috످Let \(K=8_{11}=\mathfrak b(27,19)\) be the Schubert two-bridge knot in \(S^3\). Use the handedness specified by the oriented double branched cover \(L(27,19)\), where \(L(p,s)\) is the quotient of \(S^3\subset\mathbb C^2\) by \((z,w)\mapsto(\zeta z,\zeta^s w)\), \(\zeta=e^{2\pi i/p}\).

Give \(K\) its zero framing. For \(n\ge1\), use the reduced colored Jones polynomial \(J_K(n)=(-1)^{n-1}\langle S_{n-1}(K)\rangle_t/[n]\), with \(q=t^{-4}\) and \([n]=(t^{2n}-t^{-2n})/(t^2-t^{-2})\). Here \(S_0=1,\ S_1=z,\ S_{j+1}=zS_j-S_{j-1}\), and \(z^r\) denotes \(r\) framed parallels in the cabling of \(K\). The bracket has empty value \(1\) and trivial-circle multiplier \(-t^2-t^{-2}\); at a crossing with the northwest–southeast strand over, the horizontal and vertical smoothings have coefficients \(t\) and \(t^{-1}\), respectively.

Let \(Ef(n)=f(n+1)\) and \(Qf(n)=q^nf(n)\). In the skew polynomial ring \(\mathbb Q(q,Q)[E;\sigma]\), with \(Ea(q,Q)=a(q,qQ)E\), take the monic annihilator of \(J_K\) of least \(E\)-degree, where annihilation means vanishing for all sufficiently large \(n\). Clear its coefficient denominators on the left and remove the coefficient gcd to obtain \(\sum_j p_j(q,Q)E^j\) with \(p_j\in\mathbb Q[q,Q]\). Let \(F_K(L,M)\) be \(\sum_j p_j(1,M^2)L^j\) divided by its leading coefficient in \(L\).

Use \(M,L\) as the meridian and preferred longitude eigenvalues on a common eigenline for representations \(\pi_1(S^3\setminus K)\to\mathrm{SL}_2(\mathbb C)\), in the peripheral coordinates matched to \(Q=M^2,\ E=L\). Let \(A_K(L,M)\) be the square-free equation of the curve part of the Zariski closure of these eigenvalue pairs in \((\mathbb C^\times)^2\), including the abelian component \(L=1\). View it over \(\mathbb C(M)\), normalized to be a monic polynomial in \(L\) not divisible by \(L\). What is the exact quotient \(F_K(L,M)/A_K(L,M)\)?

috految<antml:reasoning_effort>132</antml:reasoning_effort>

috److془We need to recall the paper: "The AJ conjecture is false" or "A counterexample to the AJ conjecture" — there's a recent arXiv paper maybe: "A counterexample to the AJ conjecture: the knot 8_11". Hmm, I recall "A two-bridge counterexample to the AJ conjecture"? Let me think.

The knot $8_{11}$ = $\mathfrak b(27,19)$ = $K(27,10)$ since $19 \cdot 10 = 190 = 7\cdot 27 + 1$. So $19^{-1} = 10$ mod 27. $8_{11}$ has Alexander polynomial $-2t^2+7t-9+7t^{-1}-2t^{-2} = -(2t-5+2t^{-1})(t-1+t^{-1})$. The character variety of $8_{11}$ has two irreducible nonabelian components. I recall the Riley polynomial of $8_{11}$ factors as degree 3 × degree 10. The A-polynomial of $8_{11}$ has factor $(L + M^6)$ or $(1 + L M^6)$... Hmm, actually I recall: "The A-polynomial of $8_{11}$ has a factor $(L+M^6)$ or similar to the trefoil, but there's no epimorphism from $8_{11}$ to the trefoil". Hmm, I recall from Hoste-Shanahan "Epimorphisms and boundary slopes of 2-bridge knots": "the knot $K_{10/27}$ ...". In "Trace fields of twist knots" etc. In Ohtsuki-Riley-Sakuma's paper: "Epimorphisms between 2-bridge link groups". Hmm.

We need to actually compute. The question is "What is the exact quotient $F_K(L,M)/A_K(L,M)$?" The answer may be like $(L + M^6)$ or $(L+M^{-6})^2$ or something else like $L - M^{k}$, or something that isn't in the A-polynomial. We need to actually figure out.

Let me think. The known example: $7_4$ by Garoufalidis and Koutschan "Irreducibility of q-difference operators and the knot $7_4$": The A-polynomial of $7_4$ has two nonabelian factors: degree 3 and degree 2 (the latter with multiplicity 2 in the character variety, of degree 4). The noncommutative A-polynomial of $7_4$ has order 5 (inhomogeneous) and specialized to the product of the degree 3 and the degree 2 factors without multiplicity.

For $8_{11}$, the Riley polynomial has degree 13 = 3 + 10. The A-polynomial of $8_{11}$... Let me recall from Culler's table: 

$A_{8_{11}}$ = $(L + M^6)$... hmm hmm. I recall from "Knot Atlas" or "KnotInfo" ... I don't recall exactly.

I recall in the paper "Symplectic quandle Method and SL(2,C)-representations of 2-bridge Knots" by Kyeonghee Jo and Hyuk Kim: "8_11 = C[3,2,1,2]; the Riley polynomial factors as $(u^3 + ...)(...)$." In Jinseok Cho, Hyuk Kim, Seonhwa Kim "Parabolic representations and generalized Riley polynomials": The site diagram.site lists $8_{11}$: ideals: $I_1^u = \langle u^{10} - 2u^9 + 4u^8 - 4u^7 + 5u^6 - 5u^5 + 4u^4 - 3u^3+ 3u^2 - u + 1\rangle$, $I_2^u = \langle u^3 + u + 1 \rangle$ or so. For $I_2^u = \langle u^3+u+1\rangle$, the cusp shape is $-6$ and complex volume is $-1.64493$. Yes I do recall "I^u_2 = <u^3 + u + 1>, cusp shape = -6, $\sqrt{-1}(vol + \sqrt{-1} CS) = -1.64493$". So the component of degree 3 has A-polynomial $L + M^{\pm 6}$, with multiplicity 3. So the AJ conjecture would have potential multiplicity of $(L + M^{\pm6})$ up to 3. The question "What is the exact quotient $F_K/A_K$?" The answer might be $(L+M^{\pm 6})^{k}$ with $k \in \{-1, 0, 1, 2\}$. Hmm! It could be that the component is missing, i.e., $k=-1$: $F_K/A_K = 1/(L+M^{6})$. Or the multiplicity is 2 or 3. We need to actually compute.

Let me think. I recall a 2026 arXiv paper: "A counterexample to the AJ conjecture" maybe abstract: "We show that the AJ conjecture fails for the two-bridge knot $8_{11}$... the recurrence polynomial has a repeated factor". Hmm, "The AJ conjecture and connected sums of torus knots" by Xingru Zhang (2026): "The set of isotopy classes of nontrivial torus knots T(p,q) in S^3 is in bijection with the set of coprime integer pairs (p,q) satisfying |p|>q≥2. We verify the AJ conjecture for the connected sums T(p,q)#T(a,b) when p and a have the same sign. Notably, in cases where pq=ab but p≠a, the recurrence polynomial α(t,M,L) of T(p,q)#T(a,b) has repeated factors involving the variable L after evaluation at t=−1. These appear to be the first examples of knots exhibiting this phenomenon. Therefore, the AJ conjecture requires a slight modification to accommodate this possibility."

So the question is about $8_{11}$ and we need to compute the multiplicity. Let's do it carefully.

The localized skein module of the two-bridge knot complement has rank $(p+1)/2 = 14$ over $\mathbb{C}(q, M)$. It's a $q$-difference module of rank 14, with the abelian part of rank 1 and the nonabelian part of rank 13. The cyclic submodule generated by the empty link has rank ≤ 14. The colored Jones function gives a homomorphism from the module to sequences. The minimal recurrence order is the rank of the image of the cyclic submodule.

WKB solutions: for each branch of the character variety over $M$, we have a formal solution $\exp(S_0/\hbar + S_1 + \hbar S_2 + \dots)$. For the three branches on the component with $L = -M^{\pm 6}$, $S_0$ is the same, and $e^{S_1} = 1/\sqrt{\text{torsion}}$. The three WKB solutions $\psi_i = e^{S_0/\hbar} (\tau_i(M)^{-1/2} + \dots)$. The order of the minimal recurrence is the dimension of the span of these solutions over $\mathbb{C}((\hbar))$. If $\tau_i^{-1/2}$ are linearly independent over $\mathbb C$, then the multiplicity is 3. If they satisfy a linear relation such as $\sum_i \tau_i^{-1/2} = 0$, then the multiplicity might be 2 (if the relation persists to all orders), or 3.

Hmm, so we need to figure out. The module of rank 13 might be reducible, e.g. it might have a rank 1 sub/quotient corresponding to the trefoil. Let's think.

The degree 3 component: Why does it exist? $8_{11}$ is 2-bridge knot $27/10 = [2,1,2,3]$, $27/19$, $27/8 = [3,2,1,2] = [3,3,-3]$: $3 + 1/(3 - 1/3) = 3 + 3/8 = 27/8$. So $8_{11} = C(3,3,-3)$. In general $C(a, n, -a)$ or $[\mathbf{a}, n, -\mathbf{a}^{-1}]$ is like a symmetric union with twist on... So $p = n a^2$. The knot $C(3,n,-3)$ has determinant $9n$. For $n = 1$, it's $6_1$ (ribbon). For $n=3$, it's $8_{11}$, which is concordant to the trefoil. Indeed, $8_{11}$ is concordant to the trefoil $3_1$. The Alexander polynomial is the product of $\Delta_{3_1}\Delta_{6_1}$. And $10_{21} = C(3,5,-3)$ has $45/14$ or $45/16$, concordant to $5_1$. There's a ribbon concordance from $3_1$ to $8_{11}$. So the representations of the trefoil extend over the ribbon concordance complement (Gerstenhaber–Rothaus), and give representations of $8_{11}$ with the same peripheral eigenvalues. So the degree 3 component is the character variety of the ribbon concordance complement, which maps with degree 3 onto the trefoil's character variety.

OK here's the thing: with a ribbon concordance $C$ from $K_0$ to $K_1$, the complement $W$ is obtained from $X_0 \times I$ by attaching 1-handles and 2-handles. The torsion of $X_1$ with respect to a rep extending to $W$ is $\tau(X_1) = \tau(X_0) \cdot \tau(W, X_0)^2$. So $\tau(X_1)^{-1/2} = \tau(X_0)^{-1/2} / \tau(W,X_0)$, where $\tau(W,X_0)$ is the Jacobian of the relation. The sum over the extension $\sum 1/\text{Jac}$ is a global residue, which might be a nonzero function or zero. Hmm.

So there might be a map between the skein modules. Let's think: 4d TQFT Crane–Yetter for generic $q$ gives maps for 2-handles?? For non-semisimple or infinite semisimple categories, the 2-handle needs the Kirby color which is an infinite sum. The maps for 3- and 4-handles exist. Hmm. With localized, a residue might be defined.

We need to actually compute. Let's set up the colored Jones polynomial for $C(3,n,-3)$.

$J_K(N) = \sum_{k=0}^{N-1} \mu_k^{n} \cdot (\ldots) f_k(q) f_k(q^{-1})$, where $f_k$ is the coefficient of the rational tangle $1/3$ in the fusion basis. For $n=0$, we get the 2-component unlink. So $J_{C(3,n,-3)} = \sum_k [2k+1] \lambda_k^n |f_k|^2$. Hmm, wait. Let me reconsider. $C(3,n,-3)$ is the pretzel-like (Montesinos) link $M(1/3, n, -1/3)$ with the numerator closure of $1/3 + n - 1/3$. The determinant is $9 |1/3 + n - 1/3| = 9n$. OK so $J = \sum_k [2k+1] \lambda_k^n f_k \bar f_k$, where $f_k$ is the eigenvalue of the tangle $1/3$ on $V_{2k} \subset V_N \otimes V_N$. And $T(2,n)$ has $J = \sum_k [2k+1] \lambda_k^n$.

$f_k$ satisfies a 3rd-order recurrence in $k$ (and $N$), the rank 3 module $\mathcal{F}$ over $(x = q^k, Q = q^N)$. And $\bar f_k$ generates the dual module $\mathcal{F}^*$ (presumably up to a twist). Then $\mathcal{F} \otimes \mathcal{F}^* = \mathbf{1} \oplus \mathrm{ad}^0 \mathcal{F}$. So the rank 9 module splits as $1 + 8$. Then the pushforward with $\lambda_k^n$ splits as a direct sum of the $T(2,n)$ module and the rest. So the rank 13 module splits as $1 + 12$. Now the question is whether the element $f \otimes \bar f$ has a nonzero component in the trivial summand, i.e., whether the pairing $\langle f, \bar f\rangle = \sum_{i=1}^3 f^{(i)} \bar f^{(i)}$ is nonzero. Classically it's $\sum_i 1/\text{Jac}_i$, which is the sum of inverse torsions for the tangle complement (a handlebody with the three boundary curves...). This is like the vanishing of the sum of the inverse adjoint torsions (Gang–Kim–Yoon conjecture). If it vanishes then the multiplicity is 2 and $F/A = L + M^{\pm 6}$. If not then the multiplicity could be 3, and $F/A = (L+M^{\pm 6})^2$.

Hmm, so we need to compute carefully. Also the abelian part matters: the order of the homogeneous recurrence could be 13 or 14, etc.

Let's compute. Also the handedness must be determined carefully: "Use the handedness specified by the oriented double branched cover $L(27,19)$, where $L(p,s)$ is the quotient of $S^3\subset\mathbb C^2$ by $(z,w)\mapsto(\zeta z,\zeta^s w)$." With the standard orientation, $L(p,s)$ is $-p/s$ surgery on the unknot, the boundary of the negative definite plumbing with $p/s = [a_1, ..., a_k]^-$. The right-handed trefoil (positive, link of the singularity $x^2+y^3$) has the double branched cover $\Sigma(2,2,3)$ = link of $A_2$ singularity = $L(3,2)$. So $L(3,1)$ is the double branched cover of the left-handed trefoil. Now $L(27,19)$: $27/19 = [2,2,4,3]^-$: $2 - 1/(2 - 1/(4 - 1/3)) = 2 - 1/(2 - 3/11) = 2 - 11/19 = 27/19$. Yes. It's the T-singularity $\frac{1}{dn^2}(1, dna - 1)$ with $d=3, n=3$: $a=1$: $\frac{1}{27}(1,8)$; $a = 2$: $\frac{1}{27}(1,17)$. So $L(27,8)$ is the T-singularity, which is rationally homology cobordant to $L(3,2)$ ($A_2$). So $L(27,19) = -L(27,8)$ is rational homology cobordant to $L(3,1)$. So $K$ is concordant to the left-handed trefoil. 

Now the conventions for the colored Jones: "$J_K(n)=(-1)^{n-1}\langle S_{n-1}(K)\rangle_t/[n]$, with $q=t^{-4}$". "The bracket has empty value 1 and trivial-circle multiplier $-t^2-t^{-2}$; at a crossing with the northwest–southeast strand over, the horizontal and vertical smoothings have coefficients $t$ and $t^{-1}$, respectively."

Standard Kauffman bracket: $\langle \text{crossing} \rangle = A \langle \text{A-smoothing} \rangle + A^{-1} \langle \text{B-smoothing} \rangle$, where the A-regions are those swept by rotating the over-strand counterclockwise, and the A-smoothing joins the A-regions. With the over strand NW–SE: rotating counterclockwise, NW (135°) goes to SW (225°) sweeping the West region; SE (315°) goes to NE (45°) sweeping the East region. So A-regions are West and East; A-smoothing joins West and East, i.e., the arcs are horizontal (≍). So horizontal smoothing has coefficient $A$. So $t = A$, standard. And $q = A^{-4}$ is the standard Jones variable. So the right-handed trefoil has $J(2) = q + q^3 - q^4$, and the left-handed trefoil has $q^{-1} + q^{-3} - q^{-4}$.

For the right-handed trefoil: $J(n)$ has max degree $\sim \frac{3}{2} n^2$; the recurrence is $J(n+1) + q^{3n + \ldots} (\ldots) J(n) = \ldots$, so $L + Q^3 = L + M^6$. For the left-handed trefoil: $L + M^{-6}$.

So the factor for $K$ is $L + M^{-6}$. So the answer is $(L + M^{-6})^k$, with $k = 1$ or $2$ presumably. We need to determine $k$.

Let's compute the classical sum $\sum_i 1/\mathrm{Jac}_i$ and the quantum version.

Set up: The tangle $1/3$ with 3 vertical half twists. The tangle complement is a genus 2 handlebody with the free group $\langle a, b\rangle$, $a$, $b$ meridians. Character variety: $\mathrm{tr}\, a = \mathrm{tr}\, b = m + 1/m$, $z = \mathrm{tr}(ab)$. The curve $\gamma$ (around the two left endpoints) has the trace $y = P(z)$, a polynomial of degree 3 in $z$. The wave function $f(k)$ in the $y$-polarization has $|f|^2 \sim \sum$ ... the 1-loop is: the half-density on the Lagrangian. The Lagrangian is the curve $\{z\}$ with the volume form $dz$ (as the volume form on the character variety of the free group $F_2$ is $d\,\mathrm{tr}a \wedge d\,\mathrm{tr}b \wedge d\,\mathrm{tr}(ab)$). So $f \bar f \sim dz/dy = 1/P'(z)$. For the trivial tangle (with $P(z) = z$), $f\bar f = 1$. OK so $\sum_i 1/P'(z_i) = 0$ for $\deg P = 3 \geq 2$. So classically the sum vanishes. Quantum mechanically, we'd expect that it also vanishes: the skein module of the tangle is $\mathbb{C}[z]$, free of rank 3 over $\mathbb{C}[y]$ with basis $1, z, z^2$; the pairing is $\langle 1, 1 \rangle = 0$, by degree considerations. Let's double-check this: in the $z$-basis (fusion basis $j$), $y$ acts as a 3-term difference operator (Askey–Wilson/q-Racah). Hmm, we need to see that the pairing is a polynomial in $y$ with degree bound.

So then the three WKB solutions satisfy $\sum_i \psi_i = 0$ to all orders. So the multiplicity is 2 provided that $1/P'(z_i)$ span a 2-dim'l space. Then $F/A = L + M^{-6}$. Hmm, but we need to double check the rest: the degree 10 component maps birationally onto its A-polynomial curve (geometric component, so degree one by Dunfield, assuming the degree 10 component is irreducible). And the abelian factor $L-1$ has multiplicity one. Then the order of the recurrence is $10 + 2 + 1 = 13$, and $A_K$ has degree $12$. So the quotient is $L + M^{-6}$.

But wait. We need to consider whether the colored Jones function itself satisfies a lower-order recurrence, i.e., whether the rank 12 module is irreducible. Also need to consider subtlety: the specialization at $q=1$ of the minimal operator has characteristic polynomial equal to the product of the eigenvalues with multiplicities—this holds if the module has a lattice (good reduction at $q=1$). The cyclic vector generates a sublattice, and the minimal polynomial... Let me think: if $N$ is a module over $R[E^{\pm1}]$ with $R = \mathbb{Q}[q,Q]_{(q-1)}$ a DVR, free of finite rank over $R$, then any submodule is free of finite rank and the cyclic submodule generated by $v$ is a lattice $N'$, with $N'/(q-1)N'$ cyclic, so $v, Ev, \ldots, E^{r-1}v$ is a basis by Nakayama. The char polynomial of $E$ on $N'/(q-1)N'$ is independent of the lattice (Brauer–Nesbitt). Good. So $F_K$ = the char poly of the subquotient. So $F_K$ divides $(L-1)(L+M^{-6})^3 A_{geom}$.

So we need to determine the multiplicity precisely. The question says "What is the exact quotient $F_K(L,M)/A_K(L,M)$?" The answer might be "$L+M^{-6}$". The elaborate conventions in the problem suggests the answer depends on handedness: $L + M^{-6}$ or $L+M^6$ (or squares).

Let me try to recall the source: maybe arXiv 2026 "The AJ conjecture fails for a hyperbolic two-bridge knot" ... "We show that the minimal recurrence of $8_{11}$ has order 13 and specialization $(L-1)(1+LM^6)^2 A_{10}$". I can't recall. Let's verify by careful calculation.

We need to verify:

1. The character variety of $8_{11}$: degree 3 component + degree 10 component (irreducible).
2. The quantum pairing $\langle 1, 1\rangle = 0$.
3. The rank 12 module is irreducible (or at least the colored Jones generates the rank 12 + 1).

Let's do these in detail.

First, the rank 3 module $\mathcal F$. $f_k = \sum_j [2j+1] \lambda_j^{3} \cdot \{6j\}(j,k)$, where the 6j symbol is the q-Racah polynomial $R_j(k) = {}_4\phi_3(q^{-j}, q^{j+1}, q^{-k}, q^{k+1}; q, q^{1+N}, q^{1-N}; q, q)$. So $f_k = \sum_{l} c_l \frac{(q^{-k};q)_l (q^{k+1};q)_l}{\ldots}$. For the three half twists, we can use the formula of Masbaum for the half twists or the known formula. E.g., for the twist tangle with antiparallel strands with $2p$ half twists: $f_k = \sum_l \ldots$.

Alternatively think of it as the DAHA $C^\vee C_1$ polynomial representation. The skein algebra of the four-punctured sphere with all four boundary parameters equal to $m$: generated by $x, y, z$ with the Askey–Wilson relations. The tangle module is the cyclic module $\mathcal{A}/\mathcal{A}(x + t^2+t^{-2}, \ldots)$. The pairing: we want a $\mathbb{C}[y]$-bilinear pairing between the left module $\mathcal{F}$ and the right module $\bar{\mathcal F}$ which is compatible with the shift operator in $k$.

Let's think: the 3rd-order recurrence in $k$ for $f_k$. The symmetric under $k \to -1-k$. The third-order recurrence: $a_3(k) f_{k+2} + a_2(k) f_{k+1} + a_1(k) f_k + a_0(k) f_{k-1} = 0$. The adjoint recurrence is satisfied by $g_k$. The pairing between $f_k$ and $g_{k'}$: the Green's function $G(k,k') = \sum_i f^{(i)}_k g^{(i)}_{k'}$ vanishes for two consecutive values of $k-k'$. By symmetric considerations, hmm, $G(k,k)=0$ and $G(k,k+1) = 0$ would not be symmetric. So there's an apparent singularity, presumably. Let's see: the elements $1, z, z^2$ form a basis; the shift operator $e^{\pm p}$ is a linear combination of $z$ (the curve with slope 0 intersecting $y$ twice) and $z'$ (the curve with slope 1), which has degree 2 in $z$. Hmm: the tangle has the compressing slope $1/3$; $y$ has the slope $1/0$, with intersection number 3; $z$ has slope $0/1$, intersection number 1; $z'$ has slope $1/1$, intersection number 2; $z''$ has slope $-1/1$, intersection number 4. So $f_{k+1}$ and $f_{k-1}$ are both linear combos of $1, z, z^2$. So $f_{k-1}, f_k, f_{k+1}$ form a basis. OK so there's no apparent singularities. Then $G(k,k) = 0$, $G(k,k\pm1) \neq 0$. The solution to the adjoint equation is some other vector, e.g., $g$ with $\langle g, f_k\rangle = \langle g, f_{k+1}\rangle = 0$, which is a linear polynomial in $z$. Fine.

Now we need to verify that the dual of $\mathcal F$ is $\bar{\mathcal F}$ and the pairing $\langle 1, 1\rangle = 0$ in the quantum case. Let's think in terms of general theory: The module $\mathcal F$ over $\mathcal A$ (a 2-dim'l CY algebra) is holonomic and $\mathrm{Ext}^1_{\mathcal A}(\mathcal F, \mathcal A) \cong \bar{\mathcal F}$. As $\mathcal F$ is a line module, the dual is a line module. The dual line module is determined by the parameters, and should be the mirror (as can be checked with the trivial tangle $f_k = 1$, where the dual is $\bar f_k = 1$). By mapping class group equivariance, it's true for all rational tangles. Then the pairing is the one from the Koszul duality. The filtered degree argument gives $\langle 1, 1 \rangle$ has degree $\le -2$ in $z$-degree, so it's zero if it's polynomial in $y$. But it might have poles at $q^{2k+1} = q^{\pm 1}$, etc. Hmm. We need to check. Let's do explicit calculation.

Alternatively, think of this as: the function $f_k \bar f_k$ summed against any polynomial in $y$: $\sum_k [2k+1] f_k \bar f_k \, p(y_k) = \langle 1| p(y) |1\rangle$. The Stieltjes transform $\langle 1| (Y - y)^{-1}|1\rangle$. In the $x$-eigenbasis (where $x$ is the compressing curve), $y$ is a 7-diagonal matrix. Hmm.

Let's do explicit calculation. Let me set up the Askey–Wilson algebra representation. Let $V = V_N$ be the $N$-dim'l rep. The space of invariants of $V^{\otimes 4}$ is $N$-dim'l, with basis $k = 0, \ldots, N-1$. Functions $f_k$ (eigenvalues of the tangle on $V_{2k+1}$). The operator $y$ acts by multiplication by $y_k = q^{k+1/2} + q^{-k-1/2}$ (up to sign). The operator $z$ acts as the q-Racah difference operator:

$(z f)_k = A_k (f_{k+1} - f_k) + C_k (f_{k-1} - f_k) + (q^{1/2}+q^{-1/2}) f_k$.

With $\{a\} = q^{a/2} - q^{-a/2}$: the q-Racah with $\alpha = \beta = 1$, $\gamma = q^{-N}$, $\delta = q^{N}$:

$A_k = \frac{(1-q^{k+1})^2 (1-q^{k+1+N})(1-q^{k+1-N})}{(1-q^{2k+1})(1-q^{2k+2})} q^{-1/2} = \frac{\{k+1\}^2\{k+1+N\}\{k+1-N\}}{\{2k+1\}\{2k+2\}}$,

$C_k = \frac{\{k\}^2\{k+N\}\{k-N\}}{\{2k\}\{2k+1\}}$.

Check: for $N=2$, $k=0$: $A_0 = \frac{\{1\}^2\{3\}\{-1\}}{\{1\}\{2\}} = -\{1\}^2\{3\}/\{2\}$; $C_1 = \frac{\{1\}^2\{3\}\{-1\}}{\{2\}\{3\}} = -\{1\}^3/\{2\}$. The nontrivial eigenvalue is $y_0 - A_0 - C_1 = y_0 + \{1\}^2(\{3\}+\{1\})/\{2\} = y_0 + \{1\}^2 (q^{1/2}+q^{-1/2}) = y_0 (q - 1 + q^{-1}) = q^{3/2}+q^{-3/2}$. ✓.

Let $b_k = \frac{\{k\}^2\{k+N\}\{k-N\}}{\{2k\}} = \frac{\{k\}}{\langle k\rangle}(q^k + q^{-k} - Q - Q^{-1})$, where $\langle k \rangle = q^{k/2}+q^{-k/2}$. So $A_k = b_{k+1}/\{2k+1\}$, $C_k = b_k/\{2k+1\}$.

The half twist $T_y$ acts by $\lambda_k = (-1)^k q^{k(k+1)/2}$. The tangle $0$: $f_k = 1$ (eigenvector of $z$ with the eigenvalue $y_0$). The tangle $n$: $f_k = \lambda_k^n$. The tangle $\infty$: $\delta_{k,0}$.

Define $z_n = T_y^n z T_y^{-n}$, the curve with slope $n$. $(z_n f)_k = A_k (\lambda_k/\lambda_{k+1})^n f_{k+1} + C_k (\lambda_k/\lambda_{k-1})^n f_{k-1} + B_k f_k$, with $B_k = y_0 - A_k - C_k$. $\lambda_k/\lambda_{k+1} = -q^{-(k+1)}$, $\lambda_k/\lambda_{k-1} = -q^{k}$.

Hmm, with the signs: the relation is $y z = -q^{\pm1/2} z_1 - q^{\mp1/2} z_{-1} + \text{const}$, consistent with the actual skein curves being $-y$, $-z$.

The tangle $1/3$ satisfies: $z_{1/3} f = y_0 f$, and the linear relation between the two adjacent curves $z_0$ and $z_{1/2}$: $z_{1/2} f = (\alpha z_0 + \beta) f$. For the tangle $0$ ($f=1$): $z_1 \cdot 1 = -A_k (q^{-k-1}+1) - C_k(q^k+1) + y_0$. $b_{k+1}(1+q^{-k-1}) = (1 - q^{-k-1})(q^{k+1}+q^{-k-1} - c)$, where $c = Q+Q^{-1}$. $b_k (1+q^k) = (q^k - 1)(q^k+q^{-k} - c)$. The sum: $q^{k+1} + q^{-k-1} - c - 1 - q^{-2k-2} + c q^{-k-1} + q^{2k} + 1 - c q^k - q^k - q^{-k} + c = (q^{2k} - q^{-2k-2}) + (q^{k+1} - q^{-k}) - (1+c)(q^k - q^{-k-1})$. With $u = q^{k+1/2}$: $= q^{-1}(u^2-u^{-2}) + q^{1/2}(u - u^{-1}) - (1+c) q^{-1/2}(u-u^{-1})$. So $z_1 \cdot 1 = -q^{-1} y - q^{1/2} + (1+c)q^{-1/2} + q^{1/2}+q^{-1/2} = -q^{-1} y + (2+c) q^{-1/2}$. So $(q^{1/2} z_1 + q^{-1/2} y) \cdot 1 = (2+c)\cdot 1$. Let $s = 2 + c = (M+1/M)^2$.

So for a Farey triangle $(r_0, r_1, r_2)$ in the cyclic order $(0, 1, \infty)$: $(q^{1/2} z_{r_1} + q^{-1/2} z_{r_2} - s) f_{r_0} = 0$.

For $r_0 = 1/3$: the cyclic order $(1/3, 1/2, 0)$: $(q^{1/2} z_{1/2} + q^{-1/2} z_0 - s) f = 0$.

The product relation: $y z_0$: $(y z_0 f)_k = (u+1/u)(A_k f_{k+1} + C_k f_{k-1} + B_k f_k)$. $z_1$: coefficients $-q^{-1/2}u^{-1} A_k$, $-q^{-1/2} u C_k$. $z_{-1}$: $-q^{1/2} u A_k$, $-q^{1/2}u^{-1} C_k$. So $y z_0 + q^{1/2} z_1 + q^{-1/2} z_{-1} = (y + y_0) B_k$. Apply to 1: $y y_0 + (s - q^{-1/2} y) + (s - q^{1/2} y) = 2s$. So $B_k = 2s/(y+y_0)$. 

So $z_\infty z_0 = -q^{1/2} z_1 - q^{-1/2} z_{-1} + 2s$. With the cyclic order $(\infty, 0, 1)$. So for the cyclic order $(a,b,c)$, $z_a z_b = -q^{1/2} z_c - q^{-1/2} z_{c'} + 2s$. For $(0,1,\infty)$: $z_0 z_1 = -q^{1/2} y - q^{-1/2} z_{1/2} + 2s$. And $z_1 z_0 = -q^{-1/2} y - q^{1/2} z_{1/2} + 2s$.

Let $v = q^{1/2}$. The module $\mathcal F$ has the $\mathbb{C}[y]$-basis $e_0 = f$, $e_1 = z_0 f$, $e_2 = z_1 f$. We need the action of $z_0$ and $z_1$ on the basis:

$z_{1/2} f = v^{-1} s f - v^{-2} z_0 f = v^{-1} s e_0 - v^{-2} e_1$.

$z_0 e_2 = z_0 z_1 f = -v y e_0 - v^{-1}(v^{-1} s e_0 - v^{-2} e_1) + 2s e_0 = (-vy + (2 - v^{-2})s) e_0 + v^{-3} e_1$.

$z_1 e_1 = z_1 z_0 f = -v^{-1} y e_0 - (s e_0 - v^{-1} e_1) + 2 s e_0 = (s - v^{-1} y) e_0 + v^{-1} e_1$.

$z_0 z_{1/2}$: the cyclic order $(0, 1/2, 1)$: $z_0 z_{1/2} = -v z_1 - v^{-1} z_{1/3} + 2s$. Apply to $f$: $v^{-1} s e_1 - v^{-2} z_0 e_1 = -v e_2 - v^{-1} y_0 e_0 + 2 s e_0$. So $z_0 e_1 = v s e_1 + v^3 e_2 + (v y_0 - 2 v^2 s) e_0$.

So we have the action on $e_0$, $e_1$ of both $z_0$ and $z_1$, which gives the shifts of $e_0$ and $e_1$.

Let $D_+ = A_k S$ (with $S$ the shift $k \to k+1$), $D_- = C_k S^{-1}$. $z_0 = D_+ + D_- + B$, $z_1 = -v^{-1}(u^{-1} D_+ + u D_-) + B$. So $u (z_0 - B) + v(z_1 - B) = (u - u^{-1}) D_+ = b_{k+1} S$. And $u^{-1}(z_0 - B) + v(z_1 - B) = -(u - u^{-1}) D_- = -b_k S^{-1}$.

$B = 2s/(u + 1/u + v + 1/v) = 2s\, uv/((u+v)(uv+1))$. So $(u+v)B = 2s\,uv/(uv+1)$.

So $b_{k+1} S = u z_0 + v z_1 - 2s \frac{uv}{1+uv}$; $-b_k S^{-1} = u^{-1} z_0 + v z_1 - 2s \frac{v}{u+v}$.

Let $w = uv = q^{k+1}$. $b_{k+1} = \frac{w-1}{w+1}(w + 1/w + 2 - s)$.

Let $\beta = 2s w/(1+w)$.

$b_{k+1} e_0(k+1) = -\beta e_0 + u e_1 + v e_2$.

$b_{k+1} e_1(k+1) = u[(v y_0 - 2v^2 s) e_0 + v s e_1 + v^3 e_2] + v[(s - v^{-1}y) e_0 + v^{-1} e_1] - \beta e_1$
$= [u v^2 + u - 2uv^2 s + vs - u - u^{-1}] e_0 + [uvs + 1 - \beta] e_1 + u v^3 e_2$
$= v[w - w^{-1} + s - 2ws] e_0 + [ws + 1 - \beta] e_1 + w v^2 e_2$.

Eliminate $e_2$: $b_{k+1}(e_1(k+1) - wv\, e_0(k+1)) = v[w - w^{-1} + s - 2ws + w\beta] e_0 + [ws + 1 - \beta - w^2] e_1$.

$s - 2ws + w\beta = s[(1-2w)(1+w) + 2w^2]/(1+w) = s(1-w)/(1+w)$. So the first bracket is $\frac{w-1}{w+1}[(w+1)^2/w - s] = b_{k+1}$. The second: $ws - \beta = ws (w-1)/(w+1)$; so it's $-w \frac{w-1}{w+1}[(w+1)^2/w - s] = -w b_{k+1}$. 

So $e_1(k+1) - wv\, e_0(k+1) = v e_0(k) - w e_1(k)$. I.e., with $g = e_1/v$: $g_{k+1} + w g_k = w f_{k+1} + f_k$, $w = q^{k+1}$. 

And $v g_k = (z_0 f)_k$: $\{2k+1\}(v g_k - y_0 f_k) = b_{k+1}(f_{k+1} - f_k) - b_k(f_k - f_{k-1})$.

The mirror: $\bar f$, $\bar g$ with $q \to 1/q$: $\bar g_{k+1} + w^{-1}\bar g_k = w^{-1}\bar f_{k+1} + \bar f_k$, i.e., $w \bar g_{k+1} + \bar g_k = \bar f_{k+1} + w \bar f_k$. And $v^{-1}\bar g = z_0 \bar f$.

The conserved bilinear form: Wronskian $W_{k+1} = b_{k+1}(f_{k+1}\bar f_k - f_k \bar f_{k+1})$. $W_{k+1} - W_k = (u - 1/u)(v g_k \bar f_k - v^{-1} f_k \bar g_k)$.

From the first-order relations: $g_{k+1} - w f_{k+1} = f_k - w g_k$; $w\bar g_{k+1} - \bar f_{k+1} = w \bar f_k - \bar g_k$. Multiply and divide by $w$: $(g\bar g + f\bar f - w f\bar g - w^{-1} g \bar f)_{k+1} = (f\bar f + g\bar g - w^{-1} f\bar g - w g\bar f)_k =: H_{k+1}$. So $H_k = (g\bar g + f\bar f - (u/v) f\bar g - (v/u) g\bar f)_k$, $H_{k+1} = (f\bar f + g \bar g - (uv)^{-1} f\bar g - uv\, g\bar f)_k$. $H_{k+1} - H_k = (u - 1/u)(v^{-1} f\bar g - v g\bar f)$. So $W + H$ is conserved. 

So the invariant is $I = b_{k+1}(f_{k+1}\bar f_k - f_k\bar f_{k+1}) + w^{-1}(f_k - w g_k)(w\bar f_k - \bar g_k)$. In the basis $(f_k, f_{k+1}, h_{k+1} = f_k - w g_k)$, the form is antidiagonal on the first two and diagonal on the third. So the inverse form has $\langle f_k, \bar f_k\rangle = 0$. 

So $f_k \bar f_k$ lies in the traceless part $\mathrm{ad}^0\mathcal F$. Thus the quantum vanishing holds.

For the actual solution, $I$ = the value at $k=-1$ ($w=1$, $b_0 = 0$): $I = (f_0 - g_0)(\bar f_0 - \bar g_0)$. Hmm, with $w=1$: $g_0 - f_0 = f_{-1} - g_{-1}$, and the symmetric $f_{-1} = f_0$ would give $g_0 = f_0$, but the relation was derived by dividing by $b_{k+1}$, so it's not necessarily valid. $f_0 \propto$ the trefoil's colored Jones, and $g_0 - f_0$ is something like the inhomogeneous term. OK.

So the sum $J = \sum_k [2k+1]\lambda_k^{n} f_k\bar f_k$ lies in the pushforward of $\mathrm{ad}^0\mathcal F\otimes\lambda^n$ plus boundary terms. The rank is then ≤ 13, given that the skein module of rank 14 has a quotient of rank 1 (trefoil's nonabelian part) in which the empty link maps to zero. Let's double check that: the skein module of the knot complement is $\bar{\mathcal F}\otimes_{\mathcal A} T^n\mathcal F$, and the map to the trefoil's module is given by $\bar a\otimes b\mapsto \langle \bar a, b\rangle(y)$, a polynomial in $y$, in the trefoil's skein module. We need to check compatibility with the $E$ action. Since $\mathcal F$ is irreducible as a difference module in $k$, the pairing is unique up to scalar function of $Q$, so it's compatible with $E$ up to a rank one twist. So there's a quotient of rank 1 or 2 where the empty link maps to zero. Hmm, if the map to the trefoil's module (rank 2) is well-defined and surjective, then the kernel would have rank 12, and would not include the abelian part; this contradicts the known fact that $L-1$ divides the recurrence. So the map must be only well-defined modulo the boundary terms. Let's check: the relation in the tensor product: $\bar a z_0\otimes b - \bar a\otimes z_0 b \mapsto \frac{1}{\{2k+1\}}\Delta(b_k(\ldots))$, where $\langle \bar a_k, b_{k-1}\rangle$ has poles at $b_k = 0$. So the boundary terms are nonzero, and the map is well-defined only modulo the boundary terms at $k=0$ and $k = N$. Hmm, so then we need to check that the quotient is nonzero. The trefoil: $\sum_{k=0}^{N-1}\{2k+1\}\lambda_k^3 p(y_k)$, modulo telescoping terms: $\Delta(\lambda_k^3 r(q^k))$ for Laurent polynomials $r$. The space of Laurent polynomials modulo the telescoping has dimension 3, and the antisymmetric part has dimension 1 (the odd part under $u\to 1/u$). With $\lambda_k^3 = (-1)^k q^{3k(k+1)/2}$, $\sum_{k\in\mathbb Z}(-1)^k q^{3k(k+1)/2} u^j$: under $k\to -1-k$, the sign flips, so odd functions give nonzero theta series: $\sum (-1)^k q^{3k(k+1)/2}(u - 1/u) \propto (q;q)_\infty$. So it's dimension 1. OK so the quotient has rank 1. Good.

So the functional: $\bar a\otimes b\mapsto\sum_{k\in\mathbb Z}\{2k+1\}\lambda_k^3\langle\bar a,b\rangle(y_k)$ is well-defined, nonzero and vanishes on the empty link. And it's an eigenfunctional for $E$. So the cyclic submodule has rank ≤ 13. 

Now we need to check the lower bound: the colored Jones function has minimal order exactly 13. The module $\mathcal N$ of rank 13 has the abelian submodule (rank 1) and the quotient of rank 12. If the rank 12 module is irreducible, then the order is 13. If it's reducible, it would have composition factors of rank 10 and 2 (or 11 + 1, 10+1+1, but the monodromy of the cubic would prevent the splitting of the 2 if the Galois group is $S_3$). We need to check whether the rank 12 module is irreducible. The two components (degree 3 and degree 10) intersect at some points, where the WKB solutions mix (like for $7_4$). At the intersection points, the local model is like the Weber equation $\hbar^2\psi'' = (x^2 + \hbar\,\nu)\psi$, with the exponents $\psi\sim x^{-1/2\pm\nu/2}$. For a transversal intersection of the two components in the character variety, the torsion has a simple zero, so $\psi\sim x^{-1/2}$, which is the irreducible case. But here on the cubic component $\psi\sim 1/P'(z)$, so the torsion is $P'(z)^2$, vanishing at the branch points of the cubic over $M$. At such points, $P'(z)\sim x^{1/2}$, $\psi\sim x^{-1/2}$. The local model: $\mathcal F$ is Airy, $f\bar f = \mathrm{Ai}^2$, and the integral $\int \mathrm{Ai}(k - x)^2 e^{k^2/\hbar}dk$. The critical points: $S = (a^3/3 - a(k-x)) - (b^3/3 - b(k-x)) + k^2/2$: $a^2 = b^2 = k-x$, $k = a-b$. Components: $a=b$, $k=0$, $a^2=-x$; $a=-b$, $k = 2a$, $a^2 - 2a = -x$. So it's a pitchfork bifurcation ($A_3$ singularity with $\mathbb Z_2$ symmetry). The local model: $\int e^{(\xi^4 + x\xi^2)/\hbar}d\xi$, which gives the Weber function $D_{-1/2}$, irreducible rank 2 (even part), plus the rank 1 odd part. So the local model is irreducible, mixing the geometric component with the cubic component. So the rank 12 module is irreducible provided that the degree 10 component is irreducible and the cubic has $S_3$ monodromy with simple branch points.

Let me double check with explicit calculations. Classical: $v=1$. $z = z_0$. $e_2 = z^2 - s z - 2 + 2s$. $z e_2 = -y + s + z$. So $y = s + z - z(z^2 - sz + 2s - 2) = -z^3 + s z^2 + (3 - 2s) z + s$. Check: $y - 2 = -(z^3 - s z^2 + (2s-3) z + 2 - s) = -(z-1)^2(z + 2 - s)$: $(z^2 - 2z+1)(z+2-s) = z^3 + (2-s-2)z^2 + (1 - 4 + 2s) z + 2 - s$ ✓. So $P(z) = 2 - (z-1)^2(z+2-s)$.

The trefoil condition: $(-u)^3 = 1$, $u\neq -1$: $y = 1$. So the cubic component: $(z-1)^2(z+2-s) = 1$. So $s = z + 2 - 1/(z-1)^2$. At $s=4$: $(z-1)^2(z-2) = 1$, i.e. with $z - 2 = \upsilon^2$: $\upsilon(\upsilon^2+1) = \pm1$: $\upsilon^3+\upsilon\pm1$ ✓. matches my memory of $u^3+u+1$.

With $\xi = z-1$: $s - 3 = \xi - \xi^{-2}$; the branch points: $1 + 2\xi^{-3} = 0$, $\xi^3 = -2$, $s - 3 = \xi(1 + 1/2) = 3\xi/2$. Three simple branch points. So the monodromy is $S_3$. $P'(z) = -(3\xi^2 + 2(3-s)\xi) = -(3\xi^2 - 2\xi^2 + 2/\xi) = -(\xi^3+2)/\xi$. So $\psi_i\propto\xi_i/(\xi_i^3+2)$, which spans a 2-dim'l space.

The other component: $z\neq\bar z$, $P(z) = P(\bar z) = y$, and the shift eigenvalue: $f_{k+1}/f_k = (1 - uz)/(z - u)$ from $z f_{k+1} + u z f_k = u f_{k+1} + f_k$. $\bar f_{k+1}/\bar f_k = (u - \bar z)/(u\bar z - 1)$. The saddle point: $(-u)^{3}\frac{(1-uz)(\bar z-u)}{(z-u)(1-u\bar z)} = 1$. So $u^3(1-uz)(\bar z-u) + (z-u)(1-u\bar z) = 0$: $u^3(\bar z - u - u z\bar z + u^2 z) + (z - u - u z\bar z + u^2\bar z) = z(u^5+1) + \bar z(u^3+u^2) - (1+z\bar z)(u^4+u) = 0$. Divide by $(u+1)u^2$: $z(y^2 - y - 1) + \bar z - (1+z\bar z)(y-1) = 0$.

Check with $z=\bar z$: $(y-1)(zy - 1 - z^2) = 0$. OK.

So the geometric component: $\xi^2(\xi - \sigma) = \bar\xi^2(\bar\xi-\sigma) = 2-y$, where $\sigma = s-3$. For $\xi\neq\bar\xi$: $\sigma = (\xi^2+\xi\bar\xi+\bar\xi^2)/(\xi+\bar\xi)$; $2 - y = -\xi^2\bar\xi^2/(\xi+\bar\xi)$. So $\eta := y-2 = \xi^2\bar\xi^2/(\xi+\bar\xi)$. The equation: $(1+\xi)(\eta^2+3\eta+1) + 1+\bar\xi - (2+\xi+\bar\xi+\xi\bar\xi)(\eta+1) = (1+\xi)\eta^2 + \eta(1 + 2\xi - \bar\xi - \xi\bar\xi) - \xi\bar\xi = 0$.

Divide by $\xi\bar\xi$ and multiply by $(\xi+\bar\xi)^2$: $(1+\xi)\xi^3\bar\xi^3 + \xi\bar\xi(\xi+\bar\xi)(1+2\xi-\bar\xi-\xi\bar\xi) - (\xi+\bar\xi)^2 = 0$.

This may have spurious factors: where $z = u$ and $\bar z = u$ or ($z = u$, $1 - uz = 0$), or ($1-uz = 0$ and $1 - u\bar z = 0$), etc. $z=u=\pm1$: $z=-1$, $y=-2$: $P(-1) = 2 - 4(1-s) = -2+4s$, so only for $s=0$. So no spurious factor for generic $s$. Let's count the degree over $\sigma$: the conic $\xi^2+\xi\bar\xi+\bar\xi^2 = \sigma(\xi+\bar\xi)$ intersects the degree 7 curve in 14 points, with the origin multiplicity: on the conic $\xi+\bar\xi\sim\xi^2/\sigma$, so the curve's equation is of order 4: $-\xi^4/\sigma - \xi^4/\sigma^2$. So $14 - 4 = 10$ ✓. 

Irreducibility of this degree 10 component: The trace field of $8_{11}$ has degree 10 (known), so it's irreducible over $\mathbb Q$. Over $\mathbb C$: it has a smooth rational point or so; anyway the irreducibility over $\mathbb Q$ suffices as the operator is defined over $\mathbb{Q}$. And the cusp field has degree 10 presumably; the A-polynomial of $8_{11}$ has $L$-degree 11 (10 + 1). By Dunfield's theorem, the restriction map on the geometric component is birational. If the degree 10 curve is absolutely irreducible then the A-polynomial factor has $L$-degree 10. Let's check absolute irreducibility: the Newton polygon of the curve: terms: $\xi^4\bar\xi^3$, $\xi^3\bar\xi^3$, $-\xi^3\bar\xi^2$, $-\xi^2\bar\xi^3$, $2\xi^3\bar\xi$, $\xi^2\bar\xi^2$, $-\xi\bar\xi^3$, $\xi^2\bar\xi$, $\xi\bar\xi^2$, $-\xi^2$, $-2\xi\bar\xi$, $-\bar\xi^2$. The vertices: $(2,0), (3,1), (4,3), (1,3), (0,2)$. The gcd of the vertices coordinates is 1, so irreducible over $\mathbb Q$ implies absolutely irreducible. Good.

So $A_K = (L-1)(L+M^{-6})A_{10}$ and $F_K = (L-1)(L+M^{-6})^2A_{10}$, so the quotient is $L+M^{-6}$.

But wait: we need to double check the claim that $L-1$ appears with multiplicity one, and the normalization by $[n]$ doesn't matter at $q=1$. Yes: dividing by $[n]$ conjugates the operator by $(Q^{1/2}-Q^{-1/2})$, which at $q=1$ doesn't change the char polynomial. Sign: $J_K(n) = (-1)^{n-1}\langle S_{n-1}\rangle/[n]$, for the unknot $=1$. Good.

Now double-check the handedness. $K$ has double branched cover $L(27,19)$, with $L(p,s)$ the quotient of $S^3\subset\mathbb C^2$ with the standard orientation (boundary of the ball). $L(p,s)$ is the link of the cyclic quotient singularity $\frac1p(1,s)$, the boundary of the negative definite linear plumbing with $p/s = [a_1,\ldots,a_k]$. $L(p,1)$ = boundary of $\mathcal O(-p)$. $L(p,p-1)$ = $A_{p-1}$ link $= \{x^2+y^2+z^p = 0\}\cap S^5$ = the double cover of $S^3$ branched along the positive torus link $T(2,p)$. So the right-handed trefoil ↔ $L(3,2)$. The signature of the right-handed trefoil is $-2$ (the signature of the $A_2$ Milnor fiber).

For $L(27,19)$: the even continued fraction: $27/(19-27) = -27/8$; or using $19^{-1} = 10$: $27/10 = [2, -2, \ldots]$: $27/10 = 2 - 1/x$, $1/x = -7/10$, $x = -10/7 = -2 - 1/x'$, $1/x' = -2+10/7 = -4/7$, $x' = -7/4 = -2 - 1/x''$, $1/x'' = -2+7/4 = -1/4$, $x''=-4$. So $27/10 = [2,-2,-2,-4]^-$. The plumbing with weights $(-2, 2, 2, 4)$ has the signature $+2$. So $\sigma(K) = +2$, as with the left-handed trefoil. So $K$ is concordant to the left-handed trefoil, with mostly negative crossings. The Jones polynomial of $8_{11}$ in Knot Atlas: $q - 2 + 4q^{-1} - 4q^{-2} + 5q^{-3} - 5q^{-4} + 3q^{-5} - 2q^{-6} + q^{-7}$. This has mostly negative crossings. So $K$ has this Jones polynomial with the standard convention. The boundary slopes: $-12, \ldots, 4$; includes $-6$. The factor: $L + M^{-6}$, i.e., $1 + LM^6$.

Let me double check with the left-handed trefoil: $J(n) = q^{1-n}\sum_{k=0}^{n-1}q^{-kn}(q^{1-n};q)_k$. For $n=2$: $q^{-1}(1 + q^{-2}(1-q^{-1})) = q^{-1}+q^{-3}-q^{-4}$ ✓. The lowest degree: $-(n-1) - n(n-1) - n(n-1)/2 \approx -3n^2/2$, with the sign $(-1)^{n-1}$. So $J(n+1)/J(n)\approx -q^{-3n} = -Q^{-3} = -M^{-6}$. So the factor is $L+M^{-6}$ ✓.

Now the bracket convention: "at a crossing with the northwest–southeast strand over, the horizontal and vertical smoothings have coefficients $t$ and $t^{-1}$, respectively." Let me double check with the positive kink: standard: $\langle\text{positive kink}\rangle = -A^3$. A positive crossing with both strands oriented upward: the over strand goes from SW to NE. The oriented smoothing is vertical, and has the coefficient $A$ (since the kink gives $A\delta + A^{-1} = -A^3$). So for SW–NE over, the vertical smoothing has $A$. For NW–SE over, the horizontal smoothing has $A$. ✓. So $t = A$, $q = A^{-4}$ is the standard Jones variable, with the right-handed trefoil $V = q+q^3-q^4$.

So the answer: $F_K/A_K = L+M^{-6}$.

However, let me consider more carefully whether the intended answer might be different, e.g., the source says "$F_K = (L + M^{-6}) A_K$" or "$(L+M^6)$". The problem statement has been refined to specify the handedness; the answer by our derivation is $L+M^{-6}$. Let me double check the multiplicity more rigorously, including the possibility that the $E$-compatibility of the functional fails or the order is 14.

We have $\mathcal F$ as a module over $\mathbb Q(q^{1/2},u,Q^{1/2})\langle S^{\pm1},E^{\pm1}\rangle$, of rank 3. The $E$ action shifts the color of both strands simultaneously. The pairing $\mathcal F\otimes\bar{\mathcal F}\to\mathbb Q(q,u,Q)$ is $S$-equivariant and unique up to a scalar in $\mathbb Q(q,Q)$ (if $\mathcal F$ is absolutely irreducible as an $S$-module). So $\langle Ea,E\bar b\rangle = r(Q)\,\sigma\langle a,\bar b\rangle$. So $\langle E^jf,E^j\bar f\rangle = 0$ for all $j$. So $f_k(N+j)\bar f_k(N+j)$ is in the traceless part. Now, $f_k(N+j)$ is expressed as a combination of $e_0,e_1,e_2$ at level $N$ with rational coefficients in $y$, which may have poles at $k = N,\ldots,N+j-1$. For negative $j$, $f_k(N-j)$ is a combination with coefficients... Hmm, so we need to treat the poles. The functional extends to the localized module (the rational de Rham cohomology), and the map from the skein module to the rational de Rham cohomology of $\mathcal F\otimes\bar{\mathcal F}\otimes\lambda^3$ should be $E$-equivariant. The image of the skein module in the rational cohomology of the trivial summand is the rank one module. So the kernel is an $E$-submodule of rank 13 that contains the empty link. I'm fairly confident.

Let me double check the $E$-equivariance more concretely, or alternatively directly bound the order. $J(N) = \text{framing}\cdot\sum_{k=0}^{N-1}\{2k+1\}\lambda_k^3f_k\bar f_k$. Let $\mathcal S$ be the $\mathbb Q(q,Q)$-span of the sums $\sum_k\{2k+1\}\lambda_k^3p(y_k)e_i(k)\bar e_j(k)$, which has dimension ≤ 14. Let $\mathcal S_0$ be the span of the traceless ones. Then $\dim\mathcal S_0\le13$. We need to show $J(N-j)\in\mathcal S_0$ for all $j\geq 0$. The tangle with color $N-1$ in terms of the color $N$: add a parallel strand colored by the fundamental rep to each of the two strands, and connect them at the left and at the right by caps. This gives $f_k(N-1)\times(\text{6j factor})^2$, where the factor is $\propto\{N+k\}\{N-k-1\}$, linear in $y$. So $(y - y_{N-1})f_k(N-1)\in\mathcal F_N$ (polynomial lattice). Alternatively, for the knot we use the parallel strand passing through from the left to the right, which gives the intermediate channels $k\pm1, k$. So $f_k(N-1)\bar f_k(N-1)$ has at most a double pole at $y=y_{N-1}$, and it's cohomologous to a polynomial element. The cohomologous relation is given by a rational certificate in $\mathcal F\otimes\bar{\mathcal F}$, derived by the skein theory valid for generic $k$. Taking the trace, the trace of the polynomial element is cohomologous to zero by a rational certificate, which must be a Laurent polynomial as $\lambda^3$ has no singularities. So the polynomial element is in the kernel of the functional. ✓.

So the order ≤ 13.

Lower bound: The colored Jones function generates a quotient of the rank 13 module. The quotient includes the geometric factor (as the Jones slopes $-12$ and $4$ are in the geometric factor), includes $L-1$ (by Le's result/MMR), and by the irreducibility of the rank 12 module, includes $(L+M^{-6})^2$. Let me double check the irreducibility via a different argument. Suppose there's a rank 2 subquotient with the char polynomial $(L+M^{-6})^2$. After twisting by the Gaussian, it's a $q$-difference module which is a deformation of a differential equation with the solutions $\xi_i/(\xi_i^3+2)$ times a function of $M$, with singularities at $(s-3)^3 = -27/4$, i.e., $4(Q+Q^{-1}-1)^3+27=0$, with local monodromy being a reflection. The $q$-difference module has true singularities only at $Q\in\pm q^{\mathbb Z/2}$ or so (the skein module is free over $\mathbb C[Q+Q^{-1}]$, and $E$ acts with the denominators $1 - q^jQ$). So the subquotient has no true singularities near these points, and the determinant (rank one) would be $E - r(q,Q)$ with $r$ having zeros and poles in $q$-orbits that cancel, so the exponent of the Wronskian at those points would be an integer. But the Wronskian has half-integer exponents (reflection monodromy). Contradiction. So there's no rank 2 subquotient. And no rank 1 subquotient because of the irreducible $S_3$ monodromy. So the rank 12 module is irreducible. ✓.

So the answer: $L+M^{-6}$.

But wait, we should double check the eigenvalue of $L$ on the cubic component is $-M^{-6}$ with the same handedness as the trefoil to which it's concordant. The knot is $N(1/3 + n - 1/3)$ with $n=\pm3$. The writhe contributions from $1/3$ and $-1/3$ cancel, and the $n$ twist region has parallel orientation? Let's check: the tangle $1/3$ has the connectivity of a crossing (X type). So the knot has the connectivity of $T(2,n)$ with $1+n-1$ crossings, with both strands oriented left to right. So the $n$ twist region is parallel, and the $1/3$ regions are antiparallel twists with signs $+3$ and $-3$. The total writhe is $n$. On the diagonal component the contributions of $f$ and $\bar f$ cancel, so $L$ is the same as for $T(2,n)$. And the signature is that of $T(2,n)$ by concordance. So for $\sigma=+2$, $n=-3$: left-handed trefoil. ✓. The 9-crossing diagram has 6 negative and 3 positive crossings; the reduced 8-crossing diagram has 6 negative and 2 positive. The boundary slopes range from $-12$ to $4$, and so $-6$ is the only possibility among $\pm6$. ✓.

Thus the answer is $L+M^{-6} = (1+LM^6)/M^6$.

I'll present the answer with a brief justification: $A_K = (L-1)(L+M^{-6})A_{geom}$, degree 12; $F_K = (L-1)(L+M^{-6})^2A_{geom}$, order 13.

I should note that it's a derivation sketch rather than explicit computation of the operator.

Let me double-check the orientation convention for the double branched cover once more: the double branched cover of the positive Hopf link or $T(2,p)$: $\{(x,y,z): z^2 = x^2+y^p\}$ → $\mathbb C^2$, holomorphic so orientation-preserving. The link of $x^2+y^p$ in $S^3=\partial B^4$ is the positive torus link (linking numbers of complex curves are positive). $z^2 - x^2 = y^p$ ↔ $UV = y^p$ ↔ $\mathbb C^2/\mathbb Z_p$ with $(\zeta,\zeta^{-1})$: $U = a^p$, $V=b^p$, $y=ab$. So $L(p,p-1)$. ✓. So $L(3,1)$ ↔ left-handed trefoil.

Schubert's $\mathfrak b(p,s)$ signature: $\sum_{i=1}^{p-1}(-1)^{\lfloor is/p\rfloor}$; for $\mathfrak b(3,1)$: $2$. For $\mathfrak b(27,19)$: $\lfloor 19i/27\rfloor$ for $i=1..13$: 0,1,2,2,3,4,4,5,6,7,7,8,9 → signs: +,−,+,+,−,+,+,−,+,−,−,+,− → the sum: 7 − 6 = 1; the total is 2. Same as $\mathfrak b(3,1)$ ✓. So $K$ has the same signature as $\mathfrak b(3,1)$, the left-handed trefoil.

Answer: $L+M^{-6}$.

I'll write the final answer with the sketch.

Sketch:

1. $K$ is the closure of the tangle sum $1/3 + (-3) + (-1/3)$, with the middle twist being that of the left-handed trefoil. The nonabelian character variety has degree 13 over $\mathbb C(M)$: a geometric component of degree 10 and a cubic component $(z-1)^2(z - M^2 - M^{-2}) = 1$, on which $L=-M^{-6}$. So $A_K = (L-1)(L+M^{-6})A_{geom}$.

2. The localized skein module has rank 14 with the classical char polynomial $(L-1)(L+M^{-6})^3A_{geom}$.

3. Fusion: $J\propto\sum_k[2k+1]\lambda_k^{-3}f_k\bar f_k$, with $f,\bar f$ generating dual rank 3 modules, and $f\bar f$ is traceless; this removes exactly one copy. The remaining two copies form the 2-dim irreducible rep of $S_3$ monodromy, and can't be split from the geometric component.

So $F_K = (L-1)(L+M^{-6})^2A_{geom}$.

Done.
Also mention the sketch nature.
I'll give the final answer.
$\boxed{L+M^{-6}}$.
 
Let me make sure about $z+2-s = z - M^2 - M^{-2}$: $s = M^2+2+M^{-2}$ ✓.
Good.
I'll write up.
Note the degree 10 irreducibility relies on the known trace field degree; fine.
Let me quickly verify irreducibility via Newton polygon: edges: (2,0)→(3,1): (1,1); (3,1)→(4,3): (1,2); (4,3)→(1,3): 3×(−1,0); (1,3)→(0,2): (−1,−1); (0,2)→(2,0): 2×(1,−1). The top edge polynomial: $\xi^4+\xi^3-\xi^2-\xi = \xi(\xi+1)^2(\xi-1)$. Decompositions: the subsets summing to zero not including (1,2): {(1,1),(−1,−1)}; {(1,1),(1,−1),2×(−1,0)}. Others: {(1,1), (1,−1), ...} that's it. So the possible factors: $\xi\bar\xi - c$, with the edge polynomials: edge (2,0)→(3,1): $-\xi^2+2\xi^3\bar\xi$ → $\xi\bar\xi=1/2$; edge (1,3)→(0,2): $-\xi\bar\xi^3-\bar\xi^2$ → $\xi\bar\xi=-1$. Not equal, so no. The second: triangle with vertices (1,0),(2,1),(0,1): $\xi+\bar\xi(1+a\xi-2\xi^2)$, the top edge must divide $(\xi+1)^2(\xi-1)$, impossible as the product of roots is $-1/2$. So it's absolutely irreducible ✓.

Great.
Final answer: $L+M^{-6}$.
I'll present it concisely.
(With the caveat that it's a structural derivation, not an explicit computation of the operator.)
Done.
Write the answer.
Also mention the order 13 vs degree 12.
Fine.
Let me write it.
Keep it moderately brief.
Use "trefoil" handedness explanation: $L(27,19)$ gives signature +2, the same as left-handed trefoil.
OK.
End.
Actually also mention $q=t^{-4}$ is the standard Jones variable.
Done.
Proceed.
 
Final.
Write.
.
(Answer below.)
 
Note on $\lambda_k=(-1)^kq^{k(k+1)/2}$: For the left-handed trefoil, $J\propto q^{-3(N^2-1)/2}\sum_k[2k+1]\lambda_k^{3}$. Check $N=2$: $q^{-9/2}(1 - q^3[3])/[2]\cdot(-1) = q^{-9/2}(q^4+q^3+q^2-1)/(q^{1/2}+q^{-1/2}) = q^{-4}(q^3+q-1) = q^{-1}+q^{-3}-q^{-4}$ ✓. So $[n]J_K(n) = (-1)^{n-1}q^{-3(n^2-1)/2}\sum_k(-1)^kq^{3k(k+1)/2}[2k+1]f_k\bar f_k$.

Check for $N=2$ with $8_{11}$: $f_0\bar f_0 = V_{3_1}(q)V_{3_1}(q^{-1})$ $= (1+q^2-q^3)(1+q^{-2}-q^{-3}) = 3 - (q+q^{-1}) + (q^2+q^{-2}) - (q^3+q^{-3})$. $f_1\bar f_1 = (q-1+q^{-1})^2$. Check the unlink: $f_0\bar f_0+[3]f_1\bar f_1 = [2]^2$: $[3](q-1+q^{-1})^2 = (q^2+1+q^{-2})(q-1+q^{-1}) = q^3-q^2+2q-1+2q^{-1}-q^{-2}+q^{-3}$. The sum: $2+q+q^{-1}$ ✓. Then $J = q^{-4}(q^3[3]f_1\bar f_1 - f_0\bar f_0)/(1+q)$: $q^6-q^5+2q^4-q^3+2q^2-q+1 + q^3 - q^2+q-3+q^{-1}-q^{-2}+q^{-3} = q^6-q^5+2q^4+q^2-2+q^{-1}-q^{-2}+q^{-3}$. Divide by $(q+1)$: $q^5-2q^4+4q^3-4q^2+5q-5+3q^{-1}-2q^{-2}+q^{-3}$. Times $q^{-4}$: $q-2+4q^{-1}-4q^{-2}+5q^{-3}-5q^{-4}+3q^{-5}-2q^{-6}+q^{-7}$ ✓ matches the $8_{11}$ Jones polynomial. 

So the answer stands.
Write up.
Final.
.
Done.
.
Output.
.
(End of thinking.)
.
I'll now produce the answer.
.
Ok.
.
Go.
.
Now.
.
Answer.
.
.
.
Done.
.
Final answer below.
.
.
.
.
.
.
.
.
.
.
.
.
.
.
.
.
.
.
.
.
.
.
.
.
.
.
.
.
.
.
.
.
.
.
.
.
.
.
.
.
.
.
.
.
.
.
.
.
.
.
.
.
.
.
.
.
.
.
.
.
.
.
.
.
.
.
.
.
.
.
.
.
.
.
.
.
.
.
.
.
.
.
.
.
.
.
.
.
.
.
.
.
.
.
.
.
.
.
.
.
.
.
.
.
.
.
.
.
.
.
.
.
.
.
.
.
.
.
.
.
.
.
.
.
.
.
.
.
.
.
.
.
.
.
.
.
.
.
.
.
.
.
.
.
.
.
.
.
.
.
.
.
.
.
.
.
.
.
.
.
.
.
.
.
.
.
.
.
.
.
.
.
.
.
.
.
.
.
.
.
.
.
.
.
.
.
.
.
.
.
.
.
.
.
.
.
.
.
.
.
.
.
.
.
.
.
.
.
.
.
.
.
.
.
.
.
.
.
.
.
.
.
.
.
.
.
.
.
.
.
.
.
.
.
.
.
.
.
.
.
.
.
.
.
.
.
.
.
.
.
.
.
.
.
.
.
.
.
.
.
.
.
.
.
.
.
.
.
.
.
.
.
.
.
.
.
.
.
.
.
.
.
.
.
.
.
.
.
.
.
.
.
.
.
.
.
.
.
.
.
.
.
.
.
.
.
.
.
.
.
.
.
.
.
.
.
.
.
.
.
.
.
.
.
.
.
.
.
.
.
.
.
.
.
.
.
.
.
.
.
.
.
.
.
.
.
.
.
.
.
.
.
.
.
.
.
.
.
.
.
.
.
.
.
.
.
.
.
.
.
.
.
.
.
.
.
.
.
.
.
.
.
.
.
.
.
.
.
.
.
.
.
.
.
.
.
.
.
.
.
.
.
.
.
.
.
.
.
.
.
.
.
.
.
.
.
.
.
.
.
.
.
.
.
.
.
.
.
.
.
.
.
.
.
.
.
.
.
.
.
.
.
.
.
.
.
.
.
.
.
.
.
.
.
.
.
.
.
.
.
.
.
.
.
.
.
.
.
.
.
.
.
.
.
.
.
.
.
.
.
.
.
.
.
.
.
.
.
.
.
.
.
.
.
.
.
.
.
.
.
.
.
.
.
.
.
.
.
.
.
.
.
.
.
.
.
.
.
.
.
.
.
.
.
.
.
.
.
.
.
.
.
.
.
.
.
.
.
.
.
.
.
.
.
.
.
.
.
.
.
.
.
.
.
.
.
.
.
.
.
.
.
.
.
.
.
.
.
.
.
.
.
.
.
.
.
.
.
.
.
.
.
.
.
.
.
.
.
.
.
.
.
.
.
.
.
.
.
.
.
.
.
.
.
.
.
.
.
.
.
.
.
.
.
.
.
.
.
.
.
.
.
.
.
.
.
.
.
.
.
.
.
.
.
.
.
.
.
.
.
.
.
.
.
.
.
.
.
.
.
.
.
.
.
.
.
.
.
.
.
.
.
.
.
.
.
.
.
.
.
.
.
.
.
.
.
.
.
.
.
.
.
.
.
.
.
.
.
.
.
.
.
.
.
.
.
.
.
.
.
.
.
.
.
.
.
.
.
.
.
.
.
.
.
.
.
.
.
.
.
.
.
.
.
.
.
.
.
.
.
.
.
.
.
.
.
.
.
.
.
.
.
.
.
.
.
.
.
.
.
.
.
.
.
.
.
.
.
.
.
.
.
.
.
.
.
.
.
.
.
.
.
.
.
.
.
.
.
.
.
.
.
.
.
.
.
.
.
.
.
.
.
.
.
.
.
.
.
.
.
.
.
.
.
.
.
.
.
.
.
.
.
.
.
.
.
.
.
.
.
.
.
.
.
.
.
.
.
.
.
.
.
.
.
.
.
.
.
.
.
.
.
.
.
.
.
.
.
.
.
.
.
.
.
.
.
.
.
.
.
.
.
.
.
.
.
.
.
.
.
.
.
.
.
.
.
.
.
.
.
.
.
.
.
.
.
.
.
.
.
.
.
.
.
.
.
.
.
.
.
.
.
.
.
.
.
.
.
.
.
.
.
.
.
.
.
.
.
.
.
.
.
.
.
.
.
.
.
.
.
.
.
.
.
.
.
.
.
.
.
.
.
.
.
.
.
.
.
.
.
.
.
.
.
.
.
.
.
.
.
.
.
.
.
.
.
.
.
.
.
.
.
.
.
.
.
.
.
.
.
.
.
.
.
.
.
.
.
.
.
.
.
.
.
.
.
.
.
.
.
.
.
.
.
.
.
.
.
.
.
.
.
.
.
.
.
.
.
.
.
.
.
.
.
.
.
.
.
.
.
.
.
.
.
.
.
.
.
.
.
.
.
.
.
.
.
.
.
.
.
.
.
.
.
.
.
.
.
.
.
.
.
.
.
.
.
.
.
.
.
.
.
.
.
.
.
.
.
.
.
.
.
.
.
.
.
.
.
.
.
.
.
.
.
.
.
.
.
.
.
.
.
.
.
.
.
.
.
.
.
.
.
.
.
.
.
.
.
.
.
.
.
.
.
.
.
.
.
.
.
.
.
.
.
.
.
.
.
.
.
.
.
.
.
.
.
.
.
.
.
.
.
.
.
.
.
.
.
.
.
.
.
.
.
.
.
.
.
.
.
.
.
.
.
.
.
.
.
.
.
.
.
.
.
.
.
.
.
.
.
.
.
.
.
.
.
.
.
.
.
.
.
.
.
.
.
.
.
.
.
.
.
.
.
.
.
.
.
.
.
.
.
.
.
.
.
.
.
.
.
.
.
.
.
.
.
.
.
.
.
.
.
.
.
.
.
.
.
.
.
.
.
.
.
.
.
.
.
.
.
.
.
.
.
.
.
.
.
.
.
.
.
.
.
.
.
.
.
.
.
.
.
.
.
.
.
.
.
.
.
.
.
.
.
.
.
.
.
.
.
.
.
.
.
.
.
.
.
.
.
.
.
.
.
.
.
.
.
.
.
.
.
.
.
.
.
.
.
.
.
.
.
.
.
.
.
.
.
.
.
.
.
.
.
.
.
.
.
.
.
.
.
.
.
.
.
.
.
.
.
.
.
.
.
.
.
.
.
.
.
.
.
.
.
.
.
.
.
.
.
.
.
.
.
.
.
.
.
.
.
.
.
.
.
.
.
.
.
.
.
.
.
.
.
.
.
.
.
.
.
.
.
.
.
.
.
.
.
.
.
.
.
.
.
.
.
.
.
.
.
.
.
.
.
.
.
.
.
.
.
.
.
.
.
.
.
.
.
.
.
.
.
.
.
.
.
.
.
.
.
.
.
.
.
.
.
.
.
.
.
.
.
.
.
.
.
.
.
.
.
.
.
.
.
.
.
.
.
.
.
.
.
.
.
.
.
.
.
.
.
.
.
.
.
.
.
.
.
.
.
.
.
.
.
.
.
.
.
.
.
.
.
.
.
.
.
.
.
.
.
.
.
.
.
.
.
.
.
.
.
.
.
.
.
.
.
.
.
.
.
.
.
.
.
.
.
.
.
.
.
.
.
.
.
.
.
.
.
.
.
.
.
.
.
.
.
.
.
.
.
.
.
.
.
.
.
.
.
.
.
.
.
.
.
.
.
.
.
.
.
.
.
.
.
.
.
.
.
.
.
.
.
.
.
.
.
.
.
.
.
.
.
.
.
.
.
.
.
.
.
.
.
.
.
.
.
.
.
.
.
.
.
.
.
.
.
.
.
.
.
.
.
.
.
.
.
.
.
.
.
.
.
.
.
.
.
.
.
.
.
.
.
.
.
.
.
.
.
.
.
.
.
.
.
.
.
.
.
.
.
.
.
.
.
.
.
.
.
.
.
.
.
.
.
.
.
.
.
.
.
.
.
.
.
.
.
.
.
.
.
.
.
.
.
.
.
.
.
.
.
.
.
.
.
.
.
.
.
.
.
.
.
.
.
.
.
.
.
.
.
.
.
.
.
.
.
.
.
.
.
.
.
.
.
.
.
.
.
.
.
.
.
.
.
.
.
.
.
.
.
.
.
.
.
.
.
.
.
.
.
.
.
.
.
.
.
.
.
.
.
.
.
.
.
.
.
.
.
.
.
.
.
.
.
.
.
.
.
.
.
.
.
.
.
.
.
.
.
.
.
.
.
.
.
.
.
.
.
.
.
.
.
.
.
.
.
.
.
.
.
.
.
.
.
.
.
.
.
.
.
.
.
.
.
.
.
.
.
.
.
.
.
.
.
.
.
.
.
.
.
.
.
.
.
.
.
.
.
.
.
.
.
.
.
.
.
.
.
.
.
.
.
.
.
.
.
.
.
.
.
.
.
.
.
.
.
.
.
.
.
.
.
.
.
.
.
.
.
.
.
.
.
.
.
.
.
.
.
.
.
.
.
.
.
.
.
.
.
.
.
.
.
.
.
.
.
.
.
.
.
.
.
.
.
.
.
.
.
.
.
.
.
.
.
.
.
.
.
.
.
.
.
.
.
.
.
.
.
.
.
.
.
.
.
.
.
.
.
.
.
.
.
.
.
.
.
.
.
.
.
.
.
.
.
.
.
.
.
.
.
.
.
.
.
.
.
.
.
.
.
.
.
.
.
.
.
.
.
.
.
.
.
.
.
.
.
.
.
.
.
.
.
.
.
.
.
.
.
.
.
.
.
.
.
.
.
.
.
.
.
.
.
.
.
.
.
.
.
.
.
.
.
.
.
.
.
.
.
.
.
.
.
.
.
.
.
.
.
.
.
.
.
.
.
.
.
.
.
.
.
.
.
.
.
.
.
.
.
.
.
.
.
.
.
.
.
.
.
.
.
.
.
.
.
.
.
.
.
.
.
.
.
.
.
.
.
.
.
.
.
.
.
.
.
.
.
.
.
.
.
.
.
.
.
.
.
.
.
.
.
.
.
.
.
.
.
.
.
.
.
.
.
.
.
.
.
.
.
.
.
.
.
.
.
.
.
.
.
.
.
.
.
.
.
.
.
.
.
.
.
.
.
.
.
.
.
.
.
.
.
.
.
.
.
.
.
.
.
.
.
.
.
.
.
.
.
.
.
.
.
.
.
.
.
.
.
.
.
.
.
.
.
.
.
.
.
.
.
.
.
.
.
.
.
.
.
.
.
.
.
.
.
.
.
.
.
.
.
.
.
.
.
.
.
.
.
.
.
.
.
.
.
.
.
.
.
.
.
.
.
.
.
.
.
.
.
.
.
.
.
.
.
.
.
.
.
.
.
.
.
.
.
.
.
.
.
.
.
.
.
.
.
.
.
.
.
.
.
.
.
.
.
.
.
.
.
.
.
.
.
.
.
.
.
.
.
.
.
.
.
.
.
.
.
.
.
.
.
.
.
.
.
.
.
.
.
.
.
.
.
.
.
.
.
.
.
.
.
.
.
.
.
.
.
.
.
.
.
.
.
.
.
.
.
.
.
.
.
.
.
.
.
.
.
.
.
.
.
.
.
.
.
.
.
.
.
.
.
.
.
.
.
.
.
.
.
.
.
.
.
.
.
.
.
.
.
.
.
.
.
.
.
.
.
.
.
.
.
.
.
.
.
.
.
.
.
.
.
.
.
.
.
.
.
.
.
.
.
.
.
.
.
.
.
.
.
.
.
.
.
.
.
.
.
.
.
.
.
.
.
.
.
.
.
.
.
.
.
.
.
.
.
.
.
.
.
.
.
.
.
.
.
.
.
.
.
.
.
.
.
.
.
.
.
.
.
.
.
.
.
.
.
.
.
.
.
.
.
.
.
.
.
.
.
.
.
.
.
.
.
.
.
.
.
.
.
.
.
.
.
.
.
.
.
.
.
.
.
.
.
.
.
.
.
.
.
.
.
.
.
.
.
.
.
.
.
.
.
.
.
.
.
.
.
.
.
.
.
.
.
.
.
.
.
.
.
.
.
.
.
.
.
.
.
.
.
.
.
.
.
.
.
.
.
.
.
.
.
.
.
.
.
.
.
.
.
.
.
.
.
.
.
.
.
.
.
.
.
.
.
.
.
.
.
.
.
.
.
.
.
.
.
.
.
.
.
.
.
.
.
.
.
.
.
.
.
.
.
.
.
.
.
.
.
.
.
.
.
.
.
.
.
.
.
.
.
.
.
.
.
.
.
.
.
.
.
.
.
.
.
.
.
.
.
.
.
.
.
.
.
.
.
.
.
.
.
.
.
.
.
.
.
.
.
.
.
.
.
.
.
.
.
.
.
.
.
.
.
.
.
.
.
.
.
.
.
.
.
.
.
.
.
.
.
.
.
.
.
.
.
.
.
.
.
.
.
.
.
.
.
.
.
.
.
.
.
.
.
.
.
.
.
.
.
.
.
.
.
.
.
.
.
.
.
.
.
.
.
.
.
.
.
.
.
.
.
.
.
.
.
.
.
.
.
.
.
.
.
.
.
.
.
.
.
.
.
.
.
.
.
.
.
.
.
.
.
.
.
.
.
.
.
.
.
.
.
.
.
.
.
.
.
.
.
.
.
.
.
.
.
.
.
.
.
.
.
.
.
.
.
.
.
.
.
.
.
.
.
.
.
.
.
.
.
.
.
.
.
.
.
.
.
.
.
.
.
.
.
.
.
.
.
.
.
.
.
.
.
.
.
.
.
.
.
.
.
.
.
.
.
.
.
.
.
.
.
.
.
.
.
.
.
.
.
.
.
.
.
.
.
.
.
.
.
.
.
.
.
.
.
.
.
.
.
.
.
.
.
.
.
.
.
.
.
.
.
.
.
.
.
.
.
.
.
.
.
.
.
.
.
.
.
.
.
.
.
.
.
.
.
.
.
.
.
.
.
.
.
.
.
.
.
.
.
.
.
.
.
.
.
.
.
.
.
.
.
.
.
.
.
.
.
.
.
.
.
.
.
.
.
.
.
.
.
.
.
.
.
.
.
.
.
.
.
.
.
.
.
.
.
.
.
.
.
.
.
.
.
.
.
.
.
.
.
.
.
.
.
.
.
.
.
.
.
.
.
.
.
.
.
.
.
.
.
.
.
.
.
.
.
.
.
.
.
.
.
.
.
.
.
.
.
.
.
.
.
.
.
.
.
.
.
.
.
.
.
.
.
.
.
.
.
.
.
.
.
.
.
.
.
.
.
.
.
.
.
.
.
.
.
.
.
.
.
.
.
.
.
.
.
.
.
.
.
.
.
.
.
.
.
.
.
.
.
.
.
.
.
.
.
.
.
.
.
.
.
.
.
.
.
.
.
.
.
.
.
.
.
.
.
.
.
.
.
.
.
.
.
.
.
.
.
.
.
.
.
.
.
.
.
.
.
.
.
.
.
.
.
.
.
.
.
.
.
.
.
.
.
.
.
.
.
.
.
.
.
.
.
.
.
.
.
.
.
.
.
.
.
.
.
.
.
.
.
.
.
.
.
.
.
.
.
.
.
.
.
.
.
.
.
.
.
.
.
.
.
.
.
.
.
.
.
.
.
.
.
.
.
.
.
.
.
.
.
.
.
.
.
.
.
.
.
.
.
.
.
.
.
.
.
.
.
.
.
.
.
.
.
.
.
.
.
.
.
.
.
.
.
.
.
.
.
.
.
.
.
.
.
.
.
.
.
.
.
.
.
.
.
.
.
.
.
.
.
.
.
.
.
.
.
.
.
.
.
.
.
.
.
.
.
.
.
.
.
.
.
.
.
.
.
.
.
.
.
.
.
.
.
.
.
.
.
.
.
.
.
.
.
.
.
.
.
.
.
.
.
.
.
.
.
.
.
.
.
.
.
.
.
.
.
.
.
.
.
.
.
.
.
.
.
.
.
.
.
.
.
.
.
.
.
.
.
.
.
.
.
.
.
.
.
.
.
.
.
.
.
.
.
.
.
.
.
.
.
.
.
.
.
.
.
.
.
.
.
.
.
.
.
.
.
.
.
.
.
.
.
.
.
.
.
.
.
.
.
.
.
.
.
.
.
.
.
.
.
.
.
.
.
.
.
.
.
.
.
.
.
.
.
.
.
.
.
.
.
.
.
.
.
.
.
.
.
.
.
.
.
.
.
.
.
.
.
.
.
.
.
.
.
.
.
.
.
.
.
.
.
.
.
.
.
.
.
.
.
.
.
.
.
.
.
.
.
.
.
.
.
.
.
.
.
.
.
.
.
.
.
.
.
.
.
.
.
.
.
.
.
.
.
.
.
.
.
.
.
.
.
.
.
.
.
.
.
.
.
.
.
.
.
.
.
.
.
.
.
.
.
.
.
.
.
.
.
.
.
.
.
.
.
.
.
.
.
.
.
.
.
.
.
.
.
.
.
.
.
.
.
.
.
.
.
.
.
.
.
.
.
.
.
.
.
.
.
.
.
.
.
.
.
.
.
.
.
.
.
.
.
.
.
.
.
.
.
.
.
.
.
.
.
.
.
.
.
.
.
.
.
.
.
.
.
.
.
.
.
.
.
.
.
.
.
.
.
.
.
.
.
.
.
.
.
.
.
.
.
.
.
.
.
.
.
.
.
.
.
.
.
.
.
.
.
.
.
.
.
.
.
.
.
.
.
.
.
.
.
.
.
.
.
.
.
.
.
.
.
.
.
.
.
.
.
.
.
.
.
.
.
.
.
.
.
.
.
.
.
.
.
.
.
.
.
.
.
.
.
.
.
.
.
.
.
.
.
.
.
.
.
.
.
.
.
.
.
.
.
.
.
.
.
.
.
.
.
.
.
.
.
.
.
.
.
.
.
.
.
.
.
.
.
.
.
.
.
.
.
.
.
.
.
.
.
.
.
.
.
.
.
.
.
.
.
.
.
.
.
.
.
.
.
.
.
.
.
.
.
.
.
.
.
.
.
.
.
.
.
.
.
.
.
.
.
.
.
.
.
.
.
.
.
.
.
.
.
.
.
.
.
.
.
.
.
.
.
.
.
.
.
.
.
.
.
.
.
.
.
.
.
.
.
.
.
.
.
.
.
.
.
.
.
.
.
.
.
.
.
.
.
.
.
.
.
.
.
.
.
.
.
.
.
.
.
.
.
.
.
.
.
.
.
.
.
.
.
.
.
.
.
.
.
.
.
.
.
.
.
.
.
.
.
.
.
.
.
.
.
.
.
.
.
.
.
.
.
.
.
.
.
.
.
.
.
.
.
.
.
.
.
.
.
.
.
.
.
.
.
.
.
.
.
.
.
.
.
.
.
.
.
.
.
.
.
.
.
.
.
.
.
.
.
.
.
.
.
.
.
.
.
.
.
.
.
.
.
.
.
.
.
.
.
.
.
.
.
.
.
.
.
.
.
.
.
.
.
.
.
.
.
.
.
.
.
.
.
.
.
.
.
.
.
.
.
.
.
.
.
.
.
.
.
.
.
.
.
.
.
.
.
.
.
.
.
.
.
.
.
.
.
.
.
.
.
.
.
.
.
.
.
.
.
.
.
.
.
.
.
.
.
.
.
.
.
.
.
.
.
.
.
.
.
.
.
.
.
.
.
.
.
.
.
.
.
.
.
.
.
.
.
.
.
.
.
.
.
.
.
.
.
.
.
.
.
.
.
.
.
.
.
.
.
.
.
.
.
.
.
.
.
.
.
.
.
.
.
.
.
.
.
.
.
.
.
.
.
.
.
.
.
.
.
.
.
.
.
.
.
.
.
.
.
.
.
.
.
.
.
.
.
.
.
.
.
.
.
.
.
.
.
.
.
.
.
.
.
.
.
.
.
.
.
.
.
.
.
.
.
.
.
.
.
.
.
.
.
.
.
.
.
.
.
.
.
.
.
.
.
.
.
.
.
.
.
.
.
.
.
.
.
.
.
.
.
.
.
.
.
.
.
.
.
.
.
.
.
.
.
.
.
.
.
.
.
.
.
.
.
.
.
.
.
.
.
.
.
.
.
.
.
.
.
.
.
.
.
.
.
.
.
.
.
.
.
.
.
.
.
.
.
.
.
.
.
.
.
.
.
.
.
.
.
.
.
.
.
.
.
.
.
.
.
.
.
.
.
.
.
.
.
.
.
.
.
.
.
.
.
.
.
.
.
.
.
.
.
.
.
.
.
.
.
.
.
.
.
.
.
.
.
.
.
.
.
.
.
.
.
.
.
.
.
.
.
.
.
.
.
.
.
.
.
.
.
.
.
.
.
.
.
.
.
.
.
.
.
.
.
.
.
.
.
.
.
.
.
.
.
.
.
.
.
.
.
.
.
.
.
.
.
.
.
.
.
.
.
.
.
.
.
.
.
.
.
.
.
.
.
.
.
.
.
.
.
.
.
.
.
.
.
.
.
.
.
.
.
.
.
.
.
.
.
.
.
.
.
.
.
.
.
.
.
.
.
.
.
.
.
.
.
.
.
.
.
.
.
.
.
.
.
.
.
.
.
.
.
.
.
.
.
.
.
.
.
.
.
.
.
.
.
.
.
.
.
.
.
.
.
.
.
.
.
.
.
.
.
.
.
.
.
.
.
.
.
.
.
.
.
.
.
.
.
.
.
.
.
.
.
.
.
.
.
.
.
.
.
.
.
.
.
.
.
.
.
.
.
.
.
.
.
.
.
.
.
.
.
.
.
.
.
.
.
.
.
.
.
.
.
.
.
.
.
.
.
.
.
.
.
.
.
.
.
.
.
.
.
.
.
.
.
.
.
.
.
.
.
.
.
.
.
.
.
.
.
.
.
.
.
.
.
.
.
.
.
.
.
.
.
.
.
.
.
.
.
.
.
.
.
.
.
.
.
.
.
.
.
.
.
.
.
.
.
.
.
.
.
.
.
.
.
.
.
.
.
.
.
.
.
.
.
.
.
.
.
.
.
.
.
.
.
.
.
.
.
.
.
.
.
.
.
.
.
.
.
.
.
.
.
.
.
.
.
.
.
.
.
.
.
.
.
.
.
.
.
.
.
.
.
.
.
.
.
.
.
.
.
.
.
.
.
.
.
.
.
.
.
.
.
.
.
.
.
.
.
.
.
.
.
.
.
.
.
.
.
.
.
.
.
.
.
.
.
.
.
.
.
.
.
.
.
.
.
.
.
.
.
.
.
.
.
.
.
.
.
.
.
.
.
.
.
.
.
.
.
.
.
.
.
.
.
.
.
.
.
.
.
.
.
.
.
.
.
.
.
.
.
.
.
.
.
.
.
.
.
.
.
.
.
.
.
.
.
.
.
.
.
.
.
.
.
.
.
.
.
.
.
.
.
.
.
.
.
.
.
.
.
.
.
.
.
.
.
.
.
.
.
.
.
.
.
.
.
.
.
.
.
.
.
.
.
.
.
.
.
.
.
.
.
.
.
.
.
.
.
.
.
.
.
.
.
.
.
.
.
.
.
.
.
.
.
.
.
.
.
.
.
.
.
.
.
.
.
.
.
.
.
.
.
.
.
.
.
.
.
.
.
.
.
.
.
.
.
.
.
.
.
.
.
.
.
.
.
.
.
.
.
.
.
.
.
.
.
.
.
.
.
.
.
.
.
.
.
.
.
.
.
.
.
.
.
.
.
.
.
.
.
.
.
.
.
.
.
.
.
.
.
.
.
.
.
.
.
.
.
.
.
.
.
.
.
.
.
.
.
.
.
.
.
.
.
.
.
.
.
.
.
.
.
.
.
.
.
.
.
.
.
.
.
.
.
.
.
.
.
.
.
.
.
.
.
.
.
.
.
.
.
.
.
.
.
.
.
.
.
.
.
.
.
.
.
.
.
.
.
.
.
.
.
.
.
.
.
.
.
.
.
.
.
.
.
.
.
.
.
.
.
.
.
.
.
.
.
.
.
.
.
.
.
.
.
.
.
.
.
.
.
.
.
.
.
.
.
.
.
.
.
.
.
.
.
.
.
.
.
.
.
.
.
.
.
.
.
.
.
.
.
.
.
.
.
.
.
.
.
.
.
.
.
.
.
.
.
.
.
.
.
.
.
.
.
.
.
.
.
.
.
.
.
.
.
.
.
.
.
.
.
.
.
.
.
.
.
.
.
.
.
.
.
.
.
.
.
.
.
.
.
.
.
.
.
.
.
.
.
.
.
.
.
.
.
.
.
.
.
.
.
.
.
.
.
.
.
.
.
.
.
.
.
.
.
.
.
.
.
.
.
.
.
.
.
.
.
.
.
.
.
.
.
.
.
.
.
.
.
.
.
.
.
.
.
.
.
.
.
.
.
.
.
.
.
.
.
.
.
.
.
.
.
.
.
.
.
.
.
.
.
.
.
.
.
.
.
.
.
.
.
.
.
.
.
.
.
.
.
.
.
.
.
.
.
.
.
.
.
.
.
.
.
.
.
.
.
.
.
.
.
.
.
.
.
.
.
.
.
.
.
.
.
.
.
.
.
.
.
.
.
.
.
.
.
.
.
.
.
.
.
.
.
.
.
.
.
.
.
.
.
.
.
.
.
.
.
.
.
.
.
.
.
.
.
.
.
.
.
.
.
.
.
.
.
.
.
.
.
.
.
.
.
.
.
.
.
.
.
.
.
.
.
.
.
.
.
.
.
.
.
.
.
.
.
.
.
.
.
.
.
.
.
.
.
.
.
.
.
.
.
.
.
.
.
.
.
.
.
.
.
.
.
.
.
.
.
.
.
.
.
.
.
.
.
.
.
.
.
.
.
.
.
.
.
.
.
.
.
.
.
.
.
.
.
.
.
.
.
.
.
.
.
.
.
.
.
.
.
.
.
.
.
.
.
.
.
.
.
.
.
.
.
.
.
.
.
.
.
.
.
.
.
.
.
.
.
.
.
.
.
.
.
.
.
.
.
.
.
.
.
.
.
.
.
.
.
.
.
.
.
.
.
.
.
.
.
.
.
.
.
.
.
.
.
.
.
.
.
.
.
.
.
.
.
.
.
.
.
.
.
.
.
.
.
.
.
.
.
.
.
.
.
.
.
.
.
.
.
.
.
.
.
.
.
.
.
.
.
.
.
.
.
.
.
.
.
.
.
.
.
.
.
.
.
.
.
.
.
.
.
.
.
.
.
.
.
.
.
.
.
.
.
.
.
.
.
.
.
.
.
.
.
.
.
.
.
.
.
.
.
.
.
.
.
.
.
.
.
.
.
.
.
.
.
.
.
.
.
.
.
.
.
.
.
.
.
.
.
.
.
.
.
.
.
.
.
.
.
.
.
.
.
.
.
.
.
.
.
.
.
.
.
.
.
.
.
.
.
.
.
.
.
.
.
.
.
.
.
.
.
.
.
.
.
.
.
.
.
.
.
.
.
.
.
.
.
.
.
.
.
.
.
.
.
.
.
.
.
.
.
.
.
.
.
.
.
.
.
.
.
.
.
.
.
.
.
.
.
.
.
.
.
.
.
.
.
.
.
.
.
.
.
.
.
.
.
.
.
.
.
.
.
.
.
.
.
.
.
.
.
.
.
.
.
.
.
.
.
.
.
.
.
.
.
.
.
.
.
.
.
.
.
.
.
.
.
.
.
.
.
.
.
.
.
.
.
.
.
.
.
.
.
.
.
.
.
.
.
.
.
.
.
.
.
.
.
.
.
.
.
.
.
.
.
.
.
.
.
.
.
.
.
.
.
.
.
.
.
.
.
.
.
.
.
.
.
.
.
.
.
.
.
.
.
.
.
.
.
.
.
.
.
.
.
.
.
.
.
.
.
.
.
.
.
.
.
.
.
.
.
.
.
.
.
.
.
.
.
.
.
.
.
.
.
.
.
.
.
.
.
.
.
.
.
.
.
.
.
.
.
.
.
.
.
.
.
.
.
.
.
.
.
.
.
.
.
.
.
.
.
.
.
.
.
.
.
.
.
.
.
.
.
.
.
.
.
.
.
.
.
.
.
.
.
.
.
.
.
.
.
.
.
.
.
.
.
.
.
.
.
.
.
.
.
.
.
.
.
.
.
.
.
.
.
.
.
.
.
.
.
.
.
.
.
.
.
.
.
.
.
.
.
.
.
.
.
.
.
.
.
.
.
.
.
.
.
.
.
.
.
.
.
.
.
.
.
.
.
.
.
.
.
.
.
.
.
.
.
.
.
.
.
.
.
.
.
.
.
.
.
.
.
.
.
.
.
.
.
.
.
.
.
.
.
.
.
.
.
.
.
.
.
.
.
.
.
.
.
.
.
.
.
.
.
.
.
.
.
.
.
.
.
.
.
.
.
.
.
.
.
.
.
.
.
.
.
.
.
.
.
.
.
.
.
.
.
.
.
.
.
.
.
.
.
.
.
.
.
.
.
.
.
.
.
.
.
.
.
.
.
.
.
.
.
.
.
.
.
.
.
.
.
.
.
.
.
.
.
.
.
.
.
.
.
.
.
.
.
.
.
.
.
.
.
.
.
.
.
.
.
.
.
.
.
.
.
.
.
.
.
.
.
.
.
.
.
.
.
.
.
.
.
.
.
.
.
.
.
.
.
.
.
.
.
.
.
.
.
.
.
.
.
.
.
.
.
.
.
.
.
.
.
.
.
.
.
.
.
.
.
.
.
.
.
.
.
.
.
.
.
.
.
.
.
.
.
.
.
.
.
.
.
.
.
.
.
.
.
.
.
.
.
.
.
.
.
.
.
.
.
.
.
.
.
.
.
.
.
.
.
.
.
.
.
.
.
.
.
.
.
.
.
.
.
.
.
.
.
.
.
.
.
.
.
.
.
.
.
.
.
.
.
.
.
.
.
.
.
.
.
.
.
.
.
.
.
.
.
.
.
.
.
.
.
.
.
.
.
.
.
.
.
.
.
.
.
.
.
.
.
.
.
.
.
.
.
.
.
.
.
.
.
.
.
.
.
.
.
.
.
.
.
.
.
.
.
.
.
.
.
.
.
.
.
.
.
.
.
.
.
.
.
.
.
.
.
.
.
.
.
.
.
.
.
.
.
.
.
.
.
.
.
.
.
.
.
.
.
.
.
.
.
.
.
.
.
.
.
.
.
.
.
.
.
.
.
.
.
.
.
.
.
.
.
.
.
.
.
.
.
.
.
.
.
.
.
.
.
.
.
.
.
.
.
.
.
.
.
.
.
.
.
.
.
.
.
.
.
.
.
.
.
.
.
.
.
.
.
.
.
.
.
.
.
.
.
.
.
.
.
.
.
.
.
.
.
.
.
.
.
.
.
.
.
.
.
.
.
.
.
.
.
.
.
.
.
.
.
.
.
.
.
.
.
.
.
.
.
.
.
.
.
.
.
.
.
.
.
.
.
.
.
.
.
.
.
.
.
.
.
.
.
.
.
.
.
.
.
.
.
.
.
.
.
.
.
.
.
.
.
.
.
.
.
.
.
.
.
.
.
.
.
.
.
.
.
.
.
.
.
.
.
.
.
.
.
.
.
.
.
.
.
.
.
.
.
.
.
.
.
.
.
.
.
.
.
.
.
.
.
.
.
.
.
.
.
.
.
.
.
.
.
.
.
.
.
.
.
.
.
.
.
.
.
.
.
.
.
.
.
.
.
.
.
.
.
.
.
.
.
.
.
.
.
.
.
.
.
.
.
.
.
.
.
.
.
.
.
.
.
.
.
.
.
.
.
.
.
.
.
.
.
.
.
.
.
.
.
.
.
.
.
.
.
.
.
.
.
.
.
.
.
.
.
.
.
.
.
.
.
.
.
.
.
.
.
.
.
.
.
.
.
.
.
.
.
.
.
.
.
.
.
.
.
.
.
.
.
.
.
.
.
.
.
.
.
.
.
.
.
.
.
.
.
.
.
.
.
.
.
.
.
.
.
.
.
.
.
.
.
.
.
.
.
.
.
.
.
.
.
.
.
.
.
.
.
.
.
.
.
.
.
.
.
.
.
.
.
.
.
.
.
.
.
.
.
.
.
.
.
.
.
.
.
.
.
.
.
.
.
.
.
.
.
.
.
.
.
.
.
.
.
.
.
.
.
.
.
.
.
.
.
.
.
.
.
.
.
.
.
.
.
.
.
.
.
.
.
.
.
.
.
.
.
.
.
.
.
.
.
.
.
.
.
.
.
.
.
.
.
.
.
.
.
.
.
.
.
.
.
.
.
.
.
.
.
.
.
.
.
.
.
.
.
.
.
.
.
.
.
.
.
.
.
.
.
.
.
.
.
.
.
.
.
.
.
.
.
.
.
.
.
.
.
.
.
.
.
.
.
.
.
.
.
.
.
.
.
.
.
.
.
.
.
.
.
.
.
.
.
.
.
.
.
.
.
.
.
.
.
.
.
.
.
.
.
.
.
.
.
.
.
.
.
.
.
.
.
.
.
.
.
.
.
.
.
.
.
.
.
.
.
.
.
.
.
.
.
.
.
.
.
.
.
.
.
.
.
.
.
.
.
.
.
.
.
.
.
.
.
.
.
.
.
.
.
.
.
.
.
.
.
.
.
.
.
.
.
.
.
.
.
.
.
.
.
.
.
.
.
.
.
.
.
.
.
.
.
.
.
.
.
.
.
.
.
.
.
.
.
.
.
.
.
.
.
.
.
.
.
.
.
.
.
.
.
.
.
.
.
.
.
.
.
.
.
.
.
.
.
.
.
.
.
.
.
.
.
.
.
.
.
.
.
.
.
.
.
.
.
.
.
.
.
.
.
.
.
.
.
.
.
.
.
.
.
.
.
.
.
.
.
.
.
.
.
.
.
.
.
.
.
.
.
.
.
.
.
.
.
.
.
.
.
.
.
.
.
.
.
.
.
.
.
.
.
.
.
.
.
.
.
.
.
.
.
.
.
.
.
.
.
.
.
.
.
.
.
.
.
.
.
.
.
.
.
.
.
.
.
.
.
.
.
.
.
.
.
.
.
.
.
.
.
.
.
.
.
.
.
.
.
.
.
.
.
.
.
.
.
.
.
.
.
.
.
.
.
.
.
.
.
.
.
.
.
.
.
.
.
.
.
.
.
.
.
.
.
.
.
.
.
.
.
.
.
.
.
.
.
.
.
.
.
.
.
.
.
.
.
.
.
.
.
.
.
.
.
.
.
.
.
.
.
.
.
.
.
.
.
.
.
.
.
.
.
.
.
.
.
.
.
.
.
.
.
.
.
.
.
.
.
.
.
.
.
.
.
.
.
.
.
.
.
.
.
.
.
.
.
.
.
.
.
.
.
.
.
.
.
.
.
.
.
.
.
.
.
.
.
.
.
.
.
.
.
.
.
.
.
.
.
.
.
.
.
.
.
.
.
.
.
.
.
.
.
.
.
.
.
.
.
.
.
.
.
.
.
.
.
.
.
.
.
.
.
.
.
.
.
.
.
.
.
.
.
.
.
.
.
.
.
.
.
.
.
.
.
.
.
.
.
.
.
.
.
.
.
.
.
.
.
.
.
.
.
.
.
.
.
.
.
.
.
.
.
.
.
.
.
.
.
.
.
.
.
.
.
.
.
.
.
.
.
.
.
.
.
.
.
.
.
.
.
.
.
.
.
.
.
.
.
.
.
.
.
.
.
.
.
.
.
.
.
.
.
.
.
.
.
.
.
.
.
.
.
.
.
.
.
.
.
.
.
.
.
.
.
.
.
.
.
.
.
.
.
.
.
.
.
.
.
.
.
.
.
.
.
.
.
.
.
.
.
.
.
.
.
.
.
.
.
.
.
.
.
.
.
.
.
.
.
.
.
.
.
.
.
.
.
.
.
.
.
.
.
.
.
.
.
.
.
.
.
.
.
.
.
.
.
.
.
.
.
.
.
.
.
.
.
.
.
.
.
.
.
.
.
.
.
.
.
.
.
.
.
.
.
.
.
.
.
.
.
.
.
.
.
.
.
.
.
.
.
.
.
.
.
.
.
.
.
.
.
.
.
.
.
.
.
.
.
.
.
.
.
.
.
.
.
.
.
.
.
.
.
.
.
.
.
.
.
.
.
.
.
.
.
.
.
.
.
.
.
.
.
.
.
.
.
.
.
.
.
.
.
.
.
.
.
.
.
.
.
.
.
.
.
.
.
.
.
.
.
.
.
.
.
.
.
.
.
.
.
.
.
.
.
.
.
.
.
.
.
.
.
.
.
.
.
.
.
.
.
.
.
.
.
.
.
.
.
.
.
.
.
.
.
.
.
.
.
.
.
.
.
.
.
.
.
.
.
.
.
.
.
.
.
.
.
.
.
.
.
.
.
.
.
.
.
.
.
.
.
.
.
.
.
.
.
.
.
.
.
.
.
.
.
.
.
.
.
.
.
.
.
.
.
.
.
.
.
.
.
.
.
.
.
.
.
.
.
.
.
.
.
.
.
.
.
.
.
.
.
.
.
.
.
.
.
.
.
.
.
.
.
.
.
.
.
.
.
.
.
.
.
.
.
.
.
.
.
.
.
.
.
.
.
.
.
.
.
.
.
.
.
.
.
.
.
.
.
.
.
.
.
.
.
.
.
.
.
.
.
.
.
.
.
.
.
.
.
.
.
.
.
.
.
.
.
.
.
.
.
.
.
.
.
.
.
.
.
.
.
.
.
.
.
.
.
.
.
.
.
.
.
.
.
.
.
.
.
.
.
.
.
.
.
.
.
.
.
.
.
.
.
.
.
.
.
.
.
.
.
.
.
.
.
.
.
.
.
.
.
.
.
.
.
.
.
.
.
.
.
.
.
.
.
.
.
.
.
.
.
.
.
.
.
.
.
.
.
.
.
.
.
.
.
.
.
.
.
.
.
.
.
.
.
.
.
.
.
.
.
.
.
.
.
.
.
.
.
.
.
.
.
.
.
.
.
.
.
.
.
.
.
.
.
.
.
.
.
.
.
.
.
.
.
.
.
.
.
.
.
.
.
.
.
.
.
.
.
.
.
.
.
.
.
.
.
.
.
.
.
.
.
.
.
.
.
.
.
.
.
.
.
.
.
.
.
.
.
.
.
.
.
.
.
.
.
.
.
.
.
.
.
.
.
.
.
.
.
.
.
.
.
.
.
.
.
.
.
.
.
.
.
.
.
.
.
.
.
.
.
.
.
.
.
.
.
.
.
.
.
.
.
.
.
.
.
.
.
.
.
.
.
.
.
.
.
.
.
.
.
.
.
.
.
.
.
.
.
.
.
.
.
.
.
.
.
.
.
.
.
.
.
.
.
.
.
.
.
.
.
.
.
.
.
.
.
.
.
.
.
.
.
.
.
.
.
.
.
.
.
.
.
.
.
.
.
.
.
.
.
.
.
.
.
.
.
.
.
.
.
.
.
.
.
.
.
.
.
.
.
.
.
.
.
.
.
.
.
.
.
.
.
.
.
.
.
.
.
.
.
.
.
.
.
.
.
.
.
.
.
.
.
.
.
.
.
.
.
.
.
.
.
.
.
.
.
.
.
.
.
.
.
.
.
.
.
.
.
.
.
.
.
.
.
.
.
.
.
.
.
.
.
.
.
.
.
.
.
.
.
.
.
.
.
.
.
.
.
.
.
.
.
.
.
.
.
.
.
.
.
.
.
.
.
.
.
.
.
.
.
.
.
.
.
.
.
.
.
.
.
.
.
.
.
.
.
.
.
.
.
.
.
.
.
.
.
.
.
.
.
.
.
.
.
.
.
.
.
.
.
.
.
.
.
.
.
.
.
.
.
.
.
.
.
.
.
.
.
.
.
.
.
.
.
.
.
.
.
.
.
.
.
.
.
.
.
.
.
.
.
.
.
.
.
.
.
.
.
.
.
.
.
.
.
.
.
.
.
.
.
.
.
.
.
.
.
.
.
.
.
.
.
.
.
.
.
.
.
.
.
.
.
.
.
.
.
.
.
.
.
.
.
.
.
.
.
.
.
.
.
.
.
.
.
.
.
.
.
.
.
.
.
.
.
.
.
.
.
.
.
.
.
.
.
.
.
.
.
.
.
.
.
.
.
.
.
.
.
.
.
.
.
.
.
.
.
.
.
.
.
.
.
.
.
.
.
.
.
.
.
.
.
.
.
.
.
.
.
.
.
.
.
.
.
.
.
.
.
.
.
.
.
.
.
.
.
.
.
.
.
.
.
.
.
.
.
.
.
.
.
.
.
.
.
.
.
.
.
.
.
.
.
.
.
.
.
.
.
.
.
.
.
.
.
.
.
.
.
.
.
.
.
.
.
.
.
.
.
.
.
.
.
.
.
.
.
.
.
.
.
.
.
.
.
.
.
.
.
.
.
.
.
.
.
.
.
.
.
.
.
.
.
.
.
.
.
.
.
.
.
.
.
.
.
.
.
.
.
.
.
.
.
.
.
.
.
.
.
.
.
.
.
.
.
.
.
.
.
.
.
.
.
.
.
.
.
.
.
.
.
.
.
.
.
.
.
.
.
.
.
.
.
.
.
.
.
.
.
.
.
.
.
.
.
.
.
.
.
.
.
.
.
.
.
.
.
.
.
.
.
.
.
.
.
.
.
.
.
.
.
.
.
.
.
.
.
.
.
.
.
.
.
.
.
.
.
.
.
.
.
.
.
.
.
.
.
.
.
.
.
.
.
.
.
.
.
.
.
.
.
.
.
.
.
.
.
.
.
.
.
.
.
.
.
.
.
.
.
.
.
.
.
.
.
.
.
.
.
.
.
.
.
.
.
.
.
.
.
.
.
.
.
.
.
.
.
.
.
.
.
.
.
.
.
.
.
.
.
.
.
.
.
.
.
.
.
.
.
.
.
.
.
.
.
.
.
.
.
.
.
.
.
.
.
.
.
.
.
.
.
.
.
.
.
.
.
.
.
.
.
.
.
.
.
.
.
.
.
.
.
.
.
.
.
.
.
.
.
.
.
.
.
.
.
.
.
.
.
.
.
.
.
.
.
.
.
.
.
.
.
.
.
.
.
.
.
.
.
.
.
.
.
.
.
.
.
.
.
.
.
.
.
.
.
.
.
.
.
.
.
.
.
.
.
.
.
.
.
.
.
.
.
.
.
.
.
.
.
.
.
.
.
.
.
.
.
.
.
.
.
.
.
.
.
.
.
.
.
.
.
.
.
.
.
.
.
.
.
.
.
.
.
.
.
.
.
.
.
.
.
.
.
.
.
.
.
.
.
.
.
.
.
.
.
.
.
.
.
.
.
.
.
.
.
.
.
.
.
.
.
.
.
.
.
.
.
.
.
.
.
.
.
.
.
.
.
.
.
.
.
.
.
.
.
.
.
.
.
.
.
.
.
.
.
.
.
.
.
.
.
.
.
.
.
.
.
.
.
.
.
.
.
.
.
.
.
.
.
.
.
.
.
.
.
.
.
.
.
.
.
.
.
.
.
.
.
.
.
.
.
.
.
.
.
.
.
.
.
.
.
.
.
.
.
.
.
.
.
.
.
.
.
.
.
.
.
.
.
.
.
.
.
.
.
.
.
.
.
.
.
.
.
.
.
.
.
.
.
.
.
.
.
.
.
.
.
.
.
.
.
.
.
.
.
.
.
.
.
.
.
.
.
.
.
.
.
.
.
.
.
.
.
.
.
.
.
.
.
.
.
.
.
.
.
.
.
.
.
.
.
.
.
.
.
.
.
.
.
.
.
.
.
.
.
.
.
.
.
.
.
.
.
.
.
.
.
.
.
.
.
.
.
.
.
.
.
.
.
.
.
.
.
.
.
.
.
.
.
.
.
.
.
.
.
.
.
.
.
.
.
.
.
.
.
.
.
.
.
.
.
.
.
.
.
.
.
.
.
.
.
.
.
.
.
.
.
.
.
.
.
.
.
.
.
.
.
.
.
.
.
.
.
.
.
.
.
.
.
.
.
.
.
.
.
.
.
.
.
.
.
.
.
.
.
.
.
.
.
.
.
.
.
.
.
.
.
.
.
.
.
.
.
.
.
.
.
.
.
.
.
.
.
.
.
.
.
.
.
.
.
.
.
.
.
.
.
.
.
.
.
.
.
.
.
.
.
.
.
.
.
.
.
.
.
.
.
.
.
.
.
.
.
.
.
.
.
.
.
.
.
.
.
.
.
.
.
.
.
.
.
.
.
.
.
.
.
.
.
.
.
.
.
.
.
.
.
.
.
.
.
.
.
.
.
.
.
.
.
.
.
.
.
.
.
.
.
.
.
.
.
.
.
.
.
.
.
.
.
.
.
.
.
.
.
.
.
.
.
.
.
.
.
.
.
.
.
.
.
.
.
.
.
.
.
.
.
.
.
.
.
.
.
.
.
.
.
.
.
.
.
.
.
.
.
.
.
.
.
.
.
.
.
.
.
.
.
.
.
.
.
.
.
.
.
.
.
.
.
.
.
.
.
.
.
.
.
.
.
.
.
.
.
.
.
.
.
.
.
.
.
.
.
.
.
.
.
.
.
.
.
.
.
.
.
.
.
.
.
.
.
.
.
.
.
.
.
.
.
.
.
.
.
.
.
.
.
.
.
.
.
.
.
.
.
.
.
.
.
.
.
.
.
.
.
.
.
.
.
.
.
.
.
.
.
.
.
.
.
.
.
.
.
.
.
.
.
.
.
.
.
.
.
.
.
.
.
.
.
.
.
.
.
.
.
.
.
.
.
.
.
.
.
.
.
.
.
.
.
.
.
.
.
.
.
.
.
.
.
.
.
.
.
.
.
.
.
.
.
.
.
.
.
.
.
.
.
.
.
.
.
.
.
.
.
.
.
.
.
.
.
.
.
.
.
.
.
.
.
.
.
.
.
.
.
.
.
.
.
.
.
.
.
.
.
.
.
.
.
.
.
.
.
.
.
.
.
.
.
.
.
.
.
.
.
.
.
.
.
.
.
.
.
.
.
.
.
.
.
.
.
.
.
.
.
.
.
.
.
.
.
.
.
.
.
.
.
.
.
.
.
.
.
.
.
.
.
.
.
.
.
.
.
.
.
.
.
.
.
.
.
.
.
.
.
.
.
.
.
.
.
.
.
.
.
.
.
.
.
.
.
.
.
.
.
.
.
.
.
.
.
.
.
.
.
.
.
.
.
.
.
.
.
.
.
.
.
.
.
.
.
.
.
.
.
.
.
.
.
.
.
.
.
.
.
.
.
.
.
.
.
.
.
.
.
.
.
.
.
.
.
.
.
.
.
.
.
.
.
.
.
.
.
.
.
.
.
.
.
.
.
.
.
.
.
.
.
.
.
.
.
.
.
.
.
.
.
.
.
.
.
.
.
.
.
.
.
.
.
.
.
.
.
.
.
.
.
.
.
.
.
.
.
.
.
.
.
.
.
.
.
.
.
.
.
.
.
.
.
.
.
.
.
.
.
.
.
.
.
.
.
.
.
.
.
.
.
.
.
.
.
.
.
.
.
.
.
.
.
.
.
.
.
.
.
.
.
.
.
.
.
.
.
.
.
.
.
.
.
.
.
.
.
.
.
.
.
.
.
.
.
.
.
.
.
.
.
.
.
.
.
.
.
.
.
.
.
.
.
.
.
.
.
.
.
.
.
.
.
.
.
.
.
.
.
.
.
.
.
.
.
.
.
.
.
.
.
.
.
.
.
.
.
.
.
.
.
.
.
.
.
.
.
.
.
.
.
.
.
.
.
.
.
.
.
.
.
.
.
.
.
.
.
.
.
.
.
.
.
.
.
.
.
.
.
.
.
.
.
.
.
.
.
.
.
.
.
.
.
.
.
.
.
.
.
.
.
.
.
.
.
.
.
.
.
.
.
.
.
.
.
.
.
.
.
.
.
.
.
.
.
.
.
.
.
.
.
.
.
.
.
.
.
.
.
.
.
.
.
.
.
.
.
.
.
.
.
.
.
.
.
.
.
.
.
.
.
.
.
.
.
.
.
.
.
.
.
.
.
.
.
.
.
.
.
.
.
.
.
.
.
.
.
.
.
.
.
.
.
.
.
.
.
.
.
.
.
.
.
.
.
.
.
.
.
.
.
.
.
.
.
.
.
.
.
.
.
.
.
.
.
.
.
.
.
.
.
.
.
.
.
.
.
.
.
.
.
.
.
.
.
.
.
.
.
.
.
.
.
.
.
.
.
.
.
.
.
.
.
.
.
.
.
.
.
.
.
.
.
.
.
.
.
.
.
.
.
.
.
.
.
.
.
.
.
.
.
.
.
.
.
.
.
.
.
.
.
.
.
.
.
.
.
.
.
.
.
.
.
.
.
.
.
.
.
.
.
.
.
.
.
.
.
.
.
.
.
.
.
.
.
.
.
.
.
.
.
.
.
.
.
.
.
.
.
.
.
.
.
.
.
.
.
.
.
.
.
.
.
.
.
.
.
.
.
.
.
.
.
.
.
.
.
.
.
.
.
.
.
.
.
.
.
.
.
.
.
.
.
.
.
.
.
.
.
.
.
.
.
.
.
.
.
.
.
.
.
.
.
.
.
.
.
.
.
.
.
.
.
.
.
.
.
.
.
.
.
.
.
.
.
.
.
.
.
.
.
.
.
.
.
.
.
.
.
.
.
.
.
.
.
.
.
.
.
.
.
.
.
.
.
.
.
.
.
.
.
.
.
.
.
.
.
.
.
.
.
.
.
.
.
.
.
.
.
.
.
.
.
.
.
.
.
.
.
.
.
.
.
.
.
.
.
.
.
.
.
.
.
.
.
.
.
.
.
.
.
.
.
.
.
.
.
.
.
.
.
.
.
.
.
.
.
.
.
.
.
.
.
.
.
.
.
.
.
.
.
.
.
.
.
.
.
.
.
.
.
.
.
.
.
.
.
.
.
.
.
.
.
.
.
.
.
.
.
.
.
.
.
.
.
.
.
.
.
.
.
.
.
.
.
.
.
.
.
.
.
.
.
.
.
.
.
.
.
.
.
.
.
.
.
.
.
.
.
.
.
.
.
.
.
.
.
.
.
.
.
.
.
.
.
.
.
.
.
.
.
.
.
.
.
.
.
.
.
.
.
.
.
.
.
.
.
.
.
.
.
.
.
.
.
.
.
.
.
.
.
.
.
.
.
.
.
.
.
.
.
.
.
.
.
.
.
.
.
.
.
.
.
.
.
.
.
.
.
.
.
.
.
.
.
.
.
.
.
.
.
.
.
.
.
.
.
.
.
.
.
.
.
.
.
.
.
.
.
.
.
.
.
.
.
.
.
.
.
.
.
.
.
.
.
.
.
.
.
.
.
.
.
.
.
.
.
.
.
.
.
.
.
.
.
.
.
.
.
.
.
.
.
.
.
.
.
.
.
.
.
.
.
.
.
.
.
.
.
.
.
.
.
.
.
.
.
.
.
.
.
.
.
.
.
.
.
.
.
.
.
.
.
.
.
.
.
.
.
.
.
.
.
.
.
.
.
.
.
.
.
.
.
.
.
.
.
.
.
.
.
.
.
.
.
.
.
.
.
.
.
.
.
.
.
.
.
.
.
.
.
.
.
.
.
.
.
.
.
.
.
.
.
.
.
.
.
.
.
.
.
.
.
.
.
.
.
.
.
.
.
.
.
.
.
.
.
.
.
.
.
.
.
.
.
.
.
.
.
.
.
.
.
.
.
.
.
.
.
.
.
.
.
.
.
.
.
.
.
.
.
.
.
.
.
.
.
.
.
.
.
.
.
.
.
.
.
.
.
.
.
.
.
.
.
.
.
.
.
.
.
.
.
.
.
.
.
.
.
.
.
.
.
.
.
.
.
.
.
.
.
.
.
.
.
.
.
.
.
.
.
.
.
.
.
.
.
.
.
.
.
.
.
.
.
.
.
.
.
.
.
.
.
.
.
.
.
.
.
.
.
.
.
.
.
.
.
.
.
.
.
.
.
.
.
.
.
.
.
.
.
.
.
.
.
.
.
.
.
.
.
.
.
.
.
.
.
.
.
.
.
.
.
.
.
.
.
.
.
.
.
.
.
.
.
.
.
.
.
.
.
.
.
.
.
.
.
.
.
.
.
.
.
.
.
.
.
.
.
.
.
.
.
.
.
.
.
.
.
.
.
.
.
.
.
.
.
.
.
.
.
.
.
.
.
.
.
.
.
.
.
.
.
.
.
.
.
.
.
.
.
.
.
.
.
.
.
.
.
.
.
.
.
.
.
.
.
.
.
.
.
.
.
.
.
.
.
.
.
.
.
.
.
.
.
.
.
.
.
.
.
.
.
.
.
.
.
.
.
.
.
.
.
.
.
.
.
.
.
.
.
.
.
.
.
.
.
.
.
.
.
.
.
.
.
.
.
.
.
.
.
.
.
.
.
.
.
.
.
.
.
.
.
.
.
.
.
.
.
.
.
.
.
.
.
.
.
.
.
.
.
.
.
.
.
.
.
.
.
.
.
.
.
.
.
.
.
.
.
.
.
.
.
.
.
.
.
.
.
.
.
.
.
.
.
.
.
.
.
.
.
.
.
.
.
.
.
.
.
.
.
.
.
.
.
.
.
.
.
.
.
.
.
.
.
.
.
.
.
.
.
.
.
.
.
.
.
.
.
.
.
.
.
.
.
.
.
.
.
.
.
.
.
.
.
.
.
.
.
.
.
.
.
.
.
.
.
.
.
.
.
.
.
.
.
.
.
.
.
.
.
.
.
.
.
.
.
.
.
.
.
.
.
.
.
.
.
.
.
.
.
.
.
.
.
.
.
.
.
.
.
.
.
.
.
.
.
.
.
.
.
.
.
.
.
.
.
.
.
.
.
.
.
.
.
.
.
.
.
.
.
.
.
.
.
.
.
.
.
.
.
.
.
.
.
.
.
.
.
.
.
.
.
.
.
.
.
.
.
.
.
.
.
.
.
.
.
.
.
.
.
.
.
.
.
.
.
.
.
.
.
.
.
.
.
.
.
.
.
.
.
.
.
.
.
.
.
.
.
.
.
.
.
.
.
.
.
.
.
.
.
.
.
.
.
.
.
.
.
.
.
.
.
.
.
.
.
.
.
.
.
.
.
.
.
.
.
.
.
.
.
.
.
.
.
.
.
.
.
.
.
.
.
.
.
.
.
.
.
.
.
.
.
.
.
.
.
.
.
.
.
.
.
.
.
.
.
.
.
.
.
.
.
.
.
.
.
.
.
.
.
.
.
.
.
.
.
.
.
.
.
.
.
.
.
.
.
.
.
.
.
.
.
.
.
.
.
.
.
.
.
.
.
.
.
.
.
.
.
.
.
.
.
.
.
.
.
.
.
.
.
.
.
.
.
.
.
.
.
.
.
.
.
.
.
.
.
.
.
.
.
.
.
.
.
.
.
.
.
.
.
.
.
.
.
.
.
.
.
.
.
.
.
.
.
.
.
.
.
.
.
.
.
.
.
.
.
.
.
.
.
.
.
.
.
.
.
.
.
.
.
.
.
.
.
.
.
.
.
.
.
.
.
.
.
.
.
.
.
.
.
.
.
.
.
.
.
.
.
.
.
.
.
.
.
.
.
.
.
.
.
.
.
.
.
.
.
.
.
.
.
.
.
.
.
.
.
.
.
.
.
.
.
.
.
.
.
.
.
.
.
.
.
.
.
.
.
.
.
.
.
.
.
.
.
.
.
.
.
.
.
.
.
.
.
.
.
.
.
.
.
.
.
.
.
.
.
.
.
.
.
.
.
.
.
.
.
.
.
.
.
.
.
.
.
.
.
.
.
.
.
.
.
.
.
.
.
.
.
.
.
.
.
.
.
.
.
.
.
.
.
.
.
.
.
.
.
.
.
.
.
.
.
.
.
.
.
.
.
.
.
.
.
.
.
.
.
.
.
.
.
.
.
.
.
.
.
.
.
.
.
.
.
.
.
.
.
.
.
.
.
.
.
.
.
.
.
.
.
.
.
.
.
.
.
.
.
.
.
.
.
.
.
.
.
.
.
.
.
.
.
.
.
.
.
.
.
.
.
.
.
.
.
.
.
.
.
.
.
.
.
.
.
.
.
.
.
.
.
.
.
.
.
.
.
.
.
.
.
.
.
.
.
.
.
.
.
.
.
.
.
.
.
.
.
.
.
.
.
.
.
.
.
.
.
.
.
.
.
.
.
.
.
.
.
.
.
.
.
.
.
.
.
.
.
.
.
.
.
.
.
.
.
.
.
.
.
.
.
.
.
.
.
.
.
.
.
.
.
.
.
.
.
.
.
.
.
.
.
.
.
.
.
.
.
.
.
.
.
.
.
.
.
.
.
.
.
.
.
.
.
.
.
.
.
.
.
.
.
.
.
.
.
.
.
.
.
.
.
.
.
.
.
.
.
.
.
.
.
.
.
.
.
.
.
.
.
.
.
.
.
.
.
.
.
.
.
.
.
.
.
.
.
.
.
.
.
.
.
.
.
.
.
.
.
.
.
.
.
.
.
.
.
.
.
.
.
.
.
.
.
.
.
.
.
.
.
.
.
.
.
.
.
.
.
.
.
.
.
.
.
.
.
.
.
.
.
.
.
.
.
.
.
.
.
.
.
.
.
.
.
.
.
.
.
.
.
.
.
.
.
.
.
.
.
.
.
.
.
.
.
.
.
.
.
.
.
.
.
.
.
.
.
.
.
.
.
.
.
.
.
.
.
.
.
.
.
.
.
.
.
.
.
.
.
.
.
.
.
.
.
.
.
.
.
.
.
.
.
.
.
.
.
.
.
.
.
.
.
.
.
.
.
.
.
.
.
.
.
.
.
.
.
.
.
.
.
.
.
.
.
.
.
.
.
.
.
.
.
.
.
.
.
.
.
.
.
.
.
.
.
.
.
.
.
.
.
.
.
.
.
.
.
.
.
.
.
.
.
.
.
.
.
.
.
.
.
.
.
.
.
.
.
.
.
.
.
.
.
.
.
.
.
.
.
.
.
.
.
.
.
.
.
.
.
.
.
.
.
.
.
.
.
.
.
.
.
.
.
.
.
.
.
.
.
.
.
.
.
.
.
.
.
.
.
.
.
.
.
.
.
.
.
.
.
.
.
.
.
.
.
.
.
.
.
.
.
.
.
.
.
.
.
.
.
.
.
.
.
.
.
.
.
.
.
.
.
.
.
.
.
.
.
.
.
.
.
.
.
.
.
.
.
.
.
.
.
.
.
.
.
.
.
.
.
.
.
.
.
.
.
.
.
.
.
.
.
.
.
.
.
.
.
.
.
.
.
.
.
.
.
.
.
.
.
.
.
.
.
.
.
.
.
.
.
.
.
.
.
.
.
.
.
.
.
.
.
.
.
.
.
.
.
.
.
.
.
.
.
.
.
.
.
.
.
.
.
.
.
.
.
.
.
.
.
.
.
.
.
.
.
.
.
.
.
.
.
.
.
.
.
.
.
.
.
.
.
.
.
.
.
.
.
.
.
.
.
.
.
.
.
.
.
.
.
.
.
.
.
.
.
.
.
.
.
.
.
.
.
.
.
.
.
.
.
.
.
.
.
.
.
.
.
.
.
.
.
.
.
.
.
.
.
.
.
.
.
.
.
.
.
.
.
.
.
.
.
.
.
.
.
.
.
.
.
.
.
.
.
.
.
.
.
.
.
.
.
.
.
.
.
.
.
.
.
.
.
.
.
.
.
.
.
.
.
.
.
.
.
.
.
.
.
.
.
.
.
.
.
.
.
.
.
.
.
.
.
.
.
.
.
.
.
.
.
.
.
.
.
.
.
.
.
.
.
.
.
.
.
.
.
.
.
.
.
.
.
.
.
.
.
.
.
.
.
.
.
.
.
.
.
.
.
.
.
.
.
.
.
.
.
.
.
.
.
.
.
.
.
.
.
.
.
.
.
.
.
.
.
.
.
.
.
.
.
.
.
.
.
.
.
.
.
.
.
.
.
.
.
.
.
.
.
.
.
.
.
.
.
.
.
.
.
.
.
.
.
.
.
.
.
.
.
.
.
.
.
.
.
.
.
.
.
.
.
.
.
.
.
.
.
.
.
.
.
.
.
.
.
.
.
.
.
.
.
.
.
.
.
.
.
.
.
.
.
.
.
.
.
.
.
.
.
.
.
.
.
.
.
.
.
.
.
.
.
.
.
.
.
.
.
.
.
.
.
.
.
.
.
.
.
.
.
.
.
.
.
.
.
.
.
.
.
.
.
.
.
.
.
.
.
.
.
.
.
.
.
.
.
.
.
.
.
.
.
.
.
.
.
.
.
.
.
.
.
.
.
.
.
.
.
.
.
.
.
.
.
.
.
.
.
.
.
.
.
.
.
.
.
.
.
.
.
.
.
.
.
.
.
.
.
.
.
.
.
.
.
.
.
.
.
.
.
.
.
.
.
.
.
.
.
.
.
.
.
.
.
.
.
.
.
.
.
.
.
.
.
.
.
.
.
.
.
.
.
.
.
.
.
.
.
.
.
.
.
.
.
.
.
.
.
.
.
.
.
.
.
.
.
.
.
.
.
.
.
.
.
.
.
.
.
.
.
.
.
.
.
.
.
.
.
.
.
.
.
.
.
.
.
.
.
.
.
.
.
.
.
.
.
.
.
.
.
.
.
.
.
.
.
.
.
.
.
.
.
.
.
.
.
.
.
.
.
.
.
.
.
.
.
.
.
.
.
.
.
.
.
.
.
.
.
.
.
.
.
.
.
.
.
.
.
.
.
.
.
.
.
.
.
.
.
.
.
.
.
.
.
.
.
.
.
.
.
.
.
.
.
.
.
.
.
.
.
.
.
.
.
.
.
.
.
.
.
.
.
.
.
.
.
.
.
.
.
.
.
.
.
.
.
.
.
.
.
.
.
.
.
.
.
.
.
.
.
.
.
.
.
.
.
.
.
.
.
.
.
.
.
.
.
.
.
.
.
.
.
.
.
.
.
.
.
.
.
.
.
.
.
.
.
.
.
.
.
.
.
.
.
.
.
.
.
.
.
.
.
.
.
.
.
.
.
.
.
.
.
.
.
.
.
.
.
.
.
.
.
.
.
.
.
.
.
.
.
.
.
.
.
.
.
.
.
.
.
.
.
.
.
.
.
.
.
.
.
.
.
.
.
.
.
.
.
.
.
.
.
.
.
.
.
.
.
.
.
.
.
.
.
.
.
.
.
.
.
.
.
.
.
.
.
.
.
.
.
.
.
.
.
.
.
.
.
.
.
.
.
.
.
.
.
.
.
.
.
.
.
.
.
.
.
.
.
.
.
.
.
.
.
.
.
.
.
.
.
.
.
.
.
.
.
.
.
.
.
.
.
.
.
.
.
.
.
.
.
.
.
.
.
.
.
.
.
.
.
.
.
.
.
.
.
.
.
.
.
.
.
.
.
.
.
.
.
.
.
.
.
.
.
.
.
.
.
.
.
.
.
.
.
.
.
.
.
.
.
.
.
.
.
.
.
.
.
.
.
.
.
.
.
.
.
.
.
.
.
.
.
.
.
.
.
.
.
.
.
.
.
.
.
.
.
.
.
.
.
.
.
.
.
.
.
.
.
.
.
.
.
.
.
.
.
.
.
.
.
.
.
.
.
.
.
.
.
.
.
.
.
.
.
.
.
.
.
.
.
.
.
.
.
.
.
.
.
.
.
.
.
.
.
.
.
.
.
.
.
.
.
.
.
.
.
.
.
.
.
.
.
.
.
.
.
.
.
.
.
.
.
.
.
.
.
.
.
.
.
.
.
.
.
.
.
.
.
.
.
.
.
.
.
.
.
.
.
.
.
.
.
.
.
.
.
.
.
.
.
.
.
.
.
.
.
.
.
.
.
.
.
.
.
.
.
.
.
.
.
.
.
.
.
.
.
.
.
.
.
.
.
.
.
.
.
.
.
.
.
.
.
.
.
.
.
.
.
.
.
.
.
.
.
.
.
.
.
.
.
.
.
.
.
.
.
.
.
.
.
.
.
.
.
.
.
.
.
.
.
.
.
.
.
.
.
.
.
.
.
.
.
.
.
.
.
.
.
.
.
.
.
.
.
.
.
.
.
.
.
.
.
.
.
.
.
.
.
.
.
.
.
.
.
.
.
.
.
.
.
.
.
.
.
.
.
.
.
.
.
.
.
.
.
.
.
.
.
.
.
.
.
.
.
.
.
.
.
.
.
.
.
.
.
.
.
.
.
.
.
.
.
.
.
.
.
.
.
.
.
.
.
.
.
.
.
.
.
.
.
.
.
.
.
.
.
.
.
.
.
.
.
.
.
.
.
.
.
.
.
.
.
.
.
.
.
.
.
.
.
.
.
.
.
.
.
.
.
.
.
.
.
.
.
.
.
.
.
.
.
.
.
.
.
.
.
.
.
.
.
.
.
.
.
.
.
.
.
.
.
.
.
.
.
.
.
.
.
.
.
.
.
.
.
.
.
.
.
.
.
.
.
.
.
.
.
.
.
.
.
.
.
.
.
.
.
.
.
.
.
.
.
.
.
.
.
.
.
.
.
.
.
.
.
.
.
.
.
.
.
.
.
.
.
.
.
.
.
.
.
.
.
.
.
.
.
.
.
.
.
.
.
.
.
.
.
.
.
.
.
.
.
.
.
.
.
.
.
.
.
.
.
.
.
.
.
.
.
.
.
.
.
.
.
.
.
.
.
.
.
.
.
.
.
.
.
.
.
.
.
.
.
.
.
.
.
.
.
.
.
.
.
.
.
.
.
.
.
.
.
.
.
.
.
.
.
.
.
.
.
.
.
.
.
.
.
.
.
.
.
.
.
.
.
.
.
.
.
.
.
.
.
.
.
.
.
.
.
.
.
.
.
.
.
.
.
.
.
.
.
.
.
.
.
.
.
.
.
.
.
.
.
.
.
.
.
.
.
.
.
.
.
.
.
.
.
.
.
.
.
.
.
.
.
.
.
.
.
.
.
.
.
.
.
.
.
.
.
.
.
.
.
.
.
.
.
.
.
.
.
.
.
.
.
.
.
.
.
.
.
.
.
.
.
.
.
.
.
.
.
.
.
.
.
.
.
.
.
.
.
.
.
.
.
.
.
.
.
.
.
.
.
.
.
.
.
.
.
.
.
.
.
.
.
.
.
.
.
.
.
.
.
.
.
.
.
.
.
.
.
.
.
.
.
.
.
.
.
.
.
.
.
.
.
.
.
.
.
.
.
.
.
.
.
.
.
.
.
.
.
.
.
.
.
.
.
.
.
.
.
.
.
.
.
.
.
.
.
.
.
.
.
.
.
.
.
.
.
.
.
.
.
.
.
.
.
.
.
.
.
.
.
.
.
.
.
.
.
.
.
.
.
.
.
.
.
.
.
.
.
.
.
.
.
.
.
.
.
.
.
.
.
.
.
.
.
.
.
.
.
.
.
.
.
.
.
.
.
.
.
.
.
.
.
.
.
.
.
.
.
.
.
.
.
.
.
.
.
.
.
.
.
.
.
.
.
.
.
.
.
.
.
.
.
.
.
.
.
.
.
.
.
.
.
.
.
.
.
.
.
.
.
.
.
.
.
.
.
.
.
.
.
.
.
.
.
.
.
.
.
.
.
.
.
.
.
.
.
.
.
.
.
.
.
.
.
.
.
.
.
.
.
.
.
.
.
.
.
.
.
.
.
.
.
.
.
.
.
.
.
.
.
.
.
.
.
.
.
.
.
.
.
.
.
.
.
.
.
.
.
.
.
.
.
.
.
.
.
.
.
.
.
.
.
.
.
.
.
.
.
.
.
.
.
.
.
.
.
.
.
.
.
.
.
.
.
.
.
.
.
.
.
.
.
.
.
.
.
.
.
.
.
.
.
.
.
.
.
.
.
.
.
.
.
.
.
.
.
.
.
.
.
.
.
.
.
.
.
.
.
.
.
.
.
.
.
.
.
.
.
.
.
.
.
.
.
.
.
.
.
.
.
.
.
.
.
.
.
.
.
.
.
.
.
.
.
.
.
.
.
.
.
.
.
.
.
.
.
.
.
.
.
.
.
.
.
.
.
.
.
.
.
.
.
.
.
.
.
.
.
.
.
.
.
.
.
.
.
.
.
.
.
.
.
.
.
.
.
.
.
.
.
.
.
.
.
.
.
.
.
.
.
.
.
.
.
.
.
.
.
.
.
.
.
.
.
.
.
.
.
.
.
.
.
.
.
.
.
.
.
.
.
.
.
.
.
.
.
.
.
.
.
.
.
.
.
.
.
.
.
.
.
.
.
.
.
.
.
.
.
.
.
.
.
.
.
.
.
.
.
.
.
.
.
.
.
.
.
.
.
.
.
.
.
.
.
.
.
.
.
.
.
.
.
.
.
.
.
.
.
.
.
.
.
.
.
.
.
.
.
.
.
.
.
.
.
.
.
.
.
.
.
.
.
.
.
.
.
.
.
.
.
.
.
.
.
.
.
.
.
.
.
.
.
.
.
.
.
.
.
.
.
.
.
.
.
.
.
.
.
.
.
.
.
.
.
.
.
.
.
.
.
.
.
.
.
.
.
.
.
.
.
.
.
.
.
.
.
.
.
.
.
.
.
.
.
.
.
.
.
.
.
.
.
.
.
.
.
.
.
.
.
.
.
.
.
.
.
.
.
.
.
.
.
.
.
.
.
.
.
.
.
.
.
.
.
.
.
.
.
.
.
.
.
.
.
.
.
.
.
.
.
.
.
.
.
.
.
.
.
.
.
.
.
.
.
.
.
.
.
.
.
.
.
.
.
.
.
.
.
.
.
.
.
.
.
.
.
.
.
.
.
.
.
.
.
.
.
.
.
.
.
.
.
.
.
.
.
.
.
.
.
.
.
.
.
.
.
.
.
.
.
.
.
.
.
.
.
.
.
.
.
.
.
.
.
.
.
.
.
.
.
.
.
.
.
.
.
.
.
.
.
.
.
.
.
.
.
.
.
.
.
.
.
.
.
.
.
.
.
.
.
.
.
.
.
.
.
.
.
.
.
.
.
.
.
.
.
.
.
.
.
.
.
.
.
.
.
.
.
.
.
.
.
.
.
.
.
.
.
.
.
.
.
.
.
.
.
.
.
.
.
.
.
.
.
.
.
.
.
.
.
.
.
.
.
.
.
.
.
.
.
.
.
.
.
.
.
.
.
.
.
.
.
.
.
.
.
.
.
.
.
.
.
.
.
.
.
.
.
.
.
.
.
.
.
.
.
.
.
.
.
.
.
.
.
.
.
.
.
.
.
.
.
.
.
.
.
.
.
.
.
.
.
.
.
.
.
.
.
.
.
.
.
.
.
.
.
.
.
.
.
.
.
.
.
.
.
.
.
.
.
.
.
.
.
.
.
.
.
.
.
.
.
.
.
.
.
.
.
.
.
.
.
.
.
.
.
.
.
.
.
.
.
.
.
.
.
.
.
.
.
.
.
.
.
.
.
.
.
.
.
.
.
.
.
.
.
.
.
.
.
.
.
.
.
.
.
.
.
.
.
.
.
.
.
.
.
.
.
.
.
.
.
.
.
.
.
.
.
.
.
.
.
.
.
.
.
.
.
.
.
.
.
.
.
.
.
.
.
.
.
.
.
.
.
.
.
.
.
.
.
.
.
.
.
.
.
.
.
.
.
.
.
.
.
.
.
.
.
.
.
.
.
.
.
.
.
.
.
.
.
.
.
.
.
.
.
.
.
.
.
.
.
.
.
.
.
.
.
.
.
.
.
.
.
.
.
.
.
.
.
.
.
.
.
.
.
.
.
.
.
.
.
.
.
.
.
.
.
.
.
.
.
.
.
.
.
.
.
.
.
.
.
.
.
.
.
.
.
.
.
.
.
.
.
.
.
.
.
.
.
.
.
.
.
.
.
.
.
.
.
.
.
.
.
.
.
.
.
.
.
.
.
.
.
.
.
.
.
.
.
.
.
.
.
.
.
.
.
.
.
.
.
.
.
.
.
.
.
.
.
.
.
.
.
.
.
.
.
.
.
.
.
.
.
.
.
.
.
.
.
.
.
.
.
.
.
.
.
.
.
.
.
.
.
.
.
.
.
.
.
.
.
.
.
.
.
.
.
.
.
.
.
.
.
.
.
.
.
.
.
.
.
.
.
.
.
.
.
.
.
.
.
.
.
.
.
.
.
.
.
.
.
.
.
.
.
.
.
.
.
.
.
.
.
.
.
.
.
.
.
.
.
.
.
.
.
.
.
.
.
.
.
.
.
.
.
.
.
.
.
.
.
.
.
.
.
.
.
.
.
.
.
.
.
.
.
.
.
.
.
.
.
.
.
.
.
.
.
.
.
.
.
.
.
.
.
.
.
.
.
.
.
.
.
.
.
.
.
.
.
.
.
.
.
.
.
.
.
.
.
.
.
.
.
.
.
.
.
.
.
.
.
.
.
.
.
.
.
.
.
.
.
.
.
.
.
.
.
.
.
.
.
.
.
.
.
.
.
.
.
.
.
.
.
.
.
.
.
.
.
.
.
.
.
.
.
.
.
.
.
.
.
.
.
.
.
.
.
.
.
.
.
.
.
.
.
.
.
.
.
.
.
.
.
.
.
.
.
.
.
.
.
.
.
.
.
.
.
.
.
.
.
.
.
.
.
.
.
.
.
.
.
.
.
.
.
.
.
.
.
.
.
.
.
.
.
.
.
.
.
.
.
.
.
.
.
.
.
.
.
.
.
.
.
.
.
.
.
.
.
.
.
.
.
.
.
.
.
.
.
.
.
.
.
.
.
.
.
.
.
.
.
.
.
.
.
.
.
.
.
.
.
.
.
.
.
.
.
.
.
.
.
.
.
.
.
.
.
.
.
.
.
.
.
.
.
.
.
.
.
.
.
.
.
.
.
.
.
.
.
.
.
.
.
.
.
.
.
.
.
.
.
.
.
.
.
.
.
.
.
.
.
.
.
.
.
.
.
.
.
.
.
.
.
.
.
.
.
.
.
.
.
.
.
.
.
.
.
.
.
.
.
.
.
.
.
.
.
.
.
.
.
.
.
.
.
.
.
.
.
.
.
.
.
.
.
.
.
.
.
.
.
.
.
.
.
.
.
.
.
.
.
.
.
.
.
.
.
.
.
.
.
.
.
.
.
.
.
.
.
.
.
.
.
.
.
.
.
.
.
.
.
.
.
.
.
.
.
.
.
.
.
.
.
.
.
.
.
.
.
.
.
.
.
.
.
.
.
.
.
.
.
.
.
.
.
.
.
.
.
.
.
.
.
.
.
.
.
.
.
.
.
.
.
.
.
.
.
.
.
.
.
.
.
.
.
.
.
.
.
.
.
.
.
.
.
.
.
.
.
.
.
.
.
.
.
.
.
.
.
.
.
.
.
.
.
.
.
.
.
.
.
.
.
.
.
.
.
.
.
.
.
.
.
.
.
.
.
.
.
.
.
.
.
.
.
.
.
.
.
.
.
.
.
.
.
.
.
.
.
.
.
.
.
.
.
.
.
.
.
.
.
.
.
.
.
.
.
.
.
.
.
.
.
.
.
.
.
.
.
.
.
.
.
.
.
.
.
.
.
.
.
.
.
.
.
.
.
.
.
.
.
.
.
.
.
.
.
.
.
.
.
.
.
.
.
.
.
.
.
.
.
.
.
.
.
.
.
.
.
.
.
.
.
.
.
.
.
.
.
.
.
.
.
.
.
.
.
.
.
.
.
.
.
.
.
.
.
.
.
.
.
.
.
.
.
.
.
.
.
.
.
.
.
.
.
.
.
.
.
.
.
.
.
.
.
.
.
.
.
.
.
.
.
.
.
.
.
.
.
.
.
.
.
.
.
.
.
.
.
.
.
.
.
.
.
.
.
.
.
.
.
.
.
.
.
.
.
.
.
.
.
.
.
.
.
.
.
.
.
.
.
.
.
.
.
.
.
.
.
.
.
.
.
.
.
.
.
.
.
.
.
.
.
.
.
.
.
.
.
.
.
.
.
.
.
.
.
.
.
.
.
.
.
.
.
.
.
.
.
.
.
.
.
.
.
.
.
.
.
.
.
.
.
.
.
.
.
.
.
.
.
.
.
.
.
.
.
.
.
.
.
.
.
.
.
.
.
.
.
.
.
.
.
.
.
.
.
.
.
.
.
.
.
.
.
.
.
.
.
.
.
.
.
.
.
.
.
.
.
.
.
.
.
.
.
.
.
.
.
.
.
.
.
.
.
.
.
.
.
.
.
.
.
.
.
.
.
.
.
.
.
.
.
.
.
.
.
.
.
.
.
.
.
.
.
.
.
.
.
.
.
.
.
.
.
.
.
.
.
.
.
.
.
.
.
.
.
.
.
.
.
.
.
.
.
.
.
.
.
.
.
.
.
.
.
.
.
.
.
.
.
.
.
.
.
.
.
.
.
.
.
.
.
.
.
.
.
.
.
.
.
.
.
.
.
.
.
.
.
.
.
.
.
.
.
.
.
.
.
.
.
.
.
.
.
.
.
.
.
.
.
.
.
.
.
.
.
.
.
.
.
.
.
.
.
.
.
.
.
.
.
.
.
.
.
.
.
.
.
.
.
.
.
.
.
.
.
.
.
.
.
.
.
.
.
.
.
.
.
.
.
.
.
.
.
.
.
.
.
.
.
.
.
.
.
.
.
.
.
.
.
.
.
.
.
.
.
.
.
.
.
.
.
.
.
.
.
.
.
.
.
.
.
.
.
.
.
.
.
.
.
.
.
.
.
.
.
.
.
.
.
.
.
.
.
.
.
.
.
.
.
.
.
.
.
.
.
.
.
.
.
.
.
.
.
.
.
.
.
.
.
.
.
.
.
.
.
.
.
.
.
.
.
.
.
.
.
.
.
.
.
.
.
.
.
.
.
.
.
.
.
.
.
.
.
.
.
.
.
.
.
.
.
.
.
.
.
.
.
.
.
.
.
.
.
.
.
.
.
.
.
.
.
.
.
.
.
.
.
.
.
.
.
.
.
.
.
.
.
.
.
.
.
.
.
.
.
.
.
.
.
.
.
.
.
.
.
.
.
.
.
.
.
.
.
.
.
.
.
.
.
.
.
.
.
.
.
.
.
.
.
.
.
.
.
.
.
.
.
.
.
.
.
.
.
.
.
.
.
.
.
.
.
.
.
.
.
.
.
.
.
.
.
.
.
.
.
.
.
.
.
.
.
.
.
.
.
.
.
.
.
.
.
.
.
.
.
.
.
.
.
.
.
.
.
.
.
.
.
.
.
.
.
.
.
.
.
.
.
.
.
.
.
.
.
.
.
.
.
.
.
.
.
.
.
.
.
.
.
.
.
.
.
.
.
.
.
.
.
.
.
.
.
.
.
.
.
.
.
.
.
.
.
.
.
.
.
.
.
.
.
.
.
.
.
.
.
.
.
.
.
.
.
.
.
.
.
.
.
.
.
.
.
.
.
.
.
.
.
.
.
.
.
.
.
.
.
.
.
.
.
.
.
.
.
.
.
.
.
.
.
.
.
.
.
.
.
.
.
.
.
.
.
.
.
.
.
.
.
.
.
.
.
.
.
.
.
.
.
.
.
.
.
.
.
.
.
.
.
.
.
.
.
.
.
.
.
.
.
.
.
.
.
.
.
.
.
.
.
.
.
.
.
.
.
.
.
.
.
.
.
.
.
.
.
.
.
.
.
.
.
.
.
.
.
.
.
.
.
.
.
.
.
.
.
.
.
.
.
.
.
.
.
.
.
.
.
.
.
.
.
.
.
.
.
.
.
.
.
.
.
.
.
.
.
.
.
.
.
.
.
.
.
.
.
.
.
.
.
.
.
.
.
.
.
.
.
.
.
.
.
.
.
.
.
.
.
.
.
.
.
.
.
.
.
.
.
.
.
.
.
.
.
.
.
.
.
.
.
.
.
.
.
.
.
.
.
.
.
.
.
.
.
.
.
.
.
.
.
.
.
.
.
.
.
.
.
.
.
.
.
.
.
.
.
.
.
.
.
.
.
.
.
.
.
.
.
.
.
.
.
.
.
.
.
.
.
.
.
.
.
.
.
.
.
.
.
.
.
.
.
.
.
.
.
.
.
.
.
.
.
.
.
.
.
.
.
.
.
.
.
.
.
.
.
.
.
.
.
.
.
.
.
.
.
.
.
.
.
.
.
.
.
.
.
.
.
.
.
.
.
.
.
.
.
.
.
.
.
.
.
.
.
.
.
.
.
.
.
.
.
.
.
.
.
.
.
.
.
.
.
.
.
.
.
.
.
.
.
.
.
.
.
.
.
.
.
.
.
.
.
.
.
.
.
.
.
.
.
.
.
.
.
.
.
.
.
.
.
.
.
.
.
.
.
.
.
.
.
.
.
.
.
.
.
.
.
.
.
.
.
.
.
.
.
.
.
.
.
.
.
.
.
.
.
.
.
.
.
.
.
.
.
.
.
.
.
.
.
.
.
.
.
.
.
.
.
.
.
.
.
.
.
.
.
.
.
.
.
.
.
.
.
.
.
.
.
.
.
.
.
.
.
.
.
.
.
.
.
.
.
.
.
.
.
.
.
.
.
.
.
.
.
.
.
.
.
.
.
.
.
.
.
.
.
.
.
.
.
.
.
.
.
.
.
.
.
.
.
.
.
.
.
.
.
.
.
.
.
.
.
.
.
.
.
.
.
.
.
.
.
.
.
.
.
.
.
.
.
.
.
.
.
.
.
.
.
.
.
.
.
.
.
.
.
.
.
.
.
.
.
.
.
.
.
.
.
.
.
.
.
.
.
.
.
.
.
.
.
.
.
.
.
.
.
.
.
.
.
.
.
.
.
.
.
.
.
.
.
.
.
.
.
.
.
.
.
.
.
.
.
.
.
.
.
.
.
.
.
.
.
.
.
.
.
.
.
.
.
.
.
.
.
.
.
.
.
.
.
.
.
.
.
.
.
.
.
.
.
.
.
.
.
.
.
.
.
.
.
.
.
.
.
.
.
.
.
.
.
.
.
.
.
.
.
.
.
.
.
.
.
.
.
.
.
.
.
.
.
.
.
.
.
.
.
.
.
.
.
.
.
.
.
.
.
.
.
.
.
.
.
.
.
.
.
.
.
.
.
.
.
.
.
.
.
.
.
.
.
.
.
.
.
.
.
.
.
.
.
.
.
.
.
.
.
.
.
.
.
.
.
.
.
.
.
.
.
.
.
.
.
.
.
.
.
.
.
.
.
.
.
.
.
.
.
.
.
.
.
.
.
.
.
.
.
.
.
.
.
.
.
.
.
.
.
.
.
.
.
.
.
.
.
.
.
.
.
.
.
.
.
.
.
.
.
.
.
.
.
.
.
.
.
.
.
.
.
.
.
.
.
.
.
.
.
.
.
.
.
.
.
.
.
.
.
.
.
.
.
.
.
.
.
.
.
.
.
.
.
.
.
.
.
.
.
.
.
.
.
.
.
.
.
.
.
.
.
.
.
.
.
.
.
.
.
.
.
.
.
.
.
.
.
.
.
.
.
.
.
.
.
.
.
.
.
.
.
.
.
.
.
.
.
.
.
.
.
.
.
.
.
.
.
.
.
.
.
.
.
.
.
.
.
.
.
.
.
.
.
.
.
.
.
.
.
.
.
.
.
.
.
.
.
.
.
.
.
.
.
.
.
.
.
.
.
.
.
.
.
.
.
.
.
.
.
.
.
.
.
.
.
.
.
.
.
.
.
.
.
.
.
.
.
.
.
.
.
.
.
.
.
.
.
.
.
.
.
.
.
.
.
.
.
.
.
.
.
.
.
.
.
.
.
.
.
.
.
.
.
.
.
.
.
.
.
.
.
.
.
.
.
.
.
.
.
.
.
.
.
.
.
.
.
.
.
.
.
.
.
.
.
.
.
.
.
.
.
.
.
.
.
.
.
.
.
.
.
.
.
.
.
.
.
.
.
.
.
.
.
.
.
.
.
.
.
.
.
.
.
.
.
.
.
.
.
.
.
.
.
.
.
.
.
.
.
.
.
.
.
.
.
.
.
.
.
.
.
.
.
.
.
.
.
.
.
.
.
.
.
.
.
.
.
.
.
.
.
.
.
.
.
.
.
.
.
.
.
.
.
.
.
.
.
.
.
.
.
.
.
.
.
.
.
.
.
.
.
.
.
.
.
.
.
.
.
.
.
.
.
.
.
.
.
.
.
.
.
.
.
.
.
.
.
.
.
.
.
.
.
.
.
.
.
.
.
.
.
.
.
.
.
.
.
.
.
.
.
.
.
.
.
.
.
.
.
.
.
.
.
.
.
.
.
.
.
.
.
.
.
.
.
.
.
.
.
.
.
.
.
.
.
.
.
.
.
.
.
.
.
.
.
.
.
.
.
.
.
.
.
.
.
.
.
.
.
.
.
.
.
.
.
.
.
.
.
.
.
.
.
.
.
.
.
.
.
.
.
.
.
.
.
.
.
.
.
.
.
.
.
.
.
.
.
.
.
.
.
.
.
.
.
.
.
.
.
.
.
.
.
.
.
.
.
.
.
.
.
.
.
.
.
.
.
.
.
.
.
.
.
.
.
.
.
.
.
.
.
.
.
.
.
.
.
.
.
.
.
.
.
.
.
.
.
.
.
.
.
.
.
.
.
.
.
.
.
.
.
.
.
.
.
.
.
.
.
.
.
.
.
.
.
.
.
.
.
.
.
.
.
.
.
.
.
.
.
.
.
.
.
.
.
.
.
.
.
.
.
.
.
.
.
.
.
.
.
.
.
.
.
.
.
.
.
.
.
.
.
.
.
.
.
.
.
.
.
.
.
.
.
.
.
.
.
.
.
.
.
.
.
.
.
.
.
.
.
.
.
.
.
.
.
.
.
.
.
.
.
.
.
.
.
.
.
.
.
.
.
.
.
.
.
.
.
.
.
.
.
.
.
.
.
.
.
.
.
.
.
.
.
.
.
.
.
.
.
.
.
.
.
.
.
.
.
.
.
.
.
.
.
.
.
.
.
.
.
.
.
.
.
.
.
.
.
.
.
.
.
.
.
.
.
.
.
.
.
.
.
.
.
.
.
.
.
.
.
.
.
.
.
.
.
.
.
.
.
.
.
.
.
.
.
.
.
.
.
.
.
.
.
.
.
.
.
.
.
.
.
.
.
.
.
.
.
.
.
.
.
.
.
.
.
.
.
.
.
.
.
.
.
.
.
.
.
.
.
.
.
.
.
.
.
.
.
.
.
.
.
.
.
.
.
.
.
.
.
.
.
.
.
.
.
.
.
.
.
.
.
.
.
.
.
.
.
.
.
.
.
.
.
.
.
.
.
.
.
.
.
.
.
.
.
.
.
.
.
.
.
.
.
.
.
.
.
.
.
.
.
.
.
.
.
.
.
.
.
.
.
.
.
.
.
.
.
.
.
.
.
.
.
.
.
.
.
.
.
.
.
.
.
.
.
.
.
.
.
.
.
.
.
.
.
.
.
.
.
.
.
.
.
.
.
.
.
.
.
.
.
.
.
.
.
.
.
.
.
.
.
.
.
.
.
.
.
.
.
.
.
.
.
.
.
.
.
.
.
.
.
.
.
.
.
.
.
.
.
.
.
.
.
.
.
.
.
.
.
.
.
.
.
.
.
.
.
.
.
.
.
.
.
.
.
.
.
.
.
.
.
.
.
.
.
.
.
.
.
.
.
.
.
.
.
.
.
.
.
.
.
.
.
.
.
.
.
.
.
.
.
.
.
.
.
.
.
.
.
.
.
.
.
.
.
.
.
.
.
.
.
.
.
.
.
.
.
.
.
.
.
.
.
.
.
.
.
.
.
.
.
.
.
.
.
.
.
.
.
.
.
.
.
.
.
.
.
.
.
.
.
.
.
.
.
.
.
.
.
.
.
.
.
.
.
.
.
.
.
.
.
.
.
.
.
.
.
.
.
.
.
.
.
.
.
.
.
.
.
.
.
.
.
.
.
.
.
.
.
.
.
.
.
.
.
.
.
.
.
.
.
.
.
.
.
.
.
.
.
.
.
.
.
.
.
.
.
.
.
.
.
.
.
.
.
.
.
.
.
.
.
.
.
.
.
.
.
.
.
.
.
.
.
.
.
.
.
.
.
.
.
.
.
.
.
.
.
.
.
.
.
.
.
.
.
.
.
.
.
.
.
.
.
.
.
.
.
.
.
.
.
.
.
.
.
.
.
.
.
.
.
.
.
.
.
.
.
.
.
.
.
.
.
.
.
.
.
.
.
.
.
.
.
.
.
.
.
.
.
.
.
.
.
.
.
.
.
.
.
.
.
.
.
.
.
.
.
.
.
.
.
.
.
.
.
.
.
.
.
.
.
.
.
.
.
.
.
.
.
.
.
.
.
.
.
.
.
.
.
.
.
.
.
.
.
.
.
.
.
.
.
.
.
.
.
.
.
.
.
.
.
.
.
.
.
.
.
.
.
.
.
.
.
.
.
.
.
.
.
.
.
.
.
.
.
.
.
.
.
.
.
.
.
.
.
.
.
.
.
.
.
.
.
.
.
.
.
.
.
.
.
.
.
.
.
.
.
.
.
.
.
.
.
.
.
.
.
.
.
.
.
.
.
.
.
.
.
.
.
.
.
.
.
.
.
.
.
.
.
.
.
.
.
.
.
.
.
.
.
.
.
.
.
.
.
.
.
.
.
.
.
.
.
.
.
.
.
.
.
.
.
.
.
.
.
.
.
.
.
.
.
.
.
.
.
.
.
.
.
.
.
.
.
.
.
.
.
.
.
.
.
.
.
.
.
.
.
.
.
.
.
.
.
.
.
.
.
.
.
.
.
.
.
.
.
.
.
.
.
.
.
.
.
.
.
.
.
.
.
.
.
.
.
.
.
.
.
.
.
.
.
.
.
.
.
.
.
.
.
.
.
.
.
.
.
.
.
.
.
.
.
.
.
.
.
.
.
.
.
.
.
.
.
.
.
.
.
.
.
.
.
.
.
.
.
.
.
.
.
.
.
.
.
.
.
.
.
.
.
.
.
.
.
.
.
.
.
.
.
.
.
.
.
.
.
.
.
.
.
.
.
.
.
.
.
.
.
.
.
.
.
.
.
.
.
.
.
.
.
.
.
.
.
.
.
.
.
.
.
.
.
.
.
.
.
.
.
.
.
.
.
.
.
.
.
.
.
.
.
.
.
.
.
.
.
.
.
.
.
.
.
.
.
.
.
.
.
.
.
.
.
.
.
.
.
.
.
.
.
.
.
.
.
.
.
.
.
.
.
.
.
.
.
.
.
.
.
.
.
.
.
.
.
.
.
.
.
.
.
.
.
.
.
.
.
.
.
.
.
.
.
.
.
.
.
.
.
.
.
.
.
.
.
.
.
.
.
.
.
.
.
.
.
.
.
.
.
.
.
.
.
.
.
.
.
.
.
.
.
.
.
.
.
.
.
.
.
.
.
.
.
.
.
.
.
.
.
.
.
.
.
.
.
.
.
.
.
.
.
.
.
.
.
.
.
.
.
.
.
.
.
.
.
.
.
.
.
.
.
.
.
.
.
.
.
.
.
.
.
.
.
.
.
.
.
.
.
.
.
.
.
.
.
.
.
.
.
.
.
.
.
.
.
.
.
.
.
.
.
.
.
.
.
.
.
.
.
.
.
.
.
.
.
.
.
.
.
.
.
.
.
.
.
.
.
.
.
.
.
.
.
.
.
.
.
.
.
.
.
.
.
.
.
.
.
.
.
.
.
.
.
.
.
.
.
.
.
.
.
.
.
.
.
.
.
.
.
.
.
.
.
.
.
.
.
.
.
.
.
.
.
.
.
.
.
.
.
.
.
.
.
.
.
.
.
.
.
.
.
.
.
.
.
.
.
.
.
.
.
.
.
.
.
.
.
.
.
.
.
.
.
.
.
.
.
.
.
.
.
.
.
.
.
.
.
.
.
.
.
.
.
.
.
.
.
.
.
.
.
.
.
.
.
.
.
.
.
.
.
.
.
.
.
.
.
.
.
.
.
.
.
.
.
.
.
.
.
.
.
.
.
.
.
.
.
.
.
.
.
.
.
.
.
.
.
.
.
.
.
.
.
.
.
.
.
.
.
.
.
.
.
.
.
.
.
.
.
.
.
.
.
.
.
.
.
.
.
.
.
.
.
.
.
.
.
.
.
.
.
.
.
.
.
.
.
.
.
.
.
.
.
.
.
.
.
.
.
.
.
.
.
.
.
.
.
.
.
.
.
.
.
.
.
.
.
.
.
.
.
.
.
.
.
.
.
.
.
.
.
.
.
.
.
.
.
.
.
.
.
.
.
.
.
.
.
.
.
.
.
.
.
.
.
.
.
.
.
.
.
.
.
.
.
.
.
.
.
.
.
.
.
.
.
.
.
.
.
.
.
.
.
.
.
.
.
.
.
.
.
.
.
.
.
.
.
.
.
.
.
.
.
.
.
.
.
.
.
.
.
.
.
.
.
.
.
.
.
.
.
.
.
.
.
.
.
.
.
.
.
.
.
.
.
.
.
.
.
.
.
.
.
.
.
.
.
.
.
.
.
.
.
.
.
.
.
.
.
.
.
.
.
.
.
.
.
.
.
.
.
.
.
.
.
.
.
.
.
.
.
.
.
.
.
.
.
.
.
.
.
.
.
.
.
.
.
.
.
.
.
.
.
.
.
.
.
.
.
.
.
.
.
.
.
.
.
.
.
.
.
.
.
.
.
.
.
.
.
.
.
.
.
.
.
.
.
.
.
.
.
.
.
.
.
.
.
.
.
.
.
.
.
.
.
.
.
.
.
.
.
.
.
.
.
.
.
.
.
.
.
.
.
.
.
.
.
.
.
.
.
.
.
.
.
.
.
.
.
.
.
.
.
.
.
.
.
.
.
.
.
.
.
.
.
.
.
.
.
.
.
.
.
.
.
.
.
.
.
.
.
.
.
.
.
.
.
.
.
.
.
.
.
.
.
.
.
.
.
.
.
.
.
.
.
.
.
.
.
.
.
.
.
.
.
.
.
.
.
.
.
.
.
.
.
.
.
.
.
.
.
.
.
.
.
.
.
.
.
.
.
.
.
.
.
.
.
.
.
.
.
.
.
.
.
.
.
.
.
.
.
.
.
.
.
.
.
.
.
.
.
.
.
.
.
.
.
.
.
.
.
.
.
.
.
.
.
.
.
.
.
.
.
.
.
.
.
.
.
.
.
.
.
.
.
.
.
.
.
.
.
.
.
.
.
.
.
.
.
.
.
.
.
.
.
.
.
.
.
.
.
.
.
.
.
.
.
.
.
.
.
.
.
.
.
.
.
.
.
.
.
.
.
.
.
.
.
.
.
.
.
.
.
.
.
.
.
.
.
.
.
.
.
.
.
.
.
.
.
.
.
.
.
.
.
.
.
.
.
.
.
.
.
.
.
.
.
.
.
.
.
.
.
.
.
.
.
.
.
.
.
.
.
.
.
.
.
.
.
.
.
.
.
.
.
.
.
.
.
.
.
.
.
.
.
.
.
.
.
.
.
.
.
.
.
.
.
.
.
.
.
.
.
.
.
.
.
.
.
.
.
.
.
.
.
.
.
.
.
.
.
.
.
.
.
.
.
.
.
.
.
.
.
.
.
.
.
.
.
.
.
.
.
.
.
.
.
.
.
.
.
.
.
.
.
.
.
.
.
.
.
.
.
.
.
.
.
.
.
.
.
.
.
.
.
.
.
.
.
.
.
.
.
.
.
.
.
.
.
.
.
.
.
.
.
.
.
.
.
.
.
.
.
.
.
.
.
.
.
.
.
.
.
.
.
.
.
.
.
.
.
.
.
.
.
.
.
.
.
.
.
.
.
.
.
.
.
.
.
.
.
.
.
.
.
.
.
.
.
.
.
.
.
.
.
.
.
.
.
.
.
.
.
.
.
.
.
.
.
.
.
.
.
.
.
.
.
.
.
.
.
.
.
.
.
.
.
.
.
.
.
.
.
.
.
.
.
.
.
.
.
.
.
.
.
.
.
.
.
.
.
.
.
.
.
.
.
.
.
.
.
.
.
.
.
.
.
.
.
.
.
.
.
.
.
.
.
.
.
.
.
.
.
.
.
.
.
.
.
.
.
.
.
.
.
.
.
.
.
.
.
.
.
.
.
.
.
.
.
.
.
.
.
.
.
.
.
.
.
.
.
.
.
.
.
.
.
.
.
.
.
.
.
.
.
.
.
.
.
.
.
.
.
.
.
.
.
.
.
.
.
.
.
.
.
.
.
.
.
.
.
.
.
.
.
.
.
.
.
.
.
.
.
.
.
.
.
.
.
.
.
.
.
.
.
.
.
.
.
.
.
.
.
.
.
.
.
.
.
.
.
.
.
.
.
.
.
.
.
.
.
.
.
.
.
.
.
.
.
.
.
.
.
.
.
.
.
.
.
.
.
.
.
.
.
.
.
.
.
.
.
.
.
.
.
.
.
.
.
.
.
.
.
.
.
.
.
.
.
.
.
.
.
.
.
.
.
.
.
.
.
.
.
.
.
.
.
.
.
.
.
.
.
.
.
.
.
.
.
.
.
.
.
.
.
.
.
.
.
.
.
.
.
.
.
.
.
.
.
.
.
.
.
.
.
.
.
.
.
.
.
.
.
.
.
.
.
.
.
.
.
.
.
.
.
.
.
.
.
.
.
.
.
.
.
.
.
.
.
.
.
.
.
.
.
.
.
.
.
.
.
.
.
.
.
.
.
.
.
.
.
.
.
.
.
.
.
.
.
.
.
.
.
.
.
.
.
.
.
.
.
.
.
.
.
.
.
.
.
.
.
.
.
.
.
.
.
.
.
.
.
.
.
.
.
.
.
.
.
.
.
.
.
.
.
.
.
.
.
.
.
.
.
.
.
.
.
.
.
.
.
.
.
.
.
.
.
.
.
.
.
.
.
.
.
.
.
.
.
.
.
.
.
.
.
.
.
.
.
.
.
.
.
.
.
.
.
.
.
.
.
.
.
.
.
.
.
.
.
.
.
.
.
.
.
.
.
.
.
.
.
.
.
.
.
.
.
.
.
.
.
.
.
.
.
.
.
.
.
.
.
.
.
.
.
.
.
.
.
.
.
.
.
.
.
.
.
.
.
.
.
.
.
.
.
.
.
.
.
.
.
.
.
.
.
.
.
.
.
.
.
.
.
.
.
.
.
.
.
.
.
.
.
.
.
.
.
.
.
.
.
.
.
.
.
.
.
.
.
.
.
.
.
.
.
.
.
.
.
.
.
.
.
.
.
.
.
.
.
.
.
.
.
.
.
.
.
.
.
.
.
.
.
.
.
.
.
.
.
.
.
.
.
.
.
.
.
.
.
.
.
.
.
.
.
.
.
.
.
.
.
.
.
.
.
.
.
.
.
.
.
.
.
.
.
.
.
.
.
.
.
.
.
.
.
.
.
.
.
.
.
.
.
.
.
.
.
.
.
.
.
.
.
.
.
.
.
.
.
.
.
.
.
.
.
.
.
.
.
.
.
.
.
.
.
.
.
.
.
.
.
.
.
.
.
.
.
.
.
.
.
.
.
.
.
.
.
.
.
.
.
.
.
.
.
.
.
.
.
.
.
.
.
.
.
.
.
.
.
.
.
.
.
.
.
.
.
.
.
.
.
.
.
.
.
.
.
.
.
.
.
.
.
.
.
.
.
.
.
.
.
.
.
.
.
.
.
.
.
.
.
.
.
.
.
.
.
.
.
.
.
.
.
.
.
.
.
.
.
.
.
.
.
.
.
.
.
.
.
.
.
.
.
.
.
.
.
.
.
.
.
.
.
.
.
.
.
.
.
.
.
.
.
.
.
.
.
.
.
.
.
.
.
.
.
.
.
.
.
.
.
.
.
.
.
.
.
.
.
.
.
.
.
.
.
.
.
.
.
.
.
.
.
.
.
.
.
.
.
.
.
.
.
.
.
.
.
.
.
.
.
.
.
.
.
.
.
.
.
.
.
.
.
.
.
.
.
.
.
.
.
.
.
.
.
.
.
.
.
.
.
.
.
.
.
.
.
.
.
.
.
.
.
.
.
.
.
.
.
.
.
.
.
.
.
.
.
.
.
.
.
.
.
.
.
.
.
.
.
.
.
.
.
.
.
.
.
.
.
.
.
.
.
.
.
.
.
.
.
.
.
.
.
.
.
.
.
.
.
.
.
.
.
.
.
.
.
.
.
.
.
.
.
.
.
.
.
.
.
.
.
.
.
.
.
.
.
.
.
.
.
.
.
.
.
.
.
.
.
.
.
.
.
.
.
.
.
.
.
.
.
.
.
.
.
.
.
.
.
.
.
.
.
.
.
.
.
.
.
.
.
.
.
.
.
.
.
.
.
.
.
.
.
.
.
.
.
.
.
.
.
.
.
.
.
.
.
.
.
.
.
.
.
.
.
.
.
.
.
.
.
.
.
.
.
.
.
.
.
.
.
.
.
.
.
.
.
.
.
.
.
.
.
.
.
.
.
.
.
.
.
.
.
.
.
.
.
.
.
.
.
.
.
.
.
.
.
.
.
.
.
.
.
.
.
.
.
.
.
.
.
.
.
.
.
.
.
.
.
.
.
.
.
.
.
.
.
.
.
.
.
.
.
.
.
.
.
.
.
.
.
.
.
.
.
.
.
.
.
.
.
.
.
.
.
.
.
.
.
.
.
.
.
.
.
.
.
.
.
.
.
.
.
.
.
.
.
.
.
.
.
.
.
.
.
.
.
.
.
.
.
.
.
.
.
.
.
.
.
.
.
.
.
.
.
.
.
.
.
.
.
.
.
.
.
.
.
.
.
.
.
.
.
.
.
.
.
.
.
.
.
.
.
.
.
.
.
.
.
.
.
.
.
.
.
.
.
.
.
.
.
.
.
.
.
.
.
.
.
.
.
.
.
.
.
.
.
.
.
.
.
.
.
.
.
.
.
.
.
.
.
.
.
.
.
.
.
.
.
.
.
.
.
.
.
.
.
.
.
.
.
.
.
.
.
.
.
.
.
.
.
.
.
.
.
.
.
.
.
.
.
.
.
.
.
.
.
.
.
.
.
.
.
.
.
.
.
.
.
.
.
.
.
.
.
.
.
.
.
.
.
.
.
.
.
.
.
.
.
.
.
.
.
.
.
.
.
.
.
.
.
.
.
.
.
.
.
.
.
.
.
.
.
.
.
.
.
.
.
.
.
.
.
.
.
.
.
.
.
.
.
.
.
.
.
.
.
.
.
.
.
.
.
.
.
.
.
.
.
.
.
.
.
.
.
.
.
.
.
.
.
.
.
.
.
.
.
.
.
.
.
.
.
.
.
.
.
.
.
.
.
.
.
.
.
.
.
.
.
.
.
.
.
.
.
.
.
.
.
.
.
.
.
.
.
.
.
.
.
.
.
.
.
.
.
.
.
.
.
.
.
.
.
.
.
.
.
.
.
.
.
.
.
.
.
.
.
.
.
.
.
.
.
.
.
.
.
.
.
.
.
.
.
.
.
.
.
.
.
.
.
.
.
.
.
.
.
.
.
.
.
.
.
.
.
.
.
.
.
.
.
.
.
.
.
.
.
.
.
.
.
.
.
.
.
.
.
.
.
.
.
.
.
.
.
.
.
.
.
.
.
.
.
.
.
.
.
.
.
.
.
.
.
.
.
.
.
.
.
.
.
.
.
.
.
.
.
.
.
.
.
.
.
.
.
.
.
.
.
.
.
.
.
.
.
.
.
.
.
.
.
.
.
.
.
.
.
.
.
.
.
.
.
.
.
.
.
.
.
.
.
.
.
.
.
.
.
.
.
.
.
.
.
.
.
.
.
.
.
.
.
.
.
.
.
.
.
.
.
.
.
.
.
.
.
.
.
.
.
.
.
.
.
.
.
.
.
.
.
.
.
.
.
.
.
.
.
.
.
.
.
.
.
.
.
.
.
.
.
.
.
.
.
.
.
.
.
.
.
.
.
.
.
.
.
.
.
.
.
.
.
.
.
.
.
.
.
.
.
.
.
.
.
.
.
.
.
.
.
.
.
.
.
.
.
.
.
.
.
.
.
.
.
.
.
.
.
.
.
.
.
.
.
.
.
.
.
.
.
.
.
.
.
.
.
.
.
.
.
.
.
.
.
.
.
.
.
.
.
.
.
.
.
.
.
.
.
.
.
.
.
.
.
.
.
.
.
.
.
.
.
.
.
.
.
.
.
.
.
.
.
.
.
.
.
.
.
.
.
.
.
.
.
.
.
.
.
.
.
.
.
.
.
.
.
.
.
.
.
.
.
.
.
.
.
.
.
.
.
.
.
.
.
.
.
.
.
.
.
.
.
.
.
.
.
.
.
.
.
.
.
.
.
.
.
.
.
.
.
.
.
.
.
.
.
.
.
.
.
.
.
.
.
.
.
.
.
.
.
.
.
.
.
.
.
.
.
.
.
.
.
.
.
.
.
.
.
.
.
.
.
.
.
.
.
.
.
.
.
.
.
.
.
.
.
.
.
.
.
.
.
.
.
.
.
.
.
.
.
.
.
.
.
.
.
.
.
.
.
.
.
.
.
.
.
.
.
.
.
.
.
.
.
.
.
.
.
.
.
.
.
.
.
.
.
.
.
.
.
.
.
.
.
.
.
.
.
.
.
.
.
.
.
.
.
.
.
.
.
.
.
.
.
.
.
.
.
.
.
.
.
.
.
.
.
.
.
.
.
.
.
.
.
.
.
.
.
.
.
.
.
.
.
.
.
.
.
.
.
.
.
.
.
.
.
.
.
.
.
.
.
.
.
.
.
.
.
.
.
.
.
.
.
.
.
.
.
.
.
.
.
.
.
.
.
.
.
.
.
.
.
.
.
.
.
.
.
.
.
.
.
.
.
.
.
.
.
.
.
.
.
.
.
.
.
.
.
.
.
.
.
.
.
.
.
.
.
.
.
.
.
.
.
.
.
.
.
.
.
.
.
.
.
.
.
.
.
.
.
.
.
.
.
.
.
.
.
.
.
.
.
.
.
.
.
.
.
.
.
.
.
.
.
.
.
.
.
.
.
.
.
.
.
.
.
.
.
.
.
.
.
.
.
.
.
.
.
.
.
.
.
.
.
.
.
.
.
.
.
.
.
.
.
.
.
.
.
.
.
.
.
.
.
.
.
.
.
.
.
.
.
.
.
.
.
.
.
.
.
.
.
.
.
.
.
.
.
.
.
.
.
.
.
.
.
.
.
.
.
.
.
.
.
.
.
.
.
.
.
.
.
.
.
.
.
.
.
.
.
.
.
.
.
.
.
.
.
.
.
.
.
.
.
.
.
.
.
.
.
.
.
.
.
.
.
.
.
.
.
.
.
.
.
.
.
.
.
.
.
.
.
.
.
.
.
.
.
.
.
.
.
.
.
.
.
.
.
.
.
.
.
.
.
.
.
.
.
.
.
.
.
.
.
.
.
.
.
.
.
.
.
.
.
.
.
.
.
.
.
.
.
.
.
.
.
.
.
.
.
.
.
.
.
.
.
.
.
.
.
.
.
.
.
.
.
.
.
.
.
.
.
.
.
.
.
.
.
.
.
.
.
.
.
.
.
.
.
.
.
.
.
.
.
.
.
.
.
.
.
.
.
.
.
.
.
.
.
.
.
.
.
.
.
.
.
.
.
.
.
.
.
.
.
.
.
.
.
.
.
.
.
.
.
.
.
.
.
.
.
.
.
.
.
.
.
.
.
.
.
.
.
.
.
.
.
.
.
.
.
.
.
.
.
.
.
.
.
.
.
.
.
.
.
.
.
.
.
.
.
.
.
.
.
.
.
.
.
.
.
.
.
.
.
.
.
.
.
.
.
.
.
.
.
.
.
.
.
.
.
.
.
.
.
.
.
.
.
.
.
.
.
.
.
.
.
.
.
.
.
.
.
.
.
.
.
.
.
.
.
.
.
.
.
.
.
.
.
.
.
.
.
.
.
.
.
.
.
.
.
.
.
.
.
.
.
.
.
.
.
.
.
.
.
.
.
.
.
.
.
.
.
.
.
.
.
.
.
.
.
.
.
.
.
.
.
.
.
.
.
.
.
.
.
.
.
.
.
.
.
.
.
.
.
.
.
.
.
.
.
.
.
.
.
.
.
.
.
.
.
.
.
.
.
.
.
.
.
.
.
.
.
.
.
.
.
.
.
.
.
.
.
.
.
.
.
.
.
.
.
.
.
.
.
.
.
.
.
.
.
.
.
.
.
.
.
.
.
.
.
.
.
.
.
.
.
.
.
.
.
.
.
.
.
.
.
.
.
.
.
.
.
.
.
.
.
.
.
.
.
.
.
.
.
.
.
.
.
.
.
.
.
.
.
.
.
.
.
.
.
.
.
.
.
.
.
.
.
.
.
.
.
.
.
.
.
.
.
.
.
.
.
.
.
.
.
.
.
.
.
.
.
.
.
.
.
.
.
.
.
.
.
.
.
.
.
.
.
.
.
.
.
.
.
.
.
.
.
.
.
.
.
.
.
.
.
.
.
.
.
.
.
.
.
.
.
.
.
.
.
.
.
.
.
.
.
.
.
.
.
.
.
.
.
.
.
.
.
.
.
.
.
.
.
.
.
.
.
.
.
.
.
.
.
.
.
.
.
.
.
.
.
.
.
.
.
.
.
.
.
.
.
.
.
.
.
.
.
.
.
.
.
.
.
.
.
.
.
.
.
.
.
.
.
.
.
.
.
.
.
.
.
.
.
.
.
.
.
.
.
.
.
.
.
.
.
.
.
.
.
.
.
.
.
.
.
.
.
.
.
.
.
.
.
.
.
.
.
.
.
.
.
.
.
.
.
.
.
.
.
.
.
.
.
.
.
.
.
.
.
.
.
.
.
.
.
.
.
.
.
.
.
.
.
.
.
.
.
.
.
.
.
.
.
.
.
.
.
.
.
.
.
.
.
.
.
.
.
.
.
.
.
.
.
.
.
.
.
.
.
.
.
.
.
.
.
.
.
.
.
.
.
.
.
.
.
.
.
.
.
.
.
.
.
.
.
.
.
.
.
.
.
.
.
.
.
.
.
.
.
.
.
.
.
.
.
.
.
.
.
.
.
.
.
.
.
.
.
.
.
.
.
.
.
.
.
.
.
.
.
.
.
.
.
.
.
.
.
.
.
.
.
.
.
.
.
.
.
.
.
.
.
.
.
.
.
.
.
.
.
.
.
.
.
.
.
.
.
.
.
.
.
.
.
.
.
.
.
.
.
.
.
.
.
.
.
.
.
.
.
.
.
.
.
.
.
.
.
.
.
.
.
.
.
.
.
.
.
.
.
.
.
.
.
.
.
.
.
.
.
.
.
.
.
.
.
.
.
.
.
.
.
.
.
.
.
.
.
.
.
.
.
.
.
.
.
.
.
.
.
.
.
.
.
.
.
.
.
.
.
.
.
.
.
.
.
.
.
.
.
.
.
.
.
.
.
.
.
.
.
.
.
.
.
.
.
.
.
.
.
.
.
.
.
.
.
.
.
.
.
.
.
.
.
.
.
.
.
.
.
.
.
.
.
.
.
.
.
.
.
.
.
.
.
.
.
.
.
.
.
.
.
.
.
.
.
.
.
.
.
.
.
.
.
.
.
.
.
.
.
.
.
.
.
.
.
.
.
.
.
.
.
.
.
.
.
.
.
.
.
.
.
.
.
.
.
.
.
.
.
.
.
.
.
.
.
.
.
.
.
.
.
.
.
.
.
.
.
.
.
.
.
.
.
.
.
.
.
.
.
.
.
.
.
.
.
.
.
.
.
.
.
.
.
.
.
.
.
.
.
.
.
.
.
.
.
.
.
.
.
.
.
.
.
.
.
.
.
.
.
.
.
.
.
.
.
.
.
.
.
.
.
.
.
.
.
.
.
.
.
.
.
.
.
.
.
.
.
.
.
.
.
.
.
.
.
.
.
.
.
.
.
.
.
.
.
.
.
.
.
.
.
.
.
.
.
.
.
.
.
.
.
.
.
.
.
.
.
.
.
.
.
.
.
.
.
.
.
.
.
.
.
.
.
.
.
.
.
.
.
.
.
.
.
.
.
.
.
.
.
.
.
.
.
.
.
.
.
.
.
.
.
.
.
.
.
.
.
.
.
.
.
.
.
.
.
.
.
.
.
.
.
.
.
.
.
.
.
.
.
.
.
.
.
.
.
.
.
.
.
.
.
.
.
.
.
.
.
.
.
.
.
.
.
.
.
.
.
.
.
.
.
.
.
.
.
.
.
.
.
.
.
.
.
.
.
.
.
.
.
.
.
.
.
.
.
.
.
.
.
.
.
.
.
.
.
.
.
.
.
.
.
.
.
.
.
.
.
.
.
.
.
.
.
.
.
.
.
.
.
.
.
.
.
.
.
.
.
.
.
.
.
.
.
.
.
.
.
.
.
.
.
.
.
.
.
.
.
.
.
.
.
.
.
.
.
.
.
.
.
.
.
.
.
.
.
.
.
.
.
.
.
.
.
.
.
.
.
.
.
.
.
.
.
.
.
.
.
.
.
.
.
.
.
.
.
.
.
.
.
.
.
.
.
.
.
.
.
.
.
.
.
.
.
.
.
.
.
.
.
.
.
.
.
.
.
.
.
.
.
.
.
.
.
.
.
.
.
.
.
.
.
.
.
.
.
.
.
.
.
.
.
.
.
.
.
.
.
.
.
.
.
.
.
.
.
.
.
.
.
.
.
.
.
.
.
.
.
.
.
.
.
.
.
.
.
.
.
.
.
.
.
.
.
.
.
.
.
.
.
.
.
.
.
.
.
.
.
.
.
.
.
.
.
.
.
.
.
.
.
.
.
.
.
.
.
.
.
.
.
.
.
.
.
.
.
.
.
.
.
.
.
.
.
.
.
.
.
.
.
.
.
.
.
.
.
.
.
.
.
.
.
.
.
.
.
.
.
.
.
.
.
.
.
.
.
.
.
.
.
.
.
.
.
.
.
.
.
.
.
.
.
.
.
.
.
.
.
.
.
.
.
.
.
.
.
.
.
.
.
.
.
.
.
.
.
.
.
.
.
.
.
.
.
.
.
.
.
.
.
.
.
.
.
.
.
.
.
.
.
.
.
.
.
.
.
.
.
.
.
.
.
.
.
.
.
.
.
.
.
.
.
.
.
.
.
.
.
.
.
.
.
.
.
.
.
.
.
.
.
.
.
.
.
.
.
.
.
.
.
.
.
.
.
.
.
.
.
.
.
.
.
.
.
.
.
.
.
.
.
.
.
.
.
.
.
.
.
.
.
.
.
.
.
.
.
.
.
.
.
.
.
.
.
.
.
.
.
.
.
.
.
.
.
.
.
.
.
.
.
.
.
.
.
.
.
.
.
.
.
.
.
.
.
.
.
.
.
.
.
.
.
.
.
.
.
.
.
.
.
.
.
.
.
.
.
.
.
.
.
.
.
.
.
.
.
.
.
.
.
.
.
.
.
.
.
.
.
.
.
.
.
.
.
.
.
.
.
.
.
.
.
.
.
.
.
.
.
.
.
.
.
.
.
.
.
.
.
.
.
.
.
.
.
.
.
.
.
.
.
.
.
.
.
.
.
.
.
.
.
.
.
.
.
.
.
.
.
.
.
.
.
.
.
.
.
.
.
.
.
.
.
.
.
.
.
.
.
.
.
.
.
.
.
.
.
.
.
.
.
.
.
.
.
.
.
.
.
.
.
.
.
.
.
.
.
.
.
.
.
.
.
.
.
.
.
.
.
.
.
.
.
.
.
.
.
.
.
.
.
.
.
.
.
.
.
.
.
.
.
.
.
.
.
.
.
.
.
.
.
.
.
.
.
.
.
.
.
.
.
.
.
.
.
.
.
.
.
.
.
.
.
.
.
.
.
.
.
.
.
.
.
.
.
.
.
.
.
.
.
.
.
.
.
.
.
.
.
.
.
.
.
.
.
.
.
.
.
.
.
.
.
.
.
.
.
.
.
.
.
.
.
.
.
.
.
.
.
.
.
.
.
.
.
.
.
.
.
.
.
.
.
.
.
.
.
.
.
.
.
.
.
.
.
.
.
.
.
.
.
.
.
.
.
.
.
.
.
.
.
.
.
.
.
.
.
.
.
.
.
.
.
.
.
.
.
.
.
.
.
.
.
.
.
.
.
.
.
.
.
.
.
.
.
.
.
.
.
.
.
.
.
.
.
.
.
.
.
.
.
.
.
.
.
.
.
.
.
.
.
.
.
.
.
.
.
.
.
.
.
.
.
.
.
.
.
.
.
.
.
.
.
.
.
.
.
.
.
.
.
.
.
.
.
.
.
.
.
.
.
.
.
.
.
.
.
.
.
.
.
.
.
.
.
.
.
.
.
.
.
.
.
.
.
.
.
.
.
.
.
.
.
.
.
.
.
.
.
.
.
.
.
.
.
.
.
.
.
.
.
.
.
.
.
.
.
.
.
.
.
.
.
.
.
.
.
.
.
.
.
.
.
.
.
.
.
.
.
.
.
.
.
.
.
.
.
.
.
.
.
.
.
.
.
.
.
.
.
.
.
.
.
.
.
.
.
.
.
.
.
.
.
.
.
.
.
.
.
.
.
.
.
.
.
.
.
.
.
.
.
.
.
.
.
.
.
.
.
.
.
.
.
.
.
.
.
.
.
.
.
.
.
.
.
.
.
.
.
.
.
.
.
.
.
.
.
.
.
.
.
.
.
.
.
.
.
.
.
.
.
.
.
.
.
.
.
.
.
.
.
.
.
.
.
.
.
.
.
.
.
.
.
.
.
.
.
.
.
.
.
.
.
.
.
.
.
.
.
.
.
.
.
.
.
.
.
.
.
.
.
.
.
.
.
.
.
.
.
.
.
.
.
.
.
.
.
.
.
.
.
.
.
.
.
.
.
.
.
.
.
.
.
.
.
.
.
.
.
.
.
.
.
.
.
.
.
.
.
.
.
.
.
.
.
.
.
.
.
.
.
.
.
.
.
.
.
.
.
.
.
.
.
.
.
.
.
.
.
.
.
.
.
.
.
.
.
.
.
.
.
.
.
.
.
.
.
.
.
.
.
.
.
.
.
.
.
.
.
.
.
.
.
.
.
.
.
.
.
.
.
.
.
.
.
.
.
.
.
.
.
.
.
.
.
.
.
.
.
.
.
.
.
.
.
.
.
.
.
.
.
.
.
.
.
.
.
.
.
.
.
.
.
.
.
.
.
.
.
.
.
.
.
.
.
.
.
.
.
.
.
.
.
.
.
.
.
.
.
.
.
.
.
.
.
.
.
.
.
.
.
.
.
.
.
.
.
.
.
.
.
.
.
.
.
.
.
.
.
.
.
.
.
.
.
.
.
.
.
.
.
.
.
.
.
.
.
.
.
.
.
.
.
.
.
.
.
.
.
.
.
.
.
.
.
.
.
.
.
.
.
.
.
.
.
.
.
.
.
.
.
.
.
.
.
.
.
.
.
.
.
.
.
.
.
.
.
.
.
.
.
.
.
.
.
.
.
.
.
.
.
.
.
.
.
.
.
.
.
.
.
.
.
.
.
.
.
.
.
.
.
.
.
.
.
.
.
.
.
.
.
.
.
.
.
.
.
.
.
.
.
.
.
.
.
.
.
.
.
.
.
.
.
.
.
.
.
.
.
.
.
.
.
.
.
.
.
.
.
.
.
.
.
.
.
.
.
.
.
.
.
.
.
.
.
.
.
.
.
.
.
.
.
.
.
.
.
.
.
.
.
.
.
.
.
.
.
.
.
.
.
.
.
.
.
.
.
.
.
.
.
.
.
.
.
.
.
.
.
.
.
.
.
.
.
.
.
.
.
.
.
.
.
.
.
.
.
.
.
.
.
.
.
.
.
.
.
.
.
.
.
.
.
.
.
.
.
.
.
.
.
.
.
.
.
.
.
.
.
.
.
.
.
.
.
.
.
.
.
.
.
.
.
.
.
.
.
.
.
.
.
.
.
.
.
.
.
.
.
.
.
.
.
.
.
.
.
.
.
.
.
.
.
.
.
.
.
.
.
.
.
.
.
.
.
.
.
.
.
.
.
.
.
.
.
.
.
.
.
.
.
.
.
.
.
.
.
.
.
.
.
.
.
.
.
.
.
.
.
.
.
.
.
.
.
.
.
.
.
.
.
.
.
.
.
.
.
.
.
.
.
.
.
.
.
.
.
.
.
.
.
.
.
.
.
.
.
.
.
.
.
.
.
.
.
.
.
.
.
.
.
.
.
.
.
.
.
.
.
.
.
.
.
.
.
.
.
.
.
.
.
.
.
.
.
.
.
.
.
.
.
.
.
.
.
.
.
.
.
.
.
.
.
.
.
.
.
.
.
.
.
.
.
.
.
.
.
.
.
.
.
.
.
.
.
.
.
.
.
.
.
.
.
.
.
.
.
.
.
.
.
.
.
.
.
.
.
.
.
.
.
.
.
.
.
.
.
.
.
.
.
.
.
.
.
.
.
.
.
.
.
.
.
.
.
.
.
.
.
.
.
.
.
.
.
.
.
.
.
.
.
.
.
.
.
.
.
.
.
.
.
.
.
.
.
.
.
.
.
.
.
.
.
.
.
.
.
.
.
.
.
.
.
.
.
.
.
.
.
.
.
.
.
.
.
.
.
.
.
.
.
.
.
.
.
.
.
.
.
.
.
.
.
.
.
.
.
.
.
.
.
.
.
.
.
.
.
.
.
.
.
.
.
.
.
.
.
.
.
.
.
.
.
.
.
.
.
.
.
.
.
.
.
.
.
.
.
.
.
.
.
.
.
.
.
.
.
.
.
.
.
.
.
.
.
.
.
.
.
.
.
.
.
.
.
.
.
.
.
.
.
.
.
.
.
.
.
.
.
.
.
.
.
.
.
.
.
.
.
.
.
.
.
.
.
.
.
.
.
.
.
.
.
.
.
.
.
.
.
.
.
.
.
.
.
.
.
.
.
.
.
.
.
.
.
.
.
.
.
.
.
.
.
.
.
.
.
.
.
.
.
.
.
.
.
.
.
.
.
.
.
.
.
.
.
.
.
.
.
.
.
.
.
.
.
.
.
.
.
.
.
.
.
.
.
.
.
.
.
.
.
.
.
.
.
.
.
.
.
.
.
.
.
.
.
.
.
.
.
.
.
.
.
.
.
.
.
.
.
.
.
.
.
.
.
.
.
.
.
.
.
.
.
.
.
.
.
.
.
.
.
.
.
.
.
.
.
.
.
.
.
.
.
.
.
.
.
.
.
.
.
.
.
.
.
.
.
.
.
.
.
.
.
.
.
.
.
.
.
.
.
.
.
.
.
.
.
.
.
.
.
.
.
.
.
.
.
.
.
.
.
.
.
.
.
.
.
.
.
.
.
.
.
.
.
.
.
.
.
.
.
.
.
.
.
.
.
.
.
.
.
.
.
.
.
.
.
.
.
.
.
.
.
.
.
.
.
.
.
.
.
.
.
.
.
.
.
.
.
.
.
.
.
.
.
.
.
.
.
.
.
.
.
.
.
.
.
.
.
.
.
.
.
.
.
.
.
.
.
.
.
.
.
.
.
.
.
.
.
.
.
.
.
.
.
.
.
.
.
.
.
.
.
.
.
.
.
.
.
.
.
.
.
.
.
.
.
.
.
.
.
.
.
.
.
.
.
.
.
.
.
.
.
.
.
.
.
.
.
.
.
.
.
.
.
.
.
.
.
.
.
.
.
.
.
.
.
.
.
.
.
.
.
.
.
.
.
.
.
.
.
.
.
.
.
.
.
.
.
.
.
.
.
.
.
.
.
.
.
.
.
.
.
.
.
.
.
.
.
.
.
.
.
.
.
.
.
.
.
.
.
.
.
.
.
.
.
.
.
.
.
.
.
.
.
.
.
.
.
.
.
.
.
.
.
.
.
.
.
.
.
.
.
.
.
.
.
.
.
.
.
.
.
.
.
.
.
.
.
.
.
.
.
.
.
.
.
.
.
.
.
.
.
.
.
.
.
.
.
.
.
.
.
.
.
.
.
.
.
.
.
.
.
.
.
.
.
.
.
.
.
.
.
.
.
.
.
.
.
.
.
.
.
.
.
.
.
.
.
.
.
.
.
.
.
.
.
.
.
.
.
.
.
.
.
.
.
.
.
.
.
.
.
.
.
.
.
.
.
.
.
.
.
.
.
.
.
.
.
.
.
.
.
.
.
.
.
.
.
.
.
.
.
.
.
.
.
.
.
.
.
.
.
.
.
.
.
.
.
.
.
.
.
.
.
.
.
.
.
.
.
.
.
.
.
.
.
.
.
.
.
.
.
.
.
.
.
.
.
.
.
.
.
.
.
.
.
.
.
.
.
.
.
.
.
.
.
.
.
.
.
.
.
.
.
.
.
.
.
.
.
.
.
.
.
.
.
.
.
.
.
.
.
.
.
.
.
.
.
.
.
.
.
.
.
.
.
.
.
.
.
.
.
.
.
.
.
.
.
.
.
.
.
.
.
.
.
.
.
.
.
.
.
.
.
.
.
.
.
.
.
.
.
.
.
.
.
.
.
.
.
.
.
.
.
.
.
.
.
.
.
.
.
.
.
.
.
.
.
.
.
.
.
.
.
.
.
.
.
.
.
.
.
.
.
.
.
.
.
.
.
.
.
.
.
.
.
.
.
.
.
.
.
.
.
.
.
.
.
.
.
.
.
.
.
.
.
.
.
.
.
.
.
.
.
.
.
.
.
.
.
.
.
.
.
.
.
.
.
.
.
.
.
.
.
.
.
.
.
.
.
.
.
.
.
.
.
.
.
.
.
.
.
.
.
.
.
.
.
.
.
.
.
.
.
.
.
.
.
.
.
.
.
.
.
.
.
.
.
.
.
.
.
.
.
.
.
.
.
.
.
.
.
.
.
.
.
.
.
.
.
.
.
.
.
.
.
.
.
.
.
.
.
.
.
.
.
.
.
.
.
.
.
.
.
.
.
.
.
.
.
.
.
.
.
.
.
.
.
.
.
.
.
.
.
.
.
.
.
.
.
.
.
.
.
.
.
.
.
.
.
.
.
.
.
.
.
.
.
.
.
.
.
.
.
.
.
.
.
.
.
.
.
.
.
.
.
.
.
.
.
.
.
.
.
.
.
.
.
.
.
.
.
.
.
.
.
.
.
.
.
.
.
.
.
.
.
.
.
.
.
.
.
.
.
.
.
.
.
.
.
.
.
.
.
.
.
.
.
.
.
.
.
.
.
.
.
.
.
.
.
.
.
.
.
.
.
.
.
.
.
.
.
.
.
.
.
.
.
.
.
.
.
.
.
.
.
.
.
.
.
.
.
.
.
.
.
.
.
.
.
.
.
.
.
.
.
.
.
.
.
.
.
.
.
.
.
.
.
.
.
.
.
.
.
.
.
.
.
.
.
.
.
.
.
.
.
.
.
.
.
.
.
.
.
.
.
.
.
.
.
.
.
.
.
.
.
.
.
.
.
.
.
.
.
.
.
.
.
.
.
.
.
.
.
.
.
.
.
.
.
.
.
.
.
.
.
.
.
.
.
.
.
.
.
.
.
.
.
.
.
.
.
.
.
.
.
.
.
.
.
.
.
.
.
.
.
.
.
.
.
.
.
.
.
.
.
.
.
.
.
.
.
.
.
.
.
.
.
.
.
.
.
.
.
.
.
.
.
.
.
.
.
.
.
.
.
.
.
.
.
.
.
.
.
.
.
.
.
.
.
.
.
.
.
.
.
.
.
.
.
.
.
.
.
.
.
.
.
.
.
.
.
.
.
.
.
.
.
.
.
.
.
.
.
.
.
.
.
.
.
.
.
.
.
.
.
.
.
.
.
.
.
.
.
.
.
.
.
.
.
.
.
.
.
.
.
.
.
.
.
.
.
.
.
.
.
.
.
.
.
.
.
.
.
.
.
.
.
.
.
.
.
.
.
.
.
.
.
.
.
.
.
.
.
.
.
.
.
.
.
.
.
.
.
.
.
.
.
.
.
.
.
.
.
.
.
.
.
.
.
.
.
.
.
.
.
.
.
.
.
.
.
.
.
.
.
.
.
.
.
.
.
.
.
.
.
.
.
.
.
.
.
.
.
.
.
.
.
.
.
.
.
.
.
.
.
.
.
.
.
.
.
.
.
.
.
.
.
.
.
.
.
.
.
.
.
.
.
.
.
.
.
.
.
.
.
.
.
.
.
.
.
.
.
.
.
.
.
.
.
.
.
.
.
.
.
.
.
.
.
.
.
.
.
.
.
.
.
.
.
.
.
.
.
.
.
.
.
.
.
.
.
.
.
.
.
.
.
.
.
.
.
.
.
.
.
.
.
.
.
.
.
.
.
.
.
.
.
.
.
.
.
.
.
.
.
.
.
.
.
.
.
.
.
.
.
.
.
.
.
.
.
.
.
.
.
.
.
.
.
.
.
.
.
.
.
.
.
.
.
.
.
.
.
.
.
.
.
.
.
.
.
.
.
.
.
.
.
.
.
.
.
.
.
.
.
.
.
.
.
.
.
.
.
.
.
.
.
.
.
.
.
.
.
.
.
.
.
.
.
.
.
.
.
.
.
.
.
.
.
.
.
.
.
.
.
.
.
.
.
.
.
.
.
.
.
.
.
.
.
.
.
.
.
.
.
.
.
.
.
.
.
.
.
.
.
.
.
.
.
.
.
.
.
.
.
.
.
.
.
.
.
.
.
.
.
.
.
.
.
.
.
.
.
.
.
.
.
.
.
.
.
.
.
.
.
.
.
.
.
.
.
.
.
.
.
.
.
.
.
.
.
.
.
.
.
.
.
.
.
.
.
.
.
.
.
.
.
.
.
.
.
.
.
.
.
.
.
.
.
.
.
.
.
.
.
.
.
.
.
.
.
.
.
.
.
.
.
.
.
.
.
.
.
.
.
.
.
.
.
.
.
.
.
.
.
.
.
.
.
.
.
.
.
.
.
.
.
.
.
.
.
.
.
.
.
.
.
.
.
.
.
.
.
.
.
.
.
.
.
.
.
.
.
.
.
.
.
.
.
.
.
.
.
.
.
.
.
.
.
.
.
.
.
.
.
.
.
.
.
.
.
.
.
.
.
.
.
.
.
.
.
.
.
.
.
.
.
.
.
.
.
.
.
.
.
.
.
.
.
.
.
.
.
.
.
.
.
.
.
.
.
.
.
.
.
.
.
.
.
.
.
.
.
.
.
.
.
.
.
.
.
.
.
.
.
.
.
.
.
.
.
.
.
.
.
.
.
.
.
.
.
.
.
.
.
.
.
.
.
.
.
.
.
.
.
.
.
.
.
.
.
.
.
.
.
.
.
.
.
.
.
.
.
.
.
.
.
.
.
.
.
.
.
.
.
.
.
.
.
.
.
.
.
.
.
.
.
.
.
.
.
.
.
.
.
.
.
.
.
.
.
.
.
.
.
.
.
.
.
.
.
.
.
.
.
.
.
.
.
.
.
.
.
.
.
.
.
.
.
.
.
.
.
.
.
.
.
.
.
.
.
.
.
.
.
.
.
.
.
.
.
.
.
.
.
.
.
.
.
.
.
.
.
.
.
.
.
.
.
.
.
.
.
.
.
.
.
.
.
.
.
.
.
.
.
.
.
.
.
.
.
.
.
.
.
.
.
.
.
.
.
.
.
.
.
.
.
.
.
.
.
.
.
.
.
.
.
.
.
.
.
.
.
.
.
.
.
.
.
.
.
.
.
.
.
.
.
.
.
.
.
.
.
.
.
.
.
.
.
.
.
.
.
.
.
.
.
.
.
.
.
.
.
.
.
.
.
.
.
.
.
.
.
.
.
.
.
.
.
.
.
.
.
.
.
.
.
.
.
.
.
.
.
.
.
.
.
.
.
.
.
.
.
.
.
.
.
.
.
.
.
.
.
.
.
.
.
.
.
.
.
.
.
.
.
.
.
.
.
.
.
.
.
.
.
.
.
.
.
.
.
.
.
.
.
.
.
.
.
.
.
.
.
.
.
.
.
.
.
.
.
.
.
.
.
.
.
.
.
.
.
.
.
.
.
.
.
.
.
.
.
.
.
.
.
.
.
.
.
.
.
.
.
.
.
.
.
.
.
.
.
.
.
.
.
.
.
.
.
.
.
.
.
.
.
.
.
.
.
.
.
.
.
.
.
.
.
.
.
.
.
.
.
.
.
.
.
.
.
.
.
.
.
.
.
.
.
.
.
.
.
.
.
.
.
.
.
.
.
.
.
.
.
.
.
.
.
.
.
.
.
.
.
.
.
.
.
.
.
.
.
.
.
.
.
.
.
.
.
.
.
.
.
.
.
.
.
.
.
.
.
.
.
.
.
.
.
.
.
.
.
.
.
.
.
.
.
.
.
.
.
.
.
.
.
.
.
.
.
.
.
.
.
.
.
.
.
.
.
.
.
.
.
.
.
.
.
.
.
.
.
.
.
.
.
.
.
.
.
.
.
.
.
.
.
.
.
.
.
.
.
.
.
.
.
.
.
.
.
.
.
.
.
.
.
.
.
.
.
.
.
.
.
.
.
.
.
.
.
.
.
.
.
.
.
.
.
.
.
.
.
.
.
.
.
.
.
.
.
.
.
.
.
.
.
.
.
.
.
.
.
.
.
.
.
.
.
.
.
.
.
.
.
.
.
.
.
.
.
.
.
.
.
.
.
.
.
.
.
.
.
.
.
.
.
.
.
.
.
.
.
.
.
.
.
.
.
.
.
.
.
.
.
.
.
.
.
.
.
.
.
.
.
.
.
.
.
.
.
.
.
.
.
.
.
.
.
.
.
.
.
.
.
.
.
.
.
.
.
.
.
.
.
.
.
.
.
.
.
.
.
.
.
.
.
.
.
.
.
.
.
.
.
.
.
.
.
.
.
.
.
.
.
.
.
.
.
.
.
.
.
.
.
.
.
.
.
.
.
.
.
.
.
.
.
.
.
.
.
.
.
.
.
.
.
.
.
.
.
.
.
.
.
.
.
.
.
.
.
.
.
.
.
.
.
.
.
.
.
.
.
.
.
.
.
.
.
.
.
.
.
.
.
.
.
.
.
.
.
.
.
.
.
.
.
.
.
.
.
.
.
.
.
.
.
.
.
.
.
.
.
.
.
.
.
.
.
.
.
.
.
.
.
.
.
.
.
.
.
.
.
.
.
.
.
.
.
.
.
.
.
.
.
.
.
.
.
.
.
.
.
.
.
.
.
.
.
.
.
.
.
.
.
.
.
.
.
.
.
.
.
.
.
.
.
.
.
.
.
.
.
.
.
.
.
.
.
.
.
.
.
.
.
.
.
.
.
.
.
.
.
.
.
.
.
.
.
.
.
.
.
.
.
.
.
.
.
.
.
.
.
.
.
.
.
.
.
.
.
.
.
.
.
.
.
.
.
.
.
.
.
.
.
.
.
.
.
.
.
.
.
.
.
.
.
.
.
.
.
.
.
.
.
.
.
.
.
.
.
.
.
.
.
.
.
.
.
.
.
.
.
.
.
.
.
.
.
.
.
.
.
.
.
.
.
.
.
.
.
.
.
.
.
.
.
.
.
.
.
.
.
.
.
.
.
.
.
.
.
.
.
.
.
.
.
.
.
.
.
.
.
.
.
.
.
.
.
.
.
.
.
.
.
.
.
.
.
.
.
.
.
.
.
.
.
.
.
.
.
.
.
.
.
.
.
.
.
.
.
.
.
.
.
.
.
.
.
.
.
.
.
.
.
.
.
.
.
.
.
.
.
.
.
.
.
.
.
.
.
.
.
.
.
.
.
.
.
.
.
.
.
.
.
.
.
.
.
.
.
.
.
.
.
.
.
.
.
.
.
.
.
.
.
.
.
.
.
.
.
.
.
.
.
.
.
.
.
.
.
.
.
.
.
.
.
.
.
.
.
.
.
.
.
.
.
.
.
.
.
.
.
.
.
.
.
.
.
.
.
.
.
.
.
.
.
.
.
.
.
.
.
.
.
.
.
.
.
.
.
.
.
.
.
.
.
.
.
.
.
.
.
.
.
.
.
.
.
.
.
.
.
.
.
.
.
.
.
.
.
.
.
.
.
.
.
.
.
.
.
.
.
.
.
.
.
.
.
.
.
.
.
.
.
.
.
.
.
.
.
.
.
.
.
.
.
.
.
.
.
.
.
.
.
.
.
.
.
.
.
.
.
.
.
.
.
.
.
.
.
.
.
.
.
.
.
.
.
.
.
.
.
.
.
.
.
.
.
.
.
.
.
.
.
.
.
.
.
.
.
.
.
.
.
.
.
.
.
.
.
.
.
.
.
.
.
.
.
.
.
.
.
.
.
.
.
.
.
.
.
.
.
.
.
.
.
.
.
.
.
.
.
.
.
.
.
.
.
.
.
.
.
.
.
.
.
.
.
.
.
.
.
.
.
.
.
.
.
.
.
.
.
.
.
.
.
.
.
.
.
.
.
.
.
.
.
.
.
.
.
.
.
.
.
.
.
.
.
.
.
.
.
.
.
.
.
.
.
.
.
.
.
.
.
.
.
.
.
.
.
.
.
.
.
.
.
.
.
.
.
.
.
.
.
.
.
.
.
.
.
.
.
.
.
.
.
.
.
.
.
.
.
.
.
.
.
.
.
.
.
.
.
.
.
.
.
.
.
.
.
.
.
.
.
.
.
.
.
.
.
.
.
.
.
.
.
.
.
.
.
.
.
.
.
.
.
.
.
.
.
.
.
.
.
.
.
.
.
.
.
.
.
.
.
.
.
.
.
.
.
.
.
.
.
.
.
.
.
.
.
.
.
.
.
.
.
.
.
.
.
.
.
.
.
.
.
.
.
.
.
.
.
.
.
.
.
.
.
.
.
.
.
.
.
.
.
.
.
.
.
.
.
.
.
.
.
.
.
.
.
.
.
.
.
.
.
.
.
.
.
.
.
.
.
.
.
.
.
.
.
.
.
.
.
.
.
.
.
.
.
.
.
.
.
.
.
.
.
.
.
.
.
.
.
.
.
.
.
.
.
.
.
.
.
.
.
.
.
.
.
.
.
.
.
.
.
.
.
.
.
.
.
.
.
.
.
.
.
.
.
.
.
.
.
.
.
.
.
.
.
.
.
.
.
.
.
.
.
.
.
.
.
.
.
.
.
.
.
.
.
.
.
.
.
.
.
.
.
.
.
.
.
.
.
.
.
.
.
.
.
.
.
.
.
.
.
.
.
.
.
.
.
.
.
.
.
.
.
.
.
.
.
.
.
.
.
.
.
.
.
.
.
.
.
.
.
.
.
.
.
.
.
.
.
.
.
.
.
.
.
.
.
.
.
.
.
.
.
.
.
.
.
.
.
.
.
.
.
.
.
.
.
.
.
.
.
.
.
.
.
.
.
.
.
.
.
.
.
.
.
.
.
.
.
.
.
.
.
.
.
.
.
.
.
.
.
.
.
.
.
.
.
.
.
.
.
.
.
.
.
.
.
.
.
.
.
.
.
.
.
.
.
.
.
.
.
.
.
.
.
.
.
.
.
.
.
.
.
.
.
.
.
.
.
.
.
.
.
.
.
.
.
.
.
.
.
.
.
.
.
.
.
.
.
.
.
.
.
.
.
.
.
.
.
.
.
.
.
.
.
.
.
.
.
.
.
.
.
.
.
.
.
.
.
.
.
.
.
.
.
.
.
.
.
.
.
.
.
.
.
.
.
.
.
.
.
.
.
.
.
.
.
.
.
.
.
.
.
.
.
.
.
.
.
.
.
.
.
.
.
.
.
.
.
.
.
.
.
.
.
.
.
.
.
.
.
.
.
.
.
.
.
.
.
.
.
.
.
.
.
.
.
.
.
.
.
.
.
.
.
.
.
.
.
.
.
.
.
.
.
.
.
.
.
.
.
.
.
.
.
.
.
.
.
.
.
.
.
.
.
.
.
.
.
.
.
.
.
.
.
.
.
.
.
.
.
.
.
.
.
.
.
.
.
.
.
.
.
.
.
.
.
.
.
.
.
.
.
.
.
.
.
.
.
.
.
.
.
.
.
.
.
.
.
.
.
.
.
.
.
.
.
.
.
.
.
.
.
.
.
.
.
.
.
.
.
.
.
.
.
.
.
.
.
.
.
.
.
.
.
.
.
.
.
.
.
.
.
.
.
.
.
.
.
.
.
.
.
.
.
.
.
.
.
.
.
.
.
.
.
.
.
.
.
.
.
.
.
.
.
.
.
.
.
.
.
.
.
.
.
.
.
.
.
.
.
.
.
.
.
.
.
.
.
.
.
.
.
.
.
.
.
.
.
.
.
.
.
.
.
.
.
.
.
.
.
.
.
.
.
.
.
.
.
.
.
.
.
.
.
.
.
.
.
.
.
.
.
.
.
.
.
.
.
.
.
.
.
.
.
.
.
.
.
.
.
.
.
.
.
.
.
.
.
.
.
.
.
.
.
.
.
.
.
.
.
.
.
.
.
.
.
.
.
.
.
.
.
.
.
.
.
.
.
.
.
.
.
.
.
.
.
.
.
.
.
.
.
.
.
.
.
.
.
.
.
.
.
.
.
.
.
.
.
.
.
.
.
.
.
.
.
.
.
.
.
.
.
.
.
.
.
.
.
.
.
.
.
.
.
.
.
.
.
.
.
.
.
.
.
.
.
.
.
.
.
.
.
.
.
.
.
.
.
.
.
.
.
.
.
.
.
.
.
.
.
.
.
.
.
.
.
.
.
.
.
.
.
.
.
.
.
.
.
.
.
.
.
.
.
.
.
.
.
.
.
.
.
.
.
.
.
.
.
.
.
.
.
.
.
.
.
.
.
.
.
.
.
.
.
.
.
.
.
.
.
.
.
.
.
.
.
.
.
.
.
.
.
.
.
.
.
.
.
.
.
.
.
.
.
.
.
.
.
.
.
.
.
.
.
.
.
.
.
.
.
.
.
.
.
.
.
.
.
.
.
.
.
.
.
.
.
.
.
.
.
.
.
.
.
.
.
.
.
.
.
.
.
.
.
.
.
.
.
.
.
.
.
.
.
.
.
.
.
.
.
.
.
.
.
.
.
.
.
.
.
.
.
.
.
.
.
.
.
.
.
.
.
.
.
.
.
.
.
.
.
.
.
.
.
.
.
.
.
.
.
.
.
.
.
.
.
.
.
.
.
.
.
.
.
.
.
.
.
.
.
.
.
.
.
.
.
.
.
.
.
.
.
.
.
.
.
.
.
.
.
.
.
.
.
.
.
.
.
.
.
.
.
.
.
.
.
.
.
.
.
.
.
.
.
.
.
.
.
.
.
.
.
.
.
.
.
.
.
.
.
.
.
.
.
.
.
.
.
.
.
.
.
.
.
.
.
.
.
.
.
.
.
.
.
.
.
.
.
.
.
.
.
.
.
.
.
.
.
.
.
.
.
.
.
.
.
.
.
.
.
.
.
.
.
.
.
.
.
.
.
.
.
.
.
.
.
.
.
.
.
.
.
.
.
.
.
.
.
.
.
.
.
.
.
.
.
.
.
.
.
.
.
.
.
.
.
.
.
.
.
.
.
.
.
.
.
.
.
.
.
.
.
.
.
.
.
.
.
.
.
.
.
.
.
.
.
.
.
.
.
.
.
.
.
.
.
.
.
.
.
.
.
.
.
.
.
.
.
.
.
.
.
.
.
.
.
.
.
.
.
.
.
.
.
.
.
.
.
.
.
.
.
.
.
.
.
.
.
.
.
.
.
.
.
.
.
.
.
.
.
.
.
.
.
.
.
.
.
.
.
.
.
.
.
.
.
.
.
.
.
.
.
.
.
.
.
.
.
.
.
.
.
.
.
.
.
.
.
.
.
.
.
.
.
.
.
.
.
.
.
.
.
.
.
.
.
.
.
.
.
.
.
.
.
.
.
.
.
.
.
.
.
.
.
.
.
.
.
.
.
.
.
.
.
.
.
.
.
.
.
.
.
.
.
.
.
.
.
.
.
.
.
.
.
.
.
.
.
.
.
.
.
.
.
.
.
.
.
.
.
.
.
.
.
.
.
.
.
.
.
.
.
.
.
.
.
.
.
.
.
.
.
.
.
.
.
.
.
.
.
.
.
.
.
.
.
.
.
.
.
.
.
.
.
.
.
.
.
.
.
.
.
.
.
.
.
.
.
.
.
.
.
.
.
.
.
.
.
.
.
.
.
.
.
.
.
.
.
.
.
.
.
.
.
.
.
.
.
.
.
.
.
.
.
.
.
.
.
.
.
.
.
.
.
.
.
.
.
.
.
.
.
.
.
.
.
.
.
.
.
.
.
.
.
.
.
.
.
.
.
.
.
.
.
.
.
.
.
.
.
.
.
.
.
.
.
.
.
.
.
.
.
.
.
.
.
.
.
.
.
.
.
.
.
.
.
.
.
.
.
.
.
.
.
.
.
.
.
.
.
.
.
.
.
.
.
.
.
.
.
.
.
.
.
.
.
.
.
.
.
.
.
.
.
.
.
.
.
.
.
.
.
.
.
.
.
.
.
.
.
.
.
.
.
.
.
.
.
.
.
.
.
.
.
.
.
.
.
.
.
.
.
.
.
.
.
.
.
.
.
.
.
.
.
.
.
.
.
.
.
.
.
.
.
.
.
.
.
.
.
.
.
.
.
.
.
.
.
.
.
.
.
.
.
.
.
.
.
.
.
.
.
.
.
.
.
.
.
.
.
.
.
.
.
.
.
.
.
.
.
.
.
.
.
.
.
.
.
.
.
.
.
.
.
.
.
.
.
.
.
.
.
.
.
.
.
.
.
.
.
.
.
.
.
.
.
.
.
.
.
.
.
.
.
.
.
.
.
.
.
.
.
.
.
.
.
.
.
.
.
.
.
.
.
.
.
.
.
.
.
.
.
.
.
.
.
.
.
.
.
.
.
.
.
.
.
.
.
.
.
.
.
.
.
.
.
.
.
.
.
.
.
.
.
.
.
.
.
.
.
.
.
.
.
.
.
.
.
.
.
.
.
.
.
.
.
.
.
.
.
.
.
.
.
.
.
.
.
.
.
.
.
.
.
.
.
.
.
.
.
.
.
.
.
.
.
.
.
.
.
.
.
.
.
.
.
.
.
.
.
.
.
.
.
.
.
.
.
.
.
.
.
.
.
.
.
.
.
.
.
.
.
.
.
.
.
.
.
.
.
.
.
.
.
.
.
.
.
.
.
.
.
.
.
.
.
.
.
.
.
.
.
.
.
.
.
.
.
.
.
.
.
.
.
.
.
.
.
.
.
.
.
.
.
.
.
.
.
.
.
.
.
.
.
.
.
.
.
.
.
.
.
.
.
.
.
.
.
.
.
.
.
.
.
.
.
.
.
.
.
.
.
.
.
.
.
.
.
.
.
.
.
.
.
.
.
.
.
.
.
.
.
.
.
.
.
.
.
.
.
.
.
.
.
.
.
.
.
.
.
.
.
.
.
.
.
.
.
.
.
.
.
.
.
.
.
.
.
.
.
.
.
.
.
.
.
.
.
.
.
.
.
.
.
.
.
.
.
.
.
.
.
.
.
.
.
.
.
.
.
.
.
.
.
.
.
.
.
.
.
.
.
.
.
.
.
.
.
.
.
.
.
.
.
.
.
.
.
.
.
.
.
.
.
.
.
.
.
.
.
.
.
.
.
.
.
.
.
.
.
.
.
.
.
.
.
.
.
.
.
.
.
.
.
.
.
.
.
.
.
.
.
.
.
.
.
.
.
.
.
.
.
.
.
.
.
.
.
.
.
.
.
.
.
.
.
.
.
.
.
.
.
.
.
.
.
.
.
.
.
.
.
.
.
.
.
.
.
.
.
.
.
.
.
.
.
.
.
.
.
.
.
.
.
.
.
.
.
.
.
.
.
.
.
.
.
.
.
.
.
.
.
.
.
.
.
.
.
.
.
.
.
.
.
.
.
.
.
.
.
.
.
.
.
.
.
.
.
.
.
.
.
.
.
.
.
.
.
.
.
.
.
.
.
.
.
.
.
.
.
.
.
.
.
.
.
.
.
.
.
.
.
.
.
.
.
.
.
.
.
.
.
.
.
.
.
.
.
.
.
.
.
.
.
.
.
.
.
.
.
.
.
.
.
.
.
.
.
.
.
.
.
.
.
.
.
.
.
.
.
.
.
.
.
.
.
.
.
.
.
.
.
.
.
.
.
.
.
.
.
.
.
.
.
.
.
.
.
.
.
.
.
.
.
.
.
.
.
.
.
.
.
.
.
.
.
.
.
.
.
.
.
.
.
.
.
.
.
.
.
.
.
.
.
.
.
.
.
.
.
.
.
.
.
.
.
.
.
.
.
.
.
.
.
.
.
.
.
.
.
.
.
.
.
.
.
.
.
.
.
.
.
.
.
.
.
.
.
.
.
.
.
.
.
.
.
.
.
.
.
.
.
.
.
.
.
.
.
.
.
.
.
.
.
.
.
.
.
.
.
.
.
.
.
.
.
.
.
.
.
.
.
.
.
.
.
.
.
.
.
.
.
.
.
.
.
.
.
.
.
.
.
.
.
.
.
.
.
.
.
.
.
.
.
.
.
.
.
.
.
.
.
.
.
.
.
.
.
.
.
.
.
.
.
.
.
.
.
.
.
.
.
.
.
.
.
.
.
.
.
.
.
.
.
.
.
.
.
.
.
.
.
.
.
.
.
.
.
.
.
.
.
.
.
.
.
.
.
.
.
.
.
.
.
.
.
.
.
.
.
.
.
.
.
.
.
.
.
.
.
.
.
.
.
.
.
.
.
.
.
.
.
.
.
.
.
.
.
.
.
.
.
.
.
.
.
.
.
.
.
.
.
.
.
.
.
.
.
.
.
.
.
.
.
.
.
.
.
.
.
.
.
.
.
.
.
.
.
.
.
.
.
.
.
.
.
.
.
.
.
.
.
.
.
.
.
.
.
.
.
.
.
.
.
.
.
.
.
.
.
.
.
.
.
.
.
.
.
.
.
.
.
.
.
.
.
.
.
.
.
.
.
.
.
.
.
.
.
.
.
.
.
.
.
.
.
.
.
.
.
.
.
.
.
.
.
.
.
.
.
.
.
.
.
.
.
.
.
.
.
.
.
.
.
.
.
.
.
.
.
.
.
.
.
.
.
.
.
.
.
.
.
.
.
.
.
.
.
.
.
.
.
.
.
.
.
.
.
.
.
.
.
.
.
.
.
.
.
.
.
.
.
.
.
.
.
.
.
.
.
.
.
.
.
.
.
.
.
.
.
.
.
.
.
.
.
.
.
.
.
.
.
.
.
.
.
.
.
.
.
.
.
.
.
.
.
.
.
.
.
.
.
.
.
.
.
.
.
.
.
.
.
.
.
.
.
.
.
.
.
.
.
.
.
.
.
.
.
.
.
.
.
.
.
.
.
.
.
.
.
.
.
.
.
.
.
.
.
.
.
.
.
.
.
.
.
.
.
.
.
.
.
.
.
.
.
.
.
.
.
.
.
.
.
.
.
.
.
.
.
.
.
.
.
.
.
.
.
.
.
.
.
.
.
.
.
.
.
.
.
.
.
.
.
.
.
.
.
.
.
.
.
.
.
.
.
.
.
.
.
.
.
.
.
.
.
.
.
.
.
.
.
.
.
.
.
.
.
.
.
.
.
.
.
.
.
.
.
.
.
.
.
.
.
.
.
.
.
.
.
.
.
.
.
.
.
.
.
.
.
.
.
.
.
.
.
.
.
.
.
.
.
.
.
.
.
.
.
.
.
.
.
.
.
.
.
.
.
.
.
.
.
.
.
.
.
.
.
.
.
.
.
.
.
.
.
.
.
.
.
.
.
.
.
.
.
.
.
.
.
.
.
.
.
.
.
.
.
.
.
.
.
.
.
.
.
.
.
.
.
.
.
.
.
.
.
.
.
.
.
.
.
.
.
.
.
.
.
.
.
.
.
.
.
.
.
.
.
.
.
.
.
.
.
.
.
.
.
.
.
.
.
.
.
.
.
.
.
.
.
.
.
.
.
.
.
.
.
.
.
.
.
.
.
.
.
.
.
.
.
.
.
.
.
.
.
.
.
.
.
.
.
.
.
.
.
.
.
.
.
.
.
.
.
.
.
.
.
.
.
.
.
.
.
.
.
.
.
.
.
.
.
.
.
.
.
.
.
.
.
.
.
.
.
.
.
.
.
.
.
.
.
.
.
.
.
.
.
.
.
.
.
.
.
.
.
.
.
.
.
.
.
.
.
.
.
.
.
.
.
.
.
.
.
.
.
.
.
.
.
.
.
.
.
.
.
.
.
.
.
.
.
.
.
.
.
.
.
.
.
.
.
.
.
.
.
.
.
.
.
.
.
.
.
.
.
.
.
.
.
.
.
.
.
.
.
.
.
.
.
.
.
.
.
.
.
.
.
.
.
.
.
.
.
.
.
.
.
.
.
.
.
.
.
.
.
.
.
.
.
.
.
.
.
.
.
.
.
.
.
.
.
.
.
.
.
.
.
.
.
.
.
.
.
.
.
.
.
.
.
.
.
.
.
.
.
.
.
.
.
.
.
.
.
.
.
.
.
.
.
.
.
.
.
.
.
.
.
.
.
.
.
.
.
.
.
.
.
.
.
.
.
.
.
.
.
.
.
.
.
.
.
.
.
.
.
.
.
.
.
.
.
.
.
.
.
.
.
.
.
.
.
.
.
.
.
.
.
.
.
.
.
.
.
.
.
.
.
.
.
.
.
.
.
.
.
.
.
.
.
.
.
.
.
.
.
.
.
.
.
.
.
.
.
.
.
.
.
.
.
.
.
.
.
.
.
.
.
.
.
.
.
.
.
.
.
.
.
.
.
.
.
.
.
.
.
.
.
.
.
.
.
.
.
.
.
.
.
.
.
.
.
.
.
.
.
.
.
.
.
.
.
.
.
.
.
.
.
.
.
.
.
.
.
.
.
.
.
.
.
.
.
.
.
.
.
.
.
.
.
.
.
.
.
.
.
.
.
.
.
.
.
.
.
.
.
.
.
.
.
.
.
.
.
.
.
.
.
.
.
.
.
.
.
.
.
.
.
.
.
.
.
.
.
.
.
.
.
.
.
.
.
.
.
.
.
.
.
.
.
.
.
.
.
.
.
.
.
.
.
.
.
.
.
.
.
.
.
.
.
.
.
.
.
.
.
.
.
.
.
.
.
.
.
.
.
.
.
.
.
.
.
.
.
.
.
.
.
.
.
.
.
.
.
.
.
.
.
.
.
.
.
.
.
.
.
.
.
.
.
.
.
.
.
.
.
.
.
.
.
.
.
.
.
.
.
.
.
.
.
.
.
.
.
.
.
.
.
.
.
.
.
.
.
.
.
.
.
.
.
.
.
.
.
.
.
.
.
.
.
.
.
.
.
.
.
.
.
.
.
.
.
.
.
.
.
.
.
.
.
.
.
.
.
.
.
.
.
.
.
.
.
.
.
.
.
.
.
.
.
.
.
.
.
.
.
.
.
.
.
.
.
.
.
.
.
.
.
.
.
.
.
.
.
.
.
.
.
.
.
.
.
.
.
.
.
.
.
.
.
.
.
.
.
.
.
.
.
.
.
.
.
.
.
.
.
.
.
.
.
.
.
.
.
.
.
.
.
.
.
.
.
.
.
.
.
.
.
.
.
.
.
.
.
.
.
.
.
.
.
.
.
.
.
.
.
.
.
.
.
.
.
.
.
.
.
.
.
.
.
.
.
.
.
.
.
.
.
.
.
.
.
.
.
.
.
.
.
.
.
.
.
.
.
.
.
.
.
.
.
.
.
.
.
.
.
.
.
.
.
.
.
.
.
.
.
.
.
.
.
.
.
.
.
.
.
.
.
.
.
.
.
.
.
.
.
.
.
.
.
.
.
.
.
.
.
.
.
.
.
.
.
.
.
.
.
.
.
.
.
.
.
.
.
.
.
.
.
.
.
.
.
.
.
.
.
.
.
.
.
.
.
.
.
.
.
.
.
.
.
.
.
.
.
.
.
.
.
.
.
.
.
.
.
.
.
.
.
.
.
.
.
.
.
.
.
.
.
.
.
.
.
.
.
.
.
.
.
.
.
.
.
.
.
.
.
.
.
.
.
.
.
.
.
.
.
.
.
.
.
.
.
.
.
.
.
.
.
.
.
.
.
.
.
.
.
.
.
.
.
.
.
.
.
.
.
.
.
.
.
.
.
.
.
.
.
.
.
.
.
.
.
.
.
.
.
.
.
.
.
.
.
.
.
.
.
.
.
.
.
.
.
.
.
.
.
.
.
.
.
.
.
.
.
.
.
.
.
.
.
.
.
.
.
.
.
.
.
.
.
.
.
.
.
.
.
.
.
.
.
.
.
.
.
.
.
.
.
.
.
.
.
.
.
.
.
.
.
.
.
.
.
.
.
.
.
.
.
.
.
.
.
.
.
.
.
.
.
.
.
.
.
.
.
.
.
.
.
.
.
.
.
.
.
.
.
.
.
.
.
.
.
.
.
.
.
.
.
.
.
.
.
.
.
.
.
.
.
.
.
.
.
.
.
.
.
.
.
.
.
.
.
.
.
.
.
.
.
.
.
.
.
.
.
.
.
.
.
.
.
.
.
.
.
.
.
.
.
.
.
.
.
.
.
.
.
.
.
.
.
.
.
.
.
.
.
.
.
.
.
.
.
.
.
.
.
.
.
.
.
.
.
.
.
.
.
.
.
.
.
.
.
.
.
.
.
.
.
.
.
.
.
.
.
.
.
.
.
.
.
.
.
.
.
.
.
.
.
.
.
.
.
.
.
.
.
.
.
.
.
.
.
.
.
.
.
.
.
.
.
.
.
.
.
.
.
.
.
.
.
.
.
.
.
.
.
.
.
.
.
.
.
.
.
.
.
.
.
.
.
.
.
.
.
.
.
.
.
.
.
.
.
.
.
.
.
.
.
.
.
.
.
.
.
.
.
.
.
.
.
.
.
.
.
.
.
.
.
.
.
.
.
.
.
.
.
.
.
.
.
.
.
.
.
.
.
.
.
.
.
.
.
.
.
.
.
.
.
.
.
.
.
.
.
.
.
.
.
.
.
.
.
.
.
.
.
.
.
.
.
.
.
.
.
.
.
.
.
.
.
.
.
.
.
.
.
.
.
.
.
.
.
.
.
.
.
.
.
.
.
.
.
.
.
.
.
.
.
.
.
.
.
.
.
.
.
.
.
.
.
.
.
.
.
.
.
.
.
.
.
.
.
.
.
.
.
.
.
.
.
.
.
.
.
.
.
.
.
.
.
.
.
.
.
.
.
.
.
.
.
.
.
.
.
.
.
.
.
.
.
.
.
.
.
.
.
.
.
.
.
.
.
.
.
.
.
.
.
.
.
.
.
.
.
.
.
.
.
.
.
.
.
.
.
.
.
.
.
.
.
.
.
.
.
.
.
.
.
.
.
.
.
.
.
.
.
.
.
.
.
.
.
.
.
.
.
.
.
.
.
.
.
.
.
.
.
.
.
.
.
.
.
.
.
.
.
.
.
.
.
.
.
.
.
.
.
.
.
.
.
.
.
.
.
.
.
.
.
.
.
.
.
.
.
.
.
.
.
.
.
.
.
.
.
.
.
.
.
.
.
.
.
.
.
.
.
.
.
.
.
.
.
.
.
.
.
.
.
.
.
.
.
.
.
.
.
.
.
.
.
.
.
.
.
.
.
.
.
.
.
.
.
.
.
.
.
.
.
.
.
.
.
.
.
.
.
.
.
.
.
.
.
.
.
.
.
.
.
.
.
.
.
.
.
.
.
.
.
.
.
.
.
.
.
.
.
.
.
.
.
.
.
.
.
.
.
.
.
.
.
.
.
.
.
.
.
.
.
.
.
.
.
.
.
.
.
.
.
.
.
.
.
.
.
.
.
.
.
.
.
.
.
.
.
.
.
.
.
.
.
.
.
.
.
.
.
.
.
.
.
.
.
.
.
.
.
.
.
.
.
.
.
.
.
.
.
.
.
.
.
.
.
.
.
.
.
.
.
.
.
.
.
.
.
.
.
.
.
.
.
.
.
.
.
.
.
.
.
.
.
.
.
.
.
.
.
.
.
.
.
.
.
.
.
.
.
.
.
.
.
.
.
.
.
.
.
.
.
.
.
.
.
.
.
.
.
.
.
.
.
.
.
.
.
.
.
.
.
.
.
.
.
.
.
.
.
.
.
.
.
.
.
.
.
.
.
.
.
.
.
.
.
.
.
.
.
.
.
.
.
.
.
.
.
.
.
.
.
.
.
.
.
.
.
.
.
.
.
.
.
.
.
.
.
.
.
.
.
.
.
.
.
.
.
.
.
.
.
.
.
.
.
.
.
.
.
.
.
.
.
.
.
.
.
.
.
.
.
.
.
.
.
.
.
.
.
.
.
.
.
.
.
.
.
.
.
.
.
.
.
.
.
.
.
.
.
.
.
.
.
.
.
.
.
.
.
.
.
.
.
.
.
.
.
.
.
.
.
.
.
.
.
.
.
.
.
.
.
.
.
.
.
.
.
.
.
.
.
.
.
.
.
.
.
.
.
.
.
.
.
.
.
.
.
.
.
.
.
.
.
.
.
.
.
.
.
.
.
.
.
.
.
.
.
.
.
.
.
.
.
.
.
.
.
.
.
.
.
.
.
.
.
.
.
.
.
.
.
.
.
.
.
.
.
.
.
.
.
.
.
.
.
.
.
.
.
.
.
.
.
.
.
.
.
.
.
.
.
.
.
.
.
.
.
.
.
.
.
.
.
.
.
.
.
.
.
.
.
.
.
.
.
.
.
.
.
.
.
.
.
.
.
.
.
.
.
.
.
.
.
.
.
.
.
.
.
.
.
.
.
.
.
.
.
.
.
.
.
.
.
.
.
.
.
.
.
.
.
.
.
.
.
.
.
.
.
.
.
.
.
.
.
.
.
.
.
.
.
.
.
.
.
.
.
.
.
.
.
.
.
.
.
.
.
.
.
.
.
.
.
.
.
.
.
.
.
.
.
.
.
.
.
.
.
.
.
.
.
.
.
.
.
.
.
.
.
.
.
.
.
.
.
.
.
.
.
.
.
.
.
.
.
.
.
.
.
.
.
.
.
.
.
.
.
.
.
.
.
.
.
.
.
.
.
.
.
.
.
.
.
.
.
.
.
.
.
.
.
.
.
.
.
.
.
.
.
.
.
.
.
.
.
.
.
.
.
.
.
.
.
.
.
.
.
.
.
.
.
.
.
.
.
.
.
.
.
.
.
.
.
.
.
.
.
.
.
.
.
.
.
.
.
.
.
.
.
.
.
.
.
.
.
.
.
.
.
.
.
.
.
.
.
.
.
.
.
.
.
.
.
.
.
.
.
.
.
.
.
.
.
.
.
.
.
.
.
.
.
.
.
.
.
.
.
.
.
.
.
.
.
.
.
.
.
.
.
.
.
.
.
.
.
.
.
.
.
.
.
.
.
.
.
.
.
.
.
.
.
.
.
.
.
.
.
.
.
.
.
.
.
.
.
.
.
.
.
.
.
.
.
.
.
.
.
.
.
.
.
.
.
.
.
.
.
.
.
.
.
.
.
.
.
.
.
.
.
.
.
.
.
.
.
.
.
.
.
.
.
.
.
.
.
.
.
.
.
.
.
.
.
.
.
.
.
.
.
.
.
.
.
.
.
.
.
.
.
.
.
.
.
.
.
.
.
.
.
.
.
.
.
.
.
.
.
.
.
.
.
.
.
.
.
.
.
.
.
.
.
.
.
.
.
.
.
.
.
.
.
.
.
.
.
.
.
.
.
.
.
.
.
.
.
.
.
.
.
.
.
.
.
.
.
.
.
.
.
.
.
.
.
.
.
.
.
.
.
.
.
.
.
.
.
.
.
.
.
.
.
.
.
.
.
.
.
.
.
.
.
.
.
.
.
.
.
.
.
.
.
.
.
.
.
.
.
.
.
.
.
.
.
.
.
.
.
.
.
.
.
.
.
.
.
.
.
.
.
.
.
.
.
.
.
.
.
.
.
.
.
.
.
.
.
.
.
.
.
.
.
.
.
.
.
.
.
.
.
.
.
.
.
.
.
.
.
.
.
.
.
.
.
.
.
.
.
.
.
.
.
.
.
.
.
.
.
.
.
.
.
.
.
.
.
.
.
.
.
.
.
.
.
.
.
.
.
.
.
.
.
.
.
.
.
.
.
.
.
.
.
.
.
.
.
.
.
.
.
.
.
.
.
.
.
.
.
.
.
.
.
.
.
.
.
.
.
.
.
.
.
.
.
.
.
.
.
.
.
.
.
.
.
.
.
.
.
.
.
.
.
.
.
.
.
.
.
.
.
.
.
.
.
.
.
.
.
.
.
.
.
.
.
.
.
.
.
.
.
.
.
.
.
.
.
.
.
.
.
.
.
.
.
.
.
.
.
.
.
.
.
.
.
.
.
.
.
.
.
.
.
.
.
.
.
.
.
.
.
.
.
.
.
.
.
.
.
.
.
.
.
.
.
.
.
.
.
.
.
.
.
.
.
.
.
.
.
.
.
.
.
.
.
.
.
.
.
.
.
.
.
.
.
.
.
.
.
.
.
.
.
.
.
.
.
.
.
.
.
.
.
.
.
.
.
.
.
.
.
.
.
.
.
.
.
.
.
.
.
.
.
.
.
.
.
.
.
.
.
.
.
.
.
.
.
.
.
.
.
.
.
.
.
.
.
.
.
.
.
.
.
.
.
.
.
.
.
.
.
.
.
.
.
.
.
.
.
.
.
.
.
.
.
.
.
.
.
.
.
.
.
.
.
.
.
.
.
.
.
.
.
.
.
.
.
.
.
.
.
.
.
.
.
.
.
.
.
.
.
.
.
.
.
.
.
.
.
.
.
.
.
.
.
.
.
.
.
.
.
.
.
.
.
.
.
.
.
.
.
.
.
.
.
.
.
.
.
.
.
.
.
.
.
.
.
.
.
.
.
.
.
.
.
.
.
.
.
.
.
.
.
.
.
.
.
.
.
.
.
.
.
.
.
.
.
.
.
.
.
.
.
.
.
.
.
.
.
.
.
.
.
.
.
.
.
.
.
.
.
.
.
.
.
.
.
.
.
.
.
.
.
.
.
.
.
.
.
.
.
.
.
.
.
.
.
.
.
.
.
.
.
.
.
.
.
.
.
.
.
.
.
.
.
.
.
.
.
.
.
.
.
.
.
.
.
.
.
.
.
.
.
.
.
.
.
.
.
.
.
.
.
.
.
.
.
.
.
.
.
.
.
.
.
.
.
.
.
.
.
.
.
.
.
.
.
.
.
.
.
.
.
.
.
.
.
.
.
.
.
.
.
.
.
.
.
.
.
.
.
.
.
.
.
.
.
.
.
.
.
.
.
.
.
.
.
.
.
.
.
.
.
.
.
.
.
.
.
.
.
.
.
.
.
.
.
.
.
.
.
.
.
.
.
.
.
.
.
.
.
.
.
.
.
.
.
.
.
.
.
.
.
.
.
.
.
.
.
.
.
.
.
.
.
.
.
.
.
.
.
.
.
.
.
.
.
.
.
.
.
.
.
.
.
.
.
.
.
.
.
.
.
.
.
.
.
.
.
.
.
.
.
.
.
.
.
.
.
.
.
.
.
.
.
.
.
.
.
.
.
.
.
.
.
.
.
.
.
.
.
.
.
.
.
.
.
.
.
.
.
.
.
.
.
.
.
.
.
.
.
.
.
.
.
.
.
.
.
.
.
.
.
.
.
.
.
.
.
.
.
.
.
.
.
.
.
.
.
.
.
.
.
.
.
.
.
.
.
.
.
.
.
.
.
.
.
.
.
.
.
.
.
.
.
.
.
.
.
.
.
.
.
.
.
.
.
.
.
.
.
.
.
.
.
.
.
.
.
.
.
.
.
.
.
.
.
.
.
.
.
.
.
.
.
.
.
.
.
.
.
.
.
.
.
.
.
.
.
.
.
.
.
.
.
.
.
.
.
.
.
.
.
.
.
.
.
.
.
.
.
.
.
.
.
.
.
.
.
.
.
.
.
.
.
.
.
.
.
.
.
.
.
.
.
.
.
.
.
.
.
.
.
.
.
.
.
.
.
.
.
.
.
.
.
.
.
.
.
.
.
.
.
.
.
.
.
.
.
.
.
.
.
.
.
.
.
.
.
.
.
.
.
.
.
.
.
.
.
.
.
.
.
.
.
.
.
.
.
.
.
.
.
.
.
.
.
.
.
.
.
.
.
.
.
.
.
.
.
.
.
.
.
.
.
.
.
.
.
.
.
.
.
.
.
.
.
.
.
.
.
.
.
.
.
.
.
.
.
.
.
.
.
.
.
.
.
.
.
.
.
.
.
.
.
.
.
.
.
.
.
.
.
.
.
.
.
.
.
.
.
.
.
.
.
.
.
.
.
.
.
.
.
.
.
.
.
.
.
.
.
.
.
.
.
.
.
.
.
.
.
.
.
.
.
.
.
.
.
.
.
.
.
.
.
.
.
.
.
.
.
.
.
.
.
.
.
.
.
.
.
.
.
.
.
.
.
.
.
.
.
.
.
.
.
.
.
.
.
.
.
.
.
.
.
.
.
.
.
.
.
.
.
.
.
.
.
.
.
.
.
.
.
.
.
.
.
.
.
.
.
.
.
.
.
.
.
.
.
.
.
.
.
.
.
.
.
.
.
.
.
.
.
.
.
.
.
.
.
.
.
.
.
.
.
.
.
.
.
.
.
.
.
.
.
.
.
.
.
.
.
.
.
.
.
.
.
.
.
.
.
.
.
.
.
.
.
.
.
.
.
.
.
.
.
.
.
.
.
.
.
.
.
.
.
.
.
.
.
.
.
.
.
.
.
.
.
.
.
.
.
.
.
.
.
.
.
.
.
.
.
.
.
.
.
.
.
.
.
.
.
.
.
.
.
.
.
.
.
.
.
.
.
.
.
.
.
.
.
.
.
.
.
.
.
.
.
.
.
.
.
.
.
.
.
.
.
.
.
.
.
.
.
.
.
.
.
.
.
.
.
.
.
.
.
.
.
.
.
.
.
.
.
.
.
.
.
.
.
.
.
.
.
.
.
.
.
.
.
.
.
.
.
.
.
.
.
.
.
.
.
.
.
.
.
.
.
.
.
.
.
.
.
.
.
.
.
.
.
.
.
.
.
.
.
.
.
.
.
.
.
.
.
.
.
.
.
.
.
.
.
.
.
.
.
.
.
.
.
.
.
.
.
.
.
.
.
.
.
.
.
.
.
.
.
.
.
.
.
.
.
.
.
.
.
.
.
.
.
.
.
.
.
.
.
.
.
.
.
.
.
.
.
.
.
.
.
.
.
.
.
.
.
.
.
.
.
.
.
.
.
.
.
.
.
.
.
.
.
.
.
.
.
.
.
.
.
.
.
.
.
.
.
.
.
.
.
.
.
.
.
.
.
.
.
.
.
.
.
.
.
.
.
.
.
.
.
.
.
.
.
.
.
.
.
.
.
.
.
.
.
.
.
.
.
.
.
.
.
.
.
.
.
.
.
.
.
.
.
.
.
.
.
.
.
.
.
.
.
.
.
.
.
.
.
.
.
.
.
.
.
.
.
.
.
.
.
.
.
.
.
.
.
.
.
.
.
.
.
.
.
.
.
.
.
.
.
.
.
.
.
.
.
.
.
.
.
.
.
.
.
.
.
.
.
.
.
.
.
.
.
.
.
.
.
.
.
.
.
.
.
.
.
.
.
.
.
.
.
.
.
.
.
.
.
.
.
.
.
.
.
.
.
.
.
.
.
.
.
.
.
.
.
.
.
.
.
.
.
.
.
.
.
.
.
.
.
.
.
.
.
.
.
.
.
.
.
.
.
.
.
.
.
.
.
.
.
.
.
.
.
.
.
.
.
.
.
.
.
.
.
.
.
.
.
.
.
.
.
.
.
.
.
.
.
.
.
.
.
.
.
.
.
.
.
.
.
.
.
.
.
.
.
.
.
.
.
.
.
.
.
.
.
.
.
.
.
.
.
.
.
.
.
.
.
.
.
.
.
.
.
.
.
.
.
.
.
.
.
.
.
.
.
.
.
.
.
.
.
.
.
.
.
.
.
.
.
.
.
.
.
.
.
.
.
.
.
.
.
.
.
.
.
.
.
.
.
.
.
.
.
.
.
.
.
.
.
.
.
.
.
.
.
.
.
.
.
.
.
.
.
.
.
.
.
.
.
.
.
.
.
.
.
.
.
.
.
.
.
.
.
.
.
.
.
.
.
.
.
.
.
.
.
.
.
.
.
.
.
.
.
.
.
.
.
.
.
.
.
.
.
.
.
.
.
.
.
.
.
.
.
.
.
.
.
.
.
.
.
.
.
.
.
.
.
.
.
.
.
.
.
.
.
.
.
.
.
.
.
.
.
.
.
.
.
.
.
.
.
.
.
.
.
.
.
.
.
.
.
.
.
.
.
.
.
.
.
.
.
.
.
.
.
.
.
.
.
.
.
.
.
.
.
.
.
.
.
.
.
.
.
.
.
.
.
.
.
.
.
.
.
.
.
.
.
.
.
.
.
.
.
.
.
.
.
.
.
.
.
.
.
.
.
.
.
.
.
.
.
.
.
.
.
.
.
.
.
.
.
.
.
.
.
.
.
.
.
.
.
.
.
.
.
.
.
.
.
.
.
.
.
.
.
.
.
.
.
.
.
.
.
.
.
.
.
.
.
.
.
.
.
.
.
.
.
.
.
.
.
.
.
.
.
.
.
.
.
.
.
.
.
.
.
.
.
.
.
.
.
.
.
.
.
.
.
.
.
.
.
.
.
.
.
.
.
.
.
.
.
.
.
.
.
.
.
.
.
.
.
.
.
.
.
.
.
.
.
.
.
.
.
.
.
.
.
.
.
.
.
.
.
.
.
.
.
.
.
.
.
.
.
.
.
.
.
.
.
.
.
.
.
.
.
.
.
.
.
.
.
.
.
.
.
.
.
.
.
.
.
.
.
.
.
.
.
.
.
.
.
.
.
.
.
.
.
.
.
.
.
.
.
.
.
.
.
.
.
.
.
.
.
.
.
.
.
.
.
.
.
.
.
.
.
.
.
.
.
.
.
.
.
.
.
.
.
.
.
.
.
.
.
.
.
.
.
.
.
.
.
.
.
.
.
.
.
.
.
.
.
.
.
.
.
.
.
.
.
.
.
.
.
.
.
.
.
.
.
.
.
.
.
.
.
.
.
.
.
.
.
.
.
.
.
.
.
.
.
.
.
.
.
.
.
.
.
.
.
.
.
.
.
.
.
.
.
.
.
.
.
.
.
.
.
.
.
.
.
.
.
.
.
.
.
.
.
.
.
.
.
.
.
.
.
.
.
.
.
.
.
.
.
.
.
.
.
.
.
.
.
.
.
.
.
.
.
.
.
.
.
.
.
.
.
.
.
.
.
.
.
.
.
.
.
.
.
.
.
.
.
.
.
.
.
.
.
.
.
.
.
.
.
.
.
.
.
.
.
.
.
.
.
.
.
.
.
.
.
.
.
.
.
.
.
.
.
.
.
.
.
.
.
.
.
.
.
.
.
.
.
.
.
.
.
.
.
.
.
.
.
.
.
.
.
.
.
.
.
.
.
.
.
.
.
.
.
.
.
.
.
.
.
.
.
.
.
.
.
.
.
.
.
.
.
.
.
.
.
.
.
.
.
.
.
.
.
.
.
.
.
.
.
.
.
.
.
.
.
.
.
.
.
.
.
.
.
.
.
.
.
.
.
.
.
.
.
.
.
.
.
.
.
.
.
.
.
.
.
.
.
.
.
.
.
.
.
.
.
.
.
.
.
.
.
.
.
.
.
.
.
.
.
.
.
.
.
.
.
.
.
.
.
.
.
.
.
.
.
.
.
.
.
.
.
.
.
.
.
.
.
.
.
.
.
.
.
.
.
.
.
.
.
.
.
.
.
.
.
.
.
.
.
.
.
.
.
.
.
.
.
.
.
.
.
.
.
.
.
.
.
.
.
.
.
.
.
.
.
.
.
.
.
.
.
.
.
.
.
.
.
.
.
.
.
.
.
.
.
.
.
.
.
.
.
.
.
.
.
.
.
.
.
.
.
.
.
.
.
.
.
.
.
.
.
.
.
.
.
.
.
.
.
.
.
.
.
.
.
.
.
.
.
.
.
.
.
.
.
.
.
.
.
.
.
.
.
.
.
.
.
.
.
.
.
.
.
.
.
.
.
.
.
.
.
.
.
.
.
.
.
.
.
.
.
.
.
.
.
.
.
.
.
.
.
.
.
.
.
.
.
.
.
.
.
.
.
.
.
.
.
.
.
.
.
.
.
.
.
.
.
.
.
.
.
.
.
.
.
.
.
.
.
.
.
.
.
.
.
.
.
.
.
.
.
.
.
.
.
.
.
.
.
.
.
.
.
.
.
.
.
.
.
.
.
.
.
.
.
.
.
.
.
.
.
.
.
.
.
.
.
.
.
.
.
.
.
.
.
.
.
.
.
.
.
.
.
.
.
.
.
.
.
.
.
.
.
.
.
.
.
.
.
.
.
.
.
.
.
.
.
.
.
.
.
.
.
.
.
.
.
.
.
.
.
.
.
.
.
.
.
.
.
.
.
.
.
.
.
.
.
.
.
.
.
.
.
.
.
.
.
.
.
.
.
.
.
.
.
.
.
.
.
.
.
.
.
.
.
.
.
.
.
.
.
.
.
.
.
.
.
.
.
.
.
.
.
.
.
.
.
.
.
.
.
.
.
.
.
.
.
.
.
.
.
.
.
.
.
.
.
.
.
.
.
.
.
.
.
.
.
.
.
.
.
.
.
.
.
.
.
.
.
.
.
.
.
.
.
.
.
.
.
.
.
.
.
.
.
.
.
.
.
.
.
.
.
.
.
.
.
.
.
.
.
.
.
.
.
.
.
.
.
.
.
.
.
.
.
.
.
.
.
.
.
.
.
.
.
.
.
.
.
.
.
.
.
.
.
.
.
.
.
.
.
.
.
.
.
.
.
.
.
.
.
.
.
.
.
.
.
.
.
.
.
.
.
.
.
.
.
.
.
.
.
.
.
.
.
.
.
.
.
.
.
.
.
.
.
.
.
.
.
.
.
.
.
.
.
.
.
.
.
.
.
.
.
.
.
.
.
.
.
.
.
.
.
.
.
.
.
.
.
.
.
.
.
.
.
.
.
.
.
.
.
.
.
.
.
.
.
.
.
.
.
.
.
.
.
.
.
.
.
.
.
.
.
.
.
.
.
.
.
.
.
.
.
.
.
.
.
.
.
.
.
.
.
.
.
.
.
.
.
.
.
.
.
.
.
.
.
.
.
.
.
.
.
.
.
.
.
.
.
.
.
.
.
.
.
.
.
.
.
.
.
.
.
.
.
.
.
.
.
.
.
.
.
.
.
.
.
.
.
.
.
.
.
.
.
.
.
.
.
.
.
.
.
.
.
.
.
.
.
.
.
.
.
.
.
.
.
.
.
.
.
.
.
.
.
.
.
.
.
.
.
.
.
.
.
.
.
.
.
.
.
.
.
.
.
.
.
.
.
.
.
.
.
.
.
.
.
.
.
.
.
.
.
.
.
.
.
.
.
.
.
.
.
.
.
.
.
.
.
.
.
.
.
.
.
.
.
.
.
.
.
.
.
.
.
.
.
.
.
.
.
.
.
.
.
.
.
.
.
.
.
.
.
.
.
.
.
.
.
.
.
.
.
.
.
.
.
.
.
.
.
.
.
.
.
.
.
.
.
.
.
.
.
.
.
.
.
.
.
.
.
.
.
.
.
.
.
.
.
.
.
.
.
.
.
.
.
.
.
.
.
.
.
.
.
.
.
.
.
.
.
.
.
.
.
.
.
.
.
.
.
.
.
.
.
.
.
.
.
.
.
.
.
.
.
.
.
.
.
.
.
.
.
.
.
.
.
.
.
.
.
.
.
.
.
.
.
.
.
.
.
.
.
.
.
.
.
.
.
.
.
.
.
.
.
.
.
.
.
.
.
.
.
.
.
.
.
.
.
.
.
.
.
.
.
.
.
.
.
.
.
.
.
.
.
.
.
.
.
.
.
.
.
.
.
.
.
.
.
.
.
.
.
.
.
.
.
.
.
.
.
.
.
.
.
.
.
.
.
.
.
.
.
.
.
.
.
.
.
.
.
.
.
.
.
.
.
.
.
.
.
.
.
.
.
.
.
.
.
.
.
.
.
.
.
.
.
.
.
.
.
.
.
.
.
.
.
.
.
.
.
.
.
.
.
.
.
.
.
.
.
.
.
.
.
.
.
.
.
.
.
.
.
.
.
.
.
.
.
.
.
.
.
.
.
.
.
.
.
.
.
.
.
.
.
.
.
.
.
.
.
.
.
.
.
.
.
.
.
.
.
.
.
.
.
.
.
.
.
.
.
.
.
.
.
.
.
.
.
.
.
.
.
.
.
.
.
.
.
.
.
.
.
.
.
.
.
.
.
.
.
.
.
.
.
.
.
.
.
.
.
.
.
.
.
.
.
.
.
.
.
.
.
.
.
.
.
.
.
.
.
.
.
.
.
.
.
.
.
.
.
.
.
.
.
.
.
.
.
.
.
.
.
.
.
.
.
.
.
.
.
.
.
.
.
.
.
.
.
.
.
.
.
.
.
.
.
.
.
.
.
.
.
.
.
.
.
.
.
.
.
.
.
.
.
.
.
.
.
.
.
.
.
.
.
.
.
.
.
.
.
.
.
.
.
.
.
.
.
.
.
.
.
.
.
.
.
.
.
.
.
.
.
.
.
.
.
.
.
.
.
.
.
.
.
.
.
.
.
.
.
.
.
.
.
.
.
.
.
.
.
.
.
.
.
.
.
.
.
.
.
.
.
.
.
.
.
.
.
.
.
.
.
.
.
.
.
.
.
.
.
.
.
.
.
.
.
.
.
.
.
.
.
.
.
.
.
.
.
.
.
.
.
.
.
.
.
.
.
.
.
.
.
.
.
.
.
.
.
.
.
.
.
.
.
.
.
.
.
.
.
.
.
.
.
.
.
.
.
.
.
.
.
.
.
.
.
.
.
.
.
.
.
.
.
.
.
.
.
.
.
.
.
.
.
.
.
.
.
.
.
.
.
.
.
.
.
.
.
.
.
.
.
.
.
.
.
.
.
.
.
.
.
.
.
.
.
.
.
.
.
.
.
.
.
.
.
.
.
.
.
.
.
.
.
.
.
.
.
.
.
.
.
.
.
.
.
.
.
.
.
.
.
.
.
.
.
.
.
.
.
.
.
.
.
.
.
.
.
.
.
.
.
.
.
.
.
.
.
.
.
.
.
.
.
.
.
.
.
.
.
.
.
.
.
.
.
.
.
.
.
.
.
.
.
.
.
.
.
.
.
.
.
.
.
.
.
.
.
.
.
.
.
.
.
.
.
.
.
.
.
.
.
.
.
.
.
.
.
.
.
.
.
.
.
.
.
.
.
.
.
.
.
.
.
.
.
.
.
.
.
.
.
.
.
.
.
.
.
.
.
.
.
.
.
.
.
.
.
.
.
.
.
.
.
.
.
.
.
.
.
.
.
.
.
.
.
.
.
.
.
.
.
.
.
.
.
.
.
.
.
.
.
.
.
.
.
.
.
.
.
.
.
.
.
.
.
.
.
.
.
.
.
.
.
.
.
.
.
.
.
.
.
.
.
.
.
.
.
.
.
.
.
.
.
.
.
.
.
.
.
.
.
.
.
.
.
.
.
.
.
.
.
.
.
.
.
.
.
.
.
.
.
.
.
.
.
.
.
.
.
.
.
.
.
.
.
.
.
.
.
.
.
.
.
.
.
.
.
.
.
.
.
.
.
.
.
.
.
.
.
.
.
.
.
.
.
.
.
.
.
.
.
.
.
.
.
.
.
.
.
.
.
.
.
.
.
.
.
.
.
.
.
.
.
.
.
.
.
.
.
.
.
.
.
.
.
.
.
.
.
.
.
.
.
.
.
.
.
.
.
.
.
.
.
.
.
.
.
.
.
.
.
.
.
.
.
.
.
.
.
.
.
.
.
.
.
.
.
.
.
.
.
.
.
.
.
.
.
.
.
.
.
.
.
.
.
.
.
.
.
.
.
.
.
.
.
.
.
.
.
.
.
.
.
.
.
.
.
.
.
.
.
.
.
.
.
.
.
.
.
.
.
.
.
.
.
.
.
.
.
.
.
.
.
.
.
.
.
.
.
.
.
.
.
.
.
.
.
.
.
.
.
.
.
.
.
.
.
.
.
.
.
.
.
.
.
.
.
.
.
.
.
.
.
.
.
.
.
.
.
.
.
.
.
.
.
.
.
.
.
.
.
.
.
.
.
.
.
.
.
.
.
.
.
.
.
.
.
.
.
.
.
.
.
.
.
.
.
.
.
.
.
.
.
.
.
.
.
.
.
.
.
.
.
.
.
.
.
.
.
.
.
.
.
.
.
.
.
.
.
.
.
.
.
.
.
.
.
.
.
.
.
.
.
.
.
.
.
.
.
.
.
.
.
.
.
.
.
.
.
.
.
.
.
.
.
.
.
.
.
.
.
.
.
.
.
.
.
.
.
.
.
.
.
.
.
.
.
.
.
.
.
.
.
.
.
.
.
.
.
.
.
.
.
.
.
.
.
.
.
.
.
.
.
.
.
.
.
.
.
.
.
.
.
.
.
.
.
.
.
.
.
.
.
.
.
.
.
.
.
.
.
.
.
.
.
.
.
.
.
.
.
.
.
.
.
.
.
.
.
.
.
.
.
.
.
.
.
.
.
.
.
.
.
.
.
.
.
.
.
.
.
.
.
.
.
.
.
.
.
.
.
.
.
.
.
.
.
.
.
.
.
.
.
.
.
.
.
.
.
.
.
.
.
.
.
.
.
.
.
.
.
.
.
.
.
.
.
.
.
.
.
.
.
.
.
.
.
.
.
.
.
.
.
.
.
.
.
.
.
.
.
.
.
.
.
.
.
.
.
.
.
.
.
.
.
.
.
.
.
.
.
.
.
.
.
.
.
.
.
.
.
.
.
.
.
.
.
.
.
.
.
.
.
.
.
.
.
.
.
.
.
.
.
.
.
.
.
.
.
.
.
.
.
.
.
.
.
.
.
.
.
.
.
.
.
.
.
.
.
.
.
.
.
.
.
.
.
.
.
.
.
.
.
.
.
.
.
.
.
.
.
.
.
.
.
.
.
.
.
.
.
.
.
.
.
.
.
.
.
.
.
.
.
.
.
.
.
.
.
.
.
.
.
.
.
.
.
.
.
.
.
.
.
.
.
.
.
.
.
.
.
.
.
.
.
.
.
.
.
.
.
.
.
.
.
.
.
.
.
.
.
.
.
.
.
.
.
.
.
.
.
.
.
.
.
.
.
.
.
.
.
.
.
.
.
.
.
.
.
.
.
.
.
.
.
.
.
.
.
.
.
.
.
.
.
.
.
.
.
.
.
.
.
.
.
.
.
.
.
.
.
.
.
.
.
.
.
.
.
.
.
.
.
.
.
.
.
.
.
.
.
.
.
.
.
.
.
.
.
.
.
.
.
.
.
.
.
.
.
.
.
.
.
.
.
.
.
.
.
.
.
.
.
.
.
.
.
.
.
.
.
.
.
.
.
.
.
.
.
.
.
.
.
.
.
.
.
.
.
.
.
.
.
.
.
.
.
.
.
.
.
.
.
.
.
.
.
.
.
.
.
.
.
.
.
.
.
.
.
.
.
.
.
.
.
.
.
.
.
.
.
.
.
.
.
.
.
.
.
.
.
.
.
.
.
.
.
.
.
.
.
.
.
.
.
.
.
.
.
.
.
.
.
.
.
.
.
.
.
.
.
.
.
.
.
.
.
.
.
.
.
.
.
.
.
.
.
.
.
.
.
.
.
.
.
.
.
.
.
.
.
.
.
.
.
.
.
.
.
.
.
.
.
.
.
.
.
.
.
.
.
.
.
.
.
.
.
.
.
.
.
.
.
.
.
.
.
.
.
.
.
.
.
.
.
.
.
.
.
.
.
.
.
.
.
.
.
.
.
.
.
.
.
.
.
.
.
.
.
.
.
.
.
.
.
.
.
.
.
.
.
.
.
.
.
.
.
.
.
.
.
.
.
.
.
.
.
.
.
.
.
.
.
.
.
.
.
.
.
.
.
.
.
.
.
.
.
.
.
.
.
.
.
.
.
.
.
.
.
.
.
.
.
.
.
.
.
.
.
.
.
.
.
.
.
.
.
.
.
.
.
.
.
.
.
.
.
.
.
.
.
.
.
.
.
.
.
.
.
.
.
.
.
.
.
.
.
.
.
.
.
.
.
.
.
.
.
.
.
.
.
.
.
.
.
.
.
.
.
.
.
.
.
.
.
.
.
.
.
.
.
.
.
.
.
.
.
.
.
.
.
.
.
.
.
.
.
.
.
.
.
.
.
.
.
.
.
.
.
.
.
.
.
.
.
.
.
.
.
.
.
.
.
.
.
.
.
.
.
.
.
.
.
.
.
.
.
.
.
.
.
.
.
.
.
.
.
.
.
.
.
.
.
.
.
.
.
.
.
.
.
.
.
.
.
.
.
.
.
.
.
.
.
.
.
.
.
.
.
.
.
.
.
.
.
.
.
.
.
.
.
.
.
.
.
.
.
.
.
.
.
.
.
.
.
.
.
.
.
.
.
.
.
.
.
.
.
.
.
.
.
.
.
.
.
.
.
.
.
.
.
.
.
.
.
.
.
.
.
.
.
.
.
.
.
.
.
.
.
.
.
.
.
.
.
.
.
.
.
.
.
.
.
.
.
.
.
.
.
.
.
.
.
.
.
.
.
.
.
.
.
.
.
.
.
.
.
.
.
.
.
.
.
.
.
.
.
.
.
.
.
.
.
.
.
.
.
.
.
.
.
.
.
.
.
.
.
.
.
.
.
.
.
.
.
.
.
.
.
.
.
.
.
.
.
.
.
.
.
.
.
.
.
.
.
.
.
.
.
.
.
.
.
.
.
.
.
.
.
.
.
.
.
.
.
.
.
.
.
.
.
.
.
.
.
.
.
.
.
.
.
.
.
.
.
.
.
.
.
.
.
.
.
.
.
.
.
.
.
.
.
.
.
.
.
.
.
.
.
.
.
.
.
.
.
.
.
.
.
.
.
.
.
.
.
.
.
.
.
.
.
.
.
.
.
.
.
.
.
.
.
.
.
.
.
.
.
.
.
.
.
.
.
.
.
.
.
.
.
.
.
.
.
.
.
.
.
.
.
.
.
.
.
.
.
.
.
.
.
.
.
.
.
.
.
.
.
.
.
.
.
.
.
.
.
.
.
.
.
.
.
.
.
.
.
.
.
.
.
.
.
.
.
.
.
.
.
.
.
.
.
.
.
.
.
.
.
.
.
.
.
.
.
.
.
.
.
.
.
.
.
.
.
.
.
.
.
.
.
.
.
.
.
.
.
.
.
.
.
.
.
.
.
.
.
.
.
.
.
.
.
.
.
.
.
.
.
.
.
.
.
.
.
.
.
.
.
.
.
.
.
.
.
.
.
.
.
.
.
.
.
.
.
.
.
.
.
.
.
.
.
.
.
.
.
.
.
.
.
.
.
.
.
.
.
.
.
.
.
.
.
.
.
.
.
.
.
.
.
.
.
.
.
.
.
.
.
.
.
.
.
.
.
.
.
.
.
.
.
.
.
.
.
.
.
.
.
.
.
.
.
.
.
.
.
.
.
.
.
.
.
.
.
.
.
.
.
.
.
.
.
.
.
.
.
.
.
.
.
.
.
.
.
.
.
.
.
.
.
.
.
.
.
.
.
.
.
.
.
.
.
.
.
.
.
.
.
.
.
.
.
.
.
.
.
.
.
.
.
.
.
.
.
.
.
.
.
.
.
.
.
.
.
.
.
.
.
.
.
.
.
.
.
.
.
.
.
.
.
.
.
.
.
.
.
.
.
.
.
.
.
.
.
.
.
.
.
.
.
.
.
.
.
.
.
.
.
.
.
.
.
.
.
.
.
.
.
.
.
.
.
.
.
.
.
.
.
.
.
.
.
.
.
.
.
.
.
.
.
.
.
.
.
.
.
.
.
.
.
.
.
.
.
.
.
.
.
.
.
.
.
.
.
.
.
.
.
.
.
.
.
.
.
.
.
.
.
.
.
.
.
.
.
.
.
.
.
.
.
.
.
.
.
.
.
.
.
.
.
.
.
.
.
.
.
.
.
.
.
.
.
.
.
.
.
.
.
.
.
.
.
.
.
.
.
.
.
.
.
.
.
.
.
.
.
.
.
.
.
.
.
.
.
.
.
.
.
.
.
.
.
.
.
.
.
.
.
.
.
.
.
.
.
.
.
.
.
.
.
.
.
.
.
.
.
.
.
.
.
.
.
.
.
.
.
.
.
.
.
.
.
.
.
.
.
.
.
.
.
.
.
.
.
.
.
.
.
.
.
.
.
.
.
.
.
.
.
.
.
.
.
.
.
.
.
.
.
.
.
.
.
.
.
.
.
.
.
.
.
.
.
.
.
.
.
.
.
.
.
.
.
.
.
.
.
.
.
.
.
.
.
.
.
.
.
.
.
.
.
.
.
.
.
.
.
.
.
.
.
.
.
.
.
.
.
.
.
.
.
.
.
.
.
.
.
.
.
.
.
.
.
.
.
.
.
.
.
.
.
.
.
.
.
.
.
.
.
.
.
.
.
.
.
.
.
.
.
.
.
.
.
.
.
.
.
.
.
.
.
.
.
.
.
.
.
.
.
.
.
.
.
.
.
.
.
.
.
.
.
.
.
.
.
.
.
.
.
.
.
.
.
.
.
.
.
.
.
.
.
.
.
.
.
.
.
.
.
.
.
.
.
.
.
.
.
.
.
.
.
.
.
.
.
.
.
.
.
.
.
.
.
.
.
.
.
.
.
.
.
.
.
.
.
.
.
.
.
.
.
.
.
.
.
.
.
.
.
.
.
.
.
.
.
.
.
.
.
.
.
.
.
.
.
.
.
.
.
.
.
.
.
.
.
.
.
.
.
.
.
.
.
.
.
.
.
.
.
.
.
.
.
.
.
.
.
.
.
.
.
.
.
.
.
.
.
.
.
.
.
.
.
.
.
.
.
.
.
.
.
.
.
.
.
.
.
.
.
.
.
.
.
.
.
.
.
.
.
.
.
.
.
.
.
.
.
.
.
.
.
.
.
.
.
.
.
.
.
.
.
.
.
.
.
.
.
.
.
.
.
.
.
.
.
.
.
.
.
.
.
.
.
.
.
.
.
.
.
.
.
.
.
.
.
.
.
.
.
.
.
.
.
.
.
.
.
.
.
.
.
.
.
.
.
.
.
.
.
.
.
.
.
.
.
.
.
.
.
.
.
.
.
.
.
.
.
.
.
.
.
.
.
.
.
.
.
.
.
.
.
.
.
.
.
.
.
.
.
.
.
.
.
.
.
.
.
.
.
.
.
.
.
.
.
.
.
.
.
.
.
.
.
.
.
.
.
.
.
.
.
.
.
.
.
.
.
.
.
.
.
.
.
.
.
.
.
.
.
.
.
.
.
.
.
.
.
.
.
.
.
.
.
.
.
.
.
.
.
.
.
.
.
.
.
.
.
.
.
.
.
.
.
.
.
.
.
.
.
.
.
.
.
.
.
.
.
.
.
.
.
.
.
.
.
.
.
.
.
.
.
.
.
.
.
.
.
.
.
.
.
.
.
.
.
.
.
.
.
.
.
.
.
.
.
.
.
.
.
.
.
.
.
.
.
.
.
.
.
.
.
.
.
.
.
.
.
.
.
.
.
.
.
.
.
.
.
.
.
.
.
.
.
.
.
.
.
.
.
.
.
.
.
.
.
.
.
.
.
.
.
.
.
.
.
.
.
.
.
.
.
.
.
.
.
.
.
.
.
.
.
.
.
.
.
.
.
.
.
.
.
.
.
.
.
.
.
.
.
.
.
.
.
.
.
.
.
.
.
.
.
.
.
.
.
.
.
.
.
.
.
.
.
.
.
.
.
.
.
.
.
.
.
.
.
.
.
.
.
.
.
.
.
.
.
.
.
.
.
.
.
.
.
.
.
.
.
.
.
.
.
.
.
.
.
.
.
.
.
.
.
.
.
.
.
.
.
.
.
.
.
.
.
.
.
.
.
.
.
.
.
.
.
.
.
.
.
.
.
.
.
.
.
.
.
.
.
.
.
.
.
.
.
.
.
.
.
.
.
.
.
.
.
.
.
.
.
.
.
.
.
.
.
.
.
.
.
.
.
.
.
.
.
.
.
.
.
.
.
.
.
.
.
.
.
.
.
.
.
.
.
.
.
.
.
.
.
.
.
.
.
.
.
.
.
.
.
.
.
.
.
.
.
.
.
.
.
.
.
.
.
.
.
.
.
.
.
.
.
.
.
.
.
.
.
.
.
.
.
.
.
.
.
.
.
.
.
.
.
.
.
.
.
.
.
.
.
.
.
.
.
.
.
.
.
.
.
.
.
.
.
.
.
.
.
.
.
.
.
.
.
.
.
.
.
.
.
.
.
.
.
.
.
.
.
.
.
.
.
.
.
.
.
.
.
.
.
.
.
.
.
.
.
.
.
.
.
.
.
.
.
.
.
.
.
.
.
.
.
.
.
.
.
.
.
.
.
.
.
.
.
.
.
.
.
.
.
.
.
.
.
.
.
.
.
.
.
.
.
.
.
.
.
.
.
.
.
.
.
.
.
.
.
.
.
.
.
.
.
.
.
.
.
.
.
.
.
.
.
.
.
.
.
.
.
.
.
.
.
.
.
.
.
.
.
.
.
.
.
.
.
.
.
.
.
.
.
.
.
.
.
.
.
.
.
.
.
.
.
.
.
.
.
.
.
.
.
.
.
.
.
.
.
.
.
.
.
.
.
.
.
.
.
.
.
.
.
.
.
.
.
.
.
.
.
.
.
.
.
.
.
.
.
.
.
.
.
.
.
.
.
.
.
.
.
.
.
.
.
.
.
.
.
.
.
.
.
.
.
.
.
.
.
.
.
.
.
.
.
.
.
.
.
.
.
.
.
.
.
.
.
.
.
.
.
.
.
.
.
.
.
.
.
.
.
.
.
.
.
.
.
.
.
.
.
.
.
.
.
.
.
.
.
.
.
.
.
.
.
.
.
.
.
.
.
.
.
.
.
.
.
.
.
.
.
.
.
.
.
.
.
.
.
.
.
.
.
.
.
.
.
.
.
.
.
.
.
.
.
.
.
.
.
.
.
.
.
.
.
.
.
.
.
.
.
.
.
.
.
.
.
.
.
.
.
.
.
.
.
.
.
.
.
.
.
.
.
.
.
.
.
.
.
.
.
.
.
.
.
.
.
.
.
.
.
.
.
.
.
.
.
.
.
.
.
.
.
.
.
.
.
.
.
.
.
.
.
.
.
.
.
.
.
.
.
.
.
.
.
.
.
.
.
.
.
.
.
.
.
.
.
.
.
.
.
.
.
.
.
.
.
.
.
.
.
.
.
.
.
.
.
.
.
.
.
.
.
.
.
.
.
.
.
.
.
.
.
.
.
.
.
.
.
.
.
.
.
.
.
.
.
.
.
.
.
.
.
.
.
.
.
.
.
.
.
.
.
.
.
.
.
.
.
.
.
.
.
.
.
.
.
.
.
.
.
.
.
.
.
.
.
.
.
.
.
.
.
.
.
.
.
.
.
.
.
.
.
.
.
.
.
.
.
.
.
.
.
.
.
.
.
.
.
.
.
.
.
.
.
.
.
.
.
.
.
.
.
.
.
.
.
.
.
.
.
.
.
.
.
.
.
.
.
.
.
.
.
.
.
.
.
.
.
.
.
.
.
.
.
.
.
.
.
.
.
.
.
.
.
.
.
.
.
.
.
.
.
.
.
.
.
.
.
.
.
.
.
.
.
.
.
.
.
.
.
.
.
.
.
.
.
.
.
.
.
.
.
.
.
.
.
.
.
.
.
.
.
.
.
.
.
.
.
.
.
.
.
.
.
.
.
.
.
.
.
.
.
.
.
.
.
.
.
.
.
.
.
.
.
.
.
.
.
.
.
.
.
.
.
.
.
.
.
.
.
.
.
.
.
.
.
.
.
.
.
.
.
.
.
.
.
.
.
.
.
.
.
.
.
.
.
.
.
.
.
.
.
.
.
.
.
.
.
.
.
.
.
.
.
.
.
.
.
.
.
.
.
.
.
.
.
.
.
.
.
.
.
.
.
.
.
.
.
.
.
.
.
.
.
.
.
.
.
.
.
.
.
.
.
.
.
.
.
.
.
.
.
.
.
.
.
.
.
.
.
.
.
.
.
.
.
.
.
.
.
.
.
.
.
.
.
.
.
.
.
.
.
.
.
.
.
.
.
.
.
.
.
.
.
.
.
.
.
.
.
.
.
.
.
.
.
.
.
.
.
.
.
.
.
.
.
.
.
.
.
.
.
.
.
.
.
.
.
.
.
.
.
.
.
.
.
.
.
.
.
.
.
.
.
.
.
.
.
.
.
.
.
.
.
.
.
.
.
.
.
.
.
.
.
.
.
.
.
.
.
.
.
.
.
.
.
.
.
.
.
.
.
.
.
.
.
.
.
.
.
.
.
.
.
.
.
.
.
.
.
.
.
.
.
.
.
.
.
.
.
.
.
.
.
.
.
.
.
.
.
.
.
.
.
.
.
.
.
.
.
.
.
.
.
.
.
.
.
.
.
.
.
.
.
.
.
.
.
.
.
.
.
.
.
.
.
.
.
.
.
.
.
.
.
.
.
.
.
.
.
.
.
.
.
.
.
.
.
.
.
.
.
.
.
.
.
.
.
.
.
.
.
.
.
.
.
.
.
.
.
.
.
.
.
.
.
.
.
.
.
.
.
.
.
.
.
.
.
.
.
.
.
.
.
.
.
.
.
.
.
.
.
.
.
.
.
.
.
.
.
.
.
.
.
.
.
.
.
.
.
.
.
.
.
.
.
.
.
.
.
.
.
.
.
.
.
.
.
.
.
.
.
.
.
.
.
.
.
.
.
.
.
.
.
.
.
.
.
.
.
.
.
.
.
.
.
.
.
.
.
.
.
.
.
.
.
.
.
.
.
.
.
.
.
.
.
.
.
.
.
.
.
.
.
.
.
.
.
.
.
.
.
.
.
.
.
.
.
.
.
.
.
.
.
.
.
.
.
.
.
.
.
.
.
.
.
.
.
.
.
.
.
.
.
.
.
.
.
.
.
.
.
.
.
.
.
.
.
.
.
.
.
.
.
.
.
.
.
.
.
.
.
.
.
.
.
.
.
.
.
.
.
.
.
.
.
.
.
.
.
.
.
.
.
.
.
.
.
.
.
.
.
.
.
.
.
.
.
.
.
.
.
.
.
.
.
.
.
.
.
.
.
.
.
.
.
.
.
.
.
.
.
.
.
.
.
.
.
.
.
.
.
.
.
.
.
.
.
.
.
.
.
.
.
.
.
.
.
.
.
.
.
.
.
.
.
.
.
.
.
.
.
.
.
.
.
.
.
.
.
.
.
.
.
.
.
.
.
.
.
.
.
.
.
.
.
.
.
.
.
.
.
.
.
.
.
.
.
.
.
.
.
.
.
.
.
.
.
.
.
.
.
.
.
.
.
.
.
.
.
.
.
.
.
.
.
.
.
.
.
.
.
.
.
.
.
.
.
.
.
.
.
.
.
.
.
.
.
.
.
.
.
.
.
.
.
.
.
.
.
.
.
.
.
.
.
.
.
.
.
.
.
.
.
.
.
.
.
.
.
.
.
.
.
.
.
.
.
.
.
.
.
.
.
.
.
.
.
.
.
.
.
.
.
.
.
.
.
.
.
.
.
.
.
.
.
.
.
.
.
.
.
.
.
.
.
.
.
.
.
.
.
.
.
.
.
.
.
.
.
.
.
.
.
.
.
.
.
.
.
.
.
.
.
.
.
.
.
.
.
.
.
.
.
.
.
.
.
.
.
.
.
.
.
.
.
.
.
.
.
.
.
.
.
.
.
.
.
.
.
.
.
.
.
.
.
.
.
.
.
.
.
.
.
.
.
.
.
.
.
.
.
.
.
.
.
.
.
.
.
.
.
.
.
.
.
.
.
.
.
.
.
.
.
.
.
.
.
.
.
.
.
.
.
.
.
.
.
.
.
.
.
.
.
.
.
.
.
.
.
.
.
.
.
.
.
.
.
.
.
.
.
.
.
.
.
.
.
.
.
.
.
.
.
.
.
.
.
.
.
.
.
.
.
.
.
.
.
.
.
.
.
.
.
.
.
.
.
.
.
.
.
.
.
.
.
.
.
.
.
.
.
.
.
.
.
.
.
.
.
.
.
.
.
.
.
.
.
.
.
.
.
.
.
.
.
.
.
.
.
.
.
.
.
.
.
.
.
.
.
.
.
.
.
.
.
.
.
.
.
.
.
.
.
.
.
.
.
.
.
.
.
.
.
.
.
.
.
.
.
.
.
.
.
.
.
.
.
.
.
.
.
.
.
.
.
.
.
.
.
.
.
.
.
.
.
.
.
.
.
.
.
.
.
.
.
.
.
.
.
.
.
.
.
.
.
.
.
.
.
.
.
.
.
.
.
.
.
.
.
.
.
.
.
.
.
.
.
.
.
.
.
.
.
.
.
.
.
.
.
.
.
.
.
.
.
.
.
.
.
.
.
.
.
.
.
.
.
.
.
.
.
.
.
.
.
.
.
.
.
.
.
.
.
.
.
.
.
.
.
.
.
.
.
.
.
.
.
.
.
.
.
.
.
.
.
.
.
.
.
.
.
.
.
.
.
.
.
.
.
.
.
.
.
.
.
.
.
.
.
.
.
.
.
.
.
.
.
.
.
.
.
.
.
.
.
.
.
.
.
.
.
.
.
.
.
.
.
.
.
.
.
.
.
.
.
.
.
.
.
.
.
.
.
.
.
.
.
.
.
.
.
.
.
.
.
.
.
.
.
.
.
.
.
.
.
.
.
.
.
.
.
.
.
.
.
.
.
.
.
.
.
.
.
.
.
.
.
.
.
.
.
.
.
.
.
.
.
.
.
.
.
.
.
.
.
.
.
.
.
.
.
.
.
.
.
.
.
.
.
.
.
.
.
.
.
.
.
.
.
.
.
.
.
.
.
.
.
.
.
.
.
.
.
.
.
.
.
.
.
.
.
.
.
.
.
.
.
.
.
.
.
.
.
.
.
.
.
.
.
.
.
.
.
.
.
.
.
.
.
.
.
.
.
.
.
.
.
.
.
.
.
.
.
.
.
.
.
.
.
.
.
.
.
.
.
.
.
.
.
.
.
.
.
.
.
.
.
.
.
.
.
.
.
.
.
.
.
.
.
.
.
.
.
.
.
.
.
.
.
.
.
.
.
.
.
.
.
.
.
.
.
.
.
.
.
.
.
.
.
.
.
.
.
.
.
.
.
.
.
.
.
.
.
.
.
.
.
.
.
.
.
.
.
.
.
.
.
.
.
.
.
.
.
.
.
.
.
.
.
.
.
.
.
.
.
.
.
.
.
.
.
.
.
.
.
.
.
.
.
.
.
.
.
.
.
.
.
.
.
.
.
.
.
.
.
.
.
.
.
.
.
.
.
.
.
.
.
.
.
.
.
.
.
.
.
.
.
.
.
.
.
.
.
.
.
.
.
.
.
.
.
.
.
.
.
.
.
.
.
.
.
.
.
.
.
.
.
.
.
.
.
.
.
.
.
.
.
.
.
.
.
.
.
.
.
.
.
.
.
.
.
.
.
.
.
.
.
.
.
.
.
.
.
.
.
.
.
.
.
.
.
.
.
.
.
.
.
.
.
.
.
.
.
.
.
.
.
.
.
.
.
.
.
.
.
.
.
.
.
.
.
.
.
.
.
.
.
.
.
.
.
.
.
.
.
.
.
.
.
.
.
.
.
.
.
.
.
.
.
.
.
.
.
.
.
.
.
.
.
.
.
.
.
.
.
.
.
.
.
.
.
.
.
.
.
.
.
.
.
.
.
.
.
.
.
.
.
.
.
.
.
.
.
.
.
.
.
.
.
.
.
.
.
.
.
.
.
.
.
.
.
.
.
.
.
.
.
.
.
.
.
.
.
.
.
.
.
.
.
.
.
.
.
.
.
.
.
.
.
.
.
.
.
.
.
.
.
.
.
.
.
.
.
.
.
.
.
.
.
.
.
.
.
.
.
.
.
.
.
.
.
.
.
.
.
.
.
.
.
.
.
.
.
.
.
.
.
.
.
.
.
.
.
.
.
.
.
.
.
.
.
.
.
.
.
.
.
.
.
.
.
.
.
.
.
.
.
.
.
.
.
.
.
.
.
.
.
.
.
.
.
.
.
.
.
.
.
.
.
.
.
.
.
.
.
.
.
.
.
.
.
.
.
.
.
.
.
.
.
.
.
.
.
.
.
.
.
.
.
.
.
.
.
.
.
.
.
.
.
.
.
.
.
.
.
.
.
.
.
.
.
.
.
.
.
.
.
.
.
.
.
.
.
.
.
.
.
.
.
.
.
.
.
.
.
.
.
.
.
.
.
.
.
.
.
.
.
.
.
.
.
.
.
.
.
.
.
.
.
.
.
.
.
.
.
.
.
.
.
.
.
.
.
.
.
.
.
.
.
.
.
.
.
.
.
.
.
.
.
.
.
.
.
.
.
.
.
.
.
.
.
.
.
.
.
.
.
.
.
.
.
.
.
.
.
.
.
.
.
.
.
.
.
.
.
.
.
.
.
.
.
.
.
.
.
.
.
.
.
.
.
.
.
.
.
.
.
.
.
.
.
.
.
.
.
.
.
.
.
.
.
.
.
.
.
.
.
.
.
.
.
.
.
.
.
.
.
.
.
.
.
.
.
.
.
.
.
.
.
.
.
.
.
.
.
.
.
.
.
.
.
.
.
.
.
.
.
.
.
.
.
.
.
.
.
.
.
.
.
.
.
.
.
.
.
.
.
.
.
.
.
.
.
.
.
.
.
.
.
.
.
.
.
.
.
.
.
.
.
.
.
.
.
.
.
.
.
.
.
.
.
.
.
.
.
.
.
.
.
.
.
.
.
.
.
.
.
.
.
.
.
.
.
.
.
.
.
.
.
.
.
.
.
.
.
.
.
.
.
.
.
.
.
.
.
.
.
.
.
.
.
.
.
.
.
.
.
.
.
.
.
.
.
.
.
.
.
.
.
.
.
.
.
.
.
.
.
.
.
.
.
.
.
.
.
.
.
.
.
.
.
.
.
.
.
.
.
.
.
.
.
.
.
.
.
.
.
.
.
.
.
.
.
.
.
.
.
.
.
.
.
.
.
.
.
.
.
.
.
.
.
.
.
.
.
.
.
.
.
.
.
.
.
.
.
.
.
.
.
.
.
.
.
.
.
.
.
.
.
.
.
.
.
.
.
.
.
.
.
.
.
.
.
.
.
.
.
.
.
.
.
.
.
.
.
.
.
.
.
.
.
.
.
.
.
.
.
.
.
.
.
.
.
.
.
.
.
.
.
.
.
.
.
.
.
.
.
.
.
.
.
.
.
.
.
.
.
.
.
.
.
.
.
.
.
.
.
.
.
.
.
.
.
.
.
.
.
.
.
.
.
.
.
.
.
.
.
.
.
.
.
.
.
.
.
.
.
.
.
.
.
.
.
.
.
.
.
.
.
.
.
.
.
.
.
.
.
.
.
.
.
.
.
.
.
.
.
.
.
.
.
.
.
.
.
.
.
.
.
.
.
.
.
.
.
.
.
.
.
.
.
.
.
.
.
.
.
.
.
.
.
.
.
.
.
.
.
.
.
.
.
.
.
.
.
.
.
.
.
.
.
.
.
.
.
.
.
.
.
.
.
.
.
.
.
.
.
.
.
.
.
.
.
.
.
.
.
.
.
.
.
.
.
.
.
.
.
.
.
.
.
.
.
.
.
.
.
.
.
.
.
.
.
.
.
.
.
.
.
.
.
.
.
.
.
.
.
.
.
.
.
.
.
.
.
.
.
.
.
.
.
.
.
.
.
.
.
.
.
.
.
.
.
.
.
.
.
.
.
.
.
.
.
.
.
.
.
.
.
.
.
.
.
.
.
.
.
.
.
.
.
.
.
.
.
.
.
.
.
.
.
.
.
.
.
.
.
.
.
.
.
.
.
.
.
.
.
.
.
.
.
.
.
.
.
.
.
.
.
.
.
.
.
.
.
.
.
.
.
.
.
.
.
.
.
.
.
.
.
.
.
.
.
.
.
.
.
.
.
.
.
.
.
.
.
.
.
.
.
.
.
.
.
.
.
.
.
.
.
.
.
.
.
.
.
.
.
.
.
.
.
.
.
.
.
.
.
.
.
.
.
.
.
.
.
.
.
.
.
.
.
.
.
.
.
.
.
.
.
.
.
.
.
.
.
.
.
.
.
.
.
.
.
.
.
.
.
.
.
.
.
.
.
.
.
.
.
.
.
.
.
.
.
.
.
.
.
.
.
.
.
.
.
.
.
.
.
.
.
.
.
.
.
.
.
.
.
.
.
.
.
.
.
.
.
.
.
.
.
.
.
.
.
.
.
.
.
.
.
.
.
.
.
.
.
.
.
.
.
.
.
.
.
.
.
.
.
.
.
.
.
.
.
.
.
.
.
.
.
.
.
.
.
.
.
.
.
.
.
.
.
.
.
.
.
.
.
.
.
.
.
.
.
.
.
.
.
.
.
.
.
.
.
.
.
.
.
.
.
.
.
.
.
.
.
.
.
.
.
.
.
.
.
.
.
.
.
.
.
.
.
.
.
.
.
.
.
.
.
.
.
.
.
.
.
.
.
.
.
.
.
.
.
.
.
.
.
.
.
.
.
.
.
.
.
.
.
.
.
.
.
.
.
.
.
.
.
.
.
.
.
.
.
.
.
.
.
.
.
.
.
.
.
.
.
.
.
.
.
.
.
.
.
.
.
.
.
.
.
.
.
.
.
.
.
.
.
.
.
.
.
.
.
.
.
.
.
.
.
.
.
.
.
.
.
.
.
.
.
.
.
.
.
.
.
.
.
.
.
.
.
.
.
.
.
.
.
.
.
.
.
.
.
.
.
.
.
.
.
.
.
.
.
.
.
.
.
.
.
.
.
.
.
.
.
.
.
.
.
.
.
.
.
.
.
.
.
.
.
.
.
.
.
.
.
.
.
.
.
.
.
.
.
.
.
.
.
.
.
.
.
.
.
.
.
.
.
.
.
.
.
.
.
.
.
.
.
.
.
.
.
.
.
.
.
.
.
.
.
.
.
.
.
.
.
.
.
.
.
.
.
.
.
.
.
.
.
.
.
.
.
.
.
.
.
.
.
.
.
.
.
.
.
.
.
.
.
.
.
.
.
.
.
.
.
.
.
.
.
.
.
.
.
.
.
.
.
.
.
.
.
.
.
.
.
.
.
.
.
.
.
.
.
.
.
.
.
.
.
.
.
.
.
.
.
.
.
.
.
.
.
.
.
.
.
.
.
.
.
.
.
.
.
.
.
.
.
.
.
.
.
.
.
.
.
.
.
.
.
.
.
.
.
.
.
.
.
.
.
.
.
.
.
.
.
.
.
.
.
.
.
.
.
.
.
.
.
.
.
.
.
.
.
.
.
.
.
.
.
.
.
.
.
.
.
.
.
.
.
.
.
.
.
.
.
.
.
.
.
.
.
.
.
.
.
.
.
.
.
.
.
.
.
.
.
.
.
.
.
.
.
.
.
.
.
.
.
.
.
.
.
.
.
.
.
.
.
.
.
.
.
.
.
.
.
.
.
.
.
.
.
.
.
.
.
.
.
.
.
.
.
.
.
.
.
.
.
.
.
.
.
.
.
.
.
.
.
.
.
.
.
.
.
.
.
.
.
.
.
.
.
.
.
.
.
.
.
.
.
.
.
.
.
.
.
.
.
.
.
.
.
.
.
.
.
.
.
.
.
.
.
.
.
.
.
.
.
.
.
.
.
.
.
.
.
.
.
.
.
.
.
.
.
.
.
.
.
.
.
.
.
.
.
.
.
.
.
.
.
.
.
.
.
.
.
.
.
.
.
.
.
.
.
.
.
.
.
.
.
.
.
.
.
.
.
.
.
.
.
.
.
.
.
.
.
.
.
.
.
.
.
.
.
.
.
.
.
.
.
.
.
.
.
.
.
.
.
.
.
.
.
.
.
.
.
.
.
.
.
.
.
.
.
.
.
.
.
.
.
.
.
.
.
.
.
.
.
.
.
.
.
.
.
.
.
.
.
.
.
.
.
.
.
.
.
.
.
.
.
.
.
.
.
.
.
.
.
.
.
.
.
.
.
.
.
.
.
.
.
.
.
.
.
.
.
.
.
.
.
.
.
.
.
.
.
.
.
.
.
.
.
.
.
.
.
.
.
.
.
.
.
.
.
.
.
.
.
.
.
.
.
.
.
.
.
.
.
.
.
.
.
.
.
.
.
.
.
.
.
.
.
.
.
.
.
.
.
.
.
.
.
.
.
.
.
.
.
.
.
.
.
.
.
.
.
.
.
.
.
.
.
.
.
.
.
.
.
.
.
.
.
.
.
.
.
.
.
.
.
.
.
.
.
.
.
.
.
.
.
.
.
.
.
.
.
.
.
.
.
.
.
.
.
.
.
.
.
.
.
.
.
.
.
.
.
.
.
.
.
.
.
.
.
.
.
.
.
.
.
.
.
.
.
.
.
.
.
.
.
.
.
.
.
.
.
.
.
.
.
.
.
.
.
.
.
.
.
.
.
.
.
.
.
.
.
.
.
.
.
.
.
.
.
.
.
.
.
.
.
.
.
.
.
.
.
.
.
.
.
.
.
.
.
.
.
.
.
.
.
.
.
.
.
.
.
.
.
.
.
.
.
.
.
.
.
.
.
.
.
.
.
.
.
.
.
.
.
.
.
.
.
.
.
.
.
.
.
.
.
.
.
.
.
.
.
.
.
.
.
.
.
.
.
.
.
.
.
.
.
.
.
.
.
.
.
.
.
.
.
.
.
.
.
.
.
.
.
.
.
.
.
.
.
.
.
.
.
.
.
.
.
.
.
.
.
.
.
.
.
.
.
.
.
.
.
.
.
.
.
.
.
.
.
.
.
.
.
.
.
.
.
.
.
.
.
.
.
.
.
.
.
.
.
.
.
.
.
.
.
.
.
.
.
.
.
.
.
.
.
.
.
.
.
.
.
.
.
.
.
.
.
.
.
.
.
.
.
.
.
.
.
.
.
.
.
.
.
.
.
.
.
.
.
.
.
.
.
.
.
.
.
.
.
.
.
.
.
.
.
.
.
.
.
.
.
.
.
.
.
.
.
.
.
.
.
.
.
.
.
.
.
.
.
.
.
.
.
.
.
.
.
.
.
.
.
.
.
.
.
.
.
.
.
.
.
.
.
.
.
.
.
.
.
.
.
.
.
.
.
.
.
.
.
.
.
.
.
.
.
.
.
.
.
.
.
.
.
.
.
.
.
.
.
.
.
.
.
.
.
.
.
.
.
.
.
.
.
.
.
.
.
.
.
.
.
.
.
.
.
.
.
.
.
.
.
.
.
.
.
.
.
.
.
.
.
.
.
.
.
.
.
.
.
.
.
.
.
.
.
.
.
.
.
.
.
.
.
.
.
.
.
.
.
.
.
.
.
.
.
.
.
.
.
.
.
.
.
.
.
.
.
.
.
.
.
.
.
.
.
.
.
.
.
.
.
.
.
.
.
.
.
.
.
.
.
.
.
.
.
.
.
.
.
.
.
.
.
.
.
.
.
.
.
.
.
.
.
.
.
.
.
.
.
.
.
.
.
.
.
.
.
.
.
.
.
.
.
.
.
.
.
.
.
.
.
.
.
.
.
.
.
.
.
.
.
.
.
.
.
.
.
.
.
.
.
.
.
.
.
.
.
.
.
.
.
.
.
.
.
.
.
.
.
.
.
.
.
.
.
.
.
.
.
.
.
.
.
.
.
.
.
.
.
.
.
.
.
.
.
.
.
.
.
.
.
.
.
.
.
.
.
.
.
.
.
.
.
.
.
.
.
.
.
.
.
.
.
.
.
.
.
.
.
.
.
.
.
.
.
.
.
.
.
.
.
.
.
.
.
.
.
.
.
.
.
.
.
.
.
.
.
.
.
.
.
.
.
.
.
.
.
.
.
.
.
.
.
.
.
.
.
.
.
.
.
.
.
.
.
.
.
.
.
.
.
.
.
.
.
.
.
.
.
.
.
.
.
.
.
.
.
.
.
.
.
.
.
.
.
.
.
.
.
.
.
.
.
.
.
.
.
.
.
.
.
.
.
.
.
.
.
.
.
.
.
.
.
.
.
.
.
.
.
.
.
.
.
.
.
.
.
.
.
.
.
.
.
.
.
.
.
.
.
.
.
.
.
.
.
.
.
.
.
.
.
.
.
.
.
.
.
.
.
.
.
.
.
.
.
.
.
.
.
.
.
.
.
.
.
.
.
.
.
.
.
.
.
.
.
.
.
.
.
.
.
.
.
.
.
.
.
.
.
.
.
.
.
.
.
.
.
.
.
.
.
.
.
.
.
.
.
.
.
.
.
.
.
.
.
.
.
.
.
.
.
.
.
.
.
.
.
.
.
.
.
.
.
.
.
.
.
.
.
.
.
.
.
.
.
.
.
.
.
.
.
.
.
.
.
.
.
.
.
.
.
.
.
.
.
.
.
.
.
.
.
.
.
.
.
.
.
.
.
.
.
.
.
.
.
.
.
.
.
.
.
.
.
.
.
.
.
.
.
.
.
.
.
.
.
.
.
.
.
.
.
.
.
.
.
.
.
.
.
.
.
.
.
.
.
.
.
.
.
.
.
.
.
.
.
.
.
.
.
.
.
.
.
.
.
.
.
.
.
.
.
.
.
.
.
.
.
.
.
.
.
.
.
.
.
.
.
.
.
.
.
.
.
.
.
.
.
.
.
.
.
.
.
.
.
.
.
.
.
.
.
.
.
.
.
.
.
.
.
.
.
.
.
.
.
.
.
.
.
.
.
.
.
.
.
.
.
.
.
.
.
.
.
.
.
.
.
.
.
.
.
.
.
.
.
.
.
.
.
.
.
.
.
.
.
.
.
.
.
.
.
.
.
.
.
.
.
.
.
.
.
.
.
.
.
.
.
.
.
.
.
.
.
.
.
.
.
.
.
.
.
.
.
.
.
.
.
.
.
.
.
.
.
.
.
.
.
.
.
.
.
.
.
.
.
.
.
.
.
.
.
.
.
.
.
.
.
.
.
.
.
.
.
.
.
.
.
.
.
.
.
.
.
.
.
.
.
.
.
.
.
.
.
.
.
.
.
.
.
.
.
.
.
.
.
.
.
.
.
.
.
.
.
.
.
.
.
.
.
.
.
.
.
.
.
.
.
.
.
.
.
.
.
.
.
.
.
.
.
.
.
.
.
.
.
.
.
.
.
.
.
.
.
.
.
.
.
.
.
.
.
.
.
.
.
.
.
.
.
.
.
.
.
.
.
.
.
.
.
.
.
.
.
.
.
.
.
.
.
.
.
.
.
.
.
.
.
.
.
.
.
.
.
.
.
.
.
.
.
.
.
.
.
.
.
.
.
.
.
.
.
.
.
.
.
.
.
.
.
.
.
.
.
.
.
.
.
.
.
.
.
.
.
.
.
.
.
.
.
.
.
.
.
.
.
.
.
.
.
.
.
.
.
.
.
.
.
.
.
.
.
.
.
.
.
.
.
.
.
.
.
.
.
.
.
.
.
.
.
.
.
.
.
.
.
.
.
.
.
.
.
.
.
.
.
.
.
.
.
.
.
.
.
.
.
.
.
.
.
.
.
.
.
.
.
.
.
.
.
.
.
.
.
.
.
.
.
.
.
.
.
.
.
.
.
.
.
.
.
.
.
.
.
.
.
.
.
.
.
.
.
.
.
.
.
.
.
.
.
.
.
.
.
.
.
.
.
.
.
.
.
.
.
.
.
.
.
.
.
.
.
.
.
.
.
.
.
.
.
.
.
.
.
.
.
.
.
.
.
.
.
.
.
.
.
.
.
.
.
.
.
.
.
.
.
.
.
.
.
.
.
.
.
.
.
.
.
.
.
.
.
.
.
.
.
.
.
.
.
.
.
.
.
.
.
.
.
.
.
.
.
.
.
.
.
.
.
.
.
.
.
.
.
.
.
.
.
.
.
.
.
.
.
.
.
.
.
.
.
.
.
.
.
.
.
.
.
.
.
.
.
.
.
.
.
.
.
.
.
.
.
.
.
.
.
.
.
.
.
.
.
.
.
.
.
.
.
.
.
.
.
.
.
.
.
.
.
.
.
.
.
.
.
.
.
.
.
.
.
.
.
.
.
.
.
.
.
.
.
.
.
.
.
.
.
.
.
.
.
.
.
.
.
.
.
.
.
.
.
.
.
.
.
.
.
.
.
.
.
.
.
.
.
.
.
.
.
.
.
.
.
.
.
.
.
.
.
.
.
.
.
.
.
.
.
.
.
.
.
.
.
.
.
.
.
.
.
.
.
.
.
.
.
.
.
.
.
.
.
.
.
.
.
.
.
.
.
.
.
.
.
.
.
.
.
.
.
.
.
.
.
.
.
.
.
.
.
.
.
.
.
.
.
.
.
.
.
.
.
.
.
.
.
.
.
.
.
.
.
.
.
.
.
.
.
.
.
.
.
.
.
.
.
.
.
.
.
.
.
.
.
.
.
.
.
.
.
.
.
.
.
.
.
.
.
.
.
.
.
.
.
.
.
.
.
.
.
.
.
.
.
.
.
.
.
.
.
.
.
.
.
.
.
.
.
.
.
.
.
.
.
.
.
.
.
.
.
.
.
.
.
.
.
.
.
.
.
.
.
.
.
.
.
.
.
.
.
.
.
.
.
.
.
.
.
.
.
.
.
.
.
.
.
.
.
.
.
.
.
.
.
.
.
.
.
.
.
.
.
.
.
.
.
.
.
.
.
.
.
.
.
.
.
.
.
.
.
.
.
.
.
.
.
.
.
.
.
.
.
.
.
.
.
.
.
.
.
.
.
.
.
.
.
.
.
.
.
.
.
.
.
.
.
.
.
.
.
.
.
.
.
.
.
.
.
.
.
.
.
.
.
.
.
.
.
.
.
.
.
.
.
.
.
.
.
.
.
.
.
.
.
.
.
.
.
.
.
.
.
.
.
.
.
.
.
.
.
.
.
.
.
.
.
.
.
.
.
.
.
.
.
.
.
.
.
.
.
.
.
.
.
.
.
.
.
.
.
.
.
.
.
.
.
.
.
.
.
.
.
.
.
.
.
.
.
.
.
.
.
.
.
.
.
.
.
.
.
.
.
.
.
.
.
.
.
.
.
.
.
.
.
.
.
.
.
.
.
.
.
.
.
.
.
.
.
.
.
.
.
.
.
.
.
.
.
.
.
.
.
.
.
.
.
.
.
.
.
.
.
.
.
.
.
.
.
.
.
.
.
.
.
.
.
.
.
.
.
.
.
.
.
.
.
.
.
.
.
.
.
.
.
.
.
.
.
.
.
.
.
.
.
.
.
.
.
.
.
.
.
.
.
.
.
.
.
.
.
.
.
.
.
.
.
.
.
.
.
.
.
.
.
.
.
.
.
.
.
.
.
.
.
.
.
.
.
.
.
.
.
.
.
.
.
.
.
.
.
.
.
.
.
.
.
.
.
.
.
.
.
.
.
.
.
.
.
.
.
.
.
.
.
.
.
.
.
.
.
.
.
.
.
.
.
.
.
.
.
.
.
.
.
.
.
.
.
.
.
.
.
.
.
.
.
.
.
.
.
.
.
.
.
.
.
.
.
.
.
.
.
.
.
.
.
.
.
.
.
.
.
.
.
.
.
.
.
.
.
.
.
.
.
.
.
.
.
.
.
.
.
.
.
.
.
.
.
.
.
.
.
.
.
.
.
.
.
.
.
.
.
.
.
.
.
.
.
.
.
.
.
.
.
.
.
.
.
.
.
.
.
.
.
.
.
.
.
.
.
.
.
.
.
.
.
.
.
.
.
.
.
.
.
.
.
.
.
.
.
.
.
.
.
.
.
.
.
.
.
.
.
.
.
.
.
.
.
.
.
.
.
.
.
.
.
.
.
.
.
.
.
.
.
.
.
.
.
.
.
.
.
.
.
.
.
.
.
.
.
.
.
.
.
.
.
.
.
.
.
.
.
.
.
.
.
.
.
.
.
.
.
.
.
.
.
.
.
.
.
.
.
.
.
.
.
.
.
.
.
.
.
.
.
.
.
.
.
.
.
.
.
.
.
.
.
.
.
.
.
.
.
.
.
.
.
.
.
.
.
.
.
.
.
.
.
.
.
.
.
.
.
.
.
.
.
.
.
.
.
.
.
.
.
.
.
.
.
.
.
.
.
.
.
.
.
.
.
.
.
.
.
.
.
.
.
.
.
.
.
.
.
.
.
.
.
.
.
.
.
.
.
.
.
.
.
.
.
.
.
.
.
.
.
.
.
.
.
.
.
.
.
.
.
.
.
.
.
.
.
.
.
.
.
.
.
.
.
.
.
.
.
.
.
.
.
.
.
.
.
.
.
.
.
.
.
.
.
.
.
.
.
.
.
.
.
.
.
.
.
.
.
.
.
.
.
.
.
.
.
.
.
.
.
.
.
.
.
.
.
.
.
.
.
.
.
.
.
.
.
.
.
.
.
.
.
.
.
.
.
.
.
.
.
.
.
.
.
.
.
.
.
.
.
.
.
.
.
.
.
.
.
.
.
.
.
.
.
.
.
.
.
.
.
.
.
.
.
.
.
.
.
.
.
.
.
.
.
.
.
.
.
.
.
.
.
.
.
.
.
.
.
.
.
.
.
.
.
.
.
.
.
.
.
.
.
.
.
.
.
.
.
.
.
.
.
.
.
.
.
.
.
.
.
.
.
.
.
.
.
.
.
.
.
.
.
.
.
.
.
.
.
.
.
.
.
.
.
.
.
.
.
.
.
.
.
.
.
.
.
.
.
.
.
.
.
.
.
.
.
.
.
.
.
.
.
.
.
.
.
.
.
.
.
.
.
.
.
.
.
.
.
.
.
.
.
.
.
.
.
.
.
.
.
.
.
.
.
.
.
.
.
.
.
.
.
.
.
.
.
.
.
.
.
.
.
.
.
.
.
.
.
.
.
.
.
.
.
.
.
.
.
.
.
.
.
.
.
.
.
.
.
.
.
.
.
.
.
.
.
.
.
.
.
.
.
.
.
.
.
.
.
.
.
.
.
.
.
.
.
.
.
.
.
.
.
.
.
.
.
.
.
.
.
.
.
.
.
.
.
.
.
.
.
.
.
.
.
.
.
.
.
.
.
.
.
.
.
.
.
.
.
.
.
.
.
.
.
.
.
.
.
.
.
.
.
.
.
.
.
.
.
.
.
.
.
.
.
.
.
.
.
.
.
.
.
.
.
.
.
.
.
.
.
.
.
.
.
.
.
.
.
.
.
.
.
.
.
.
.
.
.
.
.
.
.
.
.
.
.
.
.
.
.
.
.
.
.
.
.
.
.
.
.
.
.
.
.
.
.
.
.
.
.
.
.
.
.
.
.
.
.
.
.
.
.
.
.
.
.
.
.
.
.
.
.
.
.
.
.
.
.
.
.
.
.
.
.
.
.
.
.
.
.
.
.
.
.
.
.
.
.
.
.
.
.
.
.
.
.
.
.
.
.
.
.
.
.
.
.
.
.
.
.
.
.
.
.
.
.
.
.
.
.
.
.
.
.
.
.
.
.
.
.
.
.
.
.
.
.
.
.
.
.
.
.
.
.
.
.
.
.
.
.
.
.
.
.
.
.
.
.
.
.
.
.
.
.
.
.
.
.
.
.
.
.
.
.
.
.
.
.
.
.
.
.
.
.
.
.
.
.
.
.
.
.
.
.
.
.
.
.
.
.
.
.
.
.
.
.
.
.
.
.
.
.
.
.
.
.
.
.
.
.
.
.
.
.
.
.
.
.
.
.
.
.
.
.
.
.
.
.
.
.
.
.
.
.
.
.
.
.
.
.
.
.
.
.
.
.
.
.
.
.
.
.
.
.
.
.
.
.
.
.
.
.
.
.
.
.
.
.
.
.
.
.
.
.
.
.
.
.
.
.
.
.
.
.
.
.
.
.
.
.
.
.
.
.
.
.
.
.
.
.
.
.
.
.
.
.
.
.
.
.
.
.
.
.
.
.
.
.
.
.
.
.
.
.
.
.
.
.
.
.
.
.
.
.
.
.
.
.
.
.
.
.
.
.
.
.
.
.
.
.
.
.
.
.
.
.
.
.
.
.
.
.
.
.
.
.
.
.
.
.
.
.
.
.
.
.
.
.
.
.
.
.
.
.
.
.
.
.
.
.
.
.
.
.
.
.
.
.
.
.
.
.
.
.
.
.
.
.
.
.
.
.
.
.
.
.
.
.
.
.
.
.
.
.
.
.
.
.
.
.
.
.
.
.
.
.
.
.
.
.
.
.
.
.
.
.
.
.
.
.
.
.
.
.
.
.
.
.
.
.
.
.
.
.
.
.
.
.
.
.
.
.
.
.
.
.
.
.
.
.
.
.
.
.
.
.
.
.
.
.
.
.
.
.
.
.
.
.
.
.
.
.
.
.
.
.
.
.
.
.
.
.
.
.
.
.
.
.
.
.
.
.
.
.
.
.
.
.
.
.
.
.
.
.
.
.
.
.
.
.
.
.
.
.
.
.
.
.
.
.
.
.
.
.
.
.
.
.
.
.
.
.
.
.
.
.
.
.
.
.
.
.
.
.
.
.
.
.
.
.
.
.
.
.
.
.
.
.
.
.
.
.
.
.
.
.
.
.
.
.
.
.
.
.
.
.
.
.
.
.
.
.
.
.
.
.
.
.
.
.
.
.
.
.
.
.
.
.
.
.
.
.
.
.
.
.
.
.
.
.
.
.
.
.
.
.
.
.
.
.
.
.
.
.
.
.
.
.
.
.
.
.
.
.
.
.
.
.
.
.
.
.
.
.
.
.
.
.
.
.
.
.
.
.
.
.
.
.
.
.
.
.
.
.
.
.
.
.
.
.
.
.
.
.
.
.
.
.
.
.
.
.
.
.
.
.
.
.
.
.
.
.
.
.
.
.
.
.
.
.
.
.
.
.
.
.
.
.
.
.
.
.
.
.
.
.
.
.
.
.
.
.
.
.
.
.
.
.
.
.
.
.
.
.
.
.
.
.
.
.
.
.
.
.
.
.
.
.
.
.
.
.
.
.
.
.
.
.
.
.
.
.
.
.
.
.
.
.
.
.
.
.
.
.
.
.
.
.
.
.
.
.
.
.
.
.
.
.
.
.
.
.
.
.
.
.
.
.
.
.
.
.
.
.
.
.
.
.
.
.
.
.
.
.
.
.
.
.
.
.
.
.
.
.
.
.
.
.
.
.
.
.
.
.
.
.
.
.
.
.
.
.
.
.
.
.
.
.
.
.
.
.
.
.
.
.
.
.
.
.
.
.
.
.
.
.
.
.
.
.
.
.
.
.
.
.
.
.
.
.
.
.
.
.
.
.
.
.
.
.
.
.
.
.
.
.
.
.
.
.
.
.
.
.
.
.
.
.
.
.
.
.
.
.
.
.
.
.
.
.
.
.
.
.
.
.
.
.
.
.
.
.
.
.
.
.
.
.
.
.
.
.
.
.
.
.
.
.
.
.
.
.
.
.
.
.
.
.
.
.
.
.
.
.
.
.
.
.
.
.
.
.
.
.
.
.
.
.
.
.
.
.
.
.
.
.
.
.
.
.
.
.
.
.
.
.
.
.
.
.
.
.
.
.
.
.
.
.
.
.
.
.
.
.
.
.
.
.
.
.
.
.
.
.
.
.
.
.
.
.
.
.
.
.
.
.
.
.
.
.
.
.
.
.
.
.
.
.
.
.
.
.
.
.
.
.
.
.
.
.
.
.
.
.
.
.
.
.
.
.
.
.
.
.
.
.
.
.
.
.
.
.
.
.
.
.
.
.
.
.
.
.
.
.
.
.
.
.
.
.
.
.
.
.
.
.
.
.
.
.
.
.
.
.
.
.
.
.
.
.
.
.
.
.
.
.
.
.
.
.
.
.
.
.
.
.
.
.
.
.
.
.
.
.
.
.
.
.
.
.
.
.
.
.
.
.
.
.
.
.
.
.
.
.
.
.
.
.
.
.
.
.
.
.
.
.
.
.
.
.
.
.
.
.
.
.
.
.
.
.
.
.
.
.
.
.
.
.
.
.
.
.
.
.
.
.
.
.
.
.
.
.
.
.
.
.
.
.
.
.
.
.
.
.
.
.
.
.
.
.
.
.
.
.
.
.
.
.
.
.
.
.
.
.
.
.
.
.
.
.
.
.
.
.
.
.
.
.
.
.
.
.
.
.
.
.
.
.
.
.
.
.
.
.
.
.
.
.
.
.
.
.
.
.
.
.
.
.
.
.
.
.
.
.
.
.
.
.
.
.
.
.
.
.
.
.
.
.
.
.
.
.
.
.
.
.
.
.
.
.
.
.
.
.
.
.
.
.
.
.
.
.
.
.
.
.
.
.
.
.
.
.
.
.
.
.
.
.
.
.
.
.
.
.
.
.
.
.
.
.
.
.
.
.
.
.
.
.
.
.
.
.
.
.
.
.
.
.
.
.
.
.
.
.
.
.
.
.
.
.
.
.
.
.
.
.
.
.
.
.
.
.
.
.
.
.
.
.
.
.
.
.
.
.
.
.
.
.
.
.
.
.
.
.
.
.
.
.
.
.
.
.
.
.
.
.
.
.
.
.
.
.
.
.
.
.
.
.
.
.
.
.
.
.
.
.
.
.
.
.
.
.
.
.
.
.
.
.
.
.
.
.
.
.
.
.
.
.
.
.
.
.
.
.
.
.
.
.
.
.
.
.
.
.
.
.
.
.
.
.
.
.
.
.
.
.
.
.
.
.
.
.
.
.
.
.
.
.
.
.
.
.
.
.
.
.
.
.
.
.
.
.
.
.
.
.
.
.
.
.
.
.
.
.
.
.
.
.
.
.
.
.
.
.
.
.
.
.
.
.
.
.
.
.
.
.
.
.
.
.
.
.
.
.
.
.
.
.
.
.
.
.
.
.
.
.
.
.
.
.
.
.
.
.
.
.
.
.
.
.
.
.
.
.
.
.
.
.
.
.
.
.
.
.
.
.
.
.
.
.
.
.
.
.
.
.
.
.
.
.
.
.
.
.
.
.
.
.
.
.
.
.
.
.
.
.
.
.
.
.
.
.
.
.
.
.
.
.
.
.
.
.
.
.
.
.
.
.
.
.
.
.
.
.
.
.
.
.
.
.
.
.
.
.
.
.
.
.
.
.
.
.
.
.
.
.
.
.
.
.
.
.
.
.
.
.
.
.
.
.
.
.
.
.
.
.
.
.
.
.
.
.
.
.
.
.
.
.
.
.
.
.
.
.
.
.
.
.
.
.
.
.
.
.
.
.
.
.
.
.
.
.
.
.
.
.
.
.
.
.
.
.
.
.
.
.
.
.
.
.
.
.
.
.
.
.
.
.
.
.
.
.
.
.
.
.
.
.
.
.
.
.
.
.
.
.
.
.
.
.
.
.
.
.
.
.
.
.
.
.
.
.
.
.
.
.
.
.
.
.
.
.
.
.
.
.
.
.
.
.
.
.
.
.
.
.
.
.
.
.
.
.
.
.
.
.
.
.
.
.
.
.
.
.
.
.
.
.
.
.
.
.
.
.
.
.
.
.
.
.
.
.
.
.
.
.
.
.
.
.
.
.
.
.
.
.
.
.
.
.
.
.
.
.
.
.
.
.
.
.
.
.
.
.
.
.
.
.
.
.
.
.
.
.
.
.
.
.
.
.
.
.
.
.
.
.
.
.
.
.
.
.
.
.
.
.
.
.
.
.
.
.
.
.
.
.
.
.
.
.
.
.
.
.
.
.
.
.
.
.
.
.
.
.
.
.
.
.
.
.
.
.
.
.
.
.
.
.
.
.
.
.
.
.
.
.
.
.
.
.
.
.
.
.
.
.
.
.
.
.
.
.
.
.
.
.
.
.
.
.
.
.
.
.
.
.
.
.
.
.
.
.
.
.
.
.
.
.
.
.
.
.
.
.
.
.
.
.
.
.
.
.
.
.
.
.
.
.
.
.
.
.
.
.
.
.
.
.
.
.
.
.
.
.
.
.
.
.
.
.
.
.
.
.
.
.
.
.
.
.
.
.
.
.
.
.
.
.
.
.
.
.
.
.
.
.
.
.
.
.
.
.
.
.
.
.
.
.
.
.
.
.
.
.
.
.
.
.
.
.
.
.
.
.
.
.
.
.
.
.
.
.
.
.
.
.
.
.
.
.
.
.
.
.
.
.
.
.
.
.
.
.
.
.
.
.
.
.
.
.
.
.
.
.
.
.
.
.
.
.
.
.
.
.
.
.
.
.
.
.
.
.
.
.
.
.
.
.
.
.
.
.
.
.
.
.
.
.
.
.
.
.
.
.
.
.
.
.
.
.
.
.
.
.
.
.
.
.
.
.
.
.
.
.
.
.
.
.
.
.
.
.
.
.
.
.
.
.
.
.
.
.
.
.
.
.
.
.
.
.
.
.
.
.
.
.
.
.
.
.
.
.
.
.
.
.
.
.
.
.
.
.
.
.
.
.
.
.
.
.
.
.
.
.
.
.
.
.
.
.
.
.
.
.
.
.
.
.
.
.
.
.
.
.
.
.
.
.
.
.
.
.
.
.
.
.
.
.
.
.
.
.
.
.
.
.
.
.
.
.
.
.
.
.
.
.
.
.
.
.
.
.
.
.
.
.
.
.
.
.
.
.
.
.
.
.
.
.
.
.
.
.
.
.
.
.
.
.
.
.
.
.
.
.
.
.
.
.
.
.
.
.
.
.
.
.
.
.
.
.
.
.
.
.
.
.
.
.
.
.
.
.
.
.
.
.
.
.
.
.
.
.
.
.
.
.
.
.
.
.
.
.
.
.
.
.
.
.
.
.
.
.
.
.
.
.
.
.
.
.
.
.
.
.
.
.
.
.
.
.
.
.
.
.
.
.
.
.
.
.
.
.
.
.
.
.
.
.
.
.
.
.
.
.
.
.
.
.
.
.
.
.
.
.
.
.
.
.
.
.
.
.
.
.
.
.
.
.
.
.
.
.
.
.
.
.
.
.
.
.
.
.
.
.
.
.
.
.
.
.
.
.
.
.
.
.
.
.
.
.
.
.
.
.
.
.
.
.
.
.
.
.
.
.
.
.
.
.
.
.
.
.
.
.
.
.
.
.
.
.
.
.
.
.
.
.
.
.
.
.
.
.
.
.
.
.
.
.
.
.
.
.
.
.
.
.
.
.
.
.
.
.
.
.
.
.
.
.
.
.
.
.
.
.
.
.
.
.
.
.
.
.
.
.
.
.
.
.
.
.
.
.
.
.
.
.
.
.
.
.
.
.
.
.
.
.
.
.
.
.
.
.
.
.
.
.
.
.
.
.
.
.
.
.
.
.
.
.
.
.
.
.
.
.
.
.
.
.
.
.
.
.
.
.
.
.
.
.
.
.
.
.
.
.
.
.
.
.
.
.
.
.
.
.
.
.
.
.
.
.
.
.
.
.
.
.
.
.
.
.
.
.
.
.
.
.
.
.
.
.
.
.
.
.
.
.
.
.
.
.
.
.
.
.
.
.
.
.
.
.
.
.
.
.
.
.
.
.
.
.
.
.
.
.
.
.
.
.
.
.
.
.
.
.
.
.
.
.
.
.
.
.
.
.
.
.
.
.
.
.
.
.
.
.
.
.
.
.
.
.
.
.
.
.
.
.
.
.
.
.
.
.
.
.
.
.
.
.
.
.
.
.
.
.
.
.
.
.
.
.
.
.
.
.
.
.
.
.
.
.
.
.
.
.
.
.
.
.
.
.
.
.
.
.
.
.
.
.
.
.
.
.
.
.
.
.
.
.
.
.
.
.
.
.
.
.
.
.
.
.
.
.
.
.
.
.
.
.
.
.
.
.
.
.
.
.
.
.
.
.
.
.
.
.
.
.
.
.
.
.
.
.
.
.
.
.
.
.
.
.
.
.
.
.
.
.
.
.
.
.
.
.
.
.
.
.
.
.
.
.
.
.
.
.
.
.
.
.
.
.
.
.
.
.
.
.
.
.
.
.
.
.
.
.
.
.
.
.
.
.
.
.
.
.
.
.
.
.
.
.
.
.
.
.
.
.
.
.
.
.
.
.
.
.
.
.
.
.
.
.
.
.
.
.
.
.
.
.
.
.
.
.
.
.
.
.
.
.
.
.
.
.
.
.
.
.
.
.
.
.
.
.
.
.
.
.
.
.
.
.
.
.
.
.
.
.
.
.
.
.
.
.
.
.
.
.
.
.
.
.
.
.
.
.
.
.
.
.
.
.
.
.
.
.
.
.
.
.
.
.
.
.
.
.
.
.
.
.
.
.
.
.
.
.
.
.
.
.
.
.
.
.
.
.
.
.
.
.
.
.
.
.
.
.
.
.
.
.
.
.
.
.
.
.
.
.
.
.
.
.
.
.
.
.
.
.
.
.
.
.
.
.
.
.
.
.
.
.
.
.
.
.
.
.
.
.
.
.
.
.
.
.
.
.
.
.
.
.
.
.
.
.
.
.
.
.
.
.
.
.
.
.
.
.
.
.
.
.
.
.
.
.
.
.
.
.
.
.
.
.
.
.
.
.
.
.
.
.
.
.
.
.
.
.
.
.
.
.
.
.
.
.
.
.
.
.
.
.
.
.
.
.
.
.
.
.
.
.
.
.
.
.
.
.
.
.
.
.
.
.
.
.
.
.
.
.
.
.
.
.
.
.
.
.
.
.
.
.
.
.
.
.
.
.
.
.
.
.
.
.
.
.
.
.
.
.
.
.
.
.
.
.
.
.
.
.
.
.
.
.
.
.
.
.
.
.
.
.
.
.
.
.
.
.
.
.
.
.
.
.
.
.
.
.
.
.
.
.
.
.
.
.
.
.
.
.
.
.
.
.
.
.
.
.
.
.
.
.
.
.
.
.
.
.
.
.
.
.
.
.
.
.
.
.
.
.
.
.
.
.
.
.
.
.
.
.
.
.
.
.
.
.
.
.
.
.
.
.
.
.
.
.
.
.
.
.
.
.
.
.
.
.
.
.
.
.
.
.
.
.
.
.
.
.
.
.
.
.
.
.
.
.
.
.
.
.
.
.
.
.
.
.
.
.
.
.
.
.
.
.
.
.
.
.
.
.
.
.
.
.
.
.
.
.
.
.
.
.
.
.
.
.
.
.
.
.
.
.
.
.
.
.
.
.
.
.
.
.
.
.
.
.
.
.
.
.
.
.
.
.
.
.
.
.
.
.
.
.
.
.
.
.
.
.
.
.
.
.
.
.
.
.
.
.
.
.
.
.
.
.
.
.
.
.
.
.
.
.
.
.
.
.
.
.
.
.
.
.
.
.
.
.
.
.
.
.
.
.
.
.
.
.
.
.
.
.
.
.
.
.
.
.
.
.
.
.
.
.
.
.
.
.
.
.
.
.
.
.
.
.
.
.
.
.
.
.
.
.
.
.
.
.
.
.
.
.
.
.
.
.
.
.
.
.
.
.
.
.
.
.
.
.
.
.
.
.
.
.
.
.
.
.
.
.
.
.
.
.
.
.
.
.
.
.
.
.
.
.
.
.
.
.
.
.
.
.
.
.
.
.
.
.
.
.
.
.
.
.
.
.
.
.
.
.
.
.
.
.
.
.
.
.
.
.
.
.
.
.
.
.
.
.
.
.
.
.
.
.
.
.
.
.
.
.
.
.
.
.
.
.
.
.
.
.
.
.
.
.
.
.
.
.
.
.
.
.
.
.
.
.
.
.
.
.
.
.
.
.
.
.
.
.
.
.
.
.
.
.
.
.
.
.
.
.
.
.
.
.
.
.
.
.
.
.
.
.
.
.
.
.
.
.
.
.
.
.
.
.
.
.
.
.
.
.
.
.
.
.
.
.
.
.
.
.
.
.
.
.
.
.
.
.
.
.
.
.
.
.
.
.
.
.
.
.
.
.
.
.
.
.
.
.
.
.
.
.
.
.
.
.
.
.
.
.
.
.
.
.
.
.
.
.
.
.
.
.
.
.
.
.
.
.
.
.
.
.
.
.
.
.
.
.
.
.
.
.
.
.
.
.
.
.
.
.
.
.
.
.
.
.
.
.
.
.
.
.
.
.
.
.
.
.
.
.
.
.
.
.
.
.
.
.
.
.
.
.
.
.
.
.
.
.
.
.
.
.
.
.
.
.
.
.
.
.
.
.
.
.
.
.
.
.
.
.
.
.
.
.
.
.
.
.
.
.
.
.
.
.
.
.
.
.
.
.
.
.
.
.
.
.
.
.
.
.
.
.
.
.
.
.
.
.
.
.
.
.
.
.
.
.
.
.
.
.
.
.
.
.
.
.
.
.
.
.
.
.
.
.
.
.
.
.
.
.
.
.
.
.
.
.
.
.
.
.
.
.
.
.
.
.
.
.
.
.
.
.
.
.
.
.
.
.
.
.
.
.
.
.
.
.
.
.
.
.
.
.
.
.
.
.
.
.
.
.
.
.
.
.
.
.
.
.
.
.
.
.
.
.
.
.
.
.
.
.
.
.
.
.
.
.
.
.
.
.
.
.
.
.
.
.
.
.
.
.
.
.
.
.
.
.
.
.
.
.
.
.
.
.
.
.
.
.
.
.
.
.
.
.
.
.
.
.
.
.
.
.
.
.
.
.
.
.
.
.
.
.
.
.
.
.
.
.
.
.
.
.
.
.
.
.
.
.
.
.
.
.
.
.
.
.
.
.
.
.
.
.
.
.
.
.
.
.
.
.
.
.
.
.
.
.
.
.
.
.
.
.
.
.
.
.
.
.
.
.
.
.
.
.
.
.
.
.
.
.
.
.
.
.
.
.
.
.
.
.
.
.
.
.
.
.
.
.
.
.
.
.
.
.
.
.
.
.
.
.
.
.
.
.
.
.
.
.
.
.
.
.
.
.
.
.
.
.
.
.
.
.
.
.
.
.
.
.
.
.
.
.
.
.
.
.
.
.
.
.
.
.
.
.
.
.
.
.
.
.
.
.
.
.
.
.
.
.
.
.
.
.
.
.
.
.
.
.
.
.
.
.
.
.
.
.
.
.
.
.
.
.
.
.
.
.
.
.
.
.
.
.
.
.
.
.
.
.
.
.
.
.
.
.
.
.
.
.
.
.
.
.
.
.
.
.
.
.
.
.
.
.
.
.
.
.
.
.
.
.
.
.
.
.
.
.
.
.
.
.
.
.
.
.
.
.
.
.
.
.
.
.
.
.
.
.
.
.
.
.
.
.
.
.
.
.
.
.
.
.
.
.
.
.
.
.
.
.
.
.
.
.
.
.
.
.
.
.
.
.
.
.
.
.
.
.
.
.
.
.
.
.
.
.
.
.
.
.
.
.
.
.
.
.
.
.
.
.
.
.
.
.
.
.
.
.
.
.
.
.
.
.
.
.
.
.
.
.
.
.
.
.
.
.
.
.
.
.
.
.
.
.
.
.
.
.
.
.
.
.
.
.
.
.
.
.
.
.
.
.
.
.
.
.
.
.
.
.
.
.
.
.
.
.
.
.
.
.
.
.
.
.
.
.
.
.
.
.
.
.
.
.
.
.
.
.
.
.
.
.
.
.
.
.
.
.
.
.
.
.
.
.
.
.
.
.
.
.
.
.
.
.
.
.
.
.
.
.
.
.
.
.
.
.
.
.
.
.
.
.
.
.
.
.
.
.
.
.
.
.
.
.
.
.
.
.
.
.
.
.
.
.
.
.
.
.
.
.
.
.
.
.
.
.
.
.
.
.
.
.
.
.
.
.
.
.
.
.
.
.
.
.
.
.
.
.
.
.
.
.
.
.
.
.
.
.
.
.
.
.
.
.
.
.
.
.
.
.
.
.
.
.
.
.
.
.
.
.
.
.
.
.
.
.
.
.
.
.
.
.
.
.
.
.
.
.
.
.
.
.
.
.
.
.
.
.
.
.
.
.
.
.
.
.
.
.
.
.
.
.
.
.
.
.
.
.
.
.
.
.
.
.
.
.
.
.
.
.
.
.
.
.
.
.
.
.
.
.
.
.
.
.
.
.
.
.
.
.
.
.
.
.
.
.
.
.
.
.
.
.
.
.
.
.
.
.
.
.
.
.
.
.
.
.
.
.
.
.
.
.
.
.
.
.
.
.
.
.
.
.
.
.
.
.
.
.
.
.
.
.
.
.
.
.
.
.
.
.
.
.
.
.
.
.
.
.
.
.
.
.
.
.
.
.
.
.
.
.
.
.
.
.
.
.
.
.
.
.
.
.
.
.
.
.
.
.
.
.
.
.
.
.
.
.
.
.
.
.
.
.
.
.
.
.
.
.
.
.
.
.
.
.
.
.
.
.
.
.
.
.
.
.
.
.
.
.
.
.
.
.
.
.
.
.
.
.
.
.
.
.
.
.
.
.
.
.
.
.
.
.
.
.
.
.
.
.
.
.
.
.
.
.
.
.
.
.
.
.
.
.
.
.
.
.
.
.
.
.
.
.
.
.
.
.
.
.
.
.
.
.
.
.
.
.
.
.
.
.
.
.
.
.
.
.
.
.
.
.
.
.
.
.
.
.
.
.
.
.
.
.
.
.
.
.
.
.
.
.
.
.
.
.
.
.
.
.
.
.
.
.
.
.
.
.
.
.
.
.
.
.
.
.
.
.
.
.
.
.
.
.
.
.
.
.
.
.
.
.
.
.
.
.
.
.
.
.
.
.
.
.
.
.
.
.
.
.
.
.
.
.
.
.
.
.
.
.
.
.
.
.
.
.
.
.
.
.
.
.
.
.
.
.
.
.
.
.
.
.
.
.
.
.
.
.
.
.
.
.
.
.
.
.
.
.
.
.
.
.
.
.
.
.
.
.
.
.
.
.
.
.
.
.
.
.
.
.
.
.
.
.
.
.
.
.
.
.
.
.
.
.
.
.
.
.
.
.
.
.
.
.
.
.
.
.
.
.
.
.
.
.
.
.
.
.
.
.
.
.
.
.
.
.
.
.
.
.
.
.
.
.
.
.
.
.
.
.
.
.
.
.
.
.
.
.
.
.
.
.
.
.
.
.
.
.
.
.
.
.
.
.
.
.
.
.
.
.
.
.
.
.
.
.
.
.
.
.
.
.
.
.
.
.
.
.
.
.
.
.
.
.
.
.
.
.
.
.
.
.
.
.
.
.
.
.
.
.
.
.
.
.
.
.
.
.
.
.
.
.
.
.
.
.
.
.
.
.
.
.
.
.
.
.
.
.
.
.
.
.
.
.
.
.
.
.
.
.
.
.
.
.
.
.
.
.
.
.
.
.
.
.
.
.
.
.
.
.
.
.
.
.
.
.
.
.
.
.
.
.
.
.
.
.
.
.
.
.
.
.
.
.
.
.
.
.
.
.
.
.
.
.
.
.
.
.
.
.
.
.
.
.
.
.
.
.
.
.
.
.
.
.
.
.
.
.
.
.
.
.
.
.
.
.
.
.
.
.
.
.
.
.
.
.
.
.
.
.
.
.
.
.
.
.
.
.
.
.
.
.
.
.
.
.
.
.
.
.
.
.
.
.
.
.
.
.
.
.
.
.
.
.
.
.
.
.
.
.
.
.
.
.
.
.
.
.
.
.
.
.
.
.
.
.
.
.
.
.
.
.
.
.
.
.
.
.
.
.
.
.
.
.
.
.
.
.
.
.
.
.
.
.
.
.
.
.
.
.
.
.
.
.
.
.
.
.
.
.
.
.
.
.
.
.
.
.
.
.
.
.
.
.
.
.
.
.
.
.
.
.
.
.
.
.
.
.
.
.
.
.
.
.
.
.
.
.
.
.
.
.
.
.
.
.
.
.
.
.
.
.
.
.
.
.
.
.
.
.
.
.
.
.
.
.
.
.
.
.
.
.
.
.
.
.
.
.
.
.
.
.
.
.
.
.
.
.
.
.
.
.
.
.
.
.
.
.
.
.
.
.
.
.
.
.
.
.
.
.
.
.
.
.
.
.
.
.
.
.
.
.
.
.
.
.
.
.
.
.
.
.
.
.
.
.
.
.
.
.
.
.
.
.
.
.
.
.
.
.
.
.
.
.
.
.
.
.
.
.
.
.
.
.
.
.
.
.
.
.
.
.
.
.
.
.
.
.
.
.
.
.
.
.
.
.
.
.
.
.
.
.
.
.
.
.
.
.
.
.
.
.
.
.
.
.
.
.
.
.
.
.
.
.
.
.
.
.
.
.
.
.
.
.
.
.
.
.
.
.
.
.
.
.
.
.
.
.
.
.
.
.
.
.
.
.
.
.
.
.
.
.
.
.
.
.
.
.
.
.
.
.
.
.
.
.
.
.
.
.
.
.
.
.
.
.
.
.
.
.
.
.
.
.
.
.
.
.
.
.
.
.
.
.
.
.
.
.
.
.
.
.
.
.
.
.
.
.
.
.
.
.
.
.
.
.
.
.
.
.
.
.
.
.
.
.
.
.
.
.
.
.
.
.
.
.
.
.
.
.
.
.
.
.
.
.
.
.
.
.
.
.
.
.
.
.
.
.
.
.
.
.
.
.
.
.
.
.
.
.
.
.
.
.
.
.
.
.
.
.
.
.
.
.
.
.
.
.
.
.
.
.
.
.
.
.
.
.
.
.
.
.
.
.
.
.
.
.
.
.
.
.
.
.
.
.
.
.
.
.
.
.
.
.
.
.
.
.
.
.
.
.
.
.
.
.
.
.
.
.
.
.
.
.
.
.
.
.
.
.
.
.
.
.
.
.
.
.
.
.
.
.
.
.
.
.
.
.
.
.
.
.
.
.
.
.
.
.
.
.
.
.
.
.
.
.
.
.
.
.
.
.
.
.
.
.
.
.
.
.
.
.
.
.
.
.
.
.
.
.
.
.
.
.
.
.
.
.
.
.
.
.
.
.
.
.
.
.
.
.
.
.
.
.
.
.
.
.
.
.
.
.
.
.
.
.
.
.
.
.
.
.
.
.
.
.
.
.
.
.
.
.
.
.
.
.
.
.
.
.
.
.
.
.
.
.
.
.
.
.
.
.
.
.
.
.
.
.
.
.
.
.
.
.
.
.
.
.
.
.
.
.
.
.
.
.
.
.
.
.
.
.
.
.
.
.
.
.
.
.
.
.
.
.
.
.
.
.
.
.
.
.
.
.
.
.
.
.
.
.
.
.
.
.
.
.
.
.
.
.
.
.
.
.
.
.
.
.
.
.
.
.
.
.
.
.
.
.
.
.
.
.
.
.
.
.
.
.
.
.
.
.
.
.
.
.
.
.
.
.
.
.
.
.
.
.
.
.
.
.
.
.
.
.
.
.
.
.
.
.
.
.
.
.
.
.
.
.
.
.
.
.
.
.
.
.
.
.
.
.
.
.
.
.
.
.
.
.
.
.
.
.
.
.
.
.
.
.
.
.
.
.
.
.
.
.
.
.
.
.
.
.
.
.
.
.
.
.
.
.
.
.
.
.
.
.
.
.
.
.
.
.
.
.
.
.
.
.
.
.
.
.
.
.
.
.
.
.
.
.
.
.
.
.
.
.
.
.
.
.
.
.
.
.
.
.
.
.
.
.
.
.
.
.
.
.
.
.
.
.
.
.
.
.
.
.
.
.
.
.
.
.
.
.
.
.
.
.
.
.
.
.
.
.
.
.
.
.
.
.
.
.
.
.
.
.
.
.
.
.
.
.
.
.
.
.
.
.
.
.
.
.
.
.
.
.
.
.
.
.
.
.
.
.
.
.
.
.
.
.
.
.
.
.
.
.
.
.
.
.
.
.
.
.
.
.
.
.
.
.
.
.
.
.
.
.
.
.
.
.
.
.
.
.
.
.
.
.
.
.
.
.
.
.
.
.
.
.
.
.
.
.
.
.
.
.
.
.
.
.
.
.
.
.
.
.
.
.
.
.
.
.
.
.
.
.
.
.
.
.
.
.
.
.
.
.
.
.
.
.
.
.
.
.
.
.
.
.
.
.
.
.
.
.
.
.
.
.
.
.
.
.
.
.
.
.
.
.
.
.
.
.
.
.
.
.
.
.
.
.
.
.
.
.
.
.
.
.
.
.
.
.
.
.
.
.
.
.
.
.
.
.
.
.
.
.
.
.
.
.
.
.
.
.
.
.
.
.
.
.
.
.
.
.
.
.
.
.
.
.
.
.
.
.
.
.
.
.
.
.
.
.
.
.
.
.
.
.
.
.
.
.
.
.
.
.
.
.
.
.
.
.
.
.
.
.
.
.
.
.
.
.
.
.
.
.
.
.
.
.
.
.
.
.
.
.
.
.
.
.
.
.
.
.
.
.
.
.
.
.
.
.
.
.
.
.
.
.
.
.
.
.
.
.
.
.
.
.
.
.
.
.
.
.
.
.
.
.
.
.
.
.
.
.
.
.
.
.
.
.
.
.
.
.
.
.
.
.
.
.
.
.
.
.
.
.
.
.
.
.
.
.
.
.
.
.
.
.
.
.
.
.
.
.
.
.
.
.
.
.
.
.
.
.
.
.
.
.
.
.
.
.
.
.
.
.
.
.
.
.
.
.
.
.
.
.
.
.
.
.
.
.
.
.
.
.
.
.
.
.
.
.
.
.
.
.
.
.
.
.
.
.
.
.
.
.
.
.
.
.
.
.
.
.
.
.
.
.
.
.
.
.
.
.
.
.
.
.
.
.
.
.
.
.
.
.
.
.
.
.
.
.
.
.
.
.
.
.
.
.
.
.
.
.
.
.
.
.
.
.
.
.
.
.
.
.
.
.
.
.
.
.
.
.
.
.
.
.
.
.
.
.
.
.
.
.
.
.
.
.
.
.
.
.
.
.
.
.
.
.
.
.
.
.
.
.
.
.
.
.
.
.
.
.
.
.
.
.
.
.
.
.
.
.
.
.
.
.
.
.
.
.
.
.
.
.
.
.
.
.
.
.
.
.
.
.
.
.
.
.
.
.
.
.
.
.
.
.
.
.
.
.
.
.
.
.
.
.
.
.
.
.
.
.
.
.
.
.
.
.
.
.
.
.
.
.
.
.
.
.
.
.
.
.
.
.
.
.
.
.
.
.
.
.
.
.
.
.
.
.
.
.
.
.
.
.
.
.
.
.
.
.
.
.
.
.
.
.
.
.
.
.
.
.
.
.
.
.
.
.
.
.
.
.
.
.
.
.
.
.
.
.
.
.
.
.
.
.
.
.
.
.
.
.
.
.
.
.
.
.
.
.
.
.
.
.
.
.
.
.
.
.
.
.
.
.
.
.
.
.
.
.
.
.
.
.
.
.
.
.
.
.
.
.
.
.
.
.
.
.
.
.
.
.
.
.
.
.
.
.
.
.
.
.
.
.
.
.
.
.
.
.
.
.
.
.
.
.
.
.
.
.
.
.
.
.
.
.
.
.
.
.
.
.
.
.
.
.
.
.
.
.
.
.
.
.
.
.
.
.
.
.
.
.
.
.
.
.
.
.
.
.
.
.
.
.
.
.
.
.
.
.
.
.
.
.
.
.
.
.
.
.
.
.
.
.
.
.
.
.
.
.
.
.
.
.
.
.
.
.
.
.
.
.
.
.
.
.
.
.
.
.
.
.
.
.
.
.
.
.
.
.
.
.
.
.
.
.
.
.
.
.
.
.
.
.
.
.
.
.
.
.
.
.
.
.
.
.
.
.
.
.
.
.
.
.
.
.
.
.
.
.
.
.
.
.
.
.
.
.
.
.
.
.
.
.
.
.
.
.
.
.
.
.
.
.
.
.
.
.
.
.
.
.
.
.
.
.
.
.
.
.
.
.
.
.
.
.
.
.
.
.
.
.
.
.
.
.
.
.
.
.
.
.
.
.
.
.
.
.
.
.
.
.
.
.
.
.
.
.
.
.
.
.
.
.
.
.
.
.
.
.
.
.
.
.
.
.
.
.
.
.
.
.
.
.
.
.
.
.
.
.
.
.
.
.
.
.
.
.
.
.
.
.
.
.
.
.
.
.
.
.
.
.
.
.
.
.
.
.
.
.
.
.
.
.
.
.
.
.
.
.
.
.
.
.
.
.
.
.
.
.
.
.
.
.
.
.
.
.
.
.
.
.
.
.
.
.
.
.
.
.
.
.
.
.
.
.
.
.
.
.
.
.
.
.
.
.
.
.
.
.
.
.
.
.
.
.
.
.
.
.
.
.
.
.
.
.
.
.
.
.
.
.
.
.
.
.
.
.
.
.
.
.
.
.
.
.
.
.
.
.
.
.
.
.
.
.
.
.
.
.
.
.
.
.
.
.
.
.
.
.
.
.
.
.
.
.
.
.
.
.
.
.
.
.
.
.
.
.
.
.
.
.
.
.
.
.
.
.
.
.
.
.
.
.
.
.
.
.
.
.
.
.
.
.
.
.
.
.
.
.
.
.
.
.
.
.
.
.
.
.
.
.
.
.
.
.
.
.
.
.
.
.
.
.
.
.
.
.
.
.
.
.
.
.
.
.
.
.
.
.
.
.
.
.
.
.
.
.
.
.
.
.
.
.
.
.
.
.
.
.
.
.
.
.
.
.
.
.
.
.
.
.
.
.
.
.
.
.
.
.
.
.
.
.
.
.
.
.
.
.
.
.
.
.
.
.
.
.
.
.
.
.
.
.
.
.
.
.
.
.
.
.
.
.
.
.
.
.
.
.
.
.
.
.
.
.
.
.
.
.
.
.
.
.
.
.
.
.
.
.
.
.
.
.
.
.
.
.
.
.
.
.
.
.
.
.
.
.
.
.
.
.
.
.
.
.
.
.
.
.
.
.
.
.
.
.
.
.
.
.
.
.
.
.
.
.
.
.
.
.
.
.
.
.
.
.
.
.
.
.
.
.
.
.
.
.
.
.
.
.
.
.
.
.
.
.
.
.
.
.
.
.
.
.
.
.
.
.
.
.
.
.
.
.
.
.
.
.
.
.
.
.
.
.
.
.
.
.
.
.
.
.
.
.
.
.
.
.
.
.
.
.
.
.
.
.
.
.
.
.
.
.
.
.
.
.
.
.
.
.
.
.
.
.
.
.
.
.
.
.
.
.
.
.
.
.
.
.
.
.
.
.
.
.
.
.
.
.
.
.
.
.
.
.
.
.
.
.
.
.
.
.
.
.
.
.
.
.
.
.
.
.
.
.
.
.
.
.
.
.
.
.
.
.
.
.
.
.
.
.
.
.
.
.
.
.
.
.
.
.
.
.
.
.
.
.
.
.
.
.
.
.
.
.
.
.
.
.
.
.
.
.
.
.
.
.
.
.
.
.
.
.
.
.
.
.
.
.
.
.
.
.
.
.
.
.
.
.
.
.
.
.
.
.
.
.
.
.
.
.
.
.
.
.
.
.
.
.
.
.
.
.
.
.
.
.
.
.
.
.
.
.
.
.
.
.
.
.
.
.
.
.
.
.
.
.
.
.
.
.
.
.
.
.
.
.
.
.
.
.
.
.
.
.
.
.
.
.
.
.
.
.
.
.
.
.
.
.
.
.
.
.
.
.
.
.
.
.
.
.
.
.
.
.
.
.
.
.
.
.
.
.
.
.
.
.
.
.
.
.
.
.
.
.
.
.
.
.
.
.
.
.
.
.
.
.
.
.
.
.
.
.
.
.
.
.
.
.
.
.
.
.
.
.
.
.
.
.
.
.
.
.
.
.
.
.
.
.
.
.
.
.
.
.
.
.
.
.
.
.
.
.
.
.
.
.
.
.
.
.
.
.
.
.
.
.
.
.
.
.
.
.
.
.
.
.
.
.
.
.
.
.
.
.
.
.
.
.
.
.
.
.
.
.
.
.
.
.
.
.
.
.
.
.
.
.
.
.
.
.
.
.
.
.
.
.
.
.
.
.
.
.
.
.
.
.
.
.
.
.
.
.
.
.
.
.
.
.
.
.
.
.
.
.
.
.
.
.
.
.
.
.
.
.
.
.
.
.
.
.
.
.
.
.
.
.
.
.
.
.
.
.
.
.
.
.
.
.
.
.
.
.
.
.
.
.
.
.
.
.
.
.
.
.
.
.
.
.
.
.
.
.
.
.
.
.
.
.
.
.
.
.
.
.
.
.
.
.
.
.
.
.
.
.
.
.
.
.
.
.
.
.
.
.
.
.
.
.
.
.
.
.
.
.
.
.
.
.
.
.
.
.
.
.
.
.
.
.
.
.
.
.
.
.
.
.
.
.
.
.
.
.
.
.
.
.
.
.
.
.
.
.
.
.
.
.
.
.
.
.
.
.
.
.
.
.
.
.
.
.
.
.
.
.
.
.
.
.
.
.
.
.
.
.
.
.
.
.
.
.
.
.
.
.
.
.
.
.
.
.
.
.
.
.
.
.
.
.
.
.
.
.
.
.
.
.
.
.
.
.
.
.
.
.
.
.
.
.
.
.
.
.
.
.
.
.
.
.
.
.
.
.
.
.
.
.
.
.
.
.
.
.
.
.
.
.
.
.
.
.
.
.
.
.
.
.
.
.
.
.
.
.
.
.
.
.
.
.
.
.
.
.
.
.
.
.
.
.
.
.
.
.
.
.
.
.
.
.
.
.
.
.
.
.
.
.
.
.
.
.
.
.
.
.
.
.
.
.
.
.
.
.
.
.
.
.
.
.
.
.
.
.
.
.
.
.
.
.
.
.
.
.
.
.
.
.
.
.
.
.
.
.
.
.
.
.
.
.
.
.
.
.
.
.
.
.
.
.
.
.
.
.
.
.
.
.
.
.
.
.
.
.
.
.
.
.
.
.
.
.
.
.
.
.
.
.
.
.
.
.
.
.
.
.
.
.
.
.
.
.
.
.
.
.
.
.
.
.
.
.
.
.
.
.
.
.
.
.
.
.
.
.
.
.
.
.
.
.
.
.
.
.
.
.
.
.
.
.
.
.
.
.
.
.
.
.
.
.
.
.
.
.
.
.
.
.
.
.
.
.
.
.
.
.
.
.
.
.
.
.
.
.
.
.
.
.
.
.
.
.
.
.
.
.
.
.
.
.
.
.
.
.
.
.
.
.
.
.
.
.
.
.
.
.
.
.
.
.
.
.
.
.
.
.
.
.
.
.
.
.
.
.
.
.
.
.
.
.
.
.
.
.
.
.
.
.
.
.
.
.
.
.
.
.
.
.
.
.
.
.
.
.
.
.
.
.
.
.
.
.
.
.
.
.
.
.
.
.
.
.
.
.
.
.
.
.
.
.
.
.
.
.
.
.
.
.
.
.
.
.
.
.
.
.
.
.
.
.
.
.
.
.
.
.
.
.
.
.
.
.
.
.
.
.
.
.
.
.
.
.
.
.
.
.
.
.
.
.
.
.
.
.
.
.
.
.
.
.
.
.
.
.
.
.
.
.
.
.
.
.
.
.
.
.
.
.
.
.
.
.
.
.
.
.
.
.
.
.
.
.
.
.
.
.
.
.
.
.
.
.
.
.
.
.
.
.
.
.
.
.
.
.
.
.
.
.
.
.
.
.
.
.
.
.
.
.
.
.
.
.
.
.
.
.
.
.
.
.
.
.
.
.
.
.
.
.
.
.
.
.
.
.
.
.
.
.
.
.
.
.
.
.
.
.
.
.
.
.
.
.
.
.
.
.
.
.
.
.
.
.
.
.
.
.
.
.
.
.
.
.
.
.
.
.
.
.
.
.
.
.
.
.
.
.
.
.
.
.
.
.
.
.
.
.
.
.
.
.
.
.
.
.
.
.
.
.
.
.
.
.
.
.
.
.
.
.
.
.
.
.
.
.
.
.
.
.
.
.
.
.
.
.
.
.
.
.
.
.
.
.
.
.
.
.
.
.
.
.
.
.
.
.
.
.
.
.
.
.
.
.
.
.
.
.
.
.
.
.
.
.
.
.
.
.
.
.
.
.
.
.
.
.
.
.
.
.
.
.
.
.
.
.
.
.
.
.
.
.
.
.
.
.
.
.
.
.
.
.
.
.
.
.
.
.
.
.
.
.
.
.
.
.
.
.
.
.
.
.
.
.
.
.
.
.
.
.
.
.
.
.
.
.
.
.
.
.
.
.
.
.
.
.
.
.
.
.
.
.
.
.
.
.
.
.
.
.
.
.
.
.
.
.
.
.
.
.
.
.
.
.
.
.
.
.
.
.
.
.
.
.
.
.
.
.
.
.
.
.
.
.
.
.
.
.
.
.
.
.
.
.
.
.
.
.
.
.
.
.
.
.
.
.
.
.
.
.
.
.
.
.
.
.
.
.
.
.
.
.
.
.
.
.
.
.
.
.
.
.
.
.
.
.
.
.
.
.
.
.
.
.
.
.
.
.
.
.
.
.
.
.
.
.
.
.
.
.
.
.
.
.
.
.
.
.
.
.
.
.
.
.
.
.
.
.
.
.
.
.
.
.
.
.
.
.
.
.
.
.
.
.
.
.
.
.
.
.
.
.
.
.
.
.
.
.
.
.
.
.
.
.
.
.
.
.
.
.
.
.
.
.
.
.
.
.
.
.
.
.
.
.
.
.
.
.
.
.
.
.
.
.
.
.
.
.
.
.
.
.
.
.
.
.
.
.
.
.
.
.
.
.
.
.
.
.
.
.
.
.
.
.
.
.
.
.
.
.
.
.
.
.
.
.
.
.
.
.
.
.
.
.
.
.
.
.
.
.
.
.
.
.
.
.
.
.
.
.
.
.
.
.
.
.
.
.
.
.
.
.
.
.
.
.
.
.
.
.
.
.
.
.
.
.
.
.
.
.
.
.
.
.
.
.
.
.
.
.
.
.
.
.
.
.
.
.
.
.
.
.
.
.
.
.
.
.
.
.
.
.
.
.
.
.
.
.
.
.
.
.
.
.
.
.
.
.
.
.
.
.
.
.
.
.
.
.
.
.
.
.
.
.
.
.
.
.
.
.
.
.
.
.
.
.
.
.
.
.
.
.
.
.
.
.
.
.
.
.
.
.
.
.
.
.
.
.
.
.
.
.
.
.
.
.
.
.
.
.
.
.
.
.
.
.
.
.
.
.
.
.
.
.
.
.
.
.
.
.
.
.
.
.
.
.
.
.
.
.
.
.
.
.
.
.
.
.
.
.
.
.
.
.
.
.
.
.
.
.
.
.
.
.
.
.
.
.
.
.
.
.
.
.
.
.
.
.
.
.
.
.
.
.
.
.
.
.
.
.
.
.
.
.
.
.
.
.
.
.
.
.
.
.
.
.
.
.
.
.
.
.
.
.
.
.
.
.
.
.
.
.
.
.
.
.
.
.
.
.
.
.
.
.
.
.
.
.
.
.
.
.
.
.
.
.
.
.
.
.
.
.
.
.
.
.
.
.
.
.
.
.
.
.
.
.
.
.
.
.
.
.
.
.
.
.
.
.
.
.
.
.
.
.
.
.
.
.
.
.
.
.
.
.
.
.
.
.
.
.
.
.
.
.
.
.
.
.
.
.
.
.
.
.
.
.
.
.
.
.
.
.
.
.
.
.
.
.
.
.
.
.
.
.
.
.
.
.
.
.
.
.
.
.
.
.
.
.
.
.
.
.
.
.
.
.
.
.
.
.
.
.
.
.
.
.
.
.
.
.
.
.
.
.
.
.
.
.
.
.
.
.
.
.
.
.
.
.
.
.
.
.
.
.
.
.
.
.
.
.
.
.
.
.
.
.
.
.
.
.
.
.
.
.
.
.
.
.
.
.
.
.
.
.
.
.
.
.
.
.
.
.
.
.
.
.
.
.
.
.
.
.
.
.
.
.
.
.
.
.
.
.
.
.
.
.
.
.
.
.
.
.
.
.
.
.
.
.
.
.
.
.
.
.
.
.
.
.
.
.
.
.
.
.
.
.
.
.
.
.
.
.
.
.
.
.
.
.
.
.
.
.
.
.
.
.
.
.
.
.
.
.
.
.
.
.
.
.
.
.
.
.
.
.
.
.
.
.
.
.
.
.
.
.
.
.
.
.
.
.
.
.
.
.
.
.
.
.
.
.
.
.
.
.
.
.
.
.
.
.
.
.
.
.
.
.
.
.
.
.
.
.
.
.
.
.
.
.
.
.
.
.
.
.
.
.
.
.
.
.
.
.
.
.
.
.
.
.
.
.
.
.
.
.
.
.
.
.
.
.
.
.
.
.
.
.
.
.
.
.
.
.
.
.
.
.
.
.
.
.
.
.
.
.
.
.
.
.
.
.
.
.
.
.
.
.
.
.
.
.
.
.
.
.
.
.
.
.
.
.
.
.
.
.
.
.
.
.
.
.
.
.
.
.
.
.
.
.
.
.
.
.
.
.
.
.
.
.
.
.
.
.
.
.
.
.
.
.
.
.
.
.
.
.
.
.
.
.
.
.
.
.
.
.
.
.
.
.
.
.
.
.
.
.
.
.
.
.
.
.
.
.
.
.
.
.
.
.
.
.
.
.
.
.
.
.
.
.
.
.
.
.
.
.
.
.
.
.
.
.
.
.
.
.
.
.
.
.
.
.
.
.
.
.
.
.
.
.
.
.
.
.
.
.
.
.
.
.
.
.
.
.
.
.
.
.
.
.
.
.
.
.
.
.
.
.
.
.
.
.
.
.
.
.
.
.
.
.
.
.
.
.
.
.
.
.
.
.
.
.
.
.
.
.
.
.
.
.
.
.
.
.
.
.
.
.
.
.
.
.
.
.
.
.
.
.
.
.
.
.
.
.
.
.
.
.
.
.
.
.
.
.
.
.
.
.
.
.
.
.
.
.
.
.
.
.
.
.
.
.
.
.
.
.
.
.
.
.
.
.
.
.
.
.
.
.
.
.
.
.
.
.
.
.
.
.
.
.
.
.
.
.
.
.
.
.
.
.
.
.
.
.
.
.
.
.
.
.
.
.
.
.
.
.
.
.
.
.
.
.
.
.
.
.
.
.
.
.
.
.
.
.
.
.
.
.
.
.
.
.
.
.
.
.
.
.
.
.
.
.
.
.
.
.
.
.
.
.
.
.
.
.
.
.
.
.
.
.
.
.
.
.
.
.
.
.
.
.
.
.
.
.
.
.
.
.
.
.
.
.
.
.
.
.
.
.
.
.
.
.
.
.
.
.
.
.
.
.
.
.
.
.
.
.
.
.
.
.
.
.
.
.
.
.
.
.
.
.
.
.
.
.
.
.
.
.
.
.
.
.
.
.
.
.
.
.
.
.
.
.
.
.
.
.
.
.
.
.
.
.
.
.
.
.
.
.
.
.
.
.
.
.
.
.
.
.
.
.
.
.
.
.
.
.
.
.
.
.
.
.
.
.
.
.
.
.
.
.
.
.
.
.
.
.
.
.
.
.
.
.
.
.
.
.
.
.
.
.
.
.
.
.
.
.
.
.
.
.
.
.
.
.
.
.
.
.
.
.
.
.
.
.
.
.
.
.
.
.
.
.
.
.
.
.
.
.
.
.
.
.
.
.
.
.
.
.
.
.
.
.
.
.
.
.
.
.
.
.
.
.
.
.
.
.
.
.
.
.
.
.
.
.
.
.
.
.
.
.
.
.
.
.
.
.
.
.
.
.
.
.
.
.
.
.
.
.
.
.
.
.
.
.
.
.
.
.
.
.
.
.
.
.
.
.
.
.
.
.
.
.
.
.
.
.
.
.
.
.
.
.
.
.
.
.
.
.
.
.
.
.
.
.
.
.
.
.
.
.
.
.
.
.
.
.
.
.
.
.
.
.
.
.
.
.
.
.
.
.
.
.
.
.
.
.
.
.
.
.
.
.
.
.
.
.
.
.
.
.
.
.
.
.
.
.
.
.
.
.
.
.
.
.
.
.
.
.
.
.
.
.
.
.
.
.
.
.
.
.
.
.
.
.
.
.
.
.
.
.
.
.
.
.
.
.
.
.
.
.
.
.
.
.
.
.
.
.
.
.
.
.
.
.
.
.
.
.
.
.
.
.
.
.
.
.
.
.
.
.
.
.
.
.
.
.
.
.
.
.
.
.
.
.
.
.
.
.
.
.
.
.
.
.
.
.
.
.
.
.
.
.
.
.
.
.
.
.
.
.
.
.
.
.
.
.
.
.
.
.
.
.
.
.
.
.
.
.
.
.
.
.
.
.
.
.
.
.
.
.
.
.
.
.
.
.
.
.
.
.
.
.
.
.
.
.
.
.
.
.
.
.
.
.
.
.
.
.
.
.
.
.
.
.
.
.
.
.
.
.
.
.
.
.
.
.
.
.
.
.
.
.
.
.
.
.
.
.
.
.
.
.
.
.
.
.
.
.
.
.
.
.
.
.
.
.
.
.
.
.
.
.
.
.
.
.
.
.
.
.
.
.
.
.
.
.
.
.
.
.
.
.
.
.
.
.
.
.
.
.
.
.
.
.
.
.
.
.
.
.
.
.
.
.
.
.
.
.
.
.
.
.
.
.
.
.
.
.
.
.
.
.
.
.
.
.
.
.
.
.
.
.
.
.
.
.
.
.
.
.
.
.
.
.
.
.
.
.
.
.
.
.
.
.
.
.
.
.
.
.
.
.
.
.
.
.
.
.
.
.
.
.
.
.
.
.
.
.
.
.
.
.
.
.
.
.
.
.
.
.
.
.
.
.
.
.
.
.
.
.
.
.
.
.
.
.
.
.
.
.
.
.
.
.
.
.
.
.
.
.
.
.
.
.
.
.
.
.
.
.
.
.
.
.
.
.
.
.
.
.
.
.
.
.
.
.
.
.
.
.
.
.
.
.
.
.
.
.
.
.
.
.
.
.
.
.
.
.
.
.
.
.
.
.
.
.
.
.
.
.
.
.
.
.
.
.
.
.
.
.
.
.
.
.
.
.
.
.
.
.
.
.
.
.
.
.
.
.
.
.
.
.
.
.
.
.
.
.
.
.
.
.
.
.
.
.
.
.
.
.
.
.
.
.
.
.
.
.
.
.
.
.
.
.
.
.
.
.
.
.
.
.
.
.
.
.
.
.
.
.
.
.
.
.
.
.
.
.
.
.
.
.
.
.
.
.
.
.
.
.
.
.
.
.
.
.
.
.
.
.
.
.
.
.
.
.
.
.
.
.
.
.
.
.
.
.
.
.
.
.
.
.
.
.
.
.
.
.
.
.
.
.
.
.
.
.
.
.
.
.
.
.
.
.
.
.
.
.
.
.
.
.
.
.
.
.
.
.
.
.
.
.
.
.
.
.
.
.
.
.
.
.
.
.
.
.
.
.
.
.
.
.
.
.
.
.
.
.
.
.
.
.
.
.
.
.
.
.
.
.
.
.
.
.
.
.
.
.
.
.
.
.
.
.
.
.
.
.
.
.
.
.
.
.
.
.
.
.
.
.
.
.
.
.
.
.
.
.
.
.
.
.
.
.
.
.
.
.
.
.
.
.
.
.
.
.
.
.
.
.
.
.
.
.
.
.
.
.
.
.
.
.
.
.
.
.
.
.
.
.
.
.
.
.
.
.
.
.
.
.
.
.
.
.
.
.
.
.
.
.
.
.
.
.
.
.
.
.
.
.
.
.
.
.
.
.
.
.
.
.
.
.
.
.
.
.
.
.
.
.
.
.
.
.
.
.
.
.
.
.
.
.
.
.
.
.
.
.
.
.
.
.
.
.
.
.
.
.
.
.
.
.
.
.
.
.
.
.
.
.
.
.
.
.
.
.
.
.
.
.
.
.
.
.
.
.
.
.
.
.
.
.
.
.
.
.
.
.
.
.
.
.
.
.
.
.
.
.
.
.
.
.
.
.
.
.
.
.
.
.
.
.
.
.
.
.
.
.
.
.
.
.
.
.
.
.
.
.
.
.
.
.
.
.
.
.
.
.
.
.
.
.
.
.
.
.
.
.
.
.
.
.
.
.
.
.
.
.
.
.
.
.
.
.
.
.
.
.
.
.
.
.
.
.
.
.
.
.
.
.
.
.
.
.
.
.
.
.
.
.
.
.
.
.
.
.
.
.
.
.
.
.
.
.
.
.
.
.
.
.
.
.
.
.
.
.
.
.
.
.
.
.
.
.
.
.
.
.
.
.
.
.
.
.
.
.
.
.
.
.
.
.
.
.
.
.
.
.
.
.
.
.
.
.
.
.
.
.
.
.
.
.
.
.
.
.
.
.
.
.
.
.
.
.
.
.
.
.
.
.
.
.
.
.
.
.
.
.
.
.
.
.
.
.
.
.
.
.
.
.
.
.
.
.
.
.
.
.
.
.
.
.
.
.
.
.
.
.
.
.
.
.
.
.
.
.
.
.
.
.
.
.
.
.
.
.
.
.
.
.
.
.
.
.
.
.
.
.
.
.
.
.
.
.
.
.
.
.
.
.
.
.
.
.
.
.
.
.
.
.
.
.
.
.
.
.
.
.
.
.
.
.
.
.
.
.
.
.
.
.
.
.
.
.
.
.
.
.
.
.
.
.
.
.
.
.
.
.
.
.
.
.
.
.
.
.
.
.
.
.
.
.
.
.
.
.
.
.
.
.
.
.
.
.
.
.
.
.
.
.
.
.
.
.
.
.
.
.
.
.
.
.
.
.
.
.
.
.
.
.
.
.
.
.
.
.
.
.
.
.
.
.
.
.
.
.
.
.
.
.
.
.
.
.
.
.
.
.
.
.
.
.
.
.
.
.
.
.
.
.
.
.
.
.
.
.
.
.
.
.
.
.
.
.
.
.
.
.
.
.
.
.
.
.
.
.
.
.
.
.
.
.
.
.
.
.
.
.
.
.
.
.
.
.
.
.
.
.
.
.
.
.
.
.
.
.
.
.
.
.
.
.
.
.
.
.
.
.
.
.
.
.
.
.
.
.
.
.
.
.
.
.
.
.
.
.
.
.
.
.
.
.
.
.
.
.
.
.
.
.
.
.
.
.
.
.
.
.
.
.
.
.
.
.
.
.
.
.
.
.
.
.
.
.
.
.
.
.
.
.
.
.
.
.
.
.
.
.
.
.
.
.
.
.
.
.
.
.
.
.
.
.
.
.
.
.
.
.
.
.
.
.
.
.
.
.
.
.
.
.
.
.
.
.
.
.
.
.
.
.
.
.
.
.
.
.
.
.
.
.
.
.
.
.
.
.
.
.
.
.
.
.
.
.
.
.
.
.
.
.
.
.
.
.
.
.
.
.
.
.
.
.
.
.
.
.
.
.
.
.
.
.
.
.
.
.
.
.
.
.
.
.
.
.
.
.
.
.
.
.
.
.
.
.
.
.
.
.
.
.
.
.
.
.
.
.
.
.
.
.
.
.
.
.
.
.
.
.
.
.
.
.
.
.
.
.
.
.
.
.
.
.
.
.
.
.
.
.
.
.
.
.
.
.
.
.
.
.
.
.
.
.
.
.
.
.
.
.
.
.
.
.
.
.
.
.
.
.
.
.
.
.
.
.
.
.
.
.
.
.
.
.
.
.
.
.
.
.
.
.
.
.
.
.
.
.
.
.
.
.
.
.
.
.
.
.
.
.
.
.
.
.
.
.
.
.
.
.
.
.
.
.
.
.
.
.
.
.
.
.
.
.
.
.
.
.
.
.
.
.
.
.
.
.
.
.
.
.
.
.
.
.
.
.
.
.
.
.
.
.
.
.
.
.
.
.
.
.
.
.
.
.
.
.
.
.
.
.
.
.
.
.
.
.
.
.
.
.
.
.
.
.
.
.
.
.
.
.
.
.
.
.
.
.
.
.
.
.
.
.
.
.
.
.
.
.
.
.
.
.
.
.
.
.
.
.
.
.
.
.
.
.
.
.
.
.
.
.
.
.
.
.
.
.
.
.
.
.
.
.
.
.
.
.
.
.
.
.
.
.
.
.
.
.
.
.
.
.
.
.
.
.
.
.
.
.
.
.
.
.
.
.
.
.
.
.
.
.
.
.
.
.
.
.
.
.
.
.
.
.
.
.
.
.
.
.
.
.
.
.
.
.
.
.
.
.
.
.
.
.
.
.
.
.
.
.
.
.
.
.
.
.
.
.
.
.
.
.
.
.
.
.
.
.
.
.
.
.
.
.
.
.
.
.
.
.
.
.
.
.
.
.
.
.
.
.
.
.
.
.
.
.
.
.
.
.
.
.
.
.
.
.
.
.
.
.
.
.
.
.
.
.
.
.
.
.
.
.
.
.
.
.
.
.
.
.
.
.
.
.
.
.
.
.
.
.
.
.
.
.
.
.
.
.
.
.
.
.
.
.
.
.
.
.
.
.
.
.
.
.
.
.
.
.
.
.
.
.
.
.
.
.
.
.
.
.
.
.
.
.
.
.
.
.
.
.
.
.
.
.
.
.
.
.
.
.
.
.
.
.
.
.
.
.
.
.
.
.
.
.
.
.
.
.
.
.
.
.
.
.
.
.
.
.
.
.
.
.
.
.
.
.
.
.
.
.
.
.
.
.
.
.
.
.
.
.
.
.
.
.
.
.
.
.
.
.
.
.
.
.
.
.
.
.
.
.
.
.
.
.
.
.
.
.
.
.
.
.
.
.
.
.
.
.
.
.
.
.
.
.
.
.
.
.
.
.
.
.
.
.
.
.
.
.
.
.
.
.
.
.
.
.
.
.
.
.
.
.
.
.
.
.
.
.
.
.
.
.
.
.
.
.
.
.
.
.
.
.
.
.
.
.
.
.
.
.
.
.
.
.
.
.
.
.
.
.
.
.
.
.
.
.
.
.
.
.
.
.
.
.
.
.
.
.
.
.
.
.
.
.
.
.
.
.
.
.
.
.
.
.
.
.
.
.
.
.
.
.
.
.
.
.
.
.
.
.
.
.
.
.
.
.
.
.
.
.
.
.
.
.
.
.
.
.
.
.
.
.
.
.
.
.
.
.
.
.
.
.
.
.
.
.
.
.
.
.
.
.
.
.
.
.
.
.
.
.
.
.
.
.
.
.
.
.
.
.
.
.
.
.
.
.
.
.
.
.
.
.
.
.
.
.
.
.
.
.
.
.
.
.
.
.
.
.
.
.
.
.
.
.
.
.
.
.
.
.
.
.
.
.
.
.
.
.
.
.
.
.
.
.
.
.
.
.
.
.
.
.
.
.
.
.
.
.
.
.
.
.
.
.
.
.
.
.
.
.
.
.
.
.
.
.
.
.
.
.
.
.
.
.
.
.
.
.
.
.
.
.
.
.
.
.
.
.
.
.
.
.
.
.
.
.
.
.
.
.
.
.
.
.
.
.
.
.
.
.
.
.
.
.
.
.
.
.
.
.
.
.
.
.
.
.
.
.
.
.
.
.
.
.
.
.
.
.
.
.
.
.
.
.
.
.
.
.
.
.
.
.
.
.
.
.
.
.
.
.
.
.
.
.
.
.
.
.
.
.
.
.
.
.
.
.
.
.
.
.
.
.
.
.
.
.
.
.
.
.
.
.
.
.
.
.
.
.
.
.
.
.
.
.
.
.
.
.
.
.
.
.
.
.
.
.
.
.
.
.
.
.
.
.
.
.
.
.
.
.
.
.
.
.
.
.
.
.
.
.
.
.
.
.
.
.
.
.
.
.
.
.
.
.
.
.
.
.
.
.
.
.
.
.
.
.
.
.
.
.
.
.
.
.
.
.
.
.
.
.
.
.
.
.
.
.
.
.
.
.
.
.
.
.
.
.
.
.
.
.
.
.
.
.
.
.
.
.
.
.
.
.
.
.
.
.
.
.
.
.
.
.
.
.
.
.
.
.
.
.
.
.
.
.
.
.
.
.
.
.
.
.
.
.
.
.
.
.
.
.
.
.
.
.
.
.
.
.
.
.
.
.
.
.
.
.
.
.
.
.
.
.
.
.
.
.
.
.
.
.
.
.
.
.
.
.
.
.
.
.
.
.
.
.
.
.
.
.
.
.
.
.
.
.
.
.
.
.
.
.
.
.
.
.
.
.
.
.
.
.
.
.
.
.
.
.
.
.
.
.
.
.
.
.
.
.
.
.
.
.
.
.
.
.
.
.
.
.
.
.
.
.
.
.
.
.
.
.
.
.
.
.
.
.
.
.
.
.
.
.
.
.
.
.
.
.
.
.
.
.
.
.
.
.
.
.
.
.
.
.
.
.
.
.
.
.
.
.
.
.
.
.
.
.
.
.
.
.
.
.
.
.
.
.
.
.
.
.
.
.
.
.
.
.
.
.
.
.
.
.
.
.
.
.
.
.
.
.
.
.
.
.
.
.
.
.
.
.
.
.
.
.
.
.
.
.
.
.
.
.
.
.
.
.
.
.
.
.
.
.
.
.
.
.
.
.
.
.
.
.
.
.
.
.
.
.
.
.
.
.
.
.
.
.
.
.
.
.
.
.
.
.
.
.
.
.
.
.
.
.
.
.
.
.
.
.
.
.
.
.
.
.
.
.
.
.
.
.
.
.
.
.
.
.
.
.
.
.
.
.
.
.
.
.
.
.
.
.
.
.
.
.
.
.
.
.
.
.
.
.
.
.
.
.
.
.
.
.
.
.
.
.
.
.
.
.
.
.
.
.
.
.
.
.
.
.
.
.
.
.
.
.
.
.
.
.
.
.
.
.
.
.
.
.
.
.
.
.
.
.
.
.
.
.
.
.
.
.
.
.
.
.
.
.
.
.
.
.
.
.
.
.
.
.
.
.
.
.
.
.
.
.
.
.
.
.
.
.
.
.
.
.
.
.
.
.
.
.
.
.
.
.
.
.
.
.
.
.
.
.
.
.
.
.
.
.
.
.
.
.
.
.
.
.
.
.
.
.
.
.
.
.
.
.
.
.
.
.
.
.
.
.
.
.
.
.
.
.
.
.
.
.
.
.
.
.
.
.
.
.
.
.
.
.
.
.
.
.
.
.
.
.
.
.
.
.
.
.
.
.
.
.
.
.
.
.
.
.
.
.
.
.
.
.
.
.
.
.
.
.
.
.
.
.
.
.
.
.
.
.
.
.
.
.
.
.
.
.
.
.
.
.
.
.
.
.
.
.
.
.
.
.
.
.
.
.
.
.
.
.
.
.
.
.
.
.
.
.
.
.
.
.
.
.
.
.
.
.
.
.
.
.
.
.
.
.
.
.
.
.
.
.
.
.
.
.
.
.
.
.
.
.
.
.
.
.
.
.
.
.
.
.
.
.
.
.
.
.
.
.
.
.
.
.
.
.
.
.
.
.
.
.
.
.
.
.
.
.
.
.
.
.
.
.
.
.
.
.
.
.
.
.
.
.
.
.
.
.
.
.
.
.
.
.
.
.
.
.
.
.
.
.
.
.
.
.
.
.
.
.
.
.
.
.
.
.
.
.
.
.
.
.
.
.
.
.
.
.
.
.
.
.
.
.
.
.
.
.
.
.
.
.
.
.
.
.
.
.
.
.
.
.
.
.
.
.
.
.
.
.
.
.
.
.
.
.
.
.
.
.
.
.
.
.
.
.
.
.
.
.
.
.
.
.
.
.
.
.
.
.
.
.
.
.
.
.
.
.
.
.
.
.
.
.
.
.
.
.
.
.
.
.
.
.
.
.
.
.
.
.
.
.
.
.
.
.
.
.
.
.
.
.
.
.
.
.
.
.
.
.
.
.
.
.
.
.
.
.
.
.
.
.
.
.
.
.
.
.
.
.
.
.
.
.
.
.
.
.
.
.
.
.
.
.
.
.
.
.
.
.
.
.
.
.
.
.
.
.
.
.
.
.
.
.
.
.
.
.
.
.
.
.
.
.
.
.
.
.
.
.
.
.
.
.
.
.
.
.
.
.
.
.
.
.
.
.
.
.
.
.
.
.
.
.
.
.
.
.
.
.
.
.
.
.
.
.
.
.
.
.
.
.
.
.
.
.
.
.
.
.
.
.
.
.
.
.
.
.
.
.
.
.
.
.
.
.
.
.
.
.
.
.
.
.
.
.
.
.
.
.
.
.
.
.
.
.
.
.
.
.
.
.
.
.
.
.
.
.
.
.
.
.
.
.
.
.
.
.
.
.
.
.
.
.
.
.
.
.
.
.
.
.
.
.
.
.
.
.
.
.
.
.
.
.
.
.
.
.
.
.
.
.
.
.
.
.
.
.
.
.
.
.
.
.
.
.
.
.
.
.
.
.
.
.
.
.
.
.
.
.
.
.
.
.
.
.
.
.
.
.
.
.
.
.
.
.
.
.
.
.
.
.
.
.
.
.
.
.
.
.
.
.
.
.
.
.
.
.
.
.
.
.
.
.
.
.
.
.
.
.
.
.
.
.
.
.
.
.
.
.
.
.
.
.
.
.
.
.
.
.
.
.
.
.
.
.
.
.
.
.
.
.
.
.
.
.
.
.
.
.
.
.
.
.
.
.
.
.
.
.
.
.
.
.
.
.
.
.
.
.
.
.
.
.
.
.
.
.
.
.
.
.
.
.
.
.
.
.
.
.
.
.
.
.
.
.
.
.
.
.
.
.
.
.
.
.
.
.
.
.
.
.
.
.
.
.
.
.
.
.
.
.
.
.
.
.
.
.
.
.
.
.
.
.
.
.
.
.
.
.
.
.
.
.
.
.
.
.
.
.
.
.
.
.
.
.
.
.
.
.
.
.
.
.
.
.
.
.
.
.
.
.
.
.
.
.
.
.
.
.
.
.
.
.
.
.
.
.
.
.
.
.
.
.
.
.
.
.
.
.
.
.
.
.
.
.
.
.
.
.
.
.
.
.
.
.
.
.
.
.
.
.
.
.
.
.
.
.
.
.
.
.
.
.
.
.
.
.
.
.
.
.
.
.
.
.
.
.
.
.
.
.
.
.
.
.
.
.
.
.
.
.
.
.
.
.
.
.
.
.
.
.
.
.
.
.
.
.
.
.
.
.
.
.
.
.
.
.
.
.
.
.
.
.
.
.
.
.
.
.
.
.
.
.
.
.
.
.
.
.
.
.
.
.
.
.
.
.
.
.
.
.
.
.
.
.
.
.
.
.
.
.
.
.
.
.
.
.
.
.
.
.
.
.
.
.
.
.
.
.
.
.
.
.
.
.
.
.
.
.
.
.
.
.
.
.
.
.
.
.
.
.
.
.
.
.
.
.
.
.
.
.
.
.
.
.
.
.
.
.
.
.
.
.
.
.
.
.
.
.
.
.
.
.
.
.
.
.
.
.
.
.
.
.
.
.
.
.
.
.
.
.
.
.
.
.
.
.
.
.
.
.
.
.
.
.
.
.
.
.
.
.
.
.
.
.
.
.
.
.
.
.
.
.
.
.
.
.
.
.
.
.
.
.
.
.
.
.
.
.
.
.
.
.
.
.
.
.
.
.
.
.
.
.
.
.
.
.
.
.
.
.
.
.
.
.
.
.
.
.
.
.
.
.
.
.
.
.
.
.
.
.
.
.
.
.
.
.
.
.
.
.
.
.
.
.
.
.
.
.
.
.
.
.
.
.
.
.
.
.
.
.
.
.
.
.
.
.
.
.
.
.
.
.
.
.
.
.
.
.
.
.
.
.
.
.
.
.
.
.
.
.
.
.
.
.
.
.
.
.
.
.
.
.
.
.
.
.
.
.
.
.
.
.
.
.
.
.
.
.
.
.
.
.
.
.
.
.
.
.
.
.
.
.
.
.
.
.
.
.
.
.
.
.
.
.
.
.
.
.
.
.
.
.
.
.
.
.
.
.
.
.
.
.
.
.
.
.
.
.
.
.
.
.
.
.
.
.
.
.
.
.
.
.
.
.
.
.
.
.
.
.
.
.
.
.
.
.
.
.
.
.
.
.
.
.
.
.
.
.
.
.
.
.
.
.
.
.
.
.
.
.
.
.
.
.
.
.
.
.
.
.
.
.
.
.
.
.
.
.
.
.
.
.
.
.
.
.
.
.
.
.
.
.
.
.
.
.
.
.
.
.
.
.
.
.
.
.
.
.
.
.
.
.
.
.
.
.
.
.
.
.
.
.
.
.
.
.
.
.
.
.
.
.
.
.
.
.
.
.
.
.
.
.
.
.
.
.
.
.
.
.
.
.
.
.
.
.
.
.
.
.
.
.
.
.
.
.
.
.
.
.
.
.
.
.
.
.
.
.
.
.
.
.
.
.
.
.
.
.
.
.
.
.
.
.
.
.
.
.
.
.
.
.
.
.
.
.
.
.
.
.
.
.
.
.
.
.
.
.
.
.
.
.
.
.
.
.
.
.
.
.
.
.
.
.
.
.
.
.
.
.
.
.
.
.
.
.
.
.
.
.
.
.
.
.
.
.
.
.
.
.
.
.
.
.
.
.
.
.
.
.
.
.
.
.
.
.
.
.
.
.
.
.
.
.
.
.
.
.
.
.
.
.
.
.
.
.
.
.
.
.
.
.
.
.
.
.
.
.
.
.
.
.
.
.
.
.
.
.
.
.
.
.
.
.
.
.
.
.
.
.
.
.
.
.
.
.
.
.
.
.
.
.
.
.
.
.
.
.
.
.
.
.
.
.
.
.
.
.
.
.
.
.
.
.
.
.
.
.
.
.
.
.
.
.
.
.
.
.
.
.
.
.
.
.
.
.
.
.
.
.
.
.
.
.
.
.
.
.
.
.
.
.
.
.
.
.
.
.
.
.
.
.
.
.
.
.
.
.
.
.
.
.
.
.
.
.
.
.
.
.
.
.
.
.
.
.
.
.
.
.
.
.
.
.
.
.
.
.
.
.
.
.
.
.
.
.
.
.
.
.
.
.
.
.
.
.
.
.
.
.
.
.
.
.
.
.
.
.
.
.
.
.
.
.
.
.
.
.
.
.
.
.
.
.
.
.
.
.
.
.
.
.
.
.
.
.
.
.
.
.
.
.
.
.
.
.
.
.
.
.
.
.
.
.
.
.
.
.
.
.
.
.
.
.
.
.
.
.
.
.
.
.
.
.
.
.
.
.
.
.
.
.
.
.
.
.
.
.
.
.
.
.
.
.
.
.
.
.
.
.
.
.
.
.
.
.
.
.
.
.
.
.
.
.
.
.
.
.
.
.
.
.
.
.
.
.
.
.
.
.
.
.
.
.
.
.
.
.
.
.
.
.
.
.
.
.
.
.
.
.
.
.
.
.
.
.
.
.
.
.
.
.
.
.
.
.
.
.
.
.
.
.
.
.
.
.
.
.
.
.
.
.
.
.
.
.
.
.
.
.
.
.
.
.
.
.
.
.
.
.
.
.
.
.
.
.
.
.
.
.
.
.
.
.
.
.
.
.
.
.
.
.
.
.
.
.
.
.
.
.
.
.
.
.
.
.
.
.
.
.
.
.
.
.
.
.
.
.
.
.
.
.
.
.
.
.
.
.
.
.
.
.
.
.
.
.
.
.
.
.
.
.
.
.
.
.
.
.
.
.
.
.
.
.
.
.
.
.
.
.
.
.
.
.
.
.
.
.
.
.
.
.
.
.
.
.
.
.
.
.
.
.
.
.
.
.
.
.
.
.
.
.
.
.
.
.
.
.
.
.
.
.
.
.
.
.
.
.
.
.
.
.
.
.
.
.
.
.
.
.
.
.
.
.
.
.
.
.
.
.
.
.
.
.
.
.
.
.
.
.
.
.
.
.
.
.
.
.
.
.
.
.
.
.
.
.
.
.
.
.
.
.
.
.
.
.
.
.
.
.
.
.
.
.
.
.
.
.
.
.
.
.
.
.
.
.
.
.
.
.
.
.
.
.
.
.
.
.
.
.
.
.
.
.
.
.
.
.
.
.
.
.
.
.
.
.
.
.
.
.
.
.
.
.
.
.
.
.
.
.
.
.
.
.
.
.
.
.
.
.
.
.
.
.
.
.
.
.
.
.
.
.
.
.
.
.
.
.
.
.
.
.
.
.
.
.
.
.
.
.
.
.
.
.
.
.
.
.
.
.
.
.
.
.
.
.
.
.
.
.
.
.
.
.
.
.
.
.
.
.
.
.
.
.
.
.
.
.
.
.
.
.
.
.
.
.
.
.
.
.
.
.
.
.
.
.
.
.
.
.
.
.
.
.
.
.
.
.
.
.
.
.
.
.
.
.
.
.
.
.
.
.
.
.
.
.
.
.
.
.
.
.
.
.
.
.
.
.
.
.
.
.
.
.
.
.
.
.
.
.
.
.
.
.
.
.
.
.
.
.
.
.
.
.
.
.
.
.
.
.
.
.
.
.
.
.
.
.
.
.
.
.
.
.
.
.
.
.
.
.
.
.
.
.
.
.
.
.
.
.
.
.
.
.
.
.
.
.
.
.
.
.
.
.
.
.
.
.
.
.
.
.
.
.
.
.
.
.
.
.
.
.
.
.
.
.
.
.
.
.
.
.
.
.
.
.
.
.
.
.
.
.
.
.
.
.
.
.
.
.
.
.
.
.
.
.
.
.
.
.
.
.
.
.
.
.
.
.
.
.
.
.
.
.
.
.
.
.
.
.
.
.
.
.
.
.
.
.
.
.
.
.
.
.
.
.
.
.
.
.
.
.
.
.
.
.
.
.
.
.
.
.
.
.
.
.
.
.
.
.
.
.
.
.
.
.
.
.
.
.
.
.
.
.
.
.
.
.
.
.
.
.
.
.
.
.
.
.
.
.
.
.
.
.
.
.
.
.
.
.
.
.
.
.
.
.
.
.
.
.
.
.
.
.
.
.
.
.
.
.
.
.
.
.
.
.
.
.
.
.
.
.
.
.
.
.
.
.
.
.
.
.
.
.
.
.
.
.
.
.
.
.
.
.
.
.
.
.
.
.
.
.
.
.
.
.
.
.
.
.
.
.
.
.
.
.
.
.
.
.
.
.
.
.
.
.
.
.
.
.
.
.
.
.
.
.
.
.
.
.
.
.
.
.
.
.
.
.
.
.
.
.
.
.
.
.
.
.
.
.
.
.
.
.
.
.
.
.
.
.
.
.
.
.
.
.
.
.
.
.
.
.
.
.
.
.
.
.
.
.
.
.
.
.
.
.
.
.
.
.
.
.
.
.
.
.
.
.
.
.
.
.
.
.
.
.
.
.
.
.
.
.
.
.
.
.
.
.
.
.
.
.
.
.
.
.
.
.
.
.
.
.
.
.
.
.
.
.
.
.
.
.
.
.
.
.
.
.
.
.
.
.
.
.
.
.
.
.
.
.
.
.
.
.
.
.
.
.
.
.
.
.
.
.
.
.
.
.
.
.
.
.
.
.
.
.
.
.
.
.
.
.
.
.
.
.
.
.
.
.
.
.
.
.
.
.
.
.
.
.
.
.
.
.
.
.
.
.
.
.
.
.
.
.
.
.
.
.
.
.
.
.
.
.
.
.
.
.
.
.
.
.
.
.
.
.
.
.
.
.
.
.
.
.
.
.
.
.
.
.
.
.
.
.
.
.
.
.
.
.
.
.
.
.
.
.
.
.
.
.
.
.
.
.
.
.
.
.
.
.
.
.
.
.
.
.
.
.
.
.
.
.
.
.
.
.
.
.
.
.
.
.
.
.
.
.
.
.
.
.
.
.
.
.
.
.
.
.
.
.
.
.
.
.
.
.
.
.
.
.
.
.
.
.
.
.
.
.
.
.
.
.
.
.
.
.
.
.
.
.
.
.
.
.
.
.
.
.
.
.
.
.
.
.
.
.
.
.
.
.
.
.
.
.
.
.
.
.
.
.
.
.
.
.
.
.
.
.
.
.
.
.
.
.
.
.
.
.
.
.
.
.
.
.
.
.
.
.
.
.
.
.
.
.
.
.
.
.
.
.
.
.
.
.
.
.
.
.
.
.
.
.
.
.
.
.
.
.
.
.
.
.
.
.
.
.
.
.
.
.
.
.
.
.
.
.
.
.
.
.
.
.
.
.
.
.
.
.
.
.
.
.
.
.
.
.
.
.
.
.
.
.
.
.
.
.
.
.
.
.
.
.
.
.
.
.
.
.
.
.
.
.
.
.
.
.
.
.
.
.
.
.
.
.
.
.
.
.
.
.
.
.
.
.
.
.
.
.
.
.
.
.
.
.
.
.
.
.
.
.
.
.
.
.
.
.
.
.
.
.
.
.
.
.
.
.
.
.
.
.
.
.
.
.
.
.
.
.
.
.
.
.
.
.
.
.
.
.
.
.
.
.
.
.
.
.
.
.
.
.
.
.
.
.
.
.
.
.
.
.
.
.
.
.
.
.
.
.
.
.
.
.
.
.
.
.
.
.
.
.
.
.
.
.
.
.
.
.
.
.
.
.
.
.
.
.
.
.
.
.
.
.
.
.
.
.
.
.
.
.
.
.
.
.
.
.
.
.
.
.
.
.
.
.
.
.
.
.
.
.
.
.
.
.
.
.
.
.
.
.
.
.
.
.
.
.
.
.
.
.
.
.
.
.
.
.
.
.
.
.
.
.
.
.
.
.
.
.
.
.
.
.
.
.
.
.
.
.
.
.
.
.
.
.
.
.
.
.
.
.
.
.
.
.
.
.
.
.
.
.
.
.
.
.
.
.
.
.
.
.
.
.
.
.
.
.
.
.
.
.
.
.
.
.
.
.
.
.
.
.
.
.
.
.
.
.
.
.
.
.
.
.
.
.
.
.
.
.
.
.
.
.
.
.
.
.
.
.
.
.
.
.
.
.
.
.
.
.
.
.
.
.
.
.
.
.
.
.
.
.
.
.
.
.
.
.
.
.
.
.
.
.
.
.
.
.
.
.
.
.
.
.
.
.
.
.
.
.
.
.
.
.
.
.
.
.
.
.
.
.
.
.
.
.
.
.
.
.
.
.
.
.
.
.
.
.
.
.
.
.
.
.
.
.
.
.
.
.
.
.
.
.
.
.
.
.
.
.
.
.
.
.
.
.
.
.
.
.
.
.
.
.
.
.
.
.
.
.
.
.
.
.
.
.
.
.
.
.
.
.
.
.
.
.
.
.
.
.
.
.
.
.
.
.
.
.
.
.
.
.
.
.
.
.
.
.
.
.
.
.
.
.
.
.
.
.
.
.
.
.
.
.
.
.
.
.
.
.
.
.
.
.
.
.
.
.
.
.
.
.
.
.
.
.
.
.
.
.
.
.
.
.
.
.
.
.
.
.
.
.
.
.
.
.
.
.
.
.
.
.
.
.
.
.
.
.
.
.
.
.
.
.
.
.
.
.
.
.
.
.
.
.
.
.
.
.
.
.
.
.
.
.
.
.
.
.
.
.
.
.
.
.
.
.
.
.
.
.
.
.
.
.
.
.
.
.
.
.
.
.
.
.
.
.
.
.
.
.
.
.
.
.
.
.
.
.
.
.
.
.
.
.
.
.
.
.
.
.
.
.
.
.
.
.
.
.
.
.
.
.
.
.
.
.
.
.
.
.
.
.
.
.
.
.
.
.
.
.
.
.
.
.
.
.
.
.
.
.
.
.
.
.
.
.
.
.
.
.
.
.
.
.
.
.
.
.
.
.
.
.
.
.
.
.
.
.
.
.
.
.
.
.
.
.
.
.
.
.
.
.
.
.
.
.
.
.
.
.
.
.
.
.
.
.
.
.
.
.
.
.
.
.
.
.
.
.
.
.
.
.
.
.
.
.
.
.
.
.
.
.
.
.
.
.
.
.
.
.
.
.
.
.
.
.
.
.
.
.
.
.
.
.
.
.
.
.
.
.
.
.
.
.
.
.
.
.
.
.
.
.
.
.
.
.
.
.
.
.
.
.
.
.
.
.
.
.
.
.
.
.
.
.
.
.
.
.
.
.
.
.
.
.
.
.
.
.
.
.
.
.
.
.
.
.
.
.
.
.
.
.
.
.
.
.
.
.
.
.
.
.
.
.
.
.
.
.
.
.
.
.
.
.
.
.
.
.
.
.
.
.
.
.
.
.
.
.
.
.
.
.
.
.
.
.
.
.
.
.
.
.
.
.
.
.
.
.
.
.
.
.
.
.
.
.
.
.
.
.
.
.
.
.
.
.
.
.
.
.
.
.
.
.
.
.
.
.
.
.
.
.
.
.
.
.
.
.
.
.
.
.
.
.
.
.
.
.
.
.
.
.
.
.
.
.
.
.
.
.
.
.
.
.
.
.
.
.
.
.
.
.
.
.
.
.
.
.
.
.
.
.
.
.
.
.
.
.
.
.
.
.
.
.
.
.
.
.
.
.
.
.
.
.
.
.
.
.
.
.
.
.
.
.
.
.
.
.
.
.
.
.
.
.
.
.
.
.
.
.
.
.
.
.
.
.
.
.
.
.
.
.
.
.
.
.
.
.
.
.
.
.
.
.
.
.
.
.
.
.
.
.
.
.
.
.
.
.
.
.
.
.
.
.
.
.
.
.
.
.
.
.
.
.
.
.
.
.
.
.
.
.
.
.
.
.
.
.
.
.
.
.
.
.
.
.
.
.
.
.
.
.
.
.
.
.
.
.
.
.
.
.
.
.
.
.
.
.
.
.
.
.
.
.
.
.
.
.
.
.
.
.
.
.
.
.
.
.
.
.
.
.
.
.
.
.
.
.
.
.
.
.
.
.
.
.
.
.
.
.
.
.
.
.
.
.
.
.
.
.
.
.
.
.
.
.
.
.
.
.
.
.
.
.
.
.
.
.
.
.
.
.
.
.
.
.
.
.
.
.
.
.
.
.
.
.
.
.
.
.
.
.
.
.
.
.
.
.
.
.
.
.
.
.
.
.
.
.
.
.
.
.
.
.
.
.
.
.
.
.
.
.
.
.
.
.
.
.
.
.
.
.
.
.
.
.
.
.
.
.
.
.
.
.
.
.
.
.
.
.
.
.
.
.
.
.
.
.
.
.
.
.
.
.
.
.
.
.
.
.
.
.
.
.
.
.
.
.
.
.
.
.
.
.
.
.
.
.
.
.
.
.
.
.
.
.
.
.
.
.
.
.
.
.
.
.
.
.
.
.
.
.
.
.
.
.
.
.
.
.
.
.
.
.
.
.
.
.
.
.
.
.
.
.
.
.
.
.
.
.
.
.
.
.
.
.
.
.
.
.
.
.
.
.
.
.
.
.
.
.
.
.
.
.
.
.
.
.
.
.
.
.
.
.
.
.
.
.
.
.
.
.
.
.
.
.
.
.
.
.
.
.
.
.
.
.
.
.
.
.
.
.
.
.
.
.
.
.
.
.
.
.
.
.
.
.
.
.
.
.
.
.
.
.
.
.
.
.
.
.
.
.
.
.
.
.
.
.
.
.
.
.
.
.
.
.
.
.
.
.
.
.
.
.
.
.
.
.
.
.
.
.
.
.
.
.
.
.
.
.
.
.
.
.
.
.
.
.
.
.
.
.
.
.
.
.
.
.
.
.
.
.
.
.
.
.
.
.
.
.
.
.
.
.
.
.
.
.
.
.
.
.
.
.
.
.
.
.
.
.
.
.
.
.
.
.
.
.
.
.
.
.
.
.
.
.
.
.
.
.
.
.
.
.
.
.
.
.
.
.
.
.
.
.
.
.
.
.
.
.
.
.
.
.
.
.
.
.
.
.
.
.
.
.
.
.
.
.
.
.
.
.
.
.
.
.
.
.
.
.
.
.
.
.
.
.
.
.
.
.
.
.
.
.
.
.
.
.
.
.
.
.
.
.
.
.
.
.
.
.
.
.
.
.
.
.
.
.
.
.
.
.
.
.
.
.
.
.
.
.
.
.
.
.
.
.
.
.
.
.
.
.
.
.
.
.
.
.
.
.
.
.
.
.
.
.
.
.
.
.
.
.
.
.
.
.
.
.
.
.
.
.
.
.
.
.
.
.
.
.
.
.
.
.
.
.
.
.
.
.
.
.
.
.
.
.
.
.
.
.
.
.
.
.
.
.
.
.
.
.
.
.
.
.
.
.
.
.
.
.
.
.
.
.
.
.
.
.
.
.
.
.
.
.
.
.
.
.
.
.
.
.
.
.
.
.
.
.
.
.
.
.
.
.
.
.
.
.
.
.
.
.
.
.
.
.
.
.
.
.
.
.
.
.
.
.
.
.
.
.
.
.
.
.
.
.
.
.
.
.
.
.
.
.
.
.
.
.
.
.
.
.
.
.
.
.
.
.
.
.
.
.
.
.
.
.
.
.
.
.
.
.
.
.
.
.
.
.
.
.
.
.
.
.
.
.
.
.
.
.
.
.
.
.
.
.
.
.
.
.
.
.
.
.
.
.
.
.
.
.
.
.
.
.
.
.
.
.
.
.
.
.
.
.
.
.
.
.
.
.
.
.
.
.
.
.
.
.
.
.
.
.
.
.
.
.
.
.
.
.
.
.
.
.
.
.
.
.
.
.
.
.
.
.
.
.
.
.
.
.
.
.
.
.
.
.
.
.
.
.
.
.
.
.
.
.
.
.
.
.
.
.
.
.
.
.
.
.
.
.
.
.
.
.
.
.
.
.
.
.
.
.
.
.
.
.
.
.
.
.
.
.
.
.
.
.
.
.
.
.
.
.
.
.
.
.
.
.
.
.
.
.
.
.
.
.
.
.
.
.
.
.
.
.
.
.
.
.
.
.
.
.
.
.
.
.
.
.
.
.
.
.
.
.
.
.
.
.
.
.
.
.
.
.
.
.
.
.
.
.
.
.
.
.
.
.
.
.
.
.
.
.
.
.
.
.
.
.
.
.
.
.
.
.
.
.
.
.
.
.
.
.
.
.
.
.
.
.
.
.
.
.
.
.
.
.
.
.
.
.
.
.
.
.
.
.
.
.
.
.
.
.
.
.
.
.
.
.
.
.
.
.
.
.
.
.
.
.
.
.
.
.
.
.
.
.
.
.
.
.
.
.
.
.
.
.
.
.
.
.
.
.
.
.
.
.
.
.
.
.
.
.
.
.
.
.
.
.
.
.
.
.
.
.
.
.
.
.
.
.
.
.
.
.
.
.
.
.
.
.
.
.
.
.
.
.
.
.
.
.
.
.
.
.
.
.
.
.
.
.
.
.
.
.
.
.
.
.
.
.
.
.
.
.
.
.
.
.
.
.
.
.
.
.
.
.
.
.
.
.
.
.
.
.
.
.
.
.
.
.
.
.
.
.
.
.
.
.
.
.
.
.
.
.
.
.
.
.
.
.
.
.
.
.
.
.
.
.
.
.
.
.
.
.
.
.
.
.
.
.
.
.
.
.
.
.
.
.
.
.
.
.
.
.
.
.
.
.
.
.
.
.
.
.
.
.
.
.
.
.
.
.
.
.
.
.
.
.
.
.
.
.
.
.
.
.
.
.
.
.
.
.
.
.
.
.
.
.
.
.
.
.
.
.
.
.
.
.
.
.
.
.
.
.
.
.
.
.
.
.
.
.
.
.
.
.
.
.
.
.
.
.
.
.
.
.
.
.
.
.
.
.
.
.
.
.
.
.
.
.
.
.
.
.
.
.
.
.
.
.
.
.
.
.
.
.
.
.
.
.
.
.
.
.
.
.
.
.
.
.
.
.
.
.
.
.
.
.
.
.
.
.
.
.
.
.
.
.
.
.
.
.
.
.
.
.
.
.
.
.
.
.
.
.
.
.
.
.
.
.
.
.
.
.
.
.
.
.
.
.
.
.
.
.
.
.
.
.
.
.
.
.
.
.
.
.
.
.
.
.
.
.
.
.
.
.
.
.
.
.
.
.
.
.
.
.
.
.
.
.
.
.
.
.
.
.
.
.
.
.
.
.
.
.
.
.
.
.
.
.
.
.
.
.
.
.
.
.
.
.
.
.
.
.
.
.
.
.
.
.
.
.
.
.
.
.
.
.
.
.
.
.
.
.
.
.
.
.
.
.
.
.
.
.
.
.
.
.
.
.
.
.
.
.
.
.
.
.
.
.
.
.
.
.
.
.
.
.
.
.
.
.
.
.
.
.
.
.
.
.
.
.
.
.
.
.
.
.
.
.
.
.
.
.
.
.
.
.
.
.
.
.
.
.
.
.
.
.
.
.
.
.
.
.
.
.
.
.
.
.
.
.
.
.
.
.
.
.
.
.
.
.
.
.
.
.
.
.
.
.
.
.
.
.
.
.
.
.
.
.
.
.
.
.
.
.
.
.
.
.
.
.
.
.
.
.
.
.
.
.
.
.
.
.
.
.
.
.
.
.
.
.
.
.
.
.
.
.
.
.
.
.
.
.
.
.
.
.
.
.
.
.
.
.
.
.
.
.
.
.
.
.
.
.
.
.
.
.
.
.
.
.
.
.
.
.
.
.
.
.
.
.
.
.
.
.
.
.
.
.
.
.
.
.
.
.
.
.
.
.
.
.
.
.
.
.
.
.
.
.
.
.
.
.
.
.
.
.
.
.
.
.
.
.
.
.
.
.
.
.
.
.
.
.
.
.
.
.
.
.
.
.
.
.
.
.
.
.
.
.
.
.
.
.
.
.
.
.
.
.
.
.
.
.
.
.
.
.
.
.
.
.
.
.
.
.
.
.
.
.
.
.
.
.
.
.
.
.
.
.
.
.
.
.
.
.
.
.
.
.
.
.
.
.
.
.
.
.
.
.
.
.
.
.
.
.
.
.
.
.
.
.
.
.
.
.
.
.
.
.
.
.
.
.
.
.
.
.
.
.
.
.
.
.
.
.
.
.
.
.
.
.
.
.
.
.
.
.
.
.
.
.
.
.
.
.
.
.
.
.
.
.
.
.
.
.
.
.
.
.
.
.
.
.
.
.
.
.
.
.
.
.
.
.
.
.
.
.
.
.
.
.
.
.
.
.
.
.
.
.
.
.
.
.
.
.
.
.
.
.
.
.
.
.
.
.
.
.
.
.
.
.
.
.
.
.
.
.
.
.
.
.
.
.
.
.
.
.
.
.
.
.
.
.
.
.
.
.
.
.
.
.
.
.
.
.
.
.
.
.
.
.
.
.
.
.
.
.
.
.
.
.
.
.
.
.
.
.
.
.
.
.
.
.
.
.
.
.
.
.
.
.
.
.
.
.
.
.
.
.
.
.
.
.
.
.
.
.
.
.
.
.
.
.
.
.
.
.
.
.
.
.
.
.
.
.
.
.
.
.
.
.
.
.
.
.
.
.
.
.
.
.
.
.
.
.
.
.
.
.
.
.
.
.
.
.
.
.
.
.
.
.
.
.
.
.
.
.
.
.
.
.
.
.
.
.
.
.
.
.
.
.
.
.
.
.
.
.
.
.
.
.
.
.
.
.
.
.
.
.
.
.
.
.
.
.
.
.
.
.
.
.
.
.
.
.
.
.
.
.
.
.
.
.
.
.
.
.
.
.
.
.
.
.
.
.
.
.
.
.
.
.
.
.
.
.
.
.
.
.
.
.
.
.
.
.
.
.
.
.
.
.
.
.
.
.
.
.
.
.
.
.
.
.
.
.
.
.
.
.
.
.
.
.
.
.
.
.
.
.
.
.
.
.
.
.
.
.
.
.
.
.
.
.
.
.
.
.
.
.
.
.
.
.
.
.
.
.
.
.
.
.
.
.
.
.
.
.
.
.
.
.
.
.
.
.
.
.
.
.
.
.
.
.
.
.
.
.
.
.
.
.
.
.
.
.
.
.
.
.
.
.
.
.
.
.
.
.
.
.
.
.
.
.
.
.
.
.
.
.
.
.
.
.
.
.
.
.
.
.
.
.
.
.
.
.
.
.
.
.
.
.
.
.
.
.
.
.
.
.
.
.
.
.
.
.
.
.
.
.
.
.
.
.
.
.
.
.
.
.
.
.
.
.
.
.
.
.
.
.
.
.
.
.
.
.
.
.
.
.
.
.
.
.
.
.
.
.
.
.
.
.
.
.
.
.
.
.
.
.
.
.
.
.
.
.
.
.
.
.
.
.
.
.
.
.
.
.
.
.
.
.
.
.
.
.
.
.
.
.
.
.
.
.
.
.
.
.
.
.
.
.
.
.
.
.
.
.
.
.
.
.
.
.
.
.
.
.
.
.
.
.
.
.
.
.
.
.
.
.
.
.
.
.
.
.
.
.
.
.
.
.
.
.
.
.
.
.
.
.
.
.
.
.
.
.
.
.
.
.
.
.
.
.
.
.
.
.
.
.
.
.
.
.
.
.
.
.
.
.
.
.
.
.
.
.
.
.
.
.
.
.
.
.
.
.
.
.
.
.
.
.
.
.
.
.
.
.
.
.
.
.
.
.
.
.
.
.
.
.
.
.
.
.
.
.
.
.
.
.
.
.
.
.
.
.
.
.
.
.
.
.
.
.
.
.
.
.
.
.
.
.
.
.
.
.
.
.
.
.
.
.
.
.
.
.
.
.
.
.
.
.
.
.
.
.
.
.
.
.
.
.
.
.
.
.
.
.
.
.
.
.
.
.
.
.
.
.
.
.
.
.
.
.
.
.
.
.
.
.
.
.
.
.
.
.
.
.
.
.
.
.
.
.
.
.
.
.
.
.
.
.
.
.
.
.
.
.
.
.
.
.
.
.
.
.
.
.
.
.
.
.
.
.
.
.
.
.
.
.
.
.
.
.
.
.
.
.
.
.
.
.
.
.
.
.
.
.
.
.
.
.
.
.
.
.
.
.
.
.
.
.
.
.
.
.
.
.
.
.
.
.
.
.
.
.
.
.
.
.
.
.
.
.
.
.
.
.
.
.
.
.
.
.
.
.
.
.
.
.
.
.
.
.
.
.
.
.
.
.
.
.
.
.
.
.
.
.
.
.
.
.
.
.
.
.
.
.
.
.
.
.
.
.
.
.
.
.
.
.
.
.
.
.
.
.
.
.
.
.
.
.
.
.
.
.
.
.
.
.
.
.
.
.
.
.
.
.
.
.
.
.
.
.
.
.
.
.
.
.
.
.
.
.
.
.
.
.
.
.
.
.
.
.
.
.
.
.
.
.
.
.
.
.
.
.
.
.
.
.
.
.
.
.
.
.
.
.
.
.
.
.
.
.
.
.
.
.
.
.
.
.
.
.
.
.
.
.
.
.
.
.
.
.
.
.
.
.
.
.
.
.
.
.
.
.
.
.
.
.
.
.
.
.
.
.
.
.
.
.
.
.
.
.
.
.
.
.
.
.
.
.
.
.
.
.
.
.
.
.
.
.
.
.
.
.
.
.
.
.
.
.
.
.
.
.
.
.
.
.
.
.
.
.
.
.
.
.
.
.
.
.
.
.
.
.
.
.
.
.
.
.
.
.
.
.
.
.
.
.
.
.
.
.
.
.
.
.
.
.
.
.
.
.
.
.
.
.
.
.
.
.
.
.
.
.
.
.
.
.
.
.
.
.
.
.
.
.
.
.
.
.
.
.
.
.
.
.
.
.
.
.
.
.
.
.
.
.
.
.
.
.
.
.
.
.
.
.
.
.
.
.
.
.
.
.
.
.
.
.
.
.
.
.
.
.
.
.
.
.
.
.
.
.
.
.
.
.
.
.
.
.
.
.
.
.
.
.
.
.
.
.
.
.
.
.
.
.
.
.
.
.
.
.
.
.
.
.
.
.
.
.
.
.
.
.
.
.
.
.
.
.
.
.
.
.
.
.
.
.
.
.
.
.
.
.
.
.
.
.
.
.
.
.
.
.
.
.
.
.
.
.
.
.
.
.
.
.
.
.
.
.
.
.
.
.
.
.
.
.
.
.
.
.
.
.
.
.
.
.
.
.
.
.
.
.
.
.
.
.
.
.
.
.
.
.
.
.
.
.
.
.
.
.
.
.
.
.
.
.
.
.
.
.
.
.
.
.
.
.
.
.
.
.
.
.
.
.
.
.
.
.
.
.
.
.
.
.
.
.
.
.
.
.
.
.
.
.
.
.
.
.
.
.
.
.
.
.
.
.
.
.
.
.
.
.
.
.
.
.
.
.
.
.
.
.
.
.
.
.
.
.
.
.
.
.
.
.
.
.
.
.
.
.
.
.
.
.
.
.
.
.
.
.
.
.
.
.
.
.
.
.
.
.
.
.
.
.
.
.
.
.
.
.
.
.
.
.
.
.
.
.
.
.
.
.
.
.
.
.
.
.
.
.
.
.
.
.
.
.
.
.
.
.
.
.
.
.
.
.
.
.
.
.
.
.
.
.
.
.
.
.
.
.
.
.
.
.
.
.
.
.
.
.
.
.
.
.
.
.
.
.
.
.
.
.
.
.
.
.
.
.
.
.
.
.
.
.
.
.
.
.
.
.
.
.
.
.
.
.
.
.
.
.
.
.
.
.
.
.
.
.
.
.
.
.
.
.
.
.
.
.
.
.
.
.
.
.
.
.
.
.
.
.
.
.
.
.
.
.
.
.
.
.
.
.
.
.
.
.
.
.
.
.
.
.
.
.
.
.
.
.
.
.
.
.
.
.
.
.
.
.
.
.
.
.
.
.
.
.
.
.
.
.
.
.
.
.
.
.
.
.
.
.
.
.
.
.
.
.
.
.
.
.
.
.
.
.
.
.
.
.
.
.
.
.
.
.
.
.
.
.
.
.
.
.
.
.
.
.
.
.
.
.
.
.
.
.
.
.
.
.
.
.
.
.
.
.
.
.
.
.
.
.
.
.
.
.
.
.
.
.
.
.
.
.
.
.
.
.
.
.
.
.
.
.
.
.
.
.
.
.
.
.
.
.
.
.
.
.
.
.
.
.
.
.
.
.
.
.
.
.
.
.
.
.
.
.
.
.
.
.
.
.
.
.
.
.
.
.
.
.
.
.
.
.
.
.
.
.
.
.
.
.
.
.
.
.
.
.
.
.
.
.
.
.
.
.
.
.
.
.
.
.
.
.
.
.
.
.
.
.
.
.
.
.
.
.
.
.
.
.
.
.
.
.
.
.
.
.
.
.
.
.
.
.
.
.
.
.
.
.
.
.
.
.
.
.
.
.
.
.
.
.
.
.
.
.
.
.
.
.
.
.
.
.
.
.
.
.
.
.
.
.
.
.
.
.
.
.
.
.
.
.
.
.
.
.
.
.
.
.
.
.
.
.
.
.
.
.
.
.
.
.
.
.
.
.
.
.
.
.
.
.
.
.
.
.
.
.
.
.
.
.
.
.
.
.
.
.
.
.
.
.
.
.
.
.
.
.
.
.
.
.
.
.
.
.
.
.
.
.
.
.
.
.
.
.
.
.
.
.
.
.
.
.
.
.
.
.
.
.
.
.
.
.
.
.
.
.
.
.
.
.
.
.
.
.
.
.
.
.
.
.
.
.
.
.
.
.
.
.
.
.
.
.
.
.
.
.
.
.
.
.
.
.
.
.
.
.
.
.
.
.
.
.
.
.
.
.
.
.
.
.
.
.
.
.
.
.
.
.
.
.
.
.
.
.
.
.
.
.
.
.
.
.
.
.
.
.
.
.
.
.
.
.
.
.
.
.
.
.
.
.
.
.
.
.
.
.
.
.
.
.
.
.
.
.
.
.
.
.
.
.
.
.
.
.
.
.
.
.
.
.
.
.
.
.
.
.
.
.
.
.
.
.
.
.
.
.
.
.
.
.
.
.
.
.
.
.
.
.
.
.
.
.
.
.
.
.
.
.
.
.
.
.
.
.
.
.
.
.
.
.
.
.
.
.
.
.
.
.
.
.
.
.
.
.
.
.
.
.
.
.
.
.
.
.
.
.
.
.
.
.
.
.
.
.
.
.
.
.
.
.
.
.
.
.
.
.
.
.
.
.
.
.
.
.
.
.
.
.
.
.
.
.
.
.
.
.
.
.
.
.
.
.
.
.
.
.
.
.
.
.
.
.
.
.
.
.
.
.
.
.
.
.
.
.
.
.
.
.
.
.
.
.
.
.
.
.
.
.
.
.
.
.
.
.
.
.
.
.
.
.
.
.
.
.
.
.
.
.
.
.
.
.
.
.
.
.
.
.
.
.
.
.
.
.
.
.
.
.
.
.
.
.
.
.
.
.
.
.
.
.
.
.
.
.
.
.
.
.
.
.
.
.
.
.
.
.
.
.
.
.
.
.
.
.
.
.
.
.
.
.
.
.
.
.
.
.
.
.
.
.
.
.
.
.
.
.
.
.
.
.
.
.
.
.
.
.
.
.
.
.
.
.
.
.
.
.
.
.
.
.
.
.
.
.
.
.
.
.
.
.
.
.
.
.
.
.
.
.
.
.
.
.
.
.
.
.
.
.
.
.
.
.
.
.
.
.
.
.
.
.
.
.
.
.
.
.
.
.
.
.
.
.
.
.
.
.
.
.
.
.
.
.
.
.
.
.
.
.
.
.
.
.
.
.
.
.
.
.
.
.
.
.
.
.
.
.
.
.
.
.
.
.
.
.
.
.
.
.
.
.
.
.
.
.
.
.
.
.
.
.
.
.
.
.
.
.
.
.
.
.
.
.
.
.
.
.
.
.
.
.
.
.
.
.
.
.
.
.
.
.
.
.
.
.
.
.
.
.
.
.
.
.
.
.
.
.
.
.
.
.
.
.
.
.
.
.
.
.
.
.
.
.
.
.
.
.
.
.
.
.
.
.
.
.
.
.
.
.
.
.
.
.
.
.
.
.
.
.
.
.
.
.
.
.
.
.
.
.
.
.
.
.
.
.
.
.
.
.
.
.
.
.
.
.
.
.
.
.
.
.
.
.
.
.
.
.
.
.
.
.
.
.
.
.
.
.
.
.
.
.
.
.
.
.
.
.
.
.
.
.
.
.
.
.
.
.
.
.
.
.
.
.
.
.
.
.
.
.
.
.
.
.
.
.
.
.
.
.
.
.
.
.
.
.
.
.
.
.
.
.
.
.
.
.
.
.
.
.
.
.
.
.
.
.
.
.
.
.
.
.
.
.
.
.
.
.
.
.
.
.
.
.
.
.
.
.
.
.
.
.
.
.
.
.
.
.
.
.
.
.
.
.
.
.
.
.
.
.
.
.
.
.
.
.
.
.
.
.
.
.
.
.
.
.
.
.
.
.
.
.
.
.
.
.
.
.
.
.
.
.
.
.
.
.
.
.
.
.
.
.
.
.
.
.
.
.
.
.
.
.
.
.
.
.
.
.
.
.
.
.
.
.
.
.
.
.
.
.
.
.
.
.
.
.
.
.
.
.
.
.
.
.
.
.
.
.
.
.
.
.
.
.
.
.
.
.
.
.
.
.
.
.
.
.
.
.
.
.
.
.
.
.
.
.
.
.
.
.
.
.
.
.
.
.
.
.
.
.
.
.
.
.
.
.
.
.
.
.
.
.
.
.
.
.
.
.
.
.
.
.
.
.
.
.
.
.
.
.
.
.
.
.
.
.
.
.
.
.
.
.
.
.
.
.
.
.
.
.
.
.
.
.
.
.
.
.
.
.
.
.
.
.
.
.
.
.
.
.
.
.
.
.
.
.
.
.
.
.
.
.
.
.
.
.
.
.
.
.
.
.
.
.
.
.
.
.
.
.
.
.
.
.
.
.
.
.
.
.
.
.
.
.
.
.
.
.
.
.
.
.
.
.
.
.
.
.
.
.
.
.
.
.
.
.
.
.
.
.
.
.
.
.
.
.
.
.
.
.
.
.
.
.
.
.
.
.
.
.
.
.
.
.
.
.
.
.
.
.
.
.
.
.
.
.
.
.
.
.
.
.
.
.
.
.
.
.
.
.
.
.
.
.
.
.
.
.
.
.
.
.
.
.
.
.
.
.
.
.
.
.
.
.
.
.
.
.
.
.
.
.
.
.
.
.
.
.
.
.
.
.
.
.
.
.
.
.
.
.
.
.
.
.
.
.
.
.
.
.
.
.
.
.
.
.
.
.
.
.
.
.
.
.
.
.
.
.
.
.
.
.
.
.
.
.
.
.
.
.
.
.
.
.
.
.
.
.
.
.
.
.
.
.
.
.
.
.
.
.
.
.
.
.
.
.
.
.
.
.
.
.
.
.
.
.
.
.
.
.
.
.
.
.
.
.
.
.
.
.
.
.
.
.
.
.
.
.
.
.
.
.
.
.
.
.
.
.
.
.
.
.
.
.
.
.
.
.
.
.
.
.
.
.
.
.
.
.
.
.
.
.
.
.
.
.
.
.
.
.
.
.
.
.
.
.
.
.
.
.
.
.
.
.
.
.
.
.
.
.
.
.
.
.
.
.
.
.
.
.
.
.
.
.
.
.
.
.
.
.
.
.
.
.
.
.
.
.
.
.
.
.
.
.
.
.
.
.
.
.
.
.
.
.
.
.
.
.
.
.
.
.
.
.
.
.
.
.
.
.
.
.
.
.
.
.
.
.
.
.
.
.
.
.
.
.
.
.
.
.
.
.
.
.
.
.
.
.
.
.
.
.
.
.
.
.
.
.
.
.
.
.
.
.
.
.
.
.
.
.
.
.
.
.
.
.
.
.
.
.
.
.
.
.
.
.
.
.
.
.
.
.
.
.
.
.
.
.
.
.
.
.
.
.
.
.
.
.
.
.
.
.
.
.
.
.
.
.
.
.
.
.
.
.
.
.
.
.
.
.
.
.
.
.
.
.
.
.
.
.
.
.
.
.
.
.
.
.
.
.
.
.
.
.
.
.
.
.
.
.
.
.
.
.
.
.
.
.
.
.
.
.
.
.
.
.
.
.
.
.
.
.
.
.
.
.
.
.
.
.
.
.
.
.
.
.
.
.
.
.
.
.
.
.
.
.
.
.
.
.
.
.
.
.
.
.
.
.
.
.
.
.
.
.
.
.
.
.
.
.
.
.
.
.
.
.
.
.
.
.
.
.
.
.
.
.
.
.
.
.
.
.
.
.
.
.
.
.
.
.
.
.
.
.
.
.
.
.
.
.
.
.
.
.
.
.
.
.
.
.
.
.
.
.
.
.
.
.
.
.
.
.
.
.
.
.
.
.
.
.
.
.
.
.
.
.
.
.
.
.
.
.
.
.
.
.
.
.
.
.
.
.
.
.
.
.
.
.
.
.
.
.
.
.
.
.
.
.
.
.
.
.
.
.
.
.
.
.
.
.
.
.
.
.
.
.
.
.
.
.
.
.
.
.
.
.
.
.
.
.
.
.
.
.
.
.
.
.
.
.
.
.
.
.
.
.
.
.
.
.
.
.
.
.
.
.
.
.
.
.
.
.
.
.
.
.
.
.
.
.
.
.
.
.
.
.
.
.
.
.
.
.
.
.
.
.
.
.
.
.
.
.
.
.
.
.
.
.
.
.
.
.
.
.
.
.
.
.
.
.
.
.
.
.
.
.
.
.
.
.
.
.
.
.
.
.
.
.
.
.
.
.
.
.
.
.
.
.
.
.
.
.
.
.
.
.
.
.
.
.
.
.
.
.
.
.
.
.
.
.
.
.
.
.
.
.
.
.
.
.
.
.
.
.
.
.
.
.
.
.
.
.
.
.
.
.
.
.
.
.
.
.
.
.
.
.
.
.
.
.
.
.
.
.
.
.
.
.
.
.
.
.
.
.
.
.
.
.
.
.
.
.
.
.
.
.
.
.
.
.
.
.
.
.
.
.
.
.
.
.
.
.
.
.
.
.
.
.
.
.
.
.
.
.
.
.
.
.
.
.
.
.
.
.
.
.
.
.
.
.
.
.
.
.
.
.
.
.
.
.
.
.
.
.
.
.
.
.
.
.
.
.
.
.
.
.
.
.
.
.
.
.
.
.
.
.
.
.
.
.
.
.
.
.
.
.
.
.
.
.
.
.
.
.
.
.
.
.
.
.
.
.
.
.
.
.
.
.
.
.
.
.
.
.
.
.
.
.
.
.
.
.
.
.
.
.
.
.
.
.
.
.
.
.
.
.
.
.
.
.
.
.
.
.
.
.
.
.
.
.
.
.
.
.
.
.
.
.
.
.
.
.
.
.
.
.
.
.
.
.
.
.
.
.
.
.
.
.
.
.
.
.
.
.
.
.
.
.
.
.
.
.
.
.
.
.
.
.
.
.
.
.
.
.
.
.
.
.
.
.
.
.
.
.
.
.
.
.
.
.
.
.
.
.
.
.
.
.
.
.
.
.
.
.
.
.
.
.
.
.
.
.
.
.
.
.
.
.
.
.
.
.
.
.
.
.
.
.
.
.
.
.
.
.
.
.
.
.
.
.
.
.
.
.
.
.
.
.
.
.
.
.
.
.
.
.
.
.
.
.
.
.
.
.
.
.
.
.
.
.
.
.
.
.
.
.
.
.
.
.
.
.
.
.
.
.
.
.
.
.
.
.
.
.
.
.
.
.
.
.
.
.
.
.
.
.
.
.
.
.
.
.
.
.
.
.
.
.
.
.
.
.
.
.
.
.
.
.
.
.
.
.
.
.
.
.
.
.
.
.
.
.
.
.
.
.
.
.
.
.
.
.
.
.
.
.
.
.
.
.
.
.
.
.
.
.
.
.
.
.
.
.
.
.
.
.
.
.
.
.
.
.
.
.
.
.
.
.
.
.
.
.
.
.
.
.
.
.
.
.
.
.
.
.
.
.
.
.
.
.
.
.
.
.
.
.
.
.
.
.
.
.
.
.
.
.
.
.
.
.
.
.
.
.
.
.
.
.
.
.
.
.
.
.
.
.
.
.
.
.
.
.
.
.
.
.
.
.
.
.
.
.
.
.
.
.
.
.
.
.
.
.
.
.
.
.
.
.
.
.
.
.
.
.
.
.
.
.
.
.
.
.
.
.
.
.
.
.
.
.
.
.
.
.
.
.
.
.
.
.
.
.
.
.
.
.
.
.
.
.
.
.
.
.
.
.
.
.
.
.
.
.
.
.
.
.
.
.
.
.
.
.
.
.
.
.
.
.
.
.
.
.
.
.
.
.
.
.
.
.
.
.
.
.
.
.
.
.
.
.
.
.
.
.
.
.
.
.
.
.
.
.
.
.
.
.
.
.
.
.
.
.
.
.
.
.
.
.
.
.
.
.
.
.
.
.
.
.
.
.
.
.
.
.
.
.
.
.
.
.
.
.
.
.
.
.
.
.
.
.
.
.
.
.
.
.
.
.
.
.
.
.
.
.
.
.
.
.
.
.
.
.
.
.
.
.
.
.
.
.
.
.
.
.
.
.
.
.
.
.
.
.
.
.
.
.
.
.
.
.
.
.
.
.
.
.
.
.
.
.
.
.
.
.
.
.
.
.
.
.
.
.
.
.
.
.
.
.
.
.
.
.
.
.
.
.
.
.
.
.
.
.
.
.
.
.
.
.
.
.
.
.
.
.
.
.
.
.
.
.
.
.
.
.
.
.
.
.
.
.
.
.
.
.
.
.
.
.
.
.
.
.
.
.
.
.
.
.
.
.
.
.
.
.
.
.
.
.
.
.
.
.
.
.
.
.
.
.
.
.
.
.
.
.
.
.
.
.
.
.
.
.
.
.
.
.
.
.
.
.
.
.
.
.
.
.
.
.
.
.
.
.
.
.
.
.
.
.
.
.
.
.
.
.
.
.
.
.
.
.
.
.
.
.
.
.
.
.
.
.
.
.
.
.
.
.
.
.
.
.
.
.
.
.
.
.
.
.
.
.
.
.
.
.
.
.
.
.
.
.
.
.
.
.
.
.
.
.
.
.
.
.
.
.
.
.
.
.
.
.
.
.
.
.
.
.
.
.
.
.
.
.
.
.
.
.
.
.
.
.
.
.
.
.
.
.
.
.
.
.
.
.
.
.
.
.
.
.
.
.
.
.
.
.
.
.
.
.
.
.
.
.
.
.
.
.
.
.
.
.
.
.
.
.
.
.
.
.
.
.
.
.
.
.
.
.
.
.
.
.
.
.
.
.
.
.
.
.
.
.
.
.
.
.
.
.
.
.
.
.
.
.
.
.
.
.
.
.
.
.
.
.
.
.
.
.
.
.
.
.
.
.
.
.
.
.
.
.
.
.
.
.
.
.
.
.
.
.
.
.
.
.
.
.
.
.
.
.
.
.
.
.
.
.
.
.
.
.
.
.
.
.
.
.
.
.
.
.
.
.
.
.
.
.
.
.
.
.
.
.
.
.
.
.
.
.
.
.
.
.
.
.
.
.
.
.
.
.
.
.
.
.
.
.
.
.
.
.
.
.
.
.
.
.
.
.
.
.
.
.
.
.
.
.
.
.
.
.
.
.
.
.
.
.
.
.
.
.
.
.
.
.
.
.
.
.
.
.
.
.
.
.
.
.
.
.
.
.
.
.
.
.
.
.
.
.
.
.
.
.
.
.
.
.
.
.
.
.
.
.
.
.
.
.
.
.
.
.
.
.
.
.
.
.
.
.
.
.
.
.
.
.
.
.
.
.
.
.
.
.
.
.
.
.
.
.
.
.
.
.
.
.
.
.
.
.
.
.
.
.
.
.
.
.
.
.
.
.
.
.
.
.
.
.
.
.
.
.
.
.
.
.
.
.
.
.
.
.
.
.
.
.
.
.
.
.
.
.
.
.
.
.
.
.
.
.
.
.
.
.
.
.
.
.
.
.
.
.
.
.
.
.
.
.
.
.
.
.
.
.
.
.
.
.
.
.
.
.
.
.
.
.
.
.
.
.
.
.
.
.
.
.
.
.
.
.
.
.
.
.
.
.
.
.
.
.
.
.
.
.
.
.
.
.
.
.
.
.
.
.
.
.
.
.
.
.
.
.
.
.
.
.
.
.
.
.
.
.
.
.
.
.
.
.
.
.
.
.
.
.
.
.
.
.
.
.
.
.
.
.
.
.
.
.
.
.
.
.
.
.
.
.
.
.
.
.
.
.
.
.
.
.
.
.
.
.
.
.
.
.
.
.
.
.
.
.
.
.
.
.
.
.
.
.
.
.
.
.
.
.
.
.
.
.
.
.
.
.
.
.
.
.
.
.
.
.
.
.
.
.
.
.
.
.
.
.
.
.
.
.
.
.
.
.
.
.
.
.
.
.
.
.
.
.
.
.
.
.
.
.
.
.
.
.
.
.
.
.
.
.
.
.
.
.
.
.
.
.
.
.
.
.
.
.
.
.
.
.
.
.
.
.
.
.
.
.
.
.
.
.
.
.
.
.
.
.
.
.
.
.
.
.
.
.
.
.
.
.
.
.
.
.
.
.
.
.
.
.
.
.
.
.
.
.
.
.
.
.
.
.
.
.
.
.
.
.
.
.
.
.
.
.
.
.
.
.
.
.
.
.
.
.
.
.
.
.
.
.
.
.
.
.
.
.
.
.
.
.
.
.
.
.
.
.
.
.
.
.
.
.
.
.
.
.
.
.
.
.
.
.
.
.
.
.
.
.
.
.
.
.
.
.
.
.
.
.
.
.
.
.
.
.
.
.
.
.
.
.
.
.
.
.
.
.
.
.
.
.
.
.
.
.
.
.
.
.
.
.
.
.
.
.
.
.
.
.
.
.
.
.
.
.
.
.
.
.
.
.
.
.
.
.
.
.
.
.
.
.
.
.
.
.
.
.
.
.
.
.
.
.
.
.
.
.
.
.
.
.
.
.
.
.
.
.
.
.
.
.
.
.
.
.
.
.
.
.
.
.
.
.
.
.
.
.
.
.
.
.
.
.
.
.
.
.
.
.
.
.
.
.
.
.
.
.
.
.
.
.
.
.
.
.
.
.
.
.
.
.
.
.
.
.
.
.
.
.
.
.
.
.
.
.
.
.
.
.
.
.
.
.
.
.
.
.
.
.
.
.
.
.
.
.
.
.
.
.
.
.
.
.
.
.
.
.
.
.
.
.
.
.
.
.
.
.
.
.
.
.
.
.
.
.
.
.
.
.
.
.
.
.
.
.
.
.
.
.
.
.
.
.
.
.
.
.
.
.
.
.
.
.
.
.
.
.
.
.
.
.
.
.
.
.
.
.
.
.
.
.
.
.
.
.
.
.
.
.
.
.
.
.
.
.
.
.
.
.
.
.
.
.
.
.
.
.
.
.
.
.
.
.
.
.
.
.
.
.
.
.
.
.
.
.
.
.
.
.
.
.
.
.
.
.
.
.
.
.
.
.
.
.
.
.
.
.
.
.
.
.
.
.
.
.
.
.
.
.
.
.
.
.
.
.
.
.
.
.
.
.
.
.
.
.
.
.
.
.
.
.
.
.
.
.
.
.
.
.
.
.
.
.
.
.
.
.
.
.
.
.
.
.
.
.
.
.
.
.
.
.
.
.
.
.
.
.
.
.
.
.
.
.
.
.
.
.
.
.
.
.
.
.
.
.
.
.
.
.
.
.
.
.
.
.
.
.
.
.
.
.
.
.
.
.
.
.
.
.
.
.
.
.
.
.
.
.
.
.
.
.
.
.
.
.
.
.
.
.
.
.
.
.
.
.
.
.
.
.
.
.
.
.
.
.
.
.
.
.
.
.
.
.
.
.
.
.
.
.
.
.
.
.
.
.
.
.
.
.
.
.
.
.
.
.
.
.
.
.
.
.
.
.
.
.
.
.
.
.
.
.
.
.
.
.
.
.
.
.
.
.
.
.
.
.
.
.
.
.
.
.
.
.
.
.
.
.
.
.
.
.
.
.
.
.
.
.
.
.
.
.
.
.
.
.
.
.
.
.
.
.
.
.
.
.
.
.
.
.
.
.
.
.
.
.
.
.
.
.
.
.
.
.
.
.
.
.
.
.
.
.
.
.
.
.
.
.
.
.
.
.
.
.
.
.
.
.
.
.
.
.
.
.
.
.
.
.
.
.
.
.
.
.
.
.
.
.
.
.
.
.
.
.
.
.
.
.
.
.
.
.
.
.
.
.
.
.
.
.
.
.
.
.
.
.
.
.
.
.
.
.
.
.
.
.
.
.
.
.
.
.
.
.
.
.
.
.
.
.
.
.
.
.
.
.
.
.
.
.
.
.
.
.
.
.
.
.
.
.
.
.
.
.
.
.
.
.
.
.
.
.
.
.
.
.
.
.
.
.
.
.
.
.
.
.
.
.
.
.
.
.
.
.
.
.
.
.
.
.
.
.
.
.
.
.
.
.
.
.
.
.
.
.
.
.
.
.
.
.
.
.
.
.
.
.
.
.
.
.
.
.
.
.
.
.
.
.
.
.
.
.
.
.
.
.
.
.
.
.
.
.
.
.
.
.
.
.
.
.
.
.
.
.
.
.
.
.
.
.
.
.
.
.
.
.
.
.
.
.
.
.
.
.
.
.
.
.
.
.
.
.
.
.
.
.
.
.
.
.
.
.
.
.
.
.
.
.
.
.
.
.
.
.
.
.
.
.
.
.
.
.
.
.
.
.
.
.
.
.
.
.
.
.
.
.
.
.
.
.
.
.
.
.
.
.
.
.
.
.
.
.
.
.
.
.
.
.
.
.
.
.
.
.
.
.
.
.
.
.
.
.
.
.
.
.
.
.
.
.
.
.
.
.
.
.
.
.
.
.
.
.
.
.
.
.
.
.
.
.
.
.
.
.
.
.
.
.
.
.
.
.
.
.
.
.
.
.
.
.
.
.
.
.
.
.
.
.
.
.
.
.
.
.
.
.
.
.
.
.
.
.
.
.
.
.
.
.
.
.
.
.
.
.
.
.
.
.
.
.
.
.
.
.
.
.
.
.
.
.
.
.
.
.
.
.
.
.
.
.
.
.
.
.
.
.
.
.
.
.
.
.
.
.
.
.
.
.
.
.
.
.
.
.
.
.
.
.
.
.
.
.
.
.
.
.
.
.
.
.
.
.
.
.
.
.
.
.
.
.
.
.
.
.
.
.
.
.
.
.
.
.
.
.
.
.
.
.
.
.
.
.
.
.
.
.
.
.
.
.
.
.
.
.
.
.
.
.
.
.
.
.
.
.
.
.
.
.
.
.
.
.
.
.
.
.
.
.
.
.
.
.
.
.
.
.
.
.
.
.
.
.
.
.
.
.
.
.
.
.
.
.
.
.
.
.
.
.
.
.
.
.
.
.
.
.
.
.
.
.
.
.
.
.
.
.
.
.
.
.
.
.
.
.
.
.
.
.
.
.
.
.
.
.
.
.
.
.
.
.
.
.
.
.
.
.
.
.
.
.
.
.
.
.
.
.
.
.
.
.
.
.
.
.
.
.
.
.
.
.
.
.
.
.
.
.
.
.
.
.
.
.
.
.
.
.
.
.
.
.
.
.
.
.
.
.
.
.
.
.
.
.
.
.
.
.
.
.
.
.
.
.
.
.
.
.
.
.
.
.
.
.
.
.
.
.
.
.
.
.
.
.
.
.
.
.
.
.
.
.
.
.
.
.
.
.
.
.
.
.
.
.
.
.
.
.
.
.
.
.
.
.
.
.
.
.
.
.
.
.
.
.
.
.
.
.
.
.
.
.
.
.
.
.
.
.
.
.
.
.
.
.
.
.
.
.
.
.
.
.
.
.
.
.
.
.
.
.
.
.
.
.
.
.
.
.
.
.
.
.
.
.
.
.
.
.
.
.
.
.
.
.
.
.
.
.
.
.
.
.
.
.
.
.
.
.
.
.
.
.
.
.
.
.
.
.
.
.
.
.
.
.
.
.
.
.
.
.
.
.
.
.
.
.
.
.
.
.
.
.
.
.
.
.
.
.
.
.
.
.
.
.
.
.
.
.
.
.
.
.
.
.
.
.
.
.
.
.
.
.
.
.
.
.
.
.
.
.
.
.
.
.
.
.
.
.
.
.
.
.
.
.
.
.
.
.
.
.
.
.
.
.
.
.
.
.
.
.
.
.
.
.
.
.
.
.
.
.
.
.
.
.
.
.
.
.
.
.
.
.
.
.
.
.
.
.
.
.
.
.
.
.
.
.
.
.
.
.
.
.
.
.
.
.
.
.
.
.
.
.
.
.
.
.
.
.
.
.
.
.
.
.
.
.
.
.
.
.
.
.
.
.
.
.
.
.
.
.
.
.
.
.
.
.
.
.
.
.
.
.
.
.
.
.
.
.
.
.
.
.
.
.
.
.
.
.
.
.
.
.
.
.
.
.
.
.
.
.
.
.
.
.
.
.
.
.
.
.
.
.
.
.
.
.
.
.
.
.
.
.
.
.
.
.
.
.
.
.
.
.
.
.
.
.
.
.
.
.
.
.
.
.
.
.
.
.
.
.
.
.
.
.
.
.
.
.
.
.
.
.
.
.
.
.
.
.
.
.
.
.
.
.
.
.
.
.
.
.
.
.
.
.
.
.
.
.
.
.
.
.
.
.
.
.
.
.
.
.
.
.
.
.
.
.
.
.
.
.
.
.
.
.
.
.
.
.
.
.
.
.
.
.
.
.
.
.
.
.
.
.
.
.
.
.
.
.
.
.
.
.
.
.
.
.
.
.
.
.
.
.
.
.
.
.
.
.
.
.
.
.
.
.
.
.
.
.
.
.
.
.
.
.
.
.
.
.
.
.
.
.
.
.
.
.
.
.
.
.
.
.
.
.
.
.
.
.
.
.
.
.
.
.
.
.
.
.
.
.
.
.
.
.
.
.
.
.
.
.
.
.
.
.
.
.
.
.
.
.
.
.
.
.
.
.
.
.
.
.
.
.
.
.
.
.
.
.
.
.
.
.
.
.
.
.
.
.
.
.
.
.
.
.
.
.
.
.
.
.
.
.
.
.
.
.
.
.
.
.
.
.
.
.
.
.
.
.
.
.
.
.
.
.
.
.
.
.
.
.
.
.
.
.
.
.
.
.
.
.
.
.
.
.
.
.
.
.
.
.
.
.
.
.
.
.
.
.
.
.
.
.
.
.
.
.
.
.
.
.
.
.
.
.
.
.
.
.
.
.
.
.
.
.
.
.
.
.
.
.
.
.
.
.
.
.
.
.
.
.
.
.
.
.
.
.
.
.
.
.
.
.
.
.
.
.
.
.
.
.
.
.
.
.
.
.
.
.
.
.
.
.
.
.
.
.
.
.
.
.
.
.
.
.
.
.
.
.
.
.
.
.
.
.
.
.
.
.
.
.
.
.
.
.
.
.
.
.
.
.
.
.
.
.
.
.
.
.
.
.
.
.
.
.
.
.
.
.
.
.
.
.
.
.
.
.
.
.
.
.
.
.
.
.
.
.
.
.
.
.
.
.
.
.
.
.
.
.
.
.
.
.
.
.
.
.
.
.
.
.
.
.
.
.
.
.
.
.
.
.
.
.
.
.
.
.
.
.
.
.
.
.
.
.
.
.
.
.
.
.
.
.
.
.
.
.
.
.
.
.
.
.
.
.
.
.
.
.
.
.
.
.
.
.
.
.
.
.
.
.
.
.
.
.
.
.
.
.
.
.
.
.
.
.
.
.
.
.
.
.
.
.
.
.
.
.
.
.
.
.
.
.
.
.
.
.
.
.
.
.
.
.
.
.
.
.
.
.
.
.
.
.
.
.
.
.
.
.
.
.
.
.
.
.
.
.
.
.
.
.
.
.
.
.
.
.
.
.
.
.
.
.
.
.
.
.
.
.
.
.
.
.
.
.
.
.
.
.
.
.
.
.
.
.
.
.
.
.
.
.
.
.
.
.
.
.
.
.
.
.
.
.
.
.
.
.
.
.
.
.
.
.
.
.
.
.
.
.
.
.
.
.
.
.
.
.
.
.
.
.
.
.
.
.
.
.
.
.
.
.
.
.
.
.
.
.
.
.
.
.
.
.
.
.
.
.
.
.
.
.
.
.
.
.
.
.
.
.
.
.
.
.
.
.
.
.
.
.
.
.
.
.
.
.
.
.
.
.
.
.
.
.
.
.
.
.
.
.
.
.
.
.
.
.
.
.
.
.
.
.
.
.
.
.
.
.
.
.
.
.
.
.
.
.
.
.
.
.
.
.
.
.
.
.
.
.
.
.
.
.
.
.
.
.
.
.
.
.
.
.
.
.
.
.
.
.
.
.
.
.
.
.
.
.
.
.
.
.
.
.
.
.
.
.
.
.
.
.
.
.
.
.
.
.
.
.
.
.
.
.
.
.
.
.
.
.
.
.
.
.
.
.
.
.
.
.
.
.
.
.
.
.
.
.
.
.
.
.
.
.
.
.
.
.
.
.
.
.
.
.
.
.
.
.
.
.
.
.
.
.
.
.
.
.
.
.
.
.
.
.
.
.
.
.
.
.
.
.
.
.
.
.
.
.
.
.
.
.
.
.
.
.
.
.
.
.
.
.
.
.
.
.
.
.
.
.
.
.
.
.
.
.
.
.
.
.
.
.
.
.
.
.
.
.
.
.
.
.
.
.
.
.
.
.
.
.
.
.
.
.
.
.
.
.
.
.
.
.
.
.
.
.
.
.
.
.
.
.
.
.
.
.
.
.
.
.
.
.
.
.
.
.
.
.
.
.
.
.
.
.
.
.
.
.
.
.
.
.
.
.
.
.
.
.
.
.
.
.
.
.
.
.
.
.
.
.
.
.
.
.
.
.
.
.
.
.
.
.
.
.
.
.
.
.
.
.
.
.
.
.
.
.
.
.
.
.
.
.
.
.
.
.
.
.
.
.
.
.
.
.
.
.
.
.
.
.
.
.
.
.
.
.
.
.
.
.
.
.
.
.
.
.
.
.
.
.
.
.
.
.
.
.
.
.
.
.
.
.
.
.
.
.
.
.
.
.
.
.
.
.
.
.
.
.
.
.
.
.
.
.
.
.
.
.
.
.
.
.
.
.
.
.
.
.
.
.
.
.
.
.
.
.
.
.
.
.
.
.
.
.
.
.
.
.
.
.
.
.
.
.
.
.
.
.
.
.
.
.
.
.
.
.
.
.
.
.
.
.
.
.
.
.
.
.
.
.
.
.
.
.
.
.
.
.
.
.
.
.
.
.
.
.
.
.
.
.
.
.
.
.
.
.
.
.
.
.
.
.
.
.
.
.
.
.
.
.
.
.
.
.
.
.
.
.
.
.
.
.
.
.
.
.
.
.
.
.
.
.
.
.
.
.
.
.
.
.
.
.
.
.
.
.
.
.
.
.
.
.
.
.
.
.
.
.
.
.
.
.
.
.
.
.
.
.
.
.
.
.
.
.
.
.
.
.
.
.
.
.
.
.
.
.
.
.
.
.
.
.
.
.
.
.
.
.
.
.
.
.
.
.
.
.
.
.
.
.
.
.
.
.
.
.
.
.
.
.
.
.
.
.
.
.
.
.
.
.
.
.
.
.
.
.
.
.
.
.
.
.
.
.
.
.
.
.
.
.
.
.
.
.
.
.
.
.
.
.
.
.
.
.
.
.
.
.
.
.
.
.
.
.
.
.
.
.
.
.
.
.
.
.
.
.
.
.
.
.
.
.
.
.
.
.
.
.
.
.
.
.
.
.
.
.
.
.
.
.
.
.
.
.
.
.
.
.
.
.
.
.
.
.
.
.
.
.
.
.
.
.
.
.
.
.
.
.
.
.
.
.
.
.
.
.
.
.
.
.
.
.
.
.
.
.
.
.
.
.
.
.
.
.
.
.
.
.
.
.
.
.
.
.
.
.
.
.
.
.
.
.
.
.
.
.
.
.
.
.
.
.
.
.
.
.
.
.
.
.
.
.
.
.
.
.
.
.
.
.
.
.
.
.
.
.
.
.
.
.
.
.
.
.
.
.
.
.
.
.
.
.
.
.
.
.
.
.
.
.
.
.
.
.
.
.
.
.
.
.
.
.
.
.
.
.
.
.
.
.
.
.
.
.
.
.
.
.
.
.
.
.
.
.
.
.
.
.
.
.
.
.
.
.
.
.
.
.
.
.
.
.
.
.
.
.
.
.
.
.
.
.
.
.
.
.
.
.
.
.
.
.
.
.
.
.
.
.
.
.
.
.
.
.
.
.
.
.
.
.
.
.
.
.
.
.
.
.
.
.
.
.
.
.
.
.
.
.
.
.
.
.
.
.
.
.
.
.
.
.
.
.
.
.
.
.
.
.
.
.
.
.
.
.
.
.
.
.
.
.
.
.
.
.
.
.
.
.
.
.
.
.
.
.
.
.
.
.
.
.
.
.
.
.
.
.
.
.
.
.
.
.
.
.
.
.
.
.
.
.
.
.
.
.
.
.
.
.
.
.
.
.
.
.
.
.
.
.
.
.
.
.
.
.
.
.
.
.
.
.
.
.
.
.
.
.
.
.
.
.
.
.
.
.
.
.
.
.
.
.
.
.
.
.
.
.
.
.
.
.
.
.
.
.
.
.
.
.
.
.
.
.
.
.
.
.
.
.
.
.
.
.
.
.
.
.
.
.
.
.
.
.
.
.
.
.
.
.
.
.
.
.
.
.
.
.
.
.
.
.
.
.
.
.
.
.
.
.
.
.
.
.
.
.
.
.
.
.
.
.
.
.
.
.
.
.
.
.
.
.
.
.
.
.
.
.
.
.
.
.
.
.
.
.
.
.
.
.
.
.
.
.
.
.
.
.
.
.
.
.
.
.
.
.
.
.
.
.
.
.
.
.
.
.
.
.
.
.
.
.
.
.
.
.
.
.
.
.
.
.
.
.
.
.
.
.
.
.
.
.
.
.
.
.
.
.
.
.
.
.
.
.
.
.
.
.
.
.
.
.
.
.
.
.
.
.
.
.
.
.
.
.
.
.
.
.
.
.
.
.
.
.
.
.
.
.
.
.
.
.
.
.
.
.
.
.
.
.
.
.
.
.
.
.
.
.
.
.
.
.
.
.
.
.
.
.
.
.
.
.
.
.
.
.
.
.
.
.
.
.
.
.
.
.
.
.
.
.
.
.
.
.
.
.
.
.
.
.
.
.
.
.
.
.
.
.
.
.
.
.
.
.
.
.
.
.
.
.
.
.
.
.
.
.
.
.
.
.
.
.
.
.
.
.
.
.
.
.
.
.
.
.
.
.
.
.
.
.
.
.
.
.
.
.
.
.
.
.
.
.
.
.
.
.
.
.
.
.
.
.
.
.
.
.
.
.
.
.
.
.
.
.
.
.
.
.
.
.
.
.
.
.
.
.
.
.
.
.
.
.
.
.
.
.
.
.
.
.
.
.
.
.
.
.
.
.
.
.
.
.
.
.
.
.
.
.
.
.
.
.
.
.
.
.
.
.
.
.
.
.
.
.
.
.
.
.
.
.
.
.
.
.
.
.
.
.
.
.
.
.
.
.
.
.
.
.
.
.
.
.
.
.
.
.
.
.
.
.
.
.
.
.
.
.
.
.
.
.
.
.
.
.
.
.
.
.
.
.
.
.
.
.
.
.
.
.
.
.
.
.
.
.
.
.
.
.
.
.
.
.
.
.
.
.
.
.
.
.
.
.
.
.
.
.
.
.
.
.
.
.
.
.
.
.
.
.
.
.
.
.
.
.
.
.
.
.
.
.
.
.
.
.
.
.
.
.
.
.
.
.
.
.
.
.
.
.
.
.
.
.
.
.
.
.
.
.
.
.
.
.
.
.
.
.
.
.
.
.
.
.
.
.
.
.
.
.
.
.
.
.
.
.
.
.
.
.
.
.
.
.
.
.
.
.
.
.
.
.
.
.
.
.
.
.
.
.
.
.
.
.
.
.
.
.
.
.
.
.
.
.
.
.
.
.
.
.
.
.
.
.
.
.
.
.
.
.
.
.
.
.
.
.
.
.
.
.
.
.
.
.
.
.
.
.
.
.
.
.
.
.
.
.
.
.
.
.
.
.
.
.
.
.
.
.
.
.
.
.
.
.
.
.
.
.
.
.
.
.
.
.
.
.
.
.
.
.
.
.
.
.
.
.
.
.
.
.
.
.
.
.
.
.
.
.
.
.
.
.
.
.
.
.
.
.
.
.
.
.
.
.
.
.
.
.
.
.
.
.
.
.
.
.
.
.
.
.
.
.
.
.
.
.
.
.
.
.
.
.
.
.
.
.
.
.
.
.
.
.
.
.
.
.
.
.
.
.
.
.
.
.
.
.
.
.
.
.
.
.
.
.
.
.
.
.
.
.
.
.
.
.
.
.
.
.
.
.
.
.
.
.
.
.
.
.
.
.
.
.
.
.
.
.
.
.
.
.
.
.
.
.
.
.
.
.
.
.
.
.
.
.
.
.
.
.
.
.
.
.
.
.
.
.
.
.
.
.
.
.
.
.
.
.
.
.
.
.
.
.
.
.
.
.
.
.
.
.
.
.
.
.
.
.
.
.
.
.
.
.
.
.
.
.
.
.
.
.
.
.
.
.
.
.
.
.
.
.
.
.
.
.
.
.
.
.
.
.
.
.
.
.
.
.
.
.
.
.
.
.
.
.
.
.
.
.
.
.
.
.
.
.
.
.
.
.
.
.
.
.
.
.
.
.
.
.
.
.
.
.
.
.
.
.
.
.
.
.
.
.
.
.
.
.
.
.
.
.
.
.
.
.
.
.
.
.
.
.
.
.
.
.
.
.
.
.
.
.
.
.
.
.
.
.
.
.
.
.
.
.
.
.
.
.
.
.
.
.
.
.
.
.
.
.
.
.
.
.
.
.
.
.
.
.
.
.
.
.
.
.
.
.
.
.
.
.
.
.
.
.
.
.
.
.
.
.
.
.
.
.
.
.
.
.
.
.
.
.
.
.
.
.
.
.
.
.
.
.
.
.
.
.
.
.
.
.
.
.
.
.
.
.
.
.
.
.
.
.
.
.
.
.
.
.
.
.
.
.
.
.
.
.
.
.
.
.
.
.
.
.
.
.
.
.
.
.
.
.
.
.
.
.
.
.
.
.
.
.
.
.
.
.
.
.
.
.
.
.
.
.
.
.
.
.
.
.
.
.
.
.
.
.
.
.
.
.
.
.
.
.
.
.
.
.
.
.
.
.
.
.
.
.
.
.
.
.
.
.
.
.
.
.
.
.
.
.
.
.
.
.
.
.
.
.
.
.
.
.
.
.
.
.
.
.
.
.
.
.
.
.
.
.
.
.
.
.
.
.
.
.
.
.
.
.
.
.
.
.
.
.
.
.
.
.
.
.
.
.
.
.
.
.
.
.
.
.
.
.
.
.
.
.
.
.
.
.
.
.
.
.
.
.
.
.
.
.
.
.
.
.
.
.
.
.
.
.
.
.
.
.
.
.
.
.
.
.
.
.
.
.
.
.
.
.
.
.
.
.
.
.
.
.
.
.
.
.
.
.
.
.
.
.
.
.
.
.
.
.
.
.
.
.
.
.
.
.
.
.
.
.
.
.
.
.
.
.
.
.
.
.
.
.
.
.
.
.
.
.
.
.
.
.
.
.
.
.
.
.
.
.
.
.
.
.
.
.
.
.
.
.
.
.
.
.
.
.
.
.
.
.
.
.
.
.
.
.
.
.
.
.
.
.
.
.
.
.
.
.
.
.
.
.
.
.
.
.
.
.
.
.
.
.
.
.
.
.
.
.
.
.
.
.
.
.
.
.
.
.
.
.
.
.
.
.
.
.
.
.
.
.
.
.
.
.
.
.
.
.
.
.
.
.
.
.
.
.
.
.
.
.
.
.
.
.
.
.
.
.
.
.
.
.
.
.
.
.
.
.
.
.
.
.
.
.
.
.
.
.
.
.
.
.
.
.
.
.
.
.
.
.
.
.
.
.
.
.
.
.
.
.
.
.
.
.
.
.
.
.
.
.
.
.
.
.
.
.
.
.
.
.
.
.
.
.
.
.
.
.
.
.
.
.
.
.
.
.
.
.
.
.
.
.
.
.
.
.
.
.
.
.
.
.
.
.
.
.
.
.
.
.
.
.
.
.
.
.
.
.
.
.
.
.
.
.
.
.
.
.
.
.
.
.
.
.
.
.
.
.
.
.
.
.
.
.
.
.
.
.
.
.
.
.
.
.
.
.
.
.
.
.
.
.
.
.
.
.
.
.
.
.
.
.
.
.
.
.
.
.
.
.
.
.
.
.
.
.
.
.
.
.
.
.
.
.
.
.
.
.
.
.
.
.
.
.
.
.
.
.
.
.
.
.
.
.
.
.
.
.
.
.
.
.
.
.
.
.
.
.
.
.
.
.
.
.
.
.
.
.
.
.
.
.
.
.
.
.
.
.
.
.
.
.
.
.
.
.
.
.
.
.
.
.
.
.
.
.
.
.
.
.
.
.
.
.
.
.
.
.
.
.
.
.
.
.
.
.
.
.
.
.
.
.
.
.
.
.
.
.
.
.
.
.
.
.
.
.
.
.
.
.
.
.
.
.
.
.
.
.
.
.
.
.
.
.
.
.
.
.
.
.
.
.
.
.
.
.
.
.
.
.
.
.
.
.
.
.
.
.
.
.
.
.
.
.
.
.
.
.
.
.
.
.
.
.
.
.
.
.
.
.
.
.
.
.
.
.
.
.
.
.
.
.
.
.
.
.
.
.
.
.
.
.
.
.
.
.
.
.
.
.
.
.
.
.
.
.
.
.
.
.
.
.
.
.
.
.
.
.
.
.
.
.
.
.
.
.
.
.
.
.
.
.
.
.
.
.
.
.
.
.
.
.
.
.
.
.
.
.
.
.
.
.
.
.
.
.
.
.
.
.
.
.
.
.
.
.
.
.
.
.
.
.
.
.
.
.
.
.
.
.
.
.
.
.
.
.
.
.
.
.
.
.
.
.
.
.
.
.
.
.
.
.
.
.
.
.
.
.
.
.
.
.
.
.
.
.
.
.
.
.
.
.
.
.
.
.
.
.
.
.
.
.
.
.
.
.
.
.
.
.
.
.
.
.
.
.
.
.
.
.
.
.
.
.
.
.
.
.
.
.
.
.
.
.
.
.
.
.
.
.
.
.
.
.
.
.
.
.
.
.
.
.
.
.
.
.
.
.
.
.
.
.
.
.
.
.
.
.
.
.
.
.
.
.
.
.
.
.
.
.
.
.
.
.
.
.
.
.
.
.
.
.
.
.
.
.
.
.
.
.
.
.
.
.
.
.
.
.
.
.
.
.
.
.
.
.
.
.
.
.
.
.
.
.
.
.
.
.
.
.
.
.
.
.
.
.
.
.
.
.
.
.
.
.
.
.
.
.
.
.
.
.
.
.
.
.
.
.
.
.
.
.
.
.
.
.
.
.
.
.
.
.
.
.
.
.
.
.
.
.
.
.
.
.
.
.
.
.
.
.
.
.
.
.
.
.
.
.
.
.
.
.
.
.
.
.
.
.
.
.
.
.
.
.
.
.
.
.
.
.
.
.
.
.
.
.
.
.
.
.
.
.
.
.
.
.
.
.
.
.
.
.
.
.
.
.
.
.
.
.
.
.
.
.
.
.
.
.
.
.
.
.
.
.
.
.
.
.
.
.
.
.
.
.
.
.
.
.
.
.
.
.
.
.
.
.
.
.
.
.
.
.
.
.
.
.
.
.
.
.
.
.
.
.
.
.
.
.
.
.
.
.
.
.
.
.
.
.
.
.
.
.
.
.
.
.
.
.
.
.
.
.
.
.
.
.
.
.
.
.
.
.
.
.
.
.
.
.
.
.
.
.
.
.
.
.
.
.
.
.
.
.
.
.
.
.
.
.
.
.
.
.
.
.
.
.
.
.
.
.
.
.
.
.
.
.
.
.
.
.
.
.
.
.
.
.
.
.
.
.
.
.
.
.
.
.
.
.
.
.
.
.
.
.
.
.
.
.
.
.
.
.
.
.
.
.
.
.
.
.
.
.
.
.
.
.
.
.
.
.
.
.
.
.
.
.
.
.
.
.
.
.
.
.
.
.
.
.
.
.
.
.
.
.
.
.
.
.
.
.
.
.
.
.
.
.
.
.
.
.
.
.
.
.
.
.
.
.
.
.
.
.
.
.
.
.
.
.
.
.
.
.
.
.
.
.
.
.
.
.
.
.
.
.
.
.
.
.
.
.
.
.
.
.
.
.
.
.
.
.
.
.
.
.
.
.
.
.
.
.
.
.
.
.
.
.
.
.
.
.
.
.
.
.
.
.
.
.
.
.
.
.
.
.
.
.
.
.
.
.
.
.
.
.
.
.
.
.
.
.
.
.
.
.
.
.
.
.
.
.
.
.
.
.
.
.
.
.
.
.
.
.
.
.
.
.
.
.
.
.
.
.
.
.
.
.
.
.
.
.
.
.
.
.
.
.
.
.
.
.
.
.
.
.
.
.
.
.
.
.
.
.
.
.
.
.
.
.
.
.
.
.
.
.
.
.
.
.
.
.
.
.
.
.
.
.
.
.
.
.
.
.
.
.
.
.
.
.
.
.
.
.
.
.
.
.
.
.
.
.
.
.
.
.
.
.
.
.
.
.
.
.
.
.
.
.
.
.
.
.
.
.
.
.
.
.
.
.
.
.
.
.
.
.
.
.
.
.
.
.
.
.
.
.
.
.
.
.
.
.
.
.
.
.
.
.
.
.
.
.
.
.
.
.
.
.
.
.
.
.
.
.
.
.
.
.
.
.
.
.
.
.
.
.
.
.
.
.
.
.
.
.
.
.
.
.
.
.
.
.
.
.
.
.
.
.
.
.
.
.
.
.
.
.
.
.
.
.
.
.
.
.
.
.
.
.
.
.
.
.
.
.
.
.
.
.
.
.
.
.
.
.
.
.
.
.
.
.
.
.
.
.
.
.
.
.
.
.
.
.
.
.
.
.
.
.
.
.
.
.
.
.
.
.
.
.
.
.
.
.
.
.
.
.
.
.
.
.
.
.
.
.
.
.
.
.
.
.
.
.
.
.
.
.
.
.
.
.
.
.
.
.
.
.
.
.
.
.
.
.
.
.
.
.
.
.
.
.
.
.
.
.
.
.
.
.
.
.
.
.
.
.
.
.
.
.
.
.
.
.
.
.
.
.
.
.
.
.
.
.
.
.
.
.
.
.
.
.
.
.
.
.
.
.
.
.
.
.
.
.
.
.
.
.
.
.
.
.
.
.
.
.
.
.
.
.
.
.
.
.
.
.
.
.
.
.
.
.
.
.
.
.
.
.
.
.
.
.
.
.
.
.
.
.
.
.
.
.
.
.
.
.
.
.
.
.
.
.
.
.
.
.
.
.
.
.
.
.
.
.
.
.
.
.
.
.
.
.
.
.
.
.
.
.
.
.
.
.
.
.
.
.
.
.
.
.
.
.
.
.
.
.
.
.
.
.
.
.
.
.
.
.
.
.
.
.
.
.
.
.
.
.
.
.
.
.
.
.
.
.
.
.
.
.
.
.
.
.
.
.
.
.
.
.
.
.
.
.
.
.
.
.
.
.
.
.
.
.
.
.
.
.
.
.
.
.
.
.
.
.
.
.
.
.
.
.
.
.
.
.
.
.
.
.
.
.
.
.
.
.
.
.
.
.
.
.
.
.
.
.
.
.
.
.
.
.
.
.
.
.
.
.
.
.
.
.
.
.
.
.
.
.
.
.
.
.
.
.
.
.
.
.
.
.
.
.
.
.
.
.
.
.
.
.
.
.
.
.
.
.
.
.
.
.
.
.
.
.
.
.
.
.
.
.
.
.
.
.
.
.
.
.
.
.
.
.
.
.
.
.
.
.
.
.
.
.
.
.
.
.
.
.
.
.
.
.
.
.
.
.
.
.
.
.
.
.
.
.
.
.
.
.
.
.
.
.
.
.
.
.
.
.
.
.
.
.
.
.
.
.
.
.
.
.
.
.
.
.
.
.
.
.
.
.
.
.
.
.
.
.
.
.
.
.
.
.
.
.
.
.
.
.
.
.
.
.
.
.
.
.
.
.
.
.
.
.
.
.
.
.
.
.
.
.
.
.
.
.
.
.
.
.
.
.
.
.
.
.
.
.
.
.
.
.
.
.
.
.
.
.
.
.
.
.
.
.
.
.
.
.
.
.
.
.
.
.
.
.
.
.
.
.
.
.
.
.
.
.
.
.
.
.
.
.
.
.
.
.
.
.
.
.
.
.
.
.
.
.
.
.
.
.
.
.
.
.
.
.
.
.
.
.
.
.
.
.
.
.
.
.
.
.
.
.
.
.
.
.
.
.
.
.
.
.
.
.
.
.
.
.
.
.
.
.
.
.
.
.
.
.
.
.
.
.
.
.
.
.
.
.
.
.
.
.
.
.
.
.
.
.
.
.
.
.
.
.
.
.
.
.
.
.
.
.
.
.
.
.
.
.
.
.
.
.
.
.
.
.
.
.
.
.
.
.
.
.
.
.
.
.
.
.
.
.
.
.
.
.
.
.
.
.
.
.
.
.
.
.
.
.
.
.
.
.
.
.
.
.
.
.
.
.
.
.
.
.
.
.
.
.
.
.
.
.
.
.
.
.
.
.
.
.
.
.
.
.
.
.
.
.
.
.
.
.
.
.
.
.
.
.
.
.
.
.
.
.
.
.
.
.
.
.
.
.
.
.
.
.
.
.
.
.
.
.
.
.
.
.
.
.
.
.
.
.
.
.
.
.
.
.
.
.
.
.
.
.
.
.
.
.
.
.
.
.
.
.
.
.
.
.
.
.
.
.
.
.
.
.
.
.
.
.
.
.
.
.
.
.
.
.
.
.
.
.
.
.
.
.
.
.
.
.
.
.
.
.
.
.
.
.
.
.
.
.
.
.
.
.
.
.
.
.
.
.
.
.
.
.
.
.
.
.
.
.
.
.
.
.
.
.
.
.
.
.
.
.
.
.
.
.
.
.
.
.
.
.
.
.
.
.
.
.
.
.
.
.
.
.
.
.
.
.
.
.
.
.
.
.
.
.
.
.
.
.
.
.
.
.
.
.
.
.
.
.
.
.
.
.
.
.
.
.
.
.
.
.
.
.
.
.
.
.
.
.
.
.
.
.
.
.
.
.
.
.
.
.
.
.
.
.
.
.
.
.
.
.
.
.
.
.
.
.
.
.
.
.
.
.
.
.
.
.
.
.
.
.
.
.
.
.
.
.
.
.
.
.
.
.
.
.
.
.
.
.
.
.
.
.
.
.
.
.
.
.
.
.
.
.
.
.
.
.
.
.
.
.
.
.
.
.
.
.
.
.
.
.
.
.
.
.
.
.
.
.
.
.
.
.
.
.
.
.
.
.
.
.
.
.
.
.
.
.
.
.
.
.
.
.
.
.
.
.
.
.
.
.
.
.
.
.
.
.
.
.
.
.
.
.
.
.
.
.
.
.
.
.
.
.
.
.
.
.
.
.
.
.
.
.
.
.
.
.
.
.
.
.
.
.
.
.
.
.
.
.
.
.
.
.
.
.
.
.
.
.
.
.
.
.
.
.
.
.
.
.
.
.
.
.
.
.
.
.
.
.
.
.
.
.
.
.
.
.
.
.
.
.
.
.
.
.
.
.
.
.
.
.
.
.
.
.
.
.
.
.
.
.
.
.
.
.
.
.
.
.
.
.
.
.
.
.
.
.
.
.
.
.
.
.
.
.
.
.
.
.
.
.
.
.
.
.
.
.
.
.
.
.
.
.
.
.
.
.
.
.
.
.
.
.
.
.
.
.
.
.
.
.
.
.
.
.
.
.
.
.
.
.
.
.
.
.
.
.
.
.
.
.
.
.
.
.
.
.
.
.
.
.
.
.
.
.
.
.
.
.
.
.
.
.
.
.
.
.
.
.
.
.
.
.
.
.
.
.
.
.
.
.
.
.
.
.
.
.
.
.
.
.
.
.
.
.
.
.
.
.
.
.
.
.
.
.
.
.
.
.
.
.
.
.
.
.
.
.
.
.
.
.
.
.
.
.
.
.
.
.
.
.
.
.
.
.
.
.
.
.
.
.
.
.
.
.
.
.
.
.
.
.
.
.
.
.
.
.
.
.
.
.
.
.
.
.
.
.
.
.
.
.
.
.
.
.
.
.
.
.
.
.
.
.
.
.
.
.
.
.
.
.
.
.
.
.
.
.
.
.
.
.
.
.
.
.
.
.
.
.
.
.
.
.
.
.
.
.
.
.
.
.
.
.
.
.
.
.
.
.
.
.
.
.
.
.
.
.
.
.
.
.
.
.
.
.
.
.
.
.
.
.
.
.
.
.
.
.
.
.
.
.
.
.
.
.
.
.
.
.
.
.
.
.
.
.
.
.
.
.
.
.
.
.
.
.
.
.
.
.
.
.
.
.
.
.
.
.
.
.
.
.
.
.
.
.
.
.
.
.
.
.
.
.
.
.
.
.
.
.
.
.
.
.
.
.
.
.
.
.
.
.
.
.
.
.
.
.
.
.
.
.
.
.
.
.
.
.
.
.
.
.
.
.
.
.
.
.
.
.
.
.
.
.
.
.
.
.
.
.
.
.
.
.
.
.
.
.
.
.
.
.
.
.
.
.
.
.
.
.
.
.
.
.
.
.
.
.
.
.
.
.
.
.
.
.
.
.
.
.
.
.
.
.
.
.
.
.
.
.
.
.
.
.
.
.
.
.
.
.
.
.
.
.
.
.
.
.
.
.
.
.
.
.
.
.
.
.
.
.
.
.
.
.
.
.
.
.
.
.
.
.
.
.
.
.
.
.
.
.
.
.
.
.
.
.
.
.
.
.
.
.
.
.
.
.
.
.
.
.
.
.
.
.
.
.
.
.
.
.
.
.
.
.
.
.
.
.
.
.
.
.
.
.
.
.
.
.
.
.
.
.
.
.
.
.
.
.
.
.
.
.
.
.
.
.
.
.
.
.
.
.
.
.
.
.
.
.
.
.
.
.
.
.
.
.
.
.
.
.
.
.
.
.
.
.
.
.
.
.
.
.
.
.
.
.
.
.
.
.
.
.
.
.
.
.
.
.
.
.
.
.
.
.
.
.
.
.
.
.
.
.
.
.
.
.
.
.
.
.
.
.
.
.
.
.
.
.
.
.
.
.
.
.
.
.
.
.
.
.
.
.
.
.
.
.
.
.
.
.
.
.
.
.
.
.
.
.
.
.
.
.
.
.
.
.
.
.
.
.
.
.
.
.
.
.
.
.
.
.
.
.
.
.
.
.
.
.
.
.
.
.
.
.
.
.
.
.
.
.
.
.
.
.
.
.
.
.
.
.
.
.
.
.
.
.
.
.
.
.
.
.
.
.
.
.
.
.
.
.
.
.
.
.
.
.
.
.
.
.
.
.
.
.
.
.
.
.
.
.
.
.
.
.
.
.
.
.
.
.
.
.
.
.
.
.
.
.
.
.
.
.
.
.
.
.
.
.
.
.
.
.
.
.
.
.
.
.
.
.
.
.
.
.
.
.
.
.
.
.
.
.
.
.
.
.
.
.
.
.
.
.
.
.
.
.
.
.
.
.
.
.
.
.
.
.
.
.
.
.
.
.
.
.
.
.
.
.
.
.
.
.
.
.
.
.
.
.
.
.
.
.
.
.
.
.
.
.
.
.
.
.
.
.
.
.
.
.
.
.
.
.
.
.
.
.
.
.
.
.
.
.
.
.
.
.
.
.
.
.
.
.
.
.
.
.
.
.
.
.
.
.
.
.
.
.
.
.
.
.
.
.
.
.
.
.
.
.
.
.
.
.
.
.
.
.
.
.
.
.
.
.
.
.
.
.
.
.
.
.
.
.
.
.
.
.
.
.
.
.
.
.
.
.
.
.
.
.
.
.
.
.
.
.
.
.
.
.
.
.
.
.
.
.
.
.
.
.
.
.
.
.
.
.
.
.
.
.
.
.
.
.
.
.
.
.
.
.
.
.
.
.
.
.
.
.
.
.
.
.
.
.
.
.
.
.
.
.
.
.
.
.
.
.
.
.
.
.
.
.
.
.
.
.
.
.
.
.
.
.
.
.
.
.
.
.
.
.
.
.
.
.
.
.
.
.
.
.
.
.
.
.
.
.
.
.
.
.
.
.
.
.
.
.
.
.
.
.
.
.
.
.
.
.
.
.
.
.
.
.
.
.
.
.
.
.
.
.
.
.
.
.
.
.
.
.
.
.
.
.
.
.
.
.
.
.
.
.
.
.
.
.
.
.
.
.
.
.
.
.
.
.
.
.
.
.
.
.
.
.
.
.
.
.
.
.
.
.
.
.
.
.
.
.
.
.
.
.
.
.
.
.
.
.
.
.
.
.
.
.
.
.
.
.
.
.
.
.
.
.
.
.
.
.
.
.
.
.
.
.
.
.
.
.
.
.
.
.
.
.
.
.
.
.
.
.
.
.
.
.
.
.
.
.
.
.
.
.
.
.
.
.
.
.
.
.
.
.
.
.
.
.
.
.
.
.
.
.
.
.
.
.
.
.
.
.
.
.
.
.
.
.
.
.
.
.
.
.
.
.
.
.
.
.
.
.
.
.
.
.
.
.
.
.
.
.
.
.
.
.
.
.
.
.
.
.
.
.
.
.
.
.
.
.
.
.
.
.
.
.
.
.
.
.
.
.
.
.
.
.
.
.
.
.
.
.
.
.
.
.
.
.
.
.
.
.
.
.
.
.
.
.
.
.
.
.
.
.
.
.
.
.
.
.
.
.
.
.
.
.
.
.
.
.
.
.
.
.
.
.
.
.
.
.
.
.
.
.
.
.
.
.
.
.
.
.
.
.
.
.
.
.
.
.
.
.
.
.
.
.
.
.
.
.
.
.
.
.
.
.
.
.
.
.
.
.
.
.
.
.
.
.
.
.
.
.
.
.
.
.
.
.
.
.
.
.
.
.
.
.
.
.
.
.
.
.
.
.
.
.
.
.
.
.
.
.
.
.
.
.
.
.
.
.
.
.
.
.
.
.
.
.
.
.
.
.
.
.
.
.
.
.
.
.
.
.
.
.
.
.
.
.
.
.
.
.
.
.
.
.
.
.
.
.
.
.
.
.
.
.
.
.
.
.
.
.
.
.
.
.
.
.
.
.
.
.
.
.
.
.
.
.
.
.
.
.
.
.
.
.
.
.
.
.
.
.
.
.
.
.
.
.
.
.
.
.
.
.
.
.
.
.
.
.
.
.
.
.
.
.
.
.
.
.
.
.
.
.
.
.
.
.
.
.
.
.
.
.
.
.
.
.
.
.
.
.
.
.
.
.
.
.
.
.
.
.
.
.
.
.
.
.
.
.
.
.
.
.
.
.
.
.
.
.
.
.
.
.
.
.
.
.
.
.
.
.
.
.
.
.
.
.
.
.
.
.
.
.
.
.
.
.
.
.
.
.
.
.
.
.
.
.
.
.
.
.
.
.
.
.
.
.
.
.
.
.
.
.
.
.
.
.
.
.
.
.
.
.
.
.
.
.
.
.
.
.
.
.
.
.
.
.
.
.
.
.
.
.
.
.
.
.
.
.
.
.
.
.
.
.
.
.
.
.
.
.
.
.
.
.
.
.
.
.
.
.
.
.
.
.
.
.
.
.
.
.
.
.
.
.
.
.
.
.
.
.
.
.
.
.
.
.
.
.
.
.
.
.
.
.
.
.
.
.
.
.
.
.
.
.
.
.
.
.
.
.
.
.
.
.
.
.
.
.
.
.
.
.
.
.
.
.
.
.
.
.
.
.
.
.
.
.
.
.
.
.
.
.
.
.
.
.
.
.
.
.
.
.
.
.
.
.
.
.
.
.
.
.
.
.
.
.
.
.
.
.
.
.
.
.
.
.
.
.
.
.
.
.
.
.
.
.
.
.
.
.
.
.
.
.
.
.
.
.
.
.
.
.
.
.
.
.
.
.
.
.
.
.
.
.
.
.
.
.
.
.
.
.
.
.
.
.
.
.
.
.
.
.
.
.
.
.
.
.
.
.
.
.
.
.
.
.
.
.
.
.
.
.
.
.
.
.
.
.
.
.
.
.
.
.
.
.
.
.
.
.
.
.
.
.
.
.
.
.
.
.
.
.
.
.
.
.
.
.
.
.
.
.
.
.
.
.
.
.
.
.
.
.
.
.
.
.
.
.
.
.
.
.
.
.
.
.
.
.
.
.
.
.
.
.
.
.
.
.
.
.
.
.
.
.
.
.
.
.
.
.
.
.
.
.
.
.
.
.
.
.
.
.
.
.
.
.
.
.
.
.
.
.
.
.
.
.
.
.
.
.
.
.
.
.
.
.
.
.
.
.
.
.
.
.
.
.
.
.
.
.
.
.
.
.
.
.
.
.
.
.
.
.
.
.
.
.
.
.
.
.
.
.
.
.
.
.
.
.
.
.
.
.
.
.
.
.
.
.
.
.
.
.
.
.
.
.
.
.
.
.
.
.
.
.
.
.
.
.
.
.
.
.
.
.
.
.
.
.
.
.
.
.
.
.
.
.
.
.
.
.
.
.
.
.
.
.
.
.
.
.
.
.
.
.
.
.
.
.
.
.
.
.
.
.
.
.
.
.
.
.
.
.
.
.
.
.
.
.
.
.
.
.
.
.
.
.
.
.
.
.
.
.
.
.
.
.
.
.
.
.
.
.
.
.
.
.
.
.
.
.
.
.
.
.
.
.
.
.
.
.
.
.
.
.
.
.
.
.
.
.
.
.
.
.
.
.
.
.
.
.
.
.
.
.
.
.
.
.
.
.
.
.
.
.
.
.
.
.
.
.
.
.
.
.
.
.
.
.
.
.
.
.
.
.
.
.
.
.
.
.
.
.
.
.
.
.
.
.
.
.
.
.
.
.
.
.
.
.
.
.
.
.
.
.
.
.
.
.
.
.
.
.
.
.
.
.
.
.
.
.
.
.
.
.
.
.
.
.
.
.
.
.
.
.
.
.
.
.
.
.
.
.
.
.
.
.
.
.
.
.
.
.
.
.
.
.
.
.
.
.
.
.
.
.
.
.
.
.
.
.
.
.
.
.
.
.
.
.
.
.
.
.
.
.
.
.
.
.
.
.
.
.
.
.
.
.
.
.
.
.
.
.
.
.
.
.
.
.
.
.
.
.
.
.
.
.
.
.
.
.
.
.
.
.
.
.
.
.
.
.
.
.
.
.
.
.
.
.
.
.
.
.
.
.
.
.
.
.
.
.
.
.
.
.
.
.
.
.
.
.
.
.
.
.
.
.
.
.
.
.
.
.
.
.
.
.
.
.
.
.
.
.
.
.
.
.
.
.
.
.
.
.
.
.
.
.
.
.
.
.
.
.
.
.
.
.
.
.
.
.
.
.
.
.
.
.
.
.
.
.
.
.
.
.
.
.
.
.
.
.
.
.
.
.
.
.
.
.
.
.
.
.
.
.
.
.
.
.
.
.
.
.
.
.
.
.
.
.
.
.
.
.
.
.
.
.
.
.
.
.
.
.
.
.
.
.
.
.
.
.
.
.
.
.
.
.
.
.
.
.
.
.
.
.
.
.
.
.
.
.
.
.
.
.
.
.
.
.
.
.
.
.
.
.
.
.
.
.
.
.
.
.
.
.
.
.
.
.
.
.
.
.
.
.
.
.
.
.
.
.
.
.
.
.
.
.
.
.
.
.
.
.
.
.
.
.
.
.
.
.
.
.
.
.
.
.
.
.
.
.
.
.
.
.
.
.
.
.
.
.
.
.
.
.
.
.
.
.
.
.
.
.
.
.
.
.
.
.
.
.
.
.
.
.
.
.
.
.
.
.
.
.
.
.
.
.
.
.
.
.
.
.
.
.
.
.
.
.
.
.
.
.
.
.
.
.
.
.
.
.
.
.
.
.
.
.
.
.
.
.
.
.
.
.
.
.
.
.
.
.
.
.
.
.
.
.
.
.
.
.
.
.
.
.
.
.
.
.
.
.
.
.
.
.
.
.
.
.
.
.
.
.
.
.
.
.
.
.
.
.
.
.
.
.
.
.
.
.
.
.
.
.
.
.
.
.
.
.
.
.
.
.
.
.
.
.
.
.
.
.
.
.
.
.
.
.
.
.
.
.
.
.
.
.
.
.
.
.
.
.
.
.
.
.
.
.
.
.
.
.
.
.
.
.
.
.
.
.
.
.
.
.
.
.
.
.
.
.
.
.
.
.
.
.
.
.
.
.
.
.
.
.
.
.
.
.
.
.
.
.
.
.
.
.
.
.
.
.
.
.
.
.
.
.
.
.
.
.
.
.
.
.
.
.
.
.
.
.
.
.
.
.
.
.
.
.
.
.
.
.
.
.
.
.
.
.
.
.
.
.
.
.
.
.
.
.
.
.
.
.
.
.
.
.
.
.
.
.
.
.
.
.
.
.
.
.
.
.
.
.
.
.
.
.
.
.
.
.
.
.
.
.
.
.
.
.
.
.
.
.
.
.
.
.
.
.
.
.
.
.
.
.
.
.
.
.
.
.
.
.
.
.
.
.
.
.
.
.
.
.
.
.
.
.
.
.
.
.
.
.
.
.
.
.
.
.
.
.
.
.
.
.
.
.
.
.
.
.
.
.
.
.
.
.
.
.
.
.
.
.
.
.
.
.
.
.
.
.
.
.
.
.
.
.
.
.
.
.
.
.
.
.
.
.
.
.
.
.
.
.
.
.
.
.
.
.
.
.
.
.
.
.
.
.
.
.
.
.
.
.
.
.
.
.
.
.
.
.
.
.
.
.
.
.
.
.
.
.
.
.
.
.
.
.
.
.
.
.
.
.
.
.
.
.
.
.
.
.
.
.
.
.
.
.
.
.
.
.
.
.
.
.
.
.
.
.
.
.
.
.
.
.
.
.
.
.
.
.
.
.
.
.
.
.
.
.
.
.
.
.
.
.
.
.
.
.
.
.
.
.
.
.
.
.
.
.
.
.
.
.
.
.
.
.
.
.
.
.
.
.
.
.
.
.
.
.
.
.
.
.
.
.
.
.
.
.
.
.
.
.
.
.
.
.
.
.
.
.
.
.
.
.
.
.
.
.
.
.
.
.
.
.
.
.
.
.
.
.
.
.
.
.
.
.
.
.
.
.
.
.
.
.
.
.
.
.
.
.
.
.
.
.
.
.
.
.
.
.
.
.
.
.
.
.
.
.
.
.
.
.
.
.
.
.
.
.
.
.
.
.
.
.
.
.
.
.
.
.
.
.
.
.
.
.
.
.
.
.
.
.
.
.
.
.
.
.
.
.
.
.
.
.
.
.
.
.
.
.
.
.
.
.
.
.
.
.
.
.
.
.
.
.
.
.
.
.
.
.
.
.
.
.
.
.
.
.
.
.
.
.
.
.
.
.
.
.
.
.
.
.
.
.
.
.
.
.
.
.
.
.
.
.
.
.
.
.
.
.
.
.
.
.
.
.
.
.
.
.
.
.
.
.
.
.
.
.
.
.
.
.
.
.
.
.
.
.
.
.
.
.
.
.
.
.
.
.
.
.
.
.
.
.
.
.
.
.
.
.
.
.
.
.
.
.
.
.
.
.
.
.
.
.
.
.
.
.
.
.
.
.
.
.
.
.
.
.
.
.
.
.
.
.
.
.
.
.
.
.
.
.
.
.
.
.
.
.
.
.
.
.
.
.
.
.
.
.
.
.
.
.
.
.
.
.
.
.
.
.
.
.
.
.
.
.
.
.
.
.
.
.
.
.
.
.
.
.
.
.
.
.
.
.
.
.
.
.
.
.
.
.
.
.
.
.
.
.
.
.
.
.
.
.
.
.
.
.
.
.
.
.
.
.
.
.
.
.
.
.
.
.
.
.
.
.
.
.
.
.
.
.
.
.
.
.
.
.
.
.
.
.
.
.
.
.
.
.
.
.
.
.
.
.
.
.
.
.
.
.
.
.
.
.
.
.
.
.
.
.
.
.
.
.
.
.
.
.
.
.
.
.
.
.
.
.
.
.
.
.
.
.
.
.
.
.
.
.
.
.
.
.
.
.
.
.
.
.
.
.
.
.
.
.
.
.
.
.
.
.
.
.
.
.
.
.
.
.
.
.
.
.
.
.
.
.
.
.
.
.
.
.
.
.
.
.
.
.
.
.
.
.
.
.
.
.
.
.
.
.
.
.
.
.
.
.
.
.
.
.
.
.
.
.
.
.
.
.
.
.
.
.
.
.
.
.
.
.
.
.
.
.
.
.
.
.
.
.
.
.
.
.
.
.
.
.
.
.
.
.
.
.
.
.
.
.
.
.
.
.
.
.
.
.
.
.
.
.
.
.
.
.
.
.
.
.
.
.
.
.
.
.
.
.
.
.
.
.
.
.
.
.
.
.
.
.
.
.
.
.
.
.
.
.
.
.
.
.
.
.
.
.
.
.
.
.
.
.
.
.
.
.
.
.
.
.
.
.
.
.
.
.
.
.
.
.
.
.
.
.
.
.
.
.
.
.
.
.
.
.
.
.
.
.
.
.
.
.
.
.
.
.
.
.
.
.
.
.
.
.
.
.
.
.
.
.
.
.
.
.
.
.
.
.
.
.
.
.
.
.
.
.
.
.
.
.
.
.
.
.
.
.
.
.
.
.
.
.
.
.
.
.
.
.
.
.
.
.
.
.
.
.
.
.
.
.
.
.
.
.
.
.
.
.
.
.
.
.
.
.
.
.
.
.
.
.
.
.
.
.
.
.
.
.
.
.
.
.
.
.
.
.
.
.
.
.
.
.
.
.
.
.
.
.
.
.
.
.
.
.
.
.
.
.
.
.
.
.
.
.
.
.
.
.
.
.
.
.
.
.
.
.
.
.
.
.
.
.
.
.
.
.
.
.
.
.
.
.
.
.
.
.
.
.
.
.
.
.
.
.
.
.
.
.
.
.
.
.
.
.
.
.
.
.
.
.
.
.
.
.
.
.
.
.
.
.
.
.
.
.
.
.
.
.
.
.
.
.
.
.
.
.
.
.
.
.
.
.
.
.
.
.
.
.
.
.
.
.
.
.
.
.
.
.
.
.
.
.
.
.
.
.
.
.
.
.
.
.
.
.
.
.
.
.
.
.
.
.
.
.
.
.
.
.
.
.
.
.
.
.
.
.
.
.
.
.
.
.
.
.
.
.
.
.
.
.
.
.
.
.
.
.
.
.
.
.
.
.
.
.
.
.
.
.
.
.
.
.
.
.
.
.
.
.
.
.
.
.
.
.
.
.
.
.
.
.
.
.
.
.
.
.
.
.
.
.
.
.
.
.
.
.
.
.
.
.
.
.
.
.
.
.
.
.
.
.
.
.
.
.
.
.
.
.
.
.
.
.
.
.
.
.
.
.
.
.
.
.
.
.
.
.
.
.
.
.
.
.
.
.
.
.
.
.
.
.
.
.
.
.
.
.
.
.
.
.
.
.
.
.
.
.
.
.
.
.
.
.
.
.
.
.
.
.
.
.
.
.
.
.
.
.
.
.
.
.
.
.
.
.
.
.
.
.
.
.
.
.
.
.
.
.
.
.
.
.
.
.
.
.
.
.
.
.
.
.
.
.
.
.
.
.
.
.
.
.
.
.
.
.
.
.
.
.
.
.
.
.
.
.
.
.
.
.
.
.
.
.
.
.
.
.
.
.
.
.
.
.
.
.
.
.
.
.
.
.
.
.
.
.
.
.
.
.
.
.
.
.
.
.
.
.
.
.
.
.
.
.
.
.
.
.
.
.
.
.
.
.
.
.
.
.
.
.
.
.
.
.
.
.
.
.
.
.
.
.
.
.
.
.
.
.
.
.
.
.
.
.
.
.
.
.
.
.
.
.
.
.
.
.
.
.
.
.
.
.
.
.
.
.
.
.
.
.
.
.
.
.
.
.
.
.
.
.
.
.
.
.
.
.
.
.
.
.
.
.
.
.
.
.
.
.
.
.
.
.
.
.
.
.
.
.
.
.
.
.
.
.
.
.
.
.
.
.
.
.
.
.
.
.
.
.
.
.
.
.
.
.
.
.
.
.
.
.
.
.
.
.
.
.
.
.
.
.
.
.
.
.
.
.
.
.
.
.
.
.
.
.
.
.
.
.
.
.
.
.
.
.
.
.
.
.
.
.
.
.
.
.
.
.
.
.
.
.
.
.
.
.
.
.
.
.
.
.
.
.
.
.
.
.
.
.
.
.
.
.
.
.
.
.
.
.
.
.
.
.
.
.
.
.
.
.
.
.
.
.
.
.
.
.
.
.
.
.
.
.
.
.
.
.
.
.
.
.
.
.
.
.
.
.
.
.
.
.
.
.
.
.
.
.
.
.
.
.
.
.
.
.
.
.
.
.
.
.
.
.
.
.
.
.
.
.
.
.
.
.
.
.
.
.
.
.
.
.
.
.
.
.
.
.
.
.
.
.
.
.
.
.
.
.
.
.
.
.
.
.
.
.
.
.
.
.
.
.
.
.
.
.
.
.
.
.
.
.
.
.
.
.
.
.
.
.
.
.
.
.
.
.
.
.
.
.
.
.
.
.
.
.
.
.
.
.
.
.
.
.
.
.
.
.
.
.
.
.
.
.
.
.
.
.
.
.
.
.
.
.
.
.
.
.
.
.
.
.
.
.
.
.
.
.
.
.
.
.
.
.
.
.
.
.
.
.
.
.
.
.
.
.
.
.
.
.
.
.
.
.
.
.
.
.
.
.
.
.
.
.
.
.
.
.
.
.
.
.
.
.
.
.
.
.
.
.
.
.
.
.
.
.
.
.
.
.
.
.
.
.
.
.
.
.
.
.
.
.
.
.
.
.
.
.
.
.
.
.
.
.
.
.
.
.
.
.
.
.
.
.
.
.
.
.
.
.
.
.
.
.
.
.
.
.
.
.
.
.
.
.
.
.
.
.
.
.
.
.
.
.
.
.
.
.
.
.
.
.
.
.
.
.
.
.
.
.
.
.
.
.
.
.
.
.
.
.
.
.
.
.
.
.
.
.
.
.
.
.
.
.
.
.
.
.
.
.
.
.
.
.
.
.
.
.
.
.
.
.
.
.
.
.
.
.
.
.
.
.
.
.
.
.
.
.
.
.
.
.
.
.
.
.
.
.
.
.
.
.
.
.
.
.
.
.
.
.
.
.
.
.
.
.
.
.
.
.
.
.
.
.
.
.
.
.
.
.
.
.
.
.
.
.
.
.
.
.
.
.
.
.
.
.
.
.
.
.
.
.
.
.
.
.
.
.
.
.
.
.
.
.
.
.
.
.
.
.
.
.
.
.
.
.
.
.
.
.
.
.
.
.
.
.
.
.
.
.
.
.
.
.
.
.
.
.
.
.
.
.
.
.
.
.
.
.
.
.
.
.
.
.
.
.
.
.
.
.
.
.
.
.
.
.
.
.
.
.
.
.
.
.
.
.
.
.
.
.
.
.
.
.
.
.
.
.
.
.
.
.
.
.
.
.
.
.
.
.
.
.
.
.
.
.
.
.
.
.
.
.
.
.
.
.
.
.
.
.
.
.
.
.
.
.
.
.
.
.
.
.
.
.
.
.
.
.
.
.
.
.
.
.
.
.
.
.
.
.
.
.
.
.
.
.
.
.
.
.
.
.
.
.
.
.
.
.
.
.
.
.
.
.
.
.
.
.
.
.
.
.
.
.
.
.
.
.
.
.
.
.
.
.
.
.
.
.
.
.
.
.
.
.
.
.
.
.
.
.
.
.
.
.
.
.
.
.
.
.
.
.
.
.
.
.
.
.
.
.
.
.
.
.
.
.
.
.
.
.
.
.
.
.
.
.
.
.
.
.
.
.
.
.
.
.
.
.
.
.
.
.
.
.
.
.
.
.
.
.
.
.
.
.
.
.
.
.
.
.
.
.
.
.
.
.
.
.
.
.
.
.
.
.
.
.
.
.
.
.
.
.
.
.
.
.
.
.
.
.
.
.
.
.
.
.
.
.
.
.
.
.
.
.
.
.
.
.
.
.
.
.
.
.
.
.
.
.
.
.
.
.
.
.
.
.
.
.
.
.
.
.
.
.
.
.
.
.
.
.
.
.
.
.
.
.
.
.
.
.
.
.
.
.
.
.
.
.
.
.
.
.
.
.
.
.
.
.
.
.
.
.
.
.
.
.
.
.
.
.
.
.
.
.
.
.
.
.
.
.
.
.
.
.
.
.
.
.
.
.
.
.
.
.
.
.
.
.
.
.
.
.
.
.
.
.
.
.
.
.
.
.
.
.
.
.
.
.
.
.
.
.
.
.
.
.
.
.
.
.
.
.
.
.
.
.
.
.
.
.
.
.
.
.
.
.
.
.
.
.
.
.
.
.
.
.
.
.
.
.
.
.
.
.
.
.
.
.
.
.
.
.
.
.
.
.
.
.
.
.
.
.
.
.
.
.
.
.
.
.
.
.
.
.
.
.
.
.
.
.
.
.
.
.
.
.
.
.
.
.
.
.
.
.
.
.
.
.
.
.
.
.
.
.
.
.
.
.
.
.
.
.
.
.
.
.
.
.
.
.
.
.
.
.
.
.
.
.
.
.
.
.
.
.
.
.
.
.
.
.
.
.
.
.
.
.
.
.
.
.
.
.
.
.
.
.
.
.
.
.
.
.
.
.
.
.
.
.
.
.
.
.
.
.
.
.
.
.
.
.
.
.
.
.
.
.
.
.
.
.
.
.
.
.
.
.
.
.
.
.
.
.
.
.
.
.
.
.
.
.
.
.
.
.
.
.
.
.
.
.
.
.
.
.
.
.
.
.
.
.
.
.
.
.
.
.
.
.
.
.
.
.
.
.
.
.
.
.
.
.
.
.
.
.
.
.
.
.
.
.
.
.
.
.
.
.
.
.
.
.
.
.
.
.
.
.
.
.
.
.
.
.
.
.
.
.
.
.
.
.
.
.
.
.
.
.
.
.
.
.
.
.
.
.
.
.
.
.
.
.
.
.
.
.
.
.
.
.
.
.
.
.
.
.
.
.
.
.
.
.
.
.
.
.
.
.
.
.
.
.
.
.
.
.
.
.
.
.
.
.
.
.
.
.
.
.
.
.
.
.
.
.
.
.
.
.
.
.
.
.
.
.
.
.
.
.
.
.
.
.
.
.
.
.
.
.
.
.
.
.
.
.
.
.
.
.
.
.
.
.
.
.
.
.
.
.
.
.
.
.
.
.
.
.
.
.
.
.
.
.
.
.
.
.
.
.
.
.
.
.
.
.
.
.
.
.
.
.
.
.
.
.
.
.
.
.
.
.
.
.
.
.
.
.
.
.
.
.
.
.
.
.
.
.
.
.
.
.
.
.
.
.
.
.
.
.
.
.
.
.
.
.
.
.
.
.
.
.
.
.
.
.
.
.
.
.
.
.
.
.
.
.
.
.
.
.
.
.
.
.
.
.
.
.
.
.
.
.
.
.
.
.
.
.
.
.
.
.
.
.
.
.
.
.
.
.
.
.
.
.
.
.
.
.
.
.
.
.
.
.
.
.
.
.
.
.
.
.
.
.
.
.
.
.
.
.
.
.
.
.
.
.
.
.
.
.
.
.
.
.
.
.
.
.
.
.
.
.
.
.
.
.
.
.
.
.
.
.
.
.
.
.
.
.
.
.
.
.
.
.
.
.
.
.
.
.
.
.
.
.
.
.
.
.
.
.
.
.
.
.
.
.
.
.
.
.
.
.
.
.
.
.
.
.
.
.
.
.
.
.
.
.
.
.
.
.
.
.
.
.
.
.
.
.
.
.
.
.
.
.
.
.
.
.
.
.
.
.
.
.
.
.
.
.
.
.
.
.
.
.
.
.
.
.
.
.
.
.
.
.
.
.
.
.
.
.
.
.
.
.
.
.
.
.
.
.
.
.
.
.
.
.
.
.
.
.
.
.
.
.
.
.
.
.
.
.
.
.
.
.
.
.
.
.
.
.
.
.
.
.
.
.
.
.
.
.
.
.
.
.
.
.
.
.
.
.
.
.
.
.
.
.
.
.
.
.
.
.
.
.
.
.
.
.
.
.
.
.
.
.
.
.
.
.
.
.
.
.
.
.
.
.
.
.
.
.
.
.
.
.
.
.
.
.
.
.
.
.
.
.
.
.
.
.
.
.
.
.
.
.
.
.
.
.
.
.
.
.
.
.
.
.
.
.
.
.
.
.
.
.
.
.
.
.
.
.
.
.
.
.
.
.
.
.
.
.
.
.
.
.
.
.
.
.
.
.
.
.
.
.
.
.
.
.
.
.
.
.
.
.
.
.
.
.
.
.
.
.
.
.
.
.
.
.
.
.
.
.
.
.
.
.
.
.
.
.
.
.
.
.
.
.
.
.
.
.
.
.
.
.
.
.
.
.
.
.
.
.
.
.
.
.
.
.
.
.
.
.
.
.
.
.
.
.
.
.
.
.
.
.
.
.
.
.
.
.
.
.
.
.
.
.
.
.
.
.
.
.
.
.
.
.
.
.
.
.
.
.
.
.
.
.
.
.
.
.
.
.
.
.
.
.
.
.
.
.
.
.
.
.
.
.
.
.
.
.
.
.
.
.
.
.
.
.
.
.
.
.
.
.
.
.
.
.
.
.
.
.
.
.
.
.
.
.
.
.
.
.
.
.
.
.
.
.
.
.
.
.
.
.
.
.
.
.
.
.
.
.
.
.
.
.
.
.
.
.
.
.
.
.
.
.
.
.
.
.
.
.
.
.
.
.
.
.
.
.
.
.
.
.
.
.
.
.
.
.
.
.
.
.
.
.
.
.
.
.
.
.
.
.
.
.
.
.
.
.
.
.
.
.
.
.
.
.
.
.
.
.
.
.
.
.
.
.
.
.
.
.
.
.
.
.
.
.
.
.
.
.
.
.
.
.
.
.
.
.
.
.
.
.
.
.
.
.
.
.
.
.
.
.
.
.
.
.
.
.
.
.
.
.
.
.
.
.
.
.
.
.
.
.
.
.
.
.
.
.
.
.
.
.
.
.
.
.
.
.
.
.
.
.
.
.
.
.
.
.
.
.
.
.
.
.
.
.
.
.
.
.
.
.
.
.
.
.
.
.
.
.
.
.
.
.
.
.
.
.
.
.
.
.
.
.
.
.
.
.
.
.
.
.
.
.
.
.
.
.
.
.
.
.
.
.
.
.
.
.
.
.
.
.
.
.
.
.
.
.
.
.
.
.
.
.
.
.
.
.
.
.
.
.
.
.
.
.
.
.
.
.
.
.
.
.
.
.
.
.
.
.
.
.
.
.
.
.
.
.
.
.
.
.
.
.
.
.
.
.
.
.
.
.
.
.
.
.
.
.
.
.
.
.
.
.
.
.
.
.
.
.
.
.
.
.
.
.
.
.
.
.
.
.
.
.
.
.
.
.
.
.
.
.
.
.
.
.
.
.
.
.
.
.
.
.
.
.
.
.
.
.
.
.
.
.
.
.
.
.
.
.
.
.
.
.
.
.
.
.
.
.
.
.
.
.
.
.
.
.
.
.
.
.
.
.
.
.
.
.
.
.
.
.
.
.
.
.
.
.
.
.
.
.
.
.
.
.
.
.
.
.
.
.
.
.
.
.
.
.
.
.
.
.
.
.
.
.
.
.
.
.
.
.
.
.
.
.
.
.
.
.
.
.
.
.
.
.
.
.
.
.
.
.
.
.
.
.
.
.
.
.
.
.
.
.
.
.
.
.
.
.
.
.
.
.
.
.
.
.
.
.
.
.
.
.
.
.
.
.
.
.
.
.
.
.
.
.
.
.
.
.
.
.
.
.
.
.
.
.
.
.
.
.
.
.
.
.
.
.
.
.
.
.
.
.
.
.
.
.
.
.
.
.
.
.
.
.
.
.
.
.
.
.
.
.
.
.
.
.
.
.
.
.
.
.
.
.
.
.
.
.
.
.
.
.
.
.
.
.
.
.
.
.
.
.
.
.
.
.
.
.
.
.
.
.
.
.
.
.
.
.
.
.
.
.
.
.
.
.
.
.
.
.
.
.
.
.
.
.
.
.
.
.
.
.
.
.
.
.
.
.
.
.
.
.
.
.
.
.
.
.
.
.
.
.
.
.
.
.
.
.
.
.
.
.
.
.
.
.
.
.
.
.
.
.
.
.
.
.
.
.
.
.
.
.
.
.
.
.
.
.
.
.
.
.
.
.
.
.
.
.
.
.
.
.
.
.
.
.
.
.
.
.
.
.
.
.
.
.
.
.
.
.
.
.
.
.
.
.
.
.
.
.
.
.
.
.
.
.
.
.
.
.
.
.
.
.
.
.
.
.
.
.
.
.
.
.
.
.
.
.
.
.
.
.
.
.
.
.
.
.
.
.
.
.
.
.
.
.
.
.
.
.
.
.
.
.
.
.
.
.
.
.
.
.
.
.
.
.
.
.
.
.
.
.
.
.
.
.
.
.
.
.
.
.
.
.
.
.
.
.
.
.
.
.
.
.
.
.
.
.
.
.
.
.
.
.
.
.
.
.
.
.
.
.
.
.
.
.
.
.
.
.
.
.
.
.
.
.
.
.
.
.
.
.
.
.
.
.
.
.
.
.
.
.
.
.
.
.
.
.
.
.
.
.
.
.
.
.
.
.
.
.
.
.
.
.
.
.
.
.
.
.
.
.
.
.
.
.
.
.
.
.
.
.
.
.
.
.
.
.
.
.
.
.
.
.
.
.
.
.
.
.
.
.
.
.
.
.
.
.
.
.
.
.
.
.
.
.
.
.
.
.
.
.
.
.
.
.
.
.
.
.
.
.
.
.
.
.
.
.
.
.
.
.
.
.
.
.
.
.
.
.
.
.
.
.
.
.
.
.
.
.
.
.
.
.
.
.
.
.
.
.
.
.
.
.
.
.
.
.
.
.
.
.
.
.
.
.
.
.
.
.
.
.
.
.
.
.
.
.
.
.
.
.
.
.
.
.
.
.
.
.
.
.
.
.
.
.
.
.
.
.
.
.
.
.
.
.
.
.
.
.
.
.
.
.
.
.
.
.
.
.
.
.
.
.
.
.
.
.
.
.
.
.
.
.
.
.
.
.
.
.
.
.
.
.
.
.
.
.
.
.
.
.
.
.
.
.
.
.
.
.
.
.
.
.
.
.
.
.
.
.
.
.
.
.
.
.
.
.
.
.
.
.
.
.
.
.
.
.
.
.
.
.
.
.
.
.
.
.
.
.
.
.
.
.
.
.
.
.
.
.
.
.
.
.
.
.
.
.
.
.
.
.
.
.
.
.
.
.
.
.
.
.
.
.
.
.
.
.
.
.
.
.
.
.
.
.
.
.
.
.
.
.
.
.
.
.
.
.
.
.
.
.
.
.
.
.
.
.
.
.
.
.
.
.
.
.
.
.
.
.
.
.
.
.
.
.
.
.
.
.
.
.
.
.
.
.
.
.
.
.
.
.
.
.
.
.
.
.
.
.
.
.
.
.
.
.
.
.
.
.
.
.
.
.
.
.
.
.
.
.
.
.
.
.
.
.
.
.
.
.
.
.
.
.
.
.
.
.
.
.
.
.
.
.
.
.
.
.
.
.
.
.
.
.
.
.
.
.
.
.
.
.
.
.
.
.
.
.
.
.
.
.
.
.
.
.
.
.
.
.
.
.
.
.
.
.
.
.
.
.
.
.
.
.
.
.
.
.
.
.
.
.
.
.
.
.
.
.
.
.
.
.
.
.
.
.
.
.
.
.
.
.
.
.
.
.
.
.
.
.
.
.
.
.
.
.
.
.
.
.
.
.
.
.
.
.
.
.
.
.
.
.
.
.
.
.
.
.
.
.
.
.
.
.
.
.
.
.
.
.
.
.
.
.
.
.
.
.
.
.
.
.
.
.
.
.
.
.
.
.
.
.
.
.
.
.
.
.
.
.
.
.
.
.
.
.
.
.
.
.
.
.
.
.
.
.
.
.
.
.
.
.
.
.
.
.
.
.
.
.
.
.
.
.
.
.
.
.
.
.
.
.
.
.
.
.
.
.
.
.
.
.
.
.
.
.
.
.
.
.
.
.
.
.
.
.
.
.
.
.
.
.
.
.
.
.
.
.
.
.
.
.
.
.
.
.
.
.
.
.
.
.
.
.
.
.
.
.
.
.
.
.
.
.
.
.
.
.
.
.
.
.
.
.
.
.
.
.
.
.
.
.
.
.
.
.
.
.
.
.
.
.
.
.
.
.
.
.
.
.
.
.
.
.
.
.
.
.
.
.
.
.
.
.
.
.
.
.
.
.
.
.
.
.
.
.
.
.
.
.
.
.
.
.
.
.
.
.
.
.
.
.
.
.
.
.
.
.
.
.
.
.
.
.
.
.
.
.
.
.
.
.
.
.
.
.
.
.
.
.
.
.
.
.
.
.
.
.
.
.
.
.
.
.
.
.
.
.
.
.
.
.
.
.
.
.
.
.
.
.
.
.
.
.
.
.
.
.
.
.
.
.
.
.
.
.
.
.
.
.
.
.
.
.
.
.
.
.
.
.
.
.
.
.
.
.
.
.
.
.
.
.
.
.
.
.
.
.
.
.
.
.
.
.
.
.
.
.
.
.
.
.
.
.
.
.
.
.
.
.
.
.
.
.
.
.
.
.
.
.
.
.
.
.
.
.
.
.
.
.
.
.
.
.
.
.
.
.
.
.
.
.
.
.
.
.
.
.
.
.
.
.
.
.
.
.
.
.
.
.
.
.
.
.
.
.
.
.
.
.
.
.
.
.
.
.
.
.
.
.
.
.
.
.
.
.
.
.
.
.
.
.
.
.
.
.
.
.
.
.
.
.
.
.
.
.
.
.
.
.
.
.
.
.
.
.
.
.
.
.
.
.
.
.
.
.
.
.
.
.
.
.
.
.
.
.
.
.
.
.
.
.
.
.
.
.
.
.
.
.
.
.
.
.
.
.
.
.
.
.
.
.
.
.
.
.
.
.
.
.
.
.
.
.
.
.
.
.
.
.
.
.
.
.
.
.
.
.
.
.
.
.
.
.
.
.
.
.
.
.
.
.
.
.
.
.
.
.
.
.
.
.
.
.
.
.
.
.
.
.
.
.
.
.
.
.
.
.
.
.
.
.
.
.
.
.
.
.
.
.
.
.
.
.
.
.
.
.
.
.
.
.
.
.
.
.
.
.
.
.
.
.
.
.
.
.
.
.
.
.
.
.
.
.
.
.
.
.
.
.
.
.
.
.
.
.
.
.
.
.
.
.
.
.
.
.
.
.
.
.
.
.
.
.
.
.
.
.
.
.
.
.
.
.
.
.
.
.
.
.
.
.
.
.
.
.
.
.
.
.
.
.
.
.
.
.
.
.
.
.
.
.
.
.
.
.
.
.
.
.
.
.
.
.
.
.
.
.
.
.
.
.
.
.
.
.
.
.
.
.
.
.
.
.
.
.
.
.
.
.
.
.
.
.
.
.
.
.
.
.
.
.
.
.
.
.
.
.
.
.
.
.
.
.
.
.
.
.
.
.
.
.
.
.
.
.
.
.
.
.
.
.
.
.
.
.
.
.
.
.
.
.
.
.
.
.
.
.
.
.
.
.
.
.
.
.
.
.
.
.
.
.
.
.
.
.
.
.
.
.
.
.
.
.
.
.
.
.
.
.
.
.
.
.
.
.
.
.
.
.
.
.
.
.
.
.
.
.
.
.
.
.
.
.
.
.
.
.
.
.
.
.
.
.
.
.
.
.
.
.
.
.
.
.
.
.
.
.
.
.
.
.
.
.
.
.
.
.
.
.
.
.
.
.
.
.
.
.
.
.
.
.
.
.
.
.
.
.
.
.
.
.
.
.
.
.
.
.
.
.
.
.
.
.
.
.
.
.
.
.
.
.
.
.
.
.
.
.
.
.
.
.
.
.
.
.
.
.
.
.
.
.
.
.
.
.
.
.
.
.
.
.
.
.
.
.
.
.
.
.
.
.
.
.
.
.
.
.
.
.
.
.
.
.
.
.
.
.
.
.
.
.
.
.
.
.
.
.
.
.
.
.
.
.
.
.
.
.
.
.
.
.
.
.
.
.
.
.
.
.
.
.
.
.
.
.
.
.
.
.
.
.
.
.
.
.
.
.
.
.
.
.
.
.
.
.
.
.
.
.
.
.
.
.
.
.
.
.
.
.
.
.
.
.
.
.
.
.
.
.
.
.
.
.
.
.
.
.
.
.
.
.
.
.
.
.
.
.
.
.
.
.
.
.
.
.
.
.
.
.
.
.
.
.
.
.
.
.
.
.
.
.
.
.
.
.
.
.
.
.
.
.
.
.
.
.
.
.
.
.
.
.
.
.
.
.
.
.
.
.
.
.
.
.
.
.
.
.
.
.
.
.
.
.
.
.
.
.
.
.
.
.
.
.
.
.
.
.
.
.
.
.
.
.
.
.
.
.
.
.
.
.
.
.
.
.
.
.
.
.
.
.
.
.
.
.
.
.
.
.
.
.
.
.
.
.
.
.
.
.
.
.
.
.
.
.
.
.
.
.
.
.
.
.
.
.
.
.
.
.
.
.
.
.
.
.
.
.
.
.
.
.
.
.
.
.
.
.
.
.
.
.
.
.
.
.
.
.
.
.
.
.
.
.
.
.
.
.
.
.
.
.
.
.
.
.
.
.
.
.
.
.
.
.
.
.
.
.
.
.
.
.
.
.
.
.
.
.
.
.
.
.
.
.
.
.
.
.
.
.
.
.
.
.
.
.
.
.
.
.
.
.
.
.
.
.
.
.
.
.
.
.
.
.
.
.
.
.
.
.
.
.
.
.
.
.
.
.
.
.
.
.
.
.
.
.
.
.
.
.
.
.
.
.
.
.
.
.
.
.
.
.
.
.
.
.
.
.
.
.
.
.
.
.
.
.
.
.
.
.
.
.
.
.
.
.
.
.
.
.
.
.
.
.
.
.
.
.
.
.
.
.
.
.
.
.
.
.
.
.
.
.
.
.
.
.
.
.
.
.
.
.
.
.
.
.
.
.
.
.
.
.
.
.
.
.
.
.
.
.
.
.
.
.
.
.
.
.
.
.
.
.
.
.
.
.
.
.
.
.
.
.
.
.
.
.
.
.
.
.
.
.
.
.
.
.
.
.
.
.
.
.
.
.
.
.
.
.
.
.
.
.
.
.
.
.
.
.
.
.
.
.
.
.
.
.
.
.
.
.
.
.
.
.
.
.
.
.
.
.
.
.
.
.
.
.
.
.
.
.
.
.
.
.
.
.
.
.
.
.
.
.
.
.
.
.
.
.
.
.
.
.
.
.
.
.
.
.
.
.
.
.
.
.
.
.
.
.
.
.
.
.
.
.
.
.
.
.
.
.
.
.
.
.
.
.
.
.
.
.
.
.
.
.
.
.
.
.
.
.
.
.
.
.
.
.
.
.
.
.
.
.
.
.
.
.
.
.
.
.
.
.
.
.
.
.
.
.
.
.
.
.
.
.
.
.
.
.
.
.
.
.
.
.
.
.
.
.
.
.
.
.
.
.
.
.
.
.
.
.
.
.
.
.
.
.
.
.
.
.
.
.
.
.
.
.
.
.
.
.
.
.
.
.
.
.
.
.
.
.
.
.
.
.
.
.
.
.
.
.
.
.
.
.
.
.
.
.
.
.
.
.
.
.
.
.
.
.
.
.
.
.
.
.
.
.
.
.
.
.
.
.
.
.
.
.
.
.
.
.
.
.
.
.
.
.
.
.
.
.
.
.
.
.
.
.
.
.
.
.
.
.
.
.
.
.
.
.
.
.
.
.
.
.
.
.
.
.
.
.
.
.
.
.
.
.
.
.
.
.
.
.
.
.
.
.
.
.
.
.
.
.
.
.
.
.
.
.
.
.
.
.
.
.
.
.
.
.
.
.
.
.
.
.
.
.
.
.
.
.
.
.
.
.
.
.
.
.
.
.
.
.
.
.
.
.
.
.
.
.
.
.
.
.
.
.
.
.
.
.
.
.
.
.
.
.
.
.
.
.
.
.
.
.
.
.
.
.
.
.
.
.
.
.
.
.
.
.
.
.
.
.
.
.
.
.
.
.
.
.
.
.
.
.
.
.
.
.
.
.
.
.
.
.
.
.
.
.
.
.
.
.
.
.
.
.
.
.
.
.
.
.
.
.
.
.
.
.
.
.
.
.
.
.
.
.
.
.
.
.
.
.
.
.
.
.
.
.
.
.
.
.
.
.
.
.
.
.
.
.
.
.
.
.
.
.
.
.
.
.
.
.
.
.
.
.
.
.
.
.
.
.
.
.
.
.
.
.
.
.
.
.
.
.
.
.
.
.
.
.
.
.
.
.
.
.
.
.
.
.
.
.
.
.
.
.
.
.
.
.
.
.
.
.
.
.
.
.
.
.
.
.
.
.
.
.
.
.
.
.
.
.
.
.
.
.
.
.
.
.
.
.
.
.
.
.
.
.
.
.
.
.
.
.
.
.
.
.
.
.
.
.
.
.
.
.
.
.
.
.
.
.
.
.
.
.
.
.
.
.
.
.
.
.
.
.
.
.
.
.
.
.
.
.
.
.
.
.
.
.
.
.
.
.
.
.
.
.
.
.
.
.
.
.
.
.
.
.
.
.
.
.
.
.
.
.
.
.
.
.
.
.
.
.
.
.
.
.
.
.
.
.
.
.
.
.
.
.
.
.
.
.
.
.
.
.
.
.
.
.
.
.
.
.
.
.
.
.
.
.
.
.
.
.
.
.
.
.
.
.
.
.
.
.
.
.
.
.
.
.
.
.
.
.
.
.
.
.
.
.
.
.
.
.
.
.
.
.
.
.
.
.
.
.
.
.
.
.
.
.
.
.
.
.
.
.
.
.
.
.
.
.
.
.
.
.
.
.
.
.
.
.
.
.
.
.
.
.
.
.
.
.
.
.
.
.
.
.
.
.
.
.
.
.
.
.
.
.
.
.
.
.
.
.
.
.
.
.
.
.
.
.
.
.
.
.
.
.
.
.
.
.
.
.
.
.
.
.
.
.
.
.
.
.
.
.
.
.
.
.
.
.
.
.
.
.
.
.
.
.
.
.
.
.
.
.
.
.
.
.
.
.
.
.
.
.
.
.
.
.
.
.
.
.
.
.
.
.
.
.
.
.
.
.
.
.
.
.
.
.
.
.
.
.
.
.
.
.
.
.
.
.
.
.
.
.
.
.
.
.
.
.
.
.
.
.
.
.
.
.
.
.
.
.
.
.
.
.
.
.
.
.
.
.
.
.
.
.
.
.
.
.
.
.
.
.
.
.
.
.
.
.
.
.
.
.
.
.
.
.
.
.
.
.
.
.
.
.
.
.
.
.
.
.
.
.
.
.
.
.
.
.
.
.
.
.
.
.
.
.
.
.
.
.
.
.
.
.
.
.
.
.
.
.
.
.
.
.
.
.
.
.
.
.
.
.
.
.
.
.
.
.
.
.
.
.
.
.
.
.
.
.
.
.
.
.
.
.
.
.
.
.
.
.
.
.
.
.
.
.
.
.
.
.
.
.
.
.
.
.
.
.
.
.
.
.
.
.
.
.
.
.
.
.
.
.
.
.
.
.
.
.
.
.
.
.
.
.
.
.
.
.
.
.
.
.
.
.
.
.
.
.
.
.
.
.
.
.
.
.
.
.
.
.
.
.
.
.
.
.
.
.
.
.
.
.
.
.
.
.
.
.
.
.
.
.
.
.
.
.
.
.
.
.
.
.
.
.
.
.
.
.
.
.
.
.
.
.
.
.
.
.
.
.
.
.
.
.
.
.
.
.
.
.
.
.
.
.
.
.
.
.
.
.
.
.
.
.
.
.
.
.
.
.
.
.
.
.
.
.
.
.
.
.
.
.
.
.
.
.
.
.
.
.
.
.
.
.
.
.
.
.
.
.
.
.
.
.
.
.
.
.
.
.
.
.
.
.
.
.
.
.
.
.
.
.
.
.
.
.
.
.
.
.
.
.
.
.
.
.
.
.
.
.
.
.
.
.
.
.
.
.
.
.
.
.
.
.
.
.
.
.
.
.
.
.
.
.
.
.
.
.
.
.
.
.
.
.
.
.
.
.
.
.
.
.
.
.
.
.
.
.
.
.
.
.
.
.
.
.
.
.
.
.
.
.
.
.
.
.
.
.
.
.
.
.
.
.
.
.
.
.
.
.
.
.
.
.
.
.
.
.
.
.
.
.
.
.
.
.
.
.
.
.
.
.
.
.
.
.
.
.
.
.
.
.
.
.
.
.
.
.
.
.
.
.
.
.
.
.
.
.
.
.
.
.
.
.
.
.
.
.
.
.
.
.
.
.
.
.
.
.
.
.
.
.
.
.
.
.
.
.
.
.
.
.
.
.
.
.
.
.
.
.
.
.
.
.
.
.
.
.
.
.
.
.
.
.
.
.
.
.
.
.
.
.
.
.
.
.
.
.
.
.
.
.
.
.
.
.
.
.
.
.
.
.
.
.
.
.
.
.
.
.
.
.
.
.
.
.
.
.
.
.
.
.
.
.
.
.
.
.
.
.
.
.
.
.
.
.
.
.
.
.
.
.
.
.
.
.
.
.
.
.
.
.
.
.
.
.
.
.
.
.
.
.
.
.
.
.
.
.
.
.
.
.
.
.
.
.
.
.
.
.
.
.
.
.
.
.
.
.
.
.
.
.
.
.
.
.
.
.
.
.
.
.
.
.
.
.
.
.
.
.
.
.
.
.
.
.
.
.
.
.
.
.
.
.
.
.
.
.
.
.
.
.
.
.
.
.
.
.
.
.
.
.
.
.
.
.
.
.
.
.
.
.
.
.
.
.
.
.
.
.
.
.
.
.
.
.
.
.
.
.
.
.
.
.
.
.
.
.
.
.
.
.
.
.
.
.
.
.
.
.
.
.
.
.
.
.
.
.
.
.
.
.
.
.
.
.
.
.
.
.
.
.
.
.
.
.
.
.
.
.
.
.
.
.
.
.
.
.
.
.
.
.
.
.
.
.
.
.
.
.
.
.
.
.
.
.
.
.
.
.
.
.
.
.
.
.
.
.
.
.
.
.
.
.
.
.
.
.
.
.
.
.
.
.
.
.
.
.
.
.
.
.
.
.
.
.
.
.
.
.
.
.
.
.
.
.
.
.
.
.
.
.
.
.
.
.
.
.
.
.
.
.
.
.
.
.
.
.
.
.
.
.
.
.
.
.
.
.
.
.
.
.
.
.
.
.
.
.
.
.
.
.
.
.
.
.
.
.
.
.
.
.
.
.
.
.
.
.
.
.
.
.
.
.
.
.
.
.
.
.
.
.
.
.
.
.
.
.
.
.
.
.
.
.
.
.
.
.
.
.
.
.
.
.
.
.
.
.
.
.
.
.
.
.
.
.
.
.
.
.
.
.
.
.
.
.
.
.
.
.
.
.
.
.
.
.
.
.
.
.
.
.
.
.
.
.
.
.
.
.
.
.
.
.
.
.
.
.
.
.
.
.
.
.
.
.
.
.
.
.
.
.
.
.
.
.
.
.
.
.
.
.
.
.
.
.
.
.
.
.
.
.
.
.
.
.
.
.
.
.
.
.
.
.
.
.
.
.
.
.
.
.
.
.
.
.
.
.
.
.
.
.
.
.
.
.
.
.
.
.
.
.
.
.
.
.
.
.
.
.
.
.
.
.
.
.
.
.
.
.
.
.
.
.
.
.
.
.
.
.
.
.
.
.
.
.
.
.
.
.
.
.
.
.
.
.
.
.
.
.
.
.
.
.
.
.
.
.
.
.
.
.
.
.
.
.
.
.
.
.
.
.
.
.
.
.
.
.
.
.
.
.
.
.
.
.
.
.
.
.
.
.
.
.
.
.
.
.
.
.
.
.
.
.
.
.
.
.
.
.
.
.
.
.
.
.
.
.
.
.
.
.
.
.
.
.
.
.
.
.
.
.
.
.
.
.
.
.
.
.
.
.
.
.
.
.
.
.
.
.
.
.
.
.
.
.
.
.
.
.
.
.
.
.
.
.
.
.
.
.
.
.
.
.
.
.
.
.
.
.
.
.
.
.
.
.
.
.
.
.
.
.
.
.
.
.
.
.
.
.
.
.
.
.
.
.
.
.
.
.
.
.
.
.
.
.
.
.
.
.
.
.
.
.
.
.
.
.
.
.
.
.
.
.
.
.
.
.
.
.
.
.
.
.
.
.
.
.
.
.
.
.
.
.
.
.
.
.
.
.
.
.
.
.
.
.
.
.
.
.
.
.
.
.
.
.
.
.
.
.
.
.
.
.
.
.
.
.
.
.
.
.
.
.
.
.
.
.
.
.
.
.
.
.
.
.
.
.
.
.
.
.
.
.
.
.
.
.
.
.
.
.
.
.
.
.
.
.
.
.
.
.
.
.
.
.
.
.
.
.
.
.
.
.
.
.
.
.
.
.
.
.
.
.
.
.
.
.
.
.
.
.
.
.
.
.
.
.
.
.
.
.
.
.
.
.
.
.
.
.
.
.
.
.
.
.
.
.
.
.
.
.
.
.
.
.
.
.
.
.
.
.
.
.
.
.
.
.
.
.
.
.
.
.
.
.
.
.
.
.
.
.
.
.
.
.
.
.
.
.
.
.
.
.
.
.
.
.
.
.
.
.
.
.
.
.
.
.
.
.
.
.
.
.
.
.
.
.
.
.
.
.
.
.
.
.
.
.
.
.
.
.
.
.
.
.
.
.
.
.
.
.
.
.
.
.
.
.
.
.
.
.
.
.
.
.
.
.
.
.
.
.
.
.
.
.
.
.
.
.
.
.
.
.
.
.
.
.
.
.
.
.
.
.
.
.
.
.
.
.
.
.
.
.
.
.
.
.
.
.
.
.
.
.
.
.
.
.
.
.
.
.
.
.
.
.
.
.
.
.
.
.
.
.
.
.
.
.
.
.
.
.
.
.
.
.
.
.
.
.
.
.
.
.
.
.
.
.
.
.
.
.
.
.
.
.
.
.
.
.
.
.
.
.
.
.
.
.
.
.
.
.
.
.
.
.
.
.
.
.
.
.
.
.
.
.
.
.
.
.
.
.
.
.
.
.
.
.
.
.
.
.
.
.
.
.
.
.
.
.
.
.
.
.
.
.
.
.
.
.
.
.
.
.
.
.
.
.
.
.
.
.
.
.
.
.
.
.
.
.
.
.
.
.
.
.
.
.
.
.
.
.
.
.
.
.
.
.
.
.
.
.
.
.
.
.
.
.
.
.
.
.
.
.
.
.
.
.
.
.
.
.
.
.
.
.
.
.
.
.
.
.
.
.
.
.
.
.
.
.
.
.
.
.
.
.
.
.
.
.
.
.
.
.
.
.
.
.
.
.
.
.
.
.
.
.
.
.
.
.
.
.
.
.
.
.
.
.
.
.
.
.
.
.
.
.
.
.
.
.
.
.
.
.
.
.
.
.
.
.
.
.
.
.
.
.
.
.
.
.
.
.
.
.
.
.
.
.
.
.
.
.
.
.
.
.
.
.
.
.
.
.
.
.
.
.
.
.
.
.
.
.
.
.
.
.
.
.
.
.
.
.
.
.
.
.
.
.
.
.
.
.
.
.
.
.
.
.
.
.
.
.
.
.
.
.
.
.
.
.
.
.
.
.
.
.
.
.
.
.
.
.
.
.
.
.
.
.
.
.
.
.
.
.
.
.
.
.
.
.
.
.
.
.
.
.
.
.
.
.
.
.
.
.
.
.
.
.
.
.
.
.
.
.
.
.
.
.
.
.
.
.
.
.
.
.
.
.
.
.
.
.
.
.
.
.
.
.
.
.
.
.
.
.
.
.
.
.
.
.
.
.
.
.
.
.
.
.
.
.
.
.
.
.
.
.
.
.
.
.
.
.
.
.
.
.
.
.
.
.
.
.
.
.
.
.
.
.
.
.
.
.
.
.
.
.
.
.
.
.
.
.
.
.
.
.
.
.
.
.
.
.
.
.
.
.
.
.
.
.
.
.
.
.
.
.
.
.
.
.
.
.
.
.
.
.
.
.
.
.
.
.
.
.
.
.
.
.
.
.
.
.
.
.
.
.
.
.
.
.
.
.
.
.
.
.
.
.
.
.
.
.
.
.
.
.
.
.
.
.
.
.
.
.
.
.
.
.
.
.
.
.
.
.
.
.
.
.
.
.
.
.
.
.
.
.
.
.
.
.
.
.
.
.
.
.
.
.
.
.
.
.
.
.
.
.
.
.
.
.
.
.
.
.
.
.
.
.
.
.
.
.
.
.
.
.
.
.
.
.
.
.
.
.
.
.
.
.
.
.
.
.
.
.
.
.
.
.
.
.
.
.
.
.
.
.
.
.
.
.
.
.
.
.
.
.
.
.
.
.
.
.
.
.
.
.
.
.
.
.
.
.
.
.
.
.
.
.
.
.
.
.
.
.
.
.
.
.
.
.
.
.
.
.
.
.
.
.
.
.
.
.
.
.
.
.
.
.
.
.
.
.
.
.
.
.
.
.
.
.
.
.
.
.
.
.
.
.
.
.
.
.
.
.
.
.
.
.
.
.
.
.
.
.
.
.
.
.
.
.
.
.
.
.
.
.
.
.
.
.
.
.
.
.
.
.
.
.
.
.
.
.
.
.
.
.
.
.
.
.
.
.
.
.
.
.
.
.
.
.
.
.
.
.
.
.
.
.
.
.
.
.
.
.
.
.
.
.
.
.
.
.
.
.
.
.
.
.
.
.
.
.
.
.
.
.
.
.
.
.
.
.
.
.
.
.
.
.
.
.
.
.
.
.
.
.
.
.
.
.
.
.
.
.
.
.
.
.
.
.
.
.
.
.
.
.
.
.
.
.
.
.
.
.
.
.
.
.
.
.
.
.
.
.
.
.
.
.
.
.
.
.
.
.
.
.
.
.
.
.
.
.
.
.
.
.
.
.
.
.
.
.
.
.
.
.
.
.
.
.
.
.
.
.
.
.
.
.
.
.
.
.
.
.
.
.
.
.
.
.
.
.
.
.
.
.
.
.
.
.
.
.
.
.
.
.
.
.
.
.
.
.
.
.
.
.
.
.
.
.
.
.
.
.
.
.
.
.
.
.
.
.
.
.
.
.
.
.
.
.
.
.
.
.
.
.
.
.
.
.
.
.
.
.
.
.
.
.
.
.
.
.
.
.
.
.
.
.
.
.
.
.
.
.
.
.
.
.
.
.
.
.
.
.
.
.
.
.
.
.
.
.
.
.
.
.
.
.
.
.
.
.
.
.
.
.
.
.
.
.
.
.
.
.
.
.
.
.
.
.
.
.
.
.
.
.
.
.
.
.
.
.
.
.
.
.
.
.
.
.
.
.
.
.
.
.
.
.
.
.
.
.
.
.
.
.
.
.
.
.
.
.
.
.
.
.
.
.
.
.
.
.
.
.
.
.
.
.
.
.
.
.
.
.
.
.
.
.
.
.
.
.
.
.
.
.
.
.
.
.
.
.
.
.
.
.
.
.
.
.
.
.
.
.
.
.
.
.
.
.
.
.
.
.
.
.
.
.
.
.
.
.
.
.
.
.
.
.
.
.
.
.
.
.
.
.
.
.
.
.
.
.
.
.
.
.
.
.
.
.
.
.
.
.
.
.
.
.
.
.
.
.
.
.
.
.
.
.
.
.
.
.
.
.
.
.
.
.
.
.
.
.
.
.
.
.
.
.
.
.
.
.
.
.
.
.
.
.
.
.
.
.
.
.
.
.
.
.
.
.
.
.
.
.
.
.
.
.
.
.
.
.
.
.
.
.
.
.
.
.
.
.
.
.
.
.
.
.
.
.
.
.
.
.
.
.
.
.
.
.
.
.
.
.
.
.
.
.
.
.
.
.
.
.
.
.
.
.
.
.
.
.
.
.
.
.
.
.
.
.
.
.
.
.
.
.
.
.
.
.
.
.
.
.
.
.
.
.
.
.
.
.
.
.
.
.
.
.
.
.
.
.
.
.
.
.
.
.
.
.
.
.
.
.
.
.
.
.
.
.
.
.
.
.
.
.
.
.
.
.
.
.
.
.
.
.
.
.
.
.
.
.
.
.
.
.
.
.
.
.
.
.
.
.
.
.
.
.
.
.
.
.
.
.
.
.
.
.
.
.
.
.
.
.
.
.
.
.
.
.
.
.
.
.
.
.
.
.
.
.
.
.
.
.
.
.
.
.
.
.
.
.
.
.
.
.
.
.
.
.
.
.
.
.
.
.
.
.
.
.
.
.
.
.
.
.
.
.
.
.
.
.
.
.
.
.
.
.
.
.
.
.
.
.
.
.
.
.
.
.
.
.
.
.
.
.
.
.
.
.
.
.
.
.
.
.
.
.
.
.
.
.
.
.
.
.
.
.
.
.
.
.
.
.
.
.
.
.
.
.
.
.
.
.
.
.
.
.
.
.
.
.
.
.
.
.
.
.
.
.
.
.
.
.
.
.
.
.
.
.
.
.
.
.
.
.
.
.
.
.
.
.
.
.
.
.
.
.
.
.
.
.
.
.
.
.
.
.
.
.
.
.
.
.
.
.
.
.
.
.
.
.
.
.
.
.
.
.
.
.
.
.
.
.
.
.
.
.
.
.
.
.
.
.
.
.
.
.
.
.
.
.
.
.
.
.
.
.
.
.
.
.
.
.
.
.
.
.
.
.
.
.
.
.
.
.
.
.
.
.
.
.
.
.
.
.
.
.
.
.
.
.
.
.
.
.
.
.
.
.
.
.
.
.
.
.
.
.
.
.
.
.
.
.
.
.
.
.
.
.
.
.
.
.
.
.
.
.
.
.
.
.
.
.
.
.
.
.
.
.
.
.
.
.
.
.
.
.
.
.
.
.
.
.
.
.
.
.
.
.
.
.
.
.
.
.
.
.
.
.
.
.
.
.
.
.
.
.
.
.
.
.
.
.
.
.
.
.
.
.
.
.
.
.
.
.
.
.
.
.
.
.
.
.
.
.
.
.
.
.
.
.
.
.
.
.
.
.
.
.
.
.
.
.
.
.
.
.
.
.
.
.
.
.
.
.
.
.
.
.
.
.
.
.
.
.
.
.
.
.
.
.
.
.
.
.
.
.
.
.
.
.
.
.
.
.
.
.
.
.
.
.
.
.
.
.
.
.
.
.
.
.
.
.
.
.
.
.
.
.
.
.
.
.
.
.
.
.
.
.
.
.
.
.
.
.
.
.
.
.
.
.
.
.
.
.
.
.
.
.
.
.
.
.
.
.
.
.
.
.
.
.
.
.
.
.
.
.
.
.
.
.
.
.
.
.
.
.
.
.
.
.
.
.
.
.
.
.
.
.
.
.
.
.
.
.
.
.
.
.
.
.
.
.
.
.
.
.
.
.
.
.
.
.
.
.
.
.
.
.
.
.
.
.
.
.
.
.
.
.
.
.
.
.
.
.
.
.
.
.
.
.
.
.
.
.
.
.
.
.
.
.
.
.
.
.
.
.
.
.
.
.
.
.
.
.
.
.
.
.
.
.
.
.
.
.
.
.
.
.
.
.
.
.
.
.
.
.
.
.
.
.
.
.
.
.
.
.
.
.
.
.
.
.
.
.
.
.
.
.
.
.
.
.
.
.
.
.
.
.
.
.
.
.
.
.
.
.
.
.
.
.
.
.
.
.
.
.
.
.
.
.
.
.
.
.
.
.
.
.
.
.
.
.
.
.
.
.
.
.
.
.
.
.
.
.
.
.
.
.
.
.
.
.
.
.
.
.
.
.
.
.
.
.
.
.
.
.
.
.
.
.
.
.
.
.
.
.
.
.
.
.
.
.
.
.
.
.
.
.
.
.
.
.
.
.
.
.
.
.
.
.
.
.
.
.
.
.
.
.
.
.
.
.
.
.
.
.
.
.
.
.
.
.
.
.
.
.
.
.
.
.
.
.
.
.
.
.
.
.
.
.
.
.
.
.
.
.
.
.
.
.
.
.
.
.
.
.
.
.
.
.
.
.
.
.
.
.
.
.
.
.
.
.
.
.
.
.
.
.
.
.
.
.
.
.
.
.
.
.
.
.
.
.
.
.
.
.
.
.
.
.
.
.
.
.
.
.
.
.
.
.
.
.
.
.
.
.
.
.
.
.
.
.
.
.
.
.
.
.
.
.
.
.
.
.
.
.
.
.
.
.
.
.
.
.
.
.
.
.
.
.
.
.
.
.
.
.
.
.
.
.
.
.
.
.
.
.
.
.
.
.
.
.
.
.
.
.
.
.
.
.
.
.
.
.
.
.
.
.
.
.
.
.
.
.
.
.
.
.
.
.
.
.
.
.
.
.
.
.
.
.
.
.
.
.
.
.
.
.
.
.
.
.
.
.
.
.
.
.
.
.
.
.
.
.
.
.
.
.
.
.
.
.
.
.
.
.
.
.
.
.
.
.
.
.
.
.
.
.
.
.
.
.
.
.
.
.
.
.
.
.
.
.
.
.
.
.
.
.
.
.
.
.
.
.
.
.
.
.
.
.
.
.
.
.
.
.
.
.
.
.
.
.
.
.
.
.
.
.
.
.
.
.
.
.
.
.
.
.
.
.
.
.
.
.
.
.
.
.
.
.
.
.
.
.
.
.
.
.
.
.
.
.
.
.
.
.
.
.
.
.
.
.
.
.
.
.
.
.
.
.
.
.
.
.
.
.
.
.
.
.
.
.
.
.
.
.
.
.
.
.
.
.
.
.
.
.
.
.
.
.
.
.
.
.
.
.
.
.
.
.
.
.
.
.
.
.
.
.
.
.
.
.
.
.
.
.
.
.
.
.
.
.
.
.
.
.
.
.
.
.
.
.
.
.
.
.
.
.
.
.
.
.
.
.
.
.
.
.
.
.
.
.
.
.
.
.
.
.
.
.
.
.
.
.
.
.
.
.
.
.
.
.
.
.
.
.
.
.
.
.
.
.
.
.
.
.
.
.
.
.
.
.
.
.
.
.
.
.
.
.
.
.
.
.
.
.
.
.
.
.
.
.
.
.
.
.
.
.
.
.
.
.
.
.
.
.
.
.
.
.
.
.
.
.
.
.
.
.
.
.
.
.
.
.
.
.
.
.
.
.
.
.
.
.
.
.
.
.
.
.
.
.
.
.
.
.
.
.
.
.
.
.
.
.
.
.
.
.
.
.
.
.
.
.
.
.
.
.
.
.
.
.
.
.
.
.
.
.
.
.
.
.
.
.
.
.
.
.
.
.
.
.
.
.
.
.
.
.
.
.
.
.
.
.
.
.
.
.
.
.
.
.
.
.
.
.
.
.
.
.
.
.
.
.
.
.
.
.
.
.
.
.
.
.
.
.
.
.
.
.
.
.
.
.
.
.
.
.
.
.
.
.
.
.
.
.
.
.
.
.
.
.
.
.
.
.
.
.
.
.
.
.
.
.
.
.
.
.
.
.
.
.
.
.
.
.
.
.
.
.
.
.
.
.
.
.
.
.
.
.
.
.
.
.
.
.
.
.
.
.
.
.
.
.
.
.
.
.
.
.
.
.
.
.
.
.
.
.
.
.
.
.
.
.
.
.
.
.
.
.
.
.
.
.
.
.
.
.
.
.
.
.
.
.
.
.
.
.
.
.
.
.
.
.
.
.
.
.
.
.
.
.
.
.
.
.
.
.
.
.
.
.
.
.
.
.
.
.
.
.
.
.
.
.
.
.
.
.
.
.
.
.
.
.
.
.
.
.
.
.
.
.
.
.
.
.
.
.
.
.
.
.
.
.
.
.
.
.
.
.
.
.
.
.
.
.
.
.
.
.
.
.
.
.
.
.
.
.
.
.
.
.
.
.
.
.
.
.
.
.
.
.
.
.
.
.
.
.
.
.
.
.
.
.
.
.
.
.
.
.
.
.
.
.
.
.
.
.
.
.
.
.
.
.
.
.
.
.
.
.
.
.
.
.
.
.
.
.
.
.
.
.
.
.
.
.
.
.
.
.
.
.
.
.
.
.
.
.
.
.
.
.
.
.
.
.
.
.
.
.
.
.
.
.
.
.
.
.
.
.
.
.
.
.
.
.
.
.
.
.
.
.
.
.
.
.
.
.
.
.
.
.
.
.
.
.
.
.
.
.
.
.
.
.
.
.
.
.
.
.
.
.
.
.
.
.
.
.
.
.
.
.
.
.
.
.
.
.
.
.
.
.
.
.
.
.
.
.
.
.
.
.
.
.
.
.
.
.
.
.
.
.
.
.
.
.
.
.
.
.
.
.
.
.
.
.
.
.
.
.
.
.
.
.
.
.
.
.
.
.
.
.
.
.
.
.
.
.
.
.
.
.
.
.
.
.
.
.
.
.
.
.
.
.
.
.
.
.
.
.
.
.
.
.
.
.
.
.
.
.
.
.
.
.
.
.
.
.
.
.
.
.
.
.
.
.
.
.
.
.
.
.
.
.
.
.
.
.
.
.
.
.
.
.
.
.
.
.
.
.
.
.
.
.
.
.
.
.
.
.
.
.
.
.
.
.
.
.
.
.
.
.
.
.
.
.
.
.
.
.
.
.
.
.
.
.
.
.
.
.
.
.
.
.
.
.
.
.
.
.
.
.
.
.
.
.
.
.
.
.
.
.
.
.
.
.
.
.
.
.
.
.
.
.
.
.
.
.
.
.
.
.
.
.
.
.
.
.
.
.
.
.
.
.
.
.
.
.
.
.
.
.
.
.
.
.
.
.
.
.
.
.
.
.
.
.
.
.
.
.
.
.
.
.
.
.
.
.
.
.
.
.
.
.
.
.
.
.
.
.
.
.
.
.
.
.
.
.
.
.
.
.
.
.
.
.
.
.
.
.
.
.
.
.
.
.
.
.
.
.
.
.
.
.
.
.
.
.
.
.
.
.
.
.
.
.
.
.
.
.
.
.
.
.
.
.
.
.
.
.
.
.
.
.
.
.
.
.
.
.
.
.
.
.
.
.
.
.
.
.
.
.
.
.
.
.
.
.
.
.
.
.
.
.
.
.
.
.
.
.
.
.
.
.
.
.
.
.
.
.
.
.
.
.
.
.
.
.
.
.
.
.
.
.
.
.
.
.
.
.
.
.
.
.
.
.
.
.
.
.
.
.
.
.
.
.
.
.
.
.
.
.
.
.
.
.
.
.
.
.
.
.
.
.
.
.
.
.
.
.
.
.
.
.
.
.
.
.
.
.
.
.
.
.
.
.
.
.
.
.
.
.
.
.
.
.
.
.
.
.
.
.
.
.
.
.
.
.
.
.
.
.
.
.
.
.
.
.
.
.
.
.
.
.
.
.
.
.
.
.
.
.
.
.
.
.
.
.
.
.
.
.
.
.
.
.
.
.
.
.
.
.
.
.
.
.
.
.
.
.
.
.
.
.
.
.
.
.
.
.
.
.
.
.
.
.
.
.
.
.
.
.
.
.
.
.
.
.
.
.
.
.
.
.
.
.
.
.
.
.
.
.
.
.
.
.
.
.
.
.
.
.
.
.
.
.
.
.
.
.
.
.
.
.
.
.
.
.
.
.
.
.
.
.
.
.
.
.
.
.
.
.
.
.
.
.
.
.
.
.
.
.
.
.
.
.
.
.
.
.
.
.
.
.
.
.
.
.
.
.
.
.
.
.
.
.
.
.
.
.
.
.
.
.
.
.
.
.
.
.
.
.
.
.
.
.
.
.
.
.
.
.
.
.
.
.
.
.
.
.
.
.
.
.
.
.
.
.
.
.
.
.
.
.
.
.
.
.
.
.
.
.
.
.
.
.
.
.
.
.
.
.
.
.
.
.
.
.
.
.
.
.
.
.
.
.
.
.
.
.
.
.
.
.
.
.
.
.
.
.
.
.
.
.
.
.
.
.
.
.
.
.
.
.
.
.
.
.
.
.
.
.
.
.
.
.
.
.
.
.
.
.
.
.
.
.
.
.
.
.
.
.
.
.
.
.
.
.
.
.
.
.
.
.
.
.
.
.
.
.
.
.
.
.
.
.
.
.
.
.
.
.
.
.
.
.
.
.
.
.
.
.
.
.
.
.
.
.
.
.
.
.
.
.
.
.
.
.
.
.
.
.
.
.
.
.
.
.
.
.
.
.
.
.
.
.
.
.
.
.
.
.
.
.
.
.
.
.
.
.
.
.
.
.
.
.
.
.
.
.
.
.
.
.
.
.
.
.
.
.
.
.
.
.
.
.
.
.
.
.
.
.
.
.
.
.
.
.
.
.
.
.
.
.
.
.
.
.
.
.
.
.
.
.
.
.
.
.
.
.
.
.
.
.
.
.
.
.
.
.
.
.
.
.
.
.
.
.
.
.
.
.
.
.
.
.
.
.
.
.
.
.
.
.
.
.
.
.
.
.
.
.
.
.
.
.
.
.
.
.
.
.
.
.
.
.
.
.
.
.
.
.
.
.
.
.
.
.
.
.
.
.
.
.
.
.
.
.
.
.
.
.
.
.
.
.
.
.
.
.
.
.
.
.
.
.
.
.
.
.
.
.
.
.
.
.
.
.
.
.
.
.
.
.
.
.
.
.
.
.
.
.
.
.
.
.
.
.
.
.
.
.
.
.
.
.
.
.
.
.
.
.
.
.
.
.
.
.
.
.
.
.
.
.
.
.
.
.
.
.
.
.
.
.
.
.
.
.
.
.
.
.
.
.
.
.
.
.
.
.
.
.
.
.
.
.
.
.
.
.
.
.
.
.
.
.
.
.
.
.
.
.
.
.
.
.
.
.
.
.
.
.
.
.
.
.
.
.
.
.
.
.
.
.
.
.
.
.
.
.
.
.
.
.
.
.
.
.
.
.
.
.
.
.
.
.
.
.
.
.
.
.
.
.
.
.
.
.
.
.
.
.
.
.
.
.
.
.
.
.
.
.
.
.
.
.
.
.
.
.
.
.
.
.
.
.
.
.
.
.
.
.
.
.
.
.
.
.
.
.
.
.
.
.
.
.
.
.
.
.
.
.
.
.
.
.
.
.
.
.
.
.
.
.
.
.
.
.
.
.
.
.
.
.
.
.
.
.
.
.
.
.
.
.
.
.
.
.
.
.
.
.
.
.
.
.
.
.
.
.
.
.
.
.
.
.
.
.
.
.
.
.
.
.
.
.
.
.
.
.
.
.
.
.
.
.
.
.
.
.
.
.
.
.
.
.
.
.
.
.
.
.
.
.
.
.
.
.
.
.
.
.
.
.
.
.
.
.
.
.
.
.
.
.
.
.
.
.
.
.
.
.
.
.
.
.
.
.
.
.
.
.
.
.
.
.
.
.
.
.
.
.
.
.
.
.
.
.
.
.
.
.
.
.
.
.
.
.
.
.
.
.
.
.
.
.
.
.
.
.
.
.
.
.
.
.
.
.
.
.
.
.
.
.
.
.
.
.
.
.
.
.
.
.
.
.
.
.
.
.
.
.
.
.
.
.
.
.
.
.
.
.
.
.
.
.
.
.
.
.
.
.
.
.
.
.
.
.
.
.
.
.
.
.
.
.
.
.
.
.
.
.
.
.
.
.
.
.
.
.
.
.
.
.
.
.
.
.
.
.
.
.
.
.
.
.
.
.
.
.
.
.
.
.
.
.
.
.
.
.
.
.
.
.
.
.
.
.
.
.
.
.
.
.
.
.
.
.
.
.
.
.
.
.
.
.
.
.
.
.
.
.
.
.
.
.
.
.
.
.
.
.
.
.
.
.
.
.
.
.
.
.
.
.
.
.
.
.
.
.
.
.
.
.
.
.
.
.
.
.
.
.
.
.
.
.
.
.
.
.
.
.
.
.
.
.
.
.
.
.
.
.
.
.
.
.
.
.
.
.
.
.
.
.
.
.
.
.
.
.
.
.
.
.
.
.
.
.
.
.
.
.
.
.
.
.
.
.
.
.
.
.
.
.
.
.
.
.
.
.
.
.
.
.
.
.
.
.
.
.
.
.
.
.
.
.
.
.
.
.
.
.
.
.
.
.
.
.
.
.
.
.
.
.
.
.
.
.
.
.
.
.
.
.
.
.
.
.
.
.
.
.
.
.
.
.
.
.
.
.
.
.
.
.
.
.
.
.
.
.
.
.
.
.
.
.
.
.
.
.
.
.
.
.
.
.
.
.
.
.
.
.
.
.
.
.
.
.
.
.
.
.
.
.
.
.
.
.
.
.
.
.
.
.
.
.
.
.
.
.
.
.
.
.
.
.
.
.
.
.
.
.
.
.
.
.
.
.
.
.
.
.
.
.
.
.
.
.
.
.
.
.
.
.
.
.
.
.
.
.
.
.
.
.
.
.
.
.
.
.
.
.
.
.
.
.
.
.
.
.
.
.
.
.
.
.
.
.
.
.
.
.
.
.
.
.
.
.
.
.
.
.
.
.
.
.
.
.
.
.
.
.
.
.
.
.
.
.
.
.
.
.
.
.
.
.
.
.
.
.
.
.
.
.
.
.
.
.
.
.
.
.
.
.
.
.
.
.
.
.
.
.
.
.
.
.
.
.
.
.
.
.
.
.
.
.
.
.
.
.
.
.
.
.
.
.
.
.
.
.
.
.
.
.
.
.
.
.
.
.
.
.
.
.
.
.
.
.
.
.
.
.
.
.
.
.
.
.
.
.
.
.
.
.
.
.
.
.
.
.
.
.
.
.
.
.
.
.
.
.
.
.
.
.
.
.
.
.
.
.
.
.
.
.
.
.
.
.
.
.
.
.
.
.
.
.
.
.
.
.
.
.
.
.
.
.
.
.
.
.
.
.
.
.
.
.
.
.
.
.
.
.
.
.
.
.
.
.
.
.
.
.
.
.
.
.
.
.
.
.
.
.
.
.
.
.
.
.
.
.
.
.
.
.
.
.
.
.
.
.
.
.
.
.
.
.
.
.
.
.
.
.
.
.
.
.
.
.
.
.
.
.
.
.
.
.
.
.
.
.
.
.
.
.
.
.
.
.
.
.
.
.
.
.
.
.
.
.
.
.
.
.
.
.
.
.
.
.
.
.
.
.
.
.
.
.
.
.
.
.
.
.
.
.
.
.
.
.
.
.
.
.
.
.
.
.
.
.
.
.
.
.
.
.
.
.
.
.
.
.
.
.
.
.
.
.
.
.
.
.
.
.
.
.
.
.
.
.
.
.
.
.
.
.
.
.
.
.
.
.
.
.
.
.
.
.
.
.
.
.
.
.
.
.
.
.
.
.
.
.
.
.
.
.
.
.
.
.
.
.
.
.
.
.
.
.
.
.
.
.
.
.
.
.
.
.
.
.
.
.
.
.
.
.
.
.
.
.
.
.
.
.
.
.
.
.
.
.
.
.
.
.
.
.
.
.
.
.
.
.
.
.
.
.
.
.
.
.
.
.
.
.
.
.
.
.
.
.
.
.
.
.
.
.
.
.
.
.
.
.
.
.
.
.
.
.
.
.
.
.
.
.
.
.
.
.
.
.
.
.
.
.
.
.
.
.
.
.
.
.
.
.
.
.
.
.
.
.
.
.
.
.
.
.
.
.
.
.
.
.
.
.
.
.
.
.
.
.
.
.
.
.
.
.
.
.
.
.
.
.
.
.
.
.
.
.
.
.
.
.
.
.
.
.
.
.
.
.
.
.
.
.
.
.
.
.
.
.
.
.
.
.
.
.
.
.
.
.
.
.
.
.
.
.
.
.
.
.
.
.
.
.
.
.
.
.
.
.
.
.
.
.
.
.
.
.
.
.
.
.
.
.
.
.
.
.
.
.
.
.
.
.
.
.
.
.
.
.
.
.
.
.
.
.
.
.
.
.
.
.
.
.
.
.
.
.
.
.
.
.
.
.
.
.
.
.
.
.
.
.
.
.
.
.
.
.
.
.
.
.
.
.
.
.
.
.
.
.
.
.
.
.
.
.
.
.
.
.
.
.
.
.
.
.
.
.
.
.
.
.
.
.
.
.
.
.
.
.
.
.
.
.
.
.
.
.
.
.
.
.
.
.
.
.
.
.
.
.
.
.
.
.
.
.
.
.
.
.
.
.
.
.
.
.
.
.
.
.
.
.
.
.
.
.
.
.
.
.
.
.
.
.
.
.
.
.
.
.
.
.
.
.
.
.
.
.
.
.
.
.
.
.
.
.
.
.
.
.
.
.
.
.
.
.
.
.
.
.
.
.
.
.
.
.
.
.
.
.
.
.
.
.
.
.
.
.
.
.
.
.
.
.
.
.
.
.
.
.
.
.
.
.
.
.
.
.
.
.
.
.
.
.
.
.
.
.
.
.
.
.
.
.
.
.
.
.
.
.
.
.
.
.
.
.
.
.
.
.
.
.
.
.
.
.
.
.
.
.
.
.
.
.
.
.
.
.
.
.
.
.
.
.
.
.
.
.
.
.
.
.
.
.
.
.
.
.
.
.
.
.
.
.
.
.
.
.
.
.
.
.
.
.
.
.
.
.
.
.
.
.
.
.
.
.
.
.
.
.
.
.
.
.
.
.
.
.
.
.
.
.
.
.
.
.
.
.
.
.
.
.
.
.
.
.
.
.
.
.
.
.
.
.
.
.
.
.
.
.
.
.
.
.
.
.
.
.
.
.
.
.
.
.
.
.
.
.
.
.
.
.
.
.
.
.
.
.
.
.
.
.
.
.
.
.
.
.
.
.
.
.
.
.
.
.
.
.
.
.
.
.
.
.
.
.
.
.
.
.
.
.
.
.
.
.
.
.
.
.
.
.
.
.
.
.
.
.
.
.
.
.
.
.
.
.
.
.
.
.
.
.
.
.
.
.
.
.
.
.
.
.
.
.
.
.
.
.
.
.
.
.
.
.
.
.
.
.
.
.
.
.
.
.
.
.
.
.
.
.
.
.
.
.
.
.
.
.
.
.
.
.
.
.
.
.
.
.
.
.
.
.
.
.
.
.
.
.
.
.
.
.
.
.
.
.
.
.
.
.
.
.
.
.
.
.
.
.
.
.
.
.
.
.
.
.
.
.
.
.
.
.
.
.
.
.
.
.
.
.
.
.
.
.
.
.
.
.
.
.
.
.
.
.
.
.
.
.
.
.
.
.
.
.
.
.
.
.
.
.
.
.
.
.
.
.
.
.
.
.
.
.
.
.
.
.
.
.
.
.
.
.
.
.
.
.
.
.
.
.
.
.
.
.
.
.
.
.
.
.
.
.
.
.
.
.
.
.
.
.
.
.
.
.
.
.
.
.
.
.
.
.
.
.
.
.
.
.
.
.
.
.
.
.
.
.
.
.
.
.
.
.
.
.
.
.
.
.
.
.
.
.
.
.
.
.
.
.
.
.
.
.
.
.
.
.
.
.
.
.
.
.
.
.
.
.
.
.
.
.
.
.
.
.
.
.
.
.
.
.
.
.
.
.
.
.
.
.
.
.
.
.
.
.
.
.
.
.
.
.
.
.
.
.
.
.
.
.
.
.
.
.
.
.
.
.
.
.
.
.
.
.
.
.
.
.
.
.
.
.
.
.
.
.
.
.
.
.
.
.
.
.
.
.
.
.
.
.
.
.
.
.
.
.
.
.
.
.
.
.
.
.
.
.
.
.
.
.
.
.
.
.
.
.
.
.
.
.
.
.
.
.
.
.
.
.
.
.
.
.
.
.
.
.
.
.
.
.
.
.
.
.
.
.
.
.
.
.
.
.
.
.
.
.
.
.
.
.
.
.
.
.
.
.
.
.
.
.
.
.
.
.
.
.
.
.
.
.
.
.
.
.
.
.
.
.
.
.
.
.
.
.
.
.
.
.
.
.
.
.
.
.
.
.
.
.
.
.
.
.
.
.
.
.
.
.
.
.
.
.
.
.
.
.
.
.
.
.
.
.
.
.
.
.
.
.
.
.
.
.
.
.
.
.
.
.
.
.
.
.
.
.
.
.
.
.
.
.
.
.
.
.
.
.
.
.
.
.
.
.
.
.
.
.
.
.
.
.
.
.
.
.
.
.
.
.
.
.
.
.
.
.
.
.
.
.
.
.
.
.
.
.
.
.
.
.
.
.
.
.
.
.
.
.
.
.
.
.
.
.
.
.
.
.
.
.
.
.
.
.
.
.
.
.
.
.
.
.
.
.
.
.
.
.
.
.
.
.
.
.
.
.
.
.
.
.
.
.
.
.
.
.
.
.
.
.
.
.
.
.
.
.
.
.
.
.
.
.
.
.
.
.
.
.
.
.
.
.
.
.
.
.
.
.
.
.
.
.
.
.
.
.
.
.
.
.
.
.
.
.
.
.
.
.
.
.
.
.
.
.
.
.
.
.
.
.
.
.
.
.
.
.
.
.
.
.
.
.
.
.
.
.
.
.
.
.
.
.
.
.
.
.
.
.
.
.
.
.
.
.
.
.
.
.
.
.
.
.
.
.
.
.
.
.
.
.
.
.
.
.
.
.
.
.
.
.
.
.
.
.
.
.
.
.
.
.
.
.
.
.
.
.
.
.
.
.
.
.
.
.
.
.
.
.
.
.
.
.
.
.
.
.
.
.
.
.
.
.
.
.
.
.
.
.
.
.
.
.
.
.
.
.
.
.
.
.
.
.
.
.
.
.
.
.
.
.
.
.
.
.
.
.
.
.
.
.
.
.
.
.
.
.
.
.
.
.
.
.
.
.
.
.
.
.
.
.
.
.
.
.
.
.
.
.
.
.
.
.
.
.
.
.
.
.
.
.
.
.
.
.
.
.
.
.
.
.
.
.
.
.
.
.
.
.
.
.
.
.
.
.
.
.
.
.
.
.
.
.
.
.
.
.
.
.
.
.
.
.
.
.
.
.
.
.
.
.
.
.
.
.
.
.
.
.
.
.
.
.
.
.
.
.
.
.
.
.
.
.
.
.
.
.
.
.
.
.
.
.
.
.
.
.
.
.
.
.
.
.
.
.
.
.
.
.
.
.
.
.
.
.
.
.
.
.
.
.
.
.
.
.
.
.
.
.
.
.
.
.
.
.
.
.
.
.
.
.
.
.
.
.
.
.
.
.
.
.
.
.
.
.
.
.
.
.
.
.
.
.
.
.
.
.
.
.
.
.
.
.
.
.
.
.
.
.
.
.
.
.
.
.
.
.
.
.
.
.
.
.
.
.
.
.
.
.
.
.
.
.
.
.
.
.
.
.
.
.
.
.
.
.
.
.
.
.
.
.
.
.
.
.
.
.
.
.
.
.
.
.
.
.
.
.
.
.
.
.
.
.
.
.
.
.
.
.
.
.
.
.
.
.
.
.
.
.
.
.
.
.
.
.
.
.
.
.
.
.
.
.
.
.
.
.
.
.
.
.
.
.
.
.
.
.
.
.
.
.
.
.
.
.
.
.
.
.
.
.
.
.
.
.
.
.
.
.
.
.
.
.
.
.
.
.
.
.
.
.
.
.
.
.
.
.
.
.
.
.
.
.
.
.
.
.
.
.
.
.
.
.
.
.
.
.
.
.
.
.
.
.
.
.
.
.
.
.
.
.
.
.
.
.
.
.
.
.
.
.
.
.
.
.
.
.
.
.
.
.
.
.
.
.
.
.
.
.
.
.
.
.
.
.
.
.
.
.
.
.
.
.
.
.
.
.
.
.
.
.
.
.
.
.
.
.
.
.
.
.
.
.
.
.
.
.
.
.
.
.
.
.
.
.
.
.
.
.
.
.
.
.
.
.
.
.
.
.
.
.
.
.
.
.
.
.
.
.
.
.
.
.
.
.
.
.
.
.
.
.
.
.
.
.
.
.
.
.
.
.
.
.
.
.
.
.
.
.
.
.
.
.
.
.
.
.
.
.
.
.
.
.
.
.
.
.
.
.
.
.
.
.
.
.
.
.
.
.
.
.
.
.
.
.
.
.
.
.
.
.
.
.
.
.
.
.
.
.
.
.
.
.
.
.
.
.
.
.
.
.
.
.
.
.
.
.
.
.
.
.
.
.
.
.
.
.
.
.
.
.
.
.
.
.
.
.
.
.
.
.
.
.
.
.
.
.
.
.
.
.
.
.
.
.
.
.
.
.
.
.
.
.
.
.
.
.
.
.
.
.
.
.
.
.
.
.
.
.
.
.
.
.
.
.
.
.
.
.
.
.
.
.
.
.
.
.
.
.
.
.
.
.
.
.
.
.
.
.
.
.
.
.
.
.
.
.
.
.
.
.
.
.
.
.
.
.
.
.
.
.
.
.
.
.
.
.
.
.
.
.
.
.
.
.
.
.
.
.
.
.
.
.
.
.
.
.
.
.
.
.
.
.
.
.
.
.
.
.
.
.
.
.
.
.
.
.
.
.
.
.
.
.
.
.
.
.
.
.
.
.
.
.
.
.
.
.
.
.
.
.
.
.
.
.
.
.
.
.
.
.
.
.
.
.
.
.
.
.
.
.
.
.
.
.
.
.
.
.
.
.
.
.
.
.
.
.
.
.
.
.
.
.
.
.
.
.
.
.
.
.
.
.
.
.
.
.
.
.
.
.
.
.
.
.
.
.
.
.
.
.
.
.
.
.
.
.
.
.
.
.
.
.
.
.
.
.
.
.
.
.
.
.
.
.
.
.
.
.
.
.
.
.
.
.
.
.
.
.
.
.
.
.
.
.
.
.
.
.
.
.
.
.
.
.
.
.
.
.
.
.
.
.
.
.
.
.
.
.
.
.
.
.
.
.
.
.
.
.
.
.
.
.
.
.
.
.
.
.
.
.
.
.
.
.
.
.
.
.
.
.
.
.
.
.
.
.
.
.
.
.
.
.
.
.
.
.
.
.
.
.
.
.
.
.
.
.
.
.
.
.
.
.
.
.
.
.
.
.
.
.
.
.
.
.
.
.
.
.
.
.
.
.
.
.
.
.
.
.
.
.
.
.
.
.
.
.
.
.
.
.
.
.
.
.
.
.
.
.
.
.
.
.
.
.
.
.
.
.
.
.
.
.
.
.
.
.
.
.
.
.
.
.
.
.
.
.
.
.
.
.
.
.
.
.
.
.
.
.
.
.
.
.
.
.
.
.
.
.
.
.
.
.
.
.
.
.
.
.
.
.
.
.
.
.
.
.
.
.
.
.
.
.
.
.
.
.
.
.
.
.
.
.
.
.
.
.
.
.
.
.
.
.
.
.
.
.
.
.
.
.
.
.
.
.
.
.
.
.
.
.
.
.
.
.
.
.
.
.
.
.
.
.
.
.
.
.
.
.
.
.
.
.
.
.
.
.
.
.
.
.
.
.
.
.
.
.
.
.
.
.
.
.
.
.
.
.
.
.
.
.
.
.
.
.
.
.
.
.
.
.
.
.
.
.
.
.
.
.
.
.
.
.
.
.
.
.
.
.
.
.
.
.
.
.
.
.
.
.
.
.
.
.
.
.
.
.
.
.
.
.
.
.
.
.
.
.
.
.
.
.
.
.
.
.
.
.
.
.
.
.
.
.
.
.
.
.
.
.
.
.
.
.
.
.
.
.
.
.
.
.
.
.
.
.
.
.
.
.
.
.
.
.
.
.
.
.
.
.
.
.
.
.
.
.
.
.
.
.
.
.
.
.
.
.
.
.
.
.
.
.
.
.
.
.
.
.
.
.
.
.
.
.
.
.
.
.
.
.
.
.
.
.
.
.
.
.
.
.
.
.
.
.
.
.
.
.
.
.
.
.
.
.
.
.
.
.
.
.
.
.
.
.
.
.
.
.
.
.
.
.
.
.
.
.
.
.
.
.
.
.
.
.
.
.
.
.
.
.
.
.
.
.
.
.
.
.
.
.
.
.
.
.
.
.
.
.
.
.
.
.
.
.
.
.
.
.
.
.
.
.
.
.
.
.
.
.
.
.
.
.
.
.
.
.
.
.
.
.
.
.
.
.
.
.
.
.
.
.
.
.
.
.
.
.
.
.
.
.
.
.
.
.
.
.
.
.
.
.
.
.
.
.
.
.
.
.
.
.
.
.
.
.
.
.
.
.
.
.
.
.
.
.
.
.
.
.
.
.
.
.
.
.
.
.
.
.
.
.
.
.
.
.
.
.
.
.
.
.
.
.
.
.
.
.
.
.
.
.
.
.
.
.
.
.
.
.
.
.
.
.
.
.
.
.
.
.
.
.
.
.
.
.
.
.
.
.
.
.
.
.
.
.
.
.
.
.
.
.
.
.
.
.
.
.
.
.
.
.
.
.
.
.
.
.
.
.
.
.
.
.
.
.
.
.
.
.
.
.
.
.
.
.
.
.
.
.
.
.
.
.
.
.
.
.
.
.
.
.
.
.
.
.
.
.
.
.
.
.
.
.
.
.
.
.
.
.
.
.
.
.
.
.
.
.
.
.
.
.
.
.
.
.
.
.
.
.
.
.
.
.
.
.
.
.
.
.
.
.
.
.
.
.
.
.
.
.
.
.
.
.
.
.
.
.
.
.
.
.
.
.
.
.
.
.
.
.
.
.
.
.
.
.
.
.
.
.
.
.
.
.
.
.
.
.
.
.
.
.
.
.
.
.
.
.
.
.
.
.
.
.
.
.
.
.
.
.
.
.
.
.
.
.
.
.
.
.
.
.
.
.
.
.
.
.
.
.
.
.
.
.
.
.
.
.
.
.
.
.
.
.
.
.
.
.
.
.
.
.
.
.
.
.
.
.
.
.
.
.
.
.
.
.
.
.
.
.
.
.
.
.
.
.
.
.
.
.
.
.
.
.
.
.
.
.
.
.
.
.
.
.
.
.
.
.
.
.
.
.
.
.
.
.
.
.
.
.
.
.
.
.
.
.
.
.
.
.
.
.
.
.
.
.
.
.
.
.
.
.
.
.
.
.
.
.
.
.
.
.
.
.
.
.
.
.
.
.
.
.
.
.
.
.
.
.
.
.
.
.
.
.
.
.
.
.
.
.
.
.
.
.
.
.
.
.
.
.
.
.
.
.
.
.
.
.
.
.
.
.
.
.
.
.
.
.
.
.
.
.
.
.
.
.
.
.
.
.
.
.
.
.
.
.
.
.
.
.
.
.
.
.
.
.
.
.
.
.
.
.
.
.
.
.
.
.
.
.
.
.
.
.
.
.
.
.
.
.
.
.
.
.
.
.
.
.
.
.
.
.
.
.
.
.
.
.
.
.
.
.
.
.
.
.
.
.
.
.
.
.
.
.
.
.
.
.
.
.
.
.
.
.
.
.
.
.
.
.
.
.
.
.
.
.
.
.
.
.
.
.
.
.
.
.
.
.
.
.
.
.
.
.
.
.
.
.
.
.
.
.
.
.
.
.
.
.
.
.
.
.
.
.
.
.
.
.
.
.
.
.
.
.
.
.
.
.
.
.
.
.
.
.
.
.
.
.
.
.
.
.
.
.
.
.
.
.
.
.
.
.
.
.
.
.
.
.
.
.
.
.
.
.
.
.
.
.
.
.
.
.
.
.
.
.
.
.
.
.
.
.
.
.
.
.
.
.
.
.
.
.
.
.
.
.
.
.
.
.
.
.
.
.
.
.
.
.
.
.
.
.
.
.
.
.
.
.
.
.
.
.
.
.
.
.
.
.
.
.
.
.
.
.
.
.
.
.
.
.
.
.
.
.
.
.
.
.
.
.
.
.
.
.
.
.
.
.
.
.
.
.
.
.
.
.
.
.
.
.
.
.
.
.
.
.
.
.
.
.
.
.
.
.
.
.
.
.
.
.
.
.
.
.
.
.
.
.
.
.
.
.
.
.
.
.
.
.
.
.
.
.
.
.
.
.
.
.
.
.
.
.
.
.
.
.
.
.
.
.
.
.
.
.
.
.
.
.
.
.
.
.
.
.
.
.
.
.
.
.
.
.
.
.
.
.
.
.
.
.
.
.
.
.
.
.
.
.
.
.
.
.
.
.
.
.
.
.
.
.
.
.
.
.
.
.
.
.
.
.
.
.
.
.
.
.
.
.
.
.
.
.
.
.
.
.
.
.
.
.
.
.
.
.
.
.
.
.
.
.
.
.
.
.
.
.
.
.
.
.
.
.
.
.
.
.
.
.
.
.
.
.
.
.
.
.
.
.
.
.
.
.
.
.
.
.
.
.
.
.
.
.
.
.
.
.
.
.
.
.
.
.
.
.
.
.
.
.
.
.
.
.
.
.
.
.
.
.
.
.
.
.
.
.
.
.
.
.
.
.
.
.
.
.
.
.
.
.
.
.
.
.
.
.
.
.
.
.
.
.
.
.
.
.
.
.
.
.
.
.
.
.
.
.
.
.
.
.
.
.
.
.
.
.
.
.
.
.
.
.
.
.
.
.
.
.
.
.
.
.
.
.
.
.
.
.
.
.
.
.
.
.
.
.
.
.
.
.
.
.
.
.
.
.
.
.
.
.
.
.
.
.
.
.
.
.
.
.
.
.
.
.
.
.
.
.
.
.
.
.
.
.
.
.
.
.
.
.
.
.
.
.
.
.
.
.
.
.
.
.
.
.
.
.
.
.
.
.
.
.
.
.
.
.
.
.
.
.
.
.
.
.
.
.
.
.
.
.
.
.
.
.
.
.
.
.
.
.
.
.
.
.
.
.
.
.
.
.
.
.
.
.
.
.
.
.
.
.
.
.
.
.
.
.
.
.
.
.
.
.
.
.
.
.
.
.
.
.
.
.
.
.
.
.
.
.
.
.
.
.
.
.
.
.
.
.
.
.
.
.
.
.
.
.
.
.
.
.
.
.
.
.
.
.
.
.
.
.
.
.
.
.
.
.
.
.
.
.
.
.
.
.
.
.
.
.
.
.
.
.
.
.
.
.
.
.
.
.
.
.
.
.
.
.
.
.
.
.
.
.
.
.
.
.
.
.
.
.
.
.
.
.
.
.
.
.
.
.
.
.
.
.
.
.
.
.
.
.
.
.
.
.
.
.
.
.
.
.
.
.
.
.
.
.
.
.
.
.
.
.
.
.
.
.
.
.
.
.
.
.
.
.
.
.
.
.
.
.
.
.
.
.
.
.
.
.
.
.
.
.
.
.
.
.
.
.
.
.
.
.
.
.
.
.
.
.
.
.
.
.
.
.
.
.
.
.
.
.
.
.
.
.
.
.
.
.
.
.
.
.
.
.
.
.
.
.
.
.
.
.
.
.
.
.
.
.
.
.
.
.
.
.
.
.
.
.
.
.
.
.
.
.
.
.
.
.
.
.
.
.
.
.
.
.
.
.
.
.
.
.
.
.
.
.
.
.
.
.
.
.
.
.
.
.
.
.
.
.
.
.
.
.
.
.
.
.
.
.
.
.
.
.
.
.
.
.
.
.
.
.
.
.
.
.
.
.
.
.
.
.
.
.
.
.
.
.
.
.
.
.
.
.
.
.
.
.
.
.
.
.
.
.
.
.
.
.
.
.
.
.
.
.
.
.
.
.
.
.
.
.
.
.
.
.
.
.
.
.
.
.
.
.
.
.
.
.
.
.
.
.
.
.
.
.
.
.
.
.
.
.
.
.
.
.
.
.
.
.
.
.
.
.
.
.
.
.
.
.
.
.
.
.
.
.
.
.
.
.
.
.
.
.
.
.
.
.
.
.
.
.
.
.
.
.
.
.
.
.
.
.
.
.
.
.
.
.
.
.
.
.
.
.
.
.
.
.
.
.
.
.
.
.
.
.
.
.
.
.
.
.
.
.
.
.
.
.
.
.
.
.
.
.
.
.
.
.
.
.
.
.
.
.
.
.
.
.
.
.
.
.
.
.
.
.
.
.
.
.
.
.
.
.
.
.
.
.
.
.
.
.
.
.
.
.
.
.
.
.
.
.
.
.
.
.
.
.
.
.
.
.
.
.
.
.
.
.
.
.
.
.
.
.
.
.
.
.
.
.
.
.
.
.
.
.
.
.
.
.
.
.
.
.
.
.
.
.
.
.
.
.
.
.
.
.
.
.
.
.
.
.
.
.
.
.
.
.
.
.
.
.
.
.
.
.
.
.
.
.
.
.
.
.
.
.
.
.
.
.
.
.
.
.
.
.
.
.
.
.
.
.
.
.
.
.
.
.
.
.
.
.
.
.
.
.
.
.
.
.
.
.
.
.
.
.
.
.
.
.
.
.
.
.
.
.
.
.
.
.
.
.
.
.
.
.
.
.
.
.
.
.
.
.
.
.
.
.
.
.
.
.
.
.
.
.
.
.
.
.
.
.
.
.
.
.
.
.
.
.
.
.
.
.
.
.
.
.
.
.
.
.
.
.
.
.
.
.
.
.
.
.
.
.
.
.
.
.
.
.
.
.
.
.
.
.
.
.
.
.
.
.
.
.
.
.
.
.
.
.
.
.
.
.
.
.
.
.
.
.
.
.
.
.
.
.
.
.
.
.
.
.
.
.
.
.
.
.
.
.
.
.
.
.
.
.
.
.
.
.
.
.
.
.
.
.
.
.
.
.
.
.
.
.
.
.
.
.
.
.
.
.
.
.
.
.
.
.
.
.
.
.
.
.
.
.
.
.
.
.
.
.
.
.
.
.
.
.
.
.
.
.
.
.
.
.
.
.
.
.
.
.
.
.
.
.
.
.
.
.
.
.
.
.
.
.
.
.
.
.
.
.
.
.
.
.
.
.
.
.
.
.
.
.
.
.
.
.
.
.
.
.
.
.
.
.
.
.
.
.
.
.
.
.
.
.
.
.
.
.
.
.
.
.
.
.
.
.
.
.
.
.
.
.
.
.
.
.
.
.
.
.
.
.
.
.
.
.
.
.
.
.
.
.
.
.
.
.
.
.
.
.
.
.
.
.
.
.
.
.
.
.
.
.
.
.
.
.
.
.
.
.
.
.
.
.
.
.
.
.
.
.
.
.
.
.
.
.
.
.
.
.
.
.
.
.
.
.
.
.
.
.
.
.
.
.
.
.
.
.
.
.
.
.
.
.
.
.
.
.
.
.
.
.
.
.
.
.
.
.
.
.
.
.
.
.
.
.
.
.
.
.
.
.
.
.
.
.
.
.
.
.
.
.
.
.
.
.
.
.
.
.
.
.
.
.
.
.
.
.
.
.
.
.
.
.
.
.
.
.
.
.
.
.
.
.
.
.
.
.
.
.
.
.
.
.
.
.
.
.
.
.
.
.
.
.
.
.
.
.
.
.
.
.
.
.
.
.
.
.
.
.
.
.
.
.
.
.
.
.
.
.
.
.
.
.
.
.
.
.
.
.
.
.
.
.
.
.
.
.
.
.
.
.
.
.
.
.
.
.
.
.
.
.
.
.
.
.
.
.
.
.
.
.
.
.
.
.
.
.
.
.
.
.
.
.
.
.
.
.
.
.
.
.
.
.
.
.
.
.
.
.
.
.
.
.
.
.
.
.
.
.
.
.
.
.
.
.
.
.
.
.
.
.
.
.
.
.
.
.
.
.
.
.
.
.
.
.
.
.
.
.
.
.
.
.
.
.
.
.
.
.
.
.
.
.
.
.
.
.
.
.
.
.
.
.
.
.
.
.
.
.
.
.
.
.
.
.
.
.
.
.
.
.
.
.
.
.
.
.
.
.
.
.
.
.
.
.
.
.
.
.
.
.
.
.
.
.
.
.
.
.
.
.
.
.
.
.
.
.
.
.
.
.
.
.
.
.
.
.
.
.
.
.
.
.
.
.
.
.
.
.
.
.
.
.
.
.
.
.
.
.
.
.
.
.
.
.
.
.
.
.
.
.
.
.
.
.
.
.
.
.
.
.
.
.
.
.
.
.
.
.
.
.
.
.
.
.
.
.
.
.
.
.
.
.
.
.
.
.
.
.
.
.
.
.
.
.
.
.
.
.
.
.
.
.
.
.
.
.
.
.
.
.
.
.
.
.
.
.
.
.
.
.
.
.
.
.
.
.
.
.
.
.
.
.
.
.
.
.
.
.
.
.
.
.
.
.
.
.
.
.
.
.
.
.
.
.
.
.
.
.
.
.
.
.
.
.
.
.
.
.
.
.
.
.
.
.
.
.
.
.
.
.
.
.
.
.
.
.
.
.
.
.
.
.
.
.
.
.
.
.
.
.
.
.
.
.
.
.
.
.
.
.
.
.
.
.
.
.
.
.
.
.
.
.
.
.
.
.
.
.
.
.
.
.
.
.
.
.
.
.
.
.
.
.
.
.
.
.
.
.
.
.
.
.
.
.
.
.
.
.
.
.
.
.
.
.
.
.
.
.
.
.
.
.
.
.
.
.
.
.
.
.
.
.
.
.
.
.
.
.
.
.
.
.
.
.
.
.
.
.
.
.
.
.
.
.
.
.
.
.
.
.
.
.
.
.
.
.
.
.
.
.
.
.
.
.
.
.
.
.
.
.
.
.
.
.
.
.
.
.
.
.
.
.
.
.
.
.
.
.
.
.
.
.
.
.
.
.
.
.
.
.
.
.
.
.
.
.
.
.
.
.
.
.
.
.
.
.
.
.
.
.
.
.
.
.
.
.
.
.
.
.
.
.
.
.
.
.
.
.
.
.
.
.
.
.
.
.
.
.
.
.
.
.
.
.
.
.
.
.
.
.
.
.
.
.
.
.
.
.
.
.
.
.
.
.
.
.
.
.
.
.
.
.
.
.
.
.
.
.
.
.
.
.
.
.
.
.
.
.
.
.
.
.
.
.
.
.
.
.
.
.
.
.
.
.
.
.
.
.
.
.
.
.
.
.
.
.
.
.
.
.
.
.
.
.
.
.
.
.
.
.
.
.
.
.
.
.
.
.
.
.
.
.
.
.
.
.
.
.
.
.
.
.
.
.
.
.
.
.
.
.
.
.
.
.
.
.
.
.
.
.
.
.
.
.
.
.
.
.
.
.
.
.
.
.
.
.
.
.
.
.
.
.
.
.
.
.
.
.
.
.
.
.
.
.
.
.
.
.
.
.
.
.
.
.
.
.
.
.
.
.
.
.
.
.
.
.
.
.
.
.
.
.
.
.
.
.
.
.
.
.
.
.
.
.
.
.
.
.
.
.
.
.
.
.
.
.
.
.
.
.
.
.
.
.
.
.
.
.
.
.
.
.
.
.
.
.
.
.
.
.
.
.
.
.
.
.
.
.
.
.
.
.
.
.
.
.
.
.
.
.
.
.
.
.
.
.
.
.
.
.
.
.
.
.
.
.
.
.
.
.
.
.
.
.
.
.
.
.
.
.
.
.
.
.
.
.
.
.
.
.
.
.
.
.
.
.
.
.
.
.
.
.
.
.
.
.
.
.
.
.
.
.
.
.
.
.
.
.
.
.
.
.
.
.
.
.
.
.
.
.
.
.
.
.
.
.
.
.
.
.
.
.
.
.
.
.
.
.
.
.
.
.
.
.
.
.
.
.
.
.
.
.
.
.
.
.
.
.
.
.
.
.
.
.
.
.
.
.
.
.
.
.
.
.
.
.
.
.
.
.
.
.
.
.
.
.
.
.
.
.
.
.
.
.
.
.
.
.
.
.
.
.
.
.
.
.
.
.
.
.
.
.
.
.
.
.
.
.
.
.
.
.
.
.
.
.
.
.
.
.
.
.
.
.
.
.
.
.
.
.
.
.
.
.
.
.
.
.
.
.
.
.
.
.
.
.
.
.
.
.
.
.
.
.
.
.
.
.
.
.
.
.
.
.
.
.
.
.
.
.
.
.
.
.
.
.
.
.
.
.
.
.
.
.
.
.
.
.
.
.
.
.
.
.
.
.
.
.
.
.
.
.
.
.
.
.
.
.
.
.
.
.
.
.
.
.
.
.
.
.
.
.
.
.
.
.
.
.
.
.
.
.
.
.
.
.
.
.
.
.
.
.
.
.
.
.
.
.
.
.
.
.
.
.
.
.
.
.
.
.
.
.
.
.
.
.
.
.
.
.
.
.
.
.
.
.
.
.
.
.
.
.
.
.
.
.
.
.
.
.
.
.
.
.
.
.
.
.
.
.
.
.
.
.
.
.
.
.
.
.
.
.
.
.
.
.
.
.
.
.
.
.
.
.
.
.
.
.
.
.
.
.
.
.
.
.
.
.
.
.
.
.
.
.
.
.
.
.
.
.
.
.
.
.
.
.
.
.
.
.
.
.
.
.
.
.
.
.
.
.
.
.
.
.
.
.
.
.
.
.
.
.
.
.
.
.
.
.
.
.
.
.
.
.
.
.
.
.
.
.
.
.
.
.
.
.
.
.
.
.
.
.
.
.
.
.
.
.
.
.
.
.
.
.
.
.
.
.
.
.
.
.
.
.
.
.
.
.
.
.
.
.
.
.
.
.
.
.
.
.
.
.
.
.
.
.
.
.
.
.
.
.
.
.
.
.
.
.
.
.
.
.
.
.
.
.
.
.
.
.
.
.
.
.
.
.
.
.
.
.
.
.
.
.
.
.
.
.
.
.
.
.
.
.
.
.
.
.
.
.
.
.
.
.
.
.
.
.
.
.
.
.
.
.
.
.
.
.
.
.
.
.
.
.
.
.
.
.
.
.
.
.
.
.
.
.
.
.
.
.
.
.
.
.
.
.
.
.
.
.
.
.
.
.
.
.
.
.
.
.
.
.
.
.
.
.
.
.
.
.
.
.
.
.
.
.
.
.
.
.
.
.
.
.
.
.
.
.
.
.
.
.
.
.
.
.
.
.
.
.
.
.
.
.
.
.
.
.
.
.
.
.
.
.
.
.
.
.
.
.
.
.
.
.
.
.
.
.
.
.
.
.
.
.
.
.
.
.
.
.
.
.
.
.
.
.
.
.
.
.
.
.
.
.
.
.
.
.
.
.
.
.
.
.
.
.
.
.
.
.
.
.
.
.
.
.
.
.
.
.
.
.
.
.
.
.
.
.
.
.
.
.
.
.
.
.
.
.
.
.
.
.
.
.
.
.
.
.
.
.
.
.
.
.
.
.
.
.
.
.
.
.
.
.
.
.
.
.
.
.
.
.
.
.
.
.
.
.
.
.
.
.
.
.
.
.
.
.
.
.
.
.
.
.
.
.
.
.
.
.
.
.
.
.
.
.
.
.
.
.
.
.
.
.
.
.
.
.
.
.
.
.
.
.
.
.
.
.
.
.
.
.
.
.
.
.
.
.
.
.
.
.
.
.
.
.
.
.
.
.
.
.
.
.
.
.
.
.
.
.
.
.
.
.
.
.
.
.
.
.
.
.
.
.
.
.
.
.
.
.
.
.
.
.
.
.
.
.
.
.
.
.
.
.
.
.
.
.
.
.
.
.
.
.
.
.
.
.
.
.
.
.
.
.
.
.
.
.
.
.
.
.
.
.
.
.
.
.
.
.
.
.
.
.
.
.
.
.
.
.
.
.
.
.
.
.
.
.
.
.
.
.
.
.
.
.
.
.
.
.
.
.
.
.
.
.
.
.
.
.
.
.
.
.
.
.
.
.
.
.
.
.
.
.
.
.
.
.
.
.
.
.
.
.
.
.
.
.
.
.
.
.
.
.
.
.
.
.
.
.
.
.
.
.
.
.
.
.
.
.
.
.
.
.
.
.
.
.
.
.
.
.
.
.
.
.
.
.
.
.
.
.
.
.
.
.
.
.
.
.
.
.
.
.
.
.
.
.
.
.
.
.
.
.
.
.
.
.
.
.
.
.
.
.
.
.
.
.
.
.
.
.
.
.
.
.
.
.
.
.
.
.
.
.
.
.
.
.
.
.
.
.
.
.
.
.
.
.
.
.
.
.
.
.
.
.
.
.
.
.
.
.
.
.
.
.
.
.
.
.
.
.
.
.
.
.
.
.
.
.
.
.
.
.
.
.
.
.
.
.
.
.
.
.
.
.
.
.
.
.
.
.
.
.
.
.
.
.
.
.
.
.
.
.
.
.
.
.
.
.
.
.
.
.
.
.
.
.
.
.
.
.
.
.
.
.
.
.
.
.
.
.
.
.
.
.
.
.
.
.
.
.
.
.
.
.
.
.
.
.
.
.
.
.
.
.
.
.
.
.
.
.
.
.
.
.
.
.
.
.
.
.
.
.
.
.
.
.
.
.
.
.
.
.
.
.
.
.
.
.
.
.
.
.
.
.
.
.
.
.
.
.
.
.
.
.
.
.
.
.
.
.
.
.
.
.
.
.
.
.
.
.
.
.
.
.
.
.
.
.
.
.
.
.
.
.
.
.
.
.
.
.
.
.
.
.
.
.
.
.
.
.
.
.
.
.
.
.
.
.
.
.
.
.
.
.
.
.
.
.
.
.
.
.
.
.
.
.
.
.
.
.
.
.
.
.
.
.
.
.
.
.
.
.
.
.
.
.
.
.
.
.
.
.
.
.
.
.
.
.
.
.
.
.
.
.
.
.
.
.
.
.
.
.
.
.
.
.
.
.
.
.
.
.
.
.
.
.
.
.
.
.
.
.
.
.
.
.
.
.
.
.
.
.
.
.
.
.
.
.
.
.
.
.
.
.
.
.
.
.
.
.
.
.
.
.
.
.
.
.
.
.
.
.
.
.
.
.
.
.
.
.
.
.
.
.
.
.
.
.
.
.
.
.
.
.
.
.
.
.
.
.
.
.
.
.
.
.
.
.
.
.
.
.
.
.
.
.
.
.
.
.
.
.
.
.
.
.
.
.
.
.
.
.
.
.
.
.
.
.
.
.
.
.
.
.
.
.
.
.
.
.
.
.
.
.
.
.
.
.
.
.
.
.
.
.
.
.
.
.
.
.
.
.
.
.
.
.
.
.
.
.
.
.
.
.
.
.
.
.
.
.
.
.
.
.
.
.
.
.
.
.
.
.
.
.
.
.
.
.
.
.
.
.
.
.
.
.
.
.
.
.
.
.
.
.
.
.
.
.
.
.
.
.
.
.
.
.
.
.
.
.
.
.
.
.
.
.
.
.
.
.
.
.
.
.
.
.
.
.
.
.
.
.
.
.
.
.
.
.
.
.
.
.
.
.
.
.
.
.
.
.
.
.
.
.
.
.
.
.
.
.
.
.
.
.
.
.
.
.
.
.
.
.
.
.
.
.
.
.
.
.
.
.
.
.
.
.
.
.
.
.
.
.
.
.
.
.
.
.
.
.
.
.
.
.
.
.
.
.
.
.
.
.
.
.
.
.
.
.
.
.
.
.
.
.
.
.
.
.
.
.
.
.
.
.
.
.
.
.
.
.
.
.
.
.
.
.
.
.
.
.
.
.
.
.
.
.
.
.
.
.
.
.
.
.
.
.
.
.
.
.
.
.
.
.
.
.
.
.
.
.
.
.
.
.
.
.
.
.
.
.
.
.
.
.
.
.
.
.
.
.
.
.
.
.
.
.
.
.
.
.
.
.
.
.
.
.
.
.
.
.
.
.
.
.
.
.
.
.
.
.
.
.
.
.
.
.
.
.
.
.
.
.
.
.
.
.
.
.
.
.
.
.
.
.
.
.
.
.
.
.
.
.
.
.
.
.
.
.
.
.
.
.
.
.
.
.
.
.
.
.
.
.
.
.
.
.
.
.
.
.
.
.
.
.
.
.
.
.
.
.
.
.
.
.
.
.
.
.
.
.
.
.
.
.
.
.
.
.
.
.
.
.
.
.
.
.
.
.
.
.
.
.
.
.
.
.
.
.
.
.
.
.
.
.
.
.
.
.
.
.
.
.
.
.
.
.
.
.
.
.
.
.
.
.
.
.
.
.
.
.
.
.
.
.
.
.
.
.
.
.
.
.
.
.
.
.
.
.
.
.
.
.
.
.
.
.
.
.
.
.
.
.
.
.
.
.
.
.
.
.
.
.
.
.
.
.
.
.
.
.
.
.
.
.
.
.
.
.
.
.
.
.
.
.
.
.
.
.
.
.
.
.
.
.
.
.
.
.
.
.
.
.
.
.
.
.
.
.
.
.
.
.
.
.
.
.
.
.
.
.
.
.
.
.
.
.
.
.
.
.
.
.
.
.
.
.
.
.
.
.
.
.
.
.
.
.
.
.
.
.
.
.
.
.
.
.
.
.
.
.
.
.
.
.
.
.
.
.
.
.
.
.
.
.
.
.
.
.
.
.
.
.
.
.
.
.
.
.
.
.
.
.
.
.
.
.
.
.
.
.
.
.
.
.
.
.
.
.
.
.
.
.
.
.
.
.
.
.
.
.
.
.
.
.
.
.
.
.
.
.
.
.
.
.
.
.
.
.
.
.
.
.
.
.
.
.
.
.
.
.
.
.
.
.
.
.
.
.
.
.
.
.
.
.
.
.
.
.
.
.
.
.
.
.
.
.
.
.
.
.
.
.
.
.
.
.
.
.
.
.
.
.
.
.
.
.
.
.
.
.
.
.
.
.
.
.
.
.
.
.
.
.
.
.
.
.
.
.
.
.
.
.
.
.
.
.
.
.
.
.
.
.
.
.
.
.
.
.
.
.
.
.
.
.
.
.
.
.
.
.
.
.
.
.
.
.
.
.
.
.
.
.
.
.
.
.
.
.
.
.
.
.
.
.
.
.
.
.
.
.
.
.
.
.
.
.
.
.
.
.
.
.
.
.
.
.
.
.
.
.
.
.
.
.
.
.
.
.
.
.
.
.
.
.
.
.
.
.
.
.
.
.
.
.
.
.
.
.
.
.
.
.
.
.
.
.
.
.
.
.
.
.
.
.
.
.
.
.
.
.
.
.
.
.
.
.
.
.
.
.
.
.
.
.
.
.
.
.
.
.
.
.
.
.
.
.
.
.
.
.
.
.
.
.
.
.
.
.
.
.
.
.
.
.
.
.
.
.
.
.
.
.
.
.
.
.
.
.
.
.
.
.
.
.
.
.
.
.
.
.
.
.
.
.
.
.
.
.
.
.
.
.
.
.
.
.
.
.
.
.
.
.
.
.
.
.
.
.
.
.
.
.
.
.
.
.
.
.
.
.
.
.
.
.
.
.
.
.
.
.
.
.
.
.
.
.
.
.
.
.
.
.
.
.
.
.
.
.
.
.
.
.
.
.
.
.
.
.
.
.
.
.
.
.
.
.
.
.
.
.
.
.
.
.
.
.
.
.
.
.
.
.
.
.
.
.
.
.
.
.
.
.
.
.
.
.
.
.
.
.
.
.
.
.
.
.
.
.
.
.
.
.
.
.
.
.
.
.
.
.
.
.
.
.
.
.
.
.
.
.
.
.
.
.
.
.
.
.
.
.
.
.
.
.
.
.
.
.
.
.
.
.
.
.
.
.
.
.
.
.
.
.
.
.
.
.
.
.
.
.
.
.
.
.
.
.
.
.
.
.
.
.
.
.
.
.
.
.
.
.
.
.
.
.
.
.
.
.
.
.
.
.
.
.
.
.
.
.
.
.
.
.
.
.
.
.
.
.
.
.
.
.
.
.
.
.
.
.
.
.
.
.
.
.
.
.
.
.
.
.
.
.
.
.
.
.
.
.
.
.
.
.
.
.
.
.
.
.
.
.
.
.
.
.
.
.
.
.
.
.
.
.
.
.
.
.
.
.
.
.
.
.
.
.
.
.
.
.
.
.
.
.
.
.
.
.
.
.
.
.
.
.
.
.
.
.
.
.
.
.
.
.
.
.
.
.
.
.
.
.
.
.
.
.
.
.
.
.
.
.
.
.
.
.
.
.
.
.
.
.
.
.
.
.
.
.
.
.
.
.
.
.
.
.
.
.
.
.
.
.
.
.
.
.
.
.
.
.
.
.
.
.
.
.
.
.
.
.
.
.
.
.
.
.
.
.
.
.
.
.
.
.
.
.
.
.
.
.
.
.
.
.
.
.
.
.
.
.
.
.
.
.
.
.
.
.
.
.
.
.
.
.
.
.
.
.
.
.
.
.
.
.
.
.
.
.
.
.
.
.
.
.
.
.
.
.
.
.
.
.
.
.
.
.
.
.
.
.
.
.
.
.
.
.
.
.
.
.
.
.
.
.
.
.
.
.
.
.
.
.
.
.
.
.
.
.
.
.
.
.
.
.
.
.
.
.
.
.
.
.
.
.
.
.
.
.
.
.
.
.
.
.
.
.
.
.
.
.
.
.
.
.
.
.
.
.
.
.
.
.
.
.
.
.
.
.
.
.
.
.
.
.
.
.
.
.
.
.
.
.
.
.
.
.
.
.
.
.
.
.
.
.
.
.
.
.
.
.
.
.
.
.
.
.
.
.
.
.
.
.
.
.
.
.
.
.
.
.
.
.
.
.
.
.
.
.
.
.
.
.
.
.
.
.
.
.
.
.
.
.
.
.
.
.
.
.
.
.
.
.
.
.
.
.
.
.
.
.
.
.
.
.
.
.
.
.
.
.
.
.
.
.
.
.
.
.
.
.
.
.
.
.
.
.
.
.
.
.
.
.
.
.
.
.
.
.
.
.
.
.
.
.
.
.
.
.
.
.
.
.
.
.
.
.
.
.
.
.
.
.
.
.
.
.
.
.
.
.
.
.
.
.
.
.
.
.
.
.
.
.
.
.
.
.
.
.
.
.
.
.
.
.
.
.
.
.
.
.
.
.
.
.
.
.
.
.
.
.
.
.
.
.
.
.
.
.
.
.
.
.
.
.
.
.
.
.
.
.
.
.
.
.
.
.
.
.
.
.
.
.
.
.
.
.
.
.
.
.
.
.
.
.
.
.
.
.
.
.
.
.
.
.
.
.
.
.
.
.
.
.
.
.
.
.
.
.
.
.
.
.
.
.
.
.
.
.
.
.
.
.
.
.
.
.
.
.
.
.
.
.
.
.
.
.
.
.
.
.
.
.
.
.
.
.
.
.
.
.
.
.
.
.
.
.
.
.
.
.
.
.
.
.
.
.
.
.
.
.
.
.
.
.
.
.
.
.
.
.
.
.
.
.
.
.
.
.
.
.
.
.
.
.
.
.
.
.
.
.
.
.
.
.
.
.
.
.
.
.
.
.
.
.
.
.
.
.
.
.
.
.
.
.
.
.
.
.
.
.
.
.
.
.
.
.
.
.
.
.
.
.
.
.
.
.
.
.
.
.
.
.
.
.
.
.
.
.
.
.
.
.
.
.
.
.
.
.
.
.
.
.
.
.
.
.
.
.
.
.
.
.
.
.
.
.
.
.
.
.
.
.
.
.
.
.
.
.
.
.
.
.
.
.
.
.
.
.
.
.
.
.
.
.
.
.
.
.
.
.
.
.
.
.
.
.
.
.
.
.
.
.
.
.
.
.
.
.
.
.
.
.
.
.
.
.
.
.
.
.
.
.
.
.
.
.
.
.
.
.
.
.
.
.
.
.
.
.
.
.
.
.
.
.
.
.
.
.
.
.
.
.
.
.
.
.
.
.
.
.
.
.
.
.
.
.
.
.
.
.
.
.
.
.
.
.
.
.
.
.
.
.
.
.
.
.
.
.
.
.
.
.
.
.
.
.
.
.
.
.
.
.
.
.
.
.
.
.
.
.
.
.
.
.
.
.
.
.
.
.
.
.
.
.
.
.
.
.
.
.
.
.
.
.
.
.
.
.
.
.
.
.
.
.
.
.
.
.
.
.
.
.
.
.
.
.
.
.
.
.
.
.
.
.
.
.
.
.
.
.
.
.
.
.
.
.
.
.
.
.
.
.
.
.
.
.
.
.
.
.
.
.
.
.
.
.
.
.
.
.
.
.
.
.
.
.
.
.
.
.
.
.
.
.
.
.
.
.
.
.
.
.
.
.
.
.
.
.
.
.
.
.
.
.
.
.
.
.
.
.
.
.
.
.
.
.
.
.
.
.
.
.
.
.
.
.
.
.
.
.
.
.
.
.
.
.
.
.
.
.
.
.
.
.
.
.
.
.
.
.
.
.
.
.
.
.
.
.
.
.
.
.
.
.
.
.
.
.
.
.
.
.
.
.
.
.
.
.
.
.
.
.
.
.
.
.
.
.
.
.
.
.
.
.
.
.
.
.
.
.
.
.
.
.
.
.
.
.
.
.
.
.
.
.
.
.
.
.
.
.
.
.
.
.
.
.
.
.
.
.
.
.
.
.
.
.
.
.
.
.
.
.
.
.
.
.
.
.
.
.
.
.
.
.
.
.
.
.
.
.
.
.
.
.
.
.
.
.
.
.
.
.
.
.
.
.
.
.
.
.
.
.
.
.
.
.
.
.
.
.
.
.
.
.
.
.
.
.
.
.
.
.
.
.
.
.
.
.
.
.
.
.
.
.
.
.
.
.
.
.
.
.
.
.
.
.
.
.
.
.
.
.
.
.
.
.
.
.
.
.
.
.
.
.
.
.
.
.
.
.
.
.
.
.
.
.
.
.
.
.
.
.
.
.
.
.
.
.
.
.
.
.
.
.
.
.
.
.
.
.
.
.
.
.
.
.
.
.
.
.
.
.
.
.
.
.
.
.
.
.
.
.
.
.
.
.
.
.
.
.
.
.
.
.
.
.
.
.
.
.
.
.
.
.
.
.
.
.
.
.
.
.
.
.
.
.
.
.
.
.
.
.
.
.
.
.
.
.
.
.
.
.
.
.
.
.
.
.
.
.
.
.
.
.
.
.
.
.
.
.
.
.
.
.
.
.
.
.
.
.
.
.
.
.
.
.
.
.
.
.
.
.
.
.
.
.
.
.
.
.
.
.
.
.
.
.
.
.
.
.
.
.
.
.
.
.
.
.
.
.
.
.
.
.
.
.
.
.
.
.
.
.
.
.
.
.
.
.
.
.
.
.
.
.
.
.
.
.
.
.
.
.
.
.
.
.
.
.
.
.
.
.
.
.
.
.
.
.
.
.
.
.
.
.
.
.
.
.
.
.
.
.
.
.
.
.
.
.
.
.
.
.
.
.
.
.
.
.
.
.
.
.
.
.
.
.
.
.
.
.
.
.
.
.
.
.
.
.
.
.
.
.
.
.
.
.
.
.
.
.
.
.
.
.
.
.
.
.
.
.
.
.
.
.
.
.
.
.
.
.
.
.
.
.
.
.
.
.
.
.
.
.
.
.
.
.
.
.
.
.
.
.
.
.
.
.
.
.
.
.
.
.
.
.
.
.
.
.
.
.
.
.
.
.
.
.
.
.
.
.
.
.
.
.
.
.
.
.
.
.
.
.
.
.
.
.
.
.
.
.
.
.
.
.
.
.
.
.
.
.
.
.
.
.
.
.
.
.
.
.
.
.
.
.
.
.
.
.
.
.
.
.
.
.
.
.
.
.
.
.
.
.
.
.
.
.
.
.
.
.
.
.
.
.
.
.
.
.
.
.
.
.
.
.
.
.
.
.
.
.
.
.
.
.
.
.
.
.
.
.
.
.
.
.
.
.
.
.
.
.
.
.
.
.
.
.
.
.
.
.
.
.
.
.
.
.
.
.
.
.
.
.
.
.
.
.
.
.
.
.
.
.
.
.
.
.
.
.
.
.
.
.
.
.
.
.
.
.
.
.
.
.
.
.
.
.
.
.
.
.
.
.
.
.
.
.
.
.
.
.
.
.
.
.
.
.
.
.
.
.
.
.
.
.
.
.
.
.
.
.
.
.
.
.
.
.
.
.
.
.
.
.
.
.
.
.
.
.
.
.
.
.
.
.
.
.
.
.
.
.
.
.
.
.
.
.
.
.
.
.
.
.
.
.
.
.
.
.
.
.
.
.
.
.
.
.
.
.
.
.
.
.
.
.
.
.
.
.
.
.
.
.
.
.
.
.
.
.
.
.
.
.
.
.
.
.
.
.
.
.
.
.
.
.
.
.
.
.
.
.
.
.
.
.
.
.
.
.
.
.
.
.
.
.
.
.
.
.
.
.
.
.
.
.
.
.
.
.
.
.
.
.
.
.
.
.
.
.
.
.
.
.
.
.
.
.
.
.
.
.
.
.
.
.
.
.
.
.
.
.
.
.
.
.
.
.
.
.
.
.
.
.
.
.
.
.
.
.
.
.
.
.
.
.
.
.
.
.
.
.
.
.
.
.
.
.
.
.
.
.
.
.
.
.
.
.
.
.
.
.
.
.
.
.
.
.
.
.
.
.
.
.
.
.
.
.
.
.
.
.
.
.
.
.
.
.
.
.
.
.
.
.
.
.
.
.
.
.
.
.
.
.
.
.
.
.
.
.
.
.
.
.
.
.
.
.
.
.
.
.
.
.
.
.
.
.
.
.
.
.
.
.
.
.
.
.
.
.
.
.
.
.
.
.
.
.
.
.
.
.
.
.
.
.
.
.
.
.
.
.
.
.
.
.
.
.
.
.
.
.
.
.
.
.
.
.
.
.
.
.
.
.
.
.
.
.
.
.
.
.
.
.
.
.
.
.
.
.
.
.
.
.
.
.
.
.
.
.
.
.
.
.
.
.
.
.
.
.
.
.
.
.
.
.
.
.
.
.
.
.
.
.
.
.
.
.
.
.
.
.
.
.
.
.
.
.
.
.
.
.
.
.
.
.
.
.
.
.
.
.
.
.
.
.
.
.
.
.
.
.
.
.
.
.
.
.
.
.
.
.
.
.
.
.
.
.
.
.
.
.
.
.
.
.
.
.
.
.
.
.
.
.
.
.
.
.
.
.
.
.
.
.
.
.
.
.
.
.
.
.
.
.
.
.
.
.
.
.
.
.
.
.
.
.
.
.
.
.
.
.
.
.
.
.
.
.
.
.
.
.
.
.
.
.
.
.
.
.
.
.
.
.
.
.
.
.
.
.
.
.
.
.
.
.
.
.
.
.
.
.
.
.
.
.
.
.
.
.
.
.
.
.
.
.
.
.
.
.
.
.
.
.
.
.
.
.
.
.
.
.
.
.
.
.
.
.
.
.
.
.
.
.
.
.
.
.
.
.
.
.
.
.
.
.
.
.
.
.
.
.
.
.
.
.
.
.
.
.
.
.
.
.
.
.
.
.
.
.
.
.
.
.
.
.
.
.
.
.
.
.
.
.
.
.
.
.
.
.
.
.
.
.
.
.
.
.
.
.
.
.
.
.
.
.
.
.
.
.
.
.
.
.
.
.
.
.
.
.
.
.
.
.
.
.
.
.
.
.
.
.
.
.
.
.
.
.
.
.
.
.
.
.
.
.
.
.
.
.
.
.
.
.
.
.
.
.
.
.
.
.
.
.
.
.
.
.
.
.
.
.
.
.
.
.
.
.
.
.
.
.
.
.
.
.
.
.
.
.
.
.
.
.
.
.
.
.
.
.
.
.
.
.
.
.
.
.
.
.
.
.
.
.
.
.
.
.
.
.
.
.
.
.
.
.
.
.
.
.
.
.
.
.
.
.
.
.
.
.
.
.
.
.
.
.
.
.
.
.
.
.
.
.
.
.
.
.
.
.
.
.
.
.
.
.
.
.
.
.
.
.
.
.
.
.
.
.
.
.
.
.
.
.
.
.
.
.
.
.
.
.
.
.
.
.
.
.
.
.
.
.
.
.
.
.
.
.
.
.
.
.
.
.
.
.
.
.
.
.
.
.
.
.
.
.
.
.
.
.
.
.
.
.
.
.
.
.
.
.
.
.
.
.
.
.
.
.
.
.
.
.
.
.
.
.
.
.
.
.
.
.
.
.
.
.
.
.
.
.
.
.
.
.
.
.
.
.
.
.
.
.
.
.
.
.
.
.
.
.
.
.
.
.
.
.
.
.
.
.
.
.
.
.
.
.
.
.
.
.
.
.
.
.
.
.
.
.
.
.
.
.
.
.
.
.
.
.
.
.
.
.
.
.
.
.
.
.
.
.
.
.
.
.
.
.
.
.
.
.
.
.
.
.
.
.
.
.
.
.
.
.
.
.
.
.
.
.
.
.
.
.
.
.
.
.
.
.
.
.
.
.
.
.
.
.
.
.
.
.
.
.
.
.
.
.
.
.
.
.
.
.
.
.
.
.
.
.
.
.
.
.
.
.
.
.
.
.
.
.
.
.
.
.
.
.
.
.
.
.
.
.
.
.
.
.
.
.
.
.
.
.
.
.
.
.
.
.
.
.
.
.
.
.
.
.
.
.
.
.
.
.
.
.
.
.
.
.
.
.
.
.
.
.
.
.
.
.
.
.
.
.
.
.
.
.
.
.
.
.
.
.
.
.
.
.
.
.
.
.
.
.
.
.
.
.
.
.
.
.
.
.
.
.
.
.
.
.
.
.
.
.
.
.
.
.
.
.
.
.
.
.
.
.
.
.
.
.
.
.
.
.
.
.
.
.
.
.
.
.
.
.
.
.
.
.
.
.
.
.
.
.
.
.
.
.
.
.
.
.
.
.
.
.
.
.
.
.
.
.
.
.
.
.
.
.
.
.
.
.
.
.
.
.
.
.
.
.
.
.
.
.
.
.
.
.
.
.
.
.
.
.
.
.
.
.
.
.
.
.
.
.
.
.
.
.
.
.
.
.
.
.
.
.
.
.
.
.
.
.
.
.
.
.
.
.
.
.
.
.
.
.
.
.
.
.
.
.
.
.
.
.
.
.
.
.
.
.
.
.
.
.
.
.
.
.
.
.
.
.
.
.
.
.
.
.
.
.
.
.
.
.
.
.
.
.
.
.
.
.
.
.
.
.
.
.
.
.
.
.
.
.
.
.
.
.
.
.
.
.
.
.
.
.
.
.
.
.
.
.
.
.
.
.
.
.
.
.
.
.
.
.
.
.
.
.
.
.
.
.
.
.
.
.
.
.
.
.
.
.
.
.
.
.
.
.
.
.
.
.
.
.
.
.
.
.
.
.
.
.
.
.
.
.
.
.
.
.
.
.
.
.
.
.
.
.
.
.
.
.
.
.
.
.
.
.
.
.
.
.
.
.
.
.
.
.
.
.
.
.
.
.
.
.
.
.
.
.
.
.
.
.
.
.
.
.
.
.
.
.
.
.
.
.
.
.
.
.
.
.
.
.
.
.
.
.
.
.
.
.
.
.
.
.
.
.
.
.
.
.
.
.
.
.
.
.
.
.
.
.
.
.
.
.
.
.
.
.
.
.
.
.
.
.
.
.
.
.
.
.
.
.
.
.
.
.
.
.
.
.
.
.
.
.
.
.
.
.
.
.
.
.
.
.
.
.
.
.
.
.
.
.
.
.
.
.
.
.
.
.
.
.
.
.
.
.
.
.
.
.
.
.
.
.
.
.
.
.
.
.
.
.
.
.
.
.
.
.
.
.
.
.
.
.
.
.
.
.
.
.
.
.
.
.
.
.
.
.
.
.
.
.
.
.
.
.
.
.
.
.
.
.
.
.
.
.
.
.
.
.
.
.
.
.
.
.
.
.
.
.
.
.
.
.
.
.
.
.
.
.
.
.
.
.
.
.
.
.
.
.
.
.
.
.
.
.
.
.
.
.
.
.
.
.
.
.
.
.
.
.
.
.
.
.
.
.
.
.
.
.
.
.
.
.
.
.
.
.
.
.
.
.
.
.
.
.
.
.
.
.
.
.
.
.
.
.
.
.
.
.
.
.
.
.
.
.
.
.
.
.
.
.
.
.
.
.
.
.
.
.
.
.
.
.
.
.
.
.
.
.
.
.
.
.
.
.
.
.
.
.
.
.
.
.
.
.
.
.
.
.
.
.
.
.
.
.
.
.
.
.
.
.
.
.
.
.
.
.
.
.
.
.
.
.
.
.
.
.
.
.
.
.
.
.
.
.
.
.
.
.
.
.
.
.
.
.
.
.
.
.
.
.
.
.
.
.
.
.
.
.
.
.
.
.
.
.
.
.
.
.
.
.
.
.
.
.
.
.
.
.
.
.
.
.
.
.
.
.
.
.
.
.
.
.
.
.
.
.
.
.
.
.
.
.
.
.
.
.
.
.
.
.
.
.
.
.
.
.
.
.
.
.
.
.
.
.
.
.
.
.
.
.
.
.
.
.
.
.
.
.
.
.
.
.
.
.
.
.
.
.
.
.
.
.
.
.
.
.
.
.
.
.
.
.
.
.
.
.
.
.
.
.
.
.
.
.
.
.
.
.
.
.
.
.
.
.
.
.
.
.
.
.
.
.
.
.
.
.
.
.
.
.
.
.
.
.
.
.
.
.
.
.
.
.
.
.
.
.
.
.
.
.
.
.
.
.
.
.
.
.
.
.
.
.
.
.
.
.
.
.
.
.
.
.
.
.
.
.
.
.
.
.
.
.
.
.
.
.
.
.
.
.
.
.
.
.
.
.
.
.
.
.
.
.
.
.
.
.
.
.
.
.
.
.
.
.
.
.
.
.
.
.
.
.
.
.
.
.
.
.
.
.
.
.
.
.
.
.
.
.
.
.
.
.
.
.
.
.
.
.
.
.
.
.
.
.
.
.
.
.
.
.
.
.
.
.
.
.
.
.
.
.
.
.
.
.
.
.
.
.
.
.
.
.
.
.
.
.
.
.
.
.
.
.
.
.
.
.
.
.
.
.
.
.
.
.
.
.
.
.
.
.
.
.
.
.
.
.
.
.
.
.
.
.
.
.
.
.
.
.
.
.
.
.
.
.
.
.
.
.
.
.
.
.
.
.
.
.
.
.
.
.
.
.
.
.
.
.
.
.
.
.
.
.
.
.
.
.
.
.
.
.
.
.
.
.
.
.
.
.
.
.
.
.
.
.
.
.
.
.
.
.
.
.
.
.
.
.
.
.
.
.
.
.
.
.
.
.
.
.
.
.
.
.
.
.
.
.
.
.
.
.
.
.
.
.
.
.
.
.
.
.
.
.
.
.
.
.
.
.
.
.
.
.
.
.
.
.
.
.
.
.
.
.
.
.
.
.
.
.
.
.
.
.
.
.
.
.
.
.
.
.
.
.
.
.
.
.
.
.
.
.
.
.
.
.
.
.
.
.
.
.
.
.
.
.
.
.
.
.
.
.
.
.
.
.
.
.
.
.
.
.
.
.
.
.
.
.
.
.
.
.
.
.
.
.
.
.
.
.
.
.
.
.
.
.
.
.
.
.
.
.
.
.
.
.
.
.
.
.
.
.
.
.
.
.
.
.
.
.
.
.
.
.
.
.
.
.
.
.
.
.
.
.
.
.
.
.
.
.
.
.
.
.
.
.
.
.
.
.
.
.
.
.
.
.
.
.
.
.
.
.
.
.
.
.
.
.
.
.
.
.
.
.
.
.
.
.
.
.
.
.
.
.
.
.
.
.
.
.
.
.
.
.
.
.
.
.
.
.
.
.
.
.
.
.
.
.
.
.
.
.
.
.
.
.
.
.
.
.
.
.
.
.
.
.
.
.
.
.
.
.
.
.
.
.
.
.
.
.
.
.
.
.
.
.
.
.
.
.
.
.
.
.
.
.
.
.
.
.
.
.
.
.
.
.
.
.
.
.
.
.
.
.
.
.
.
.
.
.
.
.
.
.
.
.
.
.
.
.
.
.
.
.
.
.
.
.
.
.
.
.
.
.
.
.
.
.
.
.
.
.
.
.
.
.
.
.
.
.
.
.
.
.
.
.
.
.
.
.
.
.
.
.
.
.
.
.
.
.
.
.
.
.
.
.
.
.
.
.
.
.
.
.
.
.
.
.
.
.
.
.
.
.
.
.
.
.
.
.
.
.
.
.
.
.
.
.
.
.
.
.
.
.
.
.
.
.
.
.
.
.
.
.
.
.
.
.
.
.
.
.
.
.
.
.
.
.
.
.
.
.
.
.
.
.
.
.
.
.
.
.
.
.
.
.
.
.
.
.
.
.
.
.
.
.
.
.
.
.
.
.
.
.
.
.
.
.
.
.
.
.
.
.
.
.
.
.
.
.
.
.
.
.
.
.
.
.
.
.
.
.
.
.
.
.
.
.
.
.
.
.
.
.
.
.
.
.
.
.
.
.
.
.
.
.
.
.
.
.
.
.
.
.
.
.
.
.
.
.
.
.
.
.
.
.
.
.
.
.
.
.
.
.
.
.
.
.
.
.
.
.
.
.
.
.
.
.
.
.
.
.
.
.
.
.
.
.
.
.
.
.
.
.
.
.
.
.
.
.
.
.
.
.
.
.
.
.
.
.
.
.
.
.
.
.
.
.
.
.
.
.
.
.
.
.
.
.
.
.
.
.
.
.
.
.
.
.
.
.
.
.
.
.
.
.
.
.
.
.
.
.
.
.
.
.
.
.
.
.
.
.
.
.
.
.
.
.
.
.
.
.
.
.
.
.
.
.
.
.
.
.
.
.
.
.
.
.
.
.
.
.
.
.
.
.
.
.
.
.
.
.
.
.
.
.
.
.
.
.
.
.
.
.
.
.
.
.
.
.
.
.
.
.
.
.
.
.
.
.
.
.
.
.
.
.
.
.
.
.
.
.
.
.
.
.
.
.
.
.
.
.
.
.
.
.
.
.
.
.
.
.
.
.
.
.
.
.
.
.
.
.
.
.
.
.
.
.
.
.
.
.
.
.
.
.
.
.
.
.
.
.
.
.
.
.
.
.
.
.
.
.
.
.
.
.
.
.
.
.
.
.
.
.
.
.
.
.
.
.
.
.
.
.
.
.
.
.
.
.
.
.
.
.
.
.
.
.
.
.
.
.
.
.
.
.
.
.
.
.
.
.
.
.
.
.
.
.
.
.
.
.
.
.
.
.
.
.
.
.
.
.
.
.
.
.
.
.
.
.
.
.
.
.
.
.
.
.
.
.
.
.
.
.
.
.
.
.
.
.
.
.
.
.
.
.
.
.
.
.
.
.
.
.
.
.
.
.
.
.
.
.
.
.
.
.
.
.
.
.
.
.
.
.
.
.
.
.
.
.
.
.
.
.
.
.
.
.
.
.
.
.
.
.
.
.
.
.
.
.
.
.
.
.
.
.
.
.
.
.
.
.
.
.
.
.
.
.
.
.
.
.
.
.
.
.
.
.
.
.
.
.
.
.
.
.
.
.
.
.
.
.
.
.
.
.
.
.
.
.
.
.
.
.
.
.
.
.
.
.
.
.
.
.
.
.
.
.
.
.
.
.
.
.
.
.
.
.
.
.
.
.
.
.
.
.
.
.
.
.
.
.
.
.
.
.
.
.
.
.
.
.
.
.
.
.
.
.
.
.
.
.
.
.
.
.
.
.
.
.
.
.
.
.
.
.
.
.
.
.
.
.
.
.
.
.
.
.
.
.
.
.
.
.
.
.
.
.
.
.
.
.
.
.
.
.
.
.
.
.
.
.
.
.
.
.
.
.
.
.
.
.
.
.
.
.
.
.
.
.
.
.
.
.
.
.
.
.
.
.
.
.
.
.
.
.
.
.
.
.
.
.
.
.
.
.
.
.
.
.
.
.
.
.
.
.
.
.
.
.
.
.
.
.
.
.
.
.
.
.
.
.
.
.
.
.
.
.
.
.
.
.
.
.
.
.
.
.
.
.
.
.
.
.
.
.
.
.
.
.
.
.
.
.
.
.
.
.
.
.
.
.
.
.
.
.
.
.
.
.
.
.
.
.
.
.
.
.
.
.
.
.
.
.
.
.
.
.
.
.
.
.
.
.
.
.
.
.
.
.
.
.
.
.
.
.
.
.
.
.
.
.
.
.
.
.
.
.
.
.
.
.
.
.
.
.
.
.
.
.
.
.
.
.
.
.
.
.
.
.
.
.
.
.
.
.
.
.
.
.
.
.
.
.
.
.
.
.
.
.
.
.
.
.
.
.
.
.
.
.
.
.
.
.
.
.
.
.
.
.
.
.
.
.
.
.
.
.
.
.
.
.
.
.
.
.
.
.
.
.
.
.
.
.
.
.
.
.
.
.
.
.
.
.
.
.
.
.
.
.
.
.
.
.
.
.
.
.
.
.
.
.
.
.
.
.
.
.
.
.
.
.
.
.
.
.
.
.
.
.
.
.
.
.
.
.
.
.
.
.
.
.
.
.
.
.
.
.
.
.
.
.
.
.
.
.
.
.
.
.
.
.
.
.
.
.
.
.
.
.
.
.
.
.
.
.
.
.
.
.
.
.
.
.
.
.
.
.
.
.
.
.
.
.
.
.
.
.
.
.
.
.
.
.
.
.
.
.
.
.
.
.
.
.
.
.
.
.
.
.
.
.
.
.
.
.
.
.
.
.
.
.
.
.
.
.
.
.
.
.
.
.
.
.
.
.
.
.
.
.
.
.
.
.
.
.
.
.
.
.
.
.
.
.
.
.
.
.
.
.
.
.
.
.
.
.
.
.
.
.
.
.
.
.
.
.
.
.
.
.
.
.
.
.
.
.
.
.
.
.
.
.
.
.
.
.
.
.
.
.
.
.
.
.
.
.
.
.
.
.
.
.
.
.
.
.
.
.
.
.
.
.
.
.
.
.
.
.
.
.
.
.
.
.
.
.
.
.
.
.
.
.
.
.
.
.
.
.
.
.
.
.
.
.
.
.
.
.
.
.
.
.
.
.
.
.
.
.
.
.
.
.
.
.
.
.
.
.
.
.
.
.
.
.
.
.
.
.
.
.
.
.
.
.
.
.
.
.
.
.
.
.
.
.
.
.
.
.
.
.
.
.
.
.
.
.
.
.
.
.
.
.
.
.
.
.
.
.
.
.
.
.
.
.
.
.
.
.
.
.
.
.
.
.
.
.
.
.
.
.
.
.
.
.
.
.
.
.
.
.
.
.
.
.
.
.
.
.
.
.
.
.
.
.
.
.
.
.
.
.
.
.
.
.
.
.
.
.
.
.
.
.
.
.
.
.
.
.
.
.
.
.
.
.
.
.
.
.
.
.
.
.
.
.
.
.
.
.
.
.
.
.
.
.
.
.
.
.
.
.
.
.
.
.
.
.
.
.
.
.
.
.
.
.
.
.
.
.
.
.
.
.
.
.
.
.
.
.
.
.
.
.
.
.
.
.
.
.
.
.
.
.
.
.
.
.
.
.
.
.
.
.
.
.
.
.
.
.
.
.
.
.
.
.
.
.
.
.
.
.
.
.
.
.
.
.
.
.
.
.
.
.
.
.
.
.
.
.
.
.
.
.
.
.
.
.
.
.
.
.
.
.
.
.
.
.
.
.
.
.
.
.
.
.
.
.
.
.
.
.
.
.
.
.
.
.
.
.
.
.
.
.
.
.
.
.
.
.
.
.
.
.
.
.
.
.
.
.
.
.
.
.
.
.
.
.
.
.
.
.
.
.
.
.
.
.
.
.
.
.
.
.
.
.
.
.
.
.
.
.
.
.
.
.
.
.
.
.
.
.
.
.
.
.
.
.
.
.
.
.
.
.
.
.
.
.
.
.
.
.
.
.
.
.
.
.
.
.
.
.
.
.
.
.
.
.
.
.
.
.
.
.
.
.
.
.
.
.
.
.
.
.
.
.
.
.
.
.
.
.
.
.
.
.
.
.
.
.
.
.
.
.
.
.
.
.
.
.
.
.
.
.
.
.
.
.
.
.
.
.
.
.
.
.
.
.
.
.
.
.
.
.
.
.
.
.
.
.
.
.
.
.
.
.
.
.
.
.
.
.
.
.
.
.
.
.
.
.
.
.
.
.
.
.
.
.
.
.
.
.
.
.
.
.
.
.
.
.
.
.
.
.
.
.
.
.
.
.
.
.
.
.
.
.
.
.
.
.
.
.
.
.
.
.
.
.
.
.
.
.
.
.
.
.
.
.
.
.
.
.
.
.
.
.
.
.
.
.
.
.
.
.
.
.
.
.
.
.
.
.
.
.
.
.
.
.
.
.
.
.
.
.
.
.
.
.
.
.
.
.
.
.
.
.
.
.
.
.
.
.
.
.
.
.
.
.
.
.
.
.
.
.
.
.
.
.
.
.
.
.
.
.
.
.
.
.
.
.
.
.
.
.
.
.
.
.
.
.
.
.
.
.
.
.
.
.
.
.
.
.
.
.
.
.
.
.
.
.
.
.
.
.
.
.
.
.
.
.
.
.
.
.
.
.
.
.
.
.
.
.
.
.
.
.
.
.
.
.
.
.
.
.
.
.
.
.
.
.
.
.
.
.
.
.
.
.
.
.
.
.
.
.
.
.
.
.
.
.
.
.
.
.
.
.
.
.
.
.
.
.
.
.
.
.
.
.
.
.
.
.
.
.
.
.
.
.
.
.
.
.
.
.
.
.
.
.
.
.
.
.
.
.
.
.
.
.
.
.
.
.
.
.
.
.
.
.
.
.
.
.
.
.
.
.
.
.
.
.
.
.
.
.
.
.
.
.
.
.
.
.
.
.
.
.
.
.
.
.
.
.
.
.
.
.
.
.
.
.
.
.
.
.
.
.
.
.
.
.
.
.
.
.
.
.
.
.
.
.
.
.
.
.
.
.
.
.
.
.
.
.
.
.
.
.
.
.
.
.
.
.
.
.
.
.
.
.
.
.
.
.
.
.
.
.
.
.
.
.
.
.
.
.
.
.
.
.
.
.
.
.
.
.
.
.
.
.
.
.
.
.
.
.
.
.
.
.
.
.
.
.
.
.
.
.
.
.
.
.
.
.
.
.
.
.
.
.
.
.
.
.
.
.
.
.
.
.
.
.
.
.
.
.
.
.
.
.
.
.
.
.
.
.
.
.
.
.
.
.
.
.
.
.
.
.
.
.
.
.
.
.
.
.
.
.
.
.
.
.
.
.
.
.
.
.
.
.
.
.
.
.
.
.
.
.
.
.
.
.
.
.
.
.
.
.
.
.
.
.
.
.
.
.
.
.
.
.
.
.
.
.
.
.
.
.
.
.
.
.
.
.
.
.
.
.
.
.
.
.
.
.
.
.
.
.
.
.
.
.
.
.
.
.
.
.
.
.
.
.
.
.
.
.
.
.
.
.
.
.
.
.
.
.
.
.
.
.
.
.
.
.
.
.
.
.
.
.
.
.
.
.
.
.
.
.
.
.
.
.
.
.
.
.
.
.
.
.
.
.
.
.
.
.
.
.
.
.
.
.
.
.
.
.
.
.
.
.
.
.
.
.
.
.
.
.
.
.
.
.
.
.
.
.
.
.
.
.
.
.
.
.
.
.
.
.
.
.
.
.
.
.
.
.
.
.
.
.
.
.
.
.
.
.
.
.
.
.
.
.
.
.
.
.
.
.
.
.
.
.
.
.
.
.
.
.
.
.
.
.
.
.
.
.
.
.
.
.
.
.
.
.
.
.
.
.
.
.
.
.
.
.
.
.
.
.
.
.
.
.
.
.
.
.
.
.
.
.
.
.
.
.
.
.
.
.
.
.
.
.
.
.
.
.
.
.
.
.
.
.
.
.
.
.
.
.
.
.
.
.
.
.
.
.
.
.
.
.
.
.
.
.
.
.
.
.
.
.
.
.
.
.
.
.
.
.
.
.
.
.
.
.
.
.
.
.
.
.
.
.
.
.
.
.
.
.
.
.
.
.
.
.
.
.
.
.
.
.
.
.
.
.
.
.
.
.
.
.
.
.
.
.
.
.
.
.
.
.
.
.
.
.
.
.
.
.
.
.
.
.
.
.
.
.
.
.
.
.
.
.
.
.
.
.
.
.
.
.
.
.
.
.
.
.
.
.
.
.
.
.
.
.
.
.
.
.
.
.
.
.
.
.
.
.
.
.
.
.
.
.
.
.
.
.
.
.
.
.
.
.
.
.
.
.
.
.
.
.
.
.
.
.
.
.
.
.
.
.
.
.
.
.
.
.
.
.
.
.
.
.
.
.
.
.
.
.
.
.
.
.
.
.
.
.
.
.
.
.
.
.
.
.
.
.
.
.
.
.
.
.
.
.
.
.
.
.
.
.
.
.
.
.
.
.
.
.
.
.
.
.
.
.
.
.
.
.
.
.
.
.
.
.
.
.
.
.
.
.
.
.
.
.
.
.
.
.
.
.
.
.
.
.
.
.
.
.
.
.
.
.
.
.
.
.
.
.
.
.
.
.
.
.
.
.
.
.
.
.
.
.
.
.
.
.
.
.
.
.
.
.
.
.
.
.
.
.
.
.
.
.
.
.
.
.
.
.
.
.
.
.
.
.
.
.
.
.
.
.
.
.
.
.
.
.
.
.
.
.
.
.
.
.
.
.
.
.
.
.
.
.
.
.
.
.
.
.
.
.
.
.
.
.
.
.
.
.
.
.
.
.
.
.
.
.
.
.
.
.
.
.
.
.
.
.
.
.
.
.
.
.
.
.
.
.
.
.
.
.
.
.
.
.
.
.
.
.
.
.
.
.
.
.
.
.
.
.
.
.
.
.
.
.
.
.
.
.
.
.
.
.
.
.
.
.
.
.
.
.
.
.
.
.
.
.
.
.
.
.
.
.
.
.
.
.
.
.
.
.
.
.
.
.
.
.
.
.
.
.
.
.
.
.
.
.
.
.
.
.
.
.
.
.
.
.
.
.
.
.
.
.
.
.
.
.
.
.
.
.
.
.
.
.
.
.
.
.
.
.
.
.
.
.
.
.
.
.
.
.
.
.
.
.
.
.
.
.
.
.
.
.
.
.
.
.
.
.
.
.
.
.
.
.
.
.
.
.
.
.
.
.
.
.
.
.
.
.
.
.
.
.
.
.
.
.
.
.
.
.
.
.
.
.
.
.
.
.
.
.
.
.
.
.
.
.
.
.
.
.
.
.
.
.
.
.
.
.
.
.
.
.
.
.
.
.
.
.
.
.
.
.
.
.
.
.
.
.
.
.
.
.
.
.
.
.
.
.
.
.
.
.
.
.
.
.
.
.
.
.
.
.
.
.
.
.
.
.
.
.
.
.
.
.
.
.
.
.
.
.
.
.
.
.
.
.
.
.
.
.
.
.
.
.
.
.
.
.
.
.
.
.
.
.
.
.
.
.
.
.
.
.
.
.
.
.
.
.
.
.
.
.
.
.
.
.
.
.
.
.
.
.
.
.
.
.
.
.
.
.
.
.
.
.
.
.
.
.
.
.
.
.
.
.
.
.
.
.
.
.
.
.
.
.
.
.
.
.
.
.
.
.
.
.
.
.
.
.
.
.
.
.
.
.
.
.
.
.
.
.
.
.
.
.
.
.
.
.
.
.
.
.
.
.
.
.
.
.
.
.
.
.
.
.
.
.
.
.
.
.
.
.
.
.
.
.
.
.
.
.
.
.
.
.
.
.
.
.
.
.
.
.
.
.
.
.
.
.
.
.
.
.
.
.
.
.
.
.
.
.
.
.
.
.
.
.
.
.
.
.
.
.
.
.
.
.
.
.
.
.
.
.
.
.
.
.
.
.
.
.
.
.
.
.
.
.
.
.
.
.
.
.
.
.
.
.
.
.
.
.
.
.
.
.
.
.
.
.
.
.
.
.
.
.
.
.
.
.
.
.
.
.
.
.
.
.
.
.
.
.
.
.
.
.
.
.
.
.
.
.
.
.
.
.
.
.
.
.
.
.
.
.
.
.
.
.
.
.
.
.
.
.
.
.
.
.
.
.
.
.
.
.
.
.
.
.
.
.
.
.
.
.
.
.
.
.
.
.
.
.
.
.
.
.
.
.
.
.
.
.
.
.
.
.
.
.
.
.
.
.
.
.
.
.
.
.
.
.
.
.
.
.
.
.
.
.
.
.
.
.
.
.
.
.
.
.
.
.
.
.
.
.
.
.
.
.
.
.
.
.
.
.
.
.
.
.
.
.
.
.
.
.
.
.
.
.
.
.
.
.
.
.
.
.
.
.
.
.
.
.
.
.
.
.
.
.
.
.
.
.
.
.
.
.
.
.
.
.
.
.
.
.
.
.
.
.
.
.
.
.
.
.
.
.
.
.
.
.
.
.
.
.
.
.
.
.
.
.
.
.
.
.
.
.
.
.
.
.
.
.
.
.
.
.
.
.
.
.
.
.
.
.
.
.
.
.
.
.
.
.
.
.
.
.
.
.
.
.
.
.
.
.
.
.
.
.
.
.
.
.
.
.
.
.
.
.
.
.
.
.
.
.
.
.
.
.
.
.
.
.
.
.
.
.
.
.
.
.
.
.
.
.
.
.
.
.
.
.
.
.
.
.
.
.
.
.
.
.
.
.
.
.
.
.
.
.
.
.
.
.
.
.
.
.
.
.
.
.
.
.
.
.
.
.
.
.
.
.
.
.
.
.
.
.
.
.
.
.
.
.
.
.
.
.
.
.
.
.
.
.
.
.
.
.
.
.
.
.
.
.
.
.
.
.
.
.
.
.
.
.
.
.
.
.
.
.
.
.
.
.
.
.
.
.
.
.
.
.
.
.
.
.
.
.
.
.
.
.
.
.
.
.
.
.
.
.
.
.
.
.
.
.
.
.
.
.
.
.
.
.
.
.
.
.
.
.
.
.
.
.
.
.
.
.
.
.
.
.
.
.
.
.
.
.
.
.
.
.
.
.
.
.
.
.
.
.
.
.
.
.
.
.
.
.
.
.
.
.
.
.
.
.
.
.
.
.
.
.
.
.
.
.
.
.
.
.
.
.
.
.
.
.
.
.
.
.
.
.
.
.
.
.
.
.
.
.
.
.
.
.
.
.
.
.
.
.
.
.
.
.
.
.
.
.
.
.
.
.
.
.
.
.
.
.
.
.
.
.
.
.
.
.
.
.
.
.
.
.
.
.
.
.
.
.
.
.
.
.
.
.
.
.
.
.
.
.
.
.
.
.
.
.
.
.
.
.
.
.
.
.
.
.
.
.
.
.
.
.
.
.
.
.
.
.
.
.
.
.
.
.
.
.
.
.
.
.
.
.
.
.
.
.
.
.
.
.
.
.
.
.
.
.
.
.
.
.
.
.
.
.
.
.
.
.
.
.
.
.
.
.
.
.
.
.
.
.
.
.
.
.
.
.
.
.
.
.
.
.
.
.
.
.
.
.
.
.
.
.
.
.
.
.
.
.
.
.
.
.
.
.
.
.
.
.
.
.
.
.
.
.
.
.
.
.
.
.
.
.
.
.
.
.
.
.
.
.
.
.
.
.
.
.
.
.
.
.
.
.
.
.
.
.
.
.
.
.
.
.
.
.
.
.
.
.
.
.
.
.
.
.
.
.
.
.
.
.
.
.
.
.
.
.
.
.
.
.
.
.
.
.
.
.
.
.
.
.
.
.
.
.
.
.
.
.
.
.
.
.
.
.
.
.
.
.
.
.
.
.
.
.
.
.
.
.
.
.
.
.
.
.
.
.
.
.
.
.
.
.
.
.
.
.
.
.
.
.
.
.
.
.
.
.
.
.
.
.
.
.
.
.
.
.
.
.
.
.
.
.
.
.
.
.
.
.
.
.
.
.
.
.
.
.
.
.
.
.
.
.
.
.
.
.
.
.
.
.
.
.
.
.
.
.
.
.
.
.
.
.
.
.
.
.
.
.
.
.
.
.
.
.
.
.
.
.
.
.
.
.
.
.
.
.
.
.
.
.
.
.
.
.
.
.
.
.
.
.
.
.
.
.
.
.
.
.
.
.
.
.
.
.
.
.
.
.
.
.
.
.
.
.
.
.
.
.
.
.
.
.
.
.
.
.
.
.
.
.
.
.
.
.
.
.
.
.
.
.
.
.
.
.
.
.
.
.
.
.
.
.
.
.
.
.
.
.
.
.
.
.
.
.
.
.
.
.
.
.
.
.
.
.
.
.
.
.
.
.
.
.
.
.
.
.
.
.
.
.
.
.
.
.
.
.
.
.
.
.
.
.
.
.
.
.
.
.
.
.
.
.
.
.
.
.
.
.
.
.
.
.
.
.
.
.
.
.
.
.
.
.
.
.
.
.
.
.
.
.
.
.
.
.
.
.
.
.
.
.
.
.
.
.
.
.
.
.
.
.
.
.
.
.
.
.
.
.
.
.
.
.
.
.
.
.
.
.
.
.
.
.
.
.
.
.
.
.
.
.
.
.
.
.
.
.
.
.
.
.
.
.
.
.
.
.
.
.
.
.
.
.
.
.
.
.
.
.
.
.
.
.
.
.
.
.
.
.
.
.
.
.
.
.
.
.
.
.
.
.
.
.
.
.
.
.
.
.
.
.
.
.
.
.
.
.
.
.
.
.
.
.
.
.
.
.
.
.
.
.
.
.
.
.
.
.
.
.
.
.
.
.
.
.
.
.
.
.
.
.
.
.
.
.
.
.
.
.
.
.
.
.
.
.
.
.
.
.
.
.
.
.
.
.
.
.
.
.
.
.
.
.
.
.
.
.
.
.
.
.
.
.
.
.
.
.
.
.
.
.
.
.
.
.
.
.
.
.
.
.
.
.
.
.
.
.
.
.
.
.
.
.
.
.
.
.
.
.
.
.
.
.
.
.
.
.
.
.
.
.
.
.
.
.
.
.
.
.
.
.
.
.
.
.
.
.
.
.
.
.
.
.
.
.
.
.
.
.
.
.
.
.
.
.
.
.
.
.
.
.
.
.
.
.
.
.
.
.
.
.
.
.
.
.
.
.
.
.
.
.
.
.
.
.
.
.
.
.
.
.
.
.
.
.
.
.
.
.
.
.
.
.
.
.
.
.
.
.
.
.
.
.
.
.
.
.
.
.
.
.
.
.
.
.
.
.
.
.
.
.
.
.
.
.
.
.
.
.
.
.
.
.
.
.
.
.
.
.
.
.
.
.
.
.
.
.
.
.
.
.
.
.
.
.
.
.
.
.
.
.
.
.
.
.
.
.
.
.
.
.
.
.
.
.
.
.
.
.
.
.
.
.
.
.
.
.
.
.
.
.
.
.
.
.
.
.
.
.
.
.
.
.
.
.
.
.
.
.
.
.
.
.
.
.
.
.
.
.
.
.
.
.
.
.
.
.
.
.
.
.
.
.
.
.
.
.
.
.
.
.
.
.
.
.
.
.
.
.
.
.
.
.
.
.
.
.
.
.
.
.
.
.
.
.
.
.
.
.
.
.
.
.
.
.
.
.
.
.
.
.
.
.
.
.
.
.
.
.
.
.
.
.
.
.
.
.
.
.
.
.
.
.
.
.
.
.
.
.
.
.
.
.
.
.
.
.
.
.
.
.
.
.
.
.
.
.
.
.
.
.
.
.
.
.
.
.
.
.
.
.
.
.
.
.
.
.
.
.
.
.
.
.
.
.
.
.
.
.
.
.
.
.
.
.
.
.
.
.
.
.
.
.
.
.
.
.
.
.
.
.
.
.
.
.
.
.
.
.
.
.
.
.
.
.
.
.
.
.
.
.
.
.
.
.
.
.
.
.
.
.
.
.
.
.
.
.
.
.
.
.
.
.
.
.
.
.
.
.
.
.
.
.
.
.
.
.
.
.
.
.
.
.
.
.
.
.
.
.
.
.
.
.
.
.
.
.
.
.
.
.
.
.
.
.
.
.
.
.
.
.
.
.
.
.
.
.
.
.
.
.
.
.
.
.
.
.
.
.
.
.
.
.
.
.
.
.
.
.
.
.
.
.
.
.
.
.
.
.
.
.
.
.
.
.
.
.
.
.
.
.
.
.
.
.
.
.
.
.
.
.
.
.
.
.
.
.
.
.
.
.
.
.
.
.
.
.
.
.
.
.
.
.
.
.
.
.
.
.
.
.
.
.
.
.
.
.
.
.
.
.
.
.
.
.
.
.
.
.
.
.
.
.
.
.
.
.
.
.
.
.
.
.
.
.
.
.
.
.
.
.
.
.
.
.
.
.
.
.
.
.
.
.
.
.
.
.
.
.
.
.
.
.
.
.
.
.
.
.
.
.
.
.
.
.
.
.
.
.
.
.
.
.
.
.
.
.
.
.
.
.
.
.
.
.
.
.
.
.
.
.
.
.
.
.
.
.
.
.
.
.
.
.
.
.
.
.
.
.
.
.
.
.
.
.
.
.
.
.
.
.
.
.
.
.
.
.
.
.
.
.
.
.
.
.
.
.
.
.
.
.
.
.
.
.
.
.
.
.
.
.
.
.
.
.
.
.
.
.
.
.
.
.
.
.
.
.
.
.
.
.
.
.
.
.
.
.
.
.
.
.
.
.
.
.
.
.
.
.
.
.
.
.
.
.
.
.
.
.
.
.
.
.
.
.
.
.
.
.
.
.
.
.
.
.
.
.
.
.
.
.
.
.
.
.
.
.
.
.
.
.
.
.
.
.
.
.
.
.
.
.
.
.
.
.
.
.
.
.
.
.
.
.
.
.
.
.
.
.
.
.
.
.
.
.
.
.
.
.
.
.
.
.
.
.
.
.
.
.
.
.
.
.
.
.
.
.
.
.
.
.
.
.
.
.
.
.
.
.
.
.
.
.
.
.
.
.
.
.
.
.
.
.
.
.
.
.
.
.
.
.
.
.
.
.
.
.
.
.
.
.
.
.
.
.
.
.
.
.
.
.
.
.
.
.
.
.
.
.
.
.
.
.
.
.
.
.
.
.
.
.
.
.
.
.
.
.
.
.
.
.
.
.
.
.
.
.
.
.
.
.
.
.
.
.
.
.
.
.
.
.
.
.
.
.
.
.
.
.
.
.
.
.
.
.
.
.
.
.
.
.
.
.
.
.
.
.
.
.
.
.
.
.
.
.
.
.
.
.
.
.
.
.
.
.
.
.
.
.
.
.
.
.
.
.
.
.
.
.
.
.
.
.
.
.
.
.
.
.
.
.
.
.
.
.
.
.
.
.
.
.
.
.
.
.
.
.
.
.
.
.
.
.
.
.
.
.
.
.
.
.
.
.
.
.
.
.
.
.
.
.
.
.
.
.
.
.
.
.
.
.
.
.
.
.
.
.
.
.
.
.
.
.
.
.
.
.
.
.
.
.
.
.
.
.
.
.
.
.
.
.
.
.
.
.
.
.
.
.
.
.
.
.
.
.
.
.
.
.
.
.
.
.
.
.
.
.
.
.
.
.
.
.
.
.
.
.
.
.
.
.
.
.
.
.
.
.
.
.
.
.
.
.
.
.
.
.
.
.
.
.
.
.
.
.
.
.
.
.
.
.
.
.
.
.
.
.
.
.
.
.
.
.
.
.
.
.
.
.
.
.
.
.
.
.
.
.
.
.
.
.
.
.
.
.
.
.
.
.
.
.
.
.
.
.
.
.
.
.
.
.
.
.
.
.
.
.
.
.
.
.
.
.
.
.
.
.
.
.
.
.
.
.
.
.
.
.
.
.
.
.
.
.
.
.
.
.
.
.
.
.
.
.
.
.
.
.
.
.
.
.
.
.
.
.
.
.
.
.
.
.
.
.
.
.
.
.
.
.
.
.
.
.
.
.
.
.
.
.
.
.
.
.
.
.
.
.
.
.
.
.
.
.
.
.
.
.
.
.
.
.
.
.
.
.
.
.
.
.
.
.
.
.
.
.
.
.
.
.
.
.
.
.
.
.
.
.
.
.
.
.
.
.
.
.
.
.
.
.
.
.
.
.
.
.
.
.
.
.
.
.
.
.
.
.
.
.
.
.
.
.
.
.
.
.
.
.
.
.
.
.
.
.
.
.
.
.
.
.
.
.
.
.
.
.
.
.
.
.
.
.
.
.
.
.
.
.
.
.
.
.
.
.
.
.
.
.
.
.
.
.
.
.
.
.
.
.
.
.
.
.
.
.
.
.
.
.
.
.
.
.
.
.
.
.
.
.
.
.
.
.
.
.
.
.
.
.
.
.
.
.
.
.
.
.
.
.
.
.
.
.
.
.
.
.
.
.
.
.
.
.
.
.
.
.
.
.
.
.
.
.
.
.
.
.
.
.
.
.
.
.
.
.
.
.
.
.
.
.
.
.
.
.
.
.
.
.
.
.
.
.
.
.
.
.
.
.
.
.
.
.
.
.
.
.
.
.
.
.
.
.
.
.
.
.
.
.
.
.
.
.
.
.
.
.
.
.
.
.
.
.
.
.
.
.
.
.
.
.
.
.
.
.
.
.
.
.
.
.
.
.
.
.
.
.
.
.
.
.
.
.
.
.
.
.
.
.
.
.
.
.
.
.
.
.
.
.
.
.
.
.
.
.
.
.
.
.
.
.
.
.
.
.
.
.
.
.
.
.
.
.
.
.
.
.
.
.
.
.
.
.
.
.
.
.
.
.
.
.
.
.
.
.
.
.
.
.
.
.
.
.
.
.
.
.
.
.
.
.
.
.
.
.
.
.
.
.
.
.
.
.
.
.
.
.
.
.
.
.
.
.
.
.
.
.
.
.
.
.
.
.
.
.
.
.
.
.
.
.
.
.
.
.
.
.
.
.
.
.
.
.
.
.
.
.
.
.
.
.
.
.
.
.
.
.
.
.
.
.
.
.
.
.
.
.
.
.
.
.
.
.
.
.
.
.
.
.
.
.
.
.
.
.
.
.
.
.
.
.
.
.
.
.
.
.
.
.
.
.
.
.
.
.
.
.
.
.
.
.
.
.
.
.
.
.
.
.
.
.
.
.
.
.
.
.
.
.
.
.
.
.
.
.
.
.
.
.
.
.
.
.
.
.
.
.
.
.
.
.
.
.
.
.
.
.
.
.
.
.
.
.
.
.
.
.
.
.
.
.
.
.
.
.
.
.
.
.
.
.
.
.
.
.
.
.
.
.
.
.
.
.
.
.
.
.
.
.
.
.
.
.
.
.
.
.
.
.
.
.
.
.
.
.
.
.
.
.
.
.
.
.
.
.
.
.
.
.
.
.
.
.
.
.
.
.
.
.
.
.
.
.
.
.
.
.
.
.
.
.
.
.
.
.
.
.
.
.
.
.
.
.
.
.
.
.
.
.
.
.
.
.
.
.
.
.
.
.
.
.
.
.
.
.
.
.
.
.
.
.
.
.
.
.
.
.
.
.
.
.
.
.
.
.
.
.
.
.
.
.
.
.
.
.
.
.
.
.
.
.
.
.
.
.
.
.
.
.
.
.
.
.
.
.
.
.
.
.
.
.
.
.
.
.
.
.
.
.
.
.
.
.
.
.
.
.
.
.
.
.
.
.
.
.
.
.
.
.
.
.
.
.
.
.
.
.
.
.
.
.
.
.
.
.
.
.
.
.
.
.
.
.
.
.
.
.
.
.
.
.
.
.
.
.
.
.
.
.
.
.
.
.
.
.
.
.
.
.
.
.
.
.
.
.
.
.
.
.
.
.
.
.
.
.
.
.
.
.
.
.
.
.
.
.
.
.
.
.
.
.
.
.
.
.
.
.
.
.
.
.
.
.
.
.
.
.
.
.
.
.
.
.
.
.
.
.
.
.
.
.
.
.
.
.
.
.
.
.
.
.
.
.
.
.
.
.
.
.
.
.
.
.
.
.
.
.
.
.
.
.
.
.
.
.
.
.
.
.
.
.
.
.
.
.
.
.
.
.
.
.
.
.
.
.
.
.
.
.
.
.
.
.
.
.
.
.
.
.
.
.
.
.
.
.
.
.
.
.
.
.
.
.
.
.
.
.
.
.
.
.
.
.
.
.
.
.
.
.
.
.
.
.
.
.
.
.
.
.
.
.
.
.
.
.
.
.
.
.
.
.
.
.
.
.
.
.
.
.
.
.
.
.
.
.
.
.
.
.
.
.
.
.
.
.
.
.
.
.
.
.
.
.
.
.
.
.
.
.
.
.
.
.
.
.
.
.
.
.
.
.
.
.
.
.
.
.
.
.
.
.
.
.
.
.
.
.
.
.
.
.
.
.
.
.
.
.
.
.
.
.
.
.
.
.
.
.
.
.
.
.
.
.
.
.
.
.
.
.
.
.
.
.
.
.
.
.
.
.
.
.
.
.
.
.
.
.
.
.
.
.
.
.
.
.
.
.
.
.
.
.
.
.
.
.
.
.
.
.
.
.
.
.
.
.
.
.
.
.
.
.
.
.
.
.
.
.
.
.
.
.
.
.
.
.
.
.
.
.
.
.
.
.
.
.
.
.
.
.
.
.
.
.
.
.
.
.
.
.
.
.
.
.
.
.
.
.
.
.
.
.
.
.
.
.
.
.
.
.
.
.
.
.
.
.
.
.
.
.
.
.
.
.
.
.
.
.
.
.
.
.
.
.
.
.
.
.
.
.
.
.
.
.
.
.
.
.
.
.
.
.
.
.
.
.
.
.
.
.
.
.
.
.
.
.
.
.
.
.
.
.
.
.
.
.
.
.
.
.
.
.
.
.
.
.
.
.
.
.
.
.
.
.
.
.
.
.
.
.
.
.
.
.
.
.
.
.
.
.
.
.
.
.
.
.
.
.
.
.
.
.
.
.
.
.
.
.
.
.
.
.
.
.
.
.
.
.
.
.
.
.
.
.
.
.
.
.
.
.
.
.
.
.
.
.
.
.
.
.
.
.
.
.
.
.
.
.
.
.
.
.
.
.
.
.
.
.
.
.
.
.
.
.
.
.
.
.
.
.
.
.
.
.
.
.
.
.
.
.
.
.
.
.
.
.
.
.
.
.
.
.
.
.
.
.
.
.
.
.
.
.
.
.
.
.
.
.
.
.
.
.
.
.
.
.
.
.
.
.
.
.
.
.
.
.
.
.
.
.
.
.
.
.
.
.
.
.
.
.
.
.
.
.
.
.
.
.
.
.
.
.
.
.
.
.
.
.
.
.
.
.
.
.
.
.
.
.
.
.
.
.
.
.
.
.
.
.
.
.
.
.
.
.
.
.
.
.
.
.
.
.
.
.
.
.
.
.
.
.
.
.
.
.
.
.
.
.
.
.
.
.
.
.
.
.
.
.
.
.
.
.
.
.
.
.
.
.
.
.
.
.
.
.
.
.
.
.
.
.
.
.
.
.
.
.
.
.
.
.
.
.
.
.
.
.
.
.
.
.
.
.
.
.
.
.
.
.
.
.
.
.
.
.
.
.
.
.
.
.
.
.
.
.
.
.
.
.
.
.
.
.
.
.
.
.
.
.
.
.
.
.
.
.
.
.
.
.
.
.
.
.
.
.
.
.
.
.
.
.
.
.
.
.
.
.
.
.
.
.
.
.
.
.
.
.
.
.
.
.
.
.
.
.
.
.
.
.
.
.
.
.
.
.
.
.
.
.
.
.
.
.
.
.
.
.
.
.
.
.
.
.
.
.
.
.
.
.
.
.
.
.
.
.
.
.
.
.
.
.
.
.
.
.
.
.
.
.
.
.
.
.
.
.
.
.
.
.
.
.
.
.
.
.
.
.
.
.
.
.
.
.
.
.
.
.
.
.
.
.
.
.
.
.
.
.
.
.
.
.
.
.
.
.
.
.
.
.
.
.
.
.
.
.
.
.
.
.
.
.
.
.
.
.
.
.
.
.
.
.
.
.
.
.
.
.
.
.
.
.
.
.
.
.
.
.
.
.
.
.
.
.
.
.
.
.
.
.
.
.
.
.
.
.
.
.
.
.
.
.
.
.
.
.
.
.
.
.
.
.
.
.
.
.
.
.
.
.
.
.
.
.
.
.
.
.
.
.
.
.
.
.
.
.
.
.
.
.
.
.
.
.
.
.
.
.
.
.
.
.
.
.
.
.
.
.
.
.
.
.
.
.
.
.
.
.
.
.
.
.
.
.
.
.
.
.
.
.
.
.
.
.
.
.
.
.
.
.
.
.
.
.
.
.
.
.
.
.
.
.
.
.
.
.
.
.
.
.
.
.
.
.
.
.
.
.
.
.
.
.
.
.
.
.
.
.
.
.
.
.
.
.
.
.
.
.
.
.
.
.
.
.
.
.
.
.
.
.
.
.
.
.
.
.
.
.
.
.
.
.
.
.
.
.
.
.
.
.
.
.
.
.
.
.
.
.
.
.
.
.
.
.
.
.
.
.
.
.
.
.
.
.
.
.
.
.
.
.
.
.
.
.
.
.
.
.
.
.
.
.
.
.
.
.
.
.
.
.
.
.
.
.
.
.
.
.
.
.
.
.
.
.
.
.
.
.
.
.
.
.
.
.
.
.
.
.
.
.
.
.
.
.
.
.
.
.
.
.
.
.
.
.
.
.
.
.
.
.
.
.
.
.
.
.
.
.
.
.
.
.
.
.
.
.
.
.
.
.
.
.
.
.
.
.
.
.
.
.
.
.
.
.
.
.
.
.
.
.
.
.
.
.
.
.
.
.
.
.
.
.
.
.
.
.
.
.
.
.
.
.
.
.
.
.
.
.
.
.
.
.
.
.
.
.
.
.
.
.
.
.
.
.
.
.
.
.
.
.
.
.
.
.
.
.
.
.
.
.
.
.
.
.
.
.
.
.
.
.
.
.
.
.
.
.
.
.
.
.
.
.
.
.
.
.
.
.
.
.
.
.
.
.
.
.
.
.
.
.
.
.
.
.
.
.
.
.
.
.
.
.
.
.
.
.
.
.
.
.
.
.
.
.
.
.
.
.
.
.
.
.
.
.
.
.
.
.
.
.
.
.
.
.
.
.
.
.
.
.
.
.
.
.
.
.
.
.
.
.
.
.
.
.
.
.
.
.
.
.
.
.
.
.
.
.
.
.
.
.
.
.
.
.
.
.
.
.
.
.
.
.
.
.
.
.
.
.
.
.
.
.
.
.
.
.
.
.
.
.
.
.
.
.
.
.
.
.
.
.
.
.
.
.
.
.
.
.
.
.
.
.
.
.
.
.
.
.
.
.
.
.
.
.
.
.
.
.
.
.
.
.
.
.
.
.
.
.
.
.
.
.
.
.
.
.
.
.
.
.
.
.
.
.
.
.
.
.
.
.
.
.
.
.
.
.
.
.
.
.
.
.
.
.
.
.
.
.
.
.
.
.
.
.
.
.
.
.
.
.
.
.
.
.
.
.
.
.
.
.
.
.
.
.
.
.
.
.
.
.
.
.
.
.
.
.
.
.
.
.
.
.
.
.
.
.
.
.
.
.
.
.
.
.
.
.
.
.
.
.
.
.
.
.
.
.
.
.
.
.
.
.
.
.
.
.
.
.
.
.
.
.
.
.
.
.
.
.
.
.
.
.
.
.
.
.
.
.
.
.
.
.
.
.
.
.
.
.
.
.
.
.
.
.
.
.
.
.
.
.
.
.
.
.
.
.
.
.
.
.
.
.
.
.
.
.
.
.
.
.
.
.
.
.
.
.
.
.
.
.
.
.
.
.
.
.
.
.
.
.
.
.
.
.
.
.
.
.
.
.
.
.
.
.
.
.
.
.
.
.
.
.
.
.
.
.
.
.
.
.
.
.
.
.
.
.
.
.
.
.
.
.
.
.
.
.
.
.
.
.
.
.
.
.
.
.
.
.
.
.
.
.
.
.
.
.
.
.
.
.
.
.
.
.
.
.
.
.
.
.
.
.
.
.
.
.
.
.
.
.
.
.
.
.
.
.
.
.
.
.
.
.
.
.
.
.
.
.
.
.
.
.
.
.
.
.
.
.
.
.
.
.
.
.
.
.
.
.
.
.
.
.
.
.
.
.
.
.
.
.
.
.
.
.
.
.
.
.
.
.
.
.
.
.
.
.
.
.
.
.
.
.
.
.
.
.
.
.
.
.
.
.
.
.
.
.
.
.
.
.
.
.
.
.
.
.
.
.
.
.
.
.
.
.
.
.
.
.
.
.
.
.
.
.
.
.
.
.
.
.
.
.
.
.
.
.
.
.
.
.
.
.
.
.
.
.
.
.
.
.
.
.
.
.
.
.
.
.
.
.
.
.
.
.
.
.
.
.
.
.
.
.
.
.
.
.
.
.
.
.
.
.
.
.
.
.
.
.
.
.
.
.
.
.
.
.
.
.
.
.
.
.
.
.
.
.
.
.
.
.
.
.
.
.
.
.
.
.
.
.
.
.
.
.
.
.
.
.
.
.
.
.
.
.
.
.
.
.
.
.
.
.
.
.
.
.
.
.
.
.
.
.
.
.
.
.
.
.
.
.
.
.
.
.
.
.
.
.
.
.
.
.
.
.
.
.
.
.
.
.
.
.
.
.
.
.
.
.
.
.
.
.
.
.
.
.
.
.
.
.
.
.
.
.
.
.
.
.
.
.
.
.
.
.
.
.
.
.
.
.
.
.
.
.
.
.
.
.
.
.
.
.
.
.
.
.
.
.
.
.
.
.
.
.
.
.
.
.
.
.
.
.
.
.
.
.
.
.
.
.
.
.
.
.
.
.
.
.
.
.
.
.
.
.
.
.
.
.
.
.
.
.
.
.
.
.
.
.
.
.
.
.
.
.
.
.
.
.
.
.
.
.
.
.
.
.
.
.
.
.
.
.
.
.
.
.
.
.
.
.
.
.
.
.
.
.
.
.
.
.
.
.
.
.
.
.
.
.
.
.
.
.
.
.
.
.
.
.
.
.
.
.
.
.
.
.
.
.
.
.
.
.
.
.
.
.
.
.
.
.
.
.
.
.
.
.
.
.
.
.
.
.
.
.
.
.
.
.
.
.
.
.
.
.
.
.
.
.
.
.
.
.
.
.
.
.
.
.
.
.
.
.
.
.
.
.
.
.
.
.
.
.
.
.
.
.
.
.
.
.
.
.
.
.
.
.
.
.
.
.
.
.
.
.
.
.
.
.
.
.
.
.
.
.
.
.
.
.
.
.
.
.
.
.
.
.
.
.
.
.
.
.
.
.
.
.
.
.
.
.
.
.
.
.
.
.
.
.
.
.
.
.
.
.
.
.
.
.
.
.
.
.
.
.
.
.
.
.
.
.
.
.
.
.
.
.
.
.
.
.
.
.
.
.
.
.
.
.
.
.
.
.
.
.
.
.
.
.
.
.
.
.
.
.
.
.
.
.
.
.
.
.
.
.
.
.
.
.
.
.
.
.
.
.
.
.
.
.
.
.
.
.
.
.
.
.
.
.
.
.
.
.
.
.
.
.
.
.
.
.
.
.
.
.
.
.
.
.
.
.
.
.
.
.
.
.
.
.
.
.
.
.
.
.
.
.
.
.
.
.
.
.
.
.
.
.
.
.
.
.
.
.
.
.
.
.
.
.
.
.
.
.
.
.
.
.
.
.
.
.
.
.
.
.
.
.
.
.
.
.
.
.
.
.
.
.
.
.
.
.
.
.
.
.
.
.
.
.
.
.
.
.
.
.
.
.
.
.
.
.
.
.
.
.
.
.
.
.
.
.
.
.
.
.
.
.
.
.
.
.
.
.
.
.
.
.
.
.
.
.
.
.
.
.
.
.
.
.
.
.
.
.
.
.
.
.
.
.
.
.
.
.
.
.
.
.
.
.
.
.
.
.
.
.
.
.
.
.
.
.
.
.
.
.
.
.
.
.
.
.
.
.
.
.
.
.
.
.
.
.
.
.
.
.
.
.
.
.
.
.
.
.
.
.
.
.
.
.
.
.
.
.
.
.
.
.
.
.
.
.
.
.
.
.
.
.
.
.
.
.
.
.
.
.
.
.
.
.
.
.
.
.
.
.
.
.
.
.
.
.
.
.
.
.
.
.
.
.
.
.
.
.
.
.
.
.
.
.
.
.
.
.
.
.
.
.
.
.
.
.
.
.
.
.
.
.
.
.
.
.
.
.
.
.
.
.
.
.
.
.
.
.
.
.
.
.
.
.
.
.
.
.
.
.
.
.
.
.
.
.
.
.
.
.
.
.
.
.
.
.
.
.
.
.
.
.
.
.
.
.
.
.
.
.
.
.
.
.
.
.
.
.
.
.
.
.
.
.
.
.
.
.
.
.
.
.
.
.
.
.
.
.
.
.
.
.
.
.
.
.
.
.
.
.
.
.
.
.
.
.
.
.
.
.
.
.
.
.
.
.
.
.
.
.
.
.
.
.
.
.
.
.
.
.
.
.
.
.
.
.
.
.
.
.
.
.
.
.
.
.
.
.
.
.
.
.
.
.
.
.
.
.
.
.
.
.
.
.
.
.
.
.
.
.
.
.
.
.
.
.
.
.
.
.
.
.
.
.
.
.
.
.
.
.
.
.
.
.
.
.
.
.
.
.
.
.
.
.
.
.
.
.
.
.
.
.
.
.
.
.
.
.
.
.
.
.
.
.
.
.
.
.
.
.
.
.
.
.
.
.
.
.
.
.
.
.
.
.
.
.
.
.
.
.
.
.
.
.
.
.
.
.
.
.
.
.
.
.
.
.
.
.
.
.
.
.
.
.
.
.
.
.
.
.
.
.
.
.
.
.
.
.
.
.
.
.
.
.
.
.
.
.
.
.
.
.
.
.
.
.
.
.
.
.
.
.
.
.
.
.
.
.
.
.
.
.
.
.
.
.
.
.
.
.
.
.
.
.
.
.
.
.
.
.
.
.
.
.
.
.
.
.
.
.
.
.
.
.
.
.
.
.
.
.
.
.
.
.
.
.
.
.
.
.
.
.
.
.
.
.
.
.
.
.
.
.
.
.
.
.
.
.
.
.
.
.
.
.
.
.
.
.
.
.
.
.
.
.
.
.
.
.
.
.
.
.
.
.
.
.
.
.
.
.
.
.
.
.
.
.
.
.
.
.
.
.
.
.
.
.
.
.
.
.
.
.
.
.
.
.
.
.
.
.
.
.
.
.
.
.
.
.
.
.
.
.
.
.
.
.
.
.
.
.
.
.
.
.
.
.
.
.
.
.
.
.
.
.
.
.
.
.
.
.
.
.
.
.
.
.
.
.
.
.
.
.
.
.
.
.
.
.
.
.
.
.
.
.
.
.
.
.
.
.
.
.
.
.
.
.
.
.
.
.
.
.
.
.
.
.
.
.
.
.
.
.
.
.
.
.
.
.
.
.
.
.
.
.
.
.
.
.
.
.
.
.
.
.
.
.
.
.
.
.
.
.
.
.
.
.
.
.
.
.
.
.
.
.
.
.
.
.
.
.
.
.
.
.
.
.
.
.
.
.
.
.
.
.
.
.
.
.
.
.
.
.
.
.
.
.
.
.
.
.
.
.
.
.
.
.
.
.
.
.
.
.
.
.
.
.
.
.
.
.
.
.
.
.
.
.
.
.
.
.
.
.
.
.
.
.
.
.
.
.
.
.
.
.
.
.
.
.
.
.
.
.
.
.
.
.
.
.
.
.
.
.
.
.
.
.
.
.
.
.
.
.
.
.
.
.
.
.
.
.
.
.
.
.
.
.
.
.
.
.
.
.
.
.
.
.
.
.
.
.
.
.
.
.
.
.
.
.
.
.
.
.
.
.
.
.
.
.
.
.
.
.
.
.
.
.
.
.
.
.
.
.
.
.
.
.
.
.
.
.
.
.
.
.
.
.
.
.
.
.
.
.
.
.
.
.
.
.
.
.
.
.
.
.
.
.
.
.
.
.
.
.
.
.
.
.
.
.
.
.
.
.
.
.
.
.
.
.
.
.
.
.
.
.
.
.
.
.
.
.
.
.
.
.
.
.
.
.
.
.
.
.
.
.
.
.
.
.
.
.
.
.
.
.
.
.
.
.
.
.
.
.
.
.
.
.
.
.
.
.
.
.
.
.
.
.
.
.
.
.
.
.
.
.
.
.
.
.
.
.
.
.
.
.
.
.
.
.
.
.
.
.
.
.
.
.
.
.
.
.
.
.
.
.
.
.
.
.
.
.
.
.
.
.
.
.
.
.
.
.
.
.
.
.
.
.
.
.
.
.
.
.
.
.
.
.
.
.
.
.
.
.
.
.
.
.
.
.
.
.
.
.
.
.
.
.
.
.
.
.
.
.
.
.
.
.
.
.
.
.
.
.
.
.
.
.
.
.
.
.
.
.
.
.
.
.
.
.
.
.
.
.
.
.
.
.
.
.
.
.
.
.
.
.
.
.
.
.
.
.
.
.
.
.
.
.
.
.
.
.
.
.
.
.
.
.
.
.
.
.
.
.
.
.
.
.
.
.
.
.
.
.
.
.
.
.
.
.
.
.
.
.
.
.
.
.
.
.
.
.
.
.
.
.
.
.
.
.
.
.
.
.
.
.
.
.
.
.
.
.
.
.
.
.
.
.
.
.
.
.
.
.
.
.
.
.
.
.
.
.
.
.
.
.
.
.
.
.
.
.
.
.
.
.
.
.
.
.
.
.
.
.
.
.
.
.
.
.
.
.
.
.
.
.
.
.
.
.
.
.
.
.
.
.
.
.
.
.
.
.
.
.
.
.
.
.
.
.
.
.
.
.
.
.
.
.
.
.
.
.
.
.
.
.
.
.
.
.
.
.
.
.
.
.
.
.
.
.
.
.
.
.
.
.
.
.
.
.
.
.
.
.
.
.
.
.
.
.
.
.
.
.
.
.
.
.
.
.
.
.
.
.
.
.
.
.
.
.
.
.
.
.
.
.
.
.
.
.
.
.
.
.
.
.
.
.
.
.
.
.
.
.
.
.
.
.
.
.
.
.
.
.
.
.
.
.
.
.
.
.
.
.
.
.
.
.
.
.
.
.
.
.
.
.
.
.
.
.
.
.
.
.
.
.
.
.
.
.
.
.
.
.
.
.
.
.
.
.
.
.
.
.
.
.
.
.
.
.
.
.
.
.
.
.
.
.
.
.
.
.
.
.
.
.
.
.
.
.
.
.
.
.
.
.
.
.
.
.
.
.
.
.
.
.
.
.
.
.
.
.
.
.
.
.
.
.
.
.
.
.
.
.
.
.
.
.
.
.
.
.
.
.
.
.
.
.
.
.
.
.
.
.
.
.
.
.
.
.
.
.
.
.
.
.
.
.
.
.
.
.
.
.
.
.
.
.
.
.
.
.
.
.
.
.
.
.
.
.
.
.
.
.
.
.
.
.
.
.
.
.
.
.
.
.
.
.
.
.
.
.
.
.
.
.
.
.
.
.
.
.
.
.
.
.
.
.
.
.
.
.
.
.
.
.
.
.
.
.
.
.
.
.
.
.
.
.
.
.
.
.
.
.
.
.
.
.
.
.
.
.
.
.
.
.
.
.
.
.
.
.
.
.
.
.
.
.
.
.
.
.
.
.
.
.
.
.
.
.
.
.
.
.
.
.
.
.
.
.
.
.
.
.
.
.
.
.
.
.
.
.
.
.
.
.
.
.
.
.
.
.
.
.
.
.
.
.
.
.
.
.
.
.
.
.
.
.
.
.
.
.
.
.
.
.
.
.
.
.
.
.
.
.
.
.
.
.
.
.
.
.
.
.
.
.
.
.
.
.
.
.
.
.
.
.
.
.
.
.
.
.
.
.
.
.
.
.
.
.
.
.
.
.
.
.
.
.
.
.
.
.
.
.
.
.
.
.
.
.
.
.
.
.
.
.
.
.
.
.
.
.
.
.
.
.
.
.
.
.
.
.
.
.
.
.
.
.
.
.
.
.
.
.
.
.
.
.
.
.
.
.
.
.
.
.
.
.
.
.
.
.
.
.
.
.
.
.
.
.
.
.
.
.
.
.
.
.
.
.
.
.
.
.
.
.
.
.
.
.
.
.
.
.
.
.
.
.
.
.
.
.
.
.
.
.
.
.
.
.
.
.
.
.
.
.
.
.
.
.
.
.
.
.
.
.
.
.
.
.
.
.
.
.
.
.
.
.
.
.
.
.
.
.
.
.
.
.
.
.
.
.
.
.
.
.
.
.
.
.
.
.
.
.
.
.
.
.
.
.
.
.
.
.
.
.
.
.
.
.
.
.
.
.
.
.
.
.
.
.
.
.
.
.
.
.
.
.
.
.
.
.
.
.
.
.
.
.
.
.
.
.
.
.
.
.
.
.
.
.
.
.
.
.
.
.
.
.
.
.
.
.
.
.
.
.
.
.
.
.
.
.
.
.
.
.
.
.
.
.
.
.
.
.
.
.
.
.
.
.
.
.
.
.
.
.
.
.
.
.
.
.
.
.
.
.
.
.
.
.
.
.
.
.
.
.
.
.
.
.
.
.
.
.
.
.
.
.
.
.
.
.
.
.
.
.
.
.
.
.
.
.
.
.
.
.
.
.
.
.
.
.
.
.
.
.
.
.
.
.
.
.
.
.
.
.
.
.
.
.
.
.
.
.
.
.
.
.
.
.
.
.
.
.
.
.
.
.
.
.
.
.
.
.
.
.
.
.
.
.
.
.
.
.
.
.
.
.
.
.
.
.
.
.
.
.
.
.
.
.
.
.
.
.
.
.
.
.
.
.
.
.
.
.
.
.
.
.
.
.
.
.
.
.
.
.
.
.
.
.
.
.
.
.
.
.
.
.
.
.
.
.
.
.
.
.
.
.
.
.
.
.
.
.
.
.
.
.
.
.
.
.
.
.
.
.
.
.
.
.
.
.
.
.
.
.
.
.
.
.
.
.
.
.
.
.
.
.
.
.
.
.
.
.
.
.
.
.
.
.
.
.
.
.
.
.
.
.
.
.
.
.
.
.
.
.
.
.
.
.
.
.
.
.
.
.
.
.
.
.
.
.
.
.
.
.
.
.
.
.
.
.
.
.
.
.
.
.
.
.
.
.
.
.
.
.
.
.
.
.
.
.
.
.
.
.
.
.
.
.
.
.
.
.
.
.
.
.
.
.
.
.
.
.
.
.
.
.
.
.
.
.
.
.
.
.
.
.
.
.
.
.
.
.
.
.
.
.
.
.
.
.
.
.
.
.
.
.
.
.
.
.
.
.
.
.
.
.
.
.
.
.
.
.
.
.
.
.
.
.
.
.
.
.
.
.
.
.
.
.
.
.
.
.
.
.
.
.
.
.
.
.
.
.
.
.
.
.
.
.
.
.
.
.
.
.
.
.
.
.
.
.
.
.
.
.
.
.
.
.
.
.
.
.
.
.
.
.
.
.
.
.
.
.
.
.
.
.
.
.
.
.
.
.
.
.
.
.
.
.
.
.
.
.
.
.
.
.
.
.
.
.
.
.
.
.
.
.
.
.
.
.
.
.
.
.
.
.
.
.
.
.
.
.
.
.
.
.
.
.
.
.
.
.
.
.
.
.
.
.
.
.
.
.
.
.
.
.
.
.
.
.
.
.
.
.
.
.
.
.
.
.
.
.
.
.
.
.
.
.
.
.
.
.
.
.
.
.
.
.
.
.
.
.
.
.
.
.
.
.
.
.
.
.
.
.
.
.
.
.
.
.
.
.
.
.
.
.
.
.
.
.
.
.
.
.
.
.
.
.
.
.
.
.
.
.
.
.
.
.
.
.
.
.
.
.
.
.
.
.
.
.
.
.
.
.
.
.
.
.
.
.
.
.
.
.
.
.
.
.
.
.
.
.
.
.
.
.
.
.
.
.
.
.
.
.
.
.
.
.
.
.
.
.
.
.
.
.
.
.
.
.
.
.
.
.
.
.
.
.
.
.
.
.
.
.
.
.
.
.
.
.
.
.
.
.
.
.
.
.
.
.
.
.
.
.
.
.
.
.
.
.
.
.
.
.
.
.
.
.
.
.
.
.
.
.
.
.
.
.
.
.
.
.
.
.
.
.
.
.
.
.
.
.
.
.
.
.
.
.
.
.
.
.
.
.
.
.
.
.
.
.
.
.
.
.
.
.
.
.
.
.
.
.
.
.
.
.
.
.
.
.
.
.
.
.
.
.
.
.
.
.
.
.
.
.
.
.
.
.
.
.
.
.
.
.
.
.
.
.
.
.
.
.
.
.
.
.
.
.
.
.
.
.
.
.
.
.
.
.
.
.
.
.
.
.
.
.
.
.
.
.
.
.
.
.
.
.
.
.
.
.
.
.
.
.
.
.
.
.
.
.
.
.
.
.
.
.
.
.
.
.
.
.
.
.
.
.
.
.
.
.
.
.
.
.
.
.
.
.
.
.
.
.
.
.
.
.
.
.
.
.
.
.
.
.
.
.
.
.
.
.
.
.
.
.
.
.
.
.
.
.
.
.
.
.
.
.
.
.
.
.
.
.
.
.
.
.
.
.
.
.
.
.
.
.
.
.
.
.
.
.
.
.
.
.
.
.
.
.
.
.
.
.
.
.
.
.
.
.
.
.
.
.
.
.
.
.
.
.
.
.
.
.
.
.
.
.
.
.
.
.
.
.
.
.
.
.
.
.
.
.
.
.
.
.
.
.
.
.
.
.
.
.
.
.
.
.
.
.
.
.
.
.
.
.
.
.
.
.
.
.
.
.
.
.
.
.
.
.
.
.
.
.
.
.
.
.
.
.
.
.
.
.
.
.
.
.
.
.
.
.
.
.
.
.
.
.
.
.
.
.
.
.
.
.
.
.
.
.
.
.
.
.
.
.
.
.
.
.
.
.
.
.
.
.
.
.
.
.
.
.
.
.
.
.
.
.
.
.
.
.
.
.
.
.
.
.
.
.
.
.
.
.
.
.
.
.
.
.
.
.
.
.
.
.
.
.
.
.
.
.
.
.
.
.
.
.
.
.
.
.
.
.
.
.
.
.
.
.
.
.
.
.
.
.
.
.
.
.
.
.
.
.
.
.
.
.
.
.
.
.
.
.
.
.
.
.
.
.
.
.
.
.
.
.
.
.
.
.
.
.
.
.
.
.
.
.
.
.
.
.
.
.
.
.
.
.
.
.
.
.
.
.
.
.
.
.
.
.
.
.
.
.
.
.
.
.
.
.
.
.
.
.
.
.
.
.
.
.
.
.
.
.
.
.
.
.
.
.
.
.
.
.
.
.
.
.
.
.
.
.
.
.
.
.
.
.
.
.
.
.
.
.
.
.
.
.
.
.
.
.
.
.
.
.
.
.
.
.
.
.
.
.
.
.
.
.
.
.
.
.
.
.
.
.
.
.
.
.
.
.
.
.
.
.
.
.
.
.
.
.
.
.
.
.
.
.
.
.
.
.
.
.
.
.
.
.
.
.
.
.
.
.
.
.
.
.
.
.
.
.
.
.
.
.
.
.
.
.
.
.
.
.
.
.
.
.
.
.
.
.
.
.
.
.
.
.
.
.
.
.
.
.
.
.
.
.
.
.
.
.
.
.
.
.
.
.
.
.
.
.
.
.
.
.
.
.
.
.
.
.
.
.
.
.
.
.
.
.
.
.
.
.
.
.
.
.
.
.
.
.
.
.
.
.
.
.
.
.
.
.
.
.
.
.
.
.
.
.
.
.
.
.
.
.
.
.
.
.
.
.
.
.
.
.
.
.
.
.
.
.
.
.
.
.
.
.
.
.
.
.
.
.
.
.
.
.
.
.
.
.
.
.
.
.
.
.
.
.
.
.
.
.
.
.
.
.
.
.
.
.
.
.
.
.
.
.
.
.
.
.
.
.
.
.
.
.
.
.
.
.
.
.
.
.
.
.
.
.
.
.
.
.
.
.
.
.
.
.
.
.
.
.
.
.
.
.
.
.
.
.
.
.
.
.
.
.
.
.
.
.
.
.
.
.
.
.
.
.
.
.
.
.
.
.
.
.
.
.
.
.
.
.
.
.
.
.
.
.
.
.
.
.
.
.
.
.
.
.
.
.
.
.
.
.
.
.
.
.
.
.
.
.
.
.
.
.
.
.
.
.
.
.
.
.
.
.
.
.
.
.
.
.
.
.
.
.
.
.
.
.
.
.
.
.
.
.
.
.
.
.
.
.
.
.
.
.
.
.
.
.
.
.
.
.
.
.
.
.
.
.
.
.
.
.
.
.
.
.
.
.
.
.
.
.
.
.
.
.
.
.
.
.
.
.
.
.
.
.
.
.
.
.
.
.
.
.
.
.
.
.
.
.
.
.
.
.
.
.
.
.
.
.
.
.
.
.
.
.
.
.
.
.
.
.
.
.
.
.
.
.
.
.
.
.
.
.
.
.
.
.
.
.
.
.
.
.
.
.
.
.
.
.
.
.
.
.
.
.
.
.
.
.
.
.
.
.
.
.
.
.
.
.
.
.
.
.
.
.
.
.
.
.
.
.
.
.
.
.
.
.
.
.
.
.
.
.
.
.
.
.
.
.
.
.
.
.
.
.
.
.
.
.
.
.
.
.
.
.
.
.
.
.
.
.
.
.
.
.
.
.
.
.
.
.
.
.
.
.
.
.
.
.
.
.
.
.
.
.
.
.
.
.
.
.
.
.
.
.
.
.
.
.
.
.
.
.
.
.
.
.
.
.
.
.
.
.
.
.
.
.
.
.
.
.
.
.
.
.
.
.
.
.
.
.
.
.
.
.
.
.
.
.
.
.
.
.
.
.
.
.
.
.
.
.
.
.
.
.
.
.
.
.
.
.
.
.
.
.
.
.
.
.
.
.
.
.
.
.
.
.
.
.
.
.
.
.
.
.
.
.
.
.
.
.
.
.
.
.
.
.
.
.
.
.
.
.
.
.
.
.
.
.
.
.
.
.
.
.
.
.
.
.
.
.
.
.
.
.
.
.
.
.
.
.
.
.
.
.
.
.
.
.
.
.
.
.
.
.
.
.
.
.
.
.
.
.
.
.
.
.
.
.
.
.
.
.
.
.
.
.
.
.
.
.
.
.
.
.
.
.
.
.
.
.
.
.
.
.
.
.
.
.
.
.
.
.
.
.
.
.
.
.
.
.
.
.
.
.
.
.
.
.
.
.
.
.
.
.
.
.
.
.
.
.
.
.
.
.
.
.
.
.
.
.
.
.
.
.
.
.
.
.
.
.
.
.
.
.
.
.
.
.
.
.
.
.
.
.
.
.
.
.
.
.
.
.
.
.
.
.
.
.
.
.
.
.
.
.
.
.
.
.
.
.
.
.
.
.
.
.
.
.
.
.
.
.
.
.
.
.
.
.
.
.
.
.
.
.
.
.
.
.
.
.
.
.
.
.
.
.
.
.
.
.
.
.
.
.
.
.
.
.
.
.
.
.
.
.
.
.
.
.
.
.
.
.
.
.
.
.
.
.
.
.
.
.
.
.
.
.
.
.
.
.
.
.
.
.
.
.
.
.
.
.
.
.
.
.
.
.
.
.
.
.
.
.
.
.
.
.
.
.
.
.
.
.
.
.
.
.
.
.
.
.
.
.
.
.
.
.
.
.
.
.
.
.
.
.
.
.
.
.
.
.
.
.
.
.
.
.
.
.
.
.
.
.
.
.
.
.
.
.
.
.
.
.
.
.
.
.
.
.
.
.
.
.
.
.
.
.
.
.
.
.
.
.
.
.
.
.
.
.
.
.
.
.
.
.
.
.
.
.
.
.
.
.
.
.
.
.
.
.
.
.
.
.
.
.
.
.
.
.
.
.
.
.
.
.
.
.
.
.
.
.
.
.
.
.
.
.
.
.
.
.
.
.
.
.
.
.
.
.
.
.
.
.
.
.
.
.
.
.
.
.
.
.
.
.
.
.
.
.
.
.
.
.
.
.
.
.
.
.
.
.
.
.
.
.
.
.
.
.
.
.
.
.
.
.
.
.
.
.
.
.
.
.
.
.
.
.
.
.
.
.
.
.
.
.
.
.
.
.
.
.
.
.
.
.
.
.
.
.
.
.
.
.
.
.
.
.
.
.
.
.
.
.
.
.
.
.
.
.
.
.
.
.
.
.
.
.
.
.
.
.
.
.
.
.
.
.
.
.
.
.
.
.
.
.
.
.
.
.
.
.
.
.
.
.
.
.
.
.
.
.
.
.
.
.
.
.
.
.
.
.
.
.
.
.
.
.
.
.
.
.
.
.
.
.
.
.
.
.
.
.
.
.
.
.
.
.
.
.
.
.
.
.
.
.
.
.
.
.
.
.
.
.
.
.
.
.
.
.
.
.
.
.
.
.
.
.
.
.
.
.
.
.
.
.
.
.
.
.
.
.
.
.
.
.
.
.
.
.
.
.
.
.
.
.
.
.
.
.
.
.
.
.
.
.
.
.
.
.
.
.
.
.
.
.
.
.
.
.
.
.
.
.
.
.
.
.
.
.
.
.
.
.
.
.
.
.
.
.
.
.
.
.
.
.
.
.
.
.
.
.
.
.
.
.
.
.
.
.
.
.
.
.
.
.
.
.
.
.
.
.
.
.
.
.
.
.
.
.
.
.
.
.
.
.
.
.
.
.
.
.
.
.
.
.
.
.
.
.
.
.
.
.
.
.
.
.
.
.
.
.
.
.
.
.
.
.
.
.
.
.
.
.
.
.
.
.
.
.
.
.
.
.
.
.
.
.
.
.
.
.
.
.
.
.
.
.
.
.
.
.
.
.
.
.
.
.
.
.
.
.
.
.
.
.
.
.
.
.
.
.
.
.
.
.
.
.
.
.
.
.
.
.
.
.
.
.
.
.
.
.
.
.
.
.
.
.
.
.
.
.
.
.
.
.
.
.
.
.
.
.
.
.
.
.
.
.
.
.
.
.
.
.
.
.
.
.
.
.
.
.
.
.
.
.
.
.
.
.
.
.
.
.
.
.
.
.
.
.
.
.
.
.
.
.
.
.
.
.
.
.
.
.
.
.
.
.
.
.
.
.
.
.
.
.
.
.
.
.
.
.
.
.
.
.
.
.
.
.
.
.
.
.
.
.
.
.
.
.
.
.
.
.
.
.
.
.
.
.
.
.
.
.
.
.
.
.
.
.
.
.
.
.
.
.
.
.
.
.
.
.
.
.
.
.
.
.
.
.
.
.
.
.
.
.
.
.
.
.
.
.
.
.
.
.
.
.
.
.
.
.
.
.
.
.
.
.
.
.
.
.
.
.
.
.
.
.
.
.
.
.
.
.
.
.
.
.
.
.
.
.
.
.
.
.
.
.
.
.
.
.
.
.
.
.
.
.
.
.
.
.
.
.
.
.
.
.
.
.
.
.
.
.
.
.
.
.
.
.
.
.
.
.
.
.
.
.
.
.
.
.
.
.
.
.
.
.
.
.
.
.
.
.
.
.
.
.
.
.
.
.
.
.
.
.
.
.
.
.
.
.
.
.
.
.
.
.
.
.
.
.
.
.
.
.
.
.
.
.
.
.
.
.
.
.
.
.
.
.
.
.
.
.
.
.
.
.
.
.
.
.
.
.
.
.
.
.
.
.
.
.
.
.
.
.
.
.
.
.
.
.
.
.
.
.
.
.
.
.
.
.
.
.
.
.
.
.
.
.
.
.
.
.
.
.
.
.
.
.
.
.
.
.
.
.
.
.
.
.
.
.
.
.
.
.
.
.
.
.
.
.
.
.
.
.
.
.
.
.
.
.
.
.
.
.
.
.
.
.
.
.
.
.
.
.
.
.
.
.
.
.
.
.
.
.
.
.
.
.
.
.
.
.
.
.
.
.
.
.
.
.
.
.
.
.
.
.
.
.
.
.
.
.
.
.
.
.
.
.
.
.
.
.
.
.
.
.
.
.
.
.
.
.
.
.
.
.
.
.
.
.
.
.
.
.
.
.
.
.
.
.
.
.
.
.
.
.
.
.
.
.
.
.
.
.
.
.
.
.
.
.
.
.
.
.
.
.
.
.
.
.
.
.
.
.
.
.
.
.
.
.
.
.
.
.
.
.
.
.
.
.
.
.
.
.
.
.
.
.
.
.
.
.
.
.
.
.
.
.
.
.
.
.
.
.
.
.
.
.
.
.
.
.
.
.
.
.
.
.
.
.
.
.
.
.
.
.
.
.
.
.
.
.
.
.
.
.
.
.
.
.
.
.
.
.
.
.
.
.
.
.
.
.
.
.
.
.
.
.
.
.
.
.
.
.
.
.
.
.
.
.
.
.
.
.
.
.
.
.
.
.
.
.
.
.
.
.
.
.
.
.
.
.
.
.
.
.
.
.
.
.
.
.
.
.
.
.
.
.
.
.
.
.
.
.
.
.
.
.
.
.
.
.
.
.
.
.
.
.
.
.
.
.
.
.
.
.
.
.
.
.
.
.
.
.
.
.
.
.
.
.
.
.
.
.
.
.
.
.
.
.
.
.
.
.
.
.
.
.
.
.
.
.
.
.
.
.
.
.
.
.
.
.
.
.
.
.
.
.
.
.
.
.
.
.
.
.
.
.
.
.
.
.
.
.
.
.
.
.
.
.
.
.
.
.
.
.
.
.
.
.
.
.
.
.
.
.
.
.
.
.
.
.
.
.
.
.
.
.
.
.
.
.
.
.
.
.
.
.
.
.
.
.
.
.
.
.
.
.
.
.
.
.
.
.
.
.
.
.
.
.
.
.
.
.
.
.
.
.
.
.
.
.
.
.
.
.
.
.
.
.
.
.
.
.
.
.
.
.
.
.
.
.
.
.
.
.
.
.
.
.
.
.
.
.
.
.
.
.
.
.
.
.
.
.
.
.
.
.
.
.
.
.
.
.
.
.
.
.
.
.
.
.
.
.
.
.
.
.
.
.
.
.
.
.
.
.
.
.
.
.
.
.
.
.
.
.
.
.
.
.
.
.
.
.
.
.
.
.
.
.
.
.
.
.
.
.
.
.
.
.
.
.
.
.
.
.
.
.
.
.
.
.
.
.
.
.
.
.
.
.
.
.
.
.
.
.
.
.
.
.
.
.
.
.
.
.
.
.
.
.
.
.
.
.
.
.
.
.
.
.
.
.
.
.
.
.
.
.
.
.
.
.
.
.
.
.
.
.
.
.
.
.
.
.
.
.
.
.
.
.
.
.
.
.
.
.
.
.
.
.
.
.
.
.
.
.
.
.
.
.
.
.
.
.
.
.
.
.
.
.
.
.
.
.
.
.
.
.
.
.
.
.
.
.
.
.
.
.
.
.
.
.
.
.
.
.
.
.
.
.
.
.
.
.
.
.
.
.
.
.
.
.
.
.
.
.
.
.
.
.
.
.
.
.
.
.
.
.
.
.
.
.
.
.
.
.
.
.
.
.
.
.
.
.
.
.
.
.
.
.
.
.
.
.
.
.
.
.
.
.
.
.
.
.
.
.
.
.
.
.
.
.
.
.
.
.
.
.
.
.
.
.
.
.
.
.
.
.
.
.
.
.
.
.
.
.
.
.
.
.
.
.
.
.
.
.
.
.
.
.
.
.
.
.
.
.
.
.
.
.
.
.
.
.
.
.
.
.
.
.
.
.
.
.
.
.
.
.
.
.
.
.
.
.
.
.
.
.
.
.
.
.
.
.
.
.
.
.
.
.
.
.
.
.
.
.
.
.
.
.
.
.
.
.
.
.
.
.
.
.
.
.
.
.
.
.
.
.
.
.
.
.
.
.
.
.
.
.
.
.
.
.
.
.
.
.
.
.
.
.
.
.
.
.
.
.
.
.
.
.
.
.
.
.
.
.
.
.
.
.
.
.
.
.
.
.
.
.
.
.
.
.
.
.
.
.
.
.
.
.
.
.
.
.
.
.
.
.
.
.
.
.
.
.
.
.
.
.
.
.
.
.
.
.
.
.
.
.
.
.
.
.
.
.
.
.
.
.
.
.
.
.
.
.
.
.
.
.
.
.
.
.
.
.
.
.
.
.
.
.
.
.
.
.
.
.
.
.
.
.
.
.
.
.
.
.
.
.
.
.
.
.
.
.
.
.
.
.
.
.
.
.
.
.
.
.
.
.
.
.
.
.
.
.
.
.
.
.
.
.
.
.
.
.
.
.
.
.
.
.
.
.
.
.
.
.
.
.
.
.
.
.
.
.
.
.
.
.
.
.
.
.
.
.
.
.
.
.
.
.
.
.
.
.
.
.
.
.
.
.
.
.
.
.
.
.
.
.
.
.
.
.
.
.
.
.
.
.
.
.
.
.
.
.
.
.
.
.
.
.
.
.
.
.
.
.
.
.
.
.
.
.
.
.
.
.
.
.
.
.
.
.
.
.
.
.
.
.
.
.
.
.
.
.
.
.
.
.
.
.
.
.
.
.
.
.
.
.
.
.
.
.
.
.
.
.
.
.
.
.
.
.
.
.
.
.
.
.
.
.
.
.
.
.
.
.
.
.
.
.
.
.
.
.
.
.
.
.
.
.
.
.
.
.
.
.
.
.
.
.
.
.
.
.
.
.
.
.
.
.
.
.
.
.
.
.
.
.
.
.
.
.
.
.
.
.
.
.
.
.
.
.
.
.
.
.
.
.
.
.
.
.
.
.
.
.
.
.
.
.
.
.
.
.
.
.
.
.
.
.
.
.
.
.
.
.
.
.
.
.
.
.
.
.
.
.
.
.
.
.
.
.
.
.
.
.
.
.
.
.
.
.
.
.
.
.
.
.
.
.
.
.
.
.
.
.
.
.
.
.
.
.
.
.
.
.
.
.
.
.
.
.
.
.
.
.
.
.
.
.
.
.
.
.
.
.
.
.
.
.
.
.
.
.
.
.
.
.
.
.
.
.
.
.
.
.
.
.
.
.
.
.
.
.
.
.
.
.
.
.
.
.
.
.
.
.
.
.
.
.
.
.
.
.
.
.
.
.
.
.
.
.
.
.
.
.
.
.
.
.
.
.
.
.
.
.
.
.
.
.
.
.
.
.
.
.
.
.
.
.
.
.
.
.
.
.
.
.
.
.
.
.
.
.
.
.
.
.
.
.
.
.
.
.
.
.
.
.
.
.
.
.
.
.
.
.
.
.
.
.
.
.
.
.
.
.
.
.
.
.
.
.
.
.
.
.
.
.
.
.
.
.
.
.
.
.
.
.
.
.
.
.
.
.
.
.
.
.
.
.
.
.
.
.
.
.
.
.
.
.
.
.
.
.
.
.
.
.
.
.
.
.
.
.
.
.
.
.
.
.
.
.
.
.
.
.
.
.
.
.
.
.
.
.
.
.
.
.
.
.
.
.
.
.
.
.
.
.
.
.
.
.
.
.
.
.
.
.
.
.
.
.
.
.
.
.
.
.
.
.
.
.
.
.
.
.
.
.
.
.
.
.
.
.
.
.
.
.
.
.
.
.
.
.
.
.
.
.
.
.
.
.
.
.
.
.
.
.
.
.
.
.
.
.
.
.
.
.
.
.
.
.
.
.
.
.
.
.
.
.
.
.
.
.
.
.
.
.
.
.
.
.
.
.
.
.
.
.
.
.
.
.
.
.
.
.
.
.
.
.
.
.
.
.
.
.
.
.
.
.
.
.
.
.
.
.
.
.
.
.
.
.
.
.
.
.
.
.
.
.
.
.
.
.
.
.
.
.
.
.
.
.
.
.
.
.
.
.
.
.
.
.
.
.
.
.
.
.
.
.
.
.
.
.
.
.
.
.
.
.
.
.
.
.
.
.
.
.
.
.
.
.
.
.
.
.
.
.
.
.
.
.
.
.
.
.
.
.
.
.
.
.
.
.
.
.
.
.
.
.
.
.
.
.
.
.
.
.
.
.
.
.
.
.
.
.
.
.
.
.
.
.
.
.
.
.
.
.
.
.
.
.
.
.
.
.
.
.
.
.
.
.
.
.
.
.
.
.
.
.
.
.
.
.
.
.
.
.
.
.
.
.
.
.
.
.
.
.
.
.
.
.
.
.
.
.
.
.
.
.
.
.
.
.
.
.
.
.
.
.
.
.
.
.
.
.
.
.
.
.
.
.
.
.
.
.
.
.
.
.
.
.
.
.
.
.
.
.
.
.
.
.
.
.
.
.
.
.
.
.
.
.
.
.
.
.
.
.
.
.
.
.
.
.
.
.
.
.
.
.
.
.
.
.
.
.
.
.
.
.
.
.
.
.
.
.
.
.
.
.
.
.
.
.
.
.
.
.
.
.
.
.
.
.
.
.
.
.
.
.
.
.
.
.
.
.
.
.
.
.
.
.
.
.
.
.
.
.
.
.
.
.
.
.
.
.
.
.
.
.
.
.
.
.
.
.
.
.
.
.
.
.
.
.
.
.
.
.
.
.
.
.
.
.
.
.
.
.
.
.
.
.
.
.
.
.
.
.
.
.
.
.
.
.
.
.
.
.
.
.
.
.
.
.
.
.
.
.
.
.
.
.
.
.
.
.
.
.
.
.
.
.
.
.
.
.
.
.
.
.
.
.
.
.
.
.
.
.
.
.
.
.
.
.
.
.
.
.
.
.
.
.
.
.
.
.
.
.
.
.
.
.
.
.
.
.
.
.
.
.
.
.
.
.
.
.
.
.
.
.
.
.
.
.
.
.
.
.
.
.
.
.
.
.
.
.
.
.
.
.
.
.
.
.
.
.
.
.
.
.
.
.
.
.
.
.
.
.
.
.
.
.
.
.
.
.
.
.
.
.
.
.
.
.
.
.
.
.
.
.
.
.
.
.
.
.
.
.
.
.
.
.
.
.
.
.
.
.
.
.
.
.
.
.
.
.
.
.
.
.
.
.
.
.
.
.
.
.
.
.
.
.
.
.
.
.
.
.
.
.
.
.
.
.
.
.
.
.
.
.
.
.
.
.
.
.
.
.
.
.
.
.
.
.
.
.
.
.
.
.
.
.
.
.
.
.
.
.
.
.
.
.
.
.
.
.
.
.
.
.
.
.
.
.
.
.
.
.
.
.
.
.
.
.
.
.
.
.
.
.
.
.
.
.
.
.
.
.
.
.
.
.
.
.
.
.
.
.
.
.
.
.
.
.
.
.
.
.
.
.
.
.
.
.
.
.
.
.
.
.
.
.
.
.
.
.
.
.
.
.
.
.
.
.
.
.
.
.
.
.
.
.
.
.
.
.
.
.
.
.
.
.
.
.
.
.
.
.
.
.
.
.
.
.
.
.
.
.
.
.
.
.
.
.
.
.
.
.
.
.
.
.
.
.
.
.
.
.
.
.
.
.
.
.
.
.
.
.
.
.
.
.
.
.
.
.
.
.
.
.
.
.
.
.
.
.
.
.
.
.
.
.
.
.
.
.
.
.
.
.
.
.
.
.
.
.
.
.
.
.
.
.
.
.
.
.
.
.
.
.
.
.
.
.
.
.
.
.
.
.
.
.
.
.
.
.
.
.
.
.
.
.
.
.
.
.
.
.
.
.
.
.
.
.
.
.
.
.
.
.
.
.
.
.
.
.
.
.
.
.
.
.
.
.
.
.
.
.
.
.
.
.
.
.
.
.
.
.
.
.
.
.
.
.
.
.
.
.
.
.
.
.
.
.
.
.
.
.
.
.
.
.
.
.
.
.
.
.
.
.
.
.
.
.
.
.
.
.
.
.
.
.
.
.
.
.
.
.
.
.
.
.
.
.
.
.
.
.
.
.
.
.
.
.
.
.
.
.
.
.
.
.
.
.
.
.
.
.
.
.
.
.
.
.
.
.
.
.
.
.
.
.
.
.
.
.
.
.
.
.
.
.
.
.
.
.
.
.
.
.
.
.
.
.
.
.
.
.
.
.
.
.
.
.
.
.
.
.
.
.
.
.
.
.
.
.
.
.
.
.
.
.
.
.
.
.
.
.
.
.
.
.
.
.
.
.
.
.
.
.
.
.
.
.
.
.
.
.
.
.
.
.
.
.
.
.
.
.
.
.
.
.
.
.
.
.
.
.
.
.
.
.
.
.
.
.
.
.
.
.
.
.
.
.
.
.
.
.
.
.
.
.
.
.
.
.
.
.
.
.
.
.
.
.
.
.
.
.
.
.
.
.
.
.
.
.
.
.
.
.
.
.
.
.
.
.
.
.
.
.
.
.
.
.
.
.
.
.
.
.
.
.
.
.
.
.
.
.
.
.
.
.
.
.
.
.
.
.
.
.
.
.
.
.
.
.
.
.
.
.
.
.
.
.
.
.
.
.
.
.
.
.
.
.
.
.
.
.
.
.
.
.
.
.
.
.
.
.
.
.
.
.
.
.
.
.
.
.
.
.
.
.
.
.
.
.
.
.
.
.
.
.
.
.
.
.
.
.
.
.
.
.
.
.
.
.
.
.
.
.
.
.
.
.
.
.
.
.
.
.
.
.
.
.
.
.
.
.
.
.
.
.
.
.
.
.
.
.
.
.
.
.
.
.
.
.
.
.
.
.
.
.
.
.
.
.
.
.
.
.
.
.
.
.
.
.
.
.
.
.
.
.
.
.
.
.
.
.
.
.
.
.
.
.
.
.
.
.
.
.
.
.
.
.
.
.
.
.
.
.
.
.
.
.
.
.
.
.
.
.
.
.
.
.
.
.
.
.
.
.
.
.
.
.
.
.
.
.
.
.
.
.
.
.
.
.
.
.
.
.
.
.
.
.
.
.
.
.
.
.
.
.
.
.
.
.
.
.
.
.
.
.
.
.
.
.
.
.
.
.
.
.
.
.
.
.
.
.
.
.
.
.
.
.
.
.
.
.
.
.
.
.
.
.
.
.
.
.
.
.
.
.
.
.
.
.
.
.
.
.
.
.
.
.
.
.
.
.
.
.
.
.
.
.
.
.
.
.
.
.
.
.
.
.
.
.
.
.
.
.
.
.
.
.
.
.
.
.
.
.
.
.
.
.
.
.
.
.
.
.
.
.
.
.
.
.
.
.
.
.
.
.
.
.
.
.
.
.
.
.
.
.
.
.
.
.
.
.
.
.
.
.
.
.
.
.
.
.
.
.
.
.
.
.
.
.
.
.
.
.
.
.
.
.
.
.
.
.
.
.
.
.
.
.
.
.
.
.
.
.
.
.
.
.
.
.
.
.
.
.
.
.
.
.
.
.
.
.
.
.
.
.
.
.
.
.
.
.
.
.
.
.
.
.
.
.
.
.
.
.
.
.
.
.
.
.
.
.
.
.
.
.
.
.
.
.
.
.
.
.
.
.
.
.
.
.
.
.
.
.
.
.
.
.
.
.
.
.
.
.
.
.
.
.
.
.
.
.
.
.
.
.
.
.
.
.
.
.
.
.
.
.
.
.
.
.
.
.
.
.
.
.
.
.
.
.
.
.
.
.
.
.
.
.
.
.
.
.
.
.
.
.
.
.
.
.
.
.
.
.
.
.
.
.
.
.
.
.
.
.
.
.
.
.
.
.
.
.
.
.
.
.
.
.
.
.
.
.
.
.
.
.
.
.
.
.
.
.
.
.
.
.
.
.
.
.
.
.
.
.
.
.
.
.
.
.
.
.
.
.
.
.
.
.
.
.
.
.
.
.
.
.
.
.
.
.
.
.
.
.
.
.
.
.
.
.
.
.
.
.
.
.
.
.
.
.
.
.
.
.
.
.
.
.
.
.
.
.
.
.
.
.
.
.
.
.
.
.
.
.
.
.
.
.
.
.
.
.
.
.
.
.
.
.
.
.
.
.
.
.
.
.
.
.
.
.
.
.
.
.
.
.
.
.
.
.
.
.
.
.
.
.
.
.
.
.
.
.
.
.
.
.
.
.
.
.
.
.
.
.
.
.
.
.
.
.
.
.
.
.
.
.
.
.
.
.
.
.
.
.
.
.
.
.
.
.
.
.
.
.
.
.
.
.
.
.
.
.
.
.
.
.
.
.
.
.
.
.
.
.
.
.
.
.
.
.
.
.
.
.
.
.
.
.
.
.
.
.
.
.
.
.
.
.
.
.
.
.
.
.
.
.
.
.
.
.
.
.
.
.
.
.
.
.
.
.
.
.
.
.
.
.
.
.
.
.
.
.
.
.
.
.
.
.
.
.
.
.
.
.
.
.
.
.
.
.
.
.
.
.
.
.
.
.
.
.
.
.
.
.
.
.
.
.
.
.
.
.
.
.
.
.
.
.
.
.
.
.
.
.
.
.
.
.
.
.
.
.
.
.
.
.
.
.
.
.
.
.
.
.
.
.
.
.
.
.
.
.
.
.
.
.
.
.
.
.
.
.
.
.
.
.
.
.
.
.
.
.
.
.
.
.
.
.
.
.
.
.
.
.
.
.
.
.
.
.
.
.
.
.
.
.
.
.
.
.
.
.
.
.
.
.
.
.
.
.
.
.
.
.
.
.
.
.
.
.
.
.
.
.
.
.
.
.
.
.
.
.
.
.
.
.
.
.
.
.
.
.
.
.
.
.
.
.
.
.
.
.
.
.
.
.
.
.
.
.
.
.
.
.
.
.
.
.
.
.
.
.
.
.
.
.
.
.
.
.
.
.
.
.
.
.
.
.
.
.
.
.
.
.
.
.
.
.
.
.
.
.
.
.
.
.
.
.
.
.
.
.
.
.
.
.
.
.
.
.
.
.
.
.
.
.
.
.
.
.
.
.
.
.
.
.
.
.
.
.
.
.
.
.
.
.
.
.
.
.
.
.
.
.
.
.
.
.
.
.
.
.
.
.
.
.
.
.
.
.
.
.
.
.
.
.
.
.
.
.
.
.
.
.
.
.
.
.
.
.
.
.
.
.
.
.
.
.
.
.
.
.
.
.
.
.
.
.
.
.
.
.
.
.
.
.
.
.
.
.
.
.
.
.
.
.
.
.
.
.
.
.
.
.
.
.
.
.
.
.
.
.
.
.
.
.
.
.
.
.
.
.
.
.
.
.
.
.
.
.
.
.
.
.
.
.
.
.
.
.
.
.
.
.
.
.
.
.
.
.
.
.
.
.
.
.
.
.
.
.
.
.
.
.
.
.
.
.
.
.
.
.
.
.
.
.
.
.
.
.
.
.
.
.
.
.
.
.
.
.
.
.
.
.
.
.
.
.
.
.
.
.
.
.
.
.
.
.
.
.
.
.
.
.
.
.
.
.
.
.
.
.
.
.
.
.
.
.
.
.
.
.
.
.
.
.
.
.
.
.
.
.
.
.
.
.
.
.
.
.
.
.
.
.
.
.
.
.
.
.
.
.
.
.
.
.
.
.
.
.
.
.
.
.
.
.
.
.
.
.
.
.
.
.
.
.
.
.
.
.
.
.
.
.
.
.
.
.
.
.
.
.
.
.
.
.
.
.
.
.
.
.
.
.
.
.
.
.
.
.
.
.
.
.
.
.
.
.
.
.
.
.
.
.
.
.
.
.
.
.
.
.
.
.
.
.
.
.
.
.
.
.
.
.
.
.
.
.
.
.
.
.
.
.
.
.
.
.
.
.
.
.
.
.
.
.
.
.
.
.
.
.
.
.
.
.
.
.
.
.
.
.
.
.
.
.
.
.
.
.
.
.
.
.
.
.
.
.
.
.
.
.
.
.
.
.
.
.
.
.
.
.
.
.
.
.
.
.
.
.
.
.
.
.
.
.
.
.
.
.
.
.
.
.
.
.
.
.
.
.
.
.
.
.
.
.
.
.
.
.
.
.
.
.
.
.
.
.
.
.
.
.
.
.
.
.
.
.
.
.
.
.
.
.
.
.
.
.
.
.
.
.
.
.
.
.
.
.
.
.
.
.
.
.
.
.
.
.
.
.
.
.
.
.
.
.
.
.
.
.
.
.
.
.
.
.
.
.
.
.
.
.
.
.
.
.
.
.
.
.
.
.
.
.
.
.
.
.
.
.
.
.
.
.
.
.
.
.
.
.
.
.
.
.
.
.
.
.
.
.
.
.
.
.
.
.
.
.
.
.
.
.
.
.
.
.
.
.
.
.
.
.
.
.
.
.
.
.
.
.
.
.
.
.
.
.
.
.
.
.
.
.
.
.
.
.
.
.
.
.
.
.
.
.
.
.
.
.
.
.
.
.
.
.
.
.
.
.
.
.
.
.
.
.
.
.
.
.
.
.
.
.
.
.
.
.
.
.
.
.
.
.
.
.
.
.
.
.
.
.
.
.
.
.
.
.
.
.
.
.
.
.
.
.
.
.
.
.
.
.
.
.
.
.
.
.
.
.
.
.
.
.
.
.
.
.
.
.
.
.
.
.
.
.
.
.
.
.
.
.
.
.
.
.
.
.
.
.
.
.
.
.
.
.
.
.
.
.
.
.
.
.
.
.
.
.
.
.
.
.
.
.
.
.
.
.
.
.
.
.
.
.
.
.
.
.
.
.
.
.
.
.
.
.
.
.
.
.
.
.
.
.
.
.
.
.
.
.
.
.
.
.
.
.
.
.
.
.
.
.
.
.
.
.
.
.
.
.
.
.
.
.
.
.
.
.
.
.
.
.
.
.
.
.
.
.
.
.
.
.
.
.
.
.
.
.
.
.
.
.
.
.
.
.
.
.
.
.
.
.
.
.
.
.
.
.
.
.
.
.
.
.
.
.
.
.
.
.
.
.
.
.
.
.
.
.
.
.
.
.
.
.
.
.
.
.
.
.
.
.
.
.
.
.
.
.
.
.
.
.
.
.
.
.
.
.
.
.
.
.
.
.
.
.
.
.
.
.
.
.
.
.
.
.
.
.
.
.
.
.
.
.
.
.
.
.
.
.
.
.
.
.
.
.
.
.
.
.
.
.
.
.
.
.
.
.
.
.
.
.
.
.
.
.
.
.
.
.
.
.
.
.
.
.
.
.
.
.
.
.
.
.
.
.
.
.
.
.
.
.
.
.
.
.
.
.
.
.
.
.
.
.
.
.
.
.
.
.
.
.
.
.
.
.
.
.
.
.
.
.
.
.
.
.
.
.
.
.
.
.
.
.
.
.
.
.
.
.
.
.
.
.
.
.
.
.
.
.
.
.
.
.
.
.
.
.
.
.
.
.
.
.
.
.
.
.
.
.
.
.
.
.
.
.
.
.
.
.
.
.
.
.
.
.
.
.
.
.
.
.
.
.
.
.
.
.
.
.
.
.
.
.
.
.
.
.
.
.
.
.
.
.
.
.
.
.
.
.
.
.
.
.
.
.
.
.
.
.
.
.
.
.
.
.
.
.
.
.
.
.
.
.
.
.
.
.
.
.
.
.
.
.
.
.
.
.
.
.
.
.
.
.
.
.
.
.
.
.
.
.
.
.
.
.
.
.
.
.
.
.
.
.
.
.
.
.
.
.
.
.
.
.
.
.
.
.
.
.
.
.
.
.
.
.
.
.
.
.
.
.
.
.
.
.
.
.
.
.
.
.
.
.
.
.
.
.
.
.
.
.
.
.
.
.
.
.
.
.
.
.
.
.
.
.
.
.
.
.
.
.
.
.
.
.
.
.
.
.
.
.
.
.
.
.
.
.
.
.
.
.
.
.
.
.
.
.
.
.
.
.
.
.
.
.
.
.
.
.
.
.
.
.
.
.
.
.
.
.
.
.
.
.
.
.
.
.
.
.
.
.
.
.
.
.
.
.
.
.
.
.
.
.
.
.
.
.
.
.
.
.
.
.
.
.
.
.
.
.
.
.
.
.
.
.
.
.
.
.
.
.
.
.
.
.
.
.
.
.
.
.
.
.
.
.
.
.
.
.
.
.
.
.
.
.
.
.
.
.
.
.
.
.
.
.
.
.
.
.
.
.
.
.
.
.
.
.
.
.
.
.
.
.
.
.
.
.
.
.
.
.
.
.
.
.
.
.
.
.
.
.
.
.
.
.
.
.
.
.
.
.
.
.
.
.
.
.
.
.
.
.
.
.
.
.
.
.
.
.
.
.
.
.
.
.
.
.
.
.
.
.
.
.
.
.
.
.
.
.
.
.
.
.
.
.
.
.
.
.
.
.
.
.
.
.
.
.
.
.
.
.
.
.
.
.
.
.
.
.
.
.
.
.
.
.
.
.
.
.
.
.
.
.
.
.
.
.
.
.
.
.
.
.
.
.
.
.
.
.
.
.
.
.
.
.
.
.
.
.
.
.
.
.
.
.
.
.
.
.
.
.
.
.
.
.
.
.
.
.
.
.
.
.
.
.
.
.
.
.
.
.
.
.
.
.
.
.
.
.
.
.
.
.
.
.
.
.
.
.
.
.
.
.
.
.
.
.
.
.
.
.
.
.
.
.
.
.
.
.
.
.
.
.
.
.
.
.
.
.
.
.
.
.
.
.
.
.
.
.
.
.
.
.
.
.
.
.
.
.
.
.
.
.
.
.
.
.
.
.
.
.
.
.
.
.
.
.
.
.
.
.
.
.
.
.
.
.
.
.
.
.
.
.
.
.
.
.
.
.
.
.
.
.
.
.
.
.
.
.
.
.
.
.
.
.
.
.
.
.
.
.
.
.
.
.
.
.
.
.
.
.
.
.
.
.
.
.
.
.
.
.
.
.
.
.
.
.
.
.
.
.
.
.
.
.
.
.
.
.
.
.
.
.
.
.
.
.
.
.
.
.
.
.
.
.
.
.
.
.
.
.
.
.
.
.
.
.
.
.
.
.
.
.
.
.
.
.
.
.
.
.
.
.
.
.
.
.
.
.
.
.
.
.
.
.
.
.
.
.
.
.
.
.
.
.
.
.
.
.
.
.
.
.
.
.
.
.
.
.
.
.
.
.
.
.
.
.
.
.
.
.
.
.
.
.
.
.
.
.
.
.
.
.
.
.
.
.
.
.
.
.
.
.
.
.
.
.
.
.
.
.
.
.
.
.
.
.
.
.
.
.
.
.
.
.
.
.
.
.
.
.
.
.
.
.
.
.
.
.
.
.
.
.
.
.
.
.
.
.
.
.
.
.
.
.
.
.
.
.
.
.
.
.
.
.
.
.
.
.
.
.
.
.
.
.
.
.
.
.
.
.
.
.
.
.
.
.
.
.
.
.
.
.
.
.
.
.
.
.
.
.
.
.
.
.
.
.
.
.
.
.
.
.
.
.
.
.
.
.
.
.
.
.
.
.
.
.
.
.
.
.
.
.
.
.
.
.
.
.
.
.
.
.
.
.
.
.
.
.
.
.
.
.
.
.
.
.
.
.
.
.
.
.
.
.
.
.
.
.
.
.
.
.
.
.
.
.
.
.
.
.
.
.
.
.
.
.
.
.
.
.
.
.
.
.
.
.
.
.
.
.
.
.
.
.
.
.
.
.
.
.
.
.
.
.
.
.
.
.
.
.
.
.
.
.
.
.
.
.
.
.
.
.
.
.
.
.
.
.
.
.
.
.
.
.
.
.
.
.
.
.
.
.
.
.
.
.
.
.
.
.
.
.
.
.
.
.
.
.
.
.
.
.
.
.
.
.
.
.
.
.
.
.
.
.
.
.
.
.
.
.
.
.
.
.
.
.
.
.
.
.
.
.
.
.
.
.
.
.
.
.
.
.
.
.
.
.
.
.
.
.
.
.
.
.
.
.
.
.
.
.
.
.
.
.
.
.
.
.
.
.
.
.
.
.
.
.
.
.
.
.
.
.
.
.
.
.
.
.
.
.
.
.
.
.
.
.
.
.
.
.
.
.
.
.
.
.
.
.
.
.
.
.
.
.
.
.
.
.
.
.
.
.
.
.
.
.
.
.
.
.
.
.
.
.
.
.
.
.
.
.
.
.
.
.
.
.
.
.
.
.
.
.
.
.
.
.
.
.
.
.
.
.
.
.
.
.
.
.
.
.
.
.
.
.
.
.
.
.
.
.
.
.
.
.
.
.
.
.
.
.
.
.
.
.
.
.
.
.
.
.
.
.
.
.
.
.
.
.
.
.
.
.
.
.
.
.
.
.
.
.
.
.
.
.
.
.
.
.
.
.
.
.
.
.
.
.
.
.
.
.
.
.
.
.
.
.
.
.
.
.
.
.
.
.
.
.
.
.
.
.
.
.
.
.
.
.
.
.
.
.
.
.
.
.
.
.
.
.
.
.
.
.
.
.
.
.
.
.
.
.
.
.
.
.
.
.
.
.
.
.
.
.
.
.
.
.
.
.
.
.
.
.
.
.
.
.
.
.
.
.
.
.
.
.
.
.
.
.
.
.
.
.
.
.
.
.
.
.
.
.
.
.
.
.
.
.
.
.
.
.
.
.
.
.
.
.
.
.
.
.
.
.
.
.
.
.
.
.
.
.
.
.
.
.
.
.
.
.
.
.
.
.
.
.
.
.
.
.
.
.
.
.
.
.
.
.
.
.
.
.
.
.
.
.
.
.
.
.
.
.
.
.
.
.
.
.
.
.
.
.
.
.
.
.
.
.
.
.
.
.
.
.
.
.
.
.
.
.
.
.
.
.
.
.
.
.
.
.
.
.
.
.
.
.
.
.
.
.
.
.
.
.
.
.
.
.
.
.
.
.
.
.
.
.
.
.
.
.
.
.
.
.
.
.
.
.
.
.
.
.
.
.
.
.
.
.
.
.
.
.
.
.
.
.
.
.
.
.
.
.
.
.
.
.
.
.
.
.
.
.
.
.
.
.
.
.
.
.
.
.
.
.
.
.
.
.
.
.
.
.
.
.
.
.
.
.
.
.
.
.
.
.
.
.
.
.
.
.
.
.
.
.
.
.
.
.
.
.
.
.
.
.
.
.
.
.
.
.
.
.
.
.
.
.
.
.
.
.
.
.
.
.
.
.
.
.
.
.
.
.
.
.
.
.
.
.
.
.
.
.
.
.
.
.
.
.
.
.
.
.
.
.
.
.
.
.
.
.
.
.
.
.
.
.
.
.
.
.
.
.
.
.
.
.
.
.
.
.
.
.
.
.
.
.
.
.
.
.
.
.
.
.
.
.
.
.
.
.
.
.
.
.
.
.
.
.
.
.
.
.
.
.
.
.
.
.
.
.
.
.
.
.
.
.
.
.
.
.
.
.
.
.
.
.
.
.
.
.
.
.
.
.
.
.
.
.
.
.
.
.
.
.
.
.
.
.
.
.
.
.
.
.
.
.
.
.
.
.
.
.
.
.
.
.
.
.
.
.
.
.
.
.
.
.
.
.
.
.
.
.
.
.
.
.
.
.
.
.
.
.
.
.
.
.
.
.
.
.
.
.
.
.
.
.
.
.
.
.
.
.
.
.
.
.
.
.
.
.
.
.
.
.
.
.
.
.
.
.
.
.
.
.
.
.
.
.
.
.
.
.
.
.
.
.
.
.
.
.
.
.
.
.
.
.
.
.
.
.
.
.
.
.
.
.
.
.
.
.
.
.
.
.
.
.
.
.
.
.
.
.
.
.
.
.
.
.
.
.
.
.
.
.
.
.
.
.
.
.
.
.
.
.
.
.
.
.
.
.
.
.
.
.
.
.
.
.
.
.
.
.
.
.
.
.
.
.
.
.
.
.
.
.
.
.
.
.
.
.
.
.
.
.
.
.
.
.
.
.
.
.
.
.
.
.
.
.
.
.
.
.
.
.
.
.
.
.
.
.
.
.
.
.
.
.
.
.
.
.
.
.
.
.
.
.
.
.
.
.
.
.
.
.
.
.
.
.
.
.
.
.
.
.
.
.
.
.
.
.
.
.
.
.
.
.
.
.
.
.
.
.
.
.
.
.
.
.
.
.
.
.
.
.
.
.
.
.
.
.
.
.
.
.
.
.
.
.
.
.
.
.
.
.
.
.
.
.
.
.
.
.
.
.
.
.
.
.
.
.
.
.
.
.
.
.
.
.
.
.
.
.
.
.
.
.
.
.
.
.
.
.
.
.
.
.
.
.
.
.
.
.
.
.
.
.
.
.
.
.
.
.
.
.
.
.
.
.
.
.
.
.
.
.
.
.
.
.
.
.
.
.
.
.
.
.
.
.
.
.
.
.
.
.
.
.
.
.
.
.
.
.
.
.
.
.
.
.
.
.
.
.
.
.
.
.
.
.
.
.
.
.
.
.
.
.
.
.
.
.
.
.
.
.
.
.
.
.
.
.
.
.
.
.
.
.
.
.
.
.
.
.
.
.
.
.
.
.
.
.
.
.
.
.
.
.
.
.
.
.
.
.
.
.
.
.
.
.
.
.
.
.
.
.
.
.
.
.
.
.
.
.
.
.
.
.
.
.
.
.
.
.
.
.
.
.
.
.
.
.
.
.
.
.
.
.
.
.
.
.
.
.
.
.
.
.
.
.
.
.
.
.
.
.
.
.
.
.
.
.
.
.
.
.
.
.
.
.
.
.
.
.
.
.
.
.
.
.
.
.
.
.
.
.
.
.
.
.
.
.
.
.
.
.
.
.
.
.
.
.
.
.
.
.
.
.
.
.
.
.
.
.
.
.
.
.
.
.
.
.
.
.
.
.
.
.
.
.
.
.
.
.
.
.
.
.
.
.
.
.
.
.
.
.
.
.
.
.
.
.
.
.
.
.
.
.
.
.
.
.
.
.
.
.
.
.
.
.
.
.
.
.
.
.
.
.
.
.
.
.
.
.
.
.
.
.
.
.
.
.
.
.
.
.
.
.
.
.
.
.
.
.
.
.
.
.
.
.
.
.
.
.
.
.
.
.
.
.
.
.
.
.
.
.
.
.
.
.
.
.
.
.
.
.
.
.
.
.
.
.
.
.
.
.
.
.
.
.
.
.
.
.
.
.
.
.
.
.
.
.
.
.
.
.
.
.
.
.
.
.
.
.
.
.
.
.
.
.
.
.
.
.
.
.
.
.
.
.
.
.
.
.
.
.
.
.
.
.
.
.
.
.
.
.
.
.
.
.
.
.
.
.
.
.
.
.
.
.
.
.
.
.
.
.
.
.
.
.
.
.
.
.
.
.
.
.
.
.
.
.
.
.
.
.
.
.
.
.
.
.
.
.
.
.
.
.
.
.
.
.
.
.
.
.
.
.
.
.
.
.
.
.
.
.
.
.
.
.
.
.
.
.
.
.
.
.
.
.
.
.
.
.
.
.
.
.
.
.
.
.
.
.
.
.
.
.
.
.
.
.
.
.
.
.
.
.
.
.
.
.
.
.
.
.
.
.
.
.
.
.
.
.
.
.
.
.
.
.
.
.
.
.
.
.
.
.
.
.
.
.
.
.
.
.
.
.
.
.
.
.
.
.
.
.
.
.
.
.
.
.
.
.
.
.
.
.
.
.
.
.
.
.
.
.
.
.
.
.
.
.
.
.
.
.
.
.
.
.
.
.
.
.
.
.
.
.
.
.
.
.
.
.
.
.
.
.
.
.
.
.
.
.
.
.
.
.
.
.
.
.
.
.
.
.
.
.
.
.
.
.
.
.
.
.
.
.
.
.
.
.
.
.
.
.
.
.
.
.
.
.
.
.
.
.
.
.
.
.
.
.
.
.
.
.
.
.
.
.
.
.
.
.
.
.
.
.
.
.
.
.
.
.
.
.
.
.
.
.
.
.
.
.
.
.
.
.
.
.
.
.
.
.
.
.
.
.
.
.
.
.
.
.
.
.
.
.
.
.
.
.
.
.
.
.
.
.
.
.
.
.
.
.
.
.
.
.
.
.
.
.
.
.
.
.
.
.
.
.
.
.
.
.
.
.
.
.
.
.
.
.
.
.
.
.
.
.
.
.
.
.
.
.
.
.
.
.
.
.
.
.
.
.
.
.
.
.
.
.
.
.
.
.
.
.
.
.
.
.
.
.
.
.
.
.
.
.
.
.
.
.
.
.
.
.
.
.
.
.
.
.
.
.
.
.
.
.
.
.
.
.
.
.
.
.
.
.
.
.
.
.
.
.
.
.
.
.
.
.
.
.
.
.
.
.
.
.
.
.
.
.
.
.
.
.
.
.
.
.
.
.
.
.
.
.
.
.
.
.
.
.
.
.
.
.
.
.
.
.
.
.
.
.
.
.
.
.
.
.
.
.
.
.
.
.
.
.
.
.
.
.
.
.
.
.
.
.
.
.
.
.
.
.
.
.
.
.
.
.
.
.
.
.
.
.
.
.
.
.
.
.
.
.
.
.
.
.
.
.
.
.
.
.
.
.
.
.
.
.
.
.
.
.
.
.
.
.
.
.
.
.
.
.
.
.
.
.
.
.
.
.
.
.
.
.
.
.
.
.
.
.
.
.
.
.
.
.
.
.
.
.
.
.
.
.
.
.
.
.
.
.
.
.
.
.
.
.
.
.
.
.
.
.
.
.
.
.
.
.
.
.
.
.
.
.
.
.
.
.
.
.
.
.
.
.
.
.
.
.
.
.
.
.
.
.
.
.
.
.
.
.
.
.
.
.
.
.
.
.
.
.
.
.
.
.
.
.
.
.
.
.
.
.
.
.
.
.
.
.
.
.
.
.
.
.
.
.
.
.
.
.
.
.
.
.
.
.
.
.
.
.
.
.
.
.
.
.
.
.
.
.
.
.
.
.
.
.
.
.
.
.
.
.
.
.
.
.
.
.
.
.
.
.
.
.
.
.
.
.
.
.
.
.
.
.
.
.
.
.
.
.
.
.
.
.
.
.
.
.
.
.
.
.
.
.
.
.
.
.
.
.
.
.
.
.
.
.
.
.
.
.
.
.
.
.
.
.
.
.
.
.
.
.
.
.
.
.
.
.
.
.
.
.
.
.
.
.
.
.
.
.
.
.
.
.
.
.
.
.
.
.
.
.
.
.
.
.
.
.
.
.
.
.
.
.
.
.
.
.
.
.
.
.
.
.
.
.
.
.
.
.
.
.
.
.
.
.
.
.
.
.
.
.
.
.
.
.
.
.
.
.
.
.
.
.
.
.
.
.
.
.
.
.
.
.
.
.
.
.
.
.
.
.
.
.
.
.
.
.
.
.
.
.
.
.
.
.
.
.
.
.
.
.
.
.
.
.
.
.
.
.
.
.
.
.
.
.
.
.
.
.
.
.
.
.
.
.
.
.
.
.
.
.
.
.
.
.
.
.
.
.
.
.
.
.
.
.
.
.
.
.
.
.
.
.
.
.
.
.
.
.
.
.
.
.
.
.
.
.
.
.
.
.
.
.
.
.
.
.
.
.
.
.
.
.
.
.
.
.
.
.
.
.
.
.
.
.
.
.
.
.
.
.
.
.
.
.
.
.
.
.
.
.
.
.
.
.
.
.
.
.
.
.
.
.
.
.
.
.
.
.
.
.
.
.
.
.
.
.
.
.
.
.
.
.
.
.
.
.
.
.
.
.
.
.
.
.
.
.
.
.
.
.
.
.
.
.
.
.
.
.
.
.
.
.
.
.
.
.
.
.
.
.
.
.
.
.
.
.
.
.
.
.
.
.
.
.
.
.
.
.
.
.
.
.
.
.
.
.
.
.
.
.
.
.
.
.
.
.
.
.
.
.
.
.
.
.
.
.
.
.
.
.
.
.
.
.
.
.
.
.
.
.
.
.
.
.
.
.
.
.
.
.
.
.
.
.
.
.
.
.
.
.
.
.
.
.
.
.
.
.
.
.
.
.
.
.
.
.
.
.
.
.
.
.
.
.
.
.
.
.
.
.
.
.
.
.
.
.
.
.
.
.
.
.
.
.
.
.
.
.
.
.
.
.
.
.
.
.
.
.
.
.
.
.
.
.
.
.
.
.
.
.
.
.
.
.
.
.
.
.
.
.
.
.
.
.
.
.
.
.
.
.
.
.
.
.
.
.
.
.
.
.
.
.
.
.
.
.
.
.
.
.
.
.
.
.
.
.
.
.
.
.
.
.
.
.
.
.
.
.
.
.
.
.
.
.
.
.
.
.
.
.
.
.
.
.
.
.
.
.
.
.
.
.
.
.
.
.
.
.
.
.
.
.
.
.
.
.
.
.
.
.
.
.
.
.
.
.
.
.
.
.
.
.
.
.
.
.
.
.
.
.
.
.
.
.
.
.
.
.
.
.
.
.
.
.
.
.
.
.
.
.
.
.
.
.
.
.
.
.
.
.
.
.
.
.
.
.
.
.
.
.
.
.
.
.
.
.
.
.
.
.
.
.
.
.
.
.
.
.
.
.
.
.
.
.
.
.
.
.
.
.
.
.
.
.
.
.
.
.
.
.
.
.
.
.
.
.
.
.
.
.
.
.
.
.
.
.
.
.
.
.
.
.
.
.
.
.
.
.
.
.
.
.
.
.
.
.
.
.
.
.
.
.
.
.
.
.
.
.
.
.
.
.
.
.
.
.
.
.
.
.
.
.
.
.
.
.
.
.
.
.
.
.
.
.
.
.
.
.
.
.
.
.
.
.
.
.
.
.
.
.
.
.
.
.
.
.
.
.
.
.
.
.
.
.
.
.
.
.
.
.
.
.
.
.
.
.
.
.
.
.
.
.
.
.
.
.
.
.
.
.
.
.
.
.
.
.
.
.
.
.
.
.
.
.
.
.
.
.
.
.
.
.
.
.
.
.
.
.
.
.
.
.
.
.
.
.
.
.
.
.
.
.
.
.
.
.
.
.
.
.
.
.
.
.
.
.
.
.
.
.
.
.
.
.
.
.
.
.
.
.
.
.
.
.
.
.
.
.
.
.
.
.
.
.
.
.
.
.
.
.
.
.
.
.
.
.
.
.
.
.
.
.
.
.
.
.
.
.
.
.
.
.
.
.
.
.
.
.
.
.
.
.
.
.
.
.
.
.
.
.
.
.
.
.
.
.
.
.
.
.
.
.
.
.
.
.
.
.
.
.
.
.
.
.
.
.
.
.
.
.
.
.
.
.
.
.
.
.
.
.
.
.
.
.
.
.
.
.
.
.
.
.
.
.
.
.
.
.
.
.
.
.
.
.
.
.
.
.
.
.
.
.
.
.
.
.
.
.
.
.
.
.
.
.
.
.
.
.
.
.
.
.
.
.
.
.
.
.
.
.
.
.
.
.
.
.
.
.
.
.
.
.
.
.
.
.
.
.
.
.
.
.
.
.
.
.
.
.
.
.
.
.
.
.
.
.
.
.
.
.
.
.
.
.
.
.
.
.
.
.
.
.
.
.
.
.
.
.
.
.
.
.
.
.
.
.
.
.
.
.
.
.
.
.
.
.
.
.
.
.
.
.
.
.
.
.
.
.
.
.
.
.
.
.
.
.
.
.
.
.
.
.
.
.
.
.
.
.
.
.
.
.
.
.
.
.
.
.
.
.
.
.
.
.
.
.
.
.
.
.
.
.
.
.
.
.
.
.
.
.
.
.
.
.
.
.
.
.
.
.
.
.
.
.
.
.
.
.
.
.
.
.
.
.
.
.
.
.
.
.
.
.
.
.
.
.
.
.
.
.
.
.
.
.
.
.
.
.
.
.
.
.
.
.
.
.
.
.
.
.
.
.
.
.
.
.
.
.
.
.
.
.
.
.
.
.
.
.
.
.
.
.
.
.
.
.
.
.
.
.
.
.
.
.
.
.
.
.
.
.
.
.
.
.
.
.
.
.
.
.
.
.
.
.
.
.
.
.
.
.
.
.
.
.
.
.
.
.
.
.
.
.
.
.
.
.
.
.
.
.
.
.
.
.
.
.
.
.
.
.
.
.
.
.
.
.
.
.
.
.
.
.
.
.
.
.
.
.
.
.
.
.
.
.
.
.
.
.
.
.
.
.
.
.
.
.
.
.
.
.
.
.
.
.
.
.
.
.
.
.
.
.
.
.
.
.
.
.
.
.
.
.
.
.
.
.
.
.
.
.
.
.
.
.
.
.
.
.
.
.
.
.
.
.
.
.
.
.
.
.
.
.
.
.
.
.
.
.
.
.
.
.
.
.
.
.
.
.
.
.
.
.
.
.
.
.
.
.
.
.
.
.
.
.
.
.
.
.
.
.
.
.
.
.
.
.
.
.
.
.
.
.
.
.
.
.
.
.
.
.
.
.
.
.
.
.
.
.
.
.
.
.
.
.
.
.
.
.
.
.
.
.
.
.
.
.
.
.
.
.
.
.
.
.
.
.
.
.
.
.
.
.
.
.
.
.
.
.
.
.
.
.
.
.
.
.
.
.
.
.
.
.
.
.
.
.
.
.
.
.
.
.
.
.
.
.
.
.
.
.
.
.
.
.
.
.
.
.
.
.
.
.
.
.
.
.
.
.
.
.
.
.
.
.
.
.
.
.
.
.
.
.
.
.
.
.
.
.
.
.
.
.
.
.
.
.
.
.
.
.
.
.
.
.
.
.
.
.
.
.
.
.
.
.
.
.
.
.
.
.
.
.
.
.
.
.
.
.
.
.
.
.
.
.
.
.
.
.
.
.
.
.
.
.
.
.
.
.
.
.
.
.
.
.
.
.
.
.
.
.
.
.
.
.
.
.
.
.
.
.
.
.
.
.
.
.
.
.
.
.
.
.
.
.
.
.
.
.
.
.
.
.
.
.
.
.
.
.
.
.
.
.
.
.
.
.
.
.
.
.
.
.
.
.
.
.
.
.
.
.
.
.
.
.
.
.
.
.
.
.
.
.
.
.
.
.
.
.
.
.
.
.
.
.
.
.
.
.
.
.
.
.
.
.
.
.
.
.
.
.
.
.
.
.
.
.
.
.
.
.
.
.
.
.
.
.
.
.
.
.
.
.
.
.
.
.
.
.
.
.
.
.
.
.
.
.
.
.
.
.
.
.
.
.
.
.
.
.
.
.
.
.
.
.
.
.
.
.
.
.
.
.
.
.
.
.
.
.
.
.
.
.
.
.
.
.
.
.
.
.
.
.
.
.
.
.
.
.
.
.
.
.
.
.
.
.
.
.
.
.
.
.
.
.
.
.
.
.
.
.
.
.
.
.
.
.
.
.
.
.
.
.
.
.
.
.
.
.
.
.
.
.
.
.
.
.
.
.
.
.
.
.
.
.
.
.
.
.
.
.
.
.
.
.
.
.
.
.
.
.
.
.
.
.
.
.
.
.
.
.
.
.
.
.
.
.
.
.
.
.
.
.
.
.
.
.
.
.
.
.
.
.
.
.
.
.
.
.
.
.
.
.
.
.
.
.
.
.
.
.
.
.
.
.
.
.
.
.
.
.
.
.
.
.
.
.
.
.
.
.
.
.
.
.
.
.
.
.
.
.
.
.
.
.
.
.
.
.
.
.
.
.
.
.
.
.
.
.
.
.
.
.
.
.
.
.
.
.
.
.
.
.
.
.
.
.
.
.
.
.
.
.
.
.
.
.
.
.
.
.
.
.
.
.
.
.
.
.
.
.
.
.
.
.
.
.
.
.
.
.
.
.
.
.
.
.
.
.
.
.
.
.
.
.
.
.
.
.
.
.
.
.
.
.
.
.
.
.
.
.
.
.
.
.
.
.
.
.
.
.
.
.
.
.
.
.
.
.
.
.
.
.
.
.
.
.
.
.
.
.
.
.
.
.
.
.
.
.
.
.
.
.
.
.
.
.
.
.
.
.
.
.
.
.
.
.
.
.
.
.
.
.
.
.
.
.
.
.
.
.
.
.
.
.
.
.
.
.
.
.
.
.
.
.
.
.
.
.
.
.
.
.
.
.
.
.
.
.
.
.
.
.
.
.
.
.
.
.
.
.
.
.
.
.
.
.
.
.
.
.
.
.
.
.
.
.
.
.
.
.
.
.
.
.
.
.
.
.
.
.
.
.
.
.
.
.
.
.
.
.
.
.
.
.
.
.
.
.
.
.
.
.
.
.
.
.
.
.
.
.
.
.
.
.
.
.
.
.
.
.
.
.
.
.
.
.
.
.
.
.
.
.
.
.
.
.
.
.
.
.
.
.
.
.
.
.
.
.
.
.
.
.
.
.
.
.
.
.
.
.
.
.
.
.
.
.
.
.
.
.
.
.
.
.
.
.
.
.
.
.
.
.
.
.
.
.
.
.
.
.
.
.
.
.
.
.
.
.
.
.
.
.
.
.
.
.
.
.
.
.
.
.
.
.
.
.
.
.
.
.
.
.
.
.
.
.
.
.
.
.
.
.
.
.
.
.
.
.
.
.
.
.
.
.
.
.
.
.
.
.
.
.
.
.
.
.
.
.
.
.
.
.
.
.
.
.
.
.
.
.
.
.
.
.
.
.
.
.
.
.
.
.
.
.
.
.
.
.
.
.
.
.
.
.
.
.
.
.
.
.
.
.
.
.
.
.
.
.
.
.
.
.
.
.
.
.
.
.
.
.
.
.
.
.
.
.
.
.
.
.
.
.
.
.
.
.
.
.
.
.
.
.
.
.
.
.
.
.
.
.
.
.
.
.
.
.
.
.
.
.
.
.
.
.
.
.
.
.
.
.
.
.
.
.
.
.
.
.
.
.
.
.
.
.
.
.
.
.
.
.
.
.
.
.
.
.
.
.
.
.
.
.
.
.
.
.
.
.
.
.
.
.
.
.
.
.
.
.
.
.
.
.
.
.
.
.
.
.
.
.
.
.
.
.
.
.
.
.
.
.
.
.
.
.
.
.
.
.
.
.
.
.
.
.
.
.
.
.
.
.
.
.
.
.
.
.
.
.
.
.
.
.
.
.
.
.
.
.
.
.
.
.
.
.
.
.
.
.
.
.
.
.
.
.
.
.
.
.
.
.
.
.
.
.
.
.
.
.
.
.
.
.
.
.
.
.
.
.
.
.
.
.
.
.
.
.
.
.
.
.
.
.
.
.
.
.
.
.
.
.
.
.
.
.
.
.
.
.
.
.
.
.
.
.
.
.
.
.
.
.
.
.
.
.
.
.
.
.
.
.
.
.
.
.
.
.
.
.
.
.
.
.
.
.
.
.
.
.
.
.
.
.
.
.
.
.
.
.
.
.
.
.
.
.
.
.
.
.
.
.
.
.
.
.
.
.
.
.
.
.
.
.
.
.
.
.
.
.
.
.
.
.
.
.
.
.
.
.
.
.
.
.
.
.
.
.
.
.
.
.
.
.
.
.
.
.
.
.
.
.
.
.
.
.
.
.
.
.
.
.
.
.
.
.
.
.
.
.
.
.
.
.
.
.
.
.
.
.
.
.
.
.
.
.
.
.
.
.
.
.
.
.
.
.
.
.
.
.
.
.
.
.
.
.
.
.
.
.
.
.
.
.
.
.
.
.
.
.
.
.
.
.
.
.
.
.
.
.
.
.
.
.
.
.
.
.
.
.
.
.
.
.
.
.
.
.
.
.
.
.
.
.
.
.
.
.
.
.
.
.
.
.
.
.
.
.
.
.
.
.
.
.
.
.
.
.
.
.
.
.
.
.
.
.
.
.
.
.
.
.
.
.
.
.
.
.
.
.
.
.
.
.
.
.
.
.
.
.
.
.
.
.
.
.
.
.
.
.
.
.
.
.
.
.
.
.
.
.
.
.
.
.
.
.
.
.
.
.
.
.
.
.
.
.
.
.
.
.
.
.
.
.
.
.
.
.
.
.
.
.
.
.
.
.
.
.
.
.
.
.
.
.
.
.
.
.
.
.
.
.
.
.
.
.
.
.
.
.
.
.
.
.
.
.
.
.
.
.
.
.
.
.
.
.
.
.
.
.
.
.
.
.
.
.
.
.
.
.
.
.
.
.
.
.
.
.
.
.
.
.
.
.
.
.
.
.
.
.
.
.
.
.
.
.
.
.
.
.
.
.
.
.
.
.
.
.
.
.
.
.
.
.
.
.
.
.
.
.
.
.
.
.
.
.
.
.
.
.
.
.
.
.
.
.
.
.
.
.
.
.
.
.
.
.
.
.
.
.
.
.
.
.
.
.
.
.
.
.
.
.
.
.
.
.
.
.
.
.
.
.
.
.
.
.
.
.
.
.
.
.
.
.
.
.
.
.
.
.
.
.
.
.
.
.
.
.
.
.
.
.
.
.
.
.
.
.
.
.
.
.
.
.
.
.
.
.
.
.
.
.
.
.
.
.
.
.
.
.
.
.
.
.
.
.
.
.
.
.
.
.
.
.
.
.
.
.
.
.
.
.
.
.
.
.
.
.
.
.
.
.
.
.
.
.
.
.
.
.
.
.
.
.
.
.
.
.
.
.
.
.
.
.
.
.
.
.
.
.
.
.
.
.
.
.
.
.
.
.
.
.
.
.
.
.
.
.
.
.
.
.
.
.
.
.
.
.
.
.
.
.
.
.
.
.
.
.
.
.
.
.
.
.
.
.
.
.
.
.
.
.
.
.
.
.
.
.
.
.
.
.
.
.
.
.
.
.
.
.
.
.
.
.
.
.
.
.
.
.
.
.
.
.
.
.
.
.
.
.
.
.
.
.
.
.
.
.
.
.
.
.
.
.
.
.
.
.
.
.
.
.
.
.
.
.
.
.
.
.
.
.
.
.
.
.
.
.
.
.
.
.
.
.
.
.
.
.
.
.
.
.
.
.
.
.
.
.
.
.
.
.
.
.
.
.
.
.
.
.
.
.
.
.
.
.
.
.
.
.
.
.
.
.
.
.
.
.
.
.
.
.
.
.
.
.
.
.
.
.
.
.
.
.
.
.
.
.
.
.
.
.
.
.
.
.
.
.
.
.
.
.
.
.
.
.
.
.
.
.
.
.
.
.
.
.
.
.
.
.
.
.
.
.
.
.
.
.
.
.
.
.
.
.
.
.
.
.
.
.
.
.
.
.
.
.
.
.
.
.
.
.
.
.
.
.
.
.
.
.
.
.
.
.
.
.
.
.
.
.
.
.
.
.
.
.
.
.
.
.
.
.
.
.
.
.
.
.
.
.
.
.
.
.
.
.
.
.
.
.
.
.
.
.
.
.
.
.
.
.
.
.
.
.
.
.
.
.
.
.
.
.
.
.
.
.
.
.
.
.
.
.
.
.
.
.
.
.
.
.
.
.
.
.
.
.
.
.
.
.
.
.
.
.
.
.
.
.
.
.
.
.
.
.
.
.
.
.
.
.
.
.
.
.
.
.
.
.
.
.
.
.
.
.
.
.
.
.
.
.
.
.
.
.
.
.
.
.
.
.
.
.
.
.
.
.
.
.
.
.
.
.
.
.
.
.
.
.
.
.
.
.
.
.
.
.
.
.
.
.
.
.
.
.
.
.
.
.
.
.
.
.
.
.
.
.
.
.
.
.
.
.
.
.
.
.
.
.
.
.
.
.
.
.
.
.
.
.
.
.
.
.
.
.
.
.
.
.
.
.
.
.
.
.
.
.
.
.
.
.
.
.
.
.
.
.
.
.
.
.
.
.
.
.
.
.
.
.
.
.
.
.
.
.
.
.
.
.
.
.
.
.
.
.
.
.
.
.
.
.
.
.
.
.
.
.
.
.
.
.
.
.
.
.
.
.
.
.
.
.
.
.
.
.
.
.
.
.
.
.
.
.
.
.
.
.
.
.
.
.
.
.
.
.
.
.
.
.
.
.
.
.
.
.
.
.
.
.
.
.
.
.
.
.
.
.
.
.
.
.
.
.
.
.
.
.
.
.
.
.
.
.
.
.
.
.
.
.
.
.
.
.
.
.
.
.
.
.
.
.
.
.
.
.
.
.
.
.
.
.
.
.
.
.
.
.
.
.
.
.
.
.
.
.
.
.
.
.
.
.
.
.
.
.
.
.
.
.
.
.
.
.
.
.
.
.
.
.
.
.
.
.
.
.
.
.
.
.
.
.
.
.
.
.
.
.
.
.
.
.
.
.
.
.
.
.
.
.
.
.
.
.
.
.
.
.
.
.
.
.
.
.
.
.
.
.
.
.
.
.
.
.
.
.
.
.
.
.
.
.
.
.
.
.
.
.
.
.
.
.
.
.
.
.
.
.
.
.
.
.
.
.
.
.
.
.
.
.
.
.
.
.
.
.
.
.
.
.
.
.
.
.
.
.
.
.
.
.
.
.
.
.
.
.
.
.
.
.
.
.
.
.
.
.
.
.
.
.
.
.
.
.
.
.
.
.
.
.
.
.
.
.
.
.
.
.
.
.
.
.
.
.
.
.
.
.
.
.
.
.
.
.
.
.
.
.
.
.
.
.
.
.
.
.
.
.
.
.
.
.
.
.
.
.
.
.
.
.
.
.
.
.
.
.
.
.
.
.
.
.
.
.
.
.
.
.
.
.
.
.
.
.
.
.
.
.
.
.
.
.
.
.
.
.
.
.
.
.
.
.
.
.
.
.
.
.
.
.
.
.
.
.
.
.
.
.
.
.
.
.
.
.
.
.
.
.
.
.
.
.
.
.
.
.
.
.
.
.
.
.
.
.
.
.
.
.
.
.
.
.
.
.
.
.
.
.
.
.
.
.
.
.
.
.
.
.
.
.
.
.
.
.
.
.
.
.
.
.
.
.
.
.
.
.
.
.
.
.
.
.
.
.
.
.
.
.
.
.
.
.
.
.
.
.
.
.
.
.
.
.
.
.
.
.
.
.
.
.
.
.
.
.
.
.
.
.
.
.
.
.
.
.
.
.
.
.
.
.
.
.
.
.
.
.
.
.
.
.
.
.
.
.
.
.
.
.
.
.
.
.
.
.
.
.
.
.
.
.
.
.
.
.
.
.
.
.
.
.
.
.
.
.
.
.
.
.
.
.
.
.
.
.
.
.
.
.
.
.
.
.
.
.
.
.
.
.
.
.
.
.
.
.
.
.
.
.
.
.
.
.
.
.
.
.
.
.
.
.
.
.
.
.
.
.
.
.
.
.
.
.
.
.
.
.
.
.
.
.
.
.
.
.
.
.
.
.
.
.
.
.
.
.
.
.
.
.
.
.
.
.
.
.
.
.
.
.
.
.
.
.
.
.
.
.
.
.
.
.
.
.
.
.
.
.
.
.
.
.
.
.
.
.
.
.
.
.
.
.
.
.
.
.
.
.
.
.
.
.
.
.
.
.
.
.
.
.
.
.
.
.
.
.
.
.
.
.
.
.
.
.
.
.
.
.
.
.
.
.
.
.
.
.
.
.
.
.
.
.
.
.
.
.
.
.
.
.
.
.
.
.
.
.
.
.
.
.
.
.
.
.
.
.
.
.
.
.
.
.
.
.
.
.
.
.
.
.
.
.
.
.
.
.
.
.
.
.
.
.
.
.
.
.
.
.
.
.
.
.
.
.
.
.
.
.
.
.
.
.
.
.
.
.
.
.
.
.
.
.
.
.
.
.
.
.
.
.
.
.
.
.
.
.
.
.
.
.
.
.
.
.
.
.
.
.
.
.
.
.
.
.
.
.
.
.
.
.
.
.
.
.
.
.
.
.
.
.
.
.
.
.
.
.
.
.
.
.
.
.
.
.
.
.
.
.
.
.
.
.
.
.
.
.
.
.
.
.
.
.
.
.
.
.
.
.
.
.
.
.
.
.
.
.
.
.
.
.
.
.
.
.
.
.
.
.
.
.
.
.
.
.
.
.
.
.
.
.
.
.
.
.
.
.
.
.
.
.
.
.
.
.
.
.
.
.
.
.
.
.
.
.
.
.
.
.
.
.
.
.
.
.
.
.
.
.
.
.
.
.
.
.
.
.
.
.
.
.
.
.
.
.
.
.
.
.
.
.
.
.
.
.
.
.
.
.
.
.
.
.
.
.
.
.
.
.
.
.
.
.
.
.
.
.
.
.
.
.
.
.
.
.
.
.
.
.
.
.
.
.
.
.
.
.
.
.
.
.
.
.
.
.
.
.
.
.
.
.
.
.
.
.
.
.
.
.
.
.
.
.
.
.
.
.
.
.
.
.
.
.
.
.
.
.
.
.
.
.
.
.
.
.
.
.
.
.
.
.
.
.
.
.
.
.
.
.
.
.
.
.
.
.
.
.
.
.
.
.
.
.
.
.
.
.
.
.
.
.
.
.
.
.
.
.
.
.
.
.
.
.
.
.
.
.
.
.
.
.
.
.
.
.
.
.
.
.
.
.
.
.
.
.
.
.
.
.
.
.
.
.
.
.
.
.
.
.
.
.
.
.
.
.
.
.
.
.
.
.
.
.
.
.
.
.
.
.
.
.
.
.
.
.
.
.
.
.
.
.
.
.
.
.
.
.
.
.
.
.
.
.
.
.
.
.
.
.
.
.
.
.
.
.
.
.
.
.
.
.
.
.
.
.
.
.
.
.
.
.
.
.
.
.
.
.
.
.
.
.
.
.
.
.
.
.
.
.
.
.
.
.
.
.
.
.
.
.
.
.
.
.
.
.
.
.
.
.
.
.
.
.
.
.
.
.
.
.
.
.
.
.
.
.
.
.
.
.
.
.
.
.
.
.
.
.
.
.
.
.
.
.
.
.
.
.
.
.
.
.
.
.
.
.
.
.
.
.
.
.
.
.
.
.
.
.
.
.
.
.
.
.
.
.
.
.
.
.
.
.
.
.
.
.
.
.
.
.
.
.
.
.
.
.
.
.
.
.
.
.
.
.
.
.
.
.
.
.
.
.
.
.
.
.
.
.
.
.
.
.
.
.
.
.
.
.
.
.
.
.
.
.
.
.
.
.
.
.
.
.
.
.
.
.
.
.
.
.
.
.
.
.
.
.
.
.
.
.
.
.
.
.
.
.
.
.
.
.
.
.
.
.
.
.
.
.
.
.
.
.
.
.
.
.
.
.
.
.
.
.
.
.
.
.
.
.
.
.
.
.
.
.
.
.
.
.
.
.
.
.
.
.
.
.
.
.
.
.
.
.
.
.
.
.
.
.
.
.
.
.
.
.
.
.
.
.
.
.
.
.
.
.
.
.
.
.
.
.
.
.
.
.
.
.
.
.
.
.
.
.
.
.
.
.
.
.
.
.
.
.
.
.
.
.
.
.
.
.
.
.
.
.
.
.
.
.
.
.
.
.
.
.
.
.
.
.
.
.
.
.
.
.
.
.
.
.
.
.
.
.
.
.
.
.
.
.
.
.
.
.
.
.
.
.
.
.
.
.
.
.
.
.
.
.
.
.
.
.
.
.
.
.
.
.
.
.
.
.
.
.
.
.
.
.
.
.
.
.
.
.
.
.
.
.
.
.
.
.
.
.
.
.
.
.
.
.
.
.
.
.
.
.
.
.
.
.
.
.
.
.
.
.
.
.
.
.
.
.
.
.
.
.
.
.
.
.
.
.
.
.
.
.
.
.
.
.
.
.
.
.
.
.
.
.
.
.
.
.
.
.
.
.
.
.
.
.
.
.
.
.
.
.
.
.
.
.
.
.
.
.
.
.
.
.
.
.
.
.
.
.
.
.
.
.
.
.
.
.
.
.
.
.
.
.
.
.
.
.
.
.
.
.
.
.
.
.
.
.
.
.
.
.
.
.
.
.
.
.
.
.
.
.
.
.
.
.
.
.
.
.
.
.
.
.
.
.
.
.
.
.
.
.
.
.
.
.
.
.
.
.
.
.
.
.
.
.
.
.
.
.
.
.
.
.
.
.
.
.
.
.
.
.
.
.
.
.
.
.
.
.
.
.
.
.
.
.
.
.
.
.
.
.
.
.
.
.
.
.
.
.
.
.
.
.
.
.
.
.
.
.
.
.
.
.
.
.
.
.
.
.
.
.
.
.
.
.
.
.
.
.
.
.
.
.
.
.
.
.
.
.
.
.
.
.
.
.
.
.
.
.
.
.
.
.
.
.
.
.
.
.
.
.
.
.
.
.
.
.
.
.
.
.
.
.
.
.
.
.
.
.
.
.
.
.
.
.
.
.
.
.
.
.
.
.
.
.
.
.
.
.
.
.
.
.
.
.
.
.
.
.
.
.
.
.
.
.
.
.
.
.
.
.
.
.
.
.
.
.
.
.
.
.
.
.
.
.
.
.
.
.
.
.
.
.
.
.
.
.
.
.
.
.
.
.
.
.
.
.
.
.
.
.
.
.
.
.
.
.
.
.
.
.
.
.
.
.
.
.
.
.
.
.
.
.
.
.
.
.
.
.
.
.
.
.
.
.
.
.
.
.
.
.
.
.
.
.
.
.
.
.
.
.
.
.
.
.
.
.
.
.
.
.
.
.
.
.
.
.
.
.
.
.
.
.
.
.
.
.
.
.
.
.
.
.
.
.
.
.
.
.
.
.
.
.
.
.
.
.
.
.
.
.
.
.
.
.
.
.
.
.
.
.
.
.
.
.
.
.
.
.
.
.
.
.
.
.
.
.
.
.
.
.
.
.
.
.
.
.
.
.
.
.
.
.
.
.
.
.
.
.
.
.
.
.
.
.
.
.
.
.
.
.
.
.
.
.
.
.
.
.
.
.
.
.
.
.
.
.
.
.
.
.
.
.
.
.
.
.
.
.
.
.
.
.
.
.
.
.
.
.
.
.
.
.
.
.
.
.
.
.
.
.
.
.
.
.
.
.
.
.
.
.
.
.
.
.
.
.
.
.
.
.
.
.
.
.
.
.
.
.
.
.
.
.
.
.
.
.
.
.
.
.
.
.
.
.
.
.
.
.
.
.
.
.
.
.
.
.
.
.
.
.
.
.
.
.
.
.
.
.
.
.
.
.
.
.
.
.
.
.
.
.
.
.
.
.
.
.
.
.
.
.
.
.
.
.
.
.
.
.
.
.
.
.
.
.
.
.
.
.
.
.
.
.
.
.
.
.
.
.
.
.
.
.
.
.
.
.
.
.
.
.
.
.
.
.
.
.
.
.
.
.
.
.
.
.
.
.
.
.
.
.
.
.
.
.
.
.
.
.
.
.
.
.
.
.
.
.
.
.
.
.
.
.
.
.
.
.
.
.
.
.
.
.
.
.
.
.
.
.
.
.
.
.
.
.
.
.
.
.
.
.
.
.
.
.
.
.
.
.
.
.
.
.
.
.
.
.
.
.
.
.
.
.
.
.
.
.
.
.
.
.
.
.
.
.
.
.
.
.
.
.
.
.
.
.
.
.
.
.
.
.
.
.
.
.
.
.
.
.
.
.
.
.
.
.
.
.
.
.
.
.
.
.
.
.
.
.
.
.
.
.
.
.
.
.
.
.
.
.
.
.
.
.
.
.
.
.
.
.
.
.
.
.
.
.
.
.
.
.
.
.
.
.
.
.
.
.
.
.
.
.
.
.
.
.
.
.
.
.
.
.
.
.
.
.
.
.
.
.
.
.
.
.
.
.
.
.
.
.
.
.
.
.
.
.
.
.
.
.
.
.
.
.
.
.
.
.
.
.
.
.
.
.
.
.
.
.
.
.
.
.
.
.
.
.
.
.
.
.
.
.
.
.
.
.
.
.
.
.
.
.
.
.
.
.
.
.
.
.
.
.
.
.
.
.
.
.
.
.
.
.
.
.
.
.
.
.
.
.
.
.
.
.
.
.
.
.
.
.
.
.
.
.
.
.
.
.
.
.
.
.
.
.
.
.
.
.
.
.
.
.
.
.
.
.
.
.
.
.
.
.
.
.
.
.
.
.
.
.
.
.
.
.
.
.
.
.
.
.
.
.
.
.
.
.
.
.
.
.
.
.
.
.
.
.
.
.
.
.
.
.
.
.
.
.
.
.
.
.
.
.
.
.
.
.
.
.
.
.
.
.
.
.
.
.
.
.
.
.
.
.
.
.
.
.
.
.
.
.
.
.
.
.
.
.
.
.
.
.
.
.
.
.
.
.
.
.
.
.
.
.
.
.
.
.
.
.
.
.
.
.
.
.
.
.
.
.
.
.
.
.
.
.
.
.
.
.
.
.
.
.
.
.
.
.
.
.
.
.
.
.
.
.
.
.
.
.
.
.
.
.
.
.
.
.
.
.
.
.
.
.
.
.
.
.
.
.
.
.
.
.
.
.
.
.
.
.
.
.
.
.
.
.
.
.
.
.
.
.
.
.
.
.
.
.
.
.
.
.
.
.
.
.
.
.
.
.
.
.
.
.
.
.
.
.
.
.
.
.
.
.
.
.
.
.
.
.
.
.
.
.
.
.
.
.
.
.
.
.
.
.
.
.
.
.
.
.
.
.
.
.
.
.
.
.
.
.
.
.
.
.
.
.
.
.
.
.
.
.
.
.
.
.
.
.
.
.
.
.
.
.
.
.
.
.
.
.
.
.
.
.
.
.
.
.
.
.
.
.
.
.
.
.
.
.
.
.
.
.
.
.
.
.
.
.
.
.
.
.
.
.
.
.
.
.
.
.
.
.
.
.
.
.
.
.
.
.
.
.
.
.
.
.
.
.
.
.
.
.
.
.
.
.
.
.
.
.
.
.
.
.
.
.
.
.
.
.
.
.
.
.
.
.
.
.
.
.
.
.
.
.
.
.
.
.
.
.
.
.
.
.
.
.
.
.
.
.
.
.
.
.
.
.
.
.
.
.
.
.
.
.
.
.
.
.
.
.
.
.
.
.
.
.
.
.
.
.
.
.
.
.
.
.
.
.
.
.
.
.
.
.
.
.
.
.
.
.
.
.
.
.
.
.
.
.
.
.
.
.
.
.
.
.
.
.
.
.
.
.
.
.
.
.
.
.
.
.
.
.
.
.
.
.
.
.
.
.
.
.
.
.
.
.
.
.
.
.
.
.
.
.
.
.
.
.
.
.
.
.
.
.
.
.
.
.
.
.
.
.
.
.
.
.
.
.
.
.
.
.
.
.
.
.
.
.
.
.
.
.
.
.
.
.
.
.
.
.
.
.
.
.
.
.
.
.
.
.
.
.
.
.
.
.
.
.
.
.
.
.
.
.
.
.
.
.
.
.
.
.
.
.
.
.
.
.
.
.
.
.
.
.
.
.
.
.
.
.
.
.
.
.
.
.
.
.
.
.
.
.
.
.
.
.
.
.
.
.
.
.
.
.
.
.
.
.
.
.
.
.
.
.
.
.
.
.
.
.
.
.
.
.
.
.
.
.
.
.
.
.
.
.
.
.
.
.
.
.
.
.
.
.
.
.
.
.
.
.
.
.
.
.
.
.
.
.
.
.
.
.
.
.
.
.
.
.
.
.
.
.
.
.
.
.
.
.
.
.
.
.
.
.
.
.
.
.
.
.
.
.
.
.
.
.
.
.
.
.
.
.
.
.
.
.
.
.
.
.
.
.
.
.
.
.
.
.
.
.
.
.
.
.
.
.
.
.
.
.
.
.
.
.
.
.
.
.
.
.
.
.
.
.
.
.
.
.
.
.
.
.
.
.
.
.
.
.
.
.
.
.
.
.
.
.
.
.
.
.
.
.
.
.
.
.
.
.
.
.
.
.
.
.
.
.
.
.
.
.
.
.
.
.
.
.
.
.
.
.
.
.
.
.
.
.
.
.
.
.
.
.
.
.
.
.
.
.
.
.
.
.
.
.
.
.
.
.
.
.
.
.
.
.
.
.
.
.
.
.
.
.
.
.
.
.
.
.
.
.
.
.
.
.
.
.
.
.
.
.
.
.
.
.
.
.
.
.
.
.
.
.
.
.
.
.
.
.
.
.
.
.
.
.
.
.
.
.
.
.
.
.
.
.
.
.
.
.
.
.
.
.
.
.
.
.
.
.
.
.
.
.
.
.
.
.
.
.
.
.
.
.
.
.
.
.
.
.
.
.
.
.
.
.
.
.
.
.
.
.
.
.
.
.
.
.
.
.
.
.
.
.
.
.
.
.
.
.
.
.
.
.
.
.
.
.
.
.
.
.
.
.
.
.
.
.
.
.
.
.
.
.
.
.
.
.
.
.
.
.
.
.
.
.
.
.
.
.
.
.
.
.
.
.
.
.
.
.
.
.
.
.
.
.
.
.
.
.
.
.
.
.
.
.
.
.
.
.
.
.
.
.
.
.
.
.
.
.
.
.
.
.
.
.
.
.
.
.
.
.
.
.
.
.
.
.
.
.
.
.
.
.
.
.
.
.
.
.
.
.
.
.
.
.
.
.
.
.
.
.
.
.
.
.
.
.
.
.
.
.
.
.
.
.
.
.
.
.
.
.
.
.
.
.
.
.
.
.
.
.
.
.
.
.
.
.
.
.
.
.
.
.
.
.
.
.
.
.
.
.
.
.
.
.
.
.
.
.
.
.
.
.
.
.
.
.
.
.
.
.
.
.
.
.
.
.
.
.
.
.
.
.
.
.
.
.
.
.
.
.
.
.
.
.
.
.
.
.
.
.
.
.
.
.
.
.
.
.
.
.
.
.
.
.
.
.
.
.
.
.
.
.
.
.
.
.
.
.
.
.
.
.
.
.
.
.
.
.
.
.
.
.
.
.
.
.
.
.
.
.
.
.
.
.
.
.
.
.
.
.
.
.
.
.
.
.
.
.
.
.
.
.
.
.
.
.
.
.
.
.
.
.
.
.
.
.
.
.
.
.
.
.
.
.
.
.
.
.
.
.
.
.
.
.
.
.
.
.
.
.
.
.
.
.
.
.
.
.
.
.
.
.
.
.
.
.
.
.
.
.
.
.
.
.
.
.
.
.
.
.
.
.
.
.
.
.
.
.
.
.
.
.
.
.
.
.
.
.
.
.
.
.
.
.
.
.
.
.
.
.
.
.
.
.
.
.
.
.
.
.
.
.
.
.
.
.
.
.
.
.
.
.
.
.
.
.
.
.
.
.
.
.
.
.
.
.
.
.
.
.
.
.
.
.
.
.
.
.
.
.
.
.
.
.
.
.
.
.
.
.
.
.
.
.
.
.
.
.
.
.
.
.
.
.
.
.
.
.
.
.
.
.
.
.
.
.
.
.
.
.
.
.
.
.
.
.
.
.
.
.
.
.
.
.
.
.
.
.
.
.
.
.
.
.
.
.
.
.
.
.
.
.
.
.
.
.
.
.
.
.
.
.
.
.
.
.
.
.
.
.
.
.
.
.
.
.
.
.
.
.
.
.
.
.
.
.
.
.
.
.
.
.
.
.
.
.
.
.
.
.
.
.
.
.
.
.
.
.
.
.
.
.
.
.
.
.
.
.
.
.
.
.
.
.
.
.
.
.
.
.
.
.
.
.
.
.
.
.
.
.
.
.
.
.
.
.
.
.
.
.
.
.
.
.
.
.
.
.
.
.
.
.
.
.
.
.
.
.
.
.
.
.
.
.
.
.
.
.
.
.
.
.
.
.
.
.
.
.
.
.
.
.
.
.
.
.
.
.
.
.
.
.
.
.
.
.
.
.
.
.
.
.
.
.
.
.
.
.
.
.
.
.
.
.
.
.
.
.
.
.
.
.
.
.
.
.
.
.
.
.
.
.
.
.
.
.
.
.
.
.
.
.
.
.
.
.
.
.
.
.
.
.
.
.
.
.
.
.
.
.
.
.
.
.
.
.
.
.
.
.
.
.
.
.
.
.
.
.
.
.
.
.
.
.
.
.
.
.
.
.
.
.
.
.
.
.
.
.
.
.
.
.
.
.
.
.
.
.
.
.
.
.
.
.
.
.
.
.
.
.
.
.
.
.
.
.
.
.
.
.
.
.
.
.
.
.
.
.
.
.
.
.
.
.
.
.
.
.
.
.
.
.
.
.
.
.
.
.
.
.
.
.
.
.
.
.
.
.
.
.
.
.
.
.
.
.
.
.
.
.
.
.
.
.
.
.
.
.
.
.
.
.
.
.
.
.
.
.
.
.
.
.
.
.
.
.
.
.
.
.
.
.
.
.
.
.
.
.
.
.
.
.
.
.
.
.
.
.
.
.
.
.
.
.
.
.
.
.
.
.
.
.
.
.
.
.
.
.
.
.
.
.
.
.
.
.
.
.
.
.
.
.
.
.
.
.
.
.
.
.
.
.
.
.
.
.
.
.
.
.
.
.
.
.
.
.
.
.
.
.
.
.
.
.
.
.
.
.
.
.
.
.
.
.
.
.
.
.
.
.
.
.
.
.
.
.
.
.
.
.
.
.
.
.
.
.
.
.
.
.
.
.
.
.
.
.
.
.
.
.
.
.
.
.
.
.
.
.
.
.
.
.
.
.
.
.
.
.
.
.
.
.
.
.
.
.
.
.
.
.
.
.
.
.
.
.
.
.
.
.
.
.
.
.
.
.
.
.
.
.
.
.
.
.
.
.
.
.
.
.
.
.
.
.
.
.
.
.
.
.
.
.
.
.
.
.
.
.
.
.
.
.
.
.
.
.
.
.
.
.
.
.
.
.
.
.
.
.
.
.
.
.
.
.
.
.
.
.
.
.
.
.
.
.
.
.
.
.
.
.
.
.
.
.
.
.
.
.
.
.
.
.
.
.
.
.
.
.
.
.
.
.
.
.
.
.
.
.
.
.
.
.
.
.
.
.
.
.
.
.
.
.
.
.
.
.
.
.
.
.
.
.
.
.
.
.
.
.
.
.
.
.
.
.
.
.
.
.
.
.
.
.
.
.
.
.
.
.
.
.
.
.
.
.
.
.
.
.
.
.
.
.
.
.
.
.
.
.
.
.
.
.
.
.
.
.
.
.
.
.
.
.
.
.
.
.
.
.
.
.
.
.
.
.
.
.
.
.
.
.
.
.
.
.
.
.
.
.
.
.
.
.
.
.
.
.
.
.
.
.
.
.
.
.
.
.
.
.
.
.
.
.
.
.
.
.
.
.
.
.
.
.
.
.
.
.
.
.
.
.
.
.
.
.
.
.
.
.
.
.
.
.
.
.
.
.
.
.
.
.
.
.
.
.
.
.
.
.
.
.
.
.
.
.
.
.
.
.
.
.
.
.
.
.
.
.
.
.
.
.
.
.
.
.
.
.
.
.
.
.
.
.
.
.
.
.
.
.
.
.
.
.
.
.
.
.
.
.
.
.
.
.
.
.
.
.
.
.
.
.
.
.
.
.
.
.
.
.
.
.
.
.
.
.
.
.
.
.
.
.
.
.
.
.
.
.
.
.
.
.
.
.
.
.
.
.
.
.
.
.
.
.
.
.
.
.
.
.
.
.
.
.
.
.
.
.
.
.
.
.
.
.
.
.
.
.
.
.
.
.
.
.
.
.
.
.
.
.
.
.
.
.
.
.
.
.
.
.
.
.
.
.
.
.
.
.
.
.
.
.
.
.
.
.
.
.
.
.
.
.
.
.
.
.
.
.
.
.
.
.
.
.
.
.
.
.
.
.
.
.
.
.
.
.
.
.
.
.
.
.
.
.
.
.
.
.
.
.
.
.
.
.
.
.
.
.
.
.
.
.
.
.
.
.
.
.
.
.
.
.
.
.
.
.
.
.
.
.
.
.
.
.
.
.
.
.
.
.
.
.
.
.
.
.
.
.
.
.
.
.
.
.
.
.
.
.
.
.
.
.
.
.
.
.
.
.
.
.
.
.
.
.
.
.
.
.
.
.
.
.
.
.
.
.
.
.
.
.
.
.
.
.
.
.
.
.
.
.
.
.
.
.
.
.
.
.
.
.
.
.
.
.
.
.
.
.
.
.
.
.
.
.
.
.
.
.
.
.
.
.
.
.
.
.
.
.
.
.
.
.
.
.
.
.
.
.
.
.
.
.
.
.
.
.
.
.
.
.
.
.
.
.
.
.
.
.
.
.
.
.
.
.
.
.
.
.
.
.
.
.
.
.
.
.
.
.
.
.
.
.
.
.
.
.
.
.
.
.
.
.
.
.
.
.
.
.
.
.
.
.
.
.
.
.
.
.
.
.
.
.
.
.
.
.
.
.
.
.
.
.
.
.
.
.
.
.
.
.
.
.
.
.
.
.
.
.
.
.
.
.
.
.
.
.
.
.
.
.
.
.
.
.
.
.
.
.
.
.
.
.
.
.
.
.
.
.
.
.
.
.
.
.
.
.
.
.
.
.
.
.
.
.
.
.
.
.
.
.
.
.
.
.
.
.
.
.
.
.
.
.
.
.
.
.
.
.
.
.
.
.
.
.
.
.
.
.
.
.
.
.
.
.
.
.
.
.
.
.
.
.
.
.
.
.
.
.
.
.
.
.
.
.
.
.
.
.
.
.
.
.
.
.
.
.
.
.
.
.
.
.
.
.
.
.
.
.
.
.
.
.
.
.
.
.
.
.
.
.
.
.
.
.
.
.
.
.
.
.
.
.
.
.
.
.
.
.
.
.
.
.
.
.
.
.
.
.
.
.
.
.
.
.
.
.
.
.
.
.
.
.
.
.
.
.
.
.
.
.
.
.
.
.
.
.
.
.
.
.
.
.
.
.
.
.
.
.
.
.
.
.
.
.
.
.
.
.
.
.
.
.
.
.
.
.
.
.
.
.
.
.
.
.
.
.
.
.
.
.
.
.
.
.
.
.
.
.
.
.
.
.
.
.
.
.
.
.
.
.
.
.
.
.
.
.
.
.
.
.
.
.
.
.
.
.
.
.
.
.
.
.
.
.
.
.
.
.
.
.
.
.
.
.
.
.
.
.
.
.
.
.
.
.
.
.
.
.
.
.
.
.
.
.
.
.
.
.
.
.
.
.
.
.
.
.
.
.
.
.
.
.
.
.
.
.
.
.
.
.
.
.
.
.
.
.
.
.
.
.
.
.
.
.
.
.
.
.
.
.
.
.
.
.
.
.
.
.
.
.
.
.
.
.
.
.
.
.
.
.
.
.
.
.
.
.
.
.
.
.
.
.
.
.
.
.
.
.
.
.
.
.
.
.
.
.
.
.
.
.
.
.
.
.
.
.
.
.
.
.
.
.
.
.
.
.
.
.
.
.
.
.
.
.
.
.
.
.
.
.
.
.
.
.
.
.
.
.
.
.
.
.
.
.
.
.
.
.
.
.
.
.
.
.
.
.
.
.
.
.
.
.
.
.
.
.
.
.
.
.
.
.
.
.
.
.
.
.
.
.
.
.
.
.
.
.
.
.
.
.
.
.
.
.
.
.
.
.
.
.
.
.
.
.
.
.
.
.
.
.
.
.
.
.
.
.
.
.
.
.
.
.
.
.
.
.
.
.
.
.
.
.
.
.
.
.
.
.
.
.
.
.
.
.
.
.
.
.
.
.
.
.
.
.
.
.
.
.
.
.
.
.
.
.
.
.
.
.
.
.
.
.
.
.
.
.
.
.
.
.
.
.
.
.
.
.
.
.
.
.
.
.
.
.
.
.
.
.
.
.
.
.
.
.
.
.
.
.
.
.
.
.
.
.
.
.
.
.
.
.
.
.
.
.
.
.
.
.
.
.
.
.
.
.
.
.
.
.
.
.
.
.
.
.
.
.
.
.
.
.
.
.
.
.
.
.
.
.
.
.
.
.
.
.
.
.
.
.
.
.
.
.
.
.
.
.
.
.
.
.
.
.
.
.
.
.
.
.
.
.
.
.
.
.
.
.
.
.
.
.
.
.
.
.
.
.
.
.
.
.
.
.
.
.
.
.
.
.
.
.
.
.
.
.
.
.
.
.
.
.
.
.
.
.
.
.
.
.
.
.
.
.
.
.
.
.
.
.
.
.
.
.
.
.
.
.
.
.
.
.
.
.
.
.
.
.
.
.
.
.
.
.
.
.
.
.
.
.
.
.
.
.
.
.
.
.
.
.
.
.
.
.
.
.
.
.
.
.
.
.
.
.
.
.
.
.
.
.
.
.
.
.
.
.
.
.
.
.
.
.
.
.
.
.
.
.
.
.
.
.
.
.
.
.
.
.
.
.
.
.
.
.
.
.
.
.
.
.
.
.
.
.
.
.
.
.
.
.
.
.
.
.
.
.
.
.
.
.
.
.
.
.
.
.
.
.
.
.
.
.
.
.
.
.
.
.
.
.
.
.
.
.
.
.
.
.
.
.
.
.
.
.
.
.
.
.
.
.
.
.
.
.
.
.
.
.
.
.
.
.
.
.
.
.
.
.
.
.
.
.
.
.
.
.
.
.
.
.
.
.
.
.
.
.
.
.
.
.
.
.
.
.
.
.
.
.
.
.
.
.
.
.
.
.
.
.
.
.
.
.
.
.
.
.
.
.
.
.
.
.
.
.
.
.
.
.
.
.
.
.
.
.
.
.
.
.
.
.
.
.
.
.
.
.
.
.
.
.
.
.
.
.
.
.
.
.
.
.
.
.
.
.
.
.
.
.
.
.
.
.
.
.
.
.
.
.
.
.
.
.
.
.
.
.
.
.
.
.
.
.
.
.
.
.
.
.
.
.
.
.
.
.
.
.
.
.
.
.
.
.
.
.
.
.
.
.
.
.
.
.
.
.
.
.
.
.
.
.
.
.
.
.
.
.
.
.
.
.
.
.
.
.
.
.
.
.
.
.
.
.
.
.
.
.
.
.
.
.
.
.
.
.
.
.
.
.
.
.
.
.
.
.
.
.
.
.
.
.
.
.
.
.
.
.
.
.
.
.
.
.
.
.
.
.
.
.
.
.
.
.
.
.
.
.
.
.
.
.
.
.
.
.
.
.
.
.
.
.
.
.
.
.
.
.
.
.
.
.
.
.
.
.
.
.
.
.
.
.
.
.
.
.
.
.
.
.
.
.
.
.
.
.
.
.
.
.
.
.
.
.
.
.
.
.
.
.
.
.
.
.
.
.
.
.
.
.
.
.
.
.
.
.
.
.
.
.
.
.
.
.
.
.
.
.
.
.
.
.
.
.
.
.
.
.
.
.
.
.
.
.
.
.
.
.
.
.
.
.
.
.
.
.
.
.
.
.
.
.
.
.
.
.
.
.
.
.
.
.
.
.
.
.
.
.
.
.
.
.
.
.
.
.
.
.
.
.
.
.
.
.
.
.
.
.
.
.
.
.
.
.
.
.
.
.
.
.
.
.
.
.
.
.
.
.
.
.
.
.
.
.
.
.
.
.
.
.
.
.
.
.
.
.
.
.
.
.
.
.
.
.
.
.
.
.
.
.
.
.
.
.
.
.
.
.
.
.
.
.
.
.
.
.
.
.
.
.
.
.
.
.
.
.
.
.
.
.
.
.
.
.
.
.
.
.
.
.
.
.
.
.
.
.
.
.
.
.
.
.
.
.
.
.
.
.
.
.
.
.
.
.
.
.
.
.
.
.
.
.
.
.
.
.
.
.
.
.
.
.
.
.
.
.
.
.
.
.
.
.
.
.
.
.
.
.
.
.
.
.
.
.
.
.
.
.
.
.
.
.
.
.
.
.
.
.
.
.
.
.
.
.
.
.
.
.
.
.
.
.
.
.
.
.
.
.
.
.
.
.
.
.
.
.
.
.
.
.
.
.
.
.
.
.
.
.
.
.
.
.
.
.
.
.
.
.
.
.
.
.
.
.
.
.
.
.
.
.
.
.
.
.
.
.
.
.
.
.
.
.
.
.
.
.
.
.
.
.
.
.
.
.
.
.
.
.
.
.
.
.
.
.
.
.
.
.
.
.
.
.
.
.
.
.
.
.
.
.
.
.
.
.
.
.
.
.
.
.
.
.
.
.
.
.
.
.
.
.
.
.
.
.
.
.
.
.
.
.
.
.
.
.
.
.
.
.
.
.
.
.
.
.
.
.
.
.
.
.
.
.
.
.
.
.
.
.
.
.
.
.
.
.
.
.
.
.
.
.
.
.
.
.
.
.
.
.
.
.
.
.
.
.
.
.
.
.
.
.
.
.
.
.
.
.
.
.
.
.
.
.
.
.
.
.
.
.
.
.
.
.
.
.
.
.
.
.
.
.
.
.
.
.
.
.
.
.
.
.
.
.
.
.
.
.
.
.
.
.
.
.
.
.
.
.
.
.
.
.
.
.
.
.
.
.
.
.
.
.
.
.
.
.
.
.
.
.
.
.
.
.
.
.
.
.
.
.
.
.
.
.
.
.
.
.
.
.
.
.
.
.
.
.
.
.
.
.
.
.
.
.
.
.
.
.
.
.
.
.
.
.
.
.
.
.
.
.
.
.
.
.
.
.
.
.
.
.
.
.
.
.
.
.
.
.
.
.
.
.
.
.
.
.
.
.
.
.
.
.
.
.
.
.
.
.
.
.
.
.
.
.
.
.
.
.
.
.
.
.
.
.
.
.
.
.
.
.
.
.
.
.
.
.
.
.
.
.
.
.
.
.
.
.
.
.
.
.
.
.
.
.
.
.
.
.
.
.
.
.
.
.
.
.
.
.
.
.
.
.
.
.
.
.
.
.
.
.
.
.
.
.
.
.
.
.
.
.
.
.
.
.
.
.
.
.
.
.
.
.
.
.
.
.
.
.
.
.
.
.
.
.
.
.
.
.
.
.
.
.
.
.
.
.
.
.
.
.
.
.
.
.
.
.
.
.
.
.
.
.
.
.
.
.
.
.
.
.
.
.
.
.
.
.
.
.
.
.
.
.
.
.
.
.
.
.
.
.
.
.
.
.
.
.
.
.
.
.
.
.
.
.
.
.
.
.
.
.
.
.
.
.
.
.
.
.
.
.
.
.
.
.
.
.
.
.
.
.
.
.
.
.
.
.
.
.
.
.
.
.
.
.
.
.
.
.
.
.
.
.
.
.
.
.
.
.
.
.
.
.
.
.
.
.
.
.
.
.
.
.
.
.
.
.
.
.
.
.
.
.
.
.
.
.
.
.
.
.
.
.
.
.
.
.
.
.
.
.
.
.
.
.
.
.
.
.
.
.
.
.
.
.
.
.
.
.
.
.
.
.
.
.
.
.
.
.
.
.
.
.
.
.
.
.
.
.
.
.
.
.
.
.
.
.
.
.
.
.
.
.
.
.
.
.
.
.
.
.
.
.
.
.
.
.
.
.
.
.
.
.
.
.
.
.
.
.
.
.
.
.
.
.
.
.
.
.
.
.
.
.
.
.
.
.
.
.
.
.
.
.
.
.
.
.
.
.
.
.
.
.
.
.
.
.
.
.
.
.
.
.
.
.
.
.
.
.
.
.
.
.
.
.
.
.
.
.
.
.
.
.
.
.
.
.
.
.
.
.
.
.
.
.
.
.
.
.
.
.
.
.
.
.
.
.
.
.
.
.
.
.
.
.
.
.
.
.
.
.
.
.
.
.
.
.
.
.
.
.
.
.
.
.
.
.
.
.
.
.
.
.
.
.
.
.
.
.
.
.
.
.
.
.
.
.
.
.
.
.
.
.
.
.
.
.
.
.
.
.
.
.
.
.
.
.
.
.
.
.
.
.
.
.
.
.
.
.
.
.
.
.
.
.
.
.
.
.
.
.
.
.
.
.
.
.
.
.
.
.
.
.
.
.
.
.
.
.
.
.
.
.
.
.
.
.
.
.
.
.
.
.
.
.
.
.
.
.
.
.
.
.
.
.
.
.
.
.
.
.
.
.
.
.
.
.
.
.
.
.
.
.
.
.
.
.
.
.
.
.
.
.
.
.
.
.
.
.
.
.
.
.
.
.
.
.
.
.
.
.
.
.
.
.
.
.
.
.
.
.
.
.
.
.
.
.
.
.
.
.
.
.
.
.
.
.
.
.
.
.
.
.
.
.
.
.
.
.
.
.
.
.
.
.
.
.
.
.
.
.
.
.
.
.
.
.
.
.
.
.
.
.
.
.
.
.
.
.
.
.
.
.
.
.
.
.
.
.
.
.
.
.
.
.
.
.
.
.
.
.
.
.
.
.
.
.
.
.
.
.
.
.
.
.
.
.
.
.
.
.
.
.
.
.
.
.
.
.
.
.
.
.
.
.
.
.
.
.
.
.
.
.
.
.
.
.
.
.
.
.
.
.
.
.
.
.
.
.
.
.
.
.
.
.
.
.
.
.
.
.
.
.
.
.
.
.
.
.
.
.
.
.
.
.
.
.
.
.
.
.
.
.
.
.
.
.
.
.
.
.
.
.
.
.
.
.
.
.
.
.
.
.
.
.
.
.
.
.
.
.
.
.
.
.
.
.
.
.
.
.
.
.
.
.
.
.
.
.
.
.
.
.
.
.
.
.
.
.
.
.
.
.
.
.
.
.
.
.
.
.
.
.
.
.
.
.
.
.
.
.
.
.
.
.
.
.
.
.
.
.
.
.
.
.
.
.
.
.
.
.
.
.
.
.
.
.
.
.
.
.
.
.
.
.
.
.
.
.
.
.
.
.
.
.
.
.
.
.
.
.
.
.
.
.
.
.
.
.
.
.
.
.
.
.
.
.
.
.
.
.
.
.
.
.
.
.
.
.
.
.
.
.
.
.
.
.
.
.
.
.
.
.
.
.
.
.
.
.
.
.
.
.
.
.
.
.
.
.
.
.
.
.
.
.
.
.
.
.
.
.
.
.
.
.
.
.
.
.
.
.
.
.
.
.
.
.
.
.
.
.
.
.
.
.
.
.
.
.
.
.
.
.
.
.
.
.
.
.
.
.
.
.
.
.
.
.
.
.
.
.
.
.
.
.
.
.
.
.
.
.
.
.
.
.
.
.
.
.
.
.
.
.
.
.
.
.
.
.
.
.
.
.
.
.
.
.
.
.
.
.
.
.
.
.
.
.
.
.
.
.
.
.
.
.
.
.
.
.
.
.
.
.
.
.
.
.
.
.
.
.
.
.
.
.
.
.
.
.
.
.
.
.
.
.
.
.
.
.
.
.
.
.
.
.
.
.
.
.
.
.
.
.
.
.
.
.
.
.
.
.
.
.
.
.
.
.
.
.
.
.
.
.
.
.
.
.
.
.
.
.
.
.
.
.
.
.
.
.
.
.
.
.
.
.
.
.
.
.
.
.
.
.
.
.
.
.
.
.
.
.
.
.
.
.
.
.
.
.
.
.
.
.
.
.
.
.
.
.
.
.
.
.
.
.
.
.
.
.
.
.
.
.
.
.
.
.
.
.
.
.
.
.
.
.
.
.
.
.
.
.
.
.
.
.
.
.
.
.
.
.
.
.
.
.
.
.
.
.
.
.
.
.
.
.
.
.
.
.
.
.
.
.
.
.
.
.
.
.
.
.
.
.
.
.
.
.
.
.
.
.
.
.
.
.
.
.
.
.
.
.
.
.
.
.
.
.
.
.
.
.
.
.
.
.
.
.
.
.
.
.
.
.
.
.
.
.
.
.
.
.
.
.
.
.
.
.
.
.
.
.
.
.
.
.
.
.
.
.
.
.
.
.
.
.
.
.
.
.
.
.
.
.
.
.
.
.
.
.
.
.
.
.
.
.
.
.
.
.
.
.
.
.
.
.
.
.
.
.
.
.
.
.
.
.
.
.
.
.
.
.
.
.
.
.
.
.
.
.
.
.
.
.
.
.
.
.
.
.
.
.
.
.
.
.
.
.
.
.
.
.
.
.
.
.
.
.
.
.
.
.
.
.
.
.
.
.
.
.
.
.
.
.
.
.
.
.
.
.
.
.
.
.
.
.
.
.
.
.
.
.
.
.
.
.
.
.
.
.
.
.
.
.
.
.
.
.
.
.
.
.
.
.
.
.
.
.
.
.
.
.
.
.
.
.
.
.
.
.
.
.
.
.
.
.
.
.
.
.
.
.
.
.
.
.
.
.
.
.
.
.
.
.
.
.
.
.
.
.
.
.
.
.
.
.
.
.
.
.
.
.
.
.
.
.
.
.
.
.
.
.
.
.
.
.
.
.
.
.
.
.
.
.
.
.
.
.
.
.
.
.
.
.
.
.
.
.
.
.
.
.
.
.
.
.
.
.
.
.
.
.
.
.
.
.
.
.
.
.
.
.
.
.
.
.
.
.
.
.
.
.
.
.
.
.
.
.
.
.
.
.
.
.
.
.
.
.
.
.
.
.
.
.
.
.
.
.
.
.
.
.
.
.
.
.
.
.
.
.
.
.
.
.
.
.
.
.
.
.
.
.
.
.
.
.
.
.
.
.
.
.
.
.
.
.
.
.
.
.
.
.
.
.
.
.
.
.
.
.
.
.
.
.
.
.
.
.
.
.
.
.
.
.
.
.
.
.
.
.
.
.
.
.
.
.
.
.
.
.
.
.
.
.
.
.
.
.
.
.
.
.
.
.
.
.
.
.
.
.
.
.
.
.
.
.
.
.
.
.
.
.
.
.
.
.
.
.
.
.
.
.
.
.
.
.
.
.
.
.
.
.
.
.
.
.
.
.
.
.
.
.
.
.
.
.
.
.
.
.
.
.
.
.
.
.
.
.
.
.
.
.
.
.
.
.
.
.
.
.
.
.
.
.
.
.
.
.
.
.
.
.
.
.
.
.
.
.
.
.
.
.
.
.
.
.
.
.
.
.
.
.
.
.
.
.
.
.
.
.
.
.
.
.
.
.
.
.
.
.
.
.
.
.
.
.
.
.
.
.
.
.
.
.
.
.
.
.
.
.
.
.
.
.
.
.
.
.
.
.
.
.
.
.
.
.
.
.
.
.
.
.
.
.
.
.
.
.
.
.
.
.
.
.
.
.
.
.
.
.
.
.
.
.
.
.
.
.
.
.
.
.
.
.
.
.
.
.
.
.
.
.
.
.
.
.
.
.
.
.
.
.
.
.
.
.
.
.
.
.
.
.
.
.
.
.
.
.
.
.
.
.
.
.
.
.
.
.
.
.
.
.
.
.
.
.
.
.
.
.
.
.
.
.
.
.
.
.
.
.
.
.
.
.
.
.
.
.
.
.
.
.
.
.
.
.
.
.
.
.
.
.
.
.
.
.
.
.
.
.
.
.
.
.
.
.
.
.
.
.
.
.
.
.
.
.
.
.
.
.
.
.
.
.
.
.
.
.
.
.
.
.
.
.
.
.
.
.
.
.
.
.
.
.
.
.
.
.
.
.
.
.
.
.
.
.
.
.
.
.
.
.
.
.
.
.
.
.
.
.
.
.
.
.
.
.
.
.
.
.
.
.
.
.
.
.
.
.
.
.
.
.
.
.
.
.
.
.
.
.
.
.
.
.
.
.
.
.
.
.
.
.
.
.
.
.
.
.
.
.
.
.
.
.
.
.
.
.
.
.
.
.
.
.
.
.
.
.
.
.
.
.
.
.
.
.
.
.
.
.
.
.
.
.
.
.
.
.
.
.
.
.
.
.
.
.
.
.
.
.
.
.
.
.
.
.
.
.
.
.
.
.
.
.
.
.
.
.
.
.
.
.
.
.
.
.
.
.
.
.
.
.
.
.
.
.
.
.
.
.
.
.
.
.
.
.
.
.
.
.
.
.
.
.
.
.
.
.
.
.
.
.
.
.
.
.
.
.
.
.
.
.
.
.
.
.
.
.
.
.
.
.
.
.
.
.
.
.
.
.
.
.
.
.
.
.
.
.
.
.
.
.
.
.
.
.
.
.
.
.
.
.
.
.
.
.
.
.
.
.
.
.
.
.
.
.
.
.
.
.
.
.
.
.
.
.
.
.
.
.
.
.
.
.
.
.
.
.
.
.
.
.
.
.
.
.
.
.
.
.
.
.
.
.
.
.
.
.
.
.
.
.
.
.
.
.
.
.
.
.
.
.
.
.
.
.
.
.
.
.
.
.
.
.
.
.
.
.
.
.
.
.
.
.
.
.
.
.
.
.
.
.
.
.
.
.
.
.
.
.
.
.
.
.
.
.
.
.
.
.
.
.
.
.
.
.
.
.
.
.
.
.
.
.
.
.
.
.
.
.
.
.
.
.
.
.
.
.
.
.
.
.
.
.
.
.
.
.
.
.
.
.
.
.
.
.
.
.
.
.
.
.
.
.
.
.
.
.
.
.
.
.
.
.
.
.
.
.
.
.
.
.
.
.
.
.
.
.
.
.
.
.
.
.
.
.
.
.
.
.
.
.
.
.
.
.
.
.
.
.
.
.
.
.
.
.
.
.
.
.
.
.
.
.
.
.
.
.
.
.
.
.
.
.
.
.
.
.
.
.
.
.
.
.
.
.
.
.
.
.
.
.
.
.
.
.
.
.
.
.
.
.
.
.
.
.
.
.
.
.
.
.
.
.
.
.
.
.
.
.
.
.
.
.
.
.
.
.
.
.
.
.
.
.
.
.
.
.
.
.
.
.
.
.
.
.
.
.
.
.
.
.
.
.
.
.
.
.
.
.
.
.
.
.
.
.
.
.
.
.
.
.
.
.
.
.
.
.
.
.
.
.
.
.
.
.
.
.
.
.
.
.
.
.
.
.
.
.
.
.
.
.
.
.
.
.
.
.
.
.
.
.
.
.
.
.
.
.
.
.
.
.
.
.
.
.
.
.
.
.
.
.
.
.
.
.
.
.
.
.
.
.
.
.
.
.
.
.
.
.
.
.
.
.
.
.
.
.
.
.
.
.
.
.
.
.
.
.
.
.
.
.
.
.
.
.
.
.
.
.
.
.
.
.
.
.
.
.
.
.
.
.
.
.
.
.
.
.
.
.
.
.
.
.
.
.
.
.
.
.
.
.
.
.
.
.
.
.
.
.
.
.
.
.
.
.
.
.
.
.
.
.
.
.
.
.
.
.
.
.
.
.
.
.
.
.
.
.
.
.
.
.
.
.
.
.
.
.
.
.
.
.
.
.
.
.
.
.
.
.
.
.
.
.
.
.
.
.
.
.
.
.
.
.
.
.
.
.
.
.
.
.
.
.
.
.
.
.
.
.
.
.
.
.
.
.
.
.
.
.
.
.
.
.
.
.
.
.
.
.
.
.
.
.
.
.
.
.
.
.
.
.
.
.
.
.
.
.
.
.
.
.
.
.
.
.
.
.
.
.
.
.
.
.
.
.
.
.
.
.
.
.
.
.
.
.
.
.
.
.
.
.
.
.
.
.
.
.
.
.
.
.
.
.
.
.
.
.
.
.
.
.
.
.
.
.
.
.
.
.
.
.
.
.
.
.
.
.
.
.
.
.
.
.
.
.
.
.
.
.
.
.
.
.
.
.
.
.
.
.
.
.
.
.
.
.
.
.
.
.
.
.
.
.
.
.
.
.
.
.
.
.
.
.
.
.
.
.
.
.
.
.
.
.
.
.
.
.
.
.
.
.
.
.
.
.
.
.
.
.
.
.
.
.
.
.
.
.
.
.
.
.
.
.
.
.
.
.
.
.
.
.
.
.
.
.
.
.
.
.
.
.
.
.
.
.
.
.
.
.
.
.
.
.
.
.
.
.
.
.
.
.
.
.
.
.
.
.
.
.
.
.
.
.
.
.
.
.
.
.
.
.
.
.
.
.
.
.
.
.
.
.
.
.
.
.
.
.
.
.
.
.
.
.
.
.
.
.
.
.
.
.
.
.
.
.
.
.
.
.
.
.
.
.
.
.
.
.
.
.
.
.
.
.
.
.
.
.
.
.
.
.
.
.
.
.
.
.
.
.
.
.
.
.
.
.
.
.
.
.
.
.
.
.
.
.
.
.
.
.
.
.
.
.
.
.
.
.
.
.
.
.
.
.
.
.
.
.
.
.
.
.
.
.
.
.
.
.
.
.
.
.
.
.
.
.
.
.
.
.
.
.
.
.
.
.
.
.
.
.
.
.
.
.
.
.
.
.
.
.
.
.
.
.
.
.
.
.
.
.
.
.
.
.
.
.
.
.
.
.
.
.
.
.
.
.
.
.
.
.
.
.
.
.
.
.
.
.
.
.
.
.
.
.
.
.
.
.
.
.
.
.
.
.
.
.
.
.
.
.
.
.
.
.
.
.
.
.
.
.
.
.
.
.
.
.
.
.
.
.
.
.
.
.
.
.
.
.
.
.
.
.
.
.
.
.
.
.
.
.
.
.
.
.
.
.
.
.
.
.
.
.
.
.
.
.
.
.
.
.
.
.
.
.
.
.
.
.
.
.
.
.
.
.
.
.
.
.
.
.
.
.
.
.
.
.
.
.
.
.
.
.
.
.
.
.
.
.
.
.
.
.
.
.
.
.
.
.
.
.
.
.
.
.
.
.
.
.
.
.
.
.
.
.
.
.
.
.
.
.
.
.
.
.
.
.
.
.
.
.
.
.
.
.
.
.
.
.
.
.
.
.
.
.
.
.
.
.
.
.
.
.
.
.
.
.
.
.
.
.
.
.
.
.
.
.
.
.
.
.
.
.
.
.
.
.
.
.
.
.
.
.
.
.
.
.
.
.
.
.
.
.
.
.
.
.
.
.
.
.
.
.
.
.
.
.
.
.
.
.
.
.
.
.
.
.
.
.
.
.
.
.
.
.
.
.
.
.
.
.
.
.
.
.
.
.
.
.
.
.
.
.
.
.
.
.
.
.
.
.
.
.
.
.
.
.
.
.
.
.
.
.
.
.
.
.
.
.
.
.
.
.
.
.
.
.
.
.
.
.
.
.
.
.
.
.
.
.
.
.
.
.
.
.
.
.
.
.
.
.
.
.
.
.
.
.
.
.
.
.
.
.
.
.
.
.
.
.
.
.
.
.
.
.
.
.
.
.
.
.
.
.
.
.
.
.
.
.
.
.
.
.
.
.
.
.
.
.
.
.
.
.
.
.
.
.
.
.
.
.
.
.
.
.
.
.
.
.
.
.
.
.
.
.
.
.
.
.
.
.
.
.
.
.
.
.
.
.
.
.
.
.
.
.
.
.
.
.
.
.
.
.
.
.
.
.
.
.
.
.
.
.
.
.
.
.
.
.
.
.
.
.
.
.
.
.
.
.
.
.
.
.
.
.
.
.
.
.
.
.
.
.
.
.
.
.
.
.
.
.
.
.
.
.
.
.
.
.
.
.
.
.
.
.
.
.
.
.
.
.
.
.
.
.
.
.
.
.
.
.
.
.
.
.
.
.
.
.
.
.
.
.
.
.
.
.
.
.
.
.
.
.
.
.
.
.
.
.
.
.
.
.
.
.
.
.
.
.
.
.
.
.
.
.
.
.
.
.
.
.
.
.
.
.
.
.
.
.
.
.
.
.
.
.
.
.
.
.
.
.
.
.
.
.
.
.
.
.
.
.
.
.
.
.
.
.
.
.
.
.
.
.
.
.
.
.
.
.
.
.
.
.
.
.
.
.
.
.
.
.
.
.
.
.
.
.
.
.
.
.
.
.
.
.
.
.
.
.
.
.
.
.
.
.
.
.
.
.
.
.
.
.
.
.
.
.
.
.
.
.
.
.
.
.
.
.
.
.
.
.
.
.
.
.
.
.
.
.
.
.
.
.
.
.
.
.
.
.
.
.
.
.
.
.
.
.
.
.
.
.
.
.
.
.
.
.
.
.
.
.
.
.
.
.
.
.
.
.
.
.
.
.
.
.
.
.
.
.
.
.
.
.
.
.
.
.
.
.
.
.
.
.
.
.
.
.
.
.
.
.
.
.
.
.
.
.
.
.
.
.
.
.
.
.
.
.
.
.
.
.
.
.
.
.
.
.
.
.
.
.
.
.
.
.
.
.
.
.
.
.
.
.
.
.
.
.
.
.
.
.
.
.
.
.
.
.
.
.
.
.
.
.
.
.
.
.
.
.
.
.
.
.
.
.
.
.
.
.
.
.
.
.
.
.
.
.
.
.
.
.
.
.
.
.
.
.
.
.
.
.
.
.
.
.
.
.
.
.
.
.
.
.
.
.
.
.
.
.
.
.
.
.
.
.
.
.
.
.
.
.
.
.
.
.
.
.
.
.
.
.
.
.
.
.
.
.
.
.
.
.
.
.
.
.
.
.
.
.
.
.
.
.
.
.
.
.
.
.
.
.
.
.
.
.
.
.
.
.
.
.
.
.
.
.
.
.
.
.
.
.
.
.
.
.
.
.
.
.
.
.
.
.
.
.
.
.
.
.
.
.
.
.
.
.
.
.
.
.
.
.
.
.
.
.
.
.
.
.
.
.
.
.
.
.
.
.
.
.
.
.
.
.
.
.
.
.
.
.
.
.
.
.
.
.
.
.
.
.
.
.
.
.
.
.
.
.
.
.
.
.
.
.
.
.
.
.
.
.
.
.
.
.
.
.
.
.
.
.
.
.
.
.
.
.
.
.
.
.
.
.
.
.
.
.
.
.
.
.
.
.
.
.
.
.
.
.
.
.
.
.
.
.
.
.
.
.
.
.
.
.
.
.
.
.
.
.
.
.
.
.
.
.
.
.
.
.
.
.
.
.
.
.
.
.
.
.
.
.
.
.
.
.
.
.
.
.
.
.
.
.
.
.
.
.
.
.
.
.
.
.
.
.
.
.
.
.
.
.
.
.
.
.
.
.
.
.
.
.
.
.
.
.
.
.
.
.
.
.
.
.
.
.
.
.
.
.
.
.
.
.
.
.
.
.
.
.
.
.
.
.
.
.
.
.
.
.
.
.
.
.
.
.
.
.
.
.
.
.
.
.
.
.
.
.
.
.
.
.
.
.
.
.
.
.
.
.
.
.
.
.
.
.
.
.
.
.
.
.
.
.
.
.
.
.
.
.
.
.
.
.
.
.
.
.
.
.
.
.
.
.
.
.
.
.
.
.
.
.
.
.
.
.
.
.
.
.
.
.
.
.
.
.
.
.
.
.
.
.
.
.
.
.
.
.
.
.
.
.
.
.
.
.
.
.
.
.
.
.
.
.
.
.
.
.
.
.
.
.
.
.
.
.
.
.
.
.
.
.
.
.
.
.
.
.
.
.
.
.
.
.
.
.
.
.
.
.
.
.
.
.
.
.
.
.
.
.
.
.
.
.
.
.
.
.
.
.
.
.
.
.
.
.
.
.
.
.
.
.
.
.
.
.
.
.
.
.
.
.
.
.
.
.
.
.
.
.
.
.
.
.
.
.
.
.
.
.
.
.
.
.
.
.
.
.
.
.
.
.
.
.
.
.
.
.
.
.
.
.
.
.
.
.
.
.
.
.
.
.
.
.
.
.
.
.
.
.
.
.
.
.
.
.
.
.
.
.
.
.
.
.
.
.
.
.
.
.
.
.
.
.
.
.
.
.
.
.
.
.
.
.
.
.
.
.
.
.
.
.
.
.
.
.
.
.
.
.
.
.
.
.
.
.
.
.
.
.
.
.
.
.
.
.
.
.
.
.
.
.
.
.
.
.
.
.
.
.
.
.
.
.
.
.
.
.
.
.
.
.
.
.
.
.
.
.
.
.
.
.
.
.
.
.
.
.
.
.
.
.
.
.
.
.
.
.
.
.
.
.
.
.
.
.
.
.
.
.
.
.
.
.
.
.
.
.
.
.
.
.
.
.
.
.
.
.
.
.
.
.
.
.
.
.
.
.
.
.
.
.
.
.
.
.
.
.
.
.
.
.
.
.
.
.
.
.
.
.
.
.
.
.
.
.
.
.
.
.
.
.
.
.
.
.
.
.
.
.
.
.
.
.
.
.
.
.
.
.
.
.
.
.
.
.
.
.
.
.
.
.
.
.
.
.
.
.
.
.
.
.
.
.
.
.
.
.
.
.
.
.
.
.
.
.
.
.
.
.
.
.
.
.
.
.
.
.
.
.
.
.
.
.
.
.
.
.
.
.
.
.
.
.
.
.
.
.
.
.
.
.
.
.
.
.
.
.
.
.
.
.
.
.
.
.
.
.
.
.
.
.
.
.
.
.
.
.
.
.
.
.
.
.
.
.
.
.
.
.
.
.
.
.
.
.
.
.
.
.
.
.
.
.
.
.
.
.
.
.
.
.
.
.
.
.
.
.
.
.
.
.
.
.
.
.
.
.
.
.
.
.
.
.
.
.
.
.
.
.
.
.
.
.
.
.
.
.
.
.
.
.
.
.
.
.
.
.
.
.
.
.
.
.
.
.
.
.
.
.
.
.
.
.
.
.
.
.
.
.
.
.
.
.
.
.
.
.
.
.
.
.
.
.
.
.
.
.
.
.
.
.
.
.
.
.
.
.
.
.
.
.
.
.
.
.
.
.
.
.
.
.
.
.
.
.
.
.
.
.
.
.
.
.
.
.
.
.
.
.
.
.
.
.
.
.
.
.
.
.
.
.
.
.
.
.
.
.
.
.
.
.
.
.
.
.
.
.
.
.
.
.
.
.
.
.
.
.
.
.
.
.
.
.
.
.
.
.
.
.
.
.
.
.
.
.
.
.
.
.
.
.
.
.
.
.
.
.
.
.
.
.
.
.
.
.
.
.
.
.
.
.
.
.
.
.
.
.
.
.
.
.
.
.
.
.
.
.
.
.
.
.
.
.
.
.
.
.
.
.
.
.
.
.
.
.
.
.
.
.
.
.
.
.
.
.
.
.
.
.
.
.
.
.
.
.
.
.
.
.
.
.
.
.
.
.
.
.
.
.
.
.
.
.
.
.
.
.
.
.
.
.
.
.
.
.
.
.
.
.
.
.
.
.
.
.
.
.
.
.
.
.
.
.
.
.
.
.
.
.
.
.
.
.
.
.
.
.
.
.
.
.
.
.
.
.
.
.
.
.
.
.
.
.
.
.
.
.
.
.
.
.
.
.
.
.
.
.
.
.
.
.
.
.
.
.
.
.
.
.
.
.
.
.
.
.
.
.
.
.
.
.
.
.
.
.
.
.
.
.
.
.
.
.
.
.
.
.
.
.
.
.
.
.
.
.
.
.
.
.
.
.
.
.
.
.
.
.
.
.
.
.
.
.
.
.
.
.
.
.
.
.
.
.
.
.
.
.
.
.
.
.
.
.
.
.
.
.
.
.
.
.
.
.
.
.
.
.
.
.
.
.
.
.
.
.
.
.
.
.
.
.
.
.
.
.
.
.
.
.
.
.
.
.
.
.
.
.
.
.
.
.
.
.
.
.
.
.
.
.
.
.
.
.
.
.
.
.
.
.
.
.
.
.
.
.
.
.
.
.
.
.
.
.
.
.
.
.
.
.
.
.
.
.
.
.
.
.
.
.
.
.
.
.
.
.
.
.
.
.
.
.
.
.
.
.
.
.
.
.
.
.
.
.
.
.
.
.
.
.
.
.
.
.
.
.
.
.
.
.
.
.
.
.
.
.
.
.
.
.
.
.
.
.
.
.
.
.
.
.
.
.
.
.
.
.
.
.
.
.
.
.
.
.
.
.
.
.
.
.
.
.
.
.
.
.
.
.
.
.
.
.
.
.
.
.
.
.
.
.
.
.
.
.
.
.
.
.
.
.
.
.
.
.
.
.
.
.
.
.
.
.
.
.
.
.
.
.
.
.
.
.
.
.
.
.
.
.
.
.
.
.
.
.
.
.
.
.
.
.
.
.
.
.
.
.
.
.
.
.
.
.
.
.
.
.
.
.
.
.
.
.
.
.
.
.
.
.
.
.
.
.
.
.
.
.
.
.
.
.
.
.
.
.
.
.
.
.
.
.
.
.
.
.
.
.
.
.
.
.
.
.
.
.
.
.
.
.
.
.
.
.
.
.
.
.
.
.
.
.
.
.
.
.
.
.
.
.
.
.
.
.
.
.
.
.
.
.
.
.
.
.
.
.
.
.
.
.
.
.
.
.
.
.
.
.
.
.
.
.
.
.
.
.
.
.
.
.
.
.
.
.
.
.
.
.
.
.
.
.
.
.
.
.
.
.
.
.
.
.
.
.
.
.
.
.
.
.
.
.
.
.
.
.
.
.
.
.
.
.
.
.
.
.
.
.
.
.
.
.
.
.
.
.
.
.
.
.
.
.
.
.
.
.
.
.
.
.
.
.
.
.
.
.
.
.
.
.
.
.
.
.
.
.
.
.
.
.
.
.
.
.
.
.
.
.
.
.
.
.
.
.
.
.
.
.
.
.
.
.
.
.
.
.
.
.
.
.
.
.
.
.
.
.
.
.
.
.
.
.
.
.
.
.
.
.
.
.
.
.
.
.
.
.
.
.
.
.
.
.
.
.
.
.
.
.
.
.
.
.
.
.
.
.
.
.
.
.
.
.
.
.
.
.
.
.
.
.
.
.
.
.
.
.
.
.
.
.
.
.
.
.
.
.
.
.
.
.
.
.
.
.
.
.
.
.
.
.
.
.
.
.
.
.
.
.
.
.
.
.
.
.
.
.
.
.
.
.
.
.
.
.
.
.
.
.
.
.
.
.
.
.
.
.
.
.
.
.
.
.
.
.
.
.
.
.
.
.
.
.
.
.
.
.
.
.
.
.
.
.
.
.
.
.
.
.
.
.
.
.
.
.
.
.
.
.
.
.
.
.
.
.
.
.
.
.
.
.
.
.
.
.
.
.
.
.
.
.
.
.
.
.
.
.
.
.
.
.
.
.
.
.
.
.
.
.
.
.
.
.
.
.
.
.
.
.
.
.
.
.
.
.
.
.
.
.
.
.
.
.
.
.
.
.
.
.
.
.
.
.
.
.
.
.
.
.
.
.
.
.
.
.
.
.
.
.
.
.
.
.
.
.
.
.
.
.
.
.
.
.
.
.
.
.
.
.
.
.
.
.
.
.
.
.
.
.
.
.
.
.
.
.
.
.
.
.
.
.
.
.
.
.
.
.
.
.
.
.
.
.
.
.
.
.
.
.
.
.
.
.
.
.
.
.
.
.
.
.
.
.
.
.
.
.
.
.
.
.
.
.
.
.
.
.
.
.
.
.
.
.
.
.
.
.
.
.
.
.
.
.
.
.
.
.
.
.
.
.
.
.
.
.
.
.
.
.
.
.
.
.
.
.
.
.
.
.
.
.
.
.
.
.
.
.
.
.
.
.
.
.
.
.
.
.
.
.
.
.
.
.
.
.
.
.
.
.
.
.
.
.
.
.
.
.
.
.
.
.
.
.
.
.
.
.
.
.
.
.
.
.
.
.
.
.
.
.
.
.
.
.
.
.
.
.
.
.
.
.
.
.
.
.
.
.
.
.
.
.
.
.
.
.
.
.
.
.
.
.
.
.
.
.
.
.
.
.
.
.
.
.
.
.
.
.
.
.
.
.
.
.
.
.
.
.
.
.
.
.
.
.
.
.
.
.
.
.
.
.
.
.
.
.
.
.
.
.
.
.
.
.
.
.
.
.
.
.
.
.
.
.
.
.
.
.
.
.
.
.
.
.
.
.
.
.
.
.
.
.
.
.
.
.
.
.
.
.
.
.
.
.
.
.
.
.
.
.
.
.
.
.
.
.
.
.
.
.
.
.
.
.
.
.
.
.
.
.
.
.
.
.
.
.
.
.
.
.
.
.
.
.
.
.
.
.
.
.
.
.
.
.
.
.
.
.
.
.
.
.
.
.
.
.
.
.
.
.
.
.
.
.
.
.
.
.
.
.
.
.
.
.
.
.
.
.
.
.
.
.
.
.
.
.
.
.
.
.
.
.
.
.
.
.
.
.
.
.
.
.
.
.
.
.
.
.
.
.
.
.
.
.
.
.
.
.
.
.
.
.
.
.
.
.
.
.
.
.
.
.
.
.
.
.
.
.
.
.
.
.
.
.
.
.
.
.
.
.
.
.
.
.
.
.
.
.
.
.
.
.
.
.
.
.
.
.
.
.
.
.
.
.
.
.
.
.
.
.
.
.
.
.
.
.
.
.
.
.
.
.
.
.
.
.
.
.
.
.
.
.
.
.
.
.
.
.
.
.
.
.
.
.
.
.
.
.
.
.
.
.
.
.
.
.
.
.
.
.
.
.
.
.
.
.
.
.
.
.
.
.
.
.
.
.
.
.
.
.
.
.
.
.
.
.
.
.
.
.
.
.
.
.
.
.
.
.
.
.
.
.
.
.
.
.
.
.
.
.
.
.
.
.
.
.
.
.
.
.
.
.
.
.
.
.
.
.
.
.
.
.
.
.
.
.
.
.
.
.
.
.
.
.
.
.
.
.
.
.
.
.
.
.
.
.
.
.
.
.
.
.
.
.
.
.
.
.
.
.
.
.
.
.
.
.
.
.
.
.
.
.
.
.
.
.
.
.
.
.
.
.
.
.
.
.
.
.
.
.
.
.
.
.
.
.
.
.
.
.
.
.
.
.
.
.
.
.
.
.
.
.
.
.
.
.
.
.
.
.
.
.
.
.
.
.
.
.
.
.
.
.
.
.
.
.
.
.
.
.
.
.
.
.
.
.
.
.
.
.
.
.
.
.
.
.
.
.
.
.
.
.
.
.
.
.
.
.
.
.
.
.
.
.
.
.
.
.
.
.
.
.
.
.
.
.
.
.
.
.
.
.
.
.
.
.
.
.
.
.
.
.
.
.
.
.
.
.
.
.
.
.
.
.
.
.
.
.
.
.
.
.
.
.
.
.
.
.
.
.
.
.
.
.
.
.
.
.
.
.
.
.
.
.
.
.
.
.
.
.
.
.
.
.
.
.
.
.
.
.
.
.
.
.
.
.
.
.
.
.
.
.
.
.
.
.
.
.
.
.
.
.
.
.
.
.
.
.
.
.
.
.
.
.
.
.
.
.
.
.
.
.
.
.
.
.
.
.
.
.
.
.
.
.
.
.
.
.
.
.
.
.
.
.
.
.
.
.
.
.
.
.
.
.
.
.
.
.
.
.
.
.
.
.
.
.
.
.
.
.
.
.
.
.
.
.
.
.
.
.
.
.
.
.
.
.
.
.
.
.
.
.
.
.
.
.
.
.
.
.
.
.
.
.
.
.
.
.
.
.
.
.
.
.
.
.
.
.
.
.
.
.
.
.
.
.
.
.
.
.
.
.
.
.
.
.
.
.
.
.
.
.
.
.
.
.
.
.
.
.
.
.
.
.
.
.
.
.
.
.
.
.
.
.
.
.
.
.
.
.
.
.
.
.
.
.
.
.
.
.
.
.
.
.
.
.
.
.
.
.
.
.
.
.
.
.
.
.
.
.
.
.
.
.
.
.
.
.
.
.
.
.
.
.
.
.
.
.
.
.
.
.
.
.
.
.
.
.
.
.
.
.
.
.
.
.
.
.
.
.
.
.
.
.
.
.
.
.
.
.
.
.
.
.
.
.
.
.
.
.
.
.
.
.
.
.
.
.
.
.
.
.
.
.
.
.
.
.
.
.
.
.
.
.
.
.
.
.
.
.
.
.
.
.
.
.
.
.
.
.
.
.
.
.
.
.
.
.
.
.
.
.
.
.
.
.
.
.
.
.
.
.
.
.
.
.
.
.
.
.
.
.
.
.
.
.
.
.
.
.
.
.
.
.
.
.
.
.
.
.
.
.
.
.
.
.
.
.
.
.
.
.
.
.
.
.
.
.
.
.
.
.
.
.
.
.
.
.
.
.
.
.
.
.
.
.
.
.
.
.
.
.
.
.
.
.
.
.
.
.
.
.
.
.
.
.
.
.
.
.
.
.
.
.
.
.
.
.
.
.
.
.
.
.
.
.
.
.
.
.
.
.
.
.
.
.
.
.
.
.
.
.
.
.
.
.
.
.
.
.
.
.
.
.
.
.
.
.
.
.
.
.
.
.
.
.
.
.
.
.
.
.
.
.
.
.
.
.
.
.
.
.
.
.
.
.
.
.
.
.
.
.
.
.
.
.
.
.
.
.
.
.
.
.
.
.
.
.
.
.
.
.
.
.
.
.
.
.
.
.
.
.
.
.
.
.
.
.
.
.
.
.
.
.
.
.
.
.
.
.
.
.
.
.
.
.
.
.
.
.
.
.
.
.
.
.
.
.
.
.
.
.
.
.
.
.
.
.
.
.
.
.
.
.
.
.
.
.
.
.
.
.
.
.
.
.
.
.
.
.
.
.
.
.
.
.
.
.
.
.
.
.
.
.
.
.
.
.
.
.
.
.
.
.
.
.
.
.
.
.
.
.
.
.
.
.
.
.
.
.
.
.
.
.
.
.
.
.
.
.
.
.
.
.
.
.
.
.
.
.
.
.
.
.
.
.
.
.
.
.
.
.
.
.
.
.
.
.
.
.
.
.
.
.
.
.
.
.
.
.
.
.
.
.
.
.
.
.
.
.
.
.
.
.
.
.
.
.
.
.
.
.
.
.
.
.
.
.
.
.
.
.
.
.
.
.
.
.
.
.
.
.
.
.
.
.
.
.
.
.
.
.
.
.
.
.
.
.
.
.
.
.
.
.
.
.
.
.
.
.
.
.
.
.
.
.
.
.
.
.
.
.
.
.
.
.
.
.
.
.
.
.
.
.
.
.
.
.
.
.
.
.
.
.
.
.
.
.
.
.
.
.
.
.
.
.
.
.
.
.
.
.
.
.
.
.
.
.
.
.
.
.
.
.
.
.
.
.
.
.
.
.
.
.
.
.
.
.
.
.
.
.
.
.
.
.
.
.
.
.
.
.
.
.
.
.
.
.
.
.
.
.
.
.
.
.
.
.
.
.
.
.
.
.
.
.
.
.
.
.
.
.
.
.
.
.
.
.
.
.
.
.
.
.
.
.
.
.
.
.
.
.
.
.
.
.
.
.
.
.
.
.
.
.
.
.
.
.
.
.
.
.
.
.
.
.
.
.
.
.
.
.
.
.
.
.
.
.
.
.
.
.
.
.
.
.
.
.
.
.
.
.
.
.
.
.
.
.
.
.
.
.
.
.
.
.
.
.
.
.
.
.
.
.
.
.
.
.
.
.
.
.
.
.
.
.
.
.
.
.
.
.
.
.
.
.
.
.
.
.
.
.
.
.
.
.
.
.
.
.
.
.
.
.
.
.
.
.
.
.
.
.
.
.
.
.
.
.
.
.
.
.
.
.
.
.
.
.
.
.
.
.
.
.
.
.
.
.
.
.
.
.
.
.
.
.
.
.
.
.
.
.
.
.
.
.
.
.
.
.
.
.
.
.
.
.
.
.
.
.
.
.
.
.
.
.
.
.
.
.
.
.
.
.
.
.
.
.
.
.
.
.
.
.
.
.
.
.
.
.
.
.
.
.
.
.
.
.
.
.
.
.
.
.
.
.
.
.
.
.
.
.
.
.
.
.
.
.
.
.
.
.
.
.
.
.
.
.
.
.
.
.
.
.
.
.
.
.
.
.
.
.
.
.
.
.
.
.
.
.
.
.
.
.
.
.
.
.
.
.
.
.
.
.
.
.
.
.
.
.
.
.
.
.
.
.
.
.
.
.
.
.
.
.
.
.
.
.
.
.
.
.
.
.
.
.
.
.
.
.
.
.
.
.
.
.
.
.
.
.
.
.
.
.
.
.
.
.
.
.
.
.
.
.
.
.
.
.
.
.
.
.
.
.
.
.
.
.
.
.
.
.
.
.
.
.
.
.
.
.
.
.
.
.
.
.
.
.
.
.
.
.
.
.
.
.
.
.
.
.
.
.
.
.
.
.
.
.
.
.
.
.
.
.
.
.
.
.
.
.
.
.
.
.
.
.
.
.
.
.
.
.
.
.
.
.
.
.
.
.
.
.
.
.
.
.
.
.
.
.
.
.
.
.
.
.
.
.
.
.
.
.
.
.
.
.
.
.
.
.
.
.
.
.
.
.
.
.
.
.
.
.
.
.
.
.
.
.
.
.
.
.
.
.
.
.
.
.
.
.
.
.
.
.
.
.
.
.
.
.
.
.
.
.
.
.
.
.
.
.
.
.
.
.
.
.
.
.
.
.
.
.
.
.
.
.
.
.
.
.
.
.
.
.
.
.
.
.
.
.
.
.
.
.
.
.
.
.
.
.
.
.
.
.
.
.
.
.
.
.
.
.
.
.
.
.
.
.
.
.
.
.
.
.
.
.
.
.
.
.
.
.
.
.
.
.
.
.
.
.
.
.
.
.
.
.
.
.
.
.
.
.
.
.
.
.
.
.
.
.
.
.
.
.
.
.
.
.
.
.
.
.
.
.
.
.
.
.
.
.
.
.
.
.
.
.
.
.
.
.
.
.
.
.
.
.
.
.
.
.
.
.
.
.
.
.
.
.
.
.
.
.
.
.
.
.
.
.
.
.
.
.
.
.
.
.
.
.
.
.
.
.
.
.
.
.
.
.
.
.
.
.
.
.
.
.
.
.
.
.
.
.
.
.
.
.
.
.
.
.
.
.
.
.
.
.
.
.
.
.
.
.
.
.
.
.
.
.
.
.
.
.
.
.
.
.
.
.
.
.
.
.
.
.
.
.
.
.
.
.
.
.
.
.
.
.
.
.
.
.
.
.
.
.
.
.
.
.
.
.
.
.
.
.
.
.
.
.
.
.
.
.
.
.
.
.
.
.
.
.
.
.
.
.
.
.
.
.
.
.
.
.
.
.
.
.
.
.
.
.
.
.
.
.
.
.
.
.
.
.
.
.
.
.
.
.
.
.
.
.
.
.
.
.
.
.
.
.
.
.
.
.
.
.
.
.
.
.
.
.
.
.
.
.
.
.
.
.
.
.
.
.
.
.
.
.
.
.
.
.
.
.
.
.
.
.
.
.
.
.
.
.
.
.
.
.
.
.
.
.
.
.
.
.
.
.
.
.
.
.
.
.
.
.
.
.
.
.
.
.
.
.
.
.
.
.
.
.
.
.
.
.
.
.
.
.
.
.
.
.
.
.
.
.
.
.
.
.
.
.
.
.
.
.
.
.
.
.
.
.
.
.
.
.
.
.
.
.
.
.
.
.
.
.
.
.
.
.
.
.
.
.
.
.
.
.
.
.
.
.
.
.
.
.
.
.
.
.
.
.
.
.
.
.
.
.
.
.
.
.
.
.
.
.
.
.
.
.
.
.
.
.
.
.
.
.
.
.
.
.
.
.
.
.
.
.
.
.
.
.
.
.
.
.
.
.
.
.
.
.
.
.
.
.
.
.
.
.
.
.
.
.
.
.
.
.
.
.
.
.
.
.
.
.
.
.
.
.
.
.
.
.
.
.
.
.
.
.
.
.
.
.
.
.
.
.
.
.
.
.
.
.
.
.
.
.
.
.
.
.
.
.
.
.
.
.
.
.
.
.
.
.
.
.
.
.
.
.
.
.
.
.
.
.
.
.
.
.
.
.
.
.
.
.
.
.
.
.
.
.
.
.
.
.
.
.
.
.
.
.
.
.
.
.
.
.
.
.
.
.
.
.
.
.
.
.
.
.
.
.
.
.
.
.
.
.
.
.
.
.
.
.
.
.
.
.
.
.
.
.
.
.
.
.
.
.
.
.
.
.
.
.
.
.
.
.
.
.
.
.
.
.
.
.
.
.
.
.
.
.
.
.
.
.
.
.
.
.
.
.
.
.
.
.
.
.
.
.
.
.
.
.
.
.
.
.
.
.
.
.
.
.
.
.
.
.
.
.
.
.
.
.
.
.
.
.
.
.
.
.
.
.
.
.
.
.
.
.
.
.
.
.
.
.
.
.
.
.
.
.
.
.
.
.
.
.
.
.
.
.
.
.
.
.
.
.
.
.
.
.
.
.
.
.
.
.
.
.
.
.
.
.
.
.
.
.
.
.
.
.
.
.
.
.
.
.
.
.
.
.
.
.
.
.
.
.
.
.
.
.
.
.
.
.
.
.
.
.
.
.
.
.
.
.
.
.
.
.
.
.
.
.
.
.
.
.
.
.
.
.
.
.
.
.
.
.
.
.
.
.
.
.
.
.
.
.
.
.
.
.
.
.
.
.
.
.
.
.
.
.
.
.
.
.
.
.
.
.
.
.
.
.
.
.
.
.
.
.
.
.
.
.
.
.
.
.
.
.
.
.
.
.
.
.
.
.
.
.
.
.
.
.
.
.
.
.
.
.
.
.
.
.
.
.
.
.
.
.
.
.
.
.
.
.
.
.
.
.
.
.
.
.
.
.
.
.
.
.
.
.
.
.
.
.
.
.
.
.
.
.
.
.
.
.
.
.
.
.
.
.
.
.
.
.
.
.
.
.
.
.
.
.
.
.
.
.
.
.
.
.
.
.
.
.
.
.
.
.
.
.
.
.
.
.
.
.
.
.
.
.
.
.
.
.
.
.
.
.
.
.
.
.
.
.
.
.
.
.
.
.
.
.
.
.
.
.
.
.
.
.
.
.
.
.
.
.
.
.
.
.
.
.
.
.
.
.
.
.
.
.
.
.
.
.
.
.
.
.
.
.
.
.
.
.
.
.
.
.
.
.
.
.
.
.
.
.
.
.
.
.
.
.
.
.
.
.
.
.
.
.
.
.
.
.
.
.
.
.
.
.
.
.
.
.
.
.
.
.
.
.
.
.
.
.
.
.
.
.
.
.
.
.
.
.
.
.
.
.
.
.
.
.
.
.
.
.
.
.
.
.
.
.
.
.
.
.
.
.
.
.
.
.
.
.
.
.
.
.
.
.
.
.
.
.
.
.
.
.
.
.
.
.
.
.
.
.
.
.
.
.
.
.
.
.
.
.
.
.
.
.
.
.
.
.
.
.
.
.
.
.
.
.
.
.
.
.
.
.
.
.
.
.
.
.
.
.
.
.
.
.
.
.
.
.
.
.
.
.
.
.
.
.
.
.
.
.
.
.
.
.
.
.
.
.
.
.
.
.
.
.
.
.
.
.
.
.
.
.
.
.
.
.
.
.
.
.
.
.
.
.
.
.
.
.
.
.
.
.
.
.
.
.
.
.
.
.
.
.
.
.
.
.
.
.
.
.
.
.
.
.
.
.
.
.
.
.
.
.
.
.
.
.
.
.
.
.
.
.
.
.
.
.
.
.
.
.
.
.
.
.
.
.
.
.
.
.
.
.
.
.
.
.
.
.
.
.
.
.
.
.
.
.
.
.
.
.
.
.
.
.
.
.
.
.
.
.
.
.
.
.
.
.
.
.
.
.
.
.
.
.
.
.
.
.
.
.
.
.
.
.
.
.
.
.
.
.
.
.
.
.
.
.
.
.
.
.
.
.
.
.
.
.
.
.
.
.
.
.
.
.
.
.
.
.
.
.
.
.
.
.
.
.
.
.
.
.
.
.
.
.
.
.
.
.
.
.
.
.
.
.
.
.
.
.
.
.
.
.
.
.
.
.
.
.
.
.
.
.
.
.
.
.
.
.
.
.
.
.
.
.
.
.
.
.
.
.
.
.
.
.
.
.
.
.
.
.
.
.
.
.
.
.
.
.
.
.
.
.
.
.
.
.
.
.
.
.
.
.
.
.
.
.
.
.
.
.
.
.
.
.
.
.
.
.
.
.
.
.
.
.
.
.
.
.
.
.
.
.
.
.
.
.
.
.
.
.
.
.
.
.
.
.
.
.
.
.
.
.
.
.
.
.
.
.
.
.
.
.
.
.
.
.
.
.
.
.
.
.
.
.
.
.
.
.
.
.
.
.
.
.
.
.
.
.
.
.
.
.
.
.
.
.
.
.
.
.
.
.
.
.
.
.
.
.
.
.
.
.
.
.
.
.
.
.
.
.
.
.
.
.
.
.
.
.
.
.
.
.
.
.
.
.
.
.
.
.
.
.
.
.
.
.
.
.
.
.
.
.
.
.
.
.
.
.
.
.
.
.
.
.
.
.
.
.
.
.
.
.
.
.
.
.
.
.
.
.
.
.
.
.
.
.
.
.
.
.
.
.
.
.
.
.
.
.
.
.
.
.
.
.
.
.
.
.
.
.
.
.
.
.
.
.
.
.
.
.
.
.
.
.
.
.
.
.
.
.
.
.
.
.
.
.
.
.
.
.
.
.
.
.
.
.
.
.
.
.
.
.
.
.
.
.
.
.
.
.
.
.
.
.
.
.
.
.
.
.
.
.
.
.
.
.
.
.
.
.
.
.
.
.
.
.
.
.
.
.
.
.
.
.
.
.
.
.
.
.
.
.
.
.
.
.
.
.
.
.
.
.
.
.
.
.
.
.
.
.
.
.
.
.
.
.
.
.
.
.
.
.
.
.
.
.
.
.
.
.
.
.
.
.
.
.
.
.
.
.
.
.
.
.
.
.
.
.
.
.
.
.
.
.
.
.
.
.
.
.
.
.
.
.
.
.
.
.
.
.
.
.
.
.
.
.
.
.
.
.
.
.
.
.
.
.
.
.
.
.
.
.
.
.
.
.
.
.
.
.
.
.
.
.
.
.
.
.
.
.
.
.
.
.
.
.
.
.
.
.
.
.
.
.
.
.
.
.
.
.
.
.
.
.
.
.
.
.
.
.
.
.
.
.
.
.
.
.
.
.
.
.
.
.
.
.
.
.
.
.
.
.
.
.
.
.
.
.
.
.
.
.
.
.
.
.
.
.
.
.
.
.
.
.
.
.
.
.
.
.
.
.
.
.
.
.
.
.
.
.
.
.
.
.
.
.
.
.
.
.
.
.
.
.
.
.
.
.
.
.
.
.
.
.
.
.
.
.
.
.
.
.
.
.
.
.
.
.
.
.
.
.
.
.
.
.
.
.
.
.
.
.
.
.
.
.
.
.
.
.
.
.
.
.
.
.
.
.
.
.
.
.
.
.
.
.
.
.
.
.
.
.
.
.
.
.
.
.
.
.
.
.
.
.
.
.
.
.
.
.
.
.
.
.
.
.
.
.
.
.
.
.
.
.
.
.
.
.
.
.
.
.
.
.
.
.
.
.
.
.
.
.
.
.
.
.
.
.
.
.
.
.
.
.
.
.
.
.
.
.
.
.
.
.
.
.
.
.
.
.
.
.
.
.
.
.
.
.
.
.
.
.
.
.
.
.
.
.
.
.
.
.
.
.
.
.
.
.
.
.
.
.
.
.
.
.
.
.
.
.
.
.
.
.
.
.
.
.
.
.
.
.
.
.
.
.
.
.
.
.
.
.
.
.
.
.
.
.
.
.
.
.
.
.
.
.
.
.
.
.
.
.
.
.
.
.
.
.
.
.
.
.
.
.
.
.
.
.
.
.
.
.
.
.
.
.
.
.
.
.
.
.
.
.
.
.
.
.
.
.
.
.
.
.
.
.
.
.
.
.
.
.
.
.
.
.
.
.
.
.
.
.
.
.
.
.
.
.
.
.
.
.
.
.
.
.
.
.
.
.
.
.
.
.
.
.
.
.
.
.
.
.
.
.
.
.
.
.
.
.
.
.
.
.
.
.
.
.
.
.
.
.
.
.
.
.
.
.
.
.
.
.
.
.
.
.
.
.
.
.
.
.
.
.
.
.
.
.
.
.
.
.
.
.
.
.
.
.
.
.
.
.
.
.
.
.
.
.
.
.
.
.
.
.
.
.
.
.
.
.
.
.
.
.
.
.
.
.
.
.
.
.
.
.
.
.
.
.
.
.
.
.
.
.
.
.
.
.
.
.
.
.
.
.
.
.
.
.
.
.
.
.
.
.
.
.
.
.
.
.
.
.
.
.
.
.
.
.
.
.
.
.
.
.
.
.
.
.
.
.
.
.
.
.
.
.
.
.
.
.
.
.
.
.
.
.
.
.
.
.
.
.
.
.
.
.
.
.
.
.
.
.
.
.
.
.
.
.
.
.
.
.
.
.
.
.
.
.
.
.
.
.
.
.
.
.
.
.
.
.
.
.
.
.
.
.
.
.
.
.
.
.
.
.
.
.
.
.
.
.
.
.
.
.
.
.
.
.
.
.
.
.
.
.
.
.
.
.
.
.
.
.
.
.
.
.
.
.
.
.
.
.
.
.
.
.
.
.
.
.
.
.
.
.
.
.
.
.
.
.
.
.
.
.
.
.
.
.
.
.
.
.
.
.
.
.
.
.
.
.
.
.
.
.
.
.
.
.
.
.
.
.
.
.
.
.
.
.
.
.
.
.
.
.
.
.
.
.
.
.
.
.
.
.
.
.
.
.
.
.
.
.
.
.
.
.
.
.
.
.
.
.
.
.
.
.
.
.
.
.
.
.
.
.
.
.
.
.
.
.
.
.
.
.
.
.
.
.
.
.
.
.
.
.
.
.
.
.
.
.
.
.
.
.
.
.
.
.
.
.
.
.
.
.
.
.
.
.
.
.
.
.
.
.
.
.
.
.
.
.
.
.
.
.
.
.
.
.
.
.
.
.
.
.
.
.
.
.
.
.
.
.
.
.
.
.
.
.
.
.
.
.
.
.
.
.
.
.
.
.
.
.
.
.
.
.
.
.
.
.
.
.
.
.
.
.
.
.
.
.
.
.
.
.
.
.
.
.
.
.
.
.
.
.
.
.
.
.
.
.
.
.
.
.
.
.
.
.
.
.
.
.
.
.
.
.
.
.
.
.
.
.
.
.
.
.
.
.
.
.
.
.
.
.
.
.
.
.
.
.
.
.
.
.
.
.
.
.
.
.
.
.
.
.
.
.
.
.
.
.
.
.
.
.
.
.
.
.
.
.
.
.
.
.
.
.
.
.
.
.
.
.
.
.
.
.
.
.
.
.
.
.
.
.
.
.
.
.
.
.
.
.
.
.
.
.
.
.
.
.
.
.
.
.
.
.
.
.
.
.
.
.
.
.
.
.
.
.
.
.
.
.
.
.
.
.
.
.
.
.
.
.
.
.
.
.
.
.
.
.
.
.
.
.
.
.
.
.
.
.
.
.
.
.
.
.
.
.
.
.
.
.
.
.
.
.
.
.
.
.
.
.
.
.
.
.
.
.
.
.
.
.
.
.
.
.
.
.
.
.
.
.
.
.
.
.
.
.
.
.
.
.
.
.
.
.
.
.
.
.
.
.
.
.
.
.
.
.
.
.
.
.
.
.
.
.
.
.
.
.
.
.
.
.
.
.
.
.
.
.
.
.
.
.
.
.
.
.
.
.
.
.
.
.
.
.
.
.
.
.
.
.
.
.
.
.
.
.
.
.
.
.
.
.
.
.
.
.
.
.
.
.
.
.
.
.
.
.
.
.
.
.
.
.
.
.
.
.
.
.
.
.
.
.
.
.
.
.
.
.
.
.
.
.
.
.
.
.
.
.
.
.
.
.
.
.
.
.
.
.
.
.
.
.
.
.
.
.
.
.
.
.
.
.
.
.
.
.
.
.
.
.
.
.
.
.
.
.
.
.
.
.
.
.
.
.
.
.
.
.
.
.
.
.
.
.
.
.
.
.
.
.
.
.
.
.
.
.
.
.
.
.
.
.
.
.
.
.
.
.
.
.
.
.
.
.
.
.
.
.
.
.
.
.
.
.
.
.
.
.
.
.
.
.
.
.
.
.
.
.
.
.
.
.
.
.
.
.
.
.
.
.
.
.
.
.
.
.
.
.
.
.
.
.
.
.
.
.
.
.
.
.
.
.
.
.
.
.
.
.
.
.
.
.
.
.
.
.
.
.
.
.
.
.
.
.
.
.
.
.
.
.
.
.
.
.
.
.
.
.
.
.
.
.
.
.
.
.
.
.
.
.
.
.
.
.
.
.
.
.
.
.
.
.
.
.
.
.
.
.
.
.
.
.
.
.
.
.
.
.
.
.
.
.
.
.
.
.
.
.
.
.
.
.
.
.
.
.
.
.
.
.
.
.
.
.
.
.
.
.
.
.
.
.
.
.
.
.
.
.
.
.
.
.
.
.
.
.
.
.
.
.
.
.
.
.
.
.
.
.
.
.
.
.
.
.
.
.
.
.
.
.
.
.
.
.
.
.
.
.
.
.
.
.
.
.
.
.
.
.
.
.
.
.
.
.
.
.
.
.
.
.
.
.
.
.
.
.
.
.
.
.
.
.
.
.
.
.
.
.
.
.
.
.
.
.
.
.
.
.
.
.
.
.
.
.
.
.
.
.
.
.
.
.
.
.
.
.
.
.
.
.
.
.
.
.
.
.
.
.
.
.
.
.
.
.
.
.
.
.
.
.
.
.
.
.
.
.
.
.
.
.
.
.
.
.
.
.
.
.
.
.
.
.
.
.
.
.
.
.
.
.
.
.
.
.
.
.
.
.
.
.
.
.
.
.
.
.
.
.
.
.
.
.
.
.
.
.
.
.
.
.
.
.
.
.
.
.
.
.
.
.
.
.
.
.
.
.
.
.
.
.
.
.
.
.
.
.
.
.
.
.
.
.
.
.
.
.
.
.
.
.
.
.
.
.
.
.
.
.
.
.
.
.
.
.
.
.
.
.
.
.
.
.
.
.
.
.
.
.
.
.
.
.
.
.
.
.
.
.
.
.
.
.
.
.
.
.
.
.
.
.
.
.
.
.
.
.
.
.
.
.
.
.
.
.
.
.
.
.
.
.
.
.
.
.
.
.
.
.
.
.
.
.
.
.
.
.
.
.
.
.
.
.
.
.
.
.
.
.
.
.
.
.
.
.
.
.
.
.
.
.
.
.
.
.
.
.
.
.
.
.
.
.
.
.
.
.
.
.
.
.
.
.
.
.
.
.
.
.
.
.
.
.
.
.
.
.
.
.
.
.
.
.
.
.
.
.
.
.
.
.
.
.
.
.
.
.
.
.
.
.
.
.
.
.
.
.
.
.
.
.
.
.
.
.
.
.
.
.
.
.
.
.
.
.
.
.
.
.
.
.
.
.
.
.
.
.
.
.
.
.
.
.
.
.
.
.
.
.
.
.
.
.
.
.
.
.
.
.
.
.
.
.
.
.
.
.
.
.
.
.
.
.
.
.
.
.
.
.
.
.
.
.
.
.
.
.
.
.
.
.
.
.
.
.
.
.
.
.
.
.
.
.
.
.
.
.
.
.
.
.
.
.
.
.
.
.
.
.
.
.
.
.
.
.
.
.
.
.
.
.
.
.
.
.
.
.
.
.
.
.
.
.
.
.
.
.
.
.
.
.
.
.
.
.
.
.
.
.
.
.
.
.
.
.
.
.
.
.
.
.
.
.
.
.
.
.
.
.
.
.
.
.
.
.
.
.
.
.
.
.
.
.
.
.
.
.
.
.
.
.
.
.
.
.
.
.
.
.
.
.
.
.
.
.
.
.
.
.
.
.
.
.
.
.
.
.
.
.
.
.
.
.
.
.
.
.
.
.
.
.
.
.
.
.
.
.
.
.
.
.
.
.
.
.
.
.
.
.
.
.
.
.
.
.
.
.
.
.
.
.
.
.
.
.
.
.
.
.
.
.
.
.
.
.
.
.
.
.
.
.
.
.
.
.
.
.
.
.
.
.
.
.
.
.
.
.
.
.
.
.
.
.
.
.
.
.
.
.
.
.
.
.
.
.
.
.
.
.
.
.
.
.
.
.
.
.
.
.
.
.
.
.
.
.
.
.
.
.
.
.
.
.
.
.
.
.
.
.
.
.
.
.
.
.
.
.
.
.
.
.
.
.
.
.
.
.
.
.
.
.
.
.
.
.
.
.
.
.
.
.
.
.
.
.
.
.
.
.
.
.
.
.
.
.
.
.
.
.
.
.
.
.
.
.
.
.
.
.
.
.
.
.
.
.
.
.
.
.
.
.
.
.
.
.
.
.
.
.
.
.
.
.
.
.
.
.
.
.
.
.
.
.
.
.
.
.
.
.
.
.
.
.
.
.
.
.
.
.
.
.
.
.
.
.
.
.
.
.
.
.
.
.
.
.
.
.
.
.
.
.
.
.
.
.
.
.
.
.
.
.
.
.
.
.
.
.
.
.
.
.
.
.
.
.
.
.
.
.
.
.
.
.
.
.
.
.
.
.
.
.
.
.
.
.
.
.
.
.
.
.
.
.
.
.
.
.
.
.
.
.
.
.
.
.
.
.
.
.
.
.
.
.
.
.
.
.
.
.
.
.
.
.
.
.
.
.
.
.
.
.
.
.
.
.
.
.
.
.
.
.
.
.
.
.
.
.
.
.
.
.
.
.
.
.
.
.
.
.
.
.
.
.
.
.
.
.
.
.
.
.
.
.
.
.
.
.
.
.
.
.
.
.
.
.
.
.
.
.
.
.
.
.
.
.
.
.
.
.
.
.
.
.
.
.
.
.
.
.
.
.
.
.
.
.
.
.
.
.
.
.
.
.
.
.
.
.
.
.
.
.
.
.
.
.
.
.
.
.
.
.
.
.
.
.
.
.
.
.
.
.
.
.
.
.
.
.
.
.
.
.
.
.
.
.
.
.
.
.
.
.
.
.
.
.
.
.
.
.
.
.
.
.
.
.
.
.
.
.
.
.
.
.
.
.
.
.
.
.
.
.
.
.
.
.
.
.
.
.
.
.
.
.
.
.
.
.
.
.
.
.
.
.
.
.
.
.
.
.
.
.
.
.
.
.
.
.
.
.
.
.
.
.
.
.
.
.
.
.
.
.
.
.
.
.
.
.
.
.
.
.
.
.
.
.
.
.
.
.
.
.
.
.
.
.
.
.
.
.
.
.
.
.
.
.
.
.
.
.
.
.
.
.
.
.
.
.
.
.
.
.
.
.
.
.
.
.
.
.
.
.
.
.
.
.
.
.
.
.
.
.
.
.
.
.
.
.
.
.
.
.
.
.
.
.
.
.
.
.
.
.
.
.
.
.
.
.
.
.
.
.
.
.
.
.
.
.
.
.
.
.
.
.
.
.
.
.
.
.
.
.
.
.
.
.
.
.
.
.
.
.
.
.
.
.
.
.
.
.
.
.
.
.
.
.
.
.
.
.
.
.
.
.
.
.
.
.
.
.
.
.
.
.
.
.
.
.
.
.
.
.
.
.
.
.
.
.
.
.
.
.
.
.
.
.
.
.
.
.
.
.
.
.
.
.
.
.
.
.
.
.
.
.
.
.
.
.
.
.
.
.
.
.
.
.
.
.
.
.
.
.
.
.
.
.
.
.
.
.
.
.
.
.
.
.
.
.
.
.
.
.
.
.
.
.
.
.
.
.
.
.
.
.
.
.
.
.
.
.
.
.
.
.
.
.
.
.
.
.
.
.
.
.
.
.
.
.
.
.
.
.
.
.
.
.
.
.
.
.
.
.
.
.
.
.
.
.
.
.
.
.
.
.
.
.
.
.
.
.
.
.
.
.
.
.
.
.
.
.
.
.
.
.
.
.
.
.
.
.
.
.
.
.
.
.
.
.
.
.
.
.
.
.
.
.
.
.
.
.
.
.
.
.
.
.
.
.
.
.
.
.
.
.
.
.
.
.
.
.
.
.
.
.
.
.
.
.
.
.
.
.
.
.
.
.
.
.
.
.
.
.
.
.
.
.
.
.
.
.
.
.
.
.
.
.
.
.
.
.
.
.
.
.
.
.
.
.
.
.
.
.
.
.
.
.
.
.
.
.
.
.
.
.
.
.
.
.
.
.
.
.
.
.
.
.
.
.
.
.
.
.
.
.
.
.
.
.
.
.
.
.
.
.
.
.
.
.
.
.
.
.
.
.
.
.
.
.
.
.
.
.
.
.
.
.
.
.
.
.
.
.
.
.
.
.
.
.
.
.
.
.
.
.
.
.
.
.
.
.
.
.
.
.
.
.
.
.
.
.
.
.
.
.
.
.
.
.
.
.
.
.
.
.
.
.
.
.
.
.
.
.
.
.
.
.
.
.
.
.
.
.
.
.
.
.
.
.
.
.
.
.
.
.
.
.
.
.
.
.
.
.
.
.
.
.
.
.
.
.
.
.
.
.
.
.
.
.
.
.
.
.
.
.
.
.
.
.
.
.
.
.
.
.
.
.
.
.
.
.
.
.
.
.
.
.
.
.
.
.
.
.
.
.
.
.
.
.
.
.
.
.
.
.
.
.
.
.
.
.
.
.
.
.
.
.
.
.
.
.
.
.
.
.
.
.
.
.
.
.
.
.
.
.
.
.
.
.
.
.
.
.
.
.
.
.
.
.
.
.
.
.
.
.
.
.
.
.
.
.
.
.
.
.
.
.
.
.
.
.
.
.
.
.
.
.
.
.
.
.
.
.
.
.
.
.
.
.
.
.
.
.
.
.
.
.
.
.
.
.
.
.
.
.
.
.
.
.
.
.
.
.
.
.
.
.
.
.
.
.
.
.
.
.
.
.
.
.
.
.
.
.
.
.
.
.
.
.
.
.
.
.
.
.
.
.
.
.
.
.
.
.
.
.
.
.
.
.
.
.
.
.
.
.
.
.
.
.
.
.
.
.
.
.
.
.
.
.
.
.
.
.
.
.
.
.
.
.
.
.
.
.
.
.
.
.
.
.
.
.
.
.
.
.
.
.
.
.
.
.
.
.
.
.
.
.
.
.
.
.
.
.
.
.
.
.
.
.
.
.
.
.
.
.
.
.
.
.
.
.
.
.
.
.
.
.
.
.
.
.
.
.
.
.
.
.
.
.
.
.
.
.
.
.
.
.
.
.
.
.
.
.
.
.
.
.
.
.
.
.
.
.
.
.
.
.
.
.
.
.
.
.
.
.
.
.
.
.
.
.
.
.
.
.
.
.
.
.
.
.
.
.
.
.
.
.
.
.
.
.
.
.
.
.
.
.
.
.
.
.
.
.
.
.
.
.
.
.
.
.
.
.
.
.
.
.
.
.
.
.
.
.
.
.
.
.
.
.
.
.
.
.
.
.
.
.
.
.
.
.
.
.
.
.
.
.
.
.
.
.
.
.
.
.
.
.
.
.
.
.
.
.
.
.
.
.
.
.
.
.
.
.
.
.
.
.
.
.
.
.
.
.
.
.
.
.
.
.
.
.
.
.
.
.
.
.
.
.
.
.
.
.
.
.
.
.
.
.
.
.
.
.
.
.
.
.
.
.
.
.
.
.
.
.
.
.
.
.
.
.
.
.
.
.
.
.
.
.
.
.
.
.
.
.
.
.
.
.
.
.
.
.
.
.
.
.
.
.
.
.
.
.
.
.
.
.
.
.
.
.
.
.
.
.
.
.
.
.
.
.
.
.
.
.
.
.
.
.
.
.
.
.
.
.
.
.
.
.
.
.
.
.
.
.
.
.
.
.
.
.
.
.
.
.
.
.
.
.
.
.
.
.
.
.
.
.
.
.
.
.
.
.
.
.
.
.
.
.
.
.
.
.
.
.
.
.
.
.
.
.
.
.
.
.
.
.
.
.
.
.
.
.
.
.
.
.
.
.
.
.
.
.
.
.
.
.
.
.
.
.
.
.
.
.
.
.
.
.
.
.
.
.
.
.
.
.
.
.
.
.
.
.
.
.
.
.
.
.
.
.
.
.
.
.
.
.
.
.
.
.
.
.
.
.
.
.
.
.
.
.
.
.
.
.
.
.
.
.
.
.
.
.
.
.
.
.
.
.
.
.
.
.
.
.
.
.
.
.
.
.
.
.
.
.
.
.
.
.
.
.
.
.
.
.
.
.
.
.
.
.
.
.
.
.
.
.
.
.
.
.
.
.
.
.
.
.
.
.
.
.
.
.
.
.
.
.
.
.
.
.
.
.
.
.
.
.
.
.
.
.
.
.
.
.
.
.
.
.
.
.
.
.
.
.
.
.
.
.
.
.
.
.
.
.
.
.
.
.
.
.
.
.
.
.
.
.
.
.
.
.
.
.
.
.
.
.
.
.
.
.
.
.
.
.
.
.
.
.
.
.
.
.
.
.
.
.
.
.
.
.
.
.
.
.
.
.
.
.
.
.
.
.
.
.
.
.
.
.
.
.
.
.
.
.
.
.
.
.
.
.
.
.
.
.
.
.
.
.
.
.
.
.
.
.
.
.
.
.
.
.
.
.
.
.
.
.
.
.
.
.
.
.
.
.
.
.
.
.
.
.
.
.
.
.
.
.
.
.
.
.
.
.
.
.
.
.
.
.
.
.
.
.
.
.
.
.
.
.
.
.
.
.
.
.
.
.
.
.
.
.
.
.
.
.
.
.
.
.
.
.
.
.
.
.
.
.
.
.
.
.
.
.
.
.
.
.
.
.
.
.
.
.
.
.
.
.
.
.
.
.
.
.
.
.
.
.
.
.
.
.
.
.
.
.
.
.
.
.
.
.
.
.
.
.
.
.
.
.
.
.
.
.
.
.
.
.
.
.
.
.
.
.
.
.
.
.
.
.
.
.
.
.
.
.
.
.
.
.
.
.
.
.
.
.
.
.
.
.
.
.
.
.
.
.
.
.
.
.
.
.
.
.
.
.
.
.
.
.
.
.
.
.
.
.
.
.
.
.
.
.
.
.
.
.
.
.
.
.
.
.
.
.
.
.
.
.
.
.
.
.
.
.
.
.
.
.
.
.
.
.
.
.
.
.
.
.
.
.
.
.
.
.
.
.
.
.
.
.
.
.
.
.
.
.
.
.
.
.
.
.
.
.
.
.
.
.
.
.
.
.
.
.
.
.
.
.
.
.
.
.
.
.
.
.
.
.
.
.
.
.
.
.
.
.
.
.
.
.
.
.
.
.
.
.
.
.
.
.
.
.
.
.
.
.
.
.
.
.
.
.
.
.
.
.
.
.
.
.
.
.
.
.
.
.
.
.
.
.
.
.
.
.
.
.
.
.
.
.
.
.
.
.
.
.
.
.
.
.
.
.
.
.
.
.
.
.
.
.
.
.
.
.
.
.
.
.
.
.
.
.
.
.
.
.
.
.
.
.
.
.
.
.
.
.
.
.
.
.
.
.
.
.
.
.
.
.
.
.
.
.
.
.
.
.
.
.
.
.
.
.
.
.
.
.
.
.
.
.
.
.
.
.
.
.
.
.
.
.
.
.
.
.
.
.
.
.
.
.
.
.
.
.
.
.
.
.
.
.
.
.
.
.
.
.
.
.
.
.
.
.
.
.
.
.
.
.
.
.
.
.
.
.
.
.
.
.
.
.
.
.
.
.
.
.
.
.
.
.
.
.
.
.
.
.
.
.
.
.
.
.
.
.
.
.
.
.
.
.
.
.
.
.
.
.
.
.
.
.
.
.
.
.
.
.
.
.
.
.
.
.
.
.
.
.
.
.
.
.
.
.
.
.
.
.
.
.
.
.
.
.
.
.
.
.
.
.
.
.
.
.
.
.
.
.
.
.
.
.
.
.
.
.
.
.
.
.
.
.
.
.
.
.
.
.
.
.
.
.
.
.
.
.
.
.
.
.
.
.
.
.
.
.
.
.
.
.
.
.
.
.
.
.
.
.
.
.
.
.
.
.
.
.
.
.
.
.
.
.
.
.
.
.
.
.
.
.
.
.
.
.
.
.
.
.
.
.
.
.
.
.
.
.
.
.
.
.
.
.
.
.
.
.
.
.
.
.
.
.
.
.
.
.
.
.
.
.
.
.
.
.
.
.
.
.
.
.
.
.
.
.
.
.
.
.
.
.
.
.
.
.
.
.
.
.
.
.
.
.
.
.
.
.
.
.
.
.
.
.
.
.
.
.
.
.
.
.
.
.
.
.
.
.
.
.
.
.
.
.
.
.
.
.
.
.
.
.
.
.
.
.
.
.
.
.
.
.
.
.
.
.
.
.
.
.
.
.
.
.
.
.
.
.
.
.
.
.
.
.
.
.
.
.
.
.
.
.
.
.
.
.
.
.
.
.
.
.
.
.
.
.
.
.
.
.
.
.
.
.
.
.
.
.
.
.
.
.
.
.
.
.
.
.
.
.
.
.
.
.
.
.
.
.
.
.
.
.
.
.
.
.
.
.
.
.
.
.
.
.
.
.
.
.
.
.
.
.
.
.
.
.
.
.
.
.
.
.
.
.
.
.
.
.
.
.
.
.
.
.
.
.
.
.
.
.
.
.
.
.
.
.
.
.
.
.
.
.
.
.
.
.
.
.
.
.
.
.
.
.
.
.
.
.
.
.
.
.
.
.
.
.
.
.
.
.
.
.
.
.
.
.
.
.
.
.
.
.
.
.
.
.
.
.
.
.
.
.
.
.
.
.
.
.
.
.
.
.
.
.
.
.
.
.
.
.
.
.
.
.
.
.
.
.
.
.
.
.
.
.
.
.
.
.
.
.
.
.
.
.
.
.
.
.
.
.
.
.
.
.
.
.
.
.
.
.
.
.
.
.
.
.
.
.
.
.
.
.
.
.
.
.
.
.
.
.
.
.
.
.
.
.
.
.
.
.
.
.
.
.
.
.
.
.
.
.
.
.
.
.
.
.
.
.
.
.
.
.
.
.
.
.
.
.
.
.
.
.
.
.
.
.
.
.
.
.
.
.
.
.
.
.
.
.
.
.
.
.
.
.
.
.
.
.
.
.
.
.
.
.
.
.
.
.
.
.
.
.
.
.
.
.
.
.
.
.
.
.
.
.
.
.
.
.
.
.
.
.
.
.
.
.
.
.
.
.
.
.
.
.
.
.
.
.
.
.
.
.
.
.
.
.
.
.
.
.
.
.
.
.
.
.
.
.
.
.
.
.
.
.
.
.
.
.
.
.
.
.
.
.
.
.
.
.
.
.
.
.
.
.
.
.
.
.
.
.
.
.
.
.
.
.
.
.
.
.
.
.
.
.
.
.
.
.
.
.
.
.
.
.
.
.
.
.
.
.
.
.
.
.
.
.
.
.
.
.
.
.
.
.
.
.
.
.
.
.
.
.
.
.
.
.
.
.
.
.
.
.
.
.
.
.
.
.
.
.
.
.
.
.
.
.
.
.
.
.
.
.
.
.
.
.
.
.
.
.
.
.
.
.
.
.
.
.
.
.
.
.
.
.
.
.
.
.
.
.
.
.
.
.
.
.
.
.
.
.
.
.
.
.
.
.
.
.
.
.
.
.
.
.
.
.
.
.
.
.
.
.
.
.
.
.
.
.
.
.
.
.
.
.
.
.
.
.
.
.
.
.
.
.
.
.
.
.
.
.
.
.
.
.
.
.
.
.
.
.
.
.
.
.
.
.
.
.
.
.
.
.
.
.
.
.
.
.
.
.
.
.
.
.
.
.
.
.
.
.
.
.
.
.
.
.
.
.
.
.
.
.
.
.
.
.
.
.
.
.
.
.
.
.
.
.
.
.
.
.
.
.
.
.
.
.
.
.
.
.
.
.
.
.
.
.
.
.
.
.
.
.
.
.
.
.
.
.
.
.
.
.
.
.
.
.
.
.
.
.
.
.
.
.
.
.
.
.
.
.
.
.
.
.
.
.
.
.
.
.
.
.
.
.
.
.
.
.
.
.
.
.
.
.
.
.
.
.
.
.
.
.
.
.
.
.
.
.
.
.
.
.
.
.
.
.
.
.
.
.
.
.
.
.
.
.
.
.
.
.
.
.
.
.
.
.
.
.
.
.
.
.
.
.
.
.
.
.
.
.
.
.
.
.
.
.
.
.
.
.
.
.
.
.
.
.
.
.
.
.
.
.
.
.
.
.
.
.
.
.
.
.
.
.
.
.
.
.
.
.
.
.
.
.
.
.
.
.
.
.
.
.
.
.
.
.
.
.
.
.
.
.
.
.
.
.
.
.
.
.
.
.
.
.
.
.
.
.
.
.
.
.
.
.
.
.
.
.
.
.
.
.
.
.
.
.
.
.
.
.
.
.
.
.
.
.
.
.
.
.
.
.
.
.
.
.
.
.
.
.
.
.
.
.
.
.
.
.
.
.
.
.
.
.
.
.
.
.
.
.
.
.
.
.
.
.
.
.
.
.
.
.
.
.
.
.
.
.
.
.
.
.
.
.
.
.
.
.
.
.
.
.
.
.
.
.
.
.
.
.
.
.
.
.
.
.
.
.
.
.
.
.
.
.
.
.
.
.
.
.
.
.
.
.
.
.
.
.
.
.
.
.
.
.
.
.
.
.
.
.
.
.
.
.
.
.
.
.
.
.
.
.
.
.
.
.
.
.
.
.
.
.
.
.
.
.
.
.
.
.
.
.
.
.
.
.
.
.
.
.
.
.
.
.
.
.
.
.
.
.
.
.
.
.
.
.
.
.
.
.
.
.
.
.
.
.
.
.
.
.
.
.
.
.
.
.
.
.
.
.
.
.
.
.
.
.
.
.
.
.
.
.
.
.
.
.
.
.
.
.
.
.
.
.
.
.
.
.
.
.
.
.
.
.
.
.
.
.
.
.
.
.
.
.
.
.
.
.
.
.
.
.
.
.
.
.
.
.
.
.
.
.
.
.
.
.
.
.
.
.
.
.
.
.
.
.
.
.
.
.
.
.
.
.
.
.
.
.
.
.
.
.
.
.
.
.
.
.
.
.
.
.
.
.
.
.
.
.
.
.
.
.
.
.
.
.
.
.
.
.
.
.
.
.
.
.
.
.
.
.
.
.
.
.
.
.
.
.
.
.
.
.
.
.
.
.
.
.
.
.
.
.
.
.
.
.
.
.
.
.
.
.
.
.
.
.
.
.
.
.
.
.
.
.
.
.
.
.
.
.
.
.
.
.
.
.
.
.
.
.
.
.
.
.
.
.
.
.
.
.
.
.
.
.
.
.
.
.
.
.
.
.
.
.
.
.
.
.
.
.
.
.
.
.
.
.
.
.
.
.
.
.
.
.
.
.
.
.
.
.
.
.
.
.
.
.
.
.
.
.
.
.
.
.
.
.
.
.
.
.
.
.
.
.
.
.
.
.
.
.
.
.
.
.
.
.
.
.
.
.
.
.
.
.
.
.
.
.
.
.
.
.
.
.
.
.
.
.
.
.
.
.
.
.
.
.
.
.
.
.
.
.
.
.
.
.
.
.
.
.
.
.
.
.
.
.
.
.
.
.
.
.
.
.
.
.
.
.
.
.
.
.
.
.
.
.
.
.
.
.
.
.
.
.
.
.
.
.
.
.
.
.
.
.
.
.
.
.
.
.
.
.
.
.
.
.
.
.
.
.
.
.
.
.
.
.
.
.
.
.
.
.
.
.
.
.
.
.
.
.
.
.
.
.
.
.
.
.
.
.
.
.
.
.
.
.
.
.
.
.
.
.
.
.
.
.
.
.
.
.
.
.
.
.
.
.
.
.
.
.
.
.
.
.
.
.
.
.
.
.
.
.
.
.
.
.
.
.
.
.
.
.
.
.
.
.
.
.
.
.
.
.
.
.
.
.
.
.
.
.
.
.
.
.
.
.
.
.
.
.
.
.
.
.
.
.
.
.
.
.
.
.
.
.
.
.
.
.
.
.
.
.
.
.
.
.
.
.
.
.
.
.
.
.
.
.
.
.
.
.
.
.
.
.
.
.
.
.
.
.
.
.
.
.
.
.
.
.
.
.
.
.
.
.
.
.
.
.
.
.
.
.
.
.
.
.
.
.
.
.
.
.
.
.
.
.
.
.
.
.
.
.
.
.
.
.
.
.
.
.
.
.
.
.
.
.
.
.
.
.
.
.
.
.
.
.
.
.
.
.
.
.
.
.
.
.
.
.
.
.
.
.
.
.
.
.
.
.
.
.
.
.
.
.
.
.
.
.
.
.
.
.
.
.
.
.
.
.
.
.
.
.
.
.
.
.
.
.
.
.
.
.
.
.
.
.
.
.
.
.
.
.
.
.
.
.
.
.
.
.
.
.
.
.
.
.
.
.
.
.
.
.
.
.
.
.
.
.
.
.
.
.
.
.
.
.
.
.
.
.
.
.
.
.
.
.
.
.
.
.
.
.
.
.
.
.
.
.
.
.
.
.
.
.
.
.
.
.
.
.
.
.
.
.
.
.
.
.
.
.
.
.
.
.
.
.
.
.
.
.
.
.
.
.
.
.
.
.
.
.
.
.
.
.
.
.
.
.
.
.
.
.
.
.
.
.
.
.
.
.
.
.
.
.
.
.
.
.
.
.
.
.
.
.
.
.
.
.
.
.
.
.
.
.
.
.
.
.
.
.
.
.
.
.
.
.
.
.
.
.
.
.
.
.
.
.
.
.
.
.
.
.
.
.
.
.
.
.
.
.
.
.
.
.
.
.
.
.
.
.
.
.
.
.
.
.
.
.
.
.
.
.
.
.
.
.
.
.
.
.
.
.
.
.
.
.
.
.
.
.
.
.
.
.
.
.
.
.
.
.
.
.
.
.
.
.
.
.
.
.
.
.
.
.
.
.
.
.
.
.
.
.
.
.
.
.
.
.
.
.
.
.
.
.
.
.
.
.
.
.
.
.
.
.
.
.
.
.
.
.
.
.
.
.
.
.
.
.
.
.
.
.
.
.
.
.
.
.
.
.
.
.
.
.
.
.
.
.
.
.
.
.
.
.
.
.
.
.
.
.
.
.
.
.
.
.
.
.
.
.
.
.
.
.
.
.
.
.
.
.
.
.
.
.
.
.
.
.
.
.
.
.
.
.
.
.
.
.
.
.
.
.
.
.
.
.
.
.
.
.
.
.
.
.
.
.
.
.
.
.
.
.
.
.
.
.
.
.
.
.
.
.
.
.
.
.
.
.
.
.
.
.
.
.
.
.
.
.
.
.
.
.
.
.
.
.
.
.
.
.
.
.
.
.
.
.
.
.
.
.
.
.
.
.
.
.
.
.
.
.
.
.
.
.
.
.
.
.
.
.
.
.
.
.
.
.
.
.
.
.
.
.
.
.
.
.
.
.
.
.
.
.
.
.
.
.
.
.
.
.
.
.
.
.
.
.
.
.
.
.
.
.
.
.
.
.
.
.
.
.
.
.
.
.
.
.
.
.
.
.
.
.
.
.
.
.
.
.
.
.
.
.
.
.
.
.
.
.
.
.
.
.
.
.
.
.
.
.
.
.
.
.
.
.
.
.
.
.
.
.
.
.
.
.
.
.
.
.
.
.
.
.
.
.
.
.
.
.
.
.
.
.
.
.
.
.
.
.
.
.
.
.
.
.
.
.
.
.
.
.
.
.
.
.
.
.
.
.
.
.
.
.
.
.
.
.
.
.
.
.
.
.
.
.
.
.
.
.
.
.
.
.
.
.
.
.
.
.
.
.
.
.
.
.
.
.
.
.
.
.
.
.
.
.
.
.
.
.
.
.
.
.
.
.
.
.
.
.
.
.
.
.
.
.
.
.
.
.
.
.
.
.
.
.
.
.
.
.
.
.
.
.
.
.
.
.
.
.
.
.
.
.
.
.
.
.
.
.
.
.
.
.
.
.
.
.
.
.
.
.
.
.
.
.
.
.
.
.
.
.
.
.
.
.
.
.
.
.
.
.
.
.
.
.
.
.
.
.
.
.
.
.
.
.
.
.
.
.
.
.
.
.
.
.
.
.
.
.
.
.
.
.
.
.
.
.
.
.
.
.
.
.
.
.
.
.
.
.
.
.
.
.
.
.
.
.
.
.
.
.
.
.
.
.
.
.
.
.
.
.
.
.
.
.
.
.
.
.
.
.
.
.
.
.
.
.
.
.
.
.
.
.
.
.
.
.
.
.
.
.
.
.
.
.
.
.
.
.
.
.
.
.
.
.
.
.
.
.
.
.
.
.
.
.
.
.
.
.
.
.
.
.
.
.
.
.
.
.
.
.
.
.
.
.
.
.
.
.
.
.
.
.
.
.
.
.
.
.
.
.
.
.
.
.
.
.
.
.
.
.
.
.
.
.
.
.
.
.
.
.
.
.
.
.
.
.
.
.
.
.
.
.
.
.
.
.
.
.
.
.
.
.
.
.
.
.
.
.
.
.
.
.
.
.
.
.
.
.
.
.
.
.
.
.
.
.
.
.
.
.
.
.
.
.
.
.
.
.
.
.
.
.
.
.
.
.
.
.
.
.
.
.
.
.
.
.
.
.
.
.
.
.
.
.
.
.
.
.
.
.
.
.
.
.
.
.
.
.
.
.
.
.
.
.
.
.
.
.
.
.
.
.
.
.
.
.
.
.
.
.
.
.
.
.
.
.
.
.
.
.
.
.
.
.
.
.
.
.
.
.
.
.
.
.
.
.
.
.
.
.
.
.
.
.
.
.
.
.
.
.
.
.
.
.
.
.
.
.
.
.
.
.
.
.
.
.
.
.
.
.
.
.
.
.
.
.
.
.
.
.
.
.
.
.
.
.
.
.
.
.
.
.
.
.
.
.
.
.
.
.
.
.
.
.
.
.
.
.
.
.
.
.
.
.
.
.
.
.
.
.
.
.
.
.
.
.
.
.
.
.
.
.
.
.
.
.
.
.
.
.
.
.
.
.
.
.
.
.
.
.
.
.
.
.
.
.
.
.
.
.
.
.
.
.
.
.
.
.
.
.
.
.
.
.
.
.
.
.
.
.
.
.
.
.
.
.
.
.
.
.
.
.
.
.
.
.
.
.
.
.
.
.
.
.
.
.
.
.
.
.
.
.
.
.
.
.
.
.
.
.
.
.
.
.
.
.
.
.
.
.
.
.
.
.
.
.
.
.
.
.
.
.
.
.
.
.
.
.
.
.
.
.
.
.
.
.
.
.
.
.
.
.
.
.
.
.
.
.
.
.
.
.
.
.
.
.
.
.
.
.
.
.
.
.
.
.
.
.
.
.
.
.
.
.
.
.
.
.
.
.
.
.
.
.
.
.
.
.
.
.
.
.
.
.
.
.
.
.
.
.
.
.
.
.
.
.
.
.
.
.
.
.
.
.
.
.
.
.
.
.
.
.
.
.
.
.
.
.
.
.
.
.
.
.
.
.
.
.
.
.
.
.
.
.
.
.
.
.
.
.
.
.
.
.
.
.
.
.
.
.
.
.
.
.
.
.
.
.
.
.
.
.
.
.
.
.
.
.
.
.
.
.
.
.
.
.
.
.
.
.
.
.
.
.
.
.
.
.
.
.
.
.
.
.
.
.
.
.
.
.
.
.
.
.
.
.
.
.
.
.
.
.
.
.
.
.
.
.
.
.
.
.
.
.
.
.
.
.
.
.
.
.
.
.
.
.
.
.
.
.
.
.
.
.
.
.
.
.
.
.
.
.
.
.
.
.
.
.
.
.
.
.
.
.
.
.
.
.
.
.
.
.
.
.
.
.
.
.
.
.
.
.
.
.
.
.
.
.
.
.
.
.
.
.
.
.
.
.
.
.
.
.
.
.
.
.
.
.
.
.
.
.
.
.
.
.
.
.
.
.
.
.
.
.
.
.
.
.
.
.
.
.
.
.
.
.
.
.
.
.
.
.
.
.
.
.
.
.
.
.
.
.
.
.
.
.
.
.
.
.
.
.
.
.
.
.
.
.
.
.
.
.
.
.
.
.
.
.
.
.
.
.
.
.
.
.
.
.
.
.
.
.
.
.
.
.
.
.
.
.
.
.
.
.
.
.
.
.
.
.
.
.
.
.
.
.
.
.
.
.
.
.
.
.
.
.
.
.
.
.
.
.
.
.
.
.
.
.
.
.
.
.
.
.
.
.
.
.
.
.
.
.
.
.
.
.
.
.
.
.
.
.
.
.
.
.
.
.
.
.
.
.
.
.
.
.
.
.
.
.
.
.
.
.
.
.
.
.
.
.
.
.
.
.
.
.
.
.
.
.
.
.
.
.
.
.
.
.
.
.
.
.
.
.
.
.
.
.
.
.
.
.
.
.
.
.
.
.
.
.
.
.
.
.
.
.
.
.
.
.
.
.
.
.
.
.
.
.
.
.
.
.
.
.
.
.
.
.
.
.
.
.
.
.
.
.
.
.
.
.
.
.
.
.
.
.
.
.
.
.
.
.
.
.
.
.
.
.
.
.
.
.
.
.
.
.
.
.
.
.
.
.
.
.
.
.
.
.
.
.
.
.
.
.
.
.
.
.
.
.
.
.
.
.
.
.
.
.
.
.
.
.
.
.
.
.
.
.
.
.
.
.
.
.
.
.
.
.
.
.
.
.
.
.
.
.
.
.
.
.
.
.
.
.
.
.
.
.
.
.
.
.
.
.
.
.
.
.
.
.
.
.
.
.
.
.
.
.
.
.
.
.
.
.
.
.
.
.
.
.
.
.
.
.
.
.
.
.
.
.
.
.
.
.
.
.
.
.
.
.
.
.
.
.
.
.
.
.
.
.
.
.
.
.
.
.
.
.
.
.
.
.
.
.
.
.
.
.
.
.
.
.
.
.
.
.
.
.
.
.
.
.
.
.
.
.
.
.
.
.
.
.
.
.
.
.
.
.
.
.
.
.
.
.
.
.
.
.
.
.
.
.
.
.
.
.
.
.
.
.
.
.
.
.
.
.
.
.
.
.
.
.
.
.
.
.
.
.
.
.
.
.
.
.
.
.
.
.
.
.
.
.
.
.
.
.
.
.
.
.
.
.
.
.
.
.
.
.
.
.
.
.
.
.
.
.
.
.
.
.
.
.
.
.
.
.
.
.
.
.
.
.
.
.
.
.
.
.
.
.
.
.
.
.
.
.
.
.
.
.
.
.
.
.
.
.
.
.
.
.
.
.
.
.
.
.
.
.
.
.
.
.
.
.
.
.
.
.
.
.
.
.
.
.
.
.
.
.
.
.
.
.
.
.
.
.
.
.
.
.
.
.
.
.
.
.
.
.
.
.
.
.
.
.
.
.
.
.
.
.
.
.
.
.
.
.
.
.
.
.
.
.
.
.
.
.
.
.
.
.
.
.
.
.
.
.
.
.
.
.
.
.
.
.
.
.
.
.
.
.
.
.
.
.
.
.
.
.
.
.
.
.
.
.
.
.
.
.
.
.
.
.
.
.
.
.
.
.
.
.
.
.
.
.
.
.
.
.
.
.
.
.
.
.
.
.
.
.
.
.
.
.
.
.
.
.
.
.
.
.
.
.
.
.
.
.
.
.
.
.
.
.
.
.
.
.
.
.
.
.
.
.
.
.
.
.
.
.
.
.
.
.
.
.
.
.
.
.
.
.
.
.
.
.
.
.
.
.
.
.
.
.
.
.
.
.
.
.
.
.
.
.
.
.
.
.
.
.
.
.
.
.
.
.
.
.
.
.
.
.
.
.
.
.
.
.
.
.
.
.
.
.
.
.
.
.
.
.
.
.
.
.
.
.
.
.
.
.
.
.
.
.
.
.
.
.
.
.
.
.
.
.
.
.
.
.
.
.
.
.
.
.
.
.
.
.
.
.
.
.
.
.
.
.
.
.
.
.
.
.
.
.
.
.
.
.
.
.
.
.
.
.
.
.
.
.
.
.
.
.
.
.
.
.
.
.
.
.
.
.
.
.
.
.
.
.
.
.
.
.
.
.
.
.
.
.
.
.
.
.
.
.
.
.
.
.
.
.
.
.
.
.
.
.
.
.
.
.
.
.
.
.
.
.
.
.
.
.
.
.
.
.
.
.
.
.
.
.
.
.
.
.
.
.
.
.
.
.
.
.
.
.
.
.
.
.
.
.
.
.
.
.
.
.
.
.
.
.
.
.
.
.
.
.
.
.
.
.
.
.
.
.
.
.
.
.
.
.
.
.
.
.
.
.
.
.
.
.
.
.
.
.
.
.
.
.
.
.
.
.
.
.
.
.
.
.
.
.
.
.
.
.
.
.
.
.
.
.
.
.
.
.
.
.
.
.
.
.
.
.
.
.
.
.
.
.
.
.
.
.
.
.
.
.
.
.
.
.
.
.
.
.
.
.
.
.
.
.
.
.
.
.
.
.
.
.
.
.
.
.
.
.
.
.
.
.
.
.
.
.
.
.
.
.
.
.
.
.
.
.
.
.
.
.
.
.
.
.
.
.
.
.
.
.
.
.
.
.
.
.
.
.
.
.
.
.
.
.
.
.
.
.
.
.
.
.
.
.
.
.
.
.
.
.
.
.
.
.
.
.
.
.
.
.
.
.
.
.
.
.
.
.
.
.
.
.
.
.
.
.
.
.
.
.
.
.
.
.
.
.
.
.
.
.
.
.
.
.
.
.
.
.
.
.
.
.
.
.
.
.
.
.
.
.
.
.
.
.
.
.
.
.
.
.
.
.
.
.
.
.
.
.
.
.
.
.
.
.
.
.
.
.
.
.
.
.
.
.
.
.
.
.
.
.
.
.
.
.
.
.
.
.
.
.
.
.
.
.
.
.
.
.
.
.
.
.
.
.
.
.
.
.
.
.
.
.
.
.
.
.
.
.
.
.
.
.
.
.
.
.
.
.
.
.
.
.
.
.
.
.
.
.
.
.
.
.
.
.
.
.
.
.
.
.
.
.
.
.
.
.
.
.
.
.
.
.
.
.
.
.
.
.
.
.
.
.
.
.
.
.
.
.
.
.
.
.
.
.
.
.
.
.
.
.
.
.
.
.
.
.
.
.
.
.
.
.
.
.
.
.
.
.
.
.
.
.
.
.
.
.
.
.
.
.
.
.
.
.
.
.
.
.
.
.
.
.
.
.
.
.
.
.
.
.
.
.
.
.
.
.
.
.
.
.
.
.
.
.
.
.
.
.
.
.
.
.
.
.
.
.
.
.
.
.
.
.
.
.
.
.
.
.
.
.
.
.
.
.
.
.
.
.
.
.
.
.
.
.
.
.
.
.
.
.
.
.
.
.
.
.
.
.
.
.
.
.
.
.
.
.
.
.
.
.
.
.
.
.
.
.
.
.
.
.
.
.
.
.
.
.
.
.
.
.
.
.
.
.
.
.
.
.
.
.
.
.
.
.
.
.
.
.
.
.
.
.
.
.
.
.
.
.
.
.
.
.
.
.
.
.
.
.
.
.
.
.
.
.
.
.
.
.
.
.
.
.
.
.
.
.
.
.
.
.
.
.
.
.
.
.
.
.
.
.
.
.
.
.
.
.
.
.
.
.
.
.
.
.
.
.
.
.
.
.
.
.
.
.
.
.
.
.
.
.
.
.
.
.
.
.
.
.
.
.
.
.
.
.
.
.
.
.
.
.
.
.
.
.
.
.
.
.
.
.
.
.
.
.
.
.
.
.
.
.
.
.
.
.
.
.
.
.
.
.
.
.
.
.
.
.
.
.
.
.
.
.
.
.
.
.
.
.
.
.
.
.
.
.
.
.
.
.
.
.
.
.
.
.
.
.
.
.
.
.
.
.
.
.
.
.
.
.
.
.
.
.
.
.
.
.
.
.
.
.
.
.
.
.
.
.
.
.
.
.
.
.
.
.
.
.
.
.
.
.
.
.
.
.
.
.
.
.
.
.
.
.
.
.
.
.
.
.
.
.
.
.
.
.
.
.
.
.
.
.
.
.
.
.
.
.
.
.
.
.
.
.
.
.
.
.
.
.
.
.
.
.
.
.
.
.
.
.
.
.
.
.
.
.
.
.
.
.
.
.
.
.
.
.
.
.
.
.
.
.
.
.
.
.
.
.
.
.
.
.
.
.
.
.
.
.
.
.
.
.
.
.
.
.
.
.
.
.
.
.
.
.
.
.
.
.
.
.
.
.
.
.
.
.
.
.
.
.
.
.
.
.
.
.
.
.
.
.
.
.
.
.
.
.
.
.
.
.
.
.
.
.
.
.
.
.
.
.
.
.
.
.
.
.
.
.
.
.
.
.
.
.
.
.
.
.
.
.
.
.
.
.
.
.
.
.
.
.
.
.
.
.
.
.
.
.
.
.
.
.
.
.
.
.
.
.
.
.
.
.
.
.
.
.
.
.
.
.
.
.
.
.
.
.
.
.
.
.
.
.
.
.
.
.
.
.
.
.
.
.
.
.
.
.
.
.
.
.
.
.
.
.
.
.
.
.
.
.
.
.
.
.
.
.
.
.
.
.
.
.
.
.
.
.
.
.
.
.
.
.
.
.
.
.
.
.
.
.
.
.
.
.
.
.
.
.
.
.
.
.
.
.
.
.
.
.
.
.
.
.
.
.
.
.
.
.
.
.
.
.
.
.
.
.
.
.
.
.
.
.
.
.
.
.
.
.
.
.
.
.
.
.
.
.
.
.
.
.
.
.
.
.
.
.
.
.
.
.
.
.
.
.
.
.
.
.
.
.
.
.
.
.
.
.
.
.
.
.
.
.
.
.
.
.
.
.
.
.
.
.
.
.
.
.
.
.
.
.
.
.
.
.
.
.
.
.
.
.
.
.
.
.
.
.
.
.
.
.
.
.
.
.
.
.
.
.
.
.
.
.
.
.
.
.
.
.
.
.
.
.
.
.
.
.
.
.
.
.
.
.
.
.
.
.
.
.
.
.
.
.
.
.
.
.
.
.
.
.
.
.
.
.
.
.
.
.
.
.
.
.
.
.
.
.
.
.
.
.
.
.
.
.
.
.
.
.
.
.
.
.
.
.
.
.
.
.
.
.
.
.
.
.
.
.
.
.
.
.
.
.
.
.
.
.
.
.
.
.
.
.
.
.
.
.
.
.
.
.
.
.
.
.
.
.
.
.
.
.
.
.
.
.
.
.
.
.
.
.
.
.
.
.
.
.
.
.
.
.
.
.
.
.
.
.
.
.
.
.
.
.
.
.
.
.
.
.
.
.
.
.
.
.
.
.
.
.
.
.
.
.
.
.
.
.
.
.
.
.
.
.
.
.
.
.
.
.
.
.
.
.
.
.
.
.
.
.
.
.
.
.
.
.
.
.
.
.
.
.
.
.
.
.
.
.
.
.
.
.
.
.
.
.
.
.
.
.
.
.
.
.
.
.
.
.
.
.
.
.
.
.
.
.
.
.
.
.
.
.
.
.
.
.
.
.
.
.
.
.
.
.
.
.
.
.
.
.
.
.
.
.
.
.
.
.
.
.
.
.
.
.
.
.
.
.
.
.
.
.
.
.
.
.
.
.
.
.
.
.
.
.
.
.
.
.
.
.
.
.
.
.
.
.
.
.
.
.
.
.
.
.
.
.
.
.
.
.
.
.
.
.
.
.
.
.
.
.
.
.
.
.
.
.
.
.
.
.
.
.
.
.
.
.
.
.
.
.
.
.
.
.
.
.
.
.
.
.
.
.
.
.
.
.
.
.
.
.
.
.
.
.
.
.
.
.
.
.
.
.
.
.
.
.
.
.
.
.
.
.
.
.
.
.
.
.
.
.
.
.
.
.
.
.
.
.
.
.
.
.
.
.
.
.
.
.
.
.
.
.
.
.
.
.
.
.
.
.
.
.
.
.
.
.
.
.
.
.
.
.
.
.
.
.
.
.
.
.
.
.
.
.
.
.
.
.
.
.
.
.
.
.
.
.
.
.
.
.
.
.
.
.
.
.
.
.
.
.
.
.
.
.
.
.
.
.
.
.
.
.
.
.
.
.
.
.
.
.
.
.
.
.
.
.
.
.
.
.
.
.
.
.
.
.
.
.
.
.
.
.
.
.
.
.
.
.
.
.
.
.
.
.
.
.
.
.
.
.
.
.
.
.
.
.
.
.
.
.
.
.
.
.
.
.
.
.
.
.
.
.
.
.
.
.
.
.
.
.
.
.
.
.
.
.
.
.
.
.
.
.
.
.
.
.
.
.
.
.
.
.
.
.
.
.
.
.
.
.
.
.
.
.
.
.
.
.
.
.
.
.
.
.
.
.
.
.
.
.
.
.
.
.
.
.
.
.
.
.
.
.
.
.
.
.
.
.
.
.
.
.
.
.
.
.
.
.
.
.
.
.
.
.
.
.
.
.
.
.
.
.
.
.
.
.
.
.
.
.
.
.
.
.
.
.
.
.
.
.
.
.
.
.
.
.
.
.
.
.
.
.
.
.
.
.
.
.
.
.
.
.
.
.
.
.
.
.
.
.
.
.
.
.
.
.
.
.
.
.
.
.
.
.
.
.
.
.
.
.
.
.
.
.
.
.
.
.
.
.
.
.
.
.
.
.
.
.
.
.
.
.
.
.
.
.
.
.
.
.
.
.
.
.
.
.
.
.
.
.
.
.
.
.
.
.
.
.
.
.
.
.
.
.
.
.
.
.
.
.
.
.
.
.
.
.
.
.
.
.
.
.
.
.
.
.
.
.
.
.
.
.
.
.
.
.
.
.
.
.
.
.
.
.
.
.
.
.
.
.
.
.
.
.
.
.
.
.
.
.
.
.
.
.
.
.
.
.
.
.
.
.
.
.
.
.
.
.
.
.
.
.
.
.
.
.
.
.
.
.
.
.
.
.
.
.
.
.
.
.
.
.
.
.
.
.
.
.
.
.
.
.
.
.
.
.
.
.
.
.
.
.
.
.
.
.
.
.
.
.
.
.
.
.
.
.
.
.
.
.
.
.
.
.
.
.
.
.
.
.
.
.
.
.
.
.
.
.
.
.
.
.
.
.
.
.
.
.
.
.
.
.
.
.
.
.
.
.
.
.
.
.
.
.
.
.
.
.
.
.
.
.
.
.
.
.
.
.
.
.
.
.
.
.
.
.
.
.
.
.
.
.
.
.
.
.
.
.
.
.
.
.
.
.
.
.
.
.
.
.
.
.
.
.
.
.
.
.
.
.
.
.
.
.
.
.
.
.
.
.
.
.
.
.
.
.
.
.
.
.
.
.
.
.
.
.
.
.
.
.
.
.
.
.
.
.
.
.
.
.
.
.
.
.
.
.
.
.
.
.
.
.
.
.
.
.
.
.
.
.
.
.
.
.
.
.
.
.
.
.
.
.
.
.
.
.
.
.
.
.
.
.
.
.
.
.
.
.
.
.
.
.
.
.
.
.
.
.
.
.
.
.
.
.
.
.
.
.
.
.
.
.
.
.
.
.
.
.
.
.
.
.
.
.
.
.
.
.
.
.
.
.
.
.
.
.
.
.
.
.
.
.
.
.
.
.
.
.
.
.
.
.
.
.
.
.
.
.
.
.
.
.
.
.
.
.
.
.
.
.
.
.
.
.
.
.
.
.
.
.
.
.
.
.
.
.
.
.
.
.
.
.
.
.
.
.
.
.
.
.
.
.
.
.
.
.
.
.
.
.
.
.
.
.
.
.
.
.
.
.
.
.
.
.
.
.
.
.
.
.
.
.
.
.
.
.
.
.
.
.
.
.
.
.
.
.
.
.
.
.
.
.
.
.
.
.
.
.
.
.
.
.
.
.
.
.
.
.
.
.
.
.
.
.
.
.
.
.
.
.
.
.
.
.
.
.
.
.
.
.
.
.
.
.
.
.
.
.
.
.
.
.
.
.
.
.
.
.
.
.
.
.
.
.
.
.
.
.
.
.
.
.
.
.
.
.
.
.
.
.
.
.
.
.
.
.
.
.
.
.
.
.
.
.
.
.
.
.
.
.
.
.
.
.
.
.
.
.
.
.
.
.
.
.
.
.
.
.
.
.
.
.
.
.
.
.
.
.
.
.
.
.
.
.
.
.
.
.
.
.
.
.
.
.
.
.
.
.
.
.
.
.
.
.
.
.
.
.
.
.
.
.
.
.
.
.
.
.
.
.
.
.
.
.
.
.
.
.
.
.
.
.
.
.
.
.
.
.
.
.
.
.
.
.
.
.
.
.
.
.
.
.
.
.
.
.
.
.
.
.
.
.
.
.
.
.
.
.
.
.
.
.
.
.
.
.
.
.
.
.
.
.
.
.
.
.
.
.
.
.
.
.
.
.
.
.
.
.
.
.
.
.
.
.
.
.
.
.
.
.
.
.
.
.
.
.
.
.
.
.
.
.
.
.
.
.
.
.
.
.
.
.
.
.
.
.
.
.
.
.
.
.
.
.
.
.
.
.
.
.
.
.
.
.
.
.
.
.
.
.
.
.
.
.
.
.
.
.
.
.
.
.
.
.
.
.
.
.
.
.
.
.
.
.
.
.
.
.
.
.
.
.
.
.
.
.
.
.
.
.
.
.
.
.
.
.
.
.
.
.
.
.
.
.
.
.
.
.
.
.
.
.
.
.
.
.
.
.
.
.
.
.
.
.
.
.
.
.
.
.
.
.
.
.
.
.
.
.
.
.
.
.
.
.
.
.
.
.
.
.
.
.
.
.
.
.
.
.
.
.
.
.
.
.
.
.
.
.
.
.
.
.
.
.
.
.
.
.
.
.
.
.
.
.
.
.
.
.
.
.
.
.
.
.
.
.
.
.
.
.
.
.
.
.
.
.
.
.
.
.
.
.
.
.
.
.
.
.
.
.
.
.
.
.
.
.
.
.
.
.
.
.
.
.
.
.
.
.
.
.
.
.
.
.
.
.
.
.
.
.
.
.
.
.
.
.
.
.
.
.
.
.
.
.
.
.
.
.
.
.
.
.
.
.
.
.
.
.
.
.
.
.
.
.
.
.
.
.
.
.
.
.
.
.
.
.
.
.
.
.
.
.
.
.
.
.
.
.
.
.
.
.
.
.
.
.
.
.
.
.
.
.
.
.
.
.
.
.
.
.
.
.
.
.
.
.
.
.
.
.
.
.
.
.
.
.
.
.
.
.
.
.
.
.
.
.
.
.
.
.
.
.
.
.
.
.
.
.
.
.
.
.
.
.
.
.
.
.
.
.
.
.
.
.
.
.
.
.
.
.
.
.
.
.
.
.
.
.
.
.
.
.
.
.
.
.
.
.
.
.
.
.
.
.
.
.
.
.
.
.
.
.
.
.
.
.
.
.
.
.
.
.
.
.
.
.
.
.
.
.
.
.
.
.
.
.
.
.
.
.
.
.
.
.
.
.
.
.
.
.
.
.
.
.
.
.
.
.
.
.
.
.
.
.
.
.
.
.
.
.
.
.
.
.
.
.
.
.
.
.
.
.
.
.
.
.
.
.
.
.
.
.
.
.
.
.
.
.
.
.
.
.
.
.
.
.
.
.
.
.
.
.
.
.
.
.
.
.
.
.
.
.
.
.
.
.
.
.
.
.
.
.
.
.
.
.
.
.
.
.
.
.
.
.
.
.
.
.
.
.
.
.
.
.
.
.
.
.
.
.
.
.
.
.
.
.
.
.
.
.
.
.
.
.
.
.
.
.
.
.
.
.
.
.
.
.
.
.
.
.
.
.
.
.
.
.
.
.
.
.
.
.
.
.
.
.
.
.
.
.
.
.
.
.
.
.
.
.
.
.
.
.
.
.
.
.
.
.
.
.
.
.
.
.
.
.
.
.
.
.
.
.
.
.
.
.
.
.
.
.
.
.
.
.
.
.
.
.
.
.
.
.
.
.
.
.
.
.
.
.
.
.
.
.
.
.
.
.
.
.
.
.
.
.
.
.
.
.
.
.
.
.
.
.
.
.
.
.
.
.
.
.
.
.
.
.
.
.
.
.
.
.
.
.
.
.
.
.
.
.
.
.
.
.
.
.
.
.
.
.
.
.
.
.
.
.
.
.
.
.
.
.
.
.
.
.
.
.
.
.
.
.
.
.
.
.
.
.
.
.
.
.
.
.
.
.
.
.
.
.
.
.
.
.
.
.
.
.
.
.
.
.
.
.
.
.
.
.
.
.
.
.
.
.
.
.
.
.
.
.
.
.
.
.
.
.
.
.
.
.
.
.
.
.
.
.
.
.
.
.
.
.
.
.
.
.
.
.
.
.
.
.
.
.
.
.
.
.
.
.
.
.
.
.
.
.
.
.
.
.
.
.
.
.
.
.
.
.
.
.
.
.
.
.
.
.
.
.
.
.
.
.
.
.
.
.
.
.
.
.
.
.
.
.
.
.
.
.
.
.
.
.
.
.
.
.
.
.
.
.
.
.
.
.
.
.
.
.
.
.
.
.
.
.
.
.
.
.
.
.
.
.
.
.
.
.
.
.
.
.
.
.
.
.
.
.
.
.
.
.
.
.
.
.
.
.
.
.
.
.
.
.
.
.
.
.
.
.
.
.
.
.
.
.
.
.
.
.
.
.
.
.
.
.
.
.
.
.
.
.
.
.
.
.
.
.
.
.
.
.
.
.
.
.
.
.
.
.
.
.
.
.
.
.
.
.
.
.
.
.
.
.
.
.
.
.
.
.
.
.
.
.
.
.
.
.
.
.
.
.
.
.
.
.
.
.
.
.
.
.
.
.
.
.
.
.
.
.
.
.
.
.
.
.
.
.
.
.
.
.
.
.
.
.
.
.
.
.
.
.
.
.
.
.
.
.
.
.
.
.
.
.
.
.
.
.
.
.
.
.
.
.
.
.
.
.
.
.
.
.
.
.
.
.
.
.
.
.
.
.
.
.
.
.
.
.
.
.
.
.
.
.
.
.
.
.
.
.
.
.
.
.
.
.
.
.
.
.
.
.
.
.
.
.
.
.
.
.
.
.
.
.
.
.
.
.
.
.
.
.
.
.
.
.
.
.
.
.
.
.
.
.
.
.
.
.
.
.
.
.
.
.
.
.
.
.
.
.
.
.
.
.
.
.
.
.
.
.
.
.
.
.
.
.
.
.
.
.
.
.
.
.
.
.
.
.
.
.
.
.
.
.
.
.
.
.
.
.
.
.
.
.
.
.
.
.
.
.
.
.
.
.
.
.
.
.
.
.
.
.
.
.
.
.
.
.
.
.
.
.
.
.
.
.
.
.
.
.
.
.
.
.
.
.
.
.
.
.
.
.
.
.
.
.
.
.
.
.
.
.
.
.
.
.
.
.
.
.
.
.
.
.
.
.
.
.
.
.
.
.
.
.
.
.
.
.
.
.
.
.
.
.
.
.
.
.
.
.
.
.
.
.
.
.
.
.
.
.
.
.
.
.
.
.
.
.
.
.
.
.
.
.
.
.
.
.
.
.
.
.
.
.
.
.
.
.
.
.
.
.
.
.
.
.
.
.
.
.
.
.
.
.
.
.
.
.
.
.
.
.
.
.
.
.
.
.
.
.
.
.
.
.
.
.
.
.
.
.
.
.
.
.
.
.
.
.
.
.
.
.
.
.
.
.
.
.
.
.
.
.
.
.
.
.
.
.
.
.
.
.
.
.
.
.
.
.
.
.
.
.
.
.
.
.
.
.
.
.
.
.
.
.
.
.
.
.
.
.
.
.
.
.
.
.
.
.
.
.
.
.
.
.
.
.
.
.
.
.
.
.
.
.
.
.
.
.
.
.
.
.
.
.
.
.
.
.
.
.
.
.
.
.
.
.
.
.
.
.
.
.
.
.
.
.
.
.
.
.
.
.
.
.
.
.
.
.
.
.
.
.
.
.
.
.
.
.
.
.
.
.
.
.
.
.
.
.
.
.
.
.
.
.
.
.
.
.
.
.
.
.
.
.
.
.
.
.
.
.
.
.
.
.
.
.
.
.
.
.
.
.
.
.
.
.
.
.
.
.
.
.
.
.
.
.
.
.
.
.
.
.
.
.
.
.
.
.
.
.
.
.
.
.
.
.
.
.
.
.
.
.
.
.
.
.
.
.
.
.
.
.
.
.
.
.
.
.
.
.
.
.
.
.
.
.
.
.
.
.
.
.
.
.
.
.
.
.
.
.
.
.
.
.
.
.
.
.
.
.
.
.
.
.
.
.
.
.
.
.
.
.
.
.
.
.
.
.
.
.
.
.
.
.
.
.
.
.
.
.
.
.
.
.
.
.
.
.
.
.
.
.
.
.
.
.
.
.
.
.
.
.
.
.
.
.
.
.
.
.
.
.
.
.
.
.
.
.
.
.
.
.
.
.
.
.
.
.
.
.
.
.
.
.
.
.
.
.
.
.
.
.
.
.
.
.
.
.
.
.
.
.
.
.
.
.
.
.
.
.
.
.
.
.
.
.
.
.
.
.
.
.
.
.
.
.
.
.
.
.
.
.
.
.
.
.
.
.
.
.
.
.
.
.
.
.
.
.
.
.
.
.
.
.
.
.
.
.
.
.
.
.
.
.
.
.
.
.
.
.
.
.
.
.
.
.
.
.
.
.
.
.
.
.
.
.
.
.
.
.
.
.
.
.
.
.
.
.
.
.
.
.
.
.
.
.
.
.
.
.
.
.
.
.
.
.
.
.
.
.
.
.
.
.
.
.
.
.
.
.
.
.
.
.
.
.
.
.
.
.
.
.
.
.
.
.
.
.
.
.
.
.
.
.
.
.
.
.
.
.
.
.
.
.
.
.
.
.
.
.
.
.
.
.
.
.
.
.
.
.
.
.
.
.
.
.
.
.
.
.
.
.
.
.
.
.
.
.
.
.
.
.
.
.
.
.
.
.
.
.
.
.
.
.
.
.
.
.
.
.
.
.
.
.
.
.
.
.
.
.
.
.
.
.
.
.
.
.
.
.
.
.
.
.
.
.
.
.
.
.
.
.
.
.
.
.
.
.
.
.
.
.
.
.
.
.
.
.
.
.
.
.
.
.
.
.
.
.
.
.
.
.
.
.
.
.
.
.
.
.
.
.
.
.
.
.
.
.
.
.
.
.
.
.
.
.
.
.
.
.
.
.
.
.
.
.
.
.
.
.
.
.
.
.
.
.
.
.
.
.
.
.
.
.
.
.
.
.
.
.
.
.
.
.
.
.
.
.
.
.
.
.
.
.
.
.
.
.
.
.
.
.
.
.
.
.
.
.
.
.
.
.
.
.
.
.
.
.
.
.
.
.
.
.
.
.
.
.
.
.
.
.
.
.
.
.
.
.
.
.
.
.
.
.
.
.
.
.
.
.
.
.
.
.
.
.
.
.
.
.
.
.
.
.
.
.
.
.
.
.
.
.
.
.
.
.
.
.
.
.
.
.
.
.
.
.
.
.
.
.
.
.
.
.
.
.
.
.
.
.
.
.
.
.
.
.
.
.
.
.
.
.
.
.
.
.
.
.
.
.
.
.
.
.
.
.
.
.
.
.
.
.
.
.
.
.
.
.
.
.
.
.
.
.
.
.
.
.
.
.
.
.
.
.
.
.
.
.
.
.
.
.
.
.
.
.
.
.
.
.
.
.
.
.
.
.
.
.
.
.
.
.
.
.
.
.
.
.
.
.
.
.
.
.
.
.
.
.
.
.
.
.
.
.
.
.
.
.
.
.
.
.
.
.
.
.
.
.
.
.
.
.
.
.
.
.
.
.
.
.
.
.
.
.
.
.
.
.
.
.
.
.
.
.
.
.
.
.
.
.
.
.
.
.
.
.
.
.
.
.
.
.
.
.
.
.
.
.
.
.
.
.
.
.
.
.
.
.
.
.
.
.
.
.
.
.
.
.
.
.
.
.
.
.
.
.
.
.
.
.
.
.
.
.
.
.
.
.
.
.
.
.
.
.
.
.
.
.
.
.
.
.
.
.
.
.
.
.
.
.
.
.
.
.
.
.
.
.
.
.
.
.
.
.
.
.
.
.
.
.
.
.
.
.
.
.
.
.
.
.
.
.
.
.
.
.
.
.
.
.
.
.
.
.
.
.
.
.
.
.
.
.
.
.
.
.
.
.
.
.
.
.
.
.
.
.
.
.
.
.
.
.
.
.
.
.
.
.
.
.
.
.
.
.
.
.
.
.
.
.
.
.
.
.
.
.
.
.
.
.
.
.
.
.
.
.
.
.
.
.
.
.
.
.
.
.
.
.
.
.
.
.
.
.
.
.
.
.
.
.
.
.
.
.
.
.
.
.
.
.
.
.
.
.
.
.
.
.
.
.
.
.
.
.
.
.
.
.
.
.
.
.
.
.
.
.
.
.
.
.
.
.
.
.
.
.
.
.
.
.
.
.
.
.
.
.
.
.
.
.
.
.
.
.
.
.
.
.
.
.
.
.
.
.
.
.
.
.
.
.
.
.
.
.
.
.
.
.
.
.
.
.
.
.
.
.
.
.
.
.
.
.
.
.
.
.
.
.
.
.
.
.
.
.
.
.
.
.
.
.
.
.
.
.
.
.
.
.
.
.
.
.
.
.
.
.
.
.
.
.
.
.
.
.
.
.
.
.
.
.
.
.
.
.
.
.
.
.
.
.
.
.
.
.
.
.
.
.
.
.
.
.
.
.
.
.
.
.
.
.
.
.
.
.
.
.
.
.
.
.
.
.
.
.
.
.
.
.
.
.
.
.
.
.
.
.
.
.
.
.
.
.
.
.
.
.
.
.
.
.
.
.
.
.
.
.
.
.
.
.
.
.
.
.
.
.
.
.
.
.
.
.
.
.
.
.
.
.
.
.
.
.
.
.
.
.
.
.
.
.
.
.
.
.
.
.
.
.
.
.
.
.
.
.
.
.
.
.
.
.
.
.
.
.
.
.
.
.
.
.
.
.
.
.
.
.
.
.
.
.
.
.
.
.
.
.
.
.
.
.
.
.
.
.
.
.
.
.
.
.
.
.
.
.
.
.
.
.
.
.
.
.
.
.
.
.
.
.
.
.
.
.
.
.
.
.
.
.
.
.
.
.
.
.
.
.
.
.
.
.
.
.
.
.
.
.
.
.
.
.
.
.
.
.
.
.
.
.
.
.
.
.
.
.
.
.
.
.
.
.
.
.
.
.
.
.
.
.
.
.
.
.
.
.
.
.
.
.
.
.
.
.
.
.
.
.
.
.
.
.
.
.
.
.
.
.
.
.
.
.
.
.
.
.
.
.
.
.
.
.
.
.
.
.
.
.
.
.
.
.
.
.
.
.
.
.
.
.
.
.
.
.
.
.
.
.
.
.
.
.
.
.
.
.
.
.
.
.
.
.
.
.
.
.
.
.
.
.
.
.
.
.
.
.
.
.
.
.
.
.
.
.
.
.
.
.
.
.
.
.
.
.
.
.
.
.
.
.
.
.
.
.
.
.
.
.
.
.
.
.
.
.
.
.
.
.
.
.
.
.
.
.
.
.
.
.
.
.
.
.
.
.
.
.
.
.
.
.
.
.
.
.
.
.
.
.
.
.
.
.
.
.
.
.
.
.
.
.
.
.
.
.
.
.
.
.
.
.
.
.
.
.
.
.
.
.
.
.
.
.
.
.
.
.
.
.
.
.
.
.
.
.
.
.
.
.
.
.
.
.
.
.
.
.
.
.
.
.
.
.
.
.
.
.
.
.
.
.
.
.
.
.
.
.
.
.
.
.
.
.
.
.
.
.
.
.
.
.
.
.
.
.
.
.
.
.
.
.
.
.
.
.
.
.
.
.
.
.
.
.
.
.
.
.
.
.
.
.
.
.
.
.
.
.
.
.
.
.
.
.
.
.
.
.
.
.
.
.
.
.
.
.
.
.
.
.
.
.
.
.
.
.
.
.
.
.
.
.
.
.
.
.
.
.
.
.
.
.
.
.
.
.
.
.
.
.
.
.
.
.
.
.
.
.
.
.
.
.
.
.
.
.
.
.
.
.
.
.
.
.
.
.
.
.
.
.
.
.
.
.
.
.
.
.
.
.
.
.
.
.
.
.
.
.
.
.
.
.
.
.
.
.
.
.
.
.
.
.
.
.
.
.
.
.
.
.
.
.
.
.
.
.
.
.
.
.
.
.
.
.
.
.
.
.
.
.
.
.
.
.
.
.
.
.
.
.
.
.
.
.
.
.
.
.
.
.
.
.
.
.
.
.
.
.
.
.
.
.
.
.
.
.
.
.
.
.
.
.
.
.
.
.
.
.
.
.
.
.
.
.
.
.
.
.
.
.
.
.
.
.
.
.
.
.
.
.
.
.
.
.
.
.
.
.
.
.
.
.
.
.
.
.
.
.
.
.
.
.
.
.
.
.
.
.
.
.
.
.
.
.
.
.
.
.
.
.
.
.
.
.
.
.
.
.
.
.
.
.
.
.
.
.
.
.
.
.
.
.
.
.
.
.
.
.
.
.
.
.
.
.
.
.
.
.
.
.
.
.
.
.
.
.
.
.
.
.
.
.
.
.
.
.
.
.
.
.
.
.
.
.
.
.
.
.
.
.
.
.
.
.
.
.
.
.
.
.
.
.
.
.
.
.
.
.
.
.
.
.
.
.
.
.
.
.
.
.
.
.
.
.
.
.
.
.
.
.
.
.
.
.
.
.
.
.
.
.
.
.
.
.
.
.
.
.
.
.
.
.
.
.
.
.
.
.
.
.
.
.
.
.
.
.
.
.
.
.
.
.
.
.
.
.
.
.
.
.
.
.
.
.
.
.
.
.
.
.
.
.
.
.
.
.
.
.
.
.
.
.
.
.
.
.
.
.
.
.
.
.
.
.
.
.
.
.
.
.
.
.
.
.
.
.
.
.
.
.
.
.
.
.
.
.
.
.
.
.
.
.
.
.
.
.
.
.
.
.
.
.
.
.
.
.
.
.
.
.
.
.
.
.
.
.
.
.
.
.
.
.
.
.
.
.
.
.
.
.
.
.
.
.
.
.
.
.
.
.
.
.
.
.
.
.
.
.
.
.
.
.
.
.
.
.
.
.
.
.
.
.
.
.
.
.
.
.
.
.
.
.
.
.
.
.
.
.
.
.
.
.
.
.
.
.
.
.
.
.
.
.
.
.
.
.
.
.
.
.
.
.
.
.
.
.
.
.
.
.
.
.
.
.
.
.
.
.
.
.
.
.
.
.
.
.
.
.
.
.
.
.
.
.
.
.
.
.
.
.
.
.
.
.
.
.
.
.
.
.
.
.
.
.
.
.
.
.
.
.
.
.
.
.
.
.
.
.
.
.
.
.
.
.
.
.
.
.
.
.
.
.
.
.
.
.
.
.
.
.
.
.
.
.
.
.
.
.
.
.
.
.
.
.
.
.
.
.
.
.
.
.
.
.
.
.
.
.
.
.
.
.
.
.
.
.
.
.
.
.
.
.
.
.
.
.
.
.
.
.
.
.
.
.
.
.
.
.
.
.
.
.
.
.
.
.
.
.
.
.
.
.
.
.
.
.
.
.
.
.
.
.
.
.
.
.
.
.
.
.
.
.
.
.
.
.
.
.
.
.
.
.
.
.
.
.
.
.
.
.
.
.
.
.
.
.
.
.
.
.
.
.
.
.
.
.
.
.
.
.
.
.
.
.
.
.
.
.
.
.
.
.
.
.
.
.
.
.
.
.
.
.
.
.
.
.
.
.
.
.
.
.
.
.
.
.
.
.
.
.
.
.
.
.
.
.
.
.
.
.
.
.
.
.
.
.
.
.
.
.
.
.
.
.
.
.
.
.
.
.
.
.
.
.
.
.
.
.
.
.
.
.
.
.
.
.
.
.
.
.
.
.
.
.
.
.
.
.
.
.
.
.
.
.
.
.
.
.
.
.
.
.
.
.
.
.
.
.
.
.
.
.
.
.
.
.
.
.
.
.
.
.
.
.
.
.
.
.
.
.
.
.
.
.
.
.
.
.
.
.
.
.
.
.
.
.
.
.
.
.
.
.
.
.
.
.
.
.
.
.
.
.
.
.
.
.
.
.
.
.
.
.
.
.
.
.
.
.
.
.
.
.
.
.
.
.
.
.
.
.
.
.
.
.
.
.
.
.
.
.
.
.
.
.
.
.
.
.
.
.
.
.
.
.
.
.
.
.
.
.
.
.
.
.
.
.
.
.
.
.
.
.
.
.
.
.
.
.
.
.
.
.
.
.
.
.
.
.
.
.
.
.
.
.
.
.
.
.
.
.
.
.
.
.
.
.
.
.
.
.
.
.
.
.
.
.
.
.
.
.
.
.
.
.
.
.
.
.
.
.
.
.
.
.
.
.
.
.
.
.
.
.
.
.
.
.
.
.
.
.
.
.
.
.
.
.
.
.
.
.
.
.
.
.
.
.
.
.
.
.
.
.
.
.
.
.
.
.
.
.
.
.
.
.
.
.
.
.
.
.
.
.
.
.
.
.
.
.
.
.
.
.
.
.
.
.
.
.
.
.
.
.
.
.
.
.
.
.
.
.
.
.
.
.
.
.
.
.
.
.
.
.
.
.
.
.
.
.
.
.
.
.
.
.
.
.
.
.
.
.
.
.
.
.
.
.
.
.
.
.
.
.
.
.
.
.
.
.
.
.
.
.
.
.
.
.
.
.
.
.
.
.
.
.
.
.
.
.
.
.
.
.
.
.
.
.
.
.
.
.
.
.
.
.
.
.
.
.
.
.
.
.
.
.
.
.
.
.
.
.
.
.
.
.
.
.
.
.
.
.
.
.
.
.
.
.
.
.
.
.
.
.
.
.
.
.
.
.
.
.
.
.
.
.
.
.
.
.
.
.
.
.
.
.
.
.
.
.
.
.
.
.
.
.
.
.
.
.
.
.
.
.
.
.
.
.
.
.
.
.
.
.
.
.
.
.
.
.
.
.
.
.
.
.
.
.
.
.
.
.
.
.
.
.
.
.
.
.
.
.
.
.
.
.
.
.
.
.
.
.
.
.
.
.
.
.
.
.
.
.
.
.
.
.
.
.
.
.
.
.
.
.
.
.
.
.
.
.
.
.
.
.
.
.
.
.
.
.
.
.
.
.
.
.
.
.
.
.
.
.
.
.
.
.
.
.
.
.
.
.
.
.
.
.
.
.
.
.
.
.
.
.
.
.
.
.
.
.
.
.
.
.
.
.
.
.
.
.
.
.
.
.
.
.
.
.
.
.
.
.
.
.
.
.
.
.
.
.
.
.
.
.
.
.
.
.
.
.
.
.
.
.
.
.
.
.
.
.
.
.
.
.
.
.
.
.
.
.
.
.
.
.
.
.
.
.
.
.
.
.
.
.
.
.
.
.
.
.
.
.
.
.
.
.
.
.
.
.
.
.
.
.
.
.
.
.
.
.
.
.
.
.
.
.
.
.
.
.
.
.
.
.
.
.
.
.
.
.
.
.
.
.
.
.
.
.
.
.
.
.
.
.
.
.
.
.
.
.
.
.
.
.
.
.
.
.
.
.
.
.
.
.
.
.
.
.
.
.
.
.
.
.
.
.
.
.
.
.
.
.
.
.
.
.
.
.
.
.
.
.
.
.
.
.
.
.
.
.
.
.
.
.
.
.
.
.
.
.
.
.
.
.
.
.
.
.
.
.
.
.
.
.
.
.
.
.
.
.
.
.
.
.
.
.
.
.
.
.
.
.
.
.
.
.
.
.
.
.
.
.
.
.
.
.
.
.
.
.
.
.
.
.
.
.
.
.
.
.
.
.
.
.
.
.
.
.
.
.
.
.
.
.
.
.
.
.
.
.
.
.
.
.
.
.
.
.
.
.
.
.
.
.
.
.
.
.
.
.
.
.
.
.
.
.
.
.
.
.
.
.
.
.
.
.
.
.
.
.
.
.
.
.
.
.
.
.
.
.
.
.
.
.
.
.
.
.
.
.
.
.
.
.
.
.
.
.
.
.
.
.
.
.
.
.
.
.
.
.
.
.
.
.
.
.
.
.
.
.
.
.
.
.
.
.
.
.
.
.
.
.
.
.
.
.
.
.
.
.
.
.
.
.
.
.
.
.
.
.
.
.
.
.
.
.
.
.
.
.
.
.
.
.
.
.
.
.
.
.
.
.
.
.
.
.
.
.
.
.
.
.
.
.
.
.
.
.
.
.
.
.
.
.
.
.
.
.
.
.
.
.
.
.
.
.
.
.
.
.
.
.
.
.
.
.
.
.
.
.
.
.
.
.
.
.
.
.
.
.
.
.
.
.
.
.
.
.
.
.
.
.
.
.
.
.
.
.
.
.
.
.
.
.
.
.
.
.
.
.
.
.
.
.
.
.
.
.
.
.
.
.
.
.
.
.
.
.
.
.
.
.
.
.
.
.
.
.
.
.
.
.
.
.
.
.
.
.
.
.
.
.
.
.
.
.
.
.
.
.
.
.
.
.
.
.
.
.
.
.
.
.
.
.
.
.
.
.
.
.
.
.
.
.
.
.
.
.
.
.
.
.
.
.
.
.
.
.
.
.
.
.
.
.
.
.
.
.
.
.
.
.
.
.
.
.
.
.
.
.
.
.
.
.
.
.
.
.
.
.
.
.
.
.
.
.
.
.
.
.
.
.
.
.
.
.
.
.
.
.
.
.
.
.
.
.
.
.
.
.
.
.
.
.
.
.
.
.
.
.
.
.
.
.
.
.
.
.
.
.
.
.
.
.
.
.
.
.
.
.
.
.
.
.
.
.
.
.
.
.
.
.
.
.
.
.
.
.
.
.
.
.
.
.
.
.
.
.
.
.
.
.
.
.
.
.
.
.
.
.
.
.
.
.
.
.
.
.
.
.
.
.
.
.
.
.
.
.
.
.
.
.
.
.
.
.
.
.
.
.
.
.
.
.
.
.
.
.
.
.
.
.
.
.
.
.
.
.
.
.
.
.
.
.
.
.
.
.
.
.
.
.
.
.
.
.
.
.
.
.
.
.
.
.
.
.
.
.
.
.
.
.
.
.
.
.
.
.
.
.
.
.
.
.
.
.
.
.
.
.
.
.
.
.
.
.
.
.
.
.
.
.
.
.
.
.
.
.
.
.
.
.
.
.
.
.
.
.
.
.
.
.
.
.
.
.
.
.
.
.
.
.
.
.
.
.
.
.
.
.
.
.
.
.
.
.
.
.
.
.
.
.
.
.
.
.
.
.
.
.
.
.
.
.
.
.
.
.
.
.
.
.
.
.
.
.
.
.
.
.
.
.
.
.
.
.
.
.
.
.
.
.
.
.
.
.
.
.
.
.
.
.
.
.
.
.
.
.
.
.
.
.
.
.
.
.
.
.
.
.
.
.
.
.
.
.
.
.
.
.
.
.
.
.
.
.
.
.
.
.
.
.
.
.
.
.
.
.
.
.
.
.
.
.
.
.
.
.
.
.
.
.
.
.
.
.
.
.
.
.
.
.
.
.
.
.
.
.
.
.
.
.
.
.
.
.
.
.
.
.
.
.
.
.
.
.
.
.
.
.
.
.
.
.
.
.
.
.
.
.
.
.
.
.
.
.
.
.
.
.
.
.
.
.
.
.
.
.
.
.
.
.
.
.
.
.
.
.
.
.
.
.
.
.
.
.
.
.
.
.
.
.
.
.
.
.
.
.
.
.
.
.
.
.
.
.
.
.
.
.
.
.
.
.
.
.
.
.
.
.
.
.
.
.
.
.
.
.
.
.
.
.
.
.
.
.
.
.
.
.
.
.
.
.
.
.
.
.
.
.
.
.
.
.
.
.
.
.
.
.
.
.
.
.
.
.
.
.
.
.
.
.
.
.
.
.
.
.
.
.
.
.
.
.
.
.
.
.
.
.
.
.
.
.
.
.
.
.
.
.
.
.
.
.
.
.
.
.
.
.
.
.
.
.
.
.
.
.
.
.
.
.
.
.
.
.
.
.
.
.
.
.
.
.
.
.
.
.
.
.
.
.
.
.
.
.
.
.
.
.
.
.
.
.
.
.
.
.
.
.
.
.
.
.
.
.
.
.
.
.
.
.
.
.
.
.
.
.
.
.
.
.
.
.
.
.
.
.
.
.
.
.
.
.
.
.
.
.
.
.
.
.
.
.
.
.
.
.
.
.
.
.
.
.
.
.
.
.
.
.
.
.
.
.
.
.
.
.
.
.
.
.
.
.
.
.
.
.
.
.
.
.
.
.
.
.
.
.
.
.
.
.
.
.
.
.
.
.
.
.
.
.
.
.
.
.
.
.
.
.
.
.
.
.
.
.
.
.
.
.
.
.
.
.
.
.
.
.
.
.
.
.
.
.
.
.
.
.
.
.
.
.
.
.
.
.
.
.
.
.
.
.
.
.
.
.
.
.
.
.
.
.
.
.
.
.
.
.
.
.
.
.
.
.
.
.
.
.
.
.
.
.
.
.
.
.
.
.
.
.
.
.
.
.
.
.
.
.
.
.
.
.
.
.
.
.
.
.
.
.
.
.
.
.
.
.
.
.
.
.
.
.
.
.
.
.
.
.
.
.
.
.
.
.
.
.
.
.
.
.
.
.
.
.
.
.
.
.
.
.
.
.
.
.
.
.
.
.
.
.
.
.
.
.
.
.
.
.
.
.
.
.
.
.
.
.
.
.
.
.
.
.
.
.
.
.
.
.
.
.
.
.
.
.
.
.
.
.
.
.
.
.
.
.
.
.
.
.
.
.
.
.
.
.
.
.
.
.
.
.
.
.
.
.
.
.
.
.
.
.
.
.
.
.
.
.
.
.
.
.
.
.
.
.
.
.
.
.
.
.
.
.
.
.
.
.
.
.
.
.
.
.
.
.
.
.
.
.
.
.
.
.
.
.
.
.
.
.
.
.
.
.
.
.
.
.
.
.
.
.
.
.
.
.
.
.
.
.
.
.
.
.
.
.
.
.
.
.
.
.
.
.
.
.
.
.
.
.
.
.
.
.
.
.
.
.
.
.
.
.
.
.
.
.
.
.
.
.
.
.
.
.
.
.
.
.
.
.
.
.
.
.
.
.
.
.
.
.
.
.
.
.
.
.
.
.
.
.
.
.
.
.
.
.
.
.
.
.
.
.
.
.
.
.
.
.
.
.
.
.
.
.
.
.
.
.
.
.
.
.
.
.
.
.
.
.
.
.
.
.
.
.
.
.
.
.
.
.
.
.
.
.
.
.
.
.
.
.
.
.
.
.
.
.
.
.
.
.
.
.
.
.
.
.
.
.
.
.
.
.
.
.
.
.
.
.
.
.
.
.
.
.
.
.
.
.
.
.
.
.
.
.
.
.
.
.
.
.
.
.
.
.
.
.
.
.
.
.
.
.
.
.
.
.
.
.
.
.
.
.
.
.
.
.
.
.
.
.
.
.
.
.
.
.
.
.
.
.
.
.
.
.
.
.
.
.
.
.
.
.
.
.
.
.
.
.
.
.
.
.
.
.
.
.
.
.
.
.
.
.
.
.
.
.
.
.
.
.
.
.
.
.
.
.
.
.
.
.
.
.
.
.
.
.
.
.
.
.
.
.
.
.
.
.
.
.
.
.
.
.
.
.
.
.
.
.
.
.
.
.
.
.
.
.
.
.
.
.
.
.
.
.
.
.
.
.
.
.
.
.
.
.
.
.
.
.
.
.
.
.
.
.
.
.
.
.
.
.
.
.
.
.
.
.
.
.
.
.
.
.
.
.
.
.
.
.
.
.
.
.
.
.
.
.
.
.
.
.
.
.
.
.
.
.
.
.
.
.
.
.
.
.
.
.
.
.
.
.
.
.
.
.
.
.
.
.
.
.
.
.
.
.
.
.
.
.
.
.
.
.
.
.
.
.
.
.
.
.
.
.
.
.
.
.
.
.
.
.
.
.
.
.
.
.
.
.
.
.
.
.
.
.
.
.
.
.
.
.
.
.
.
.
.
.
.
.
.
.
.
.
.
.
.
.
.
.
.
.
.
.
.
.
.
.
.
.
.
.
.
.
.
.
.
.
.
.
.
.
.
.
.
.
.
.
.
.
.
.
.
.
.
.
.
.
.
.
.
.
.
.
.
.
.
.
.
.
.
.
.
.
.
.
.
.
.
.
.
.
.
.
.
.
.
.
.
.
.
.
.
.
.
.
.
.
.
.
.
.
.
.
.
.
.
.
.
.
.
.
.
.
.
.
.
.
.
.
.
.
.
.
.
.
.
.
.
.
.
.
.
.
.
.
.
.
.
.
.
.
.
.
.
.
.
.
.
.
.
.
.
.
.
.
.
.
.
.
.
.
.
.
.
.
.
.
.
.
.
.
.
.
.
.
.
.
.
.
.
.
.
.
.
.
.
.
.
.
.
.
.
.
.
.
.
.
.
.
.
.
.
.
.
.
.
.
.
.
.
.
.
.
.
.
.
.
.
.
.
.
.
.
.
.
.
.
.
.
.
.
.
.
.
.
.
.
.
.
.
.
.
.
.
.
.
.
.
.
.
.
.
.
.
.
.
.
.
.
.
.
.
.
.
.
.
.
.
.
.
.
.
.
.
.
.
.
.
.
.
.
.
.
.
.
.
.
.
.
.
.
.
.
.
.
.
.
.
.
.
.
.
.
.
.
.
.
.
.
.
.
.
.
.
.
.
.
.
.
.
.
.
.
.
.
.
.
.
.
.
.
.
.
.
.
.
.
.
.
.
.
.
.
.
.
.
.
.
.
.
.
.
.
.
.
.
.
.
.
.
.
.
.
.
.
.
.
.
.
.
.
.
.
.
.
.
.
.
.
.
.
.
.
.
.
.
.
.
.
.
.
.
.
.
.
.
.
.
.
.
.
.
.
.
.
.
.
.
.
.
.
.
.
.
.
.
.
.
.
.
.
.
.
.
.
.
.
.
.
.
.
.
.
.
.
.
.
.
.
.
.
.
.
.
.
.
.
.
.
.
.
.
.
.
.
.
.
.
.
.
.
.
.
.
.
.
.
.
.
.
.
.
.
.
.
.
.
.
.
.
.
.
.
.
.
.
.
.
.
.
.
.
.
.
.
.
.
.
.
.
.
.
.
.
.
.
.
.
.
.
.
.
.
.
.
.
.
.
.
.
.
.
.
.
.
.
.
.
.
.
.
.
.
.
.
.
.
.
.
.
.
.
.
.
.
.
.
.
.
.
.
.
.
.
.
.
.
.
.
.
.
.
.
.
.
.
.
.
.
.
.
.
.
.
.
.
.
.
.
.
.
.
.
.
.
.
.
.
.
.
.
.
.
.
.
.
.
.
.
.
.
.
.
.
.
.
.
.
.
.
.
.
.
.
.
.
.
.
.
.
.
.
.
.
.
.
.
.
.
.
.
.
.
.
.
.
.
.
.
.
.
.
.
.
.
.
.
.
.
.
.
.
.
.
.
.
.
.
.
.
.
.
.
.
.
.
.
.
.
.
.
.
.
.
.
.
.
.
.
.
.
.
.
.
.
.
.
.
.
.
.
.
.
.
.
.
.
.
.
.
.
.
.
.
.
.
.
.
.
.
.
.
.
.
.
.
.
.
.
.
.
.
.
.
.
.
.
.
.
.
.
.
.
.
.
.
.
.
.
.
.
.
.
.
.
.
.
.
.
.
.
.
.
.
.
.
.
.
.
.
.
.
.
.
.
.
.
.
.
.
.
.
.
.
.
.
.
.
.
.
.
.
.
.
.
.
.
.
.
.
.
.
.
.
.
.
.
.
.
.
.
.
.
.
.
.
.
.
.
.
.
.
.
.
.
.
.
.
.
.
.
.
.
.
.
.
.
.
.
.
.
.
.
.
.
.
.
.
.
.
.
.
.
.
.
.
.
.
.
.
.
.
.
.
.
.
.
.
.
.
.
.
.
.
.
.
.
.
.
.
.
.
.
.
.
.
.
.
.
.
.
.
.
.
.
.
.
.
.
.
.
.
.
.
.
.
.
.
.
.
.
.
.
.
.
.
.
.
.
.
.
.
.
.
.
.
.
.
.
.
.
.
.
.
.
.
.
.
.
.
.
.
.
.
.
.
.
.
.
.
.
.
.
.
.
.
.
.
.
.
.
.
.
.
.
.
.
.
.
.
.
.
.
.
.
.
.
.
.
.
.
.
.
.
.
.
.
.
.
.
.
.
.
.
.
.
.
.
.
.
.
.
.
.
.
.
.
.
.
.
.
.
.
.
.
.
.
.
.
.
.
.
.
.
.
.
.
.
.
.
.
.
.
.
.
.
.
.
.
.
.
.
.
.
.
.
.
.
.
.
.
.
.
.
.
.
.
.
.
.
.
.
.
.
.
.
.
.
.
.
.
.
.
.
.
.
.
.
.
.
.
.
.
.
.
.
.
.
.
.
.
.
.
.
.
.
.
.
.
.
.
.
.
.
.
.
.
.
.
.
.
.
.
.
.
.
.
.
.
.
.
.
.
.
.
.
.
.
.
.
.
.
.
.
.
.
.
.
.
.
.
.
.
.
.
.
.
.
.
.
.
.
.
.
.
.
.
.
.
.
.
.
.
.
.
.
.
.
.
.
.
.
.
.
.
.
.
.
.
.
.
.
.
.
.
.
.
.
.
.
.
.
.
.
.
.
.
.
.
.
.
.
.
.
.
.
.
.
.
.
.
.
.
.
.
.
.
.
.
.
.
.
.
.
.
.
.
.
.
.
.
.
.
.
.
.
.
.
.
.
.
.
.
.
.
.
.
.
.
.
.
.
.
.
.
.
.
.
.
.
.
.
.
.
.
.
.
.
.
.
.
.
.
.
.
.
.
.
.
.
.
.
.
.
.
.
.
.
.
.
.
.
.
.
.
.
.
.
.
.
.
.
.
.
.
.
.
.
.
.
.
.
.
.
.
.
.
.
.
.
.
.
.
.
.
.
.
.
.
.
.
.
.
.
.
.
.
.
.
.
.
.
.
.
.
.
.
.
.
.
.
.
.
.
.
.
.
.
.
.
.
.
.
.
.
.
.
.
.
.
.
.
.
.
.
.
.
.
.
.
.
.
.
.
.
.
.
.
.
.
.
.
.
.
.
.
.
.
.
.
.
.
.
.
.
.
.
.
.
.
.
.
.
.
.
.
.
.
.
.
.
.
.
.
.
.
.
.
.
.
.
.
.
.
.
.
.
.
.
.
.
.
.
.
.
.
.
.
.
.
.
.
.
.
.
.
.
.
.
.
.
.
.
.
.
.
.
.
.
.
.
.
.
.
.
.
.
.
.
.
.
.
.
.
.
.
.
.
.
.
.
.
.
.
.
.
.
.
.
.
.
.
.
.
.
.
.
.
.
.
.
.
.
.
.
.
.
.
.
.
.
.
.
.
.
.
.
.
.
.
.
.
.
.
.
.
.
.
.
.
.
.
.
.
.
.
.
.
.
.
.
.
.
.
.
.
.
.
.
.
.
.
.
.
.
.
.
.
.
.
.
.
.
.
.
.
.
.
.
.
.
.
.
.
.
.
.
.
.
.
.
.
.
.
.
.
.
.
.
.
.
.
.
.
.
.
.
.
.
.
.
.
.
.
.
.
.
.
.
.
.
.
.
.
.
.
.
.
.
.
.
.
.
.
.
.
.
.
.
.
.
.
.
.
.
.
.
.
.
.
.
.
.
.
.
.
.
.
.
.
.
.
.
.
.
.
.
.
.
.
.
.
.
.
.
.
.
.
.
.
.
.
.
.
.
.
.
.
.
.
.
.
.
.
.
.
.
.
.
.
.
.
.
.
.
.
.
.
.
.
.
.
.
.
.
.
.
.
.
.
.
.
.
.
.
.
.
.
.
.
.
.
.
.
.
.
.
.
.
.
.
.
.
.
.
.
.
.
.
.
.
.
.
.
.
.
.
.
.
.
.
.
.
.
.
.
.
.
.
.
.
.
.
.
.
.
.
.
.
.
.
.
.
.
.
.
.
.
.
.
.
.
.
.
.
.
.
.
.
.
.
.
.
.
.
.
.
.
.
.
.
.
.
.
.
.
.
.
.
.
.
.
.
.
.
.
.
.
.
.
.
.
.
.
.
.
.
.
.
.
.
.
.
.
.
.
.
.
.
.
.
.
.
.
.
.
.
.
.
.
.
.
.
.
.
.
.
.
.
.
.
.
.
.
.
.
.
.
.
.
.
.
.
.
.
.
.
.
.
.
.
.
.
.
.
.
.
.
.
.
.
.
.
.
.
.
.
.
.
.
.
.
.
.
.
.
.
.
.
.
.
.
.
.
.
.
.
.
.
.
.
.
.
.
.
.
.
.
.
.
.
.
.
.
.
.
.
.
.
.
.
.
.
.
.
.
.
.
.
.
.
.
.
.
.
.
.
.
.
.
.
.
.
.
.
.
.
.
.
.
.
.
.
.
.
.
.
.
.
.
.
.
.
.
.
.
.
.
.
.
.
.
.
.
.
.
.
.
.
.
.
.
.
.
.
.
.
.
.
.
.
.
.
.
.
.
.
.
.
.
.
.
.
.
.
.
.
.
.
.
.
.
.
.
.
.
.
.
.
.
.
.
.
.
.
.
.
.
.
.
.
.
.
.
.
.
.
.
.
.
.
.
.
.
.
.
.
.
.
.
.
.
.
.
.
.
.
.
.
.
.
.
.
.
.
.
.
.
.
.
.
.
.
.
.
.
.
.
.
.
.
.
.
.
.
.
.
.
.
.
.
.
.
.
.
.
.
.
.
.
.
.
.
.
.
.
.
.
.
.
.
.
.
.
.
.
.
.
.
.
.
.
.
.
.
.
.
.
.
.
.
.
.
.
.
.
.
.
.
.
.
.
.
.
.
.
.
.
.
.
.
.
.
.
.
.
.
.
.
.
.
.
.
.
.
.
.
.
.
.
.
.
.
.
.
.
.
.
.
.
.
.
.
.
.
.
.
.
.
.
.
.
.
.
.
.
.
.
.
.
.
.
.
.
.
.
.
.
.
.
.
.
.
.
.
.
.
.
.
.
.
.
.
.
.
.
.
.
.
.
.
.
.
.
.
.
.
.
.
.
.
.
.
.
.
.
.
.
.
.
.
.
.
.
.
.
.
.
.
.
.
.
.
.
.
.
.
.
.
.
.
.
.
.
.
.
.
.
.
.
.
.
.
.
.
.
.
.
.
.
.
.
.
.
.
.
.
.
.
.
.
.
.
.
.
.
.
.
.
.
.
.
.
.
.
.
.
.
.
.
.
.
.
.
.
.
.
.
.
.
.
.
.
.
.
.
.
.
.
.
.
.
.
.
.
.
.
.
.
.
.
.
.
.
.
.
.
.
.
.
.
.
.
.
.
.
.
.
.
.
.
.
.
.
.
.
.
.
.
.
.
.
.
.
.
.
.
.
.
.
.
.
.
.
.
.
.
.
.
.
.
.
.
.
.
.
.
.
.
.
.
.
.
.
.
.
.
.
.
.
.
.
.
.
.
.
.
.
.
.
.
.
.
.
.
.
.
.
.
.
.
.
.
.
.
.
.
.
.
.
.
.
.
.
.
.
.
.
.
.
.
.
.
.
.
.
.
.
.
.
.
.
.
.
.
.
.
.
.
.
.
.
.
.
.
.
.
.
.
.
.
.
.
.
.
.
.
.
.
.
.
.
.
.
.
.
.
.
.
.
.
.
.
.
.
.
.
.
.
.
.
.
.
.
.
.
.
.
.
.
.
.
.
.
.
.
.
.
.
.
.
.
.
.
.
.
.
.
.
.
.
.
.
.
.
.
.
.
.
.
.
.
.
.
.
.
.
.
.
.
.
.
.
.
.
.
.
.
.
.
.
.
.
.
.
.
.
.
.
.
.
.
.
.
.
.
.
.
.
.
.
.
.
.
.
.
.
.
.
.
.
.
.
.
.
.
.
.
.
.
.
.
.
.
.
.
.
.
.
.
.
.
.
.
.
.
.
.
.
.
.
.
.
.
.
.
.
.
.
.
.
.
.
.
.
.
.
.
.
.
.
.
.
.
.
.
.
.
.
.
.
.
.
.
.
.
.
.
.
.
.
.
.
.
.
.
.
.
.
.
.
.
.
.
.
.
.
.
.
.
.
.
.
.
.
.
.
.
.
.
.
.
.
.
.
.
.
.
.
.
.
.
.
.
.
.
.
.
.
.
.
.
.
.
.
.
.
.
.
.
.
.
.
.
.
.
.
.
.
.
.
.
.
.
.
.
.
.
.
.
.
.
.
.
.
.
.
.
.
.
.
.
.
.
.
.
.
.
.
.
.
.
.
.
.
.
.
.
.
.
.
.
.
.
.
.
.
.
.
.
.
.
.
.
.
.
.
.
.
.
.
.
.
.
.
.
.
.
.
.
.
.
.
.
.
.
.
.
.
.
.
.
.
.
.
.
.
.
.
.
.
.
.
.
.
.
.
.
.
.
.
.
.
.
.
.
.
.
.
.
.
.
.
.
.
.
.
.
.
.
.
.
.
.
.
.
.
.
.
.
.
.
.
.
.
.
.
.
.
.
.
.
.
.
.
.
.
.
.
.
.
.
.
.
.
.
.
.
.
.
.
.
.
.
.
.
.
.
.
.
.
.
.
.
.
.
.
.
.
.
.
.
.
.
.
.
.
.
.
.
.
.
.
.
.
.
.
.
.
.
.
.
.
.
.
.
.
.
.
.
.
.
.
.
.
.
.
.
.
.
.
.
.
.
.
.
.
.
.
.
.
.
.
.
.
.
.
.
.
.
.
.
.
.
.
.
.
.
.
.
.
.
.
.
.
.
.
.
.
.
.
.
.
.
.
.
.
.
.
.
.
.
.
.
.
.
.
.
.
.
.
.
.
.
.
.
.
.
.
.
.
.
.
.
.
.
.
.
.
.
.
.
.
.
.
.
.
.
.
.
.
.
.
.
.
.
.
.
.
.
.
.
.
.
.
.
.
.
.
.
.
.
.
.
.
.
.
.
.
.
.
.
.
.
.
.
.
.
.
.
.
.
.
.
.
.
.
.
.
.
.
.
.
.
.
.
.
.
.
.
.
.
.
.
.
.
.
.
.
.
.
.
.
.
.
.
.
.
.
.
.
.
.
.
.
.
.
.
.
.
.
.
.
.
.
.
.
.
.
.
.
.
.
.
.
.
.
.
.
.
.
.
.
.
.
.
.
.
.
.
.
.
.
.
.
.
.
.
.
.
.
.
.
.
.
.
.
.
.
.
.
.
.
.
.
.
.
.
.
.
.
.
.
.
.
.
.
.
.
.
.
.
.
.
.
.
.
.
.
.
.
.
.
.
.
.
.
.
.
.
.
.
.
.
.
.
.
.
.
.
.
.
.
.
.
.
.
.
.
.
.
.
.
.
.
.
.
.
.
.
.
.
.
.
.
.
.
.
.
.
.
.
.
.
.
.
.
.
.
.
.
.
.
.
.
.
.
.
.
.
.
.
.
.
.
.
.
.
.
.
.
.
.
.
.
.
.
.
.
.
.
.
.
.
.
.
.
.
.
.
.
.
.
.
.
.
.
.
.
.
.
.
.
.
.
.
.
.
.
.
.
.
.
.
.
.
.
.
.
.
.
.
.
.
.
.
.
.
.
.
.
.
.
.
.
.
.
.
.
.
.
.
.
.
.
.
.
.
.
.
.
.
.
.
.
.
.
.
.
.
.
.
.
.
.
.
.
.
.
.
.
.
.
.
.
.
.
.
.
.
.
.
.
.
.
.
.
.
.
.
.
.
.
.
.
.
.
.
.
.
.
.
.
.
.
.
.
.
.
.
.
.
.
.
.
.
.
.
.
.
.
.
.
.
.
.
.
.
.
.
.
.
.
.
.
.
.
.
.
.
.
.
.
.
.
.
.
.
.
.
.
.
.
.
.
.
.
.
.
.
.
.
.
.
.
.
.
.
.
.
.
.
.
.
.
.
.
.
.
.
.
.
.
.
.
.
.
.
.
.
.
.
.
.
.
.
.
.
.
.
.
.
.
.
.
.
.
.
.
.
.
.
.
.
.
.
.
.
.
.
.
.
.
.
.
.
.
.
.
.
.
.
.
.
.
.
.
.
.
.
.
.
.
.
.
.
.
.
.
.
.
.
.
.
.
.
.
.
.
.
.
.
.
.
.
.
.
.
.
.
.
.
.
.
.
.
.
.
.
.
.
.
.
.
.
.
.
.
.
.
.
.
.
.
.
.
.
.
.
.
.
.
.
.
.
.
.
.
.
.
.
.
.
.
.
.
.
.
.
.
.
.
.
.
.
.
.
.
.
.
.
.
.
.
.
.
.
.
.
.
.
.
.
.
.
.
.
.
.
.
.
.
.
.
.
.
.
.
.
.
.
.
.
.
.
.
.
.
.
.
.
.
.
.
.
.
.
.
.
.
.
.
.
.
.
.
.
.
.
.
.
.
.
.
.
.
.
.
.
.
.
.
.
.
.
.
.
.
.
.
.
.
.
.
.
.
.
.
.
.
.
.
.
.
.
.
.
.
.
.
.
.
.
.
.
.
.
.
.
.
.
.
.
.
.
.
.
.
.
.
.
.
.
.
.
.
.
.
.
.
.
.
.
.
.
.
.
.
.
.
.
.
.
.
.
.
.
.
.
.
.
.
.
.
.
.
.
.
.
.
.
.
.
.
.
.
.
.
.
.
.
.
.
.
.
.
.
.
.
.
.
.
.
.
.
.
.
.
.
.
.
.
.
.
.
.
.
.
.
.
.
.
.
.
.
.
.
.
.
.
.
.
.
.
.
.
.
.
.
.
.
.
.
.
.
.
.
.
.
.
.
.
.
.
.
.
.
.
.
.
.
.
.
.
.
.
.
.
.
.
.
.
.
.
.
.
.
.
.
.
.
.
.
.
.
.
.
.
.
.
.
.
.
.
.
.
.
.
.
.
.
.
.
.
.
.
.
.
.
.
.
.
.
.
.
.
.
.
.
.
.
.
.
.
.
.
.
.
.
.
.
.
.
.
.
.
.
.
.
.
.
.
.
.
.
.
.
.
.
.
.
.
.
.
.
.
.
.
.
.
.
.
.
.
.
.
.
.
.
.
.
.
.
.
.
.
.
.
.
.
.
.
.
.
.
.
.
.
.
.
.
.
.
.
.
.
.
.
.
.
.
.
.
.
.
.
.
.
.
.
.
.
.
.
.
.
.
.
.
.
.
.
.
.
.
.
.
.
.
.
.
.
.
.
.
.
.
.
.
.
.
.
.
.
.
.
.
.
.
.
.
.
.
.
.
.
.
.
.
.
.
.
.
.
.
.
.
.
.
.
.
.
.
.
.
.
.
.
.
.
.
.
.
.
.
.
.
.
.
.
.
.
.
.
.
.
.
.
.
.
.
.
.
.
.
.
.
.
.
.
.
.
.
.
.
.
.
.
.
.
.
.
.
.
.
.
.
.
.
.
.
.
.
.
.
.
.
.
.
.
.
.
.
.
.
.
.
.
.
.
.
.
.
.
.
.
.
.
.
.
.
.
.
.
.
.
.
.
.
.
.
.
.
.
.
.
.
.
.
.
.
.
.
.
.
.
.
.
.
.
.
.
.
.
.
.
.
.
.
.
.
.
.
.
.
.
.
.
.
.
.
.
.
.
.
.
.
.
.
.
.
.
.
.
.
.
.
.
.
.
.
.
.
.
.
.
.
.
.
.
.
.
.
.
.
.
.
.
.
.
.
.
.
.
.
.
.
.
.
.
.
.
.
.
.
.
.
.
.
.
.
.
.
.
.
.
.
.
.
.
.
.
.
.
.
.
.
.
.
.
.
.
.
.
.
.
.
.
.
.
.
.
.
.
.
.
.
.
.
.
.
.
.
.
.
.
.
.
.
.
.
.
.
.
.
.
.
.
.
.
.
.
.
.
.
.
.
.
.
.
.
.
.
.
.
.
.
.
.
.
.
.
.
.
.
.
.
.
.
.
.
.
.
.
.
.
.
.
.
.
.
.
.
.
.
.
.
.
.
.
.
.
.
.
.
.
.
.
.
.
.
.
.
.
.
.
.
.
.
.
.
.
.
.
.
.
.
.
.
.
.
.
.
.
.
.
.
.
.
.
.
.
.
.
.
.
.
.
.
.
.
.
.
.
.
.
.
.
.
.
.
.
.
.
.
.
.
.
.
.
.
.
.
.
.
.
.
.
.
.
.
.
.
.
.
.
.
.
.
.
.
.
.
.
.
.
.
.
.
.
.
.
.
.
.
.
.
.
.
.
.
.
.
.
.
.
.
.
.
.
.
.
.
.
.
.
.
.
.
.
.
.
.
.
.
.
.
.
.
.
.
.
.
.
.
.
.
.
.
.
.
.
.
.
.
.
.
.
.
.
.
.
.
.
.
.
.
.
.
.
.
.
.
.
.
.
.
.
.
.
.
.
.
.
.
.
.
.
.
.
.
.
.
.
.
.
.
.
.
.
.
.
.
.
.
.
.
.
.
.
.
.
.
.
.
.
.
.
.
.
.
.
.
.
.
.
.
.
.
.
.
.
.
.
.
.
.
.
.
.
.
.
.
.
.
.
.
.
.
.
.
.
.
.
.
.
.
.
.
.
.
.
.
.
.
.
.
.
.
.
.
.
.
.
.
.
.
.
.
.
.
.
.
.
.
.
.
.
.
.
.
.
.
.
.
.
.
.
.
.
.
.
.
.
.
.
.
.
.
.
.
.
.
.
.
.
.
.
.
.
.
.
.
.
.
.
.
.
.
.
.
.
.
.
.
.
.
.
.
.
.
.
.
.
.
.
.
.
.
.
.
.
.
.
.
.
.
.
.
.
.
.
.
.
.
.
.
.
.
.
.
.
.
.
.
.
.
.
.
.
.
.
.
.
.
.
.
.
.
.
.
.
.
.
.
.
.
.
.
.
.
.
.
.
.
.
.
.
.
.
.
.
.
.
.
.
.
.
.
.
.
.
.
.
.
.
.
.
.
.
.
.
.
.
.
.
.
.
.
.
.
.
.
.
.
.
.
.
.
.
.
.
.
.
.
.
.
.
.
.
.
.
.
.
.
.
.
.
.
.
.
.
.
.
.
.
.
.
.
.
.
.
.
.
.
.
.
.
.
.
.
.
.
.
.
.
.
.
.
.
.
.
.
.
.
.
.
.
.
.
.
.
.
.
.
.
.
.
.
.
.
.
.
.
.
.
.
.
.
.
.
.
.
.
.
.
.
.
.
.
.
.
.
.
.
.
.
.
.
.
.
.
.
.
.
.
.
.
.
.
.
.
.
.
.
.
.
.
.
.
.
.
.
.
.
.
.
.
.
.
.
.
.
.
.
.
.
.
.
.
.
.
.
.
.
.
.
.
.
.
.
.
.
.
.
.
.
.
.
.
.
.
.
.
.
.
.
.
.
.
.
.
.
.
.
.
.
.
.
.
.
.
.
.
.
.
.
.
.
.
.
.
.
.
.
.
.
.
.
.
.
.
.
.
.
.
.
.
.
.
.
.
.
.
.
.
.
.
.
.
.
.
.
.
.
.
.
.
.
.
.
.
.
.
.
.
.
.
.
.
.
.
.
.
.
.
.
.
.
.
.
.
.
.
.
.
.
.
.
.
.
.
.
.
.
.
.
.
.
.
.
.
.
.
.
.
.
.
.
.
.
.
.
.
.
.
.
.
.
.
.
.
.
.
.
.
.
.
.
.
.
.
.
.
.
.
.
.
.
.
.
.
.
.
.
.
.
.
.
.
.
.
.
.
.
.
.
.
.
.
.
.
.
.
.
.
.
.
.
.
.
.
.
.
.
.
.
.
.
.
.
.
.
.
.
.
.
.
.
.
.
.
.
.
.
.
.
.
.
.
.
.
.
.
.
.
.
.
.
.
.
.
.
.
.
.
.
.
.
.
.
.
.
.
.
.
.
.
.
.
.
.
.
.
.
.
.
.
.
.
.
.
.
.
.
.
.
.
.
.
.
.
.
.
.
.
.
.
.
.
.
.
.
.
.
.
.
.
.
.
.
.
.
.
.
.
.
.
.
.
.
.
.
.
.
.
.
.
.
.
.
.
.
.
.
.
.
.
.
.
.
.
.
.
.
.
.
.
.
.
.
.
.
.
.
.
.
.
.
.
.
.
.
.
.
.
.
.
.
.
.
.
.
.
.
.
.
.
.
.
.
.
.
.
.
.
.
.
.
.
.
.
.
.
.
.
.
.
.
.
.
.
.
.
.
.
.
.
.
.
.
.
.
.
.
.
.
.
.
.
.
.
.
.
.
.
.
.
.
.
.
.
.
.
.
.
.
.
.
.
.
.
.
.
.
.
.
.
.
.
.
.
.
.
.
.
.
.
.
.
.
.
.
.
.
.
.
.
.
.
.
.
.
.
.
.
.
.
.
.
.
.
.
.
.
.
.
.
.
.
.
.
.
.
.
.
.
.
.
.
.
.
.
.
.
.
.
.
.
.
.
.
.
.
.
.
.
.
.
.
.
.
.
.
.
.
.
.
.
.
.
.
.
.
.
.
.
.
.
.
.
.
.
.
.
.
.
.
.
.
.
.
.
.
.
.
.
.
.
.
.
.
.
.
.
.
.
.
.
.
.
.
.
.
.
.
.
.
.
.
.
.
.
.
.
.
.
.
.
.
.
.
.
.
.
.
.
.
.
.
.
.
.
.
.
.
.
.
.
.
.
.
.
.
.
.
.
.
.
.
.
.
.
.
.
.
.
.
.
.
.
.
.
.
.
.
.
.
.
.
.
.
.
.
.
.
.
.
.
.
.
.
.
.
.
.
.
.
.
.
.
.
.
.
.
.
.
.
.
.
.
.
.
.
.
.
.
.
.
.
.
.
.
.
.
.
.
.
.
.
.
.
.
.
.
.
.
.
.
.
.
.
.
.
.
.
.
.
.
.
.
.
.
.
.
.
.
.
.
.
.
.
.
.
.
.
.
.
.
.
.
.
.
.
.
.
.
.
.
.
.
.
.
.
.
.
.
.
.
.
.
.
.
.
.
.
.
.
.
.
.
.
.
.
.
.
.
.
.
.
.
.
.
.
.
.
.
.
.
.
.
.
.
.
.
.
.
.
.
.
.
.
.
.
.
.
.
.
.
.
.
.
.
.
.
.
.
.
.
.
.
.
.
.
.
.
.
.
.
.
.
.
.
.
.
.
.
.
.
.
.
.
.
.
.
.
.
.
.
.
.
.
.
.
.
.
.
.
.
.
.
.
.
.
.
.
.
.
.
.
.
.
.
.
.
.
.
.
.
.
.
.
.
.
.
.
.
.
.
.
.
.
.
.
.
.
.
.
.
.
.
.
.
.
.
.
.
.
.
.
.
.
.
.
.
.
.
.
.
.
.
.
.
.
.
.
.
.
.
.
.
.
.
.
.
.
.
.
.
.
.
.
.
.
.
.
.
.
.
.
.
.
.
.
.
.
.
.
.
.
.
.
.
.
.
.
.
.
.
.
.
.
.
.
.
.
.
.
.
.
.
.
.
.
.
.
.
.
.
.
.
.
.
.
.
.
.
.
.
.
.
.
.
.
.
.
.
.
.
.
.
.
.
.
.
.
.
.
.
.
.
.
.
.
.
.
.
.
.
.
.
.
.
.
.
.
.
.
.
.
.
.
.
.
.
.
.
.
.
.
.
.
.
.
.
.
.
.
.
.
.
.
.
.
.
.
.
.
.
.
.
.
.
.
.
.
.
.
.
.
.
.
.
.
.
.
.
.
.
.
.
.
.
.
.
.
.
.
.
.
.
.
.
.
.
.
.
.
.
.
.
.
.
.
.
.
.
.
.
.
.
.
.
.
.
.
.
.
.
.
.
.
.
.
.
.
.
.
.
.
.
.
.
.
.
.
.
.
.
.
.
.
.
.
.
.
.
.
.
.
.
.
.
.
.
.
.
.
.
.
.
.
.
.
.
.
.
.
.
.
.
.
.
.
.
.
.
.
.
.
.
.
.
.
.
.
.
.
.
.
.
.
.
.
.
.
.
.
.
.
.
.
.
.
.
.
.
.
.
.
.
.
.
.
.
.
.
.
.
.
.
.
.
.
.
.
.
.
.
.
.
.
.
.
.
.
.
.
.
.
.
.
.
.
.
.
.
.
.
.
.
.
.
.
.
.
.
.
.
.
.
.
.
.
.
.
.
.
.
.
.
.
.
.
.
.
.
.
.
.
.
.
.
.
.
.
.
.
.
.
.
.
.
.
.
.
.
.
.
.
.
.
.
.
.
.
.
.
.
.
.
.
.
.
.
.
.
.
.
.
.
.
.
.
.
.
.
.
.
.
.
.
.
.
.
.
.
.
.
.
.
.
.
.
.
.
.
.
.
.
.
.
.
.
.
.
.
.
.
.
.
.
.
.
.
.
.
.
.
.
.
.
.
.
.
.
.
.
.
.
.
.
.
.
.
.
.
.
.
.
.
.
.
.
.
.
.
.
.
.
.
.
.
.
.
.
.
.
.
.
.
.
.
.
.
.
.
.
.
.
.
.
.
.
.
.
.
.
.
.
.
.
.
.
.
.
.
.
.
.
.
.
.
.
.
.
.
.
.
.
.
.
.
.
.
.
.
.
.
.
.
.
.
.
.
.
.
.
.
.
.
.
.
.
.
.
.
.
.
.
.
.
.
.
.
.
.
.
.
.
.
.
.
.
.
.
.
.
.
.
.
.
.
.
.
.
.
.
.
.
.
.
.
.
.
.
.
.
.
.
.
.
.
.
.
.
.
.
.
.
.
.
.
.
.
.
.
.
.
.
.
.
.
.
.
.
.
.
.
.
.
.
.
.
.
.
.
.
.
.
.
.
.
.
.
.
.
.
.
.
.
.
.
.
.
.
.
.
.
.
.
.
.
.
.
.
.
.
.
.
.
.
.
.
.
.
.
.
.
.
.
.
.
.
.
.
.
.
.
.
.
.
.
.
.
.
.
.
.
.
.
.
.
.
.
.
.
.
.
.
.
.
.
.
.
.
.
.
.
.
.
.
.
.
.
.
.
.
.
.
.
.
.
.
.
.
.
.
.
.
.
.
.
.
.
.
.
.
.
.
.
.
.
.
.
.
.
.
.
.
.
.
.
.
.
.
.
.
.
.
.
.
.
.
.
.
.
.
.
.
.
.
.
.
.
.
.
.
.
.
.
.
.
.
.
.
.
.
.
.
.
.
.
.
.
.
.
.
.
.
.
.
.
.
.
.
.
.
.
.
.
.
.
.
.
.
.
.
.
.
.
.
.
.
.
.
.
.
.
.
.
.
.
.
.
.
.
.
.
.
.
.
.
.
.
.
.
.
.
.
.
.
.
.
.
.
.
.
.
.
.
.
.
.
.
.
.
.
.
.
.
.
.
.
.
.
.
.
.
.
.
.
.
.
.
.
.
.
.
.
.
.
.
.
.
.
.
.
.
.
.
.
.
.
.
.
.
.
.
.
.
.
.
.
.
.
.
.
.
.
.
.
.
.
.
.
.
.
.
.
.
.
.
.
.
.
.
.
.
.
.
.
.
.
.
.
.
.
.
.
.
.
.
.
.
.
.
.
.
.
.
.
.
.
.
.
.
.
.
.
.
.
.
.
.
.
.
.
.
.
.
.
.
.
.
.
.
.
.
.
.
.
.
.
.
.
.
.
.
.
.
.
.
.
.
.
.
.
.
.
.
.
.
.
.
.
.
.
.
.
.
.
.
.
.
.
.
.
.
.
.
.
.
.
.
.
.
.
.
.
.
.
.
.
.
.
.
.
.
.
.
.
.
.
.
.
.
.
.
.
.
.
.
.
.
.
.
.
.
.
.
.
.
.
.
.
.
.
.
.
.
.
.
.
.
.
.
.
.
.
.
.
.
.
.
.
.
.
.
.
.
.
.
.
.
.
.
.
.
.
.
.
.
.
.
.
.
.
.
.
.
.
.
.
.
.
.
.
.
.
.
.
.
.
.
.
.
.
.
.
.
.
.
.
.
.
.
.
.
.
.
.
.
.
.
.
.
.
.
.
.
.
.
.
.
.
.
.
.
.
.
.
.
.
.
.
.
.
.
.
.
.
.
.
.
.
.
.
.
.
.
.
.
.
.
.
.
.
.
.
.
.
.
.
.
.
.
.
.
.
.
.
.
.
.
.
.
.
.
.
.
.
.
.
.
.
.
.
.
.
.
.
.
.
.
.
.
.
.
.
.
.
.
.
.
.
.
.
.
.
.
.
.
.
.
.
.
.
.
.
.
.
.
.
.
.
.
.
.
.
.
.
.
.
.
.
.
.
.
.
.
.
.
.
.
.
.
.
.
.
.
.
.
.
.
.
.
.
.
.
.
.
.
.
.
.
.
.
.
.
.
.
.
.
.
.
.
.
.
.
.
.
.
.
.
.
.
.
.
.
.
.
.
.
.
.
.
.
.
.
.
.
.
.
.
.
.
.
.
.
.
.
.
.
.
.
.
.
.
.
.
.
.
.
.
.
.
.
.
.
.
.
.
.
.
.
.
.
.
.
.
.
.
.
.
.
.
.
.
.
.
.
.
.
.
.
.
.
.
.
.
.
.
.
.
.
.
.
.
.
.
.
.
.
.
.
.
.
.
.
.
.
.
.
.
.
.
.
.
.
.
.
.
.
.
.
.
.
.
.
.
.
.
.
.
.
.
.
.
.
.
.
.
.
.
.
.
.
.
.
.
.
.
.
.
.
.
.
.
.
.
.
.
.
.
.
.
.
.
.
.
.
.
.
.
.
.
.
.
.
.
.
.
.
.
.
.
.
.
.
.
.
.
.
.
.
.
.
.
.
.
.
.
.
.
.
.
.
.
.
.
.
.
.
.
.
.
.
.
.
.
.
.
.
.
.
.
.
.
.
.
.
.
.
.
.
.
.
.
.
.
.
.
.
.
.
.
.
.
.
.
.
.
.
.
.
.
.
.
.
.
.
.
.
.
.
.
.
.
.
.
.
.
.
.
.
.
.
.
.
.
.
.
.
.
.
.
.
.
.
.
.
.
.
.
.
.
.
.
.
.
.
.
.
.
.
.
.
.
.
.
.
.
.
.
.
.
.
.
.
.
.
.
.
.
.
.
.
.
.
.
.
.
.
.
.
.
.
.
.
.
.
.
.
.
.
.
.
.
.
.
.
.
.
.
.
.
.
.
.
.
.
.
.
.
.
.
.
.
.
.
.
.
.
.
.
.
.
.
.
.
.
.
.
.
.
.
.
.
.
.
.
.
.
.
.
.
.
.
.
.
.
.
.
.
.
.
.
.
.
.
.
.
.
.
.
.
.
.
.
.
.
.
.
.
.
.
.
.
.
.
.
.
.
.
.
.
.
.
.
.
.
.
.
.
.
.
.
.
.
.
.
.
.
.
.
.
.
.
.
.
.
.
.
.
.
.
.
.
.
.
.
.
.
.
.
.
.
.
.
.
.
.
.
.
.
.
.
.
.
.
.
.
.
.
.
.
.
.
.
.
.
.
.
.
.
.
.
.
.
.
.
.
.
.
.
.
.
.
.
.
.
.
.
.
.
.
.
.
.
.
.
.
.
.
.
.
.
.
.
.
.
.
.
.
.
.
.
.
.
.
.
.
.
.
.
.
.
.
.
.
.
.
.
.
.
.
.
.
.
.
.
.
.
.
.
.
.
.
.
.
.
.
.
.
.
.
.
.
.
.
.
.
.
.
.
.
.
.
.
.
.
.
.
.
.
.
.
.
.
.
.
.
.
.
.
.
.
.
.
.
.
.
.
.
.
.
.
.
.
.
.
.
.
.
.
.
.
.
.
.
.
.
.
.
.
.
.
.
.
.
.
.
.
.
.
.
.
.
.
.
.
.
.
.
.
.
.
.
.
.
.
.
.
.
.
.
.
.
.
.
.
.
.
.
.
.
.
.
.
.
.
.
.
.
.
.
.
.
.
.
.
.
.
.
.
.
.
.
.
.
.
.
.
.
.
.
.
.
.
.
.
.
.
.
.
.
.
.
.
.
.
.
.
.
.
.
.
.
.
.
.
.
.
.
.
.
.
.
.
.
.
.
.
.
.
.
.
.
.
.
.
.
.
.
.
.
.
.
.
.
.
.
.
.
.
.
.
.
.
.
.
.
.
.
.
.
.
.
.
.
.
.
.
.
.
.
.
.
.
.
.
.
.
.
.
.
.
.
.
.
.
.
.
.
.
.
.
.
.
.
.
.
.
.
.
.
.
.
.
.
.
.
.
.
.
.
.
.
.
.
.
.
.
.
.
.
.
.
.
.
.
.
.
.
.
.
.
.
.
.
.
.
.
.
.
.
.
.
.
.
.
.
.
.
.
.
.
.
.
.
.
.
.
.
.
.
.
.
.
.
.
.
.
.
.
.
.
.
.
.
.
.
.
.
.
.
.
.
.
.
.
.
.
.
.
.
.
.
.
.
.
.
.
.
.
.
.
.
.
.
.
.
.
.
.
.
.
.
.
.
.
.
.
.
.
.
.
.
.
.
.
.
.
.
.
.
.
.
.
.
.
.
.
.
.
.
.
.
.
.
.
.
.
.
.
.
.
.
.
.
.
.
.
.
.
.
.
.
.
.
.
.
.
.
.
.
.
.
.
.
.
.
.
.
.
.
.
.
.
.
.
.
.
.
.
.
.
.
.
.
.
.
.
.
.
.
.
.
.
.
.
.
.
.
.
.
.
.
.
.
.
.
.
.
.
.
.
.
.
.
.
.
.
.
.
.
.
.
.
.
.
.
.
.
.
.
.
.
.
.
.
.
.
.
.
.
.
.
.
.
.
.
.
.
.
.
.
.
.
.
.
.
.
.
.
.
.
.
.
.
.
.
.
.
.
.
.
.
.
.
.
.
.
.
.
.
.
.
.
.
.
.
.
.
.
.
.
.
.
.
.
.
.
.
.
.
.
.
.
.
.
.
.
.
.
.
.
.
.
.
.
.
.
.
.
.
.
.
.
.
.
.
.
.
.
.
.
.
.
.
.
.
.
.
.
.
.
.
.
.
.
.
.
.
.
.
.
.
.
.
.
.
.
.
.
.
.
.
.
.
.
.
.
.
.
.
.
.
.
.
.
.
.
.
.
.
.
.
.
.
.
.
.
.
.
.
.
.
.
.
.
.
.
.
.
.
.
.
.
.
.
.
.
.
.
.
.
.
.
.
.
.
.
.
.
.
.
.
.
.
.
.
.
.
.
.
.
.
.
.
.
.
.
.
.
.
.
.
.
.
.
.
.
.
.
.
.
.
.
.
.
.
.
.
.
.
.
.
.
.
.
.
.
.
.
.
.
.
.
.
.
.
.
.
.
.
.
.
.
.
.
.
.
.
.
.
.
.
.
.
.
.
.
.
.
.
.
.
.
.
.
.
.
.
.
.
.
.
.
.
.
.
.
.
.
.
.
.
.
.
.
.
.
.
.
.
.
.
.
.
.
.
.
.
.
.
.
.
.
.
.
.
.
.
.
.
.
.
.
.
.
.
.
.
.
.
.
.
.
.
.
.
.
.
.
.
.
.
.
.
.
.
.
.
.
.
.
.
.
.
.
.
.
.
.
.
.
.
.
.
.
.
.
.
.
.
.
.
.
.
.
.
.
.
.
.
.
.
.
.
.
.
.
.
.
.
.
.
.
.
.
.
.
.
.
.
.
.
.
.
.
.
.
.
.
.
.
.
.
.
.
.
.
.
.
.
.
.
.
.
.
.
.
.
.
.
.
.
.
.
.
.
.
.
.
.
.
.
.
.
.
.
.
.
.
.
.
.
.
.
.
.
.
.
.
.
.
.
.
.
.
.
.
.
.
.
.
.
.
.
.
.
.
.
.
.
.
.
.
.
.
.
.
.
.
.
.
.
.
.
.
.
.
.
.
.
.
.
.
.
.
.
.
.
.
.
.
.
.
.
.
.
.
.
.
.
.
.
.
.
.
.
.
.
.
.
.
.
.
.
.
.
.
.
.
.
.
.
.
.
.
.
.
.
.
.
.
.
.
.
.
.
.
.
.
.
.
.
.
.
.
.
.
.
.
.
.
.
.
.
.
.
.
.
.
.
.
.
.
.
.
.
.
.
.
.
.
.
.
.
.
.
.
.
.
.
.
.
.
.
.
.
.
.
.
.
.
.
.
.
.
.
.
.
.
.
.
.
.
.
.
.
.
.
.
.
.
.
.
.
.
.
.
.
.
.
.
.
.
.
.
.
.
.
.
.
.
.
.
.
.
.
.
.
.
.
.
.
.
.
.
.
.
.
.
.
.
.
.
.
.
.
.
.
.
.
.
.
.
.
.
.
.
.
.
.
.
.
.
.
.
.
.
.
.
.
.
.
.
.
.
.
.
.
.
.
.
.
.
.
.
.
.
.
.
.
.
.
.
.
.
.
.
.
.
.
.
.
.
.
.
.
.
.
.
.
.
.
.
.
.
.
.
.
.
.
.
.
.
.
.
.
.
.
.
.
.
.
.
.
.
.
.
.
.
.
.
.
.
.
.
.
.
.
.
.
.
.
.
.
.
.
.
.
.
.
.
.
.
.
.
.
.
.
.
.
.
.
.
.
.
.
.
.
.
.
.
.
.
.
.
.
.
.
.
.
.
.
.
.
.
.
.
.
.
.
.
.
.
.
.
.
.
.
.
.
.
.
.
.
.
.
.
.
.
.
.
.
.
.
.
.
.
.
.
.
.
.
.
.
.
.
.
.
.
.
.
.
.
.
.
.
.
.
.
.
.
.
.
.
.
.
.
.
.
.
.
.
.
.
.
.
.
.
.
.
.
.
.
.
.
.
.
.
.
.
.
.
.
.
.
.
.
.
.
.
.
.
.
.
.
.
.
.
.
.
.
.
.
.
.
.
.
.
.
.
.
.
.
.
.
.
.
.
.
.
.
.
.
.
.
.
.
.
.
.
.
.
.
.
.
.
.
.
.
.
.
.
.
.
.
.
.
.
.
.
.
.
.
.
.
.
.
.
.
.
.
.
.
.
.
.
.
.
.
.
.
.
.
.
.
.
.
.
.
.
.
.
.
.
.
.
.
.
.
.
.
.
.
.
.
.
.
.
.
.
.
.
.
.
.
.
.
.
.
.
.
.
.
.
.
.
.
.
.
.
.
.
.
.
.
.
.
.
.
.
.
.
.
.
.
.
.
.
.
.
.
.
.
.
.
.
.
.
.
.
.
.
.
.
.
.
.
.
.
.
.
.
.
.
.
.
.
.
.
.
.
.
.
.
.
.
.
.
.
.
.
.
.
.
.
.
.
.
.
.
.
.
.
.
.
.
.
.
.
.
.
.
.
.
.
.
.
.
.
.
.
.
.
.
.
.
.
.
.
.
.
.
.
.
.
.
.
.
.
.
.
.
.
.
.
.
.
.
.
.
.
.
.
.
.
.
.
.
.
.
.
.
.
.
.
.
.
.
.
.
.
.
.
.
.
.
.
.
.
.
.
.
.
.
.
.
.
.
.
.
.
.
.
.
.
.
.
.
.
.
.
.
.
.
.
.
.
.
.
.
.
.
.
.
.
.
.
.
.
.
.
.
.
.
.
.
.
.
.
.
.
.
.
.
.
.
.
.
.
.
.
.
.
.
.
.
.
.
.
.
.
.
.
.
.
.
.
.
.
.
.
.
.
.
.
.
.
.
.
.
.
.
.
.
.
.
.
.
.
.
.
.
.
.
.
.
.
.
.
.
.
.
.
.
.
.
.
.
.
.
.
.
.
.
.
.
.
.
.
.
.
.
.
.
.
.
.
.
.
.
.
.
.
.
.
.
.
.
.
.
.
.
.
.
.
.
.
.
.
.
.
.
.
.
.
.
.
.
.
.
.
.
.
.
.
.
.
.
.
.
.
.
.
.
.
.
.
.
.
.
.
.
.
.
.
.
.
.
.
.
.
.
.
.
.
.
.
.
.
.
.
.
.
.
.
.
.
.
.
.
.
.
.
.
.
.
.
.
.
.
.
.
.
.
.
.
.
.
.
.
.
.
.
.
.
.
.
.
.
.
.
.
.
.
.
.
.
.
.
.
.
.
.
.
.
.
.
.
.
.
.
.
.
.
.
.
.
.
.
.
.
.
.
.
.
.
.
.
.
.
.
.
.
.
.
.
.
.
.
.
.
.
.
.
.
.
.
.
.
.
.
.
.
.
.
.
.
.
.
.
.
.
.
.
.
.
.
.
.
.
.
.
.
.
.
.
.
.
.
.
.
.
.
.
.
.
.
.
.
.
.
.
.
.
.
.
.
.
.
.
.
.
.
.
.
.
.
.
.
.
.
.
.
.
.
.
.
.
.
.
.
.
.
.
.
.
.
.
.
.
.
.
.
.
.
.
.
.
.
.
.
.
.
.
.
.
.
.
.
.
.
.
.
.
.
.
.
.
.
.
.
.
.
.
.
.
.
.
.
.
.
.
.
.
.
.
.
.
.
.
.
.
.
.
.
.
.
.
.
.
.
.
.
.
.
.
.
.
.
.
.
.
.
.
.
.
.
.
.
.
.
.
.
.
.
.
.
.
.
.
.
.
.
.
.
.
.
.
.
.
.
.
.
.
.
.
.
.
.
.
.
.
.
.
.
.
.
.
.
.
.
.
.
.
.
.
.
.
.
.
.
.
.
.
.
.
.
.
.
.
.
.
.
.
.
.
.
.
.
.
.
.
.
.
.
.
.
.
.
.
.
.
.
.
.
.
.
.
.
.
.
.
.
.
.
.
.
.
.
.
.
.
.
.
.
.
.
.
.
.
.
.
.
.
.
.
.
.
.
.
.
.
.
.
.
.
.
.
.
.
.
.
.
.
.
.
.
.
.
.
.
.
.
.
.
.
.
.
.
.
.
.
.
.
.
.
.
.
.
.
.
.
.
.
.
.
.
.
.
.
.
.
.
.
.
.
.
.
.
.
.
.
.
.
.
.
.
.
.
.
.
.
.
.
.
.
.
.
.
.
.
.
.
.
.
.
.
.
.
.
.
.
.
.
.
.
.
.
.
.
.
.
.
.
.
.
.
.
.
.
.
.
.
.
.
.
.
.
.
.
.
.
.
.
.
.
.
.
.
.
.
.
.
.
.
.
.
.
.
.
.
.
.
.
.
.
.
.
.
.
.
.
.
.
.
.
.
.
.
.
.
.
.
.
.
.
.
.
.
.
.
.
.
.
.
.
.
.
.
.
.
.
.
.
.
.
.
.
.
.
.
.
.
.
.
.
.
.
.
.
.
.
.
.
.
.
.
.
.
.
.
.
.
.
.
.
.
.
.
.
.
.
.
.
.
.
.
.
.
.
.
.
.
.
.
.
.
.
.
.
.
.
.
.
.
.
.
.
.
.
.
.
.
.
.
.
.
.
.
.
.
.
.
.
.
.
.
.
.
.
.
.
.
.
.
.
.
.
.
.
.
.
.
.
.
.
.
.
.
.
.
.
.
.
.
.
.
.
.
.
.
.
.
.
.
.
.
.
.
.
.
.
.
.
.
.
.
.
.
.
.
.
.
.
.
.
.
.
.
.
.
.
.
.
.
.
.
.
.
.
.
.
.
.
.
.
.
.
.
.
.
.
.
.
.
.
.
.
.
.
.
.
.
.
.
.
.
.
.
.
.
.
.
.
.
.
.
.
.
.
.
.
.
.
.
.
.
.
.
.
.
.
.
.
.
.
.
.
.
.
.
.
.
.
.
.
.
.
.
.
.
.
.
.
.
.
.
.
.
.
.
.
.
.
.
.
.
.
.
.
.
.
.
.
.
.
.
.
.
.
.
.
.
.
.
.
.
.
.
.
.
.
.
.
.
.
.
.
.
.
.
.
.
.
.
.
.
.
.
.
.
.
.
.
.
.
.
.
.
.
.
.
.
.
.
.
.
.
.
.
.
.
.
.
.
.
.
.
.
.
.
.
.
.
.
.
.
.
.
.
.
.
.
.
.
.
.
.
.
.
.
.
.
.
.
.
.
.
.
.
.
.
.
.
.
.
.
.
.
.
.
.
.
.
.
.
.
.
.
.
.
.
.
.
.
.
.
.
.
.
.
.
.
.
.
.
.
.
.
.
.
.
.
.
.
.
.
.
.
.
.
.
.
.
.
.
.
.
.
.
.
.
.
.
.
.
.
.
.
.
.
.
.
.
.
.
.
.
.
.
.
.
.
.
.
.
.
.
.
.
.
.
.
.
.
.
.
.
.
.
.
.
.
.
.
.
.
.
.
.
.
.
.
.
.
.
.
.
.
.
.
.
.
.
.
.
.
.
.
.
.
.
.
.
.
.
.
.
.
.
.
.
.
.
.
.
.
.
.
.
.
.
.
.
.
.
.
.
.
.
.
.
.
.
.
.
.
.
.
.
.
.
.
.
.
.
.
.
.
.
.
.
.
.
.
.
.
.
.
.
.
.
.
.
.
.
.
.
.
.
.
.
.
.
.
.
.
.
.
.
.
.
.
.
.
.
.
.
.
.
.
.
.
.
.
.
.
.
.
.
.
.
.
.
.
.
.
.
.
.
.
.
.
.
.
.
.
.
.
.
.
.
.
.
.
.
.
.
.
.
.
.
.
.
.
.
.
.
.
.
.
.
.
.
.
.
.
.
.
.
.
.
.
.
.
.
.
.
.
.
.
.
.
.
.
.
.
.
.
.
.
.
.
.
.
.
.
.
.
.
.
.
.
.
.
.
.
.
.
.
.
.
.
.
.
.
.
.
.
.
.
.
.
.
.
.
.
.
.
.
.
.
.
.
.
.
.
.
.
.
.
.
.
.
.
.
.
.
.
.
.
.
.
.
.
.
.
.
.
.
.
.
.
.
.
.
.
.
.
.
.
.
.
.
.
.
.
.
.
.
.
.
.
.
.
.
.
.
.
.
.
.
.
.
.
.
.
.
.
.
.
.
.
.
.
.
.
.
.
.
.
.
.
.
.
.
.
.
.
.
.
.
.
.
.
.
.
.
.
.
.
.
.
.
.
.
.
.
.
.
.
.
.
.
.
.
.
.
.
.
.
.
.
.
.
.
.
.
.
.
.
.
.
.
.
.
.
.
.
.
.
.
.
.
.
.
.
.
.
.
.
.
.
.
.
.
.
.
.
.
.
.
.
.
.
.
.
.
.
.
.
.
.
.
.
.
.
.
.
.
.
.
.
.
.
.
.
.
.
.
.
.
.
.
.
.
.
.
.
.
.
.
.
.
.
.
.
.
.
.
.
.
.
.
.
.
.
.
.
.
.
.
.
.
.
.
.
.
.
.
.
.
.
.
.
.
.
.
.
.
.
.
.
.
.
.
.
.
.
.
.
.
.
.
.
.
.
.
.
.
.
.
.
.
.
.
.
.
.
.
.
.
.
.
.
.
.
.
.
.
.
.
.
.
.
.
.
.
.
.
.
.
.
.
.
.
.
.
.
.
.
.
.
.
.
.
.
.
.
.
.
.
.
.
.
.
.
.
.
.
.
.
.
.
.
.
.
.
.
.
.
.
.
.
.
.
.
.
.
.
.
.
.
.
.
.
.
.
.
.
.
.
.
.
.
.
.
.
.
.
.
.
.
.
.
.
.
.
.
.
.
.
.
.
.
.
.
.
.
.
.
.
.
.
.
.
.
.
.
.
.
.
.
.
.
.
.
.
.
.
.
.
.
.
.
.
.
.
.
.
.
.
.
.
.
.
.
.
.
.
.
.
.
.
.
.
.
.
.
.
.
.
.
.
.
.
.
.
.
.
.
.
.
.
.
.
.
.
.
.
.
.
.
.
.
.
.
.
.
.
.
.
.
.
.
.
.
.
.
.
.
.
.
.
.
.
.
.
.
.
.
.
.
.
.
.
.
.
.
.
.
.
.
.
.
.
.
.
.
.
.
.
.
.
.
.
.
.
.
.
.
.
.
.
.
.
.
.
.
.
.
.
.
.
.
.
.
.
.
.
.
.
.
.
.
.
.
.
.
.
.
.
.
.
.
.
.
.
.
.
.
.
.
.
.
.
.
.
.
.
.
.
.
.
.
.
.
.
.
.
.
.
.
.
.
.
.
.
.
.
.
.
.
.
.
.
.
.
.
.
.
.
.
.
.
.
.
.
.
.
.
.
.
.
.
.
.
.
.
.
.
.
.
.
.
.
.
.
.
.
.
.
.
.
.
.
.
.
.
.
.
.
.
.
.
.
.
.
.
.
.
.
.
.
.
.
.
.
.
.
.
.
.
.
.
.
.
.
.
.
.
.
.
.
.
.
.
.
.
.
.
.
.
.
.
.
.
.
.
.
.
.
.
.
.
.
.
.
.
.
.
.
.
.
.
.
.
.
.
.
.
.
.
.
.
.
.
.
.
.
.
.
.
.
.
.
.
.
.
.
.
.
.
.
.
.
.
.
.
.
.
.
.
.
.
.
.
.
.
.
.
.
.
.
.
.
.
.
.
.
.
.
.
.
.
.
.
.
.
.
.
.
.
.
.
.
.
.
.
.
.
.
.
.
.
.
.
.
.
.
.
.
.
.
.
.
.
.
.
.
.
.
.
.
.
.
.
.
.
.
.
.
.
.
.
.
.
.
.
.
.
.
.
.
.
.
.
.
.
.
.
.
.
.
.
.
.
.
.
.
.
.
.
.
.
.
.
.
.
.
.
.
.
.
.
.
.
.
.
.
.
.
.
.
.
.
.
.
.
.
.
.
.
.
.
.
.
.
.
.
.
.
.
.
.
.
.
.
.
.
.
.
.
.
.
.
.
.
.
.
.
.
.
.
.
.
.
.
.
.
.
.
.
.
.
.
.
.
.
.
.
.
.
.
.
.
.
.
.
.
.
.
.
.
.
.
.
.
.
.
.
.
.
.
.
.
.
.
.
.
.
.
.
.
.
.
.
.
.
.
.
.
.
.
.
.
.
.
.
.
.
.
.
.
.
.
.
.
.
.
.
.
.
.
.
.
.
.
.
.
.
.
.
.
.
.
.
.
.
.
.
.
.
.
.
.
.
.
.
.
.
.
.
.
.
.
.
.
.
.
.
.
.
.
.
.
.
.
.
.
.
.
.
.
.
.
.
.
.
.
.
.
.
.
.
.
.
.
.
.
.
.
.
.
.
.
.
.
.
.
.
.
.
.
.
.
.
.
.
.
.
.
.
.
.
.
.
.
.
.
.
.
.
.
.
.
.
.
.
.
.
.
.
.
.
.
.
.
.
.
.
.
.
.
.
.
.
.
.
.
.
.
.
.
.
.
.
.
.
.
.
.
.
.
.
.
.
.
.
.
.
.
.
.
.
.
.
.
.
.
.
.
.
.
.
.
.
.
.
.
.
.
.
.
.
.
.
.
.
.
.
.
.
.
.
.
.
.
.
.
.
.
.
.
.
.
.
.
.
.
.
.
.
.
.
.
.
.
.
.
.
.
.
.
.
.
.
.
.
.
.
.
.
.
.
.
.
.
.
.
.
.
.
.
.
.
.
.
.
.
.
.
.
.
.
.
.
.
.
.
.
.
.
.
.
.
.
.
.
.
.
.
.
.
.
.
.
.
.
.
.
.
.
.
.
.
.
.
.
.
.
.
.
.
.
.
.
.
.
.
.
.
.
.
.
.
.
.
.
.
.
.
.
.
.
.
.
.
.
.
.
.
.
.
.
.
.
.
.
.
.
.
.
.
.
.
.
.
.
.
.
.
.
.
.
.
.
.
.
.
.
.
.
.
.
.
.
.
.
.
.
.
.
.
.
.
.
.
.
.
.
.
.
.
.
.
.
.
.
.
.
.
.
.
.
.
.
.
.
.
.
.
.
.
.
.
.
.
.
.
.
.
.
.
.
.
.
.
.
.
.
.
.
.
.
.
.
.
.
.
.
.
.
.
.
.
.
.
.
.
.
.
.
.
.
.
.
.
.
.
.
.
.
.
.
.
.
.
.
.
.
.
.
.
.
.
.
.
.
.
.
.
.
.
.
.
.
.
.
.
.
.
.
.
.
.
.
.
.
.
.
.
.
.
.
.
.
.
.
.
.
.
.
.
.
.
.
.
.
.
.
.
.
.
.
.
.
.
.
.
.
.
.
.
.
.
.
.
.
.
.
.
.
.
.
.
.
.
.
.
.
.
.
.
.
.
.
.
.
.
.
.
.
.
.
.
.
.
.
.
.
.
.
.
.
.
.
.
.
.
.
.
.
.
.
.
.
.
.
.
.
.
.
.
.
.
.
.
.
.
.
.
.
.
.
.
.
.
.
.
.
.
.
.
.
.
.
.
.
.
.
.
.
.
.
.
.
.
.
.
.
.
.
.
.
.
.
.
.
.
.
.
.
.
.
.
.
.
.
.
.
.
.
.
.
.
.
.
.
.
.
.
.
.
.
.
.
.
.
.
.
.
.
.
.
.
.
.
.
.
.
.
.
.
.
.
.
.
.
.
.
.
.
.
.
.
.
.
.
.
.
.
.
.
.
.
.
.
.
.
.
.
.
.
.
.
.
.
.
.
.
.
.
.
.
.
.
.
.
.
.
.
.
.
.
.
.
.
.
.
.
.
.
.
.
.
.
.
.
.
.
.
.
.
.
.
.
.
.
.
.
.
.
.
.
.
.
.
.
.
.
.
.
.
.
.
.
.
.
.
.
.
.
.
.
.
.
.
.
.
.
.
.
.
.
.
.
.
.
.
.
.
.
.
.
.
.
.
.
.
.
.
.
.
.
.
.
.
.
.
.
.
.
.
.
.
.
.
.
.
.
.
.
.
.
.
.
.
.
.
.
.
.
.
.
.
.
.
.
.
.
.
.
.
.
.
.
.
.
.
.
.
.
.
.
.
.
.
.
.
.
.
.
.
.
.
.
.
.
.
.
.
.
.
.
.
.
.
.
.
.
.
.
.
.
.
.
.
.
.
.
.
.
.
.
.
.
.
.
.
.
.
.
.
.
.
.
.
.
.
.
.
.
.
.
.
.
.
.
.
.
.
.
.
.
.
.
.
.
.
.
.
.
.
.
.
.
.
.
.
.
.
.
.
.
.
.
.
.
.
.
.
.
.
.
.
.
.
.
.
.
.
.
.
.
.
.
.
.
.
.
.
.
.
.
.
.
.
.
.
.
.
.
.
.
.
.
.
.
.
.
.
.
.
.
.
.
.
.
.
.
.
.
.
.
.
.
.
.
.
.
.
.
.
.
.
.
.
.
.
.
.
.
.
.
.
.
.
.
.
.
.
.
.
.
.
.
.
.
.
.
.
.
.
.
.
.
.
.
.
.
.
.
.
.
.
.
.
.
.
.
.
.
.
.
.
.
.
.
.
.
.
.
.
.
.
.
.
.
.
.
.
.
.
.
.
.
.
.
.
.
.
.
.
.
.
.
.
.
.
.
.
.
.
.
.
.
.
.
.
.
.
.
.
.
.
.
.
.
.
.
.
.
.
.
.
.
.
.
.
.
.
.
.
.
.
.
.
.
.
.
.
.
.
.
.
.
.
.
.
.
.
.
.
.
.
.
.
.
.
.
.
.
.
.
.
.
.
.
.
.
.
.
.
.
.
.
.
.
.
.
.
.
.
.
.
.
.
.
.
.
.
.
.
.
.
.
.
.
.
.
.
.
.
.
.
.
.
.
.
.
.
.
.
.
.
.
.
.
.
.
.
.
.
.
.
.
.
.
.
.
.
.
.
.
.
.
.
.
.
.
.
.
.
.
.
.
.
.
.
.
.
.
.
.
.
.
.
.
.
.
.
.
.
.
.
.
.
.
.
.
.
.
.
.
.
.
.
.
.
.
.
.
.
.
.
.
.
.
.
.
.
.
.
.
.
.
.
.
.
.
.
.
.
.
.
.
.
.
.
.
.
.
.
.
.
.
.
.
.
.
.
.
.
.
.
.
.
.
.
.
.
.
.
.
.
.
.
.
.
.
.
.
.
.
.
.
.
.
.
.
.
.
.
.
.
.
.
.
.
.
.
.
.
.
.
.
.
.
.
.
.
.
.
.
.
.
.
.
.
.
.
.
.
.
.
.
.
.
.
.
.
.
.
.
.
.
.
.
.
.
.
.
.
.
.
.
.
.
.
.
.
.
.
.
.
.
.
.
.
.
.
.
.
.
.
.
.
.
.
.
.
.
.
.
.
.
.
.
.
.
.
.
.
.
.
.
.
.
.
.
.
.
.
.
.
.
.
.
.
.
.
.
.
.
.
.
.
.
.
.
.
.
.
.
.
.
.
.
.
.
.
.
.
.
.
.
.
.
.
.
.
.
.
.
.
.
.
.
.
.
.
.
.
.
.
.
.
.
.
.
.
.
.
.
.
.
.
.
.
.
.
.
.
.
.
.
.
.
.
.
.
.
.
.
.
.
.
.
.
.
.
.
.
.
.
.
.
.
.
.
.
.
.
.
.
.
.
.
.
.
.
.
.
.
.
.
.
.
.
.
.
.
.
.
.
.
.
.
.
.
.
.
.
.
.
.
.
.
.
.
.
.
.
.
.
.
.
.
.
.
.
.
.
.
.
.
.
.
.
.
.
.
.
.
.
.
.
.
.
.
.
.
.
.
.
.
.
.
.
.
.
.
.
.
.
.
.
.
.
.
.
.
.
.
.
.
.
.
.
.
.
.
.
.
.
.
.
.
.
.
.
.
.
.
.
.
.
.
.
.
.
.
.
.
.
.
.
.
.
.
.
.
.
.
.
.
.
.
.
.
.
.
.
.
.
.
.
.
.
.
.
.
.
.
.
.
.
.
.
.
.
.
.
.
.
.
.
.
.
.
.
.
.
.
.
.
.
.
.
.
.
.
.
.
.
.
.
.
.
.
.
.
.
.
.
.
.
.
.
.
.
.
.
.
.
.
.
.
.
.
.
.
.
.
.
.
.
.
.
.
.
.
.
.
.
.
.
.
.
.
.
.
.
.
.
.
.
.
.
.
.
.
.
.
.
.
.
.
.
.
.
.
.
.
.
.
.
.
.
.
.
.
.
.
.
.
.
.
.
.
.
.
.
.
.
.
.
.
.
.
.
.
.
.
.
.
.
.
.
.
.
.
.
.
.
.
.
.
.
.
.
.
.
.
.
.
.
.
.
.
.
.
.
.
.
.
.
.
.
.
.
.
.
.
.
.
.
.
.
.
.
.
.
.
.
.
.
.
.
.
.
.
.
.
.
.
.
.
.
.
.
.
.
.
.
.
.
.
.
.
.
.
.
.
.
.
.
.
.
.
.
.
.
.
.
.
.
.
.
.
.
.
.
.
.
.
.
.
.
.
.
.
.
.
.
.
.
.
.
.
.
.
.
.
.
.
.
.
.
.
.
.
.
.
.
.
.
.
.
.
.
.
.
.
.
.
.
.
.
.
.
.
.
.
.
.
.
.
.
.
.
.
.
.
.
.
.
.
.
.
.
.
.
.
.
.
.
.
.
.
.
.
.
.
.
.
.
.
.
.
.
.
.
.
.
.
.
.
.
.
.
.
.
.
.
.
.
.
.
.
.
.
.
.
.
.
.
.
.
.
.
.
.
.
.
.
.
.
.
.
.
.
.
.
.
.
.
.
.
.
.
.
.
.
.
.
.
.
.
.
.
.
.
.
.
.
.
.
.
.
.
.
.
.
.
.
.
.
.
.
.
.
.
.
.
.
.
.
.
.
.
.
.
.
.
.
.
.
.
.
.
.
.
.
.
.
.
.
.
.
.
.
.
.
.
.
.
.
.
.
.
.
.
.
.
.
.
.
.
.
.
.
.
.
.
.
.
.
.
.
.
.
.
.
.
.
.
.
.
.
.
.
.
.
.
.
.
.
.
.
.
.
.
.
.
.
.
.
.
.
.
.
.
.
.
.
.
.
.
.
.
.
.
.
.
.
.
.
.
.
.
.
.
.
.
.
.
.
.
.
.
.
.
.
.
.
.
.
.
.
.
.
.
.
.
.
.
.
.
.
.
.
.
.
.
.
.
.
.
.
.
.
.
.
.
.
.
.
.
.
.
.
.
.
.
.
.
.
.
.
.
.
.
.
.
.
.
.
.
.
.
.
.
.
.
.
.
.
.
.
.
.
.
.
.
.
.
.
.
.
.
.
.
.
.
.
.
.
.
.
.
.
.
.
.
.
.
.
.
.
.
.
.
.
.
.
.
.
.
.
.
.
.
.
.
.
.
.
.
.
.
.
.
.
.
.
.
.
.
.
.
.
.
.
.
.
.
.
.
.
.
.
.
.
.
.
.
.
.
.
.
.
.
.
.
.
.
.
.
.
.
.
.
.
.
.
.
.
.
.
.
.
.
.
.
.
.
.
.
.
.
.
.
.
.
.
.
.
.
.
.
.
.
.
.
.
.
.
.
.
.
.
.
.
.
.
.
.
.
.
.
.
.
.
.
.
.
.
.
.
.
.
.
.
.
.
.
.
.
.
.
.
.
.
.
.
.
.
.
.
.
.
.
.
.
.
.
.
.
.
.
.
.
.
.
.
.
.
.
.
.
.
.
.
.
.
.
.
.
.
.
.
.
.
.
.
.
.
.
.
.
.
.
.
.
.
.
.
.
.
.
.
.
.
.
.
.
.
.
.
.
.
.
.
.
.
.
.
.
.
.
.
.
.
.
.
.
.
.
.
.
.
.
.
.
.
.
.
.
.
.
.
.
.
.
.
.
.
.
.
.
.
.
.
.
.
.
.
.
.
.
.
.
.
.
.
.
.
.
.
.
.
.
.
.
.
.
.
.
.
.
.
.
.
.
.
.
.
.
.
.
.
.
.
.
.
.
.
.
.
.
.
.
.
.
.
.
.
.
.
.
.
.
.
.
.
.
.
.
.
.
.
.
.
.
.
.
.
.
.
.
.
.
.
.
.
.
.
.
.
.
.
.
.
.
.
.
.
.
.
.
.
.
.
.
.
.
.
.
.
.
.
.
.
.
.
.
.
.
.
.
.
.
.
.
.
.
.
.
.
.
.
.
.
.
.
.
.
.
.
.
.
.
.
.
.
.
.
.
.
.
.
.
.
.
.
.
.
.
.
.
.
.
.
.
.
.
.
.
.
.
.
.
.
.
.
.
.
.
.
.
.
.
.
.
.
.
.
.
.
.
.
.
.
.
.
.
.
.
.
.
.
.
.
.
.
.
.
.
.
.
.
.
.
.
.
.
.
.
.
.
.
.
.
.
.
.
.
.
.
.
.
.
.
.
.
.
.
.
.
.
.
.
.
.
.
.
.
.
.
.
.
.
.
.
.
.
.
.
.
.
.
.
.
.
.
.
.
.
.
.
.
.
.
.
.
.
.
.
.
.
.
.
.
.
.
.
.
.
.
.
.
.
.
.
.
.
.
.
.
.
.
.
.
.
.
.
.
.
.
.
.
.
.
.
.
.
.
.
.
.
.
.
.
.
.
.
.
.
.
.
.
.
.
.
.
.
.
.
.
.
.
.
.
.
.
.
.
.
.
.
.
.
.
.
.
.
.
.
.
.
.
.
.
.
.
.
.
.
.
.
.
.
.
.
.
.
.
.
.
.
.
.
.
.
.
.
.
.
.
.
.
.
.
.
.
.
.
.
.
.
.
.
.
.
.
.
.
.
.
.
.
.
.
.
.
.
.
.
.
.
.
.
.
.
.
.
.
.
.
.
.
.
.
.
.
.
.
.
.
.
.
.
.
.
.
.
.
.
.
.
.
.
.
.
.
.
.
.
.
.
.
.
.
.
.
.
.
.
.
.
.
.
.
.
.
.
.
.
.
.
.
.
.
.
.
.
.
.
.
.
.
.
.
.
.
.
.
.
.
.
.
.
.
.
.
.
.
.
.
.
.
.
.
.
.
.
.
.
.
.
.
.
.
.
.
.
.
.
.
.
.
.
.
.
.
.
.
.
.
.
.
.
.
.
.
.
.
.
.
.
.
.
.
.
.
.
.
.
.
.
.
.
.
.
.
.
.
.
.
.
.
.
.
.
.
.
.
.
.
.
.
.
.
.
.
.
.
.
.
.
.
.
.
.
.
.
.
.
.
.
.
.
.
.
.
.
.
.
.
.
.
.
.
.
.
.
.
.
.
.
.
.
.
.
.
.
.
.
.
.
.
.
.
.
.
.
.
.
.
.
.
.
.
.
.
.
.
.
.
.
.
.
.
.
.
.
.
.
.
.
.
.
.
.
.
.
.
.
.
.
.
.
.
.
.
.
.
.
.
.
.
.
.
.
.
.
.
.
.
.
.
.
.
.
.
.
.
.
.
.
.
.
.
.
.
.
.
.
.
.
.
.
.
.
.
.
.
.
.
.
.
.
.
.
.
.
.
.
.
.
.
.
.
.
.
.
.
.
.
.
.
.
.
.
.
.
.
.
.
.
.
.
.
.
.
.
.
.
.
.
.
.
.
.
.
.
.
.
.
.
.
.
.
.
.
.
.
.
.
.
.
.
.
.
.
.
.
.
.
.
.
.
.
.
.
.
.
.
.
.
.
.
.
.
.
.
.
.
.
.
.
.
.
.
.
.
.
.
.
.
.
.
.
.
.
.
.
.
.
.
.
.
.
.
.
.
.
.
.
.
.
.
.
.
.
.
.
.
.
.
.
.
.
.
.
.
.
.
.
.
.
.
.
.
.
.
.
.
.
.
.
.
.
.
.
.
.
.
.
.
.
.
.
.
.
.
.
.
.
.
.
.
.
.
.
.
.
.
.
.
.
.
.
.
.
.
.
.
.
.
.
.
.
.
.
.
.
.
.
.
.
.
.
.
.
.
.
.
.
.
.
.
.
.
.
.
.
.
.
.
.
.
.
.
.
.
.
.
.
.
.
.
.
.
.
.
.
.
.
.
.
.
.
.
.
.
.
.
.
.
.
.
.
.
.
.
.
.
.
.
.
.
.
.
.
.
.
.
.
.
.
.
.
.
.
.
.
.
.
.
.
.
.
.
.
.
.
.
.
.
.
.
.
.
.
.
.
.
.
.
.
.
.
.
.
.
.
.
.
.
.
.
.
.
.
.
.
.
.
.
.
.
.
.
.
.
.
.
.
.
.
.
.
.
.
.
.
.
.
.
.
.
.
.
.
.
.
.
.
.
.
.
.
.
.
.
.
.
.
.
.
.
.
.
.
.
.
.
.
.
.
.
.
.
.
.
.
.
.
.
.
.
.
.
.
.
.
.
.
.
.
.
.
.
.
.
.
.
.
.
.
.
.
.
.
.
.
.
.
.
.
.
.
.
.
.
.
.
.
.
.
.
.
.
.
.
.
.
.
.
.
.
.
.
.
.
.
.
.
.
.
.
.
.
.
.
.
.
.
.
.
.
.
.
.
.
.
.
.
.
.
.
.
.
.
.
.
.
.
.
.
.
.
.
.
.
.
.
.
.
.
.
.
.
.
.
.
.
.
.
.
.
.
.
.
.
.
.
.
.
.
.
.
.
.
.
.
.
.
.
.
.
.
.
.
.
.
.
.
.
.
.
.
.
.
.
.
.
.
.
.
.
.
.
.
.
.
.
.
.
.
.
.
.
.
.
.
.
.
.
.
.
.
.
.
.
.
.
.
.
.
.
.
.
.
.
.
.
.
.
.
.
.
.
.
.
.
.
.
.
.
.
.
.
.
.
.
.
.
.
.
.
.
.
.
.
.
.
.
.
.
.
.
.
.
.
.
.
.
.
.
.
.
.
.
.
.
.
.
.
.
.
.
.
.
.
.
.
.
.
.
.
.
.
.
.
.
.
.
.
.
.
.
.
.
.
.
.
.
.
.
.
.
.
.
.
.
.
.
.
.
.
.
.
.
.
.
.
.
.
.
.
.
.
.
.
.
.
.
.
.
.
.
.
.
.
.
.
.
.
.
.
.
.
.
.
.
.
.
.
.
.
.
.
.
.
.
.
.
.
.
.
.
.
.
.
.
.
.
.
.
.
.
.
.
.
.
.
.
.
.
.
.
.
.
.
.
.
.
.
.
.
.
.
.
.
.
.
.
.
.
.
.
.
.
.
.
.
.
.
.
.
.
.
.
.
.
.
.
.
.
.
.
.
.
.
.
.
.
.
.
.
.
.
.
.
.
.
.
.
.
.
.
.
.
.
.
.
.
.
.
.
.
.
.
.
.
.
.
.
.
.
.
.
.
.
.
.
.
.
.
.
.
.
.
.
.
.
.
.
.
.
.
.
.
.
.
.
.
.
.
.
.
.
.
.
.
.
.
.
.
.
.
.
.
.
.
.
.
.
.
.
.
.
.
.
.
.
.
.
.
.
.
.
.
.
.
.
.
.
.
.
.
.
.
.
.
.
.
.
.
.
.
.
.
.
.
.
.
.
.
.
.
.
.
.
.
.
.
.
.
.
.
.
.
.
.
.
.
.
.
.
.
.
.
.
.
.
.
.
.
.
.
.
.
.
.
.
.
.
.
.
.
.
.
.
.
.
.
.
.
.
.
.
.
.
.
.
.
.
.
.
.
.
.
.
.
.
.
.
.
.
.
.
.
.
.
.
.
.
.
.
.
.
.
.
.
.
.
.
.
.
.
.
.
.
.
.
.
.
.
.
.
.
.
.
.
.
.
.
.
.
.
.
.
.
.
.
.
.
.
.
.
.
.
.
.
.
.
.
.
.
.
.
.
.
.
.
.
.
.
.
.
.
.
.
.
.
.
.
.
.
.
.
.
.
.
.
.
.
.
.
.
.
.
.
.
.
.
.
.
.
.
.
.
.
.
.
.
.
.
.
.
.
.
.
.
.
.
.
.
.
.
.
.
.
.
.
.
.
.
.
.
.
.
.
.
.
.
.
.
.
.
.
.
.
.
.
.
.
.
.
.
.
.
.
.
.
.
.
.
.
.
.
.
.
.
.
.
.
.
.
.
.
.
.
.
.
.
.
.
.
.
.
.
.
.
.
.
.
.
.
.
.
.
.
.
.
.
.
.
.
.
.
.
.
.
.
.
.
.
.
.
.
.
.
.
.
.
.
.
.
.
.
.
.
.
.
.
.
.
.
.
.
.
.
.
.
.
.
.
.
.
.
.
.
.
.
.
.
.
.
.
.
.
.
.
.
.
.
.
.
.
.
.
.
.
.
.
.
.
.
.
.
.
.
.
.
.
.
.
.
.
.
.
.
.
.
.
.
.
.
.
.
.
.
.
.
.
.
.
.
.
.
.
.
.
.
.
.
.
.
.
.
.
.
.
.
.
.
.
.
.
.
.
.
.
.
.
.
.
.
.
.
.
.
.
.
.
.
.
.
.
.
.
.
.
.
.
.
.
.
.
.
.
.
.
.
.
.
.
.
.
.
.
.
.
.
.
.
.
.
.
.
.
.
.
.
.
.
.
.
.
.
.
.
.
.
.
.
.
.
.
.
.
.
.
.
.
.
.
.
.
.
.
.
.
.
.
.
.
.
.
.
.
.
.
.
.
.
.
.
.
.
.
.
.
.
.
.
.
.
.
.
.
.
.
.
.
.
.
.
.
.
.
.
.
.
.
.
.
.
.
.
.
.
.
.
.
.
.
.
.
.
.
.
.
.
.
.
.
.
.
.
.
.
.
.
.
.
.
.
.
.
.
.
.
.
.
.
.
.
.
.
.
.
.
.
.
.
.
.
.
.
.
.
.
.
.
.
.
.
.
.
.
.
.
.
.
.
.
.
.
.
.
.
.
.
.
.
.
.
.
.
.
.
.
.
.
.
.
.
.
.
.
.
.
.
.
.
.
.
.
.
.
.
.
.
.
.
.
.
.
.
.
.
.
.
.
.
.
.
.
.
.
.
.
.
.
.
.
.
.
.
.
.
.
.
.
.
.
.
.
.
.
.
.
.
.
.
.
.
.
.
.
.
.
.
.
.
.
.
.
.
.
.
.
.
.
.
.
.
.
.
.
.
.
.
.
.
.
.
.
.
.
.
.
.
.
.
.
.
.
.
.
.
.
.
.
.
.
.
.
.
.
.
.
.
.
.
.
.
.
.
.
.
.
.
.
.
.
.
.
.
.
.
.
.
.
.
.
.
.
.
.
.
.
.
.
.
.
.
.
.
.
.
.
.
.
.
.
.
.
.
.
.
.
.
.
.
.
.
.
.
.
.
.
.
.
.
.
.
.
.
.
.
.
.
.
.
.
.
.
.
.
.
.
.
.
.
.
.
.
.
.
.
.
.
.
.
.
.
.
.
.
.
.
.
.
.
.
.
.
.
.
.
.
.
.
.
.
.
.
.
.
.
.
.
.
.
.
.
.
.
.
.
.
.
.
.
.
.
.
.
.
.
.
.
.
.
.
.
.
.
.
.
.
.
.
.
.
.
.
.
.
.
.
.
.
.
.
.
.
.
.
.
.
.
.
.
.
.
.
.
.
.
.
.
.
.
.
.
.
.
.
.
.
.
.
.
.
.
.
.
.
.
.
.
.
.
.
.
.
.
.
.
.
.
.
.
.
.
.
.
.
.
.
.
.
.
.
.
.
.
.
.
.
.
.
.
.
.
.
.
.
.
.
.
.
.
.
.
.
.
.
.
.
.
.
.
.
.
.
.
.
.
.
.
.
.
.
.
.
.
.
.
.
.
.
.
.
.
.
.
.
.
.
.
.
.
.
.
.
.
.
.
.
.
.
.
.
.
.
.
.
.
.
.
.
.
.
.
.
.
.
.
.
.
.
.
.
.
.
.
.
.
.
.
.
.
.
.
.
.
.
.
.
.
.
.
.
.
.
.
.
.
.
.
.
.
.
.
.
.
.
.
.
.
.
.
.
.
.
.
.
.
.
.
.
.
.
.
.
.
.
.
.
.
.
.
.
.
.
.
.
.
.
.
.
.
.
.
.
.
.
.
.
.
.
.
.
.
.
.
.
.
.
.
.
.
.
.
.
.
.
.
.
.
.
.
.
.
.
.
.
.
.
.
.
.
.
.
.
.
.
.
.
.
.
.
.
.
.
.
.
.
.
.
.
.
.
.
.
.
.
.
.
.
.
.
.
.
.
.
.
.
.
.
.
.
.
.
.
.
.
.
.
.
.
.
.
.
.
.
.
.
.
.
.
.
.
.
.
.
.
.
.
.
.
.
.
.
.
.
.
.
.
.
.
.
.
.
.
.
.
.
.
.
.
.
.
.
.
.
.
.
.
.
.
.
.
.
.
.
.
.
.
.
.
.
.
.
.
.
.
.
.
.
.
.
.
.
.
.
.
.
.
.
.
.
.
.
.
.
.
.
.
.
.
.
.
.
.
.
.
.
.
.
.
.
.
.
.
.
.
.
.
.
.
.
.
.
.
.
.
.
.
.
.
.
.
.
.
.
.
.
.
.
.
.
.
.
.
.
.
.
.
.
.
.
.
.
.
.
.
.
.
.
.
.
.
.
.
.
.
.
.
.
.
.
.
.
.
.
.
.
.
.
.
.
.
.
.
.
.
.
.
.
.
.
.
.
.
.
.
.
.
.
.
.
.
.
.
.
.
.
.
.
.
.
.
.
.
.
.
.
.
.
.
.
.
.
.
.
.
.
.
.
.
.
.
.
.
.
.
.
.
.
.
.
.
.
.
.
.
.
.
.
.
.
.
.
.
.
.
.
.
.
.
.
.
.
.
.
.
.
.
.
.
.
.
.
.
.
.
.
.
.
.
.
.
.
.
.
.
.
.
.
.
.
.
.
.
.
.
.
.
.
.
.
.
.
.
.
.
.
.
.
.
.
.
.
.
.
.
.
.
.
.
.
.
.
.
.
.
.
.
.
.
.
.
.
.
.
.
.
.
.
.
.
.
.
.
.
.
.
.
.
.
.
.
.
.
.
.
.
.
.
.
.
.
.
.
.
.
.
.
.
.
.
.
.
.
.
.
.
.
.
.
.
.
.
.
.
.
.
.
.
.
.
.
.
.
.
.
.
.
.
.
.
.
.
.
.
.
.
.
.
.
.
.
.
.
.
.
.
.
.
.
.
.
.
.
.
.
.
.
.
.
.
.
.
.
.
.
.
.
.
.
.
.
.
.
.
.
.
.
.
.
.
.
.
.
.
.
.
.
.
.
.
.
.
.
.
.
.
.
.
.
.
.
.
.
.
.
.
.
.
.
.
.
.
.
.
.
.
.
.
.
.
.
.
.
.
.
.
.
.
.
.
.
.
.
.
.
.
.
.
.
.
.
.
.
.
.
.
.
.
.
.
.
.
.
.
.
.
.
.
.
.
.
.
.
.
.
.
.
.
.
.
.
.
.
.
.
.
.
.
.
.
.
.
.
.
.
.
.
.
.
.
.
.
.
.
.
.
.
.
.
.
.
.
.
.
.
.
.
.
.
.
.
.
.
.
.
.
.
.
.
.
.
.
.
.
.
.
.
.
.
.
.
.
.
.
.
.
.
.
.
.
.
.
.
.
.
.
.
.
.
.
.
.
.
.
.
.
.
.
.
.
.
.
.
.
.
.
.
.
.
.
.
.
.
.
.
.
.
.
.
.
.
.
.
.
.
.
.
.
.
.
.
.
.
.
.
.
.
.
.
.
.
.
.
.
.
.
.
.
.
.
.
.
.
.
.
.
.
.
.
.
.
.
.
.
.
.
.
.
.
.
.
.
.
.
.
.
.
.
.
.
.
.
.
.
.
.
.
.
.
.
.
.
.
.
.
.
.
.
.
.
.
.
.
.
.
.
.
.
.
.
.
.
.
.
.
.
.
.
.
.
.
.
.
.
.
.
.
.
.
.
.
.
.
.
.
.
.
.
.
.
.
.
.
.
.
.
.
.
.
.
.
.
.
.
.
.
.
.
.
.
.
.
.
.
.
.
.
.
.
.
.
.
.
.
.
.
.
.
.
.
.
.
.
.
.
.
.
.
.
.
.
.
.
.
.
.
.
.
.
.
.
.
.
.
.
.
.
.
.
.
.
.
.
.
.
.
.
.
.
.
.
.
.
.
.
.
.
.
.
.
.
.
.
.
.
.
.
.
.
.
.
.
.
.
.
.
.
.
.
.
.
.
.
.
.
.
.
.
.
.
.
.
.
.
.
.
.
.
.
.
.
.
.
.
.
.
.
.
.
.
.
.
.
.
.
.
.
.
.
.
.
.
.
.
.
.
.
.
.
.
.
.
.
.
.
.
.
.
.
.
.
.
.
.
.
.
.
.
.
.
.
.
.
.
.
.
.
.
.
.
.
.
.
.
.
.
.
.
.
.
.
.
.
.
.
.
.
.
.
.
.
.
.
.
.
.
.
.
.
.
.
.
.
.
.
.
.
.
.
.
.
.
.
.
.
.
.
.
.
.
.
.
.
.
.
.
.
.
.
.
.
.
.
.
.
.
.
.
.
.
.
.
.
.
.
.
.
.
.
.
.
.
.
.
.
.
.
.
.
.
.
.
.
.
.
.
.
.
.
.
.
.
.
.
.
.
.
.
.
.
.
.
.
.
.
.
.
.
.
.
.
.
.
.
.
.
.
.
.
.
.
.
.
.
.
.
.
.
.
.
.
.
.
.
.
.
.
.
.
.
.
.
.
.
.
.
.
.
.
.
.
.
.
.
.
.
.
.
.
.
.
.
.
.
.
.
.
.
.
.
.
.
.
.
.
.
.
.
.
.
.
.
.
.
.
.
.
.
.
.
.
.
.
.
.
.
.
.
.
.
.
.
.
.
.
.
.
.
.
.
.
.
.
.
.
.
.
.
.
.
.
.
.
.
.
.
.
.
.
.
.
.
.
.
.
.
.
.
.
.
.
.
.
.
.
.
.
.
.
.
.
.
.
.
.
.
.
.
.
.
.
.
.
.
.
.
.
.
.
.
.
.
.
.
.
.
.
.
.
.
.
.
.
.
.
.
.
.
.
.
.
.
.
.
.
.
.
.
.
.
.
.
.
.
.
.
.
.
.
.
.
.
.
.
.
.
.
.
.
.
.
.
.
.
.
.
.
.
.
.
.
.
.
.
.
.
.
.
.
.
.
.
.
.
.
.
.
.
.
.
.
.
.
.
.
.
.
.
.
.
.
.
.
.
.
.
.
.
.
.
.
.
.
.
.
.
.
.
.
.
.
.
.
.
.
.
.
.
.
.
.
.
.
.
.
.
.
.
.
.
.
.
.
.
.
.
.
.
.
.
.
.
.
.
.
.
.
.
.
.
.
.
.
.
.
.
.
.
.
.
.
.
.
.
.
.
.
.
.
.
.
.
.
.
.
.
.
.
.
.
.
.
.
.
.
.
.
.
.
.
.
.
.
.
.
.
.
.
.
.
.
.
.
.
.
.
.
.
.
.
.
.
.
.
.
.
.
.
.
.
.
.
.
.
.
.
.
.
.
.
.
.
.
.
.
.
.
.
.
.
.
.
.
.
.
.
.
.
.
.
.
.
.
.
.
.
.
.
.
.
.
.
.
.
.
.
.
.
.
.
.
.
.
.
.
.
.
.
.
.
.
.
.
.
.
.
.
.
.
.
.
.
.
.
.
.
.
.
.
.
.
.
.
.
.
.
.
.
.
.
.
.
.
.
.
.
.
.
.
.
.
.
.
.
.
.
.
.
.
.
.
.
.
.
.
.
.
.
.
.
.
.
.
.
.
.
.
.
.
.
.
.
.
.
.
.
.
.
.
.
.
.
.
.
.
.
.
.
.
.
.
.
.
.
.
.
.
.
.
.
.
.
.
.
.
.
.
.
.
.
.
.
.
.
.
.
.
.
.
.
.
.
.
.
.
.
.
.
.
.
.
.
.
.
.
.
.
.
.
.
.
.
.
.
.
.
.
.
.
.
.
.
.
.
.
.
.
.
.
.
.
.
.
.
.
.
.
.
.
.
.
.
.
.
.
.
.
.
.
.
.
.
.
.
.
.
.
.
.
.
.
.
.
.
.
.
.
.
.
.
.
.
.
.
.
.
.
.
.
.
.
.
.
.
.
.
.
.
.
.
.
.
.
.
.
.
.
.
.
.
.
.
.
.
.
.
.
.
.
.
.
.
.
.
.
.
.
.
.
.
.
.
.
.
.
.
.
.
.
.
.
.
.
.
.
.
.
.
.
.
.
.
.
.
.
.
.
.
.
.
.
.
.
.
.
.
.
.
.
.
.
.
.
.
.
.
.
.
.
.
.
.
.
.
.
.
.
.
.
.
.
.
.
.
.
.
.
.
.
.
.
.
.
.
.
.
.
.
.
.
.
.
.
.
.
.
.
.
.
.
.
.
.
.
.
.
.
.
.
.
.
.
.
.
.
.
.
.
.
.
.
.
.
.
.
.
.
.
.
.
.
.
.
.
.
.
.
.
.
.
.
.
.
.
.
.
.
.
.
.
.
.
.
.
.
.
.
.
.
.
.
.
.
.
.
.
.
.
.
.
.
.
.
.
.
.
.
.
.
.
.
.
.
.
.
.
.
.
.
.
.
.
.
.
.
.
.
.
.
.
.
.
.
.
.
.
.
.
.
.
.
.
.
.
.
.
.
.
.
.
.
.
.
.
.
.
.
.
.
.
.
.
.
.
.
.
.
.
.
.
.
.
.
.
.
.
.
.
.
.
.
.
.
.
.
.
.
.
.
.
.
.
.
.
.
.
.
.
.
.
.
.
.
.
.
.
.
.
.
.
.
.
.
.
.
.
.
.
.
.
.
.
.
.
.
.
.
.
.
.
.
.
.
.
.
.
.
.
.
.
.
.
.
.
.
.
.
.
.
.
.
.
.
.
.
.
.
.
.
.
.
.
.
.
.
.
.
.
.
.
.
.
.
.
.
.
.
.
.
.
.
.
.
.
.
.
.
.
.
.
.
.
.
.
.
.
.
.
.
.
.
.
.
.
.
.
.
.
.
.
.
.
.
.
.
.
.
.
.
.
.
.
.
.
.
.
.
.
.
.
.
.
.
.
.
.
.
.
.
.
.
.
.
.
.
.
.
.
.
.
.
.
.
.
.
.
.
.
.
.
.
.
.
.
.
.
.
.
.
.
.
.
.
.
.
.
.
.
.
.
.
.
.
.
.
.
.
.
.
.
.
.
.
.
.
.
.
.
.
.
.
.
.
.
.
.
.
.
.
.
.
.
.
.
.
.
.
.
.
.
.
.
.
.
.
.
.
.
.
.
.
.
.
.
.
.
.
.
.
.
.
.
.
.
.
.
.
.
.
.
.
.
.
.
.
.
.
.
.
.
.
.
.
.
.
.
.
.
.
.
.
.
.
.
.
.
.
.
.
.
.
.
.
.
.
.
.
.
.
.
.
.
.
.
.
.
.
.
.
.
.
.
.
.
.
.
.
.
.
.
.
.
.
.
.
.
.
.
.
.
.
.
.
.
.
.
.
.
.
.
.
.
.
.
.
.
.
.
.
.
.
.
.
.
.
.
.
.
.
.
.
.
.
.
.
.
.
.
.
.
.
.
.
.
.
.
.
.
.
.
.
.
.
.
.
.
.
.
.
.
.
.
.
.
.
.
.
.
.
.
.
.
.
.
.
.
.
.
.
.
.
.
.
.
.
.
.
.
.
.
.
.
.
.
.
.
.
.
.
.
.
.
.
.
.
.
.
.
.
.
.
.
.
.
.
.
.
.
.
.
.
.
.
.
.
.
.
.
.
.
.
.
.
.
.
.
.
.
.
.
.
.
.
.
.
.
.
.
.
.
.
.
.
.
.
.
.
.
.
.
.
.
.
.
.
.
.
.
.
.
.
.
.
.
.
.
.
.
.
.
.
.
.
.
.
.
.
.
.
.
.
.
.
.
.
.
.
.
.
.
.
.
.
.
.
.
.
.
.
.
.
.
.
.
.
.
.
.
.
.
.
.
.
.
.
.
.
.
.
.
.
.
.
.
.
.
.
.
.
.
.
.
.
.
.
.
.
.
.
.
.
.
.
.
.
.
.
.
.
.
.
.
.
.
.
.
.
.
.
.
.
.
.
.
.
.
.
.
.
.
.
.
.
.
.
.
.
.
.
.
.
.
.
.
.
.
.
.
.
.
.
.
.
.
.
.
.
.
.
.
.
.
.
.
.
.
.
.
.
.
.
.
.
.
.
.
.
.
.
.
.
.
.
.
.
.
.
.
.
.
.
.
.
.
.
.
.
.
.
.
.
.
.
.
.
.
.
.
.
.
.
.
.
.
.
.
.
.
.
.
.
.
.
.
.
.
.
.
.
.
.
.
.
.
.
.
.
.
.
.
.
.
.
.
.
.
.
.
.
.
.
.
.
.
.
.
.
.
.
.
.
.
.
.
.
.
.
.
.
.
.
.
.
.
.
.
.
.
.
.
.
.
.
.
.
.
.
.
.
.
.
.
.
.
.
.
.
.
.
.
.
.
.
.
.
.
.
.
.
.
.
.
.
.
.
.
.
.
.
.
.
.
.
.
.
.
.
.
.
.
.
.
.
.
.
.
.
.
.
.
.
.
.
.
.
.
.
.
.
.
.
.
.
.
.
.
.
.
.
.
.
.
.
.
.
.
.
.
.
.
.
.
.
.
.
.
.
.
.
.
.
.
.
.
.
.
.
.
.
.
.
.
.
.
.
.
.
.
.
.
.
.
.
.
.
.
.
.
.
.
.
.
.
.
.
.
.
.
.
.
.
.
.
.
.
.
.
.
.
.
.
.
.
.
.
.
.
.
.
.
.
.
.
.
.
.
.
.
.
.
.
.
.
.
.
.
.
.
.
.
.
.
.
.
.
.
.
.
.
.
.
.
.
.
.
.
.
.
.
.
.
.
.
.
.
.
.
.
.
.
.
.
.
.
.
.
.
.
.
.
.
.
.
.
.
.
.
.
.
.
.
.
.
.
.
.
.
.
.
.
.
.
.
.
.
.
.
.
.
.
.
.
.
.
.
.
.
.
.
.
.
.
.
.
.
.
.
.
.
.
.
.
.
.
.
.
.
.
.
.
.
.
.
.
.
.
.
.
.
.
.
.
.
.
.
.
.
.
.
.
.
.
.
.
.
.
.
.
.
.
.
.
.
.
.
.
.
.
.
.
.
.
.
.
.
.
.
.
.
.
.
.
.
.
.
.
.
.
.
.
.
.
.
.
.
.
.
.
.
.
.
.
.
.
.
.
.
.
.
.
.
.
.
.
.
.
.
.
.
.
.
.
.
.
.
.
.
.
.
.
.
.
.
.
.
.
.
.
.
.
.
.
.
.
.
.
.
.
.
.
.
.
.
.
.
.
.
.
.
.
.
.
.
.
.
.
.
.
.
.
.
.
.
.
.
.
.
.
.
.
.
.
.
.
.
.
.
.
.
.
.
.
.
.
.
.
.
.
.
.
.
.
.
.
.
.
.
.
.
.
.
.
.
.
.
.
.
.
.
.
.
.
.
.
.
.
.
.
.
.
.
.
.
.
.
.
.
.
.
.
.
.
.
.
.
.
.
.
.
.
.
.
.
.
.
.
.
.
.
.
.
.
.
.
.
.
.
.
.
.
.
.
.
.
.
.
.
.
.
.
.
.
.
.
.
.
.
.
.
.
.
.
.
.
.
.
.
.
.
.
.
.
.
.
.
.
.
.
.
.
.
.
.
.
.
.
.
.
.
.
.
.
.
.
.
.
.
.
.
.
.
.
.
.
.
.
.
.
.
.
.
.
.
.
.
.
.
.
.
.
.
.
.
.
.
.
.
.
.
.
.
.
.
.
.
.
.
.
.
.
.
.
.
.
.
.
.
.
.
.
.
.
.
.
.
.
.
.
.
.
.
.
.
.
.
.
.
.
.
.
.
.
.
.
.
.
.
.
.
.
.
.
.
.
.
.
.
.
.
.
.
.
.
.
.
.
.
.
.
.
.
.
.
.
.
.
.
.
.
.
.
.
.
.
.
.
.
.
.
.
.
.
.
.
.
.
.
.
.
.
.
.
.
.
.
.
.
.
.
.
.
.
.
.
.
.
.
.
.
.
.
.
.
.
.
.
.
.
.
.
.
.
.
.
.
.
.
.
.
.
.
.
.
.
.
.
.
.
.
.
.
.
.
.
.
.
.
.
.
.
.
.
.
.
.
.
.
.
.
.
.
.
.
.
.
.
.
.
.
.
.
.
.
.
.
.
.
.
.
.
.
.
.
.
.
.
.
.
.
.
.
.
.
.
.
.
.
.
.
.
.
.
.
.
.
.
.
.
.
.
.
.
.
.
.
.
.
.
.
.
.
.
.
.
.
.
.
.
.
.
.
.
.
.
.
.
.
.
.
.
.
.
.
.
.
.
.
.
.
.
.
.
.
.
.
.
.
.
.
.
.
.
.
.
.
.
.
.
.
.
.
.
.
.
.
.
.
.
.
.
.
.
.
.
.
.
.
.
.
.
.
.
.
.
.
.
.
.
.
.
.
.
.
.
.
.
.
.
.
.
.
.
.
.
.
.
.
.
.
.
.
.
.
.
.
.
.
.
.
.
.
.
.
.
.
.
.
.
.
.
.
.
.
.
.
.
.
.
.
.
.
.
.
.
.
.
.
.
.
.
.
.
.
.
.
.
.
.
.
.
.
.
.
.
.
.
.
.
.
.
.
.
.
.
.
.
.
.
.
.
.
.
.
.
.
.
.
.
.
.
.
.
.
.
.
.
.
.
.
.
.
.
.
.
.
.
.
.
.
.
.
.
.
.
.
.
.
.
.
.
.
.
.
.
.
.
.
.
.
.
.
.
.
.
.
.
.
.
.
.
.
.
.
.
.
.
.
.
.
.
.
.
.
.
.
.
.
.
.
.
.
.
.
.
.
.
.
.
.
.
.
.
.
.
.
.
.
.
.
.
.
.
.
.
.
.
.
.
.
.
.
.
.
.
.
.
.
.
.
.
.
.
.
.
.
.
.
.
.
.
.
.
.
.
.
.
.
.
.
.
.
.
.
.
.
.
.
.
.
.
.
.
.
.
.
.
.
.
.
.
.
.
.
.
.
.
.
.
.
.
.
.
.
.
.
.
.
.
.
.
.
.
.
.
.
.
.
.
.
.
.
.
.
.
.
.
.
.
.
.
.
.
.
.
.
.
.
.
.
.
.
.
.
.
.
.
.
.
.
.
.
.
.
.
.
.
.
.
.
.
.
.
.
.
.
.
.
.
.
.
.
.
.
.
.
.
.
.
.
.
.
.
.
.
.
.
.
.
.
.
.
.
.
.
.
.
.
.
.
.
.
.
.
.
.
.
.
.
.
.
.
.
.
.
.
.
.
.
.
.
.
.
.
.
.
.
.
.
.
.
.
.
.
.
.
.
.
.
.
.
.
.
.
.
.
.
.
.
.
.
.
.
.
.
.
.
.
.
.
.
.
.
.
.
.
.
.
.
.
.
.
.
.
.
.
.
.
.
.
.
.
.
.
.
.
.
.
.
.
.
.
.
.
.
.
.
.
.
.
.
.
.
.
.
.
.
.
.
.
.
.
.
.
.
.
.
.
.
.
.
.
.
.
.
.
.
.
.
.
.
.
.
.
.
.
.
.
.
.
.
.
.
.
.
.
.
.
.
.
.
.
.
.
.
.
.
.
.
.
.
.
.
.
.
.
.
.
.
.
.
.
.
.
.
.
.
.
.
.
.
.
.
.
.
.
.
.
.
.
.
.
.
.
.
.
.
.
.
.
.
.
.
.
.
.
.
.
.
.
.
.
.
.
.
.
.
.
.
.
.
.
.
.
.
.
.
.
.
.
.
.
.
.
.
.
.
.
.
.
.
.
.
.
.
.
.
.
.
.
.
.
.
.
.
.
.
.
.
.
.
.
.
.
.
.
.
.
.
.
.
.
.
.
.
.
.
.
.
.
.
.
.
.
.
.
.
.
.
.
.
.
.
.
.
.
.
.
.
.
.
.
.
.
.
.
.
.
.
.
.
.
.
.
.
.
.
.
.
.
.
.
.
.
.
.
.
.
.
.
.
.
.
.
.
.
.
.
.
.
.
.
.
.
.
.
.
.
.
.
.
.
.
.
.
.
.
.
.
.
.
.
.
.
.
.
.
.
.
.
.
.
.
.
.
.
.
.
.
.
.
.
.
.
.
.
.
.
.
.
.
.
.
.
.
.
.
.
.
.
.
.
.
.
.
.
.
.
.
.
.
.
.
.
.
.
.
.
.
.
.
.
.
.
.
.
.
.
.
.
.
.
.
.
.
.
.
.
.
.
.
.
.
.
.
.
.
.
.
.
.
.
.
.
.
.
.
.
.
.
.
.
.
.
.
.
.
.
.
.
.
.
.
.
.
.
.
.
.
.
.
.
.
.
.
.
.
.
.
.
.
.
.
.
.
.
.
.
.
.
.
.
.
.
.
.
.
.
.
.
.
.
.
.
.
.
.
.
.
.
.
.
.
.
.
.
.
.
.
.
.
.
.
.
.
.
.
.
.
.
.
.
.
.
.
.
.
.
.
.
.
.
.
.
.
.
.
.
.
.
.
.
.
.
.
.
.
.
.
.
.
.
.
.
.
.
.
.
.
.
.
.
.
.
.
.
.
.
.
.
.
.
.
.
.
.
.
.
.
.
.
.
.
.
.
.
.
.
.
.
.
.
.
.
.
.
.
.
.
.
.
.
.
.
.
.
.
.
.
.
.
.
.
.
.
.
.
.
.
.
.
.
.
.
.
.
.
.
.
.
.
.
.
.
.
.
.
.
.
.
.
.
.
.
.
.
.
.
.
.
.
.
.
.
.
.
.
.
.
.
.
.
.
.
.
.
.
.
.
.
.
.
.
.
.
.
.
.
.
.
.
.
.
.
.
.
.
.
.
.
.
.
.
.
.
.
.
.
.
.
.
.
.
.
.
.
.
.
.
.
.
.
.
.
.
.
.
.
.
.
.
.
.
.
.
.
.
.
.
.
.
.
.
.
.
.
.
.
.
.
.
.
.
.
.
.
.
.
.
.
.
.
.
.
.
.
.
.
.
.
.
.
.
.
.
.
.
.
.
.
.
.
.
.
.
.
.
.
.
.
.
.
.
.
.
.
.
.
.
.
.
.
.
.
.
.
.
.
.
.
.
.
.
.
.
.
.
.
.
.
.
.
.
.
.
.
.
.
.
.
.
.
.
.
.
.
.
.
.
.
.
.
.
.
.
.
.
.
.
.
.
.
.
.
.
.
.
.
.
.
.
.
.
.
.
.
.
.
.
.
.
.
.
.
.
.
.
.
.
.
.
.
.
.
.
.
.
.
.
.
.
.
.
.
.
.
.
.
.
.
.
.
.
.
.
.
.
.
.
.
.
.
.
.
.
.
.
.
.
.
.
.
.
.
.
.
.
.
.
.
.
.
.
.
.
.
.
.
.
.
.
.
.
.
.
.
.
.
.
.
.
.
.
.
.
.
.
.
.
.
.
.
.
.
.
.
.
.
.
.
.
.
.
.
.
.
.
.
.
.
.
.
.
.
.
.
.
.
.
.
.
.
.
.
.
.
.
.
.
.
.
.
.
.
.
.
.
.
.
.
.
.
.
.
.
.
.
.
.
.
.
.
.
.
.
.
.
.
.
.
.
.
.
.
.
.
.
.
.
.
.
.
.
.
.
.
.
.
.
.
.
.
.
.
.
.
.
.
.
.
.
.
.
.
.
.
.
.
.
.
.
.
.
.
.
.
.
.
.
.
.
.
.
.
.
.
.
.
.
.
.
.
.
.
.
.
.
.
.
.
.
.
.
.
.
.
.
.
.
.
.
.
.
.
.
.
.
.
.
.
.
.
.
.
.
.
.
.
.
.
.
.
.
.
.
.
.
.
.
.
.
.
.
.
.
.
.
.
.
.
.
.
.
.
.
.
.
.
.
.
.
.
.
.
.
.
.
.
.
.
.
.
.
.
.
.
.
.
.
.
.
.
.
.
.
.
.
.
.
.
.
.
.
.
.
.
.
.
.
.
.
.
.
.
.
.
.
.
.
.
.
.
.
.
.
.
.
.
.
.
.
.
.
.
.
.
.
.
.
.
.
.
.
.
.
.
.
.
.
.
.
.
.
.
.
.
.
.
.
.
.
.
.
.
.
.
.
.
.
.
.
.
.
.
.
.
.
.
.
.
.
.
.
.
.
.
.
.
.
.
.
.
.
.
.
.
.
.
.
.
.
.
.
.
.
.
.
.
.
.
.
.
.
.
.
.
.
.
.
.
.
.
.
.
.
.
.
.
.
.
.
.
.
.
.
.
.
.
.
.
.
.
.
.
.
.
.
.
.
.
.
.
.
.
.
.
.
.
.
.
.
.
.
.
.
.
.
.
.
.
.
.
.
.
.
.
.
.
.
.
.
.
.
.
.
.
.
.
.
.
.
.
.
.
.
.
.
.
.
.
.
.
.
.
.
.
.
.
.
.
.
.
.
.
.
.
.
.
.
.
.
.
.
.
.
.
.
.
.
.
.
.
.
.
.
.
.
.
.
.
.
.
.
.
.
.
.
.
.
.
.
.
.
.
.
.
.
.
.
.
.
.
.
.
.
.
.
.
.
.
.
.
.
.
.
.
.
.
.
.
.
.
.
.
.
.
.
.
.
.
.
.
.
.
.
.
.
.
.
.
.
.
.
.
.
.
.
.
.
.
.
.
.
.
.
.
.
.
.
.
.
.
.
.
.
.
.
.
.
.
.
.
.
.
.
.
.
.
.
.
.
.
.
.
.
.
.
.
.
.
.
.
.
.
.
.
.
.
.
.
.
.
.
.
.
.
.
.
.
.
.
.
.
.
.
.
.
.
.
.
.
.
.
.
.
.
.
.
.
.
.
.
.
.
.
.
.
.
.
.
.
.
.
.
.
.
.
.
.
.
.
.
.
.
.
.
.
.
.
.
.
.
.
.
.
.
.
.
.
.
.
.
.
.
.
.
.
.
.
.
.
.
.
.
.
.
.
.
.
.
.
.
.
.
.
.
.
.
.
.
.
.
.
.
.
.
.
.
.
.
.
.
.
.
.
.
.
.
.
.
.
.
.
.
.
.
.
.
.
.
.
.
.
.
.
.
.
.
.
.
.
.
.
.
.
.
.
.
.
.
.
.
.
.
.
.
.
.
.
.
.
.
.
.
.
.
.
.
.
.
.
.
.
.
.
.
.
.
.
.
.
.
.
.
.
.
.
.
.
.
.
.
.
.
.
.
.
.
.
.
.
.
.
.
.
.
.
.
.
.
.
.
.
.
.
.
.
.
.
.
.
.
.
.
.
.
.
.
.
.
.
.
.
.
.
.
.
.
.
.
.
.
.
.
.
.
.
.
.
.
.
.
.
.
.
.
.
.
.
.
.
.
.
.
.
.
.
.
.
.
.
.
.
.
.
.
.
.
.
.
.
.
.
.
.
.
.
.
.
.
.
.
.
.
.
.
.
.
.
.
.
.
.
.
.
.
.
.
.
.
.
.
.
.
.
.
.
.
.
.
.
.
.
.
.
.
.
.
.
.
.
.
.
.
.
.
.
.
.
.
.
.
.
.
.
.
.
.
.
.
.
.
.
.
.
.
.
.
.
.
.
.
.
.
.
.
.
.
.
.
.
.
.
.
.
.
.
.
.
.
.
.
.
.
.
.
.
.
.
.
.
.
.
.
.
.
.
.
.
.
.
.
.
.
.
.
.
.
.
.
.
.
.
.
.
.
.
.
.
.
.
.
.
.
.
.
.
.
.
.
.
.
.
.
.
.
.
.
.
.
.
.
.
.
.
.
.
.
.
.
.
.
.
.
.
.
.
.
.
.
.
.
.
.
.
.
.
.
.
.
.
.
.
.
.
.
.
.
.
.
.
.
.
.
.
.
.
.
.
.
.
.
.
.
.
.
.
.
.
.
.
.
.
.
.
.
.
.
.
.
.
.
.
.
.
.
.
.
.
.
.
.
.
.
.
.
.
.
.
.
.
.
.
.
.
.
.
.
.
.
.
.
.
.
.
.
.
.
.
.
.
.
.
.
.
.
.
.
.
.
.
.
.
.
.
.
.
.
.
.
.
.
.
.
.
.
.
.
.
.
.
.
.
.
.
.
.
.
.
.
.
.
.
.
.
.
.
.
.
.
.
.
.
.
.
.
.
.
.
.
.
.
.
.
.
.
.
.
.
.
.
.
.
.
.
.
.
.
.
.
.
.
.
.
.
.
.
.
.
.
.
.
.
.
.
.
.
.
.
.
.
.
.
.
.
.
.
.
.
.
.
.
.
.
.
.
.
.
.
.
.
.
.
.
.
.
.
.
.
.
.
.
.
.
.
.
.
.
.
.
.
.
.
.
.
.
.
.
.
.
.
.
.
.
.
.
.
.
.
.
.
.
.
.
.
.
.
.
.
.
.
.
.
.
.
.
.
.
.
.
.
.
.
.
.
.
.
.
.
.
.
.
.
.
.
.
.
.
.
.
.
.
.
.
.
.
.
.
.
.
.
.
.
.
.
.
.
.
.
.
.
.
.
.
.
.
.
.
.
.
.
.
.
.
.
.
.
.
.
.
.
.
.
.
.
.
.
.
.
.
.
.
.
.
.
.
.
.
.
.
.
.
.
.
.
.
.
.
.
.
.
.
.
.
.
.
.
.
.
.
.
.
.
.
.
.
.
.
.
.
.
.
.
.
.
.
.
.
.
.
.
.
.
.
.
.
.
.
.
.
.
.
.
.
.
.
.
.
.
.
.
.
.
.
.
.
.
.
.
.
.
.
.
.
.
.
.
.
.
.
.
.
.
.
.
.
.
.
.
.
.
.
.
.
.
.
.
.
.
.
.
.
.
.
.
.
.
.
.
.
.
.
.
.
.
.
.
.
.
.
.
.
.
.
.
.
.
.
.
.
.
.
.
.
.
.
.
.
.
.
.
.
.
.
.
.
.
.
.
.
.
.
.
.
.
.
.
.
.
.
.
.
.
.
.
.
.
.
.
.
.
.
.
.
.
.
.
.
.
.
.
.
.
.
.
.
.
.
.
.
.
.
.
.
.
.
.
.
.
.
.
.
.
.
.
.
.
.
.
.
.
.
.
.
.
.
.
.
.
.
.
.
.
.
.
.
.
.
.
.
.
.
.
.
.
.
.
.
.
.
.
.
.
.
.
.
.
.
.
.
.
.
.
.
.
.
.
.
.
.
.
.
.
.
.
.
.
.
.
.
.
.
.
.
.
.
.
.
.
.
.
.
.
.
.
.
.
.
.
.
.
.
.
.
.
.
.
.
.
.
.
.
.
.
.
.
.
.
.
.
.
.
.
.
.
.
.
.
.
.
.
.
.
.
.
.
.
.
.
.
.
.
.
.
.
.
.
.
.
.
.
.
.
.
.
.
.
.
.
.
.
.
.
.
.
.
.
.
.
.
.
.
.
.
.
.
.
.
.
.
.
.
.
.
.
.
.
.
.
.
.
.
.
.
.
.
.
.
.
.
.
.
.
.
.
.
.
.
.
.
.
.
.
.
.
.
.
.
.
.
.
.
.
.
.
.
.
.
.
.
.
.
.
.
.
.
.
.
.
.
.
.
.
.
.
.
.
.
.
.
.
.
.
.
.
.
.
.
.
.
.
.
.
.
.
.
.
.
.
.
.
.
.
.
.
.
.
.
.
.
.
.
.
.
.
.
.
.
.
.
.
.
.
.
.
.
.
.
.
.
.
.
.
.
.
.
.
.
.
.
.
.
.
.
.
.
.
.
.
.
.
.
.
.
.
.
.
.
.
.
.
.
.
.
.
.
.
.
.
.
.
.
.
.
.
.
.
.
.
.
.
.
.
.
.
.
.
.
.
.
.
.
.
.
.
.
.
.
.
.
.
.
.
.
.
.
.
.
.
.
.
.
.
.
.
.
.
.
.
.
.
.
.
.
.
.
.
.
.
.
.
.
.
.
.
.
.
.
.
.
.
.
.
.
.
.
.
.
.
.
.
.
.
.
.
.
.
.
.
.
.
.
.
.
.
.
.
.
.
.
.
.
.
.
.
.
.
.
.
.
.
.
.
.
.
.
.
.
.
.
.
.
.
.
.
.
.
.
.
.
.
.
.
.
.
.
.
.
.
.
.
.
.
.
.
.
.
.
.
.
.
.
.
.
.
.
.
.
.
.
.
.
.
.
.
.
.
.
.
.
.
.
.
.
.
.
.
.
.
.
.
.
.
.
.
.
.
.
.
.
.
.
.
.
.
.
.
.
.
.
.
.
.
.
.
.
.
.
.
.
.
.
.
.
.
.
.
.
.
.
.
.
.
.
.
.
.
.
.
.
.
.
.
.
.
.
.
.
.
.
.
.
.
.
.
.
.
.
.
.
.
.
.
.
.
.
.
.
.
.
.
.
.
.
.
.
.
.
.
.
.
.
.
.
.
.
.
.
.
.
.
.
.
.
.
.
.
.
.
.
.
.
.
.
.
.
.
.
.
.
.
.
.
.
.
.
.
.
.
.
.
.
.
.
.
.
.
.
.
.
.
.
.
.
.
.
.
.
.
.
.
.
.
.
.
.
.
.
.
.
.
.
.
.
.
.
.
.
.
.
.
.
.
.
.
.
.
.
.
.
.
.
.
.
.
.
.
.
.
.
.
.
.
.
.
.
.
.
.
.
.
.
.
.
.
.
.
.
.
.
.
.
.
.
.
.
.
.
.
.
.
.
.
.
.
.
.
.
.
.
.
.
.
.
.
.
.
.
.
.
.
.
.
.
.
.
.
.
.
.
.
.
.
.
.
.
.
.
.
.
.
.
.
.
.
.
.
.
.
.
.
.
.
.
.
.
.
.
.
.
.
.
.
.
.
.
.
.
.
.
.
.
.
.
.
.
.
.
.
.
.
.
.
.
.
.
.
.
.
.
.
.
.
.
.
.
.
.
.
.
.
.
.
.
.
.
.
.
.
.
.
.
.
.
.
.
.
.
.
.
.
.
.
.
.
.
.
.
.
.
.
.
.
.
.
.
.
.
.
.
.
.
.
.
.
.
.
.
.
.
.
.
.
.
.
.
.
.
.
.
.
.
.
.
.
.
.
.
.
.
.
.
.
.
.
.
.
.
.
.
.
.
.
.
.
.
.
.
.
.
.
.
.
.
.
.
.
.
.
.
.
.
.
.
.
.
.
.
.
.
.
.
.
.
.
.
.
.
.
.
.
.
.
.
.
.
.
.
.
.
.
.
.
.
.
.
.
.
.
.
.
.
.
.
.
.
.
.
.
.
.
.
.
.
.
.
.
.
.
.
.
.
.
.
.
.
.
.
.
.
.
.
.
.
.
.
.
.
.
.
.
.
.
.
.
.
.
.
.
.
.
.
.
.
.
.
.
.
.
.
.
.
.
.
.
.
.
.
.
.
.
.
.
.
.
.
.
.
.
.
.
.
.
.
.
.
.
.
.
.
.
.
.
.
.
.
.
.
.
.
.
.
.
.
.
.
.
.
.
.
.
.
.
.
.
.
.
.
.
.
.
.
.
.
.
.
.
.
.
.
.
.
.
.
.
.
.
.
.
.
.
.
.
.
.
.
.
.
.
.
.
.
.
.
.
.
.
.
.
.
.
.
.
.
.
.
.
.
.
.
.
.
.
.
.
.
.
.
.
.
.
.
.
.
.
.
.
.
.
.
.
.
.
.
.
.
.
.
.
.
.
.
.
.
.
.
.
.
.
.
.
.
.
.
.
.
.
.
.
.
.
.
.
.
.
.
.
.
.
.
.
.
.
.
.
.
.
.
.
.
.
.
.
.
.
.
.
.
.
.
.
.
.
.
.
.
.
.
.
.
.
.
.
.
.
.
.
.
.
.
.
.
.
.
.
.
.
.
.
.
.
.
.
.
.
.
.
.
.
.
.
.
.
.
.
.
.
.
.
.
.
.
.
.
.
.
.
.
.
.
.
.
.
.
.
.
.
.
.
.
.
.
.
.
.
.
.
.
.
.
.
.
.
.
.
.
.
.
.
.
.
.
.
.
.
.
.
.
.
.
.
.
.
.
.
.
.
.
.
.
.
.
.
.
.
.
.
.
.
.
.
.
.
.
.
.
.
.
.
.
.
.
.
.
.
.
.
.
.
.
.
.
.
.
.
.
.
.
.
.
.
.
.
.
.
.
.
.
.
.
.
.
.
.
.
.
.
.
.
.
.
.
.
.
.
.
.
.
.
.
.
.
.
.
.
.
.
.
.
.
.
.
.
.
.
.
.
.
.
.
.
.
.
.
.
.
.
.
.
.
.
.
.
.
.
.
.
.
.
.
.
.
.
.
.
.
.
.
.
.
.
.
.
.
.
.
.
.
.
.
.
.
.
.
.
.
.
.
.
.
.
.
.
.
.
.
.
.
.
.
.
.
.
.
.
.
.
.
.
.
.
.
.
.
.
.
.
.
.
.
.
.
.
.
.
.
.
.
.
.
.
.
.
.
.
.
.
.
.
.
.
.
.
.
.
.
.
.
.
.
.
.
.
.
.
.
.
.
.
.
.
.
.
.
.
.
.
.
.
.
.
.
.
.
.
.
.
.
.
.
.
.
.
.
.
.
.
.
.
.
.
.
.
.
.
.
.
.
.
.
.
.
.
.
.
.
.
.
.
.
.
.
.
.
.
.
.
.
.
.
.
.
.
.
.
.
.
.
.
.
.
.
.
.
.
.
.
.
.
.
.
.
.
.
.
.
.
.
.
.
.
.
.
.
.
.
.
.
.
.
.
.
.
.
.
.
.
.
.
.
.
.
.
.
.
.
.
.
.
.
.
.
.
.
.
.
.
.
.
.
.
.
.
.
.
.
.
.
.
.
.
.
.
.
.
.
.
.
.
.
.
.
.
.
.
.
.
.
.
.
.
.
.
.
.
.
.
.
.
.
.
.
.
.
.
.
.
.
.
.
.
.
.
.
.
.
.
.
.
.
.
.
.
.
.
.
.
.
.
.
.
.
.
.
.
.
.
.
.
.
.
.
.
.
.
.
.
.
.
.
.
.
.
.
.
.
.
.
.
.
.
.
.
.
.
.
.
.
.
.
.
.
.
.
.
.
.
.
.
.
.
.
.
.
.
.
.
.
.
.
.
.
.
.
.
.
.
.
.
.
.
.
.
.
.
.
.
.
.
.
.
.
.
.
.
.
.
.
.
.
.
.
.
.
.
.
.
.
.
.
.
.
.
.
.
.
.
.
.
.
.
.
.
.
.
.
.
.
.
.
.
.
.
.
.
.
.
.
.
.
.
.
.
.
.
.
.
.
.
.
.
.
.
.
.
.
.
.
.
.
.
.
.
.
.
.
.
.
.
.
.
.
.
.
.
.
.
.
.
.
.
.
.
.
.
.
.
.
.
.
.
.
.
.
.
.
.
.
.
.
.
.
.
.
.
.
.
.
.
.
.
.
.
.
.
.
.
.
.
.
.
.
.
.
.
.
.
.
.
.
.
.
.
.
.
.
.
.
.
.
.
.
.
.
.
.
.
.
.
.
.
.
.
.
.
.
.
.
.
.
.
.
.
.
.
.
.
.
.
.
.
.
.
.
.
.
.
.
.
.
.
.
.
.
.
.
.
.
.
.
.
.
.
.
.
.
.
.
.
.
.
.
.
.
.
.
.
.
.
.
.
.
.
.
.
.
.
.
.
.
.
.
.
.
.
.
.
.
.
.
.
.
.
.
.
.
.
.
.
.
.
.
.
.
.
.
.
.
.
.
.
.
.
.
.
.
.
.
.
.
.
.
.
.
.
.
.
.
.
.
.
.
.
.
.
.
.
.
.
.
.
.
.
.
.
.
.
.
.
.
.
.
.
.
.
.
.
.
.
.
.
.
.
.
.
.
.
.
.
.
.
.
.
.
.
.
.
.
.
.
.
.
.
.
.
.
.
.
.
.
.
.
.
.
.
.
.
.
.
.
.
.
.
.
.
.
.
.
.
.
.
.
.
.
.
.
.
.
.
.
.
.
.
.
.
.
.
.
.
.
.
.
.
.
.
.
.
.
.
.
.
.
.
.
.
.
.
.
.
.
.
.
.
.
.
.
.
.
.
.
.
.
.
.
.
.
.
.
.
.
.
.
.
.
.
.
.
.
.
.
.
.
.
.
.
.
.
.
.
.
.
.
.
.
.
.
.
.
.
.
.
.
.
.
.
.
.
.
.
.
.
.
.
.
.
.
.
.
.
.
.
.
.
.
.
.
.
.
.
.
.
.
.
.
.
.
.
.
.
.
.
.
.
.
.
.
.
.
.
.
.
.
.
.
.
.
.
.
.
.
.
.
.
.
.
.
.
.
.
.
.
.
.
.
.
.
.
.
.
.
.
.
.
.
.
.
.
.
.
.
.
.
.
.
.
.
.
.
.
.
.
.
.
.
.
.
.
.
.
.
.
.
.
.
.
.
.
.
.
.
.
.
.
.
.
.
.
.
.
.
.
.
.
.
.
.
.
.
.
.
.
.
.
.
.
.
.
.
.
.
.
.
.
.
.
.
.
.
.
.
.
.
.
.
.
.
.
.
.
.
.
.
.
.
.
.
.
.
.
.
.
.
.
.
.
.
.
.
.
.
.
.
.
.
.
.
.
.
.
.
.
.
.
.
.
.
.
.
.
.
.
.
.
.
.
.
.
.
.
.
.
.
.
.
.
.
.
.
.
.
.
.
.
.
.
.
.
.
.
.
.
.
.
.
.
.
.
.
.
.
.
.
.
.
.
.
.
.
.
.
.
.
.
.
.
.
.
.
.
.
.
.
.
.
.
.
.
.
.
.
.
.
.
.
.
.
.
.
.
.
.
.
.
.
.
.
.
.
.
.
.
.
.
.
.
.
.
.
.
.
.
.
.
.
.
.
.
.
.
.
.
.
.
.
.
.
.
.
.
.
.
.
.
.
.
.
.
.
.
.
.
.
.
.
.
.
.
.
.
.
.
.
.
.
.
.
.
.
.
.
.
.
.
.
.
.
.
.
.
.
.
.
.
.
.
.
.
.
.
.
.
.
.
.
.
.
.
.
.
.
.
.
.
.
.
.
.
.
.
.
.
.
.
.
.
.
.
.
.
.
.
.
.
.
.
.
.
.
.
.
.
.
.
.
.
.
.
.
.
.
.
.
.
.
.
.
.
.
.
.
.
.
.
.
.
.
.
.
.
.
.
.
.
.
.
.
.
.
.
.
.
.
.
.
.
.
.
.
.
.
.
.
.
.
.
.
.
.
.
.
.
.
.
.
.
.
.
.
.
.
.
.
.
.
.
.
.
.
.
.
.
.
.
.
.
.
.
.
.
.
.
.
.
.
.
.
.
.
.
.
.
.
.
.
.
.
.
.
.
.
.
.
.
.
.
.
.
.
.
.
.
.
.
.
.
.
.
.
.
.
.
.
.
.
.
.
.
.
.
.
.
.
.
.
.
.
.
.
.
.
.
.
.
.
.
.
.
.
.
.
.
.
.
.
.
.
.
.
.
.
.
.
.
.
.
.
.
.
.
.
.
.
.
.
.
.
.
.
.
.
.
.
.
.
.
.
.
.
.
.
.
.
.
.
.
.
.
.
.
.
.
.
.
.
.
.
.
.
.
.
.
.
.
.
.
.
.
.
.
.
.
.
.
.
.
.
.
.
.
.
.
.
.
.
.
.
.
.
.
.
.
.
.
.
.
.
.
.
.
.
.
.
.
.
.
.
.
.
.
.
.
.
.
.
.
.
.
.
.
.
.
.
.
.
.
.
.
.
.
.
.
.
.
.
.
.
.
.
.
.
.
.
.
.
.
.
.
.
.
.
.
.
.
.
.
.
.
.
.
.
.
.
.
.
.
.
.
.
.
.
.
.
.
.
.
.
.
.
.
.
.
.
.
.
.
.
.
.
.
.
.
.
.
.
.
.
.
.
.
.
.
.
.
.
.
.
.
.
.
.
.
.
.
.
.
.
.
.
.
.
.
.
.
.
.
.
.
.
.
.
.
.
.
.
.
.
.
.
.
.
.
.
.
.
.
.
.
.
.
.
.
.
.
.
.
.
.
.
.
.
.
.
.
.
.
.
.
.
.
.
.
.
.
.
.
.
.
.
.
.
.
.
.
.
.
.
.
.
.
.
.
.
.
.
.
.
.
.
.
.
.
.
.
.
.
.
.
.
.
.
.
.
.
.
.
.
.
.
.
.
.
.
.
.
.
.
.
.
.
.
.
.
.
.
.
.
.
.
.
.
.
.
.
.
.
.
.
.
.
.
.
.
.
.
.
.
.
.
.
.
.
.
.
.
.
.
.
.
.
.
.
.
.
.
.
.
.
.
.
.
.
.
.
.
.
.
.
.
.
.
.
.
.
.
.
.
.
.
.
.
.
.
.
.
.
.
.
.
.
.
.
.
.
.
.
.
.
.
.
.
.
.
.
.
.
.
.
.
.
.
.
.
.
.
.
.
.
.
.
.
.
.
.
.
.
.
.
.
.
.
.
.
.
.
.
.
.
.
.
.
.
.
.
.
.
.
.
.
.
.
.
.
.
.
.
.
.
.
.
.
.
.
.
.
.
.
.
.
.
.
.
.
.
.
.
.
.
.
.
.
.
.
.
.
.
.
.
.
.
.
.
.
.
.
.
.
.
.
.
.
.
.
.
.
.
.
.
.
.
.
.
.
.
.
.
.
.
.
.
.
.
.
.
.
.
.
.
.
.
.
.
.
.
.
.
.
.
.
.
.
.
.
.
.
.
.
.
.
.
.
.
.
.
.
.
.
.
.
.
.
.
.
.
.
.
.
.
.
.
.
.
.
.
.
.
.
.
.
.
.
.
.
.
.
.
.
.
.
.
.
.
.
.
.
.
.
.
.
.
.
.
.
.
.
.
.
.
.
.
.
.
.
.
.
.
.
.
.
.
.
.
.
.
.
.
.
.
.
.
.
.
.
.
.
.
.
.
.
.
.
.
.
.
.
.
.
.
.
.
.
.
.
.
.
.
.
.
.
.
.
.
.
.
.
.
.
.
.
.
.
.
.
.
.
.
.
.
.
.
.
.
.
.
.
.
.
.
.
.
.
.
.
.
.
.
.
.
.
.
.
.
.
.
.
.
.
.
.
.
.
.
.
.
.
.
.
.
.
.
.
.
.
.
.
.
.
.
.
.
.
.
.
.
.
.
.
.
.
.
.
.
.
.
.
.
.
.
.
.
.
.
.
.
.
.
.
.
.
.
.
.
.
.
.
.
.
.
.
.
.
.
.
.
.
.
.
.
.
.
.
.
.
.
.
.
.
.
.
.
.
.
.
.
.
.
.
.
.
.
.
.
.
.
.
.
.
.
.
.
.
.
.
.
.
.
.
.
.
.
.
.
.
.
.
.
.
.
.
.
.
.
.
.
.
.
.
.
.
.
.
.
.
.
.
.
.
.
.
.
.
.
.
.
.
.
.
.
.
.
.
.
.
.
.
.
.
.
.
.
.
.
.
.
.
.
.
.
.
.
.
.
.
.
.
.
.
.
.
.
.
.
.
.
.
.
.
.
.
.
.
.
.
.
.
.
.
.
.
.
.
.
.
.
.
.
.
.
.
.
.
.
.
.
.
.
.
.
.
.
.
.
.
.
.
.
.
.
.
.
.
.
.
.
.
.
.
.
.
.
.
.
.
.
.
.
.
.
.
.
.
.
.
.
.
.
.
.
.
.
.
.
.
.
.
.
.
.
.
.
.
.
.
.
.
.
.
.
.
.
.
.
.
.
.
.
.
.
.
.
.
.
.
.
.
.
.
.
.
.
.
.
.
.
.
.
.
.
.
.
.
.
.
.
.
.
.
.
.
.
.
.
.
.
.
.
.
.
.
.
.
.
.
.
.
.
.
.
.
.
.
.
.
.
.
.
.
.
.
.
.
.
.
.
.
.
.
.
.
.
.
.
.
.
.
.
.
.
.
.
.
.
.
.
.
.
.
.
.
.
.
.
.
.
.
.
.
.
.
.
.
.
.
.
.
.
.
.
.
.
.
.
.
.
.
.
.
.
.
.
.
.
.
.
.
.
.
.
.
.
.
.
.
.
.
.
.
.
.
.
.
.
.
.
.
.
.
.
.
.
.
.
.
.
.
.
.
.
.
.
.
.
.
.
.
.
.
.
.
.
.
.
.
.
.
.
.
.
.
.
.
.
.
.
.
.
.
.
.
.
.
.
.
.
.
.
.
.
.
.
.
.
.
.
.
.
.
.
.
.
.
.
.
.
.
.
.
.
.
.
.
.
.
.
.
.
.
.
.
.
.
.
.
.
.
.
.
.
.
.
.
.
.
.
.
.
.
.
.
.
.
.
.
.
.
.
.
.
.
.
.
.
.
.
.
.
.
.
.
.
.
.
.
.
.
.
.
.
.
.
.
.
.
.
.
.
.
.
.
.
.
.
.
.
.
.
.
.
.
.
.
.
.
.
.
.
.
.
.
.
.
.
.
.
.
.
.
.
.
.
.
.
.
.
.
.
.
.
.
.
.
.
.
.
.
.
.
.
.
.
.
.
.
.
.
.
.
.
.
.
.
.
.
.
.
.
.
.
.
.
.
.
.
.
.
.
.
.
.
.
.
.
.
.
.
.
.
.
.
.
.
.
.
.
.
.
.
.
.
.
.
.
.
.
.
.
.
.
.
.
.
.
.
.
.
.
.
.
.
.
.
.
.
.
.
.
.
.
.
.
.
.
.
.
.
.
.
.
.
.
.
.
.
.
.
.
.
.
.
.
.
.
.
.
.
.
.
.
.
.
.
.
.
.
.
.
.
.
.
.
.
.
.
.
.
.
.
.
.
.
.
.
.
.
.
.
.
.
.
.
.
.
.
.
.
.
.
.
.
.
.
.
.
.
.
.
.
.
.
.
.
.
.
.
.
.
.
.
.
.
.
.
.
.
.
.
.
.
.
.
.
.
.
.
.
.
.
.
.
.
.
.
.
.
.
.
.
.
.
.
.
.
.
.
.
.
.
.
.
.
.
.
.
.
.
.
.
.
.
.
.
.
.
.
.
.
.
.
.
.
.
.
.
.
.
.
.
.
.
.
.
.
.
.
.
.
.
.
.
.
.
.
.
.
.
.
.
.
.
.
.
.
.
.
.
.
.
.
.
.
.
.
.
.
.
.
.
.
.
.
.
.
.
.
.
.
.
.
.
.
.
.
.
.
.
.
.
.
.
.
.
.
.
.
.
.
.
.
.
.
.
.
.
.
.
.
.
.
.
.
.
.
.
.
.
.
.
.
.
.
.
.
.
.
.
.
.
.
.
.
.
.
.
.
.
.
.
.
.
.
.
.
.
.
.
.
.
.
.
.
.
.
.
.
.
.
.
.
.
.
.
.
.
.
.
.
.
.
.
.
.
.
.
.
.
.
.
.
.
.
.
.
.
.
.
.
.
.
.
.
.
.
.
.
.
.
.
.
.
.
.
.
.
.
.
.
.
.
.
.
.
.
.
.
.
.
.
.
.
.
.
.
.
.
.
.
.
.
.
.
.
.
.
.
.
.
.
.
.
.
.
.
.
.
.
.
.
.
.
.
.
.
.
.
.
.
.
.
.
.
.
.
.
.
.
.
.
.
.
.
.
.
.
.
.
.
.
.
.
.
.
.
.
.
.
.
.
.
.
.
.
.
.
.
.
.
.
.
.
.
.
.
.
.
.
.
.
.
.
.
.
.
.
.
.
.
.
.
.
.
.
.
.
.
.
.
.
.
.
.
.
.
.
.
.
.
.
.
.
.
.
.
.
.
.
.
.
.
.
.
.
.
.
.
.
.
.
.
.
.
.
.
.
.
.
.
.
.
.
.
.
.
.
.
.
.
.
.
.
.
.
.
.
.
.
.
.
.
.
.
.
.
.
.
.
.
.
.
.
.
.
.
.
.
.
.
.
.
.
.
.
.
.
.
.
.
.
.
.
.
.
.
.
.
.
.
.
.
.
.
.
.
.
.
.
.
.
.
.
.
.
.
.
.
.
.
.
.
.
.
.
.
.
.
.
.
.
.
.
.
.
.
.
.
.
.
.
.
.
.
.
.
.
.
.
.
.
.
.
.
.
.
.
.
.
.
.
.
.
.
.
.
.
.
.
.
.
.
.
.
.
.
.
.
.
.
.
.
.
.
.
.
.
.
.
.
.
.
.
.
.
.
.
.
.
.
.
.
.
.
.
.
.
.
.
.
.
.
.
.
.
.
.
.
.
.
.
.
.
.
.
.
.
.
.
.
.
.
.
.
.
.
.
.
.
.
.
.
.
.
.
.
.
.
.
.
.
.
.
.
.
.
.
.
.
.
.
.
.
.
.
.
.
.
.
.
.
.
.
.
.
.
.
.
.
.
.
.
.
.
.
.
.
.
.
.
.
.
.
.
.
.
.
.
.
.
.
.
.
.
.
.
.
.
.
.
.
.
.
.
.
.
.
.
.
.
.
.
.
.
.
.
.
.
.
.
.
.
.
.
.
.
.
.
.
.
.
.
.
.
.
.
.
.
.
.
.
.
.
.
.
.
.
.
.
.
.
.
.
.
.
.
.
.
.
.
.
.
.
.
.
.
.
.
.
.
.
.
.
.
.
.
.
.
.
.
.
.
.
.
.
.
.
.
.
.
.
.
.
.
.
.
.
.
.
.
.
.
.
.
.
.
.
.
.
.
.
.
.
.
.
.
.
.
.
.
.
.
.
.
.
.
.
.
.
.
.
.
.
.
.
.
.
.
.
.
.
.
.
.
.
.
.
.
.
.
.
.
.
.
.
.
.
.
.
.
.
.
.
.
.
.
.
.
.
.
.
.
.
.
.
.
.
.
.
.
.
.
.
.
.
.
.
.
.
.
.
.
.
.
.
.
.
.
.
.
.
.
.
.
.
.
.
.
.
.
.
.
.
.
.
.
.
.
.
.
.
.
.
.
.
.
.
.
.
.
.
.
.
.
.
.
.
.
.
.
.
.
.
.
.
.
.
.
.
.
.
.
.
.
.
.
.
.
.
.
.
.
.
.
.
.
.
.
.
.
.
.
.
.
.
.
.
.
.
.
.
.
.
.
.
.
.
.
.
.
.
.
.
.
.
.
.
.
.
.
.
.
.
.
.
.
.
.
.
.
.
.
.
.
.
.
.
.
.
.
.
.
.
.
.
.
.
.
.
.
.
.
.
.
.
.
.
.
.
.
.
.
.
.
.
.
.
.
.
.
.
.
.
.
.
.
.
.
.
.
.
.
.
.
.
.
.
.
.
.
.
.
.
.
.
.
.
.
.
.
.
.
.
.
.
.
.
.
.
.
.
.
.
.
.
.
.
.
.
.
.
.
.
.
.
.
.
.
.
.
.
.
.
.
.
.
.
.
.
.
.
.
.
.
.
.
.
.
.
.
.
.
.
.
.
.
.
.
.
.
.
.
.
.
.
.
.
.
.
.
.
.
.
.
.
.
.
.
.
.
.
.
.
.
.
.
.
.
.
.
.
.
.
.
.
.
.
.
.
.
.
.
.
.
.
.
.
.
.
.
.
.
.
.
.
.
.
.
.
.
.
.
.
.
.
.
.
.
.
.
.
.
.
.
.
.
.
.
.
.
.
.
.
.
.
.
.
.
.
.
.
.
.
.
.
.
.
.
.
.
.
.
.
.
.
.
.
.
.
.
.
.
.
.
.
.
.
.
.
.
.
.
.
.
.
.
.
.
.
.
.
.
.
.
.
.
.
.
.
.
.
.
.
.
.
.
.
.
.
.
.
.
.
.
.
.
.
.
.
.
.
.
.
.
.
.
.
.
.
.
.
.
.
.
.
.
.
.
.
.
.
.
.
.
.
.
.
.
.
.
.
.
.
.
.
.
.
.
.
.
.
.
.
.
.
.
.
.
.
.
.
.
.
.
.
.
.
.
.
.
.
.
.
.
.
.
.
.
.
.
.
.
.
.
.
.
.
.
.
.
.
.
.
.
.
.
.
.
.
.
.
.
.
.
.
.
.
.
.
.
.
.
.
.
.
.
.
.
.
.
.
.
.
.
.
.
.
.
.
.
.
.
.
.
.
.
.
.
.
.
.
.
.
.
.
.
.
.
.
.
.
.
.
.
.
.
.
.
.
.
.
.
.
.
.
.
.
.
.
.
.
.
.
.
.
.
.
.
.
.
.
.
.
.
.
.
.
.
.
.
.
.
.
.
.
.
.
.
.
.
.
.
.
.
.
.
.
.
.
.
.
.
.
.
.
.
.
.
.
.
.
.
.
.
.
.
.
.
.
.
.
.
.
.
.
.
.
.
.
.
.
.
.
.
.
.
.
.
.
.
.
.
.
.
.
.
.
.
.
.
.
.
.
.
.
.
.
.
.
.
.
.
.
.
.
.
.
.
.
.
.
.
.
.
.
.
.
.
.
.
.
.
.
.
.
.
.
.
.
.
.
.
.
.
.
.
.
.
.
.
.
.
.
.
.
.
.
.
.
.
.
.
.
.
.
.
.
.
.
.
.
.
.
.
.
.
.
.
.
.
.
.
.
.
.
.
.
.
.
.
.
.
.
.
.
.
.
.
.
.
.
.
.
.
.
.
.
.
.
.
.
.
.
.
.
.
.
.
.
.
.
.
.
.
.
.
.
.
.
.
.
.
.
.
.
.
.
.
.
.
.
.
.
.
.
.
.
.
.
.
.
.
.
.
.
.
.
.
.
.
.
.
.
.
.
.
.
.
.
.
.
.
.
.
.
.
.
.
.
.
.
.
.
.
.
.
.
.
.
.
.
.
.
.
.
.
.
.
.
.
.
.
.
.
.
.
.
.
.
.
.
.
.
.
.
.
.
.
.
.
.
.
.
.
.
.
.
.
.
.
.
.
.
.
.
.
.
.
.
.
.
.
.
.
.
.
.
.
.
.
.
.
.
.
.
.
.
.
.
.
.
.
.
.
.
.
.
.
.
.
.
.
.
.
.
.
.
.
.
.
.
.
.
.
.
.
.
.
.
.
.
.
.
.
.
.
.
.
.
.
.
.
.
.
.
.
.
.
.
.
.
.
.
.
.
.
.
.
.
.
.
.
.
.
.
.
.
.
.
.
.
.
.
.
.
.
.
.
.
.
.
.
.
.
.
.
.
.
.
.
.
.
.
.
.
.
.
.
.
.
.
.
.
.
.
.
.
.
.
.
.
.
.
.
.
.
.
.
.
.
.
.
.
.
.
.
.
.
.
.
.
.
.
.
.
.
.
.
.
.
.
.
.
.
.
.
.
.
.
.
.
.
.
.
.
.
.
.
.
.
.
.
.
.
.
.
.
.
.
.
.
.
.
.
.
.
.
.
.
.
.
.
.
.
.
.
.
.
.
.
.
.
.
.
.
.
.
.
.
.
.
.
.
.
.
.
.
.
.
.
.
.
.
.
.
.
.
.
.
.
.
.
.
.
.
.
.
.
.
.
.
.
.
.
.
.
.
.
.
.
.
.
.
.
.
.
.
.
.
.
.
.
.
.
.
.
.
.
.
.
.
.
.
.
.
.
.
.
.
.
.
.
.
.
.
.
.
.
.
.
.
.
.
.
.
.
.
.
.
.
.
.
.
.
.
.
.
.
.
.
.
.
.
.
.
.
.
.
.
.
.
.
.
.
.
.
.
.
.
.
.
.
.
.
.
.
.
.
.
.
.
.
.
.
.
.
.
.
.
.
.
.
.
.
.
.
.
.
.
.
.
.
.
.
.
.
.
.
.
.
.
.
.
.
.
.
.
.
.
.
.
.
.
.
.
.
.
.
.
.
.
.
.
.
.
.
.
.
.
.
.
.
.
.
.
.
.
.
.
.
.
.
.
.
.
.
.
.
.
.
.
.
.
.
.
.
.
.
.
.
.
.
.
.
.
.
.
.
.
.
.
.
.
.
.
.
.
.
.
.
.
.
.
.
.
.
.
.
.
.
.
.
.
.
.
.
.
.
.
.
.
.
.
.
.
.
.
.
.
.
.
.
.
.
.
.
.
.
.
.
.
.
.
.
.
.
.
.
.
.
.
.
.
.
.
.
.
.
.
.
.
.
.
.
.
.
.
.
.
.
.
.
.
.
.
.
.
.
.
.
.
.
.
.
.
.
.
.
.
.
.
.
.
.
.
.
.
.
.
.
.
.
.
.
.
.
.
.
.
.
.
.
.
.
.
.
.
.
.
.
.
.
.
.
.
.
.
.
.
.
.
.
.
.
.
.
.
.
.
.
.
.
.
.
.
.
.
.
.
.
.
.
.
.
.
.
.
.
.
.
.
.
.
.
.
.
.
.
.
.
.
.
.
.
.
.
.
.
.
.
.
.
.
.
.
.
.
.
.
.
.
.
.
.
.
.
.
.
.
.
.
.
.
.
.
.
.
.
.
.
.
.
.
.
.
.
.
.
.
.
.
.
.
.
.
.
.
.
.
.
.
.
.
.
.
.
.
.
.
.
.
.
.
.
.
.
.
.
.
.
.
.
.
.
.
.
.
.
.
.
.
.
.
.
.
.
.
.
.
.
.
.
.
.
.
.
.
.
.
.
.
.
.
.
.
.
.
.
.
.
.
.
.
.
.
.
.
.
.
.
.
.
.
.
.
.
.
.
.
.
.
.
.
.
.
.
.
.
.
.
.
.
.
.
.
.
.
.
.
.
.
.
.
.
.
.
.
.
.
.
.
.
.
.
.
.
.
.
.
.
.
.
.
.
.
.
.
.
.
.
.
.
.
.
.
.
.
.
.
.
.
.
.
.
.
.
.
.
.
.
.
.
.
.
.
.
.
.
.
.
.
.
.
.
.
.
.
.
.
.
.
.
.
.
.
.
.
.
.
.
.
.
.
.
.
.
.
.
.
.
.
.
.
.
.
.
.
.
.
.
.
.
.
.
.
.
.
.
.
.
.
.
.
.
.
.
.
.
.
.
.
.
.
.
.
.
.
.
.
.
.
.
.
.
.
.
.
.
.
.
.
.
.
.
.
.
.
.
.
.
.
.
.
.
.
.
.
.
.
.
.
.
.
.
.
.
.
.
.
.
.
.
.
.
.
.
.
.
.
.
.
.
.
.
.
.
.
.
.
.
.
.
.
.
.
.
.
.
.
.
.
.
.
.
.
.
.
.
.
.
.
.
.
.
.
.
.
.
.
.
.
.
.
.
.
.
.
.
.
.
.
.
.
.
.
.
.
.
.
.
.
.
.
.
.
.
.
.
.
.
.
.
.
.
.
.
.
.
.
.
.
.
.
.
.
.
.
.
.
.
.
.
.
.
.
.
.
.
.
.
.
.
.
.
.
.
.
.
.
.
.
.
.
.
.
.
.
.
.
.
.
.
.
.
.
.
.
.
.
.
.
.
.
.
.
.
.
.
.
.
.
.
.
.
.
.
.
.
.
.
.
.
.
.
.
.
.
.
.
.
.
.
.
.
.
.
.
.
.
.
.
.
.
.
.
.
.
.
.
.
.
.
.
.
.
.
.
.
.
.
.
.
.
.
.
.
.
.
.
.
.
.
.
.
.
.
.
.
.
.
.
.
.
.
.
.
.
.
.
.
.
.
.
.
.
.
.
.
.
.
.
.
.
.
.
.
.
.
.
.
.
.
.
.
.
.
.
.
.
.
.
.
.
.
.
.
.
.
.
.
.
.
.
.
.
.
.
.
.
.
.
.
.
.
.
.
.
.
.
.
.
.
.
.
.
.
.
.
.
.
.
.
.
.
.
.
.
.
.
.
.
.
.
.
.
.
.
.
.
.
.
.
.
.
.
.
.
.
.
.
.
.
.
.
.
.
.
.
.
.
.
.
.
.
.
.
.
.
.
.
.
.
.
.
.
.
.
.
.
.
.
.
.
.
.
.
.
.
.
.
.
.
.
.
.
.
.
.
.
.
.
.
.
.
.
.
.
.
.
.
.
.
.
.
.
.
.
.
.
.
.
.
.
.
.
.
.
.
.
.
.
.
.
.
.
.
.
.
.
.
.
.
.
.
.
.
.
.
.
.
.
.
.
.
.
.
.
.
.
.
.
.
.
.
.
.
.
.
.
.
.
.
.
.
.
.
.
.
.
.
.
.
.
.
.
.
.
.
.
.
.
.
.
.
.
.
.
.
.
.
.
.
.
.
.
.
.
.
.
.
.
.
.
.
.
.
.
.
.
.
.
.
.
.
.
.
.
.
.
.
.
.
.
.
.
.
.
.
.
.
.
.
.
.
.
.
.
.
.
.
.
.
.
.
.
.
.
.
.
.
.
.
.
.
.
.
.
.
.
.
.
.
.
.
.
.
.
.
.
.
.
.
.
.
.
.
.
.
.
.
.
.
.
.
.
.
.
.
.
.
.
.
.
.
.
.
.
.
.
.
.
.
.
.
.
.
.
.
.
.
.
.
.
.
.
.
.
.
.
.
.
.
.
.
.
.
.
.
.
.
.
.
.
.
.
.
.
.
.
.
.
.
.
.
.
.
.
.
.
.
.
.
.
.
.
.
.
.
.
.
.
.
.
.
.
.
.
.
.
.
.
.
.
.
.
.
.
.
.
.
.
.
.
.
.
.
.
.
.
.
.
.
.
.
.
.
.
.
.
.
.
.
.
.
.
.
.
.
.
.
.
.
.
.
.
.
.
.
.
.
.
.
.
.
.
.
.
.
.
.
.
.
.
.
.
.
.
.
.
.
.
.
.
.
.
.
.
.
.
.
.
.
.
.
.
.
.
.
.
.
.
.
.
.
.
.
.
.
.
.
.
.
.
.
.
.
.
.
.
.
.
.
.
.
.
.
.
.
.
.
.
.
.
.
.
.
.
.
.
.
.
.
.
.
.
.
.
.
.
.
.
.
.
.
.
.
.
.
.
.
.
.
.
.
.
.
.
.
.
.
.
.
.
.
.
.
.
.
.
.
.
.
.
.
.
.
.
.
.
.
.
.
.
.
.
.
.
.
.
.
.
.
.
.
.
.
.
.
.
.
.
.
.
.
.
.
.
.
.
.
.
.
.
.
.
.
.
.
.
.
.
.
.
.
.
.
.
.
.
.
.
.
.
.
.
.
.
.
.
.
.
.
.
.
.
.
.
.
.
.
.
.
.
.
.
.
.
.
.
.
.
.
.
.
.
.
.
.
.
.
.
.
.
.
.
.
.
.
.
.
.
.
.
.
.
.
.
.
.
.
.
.
.
.
.
.
.
.
.
.
.
.
.
.
.
.
.
.
.
.
.
.
.
.
.
.
.
.
.
.
.
.
.
.
.
.
.
.
.
.
.
.
.
.
.
.
.
.
.
.
.
.
.
.
.
.
.
.
.
.
.
.
.
.
.
.
.
.
.
.
.
.
.
.
.
.
.
.
.
.
.
.
.
.
.
.
.
.
.
.
.
.
.
.
.
.
.
.
.
.
.
.
.
.
.
.
.
.
.
.
.
.
.
.
.
.
.
.
.
.
.
.
.
.
.
.
.
.
.
.
.
.
.
.
.
.
.
.
.
.
.
.
.
.
.
.
.
.
.
.
.
.
.
.
.
.
.
.
.
.
.
.
.
.
.
.
.
.
.
.
.
.
.
.
.
.
.
.
.
.
.
.
.
.
.
.
.
.
.
.
.
.
.
.
.
.
.
.
.
.
.
.
.
.
.
.
.
.
.
.
.
.
.
.
.
.
.
.
.
.
.
.
.
.
.
.
.
.
.
.
.
.
.
.
.
.
.
.
.
.
.
.
.
.
.
.
.
.
.
.
.
.
.
.
.
.
.
.
.
.
.
.
.
.
.
.
.
.
.
.
.
.
.
.
.
.
.
.
.
.
.
.
.
.
.
.
.
.
.
.
.
.
.
.
.
.
.
.
.
.
.
.
.
.
.
.
.
.
.
.
.
.
.
.
.
.
.
.
.
.
.
.
.
.
.
.
.
.
.
.
.
.
.
.
.
.
.
.
.
.
.
.
.
.
.
.
.
.
.
.
.
.
.
.
.
.
.
.
.
.
.
.
.
.
.
.
.
.
.
.
.
.
.
.
.
.
.
.
.
.
.
.
.
.
.
.
.
.
.
.
.
.
.
.
.
.
.
.
.
.
.
.
.
.
.
.
.
.
.
.
.
.
.
.
.
.
.
.
.
.
.
.
.
.
.
.
.
.
.
.
.
.
.
.
.
.
.
.
.
.
.
.
.
.
.
.
.
.
.
.
.
.
.
.
.
.
.
.
.
.
.
.
.
.
.
.
.
.
.
.
.
.
.
.
.
.
.
.
.
.
.
.
.
.
.
.
.
.
.
.
.
.
.
.
.
.
.
.
.
.
.
.
.
.
.
.
.
.
.
.
.
.
.
.
.
.
.
.
.
.
.
.
.
.
.
.
.
.
.
.
.
.
.
.
.
.
.
.
.
.
.
.
.
.
.
.
.
.
.
.
.
.
.
.
.
.
.
.
.
.
.
.
.
.
.
.
.
.
.
.
.
.
.
.
.
.
.
.
.
.
.
.
.
.
.
.
.
.
.
.
.
.
.
.
.
.
.
.
.
.
.
.
.
.
.
.
.
.
.
.
.
.
.
.
.
.
.
.
.
.
.
.
.
.
.
.
.
.
.
.
.
.
.
.
.
.
.
.
.
.
.
.
.
.
.
.
.
.
.
.
.
.
.
.
.
.
.
.
.
.
.
.
.
.
.
.
.
.
.
.
.
.
.
.
.
.
.
.
.
.
.
.
.
.
.
.
.
.
.
.
.
.
.
.
.
.
.
.
.
.
.
.
.
.
.
.
.
.
.
.
.
.
.
.
.
.
.
.
.
.
.
.
.
.
.
.
.
.
.
.
.
.
.
.
.
.
.
.
.
.
.
.
.
.
.
.
.
.
.
.
.
.
.
.
.
.
.
.
.
.
.
.
.
.
.
.
.
.
.
.
.
.
.
.
.
.
.
.
.
.
.
.
.
.
.
.
.
.
.
.
.
.
.
.
.
.
.
.
.
.
.
.
.
.
.
.
.
.
.
.
.
.
.
.
.
.
.
.
.
.
.
.
.
.
.
.
.
.
.
.
.
.
.
.
.
.
.
.
.
.
.
.
.
.
.
.
.
.
.
.
.
.
.
.
.
.
.
.
.
.
.
.
.
.
.
.
.
.
.
.
.
.
.
.
.
.
.
.
.
.
.
.
.
.
.
.
.
.
.
.
.
.
.
.
.
.
.
.
.
.
.
.
.
.
.
.
.
.
.
.
.
.
.
.
.
.
.
.
.
.
.
.
.
.
.
.
.
.
.
.
.
.
.
.
.
.
.
.
.
.
.
.
.
.
.
.
.
.
.
.
.
.
.
.
.
.
.
.
.
.
.
.
.
.
.
.
.
.
.
.
.
.
.
.
.
.
.
.
.
.
.
.
.
.
.
.
.
.
.
.
.
.
.
.
.
.
.
.
.
.
.
.
.
.
.
.
.
.
.
.
.
.
.
.
.
.
.
.
.
.
.
.
.
.
.
.
.
.
.
.
.
.
.
.
.
.
.
.
.
.
.
.
.
.
.
.
.
.
.
.
.
.
.
.
.
.
.
.
.
.
.
.
.
.
.
.
.
.
.
.
.
.
.
.
.
.
.
.
.
.
.
.
.
.
.
.
.
.
.
.
.
.
.
.
.
.
.
.
.
.
.
.
.
.
.
.
.
.
.
.
.
.
.
.
.
.
.
.
.
.
.
.
.
.
.
.
.
.
.
.
.
.
.
.
.
.
.
.
.
.
.
.
.
.
.
.
.
.
.
.
.
.
.
.
.
.
.
.
.
.
.
.
.
.
.
.
.
.
.
.
.
.
.
.
.
.
.
.
.
.
.
.
.
.
.
.
.
.
.
.
.
.
.
.
.
.
.
.
.
.
.
.
.
.
.
.
.
.
.
.
.
.
.
.
.
.
.
.
.
.
.
.
.
.
.
.
.
.
.
.
.
.
.
.
.
.
.
.
.
.
.
.
.
.
.
.
.
.
.
.
.
.
.
.
.
.
.
.
.
.
.
.
.
.
.
.
.
.
.
.
.
.
.
.
.
.
.
.
.
.
.
.
.
.
.
.
.
.
.
.
.
.
.
.
.
.
.
.
.
.
.
.
.
.
.
.
.
.
.
.
.
.
.
.
.
.
.
.
.
.
.
.
.
.
.
.
.
.
.
.
.
.
.
.
.
.
.
.
.
.
.
.
.
.
.
.
.
.
.
.
.
.
.
.
.
.
.
.
.
.
.
.
.
.
.
.
.
.
.
.
.
.
.
.
.
.
.
.
.
.
.
.
.
.
.
.
.
.
.
.
.
.
.
.
.
.
.
.
.
.
.
.
.
.
.
.
.
.
.
.
.
.
.
.
.
.
.
.
.
.
.
.
.
.
.
.
.
.
.
.
.
.
.
.
.
.
.
.
.
.
.
.
.
.
.
.
.
.
.
.
.
.
.
.
.
.
.
.
.
.
.
.
.
.
.
.
.
.
.
.
.
.
.
.
.
.
.
.
.
.
.
.
.
.
.
.
.
.
.
.
.
.
.
.
.
.
.
.
.
.
.
.
.
.
.
.
.
.
.
.
.
.
.
.
.
.
.
.
.
.
.
.
.
.
.
.
.
.
.
.
.
.
.
.
.
.
.
.
.
.
.
.
.
.
.
.
.
.
.
.
.
.
.
.
.
.
.
.
.
.
.
.
.
.
.
.
.
.
.
.
.
.
.
.
.
.
.
.
.
.
.
.
.
.
.
.
.
.
.
.
.
.
.
.
.
.
.
.
.
.
.
.
.
.
.
.
.
.
.
.
.
.
.
.
.
.
.
.
.
.
.
.
.
.
.
.
.
.
.
.
.
.
.
.
.
.
.
.
.
.
.
.
.
.
.
.
.
.
.
.
.
.
.
.
.
.
.
.
.
.
.
.
.
.
.
.
.
.
.
.
.
.
.
.
.
.
.
.
.
.
.
.
.
.
.
.
.
.
.
.
.
.
.
.
.
.
.
.
.
.
.
.
.
.
.
.
.
.
.
.
.
.
.
.
.
.
.
.
.
.
.
.
.
.
.
.
.
.
.
.
.
.
.
.
.
.
.
.
.
.
.
.
.
.
.
.
.
.
.
.
.
.
.
.
.
.
.
.
.
.
.
.
.
.
.
.
.
.
.
.
.
.
.
.
.
.
.
.
.
.
.
.
.
.
.
.
.
.
.
.
.
.
.
.
.
.
.
.
.
.
.
.
.
.
.
.
.
.
.
.
.
.
.
.
.
.
.
.
.
.
.
.
.
.
.
.
.
.
.
.
.
.
.
.
.
.
.
.
.
.
.
.
.
.
.
.
.
.
.
.
.
.
.
.
.
.
.
.
.
.
.
.
.
.
.
.
.
.
.
.
.
.
.
.
.
.
.
.
.
.
.
.
.
.
.
.
.
.
.
.
.
.
.
.
.
.
.
.
.
.
.
.
.
.
.
.
.
.
.
.
.
.
.
.
.
.
.
.
.
.
.
.
.
.
.
.
.
.
.
.
.
.
.
.
.
.
.
.
.
.
.
.
.
.
.
.
.
.
.
.
.
.
.
.
.
.
.
.
.
.
.
.
.
.
.
.
.
.
.
.
.
.
.
.
.
.
.
.
.
.
.
.
.
.
.
.
.
.
.
.
.
.
.
.
.
.
.
.
.
.
.
.
.
.
.
.
.
.
.
.
.
.
.
.
.
.
.
.
.
.
.
.
.
.
.
.
.
.
.
.
.
.
.
.
.
.
.
.
.
.
.
.
.
.
.
.
.
.
.
.
.
.
.
.
.
.
.
.
.
.
.
.
.
.
.
.
.
.
.
.
.
.
.
.
.
.
.
.
.
.
.
.
.
.
.
.
.
.
.
.
.
.
.
.
.
.
.
.
.
.
.
.
.
.
.
.
.
.
.
.
.
.
.
.
.
.
.
.
.
.
.
.
.
.
.
.
.
.
.
.
.
.
.
.
.
.
.
.
.
.
.
.
.
.
.
.
.
.
.
.
.
.
.
.
.
.
.
.
.
.
.
.
.
.
.
.
.
.
.
.
.
.
.
.
.
.
.
.
.
.
.
.
.
.
.
.
.
.
.
.
.
.
.
.
.
.
.
.
.
.
.
.
.
.
.
.
.
.
.
.
.
.
.
.
.
.
.
.
.
.
.
.
.
.
.
.
.
.
.
.
.
.
.
.
.
.
.
.
.
.
.
.
.
.
.
.
.
.
.
.
.
.
.
.
.
.
.
.
.
.
.
.
.
.
.
.
.
.
.
.
.
.
.
.
.
.
.
.
.
.
.
.
.
.
.
.
.
.
.
.
.
.
.
.
.
.
.
.
.
.
.
.
.
.
.
.
.
.
.
.
.
.
.
.
.
.
.
.
.
.
.
.
.
.
.
.
.
.
.
.
.
.
.
.
.
.
.
.
.
.
.
.
.
.
.
.
.
.
.
.
.
.
.
.
.
.
.
.
.
.
.
.
.
.
.
.
.
.
.
.
.
.
.
.
.
.
.
.
.
.
.
.
.
.
.
.
.
.
.
.
.
.
.
.
.
.
.
.
.
.
.
.
.
.
.
.
.
.
.
.
.
.
.
.
.
.
.
.
.
.
.
.
.
.
.
.
.
.
.
.
.
.
.
.
.
.
.
.
.
.
.
.
.
.
.
.
.
.
.
.
.
.
.
.
.
.
.
.
.
.
.
.
.
.
.
.
.
.
.
.
.
.
.
.
.
.
.
.
.
.
.
.
.
.
.
.
.
.
.
.
.
.
.
.
.
.
.
.
.
.
.
.
.
.
.
.
.
.
.
.
.
.
.
.
.
.
.
.
.
.
.
.
.
.
.
.
.
.
.
.
.
.
.
.
.
.
.
.
.
.
.
.
.
.
.
.
.
.
.
.
.
.
.
.
.
.
.
.
.
.
.
.
.
.
.
.
.
.
.
.
.
.
.
.
.
.
.
.
.
.
.
.
.
.
.
.
.
.
.
.
.
.
.
.
.
.
.
.
.
.
.
.
.
.
.
.
.
.
.
.
.
.
.
.
.
.
.
.
.
.
.
.
.
.
.
.
.
.
.
.
.
.
.
.
.
.
.
.
.
.
.
.
.
.
.
.
.
.
.
.
.
.
.
.
.
.
.
.
.
.
.
.
.
.
.
.
.
.
.
.
.
.
.
.
.
.
.
.
.
.
.
.
.
.
.
.
.
.
.
.
.
.
.
.
.
.
.
.
.
.
.
.
.
.
.
.
.
.
.
.
.
.
.
.
.
.
.
.
.
.
.
.
.
.
.
.
.
.
.
.
.
.
.
.
.
.
.
.
.
.
.
.
.
.
.
.
.
.
.
.
.
.
.
.
.
.
.
.
.
.
.
.
.
.
.
.
.
.
.
.
.
.
.
.
.
.
.
.
.
.
.
.
.
.
.
.
.
.
.
.
.
.
.
.
.
.
.
.
.
.
.
.
.
.
.
.
.
.
.
.
.
.
.
.
.
.
.
.
.
.
.
.
.
.
.
.
.
.
.
.
.
.
.
.
.
.
.
.
.
.
.
.
.
.
.
.
.
.
.
.
.
.
.
.
.
.
.
.
.
.
.
.
.
.
.
.
.
.
.
.
.
.
.
.
.
.
.
.
.
.
.
.
.
.
.
.
.
.
.
.
.
.
.
.
.
.
.
.
.
.
.
.
.
.
.
.
.
.
.
.
.
.
.
.
.
.
.
.
.
.
.
.
.
.
.
.
.
.
.
.
.
.
.
.
.
.
.
.
.
.
.
.
.
.
.
.
.
.
.
.
.
.
.
.
.
.
.
.
.
.
.
.
.
.
.
.
.
.
.
.
.
.
.
.
.
.
.
.
.
.
.
.
.
.
.
.
.
.
.
.
.
.
.
.
.
.
.
.
.
.
.
.
.
.
.
.
.
.
.
.
.
.
.
.
.
.
.
.
.
.
.
.
.
.
.
.
.
.
.
.
.
.
.
.
.
.
.
.
.
.
.
.
.
.
.
.
.
.
.
.
.
.
.
.
.
.
.
.
.
.
.
.
.
.
.
.
.
.
.
.
.
.
.
.
.
.
.
.
.
.
.
.
.
.
.
.
.
.
.
.
.
.
.
.
.
.
.
.
.
.
.
.
.
.
.
.
.
.
.
.
.
.
.
.
.
.
.
.
.
.
.
.
.
.
.
.
.
.
.
.
.
.
.
.
.
.
.
.
.
.
.
.
.
.
.
.
.
.
.
.
.
.
.
.
.
.
.
.
.
.
.
.
.
.
.
.
.
.
.
.
.
.
.
.
.
.
.
.
.
.
.
.
.
.
.
.
.
.
.
.
.
.
.
.
.
.
.
.
.
.
.
.
.
.
.
.
.
.
.
.
.
.
.
.
.
.
.
.
.
.
.
.
.
.
.
.
.
.
.
.
.
.
.
.
.
.
.
.
.
.
.
.
.
.
.
.
.
.
.
.
.
.
.
.
.
.
.
.
.
.
.
.
.
.
.
.
.
.
.
.
.
.
.
.
.
.
.
.
.
.
.
.
.
.
.
.
.
.
.
.
.
.
.
.
.
.
.
.
.
.
.
.
.
.
.
.
.
.
.
.
.
.
.
.
.
.
.
.
.
.
.
.
.
.
.
.
.
.
.
.
.
.
.
.
.
.
.
.
.
.
.
.
.
.
.
.
.
.
.
.
.
.
.
.
.
.
.
.
.
.
.
.
.
.
.
.
.
.
.
.
.
.
.
.
.
.
.
.
.
.
.
.
.
.
.
.
.
.
.
.
.
.
.
.
.
.
.
.
.
.
.
.
.
.
.
.
.
.
.
.
.
.
.
.
.
.
.
.
.
.
.
.
.
.
.
.
.
.
.
.
.
.
.
.
.
.
.
.
.
.
.
.
.
.
.
.
.
.
.
.
.
.
.
.
.
.
.
.
.
.
.
.
.
.
.
.
.
.
.
.
.
.
.
.
.
.
.
.
.
.
.
.
.
.
.
.
.
.
.
.
.
.
.
.
.
.
.
.
.
.
.
.
.
.
.
.
.
.
.
.
.
.
.
.
.
.
.
.
.
.
.
.
.
.
.
.
.
.
.
.
.
.
.
.
.
.
.
.
.
.
.
.
.
.
.
.
.
.
.
.
.
.
.
.
.
.
.
.
.
.
.
.
.
.
.
.
.
.
.
.
.
.
.
.
.
.
.
.
.
.
.
.
.
.
.
.
.
.
.
.
.
.
.
.
.
.
.
.
.
.
.
.
.
.
.
.
.
.
.
.
.
.
.
.
.
.
.
.
.
.
.
.
.
.
.
.
.
.
.
.
.
.
.
.
.
.
.
.
.
.
.
.
.
.
.
.
.
.
.
.
.
.
.
.
.
.
.
.
.
.
.
.
.
.
.
.
.
.
.
.
.
.
.
.
.
.
.
.
.
.
.
.
.
.
.
.
.
.
.
.
.
.
.
.
.
.
.
.
.
.
.
.
.
.
.
.
.
.
.
.
.
.
.
.
.
.
.
.
.
.
.
.
.
.
.
.
.
.
.
.
.
.
.
.
.
.
.
.
.
.
.
.
.
.
.
.
.
.
.
.
.
.
.
.
.
.
.
.
.
.
.
.
.
.
.
.
.
.
.
.
.
.
.
.
.
.
.
.
.
.
.
.
.
.
.
.
.
.
.
.
.
.
.
.
.
.
.
.
.
.
.
.
.
.
.
.
.
.
.
.
.
.
.
.
.
.
.
.
.
.
.
.
.
.
.
.
.
.
.
.
.
.
.
.
.
.
.
.
.
.
.
.
.
.
.
.
.
.
.
.
.
.
.
.
.
.
.
.
.
.
.
.
.
.
.
.
.
.
.
.
.
.
.
.
.
.
.
.
.
.
.
.
.
.
.
.
.
.
.
.
.
.
.
.
.
.
.
.
.
.
.
.
.
.
.
.
.
.
.
.
.
.
.
.
.
.
.
.
.
.
.
.
.
.
.
.
.
.
.
.
.
.
.
.
.
.
.
.
.
.
.
.
.
.
.
.
.
.
.
.
.
.
.
.
.
.
.
.
.
.
.
.
.
.
.
.
.
.
.
.
.
.
.
.
.
.
.
.
.
.
.
.
.
.
.
.
.
.
.
.
.
.
.
.
.
.
.
.
.
.
.
.
.
.
.
.
.
.
.
.
.
.
.
.
.
.
.
.
.
.
.
.
.
.
.
.
.
.
.
.
.
.
.
.
.
.
.
.
.
.
.
.
.
.
.
.
.
.
.
.
.
.
.
.
.
.
.
.
.
.
.
.
.
.
.
.
.
.
.
.
.
.
.
.
.
.
.
.
.
.
.
.
.
.
.
.
.
.
.
.
.
.
.
.
.
.
.
.
.
.
.
.
.
.
.
.
.
.
.
.
.
.
.
.
.
.
.
.
.
.
.
.
.
.
.
.
.
.
.
.
.
.
.
.
.
.
.
.
.
.
.
.
.
.
.
.
.
.
.
.
.
.
.
.
.
.
.
.
.
.
.
.
.
.
.
.
.
.
.
.
.
.
.
.
.
.
.
.
.
.
.
.
.
.
.
.
.
.
.
.
.
.
.
.
.
.
.
.
.
.
.
.
.
.
.
.
.
.
.
.
.
.
.
.
.
.
.
.
.
.
.
.
.
.
.
.
.
.
.
.
.
.
.
.
.
.
.
.
.
.
.
.
.
.
.
.
.
.
.
.
.
.
.
.
.
.
.
.
.
.
.
.
.
.
.
.
.
.
.
.
.
.
.
.
.
.
.
.
.
.
.
.
.
.
.
.
.
.
.
.
.
.
.
.
.
.
.
.
.
.
.
.
.
.
.
.
.
.
.
.
.
.
.
.
.
.
.
.
.
.
.
.
.
.
.
.
.
.
.
.
.
.
.
.
.
.
.
.
.
.
.
.
.
.
.
.
.
.
.
.
.
.
.
.
.
.
.
.
.
.
.
.
.
.
.
.
.
.
.
.
.
.
.
.
.
.
.
.
.
.
.
.
.
.
.
.
.
.
.
.
.
.
.
.
.
.
.
.
.
.
.
.
.
.
.
.
.
.
.
.
.
.
.
.
.
.
.
.
.
.
.
.
.
.
.
.
.
.
.
.
.
.
.
.
.
.
.
.
.
.
.
.
.
.
.
.
.
.
.
.
.
.
.
.
.
.
.
.
.
.
.
.
.
.
.
.
.
.
.
.
.
.
.
.
.
.
.
.
.
.
.
.
.
.
.
.
.
.
.
.
.
.
.
.
.
.
.
.
.
.
.
.
.
.
.
.
.
.
.
.
.
.
.
.
.
.
.
.
.
.
.
.
.
.
.
.
.
.
.
.
.
.
.
.
.
.
.
.
.
.
.
.
.
.
.
.
.
.
.
.
.
.
.
.
.
.
.
.
.
.
.
.
.
.
.
.
.
.
.
.
.
.
.
.
.
.
.
.
.
.
.
.
.
.
.
.
.
.
.
.
.
.
.
.
.
.
.
.
.
.
.
.
.
.
.
.
.
.
.
.
.
.
.
.
.
.
.
.
.
.
.
.
.
.
.
.
.
.
.
.
.
.
.
.
.
.
.
.
.
.
.
.
.
.
.
.
.
.
.
.
.
.
.
.
.
.
.
.
.
.
.
.
.
.
.
.
.
.
.
.
.
.
.
.
.
.
.
.
.
.
.
.
.
.
.
.
.
.
.
.
.
.
.
.
.
.
.
.
.
.
.
.
.
.
.
.
.
.
.
.
.
.
.
.
.
.
.
.
.
.
.
.
.
.
.
.
.
.
.
.
.
.
.
.
.
.
.
.
.
.
.
.
.
.
.
.
.
.
.
.
.
.
.
.
.
.
.
.
.
.
.
.
.
.
.
.
.
.
.
.
.
.
.
.
.
.
.
.
.
.
.
.
.
.
.
.
.
.
.
.
.
.
.
.
.
.
.
.
.
.
.
.
.
.
.
.
.
.
.
.
.
.
.
.
.
.
.
.
.
.
.
.
.
.
.
.
.
.
.
.
.
.
.
.
.
.
.
.
.
.
.
.
.
.
.
.
.
.
.
.
.
.
.
.
.
.
.
.
.
.
.
.
.
.
.
.
.
.
.
.
.
.
.
.
.
.
.
.
.
.
.
.
.
.
.
.
.
.
.
.
.
.
.
.
.
.
.
.
.
.
.
.
.
.
.
.
.
.
.
.
.
.
.
.
.
.
.
.
.
.
.
.
.
.
.
.
.
.
.
.
.
.
.
.
.
.
.
.
.
.
.
.
.
.
.
.
.
.
.
.
.
.
.
.
.
.
.
.
.
.
.
.
.
.
.
.
.
.
.
.
.
.
.
.
.
.
.
.
.
.
.
.
.
.
.
.
.
.
.
.
.
.
.
.
.
.
.
.
.
.
.
.
.
.
.
.
.
.
.
.
.
.
.
.
.
.
.
.
.
.
.
.
.
.
.
.
.
.
.
.
.
.
.
.
.
.
.
.
.
.
.
.
.
.
.
.
.
.
.
.
.
.
.
.
.
.
.
.
.
.
.
.
.
.
.
.
.
.
.
.
.
.
.
.
.
.
.
.
.
.
.
.
.
.
.
.
.
.
.
.
.
.
.
.
.
.
.
.
.
.
.
.
.
.
.
.
.
.
.
.
.
.
.
.
.
.
.
.
.
.
.
.
.
.
.
.
.
.
.
.
.
.
.
.
.
.
.
.
.
.
.
.
.
.
.
.
.
.
.
.
.
.
.
.
.
.
.
.
.
.
.
.
.
.
.
.
.
.
.
.
.
.
.
.
.
.
.
.
.
.
.
.
.
.
.
.
.
.
.
.
.
.
.
.
.
.
.
.
.
.
.
.
.
.
.
.
.
.
.
.
.
.
.
.
.
.
.
.
.
.
.
.
.
.
.
.
.
.
.
.
.
.
.
.
.
.
.
.
.
.
.
.
.
.
.
.
.
.
.
.
.
.
.
.
.
.
.
.
.
.
.
.
.
.
.
.
.
.
.
.
.
.
.
.
.
.
.
.
.
.
.
.
.
.
.
.
.
.
.
.
.
.
.
.
.
.
.
.
.
.
.
.
.
.
.
.
.
.
.
.
.
.
.
.
.
.
.
.
.
.
.
.
.
.
.
.
.
.
.
.
.
.
.
.
.
.
.
.
.
.
.
.
.
.
.
.
.
.
.
.
.
.
.
.
.
.
.
.
.
.
.
.
.
.
.
.
.
.
.
.
.
.
.
.
.
.
.
.
.
.
.
.
.
.
.
.
.
.
.
.
.
.
.
.
.
.
.
.
.
.
.
.
.
.
.
.
.
.
.
.
.
.
.
.
.
.
.
.
.
.
.
.
.
.
.
.
.
.
.
.
.
.
.
.
.
.
.
.
.
.
.
.
.
.
.
.
.
.
.
.
.
.
.
.
.
.
.
.
.
.
.
.
.
.
.
.
.
.
.
.
.
.
.
.
.
.
.
.
.
.
.
.
.
.
.
.
.
.
.
.
.
.
.
.
.
.
.
.
.
.
.
.
.
.
.
.
.
.
.
.
.
.
.
.
.
.
.
.
.
.
.
.
.
.
.
.
.
.
.
.
.
.
.
.
.
.
.
.
.
.
.
.
.
.
.
.
.
.
.
.
.
.
.
.
.
.
.
.
.
.
.
.
.
.
.
.
.
.
.
.
.
.
.
.
.
.
.
.
.
.
.
.
.
.
.
.
.
.
.
.
.
.
.
.
.
.
.
.
.
.
.
.
.
.
.
.
.
.
.
.
.
.
.
.
.
.
.
.
.
.
.
.
.
.
.
.
.
.
.
.
.
.
.
.
.
.
.
.
.
.
.
.
.
.
.
.
.
.
.
.
.
.
.
.
.
.
.
.
.
.
.
.
.
.
.
.
.
.
.
.
.
.
.
.
.
.
.
.
.
.
.
.
.
.
.
.
.
.
.
.
.
.
.
.
.
.
.
.
.
.
.
.
.
.
.
.
.
.
.
.
.
.
.
.
.
.
.
.
.
.
.
.
.
.
.
.
.
.
.
.
.
.
.
.
.
.
.
.
.
.
.
.
.
.
.
.
.
.
.
.
.
.
.
.
.
.
.
.
.
.
.
.
.
.
.
.
.
.
.
.
.
.
.
.
.
.
.
.
.
.
.
.
.
.
.
.
.
.
.
.
.
.
.
.
.
.
.
.
.
.
.
.
.
.
.
.
.
.
.
.
.
.
.
.
.
.
.
.
.
.
.
.
.
.
.
.
.
.
.
.
.
.
.
.
.
.
.
.
.
.
.
.
.
.
.
.
.
.
.
.
.
.
.
.
.
.
.
.
.
.
.
.
.
.
.
.
.
.
.
.
.
.
.
.
.
.
.
.
.
.
.
.
.
.
.
.
.
.
.
.
.
.
.
.
.
.
.
.
.
.
.
.
.
.
.
.
.
.
.
.
.
.
.
.
.
.
.
.
.
.
.
.
.
.
.
.
.
.
.
.
.
.
.
.
.
.
.
.
.
.
.
.
.
.
.
.
.
.
.
.
.
.
.
.
.
.
.
.
.
.
.
.
.
.
.
.
.
.
.
.
.
.
.
.
.
.
.
.
.
.
.
.
.
.
.
.
.
.
.
.
.
.
.
.
.
.
.
.
.
.
.
.
.
.
.
.
.
.
.
.
.
.
.
.
.
.
.
.
.
.
.
.
.
.
.
.
.
.
.
.
.
.
.
.
.
.
.
.
.
.
.
.
.
.
.
.
.
.
.
.
.
.
.
.
.
.
.
.
.
.
.
.
.
.
.
.
.
.
.
.
.
.
.
.
.
.
.
.
.
.
.
.
.
.
.
.
.
.
.
.
.
.
.
.
.
.
.
.
.
.
.
.
.
.
.
.
.
.
.
.
.
.
.
.
.
.
.
.
.
.
.
.
.
.
.
.
.
.
.
.
.
.
.
.
.
.
.
.
.
.
.
.
.
.
.
.
.
.
.
.
.
.
.
.
.
.
.
.
.
.
.
.
.
.
.
.
.
.
.
.
.
.
.
.
.
.
.
.
.
.
.
.
.
.
.
.
.
.
.
.
.
.
.
.
.
.
.
.
.
.
.
.
.
.
.
.
.
.
.
.
.
.
.
.
.
.
.
.
.
.
.
.
.
.
.
.
.
.
.
.
.
.
.
.
.
.
.
.
.
.
.
.
.
.
.
.
.
.
.
.
.
.
.
.
.
.
.
.
.
.
.
.
.
.
.
.
.
.
.
.
.
.
.
.
.
.
.
.
.
.
.
.
.
.
.
.
.
.
.
.
.
.
.
.
.
.
.
.
.
.
.
.
.
.
.
.
.
.
.
.
.
.
.
.
.
.
.
.
.
.
.
.
.
.
.
.
.
.
.
.
.
.
.
.
.
.
.
.
.
.
.
.
.
.
.
.
.
.
.
.
.
.
.
.
.
.
.
.
.
.
.
.
.
.
.
.
.
.
.
.
.
.
.
.
.
.
.
.
.
.
.
.
.
.
.
.
.
.
.
.
.
.
.
.
.
.
.
.
.
.
.
.
.
.
.
.
.
.
.
.
.
.
.
.
.
.
.
.
.
.
.
.
.
.
.
.
.
.
.
.
.
.
.
.
.
.
.
.
.
.
.
.
.
.
.
.
.
.
.
.
.
.
.
.
.
.
.
.
.
.
.
.
.
.
.
.
.
.
.
.
.
.
.
.
.
.
.
.
.
.
.
.
.
.
.
.
.
.
.
.
.
.
.
.
.
.
.
.
.
.
.
.
.
.
.
.
.
.
.
.
.
.
.
.
.
.
.
.
.
.
.
.
.
.
.
.
.
.
.
.
.
.
.
.
.
.
.
.
.
.
.
.
.
.
.
.
.
.
.
.
.
.
.
.
.
.
.
.
.
.
.
.
.
.
.
.
.
.
.
.
.
.
.
.
.
.
.
.
.
.
.
.
.
.
.
.
.
.
.
.
.
.
.
.
.
.
.
.
.
.
.
.
.
.
.
.
.
.
.
.
.
.
.
.
.
.
.
.
.
.
.
.
.
.
.
.
.
.
.
.
.
.
.
.
.
.
.
.
.
.
.
.
.
.
.
.
.
.
.
.
.
.
.
.
.
.
.
.
.
.
.
.
.
.
.
.
.
.
.
.
.
.
.
.
.
.
.
.
.
.
.
.
.
.
.
.
.
.
.
.
.
.
.
.
.
.
.
.
.
.
.
.
.
.
.
.
.
.
.
.
.
.
.
.
.
.
.
.
.
.
.
.
.
.
.
.
.
.
.
.
.
.
.
.
.
.
.
.
.
.
.
.
.
.
.
.
.
.
.
.
.
.
.
.
.
.
.
.
.
.
.
.
.
.
.
.
.
.
.
.
.
.
.
.
.
.
.
.
.
.
.
.
.
.
.
.
.
.
.
.
.
.
.
.
.
.
.
.
.
.
.
.
.
.
.
.
.
.
.
.
.
.
.
.
.
.
.
.
.
.
.
.
.
.
.
.
.
.
.
.
.
.
.
.
.
.
.
.
.
.
.
.
.
.
.
.
.
.
.
.
.
.
.
.
.
.
.
.
.
.
.
.
.
.
.
.
.
.
.
.
.
.
.
.
.
.
.
.
.
.
.
.
.
.
.
.
.
.
.
.
.
.
.
.
.
.
.
.
.
.
.
.
.
.
.
.
.
.
.
.
.
.
.
.
.
.
.
.
.
.
.
.
.
.
.
.
.
.
.
.
.
.
.
.
.
.
.
.
.
.
.
.
.
.
.
.
.
.
.
.
.
.
.
.
.
.
.
.
.
.
.
.
.
.
.
.
.
.
.
.
.
.
.
.
.
.
.
.
.
.
.
.
.
.
.
.
.
.
.
.
.
.
.
.
.
.
.
.
.
.
.
.
.
.
.
.
.
.
.
.
.
.
.
.
.
.
.
.
.
.
.
.
.
.
.
.
.
.
.
.
.
.
.
.
.
.
.
.
.
.
.
.
.
.
.
.
.
.
.
.
.
.
.
.
.
.
.
.
.
.
.
.
.
.
.
.
.
.
.
.
.
.
.
.
.
.
.
.
.
.
.
.
.
.
.
.
.
.
.
.
.
.
.
.
.
.
.
.
.
.
.
.
.
.
.
.
.
.
.
.
.
.
.
.
.
.
.
.
.
.
.
.
.
.
.
.
.
.
.
.
.
.
.
.
.
.
.
.
.
.
.
.
.
.
.
.
.
.
.
.
.
.
.
.
.
.
.
.
.
.
.
.
.
.
.
.
.
.
.
.
.
.
.
.
.
.
.
.
.
.
.
.
.
.
.
.
.
.
.
.
.
.
.
.
.
.
.
.
.
.
.
.
.
.
.
.
.
.
.
.
.
.
.
.
.
.
.
.
.
.
.
.
.
.
.
.
.
.
.
.
.
.
.
.
.
.
.
.
.
.
.
.
.
.
.
.
.
.
.
.
.
.
.
.
.
.
.
.
.
.
.
.
.
.
.
.
.
.
.
.
.
.
.
.
.
.
.
.
.
.
.
.
.
.
.
.
.
.
.
.
.
.
.
.
.
.
.
.
.
.
.
.
.
.
.
.
.
.
.
.
.
.
.
.
.
.
.
.
.
.
.
.
.
.
.
.
.
.
.
.
.
.
.
.
.
.
.
.
.
.
.
.
.
.
.
.
.
.
.
.
.
.
.
.
.
.
.
.
.
.
.
.
.
.
.
.
.
.
.
.
.
.
.
.
.
.
.
.
.
.
.
.
.
.
.
.
.
.
.
.
.
.
.
.
.
.
.
.
.
.
.
.
.
.
.
.
.
.
.
.
.
.
.
.
.
.
.
.
.
.
.
.
.
.
.
.
.
.
.
.
.
.
.
.
.
.
.
.
.
.
.
.
.
.
.
.
.
.
.
.
.
.
.
.
.
.
.
.
.
.
.
.
.
.
.
.
.
.
.
.
.
.
.
.
.
.
.
.
.
.
.
.
.
.
.
.
.
.
.
.
.
.
.
.
.
.
.
.
.
.
.
.
.
.
.
.
.
.
.
.
.
.
.
.
.
.
.
.
.
.
.
.
.
.
.
.
.
.
.
.
.
.
.
.
.
.
.
.
.
.
.
.
.
.
.
.
.
.
.
.
.
.
.
.
.
.
.
.
.
.
.
.
.
.
.
.
.
.
.
.
.
.
.
.
.
.
.
.
.
.
.
.
.
.
.
.
.
.
.
.
.
.
.
.
.
.
.
.
.
.
.
.
.
.
.
.
.
.
.
.
.
.
.
.
.
.
.
.
.
.
.
.
.
.
.
.
.
.
.
.
.
.
.
.
.
.
.
.
.
.
.
.
.
.
.
.
.
.
.
.
.
.
.
.
.
.
.
.
.
.
.
.
.
.
.
.
.
.
.
.
.
.
.
.
.
.
.
.
.
.
.
.
.
.
.
.
.
.
.
.
.
.
.
.
.
.
.
.
.
.
.
.
.
.
.
.
.
.
.
.
.
.
.
.
.
.
.
.
.
.
.
.
.
.
.
.
.
.
.
.
.
.
.
.
.
.
.
.
.
.
.
.
.
.
.
.
.
.
.
.
.
.
.
.
.
.
.
.
.
.
.
.
.
.
.
.
.
.
.
.
.
.
.
.
.
.
.
.
.
.
.
.
.
.
.
.
.
.
.
.
.
.
.
.
.
.
.
.
.
.
.
.
.
.
.
.
.
.
.
.
.
.
.
.
.
.
.
.
.
.
.
.
.
.
.
.
.
.
.
.
.
.
.
.
.
.
.
.
.
.
.
.
.
.
.
.
.
.
.
.
.
.
.
.
.
.
.
.
.
.
.
.
.
.
.
.
.
.
.
.
.
.
.
.
.
.
.
.
.
.
.
.
.
.
.
.
.
.
.
.
.
.
.
.
.
.
.
.
.
.
.
.
.
.
.
.
.
.
.
.
.
.
.
.
.
.
.
.
.
.
.
.
.
.
.
.
.
.
.
.
.
.
.
.
.
.
.
.
.
.
.
.
.
.
.
.
.
.
.
.
.
.
.
.
.
.
.
.
.
.
.
.
.
.
.
.
.
.
.
.
.
.
.
.
.
.
.
.
.
.
.
.
.
.
.
.
.
.
.
.
.
.
.
.
.
.
.
.
.
.
.
.
.
.
.
.
.
.
.
.
.
.
.
.
.
.
.
.
.
.
.
.
.
.
.
.
.
.
.
.
.
.
.
.
.
.
.
.
.
.
.
.
.
.
.
.
.
.
.
.
.
.
.
.
.
.
.
.
.
.
.
.
.
.
.
.
.
.
.
.
.
.
.
.
.
.
.
.
.
.
.
.
.
.
.
.
.
.
.
.
.
.
.
.
.
.
.
.
.
.
.
.
.
.
.
.
.
.
.
.
.
.
.
.
.
.
.
.
.
.
.
.
.
.
.
.
.
.
.
.
.
.
.
.
.
.
.
.
.
.
.
.
.
.
.
.
.
.
.
.
.
.
.
.
.
.
.
.
.
.
.
.
.
.
.
.
.
.
.
.
.
.
.
.
.
.
.
.
.
.
.
.
.
.
.
.
.
.
.
.
.
.
.
.
.
.
.
.
.
.
.
.
.
.
.
.
.
.
.
.
.
.
.
.
.
.
.
.
.
.
.
.
.
.
.
.
.
.
.
.
.
.
.
.
.
.
.
.
.
.
.
.
.
.
.
.
.
.
.
.
.
.
.
.
.
.
.
.
.
.
.
.
.
.
.
.
.
.
.
.
.
.
.
.
.
.
.
.
.
.
.
.
.
.
.
.
.
.
.
.
.
.
.
.
.
.
.
.
.
.
.
.
.
.
.
.
.
.
.
.
.
.
.
.
.
.
.
.
.
.
.
.
.
.
.
.
.
.
.
.
.
.
.
.
.
.
.
.
.
.
.
.
.
.
.
.
.
.
.
.
.
.
.
.
.
.
.
.
.
.
.
.
.
.
.
.
.
.
.
.
.
.
.
.
.
.
.
.
.
.
.
.
.
.
.
.
.
.
.
.
.
.
.
.
.
.
.
.
.
.
.
.
.
.
.
.
.
.
.
.
.
.
.
.
.
.
.
.
.
.
.
.
.
.
.
.
.
.
.
.
.
.
.
.
.
.
.
.
.
.
.
.
.
.
.
.
.
.
.
.
.
.
.
.
.
.
.
.
.
.
.
.
.
.
.
.
.
.
.
.
.
.
.
.
.
.
.
.
.
.
.
.
.
.
.
.
.
.
.
.
.
.
.
.
.
.
.
.
.
.
.
.
.
.
.
.
.
.
.
.
.
.
.
.
.
.
.
.
.
.
.
.
.
.
.
.
.
.
.
.
.
.
.
.
.
.
.
.
.
.
.
.
.
.
.
.
.
.
.
.
.
.
.
.
.
.
.
.
.
.
.
.
.
.
.
.
.
.
.
.
.
.
.
.
.
.
.
.
.
.
.
.
.
.
.
.
.
.
.
.
.
.
.
.
.
.
.
.
.
.
.
.
.
.
.
.
.
.
.
.
.
.
.
.
.
.
.
.
.
.
.
.
.
.
.
.
.
.
.
.
.
.
.
.
.
.
.
.
.
.
.
.
.
.
.
.
.
.
.
.
.
.
.
.
.
.
.
.
.
.
.
.
.
.
.
.
.
.
.
.
.
.
.
.
.
.
.
.
.
.
.
.
.
.
.
.
.
.
.
.
.
.
.
.
.
.
.
.
.
.
.
.
.
.
.
.
.
.
.
.
.
.
.
.
.
.
.
.
.
.
.
.
.
.
.
.
.
.
.
.
.
.
.
.
.
.
.
.
.
.
.
.
.
.
.
.
.
.
.
.
.
.
.
.
.
.
.
.
.
.
.
.
.
.
.
.
.
.
.
.
.
.
.
.
.
.
.
.
.
.
.
.
.
.
.
.
.
.
.
.
.
.
.
.
.
.
.
.
.
.
.
.
.
.
.
.
.
.
.
.
.
.
.
.
.
.
.
.
.
.
.
.
.
.
.
.
.
.
.
.
.
.
.
.
.
.
.
.
.
.
.
.
.
.
.
.
.
.
.
.
.
.
.
.
.
.
.
.
.
.
.
.
.
.
.
.
.
.
.
.
.
.
.
.
.
.
.
.
.
.
.
.
.
.
.
.
.
.
.
.
.
.
.
.
.
.
.
.
.
.
.
.
.
.
.
.
.
.
.
.
.
.
.
.
.
.
.
.
.
.
.
.
.
.
.
.
.
.
.
.
.
.
.
.
.
.
.
.
.
.
.
.
.
.
.
.
.
.
.
.
.
.
.
.
.
.
.
.
.
.
.
.
.
.
.
.
.
.
.
.
.
.
.
.
.
.
.
.
.
.
.
.
.
.
.
.
.
.
.
.
.
.
.
.
.
.
.
.
.
.
.
.
.
.
.
.
.
.
.
.
.
.
.
.
.
.
.
.
.
.
.
.
.
.
.
.
.
.
.
.
.
.
.
.
.
.
.
.
.
.
.
.
.
.
.
.
.
.
.
.
.
.
.
.
.
.
.
.
.
.
.
.
.
.
.
.
.
.
.
.
.
.
.
.
.
.
.
.
.
.
.
.
.
.
.
.
.
.
.
.
.
.
.
.
.
.
.
.
.
.
.
.
.
.
.
.
.
.
.
.
.
.
.
.
.
.
.
.
.
.
.
.
.
.
.
.
.
.
.
.
.
.
.
.
.
.
.
.
.
.
.
.
.
.
.
.
.
.
.
.
.
.
.
.
.
.
.
.
.
.
.
.
.
.
.
.
.
.
.
.
.
.
.
.
.
.
.
.
.
.
.
.
.
.
.
.
.
.
.
.
.
.
.
.
.
.
.
.
.
.
.
.
.
.
.
.
.
.
.
.
.
.
.
.
.
.
.
.
.
.
.
.
.
.
.
.
.
.
.
.
.
.
.
.
.
.
.
.
.
.
.
.
.
.
.
.
.
.
.
.
.
.
.
.
.
.
.
.
.
.
.
.
.
.
.
.
.
.
.
.
.
.
.
.
.
.
.
.
.
.
.
.
.
.
.
.
.
.
.
.
.
.
.
.
.
.
.
.
.
.
.
.
.
.
.
.
.
.
.
.
.
.
.
.
.
.
.
.
.
.
.
.
.
.
.
.
.
.
.
.
.
.
.
.
.
.
.
.
.
.
.
.
.
.
.
.
.
.
.
.
.
.
.
.
.
.
.
.
.
.
.
.
.
.
.
.
.
.
.
.
.
.
.
.
.
.
.
.
.
.
.
.
.
.
.
.
.
.
.
.
.
.
.
.
.
.
.
.
.
.
.
.
.
.
.
.
.
.
.
.
.
.
.
.
.
.
.
.
.
.
.
.
.
.
.
.
.
.
.
.
.
.
.
.
.
.
.
.
.
.
.
.
.
.
.
.
.
.
.
.
.
.
.
.
.
.
.
.
.
.
.
.
.
.
.
.
.
.
.
.
.
.
.
.
.
.
.
.
.
.
.
.
.
.
.
.
.
.
.
.
.
.
.
.
.
.
.
.
.
.
.
.
.
.
.
.
.
.
.
.
.
.
.
.
.
.
.
.
.
.
.
.
.
.
.
.
.
.
.
.
.
.
.
.
.
.
.
.
.
.
.
.
.
.
.
.
.
.
.
.
.
.
.
.
.
.
.
.
.
.
.
.
.
.
.
.
.
.
.
.
.
.
.
.
.
.
.
.
.
.
.
.
.
.
.
.
.
.
.
.
.
.
.
.
.
.
.
.
.
.
.
.
.
.
.
.
.
.
.
.
.
.
.
.
.
.
.
.
.
.
.
.
.
.
.
.
.
.
.
.
.
.
.
.
.
.
.
.
.
.
.
.
.
.
.
.
.
.
.
.
.
.
.
.
.
.
.
.
.
.
.
.
.
.
.
.
.
.
.
.
.
.
.
.
.
.
.
.
.
.
.
.
.
.
.
.
.
.
.
.
.
.
.
.
.
.
.
.
.
.
.
.
.
.
.
.
.
.
.
.
.
.
.
.
.
.
.
.
.
.
.
.
.
.
.
.
.
.
.
.
.
.
.
.
.
.
.
.
.
.
.
.
.
.
.
.
.
.
.
.
.
.
.
.
.
.
.
.
.
.
.
.
.
.
.
.
.
.
.
.
.
.
.
.
.
.
.
.
.
.
.
.
.
.
.
.
.
.
.
.
.
.
.
.
.
.
.
.
.
.
.
.
.
.
.
.
.
.
.
.
.
.
.
.
.
.
.
.
.
.
.
.
.
.
.
.
.
.
.
.
.
.
.
.
.
.
.
.
.
.
.
.
.
.
.
.
.
.
.
.
.
.
.
.
.
.
.
.
.
.
.
.
.
.
.
.
.
.
.
.
.
.
.
.
.
.
.
.
.
.
.
.
.
.
.
.
.
.
.
.
.
.
.
.
.
.
.
.
.
.
.
.
.
.
.
.
.
.
.
.
.
.
.
.
.
.
.
.
.
.
.
.
.
.
.
.
.
.
.
.
.
.
.
.
.
.
.
.
.
.
.
.
.
.
.
.
.
.
.
.
.
.
.
.
.
.
.
.
.
.
.
.
.
.
.
.
.
.
.
.
.
.
.
.
.
.
.
.
.
.
.
.
.
.
.
.
.
.
.
.
.
.
.
.
.
.
.
.
.
.
.
.
.
.
.
.
.
.
.
.
.
.
.
.
.
.
.
.
.
.
.
.
.
.
.
.
.
.
.
.
.
.
.
.
.
.
.
.
.
.
.
.
.
.
.
.
.
.
.
.
.
.
.
.
.
.
.
.
.
.
.
.
.
.
.
.
.
.
.
.
.
.
.
.
.
.
.
.
.
.
.
.
.
.
.
.
.
.
.
.
.
.
.
.
.
.
.
.
.
.
.
.
.
.
.
.
.
.
.
.
.
.
.
.
.
.
.
.
.
.
.
.
.
.
.
.
.
.
.
.
.
.
.
.
.
.
.
.
.
.
.
.
.
.
.
.
.
.
.
.
.
.
.
.
.
.
.
.
.
.
.
.
.
.
.
.
.
.
.
.
.
.
.
.
.
.
.
.
.
.
.
.
.
.
.
.
.
.
.
.
.
.
.
.
.
.
.
.
.
.
.
.
.
.
.
.
.
.
.
.
.
.
.
.
.
.
.
.
.
.
.
.
.
.
.
.
.
.
.
.
.
.
.
.
.
.
.
.
.
.
.
.
.
.
.
.
.
.
.
.
.
.
.
.
.
.
.
.
.
.
.
.
.
.
.
.
.
.
.
.
.
.
.
.
.
.
.
.
.
.
.
.
.
.
.
.
.
.
.
.
.
.
.
.
.
.
.
.
.
.
.
.
.
.
.
.
.
.
.
.
.
.
.
.
.
.
.
.
.
.
.
.
.
.
.
.
.
.
.
.
.
.
.
.
.
.
.
.
.
.
.
.
.
.
.
.
.
.
.
.
.
.
.
.
.
.
.
.
.
.
.
.
.
.
.
.
.
.
.
.
.
.
.
.
.
.
.
.
.
.
.
.
.
.
.
.
.
.
.
.
.
.
.
.
.
.
.
.
.
.
.
.
.
.
.
.
.
.
.
.
.
.
.
.
.
.
.
.
.
.
.
.
.
.
.
.
.
.
.
.
.
.
.
.
.
.
.
.
.
.
.
.
.
.
.
.
.
.
.
.
.
.
.
.
.
.
.
.
.
.
.
.
.
.
.
.
.
.
.
.
.
.
.
.
.
.
.
.
.
.
.
.
.
.
.
.
.
.
.
.
.
.
.
.
.
.
.
.
.
.
.
.
.
.
.
.
.
.
.
.
.
.
.
.
.
.
.
.
.
.
.
.
.
.
.
.
.
.
.
.
.
.
.
.
.
.
.
.
.
.
.
.
.
.
.
.
.
.
.
.
.
.
.
.
.
.
.
.
.
.
.
.
.
.
.
.
.
.
.
.
.
.
.
.
.
.
.
.
.
.
.
.
.
.
.
.
.
.
.
.
.
.
.
.
.
.
.
.
.
.
.
.
.
.
.
.
.
.
.
.
.
.
.
.
.
.
.
.
.
.
.
.
.
.
.
.
.
.
.
.
.
.
.
.
.
.
.
.
.
.
.
.
.
.
.
.
.
.
.
.
.
.
.
.
.
.
.
.
.
.
.
.
.
.
.
.
.
.
.
.
.
.
.
.
.
.
.
.
.
.
.
.
.
.
.
.
.
.
.
.
.
.
.
.
.
.
.
.
.
.
.
.
.
.
.
.
.
.
.
.
.
.
.
.
.
.
.
.
.
.
.
.
.
.
.
.
.
.
.
.
.
.
.
.
.
.
.
.
.
.
.
.
.
.
.
.
.
.
.
.
.
.
.
.
.
.
.
.
.
.
.
.
.
.
.
.
.
.
.
.
.
.
.
.
.
.
.
.
.
.
.
.
.
.
.
.
.
.
.
.
.
.
.
.
.
.
.
.
.
.
.
.
.
.
.
.
.
.
.
.
.
.
.
.
.
.
.
.
.
.
.
.
.
.
.
.
.
.
.
.
.
.
.
.
.
.
.
.
.
.
.
.
.
.
.
.
.
.
.
.
.
.
.
.
.
.
.
.
.
.
.
.
.
.
.
.
.
.
.
.
.
.
.
.
.
.
.
.
.
.
.
.
.
.
.
.
.
.
.
.
.
.
.
.
.
.
.
.
.
.
.
.
.
.
.
.
.
.
.
.
.
.
.
.
.
.
.
.
.
.
.
.
.
.
.
.
.
.
.
.
.
.
.
.
.
.
.
.
.
.
.
.
.
.
.
.
.
.
.
.
.
.
.
.
.
.
.
.
.
.
.
.
.
.
.
.
.
.
.
.
.
.
.
.
.
.
.
.
.
.
.
.
.
.
.
.
.
.
.
.
.
.
.
.
.
.
.
.
.
.
.
.
.
.
.
.
.
.
.
.
.
.
.
.
.
.
.
.
.
.
.
.
.
.
.
.
.
.
.
.
.
.
.
.
.
.
.
.
.
.
.
.
.
.
.
.
.
.
.
.
.
.
.
.
.
.
.
.
.
.
.
.
.
.
.
.
.
.
.
.
.
.
.
.
.
.
.
.
.
.
.
.
.
.
.
.
.
.
.
.
.
.
.
.
.
.
.
.
.
.
.
.
.
.
.
.
.
.
.
.
.
.
.
.
.
.
.
.
.
.
.
.
.
.
.
.
.
.
.
.
.
.
.
.
.
.
.
.
.
.
.
.
.
.
.
.
.
.
.
.
.
.
.
.
.
.
.
.
.
.
.
.
.
.
.
.
.
.
.
.
.
.
.
.
.
.
.
.
.
.
.
.
.
.
.
.
.
.
.
.
.
.
.
.
.
.
.
.
.
.
.
.
.
.
.
.
.
.
.
.
.
.
.
.
.
.
.
.
.
.
.
.
.
.
.
.
.
.
.
.
.
.
.
.
.
.
.
.
.
.
.
.
.
.
.
.
.
.
.
.
.
.
.
.
.
.
.
.
.
.
.
.
.
.
.
.
.
.
.
.
.
.
.
.
.
.
.
.
.
.
.
.
.
.
.
.
.
.
.
.
.
.
.
.
.
.
.
.
.
.
.
.
.
.
.
.
.
.
.
.
.
.
.
.
.
.
.
.
.
.
.
.
.
.
.
.
.
.
.
.
.
.
.
.
.
.
.
.
.
.
.
.
.
.
.
.
.
.
.
.
.
.
.
.
.
.
.
.
.
.
.
.
.
.
.
.
.
.
.
.
.
.
.
.
.
.
.
.
.
.
.
.
.
.
.
.
.
.
.
.
.
.
.
.
.
.
.
.
.
.
.
.
.
.
.
.
.
.
.
.
.
.
.
.
.
.
.
.
.
.
.
.
.
.
.
.
.
.
.
.
.
.
.
.
.
.
.
.
.
.
.
.
.
.
.
.
.
.
.
.
.
.
.
.
.
.
.
.
.
.
.
.
.
.
.
.
.
.
.
.
.
.
.
.
.
.
.
.
.
.
.
.
.
.
.
.
.
.
.
.
.
.
.
.
.
.
.
.
.
.
.
.
.
.
.
.
.
.
.
.
.
.
.
.
.
.
.
.
.
.
.
.
.
.
.
.
.
.
.
.
.
.
.
.
.
.
.
.
.
.
.
.
.
.
.
.
.
.
.
.
.
.
.
.
.
.
.
.
.
.
.
.
.
.
.
.
.
.
.
.
.
.
.
.
.
.
.
.
.
.
.
.
.
.
.
.
.
.
.
.
.
.
.
.
.
.
.
.
.
.
.
.
.
.
.
.
.
.
.
.
.
.
.
.
.
.
.
.
.
.
.
.
.
.
.
.
.
.
.
.
.
.
.
.
.
.
.
.
.
.
.
.
.
.
.
.
.
.
.
.
.
.
.
.
.
.
.
.
.
.
.
.
.
.
.
.
.
.
.
.
.
.
.
.
.
.
.
.
.
.
.
.
.
.
.
.
.
.
.
.
.
.
.
.
.
.
.
.
.
.
.
.
.
.
.
.
.
.
.
.
.
.
.
.
.
.
.
.
.
.
.
.
.
.
.
.
.
.
.
.
.
.
.
.
.
.
.
.
.
.
.
.
.
.
.
.
.
.
.
.
.
.
.
.
.
.
.
.
.
.
.
.
.
.
.
.
.
.
.
.
.
.
.
.
.
.
.
.
.
.
.
.
.
.
.
.
.
.
.
.
.
.
.
.
.
.
.
.
.
.
.
.
.
.
.
.
.
.
.
.
.
.
.
.
.
.
.
.
.
.
.
.
.
.
.
.
.
.
.
.
.
.
.
.
.
.
.
.
.
.
.
.
.
.
.
.
.
.
.
.
.
.
.
.
.
.
.
.
.
.
.
.
.
.
.
.
.
.
.
.
.
.
.
.
.
.
.
.
.
.
.
.
.
.
.
.
.
.
.
.
.
.
.
.
.
.
.
.
.
.
.
.
.
.
.
.
.
.
.
.
.
.
.
.
.
.
.
.
.
.
.
.
.
.
.
.
.
.
.
.
.
.
.
.
.
.
.
.
.
.
.
.
.
.
.
.
.
.
.
.
.
.
.
.
.
.
.
.
.
.
.
.
.
.
.
.
.
.
.
.
.
.
.
.
.
.
.
.
.
.
.
.
.
.
.
.
.
.
.
.
.
.
.
.
.
.
.
.
.
.
.
.
.
.
.
.
.
.
.
.
.
.
.
.
.
.
.
.
.
.
.
.
.
.
.
.
.
.
.
.
.
.
.
.
.
.
.
.
.
.
.
.
.
.
.
.
.
.
.
.
.
.
.
.
.
.
.
.
.
.
.
.
.
.
.
.
.
.
.
.
.
.
.
.
.
.
.
.
.
.
.
.
.
.
.
.
.
.
.
.
.
.
.
.
.
.
.
.
.
.
.
.
.
.
.
.
.
.
.
.
.
.
.
.
.
.
.
.
.
.
.
.
.
.
.
.
.
.
.
.
.
.
.
.
.
.
.
.
.
.
.
.
.
.
.
.
.
.
.
.
.
.
.
.
.
.
.
.
.
.
.
.
.
.
.
.
.
.
.
.
.
.
.
.
.
.
.
.
.
.
.
.
.
.
.
.
.
.
.
.
.
.
.
.
.
.
.
.
.
.
.
.
.
.
.
.
.
.
.
.
.
.
.
.
.
.
.
.
.
.
.
.
.
.
.
.
.
.
.
.
.
.
.
.
.
.
.
.
.
.
.
.
.
.
.
.
.
.
.
.
.
.
.
.
.
.
.
.
.
.
.
.
.
.
.
.
.
.
.
.
.
.
.
.
.
.
.
.
.
.
.
.
.
.
.
.
.
.
.
.
.
.
.
.
.
.
.
.
.
.
.
.
.
.
.
.
.
.
.
.
.
.
.
.
.
.
.
.
.
.
.
.
.
.
.
.
.
.
.
.
.
.
.
.
.
.
.
.
.
.
.
.
.
.
.
.
.
.
.
.
.
.
.
.
.
.
.
.
.
.
.
.
.
.
.
.
.
.
.
.
.
.
.
.
.
.
.
.
.
.
.
.
.
.
.
.
.
.
.
.
.
.
.
.
.
.
.
.
.
.
.
.
.
.
.
.
.
.
.
.
.
.
.
.
.
.
.
.
.
.
.
.
.
.
.
.
.
.
.
.
.
.
.
.
.
.
.
.
.
.
.
.
.
.
.
.
.
.
.
.
.
.
.
.
.
.
.
.
.
.
.
.
.
.
.
.
.
.
.
.
.
.
.
.
.
.
.
.
.
.
.
.
.
.
.
.
.
.
.
.
.
.
.
.
.
.
.
.
.
.
.
.
.
.
.
.
.
.
.
.
.
.
.
.
.
.
.
.
.
.
.
.
.
.
.
.
.
.
.
.
.
.
.
.
.
.
.
.
.
.
.
.
.
.
.
.
.
.
.
.
.
.
.
.
.
.
.
.
.
.
.
.
.
.
.
.
.
.
.
.
.
.
.
.
.
.
.
.
.
.
.
.
.
.
.
.
.
.
.
.
.
.
.
.
.
.
.
.
.
.
.
.
.
.
.
.
.
.
.
.
.
.
.
.
.
.
.
.
.
.
.
.
.
.
.
.
.
.
.
.
.
.
.
.
.
.
.
.
.
.
.
.
.
.
.
.
.
.
.
.
.
.
.
.
.
.
.
.
.
.
.
.
.
.
.
.
.
.
.
.
.
.
.
.
.
.
.
.
.
.
.
.
.
.
.
.
.
.
.
.
.
.
.
.
.
.
.
.
.
.
.
.
.
.
.
.
.
.
.
.
.
.
.
.
.
.
.
.
.
.
.
.
.
.
.
.
.
.
.
.
.
.
.
.
.
.
.
.
.
.
.
.
.
.
.
.
.
.
.
.
.
.
.
.
.
.
.
.
.
.
.
.
.
.
.
.
.
.
.
.
.
.
.
.
.
.
.
.
.
.
.
.
.
.
.
.
.
.
.
.
.
.
.
.
.
.
.
.
.
.
.
.
.
.
.
.
.
.
.
.
.
.
.
.
.
.
.
.
.
.
.
.
.
.
.
.
.
.
.
.
.
.
.
.
.
.
.
.
.
.
.
.
.
.
.
.
.
.
.
.
.
.
.
.
.
.
.
.
.
.
.
.
.
.
.
.
.
.
.
.
.
.
.
.
.
.
.
.
.
.
.
.
.
.
.
.
.
.
.
.
.
.
.
.
.
.
.
.
.
.
.
.
.
.
.
.
.
.
.
.
.
.
.
.
.
.
.
.
.
.
.
.
.
.
.
.
.
.
.
.
.
.
.
.
.
.
.
.
.
.
.
.
.
.
.
.
.
.
.
.
.
.
.
.
.
.
.
.
.
.
.
.
.
.
.
.
.
.
.
.
.
.
.
.
.
.
.
.
.
.
.
.
.
.
.
.
.
.
.
.
.
.
.
.
.
.
.
.
.
.
.
.
.
.
.
.
.
.
.
.
.
.
.
.
.
.
.
.
.
.
.
.
.
.
.
.
.
.
.
.
.
.
.
.
.
.
.
.
.
.
.
.
.
.
.
.
.
.
.
.
.
.
.
.
.
.
.
.
.
.
.
.
.
.
.
.
.
.
.
.
.
.
.
.
.
.
.
.
.
.
.
.
.
.
.
.
.
.
.
.
.
.
.
.
.
.
.
.
.
.
.
.
.
.
.
.
.
.
.
.
.
.
.
.
.
.
.
.
.
.
.
.
.
.
.
.
.
.
.
.
.
.
.
.
.
.
.
.
.
.
.
.
.
.
.
.
.
.
.
.
.
.
.
.
.
.
.
.
.
.
.
.
.
.
.
.
.
.
.
.
.
.
.
.
.
.
.
.
.
.
.
.
.
.
.
.
.
.
.
.
.
.
.
.
.
.
.
.
.
.
.
.
.
.
.
.
.
.
.
.
.
.
.
.
.
.
.
.
.
.
.
.
.
.
.
.
.
.
.
.
.
.
.
.
.
.
.
.
.
.
.
.
.
.
.
.
.
.
.
.
.
.
.
.
.
.
.
.
.
.
.
.
.
.
.
.
.
.
.
.
.
.
.
.
.
.
.
.
.
.
.
.
.
.
.
.
.
.
.
.
.
.
.
.
.
.
.
.
.
.
.
.
.
.
.
.
.
.
.
.
.
.
.
.
.
.
.
.
.
.
.
.
.
.
.
.
.
.
.
.
.
.
.
.
.
.
.
.
.
.
.
.
.
.
.
.
.
.
.
.
.
.
.
.
.
.
.
.
.
.
.
.
.
.
.
.
.
.
.
.
.
.
.
.
.
.
.
.
.
.
.
.
.
.
.
.
.
.
.
.
.
.
.
.
.
.
.
.
.
.
.
.
.
.
.
.
.
.
.
.
.
.
.
.
.
.
.
.
.
.
.
.
.
.
.
.
.
.
.
.
.
.
.
.
.
.
.
.
.
.
.
.
.
.
.
.
.
.
.
.
.
.
.
.
.
.
.
.
.
.
.
.
.
.
.
.
.
.
.
.
.
.
.
.
.
.
.
.
.
.
.
.
.
.
.
.
.
.
.
.
.
.
.
.
.
.
.
.
.
.
.
.
.
.
.
.
.
.
.
.
.
.
.
.
.
.
.
.
.
.
.
.
.
.
.
.
.
.
.
.
.
.
.
.
.
.
.
.
.
.
.
.
.
.
.
.
.
.
.
.
.
.
.
.
.
.
.
.
.
.
.
.
.
.
.
.
.
.
.
.
.
.
.
.
.
.
.
.
.
.
.
.
.
.
.
.
.
.
.
.
.
.
.
.
.
.
.
.
.
.
.
.
.
.
.
.
.
.
.
.
.
.
.
.
.
.
.
.
.
.
.
.
.
.
.
.
.
.
.
.
.
.
.
.
.
.
.
.
.
.
.
.
.
.
.
.
.
.
.
.
.
.
.
.
.
.
.
.
.
.
.
.
.
.
.
.
.
.
.
.
.
.
.
.
.
.
.
.
.
.
.
.
.
.
.
.
.
.
.
.
.
.
.
.
.
.
.
.
.
.
.
.
.
.
.
.
.
.
.
.
.
.
.
.
.
.
.
.
.
.
.
.
.
.
.
.
.
.
.
.
.
.
.
.
.
.
.
.
.
.
.
.
.
.
.
.
.
.
.
.
.
.
.
.
.
.
.
.
.
.
.
.
.
.
.
.
.
.
.
.
.
.
.
.
.
.
.
.
.
.
.
.
.
.
.
.
.
.
.
.
.
.
.
.
.
.
.
.
.
.
.
.
.
.
.
.
.
.
.
.
.
.
.
.
.
.
.
.
.
.
.
.
.
.
.
.
.
.
.
.
.
.
.
.
.
.
.
.
.
.
.
.
.
.
.
.
.
.
.
.
.
.
.
.
.
.
.
.
.
.
.
.
.
.
.
.
.
.
.
.
.
.
.
.
.
.
.
.
.
.
.
.
.
.
.
.
.
.
.
.
.
.
.
.
.
.
.
.
.
.
.
.
.
.
.
.
.
.
.
.
.
.
.
.
.
.
.
.
.
.
.
.
.
.
.
.
.
.
.
.
.
.
.
.
.
.
.
.
.
.
.
.
.
.
.
.
.
.
.
.
.
.
.
.
.
.
.
.
.
.
.
.
.
.
.
.
.
.
.
.
.
.
.
.
.
.
.
.
.
.
.
.
.
.
.
.
.
.
.
.
.
.
.
.
.
.
.
.
.
.
.
.
.
.
.
.
.
.
.
.
.
.
.
.
.
.
.
.
.
.
.
.
.
.
.
.
.
.
.
.
.
.
.
.
.
.
.
.
.
.
.
.
.
.
.
.
.
.
.
.
.
.
.
.
.
.
.
.
.
.
.
.
.
.
.
.
.
.
.
.
.
.
.
.
.
.
.
.
.
.
.
.
.
.
.
.
.
.
.
.
.
.
.
.
.
.
.
.
.
.
.
.
.
.
.
.
.
.
.
.
.
.
.
.
.
.
.
.
.
.
.
.
.
.
.
.
.
.
.
.
.
.
.
.
.
.
.
.
.
.
.
.
.
.
.
.
.
.
.
.
.
.
.
.
.
.
.
.
.
.
.
.
.
.
.
.
.
.
.
.
.
.
.
.
.
.
.
.
.
.
.
.
.
.
.
.
.
.
.
.
.
.
.
.
.
.
.
.
.
.
.
.
.
.
.
.
.
.
.
.
.
.
.
.
.
.
.
.
.
.
.
.
.
.
.
.
.
.
.
.
.
.
.
.
.
.
.
.
.
.
.
.
.
.
.
.
.
.
.
.
.
.
.
.
.
.
.
.
.
.
.
.
.
.
.
.
.
.
.
.
.
.
.
.
.
.
.
.
.
.
.
.
.
.
.
.
.
.
.
.
.
.
.
.
.
.
.
.
.
.
.
.
.
.
.
.
.
.
.
.
.
.
.
.
.
.
.
.
.
.
.
.
.
.
.
.
.
.
.
.
.
.
.
.
.
.
.
.
.
.
.
.
.
.
.
.
.
.
.
.
.
.
.
.
.
.
.
.
.
.
.
.
.
.
.
.
.
.
.
.
.
.
.
.
.
.
.
.
.
.
.
.
.
.
.
.
.
.
.
.
.
.
.
.
.
.
.
.
.
.
.
.
.
.
.
.
.
.
.
.
.
.
.
.
.
.
.
.
.
.
.
.
.
.
.
.
.
.
.
.
.
.
.
.
.
.
.
.
.
.
.
.
.
.
.
.
.
.
.
.
.
.
.
.
.
.
.
.
.
.
.
.
.
.
.
.
.
.
.
.
.
.
.
.
.
.
.
.
.
.
.
.
.
.
.
.
.
.
.
.
.
.
.
.
.
.
.
.
.
.
.
.
.
.
.
.
.
.
.
.
.
.
.
.
.
.
.
.
.
.
.
.
.
.
.
.
.
.
.
.
.
.
.
.
.
.
.
.
.
.
.
.
.
.
.
.
.
.
.
.
.
.
.
.
.
.
.
.
.
.
.
.
.
.
.
.
.
.
.
.
.
.
.
.
.
.
.
.
.
.
.
.
.
.
.
.
.
.
.
.
.
.
.
.
.
.
.
.
.
.
.
.
.
.
.
.
.
.
.
.
.
.
.
.
.
.
.
.
.
.
.
.
.
.
.
.
.
.
.
.
.
.
.
.
.
.
.
.
.
.
.
.
.
.
.
.
.
.
.
.
.
.
.
.
.
.
.
.
.
.
.
.
.
.
.
.
.
.
.
.
.
.
.
.
.
.
.
.
.
.
.
.
.
.
.
.
.
.
.
.
.
.
.
.
.
.
.
.
.
.
.
.
.
.
.
.
.
.
.
.
.
.
.
.
.
.
.
.
.
.
.
.
.
.
.
.
.
.
.
.
.
.
.
.
.
.
.
.
.
.
.
.
.
.
.
.
.
.
.
.
.
.
.
.
.
.
.
.
.
.
.
.
.
.
.
.
.
.
.
.
.
.
.
.
.
.
.
.
.
.
.
.
.
.
.
.
.
.
.
.
.
.
.
.
.
.
.
.
.
.
.
.
.
.
.
.
.
.
.
.
.
.
.
.
.
.
.
.
.
.
.
.
.
.
.
.
.
.
.
.
.
.
.
.
.
.
.
.
.
.
.
.
.
.
.
.
.
.
.
.
.
.
.
.
.
.
.
.
.
.
.
.
.
.
.
.
.
.
.
.
.
.
.
.
.
.
.
.
.
.
.
.
.
.
.
.
.
.
.
.
.
.
.
.
.
.
.
.
.
.
.
.
.
.
.
.
.
.
.
.
.
.
.
.
.
.
.
.
.
.
.
.
.
.
.
.
.
.
.
.
.
.
.
.
.
.
.
.
.
.
.
.
.
.
.
.
.
.
.
.
.
.
.
.
.
.
.
.
.
.
.
.
.
.
.
.
.
.
.
.
.
.
.
.
.
.
.
.
.
.
.
.
.
.
.
.
.
.
.
.
.
.
.
.
.
.
.
.
.
.
.
.
.
.
.
.
.
.
.
.
.
.
.
.
.
.
.
.
.
.
.
.
.
.
.
.
.
.
.
.
.
.
.
.
.
.
.
.
.
.
.
.
.
.
.
.
.
.
.
.
.
.
.
.
.
.
.
.
.
.
.
.
.
.
.
.
.
.
.
.
.
.
.
.
.
.
.
.
.
.
.
.
.
.
.
.
.
.
.
.
.
.
.
.
.
.
.
.
.
.
.
.
.
.
.
.
.
.
.
.
.
.
.
.
.
.
.
.
.
.
.
.
.
.
.
.
.
.
.
.
.
.
.
.
.
.
.
.
.
.
.
.
.
.
.
.
.
.
.
.
.
.
.
.
.
.
.
.
.
.
.
.
.
.
.
.
.
.
.
.
.
.
.
.
.
.
.
.
.
.
.
.
.
.
.
.
.
.
.
.
.
.
.
.
.
.
.
.
.
.
.
.
.
.
.
.
.
.
.
.
.
.
.
.
.
.
.
.
.
.
.
.
.
.
.
.
.
.
.
.
.
.
.
.
.
.
.
.
.
.
.
.
.
.
.
.
.
.
.
.
.
.
.
.
.
.
.
.
.
.
.
.
.
.
.
.
.
.
.
.
.
.
.
.
.
.
.
.
.
.
.
.
.
.
.
.
.
.
.
.
.
.
.
.
.
.
.
.
.
.
.
.
.
.
.
.
.
.
.
.
.
.
.
.
.
.
.
.
.
.
.
.
.
.
.
.
.
.
.
.
.
.
.
.
.
.
.
.
.
.
.
.
.
.
.
.
.
.
.
.
.
.
.
.
.
.
.
.
.
.
.
.
.
.
.
.
.
.
.
.
.
.
.
.
.
.
.
.
.
.
.
.
.
.
.
.
.
.
.
.
.
.
.
.
.
.
.
.
.
.
.
.
.
.
.
.
.
.
.
.
.
.
.
.
.
.
.
.
.
.
.
.
.
.
.
.
.
.
.
.
.
.
.
.
.
.
.
.
.
.
.
.
.
.
.
.
.
.
.
.
.
.
.
.
.
.
.
.
.
.
.
.
.
.
.
.
.
.
.
.
.
.
.
.
.
.
.
.
.
.
.
.
.
.
.
.
.
.
.
.
.
.
.
.
.
.
.
.
.
.
.
.
.
.
.
.
.
.
.
.
.
.
.
.
.
.
.
.
.
.
.
.
.
.
.
.
.
.
.
.
.
.
.
.
.
.
.
.
.
.
.
.
.
.
.
.
.
.
.
.
.
.
.
.
.
.
.
.
.
.
.
.
.
.
.
.
.
.
.
.
.
.
.
.
.
.
.
.
.
.
.
.
.
.
.
.
.
.
.
.
.
.
.
.
.
.
.
.
.
.
.
.
.
.
.
.
.
.
.
.
.
.
.
.
.
.
.
.
.
.
.
.
.
.
.
.
.
.
.
.
.
.
.
.
.
.
.
.
.
.
.
.
.
.
.
.
.
.
.
.
.
.
.
.
.
.
.
.
.
.
.
.
.
.
.
.
.
.
.
.
.
.
.
.
.
.
.
.
.
.
.
.
.
.
.
.
.
.
.
.
.
.
.
.
.
.
.
.
.
.
.
.
.
.
.
.
.
.
.
.
.
.
.
.
.
.
.
.
.
.
.
.
.
.
.
.
.
.
.
.
.
.
.
.
.
.
.
.
.
.
.
.
.
.
.
.
.
.
.
.
.
.
.
.
.
.
.
.
.
.
.
.
.
.
.
.
.
.
.
.
.
.
.
.
.
.
.
.
.
.
.
.
.
.
.
.
.
.
.
.
.
.
.
.
.
.
.
.
.
.
.
.
.
.
.
.
.
.
.
.
.
.
.
.
.
.
.
.
.
.
.
.
.
.
.
.
.
.
.
.
.
.
.
.
.
.
.
.
.
.
.
.
.
.
.
.
.
.
.
.
.
.
.
.
.
.
.
.
.
.
.
.
.
.
.
.
.
.
.
.
.
.
.
.
.
.
.
.
.
.
.
.
.
.
.
.
.
.
.
.
.
.
.
.
.
.
.
.
.
.
.
.
.
.
.
.
.
.
.
.
.
.
.
.
.
.
.
.
.
.
.
.
.
.
.
.
.
.
.
.
.
.
.
.
.
.
.
.
.
.
.
.
.
.
.
.
.
.
.
.
.
.
.
.
.
.
.
.
.
.
.
.
.
.
.
.
.
.
.
.
.
.
.
.
.
.
.
.
.
.
.
.
.
.
.
.
.
.
.
.
.
.
.
.
.
.
.
.
.
.
.
.
.
.
.
.
.
.
.
.
.
.
.
.
.
.
.
.
.
.
.
.
.
.
.
.
.
.
.
.
.
.
.
.
.
.
.
.
.
.
.
.
.
.
.
.
.
.
.
.
.
.
.
.
.
.
.
.
.
.
.
.
.
.
.
.
.
.
.
.
.
.
.
.
.
.
.
.
.
.
.
.
.
.
.
.
.
.
.
.
.
.
.
.
.
.
.
.
.
.
.
.
.
.
.
.
.
.
.
.
.
.
.
.
.
.
.
.
.
.
.
.
.
.
.
.
.
.
.
.
.
.
.
.
.
.
.
.
.
.
.
.
.
.
.
.
.
.
.
.
.
.
.
.
.
.
.
.
.
.
.
.
.
.
.
.
.
.
.
.
.
.
.
.
.
.
.
.
.
.
.
.
.
.
.
.
.
.
.
.
.
.
.
.
.
.
.
.
.
.
.
.
.
.
.
.
.
.
.
.
.
.
.
.
.
.
.
.
.
.
.
.
.
.
.
.
.
.
.
.
.
.
.
.
.
.
.
.
.
.
.
.
.
.
.
.
.
.
.
.
.
.
.
.
.
.
.
.
.
.
.
.
.
.
.
.
.
.
.
.
.
.
.
.
.
.
.
.
.
.
.
.
.
.
.
.
.
.
.
.
.
.
.
.
.
.
.
.
.
.
.
.
.
.
.
.
.
.
.
.
.
.
.
.
.
.
.
.
.
.
.
.
.
.
.
.
.
.
.
.
.
.
.
.
.
.
.
.
.
.
.
.
.
.
.
.
.
.
.
.
.
.
.
.
.
.
.
.
.
.
.
.
.
.
.
.
.
.
.
.
.
.
.
.
.
.
.
.
.
.
.
.
.
.
.
.
.
.
.
.
.
.
.
.
.
.
.
.
.
.
.
.
.
.
.
.
.
.
.
.
.
.
.
.
.
.
.
.
.
.
.
.
.
.
.
.
.
.
.
.
.
.
.
.
.
.
.
.
.
.
.
.
.
.
.
.
.
.
.
.
.
.
.
.
.
.
.
.
.
.
.
.
.
.
.
.
.
.
.
.
.
.
.
.
.
.
.
.
.
.
.
.
.
.
.
.
.
.
.
.
.
.
.
.
.
.
.
.
.
.
.
.
.
.
.
.
.
.
.
.
.
.
.
.
.
.
.
.
.
.
.
.
.
.
.
.
.
.
.
.
.
.
.
.
.
.
.
.
.
.
.
.
.
.
.
.
.
.
.
.
.
.
.
.
.
.
.
.
.
.
.
.
.
.
.
.
.
.
.
.
.
.
.
.
.
.
.
.
.
.
.
.
.
.
.
.
.
.
.
.
.
.
.
.
.
.
.
.
.
.
.
.
.
.
.
.
.
.
.
.
.
.
.
.
.
.
.
.
.
.
.
.
.
.
.
.
.
.
.
.
.
.
.
.
.
.
.
.
.
.
.
.
.
.
.
.
.
.
.
.
.
.
.
.
.
.
.
.
.
.
.
.
.
.
.
.
.
.
.
.
.
.
.
.
.
.
.
.
.
.
.
.
.
.
.
.
.
.
.
.
.
.
.
.
.
.
.
.
.
.
.
.
.
.
.
.
.
.
.
.
.
.
.
.
.
.
.
.
.
.
.
.
.
.
.
.
.
.
.
.
.
.
.
.
.
.
.
.
.
.
.
.
.
.
.
.
.
.
.
.
.
.
.
.
.
.
.
.
.
.
.
.
.
.
.
.
.
.
.
.
.
.
.
.
.
.
.
.
.
.
.
.
.
.
.
.
.
.
.
.
.
.
.
.
.
.
.
.
.
.
.
.
.
.
.
.
.
.
.
.
.
.
.
.
.
.
.
.
.
.
.
.
.
.
.
.
.
.
.
.
.
.
.
.
.
.
.
.
.
.
.
.
.
.
.
.
.
.
.
.
.
.
.
.
.
.
.
.
.
.
.
.
.
.
.
.
.
.
.
.
.
.
.
.
.
.
.
.
.
.
.
.
.
.
.
.
.
.
.
.
.
.
.
.
.
.
.
.
.
.
.
.
.
.
.
.
.
.
.
.
.
.
.
.
.
.
.
.
.
.
.
.
.
.
.
.
.
.
.
.
.
.
.
.
.
.
.
.
.
.
.
.
.
.
.
.
.
.
.
.
.
.
.
.
.
.
.
.
.
.
.
.
.
.
.
.
.
.
.
.
.
.
.
.
.
.
.
.
.
.
.
.
.
.
.
.
.
.
.
.
.
.
.
.
.
.
.
.
.
.
.
.
.
.
.
.
.
.
.
.
.
.
.
.
.
.
.
.
.
.
.
.
.
.
.
.
.
.
.
.
.
.
.
.
.
.
.
.
.
.
.
.
.
.
.
.
.
.
.
.
.
.
.
.
.
.
.
.
.
.
.
.
.
.
.
.
.
.
.
.
.
.
.
.
.
.
.
.
.
.
.
.
.
.
.
.
.
.
.
.
.
.
.
.
.
.
.
.
.
.
.
.
.
.
.
.
.
.
.
.
.
.
.
.
.
.
.
.
.
.
.
.
.
.
.
.
.
.
.
.
.
.
.
.
.
.
.
.
.
.
.
.
.
.
.
.
.
.
.
.
.
.
.
.
.
.
.
.
.
.
.
.
.
.
.
.
.
.
.
.
.
.
.
.
.
.
.
.
.
.
.
.
.
.
.
.
.
.
.
.
.
.
.
.
.
.
.
.
.
.
.
.
.
.
.
.
.
.
.
.
.
.
.
.
.
.
.
.
.
.
.
.
.
.
.
.
.
.
.
.
.
.
.
.
.
.
.
.
.
.
.
.
.
.
.
.
.
.
.
.
.
.
.
.
.
.
.
.
.
.
.
.
.
.
.
.
.
.
.
.
.
.
.
.
.
.
.
.
.
.
.
.
.
.
.
.
.
.
.
.
.
.
.
.
.
.
.
.
.
.
.
.
.
.
.
.
.
.
.
.
.
.
.
.
.
.
.
.
.
.
.
.
.
.
.
.
.
.
.
.
.
.
.
.
.
.
.
.
.
.
.
.
.
.
.
.
.
.
.
.
.
.
.
.
.
.
.
.
.
.
.
.
.
.
.
.
.
.
.
.
.
.
.
.
.
.
.
.
.
.
.
.
.
.
.
.
.
.
.
.
.
.
.
.
.
.
.
.
.
.
.
.
.
.
.
.
.
.
.
.
.
.
.
.
.
.
.
.
.
.
.
.
.
.
.
.
.
.
.
.
.
.
.
.
.
.
.
.
.
.
.
.
.
.
.
.
.
.
.
.
.
.
.
.
.
.
.
.
.
.
.
.
.
.
.
.
.
.
.
.
.
.
.
.
.
.
.
.
.
.
.
.
.
.
.
.
.
.
.
.
.
.
.
.
.
.
.
.
.
.
.
.
.
.
.
.
.
.
.
.
.
.
.
.
.
.
.
.
.
.
.
.
.
.
.
.
.
.
.
.
.
.
.
.
.
.
.
.
.
.
.
.
.
.
.
.
.
.
.
.
.
.
.
.
.
.
.
.
.
.
.
.
.
.
.
.
.
.
.
.
.
.
.
.
.
.
.
.
.
.
.
.
.
.
.
.
.
.
.
.
.
.
.
.
.
.
.
.
.
.
.
.
.
.
.
.
.
.
.
.
.
.
.
.
.
.
.
.
.
.
.
.
.
.
.
.
.
.
.
.
.
.
.
.
.
.
.
.
.
.
.
.
.
.
.
.
.
.
.
.
.
.
.
.
.
.
.
.
.
.
.
.
.
.
.
.
.
.
.
.
.
.
.
.
.
.
.
.
.
.
.
.
.
.
.
.
.
.
.
.
.
.
.
.
.
.
.
.
.
.
.
.
.
.
.
.
.
.
.
.
.
.
.
.
.
.
.
.
.
.
.
.
.
.
.
.
.
.
.
.
.
.
.
.
.
.
.
.
.
.
.
.
.
.
.
.
.
.
.
.
.
.
.
.
.
.
.
.
.
.
.
.
.
.
.
.
.
.
.
.
.
.
.
.
.
.
.
.
.
.
.
.
.
.
.
.
.
.
.
.
.
.
.
.
.
.
.
.
.
.
.
.
.
.
.
.
.
.
.
.
.
.
.
.
.
.
.
.
.
.
.
.
.
.
.
.
.
.
.
.
.
.
.
.
.
.
.
.
.
.
.
.
.
.
.
.
.
.
.
.
.
.
.
.
.
.
.
.
.
.
.
.
.
.
.
.
.
.
.
.
.
.
.
.
.
.
.
.
.
.
.
.
.
.
.
.
.
.
.
.
.
.
.
.
.
.
.
.
.
.
.
.
.
.
.
.
.
.
.
.
.
.
.
.
.
.
.
.
.
.
.
.
.
.
.
.
.
.
.
.
.
.
.
.
.
.
.
.
.
.
.
.
.
.
.
.
.
.
.
.
.
.
.
.
.
.
.
.
.
.
.
.
.
.
.
.
.
.
.
.
.
.
.
.
.
.
.
.
.
.
.
.
.
.
.
.
.
.
.
.
.
.
.
.
.
.
.
.
.
.
.
.
.
.
.
.
.
.
.
.
.
.
.
.
.
.
.
.
.
.
.
.
.
.
.
.
.
.
.
.
.
.
.
.
.
.
.
.
.
.
.
.
.
.
.
.
.
.
.
.
.
.
.
.
.
.
.
.
.
.
.
.
.
.
.
.
.
.
.
.
.
.
.
.
.
.
.
.
.
.
.
.
.
.
.
.
.
.
.
.
.
.
.
.
.
.
.
.
.
.
.
.
.
.
.
.
.
.
.
.
.
.
.
.
.
.
.
.
.
.
.
.
.
.
.
.
.
.
.
.
.
.
.
.
.
.
.
.
.
.
.
.
.
.
.
.
.
.
.
.
.
.
.
.
.
.
.
.
.
.
.
.
.
.
.
.
.
.
.
.
.
.
.
.
.
.
.
.
.
.
.
.
.
.
.
.
.
.
.
.
.
.
.
.
.
.
.
.
.
.
.
.
.
.
.
.
.
.
.
.
.
.
.
.
.
.
.
.
.
.
.
.
.
.
.
.
.
.
.
.
.
.
.
.
.
.
.
.
.
.
.
.
.
.
.
.
.
.
.
.
.
.
.
.
.
.
.
.
.
.
.
.
.
.
.
.
.
.
.
.
.
.
.
.
.
.
.
.
.
.
.
.
.
.
.
.
.
.
.
.
.
.
.
.
.
.
.
.
.
.
.
.
.
.
.
.
.
.
.
.
.
.
.
.
.
.
.
.
.
.
.
.
.
.
.
.
.
.
.
.
.
.
.
.
.
.
.
.
.
.
.
.
.
.
.
.
.
.
.
.
.
.
.
.
.
.
.
.
.
.
.
.
.
.
.
.
.
.
.
.
.
.
.
.
.
.
.
.
.
.
.
.
.
.
.
.
.
.
.
.
.
.
.
.
.
.
.
.
.
.
.
.
.
.
.
.
.
.
.
.
.
.
.
.
.
.
.
.
.
.
.
.
.
.
.
.
.
.
.
.
.
.
.
.
.
.
.
.
.
.
.
.
.
.
.
.
.
.
.
.
.
.
.
.
.
.
.
.
.
.
.
.
.
.
.
.
.
.
.
.
.
.
.
.
.
.
.
.
.
.
.
.
.
.
.
.
.
.
.
.
.
.
.
.
.
.
.
.
.
.
.
.
.
.
.
.
.
.
.
.
.
.
.
.
.
.
.
.
.
.
.
.
.
.
.
.
.
.
.
.
.
.
.
.
.
.
.
.
.
.
.
.
.
.
.
.
.
.
.
.
.
.
.
.
.
.
.
.
.
.
.
.
.
.
.
.
.
.
.
.
.
.
.
.
.
.
.
.
.
.
.
.
.
.
.
.
.
.
.
.
.
.
.
.
.
.
.
.
.
.
.
.
.
.
.
.
.
.
.
.
.
.
.
.
.
.
.
.
.
.
.
.
.
.
.
.
.
.
.
.
.
.
.
.
.
.
.
.
.
.
.
.
.
.
.
.
.
.
.
.
.
.
.
.
.
.
.
.
.
.
.
.
.
.
.
.
.
.
.
.
.
.
.
.
.
.
.
.
.
.
.
.
.
.
.
.
.
.
.
.
.
.
.
.
.
.
.
.
.
.
.
.
.
.
.
.
.
.
.
.
.
.
.
.
.
.
.
.
.
.
.
.
.
.
.
.
.
.
.
.
.
.
.
.
.
.
.
.
.
.
.
.
.
.
.
.
.
.
.
.
.
.
.
.
.
.
.
.
.
.
.
.
.
.
.
.
.
.
.
.
.
.
.
.
.
.
.
.
.
.
.
.
.
.
.
.
.
.
.
.
.
.
.
.
.
.
.
.
.
.
.
.
.
.
.
.
.
.
.
.
.
.
.
.
.
.
.
.
.
.
.
.
.
.
.
.
.
.
.
.
.
.
.
.
.
.
.
.
.
.
.
.
.
.
.
.
.
.
.
.
.
.
.
.
.
.
.
.
.
.
.
.
.
.
.
.
.
.
.
.
.
.
.
.
.
.
.
.
.
.
.
.
.
.
.
.
.
.
.
.
.
.
.
.
.
.
.
.
.
.
.
.
.
.
.
.
.
.
.
.
.
.
.
.
.
.
.
.
.
.
.
.
.
.
.
.
.
.
.
.
.
.
.
.
.
.
.
.
.
.
.
.
.
.
.
.
.
.
.
.
.
.
.
.
.
.
.
.
.
.
.
.
.
.
.
.
.
.
.
.
.
.
.
.
.
.
.
.
.
.
.
.
.
.
.
.
.
.
.
.
.
.
.
.
.
.
.
.
.
.
.
.
.
.
.
.
.
.
.
.
.
.
.
.
.
.
.
.
.
.
.
.
.
.
.
.
.
.
.
.
.
.
.
.
.
.
.
.
.
.
.
.
.
.
.
.
.
.
.
.
.
.
.
.
.
.
.
.
.
.
.
.
.
.
.
.
.
.
.
.
.
.
.
.
.
.
.
.
.
.
.
.
.
.
.
.
.
.
.
.
.
.
.
.
.
.
.
.
.
.
.
.
.
.
.
.
.
.
.
.
.
.
.
.
.
.
.
.
.
.
.
.
.
.
.
.
.
.
.
.
.
.
.
.
.
.
.
.
.
.
.
.
.
.
.
.
.
.
.
.
.
.
.
.
.
.
.
.
.
.
.
.
.
.
.
.
.
.
.
.
.
.
.
.
.
.
.
.
.
.
.
.
.
.
.
.
.
.
.
.
.
.
.
.
.
.
.
.
.
.
.
.
.
.
.
.
.
.
.
.
.
.
.
.
.
.
.
.
.
.
.
.
.
.
.
.
.
.
.
.
.
.
.
.
.
.
.
.
.
.
.
.
.
.
.
.
.
.
.
.
.
.
.
.
.
.
.
.
.
.
.
.
.
.
.
.
.
.
.
.
.
.
.
.
.
.
.
.
.
.
.
.
.
.
.
.
.
.
.
.
.
.
.
.
.
.
.
.
.
.
.
.
.
.
.
.
.
.
.
.
.
.
.
.
.
.
.
.
.
.
.
.
.
.
.
.
.
.
.
.
.
.
.
.
.
.
.
.
.
.
.
.
.
.
.
.
.
.
.
.
.
.
.
.
.
.
.
.
.
.
.
.
.
.
.
.
.
.
.
.
.
.
.
.
.
.
.
.
.
.
.
.
.
.
.
.
.
.
.
.
.
.
.
.
.
.
.
.
.
.
.
.
.
.
.
.
.
.
.
.
.
.
.
.
.
.
.
.
.
.
.
.
.
.
.
.
.
.
.
.
.
.
.
.
.
.
.
.
.
.
.
.
.
.
.
.
.
.
.
.
.
.
.
.
.
.
.
.
.
.
.
.
.
.
.
.
.
.
.
.
.
.
.
.
.
.
.
.
.
.
.
.
.
.
.
.
.
.
.
.
.
.
.
.
.
.
.
.
.
.
.
.
.
.
.
.
.
.
.
.
.
.
.
.
.
.
.
.
.
.
.
.
.
.
.
.
.
.
.
.
.
.
.
.
.
.
.
.
.
.
.
.
.
.
.
.
.
.
.
.
.
.
.
.
.
.
.
.
.
.
.
.
.
.
.
.
.
.
.
.
.
.
.
.
.
.
.
.
.
.
.
.
.
.
.
.
.
.
.
.
.
.
.
.
.
.
.
.
.
.
.
.
.
.
.
.
.
.
.
.
.
.
.
.
.
.
.
.
.
.
.
.
.
.
.
.
.
.
.
.
.
.
.
.
.
.
.
.
.
.
.
.
.
.
.
.
.
.
.
.
.
.
.
.
.
.
.
.
.
.
.
.
.
.
.
.
.
.
.
.
.
.
.
.
.
.
.
.
.
.
.
.
.
.
.
.
.
.
.
.
.
.
.
.
.
.
.
.
.
.
.
.
.
.
.
.
.
.
.
.
.
.
.
.
.
.
.
.
.
.
.
.
.
.
.
.
.
.
.
.
.
.
.
.
.
.
.
.
.
.
.
.
.
.
.
.
.
.
.
.
.
.
.
.
.
.
.
.
.
.
.
.
.
.
.
.
.
.
.
.
.
.
.
.
.
.
.
.
.
.
.
.
.
.
.
.
.
.
.
.
.
.
.
.
.
.
.
.
.
.
.
.
.
.
.
.
.
.
.
.
.
.
.
.
.
.
.
.
.
.
.
.
.
.
.
.
.
.
.
.
.
.
.
.
.
.
.
.
.
.
.
.
.
.
.
.
.
.
.
.
.
.
.
.
.
.
.
.
.
.
.
.
.
.
.
.
.
.
.
.
.
.
.
.
.
.
.
.
.
.
.
.
.
.
.
.
.
.
.
.
.
.
.
.
.
.
.
.
.
.
.
.
.
.
.
.
.
.
.
.
.
.
.
.
.
.
.
.
.
.
.
.
.
.
.
.
.
.
.
.
.
.
.
.
.
.
.
.
.
.
.
.
.
.
.
.
.
.
.
.
.
.
.
.
.
.
.
.
.
.
.
.
.
.
.
.
.
.
.
.
.
.
.
.
.
.
.
.
.
.
.
.
.
.
.
.
.
.
.
.
.
.
.
.
.
.
.
.
.
.
.
.
.
.
.
.
.
.
.
.
.
.
.
.
.
.
.
.
.
.
.
.
.
.
.
.
.
.
.
.
.
.
.
.
.
.
.
.
.
.
.
.
.
.
.
.
.
.
.
.
.
.
.
.
.
.
.
.
.
.
.
.
.
.
.
.
.
.
.
.
.
.
.
.
.
.
.
.
.
.
.
.
.
.
.
.
.
.
.
.
.
.
.
.
.
.
.
.
.
.
.
.
.
.
.
.
.
.
.
.
.
.
.
.
.
.
.
.
.
.
.
.
.
.
.
.
.
.
.
.
.
.
.
.
.
.
.
.
.
.
.
.
.
.
.
.
.
.
.
.
.
.
.
.
.
.
.
.
.
.
.
.
.
.
.
.
.
.
.
.
.
.
.
.
.
.
.
.
.
.
.
.
.
.
.
.
.
.
.
.
.
.
.
.
.
.
.
.
.
.
.
.
.
.
.
.
.
.
.
.
.
.
.
.
.
.
.
.
.
.
.
.
.
.
.
.
.
.
.
.
.
.
.
.
.
.
.
.
.
.
.
.
.
.
.
.
.
.
.
.
.
.
.
.
.
.
.
.
.
.
.
.
.
.
.
.
.
.
.
.
.
.
.
.
.
.
.
.
.
.
.
.
.
.
.
.
.
.
.
.
.
.
.
.
.
.
.
.
.
.
.
.
.
.
.
.
.
.
.
.
.
.
.
.
.
.
.
.
.
.
.
.
.
.
.
.
.
.
.
.
.
.
.
.
.
.
.
.
.
.
.
.
.
.
.
.
.
.
.
.
.
.
.
.
.
.
.
.
.
.
.
.
.
.
.
.
.
.
.
.
.
.
.
.
.
.
.
.
.
.
.
.
.
.
.
.
.
.
.
.
.
.
.
.
.
.
.
.
.
.
.
.
.
.
.
.
.
.
.
.
.
.
.
.
.
.
.
.
.
.
.
.
.
.
.
.
.
.
.
.
.
.
.
.
.
.
.
.
.
.
.
.
.
.
.
.
.
.
.
.
.
.
.
.
.
.
.
.
.
.
.
.
.
.
.
.
.
.
.
.
.
.
.
.
.
.
.
.
.
.
.
.
.
.
.
.
.
.
.
.
.
.
.
.
.
.
.
.
.
.
.
.
.
.
.
.
.
.
.
.
.
.
.
.
.
.
.
.
.
.
.
.
.
.
.
.
.
.
.
.
.
.
.
.
.
.
.
.
.
.
.
.
.
.
.
.
.
.
.
.
.
.
.
.
.
.
.
.
.
.
.
.
.
.
.
.
.
.
.
.
.
.
.
.
.
.
.
.
.
.
.
.
.
.
.
.
.
.
.
.
.
.
.
.
.
.
.
.
.
.
.
.
.
.
.
.
.
.
.
.
.
.
.
.
.
.
.
.
.
.
.
.
.
.
.
.
.
.
.
.
.
.
.
.
.
.
.
.
.
.
.
.
.
.
.
.
.
.
.
.
.
.
.
.
.
.
.
.
.
.
.
.
.
.
.
.
.
.
.
.
.
.
.
.
.
.
.
.
.
.
.
.
.
.
.
.
.
.
.
.
.
.
.
.
.
.
.
.
.
.
.
.
.
.
.
.
.
.
.
.
.
.
.
.
.
.
.
.
.
.
.
.
.
.
.
.
.
.
.
.
.
.
.
.
.
.
.
.
.
.
.
.
.
.
.
.
.
.
.
.
.
.
.
.
.
.
.
.
.
.
.
.
.
.
.
.
.
.
.
.
.
.
.
.
.
.
.
.
.
.
.
.
.
.
.
.
.
.
.
.
.
.
.
.
.
.
.
.
.
.
.
.
.
.
.
.
.
.
.
.
.
.
.
.
.
.
.
.
.
.
.
.
.
.
.
.
.
.
.
.
.
.
.
.
.
.
.
.
.
.
.
.
.
.
.
.
.
.
.
.
.
.
.
.
.
.
.
.
.
.
.
.
.
.
.
.
.
.
.
.
.
.
.
.
.
.
.
.
.
.
.
.
.
.
.
.
.
.
.
.
.
.
.
.
.
.
.
.
.
.
.
.
.
.
.
.
.
.
.
.
.
.
.
.
.
.
.
.
.
.
.
.
.
.
.
.
.
.
.
.
.
.
.
.
.
.
.
.
.
.
.
.
.
.
.
.
.
.
.
.
.
.
.
.
.
.
.
.
.
.
.
.
.
.
.
.
.
.
.
.
.
.
.
.
.
.
.
.
.
.
.
.
.
.
.
.
.
.
.
.
.
.
.
.
.
.
.
.
.
.
.
.
.
.
.
.
.
.
.
.
.
.
.
.
.
.
.
.
.
.
.
.
.
.
.
.
.
.
.
.
.
.
.
.
.
.
.
.
.
.
.
.
.
.
.
.
.
.
.
.
.
.
.
.
.
.
.
.
.
.
.
.
.
.
.
.
.
.
.
.
.
.
.
.
.
.
.
.
.
.
.
.
.
.
.
.
.
.
.
.
.
.
.
.
.
.
.
.
.
.
.
.
.
.
.
.
.
.
.
.
.
.
.
.
.
.
.
.
.
.
.
.
.
.
.
.
.
.
.
.
.
.
.
.
.
.
.
.
.
.
.
.
.
.
.
.
.
.
.
.
.
.
.
.
.
.
.
.
.
.
.
.
.
.
.
.
.
.
.
.
.
.
.
.
.
.
.
.
.
.
.
.
.
.
.
.
.
.
.
.
.
.
.
.
.
.
.
.
.
.
.
.
.
.
.
.
.
.
.
.
.
.
.
.
.
.
.
.
.
.
.
.
.
.
.
.
.
.
.
.
.
.
.
.
.
.
.
.
.
.
.
.
.
.
.
.
.
.
.
.
.
.
.
.
.
.
.
.
.
.
.
.
.
.
.
.
.
.
.
.
.
.
.
.
.
.
.
.
.
.
.
.
.
.
.
.
.
.
.
.
.
.
.
.
.
.
.
.
.
.
.
.
.
.
.
.
.
.
.
.
.
.
.
.
.
.
.
.
.
.
.
.
.
.
.
.
.
.
.
.
.
.
.
.
.
.
.
.
.
.
.
.
.
.
.
.
.
.
.
.
.
.
.
.
.
.
.
.
.
.
.
.
.
.
.
.
.
.
.
.
.
.
.
.
.
.
.
.
.
.
.
.
.
.
.
.
.
.
.
.
.
.
.
.
.
.
.
.
.
.
.
.
.
.
.
.
.
.
.
.
.
.
.
.
.
.
.
.
.
.
.
.
.
.
.
.
.
.
.
.
.
.
.
.
.
.
.
.
.
.
.
.
.
.
.
.
.
.
.
.
.
.
.
.
.
.
.
.
.
.
.
.
.
.
.
.
.
.
.
.
.
.
.
.
.
.
.
.
.
.
.
.
.
.
.
.
.
.
.
.
.
.
.
.
.
.
.
.
.
.
.
.
.
.
.
.
.
.
.
.
.
.
.
.
.
.
.
.
.
.
.
.
.
.
.
.
.
.
.
.
.
.
.
.
.
.
.
.
.
.
.
.
.
.
.
.
.
.
.
.
.
.
.
.
.
.
.
.
.
.
.
.
.
.
.
.
.
.
.
.
.
.
.
.
.
.
.
.
.
.
.
.
.
.
.
.
.
.
.
.
.
.
.
.
.
.
.
.
.
.
.
.
.
.
.
.
.
.
.
.
.
.
.
.
.
.
.
.
.
.
.
.
.
.
.
.
.
.
.
.
.
.
.
.
.
.
.
.
.
.
.
.
.
.
.
.
.
.
.
.
.
.
.
.
.
.
.
.
.
.
.
.
.
.
.
.
.
.
.
.
.
.
.
.
.
.
.
.
.
.
.
.
.
.
.
.
.
.
.
.
.
.
.
.
.
.
.
.
.
.
.
.
.
.
.
.
.
.
.
.
.
.
.
.
.
.
.
.
.
.
.
.
.
.
.
.
.
.
.
.
.
.
.
.
.
.
.
.
.
.
.
.
.
.
.
.
.
.
.
.
.
.
.
.
.
.
.
.
.
.
.
.
.
.
.
.
.
.
.
.
.
.
.
.
.
.
.
.
.
.
.
.
.
.
.
.
.
.
.
.
.
.
.
.
.
.
.
.
.
.
.
.
.
.
.
.
.
.
.
.
.
.
.
.
.
.
.
.
.
.
.
.
.
.
.
.
.
.
.
.
.
.
.
.
.
.
.
.
.
.
.
.
.
.
.
.
.
.
.
.
.
.
.
.
.
.
.
.
.
.
.
.
.
.
.
.
.
.
.
.
.
.
.
.
.
.
.
.
.
.
.
.
.
.
.
.
.
.
.
.
.
.
.
.
.
.
.
.
.
.
.
.
.
.
.
.
.
.
.
.
.
.
.
.
.
.
.
.
.
.
.
.
.
.
.
.
.
.
.
.
.
.
.
.
.
.
.
.
.
.
.
.
.
.
.
.
.
.
.
.
.
.
.
.
.
.
.
.
.
.
.
.
.
.
.
.
.
.
.
.
.
.
.
.
.
.
.
.
.
.
.
.
.
.
.
.
.
.
.
.
.
.
.
.
.
.
.
.
.
.
.
.
.
.
.
.
.
.
.
.
.
.
.
.
.
.
.
.
.
.
.
.
.
.
.
.
.
.
.
.
.
.
.
.
.
.
.
.
.
.
.
.
.
.
.
.
.
.
.
.
.
.
.
.
.
.
.
.
.
.
.
.
.
.
.
.
.
.
.
.
.
.
.
.
.
.
.
.
.
.
.
.
.
.
.
.
.
.
.
.
.
.
.
.
.
.
.
.
.
.
.
.
.
.
.
.
.
.
.
.
.
.
.
.
.
.
.
.
.
.
.
.
.
.
.
.
.
.
.
.
.
.
.
.
.
.
.
.
.
.
.
.
.
.
.
.
.
.
.
.
.
.
.
.
.
.
.
.
.
.
.
.
.
.
.
.
.
.
.
.
.
.
.
.
.
.
.
.
.
.
.
.
.
.
.
.
.
.
.
.
.
.
.
.
.
.
.
.
.
.
.
.
.
.
.
.
.
.
.
.
.
.
.
.
.
.
.
.
.
.
.
.
.
.
.
.
.
.
.
.
.
.
.
.
.
.
.
.
.
.
.
.
.
.
.
.
.
.
.
.
.
.
.
.
.
.
.
.
.
.
.
.
.
.
.
.
.
.
.
.
.
.
.
.
.
.
.
.
.
.
.
.
.
.
.
.
.
.
.
.
.
.
.
.
.
.
.
.
.
.
.
.
.
.
.
.
.
.
.
.
.
.
.
.
.
.
.
.
.
.
.
.
.
.
.
.
.
.
.
.
.
.
.
.
.
.
.
.
.
.
.
.
.
.
.
.
.
.
.
.
.
.
.
.
.
.
.
.
.
.
.
.
.
.
.
.
.
.
.
.
.
.
.
.
.
.
.
.
.
.
.
.
.
.
.
.
.
.
.
.
.
.
.
.
.
.
.
.
.
.
.
.
.
.
.
.
.
.
.
.
.
.
.
.
.
.
.
.
.
.
.
.
.
.
.
.
.
.
.
.
.
.
.
.
.
.
.
.
.
.
.
.
.
.
.
.
.
.
.
.
.
.
.
.
.
.
.
.
.
.
.
.
.
.
.
.
.
.
.
.
.
.
.
.
.
.
.
.
.
.
.
.
.
.
.
.
.
.
.
.
.
.
.
.
.
.
.
.
.
.
.
.
.
.
.
.
.
.
.
.
.
.
.
.
.
.
.
.
.
.
.
.
.
.
.
.
.
.
.
.
.
.
.
.
.
.
.
.
.
.
.
.
.
.
.
.
.
.
.
.
.
.
.
.
.
.
.
.
.
.
.
.
.
.
.
.
.
.
.
.
.
.
.
.
.
.
.
.
.
.
.
.
.
.
.
.
.
.
.
.
.
.
.
.
.
.
.
.
.
.
.
.
.
.
.
.
.
.
.
.
.
.
.
.
.
.
.
.
.
.
.
.
.
.
.
.
.
.
.
.
.
.
.
.
.
.
.
.
.
.
.
.
.
.
.
.
.
.
.
.
.
.
.
.
.
.
.
.
.
.
.
.
.
.
.
.
.
.
.
.
.
.
.
.
.
.
.
.
.
.
.
.
.
.
.
.
.
.
.
.
.
.
.
.
.
.
.
.
.
.
.
.
.
.
.
.
.
.
.
.
.
.
.
.
.
.
.
.
.
.
.
.
.
.
.
.
.
.
.
.
.
.
.
.
.
.
.
.
.
.
.
.
.
.
.
.
.
.
.
.
.
.
.
.
.
.
.
.
.
.
.
.
.
.
.
.
.
.
.
.
.
.
.
.
.
.
.
.
.
.
.
.
.
.
.
.
.
.
.
.
.
.
.
.
.
.
.
.
.
.
.
.
.
.
.
.
.
.
.
.
.
.
.
.
.
.
.
.
.
.
.
.
.
.
.
.
.
.
.
.
.
.
.
.
.
.
.
.
.
.
.
.
.
.
.
.
.
.
.
.
.
.
.
.
.
.
.
.
.
.
.
.
.
.
.
.
.
.
.
.
.
.
.
.
.
.
.
.
.
.
.
.
.
.
.
.
.
.
.
.
.
.
.
.
.
.
.
.
.
.
.
.
.
.
.
.
.
.
.
.
.
.
.
.
.
.
.
.
.
.
.
.
.
.
.
.
.
.
.
.
.
.
.
.
.
.
.
.
.
.
.
.
.
.
.
.
.
.
.
.
.
.
.
.
.
.
.
.
.
.
.
.
.
.
.
.
.
.
.
.
.
.
.
.
.
.
.
.
.
.
.
.
.
.
.
.
.
.
.
.
.
.
.
.
.
.
.
.
.
.
.
.
.
.
.
.
.
.
.
.
.
.
.
.
.
.
.
.
.
.
.
.
.
.
.
.
.
.
.
.
.
.
.
.
.
.
.
.
.
.
.
.
.
.
.
.
.
.
.
.
.
.
.
.
.
.
.
.
.
.
.
.
.
.
.
.
.
.
.
.
.
.
.
.
.
.
.
.
.
.
.
.
.
.
.
.
.
.
.
.
.
.
.
.
.
.
.
.
.
.
.
.
.
.
.
.
.
.
.
.
.
.
.
.
.
.
.
.
.
.
.
.
.
.
.
.
.
.
.
.
.
.
.
.
.
.
.
.
.
.
.
.
.
.
.
.
.
.
.
.
.
.
.
.
.
.
.
.
.
.
.
.
.
.
.
.
.
.
.
.
.
.
.
.
.
.
.
.
.
.
.
.
.
.
.
.
.
.
.
.
.
.
.
.
.
.
.
.
.
.
.
.
.
.
.
.
.
.
.
.
.
.
.
.
.
.
.
.
.
.
.
.
.
.
.
.
.
.
.
.
.
.
.
.
.
.
.
.
.
.
.
.
.
.
.
.
.
.
.
.
.
.
.
.
.
.
.
.
.
.
.
.
.
.
.
.
.
.
.
.
.
.
.
.
.
.
.
.
.
.
.
.
.
.
.
.
.
.
.
.
.
.
.
.
.
.
.
.
.
.
.
.
.
.
.
.
.
.
.
.
.
.
.
.
.
.
.
.
.
.
.
.
.
.
.
.
.
.
.
.
.
.
.
.
.
.
.
.
.
.
.
.
.
.
.
.
.
.
.
.
.
.
.
.
.
.
.
.
.
.
.
.
.
.
.
.
.
.
.
.
.
.
.
.
.
.
.
.
.
.
.
.
.
.
.
.
.
.
.
.
.
.
.
.
.
.
.
.
.
.
.
.
.
.
.
.
.
.
.
.
.
.
.
.
.
.
.
.
.
.
.
.
.
.
.
.
.
.
.
.
.
.
.
.
.
.
.
.
.
.
.
.
.
.
.
.
.
.
.
.
.
.
.
.
.
.
.
.
.
.
.
.
.
.
.
.
.
.
.
.
.
.
.
.
.
.
.
.
.
.
.
.
.
.
.
.
.
.
.
.
.
.
.
.
.
.
.
.
.
.
.
.
.
.
.
.
.
.
.
.
.
.
.
.
.
.
.
.
.
.
.
.
.
.
.
.
.
.
.
.
.
.
.
.
.
.
.
.
.
.
.
.
.
.
.
.
.
.
.
.
.
.
.
.
.
.
.
.
.
.
.
.
.
.
.
.
.
.
.
.
.
.
.
.
.
.
.
.
.
.
.
.
.
.
.
.
.
.
.
.
.
.
.
.
.
.
.
.
.
.
.
.
.
.
.
.
.
.
.
.
.
.
.
.
.
.
.
.
.
.
.
.
.
.
.
.
.
.
.
.
.
.
.
.
.
.
.
.
.
.
.
.
.
.
.
.
.
.
.
.
.
.
.
.
.
.
.
.
.
.
.
.
.
.
.
.
.
.
.
.
.
.
.
.
.
.
.
.
.
.
.
.
.
.
.
.
.
.
.
.
.
.
.
.
.
.
.
.
.
.
.
.
.
.
.
.
.
.
.
.
.
.
.
.
.
.
.
.
.
.
.
.
.
.
.
.
.
.
.
.
.
.
.
.
.
.
.
.
.
.
.
.
.
.
.
.
.
.
.
.
.
.
.
.
.
.
.
.
.
.
.
.
.
.
.
.
.
.
.
.
.
.
.
.
.
.
.
.
.
.
.
.
.
.
.
.
.
.
.
.
.
.
.
.
.
.
.
.
.
.
.
.
.
.
.
.
.
.
.
.
.
.
.
.
.
.
.
.
.
.
.
.
.
.
.
.
.
.
.
.
.
.
.
.
.
.
.
.
.
.
.
.
.
.
.
.
.
.
.
.
.
.
.
.
.
.
.
.
.
.
.
.
.
.
.
.
.
.
.
.
.
.
.
.
.
.
.
.
.
.
.
.
.
.
.
.
.
.
.
.
.
.
.
.
.
.
.
.
.
.
.
.
.
.
.
.
.
.
.
.
.
.
.
.
.
.
.
.
.
.
.
.
.
.
.
.
.
.
.
.
.
.
.
.
.
.
.
.
.
.
.
.
.
.
.
.
.
.
.
.
.
.
.
.
.
.
.
.
.
.
.
.
.
.
.
.
.
.
.
.
.
.
.
.
.
.
.
.
.
.
.
.
.
.
.
.
.
.
.
.
.
.
.
.
.
.
.
.
.
.
.
.
.
.
.
.
.
.
.
.
.
.
.
.
.
.
.
.
.
.
.
.
.
.
.
.
.
.
.
.
.
.
.
.
.
.
.
.
.
.
.
.
.
.
.
.
.
.
.
.
.
.
.
.
.
.
.
.
.
.
.
.
.
.
.
.
.
.
.
.
.
.
.
.
.
.
.
.
.
.
.
.
.
.
.
.
.
.
.
.
.
.
.
.
.
.
.
.
.
.
.
.
.
.
.
.
.
.
.
.
.
.
.
.
.
.
.
.
.
.
.
.
.
.
.
.
.
.
.
.
.
.
.
.
.
.
.
.
.
.
.
.
.
.
.
.
.
.
.
.
.
.
.
.
.
.
.
.
.
.
.
.
.
.
.
.
.
.
.
.
.
.
.
.
.
.
.
.
.
.
.
.
.
.
.
.
.
.
.
.
.
.
.
.
.
.
.
.
.
.
.
.
.
.
.
.
.
.
.
.
.
.
.
.
.
.
.
.
.
.
.
.
.
.
.
.
.
.
.
.
.
.
.
.
.
.
.
.
.
.
.
.
.
.
.
.
.
.
.
.
.
.
.
.
.
.
.
.
.
.
.
.
.
.
.
.
.
.
.
.
.
.
.
.
.
.
.
.
.
.
.
.
.
.
.
.
.
.
.
.
.
.
.
.
.
.
.
.
.
.
.
.
.
.
.
.
.
.
.
.
.
.
.
.
.
.
.
.
.
.
.
.
.
.
.
.
.
.
.
.
.
.
.
.
.
.
.
.
.
.
.
.
.
.
.
.
.
.
.
.
.
.
.
.
.
.
.
.
.
.
.
.
.
.
.
.
.
.
.
.
.
.
.
.
.
.
.
.
.
.
.
.
.
.
.
.
.
.
.
.
.
.
.
.
.
.
.
.
.
.
.
.
.
.
.
.
.
.
.
.
.
.
.
.
.
.
.
.
.
.
.
.
.
.
.
.
.
.
.
.
.
.
.
.
.
.
.
.
.
.
.
.
.
.
.
.
.
.
.
.
.
.
.
.
.
.
.
.
.
.
.
.
.
.
.
.
.
.
.
.
.
.
.
.
.
.
.
.
.
.
.
.
.
.
.
.
.
.
.
.
.
.
.
.
.
.
.
.
.
.
.
.
.
.
.
.
.
.
.
.
.
.
.
.
.
.
.
.
.
.
.
.
.
.
.
.
.
.
.
.
.
.
.
.
.
.
.
.
.
.
.
.
.
.
.
.
.
.
.
.
.
.
.
.
.
.
.
.
.
.
.
.
.
.
.
.
.
.
.
.
.
.
.
.
.
.
.
.
.
.
.
.
.
.
.
.
.
.
.
.
.
.
.
.
.
.
.
.
.
.
.
.
.
.
.
.
.
.
.
.
.
.
.
.
.
.
.
.
.
.
.
.
.
.
.
.
.
.
.
.
.
.
.
.
.
.
.
.
.
.
.
.
.
.
.
.
.
.
.
.
.
.
.
.
.
.
.
.
.
.
.
.
.
.
.
.
.
.
.
.
.
.
.
.
.
.
.
.
.
.
.
.
.
.
.
.
.
.
.
.
.
.
.
.
.
.
.
.
.
.
.
.
.
.
.
.
.
.
.
.
.
.
.
.
.
.
.
.
.
.
.
.
.
.
.
.
.
.
.
.
.
.
.
.
.
.
.
.
.
.
.
.
.
.
.
.
.
.
.
.
.
.
.
.
.
.
.
.
.
.
.
.
.
.
.
.
.
.
.
.
.
.
.
.
.
.
.
.
.
.
.
.
.
.
.
.
.
.
.
.
.
.
.
.
.
.
.
.
.
.
.
.
.
.
.
.
.
.
.
.
.
.
.
.
.
.
.
.
.
.
.
.
.
.
.
.
.
.
.
.
.
.
.
.
.
.
.
.
.
.
.
.
.
.
.
.
.
.
.
.
.
.
.
.
.
.
.
.
.
.
.
.
.
.
.
.
.
.
.
.
.
.
.
.
.
.
.
.
.
.
.
.
.
.
.
.
.
.
.
.
.
.
.
.
.
.
.
.
.
.
.
.
.
.
.
.
.
.
.
.
.
.
.
.
.
.
.
.
.
.
.
.
.
.
.
.
.
.
.
.
.
.
.
.
.
.
.
.
.
.
.
.
.
.
.
.
.
.
.
.
.
.
.
.
.
.
.
.
.
.
.
.
.
.
.
.
.
.
.
.
.
.
.
.
.
.
.
.
.
.
.
.
.
.
.
.
.
.
.
.
.
.
.
.
.
.
.
.
.
.
.
.
.
.
.
.
.
.
.
.
.
.
.
.
.
.
.
.
.
.
.
.
.
.
.
.
.
.
.
.
.
.
.
.
.
.
.
.
.
.
.
.
.
.
.
.
.
.
.
.
.
.
.
.
.
.
.
.
.
.
.
.
.
.
.
.
.
.
.
.
.
.
.
.
.
.
.
.
.
.
.
.
.
.
.
.
.
.
.
.
.
.
.
.
.
.
.
.
.
.
.
.
.
.
.
.
.
.
.
.
.
.
.
.
.
.
.
.
.
.
.
.
.
.
.
.
.
.
.
.
.
.
.
.
.
.
.
.
.
.
.
.
.
.
.
.
.
.
.
.
.
.
.
.
.
.
.
.
.
.
.
.
.
.
.
.
.
.
.
.
.
.
.
.
.
.
.
.
.
.
.
.
.
.
.
.
.
.
.
.
.
.
.
.
.
.
.
.
.
.
.
.
.
.
.
.
.
.
.
.
.
.
.
.
.
.
.
.
.
.
.
.
.
.
.
.
.
.
.
.
.
.
.
.
.
.
.
.
.
.
.
.
.
.
.
.
.
.
.
.
.
.
.
.
.
.
.
.
.
.
.
.
.
.
.
.
.
.
.
.
.
.
.
.
.
.
.
.
.
.
.
.
.
.
.
.
.
.
.
.
.
.
.
.
.
.
.
.
.
.
.
.
.
.
.
.
.
.
.
.
.
.
.
.
.
.
.
.
.
.
.
.
.
.
.
.
.
.
.
.
.
.
.
.
.
.
.
.
.
.
.
.
.
.
.
.
.
.
.
.
.
.
.
.
.
.
.
.
.
.
.
.
.
.
.
.
.
.
.
.
.
.
.
.
.
.
.
.
.
.
.
.
.
.
.
.
.
.
.
.
.
.
.
.
.
.
.
.
.
.
.
.
.
.
.
.
.
.
.
.
.
.
.
.
.
.
.
.
.
.
.
.
.
.
.
.
.
.
.
.
.
.
.
.
.
.
.
.
.
.
.
.
.
.
.
.
.
.
.
.
.
.
.
.
.
.
.
.
.
.
.
.
.
.
.
.
.
.
.
.
.
.
.
.
.
.
.
.
.
.
.
.
.
.
.
.
.
.
.
.
.
.
.
.
.
.
.
.
.
.
.
.
.
.
.
.
.
.
.
.
.
.
.
.
.
.
.
.
.
.
.
.
.
.
.
.
.
.
.
.
.
.
.
.
.
.
.
.
.
.
.
.
.
.
.
.
.
.
.
.
.
.
.
.
.
.
.
.
.
.
.
.
.
.
.
.
.
.
.
.
.
.
.
.
.
.
.
.
.
.
.
.
.
.
.
.
.
.
.
.
.
.
.
.
.
.
.
.
.
.
.
.
.
.
.
.
.
.
.
.
.
.
.
.
.
.
.
.
.
.
.
.
.
.
.
.
.
.
.
.
.
.
.
.
.
.
.
.
.
.
.
.
.
.
.
.
.
.
.
.
.
.
.
.
.
.
.
.
.
.
.
.
.
.
.
.
.
.
.
.
.
.
.
.
.
.
.
.
.
.
.
.
.
.
.
.
.
.
.
.
.
.
.
.
.
.
.
.
.
.
.
.
.
.
.
.
.
.
.
.
.
.
.
.
.
.
.
.
.
.
.
.
.
.
.
.
.
.
.
.
.
.
.
.
.
.
.
.
.
.
.
.
.
.
.
.
.
.
.
.
.
.
.
.
.
.
.
.
.
.
.
.
.
.
.
.
.
.
.
.
.
.
.
.
.
.
.
.
.
.
.
.
.
.
.
.
.
.
.
.
.
.
.
.
.
.
.
.
.
.
.
.
.
.
.
.
.
.
.
.
.
.
.
.
.
.
.
.
.
.
.
.
.
.
.
.
.
.
.
.
.
.
.
.
.
.
.
.
.
.
.
.
.
.
.
.
.
.
.
.
.
.
.
.
.
.
.
.
.
.
.
.
.
.
.
.
.
.
.
.
.
.
.
.
.
.
.
.
.
.
.
.
.
.
.
.
.
.
.
.
.
.
.
.
.
.
.
.
.
.
.
.
.
.
.
.
.
.
.
.
.
.
.
.
.
.
.
.
.
.
.
.
.
.
.
.
.
.
.
.
.
.
.
.
.
.
.
.
.
.
.
.
.
.
.
.
.
.
.
.
.
.
.
.
.
.
.
.
.
.
.
.
.
.
.
.
.
.
.
.
.
.
.
.
.
.
.
.
.
.
.
.
.
.
.
.
.
.
.
.
.
.
.
.
.
.
.
.
.
.
.
.
.
.
.
.
.
.
.
.
.
.
.
.
.
.
.
.
.
.
.
.
.
.
.
.
.
.
.
.
.
.
.
.
.
.
.
.
.
.
.
.
.
.
.
.
.
.
.
.
.
.
.
.
.
.
.
.
.
.
.
.
.
.
.
.
.
.
.
.
.
.
.
.
.
.
.
.
.
.
.
.
.
.
.
.
.
.
.
.
.
.
.
.
.
.
.
.
.
.
.
.
.
.
.
.
.
.
.
.
.
.
.
.
.
.
.
.
.
.
.
.
.
.
.
.
.
.
.
.
.
.
.
.
.
.
.
.
.
.
.
.
.
.
.
.
.
.
.
.
.
.
.
.
.
.
.
.
.
.
.
.
.
.
.
.
.
.
.
.
.
.
.
.
.
.
.
.
.
.
.
.
.
.
.
.
.
.
.
.
.
.
.
.
.
.
.
.
.
.
.
.
.
.
.
.
.
.
.
.
.
.
.
.
.
.
.
.
.
.
.
.
.
.
.
.
.
.
.
.
.
.
.
.
.
.
.
.
.
.
.
.
.
.
.
.
.
.
.
.
.
.
.
.
.
.
.
.
.
.
.
.
.
.
.
.
.
.
.
.
.
.
.
.
.
.
.
.
.
.
.
.
.
.
.
.
.
.
.
.
.
.
.
.
.
.
.
.
.
.
.
.
.
.
.
.
.
.
.
.
.
.
.
.
.
.
.
.
.
.
.
.
.
.
.
.
.
.
.
.
.
.
.
.
.
.
.
.
.
.
.
.
.
.
.
.
.
.
.
.
.
.
.
.
.
.
.
.
.
.
.
.
.
.
.
.
.
.
.
.
.
.
.
.
.
.
.
.
.
.
.
.
.
.
.
.
.
.
.
.
.
.
.
.
.
.
.
.
.
.
.
.
.
.
.
.
.
.
.
.
.
.
.
.
.
.
.
.
.
.
.
.
.
.
.
.
.
.
.
.
.
.
.
.
.
.
.
.
.
.
.
.
.
.
.
.
.
.
.
.
.
.
.
.
.
.
.
.
.
.
.
.
.
.
.
.
.
.
.
.
.
.
.
.
.
.
.
.
.
.
.
.
.
.
.
.
.
.
.
.
.
.
.
.
.
.
.
.
.
.
.
.
.
.
.
.
.
.
.
.
.
.
.
.
.
.
.
.
.
.
.
.
.
.
.
.
.
.
.
.
.
.
.
.
.
.
.
.
.
.
.
.
.
.
.
.
.
.
.
.
.
.
.
.
.
.
.
.
.
.
.
.
.
.
.
.
.
.
.
.
.
.
.
.
.
.
.
.
.
.
.
.
.
.
.
.
.
.
.
.
.
.
.
.
.
.
.
.
.
.
.
.
.
.
.
.
.
.
.
.
.
.
.
.
.
.
.
.
.
.
.
.
.
.
.
.
.
.
.
.
.
.
.
.
.
.
.
.
.
.
.
.
.
.
.
.
.
.
.
.
.
.
.
.
.
.
.
.
.
.
.
.
.
.
.
.
.
.
.
.
.
.
.
.
.
.
.
.
.
.
.
.
.
.
.
.
.
.
.
.
.
.
.
.
.
.
.
.
.
.
.
.
.
.
.
.
.
.
.
.
.
.
.
.
.
.
.
.
.
.
.
.
.
.
.
.
.
.
.
.
.
.
.
.
.
.
.
.
.
.
.
.
.
.
.
.
.
.
.
.
.
.
.
.
.
.
.
.
.
.
.
.
.
.
.
.
.
.
.
.
.
.
.
.
.
.
.
.
.
.
.
.
.
.
.
.
.
.
.
.
.
.
.
.
.
.
.
.
.
.
.
.
.
.
.
.
.
.
.
.
.
.
.
.
.
.
.
.
.
.
.
.
.
.
.
.
.
.
.
.
.
.
.
.
.
.
.
.
.
.
.
.
.
.
.
.
.
.
.
.
.
.
.
.
.
.
.
.
.
.
.
.
.
.
.
.
.
.
.
.
.
.
.
.
.
.
.
.
.
.
.
.
.
.
.
.
.
.
.
.
.
.
.
.
.
.
.
.
.
.
.
.
.
.
.
.
.
.
.
.
.
.
.
.
.
.
.
.
.
.
.
.
.
.
.
.
.
.
.
.
.
.
.
.
.
.
.
.
.
.
.
.
.
.
.
.
.
.
.
.
.
.
.
.
.
.
.
.
.
.
.
.
.
.
.
.
.
.
.
.
.
.
.
.
.
.
.
.
.
.
.
.
.
.
.
.
.
.
.
.
.
.
.
.
.
.
.
.
.
.
.
.
.
.
.
.
.
.
.
.
.
.
.
.
.
.
.
.
.
.
.
.
.
.
.
.
.
.
.
.
.
.
.
.
.
.
.
.
.
.
.
.
.
.
.
.
.
.
.
.
.
.
.
.
.
.
.
.
.
.
.
.
.
.
.
.
.
.
.
.
.
.
.
.
.
.
.
.
.
.
.
.
.
.
.
.
.
.
.
.
.
.
.
.
.
.
.
.
.
.
.
.
.
.
.
.
.
.
.
.
.
.
.
.
.
.
.
.
.
.
.
.
.
.
.
.
.
.
.
.
.
.
.
.
.
.
.
.
.
.
.
.
.
.
.
.
.
.
.
.
.
.
.
.
.
.
.
.
.
.
.
.
.
.
.
.
.
.
.
.
.
.
.
.
.
.
.
.
.
.
.
.
.
.
.
.
.
.
.
.
.
.
.
.
.
.
.
.
.
.
.
.
.
.
.
.
.
.
.
.
.
.
.
.
.
.
.
.
.
.
.
.
.
.
.
.
.
.
.
.
.
.
.
.
.
.
.
.
.
.
.
.
.
.
.
.
.
.
.
.
.
.
.
.
.
.
.
.
.
.
.
.
.
.
.
.
.
.
.
.
.
.
.
.
.
.
.
.
.
.
.
.
.
.
.
.
.
.
.
.
.
.
.
.
.
.
.
.
.
.
.
.
.
.
.
.
.
.
.
.
.
.
.
.
.
.
.
.
.
.
.
.
.
.
.
.
.
.
.
.
.
.
.
.
.
.
.
.
.
.
.
.
.
.
.
.
.
.
.
.
.
.
.
.
.
.
.
.
.
.
.
.
.
.
.
.
.
.
.
.
.
.
.
.
.
.
.
.
.
.
.
.
.
.
.
.
.
.
.
.
.
.
.
.
.
.
.
.
.
.
.
.
.
.
.
.
.
.
.
.
.
.
.
.
.
.
.
.
.
.
.
.
.
.
.
.
.
.
.
.
.
.
.
.
.
.
.
.
.
.
.
.
.
.
.
.
.
.
.
.
.
.
.
.
.
.
.
.
.
.
.
.
.
.
.
.
.
.
.
.
.
.
.
.
.
.
.
.
.
.
.
.
.
.
.
.
.
.
.
.
.
.
.
.
.
.
.
.
.
.
.
.
.
.
.
.
.
.
.
.
.
.
.
.
.
.
.
.
.
.
.
.
.
.
.
.
.
.
.
.
.
.
.
.
.
.
.
.
.
.
.
.
.
.
.
.
.
.
.
.
.
.
.
.
.
.
.
.
.
.
.
.
.
.
.
.
.
.
.
.
.
.
.
.
.
.
.
.
.
.
.
.
.
.
.
.
.
.
.
.
.
.
.
.
.
.
.
.
.
.
.
.
.
.
.
.
.
.
.
.
.
.
.
.
.
.
.
.
.
.
.
.
.
.
.
.
.
.
.
.
.
.
.
.
.
.
.
.
.
.
.
.
.
.
.
.
.
.
.
.
.
.
.
.
.
.
.
.
.
.
.
.
.
.
.
.
.
.
.
.
.
.
.
.
.
.
.
.
.
.
.
.
.
.
.
.
.
.
.
.
.
.
.
.
.
.
.
.
.
.
.
.
.
.
.
.
.
.
.
.
.
.
.
.
.
.
.
.
.
.
.
.
.
.
.
.
.
.
.
.
.
.
.
.
.
.
.
.
.
.
.
.
.
.
.
.
.
.
.
.
.
.
.
.
.
.
.
.
.
.
.
.
.
.
.
.
.
.
.
.
.
.
.
.
.
.
.
.
.
.
.
.
.
.
.
.
.
.
.
.
.
.
.
.
.
.
.
.
.
.
.
.
.
.
.
.
.
.
.
.
.
.
.
.
.
.
.
.
.
.
.
.
.
.
.
.
.
.
.
.
.
.
.
.
.
.
.
.
.
.
.
.
.
.
.
.
.
.
.
.
.
.
.
.
.
.
.
.
.
.
.
.
.
.
.
.
.
.
.
.
.
.
.
.
.
.
.
.
.
.
.
.
.
.
.
.
.
.
.
.
.
.
.
.
.
.
.
.
.
.
.
.
.
.
.
.
.
.
.
.
.
.
.
.
.
.
.
.
.
.
.
.
.
.
.
.
.
.
.
.
.
.
.
.
.
.
.
.
.
.
.
.
.
.
.
.
.
.
.
.
.
.
.
.
.
.
.
.
.
.
.
.
.
.
.
.
.
.
.
.
.
.
.
.
.
.
.
.
.
.
.
.
.
.
.
.
.
.
.
.
.
.
.
.
.
.
.
.
.
.
.
.
.
.
.
.
.
.
.
.
.
.
.
.
.
.
.
.
.
.
.
.
.
.
.
.
.
.
.
.
.
.
.
.
.
.
.
.
.
.
.
.
.
.
.
.
.
.
.
.
.
.
.
.
.
.
.
.
.
.
.
.
.
.
.
.
.
.
.
.
.
.
.
.
.
.
.
.
.
.
.
.
.
.
.
.
.
.
.
.
.
.
.
.
.
.
.
.
.
.
.
.
.
.
.
.
.
.
.
.
.
.
.
.
.
.
.
.
.
.
.
.
.
.
.
.
.
.
.
.
.
.
.
.
.
.
.
.
.
.
.
.
.
.
.
.
.
.
.
.
.
.
.
.
.
.
.
.
.
.
.
.
.
.
.
.
.
.
.
.
.
.
.
.
.
.
.
.
.
.
.
.
.
.
.
.
.
.
.
.
.
.
.
.
.
.
.
.
.
.
.
.
.
.
.
.
.
.
.
.
.
.
.
.
.
.
.
.
.
.
.
.
.
.
.
.
.
.
.
.
.
.
.
.
.
.
.
.
.
.
.
.
.
.
.
.
.
.
.
.
.
.
.
.
.
.
.
.
.
.
.
.
.
.
.
.
.
.
.
.
.
.
.
.
.
.
.
.
.
.
.
.
.
.
.
.
.
.
.
.
.
.
.
.
.
.
.
.
.
.
.
.
.
.
.
.
.
.
.
.
.
.
.
.
.
.
.
.
.
.
.
.
.
.
.
.
.
.
.
.
.
.
.
.
.
.
.
.
.
.
.
.
.
.
.
.
.
.
.
.
.
.
.
.
.
.
.
.
.
.
.
.
.
.
.
.
.
.
.
.
.
.
.
.
.
.
.
.
.
.
.
.
.
.
.
.
.
.
.
.
.
.
.
.
.
.
.
.
.
.
.
.
.
.
.
.
.
.
.
.
.
.
.
.
.
.
.
.
.
.
.
.
.
.
.
.
.
.
.
.
.
.
.
.
.
.
.
.
.
.
.
.
.
.
.
.
.
.
.
.
.
.
.
.
.
.
.
.
.
.
.
.
.
.
.
.
.
.
.
.
.
.
.
.
.
.
.
.
.
.
.
.
.
.
.
.
.
.
.
.
.
.
.
.
.
.
.
.
.
.
.
.
.
.
.
.
.
.
.
.
.
.
.
.
.
.
.
.
.
.
.
.
.
.
.
.
.
.
.
.
.
.
.
.
.
.
.
.
.
.
.
.
.
.
.
.
.
.
.
.
.
.
.
.
.
.
.
.
.
.
.
.
.
.
.
.
.
.
.
.
.
.
.
.
.
.
.
.
.
.
.
.
.
.
.
.
.
.
.
.
.
.
.
.
.
.
.
.
.
.
.
.
.
.
.
.
.
.
.
.
.
.
.
.
.
.
.
.
.
.
.
.
.
.
.
.
.
.
.
.
.
.
.
.
.
.
.
.
.
.
.
.
.
.
.
.
.
.
.
.
.
.
.
.
.
.
.
.
.
.
.
.
.
.
.
.
.
.
.
.
.
.
.
.
.
.
.
.
.
.
.
.
.
.
.
.
.
.
.
.
.
.
.
.
.
.
.
.
.
.
.
.
.
.
.
.
.
.
.
.
.
.
.
.
.
.
.
.
.
.
.
.
.
.
.
.
.
.
.
.
.
.
.
.
.
.
.
.
.
.
.
.
.
.
.
.
.
.
.
.
.
.
.
.
.
.
.
.
.
.
.
.
.
.
.
.
.
.
.
.
.
.
.
.
.
.
.
.
.
.
.
.
.
.
.
.
.
.
.
.
.
.
.
.
.
.
.
.
.
.
.
.
.
.
.
.
.
.
.
.
.
.
.
.
.
.
.
.
.
.
.
.
.
.
.
.
.
.
.
.
.
.
.
.
.
.
.
.
.
.
.
.
.
.
.
.
.
.
.
.
.
.
.
.
.
.
.
.
.
.
.
.
.
.
.
.
.
.
.
.
.
.
.
.
.
.
.
.
.
.
.
.
.
.
.
.
.
.
.
.
.
.
.
.
.
.
.
.
.
.
.
.
.
.
.
.
.
.
.
.
.
.
.
.
.
.
.
.
.
.
.
.
.
.
.
.
.
.
.
.
.
.
.
.
.
.
.
.
.
.
.
.
.
.
.
.
.
.
.
.
.
.
.
.
.
.
.
.
.
.
.
.
.
.
.
.
.
.
.
.
.
.
.
.
.
.
.
.
.
.
.
.
.
.
.
.
.
.
.
.
.
.
.
.
.
.
.
.
.
.
.
.
.
.
.
.
.
.
.
.
.
.
.
.
.
.
.
.
.
.
.
.
.
.
.
.
.
.
.
.
.
.
.
.
.
.
.
.
.
.
.
.
.
.
.
.
.
.
.
.
.
.
.
.
.
.
.
.
.
.
.
.
.
.
.
.
.
.
.
.
.
.
.
.
.
.
.
.
.
.
.
.
.
.
.
.
.
.
.
.
.
.
.
.
.
.
.
.
.
.
.
.
.
.
.
.
.
.
.
.
.
.
.
.
.
.
.
.
.
.
.
.
.
.
.
.
.
.
.
.
.
.
.
.
.
.
.
.
.
.
.
.
.
.
.
.
.
.
.
.
.
.
.
.
.
.
.
.
.
.
.
.
.
.
.
.
.
.
.
.
.
.
.
.
.
.
.
.
.
.
.
.
.
.
.
.
.
.
.
.
.
.
.
.
.
.
.
.
.
.
.
.
.
.
.
.
.
.
.
.
.
.
.
.
.
.
.
.
.
.
.
.
.
.
.
.
.
.
.
.
.
.
.
.
.
.
.
.
.
.
.
.
.
.
.
.
.
.
.
.
.
.
.
.
.
.
.
.
.
.
.
.
.
.
.
.
.
.
.
.
.
.
.
.
.
.
.
.
.
.
.
.
.
.
.
.
.
.
.
.
.
.
.
.
.
.
.
.
.
.
.
.
.
.
.
.
.
.
.
.
.
.
.
.
.
.
.
.
.
.
.
.
.
.
.
.
.
.
.
.
.
.
.
.
.
.
.
.
.
.
.
.
.
.
.
.
.
.
.
.
.
.
.
.
.
.
.
.
.
.
.
.
.
.
.
.
.
.
.
.
.
.
.
.
.
.
.
.
.
.
.
.
.
.
.
.
.
.
.
.
.
.
.
.
.
.
.
.
.
.
.
.
.
.
.
.
.
.
.
.
.
.
.
.
.
.
.
.
.
.
.
.
.
.
.
.
.
.
.
.
.
.
.
.
.
.
.
.
.
.
.
.
.
.
.
.
.
.
.
.
.
.
.
.
.
.
.
.
.
.
.
.
.
.
.
.
.
.
.
.
.
.
.
.
.
.
.
.
.
.
.
.
.
.
.
.
.
.
.
.
.
.
.
.
.
.
.
.
.
.
.
.
.
.
.
.
.
.
.
.
.
.
.
.
.
.
.
.
.
.
.
.
.
.
.
.
.
.
.
.
.
.
.
.
.
.
.
.
.
.
.
.
.
.
.
.
.
.
.
.
.
.
.
.
.
.
.
.
.
.
.
.
.
.
.
.
.
.
.
.
.
.
.
.
.
.
.
.
.
.
.
.
.
.
.
.
.
.
.
.
.
.
.
.
.
.
.
.
.
.
.
.
.
.
.
.
.
.
.
.
.
.
.
.
.
.
.
.
.
.
.
.
.
.
.
.
.
.
.
.
.
.
.
.
.
.
.
.
.
.
.
.
.
.
.
.
.
.
.
.
.
.
.
.
.
.
.
.
.
.
.
.
.
.
.
.
.
.
.
.
.
.
.
.
.
.
.
.
.
.
.
.
.
.
.
.
.
.
.
.
.
.
.
.
.
.
.
.
.
.
.
.
.
.
.
.
.
.
.
.
.
.
.
.
.
.
.
.
.
.
.
.
.
.
.
.
.
.
.
.
.
.
.
.
.
.
.
.
.
.
.
.
.
.
.
.
.
.
.
.
.
.
.
.
.
.
.
.
.
.
.
.
.
.
.
.
.
.
.
.
.
.
.
.
.
.
.
.
.
.
.
.
.
.
.
.
.
.
.
.
.
.
.
.
.
.
.
.
.
.
.
.
.
.
.
.
.
.
.
.
.
.
.
.
.
.
.
.
.
.
.
.
.
.
.
.
.
.
.
.
.
.
.
.
.
.
.
.
.
.
.
.
.
.
.
.
.
.
.
.
.
.
.
.
.
.
.
.
.
.
.
.
.
.
.
.
.
.
.
.
.
.
.
.
.
.
.
.
.
.
.
.
.
.
.
.
.
.
.
.
.
.
.
.
.
.
.
.
.
.
.
.
.
.
.
.
.
.
.
.
.
.
.
.
.
.
.
.
.
.
.
.
.
.
.
.
.
.
.
.
.
.
.
.
.
.
.
.
.
.
.
.
.
.
.
.
.
.
.
.
.
.
.
.
.
.
.
.
.
.
.
.
.
.
.
.
.
.
.
.
.
.
.
.
.
.
.
.
.
.
.
.
.
.
.
.
.
.
.
.
.
.
.
.
.
.
.
.
.
.
.
.

.
.
.
.
.
.
.
.
.
.
.
.
.
.
.
.
.
.
.
.
.
.
.
.
.
.
.
.
.
.
.
.
.
.
.
.
.
.
.
.
.
.
.
.
.
.
.
.
.
.
.
.
.
.
.
.
.
.
.
.
.
.
.
.
.
.
.
.
.
.
.
.
.
.
.
.
.
.
.
.
.
.
.
.
.
.
.
.
.
.
.
.
.
.
.
.
.
.
.
.

.
.
.
.
.
.
.
.
.
.
.
.
.
.
.
.
.
.
.
.
.
.
.
.
.
.
.
.
.
.
.
.
.
.
.
.
.
.
.
.
.
.
.
.
.
.
.
.
.
.
.
.
.
.
.
.
.
.
.
.
.
.
.
.
.
.
.
.
.
.
.
.
.
.
.
.
.
.
.
.
.
.
.
.
.
.
.
.
.
.
.
.
.
.
.
.
.
.
.
.

.
.
.
.
.
.
.
.
.
.
.
.
.
.
.
.
.
.
.
.
.
.
.
.
.
.
.
.
.
.
.
.
.
.
.
.
.
.
.
.
.
.
.
.
.
.
.
.
.
.
.
.
.
.
.
.
.
.
.
.
.
.
.
.
.
.
.
.
.
.
.
.
.
.
.
.
.
.
.
.
.
.
.
.
.
.
.
.
.
.
.
.
.
.
.
.
.
.
.
.

.
.
.
.
.
.
.
.
.
.
.
.
.
.
.
.
.
.
.
.
.
.
.
.
.
.
.
.
.
.
.
.
.
.
.
.
.
.
.
.
.
.
.
.
.
.
.
.
.
.
.
.
.
.
.
.
.
.
.
.
.
.
.
.
.
.
.
.
.
.
.
.
.
.
.
.
.
.
.
.
.
.
.
.
.
.
.
.
.
.
.
.
.
.
.
.
.
.
.
.

.
.
.
.
.
.
.
.
.
.
.
.
.
.
.
.
.
.
.
.
.
.
.
.
.
.
.
.
.
.
.
.
.
.
.
.
.
.
.
.
.
.
.
.
.
.
.
.
.
.
.
.
.
.
.
.
.
.
.
.
.
.
.
.
.
.
.
.
.
.
.
.
.
.
.
.
.
.
.
.
.
.
.
.
.
.
.
.
.
.
.
.
.
.
.
.
.
.
.
.

.
.
.
.
.
.
.
.
.
.
.
.
.
.
.
.
.
.
.
.
.
.
.
.
.
.
.
.
.
.
.
.
.
.
.
.
.
.
.
.
.
.
.
.
.
.
.
.
.
.
.
.
.
.
.
.
.
.
.
.
.
.
.
.
.
.
.
.
.
.
.
.
.
.
.
.
.
.
.
.
.
.
.
.
.
.
.
.
.
.
.
.
.
.
.
.
.
.
.
.

.
.
.
.
.
.
.
.
.
.
.
.
.
.
.
.
.
.
.
.
.
.
.
.
.
.
.
.
.
.
.
.
.
.
.
.
.
.
.
.
.
.
.
.
.
.
.
.
.
.
.
.
.
.
.
.
.
.
.
.
.
.
.
.
.
.
.
.
.
.
.
.
.
.
.
.
.
.
.
.
.
.
.
.
.
.
.
.
.
.
.
.
.
.
.
.
.
.
.
.

.
.
.
.
.
.
.
.
.
.
.
.
.
.
.
.
.
.
.
.
.
.
.
.
.
.
.
.
.
.
.
.
.
.
.
.
.
.
.
.
.
.
.
.
.
.
.
.
.
.
.
.
.
.
.
.
.
.
.
.
.
.
.
.
.
.
.
.
.
.
.
.
.
.
.
.
.
.
.
.
.
.
.
.
.
.
.
.
.
.
.
.
.
.
.
.
.
.
.
.

.
.
.
.
.
.
.
.
.
.
.
.
.
.
.
.
.
.
.
.
.
.
.
.
.
.
.
.
.
.
.
.
.
.
.
.
.
.
.
.
.
.
.
.
.
.
.
.
.
.
.
.
.
.
.
.
.
.
.
.
.
.
.
.
.
.
.
.
.
.
.
.
.
.
.
.
.
.
.
.
.
.
.
.
.
.
.
.
.
.
.
.
.
.
.
.
.
.
.
.

.
.
.
.
.
.
.
.
.
.
.
.
.
.
.
.
.
.
.
.
.
.
.
.
.
.
.
.
.
.
.
.
.
.
.
.
.
.
.
.
.
.
.
.
.
.
.
.
.
.
.
.
.
.
.
.
.
.
.
.
.
.
.
.
.
.
.
.
.
.
.
.
.
.
.
.
.
.
.
.
.
.
.
.
.
.
.
.
.
.
.
.
.
.
.
.
.
.
.
.

Cooperation
.
.
.
.
.
.
.
.
.
.
.
.
.
.
.
.
.
.
.
.
.
.
.
.
.
.
.
.
.
.
.
.
.
.
.
.
.
.
.
.
.
.
.
.
.
.
.
.
.
.
.
.
.
.
.
.
.
.
.
.
.
.
.
.
.
.
.
.
.
.
.
.
.
.
.
.
.
.
.
.
.
.
.
.
.
.
.
.
.
.
.
.
.
.
.
.
.
.
.
.

Notes
.
.
.
.
.
.
.
.
.
.
.
.
.
.
.
.
.
.
.
.
.
.
.
.
.
.
.
.
.
.
.
.
.
.
.
.
.
.
.
.
.
.
.
.
.
.
.
.
.
.
.
.
.
.
.
.
.
.
.
.
.
.
.
.
.
.
.
.
.
.
.
.
.
.
.
.
.
.
.
.
.
.
.
.
.
.
.
.
.
.
.
.
.
.
.
.
.
.
.
.

Chunks: 64000
.
.
.
.
.
.
.
.
.
.

Cooperation: general, robust, fair, ex ante, competitive, good
.
.
.
.
.
.
.
.
.
.

Dataset: canonical, real, a few dozen examples
.
.
.
.
.
.
.
.
.
.

Targets: optimal, averaged, truth with uncertainty
.
.
.
.
.
.
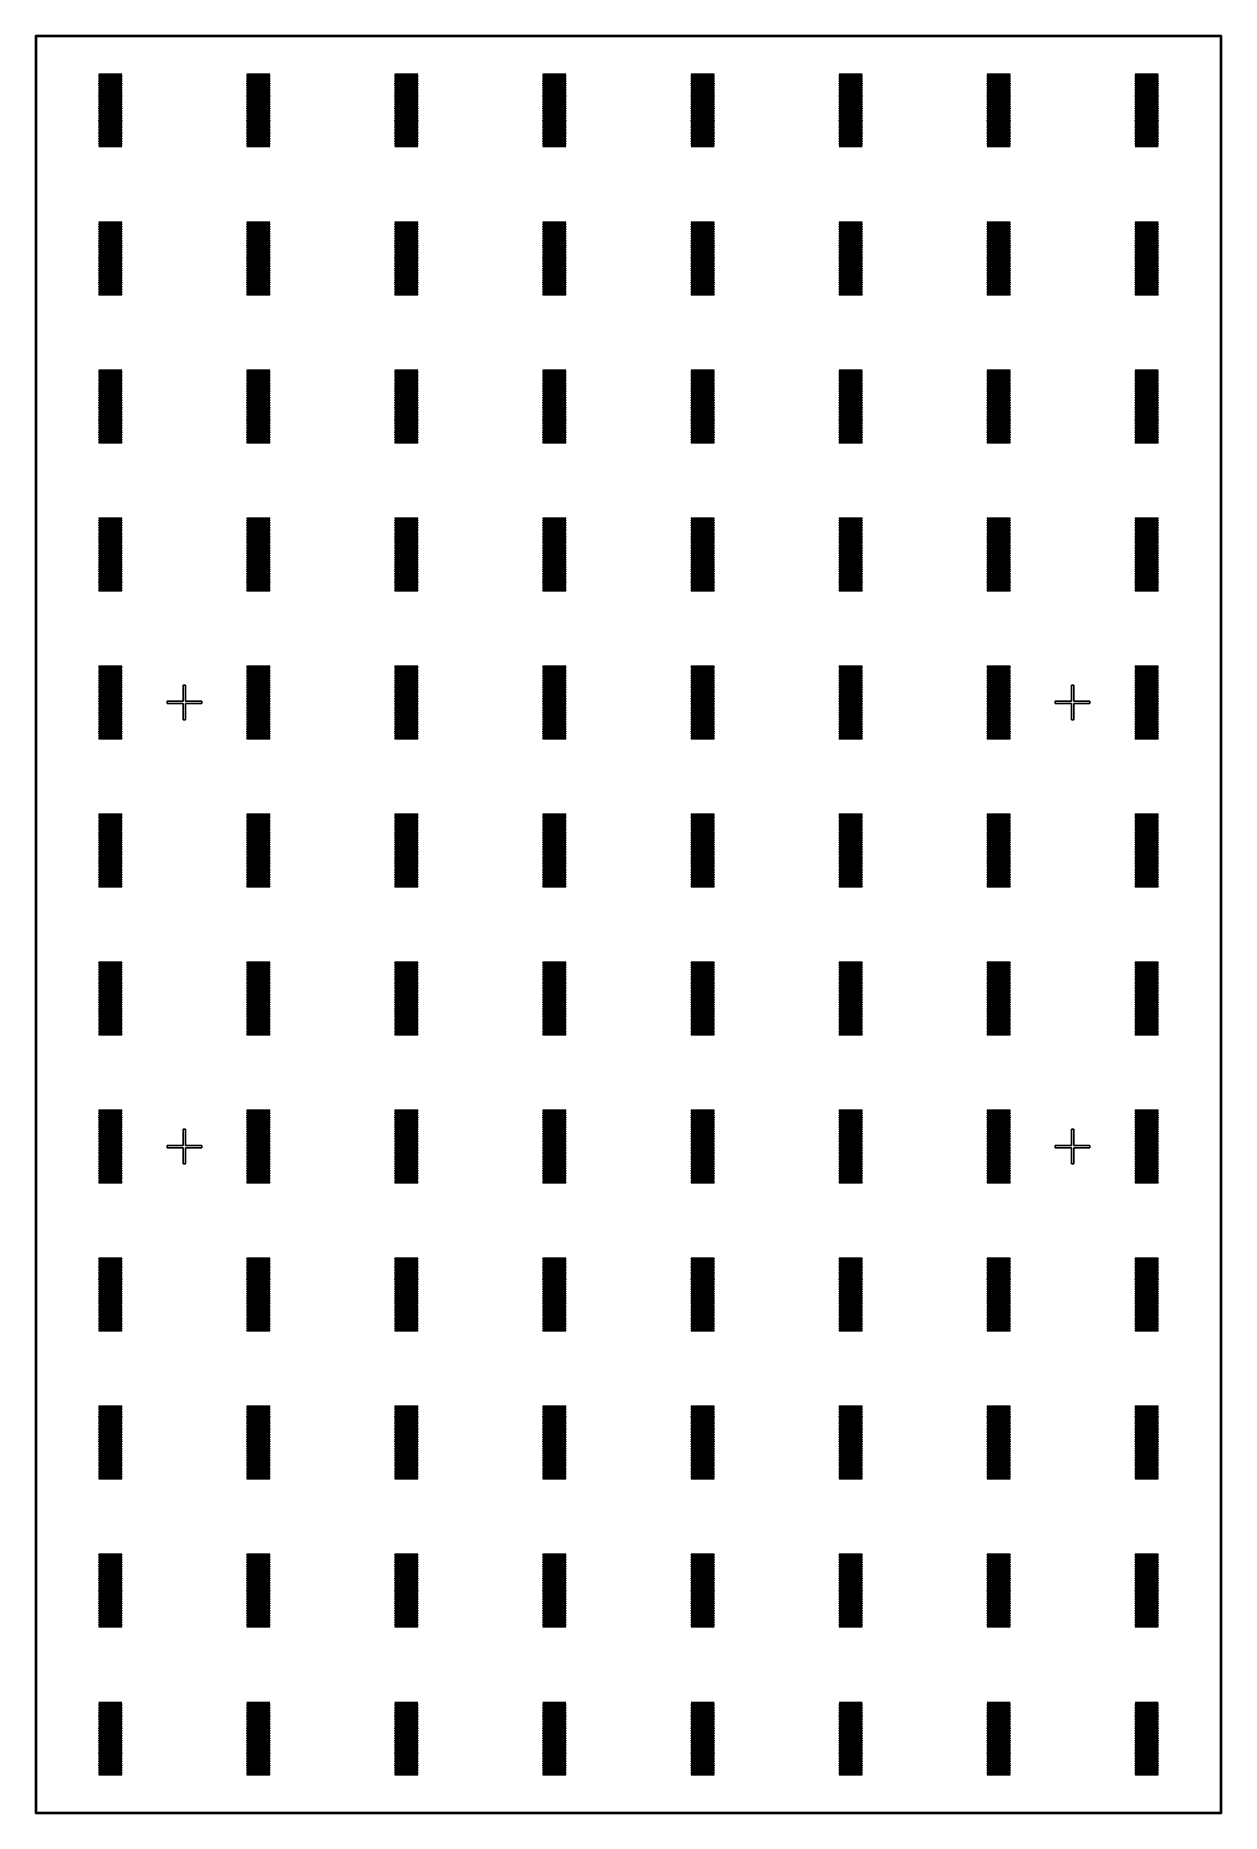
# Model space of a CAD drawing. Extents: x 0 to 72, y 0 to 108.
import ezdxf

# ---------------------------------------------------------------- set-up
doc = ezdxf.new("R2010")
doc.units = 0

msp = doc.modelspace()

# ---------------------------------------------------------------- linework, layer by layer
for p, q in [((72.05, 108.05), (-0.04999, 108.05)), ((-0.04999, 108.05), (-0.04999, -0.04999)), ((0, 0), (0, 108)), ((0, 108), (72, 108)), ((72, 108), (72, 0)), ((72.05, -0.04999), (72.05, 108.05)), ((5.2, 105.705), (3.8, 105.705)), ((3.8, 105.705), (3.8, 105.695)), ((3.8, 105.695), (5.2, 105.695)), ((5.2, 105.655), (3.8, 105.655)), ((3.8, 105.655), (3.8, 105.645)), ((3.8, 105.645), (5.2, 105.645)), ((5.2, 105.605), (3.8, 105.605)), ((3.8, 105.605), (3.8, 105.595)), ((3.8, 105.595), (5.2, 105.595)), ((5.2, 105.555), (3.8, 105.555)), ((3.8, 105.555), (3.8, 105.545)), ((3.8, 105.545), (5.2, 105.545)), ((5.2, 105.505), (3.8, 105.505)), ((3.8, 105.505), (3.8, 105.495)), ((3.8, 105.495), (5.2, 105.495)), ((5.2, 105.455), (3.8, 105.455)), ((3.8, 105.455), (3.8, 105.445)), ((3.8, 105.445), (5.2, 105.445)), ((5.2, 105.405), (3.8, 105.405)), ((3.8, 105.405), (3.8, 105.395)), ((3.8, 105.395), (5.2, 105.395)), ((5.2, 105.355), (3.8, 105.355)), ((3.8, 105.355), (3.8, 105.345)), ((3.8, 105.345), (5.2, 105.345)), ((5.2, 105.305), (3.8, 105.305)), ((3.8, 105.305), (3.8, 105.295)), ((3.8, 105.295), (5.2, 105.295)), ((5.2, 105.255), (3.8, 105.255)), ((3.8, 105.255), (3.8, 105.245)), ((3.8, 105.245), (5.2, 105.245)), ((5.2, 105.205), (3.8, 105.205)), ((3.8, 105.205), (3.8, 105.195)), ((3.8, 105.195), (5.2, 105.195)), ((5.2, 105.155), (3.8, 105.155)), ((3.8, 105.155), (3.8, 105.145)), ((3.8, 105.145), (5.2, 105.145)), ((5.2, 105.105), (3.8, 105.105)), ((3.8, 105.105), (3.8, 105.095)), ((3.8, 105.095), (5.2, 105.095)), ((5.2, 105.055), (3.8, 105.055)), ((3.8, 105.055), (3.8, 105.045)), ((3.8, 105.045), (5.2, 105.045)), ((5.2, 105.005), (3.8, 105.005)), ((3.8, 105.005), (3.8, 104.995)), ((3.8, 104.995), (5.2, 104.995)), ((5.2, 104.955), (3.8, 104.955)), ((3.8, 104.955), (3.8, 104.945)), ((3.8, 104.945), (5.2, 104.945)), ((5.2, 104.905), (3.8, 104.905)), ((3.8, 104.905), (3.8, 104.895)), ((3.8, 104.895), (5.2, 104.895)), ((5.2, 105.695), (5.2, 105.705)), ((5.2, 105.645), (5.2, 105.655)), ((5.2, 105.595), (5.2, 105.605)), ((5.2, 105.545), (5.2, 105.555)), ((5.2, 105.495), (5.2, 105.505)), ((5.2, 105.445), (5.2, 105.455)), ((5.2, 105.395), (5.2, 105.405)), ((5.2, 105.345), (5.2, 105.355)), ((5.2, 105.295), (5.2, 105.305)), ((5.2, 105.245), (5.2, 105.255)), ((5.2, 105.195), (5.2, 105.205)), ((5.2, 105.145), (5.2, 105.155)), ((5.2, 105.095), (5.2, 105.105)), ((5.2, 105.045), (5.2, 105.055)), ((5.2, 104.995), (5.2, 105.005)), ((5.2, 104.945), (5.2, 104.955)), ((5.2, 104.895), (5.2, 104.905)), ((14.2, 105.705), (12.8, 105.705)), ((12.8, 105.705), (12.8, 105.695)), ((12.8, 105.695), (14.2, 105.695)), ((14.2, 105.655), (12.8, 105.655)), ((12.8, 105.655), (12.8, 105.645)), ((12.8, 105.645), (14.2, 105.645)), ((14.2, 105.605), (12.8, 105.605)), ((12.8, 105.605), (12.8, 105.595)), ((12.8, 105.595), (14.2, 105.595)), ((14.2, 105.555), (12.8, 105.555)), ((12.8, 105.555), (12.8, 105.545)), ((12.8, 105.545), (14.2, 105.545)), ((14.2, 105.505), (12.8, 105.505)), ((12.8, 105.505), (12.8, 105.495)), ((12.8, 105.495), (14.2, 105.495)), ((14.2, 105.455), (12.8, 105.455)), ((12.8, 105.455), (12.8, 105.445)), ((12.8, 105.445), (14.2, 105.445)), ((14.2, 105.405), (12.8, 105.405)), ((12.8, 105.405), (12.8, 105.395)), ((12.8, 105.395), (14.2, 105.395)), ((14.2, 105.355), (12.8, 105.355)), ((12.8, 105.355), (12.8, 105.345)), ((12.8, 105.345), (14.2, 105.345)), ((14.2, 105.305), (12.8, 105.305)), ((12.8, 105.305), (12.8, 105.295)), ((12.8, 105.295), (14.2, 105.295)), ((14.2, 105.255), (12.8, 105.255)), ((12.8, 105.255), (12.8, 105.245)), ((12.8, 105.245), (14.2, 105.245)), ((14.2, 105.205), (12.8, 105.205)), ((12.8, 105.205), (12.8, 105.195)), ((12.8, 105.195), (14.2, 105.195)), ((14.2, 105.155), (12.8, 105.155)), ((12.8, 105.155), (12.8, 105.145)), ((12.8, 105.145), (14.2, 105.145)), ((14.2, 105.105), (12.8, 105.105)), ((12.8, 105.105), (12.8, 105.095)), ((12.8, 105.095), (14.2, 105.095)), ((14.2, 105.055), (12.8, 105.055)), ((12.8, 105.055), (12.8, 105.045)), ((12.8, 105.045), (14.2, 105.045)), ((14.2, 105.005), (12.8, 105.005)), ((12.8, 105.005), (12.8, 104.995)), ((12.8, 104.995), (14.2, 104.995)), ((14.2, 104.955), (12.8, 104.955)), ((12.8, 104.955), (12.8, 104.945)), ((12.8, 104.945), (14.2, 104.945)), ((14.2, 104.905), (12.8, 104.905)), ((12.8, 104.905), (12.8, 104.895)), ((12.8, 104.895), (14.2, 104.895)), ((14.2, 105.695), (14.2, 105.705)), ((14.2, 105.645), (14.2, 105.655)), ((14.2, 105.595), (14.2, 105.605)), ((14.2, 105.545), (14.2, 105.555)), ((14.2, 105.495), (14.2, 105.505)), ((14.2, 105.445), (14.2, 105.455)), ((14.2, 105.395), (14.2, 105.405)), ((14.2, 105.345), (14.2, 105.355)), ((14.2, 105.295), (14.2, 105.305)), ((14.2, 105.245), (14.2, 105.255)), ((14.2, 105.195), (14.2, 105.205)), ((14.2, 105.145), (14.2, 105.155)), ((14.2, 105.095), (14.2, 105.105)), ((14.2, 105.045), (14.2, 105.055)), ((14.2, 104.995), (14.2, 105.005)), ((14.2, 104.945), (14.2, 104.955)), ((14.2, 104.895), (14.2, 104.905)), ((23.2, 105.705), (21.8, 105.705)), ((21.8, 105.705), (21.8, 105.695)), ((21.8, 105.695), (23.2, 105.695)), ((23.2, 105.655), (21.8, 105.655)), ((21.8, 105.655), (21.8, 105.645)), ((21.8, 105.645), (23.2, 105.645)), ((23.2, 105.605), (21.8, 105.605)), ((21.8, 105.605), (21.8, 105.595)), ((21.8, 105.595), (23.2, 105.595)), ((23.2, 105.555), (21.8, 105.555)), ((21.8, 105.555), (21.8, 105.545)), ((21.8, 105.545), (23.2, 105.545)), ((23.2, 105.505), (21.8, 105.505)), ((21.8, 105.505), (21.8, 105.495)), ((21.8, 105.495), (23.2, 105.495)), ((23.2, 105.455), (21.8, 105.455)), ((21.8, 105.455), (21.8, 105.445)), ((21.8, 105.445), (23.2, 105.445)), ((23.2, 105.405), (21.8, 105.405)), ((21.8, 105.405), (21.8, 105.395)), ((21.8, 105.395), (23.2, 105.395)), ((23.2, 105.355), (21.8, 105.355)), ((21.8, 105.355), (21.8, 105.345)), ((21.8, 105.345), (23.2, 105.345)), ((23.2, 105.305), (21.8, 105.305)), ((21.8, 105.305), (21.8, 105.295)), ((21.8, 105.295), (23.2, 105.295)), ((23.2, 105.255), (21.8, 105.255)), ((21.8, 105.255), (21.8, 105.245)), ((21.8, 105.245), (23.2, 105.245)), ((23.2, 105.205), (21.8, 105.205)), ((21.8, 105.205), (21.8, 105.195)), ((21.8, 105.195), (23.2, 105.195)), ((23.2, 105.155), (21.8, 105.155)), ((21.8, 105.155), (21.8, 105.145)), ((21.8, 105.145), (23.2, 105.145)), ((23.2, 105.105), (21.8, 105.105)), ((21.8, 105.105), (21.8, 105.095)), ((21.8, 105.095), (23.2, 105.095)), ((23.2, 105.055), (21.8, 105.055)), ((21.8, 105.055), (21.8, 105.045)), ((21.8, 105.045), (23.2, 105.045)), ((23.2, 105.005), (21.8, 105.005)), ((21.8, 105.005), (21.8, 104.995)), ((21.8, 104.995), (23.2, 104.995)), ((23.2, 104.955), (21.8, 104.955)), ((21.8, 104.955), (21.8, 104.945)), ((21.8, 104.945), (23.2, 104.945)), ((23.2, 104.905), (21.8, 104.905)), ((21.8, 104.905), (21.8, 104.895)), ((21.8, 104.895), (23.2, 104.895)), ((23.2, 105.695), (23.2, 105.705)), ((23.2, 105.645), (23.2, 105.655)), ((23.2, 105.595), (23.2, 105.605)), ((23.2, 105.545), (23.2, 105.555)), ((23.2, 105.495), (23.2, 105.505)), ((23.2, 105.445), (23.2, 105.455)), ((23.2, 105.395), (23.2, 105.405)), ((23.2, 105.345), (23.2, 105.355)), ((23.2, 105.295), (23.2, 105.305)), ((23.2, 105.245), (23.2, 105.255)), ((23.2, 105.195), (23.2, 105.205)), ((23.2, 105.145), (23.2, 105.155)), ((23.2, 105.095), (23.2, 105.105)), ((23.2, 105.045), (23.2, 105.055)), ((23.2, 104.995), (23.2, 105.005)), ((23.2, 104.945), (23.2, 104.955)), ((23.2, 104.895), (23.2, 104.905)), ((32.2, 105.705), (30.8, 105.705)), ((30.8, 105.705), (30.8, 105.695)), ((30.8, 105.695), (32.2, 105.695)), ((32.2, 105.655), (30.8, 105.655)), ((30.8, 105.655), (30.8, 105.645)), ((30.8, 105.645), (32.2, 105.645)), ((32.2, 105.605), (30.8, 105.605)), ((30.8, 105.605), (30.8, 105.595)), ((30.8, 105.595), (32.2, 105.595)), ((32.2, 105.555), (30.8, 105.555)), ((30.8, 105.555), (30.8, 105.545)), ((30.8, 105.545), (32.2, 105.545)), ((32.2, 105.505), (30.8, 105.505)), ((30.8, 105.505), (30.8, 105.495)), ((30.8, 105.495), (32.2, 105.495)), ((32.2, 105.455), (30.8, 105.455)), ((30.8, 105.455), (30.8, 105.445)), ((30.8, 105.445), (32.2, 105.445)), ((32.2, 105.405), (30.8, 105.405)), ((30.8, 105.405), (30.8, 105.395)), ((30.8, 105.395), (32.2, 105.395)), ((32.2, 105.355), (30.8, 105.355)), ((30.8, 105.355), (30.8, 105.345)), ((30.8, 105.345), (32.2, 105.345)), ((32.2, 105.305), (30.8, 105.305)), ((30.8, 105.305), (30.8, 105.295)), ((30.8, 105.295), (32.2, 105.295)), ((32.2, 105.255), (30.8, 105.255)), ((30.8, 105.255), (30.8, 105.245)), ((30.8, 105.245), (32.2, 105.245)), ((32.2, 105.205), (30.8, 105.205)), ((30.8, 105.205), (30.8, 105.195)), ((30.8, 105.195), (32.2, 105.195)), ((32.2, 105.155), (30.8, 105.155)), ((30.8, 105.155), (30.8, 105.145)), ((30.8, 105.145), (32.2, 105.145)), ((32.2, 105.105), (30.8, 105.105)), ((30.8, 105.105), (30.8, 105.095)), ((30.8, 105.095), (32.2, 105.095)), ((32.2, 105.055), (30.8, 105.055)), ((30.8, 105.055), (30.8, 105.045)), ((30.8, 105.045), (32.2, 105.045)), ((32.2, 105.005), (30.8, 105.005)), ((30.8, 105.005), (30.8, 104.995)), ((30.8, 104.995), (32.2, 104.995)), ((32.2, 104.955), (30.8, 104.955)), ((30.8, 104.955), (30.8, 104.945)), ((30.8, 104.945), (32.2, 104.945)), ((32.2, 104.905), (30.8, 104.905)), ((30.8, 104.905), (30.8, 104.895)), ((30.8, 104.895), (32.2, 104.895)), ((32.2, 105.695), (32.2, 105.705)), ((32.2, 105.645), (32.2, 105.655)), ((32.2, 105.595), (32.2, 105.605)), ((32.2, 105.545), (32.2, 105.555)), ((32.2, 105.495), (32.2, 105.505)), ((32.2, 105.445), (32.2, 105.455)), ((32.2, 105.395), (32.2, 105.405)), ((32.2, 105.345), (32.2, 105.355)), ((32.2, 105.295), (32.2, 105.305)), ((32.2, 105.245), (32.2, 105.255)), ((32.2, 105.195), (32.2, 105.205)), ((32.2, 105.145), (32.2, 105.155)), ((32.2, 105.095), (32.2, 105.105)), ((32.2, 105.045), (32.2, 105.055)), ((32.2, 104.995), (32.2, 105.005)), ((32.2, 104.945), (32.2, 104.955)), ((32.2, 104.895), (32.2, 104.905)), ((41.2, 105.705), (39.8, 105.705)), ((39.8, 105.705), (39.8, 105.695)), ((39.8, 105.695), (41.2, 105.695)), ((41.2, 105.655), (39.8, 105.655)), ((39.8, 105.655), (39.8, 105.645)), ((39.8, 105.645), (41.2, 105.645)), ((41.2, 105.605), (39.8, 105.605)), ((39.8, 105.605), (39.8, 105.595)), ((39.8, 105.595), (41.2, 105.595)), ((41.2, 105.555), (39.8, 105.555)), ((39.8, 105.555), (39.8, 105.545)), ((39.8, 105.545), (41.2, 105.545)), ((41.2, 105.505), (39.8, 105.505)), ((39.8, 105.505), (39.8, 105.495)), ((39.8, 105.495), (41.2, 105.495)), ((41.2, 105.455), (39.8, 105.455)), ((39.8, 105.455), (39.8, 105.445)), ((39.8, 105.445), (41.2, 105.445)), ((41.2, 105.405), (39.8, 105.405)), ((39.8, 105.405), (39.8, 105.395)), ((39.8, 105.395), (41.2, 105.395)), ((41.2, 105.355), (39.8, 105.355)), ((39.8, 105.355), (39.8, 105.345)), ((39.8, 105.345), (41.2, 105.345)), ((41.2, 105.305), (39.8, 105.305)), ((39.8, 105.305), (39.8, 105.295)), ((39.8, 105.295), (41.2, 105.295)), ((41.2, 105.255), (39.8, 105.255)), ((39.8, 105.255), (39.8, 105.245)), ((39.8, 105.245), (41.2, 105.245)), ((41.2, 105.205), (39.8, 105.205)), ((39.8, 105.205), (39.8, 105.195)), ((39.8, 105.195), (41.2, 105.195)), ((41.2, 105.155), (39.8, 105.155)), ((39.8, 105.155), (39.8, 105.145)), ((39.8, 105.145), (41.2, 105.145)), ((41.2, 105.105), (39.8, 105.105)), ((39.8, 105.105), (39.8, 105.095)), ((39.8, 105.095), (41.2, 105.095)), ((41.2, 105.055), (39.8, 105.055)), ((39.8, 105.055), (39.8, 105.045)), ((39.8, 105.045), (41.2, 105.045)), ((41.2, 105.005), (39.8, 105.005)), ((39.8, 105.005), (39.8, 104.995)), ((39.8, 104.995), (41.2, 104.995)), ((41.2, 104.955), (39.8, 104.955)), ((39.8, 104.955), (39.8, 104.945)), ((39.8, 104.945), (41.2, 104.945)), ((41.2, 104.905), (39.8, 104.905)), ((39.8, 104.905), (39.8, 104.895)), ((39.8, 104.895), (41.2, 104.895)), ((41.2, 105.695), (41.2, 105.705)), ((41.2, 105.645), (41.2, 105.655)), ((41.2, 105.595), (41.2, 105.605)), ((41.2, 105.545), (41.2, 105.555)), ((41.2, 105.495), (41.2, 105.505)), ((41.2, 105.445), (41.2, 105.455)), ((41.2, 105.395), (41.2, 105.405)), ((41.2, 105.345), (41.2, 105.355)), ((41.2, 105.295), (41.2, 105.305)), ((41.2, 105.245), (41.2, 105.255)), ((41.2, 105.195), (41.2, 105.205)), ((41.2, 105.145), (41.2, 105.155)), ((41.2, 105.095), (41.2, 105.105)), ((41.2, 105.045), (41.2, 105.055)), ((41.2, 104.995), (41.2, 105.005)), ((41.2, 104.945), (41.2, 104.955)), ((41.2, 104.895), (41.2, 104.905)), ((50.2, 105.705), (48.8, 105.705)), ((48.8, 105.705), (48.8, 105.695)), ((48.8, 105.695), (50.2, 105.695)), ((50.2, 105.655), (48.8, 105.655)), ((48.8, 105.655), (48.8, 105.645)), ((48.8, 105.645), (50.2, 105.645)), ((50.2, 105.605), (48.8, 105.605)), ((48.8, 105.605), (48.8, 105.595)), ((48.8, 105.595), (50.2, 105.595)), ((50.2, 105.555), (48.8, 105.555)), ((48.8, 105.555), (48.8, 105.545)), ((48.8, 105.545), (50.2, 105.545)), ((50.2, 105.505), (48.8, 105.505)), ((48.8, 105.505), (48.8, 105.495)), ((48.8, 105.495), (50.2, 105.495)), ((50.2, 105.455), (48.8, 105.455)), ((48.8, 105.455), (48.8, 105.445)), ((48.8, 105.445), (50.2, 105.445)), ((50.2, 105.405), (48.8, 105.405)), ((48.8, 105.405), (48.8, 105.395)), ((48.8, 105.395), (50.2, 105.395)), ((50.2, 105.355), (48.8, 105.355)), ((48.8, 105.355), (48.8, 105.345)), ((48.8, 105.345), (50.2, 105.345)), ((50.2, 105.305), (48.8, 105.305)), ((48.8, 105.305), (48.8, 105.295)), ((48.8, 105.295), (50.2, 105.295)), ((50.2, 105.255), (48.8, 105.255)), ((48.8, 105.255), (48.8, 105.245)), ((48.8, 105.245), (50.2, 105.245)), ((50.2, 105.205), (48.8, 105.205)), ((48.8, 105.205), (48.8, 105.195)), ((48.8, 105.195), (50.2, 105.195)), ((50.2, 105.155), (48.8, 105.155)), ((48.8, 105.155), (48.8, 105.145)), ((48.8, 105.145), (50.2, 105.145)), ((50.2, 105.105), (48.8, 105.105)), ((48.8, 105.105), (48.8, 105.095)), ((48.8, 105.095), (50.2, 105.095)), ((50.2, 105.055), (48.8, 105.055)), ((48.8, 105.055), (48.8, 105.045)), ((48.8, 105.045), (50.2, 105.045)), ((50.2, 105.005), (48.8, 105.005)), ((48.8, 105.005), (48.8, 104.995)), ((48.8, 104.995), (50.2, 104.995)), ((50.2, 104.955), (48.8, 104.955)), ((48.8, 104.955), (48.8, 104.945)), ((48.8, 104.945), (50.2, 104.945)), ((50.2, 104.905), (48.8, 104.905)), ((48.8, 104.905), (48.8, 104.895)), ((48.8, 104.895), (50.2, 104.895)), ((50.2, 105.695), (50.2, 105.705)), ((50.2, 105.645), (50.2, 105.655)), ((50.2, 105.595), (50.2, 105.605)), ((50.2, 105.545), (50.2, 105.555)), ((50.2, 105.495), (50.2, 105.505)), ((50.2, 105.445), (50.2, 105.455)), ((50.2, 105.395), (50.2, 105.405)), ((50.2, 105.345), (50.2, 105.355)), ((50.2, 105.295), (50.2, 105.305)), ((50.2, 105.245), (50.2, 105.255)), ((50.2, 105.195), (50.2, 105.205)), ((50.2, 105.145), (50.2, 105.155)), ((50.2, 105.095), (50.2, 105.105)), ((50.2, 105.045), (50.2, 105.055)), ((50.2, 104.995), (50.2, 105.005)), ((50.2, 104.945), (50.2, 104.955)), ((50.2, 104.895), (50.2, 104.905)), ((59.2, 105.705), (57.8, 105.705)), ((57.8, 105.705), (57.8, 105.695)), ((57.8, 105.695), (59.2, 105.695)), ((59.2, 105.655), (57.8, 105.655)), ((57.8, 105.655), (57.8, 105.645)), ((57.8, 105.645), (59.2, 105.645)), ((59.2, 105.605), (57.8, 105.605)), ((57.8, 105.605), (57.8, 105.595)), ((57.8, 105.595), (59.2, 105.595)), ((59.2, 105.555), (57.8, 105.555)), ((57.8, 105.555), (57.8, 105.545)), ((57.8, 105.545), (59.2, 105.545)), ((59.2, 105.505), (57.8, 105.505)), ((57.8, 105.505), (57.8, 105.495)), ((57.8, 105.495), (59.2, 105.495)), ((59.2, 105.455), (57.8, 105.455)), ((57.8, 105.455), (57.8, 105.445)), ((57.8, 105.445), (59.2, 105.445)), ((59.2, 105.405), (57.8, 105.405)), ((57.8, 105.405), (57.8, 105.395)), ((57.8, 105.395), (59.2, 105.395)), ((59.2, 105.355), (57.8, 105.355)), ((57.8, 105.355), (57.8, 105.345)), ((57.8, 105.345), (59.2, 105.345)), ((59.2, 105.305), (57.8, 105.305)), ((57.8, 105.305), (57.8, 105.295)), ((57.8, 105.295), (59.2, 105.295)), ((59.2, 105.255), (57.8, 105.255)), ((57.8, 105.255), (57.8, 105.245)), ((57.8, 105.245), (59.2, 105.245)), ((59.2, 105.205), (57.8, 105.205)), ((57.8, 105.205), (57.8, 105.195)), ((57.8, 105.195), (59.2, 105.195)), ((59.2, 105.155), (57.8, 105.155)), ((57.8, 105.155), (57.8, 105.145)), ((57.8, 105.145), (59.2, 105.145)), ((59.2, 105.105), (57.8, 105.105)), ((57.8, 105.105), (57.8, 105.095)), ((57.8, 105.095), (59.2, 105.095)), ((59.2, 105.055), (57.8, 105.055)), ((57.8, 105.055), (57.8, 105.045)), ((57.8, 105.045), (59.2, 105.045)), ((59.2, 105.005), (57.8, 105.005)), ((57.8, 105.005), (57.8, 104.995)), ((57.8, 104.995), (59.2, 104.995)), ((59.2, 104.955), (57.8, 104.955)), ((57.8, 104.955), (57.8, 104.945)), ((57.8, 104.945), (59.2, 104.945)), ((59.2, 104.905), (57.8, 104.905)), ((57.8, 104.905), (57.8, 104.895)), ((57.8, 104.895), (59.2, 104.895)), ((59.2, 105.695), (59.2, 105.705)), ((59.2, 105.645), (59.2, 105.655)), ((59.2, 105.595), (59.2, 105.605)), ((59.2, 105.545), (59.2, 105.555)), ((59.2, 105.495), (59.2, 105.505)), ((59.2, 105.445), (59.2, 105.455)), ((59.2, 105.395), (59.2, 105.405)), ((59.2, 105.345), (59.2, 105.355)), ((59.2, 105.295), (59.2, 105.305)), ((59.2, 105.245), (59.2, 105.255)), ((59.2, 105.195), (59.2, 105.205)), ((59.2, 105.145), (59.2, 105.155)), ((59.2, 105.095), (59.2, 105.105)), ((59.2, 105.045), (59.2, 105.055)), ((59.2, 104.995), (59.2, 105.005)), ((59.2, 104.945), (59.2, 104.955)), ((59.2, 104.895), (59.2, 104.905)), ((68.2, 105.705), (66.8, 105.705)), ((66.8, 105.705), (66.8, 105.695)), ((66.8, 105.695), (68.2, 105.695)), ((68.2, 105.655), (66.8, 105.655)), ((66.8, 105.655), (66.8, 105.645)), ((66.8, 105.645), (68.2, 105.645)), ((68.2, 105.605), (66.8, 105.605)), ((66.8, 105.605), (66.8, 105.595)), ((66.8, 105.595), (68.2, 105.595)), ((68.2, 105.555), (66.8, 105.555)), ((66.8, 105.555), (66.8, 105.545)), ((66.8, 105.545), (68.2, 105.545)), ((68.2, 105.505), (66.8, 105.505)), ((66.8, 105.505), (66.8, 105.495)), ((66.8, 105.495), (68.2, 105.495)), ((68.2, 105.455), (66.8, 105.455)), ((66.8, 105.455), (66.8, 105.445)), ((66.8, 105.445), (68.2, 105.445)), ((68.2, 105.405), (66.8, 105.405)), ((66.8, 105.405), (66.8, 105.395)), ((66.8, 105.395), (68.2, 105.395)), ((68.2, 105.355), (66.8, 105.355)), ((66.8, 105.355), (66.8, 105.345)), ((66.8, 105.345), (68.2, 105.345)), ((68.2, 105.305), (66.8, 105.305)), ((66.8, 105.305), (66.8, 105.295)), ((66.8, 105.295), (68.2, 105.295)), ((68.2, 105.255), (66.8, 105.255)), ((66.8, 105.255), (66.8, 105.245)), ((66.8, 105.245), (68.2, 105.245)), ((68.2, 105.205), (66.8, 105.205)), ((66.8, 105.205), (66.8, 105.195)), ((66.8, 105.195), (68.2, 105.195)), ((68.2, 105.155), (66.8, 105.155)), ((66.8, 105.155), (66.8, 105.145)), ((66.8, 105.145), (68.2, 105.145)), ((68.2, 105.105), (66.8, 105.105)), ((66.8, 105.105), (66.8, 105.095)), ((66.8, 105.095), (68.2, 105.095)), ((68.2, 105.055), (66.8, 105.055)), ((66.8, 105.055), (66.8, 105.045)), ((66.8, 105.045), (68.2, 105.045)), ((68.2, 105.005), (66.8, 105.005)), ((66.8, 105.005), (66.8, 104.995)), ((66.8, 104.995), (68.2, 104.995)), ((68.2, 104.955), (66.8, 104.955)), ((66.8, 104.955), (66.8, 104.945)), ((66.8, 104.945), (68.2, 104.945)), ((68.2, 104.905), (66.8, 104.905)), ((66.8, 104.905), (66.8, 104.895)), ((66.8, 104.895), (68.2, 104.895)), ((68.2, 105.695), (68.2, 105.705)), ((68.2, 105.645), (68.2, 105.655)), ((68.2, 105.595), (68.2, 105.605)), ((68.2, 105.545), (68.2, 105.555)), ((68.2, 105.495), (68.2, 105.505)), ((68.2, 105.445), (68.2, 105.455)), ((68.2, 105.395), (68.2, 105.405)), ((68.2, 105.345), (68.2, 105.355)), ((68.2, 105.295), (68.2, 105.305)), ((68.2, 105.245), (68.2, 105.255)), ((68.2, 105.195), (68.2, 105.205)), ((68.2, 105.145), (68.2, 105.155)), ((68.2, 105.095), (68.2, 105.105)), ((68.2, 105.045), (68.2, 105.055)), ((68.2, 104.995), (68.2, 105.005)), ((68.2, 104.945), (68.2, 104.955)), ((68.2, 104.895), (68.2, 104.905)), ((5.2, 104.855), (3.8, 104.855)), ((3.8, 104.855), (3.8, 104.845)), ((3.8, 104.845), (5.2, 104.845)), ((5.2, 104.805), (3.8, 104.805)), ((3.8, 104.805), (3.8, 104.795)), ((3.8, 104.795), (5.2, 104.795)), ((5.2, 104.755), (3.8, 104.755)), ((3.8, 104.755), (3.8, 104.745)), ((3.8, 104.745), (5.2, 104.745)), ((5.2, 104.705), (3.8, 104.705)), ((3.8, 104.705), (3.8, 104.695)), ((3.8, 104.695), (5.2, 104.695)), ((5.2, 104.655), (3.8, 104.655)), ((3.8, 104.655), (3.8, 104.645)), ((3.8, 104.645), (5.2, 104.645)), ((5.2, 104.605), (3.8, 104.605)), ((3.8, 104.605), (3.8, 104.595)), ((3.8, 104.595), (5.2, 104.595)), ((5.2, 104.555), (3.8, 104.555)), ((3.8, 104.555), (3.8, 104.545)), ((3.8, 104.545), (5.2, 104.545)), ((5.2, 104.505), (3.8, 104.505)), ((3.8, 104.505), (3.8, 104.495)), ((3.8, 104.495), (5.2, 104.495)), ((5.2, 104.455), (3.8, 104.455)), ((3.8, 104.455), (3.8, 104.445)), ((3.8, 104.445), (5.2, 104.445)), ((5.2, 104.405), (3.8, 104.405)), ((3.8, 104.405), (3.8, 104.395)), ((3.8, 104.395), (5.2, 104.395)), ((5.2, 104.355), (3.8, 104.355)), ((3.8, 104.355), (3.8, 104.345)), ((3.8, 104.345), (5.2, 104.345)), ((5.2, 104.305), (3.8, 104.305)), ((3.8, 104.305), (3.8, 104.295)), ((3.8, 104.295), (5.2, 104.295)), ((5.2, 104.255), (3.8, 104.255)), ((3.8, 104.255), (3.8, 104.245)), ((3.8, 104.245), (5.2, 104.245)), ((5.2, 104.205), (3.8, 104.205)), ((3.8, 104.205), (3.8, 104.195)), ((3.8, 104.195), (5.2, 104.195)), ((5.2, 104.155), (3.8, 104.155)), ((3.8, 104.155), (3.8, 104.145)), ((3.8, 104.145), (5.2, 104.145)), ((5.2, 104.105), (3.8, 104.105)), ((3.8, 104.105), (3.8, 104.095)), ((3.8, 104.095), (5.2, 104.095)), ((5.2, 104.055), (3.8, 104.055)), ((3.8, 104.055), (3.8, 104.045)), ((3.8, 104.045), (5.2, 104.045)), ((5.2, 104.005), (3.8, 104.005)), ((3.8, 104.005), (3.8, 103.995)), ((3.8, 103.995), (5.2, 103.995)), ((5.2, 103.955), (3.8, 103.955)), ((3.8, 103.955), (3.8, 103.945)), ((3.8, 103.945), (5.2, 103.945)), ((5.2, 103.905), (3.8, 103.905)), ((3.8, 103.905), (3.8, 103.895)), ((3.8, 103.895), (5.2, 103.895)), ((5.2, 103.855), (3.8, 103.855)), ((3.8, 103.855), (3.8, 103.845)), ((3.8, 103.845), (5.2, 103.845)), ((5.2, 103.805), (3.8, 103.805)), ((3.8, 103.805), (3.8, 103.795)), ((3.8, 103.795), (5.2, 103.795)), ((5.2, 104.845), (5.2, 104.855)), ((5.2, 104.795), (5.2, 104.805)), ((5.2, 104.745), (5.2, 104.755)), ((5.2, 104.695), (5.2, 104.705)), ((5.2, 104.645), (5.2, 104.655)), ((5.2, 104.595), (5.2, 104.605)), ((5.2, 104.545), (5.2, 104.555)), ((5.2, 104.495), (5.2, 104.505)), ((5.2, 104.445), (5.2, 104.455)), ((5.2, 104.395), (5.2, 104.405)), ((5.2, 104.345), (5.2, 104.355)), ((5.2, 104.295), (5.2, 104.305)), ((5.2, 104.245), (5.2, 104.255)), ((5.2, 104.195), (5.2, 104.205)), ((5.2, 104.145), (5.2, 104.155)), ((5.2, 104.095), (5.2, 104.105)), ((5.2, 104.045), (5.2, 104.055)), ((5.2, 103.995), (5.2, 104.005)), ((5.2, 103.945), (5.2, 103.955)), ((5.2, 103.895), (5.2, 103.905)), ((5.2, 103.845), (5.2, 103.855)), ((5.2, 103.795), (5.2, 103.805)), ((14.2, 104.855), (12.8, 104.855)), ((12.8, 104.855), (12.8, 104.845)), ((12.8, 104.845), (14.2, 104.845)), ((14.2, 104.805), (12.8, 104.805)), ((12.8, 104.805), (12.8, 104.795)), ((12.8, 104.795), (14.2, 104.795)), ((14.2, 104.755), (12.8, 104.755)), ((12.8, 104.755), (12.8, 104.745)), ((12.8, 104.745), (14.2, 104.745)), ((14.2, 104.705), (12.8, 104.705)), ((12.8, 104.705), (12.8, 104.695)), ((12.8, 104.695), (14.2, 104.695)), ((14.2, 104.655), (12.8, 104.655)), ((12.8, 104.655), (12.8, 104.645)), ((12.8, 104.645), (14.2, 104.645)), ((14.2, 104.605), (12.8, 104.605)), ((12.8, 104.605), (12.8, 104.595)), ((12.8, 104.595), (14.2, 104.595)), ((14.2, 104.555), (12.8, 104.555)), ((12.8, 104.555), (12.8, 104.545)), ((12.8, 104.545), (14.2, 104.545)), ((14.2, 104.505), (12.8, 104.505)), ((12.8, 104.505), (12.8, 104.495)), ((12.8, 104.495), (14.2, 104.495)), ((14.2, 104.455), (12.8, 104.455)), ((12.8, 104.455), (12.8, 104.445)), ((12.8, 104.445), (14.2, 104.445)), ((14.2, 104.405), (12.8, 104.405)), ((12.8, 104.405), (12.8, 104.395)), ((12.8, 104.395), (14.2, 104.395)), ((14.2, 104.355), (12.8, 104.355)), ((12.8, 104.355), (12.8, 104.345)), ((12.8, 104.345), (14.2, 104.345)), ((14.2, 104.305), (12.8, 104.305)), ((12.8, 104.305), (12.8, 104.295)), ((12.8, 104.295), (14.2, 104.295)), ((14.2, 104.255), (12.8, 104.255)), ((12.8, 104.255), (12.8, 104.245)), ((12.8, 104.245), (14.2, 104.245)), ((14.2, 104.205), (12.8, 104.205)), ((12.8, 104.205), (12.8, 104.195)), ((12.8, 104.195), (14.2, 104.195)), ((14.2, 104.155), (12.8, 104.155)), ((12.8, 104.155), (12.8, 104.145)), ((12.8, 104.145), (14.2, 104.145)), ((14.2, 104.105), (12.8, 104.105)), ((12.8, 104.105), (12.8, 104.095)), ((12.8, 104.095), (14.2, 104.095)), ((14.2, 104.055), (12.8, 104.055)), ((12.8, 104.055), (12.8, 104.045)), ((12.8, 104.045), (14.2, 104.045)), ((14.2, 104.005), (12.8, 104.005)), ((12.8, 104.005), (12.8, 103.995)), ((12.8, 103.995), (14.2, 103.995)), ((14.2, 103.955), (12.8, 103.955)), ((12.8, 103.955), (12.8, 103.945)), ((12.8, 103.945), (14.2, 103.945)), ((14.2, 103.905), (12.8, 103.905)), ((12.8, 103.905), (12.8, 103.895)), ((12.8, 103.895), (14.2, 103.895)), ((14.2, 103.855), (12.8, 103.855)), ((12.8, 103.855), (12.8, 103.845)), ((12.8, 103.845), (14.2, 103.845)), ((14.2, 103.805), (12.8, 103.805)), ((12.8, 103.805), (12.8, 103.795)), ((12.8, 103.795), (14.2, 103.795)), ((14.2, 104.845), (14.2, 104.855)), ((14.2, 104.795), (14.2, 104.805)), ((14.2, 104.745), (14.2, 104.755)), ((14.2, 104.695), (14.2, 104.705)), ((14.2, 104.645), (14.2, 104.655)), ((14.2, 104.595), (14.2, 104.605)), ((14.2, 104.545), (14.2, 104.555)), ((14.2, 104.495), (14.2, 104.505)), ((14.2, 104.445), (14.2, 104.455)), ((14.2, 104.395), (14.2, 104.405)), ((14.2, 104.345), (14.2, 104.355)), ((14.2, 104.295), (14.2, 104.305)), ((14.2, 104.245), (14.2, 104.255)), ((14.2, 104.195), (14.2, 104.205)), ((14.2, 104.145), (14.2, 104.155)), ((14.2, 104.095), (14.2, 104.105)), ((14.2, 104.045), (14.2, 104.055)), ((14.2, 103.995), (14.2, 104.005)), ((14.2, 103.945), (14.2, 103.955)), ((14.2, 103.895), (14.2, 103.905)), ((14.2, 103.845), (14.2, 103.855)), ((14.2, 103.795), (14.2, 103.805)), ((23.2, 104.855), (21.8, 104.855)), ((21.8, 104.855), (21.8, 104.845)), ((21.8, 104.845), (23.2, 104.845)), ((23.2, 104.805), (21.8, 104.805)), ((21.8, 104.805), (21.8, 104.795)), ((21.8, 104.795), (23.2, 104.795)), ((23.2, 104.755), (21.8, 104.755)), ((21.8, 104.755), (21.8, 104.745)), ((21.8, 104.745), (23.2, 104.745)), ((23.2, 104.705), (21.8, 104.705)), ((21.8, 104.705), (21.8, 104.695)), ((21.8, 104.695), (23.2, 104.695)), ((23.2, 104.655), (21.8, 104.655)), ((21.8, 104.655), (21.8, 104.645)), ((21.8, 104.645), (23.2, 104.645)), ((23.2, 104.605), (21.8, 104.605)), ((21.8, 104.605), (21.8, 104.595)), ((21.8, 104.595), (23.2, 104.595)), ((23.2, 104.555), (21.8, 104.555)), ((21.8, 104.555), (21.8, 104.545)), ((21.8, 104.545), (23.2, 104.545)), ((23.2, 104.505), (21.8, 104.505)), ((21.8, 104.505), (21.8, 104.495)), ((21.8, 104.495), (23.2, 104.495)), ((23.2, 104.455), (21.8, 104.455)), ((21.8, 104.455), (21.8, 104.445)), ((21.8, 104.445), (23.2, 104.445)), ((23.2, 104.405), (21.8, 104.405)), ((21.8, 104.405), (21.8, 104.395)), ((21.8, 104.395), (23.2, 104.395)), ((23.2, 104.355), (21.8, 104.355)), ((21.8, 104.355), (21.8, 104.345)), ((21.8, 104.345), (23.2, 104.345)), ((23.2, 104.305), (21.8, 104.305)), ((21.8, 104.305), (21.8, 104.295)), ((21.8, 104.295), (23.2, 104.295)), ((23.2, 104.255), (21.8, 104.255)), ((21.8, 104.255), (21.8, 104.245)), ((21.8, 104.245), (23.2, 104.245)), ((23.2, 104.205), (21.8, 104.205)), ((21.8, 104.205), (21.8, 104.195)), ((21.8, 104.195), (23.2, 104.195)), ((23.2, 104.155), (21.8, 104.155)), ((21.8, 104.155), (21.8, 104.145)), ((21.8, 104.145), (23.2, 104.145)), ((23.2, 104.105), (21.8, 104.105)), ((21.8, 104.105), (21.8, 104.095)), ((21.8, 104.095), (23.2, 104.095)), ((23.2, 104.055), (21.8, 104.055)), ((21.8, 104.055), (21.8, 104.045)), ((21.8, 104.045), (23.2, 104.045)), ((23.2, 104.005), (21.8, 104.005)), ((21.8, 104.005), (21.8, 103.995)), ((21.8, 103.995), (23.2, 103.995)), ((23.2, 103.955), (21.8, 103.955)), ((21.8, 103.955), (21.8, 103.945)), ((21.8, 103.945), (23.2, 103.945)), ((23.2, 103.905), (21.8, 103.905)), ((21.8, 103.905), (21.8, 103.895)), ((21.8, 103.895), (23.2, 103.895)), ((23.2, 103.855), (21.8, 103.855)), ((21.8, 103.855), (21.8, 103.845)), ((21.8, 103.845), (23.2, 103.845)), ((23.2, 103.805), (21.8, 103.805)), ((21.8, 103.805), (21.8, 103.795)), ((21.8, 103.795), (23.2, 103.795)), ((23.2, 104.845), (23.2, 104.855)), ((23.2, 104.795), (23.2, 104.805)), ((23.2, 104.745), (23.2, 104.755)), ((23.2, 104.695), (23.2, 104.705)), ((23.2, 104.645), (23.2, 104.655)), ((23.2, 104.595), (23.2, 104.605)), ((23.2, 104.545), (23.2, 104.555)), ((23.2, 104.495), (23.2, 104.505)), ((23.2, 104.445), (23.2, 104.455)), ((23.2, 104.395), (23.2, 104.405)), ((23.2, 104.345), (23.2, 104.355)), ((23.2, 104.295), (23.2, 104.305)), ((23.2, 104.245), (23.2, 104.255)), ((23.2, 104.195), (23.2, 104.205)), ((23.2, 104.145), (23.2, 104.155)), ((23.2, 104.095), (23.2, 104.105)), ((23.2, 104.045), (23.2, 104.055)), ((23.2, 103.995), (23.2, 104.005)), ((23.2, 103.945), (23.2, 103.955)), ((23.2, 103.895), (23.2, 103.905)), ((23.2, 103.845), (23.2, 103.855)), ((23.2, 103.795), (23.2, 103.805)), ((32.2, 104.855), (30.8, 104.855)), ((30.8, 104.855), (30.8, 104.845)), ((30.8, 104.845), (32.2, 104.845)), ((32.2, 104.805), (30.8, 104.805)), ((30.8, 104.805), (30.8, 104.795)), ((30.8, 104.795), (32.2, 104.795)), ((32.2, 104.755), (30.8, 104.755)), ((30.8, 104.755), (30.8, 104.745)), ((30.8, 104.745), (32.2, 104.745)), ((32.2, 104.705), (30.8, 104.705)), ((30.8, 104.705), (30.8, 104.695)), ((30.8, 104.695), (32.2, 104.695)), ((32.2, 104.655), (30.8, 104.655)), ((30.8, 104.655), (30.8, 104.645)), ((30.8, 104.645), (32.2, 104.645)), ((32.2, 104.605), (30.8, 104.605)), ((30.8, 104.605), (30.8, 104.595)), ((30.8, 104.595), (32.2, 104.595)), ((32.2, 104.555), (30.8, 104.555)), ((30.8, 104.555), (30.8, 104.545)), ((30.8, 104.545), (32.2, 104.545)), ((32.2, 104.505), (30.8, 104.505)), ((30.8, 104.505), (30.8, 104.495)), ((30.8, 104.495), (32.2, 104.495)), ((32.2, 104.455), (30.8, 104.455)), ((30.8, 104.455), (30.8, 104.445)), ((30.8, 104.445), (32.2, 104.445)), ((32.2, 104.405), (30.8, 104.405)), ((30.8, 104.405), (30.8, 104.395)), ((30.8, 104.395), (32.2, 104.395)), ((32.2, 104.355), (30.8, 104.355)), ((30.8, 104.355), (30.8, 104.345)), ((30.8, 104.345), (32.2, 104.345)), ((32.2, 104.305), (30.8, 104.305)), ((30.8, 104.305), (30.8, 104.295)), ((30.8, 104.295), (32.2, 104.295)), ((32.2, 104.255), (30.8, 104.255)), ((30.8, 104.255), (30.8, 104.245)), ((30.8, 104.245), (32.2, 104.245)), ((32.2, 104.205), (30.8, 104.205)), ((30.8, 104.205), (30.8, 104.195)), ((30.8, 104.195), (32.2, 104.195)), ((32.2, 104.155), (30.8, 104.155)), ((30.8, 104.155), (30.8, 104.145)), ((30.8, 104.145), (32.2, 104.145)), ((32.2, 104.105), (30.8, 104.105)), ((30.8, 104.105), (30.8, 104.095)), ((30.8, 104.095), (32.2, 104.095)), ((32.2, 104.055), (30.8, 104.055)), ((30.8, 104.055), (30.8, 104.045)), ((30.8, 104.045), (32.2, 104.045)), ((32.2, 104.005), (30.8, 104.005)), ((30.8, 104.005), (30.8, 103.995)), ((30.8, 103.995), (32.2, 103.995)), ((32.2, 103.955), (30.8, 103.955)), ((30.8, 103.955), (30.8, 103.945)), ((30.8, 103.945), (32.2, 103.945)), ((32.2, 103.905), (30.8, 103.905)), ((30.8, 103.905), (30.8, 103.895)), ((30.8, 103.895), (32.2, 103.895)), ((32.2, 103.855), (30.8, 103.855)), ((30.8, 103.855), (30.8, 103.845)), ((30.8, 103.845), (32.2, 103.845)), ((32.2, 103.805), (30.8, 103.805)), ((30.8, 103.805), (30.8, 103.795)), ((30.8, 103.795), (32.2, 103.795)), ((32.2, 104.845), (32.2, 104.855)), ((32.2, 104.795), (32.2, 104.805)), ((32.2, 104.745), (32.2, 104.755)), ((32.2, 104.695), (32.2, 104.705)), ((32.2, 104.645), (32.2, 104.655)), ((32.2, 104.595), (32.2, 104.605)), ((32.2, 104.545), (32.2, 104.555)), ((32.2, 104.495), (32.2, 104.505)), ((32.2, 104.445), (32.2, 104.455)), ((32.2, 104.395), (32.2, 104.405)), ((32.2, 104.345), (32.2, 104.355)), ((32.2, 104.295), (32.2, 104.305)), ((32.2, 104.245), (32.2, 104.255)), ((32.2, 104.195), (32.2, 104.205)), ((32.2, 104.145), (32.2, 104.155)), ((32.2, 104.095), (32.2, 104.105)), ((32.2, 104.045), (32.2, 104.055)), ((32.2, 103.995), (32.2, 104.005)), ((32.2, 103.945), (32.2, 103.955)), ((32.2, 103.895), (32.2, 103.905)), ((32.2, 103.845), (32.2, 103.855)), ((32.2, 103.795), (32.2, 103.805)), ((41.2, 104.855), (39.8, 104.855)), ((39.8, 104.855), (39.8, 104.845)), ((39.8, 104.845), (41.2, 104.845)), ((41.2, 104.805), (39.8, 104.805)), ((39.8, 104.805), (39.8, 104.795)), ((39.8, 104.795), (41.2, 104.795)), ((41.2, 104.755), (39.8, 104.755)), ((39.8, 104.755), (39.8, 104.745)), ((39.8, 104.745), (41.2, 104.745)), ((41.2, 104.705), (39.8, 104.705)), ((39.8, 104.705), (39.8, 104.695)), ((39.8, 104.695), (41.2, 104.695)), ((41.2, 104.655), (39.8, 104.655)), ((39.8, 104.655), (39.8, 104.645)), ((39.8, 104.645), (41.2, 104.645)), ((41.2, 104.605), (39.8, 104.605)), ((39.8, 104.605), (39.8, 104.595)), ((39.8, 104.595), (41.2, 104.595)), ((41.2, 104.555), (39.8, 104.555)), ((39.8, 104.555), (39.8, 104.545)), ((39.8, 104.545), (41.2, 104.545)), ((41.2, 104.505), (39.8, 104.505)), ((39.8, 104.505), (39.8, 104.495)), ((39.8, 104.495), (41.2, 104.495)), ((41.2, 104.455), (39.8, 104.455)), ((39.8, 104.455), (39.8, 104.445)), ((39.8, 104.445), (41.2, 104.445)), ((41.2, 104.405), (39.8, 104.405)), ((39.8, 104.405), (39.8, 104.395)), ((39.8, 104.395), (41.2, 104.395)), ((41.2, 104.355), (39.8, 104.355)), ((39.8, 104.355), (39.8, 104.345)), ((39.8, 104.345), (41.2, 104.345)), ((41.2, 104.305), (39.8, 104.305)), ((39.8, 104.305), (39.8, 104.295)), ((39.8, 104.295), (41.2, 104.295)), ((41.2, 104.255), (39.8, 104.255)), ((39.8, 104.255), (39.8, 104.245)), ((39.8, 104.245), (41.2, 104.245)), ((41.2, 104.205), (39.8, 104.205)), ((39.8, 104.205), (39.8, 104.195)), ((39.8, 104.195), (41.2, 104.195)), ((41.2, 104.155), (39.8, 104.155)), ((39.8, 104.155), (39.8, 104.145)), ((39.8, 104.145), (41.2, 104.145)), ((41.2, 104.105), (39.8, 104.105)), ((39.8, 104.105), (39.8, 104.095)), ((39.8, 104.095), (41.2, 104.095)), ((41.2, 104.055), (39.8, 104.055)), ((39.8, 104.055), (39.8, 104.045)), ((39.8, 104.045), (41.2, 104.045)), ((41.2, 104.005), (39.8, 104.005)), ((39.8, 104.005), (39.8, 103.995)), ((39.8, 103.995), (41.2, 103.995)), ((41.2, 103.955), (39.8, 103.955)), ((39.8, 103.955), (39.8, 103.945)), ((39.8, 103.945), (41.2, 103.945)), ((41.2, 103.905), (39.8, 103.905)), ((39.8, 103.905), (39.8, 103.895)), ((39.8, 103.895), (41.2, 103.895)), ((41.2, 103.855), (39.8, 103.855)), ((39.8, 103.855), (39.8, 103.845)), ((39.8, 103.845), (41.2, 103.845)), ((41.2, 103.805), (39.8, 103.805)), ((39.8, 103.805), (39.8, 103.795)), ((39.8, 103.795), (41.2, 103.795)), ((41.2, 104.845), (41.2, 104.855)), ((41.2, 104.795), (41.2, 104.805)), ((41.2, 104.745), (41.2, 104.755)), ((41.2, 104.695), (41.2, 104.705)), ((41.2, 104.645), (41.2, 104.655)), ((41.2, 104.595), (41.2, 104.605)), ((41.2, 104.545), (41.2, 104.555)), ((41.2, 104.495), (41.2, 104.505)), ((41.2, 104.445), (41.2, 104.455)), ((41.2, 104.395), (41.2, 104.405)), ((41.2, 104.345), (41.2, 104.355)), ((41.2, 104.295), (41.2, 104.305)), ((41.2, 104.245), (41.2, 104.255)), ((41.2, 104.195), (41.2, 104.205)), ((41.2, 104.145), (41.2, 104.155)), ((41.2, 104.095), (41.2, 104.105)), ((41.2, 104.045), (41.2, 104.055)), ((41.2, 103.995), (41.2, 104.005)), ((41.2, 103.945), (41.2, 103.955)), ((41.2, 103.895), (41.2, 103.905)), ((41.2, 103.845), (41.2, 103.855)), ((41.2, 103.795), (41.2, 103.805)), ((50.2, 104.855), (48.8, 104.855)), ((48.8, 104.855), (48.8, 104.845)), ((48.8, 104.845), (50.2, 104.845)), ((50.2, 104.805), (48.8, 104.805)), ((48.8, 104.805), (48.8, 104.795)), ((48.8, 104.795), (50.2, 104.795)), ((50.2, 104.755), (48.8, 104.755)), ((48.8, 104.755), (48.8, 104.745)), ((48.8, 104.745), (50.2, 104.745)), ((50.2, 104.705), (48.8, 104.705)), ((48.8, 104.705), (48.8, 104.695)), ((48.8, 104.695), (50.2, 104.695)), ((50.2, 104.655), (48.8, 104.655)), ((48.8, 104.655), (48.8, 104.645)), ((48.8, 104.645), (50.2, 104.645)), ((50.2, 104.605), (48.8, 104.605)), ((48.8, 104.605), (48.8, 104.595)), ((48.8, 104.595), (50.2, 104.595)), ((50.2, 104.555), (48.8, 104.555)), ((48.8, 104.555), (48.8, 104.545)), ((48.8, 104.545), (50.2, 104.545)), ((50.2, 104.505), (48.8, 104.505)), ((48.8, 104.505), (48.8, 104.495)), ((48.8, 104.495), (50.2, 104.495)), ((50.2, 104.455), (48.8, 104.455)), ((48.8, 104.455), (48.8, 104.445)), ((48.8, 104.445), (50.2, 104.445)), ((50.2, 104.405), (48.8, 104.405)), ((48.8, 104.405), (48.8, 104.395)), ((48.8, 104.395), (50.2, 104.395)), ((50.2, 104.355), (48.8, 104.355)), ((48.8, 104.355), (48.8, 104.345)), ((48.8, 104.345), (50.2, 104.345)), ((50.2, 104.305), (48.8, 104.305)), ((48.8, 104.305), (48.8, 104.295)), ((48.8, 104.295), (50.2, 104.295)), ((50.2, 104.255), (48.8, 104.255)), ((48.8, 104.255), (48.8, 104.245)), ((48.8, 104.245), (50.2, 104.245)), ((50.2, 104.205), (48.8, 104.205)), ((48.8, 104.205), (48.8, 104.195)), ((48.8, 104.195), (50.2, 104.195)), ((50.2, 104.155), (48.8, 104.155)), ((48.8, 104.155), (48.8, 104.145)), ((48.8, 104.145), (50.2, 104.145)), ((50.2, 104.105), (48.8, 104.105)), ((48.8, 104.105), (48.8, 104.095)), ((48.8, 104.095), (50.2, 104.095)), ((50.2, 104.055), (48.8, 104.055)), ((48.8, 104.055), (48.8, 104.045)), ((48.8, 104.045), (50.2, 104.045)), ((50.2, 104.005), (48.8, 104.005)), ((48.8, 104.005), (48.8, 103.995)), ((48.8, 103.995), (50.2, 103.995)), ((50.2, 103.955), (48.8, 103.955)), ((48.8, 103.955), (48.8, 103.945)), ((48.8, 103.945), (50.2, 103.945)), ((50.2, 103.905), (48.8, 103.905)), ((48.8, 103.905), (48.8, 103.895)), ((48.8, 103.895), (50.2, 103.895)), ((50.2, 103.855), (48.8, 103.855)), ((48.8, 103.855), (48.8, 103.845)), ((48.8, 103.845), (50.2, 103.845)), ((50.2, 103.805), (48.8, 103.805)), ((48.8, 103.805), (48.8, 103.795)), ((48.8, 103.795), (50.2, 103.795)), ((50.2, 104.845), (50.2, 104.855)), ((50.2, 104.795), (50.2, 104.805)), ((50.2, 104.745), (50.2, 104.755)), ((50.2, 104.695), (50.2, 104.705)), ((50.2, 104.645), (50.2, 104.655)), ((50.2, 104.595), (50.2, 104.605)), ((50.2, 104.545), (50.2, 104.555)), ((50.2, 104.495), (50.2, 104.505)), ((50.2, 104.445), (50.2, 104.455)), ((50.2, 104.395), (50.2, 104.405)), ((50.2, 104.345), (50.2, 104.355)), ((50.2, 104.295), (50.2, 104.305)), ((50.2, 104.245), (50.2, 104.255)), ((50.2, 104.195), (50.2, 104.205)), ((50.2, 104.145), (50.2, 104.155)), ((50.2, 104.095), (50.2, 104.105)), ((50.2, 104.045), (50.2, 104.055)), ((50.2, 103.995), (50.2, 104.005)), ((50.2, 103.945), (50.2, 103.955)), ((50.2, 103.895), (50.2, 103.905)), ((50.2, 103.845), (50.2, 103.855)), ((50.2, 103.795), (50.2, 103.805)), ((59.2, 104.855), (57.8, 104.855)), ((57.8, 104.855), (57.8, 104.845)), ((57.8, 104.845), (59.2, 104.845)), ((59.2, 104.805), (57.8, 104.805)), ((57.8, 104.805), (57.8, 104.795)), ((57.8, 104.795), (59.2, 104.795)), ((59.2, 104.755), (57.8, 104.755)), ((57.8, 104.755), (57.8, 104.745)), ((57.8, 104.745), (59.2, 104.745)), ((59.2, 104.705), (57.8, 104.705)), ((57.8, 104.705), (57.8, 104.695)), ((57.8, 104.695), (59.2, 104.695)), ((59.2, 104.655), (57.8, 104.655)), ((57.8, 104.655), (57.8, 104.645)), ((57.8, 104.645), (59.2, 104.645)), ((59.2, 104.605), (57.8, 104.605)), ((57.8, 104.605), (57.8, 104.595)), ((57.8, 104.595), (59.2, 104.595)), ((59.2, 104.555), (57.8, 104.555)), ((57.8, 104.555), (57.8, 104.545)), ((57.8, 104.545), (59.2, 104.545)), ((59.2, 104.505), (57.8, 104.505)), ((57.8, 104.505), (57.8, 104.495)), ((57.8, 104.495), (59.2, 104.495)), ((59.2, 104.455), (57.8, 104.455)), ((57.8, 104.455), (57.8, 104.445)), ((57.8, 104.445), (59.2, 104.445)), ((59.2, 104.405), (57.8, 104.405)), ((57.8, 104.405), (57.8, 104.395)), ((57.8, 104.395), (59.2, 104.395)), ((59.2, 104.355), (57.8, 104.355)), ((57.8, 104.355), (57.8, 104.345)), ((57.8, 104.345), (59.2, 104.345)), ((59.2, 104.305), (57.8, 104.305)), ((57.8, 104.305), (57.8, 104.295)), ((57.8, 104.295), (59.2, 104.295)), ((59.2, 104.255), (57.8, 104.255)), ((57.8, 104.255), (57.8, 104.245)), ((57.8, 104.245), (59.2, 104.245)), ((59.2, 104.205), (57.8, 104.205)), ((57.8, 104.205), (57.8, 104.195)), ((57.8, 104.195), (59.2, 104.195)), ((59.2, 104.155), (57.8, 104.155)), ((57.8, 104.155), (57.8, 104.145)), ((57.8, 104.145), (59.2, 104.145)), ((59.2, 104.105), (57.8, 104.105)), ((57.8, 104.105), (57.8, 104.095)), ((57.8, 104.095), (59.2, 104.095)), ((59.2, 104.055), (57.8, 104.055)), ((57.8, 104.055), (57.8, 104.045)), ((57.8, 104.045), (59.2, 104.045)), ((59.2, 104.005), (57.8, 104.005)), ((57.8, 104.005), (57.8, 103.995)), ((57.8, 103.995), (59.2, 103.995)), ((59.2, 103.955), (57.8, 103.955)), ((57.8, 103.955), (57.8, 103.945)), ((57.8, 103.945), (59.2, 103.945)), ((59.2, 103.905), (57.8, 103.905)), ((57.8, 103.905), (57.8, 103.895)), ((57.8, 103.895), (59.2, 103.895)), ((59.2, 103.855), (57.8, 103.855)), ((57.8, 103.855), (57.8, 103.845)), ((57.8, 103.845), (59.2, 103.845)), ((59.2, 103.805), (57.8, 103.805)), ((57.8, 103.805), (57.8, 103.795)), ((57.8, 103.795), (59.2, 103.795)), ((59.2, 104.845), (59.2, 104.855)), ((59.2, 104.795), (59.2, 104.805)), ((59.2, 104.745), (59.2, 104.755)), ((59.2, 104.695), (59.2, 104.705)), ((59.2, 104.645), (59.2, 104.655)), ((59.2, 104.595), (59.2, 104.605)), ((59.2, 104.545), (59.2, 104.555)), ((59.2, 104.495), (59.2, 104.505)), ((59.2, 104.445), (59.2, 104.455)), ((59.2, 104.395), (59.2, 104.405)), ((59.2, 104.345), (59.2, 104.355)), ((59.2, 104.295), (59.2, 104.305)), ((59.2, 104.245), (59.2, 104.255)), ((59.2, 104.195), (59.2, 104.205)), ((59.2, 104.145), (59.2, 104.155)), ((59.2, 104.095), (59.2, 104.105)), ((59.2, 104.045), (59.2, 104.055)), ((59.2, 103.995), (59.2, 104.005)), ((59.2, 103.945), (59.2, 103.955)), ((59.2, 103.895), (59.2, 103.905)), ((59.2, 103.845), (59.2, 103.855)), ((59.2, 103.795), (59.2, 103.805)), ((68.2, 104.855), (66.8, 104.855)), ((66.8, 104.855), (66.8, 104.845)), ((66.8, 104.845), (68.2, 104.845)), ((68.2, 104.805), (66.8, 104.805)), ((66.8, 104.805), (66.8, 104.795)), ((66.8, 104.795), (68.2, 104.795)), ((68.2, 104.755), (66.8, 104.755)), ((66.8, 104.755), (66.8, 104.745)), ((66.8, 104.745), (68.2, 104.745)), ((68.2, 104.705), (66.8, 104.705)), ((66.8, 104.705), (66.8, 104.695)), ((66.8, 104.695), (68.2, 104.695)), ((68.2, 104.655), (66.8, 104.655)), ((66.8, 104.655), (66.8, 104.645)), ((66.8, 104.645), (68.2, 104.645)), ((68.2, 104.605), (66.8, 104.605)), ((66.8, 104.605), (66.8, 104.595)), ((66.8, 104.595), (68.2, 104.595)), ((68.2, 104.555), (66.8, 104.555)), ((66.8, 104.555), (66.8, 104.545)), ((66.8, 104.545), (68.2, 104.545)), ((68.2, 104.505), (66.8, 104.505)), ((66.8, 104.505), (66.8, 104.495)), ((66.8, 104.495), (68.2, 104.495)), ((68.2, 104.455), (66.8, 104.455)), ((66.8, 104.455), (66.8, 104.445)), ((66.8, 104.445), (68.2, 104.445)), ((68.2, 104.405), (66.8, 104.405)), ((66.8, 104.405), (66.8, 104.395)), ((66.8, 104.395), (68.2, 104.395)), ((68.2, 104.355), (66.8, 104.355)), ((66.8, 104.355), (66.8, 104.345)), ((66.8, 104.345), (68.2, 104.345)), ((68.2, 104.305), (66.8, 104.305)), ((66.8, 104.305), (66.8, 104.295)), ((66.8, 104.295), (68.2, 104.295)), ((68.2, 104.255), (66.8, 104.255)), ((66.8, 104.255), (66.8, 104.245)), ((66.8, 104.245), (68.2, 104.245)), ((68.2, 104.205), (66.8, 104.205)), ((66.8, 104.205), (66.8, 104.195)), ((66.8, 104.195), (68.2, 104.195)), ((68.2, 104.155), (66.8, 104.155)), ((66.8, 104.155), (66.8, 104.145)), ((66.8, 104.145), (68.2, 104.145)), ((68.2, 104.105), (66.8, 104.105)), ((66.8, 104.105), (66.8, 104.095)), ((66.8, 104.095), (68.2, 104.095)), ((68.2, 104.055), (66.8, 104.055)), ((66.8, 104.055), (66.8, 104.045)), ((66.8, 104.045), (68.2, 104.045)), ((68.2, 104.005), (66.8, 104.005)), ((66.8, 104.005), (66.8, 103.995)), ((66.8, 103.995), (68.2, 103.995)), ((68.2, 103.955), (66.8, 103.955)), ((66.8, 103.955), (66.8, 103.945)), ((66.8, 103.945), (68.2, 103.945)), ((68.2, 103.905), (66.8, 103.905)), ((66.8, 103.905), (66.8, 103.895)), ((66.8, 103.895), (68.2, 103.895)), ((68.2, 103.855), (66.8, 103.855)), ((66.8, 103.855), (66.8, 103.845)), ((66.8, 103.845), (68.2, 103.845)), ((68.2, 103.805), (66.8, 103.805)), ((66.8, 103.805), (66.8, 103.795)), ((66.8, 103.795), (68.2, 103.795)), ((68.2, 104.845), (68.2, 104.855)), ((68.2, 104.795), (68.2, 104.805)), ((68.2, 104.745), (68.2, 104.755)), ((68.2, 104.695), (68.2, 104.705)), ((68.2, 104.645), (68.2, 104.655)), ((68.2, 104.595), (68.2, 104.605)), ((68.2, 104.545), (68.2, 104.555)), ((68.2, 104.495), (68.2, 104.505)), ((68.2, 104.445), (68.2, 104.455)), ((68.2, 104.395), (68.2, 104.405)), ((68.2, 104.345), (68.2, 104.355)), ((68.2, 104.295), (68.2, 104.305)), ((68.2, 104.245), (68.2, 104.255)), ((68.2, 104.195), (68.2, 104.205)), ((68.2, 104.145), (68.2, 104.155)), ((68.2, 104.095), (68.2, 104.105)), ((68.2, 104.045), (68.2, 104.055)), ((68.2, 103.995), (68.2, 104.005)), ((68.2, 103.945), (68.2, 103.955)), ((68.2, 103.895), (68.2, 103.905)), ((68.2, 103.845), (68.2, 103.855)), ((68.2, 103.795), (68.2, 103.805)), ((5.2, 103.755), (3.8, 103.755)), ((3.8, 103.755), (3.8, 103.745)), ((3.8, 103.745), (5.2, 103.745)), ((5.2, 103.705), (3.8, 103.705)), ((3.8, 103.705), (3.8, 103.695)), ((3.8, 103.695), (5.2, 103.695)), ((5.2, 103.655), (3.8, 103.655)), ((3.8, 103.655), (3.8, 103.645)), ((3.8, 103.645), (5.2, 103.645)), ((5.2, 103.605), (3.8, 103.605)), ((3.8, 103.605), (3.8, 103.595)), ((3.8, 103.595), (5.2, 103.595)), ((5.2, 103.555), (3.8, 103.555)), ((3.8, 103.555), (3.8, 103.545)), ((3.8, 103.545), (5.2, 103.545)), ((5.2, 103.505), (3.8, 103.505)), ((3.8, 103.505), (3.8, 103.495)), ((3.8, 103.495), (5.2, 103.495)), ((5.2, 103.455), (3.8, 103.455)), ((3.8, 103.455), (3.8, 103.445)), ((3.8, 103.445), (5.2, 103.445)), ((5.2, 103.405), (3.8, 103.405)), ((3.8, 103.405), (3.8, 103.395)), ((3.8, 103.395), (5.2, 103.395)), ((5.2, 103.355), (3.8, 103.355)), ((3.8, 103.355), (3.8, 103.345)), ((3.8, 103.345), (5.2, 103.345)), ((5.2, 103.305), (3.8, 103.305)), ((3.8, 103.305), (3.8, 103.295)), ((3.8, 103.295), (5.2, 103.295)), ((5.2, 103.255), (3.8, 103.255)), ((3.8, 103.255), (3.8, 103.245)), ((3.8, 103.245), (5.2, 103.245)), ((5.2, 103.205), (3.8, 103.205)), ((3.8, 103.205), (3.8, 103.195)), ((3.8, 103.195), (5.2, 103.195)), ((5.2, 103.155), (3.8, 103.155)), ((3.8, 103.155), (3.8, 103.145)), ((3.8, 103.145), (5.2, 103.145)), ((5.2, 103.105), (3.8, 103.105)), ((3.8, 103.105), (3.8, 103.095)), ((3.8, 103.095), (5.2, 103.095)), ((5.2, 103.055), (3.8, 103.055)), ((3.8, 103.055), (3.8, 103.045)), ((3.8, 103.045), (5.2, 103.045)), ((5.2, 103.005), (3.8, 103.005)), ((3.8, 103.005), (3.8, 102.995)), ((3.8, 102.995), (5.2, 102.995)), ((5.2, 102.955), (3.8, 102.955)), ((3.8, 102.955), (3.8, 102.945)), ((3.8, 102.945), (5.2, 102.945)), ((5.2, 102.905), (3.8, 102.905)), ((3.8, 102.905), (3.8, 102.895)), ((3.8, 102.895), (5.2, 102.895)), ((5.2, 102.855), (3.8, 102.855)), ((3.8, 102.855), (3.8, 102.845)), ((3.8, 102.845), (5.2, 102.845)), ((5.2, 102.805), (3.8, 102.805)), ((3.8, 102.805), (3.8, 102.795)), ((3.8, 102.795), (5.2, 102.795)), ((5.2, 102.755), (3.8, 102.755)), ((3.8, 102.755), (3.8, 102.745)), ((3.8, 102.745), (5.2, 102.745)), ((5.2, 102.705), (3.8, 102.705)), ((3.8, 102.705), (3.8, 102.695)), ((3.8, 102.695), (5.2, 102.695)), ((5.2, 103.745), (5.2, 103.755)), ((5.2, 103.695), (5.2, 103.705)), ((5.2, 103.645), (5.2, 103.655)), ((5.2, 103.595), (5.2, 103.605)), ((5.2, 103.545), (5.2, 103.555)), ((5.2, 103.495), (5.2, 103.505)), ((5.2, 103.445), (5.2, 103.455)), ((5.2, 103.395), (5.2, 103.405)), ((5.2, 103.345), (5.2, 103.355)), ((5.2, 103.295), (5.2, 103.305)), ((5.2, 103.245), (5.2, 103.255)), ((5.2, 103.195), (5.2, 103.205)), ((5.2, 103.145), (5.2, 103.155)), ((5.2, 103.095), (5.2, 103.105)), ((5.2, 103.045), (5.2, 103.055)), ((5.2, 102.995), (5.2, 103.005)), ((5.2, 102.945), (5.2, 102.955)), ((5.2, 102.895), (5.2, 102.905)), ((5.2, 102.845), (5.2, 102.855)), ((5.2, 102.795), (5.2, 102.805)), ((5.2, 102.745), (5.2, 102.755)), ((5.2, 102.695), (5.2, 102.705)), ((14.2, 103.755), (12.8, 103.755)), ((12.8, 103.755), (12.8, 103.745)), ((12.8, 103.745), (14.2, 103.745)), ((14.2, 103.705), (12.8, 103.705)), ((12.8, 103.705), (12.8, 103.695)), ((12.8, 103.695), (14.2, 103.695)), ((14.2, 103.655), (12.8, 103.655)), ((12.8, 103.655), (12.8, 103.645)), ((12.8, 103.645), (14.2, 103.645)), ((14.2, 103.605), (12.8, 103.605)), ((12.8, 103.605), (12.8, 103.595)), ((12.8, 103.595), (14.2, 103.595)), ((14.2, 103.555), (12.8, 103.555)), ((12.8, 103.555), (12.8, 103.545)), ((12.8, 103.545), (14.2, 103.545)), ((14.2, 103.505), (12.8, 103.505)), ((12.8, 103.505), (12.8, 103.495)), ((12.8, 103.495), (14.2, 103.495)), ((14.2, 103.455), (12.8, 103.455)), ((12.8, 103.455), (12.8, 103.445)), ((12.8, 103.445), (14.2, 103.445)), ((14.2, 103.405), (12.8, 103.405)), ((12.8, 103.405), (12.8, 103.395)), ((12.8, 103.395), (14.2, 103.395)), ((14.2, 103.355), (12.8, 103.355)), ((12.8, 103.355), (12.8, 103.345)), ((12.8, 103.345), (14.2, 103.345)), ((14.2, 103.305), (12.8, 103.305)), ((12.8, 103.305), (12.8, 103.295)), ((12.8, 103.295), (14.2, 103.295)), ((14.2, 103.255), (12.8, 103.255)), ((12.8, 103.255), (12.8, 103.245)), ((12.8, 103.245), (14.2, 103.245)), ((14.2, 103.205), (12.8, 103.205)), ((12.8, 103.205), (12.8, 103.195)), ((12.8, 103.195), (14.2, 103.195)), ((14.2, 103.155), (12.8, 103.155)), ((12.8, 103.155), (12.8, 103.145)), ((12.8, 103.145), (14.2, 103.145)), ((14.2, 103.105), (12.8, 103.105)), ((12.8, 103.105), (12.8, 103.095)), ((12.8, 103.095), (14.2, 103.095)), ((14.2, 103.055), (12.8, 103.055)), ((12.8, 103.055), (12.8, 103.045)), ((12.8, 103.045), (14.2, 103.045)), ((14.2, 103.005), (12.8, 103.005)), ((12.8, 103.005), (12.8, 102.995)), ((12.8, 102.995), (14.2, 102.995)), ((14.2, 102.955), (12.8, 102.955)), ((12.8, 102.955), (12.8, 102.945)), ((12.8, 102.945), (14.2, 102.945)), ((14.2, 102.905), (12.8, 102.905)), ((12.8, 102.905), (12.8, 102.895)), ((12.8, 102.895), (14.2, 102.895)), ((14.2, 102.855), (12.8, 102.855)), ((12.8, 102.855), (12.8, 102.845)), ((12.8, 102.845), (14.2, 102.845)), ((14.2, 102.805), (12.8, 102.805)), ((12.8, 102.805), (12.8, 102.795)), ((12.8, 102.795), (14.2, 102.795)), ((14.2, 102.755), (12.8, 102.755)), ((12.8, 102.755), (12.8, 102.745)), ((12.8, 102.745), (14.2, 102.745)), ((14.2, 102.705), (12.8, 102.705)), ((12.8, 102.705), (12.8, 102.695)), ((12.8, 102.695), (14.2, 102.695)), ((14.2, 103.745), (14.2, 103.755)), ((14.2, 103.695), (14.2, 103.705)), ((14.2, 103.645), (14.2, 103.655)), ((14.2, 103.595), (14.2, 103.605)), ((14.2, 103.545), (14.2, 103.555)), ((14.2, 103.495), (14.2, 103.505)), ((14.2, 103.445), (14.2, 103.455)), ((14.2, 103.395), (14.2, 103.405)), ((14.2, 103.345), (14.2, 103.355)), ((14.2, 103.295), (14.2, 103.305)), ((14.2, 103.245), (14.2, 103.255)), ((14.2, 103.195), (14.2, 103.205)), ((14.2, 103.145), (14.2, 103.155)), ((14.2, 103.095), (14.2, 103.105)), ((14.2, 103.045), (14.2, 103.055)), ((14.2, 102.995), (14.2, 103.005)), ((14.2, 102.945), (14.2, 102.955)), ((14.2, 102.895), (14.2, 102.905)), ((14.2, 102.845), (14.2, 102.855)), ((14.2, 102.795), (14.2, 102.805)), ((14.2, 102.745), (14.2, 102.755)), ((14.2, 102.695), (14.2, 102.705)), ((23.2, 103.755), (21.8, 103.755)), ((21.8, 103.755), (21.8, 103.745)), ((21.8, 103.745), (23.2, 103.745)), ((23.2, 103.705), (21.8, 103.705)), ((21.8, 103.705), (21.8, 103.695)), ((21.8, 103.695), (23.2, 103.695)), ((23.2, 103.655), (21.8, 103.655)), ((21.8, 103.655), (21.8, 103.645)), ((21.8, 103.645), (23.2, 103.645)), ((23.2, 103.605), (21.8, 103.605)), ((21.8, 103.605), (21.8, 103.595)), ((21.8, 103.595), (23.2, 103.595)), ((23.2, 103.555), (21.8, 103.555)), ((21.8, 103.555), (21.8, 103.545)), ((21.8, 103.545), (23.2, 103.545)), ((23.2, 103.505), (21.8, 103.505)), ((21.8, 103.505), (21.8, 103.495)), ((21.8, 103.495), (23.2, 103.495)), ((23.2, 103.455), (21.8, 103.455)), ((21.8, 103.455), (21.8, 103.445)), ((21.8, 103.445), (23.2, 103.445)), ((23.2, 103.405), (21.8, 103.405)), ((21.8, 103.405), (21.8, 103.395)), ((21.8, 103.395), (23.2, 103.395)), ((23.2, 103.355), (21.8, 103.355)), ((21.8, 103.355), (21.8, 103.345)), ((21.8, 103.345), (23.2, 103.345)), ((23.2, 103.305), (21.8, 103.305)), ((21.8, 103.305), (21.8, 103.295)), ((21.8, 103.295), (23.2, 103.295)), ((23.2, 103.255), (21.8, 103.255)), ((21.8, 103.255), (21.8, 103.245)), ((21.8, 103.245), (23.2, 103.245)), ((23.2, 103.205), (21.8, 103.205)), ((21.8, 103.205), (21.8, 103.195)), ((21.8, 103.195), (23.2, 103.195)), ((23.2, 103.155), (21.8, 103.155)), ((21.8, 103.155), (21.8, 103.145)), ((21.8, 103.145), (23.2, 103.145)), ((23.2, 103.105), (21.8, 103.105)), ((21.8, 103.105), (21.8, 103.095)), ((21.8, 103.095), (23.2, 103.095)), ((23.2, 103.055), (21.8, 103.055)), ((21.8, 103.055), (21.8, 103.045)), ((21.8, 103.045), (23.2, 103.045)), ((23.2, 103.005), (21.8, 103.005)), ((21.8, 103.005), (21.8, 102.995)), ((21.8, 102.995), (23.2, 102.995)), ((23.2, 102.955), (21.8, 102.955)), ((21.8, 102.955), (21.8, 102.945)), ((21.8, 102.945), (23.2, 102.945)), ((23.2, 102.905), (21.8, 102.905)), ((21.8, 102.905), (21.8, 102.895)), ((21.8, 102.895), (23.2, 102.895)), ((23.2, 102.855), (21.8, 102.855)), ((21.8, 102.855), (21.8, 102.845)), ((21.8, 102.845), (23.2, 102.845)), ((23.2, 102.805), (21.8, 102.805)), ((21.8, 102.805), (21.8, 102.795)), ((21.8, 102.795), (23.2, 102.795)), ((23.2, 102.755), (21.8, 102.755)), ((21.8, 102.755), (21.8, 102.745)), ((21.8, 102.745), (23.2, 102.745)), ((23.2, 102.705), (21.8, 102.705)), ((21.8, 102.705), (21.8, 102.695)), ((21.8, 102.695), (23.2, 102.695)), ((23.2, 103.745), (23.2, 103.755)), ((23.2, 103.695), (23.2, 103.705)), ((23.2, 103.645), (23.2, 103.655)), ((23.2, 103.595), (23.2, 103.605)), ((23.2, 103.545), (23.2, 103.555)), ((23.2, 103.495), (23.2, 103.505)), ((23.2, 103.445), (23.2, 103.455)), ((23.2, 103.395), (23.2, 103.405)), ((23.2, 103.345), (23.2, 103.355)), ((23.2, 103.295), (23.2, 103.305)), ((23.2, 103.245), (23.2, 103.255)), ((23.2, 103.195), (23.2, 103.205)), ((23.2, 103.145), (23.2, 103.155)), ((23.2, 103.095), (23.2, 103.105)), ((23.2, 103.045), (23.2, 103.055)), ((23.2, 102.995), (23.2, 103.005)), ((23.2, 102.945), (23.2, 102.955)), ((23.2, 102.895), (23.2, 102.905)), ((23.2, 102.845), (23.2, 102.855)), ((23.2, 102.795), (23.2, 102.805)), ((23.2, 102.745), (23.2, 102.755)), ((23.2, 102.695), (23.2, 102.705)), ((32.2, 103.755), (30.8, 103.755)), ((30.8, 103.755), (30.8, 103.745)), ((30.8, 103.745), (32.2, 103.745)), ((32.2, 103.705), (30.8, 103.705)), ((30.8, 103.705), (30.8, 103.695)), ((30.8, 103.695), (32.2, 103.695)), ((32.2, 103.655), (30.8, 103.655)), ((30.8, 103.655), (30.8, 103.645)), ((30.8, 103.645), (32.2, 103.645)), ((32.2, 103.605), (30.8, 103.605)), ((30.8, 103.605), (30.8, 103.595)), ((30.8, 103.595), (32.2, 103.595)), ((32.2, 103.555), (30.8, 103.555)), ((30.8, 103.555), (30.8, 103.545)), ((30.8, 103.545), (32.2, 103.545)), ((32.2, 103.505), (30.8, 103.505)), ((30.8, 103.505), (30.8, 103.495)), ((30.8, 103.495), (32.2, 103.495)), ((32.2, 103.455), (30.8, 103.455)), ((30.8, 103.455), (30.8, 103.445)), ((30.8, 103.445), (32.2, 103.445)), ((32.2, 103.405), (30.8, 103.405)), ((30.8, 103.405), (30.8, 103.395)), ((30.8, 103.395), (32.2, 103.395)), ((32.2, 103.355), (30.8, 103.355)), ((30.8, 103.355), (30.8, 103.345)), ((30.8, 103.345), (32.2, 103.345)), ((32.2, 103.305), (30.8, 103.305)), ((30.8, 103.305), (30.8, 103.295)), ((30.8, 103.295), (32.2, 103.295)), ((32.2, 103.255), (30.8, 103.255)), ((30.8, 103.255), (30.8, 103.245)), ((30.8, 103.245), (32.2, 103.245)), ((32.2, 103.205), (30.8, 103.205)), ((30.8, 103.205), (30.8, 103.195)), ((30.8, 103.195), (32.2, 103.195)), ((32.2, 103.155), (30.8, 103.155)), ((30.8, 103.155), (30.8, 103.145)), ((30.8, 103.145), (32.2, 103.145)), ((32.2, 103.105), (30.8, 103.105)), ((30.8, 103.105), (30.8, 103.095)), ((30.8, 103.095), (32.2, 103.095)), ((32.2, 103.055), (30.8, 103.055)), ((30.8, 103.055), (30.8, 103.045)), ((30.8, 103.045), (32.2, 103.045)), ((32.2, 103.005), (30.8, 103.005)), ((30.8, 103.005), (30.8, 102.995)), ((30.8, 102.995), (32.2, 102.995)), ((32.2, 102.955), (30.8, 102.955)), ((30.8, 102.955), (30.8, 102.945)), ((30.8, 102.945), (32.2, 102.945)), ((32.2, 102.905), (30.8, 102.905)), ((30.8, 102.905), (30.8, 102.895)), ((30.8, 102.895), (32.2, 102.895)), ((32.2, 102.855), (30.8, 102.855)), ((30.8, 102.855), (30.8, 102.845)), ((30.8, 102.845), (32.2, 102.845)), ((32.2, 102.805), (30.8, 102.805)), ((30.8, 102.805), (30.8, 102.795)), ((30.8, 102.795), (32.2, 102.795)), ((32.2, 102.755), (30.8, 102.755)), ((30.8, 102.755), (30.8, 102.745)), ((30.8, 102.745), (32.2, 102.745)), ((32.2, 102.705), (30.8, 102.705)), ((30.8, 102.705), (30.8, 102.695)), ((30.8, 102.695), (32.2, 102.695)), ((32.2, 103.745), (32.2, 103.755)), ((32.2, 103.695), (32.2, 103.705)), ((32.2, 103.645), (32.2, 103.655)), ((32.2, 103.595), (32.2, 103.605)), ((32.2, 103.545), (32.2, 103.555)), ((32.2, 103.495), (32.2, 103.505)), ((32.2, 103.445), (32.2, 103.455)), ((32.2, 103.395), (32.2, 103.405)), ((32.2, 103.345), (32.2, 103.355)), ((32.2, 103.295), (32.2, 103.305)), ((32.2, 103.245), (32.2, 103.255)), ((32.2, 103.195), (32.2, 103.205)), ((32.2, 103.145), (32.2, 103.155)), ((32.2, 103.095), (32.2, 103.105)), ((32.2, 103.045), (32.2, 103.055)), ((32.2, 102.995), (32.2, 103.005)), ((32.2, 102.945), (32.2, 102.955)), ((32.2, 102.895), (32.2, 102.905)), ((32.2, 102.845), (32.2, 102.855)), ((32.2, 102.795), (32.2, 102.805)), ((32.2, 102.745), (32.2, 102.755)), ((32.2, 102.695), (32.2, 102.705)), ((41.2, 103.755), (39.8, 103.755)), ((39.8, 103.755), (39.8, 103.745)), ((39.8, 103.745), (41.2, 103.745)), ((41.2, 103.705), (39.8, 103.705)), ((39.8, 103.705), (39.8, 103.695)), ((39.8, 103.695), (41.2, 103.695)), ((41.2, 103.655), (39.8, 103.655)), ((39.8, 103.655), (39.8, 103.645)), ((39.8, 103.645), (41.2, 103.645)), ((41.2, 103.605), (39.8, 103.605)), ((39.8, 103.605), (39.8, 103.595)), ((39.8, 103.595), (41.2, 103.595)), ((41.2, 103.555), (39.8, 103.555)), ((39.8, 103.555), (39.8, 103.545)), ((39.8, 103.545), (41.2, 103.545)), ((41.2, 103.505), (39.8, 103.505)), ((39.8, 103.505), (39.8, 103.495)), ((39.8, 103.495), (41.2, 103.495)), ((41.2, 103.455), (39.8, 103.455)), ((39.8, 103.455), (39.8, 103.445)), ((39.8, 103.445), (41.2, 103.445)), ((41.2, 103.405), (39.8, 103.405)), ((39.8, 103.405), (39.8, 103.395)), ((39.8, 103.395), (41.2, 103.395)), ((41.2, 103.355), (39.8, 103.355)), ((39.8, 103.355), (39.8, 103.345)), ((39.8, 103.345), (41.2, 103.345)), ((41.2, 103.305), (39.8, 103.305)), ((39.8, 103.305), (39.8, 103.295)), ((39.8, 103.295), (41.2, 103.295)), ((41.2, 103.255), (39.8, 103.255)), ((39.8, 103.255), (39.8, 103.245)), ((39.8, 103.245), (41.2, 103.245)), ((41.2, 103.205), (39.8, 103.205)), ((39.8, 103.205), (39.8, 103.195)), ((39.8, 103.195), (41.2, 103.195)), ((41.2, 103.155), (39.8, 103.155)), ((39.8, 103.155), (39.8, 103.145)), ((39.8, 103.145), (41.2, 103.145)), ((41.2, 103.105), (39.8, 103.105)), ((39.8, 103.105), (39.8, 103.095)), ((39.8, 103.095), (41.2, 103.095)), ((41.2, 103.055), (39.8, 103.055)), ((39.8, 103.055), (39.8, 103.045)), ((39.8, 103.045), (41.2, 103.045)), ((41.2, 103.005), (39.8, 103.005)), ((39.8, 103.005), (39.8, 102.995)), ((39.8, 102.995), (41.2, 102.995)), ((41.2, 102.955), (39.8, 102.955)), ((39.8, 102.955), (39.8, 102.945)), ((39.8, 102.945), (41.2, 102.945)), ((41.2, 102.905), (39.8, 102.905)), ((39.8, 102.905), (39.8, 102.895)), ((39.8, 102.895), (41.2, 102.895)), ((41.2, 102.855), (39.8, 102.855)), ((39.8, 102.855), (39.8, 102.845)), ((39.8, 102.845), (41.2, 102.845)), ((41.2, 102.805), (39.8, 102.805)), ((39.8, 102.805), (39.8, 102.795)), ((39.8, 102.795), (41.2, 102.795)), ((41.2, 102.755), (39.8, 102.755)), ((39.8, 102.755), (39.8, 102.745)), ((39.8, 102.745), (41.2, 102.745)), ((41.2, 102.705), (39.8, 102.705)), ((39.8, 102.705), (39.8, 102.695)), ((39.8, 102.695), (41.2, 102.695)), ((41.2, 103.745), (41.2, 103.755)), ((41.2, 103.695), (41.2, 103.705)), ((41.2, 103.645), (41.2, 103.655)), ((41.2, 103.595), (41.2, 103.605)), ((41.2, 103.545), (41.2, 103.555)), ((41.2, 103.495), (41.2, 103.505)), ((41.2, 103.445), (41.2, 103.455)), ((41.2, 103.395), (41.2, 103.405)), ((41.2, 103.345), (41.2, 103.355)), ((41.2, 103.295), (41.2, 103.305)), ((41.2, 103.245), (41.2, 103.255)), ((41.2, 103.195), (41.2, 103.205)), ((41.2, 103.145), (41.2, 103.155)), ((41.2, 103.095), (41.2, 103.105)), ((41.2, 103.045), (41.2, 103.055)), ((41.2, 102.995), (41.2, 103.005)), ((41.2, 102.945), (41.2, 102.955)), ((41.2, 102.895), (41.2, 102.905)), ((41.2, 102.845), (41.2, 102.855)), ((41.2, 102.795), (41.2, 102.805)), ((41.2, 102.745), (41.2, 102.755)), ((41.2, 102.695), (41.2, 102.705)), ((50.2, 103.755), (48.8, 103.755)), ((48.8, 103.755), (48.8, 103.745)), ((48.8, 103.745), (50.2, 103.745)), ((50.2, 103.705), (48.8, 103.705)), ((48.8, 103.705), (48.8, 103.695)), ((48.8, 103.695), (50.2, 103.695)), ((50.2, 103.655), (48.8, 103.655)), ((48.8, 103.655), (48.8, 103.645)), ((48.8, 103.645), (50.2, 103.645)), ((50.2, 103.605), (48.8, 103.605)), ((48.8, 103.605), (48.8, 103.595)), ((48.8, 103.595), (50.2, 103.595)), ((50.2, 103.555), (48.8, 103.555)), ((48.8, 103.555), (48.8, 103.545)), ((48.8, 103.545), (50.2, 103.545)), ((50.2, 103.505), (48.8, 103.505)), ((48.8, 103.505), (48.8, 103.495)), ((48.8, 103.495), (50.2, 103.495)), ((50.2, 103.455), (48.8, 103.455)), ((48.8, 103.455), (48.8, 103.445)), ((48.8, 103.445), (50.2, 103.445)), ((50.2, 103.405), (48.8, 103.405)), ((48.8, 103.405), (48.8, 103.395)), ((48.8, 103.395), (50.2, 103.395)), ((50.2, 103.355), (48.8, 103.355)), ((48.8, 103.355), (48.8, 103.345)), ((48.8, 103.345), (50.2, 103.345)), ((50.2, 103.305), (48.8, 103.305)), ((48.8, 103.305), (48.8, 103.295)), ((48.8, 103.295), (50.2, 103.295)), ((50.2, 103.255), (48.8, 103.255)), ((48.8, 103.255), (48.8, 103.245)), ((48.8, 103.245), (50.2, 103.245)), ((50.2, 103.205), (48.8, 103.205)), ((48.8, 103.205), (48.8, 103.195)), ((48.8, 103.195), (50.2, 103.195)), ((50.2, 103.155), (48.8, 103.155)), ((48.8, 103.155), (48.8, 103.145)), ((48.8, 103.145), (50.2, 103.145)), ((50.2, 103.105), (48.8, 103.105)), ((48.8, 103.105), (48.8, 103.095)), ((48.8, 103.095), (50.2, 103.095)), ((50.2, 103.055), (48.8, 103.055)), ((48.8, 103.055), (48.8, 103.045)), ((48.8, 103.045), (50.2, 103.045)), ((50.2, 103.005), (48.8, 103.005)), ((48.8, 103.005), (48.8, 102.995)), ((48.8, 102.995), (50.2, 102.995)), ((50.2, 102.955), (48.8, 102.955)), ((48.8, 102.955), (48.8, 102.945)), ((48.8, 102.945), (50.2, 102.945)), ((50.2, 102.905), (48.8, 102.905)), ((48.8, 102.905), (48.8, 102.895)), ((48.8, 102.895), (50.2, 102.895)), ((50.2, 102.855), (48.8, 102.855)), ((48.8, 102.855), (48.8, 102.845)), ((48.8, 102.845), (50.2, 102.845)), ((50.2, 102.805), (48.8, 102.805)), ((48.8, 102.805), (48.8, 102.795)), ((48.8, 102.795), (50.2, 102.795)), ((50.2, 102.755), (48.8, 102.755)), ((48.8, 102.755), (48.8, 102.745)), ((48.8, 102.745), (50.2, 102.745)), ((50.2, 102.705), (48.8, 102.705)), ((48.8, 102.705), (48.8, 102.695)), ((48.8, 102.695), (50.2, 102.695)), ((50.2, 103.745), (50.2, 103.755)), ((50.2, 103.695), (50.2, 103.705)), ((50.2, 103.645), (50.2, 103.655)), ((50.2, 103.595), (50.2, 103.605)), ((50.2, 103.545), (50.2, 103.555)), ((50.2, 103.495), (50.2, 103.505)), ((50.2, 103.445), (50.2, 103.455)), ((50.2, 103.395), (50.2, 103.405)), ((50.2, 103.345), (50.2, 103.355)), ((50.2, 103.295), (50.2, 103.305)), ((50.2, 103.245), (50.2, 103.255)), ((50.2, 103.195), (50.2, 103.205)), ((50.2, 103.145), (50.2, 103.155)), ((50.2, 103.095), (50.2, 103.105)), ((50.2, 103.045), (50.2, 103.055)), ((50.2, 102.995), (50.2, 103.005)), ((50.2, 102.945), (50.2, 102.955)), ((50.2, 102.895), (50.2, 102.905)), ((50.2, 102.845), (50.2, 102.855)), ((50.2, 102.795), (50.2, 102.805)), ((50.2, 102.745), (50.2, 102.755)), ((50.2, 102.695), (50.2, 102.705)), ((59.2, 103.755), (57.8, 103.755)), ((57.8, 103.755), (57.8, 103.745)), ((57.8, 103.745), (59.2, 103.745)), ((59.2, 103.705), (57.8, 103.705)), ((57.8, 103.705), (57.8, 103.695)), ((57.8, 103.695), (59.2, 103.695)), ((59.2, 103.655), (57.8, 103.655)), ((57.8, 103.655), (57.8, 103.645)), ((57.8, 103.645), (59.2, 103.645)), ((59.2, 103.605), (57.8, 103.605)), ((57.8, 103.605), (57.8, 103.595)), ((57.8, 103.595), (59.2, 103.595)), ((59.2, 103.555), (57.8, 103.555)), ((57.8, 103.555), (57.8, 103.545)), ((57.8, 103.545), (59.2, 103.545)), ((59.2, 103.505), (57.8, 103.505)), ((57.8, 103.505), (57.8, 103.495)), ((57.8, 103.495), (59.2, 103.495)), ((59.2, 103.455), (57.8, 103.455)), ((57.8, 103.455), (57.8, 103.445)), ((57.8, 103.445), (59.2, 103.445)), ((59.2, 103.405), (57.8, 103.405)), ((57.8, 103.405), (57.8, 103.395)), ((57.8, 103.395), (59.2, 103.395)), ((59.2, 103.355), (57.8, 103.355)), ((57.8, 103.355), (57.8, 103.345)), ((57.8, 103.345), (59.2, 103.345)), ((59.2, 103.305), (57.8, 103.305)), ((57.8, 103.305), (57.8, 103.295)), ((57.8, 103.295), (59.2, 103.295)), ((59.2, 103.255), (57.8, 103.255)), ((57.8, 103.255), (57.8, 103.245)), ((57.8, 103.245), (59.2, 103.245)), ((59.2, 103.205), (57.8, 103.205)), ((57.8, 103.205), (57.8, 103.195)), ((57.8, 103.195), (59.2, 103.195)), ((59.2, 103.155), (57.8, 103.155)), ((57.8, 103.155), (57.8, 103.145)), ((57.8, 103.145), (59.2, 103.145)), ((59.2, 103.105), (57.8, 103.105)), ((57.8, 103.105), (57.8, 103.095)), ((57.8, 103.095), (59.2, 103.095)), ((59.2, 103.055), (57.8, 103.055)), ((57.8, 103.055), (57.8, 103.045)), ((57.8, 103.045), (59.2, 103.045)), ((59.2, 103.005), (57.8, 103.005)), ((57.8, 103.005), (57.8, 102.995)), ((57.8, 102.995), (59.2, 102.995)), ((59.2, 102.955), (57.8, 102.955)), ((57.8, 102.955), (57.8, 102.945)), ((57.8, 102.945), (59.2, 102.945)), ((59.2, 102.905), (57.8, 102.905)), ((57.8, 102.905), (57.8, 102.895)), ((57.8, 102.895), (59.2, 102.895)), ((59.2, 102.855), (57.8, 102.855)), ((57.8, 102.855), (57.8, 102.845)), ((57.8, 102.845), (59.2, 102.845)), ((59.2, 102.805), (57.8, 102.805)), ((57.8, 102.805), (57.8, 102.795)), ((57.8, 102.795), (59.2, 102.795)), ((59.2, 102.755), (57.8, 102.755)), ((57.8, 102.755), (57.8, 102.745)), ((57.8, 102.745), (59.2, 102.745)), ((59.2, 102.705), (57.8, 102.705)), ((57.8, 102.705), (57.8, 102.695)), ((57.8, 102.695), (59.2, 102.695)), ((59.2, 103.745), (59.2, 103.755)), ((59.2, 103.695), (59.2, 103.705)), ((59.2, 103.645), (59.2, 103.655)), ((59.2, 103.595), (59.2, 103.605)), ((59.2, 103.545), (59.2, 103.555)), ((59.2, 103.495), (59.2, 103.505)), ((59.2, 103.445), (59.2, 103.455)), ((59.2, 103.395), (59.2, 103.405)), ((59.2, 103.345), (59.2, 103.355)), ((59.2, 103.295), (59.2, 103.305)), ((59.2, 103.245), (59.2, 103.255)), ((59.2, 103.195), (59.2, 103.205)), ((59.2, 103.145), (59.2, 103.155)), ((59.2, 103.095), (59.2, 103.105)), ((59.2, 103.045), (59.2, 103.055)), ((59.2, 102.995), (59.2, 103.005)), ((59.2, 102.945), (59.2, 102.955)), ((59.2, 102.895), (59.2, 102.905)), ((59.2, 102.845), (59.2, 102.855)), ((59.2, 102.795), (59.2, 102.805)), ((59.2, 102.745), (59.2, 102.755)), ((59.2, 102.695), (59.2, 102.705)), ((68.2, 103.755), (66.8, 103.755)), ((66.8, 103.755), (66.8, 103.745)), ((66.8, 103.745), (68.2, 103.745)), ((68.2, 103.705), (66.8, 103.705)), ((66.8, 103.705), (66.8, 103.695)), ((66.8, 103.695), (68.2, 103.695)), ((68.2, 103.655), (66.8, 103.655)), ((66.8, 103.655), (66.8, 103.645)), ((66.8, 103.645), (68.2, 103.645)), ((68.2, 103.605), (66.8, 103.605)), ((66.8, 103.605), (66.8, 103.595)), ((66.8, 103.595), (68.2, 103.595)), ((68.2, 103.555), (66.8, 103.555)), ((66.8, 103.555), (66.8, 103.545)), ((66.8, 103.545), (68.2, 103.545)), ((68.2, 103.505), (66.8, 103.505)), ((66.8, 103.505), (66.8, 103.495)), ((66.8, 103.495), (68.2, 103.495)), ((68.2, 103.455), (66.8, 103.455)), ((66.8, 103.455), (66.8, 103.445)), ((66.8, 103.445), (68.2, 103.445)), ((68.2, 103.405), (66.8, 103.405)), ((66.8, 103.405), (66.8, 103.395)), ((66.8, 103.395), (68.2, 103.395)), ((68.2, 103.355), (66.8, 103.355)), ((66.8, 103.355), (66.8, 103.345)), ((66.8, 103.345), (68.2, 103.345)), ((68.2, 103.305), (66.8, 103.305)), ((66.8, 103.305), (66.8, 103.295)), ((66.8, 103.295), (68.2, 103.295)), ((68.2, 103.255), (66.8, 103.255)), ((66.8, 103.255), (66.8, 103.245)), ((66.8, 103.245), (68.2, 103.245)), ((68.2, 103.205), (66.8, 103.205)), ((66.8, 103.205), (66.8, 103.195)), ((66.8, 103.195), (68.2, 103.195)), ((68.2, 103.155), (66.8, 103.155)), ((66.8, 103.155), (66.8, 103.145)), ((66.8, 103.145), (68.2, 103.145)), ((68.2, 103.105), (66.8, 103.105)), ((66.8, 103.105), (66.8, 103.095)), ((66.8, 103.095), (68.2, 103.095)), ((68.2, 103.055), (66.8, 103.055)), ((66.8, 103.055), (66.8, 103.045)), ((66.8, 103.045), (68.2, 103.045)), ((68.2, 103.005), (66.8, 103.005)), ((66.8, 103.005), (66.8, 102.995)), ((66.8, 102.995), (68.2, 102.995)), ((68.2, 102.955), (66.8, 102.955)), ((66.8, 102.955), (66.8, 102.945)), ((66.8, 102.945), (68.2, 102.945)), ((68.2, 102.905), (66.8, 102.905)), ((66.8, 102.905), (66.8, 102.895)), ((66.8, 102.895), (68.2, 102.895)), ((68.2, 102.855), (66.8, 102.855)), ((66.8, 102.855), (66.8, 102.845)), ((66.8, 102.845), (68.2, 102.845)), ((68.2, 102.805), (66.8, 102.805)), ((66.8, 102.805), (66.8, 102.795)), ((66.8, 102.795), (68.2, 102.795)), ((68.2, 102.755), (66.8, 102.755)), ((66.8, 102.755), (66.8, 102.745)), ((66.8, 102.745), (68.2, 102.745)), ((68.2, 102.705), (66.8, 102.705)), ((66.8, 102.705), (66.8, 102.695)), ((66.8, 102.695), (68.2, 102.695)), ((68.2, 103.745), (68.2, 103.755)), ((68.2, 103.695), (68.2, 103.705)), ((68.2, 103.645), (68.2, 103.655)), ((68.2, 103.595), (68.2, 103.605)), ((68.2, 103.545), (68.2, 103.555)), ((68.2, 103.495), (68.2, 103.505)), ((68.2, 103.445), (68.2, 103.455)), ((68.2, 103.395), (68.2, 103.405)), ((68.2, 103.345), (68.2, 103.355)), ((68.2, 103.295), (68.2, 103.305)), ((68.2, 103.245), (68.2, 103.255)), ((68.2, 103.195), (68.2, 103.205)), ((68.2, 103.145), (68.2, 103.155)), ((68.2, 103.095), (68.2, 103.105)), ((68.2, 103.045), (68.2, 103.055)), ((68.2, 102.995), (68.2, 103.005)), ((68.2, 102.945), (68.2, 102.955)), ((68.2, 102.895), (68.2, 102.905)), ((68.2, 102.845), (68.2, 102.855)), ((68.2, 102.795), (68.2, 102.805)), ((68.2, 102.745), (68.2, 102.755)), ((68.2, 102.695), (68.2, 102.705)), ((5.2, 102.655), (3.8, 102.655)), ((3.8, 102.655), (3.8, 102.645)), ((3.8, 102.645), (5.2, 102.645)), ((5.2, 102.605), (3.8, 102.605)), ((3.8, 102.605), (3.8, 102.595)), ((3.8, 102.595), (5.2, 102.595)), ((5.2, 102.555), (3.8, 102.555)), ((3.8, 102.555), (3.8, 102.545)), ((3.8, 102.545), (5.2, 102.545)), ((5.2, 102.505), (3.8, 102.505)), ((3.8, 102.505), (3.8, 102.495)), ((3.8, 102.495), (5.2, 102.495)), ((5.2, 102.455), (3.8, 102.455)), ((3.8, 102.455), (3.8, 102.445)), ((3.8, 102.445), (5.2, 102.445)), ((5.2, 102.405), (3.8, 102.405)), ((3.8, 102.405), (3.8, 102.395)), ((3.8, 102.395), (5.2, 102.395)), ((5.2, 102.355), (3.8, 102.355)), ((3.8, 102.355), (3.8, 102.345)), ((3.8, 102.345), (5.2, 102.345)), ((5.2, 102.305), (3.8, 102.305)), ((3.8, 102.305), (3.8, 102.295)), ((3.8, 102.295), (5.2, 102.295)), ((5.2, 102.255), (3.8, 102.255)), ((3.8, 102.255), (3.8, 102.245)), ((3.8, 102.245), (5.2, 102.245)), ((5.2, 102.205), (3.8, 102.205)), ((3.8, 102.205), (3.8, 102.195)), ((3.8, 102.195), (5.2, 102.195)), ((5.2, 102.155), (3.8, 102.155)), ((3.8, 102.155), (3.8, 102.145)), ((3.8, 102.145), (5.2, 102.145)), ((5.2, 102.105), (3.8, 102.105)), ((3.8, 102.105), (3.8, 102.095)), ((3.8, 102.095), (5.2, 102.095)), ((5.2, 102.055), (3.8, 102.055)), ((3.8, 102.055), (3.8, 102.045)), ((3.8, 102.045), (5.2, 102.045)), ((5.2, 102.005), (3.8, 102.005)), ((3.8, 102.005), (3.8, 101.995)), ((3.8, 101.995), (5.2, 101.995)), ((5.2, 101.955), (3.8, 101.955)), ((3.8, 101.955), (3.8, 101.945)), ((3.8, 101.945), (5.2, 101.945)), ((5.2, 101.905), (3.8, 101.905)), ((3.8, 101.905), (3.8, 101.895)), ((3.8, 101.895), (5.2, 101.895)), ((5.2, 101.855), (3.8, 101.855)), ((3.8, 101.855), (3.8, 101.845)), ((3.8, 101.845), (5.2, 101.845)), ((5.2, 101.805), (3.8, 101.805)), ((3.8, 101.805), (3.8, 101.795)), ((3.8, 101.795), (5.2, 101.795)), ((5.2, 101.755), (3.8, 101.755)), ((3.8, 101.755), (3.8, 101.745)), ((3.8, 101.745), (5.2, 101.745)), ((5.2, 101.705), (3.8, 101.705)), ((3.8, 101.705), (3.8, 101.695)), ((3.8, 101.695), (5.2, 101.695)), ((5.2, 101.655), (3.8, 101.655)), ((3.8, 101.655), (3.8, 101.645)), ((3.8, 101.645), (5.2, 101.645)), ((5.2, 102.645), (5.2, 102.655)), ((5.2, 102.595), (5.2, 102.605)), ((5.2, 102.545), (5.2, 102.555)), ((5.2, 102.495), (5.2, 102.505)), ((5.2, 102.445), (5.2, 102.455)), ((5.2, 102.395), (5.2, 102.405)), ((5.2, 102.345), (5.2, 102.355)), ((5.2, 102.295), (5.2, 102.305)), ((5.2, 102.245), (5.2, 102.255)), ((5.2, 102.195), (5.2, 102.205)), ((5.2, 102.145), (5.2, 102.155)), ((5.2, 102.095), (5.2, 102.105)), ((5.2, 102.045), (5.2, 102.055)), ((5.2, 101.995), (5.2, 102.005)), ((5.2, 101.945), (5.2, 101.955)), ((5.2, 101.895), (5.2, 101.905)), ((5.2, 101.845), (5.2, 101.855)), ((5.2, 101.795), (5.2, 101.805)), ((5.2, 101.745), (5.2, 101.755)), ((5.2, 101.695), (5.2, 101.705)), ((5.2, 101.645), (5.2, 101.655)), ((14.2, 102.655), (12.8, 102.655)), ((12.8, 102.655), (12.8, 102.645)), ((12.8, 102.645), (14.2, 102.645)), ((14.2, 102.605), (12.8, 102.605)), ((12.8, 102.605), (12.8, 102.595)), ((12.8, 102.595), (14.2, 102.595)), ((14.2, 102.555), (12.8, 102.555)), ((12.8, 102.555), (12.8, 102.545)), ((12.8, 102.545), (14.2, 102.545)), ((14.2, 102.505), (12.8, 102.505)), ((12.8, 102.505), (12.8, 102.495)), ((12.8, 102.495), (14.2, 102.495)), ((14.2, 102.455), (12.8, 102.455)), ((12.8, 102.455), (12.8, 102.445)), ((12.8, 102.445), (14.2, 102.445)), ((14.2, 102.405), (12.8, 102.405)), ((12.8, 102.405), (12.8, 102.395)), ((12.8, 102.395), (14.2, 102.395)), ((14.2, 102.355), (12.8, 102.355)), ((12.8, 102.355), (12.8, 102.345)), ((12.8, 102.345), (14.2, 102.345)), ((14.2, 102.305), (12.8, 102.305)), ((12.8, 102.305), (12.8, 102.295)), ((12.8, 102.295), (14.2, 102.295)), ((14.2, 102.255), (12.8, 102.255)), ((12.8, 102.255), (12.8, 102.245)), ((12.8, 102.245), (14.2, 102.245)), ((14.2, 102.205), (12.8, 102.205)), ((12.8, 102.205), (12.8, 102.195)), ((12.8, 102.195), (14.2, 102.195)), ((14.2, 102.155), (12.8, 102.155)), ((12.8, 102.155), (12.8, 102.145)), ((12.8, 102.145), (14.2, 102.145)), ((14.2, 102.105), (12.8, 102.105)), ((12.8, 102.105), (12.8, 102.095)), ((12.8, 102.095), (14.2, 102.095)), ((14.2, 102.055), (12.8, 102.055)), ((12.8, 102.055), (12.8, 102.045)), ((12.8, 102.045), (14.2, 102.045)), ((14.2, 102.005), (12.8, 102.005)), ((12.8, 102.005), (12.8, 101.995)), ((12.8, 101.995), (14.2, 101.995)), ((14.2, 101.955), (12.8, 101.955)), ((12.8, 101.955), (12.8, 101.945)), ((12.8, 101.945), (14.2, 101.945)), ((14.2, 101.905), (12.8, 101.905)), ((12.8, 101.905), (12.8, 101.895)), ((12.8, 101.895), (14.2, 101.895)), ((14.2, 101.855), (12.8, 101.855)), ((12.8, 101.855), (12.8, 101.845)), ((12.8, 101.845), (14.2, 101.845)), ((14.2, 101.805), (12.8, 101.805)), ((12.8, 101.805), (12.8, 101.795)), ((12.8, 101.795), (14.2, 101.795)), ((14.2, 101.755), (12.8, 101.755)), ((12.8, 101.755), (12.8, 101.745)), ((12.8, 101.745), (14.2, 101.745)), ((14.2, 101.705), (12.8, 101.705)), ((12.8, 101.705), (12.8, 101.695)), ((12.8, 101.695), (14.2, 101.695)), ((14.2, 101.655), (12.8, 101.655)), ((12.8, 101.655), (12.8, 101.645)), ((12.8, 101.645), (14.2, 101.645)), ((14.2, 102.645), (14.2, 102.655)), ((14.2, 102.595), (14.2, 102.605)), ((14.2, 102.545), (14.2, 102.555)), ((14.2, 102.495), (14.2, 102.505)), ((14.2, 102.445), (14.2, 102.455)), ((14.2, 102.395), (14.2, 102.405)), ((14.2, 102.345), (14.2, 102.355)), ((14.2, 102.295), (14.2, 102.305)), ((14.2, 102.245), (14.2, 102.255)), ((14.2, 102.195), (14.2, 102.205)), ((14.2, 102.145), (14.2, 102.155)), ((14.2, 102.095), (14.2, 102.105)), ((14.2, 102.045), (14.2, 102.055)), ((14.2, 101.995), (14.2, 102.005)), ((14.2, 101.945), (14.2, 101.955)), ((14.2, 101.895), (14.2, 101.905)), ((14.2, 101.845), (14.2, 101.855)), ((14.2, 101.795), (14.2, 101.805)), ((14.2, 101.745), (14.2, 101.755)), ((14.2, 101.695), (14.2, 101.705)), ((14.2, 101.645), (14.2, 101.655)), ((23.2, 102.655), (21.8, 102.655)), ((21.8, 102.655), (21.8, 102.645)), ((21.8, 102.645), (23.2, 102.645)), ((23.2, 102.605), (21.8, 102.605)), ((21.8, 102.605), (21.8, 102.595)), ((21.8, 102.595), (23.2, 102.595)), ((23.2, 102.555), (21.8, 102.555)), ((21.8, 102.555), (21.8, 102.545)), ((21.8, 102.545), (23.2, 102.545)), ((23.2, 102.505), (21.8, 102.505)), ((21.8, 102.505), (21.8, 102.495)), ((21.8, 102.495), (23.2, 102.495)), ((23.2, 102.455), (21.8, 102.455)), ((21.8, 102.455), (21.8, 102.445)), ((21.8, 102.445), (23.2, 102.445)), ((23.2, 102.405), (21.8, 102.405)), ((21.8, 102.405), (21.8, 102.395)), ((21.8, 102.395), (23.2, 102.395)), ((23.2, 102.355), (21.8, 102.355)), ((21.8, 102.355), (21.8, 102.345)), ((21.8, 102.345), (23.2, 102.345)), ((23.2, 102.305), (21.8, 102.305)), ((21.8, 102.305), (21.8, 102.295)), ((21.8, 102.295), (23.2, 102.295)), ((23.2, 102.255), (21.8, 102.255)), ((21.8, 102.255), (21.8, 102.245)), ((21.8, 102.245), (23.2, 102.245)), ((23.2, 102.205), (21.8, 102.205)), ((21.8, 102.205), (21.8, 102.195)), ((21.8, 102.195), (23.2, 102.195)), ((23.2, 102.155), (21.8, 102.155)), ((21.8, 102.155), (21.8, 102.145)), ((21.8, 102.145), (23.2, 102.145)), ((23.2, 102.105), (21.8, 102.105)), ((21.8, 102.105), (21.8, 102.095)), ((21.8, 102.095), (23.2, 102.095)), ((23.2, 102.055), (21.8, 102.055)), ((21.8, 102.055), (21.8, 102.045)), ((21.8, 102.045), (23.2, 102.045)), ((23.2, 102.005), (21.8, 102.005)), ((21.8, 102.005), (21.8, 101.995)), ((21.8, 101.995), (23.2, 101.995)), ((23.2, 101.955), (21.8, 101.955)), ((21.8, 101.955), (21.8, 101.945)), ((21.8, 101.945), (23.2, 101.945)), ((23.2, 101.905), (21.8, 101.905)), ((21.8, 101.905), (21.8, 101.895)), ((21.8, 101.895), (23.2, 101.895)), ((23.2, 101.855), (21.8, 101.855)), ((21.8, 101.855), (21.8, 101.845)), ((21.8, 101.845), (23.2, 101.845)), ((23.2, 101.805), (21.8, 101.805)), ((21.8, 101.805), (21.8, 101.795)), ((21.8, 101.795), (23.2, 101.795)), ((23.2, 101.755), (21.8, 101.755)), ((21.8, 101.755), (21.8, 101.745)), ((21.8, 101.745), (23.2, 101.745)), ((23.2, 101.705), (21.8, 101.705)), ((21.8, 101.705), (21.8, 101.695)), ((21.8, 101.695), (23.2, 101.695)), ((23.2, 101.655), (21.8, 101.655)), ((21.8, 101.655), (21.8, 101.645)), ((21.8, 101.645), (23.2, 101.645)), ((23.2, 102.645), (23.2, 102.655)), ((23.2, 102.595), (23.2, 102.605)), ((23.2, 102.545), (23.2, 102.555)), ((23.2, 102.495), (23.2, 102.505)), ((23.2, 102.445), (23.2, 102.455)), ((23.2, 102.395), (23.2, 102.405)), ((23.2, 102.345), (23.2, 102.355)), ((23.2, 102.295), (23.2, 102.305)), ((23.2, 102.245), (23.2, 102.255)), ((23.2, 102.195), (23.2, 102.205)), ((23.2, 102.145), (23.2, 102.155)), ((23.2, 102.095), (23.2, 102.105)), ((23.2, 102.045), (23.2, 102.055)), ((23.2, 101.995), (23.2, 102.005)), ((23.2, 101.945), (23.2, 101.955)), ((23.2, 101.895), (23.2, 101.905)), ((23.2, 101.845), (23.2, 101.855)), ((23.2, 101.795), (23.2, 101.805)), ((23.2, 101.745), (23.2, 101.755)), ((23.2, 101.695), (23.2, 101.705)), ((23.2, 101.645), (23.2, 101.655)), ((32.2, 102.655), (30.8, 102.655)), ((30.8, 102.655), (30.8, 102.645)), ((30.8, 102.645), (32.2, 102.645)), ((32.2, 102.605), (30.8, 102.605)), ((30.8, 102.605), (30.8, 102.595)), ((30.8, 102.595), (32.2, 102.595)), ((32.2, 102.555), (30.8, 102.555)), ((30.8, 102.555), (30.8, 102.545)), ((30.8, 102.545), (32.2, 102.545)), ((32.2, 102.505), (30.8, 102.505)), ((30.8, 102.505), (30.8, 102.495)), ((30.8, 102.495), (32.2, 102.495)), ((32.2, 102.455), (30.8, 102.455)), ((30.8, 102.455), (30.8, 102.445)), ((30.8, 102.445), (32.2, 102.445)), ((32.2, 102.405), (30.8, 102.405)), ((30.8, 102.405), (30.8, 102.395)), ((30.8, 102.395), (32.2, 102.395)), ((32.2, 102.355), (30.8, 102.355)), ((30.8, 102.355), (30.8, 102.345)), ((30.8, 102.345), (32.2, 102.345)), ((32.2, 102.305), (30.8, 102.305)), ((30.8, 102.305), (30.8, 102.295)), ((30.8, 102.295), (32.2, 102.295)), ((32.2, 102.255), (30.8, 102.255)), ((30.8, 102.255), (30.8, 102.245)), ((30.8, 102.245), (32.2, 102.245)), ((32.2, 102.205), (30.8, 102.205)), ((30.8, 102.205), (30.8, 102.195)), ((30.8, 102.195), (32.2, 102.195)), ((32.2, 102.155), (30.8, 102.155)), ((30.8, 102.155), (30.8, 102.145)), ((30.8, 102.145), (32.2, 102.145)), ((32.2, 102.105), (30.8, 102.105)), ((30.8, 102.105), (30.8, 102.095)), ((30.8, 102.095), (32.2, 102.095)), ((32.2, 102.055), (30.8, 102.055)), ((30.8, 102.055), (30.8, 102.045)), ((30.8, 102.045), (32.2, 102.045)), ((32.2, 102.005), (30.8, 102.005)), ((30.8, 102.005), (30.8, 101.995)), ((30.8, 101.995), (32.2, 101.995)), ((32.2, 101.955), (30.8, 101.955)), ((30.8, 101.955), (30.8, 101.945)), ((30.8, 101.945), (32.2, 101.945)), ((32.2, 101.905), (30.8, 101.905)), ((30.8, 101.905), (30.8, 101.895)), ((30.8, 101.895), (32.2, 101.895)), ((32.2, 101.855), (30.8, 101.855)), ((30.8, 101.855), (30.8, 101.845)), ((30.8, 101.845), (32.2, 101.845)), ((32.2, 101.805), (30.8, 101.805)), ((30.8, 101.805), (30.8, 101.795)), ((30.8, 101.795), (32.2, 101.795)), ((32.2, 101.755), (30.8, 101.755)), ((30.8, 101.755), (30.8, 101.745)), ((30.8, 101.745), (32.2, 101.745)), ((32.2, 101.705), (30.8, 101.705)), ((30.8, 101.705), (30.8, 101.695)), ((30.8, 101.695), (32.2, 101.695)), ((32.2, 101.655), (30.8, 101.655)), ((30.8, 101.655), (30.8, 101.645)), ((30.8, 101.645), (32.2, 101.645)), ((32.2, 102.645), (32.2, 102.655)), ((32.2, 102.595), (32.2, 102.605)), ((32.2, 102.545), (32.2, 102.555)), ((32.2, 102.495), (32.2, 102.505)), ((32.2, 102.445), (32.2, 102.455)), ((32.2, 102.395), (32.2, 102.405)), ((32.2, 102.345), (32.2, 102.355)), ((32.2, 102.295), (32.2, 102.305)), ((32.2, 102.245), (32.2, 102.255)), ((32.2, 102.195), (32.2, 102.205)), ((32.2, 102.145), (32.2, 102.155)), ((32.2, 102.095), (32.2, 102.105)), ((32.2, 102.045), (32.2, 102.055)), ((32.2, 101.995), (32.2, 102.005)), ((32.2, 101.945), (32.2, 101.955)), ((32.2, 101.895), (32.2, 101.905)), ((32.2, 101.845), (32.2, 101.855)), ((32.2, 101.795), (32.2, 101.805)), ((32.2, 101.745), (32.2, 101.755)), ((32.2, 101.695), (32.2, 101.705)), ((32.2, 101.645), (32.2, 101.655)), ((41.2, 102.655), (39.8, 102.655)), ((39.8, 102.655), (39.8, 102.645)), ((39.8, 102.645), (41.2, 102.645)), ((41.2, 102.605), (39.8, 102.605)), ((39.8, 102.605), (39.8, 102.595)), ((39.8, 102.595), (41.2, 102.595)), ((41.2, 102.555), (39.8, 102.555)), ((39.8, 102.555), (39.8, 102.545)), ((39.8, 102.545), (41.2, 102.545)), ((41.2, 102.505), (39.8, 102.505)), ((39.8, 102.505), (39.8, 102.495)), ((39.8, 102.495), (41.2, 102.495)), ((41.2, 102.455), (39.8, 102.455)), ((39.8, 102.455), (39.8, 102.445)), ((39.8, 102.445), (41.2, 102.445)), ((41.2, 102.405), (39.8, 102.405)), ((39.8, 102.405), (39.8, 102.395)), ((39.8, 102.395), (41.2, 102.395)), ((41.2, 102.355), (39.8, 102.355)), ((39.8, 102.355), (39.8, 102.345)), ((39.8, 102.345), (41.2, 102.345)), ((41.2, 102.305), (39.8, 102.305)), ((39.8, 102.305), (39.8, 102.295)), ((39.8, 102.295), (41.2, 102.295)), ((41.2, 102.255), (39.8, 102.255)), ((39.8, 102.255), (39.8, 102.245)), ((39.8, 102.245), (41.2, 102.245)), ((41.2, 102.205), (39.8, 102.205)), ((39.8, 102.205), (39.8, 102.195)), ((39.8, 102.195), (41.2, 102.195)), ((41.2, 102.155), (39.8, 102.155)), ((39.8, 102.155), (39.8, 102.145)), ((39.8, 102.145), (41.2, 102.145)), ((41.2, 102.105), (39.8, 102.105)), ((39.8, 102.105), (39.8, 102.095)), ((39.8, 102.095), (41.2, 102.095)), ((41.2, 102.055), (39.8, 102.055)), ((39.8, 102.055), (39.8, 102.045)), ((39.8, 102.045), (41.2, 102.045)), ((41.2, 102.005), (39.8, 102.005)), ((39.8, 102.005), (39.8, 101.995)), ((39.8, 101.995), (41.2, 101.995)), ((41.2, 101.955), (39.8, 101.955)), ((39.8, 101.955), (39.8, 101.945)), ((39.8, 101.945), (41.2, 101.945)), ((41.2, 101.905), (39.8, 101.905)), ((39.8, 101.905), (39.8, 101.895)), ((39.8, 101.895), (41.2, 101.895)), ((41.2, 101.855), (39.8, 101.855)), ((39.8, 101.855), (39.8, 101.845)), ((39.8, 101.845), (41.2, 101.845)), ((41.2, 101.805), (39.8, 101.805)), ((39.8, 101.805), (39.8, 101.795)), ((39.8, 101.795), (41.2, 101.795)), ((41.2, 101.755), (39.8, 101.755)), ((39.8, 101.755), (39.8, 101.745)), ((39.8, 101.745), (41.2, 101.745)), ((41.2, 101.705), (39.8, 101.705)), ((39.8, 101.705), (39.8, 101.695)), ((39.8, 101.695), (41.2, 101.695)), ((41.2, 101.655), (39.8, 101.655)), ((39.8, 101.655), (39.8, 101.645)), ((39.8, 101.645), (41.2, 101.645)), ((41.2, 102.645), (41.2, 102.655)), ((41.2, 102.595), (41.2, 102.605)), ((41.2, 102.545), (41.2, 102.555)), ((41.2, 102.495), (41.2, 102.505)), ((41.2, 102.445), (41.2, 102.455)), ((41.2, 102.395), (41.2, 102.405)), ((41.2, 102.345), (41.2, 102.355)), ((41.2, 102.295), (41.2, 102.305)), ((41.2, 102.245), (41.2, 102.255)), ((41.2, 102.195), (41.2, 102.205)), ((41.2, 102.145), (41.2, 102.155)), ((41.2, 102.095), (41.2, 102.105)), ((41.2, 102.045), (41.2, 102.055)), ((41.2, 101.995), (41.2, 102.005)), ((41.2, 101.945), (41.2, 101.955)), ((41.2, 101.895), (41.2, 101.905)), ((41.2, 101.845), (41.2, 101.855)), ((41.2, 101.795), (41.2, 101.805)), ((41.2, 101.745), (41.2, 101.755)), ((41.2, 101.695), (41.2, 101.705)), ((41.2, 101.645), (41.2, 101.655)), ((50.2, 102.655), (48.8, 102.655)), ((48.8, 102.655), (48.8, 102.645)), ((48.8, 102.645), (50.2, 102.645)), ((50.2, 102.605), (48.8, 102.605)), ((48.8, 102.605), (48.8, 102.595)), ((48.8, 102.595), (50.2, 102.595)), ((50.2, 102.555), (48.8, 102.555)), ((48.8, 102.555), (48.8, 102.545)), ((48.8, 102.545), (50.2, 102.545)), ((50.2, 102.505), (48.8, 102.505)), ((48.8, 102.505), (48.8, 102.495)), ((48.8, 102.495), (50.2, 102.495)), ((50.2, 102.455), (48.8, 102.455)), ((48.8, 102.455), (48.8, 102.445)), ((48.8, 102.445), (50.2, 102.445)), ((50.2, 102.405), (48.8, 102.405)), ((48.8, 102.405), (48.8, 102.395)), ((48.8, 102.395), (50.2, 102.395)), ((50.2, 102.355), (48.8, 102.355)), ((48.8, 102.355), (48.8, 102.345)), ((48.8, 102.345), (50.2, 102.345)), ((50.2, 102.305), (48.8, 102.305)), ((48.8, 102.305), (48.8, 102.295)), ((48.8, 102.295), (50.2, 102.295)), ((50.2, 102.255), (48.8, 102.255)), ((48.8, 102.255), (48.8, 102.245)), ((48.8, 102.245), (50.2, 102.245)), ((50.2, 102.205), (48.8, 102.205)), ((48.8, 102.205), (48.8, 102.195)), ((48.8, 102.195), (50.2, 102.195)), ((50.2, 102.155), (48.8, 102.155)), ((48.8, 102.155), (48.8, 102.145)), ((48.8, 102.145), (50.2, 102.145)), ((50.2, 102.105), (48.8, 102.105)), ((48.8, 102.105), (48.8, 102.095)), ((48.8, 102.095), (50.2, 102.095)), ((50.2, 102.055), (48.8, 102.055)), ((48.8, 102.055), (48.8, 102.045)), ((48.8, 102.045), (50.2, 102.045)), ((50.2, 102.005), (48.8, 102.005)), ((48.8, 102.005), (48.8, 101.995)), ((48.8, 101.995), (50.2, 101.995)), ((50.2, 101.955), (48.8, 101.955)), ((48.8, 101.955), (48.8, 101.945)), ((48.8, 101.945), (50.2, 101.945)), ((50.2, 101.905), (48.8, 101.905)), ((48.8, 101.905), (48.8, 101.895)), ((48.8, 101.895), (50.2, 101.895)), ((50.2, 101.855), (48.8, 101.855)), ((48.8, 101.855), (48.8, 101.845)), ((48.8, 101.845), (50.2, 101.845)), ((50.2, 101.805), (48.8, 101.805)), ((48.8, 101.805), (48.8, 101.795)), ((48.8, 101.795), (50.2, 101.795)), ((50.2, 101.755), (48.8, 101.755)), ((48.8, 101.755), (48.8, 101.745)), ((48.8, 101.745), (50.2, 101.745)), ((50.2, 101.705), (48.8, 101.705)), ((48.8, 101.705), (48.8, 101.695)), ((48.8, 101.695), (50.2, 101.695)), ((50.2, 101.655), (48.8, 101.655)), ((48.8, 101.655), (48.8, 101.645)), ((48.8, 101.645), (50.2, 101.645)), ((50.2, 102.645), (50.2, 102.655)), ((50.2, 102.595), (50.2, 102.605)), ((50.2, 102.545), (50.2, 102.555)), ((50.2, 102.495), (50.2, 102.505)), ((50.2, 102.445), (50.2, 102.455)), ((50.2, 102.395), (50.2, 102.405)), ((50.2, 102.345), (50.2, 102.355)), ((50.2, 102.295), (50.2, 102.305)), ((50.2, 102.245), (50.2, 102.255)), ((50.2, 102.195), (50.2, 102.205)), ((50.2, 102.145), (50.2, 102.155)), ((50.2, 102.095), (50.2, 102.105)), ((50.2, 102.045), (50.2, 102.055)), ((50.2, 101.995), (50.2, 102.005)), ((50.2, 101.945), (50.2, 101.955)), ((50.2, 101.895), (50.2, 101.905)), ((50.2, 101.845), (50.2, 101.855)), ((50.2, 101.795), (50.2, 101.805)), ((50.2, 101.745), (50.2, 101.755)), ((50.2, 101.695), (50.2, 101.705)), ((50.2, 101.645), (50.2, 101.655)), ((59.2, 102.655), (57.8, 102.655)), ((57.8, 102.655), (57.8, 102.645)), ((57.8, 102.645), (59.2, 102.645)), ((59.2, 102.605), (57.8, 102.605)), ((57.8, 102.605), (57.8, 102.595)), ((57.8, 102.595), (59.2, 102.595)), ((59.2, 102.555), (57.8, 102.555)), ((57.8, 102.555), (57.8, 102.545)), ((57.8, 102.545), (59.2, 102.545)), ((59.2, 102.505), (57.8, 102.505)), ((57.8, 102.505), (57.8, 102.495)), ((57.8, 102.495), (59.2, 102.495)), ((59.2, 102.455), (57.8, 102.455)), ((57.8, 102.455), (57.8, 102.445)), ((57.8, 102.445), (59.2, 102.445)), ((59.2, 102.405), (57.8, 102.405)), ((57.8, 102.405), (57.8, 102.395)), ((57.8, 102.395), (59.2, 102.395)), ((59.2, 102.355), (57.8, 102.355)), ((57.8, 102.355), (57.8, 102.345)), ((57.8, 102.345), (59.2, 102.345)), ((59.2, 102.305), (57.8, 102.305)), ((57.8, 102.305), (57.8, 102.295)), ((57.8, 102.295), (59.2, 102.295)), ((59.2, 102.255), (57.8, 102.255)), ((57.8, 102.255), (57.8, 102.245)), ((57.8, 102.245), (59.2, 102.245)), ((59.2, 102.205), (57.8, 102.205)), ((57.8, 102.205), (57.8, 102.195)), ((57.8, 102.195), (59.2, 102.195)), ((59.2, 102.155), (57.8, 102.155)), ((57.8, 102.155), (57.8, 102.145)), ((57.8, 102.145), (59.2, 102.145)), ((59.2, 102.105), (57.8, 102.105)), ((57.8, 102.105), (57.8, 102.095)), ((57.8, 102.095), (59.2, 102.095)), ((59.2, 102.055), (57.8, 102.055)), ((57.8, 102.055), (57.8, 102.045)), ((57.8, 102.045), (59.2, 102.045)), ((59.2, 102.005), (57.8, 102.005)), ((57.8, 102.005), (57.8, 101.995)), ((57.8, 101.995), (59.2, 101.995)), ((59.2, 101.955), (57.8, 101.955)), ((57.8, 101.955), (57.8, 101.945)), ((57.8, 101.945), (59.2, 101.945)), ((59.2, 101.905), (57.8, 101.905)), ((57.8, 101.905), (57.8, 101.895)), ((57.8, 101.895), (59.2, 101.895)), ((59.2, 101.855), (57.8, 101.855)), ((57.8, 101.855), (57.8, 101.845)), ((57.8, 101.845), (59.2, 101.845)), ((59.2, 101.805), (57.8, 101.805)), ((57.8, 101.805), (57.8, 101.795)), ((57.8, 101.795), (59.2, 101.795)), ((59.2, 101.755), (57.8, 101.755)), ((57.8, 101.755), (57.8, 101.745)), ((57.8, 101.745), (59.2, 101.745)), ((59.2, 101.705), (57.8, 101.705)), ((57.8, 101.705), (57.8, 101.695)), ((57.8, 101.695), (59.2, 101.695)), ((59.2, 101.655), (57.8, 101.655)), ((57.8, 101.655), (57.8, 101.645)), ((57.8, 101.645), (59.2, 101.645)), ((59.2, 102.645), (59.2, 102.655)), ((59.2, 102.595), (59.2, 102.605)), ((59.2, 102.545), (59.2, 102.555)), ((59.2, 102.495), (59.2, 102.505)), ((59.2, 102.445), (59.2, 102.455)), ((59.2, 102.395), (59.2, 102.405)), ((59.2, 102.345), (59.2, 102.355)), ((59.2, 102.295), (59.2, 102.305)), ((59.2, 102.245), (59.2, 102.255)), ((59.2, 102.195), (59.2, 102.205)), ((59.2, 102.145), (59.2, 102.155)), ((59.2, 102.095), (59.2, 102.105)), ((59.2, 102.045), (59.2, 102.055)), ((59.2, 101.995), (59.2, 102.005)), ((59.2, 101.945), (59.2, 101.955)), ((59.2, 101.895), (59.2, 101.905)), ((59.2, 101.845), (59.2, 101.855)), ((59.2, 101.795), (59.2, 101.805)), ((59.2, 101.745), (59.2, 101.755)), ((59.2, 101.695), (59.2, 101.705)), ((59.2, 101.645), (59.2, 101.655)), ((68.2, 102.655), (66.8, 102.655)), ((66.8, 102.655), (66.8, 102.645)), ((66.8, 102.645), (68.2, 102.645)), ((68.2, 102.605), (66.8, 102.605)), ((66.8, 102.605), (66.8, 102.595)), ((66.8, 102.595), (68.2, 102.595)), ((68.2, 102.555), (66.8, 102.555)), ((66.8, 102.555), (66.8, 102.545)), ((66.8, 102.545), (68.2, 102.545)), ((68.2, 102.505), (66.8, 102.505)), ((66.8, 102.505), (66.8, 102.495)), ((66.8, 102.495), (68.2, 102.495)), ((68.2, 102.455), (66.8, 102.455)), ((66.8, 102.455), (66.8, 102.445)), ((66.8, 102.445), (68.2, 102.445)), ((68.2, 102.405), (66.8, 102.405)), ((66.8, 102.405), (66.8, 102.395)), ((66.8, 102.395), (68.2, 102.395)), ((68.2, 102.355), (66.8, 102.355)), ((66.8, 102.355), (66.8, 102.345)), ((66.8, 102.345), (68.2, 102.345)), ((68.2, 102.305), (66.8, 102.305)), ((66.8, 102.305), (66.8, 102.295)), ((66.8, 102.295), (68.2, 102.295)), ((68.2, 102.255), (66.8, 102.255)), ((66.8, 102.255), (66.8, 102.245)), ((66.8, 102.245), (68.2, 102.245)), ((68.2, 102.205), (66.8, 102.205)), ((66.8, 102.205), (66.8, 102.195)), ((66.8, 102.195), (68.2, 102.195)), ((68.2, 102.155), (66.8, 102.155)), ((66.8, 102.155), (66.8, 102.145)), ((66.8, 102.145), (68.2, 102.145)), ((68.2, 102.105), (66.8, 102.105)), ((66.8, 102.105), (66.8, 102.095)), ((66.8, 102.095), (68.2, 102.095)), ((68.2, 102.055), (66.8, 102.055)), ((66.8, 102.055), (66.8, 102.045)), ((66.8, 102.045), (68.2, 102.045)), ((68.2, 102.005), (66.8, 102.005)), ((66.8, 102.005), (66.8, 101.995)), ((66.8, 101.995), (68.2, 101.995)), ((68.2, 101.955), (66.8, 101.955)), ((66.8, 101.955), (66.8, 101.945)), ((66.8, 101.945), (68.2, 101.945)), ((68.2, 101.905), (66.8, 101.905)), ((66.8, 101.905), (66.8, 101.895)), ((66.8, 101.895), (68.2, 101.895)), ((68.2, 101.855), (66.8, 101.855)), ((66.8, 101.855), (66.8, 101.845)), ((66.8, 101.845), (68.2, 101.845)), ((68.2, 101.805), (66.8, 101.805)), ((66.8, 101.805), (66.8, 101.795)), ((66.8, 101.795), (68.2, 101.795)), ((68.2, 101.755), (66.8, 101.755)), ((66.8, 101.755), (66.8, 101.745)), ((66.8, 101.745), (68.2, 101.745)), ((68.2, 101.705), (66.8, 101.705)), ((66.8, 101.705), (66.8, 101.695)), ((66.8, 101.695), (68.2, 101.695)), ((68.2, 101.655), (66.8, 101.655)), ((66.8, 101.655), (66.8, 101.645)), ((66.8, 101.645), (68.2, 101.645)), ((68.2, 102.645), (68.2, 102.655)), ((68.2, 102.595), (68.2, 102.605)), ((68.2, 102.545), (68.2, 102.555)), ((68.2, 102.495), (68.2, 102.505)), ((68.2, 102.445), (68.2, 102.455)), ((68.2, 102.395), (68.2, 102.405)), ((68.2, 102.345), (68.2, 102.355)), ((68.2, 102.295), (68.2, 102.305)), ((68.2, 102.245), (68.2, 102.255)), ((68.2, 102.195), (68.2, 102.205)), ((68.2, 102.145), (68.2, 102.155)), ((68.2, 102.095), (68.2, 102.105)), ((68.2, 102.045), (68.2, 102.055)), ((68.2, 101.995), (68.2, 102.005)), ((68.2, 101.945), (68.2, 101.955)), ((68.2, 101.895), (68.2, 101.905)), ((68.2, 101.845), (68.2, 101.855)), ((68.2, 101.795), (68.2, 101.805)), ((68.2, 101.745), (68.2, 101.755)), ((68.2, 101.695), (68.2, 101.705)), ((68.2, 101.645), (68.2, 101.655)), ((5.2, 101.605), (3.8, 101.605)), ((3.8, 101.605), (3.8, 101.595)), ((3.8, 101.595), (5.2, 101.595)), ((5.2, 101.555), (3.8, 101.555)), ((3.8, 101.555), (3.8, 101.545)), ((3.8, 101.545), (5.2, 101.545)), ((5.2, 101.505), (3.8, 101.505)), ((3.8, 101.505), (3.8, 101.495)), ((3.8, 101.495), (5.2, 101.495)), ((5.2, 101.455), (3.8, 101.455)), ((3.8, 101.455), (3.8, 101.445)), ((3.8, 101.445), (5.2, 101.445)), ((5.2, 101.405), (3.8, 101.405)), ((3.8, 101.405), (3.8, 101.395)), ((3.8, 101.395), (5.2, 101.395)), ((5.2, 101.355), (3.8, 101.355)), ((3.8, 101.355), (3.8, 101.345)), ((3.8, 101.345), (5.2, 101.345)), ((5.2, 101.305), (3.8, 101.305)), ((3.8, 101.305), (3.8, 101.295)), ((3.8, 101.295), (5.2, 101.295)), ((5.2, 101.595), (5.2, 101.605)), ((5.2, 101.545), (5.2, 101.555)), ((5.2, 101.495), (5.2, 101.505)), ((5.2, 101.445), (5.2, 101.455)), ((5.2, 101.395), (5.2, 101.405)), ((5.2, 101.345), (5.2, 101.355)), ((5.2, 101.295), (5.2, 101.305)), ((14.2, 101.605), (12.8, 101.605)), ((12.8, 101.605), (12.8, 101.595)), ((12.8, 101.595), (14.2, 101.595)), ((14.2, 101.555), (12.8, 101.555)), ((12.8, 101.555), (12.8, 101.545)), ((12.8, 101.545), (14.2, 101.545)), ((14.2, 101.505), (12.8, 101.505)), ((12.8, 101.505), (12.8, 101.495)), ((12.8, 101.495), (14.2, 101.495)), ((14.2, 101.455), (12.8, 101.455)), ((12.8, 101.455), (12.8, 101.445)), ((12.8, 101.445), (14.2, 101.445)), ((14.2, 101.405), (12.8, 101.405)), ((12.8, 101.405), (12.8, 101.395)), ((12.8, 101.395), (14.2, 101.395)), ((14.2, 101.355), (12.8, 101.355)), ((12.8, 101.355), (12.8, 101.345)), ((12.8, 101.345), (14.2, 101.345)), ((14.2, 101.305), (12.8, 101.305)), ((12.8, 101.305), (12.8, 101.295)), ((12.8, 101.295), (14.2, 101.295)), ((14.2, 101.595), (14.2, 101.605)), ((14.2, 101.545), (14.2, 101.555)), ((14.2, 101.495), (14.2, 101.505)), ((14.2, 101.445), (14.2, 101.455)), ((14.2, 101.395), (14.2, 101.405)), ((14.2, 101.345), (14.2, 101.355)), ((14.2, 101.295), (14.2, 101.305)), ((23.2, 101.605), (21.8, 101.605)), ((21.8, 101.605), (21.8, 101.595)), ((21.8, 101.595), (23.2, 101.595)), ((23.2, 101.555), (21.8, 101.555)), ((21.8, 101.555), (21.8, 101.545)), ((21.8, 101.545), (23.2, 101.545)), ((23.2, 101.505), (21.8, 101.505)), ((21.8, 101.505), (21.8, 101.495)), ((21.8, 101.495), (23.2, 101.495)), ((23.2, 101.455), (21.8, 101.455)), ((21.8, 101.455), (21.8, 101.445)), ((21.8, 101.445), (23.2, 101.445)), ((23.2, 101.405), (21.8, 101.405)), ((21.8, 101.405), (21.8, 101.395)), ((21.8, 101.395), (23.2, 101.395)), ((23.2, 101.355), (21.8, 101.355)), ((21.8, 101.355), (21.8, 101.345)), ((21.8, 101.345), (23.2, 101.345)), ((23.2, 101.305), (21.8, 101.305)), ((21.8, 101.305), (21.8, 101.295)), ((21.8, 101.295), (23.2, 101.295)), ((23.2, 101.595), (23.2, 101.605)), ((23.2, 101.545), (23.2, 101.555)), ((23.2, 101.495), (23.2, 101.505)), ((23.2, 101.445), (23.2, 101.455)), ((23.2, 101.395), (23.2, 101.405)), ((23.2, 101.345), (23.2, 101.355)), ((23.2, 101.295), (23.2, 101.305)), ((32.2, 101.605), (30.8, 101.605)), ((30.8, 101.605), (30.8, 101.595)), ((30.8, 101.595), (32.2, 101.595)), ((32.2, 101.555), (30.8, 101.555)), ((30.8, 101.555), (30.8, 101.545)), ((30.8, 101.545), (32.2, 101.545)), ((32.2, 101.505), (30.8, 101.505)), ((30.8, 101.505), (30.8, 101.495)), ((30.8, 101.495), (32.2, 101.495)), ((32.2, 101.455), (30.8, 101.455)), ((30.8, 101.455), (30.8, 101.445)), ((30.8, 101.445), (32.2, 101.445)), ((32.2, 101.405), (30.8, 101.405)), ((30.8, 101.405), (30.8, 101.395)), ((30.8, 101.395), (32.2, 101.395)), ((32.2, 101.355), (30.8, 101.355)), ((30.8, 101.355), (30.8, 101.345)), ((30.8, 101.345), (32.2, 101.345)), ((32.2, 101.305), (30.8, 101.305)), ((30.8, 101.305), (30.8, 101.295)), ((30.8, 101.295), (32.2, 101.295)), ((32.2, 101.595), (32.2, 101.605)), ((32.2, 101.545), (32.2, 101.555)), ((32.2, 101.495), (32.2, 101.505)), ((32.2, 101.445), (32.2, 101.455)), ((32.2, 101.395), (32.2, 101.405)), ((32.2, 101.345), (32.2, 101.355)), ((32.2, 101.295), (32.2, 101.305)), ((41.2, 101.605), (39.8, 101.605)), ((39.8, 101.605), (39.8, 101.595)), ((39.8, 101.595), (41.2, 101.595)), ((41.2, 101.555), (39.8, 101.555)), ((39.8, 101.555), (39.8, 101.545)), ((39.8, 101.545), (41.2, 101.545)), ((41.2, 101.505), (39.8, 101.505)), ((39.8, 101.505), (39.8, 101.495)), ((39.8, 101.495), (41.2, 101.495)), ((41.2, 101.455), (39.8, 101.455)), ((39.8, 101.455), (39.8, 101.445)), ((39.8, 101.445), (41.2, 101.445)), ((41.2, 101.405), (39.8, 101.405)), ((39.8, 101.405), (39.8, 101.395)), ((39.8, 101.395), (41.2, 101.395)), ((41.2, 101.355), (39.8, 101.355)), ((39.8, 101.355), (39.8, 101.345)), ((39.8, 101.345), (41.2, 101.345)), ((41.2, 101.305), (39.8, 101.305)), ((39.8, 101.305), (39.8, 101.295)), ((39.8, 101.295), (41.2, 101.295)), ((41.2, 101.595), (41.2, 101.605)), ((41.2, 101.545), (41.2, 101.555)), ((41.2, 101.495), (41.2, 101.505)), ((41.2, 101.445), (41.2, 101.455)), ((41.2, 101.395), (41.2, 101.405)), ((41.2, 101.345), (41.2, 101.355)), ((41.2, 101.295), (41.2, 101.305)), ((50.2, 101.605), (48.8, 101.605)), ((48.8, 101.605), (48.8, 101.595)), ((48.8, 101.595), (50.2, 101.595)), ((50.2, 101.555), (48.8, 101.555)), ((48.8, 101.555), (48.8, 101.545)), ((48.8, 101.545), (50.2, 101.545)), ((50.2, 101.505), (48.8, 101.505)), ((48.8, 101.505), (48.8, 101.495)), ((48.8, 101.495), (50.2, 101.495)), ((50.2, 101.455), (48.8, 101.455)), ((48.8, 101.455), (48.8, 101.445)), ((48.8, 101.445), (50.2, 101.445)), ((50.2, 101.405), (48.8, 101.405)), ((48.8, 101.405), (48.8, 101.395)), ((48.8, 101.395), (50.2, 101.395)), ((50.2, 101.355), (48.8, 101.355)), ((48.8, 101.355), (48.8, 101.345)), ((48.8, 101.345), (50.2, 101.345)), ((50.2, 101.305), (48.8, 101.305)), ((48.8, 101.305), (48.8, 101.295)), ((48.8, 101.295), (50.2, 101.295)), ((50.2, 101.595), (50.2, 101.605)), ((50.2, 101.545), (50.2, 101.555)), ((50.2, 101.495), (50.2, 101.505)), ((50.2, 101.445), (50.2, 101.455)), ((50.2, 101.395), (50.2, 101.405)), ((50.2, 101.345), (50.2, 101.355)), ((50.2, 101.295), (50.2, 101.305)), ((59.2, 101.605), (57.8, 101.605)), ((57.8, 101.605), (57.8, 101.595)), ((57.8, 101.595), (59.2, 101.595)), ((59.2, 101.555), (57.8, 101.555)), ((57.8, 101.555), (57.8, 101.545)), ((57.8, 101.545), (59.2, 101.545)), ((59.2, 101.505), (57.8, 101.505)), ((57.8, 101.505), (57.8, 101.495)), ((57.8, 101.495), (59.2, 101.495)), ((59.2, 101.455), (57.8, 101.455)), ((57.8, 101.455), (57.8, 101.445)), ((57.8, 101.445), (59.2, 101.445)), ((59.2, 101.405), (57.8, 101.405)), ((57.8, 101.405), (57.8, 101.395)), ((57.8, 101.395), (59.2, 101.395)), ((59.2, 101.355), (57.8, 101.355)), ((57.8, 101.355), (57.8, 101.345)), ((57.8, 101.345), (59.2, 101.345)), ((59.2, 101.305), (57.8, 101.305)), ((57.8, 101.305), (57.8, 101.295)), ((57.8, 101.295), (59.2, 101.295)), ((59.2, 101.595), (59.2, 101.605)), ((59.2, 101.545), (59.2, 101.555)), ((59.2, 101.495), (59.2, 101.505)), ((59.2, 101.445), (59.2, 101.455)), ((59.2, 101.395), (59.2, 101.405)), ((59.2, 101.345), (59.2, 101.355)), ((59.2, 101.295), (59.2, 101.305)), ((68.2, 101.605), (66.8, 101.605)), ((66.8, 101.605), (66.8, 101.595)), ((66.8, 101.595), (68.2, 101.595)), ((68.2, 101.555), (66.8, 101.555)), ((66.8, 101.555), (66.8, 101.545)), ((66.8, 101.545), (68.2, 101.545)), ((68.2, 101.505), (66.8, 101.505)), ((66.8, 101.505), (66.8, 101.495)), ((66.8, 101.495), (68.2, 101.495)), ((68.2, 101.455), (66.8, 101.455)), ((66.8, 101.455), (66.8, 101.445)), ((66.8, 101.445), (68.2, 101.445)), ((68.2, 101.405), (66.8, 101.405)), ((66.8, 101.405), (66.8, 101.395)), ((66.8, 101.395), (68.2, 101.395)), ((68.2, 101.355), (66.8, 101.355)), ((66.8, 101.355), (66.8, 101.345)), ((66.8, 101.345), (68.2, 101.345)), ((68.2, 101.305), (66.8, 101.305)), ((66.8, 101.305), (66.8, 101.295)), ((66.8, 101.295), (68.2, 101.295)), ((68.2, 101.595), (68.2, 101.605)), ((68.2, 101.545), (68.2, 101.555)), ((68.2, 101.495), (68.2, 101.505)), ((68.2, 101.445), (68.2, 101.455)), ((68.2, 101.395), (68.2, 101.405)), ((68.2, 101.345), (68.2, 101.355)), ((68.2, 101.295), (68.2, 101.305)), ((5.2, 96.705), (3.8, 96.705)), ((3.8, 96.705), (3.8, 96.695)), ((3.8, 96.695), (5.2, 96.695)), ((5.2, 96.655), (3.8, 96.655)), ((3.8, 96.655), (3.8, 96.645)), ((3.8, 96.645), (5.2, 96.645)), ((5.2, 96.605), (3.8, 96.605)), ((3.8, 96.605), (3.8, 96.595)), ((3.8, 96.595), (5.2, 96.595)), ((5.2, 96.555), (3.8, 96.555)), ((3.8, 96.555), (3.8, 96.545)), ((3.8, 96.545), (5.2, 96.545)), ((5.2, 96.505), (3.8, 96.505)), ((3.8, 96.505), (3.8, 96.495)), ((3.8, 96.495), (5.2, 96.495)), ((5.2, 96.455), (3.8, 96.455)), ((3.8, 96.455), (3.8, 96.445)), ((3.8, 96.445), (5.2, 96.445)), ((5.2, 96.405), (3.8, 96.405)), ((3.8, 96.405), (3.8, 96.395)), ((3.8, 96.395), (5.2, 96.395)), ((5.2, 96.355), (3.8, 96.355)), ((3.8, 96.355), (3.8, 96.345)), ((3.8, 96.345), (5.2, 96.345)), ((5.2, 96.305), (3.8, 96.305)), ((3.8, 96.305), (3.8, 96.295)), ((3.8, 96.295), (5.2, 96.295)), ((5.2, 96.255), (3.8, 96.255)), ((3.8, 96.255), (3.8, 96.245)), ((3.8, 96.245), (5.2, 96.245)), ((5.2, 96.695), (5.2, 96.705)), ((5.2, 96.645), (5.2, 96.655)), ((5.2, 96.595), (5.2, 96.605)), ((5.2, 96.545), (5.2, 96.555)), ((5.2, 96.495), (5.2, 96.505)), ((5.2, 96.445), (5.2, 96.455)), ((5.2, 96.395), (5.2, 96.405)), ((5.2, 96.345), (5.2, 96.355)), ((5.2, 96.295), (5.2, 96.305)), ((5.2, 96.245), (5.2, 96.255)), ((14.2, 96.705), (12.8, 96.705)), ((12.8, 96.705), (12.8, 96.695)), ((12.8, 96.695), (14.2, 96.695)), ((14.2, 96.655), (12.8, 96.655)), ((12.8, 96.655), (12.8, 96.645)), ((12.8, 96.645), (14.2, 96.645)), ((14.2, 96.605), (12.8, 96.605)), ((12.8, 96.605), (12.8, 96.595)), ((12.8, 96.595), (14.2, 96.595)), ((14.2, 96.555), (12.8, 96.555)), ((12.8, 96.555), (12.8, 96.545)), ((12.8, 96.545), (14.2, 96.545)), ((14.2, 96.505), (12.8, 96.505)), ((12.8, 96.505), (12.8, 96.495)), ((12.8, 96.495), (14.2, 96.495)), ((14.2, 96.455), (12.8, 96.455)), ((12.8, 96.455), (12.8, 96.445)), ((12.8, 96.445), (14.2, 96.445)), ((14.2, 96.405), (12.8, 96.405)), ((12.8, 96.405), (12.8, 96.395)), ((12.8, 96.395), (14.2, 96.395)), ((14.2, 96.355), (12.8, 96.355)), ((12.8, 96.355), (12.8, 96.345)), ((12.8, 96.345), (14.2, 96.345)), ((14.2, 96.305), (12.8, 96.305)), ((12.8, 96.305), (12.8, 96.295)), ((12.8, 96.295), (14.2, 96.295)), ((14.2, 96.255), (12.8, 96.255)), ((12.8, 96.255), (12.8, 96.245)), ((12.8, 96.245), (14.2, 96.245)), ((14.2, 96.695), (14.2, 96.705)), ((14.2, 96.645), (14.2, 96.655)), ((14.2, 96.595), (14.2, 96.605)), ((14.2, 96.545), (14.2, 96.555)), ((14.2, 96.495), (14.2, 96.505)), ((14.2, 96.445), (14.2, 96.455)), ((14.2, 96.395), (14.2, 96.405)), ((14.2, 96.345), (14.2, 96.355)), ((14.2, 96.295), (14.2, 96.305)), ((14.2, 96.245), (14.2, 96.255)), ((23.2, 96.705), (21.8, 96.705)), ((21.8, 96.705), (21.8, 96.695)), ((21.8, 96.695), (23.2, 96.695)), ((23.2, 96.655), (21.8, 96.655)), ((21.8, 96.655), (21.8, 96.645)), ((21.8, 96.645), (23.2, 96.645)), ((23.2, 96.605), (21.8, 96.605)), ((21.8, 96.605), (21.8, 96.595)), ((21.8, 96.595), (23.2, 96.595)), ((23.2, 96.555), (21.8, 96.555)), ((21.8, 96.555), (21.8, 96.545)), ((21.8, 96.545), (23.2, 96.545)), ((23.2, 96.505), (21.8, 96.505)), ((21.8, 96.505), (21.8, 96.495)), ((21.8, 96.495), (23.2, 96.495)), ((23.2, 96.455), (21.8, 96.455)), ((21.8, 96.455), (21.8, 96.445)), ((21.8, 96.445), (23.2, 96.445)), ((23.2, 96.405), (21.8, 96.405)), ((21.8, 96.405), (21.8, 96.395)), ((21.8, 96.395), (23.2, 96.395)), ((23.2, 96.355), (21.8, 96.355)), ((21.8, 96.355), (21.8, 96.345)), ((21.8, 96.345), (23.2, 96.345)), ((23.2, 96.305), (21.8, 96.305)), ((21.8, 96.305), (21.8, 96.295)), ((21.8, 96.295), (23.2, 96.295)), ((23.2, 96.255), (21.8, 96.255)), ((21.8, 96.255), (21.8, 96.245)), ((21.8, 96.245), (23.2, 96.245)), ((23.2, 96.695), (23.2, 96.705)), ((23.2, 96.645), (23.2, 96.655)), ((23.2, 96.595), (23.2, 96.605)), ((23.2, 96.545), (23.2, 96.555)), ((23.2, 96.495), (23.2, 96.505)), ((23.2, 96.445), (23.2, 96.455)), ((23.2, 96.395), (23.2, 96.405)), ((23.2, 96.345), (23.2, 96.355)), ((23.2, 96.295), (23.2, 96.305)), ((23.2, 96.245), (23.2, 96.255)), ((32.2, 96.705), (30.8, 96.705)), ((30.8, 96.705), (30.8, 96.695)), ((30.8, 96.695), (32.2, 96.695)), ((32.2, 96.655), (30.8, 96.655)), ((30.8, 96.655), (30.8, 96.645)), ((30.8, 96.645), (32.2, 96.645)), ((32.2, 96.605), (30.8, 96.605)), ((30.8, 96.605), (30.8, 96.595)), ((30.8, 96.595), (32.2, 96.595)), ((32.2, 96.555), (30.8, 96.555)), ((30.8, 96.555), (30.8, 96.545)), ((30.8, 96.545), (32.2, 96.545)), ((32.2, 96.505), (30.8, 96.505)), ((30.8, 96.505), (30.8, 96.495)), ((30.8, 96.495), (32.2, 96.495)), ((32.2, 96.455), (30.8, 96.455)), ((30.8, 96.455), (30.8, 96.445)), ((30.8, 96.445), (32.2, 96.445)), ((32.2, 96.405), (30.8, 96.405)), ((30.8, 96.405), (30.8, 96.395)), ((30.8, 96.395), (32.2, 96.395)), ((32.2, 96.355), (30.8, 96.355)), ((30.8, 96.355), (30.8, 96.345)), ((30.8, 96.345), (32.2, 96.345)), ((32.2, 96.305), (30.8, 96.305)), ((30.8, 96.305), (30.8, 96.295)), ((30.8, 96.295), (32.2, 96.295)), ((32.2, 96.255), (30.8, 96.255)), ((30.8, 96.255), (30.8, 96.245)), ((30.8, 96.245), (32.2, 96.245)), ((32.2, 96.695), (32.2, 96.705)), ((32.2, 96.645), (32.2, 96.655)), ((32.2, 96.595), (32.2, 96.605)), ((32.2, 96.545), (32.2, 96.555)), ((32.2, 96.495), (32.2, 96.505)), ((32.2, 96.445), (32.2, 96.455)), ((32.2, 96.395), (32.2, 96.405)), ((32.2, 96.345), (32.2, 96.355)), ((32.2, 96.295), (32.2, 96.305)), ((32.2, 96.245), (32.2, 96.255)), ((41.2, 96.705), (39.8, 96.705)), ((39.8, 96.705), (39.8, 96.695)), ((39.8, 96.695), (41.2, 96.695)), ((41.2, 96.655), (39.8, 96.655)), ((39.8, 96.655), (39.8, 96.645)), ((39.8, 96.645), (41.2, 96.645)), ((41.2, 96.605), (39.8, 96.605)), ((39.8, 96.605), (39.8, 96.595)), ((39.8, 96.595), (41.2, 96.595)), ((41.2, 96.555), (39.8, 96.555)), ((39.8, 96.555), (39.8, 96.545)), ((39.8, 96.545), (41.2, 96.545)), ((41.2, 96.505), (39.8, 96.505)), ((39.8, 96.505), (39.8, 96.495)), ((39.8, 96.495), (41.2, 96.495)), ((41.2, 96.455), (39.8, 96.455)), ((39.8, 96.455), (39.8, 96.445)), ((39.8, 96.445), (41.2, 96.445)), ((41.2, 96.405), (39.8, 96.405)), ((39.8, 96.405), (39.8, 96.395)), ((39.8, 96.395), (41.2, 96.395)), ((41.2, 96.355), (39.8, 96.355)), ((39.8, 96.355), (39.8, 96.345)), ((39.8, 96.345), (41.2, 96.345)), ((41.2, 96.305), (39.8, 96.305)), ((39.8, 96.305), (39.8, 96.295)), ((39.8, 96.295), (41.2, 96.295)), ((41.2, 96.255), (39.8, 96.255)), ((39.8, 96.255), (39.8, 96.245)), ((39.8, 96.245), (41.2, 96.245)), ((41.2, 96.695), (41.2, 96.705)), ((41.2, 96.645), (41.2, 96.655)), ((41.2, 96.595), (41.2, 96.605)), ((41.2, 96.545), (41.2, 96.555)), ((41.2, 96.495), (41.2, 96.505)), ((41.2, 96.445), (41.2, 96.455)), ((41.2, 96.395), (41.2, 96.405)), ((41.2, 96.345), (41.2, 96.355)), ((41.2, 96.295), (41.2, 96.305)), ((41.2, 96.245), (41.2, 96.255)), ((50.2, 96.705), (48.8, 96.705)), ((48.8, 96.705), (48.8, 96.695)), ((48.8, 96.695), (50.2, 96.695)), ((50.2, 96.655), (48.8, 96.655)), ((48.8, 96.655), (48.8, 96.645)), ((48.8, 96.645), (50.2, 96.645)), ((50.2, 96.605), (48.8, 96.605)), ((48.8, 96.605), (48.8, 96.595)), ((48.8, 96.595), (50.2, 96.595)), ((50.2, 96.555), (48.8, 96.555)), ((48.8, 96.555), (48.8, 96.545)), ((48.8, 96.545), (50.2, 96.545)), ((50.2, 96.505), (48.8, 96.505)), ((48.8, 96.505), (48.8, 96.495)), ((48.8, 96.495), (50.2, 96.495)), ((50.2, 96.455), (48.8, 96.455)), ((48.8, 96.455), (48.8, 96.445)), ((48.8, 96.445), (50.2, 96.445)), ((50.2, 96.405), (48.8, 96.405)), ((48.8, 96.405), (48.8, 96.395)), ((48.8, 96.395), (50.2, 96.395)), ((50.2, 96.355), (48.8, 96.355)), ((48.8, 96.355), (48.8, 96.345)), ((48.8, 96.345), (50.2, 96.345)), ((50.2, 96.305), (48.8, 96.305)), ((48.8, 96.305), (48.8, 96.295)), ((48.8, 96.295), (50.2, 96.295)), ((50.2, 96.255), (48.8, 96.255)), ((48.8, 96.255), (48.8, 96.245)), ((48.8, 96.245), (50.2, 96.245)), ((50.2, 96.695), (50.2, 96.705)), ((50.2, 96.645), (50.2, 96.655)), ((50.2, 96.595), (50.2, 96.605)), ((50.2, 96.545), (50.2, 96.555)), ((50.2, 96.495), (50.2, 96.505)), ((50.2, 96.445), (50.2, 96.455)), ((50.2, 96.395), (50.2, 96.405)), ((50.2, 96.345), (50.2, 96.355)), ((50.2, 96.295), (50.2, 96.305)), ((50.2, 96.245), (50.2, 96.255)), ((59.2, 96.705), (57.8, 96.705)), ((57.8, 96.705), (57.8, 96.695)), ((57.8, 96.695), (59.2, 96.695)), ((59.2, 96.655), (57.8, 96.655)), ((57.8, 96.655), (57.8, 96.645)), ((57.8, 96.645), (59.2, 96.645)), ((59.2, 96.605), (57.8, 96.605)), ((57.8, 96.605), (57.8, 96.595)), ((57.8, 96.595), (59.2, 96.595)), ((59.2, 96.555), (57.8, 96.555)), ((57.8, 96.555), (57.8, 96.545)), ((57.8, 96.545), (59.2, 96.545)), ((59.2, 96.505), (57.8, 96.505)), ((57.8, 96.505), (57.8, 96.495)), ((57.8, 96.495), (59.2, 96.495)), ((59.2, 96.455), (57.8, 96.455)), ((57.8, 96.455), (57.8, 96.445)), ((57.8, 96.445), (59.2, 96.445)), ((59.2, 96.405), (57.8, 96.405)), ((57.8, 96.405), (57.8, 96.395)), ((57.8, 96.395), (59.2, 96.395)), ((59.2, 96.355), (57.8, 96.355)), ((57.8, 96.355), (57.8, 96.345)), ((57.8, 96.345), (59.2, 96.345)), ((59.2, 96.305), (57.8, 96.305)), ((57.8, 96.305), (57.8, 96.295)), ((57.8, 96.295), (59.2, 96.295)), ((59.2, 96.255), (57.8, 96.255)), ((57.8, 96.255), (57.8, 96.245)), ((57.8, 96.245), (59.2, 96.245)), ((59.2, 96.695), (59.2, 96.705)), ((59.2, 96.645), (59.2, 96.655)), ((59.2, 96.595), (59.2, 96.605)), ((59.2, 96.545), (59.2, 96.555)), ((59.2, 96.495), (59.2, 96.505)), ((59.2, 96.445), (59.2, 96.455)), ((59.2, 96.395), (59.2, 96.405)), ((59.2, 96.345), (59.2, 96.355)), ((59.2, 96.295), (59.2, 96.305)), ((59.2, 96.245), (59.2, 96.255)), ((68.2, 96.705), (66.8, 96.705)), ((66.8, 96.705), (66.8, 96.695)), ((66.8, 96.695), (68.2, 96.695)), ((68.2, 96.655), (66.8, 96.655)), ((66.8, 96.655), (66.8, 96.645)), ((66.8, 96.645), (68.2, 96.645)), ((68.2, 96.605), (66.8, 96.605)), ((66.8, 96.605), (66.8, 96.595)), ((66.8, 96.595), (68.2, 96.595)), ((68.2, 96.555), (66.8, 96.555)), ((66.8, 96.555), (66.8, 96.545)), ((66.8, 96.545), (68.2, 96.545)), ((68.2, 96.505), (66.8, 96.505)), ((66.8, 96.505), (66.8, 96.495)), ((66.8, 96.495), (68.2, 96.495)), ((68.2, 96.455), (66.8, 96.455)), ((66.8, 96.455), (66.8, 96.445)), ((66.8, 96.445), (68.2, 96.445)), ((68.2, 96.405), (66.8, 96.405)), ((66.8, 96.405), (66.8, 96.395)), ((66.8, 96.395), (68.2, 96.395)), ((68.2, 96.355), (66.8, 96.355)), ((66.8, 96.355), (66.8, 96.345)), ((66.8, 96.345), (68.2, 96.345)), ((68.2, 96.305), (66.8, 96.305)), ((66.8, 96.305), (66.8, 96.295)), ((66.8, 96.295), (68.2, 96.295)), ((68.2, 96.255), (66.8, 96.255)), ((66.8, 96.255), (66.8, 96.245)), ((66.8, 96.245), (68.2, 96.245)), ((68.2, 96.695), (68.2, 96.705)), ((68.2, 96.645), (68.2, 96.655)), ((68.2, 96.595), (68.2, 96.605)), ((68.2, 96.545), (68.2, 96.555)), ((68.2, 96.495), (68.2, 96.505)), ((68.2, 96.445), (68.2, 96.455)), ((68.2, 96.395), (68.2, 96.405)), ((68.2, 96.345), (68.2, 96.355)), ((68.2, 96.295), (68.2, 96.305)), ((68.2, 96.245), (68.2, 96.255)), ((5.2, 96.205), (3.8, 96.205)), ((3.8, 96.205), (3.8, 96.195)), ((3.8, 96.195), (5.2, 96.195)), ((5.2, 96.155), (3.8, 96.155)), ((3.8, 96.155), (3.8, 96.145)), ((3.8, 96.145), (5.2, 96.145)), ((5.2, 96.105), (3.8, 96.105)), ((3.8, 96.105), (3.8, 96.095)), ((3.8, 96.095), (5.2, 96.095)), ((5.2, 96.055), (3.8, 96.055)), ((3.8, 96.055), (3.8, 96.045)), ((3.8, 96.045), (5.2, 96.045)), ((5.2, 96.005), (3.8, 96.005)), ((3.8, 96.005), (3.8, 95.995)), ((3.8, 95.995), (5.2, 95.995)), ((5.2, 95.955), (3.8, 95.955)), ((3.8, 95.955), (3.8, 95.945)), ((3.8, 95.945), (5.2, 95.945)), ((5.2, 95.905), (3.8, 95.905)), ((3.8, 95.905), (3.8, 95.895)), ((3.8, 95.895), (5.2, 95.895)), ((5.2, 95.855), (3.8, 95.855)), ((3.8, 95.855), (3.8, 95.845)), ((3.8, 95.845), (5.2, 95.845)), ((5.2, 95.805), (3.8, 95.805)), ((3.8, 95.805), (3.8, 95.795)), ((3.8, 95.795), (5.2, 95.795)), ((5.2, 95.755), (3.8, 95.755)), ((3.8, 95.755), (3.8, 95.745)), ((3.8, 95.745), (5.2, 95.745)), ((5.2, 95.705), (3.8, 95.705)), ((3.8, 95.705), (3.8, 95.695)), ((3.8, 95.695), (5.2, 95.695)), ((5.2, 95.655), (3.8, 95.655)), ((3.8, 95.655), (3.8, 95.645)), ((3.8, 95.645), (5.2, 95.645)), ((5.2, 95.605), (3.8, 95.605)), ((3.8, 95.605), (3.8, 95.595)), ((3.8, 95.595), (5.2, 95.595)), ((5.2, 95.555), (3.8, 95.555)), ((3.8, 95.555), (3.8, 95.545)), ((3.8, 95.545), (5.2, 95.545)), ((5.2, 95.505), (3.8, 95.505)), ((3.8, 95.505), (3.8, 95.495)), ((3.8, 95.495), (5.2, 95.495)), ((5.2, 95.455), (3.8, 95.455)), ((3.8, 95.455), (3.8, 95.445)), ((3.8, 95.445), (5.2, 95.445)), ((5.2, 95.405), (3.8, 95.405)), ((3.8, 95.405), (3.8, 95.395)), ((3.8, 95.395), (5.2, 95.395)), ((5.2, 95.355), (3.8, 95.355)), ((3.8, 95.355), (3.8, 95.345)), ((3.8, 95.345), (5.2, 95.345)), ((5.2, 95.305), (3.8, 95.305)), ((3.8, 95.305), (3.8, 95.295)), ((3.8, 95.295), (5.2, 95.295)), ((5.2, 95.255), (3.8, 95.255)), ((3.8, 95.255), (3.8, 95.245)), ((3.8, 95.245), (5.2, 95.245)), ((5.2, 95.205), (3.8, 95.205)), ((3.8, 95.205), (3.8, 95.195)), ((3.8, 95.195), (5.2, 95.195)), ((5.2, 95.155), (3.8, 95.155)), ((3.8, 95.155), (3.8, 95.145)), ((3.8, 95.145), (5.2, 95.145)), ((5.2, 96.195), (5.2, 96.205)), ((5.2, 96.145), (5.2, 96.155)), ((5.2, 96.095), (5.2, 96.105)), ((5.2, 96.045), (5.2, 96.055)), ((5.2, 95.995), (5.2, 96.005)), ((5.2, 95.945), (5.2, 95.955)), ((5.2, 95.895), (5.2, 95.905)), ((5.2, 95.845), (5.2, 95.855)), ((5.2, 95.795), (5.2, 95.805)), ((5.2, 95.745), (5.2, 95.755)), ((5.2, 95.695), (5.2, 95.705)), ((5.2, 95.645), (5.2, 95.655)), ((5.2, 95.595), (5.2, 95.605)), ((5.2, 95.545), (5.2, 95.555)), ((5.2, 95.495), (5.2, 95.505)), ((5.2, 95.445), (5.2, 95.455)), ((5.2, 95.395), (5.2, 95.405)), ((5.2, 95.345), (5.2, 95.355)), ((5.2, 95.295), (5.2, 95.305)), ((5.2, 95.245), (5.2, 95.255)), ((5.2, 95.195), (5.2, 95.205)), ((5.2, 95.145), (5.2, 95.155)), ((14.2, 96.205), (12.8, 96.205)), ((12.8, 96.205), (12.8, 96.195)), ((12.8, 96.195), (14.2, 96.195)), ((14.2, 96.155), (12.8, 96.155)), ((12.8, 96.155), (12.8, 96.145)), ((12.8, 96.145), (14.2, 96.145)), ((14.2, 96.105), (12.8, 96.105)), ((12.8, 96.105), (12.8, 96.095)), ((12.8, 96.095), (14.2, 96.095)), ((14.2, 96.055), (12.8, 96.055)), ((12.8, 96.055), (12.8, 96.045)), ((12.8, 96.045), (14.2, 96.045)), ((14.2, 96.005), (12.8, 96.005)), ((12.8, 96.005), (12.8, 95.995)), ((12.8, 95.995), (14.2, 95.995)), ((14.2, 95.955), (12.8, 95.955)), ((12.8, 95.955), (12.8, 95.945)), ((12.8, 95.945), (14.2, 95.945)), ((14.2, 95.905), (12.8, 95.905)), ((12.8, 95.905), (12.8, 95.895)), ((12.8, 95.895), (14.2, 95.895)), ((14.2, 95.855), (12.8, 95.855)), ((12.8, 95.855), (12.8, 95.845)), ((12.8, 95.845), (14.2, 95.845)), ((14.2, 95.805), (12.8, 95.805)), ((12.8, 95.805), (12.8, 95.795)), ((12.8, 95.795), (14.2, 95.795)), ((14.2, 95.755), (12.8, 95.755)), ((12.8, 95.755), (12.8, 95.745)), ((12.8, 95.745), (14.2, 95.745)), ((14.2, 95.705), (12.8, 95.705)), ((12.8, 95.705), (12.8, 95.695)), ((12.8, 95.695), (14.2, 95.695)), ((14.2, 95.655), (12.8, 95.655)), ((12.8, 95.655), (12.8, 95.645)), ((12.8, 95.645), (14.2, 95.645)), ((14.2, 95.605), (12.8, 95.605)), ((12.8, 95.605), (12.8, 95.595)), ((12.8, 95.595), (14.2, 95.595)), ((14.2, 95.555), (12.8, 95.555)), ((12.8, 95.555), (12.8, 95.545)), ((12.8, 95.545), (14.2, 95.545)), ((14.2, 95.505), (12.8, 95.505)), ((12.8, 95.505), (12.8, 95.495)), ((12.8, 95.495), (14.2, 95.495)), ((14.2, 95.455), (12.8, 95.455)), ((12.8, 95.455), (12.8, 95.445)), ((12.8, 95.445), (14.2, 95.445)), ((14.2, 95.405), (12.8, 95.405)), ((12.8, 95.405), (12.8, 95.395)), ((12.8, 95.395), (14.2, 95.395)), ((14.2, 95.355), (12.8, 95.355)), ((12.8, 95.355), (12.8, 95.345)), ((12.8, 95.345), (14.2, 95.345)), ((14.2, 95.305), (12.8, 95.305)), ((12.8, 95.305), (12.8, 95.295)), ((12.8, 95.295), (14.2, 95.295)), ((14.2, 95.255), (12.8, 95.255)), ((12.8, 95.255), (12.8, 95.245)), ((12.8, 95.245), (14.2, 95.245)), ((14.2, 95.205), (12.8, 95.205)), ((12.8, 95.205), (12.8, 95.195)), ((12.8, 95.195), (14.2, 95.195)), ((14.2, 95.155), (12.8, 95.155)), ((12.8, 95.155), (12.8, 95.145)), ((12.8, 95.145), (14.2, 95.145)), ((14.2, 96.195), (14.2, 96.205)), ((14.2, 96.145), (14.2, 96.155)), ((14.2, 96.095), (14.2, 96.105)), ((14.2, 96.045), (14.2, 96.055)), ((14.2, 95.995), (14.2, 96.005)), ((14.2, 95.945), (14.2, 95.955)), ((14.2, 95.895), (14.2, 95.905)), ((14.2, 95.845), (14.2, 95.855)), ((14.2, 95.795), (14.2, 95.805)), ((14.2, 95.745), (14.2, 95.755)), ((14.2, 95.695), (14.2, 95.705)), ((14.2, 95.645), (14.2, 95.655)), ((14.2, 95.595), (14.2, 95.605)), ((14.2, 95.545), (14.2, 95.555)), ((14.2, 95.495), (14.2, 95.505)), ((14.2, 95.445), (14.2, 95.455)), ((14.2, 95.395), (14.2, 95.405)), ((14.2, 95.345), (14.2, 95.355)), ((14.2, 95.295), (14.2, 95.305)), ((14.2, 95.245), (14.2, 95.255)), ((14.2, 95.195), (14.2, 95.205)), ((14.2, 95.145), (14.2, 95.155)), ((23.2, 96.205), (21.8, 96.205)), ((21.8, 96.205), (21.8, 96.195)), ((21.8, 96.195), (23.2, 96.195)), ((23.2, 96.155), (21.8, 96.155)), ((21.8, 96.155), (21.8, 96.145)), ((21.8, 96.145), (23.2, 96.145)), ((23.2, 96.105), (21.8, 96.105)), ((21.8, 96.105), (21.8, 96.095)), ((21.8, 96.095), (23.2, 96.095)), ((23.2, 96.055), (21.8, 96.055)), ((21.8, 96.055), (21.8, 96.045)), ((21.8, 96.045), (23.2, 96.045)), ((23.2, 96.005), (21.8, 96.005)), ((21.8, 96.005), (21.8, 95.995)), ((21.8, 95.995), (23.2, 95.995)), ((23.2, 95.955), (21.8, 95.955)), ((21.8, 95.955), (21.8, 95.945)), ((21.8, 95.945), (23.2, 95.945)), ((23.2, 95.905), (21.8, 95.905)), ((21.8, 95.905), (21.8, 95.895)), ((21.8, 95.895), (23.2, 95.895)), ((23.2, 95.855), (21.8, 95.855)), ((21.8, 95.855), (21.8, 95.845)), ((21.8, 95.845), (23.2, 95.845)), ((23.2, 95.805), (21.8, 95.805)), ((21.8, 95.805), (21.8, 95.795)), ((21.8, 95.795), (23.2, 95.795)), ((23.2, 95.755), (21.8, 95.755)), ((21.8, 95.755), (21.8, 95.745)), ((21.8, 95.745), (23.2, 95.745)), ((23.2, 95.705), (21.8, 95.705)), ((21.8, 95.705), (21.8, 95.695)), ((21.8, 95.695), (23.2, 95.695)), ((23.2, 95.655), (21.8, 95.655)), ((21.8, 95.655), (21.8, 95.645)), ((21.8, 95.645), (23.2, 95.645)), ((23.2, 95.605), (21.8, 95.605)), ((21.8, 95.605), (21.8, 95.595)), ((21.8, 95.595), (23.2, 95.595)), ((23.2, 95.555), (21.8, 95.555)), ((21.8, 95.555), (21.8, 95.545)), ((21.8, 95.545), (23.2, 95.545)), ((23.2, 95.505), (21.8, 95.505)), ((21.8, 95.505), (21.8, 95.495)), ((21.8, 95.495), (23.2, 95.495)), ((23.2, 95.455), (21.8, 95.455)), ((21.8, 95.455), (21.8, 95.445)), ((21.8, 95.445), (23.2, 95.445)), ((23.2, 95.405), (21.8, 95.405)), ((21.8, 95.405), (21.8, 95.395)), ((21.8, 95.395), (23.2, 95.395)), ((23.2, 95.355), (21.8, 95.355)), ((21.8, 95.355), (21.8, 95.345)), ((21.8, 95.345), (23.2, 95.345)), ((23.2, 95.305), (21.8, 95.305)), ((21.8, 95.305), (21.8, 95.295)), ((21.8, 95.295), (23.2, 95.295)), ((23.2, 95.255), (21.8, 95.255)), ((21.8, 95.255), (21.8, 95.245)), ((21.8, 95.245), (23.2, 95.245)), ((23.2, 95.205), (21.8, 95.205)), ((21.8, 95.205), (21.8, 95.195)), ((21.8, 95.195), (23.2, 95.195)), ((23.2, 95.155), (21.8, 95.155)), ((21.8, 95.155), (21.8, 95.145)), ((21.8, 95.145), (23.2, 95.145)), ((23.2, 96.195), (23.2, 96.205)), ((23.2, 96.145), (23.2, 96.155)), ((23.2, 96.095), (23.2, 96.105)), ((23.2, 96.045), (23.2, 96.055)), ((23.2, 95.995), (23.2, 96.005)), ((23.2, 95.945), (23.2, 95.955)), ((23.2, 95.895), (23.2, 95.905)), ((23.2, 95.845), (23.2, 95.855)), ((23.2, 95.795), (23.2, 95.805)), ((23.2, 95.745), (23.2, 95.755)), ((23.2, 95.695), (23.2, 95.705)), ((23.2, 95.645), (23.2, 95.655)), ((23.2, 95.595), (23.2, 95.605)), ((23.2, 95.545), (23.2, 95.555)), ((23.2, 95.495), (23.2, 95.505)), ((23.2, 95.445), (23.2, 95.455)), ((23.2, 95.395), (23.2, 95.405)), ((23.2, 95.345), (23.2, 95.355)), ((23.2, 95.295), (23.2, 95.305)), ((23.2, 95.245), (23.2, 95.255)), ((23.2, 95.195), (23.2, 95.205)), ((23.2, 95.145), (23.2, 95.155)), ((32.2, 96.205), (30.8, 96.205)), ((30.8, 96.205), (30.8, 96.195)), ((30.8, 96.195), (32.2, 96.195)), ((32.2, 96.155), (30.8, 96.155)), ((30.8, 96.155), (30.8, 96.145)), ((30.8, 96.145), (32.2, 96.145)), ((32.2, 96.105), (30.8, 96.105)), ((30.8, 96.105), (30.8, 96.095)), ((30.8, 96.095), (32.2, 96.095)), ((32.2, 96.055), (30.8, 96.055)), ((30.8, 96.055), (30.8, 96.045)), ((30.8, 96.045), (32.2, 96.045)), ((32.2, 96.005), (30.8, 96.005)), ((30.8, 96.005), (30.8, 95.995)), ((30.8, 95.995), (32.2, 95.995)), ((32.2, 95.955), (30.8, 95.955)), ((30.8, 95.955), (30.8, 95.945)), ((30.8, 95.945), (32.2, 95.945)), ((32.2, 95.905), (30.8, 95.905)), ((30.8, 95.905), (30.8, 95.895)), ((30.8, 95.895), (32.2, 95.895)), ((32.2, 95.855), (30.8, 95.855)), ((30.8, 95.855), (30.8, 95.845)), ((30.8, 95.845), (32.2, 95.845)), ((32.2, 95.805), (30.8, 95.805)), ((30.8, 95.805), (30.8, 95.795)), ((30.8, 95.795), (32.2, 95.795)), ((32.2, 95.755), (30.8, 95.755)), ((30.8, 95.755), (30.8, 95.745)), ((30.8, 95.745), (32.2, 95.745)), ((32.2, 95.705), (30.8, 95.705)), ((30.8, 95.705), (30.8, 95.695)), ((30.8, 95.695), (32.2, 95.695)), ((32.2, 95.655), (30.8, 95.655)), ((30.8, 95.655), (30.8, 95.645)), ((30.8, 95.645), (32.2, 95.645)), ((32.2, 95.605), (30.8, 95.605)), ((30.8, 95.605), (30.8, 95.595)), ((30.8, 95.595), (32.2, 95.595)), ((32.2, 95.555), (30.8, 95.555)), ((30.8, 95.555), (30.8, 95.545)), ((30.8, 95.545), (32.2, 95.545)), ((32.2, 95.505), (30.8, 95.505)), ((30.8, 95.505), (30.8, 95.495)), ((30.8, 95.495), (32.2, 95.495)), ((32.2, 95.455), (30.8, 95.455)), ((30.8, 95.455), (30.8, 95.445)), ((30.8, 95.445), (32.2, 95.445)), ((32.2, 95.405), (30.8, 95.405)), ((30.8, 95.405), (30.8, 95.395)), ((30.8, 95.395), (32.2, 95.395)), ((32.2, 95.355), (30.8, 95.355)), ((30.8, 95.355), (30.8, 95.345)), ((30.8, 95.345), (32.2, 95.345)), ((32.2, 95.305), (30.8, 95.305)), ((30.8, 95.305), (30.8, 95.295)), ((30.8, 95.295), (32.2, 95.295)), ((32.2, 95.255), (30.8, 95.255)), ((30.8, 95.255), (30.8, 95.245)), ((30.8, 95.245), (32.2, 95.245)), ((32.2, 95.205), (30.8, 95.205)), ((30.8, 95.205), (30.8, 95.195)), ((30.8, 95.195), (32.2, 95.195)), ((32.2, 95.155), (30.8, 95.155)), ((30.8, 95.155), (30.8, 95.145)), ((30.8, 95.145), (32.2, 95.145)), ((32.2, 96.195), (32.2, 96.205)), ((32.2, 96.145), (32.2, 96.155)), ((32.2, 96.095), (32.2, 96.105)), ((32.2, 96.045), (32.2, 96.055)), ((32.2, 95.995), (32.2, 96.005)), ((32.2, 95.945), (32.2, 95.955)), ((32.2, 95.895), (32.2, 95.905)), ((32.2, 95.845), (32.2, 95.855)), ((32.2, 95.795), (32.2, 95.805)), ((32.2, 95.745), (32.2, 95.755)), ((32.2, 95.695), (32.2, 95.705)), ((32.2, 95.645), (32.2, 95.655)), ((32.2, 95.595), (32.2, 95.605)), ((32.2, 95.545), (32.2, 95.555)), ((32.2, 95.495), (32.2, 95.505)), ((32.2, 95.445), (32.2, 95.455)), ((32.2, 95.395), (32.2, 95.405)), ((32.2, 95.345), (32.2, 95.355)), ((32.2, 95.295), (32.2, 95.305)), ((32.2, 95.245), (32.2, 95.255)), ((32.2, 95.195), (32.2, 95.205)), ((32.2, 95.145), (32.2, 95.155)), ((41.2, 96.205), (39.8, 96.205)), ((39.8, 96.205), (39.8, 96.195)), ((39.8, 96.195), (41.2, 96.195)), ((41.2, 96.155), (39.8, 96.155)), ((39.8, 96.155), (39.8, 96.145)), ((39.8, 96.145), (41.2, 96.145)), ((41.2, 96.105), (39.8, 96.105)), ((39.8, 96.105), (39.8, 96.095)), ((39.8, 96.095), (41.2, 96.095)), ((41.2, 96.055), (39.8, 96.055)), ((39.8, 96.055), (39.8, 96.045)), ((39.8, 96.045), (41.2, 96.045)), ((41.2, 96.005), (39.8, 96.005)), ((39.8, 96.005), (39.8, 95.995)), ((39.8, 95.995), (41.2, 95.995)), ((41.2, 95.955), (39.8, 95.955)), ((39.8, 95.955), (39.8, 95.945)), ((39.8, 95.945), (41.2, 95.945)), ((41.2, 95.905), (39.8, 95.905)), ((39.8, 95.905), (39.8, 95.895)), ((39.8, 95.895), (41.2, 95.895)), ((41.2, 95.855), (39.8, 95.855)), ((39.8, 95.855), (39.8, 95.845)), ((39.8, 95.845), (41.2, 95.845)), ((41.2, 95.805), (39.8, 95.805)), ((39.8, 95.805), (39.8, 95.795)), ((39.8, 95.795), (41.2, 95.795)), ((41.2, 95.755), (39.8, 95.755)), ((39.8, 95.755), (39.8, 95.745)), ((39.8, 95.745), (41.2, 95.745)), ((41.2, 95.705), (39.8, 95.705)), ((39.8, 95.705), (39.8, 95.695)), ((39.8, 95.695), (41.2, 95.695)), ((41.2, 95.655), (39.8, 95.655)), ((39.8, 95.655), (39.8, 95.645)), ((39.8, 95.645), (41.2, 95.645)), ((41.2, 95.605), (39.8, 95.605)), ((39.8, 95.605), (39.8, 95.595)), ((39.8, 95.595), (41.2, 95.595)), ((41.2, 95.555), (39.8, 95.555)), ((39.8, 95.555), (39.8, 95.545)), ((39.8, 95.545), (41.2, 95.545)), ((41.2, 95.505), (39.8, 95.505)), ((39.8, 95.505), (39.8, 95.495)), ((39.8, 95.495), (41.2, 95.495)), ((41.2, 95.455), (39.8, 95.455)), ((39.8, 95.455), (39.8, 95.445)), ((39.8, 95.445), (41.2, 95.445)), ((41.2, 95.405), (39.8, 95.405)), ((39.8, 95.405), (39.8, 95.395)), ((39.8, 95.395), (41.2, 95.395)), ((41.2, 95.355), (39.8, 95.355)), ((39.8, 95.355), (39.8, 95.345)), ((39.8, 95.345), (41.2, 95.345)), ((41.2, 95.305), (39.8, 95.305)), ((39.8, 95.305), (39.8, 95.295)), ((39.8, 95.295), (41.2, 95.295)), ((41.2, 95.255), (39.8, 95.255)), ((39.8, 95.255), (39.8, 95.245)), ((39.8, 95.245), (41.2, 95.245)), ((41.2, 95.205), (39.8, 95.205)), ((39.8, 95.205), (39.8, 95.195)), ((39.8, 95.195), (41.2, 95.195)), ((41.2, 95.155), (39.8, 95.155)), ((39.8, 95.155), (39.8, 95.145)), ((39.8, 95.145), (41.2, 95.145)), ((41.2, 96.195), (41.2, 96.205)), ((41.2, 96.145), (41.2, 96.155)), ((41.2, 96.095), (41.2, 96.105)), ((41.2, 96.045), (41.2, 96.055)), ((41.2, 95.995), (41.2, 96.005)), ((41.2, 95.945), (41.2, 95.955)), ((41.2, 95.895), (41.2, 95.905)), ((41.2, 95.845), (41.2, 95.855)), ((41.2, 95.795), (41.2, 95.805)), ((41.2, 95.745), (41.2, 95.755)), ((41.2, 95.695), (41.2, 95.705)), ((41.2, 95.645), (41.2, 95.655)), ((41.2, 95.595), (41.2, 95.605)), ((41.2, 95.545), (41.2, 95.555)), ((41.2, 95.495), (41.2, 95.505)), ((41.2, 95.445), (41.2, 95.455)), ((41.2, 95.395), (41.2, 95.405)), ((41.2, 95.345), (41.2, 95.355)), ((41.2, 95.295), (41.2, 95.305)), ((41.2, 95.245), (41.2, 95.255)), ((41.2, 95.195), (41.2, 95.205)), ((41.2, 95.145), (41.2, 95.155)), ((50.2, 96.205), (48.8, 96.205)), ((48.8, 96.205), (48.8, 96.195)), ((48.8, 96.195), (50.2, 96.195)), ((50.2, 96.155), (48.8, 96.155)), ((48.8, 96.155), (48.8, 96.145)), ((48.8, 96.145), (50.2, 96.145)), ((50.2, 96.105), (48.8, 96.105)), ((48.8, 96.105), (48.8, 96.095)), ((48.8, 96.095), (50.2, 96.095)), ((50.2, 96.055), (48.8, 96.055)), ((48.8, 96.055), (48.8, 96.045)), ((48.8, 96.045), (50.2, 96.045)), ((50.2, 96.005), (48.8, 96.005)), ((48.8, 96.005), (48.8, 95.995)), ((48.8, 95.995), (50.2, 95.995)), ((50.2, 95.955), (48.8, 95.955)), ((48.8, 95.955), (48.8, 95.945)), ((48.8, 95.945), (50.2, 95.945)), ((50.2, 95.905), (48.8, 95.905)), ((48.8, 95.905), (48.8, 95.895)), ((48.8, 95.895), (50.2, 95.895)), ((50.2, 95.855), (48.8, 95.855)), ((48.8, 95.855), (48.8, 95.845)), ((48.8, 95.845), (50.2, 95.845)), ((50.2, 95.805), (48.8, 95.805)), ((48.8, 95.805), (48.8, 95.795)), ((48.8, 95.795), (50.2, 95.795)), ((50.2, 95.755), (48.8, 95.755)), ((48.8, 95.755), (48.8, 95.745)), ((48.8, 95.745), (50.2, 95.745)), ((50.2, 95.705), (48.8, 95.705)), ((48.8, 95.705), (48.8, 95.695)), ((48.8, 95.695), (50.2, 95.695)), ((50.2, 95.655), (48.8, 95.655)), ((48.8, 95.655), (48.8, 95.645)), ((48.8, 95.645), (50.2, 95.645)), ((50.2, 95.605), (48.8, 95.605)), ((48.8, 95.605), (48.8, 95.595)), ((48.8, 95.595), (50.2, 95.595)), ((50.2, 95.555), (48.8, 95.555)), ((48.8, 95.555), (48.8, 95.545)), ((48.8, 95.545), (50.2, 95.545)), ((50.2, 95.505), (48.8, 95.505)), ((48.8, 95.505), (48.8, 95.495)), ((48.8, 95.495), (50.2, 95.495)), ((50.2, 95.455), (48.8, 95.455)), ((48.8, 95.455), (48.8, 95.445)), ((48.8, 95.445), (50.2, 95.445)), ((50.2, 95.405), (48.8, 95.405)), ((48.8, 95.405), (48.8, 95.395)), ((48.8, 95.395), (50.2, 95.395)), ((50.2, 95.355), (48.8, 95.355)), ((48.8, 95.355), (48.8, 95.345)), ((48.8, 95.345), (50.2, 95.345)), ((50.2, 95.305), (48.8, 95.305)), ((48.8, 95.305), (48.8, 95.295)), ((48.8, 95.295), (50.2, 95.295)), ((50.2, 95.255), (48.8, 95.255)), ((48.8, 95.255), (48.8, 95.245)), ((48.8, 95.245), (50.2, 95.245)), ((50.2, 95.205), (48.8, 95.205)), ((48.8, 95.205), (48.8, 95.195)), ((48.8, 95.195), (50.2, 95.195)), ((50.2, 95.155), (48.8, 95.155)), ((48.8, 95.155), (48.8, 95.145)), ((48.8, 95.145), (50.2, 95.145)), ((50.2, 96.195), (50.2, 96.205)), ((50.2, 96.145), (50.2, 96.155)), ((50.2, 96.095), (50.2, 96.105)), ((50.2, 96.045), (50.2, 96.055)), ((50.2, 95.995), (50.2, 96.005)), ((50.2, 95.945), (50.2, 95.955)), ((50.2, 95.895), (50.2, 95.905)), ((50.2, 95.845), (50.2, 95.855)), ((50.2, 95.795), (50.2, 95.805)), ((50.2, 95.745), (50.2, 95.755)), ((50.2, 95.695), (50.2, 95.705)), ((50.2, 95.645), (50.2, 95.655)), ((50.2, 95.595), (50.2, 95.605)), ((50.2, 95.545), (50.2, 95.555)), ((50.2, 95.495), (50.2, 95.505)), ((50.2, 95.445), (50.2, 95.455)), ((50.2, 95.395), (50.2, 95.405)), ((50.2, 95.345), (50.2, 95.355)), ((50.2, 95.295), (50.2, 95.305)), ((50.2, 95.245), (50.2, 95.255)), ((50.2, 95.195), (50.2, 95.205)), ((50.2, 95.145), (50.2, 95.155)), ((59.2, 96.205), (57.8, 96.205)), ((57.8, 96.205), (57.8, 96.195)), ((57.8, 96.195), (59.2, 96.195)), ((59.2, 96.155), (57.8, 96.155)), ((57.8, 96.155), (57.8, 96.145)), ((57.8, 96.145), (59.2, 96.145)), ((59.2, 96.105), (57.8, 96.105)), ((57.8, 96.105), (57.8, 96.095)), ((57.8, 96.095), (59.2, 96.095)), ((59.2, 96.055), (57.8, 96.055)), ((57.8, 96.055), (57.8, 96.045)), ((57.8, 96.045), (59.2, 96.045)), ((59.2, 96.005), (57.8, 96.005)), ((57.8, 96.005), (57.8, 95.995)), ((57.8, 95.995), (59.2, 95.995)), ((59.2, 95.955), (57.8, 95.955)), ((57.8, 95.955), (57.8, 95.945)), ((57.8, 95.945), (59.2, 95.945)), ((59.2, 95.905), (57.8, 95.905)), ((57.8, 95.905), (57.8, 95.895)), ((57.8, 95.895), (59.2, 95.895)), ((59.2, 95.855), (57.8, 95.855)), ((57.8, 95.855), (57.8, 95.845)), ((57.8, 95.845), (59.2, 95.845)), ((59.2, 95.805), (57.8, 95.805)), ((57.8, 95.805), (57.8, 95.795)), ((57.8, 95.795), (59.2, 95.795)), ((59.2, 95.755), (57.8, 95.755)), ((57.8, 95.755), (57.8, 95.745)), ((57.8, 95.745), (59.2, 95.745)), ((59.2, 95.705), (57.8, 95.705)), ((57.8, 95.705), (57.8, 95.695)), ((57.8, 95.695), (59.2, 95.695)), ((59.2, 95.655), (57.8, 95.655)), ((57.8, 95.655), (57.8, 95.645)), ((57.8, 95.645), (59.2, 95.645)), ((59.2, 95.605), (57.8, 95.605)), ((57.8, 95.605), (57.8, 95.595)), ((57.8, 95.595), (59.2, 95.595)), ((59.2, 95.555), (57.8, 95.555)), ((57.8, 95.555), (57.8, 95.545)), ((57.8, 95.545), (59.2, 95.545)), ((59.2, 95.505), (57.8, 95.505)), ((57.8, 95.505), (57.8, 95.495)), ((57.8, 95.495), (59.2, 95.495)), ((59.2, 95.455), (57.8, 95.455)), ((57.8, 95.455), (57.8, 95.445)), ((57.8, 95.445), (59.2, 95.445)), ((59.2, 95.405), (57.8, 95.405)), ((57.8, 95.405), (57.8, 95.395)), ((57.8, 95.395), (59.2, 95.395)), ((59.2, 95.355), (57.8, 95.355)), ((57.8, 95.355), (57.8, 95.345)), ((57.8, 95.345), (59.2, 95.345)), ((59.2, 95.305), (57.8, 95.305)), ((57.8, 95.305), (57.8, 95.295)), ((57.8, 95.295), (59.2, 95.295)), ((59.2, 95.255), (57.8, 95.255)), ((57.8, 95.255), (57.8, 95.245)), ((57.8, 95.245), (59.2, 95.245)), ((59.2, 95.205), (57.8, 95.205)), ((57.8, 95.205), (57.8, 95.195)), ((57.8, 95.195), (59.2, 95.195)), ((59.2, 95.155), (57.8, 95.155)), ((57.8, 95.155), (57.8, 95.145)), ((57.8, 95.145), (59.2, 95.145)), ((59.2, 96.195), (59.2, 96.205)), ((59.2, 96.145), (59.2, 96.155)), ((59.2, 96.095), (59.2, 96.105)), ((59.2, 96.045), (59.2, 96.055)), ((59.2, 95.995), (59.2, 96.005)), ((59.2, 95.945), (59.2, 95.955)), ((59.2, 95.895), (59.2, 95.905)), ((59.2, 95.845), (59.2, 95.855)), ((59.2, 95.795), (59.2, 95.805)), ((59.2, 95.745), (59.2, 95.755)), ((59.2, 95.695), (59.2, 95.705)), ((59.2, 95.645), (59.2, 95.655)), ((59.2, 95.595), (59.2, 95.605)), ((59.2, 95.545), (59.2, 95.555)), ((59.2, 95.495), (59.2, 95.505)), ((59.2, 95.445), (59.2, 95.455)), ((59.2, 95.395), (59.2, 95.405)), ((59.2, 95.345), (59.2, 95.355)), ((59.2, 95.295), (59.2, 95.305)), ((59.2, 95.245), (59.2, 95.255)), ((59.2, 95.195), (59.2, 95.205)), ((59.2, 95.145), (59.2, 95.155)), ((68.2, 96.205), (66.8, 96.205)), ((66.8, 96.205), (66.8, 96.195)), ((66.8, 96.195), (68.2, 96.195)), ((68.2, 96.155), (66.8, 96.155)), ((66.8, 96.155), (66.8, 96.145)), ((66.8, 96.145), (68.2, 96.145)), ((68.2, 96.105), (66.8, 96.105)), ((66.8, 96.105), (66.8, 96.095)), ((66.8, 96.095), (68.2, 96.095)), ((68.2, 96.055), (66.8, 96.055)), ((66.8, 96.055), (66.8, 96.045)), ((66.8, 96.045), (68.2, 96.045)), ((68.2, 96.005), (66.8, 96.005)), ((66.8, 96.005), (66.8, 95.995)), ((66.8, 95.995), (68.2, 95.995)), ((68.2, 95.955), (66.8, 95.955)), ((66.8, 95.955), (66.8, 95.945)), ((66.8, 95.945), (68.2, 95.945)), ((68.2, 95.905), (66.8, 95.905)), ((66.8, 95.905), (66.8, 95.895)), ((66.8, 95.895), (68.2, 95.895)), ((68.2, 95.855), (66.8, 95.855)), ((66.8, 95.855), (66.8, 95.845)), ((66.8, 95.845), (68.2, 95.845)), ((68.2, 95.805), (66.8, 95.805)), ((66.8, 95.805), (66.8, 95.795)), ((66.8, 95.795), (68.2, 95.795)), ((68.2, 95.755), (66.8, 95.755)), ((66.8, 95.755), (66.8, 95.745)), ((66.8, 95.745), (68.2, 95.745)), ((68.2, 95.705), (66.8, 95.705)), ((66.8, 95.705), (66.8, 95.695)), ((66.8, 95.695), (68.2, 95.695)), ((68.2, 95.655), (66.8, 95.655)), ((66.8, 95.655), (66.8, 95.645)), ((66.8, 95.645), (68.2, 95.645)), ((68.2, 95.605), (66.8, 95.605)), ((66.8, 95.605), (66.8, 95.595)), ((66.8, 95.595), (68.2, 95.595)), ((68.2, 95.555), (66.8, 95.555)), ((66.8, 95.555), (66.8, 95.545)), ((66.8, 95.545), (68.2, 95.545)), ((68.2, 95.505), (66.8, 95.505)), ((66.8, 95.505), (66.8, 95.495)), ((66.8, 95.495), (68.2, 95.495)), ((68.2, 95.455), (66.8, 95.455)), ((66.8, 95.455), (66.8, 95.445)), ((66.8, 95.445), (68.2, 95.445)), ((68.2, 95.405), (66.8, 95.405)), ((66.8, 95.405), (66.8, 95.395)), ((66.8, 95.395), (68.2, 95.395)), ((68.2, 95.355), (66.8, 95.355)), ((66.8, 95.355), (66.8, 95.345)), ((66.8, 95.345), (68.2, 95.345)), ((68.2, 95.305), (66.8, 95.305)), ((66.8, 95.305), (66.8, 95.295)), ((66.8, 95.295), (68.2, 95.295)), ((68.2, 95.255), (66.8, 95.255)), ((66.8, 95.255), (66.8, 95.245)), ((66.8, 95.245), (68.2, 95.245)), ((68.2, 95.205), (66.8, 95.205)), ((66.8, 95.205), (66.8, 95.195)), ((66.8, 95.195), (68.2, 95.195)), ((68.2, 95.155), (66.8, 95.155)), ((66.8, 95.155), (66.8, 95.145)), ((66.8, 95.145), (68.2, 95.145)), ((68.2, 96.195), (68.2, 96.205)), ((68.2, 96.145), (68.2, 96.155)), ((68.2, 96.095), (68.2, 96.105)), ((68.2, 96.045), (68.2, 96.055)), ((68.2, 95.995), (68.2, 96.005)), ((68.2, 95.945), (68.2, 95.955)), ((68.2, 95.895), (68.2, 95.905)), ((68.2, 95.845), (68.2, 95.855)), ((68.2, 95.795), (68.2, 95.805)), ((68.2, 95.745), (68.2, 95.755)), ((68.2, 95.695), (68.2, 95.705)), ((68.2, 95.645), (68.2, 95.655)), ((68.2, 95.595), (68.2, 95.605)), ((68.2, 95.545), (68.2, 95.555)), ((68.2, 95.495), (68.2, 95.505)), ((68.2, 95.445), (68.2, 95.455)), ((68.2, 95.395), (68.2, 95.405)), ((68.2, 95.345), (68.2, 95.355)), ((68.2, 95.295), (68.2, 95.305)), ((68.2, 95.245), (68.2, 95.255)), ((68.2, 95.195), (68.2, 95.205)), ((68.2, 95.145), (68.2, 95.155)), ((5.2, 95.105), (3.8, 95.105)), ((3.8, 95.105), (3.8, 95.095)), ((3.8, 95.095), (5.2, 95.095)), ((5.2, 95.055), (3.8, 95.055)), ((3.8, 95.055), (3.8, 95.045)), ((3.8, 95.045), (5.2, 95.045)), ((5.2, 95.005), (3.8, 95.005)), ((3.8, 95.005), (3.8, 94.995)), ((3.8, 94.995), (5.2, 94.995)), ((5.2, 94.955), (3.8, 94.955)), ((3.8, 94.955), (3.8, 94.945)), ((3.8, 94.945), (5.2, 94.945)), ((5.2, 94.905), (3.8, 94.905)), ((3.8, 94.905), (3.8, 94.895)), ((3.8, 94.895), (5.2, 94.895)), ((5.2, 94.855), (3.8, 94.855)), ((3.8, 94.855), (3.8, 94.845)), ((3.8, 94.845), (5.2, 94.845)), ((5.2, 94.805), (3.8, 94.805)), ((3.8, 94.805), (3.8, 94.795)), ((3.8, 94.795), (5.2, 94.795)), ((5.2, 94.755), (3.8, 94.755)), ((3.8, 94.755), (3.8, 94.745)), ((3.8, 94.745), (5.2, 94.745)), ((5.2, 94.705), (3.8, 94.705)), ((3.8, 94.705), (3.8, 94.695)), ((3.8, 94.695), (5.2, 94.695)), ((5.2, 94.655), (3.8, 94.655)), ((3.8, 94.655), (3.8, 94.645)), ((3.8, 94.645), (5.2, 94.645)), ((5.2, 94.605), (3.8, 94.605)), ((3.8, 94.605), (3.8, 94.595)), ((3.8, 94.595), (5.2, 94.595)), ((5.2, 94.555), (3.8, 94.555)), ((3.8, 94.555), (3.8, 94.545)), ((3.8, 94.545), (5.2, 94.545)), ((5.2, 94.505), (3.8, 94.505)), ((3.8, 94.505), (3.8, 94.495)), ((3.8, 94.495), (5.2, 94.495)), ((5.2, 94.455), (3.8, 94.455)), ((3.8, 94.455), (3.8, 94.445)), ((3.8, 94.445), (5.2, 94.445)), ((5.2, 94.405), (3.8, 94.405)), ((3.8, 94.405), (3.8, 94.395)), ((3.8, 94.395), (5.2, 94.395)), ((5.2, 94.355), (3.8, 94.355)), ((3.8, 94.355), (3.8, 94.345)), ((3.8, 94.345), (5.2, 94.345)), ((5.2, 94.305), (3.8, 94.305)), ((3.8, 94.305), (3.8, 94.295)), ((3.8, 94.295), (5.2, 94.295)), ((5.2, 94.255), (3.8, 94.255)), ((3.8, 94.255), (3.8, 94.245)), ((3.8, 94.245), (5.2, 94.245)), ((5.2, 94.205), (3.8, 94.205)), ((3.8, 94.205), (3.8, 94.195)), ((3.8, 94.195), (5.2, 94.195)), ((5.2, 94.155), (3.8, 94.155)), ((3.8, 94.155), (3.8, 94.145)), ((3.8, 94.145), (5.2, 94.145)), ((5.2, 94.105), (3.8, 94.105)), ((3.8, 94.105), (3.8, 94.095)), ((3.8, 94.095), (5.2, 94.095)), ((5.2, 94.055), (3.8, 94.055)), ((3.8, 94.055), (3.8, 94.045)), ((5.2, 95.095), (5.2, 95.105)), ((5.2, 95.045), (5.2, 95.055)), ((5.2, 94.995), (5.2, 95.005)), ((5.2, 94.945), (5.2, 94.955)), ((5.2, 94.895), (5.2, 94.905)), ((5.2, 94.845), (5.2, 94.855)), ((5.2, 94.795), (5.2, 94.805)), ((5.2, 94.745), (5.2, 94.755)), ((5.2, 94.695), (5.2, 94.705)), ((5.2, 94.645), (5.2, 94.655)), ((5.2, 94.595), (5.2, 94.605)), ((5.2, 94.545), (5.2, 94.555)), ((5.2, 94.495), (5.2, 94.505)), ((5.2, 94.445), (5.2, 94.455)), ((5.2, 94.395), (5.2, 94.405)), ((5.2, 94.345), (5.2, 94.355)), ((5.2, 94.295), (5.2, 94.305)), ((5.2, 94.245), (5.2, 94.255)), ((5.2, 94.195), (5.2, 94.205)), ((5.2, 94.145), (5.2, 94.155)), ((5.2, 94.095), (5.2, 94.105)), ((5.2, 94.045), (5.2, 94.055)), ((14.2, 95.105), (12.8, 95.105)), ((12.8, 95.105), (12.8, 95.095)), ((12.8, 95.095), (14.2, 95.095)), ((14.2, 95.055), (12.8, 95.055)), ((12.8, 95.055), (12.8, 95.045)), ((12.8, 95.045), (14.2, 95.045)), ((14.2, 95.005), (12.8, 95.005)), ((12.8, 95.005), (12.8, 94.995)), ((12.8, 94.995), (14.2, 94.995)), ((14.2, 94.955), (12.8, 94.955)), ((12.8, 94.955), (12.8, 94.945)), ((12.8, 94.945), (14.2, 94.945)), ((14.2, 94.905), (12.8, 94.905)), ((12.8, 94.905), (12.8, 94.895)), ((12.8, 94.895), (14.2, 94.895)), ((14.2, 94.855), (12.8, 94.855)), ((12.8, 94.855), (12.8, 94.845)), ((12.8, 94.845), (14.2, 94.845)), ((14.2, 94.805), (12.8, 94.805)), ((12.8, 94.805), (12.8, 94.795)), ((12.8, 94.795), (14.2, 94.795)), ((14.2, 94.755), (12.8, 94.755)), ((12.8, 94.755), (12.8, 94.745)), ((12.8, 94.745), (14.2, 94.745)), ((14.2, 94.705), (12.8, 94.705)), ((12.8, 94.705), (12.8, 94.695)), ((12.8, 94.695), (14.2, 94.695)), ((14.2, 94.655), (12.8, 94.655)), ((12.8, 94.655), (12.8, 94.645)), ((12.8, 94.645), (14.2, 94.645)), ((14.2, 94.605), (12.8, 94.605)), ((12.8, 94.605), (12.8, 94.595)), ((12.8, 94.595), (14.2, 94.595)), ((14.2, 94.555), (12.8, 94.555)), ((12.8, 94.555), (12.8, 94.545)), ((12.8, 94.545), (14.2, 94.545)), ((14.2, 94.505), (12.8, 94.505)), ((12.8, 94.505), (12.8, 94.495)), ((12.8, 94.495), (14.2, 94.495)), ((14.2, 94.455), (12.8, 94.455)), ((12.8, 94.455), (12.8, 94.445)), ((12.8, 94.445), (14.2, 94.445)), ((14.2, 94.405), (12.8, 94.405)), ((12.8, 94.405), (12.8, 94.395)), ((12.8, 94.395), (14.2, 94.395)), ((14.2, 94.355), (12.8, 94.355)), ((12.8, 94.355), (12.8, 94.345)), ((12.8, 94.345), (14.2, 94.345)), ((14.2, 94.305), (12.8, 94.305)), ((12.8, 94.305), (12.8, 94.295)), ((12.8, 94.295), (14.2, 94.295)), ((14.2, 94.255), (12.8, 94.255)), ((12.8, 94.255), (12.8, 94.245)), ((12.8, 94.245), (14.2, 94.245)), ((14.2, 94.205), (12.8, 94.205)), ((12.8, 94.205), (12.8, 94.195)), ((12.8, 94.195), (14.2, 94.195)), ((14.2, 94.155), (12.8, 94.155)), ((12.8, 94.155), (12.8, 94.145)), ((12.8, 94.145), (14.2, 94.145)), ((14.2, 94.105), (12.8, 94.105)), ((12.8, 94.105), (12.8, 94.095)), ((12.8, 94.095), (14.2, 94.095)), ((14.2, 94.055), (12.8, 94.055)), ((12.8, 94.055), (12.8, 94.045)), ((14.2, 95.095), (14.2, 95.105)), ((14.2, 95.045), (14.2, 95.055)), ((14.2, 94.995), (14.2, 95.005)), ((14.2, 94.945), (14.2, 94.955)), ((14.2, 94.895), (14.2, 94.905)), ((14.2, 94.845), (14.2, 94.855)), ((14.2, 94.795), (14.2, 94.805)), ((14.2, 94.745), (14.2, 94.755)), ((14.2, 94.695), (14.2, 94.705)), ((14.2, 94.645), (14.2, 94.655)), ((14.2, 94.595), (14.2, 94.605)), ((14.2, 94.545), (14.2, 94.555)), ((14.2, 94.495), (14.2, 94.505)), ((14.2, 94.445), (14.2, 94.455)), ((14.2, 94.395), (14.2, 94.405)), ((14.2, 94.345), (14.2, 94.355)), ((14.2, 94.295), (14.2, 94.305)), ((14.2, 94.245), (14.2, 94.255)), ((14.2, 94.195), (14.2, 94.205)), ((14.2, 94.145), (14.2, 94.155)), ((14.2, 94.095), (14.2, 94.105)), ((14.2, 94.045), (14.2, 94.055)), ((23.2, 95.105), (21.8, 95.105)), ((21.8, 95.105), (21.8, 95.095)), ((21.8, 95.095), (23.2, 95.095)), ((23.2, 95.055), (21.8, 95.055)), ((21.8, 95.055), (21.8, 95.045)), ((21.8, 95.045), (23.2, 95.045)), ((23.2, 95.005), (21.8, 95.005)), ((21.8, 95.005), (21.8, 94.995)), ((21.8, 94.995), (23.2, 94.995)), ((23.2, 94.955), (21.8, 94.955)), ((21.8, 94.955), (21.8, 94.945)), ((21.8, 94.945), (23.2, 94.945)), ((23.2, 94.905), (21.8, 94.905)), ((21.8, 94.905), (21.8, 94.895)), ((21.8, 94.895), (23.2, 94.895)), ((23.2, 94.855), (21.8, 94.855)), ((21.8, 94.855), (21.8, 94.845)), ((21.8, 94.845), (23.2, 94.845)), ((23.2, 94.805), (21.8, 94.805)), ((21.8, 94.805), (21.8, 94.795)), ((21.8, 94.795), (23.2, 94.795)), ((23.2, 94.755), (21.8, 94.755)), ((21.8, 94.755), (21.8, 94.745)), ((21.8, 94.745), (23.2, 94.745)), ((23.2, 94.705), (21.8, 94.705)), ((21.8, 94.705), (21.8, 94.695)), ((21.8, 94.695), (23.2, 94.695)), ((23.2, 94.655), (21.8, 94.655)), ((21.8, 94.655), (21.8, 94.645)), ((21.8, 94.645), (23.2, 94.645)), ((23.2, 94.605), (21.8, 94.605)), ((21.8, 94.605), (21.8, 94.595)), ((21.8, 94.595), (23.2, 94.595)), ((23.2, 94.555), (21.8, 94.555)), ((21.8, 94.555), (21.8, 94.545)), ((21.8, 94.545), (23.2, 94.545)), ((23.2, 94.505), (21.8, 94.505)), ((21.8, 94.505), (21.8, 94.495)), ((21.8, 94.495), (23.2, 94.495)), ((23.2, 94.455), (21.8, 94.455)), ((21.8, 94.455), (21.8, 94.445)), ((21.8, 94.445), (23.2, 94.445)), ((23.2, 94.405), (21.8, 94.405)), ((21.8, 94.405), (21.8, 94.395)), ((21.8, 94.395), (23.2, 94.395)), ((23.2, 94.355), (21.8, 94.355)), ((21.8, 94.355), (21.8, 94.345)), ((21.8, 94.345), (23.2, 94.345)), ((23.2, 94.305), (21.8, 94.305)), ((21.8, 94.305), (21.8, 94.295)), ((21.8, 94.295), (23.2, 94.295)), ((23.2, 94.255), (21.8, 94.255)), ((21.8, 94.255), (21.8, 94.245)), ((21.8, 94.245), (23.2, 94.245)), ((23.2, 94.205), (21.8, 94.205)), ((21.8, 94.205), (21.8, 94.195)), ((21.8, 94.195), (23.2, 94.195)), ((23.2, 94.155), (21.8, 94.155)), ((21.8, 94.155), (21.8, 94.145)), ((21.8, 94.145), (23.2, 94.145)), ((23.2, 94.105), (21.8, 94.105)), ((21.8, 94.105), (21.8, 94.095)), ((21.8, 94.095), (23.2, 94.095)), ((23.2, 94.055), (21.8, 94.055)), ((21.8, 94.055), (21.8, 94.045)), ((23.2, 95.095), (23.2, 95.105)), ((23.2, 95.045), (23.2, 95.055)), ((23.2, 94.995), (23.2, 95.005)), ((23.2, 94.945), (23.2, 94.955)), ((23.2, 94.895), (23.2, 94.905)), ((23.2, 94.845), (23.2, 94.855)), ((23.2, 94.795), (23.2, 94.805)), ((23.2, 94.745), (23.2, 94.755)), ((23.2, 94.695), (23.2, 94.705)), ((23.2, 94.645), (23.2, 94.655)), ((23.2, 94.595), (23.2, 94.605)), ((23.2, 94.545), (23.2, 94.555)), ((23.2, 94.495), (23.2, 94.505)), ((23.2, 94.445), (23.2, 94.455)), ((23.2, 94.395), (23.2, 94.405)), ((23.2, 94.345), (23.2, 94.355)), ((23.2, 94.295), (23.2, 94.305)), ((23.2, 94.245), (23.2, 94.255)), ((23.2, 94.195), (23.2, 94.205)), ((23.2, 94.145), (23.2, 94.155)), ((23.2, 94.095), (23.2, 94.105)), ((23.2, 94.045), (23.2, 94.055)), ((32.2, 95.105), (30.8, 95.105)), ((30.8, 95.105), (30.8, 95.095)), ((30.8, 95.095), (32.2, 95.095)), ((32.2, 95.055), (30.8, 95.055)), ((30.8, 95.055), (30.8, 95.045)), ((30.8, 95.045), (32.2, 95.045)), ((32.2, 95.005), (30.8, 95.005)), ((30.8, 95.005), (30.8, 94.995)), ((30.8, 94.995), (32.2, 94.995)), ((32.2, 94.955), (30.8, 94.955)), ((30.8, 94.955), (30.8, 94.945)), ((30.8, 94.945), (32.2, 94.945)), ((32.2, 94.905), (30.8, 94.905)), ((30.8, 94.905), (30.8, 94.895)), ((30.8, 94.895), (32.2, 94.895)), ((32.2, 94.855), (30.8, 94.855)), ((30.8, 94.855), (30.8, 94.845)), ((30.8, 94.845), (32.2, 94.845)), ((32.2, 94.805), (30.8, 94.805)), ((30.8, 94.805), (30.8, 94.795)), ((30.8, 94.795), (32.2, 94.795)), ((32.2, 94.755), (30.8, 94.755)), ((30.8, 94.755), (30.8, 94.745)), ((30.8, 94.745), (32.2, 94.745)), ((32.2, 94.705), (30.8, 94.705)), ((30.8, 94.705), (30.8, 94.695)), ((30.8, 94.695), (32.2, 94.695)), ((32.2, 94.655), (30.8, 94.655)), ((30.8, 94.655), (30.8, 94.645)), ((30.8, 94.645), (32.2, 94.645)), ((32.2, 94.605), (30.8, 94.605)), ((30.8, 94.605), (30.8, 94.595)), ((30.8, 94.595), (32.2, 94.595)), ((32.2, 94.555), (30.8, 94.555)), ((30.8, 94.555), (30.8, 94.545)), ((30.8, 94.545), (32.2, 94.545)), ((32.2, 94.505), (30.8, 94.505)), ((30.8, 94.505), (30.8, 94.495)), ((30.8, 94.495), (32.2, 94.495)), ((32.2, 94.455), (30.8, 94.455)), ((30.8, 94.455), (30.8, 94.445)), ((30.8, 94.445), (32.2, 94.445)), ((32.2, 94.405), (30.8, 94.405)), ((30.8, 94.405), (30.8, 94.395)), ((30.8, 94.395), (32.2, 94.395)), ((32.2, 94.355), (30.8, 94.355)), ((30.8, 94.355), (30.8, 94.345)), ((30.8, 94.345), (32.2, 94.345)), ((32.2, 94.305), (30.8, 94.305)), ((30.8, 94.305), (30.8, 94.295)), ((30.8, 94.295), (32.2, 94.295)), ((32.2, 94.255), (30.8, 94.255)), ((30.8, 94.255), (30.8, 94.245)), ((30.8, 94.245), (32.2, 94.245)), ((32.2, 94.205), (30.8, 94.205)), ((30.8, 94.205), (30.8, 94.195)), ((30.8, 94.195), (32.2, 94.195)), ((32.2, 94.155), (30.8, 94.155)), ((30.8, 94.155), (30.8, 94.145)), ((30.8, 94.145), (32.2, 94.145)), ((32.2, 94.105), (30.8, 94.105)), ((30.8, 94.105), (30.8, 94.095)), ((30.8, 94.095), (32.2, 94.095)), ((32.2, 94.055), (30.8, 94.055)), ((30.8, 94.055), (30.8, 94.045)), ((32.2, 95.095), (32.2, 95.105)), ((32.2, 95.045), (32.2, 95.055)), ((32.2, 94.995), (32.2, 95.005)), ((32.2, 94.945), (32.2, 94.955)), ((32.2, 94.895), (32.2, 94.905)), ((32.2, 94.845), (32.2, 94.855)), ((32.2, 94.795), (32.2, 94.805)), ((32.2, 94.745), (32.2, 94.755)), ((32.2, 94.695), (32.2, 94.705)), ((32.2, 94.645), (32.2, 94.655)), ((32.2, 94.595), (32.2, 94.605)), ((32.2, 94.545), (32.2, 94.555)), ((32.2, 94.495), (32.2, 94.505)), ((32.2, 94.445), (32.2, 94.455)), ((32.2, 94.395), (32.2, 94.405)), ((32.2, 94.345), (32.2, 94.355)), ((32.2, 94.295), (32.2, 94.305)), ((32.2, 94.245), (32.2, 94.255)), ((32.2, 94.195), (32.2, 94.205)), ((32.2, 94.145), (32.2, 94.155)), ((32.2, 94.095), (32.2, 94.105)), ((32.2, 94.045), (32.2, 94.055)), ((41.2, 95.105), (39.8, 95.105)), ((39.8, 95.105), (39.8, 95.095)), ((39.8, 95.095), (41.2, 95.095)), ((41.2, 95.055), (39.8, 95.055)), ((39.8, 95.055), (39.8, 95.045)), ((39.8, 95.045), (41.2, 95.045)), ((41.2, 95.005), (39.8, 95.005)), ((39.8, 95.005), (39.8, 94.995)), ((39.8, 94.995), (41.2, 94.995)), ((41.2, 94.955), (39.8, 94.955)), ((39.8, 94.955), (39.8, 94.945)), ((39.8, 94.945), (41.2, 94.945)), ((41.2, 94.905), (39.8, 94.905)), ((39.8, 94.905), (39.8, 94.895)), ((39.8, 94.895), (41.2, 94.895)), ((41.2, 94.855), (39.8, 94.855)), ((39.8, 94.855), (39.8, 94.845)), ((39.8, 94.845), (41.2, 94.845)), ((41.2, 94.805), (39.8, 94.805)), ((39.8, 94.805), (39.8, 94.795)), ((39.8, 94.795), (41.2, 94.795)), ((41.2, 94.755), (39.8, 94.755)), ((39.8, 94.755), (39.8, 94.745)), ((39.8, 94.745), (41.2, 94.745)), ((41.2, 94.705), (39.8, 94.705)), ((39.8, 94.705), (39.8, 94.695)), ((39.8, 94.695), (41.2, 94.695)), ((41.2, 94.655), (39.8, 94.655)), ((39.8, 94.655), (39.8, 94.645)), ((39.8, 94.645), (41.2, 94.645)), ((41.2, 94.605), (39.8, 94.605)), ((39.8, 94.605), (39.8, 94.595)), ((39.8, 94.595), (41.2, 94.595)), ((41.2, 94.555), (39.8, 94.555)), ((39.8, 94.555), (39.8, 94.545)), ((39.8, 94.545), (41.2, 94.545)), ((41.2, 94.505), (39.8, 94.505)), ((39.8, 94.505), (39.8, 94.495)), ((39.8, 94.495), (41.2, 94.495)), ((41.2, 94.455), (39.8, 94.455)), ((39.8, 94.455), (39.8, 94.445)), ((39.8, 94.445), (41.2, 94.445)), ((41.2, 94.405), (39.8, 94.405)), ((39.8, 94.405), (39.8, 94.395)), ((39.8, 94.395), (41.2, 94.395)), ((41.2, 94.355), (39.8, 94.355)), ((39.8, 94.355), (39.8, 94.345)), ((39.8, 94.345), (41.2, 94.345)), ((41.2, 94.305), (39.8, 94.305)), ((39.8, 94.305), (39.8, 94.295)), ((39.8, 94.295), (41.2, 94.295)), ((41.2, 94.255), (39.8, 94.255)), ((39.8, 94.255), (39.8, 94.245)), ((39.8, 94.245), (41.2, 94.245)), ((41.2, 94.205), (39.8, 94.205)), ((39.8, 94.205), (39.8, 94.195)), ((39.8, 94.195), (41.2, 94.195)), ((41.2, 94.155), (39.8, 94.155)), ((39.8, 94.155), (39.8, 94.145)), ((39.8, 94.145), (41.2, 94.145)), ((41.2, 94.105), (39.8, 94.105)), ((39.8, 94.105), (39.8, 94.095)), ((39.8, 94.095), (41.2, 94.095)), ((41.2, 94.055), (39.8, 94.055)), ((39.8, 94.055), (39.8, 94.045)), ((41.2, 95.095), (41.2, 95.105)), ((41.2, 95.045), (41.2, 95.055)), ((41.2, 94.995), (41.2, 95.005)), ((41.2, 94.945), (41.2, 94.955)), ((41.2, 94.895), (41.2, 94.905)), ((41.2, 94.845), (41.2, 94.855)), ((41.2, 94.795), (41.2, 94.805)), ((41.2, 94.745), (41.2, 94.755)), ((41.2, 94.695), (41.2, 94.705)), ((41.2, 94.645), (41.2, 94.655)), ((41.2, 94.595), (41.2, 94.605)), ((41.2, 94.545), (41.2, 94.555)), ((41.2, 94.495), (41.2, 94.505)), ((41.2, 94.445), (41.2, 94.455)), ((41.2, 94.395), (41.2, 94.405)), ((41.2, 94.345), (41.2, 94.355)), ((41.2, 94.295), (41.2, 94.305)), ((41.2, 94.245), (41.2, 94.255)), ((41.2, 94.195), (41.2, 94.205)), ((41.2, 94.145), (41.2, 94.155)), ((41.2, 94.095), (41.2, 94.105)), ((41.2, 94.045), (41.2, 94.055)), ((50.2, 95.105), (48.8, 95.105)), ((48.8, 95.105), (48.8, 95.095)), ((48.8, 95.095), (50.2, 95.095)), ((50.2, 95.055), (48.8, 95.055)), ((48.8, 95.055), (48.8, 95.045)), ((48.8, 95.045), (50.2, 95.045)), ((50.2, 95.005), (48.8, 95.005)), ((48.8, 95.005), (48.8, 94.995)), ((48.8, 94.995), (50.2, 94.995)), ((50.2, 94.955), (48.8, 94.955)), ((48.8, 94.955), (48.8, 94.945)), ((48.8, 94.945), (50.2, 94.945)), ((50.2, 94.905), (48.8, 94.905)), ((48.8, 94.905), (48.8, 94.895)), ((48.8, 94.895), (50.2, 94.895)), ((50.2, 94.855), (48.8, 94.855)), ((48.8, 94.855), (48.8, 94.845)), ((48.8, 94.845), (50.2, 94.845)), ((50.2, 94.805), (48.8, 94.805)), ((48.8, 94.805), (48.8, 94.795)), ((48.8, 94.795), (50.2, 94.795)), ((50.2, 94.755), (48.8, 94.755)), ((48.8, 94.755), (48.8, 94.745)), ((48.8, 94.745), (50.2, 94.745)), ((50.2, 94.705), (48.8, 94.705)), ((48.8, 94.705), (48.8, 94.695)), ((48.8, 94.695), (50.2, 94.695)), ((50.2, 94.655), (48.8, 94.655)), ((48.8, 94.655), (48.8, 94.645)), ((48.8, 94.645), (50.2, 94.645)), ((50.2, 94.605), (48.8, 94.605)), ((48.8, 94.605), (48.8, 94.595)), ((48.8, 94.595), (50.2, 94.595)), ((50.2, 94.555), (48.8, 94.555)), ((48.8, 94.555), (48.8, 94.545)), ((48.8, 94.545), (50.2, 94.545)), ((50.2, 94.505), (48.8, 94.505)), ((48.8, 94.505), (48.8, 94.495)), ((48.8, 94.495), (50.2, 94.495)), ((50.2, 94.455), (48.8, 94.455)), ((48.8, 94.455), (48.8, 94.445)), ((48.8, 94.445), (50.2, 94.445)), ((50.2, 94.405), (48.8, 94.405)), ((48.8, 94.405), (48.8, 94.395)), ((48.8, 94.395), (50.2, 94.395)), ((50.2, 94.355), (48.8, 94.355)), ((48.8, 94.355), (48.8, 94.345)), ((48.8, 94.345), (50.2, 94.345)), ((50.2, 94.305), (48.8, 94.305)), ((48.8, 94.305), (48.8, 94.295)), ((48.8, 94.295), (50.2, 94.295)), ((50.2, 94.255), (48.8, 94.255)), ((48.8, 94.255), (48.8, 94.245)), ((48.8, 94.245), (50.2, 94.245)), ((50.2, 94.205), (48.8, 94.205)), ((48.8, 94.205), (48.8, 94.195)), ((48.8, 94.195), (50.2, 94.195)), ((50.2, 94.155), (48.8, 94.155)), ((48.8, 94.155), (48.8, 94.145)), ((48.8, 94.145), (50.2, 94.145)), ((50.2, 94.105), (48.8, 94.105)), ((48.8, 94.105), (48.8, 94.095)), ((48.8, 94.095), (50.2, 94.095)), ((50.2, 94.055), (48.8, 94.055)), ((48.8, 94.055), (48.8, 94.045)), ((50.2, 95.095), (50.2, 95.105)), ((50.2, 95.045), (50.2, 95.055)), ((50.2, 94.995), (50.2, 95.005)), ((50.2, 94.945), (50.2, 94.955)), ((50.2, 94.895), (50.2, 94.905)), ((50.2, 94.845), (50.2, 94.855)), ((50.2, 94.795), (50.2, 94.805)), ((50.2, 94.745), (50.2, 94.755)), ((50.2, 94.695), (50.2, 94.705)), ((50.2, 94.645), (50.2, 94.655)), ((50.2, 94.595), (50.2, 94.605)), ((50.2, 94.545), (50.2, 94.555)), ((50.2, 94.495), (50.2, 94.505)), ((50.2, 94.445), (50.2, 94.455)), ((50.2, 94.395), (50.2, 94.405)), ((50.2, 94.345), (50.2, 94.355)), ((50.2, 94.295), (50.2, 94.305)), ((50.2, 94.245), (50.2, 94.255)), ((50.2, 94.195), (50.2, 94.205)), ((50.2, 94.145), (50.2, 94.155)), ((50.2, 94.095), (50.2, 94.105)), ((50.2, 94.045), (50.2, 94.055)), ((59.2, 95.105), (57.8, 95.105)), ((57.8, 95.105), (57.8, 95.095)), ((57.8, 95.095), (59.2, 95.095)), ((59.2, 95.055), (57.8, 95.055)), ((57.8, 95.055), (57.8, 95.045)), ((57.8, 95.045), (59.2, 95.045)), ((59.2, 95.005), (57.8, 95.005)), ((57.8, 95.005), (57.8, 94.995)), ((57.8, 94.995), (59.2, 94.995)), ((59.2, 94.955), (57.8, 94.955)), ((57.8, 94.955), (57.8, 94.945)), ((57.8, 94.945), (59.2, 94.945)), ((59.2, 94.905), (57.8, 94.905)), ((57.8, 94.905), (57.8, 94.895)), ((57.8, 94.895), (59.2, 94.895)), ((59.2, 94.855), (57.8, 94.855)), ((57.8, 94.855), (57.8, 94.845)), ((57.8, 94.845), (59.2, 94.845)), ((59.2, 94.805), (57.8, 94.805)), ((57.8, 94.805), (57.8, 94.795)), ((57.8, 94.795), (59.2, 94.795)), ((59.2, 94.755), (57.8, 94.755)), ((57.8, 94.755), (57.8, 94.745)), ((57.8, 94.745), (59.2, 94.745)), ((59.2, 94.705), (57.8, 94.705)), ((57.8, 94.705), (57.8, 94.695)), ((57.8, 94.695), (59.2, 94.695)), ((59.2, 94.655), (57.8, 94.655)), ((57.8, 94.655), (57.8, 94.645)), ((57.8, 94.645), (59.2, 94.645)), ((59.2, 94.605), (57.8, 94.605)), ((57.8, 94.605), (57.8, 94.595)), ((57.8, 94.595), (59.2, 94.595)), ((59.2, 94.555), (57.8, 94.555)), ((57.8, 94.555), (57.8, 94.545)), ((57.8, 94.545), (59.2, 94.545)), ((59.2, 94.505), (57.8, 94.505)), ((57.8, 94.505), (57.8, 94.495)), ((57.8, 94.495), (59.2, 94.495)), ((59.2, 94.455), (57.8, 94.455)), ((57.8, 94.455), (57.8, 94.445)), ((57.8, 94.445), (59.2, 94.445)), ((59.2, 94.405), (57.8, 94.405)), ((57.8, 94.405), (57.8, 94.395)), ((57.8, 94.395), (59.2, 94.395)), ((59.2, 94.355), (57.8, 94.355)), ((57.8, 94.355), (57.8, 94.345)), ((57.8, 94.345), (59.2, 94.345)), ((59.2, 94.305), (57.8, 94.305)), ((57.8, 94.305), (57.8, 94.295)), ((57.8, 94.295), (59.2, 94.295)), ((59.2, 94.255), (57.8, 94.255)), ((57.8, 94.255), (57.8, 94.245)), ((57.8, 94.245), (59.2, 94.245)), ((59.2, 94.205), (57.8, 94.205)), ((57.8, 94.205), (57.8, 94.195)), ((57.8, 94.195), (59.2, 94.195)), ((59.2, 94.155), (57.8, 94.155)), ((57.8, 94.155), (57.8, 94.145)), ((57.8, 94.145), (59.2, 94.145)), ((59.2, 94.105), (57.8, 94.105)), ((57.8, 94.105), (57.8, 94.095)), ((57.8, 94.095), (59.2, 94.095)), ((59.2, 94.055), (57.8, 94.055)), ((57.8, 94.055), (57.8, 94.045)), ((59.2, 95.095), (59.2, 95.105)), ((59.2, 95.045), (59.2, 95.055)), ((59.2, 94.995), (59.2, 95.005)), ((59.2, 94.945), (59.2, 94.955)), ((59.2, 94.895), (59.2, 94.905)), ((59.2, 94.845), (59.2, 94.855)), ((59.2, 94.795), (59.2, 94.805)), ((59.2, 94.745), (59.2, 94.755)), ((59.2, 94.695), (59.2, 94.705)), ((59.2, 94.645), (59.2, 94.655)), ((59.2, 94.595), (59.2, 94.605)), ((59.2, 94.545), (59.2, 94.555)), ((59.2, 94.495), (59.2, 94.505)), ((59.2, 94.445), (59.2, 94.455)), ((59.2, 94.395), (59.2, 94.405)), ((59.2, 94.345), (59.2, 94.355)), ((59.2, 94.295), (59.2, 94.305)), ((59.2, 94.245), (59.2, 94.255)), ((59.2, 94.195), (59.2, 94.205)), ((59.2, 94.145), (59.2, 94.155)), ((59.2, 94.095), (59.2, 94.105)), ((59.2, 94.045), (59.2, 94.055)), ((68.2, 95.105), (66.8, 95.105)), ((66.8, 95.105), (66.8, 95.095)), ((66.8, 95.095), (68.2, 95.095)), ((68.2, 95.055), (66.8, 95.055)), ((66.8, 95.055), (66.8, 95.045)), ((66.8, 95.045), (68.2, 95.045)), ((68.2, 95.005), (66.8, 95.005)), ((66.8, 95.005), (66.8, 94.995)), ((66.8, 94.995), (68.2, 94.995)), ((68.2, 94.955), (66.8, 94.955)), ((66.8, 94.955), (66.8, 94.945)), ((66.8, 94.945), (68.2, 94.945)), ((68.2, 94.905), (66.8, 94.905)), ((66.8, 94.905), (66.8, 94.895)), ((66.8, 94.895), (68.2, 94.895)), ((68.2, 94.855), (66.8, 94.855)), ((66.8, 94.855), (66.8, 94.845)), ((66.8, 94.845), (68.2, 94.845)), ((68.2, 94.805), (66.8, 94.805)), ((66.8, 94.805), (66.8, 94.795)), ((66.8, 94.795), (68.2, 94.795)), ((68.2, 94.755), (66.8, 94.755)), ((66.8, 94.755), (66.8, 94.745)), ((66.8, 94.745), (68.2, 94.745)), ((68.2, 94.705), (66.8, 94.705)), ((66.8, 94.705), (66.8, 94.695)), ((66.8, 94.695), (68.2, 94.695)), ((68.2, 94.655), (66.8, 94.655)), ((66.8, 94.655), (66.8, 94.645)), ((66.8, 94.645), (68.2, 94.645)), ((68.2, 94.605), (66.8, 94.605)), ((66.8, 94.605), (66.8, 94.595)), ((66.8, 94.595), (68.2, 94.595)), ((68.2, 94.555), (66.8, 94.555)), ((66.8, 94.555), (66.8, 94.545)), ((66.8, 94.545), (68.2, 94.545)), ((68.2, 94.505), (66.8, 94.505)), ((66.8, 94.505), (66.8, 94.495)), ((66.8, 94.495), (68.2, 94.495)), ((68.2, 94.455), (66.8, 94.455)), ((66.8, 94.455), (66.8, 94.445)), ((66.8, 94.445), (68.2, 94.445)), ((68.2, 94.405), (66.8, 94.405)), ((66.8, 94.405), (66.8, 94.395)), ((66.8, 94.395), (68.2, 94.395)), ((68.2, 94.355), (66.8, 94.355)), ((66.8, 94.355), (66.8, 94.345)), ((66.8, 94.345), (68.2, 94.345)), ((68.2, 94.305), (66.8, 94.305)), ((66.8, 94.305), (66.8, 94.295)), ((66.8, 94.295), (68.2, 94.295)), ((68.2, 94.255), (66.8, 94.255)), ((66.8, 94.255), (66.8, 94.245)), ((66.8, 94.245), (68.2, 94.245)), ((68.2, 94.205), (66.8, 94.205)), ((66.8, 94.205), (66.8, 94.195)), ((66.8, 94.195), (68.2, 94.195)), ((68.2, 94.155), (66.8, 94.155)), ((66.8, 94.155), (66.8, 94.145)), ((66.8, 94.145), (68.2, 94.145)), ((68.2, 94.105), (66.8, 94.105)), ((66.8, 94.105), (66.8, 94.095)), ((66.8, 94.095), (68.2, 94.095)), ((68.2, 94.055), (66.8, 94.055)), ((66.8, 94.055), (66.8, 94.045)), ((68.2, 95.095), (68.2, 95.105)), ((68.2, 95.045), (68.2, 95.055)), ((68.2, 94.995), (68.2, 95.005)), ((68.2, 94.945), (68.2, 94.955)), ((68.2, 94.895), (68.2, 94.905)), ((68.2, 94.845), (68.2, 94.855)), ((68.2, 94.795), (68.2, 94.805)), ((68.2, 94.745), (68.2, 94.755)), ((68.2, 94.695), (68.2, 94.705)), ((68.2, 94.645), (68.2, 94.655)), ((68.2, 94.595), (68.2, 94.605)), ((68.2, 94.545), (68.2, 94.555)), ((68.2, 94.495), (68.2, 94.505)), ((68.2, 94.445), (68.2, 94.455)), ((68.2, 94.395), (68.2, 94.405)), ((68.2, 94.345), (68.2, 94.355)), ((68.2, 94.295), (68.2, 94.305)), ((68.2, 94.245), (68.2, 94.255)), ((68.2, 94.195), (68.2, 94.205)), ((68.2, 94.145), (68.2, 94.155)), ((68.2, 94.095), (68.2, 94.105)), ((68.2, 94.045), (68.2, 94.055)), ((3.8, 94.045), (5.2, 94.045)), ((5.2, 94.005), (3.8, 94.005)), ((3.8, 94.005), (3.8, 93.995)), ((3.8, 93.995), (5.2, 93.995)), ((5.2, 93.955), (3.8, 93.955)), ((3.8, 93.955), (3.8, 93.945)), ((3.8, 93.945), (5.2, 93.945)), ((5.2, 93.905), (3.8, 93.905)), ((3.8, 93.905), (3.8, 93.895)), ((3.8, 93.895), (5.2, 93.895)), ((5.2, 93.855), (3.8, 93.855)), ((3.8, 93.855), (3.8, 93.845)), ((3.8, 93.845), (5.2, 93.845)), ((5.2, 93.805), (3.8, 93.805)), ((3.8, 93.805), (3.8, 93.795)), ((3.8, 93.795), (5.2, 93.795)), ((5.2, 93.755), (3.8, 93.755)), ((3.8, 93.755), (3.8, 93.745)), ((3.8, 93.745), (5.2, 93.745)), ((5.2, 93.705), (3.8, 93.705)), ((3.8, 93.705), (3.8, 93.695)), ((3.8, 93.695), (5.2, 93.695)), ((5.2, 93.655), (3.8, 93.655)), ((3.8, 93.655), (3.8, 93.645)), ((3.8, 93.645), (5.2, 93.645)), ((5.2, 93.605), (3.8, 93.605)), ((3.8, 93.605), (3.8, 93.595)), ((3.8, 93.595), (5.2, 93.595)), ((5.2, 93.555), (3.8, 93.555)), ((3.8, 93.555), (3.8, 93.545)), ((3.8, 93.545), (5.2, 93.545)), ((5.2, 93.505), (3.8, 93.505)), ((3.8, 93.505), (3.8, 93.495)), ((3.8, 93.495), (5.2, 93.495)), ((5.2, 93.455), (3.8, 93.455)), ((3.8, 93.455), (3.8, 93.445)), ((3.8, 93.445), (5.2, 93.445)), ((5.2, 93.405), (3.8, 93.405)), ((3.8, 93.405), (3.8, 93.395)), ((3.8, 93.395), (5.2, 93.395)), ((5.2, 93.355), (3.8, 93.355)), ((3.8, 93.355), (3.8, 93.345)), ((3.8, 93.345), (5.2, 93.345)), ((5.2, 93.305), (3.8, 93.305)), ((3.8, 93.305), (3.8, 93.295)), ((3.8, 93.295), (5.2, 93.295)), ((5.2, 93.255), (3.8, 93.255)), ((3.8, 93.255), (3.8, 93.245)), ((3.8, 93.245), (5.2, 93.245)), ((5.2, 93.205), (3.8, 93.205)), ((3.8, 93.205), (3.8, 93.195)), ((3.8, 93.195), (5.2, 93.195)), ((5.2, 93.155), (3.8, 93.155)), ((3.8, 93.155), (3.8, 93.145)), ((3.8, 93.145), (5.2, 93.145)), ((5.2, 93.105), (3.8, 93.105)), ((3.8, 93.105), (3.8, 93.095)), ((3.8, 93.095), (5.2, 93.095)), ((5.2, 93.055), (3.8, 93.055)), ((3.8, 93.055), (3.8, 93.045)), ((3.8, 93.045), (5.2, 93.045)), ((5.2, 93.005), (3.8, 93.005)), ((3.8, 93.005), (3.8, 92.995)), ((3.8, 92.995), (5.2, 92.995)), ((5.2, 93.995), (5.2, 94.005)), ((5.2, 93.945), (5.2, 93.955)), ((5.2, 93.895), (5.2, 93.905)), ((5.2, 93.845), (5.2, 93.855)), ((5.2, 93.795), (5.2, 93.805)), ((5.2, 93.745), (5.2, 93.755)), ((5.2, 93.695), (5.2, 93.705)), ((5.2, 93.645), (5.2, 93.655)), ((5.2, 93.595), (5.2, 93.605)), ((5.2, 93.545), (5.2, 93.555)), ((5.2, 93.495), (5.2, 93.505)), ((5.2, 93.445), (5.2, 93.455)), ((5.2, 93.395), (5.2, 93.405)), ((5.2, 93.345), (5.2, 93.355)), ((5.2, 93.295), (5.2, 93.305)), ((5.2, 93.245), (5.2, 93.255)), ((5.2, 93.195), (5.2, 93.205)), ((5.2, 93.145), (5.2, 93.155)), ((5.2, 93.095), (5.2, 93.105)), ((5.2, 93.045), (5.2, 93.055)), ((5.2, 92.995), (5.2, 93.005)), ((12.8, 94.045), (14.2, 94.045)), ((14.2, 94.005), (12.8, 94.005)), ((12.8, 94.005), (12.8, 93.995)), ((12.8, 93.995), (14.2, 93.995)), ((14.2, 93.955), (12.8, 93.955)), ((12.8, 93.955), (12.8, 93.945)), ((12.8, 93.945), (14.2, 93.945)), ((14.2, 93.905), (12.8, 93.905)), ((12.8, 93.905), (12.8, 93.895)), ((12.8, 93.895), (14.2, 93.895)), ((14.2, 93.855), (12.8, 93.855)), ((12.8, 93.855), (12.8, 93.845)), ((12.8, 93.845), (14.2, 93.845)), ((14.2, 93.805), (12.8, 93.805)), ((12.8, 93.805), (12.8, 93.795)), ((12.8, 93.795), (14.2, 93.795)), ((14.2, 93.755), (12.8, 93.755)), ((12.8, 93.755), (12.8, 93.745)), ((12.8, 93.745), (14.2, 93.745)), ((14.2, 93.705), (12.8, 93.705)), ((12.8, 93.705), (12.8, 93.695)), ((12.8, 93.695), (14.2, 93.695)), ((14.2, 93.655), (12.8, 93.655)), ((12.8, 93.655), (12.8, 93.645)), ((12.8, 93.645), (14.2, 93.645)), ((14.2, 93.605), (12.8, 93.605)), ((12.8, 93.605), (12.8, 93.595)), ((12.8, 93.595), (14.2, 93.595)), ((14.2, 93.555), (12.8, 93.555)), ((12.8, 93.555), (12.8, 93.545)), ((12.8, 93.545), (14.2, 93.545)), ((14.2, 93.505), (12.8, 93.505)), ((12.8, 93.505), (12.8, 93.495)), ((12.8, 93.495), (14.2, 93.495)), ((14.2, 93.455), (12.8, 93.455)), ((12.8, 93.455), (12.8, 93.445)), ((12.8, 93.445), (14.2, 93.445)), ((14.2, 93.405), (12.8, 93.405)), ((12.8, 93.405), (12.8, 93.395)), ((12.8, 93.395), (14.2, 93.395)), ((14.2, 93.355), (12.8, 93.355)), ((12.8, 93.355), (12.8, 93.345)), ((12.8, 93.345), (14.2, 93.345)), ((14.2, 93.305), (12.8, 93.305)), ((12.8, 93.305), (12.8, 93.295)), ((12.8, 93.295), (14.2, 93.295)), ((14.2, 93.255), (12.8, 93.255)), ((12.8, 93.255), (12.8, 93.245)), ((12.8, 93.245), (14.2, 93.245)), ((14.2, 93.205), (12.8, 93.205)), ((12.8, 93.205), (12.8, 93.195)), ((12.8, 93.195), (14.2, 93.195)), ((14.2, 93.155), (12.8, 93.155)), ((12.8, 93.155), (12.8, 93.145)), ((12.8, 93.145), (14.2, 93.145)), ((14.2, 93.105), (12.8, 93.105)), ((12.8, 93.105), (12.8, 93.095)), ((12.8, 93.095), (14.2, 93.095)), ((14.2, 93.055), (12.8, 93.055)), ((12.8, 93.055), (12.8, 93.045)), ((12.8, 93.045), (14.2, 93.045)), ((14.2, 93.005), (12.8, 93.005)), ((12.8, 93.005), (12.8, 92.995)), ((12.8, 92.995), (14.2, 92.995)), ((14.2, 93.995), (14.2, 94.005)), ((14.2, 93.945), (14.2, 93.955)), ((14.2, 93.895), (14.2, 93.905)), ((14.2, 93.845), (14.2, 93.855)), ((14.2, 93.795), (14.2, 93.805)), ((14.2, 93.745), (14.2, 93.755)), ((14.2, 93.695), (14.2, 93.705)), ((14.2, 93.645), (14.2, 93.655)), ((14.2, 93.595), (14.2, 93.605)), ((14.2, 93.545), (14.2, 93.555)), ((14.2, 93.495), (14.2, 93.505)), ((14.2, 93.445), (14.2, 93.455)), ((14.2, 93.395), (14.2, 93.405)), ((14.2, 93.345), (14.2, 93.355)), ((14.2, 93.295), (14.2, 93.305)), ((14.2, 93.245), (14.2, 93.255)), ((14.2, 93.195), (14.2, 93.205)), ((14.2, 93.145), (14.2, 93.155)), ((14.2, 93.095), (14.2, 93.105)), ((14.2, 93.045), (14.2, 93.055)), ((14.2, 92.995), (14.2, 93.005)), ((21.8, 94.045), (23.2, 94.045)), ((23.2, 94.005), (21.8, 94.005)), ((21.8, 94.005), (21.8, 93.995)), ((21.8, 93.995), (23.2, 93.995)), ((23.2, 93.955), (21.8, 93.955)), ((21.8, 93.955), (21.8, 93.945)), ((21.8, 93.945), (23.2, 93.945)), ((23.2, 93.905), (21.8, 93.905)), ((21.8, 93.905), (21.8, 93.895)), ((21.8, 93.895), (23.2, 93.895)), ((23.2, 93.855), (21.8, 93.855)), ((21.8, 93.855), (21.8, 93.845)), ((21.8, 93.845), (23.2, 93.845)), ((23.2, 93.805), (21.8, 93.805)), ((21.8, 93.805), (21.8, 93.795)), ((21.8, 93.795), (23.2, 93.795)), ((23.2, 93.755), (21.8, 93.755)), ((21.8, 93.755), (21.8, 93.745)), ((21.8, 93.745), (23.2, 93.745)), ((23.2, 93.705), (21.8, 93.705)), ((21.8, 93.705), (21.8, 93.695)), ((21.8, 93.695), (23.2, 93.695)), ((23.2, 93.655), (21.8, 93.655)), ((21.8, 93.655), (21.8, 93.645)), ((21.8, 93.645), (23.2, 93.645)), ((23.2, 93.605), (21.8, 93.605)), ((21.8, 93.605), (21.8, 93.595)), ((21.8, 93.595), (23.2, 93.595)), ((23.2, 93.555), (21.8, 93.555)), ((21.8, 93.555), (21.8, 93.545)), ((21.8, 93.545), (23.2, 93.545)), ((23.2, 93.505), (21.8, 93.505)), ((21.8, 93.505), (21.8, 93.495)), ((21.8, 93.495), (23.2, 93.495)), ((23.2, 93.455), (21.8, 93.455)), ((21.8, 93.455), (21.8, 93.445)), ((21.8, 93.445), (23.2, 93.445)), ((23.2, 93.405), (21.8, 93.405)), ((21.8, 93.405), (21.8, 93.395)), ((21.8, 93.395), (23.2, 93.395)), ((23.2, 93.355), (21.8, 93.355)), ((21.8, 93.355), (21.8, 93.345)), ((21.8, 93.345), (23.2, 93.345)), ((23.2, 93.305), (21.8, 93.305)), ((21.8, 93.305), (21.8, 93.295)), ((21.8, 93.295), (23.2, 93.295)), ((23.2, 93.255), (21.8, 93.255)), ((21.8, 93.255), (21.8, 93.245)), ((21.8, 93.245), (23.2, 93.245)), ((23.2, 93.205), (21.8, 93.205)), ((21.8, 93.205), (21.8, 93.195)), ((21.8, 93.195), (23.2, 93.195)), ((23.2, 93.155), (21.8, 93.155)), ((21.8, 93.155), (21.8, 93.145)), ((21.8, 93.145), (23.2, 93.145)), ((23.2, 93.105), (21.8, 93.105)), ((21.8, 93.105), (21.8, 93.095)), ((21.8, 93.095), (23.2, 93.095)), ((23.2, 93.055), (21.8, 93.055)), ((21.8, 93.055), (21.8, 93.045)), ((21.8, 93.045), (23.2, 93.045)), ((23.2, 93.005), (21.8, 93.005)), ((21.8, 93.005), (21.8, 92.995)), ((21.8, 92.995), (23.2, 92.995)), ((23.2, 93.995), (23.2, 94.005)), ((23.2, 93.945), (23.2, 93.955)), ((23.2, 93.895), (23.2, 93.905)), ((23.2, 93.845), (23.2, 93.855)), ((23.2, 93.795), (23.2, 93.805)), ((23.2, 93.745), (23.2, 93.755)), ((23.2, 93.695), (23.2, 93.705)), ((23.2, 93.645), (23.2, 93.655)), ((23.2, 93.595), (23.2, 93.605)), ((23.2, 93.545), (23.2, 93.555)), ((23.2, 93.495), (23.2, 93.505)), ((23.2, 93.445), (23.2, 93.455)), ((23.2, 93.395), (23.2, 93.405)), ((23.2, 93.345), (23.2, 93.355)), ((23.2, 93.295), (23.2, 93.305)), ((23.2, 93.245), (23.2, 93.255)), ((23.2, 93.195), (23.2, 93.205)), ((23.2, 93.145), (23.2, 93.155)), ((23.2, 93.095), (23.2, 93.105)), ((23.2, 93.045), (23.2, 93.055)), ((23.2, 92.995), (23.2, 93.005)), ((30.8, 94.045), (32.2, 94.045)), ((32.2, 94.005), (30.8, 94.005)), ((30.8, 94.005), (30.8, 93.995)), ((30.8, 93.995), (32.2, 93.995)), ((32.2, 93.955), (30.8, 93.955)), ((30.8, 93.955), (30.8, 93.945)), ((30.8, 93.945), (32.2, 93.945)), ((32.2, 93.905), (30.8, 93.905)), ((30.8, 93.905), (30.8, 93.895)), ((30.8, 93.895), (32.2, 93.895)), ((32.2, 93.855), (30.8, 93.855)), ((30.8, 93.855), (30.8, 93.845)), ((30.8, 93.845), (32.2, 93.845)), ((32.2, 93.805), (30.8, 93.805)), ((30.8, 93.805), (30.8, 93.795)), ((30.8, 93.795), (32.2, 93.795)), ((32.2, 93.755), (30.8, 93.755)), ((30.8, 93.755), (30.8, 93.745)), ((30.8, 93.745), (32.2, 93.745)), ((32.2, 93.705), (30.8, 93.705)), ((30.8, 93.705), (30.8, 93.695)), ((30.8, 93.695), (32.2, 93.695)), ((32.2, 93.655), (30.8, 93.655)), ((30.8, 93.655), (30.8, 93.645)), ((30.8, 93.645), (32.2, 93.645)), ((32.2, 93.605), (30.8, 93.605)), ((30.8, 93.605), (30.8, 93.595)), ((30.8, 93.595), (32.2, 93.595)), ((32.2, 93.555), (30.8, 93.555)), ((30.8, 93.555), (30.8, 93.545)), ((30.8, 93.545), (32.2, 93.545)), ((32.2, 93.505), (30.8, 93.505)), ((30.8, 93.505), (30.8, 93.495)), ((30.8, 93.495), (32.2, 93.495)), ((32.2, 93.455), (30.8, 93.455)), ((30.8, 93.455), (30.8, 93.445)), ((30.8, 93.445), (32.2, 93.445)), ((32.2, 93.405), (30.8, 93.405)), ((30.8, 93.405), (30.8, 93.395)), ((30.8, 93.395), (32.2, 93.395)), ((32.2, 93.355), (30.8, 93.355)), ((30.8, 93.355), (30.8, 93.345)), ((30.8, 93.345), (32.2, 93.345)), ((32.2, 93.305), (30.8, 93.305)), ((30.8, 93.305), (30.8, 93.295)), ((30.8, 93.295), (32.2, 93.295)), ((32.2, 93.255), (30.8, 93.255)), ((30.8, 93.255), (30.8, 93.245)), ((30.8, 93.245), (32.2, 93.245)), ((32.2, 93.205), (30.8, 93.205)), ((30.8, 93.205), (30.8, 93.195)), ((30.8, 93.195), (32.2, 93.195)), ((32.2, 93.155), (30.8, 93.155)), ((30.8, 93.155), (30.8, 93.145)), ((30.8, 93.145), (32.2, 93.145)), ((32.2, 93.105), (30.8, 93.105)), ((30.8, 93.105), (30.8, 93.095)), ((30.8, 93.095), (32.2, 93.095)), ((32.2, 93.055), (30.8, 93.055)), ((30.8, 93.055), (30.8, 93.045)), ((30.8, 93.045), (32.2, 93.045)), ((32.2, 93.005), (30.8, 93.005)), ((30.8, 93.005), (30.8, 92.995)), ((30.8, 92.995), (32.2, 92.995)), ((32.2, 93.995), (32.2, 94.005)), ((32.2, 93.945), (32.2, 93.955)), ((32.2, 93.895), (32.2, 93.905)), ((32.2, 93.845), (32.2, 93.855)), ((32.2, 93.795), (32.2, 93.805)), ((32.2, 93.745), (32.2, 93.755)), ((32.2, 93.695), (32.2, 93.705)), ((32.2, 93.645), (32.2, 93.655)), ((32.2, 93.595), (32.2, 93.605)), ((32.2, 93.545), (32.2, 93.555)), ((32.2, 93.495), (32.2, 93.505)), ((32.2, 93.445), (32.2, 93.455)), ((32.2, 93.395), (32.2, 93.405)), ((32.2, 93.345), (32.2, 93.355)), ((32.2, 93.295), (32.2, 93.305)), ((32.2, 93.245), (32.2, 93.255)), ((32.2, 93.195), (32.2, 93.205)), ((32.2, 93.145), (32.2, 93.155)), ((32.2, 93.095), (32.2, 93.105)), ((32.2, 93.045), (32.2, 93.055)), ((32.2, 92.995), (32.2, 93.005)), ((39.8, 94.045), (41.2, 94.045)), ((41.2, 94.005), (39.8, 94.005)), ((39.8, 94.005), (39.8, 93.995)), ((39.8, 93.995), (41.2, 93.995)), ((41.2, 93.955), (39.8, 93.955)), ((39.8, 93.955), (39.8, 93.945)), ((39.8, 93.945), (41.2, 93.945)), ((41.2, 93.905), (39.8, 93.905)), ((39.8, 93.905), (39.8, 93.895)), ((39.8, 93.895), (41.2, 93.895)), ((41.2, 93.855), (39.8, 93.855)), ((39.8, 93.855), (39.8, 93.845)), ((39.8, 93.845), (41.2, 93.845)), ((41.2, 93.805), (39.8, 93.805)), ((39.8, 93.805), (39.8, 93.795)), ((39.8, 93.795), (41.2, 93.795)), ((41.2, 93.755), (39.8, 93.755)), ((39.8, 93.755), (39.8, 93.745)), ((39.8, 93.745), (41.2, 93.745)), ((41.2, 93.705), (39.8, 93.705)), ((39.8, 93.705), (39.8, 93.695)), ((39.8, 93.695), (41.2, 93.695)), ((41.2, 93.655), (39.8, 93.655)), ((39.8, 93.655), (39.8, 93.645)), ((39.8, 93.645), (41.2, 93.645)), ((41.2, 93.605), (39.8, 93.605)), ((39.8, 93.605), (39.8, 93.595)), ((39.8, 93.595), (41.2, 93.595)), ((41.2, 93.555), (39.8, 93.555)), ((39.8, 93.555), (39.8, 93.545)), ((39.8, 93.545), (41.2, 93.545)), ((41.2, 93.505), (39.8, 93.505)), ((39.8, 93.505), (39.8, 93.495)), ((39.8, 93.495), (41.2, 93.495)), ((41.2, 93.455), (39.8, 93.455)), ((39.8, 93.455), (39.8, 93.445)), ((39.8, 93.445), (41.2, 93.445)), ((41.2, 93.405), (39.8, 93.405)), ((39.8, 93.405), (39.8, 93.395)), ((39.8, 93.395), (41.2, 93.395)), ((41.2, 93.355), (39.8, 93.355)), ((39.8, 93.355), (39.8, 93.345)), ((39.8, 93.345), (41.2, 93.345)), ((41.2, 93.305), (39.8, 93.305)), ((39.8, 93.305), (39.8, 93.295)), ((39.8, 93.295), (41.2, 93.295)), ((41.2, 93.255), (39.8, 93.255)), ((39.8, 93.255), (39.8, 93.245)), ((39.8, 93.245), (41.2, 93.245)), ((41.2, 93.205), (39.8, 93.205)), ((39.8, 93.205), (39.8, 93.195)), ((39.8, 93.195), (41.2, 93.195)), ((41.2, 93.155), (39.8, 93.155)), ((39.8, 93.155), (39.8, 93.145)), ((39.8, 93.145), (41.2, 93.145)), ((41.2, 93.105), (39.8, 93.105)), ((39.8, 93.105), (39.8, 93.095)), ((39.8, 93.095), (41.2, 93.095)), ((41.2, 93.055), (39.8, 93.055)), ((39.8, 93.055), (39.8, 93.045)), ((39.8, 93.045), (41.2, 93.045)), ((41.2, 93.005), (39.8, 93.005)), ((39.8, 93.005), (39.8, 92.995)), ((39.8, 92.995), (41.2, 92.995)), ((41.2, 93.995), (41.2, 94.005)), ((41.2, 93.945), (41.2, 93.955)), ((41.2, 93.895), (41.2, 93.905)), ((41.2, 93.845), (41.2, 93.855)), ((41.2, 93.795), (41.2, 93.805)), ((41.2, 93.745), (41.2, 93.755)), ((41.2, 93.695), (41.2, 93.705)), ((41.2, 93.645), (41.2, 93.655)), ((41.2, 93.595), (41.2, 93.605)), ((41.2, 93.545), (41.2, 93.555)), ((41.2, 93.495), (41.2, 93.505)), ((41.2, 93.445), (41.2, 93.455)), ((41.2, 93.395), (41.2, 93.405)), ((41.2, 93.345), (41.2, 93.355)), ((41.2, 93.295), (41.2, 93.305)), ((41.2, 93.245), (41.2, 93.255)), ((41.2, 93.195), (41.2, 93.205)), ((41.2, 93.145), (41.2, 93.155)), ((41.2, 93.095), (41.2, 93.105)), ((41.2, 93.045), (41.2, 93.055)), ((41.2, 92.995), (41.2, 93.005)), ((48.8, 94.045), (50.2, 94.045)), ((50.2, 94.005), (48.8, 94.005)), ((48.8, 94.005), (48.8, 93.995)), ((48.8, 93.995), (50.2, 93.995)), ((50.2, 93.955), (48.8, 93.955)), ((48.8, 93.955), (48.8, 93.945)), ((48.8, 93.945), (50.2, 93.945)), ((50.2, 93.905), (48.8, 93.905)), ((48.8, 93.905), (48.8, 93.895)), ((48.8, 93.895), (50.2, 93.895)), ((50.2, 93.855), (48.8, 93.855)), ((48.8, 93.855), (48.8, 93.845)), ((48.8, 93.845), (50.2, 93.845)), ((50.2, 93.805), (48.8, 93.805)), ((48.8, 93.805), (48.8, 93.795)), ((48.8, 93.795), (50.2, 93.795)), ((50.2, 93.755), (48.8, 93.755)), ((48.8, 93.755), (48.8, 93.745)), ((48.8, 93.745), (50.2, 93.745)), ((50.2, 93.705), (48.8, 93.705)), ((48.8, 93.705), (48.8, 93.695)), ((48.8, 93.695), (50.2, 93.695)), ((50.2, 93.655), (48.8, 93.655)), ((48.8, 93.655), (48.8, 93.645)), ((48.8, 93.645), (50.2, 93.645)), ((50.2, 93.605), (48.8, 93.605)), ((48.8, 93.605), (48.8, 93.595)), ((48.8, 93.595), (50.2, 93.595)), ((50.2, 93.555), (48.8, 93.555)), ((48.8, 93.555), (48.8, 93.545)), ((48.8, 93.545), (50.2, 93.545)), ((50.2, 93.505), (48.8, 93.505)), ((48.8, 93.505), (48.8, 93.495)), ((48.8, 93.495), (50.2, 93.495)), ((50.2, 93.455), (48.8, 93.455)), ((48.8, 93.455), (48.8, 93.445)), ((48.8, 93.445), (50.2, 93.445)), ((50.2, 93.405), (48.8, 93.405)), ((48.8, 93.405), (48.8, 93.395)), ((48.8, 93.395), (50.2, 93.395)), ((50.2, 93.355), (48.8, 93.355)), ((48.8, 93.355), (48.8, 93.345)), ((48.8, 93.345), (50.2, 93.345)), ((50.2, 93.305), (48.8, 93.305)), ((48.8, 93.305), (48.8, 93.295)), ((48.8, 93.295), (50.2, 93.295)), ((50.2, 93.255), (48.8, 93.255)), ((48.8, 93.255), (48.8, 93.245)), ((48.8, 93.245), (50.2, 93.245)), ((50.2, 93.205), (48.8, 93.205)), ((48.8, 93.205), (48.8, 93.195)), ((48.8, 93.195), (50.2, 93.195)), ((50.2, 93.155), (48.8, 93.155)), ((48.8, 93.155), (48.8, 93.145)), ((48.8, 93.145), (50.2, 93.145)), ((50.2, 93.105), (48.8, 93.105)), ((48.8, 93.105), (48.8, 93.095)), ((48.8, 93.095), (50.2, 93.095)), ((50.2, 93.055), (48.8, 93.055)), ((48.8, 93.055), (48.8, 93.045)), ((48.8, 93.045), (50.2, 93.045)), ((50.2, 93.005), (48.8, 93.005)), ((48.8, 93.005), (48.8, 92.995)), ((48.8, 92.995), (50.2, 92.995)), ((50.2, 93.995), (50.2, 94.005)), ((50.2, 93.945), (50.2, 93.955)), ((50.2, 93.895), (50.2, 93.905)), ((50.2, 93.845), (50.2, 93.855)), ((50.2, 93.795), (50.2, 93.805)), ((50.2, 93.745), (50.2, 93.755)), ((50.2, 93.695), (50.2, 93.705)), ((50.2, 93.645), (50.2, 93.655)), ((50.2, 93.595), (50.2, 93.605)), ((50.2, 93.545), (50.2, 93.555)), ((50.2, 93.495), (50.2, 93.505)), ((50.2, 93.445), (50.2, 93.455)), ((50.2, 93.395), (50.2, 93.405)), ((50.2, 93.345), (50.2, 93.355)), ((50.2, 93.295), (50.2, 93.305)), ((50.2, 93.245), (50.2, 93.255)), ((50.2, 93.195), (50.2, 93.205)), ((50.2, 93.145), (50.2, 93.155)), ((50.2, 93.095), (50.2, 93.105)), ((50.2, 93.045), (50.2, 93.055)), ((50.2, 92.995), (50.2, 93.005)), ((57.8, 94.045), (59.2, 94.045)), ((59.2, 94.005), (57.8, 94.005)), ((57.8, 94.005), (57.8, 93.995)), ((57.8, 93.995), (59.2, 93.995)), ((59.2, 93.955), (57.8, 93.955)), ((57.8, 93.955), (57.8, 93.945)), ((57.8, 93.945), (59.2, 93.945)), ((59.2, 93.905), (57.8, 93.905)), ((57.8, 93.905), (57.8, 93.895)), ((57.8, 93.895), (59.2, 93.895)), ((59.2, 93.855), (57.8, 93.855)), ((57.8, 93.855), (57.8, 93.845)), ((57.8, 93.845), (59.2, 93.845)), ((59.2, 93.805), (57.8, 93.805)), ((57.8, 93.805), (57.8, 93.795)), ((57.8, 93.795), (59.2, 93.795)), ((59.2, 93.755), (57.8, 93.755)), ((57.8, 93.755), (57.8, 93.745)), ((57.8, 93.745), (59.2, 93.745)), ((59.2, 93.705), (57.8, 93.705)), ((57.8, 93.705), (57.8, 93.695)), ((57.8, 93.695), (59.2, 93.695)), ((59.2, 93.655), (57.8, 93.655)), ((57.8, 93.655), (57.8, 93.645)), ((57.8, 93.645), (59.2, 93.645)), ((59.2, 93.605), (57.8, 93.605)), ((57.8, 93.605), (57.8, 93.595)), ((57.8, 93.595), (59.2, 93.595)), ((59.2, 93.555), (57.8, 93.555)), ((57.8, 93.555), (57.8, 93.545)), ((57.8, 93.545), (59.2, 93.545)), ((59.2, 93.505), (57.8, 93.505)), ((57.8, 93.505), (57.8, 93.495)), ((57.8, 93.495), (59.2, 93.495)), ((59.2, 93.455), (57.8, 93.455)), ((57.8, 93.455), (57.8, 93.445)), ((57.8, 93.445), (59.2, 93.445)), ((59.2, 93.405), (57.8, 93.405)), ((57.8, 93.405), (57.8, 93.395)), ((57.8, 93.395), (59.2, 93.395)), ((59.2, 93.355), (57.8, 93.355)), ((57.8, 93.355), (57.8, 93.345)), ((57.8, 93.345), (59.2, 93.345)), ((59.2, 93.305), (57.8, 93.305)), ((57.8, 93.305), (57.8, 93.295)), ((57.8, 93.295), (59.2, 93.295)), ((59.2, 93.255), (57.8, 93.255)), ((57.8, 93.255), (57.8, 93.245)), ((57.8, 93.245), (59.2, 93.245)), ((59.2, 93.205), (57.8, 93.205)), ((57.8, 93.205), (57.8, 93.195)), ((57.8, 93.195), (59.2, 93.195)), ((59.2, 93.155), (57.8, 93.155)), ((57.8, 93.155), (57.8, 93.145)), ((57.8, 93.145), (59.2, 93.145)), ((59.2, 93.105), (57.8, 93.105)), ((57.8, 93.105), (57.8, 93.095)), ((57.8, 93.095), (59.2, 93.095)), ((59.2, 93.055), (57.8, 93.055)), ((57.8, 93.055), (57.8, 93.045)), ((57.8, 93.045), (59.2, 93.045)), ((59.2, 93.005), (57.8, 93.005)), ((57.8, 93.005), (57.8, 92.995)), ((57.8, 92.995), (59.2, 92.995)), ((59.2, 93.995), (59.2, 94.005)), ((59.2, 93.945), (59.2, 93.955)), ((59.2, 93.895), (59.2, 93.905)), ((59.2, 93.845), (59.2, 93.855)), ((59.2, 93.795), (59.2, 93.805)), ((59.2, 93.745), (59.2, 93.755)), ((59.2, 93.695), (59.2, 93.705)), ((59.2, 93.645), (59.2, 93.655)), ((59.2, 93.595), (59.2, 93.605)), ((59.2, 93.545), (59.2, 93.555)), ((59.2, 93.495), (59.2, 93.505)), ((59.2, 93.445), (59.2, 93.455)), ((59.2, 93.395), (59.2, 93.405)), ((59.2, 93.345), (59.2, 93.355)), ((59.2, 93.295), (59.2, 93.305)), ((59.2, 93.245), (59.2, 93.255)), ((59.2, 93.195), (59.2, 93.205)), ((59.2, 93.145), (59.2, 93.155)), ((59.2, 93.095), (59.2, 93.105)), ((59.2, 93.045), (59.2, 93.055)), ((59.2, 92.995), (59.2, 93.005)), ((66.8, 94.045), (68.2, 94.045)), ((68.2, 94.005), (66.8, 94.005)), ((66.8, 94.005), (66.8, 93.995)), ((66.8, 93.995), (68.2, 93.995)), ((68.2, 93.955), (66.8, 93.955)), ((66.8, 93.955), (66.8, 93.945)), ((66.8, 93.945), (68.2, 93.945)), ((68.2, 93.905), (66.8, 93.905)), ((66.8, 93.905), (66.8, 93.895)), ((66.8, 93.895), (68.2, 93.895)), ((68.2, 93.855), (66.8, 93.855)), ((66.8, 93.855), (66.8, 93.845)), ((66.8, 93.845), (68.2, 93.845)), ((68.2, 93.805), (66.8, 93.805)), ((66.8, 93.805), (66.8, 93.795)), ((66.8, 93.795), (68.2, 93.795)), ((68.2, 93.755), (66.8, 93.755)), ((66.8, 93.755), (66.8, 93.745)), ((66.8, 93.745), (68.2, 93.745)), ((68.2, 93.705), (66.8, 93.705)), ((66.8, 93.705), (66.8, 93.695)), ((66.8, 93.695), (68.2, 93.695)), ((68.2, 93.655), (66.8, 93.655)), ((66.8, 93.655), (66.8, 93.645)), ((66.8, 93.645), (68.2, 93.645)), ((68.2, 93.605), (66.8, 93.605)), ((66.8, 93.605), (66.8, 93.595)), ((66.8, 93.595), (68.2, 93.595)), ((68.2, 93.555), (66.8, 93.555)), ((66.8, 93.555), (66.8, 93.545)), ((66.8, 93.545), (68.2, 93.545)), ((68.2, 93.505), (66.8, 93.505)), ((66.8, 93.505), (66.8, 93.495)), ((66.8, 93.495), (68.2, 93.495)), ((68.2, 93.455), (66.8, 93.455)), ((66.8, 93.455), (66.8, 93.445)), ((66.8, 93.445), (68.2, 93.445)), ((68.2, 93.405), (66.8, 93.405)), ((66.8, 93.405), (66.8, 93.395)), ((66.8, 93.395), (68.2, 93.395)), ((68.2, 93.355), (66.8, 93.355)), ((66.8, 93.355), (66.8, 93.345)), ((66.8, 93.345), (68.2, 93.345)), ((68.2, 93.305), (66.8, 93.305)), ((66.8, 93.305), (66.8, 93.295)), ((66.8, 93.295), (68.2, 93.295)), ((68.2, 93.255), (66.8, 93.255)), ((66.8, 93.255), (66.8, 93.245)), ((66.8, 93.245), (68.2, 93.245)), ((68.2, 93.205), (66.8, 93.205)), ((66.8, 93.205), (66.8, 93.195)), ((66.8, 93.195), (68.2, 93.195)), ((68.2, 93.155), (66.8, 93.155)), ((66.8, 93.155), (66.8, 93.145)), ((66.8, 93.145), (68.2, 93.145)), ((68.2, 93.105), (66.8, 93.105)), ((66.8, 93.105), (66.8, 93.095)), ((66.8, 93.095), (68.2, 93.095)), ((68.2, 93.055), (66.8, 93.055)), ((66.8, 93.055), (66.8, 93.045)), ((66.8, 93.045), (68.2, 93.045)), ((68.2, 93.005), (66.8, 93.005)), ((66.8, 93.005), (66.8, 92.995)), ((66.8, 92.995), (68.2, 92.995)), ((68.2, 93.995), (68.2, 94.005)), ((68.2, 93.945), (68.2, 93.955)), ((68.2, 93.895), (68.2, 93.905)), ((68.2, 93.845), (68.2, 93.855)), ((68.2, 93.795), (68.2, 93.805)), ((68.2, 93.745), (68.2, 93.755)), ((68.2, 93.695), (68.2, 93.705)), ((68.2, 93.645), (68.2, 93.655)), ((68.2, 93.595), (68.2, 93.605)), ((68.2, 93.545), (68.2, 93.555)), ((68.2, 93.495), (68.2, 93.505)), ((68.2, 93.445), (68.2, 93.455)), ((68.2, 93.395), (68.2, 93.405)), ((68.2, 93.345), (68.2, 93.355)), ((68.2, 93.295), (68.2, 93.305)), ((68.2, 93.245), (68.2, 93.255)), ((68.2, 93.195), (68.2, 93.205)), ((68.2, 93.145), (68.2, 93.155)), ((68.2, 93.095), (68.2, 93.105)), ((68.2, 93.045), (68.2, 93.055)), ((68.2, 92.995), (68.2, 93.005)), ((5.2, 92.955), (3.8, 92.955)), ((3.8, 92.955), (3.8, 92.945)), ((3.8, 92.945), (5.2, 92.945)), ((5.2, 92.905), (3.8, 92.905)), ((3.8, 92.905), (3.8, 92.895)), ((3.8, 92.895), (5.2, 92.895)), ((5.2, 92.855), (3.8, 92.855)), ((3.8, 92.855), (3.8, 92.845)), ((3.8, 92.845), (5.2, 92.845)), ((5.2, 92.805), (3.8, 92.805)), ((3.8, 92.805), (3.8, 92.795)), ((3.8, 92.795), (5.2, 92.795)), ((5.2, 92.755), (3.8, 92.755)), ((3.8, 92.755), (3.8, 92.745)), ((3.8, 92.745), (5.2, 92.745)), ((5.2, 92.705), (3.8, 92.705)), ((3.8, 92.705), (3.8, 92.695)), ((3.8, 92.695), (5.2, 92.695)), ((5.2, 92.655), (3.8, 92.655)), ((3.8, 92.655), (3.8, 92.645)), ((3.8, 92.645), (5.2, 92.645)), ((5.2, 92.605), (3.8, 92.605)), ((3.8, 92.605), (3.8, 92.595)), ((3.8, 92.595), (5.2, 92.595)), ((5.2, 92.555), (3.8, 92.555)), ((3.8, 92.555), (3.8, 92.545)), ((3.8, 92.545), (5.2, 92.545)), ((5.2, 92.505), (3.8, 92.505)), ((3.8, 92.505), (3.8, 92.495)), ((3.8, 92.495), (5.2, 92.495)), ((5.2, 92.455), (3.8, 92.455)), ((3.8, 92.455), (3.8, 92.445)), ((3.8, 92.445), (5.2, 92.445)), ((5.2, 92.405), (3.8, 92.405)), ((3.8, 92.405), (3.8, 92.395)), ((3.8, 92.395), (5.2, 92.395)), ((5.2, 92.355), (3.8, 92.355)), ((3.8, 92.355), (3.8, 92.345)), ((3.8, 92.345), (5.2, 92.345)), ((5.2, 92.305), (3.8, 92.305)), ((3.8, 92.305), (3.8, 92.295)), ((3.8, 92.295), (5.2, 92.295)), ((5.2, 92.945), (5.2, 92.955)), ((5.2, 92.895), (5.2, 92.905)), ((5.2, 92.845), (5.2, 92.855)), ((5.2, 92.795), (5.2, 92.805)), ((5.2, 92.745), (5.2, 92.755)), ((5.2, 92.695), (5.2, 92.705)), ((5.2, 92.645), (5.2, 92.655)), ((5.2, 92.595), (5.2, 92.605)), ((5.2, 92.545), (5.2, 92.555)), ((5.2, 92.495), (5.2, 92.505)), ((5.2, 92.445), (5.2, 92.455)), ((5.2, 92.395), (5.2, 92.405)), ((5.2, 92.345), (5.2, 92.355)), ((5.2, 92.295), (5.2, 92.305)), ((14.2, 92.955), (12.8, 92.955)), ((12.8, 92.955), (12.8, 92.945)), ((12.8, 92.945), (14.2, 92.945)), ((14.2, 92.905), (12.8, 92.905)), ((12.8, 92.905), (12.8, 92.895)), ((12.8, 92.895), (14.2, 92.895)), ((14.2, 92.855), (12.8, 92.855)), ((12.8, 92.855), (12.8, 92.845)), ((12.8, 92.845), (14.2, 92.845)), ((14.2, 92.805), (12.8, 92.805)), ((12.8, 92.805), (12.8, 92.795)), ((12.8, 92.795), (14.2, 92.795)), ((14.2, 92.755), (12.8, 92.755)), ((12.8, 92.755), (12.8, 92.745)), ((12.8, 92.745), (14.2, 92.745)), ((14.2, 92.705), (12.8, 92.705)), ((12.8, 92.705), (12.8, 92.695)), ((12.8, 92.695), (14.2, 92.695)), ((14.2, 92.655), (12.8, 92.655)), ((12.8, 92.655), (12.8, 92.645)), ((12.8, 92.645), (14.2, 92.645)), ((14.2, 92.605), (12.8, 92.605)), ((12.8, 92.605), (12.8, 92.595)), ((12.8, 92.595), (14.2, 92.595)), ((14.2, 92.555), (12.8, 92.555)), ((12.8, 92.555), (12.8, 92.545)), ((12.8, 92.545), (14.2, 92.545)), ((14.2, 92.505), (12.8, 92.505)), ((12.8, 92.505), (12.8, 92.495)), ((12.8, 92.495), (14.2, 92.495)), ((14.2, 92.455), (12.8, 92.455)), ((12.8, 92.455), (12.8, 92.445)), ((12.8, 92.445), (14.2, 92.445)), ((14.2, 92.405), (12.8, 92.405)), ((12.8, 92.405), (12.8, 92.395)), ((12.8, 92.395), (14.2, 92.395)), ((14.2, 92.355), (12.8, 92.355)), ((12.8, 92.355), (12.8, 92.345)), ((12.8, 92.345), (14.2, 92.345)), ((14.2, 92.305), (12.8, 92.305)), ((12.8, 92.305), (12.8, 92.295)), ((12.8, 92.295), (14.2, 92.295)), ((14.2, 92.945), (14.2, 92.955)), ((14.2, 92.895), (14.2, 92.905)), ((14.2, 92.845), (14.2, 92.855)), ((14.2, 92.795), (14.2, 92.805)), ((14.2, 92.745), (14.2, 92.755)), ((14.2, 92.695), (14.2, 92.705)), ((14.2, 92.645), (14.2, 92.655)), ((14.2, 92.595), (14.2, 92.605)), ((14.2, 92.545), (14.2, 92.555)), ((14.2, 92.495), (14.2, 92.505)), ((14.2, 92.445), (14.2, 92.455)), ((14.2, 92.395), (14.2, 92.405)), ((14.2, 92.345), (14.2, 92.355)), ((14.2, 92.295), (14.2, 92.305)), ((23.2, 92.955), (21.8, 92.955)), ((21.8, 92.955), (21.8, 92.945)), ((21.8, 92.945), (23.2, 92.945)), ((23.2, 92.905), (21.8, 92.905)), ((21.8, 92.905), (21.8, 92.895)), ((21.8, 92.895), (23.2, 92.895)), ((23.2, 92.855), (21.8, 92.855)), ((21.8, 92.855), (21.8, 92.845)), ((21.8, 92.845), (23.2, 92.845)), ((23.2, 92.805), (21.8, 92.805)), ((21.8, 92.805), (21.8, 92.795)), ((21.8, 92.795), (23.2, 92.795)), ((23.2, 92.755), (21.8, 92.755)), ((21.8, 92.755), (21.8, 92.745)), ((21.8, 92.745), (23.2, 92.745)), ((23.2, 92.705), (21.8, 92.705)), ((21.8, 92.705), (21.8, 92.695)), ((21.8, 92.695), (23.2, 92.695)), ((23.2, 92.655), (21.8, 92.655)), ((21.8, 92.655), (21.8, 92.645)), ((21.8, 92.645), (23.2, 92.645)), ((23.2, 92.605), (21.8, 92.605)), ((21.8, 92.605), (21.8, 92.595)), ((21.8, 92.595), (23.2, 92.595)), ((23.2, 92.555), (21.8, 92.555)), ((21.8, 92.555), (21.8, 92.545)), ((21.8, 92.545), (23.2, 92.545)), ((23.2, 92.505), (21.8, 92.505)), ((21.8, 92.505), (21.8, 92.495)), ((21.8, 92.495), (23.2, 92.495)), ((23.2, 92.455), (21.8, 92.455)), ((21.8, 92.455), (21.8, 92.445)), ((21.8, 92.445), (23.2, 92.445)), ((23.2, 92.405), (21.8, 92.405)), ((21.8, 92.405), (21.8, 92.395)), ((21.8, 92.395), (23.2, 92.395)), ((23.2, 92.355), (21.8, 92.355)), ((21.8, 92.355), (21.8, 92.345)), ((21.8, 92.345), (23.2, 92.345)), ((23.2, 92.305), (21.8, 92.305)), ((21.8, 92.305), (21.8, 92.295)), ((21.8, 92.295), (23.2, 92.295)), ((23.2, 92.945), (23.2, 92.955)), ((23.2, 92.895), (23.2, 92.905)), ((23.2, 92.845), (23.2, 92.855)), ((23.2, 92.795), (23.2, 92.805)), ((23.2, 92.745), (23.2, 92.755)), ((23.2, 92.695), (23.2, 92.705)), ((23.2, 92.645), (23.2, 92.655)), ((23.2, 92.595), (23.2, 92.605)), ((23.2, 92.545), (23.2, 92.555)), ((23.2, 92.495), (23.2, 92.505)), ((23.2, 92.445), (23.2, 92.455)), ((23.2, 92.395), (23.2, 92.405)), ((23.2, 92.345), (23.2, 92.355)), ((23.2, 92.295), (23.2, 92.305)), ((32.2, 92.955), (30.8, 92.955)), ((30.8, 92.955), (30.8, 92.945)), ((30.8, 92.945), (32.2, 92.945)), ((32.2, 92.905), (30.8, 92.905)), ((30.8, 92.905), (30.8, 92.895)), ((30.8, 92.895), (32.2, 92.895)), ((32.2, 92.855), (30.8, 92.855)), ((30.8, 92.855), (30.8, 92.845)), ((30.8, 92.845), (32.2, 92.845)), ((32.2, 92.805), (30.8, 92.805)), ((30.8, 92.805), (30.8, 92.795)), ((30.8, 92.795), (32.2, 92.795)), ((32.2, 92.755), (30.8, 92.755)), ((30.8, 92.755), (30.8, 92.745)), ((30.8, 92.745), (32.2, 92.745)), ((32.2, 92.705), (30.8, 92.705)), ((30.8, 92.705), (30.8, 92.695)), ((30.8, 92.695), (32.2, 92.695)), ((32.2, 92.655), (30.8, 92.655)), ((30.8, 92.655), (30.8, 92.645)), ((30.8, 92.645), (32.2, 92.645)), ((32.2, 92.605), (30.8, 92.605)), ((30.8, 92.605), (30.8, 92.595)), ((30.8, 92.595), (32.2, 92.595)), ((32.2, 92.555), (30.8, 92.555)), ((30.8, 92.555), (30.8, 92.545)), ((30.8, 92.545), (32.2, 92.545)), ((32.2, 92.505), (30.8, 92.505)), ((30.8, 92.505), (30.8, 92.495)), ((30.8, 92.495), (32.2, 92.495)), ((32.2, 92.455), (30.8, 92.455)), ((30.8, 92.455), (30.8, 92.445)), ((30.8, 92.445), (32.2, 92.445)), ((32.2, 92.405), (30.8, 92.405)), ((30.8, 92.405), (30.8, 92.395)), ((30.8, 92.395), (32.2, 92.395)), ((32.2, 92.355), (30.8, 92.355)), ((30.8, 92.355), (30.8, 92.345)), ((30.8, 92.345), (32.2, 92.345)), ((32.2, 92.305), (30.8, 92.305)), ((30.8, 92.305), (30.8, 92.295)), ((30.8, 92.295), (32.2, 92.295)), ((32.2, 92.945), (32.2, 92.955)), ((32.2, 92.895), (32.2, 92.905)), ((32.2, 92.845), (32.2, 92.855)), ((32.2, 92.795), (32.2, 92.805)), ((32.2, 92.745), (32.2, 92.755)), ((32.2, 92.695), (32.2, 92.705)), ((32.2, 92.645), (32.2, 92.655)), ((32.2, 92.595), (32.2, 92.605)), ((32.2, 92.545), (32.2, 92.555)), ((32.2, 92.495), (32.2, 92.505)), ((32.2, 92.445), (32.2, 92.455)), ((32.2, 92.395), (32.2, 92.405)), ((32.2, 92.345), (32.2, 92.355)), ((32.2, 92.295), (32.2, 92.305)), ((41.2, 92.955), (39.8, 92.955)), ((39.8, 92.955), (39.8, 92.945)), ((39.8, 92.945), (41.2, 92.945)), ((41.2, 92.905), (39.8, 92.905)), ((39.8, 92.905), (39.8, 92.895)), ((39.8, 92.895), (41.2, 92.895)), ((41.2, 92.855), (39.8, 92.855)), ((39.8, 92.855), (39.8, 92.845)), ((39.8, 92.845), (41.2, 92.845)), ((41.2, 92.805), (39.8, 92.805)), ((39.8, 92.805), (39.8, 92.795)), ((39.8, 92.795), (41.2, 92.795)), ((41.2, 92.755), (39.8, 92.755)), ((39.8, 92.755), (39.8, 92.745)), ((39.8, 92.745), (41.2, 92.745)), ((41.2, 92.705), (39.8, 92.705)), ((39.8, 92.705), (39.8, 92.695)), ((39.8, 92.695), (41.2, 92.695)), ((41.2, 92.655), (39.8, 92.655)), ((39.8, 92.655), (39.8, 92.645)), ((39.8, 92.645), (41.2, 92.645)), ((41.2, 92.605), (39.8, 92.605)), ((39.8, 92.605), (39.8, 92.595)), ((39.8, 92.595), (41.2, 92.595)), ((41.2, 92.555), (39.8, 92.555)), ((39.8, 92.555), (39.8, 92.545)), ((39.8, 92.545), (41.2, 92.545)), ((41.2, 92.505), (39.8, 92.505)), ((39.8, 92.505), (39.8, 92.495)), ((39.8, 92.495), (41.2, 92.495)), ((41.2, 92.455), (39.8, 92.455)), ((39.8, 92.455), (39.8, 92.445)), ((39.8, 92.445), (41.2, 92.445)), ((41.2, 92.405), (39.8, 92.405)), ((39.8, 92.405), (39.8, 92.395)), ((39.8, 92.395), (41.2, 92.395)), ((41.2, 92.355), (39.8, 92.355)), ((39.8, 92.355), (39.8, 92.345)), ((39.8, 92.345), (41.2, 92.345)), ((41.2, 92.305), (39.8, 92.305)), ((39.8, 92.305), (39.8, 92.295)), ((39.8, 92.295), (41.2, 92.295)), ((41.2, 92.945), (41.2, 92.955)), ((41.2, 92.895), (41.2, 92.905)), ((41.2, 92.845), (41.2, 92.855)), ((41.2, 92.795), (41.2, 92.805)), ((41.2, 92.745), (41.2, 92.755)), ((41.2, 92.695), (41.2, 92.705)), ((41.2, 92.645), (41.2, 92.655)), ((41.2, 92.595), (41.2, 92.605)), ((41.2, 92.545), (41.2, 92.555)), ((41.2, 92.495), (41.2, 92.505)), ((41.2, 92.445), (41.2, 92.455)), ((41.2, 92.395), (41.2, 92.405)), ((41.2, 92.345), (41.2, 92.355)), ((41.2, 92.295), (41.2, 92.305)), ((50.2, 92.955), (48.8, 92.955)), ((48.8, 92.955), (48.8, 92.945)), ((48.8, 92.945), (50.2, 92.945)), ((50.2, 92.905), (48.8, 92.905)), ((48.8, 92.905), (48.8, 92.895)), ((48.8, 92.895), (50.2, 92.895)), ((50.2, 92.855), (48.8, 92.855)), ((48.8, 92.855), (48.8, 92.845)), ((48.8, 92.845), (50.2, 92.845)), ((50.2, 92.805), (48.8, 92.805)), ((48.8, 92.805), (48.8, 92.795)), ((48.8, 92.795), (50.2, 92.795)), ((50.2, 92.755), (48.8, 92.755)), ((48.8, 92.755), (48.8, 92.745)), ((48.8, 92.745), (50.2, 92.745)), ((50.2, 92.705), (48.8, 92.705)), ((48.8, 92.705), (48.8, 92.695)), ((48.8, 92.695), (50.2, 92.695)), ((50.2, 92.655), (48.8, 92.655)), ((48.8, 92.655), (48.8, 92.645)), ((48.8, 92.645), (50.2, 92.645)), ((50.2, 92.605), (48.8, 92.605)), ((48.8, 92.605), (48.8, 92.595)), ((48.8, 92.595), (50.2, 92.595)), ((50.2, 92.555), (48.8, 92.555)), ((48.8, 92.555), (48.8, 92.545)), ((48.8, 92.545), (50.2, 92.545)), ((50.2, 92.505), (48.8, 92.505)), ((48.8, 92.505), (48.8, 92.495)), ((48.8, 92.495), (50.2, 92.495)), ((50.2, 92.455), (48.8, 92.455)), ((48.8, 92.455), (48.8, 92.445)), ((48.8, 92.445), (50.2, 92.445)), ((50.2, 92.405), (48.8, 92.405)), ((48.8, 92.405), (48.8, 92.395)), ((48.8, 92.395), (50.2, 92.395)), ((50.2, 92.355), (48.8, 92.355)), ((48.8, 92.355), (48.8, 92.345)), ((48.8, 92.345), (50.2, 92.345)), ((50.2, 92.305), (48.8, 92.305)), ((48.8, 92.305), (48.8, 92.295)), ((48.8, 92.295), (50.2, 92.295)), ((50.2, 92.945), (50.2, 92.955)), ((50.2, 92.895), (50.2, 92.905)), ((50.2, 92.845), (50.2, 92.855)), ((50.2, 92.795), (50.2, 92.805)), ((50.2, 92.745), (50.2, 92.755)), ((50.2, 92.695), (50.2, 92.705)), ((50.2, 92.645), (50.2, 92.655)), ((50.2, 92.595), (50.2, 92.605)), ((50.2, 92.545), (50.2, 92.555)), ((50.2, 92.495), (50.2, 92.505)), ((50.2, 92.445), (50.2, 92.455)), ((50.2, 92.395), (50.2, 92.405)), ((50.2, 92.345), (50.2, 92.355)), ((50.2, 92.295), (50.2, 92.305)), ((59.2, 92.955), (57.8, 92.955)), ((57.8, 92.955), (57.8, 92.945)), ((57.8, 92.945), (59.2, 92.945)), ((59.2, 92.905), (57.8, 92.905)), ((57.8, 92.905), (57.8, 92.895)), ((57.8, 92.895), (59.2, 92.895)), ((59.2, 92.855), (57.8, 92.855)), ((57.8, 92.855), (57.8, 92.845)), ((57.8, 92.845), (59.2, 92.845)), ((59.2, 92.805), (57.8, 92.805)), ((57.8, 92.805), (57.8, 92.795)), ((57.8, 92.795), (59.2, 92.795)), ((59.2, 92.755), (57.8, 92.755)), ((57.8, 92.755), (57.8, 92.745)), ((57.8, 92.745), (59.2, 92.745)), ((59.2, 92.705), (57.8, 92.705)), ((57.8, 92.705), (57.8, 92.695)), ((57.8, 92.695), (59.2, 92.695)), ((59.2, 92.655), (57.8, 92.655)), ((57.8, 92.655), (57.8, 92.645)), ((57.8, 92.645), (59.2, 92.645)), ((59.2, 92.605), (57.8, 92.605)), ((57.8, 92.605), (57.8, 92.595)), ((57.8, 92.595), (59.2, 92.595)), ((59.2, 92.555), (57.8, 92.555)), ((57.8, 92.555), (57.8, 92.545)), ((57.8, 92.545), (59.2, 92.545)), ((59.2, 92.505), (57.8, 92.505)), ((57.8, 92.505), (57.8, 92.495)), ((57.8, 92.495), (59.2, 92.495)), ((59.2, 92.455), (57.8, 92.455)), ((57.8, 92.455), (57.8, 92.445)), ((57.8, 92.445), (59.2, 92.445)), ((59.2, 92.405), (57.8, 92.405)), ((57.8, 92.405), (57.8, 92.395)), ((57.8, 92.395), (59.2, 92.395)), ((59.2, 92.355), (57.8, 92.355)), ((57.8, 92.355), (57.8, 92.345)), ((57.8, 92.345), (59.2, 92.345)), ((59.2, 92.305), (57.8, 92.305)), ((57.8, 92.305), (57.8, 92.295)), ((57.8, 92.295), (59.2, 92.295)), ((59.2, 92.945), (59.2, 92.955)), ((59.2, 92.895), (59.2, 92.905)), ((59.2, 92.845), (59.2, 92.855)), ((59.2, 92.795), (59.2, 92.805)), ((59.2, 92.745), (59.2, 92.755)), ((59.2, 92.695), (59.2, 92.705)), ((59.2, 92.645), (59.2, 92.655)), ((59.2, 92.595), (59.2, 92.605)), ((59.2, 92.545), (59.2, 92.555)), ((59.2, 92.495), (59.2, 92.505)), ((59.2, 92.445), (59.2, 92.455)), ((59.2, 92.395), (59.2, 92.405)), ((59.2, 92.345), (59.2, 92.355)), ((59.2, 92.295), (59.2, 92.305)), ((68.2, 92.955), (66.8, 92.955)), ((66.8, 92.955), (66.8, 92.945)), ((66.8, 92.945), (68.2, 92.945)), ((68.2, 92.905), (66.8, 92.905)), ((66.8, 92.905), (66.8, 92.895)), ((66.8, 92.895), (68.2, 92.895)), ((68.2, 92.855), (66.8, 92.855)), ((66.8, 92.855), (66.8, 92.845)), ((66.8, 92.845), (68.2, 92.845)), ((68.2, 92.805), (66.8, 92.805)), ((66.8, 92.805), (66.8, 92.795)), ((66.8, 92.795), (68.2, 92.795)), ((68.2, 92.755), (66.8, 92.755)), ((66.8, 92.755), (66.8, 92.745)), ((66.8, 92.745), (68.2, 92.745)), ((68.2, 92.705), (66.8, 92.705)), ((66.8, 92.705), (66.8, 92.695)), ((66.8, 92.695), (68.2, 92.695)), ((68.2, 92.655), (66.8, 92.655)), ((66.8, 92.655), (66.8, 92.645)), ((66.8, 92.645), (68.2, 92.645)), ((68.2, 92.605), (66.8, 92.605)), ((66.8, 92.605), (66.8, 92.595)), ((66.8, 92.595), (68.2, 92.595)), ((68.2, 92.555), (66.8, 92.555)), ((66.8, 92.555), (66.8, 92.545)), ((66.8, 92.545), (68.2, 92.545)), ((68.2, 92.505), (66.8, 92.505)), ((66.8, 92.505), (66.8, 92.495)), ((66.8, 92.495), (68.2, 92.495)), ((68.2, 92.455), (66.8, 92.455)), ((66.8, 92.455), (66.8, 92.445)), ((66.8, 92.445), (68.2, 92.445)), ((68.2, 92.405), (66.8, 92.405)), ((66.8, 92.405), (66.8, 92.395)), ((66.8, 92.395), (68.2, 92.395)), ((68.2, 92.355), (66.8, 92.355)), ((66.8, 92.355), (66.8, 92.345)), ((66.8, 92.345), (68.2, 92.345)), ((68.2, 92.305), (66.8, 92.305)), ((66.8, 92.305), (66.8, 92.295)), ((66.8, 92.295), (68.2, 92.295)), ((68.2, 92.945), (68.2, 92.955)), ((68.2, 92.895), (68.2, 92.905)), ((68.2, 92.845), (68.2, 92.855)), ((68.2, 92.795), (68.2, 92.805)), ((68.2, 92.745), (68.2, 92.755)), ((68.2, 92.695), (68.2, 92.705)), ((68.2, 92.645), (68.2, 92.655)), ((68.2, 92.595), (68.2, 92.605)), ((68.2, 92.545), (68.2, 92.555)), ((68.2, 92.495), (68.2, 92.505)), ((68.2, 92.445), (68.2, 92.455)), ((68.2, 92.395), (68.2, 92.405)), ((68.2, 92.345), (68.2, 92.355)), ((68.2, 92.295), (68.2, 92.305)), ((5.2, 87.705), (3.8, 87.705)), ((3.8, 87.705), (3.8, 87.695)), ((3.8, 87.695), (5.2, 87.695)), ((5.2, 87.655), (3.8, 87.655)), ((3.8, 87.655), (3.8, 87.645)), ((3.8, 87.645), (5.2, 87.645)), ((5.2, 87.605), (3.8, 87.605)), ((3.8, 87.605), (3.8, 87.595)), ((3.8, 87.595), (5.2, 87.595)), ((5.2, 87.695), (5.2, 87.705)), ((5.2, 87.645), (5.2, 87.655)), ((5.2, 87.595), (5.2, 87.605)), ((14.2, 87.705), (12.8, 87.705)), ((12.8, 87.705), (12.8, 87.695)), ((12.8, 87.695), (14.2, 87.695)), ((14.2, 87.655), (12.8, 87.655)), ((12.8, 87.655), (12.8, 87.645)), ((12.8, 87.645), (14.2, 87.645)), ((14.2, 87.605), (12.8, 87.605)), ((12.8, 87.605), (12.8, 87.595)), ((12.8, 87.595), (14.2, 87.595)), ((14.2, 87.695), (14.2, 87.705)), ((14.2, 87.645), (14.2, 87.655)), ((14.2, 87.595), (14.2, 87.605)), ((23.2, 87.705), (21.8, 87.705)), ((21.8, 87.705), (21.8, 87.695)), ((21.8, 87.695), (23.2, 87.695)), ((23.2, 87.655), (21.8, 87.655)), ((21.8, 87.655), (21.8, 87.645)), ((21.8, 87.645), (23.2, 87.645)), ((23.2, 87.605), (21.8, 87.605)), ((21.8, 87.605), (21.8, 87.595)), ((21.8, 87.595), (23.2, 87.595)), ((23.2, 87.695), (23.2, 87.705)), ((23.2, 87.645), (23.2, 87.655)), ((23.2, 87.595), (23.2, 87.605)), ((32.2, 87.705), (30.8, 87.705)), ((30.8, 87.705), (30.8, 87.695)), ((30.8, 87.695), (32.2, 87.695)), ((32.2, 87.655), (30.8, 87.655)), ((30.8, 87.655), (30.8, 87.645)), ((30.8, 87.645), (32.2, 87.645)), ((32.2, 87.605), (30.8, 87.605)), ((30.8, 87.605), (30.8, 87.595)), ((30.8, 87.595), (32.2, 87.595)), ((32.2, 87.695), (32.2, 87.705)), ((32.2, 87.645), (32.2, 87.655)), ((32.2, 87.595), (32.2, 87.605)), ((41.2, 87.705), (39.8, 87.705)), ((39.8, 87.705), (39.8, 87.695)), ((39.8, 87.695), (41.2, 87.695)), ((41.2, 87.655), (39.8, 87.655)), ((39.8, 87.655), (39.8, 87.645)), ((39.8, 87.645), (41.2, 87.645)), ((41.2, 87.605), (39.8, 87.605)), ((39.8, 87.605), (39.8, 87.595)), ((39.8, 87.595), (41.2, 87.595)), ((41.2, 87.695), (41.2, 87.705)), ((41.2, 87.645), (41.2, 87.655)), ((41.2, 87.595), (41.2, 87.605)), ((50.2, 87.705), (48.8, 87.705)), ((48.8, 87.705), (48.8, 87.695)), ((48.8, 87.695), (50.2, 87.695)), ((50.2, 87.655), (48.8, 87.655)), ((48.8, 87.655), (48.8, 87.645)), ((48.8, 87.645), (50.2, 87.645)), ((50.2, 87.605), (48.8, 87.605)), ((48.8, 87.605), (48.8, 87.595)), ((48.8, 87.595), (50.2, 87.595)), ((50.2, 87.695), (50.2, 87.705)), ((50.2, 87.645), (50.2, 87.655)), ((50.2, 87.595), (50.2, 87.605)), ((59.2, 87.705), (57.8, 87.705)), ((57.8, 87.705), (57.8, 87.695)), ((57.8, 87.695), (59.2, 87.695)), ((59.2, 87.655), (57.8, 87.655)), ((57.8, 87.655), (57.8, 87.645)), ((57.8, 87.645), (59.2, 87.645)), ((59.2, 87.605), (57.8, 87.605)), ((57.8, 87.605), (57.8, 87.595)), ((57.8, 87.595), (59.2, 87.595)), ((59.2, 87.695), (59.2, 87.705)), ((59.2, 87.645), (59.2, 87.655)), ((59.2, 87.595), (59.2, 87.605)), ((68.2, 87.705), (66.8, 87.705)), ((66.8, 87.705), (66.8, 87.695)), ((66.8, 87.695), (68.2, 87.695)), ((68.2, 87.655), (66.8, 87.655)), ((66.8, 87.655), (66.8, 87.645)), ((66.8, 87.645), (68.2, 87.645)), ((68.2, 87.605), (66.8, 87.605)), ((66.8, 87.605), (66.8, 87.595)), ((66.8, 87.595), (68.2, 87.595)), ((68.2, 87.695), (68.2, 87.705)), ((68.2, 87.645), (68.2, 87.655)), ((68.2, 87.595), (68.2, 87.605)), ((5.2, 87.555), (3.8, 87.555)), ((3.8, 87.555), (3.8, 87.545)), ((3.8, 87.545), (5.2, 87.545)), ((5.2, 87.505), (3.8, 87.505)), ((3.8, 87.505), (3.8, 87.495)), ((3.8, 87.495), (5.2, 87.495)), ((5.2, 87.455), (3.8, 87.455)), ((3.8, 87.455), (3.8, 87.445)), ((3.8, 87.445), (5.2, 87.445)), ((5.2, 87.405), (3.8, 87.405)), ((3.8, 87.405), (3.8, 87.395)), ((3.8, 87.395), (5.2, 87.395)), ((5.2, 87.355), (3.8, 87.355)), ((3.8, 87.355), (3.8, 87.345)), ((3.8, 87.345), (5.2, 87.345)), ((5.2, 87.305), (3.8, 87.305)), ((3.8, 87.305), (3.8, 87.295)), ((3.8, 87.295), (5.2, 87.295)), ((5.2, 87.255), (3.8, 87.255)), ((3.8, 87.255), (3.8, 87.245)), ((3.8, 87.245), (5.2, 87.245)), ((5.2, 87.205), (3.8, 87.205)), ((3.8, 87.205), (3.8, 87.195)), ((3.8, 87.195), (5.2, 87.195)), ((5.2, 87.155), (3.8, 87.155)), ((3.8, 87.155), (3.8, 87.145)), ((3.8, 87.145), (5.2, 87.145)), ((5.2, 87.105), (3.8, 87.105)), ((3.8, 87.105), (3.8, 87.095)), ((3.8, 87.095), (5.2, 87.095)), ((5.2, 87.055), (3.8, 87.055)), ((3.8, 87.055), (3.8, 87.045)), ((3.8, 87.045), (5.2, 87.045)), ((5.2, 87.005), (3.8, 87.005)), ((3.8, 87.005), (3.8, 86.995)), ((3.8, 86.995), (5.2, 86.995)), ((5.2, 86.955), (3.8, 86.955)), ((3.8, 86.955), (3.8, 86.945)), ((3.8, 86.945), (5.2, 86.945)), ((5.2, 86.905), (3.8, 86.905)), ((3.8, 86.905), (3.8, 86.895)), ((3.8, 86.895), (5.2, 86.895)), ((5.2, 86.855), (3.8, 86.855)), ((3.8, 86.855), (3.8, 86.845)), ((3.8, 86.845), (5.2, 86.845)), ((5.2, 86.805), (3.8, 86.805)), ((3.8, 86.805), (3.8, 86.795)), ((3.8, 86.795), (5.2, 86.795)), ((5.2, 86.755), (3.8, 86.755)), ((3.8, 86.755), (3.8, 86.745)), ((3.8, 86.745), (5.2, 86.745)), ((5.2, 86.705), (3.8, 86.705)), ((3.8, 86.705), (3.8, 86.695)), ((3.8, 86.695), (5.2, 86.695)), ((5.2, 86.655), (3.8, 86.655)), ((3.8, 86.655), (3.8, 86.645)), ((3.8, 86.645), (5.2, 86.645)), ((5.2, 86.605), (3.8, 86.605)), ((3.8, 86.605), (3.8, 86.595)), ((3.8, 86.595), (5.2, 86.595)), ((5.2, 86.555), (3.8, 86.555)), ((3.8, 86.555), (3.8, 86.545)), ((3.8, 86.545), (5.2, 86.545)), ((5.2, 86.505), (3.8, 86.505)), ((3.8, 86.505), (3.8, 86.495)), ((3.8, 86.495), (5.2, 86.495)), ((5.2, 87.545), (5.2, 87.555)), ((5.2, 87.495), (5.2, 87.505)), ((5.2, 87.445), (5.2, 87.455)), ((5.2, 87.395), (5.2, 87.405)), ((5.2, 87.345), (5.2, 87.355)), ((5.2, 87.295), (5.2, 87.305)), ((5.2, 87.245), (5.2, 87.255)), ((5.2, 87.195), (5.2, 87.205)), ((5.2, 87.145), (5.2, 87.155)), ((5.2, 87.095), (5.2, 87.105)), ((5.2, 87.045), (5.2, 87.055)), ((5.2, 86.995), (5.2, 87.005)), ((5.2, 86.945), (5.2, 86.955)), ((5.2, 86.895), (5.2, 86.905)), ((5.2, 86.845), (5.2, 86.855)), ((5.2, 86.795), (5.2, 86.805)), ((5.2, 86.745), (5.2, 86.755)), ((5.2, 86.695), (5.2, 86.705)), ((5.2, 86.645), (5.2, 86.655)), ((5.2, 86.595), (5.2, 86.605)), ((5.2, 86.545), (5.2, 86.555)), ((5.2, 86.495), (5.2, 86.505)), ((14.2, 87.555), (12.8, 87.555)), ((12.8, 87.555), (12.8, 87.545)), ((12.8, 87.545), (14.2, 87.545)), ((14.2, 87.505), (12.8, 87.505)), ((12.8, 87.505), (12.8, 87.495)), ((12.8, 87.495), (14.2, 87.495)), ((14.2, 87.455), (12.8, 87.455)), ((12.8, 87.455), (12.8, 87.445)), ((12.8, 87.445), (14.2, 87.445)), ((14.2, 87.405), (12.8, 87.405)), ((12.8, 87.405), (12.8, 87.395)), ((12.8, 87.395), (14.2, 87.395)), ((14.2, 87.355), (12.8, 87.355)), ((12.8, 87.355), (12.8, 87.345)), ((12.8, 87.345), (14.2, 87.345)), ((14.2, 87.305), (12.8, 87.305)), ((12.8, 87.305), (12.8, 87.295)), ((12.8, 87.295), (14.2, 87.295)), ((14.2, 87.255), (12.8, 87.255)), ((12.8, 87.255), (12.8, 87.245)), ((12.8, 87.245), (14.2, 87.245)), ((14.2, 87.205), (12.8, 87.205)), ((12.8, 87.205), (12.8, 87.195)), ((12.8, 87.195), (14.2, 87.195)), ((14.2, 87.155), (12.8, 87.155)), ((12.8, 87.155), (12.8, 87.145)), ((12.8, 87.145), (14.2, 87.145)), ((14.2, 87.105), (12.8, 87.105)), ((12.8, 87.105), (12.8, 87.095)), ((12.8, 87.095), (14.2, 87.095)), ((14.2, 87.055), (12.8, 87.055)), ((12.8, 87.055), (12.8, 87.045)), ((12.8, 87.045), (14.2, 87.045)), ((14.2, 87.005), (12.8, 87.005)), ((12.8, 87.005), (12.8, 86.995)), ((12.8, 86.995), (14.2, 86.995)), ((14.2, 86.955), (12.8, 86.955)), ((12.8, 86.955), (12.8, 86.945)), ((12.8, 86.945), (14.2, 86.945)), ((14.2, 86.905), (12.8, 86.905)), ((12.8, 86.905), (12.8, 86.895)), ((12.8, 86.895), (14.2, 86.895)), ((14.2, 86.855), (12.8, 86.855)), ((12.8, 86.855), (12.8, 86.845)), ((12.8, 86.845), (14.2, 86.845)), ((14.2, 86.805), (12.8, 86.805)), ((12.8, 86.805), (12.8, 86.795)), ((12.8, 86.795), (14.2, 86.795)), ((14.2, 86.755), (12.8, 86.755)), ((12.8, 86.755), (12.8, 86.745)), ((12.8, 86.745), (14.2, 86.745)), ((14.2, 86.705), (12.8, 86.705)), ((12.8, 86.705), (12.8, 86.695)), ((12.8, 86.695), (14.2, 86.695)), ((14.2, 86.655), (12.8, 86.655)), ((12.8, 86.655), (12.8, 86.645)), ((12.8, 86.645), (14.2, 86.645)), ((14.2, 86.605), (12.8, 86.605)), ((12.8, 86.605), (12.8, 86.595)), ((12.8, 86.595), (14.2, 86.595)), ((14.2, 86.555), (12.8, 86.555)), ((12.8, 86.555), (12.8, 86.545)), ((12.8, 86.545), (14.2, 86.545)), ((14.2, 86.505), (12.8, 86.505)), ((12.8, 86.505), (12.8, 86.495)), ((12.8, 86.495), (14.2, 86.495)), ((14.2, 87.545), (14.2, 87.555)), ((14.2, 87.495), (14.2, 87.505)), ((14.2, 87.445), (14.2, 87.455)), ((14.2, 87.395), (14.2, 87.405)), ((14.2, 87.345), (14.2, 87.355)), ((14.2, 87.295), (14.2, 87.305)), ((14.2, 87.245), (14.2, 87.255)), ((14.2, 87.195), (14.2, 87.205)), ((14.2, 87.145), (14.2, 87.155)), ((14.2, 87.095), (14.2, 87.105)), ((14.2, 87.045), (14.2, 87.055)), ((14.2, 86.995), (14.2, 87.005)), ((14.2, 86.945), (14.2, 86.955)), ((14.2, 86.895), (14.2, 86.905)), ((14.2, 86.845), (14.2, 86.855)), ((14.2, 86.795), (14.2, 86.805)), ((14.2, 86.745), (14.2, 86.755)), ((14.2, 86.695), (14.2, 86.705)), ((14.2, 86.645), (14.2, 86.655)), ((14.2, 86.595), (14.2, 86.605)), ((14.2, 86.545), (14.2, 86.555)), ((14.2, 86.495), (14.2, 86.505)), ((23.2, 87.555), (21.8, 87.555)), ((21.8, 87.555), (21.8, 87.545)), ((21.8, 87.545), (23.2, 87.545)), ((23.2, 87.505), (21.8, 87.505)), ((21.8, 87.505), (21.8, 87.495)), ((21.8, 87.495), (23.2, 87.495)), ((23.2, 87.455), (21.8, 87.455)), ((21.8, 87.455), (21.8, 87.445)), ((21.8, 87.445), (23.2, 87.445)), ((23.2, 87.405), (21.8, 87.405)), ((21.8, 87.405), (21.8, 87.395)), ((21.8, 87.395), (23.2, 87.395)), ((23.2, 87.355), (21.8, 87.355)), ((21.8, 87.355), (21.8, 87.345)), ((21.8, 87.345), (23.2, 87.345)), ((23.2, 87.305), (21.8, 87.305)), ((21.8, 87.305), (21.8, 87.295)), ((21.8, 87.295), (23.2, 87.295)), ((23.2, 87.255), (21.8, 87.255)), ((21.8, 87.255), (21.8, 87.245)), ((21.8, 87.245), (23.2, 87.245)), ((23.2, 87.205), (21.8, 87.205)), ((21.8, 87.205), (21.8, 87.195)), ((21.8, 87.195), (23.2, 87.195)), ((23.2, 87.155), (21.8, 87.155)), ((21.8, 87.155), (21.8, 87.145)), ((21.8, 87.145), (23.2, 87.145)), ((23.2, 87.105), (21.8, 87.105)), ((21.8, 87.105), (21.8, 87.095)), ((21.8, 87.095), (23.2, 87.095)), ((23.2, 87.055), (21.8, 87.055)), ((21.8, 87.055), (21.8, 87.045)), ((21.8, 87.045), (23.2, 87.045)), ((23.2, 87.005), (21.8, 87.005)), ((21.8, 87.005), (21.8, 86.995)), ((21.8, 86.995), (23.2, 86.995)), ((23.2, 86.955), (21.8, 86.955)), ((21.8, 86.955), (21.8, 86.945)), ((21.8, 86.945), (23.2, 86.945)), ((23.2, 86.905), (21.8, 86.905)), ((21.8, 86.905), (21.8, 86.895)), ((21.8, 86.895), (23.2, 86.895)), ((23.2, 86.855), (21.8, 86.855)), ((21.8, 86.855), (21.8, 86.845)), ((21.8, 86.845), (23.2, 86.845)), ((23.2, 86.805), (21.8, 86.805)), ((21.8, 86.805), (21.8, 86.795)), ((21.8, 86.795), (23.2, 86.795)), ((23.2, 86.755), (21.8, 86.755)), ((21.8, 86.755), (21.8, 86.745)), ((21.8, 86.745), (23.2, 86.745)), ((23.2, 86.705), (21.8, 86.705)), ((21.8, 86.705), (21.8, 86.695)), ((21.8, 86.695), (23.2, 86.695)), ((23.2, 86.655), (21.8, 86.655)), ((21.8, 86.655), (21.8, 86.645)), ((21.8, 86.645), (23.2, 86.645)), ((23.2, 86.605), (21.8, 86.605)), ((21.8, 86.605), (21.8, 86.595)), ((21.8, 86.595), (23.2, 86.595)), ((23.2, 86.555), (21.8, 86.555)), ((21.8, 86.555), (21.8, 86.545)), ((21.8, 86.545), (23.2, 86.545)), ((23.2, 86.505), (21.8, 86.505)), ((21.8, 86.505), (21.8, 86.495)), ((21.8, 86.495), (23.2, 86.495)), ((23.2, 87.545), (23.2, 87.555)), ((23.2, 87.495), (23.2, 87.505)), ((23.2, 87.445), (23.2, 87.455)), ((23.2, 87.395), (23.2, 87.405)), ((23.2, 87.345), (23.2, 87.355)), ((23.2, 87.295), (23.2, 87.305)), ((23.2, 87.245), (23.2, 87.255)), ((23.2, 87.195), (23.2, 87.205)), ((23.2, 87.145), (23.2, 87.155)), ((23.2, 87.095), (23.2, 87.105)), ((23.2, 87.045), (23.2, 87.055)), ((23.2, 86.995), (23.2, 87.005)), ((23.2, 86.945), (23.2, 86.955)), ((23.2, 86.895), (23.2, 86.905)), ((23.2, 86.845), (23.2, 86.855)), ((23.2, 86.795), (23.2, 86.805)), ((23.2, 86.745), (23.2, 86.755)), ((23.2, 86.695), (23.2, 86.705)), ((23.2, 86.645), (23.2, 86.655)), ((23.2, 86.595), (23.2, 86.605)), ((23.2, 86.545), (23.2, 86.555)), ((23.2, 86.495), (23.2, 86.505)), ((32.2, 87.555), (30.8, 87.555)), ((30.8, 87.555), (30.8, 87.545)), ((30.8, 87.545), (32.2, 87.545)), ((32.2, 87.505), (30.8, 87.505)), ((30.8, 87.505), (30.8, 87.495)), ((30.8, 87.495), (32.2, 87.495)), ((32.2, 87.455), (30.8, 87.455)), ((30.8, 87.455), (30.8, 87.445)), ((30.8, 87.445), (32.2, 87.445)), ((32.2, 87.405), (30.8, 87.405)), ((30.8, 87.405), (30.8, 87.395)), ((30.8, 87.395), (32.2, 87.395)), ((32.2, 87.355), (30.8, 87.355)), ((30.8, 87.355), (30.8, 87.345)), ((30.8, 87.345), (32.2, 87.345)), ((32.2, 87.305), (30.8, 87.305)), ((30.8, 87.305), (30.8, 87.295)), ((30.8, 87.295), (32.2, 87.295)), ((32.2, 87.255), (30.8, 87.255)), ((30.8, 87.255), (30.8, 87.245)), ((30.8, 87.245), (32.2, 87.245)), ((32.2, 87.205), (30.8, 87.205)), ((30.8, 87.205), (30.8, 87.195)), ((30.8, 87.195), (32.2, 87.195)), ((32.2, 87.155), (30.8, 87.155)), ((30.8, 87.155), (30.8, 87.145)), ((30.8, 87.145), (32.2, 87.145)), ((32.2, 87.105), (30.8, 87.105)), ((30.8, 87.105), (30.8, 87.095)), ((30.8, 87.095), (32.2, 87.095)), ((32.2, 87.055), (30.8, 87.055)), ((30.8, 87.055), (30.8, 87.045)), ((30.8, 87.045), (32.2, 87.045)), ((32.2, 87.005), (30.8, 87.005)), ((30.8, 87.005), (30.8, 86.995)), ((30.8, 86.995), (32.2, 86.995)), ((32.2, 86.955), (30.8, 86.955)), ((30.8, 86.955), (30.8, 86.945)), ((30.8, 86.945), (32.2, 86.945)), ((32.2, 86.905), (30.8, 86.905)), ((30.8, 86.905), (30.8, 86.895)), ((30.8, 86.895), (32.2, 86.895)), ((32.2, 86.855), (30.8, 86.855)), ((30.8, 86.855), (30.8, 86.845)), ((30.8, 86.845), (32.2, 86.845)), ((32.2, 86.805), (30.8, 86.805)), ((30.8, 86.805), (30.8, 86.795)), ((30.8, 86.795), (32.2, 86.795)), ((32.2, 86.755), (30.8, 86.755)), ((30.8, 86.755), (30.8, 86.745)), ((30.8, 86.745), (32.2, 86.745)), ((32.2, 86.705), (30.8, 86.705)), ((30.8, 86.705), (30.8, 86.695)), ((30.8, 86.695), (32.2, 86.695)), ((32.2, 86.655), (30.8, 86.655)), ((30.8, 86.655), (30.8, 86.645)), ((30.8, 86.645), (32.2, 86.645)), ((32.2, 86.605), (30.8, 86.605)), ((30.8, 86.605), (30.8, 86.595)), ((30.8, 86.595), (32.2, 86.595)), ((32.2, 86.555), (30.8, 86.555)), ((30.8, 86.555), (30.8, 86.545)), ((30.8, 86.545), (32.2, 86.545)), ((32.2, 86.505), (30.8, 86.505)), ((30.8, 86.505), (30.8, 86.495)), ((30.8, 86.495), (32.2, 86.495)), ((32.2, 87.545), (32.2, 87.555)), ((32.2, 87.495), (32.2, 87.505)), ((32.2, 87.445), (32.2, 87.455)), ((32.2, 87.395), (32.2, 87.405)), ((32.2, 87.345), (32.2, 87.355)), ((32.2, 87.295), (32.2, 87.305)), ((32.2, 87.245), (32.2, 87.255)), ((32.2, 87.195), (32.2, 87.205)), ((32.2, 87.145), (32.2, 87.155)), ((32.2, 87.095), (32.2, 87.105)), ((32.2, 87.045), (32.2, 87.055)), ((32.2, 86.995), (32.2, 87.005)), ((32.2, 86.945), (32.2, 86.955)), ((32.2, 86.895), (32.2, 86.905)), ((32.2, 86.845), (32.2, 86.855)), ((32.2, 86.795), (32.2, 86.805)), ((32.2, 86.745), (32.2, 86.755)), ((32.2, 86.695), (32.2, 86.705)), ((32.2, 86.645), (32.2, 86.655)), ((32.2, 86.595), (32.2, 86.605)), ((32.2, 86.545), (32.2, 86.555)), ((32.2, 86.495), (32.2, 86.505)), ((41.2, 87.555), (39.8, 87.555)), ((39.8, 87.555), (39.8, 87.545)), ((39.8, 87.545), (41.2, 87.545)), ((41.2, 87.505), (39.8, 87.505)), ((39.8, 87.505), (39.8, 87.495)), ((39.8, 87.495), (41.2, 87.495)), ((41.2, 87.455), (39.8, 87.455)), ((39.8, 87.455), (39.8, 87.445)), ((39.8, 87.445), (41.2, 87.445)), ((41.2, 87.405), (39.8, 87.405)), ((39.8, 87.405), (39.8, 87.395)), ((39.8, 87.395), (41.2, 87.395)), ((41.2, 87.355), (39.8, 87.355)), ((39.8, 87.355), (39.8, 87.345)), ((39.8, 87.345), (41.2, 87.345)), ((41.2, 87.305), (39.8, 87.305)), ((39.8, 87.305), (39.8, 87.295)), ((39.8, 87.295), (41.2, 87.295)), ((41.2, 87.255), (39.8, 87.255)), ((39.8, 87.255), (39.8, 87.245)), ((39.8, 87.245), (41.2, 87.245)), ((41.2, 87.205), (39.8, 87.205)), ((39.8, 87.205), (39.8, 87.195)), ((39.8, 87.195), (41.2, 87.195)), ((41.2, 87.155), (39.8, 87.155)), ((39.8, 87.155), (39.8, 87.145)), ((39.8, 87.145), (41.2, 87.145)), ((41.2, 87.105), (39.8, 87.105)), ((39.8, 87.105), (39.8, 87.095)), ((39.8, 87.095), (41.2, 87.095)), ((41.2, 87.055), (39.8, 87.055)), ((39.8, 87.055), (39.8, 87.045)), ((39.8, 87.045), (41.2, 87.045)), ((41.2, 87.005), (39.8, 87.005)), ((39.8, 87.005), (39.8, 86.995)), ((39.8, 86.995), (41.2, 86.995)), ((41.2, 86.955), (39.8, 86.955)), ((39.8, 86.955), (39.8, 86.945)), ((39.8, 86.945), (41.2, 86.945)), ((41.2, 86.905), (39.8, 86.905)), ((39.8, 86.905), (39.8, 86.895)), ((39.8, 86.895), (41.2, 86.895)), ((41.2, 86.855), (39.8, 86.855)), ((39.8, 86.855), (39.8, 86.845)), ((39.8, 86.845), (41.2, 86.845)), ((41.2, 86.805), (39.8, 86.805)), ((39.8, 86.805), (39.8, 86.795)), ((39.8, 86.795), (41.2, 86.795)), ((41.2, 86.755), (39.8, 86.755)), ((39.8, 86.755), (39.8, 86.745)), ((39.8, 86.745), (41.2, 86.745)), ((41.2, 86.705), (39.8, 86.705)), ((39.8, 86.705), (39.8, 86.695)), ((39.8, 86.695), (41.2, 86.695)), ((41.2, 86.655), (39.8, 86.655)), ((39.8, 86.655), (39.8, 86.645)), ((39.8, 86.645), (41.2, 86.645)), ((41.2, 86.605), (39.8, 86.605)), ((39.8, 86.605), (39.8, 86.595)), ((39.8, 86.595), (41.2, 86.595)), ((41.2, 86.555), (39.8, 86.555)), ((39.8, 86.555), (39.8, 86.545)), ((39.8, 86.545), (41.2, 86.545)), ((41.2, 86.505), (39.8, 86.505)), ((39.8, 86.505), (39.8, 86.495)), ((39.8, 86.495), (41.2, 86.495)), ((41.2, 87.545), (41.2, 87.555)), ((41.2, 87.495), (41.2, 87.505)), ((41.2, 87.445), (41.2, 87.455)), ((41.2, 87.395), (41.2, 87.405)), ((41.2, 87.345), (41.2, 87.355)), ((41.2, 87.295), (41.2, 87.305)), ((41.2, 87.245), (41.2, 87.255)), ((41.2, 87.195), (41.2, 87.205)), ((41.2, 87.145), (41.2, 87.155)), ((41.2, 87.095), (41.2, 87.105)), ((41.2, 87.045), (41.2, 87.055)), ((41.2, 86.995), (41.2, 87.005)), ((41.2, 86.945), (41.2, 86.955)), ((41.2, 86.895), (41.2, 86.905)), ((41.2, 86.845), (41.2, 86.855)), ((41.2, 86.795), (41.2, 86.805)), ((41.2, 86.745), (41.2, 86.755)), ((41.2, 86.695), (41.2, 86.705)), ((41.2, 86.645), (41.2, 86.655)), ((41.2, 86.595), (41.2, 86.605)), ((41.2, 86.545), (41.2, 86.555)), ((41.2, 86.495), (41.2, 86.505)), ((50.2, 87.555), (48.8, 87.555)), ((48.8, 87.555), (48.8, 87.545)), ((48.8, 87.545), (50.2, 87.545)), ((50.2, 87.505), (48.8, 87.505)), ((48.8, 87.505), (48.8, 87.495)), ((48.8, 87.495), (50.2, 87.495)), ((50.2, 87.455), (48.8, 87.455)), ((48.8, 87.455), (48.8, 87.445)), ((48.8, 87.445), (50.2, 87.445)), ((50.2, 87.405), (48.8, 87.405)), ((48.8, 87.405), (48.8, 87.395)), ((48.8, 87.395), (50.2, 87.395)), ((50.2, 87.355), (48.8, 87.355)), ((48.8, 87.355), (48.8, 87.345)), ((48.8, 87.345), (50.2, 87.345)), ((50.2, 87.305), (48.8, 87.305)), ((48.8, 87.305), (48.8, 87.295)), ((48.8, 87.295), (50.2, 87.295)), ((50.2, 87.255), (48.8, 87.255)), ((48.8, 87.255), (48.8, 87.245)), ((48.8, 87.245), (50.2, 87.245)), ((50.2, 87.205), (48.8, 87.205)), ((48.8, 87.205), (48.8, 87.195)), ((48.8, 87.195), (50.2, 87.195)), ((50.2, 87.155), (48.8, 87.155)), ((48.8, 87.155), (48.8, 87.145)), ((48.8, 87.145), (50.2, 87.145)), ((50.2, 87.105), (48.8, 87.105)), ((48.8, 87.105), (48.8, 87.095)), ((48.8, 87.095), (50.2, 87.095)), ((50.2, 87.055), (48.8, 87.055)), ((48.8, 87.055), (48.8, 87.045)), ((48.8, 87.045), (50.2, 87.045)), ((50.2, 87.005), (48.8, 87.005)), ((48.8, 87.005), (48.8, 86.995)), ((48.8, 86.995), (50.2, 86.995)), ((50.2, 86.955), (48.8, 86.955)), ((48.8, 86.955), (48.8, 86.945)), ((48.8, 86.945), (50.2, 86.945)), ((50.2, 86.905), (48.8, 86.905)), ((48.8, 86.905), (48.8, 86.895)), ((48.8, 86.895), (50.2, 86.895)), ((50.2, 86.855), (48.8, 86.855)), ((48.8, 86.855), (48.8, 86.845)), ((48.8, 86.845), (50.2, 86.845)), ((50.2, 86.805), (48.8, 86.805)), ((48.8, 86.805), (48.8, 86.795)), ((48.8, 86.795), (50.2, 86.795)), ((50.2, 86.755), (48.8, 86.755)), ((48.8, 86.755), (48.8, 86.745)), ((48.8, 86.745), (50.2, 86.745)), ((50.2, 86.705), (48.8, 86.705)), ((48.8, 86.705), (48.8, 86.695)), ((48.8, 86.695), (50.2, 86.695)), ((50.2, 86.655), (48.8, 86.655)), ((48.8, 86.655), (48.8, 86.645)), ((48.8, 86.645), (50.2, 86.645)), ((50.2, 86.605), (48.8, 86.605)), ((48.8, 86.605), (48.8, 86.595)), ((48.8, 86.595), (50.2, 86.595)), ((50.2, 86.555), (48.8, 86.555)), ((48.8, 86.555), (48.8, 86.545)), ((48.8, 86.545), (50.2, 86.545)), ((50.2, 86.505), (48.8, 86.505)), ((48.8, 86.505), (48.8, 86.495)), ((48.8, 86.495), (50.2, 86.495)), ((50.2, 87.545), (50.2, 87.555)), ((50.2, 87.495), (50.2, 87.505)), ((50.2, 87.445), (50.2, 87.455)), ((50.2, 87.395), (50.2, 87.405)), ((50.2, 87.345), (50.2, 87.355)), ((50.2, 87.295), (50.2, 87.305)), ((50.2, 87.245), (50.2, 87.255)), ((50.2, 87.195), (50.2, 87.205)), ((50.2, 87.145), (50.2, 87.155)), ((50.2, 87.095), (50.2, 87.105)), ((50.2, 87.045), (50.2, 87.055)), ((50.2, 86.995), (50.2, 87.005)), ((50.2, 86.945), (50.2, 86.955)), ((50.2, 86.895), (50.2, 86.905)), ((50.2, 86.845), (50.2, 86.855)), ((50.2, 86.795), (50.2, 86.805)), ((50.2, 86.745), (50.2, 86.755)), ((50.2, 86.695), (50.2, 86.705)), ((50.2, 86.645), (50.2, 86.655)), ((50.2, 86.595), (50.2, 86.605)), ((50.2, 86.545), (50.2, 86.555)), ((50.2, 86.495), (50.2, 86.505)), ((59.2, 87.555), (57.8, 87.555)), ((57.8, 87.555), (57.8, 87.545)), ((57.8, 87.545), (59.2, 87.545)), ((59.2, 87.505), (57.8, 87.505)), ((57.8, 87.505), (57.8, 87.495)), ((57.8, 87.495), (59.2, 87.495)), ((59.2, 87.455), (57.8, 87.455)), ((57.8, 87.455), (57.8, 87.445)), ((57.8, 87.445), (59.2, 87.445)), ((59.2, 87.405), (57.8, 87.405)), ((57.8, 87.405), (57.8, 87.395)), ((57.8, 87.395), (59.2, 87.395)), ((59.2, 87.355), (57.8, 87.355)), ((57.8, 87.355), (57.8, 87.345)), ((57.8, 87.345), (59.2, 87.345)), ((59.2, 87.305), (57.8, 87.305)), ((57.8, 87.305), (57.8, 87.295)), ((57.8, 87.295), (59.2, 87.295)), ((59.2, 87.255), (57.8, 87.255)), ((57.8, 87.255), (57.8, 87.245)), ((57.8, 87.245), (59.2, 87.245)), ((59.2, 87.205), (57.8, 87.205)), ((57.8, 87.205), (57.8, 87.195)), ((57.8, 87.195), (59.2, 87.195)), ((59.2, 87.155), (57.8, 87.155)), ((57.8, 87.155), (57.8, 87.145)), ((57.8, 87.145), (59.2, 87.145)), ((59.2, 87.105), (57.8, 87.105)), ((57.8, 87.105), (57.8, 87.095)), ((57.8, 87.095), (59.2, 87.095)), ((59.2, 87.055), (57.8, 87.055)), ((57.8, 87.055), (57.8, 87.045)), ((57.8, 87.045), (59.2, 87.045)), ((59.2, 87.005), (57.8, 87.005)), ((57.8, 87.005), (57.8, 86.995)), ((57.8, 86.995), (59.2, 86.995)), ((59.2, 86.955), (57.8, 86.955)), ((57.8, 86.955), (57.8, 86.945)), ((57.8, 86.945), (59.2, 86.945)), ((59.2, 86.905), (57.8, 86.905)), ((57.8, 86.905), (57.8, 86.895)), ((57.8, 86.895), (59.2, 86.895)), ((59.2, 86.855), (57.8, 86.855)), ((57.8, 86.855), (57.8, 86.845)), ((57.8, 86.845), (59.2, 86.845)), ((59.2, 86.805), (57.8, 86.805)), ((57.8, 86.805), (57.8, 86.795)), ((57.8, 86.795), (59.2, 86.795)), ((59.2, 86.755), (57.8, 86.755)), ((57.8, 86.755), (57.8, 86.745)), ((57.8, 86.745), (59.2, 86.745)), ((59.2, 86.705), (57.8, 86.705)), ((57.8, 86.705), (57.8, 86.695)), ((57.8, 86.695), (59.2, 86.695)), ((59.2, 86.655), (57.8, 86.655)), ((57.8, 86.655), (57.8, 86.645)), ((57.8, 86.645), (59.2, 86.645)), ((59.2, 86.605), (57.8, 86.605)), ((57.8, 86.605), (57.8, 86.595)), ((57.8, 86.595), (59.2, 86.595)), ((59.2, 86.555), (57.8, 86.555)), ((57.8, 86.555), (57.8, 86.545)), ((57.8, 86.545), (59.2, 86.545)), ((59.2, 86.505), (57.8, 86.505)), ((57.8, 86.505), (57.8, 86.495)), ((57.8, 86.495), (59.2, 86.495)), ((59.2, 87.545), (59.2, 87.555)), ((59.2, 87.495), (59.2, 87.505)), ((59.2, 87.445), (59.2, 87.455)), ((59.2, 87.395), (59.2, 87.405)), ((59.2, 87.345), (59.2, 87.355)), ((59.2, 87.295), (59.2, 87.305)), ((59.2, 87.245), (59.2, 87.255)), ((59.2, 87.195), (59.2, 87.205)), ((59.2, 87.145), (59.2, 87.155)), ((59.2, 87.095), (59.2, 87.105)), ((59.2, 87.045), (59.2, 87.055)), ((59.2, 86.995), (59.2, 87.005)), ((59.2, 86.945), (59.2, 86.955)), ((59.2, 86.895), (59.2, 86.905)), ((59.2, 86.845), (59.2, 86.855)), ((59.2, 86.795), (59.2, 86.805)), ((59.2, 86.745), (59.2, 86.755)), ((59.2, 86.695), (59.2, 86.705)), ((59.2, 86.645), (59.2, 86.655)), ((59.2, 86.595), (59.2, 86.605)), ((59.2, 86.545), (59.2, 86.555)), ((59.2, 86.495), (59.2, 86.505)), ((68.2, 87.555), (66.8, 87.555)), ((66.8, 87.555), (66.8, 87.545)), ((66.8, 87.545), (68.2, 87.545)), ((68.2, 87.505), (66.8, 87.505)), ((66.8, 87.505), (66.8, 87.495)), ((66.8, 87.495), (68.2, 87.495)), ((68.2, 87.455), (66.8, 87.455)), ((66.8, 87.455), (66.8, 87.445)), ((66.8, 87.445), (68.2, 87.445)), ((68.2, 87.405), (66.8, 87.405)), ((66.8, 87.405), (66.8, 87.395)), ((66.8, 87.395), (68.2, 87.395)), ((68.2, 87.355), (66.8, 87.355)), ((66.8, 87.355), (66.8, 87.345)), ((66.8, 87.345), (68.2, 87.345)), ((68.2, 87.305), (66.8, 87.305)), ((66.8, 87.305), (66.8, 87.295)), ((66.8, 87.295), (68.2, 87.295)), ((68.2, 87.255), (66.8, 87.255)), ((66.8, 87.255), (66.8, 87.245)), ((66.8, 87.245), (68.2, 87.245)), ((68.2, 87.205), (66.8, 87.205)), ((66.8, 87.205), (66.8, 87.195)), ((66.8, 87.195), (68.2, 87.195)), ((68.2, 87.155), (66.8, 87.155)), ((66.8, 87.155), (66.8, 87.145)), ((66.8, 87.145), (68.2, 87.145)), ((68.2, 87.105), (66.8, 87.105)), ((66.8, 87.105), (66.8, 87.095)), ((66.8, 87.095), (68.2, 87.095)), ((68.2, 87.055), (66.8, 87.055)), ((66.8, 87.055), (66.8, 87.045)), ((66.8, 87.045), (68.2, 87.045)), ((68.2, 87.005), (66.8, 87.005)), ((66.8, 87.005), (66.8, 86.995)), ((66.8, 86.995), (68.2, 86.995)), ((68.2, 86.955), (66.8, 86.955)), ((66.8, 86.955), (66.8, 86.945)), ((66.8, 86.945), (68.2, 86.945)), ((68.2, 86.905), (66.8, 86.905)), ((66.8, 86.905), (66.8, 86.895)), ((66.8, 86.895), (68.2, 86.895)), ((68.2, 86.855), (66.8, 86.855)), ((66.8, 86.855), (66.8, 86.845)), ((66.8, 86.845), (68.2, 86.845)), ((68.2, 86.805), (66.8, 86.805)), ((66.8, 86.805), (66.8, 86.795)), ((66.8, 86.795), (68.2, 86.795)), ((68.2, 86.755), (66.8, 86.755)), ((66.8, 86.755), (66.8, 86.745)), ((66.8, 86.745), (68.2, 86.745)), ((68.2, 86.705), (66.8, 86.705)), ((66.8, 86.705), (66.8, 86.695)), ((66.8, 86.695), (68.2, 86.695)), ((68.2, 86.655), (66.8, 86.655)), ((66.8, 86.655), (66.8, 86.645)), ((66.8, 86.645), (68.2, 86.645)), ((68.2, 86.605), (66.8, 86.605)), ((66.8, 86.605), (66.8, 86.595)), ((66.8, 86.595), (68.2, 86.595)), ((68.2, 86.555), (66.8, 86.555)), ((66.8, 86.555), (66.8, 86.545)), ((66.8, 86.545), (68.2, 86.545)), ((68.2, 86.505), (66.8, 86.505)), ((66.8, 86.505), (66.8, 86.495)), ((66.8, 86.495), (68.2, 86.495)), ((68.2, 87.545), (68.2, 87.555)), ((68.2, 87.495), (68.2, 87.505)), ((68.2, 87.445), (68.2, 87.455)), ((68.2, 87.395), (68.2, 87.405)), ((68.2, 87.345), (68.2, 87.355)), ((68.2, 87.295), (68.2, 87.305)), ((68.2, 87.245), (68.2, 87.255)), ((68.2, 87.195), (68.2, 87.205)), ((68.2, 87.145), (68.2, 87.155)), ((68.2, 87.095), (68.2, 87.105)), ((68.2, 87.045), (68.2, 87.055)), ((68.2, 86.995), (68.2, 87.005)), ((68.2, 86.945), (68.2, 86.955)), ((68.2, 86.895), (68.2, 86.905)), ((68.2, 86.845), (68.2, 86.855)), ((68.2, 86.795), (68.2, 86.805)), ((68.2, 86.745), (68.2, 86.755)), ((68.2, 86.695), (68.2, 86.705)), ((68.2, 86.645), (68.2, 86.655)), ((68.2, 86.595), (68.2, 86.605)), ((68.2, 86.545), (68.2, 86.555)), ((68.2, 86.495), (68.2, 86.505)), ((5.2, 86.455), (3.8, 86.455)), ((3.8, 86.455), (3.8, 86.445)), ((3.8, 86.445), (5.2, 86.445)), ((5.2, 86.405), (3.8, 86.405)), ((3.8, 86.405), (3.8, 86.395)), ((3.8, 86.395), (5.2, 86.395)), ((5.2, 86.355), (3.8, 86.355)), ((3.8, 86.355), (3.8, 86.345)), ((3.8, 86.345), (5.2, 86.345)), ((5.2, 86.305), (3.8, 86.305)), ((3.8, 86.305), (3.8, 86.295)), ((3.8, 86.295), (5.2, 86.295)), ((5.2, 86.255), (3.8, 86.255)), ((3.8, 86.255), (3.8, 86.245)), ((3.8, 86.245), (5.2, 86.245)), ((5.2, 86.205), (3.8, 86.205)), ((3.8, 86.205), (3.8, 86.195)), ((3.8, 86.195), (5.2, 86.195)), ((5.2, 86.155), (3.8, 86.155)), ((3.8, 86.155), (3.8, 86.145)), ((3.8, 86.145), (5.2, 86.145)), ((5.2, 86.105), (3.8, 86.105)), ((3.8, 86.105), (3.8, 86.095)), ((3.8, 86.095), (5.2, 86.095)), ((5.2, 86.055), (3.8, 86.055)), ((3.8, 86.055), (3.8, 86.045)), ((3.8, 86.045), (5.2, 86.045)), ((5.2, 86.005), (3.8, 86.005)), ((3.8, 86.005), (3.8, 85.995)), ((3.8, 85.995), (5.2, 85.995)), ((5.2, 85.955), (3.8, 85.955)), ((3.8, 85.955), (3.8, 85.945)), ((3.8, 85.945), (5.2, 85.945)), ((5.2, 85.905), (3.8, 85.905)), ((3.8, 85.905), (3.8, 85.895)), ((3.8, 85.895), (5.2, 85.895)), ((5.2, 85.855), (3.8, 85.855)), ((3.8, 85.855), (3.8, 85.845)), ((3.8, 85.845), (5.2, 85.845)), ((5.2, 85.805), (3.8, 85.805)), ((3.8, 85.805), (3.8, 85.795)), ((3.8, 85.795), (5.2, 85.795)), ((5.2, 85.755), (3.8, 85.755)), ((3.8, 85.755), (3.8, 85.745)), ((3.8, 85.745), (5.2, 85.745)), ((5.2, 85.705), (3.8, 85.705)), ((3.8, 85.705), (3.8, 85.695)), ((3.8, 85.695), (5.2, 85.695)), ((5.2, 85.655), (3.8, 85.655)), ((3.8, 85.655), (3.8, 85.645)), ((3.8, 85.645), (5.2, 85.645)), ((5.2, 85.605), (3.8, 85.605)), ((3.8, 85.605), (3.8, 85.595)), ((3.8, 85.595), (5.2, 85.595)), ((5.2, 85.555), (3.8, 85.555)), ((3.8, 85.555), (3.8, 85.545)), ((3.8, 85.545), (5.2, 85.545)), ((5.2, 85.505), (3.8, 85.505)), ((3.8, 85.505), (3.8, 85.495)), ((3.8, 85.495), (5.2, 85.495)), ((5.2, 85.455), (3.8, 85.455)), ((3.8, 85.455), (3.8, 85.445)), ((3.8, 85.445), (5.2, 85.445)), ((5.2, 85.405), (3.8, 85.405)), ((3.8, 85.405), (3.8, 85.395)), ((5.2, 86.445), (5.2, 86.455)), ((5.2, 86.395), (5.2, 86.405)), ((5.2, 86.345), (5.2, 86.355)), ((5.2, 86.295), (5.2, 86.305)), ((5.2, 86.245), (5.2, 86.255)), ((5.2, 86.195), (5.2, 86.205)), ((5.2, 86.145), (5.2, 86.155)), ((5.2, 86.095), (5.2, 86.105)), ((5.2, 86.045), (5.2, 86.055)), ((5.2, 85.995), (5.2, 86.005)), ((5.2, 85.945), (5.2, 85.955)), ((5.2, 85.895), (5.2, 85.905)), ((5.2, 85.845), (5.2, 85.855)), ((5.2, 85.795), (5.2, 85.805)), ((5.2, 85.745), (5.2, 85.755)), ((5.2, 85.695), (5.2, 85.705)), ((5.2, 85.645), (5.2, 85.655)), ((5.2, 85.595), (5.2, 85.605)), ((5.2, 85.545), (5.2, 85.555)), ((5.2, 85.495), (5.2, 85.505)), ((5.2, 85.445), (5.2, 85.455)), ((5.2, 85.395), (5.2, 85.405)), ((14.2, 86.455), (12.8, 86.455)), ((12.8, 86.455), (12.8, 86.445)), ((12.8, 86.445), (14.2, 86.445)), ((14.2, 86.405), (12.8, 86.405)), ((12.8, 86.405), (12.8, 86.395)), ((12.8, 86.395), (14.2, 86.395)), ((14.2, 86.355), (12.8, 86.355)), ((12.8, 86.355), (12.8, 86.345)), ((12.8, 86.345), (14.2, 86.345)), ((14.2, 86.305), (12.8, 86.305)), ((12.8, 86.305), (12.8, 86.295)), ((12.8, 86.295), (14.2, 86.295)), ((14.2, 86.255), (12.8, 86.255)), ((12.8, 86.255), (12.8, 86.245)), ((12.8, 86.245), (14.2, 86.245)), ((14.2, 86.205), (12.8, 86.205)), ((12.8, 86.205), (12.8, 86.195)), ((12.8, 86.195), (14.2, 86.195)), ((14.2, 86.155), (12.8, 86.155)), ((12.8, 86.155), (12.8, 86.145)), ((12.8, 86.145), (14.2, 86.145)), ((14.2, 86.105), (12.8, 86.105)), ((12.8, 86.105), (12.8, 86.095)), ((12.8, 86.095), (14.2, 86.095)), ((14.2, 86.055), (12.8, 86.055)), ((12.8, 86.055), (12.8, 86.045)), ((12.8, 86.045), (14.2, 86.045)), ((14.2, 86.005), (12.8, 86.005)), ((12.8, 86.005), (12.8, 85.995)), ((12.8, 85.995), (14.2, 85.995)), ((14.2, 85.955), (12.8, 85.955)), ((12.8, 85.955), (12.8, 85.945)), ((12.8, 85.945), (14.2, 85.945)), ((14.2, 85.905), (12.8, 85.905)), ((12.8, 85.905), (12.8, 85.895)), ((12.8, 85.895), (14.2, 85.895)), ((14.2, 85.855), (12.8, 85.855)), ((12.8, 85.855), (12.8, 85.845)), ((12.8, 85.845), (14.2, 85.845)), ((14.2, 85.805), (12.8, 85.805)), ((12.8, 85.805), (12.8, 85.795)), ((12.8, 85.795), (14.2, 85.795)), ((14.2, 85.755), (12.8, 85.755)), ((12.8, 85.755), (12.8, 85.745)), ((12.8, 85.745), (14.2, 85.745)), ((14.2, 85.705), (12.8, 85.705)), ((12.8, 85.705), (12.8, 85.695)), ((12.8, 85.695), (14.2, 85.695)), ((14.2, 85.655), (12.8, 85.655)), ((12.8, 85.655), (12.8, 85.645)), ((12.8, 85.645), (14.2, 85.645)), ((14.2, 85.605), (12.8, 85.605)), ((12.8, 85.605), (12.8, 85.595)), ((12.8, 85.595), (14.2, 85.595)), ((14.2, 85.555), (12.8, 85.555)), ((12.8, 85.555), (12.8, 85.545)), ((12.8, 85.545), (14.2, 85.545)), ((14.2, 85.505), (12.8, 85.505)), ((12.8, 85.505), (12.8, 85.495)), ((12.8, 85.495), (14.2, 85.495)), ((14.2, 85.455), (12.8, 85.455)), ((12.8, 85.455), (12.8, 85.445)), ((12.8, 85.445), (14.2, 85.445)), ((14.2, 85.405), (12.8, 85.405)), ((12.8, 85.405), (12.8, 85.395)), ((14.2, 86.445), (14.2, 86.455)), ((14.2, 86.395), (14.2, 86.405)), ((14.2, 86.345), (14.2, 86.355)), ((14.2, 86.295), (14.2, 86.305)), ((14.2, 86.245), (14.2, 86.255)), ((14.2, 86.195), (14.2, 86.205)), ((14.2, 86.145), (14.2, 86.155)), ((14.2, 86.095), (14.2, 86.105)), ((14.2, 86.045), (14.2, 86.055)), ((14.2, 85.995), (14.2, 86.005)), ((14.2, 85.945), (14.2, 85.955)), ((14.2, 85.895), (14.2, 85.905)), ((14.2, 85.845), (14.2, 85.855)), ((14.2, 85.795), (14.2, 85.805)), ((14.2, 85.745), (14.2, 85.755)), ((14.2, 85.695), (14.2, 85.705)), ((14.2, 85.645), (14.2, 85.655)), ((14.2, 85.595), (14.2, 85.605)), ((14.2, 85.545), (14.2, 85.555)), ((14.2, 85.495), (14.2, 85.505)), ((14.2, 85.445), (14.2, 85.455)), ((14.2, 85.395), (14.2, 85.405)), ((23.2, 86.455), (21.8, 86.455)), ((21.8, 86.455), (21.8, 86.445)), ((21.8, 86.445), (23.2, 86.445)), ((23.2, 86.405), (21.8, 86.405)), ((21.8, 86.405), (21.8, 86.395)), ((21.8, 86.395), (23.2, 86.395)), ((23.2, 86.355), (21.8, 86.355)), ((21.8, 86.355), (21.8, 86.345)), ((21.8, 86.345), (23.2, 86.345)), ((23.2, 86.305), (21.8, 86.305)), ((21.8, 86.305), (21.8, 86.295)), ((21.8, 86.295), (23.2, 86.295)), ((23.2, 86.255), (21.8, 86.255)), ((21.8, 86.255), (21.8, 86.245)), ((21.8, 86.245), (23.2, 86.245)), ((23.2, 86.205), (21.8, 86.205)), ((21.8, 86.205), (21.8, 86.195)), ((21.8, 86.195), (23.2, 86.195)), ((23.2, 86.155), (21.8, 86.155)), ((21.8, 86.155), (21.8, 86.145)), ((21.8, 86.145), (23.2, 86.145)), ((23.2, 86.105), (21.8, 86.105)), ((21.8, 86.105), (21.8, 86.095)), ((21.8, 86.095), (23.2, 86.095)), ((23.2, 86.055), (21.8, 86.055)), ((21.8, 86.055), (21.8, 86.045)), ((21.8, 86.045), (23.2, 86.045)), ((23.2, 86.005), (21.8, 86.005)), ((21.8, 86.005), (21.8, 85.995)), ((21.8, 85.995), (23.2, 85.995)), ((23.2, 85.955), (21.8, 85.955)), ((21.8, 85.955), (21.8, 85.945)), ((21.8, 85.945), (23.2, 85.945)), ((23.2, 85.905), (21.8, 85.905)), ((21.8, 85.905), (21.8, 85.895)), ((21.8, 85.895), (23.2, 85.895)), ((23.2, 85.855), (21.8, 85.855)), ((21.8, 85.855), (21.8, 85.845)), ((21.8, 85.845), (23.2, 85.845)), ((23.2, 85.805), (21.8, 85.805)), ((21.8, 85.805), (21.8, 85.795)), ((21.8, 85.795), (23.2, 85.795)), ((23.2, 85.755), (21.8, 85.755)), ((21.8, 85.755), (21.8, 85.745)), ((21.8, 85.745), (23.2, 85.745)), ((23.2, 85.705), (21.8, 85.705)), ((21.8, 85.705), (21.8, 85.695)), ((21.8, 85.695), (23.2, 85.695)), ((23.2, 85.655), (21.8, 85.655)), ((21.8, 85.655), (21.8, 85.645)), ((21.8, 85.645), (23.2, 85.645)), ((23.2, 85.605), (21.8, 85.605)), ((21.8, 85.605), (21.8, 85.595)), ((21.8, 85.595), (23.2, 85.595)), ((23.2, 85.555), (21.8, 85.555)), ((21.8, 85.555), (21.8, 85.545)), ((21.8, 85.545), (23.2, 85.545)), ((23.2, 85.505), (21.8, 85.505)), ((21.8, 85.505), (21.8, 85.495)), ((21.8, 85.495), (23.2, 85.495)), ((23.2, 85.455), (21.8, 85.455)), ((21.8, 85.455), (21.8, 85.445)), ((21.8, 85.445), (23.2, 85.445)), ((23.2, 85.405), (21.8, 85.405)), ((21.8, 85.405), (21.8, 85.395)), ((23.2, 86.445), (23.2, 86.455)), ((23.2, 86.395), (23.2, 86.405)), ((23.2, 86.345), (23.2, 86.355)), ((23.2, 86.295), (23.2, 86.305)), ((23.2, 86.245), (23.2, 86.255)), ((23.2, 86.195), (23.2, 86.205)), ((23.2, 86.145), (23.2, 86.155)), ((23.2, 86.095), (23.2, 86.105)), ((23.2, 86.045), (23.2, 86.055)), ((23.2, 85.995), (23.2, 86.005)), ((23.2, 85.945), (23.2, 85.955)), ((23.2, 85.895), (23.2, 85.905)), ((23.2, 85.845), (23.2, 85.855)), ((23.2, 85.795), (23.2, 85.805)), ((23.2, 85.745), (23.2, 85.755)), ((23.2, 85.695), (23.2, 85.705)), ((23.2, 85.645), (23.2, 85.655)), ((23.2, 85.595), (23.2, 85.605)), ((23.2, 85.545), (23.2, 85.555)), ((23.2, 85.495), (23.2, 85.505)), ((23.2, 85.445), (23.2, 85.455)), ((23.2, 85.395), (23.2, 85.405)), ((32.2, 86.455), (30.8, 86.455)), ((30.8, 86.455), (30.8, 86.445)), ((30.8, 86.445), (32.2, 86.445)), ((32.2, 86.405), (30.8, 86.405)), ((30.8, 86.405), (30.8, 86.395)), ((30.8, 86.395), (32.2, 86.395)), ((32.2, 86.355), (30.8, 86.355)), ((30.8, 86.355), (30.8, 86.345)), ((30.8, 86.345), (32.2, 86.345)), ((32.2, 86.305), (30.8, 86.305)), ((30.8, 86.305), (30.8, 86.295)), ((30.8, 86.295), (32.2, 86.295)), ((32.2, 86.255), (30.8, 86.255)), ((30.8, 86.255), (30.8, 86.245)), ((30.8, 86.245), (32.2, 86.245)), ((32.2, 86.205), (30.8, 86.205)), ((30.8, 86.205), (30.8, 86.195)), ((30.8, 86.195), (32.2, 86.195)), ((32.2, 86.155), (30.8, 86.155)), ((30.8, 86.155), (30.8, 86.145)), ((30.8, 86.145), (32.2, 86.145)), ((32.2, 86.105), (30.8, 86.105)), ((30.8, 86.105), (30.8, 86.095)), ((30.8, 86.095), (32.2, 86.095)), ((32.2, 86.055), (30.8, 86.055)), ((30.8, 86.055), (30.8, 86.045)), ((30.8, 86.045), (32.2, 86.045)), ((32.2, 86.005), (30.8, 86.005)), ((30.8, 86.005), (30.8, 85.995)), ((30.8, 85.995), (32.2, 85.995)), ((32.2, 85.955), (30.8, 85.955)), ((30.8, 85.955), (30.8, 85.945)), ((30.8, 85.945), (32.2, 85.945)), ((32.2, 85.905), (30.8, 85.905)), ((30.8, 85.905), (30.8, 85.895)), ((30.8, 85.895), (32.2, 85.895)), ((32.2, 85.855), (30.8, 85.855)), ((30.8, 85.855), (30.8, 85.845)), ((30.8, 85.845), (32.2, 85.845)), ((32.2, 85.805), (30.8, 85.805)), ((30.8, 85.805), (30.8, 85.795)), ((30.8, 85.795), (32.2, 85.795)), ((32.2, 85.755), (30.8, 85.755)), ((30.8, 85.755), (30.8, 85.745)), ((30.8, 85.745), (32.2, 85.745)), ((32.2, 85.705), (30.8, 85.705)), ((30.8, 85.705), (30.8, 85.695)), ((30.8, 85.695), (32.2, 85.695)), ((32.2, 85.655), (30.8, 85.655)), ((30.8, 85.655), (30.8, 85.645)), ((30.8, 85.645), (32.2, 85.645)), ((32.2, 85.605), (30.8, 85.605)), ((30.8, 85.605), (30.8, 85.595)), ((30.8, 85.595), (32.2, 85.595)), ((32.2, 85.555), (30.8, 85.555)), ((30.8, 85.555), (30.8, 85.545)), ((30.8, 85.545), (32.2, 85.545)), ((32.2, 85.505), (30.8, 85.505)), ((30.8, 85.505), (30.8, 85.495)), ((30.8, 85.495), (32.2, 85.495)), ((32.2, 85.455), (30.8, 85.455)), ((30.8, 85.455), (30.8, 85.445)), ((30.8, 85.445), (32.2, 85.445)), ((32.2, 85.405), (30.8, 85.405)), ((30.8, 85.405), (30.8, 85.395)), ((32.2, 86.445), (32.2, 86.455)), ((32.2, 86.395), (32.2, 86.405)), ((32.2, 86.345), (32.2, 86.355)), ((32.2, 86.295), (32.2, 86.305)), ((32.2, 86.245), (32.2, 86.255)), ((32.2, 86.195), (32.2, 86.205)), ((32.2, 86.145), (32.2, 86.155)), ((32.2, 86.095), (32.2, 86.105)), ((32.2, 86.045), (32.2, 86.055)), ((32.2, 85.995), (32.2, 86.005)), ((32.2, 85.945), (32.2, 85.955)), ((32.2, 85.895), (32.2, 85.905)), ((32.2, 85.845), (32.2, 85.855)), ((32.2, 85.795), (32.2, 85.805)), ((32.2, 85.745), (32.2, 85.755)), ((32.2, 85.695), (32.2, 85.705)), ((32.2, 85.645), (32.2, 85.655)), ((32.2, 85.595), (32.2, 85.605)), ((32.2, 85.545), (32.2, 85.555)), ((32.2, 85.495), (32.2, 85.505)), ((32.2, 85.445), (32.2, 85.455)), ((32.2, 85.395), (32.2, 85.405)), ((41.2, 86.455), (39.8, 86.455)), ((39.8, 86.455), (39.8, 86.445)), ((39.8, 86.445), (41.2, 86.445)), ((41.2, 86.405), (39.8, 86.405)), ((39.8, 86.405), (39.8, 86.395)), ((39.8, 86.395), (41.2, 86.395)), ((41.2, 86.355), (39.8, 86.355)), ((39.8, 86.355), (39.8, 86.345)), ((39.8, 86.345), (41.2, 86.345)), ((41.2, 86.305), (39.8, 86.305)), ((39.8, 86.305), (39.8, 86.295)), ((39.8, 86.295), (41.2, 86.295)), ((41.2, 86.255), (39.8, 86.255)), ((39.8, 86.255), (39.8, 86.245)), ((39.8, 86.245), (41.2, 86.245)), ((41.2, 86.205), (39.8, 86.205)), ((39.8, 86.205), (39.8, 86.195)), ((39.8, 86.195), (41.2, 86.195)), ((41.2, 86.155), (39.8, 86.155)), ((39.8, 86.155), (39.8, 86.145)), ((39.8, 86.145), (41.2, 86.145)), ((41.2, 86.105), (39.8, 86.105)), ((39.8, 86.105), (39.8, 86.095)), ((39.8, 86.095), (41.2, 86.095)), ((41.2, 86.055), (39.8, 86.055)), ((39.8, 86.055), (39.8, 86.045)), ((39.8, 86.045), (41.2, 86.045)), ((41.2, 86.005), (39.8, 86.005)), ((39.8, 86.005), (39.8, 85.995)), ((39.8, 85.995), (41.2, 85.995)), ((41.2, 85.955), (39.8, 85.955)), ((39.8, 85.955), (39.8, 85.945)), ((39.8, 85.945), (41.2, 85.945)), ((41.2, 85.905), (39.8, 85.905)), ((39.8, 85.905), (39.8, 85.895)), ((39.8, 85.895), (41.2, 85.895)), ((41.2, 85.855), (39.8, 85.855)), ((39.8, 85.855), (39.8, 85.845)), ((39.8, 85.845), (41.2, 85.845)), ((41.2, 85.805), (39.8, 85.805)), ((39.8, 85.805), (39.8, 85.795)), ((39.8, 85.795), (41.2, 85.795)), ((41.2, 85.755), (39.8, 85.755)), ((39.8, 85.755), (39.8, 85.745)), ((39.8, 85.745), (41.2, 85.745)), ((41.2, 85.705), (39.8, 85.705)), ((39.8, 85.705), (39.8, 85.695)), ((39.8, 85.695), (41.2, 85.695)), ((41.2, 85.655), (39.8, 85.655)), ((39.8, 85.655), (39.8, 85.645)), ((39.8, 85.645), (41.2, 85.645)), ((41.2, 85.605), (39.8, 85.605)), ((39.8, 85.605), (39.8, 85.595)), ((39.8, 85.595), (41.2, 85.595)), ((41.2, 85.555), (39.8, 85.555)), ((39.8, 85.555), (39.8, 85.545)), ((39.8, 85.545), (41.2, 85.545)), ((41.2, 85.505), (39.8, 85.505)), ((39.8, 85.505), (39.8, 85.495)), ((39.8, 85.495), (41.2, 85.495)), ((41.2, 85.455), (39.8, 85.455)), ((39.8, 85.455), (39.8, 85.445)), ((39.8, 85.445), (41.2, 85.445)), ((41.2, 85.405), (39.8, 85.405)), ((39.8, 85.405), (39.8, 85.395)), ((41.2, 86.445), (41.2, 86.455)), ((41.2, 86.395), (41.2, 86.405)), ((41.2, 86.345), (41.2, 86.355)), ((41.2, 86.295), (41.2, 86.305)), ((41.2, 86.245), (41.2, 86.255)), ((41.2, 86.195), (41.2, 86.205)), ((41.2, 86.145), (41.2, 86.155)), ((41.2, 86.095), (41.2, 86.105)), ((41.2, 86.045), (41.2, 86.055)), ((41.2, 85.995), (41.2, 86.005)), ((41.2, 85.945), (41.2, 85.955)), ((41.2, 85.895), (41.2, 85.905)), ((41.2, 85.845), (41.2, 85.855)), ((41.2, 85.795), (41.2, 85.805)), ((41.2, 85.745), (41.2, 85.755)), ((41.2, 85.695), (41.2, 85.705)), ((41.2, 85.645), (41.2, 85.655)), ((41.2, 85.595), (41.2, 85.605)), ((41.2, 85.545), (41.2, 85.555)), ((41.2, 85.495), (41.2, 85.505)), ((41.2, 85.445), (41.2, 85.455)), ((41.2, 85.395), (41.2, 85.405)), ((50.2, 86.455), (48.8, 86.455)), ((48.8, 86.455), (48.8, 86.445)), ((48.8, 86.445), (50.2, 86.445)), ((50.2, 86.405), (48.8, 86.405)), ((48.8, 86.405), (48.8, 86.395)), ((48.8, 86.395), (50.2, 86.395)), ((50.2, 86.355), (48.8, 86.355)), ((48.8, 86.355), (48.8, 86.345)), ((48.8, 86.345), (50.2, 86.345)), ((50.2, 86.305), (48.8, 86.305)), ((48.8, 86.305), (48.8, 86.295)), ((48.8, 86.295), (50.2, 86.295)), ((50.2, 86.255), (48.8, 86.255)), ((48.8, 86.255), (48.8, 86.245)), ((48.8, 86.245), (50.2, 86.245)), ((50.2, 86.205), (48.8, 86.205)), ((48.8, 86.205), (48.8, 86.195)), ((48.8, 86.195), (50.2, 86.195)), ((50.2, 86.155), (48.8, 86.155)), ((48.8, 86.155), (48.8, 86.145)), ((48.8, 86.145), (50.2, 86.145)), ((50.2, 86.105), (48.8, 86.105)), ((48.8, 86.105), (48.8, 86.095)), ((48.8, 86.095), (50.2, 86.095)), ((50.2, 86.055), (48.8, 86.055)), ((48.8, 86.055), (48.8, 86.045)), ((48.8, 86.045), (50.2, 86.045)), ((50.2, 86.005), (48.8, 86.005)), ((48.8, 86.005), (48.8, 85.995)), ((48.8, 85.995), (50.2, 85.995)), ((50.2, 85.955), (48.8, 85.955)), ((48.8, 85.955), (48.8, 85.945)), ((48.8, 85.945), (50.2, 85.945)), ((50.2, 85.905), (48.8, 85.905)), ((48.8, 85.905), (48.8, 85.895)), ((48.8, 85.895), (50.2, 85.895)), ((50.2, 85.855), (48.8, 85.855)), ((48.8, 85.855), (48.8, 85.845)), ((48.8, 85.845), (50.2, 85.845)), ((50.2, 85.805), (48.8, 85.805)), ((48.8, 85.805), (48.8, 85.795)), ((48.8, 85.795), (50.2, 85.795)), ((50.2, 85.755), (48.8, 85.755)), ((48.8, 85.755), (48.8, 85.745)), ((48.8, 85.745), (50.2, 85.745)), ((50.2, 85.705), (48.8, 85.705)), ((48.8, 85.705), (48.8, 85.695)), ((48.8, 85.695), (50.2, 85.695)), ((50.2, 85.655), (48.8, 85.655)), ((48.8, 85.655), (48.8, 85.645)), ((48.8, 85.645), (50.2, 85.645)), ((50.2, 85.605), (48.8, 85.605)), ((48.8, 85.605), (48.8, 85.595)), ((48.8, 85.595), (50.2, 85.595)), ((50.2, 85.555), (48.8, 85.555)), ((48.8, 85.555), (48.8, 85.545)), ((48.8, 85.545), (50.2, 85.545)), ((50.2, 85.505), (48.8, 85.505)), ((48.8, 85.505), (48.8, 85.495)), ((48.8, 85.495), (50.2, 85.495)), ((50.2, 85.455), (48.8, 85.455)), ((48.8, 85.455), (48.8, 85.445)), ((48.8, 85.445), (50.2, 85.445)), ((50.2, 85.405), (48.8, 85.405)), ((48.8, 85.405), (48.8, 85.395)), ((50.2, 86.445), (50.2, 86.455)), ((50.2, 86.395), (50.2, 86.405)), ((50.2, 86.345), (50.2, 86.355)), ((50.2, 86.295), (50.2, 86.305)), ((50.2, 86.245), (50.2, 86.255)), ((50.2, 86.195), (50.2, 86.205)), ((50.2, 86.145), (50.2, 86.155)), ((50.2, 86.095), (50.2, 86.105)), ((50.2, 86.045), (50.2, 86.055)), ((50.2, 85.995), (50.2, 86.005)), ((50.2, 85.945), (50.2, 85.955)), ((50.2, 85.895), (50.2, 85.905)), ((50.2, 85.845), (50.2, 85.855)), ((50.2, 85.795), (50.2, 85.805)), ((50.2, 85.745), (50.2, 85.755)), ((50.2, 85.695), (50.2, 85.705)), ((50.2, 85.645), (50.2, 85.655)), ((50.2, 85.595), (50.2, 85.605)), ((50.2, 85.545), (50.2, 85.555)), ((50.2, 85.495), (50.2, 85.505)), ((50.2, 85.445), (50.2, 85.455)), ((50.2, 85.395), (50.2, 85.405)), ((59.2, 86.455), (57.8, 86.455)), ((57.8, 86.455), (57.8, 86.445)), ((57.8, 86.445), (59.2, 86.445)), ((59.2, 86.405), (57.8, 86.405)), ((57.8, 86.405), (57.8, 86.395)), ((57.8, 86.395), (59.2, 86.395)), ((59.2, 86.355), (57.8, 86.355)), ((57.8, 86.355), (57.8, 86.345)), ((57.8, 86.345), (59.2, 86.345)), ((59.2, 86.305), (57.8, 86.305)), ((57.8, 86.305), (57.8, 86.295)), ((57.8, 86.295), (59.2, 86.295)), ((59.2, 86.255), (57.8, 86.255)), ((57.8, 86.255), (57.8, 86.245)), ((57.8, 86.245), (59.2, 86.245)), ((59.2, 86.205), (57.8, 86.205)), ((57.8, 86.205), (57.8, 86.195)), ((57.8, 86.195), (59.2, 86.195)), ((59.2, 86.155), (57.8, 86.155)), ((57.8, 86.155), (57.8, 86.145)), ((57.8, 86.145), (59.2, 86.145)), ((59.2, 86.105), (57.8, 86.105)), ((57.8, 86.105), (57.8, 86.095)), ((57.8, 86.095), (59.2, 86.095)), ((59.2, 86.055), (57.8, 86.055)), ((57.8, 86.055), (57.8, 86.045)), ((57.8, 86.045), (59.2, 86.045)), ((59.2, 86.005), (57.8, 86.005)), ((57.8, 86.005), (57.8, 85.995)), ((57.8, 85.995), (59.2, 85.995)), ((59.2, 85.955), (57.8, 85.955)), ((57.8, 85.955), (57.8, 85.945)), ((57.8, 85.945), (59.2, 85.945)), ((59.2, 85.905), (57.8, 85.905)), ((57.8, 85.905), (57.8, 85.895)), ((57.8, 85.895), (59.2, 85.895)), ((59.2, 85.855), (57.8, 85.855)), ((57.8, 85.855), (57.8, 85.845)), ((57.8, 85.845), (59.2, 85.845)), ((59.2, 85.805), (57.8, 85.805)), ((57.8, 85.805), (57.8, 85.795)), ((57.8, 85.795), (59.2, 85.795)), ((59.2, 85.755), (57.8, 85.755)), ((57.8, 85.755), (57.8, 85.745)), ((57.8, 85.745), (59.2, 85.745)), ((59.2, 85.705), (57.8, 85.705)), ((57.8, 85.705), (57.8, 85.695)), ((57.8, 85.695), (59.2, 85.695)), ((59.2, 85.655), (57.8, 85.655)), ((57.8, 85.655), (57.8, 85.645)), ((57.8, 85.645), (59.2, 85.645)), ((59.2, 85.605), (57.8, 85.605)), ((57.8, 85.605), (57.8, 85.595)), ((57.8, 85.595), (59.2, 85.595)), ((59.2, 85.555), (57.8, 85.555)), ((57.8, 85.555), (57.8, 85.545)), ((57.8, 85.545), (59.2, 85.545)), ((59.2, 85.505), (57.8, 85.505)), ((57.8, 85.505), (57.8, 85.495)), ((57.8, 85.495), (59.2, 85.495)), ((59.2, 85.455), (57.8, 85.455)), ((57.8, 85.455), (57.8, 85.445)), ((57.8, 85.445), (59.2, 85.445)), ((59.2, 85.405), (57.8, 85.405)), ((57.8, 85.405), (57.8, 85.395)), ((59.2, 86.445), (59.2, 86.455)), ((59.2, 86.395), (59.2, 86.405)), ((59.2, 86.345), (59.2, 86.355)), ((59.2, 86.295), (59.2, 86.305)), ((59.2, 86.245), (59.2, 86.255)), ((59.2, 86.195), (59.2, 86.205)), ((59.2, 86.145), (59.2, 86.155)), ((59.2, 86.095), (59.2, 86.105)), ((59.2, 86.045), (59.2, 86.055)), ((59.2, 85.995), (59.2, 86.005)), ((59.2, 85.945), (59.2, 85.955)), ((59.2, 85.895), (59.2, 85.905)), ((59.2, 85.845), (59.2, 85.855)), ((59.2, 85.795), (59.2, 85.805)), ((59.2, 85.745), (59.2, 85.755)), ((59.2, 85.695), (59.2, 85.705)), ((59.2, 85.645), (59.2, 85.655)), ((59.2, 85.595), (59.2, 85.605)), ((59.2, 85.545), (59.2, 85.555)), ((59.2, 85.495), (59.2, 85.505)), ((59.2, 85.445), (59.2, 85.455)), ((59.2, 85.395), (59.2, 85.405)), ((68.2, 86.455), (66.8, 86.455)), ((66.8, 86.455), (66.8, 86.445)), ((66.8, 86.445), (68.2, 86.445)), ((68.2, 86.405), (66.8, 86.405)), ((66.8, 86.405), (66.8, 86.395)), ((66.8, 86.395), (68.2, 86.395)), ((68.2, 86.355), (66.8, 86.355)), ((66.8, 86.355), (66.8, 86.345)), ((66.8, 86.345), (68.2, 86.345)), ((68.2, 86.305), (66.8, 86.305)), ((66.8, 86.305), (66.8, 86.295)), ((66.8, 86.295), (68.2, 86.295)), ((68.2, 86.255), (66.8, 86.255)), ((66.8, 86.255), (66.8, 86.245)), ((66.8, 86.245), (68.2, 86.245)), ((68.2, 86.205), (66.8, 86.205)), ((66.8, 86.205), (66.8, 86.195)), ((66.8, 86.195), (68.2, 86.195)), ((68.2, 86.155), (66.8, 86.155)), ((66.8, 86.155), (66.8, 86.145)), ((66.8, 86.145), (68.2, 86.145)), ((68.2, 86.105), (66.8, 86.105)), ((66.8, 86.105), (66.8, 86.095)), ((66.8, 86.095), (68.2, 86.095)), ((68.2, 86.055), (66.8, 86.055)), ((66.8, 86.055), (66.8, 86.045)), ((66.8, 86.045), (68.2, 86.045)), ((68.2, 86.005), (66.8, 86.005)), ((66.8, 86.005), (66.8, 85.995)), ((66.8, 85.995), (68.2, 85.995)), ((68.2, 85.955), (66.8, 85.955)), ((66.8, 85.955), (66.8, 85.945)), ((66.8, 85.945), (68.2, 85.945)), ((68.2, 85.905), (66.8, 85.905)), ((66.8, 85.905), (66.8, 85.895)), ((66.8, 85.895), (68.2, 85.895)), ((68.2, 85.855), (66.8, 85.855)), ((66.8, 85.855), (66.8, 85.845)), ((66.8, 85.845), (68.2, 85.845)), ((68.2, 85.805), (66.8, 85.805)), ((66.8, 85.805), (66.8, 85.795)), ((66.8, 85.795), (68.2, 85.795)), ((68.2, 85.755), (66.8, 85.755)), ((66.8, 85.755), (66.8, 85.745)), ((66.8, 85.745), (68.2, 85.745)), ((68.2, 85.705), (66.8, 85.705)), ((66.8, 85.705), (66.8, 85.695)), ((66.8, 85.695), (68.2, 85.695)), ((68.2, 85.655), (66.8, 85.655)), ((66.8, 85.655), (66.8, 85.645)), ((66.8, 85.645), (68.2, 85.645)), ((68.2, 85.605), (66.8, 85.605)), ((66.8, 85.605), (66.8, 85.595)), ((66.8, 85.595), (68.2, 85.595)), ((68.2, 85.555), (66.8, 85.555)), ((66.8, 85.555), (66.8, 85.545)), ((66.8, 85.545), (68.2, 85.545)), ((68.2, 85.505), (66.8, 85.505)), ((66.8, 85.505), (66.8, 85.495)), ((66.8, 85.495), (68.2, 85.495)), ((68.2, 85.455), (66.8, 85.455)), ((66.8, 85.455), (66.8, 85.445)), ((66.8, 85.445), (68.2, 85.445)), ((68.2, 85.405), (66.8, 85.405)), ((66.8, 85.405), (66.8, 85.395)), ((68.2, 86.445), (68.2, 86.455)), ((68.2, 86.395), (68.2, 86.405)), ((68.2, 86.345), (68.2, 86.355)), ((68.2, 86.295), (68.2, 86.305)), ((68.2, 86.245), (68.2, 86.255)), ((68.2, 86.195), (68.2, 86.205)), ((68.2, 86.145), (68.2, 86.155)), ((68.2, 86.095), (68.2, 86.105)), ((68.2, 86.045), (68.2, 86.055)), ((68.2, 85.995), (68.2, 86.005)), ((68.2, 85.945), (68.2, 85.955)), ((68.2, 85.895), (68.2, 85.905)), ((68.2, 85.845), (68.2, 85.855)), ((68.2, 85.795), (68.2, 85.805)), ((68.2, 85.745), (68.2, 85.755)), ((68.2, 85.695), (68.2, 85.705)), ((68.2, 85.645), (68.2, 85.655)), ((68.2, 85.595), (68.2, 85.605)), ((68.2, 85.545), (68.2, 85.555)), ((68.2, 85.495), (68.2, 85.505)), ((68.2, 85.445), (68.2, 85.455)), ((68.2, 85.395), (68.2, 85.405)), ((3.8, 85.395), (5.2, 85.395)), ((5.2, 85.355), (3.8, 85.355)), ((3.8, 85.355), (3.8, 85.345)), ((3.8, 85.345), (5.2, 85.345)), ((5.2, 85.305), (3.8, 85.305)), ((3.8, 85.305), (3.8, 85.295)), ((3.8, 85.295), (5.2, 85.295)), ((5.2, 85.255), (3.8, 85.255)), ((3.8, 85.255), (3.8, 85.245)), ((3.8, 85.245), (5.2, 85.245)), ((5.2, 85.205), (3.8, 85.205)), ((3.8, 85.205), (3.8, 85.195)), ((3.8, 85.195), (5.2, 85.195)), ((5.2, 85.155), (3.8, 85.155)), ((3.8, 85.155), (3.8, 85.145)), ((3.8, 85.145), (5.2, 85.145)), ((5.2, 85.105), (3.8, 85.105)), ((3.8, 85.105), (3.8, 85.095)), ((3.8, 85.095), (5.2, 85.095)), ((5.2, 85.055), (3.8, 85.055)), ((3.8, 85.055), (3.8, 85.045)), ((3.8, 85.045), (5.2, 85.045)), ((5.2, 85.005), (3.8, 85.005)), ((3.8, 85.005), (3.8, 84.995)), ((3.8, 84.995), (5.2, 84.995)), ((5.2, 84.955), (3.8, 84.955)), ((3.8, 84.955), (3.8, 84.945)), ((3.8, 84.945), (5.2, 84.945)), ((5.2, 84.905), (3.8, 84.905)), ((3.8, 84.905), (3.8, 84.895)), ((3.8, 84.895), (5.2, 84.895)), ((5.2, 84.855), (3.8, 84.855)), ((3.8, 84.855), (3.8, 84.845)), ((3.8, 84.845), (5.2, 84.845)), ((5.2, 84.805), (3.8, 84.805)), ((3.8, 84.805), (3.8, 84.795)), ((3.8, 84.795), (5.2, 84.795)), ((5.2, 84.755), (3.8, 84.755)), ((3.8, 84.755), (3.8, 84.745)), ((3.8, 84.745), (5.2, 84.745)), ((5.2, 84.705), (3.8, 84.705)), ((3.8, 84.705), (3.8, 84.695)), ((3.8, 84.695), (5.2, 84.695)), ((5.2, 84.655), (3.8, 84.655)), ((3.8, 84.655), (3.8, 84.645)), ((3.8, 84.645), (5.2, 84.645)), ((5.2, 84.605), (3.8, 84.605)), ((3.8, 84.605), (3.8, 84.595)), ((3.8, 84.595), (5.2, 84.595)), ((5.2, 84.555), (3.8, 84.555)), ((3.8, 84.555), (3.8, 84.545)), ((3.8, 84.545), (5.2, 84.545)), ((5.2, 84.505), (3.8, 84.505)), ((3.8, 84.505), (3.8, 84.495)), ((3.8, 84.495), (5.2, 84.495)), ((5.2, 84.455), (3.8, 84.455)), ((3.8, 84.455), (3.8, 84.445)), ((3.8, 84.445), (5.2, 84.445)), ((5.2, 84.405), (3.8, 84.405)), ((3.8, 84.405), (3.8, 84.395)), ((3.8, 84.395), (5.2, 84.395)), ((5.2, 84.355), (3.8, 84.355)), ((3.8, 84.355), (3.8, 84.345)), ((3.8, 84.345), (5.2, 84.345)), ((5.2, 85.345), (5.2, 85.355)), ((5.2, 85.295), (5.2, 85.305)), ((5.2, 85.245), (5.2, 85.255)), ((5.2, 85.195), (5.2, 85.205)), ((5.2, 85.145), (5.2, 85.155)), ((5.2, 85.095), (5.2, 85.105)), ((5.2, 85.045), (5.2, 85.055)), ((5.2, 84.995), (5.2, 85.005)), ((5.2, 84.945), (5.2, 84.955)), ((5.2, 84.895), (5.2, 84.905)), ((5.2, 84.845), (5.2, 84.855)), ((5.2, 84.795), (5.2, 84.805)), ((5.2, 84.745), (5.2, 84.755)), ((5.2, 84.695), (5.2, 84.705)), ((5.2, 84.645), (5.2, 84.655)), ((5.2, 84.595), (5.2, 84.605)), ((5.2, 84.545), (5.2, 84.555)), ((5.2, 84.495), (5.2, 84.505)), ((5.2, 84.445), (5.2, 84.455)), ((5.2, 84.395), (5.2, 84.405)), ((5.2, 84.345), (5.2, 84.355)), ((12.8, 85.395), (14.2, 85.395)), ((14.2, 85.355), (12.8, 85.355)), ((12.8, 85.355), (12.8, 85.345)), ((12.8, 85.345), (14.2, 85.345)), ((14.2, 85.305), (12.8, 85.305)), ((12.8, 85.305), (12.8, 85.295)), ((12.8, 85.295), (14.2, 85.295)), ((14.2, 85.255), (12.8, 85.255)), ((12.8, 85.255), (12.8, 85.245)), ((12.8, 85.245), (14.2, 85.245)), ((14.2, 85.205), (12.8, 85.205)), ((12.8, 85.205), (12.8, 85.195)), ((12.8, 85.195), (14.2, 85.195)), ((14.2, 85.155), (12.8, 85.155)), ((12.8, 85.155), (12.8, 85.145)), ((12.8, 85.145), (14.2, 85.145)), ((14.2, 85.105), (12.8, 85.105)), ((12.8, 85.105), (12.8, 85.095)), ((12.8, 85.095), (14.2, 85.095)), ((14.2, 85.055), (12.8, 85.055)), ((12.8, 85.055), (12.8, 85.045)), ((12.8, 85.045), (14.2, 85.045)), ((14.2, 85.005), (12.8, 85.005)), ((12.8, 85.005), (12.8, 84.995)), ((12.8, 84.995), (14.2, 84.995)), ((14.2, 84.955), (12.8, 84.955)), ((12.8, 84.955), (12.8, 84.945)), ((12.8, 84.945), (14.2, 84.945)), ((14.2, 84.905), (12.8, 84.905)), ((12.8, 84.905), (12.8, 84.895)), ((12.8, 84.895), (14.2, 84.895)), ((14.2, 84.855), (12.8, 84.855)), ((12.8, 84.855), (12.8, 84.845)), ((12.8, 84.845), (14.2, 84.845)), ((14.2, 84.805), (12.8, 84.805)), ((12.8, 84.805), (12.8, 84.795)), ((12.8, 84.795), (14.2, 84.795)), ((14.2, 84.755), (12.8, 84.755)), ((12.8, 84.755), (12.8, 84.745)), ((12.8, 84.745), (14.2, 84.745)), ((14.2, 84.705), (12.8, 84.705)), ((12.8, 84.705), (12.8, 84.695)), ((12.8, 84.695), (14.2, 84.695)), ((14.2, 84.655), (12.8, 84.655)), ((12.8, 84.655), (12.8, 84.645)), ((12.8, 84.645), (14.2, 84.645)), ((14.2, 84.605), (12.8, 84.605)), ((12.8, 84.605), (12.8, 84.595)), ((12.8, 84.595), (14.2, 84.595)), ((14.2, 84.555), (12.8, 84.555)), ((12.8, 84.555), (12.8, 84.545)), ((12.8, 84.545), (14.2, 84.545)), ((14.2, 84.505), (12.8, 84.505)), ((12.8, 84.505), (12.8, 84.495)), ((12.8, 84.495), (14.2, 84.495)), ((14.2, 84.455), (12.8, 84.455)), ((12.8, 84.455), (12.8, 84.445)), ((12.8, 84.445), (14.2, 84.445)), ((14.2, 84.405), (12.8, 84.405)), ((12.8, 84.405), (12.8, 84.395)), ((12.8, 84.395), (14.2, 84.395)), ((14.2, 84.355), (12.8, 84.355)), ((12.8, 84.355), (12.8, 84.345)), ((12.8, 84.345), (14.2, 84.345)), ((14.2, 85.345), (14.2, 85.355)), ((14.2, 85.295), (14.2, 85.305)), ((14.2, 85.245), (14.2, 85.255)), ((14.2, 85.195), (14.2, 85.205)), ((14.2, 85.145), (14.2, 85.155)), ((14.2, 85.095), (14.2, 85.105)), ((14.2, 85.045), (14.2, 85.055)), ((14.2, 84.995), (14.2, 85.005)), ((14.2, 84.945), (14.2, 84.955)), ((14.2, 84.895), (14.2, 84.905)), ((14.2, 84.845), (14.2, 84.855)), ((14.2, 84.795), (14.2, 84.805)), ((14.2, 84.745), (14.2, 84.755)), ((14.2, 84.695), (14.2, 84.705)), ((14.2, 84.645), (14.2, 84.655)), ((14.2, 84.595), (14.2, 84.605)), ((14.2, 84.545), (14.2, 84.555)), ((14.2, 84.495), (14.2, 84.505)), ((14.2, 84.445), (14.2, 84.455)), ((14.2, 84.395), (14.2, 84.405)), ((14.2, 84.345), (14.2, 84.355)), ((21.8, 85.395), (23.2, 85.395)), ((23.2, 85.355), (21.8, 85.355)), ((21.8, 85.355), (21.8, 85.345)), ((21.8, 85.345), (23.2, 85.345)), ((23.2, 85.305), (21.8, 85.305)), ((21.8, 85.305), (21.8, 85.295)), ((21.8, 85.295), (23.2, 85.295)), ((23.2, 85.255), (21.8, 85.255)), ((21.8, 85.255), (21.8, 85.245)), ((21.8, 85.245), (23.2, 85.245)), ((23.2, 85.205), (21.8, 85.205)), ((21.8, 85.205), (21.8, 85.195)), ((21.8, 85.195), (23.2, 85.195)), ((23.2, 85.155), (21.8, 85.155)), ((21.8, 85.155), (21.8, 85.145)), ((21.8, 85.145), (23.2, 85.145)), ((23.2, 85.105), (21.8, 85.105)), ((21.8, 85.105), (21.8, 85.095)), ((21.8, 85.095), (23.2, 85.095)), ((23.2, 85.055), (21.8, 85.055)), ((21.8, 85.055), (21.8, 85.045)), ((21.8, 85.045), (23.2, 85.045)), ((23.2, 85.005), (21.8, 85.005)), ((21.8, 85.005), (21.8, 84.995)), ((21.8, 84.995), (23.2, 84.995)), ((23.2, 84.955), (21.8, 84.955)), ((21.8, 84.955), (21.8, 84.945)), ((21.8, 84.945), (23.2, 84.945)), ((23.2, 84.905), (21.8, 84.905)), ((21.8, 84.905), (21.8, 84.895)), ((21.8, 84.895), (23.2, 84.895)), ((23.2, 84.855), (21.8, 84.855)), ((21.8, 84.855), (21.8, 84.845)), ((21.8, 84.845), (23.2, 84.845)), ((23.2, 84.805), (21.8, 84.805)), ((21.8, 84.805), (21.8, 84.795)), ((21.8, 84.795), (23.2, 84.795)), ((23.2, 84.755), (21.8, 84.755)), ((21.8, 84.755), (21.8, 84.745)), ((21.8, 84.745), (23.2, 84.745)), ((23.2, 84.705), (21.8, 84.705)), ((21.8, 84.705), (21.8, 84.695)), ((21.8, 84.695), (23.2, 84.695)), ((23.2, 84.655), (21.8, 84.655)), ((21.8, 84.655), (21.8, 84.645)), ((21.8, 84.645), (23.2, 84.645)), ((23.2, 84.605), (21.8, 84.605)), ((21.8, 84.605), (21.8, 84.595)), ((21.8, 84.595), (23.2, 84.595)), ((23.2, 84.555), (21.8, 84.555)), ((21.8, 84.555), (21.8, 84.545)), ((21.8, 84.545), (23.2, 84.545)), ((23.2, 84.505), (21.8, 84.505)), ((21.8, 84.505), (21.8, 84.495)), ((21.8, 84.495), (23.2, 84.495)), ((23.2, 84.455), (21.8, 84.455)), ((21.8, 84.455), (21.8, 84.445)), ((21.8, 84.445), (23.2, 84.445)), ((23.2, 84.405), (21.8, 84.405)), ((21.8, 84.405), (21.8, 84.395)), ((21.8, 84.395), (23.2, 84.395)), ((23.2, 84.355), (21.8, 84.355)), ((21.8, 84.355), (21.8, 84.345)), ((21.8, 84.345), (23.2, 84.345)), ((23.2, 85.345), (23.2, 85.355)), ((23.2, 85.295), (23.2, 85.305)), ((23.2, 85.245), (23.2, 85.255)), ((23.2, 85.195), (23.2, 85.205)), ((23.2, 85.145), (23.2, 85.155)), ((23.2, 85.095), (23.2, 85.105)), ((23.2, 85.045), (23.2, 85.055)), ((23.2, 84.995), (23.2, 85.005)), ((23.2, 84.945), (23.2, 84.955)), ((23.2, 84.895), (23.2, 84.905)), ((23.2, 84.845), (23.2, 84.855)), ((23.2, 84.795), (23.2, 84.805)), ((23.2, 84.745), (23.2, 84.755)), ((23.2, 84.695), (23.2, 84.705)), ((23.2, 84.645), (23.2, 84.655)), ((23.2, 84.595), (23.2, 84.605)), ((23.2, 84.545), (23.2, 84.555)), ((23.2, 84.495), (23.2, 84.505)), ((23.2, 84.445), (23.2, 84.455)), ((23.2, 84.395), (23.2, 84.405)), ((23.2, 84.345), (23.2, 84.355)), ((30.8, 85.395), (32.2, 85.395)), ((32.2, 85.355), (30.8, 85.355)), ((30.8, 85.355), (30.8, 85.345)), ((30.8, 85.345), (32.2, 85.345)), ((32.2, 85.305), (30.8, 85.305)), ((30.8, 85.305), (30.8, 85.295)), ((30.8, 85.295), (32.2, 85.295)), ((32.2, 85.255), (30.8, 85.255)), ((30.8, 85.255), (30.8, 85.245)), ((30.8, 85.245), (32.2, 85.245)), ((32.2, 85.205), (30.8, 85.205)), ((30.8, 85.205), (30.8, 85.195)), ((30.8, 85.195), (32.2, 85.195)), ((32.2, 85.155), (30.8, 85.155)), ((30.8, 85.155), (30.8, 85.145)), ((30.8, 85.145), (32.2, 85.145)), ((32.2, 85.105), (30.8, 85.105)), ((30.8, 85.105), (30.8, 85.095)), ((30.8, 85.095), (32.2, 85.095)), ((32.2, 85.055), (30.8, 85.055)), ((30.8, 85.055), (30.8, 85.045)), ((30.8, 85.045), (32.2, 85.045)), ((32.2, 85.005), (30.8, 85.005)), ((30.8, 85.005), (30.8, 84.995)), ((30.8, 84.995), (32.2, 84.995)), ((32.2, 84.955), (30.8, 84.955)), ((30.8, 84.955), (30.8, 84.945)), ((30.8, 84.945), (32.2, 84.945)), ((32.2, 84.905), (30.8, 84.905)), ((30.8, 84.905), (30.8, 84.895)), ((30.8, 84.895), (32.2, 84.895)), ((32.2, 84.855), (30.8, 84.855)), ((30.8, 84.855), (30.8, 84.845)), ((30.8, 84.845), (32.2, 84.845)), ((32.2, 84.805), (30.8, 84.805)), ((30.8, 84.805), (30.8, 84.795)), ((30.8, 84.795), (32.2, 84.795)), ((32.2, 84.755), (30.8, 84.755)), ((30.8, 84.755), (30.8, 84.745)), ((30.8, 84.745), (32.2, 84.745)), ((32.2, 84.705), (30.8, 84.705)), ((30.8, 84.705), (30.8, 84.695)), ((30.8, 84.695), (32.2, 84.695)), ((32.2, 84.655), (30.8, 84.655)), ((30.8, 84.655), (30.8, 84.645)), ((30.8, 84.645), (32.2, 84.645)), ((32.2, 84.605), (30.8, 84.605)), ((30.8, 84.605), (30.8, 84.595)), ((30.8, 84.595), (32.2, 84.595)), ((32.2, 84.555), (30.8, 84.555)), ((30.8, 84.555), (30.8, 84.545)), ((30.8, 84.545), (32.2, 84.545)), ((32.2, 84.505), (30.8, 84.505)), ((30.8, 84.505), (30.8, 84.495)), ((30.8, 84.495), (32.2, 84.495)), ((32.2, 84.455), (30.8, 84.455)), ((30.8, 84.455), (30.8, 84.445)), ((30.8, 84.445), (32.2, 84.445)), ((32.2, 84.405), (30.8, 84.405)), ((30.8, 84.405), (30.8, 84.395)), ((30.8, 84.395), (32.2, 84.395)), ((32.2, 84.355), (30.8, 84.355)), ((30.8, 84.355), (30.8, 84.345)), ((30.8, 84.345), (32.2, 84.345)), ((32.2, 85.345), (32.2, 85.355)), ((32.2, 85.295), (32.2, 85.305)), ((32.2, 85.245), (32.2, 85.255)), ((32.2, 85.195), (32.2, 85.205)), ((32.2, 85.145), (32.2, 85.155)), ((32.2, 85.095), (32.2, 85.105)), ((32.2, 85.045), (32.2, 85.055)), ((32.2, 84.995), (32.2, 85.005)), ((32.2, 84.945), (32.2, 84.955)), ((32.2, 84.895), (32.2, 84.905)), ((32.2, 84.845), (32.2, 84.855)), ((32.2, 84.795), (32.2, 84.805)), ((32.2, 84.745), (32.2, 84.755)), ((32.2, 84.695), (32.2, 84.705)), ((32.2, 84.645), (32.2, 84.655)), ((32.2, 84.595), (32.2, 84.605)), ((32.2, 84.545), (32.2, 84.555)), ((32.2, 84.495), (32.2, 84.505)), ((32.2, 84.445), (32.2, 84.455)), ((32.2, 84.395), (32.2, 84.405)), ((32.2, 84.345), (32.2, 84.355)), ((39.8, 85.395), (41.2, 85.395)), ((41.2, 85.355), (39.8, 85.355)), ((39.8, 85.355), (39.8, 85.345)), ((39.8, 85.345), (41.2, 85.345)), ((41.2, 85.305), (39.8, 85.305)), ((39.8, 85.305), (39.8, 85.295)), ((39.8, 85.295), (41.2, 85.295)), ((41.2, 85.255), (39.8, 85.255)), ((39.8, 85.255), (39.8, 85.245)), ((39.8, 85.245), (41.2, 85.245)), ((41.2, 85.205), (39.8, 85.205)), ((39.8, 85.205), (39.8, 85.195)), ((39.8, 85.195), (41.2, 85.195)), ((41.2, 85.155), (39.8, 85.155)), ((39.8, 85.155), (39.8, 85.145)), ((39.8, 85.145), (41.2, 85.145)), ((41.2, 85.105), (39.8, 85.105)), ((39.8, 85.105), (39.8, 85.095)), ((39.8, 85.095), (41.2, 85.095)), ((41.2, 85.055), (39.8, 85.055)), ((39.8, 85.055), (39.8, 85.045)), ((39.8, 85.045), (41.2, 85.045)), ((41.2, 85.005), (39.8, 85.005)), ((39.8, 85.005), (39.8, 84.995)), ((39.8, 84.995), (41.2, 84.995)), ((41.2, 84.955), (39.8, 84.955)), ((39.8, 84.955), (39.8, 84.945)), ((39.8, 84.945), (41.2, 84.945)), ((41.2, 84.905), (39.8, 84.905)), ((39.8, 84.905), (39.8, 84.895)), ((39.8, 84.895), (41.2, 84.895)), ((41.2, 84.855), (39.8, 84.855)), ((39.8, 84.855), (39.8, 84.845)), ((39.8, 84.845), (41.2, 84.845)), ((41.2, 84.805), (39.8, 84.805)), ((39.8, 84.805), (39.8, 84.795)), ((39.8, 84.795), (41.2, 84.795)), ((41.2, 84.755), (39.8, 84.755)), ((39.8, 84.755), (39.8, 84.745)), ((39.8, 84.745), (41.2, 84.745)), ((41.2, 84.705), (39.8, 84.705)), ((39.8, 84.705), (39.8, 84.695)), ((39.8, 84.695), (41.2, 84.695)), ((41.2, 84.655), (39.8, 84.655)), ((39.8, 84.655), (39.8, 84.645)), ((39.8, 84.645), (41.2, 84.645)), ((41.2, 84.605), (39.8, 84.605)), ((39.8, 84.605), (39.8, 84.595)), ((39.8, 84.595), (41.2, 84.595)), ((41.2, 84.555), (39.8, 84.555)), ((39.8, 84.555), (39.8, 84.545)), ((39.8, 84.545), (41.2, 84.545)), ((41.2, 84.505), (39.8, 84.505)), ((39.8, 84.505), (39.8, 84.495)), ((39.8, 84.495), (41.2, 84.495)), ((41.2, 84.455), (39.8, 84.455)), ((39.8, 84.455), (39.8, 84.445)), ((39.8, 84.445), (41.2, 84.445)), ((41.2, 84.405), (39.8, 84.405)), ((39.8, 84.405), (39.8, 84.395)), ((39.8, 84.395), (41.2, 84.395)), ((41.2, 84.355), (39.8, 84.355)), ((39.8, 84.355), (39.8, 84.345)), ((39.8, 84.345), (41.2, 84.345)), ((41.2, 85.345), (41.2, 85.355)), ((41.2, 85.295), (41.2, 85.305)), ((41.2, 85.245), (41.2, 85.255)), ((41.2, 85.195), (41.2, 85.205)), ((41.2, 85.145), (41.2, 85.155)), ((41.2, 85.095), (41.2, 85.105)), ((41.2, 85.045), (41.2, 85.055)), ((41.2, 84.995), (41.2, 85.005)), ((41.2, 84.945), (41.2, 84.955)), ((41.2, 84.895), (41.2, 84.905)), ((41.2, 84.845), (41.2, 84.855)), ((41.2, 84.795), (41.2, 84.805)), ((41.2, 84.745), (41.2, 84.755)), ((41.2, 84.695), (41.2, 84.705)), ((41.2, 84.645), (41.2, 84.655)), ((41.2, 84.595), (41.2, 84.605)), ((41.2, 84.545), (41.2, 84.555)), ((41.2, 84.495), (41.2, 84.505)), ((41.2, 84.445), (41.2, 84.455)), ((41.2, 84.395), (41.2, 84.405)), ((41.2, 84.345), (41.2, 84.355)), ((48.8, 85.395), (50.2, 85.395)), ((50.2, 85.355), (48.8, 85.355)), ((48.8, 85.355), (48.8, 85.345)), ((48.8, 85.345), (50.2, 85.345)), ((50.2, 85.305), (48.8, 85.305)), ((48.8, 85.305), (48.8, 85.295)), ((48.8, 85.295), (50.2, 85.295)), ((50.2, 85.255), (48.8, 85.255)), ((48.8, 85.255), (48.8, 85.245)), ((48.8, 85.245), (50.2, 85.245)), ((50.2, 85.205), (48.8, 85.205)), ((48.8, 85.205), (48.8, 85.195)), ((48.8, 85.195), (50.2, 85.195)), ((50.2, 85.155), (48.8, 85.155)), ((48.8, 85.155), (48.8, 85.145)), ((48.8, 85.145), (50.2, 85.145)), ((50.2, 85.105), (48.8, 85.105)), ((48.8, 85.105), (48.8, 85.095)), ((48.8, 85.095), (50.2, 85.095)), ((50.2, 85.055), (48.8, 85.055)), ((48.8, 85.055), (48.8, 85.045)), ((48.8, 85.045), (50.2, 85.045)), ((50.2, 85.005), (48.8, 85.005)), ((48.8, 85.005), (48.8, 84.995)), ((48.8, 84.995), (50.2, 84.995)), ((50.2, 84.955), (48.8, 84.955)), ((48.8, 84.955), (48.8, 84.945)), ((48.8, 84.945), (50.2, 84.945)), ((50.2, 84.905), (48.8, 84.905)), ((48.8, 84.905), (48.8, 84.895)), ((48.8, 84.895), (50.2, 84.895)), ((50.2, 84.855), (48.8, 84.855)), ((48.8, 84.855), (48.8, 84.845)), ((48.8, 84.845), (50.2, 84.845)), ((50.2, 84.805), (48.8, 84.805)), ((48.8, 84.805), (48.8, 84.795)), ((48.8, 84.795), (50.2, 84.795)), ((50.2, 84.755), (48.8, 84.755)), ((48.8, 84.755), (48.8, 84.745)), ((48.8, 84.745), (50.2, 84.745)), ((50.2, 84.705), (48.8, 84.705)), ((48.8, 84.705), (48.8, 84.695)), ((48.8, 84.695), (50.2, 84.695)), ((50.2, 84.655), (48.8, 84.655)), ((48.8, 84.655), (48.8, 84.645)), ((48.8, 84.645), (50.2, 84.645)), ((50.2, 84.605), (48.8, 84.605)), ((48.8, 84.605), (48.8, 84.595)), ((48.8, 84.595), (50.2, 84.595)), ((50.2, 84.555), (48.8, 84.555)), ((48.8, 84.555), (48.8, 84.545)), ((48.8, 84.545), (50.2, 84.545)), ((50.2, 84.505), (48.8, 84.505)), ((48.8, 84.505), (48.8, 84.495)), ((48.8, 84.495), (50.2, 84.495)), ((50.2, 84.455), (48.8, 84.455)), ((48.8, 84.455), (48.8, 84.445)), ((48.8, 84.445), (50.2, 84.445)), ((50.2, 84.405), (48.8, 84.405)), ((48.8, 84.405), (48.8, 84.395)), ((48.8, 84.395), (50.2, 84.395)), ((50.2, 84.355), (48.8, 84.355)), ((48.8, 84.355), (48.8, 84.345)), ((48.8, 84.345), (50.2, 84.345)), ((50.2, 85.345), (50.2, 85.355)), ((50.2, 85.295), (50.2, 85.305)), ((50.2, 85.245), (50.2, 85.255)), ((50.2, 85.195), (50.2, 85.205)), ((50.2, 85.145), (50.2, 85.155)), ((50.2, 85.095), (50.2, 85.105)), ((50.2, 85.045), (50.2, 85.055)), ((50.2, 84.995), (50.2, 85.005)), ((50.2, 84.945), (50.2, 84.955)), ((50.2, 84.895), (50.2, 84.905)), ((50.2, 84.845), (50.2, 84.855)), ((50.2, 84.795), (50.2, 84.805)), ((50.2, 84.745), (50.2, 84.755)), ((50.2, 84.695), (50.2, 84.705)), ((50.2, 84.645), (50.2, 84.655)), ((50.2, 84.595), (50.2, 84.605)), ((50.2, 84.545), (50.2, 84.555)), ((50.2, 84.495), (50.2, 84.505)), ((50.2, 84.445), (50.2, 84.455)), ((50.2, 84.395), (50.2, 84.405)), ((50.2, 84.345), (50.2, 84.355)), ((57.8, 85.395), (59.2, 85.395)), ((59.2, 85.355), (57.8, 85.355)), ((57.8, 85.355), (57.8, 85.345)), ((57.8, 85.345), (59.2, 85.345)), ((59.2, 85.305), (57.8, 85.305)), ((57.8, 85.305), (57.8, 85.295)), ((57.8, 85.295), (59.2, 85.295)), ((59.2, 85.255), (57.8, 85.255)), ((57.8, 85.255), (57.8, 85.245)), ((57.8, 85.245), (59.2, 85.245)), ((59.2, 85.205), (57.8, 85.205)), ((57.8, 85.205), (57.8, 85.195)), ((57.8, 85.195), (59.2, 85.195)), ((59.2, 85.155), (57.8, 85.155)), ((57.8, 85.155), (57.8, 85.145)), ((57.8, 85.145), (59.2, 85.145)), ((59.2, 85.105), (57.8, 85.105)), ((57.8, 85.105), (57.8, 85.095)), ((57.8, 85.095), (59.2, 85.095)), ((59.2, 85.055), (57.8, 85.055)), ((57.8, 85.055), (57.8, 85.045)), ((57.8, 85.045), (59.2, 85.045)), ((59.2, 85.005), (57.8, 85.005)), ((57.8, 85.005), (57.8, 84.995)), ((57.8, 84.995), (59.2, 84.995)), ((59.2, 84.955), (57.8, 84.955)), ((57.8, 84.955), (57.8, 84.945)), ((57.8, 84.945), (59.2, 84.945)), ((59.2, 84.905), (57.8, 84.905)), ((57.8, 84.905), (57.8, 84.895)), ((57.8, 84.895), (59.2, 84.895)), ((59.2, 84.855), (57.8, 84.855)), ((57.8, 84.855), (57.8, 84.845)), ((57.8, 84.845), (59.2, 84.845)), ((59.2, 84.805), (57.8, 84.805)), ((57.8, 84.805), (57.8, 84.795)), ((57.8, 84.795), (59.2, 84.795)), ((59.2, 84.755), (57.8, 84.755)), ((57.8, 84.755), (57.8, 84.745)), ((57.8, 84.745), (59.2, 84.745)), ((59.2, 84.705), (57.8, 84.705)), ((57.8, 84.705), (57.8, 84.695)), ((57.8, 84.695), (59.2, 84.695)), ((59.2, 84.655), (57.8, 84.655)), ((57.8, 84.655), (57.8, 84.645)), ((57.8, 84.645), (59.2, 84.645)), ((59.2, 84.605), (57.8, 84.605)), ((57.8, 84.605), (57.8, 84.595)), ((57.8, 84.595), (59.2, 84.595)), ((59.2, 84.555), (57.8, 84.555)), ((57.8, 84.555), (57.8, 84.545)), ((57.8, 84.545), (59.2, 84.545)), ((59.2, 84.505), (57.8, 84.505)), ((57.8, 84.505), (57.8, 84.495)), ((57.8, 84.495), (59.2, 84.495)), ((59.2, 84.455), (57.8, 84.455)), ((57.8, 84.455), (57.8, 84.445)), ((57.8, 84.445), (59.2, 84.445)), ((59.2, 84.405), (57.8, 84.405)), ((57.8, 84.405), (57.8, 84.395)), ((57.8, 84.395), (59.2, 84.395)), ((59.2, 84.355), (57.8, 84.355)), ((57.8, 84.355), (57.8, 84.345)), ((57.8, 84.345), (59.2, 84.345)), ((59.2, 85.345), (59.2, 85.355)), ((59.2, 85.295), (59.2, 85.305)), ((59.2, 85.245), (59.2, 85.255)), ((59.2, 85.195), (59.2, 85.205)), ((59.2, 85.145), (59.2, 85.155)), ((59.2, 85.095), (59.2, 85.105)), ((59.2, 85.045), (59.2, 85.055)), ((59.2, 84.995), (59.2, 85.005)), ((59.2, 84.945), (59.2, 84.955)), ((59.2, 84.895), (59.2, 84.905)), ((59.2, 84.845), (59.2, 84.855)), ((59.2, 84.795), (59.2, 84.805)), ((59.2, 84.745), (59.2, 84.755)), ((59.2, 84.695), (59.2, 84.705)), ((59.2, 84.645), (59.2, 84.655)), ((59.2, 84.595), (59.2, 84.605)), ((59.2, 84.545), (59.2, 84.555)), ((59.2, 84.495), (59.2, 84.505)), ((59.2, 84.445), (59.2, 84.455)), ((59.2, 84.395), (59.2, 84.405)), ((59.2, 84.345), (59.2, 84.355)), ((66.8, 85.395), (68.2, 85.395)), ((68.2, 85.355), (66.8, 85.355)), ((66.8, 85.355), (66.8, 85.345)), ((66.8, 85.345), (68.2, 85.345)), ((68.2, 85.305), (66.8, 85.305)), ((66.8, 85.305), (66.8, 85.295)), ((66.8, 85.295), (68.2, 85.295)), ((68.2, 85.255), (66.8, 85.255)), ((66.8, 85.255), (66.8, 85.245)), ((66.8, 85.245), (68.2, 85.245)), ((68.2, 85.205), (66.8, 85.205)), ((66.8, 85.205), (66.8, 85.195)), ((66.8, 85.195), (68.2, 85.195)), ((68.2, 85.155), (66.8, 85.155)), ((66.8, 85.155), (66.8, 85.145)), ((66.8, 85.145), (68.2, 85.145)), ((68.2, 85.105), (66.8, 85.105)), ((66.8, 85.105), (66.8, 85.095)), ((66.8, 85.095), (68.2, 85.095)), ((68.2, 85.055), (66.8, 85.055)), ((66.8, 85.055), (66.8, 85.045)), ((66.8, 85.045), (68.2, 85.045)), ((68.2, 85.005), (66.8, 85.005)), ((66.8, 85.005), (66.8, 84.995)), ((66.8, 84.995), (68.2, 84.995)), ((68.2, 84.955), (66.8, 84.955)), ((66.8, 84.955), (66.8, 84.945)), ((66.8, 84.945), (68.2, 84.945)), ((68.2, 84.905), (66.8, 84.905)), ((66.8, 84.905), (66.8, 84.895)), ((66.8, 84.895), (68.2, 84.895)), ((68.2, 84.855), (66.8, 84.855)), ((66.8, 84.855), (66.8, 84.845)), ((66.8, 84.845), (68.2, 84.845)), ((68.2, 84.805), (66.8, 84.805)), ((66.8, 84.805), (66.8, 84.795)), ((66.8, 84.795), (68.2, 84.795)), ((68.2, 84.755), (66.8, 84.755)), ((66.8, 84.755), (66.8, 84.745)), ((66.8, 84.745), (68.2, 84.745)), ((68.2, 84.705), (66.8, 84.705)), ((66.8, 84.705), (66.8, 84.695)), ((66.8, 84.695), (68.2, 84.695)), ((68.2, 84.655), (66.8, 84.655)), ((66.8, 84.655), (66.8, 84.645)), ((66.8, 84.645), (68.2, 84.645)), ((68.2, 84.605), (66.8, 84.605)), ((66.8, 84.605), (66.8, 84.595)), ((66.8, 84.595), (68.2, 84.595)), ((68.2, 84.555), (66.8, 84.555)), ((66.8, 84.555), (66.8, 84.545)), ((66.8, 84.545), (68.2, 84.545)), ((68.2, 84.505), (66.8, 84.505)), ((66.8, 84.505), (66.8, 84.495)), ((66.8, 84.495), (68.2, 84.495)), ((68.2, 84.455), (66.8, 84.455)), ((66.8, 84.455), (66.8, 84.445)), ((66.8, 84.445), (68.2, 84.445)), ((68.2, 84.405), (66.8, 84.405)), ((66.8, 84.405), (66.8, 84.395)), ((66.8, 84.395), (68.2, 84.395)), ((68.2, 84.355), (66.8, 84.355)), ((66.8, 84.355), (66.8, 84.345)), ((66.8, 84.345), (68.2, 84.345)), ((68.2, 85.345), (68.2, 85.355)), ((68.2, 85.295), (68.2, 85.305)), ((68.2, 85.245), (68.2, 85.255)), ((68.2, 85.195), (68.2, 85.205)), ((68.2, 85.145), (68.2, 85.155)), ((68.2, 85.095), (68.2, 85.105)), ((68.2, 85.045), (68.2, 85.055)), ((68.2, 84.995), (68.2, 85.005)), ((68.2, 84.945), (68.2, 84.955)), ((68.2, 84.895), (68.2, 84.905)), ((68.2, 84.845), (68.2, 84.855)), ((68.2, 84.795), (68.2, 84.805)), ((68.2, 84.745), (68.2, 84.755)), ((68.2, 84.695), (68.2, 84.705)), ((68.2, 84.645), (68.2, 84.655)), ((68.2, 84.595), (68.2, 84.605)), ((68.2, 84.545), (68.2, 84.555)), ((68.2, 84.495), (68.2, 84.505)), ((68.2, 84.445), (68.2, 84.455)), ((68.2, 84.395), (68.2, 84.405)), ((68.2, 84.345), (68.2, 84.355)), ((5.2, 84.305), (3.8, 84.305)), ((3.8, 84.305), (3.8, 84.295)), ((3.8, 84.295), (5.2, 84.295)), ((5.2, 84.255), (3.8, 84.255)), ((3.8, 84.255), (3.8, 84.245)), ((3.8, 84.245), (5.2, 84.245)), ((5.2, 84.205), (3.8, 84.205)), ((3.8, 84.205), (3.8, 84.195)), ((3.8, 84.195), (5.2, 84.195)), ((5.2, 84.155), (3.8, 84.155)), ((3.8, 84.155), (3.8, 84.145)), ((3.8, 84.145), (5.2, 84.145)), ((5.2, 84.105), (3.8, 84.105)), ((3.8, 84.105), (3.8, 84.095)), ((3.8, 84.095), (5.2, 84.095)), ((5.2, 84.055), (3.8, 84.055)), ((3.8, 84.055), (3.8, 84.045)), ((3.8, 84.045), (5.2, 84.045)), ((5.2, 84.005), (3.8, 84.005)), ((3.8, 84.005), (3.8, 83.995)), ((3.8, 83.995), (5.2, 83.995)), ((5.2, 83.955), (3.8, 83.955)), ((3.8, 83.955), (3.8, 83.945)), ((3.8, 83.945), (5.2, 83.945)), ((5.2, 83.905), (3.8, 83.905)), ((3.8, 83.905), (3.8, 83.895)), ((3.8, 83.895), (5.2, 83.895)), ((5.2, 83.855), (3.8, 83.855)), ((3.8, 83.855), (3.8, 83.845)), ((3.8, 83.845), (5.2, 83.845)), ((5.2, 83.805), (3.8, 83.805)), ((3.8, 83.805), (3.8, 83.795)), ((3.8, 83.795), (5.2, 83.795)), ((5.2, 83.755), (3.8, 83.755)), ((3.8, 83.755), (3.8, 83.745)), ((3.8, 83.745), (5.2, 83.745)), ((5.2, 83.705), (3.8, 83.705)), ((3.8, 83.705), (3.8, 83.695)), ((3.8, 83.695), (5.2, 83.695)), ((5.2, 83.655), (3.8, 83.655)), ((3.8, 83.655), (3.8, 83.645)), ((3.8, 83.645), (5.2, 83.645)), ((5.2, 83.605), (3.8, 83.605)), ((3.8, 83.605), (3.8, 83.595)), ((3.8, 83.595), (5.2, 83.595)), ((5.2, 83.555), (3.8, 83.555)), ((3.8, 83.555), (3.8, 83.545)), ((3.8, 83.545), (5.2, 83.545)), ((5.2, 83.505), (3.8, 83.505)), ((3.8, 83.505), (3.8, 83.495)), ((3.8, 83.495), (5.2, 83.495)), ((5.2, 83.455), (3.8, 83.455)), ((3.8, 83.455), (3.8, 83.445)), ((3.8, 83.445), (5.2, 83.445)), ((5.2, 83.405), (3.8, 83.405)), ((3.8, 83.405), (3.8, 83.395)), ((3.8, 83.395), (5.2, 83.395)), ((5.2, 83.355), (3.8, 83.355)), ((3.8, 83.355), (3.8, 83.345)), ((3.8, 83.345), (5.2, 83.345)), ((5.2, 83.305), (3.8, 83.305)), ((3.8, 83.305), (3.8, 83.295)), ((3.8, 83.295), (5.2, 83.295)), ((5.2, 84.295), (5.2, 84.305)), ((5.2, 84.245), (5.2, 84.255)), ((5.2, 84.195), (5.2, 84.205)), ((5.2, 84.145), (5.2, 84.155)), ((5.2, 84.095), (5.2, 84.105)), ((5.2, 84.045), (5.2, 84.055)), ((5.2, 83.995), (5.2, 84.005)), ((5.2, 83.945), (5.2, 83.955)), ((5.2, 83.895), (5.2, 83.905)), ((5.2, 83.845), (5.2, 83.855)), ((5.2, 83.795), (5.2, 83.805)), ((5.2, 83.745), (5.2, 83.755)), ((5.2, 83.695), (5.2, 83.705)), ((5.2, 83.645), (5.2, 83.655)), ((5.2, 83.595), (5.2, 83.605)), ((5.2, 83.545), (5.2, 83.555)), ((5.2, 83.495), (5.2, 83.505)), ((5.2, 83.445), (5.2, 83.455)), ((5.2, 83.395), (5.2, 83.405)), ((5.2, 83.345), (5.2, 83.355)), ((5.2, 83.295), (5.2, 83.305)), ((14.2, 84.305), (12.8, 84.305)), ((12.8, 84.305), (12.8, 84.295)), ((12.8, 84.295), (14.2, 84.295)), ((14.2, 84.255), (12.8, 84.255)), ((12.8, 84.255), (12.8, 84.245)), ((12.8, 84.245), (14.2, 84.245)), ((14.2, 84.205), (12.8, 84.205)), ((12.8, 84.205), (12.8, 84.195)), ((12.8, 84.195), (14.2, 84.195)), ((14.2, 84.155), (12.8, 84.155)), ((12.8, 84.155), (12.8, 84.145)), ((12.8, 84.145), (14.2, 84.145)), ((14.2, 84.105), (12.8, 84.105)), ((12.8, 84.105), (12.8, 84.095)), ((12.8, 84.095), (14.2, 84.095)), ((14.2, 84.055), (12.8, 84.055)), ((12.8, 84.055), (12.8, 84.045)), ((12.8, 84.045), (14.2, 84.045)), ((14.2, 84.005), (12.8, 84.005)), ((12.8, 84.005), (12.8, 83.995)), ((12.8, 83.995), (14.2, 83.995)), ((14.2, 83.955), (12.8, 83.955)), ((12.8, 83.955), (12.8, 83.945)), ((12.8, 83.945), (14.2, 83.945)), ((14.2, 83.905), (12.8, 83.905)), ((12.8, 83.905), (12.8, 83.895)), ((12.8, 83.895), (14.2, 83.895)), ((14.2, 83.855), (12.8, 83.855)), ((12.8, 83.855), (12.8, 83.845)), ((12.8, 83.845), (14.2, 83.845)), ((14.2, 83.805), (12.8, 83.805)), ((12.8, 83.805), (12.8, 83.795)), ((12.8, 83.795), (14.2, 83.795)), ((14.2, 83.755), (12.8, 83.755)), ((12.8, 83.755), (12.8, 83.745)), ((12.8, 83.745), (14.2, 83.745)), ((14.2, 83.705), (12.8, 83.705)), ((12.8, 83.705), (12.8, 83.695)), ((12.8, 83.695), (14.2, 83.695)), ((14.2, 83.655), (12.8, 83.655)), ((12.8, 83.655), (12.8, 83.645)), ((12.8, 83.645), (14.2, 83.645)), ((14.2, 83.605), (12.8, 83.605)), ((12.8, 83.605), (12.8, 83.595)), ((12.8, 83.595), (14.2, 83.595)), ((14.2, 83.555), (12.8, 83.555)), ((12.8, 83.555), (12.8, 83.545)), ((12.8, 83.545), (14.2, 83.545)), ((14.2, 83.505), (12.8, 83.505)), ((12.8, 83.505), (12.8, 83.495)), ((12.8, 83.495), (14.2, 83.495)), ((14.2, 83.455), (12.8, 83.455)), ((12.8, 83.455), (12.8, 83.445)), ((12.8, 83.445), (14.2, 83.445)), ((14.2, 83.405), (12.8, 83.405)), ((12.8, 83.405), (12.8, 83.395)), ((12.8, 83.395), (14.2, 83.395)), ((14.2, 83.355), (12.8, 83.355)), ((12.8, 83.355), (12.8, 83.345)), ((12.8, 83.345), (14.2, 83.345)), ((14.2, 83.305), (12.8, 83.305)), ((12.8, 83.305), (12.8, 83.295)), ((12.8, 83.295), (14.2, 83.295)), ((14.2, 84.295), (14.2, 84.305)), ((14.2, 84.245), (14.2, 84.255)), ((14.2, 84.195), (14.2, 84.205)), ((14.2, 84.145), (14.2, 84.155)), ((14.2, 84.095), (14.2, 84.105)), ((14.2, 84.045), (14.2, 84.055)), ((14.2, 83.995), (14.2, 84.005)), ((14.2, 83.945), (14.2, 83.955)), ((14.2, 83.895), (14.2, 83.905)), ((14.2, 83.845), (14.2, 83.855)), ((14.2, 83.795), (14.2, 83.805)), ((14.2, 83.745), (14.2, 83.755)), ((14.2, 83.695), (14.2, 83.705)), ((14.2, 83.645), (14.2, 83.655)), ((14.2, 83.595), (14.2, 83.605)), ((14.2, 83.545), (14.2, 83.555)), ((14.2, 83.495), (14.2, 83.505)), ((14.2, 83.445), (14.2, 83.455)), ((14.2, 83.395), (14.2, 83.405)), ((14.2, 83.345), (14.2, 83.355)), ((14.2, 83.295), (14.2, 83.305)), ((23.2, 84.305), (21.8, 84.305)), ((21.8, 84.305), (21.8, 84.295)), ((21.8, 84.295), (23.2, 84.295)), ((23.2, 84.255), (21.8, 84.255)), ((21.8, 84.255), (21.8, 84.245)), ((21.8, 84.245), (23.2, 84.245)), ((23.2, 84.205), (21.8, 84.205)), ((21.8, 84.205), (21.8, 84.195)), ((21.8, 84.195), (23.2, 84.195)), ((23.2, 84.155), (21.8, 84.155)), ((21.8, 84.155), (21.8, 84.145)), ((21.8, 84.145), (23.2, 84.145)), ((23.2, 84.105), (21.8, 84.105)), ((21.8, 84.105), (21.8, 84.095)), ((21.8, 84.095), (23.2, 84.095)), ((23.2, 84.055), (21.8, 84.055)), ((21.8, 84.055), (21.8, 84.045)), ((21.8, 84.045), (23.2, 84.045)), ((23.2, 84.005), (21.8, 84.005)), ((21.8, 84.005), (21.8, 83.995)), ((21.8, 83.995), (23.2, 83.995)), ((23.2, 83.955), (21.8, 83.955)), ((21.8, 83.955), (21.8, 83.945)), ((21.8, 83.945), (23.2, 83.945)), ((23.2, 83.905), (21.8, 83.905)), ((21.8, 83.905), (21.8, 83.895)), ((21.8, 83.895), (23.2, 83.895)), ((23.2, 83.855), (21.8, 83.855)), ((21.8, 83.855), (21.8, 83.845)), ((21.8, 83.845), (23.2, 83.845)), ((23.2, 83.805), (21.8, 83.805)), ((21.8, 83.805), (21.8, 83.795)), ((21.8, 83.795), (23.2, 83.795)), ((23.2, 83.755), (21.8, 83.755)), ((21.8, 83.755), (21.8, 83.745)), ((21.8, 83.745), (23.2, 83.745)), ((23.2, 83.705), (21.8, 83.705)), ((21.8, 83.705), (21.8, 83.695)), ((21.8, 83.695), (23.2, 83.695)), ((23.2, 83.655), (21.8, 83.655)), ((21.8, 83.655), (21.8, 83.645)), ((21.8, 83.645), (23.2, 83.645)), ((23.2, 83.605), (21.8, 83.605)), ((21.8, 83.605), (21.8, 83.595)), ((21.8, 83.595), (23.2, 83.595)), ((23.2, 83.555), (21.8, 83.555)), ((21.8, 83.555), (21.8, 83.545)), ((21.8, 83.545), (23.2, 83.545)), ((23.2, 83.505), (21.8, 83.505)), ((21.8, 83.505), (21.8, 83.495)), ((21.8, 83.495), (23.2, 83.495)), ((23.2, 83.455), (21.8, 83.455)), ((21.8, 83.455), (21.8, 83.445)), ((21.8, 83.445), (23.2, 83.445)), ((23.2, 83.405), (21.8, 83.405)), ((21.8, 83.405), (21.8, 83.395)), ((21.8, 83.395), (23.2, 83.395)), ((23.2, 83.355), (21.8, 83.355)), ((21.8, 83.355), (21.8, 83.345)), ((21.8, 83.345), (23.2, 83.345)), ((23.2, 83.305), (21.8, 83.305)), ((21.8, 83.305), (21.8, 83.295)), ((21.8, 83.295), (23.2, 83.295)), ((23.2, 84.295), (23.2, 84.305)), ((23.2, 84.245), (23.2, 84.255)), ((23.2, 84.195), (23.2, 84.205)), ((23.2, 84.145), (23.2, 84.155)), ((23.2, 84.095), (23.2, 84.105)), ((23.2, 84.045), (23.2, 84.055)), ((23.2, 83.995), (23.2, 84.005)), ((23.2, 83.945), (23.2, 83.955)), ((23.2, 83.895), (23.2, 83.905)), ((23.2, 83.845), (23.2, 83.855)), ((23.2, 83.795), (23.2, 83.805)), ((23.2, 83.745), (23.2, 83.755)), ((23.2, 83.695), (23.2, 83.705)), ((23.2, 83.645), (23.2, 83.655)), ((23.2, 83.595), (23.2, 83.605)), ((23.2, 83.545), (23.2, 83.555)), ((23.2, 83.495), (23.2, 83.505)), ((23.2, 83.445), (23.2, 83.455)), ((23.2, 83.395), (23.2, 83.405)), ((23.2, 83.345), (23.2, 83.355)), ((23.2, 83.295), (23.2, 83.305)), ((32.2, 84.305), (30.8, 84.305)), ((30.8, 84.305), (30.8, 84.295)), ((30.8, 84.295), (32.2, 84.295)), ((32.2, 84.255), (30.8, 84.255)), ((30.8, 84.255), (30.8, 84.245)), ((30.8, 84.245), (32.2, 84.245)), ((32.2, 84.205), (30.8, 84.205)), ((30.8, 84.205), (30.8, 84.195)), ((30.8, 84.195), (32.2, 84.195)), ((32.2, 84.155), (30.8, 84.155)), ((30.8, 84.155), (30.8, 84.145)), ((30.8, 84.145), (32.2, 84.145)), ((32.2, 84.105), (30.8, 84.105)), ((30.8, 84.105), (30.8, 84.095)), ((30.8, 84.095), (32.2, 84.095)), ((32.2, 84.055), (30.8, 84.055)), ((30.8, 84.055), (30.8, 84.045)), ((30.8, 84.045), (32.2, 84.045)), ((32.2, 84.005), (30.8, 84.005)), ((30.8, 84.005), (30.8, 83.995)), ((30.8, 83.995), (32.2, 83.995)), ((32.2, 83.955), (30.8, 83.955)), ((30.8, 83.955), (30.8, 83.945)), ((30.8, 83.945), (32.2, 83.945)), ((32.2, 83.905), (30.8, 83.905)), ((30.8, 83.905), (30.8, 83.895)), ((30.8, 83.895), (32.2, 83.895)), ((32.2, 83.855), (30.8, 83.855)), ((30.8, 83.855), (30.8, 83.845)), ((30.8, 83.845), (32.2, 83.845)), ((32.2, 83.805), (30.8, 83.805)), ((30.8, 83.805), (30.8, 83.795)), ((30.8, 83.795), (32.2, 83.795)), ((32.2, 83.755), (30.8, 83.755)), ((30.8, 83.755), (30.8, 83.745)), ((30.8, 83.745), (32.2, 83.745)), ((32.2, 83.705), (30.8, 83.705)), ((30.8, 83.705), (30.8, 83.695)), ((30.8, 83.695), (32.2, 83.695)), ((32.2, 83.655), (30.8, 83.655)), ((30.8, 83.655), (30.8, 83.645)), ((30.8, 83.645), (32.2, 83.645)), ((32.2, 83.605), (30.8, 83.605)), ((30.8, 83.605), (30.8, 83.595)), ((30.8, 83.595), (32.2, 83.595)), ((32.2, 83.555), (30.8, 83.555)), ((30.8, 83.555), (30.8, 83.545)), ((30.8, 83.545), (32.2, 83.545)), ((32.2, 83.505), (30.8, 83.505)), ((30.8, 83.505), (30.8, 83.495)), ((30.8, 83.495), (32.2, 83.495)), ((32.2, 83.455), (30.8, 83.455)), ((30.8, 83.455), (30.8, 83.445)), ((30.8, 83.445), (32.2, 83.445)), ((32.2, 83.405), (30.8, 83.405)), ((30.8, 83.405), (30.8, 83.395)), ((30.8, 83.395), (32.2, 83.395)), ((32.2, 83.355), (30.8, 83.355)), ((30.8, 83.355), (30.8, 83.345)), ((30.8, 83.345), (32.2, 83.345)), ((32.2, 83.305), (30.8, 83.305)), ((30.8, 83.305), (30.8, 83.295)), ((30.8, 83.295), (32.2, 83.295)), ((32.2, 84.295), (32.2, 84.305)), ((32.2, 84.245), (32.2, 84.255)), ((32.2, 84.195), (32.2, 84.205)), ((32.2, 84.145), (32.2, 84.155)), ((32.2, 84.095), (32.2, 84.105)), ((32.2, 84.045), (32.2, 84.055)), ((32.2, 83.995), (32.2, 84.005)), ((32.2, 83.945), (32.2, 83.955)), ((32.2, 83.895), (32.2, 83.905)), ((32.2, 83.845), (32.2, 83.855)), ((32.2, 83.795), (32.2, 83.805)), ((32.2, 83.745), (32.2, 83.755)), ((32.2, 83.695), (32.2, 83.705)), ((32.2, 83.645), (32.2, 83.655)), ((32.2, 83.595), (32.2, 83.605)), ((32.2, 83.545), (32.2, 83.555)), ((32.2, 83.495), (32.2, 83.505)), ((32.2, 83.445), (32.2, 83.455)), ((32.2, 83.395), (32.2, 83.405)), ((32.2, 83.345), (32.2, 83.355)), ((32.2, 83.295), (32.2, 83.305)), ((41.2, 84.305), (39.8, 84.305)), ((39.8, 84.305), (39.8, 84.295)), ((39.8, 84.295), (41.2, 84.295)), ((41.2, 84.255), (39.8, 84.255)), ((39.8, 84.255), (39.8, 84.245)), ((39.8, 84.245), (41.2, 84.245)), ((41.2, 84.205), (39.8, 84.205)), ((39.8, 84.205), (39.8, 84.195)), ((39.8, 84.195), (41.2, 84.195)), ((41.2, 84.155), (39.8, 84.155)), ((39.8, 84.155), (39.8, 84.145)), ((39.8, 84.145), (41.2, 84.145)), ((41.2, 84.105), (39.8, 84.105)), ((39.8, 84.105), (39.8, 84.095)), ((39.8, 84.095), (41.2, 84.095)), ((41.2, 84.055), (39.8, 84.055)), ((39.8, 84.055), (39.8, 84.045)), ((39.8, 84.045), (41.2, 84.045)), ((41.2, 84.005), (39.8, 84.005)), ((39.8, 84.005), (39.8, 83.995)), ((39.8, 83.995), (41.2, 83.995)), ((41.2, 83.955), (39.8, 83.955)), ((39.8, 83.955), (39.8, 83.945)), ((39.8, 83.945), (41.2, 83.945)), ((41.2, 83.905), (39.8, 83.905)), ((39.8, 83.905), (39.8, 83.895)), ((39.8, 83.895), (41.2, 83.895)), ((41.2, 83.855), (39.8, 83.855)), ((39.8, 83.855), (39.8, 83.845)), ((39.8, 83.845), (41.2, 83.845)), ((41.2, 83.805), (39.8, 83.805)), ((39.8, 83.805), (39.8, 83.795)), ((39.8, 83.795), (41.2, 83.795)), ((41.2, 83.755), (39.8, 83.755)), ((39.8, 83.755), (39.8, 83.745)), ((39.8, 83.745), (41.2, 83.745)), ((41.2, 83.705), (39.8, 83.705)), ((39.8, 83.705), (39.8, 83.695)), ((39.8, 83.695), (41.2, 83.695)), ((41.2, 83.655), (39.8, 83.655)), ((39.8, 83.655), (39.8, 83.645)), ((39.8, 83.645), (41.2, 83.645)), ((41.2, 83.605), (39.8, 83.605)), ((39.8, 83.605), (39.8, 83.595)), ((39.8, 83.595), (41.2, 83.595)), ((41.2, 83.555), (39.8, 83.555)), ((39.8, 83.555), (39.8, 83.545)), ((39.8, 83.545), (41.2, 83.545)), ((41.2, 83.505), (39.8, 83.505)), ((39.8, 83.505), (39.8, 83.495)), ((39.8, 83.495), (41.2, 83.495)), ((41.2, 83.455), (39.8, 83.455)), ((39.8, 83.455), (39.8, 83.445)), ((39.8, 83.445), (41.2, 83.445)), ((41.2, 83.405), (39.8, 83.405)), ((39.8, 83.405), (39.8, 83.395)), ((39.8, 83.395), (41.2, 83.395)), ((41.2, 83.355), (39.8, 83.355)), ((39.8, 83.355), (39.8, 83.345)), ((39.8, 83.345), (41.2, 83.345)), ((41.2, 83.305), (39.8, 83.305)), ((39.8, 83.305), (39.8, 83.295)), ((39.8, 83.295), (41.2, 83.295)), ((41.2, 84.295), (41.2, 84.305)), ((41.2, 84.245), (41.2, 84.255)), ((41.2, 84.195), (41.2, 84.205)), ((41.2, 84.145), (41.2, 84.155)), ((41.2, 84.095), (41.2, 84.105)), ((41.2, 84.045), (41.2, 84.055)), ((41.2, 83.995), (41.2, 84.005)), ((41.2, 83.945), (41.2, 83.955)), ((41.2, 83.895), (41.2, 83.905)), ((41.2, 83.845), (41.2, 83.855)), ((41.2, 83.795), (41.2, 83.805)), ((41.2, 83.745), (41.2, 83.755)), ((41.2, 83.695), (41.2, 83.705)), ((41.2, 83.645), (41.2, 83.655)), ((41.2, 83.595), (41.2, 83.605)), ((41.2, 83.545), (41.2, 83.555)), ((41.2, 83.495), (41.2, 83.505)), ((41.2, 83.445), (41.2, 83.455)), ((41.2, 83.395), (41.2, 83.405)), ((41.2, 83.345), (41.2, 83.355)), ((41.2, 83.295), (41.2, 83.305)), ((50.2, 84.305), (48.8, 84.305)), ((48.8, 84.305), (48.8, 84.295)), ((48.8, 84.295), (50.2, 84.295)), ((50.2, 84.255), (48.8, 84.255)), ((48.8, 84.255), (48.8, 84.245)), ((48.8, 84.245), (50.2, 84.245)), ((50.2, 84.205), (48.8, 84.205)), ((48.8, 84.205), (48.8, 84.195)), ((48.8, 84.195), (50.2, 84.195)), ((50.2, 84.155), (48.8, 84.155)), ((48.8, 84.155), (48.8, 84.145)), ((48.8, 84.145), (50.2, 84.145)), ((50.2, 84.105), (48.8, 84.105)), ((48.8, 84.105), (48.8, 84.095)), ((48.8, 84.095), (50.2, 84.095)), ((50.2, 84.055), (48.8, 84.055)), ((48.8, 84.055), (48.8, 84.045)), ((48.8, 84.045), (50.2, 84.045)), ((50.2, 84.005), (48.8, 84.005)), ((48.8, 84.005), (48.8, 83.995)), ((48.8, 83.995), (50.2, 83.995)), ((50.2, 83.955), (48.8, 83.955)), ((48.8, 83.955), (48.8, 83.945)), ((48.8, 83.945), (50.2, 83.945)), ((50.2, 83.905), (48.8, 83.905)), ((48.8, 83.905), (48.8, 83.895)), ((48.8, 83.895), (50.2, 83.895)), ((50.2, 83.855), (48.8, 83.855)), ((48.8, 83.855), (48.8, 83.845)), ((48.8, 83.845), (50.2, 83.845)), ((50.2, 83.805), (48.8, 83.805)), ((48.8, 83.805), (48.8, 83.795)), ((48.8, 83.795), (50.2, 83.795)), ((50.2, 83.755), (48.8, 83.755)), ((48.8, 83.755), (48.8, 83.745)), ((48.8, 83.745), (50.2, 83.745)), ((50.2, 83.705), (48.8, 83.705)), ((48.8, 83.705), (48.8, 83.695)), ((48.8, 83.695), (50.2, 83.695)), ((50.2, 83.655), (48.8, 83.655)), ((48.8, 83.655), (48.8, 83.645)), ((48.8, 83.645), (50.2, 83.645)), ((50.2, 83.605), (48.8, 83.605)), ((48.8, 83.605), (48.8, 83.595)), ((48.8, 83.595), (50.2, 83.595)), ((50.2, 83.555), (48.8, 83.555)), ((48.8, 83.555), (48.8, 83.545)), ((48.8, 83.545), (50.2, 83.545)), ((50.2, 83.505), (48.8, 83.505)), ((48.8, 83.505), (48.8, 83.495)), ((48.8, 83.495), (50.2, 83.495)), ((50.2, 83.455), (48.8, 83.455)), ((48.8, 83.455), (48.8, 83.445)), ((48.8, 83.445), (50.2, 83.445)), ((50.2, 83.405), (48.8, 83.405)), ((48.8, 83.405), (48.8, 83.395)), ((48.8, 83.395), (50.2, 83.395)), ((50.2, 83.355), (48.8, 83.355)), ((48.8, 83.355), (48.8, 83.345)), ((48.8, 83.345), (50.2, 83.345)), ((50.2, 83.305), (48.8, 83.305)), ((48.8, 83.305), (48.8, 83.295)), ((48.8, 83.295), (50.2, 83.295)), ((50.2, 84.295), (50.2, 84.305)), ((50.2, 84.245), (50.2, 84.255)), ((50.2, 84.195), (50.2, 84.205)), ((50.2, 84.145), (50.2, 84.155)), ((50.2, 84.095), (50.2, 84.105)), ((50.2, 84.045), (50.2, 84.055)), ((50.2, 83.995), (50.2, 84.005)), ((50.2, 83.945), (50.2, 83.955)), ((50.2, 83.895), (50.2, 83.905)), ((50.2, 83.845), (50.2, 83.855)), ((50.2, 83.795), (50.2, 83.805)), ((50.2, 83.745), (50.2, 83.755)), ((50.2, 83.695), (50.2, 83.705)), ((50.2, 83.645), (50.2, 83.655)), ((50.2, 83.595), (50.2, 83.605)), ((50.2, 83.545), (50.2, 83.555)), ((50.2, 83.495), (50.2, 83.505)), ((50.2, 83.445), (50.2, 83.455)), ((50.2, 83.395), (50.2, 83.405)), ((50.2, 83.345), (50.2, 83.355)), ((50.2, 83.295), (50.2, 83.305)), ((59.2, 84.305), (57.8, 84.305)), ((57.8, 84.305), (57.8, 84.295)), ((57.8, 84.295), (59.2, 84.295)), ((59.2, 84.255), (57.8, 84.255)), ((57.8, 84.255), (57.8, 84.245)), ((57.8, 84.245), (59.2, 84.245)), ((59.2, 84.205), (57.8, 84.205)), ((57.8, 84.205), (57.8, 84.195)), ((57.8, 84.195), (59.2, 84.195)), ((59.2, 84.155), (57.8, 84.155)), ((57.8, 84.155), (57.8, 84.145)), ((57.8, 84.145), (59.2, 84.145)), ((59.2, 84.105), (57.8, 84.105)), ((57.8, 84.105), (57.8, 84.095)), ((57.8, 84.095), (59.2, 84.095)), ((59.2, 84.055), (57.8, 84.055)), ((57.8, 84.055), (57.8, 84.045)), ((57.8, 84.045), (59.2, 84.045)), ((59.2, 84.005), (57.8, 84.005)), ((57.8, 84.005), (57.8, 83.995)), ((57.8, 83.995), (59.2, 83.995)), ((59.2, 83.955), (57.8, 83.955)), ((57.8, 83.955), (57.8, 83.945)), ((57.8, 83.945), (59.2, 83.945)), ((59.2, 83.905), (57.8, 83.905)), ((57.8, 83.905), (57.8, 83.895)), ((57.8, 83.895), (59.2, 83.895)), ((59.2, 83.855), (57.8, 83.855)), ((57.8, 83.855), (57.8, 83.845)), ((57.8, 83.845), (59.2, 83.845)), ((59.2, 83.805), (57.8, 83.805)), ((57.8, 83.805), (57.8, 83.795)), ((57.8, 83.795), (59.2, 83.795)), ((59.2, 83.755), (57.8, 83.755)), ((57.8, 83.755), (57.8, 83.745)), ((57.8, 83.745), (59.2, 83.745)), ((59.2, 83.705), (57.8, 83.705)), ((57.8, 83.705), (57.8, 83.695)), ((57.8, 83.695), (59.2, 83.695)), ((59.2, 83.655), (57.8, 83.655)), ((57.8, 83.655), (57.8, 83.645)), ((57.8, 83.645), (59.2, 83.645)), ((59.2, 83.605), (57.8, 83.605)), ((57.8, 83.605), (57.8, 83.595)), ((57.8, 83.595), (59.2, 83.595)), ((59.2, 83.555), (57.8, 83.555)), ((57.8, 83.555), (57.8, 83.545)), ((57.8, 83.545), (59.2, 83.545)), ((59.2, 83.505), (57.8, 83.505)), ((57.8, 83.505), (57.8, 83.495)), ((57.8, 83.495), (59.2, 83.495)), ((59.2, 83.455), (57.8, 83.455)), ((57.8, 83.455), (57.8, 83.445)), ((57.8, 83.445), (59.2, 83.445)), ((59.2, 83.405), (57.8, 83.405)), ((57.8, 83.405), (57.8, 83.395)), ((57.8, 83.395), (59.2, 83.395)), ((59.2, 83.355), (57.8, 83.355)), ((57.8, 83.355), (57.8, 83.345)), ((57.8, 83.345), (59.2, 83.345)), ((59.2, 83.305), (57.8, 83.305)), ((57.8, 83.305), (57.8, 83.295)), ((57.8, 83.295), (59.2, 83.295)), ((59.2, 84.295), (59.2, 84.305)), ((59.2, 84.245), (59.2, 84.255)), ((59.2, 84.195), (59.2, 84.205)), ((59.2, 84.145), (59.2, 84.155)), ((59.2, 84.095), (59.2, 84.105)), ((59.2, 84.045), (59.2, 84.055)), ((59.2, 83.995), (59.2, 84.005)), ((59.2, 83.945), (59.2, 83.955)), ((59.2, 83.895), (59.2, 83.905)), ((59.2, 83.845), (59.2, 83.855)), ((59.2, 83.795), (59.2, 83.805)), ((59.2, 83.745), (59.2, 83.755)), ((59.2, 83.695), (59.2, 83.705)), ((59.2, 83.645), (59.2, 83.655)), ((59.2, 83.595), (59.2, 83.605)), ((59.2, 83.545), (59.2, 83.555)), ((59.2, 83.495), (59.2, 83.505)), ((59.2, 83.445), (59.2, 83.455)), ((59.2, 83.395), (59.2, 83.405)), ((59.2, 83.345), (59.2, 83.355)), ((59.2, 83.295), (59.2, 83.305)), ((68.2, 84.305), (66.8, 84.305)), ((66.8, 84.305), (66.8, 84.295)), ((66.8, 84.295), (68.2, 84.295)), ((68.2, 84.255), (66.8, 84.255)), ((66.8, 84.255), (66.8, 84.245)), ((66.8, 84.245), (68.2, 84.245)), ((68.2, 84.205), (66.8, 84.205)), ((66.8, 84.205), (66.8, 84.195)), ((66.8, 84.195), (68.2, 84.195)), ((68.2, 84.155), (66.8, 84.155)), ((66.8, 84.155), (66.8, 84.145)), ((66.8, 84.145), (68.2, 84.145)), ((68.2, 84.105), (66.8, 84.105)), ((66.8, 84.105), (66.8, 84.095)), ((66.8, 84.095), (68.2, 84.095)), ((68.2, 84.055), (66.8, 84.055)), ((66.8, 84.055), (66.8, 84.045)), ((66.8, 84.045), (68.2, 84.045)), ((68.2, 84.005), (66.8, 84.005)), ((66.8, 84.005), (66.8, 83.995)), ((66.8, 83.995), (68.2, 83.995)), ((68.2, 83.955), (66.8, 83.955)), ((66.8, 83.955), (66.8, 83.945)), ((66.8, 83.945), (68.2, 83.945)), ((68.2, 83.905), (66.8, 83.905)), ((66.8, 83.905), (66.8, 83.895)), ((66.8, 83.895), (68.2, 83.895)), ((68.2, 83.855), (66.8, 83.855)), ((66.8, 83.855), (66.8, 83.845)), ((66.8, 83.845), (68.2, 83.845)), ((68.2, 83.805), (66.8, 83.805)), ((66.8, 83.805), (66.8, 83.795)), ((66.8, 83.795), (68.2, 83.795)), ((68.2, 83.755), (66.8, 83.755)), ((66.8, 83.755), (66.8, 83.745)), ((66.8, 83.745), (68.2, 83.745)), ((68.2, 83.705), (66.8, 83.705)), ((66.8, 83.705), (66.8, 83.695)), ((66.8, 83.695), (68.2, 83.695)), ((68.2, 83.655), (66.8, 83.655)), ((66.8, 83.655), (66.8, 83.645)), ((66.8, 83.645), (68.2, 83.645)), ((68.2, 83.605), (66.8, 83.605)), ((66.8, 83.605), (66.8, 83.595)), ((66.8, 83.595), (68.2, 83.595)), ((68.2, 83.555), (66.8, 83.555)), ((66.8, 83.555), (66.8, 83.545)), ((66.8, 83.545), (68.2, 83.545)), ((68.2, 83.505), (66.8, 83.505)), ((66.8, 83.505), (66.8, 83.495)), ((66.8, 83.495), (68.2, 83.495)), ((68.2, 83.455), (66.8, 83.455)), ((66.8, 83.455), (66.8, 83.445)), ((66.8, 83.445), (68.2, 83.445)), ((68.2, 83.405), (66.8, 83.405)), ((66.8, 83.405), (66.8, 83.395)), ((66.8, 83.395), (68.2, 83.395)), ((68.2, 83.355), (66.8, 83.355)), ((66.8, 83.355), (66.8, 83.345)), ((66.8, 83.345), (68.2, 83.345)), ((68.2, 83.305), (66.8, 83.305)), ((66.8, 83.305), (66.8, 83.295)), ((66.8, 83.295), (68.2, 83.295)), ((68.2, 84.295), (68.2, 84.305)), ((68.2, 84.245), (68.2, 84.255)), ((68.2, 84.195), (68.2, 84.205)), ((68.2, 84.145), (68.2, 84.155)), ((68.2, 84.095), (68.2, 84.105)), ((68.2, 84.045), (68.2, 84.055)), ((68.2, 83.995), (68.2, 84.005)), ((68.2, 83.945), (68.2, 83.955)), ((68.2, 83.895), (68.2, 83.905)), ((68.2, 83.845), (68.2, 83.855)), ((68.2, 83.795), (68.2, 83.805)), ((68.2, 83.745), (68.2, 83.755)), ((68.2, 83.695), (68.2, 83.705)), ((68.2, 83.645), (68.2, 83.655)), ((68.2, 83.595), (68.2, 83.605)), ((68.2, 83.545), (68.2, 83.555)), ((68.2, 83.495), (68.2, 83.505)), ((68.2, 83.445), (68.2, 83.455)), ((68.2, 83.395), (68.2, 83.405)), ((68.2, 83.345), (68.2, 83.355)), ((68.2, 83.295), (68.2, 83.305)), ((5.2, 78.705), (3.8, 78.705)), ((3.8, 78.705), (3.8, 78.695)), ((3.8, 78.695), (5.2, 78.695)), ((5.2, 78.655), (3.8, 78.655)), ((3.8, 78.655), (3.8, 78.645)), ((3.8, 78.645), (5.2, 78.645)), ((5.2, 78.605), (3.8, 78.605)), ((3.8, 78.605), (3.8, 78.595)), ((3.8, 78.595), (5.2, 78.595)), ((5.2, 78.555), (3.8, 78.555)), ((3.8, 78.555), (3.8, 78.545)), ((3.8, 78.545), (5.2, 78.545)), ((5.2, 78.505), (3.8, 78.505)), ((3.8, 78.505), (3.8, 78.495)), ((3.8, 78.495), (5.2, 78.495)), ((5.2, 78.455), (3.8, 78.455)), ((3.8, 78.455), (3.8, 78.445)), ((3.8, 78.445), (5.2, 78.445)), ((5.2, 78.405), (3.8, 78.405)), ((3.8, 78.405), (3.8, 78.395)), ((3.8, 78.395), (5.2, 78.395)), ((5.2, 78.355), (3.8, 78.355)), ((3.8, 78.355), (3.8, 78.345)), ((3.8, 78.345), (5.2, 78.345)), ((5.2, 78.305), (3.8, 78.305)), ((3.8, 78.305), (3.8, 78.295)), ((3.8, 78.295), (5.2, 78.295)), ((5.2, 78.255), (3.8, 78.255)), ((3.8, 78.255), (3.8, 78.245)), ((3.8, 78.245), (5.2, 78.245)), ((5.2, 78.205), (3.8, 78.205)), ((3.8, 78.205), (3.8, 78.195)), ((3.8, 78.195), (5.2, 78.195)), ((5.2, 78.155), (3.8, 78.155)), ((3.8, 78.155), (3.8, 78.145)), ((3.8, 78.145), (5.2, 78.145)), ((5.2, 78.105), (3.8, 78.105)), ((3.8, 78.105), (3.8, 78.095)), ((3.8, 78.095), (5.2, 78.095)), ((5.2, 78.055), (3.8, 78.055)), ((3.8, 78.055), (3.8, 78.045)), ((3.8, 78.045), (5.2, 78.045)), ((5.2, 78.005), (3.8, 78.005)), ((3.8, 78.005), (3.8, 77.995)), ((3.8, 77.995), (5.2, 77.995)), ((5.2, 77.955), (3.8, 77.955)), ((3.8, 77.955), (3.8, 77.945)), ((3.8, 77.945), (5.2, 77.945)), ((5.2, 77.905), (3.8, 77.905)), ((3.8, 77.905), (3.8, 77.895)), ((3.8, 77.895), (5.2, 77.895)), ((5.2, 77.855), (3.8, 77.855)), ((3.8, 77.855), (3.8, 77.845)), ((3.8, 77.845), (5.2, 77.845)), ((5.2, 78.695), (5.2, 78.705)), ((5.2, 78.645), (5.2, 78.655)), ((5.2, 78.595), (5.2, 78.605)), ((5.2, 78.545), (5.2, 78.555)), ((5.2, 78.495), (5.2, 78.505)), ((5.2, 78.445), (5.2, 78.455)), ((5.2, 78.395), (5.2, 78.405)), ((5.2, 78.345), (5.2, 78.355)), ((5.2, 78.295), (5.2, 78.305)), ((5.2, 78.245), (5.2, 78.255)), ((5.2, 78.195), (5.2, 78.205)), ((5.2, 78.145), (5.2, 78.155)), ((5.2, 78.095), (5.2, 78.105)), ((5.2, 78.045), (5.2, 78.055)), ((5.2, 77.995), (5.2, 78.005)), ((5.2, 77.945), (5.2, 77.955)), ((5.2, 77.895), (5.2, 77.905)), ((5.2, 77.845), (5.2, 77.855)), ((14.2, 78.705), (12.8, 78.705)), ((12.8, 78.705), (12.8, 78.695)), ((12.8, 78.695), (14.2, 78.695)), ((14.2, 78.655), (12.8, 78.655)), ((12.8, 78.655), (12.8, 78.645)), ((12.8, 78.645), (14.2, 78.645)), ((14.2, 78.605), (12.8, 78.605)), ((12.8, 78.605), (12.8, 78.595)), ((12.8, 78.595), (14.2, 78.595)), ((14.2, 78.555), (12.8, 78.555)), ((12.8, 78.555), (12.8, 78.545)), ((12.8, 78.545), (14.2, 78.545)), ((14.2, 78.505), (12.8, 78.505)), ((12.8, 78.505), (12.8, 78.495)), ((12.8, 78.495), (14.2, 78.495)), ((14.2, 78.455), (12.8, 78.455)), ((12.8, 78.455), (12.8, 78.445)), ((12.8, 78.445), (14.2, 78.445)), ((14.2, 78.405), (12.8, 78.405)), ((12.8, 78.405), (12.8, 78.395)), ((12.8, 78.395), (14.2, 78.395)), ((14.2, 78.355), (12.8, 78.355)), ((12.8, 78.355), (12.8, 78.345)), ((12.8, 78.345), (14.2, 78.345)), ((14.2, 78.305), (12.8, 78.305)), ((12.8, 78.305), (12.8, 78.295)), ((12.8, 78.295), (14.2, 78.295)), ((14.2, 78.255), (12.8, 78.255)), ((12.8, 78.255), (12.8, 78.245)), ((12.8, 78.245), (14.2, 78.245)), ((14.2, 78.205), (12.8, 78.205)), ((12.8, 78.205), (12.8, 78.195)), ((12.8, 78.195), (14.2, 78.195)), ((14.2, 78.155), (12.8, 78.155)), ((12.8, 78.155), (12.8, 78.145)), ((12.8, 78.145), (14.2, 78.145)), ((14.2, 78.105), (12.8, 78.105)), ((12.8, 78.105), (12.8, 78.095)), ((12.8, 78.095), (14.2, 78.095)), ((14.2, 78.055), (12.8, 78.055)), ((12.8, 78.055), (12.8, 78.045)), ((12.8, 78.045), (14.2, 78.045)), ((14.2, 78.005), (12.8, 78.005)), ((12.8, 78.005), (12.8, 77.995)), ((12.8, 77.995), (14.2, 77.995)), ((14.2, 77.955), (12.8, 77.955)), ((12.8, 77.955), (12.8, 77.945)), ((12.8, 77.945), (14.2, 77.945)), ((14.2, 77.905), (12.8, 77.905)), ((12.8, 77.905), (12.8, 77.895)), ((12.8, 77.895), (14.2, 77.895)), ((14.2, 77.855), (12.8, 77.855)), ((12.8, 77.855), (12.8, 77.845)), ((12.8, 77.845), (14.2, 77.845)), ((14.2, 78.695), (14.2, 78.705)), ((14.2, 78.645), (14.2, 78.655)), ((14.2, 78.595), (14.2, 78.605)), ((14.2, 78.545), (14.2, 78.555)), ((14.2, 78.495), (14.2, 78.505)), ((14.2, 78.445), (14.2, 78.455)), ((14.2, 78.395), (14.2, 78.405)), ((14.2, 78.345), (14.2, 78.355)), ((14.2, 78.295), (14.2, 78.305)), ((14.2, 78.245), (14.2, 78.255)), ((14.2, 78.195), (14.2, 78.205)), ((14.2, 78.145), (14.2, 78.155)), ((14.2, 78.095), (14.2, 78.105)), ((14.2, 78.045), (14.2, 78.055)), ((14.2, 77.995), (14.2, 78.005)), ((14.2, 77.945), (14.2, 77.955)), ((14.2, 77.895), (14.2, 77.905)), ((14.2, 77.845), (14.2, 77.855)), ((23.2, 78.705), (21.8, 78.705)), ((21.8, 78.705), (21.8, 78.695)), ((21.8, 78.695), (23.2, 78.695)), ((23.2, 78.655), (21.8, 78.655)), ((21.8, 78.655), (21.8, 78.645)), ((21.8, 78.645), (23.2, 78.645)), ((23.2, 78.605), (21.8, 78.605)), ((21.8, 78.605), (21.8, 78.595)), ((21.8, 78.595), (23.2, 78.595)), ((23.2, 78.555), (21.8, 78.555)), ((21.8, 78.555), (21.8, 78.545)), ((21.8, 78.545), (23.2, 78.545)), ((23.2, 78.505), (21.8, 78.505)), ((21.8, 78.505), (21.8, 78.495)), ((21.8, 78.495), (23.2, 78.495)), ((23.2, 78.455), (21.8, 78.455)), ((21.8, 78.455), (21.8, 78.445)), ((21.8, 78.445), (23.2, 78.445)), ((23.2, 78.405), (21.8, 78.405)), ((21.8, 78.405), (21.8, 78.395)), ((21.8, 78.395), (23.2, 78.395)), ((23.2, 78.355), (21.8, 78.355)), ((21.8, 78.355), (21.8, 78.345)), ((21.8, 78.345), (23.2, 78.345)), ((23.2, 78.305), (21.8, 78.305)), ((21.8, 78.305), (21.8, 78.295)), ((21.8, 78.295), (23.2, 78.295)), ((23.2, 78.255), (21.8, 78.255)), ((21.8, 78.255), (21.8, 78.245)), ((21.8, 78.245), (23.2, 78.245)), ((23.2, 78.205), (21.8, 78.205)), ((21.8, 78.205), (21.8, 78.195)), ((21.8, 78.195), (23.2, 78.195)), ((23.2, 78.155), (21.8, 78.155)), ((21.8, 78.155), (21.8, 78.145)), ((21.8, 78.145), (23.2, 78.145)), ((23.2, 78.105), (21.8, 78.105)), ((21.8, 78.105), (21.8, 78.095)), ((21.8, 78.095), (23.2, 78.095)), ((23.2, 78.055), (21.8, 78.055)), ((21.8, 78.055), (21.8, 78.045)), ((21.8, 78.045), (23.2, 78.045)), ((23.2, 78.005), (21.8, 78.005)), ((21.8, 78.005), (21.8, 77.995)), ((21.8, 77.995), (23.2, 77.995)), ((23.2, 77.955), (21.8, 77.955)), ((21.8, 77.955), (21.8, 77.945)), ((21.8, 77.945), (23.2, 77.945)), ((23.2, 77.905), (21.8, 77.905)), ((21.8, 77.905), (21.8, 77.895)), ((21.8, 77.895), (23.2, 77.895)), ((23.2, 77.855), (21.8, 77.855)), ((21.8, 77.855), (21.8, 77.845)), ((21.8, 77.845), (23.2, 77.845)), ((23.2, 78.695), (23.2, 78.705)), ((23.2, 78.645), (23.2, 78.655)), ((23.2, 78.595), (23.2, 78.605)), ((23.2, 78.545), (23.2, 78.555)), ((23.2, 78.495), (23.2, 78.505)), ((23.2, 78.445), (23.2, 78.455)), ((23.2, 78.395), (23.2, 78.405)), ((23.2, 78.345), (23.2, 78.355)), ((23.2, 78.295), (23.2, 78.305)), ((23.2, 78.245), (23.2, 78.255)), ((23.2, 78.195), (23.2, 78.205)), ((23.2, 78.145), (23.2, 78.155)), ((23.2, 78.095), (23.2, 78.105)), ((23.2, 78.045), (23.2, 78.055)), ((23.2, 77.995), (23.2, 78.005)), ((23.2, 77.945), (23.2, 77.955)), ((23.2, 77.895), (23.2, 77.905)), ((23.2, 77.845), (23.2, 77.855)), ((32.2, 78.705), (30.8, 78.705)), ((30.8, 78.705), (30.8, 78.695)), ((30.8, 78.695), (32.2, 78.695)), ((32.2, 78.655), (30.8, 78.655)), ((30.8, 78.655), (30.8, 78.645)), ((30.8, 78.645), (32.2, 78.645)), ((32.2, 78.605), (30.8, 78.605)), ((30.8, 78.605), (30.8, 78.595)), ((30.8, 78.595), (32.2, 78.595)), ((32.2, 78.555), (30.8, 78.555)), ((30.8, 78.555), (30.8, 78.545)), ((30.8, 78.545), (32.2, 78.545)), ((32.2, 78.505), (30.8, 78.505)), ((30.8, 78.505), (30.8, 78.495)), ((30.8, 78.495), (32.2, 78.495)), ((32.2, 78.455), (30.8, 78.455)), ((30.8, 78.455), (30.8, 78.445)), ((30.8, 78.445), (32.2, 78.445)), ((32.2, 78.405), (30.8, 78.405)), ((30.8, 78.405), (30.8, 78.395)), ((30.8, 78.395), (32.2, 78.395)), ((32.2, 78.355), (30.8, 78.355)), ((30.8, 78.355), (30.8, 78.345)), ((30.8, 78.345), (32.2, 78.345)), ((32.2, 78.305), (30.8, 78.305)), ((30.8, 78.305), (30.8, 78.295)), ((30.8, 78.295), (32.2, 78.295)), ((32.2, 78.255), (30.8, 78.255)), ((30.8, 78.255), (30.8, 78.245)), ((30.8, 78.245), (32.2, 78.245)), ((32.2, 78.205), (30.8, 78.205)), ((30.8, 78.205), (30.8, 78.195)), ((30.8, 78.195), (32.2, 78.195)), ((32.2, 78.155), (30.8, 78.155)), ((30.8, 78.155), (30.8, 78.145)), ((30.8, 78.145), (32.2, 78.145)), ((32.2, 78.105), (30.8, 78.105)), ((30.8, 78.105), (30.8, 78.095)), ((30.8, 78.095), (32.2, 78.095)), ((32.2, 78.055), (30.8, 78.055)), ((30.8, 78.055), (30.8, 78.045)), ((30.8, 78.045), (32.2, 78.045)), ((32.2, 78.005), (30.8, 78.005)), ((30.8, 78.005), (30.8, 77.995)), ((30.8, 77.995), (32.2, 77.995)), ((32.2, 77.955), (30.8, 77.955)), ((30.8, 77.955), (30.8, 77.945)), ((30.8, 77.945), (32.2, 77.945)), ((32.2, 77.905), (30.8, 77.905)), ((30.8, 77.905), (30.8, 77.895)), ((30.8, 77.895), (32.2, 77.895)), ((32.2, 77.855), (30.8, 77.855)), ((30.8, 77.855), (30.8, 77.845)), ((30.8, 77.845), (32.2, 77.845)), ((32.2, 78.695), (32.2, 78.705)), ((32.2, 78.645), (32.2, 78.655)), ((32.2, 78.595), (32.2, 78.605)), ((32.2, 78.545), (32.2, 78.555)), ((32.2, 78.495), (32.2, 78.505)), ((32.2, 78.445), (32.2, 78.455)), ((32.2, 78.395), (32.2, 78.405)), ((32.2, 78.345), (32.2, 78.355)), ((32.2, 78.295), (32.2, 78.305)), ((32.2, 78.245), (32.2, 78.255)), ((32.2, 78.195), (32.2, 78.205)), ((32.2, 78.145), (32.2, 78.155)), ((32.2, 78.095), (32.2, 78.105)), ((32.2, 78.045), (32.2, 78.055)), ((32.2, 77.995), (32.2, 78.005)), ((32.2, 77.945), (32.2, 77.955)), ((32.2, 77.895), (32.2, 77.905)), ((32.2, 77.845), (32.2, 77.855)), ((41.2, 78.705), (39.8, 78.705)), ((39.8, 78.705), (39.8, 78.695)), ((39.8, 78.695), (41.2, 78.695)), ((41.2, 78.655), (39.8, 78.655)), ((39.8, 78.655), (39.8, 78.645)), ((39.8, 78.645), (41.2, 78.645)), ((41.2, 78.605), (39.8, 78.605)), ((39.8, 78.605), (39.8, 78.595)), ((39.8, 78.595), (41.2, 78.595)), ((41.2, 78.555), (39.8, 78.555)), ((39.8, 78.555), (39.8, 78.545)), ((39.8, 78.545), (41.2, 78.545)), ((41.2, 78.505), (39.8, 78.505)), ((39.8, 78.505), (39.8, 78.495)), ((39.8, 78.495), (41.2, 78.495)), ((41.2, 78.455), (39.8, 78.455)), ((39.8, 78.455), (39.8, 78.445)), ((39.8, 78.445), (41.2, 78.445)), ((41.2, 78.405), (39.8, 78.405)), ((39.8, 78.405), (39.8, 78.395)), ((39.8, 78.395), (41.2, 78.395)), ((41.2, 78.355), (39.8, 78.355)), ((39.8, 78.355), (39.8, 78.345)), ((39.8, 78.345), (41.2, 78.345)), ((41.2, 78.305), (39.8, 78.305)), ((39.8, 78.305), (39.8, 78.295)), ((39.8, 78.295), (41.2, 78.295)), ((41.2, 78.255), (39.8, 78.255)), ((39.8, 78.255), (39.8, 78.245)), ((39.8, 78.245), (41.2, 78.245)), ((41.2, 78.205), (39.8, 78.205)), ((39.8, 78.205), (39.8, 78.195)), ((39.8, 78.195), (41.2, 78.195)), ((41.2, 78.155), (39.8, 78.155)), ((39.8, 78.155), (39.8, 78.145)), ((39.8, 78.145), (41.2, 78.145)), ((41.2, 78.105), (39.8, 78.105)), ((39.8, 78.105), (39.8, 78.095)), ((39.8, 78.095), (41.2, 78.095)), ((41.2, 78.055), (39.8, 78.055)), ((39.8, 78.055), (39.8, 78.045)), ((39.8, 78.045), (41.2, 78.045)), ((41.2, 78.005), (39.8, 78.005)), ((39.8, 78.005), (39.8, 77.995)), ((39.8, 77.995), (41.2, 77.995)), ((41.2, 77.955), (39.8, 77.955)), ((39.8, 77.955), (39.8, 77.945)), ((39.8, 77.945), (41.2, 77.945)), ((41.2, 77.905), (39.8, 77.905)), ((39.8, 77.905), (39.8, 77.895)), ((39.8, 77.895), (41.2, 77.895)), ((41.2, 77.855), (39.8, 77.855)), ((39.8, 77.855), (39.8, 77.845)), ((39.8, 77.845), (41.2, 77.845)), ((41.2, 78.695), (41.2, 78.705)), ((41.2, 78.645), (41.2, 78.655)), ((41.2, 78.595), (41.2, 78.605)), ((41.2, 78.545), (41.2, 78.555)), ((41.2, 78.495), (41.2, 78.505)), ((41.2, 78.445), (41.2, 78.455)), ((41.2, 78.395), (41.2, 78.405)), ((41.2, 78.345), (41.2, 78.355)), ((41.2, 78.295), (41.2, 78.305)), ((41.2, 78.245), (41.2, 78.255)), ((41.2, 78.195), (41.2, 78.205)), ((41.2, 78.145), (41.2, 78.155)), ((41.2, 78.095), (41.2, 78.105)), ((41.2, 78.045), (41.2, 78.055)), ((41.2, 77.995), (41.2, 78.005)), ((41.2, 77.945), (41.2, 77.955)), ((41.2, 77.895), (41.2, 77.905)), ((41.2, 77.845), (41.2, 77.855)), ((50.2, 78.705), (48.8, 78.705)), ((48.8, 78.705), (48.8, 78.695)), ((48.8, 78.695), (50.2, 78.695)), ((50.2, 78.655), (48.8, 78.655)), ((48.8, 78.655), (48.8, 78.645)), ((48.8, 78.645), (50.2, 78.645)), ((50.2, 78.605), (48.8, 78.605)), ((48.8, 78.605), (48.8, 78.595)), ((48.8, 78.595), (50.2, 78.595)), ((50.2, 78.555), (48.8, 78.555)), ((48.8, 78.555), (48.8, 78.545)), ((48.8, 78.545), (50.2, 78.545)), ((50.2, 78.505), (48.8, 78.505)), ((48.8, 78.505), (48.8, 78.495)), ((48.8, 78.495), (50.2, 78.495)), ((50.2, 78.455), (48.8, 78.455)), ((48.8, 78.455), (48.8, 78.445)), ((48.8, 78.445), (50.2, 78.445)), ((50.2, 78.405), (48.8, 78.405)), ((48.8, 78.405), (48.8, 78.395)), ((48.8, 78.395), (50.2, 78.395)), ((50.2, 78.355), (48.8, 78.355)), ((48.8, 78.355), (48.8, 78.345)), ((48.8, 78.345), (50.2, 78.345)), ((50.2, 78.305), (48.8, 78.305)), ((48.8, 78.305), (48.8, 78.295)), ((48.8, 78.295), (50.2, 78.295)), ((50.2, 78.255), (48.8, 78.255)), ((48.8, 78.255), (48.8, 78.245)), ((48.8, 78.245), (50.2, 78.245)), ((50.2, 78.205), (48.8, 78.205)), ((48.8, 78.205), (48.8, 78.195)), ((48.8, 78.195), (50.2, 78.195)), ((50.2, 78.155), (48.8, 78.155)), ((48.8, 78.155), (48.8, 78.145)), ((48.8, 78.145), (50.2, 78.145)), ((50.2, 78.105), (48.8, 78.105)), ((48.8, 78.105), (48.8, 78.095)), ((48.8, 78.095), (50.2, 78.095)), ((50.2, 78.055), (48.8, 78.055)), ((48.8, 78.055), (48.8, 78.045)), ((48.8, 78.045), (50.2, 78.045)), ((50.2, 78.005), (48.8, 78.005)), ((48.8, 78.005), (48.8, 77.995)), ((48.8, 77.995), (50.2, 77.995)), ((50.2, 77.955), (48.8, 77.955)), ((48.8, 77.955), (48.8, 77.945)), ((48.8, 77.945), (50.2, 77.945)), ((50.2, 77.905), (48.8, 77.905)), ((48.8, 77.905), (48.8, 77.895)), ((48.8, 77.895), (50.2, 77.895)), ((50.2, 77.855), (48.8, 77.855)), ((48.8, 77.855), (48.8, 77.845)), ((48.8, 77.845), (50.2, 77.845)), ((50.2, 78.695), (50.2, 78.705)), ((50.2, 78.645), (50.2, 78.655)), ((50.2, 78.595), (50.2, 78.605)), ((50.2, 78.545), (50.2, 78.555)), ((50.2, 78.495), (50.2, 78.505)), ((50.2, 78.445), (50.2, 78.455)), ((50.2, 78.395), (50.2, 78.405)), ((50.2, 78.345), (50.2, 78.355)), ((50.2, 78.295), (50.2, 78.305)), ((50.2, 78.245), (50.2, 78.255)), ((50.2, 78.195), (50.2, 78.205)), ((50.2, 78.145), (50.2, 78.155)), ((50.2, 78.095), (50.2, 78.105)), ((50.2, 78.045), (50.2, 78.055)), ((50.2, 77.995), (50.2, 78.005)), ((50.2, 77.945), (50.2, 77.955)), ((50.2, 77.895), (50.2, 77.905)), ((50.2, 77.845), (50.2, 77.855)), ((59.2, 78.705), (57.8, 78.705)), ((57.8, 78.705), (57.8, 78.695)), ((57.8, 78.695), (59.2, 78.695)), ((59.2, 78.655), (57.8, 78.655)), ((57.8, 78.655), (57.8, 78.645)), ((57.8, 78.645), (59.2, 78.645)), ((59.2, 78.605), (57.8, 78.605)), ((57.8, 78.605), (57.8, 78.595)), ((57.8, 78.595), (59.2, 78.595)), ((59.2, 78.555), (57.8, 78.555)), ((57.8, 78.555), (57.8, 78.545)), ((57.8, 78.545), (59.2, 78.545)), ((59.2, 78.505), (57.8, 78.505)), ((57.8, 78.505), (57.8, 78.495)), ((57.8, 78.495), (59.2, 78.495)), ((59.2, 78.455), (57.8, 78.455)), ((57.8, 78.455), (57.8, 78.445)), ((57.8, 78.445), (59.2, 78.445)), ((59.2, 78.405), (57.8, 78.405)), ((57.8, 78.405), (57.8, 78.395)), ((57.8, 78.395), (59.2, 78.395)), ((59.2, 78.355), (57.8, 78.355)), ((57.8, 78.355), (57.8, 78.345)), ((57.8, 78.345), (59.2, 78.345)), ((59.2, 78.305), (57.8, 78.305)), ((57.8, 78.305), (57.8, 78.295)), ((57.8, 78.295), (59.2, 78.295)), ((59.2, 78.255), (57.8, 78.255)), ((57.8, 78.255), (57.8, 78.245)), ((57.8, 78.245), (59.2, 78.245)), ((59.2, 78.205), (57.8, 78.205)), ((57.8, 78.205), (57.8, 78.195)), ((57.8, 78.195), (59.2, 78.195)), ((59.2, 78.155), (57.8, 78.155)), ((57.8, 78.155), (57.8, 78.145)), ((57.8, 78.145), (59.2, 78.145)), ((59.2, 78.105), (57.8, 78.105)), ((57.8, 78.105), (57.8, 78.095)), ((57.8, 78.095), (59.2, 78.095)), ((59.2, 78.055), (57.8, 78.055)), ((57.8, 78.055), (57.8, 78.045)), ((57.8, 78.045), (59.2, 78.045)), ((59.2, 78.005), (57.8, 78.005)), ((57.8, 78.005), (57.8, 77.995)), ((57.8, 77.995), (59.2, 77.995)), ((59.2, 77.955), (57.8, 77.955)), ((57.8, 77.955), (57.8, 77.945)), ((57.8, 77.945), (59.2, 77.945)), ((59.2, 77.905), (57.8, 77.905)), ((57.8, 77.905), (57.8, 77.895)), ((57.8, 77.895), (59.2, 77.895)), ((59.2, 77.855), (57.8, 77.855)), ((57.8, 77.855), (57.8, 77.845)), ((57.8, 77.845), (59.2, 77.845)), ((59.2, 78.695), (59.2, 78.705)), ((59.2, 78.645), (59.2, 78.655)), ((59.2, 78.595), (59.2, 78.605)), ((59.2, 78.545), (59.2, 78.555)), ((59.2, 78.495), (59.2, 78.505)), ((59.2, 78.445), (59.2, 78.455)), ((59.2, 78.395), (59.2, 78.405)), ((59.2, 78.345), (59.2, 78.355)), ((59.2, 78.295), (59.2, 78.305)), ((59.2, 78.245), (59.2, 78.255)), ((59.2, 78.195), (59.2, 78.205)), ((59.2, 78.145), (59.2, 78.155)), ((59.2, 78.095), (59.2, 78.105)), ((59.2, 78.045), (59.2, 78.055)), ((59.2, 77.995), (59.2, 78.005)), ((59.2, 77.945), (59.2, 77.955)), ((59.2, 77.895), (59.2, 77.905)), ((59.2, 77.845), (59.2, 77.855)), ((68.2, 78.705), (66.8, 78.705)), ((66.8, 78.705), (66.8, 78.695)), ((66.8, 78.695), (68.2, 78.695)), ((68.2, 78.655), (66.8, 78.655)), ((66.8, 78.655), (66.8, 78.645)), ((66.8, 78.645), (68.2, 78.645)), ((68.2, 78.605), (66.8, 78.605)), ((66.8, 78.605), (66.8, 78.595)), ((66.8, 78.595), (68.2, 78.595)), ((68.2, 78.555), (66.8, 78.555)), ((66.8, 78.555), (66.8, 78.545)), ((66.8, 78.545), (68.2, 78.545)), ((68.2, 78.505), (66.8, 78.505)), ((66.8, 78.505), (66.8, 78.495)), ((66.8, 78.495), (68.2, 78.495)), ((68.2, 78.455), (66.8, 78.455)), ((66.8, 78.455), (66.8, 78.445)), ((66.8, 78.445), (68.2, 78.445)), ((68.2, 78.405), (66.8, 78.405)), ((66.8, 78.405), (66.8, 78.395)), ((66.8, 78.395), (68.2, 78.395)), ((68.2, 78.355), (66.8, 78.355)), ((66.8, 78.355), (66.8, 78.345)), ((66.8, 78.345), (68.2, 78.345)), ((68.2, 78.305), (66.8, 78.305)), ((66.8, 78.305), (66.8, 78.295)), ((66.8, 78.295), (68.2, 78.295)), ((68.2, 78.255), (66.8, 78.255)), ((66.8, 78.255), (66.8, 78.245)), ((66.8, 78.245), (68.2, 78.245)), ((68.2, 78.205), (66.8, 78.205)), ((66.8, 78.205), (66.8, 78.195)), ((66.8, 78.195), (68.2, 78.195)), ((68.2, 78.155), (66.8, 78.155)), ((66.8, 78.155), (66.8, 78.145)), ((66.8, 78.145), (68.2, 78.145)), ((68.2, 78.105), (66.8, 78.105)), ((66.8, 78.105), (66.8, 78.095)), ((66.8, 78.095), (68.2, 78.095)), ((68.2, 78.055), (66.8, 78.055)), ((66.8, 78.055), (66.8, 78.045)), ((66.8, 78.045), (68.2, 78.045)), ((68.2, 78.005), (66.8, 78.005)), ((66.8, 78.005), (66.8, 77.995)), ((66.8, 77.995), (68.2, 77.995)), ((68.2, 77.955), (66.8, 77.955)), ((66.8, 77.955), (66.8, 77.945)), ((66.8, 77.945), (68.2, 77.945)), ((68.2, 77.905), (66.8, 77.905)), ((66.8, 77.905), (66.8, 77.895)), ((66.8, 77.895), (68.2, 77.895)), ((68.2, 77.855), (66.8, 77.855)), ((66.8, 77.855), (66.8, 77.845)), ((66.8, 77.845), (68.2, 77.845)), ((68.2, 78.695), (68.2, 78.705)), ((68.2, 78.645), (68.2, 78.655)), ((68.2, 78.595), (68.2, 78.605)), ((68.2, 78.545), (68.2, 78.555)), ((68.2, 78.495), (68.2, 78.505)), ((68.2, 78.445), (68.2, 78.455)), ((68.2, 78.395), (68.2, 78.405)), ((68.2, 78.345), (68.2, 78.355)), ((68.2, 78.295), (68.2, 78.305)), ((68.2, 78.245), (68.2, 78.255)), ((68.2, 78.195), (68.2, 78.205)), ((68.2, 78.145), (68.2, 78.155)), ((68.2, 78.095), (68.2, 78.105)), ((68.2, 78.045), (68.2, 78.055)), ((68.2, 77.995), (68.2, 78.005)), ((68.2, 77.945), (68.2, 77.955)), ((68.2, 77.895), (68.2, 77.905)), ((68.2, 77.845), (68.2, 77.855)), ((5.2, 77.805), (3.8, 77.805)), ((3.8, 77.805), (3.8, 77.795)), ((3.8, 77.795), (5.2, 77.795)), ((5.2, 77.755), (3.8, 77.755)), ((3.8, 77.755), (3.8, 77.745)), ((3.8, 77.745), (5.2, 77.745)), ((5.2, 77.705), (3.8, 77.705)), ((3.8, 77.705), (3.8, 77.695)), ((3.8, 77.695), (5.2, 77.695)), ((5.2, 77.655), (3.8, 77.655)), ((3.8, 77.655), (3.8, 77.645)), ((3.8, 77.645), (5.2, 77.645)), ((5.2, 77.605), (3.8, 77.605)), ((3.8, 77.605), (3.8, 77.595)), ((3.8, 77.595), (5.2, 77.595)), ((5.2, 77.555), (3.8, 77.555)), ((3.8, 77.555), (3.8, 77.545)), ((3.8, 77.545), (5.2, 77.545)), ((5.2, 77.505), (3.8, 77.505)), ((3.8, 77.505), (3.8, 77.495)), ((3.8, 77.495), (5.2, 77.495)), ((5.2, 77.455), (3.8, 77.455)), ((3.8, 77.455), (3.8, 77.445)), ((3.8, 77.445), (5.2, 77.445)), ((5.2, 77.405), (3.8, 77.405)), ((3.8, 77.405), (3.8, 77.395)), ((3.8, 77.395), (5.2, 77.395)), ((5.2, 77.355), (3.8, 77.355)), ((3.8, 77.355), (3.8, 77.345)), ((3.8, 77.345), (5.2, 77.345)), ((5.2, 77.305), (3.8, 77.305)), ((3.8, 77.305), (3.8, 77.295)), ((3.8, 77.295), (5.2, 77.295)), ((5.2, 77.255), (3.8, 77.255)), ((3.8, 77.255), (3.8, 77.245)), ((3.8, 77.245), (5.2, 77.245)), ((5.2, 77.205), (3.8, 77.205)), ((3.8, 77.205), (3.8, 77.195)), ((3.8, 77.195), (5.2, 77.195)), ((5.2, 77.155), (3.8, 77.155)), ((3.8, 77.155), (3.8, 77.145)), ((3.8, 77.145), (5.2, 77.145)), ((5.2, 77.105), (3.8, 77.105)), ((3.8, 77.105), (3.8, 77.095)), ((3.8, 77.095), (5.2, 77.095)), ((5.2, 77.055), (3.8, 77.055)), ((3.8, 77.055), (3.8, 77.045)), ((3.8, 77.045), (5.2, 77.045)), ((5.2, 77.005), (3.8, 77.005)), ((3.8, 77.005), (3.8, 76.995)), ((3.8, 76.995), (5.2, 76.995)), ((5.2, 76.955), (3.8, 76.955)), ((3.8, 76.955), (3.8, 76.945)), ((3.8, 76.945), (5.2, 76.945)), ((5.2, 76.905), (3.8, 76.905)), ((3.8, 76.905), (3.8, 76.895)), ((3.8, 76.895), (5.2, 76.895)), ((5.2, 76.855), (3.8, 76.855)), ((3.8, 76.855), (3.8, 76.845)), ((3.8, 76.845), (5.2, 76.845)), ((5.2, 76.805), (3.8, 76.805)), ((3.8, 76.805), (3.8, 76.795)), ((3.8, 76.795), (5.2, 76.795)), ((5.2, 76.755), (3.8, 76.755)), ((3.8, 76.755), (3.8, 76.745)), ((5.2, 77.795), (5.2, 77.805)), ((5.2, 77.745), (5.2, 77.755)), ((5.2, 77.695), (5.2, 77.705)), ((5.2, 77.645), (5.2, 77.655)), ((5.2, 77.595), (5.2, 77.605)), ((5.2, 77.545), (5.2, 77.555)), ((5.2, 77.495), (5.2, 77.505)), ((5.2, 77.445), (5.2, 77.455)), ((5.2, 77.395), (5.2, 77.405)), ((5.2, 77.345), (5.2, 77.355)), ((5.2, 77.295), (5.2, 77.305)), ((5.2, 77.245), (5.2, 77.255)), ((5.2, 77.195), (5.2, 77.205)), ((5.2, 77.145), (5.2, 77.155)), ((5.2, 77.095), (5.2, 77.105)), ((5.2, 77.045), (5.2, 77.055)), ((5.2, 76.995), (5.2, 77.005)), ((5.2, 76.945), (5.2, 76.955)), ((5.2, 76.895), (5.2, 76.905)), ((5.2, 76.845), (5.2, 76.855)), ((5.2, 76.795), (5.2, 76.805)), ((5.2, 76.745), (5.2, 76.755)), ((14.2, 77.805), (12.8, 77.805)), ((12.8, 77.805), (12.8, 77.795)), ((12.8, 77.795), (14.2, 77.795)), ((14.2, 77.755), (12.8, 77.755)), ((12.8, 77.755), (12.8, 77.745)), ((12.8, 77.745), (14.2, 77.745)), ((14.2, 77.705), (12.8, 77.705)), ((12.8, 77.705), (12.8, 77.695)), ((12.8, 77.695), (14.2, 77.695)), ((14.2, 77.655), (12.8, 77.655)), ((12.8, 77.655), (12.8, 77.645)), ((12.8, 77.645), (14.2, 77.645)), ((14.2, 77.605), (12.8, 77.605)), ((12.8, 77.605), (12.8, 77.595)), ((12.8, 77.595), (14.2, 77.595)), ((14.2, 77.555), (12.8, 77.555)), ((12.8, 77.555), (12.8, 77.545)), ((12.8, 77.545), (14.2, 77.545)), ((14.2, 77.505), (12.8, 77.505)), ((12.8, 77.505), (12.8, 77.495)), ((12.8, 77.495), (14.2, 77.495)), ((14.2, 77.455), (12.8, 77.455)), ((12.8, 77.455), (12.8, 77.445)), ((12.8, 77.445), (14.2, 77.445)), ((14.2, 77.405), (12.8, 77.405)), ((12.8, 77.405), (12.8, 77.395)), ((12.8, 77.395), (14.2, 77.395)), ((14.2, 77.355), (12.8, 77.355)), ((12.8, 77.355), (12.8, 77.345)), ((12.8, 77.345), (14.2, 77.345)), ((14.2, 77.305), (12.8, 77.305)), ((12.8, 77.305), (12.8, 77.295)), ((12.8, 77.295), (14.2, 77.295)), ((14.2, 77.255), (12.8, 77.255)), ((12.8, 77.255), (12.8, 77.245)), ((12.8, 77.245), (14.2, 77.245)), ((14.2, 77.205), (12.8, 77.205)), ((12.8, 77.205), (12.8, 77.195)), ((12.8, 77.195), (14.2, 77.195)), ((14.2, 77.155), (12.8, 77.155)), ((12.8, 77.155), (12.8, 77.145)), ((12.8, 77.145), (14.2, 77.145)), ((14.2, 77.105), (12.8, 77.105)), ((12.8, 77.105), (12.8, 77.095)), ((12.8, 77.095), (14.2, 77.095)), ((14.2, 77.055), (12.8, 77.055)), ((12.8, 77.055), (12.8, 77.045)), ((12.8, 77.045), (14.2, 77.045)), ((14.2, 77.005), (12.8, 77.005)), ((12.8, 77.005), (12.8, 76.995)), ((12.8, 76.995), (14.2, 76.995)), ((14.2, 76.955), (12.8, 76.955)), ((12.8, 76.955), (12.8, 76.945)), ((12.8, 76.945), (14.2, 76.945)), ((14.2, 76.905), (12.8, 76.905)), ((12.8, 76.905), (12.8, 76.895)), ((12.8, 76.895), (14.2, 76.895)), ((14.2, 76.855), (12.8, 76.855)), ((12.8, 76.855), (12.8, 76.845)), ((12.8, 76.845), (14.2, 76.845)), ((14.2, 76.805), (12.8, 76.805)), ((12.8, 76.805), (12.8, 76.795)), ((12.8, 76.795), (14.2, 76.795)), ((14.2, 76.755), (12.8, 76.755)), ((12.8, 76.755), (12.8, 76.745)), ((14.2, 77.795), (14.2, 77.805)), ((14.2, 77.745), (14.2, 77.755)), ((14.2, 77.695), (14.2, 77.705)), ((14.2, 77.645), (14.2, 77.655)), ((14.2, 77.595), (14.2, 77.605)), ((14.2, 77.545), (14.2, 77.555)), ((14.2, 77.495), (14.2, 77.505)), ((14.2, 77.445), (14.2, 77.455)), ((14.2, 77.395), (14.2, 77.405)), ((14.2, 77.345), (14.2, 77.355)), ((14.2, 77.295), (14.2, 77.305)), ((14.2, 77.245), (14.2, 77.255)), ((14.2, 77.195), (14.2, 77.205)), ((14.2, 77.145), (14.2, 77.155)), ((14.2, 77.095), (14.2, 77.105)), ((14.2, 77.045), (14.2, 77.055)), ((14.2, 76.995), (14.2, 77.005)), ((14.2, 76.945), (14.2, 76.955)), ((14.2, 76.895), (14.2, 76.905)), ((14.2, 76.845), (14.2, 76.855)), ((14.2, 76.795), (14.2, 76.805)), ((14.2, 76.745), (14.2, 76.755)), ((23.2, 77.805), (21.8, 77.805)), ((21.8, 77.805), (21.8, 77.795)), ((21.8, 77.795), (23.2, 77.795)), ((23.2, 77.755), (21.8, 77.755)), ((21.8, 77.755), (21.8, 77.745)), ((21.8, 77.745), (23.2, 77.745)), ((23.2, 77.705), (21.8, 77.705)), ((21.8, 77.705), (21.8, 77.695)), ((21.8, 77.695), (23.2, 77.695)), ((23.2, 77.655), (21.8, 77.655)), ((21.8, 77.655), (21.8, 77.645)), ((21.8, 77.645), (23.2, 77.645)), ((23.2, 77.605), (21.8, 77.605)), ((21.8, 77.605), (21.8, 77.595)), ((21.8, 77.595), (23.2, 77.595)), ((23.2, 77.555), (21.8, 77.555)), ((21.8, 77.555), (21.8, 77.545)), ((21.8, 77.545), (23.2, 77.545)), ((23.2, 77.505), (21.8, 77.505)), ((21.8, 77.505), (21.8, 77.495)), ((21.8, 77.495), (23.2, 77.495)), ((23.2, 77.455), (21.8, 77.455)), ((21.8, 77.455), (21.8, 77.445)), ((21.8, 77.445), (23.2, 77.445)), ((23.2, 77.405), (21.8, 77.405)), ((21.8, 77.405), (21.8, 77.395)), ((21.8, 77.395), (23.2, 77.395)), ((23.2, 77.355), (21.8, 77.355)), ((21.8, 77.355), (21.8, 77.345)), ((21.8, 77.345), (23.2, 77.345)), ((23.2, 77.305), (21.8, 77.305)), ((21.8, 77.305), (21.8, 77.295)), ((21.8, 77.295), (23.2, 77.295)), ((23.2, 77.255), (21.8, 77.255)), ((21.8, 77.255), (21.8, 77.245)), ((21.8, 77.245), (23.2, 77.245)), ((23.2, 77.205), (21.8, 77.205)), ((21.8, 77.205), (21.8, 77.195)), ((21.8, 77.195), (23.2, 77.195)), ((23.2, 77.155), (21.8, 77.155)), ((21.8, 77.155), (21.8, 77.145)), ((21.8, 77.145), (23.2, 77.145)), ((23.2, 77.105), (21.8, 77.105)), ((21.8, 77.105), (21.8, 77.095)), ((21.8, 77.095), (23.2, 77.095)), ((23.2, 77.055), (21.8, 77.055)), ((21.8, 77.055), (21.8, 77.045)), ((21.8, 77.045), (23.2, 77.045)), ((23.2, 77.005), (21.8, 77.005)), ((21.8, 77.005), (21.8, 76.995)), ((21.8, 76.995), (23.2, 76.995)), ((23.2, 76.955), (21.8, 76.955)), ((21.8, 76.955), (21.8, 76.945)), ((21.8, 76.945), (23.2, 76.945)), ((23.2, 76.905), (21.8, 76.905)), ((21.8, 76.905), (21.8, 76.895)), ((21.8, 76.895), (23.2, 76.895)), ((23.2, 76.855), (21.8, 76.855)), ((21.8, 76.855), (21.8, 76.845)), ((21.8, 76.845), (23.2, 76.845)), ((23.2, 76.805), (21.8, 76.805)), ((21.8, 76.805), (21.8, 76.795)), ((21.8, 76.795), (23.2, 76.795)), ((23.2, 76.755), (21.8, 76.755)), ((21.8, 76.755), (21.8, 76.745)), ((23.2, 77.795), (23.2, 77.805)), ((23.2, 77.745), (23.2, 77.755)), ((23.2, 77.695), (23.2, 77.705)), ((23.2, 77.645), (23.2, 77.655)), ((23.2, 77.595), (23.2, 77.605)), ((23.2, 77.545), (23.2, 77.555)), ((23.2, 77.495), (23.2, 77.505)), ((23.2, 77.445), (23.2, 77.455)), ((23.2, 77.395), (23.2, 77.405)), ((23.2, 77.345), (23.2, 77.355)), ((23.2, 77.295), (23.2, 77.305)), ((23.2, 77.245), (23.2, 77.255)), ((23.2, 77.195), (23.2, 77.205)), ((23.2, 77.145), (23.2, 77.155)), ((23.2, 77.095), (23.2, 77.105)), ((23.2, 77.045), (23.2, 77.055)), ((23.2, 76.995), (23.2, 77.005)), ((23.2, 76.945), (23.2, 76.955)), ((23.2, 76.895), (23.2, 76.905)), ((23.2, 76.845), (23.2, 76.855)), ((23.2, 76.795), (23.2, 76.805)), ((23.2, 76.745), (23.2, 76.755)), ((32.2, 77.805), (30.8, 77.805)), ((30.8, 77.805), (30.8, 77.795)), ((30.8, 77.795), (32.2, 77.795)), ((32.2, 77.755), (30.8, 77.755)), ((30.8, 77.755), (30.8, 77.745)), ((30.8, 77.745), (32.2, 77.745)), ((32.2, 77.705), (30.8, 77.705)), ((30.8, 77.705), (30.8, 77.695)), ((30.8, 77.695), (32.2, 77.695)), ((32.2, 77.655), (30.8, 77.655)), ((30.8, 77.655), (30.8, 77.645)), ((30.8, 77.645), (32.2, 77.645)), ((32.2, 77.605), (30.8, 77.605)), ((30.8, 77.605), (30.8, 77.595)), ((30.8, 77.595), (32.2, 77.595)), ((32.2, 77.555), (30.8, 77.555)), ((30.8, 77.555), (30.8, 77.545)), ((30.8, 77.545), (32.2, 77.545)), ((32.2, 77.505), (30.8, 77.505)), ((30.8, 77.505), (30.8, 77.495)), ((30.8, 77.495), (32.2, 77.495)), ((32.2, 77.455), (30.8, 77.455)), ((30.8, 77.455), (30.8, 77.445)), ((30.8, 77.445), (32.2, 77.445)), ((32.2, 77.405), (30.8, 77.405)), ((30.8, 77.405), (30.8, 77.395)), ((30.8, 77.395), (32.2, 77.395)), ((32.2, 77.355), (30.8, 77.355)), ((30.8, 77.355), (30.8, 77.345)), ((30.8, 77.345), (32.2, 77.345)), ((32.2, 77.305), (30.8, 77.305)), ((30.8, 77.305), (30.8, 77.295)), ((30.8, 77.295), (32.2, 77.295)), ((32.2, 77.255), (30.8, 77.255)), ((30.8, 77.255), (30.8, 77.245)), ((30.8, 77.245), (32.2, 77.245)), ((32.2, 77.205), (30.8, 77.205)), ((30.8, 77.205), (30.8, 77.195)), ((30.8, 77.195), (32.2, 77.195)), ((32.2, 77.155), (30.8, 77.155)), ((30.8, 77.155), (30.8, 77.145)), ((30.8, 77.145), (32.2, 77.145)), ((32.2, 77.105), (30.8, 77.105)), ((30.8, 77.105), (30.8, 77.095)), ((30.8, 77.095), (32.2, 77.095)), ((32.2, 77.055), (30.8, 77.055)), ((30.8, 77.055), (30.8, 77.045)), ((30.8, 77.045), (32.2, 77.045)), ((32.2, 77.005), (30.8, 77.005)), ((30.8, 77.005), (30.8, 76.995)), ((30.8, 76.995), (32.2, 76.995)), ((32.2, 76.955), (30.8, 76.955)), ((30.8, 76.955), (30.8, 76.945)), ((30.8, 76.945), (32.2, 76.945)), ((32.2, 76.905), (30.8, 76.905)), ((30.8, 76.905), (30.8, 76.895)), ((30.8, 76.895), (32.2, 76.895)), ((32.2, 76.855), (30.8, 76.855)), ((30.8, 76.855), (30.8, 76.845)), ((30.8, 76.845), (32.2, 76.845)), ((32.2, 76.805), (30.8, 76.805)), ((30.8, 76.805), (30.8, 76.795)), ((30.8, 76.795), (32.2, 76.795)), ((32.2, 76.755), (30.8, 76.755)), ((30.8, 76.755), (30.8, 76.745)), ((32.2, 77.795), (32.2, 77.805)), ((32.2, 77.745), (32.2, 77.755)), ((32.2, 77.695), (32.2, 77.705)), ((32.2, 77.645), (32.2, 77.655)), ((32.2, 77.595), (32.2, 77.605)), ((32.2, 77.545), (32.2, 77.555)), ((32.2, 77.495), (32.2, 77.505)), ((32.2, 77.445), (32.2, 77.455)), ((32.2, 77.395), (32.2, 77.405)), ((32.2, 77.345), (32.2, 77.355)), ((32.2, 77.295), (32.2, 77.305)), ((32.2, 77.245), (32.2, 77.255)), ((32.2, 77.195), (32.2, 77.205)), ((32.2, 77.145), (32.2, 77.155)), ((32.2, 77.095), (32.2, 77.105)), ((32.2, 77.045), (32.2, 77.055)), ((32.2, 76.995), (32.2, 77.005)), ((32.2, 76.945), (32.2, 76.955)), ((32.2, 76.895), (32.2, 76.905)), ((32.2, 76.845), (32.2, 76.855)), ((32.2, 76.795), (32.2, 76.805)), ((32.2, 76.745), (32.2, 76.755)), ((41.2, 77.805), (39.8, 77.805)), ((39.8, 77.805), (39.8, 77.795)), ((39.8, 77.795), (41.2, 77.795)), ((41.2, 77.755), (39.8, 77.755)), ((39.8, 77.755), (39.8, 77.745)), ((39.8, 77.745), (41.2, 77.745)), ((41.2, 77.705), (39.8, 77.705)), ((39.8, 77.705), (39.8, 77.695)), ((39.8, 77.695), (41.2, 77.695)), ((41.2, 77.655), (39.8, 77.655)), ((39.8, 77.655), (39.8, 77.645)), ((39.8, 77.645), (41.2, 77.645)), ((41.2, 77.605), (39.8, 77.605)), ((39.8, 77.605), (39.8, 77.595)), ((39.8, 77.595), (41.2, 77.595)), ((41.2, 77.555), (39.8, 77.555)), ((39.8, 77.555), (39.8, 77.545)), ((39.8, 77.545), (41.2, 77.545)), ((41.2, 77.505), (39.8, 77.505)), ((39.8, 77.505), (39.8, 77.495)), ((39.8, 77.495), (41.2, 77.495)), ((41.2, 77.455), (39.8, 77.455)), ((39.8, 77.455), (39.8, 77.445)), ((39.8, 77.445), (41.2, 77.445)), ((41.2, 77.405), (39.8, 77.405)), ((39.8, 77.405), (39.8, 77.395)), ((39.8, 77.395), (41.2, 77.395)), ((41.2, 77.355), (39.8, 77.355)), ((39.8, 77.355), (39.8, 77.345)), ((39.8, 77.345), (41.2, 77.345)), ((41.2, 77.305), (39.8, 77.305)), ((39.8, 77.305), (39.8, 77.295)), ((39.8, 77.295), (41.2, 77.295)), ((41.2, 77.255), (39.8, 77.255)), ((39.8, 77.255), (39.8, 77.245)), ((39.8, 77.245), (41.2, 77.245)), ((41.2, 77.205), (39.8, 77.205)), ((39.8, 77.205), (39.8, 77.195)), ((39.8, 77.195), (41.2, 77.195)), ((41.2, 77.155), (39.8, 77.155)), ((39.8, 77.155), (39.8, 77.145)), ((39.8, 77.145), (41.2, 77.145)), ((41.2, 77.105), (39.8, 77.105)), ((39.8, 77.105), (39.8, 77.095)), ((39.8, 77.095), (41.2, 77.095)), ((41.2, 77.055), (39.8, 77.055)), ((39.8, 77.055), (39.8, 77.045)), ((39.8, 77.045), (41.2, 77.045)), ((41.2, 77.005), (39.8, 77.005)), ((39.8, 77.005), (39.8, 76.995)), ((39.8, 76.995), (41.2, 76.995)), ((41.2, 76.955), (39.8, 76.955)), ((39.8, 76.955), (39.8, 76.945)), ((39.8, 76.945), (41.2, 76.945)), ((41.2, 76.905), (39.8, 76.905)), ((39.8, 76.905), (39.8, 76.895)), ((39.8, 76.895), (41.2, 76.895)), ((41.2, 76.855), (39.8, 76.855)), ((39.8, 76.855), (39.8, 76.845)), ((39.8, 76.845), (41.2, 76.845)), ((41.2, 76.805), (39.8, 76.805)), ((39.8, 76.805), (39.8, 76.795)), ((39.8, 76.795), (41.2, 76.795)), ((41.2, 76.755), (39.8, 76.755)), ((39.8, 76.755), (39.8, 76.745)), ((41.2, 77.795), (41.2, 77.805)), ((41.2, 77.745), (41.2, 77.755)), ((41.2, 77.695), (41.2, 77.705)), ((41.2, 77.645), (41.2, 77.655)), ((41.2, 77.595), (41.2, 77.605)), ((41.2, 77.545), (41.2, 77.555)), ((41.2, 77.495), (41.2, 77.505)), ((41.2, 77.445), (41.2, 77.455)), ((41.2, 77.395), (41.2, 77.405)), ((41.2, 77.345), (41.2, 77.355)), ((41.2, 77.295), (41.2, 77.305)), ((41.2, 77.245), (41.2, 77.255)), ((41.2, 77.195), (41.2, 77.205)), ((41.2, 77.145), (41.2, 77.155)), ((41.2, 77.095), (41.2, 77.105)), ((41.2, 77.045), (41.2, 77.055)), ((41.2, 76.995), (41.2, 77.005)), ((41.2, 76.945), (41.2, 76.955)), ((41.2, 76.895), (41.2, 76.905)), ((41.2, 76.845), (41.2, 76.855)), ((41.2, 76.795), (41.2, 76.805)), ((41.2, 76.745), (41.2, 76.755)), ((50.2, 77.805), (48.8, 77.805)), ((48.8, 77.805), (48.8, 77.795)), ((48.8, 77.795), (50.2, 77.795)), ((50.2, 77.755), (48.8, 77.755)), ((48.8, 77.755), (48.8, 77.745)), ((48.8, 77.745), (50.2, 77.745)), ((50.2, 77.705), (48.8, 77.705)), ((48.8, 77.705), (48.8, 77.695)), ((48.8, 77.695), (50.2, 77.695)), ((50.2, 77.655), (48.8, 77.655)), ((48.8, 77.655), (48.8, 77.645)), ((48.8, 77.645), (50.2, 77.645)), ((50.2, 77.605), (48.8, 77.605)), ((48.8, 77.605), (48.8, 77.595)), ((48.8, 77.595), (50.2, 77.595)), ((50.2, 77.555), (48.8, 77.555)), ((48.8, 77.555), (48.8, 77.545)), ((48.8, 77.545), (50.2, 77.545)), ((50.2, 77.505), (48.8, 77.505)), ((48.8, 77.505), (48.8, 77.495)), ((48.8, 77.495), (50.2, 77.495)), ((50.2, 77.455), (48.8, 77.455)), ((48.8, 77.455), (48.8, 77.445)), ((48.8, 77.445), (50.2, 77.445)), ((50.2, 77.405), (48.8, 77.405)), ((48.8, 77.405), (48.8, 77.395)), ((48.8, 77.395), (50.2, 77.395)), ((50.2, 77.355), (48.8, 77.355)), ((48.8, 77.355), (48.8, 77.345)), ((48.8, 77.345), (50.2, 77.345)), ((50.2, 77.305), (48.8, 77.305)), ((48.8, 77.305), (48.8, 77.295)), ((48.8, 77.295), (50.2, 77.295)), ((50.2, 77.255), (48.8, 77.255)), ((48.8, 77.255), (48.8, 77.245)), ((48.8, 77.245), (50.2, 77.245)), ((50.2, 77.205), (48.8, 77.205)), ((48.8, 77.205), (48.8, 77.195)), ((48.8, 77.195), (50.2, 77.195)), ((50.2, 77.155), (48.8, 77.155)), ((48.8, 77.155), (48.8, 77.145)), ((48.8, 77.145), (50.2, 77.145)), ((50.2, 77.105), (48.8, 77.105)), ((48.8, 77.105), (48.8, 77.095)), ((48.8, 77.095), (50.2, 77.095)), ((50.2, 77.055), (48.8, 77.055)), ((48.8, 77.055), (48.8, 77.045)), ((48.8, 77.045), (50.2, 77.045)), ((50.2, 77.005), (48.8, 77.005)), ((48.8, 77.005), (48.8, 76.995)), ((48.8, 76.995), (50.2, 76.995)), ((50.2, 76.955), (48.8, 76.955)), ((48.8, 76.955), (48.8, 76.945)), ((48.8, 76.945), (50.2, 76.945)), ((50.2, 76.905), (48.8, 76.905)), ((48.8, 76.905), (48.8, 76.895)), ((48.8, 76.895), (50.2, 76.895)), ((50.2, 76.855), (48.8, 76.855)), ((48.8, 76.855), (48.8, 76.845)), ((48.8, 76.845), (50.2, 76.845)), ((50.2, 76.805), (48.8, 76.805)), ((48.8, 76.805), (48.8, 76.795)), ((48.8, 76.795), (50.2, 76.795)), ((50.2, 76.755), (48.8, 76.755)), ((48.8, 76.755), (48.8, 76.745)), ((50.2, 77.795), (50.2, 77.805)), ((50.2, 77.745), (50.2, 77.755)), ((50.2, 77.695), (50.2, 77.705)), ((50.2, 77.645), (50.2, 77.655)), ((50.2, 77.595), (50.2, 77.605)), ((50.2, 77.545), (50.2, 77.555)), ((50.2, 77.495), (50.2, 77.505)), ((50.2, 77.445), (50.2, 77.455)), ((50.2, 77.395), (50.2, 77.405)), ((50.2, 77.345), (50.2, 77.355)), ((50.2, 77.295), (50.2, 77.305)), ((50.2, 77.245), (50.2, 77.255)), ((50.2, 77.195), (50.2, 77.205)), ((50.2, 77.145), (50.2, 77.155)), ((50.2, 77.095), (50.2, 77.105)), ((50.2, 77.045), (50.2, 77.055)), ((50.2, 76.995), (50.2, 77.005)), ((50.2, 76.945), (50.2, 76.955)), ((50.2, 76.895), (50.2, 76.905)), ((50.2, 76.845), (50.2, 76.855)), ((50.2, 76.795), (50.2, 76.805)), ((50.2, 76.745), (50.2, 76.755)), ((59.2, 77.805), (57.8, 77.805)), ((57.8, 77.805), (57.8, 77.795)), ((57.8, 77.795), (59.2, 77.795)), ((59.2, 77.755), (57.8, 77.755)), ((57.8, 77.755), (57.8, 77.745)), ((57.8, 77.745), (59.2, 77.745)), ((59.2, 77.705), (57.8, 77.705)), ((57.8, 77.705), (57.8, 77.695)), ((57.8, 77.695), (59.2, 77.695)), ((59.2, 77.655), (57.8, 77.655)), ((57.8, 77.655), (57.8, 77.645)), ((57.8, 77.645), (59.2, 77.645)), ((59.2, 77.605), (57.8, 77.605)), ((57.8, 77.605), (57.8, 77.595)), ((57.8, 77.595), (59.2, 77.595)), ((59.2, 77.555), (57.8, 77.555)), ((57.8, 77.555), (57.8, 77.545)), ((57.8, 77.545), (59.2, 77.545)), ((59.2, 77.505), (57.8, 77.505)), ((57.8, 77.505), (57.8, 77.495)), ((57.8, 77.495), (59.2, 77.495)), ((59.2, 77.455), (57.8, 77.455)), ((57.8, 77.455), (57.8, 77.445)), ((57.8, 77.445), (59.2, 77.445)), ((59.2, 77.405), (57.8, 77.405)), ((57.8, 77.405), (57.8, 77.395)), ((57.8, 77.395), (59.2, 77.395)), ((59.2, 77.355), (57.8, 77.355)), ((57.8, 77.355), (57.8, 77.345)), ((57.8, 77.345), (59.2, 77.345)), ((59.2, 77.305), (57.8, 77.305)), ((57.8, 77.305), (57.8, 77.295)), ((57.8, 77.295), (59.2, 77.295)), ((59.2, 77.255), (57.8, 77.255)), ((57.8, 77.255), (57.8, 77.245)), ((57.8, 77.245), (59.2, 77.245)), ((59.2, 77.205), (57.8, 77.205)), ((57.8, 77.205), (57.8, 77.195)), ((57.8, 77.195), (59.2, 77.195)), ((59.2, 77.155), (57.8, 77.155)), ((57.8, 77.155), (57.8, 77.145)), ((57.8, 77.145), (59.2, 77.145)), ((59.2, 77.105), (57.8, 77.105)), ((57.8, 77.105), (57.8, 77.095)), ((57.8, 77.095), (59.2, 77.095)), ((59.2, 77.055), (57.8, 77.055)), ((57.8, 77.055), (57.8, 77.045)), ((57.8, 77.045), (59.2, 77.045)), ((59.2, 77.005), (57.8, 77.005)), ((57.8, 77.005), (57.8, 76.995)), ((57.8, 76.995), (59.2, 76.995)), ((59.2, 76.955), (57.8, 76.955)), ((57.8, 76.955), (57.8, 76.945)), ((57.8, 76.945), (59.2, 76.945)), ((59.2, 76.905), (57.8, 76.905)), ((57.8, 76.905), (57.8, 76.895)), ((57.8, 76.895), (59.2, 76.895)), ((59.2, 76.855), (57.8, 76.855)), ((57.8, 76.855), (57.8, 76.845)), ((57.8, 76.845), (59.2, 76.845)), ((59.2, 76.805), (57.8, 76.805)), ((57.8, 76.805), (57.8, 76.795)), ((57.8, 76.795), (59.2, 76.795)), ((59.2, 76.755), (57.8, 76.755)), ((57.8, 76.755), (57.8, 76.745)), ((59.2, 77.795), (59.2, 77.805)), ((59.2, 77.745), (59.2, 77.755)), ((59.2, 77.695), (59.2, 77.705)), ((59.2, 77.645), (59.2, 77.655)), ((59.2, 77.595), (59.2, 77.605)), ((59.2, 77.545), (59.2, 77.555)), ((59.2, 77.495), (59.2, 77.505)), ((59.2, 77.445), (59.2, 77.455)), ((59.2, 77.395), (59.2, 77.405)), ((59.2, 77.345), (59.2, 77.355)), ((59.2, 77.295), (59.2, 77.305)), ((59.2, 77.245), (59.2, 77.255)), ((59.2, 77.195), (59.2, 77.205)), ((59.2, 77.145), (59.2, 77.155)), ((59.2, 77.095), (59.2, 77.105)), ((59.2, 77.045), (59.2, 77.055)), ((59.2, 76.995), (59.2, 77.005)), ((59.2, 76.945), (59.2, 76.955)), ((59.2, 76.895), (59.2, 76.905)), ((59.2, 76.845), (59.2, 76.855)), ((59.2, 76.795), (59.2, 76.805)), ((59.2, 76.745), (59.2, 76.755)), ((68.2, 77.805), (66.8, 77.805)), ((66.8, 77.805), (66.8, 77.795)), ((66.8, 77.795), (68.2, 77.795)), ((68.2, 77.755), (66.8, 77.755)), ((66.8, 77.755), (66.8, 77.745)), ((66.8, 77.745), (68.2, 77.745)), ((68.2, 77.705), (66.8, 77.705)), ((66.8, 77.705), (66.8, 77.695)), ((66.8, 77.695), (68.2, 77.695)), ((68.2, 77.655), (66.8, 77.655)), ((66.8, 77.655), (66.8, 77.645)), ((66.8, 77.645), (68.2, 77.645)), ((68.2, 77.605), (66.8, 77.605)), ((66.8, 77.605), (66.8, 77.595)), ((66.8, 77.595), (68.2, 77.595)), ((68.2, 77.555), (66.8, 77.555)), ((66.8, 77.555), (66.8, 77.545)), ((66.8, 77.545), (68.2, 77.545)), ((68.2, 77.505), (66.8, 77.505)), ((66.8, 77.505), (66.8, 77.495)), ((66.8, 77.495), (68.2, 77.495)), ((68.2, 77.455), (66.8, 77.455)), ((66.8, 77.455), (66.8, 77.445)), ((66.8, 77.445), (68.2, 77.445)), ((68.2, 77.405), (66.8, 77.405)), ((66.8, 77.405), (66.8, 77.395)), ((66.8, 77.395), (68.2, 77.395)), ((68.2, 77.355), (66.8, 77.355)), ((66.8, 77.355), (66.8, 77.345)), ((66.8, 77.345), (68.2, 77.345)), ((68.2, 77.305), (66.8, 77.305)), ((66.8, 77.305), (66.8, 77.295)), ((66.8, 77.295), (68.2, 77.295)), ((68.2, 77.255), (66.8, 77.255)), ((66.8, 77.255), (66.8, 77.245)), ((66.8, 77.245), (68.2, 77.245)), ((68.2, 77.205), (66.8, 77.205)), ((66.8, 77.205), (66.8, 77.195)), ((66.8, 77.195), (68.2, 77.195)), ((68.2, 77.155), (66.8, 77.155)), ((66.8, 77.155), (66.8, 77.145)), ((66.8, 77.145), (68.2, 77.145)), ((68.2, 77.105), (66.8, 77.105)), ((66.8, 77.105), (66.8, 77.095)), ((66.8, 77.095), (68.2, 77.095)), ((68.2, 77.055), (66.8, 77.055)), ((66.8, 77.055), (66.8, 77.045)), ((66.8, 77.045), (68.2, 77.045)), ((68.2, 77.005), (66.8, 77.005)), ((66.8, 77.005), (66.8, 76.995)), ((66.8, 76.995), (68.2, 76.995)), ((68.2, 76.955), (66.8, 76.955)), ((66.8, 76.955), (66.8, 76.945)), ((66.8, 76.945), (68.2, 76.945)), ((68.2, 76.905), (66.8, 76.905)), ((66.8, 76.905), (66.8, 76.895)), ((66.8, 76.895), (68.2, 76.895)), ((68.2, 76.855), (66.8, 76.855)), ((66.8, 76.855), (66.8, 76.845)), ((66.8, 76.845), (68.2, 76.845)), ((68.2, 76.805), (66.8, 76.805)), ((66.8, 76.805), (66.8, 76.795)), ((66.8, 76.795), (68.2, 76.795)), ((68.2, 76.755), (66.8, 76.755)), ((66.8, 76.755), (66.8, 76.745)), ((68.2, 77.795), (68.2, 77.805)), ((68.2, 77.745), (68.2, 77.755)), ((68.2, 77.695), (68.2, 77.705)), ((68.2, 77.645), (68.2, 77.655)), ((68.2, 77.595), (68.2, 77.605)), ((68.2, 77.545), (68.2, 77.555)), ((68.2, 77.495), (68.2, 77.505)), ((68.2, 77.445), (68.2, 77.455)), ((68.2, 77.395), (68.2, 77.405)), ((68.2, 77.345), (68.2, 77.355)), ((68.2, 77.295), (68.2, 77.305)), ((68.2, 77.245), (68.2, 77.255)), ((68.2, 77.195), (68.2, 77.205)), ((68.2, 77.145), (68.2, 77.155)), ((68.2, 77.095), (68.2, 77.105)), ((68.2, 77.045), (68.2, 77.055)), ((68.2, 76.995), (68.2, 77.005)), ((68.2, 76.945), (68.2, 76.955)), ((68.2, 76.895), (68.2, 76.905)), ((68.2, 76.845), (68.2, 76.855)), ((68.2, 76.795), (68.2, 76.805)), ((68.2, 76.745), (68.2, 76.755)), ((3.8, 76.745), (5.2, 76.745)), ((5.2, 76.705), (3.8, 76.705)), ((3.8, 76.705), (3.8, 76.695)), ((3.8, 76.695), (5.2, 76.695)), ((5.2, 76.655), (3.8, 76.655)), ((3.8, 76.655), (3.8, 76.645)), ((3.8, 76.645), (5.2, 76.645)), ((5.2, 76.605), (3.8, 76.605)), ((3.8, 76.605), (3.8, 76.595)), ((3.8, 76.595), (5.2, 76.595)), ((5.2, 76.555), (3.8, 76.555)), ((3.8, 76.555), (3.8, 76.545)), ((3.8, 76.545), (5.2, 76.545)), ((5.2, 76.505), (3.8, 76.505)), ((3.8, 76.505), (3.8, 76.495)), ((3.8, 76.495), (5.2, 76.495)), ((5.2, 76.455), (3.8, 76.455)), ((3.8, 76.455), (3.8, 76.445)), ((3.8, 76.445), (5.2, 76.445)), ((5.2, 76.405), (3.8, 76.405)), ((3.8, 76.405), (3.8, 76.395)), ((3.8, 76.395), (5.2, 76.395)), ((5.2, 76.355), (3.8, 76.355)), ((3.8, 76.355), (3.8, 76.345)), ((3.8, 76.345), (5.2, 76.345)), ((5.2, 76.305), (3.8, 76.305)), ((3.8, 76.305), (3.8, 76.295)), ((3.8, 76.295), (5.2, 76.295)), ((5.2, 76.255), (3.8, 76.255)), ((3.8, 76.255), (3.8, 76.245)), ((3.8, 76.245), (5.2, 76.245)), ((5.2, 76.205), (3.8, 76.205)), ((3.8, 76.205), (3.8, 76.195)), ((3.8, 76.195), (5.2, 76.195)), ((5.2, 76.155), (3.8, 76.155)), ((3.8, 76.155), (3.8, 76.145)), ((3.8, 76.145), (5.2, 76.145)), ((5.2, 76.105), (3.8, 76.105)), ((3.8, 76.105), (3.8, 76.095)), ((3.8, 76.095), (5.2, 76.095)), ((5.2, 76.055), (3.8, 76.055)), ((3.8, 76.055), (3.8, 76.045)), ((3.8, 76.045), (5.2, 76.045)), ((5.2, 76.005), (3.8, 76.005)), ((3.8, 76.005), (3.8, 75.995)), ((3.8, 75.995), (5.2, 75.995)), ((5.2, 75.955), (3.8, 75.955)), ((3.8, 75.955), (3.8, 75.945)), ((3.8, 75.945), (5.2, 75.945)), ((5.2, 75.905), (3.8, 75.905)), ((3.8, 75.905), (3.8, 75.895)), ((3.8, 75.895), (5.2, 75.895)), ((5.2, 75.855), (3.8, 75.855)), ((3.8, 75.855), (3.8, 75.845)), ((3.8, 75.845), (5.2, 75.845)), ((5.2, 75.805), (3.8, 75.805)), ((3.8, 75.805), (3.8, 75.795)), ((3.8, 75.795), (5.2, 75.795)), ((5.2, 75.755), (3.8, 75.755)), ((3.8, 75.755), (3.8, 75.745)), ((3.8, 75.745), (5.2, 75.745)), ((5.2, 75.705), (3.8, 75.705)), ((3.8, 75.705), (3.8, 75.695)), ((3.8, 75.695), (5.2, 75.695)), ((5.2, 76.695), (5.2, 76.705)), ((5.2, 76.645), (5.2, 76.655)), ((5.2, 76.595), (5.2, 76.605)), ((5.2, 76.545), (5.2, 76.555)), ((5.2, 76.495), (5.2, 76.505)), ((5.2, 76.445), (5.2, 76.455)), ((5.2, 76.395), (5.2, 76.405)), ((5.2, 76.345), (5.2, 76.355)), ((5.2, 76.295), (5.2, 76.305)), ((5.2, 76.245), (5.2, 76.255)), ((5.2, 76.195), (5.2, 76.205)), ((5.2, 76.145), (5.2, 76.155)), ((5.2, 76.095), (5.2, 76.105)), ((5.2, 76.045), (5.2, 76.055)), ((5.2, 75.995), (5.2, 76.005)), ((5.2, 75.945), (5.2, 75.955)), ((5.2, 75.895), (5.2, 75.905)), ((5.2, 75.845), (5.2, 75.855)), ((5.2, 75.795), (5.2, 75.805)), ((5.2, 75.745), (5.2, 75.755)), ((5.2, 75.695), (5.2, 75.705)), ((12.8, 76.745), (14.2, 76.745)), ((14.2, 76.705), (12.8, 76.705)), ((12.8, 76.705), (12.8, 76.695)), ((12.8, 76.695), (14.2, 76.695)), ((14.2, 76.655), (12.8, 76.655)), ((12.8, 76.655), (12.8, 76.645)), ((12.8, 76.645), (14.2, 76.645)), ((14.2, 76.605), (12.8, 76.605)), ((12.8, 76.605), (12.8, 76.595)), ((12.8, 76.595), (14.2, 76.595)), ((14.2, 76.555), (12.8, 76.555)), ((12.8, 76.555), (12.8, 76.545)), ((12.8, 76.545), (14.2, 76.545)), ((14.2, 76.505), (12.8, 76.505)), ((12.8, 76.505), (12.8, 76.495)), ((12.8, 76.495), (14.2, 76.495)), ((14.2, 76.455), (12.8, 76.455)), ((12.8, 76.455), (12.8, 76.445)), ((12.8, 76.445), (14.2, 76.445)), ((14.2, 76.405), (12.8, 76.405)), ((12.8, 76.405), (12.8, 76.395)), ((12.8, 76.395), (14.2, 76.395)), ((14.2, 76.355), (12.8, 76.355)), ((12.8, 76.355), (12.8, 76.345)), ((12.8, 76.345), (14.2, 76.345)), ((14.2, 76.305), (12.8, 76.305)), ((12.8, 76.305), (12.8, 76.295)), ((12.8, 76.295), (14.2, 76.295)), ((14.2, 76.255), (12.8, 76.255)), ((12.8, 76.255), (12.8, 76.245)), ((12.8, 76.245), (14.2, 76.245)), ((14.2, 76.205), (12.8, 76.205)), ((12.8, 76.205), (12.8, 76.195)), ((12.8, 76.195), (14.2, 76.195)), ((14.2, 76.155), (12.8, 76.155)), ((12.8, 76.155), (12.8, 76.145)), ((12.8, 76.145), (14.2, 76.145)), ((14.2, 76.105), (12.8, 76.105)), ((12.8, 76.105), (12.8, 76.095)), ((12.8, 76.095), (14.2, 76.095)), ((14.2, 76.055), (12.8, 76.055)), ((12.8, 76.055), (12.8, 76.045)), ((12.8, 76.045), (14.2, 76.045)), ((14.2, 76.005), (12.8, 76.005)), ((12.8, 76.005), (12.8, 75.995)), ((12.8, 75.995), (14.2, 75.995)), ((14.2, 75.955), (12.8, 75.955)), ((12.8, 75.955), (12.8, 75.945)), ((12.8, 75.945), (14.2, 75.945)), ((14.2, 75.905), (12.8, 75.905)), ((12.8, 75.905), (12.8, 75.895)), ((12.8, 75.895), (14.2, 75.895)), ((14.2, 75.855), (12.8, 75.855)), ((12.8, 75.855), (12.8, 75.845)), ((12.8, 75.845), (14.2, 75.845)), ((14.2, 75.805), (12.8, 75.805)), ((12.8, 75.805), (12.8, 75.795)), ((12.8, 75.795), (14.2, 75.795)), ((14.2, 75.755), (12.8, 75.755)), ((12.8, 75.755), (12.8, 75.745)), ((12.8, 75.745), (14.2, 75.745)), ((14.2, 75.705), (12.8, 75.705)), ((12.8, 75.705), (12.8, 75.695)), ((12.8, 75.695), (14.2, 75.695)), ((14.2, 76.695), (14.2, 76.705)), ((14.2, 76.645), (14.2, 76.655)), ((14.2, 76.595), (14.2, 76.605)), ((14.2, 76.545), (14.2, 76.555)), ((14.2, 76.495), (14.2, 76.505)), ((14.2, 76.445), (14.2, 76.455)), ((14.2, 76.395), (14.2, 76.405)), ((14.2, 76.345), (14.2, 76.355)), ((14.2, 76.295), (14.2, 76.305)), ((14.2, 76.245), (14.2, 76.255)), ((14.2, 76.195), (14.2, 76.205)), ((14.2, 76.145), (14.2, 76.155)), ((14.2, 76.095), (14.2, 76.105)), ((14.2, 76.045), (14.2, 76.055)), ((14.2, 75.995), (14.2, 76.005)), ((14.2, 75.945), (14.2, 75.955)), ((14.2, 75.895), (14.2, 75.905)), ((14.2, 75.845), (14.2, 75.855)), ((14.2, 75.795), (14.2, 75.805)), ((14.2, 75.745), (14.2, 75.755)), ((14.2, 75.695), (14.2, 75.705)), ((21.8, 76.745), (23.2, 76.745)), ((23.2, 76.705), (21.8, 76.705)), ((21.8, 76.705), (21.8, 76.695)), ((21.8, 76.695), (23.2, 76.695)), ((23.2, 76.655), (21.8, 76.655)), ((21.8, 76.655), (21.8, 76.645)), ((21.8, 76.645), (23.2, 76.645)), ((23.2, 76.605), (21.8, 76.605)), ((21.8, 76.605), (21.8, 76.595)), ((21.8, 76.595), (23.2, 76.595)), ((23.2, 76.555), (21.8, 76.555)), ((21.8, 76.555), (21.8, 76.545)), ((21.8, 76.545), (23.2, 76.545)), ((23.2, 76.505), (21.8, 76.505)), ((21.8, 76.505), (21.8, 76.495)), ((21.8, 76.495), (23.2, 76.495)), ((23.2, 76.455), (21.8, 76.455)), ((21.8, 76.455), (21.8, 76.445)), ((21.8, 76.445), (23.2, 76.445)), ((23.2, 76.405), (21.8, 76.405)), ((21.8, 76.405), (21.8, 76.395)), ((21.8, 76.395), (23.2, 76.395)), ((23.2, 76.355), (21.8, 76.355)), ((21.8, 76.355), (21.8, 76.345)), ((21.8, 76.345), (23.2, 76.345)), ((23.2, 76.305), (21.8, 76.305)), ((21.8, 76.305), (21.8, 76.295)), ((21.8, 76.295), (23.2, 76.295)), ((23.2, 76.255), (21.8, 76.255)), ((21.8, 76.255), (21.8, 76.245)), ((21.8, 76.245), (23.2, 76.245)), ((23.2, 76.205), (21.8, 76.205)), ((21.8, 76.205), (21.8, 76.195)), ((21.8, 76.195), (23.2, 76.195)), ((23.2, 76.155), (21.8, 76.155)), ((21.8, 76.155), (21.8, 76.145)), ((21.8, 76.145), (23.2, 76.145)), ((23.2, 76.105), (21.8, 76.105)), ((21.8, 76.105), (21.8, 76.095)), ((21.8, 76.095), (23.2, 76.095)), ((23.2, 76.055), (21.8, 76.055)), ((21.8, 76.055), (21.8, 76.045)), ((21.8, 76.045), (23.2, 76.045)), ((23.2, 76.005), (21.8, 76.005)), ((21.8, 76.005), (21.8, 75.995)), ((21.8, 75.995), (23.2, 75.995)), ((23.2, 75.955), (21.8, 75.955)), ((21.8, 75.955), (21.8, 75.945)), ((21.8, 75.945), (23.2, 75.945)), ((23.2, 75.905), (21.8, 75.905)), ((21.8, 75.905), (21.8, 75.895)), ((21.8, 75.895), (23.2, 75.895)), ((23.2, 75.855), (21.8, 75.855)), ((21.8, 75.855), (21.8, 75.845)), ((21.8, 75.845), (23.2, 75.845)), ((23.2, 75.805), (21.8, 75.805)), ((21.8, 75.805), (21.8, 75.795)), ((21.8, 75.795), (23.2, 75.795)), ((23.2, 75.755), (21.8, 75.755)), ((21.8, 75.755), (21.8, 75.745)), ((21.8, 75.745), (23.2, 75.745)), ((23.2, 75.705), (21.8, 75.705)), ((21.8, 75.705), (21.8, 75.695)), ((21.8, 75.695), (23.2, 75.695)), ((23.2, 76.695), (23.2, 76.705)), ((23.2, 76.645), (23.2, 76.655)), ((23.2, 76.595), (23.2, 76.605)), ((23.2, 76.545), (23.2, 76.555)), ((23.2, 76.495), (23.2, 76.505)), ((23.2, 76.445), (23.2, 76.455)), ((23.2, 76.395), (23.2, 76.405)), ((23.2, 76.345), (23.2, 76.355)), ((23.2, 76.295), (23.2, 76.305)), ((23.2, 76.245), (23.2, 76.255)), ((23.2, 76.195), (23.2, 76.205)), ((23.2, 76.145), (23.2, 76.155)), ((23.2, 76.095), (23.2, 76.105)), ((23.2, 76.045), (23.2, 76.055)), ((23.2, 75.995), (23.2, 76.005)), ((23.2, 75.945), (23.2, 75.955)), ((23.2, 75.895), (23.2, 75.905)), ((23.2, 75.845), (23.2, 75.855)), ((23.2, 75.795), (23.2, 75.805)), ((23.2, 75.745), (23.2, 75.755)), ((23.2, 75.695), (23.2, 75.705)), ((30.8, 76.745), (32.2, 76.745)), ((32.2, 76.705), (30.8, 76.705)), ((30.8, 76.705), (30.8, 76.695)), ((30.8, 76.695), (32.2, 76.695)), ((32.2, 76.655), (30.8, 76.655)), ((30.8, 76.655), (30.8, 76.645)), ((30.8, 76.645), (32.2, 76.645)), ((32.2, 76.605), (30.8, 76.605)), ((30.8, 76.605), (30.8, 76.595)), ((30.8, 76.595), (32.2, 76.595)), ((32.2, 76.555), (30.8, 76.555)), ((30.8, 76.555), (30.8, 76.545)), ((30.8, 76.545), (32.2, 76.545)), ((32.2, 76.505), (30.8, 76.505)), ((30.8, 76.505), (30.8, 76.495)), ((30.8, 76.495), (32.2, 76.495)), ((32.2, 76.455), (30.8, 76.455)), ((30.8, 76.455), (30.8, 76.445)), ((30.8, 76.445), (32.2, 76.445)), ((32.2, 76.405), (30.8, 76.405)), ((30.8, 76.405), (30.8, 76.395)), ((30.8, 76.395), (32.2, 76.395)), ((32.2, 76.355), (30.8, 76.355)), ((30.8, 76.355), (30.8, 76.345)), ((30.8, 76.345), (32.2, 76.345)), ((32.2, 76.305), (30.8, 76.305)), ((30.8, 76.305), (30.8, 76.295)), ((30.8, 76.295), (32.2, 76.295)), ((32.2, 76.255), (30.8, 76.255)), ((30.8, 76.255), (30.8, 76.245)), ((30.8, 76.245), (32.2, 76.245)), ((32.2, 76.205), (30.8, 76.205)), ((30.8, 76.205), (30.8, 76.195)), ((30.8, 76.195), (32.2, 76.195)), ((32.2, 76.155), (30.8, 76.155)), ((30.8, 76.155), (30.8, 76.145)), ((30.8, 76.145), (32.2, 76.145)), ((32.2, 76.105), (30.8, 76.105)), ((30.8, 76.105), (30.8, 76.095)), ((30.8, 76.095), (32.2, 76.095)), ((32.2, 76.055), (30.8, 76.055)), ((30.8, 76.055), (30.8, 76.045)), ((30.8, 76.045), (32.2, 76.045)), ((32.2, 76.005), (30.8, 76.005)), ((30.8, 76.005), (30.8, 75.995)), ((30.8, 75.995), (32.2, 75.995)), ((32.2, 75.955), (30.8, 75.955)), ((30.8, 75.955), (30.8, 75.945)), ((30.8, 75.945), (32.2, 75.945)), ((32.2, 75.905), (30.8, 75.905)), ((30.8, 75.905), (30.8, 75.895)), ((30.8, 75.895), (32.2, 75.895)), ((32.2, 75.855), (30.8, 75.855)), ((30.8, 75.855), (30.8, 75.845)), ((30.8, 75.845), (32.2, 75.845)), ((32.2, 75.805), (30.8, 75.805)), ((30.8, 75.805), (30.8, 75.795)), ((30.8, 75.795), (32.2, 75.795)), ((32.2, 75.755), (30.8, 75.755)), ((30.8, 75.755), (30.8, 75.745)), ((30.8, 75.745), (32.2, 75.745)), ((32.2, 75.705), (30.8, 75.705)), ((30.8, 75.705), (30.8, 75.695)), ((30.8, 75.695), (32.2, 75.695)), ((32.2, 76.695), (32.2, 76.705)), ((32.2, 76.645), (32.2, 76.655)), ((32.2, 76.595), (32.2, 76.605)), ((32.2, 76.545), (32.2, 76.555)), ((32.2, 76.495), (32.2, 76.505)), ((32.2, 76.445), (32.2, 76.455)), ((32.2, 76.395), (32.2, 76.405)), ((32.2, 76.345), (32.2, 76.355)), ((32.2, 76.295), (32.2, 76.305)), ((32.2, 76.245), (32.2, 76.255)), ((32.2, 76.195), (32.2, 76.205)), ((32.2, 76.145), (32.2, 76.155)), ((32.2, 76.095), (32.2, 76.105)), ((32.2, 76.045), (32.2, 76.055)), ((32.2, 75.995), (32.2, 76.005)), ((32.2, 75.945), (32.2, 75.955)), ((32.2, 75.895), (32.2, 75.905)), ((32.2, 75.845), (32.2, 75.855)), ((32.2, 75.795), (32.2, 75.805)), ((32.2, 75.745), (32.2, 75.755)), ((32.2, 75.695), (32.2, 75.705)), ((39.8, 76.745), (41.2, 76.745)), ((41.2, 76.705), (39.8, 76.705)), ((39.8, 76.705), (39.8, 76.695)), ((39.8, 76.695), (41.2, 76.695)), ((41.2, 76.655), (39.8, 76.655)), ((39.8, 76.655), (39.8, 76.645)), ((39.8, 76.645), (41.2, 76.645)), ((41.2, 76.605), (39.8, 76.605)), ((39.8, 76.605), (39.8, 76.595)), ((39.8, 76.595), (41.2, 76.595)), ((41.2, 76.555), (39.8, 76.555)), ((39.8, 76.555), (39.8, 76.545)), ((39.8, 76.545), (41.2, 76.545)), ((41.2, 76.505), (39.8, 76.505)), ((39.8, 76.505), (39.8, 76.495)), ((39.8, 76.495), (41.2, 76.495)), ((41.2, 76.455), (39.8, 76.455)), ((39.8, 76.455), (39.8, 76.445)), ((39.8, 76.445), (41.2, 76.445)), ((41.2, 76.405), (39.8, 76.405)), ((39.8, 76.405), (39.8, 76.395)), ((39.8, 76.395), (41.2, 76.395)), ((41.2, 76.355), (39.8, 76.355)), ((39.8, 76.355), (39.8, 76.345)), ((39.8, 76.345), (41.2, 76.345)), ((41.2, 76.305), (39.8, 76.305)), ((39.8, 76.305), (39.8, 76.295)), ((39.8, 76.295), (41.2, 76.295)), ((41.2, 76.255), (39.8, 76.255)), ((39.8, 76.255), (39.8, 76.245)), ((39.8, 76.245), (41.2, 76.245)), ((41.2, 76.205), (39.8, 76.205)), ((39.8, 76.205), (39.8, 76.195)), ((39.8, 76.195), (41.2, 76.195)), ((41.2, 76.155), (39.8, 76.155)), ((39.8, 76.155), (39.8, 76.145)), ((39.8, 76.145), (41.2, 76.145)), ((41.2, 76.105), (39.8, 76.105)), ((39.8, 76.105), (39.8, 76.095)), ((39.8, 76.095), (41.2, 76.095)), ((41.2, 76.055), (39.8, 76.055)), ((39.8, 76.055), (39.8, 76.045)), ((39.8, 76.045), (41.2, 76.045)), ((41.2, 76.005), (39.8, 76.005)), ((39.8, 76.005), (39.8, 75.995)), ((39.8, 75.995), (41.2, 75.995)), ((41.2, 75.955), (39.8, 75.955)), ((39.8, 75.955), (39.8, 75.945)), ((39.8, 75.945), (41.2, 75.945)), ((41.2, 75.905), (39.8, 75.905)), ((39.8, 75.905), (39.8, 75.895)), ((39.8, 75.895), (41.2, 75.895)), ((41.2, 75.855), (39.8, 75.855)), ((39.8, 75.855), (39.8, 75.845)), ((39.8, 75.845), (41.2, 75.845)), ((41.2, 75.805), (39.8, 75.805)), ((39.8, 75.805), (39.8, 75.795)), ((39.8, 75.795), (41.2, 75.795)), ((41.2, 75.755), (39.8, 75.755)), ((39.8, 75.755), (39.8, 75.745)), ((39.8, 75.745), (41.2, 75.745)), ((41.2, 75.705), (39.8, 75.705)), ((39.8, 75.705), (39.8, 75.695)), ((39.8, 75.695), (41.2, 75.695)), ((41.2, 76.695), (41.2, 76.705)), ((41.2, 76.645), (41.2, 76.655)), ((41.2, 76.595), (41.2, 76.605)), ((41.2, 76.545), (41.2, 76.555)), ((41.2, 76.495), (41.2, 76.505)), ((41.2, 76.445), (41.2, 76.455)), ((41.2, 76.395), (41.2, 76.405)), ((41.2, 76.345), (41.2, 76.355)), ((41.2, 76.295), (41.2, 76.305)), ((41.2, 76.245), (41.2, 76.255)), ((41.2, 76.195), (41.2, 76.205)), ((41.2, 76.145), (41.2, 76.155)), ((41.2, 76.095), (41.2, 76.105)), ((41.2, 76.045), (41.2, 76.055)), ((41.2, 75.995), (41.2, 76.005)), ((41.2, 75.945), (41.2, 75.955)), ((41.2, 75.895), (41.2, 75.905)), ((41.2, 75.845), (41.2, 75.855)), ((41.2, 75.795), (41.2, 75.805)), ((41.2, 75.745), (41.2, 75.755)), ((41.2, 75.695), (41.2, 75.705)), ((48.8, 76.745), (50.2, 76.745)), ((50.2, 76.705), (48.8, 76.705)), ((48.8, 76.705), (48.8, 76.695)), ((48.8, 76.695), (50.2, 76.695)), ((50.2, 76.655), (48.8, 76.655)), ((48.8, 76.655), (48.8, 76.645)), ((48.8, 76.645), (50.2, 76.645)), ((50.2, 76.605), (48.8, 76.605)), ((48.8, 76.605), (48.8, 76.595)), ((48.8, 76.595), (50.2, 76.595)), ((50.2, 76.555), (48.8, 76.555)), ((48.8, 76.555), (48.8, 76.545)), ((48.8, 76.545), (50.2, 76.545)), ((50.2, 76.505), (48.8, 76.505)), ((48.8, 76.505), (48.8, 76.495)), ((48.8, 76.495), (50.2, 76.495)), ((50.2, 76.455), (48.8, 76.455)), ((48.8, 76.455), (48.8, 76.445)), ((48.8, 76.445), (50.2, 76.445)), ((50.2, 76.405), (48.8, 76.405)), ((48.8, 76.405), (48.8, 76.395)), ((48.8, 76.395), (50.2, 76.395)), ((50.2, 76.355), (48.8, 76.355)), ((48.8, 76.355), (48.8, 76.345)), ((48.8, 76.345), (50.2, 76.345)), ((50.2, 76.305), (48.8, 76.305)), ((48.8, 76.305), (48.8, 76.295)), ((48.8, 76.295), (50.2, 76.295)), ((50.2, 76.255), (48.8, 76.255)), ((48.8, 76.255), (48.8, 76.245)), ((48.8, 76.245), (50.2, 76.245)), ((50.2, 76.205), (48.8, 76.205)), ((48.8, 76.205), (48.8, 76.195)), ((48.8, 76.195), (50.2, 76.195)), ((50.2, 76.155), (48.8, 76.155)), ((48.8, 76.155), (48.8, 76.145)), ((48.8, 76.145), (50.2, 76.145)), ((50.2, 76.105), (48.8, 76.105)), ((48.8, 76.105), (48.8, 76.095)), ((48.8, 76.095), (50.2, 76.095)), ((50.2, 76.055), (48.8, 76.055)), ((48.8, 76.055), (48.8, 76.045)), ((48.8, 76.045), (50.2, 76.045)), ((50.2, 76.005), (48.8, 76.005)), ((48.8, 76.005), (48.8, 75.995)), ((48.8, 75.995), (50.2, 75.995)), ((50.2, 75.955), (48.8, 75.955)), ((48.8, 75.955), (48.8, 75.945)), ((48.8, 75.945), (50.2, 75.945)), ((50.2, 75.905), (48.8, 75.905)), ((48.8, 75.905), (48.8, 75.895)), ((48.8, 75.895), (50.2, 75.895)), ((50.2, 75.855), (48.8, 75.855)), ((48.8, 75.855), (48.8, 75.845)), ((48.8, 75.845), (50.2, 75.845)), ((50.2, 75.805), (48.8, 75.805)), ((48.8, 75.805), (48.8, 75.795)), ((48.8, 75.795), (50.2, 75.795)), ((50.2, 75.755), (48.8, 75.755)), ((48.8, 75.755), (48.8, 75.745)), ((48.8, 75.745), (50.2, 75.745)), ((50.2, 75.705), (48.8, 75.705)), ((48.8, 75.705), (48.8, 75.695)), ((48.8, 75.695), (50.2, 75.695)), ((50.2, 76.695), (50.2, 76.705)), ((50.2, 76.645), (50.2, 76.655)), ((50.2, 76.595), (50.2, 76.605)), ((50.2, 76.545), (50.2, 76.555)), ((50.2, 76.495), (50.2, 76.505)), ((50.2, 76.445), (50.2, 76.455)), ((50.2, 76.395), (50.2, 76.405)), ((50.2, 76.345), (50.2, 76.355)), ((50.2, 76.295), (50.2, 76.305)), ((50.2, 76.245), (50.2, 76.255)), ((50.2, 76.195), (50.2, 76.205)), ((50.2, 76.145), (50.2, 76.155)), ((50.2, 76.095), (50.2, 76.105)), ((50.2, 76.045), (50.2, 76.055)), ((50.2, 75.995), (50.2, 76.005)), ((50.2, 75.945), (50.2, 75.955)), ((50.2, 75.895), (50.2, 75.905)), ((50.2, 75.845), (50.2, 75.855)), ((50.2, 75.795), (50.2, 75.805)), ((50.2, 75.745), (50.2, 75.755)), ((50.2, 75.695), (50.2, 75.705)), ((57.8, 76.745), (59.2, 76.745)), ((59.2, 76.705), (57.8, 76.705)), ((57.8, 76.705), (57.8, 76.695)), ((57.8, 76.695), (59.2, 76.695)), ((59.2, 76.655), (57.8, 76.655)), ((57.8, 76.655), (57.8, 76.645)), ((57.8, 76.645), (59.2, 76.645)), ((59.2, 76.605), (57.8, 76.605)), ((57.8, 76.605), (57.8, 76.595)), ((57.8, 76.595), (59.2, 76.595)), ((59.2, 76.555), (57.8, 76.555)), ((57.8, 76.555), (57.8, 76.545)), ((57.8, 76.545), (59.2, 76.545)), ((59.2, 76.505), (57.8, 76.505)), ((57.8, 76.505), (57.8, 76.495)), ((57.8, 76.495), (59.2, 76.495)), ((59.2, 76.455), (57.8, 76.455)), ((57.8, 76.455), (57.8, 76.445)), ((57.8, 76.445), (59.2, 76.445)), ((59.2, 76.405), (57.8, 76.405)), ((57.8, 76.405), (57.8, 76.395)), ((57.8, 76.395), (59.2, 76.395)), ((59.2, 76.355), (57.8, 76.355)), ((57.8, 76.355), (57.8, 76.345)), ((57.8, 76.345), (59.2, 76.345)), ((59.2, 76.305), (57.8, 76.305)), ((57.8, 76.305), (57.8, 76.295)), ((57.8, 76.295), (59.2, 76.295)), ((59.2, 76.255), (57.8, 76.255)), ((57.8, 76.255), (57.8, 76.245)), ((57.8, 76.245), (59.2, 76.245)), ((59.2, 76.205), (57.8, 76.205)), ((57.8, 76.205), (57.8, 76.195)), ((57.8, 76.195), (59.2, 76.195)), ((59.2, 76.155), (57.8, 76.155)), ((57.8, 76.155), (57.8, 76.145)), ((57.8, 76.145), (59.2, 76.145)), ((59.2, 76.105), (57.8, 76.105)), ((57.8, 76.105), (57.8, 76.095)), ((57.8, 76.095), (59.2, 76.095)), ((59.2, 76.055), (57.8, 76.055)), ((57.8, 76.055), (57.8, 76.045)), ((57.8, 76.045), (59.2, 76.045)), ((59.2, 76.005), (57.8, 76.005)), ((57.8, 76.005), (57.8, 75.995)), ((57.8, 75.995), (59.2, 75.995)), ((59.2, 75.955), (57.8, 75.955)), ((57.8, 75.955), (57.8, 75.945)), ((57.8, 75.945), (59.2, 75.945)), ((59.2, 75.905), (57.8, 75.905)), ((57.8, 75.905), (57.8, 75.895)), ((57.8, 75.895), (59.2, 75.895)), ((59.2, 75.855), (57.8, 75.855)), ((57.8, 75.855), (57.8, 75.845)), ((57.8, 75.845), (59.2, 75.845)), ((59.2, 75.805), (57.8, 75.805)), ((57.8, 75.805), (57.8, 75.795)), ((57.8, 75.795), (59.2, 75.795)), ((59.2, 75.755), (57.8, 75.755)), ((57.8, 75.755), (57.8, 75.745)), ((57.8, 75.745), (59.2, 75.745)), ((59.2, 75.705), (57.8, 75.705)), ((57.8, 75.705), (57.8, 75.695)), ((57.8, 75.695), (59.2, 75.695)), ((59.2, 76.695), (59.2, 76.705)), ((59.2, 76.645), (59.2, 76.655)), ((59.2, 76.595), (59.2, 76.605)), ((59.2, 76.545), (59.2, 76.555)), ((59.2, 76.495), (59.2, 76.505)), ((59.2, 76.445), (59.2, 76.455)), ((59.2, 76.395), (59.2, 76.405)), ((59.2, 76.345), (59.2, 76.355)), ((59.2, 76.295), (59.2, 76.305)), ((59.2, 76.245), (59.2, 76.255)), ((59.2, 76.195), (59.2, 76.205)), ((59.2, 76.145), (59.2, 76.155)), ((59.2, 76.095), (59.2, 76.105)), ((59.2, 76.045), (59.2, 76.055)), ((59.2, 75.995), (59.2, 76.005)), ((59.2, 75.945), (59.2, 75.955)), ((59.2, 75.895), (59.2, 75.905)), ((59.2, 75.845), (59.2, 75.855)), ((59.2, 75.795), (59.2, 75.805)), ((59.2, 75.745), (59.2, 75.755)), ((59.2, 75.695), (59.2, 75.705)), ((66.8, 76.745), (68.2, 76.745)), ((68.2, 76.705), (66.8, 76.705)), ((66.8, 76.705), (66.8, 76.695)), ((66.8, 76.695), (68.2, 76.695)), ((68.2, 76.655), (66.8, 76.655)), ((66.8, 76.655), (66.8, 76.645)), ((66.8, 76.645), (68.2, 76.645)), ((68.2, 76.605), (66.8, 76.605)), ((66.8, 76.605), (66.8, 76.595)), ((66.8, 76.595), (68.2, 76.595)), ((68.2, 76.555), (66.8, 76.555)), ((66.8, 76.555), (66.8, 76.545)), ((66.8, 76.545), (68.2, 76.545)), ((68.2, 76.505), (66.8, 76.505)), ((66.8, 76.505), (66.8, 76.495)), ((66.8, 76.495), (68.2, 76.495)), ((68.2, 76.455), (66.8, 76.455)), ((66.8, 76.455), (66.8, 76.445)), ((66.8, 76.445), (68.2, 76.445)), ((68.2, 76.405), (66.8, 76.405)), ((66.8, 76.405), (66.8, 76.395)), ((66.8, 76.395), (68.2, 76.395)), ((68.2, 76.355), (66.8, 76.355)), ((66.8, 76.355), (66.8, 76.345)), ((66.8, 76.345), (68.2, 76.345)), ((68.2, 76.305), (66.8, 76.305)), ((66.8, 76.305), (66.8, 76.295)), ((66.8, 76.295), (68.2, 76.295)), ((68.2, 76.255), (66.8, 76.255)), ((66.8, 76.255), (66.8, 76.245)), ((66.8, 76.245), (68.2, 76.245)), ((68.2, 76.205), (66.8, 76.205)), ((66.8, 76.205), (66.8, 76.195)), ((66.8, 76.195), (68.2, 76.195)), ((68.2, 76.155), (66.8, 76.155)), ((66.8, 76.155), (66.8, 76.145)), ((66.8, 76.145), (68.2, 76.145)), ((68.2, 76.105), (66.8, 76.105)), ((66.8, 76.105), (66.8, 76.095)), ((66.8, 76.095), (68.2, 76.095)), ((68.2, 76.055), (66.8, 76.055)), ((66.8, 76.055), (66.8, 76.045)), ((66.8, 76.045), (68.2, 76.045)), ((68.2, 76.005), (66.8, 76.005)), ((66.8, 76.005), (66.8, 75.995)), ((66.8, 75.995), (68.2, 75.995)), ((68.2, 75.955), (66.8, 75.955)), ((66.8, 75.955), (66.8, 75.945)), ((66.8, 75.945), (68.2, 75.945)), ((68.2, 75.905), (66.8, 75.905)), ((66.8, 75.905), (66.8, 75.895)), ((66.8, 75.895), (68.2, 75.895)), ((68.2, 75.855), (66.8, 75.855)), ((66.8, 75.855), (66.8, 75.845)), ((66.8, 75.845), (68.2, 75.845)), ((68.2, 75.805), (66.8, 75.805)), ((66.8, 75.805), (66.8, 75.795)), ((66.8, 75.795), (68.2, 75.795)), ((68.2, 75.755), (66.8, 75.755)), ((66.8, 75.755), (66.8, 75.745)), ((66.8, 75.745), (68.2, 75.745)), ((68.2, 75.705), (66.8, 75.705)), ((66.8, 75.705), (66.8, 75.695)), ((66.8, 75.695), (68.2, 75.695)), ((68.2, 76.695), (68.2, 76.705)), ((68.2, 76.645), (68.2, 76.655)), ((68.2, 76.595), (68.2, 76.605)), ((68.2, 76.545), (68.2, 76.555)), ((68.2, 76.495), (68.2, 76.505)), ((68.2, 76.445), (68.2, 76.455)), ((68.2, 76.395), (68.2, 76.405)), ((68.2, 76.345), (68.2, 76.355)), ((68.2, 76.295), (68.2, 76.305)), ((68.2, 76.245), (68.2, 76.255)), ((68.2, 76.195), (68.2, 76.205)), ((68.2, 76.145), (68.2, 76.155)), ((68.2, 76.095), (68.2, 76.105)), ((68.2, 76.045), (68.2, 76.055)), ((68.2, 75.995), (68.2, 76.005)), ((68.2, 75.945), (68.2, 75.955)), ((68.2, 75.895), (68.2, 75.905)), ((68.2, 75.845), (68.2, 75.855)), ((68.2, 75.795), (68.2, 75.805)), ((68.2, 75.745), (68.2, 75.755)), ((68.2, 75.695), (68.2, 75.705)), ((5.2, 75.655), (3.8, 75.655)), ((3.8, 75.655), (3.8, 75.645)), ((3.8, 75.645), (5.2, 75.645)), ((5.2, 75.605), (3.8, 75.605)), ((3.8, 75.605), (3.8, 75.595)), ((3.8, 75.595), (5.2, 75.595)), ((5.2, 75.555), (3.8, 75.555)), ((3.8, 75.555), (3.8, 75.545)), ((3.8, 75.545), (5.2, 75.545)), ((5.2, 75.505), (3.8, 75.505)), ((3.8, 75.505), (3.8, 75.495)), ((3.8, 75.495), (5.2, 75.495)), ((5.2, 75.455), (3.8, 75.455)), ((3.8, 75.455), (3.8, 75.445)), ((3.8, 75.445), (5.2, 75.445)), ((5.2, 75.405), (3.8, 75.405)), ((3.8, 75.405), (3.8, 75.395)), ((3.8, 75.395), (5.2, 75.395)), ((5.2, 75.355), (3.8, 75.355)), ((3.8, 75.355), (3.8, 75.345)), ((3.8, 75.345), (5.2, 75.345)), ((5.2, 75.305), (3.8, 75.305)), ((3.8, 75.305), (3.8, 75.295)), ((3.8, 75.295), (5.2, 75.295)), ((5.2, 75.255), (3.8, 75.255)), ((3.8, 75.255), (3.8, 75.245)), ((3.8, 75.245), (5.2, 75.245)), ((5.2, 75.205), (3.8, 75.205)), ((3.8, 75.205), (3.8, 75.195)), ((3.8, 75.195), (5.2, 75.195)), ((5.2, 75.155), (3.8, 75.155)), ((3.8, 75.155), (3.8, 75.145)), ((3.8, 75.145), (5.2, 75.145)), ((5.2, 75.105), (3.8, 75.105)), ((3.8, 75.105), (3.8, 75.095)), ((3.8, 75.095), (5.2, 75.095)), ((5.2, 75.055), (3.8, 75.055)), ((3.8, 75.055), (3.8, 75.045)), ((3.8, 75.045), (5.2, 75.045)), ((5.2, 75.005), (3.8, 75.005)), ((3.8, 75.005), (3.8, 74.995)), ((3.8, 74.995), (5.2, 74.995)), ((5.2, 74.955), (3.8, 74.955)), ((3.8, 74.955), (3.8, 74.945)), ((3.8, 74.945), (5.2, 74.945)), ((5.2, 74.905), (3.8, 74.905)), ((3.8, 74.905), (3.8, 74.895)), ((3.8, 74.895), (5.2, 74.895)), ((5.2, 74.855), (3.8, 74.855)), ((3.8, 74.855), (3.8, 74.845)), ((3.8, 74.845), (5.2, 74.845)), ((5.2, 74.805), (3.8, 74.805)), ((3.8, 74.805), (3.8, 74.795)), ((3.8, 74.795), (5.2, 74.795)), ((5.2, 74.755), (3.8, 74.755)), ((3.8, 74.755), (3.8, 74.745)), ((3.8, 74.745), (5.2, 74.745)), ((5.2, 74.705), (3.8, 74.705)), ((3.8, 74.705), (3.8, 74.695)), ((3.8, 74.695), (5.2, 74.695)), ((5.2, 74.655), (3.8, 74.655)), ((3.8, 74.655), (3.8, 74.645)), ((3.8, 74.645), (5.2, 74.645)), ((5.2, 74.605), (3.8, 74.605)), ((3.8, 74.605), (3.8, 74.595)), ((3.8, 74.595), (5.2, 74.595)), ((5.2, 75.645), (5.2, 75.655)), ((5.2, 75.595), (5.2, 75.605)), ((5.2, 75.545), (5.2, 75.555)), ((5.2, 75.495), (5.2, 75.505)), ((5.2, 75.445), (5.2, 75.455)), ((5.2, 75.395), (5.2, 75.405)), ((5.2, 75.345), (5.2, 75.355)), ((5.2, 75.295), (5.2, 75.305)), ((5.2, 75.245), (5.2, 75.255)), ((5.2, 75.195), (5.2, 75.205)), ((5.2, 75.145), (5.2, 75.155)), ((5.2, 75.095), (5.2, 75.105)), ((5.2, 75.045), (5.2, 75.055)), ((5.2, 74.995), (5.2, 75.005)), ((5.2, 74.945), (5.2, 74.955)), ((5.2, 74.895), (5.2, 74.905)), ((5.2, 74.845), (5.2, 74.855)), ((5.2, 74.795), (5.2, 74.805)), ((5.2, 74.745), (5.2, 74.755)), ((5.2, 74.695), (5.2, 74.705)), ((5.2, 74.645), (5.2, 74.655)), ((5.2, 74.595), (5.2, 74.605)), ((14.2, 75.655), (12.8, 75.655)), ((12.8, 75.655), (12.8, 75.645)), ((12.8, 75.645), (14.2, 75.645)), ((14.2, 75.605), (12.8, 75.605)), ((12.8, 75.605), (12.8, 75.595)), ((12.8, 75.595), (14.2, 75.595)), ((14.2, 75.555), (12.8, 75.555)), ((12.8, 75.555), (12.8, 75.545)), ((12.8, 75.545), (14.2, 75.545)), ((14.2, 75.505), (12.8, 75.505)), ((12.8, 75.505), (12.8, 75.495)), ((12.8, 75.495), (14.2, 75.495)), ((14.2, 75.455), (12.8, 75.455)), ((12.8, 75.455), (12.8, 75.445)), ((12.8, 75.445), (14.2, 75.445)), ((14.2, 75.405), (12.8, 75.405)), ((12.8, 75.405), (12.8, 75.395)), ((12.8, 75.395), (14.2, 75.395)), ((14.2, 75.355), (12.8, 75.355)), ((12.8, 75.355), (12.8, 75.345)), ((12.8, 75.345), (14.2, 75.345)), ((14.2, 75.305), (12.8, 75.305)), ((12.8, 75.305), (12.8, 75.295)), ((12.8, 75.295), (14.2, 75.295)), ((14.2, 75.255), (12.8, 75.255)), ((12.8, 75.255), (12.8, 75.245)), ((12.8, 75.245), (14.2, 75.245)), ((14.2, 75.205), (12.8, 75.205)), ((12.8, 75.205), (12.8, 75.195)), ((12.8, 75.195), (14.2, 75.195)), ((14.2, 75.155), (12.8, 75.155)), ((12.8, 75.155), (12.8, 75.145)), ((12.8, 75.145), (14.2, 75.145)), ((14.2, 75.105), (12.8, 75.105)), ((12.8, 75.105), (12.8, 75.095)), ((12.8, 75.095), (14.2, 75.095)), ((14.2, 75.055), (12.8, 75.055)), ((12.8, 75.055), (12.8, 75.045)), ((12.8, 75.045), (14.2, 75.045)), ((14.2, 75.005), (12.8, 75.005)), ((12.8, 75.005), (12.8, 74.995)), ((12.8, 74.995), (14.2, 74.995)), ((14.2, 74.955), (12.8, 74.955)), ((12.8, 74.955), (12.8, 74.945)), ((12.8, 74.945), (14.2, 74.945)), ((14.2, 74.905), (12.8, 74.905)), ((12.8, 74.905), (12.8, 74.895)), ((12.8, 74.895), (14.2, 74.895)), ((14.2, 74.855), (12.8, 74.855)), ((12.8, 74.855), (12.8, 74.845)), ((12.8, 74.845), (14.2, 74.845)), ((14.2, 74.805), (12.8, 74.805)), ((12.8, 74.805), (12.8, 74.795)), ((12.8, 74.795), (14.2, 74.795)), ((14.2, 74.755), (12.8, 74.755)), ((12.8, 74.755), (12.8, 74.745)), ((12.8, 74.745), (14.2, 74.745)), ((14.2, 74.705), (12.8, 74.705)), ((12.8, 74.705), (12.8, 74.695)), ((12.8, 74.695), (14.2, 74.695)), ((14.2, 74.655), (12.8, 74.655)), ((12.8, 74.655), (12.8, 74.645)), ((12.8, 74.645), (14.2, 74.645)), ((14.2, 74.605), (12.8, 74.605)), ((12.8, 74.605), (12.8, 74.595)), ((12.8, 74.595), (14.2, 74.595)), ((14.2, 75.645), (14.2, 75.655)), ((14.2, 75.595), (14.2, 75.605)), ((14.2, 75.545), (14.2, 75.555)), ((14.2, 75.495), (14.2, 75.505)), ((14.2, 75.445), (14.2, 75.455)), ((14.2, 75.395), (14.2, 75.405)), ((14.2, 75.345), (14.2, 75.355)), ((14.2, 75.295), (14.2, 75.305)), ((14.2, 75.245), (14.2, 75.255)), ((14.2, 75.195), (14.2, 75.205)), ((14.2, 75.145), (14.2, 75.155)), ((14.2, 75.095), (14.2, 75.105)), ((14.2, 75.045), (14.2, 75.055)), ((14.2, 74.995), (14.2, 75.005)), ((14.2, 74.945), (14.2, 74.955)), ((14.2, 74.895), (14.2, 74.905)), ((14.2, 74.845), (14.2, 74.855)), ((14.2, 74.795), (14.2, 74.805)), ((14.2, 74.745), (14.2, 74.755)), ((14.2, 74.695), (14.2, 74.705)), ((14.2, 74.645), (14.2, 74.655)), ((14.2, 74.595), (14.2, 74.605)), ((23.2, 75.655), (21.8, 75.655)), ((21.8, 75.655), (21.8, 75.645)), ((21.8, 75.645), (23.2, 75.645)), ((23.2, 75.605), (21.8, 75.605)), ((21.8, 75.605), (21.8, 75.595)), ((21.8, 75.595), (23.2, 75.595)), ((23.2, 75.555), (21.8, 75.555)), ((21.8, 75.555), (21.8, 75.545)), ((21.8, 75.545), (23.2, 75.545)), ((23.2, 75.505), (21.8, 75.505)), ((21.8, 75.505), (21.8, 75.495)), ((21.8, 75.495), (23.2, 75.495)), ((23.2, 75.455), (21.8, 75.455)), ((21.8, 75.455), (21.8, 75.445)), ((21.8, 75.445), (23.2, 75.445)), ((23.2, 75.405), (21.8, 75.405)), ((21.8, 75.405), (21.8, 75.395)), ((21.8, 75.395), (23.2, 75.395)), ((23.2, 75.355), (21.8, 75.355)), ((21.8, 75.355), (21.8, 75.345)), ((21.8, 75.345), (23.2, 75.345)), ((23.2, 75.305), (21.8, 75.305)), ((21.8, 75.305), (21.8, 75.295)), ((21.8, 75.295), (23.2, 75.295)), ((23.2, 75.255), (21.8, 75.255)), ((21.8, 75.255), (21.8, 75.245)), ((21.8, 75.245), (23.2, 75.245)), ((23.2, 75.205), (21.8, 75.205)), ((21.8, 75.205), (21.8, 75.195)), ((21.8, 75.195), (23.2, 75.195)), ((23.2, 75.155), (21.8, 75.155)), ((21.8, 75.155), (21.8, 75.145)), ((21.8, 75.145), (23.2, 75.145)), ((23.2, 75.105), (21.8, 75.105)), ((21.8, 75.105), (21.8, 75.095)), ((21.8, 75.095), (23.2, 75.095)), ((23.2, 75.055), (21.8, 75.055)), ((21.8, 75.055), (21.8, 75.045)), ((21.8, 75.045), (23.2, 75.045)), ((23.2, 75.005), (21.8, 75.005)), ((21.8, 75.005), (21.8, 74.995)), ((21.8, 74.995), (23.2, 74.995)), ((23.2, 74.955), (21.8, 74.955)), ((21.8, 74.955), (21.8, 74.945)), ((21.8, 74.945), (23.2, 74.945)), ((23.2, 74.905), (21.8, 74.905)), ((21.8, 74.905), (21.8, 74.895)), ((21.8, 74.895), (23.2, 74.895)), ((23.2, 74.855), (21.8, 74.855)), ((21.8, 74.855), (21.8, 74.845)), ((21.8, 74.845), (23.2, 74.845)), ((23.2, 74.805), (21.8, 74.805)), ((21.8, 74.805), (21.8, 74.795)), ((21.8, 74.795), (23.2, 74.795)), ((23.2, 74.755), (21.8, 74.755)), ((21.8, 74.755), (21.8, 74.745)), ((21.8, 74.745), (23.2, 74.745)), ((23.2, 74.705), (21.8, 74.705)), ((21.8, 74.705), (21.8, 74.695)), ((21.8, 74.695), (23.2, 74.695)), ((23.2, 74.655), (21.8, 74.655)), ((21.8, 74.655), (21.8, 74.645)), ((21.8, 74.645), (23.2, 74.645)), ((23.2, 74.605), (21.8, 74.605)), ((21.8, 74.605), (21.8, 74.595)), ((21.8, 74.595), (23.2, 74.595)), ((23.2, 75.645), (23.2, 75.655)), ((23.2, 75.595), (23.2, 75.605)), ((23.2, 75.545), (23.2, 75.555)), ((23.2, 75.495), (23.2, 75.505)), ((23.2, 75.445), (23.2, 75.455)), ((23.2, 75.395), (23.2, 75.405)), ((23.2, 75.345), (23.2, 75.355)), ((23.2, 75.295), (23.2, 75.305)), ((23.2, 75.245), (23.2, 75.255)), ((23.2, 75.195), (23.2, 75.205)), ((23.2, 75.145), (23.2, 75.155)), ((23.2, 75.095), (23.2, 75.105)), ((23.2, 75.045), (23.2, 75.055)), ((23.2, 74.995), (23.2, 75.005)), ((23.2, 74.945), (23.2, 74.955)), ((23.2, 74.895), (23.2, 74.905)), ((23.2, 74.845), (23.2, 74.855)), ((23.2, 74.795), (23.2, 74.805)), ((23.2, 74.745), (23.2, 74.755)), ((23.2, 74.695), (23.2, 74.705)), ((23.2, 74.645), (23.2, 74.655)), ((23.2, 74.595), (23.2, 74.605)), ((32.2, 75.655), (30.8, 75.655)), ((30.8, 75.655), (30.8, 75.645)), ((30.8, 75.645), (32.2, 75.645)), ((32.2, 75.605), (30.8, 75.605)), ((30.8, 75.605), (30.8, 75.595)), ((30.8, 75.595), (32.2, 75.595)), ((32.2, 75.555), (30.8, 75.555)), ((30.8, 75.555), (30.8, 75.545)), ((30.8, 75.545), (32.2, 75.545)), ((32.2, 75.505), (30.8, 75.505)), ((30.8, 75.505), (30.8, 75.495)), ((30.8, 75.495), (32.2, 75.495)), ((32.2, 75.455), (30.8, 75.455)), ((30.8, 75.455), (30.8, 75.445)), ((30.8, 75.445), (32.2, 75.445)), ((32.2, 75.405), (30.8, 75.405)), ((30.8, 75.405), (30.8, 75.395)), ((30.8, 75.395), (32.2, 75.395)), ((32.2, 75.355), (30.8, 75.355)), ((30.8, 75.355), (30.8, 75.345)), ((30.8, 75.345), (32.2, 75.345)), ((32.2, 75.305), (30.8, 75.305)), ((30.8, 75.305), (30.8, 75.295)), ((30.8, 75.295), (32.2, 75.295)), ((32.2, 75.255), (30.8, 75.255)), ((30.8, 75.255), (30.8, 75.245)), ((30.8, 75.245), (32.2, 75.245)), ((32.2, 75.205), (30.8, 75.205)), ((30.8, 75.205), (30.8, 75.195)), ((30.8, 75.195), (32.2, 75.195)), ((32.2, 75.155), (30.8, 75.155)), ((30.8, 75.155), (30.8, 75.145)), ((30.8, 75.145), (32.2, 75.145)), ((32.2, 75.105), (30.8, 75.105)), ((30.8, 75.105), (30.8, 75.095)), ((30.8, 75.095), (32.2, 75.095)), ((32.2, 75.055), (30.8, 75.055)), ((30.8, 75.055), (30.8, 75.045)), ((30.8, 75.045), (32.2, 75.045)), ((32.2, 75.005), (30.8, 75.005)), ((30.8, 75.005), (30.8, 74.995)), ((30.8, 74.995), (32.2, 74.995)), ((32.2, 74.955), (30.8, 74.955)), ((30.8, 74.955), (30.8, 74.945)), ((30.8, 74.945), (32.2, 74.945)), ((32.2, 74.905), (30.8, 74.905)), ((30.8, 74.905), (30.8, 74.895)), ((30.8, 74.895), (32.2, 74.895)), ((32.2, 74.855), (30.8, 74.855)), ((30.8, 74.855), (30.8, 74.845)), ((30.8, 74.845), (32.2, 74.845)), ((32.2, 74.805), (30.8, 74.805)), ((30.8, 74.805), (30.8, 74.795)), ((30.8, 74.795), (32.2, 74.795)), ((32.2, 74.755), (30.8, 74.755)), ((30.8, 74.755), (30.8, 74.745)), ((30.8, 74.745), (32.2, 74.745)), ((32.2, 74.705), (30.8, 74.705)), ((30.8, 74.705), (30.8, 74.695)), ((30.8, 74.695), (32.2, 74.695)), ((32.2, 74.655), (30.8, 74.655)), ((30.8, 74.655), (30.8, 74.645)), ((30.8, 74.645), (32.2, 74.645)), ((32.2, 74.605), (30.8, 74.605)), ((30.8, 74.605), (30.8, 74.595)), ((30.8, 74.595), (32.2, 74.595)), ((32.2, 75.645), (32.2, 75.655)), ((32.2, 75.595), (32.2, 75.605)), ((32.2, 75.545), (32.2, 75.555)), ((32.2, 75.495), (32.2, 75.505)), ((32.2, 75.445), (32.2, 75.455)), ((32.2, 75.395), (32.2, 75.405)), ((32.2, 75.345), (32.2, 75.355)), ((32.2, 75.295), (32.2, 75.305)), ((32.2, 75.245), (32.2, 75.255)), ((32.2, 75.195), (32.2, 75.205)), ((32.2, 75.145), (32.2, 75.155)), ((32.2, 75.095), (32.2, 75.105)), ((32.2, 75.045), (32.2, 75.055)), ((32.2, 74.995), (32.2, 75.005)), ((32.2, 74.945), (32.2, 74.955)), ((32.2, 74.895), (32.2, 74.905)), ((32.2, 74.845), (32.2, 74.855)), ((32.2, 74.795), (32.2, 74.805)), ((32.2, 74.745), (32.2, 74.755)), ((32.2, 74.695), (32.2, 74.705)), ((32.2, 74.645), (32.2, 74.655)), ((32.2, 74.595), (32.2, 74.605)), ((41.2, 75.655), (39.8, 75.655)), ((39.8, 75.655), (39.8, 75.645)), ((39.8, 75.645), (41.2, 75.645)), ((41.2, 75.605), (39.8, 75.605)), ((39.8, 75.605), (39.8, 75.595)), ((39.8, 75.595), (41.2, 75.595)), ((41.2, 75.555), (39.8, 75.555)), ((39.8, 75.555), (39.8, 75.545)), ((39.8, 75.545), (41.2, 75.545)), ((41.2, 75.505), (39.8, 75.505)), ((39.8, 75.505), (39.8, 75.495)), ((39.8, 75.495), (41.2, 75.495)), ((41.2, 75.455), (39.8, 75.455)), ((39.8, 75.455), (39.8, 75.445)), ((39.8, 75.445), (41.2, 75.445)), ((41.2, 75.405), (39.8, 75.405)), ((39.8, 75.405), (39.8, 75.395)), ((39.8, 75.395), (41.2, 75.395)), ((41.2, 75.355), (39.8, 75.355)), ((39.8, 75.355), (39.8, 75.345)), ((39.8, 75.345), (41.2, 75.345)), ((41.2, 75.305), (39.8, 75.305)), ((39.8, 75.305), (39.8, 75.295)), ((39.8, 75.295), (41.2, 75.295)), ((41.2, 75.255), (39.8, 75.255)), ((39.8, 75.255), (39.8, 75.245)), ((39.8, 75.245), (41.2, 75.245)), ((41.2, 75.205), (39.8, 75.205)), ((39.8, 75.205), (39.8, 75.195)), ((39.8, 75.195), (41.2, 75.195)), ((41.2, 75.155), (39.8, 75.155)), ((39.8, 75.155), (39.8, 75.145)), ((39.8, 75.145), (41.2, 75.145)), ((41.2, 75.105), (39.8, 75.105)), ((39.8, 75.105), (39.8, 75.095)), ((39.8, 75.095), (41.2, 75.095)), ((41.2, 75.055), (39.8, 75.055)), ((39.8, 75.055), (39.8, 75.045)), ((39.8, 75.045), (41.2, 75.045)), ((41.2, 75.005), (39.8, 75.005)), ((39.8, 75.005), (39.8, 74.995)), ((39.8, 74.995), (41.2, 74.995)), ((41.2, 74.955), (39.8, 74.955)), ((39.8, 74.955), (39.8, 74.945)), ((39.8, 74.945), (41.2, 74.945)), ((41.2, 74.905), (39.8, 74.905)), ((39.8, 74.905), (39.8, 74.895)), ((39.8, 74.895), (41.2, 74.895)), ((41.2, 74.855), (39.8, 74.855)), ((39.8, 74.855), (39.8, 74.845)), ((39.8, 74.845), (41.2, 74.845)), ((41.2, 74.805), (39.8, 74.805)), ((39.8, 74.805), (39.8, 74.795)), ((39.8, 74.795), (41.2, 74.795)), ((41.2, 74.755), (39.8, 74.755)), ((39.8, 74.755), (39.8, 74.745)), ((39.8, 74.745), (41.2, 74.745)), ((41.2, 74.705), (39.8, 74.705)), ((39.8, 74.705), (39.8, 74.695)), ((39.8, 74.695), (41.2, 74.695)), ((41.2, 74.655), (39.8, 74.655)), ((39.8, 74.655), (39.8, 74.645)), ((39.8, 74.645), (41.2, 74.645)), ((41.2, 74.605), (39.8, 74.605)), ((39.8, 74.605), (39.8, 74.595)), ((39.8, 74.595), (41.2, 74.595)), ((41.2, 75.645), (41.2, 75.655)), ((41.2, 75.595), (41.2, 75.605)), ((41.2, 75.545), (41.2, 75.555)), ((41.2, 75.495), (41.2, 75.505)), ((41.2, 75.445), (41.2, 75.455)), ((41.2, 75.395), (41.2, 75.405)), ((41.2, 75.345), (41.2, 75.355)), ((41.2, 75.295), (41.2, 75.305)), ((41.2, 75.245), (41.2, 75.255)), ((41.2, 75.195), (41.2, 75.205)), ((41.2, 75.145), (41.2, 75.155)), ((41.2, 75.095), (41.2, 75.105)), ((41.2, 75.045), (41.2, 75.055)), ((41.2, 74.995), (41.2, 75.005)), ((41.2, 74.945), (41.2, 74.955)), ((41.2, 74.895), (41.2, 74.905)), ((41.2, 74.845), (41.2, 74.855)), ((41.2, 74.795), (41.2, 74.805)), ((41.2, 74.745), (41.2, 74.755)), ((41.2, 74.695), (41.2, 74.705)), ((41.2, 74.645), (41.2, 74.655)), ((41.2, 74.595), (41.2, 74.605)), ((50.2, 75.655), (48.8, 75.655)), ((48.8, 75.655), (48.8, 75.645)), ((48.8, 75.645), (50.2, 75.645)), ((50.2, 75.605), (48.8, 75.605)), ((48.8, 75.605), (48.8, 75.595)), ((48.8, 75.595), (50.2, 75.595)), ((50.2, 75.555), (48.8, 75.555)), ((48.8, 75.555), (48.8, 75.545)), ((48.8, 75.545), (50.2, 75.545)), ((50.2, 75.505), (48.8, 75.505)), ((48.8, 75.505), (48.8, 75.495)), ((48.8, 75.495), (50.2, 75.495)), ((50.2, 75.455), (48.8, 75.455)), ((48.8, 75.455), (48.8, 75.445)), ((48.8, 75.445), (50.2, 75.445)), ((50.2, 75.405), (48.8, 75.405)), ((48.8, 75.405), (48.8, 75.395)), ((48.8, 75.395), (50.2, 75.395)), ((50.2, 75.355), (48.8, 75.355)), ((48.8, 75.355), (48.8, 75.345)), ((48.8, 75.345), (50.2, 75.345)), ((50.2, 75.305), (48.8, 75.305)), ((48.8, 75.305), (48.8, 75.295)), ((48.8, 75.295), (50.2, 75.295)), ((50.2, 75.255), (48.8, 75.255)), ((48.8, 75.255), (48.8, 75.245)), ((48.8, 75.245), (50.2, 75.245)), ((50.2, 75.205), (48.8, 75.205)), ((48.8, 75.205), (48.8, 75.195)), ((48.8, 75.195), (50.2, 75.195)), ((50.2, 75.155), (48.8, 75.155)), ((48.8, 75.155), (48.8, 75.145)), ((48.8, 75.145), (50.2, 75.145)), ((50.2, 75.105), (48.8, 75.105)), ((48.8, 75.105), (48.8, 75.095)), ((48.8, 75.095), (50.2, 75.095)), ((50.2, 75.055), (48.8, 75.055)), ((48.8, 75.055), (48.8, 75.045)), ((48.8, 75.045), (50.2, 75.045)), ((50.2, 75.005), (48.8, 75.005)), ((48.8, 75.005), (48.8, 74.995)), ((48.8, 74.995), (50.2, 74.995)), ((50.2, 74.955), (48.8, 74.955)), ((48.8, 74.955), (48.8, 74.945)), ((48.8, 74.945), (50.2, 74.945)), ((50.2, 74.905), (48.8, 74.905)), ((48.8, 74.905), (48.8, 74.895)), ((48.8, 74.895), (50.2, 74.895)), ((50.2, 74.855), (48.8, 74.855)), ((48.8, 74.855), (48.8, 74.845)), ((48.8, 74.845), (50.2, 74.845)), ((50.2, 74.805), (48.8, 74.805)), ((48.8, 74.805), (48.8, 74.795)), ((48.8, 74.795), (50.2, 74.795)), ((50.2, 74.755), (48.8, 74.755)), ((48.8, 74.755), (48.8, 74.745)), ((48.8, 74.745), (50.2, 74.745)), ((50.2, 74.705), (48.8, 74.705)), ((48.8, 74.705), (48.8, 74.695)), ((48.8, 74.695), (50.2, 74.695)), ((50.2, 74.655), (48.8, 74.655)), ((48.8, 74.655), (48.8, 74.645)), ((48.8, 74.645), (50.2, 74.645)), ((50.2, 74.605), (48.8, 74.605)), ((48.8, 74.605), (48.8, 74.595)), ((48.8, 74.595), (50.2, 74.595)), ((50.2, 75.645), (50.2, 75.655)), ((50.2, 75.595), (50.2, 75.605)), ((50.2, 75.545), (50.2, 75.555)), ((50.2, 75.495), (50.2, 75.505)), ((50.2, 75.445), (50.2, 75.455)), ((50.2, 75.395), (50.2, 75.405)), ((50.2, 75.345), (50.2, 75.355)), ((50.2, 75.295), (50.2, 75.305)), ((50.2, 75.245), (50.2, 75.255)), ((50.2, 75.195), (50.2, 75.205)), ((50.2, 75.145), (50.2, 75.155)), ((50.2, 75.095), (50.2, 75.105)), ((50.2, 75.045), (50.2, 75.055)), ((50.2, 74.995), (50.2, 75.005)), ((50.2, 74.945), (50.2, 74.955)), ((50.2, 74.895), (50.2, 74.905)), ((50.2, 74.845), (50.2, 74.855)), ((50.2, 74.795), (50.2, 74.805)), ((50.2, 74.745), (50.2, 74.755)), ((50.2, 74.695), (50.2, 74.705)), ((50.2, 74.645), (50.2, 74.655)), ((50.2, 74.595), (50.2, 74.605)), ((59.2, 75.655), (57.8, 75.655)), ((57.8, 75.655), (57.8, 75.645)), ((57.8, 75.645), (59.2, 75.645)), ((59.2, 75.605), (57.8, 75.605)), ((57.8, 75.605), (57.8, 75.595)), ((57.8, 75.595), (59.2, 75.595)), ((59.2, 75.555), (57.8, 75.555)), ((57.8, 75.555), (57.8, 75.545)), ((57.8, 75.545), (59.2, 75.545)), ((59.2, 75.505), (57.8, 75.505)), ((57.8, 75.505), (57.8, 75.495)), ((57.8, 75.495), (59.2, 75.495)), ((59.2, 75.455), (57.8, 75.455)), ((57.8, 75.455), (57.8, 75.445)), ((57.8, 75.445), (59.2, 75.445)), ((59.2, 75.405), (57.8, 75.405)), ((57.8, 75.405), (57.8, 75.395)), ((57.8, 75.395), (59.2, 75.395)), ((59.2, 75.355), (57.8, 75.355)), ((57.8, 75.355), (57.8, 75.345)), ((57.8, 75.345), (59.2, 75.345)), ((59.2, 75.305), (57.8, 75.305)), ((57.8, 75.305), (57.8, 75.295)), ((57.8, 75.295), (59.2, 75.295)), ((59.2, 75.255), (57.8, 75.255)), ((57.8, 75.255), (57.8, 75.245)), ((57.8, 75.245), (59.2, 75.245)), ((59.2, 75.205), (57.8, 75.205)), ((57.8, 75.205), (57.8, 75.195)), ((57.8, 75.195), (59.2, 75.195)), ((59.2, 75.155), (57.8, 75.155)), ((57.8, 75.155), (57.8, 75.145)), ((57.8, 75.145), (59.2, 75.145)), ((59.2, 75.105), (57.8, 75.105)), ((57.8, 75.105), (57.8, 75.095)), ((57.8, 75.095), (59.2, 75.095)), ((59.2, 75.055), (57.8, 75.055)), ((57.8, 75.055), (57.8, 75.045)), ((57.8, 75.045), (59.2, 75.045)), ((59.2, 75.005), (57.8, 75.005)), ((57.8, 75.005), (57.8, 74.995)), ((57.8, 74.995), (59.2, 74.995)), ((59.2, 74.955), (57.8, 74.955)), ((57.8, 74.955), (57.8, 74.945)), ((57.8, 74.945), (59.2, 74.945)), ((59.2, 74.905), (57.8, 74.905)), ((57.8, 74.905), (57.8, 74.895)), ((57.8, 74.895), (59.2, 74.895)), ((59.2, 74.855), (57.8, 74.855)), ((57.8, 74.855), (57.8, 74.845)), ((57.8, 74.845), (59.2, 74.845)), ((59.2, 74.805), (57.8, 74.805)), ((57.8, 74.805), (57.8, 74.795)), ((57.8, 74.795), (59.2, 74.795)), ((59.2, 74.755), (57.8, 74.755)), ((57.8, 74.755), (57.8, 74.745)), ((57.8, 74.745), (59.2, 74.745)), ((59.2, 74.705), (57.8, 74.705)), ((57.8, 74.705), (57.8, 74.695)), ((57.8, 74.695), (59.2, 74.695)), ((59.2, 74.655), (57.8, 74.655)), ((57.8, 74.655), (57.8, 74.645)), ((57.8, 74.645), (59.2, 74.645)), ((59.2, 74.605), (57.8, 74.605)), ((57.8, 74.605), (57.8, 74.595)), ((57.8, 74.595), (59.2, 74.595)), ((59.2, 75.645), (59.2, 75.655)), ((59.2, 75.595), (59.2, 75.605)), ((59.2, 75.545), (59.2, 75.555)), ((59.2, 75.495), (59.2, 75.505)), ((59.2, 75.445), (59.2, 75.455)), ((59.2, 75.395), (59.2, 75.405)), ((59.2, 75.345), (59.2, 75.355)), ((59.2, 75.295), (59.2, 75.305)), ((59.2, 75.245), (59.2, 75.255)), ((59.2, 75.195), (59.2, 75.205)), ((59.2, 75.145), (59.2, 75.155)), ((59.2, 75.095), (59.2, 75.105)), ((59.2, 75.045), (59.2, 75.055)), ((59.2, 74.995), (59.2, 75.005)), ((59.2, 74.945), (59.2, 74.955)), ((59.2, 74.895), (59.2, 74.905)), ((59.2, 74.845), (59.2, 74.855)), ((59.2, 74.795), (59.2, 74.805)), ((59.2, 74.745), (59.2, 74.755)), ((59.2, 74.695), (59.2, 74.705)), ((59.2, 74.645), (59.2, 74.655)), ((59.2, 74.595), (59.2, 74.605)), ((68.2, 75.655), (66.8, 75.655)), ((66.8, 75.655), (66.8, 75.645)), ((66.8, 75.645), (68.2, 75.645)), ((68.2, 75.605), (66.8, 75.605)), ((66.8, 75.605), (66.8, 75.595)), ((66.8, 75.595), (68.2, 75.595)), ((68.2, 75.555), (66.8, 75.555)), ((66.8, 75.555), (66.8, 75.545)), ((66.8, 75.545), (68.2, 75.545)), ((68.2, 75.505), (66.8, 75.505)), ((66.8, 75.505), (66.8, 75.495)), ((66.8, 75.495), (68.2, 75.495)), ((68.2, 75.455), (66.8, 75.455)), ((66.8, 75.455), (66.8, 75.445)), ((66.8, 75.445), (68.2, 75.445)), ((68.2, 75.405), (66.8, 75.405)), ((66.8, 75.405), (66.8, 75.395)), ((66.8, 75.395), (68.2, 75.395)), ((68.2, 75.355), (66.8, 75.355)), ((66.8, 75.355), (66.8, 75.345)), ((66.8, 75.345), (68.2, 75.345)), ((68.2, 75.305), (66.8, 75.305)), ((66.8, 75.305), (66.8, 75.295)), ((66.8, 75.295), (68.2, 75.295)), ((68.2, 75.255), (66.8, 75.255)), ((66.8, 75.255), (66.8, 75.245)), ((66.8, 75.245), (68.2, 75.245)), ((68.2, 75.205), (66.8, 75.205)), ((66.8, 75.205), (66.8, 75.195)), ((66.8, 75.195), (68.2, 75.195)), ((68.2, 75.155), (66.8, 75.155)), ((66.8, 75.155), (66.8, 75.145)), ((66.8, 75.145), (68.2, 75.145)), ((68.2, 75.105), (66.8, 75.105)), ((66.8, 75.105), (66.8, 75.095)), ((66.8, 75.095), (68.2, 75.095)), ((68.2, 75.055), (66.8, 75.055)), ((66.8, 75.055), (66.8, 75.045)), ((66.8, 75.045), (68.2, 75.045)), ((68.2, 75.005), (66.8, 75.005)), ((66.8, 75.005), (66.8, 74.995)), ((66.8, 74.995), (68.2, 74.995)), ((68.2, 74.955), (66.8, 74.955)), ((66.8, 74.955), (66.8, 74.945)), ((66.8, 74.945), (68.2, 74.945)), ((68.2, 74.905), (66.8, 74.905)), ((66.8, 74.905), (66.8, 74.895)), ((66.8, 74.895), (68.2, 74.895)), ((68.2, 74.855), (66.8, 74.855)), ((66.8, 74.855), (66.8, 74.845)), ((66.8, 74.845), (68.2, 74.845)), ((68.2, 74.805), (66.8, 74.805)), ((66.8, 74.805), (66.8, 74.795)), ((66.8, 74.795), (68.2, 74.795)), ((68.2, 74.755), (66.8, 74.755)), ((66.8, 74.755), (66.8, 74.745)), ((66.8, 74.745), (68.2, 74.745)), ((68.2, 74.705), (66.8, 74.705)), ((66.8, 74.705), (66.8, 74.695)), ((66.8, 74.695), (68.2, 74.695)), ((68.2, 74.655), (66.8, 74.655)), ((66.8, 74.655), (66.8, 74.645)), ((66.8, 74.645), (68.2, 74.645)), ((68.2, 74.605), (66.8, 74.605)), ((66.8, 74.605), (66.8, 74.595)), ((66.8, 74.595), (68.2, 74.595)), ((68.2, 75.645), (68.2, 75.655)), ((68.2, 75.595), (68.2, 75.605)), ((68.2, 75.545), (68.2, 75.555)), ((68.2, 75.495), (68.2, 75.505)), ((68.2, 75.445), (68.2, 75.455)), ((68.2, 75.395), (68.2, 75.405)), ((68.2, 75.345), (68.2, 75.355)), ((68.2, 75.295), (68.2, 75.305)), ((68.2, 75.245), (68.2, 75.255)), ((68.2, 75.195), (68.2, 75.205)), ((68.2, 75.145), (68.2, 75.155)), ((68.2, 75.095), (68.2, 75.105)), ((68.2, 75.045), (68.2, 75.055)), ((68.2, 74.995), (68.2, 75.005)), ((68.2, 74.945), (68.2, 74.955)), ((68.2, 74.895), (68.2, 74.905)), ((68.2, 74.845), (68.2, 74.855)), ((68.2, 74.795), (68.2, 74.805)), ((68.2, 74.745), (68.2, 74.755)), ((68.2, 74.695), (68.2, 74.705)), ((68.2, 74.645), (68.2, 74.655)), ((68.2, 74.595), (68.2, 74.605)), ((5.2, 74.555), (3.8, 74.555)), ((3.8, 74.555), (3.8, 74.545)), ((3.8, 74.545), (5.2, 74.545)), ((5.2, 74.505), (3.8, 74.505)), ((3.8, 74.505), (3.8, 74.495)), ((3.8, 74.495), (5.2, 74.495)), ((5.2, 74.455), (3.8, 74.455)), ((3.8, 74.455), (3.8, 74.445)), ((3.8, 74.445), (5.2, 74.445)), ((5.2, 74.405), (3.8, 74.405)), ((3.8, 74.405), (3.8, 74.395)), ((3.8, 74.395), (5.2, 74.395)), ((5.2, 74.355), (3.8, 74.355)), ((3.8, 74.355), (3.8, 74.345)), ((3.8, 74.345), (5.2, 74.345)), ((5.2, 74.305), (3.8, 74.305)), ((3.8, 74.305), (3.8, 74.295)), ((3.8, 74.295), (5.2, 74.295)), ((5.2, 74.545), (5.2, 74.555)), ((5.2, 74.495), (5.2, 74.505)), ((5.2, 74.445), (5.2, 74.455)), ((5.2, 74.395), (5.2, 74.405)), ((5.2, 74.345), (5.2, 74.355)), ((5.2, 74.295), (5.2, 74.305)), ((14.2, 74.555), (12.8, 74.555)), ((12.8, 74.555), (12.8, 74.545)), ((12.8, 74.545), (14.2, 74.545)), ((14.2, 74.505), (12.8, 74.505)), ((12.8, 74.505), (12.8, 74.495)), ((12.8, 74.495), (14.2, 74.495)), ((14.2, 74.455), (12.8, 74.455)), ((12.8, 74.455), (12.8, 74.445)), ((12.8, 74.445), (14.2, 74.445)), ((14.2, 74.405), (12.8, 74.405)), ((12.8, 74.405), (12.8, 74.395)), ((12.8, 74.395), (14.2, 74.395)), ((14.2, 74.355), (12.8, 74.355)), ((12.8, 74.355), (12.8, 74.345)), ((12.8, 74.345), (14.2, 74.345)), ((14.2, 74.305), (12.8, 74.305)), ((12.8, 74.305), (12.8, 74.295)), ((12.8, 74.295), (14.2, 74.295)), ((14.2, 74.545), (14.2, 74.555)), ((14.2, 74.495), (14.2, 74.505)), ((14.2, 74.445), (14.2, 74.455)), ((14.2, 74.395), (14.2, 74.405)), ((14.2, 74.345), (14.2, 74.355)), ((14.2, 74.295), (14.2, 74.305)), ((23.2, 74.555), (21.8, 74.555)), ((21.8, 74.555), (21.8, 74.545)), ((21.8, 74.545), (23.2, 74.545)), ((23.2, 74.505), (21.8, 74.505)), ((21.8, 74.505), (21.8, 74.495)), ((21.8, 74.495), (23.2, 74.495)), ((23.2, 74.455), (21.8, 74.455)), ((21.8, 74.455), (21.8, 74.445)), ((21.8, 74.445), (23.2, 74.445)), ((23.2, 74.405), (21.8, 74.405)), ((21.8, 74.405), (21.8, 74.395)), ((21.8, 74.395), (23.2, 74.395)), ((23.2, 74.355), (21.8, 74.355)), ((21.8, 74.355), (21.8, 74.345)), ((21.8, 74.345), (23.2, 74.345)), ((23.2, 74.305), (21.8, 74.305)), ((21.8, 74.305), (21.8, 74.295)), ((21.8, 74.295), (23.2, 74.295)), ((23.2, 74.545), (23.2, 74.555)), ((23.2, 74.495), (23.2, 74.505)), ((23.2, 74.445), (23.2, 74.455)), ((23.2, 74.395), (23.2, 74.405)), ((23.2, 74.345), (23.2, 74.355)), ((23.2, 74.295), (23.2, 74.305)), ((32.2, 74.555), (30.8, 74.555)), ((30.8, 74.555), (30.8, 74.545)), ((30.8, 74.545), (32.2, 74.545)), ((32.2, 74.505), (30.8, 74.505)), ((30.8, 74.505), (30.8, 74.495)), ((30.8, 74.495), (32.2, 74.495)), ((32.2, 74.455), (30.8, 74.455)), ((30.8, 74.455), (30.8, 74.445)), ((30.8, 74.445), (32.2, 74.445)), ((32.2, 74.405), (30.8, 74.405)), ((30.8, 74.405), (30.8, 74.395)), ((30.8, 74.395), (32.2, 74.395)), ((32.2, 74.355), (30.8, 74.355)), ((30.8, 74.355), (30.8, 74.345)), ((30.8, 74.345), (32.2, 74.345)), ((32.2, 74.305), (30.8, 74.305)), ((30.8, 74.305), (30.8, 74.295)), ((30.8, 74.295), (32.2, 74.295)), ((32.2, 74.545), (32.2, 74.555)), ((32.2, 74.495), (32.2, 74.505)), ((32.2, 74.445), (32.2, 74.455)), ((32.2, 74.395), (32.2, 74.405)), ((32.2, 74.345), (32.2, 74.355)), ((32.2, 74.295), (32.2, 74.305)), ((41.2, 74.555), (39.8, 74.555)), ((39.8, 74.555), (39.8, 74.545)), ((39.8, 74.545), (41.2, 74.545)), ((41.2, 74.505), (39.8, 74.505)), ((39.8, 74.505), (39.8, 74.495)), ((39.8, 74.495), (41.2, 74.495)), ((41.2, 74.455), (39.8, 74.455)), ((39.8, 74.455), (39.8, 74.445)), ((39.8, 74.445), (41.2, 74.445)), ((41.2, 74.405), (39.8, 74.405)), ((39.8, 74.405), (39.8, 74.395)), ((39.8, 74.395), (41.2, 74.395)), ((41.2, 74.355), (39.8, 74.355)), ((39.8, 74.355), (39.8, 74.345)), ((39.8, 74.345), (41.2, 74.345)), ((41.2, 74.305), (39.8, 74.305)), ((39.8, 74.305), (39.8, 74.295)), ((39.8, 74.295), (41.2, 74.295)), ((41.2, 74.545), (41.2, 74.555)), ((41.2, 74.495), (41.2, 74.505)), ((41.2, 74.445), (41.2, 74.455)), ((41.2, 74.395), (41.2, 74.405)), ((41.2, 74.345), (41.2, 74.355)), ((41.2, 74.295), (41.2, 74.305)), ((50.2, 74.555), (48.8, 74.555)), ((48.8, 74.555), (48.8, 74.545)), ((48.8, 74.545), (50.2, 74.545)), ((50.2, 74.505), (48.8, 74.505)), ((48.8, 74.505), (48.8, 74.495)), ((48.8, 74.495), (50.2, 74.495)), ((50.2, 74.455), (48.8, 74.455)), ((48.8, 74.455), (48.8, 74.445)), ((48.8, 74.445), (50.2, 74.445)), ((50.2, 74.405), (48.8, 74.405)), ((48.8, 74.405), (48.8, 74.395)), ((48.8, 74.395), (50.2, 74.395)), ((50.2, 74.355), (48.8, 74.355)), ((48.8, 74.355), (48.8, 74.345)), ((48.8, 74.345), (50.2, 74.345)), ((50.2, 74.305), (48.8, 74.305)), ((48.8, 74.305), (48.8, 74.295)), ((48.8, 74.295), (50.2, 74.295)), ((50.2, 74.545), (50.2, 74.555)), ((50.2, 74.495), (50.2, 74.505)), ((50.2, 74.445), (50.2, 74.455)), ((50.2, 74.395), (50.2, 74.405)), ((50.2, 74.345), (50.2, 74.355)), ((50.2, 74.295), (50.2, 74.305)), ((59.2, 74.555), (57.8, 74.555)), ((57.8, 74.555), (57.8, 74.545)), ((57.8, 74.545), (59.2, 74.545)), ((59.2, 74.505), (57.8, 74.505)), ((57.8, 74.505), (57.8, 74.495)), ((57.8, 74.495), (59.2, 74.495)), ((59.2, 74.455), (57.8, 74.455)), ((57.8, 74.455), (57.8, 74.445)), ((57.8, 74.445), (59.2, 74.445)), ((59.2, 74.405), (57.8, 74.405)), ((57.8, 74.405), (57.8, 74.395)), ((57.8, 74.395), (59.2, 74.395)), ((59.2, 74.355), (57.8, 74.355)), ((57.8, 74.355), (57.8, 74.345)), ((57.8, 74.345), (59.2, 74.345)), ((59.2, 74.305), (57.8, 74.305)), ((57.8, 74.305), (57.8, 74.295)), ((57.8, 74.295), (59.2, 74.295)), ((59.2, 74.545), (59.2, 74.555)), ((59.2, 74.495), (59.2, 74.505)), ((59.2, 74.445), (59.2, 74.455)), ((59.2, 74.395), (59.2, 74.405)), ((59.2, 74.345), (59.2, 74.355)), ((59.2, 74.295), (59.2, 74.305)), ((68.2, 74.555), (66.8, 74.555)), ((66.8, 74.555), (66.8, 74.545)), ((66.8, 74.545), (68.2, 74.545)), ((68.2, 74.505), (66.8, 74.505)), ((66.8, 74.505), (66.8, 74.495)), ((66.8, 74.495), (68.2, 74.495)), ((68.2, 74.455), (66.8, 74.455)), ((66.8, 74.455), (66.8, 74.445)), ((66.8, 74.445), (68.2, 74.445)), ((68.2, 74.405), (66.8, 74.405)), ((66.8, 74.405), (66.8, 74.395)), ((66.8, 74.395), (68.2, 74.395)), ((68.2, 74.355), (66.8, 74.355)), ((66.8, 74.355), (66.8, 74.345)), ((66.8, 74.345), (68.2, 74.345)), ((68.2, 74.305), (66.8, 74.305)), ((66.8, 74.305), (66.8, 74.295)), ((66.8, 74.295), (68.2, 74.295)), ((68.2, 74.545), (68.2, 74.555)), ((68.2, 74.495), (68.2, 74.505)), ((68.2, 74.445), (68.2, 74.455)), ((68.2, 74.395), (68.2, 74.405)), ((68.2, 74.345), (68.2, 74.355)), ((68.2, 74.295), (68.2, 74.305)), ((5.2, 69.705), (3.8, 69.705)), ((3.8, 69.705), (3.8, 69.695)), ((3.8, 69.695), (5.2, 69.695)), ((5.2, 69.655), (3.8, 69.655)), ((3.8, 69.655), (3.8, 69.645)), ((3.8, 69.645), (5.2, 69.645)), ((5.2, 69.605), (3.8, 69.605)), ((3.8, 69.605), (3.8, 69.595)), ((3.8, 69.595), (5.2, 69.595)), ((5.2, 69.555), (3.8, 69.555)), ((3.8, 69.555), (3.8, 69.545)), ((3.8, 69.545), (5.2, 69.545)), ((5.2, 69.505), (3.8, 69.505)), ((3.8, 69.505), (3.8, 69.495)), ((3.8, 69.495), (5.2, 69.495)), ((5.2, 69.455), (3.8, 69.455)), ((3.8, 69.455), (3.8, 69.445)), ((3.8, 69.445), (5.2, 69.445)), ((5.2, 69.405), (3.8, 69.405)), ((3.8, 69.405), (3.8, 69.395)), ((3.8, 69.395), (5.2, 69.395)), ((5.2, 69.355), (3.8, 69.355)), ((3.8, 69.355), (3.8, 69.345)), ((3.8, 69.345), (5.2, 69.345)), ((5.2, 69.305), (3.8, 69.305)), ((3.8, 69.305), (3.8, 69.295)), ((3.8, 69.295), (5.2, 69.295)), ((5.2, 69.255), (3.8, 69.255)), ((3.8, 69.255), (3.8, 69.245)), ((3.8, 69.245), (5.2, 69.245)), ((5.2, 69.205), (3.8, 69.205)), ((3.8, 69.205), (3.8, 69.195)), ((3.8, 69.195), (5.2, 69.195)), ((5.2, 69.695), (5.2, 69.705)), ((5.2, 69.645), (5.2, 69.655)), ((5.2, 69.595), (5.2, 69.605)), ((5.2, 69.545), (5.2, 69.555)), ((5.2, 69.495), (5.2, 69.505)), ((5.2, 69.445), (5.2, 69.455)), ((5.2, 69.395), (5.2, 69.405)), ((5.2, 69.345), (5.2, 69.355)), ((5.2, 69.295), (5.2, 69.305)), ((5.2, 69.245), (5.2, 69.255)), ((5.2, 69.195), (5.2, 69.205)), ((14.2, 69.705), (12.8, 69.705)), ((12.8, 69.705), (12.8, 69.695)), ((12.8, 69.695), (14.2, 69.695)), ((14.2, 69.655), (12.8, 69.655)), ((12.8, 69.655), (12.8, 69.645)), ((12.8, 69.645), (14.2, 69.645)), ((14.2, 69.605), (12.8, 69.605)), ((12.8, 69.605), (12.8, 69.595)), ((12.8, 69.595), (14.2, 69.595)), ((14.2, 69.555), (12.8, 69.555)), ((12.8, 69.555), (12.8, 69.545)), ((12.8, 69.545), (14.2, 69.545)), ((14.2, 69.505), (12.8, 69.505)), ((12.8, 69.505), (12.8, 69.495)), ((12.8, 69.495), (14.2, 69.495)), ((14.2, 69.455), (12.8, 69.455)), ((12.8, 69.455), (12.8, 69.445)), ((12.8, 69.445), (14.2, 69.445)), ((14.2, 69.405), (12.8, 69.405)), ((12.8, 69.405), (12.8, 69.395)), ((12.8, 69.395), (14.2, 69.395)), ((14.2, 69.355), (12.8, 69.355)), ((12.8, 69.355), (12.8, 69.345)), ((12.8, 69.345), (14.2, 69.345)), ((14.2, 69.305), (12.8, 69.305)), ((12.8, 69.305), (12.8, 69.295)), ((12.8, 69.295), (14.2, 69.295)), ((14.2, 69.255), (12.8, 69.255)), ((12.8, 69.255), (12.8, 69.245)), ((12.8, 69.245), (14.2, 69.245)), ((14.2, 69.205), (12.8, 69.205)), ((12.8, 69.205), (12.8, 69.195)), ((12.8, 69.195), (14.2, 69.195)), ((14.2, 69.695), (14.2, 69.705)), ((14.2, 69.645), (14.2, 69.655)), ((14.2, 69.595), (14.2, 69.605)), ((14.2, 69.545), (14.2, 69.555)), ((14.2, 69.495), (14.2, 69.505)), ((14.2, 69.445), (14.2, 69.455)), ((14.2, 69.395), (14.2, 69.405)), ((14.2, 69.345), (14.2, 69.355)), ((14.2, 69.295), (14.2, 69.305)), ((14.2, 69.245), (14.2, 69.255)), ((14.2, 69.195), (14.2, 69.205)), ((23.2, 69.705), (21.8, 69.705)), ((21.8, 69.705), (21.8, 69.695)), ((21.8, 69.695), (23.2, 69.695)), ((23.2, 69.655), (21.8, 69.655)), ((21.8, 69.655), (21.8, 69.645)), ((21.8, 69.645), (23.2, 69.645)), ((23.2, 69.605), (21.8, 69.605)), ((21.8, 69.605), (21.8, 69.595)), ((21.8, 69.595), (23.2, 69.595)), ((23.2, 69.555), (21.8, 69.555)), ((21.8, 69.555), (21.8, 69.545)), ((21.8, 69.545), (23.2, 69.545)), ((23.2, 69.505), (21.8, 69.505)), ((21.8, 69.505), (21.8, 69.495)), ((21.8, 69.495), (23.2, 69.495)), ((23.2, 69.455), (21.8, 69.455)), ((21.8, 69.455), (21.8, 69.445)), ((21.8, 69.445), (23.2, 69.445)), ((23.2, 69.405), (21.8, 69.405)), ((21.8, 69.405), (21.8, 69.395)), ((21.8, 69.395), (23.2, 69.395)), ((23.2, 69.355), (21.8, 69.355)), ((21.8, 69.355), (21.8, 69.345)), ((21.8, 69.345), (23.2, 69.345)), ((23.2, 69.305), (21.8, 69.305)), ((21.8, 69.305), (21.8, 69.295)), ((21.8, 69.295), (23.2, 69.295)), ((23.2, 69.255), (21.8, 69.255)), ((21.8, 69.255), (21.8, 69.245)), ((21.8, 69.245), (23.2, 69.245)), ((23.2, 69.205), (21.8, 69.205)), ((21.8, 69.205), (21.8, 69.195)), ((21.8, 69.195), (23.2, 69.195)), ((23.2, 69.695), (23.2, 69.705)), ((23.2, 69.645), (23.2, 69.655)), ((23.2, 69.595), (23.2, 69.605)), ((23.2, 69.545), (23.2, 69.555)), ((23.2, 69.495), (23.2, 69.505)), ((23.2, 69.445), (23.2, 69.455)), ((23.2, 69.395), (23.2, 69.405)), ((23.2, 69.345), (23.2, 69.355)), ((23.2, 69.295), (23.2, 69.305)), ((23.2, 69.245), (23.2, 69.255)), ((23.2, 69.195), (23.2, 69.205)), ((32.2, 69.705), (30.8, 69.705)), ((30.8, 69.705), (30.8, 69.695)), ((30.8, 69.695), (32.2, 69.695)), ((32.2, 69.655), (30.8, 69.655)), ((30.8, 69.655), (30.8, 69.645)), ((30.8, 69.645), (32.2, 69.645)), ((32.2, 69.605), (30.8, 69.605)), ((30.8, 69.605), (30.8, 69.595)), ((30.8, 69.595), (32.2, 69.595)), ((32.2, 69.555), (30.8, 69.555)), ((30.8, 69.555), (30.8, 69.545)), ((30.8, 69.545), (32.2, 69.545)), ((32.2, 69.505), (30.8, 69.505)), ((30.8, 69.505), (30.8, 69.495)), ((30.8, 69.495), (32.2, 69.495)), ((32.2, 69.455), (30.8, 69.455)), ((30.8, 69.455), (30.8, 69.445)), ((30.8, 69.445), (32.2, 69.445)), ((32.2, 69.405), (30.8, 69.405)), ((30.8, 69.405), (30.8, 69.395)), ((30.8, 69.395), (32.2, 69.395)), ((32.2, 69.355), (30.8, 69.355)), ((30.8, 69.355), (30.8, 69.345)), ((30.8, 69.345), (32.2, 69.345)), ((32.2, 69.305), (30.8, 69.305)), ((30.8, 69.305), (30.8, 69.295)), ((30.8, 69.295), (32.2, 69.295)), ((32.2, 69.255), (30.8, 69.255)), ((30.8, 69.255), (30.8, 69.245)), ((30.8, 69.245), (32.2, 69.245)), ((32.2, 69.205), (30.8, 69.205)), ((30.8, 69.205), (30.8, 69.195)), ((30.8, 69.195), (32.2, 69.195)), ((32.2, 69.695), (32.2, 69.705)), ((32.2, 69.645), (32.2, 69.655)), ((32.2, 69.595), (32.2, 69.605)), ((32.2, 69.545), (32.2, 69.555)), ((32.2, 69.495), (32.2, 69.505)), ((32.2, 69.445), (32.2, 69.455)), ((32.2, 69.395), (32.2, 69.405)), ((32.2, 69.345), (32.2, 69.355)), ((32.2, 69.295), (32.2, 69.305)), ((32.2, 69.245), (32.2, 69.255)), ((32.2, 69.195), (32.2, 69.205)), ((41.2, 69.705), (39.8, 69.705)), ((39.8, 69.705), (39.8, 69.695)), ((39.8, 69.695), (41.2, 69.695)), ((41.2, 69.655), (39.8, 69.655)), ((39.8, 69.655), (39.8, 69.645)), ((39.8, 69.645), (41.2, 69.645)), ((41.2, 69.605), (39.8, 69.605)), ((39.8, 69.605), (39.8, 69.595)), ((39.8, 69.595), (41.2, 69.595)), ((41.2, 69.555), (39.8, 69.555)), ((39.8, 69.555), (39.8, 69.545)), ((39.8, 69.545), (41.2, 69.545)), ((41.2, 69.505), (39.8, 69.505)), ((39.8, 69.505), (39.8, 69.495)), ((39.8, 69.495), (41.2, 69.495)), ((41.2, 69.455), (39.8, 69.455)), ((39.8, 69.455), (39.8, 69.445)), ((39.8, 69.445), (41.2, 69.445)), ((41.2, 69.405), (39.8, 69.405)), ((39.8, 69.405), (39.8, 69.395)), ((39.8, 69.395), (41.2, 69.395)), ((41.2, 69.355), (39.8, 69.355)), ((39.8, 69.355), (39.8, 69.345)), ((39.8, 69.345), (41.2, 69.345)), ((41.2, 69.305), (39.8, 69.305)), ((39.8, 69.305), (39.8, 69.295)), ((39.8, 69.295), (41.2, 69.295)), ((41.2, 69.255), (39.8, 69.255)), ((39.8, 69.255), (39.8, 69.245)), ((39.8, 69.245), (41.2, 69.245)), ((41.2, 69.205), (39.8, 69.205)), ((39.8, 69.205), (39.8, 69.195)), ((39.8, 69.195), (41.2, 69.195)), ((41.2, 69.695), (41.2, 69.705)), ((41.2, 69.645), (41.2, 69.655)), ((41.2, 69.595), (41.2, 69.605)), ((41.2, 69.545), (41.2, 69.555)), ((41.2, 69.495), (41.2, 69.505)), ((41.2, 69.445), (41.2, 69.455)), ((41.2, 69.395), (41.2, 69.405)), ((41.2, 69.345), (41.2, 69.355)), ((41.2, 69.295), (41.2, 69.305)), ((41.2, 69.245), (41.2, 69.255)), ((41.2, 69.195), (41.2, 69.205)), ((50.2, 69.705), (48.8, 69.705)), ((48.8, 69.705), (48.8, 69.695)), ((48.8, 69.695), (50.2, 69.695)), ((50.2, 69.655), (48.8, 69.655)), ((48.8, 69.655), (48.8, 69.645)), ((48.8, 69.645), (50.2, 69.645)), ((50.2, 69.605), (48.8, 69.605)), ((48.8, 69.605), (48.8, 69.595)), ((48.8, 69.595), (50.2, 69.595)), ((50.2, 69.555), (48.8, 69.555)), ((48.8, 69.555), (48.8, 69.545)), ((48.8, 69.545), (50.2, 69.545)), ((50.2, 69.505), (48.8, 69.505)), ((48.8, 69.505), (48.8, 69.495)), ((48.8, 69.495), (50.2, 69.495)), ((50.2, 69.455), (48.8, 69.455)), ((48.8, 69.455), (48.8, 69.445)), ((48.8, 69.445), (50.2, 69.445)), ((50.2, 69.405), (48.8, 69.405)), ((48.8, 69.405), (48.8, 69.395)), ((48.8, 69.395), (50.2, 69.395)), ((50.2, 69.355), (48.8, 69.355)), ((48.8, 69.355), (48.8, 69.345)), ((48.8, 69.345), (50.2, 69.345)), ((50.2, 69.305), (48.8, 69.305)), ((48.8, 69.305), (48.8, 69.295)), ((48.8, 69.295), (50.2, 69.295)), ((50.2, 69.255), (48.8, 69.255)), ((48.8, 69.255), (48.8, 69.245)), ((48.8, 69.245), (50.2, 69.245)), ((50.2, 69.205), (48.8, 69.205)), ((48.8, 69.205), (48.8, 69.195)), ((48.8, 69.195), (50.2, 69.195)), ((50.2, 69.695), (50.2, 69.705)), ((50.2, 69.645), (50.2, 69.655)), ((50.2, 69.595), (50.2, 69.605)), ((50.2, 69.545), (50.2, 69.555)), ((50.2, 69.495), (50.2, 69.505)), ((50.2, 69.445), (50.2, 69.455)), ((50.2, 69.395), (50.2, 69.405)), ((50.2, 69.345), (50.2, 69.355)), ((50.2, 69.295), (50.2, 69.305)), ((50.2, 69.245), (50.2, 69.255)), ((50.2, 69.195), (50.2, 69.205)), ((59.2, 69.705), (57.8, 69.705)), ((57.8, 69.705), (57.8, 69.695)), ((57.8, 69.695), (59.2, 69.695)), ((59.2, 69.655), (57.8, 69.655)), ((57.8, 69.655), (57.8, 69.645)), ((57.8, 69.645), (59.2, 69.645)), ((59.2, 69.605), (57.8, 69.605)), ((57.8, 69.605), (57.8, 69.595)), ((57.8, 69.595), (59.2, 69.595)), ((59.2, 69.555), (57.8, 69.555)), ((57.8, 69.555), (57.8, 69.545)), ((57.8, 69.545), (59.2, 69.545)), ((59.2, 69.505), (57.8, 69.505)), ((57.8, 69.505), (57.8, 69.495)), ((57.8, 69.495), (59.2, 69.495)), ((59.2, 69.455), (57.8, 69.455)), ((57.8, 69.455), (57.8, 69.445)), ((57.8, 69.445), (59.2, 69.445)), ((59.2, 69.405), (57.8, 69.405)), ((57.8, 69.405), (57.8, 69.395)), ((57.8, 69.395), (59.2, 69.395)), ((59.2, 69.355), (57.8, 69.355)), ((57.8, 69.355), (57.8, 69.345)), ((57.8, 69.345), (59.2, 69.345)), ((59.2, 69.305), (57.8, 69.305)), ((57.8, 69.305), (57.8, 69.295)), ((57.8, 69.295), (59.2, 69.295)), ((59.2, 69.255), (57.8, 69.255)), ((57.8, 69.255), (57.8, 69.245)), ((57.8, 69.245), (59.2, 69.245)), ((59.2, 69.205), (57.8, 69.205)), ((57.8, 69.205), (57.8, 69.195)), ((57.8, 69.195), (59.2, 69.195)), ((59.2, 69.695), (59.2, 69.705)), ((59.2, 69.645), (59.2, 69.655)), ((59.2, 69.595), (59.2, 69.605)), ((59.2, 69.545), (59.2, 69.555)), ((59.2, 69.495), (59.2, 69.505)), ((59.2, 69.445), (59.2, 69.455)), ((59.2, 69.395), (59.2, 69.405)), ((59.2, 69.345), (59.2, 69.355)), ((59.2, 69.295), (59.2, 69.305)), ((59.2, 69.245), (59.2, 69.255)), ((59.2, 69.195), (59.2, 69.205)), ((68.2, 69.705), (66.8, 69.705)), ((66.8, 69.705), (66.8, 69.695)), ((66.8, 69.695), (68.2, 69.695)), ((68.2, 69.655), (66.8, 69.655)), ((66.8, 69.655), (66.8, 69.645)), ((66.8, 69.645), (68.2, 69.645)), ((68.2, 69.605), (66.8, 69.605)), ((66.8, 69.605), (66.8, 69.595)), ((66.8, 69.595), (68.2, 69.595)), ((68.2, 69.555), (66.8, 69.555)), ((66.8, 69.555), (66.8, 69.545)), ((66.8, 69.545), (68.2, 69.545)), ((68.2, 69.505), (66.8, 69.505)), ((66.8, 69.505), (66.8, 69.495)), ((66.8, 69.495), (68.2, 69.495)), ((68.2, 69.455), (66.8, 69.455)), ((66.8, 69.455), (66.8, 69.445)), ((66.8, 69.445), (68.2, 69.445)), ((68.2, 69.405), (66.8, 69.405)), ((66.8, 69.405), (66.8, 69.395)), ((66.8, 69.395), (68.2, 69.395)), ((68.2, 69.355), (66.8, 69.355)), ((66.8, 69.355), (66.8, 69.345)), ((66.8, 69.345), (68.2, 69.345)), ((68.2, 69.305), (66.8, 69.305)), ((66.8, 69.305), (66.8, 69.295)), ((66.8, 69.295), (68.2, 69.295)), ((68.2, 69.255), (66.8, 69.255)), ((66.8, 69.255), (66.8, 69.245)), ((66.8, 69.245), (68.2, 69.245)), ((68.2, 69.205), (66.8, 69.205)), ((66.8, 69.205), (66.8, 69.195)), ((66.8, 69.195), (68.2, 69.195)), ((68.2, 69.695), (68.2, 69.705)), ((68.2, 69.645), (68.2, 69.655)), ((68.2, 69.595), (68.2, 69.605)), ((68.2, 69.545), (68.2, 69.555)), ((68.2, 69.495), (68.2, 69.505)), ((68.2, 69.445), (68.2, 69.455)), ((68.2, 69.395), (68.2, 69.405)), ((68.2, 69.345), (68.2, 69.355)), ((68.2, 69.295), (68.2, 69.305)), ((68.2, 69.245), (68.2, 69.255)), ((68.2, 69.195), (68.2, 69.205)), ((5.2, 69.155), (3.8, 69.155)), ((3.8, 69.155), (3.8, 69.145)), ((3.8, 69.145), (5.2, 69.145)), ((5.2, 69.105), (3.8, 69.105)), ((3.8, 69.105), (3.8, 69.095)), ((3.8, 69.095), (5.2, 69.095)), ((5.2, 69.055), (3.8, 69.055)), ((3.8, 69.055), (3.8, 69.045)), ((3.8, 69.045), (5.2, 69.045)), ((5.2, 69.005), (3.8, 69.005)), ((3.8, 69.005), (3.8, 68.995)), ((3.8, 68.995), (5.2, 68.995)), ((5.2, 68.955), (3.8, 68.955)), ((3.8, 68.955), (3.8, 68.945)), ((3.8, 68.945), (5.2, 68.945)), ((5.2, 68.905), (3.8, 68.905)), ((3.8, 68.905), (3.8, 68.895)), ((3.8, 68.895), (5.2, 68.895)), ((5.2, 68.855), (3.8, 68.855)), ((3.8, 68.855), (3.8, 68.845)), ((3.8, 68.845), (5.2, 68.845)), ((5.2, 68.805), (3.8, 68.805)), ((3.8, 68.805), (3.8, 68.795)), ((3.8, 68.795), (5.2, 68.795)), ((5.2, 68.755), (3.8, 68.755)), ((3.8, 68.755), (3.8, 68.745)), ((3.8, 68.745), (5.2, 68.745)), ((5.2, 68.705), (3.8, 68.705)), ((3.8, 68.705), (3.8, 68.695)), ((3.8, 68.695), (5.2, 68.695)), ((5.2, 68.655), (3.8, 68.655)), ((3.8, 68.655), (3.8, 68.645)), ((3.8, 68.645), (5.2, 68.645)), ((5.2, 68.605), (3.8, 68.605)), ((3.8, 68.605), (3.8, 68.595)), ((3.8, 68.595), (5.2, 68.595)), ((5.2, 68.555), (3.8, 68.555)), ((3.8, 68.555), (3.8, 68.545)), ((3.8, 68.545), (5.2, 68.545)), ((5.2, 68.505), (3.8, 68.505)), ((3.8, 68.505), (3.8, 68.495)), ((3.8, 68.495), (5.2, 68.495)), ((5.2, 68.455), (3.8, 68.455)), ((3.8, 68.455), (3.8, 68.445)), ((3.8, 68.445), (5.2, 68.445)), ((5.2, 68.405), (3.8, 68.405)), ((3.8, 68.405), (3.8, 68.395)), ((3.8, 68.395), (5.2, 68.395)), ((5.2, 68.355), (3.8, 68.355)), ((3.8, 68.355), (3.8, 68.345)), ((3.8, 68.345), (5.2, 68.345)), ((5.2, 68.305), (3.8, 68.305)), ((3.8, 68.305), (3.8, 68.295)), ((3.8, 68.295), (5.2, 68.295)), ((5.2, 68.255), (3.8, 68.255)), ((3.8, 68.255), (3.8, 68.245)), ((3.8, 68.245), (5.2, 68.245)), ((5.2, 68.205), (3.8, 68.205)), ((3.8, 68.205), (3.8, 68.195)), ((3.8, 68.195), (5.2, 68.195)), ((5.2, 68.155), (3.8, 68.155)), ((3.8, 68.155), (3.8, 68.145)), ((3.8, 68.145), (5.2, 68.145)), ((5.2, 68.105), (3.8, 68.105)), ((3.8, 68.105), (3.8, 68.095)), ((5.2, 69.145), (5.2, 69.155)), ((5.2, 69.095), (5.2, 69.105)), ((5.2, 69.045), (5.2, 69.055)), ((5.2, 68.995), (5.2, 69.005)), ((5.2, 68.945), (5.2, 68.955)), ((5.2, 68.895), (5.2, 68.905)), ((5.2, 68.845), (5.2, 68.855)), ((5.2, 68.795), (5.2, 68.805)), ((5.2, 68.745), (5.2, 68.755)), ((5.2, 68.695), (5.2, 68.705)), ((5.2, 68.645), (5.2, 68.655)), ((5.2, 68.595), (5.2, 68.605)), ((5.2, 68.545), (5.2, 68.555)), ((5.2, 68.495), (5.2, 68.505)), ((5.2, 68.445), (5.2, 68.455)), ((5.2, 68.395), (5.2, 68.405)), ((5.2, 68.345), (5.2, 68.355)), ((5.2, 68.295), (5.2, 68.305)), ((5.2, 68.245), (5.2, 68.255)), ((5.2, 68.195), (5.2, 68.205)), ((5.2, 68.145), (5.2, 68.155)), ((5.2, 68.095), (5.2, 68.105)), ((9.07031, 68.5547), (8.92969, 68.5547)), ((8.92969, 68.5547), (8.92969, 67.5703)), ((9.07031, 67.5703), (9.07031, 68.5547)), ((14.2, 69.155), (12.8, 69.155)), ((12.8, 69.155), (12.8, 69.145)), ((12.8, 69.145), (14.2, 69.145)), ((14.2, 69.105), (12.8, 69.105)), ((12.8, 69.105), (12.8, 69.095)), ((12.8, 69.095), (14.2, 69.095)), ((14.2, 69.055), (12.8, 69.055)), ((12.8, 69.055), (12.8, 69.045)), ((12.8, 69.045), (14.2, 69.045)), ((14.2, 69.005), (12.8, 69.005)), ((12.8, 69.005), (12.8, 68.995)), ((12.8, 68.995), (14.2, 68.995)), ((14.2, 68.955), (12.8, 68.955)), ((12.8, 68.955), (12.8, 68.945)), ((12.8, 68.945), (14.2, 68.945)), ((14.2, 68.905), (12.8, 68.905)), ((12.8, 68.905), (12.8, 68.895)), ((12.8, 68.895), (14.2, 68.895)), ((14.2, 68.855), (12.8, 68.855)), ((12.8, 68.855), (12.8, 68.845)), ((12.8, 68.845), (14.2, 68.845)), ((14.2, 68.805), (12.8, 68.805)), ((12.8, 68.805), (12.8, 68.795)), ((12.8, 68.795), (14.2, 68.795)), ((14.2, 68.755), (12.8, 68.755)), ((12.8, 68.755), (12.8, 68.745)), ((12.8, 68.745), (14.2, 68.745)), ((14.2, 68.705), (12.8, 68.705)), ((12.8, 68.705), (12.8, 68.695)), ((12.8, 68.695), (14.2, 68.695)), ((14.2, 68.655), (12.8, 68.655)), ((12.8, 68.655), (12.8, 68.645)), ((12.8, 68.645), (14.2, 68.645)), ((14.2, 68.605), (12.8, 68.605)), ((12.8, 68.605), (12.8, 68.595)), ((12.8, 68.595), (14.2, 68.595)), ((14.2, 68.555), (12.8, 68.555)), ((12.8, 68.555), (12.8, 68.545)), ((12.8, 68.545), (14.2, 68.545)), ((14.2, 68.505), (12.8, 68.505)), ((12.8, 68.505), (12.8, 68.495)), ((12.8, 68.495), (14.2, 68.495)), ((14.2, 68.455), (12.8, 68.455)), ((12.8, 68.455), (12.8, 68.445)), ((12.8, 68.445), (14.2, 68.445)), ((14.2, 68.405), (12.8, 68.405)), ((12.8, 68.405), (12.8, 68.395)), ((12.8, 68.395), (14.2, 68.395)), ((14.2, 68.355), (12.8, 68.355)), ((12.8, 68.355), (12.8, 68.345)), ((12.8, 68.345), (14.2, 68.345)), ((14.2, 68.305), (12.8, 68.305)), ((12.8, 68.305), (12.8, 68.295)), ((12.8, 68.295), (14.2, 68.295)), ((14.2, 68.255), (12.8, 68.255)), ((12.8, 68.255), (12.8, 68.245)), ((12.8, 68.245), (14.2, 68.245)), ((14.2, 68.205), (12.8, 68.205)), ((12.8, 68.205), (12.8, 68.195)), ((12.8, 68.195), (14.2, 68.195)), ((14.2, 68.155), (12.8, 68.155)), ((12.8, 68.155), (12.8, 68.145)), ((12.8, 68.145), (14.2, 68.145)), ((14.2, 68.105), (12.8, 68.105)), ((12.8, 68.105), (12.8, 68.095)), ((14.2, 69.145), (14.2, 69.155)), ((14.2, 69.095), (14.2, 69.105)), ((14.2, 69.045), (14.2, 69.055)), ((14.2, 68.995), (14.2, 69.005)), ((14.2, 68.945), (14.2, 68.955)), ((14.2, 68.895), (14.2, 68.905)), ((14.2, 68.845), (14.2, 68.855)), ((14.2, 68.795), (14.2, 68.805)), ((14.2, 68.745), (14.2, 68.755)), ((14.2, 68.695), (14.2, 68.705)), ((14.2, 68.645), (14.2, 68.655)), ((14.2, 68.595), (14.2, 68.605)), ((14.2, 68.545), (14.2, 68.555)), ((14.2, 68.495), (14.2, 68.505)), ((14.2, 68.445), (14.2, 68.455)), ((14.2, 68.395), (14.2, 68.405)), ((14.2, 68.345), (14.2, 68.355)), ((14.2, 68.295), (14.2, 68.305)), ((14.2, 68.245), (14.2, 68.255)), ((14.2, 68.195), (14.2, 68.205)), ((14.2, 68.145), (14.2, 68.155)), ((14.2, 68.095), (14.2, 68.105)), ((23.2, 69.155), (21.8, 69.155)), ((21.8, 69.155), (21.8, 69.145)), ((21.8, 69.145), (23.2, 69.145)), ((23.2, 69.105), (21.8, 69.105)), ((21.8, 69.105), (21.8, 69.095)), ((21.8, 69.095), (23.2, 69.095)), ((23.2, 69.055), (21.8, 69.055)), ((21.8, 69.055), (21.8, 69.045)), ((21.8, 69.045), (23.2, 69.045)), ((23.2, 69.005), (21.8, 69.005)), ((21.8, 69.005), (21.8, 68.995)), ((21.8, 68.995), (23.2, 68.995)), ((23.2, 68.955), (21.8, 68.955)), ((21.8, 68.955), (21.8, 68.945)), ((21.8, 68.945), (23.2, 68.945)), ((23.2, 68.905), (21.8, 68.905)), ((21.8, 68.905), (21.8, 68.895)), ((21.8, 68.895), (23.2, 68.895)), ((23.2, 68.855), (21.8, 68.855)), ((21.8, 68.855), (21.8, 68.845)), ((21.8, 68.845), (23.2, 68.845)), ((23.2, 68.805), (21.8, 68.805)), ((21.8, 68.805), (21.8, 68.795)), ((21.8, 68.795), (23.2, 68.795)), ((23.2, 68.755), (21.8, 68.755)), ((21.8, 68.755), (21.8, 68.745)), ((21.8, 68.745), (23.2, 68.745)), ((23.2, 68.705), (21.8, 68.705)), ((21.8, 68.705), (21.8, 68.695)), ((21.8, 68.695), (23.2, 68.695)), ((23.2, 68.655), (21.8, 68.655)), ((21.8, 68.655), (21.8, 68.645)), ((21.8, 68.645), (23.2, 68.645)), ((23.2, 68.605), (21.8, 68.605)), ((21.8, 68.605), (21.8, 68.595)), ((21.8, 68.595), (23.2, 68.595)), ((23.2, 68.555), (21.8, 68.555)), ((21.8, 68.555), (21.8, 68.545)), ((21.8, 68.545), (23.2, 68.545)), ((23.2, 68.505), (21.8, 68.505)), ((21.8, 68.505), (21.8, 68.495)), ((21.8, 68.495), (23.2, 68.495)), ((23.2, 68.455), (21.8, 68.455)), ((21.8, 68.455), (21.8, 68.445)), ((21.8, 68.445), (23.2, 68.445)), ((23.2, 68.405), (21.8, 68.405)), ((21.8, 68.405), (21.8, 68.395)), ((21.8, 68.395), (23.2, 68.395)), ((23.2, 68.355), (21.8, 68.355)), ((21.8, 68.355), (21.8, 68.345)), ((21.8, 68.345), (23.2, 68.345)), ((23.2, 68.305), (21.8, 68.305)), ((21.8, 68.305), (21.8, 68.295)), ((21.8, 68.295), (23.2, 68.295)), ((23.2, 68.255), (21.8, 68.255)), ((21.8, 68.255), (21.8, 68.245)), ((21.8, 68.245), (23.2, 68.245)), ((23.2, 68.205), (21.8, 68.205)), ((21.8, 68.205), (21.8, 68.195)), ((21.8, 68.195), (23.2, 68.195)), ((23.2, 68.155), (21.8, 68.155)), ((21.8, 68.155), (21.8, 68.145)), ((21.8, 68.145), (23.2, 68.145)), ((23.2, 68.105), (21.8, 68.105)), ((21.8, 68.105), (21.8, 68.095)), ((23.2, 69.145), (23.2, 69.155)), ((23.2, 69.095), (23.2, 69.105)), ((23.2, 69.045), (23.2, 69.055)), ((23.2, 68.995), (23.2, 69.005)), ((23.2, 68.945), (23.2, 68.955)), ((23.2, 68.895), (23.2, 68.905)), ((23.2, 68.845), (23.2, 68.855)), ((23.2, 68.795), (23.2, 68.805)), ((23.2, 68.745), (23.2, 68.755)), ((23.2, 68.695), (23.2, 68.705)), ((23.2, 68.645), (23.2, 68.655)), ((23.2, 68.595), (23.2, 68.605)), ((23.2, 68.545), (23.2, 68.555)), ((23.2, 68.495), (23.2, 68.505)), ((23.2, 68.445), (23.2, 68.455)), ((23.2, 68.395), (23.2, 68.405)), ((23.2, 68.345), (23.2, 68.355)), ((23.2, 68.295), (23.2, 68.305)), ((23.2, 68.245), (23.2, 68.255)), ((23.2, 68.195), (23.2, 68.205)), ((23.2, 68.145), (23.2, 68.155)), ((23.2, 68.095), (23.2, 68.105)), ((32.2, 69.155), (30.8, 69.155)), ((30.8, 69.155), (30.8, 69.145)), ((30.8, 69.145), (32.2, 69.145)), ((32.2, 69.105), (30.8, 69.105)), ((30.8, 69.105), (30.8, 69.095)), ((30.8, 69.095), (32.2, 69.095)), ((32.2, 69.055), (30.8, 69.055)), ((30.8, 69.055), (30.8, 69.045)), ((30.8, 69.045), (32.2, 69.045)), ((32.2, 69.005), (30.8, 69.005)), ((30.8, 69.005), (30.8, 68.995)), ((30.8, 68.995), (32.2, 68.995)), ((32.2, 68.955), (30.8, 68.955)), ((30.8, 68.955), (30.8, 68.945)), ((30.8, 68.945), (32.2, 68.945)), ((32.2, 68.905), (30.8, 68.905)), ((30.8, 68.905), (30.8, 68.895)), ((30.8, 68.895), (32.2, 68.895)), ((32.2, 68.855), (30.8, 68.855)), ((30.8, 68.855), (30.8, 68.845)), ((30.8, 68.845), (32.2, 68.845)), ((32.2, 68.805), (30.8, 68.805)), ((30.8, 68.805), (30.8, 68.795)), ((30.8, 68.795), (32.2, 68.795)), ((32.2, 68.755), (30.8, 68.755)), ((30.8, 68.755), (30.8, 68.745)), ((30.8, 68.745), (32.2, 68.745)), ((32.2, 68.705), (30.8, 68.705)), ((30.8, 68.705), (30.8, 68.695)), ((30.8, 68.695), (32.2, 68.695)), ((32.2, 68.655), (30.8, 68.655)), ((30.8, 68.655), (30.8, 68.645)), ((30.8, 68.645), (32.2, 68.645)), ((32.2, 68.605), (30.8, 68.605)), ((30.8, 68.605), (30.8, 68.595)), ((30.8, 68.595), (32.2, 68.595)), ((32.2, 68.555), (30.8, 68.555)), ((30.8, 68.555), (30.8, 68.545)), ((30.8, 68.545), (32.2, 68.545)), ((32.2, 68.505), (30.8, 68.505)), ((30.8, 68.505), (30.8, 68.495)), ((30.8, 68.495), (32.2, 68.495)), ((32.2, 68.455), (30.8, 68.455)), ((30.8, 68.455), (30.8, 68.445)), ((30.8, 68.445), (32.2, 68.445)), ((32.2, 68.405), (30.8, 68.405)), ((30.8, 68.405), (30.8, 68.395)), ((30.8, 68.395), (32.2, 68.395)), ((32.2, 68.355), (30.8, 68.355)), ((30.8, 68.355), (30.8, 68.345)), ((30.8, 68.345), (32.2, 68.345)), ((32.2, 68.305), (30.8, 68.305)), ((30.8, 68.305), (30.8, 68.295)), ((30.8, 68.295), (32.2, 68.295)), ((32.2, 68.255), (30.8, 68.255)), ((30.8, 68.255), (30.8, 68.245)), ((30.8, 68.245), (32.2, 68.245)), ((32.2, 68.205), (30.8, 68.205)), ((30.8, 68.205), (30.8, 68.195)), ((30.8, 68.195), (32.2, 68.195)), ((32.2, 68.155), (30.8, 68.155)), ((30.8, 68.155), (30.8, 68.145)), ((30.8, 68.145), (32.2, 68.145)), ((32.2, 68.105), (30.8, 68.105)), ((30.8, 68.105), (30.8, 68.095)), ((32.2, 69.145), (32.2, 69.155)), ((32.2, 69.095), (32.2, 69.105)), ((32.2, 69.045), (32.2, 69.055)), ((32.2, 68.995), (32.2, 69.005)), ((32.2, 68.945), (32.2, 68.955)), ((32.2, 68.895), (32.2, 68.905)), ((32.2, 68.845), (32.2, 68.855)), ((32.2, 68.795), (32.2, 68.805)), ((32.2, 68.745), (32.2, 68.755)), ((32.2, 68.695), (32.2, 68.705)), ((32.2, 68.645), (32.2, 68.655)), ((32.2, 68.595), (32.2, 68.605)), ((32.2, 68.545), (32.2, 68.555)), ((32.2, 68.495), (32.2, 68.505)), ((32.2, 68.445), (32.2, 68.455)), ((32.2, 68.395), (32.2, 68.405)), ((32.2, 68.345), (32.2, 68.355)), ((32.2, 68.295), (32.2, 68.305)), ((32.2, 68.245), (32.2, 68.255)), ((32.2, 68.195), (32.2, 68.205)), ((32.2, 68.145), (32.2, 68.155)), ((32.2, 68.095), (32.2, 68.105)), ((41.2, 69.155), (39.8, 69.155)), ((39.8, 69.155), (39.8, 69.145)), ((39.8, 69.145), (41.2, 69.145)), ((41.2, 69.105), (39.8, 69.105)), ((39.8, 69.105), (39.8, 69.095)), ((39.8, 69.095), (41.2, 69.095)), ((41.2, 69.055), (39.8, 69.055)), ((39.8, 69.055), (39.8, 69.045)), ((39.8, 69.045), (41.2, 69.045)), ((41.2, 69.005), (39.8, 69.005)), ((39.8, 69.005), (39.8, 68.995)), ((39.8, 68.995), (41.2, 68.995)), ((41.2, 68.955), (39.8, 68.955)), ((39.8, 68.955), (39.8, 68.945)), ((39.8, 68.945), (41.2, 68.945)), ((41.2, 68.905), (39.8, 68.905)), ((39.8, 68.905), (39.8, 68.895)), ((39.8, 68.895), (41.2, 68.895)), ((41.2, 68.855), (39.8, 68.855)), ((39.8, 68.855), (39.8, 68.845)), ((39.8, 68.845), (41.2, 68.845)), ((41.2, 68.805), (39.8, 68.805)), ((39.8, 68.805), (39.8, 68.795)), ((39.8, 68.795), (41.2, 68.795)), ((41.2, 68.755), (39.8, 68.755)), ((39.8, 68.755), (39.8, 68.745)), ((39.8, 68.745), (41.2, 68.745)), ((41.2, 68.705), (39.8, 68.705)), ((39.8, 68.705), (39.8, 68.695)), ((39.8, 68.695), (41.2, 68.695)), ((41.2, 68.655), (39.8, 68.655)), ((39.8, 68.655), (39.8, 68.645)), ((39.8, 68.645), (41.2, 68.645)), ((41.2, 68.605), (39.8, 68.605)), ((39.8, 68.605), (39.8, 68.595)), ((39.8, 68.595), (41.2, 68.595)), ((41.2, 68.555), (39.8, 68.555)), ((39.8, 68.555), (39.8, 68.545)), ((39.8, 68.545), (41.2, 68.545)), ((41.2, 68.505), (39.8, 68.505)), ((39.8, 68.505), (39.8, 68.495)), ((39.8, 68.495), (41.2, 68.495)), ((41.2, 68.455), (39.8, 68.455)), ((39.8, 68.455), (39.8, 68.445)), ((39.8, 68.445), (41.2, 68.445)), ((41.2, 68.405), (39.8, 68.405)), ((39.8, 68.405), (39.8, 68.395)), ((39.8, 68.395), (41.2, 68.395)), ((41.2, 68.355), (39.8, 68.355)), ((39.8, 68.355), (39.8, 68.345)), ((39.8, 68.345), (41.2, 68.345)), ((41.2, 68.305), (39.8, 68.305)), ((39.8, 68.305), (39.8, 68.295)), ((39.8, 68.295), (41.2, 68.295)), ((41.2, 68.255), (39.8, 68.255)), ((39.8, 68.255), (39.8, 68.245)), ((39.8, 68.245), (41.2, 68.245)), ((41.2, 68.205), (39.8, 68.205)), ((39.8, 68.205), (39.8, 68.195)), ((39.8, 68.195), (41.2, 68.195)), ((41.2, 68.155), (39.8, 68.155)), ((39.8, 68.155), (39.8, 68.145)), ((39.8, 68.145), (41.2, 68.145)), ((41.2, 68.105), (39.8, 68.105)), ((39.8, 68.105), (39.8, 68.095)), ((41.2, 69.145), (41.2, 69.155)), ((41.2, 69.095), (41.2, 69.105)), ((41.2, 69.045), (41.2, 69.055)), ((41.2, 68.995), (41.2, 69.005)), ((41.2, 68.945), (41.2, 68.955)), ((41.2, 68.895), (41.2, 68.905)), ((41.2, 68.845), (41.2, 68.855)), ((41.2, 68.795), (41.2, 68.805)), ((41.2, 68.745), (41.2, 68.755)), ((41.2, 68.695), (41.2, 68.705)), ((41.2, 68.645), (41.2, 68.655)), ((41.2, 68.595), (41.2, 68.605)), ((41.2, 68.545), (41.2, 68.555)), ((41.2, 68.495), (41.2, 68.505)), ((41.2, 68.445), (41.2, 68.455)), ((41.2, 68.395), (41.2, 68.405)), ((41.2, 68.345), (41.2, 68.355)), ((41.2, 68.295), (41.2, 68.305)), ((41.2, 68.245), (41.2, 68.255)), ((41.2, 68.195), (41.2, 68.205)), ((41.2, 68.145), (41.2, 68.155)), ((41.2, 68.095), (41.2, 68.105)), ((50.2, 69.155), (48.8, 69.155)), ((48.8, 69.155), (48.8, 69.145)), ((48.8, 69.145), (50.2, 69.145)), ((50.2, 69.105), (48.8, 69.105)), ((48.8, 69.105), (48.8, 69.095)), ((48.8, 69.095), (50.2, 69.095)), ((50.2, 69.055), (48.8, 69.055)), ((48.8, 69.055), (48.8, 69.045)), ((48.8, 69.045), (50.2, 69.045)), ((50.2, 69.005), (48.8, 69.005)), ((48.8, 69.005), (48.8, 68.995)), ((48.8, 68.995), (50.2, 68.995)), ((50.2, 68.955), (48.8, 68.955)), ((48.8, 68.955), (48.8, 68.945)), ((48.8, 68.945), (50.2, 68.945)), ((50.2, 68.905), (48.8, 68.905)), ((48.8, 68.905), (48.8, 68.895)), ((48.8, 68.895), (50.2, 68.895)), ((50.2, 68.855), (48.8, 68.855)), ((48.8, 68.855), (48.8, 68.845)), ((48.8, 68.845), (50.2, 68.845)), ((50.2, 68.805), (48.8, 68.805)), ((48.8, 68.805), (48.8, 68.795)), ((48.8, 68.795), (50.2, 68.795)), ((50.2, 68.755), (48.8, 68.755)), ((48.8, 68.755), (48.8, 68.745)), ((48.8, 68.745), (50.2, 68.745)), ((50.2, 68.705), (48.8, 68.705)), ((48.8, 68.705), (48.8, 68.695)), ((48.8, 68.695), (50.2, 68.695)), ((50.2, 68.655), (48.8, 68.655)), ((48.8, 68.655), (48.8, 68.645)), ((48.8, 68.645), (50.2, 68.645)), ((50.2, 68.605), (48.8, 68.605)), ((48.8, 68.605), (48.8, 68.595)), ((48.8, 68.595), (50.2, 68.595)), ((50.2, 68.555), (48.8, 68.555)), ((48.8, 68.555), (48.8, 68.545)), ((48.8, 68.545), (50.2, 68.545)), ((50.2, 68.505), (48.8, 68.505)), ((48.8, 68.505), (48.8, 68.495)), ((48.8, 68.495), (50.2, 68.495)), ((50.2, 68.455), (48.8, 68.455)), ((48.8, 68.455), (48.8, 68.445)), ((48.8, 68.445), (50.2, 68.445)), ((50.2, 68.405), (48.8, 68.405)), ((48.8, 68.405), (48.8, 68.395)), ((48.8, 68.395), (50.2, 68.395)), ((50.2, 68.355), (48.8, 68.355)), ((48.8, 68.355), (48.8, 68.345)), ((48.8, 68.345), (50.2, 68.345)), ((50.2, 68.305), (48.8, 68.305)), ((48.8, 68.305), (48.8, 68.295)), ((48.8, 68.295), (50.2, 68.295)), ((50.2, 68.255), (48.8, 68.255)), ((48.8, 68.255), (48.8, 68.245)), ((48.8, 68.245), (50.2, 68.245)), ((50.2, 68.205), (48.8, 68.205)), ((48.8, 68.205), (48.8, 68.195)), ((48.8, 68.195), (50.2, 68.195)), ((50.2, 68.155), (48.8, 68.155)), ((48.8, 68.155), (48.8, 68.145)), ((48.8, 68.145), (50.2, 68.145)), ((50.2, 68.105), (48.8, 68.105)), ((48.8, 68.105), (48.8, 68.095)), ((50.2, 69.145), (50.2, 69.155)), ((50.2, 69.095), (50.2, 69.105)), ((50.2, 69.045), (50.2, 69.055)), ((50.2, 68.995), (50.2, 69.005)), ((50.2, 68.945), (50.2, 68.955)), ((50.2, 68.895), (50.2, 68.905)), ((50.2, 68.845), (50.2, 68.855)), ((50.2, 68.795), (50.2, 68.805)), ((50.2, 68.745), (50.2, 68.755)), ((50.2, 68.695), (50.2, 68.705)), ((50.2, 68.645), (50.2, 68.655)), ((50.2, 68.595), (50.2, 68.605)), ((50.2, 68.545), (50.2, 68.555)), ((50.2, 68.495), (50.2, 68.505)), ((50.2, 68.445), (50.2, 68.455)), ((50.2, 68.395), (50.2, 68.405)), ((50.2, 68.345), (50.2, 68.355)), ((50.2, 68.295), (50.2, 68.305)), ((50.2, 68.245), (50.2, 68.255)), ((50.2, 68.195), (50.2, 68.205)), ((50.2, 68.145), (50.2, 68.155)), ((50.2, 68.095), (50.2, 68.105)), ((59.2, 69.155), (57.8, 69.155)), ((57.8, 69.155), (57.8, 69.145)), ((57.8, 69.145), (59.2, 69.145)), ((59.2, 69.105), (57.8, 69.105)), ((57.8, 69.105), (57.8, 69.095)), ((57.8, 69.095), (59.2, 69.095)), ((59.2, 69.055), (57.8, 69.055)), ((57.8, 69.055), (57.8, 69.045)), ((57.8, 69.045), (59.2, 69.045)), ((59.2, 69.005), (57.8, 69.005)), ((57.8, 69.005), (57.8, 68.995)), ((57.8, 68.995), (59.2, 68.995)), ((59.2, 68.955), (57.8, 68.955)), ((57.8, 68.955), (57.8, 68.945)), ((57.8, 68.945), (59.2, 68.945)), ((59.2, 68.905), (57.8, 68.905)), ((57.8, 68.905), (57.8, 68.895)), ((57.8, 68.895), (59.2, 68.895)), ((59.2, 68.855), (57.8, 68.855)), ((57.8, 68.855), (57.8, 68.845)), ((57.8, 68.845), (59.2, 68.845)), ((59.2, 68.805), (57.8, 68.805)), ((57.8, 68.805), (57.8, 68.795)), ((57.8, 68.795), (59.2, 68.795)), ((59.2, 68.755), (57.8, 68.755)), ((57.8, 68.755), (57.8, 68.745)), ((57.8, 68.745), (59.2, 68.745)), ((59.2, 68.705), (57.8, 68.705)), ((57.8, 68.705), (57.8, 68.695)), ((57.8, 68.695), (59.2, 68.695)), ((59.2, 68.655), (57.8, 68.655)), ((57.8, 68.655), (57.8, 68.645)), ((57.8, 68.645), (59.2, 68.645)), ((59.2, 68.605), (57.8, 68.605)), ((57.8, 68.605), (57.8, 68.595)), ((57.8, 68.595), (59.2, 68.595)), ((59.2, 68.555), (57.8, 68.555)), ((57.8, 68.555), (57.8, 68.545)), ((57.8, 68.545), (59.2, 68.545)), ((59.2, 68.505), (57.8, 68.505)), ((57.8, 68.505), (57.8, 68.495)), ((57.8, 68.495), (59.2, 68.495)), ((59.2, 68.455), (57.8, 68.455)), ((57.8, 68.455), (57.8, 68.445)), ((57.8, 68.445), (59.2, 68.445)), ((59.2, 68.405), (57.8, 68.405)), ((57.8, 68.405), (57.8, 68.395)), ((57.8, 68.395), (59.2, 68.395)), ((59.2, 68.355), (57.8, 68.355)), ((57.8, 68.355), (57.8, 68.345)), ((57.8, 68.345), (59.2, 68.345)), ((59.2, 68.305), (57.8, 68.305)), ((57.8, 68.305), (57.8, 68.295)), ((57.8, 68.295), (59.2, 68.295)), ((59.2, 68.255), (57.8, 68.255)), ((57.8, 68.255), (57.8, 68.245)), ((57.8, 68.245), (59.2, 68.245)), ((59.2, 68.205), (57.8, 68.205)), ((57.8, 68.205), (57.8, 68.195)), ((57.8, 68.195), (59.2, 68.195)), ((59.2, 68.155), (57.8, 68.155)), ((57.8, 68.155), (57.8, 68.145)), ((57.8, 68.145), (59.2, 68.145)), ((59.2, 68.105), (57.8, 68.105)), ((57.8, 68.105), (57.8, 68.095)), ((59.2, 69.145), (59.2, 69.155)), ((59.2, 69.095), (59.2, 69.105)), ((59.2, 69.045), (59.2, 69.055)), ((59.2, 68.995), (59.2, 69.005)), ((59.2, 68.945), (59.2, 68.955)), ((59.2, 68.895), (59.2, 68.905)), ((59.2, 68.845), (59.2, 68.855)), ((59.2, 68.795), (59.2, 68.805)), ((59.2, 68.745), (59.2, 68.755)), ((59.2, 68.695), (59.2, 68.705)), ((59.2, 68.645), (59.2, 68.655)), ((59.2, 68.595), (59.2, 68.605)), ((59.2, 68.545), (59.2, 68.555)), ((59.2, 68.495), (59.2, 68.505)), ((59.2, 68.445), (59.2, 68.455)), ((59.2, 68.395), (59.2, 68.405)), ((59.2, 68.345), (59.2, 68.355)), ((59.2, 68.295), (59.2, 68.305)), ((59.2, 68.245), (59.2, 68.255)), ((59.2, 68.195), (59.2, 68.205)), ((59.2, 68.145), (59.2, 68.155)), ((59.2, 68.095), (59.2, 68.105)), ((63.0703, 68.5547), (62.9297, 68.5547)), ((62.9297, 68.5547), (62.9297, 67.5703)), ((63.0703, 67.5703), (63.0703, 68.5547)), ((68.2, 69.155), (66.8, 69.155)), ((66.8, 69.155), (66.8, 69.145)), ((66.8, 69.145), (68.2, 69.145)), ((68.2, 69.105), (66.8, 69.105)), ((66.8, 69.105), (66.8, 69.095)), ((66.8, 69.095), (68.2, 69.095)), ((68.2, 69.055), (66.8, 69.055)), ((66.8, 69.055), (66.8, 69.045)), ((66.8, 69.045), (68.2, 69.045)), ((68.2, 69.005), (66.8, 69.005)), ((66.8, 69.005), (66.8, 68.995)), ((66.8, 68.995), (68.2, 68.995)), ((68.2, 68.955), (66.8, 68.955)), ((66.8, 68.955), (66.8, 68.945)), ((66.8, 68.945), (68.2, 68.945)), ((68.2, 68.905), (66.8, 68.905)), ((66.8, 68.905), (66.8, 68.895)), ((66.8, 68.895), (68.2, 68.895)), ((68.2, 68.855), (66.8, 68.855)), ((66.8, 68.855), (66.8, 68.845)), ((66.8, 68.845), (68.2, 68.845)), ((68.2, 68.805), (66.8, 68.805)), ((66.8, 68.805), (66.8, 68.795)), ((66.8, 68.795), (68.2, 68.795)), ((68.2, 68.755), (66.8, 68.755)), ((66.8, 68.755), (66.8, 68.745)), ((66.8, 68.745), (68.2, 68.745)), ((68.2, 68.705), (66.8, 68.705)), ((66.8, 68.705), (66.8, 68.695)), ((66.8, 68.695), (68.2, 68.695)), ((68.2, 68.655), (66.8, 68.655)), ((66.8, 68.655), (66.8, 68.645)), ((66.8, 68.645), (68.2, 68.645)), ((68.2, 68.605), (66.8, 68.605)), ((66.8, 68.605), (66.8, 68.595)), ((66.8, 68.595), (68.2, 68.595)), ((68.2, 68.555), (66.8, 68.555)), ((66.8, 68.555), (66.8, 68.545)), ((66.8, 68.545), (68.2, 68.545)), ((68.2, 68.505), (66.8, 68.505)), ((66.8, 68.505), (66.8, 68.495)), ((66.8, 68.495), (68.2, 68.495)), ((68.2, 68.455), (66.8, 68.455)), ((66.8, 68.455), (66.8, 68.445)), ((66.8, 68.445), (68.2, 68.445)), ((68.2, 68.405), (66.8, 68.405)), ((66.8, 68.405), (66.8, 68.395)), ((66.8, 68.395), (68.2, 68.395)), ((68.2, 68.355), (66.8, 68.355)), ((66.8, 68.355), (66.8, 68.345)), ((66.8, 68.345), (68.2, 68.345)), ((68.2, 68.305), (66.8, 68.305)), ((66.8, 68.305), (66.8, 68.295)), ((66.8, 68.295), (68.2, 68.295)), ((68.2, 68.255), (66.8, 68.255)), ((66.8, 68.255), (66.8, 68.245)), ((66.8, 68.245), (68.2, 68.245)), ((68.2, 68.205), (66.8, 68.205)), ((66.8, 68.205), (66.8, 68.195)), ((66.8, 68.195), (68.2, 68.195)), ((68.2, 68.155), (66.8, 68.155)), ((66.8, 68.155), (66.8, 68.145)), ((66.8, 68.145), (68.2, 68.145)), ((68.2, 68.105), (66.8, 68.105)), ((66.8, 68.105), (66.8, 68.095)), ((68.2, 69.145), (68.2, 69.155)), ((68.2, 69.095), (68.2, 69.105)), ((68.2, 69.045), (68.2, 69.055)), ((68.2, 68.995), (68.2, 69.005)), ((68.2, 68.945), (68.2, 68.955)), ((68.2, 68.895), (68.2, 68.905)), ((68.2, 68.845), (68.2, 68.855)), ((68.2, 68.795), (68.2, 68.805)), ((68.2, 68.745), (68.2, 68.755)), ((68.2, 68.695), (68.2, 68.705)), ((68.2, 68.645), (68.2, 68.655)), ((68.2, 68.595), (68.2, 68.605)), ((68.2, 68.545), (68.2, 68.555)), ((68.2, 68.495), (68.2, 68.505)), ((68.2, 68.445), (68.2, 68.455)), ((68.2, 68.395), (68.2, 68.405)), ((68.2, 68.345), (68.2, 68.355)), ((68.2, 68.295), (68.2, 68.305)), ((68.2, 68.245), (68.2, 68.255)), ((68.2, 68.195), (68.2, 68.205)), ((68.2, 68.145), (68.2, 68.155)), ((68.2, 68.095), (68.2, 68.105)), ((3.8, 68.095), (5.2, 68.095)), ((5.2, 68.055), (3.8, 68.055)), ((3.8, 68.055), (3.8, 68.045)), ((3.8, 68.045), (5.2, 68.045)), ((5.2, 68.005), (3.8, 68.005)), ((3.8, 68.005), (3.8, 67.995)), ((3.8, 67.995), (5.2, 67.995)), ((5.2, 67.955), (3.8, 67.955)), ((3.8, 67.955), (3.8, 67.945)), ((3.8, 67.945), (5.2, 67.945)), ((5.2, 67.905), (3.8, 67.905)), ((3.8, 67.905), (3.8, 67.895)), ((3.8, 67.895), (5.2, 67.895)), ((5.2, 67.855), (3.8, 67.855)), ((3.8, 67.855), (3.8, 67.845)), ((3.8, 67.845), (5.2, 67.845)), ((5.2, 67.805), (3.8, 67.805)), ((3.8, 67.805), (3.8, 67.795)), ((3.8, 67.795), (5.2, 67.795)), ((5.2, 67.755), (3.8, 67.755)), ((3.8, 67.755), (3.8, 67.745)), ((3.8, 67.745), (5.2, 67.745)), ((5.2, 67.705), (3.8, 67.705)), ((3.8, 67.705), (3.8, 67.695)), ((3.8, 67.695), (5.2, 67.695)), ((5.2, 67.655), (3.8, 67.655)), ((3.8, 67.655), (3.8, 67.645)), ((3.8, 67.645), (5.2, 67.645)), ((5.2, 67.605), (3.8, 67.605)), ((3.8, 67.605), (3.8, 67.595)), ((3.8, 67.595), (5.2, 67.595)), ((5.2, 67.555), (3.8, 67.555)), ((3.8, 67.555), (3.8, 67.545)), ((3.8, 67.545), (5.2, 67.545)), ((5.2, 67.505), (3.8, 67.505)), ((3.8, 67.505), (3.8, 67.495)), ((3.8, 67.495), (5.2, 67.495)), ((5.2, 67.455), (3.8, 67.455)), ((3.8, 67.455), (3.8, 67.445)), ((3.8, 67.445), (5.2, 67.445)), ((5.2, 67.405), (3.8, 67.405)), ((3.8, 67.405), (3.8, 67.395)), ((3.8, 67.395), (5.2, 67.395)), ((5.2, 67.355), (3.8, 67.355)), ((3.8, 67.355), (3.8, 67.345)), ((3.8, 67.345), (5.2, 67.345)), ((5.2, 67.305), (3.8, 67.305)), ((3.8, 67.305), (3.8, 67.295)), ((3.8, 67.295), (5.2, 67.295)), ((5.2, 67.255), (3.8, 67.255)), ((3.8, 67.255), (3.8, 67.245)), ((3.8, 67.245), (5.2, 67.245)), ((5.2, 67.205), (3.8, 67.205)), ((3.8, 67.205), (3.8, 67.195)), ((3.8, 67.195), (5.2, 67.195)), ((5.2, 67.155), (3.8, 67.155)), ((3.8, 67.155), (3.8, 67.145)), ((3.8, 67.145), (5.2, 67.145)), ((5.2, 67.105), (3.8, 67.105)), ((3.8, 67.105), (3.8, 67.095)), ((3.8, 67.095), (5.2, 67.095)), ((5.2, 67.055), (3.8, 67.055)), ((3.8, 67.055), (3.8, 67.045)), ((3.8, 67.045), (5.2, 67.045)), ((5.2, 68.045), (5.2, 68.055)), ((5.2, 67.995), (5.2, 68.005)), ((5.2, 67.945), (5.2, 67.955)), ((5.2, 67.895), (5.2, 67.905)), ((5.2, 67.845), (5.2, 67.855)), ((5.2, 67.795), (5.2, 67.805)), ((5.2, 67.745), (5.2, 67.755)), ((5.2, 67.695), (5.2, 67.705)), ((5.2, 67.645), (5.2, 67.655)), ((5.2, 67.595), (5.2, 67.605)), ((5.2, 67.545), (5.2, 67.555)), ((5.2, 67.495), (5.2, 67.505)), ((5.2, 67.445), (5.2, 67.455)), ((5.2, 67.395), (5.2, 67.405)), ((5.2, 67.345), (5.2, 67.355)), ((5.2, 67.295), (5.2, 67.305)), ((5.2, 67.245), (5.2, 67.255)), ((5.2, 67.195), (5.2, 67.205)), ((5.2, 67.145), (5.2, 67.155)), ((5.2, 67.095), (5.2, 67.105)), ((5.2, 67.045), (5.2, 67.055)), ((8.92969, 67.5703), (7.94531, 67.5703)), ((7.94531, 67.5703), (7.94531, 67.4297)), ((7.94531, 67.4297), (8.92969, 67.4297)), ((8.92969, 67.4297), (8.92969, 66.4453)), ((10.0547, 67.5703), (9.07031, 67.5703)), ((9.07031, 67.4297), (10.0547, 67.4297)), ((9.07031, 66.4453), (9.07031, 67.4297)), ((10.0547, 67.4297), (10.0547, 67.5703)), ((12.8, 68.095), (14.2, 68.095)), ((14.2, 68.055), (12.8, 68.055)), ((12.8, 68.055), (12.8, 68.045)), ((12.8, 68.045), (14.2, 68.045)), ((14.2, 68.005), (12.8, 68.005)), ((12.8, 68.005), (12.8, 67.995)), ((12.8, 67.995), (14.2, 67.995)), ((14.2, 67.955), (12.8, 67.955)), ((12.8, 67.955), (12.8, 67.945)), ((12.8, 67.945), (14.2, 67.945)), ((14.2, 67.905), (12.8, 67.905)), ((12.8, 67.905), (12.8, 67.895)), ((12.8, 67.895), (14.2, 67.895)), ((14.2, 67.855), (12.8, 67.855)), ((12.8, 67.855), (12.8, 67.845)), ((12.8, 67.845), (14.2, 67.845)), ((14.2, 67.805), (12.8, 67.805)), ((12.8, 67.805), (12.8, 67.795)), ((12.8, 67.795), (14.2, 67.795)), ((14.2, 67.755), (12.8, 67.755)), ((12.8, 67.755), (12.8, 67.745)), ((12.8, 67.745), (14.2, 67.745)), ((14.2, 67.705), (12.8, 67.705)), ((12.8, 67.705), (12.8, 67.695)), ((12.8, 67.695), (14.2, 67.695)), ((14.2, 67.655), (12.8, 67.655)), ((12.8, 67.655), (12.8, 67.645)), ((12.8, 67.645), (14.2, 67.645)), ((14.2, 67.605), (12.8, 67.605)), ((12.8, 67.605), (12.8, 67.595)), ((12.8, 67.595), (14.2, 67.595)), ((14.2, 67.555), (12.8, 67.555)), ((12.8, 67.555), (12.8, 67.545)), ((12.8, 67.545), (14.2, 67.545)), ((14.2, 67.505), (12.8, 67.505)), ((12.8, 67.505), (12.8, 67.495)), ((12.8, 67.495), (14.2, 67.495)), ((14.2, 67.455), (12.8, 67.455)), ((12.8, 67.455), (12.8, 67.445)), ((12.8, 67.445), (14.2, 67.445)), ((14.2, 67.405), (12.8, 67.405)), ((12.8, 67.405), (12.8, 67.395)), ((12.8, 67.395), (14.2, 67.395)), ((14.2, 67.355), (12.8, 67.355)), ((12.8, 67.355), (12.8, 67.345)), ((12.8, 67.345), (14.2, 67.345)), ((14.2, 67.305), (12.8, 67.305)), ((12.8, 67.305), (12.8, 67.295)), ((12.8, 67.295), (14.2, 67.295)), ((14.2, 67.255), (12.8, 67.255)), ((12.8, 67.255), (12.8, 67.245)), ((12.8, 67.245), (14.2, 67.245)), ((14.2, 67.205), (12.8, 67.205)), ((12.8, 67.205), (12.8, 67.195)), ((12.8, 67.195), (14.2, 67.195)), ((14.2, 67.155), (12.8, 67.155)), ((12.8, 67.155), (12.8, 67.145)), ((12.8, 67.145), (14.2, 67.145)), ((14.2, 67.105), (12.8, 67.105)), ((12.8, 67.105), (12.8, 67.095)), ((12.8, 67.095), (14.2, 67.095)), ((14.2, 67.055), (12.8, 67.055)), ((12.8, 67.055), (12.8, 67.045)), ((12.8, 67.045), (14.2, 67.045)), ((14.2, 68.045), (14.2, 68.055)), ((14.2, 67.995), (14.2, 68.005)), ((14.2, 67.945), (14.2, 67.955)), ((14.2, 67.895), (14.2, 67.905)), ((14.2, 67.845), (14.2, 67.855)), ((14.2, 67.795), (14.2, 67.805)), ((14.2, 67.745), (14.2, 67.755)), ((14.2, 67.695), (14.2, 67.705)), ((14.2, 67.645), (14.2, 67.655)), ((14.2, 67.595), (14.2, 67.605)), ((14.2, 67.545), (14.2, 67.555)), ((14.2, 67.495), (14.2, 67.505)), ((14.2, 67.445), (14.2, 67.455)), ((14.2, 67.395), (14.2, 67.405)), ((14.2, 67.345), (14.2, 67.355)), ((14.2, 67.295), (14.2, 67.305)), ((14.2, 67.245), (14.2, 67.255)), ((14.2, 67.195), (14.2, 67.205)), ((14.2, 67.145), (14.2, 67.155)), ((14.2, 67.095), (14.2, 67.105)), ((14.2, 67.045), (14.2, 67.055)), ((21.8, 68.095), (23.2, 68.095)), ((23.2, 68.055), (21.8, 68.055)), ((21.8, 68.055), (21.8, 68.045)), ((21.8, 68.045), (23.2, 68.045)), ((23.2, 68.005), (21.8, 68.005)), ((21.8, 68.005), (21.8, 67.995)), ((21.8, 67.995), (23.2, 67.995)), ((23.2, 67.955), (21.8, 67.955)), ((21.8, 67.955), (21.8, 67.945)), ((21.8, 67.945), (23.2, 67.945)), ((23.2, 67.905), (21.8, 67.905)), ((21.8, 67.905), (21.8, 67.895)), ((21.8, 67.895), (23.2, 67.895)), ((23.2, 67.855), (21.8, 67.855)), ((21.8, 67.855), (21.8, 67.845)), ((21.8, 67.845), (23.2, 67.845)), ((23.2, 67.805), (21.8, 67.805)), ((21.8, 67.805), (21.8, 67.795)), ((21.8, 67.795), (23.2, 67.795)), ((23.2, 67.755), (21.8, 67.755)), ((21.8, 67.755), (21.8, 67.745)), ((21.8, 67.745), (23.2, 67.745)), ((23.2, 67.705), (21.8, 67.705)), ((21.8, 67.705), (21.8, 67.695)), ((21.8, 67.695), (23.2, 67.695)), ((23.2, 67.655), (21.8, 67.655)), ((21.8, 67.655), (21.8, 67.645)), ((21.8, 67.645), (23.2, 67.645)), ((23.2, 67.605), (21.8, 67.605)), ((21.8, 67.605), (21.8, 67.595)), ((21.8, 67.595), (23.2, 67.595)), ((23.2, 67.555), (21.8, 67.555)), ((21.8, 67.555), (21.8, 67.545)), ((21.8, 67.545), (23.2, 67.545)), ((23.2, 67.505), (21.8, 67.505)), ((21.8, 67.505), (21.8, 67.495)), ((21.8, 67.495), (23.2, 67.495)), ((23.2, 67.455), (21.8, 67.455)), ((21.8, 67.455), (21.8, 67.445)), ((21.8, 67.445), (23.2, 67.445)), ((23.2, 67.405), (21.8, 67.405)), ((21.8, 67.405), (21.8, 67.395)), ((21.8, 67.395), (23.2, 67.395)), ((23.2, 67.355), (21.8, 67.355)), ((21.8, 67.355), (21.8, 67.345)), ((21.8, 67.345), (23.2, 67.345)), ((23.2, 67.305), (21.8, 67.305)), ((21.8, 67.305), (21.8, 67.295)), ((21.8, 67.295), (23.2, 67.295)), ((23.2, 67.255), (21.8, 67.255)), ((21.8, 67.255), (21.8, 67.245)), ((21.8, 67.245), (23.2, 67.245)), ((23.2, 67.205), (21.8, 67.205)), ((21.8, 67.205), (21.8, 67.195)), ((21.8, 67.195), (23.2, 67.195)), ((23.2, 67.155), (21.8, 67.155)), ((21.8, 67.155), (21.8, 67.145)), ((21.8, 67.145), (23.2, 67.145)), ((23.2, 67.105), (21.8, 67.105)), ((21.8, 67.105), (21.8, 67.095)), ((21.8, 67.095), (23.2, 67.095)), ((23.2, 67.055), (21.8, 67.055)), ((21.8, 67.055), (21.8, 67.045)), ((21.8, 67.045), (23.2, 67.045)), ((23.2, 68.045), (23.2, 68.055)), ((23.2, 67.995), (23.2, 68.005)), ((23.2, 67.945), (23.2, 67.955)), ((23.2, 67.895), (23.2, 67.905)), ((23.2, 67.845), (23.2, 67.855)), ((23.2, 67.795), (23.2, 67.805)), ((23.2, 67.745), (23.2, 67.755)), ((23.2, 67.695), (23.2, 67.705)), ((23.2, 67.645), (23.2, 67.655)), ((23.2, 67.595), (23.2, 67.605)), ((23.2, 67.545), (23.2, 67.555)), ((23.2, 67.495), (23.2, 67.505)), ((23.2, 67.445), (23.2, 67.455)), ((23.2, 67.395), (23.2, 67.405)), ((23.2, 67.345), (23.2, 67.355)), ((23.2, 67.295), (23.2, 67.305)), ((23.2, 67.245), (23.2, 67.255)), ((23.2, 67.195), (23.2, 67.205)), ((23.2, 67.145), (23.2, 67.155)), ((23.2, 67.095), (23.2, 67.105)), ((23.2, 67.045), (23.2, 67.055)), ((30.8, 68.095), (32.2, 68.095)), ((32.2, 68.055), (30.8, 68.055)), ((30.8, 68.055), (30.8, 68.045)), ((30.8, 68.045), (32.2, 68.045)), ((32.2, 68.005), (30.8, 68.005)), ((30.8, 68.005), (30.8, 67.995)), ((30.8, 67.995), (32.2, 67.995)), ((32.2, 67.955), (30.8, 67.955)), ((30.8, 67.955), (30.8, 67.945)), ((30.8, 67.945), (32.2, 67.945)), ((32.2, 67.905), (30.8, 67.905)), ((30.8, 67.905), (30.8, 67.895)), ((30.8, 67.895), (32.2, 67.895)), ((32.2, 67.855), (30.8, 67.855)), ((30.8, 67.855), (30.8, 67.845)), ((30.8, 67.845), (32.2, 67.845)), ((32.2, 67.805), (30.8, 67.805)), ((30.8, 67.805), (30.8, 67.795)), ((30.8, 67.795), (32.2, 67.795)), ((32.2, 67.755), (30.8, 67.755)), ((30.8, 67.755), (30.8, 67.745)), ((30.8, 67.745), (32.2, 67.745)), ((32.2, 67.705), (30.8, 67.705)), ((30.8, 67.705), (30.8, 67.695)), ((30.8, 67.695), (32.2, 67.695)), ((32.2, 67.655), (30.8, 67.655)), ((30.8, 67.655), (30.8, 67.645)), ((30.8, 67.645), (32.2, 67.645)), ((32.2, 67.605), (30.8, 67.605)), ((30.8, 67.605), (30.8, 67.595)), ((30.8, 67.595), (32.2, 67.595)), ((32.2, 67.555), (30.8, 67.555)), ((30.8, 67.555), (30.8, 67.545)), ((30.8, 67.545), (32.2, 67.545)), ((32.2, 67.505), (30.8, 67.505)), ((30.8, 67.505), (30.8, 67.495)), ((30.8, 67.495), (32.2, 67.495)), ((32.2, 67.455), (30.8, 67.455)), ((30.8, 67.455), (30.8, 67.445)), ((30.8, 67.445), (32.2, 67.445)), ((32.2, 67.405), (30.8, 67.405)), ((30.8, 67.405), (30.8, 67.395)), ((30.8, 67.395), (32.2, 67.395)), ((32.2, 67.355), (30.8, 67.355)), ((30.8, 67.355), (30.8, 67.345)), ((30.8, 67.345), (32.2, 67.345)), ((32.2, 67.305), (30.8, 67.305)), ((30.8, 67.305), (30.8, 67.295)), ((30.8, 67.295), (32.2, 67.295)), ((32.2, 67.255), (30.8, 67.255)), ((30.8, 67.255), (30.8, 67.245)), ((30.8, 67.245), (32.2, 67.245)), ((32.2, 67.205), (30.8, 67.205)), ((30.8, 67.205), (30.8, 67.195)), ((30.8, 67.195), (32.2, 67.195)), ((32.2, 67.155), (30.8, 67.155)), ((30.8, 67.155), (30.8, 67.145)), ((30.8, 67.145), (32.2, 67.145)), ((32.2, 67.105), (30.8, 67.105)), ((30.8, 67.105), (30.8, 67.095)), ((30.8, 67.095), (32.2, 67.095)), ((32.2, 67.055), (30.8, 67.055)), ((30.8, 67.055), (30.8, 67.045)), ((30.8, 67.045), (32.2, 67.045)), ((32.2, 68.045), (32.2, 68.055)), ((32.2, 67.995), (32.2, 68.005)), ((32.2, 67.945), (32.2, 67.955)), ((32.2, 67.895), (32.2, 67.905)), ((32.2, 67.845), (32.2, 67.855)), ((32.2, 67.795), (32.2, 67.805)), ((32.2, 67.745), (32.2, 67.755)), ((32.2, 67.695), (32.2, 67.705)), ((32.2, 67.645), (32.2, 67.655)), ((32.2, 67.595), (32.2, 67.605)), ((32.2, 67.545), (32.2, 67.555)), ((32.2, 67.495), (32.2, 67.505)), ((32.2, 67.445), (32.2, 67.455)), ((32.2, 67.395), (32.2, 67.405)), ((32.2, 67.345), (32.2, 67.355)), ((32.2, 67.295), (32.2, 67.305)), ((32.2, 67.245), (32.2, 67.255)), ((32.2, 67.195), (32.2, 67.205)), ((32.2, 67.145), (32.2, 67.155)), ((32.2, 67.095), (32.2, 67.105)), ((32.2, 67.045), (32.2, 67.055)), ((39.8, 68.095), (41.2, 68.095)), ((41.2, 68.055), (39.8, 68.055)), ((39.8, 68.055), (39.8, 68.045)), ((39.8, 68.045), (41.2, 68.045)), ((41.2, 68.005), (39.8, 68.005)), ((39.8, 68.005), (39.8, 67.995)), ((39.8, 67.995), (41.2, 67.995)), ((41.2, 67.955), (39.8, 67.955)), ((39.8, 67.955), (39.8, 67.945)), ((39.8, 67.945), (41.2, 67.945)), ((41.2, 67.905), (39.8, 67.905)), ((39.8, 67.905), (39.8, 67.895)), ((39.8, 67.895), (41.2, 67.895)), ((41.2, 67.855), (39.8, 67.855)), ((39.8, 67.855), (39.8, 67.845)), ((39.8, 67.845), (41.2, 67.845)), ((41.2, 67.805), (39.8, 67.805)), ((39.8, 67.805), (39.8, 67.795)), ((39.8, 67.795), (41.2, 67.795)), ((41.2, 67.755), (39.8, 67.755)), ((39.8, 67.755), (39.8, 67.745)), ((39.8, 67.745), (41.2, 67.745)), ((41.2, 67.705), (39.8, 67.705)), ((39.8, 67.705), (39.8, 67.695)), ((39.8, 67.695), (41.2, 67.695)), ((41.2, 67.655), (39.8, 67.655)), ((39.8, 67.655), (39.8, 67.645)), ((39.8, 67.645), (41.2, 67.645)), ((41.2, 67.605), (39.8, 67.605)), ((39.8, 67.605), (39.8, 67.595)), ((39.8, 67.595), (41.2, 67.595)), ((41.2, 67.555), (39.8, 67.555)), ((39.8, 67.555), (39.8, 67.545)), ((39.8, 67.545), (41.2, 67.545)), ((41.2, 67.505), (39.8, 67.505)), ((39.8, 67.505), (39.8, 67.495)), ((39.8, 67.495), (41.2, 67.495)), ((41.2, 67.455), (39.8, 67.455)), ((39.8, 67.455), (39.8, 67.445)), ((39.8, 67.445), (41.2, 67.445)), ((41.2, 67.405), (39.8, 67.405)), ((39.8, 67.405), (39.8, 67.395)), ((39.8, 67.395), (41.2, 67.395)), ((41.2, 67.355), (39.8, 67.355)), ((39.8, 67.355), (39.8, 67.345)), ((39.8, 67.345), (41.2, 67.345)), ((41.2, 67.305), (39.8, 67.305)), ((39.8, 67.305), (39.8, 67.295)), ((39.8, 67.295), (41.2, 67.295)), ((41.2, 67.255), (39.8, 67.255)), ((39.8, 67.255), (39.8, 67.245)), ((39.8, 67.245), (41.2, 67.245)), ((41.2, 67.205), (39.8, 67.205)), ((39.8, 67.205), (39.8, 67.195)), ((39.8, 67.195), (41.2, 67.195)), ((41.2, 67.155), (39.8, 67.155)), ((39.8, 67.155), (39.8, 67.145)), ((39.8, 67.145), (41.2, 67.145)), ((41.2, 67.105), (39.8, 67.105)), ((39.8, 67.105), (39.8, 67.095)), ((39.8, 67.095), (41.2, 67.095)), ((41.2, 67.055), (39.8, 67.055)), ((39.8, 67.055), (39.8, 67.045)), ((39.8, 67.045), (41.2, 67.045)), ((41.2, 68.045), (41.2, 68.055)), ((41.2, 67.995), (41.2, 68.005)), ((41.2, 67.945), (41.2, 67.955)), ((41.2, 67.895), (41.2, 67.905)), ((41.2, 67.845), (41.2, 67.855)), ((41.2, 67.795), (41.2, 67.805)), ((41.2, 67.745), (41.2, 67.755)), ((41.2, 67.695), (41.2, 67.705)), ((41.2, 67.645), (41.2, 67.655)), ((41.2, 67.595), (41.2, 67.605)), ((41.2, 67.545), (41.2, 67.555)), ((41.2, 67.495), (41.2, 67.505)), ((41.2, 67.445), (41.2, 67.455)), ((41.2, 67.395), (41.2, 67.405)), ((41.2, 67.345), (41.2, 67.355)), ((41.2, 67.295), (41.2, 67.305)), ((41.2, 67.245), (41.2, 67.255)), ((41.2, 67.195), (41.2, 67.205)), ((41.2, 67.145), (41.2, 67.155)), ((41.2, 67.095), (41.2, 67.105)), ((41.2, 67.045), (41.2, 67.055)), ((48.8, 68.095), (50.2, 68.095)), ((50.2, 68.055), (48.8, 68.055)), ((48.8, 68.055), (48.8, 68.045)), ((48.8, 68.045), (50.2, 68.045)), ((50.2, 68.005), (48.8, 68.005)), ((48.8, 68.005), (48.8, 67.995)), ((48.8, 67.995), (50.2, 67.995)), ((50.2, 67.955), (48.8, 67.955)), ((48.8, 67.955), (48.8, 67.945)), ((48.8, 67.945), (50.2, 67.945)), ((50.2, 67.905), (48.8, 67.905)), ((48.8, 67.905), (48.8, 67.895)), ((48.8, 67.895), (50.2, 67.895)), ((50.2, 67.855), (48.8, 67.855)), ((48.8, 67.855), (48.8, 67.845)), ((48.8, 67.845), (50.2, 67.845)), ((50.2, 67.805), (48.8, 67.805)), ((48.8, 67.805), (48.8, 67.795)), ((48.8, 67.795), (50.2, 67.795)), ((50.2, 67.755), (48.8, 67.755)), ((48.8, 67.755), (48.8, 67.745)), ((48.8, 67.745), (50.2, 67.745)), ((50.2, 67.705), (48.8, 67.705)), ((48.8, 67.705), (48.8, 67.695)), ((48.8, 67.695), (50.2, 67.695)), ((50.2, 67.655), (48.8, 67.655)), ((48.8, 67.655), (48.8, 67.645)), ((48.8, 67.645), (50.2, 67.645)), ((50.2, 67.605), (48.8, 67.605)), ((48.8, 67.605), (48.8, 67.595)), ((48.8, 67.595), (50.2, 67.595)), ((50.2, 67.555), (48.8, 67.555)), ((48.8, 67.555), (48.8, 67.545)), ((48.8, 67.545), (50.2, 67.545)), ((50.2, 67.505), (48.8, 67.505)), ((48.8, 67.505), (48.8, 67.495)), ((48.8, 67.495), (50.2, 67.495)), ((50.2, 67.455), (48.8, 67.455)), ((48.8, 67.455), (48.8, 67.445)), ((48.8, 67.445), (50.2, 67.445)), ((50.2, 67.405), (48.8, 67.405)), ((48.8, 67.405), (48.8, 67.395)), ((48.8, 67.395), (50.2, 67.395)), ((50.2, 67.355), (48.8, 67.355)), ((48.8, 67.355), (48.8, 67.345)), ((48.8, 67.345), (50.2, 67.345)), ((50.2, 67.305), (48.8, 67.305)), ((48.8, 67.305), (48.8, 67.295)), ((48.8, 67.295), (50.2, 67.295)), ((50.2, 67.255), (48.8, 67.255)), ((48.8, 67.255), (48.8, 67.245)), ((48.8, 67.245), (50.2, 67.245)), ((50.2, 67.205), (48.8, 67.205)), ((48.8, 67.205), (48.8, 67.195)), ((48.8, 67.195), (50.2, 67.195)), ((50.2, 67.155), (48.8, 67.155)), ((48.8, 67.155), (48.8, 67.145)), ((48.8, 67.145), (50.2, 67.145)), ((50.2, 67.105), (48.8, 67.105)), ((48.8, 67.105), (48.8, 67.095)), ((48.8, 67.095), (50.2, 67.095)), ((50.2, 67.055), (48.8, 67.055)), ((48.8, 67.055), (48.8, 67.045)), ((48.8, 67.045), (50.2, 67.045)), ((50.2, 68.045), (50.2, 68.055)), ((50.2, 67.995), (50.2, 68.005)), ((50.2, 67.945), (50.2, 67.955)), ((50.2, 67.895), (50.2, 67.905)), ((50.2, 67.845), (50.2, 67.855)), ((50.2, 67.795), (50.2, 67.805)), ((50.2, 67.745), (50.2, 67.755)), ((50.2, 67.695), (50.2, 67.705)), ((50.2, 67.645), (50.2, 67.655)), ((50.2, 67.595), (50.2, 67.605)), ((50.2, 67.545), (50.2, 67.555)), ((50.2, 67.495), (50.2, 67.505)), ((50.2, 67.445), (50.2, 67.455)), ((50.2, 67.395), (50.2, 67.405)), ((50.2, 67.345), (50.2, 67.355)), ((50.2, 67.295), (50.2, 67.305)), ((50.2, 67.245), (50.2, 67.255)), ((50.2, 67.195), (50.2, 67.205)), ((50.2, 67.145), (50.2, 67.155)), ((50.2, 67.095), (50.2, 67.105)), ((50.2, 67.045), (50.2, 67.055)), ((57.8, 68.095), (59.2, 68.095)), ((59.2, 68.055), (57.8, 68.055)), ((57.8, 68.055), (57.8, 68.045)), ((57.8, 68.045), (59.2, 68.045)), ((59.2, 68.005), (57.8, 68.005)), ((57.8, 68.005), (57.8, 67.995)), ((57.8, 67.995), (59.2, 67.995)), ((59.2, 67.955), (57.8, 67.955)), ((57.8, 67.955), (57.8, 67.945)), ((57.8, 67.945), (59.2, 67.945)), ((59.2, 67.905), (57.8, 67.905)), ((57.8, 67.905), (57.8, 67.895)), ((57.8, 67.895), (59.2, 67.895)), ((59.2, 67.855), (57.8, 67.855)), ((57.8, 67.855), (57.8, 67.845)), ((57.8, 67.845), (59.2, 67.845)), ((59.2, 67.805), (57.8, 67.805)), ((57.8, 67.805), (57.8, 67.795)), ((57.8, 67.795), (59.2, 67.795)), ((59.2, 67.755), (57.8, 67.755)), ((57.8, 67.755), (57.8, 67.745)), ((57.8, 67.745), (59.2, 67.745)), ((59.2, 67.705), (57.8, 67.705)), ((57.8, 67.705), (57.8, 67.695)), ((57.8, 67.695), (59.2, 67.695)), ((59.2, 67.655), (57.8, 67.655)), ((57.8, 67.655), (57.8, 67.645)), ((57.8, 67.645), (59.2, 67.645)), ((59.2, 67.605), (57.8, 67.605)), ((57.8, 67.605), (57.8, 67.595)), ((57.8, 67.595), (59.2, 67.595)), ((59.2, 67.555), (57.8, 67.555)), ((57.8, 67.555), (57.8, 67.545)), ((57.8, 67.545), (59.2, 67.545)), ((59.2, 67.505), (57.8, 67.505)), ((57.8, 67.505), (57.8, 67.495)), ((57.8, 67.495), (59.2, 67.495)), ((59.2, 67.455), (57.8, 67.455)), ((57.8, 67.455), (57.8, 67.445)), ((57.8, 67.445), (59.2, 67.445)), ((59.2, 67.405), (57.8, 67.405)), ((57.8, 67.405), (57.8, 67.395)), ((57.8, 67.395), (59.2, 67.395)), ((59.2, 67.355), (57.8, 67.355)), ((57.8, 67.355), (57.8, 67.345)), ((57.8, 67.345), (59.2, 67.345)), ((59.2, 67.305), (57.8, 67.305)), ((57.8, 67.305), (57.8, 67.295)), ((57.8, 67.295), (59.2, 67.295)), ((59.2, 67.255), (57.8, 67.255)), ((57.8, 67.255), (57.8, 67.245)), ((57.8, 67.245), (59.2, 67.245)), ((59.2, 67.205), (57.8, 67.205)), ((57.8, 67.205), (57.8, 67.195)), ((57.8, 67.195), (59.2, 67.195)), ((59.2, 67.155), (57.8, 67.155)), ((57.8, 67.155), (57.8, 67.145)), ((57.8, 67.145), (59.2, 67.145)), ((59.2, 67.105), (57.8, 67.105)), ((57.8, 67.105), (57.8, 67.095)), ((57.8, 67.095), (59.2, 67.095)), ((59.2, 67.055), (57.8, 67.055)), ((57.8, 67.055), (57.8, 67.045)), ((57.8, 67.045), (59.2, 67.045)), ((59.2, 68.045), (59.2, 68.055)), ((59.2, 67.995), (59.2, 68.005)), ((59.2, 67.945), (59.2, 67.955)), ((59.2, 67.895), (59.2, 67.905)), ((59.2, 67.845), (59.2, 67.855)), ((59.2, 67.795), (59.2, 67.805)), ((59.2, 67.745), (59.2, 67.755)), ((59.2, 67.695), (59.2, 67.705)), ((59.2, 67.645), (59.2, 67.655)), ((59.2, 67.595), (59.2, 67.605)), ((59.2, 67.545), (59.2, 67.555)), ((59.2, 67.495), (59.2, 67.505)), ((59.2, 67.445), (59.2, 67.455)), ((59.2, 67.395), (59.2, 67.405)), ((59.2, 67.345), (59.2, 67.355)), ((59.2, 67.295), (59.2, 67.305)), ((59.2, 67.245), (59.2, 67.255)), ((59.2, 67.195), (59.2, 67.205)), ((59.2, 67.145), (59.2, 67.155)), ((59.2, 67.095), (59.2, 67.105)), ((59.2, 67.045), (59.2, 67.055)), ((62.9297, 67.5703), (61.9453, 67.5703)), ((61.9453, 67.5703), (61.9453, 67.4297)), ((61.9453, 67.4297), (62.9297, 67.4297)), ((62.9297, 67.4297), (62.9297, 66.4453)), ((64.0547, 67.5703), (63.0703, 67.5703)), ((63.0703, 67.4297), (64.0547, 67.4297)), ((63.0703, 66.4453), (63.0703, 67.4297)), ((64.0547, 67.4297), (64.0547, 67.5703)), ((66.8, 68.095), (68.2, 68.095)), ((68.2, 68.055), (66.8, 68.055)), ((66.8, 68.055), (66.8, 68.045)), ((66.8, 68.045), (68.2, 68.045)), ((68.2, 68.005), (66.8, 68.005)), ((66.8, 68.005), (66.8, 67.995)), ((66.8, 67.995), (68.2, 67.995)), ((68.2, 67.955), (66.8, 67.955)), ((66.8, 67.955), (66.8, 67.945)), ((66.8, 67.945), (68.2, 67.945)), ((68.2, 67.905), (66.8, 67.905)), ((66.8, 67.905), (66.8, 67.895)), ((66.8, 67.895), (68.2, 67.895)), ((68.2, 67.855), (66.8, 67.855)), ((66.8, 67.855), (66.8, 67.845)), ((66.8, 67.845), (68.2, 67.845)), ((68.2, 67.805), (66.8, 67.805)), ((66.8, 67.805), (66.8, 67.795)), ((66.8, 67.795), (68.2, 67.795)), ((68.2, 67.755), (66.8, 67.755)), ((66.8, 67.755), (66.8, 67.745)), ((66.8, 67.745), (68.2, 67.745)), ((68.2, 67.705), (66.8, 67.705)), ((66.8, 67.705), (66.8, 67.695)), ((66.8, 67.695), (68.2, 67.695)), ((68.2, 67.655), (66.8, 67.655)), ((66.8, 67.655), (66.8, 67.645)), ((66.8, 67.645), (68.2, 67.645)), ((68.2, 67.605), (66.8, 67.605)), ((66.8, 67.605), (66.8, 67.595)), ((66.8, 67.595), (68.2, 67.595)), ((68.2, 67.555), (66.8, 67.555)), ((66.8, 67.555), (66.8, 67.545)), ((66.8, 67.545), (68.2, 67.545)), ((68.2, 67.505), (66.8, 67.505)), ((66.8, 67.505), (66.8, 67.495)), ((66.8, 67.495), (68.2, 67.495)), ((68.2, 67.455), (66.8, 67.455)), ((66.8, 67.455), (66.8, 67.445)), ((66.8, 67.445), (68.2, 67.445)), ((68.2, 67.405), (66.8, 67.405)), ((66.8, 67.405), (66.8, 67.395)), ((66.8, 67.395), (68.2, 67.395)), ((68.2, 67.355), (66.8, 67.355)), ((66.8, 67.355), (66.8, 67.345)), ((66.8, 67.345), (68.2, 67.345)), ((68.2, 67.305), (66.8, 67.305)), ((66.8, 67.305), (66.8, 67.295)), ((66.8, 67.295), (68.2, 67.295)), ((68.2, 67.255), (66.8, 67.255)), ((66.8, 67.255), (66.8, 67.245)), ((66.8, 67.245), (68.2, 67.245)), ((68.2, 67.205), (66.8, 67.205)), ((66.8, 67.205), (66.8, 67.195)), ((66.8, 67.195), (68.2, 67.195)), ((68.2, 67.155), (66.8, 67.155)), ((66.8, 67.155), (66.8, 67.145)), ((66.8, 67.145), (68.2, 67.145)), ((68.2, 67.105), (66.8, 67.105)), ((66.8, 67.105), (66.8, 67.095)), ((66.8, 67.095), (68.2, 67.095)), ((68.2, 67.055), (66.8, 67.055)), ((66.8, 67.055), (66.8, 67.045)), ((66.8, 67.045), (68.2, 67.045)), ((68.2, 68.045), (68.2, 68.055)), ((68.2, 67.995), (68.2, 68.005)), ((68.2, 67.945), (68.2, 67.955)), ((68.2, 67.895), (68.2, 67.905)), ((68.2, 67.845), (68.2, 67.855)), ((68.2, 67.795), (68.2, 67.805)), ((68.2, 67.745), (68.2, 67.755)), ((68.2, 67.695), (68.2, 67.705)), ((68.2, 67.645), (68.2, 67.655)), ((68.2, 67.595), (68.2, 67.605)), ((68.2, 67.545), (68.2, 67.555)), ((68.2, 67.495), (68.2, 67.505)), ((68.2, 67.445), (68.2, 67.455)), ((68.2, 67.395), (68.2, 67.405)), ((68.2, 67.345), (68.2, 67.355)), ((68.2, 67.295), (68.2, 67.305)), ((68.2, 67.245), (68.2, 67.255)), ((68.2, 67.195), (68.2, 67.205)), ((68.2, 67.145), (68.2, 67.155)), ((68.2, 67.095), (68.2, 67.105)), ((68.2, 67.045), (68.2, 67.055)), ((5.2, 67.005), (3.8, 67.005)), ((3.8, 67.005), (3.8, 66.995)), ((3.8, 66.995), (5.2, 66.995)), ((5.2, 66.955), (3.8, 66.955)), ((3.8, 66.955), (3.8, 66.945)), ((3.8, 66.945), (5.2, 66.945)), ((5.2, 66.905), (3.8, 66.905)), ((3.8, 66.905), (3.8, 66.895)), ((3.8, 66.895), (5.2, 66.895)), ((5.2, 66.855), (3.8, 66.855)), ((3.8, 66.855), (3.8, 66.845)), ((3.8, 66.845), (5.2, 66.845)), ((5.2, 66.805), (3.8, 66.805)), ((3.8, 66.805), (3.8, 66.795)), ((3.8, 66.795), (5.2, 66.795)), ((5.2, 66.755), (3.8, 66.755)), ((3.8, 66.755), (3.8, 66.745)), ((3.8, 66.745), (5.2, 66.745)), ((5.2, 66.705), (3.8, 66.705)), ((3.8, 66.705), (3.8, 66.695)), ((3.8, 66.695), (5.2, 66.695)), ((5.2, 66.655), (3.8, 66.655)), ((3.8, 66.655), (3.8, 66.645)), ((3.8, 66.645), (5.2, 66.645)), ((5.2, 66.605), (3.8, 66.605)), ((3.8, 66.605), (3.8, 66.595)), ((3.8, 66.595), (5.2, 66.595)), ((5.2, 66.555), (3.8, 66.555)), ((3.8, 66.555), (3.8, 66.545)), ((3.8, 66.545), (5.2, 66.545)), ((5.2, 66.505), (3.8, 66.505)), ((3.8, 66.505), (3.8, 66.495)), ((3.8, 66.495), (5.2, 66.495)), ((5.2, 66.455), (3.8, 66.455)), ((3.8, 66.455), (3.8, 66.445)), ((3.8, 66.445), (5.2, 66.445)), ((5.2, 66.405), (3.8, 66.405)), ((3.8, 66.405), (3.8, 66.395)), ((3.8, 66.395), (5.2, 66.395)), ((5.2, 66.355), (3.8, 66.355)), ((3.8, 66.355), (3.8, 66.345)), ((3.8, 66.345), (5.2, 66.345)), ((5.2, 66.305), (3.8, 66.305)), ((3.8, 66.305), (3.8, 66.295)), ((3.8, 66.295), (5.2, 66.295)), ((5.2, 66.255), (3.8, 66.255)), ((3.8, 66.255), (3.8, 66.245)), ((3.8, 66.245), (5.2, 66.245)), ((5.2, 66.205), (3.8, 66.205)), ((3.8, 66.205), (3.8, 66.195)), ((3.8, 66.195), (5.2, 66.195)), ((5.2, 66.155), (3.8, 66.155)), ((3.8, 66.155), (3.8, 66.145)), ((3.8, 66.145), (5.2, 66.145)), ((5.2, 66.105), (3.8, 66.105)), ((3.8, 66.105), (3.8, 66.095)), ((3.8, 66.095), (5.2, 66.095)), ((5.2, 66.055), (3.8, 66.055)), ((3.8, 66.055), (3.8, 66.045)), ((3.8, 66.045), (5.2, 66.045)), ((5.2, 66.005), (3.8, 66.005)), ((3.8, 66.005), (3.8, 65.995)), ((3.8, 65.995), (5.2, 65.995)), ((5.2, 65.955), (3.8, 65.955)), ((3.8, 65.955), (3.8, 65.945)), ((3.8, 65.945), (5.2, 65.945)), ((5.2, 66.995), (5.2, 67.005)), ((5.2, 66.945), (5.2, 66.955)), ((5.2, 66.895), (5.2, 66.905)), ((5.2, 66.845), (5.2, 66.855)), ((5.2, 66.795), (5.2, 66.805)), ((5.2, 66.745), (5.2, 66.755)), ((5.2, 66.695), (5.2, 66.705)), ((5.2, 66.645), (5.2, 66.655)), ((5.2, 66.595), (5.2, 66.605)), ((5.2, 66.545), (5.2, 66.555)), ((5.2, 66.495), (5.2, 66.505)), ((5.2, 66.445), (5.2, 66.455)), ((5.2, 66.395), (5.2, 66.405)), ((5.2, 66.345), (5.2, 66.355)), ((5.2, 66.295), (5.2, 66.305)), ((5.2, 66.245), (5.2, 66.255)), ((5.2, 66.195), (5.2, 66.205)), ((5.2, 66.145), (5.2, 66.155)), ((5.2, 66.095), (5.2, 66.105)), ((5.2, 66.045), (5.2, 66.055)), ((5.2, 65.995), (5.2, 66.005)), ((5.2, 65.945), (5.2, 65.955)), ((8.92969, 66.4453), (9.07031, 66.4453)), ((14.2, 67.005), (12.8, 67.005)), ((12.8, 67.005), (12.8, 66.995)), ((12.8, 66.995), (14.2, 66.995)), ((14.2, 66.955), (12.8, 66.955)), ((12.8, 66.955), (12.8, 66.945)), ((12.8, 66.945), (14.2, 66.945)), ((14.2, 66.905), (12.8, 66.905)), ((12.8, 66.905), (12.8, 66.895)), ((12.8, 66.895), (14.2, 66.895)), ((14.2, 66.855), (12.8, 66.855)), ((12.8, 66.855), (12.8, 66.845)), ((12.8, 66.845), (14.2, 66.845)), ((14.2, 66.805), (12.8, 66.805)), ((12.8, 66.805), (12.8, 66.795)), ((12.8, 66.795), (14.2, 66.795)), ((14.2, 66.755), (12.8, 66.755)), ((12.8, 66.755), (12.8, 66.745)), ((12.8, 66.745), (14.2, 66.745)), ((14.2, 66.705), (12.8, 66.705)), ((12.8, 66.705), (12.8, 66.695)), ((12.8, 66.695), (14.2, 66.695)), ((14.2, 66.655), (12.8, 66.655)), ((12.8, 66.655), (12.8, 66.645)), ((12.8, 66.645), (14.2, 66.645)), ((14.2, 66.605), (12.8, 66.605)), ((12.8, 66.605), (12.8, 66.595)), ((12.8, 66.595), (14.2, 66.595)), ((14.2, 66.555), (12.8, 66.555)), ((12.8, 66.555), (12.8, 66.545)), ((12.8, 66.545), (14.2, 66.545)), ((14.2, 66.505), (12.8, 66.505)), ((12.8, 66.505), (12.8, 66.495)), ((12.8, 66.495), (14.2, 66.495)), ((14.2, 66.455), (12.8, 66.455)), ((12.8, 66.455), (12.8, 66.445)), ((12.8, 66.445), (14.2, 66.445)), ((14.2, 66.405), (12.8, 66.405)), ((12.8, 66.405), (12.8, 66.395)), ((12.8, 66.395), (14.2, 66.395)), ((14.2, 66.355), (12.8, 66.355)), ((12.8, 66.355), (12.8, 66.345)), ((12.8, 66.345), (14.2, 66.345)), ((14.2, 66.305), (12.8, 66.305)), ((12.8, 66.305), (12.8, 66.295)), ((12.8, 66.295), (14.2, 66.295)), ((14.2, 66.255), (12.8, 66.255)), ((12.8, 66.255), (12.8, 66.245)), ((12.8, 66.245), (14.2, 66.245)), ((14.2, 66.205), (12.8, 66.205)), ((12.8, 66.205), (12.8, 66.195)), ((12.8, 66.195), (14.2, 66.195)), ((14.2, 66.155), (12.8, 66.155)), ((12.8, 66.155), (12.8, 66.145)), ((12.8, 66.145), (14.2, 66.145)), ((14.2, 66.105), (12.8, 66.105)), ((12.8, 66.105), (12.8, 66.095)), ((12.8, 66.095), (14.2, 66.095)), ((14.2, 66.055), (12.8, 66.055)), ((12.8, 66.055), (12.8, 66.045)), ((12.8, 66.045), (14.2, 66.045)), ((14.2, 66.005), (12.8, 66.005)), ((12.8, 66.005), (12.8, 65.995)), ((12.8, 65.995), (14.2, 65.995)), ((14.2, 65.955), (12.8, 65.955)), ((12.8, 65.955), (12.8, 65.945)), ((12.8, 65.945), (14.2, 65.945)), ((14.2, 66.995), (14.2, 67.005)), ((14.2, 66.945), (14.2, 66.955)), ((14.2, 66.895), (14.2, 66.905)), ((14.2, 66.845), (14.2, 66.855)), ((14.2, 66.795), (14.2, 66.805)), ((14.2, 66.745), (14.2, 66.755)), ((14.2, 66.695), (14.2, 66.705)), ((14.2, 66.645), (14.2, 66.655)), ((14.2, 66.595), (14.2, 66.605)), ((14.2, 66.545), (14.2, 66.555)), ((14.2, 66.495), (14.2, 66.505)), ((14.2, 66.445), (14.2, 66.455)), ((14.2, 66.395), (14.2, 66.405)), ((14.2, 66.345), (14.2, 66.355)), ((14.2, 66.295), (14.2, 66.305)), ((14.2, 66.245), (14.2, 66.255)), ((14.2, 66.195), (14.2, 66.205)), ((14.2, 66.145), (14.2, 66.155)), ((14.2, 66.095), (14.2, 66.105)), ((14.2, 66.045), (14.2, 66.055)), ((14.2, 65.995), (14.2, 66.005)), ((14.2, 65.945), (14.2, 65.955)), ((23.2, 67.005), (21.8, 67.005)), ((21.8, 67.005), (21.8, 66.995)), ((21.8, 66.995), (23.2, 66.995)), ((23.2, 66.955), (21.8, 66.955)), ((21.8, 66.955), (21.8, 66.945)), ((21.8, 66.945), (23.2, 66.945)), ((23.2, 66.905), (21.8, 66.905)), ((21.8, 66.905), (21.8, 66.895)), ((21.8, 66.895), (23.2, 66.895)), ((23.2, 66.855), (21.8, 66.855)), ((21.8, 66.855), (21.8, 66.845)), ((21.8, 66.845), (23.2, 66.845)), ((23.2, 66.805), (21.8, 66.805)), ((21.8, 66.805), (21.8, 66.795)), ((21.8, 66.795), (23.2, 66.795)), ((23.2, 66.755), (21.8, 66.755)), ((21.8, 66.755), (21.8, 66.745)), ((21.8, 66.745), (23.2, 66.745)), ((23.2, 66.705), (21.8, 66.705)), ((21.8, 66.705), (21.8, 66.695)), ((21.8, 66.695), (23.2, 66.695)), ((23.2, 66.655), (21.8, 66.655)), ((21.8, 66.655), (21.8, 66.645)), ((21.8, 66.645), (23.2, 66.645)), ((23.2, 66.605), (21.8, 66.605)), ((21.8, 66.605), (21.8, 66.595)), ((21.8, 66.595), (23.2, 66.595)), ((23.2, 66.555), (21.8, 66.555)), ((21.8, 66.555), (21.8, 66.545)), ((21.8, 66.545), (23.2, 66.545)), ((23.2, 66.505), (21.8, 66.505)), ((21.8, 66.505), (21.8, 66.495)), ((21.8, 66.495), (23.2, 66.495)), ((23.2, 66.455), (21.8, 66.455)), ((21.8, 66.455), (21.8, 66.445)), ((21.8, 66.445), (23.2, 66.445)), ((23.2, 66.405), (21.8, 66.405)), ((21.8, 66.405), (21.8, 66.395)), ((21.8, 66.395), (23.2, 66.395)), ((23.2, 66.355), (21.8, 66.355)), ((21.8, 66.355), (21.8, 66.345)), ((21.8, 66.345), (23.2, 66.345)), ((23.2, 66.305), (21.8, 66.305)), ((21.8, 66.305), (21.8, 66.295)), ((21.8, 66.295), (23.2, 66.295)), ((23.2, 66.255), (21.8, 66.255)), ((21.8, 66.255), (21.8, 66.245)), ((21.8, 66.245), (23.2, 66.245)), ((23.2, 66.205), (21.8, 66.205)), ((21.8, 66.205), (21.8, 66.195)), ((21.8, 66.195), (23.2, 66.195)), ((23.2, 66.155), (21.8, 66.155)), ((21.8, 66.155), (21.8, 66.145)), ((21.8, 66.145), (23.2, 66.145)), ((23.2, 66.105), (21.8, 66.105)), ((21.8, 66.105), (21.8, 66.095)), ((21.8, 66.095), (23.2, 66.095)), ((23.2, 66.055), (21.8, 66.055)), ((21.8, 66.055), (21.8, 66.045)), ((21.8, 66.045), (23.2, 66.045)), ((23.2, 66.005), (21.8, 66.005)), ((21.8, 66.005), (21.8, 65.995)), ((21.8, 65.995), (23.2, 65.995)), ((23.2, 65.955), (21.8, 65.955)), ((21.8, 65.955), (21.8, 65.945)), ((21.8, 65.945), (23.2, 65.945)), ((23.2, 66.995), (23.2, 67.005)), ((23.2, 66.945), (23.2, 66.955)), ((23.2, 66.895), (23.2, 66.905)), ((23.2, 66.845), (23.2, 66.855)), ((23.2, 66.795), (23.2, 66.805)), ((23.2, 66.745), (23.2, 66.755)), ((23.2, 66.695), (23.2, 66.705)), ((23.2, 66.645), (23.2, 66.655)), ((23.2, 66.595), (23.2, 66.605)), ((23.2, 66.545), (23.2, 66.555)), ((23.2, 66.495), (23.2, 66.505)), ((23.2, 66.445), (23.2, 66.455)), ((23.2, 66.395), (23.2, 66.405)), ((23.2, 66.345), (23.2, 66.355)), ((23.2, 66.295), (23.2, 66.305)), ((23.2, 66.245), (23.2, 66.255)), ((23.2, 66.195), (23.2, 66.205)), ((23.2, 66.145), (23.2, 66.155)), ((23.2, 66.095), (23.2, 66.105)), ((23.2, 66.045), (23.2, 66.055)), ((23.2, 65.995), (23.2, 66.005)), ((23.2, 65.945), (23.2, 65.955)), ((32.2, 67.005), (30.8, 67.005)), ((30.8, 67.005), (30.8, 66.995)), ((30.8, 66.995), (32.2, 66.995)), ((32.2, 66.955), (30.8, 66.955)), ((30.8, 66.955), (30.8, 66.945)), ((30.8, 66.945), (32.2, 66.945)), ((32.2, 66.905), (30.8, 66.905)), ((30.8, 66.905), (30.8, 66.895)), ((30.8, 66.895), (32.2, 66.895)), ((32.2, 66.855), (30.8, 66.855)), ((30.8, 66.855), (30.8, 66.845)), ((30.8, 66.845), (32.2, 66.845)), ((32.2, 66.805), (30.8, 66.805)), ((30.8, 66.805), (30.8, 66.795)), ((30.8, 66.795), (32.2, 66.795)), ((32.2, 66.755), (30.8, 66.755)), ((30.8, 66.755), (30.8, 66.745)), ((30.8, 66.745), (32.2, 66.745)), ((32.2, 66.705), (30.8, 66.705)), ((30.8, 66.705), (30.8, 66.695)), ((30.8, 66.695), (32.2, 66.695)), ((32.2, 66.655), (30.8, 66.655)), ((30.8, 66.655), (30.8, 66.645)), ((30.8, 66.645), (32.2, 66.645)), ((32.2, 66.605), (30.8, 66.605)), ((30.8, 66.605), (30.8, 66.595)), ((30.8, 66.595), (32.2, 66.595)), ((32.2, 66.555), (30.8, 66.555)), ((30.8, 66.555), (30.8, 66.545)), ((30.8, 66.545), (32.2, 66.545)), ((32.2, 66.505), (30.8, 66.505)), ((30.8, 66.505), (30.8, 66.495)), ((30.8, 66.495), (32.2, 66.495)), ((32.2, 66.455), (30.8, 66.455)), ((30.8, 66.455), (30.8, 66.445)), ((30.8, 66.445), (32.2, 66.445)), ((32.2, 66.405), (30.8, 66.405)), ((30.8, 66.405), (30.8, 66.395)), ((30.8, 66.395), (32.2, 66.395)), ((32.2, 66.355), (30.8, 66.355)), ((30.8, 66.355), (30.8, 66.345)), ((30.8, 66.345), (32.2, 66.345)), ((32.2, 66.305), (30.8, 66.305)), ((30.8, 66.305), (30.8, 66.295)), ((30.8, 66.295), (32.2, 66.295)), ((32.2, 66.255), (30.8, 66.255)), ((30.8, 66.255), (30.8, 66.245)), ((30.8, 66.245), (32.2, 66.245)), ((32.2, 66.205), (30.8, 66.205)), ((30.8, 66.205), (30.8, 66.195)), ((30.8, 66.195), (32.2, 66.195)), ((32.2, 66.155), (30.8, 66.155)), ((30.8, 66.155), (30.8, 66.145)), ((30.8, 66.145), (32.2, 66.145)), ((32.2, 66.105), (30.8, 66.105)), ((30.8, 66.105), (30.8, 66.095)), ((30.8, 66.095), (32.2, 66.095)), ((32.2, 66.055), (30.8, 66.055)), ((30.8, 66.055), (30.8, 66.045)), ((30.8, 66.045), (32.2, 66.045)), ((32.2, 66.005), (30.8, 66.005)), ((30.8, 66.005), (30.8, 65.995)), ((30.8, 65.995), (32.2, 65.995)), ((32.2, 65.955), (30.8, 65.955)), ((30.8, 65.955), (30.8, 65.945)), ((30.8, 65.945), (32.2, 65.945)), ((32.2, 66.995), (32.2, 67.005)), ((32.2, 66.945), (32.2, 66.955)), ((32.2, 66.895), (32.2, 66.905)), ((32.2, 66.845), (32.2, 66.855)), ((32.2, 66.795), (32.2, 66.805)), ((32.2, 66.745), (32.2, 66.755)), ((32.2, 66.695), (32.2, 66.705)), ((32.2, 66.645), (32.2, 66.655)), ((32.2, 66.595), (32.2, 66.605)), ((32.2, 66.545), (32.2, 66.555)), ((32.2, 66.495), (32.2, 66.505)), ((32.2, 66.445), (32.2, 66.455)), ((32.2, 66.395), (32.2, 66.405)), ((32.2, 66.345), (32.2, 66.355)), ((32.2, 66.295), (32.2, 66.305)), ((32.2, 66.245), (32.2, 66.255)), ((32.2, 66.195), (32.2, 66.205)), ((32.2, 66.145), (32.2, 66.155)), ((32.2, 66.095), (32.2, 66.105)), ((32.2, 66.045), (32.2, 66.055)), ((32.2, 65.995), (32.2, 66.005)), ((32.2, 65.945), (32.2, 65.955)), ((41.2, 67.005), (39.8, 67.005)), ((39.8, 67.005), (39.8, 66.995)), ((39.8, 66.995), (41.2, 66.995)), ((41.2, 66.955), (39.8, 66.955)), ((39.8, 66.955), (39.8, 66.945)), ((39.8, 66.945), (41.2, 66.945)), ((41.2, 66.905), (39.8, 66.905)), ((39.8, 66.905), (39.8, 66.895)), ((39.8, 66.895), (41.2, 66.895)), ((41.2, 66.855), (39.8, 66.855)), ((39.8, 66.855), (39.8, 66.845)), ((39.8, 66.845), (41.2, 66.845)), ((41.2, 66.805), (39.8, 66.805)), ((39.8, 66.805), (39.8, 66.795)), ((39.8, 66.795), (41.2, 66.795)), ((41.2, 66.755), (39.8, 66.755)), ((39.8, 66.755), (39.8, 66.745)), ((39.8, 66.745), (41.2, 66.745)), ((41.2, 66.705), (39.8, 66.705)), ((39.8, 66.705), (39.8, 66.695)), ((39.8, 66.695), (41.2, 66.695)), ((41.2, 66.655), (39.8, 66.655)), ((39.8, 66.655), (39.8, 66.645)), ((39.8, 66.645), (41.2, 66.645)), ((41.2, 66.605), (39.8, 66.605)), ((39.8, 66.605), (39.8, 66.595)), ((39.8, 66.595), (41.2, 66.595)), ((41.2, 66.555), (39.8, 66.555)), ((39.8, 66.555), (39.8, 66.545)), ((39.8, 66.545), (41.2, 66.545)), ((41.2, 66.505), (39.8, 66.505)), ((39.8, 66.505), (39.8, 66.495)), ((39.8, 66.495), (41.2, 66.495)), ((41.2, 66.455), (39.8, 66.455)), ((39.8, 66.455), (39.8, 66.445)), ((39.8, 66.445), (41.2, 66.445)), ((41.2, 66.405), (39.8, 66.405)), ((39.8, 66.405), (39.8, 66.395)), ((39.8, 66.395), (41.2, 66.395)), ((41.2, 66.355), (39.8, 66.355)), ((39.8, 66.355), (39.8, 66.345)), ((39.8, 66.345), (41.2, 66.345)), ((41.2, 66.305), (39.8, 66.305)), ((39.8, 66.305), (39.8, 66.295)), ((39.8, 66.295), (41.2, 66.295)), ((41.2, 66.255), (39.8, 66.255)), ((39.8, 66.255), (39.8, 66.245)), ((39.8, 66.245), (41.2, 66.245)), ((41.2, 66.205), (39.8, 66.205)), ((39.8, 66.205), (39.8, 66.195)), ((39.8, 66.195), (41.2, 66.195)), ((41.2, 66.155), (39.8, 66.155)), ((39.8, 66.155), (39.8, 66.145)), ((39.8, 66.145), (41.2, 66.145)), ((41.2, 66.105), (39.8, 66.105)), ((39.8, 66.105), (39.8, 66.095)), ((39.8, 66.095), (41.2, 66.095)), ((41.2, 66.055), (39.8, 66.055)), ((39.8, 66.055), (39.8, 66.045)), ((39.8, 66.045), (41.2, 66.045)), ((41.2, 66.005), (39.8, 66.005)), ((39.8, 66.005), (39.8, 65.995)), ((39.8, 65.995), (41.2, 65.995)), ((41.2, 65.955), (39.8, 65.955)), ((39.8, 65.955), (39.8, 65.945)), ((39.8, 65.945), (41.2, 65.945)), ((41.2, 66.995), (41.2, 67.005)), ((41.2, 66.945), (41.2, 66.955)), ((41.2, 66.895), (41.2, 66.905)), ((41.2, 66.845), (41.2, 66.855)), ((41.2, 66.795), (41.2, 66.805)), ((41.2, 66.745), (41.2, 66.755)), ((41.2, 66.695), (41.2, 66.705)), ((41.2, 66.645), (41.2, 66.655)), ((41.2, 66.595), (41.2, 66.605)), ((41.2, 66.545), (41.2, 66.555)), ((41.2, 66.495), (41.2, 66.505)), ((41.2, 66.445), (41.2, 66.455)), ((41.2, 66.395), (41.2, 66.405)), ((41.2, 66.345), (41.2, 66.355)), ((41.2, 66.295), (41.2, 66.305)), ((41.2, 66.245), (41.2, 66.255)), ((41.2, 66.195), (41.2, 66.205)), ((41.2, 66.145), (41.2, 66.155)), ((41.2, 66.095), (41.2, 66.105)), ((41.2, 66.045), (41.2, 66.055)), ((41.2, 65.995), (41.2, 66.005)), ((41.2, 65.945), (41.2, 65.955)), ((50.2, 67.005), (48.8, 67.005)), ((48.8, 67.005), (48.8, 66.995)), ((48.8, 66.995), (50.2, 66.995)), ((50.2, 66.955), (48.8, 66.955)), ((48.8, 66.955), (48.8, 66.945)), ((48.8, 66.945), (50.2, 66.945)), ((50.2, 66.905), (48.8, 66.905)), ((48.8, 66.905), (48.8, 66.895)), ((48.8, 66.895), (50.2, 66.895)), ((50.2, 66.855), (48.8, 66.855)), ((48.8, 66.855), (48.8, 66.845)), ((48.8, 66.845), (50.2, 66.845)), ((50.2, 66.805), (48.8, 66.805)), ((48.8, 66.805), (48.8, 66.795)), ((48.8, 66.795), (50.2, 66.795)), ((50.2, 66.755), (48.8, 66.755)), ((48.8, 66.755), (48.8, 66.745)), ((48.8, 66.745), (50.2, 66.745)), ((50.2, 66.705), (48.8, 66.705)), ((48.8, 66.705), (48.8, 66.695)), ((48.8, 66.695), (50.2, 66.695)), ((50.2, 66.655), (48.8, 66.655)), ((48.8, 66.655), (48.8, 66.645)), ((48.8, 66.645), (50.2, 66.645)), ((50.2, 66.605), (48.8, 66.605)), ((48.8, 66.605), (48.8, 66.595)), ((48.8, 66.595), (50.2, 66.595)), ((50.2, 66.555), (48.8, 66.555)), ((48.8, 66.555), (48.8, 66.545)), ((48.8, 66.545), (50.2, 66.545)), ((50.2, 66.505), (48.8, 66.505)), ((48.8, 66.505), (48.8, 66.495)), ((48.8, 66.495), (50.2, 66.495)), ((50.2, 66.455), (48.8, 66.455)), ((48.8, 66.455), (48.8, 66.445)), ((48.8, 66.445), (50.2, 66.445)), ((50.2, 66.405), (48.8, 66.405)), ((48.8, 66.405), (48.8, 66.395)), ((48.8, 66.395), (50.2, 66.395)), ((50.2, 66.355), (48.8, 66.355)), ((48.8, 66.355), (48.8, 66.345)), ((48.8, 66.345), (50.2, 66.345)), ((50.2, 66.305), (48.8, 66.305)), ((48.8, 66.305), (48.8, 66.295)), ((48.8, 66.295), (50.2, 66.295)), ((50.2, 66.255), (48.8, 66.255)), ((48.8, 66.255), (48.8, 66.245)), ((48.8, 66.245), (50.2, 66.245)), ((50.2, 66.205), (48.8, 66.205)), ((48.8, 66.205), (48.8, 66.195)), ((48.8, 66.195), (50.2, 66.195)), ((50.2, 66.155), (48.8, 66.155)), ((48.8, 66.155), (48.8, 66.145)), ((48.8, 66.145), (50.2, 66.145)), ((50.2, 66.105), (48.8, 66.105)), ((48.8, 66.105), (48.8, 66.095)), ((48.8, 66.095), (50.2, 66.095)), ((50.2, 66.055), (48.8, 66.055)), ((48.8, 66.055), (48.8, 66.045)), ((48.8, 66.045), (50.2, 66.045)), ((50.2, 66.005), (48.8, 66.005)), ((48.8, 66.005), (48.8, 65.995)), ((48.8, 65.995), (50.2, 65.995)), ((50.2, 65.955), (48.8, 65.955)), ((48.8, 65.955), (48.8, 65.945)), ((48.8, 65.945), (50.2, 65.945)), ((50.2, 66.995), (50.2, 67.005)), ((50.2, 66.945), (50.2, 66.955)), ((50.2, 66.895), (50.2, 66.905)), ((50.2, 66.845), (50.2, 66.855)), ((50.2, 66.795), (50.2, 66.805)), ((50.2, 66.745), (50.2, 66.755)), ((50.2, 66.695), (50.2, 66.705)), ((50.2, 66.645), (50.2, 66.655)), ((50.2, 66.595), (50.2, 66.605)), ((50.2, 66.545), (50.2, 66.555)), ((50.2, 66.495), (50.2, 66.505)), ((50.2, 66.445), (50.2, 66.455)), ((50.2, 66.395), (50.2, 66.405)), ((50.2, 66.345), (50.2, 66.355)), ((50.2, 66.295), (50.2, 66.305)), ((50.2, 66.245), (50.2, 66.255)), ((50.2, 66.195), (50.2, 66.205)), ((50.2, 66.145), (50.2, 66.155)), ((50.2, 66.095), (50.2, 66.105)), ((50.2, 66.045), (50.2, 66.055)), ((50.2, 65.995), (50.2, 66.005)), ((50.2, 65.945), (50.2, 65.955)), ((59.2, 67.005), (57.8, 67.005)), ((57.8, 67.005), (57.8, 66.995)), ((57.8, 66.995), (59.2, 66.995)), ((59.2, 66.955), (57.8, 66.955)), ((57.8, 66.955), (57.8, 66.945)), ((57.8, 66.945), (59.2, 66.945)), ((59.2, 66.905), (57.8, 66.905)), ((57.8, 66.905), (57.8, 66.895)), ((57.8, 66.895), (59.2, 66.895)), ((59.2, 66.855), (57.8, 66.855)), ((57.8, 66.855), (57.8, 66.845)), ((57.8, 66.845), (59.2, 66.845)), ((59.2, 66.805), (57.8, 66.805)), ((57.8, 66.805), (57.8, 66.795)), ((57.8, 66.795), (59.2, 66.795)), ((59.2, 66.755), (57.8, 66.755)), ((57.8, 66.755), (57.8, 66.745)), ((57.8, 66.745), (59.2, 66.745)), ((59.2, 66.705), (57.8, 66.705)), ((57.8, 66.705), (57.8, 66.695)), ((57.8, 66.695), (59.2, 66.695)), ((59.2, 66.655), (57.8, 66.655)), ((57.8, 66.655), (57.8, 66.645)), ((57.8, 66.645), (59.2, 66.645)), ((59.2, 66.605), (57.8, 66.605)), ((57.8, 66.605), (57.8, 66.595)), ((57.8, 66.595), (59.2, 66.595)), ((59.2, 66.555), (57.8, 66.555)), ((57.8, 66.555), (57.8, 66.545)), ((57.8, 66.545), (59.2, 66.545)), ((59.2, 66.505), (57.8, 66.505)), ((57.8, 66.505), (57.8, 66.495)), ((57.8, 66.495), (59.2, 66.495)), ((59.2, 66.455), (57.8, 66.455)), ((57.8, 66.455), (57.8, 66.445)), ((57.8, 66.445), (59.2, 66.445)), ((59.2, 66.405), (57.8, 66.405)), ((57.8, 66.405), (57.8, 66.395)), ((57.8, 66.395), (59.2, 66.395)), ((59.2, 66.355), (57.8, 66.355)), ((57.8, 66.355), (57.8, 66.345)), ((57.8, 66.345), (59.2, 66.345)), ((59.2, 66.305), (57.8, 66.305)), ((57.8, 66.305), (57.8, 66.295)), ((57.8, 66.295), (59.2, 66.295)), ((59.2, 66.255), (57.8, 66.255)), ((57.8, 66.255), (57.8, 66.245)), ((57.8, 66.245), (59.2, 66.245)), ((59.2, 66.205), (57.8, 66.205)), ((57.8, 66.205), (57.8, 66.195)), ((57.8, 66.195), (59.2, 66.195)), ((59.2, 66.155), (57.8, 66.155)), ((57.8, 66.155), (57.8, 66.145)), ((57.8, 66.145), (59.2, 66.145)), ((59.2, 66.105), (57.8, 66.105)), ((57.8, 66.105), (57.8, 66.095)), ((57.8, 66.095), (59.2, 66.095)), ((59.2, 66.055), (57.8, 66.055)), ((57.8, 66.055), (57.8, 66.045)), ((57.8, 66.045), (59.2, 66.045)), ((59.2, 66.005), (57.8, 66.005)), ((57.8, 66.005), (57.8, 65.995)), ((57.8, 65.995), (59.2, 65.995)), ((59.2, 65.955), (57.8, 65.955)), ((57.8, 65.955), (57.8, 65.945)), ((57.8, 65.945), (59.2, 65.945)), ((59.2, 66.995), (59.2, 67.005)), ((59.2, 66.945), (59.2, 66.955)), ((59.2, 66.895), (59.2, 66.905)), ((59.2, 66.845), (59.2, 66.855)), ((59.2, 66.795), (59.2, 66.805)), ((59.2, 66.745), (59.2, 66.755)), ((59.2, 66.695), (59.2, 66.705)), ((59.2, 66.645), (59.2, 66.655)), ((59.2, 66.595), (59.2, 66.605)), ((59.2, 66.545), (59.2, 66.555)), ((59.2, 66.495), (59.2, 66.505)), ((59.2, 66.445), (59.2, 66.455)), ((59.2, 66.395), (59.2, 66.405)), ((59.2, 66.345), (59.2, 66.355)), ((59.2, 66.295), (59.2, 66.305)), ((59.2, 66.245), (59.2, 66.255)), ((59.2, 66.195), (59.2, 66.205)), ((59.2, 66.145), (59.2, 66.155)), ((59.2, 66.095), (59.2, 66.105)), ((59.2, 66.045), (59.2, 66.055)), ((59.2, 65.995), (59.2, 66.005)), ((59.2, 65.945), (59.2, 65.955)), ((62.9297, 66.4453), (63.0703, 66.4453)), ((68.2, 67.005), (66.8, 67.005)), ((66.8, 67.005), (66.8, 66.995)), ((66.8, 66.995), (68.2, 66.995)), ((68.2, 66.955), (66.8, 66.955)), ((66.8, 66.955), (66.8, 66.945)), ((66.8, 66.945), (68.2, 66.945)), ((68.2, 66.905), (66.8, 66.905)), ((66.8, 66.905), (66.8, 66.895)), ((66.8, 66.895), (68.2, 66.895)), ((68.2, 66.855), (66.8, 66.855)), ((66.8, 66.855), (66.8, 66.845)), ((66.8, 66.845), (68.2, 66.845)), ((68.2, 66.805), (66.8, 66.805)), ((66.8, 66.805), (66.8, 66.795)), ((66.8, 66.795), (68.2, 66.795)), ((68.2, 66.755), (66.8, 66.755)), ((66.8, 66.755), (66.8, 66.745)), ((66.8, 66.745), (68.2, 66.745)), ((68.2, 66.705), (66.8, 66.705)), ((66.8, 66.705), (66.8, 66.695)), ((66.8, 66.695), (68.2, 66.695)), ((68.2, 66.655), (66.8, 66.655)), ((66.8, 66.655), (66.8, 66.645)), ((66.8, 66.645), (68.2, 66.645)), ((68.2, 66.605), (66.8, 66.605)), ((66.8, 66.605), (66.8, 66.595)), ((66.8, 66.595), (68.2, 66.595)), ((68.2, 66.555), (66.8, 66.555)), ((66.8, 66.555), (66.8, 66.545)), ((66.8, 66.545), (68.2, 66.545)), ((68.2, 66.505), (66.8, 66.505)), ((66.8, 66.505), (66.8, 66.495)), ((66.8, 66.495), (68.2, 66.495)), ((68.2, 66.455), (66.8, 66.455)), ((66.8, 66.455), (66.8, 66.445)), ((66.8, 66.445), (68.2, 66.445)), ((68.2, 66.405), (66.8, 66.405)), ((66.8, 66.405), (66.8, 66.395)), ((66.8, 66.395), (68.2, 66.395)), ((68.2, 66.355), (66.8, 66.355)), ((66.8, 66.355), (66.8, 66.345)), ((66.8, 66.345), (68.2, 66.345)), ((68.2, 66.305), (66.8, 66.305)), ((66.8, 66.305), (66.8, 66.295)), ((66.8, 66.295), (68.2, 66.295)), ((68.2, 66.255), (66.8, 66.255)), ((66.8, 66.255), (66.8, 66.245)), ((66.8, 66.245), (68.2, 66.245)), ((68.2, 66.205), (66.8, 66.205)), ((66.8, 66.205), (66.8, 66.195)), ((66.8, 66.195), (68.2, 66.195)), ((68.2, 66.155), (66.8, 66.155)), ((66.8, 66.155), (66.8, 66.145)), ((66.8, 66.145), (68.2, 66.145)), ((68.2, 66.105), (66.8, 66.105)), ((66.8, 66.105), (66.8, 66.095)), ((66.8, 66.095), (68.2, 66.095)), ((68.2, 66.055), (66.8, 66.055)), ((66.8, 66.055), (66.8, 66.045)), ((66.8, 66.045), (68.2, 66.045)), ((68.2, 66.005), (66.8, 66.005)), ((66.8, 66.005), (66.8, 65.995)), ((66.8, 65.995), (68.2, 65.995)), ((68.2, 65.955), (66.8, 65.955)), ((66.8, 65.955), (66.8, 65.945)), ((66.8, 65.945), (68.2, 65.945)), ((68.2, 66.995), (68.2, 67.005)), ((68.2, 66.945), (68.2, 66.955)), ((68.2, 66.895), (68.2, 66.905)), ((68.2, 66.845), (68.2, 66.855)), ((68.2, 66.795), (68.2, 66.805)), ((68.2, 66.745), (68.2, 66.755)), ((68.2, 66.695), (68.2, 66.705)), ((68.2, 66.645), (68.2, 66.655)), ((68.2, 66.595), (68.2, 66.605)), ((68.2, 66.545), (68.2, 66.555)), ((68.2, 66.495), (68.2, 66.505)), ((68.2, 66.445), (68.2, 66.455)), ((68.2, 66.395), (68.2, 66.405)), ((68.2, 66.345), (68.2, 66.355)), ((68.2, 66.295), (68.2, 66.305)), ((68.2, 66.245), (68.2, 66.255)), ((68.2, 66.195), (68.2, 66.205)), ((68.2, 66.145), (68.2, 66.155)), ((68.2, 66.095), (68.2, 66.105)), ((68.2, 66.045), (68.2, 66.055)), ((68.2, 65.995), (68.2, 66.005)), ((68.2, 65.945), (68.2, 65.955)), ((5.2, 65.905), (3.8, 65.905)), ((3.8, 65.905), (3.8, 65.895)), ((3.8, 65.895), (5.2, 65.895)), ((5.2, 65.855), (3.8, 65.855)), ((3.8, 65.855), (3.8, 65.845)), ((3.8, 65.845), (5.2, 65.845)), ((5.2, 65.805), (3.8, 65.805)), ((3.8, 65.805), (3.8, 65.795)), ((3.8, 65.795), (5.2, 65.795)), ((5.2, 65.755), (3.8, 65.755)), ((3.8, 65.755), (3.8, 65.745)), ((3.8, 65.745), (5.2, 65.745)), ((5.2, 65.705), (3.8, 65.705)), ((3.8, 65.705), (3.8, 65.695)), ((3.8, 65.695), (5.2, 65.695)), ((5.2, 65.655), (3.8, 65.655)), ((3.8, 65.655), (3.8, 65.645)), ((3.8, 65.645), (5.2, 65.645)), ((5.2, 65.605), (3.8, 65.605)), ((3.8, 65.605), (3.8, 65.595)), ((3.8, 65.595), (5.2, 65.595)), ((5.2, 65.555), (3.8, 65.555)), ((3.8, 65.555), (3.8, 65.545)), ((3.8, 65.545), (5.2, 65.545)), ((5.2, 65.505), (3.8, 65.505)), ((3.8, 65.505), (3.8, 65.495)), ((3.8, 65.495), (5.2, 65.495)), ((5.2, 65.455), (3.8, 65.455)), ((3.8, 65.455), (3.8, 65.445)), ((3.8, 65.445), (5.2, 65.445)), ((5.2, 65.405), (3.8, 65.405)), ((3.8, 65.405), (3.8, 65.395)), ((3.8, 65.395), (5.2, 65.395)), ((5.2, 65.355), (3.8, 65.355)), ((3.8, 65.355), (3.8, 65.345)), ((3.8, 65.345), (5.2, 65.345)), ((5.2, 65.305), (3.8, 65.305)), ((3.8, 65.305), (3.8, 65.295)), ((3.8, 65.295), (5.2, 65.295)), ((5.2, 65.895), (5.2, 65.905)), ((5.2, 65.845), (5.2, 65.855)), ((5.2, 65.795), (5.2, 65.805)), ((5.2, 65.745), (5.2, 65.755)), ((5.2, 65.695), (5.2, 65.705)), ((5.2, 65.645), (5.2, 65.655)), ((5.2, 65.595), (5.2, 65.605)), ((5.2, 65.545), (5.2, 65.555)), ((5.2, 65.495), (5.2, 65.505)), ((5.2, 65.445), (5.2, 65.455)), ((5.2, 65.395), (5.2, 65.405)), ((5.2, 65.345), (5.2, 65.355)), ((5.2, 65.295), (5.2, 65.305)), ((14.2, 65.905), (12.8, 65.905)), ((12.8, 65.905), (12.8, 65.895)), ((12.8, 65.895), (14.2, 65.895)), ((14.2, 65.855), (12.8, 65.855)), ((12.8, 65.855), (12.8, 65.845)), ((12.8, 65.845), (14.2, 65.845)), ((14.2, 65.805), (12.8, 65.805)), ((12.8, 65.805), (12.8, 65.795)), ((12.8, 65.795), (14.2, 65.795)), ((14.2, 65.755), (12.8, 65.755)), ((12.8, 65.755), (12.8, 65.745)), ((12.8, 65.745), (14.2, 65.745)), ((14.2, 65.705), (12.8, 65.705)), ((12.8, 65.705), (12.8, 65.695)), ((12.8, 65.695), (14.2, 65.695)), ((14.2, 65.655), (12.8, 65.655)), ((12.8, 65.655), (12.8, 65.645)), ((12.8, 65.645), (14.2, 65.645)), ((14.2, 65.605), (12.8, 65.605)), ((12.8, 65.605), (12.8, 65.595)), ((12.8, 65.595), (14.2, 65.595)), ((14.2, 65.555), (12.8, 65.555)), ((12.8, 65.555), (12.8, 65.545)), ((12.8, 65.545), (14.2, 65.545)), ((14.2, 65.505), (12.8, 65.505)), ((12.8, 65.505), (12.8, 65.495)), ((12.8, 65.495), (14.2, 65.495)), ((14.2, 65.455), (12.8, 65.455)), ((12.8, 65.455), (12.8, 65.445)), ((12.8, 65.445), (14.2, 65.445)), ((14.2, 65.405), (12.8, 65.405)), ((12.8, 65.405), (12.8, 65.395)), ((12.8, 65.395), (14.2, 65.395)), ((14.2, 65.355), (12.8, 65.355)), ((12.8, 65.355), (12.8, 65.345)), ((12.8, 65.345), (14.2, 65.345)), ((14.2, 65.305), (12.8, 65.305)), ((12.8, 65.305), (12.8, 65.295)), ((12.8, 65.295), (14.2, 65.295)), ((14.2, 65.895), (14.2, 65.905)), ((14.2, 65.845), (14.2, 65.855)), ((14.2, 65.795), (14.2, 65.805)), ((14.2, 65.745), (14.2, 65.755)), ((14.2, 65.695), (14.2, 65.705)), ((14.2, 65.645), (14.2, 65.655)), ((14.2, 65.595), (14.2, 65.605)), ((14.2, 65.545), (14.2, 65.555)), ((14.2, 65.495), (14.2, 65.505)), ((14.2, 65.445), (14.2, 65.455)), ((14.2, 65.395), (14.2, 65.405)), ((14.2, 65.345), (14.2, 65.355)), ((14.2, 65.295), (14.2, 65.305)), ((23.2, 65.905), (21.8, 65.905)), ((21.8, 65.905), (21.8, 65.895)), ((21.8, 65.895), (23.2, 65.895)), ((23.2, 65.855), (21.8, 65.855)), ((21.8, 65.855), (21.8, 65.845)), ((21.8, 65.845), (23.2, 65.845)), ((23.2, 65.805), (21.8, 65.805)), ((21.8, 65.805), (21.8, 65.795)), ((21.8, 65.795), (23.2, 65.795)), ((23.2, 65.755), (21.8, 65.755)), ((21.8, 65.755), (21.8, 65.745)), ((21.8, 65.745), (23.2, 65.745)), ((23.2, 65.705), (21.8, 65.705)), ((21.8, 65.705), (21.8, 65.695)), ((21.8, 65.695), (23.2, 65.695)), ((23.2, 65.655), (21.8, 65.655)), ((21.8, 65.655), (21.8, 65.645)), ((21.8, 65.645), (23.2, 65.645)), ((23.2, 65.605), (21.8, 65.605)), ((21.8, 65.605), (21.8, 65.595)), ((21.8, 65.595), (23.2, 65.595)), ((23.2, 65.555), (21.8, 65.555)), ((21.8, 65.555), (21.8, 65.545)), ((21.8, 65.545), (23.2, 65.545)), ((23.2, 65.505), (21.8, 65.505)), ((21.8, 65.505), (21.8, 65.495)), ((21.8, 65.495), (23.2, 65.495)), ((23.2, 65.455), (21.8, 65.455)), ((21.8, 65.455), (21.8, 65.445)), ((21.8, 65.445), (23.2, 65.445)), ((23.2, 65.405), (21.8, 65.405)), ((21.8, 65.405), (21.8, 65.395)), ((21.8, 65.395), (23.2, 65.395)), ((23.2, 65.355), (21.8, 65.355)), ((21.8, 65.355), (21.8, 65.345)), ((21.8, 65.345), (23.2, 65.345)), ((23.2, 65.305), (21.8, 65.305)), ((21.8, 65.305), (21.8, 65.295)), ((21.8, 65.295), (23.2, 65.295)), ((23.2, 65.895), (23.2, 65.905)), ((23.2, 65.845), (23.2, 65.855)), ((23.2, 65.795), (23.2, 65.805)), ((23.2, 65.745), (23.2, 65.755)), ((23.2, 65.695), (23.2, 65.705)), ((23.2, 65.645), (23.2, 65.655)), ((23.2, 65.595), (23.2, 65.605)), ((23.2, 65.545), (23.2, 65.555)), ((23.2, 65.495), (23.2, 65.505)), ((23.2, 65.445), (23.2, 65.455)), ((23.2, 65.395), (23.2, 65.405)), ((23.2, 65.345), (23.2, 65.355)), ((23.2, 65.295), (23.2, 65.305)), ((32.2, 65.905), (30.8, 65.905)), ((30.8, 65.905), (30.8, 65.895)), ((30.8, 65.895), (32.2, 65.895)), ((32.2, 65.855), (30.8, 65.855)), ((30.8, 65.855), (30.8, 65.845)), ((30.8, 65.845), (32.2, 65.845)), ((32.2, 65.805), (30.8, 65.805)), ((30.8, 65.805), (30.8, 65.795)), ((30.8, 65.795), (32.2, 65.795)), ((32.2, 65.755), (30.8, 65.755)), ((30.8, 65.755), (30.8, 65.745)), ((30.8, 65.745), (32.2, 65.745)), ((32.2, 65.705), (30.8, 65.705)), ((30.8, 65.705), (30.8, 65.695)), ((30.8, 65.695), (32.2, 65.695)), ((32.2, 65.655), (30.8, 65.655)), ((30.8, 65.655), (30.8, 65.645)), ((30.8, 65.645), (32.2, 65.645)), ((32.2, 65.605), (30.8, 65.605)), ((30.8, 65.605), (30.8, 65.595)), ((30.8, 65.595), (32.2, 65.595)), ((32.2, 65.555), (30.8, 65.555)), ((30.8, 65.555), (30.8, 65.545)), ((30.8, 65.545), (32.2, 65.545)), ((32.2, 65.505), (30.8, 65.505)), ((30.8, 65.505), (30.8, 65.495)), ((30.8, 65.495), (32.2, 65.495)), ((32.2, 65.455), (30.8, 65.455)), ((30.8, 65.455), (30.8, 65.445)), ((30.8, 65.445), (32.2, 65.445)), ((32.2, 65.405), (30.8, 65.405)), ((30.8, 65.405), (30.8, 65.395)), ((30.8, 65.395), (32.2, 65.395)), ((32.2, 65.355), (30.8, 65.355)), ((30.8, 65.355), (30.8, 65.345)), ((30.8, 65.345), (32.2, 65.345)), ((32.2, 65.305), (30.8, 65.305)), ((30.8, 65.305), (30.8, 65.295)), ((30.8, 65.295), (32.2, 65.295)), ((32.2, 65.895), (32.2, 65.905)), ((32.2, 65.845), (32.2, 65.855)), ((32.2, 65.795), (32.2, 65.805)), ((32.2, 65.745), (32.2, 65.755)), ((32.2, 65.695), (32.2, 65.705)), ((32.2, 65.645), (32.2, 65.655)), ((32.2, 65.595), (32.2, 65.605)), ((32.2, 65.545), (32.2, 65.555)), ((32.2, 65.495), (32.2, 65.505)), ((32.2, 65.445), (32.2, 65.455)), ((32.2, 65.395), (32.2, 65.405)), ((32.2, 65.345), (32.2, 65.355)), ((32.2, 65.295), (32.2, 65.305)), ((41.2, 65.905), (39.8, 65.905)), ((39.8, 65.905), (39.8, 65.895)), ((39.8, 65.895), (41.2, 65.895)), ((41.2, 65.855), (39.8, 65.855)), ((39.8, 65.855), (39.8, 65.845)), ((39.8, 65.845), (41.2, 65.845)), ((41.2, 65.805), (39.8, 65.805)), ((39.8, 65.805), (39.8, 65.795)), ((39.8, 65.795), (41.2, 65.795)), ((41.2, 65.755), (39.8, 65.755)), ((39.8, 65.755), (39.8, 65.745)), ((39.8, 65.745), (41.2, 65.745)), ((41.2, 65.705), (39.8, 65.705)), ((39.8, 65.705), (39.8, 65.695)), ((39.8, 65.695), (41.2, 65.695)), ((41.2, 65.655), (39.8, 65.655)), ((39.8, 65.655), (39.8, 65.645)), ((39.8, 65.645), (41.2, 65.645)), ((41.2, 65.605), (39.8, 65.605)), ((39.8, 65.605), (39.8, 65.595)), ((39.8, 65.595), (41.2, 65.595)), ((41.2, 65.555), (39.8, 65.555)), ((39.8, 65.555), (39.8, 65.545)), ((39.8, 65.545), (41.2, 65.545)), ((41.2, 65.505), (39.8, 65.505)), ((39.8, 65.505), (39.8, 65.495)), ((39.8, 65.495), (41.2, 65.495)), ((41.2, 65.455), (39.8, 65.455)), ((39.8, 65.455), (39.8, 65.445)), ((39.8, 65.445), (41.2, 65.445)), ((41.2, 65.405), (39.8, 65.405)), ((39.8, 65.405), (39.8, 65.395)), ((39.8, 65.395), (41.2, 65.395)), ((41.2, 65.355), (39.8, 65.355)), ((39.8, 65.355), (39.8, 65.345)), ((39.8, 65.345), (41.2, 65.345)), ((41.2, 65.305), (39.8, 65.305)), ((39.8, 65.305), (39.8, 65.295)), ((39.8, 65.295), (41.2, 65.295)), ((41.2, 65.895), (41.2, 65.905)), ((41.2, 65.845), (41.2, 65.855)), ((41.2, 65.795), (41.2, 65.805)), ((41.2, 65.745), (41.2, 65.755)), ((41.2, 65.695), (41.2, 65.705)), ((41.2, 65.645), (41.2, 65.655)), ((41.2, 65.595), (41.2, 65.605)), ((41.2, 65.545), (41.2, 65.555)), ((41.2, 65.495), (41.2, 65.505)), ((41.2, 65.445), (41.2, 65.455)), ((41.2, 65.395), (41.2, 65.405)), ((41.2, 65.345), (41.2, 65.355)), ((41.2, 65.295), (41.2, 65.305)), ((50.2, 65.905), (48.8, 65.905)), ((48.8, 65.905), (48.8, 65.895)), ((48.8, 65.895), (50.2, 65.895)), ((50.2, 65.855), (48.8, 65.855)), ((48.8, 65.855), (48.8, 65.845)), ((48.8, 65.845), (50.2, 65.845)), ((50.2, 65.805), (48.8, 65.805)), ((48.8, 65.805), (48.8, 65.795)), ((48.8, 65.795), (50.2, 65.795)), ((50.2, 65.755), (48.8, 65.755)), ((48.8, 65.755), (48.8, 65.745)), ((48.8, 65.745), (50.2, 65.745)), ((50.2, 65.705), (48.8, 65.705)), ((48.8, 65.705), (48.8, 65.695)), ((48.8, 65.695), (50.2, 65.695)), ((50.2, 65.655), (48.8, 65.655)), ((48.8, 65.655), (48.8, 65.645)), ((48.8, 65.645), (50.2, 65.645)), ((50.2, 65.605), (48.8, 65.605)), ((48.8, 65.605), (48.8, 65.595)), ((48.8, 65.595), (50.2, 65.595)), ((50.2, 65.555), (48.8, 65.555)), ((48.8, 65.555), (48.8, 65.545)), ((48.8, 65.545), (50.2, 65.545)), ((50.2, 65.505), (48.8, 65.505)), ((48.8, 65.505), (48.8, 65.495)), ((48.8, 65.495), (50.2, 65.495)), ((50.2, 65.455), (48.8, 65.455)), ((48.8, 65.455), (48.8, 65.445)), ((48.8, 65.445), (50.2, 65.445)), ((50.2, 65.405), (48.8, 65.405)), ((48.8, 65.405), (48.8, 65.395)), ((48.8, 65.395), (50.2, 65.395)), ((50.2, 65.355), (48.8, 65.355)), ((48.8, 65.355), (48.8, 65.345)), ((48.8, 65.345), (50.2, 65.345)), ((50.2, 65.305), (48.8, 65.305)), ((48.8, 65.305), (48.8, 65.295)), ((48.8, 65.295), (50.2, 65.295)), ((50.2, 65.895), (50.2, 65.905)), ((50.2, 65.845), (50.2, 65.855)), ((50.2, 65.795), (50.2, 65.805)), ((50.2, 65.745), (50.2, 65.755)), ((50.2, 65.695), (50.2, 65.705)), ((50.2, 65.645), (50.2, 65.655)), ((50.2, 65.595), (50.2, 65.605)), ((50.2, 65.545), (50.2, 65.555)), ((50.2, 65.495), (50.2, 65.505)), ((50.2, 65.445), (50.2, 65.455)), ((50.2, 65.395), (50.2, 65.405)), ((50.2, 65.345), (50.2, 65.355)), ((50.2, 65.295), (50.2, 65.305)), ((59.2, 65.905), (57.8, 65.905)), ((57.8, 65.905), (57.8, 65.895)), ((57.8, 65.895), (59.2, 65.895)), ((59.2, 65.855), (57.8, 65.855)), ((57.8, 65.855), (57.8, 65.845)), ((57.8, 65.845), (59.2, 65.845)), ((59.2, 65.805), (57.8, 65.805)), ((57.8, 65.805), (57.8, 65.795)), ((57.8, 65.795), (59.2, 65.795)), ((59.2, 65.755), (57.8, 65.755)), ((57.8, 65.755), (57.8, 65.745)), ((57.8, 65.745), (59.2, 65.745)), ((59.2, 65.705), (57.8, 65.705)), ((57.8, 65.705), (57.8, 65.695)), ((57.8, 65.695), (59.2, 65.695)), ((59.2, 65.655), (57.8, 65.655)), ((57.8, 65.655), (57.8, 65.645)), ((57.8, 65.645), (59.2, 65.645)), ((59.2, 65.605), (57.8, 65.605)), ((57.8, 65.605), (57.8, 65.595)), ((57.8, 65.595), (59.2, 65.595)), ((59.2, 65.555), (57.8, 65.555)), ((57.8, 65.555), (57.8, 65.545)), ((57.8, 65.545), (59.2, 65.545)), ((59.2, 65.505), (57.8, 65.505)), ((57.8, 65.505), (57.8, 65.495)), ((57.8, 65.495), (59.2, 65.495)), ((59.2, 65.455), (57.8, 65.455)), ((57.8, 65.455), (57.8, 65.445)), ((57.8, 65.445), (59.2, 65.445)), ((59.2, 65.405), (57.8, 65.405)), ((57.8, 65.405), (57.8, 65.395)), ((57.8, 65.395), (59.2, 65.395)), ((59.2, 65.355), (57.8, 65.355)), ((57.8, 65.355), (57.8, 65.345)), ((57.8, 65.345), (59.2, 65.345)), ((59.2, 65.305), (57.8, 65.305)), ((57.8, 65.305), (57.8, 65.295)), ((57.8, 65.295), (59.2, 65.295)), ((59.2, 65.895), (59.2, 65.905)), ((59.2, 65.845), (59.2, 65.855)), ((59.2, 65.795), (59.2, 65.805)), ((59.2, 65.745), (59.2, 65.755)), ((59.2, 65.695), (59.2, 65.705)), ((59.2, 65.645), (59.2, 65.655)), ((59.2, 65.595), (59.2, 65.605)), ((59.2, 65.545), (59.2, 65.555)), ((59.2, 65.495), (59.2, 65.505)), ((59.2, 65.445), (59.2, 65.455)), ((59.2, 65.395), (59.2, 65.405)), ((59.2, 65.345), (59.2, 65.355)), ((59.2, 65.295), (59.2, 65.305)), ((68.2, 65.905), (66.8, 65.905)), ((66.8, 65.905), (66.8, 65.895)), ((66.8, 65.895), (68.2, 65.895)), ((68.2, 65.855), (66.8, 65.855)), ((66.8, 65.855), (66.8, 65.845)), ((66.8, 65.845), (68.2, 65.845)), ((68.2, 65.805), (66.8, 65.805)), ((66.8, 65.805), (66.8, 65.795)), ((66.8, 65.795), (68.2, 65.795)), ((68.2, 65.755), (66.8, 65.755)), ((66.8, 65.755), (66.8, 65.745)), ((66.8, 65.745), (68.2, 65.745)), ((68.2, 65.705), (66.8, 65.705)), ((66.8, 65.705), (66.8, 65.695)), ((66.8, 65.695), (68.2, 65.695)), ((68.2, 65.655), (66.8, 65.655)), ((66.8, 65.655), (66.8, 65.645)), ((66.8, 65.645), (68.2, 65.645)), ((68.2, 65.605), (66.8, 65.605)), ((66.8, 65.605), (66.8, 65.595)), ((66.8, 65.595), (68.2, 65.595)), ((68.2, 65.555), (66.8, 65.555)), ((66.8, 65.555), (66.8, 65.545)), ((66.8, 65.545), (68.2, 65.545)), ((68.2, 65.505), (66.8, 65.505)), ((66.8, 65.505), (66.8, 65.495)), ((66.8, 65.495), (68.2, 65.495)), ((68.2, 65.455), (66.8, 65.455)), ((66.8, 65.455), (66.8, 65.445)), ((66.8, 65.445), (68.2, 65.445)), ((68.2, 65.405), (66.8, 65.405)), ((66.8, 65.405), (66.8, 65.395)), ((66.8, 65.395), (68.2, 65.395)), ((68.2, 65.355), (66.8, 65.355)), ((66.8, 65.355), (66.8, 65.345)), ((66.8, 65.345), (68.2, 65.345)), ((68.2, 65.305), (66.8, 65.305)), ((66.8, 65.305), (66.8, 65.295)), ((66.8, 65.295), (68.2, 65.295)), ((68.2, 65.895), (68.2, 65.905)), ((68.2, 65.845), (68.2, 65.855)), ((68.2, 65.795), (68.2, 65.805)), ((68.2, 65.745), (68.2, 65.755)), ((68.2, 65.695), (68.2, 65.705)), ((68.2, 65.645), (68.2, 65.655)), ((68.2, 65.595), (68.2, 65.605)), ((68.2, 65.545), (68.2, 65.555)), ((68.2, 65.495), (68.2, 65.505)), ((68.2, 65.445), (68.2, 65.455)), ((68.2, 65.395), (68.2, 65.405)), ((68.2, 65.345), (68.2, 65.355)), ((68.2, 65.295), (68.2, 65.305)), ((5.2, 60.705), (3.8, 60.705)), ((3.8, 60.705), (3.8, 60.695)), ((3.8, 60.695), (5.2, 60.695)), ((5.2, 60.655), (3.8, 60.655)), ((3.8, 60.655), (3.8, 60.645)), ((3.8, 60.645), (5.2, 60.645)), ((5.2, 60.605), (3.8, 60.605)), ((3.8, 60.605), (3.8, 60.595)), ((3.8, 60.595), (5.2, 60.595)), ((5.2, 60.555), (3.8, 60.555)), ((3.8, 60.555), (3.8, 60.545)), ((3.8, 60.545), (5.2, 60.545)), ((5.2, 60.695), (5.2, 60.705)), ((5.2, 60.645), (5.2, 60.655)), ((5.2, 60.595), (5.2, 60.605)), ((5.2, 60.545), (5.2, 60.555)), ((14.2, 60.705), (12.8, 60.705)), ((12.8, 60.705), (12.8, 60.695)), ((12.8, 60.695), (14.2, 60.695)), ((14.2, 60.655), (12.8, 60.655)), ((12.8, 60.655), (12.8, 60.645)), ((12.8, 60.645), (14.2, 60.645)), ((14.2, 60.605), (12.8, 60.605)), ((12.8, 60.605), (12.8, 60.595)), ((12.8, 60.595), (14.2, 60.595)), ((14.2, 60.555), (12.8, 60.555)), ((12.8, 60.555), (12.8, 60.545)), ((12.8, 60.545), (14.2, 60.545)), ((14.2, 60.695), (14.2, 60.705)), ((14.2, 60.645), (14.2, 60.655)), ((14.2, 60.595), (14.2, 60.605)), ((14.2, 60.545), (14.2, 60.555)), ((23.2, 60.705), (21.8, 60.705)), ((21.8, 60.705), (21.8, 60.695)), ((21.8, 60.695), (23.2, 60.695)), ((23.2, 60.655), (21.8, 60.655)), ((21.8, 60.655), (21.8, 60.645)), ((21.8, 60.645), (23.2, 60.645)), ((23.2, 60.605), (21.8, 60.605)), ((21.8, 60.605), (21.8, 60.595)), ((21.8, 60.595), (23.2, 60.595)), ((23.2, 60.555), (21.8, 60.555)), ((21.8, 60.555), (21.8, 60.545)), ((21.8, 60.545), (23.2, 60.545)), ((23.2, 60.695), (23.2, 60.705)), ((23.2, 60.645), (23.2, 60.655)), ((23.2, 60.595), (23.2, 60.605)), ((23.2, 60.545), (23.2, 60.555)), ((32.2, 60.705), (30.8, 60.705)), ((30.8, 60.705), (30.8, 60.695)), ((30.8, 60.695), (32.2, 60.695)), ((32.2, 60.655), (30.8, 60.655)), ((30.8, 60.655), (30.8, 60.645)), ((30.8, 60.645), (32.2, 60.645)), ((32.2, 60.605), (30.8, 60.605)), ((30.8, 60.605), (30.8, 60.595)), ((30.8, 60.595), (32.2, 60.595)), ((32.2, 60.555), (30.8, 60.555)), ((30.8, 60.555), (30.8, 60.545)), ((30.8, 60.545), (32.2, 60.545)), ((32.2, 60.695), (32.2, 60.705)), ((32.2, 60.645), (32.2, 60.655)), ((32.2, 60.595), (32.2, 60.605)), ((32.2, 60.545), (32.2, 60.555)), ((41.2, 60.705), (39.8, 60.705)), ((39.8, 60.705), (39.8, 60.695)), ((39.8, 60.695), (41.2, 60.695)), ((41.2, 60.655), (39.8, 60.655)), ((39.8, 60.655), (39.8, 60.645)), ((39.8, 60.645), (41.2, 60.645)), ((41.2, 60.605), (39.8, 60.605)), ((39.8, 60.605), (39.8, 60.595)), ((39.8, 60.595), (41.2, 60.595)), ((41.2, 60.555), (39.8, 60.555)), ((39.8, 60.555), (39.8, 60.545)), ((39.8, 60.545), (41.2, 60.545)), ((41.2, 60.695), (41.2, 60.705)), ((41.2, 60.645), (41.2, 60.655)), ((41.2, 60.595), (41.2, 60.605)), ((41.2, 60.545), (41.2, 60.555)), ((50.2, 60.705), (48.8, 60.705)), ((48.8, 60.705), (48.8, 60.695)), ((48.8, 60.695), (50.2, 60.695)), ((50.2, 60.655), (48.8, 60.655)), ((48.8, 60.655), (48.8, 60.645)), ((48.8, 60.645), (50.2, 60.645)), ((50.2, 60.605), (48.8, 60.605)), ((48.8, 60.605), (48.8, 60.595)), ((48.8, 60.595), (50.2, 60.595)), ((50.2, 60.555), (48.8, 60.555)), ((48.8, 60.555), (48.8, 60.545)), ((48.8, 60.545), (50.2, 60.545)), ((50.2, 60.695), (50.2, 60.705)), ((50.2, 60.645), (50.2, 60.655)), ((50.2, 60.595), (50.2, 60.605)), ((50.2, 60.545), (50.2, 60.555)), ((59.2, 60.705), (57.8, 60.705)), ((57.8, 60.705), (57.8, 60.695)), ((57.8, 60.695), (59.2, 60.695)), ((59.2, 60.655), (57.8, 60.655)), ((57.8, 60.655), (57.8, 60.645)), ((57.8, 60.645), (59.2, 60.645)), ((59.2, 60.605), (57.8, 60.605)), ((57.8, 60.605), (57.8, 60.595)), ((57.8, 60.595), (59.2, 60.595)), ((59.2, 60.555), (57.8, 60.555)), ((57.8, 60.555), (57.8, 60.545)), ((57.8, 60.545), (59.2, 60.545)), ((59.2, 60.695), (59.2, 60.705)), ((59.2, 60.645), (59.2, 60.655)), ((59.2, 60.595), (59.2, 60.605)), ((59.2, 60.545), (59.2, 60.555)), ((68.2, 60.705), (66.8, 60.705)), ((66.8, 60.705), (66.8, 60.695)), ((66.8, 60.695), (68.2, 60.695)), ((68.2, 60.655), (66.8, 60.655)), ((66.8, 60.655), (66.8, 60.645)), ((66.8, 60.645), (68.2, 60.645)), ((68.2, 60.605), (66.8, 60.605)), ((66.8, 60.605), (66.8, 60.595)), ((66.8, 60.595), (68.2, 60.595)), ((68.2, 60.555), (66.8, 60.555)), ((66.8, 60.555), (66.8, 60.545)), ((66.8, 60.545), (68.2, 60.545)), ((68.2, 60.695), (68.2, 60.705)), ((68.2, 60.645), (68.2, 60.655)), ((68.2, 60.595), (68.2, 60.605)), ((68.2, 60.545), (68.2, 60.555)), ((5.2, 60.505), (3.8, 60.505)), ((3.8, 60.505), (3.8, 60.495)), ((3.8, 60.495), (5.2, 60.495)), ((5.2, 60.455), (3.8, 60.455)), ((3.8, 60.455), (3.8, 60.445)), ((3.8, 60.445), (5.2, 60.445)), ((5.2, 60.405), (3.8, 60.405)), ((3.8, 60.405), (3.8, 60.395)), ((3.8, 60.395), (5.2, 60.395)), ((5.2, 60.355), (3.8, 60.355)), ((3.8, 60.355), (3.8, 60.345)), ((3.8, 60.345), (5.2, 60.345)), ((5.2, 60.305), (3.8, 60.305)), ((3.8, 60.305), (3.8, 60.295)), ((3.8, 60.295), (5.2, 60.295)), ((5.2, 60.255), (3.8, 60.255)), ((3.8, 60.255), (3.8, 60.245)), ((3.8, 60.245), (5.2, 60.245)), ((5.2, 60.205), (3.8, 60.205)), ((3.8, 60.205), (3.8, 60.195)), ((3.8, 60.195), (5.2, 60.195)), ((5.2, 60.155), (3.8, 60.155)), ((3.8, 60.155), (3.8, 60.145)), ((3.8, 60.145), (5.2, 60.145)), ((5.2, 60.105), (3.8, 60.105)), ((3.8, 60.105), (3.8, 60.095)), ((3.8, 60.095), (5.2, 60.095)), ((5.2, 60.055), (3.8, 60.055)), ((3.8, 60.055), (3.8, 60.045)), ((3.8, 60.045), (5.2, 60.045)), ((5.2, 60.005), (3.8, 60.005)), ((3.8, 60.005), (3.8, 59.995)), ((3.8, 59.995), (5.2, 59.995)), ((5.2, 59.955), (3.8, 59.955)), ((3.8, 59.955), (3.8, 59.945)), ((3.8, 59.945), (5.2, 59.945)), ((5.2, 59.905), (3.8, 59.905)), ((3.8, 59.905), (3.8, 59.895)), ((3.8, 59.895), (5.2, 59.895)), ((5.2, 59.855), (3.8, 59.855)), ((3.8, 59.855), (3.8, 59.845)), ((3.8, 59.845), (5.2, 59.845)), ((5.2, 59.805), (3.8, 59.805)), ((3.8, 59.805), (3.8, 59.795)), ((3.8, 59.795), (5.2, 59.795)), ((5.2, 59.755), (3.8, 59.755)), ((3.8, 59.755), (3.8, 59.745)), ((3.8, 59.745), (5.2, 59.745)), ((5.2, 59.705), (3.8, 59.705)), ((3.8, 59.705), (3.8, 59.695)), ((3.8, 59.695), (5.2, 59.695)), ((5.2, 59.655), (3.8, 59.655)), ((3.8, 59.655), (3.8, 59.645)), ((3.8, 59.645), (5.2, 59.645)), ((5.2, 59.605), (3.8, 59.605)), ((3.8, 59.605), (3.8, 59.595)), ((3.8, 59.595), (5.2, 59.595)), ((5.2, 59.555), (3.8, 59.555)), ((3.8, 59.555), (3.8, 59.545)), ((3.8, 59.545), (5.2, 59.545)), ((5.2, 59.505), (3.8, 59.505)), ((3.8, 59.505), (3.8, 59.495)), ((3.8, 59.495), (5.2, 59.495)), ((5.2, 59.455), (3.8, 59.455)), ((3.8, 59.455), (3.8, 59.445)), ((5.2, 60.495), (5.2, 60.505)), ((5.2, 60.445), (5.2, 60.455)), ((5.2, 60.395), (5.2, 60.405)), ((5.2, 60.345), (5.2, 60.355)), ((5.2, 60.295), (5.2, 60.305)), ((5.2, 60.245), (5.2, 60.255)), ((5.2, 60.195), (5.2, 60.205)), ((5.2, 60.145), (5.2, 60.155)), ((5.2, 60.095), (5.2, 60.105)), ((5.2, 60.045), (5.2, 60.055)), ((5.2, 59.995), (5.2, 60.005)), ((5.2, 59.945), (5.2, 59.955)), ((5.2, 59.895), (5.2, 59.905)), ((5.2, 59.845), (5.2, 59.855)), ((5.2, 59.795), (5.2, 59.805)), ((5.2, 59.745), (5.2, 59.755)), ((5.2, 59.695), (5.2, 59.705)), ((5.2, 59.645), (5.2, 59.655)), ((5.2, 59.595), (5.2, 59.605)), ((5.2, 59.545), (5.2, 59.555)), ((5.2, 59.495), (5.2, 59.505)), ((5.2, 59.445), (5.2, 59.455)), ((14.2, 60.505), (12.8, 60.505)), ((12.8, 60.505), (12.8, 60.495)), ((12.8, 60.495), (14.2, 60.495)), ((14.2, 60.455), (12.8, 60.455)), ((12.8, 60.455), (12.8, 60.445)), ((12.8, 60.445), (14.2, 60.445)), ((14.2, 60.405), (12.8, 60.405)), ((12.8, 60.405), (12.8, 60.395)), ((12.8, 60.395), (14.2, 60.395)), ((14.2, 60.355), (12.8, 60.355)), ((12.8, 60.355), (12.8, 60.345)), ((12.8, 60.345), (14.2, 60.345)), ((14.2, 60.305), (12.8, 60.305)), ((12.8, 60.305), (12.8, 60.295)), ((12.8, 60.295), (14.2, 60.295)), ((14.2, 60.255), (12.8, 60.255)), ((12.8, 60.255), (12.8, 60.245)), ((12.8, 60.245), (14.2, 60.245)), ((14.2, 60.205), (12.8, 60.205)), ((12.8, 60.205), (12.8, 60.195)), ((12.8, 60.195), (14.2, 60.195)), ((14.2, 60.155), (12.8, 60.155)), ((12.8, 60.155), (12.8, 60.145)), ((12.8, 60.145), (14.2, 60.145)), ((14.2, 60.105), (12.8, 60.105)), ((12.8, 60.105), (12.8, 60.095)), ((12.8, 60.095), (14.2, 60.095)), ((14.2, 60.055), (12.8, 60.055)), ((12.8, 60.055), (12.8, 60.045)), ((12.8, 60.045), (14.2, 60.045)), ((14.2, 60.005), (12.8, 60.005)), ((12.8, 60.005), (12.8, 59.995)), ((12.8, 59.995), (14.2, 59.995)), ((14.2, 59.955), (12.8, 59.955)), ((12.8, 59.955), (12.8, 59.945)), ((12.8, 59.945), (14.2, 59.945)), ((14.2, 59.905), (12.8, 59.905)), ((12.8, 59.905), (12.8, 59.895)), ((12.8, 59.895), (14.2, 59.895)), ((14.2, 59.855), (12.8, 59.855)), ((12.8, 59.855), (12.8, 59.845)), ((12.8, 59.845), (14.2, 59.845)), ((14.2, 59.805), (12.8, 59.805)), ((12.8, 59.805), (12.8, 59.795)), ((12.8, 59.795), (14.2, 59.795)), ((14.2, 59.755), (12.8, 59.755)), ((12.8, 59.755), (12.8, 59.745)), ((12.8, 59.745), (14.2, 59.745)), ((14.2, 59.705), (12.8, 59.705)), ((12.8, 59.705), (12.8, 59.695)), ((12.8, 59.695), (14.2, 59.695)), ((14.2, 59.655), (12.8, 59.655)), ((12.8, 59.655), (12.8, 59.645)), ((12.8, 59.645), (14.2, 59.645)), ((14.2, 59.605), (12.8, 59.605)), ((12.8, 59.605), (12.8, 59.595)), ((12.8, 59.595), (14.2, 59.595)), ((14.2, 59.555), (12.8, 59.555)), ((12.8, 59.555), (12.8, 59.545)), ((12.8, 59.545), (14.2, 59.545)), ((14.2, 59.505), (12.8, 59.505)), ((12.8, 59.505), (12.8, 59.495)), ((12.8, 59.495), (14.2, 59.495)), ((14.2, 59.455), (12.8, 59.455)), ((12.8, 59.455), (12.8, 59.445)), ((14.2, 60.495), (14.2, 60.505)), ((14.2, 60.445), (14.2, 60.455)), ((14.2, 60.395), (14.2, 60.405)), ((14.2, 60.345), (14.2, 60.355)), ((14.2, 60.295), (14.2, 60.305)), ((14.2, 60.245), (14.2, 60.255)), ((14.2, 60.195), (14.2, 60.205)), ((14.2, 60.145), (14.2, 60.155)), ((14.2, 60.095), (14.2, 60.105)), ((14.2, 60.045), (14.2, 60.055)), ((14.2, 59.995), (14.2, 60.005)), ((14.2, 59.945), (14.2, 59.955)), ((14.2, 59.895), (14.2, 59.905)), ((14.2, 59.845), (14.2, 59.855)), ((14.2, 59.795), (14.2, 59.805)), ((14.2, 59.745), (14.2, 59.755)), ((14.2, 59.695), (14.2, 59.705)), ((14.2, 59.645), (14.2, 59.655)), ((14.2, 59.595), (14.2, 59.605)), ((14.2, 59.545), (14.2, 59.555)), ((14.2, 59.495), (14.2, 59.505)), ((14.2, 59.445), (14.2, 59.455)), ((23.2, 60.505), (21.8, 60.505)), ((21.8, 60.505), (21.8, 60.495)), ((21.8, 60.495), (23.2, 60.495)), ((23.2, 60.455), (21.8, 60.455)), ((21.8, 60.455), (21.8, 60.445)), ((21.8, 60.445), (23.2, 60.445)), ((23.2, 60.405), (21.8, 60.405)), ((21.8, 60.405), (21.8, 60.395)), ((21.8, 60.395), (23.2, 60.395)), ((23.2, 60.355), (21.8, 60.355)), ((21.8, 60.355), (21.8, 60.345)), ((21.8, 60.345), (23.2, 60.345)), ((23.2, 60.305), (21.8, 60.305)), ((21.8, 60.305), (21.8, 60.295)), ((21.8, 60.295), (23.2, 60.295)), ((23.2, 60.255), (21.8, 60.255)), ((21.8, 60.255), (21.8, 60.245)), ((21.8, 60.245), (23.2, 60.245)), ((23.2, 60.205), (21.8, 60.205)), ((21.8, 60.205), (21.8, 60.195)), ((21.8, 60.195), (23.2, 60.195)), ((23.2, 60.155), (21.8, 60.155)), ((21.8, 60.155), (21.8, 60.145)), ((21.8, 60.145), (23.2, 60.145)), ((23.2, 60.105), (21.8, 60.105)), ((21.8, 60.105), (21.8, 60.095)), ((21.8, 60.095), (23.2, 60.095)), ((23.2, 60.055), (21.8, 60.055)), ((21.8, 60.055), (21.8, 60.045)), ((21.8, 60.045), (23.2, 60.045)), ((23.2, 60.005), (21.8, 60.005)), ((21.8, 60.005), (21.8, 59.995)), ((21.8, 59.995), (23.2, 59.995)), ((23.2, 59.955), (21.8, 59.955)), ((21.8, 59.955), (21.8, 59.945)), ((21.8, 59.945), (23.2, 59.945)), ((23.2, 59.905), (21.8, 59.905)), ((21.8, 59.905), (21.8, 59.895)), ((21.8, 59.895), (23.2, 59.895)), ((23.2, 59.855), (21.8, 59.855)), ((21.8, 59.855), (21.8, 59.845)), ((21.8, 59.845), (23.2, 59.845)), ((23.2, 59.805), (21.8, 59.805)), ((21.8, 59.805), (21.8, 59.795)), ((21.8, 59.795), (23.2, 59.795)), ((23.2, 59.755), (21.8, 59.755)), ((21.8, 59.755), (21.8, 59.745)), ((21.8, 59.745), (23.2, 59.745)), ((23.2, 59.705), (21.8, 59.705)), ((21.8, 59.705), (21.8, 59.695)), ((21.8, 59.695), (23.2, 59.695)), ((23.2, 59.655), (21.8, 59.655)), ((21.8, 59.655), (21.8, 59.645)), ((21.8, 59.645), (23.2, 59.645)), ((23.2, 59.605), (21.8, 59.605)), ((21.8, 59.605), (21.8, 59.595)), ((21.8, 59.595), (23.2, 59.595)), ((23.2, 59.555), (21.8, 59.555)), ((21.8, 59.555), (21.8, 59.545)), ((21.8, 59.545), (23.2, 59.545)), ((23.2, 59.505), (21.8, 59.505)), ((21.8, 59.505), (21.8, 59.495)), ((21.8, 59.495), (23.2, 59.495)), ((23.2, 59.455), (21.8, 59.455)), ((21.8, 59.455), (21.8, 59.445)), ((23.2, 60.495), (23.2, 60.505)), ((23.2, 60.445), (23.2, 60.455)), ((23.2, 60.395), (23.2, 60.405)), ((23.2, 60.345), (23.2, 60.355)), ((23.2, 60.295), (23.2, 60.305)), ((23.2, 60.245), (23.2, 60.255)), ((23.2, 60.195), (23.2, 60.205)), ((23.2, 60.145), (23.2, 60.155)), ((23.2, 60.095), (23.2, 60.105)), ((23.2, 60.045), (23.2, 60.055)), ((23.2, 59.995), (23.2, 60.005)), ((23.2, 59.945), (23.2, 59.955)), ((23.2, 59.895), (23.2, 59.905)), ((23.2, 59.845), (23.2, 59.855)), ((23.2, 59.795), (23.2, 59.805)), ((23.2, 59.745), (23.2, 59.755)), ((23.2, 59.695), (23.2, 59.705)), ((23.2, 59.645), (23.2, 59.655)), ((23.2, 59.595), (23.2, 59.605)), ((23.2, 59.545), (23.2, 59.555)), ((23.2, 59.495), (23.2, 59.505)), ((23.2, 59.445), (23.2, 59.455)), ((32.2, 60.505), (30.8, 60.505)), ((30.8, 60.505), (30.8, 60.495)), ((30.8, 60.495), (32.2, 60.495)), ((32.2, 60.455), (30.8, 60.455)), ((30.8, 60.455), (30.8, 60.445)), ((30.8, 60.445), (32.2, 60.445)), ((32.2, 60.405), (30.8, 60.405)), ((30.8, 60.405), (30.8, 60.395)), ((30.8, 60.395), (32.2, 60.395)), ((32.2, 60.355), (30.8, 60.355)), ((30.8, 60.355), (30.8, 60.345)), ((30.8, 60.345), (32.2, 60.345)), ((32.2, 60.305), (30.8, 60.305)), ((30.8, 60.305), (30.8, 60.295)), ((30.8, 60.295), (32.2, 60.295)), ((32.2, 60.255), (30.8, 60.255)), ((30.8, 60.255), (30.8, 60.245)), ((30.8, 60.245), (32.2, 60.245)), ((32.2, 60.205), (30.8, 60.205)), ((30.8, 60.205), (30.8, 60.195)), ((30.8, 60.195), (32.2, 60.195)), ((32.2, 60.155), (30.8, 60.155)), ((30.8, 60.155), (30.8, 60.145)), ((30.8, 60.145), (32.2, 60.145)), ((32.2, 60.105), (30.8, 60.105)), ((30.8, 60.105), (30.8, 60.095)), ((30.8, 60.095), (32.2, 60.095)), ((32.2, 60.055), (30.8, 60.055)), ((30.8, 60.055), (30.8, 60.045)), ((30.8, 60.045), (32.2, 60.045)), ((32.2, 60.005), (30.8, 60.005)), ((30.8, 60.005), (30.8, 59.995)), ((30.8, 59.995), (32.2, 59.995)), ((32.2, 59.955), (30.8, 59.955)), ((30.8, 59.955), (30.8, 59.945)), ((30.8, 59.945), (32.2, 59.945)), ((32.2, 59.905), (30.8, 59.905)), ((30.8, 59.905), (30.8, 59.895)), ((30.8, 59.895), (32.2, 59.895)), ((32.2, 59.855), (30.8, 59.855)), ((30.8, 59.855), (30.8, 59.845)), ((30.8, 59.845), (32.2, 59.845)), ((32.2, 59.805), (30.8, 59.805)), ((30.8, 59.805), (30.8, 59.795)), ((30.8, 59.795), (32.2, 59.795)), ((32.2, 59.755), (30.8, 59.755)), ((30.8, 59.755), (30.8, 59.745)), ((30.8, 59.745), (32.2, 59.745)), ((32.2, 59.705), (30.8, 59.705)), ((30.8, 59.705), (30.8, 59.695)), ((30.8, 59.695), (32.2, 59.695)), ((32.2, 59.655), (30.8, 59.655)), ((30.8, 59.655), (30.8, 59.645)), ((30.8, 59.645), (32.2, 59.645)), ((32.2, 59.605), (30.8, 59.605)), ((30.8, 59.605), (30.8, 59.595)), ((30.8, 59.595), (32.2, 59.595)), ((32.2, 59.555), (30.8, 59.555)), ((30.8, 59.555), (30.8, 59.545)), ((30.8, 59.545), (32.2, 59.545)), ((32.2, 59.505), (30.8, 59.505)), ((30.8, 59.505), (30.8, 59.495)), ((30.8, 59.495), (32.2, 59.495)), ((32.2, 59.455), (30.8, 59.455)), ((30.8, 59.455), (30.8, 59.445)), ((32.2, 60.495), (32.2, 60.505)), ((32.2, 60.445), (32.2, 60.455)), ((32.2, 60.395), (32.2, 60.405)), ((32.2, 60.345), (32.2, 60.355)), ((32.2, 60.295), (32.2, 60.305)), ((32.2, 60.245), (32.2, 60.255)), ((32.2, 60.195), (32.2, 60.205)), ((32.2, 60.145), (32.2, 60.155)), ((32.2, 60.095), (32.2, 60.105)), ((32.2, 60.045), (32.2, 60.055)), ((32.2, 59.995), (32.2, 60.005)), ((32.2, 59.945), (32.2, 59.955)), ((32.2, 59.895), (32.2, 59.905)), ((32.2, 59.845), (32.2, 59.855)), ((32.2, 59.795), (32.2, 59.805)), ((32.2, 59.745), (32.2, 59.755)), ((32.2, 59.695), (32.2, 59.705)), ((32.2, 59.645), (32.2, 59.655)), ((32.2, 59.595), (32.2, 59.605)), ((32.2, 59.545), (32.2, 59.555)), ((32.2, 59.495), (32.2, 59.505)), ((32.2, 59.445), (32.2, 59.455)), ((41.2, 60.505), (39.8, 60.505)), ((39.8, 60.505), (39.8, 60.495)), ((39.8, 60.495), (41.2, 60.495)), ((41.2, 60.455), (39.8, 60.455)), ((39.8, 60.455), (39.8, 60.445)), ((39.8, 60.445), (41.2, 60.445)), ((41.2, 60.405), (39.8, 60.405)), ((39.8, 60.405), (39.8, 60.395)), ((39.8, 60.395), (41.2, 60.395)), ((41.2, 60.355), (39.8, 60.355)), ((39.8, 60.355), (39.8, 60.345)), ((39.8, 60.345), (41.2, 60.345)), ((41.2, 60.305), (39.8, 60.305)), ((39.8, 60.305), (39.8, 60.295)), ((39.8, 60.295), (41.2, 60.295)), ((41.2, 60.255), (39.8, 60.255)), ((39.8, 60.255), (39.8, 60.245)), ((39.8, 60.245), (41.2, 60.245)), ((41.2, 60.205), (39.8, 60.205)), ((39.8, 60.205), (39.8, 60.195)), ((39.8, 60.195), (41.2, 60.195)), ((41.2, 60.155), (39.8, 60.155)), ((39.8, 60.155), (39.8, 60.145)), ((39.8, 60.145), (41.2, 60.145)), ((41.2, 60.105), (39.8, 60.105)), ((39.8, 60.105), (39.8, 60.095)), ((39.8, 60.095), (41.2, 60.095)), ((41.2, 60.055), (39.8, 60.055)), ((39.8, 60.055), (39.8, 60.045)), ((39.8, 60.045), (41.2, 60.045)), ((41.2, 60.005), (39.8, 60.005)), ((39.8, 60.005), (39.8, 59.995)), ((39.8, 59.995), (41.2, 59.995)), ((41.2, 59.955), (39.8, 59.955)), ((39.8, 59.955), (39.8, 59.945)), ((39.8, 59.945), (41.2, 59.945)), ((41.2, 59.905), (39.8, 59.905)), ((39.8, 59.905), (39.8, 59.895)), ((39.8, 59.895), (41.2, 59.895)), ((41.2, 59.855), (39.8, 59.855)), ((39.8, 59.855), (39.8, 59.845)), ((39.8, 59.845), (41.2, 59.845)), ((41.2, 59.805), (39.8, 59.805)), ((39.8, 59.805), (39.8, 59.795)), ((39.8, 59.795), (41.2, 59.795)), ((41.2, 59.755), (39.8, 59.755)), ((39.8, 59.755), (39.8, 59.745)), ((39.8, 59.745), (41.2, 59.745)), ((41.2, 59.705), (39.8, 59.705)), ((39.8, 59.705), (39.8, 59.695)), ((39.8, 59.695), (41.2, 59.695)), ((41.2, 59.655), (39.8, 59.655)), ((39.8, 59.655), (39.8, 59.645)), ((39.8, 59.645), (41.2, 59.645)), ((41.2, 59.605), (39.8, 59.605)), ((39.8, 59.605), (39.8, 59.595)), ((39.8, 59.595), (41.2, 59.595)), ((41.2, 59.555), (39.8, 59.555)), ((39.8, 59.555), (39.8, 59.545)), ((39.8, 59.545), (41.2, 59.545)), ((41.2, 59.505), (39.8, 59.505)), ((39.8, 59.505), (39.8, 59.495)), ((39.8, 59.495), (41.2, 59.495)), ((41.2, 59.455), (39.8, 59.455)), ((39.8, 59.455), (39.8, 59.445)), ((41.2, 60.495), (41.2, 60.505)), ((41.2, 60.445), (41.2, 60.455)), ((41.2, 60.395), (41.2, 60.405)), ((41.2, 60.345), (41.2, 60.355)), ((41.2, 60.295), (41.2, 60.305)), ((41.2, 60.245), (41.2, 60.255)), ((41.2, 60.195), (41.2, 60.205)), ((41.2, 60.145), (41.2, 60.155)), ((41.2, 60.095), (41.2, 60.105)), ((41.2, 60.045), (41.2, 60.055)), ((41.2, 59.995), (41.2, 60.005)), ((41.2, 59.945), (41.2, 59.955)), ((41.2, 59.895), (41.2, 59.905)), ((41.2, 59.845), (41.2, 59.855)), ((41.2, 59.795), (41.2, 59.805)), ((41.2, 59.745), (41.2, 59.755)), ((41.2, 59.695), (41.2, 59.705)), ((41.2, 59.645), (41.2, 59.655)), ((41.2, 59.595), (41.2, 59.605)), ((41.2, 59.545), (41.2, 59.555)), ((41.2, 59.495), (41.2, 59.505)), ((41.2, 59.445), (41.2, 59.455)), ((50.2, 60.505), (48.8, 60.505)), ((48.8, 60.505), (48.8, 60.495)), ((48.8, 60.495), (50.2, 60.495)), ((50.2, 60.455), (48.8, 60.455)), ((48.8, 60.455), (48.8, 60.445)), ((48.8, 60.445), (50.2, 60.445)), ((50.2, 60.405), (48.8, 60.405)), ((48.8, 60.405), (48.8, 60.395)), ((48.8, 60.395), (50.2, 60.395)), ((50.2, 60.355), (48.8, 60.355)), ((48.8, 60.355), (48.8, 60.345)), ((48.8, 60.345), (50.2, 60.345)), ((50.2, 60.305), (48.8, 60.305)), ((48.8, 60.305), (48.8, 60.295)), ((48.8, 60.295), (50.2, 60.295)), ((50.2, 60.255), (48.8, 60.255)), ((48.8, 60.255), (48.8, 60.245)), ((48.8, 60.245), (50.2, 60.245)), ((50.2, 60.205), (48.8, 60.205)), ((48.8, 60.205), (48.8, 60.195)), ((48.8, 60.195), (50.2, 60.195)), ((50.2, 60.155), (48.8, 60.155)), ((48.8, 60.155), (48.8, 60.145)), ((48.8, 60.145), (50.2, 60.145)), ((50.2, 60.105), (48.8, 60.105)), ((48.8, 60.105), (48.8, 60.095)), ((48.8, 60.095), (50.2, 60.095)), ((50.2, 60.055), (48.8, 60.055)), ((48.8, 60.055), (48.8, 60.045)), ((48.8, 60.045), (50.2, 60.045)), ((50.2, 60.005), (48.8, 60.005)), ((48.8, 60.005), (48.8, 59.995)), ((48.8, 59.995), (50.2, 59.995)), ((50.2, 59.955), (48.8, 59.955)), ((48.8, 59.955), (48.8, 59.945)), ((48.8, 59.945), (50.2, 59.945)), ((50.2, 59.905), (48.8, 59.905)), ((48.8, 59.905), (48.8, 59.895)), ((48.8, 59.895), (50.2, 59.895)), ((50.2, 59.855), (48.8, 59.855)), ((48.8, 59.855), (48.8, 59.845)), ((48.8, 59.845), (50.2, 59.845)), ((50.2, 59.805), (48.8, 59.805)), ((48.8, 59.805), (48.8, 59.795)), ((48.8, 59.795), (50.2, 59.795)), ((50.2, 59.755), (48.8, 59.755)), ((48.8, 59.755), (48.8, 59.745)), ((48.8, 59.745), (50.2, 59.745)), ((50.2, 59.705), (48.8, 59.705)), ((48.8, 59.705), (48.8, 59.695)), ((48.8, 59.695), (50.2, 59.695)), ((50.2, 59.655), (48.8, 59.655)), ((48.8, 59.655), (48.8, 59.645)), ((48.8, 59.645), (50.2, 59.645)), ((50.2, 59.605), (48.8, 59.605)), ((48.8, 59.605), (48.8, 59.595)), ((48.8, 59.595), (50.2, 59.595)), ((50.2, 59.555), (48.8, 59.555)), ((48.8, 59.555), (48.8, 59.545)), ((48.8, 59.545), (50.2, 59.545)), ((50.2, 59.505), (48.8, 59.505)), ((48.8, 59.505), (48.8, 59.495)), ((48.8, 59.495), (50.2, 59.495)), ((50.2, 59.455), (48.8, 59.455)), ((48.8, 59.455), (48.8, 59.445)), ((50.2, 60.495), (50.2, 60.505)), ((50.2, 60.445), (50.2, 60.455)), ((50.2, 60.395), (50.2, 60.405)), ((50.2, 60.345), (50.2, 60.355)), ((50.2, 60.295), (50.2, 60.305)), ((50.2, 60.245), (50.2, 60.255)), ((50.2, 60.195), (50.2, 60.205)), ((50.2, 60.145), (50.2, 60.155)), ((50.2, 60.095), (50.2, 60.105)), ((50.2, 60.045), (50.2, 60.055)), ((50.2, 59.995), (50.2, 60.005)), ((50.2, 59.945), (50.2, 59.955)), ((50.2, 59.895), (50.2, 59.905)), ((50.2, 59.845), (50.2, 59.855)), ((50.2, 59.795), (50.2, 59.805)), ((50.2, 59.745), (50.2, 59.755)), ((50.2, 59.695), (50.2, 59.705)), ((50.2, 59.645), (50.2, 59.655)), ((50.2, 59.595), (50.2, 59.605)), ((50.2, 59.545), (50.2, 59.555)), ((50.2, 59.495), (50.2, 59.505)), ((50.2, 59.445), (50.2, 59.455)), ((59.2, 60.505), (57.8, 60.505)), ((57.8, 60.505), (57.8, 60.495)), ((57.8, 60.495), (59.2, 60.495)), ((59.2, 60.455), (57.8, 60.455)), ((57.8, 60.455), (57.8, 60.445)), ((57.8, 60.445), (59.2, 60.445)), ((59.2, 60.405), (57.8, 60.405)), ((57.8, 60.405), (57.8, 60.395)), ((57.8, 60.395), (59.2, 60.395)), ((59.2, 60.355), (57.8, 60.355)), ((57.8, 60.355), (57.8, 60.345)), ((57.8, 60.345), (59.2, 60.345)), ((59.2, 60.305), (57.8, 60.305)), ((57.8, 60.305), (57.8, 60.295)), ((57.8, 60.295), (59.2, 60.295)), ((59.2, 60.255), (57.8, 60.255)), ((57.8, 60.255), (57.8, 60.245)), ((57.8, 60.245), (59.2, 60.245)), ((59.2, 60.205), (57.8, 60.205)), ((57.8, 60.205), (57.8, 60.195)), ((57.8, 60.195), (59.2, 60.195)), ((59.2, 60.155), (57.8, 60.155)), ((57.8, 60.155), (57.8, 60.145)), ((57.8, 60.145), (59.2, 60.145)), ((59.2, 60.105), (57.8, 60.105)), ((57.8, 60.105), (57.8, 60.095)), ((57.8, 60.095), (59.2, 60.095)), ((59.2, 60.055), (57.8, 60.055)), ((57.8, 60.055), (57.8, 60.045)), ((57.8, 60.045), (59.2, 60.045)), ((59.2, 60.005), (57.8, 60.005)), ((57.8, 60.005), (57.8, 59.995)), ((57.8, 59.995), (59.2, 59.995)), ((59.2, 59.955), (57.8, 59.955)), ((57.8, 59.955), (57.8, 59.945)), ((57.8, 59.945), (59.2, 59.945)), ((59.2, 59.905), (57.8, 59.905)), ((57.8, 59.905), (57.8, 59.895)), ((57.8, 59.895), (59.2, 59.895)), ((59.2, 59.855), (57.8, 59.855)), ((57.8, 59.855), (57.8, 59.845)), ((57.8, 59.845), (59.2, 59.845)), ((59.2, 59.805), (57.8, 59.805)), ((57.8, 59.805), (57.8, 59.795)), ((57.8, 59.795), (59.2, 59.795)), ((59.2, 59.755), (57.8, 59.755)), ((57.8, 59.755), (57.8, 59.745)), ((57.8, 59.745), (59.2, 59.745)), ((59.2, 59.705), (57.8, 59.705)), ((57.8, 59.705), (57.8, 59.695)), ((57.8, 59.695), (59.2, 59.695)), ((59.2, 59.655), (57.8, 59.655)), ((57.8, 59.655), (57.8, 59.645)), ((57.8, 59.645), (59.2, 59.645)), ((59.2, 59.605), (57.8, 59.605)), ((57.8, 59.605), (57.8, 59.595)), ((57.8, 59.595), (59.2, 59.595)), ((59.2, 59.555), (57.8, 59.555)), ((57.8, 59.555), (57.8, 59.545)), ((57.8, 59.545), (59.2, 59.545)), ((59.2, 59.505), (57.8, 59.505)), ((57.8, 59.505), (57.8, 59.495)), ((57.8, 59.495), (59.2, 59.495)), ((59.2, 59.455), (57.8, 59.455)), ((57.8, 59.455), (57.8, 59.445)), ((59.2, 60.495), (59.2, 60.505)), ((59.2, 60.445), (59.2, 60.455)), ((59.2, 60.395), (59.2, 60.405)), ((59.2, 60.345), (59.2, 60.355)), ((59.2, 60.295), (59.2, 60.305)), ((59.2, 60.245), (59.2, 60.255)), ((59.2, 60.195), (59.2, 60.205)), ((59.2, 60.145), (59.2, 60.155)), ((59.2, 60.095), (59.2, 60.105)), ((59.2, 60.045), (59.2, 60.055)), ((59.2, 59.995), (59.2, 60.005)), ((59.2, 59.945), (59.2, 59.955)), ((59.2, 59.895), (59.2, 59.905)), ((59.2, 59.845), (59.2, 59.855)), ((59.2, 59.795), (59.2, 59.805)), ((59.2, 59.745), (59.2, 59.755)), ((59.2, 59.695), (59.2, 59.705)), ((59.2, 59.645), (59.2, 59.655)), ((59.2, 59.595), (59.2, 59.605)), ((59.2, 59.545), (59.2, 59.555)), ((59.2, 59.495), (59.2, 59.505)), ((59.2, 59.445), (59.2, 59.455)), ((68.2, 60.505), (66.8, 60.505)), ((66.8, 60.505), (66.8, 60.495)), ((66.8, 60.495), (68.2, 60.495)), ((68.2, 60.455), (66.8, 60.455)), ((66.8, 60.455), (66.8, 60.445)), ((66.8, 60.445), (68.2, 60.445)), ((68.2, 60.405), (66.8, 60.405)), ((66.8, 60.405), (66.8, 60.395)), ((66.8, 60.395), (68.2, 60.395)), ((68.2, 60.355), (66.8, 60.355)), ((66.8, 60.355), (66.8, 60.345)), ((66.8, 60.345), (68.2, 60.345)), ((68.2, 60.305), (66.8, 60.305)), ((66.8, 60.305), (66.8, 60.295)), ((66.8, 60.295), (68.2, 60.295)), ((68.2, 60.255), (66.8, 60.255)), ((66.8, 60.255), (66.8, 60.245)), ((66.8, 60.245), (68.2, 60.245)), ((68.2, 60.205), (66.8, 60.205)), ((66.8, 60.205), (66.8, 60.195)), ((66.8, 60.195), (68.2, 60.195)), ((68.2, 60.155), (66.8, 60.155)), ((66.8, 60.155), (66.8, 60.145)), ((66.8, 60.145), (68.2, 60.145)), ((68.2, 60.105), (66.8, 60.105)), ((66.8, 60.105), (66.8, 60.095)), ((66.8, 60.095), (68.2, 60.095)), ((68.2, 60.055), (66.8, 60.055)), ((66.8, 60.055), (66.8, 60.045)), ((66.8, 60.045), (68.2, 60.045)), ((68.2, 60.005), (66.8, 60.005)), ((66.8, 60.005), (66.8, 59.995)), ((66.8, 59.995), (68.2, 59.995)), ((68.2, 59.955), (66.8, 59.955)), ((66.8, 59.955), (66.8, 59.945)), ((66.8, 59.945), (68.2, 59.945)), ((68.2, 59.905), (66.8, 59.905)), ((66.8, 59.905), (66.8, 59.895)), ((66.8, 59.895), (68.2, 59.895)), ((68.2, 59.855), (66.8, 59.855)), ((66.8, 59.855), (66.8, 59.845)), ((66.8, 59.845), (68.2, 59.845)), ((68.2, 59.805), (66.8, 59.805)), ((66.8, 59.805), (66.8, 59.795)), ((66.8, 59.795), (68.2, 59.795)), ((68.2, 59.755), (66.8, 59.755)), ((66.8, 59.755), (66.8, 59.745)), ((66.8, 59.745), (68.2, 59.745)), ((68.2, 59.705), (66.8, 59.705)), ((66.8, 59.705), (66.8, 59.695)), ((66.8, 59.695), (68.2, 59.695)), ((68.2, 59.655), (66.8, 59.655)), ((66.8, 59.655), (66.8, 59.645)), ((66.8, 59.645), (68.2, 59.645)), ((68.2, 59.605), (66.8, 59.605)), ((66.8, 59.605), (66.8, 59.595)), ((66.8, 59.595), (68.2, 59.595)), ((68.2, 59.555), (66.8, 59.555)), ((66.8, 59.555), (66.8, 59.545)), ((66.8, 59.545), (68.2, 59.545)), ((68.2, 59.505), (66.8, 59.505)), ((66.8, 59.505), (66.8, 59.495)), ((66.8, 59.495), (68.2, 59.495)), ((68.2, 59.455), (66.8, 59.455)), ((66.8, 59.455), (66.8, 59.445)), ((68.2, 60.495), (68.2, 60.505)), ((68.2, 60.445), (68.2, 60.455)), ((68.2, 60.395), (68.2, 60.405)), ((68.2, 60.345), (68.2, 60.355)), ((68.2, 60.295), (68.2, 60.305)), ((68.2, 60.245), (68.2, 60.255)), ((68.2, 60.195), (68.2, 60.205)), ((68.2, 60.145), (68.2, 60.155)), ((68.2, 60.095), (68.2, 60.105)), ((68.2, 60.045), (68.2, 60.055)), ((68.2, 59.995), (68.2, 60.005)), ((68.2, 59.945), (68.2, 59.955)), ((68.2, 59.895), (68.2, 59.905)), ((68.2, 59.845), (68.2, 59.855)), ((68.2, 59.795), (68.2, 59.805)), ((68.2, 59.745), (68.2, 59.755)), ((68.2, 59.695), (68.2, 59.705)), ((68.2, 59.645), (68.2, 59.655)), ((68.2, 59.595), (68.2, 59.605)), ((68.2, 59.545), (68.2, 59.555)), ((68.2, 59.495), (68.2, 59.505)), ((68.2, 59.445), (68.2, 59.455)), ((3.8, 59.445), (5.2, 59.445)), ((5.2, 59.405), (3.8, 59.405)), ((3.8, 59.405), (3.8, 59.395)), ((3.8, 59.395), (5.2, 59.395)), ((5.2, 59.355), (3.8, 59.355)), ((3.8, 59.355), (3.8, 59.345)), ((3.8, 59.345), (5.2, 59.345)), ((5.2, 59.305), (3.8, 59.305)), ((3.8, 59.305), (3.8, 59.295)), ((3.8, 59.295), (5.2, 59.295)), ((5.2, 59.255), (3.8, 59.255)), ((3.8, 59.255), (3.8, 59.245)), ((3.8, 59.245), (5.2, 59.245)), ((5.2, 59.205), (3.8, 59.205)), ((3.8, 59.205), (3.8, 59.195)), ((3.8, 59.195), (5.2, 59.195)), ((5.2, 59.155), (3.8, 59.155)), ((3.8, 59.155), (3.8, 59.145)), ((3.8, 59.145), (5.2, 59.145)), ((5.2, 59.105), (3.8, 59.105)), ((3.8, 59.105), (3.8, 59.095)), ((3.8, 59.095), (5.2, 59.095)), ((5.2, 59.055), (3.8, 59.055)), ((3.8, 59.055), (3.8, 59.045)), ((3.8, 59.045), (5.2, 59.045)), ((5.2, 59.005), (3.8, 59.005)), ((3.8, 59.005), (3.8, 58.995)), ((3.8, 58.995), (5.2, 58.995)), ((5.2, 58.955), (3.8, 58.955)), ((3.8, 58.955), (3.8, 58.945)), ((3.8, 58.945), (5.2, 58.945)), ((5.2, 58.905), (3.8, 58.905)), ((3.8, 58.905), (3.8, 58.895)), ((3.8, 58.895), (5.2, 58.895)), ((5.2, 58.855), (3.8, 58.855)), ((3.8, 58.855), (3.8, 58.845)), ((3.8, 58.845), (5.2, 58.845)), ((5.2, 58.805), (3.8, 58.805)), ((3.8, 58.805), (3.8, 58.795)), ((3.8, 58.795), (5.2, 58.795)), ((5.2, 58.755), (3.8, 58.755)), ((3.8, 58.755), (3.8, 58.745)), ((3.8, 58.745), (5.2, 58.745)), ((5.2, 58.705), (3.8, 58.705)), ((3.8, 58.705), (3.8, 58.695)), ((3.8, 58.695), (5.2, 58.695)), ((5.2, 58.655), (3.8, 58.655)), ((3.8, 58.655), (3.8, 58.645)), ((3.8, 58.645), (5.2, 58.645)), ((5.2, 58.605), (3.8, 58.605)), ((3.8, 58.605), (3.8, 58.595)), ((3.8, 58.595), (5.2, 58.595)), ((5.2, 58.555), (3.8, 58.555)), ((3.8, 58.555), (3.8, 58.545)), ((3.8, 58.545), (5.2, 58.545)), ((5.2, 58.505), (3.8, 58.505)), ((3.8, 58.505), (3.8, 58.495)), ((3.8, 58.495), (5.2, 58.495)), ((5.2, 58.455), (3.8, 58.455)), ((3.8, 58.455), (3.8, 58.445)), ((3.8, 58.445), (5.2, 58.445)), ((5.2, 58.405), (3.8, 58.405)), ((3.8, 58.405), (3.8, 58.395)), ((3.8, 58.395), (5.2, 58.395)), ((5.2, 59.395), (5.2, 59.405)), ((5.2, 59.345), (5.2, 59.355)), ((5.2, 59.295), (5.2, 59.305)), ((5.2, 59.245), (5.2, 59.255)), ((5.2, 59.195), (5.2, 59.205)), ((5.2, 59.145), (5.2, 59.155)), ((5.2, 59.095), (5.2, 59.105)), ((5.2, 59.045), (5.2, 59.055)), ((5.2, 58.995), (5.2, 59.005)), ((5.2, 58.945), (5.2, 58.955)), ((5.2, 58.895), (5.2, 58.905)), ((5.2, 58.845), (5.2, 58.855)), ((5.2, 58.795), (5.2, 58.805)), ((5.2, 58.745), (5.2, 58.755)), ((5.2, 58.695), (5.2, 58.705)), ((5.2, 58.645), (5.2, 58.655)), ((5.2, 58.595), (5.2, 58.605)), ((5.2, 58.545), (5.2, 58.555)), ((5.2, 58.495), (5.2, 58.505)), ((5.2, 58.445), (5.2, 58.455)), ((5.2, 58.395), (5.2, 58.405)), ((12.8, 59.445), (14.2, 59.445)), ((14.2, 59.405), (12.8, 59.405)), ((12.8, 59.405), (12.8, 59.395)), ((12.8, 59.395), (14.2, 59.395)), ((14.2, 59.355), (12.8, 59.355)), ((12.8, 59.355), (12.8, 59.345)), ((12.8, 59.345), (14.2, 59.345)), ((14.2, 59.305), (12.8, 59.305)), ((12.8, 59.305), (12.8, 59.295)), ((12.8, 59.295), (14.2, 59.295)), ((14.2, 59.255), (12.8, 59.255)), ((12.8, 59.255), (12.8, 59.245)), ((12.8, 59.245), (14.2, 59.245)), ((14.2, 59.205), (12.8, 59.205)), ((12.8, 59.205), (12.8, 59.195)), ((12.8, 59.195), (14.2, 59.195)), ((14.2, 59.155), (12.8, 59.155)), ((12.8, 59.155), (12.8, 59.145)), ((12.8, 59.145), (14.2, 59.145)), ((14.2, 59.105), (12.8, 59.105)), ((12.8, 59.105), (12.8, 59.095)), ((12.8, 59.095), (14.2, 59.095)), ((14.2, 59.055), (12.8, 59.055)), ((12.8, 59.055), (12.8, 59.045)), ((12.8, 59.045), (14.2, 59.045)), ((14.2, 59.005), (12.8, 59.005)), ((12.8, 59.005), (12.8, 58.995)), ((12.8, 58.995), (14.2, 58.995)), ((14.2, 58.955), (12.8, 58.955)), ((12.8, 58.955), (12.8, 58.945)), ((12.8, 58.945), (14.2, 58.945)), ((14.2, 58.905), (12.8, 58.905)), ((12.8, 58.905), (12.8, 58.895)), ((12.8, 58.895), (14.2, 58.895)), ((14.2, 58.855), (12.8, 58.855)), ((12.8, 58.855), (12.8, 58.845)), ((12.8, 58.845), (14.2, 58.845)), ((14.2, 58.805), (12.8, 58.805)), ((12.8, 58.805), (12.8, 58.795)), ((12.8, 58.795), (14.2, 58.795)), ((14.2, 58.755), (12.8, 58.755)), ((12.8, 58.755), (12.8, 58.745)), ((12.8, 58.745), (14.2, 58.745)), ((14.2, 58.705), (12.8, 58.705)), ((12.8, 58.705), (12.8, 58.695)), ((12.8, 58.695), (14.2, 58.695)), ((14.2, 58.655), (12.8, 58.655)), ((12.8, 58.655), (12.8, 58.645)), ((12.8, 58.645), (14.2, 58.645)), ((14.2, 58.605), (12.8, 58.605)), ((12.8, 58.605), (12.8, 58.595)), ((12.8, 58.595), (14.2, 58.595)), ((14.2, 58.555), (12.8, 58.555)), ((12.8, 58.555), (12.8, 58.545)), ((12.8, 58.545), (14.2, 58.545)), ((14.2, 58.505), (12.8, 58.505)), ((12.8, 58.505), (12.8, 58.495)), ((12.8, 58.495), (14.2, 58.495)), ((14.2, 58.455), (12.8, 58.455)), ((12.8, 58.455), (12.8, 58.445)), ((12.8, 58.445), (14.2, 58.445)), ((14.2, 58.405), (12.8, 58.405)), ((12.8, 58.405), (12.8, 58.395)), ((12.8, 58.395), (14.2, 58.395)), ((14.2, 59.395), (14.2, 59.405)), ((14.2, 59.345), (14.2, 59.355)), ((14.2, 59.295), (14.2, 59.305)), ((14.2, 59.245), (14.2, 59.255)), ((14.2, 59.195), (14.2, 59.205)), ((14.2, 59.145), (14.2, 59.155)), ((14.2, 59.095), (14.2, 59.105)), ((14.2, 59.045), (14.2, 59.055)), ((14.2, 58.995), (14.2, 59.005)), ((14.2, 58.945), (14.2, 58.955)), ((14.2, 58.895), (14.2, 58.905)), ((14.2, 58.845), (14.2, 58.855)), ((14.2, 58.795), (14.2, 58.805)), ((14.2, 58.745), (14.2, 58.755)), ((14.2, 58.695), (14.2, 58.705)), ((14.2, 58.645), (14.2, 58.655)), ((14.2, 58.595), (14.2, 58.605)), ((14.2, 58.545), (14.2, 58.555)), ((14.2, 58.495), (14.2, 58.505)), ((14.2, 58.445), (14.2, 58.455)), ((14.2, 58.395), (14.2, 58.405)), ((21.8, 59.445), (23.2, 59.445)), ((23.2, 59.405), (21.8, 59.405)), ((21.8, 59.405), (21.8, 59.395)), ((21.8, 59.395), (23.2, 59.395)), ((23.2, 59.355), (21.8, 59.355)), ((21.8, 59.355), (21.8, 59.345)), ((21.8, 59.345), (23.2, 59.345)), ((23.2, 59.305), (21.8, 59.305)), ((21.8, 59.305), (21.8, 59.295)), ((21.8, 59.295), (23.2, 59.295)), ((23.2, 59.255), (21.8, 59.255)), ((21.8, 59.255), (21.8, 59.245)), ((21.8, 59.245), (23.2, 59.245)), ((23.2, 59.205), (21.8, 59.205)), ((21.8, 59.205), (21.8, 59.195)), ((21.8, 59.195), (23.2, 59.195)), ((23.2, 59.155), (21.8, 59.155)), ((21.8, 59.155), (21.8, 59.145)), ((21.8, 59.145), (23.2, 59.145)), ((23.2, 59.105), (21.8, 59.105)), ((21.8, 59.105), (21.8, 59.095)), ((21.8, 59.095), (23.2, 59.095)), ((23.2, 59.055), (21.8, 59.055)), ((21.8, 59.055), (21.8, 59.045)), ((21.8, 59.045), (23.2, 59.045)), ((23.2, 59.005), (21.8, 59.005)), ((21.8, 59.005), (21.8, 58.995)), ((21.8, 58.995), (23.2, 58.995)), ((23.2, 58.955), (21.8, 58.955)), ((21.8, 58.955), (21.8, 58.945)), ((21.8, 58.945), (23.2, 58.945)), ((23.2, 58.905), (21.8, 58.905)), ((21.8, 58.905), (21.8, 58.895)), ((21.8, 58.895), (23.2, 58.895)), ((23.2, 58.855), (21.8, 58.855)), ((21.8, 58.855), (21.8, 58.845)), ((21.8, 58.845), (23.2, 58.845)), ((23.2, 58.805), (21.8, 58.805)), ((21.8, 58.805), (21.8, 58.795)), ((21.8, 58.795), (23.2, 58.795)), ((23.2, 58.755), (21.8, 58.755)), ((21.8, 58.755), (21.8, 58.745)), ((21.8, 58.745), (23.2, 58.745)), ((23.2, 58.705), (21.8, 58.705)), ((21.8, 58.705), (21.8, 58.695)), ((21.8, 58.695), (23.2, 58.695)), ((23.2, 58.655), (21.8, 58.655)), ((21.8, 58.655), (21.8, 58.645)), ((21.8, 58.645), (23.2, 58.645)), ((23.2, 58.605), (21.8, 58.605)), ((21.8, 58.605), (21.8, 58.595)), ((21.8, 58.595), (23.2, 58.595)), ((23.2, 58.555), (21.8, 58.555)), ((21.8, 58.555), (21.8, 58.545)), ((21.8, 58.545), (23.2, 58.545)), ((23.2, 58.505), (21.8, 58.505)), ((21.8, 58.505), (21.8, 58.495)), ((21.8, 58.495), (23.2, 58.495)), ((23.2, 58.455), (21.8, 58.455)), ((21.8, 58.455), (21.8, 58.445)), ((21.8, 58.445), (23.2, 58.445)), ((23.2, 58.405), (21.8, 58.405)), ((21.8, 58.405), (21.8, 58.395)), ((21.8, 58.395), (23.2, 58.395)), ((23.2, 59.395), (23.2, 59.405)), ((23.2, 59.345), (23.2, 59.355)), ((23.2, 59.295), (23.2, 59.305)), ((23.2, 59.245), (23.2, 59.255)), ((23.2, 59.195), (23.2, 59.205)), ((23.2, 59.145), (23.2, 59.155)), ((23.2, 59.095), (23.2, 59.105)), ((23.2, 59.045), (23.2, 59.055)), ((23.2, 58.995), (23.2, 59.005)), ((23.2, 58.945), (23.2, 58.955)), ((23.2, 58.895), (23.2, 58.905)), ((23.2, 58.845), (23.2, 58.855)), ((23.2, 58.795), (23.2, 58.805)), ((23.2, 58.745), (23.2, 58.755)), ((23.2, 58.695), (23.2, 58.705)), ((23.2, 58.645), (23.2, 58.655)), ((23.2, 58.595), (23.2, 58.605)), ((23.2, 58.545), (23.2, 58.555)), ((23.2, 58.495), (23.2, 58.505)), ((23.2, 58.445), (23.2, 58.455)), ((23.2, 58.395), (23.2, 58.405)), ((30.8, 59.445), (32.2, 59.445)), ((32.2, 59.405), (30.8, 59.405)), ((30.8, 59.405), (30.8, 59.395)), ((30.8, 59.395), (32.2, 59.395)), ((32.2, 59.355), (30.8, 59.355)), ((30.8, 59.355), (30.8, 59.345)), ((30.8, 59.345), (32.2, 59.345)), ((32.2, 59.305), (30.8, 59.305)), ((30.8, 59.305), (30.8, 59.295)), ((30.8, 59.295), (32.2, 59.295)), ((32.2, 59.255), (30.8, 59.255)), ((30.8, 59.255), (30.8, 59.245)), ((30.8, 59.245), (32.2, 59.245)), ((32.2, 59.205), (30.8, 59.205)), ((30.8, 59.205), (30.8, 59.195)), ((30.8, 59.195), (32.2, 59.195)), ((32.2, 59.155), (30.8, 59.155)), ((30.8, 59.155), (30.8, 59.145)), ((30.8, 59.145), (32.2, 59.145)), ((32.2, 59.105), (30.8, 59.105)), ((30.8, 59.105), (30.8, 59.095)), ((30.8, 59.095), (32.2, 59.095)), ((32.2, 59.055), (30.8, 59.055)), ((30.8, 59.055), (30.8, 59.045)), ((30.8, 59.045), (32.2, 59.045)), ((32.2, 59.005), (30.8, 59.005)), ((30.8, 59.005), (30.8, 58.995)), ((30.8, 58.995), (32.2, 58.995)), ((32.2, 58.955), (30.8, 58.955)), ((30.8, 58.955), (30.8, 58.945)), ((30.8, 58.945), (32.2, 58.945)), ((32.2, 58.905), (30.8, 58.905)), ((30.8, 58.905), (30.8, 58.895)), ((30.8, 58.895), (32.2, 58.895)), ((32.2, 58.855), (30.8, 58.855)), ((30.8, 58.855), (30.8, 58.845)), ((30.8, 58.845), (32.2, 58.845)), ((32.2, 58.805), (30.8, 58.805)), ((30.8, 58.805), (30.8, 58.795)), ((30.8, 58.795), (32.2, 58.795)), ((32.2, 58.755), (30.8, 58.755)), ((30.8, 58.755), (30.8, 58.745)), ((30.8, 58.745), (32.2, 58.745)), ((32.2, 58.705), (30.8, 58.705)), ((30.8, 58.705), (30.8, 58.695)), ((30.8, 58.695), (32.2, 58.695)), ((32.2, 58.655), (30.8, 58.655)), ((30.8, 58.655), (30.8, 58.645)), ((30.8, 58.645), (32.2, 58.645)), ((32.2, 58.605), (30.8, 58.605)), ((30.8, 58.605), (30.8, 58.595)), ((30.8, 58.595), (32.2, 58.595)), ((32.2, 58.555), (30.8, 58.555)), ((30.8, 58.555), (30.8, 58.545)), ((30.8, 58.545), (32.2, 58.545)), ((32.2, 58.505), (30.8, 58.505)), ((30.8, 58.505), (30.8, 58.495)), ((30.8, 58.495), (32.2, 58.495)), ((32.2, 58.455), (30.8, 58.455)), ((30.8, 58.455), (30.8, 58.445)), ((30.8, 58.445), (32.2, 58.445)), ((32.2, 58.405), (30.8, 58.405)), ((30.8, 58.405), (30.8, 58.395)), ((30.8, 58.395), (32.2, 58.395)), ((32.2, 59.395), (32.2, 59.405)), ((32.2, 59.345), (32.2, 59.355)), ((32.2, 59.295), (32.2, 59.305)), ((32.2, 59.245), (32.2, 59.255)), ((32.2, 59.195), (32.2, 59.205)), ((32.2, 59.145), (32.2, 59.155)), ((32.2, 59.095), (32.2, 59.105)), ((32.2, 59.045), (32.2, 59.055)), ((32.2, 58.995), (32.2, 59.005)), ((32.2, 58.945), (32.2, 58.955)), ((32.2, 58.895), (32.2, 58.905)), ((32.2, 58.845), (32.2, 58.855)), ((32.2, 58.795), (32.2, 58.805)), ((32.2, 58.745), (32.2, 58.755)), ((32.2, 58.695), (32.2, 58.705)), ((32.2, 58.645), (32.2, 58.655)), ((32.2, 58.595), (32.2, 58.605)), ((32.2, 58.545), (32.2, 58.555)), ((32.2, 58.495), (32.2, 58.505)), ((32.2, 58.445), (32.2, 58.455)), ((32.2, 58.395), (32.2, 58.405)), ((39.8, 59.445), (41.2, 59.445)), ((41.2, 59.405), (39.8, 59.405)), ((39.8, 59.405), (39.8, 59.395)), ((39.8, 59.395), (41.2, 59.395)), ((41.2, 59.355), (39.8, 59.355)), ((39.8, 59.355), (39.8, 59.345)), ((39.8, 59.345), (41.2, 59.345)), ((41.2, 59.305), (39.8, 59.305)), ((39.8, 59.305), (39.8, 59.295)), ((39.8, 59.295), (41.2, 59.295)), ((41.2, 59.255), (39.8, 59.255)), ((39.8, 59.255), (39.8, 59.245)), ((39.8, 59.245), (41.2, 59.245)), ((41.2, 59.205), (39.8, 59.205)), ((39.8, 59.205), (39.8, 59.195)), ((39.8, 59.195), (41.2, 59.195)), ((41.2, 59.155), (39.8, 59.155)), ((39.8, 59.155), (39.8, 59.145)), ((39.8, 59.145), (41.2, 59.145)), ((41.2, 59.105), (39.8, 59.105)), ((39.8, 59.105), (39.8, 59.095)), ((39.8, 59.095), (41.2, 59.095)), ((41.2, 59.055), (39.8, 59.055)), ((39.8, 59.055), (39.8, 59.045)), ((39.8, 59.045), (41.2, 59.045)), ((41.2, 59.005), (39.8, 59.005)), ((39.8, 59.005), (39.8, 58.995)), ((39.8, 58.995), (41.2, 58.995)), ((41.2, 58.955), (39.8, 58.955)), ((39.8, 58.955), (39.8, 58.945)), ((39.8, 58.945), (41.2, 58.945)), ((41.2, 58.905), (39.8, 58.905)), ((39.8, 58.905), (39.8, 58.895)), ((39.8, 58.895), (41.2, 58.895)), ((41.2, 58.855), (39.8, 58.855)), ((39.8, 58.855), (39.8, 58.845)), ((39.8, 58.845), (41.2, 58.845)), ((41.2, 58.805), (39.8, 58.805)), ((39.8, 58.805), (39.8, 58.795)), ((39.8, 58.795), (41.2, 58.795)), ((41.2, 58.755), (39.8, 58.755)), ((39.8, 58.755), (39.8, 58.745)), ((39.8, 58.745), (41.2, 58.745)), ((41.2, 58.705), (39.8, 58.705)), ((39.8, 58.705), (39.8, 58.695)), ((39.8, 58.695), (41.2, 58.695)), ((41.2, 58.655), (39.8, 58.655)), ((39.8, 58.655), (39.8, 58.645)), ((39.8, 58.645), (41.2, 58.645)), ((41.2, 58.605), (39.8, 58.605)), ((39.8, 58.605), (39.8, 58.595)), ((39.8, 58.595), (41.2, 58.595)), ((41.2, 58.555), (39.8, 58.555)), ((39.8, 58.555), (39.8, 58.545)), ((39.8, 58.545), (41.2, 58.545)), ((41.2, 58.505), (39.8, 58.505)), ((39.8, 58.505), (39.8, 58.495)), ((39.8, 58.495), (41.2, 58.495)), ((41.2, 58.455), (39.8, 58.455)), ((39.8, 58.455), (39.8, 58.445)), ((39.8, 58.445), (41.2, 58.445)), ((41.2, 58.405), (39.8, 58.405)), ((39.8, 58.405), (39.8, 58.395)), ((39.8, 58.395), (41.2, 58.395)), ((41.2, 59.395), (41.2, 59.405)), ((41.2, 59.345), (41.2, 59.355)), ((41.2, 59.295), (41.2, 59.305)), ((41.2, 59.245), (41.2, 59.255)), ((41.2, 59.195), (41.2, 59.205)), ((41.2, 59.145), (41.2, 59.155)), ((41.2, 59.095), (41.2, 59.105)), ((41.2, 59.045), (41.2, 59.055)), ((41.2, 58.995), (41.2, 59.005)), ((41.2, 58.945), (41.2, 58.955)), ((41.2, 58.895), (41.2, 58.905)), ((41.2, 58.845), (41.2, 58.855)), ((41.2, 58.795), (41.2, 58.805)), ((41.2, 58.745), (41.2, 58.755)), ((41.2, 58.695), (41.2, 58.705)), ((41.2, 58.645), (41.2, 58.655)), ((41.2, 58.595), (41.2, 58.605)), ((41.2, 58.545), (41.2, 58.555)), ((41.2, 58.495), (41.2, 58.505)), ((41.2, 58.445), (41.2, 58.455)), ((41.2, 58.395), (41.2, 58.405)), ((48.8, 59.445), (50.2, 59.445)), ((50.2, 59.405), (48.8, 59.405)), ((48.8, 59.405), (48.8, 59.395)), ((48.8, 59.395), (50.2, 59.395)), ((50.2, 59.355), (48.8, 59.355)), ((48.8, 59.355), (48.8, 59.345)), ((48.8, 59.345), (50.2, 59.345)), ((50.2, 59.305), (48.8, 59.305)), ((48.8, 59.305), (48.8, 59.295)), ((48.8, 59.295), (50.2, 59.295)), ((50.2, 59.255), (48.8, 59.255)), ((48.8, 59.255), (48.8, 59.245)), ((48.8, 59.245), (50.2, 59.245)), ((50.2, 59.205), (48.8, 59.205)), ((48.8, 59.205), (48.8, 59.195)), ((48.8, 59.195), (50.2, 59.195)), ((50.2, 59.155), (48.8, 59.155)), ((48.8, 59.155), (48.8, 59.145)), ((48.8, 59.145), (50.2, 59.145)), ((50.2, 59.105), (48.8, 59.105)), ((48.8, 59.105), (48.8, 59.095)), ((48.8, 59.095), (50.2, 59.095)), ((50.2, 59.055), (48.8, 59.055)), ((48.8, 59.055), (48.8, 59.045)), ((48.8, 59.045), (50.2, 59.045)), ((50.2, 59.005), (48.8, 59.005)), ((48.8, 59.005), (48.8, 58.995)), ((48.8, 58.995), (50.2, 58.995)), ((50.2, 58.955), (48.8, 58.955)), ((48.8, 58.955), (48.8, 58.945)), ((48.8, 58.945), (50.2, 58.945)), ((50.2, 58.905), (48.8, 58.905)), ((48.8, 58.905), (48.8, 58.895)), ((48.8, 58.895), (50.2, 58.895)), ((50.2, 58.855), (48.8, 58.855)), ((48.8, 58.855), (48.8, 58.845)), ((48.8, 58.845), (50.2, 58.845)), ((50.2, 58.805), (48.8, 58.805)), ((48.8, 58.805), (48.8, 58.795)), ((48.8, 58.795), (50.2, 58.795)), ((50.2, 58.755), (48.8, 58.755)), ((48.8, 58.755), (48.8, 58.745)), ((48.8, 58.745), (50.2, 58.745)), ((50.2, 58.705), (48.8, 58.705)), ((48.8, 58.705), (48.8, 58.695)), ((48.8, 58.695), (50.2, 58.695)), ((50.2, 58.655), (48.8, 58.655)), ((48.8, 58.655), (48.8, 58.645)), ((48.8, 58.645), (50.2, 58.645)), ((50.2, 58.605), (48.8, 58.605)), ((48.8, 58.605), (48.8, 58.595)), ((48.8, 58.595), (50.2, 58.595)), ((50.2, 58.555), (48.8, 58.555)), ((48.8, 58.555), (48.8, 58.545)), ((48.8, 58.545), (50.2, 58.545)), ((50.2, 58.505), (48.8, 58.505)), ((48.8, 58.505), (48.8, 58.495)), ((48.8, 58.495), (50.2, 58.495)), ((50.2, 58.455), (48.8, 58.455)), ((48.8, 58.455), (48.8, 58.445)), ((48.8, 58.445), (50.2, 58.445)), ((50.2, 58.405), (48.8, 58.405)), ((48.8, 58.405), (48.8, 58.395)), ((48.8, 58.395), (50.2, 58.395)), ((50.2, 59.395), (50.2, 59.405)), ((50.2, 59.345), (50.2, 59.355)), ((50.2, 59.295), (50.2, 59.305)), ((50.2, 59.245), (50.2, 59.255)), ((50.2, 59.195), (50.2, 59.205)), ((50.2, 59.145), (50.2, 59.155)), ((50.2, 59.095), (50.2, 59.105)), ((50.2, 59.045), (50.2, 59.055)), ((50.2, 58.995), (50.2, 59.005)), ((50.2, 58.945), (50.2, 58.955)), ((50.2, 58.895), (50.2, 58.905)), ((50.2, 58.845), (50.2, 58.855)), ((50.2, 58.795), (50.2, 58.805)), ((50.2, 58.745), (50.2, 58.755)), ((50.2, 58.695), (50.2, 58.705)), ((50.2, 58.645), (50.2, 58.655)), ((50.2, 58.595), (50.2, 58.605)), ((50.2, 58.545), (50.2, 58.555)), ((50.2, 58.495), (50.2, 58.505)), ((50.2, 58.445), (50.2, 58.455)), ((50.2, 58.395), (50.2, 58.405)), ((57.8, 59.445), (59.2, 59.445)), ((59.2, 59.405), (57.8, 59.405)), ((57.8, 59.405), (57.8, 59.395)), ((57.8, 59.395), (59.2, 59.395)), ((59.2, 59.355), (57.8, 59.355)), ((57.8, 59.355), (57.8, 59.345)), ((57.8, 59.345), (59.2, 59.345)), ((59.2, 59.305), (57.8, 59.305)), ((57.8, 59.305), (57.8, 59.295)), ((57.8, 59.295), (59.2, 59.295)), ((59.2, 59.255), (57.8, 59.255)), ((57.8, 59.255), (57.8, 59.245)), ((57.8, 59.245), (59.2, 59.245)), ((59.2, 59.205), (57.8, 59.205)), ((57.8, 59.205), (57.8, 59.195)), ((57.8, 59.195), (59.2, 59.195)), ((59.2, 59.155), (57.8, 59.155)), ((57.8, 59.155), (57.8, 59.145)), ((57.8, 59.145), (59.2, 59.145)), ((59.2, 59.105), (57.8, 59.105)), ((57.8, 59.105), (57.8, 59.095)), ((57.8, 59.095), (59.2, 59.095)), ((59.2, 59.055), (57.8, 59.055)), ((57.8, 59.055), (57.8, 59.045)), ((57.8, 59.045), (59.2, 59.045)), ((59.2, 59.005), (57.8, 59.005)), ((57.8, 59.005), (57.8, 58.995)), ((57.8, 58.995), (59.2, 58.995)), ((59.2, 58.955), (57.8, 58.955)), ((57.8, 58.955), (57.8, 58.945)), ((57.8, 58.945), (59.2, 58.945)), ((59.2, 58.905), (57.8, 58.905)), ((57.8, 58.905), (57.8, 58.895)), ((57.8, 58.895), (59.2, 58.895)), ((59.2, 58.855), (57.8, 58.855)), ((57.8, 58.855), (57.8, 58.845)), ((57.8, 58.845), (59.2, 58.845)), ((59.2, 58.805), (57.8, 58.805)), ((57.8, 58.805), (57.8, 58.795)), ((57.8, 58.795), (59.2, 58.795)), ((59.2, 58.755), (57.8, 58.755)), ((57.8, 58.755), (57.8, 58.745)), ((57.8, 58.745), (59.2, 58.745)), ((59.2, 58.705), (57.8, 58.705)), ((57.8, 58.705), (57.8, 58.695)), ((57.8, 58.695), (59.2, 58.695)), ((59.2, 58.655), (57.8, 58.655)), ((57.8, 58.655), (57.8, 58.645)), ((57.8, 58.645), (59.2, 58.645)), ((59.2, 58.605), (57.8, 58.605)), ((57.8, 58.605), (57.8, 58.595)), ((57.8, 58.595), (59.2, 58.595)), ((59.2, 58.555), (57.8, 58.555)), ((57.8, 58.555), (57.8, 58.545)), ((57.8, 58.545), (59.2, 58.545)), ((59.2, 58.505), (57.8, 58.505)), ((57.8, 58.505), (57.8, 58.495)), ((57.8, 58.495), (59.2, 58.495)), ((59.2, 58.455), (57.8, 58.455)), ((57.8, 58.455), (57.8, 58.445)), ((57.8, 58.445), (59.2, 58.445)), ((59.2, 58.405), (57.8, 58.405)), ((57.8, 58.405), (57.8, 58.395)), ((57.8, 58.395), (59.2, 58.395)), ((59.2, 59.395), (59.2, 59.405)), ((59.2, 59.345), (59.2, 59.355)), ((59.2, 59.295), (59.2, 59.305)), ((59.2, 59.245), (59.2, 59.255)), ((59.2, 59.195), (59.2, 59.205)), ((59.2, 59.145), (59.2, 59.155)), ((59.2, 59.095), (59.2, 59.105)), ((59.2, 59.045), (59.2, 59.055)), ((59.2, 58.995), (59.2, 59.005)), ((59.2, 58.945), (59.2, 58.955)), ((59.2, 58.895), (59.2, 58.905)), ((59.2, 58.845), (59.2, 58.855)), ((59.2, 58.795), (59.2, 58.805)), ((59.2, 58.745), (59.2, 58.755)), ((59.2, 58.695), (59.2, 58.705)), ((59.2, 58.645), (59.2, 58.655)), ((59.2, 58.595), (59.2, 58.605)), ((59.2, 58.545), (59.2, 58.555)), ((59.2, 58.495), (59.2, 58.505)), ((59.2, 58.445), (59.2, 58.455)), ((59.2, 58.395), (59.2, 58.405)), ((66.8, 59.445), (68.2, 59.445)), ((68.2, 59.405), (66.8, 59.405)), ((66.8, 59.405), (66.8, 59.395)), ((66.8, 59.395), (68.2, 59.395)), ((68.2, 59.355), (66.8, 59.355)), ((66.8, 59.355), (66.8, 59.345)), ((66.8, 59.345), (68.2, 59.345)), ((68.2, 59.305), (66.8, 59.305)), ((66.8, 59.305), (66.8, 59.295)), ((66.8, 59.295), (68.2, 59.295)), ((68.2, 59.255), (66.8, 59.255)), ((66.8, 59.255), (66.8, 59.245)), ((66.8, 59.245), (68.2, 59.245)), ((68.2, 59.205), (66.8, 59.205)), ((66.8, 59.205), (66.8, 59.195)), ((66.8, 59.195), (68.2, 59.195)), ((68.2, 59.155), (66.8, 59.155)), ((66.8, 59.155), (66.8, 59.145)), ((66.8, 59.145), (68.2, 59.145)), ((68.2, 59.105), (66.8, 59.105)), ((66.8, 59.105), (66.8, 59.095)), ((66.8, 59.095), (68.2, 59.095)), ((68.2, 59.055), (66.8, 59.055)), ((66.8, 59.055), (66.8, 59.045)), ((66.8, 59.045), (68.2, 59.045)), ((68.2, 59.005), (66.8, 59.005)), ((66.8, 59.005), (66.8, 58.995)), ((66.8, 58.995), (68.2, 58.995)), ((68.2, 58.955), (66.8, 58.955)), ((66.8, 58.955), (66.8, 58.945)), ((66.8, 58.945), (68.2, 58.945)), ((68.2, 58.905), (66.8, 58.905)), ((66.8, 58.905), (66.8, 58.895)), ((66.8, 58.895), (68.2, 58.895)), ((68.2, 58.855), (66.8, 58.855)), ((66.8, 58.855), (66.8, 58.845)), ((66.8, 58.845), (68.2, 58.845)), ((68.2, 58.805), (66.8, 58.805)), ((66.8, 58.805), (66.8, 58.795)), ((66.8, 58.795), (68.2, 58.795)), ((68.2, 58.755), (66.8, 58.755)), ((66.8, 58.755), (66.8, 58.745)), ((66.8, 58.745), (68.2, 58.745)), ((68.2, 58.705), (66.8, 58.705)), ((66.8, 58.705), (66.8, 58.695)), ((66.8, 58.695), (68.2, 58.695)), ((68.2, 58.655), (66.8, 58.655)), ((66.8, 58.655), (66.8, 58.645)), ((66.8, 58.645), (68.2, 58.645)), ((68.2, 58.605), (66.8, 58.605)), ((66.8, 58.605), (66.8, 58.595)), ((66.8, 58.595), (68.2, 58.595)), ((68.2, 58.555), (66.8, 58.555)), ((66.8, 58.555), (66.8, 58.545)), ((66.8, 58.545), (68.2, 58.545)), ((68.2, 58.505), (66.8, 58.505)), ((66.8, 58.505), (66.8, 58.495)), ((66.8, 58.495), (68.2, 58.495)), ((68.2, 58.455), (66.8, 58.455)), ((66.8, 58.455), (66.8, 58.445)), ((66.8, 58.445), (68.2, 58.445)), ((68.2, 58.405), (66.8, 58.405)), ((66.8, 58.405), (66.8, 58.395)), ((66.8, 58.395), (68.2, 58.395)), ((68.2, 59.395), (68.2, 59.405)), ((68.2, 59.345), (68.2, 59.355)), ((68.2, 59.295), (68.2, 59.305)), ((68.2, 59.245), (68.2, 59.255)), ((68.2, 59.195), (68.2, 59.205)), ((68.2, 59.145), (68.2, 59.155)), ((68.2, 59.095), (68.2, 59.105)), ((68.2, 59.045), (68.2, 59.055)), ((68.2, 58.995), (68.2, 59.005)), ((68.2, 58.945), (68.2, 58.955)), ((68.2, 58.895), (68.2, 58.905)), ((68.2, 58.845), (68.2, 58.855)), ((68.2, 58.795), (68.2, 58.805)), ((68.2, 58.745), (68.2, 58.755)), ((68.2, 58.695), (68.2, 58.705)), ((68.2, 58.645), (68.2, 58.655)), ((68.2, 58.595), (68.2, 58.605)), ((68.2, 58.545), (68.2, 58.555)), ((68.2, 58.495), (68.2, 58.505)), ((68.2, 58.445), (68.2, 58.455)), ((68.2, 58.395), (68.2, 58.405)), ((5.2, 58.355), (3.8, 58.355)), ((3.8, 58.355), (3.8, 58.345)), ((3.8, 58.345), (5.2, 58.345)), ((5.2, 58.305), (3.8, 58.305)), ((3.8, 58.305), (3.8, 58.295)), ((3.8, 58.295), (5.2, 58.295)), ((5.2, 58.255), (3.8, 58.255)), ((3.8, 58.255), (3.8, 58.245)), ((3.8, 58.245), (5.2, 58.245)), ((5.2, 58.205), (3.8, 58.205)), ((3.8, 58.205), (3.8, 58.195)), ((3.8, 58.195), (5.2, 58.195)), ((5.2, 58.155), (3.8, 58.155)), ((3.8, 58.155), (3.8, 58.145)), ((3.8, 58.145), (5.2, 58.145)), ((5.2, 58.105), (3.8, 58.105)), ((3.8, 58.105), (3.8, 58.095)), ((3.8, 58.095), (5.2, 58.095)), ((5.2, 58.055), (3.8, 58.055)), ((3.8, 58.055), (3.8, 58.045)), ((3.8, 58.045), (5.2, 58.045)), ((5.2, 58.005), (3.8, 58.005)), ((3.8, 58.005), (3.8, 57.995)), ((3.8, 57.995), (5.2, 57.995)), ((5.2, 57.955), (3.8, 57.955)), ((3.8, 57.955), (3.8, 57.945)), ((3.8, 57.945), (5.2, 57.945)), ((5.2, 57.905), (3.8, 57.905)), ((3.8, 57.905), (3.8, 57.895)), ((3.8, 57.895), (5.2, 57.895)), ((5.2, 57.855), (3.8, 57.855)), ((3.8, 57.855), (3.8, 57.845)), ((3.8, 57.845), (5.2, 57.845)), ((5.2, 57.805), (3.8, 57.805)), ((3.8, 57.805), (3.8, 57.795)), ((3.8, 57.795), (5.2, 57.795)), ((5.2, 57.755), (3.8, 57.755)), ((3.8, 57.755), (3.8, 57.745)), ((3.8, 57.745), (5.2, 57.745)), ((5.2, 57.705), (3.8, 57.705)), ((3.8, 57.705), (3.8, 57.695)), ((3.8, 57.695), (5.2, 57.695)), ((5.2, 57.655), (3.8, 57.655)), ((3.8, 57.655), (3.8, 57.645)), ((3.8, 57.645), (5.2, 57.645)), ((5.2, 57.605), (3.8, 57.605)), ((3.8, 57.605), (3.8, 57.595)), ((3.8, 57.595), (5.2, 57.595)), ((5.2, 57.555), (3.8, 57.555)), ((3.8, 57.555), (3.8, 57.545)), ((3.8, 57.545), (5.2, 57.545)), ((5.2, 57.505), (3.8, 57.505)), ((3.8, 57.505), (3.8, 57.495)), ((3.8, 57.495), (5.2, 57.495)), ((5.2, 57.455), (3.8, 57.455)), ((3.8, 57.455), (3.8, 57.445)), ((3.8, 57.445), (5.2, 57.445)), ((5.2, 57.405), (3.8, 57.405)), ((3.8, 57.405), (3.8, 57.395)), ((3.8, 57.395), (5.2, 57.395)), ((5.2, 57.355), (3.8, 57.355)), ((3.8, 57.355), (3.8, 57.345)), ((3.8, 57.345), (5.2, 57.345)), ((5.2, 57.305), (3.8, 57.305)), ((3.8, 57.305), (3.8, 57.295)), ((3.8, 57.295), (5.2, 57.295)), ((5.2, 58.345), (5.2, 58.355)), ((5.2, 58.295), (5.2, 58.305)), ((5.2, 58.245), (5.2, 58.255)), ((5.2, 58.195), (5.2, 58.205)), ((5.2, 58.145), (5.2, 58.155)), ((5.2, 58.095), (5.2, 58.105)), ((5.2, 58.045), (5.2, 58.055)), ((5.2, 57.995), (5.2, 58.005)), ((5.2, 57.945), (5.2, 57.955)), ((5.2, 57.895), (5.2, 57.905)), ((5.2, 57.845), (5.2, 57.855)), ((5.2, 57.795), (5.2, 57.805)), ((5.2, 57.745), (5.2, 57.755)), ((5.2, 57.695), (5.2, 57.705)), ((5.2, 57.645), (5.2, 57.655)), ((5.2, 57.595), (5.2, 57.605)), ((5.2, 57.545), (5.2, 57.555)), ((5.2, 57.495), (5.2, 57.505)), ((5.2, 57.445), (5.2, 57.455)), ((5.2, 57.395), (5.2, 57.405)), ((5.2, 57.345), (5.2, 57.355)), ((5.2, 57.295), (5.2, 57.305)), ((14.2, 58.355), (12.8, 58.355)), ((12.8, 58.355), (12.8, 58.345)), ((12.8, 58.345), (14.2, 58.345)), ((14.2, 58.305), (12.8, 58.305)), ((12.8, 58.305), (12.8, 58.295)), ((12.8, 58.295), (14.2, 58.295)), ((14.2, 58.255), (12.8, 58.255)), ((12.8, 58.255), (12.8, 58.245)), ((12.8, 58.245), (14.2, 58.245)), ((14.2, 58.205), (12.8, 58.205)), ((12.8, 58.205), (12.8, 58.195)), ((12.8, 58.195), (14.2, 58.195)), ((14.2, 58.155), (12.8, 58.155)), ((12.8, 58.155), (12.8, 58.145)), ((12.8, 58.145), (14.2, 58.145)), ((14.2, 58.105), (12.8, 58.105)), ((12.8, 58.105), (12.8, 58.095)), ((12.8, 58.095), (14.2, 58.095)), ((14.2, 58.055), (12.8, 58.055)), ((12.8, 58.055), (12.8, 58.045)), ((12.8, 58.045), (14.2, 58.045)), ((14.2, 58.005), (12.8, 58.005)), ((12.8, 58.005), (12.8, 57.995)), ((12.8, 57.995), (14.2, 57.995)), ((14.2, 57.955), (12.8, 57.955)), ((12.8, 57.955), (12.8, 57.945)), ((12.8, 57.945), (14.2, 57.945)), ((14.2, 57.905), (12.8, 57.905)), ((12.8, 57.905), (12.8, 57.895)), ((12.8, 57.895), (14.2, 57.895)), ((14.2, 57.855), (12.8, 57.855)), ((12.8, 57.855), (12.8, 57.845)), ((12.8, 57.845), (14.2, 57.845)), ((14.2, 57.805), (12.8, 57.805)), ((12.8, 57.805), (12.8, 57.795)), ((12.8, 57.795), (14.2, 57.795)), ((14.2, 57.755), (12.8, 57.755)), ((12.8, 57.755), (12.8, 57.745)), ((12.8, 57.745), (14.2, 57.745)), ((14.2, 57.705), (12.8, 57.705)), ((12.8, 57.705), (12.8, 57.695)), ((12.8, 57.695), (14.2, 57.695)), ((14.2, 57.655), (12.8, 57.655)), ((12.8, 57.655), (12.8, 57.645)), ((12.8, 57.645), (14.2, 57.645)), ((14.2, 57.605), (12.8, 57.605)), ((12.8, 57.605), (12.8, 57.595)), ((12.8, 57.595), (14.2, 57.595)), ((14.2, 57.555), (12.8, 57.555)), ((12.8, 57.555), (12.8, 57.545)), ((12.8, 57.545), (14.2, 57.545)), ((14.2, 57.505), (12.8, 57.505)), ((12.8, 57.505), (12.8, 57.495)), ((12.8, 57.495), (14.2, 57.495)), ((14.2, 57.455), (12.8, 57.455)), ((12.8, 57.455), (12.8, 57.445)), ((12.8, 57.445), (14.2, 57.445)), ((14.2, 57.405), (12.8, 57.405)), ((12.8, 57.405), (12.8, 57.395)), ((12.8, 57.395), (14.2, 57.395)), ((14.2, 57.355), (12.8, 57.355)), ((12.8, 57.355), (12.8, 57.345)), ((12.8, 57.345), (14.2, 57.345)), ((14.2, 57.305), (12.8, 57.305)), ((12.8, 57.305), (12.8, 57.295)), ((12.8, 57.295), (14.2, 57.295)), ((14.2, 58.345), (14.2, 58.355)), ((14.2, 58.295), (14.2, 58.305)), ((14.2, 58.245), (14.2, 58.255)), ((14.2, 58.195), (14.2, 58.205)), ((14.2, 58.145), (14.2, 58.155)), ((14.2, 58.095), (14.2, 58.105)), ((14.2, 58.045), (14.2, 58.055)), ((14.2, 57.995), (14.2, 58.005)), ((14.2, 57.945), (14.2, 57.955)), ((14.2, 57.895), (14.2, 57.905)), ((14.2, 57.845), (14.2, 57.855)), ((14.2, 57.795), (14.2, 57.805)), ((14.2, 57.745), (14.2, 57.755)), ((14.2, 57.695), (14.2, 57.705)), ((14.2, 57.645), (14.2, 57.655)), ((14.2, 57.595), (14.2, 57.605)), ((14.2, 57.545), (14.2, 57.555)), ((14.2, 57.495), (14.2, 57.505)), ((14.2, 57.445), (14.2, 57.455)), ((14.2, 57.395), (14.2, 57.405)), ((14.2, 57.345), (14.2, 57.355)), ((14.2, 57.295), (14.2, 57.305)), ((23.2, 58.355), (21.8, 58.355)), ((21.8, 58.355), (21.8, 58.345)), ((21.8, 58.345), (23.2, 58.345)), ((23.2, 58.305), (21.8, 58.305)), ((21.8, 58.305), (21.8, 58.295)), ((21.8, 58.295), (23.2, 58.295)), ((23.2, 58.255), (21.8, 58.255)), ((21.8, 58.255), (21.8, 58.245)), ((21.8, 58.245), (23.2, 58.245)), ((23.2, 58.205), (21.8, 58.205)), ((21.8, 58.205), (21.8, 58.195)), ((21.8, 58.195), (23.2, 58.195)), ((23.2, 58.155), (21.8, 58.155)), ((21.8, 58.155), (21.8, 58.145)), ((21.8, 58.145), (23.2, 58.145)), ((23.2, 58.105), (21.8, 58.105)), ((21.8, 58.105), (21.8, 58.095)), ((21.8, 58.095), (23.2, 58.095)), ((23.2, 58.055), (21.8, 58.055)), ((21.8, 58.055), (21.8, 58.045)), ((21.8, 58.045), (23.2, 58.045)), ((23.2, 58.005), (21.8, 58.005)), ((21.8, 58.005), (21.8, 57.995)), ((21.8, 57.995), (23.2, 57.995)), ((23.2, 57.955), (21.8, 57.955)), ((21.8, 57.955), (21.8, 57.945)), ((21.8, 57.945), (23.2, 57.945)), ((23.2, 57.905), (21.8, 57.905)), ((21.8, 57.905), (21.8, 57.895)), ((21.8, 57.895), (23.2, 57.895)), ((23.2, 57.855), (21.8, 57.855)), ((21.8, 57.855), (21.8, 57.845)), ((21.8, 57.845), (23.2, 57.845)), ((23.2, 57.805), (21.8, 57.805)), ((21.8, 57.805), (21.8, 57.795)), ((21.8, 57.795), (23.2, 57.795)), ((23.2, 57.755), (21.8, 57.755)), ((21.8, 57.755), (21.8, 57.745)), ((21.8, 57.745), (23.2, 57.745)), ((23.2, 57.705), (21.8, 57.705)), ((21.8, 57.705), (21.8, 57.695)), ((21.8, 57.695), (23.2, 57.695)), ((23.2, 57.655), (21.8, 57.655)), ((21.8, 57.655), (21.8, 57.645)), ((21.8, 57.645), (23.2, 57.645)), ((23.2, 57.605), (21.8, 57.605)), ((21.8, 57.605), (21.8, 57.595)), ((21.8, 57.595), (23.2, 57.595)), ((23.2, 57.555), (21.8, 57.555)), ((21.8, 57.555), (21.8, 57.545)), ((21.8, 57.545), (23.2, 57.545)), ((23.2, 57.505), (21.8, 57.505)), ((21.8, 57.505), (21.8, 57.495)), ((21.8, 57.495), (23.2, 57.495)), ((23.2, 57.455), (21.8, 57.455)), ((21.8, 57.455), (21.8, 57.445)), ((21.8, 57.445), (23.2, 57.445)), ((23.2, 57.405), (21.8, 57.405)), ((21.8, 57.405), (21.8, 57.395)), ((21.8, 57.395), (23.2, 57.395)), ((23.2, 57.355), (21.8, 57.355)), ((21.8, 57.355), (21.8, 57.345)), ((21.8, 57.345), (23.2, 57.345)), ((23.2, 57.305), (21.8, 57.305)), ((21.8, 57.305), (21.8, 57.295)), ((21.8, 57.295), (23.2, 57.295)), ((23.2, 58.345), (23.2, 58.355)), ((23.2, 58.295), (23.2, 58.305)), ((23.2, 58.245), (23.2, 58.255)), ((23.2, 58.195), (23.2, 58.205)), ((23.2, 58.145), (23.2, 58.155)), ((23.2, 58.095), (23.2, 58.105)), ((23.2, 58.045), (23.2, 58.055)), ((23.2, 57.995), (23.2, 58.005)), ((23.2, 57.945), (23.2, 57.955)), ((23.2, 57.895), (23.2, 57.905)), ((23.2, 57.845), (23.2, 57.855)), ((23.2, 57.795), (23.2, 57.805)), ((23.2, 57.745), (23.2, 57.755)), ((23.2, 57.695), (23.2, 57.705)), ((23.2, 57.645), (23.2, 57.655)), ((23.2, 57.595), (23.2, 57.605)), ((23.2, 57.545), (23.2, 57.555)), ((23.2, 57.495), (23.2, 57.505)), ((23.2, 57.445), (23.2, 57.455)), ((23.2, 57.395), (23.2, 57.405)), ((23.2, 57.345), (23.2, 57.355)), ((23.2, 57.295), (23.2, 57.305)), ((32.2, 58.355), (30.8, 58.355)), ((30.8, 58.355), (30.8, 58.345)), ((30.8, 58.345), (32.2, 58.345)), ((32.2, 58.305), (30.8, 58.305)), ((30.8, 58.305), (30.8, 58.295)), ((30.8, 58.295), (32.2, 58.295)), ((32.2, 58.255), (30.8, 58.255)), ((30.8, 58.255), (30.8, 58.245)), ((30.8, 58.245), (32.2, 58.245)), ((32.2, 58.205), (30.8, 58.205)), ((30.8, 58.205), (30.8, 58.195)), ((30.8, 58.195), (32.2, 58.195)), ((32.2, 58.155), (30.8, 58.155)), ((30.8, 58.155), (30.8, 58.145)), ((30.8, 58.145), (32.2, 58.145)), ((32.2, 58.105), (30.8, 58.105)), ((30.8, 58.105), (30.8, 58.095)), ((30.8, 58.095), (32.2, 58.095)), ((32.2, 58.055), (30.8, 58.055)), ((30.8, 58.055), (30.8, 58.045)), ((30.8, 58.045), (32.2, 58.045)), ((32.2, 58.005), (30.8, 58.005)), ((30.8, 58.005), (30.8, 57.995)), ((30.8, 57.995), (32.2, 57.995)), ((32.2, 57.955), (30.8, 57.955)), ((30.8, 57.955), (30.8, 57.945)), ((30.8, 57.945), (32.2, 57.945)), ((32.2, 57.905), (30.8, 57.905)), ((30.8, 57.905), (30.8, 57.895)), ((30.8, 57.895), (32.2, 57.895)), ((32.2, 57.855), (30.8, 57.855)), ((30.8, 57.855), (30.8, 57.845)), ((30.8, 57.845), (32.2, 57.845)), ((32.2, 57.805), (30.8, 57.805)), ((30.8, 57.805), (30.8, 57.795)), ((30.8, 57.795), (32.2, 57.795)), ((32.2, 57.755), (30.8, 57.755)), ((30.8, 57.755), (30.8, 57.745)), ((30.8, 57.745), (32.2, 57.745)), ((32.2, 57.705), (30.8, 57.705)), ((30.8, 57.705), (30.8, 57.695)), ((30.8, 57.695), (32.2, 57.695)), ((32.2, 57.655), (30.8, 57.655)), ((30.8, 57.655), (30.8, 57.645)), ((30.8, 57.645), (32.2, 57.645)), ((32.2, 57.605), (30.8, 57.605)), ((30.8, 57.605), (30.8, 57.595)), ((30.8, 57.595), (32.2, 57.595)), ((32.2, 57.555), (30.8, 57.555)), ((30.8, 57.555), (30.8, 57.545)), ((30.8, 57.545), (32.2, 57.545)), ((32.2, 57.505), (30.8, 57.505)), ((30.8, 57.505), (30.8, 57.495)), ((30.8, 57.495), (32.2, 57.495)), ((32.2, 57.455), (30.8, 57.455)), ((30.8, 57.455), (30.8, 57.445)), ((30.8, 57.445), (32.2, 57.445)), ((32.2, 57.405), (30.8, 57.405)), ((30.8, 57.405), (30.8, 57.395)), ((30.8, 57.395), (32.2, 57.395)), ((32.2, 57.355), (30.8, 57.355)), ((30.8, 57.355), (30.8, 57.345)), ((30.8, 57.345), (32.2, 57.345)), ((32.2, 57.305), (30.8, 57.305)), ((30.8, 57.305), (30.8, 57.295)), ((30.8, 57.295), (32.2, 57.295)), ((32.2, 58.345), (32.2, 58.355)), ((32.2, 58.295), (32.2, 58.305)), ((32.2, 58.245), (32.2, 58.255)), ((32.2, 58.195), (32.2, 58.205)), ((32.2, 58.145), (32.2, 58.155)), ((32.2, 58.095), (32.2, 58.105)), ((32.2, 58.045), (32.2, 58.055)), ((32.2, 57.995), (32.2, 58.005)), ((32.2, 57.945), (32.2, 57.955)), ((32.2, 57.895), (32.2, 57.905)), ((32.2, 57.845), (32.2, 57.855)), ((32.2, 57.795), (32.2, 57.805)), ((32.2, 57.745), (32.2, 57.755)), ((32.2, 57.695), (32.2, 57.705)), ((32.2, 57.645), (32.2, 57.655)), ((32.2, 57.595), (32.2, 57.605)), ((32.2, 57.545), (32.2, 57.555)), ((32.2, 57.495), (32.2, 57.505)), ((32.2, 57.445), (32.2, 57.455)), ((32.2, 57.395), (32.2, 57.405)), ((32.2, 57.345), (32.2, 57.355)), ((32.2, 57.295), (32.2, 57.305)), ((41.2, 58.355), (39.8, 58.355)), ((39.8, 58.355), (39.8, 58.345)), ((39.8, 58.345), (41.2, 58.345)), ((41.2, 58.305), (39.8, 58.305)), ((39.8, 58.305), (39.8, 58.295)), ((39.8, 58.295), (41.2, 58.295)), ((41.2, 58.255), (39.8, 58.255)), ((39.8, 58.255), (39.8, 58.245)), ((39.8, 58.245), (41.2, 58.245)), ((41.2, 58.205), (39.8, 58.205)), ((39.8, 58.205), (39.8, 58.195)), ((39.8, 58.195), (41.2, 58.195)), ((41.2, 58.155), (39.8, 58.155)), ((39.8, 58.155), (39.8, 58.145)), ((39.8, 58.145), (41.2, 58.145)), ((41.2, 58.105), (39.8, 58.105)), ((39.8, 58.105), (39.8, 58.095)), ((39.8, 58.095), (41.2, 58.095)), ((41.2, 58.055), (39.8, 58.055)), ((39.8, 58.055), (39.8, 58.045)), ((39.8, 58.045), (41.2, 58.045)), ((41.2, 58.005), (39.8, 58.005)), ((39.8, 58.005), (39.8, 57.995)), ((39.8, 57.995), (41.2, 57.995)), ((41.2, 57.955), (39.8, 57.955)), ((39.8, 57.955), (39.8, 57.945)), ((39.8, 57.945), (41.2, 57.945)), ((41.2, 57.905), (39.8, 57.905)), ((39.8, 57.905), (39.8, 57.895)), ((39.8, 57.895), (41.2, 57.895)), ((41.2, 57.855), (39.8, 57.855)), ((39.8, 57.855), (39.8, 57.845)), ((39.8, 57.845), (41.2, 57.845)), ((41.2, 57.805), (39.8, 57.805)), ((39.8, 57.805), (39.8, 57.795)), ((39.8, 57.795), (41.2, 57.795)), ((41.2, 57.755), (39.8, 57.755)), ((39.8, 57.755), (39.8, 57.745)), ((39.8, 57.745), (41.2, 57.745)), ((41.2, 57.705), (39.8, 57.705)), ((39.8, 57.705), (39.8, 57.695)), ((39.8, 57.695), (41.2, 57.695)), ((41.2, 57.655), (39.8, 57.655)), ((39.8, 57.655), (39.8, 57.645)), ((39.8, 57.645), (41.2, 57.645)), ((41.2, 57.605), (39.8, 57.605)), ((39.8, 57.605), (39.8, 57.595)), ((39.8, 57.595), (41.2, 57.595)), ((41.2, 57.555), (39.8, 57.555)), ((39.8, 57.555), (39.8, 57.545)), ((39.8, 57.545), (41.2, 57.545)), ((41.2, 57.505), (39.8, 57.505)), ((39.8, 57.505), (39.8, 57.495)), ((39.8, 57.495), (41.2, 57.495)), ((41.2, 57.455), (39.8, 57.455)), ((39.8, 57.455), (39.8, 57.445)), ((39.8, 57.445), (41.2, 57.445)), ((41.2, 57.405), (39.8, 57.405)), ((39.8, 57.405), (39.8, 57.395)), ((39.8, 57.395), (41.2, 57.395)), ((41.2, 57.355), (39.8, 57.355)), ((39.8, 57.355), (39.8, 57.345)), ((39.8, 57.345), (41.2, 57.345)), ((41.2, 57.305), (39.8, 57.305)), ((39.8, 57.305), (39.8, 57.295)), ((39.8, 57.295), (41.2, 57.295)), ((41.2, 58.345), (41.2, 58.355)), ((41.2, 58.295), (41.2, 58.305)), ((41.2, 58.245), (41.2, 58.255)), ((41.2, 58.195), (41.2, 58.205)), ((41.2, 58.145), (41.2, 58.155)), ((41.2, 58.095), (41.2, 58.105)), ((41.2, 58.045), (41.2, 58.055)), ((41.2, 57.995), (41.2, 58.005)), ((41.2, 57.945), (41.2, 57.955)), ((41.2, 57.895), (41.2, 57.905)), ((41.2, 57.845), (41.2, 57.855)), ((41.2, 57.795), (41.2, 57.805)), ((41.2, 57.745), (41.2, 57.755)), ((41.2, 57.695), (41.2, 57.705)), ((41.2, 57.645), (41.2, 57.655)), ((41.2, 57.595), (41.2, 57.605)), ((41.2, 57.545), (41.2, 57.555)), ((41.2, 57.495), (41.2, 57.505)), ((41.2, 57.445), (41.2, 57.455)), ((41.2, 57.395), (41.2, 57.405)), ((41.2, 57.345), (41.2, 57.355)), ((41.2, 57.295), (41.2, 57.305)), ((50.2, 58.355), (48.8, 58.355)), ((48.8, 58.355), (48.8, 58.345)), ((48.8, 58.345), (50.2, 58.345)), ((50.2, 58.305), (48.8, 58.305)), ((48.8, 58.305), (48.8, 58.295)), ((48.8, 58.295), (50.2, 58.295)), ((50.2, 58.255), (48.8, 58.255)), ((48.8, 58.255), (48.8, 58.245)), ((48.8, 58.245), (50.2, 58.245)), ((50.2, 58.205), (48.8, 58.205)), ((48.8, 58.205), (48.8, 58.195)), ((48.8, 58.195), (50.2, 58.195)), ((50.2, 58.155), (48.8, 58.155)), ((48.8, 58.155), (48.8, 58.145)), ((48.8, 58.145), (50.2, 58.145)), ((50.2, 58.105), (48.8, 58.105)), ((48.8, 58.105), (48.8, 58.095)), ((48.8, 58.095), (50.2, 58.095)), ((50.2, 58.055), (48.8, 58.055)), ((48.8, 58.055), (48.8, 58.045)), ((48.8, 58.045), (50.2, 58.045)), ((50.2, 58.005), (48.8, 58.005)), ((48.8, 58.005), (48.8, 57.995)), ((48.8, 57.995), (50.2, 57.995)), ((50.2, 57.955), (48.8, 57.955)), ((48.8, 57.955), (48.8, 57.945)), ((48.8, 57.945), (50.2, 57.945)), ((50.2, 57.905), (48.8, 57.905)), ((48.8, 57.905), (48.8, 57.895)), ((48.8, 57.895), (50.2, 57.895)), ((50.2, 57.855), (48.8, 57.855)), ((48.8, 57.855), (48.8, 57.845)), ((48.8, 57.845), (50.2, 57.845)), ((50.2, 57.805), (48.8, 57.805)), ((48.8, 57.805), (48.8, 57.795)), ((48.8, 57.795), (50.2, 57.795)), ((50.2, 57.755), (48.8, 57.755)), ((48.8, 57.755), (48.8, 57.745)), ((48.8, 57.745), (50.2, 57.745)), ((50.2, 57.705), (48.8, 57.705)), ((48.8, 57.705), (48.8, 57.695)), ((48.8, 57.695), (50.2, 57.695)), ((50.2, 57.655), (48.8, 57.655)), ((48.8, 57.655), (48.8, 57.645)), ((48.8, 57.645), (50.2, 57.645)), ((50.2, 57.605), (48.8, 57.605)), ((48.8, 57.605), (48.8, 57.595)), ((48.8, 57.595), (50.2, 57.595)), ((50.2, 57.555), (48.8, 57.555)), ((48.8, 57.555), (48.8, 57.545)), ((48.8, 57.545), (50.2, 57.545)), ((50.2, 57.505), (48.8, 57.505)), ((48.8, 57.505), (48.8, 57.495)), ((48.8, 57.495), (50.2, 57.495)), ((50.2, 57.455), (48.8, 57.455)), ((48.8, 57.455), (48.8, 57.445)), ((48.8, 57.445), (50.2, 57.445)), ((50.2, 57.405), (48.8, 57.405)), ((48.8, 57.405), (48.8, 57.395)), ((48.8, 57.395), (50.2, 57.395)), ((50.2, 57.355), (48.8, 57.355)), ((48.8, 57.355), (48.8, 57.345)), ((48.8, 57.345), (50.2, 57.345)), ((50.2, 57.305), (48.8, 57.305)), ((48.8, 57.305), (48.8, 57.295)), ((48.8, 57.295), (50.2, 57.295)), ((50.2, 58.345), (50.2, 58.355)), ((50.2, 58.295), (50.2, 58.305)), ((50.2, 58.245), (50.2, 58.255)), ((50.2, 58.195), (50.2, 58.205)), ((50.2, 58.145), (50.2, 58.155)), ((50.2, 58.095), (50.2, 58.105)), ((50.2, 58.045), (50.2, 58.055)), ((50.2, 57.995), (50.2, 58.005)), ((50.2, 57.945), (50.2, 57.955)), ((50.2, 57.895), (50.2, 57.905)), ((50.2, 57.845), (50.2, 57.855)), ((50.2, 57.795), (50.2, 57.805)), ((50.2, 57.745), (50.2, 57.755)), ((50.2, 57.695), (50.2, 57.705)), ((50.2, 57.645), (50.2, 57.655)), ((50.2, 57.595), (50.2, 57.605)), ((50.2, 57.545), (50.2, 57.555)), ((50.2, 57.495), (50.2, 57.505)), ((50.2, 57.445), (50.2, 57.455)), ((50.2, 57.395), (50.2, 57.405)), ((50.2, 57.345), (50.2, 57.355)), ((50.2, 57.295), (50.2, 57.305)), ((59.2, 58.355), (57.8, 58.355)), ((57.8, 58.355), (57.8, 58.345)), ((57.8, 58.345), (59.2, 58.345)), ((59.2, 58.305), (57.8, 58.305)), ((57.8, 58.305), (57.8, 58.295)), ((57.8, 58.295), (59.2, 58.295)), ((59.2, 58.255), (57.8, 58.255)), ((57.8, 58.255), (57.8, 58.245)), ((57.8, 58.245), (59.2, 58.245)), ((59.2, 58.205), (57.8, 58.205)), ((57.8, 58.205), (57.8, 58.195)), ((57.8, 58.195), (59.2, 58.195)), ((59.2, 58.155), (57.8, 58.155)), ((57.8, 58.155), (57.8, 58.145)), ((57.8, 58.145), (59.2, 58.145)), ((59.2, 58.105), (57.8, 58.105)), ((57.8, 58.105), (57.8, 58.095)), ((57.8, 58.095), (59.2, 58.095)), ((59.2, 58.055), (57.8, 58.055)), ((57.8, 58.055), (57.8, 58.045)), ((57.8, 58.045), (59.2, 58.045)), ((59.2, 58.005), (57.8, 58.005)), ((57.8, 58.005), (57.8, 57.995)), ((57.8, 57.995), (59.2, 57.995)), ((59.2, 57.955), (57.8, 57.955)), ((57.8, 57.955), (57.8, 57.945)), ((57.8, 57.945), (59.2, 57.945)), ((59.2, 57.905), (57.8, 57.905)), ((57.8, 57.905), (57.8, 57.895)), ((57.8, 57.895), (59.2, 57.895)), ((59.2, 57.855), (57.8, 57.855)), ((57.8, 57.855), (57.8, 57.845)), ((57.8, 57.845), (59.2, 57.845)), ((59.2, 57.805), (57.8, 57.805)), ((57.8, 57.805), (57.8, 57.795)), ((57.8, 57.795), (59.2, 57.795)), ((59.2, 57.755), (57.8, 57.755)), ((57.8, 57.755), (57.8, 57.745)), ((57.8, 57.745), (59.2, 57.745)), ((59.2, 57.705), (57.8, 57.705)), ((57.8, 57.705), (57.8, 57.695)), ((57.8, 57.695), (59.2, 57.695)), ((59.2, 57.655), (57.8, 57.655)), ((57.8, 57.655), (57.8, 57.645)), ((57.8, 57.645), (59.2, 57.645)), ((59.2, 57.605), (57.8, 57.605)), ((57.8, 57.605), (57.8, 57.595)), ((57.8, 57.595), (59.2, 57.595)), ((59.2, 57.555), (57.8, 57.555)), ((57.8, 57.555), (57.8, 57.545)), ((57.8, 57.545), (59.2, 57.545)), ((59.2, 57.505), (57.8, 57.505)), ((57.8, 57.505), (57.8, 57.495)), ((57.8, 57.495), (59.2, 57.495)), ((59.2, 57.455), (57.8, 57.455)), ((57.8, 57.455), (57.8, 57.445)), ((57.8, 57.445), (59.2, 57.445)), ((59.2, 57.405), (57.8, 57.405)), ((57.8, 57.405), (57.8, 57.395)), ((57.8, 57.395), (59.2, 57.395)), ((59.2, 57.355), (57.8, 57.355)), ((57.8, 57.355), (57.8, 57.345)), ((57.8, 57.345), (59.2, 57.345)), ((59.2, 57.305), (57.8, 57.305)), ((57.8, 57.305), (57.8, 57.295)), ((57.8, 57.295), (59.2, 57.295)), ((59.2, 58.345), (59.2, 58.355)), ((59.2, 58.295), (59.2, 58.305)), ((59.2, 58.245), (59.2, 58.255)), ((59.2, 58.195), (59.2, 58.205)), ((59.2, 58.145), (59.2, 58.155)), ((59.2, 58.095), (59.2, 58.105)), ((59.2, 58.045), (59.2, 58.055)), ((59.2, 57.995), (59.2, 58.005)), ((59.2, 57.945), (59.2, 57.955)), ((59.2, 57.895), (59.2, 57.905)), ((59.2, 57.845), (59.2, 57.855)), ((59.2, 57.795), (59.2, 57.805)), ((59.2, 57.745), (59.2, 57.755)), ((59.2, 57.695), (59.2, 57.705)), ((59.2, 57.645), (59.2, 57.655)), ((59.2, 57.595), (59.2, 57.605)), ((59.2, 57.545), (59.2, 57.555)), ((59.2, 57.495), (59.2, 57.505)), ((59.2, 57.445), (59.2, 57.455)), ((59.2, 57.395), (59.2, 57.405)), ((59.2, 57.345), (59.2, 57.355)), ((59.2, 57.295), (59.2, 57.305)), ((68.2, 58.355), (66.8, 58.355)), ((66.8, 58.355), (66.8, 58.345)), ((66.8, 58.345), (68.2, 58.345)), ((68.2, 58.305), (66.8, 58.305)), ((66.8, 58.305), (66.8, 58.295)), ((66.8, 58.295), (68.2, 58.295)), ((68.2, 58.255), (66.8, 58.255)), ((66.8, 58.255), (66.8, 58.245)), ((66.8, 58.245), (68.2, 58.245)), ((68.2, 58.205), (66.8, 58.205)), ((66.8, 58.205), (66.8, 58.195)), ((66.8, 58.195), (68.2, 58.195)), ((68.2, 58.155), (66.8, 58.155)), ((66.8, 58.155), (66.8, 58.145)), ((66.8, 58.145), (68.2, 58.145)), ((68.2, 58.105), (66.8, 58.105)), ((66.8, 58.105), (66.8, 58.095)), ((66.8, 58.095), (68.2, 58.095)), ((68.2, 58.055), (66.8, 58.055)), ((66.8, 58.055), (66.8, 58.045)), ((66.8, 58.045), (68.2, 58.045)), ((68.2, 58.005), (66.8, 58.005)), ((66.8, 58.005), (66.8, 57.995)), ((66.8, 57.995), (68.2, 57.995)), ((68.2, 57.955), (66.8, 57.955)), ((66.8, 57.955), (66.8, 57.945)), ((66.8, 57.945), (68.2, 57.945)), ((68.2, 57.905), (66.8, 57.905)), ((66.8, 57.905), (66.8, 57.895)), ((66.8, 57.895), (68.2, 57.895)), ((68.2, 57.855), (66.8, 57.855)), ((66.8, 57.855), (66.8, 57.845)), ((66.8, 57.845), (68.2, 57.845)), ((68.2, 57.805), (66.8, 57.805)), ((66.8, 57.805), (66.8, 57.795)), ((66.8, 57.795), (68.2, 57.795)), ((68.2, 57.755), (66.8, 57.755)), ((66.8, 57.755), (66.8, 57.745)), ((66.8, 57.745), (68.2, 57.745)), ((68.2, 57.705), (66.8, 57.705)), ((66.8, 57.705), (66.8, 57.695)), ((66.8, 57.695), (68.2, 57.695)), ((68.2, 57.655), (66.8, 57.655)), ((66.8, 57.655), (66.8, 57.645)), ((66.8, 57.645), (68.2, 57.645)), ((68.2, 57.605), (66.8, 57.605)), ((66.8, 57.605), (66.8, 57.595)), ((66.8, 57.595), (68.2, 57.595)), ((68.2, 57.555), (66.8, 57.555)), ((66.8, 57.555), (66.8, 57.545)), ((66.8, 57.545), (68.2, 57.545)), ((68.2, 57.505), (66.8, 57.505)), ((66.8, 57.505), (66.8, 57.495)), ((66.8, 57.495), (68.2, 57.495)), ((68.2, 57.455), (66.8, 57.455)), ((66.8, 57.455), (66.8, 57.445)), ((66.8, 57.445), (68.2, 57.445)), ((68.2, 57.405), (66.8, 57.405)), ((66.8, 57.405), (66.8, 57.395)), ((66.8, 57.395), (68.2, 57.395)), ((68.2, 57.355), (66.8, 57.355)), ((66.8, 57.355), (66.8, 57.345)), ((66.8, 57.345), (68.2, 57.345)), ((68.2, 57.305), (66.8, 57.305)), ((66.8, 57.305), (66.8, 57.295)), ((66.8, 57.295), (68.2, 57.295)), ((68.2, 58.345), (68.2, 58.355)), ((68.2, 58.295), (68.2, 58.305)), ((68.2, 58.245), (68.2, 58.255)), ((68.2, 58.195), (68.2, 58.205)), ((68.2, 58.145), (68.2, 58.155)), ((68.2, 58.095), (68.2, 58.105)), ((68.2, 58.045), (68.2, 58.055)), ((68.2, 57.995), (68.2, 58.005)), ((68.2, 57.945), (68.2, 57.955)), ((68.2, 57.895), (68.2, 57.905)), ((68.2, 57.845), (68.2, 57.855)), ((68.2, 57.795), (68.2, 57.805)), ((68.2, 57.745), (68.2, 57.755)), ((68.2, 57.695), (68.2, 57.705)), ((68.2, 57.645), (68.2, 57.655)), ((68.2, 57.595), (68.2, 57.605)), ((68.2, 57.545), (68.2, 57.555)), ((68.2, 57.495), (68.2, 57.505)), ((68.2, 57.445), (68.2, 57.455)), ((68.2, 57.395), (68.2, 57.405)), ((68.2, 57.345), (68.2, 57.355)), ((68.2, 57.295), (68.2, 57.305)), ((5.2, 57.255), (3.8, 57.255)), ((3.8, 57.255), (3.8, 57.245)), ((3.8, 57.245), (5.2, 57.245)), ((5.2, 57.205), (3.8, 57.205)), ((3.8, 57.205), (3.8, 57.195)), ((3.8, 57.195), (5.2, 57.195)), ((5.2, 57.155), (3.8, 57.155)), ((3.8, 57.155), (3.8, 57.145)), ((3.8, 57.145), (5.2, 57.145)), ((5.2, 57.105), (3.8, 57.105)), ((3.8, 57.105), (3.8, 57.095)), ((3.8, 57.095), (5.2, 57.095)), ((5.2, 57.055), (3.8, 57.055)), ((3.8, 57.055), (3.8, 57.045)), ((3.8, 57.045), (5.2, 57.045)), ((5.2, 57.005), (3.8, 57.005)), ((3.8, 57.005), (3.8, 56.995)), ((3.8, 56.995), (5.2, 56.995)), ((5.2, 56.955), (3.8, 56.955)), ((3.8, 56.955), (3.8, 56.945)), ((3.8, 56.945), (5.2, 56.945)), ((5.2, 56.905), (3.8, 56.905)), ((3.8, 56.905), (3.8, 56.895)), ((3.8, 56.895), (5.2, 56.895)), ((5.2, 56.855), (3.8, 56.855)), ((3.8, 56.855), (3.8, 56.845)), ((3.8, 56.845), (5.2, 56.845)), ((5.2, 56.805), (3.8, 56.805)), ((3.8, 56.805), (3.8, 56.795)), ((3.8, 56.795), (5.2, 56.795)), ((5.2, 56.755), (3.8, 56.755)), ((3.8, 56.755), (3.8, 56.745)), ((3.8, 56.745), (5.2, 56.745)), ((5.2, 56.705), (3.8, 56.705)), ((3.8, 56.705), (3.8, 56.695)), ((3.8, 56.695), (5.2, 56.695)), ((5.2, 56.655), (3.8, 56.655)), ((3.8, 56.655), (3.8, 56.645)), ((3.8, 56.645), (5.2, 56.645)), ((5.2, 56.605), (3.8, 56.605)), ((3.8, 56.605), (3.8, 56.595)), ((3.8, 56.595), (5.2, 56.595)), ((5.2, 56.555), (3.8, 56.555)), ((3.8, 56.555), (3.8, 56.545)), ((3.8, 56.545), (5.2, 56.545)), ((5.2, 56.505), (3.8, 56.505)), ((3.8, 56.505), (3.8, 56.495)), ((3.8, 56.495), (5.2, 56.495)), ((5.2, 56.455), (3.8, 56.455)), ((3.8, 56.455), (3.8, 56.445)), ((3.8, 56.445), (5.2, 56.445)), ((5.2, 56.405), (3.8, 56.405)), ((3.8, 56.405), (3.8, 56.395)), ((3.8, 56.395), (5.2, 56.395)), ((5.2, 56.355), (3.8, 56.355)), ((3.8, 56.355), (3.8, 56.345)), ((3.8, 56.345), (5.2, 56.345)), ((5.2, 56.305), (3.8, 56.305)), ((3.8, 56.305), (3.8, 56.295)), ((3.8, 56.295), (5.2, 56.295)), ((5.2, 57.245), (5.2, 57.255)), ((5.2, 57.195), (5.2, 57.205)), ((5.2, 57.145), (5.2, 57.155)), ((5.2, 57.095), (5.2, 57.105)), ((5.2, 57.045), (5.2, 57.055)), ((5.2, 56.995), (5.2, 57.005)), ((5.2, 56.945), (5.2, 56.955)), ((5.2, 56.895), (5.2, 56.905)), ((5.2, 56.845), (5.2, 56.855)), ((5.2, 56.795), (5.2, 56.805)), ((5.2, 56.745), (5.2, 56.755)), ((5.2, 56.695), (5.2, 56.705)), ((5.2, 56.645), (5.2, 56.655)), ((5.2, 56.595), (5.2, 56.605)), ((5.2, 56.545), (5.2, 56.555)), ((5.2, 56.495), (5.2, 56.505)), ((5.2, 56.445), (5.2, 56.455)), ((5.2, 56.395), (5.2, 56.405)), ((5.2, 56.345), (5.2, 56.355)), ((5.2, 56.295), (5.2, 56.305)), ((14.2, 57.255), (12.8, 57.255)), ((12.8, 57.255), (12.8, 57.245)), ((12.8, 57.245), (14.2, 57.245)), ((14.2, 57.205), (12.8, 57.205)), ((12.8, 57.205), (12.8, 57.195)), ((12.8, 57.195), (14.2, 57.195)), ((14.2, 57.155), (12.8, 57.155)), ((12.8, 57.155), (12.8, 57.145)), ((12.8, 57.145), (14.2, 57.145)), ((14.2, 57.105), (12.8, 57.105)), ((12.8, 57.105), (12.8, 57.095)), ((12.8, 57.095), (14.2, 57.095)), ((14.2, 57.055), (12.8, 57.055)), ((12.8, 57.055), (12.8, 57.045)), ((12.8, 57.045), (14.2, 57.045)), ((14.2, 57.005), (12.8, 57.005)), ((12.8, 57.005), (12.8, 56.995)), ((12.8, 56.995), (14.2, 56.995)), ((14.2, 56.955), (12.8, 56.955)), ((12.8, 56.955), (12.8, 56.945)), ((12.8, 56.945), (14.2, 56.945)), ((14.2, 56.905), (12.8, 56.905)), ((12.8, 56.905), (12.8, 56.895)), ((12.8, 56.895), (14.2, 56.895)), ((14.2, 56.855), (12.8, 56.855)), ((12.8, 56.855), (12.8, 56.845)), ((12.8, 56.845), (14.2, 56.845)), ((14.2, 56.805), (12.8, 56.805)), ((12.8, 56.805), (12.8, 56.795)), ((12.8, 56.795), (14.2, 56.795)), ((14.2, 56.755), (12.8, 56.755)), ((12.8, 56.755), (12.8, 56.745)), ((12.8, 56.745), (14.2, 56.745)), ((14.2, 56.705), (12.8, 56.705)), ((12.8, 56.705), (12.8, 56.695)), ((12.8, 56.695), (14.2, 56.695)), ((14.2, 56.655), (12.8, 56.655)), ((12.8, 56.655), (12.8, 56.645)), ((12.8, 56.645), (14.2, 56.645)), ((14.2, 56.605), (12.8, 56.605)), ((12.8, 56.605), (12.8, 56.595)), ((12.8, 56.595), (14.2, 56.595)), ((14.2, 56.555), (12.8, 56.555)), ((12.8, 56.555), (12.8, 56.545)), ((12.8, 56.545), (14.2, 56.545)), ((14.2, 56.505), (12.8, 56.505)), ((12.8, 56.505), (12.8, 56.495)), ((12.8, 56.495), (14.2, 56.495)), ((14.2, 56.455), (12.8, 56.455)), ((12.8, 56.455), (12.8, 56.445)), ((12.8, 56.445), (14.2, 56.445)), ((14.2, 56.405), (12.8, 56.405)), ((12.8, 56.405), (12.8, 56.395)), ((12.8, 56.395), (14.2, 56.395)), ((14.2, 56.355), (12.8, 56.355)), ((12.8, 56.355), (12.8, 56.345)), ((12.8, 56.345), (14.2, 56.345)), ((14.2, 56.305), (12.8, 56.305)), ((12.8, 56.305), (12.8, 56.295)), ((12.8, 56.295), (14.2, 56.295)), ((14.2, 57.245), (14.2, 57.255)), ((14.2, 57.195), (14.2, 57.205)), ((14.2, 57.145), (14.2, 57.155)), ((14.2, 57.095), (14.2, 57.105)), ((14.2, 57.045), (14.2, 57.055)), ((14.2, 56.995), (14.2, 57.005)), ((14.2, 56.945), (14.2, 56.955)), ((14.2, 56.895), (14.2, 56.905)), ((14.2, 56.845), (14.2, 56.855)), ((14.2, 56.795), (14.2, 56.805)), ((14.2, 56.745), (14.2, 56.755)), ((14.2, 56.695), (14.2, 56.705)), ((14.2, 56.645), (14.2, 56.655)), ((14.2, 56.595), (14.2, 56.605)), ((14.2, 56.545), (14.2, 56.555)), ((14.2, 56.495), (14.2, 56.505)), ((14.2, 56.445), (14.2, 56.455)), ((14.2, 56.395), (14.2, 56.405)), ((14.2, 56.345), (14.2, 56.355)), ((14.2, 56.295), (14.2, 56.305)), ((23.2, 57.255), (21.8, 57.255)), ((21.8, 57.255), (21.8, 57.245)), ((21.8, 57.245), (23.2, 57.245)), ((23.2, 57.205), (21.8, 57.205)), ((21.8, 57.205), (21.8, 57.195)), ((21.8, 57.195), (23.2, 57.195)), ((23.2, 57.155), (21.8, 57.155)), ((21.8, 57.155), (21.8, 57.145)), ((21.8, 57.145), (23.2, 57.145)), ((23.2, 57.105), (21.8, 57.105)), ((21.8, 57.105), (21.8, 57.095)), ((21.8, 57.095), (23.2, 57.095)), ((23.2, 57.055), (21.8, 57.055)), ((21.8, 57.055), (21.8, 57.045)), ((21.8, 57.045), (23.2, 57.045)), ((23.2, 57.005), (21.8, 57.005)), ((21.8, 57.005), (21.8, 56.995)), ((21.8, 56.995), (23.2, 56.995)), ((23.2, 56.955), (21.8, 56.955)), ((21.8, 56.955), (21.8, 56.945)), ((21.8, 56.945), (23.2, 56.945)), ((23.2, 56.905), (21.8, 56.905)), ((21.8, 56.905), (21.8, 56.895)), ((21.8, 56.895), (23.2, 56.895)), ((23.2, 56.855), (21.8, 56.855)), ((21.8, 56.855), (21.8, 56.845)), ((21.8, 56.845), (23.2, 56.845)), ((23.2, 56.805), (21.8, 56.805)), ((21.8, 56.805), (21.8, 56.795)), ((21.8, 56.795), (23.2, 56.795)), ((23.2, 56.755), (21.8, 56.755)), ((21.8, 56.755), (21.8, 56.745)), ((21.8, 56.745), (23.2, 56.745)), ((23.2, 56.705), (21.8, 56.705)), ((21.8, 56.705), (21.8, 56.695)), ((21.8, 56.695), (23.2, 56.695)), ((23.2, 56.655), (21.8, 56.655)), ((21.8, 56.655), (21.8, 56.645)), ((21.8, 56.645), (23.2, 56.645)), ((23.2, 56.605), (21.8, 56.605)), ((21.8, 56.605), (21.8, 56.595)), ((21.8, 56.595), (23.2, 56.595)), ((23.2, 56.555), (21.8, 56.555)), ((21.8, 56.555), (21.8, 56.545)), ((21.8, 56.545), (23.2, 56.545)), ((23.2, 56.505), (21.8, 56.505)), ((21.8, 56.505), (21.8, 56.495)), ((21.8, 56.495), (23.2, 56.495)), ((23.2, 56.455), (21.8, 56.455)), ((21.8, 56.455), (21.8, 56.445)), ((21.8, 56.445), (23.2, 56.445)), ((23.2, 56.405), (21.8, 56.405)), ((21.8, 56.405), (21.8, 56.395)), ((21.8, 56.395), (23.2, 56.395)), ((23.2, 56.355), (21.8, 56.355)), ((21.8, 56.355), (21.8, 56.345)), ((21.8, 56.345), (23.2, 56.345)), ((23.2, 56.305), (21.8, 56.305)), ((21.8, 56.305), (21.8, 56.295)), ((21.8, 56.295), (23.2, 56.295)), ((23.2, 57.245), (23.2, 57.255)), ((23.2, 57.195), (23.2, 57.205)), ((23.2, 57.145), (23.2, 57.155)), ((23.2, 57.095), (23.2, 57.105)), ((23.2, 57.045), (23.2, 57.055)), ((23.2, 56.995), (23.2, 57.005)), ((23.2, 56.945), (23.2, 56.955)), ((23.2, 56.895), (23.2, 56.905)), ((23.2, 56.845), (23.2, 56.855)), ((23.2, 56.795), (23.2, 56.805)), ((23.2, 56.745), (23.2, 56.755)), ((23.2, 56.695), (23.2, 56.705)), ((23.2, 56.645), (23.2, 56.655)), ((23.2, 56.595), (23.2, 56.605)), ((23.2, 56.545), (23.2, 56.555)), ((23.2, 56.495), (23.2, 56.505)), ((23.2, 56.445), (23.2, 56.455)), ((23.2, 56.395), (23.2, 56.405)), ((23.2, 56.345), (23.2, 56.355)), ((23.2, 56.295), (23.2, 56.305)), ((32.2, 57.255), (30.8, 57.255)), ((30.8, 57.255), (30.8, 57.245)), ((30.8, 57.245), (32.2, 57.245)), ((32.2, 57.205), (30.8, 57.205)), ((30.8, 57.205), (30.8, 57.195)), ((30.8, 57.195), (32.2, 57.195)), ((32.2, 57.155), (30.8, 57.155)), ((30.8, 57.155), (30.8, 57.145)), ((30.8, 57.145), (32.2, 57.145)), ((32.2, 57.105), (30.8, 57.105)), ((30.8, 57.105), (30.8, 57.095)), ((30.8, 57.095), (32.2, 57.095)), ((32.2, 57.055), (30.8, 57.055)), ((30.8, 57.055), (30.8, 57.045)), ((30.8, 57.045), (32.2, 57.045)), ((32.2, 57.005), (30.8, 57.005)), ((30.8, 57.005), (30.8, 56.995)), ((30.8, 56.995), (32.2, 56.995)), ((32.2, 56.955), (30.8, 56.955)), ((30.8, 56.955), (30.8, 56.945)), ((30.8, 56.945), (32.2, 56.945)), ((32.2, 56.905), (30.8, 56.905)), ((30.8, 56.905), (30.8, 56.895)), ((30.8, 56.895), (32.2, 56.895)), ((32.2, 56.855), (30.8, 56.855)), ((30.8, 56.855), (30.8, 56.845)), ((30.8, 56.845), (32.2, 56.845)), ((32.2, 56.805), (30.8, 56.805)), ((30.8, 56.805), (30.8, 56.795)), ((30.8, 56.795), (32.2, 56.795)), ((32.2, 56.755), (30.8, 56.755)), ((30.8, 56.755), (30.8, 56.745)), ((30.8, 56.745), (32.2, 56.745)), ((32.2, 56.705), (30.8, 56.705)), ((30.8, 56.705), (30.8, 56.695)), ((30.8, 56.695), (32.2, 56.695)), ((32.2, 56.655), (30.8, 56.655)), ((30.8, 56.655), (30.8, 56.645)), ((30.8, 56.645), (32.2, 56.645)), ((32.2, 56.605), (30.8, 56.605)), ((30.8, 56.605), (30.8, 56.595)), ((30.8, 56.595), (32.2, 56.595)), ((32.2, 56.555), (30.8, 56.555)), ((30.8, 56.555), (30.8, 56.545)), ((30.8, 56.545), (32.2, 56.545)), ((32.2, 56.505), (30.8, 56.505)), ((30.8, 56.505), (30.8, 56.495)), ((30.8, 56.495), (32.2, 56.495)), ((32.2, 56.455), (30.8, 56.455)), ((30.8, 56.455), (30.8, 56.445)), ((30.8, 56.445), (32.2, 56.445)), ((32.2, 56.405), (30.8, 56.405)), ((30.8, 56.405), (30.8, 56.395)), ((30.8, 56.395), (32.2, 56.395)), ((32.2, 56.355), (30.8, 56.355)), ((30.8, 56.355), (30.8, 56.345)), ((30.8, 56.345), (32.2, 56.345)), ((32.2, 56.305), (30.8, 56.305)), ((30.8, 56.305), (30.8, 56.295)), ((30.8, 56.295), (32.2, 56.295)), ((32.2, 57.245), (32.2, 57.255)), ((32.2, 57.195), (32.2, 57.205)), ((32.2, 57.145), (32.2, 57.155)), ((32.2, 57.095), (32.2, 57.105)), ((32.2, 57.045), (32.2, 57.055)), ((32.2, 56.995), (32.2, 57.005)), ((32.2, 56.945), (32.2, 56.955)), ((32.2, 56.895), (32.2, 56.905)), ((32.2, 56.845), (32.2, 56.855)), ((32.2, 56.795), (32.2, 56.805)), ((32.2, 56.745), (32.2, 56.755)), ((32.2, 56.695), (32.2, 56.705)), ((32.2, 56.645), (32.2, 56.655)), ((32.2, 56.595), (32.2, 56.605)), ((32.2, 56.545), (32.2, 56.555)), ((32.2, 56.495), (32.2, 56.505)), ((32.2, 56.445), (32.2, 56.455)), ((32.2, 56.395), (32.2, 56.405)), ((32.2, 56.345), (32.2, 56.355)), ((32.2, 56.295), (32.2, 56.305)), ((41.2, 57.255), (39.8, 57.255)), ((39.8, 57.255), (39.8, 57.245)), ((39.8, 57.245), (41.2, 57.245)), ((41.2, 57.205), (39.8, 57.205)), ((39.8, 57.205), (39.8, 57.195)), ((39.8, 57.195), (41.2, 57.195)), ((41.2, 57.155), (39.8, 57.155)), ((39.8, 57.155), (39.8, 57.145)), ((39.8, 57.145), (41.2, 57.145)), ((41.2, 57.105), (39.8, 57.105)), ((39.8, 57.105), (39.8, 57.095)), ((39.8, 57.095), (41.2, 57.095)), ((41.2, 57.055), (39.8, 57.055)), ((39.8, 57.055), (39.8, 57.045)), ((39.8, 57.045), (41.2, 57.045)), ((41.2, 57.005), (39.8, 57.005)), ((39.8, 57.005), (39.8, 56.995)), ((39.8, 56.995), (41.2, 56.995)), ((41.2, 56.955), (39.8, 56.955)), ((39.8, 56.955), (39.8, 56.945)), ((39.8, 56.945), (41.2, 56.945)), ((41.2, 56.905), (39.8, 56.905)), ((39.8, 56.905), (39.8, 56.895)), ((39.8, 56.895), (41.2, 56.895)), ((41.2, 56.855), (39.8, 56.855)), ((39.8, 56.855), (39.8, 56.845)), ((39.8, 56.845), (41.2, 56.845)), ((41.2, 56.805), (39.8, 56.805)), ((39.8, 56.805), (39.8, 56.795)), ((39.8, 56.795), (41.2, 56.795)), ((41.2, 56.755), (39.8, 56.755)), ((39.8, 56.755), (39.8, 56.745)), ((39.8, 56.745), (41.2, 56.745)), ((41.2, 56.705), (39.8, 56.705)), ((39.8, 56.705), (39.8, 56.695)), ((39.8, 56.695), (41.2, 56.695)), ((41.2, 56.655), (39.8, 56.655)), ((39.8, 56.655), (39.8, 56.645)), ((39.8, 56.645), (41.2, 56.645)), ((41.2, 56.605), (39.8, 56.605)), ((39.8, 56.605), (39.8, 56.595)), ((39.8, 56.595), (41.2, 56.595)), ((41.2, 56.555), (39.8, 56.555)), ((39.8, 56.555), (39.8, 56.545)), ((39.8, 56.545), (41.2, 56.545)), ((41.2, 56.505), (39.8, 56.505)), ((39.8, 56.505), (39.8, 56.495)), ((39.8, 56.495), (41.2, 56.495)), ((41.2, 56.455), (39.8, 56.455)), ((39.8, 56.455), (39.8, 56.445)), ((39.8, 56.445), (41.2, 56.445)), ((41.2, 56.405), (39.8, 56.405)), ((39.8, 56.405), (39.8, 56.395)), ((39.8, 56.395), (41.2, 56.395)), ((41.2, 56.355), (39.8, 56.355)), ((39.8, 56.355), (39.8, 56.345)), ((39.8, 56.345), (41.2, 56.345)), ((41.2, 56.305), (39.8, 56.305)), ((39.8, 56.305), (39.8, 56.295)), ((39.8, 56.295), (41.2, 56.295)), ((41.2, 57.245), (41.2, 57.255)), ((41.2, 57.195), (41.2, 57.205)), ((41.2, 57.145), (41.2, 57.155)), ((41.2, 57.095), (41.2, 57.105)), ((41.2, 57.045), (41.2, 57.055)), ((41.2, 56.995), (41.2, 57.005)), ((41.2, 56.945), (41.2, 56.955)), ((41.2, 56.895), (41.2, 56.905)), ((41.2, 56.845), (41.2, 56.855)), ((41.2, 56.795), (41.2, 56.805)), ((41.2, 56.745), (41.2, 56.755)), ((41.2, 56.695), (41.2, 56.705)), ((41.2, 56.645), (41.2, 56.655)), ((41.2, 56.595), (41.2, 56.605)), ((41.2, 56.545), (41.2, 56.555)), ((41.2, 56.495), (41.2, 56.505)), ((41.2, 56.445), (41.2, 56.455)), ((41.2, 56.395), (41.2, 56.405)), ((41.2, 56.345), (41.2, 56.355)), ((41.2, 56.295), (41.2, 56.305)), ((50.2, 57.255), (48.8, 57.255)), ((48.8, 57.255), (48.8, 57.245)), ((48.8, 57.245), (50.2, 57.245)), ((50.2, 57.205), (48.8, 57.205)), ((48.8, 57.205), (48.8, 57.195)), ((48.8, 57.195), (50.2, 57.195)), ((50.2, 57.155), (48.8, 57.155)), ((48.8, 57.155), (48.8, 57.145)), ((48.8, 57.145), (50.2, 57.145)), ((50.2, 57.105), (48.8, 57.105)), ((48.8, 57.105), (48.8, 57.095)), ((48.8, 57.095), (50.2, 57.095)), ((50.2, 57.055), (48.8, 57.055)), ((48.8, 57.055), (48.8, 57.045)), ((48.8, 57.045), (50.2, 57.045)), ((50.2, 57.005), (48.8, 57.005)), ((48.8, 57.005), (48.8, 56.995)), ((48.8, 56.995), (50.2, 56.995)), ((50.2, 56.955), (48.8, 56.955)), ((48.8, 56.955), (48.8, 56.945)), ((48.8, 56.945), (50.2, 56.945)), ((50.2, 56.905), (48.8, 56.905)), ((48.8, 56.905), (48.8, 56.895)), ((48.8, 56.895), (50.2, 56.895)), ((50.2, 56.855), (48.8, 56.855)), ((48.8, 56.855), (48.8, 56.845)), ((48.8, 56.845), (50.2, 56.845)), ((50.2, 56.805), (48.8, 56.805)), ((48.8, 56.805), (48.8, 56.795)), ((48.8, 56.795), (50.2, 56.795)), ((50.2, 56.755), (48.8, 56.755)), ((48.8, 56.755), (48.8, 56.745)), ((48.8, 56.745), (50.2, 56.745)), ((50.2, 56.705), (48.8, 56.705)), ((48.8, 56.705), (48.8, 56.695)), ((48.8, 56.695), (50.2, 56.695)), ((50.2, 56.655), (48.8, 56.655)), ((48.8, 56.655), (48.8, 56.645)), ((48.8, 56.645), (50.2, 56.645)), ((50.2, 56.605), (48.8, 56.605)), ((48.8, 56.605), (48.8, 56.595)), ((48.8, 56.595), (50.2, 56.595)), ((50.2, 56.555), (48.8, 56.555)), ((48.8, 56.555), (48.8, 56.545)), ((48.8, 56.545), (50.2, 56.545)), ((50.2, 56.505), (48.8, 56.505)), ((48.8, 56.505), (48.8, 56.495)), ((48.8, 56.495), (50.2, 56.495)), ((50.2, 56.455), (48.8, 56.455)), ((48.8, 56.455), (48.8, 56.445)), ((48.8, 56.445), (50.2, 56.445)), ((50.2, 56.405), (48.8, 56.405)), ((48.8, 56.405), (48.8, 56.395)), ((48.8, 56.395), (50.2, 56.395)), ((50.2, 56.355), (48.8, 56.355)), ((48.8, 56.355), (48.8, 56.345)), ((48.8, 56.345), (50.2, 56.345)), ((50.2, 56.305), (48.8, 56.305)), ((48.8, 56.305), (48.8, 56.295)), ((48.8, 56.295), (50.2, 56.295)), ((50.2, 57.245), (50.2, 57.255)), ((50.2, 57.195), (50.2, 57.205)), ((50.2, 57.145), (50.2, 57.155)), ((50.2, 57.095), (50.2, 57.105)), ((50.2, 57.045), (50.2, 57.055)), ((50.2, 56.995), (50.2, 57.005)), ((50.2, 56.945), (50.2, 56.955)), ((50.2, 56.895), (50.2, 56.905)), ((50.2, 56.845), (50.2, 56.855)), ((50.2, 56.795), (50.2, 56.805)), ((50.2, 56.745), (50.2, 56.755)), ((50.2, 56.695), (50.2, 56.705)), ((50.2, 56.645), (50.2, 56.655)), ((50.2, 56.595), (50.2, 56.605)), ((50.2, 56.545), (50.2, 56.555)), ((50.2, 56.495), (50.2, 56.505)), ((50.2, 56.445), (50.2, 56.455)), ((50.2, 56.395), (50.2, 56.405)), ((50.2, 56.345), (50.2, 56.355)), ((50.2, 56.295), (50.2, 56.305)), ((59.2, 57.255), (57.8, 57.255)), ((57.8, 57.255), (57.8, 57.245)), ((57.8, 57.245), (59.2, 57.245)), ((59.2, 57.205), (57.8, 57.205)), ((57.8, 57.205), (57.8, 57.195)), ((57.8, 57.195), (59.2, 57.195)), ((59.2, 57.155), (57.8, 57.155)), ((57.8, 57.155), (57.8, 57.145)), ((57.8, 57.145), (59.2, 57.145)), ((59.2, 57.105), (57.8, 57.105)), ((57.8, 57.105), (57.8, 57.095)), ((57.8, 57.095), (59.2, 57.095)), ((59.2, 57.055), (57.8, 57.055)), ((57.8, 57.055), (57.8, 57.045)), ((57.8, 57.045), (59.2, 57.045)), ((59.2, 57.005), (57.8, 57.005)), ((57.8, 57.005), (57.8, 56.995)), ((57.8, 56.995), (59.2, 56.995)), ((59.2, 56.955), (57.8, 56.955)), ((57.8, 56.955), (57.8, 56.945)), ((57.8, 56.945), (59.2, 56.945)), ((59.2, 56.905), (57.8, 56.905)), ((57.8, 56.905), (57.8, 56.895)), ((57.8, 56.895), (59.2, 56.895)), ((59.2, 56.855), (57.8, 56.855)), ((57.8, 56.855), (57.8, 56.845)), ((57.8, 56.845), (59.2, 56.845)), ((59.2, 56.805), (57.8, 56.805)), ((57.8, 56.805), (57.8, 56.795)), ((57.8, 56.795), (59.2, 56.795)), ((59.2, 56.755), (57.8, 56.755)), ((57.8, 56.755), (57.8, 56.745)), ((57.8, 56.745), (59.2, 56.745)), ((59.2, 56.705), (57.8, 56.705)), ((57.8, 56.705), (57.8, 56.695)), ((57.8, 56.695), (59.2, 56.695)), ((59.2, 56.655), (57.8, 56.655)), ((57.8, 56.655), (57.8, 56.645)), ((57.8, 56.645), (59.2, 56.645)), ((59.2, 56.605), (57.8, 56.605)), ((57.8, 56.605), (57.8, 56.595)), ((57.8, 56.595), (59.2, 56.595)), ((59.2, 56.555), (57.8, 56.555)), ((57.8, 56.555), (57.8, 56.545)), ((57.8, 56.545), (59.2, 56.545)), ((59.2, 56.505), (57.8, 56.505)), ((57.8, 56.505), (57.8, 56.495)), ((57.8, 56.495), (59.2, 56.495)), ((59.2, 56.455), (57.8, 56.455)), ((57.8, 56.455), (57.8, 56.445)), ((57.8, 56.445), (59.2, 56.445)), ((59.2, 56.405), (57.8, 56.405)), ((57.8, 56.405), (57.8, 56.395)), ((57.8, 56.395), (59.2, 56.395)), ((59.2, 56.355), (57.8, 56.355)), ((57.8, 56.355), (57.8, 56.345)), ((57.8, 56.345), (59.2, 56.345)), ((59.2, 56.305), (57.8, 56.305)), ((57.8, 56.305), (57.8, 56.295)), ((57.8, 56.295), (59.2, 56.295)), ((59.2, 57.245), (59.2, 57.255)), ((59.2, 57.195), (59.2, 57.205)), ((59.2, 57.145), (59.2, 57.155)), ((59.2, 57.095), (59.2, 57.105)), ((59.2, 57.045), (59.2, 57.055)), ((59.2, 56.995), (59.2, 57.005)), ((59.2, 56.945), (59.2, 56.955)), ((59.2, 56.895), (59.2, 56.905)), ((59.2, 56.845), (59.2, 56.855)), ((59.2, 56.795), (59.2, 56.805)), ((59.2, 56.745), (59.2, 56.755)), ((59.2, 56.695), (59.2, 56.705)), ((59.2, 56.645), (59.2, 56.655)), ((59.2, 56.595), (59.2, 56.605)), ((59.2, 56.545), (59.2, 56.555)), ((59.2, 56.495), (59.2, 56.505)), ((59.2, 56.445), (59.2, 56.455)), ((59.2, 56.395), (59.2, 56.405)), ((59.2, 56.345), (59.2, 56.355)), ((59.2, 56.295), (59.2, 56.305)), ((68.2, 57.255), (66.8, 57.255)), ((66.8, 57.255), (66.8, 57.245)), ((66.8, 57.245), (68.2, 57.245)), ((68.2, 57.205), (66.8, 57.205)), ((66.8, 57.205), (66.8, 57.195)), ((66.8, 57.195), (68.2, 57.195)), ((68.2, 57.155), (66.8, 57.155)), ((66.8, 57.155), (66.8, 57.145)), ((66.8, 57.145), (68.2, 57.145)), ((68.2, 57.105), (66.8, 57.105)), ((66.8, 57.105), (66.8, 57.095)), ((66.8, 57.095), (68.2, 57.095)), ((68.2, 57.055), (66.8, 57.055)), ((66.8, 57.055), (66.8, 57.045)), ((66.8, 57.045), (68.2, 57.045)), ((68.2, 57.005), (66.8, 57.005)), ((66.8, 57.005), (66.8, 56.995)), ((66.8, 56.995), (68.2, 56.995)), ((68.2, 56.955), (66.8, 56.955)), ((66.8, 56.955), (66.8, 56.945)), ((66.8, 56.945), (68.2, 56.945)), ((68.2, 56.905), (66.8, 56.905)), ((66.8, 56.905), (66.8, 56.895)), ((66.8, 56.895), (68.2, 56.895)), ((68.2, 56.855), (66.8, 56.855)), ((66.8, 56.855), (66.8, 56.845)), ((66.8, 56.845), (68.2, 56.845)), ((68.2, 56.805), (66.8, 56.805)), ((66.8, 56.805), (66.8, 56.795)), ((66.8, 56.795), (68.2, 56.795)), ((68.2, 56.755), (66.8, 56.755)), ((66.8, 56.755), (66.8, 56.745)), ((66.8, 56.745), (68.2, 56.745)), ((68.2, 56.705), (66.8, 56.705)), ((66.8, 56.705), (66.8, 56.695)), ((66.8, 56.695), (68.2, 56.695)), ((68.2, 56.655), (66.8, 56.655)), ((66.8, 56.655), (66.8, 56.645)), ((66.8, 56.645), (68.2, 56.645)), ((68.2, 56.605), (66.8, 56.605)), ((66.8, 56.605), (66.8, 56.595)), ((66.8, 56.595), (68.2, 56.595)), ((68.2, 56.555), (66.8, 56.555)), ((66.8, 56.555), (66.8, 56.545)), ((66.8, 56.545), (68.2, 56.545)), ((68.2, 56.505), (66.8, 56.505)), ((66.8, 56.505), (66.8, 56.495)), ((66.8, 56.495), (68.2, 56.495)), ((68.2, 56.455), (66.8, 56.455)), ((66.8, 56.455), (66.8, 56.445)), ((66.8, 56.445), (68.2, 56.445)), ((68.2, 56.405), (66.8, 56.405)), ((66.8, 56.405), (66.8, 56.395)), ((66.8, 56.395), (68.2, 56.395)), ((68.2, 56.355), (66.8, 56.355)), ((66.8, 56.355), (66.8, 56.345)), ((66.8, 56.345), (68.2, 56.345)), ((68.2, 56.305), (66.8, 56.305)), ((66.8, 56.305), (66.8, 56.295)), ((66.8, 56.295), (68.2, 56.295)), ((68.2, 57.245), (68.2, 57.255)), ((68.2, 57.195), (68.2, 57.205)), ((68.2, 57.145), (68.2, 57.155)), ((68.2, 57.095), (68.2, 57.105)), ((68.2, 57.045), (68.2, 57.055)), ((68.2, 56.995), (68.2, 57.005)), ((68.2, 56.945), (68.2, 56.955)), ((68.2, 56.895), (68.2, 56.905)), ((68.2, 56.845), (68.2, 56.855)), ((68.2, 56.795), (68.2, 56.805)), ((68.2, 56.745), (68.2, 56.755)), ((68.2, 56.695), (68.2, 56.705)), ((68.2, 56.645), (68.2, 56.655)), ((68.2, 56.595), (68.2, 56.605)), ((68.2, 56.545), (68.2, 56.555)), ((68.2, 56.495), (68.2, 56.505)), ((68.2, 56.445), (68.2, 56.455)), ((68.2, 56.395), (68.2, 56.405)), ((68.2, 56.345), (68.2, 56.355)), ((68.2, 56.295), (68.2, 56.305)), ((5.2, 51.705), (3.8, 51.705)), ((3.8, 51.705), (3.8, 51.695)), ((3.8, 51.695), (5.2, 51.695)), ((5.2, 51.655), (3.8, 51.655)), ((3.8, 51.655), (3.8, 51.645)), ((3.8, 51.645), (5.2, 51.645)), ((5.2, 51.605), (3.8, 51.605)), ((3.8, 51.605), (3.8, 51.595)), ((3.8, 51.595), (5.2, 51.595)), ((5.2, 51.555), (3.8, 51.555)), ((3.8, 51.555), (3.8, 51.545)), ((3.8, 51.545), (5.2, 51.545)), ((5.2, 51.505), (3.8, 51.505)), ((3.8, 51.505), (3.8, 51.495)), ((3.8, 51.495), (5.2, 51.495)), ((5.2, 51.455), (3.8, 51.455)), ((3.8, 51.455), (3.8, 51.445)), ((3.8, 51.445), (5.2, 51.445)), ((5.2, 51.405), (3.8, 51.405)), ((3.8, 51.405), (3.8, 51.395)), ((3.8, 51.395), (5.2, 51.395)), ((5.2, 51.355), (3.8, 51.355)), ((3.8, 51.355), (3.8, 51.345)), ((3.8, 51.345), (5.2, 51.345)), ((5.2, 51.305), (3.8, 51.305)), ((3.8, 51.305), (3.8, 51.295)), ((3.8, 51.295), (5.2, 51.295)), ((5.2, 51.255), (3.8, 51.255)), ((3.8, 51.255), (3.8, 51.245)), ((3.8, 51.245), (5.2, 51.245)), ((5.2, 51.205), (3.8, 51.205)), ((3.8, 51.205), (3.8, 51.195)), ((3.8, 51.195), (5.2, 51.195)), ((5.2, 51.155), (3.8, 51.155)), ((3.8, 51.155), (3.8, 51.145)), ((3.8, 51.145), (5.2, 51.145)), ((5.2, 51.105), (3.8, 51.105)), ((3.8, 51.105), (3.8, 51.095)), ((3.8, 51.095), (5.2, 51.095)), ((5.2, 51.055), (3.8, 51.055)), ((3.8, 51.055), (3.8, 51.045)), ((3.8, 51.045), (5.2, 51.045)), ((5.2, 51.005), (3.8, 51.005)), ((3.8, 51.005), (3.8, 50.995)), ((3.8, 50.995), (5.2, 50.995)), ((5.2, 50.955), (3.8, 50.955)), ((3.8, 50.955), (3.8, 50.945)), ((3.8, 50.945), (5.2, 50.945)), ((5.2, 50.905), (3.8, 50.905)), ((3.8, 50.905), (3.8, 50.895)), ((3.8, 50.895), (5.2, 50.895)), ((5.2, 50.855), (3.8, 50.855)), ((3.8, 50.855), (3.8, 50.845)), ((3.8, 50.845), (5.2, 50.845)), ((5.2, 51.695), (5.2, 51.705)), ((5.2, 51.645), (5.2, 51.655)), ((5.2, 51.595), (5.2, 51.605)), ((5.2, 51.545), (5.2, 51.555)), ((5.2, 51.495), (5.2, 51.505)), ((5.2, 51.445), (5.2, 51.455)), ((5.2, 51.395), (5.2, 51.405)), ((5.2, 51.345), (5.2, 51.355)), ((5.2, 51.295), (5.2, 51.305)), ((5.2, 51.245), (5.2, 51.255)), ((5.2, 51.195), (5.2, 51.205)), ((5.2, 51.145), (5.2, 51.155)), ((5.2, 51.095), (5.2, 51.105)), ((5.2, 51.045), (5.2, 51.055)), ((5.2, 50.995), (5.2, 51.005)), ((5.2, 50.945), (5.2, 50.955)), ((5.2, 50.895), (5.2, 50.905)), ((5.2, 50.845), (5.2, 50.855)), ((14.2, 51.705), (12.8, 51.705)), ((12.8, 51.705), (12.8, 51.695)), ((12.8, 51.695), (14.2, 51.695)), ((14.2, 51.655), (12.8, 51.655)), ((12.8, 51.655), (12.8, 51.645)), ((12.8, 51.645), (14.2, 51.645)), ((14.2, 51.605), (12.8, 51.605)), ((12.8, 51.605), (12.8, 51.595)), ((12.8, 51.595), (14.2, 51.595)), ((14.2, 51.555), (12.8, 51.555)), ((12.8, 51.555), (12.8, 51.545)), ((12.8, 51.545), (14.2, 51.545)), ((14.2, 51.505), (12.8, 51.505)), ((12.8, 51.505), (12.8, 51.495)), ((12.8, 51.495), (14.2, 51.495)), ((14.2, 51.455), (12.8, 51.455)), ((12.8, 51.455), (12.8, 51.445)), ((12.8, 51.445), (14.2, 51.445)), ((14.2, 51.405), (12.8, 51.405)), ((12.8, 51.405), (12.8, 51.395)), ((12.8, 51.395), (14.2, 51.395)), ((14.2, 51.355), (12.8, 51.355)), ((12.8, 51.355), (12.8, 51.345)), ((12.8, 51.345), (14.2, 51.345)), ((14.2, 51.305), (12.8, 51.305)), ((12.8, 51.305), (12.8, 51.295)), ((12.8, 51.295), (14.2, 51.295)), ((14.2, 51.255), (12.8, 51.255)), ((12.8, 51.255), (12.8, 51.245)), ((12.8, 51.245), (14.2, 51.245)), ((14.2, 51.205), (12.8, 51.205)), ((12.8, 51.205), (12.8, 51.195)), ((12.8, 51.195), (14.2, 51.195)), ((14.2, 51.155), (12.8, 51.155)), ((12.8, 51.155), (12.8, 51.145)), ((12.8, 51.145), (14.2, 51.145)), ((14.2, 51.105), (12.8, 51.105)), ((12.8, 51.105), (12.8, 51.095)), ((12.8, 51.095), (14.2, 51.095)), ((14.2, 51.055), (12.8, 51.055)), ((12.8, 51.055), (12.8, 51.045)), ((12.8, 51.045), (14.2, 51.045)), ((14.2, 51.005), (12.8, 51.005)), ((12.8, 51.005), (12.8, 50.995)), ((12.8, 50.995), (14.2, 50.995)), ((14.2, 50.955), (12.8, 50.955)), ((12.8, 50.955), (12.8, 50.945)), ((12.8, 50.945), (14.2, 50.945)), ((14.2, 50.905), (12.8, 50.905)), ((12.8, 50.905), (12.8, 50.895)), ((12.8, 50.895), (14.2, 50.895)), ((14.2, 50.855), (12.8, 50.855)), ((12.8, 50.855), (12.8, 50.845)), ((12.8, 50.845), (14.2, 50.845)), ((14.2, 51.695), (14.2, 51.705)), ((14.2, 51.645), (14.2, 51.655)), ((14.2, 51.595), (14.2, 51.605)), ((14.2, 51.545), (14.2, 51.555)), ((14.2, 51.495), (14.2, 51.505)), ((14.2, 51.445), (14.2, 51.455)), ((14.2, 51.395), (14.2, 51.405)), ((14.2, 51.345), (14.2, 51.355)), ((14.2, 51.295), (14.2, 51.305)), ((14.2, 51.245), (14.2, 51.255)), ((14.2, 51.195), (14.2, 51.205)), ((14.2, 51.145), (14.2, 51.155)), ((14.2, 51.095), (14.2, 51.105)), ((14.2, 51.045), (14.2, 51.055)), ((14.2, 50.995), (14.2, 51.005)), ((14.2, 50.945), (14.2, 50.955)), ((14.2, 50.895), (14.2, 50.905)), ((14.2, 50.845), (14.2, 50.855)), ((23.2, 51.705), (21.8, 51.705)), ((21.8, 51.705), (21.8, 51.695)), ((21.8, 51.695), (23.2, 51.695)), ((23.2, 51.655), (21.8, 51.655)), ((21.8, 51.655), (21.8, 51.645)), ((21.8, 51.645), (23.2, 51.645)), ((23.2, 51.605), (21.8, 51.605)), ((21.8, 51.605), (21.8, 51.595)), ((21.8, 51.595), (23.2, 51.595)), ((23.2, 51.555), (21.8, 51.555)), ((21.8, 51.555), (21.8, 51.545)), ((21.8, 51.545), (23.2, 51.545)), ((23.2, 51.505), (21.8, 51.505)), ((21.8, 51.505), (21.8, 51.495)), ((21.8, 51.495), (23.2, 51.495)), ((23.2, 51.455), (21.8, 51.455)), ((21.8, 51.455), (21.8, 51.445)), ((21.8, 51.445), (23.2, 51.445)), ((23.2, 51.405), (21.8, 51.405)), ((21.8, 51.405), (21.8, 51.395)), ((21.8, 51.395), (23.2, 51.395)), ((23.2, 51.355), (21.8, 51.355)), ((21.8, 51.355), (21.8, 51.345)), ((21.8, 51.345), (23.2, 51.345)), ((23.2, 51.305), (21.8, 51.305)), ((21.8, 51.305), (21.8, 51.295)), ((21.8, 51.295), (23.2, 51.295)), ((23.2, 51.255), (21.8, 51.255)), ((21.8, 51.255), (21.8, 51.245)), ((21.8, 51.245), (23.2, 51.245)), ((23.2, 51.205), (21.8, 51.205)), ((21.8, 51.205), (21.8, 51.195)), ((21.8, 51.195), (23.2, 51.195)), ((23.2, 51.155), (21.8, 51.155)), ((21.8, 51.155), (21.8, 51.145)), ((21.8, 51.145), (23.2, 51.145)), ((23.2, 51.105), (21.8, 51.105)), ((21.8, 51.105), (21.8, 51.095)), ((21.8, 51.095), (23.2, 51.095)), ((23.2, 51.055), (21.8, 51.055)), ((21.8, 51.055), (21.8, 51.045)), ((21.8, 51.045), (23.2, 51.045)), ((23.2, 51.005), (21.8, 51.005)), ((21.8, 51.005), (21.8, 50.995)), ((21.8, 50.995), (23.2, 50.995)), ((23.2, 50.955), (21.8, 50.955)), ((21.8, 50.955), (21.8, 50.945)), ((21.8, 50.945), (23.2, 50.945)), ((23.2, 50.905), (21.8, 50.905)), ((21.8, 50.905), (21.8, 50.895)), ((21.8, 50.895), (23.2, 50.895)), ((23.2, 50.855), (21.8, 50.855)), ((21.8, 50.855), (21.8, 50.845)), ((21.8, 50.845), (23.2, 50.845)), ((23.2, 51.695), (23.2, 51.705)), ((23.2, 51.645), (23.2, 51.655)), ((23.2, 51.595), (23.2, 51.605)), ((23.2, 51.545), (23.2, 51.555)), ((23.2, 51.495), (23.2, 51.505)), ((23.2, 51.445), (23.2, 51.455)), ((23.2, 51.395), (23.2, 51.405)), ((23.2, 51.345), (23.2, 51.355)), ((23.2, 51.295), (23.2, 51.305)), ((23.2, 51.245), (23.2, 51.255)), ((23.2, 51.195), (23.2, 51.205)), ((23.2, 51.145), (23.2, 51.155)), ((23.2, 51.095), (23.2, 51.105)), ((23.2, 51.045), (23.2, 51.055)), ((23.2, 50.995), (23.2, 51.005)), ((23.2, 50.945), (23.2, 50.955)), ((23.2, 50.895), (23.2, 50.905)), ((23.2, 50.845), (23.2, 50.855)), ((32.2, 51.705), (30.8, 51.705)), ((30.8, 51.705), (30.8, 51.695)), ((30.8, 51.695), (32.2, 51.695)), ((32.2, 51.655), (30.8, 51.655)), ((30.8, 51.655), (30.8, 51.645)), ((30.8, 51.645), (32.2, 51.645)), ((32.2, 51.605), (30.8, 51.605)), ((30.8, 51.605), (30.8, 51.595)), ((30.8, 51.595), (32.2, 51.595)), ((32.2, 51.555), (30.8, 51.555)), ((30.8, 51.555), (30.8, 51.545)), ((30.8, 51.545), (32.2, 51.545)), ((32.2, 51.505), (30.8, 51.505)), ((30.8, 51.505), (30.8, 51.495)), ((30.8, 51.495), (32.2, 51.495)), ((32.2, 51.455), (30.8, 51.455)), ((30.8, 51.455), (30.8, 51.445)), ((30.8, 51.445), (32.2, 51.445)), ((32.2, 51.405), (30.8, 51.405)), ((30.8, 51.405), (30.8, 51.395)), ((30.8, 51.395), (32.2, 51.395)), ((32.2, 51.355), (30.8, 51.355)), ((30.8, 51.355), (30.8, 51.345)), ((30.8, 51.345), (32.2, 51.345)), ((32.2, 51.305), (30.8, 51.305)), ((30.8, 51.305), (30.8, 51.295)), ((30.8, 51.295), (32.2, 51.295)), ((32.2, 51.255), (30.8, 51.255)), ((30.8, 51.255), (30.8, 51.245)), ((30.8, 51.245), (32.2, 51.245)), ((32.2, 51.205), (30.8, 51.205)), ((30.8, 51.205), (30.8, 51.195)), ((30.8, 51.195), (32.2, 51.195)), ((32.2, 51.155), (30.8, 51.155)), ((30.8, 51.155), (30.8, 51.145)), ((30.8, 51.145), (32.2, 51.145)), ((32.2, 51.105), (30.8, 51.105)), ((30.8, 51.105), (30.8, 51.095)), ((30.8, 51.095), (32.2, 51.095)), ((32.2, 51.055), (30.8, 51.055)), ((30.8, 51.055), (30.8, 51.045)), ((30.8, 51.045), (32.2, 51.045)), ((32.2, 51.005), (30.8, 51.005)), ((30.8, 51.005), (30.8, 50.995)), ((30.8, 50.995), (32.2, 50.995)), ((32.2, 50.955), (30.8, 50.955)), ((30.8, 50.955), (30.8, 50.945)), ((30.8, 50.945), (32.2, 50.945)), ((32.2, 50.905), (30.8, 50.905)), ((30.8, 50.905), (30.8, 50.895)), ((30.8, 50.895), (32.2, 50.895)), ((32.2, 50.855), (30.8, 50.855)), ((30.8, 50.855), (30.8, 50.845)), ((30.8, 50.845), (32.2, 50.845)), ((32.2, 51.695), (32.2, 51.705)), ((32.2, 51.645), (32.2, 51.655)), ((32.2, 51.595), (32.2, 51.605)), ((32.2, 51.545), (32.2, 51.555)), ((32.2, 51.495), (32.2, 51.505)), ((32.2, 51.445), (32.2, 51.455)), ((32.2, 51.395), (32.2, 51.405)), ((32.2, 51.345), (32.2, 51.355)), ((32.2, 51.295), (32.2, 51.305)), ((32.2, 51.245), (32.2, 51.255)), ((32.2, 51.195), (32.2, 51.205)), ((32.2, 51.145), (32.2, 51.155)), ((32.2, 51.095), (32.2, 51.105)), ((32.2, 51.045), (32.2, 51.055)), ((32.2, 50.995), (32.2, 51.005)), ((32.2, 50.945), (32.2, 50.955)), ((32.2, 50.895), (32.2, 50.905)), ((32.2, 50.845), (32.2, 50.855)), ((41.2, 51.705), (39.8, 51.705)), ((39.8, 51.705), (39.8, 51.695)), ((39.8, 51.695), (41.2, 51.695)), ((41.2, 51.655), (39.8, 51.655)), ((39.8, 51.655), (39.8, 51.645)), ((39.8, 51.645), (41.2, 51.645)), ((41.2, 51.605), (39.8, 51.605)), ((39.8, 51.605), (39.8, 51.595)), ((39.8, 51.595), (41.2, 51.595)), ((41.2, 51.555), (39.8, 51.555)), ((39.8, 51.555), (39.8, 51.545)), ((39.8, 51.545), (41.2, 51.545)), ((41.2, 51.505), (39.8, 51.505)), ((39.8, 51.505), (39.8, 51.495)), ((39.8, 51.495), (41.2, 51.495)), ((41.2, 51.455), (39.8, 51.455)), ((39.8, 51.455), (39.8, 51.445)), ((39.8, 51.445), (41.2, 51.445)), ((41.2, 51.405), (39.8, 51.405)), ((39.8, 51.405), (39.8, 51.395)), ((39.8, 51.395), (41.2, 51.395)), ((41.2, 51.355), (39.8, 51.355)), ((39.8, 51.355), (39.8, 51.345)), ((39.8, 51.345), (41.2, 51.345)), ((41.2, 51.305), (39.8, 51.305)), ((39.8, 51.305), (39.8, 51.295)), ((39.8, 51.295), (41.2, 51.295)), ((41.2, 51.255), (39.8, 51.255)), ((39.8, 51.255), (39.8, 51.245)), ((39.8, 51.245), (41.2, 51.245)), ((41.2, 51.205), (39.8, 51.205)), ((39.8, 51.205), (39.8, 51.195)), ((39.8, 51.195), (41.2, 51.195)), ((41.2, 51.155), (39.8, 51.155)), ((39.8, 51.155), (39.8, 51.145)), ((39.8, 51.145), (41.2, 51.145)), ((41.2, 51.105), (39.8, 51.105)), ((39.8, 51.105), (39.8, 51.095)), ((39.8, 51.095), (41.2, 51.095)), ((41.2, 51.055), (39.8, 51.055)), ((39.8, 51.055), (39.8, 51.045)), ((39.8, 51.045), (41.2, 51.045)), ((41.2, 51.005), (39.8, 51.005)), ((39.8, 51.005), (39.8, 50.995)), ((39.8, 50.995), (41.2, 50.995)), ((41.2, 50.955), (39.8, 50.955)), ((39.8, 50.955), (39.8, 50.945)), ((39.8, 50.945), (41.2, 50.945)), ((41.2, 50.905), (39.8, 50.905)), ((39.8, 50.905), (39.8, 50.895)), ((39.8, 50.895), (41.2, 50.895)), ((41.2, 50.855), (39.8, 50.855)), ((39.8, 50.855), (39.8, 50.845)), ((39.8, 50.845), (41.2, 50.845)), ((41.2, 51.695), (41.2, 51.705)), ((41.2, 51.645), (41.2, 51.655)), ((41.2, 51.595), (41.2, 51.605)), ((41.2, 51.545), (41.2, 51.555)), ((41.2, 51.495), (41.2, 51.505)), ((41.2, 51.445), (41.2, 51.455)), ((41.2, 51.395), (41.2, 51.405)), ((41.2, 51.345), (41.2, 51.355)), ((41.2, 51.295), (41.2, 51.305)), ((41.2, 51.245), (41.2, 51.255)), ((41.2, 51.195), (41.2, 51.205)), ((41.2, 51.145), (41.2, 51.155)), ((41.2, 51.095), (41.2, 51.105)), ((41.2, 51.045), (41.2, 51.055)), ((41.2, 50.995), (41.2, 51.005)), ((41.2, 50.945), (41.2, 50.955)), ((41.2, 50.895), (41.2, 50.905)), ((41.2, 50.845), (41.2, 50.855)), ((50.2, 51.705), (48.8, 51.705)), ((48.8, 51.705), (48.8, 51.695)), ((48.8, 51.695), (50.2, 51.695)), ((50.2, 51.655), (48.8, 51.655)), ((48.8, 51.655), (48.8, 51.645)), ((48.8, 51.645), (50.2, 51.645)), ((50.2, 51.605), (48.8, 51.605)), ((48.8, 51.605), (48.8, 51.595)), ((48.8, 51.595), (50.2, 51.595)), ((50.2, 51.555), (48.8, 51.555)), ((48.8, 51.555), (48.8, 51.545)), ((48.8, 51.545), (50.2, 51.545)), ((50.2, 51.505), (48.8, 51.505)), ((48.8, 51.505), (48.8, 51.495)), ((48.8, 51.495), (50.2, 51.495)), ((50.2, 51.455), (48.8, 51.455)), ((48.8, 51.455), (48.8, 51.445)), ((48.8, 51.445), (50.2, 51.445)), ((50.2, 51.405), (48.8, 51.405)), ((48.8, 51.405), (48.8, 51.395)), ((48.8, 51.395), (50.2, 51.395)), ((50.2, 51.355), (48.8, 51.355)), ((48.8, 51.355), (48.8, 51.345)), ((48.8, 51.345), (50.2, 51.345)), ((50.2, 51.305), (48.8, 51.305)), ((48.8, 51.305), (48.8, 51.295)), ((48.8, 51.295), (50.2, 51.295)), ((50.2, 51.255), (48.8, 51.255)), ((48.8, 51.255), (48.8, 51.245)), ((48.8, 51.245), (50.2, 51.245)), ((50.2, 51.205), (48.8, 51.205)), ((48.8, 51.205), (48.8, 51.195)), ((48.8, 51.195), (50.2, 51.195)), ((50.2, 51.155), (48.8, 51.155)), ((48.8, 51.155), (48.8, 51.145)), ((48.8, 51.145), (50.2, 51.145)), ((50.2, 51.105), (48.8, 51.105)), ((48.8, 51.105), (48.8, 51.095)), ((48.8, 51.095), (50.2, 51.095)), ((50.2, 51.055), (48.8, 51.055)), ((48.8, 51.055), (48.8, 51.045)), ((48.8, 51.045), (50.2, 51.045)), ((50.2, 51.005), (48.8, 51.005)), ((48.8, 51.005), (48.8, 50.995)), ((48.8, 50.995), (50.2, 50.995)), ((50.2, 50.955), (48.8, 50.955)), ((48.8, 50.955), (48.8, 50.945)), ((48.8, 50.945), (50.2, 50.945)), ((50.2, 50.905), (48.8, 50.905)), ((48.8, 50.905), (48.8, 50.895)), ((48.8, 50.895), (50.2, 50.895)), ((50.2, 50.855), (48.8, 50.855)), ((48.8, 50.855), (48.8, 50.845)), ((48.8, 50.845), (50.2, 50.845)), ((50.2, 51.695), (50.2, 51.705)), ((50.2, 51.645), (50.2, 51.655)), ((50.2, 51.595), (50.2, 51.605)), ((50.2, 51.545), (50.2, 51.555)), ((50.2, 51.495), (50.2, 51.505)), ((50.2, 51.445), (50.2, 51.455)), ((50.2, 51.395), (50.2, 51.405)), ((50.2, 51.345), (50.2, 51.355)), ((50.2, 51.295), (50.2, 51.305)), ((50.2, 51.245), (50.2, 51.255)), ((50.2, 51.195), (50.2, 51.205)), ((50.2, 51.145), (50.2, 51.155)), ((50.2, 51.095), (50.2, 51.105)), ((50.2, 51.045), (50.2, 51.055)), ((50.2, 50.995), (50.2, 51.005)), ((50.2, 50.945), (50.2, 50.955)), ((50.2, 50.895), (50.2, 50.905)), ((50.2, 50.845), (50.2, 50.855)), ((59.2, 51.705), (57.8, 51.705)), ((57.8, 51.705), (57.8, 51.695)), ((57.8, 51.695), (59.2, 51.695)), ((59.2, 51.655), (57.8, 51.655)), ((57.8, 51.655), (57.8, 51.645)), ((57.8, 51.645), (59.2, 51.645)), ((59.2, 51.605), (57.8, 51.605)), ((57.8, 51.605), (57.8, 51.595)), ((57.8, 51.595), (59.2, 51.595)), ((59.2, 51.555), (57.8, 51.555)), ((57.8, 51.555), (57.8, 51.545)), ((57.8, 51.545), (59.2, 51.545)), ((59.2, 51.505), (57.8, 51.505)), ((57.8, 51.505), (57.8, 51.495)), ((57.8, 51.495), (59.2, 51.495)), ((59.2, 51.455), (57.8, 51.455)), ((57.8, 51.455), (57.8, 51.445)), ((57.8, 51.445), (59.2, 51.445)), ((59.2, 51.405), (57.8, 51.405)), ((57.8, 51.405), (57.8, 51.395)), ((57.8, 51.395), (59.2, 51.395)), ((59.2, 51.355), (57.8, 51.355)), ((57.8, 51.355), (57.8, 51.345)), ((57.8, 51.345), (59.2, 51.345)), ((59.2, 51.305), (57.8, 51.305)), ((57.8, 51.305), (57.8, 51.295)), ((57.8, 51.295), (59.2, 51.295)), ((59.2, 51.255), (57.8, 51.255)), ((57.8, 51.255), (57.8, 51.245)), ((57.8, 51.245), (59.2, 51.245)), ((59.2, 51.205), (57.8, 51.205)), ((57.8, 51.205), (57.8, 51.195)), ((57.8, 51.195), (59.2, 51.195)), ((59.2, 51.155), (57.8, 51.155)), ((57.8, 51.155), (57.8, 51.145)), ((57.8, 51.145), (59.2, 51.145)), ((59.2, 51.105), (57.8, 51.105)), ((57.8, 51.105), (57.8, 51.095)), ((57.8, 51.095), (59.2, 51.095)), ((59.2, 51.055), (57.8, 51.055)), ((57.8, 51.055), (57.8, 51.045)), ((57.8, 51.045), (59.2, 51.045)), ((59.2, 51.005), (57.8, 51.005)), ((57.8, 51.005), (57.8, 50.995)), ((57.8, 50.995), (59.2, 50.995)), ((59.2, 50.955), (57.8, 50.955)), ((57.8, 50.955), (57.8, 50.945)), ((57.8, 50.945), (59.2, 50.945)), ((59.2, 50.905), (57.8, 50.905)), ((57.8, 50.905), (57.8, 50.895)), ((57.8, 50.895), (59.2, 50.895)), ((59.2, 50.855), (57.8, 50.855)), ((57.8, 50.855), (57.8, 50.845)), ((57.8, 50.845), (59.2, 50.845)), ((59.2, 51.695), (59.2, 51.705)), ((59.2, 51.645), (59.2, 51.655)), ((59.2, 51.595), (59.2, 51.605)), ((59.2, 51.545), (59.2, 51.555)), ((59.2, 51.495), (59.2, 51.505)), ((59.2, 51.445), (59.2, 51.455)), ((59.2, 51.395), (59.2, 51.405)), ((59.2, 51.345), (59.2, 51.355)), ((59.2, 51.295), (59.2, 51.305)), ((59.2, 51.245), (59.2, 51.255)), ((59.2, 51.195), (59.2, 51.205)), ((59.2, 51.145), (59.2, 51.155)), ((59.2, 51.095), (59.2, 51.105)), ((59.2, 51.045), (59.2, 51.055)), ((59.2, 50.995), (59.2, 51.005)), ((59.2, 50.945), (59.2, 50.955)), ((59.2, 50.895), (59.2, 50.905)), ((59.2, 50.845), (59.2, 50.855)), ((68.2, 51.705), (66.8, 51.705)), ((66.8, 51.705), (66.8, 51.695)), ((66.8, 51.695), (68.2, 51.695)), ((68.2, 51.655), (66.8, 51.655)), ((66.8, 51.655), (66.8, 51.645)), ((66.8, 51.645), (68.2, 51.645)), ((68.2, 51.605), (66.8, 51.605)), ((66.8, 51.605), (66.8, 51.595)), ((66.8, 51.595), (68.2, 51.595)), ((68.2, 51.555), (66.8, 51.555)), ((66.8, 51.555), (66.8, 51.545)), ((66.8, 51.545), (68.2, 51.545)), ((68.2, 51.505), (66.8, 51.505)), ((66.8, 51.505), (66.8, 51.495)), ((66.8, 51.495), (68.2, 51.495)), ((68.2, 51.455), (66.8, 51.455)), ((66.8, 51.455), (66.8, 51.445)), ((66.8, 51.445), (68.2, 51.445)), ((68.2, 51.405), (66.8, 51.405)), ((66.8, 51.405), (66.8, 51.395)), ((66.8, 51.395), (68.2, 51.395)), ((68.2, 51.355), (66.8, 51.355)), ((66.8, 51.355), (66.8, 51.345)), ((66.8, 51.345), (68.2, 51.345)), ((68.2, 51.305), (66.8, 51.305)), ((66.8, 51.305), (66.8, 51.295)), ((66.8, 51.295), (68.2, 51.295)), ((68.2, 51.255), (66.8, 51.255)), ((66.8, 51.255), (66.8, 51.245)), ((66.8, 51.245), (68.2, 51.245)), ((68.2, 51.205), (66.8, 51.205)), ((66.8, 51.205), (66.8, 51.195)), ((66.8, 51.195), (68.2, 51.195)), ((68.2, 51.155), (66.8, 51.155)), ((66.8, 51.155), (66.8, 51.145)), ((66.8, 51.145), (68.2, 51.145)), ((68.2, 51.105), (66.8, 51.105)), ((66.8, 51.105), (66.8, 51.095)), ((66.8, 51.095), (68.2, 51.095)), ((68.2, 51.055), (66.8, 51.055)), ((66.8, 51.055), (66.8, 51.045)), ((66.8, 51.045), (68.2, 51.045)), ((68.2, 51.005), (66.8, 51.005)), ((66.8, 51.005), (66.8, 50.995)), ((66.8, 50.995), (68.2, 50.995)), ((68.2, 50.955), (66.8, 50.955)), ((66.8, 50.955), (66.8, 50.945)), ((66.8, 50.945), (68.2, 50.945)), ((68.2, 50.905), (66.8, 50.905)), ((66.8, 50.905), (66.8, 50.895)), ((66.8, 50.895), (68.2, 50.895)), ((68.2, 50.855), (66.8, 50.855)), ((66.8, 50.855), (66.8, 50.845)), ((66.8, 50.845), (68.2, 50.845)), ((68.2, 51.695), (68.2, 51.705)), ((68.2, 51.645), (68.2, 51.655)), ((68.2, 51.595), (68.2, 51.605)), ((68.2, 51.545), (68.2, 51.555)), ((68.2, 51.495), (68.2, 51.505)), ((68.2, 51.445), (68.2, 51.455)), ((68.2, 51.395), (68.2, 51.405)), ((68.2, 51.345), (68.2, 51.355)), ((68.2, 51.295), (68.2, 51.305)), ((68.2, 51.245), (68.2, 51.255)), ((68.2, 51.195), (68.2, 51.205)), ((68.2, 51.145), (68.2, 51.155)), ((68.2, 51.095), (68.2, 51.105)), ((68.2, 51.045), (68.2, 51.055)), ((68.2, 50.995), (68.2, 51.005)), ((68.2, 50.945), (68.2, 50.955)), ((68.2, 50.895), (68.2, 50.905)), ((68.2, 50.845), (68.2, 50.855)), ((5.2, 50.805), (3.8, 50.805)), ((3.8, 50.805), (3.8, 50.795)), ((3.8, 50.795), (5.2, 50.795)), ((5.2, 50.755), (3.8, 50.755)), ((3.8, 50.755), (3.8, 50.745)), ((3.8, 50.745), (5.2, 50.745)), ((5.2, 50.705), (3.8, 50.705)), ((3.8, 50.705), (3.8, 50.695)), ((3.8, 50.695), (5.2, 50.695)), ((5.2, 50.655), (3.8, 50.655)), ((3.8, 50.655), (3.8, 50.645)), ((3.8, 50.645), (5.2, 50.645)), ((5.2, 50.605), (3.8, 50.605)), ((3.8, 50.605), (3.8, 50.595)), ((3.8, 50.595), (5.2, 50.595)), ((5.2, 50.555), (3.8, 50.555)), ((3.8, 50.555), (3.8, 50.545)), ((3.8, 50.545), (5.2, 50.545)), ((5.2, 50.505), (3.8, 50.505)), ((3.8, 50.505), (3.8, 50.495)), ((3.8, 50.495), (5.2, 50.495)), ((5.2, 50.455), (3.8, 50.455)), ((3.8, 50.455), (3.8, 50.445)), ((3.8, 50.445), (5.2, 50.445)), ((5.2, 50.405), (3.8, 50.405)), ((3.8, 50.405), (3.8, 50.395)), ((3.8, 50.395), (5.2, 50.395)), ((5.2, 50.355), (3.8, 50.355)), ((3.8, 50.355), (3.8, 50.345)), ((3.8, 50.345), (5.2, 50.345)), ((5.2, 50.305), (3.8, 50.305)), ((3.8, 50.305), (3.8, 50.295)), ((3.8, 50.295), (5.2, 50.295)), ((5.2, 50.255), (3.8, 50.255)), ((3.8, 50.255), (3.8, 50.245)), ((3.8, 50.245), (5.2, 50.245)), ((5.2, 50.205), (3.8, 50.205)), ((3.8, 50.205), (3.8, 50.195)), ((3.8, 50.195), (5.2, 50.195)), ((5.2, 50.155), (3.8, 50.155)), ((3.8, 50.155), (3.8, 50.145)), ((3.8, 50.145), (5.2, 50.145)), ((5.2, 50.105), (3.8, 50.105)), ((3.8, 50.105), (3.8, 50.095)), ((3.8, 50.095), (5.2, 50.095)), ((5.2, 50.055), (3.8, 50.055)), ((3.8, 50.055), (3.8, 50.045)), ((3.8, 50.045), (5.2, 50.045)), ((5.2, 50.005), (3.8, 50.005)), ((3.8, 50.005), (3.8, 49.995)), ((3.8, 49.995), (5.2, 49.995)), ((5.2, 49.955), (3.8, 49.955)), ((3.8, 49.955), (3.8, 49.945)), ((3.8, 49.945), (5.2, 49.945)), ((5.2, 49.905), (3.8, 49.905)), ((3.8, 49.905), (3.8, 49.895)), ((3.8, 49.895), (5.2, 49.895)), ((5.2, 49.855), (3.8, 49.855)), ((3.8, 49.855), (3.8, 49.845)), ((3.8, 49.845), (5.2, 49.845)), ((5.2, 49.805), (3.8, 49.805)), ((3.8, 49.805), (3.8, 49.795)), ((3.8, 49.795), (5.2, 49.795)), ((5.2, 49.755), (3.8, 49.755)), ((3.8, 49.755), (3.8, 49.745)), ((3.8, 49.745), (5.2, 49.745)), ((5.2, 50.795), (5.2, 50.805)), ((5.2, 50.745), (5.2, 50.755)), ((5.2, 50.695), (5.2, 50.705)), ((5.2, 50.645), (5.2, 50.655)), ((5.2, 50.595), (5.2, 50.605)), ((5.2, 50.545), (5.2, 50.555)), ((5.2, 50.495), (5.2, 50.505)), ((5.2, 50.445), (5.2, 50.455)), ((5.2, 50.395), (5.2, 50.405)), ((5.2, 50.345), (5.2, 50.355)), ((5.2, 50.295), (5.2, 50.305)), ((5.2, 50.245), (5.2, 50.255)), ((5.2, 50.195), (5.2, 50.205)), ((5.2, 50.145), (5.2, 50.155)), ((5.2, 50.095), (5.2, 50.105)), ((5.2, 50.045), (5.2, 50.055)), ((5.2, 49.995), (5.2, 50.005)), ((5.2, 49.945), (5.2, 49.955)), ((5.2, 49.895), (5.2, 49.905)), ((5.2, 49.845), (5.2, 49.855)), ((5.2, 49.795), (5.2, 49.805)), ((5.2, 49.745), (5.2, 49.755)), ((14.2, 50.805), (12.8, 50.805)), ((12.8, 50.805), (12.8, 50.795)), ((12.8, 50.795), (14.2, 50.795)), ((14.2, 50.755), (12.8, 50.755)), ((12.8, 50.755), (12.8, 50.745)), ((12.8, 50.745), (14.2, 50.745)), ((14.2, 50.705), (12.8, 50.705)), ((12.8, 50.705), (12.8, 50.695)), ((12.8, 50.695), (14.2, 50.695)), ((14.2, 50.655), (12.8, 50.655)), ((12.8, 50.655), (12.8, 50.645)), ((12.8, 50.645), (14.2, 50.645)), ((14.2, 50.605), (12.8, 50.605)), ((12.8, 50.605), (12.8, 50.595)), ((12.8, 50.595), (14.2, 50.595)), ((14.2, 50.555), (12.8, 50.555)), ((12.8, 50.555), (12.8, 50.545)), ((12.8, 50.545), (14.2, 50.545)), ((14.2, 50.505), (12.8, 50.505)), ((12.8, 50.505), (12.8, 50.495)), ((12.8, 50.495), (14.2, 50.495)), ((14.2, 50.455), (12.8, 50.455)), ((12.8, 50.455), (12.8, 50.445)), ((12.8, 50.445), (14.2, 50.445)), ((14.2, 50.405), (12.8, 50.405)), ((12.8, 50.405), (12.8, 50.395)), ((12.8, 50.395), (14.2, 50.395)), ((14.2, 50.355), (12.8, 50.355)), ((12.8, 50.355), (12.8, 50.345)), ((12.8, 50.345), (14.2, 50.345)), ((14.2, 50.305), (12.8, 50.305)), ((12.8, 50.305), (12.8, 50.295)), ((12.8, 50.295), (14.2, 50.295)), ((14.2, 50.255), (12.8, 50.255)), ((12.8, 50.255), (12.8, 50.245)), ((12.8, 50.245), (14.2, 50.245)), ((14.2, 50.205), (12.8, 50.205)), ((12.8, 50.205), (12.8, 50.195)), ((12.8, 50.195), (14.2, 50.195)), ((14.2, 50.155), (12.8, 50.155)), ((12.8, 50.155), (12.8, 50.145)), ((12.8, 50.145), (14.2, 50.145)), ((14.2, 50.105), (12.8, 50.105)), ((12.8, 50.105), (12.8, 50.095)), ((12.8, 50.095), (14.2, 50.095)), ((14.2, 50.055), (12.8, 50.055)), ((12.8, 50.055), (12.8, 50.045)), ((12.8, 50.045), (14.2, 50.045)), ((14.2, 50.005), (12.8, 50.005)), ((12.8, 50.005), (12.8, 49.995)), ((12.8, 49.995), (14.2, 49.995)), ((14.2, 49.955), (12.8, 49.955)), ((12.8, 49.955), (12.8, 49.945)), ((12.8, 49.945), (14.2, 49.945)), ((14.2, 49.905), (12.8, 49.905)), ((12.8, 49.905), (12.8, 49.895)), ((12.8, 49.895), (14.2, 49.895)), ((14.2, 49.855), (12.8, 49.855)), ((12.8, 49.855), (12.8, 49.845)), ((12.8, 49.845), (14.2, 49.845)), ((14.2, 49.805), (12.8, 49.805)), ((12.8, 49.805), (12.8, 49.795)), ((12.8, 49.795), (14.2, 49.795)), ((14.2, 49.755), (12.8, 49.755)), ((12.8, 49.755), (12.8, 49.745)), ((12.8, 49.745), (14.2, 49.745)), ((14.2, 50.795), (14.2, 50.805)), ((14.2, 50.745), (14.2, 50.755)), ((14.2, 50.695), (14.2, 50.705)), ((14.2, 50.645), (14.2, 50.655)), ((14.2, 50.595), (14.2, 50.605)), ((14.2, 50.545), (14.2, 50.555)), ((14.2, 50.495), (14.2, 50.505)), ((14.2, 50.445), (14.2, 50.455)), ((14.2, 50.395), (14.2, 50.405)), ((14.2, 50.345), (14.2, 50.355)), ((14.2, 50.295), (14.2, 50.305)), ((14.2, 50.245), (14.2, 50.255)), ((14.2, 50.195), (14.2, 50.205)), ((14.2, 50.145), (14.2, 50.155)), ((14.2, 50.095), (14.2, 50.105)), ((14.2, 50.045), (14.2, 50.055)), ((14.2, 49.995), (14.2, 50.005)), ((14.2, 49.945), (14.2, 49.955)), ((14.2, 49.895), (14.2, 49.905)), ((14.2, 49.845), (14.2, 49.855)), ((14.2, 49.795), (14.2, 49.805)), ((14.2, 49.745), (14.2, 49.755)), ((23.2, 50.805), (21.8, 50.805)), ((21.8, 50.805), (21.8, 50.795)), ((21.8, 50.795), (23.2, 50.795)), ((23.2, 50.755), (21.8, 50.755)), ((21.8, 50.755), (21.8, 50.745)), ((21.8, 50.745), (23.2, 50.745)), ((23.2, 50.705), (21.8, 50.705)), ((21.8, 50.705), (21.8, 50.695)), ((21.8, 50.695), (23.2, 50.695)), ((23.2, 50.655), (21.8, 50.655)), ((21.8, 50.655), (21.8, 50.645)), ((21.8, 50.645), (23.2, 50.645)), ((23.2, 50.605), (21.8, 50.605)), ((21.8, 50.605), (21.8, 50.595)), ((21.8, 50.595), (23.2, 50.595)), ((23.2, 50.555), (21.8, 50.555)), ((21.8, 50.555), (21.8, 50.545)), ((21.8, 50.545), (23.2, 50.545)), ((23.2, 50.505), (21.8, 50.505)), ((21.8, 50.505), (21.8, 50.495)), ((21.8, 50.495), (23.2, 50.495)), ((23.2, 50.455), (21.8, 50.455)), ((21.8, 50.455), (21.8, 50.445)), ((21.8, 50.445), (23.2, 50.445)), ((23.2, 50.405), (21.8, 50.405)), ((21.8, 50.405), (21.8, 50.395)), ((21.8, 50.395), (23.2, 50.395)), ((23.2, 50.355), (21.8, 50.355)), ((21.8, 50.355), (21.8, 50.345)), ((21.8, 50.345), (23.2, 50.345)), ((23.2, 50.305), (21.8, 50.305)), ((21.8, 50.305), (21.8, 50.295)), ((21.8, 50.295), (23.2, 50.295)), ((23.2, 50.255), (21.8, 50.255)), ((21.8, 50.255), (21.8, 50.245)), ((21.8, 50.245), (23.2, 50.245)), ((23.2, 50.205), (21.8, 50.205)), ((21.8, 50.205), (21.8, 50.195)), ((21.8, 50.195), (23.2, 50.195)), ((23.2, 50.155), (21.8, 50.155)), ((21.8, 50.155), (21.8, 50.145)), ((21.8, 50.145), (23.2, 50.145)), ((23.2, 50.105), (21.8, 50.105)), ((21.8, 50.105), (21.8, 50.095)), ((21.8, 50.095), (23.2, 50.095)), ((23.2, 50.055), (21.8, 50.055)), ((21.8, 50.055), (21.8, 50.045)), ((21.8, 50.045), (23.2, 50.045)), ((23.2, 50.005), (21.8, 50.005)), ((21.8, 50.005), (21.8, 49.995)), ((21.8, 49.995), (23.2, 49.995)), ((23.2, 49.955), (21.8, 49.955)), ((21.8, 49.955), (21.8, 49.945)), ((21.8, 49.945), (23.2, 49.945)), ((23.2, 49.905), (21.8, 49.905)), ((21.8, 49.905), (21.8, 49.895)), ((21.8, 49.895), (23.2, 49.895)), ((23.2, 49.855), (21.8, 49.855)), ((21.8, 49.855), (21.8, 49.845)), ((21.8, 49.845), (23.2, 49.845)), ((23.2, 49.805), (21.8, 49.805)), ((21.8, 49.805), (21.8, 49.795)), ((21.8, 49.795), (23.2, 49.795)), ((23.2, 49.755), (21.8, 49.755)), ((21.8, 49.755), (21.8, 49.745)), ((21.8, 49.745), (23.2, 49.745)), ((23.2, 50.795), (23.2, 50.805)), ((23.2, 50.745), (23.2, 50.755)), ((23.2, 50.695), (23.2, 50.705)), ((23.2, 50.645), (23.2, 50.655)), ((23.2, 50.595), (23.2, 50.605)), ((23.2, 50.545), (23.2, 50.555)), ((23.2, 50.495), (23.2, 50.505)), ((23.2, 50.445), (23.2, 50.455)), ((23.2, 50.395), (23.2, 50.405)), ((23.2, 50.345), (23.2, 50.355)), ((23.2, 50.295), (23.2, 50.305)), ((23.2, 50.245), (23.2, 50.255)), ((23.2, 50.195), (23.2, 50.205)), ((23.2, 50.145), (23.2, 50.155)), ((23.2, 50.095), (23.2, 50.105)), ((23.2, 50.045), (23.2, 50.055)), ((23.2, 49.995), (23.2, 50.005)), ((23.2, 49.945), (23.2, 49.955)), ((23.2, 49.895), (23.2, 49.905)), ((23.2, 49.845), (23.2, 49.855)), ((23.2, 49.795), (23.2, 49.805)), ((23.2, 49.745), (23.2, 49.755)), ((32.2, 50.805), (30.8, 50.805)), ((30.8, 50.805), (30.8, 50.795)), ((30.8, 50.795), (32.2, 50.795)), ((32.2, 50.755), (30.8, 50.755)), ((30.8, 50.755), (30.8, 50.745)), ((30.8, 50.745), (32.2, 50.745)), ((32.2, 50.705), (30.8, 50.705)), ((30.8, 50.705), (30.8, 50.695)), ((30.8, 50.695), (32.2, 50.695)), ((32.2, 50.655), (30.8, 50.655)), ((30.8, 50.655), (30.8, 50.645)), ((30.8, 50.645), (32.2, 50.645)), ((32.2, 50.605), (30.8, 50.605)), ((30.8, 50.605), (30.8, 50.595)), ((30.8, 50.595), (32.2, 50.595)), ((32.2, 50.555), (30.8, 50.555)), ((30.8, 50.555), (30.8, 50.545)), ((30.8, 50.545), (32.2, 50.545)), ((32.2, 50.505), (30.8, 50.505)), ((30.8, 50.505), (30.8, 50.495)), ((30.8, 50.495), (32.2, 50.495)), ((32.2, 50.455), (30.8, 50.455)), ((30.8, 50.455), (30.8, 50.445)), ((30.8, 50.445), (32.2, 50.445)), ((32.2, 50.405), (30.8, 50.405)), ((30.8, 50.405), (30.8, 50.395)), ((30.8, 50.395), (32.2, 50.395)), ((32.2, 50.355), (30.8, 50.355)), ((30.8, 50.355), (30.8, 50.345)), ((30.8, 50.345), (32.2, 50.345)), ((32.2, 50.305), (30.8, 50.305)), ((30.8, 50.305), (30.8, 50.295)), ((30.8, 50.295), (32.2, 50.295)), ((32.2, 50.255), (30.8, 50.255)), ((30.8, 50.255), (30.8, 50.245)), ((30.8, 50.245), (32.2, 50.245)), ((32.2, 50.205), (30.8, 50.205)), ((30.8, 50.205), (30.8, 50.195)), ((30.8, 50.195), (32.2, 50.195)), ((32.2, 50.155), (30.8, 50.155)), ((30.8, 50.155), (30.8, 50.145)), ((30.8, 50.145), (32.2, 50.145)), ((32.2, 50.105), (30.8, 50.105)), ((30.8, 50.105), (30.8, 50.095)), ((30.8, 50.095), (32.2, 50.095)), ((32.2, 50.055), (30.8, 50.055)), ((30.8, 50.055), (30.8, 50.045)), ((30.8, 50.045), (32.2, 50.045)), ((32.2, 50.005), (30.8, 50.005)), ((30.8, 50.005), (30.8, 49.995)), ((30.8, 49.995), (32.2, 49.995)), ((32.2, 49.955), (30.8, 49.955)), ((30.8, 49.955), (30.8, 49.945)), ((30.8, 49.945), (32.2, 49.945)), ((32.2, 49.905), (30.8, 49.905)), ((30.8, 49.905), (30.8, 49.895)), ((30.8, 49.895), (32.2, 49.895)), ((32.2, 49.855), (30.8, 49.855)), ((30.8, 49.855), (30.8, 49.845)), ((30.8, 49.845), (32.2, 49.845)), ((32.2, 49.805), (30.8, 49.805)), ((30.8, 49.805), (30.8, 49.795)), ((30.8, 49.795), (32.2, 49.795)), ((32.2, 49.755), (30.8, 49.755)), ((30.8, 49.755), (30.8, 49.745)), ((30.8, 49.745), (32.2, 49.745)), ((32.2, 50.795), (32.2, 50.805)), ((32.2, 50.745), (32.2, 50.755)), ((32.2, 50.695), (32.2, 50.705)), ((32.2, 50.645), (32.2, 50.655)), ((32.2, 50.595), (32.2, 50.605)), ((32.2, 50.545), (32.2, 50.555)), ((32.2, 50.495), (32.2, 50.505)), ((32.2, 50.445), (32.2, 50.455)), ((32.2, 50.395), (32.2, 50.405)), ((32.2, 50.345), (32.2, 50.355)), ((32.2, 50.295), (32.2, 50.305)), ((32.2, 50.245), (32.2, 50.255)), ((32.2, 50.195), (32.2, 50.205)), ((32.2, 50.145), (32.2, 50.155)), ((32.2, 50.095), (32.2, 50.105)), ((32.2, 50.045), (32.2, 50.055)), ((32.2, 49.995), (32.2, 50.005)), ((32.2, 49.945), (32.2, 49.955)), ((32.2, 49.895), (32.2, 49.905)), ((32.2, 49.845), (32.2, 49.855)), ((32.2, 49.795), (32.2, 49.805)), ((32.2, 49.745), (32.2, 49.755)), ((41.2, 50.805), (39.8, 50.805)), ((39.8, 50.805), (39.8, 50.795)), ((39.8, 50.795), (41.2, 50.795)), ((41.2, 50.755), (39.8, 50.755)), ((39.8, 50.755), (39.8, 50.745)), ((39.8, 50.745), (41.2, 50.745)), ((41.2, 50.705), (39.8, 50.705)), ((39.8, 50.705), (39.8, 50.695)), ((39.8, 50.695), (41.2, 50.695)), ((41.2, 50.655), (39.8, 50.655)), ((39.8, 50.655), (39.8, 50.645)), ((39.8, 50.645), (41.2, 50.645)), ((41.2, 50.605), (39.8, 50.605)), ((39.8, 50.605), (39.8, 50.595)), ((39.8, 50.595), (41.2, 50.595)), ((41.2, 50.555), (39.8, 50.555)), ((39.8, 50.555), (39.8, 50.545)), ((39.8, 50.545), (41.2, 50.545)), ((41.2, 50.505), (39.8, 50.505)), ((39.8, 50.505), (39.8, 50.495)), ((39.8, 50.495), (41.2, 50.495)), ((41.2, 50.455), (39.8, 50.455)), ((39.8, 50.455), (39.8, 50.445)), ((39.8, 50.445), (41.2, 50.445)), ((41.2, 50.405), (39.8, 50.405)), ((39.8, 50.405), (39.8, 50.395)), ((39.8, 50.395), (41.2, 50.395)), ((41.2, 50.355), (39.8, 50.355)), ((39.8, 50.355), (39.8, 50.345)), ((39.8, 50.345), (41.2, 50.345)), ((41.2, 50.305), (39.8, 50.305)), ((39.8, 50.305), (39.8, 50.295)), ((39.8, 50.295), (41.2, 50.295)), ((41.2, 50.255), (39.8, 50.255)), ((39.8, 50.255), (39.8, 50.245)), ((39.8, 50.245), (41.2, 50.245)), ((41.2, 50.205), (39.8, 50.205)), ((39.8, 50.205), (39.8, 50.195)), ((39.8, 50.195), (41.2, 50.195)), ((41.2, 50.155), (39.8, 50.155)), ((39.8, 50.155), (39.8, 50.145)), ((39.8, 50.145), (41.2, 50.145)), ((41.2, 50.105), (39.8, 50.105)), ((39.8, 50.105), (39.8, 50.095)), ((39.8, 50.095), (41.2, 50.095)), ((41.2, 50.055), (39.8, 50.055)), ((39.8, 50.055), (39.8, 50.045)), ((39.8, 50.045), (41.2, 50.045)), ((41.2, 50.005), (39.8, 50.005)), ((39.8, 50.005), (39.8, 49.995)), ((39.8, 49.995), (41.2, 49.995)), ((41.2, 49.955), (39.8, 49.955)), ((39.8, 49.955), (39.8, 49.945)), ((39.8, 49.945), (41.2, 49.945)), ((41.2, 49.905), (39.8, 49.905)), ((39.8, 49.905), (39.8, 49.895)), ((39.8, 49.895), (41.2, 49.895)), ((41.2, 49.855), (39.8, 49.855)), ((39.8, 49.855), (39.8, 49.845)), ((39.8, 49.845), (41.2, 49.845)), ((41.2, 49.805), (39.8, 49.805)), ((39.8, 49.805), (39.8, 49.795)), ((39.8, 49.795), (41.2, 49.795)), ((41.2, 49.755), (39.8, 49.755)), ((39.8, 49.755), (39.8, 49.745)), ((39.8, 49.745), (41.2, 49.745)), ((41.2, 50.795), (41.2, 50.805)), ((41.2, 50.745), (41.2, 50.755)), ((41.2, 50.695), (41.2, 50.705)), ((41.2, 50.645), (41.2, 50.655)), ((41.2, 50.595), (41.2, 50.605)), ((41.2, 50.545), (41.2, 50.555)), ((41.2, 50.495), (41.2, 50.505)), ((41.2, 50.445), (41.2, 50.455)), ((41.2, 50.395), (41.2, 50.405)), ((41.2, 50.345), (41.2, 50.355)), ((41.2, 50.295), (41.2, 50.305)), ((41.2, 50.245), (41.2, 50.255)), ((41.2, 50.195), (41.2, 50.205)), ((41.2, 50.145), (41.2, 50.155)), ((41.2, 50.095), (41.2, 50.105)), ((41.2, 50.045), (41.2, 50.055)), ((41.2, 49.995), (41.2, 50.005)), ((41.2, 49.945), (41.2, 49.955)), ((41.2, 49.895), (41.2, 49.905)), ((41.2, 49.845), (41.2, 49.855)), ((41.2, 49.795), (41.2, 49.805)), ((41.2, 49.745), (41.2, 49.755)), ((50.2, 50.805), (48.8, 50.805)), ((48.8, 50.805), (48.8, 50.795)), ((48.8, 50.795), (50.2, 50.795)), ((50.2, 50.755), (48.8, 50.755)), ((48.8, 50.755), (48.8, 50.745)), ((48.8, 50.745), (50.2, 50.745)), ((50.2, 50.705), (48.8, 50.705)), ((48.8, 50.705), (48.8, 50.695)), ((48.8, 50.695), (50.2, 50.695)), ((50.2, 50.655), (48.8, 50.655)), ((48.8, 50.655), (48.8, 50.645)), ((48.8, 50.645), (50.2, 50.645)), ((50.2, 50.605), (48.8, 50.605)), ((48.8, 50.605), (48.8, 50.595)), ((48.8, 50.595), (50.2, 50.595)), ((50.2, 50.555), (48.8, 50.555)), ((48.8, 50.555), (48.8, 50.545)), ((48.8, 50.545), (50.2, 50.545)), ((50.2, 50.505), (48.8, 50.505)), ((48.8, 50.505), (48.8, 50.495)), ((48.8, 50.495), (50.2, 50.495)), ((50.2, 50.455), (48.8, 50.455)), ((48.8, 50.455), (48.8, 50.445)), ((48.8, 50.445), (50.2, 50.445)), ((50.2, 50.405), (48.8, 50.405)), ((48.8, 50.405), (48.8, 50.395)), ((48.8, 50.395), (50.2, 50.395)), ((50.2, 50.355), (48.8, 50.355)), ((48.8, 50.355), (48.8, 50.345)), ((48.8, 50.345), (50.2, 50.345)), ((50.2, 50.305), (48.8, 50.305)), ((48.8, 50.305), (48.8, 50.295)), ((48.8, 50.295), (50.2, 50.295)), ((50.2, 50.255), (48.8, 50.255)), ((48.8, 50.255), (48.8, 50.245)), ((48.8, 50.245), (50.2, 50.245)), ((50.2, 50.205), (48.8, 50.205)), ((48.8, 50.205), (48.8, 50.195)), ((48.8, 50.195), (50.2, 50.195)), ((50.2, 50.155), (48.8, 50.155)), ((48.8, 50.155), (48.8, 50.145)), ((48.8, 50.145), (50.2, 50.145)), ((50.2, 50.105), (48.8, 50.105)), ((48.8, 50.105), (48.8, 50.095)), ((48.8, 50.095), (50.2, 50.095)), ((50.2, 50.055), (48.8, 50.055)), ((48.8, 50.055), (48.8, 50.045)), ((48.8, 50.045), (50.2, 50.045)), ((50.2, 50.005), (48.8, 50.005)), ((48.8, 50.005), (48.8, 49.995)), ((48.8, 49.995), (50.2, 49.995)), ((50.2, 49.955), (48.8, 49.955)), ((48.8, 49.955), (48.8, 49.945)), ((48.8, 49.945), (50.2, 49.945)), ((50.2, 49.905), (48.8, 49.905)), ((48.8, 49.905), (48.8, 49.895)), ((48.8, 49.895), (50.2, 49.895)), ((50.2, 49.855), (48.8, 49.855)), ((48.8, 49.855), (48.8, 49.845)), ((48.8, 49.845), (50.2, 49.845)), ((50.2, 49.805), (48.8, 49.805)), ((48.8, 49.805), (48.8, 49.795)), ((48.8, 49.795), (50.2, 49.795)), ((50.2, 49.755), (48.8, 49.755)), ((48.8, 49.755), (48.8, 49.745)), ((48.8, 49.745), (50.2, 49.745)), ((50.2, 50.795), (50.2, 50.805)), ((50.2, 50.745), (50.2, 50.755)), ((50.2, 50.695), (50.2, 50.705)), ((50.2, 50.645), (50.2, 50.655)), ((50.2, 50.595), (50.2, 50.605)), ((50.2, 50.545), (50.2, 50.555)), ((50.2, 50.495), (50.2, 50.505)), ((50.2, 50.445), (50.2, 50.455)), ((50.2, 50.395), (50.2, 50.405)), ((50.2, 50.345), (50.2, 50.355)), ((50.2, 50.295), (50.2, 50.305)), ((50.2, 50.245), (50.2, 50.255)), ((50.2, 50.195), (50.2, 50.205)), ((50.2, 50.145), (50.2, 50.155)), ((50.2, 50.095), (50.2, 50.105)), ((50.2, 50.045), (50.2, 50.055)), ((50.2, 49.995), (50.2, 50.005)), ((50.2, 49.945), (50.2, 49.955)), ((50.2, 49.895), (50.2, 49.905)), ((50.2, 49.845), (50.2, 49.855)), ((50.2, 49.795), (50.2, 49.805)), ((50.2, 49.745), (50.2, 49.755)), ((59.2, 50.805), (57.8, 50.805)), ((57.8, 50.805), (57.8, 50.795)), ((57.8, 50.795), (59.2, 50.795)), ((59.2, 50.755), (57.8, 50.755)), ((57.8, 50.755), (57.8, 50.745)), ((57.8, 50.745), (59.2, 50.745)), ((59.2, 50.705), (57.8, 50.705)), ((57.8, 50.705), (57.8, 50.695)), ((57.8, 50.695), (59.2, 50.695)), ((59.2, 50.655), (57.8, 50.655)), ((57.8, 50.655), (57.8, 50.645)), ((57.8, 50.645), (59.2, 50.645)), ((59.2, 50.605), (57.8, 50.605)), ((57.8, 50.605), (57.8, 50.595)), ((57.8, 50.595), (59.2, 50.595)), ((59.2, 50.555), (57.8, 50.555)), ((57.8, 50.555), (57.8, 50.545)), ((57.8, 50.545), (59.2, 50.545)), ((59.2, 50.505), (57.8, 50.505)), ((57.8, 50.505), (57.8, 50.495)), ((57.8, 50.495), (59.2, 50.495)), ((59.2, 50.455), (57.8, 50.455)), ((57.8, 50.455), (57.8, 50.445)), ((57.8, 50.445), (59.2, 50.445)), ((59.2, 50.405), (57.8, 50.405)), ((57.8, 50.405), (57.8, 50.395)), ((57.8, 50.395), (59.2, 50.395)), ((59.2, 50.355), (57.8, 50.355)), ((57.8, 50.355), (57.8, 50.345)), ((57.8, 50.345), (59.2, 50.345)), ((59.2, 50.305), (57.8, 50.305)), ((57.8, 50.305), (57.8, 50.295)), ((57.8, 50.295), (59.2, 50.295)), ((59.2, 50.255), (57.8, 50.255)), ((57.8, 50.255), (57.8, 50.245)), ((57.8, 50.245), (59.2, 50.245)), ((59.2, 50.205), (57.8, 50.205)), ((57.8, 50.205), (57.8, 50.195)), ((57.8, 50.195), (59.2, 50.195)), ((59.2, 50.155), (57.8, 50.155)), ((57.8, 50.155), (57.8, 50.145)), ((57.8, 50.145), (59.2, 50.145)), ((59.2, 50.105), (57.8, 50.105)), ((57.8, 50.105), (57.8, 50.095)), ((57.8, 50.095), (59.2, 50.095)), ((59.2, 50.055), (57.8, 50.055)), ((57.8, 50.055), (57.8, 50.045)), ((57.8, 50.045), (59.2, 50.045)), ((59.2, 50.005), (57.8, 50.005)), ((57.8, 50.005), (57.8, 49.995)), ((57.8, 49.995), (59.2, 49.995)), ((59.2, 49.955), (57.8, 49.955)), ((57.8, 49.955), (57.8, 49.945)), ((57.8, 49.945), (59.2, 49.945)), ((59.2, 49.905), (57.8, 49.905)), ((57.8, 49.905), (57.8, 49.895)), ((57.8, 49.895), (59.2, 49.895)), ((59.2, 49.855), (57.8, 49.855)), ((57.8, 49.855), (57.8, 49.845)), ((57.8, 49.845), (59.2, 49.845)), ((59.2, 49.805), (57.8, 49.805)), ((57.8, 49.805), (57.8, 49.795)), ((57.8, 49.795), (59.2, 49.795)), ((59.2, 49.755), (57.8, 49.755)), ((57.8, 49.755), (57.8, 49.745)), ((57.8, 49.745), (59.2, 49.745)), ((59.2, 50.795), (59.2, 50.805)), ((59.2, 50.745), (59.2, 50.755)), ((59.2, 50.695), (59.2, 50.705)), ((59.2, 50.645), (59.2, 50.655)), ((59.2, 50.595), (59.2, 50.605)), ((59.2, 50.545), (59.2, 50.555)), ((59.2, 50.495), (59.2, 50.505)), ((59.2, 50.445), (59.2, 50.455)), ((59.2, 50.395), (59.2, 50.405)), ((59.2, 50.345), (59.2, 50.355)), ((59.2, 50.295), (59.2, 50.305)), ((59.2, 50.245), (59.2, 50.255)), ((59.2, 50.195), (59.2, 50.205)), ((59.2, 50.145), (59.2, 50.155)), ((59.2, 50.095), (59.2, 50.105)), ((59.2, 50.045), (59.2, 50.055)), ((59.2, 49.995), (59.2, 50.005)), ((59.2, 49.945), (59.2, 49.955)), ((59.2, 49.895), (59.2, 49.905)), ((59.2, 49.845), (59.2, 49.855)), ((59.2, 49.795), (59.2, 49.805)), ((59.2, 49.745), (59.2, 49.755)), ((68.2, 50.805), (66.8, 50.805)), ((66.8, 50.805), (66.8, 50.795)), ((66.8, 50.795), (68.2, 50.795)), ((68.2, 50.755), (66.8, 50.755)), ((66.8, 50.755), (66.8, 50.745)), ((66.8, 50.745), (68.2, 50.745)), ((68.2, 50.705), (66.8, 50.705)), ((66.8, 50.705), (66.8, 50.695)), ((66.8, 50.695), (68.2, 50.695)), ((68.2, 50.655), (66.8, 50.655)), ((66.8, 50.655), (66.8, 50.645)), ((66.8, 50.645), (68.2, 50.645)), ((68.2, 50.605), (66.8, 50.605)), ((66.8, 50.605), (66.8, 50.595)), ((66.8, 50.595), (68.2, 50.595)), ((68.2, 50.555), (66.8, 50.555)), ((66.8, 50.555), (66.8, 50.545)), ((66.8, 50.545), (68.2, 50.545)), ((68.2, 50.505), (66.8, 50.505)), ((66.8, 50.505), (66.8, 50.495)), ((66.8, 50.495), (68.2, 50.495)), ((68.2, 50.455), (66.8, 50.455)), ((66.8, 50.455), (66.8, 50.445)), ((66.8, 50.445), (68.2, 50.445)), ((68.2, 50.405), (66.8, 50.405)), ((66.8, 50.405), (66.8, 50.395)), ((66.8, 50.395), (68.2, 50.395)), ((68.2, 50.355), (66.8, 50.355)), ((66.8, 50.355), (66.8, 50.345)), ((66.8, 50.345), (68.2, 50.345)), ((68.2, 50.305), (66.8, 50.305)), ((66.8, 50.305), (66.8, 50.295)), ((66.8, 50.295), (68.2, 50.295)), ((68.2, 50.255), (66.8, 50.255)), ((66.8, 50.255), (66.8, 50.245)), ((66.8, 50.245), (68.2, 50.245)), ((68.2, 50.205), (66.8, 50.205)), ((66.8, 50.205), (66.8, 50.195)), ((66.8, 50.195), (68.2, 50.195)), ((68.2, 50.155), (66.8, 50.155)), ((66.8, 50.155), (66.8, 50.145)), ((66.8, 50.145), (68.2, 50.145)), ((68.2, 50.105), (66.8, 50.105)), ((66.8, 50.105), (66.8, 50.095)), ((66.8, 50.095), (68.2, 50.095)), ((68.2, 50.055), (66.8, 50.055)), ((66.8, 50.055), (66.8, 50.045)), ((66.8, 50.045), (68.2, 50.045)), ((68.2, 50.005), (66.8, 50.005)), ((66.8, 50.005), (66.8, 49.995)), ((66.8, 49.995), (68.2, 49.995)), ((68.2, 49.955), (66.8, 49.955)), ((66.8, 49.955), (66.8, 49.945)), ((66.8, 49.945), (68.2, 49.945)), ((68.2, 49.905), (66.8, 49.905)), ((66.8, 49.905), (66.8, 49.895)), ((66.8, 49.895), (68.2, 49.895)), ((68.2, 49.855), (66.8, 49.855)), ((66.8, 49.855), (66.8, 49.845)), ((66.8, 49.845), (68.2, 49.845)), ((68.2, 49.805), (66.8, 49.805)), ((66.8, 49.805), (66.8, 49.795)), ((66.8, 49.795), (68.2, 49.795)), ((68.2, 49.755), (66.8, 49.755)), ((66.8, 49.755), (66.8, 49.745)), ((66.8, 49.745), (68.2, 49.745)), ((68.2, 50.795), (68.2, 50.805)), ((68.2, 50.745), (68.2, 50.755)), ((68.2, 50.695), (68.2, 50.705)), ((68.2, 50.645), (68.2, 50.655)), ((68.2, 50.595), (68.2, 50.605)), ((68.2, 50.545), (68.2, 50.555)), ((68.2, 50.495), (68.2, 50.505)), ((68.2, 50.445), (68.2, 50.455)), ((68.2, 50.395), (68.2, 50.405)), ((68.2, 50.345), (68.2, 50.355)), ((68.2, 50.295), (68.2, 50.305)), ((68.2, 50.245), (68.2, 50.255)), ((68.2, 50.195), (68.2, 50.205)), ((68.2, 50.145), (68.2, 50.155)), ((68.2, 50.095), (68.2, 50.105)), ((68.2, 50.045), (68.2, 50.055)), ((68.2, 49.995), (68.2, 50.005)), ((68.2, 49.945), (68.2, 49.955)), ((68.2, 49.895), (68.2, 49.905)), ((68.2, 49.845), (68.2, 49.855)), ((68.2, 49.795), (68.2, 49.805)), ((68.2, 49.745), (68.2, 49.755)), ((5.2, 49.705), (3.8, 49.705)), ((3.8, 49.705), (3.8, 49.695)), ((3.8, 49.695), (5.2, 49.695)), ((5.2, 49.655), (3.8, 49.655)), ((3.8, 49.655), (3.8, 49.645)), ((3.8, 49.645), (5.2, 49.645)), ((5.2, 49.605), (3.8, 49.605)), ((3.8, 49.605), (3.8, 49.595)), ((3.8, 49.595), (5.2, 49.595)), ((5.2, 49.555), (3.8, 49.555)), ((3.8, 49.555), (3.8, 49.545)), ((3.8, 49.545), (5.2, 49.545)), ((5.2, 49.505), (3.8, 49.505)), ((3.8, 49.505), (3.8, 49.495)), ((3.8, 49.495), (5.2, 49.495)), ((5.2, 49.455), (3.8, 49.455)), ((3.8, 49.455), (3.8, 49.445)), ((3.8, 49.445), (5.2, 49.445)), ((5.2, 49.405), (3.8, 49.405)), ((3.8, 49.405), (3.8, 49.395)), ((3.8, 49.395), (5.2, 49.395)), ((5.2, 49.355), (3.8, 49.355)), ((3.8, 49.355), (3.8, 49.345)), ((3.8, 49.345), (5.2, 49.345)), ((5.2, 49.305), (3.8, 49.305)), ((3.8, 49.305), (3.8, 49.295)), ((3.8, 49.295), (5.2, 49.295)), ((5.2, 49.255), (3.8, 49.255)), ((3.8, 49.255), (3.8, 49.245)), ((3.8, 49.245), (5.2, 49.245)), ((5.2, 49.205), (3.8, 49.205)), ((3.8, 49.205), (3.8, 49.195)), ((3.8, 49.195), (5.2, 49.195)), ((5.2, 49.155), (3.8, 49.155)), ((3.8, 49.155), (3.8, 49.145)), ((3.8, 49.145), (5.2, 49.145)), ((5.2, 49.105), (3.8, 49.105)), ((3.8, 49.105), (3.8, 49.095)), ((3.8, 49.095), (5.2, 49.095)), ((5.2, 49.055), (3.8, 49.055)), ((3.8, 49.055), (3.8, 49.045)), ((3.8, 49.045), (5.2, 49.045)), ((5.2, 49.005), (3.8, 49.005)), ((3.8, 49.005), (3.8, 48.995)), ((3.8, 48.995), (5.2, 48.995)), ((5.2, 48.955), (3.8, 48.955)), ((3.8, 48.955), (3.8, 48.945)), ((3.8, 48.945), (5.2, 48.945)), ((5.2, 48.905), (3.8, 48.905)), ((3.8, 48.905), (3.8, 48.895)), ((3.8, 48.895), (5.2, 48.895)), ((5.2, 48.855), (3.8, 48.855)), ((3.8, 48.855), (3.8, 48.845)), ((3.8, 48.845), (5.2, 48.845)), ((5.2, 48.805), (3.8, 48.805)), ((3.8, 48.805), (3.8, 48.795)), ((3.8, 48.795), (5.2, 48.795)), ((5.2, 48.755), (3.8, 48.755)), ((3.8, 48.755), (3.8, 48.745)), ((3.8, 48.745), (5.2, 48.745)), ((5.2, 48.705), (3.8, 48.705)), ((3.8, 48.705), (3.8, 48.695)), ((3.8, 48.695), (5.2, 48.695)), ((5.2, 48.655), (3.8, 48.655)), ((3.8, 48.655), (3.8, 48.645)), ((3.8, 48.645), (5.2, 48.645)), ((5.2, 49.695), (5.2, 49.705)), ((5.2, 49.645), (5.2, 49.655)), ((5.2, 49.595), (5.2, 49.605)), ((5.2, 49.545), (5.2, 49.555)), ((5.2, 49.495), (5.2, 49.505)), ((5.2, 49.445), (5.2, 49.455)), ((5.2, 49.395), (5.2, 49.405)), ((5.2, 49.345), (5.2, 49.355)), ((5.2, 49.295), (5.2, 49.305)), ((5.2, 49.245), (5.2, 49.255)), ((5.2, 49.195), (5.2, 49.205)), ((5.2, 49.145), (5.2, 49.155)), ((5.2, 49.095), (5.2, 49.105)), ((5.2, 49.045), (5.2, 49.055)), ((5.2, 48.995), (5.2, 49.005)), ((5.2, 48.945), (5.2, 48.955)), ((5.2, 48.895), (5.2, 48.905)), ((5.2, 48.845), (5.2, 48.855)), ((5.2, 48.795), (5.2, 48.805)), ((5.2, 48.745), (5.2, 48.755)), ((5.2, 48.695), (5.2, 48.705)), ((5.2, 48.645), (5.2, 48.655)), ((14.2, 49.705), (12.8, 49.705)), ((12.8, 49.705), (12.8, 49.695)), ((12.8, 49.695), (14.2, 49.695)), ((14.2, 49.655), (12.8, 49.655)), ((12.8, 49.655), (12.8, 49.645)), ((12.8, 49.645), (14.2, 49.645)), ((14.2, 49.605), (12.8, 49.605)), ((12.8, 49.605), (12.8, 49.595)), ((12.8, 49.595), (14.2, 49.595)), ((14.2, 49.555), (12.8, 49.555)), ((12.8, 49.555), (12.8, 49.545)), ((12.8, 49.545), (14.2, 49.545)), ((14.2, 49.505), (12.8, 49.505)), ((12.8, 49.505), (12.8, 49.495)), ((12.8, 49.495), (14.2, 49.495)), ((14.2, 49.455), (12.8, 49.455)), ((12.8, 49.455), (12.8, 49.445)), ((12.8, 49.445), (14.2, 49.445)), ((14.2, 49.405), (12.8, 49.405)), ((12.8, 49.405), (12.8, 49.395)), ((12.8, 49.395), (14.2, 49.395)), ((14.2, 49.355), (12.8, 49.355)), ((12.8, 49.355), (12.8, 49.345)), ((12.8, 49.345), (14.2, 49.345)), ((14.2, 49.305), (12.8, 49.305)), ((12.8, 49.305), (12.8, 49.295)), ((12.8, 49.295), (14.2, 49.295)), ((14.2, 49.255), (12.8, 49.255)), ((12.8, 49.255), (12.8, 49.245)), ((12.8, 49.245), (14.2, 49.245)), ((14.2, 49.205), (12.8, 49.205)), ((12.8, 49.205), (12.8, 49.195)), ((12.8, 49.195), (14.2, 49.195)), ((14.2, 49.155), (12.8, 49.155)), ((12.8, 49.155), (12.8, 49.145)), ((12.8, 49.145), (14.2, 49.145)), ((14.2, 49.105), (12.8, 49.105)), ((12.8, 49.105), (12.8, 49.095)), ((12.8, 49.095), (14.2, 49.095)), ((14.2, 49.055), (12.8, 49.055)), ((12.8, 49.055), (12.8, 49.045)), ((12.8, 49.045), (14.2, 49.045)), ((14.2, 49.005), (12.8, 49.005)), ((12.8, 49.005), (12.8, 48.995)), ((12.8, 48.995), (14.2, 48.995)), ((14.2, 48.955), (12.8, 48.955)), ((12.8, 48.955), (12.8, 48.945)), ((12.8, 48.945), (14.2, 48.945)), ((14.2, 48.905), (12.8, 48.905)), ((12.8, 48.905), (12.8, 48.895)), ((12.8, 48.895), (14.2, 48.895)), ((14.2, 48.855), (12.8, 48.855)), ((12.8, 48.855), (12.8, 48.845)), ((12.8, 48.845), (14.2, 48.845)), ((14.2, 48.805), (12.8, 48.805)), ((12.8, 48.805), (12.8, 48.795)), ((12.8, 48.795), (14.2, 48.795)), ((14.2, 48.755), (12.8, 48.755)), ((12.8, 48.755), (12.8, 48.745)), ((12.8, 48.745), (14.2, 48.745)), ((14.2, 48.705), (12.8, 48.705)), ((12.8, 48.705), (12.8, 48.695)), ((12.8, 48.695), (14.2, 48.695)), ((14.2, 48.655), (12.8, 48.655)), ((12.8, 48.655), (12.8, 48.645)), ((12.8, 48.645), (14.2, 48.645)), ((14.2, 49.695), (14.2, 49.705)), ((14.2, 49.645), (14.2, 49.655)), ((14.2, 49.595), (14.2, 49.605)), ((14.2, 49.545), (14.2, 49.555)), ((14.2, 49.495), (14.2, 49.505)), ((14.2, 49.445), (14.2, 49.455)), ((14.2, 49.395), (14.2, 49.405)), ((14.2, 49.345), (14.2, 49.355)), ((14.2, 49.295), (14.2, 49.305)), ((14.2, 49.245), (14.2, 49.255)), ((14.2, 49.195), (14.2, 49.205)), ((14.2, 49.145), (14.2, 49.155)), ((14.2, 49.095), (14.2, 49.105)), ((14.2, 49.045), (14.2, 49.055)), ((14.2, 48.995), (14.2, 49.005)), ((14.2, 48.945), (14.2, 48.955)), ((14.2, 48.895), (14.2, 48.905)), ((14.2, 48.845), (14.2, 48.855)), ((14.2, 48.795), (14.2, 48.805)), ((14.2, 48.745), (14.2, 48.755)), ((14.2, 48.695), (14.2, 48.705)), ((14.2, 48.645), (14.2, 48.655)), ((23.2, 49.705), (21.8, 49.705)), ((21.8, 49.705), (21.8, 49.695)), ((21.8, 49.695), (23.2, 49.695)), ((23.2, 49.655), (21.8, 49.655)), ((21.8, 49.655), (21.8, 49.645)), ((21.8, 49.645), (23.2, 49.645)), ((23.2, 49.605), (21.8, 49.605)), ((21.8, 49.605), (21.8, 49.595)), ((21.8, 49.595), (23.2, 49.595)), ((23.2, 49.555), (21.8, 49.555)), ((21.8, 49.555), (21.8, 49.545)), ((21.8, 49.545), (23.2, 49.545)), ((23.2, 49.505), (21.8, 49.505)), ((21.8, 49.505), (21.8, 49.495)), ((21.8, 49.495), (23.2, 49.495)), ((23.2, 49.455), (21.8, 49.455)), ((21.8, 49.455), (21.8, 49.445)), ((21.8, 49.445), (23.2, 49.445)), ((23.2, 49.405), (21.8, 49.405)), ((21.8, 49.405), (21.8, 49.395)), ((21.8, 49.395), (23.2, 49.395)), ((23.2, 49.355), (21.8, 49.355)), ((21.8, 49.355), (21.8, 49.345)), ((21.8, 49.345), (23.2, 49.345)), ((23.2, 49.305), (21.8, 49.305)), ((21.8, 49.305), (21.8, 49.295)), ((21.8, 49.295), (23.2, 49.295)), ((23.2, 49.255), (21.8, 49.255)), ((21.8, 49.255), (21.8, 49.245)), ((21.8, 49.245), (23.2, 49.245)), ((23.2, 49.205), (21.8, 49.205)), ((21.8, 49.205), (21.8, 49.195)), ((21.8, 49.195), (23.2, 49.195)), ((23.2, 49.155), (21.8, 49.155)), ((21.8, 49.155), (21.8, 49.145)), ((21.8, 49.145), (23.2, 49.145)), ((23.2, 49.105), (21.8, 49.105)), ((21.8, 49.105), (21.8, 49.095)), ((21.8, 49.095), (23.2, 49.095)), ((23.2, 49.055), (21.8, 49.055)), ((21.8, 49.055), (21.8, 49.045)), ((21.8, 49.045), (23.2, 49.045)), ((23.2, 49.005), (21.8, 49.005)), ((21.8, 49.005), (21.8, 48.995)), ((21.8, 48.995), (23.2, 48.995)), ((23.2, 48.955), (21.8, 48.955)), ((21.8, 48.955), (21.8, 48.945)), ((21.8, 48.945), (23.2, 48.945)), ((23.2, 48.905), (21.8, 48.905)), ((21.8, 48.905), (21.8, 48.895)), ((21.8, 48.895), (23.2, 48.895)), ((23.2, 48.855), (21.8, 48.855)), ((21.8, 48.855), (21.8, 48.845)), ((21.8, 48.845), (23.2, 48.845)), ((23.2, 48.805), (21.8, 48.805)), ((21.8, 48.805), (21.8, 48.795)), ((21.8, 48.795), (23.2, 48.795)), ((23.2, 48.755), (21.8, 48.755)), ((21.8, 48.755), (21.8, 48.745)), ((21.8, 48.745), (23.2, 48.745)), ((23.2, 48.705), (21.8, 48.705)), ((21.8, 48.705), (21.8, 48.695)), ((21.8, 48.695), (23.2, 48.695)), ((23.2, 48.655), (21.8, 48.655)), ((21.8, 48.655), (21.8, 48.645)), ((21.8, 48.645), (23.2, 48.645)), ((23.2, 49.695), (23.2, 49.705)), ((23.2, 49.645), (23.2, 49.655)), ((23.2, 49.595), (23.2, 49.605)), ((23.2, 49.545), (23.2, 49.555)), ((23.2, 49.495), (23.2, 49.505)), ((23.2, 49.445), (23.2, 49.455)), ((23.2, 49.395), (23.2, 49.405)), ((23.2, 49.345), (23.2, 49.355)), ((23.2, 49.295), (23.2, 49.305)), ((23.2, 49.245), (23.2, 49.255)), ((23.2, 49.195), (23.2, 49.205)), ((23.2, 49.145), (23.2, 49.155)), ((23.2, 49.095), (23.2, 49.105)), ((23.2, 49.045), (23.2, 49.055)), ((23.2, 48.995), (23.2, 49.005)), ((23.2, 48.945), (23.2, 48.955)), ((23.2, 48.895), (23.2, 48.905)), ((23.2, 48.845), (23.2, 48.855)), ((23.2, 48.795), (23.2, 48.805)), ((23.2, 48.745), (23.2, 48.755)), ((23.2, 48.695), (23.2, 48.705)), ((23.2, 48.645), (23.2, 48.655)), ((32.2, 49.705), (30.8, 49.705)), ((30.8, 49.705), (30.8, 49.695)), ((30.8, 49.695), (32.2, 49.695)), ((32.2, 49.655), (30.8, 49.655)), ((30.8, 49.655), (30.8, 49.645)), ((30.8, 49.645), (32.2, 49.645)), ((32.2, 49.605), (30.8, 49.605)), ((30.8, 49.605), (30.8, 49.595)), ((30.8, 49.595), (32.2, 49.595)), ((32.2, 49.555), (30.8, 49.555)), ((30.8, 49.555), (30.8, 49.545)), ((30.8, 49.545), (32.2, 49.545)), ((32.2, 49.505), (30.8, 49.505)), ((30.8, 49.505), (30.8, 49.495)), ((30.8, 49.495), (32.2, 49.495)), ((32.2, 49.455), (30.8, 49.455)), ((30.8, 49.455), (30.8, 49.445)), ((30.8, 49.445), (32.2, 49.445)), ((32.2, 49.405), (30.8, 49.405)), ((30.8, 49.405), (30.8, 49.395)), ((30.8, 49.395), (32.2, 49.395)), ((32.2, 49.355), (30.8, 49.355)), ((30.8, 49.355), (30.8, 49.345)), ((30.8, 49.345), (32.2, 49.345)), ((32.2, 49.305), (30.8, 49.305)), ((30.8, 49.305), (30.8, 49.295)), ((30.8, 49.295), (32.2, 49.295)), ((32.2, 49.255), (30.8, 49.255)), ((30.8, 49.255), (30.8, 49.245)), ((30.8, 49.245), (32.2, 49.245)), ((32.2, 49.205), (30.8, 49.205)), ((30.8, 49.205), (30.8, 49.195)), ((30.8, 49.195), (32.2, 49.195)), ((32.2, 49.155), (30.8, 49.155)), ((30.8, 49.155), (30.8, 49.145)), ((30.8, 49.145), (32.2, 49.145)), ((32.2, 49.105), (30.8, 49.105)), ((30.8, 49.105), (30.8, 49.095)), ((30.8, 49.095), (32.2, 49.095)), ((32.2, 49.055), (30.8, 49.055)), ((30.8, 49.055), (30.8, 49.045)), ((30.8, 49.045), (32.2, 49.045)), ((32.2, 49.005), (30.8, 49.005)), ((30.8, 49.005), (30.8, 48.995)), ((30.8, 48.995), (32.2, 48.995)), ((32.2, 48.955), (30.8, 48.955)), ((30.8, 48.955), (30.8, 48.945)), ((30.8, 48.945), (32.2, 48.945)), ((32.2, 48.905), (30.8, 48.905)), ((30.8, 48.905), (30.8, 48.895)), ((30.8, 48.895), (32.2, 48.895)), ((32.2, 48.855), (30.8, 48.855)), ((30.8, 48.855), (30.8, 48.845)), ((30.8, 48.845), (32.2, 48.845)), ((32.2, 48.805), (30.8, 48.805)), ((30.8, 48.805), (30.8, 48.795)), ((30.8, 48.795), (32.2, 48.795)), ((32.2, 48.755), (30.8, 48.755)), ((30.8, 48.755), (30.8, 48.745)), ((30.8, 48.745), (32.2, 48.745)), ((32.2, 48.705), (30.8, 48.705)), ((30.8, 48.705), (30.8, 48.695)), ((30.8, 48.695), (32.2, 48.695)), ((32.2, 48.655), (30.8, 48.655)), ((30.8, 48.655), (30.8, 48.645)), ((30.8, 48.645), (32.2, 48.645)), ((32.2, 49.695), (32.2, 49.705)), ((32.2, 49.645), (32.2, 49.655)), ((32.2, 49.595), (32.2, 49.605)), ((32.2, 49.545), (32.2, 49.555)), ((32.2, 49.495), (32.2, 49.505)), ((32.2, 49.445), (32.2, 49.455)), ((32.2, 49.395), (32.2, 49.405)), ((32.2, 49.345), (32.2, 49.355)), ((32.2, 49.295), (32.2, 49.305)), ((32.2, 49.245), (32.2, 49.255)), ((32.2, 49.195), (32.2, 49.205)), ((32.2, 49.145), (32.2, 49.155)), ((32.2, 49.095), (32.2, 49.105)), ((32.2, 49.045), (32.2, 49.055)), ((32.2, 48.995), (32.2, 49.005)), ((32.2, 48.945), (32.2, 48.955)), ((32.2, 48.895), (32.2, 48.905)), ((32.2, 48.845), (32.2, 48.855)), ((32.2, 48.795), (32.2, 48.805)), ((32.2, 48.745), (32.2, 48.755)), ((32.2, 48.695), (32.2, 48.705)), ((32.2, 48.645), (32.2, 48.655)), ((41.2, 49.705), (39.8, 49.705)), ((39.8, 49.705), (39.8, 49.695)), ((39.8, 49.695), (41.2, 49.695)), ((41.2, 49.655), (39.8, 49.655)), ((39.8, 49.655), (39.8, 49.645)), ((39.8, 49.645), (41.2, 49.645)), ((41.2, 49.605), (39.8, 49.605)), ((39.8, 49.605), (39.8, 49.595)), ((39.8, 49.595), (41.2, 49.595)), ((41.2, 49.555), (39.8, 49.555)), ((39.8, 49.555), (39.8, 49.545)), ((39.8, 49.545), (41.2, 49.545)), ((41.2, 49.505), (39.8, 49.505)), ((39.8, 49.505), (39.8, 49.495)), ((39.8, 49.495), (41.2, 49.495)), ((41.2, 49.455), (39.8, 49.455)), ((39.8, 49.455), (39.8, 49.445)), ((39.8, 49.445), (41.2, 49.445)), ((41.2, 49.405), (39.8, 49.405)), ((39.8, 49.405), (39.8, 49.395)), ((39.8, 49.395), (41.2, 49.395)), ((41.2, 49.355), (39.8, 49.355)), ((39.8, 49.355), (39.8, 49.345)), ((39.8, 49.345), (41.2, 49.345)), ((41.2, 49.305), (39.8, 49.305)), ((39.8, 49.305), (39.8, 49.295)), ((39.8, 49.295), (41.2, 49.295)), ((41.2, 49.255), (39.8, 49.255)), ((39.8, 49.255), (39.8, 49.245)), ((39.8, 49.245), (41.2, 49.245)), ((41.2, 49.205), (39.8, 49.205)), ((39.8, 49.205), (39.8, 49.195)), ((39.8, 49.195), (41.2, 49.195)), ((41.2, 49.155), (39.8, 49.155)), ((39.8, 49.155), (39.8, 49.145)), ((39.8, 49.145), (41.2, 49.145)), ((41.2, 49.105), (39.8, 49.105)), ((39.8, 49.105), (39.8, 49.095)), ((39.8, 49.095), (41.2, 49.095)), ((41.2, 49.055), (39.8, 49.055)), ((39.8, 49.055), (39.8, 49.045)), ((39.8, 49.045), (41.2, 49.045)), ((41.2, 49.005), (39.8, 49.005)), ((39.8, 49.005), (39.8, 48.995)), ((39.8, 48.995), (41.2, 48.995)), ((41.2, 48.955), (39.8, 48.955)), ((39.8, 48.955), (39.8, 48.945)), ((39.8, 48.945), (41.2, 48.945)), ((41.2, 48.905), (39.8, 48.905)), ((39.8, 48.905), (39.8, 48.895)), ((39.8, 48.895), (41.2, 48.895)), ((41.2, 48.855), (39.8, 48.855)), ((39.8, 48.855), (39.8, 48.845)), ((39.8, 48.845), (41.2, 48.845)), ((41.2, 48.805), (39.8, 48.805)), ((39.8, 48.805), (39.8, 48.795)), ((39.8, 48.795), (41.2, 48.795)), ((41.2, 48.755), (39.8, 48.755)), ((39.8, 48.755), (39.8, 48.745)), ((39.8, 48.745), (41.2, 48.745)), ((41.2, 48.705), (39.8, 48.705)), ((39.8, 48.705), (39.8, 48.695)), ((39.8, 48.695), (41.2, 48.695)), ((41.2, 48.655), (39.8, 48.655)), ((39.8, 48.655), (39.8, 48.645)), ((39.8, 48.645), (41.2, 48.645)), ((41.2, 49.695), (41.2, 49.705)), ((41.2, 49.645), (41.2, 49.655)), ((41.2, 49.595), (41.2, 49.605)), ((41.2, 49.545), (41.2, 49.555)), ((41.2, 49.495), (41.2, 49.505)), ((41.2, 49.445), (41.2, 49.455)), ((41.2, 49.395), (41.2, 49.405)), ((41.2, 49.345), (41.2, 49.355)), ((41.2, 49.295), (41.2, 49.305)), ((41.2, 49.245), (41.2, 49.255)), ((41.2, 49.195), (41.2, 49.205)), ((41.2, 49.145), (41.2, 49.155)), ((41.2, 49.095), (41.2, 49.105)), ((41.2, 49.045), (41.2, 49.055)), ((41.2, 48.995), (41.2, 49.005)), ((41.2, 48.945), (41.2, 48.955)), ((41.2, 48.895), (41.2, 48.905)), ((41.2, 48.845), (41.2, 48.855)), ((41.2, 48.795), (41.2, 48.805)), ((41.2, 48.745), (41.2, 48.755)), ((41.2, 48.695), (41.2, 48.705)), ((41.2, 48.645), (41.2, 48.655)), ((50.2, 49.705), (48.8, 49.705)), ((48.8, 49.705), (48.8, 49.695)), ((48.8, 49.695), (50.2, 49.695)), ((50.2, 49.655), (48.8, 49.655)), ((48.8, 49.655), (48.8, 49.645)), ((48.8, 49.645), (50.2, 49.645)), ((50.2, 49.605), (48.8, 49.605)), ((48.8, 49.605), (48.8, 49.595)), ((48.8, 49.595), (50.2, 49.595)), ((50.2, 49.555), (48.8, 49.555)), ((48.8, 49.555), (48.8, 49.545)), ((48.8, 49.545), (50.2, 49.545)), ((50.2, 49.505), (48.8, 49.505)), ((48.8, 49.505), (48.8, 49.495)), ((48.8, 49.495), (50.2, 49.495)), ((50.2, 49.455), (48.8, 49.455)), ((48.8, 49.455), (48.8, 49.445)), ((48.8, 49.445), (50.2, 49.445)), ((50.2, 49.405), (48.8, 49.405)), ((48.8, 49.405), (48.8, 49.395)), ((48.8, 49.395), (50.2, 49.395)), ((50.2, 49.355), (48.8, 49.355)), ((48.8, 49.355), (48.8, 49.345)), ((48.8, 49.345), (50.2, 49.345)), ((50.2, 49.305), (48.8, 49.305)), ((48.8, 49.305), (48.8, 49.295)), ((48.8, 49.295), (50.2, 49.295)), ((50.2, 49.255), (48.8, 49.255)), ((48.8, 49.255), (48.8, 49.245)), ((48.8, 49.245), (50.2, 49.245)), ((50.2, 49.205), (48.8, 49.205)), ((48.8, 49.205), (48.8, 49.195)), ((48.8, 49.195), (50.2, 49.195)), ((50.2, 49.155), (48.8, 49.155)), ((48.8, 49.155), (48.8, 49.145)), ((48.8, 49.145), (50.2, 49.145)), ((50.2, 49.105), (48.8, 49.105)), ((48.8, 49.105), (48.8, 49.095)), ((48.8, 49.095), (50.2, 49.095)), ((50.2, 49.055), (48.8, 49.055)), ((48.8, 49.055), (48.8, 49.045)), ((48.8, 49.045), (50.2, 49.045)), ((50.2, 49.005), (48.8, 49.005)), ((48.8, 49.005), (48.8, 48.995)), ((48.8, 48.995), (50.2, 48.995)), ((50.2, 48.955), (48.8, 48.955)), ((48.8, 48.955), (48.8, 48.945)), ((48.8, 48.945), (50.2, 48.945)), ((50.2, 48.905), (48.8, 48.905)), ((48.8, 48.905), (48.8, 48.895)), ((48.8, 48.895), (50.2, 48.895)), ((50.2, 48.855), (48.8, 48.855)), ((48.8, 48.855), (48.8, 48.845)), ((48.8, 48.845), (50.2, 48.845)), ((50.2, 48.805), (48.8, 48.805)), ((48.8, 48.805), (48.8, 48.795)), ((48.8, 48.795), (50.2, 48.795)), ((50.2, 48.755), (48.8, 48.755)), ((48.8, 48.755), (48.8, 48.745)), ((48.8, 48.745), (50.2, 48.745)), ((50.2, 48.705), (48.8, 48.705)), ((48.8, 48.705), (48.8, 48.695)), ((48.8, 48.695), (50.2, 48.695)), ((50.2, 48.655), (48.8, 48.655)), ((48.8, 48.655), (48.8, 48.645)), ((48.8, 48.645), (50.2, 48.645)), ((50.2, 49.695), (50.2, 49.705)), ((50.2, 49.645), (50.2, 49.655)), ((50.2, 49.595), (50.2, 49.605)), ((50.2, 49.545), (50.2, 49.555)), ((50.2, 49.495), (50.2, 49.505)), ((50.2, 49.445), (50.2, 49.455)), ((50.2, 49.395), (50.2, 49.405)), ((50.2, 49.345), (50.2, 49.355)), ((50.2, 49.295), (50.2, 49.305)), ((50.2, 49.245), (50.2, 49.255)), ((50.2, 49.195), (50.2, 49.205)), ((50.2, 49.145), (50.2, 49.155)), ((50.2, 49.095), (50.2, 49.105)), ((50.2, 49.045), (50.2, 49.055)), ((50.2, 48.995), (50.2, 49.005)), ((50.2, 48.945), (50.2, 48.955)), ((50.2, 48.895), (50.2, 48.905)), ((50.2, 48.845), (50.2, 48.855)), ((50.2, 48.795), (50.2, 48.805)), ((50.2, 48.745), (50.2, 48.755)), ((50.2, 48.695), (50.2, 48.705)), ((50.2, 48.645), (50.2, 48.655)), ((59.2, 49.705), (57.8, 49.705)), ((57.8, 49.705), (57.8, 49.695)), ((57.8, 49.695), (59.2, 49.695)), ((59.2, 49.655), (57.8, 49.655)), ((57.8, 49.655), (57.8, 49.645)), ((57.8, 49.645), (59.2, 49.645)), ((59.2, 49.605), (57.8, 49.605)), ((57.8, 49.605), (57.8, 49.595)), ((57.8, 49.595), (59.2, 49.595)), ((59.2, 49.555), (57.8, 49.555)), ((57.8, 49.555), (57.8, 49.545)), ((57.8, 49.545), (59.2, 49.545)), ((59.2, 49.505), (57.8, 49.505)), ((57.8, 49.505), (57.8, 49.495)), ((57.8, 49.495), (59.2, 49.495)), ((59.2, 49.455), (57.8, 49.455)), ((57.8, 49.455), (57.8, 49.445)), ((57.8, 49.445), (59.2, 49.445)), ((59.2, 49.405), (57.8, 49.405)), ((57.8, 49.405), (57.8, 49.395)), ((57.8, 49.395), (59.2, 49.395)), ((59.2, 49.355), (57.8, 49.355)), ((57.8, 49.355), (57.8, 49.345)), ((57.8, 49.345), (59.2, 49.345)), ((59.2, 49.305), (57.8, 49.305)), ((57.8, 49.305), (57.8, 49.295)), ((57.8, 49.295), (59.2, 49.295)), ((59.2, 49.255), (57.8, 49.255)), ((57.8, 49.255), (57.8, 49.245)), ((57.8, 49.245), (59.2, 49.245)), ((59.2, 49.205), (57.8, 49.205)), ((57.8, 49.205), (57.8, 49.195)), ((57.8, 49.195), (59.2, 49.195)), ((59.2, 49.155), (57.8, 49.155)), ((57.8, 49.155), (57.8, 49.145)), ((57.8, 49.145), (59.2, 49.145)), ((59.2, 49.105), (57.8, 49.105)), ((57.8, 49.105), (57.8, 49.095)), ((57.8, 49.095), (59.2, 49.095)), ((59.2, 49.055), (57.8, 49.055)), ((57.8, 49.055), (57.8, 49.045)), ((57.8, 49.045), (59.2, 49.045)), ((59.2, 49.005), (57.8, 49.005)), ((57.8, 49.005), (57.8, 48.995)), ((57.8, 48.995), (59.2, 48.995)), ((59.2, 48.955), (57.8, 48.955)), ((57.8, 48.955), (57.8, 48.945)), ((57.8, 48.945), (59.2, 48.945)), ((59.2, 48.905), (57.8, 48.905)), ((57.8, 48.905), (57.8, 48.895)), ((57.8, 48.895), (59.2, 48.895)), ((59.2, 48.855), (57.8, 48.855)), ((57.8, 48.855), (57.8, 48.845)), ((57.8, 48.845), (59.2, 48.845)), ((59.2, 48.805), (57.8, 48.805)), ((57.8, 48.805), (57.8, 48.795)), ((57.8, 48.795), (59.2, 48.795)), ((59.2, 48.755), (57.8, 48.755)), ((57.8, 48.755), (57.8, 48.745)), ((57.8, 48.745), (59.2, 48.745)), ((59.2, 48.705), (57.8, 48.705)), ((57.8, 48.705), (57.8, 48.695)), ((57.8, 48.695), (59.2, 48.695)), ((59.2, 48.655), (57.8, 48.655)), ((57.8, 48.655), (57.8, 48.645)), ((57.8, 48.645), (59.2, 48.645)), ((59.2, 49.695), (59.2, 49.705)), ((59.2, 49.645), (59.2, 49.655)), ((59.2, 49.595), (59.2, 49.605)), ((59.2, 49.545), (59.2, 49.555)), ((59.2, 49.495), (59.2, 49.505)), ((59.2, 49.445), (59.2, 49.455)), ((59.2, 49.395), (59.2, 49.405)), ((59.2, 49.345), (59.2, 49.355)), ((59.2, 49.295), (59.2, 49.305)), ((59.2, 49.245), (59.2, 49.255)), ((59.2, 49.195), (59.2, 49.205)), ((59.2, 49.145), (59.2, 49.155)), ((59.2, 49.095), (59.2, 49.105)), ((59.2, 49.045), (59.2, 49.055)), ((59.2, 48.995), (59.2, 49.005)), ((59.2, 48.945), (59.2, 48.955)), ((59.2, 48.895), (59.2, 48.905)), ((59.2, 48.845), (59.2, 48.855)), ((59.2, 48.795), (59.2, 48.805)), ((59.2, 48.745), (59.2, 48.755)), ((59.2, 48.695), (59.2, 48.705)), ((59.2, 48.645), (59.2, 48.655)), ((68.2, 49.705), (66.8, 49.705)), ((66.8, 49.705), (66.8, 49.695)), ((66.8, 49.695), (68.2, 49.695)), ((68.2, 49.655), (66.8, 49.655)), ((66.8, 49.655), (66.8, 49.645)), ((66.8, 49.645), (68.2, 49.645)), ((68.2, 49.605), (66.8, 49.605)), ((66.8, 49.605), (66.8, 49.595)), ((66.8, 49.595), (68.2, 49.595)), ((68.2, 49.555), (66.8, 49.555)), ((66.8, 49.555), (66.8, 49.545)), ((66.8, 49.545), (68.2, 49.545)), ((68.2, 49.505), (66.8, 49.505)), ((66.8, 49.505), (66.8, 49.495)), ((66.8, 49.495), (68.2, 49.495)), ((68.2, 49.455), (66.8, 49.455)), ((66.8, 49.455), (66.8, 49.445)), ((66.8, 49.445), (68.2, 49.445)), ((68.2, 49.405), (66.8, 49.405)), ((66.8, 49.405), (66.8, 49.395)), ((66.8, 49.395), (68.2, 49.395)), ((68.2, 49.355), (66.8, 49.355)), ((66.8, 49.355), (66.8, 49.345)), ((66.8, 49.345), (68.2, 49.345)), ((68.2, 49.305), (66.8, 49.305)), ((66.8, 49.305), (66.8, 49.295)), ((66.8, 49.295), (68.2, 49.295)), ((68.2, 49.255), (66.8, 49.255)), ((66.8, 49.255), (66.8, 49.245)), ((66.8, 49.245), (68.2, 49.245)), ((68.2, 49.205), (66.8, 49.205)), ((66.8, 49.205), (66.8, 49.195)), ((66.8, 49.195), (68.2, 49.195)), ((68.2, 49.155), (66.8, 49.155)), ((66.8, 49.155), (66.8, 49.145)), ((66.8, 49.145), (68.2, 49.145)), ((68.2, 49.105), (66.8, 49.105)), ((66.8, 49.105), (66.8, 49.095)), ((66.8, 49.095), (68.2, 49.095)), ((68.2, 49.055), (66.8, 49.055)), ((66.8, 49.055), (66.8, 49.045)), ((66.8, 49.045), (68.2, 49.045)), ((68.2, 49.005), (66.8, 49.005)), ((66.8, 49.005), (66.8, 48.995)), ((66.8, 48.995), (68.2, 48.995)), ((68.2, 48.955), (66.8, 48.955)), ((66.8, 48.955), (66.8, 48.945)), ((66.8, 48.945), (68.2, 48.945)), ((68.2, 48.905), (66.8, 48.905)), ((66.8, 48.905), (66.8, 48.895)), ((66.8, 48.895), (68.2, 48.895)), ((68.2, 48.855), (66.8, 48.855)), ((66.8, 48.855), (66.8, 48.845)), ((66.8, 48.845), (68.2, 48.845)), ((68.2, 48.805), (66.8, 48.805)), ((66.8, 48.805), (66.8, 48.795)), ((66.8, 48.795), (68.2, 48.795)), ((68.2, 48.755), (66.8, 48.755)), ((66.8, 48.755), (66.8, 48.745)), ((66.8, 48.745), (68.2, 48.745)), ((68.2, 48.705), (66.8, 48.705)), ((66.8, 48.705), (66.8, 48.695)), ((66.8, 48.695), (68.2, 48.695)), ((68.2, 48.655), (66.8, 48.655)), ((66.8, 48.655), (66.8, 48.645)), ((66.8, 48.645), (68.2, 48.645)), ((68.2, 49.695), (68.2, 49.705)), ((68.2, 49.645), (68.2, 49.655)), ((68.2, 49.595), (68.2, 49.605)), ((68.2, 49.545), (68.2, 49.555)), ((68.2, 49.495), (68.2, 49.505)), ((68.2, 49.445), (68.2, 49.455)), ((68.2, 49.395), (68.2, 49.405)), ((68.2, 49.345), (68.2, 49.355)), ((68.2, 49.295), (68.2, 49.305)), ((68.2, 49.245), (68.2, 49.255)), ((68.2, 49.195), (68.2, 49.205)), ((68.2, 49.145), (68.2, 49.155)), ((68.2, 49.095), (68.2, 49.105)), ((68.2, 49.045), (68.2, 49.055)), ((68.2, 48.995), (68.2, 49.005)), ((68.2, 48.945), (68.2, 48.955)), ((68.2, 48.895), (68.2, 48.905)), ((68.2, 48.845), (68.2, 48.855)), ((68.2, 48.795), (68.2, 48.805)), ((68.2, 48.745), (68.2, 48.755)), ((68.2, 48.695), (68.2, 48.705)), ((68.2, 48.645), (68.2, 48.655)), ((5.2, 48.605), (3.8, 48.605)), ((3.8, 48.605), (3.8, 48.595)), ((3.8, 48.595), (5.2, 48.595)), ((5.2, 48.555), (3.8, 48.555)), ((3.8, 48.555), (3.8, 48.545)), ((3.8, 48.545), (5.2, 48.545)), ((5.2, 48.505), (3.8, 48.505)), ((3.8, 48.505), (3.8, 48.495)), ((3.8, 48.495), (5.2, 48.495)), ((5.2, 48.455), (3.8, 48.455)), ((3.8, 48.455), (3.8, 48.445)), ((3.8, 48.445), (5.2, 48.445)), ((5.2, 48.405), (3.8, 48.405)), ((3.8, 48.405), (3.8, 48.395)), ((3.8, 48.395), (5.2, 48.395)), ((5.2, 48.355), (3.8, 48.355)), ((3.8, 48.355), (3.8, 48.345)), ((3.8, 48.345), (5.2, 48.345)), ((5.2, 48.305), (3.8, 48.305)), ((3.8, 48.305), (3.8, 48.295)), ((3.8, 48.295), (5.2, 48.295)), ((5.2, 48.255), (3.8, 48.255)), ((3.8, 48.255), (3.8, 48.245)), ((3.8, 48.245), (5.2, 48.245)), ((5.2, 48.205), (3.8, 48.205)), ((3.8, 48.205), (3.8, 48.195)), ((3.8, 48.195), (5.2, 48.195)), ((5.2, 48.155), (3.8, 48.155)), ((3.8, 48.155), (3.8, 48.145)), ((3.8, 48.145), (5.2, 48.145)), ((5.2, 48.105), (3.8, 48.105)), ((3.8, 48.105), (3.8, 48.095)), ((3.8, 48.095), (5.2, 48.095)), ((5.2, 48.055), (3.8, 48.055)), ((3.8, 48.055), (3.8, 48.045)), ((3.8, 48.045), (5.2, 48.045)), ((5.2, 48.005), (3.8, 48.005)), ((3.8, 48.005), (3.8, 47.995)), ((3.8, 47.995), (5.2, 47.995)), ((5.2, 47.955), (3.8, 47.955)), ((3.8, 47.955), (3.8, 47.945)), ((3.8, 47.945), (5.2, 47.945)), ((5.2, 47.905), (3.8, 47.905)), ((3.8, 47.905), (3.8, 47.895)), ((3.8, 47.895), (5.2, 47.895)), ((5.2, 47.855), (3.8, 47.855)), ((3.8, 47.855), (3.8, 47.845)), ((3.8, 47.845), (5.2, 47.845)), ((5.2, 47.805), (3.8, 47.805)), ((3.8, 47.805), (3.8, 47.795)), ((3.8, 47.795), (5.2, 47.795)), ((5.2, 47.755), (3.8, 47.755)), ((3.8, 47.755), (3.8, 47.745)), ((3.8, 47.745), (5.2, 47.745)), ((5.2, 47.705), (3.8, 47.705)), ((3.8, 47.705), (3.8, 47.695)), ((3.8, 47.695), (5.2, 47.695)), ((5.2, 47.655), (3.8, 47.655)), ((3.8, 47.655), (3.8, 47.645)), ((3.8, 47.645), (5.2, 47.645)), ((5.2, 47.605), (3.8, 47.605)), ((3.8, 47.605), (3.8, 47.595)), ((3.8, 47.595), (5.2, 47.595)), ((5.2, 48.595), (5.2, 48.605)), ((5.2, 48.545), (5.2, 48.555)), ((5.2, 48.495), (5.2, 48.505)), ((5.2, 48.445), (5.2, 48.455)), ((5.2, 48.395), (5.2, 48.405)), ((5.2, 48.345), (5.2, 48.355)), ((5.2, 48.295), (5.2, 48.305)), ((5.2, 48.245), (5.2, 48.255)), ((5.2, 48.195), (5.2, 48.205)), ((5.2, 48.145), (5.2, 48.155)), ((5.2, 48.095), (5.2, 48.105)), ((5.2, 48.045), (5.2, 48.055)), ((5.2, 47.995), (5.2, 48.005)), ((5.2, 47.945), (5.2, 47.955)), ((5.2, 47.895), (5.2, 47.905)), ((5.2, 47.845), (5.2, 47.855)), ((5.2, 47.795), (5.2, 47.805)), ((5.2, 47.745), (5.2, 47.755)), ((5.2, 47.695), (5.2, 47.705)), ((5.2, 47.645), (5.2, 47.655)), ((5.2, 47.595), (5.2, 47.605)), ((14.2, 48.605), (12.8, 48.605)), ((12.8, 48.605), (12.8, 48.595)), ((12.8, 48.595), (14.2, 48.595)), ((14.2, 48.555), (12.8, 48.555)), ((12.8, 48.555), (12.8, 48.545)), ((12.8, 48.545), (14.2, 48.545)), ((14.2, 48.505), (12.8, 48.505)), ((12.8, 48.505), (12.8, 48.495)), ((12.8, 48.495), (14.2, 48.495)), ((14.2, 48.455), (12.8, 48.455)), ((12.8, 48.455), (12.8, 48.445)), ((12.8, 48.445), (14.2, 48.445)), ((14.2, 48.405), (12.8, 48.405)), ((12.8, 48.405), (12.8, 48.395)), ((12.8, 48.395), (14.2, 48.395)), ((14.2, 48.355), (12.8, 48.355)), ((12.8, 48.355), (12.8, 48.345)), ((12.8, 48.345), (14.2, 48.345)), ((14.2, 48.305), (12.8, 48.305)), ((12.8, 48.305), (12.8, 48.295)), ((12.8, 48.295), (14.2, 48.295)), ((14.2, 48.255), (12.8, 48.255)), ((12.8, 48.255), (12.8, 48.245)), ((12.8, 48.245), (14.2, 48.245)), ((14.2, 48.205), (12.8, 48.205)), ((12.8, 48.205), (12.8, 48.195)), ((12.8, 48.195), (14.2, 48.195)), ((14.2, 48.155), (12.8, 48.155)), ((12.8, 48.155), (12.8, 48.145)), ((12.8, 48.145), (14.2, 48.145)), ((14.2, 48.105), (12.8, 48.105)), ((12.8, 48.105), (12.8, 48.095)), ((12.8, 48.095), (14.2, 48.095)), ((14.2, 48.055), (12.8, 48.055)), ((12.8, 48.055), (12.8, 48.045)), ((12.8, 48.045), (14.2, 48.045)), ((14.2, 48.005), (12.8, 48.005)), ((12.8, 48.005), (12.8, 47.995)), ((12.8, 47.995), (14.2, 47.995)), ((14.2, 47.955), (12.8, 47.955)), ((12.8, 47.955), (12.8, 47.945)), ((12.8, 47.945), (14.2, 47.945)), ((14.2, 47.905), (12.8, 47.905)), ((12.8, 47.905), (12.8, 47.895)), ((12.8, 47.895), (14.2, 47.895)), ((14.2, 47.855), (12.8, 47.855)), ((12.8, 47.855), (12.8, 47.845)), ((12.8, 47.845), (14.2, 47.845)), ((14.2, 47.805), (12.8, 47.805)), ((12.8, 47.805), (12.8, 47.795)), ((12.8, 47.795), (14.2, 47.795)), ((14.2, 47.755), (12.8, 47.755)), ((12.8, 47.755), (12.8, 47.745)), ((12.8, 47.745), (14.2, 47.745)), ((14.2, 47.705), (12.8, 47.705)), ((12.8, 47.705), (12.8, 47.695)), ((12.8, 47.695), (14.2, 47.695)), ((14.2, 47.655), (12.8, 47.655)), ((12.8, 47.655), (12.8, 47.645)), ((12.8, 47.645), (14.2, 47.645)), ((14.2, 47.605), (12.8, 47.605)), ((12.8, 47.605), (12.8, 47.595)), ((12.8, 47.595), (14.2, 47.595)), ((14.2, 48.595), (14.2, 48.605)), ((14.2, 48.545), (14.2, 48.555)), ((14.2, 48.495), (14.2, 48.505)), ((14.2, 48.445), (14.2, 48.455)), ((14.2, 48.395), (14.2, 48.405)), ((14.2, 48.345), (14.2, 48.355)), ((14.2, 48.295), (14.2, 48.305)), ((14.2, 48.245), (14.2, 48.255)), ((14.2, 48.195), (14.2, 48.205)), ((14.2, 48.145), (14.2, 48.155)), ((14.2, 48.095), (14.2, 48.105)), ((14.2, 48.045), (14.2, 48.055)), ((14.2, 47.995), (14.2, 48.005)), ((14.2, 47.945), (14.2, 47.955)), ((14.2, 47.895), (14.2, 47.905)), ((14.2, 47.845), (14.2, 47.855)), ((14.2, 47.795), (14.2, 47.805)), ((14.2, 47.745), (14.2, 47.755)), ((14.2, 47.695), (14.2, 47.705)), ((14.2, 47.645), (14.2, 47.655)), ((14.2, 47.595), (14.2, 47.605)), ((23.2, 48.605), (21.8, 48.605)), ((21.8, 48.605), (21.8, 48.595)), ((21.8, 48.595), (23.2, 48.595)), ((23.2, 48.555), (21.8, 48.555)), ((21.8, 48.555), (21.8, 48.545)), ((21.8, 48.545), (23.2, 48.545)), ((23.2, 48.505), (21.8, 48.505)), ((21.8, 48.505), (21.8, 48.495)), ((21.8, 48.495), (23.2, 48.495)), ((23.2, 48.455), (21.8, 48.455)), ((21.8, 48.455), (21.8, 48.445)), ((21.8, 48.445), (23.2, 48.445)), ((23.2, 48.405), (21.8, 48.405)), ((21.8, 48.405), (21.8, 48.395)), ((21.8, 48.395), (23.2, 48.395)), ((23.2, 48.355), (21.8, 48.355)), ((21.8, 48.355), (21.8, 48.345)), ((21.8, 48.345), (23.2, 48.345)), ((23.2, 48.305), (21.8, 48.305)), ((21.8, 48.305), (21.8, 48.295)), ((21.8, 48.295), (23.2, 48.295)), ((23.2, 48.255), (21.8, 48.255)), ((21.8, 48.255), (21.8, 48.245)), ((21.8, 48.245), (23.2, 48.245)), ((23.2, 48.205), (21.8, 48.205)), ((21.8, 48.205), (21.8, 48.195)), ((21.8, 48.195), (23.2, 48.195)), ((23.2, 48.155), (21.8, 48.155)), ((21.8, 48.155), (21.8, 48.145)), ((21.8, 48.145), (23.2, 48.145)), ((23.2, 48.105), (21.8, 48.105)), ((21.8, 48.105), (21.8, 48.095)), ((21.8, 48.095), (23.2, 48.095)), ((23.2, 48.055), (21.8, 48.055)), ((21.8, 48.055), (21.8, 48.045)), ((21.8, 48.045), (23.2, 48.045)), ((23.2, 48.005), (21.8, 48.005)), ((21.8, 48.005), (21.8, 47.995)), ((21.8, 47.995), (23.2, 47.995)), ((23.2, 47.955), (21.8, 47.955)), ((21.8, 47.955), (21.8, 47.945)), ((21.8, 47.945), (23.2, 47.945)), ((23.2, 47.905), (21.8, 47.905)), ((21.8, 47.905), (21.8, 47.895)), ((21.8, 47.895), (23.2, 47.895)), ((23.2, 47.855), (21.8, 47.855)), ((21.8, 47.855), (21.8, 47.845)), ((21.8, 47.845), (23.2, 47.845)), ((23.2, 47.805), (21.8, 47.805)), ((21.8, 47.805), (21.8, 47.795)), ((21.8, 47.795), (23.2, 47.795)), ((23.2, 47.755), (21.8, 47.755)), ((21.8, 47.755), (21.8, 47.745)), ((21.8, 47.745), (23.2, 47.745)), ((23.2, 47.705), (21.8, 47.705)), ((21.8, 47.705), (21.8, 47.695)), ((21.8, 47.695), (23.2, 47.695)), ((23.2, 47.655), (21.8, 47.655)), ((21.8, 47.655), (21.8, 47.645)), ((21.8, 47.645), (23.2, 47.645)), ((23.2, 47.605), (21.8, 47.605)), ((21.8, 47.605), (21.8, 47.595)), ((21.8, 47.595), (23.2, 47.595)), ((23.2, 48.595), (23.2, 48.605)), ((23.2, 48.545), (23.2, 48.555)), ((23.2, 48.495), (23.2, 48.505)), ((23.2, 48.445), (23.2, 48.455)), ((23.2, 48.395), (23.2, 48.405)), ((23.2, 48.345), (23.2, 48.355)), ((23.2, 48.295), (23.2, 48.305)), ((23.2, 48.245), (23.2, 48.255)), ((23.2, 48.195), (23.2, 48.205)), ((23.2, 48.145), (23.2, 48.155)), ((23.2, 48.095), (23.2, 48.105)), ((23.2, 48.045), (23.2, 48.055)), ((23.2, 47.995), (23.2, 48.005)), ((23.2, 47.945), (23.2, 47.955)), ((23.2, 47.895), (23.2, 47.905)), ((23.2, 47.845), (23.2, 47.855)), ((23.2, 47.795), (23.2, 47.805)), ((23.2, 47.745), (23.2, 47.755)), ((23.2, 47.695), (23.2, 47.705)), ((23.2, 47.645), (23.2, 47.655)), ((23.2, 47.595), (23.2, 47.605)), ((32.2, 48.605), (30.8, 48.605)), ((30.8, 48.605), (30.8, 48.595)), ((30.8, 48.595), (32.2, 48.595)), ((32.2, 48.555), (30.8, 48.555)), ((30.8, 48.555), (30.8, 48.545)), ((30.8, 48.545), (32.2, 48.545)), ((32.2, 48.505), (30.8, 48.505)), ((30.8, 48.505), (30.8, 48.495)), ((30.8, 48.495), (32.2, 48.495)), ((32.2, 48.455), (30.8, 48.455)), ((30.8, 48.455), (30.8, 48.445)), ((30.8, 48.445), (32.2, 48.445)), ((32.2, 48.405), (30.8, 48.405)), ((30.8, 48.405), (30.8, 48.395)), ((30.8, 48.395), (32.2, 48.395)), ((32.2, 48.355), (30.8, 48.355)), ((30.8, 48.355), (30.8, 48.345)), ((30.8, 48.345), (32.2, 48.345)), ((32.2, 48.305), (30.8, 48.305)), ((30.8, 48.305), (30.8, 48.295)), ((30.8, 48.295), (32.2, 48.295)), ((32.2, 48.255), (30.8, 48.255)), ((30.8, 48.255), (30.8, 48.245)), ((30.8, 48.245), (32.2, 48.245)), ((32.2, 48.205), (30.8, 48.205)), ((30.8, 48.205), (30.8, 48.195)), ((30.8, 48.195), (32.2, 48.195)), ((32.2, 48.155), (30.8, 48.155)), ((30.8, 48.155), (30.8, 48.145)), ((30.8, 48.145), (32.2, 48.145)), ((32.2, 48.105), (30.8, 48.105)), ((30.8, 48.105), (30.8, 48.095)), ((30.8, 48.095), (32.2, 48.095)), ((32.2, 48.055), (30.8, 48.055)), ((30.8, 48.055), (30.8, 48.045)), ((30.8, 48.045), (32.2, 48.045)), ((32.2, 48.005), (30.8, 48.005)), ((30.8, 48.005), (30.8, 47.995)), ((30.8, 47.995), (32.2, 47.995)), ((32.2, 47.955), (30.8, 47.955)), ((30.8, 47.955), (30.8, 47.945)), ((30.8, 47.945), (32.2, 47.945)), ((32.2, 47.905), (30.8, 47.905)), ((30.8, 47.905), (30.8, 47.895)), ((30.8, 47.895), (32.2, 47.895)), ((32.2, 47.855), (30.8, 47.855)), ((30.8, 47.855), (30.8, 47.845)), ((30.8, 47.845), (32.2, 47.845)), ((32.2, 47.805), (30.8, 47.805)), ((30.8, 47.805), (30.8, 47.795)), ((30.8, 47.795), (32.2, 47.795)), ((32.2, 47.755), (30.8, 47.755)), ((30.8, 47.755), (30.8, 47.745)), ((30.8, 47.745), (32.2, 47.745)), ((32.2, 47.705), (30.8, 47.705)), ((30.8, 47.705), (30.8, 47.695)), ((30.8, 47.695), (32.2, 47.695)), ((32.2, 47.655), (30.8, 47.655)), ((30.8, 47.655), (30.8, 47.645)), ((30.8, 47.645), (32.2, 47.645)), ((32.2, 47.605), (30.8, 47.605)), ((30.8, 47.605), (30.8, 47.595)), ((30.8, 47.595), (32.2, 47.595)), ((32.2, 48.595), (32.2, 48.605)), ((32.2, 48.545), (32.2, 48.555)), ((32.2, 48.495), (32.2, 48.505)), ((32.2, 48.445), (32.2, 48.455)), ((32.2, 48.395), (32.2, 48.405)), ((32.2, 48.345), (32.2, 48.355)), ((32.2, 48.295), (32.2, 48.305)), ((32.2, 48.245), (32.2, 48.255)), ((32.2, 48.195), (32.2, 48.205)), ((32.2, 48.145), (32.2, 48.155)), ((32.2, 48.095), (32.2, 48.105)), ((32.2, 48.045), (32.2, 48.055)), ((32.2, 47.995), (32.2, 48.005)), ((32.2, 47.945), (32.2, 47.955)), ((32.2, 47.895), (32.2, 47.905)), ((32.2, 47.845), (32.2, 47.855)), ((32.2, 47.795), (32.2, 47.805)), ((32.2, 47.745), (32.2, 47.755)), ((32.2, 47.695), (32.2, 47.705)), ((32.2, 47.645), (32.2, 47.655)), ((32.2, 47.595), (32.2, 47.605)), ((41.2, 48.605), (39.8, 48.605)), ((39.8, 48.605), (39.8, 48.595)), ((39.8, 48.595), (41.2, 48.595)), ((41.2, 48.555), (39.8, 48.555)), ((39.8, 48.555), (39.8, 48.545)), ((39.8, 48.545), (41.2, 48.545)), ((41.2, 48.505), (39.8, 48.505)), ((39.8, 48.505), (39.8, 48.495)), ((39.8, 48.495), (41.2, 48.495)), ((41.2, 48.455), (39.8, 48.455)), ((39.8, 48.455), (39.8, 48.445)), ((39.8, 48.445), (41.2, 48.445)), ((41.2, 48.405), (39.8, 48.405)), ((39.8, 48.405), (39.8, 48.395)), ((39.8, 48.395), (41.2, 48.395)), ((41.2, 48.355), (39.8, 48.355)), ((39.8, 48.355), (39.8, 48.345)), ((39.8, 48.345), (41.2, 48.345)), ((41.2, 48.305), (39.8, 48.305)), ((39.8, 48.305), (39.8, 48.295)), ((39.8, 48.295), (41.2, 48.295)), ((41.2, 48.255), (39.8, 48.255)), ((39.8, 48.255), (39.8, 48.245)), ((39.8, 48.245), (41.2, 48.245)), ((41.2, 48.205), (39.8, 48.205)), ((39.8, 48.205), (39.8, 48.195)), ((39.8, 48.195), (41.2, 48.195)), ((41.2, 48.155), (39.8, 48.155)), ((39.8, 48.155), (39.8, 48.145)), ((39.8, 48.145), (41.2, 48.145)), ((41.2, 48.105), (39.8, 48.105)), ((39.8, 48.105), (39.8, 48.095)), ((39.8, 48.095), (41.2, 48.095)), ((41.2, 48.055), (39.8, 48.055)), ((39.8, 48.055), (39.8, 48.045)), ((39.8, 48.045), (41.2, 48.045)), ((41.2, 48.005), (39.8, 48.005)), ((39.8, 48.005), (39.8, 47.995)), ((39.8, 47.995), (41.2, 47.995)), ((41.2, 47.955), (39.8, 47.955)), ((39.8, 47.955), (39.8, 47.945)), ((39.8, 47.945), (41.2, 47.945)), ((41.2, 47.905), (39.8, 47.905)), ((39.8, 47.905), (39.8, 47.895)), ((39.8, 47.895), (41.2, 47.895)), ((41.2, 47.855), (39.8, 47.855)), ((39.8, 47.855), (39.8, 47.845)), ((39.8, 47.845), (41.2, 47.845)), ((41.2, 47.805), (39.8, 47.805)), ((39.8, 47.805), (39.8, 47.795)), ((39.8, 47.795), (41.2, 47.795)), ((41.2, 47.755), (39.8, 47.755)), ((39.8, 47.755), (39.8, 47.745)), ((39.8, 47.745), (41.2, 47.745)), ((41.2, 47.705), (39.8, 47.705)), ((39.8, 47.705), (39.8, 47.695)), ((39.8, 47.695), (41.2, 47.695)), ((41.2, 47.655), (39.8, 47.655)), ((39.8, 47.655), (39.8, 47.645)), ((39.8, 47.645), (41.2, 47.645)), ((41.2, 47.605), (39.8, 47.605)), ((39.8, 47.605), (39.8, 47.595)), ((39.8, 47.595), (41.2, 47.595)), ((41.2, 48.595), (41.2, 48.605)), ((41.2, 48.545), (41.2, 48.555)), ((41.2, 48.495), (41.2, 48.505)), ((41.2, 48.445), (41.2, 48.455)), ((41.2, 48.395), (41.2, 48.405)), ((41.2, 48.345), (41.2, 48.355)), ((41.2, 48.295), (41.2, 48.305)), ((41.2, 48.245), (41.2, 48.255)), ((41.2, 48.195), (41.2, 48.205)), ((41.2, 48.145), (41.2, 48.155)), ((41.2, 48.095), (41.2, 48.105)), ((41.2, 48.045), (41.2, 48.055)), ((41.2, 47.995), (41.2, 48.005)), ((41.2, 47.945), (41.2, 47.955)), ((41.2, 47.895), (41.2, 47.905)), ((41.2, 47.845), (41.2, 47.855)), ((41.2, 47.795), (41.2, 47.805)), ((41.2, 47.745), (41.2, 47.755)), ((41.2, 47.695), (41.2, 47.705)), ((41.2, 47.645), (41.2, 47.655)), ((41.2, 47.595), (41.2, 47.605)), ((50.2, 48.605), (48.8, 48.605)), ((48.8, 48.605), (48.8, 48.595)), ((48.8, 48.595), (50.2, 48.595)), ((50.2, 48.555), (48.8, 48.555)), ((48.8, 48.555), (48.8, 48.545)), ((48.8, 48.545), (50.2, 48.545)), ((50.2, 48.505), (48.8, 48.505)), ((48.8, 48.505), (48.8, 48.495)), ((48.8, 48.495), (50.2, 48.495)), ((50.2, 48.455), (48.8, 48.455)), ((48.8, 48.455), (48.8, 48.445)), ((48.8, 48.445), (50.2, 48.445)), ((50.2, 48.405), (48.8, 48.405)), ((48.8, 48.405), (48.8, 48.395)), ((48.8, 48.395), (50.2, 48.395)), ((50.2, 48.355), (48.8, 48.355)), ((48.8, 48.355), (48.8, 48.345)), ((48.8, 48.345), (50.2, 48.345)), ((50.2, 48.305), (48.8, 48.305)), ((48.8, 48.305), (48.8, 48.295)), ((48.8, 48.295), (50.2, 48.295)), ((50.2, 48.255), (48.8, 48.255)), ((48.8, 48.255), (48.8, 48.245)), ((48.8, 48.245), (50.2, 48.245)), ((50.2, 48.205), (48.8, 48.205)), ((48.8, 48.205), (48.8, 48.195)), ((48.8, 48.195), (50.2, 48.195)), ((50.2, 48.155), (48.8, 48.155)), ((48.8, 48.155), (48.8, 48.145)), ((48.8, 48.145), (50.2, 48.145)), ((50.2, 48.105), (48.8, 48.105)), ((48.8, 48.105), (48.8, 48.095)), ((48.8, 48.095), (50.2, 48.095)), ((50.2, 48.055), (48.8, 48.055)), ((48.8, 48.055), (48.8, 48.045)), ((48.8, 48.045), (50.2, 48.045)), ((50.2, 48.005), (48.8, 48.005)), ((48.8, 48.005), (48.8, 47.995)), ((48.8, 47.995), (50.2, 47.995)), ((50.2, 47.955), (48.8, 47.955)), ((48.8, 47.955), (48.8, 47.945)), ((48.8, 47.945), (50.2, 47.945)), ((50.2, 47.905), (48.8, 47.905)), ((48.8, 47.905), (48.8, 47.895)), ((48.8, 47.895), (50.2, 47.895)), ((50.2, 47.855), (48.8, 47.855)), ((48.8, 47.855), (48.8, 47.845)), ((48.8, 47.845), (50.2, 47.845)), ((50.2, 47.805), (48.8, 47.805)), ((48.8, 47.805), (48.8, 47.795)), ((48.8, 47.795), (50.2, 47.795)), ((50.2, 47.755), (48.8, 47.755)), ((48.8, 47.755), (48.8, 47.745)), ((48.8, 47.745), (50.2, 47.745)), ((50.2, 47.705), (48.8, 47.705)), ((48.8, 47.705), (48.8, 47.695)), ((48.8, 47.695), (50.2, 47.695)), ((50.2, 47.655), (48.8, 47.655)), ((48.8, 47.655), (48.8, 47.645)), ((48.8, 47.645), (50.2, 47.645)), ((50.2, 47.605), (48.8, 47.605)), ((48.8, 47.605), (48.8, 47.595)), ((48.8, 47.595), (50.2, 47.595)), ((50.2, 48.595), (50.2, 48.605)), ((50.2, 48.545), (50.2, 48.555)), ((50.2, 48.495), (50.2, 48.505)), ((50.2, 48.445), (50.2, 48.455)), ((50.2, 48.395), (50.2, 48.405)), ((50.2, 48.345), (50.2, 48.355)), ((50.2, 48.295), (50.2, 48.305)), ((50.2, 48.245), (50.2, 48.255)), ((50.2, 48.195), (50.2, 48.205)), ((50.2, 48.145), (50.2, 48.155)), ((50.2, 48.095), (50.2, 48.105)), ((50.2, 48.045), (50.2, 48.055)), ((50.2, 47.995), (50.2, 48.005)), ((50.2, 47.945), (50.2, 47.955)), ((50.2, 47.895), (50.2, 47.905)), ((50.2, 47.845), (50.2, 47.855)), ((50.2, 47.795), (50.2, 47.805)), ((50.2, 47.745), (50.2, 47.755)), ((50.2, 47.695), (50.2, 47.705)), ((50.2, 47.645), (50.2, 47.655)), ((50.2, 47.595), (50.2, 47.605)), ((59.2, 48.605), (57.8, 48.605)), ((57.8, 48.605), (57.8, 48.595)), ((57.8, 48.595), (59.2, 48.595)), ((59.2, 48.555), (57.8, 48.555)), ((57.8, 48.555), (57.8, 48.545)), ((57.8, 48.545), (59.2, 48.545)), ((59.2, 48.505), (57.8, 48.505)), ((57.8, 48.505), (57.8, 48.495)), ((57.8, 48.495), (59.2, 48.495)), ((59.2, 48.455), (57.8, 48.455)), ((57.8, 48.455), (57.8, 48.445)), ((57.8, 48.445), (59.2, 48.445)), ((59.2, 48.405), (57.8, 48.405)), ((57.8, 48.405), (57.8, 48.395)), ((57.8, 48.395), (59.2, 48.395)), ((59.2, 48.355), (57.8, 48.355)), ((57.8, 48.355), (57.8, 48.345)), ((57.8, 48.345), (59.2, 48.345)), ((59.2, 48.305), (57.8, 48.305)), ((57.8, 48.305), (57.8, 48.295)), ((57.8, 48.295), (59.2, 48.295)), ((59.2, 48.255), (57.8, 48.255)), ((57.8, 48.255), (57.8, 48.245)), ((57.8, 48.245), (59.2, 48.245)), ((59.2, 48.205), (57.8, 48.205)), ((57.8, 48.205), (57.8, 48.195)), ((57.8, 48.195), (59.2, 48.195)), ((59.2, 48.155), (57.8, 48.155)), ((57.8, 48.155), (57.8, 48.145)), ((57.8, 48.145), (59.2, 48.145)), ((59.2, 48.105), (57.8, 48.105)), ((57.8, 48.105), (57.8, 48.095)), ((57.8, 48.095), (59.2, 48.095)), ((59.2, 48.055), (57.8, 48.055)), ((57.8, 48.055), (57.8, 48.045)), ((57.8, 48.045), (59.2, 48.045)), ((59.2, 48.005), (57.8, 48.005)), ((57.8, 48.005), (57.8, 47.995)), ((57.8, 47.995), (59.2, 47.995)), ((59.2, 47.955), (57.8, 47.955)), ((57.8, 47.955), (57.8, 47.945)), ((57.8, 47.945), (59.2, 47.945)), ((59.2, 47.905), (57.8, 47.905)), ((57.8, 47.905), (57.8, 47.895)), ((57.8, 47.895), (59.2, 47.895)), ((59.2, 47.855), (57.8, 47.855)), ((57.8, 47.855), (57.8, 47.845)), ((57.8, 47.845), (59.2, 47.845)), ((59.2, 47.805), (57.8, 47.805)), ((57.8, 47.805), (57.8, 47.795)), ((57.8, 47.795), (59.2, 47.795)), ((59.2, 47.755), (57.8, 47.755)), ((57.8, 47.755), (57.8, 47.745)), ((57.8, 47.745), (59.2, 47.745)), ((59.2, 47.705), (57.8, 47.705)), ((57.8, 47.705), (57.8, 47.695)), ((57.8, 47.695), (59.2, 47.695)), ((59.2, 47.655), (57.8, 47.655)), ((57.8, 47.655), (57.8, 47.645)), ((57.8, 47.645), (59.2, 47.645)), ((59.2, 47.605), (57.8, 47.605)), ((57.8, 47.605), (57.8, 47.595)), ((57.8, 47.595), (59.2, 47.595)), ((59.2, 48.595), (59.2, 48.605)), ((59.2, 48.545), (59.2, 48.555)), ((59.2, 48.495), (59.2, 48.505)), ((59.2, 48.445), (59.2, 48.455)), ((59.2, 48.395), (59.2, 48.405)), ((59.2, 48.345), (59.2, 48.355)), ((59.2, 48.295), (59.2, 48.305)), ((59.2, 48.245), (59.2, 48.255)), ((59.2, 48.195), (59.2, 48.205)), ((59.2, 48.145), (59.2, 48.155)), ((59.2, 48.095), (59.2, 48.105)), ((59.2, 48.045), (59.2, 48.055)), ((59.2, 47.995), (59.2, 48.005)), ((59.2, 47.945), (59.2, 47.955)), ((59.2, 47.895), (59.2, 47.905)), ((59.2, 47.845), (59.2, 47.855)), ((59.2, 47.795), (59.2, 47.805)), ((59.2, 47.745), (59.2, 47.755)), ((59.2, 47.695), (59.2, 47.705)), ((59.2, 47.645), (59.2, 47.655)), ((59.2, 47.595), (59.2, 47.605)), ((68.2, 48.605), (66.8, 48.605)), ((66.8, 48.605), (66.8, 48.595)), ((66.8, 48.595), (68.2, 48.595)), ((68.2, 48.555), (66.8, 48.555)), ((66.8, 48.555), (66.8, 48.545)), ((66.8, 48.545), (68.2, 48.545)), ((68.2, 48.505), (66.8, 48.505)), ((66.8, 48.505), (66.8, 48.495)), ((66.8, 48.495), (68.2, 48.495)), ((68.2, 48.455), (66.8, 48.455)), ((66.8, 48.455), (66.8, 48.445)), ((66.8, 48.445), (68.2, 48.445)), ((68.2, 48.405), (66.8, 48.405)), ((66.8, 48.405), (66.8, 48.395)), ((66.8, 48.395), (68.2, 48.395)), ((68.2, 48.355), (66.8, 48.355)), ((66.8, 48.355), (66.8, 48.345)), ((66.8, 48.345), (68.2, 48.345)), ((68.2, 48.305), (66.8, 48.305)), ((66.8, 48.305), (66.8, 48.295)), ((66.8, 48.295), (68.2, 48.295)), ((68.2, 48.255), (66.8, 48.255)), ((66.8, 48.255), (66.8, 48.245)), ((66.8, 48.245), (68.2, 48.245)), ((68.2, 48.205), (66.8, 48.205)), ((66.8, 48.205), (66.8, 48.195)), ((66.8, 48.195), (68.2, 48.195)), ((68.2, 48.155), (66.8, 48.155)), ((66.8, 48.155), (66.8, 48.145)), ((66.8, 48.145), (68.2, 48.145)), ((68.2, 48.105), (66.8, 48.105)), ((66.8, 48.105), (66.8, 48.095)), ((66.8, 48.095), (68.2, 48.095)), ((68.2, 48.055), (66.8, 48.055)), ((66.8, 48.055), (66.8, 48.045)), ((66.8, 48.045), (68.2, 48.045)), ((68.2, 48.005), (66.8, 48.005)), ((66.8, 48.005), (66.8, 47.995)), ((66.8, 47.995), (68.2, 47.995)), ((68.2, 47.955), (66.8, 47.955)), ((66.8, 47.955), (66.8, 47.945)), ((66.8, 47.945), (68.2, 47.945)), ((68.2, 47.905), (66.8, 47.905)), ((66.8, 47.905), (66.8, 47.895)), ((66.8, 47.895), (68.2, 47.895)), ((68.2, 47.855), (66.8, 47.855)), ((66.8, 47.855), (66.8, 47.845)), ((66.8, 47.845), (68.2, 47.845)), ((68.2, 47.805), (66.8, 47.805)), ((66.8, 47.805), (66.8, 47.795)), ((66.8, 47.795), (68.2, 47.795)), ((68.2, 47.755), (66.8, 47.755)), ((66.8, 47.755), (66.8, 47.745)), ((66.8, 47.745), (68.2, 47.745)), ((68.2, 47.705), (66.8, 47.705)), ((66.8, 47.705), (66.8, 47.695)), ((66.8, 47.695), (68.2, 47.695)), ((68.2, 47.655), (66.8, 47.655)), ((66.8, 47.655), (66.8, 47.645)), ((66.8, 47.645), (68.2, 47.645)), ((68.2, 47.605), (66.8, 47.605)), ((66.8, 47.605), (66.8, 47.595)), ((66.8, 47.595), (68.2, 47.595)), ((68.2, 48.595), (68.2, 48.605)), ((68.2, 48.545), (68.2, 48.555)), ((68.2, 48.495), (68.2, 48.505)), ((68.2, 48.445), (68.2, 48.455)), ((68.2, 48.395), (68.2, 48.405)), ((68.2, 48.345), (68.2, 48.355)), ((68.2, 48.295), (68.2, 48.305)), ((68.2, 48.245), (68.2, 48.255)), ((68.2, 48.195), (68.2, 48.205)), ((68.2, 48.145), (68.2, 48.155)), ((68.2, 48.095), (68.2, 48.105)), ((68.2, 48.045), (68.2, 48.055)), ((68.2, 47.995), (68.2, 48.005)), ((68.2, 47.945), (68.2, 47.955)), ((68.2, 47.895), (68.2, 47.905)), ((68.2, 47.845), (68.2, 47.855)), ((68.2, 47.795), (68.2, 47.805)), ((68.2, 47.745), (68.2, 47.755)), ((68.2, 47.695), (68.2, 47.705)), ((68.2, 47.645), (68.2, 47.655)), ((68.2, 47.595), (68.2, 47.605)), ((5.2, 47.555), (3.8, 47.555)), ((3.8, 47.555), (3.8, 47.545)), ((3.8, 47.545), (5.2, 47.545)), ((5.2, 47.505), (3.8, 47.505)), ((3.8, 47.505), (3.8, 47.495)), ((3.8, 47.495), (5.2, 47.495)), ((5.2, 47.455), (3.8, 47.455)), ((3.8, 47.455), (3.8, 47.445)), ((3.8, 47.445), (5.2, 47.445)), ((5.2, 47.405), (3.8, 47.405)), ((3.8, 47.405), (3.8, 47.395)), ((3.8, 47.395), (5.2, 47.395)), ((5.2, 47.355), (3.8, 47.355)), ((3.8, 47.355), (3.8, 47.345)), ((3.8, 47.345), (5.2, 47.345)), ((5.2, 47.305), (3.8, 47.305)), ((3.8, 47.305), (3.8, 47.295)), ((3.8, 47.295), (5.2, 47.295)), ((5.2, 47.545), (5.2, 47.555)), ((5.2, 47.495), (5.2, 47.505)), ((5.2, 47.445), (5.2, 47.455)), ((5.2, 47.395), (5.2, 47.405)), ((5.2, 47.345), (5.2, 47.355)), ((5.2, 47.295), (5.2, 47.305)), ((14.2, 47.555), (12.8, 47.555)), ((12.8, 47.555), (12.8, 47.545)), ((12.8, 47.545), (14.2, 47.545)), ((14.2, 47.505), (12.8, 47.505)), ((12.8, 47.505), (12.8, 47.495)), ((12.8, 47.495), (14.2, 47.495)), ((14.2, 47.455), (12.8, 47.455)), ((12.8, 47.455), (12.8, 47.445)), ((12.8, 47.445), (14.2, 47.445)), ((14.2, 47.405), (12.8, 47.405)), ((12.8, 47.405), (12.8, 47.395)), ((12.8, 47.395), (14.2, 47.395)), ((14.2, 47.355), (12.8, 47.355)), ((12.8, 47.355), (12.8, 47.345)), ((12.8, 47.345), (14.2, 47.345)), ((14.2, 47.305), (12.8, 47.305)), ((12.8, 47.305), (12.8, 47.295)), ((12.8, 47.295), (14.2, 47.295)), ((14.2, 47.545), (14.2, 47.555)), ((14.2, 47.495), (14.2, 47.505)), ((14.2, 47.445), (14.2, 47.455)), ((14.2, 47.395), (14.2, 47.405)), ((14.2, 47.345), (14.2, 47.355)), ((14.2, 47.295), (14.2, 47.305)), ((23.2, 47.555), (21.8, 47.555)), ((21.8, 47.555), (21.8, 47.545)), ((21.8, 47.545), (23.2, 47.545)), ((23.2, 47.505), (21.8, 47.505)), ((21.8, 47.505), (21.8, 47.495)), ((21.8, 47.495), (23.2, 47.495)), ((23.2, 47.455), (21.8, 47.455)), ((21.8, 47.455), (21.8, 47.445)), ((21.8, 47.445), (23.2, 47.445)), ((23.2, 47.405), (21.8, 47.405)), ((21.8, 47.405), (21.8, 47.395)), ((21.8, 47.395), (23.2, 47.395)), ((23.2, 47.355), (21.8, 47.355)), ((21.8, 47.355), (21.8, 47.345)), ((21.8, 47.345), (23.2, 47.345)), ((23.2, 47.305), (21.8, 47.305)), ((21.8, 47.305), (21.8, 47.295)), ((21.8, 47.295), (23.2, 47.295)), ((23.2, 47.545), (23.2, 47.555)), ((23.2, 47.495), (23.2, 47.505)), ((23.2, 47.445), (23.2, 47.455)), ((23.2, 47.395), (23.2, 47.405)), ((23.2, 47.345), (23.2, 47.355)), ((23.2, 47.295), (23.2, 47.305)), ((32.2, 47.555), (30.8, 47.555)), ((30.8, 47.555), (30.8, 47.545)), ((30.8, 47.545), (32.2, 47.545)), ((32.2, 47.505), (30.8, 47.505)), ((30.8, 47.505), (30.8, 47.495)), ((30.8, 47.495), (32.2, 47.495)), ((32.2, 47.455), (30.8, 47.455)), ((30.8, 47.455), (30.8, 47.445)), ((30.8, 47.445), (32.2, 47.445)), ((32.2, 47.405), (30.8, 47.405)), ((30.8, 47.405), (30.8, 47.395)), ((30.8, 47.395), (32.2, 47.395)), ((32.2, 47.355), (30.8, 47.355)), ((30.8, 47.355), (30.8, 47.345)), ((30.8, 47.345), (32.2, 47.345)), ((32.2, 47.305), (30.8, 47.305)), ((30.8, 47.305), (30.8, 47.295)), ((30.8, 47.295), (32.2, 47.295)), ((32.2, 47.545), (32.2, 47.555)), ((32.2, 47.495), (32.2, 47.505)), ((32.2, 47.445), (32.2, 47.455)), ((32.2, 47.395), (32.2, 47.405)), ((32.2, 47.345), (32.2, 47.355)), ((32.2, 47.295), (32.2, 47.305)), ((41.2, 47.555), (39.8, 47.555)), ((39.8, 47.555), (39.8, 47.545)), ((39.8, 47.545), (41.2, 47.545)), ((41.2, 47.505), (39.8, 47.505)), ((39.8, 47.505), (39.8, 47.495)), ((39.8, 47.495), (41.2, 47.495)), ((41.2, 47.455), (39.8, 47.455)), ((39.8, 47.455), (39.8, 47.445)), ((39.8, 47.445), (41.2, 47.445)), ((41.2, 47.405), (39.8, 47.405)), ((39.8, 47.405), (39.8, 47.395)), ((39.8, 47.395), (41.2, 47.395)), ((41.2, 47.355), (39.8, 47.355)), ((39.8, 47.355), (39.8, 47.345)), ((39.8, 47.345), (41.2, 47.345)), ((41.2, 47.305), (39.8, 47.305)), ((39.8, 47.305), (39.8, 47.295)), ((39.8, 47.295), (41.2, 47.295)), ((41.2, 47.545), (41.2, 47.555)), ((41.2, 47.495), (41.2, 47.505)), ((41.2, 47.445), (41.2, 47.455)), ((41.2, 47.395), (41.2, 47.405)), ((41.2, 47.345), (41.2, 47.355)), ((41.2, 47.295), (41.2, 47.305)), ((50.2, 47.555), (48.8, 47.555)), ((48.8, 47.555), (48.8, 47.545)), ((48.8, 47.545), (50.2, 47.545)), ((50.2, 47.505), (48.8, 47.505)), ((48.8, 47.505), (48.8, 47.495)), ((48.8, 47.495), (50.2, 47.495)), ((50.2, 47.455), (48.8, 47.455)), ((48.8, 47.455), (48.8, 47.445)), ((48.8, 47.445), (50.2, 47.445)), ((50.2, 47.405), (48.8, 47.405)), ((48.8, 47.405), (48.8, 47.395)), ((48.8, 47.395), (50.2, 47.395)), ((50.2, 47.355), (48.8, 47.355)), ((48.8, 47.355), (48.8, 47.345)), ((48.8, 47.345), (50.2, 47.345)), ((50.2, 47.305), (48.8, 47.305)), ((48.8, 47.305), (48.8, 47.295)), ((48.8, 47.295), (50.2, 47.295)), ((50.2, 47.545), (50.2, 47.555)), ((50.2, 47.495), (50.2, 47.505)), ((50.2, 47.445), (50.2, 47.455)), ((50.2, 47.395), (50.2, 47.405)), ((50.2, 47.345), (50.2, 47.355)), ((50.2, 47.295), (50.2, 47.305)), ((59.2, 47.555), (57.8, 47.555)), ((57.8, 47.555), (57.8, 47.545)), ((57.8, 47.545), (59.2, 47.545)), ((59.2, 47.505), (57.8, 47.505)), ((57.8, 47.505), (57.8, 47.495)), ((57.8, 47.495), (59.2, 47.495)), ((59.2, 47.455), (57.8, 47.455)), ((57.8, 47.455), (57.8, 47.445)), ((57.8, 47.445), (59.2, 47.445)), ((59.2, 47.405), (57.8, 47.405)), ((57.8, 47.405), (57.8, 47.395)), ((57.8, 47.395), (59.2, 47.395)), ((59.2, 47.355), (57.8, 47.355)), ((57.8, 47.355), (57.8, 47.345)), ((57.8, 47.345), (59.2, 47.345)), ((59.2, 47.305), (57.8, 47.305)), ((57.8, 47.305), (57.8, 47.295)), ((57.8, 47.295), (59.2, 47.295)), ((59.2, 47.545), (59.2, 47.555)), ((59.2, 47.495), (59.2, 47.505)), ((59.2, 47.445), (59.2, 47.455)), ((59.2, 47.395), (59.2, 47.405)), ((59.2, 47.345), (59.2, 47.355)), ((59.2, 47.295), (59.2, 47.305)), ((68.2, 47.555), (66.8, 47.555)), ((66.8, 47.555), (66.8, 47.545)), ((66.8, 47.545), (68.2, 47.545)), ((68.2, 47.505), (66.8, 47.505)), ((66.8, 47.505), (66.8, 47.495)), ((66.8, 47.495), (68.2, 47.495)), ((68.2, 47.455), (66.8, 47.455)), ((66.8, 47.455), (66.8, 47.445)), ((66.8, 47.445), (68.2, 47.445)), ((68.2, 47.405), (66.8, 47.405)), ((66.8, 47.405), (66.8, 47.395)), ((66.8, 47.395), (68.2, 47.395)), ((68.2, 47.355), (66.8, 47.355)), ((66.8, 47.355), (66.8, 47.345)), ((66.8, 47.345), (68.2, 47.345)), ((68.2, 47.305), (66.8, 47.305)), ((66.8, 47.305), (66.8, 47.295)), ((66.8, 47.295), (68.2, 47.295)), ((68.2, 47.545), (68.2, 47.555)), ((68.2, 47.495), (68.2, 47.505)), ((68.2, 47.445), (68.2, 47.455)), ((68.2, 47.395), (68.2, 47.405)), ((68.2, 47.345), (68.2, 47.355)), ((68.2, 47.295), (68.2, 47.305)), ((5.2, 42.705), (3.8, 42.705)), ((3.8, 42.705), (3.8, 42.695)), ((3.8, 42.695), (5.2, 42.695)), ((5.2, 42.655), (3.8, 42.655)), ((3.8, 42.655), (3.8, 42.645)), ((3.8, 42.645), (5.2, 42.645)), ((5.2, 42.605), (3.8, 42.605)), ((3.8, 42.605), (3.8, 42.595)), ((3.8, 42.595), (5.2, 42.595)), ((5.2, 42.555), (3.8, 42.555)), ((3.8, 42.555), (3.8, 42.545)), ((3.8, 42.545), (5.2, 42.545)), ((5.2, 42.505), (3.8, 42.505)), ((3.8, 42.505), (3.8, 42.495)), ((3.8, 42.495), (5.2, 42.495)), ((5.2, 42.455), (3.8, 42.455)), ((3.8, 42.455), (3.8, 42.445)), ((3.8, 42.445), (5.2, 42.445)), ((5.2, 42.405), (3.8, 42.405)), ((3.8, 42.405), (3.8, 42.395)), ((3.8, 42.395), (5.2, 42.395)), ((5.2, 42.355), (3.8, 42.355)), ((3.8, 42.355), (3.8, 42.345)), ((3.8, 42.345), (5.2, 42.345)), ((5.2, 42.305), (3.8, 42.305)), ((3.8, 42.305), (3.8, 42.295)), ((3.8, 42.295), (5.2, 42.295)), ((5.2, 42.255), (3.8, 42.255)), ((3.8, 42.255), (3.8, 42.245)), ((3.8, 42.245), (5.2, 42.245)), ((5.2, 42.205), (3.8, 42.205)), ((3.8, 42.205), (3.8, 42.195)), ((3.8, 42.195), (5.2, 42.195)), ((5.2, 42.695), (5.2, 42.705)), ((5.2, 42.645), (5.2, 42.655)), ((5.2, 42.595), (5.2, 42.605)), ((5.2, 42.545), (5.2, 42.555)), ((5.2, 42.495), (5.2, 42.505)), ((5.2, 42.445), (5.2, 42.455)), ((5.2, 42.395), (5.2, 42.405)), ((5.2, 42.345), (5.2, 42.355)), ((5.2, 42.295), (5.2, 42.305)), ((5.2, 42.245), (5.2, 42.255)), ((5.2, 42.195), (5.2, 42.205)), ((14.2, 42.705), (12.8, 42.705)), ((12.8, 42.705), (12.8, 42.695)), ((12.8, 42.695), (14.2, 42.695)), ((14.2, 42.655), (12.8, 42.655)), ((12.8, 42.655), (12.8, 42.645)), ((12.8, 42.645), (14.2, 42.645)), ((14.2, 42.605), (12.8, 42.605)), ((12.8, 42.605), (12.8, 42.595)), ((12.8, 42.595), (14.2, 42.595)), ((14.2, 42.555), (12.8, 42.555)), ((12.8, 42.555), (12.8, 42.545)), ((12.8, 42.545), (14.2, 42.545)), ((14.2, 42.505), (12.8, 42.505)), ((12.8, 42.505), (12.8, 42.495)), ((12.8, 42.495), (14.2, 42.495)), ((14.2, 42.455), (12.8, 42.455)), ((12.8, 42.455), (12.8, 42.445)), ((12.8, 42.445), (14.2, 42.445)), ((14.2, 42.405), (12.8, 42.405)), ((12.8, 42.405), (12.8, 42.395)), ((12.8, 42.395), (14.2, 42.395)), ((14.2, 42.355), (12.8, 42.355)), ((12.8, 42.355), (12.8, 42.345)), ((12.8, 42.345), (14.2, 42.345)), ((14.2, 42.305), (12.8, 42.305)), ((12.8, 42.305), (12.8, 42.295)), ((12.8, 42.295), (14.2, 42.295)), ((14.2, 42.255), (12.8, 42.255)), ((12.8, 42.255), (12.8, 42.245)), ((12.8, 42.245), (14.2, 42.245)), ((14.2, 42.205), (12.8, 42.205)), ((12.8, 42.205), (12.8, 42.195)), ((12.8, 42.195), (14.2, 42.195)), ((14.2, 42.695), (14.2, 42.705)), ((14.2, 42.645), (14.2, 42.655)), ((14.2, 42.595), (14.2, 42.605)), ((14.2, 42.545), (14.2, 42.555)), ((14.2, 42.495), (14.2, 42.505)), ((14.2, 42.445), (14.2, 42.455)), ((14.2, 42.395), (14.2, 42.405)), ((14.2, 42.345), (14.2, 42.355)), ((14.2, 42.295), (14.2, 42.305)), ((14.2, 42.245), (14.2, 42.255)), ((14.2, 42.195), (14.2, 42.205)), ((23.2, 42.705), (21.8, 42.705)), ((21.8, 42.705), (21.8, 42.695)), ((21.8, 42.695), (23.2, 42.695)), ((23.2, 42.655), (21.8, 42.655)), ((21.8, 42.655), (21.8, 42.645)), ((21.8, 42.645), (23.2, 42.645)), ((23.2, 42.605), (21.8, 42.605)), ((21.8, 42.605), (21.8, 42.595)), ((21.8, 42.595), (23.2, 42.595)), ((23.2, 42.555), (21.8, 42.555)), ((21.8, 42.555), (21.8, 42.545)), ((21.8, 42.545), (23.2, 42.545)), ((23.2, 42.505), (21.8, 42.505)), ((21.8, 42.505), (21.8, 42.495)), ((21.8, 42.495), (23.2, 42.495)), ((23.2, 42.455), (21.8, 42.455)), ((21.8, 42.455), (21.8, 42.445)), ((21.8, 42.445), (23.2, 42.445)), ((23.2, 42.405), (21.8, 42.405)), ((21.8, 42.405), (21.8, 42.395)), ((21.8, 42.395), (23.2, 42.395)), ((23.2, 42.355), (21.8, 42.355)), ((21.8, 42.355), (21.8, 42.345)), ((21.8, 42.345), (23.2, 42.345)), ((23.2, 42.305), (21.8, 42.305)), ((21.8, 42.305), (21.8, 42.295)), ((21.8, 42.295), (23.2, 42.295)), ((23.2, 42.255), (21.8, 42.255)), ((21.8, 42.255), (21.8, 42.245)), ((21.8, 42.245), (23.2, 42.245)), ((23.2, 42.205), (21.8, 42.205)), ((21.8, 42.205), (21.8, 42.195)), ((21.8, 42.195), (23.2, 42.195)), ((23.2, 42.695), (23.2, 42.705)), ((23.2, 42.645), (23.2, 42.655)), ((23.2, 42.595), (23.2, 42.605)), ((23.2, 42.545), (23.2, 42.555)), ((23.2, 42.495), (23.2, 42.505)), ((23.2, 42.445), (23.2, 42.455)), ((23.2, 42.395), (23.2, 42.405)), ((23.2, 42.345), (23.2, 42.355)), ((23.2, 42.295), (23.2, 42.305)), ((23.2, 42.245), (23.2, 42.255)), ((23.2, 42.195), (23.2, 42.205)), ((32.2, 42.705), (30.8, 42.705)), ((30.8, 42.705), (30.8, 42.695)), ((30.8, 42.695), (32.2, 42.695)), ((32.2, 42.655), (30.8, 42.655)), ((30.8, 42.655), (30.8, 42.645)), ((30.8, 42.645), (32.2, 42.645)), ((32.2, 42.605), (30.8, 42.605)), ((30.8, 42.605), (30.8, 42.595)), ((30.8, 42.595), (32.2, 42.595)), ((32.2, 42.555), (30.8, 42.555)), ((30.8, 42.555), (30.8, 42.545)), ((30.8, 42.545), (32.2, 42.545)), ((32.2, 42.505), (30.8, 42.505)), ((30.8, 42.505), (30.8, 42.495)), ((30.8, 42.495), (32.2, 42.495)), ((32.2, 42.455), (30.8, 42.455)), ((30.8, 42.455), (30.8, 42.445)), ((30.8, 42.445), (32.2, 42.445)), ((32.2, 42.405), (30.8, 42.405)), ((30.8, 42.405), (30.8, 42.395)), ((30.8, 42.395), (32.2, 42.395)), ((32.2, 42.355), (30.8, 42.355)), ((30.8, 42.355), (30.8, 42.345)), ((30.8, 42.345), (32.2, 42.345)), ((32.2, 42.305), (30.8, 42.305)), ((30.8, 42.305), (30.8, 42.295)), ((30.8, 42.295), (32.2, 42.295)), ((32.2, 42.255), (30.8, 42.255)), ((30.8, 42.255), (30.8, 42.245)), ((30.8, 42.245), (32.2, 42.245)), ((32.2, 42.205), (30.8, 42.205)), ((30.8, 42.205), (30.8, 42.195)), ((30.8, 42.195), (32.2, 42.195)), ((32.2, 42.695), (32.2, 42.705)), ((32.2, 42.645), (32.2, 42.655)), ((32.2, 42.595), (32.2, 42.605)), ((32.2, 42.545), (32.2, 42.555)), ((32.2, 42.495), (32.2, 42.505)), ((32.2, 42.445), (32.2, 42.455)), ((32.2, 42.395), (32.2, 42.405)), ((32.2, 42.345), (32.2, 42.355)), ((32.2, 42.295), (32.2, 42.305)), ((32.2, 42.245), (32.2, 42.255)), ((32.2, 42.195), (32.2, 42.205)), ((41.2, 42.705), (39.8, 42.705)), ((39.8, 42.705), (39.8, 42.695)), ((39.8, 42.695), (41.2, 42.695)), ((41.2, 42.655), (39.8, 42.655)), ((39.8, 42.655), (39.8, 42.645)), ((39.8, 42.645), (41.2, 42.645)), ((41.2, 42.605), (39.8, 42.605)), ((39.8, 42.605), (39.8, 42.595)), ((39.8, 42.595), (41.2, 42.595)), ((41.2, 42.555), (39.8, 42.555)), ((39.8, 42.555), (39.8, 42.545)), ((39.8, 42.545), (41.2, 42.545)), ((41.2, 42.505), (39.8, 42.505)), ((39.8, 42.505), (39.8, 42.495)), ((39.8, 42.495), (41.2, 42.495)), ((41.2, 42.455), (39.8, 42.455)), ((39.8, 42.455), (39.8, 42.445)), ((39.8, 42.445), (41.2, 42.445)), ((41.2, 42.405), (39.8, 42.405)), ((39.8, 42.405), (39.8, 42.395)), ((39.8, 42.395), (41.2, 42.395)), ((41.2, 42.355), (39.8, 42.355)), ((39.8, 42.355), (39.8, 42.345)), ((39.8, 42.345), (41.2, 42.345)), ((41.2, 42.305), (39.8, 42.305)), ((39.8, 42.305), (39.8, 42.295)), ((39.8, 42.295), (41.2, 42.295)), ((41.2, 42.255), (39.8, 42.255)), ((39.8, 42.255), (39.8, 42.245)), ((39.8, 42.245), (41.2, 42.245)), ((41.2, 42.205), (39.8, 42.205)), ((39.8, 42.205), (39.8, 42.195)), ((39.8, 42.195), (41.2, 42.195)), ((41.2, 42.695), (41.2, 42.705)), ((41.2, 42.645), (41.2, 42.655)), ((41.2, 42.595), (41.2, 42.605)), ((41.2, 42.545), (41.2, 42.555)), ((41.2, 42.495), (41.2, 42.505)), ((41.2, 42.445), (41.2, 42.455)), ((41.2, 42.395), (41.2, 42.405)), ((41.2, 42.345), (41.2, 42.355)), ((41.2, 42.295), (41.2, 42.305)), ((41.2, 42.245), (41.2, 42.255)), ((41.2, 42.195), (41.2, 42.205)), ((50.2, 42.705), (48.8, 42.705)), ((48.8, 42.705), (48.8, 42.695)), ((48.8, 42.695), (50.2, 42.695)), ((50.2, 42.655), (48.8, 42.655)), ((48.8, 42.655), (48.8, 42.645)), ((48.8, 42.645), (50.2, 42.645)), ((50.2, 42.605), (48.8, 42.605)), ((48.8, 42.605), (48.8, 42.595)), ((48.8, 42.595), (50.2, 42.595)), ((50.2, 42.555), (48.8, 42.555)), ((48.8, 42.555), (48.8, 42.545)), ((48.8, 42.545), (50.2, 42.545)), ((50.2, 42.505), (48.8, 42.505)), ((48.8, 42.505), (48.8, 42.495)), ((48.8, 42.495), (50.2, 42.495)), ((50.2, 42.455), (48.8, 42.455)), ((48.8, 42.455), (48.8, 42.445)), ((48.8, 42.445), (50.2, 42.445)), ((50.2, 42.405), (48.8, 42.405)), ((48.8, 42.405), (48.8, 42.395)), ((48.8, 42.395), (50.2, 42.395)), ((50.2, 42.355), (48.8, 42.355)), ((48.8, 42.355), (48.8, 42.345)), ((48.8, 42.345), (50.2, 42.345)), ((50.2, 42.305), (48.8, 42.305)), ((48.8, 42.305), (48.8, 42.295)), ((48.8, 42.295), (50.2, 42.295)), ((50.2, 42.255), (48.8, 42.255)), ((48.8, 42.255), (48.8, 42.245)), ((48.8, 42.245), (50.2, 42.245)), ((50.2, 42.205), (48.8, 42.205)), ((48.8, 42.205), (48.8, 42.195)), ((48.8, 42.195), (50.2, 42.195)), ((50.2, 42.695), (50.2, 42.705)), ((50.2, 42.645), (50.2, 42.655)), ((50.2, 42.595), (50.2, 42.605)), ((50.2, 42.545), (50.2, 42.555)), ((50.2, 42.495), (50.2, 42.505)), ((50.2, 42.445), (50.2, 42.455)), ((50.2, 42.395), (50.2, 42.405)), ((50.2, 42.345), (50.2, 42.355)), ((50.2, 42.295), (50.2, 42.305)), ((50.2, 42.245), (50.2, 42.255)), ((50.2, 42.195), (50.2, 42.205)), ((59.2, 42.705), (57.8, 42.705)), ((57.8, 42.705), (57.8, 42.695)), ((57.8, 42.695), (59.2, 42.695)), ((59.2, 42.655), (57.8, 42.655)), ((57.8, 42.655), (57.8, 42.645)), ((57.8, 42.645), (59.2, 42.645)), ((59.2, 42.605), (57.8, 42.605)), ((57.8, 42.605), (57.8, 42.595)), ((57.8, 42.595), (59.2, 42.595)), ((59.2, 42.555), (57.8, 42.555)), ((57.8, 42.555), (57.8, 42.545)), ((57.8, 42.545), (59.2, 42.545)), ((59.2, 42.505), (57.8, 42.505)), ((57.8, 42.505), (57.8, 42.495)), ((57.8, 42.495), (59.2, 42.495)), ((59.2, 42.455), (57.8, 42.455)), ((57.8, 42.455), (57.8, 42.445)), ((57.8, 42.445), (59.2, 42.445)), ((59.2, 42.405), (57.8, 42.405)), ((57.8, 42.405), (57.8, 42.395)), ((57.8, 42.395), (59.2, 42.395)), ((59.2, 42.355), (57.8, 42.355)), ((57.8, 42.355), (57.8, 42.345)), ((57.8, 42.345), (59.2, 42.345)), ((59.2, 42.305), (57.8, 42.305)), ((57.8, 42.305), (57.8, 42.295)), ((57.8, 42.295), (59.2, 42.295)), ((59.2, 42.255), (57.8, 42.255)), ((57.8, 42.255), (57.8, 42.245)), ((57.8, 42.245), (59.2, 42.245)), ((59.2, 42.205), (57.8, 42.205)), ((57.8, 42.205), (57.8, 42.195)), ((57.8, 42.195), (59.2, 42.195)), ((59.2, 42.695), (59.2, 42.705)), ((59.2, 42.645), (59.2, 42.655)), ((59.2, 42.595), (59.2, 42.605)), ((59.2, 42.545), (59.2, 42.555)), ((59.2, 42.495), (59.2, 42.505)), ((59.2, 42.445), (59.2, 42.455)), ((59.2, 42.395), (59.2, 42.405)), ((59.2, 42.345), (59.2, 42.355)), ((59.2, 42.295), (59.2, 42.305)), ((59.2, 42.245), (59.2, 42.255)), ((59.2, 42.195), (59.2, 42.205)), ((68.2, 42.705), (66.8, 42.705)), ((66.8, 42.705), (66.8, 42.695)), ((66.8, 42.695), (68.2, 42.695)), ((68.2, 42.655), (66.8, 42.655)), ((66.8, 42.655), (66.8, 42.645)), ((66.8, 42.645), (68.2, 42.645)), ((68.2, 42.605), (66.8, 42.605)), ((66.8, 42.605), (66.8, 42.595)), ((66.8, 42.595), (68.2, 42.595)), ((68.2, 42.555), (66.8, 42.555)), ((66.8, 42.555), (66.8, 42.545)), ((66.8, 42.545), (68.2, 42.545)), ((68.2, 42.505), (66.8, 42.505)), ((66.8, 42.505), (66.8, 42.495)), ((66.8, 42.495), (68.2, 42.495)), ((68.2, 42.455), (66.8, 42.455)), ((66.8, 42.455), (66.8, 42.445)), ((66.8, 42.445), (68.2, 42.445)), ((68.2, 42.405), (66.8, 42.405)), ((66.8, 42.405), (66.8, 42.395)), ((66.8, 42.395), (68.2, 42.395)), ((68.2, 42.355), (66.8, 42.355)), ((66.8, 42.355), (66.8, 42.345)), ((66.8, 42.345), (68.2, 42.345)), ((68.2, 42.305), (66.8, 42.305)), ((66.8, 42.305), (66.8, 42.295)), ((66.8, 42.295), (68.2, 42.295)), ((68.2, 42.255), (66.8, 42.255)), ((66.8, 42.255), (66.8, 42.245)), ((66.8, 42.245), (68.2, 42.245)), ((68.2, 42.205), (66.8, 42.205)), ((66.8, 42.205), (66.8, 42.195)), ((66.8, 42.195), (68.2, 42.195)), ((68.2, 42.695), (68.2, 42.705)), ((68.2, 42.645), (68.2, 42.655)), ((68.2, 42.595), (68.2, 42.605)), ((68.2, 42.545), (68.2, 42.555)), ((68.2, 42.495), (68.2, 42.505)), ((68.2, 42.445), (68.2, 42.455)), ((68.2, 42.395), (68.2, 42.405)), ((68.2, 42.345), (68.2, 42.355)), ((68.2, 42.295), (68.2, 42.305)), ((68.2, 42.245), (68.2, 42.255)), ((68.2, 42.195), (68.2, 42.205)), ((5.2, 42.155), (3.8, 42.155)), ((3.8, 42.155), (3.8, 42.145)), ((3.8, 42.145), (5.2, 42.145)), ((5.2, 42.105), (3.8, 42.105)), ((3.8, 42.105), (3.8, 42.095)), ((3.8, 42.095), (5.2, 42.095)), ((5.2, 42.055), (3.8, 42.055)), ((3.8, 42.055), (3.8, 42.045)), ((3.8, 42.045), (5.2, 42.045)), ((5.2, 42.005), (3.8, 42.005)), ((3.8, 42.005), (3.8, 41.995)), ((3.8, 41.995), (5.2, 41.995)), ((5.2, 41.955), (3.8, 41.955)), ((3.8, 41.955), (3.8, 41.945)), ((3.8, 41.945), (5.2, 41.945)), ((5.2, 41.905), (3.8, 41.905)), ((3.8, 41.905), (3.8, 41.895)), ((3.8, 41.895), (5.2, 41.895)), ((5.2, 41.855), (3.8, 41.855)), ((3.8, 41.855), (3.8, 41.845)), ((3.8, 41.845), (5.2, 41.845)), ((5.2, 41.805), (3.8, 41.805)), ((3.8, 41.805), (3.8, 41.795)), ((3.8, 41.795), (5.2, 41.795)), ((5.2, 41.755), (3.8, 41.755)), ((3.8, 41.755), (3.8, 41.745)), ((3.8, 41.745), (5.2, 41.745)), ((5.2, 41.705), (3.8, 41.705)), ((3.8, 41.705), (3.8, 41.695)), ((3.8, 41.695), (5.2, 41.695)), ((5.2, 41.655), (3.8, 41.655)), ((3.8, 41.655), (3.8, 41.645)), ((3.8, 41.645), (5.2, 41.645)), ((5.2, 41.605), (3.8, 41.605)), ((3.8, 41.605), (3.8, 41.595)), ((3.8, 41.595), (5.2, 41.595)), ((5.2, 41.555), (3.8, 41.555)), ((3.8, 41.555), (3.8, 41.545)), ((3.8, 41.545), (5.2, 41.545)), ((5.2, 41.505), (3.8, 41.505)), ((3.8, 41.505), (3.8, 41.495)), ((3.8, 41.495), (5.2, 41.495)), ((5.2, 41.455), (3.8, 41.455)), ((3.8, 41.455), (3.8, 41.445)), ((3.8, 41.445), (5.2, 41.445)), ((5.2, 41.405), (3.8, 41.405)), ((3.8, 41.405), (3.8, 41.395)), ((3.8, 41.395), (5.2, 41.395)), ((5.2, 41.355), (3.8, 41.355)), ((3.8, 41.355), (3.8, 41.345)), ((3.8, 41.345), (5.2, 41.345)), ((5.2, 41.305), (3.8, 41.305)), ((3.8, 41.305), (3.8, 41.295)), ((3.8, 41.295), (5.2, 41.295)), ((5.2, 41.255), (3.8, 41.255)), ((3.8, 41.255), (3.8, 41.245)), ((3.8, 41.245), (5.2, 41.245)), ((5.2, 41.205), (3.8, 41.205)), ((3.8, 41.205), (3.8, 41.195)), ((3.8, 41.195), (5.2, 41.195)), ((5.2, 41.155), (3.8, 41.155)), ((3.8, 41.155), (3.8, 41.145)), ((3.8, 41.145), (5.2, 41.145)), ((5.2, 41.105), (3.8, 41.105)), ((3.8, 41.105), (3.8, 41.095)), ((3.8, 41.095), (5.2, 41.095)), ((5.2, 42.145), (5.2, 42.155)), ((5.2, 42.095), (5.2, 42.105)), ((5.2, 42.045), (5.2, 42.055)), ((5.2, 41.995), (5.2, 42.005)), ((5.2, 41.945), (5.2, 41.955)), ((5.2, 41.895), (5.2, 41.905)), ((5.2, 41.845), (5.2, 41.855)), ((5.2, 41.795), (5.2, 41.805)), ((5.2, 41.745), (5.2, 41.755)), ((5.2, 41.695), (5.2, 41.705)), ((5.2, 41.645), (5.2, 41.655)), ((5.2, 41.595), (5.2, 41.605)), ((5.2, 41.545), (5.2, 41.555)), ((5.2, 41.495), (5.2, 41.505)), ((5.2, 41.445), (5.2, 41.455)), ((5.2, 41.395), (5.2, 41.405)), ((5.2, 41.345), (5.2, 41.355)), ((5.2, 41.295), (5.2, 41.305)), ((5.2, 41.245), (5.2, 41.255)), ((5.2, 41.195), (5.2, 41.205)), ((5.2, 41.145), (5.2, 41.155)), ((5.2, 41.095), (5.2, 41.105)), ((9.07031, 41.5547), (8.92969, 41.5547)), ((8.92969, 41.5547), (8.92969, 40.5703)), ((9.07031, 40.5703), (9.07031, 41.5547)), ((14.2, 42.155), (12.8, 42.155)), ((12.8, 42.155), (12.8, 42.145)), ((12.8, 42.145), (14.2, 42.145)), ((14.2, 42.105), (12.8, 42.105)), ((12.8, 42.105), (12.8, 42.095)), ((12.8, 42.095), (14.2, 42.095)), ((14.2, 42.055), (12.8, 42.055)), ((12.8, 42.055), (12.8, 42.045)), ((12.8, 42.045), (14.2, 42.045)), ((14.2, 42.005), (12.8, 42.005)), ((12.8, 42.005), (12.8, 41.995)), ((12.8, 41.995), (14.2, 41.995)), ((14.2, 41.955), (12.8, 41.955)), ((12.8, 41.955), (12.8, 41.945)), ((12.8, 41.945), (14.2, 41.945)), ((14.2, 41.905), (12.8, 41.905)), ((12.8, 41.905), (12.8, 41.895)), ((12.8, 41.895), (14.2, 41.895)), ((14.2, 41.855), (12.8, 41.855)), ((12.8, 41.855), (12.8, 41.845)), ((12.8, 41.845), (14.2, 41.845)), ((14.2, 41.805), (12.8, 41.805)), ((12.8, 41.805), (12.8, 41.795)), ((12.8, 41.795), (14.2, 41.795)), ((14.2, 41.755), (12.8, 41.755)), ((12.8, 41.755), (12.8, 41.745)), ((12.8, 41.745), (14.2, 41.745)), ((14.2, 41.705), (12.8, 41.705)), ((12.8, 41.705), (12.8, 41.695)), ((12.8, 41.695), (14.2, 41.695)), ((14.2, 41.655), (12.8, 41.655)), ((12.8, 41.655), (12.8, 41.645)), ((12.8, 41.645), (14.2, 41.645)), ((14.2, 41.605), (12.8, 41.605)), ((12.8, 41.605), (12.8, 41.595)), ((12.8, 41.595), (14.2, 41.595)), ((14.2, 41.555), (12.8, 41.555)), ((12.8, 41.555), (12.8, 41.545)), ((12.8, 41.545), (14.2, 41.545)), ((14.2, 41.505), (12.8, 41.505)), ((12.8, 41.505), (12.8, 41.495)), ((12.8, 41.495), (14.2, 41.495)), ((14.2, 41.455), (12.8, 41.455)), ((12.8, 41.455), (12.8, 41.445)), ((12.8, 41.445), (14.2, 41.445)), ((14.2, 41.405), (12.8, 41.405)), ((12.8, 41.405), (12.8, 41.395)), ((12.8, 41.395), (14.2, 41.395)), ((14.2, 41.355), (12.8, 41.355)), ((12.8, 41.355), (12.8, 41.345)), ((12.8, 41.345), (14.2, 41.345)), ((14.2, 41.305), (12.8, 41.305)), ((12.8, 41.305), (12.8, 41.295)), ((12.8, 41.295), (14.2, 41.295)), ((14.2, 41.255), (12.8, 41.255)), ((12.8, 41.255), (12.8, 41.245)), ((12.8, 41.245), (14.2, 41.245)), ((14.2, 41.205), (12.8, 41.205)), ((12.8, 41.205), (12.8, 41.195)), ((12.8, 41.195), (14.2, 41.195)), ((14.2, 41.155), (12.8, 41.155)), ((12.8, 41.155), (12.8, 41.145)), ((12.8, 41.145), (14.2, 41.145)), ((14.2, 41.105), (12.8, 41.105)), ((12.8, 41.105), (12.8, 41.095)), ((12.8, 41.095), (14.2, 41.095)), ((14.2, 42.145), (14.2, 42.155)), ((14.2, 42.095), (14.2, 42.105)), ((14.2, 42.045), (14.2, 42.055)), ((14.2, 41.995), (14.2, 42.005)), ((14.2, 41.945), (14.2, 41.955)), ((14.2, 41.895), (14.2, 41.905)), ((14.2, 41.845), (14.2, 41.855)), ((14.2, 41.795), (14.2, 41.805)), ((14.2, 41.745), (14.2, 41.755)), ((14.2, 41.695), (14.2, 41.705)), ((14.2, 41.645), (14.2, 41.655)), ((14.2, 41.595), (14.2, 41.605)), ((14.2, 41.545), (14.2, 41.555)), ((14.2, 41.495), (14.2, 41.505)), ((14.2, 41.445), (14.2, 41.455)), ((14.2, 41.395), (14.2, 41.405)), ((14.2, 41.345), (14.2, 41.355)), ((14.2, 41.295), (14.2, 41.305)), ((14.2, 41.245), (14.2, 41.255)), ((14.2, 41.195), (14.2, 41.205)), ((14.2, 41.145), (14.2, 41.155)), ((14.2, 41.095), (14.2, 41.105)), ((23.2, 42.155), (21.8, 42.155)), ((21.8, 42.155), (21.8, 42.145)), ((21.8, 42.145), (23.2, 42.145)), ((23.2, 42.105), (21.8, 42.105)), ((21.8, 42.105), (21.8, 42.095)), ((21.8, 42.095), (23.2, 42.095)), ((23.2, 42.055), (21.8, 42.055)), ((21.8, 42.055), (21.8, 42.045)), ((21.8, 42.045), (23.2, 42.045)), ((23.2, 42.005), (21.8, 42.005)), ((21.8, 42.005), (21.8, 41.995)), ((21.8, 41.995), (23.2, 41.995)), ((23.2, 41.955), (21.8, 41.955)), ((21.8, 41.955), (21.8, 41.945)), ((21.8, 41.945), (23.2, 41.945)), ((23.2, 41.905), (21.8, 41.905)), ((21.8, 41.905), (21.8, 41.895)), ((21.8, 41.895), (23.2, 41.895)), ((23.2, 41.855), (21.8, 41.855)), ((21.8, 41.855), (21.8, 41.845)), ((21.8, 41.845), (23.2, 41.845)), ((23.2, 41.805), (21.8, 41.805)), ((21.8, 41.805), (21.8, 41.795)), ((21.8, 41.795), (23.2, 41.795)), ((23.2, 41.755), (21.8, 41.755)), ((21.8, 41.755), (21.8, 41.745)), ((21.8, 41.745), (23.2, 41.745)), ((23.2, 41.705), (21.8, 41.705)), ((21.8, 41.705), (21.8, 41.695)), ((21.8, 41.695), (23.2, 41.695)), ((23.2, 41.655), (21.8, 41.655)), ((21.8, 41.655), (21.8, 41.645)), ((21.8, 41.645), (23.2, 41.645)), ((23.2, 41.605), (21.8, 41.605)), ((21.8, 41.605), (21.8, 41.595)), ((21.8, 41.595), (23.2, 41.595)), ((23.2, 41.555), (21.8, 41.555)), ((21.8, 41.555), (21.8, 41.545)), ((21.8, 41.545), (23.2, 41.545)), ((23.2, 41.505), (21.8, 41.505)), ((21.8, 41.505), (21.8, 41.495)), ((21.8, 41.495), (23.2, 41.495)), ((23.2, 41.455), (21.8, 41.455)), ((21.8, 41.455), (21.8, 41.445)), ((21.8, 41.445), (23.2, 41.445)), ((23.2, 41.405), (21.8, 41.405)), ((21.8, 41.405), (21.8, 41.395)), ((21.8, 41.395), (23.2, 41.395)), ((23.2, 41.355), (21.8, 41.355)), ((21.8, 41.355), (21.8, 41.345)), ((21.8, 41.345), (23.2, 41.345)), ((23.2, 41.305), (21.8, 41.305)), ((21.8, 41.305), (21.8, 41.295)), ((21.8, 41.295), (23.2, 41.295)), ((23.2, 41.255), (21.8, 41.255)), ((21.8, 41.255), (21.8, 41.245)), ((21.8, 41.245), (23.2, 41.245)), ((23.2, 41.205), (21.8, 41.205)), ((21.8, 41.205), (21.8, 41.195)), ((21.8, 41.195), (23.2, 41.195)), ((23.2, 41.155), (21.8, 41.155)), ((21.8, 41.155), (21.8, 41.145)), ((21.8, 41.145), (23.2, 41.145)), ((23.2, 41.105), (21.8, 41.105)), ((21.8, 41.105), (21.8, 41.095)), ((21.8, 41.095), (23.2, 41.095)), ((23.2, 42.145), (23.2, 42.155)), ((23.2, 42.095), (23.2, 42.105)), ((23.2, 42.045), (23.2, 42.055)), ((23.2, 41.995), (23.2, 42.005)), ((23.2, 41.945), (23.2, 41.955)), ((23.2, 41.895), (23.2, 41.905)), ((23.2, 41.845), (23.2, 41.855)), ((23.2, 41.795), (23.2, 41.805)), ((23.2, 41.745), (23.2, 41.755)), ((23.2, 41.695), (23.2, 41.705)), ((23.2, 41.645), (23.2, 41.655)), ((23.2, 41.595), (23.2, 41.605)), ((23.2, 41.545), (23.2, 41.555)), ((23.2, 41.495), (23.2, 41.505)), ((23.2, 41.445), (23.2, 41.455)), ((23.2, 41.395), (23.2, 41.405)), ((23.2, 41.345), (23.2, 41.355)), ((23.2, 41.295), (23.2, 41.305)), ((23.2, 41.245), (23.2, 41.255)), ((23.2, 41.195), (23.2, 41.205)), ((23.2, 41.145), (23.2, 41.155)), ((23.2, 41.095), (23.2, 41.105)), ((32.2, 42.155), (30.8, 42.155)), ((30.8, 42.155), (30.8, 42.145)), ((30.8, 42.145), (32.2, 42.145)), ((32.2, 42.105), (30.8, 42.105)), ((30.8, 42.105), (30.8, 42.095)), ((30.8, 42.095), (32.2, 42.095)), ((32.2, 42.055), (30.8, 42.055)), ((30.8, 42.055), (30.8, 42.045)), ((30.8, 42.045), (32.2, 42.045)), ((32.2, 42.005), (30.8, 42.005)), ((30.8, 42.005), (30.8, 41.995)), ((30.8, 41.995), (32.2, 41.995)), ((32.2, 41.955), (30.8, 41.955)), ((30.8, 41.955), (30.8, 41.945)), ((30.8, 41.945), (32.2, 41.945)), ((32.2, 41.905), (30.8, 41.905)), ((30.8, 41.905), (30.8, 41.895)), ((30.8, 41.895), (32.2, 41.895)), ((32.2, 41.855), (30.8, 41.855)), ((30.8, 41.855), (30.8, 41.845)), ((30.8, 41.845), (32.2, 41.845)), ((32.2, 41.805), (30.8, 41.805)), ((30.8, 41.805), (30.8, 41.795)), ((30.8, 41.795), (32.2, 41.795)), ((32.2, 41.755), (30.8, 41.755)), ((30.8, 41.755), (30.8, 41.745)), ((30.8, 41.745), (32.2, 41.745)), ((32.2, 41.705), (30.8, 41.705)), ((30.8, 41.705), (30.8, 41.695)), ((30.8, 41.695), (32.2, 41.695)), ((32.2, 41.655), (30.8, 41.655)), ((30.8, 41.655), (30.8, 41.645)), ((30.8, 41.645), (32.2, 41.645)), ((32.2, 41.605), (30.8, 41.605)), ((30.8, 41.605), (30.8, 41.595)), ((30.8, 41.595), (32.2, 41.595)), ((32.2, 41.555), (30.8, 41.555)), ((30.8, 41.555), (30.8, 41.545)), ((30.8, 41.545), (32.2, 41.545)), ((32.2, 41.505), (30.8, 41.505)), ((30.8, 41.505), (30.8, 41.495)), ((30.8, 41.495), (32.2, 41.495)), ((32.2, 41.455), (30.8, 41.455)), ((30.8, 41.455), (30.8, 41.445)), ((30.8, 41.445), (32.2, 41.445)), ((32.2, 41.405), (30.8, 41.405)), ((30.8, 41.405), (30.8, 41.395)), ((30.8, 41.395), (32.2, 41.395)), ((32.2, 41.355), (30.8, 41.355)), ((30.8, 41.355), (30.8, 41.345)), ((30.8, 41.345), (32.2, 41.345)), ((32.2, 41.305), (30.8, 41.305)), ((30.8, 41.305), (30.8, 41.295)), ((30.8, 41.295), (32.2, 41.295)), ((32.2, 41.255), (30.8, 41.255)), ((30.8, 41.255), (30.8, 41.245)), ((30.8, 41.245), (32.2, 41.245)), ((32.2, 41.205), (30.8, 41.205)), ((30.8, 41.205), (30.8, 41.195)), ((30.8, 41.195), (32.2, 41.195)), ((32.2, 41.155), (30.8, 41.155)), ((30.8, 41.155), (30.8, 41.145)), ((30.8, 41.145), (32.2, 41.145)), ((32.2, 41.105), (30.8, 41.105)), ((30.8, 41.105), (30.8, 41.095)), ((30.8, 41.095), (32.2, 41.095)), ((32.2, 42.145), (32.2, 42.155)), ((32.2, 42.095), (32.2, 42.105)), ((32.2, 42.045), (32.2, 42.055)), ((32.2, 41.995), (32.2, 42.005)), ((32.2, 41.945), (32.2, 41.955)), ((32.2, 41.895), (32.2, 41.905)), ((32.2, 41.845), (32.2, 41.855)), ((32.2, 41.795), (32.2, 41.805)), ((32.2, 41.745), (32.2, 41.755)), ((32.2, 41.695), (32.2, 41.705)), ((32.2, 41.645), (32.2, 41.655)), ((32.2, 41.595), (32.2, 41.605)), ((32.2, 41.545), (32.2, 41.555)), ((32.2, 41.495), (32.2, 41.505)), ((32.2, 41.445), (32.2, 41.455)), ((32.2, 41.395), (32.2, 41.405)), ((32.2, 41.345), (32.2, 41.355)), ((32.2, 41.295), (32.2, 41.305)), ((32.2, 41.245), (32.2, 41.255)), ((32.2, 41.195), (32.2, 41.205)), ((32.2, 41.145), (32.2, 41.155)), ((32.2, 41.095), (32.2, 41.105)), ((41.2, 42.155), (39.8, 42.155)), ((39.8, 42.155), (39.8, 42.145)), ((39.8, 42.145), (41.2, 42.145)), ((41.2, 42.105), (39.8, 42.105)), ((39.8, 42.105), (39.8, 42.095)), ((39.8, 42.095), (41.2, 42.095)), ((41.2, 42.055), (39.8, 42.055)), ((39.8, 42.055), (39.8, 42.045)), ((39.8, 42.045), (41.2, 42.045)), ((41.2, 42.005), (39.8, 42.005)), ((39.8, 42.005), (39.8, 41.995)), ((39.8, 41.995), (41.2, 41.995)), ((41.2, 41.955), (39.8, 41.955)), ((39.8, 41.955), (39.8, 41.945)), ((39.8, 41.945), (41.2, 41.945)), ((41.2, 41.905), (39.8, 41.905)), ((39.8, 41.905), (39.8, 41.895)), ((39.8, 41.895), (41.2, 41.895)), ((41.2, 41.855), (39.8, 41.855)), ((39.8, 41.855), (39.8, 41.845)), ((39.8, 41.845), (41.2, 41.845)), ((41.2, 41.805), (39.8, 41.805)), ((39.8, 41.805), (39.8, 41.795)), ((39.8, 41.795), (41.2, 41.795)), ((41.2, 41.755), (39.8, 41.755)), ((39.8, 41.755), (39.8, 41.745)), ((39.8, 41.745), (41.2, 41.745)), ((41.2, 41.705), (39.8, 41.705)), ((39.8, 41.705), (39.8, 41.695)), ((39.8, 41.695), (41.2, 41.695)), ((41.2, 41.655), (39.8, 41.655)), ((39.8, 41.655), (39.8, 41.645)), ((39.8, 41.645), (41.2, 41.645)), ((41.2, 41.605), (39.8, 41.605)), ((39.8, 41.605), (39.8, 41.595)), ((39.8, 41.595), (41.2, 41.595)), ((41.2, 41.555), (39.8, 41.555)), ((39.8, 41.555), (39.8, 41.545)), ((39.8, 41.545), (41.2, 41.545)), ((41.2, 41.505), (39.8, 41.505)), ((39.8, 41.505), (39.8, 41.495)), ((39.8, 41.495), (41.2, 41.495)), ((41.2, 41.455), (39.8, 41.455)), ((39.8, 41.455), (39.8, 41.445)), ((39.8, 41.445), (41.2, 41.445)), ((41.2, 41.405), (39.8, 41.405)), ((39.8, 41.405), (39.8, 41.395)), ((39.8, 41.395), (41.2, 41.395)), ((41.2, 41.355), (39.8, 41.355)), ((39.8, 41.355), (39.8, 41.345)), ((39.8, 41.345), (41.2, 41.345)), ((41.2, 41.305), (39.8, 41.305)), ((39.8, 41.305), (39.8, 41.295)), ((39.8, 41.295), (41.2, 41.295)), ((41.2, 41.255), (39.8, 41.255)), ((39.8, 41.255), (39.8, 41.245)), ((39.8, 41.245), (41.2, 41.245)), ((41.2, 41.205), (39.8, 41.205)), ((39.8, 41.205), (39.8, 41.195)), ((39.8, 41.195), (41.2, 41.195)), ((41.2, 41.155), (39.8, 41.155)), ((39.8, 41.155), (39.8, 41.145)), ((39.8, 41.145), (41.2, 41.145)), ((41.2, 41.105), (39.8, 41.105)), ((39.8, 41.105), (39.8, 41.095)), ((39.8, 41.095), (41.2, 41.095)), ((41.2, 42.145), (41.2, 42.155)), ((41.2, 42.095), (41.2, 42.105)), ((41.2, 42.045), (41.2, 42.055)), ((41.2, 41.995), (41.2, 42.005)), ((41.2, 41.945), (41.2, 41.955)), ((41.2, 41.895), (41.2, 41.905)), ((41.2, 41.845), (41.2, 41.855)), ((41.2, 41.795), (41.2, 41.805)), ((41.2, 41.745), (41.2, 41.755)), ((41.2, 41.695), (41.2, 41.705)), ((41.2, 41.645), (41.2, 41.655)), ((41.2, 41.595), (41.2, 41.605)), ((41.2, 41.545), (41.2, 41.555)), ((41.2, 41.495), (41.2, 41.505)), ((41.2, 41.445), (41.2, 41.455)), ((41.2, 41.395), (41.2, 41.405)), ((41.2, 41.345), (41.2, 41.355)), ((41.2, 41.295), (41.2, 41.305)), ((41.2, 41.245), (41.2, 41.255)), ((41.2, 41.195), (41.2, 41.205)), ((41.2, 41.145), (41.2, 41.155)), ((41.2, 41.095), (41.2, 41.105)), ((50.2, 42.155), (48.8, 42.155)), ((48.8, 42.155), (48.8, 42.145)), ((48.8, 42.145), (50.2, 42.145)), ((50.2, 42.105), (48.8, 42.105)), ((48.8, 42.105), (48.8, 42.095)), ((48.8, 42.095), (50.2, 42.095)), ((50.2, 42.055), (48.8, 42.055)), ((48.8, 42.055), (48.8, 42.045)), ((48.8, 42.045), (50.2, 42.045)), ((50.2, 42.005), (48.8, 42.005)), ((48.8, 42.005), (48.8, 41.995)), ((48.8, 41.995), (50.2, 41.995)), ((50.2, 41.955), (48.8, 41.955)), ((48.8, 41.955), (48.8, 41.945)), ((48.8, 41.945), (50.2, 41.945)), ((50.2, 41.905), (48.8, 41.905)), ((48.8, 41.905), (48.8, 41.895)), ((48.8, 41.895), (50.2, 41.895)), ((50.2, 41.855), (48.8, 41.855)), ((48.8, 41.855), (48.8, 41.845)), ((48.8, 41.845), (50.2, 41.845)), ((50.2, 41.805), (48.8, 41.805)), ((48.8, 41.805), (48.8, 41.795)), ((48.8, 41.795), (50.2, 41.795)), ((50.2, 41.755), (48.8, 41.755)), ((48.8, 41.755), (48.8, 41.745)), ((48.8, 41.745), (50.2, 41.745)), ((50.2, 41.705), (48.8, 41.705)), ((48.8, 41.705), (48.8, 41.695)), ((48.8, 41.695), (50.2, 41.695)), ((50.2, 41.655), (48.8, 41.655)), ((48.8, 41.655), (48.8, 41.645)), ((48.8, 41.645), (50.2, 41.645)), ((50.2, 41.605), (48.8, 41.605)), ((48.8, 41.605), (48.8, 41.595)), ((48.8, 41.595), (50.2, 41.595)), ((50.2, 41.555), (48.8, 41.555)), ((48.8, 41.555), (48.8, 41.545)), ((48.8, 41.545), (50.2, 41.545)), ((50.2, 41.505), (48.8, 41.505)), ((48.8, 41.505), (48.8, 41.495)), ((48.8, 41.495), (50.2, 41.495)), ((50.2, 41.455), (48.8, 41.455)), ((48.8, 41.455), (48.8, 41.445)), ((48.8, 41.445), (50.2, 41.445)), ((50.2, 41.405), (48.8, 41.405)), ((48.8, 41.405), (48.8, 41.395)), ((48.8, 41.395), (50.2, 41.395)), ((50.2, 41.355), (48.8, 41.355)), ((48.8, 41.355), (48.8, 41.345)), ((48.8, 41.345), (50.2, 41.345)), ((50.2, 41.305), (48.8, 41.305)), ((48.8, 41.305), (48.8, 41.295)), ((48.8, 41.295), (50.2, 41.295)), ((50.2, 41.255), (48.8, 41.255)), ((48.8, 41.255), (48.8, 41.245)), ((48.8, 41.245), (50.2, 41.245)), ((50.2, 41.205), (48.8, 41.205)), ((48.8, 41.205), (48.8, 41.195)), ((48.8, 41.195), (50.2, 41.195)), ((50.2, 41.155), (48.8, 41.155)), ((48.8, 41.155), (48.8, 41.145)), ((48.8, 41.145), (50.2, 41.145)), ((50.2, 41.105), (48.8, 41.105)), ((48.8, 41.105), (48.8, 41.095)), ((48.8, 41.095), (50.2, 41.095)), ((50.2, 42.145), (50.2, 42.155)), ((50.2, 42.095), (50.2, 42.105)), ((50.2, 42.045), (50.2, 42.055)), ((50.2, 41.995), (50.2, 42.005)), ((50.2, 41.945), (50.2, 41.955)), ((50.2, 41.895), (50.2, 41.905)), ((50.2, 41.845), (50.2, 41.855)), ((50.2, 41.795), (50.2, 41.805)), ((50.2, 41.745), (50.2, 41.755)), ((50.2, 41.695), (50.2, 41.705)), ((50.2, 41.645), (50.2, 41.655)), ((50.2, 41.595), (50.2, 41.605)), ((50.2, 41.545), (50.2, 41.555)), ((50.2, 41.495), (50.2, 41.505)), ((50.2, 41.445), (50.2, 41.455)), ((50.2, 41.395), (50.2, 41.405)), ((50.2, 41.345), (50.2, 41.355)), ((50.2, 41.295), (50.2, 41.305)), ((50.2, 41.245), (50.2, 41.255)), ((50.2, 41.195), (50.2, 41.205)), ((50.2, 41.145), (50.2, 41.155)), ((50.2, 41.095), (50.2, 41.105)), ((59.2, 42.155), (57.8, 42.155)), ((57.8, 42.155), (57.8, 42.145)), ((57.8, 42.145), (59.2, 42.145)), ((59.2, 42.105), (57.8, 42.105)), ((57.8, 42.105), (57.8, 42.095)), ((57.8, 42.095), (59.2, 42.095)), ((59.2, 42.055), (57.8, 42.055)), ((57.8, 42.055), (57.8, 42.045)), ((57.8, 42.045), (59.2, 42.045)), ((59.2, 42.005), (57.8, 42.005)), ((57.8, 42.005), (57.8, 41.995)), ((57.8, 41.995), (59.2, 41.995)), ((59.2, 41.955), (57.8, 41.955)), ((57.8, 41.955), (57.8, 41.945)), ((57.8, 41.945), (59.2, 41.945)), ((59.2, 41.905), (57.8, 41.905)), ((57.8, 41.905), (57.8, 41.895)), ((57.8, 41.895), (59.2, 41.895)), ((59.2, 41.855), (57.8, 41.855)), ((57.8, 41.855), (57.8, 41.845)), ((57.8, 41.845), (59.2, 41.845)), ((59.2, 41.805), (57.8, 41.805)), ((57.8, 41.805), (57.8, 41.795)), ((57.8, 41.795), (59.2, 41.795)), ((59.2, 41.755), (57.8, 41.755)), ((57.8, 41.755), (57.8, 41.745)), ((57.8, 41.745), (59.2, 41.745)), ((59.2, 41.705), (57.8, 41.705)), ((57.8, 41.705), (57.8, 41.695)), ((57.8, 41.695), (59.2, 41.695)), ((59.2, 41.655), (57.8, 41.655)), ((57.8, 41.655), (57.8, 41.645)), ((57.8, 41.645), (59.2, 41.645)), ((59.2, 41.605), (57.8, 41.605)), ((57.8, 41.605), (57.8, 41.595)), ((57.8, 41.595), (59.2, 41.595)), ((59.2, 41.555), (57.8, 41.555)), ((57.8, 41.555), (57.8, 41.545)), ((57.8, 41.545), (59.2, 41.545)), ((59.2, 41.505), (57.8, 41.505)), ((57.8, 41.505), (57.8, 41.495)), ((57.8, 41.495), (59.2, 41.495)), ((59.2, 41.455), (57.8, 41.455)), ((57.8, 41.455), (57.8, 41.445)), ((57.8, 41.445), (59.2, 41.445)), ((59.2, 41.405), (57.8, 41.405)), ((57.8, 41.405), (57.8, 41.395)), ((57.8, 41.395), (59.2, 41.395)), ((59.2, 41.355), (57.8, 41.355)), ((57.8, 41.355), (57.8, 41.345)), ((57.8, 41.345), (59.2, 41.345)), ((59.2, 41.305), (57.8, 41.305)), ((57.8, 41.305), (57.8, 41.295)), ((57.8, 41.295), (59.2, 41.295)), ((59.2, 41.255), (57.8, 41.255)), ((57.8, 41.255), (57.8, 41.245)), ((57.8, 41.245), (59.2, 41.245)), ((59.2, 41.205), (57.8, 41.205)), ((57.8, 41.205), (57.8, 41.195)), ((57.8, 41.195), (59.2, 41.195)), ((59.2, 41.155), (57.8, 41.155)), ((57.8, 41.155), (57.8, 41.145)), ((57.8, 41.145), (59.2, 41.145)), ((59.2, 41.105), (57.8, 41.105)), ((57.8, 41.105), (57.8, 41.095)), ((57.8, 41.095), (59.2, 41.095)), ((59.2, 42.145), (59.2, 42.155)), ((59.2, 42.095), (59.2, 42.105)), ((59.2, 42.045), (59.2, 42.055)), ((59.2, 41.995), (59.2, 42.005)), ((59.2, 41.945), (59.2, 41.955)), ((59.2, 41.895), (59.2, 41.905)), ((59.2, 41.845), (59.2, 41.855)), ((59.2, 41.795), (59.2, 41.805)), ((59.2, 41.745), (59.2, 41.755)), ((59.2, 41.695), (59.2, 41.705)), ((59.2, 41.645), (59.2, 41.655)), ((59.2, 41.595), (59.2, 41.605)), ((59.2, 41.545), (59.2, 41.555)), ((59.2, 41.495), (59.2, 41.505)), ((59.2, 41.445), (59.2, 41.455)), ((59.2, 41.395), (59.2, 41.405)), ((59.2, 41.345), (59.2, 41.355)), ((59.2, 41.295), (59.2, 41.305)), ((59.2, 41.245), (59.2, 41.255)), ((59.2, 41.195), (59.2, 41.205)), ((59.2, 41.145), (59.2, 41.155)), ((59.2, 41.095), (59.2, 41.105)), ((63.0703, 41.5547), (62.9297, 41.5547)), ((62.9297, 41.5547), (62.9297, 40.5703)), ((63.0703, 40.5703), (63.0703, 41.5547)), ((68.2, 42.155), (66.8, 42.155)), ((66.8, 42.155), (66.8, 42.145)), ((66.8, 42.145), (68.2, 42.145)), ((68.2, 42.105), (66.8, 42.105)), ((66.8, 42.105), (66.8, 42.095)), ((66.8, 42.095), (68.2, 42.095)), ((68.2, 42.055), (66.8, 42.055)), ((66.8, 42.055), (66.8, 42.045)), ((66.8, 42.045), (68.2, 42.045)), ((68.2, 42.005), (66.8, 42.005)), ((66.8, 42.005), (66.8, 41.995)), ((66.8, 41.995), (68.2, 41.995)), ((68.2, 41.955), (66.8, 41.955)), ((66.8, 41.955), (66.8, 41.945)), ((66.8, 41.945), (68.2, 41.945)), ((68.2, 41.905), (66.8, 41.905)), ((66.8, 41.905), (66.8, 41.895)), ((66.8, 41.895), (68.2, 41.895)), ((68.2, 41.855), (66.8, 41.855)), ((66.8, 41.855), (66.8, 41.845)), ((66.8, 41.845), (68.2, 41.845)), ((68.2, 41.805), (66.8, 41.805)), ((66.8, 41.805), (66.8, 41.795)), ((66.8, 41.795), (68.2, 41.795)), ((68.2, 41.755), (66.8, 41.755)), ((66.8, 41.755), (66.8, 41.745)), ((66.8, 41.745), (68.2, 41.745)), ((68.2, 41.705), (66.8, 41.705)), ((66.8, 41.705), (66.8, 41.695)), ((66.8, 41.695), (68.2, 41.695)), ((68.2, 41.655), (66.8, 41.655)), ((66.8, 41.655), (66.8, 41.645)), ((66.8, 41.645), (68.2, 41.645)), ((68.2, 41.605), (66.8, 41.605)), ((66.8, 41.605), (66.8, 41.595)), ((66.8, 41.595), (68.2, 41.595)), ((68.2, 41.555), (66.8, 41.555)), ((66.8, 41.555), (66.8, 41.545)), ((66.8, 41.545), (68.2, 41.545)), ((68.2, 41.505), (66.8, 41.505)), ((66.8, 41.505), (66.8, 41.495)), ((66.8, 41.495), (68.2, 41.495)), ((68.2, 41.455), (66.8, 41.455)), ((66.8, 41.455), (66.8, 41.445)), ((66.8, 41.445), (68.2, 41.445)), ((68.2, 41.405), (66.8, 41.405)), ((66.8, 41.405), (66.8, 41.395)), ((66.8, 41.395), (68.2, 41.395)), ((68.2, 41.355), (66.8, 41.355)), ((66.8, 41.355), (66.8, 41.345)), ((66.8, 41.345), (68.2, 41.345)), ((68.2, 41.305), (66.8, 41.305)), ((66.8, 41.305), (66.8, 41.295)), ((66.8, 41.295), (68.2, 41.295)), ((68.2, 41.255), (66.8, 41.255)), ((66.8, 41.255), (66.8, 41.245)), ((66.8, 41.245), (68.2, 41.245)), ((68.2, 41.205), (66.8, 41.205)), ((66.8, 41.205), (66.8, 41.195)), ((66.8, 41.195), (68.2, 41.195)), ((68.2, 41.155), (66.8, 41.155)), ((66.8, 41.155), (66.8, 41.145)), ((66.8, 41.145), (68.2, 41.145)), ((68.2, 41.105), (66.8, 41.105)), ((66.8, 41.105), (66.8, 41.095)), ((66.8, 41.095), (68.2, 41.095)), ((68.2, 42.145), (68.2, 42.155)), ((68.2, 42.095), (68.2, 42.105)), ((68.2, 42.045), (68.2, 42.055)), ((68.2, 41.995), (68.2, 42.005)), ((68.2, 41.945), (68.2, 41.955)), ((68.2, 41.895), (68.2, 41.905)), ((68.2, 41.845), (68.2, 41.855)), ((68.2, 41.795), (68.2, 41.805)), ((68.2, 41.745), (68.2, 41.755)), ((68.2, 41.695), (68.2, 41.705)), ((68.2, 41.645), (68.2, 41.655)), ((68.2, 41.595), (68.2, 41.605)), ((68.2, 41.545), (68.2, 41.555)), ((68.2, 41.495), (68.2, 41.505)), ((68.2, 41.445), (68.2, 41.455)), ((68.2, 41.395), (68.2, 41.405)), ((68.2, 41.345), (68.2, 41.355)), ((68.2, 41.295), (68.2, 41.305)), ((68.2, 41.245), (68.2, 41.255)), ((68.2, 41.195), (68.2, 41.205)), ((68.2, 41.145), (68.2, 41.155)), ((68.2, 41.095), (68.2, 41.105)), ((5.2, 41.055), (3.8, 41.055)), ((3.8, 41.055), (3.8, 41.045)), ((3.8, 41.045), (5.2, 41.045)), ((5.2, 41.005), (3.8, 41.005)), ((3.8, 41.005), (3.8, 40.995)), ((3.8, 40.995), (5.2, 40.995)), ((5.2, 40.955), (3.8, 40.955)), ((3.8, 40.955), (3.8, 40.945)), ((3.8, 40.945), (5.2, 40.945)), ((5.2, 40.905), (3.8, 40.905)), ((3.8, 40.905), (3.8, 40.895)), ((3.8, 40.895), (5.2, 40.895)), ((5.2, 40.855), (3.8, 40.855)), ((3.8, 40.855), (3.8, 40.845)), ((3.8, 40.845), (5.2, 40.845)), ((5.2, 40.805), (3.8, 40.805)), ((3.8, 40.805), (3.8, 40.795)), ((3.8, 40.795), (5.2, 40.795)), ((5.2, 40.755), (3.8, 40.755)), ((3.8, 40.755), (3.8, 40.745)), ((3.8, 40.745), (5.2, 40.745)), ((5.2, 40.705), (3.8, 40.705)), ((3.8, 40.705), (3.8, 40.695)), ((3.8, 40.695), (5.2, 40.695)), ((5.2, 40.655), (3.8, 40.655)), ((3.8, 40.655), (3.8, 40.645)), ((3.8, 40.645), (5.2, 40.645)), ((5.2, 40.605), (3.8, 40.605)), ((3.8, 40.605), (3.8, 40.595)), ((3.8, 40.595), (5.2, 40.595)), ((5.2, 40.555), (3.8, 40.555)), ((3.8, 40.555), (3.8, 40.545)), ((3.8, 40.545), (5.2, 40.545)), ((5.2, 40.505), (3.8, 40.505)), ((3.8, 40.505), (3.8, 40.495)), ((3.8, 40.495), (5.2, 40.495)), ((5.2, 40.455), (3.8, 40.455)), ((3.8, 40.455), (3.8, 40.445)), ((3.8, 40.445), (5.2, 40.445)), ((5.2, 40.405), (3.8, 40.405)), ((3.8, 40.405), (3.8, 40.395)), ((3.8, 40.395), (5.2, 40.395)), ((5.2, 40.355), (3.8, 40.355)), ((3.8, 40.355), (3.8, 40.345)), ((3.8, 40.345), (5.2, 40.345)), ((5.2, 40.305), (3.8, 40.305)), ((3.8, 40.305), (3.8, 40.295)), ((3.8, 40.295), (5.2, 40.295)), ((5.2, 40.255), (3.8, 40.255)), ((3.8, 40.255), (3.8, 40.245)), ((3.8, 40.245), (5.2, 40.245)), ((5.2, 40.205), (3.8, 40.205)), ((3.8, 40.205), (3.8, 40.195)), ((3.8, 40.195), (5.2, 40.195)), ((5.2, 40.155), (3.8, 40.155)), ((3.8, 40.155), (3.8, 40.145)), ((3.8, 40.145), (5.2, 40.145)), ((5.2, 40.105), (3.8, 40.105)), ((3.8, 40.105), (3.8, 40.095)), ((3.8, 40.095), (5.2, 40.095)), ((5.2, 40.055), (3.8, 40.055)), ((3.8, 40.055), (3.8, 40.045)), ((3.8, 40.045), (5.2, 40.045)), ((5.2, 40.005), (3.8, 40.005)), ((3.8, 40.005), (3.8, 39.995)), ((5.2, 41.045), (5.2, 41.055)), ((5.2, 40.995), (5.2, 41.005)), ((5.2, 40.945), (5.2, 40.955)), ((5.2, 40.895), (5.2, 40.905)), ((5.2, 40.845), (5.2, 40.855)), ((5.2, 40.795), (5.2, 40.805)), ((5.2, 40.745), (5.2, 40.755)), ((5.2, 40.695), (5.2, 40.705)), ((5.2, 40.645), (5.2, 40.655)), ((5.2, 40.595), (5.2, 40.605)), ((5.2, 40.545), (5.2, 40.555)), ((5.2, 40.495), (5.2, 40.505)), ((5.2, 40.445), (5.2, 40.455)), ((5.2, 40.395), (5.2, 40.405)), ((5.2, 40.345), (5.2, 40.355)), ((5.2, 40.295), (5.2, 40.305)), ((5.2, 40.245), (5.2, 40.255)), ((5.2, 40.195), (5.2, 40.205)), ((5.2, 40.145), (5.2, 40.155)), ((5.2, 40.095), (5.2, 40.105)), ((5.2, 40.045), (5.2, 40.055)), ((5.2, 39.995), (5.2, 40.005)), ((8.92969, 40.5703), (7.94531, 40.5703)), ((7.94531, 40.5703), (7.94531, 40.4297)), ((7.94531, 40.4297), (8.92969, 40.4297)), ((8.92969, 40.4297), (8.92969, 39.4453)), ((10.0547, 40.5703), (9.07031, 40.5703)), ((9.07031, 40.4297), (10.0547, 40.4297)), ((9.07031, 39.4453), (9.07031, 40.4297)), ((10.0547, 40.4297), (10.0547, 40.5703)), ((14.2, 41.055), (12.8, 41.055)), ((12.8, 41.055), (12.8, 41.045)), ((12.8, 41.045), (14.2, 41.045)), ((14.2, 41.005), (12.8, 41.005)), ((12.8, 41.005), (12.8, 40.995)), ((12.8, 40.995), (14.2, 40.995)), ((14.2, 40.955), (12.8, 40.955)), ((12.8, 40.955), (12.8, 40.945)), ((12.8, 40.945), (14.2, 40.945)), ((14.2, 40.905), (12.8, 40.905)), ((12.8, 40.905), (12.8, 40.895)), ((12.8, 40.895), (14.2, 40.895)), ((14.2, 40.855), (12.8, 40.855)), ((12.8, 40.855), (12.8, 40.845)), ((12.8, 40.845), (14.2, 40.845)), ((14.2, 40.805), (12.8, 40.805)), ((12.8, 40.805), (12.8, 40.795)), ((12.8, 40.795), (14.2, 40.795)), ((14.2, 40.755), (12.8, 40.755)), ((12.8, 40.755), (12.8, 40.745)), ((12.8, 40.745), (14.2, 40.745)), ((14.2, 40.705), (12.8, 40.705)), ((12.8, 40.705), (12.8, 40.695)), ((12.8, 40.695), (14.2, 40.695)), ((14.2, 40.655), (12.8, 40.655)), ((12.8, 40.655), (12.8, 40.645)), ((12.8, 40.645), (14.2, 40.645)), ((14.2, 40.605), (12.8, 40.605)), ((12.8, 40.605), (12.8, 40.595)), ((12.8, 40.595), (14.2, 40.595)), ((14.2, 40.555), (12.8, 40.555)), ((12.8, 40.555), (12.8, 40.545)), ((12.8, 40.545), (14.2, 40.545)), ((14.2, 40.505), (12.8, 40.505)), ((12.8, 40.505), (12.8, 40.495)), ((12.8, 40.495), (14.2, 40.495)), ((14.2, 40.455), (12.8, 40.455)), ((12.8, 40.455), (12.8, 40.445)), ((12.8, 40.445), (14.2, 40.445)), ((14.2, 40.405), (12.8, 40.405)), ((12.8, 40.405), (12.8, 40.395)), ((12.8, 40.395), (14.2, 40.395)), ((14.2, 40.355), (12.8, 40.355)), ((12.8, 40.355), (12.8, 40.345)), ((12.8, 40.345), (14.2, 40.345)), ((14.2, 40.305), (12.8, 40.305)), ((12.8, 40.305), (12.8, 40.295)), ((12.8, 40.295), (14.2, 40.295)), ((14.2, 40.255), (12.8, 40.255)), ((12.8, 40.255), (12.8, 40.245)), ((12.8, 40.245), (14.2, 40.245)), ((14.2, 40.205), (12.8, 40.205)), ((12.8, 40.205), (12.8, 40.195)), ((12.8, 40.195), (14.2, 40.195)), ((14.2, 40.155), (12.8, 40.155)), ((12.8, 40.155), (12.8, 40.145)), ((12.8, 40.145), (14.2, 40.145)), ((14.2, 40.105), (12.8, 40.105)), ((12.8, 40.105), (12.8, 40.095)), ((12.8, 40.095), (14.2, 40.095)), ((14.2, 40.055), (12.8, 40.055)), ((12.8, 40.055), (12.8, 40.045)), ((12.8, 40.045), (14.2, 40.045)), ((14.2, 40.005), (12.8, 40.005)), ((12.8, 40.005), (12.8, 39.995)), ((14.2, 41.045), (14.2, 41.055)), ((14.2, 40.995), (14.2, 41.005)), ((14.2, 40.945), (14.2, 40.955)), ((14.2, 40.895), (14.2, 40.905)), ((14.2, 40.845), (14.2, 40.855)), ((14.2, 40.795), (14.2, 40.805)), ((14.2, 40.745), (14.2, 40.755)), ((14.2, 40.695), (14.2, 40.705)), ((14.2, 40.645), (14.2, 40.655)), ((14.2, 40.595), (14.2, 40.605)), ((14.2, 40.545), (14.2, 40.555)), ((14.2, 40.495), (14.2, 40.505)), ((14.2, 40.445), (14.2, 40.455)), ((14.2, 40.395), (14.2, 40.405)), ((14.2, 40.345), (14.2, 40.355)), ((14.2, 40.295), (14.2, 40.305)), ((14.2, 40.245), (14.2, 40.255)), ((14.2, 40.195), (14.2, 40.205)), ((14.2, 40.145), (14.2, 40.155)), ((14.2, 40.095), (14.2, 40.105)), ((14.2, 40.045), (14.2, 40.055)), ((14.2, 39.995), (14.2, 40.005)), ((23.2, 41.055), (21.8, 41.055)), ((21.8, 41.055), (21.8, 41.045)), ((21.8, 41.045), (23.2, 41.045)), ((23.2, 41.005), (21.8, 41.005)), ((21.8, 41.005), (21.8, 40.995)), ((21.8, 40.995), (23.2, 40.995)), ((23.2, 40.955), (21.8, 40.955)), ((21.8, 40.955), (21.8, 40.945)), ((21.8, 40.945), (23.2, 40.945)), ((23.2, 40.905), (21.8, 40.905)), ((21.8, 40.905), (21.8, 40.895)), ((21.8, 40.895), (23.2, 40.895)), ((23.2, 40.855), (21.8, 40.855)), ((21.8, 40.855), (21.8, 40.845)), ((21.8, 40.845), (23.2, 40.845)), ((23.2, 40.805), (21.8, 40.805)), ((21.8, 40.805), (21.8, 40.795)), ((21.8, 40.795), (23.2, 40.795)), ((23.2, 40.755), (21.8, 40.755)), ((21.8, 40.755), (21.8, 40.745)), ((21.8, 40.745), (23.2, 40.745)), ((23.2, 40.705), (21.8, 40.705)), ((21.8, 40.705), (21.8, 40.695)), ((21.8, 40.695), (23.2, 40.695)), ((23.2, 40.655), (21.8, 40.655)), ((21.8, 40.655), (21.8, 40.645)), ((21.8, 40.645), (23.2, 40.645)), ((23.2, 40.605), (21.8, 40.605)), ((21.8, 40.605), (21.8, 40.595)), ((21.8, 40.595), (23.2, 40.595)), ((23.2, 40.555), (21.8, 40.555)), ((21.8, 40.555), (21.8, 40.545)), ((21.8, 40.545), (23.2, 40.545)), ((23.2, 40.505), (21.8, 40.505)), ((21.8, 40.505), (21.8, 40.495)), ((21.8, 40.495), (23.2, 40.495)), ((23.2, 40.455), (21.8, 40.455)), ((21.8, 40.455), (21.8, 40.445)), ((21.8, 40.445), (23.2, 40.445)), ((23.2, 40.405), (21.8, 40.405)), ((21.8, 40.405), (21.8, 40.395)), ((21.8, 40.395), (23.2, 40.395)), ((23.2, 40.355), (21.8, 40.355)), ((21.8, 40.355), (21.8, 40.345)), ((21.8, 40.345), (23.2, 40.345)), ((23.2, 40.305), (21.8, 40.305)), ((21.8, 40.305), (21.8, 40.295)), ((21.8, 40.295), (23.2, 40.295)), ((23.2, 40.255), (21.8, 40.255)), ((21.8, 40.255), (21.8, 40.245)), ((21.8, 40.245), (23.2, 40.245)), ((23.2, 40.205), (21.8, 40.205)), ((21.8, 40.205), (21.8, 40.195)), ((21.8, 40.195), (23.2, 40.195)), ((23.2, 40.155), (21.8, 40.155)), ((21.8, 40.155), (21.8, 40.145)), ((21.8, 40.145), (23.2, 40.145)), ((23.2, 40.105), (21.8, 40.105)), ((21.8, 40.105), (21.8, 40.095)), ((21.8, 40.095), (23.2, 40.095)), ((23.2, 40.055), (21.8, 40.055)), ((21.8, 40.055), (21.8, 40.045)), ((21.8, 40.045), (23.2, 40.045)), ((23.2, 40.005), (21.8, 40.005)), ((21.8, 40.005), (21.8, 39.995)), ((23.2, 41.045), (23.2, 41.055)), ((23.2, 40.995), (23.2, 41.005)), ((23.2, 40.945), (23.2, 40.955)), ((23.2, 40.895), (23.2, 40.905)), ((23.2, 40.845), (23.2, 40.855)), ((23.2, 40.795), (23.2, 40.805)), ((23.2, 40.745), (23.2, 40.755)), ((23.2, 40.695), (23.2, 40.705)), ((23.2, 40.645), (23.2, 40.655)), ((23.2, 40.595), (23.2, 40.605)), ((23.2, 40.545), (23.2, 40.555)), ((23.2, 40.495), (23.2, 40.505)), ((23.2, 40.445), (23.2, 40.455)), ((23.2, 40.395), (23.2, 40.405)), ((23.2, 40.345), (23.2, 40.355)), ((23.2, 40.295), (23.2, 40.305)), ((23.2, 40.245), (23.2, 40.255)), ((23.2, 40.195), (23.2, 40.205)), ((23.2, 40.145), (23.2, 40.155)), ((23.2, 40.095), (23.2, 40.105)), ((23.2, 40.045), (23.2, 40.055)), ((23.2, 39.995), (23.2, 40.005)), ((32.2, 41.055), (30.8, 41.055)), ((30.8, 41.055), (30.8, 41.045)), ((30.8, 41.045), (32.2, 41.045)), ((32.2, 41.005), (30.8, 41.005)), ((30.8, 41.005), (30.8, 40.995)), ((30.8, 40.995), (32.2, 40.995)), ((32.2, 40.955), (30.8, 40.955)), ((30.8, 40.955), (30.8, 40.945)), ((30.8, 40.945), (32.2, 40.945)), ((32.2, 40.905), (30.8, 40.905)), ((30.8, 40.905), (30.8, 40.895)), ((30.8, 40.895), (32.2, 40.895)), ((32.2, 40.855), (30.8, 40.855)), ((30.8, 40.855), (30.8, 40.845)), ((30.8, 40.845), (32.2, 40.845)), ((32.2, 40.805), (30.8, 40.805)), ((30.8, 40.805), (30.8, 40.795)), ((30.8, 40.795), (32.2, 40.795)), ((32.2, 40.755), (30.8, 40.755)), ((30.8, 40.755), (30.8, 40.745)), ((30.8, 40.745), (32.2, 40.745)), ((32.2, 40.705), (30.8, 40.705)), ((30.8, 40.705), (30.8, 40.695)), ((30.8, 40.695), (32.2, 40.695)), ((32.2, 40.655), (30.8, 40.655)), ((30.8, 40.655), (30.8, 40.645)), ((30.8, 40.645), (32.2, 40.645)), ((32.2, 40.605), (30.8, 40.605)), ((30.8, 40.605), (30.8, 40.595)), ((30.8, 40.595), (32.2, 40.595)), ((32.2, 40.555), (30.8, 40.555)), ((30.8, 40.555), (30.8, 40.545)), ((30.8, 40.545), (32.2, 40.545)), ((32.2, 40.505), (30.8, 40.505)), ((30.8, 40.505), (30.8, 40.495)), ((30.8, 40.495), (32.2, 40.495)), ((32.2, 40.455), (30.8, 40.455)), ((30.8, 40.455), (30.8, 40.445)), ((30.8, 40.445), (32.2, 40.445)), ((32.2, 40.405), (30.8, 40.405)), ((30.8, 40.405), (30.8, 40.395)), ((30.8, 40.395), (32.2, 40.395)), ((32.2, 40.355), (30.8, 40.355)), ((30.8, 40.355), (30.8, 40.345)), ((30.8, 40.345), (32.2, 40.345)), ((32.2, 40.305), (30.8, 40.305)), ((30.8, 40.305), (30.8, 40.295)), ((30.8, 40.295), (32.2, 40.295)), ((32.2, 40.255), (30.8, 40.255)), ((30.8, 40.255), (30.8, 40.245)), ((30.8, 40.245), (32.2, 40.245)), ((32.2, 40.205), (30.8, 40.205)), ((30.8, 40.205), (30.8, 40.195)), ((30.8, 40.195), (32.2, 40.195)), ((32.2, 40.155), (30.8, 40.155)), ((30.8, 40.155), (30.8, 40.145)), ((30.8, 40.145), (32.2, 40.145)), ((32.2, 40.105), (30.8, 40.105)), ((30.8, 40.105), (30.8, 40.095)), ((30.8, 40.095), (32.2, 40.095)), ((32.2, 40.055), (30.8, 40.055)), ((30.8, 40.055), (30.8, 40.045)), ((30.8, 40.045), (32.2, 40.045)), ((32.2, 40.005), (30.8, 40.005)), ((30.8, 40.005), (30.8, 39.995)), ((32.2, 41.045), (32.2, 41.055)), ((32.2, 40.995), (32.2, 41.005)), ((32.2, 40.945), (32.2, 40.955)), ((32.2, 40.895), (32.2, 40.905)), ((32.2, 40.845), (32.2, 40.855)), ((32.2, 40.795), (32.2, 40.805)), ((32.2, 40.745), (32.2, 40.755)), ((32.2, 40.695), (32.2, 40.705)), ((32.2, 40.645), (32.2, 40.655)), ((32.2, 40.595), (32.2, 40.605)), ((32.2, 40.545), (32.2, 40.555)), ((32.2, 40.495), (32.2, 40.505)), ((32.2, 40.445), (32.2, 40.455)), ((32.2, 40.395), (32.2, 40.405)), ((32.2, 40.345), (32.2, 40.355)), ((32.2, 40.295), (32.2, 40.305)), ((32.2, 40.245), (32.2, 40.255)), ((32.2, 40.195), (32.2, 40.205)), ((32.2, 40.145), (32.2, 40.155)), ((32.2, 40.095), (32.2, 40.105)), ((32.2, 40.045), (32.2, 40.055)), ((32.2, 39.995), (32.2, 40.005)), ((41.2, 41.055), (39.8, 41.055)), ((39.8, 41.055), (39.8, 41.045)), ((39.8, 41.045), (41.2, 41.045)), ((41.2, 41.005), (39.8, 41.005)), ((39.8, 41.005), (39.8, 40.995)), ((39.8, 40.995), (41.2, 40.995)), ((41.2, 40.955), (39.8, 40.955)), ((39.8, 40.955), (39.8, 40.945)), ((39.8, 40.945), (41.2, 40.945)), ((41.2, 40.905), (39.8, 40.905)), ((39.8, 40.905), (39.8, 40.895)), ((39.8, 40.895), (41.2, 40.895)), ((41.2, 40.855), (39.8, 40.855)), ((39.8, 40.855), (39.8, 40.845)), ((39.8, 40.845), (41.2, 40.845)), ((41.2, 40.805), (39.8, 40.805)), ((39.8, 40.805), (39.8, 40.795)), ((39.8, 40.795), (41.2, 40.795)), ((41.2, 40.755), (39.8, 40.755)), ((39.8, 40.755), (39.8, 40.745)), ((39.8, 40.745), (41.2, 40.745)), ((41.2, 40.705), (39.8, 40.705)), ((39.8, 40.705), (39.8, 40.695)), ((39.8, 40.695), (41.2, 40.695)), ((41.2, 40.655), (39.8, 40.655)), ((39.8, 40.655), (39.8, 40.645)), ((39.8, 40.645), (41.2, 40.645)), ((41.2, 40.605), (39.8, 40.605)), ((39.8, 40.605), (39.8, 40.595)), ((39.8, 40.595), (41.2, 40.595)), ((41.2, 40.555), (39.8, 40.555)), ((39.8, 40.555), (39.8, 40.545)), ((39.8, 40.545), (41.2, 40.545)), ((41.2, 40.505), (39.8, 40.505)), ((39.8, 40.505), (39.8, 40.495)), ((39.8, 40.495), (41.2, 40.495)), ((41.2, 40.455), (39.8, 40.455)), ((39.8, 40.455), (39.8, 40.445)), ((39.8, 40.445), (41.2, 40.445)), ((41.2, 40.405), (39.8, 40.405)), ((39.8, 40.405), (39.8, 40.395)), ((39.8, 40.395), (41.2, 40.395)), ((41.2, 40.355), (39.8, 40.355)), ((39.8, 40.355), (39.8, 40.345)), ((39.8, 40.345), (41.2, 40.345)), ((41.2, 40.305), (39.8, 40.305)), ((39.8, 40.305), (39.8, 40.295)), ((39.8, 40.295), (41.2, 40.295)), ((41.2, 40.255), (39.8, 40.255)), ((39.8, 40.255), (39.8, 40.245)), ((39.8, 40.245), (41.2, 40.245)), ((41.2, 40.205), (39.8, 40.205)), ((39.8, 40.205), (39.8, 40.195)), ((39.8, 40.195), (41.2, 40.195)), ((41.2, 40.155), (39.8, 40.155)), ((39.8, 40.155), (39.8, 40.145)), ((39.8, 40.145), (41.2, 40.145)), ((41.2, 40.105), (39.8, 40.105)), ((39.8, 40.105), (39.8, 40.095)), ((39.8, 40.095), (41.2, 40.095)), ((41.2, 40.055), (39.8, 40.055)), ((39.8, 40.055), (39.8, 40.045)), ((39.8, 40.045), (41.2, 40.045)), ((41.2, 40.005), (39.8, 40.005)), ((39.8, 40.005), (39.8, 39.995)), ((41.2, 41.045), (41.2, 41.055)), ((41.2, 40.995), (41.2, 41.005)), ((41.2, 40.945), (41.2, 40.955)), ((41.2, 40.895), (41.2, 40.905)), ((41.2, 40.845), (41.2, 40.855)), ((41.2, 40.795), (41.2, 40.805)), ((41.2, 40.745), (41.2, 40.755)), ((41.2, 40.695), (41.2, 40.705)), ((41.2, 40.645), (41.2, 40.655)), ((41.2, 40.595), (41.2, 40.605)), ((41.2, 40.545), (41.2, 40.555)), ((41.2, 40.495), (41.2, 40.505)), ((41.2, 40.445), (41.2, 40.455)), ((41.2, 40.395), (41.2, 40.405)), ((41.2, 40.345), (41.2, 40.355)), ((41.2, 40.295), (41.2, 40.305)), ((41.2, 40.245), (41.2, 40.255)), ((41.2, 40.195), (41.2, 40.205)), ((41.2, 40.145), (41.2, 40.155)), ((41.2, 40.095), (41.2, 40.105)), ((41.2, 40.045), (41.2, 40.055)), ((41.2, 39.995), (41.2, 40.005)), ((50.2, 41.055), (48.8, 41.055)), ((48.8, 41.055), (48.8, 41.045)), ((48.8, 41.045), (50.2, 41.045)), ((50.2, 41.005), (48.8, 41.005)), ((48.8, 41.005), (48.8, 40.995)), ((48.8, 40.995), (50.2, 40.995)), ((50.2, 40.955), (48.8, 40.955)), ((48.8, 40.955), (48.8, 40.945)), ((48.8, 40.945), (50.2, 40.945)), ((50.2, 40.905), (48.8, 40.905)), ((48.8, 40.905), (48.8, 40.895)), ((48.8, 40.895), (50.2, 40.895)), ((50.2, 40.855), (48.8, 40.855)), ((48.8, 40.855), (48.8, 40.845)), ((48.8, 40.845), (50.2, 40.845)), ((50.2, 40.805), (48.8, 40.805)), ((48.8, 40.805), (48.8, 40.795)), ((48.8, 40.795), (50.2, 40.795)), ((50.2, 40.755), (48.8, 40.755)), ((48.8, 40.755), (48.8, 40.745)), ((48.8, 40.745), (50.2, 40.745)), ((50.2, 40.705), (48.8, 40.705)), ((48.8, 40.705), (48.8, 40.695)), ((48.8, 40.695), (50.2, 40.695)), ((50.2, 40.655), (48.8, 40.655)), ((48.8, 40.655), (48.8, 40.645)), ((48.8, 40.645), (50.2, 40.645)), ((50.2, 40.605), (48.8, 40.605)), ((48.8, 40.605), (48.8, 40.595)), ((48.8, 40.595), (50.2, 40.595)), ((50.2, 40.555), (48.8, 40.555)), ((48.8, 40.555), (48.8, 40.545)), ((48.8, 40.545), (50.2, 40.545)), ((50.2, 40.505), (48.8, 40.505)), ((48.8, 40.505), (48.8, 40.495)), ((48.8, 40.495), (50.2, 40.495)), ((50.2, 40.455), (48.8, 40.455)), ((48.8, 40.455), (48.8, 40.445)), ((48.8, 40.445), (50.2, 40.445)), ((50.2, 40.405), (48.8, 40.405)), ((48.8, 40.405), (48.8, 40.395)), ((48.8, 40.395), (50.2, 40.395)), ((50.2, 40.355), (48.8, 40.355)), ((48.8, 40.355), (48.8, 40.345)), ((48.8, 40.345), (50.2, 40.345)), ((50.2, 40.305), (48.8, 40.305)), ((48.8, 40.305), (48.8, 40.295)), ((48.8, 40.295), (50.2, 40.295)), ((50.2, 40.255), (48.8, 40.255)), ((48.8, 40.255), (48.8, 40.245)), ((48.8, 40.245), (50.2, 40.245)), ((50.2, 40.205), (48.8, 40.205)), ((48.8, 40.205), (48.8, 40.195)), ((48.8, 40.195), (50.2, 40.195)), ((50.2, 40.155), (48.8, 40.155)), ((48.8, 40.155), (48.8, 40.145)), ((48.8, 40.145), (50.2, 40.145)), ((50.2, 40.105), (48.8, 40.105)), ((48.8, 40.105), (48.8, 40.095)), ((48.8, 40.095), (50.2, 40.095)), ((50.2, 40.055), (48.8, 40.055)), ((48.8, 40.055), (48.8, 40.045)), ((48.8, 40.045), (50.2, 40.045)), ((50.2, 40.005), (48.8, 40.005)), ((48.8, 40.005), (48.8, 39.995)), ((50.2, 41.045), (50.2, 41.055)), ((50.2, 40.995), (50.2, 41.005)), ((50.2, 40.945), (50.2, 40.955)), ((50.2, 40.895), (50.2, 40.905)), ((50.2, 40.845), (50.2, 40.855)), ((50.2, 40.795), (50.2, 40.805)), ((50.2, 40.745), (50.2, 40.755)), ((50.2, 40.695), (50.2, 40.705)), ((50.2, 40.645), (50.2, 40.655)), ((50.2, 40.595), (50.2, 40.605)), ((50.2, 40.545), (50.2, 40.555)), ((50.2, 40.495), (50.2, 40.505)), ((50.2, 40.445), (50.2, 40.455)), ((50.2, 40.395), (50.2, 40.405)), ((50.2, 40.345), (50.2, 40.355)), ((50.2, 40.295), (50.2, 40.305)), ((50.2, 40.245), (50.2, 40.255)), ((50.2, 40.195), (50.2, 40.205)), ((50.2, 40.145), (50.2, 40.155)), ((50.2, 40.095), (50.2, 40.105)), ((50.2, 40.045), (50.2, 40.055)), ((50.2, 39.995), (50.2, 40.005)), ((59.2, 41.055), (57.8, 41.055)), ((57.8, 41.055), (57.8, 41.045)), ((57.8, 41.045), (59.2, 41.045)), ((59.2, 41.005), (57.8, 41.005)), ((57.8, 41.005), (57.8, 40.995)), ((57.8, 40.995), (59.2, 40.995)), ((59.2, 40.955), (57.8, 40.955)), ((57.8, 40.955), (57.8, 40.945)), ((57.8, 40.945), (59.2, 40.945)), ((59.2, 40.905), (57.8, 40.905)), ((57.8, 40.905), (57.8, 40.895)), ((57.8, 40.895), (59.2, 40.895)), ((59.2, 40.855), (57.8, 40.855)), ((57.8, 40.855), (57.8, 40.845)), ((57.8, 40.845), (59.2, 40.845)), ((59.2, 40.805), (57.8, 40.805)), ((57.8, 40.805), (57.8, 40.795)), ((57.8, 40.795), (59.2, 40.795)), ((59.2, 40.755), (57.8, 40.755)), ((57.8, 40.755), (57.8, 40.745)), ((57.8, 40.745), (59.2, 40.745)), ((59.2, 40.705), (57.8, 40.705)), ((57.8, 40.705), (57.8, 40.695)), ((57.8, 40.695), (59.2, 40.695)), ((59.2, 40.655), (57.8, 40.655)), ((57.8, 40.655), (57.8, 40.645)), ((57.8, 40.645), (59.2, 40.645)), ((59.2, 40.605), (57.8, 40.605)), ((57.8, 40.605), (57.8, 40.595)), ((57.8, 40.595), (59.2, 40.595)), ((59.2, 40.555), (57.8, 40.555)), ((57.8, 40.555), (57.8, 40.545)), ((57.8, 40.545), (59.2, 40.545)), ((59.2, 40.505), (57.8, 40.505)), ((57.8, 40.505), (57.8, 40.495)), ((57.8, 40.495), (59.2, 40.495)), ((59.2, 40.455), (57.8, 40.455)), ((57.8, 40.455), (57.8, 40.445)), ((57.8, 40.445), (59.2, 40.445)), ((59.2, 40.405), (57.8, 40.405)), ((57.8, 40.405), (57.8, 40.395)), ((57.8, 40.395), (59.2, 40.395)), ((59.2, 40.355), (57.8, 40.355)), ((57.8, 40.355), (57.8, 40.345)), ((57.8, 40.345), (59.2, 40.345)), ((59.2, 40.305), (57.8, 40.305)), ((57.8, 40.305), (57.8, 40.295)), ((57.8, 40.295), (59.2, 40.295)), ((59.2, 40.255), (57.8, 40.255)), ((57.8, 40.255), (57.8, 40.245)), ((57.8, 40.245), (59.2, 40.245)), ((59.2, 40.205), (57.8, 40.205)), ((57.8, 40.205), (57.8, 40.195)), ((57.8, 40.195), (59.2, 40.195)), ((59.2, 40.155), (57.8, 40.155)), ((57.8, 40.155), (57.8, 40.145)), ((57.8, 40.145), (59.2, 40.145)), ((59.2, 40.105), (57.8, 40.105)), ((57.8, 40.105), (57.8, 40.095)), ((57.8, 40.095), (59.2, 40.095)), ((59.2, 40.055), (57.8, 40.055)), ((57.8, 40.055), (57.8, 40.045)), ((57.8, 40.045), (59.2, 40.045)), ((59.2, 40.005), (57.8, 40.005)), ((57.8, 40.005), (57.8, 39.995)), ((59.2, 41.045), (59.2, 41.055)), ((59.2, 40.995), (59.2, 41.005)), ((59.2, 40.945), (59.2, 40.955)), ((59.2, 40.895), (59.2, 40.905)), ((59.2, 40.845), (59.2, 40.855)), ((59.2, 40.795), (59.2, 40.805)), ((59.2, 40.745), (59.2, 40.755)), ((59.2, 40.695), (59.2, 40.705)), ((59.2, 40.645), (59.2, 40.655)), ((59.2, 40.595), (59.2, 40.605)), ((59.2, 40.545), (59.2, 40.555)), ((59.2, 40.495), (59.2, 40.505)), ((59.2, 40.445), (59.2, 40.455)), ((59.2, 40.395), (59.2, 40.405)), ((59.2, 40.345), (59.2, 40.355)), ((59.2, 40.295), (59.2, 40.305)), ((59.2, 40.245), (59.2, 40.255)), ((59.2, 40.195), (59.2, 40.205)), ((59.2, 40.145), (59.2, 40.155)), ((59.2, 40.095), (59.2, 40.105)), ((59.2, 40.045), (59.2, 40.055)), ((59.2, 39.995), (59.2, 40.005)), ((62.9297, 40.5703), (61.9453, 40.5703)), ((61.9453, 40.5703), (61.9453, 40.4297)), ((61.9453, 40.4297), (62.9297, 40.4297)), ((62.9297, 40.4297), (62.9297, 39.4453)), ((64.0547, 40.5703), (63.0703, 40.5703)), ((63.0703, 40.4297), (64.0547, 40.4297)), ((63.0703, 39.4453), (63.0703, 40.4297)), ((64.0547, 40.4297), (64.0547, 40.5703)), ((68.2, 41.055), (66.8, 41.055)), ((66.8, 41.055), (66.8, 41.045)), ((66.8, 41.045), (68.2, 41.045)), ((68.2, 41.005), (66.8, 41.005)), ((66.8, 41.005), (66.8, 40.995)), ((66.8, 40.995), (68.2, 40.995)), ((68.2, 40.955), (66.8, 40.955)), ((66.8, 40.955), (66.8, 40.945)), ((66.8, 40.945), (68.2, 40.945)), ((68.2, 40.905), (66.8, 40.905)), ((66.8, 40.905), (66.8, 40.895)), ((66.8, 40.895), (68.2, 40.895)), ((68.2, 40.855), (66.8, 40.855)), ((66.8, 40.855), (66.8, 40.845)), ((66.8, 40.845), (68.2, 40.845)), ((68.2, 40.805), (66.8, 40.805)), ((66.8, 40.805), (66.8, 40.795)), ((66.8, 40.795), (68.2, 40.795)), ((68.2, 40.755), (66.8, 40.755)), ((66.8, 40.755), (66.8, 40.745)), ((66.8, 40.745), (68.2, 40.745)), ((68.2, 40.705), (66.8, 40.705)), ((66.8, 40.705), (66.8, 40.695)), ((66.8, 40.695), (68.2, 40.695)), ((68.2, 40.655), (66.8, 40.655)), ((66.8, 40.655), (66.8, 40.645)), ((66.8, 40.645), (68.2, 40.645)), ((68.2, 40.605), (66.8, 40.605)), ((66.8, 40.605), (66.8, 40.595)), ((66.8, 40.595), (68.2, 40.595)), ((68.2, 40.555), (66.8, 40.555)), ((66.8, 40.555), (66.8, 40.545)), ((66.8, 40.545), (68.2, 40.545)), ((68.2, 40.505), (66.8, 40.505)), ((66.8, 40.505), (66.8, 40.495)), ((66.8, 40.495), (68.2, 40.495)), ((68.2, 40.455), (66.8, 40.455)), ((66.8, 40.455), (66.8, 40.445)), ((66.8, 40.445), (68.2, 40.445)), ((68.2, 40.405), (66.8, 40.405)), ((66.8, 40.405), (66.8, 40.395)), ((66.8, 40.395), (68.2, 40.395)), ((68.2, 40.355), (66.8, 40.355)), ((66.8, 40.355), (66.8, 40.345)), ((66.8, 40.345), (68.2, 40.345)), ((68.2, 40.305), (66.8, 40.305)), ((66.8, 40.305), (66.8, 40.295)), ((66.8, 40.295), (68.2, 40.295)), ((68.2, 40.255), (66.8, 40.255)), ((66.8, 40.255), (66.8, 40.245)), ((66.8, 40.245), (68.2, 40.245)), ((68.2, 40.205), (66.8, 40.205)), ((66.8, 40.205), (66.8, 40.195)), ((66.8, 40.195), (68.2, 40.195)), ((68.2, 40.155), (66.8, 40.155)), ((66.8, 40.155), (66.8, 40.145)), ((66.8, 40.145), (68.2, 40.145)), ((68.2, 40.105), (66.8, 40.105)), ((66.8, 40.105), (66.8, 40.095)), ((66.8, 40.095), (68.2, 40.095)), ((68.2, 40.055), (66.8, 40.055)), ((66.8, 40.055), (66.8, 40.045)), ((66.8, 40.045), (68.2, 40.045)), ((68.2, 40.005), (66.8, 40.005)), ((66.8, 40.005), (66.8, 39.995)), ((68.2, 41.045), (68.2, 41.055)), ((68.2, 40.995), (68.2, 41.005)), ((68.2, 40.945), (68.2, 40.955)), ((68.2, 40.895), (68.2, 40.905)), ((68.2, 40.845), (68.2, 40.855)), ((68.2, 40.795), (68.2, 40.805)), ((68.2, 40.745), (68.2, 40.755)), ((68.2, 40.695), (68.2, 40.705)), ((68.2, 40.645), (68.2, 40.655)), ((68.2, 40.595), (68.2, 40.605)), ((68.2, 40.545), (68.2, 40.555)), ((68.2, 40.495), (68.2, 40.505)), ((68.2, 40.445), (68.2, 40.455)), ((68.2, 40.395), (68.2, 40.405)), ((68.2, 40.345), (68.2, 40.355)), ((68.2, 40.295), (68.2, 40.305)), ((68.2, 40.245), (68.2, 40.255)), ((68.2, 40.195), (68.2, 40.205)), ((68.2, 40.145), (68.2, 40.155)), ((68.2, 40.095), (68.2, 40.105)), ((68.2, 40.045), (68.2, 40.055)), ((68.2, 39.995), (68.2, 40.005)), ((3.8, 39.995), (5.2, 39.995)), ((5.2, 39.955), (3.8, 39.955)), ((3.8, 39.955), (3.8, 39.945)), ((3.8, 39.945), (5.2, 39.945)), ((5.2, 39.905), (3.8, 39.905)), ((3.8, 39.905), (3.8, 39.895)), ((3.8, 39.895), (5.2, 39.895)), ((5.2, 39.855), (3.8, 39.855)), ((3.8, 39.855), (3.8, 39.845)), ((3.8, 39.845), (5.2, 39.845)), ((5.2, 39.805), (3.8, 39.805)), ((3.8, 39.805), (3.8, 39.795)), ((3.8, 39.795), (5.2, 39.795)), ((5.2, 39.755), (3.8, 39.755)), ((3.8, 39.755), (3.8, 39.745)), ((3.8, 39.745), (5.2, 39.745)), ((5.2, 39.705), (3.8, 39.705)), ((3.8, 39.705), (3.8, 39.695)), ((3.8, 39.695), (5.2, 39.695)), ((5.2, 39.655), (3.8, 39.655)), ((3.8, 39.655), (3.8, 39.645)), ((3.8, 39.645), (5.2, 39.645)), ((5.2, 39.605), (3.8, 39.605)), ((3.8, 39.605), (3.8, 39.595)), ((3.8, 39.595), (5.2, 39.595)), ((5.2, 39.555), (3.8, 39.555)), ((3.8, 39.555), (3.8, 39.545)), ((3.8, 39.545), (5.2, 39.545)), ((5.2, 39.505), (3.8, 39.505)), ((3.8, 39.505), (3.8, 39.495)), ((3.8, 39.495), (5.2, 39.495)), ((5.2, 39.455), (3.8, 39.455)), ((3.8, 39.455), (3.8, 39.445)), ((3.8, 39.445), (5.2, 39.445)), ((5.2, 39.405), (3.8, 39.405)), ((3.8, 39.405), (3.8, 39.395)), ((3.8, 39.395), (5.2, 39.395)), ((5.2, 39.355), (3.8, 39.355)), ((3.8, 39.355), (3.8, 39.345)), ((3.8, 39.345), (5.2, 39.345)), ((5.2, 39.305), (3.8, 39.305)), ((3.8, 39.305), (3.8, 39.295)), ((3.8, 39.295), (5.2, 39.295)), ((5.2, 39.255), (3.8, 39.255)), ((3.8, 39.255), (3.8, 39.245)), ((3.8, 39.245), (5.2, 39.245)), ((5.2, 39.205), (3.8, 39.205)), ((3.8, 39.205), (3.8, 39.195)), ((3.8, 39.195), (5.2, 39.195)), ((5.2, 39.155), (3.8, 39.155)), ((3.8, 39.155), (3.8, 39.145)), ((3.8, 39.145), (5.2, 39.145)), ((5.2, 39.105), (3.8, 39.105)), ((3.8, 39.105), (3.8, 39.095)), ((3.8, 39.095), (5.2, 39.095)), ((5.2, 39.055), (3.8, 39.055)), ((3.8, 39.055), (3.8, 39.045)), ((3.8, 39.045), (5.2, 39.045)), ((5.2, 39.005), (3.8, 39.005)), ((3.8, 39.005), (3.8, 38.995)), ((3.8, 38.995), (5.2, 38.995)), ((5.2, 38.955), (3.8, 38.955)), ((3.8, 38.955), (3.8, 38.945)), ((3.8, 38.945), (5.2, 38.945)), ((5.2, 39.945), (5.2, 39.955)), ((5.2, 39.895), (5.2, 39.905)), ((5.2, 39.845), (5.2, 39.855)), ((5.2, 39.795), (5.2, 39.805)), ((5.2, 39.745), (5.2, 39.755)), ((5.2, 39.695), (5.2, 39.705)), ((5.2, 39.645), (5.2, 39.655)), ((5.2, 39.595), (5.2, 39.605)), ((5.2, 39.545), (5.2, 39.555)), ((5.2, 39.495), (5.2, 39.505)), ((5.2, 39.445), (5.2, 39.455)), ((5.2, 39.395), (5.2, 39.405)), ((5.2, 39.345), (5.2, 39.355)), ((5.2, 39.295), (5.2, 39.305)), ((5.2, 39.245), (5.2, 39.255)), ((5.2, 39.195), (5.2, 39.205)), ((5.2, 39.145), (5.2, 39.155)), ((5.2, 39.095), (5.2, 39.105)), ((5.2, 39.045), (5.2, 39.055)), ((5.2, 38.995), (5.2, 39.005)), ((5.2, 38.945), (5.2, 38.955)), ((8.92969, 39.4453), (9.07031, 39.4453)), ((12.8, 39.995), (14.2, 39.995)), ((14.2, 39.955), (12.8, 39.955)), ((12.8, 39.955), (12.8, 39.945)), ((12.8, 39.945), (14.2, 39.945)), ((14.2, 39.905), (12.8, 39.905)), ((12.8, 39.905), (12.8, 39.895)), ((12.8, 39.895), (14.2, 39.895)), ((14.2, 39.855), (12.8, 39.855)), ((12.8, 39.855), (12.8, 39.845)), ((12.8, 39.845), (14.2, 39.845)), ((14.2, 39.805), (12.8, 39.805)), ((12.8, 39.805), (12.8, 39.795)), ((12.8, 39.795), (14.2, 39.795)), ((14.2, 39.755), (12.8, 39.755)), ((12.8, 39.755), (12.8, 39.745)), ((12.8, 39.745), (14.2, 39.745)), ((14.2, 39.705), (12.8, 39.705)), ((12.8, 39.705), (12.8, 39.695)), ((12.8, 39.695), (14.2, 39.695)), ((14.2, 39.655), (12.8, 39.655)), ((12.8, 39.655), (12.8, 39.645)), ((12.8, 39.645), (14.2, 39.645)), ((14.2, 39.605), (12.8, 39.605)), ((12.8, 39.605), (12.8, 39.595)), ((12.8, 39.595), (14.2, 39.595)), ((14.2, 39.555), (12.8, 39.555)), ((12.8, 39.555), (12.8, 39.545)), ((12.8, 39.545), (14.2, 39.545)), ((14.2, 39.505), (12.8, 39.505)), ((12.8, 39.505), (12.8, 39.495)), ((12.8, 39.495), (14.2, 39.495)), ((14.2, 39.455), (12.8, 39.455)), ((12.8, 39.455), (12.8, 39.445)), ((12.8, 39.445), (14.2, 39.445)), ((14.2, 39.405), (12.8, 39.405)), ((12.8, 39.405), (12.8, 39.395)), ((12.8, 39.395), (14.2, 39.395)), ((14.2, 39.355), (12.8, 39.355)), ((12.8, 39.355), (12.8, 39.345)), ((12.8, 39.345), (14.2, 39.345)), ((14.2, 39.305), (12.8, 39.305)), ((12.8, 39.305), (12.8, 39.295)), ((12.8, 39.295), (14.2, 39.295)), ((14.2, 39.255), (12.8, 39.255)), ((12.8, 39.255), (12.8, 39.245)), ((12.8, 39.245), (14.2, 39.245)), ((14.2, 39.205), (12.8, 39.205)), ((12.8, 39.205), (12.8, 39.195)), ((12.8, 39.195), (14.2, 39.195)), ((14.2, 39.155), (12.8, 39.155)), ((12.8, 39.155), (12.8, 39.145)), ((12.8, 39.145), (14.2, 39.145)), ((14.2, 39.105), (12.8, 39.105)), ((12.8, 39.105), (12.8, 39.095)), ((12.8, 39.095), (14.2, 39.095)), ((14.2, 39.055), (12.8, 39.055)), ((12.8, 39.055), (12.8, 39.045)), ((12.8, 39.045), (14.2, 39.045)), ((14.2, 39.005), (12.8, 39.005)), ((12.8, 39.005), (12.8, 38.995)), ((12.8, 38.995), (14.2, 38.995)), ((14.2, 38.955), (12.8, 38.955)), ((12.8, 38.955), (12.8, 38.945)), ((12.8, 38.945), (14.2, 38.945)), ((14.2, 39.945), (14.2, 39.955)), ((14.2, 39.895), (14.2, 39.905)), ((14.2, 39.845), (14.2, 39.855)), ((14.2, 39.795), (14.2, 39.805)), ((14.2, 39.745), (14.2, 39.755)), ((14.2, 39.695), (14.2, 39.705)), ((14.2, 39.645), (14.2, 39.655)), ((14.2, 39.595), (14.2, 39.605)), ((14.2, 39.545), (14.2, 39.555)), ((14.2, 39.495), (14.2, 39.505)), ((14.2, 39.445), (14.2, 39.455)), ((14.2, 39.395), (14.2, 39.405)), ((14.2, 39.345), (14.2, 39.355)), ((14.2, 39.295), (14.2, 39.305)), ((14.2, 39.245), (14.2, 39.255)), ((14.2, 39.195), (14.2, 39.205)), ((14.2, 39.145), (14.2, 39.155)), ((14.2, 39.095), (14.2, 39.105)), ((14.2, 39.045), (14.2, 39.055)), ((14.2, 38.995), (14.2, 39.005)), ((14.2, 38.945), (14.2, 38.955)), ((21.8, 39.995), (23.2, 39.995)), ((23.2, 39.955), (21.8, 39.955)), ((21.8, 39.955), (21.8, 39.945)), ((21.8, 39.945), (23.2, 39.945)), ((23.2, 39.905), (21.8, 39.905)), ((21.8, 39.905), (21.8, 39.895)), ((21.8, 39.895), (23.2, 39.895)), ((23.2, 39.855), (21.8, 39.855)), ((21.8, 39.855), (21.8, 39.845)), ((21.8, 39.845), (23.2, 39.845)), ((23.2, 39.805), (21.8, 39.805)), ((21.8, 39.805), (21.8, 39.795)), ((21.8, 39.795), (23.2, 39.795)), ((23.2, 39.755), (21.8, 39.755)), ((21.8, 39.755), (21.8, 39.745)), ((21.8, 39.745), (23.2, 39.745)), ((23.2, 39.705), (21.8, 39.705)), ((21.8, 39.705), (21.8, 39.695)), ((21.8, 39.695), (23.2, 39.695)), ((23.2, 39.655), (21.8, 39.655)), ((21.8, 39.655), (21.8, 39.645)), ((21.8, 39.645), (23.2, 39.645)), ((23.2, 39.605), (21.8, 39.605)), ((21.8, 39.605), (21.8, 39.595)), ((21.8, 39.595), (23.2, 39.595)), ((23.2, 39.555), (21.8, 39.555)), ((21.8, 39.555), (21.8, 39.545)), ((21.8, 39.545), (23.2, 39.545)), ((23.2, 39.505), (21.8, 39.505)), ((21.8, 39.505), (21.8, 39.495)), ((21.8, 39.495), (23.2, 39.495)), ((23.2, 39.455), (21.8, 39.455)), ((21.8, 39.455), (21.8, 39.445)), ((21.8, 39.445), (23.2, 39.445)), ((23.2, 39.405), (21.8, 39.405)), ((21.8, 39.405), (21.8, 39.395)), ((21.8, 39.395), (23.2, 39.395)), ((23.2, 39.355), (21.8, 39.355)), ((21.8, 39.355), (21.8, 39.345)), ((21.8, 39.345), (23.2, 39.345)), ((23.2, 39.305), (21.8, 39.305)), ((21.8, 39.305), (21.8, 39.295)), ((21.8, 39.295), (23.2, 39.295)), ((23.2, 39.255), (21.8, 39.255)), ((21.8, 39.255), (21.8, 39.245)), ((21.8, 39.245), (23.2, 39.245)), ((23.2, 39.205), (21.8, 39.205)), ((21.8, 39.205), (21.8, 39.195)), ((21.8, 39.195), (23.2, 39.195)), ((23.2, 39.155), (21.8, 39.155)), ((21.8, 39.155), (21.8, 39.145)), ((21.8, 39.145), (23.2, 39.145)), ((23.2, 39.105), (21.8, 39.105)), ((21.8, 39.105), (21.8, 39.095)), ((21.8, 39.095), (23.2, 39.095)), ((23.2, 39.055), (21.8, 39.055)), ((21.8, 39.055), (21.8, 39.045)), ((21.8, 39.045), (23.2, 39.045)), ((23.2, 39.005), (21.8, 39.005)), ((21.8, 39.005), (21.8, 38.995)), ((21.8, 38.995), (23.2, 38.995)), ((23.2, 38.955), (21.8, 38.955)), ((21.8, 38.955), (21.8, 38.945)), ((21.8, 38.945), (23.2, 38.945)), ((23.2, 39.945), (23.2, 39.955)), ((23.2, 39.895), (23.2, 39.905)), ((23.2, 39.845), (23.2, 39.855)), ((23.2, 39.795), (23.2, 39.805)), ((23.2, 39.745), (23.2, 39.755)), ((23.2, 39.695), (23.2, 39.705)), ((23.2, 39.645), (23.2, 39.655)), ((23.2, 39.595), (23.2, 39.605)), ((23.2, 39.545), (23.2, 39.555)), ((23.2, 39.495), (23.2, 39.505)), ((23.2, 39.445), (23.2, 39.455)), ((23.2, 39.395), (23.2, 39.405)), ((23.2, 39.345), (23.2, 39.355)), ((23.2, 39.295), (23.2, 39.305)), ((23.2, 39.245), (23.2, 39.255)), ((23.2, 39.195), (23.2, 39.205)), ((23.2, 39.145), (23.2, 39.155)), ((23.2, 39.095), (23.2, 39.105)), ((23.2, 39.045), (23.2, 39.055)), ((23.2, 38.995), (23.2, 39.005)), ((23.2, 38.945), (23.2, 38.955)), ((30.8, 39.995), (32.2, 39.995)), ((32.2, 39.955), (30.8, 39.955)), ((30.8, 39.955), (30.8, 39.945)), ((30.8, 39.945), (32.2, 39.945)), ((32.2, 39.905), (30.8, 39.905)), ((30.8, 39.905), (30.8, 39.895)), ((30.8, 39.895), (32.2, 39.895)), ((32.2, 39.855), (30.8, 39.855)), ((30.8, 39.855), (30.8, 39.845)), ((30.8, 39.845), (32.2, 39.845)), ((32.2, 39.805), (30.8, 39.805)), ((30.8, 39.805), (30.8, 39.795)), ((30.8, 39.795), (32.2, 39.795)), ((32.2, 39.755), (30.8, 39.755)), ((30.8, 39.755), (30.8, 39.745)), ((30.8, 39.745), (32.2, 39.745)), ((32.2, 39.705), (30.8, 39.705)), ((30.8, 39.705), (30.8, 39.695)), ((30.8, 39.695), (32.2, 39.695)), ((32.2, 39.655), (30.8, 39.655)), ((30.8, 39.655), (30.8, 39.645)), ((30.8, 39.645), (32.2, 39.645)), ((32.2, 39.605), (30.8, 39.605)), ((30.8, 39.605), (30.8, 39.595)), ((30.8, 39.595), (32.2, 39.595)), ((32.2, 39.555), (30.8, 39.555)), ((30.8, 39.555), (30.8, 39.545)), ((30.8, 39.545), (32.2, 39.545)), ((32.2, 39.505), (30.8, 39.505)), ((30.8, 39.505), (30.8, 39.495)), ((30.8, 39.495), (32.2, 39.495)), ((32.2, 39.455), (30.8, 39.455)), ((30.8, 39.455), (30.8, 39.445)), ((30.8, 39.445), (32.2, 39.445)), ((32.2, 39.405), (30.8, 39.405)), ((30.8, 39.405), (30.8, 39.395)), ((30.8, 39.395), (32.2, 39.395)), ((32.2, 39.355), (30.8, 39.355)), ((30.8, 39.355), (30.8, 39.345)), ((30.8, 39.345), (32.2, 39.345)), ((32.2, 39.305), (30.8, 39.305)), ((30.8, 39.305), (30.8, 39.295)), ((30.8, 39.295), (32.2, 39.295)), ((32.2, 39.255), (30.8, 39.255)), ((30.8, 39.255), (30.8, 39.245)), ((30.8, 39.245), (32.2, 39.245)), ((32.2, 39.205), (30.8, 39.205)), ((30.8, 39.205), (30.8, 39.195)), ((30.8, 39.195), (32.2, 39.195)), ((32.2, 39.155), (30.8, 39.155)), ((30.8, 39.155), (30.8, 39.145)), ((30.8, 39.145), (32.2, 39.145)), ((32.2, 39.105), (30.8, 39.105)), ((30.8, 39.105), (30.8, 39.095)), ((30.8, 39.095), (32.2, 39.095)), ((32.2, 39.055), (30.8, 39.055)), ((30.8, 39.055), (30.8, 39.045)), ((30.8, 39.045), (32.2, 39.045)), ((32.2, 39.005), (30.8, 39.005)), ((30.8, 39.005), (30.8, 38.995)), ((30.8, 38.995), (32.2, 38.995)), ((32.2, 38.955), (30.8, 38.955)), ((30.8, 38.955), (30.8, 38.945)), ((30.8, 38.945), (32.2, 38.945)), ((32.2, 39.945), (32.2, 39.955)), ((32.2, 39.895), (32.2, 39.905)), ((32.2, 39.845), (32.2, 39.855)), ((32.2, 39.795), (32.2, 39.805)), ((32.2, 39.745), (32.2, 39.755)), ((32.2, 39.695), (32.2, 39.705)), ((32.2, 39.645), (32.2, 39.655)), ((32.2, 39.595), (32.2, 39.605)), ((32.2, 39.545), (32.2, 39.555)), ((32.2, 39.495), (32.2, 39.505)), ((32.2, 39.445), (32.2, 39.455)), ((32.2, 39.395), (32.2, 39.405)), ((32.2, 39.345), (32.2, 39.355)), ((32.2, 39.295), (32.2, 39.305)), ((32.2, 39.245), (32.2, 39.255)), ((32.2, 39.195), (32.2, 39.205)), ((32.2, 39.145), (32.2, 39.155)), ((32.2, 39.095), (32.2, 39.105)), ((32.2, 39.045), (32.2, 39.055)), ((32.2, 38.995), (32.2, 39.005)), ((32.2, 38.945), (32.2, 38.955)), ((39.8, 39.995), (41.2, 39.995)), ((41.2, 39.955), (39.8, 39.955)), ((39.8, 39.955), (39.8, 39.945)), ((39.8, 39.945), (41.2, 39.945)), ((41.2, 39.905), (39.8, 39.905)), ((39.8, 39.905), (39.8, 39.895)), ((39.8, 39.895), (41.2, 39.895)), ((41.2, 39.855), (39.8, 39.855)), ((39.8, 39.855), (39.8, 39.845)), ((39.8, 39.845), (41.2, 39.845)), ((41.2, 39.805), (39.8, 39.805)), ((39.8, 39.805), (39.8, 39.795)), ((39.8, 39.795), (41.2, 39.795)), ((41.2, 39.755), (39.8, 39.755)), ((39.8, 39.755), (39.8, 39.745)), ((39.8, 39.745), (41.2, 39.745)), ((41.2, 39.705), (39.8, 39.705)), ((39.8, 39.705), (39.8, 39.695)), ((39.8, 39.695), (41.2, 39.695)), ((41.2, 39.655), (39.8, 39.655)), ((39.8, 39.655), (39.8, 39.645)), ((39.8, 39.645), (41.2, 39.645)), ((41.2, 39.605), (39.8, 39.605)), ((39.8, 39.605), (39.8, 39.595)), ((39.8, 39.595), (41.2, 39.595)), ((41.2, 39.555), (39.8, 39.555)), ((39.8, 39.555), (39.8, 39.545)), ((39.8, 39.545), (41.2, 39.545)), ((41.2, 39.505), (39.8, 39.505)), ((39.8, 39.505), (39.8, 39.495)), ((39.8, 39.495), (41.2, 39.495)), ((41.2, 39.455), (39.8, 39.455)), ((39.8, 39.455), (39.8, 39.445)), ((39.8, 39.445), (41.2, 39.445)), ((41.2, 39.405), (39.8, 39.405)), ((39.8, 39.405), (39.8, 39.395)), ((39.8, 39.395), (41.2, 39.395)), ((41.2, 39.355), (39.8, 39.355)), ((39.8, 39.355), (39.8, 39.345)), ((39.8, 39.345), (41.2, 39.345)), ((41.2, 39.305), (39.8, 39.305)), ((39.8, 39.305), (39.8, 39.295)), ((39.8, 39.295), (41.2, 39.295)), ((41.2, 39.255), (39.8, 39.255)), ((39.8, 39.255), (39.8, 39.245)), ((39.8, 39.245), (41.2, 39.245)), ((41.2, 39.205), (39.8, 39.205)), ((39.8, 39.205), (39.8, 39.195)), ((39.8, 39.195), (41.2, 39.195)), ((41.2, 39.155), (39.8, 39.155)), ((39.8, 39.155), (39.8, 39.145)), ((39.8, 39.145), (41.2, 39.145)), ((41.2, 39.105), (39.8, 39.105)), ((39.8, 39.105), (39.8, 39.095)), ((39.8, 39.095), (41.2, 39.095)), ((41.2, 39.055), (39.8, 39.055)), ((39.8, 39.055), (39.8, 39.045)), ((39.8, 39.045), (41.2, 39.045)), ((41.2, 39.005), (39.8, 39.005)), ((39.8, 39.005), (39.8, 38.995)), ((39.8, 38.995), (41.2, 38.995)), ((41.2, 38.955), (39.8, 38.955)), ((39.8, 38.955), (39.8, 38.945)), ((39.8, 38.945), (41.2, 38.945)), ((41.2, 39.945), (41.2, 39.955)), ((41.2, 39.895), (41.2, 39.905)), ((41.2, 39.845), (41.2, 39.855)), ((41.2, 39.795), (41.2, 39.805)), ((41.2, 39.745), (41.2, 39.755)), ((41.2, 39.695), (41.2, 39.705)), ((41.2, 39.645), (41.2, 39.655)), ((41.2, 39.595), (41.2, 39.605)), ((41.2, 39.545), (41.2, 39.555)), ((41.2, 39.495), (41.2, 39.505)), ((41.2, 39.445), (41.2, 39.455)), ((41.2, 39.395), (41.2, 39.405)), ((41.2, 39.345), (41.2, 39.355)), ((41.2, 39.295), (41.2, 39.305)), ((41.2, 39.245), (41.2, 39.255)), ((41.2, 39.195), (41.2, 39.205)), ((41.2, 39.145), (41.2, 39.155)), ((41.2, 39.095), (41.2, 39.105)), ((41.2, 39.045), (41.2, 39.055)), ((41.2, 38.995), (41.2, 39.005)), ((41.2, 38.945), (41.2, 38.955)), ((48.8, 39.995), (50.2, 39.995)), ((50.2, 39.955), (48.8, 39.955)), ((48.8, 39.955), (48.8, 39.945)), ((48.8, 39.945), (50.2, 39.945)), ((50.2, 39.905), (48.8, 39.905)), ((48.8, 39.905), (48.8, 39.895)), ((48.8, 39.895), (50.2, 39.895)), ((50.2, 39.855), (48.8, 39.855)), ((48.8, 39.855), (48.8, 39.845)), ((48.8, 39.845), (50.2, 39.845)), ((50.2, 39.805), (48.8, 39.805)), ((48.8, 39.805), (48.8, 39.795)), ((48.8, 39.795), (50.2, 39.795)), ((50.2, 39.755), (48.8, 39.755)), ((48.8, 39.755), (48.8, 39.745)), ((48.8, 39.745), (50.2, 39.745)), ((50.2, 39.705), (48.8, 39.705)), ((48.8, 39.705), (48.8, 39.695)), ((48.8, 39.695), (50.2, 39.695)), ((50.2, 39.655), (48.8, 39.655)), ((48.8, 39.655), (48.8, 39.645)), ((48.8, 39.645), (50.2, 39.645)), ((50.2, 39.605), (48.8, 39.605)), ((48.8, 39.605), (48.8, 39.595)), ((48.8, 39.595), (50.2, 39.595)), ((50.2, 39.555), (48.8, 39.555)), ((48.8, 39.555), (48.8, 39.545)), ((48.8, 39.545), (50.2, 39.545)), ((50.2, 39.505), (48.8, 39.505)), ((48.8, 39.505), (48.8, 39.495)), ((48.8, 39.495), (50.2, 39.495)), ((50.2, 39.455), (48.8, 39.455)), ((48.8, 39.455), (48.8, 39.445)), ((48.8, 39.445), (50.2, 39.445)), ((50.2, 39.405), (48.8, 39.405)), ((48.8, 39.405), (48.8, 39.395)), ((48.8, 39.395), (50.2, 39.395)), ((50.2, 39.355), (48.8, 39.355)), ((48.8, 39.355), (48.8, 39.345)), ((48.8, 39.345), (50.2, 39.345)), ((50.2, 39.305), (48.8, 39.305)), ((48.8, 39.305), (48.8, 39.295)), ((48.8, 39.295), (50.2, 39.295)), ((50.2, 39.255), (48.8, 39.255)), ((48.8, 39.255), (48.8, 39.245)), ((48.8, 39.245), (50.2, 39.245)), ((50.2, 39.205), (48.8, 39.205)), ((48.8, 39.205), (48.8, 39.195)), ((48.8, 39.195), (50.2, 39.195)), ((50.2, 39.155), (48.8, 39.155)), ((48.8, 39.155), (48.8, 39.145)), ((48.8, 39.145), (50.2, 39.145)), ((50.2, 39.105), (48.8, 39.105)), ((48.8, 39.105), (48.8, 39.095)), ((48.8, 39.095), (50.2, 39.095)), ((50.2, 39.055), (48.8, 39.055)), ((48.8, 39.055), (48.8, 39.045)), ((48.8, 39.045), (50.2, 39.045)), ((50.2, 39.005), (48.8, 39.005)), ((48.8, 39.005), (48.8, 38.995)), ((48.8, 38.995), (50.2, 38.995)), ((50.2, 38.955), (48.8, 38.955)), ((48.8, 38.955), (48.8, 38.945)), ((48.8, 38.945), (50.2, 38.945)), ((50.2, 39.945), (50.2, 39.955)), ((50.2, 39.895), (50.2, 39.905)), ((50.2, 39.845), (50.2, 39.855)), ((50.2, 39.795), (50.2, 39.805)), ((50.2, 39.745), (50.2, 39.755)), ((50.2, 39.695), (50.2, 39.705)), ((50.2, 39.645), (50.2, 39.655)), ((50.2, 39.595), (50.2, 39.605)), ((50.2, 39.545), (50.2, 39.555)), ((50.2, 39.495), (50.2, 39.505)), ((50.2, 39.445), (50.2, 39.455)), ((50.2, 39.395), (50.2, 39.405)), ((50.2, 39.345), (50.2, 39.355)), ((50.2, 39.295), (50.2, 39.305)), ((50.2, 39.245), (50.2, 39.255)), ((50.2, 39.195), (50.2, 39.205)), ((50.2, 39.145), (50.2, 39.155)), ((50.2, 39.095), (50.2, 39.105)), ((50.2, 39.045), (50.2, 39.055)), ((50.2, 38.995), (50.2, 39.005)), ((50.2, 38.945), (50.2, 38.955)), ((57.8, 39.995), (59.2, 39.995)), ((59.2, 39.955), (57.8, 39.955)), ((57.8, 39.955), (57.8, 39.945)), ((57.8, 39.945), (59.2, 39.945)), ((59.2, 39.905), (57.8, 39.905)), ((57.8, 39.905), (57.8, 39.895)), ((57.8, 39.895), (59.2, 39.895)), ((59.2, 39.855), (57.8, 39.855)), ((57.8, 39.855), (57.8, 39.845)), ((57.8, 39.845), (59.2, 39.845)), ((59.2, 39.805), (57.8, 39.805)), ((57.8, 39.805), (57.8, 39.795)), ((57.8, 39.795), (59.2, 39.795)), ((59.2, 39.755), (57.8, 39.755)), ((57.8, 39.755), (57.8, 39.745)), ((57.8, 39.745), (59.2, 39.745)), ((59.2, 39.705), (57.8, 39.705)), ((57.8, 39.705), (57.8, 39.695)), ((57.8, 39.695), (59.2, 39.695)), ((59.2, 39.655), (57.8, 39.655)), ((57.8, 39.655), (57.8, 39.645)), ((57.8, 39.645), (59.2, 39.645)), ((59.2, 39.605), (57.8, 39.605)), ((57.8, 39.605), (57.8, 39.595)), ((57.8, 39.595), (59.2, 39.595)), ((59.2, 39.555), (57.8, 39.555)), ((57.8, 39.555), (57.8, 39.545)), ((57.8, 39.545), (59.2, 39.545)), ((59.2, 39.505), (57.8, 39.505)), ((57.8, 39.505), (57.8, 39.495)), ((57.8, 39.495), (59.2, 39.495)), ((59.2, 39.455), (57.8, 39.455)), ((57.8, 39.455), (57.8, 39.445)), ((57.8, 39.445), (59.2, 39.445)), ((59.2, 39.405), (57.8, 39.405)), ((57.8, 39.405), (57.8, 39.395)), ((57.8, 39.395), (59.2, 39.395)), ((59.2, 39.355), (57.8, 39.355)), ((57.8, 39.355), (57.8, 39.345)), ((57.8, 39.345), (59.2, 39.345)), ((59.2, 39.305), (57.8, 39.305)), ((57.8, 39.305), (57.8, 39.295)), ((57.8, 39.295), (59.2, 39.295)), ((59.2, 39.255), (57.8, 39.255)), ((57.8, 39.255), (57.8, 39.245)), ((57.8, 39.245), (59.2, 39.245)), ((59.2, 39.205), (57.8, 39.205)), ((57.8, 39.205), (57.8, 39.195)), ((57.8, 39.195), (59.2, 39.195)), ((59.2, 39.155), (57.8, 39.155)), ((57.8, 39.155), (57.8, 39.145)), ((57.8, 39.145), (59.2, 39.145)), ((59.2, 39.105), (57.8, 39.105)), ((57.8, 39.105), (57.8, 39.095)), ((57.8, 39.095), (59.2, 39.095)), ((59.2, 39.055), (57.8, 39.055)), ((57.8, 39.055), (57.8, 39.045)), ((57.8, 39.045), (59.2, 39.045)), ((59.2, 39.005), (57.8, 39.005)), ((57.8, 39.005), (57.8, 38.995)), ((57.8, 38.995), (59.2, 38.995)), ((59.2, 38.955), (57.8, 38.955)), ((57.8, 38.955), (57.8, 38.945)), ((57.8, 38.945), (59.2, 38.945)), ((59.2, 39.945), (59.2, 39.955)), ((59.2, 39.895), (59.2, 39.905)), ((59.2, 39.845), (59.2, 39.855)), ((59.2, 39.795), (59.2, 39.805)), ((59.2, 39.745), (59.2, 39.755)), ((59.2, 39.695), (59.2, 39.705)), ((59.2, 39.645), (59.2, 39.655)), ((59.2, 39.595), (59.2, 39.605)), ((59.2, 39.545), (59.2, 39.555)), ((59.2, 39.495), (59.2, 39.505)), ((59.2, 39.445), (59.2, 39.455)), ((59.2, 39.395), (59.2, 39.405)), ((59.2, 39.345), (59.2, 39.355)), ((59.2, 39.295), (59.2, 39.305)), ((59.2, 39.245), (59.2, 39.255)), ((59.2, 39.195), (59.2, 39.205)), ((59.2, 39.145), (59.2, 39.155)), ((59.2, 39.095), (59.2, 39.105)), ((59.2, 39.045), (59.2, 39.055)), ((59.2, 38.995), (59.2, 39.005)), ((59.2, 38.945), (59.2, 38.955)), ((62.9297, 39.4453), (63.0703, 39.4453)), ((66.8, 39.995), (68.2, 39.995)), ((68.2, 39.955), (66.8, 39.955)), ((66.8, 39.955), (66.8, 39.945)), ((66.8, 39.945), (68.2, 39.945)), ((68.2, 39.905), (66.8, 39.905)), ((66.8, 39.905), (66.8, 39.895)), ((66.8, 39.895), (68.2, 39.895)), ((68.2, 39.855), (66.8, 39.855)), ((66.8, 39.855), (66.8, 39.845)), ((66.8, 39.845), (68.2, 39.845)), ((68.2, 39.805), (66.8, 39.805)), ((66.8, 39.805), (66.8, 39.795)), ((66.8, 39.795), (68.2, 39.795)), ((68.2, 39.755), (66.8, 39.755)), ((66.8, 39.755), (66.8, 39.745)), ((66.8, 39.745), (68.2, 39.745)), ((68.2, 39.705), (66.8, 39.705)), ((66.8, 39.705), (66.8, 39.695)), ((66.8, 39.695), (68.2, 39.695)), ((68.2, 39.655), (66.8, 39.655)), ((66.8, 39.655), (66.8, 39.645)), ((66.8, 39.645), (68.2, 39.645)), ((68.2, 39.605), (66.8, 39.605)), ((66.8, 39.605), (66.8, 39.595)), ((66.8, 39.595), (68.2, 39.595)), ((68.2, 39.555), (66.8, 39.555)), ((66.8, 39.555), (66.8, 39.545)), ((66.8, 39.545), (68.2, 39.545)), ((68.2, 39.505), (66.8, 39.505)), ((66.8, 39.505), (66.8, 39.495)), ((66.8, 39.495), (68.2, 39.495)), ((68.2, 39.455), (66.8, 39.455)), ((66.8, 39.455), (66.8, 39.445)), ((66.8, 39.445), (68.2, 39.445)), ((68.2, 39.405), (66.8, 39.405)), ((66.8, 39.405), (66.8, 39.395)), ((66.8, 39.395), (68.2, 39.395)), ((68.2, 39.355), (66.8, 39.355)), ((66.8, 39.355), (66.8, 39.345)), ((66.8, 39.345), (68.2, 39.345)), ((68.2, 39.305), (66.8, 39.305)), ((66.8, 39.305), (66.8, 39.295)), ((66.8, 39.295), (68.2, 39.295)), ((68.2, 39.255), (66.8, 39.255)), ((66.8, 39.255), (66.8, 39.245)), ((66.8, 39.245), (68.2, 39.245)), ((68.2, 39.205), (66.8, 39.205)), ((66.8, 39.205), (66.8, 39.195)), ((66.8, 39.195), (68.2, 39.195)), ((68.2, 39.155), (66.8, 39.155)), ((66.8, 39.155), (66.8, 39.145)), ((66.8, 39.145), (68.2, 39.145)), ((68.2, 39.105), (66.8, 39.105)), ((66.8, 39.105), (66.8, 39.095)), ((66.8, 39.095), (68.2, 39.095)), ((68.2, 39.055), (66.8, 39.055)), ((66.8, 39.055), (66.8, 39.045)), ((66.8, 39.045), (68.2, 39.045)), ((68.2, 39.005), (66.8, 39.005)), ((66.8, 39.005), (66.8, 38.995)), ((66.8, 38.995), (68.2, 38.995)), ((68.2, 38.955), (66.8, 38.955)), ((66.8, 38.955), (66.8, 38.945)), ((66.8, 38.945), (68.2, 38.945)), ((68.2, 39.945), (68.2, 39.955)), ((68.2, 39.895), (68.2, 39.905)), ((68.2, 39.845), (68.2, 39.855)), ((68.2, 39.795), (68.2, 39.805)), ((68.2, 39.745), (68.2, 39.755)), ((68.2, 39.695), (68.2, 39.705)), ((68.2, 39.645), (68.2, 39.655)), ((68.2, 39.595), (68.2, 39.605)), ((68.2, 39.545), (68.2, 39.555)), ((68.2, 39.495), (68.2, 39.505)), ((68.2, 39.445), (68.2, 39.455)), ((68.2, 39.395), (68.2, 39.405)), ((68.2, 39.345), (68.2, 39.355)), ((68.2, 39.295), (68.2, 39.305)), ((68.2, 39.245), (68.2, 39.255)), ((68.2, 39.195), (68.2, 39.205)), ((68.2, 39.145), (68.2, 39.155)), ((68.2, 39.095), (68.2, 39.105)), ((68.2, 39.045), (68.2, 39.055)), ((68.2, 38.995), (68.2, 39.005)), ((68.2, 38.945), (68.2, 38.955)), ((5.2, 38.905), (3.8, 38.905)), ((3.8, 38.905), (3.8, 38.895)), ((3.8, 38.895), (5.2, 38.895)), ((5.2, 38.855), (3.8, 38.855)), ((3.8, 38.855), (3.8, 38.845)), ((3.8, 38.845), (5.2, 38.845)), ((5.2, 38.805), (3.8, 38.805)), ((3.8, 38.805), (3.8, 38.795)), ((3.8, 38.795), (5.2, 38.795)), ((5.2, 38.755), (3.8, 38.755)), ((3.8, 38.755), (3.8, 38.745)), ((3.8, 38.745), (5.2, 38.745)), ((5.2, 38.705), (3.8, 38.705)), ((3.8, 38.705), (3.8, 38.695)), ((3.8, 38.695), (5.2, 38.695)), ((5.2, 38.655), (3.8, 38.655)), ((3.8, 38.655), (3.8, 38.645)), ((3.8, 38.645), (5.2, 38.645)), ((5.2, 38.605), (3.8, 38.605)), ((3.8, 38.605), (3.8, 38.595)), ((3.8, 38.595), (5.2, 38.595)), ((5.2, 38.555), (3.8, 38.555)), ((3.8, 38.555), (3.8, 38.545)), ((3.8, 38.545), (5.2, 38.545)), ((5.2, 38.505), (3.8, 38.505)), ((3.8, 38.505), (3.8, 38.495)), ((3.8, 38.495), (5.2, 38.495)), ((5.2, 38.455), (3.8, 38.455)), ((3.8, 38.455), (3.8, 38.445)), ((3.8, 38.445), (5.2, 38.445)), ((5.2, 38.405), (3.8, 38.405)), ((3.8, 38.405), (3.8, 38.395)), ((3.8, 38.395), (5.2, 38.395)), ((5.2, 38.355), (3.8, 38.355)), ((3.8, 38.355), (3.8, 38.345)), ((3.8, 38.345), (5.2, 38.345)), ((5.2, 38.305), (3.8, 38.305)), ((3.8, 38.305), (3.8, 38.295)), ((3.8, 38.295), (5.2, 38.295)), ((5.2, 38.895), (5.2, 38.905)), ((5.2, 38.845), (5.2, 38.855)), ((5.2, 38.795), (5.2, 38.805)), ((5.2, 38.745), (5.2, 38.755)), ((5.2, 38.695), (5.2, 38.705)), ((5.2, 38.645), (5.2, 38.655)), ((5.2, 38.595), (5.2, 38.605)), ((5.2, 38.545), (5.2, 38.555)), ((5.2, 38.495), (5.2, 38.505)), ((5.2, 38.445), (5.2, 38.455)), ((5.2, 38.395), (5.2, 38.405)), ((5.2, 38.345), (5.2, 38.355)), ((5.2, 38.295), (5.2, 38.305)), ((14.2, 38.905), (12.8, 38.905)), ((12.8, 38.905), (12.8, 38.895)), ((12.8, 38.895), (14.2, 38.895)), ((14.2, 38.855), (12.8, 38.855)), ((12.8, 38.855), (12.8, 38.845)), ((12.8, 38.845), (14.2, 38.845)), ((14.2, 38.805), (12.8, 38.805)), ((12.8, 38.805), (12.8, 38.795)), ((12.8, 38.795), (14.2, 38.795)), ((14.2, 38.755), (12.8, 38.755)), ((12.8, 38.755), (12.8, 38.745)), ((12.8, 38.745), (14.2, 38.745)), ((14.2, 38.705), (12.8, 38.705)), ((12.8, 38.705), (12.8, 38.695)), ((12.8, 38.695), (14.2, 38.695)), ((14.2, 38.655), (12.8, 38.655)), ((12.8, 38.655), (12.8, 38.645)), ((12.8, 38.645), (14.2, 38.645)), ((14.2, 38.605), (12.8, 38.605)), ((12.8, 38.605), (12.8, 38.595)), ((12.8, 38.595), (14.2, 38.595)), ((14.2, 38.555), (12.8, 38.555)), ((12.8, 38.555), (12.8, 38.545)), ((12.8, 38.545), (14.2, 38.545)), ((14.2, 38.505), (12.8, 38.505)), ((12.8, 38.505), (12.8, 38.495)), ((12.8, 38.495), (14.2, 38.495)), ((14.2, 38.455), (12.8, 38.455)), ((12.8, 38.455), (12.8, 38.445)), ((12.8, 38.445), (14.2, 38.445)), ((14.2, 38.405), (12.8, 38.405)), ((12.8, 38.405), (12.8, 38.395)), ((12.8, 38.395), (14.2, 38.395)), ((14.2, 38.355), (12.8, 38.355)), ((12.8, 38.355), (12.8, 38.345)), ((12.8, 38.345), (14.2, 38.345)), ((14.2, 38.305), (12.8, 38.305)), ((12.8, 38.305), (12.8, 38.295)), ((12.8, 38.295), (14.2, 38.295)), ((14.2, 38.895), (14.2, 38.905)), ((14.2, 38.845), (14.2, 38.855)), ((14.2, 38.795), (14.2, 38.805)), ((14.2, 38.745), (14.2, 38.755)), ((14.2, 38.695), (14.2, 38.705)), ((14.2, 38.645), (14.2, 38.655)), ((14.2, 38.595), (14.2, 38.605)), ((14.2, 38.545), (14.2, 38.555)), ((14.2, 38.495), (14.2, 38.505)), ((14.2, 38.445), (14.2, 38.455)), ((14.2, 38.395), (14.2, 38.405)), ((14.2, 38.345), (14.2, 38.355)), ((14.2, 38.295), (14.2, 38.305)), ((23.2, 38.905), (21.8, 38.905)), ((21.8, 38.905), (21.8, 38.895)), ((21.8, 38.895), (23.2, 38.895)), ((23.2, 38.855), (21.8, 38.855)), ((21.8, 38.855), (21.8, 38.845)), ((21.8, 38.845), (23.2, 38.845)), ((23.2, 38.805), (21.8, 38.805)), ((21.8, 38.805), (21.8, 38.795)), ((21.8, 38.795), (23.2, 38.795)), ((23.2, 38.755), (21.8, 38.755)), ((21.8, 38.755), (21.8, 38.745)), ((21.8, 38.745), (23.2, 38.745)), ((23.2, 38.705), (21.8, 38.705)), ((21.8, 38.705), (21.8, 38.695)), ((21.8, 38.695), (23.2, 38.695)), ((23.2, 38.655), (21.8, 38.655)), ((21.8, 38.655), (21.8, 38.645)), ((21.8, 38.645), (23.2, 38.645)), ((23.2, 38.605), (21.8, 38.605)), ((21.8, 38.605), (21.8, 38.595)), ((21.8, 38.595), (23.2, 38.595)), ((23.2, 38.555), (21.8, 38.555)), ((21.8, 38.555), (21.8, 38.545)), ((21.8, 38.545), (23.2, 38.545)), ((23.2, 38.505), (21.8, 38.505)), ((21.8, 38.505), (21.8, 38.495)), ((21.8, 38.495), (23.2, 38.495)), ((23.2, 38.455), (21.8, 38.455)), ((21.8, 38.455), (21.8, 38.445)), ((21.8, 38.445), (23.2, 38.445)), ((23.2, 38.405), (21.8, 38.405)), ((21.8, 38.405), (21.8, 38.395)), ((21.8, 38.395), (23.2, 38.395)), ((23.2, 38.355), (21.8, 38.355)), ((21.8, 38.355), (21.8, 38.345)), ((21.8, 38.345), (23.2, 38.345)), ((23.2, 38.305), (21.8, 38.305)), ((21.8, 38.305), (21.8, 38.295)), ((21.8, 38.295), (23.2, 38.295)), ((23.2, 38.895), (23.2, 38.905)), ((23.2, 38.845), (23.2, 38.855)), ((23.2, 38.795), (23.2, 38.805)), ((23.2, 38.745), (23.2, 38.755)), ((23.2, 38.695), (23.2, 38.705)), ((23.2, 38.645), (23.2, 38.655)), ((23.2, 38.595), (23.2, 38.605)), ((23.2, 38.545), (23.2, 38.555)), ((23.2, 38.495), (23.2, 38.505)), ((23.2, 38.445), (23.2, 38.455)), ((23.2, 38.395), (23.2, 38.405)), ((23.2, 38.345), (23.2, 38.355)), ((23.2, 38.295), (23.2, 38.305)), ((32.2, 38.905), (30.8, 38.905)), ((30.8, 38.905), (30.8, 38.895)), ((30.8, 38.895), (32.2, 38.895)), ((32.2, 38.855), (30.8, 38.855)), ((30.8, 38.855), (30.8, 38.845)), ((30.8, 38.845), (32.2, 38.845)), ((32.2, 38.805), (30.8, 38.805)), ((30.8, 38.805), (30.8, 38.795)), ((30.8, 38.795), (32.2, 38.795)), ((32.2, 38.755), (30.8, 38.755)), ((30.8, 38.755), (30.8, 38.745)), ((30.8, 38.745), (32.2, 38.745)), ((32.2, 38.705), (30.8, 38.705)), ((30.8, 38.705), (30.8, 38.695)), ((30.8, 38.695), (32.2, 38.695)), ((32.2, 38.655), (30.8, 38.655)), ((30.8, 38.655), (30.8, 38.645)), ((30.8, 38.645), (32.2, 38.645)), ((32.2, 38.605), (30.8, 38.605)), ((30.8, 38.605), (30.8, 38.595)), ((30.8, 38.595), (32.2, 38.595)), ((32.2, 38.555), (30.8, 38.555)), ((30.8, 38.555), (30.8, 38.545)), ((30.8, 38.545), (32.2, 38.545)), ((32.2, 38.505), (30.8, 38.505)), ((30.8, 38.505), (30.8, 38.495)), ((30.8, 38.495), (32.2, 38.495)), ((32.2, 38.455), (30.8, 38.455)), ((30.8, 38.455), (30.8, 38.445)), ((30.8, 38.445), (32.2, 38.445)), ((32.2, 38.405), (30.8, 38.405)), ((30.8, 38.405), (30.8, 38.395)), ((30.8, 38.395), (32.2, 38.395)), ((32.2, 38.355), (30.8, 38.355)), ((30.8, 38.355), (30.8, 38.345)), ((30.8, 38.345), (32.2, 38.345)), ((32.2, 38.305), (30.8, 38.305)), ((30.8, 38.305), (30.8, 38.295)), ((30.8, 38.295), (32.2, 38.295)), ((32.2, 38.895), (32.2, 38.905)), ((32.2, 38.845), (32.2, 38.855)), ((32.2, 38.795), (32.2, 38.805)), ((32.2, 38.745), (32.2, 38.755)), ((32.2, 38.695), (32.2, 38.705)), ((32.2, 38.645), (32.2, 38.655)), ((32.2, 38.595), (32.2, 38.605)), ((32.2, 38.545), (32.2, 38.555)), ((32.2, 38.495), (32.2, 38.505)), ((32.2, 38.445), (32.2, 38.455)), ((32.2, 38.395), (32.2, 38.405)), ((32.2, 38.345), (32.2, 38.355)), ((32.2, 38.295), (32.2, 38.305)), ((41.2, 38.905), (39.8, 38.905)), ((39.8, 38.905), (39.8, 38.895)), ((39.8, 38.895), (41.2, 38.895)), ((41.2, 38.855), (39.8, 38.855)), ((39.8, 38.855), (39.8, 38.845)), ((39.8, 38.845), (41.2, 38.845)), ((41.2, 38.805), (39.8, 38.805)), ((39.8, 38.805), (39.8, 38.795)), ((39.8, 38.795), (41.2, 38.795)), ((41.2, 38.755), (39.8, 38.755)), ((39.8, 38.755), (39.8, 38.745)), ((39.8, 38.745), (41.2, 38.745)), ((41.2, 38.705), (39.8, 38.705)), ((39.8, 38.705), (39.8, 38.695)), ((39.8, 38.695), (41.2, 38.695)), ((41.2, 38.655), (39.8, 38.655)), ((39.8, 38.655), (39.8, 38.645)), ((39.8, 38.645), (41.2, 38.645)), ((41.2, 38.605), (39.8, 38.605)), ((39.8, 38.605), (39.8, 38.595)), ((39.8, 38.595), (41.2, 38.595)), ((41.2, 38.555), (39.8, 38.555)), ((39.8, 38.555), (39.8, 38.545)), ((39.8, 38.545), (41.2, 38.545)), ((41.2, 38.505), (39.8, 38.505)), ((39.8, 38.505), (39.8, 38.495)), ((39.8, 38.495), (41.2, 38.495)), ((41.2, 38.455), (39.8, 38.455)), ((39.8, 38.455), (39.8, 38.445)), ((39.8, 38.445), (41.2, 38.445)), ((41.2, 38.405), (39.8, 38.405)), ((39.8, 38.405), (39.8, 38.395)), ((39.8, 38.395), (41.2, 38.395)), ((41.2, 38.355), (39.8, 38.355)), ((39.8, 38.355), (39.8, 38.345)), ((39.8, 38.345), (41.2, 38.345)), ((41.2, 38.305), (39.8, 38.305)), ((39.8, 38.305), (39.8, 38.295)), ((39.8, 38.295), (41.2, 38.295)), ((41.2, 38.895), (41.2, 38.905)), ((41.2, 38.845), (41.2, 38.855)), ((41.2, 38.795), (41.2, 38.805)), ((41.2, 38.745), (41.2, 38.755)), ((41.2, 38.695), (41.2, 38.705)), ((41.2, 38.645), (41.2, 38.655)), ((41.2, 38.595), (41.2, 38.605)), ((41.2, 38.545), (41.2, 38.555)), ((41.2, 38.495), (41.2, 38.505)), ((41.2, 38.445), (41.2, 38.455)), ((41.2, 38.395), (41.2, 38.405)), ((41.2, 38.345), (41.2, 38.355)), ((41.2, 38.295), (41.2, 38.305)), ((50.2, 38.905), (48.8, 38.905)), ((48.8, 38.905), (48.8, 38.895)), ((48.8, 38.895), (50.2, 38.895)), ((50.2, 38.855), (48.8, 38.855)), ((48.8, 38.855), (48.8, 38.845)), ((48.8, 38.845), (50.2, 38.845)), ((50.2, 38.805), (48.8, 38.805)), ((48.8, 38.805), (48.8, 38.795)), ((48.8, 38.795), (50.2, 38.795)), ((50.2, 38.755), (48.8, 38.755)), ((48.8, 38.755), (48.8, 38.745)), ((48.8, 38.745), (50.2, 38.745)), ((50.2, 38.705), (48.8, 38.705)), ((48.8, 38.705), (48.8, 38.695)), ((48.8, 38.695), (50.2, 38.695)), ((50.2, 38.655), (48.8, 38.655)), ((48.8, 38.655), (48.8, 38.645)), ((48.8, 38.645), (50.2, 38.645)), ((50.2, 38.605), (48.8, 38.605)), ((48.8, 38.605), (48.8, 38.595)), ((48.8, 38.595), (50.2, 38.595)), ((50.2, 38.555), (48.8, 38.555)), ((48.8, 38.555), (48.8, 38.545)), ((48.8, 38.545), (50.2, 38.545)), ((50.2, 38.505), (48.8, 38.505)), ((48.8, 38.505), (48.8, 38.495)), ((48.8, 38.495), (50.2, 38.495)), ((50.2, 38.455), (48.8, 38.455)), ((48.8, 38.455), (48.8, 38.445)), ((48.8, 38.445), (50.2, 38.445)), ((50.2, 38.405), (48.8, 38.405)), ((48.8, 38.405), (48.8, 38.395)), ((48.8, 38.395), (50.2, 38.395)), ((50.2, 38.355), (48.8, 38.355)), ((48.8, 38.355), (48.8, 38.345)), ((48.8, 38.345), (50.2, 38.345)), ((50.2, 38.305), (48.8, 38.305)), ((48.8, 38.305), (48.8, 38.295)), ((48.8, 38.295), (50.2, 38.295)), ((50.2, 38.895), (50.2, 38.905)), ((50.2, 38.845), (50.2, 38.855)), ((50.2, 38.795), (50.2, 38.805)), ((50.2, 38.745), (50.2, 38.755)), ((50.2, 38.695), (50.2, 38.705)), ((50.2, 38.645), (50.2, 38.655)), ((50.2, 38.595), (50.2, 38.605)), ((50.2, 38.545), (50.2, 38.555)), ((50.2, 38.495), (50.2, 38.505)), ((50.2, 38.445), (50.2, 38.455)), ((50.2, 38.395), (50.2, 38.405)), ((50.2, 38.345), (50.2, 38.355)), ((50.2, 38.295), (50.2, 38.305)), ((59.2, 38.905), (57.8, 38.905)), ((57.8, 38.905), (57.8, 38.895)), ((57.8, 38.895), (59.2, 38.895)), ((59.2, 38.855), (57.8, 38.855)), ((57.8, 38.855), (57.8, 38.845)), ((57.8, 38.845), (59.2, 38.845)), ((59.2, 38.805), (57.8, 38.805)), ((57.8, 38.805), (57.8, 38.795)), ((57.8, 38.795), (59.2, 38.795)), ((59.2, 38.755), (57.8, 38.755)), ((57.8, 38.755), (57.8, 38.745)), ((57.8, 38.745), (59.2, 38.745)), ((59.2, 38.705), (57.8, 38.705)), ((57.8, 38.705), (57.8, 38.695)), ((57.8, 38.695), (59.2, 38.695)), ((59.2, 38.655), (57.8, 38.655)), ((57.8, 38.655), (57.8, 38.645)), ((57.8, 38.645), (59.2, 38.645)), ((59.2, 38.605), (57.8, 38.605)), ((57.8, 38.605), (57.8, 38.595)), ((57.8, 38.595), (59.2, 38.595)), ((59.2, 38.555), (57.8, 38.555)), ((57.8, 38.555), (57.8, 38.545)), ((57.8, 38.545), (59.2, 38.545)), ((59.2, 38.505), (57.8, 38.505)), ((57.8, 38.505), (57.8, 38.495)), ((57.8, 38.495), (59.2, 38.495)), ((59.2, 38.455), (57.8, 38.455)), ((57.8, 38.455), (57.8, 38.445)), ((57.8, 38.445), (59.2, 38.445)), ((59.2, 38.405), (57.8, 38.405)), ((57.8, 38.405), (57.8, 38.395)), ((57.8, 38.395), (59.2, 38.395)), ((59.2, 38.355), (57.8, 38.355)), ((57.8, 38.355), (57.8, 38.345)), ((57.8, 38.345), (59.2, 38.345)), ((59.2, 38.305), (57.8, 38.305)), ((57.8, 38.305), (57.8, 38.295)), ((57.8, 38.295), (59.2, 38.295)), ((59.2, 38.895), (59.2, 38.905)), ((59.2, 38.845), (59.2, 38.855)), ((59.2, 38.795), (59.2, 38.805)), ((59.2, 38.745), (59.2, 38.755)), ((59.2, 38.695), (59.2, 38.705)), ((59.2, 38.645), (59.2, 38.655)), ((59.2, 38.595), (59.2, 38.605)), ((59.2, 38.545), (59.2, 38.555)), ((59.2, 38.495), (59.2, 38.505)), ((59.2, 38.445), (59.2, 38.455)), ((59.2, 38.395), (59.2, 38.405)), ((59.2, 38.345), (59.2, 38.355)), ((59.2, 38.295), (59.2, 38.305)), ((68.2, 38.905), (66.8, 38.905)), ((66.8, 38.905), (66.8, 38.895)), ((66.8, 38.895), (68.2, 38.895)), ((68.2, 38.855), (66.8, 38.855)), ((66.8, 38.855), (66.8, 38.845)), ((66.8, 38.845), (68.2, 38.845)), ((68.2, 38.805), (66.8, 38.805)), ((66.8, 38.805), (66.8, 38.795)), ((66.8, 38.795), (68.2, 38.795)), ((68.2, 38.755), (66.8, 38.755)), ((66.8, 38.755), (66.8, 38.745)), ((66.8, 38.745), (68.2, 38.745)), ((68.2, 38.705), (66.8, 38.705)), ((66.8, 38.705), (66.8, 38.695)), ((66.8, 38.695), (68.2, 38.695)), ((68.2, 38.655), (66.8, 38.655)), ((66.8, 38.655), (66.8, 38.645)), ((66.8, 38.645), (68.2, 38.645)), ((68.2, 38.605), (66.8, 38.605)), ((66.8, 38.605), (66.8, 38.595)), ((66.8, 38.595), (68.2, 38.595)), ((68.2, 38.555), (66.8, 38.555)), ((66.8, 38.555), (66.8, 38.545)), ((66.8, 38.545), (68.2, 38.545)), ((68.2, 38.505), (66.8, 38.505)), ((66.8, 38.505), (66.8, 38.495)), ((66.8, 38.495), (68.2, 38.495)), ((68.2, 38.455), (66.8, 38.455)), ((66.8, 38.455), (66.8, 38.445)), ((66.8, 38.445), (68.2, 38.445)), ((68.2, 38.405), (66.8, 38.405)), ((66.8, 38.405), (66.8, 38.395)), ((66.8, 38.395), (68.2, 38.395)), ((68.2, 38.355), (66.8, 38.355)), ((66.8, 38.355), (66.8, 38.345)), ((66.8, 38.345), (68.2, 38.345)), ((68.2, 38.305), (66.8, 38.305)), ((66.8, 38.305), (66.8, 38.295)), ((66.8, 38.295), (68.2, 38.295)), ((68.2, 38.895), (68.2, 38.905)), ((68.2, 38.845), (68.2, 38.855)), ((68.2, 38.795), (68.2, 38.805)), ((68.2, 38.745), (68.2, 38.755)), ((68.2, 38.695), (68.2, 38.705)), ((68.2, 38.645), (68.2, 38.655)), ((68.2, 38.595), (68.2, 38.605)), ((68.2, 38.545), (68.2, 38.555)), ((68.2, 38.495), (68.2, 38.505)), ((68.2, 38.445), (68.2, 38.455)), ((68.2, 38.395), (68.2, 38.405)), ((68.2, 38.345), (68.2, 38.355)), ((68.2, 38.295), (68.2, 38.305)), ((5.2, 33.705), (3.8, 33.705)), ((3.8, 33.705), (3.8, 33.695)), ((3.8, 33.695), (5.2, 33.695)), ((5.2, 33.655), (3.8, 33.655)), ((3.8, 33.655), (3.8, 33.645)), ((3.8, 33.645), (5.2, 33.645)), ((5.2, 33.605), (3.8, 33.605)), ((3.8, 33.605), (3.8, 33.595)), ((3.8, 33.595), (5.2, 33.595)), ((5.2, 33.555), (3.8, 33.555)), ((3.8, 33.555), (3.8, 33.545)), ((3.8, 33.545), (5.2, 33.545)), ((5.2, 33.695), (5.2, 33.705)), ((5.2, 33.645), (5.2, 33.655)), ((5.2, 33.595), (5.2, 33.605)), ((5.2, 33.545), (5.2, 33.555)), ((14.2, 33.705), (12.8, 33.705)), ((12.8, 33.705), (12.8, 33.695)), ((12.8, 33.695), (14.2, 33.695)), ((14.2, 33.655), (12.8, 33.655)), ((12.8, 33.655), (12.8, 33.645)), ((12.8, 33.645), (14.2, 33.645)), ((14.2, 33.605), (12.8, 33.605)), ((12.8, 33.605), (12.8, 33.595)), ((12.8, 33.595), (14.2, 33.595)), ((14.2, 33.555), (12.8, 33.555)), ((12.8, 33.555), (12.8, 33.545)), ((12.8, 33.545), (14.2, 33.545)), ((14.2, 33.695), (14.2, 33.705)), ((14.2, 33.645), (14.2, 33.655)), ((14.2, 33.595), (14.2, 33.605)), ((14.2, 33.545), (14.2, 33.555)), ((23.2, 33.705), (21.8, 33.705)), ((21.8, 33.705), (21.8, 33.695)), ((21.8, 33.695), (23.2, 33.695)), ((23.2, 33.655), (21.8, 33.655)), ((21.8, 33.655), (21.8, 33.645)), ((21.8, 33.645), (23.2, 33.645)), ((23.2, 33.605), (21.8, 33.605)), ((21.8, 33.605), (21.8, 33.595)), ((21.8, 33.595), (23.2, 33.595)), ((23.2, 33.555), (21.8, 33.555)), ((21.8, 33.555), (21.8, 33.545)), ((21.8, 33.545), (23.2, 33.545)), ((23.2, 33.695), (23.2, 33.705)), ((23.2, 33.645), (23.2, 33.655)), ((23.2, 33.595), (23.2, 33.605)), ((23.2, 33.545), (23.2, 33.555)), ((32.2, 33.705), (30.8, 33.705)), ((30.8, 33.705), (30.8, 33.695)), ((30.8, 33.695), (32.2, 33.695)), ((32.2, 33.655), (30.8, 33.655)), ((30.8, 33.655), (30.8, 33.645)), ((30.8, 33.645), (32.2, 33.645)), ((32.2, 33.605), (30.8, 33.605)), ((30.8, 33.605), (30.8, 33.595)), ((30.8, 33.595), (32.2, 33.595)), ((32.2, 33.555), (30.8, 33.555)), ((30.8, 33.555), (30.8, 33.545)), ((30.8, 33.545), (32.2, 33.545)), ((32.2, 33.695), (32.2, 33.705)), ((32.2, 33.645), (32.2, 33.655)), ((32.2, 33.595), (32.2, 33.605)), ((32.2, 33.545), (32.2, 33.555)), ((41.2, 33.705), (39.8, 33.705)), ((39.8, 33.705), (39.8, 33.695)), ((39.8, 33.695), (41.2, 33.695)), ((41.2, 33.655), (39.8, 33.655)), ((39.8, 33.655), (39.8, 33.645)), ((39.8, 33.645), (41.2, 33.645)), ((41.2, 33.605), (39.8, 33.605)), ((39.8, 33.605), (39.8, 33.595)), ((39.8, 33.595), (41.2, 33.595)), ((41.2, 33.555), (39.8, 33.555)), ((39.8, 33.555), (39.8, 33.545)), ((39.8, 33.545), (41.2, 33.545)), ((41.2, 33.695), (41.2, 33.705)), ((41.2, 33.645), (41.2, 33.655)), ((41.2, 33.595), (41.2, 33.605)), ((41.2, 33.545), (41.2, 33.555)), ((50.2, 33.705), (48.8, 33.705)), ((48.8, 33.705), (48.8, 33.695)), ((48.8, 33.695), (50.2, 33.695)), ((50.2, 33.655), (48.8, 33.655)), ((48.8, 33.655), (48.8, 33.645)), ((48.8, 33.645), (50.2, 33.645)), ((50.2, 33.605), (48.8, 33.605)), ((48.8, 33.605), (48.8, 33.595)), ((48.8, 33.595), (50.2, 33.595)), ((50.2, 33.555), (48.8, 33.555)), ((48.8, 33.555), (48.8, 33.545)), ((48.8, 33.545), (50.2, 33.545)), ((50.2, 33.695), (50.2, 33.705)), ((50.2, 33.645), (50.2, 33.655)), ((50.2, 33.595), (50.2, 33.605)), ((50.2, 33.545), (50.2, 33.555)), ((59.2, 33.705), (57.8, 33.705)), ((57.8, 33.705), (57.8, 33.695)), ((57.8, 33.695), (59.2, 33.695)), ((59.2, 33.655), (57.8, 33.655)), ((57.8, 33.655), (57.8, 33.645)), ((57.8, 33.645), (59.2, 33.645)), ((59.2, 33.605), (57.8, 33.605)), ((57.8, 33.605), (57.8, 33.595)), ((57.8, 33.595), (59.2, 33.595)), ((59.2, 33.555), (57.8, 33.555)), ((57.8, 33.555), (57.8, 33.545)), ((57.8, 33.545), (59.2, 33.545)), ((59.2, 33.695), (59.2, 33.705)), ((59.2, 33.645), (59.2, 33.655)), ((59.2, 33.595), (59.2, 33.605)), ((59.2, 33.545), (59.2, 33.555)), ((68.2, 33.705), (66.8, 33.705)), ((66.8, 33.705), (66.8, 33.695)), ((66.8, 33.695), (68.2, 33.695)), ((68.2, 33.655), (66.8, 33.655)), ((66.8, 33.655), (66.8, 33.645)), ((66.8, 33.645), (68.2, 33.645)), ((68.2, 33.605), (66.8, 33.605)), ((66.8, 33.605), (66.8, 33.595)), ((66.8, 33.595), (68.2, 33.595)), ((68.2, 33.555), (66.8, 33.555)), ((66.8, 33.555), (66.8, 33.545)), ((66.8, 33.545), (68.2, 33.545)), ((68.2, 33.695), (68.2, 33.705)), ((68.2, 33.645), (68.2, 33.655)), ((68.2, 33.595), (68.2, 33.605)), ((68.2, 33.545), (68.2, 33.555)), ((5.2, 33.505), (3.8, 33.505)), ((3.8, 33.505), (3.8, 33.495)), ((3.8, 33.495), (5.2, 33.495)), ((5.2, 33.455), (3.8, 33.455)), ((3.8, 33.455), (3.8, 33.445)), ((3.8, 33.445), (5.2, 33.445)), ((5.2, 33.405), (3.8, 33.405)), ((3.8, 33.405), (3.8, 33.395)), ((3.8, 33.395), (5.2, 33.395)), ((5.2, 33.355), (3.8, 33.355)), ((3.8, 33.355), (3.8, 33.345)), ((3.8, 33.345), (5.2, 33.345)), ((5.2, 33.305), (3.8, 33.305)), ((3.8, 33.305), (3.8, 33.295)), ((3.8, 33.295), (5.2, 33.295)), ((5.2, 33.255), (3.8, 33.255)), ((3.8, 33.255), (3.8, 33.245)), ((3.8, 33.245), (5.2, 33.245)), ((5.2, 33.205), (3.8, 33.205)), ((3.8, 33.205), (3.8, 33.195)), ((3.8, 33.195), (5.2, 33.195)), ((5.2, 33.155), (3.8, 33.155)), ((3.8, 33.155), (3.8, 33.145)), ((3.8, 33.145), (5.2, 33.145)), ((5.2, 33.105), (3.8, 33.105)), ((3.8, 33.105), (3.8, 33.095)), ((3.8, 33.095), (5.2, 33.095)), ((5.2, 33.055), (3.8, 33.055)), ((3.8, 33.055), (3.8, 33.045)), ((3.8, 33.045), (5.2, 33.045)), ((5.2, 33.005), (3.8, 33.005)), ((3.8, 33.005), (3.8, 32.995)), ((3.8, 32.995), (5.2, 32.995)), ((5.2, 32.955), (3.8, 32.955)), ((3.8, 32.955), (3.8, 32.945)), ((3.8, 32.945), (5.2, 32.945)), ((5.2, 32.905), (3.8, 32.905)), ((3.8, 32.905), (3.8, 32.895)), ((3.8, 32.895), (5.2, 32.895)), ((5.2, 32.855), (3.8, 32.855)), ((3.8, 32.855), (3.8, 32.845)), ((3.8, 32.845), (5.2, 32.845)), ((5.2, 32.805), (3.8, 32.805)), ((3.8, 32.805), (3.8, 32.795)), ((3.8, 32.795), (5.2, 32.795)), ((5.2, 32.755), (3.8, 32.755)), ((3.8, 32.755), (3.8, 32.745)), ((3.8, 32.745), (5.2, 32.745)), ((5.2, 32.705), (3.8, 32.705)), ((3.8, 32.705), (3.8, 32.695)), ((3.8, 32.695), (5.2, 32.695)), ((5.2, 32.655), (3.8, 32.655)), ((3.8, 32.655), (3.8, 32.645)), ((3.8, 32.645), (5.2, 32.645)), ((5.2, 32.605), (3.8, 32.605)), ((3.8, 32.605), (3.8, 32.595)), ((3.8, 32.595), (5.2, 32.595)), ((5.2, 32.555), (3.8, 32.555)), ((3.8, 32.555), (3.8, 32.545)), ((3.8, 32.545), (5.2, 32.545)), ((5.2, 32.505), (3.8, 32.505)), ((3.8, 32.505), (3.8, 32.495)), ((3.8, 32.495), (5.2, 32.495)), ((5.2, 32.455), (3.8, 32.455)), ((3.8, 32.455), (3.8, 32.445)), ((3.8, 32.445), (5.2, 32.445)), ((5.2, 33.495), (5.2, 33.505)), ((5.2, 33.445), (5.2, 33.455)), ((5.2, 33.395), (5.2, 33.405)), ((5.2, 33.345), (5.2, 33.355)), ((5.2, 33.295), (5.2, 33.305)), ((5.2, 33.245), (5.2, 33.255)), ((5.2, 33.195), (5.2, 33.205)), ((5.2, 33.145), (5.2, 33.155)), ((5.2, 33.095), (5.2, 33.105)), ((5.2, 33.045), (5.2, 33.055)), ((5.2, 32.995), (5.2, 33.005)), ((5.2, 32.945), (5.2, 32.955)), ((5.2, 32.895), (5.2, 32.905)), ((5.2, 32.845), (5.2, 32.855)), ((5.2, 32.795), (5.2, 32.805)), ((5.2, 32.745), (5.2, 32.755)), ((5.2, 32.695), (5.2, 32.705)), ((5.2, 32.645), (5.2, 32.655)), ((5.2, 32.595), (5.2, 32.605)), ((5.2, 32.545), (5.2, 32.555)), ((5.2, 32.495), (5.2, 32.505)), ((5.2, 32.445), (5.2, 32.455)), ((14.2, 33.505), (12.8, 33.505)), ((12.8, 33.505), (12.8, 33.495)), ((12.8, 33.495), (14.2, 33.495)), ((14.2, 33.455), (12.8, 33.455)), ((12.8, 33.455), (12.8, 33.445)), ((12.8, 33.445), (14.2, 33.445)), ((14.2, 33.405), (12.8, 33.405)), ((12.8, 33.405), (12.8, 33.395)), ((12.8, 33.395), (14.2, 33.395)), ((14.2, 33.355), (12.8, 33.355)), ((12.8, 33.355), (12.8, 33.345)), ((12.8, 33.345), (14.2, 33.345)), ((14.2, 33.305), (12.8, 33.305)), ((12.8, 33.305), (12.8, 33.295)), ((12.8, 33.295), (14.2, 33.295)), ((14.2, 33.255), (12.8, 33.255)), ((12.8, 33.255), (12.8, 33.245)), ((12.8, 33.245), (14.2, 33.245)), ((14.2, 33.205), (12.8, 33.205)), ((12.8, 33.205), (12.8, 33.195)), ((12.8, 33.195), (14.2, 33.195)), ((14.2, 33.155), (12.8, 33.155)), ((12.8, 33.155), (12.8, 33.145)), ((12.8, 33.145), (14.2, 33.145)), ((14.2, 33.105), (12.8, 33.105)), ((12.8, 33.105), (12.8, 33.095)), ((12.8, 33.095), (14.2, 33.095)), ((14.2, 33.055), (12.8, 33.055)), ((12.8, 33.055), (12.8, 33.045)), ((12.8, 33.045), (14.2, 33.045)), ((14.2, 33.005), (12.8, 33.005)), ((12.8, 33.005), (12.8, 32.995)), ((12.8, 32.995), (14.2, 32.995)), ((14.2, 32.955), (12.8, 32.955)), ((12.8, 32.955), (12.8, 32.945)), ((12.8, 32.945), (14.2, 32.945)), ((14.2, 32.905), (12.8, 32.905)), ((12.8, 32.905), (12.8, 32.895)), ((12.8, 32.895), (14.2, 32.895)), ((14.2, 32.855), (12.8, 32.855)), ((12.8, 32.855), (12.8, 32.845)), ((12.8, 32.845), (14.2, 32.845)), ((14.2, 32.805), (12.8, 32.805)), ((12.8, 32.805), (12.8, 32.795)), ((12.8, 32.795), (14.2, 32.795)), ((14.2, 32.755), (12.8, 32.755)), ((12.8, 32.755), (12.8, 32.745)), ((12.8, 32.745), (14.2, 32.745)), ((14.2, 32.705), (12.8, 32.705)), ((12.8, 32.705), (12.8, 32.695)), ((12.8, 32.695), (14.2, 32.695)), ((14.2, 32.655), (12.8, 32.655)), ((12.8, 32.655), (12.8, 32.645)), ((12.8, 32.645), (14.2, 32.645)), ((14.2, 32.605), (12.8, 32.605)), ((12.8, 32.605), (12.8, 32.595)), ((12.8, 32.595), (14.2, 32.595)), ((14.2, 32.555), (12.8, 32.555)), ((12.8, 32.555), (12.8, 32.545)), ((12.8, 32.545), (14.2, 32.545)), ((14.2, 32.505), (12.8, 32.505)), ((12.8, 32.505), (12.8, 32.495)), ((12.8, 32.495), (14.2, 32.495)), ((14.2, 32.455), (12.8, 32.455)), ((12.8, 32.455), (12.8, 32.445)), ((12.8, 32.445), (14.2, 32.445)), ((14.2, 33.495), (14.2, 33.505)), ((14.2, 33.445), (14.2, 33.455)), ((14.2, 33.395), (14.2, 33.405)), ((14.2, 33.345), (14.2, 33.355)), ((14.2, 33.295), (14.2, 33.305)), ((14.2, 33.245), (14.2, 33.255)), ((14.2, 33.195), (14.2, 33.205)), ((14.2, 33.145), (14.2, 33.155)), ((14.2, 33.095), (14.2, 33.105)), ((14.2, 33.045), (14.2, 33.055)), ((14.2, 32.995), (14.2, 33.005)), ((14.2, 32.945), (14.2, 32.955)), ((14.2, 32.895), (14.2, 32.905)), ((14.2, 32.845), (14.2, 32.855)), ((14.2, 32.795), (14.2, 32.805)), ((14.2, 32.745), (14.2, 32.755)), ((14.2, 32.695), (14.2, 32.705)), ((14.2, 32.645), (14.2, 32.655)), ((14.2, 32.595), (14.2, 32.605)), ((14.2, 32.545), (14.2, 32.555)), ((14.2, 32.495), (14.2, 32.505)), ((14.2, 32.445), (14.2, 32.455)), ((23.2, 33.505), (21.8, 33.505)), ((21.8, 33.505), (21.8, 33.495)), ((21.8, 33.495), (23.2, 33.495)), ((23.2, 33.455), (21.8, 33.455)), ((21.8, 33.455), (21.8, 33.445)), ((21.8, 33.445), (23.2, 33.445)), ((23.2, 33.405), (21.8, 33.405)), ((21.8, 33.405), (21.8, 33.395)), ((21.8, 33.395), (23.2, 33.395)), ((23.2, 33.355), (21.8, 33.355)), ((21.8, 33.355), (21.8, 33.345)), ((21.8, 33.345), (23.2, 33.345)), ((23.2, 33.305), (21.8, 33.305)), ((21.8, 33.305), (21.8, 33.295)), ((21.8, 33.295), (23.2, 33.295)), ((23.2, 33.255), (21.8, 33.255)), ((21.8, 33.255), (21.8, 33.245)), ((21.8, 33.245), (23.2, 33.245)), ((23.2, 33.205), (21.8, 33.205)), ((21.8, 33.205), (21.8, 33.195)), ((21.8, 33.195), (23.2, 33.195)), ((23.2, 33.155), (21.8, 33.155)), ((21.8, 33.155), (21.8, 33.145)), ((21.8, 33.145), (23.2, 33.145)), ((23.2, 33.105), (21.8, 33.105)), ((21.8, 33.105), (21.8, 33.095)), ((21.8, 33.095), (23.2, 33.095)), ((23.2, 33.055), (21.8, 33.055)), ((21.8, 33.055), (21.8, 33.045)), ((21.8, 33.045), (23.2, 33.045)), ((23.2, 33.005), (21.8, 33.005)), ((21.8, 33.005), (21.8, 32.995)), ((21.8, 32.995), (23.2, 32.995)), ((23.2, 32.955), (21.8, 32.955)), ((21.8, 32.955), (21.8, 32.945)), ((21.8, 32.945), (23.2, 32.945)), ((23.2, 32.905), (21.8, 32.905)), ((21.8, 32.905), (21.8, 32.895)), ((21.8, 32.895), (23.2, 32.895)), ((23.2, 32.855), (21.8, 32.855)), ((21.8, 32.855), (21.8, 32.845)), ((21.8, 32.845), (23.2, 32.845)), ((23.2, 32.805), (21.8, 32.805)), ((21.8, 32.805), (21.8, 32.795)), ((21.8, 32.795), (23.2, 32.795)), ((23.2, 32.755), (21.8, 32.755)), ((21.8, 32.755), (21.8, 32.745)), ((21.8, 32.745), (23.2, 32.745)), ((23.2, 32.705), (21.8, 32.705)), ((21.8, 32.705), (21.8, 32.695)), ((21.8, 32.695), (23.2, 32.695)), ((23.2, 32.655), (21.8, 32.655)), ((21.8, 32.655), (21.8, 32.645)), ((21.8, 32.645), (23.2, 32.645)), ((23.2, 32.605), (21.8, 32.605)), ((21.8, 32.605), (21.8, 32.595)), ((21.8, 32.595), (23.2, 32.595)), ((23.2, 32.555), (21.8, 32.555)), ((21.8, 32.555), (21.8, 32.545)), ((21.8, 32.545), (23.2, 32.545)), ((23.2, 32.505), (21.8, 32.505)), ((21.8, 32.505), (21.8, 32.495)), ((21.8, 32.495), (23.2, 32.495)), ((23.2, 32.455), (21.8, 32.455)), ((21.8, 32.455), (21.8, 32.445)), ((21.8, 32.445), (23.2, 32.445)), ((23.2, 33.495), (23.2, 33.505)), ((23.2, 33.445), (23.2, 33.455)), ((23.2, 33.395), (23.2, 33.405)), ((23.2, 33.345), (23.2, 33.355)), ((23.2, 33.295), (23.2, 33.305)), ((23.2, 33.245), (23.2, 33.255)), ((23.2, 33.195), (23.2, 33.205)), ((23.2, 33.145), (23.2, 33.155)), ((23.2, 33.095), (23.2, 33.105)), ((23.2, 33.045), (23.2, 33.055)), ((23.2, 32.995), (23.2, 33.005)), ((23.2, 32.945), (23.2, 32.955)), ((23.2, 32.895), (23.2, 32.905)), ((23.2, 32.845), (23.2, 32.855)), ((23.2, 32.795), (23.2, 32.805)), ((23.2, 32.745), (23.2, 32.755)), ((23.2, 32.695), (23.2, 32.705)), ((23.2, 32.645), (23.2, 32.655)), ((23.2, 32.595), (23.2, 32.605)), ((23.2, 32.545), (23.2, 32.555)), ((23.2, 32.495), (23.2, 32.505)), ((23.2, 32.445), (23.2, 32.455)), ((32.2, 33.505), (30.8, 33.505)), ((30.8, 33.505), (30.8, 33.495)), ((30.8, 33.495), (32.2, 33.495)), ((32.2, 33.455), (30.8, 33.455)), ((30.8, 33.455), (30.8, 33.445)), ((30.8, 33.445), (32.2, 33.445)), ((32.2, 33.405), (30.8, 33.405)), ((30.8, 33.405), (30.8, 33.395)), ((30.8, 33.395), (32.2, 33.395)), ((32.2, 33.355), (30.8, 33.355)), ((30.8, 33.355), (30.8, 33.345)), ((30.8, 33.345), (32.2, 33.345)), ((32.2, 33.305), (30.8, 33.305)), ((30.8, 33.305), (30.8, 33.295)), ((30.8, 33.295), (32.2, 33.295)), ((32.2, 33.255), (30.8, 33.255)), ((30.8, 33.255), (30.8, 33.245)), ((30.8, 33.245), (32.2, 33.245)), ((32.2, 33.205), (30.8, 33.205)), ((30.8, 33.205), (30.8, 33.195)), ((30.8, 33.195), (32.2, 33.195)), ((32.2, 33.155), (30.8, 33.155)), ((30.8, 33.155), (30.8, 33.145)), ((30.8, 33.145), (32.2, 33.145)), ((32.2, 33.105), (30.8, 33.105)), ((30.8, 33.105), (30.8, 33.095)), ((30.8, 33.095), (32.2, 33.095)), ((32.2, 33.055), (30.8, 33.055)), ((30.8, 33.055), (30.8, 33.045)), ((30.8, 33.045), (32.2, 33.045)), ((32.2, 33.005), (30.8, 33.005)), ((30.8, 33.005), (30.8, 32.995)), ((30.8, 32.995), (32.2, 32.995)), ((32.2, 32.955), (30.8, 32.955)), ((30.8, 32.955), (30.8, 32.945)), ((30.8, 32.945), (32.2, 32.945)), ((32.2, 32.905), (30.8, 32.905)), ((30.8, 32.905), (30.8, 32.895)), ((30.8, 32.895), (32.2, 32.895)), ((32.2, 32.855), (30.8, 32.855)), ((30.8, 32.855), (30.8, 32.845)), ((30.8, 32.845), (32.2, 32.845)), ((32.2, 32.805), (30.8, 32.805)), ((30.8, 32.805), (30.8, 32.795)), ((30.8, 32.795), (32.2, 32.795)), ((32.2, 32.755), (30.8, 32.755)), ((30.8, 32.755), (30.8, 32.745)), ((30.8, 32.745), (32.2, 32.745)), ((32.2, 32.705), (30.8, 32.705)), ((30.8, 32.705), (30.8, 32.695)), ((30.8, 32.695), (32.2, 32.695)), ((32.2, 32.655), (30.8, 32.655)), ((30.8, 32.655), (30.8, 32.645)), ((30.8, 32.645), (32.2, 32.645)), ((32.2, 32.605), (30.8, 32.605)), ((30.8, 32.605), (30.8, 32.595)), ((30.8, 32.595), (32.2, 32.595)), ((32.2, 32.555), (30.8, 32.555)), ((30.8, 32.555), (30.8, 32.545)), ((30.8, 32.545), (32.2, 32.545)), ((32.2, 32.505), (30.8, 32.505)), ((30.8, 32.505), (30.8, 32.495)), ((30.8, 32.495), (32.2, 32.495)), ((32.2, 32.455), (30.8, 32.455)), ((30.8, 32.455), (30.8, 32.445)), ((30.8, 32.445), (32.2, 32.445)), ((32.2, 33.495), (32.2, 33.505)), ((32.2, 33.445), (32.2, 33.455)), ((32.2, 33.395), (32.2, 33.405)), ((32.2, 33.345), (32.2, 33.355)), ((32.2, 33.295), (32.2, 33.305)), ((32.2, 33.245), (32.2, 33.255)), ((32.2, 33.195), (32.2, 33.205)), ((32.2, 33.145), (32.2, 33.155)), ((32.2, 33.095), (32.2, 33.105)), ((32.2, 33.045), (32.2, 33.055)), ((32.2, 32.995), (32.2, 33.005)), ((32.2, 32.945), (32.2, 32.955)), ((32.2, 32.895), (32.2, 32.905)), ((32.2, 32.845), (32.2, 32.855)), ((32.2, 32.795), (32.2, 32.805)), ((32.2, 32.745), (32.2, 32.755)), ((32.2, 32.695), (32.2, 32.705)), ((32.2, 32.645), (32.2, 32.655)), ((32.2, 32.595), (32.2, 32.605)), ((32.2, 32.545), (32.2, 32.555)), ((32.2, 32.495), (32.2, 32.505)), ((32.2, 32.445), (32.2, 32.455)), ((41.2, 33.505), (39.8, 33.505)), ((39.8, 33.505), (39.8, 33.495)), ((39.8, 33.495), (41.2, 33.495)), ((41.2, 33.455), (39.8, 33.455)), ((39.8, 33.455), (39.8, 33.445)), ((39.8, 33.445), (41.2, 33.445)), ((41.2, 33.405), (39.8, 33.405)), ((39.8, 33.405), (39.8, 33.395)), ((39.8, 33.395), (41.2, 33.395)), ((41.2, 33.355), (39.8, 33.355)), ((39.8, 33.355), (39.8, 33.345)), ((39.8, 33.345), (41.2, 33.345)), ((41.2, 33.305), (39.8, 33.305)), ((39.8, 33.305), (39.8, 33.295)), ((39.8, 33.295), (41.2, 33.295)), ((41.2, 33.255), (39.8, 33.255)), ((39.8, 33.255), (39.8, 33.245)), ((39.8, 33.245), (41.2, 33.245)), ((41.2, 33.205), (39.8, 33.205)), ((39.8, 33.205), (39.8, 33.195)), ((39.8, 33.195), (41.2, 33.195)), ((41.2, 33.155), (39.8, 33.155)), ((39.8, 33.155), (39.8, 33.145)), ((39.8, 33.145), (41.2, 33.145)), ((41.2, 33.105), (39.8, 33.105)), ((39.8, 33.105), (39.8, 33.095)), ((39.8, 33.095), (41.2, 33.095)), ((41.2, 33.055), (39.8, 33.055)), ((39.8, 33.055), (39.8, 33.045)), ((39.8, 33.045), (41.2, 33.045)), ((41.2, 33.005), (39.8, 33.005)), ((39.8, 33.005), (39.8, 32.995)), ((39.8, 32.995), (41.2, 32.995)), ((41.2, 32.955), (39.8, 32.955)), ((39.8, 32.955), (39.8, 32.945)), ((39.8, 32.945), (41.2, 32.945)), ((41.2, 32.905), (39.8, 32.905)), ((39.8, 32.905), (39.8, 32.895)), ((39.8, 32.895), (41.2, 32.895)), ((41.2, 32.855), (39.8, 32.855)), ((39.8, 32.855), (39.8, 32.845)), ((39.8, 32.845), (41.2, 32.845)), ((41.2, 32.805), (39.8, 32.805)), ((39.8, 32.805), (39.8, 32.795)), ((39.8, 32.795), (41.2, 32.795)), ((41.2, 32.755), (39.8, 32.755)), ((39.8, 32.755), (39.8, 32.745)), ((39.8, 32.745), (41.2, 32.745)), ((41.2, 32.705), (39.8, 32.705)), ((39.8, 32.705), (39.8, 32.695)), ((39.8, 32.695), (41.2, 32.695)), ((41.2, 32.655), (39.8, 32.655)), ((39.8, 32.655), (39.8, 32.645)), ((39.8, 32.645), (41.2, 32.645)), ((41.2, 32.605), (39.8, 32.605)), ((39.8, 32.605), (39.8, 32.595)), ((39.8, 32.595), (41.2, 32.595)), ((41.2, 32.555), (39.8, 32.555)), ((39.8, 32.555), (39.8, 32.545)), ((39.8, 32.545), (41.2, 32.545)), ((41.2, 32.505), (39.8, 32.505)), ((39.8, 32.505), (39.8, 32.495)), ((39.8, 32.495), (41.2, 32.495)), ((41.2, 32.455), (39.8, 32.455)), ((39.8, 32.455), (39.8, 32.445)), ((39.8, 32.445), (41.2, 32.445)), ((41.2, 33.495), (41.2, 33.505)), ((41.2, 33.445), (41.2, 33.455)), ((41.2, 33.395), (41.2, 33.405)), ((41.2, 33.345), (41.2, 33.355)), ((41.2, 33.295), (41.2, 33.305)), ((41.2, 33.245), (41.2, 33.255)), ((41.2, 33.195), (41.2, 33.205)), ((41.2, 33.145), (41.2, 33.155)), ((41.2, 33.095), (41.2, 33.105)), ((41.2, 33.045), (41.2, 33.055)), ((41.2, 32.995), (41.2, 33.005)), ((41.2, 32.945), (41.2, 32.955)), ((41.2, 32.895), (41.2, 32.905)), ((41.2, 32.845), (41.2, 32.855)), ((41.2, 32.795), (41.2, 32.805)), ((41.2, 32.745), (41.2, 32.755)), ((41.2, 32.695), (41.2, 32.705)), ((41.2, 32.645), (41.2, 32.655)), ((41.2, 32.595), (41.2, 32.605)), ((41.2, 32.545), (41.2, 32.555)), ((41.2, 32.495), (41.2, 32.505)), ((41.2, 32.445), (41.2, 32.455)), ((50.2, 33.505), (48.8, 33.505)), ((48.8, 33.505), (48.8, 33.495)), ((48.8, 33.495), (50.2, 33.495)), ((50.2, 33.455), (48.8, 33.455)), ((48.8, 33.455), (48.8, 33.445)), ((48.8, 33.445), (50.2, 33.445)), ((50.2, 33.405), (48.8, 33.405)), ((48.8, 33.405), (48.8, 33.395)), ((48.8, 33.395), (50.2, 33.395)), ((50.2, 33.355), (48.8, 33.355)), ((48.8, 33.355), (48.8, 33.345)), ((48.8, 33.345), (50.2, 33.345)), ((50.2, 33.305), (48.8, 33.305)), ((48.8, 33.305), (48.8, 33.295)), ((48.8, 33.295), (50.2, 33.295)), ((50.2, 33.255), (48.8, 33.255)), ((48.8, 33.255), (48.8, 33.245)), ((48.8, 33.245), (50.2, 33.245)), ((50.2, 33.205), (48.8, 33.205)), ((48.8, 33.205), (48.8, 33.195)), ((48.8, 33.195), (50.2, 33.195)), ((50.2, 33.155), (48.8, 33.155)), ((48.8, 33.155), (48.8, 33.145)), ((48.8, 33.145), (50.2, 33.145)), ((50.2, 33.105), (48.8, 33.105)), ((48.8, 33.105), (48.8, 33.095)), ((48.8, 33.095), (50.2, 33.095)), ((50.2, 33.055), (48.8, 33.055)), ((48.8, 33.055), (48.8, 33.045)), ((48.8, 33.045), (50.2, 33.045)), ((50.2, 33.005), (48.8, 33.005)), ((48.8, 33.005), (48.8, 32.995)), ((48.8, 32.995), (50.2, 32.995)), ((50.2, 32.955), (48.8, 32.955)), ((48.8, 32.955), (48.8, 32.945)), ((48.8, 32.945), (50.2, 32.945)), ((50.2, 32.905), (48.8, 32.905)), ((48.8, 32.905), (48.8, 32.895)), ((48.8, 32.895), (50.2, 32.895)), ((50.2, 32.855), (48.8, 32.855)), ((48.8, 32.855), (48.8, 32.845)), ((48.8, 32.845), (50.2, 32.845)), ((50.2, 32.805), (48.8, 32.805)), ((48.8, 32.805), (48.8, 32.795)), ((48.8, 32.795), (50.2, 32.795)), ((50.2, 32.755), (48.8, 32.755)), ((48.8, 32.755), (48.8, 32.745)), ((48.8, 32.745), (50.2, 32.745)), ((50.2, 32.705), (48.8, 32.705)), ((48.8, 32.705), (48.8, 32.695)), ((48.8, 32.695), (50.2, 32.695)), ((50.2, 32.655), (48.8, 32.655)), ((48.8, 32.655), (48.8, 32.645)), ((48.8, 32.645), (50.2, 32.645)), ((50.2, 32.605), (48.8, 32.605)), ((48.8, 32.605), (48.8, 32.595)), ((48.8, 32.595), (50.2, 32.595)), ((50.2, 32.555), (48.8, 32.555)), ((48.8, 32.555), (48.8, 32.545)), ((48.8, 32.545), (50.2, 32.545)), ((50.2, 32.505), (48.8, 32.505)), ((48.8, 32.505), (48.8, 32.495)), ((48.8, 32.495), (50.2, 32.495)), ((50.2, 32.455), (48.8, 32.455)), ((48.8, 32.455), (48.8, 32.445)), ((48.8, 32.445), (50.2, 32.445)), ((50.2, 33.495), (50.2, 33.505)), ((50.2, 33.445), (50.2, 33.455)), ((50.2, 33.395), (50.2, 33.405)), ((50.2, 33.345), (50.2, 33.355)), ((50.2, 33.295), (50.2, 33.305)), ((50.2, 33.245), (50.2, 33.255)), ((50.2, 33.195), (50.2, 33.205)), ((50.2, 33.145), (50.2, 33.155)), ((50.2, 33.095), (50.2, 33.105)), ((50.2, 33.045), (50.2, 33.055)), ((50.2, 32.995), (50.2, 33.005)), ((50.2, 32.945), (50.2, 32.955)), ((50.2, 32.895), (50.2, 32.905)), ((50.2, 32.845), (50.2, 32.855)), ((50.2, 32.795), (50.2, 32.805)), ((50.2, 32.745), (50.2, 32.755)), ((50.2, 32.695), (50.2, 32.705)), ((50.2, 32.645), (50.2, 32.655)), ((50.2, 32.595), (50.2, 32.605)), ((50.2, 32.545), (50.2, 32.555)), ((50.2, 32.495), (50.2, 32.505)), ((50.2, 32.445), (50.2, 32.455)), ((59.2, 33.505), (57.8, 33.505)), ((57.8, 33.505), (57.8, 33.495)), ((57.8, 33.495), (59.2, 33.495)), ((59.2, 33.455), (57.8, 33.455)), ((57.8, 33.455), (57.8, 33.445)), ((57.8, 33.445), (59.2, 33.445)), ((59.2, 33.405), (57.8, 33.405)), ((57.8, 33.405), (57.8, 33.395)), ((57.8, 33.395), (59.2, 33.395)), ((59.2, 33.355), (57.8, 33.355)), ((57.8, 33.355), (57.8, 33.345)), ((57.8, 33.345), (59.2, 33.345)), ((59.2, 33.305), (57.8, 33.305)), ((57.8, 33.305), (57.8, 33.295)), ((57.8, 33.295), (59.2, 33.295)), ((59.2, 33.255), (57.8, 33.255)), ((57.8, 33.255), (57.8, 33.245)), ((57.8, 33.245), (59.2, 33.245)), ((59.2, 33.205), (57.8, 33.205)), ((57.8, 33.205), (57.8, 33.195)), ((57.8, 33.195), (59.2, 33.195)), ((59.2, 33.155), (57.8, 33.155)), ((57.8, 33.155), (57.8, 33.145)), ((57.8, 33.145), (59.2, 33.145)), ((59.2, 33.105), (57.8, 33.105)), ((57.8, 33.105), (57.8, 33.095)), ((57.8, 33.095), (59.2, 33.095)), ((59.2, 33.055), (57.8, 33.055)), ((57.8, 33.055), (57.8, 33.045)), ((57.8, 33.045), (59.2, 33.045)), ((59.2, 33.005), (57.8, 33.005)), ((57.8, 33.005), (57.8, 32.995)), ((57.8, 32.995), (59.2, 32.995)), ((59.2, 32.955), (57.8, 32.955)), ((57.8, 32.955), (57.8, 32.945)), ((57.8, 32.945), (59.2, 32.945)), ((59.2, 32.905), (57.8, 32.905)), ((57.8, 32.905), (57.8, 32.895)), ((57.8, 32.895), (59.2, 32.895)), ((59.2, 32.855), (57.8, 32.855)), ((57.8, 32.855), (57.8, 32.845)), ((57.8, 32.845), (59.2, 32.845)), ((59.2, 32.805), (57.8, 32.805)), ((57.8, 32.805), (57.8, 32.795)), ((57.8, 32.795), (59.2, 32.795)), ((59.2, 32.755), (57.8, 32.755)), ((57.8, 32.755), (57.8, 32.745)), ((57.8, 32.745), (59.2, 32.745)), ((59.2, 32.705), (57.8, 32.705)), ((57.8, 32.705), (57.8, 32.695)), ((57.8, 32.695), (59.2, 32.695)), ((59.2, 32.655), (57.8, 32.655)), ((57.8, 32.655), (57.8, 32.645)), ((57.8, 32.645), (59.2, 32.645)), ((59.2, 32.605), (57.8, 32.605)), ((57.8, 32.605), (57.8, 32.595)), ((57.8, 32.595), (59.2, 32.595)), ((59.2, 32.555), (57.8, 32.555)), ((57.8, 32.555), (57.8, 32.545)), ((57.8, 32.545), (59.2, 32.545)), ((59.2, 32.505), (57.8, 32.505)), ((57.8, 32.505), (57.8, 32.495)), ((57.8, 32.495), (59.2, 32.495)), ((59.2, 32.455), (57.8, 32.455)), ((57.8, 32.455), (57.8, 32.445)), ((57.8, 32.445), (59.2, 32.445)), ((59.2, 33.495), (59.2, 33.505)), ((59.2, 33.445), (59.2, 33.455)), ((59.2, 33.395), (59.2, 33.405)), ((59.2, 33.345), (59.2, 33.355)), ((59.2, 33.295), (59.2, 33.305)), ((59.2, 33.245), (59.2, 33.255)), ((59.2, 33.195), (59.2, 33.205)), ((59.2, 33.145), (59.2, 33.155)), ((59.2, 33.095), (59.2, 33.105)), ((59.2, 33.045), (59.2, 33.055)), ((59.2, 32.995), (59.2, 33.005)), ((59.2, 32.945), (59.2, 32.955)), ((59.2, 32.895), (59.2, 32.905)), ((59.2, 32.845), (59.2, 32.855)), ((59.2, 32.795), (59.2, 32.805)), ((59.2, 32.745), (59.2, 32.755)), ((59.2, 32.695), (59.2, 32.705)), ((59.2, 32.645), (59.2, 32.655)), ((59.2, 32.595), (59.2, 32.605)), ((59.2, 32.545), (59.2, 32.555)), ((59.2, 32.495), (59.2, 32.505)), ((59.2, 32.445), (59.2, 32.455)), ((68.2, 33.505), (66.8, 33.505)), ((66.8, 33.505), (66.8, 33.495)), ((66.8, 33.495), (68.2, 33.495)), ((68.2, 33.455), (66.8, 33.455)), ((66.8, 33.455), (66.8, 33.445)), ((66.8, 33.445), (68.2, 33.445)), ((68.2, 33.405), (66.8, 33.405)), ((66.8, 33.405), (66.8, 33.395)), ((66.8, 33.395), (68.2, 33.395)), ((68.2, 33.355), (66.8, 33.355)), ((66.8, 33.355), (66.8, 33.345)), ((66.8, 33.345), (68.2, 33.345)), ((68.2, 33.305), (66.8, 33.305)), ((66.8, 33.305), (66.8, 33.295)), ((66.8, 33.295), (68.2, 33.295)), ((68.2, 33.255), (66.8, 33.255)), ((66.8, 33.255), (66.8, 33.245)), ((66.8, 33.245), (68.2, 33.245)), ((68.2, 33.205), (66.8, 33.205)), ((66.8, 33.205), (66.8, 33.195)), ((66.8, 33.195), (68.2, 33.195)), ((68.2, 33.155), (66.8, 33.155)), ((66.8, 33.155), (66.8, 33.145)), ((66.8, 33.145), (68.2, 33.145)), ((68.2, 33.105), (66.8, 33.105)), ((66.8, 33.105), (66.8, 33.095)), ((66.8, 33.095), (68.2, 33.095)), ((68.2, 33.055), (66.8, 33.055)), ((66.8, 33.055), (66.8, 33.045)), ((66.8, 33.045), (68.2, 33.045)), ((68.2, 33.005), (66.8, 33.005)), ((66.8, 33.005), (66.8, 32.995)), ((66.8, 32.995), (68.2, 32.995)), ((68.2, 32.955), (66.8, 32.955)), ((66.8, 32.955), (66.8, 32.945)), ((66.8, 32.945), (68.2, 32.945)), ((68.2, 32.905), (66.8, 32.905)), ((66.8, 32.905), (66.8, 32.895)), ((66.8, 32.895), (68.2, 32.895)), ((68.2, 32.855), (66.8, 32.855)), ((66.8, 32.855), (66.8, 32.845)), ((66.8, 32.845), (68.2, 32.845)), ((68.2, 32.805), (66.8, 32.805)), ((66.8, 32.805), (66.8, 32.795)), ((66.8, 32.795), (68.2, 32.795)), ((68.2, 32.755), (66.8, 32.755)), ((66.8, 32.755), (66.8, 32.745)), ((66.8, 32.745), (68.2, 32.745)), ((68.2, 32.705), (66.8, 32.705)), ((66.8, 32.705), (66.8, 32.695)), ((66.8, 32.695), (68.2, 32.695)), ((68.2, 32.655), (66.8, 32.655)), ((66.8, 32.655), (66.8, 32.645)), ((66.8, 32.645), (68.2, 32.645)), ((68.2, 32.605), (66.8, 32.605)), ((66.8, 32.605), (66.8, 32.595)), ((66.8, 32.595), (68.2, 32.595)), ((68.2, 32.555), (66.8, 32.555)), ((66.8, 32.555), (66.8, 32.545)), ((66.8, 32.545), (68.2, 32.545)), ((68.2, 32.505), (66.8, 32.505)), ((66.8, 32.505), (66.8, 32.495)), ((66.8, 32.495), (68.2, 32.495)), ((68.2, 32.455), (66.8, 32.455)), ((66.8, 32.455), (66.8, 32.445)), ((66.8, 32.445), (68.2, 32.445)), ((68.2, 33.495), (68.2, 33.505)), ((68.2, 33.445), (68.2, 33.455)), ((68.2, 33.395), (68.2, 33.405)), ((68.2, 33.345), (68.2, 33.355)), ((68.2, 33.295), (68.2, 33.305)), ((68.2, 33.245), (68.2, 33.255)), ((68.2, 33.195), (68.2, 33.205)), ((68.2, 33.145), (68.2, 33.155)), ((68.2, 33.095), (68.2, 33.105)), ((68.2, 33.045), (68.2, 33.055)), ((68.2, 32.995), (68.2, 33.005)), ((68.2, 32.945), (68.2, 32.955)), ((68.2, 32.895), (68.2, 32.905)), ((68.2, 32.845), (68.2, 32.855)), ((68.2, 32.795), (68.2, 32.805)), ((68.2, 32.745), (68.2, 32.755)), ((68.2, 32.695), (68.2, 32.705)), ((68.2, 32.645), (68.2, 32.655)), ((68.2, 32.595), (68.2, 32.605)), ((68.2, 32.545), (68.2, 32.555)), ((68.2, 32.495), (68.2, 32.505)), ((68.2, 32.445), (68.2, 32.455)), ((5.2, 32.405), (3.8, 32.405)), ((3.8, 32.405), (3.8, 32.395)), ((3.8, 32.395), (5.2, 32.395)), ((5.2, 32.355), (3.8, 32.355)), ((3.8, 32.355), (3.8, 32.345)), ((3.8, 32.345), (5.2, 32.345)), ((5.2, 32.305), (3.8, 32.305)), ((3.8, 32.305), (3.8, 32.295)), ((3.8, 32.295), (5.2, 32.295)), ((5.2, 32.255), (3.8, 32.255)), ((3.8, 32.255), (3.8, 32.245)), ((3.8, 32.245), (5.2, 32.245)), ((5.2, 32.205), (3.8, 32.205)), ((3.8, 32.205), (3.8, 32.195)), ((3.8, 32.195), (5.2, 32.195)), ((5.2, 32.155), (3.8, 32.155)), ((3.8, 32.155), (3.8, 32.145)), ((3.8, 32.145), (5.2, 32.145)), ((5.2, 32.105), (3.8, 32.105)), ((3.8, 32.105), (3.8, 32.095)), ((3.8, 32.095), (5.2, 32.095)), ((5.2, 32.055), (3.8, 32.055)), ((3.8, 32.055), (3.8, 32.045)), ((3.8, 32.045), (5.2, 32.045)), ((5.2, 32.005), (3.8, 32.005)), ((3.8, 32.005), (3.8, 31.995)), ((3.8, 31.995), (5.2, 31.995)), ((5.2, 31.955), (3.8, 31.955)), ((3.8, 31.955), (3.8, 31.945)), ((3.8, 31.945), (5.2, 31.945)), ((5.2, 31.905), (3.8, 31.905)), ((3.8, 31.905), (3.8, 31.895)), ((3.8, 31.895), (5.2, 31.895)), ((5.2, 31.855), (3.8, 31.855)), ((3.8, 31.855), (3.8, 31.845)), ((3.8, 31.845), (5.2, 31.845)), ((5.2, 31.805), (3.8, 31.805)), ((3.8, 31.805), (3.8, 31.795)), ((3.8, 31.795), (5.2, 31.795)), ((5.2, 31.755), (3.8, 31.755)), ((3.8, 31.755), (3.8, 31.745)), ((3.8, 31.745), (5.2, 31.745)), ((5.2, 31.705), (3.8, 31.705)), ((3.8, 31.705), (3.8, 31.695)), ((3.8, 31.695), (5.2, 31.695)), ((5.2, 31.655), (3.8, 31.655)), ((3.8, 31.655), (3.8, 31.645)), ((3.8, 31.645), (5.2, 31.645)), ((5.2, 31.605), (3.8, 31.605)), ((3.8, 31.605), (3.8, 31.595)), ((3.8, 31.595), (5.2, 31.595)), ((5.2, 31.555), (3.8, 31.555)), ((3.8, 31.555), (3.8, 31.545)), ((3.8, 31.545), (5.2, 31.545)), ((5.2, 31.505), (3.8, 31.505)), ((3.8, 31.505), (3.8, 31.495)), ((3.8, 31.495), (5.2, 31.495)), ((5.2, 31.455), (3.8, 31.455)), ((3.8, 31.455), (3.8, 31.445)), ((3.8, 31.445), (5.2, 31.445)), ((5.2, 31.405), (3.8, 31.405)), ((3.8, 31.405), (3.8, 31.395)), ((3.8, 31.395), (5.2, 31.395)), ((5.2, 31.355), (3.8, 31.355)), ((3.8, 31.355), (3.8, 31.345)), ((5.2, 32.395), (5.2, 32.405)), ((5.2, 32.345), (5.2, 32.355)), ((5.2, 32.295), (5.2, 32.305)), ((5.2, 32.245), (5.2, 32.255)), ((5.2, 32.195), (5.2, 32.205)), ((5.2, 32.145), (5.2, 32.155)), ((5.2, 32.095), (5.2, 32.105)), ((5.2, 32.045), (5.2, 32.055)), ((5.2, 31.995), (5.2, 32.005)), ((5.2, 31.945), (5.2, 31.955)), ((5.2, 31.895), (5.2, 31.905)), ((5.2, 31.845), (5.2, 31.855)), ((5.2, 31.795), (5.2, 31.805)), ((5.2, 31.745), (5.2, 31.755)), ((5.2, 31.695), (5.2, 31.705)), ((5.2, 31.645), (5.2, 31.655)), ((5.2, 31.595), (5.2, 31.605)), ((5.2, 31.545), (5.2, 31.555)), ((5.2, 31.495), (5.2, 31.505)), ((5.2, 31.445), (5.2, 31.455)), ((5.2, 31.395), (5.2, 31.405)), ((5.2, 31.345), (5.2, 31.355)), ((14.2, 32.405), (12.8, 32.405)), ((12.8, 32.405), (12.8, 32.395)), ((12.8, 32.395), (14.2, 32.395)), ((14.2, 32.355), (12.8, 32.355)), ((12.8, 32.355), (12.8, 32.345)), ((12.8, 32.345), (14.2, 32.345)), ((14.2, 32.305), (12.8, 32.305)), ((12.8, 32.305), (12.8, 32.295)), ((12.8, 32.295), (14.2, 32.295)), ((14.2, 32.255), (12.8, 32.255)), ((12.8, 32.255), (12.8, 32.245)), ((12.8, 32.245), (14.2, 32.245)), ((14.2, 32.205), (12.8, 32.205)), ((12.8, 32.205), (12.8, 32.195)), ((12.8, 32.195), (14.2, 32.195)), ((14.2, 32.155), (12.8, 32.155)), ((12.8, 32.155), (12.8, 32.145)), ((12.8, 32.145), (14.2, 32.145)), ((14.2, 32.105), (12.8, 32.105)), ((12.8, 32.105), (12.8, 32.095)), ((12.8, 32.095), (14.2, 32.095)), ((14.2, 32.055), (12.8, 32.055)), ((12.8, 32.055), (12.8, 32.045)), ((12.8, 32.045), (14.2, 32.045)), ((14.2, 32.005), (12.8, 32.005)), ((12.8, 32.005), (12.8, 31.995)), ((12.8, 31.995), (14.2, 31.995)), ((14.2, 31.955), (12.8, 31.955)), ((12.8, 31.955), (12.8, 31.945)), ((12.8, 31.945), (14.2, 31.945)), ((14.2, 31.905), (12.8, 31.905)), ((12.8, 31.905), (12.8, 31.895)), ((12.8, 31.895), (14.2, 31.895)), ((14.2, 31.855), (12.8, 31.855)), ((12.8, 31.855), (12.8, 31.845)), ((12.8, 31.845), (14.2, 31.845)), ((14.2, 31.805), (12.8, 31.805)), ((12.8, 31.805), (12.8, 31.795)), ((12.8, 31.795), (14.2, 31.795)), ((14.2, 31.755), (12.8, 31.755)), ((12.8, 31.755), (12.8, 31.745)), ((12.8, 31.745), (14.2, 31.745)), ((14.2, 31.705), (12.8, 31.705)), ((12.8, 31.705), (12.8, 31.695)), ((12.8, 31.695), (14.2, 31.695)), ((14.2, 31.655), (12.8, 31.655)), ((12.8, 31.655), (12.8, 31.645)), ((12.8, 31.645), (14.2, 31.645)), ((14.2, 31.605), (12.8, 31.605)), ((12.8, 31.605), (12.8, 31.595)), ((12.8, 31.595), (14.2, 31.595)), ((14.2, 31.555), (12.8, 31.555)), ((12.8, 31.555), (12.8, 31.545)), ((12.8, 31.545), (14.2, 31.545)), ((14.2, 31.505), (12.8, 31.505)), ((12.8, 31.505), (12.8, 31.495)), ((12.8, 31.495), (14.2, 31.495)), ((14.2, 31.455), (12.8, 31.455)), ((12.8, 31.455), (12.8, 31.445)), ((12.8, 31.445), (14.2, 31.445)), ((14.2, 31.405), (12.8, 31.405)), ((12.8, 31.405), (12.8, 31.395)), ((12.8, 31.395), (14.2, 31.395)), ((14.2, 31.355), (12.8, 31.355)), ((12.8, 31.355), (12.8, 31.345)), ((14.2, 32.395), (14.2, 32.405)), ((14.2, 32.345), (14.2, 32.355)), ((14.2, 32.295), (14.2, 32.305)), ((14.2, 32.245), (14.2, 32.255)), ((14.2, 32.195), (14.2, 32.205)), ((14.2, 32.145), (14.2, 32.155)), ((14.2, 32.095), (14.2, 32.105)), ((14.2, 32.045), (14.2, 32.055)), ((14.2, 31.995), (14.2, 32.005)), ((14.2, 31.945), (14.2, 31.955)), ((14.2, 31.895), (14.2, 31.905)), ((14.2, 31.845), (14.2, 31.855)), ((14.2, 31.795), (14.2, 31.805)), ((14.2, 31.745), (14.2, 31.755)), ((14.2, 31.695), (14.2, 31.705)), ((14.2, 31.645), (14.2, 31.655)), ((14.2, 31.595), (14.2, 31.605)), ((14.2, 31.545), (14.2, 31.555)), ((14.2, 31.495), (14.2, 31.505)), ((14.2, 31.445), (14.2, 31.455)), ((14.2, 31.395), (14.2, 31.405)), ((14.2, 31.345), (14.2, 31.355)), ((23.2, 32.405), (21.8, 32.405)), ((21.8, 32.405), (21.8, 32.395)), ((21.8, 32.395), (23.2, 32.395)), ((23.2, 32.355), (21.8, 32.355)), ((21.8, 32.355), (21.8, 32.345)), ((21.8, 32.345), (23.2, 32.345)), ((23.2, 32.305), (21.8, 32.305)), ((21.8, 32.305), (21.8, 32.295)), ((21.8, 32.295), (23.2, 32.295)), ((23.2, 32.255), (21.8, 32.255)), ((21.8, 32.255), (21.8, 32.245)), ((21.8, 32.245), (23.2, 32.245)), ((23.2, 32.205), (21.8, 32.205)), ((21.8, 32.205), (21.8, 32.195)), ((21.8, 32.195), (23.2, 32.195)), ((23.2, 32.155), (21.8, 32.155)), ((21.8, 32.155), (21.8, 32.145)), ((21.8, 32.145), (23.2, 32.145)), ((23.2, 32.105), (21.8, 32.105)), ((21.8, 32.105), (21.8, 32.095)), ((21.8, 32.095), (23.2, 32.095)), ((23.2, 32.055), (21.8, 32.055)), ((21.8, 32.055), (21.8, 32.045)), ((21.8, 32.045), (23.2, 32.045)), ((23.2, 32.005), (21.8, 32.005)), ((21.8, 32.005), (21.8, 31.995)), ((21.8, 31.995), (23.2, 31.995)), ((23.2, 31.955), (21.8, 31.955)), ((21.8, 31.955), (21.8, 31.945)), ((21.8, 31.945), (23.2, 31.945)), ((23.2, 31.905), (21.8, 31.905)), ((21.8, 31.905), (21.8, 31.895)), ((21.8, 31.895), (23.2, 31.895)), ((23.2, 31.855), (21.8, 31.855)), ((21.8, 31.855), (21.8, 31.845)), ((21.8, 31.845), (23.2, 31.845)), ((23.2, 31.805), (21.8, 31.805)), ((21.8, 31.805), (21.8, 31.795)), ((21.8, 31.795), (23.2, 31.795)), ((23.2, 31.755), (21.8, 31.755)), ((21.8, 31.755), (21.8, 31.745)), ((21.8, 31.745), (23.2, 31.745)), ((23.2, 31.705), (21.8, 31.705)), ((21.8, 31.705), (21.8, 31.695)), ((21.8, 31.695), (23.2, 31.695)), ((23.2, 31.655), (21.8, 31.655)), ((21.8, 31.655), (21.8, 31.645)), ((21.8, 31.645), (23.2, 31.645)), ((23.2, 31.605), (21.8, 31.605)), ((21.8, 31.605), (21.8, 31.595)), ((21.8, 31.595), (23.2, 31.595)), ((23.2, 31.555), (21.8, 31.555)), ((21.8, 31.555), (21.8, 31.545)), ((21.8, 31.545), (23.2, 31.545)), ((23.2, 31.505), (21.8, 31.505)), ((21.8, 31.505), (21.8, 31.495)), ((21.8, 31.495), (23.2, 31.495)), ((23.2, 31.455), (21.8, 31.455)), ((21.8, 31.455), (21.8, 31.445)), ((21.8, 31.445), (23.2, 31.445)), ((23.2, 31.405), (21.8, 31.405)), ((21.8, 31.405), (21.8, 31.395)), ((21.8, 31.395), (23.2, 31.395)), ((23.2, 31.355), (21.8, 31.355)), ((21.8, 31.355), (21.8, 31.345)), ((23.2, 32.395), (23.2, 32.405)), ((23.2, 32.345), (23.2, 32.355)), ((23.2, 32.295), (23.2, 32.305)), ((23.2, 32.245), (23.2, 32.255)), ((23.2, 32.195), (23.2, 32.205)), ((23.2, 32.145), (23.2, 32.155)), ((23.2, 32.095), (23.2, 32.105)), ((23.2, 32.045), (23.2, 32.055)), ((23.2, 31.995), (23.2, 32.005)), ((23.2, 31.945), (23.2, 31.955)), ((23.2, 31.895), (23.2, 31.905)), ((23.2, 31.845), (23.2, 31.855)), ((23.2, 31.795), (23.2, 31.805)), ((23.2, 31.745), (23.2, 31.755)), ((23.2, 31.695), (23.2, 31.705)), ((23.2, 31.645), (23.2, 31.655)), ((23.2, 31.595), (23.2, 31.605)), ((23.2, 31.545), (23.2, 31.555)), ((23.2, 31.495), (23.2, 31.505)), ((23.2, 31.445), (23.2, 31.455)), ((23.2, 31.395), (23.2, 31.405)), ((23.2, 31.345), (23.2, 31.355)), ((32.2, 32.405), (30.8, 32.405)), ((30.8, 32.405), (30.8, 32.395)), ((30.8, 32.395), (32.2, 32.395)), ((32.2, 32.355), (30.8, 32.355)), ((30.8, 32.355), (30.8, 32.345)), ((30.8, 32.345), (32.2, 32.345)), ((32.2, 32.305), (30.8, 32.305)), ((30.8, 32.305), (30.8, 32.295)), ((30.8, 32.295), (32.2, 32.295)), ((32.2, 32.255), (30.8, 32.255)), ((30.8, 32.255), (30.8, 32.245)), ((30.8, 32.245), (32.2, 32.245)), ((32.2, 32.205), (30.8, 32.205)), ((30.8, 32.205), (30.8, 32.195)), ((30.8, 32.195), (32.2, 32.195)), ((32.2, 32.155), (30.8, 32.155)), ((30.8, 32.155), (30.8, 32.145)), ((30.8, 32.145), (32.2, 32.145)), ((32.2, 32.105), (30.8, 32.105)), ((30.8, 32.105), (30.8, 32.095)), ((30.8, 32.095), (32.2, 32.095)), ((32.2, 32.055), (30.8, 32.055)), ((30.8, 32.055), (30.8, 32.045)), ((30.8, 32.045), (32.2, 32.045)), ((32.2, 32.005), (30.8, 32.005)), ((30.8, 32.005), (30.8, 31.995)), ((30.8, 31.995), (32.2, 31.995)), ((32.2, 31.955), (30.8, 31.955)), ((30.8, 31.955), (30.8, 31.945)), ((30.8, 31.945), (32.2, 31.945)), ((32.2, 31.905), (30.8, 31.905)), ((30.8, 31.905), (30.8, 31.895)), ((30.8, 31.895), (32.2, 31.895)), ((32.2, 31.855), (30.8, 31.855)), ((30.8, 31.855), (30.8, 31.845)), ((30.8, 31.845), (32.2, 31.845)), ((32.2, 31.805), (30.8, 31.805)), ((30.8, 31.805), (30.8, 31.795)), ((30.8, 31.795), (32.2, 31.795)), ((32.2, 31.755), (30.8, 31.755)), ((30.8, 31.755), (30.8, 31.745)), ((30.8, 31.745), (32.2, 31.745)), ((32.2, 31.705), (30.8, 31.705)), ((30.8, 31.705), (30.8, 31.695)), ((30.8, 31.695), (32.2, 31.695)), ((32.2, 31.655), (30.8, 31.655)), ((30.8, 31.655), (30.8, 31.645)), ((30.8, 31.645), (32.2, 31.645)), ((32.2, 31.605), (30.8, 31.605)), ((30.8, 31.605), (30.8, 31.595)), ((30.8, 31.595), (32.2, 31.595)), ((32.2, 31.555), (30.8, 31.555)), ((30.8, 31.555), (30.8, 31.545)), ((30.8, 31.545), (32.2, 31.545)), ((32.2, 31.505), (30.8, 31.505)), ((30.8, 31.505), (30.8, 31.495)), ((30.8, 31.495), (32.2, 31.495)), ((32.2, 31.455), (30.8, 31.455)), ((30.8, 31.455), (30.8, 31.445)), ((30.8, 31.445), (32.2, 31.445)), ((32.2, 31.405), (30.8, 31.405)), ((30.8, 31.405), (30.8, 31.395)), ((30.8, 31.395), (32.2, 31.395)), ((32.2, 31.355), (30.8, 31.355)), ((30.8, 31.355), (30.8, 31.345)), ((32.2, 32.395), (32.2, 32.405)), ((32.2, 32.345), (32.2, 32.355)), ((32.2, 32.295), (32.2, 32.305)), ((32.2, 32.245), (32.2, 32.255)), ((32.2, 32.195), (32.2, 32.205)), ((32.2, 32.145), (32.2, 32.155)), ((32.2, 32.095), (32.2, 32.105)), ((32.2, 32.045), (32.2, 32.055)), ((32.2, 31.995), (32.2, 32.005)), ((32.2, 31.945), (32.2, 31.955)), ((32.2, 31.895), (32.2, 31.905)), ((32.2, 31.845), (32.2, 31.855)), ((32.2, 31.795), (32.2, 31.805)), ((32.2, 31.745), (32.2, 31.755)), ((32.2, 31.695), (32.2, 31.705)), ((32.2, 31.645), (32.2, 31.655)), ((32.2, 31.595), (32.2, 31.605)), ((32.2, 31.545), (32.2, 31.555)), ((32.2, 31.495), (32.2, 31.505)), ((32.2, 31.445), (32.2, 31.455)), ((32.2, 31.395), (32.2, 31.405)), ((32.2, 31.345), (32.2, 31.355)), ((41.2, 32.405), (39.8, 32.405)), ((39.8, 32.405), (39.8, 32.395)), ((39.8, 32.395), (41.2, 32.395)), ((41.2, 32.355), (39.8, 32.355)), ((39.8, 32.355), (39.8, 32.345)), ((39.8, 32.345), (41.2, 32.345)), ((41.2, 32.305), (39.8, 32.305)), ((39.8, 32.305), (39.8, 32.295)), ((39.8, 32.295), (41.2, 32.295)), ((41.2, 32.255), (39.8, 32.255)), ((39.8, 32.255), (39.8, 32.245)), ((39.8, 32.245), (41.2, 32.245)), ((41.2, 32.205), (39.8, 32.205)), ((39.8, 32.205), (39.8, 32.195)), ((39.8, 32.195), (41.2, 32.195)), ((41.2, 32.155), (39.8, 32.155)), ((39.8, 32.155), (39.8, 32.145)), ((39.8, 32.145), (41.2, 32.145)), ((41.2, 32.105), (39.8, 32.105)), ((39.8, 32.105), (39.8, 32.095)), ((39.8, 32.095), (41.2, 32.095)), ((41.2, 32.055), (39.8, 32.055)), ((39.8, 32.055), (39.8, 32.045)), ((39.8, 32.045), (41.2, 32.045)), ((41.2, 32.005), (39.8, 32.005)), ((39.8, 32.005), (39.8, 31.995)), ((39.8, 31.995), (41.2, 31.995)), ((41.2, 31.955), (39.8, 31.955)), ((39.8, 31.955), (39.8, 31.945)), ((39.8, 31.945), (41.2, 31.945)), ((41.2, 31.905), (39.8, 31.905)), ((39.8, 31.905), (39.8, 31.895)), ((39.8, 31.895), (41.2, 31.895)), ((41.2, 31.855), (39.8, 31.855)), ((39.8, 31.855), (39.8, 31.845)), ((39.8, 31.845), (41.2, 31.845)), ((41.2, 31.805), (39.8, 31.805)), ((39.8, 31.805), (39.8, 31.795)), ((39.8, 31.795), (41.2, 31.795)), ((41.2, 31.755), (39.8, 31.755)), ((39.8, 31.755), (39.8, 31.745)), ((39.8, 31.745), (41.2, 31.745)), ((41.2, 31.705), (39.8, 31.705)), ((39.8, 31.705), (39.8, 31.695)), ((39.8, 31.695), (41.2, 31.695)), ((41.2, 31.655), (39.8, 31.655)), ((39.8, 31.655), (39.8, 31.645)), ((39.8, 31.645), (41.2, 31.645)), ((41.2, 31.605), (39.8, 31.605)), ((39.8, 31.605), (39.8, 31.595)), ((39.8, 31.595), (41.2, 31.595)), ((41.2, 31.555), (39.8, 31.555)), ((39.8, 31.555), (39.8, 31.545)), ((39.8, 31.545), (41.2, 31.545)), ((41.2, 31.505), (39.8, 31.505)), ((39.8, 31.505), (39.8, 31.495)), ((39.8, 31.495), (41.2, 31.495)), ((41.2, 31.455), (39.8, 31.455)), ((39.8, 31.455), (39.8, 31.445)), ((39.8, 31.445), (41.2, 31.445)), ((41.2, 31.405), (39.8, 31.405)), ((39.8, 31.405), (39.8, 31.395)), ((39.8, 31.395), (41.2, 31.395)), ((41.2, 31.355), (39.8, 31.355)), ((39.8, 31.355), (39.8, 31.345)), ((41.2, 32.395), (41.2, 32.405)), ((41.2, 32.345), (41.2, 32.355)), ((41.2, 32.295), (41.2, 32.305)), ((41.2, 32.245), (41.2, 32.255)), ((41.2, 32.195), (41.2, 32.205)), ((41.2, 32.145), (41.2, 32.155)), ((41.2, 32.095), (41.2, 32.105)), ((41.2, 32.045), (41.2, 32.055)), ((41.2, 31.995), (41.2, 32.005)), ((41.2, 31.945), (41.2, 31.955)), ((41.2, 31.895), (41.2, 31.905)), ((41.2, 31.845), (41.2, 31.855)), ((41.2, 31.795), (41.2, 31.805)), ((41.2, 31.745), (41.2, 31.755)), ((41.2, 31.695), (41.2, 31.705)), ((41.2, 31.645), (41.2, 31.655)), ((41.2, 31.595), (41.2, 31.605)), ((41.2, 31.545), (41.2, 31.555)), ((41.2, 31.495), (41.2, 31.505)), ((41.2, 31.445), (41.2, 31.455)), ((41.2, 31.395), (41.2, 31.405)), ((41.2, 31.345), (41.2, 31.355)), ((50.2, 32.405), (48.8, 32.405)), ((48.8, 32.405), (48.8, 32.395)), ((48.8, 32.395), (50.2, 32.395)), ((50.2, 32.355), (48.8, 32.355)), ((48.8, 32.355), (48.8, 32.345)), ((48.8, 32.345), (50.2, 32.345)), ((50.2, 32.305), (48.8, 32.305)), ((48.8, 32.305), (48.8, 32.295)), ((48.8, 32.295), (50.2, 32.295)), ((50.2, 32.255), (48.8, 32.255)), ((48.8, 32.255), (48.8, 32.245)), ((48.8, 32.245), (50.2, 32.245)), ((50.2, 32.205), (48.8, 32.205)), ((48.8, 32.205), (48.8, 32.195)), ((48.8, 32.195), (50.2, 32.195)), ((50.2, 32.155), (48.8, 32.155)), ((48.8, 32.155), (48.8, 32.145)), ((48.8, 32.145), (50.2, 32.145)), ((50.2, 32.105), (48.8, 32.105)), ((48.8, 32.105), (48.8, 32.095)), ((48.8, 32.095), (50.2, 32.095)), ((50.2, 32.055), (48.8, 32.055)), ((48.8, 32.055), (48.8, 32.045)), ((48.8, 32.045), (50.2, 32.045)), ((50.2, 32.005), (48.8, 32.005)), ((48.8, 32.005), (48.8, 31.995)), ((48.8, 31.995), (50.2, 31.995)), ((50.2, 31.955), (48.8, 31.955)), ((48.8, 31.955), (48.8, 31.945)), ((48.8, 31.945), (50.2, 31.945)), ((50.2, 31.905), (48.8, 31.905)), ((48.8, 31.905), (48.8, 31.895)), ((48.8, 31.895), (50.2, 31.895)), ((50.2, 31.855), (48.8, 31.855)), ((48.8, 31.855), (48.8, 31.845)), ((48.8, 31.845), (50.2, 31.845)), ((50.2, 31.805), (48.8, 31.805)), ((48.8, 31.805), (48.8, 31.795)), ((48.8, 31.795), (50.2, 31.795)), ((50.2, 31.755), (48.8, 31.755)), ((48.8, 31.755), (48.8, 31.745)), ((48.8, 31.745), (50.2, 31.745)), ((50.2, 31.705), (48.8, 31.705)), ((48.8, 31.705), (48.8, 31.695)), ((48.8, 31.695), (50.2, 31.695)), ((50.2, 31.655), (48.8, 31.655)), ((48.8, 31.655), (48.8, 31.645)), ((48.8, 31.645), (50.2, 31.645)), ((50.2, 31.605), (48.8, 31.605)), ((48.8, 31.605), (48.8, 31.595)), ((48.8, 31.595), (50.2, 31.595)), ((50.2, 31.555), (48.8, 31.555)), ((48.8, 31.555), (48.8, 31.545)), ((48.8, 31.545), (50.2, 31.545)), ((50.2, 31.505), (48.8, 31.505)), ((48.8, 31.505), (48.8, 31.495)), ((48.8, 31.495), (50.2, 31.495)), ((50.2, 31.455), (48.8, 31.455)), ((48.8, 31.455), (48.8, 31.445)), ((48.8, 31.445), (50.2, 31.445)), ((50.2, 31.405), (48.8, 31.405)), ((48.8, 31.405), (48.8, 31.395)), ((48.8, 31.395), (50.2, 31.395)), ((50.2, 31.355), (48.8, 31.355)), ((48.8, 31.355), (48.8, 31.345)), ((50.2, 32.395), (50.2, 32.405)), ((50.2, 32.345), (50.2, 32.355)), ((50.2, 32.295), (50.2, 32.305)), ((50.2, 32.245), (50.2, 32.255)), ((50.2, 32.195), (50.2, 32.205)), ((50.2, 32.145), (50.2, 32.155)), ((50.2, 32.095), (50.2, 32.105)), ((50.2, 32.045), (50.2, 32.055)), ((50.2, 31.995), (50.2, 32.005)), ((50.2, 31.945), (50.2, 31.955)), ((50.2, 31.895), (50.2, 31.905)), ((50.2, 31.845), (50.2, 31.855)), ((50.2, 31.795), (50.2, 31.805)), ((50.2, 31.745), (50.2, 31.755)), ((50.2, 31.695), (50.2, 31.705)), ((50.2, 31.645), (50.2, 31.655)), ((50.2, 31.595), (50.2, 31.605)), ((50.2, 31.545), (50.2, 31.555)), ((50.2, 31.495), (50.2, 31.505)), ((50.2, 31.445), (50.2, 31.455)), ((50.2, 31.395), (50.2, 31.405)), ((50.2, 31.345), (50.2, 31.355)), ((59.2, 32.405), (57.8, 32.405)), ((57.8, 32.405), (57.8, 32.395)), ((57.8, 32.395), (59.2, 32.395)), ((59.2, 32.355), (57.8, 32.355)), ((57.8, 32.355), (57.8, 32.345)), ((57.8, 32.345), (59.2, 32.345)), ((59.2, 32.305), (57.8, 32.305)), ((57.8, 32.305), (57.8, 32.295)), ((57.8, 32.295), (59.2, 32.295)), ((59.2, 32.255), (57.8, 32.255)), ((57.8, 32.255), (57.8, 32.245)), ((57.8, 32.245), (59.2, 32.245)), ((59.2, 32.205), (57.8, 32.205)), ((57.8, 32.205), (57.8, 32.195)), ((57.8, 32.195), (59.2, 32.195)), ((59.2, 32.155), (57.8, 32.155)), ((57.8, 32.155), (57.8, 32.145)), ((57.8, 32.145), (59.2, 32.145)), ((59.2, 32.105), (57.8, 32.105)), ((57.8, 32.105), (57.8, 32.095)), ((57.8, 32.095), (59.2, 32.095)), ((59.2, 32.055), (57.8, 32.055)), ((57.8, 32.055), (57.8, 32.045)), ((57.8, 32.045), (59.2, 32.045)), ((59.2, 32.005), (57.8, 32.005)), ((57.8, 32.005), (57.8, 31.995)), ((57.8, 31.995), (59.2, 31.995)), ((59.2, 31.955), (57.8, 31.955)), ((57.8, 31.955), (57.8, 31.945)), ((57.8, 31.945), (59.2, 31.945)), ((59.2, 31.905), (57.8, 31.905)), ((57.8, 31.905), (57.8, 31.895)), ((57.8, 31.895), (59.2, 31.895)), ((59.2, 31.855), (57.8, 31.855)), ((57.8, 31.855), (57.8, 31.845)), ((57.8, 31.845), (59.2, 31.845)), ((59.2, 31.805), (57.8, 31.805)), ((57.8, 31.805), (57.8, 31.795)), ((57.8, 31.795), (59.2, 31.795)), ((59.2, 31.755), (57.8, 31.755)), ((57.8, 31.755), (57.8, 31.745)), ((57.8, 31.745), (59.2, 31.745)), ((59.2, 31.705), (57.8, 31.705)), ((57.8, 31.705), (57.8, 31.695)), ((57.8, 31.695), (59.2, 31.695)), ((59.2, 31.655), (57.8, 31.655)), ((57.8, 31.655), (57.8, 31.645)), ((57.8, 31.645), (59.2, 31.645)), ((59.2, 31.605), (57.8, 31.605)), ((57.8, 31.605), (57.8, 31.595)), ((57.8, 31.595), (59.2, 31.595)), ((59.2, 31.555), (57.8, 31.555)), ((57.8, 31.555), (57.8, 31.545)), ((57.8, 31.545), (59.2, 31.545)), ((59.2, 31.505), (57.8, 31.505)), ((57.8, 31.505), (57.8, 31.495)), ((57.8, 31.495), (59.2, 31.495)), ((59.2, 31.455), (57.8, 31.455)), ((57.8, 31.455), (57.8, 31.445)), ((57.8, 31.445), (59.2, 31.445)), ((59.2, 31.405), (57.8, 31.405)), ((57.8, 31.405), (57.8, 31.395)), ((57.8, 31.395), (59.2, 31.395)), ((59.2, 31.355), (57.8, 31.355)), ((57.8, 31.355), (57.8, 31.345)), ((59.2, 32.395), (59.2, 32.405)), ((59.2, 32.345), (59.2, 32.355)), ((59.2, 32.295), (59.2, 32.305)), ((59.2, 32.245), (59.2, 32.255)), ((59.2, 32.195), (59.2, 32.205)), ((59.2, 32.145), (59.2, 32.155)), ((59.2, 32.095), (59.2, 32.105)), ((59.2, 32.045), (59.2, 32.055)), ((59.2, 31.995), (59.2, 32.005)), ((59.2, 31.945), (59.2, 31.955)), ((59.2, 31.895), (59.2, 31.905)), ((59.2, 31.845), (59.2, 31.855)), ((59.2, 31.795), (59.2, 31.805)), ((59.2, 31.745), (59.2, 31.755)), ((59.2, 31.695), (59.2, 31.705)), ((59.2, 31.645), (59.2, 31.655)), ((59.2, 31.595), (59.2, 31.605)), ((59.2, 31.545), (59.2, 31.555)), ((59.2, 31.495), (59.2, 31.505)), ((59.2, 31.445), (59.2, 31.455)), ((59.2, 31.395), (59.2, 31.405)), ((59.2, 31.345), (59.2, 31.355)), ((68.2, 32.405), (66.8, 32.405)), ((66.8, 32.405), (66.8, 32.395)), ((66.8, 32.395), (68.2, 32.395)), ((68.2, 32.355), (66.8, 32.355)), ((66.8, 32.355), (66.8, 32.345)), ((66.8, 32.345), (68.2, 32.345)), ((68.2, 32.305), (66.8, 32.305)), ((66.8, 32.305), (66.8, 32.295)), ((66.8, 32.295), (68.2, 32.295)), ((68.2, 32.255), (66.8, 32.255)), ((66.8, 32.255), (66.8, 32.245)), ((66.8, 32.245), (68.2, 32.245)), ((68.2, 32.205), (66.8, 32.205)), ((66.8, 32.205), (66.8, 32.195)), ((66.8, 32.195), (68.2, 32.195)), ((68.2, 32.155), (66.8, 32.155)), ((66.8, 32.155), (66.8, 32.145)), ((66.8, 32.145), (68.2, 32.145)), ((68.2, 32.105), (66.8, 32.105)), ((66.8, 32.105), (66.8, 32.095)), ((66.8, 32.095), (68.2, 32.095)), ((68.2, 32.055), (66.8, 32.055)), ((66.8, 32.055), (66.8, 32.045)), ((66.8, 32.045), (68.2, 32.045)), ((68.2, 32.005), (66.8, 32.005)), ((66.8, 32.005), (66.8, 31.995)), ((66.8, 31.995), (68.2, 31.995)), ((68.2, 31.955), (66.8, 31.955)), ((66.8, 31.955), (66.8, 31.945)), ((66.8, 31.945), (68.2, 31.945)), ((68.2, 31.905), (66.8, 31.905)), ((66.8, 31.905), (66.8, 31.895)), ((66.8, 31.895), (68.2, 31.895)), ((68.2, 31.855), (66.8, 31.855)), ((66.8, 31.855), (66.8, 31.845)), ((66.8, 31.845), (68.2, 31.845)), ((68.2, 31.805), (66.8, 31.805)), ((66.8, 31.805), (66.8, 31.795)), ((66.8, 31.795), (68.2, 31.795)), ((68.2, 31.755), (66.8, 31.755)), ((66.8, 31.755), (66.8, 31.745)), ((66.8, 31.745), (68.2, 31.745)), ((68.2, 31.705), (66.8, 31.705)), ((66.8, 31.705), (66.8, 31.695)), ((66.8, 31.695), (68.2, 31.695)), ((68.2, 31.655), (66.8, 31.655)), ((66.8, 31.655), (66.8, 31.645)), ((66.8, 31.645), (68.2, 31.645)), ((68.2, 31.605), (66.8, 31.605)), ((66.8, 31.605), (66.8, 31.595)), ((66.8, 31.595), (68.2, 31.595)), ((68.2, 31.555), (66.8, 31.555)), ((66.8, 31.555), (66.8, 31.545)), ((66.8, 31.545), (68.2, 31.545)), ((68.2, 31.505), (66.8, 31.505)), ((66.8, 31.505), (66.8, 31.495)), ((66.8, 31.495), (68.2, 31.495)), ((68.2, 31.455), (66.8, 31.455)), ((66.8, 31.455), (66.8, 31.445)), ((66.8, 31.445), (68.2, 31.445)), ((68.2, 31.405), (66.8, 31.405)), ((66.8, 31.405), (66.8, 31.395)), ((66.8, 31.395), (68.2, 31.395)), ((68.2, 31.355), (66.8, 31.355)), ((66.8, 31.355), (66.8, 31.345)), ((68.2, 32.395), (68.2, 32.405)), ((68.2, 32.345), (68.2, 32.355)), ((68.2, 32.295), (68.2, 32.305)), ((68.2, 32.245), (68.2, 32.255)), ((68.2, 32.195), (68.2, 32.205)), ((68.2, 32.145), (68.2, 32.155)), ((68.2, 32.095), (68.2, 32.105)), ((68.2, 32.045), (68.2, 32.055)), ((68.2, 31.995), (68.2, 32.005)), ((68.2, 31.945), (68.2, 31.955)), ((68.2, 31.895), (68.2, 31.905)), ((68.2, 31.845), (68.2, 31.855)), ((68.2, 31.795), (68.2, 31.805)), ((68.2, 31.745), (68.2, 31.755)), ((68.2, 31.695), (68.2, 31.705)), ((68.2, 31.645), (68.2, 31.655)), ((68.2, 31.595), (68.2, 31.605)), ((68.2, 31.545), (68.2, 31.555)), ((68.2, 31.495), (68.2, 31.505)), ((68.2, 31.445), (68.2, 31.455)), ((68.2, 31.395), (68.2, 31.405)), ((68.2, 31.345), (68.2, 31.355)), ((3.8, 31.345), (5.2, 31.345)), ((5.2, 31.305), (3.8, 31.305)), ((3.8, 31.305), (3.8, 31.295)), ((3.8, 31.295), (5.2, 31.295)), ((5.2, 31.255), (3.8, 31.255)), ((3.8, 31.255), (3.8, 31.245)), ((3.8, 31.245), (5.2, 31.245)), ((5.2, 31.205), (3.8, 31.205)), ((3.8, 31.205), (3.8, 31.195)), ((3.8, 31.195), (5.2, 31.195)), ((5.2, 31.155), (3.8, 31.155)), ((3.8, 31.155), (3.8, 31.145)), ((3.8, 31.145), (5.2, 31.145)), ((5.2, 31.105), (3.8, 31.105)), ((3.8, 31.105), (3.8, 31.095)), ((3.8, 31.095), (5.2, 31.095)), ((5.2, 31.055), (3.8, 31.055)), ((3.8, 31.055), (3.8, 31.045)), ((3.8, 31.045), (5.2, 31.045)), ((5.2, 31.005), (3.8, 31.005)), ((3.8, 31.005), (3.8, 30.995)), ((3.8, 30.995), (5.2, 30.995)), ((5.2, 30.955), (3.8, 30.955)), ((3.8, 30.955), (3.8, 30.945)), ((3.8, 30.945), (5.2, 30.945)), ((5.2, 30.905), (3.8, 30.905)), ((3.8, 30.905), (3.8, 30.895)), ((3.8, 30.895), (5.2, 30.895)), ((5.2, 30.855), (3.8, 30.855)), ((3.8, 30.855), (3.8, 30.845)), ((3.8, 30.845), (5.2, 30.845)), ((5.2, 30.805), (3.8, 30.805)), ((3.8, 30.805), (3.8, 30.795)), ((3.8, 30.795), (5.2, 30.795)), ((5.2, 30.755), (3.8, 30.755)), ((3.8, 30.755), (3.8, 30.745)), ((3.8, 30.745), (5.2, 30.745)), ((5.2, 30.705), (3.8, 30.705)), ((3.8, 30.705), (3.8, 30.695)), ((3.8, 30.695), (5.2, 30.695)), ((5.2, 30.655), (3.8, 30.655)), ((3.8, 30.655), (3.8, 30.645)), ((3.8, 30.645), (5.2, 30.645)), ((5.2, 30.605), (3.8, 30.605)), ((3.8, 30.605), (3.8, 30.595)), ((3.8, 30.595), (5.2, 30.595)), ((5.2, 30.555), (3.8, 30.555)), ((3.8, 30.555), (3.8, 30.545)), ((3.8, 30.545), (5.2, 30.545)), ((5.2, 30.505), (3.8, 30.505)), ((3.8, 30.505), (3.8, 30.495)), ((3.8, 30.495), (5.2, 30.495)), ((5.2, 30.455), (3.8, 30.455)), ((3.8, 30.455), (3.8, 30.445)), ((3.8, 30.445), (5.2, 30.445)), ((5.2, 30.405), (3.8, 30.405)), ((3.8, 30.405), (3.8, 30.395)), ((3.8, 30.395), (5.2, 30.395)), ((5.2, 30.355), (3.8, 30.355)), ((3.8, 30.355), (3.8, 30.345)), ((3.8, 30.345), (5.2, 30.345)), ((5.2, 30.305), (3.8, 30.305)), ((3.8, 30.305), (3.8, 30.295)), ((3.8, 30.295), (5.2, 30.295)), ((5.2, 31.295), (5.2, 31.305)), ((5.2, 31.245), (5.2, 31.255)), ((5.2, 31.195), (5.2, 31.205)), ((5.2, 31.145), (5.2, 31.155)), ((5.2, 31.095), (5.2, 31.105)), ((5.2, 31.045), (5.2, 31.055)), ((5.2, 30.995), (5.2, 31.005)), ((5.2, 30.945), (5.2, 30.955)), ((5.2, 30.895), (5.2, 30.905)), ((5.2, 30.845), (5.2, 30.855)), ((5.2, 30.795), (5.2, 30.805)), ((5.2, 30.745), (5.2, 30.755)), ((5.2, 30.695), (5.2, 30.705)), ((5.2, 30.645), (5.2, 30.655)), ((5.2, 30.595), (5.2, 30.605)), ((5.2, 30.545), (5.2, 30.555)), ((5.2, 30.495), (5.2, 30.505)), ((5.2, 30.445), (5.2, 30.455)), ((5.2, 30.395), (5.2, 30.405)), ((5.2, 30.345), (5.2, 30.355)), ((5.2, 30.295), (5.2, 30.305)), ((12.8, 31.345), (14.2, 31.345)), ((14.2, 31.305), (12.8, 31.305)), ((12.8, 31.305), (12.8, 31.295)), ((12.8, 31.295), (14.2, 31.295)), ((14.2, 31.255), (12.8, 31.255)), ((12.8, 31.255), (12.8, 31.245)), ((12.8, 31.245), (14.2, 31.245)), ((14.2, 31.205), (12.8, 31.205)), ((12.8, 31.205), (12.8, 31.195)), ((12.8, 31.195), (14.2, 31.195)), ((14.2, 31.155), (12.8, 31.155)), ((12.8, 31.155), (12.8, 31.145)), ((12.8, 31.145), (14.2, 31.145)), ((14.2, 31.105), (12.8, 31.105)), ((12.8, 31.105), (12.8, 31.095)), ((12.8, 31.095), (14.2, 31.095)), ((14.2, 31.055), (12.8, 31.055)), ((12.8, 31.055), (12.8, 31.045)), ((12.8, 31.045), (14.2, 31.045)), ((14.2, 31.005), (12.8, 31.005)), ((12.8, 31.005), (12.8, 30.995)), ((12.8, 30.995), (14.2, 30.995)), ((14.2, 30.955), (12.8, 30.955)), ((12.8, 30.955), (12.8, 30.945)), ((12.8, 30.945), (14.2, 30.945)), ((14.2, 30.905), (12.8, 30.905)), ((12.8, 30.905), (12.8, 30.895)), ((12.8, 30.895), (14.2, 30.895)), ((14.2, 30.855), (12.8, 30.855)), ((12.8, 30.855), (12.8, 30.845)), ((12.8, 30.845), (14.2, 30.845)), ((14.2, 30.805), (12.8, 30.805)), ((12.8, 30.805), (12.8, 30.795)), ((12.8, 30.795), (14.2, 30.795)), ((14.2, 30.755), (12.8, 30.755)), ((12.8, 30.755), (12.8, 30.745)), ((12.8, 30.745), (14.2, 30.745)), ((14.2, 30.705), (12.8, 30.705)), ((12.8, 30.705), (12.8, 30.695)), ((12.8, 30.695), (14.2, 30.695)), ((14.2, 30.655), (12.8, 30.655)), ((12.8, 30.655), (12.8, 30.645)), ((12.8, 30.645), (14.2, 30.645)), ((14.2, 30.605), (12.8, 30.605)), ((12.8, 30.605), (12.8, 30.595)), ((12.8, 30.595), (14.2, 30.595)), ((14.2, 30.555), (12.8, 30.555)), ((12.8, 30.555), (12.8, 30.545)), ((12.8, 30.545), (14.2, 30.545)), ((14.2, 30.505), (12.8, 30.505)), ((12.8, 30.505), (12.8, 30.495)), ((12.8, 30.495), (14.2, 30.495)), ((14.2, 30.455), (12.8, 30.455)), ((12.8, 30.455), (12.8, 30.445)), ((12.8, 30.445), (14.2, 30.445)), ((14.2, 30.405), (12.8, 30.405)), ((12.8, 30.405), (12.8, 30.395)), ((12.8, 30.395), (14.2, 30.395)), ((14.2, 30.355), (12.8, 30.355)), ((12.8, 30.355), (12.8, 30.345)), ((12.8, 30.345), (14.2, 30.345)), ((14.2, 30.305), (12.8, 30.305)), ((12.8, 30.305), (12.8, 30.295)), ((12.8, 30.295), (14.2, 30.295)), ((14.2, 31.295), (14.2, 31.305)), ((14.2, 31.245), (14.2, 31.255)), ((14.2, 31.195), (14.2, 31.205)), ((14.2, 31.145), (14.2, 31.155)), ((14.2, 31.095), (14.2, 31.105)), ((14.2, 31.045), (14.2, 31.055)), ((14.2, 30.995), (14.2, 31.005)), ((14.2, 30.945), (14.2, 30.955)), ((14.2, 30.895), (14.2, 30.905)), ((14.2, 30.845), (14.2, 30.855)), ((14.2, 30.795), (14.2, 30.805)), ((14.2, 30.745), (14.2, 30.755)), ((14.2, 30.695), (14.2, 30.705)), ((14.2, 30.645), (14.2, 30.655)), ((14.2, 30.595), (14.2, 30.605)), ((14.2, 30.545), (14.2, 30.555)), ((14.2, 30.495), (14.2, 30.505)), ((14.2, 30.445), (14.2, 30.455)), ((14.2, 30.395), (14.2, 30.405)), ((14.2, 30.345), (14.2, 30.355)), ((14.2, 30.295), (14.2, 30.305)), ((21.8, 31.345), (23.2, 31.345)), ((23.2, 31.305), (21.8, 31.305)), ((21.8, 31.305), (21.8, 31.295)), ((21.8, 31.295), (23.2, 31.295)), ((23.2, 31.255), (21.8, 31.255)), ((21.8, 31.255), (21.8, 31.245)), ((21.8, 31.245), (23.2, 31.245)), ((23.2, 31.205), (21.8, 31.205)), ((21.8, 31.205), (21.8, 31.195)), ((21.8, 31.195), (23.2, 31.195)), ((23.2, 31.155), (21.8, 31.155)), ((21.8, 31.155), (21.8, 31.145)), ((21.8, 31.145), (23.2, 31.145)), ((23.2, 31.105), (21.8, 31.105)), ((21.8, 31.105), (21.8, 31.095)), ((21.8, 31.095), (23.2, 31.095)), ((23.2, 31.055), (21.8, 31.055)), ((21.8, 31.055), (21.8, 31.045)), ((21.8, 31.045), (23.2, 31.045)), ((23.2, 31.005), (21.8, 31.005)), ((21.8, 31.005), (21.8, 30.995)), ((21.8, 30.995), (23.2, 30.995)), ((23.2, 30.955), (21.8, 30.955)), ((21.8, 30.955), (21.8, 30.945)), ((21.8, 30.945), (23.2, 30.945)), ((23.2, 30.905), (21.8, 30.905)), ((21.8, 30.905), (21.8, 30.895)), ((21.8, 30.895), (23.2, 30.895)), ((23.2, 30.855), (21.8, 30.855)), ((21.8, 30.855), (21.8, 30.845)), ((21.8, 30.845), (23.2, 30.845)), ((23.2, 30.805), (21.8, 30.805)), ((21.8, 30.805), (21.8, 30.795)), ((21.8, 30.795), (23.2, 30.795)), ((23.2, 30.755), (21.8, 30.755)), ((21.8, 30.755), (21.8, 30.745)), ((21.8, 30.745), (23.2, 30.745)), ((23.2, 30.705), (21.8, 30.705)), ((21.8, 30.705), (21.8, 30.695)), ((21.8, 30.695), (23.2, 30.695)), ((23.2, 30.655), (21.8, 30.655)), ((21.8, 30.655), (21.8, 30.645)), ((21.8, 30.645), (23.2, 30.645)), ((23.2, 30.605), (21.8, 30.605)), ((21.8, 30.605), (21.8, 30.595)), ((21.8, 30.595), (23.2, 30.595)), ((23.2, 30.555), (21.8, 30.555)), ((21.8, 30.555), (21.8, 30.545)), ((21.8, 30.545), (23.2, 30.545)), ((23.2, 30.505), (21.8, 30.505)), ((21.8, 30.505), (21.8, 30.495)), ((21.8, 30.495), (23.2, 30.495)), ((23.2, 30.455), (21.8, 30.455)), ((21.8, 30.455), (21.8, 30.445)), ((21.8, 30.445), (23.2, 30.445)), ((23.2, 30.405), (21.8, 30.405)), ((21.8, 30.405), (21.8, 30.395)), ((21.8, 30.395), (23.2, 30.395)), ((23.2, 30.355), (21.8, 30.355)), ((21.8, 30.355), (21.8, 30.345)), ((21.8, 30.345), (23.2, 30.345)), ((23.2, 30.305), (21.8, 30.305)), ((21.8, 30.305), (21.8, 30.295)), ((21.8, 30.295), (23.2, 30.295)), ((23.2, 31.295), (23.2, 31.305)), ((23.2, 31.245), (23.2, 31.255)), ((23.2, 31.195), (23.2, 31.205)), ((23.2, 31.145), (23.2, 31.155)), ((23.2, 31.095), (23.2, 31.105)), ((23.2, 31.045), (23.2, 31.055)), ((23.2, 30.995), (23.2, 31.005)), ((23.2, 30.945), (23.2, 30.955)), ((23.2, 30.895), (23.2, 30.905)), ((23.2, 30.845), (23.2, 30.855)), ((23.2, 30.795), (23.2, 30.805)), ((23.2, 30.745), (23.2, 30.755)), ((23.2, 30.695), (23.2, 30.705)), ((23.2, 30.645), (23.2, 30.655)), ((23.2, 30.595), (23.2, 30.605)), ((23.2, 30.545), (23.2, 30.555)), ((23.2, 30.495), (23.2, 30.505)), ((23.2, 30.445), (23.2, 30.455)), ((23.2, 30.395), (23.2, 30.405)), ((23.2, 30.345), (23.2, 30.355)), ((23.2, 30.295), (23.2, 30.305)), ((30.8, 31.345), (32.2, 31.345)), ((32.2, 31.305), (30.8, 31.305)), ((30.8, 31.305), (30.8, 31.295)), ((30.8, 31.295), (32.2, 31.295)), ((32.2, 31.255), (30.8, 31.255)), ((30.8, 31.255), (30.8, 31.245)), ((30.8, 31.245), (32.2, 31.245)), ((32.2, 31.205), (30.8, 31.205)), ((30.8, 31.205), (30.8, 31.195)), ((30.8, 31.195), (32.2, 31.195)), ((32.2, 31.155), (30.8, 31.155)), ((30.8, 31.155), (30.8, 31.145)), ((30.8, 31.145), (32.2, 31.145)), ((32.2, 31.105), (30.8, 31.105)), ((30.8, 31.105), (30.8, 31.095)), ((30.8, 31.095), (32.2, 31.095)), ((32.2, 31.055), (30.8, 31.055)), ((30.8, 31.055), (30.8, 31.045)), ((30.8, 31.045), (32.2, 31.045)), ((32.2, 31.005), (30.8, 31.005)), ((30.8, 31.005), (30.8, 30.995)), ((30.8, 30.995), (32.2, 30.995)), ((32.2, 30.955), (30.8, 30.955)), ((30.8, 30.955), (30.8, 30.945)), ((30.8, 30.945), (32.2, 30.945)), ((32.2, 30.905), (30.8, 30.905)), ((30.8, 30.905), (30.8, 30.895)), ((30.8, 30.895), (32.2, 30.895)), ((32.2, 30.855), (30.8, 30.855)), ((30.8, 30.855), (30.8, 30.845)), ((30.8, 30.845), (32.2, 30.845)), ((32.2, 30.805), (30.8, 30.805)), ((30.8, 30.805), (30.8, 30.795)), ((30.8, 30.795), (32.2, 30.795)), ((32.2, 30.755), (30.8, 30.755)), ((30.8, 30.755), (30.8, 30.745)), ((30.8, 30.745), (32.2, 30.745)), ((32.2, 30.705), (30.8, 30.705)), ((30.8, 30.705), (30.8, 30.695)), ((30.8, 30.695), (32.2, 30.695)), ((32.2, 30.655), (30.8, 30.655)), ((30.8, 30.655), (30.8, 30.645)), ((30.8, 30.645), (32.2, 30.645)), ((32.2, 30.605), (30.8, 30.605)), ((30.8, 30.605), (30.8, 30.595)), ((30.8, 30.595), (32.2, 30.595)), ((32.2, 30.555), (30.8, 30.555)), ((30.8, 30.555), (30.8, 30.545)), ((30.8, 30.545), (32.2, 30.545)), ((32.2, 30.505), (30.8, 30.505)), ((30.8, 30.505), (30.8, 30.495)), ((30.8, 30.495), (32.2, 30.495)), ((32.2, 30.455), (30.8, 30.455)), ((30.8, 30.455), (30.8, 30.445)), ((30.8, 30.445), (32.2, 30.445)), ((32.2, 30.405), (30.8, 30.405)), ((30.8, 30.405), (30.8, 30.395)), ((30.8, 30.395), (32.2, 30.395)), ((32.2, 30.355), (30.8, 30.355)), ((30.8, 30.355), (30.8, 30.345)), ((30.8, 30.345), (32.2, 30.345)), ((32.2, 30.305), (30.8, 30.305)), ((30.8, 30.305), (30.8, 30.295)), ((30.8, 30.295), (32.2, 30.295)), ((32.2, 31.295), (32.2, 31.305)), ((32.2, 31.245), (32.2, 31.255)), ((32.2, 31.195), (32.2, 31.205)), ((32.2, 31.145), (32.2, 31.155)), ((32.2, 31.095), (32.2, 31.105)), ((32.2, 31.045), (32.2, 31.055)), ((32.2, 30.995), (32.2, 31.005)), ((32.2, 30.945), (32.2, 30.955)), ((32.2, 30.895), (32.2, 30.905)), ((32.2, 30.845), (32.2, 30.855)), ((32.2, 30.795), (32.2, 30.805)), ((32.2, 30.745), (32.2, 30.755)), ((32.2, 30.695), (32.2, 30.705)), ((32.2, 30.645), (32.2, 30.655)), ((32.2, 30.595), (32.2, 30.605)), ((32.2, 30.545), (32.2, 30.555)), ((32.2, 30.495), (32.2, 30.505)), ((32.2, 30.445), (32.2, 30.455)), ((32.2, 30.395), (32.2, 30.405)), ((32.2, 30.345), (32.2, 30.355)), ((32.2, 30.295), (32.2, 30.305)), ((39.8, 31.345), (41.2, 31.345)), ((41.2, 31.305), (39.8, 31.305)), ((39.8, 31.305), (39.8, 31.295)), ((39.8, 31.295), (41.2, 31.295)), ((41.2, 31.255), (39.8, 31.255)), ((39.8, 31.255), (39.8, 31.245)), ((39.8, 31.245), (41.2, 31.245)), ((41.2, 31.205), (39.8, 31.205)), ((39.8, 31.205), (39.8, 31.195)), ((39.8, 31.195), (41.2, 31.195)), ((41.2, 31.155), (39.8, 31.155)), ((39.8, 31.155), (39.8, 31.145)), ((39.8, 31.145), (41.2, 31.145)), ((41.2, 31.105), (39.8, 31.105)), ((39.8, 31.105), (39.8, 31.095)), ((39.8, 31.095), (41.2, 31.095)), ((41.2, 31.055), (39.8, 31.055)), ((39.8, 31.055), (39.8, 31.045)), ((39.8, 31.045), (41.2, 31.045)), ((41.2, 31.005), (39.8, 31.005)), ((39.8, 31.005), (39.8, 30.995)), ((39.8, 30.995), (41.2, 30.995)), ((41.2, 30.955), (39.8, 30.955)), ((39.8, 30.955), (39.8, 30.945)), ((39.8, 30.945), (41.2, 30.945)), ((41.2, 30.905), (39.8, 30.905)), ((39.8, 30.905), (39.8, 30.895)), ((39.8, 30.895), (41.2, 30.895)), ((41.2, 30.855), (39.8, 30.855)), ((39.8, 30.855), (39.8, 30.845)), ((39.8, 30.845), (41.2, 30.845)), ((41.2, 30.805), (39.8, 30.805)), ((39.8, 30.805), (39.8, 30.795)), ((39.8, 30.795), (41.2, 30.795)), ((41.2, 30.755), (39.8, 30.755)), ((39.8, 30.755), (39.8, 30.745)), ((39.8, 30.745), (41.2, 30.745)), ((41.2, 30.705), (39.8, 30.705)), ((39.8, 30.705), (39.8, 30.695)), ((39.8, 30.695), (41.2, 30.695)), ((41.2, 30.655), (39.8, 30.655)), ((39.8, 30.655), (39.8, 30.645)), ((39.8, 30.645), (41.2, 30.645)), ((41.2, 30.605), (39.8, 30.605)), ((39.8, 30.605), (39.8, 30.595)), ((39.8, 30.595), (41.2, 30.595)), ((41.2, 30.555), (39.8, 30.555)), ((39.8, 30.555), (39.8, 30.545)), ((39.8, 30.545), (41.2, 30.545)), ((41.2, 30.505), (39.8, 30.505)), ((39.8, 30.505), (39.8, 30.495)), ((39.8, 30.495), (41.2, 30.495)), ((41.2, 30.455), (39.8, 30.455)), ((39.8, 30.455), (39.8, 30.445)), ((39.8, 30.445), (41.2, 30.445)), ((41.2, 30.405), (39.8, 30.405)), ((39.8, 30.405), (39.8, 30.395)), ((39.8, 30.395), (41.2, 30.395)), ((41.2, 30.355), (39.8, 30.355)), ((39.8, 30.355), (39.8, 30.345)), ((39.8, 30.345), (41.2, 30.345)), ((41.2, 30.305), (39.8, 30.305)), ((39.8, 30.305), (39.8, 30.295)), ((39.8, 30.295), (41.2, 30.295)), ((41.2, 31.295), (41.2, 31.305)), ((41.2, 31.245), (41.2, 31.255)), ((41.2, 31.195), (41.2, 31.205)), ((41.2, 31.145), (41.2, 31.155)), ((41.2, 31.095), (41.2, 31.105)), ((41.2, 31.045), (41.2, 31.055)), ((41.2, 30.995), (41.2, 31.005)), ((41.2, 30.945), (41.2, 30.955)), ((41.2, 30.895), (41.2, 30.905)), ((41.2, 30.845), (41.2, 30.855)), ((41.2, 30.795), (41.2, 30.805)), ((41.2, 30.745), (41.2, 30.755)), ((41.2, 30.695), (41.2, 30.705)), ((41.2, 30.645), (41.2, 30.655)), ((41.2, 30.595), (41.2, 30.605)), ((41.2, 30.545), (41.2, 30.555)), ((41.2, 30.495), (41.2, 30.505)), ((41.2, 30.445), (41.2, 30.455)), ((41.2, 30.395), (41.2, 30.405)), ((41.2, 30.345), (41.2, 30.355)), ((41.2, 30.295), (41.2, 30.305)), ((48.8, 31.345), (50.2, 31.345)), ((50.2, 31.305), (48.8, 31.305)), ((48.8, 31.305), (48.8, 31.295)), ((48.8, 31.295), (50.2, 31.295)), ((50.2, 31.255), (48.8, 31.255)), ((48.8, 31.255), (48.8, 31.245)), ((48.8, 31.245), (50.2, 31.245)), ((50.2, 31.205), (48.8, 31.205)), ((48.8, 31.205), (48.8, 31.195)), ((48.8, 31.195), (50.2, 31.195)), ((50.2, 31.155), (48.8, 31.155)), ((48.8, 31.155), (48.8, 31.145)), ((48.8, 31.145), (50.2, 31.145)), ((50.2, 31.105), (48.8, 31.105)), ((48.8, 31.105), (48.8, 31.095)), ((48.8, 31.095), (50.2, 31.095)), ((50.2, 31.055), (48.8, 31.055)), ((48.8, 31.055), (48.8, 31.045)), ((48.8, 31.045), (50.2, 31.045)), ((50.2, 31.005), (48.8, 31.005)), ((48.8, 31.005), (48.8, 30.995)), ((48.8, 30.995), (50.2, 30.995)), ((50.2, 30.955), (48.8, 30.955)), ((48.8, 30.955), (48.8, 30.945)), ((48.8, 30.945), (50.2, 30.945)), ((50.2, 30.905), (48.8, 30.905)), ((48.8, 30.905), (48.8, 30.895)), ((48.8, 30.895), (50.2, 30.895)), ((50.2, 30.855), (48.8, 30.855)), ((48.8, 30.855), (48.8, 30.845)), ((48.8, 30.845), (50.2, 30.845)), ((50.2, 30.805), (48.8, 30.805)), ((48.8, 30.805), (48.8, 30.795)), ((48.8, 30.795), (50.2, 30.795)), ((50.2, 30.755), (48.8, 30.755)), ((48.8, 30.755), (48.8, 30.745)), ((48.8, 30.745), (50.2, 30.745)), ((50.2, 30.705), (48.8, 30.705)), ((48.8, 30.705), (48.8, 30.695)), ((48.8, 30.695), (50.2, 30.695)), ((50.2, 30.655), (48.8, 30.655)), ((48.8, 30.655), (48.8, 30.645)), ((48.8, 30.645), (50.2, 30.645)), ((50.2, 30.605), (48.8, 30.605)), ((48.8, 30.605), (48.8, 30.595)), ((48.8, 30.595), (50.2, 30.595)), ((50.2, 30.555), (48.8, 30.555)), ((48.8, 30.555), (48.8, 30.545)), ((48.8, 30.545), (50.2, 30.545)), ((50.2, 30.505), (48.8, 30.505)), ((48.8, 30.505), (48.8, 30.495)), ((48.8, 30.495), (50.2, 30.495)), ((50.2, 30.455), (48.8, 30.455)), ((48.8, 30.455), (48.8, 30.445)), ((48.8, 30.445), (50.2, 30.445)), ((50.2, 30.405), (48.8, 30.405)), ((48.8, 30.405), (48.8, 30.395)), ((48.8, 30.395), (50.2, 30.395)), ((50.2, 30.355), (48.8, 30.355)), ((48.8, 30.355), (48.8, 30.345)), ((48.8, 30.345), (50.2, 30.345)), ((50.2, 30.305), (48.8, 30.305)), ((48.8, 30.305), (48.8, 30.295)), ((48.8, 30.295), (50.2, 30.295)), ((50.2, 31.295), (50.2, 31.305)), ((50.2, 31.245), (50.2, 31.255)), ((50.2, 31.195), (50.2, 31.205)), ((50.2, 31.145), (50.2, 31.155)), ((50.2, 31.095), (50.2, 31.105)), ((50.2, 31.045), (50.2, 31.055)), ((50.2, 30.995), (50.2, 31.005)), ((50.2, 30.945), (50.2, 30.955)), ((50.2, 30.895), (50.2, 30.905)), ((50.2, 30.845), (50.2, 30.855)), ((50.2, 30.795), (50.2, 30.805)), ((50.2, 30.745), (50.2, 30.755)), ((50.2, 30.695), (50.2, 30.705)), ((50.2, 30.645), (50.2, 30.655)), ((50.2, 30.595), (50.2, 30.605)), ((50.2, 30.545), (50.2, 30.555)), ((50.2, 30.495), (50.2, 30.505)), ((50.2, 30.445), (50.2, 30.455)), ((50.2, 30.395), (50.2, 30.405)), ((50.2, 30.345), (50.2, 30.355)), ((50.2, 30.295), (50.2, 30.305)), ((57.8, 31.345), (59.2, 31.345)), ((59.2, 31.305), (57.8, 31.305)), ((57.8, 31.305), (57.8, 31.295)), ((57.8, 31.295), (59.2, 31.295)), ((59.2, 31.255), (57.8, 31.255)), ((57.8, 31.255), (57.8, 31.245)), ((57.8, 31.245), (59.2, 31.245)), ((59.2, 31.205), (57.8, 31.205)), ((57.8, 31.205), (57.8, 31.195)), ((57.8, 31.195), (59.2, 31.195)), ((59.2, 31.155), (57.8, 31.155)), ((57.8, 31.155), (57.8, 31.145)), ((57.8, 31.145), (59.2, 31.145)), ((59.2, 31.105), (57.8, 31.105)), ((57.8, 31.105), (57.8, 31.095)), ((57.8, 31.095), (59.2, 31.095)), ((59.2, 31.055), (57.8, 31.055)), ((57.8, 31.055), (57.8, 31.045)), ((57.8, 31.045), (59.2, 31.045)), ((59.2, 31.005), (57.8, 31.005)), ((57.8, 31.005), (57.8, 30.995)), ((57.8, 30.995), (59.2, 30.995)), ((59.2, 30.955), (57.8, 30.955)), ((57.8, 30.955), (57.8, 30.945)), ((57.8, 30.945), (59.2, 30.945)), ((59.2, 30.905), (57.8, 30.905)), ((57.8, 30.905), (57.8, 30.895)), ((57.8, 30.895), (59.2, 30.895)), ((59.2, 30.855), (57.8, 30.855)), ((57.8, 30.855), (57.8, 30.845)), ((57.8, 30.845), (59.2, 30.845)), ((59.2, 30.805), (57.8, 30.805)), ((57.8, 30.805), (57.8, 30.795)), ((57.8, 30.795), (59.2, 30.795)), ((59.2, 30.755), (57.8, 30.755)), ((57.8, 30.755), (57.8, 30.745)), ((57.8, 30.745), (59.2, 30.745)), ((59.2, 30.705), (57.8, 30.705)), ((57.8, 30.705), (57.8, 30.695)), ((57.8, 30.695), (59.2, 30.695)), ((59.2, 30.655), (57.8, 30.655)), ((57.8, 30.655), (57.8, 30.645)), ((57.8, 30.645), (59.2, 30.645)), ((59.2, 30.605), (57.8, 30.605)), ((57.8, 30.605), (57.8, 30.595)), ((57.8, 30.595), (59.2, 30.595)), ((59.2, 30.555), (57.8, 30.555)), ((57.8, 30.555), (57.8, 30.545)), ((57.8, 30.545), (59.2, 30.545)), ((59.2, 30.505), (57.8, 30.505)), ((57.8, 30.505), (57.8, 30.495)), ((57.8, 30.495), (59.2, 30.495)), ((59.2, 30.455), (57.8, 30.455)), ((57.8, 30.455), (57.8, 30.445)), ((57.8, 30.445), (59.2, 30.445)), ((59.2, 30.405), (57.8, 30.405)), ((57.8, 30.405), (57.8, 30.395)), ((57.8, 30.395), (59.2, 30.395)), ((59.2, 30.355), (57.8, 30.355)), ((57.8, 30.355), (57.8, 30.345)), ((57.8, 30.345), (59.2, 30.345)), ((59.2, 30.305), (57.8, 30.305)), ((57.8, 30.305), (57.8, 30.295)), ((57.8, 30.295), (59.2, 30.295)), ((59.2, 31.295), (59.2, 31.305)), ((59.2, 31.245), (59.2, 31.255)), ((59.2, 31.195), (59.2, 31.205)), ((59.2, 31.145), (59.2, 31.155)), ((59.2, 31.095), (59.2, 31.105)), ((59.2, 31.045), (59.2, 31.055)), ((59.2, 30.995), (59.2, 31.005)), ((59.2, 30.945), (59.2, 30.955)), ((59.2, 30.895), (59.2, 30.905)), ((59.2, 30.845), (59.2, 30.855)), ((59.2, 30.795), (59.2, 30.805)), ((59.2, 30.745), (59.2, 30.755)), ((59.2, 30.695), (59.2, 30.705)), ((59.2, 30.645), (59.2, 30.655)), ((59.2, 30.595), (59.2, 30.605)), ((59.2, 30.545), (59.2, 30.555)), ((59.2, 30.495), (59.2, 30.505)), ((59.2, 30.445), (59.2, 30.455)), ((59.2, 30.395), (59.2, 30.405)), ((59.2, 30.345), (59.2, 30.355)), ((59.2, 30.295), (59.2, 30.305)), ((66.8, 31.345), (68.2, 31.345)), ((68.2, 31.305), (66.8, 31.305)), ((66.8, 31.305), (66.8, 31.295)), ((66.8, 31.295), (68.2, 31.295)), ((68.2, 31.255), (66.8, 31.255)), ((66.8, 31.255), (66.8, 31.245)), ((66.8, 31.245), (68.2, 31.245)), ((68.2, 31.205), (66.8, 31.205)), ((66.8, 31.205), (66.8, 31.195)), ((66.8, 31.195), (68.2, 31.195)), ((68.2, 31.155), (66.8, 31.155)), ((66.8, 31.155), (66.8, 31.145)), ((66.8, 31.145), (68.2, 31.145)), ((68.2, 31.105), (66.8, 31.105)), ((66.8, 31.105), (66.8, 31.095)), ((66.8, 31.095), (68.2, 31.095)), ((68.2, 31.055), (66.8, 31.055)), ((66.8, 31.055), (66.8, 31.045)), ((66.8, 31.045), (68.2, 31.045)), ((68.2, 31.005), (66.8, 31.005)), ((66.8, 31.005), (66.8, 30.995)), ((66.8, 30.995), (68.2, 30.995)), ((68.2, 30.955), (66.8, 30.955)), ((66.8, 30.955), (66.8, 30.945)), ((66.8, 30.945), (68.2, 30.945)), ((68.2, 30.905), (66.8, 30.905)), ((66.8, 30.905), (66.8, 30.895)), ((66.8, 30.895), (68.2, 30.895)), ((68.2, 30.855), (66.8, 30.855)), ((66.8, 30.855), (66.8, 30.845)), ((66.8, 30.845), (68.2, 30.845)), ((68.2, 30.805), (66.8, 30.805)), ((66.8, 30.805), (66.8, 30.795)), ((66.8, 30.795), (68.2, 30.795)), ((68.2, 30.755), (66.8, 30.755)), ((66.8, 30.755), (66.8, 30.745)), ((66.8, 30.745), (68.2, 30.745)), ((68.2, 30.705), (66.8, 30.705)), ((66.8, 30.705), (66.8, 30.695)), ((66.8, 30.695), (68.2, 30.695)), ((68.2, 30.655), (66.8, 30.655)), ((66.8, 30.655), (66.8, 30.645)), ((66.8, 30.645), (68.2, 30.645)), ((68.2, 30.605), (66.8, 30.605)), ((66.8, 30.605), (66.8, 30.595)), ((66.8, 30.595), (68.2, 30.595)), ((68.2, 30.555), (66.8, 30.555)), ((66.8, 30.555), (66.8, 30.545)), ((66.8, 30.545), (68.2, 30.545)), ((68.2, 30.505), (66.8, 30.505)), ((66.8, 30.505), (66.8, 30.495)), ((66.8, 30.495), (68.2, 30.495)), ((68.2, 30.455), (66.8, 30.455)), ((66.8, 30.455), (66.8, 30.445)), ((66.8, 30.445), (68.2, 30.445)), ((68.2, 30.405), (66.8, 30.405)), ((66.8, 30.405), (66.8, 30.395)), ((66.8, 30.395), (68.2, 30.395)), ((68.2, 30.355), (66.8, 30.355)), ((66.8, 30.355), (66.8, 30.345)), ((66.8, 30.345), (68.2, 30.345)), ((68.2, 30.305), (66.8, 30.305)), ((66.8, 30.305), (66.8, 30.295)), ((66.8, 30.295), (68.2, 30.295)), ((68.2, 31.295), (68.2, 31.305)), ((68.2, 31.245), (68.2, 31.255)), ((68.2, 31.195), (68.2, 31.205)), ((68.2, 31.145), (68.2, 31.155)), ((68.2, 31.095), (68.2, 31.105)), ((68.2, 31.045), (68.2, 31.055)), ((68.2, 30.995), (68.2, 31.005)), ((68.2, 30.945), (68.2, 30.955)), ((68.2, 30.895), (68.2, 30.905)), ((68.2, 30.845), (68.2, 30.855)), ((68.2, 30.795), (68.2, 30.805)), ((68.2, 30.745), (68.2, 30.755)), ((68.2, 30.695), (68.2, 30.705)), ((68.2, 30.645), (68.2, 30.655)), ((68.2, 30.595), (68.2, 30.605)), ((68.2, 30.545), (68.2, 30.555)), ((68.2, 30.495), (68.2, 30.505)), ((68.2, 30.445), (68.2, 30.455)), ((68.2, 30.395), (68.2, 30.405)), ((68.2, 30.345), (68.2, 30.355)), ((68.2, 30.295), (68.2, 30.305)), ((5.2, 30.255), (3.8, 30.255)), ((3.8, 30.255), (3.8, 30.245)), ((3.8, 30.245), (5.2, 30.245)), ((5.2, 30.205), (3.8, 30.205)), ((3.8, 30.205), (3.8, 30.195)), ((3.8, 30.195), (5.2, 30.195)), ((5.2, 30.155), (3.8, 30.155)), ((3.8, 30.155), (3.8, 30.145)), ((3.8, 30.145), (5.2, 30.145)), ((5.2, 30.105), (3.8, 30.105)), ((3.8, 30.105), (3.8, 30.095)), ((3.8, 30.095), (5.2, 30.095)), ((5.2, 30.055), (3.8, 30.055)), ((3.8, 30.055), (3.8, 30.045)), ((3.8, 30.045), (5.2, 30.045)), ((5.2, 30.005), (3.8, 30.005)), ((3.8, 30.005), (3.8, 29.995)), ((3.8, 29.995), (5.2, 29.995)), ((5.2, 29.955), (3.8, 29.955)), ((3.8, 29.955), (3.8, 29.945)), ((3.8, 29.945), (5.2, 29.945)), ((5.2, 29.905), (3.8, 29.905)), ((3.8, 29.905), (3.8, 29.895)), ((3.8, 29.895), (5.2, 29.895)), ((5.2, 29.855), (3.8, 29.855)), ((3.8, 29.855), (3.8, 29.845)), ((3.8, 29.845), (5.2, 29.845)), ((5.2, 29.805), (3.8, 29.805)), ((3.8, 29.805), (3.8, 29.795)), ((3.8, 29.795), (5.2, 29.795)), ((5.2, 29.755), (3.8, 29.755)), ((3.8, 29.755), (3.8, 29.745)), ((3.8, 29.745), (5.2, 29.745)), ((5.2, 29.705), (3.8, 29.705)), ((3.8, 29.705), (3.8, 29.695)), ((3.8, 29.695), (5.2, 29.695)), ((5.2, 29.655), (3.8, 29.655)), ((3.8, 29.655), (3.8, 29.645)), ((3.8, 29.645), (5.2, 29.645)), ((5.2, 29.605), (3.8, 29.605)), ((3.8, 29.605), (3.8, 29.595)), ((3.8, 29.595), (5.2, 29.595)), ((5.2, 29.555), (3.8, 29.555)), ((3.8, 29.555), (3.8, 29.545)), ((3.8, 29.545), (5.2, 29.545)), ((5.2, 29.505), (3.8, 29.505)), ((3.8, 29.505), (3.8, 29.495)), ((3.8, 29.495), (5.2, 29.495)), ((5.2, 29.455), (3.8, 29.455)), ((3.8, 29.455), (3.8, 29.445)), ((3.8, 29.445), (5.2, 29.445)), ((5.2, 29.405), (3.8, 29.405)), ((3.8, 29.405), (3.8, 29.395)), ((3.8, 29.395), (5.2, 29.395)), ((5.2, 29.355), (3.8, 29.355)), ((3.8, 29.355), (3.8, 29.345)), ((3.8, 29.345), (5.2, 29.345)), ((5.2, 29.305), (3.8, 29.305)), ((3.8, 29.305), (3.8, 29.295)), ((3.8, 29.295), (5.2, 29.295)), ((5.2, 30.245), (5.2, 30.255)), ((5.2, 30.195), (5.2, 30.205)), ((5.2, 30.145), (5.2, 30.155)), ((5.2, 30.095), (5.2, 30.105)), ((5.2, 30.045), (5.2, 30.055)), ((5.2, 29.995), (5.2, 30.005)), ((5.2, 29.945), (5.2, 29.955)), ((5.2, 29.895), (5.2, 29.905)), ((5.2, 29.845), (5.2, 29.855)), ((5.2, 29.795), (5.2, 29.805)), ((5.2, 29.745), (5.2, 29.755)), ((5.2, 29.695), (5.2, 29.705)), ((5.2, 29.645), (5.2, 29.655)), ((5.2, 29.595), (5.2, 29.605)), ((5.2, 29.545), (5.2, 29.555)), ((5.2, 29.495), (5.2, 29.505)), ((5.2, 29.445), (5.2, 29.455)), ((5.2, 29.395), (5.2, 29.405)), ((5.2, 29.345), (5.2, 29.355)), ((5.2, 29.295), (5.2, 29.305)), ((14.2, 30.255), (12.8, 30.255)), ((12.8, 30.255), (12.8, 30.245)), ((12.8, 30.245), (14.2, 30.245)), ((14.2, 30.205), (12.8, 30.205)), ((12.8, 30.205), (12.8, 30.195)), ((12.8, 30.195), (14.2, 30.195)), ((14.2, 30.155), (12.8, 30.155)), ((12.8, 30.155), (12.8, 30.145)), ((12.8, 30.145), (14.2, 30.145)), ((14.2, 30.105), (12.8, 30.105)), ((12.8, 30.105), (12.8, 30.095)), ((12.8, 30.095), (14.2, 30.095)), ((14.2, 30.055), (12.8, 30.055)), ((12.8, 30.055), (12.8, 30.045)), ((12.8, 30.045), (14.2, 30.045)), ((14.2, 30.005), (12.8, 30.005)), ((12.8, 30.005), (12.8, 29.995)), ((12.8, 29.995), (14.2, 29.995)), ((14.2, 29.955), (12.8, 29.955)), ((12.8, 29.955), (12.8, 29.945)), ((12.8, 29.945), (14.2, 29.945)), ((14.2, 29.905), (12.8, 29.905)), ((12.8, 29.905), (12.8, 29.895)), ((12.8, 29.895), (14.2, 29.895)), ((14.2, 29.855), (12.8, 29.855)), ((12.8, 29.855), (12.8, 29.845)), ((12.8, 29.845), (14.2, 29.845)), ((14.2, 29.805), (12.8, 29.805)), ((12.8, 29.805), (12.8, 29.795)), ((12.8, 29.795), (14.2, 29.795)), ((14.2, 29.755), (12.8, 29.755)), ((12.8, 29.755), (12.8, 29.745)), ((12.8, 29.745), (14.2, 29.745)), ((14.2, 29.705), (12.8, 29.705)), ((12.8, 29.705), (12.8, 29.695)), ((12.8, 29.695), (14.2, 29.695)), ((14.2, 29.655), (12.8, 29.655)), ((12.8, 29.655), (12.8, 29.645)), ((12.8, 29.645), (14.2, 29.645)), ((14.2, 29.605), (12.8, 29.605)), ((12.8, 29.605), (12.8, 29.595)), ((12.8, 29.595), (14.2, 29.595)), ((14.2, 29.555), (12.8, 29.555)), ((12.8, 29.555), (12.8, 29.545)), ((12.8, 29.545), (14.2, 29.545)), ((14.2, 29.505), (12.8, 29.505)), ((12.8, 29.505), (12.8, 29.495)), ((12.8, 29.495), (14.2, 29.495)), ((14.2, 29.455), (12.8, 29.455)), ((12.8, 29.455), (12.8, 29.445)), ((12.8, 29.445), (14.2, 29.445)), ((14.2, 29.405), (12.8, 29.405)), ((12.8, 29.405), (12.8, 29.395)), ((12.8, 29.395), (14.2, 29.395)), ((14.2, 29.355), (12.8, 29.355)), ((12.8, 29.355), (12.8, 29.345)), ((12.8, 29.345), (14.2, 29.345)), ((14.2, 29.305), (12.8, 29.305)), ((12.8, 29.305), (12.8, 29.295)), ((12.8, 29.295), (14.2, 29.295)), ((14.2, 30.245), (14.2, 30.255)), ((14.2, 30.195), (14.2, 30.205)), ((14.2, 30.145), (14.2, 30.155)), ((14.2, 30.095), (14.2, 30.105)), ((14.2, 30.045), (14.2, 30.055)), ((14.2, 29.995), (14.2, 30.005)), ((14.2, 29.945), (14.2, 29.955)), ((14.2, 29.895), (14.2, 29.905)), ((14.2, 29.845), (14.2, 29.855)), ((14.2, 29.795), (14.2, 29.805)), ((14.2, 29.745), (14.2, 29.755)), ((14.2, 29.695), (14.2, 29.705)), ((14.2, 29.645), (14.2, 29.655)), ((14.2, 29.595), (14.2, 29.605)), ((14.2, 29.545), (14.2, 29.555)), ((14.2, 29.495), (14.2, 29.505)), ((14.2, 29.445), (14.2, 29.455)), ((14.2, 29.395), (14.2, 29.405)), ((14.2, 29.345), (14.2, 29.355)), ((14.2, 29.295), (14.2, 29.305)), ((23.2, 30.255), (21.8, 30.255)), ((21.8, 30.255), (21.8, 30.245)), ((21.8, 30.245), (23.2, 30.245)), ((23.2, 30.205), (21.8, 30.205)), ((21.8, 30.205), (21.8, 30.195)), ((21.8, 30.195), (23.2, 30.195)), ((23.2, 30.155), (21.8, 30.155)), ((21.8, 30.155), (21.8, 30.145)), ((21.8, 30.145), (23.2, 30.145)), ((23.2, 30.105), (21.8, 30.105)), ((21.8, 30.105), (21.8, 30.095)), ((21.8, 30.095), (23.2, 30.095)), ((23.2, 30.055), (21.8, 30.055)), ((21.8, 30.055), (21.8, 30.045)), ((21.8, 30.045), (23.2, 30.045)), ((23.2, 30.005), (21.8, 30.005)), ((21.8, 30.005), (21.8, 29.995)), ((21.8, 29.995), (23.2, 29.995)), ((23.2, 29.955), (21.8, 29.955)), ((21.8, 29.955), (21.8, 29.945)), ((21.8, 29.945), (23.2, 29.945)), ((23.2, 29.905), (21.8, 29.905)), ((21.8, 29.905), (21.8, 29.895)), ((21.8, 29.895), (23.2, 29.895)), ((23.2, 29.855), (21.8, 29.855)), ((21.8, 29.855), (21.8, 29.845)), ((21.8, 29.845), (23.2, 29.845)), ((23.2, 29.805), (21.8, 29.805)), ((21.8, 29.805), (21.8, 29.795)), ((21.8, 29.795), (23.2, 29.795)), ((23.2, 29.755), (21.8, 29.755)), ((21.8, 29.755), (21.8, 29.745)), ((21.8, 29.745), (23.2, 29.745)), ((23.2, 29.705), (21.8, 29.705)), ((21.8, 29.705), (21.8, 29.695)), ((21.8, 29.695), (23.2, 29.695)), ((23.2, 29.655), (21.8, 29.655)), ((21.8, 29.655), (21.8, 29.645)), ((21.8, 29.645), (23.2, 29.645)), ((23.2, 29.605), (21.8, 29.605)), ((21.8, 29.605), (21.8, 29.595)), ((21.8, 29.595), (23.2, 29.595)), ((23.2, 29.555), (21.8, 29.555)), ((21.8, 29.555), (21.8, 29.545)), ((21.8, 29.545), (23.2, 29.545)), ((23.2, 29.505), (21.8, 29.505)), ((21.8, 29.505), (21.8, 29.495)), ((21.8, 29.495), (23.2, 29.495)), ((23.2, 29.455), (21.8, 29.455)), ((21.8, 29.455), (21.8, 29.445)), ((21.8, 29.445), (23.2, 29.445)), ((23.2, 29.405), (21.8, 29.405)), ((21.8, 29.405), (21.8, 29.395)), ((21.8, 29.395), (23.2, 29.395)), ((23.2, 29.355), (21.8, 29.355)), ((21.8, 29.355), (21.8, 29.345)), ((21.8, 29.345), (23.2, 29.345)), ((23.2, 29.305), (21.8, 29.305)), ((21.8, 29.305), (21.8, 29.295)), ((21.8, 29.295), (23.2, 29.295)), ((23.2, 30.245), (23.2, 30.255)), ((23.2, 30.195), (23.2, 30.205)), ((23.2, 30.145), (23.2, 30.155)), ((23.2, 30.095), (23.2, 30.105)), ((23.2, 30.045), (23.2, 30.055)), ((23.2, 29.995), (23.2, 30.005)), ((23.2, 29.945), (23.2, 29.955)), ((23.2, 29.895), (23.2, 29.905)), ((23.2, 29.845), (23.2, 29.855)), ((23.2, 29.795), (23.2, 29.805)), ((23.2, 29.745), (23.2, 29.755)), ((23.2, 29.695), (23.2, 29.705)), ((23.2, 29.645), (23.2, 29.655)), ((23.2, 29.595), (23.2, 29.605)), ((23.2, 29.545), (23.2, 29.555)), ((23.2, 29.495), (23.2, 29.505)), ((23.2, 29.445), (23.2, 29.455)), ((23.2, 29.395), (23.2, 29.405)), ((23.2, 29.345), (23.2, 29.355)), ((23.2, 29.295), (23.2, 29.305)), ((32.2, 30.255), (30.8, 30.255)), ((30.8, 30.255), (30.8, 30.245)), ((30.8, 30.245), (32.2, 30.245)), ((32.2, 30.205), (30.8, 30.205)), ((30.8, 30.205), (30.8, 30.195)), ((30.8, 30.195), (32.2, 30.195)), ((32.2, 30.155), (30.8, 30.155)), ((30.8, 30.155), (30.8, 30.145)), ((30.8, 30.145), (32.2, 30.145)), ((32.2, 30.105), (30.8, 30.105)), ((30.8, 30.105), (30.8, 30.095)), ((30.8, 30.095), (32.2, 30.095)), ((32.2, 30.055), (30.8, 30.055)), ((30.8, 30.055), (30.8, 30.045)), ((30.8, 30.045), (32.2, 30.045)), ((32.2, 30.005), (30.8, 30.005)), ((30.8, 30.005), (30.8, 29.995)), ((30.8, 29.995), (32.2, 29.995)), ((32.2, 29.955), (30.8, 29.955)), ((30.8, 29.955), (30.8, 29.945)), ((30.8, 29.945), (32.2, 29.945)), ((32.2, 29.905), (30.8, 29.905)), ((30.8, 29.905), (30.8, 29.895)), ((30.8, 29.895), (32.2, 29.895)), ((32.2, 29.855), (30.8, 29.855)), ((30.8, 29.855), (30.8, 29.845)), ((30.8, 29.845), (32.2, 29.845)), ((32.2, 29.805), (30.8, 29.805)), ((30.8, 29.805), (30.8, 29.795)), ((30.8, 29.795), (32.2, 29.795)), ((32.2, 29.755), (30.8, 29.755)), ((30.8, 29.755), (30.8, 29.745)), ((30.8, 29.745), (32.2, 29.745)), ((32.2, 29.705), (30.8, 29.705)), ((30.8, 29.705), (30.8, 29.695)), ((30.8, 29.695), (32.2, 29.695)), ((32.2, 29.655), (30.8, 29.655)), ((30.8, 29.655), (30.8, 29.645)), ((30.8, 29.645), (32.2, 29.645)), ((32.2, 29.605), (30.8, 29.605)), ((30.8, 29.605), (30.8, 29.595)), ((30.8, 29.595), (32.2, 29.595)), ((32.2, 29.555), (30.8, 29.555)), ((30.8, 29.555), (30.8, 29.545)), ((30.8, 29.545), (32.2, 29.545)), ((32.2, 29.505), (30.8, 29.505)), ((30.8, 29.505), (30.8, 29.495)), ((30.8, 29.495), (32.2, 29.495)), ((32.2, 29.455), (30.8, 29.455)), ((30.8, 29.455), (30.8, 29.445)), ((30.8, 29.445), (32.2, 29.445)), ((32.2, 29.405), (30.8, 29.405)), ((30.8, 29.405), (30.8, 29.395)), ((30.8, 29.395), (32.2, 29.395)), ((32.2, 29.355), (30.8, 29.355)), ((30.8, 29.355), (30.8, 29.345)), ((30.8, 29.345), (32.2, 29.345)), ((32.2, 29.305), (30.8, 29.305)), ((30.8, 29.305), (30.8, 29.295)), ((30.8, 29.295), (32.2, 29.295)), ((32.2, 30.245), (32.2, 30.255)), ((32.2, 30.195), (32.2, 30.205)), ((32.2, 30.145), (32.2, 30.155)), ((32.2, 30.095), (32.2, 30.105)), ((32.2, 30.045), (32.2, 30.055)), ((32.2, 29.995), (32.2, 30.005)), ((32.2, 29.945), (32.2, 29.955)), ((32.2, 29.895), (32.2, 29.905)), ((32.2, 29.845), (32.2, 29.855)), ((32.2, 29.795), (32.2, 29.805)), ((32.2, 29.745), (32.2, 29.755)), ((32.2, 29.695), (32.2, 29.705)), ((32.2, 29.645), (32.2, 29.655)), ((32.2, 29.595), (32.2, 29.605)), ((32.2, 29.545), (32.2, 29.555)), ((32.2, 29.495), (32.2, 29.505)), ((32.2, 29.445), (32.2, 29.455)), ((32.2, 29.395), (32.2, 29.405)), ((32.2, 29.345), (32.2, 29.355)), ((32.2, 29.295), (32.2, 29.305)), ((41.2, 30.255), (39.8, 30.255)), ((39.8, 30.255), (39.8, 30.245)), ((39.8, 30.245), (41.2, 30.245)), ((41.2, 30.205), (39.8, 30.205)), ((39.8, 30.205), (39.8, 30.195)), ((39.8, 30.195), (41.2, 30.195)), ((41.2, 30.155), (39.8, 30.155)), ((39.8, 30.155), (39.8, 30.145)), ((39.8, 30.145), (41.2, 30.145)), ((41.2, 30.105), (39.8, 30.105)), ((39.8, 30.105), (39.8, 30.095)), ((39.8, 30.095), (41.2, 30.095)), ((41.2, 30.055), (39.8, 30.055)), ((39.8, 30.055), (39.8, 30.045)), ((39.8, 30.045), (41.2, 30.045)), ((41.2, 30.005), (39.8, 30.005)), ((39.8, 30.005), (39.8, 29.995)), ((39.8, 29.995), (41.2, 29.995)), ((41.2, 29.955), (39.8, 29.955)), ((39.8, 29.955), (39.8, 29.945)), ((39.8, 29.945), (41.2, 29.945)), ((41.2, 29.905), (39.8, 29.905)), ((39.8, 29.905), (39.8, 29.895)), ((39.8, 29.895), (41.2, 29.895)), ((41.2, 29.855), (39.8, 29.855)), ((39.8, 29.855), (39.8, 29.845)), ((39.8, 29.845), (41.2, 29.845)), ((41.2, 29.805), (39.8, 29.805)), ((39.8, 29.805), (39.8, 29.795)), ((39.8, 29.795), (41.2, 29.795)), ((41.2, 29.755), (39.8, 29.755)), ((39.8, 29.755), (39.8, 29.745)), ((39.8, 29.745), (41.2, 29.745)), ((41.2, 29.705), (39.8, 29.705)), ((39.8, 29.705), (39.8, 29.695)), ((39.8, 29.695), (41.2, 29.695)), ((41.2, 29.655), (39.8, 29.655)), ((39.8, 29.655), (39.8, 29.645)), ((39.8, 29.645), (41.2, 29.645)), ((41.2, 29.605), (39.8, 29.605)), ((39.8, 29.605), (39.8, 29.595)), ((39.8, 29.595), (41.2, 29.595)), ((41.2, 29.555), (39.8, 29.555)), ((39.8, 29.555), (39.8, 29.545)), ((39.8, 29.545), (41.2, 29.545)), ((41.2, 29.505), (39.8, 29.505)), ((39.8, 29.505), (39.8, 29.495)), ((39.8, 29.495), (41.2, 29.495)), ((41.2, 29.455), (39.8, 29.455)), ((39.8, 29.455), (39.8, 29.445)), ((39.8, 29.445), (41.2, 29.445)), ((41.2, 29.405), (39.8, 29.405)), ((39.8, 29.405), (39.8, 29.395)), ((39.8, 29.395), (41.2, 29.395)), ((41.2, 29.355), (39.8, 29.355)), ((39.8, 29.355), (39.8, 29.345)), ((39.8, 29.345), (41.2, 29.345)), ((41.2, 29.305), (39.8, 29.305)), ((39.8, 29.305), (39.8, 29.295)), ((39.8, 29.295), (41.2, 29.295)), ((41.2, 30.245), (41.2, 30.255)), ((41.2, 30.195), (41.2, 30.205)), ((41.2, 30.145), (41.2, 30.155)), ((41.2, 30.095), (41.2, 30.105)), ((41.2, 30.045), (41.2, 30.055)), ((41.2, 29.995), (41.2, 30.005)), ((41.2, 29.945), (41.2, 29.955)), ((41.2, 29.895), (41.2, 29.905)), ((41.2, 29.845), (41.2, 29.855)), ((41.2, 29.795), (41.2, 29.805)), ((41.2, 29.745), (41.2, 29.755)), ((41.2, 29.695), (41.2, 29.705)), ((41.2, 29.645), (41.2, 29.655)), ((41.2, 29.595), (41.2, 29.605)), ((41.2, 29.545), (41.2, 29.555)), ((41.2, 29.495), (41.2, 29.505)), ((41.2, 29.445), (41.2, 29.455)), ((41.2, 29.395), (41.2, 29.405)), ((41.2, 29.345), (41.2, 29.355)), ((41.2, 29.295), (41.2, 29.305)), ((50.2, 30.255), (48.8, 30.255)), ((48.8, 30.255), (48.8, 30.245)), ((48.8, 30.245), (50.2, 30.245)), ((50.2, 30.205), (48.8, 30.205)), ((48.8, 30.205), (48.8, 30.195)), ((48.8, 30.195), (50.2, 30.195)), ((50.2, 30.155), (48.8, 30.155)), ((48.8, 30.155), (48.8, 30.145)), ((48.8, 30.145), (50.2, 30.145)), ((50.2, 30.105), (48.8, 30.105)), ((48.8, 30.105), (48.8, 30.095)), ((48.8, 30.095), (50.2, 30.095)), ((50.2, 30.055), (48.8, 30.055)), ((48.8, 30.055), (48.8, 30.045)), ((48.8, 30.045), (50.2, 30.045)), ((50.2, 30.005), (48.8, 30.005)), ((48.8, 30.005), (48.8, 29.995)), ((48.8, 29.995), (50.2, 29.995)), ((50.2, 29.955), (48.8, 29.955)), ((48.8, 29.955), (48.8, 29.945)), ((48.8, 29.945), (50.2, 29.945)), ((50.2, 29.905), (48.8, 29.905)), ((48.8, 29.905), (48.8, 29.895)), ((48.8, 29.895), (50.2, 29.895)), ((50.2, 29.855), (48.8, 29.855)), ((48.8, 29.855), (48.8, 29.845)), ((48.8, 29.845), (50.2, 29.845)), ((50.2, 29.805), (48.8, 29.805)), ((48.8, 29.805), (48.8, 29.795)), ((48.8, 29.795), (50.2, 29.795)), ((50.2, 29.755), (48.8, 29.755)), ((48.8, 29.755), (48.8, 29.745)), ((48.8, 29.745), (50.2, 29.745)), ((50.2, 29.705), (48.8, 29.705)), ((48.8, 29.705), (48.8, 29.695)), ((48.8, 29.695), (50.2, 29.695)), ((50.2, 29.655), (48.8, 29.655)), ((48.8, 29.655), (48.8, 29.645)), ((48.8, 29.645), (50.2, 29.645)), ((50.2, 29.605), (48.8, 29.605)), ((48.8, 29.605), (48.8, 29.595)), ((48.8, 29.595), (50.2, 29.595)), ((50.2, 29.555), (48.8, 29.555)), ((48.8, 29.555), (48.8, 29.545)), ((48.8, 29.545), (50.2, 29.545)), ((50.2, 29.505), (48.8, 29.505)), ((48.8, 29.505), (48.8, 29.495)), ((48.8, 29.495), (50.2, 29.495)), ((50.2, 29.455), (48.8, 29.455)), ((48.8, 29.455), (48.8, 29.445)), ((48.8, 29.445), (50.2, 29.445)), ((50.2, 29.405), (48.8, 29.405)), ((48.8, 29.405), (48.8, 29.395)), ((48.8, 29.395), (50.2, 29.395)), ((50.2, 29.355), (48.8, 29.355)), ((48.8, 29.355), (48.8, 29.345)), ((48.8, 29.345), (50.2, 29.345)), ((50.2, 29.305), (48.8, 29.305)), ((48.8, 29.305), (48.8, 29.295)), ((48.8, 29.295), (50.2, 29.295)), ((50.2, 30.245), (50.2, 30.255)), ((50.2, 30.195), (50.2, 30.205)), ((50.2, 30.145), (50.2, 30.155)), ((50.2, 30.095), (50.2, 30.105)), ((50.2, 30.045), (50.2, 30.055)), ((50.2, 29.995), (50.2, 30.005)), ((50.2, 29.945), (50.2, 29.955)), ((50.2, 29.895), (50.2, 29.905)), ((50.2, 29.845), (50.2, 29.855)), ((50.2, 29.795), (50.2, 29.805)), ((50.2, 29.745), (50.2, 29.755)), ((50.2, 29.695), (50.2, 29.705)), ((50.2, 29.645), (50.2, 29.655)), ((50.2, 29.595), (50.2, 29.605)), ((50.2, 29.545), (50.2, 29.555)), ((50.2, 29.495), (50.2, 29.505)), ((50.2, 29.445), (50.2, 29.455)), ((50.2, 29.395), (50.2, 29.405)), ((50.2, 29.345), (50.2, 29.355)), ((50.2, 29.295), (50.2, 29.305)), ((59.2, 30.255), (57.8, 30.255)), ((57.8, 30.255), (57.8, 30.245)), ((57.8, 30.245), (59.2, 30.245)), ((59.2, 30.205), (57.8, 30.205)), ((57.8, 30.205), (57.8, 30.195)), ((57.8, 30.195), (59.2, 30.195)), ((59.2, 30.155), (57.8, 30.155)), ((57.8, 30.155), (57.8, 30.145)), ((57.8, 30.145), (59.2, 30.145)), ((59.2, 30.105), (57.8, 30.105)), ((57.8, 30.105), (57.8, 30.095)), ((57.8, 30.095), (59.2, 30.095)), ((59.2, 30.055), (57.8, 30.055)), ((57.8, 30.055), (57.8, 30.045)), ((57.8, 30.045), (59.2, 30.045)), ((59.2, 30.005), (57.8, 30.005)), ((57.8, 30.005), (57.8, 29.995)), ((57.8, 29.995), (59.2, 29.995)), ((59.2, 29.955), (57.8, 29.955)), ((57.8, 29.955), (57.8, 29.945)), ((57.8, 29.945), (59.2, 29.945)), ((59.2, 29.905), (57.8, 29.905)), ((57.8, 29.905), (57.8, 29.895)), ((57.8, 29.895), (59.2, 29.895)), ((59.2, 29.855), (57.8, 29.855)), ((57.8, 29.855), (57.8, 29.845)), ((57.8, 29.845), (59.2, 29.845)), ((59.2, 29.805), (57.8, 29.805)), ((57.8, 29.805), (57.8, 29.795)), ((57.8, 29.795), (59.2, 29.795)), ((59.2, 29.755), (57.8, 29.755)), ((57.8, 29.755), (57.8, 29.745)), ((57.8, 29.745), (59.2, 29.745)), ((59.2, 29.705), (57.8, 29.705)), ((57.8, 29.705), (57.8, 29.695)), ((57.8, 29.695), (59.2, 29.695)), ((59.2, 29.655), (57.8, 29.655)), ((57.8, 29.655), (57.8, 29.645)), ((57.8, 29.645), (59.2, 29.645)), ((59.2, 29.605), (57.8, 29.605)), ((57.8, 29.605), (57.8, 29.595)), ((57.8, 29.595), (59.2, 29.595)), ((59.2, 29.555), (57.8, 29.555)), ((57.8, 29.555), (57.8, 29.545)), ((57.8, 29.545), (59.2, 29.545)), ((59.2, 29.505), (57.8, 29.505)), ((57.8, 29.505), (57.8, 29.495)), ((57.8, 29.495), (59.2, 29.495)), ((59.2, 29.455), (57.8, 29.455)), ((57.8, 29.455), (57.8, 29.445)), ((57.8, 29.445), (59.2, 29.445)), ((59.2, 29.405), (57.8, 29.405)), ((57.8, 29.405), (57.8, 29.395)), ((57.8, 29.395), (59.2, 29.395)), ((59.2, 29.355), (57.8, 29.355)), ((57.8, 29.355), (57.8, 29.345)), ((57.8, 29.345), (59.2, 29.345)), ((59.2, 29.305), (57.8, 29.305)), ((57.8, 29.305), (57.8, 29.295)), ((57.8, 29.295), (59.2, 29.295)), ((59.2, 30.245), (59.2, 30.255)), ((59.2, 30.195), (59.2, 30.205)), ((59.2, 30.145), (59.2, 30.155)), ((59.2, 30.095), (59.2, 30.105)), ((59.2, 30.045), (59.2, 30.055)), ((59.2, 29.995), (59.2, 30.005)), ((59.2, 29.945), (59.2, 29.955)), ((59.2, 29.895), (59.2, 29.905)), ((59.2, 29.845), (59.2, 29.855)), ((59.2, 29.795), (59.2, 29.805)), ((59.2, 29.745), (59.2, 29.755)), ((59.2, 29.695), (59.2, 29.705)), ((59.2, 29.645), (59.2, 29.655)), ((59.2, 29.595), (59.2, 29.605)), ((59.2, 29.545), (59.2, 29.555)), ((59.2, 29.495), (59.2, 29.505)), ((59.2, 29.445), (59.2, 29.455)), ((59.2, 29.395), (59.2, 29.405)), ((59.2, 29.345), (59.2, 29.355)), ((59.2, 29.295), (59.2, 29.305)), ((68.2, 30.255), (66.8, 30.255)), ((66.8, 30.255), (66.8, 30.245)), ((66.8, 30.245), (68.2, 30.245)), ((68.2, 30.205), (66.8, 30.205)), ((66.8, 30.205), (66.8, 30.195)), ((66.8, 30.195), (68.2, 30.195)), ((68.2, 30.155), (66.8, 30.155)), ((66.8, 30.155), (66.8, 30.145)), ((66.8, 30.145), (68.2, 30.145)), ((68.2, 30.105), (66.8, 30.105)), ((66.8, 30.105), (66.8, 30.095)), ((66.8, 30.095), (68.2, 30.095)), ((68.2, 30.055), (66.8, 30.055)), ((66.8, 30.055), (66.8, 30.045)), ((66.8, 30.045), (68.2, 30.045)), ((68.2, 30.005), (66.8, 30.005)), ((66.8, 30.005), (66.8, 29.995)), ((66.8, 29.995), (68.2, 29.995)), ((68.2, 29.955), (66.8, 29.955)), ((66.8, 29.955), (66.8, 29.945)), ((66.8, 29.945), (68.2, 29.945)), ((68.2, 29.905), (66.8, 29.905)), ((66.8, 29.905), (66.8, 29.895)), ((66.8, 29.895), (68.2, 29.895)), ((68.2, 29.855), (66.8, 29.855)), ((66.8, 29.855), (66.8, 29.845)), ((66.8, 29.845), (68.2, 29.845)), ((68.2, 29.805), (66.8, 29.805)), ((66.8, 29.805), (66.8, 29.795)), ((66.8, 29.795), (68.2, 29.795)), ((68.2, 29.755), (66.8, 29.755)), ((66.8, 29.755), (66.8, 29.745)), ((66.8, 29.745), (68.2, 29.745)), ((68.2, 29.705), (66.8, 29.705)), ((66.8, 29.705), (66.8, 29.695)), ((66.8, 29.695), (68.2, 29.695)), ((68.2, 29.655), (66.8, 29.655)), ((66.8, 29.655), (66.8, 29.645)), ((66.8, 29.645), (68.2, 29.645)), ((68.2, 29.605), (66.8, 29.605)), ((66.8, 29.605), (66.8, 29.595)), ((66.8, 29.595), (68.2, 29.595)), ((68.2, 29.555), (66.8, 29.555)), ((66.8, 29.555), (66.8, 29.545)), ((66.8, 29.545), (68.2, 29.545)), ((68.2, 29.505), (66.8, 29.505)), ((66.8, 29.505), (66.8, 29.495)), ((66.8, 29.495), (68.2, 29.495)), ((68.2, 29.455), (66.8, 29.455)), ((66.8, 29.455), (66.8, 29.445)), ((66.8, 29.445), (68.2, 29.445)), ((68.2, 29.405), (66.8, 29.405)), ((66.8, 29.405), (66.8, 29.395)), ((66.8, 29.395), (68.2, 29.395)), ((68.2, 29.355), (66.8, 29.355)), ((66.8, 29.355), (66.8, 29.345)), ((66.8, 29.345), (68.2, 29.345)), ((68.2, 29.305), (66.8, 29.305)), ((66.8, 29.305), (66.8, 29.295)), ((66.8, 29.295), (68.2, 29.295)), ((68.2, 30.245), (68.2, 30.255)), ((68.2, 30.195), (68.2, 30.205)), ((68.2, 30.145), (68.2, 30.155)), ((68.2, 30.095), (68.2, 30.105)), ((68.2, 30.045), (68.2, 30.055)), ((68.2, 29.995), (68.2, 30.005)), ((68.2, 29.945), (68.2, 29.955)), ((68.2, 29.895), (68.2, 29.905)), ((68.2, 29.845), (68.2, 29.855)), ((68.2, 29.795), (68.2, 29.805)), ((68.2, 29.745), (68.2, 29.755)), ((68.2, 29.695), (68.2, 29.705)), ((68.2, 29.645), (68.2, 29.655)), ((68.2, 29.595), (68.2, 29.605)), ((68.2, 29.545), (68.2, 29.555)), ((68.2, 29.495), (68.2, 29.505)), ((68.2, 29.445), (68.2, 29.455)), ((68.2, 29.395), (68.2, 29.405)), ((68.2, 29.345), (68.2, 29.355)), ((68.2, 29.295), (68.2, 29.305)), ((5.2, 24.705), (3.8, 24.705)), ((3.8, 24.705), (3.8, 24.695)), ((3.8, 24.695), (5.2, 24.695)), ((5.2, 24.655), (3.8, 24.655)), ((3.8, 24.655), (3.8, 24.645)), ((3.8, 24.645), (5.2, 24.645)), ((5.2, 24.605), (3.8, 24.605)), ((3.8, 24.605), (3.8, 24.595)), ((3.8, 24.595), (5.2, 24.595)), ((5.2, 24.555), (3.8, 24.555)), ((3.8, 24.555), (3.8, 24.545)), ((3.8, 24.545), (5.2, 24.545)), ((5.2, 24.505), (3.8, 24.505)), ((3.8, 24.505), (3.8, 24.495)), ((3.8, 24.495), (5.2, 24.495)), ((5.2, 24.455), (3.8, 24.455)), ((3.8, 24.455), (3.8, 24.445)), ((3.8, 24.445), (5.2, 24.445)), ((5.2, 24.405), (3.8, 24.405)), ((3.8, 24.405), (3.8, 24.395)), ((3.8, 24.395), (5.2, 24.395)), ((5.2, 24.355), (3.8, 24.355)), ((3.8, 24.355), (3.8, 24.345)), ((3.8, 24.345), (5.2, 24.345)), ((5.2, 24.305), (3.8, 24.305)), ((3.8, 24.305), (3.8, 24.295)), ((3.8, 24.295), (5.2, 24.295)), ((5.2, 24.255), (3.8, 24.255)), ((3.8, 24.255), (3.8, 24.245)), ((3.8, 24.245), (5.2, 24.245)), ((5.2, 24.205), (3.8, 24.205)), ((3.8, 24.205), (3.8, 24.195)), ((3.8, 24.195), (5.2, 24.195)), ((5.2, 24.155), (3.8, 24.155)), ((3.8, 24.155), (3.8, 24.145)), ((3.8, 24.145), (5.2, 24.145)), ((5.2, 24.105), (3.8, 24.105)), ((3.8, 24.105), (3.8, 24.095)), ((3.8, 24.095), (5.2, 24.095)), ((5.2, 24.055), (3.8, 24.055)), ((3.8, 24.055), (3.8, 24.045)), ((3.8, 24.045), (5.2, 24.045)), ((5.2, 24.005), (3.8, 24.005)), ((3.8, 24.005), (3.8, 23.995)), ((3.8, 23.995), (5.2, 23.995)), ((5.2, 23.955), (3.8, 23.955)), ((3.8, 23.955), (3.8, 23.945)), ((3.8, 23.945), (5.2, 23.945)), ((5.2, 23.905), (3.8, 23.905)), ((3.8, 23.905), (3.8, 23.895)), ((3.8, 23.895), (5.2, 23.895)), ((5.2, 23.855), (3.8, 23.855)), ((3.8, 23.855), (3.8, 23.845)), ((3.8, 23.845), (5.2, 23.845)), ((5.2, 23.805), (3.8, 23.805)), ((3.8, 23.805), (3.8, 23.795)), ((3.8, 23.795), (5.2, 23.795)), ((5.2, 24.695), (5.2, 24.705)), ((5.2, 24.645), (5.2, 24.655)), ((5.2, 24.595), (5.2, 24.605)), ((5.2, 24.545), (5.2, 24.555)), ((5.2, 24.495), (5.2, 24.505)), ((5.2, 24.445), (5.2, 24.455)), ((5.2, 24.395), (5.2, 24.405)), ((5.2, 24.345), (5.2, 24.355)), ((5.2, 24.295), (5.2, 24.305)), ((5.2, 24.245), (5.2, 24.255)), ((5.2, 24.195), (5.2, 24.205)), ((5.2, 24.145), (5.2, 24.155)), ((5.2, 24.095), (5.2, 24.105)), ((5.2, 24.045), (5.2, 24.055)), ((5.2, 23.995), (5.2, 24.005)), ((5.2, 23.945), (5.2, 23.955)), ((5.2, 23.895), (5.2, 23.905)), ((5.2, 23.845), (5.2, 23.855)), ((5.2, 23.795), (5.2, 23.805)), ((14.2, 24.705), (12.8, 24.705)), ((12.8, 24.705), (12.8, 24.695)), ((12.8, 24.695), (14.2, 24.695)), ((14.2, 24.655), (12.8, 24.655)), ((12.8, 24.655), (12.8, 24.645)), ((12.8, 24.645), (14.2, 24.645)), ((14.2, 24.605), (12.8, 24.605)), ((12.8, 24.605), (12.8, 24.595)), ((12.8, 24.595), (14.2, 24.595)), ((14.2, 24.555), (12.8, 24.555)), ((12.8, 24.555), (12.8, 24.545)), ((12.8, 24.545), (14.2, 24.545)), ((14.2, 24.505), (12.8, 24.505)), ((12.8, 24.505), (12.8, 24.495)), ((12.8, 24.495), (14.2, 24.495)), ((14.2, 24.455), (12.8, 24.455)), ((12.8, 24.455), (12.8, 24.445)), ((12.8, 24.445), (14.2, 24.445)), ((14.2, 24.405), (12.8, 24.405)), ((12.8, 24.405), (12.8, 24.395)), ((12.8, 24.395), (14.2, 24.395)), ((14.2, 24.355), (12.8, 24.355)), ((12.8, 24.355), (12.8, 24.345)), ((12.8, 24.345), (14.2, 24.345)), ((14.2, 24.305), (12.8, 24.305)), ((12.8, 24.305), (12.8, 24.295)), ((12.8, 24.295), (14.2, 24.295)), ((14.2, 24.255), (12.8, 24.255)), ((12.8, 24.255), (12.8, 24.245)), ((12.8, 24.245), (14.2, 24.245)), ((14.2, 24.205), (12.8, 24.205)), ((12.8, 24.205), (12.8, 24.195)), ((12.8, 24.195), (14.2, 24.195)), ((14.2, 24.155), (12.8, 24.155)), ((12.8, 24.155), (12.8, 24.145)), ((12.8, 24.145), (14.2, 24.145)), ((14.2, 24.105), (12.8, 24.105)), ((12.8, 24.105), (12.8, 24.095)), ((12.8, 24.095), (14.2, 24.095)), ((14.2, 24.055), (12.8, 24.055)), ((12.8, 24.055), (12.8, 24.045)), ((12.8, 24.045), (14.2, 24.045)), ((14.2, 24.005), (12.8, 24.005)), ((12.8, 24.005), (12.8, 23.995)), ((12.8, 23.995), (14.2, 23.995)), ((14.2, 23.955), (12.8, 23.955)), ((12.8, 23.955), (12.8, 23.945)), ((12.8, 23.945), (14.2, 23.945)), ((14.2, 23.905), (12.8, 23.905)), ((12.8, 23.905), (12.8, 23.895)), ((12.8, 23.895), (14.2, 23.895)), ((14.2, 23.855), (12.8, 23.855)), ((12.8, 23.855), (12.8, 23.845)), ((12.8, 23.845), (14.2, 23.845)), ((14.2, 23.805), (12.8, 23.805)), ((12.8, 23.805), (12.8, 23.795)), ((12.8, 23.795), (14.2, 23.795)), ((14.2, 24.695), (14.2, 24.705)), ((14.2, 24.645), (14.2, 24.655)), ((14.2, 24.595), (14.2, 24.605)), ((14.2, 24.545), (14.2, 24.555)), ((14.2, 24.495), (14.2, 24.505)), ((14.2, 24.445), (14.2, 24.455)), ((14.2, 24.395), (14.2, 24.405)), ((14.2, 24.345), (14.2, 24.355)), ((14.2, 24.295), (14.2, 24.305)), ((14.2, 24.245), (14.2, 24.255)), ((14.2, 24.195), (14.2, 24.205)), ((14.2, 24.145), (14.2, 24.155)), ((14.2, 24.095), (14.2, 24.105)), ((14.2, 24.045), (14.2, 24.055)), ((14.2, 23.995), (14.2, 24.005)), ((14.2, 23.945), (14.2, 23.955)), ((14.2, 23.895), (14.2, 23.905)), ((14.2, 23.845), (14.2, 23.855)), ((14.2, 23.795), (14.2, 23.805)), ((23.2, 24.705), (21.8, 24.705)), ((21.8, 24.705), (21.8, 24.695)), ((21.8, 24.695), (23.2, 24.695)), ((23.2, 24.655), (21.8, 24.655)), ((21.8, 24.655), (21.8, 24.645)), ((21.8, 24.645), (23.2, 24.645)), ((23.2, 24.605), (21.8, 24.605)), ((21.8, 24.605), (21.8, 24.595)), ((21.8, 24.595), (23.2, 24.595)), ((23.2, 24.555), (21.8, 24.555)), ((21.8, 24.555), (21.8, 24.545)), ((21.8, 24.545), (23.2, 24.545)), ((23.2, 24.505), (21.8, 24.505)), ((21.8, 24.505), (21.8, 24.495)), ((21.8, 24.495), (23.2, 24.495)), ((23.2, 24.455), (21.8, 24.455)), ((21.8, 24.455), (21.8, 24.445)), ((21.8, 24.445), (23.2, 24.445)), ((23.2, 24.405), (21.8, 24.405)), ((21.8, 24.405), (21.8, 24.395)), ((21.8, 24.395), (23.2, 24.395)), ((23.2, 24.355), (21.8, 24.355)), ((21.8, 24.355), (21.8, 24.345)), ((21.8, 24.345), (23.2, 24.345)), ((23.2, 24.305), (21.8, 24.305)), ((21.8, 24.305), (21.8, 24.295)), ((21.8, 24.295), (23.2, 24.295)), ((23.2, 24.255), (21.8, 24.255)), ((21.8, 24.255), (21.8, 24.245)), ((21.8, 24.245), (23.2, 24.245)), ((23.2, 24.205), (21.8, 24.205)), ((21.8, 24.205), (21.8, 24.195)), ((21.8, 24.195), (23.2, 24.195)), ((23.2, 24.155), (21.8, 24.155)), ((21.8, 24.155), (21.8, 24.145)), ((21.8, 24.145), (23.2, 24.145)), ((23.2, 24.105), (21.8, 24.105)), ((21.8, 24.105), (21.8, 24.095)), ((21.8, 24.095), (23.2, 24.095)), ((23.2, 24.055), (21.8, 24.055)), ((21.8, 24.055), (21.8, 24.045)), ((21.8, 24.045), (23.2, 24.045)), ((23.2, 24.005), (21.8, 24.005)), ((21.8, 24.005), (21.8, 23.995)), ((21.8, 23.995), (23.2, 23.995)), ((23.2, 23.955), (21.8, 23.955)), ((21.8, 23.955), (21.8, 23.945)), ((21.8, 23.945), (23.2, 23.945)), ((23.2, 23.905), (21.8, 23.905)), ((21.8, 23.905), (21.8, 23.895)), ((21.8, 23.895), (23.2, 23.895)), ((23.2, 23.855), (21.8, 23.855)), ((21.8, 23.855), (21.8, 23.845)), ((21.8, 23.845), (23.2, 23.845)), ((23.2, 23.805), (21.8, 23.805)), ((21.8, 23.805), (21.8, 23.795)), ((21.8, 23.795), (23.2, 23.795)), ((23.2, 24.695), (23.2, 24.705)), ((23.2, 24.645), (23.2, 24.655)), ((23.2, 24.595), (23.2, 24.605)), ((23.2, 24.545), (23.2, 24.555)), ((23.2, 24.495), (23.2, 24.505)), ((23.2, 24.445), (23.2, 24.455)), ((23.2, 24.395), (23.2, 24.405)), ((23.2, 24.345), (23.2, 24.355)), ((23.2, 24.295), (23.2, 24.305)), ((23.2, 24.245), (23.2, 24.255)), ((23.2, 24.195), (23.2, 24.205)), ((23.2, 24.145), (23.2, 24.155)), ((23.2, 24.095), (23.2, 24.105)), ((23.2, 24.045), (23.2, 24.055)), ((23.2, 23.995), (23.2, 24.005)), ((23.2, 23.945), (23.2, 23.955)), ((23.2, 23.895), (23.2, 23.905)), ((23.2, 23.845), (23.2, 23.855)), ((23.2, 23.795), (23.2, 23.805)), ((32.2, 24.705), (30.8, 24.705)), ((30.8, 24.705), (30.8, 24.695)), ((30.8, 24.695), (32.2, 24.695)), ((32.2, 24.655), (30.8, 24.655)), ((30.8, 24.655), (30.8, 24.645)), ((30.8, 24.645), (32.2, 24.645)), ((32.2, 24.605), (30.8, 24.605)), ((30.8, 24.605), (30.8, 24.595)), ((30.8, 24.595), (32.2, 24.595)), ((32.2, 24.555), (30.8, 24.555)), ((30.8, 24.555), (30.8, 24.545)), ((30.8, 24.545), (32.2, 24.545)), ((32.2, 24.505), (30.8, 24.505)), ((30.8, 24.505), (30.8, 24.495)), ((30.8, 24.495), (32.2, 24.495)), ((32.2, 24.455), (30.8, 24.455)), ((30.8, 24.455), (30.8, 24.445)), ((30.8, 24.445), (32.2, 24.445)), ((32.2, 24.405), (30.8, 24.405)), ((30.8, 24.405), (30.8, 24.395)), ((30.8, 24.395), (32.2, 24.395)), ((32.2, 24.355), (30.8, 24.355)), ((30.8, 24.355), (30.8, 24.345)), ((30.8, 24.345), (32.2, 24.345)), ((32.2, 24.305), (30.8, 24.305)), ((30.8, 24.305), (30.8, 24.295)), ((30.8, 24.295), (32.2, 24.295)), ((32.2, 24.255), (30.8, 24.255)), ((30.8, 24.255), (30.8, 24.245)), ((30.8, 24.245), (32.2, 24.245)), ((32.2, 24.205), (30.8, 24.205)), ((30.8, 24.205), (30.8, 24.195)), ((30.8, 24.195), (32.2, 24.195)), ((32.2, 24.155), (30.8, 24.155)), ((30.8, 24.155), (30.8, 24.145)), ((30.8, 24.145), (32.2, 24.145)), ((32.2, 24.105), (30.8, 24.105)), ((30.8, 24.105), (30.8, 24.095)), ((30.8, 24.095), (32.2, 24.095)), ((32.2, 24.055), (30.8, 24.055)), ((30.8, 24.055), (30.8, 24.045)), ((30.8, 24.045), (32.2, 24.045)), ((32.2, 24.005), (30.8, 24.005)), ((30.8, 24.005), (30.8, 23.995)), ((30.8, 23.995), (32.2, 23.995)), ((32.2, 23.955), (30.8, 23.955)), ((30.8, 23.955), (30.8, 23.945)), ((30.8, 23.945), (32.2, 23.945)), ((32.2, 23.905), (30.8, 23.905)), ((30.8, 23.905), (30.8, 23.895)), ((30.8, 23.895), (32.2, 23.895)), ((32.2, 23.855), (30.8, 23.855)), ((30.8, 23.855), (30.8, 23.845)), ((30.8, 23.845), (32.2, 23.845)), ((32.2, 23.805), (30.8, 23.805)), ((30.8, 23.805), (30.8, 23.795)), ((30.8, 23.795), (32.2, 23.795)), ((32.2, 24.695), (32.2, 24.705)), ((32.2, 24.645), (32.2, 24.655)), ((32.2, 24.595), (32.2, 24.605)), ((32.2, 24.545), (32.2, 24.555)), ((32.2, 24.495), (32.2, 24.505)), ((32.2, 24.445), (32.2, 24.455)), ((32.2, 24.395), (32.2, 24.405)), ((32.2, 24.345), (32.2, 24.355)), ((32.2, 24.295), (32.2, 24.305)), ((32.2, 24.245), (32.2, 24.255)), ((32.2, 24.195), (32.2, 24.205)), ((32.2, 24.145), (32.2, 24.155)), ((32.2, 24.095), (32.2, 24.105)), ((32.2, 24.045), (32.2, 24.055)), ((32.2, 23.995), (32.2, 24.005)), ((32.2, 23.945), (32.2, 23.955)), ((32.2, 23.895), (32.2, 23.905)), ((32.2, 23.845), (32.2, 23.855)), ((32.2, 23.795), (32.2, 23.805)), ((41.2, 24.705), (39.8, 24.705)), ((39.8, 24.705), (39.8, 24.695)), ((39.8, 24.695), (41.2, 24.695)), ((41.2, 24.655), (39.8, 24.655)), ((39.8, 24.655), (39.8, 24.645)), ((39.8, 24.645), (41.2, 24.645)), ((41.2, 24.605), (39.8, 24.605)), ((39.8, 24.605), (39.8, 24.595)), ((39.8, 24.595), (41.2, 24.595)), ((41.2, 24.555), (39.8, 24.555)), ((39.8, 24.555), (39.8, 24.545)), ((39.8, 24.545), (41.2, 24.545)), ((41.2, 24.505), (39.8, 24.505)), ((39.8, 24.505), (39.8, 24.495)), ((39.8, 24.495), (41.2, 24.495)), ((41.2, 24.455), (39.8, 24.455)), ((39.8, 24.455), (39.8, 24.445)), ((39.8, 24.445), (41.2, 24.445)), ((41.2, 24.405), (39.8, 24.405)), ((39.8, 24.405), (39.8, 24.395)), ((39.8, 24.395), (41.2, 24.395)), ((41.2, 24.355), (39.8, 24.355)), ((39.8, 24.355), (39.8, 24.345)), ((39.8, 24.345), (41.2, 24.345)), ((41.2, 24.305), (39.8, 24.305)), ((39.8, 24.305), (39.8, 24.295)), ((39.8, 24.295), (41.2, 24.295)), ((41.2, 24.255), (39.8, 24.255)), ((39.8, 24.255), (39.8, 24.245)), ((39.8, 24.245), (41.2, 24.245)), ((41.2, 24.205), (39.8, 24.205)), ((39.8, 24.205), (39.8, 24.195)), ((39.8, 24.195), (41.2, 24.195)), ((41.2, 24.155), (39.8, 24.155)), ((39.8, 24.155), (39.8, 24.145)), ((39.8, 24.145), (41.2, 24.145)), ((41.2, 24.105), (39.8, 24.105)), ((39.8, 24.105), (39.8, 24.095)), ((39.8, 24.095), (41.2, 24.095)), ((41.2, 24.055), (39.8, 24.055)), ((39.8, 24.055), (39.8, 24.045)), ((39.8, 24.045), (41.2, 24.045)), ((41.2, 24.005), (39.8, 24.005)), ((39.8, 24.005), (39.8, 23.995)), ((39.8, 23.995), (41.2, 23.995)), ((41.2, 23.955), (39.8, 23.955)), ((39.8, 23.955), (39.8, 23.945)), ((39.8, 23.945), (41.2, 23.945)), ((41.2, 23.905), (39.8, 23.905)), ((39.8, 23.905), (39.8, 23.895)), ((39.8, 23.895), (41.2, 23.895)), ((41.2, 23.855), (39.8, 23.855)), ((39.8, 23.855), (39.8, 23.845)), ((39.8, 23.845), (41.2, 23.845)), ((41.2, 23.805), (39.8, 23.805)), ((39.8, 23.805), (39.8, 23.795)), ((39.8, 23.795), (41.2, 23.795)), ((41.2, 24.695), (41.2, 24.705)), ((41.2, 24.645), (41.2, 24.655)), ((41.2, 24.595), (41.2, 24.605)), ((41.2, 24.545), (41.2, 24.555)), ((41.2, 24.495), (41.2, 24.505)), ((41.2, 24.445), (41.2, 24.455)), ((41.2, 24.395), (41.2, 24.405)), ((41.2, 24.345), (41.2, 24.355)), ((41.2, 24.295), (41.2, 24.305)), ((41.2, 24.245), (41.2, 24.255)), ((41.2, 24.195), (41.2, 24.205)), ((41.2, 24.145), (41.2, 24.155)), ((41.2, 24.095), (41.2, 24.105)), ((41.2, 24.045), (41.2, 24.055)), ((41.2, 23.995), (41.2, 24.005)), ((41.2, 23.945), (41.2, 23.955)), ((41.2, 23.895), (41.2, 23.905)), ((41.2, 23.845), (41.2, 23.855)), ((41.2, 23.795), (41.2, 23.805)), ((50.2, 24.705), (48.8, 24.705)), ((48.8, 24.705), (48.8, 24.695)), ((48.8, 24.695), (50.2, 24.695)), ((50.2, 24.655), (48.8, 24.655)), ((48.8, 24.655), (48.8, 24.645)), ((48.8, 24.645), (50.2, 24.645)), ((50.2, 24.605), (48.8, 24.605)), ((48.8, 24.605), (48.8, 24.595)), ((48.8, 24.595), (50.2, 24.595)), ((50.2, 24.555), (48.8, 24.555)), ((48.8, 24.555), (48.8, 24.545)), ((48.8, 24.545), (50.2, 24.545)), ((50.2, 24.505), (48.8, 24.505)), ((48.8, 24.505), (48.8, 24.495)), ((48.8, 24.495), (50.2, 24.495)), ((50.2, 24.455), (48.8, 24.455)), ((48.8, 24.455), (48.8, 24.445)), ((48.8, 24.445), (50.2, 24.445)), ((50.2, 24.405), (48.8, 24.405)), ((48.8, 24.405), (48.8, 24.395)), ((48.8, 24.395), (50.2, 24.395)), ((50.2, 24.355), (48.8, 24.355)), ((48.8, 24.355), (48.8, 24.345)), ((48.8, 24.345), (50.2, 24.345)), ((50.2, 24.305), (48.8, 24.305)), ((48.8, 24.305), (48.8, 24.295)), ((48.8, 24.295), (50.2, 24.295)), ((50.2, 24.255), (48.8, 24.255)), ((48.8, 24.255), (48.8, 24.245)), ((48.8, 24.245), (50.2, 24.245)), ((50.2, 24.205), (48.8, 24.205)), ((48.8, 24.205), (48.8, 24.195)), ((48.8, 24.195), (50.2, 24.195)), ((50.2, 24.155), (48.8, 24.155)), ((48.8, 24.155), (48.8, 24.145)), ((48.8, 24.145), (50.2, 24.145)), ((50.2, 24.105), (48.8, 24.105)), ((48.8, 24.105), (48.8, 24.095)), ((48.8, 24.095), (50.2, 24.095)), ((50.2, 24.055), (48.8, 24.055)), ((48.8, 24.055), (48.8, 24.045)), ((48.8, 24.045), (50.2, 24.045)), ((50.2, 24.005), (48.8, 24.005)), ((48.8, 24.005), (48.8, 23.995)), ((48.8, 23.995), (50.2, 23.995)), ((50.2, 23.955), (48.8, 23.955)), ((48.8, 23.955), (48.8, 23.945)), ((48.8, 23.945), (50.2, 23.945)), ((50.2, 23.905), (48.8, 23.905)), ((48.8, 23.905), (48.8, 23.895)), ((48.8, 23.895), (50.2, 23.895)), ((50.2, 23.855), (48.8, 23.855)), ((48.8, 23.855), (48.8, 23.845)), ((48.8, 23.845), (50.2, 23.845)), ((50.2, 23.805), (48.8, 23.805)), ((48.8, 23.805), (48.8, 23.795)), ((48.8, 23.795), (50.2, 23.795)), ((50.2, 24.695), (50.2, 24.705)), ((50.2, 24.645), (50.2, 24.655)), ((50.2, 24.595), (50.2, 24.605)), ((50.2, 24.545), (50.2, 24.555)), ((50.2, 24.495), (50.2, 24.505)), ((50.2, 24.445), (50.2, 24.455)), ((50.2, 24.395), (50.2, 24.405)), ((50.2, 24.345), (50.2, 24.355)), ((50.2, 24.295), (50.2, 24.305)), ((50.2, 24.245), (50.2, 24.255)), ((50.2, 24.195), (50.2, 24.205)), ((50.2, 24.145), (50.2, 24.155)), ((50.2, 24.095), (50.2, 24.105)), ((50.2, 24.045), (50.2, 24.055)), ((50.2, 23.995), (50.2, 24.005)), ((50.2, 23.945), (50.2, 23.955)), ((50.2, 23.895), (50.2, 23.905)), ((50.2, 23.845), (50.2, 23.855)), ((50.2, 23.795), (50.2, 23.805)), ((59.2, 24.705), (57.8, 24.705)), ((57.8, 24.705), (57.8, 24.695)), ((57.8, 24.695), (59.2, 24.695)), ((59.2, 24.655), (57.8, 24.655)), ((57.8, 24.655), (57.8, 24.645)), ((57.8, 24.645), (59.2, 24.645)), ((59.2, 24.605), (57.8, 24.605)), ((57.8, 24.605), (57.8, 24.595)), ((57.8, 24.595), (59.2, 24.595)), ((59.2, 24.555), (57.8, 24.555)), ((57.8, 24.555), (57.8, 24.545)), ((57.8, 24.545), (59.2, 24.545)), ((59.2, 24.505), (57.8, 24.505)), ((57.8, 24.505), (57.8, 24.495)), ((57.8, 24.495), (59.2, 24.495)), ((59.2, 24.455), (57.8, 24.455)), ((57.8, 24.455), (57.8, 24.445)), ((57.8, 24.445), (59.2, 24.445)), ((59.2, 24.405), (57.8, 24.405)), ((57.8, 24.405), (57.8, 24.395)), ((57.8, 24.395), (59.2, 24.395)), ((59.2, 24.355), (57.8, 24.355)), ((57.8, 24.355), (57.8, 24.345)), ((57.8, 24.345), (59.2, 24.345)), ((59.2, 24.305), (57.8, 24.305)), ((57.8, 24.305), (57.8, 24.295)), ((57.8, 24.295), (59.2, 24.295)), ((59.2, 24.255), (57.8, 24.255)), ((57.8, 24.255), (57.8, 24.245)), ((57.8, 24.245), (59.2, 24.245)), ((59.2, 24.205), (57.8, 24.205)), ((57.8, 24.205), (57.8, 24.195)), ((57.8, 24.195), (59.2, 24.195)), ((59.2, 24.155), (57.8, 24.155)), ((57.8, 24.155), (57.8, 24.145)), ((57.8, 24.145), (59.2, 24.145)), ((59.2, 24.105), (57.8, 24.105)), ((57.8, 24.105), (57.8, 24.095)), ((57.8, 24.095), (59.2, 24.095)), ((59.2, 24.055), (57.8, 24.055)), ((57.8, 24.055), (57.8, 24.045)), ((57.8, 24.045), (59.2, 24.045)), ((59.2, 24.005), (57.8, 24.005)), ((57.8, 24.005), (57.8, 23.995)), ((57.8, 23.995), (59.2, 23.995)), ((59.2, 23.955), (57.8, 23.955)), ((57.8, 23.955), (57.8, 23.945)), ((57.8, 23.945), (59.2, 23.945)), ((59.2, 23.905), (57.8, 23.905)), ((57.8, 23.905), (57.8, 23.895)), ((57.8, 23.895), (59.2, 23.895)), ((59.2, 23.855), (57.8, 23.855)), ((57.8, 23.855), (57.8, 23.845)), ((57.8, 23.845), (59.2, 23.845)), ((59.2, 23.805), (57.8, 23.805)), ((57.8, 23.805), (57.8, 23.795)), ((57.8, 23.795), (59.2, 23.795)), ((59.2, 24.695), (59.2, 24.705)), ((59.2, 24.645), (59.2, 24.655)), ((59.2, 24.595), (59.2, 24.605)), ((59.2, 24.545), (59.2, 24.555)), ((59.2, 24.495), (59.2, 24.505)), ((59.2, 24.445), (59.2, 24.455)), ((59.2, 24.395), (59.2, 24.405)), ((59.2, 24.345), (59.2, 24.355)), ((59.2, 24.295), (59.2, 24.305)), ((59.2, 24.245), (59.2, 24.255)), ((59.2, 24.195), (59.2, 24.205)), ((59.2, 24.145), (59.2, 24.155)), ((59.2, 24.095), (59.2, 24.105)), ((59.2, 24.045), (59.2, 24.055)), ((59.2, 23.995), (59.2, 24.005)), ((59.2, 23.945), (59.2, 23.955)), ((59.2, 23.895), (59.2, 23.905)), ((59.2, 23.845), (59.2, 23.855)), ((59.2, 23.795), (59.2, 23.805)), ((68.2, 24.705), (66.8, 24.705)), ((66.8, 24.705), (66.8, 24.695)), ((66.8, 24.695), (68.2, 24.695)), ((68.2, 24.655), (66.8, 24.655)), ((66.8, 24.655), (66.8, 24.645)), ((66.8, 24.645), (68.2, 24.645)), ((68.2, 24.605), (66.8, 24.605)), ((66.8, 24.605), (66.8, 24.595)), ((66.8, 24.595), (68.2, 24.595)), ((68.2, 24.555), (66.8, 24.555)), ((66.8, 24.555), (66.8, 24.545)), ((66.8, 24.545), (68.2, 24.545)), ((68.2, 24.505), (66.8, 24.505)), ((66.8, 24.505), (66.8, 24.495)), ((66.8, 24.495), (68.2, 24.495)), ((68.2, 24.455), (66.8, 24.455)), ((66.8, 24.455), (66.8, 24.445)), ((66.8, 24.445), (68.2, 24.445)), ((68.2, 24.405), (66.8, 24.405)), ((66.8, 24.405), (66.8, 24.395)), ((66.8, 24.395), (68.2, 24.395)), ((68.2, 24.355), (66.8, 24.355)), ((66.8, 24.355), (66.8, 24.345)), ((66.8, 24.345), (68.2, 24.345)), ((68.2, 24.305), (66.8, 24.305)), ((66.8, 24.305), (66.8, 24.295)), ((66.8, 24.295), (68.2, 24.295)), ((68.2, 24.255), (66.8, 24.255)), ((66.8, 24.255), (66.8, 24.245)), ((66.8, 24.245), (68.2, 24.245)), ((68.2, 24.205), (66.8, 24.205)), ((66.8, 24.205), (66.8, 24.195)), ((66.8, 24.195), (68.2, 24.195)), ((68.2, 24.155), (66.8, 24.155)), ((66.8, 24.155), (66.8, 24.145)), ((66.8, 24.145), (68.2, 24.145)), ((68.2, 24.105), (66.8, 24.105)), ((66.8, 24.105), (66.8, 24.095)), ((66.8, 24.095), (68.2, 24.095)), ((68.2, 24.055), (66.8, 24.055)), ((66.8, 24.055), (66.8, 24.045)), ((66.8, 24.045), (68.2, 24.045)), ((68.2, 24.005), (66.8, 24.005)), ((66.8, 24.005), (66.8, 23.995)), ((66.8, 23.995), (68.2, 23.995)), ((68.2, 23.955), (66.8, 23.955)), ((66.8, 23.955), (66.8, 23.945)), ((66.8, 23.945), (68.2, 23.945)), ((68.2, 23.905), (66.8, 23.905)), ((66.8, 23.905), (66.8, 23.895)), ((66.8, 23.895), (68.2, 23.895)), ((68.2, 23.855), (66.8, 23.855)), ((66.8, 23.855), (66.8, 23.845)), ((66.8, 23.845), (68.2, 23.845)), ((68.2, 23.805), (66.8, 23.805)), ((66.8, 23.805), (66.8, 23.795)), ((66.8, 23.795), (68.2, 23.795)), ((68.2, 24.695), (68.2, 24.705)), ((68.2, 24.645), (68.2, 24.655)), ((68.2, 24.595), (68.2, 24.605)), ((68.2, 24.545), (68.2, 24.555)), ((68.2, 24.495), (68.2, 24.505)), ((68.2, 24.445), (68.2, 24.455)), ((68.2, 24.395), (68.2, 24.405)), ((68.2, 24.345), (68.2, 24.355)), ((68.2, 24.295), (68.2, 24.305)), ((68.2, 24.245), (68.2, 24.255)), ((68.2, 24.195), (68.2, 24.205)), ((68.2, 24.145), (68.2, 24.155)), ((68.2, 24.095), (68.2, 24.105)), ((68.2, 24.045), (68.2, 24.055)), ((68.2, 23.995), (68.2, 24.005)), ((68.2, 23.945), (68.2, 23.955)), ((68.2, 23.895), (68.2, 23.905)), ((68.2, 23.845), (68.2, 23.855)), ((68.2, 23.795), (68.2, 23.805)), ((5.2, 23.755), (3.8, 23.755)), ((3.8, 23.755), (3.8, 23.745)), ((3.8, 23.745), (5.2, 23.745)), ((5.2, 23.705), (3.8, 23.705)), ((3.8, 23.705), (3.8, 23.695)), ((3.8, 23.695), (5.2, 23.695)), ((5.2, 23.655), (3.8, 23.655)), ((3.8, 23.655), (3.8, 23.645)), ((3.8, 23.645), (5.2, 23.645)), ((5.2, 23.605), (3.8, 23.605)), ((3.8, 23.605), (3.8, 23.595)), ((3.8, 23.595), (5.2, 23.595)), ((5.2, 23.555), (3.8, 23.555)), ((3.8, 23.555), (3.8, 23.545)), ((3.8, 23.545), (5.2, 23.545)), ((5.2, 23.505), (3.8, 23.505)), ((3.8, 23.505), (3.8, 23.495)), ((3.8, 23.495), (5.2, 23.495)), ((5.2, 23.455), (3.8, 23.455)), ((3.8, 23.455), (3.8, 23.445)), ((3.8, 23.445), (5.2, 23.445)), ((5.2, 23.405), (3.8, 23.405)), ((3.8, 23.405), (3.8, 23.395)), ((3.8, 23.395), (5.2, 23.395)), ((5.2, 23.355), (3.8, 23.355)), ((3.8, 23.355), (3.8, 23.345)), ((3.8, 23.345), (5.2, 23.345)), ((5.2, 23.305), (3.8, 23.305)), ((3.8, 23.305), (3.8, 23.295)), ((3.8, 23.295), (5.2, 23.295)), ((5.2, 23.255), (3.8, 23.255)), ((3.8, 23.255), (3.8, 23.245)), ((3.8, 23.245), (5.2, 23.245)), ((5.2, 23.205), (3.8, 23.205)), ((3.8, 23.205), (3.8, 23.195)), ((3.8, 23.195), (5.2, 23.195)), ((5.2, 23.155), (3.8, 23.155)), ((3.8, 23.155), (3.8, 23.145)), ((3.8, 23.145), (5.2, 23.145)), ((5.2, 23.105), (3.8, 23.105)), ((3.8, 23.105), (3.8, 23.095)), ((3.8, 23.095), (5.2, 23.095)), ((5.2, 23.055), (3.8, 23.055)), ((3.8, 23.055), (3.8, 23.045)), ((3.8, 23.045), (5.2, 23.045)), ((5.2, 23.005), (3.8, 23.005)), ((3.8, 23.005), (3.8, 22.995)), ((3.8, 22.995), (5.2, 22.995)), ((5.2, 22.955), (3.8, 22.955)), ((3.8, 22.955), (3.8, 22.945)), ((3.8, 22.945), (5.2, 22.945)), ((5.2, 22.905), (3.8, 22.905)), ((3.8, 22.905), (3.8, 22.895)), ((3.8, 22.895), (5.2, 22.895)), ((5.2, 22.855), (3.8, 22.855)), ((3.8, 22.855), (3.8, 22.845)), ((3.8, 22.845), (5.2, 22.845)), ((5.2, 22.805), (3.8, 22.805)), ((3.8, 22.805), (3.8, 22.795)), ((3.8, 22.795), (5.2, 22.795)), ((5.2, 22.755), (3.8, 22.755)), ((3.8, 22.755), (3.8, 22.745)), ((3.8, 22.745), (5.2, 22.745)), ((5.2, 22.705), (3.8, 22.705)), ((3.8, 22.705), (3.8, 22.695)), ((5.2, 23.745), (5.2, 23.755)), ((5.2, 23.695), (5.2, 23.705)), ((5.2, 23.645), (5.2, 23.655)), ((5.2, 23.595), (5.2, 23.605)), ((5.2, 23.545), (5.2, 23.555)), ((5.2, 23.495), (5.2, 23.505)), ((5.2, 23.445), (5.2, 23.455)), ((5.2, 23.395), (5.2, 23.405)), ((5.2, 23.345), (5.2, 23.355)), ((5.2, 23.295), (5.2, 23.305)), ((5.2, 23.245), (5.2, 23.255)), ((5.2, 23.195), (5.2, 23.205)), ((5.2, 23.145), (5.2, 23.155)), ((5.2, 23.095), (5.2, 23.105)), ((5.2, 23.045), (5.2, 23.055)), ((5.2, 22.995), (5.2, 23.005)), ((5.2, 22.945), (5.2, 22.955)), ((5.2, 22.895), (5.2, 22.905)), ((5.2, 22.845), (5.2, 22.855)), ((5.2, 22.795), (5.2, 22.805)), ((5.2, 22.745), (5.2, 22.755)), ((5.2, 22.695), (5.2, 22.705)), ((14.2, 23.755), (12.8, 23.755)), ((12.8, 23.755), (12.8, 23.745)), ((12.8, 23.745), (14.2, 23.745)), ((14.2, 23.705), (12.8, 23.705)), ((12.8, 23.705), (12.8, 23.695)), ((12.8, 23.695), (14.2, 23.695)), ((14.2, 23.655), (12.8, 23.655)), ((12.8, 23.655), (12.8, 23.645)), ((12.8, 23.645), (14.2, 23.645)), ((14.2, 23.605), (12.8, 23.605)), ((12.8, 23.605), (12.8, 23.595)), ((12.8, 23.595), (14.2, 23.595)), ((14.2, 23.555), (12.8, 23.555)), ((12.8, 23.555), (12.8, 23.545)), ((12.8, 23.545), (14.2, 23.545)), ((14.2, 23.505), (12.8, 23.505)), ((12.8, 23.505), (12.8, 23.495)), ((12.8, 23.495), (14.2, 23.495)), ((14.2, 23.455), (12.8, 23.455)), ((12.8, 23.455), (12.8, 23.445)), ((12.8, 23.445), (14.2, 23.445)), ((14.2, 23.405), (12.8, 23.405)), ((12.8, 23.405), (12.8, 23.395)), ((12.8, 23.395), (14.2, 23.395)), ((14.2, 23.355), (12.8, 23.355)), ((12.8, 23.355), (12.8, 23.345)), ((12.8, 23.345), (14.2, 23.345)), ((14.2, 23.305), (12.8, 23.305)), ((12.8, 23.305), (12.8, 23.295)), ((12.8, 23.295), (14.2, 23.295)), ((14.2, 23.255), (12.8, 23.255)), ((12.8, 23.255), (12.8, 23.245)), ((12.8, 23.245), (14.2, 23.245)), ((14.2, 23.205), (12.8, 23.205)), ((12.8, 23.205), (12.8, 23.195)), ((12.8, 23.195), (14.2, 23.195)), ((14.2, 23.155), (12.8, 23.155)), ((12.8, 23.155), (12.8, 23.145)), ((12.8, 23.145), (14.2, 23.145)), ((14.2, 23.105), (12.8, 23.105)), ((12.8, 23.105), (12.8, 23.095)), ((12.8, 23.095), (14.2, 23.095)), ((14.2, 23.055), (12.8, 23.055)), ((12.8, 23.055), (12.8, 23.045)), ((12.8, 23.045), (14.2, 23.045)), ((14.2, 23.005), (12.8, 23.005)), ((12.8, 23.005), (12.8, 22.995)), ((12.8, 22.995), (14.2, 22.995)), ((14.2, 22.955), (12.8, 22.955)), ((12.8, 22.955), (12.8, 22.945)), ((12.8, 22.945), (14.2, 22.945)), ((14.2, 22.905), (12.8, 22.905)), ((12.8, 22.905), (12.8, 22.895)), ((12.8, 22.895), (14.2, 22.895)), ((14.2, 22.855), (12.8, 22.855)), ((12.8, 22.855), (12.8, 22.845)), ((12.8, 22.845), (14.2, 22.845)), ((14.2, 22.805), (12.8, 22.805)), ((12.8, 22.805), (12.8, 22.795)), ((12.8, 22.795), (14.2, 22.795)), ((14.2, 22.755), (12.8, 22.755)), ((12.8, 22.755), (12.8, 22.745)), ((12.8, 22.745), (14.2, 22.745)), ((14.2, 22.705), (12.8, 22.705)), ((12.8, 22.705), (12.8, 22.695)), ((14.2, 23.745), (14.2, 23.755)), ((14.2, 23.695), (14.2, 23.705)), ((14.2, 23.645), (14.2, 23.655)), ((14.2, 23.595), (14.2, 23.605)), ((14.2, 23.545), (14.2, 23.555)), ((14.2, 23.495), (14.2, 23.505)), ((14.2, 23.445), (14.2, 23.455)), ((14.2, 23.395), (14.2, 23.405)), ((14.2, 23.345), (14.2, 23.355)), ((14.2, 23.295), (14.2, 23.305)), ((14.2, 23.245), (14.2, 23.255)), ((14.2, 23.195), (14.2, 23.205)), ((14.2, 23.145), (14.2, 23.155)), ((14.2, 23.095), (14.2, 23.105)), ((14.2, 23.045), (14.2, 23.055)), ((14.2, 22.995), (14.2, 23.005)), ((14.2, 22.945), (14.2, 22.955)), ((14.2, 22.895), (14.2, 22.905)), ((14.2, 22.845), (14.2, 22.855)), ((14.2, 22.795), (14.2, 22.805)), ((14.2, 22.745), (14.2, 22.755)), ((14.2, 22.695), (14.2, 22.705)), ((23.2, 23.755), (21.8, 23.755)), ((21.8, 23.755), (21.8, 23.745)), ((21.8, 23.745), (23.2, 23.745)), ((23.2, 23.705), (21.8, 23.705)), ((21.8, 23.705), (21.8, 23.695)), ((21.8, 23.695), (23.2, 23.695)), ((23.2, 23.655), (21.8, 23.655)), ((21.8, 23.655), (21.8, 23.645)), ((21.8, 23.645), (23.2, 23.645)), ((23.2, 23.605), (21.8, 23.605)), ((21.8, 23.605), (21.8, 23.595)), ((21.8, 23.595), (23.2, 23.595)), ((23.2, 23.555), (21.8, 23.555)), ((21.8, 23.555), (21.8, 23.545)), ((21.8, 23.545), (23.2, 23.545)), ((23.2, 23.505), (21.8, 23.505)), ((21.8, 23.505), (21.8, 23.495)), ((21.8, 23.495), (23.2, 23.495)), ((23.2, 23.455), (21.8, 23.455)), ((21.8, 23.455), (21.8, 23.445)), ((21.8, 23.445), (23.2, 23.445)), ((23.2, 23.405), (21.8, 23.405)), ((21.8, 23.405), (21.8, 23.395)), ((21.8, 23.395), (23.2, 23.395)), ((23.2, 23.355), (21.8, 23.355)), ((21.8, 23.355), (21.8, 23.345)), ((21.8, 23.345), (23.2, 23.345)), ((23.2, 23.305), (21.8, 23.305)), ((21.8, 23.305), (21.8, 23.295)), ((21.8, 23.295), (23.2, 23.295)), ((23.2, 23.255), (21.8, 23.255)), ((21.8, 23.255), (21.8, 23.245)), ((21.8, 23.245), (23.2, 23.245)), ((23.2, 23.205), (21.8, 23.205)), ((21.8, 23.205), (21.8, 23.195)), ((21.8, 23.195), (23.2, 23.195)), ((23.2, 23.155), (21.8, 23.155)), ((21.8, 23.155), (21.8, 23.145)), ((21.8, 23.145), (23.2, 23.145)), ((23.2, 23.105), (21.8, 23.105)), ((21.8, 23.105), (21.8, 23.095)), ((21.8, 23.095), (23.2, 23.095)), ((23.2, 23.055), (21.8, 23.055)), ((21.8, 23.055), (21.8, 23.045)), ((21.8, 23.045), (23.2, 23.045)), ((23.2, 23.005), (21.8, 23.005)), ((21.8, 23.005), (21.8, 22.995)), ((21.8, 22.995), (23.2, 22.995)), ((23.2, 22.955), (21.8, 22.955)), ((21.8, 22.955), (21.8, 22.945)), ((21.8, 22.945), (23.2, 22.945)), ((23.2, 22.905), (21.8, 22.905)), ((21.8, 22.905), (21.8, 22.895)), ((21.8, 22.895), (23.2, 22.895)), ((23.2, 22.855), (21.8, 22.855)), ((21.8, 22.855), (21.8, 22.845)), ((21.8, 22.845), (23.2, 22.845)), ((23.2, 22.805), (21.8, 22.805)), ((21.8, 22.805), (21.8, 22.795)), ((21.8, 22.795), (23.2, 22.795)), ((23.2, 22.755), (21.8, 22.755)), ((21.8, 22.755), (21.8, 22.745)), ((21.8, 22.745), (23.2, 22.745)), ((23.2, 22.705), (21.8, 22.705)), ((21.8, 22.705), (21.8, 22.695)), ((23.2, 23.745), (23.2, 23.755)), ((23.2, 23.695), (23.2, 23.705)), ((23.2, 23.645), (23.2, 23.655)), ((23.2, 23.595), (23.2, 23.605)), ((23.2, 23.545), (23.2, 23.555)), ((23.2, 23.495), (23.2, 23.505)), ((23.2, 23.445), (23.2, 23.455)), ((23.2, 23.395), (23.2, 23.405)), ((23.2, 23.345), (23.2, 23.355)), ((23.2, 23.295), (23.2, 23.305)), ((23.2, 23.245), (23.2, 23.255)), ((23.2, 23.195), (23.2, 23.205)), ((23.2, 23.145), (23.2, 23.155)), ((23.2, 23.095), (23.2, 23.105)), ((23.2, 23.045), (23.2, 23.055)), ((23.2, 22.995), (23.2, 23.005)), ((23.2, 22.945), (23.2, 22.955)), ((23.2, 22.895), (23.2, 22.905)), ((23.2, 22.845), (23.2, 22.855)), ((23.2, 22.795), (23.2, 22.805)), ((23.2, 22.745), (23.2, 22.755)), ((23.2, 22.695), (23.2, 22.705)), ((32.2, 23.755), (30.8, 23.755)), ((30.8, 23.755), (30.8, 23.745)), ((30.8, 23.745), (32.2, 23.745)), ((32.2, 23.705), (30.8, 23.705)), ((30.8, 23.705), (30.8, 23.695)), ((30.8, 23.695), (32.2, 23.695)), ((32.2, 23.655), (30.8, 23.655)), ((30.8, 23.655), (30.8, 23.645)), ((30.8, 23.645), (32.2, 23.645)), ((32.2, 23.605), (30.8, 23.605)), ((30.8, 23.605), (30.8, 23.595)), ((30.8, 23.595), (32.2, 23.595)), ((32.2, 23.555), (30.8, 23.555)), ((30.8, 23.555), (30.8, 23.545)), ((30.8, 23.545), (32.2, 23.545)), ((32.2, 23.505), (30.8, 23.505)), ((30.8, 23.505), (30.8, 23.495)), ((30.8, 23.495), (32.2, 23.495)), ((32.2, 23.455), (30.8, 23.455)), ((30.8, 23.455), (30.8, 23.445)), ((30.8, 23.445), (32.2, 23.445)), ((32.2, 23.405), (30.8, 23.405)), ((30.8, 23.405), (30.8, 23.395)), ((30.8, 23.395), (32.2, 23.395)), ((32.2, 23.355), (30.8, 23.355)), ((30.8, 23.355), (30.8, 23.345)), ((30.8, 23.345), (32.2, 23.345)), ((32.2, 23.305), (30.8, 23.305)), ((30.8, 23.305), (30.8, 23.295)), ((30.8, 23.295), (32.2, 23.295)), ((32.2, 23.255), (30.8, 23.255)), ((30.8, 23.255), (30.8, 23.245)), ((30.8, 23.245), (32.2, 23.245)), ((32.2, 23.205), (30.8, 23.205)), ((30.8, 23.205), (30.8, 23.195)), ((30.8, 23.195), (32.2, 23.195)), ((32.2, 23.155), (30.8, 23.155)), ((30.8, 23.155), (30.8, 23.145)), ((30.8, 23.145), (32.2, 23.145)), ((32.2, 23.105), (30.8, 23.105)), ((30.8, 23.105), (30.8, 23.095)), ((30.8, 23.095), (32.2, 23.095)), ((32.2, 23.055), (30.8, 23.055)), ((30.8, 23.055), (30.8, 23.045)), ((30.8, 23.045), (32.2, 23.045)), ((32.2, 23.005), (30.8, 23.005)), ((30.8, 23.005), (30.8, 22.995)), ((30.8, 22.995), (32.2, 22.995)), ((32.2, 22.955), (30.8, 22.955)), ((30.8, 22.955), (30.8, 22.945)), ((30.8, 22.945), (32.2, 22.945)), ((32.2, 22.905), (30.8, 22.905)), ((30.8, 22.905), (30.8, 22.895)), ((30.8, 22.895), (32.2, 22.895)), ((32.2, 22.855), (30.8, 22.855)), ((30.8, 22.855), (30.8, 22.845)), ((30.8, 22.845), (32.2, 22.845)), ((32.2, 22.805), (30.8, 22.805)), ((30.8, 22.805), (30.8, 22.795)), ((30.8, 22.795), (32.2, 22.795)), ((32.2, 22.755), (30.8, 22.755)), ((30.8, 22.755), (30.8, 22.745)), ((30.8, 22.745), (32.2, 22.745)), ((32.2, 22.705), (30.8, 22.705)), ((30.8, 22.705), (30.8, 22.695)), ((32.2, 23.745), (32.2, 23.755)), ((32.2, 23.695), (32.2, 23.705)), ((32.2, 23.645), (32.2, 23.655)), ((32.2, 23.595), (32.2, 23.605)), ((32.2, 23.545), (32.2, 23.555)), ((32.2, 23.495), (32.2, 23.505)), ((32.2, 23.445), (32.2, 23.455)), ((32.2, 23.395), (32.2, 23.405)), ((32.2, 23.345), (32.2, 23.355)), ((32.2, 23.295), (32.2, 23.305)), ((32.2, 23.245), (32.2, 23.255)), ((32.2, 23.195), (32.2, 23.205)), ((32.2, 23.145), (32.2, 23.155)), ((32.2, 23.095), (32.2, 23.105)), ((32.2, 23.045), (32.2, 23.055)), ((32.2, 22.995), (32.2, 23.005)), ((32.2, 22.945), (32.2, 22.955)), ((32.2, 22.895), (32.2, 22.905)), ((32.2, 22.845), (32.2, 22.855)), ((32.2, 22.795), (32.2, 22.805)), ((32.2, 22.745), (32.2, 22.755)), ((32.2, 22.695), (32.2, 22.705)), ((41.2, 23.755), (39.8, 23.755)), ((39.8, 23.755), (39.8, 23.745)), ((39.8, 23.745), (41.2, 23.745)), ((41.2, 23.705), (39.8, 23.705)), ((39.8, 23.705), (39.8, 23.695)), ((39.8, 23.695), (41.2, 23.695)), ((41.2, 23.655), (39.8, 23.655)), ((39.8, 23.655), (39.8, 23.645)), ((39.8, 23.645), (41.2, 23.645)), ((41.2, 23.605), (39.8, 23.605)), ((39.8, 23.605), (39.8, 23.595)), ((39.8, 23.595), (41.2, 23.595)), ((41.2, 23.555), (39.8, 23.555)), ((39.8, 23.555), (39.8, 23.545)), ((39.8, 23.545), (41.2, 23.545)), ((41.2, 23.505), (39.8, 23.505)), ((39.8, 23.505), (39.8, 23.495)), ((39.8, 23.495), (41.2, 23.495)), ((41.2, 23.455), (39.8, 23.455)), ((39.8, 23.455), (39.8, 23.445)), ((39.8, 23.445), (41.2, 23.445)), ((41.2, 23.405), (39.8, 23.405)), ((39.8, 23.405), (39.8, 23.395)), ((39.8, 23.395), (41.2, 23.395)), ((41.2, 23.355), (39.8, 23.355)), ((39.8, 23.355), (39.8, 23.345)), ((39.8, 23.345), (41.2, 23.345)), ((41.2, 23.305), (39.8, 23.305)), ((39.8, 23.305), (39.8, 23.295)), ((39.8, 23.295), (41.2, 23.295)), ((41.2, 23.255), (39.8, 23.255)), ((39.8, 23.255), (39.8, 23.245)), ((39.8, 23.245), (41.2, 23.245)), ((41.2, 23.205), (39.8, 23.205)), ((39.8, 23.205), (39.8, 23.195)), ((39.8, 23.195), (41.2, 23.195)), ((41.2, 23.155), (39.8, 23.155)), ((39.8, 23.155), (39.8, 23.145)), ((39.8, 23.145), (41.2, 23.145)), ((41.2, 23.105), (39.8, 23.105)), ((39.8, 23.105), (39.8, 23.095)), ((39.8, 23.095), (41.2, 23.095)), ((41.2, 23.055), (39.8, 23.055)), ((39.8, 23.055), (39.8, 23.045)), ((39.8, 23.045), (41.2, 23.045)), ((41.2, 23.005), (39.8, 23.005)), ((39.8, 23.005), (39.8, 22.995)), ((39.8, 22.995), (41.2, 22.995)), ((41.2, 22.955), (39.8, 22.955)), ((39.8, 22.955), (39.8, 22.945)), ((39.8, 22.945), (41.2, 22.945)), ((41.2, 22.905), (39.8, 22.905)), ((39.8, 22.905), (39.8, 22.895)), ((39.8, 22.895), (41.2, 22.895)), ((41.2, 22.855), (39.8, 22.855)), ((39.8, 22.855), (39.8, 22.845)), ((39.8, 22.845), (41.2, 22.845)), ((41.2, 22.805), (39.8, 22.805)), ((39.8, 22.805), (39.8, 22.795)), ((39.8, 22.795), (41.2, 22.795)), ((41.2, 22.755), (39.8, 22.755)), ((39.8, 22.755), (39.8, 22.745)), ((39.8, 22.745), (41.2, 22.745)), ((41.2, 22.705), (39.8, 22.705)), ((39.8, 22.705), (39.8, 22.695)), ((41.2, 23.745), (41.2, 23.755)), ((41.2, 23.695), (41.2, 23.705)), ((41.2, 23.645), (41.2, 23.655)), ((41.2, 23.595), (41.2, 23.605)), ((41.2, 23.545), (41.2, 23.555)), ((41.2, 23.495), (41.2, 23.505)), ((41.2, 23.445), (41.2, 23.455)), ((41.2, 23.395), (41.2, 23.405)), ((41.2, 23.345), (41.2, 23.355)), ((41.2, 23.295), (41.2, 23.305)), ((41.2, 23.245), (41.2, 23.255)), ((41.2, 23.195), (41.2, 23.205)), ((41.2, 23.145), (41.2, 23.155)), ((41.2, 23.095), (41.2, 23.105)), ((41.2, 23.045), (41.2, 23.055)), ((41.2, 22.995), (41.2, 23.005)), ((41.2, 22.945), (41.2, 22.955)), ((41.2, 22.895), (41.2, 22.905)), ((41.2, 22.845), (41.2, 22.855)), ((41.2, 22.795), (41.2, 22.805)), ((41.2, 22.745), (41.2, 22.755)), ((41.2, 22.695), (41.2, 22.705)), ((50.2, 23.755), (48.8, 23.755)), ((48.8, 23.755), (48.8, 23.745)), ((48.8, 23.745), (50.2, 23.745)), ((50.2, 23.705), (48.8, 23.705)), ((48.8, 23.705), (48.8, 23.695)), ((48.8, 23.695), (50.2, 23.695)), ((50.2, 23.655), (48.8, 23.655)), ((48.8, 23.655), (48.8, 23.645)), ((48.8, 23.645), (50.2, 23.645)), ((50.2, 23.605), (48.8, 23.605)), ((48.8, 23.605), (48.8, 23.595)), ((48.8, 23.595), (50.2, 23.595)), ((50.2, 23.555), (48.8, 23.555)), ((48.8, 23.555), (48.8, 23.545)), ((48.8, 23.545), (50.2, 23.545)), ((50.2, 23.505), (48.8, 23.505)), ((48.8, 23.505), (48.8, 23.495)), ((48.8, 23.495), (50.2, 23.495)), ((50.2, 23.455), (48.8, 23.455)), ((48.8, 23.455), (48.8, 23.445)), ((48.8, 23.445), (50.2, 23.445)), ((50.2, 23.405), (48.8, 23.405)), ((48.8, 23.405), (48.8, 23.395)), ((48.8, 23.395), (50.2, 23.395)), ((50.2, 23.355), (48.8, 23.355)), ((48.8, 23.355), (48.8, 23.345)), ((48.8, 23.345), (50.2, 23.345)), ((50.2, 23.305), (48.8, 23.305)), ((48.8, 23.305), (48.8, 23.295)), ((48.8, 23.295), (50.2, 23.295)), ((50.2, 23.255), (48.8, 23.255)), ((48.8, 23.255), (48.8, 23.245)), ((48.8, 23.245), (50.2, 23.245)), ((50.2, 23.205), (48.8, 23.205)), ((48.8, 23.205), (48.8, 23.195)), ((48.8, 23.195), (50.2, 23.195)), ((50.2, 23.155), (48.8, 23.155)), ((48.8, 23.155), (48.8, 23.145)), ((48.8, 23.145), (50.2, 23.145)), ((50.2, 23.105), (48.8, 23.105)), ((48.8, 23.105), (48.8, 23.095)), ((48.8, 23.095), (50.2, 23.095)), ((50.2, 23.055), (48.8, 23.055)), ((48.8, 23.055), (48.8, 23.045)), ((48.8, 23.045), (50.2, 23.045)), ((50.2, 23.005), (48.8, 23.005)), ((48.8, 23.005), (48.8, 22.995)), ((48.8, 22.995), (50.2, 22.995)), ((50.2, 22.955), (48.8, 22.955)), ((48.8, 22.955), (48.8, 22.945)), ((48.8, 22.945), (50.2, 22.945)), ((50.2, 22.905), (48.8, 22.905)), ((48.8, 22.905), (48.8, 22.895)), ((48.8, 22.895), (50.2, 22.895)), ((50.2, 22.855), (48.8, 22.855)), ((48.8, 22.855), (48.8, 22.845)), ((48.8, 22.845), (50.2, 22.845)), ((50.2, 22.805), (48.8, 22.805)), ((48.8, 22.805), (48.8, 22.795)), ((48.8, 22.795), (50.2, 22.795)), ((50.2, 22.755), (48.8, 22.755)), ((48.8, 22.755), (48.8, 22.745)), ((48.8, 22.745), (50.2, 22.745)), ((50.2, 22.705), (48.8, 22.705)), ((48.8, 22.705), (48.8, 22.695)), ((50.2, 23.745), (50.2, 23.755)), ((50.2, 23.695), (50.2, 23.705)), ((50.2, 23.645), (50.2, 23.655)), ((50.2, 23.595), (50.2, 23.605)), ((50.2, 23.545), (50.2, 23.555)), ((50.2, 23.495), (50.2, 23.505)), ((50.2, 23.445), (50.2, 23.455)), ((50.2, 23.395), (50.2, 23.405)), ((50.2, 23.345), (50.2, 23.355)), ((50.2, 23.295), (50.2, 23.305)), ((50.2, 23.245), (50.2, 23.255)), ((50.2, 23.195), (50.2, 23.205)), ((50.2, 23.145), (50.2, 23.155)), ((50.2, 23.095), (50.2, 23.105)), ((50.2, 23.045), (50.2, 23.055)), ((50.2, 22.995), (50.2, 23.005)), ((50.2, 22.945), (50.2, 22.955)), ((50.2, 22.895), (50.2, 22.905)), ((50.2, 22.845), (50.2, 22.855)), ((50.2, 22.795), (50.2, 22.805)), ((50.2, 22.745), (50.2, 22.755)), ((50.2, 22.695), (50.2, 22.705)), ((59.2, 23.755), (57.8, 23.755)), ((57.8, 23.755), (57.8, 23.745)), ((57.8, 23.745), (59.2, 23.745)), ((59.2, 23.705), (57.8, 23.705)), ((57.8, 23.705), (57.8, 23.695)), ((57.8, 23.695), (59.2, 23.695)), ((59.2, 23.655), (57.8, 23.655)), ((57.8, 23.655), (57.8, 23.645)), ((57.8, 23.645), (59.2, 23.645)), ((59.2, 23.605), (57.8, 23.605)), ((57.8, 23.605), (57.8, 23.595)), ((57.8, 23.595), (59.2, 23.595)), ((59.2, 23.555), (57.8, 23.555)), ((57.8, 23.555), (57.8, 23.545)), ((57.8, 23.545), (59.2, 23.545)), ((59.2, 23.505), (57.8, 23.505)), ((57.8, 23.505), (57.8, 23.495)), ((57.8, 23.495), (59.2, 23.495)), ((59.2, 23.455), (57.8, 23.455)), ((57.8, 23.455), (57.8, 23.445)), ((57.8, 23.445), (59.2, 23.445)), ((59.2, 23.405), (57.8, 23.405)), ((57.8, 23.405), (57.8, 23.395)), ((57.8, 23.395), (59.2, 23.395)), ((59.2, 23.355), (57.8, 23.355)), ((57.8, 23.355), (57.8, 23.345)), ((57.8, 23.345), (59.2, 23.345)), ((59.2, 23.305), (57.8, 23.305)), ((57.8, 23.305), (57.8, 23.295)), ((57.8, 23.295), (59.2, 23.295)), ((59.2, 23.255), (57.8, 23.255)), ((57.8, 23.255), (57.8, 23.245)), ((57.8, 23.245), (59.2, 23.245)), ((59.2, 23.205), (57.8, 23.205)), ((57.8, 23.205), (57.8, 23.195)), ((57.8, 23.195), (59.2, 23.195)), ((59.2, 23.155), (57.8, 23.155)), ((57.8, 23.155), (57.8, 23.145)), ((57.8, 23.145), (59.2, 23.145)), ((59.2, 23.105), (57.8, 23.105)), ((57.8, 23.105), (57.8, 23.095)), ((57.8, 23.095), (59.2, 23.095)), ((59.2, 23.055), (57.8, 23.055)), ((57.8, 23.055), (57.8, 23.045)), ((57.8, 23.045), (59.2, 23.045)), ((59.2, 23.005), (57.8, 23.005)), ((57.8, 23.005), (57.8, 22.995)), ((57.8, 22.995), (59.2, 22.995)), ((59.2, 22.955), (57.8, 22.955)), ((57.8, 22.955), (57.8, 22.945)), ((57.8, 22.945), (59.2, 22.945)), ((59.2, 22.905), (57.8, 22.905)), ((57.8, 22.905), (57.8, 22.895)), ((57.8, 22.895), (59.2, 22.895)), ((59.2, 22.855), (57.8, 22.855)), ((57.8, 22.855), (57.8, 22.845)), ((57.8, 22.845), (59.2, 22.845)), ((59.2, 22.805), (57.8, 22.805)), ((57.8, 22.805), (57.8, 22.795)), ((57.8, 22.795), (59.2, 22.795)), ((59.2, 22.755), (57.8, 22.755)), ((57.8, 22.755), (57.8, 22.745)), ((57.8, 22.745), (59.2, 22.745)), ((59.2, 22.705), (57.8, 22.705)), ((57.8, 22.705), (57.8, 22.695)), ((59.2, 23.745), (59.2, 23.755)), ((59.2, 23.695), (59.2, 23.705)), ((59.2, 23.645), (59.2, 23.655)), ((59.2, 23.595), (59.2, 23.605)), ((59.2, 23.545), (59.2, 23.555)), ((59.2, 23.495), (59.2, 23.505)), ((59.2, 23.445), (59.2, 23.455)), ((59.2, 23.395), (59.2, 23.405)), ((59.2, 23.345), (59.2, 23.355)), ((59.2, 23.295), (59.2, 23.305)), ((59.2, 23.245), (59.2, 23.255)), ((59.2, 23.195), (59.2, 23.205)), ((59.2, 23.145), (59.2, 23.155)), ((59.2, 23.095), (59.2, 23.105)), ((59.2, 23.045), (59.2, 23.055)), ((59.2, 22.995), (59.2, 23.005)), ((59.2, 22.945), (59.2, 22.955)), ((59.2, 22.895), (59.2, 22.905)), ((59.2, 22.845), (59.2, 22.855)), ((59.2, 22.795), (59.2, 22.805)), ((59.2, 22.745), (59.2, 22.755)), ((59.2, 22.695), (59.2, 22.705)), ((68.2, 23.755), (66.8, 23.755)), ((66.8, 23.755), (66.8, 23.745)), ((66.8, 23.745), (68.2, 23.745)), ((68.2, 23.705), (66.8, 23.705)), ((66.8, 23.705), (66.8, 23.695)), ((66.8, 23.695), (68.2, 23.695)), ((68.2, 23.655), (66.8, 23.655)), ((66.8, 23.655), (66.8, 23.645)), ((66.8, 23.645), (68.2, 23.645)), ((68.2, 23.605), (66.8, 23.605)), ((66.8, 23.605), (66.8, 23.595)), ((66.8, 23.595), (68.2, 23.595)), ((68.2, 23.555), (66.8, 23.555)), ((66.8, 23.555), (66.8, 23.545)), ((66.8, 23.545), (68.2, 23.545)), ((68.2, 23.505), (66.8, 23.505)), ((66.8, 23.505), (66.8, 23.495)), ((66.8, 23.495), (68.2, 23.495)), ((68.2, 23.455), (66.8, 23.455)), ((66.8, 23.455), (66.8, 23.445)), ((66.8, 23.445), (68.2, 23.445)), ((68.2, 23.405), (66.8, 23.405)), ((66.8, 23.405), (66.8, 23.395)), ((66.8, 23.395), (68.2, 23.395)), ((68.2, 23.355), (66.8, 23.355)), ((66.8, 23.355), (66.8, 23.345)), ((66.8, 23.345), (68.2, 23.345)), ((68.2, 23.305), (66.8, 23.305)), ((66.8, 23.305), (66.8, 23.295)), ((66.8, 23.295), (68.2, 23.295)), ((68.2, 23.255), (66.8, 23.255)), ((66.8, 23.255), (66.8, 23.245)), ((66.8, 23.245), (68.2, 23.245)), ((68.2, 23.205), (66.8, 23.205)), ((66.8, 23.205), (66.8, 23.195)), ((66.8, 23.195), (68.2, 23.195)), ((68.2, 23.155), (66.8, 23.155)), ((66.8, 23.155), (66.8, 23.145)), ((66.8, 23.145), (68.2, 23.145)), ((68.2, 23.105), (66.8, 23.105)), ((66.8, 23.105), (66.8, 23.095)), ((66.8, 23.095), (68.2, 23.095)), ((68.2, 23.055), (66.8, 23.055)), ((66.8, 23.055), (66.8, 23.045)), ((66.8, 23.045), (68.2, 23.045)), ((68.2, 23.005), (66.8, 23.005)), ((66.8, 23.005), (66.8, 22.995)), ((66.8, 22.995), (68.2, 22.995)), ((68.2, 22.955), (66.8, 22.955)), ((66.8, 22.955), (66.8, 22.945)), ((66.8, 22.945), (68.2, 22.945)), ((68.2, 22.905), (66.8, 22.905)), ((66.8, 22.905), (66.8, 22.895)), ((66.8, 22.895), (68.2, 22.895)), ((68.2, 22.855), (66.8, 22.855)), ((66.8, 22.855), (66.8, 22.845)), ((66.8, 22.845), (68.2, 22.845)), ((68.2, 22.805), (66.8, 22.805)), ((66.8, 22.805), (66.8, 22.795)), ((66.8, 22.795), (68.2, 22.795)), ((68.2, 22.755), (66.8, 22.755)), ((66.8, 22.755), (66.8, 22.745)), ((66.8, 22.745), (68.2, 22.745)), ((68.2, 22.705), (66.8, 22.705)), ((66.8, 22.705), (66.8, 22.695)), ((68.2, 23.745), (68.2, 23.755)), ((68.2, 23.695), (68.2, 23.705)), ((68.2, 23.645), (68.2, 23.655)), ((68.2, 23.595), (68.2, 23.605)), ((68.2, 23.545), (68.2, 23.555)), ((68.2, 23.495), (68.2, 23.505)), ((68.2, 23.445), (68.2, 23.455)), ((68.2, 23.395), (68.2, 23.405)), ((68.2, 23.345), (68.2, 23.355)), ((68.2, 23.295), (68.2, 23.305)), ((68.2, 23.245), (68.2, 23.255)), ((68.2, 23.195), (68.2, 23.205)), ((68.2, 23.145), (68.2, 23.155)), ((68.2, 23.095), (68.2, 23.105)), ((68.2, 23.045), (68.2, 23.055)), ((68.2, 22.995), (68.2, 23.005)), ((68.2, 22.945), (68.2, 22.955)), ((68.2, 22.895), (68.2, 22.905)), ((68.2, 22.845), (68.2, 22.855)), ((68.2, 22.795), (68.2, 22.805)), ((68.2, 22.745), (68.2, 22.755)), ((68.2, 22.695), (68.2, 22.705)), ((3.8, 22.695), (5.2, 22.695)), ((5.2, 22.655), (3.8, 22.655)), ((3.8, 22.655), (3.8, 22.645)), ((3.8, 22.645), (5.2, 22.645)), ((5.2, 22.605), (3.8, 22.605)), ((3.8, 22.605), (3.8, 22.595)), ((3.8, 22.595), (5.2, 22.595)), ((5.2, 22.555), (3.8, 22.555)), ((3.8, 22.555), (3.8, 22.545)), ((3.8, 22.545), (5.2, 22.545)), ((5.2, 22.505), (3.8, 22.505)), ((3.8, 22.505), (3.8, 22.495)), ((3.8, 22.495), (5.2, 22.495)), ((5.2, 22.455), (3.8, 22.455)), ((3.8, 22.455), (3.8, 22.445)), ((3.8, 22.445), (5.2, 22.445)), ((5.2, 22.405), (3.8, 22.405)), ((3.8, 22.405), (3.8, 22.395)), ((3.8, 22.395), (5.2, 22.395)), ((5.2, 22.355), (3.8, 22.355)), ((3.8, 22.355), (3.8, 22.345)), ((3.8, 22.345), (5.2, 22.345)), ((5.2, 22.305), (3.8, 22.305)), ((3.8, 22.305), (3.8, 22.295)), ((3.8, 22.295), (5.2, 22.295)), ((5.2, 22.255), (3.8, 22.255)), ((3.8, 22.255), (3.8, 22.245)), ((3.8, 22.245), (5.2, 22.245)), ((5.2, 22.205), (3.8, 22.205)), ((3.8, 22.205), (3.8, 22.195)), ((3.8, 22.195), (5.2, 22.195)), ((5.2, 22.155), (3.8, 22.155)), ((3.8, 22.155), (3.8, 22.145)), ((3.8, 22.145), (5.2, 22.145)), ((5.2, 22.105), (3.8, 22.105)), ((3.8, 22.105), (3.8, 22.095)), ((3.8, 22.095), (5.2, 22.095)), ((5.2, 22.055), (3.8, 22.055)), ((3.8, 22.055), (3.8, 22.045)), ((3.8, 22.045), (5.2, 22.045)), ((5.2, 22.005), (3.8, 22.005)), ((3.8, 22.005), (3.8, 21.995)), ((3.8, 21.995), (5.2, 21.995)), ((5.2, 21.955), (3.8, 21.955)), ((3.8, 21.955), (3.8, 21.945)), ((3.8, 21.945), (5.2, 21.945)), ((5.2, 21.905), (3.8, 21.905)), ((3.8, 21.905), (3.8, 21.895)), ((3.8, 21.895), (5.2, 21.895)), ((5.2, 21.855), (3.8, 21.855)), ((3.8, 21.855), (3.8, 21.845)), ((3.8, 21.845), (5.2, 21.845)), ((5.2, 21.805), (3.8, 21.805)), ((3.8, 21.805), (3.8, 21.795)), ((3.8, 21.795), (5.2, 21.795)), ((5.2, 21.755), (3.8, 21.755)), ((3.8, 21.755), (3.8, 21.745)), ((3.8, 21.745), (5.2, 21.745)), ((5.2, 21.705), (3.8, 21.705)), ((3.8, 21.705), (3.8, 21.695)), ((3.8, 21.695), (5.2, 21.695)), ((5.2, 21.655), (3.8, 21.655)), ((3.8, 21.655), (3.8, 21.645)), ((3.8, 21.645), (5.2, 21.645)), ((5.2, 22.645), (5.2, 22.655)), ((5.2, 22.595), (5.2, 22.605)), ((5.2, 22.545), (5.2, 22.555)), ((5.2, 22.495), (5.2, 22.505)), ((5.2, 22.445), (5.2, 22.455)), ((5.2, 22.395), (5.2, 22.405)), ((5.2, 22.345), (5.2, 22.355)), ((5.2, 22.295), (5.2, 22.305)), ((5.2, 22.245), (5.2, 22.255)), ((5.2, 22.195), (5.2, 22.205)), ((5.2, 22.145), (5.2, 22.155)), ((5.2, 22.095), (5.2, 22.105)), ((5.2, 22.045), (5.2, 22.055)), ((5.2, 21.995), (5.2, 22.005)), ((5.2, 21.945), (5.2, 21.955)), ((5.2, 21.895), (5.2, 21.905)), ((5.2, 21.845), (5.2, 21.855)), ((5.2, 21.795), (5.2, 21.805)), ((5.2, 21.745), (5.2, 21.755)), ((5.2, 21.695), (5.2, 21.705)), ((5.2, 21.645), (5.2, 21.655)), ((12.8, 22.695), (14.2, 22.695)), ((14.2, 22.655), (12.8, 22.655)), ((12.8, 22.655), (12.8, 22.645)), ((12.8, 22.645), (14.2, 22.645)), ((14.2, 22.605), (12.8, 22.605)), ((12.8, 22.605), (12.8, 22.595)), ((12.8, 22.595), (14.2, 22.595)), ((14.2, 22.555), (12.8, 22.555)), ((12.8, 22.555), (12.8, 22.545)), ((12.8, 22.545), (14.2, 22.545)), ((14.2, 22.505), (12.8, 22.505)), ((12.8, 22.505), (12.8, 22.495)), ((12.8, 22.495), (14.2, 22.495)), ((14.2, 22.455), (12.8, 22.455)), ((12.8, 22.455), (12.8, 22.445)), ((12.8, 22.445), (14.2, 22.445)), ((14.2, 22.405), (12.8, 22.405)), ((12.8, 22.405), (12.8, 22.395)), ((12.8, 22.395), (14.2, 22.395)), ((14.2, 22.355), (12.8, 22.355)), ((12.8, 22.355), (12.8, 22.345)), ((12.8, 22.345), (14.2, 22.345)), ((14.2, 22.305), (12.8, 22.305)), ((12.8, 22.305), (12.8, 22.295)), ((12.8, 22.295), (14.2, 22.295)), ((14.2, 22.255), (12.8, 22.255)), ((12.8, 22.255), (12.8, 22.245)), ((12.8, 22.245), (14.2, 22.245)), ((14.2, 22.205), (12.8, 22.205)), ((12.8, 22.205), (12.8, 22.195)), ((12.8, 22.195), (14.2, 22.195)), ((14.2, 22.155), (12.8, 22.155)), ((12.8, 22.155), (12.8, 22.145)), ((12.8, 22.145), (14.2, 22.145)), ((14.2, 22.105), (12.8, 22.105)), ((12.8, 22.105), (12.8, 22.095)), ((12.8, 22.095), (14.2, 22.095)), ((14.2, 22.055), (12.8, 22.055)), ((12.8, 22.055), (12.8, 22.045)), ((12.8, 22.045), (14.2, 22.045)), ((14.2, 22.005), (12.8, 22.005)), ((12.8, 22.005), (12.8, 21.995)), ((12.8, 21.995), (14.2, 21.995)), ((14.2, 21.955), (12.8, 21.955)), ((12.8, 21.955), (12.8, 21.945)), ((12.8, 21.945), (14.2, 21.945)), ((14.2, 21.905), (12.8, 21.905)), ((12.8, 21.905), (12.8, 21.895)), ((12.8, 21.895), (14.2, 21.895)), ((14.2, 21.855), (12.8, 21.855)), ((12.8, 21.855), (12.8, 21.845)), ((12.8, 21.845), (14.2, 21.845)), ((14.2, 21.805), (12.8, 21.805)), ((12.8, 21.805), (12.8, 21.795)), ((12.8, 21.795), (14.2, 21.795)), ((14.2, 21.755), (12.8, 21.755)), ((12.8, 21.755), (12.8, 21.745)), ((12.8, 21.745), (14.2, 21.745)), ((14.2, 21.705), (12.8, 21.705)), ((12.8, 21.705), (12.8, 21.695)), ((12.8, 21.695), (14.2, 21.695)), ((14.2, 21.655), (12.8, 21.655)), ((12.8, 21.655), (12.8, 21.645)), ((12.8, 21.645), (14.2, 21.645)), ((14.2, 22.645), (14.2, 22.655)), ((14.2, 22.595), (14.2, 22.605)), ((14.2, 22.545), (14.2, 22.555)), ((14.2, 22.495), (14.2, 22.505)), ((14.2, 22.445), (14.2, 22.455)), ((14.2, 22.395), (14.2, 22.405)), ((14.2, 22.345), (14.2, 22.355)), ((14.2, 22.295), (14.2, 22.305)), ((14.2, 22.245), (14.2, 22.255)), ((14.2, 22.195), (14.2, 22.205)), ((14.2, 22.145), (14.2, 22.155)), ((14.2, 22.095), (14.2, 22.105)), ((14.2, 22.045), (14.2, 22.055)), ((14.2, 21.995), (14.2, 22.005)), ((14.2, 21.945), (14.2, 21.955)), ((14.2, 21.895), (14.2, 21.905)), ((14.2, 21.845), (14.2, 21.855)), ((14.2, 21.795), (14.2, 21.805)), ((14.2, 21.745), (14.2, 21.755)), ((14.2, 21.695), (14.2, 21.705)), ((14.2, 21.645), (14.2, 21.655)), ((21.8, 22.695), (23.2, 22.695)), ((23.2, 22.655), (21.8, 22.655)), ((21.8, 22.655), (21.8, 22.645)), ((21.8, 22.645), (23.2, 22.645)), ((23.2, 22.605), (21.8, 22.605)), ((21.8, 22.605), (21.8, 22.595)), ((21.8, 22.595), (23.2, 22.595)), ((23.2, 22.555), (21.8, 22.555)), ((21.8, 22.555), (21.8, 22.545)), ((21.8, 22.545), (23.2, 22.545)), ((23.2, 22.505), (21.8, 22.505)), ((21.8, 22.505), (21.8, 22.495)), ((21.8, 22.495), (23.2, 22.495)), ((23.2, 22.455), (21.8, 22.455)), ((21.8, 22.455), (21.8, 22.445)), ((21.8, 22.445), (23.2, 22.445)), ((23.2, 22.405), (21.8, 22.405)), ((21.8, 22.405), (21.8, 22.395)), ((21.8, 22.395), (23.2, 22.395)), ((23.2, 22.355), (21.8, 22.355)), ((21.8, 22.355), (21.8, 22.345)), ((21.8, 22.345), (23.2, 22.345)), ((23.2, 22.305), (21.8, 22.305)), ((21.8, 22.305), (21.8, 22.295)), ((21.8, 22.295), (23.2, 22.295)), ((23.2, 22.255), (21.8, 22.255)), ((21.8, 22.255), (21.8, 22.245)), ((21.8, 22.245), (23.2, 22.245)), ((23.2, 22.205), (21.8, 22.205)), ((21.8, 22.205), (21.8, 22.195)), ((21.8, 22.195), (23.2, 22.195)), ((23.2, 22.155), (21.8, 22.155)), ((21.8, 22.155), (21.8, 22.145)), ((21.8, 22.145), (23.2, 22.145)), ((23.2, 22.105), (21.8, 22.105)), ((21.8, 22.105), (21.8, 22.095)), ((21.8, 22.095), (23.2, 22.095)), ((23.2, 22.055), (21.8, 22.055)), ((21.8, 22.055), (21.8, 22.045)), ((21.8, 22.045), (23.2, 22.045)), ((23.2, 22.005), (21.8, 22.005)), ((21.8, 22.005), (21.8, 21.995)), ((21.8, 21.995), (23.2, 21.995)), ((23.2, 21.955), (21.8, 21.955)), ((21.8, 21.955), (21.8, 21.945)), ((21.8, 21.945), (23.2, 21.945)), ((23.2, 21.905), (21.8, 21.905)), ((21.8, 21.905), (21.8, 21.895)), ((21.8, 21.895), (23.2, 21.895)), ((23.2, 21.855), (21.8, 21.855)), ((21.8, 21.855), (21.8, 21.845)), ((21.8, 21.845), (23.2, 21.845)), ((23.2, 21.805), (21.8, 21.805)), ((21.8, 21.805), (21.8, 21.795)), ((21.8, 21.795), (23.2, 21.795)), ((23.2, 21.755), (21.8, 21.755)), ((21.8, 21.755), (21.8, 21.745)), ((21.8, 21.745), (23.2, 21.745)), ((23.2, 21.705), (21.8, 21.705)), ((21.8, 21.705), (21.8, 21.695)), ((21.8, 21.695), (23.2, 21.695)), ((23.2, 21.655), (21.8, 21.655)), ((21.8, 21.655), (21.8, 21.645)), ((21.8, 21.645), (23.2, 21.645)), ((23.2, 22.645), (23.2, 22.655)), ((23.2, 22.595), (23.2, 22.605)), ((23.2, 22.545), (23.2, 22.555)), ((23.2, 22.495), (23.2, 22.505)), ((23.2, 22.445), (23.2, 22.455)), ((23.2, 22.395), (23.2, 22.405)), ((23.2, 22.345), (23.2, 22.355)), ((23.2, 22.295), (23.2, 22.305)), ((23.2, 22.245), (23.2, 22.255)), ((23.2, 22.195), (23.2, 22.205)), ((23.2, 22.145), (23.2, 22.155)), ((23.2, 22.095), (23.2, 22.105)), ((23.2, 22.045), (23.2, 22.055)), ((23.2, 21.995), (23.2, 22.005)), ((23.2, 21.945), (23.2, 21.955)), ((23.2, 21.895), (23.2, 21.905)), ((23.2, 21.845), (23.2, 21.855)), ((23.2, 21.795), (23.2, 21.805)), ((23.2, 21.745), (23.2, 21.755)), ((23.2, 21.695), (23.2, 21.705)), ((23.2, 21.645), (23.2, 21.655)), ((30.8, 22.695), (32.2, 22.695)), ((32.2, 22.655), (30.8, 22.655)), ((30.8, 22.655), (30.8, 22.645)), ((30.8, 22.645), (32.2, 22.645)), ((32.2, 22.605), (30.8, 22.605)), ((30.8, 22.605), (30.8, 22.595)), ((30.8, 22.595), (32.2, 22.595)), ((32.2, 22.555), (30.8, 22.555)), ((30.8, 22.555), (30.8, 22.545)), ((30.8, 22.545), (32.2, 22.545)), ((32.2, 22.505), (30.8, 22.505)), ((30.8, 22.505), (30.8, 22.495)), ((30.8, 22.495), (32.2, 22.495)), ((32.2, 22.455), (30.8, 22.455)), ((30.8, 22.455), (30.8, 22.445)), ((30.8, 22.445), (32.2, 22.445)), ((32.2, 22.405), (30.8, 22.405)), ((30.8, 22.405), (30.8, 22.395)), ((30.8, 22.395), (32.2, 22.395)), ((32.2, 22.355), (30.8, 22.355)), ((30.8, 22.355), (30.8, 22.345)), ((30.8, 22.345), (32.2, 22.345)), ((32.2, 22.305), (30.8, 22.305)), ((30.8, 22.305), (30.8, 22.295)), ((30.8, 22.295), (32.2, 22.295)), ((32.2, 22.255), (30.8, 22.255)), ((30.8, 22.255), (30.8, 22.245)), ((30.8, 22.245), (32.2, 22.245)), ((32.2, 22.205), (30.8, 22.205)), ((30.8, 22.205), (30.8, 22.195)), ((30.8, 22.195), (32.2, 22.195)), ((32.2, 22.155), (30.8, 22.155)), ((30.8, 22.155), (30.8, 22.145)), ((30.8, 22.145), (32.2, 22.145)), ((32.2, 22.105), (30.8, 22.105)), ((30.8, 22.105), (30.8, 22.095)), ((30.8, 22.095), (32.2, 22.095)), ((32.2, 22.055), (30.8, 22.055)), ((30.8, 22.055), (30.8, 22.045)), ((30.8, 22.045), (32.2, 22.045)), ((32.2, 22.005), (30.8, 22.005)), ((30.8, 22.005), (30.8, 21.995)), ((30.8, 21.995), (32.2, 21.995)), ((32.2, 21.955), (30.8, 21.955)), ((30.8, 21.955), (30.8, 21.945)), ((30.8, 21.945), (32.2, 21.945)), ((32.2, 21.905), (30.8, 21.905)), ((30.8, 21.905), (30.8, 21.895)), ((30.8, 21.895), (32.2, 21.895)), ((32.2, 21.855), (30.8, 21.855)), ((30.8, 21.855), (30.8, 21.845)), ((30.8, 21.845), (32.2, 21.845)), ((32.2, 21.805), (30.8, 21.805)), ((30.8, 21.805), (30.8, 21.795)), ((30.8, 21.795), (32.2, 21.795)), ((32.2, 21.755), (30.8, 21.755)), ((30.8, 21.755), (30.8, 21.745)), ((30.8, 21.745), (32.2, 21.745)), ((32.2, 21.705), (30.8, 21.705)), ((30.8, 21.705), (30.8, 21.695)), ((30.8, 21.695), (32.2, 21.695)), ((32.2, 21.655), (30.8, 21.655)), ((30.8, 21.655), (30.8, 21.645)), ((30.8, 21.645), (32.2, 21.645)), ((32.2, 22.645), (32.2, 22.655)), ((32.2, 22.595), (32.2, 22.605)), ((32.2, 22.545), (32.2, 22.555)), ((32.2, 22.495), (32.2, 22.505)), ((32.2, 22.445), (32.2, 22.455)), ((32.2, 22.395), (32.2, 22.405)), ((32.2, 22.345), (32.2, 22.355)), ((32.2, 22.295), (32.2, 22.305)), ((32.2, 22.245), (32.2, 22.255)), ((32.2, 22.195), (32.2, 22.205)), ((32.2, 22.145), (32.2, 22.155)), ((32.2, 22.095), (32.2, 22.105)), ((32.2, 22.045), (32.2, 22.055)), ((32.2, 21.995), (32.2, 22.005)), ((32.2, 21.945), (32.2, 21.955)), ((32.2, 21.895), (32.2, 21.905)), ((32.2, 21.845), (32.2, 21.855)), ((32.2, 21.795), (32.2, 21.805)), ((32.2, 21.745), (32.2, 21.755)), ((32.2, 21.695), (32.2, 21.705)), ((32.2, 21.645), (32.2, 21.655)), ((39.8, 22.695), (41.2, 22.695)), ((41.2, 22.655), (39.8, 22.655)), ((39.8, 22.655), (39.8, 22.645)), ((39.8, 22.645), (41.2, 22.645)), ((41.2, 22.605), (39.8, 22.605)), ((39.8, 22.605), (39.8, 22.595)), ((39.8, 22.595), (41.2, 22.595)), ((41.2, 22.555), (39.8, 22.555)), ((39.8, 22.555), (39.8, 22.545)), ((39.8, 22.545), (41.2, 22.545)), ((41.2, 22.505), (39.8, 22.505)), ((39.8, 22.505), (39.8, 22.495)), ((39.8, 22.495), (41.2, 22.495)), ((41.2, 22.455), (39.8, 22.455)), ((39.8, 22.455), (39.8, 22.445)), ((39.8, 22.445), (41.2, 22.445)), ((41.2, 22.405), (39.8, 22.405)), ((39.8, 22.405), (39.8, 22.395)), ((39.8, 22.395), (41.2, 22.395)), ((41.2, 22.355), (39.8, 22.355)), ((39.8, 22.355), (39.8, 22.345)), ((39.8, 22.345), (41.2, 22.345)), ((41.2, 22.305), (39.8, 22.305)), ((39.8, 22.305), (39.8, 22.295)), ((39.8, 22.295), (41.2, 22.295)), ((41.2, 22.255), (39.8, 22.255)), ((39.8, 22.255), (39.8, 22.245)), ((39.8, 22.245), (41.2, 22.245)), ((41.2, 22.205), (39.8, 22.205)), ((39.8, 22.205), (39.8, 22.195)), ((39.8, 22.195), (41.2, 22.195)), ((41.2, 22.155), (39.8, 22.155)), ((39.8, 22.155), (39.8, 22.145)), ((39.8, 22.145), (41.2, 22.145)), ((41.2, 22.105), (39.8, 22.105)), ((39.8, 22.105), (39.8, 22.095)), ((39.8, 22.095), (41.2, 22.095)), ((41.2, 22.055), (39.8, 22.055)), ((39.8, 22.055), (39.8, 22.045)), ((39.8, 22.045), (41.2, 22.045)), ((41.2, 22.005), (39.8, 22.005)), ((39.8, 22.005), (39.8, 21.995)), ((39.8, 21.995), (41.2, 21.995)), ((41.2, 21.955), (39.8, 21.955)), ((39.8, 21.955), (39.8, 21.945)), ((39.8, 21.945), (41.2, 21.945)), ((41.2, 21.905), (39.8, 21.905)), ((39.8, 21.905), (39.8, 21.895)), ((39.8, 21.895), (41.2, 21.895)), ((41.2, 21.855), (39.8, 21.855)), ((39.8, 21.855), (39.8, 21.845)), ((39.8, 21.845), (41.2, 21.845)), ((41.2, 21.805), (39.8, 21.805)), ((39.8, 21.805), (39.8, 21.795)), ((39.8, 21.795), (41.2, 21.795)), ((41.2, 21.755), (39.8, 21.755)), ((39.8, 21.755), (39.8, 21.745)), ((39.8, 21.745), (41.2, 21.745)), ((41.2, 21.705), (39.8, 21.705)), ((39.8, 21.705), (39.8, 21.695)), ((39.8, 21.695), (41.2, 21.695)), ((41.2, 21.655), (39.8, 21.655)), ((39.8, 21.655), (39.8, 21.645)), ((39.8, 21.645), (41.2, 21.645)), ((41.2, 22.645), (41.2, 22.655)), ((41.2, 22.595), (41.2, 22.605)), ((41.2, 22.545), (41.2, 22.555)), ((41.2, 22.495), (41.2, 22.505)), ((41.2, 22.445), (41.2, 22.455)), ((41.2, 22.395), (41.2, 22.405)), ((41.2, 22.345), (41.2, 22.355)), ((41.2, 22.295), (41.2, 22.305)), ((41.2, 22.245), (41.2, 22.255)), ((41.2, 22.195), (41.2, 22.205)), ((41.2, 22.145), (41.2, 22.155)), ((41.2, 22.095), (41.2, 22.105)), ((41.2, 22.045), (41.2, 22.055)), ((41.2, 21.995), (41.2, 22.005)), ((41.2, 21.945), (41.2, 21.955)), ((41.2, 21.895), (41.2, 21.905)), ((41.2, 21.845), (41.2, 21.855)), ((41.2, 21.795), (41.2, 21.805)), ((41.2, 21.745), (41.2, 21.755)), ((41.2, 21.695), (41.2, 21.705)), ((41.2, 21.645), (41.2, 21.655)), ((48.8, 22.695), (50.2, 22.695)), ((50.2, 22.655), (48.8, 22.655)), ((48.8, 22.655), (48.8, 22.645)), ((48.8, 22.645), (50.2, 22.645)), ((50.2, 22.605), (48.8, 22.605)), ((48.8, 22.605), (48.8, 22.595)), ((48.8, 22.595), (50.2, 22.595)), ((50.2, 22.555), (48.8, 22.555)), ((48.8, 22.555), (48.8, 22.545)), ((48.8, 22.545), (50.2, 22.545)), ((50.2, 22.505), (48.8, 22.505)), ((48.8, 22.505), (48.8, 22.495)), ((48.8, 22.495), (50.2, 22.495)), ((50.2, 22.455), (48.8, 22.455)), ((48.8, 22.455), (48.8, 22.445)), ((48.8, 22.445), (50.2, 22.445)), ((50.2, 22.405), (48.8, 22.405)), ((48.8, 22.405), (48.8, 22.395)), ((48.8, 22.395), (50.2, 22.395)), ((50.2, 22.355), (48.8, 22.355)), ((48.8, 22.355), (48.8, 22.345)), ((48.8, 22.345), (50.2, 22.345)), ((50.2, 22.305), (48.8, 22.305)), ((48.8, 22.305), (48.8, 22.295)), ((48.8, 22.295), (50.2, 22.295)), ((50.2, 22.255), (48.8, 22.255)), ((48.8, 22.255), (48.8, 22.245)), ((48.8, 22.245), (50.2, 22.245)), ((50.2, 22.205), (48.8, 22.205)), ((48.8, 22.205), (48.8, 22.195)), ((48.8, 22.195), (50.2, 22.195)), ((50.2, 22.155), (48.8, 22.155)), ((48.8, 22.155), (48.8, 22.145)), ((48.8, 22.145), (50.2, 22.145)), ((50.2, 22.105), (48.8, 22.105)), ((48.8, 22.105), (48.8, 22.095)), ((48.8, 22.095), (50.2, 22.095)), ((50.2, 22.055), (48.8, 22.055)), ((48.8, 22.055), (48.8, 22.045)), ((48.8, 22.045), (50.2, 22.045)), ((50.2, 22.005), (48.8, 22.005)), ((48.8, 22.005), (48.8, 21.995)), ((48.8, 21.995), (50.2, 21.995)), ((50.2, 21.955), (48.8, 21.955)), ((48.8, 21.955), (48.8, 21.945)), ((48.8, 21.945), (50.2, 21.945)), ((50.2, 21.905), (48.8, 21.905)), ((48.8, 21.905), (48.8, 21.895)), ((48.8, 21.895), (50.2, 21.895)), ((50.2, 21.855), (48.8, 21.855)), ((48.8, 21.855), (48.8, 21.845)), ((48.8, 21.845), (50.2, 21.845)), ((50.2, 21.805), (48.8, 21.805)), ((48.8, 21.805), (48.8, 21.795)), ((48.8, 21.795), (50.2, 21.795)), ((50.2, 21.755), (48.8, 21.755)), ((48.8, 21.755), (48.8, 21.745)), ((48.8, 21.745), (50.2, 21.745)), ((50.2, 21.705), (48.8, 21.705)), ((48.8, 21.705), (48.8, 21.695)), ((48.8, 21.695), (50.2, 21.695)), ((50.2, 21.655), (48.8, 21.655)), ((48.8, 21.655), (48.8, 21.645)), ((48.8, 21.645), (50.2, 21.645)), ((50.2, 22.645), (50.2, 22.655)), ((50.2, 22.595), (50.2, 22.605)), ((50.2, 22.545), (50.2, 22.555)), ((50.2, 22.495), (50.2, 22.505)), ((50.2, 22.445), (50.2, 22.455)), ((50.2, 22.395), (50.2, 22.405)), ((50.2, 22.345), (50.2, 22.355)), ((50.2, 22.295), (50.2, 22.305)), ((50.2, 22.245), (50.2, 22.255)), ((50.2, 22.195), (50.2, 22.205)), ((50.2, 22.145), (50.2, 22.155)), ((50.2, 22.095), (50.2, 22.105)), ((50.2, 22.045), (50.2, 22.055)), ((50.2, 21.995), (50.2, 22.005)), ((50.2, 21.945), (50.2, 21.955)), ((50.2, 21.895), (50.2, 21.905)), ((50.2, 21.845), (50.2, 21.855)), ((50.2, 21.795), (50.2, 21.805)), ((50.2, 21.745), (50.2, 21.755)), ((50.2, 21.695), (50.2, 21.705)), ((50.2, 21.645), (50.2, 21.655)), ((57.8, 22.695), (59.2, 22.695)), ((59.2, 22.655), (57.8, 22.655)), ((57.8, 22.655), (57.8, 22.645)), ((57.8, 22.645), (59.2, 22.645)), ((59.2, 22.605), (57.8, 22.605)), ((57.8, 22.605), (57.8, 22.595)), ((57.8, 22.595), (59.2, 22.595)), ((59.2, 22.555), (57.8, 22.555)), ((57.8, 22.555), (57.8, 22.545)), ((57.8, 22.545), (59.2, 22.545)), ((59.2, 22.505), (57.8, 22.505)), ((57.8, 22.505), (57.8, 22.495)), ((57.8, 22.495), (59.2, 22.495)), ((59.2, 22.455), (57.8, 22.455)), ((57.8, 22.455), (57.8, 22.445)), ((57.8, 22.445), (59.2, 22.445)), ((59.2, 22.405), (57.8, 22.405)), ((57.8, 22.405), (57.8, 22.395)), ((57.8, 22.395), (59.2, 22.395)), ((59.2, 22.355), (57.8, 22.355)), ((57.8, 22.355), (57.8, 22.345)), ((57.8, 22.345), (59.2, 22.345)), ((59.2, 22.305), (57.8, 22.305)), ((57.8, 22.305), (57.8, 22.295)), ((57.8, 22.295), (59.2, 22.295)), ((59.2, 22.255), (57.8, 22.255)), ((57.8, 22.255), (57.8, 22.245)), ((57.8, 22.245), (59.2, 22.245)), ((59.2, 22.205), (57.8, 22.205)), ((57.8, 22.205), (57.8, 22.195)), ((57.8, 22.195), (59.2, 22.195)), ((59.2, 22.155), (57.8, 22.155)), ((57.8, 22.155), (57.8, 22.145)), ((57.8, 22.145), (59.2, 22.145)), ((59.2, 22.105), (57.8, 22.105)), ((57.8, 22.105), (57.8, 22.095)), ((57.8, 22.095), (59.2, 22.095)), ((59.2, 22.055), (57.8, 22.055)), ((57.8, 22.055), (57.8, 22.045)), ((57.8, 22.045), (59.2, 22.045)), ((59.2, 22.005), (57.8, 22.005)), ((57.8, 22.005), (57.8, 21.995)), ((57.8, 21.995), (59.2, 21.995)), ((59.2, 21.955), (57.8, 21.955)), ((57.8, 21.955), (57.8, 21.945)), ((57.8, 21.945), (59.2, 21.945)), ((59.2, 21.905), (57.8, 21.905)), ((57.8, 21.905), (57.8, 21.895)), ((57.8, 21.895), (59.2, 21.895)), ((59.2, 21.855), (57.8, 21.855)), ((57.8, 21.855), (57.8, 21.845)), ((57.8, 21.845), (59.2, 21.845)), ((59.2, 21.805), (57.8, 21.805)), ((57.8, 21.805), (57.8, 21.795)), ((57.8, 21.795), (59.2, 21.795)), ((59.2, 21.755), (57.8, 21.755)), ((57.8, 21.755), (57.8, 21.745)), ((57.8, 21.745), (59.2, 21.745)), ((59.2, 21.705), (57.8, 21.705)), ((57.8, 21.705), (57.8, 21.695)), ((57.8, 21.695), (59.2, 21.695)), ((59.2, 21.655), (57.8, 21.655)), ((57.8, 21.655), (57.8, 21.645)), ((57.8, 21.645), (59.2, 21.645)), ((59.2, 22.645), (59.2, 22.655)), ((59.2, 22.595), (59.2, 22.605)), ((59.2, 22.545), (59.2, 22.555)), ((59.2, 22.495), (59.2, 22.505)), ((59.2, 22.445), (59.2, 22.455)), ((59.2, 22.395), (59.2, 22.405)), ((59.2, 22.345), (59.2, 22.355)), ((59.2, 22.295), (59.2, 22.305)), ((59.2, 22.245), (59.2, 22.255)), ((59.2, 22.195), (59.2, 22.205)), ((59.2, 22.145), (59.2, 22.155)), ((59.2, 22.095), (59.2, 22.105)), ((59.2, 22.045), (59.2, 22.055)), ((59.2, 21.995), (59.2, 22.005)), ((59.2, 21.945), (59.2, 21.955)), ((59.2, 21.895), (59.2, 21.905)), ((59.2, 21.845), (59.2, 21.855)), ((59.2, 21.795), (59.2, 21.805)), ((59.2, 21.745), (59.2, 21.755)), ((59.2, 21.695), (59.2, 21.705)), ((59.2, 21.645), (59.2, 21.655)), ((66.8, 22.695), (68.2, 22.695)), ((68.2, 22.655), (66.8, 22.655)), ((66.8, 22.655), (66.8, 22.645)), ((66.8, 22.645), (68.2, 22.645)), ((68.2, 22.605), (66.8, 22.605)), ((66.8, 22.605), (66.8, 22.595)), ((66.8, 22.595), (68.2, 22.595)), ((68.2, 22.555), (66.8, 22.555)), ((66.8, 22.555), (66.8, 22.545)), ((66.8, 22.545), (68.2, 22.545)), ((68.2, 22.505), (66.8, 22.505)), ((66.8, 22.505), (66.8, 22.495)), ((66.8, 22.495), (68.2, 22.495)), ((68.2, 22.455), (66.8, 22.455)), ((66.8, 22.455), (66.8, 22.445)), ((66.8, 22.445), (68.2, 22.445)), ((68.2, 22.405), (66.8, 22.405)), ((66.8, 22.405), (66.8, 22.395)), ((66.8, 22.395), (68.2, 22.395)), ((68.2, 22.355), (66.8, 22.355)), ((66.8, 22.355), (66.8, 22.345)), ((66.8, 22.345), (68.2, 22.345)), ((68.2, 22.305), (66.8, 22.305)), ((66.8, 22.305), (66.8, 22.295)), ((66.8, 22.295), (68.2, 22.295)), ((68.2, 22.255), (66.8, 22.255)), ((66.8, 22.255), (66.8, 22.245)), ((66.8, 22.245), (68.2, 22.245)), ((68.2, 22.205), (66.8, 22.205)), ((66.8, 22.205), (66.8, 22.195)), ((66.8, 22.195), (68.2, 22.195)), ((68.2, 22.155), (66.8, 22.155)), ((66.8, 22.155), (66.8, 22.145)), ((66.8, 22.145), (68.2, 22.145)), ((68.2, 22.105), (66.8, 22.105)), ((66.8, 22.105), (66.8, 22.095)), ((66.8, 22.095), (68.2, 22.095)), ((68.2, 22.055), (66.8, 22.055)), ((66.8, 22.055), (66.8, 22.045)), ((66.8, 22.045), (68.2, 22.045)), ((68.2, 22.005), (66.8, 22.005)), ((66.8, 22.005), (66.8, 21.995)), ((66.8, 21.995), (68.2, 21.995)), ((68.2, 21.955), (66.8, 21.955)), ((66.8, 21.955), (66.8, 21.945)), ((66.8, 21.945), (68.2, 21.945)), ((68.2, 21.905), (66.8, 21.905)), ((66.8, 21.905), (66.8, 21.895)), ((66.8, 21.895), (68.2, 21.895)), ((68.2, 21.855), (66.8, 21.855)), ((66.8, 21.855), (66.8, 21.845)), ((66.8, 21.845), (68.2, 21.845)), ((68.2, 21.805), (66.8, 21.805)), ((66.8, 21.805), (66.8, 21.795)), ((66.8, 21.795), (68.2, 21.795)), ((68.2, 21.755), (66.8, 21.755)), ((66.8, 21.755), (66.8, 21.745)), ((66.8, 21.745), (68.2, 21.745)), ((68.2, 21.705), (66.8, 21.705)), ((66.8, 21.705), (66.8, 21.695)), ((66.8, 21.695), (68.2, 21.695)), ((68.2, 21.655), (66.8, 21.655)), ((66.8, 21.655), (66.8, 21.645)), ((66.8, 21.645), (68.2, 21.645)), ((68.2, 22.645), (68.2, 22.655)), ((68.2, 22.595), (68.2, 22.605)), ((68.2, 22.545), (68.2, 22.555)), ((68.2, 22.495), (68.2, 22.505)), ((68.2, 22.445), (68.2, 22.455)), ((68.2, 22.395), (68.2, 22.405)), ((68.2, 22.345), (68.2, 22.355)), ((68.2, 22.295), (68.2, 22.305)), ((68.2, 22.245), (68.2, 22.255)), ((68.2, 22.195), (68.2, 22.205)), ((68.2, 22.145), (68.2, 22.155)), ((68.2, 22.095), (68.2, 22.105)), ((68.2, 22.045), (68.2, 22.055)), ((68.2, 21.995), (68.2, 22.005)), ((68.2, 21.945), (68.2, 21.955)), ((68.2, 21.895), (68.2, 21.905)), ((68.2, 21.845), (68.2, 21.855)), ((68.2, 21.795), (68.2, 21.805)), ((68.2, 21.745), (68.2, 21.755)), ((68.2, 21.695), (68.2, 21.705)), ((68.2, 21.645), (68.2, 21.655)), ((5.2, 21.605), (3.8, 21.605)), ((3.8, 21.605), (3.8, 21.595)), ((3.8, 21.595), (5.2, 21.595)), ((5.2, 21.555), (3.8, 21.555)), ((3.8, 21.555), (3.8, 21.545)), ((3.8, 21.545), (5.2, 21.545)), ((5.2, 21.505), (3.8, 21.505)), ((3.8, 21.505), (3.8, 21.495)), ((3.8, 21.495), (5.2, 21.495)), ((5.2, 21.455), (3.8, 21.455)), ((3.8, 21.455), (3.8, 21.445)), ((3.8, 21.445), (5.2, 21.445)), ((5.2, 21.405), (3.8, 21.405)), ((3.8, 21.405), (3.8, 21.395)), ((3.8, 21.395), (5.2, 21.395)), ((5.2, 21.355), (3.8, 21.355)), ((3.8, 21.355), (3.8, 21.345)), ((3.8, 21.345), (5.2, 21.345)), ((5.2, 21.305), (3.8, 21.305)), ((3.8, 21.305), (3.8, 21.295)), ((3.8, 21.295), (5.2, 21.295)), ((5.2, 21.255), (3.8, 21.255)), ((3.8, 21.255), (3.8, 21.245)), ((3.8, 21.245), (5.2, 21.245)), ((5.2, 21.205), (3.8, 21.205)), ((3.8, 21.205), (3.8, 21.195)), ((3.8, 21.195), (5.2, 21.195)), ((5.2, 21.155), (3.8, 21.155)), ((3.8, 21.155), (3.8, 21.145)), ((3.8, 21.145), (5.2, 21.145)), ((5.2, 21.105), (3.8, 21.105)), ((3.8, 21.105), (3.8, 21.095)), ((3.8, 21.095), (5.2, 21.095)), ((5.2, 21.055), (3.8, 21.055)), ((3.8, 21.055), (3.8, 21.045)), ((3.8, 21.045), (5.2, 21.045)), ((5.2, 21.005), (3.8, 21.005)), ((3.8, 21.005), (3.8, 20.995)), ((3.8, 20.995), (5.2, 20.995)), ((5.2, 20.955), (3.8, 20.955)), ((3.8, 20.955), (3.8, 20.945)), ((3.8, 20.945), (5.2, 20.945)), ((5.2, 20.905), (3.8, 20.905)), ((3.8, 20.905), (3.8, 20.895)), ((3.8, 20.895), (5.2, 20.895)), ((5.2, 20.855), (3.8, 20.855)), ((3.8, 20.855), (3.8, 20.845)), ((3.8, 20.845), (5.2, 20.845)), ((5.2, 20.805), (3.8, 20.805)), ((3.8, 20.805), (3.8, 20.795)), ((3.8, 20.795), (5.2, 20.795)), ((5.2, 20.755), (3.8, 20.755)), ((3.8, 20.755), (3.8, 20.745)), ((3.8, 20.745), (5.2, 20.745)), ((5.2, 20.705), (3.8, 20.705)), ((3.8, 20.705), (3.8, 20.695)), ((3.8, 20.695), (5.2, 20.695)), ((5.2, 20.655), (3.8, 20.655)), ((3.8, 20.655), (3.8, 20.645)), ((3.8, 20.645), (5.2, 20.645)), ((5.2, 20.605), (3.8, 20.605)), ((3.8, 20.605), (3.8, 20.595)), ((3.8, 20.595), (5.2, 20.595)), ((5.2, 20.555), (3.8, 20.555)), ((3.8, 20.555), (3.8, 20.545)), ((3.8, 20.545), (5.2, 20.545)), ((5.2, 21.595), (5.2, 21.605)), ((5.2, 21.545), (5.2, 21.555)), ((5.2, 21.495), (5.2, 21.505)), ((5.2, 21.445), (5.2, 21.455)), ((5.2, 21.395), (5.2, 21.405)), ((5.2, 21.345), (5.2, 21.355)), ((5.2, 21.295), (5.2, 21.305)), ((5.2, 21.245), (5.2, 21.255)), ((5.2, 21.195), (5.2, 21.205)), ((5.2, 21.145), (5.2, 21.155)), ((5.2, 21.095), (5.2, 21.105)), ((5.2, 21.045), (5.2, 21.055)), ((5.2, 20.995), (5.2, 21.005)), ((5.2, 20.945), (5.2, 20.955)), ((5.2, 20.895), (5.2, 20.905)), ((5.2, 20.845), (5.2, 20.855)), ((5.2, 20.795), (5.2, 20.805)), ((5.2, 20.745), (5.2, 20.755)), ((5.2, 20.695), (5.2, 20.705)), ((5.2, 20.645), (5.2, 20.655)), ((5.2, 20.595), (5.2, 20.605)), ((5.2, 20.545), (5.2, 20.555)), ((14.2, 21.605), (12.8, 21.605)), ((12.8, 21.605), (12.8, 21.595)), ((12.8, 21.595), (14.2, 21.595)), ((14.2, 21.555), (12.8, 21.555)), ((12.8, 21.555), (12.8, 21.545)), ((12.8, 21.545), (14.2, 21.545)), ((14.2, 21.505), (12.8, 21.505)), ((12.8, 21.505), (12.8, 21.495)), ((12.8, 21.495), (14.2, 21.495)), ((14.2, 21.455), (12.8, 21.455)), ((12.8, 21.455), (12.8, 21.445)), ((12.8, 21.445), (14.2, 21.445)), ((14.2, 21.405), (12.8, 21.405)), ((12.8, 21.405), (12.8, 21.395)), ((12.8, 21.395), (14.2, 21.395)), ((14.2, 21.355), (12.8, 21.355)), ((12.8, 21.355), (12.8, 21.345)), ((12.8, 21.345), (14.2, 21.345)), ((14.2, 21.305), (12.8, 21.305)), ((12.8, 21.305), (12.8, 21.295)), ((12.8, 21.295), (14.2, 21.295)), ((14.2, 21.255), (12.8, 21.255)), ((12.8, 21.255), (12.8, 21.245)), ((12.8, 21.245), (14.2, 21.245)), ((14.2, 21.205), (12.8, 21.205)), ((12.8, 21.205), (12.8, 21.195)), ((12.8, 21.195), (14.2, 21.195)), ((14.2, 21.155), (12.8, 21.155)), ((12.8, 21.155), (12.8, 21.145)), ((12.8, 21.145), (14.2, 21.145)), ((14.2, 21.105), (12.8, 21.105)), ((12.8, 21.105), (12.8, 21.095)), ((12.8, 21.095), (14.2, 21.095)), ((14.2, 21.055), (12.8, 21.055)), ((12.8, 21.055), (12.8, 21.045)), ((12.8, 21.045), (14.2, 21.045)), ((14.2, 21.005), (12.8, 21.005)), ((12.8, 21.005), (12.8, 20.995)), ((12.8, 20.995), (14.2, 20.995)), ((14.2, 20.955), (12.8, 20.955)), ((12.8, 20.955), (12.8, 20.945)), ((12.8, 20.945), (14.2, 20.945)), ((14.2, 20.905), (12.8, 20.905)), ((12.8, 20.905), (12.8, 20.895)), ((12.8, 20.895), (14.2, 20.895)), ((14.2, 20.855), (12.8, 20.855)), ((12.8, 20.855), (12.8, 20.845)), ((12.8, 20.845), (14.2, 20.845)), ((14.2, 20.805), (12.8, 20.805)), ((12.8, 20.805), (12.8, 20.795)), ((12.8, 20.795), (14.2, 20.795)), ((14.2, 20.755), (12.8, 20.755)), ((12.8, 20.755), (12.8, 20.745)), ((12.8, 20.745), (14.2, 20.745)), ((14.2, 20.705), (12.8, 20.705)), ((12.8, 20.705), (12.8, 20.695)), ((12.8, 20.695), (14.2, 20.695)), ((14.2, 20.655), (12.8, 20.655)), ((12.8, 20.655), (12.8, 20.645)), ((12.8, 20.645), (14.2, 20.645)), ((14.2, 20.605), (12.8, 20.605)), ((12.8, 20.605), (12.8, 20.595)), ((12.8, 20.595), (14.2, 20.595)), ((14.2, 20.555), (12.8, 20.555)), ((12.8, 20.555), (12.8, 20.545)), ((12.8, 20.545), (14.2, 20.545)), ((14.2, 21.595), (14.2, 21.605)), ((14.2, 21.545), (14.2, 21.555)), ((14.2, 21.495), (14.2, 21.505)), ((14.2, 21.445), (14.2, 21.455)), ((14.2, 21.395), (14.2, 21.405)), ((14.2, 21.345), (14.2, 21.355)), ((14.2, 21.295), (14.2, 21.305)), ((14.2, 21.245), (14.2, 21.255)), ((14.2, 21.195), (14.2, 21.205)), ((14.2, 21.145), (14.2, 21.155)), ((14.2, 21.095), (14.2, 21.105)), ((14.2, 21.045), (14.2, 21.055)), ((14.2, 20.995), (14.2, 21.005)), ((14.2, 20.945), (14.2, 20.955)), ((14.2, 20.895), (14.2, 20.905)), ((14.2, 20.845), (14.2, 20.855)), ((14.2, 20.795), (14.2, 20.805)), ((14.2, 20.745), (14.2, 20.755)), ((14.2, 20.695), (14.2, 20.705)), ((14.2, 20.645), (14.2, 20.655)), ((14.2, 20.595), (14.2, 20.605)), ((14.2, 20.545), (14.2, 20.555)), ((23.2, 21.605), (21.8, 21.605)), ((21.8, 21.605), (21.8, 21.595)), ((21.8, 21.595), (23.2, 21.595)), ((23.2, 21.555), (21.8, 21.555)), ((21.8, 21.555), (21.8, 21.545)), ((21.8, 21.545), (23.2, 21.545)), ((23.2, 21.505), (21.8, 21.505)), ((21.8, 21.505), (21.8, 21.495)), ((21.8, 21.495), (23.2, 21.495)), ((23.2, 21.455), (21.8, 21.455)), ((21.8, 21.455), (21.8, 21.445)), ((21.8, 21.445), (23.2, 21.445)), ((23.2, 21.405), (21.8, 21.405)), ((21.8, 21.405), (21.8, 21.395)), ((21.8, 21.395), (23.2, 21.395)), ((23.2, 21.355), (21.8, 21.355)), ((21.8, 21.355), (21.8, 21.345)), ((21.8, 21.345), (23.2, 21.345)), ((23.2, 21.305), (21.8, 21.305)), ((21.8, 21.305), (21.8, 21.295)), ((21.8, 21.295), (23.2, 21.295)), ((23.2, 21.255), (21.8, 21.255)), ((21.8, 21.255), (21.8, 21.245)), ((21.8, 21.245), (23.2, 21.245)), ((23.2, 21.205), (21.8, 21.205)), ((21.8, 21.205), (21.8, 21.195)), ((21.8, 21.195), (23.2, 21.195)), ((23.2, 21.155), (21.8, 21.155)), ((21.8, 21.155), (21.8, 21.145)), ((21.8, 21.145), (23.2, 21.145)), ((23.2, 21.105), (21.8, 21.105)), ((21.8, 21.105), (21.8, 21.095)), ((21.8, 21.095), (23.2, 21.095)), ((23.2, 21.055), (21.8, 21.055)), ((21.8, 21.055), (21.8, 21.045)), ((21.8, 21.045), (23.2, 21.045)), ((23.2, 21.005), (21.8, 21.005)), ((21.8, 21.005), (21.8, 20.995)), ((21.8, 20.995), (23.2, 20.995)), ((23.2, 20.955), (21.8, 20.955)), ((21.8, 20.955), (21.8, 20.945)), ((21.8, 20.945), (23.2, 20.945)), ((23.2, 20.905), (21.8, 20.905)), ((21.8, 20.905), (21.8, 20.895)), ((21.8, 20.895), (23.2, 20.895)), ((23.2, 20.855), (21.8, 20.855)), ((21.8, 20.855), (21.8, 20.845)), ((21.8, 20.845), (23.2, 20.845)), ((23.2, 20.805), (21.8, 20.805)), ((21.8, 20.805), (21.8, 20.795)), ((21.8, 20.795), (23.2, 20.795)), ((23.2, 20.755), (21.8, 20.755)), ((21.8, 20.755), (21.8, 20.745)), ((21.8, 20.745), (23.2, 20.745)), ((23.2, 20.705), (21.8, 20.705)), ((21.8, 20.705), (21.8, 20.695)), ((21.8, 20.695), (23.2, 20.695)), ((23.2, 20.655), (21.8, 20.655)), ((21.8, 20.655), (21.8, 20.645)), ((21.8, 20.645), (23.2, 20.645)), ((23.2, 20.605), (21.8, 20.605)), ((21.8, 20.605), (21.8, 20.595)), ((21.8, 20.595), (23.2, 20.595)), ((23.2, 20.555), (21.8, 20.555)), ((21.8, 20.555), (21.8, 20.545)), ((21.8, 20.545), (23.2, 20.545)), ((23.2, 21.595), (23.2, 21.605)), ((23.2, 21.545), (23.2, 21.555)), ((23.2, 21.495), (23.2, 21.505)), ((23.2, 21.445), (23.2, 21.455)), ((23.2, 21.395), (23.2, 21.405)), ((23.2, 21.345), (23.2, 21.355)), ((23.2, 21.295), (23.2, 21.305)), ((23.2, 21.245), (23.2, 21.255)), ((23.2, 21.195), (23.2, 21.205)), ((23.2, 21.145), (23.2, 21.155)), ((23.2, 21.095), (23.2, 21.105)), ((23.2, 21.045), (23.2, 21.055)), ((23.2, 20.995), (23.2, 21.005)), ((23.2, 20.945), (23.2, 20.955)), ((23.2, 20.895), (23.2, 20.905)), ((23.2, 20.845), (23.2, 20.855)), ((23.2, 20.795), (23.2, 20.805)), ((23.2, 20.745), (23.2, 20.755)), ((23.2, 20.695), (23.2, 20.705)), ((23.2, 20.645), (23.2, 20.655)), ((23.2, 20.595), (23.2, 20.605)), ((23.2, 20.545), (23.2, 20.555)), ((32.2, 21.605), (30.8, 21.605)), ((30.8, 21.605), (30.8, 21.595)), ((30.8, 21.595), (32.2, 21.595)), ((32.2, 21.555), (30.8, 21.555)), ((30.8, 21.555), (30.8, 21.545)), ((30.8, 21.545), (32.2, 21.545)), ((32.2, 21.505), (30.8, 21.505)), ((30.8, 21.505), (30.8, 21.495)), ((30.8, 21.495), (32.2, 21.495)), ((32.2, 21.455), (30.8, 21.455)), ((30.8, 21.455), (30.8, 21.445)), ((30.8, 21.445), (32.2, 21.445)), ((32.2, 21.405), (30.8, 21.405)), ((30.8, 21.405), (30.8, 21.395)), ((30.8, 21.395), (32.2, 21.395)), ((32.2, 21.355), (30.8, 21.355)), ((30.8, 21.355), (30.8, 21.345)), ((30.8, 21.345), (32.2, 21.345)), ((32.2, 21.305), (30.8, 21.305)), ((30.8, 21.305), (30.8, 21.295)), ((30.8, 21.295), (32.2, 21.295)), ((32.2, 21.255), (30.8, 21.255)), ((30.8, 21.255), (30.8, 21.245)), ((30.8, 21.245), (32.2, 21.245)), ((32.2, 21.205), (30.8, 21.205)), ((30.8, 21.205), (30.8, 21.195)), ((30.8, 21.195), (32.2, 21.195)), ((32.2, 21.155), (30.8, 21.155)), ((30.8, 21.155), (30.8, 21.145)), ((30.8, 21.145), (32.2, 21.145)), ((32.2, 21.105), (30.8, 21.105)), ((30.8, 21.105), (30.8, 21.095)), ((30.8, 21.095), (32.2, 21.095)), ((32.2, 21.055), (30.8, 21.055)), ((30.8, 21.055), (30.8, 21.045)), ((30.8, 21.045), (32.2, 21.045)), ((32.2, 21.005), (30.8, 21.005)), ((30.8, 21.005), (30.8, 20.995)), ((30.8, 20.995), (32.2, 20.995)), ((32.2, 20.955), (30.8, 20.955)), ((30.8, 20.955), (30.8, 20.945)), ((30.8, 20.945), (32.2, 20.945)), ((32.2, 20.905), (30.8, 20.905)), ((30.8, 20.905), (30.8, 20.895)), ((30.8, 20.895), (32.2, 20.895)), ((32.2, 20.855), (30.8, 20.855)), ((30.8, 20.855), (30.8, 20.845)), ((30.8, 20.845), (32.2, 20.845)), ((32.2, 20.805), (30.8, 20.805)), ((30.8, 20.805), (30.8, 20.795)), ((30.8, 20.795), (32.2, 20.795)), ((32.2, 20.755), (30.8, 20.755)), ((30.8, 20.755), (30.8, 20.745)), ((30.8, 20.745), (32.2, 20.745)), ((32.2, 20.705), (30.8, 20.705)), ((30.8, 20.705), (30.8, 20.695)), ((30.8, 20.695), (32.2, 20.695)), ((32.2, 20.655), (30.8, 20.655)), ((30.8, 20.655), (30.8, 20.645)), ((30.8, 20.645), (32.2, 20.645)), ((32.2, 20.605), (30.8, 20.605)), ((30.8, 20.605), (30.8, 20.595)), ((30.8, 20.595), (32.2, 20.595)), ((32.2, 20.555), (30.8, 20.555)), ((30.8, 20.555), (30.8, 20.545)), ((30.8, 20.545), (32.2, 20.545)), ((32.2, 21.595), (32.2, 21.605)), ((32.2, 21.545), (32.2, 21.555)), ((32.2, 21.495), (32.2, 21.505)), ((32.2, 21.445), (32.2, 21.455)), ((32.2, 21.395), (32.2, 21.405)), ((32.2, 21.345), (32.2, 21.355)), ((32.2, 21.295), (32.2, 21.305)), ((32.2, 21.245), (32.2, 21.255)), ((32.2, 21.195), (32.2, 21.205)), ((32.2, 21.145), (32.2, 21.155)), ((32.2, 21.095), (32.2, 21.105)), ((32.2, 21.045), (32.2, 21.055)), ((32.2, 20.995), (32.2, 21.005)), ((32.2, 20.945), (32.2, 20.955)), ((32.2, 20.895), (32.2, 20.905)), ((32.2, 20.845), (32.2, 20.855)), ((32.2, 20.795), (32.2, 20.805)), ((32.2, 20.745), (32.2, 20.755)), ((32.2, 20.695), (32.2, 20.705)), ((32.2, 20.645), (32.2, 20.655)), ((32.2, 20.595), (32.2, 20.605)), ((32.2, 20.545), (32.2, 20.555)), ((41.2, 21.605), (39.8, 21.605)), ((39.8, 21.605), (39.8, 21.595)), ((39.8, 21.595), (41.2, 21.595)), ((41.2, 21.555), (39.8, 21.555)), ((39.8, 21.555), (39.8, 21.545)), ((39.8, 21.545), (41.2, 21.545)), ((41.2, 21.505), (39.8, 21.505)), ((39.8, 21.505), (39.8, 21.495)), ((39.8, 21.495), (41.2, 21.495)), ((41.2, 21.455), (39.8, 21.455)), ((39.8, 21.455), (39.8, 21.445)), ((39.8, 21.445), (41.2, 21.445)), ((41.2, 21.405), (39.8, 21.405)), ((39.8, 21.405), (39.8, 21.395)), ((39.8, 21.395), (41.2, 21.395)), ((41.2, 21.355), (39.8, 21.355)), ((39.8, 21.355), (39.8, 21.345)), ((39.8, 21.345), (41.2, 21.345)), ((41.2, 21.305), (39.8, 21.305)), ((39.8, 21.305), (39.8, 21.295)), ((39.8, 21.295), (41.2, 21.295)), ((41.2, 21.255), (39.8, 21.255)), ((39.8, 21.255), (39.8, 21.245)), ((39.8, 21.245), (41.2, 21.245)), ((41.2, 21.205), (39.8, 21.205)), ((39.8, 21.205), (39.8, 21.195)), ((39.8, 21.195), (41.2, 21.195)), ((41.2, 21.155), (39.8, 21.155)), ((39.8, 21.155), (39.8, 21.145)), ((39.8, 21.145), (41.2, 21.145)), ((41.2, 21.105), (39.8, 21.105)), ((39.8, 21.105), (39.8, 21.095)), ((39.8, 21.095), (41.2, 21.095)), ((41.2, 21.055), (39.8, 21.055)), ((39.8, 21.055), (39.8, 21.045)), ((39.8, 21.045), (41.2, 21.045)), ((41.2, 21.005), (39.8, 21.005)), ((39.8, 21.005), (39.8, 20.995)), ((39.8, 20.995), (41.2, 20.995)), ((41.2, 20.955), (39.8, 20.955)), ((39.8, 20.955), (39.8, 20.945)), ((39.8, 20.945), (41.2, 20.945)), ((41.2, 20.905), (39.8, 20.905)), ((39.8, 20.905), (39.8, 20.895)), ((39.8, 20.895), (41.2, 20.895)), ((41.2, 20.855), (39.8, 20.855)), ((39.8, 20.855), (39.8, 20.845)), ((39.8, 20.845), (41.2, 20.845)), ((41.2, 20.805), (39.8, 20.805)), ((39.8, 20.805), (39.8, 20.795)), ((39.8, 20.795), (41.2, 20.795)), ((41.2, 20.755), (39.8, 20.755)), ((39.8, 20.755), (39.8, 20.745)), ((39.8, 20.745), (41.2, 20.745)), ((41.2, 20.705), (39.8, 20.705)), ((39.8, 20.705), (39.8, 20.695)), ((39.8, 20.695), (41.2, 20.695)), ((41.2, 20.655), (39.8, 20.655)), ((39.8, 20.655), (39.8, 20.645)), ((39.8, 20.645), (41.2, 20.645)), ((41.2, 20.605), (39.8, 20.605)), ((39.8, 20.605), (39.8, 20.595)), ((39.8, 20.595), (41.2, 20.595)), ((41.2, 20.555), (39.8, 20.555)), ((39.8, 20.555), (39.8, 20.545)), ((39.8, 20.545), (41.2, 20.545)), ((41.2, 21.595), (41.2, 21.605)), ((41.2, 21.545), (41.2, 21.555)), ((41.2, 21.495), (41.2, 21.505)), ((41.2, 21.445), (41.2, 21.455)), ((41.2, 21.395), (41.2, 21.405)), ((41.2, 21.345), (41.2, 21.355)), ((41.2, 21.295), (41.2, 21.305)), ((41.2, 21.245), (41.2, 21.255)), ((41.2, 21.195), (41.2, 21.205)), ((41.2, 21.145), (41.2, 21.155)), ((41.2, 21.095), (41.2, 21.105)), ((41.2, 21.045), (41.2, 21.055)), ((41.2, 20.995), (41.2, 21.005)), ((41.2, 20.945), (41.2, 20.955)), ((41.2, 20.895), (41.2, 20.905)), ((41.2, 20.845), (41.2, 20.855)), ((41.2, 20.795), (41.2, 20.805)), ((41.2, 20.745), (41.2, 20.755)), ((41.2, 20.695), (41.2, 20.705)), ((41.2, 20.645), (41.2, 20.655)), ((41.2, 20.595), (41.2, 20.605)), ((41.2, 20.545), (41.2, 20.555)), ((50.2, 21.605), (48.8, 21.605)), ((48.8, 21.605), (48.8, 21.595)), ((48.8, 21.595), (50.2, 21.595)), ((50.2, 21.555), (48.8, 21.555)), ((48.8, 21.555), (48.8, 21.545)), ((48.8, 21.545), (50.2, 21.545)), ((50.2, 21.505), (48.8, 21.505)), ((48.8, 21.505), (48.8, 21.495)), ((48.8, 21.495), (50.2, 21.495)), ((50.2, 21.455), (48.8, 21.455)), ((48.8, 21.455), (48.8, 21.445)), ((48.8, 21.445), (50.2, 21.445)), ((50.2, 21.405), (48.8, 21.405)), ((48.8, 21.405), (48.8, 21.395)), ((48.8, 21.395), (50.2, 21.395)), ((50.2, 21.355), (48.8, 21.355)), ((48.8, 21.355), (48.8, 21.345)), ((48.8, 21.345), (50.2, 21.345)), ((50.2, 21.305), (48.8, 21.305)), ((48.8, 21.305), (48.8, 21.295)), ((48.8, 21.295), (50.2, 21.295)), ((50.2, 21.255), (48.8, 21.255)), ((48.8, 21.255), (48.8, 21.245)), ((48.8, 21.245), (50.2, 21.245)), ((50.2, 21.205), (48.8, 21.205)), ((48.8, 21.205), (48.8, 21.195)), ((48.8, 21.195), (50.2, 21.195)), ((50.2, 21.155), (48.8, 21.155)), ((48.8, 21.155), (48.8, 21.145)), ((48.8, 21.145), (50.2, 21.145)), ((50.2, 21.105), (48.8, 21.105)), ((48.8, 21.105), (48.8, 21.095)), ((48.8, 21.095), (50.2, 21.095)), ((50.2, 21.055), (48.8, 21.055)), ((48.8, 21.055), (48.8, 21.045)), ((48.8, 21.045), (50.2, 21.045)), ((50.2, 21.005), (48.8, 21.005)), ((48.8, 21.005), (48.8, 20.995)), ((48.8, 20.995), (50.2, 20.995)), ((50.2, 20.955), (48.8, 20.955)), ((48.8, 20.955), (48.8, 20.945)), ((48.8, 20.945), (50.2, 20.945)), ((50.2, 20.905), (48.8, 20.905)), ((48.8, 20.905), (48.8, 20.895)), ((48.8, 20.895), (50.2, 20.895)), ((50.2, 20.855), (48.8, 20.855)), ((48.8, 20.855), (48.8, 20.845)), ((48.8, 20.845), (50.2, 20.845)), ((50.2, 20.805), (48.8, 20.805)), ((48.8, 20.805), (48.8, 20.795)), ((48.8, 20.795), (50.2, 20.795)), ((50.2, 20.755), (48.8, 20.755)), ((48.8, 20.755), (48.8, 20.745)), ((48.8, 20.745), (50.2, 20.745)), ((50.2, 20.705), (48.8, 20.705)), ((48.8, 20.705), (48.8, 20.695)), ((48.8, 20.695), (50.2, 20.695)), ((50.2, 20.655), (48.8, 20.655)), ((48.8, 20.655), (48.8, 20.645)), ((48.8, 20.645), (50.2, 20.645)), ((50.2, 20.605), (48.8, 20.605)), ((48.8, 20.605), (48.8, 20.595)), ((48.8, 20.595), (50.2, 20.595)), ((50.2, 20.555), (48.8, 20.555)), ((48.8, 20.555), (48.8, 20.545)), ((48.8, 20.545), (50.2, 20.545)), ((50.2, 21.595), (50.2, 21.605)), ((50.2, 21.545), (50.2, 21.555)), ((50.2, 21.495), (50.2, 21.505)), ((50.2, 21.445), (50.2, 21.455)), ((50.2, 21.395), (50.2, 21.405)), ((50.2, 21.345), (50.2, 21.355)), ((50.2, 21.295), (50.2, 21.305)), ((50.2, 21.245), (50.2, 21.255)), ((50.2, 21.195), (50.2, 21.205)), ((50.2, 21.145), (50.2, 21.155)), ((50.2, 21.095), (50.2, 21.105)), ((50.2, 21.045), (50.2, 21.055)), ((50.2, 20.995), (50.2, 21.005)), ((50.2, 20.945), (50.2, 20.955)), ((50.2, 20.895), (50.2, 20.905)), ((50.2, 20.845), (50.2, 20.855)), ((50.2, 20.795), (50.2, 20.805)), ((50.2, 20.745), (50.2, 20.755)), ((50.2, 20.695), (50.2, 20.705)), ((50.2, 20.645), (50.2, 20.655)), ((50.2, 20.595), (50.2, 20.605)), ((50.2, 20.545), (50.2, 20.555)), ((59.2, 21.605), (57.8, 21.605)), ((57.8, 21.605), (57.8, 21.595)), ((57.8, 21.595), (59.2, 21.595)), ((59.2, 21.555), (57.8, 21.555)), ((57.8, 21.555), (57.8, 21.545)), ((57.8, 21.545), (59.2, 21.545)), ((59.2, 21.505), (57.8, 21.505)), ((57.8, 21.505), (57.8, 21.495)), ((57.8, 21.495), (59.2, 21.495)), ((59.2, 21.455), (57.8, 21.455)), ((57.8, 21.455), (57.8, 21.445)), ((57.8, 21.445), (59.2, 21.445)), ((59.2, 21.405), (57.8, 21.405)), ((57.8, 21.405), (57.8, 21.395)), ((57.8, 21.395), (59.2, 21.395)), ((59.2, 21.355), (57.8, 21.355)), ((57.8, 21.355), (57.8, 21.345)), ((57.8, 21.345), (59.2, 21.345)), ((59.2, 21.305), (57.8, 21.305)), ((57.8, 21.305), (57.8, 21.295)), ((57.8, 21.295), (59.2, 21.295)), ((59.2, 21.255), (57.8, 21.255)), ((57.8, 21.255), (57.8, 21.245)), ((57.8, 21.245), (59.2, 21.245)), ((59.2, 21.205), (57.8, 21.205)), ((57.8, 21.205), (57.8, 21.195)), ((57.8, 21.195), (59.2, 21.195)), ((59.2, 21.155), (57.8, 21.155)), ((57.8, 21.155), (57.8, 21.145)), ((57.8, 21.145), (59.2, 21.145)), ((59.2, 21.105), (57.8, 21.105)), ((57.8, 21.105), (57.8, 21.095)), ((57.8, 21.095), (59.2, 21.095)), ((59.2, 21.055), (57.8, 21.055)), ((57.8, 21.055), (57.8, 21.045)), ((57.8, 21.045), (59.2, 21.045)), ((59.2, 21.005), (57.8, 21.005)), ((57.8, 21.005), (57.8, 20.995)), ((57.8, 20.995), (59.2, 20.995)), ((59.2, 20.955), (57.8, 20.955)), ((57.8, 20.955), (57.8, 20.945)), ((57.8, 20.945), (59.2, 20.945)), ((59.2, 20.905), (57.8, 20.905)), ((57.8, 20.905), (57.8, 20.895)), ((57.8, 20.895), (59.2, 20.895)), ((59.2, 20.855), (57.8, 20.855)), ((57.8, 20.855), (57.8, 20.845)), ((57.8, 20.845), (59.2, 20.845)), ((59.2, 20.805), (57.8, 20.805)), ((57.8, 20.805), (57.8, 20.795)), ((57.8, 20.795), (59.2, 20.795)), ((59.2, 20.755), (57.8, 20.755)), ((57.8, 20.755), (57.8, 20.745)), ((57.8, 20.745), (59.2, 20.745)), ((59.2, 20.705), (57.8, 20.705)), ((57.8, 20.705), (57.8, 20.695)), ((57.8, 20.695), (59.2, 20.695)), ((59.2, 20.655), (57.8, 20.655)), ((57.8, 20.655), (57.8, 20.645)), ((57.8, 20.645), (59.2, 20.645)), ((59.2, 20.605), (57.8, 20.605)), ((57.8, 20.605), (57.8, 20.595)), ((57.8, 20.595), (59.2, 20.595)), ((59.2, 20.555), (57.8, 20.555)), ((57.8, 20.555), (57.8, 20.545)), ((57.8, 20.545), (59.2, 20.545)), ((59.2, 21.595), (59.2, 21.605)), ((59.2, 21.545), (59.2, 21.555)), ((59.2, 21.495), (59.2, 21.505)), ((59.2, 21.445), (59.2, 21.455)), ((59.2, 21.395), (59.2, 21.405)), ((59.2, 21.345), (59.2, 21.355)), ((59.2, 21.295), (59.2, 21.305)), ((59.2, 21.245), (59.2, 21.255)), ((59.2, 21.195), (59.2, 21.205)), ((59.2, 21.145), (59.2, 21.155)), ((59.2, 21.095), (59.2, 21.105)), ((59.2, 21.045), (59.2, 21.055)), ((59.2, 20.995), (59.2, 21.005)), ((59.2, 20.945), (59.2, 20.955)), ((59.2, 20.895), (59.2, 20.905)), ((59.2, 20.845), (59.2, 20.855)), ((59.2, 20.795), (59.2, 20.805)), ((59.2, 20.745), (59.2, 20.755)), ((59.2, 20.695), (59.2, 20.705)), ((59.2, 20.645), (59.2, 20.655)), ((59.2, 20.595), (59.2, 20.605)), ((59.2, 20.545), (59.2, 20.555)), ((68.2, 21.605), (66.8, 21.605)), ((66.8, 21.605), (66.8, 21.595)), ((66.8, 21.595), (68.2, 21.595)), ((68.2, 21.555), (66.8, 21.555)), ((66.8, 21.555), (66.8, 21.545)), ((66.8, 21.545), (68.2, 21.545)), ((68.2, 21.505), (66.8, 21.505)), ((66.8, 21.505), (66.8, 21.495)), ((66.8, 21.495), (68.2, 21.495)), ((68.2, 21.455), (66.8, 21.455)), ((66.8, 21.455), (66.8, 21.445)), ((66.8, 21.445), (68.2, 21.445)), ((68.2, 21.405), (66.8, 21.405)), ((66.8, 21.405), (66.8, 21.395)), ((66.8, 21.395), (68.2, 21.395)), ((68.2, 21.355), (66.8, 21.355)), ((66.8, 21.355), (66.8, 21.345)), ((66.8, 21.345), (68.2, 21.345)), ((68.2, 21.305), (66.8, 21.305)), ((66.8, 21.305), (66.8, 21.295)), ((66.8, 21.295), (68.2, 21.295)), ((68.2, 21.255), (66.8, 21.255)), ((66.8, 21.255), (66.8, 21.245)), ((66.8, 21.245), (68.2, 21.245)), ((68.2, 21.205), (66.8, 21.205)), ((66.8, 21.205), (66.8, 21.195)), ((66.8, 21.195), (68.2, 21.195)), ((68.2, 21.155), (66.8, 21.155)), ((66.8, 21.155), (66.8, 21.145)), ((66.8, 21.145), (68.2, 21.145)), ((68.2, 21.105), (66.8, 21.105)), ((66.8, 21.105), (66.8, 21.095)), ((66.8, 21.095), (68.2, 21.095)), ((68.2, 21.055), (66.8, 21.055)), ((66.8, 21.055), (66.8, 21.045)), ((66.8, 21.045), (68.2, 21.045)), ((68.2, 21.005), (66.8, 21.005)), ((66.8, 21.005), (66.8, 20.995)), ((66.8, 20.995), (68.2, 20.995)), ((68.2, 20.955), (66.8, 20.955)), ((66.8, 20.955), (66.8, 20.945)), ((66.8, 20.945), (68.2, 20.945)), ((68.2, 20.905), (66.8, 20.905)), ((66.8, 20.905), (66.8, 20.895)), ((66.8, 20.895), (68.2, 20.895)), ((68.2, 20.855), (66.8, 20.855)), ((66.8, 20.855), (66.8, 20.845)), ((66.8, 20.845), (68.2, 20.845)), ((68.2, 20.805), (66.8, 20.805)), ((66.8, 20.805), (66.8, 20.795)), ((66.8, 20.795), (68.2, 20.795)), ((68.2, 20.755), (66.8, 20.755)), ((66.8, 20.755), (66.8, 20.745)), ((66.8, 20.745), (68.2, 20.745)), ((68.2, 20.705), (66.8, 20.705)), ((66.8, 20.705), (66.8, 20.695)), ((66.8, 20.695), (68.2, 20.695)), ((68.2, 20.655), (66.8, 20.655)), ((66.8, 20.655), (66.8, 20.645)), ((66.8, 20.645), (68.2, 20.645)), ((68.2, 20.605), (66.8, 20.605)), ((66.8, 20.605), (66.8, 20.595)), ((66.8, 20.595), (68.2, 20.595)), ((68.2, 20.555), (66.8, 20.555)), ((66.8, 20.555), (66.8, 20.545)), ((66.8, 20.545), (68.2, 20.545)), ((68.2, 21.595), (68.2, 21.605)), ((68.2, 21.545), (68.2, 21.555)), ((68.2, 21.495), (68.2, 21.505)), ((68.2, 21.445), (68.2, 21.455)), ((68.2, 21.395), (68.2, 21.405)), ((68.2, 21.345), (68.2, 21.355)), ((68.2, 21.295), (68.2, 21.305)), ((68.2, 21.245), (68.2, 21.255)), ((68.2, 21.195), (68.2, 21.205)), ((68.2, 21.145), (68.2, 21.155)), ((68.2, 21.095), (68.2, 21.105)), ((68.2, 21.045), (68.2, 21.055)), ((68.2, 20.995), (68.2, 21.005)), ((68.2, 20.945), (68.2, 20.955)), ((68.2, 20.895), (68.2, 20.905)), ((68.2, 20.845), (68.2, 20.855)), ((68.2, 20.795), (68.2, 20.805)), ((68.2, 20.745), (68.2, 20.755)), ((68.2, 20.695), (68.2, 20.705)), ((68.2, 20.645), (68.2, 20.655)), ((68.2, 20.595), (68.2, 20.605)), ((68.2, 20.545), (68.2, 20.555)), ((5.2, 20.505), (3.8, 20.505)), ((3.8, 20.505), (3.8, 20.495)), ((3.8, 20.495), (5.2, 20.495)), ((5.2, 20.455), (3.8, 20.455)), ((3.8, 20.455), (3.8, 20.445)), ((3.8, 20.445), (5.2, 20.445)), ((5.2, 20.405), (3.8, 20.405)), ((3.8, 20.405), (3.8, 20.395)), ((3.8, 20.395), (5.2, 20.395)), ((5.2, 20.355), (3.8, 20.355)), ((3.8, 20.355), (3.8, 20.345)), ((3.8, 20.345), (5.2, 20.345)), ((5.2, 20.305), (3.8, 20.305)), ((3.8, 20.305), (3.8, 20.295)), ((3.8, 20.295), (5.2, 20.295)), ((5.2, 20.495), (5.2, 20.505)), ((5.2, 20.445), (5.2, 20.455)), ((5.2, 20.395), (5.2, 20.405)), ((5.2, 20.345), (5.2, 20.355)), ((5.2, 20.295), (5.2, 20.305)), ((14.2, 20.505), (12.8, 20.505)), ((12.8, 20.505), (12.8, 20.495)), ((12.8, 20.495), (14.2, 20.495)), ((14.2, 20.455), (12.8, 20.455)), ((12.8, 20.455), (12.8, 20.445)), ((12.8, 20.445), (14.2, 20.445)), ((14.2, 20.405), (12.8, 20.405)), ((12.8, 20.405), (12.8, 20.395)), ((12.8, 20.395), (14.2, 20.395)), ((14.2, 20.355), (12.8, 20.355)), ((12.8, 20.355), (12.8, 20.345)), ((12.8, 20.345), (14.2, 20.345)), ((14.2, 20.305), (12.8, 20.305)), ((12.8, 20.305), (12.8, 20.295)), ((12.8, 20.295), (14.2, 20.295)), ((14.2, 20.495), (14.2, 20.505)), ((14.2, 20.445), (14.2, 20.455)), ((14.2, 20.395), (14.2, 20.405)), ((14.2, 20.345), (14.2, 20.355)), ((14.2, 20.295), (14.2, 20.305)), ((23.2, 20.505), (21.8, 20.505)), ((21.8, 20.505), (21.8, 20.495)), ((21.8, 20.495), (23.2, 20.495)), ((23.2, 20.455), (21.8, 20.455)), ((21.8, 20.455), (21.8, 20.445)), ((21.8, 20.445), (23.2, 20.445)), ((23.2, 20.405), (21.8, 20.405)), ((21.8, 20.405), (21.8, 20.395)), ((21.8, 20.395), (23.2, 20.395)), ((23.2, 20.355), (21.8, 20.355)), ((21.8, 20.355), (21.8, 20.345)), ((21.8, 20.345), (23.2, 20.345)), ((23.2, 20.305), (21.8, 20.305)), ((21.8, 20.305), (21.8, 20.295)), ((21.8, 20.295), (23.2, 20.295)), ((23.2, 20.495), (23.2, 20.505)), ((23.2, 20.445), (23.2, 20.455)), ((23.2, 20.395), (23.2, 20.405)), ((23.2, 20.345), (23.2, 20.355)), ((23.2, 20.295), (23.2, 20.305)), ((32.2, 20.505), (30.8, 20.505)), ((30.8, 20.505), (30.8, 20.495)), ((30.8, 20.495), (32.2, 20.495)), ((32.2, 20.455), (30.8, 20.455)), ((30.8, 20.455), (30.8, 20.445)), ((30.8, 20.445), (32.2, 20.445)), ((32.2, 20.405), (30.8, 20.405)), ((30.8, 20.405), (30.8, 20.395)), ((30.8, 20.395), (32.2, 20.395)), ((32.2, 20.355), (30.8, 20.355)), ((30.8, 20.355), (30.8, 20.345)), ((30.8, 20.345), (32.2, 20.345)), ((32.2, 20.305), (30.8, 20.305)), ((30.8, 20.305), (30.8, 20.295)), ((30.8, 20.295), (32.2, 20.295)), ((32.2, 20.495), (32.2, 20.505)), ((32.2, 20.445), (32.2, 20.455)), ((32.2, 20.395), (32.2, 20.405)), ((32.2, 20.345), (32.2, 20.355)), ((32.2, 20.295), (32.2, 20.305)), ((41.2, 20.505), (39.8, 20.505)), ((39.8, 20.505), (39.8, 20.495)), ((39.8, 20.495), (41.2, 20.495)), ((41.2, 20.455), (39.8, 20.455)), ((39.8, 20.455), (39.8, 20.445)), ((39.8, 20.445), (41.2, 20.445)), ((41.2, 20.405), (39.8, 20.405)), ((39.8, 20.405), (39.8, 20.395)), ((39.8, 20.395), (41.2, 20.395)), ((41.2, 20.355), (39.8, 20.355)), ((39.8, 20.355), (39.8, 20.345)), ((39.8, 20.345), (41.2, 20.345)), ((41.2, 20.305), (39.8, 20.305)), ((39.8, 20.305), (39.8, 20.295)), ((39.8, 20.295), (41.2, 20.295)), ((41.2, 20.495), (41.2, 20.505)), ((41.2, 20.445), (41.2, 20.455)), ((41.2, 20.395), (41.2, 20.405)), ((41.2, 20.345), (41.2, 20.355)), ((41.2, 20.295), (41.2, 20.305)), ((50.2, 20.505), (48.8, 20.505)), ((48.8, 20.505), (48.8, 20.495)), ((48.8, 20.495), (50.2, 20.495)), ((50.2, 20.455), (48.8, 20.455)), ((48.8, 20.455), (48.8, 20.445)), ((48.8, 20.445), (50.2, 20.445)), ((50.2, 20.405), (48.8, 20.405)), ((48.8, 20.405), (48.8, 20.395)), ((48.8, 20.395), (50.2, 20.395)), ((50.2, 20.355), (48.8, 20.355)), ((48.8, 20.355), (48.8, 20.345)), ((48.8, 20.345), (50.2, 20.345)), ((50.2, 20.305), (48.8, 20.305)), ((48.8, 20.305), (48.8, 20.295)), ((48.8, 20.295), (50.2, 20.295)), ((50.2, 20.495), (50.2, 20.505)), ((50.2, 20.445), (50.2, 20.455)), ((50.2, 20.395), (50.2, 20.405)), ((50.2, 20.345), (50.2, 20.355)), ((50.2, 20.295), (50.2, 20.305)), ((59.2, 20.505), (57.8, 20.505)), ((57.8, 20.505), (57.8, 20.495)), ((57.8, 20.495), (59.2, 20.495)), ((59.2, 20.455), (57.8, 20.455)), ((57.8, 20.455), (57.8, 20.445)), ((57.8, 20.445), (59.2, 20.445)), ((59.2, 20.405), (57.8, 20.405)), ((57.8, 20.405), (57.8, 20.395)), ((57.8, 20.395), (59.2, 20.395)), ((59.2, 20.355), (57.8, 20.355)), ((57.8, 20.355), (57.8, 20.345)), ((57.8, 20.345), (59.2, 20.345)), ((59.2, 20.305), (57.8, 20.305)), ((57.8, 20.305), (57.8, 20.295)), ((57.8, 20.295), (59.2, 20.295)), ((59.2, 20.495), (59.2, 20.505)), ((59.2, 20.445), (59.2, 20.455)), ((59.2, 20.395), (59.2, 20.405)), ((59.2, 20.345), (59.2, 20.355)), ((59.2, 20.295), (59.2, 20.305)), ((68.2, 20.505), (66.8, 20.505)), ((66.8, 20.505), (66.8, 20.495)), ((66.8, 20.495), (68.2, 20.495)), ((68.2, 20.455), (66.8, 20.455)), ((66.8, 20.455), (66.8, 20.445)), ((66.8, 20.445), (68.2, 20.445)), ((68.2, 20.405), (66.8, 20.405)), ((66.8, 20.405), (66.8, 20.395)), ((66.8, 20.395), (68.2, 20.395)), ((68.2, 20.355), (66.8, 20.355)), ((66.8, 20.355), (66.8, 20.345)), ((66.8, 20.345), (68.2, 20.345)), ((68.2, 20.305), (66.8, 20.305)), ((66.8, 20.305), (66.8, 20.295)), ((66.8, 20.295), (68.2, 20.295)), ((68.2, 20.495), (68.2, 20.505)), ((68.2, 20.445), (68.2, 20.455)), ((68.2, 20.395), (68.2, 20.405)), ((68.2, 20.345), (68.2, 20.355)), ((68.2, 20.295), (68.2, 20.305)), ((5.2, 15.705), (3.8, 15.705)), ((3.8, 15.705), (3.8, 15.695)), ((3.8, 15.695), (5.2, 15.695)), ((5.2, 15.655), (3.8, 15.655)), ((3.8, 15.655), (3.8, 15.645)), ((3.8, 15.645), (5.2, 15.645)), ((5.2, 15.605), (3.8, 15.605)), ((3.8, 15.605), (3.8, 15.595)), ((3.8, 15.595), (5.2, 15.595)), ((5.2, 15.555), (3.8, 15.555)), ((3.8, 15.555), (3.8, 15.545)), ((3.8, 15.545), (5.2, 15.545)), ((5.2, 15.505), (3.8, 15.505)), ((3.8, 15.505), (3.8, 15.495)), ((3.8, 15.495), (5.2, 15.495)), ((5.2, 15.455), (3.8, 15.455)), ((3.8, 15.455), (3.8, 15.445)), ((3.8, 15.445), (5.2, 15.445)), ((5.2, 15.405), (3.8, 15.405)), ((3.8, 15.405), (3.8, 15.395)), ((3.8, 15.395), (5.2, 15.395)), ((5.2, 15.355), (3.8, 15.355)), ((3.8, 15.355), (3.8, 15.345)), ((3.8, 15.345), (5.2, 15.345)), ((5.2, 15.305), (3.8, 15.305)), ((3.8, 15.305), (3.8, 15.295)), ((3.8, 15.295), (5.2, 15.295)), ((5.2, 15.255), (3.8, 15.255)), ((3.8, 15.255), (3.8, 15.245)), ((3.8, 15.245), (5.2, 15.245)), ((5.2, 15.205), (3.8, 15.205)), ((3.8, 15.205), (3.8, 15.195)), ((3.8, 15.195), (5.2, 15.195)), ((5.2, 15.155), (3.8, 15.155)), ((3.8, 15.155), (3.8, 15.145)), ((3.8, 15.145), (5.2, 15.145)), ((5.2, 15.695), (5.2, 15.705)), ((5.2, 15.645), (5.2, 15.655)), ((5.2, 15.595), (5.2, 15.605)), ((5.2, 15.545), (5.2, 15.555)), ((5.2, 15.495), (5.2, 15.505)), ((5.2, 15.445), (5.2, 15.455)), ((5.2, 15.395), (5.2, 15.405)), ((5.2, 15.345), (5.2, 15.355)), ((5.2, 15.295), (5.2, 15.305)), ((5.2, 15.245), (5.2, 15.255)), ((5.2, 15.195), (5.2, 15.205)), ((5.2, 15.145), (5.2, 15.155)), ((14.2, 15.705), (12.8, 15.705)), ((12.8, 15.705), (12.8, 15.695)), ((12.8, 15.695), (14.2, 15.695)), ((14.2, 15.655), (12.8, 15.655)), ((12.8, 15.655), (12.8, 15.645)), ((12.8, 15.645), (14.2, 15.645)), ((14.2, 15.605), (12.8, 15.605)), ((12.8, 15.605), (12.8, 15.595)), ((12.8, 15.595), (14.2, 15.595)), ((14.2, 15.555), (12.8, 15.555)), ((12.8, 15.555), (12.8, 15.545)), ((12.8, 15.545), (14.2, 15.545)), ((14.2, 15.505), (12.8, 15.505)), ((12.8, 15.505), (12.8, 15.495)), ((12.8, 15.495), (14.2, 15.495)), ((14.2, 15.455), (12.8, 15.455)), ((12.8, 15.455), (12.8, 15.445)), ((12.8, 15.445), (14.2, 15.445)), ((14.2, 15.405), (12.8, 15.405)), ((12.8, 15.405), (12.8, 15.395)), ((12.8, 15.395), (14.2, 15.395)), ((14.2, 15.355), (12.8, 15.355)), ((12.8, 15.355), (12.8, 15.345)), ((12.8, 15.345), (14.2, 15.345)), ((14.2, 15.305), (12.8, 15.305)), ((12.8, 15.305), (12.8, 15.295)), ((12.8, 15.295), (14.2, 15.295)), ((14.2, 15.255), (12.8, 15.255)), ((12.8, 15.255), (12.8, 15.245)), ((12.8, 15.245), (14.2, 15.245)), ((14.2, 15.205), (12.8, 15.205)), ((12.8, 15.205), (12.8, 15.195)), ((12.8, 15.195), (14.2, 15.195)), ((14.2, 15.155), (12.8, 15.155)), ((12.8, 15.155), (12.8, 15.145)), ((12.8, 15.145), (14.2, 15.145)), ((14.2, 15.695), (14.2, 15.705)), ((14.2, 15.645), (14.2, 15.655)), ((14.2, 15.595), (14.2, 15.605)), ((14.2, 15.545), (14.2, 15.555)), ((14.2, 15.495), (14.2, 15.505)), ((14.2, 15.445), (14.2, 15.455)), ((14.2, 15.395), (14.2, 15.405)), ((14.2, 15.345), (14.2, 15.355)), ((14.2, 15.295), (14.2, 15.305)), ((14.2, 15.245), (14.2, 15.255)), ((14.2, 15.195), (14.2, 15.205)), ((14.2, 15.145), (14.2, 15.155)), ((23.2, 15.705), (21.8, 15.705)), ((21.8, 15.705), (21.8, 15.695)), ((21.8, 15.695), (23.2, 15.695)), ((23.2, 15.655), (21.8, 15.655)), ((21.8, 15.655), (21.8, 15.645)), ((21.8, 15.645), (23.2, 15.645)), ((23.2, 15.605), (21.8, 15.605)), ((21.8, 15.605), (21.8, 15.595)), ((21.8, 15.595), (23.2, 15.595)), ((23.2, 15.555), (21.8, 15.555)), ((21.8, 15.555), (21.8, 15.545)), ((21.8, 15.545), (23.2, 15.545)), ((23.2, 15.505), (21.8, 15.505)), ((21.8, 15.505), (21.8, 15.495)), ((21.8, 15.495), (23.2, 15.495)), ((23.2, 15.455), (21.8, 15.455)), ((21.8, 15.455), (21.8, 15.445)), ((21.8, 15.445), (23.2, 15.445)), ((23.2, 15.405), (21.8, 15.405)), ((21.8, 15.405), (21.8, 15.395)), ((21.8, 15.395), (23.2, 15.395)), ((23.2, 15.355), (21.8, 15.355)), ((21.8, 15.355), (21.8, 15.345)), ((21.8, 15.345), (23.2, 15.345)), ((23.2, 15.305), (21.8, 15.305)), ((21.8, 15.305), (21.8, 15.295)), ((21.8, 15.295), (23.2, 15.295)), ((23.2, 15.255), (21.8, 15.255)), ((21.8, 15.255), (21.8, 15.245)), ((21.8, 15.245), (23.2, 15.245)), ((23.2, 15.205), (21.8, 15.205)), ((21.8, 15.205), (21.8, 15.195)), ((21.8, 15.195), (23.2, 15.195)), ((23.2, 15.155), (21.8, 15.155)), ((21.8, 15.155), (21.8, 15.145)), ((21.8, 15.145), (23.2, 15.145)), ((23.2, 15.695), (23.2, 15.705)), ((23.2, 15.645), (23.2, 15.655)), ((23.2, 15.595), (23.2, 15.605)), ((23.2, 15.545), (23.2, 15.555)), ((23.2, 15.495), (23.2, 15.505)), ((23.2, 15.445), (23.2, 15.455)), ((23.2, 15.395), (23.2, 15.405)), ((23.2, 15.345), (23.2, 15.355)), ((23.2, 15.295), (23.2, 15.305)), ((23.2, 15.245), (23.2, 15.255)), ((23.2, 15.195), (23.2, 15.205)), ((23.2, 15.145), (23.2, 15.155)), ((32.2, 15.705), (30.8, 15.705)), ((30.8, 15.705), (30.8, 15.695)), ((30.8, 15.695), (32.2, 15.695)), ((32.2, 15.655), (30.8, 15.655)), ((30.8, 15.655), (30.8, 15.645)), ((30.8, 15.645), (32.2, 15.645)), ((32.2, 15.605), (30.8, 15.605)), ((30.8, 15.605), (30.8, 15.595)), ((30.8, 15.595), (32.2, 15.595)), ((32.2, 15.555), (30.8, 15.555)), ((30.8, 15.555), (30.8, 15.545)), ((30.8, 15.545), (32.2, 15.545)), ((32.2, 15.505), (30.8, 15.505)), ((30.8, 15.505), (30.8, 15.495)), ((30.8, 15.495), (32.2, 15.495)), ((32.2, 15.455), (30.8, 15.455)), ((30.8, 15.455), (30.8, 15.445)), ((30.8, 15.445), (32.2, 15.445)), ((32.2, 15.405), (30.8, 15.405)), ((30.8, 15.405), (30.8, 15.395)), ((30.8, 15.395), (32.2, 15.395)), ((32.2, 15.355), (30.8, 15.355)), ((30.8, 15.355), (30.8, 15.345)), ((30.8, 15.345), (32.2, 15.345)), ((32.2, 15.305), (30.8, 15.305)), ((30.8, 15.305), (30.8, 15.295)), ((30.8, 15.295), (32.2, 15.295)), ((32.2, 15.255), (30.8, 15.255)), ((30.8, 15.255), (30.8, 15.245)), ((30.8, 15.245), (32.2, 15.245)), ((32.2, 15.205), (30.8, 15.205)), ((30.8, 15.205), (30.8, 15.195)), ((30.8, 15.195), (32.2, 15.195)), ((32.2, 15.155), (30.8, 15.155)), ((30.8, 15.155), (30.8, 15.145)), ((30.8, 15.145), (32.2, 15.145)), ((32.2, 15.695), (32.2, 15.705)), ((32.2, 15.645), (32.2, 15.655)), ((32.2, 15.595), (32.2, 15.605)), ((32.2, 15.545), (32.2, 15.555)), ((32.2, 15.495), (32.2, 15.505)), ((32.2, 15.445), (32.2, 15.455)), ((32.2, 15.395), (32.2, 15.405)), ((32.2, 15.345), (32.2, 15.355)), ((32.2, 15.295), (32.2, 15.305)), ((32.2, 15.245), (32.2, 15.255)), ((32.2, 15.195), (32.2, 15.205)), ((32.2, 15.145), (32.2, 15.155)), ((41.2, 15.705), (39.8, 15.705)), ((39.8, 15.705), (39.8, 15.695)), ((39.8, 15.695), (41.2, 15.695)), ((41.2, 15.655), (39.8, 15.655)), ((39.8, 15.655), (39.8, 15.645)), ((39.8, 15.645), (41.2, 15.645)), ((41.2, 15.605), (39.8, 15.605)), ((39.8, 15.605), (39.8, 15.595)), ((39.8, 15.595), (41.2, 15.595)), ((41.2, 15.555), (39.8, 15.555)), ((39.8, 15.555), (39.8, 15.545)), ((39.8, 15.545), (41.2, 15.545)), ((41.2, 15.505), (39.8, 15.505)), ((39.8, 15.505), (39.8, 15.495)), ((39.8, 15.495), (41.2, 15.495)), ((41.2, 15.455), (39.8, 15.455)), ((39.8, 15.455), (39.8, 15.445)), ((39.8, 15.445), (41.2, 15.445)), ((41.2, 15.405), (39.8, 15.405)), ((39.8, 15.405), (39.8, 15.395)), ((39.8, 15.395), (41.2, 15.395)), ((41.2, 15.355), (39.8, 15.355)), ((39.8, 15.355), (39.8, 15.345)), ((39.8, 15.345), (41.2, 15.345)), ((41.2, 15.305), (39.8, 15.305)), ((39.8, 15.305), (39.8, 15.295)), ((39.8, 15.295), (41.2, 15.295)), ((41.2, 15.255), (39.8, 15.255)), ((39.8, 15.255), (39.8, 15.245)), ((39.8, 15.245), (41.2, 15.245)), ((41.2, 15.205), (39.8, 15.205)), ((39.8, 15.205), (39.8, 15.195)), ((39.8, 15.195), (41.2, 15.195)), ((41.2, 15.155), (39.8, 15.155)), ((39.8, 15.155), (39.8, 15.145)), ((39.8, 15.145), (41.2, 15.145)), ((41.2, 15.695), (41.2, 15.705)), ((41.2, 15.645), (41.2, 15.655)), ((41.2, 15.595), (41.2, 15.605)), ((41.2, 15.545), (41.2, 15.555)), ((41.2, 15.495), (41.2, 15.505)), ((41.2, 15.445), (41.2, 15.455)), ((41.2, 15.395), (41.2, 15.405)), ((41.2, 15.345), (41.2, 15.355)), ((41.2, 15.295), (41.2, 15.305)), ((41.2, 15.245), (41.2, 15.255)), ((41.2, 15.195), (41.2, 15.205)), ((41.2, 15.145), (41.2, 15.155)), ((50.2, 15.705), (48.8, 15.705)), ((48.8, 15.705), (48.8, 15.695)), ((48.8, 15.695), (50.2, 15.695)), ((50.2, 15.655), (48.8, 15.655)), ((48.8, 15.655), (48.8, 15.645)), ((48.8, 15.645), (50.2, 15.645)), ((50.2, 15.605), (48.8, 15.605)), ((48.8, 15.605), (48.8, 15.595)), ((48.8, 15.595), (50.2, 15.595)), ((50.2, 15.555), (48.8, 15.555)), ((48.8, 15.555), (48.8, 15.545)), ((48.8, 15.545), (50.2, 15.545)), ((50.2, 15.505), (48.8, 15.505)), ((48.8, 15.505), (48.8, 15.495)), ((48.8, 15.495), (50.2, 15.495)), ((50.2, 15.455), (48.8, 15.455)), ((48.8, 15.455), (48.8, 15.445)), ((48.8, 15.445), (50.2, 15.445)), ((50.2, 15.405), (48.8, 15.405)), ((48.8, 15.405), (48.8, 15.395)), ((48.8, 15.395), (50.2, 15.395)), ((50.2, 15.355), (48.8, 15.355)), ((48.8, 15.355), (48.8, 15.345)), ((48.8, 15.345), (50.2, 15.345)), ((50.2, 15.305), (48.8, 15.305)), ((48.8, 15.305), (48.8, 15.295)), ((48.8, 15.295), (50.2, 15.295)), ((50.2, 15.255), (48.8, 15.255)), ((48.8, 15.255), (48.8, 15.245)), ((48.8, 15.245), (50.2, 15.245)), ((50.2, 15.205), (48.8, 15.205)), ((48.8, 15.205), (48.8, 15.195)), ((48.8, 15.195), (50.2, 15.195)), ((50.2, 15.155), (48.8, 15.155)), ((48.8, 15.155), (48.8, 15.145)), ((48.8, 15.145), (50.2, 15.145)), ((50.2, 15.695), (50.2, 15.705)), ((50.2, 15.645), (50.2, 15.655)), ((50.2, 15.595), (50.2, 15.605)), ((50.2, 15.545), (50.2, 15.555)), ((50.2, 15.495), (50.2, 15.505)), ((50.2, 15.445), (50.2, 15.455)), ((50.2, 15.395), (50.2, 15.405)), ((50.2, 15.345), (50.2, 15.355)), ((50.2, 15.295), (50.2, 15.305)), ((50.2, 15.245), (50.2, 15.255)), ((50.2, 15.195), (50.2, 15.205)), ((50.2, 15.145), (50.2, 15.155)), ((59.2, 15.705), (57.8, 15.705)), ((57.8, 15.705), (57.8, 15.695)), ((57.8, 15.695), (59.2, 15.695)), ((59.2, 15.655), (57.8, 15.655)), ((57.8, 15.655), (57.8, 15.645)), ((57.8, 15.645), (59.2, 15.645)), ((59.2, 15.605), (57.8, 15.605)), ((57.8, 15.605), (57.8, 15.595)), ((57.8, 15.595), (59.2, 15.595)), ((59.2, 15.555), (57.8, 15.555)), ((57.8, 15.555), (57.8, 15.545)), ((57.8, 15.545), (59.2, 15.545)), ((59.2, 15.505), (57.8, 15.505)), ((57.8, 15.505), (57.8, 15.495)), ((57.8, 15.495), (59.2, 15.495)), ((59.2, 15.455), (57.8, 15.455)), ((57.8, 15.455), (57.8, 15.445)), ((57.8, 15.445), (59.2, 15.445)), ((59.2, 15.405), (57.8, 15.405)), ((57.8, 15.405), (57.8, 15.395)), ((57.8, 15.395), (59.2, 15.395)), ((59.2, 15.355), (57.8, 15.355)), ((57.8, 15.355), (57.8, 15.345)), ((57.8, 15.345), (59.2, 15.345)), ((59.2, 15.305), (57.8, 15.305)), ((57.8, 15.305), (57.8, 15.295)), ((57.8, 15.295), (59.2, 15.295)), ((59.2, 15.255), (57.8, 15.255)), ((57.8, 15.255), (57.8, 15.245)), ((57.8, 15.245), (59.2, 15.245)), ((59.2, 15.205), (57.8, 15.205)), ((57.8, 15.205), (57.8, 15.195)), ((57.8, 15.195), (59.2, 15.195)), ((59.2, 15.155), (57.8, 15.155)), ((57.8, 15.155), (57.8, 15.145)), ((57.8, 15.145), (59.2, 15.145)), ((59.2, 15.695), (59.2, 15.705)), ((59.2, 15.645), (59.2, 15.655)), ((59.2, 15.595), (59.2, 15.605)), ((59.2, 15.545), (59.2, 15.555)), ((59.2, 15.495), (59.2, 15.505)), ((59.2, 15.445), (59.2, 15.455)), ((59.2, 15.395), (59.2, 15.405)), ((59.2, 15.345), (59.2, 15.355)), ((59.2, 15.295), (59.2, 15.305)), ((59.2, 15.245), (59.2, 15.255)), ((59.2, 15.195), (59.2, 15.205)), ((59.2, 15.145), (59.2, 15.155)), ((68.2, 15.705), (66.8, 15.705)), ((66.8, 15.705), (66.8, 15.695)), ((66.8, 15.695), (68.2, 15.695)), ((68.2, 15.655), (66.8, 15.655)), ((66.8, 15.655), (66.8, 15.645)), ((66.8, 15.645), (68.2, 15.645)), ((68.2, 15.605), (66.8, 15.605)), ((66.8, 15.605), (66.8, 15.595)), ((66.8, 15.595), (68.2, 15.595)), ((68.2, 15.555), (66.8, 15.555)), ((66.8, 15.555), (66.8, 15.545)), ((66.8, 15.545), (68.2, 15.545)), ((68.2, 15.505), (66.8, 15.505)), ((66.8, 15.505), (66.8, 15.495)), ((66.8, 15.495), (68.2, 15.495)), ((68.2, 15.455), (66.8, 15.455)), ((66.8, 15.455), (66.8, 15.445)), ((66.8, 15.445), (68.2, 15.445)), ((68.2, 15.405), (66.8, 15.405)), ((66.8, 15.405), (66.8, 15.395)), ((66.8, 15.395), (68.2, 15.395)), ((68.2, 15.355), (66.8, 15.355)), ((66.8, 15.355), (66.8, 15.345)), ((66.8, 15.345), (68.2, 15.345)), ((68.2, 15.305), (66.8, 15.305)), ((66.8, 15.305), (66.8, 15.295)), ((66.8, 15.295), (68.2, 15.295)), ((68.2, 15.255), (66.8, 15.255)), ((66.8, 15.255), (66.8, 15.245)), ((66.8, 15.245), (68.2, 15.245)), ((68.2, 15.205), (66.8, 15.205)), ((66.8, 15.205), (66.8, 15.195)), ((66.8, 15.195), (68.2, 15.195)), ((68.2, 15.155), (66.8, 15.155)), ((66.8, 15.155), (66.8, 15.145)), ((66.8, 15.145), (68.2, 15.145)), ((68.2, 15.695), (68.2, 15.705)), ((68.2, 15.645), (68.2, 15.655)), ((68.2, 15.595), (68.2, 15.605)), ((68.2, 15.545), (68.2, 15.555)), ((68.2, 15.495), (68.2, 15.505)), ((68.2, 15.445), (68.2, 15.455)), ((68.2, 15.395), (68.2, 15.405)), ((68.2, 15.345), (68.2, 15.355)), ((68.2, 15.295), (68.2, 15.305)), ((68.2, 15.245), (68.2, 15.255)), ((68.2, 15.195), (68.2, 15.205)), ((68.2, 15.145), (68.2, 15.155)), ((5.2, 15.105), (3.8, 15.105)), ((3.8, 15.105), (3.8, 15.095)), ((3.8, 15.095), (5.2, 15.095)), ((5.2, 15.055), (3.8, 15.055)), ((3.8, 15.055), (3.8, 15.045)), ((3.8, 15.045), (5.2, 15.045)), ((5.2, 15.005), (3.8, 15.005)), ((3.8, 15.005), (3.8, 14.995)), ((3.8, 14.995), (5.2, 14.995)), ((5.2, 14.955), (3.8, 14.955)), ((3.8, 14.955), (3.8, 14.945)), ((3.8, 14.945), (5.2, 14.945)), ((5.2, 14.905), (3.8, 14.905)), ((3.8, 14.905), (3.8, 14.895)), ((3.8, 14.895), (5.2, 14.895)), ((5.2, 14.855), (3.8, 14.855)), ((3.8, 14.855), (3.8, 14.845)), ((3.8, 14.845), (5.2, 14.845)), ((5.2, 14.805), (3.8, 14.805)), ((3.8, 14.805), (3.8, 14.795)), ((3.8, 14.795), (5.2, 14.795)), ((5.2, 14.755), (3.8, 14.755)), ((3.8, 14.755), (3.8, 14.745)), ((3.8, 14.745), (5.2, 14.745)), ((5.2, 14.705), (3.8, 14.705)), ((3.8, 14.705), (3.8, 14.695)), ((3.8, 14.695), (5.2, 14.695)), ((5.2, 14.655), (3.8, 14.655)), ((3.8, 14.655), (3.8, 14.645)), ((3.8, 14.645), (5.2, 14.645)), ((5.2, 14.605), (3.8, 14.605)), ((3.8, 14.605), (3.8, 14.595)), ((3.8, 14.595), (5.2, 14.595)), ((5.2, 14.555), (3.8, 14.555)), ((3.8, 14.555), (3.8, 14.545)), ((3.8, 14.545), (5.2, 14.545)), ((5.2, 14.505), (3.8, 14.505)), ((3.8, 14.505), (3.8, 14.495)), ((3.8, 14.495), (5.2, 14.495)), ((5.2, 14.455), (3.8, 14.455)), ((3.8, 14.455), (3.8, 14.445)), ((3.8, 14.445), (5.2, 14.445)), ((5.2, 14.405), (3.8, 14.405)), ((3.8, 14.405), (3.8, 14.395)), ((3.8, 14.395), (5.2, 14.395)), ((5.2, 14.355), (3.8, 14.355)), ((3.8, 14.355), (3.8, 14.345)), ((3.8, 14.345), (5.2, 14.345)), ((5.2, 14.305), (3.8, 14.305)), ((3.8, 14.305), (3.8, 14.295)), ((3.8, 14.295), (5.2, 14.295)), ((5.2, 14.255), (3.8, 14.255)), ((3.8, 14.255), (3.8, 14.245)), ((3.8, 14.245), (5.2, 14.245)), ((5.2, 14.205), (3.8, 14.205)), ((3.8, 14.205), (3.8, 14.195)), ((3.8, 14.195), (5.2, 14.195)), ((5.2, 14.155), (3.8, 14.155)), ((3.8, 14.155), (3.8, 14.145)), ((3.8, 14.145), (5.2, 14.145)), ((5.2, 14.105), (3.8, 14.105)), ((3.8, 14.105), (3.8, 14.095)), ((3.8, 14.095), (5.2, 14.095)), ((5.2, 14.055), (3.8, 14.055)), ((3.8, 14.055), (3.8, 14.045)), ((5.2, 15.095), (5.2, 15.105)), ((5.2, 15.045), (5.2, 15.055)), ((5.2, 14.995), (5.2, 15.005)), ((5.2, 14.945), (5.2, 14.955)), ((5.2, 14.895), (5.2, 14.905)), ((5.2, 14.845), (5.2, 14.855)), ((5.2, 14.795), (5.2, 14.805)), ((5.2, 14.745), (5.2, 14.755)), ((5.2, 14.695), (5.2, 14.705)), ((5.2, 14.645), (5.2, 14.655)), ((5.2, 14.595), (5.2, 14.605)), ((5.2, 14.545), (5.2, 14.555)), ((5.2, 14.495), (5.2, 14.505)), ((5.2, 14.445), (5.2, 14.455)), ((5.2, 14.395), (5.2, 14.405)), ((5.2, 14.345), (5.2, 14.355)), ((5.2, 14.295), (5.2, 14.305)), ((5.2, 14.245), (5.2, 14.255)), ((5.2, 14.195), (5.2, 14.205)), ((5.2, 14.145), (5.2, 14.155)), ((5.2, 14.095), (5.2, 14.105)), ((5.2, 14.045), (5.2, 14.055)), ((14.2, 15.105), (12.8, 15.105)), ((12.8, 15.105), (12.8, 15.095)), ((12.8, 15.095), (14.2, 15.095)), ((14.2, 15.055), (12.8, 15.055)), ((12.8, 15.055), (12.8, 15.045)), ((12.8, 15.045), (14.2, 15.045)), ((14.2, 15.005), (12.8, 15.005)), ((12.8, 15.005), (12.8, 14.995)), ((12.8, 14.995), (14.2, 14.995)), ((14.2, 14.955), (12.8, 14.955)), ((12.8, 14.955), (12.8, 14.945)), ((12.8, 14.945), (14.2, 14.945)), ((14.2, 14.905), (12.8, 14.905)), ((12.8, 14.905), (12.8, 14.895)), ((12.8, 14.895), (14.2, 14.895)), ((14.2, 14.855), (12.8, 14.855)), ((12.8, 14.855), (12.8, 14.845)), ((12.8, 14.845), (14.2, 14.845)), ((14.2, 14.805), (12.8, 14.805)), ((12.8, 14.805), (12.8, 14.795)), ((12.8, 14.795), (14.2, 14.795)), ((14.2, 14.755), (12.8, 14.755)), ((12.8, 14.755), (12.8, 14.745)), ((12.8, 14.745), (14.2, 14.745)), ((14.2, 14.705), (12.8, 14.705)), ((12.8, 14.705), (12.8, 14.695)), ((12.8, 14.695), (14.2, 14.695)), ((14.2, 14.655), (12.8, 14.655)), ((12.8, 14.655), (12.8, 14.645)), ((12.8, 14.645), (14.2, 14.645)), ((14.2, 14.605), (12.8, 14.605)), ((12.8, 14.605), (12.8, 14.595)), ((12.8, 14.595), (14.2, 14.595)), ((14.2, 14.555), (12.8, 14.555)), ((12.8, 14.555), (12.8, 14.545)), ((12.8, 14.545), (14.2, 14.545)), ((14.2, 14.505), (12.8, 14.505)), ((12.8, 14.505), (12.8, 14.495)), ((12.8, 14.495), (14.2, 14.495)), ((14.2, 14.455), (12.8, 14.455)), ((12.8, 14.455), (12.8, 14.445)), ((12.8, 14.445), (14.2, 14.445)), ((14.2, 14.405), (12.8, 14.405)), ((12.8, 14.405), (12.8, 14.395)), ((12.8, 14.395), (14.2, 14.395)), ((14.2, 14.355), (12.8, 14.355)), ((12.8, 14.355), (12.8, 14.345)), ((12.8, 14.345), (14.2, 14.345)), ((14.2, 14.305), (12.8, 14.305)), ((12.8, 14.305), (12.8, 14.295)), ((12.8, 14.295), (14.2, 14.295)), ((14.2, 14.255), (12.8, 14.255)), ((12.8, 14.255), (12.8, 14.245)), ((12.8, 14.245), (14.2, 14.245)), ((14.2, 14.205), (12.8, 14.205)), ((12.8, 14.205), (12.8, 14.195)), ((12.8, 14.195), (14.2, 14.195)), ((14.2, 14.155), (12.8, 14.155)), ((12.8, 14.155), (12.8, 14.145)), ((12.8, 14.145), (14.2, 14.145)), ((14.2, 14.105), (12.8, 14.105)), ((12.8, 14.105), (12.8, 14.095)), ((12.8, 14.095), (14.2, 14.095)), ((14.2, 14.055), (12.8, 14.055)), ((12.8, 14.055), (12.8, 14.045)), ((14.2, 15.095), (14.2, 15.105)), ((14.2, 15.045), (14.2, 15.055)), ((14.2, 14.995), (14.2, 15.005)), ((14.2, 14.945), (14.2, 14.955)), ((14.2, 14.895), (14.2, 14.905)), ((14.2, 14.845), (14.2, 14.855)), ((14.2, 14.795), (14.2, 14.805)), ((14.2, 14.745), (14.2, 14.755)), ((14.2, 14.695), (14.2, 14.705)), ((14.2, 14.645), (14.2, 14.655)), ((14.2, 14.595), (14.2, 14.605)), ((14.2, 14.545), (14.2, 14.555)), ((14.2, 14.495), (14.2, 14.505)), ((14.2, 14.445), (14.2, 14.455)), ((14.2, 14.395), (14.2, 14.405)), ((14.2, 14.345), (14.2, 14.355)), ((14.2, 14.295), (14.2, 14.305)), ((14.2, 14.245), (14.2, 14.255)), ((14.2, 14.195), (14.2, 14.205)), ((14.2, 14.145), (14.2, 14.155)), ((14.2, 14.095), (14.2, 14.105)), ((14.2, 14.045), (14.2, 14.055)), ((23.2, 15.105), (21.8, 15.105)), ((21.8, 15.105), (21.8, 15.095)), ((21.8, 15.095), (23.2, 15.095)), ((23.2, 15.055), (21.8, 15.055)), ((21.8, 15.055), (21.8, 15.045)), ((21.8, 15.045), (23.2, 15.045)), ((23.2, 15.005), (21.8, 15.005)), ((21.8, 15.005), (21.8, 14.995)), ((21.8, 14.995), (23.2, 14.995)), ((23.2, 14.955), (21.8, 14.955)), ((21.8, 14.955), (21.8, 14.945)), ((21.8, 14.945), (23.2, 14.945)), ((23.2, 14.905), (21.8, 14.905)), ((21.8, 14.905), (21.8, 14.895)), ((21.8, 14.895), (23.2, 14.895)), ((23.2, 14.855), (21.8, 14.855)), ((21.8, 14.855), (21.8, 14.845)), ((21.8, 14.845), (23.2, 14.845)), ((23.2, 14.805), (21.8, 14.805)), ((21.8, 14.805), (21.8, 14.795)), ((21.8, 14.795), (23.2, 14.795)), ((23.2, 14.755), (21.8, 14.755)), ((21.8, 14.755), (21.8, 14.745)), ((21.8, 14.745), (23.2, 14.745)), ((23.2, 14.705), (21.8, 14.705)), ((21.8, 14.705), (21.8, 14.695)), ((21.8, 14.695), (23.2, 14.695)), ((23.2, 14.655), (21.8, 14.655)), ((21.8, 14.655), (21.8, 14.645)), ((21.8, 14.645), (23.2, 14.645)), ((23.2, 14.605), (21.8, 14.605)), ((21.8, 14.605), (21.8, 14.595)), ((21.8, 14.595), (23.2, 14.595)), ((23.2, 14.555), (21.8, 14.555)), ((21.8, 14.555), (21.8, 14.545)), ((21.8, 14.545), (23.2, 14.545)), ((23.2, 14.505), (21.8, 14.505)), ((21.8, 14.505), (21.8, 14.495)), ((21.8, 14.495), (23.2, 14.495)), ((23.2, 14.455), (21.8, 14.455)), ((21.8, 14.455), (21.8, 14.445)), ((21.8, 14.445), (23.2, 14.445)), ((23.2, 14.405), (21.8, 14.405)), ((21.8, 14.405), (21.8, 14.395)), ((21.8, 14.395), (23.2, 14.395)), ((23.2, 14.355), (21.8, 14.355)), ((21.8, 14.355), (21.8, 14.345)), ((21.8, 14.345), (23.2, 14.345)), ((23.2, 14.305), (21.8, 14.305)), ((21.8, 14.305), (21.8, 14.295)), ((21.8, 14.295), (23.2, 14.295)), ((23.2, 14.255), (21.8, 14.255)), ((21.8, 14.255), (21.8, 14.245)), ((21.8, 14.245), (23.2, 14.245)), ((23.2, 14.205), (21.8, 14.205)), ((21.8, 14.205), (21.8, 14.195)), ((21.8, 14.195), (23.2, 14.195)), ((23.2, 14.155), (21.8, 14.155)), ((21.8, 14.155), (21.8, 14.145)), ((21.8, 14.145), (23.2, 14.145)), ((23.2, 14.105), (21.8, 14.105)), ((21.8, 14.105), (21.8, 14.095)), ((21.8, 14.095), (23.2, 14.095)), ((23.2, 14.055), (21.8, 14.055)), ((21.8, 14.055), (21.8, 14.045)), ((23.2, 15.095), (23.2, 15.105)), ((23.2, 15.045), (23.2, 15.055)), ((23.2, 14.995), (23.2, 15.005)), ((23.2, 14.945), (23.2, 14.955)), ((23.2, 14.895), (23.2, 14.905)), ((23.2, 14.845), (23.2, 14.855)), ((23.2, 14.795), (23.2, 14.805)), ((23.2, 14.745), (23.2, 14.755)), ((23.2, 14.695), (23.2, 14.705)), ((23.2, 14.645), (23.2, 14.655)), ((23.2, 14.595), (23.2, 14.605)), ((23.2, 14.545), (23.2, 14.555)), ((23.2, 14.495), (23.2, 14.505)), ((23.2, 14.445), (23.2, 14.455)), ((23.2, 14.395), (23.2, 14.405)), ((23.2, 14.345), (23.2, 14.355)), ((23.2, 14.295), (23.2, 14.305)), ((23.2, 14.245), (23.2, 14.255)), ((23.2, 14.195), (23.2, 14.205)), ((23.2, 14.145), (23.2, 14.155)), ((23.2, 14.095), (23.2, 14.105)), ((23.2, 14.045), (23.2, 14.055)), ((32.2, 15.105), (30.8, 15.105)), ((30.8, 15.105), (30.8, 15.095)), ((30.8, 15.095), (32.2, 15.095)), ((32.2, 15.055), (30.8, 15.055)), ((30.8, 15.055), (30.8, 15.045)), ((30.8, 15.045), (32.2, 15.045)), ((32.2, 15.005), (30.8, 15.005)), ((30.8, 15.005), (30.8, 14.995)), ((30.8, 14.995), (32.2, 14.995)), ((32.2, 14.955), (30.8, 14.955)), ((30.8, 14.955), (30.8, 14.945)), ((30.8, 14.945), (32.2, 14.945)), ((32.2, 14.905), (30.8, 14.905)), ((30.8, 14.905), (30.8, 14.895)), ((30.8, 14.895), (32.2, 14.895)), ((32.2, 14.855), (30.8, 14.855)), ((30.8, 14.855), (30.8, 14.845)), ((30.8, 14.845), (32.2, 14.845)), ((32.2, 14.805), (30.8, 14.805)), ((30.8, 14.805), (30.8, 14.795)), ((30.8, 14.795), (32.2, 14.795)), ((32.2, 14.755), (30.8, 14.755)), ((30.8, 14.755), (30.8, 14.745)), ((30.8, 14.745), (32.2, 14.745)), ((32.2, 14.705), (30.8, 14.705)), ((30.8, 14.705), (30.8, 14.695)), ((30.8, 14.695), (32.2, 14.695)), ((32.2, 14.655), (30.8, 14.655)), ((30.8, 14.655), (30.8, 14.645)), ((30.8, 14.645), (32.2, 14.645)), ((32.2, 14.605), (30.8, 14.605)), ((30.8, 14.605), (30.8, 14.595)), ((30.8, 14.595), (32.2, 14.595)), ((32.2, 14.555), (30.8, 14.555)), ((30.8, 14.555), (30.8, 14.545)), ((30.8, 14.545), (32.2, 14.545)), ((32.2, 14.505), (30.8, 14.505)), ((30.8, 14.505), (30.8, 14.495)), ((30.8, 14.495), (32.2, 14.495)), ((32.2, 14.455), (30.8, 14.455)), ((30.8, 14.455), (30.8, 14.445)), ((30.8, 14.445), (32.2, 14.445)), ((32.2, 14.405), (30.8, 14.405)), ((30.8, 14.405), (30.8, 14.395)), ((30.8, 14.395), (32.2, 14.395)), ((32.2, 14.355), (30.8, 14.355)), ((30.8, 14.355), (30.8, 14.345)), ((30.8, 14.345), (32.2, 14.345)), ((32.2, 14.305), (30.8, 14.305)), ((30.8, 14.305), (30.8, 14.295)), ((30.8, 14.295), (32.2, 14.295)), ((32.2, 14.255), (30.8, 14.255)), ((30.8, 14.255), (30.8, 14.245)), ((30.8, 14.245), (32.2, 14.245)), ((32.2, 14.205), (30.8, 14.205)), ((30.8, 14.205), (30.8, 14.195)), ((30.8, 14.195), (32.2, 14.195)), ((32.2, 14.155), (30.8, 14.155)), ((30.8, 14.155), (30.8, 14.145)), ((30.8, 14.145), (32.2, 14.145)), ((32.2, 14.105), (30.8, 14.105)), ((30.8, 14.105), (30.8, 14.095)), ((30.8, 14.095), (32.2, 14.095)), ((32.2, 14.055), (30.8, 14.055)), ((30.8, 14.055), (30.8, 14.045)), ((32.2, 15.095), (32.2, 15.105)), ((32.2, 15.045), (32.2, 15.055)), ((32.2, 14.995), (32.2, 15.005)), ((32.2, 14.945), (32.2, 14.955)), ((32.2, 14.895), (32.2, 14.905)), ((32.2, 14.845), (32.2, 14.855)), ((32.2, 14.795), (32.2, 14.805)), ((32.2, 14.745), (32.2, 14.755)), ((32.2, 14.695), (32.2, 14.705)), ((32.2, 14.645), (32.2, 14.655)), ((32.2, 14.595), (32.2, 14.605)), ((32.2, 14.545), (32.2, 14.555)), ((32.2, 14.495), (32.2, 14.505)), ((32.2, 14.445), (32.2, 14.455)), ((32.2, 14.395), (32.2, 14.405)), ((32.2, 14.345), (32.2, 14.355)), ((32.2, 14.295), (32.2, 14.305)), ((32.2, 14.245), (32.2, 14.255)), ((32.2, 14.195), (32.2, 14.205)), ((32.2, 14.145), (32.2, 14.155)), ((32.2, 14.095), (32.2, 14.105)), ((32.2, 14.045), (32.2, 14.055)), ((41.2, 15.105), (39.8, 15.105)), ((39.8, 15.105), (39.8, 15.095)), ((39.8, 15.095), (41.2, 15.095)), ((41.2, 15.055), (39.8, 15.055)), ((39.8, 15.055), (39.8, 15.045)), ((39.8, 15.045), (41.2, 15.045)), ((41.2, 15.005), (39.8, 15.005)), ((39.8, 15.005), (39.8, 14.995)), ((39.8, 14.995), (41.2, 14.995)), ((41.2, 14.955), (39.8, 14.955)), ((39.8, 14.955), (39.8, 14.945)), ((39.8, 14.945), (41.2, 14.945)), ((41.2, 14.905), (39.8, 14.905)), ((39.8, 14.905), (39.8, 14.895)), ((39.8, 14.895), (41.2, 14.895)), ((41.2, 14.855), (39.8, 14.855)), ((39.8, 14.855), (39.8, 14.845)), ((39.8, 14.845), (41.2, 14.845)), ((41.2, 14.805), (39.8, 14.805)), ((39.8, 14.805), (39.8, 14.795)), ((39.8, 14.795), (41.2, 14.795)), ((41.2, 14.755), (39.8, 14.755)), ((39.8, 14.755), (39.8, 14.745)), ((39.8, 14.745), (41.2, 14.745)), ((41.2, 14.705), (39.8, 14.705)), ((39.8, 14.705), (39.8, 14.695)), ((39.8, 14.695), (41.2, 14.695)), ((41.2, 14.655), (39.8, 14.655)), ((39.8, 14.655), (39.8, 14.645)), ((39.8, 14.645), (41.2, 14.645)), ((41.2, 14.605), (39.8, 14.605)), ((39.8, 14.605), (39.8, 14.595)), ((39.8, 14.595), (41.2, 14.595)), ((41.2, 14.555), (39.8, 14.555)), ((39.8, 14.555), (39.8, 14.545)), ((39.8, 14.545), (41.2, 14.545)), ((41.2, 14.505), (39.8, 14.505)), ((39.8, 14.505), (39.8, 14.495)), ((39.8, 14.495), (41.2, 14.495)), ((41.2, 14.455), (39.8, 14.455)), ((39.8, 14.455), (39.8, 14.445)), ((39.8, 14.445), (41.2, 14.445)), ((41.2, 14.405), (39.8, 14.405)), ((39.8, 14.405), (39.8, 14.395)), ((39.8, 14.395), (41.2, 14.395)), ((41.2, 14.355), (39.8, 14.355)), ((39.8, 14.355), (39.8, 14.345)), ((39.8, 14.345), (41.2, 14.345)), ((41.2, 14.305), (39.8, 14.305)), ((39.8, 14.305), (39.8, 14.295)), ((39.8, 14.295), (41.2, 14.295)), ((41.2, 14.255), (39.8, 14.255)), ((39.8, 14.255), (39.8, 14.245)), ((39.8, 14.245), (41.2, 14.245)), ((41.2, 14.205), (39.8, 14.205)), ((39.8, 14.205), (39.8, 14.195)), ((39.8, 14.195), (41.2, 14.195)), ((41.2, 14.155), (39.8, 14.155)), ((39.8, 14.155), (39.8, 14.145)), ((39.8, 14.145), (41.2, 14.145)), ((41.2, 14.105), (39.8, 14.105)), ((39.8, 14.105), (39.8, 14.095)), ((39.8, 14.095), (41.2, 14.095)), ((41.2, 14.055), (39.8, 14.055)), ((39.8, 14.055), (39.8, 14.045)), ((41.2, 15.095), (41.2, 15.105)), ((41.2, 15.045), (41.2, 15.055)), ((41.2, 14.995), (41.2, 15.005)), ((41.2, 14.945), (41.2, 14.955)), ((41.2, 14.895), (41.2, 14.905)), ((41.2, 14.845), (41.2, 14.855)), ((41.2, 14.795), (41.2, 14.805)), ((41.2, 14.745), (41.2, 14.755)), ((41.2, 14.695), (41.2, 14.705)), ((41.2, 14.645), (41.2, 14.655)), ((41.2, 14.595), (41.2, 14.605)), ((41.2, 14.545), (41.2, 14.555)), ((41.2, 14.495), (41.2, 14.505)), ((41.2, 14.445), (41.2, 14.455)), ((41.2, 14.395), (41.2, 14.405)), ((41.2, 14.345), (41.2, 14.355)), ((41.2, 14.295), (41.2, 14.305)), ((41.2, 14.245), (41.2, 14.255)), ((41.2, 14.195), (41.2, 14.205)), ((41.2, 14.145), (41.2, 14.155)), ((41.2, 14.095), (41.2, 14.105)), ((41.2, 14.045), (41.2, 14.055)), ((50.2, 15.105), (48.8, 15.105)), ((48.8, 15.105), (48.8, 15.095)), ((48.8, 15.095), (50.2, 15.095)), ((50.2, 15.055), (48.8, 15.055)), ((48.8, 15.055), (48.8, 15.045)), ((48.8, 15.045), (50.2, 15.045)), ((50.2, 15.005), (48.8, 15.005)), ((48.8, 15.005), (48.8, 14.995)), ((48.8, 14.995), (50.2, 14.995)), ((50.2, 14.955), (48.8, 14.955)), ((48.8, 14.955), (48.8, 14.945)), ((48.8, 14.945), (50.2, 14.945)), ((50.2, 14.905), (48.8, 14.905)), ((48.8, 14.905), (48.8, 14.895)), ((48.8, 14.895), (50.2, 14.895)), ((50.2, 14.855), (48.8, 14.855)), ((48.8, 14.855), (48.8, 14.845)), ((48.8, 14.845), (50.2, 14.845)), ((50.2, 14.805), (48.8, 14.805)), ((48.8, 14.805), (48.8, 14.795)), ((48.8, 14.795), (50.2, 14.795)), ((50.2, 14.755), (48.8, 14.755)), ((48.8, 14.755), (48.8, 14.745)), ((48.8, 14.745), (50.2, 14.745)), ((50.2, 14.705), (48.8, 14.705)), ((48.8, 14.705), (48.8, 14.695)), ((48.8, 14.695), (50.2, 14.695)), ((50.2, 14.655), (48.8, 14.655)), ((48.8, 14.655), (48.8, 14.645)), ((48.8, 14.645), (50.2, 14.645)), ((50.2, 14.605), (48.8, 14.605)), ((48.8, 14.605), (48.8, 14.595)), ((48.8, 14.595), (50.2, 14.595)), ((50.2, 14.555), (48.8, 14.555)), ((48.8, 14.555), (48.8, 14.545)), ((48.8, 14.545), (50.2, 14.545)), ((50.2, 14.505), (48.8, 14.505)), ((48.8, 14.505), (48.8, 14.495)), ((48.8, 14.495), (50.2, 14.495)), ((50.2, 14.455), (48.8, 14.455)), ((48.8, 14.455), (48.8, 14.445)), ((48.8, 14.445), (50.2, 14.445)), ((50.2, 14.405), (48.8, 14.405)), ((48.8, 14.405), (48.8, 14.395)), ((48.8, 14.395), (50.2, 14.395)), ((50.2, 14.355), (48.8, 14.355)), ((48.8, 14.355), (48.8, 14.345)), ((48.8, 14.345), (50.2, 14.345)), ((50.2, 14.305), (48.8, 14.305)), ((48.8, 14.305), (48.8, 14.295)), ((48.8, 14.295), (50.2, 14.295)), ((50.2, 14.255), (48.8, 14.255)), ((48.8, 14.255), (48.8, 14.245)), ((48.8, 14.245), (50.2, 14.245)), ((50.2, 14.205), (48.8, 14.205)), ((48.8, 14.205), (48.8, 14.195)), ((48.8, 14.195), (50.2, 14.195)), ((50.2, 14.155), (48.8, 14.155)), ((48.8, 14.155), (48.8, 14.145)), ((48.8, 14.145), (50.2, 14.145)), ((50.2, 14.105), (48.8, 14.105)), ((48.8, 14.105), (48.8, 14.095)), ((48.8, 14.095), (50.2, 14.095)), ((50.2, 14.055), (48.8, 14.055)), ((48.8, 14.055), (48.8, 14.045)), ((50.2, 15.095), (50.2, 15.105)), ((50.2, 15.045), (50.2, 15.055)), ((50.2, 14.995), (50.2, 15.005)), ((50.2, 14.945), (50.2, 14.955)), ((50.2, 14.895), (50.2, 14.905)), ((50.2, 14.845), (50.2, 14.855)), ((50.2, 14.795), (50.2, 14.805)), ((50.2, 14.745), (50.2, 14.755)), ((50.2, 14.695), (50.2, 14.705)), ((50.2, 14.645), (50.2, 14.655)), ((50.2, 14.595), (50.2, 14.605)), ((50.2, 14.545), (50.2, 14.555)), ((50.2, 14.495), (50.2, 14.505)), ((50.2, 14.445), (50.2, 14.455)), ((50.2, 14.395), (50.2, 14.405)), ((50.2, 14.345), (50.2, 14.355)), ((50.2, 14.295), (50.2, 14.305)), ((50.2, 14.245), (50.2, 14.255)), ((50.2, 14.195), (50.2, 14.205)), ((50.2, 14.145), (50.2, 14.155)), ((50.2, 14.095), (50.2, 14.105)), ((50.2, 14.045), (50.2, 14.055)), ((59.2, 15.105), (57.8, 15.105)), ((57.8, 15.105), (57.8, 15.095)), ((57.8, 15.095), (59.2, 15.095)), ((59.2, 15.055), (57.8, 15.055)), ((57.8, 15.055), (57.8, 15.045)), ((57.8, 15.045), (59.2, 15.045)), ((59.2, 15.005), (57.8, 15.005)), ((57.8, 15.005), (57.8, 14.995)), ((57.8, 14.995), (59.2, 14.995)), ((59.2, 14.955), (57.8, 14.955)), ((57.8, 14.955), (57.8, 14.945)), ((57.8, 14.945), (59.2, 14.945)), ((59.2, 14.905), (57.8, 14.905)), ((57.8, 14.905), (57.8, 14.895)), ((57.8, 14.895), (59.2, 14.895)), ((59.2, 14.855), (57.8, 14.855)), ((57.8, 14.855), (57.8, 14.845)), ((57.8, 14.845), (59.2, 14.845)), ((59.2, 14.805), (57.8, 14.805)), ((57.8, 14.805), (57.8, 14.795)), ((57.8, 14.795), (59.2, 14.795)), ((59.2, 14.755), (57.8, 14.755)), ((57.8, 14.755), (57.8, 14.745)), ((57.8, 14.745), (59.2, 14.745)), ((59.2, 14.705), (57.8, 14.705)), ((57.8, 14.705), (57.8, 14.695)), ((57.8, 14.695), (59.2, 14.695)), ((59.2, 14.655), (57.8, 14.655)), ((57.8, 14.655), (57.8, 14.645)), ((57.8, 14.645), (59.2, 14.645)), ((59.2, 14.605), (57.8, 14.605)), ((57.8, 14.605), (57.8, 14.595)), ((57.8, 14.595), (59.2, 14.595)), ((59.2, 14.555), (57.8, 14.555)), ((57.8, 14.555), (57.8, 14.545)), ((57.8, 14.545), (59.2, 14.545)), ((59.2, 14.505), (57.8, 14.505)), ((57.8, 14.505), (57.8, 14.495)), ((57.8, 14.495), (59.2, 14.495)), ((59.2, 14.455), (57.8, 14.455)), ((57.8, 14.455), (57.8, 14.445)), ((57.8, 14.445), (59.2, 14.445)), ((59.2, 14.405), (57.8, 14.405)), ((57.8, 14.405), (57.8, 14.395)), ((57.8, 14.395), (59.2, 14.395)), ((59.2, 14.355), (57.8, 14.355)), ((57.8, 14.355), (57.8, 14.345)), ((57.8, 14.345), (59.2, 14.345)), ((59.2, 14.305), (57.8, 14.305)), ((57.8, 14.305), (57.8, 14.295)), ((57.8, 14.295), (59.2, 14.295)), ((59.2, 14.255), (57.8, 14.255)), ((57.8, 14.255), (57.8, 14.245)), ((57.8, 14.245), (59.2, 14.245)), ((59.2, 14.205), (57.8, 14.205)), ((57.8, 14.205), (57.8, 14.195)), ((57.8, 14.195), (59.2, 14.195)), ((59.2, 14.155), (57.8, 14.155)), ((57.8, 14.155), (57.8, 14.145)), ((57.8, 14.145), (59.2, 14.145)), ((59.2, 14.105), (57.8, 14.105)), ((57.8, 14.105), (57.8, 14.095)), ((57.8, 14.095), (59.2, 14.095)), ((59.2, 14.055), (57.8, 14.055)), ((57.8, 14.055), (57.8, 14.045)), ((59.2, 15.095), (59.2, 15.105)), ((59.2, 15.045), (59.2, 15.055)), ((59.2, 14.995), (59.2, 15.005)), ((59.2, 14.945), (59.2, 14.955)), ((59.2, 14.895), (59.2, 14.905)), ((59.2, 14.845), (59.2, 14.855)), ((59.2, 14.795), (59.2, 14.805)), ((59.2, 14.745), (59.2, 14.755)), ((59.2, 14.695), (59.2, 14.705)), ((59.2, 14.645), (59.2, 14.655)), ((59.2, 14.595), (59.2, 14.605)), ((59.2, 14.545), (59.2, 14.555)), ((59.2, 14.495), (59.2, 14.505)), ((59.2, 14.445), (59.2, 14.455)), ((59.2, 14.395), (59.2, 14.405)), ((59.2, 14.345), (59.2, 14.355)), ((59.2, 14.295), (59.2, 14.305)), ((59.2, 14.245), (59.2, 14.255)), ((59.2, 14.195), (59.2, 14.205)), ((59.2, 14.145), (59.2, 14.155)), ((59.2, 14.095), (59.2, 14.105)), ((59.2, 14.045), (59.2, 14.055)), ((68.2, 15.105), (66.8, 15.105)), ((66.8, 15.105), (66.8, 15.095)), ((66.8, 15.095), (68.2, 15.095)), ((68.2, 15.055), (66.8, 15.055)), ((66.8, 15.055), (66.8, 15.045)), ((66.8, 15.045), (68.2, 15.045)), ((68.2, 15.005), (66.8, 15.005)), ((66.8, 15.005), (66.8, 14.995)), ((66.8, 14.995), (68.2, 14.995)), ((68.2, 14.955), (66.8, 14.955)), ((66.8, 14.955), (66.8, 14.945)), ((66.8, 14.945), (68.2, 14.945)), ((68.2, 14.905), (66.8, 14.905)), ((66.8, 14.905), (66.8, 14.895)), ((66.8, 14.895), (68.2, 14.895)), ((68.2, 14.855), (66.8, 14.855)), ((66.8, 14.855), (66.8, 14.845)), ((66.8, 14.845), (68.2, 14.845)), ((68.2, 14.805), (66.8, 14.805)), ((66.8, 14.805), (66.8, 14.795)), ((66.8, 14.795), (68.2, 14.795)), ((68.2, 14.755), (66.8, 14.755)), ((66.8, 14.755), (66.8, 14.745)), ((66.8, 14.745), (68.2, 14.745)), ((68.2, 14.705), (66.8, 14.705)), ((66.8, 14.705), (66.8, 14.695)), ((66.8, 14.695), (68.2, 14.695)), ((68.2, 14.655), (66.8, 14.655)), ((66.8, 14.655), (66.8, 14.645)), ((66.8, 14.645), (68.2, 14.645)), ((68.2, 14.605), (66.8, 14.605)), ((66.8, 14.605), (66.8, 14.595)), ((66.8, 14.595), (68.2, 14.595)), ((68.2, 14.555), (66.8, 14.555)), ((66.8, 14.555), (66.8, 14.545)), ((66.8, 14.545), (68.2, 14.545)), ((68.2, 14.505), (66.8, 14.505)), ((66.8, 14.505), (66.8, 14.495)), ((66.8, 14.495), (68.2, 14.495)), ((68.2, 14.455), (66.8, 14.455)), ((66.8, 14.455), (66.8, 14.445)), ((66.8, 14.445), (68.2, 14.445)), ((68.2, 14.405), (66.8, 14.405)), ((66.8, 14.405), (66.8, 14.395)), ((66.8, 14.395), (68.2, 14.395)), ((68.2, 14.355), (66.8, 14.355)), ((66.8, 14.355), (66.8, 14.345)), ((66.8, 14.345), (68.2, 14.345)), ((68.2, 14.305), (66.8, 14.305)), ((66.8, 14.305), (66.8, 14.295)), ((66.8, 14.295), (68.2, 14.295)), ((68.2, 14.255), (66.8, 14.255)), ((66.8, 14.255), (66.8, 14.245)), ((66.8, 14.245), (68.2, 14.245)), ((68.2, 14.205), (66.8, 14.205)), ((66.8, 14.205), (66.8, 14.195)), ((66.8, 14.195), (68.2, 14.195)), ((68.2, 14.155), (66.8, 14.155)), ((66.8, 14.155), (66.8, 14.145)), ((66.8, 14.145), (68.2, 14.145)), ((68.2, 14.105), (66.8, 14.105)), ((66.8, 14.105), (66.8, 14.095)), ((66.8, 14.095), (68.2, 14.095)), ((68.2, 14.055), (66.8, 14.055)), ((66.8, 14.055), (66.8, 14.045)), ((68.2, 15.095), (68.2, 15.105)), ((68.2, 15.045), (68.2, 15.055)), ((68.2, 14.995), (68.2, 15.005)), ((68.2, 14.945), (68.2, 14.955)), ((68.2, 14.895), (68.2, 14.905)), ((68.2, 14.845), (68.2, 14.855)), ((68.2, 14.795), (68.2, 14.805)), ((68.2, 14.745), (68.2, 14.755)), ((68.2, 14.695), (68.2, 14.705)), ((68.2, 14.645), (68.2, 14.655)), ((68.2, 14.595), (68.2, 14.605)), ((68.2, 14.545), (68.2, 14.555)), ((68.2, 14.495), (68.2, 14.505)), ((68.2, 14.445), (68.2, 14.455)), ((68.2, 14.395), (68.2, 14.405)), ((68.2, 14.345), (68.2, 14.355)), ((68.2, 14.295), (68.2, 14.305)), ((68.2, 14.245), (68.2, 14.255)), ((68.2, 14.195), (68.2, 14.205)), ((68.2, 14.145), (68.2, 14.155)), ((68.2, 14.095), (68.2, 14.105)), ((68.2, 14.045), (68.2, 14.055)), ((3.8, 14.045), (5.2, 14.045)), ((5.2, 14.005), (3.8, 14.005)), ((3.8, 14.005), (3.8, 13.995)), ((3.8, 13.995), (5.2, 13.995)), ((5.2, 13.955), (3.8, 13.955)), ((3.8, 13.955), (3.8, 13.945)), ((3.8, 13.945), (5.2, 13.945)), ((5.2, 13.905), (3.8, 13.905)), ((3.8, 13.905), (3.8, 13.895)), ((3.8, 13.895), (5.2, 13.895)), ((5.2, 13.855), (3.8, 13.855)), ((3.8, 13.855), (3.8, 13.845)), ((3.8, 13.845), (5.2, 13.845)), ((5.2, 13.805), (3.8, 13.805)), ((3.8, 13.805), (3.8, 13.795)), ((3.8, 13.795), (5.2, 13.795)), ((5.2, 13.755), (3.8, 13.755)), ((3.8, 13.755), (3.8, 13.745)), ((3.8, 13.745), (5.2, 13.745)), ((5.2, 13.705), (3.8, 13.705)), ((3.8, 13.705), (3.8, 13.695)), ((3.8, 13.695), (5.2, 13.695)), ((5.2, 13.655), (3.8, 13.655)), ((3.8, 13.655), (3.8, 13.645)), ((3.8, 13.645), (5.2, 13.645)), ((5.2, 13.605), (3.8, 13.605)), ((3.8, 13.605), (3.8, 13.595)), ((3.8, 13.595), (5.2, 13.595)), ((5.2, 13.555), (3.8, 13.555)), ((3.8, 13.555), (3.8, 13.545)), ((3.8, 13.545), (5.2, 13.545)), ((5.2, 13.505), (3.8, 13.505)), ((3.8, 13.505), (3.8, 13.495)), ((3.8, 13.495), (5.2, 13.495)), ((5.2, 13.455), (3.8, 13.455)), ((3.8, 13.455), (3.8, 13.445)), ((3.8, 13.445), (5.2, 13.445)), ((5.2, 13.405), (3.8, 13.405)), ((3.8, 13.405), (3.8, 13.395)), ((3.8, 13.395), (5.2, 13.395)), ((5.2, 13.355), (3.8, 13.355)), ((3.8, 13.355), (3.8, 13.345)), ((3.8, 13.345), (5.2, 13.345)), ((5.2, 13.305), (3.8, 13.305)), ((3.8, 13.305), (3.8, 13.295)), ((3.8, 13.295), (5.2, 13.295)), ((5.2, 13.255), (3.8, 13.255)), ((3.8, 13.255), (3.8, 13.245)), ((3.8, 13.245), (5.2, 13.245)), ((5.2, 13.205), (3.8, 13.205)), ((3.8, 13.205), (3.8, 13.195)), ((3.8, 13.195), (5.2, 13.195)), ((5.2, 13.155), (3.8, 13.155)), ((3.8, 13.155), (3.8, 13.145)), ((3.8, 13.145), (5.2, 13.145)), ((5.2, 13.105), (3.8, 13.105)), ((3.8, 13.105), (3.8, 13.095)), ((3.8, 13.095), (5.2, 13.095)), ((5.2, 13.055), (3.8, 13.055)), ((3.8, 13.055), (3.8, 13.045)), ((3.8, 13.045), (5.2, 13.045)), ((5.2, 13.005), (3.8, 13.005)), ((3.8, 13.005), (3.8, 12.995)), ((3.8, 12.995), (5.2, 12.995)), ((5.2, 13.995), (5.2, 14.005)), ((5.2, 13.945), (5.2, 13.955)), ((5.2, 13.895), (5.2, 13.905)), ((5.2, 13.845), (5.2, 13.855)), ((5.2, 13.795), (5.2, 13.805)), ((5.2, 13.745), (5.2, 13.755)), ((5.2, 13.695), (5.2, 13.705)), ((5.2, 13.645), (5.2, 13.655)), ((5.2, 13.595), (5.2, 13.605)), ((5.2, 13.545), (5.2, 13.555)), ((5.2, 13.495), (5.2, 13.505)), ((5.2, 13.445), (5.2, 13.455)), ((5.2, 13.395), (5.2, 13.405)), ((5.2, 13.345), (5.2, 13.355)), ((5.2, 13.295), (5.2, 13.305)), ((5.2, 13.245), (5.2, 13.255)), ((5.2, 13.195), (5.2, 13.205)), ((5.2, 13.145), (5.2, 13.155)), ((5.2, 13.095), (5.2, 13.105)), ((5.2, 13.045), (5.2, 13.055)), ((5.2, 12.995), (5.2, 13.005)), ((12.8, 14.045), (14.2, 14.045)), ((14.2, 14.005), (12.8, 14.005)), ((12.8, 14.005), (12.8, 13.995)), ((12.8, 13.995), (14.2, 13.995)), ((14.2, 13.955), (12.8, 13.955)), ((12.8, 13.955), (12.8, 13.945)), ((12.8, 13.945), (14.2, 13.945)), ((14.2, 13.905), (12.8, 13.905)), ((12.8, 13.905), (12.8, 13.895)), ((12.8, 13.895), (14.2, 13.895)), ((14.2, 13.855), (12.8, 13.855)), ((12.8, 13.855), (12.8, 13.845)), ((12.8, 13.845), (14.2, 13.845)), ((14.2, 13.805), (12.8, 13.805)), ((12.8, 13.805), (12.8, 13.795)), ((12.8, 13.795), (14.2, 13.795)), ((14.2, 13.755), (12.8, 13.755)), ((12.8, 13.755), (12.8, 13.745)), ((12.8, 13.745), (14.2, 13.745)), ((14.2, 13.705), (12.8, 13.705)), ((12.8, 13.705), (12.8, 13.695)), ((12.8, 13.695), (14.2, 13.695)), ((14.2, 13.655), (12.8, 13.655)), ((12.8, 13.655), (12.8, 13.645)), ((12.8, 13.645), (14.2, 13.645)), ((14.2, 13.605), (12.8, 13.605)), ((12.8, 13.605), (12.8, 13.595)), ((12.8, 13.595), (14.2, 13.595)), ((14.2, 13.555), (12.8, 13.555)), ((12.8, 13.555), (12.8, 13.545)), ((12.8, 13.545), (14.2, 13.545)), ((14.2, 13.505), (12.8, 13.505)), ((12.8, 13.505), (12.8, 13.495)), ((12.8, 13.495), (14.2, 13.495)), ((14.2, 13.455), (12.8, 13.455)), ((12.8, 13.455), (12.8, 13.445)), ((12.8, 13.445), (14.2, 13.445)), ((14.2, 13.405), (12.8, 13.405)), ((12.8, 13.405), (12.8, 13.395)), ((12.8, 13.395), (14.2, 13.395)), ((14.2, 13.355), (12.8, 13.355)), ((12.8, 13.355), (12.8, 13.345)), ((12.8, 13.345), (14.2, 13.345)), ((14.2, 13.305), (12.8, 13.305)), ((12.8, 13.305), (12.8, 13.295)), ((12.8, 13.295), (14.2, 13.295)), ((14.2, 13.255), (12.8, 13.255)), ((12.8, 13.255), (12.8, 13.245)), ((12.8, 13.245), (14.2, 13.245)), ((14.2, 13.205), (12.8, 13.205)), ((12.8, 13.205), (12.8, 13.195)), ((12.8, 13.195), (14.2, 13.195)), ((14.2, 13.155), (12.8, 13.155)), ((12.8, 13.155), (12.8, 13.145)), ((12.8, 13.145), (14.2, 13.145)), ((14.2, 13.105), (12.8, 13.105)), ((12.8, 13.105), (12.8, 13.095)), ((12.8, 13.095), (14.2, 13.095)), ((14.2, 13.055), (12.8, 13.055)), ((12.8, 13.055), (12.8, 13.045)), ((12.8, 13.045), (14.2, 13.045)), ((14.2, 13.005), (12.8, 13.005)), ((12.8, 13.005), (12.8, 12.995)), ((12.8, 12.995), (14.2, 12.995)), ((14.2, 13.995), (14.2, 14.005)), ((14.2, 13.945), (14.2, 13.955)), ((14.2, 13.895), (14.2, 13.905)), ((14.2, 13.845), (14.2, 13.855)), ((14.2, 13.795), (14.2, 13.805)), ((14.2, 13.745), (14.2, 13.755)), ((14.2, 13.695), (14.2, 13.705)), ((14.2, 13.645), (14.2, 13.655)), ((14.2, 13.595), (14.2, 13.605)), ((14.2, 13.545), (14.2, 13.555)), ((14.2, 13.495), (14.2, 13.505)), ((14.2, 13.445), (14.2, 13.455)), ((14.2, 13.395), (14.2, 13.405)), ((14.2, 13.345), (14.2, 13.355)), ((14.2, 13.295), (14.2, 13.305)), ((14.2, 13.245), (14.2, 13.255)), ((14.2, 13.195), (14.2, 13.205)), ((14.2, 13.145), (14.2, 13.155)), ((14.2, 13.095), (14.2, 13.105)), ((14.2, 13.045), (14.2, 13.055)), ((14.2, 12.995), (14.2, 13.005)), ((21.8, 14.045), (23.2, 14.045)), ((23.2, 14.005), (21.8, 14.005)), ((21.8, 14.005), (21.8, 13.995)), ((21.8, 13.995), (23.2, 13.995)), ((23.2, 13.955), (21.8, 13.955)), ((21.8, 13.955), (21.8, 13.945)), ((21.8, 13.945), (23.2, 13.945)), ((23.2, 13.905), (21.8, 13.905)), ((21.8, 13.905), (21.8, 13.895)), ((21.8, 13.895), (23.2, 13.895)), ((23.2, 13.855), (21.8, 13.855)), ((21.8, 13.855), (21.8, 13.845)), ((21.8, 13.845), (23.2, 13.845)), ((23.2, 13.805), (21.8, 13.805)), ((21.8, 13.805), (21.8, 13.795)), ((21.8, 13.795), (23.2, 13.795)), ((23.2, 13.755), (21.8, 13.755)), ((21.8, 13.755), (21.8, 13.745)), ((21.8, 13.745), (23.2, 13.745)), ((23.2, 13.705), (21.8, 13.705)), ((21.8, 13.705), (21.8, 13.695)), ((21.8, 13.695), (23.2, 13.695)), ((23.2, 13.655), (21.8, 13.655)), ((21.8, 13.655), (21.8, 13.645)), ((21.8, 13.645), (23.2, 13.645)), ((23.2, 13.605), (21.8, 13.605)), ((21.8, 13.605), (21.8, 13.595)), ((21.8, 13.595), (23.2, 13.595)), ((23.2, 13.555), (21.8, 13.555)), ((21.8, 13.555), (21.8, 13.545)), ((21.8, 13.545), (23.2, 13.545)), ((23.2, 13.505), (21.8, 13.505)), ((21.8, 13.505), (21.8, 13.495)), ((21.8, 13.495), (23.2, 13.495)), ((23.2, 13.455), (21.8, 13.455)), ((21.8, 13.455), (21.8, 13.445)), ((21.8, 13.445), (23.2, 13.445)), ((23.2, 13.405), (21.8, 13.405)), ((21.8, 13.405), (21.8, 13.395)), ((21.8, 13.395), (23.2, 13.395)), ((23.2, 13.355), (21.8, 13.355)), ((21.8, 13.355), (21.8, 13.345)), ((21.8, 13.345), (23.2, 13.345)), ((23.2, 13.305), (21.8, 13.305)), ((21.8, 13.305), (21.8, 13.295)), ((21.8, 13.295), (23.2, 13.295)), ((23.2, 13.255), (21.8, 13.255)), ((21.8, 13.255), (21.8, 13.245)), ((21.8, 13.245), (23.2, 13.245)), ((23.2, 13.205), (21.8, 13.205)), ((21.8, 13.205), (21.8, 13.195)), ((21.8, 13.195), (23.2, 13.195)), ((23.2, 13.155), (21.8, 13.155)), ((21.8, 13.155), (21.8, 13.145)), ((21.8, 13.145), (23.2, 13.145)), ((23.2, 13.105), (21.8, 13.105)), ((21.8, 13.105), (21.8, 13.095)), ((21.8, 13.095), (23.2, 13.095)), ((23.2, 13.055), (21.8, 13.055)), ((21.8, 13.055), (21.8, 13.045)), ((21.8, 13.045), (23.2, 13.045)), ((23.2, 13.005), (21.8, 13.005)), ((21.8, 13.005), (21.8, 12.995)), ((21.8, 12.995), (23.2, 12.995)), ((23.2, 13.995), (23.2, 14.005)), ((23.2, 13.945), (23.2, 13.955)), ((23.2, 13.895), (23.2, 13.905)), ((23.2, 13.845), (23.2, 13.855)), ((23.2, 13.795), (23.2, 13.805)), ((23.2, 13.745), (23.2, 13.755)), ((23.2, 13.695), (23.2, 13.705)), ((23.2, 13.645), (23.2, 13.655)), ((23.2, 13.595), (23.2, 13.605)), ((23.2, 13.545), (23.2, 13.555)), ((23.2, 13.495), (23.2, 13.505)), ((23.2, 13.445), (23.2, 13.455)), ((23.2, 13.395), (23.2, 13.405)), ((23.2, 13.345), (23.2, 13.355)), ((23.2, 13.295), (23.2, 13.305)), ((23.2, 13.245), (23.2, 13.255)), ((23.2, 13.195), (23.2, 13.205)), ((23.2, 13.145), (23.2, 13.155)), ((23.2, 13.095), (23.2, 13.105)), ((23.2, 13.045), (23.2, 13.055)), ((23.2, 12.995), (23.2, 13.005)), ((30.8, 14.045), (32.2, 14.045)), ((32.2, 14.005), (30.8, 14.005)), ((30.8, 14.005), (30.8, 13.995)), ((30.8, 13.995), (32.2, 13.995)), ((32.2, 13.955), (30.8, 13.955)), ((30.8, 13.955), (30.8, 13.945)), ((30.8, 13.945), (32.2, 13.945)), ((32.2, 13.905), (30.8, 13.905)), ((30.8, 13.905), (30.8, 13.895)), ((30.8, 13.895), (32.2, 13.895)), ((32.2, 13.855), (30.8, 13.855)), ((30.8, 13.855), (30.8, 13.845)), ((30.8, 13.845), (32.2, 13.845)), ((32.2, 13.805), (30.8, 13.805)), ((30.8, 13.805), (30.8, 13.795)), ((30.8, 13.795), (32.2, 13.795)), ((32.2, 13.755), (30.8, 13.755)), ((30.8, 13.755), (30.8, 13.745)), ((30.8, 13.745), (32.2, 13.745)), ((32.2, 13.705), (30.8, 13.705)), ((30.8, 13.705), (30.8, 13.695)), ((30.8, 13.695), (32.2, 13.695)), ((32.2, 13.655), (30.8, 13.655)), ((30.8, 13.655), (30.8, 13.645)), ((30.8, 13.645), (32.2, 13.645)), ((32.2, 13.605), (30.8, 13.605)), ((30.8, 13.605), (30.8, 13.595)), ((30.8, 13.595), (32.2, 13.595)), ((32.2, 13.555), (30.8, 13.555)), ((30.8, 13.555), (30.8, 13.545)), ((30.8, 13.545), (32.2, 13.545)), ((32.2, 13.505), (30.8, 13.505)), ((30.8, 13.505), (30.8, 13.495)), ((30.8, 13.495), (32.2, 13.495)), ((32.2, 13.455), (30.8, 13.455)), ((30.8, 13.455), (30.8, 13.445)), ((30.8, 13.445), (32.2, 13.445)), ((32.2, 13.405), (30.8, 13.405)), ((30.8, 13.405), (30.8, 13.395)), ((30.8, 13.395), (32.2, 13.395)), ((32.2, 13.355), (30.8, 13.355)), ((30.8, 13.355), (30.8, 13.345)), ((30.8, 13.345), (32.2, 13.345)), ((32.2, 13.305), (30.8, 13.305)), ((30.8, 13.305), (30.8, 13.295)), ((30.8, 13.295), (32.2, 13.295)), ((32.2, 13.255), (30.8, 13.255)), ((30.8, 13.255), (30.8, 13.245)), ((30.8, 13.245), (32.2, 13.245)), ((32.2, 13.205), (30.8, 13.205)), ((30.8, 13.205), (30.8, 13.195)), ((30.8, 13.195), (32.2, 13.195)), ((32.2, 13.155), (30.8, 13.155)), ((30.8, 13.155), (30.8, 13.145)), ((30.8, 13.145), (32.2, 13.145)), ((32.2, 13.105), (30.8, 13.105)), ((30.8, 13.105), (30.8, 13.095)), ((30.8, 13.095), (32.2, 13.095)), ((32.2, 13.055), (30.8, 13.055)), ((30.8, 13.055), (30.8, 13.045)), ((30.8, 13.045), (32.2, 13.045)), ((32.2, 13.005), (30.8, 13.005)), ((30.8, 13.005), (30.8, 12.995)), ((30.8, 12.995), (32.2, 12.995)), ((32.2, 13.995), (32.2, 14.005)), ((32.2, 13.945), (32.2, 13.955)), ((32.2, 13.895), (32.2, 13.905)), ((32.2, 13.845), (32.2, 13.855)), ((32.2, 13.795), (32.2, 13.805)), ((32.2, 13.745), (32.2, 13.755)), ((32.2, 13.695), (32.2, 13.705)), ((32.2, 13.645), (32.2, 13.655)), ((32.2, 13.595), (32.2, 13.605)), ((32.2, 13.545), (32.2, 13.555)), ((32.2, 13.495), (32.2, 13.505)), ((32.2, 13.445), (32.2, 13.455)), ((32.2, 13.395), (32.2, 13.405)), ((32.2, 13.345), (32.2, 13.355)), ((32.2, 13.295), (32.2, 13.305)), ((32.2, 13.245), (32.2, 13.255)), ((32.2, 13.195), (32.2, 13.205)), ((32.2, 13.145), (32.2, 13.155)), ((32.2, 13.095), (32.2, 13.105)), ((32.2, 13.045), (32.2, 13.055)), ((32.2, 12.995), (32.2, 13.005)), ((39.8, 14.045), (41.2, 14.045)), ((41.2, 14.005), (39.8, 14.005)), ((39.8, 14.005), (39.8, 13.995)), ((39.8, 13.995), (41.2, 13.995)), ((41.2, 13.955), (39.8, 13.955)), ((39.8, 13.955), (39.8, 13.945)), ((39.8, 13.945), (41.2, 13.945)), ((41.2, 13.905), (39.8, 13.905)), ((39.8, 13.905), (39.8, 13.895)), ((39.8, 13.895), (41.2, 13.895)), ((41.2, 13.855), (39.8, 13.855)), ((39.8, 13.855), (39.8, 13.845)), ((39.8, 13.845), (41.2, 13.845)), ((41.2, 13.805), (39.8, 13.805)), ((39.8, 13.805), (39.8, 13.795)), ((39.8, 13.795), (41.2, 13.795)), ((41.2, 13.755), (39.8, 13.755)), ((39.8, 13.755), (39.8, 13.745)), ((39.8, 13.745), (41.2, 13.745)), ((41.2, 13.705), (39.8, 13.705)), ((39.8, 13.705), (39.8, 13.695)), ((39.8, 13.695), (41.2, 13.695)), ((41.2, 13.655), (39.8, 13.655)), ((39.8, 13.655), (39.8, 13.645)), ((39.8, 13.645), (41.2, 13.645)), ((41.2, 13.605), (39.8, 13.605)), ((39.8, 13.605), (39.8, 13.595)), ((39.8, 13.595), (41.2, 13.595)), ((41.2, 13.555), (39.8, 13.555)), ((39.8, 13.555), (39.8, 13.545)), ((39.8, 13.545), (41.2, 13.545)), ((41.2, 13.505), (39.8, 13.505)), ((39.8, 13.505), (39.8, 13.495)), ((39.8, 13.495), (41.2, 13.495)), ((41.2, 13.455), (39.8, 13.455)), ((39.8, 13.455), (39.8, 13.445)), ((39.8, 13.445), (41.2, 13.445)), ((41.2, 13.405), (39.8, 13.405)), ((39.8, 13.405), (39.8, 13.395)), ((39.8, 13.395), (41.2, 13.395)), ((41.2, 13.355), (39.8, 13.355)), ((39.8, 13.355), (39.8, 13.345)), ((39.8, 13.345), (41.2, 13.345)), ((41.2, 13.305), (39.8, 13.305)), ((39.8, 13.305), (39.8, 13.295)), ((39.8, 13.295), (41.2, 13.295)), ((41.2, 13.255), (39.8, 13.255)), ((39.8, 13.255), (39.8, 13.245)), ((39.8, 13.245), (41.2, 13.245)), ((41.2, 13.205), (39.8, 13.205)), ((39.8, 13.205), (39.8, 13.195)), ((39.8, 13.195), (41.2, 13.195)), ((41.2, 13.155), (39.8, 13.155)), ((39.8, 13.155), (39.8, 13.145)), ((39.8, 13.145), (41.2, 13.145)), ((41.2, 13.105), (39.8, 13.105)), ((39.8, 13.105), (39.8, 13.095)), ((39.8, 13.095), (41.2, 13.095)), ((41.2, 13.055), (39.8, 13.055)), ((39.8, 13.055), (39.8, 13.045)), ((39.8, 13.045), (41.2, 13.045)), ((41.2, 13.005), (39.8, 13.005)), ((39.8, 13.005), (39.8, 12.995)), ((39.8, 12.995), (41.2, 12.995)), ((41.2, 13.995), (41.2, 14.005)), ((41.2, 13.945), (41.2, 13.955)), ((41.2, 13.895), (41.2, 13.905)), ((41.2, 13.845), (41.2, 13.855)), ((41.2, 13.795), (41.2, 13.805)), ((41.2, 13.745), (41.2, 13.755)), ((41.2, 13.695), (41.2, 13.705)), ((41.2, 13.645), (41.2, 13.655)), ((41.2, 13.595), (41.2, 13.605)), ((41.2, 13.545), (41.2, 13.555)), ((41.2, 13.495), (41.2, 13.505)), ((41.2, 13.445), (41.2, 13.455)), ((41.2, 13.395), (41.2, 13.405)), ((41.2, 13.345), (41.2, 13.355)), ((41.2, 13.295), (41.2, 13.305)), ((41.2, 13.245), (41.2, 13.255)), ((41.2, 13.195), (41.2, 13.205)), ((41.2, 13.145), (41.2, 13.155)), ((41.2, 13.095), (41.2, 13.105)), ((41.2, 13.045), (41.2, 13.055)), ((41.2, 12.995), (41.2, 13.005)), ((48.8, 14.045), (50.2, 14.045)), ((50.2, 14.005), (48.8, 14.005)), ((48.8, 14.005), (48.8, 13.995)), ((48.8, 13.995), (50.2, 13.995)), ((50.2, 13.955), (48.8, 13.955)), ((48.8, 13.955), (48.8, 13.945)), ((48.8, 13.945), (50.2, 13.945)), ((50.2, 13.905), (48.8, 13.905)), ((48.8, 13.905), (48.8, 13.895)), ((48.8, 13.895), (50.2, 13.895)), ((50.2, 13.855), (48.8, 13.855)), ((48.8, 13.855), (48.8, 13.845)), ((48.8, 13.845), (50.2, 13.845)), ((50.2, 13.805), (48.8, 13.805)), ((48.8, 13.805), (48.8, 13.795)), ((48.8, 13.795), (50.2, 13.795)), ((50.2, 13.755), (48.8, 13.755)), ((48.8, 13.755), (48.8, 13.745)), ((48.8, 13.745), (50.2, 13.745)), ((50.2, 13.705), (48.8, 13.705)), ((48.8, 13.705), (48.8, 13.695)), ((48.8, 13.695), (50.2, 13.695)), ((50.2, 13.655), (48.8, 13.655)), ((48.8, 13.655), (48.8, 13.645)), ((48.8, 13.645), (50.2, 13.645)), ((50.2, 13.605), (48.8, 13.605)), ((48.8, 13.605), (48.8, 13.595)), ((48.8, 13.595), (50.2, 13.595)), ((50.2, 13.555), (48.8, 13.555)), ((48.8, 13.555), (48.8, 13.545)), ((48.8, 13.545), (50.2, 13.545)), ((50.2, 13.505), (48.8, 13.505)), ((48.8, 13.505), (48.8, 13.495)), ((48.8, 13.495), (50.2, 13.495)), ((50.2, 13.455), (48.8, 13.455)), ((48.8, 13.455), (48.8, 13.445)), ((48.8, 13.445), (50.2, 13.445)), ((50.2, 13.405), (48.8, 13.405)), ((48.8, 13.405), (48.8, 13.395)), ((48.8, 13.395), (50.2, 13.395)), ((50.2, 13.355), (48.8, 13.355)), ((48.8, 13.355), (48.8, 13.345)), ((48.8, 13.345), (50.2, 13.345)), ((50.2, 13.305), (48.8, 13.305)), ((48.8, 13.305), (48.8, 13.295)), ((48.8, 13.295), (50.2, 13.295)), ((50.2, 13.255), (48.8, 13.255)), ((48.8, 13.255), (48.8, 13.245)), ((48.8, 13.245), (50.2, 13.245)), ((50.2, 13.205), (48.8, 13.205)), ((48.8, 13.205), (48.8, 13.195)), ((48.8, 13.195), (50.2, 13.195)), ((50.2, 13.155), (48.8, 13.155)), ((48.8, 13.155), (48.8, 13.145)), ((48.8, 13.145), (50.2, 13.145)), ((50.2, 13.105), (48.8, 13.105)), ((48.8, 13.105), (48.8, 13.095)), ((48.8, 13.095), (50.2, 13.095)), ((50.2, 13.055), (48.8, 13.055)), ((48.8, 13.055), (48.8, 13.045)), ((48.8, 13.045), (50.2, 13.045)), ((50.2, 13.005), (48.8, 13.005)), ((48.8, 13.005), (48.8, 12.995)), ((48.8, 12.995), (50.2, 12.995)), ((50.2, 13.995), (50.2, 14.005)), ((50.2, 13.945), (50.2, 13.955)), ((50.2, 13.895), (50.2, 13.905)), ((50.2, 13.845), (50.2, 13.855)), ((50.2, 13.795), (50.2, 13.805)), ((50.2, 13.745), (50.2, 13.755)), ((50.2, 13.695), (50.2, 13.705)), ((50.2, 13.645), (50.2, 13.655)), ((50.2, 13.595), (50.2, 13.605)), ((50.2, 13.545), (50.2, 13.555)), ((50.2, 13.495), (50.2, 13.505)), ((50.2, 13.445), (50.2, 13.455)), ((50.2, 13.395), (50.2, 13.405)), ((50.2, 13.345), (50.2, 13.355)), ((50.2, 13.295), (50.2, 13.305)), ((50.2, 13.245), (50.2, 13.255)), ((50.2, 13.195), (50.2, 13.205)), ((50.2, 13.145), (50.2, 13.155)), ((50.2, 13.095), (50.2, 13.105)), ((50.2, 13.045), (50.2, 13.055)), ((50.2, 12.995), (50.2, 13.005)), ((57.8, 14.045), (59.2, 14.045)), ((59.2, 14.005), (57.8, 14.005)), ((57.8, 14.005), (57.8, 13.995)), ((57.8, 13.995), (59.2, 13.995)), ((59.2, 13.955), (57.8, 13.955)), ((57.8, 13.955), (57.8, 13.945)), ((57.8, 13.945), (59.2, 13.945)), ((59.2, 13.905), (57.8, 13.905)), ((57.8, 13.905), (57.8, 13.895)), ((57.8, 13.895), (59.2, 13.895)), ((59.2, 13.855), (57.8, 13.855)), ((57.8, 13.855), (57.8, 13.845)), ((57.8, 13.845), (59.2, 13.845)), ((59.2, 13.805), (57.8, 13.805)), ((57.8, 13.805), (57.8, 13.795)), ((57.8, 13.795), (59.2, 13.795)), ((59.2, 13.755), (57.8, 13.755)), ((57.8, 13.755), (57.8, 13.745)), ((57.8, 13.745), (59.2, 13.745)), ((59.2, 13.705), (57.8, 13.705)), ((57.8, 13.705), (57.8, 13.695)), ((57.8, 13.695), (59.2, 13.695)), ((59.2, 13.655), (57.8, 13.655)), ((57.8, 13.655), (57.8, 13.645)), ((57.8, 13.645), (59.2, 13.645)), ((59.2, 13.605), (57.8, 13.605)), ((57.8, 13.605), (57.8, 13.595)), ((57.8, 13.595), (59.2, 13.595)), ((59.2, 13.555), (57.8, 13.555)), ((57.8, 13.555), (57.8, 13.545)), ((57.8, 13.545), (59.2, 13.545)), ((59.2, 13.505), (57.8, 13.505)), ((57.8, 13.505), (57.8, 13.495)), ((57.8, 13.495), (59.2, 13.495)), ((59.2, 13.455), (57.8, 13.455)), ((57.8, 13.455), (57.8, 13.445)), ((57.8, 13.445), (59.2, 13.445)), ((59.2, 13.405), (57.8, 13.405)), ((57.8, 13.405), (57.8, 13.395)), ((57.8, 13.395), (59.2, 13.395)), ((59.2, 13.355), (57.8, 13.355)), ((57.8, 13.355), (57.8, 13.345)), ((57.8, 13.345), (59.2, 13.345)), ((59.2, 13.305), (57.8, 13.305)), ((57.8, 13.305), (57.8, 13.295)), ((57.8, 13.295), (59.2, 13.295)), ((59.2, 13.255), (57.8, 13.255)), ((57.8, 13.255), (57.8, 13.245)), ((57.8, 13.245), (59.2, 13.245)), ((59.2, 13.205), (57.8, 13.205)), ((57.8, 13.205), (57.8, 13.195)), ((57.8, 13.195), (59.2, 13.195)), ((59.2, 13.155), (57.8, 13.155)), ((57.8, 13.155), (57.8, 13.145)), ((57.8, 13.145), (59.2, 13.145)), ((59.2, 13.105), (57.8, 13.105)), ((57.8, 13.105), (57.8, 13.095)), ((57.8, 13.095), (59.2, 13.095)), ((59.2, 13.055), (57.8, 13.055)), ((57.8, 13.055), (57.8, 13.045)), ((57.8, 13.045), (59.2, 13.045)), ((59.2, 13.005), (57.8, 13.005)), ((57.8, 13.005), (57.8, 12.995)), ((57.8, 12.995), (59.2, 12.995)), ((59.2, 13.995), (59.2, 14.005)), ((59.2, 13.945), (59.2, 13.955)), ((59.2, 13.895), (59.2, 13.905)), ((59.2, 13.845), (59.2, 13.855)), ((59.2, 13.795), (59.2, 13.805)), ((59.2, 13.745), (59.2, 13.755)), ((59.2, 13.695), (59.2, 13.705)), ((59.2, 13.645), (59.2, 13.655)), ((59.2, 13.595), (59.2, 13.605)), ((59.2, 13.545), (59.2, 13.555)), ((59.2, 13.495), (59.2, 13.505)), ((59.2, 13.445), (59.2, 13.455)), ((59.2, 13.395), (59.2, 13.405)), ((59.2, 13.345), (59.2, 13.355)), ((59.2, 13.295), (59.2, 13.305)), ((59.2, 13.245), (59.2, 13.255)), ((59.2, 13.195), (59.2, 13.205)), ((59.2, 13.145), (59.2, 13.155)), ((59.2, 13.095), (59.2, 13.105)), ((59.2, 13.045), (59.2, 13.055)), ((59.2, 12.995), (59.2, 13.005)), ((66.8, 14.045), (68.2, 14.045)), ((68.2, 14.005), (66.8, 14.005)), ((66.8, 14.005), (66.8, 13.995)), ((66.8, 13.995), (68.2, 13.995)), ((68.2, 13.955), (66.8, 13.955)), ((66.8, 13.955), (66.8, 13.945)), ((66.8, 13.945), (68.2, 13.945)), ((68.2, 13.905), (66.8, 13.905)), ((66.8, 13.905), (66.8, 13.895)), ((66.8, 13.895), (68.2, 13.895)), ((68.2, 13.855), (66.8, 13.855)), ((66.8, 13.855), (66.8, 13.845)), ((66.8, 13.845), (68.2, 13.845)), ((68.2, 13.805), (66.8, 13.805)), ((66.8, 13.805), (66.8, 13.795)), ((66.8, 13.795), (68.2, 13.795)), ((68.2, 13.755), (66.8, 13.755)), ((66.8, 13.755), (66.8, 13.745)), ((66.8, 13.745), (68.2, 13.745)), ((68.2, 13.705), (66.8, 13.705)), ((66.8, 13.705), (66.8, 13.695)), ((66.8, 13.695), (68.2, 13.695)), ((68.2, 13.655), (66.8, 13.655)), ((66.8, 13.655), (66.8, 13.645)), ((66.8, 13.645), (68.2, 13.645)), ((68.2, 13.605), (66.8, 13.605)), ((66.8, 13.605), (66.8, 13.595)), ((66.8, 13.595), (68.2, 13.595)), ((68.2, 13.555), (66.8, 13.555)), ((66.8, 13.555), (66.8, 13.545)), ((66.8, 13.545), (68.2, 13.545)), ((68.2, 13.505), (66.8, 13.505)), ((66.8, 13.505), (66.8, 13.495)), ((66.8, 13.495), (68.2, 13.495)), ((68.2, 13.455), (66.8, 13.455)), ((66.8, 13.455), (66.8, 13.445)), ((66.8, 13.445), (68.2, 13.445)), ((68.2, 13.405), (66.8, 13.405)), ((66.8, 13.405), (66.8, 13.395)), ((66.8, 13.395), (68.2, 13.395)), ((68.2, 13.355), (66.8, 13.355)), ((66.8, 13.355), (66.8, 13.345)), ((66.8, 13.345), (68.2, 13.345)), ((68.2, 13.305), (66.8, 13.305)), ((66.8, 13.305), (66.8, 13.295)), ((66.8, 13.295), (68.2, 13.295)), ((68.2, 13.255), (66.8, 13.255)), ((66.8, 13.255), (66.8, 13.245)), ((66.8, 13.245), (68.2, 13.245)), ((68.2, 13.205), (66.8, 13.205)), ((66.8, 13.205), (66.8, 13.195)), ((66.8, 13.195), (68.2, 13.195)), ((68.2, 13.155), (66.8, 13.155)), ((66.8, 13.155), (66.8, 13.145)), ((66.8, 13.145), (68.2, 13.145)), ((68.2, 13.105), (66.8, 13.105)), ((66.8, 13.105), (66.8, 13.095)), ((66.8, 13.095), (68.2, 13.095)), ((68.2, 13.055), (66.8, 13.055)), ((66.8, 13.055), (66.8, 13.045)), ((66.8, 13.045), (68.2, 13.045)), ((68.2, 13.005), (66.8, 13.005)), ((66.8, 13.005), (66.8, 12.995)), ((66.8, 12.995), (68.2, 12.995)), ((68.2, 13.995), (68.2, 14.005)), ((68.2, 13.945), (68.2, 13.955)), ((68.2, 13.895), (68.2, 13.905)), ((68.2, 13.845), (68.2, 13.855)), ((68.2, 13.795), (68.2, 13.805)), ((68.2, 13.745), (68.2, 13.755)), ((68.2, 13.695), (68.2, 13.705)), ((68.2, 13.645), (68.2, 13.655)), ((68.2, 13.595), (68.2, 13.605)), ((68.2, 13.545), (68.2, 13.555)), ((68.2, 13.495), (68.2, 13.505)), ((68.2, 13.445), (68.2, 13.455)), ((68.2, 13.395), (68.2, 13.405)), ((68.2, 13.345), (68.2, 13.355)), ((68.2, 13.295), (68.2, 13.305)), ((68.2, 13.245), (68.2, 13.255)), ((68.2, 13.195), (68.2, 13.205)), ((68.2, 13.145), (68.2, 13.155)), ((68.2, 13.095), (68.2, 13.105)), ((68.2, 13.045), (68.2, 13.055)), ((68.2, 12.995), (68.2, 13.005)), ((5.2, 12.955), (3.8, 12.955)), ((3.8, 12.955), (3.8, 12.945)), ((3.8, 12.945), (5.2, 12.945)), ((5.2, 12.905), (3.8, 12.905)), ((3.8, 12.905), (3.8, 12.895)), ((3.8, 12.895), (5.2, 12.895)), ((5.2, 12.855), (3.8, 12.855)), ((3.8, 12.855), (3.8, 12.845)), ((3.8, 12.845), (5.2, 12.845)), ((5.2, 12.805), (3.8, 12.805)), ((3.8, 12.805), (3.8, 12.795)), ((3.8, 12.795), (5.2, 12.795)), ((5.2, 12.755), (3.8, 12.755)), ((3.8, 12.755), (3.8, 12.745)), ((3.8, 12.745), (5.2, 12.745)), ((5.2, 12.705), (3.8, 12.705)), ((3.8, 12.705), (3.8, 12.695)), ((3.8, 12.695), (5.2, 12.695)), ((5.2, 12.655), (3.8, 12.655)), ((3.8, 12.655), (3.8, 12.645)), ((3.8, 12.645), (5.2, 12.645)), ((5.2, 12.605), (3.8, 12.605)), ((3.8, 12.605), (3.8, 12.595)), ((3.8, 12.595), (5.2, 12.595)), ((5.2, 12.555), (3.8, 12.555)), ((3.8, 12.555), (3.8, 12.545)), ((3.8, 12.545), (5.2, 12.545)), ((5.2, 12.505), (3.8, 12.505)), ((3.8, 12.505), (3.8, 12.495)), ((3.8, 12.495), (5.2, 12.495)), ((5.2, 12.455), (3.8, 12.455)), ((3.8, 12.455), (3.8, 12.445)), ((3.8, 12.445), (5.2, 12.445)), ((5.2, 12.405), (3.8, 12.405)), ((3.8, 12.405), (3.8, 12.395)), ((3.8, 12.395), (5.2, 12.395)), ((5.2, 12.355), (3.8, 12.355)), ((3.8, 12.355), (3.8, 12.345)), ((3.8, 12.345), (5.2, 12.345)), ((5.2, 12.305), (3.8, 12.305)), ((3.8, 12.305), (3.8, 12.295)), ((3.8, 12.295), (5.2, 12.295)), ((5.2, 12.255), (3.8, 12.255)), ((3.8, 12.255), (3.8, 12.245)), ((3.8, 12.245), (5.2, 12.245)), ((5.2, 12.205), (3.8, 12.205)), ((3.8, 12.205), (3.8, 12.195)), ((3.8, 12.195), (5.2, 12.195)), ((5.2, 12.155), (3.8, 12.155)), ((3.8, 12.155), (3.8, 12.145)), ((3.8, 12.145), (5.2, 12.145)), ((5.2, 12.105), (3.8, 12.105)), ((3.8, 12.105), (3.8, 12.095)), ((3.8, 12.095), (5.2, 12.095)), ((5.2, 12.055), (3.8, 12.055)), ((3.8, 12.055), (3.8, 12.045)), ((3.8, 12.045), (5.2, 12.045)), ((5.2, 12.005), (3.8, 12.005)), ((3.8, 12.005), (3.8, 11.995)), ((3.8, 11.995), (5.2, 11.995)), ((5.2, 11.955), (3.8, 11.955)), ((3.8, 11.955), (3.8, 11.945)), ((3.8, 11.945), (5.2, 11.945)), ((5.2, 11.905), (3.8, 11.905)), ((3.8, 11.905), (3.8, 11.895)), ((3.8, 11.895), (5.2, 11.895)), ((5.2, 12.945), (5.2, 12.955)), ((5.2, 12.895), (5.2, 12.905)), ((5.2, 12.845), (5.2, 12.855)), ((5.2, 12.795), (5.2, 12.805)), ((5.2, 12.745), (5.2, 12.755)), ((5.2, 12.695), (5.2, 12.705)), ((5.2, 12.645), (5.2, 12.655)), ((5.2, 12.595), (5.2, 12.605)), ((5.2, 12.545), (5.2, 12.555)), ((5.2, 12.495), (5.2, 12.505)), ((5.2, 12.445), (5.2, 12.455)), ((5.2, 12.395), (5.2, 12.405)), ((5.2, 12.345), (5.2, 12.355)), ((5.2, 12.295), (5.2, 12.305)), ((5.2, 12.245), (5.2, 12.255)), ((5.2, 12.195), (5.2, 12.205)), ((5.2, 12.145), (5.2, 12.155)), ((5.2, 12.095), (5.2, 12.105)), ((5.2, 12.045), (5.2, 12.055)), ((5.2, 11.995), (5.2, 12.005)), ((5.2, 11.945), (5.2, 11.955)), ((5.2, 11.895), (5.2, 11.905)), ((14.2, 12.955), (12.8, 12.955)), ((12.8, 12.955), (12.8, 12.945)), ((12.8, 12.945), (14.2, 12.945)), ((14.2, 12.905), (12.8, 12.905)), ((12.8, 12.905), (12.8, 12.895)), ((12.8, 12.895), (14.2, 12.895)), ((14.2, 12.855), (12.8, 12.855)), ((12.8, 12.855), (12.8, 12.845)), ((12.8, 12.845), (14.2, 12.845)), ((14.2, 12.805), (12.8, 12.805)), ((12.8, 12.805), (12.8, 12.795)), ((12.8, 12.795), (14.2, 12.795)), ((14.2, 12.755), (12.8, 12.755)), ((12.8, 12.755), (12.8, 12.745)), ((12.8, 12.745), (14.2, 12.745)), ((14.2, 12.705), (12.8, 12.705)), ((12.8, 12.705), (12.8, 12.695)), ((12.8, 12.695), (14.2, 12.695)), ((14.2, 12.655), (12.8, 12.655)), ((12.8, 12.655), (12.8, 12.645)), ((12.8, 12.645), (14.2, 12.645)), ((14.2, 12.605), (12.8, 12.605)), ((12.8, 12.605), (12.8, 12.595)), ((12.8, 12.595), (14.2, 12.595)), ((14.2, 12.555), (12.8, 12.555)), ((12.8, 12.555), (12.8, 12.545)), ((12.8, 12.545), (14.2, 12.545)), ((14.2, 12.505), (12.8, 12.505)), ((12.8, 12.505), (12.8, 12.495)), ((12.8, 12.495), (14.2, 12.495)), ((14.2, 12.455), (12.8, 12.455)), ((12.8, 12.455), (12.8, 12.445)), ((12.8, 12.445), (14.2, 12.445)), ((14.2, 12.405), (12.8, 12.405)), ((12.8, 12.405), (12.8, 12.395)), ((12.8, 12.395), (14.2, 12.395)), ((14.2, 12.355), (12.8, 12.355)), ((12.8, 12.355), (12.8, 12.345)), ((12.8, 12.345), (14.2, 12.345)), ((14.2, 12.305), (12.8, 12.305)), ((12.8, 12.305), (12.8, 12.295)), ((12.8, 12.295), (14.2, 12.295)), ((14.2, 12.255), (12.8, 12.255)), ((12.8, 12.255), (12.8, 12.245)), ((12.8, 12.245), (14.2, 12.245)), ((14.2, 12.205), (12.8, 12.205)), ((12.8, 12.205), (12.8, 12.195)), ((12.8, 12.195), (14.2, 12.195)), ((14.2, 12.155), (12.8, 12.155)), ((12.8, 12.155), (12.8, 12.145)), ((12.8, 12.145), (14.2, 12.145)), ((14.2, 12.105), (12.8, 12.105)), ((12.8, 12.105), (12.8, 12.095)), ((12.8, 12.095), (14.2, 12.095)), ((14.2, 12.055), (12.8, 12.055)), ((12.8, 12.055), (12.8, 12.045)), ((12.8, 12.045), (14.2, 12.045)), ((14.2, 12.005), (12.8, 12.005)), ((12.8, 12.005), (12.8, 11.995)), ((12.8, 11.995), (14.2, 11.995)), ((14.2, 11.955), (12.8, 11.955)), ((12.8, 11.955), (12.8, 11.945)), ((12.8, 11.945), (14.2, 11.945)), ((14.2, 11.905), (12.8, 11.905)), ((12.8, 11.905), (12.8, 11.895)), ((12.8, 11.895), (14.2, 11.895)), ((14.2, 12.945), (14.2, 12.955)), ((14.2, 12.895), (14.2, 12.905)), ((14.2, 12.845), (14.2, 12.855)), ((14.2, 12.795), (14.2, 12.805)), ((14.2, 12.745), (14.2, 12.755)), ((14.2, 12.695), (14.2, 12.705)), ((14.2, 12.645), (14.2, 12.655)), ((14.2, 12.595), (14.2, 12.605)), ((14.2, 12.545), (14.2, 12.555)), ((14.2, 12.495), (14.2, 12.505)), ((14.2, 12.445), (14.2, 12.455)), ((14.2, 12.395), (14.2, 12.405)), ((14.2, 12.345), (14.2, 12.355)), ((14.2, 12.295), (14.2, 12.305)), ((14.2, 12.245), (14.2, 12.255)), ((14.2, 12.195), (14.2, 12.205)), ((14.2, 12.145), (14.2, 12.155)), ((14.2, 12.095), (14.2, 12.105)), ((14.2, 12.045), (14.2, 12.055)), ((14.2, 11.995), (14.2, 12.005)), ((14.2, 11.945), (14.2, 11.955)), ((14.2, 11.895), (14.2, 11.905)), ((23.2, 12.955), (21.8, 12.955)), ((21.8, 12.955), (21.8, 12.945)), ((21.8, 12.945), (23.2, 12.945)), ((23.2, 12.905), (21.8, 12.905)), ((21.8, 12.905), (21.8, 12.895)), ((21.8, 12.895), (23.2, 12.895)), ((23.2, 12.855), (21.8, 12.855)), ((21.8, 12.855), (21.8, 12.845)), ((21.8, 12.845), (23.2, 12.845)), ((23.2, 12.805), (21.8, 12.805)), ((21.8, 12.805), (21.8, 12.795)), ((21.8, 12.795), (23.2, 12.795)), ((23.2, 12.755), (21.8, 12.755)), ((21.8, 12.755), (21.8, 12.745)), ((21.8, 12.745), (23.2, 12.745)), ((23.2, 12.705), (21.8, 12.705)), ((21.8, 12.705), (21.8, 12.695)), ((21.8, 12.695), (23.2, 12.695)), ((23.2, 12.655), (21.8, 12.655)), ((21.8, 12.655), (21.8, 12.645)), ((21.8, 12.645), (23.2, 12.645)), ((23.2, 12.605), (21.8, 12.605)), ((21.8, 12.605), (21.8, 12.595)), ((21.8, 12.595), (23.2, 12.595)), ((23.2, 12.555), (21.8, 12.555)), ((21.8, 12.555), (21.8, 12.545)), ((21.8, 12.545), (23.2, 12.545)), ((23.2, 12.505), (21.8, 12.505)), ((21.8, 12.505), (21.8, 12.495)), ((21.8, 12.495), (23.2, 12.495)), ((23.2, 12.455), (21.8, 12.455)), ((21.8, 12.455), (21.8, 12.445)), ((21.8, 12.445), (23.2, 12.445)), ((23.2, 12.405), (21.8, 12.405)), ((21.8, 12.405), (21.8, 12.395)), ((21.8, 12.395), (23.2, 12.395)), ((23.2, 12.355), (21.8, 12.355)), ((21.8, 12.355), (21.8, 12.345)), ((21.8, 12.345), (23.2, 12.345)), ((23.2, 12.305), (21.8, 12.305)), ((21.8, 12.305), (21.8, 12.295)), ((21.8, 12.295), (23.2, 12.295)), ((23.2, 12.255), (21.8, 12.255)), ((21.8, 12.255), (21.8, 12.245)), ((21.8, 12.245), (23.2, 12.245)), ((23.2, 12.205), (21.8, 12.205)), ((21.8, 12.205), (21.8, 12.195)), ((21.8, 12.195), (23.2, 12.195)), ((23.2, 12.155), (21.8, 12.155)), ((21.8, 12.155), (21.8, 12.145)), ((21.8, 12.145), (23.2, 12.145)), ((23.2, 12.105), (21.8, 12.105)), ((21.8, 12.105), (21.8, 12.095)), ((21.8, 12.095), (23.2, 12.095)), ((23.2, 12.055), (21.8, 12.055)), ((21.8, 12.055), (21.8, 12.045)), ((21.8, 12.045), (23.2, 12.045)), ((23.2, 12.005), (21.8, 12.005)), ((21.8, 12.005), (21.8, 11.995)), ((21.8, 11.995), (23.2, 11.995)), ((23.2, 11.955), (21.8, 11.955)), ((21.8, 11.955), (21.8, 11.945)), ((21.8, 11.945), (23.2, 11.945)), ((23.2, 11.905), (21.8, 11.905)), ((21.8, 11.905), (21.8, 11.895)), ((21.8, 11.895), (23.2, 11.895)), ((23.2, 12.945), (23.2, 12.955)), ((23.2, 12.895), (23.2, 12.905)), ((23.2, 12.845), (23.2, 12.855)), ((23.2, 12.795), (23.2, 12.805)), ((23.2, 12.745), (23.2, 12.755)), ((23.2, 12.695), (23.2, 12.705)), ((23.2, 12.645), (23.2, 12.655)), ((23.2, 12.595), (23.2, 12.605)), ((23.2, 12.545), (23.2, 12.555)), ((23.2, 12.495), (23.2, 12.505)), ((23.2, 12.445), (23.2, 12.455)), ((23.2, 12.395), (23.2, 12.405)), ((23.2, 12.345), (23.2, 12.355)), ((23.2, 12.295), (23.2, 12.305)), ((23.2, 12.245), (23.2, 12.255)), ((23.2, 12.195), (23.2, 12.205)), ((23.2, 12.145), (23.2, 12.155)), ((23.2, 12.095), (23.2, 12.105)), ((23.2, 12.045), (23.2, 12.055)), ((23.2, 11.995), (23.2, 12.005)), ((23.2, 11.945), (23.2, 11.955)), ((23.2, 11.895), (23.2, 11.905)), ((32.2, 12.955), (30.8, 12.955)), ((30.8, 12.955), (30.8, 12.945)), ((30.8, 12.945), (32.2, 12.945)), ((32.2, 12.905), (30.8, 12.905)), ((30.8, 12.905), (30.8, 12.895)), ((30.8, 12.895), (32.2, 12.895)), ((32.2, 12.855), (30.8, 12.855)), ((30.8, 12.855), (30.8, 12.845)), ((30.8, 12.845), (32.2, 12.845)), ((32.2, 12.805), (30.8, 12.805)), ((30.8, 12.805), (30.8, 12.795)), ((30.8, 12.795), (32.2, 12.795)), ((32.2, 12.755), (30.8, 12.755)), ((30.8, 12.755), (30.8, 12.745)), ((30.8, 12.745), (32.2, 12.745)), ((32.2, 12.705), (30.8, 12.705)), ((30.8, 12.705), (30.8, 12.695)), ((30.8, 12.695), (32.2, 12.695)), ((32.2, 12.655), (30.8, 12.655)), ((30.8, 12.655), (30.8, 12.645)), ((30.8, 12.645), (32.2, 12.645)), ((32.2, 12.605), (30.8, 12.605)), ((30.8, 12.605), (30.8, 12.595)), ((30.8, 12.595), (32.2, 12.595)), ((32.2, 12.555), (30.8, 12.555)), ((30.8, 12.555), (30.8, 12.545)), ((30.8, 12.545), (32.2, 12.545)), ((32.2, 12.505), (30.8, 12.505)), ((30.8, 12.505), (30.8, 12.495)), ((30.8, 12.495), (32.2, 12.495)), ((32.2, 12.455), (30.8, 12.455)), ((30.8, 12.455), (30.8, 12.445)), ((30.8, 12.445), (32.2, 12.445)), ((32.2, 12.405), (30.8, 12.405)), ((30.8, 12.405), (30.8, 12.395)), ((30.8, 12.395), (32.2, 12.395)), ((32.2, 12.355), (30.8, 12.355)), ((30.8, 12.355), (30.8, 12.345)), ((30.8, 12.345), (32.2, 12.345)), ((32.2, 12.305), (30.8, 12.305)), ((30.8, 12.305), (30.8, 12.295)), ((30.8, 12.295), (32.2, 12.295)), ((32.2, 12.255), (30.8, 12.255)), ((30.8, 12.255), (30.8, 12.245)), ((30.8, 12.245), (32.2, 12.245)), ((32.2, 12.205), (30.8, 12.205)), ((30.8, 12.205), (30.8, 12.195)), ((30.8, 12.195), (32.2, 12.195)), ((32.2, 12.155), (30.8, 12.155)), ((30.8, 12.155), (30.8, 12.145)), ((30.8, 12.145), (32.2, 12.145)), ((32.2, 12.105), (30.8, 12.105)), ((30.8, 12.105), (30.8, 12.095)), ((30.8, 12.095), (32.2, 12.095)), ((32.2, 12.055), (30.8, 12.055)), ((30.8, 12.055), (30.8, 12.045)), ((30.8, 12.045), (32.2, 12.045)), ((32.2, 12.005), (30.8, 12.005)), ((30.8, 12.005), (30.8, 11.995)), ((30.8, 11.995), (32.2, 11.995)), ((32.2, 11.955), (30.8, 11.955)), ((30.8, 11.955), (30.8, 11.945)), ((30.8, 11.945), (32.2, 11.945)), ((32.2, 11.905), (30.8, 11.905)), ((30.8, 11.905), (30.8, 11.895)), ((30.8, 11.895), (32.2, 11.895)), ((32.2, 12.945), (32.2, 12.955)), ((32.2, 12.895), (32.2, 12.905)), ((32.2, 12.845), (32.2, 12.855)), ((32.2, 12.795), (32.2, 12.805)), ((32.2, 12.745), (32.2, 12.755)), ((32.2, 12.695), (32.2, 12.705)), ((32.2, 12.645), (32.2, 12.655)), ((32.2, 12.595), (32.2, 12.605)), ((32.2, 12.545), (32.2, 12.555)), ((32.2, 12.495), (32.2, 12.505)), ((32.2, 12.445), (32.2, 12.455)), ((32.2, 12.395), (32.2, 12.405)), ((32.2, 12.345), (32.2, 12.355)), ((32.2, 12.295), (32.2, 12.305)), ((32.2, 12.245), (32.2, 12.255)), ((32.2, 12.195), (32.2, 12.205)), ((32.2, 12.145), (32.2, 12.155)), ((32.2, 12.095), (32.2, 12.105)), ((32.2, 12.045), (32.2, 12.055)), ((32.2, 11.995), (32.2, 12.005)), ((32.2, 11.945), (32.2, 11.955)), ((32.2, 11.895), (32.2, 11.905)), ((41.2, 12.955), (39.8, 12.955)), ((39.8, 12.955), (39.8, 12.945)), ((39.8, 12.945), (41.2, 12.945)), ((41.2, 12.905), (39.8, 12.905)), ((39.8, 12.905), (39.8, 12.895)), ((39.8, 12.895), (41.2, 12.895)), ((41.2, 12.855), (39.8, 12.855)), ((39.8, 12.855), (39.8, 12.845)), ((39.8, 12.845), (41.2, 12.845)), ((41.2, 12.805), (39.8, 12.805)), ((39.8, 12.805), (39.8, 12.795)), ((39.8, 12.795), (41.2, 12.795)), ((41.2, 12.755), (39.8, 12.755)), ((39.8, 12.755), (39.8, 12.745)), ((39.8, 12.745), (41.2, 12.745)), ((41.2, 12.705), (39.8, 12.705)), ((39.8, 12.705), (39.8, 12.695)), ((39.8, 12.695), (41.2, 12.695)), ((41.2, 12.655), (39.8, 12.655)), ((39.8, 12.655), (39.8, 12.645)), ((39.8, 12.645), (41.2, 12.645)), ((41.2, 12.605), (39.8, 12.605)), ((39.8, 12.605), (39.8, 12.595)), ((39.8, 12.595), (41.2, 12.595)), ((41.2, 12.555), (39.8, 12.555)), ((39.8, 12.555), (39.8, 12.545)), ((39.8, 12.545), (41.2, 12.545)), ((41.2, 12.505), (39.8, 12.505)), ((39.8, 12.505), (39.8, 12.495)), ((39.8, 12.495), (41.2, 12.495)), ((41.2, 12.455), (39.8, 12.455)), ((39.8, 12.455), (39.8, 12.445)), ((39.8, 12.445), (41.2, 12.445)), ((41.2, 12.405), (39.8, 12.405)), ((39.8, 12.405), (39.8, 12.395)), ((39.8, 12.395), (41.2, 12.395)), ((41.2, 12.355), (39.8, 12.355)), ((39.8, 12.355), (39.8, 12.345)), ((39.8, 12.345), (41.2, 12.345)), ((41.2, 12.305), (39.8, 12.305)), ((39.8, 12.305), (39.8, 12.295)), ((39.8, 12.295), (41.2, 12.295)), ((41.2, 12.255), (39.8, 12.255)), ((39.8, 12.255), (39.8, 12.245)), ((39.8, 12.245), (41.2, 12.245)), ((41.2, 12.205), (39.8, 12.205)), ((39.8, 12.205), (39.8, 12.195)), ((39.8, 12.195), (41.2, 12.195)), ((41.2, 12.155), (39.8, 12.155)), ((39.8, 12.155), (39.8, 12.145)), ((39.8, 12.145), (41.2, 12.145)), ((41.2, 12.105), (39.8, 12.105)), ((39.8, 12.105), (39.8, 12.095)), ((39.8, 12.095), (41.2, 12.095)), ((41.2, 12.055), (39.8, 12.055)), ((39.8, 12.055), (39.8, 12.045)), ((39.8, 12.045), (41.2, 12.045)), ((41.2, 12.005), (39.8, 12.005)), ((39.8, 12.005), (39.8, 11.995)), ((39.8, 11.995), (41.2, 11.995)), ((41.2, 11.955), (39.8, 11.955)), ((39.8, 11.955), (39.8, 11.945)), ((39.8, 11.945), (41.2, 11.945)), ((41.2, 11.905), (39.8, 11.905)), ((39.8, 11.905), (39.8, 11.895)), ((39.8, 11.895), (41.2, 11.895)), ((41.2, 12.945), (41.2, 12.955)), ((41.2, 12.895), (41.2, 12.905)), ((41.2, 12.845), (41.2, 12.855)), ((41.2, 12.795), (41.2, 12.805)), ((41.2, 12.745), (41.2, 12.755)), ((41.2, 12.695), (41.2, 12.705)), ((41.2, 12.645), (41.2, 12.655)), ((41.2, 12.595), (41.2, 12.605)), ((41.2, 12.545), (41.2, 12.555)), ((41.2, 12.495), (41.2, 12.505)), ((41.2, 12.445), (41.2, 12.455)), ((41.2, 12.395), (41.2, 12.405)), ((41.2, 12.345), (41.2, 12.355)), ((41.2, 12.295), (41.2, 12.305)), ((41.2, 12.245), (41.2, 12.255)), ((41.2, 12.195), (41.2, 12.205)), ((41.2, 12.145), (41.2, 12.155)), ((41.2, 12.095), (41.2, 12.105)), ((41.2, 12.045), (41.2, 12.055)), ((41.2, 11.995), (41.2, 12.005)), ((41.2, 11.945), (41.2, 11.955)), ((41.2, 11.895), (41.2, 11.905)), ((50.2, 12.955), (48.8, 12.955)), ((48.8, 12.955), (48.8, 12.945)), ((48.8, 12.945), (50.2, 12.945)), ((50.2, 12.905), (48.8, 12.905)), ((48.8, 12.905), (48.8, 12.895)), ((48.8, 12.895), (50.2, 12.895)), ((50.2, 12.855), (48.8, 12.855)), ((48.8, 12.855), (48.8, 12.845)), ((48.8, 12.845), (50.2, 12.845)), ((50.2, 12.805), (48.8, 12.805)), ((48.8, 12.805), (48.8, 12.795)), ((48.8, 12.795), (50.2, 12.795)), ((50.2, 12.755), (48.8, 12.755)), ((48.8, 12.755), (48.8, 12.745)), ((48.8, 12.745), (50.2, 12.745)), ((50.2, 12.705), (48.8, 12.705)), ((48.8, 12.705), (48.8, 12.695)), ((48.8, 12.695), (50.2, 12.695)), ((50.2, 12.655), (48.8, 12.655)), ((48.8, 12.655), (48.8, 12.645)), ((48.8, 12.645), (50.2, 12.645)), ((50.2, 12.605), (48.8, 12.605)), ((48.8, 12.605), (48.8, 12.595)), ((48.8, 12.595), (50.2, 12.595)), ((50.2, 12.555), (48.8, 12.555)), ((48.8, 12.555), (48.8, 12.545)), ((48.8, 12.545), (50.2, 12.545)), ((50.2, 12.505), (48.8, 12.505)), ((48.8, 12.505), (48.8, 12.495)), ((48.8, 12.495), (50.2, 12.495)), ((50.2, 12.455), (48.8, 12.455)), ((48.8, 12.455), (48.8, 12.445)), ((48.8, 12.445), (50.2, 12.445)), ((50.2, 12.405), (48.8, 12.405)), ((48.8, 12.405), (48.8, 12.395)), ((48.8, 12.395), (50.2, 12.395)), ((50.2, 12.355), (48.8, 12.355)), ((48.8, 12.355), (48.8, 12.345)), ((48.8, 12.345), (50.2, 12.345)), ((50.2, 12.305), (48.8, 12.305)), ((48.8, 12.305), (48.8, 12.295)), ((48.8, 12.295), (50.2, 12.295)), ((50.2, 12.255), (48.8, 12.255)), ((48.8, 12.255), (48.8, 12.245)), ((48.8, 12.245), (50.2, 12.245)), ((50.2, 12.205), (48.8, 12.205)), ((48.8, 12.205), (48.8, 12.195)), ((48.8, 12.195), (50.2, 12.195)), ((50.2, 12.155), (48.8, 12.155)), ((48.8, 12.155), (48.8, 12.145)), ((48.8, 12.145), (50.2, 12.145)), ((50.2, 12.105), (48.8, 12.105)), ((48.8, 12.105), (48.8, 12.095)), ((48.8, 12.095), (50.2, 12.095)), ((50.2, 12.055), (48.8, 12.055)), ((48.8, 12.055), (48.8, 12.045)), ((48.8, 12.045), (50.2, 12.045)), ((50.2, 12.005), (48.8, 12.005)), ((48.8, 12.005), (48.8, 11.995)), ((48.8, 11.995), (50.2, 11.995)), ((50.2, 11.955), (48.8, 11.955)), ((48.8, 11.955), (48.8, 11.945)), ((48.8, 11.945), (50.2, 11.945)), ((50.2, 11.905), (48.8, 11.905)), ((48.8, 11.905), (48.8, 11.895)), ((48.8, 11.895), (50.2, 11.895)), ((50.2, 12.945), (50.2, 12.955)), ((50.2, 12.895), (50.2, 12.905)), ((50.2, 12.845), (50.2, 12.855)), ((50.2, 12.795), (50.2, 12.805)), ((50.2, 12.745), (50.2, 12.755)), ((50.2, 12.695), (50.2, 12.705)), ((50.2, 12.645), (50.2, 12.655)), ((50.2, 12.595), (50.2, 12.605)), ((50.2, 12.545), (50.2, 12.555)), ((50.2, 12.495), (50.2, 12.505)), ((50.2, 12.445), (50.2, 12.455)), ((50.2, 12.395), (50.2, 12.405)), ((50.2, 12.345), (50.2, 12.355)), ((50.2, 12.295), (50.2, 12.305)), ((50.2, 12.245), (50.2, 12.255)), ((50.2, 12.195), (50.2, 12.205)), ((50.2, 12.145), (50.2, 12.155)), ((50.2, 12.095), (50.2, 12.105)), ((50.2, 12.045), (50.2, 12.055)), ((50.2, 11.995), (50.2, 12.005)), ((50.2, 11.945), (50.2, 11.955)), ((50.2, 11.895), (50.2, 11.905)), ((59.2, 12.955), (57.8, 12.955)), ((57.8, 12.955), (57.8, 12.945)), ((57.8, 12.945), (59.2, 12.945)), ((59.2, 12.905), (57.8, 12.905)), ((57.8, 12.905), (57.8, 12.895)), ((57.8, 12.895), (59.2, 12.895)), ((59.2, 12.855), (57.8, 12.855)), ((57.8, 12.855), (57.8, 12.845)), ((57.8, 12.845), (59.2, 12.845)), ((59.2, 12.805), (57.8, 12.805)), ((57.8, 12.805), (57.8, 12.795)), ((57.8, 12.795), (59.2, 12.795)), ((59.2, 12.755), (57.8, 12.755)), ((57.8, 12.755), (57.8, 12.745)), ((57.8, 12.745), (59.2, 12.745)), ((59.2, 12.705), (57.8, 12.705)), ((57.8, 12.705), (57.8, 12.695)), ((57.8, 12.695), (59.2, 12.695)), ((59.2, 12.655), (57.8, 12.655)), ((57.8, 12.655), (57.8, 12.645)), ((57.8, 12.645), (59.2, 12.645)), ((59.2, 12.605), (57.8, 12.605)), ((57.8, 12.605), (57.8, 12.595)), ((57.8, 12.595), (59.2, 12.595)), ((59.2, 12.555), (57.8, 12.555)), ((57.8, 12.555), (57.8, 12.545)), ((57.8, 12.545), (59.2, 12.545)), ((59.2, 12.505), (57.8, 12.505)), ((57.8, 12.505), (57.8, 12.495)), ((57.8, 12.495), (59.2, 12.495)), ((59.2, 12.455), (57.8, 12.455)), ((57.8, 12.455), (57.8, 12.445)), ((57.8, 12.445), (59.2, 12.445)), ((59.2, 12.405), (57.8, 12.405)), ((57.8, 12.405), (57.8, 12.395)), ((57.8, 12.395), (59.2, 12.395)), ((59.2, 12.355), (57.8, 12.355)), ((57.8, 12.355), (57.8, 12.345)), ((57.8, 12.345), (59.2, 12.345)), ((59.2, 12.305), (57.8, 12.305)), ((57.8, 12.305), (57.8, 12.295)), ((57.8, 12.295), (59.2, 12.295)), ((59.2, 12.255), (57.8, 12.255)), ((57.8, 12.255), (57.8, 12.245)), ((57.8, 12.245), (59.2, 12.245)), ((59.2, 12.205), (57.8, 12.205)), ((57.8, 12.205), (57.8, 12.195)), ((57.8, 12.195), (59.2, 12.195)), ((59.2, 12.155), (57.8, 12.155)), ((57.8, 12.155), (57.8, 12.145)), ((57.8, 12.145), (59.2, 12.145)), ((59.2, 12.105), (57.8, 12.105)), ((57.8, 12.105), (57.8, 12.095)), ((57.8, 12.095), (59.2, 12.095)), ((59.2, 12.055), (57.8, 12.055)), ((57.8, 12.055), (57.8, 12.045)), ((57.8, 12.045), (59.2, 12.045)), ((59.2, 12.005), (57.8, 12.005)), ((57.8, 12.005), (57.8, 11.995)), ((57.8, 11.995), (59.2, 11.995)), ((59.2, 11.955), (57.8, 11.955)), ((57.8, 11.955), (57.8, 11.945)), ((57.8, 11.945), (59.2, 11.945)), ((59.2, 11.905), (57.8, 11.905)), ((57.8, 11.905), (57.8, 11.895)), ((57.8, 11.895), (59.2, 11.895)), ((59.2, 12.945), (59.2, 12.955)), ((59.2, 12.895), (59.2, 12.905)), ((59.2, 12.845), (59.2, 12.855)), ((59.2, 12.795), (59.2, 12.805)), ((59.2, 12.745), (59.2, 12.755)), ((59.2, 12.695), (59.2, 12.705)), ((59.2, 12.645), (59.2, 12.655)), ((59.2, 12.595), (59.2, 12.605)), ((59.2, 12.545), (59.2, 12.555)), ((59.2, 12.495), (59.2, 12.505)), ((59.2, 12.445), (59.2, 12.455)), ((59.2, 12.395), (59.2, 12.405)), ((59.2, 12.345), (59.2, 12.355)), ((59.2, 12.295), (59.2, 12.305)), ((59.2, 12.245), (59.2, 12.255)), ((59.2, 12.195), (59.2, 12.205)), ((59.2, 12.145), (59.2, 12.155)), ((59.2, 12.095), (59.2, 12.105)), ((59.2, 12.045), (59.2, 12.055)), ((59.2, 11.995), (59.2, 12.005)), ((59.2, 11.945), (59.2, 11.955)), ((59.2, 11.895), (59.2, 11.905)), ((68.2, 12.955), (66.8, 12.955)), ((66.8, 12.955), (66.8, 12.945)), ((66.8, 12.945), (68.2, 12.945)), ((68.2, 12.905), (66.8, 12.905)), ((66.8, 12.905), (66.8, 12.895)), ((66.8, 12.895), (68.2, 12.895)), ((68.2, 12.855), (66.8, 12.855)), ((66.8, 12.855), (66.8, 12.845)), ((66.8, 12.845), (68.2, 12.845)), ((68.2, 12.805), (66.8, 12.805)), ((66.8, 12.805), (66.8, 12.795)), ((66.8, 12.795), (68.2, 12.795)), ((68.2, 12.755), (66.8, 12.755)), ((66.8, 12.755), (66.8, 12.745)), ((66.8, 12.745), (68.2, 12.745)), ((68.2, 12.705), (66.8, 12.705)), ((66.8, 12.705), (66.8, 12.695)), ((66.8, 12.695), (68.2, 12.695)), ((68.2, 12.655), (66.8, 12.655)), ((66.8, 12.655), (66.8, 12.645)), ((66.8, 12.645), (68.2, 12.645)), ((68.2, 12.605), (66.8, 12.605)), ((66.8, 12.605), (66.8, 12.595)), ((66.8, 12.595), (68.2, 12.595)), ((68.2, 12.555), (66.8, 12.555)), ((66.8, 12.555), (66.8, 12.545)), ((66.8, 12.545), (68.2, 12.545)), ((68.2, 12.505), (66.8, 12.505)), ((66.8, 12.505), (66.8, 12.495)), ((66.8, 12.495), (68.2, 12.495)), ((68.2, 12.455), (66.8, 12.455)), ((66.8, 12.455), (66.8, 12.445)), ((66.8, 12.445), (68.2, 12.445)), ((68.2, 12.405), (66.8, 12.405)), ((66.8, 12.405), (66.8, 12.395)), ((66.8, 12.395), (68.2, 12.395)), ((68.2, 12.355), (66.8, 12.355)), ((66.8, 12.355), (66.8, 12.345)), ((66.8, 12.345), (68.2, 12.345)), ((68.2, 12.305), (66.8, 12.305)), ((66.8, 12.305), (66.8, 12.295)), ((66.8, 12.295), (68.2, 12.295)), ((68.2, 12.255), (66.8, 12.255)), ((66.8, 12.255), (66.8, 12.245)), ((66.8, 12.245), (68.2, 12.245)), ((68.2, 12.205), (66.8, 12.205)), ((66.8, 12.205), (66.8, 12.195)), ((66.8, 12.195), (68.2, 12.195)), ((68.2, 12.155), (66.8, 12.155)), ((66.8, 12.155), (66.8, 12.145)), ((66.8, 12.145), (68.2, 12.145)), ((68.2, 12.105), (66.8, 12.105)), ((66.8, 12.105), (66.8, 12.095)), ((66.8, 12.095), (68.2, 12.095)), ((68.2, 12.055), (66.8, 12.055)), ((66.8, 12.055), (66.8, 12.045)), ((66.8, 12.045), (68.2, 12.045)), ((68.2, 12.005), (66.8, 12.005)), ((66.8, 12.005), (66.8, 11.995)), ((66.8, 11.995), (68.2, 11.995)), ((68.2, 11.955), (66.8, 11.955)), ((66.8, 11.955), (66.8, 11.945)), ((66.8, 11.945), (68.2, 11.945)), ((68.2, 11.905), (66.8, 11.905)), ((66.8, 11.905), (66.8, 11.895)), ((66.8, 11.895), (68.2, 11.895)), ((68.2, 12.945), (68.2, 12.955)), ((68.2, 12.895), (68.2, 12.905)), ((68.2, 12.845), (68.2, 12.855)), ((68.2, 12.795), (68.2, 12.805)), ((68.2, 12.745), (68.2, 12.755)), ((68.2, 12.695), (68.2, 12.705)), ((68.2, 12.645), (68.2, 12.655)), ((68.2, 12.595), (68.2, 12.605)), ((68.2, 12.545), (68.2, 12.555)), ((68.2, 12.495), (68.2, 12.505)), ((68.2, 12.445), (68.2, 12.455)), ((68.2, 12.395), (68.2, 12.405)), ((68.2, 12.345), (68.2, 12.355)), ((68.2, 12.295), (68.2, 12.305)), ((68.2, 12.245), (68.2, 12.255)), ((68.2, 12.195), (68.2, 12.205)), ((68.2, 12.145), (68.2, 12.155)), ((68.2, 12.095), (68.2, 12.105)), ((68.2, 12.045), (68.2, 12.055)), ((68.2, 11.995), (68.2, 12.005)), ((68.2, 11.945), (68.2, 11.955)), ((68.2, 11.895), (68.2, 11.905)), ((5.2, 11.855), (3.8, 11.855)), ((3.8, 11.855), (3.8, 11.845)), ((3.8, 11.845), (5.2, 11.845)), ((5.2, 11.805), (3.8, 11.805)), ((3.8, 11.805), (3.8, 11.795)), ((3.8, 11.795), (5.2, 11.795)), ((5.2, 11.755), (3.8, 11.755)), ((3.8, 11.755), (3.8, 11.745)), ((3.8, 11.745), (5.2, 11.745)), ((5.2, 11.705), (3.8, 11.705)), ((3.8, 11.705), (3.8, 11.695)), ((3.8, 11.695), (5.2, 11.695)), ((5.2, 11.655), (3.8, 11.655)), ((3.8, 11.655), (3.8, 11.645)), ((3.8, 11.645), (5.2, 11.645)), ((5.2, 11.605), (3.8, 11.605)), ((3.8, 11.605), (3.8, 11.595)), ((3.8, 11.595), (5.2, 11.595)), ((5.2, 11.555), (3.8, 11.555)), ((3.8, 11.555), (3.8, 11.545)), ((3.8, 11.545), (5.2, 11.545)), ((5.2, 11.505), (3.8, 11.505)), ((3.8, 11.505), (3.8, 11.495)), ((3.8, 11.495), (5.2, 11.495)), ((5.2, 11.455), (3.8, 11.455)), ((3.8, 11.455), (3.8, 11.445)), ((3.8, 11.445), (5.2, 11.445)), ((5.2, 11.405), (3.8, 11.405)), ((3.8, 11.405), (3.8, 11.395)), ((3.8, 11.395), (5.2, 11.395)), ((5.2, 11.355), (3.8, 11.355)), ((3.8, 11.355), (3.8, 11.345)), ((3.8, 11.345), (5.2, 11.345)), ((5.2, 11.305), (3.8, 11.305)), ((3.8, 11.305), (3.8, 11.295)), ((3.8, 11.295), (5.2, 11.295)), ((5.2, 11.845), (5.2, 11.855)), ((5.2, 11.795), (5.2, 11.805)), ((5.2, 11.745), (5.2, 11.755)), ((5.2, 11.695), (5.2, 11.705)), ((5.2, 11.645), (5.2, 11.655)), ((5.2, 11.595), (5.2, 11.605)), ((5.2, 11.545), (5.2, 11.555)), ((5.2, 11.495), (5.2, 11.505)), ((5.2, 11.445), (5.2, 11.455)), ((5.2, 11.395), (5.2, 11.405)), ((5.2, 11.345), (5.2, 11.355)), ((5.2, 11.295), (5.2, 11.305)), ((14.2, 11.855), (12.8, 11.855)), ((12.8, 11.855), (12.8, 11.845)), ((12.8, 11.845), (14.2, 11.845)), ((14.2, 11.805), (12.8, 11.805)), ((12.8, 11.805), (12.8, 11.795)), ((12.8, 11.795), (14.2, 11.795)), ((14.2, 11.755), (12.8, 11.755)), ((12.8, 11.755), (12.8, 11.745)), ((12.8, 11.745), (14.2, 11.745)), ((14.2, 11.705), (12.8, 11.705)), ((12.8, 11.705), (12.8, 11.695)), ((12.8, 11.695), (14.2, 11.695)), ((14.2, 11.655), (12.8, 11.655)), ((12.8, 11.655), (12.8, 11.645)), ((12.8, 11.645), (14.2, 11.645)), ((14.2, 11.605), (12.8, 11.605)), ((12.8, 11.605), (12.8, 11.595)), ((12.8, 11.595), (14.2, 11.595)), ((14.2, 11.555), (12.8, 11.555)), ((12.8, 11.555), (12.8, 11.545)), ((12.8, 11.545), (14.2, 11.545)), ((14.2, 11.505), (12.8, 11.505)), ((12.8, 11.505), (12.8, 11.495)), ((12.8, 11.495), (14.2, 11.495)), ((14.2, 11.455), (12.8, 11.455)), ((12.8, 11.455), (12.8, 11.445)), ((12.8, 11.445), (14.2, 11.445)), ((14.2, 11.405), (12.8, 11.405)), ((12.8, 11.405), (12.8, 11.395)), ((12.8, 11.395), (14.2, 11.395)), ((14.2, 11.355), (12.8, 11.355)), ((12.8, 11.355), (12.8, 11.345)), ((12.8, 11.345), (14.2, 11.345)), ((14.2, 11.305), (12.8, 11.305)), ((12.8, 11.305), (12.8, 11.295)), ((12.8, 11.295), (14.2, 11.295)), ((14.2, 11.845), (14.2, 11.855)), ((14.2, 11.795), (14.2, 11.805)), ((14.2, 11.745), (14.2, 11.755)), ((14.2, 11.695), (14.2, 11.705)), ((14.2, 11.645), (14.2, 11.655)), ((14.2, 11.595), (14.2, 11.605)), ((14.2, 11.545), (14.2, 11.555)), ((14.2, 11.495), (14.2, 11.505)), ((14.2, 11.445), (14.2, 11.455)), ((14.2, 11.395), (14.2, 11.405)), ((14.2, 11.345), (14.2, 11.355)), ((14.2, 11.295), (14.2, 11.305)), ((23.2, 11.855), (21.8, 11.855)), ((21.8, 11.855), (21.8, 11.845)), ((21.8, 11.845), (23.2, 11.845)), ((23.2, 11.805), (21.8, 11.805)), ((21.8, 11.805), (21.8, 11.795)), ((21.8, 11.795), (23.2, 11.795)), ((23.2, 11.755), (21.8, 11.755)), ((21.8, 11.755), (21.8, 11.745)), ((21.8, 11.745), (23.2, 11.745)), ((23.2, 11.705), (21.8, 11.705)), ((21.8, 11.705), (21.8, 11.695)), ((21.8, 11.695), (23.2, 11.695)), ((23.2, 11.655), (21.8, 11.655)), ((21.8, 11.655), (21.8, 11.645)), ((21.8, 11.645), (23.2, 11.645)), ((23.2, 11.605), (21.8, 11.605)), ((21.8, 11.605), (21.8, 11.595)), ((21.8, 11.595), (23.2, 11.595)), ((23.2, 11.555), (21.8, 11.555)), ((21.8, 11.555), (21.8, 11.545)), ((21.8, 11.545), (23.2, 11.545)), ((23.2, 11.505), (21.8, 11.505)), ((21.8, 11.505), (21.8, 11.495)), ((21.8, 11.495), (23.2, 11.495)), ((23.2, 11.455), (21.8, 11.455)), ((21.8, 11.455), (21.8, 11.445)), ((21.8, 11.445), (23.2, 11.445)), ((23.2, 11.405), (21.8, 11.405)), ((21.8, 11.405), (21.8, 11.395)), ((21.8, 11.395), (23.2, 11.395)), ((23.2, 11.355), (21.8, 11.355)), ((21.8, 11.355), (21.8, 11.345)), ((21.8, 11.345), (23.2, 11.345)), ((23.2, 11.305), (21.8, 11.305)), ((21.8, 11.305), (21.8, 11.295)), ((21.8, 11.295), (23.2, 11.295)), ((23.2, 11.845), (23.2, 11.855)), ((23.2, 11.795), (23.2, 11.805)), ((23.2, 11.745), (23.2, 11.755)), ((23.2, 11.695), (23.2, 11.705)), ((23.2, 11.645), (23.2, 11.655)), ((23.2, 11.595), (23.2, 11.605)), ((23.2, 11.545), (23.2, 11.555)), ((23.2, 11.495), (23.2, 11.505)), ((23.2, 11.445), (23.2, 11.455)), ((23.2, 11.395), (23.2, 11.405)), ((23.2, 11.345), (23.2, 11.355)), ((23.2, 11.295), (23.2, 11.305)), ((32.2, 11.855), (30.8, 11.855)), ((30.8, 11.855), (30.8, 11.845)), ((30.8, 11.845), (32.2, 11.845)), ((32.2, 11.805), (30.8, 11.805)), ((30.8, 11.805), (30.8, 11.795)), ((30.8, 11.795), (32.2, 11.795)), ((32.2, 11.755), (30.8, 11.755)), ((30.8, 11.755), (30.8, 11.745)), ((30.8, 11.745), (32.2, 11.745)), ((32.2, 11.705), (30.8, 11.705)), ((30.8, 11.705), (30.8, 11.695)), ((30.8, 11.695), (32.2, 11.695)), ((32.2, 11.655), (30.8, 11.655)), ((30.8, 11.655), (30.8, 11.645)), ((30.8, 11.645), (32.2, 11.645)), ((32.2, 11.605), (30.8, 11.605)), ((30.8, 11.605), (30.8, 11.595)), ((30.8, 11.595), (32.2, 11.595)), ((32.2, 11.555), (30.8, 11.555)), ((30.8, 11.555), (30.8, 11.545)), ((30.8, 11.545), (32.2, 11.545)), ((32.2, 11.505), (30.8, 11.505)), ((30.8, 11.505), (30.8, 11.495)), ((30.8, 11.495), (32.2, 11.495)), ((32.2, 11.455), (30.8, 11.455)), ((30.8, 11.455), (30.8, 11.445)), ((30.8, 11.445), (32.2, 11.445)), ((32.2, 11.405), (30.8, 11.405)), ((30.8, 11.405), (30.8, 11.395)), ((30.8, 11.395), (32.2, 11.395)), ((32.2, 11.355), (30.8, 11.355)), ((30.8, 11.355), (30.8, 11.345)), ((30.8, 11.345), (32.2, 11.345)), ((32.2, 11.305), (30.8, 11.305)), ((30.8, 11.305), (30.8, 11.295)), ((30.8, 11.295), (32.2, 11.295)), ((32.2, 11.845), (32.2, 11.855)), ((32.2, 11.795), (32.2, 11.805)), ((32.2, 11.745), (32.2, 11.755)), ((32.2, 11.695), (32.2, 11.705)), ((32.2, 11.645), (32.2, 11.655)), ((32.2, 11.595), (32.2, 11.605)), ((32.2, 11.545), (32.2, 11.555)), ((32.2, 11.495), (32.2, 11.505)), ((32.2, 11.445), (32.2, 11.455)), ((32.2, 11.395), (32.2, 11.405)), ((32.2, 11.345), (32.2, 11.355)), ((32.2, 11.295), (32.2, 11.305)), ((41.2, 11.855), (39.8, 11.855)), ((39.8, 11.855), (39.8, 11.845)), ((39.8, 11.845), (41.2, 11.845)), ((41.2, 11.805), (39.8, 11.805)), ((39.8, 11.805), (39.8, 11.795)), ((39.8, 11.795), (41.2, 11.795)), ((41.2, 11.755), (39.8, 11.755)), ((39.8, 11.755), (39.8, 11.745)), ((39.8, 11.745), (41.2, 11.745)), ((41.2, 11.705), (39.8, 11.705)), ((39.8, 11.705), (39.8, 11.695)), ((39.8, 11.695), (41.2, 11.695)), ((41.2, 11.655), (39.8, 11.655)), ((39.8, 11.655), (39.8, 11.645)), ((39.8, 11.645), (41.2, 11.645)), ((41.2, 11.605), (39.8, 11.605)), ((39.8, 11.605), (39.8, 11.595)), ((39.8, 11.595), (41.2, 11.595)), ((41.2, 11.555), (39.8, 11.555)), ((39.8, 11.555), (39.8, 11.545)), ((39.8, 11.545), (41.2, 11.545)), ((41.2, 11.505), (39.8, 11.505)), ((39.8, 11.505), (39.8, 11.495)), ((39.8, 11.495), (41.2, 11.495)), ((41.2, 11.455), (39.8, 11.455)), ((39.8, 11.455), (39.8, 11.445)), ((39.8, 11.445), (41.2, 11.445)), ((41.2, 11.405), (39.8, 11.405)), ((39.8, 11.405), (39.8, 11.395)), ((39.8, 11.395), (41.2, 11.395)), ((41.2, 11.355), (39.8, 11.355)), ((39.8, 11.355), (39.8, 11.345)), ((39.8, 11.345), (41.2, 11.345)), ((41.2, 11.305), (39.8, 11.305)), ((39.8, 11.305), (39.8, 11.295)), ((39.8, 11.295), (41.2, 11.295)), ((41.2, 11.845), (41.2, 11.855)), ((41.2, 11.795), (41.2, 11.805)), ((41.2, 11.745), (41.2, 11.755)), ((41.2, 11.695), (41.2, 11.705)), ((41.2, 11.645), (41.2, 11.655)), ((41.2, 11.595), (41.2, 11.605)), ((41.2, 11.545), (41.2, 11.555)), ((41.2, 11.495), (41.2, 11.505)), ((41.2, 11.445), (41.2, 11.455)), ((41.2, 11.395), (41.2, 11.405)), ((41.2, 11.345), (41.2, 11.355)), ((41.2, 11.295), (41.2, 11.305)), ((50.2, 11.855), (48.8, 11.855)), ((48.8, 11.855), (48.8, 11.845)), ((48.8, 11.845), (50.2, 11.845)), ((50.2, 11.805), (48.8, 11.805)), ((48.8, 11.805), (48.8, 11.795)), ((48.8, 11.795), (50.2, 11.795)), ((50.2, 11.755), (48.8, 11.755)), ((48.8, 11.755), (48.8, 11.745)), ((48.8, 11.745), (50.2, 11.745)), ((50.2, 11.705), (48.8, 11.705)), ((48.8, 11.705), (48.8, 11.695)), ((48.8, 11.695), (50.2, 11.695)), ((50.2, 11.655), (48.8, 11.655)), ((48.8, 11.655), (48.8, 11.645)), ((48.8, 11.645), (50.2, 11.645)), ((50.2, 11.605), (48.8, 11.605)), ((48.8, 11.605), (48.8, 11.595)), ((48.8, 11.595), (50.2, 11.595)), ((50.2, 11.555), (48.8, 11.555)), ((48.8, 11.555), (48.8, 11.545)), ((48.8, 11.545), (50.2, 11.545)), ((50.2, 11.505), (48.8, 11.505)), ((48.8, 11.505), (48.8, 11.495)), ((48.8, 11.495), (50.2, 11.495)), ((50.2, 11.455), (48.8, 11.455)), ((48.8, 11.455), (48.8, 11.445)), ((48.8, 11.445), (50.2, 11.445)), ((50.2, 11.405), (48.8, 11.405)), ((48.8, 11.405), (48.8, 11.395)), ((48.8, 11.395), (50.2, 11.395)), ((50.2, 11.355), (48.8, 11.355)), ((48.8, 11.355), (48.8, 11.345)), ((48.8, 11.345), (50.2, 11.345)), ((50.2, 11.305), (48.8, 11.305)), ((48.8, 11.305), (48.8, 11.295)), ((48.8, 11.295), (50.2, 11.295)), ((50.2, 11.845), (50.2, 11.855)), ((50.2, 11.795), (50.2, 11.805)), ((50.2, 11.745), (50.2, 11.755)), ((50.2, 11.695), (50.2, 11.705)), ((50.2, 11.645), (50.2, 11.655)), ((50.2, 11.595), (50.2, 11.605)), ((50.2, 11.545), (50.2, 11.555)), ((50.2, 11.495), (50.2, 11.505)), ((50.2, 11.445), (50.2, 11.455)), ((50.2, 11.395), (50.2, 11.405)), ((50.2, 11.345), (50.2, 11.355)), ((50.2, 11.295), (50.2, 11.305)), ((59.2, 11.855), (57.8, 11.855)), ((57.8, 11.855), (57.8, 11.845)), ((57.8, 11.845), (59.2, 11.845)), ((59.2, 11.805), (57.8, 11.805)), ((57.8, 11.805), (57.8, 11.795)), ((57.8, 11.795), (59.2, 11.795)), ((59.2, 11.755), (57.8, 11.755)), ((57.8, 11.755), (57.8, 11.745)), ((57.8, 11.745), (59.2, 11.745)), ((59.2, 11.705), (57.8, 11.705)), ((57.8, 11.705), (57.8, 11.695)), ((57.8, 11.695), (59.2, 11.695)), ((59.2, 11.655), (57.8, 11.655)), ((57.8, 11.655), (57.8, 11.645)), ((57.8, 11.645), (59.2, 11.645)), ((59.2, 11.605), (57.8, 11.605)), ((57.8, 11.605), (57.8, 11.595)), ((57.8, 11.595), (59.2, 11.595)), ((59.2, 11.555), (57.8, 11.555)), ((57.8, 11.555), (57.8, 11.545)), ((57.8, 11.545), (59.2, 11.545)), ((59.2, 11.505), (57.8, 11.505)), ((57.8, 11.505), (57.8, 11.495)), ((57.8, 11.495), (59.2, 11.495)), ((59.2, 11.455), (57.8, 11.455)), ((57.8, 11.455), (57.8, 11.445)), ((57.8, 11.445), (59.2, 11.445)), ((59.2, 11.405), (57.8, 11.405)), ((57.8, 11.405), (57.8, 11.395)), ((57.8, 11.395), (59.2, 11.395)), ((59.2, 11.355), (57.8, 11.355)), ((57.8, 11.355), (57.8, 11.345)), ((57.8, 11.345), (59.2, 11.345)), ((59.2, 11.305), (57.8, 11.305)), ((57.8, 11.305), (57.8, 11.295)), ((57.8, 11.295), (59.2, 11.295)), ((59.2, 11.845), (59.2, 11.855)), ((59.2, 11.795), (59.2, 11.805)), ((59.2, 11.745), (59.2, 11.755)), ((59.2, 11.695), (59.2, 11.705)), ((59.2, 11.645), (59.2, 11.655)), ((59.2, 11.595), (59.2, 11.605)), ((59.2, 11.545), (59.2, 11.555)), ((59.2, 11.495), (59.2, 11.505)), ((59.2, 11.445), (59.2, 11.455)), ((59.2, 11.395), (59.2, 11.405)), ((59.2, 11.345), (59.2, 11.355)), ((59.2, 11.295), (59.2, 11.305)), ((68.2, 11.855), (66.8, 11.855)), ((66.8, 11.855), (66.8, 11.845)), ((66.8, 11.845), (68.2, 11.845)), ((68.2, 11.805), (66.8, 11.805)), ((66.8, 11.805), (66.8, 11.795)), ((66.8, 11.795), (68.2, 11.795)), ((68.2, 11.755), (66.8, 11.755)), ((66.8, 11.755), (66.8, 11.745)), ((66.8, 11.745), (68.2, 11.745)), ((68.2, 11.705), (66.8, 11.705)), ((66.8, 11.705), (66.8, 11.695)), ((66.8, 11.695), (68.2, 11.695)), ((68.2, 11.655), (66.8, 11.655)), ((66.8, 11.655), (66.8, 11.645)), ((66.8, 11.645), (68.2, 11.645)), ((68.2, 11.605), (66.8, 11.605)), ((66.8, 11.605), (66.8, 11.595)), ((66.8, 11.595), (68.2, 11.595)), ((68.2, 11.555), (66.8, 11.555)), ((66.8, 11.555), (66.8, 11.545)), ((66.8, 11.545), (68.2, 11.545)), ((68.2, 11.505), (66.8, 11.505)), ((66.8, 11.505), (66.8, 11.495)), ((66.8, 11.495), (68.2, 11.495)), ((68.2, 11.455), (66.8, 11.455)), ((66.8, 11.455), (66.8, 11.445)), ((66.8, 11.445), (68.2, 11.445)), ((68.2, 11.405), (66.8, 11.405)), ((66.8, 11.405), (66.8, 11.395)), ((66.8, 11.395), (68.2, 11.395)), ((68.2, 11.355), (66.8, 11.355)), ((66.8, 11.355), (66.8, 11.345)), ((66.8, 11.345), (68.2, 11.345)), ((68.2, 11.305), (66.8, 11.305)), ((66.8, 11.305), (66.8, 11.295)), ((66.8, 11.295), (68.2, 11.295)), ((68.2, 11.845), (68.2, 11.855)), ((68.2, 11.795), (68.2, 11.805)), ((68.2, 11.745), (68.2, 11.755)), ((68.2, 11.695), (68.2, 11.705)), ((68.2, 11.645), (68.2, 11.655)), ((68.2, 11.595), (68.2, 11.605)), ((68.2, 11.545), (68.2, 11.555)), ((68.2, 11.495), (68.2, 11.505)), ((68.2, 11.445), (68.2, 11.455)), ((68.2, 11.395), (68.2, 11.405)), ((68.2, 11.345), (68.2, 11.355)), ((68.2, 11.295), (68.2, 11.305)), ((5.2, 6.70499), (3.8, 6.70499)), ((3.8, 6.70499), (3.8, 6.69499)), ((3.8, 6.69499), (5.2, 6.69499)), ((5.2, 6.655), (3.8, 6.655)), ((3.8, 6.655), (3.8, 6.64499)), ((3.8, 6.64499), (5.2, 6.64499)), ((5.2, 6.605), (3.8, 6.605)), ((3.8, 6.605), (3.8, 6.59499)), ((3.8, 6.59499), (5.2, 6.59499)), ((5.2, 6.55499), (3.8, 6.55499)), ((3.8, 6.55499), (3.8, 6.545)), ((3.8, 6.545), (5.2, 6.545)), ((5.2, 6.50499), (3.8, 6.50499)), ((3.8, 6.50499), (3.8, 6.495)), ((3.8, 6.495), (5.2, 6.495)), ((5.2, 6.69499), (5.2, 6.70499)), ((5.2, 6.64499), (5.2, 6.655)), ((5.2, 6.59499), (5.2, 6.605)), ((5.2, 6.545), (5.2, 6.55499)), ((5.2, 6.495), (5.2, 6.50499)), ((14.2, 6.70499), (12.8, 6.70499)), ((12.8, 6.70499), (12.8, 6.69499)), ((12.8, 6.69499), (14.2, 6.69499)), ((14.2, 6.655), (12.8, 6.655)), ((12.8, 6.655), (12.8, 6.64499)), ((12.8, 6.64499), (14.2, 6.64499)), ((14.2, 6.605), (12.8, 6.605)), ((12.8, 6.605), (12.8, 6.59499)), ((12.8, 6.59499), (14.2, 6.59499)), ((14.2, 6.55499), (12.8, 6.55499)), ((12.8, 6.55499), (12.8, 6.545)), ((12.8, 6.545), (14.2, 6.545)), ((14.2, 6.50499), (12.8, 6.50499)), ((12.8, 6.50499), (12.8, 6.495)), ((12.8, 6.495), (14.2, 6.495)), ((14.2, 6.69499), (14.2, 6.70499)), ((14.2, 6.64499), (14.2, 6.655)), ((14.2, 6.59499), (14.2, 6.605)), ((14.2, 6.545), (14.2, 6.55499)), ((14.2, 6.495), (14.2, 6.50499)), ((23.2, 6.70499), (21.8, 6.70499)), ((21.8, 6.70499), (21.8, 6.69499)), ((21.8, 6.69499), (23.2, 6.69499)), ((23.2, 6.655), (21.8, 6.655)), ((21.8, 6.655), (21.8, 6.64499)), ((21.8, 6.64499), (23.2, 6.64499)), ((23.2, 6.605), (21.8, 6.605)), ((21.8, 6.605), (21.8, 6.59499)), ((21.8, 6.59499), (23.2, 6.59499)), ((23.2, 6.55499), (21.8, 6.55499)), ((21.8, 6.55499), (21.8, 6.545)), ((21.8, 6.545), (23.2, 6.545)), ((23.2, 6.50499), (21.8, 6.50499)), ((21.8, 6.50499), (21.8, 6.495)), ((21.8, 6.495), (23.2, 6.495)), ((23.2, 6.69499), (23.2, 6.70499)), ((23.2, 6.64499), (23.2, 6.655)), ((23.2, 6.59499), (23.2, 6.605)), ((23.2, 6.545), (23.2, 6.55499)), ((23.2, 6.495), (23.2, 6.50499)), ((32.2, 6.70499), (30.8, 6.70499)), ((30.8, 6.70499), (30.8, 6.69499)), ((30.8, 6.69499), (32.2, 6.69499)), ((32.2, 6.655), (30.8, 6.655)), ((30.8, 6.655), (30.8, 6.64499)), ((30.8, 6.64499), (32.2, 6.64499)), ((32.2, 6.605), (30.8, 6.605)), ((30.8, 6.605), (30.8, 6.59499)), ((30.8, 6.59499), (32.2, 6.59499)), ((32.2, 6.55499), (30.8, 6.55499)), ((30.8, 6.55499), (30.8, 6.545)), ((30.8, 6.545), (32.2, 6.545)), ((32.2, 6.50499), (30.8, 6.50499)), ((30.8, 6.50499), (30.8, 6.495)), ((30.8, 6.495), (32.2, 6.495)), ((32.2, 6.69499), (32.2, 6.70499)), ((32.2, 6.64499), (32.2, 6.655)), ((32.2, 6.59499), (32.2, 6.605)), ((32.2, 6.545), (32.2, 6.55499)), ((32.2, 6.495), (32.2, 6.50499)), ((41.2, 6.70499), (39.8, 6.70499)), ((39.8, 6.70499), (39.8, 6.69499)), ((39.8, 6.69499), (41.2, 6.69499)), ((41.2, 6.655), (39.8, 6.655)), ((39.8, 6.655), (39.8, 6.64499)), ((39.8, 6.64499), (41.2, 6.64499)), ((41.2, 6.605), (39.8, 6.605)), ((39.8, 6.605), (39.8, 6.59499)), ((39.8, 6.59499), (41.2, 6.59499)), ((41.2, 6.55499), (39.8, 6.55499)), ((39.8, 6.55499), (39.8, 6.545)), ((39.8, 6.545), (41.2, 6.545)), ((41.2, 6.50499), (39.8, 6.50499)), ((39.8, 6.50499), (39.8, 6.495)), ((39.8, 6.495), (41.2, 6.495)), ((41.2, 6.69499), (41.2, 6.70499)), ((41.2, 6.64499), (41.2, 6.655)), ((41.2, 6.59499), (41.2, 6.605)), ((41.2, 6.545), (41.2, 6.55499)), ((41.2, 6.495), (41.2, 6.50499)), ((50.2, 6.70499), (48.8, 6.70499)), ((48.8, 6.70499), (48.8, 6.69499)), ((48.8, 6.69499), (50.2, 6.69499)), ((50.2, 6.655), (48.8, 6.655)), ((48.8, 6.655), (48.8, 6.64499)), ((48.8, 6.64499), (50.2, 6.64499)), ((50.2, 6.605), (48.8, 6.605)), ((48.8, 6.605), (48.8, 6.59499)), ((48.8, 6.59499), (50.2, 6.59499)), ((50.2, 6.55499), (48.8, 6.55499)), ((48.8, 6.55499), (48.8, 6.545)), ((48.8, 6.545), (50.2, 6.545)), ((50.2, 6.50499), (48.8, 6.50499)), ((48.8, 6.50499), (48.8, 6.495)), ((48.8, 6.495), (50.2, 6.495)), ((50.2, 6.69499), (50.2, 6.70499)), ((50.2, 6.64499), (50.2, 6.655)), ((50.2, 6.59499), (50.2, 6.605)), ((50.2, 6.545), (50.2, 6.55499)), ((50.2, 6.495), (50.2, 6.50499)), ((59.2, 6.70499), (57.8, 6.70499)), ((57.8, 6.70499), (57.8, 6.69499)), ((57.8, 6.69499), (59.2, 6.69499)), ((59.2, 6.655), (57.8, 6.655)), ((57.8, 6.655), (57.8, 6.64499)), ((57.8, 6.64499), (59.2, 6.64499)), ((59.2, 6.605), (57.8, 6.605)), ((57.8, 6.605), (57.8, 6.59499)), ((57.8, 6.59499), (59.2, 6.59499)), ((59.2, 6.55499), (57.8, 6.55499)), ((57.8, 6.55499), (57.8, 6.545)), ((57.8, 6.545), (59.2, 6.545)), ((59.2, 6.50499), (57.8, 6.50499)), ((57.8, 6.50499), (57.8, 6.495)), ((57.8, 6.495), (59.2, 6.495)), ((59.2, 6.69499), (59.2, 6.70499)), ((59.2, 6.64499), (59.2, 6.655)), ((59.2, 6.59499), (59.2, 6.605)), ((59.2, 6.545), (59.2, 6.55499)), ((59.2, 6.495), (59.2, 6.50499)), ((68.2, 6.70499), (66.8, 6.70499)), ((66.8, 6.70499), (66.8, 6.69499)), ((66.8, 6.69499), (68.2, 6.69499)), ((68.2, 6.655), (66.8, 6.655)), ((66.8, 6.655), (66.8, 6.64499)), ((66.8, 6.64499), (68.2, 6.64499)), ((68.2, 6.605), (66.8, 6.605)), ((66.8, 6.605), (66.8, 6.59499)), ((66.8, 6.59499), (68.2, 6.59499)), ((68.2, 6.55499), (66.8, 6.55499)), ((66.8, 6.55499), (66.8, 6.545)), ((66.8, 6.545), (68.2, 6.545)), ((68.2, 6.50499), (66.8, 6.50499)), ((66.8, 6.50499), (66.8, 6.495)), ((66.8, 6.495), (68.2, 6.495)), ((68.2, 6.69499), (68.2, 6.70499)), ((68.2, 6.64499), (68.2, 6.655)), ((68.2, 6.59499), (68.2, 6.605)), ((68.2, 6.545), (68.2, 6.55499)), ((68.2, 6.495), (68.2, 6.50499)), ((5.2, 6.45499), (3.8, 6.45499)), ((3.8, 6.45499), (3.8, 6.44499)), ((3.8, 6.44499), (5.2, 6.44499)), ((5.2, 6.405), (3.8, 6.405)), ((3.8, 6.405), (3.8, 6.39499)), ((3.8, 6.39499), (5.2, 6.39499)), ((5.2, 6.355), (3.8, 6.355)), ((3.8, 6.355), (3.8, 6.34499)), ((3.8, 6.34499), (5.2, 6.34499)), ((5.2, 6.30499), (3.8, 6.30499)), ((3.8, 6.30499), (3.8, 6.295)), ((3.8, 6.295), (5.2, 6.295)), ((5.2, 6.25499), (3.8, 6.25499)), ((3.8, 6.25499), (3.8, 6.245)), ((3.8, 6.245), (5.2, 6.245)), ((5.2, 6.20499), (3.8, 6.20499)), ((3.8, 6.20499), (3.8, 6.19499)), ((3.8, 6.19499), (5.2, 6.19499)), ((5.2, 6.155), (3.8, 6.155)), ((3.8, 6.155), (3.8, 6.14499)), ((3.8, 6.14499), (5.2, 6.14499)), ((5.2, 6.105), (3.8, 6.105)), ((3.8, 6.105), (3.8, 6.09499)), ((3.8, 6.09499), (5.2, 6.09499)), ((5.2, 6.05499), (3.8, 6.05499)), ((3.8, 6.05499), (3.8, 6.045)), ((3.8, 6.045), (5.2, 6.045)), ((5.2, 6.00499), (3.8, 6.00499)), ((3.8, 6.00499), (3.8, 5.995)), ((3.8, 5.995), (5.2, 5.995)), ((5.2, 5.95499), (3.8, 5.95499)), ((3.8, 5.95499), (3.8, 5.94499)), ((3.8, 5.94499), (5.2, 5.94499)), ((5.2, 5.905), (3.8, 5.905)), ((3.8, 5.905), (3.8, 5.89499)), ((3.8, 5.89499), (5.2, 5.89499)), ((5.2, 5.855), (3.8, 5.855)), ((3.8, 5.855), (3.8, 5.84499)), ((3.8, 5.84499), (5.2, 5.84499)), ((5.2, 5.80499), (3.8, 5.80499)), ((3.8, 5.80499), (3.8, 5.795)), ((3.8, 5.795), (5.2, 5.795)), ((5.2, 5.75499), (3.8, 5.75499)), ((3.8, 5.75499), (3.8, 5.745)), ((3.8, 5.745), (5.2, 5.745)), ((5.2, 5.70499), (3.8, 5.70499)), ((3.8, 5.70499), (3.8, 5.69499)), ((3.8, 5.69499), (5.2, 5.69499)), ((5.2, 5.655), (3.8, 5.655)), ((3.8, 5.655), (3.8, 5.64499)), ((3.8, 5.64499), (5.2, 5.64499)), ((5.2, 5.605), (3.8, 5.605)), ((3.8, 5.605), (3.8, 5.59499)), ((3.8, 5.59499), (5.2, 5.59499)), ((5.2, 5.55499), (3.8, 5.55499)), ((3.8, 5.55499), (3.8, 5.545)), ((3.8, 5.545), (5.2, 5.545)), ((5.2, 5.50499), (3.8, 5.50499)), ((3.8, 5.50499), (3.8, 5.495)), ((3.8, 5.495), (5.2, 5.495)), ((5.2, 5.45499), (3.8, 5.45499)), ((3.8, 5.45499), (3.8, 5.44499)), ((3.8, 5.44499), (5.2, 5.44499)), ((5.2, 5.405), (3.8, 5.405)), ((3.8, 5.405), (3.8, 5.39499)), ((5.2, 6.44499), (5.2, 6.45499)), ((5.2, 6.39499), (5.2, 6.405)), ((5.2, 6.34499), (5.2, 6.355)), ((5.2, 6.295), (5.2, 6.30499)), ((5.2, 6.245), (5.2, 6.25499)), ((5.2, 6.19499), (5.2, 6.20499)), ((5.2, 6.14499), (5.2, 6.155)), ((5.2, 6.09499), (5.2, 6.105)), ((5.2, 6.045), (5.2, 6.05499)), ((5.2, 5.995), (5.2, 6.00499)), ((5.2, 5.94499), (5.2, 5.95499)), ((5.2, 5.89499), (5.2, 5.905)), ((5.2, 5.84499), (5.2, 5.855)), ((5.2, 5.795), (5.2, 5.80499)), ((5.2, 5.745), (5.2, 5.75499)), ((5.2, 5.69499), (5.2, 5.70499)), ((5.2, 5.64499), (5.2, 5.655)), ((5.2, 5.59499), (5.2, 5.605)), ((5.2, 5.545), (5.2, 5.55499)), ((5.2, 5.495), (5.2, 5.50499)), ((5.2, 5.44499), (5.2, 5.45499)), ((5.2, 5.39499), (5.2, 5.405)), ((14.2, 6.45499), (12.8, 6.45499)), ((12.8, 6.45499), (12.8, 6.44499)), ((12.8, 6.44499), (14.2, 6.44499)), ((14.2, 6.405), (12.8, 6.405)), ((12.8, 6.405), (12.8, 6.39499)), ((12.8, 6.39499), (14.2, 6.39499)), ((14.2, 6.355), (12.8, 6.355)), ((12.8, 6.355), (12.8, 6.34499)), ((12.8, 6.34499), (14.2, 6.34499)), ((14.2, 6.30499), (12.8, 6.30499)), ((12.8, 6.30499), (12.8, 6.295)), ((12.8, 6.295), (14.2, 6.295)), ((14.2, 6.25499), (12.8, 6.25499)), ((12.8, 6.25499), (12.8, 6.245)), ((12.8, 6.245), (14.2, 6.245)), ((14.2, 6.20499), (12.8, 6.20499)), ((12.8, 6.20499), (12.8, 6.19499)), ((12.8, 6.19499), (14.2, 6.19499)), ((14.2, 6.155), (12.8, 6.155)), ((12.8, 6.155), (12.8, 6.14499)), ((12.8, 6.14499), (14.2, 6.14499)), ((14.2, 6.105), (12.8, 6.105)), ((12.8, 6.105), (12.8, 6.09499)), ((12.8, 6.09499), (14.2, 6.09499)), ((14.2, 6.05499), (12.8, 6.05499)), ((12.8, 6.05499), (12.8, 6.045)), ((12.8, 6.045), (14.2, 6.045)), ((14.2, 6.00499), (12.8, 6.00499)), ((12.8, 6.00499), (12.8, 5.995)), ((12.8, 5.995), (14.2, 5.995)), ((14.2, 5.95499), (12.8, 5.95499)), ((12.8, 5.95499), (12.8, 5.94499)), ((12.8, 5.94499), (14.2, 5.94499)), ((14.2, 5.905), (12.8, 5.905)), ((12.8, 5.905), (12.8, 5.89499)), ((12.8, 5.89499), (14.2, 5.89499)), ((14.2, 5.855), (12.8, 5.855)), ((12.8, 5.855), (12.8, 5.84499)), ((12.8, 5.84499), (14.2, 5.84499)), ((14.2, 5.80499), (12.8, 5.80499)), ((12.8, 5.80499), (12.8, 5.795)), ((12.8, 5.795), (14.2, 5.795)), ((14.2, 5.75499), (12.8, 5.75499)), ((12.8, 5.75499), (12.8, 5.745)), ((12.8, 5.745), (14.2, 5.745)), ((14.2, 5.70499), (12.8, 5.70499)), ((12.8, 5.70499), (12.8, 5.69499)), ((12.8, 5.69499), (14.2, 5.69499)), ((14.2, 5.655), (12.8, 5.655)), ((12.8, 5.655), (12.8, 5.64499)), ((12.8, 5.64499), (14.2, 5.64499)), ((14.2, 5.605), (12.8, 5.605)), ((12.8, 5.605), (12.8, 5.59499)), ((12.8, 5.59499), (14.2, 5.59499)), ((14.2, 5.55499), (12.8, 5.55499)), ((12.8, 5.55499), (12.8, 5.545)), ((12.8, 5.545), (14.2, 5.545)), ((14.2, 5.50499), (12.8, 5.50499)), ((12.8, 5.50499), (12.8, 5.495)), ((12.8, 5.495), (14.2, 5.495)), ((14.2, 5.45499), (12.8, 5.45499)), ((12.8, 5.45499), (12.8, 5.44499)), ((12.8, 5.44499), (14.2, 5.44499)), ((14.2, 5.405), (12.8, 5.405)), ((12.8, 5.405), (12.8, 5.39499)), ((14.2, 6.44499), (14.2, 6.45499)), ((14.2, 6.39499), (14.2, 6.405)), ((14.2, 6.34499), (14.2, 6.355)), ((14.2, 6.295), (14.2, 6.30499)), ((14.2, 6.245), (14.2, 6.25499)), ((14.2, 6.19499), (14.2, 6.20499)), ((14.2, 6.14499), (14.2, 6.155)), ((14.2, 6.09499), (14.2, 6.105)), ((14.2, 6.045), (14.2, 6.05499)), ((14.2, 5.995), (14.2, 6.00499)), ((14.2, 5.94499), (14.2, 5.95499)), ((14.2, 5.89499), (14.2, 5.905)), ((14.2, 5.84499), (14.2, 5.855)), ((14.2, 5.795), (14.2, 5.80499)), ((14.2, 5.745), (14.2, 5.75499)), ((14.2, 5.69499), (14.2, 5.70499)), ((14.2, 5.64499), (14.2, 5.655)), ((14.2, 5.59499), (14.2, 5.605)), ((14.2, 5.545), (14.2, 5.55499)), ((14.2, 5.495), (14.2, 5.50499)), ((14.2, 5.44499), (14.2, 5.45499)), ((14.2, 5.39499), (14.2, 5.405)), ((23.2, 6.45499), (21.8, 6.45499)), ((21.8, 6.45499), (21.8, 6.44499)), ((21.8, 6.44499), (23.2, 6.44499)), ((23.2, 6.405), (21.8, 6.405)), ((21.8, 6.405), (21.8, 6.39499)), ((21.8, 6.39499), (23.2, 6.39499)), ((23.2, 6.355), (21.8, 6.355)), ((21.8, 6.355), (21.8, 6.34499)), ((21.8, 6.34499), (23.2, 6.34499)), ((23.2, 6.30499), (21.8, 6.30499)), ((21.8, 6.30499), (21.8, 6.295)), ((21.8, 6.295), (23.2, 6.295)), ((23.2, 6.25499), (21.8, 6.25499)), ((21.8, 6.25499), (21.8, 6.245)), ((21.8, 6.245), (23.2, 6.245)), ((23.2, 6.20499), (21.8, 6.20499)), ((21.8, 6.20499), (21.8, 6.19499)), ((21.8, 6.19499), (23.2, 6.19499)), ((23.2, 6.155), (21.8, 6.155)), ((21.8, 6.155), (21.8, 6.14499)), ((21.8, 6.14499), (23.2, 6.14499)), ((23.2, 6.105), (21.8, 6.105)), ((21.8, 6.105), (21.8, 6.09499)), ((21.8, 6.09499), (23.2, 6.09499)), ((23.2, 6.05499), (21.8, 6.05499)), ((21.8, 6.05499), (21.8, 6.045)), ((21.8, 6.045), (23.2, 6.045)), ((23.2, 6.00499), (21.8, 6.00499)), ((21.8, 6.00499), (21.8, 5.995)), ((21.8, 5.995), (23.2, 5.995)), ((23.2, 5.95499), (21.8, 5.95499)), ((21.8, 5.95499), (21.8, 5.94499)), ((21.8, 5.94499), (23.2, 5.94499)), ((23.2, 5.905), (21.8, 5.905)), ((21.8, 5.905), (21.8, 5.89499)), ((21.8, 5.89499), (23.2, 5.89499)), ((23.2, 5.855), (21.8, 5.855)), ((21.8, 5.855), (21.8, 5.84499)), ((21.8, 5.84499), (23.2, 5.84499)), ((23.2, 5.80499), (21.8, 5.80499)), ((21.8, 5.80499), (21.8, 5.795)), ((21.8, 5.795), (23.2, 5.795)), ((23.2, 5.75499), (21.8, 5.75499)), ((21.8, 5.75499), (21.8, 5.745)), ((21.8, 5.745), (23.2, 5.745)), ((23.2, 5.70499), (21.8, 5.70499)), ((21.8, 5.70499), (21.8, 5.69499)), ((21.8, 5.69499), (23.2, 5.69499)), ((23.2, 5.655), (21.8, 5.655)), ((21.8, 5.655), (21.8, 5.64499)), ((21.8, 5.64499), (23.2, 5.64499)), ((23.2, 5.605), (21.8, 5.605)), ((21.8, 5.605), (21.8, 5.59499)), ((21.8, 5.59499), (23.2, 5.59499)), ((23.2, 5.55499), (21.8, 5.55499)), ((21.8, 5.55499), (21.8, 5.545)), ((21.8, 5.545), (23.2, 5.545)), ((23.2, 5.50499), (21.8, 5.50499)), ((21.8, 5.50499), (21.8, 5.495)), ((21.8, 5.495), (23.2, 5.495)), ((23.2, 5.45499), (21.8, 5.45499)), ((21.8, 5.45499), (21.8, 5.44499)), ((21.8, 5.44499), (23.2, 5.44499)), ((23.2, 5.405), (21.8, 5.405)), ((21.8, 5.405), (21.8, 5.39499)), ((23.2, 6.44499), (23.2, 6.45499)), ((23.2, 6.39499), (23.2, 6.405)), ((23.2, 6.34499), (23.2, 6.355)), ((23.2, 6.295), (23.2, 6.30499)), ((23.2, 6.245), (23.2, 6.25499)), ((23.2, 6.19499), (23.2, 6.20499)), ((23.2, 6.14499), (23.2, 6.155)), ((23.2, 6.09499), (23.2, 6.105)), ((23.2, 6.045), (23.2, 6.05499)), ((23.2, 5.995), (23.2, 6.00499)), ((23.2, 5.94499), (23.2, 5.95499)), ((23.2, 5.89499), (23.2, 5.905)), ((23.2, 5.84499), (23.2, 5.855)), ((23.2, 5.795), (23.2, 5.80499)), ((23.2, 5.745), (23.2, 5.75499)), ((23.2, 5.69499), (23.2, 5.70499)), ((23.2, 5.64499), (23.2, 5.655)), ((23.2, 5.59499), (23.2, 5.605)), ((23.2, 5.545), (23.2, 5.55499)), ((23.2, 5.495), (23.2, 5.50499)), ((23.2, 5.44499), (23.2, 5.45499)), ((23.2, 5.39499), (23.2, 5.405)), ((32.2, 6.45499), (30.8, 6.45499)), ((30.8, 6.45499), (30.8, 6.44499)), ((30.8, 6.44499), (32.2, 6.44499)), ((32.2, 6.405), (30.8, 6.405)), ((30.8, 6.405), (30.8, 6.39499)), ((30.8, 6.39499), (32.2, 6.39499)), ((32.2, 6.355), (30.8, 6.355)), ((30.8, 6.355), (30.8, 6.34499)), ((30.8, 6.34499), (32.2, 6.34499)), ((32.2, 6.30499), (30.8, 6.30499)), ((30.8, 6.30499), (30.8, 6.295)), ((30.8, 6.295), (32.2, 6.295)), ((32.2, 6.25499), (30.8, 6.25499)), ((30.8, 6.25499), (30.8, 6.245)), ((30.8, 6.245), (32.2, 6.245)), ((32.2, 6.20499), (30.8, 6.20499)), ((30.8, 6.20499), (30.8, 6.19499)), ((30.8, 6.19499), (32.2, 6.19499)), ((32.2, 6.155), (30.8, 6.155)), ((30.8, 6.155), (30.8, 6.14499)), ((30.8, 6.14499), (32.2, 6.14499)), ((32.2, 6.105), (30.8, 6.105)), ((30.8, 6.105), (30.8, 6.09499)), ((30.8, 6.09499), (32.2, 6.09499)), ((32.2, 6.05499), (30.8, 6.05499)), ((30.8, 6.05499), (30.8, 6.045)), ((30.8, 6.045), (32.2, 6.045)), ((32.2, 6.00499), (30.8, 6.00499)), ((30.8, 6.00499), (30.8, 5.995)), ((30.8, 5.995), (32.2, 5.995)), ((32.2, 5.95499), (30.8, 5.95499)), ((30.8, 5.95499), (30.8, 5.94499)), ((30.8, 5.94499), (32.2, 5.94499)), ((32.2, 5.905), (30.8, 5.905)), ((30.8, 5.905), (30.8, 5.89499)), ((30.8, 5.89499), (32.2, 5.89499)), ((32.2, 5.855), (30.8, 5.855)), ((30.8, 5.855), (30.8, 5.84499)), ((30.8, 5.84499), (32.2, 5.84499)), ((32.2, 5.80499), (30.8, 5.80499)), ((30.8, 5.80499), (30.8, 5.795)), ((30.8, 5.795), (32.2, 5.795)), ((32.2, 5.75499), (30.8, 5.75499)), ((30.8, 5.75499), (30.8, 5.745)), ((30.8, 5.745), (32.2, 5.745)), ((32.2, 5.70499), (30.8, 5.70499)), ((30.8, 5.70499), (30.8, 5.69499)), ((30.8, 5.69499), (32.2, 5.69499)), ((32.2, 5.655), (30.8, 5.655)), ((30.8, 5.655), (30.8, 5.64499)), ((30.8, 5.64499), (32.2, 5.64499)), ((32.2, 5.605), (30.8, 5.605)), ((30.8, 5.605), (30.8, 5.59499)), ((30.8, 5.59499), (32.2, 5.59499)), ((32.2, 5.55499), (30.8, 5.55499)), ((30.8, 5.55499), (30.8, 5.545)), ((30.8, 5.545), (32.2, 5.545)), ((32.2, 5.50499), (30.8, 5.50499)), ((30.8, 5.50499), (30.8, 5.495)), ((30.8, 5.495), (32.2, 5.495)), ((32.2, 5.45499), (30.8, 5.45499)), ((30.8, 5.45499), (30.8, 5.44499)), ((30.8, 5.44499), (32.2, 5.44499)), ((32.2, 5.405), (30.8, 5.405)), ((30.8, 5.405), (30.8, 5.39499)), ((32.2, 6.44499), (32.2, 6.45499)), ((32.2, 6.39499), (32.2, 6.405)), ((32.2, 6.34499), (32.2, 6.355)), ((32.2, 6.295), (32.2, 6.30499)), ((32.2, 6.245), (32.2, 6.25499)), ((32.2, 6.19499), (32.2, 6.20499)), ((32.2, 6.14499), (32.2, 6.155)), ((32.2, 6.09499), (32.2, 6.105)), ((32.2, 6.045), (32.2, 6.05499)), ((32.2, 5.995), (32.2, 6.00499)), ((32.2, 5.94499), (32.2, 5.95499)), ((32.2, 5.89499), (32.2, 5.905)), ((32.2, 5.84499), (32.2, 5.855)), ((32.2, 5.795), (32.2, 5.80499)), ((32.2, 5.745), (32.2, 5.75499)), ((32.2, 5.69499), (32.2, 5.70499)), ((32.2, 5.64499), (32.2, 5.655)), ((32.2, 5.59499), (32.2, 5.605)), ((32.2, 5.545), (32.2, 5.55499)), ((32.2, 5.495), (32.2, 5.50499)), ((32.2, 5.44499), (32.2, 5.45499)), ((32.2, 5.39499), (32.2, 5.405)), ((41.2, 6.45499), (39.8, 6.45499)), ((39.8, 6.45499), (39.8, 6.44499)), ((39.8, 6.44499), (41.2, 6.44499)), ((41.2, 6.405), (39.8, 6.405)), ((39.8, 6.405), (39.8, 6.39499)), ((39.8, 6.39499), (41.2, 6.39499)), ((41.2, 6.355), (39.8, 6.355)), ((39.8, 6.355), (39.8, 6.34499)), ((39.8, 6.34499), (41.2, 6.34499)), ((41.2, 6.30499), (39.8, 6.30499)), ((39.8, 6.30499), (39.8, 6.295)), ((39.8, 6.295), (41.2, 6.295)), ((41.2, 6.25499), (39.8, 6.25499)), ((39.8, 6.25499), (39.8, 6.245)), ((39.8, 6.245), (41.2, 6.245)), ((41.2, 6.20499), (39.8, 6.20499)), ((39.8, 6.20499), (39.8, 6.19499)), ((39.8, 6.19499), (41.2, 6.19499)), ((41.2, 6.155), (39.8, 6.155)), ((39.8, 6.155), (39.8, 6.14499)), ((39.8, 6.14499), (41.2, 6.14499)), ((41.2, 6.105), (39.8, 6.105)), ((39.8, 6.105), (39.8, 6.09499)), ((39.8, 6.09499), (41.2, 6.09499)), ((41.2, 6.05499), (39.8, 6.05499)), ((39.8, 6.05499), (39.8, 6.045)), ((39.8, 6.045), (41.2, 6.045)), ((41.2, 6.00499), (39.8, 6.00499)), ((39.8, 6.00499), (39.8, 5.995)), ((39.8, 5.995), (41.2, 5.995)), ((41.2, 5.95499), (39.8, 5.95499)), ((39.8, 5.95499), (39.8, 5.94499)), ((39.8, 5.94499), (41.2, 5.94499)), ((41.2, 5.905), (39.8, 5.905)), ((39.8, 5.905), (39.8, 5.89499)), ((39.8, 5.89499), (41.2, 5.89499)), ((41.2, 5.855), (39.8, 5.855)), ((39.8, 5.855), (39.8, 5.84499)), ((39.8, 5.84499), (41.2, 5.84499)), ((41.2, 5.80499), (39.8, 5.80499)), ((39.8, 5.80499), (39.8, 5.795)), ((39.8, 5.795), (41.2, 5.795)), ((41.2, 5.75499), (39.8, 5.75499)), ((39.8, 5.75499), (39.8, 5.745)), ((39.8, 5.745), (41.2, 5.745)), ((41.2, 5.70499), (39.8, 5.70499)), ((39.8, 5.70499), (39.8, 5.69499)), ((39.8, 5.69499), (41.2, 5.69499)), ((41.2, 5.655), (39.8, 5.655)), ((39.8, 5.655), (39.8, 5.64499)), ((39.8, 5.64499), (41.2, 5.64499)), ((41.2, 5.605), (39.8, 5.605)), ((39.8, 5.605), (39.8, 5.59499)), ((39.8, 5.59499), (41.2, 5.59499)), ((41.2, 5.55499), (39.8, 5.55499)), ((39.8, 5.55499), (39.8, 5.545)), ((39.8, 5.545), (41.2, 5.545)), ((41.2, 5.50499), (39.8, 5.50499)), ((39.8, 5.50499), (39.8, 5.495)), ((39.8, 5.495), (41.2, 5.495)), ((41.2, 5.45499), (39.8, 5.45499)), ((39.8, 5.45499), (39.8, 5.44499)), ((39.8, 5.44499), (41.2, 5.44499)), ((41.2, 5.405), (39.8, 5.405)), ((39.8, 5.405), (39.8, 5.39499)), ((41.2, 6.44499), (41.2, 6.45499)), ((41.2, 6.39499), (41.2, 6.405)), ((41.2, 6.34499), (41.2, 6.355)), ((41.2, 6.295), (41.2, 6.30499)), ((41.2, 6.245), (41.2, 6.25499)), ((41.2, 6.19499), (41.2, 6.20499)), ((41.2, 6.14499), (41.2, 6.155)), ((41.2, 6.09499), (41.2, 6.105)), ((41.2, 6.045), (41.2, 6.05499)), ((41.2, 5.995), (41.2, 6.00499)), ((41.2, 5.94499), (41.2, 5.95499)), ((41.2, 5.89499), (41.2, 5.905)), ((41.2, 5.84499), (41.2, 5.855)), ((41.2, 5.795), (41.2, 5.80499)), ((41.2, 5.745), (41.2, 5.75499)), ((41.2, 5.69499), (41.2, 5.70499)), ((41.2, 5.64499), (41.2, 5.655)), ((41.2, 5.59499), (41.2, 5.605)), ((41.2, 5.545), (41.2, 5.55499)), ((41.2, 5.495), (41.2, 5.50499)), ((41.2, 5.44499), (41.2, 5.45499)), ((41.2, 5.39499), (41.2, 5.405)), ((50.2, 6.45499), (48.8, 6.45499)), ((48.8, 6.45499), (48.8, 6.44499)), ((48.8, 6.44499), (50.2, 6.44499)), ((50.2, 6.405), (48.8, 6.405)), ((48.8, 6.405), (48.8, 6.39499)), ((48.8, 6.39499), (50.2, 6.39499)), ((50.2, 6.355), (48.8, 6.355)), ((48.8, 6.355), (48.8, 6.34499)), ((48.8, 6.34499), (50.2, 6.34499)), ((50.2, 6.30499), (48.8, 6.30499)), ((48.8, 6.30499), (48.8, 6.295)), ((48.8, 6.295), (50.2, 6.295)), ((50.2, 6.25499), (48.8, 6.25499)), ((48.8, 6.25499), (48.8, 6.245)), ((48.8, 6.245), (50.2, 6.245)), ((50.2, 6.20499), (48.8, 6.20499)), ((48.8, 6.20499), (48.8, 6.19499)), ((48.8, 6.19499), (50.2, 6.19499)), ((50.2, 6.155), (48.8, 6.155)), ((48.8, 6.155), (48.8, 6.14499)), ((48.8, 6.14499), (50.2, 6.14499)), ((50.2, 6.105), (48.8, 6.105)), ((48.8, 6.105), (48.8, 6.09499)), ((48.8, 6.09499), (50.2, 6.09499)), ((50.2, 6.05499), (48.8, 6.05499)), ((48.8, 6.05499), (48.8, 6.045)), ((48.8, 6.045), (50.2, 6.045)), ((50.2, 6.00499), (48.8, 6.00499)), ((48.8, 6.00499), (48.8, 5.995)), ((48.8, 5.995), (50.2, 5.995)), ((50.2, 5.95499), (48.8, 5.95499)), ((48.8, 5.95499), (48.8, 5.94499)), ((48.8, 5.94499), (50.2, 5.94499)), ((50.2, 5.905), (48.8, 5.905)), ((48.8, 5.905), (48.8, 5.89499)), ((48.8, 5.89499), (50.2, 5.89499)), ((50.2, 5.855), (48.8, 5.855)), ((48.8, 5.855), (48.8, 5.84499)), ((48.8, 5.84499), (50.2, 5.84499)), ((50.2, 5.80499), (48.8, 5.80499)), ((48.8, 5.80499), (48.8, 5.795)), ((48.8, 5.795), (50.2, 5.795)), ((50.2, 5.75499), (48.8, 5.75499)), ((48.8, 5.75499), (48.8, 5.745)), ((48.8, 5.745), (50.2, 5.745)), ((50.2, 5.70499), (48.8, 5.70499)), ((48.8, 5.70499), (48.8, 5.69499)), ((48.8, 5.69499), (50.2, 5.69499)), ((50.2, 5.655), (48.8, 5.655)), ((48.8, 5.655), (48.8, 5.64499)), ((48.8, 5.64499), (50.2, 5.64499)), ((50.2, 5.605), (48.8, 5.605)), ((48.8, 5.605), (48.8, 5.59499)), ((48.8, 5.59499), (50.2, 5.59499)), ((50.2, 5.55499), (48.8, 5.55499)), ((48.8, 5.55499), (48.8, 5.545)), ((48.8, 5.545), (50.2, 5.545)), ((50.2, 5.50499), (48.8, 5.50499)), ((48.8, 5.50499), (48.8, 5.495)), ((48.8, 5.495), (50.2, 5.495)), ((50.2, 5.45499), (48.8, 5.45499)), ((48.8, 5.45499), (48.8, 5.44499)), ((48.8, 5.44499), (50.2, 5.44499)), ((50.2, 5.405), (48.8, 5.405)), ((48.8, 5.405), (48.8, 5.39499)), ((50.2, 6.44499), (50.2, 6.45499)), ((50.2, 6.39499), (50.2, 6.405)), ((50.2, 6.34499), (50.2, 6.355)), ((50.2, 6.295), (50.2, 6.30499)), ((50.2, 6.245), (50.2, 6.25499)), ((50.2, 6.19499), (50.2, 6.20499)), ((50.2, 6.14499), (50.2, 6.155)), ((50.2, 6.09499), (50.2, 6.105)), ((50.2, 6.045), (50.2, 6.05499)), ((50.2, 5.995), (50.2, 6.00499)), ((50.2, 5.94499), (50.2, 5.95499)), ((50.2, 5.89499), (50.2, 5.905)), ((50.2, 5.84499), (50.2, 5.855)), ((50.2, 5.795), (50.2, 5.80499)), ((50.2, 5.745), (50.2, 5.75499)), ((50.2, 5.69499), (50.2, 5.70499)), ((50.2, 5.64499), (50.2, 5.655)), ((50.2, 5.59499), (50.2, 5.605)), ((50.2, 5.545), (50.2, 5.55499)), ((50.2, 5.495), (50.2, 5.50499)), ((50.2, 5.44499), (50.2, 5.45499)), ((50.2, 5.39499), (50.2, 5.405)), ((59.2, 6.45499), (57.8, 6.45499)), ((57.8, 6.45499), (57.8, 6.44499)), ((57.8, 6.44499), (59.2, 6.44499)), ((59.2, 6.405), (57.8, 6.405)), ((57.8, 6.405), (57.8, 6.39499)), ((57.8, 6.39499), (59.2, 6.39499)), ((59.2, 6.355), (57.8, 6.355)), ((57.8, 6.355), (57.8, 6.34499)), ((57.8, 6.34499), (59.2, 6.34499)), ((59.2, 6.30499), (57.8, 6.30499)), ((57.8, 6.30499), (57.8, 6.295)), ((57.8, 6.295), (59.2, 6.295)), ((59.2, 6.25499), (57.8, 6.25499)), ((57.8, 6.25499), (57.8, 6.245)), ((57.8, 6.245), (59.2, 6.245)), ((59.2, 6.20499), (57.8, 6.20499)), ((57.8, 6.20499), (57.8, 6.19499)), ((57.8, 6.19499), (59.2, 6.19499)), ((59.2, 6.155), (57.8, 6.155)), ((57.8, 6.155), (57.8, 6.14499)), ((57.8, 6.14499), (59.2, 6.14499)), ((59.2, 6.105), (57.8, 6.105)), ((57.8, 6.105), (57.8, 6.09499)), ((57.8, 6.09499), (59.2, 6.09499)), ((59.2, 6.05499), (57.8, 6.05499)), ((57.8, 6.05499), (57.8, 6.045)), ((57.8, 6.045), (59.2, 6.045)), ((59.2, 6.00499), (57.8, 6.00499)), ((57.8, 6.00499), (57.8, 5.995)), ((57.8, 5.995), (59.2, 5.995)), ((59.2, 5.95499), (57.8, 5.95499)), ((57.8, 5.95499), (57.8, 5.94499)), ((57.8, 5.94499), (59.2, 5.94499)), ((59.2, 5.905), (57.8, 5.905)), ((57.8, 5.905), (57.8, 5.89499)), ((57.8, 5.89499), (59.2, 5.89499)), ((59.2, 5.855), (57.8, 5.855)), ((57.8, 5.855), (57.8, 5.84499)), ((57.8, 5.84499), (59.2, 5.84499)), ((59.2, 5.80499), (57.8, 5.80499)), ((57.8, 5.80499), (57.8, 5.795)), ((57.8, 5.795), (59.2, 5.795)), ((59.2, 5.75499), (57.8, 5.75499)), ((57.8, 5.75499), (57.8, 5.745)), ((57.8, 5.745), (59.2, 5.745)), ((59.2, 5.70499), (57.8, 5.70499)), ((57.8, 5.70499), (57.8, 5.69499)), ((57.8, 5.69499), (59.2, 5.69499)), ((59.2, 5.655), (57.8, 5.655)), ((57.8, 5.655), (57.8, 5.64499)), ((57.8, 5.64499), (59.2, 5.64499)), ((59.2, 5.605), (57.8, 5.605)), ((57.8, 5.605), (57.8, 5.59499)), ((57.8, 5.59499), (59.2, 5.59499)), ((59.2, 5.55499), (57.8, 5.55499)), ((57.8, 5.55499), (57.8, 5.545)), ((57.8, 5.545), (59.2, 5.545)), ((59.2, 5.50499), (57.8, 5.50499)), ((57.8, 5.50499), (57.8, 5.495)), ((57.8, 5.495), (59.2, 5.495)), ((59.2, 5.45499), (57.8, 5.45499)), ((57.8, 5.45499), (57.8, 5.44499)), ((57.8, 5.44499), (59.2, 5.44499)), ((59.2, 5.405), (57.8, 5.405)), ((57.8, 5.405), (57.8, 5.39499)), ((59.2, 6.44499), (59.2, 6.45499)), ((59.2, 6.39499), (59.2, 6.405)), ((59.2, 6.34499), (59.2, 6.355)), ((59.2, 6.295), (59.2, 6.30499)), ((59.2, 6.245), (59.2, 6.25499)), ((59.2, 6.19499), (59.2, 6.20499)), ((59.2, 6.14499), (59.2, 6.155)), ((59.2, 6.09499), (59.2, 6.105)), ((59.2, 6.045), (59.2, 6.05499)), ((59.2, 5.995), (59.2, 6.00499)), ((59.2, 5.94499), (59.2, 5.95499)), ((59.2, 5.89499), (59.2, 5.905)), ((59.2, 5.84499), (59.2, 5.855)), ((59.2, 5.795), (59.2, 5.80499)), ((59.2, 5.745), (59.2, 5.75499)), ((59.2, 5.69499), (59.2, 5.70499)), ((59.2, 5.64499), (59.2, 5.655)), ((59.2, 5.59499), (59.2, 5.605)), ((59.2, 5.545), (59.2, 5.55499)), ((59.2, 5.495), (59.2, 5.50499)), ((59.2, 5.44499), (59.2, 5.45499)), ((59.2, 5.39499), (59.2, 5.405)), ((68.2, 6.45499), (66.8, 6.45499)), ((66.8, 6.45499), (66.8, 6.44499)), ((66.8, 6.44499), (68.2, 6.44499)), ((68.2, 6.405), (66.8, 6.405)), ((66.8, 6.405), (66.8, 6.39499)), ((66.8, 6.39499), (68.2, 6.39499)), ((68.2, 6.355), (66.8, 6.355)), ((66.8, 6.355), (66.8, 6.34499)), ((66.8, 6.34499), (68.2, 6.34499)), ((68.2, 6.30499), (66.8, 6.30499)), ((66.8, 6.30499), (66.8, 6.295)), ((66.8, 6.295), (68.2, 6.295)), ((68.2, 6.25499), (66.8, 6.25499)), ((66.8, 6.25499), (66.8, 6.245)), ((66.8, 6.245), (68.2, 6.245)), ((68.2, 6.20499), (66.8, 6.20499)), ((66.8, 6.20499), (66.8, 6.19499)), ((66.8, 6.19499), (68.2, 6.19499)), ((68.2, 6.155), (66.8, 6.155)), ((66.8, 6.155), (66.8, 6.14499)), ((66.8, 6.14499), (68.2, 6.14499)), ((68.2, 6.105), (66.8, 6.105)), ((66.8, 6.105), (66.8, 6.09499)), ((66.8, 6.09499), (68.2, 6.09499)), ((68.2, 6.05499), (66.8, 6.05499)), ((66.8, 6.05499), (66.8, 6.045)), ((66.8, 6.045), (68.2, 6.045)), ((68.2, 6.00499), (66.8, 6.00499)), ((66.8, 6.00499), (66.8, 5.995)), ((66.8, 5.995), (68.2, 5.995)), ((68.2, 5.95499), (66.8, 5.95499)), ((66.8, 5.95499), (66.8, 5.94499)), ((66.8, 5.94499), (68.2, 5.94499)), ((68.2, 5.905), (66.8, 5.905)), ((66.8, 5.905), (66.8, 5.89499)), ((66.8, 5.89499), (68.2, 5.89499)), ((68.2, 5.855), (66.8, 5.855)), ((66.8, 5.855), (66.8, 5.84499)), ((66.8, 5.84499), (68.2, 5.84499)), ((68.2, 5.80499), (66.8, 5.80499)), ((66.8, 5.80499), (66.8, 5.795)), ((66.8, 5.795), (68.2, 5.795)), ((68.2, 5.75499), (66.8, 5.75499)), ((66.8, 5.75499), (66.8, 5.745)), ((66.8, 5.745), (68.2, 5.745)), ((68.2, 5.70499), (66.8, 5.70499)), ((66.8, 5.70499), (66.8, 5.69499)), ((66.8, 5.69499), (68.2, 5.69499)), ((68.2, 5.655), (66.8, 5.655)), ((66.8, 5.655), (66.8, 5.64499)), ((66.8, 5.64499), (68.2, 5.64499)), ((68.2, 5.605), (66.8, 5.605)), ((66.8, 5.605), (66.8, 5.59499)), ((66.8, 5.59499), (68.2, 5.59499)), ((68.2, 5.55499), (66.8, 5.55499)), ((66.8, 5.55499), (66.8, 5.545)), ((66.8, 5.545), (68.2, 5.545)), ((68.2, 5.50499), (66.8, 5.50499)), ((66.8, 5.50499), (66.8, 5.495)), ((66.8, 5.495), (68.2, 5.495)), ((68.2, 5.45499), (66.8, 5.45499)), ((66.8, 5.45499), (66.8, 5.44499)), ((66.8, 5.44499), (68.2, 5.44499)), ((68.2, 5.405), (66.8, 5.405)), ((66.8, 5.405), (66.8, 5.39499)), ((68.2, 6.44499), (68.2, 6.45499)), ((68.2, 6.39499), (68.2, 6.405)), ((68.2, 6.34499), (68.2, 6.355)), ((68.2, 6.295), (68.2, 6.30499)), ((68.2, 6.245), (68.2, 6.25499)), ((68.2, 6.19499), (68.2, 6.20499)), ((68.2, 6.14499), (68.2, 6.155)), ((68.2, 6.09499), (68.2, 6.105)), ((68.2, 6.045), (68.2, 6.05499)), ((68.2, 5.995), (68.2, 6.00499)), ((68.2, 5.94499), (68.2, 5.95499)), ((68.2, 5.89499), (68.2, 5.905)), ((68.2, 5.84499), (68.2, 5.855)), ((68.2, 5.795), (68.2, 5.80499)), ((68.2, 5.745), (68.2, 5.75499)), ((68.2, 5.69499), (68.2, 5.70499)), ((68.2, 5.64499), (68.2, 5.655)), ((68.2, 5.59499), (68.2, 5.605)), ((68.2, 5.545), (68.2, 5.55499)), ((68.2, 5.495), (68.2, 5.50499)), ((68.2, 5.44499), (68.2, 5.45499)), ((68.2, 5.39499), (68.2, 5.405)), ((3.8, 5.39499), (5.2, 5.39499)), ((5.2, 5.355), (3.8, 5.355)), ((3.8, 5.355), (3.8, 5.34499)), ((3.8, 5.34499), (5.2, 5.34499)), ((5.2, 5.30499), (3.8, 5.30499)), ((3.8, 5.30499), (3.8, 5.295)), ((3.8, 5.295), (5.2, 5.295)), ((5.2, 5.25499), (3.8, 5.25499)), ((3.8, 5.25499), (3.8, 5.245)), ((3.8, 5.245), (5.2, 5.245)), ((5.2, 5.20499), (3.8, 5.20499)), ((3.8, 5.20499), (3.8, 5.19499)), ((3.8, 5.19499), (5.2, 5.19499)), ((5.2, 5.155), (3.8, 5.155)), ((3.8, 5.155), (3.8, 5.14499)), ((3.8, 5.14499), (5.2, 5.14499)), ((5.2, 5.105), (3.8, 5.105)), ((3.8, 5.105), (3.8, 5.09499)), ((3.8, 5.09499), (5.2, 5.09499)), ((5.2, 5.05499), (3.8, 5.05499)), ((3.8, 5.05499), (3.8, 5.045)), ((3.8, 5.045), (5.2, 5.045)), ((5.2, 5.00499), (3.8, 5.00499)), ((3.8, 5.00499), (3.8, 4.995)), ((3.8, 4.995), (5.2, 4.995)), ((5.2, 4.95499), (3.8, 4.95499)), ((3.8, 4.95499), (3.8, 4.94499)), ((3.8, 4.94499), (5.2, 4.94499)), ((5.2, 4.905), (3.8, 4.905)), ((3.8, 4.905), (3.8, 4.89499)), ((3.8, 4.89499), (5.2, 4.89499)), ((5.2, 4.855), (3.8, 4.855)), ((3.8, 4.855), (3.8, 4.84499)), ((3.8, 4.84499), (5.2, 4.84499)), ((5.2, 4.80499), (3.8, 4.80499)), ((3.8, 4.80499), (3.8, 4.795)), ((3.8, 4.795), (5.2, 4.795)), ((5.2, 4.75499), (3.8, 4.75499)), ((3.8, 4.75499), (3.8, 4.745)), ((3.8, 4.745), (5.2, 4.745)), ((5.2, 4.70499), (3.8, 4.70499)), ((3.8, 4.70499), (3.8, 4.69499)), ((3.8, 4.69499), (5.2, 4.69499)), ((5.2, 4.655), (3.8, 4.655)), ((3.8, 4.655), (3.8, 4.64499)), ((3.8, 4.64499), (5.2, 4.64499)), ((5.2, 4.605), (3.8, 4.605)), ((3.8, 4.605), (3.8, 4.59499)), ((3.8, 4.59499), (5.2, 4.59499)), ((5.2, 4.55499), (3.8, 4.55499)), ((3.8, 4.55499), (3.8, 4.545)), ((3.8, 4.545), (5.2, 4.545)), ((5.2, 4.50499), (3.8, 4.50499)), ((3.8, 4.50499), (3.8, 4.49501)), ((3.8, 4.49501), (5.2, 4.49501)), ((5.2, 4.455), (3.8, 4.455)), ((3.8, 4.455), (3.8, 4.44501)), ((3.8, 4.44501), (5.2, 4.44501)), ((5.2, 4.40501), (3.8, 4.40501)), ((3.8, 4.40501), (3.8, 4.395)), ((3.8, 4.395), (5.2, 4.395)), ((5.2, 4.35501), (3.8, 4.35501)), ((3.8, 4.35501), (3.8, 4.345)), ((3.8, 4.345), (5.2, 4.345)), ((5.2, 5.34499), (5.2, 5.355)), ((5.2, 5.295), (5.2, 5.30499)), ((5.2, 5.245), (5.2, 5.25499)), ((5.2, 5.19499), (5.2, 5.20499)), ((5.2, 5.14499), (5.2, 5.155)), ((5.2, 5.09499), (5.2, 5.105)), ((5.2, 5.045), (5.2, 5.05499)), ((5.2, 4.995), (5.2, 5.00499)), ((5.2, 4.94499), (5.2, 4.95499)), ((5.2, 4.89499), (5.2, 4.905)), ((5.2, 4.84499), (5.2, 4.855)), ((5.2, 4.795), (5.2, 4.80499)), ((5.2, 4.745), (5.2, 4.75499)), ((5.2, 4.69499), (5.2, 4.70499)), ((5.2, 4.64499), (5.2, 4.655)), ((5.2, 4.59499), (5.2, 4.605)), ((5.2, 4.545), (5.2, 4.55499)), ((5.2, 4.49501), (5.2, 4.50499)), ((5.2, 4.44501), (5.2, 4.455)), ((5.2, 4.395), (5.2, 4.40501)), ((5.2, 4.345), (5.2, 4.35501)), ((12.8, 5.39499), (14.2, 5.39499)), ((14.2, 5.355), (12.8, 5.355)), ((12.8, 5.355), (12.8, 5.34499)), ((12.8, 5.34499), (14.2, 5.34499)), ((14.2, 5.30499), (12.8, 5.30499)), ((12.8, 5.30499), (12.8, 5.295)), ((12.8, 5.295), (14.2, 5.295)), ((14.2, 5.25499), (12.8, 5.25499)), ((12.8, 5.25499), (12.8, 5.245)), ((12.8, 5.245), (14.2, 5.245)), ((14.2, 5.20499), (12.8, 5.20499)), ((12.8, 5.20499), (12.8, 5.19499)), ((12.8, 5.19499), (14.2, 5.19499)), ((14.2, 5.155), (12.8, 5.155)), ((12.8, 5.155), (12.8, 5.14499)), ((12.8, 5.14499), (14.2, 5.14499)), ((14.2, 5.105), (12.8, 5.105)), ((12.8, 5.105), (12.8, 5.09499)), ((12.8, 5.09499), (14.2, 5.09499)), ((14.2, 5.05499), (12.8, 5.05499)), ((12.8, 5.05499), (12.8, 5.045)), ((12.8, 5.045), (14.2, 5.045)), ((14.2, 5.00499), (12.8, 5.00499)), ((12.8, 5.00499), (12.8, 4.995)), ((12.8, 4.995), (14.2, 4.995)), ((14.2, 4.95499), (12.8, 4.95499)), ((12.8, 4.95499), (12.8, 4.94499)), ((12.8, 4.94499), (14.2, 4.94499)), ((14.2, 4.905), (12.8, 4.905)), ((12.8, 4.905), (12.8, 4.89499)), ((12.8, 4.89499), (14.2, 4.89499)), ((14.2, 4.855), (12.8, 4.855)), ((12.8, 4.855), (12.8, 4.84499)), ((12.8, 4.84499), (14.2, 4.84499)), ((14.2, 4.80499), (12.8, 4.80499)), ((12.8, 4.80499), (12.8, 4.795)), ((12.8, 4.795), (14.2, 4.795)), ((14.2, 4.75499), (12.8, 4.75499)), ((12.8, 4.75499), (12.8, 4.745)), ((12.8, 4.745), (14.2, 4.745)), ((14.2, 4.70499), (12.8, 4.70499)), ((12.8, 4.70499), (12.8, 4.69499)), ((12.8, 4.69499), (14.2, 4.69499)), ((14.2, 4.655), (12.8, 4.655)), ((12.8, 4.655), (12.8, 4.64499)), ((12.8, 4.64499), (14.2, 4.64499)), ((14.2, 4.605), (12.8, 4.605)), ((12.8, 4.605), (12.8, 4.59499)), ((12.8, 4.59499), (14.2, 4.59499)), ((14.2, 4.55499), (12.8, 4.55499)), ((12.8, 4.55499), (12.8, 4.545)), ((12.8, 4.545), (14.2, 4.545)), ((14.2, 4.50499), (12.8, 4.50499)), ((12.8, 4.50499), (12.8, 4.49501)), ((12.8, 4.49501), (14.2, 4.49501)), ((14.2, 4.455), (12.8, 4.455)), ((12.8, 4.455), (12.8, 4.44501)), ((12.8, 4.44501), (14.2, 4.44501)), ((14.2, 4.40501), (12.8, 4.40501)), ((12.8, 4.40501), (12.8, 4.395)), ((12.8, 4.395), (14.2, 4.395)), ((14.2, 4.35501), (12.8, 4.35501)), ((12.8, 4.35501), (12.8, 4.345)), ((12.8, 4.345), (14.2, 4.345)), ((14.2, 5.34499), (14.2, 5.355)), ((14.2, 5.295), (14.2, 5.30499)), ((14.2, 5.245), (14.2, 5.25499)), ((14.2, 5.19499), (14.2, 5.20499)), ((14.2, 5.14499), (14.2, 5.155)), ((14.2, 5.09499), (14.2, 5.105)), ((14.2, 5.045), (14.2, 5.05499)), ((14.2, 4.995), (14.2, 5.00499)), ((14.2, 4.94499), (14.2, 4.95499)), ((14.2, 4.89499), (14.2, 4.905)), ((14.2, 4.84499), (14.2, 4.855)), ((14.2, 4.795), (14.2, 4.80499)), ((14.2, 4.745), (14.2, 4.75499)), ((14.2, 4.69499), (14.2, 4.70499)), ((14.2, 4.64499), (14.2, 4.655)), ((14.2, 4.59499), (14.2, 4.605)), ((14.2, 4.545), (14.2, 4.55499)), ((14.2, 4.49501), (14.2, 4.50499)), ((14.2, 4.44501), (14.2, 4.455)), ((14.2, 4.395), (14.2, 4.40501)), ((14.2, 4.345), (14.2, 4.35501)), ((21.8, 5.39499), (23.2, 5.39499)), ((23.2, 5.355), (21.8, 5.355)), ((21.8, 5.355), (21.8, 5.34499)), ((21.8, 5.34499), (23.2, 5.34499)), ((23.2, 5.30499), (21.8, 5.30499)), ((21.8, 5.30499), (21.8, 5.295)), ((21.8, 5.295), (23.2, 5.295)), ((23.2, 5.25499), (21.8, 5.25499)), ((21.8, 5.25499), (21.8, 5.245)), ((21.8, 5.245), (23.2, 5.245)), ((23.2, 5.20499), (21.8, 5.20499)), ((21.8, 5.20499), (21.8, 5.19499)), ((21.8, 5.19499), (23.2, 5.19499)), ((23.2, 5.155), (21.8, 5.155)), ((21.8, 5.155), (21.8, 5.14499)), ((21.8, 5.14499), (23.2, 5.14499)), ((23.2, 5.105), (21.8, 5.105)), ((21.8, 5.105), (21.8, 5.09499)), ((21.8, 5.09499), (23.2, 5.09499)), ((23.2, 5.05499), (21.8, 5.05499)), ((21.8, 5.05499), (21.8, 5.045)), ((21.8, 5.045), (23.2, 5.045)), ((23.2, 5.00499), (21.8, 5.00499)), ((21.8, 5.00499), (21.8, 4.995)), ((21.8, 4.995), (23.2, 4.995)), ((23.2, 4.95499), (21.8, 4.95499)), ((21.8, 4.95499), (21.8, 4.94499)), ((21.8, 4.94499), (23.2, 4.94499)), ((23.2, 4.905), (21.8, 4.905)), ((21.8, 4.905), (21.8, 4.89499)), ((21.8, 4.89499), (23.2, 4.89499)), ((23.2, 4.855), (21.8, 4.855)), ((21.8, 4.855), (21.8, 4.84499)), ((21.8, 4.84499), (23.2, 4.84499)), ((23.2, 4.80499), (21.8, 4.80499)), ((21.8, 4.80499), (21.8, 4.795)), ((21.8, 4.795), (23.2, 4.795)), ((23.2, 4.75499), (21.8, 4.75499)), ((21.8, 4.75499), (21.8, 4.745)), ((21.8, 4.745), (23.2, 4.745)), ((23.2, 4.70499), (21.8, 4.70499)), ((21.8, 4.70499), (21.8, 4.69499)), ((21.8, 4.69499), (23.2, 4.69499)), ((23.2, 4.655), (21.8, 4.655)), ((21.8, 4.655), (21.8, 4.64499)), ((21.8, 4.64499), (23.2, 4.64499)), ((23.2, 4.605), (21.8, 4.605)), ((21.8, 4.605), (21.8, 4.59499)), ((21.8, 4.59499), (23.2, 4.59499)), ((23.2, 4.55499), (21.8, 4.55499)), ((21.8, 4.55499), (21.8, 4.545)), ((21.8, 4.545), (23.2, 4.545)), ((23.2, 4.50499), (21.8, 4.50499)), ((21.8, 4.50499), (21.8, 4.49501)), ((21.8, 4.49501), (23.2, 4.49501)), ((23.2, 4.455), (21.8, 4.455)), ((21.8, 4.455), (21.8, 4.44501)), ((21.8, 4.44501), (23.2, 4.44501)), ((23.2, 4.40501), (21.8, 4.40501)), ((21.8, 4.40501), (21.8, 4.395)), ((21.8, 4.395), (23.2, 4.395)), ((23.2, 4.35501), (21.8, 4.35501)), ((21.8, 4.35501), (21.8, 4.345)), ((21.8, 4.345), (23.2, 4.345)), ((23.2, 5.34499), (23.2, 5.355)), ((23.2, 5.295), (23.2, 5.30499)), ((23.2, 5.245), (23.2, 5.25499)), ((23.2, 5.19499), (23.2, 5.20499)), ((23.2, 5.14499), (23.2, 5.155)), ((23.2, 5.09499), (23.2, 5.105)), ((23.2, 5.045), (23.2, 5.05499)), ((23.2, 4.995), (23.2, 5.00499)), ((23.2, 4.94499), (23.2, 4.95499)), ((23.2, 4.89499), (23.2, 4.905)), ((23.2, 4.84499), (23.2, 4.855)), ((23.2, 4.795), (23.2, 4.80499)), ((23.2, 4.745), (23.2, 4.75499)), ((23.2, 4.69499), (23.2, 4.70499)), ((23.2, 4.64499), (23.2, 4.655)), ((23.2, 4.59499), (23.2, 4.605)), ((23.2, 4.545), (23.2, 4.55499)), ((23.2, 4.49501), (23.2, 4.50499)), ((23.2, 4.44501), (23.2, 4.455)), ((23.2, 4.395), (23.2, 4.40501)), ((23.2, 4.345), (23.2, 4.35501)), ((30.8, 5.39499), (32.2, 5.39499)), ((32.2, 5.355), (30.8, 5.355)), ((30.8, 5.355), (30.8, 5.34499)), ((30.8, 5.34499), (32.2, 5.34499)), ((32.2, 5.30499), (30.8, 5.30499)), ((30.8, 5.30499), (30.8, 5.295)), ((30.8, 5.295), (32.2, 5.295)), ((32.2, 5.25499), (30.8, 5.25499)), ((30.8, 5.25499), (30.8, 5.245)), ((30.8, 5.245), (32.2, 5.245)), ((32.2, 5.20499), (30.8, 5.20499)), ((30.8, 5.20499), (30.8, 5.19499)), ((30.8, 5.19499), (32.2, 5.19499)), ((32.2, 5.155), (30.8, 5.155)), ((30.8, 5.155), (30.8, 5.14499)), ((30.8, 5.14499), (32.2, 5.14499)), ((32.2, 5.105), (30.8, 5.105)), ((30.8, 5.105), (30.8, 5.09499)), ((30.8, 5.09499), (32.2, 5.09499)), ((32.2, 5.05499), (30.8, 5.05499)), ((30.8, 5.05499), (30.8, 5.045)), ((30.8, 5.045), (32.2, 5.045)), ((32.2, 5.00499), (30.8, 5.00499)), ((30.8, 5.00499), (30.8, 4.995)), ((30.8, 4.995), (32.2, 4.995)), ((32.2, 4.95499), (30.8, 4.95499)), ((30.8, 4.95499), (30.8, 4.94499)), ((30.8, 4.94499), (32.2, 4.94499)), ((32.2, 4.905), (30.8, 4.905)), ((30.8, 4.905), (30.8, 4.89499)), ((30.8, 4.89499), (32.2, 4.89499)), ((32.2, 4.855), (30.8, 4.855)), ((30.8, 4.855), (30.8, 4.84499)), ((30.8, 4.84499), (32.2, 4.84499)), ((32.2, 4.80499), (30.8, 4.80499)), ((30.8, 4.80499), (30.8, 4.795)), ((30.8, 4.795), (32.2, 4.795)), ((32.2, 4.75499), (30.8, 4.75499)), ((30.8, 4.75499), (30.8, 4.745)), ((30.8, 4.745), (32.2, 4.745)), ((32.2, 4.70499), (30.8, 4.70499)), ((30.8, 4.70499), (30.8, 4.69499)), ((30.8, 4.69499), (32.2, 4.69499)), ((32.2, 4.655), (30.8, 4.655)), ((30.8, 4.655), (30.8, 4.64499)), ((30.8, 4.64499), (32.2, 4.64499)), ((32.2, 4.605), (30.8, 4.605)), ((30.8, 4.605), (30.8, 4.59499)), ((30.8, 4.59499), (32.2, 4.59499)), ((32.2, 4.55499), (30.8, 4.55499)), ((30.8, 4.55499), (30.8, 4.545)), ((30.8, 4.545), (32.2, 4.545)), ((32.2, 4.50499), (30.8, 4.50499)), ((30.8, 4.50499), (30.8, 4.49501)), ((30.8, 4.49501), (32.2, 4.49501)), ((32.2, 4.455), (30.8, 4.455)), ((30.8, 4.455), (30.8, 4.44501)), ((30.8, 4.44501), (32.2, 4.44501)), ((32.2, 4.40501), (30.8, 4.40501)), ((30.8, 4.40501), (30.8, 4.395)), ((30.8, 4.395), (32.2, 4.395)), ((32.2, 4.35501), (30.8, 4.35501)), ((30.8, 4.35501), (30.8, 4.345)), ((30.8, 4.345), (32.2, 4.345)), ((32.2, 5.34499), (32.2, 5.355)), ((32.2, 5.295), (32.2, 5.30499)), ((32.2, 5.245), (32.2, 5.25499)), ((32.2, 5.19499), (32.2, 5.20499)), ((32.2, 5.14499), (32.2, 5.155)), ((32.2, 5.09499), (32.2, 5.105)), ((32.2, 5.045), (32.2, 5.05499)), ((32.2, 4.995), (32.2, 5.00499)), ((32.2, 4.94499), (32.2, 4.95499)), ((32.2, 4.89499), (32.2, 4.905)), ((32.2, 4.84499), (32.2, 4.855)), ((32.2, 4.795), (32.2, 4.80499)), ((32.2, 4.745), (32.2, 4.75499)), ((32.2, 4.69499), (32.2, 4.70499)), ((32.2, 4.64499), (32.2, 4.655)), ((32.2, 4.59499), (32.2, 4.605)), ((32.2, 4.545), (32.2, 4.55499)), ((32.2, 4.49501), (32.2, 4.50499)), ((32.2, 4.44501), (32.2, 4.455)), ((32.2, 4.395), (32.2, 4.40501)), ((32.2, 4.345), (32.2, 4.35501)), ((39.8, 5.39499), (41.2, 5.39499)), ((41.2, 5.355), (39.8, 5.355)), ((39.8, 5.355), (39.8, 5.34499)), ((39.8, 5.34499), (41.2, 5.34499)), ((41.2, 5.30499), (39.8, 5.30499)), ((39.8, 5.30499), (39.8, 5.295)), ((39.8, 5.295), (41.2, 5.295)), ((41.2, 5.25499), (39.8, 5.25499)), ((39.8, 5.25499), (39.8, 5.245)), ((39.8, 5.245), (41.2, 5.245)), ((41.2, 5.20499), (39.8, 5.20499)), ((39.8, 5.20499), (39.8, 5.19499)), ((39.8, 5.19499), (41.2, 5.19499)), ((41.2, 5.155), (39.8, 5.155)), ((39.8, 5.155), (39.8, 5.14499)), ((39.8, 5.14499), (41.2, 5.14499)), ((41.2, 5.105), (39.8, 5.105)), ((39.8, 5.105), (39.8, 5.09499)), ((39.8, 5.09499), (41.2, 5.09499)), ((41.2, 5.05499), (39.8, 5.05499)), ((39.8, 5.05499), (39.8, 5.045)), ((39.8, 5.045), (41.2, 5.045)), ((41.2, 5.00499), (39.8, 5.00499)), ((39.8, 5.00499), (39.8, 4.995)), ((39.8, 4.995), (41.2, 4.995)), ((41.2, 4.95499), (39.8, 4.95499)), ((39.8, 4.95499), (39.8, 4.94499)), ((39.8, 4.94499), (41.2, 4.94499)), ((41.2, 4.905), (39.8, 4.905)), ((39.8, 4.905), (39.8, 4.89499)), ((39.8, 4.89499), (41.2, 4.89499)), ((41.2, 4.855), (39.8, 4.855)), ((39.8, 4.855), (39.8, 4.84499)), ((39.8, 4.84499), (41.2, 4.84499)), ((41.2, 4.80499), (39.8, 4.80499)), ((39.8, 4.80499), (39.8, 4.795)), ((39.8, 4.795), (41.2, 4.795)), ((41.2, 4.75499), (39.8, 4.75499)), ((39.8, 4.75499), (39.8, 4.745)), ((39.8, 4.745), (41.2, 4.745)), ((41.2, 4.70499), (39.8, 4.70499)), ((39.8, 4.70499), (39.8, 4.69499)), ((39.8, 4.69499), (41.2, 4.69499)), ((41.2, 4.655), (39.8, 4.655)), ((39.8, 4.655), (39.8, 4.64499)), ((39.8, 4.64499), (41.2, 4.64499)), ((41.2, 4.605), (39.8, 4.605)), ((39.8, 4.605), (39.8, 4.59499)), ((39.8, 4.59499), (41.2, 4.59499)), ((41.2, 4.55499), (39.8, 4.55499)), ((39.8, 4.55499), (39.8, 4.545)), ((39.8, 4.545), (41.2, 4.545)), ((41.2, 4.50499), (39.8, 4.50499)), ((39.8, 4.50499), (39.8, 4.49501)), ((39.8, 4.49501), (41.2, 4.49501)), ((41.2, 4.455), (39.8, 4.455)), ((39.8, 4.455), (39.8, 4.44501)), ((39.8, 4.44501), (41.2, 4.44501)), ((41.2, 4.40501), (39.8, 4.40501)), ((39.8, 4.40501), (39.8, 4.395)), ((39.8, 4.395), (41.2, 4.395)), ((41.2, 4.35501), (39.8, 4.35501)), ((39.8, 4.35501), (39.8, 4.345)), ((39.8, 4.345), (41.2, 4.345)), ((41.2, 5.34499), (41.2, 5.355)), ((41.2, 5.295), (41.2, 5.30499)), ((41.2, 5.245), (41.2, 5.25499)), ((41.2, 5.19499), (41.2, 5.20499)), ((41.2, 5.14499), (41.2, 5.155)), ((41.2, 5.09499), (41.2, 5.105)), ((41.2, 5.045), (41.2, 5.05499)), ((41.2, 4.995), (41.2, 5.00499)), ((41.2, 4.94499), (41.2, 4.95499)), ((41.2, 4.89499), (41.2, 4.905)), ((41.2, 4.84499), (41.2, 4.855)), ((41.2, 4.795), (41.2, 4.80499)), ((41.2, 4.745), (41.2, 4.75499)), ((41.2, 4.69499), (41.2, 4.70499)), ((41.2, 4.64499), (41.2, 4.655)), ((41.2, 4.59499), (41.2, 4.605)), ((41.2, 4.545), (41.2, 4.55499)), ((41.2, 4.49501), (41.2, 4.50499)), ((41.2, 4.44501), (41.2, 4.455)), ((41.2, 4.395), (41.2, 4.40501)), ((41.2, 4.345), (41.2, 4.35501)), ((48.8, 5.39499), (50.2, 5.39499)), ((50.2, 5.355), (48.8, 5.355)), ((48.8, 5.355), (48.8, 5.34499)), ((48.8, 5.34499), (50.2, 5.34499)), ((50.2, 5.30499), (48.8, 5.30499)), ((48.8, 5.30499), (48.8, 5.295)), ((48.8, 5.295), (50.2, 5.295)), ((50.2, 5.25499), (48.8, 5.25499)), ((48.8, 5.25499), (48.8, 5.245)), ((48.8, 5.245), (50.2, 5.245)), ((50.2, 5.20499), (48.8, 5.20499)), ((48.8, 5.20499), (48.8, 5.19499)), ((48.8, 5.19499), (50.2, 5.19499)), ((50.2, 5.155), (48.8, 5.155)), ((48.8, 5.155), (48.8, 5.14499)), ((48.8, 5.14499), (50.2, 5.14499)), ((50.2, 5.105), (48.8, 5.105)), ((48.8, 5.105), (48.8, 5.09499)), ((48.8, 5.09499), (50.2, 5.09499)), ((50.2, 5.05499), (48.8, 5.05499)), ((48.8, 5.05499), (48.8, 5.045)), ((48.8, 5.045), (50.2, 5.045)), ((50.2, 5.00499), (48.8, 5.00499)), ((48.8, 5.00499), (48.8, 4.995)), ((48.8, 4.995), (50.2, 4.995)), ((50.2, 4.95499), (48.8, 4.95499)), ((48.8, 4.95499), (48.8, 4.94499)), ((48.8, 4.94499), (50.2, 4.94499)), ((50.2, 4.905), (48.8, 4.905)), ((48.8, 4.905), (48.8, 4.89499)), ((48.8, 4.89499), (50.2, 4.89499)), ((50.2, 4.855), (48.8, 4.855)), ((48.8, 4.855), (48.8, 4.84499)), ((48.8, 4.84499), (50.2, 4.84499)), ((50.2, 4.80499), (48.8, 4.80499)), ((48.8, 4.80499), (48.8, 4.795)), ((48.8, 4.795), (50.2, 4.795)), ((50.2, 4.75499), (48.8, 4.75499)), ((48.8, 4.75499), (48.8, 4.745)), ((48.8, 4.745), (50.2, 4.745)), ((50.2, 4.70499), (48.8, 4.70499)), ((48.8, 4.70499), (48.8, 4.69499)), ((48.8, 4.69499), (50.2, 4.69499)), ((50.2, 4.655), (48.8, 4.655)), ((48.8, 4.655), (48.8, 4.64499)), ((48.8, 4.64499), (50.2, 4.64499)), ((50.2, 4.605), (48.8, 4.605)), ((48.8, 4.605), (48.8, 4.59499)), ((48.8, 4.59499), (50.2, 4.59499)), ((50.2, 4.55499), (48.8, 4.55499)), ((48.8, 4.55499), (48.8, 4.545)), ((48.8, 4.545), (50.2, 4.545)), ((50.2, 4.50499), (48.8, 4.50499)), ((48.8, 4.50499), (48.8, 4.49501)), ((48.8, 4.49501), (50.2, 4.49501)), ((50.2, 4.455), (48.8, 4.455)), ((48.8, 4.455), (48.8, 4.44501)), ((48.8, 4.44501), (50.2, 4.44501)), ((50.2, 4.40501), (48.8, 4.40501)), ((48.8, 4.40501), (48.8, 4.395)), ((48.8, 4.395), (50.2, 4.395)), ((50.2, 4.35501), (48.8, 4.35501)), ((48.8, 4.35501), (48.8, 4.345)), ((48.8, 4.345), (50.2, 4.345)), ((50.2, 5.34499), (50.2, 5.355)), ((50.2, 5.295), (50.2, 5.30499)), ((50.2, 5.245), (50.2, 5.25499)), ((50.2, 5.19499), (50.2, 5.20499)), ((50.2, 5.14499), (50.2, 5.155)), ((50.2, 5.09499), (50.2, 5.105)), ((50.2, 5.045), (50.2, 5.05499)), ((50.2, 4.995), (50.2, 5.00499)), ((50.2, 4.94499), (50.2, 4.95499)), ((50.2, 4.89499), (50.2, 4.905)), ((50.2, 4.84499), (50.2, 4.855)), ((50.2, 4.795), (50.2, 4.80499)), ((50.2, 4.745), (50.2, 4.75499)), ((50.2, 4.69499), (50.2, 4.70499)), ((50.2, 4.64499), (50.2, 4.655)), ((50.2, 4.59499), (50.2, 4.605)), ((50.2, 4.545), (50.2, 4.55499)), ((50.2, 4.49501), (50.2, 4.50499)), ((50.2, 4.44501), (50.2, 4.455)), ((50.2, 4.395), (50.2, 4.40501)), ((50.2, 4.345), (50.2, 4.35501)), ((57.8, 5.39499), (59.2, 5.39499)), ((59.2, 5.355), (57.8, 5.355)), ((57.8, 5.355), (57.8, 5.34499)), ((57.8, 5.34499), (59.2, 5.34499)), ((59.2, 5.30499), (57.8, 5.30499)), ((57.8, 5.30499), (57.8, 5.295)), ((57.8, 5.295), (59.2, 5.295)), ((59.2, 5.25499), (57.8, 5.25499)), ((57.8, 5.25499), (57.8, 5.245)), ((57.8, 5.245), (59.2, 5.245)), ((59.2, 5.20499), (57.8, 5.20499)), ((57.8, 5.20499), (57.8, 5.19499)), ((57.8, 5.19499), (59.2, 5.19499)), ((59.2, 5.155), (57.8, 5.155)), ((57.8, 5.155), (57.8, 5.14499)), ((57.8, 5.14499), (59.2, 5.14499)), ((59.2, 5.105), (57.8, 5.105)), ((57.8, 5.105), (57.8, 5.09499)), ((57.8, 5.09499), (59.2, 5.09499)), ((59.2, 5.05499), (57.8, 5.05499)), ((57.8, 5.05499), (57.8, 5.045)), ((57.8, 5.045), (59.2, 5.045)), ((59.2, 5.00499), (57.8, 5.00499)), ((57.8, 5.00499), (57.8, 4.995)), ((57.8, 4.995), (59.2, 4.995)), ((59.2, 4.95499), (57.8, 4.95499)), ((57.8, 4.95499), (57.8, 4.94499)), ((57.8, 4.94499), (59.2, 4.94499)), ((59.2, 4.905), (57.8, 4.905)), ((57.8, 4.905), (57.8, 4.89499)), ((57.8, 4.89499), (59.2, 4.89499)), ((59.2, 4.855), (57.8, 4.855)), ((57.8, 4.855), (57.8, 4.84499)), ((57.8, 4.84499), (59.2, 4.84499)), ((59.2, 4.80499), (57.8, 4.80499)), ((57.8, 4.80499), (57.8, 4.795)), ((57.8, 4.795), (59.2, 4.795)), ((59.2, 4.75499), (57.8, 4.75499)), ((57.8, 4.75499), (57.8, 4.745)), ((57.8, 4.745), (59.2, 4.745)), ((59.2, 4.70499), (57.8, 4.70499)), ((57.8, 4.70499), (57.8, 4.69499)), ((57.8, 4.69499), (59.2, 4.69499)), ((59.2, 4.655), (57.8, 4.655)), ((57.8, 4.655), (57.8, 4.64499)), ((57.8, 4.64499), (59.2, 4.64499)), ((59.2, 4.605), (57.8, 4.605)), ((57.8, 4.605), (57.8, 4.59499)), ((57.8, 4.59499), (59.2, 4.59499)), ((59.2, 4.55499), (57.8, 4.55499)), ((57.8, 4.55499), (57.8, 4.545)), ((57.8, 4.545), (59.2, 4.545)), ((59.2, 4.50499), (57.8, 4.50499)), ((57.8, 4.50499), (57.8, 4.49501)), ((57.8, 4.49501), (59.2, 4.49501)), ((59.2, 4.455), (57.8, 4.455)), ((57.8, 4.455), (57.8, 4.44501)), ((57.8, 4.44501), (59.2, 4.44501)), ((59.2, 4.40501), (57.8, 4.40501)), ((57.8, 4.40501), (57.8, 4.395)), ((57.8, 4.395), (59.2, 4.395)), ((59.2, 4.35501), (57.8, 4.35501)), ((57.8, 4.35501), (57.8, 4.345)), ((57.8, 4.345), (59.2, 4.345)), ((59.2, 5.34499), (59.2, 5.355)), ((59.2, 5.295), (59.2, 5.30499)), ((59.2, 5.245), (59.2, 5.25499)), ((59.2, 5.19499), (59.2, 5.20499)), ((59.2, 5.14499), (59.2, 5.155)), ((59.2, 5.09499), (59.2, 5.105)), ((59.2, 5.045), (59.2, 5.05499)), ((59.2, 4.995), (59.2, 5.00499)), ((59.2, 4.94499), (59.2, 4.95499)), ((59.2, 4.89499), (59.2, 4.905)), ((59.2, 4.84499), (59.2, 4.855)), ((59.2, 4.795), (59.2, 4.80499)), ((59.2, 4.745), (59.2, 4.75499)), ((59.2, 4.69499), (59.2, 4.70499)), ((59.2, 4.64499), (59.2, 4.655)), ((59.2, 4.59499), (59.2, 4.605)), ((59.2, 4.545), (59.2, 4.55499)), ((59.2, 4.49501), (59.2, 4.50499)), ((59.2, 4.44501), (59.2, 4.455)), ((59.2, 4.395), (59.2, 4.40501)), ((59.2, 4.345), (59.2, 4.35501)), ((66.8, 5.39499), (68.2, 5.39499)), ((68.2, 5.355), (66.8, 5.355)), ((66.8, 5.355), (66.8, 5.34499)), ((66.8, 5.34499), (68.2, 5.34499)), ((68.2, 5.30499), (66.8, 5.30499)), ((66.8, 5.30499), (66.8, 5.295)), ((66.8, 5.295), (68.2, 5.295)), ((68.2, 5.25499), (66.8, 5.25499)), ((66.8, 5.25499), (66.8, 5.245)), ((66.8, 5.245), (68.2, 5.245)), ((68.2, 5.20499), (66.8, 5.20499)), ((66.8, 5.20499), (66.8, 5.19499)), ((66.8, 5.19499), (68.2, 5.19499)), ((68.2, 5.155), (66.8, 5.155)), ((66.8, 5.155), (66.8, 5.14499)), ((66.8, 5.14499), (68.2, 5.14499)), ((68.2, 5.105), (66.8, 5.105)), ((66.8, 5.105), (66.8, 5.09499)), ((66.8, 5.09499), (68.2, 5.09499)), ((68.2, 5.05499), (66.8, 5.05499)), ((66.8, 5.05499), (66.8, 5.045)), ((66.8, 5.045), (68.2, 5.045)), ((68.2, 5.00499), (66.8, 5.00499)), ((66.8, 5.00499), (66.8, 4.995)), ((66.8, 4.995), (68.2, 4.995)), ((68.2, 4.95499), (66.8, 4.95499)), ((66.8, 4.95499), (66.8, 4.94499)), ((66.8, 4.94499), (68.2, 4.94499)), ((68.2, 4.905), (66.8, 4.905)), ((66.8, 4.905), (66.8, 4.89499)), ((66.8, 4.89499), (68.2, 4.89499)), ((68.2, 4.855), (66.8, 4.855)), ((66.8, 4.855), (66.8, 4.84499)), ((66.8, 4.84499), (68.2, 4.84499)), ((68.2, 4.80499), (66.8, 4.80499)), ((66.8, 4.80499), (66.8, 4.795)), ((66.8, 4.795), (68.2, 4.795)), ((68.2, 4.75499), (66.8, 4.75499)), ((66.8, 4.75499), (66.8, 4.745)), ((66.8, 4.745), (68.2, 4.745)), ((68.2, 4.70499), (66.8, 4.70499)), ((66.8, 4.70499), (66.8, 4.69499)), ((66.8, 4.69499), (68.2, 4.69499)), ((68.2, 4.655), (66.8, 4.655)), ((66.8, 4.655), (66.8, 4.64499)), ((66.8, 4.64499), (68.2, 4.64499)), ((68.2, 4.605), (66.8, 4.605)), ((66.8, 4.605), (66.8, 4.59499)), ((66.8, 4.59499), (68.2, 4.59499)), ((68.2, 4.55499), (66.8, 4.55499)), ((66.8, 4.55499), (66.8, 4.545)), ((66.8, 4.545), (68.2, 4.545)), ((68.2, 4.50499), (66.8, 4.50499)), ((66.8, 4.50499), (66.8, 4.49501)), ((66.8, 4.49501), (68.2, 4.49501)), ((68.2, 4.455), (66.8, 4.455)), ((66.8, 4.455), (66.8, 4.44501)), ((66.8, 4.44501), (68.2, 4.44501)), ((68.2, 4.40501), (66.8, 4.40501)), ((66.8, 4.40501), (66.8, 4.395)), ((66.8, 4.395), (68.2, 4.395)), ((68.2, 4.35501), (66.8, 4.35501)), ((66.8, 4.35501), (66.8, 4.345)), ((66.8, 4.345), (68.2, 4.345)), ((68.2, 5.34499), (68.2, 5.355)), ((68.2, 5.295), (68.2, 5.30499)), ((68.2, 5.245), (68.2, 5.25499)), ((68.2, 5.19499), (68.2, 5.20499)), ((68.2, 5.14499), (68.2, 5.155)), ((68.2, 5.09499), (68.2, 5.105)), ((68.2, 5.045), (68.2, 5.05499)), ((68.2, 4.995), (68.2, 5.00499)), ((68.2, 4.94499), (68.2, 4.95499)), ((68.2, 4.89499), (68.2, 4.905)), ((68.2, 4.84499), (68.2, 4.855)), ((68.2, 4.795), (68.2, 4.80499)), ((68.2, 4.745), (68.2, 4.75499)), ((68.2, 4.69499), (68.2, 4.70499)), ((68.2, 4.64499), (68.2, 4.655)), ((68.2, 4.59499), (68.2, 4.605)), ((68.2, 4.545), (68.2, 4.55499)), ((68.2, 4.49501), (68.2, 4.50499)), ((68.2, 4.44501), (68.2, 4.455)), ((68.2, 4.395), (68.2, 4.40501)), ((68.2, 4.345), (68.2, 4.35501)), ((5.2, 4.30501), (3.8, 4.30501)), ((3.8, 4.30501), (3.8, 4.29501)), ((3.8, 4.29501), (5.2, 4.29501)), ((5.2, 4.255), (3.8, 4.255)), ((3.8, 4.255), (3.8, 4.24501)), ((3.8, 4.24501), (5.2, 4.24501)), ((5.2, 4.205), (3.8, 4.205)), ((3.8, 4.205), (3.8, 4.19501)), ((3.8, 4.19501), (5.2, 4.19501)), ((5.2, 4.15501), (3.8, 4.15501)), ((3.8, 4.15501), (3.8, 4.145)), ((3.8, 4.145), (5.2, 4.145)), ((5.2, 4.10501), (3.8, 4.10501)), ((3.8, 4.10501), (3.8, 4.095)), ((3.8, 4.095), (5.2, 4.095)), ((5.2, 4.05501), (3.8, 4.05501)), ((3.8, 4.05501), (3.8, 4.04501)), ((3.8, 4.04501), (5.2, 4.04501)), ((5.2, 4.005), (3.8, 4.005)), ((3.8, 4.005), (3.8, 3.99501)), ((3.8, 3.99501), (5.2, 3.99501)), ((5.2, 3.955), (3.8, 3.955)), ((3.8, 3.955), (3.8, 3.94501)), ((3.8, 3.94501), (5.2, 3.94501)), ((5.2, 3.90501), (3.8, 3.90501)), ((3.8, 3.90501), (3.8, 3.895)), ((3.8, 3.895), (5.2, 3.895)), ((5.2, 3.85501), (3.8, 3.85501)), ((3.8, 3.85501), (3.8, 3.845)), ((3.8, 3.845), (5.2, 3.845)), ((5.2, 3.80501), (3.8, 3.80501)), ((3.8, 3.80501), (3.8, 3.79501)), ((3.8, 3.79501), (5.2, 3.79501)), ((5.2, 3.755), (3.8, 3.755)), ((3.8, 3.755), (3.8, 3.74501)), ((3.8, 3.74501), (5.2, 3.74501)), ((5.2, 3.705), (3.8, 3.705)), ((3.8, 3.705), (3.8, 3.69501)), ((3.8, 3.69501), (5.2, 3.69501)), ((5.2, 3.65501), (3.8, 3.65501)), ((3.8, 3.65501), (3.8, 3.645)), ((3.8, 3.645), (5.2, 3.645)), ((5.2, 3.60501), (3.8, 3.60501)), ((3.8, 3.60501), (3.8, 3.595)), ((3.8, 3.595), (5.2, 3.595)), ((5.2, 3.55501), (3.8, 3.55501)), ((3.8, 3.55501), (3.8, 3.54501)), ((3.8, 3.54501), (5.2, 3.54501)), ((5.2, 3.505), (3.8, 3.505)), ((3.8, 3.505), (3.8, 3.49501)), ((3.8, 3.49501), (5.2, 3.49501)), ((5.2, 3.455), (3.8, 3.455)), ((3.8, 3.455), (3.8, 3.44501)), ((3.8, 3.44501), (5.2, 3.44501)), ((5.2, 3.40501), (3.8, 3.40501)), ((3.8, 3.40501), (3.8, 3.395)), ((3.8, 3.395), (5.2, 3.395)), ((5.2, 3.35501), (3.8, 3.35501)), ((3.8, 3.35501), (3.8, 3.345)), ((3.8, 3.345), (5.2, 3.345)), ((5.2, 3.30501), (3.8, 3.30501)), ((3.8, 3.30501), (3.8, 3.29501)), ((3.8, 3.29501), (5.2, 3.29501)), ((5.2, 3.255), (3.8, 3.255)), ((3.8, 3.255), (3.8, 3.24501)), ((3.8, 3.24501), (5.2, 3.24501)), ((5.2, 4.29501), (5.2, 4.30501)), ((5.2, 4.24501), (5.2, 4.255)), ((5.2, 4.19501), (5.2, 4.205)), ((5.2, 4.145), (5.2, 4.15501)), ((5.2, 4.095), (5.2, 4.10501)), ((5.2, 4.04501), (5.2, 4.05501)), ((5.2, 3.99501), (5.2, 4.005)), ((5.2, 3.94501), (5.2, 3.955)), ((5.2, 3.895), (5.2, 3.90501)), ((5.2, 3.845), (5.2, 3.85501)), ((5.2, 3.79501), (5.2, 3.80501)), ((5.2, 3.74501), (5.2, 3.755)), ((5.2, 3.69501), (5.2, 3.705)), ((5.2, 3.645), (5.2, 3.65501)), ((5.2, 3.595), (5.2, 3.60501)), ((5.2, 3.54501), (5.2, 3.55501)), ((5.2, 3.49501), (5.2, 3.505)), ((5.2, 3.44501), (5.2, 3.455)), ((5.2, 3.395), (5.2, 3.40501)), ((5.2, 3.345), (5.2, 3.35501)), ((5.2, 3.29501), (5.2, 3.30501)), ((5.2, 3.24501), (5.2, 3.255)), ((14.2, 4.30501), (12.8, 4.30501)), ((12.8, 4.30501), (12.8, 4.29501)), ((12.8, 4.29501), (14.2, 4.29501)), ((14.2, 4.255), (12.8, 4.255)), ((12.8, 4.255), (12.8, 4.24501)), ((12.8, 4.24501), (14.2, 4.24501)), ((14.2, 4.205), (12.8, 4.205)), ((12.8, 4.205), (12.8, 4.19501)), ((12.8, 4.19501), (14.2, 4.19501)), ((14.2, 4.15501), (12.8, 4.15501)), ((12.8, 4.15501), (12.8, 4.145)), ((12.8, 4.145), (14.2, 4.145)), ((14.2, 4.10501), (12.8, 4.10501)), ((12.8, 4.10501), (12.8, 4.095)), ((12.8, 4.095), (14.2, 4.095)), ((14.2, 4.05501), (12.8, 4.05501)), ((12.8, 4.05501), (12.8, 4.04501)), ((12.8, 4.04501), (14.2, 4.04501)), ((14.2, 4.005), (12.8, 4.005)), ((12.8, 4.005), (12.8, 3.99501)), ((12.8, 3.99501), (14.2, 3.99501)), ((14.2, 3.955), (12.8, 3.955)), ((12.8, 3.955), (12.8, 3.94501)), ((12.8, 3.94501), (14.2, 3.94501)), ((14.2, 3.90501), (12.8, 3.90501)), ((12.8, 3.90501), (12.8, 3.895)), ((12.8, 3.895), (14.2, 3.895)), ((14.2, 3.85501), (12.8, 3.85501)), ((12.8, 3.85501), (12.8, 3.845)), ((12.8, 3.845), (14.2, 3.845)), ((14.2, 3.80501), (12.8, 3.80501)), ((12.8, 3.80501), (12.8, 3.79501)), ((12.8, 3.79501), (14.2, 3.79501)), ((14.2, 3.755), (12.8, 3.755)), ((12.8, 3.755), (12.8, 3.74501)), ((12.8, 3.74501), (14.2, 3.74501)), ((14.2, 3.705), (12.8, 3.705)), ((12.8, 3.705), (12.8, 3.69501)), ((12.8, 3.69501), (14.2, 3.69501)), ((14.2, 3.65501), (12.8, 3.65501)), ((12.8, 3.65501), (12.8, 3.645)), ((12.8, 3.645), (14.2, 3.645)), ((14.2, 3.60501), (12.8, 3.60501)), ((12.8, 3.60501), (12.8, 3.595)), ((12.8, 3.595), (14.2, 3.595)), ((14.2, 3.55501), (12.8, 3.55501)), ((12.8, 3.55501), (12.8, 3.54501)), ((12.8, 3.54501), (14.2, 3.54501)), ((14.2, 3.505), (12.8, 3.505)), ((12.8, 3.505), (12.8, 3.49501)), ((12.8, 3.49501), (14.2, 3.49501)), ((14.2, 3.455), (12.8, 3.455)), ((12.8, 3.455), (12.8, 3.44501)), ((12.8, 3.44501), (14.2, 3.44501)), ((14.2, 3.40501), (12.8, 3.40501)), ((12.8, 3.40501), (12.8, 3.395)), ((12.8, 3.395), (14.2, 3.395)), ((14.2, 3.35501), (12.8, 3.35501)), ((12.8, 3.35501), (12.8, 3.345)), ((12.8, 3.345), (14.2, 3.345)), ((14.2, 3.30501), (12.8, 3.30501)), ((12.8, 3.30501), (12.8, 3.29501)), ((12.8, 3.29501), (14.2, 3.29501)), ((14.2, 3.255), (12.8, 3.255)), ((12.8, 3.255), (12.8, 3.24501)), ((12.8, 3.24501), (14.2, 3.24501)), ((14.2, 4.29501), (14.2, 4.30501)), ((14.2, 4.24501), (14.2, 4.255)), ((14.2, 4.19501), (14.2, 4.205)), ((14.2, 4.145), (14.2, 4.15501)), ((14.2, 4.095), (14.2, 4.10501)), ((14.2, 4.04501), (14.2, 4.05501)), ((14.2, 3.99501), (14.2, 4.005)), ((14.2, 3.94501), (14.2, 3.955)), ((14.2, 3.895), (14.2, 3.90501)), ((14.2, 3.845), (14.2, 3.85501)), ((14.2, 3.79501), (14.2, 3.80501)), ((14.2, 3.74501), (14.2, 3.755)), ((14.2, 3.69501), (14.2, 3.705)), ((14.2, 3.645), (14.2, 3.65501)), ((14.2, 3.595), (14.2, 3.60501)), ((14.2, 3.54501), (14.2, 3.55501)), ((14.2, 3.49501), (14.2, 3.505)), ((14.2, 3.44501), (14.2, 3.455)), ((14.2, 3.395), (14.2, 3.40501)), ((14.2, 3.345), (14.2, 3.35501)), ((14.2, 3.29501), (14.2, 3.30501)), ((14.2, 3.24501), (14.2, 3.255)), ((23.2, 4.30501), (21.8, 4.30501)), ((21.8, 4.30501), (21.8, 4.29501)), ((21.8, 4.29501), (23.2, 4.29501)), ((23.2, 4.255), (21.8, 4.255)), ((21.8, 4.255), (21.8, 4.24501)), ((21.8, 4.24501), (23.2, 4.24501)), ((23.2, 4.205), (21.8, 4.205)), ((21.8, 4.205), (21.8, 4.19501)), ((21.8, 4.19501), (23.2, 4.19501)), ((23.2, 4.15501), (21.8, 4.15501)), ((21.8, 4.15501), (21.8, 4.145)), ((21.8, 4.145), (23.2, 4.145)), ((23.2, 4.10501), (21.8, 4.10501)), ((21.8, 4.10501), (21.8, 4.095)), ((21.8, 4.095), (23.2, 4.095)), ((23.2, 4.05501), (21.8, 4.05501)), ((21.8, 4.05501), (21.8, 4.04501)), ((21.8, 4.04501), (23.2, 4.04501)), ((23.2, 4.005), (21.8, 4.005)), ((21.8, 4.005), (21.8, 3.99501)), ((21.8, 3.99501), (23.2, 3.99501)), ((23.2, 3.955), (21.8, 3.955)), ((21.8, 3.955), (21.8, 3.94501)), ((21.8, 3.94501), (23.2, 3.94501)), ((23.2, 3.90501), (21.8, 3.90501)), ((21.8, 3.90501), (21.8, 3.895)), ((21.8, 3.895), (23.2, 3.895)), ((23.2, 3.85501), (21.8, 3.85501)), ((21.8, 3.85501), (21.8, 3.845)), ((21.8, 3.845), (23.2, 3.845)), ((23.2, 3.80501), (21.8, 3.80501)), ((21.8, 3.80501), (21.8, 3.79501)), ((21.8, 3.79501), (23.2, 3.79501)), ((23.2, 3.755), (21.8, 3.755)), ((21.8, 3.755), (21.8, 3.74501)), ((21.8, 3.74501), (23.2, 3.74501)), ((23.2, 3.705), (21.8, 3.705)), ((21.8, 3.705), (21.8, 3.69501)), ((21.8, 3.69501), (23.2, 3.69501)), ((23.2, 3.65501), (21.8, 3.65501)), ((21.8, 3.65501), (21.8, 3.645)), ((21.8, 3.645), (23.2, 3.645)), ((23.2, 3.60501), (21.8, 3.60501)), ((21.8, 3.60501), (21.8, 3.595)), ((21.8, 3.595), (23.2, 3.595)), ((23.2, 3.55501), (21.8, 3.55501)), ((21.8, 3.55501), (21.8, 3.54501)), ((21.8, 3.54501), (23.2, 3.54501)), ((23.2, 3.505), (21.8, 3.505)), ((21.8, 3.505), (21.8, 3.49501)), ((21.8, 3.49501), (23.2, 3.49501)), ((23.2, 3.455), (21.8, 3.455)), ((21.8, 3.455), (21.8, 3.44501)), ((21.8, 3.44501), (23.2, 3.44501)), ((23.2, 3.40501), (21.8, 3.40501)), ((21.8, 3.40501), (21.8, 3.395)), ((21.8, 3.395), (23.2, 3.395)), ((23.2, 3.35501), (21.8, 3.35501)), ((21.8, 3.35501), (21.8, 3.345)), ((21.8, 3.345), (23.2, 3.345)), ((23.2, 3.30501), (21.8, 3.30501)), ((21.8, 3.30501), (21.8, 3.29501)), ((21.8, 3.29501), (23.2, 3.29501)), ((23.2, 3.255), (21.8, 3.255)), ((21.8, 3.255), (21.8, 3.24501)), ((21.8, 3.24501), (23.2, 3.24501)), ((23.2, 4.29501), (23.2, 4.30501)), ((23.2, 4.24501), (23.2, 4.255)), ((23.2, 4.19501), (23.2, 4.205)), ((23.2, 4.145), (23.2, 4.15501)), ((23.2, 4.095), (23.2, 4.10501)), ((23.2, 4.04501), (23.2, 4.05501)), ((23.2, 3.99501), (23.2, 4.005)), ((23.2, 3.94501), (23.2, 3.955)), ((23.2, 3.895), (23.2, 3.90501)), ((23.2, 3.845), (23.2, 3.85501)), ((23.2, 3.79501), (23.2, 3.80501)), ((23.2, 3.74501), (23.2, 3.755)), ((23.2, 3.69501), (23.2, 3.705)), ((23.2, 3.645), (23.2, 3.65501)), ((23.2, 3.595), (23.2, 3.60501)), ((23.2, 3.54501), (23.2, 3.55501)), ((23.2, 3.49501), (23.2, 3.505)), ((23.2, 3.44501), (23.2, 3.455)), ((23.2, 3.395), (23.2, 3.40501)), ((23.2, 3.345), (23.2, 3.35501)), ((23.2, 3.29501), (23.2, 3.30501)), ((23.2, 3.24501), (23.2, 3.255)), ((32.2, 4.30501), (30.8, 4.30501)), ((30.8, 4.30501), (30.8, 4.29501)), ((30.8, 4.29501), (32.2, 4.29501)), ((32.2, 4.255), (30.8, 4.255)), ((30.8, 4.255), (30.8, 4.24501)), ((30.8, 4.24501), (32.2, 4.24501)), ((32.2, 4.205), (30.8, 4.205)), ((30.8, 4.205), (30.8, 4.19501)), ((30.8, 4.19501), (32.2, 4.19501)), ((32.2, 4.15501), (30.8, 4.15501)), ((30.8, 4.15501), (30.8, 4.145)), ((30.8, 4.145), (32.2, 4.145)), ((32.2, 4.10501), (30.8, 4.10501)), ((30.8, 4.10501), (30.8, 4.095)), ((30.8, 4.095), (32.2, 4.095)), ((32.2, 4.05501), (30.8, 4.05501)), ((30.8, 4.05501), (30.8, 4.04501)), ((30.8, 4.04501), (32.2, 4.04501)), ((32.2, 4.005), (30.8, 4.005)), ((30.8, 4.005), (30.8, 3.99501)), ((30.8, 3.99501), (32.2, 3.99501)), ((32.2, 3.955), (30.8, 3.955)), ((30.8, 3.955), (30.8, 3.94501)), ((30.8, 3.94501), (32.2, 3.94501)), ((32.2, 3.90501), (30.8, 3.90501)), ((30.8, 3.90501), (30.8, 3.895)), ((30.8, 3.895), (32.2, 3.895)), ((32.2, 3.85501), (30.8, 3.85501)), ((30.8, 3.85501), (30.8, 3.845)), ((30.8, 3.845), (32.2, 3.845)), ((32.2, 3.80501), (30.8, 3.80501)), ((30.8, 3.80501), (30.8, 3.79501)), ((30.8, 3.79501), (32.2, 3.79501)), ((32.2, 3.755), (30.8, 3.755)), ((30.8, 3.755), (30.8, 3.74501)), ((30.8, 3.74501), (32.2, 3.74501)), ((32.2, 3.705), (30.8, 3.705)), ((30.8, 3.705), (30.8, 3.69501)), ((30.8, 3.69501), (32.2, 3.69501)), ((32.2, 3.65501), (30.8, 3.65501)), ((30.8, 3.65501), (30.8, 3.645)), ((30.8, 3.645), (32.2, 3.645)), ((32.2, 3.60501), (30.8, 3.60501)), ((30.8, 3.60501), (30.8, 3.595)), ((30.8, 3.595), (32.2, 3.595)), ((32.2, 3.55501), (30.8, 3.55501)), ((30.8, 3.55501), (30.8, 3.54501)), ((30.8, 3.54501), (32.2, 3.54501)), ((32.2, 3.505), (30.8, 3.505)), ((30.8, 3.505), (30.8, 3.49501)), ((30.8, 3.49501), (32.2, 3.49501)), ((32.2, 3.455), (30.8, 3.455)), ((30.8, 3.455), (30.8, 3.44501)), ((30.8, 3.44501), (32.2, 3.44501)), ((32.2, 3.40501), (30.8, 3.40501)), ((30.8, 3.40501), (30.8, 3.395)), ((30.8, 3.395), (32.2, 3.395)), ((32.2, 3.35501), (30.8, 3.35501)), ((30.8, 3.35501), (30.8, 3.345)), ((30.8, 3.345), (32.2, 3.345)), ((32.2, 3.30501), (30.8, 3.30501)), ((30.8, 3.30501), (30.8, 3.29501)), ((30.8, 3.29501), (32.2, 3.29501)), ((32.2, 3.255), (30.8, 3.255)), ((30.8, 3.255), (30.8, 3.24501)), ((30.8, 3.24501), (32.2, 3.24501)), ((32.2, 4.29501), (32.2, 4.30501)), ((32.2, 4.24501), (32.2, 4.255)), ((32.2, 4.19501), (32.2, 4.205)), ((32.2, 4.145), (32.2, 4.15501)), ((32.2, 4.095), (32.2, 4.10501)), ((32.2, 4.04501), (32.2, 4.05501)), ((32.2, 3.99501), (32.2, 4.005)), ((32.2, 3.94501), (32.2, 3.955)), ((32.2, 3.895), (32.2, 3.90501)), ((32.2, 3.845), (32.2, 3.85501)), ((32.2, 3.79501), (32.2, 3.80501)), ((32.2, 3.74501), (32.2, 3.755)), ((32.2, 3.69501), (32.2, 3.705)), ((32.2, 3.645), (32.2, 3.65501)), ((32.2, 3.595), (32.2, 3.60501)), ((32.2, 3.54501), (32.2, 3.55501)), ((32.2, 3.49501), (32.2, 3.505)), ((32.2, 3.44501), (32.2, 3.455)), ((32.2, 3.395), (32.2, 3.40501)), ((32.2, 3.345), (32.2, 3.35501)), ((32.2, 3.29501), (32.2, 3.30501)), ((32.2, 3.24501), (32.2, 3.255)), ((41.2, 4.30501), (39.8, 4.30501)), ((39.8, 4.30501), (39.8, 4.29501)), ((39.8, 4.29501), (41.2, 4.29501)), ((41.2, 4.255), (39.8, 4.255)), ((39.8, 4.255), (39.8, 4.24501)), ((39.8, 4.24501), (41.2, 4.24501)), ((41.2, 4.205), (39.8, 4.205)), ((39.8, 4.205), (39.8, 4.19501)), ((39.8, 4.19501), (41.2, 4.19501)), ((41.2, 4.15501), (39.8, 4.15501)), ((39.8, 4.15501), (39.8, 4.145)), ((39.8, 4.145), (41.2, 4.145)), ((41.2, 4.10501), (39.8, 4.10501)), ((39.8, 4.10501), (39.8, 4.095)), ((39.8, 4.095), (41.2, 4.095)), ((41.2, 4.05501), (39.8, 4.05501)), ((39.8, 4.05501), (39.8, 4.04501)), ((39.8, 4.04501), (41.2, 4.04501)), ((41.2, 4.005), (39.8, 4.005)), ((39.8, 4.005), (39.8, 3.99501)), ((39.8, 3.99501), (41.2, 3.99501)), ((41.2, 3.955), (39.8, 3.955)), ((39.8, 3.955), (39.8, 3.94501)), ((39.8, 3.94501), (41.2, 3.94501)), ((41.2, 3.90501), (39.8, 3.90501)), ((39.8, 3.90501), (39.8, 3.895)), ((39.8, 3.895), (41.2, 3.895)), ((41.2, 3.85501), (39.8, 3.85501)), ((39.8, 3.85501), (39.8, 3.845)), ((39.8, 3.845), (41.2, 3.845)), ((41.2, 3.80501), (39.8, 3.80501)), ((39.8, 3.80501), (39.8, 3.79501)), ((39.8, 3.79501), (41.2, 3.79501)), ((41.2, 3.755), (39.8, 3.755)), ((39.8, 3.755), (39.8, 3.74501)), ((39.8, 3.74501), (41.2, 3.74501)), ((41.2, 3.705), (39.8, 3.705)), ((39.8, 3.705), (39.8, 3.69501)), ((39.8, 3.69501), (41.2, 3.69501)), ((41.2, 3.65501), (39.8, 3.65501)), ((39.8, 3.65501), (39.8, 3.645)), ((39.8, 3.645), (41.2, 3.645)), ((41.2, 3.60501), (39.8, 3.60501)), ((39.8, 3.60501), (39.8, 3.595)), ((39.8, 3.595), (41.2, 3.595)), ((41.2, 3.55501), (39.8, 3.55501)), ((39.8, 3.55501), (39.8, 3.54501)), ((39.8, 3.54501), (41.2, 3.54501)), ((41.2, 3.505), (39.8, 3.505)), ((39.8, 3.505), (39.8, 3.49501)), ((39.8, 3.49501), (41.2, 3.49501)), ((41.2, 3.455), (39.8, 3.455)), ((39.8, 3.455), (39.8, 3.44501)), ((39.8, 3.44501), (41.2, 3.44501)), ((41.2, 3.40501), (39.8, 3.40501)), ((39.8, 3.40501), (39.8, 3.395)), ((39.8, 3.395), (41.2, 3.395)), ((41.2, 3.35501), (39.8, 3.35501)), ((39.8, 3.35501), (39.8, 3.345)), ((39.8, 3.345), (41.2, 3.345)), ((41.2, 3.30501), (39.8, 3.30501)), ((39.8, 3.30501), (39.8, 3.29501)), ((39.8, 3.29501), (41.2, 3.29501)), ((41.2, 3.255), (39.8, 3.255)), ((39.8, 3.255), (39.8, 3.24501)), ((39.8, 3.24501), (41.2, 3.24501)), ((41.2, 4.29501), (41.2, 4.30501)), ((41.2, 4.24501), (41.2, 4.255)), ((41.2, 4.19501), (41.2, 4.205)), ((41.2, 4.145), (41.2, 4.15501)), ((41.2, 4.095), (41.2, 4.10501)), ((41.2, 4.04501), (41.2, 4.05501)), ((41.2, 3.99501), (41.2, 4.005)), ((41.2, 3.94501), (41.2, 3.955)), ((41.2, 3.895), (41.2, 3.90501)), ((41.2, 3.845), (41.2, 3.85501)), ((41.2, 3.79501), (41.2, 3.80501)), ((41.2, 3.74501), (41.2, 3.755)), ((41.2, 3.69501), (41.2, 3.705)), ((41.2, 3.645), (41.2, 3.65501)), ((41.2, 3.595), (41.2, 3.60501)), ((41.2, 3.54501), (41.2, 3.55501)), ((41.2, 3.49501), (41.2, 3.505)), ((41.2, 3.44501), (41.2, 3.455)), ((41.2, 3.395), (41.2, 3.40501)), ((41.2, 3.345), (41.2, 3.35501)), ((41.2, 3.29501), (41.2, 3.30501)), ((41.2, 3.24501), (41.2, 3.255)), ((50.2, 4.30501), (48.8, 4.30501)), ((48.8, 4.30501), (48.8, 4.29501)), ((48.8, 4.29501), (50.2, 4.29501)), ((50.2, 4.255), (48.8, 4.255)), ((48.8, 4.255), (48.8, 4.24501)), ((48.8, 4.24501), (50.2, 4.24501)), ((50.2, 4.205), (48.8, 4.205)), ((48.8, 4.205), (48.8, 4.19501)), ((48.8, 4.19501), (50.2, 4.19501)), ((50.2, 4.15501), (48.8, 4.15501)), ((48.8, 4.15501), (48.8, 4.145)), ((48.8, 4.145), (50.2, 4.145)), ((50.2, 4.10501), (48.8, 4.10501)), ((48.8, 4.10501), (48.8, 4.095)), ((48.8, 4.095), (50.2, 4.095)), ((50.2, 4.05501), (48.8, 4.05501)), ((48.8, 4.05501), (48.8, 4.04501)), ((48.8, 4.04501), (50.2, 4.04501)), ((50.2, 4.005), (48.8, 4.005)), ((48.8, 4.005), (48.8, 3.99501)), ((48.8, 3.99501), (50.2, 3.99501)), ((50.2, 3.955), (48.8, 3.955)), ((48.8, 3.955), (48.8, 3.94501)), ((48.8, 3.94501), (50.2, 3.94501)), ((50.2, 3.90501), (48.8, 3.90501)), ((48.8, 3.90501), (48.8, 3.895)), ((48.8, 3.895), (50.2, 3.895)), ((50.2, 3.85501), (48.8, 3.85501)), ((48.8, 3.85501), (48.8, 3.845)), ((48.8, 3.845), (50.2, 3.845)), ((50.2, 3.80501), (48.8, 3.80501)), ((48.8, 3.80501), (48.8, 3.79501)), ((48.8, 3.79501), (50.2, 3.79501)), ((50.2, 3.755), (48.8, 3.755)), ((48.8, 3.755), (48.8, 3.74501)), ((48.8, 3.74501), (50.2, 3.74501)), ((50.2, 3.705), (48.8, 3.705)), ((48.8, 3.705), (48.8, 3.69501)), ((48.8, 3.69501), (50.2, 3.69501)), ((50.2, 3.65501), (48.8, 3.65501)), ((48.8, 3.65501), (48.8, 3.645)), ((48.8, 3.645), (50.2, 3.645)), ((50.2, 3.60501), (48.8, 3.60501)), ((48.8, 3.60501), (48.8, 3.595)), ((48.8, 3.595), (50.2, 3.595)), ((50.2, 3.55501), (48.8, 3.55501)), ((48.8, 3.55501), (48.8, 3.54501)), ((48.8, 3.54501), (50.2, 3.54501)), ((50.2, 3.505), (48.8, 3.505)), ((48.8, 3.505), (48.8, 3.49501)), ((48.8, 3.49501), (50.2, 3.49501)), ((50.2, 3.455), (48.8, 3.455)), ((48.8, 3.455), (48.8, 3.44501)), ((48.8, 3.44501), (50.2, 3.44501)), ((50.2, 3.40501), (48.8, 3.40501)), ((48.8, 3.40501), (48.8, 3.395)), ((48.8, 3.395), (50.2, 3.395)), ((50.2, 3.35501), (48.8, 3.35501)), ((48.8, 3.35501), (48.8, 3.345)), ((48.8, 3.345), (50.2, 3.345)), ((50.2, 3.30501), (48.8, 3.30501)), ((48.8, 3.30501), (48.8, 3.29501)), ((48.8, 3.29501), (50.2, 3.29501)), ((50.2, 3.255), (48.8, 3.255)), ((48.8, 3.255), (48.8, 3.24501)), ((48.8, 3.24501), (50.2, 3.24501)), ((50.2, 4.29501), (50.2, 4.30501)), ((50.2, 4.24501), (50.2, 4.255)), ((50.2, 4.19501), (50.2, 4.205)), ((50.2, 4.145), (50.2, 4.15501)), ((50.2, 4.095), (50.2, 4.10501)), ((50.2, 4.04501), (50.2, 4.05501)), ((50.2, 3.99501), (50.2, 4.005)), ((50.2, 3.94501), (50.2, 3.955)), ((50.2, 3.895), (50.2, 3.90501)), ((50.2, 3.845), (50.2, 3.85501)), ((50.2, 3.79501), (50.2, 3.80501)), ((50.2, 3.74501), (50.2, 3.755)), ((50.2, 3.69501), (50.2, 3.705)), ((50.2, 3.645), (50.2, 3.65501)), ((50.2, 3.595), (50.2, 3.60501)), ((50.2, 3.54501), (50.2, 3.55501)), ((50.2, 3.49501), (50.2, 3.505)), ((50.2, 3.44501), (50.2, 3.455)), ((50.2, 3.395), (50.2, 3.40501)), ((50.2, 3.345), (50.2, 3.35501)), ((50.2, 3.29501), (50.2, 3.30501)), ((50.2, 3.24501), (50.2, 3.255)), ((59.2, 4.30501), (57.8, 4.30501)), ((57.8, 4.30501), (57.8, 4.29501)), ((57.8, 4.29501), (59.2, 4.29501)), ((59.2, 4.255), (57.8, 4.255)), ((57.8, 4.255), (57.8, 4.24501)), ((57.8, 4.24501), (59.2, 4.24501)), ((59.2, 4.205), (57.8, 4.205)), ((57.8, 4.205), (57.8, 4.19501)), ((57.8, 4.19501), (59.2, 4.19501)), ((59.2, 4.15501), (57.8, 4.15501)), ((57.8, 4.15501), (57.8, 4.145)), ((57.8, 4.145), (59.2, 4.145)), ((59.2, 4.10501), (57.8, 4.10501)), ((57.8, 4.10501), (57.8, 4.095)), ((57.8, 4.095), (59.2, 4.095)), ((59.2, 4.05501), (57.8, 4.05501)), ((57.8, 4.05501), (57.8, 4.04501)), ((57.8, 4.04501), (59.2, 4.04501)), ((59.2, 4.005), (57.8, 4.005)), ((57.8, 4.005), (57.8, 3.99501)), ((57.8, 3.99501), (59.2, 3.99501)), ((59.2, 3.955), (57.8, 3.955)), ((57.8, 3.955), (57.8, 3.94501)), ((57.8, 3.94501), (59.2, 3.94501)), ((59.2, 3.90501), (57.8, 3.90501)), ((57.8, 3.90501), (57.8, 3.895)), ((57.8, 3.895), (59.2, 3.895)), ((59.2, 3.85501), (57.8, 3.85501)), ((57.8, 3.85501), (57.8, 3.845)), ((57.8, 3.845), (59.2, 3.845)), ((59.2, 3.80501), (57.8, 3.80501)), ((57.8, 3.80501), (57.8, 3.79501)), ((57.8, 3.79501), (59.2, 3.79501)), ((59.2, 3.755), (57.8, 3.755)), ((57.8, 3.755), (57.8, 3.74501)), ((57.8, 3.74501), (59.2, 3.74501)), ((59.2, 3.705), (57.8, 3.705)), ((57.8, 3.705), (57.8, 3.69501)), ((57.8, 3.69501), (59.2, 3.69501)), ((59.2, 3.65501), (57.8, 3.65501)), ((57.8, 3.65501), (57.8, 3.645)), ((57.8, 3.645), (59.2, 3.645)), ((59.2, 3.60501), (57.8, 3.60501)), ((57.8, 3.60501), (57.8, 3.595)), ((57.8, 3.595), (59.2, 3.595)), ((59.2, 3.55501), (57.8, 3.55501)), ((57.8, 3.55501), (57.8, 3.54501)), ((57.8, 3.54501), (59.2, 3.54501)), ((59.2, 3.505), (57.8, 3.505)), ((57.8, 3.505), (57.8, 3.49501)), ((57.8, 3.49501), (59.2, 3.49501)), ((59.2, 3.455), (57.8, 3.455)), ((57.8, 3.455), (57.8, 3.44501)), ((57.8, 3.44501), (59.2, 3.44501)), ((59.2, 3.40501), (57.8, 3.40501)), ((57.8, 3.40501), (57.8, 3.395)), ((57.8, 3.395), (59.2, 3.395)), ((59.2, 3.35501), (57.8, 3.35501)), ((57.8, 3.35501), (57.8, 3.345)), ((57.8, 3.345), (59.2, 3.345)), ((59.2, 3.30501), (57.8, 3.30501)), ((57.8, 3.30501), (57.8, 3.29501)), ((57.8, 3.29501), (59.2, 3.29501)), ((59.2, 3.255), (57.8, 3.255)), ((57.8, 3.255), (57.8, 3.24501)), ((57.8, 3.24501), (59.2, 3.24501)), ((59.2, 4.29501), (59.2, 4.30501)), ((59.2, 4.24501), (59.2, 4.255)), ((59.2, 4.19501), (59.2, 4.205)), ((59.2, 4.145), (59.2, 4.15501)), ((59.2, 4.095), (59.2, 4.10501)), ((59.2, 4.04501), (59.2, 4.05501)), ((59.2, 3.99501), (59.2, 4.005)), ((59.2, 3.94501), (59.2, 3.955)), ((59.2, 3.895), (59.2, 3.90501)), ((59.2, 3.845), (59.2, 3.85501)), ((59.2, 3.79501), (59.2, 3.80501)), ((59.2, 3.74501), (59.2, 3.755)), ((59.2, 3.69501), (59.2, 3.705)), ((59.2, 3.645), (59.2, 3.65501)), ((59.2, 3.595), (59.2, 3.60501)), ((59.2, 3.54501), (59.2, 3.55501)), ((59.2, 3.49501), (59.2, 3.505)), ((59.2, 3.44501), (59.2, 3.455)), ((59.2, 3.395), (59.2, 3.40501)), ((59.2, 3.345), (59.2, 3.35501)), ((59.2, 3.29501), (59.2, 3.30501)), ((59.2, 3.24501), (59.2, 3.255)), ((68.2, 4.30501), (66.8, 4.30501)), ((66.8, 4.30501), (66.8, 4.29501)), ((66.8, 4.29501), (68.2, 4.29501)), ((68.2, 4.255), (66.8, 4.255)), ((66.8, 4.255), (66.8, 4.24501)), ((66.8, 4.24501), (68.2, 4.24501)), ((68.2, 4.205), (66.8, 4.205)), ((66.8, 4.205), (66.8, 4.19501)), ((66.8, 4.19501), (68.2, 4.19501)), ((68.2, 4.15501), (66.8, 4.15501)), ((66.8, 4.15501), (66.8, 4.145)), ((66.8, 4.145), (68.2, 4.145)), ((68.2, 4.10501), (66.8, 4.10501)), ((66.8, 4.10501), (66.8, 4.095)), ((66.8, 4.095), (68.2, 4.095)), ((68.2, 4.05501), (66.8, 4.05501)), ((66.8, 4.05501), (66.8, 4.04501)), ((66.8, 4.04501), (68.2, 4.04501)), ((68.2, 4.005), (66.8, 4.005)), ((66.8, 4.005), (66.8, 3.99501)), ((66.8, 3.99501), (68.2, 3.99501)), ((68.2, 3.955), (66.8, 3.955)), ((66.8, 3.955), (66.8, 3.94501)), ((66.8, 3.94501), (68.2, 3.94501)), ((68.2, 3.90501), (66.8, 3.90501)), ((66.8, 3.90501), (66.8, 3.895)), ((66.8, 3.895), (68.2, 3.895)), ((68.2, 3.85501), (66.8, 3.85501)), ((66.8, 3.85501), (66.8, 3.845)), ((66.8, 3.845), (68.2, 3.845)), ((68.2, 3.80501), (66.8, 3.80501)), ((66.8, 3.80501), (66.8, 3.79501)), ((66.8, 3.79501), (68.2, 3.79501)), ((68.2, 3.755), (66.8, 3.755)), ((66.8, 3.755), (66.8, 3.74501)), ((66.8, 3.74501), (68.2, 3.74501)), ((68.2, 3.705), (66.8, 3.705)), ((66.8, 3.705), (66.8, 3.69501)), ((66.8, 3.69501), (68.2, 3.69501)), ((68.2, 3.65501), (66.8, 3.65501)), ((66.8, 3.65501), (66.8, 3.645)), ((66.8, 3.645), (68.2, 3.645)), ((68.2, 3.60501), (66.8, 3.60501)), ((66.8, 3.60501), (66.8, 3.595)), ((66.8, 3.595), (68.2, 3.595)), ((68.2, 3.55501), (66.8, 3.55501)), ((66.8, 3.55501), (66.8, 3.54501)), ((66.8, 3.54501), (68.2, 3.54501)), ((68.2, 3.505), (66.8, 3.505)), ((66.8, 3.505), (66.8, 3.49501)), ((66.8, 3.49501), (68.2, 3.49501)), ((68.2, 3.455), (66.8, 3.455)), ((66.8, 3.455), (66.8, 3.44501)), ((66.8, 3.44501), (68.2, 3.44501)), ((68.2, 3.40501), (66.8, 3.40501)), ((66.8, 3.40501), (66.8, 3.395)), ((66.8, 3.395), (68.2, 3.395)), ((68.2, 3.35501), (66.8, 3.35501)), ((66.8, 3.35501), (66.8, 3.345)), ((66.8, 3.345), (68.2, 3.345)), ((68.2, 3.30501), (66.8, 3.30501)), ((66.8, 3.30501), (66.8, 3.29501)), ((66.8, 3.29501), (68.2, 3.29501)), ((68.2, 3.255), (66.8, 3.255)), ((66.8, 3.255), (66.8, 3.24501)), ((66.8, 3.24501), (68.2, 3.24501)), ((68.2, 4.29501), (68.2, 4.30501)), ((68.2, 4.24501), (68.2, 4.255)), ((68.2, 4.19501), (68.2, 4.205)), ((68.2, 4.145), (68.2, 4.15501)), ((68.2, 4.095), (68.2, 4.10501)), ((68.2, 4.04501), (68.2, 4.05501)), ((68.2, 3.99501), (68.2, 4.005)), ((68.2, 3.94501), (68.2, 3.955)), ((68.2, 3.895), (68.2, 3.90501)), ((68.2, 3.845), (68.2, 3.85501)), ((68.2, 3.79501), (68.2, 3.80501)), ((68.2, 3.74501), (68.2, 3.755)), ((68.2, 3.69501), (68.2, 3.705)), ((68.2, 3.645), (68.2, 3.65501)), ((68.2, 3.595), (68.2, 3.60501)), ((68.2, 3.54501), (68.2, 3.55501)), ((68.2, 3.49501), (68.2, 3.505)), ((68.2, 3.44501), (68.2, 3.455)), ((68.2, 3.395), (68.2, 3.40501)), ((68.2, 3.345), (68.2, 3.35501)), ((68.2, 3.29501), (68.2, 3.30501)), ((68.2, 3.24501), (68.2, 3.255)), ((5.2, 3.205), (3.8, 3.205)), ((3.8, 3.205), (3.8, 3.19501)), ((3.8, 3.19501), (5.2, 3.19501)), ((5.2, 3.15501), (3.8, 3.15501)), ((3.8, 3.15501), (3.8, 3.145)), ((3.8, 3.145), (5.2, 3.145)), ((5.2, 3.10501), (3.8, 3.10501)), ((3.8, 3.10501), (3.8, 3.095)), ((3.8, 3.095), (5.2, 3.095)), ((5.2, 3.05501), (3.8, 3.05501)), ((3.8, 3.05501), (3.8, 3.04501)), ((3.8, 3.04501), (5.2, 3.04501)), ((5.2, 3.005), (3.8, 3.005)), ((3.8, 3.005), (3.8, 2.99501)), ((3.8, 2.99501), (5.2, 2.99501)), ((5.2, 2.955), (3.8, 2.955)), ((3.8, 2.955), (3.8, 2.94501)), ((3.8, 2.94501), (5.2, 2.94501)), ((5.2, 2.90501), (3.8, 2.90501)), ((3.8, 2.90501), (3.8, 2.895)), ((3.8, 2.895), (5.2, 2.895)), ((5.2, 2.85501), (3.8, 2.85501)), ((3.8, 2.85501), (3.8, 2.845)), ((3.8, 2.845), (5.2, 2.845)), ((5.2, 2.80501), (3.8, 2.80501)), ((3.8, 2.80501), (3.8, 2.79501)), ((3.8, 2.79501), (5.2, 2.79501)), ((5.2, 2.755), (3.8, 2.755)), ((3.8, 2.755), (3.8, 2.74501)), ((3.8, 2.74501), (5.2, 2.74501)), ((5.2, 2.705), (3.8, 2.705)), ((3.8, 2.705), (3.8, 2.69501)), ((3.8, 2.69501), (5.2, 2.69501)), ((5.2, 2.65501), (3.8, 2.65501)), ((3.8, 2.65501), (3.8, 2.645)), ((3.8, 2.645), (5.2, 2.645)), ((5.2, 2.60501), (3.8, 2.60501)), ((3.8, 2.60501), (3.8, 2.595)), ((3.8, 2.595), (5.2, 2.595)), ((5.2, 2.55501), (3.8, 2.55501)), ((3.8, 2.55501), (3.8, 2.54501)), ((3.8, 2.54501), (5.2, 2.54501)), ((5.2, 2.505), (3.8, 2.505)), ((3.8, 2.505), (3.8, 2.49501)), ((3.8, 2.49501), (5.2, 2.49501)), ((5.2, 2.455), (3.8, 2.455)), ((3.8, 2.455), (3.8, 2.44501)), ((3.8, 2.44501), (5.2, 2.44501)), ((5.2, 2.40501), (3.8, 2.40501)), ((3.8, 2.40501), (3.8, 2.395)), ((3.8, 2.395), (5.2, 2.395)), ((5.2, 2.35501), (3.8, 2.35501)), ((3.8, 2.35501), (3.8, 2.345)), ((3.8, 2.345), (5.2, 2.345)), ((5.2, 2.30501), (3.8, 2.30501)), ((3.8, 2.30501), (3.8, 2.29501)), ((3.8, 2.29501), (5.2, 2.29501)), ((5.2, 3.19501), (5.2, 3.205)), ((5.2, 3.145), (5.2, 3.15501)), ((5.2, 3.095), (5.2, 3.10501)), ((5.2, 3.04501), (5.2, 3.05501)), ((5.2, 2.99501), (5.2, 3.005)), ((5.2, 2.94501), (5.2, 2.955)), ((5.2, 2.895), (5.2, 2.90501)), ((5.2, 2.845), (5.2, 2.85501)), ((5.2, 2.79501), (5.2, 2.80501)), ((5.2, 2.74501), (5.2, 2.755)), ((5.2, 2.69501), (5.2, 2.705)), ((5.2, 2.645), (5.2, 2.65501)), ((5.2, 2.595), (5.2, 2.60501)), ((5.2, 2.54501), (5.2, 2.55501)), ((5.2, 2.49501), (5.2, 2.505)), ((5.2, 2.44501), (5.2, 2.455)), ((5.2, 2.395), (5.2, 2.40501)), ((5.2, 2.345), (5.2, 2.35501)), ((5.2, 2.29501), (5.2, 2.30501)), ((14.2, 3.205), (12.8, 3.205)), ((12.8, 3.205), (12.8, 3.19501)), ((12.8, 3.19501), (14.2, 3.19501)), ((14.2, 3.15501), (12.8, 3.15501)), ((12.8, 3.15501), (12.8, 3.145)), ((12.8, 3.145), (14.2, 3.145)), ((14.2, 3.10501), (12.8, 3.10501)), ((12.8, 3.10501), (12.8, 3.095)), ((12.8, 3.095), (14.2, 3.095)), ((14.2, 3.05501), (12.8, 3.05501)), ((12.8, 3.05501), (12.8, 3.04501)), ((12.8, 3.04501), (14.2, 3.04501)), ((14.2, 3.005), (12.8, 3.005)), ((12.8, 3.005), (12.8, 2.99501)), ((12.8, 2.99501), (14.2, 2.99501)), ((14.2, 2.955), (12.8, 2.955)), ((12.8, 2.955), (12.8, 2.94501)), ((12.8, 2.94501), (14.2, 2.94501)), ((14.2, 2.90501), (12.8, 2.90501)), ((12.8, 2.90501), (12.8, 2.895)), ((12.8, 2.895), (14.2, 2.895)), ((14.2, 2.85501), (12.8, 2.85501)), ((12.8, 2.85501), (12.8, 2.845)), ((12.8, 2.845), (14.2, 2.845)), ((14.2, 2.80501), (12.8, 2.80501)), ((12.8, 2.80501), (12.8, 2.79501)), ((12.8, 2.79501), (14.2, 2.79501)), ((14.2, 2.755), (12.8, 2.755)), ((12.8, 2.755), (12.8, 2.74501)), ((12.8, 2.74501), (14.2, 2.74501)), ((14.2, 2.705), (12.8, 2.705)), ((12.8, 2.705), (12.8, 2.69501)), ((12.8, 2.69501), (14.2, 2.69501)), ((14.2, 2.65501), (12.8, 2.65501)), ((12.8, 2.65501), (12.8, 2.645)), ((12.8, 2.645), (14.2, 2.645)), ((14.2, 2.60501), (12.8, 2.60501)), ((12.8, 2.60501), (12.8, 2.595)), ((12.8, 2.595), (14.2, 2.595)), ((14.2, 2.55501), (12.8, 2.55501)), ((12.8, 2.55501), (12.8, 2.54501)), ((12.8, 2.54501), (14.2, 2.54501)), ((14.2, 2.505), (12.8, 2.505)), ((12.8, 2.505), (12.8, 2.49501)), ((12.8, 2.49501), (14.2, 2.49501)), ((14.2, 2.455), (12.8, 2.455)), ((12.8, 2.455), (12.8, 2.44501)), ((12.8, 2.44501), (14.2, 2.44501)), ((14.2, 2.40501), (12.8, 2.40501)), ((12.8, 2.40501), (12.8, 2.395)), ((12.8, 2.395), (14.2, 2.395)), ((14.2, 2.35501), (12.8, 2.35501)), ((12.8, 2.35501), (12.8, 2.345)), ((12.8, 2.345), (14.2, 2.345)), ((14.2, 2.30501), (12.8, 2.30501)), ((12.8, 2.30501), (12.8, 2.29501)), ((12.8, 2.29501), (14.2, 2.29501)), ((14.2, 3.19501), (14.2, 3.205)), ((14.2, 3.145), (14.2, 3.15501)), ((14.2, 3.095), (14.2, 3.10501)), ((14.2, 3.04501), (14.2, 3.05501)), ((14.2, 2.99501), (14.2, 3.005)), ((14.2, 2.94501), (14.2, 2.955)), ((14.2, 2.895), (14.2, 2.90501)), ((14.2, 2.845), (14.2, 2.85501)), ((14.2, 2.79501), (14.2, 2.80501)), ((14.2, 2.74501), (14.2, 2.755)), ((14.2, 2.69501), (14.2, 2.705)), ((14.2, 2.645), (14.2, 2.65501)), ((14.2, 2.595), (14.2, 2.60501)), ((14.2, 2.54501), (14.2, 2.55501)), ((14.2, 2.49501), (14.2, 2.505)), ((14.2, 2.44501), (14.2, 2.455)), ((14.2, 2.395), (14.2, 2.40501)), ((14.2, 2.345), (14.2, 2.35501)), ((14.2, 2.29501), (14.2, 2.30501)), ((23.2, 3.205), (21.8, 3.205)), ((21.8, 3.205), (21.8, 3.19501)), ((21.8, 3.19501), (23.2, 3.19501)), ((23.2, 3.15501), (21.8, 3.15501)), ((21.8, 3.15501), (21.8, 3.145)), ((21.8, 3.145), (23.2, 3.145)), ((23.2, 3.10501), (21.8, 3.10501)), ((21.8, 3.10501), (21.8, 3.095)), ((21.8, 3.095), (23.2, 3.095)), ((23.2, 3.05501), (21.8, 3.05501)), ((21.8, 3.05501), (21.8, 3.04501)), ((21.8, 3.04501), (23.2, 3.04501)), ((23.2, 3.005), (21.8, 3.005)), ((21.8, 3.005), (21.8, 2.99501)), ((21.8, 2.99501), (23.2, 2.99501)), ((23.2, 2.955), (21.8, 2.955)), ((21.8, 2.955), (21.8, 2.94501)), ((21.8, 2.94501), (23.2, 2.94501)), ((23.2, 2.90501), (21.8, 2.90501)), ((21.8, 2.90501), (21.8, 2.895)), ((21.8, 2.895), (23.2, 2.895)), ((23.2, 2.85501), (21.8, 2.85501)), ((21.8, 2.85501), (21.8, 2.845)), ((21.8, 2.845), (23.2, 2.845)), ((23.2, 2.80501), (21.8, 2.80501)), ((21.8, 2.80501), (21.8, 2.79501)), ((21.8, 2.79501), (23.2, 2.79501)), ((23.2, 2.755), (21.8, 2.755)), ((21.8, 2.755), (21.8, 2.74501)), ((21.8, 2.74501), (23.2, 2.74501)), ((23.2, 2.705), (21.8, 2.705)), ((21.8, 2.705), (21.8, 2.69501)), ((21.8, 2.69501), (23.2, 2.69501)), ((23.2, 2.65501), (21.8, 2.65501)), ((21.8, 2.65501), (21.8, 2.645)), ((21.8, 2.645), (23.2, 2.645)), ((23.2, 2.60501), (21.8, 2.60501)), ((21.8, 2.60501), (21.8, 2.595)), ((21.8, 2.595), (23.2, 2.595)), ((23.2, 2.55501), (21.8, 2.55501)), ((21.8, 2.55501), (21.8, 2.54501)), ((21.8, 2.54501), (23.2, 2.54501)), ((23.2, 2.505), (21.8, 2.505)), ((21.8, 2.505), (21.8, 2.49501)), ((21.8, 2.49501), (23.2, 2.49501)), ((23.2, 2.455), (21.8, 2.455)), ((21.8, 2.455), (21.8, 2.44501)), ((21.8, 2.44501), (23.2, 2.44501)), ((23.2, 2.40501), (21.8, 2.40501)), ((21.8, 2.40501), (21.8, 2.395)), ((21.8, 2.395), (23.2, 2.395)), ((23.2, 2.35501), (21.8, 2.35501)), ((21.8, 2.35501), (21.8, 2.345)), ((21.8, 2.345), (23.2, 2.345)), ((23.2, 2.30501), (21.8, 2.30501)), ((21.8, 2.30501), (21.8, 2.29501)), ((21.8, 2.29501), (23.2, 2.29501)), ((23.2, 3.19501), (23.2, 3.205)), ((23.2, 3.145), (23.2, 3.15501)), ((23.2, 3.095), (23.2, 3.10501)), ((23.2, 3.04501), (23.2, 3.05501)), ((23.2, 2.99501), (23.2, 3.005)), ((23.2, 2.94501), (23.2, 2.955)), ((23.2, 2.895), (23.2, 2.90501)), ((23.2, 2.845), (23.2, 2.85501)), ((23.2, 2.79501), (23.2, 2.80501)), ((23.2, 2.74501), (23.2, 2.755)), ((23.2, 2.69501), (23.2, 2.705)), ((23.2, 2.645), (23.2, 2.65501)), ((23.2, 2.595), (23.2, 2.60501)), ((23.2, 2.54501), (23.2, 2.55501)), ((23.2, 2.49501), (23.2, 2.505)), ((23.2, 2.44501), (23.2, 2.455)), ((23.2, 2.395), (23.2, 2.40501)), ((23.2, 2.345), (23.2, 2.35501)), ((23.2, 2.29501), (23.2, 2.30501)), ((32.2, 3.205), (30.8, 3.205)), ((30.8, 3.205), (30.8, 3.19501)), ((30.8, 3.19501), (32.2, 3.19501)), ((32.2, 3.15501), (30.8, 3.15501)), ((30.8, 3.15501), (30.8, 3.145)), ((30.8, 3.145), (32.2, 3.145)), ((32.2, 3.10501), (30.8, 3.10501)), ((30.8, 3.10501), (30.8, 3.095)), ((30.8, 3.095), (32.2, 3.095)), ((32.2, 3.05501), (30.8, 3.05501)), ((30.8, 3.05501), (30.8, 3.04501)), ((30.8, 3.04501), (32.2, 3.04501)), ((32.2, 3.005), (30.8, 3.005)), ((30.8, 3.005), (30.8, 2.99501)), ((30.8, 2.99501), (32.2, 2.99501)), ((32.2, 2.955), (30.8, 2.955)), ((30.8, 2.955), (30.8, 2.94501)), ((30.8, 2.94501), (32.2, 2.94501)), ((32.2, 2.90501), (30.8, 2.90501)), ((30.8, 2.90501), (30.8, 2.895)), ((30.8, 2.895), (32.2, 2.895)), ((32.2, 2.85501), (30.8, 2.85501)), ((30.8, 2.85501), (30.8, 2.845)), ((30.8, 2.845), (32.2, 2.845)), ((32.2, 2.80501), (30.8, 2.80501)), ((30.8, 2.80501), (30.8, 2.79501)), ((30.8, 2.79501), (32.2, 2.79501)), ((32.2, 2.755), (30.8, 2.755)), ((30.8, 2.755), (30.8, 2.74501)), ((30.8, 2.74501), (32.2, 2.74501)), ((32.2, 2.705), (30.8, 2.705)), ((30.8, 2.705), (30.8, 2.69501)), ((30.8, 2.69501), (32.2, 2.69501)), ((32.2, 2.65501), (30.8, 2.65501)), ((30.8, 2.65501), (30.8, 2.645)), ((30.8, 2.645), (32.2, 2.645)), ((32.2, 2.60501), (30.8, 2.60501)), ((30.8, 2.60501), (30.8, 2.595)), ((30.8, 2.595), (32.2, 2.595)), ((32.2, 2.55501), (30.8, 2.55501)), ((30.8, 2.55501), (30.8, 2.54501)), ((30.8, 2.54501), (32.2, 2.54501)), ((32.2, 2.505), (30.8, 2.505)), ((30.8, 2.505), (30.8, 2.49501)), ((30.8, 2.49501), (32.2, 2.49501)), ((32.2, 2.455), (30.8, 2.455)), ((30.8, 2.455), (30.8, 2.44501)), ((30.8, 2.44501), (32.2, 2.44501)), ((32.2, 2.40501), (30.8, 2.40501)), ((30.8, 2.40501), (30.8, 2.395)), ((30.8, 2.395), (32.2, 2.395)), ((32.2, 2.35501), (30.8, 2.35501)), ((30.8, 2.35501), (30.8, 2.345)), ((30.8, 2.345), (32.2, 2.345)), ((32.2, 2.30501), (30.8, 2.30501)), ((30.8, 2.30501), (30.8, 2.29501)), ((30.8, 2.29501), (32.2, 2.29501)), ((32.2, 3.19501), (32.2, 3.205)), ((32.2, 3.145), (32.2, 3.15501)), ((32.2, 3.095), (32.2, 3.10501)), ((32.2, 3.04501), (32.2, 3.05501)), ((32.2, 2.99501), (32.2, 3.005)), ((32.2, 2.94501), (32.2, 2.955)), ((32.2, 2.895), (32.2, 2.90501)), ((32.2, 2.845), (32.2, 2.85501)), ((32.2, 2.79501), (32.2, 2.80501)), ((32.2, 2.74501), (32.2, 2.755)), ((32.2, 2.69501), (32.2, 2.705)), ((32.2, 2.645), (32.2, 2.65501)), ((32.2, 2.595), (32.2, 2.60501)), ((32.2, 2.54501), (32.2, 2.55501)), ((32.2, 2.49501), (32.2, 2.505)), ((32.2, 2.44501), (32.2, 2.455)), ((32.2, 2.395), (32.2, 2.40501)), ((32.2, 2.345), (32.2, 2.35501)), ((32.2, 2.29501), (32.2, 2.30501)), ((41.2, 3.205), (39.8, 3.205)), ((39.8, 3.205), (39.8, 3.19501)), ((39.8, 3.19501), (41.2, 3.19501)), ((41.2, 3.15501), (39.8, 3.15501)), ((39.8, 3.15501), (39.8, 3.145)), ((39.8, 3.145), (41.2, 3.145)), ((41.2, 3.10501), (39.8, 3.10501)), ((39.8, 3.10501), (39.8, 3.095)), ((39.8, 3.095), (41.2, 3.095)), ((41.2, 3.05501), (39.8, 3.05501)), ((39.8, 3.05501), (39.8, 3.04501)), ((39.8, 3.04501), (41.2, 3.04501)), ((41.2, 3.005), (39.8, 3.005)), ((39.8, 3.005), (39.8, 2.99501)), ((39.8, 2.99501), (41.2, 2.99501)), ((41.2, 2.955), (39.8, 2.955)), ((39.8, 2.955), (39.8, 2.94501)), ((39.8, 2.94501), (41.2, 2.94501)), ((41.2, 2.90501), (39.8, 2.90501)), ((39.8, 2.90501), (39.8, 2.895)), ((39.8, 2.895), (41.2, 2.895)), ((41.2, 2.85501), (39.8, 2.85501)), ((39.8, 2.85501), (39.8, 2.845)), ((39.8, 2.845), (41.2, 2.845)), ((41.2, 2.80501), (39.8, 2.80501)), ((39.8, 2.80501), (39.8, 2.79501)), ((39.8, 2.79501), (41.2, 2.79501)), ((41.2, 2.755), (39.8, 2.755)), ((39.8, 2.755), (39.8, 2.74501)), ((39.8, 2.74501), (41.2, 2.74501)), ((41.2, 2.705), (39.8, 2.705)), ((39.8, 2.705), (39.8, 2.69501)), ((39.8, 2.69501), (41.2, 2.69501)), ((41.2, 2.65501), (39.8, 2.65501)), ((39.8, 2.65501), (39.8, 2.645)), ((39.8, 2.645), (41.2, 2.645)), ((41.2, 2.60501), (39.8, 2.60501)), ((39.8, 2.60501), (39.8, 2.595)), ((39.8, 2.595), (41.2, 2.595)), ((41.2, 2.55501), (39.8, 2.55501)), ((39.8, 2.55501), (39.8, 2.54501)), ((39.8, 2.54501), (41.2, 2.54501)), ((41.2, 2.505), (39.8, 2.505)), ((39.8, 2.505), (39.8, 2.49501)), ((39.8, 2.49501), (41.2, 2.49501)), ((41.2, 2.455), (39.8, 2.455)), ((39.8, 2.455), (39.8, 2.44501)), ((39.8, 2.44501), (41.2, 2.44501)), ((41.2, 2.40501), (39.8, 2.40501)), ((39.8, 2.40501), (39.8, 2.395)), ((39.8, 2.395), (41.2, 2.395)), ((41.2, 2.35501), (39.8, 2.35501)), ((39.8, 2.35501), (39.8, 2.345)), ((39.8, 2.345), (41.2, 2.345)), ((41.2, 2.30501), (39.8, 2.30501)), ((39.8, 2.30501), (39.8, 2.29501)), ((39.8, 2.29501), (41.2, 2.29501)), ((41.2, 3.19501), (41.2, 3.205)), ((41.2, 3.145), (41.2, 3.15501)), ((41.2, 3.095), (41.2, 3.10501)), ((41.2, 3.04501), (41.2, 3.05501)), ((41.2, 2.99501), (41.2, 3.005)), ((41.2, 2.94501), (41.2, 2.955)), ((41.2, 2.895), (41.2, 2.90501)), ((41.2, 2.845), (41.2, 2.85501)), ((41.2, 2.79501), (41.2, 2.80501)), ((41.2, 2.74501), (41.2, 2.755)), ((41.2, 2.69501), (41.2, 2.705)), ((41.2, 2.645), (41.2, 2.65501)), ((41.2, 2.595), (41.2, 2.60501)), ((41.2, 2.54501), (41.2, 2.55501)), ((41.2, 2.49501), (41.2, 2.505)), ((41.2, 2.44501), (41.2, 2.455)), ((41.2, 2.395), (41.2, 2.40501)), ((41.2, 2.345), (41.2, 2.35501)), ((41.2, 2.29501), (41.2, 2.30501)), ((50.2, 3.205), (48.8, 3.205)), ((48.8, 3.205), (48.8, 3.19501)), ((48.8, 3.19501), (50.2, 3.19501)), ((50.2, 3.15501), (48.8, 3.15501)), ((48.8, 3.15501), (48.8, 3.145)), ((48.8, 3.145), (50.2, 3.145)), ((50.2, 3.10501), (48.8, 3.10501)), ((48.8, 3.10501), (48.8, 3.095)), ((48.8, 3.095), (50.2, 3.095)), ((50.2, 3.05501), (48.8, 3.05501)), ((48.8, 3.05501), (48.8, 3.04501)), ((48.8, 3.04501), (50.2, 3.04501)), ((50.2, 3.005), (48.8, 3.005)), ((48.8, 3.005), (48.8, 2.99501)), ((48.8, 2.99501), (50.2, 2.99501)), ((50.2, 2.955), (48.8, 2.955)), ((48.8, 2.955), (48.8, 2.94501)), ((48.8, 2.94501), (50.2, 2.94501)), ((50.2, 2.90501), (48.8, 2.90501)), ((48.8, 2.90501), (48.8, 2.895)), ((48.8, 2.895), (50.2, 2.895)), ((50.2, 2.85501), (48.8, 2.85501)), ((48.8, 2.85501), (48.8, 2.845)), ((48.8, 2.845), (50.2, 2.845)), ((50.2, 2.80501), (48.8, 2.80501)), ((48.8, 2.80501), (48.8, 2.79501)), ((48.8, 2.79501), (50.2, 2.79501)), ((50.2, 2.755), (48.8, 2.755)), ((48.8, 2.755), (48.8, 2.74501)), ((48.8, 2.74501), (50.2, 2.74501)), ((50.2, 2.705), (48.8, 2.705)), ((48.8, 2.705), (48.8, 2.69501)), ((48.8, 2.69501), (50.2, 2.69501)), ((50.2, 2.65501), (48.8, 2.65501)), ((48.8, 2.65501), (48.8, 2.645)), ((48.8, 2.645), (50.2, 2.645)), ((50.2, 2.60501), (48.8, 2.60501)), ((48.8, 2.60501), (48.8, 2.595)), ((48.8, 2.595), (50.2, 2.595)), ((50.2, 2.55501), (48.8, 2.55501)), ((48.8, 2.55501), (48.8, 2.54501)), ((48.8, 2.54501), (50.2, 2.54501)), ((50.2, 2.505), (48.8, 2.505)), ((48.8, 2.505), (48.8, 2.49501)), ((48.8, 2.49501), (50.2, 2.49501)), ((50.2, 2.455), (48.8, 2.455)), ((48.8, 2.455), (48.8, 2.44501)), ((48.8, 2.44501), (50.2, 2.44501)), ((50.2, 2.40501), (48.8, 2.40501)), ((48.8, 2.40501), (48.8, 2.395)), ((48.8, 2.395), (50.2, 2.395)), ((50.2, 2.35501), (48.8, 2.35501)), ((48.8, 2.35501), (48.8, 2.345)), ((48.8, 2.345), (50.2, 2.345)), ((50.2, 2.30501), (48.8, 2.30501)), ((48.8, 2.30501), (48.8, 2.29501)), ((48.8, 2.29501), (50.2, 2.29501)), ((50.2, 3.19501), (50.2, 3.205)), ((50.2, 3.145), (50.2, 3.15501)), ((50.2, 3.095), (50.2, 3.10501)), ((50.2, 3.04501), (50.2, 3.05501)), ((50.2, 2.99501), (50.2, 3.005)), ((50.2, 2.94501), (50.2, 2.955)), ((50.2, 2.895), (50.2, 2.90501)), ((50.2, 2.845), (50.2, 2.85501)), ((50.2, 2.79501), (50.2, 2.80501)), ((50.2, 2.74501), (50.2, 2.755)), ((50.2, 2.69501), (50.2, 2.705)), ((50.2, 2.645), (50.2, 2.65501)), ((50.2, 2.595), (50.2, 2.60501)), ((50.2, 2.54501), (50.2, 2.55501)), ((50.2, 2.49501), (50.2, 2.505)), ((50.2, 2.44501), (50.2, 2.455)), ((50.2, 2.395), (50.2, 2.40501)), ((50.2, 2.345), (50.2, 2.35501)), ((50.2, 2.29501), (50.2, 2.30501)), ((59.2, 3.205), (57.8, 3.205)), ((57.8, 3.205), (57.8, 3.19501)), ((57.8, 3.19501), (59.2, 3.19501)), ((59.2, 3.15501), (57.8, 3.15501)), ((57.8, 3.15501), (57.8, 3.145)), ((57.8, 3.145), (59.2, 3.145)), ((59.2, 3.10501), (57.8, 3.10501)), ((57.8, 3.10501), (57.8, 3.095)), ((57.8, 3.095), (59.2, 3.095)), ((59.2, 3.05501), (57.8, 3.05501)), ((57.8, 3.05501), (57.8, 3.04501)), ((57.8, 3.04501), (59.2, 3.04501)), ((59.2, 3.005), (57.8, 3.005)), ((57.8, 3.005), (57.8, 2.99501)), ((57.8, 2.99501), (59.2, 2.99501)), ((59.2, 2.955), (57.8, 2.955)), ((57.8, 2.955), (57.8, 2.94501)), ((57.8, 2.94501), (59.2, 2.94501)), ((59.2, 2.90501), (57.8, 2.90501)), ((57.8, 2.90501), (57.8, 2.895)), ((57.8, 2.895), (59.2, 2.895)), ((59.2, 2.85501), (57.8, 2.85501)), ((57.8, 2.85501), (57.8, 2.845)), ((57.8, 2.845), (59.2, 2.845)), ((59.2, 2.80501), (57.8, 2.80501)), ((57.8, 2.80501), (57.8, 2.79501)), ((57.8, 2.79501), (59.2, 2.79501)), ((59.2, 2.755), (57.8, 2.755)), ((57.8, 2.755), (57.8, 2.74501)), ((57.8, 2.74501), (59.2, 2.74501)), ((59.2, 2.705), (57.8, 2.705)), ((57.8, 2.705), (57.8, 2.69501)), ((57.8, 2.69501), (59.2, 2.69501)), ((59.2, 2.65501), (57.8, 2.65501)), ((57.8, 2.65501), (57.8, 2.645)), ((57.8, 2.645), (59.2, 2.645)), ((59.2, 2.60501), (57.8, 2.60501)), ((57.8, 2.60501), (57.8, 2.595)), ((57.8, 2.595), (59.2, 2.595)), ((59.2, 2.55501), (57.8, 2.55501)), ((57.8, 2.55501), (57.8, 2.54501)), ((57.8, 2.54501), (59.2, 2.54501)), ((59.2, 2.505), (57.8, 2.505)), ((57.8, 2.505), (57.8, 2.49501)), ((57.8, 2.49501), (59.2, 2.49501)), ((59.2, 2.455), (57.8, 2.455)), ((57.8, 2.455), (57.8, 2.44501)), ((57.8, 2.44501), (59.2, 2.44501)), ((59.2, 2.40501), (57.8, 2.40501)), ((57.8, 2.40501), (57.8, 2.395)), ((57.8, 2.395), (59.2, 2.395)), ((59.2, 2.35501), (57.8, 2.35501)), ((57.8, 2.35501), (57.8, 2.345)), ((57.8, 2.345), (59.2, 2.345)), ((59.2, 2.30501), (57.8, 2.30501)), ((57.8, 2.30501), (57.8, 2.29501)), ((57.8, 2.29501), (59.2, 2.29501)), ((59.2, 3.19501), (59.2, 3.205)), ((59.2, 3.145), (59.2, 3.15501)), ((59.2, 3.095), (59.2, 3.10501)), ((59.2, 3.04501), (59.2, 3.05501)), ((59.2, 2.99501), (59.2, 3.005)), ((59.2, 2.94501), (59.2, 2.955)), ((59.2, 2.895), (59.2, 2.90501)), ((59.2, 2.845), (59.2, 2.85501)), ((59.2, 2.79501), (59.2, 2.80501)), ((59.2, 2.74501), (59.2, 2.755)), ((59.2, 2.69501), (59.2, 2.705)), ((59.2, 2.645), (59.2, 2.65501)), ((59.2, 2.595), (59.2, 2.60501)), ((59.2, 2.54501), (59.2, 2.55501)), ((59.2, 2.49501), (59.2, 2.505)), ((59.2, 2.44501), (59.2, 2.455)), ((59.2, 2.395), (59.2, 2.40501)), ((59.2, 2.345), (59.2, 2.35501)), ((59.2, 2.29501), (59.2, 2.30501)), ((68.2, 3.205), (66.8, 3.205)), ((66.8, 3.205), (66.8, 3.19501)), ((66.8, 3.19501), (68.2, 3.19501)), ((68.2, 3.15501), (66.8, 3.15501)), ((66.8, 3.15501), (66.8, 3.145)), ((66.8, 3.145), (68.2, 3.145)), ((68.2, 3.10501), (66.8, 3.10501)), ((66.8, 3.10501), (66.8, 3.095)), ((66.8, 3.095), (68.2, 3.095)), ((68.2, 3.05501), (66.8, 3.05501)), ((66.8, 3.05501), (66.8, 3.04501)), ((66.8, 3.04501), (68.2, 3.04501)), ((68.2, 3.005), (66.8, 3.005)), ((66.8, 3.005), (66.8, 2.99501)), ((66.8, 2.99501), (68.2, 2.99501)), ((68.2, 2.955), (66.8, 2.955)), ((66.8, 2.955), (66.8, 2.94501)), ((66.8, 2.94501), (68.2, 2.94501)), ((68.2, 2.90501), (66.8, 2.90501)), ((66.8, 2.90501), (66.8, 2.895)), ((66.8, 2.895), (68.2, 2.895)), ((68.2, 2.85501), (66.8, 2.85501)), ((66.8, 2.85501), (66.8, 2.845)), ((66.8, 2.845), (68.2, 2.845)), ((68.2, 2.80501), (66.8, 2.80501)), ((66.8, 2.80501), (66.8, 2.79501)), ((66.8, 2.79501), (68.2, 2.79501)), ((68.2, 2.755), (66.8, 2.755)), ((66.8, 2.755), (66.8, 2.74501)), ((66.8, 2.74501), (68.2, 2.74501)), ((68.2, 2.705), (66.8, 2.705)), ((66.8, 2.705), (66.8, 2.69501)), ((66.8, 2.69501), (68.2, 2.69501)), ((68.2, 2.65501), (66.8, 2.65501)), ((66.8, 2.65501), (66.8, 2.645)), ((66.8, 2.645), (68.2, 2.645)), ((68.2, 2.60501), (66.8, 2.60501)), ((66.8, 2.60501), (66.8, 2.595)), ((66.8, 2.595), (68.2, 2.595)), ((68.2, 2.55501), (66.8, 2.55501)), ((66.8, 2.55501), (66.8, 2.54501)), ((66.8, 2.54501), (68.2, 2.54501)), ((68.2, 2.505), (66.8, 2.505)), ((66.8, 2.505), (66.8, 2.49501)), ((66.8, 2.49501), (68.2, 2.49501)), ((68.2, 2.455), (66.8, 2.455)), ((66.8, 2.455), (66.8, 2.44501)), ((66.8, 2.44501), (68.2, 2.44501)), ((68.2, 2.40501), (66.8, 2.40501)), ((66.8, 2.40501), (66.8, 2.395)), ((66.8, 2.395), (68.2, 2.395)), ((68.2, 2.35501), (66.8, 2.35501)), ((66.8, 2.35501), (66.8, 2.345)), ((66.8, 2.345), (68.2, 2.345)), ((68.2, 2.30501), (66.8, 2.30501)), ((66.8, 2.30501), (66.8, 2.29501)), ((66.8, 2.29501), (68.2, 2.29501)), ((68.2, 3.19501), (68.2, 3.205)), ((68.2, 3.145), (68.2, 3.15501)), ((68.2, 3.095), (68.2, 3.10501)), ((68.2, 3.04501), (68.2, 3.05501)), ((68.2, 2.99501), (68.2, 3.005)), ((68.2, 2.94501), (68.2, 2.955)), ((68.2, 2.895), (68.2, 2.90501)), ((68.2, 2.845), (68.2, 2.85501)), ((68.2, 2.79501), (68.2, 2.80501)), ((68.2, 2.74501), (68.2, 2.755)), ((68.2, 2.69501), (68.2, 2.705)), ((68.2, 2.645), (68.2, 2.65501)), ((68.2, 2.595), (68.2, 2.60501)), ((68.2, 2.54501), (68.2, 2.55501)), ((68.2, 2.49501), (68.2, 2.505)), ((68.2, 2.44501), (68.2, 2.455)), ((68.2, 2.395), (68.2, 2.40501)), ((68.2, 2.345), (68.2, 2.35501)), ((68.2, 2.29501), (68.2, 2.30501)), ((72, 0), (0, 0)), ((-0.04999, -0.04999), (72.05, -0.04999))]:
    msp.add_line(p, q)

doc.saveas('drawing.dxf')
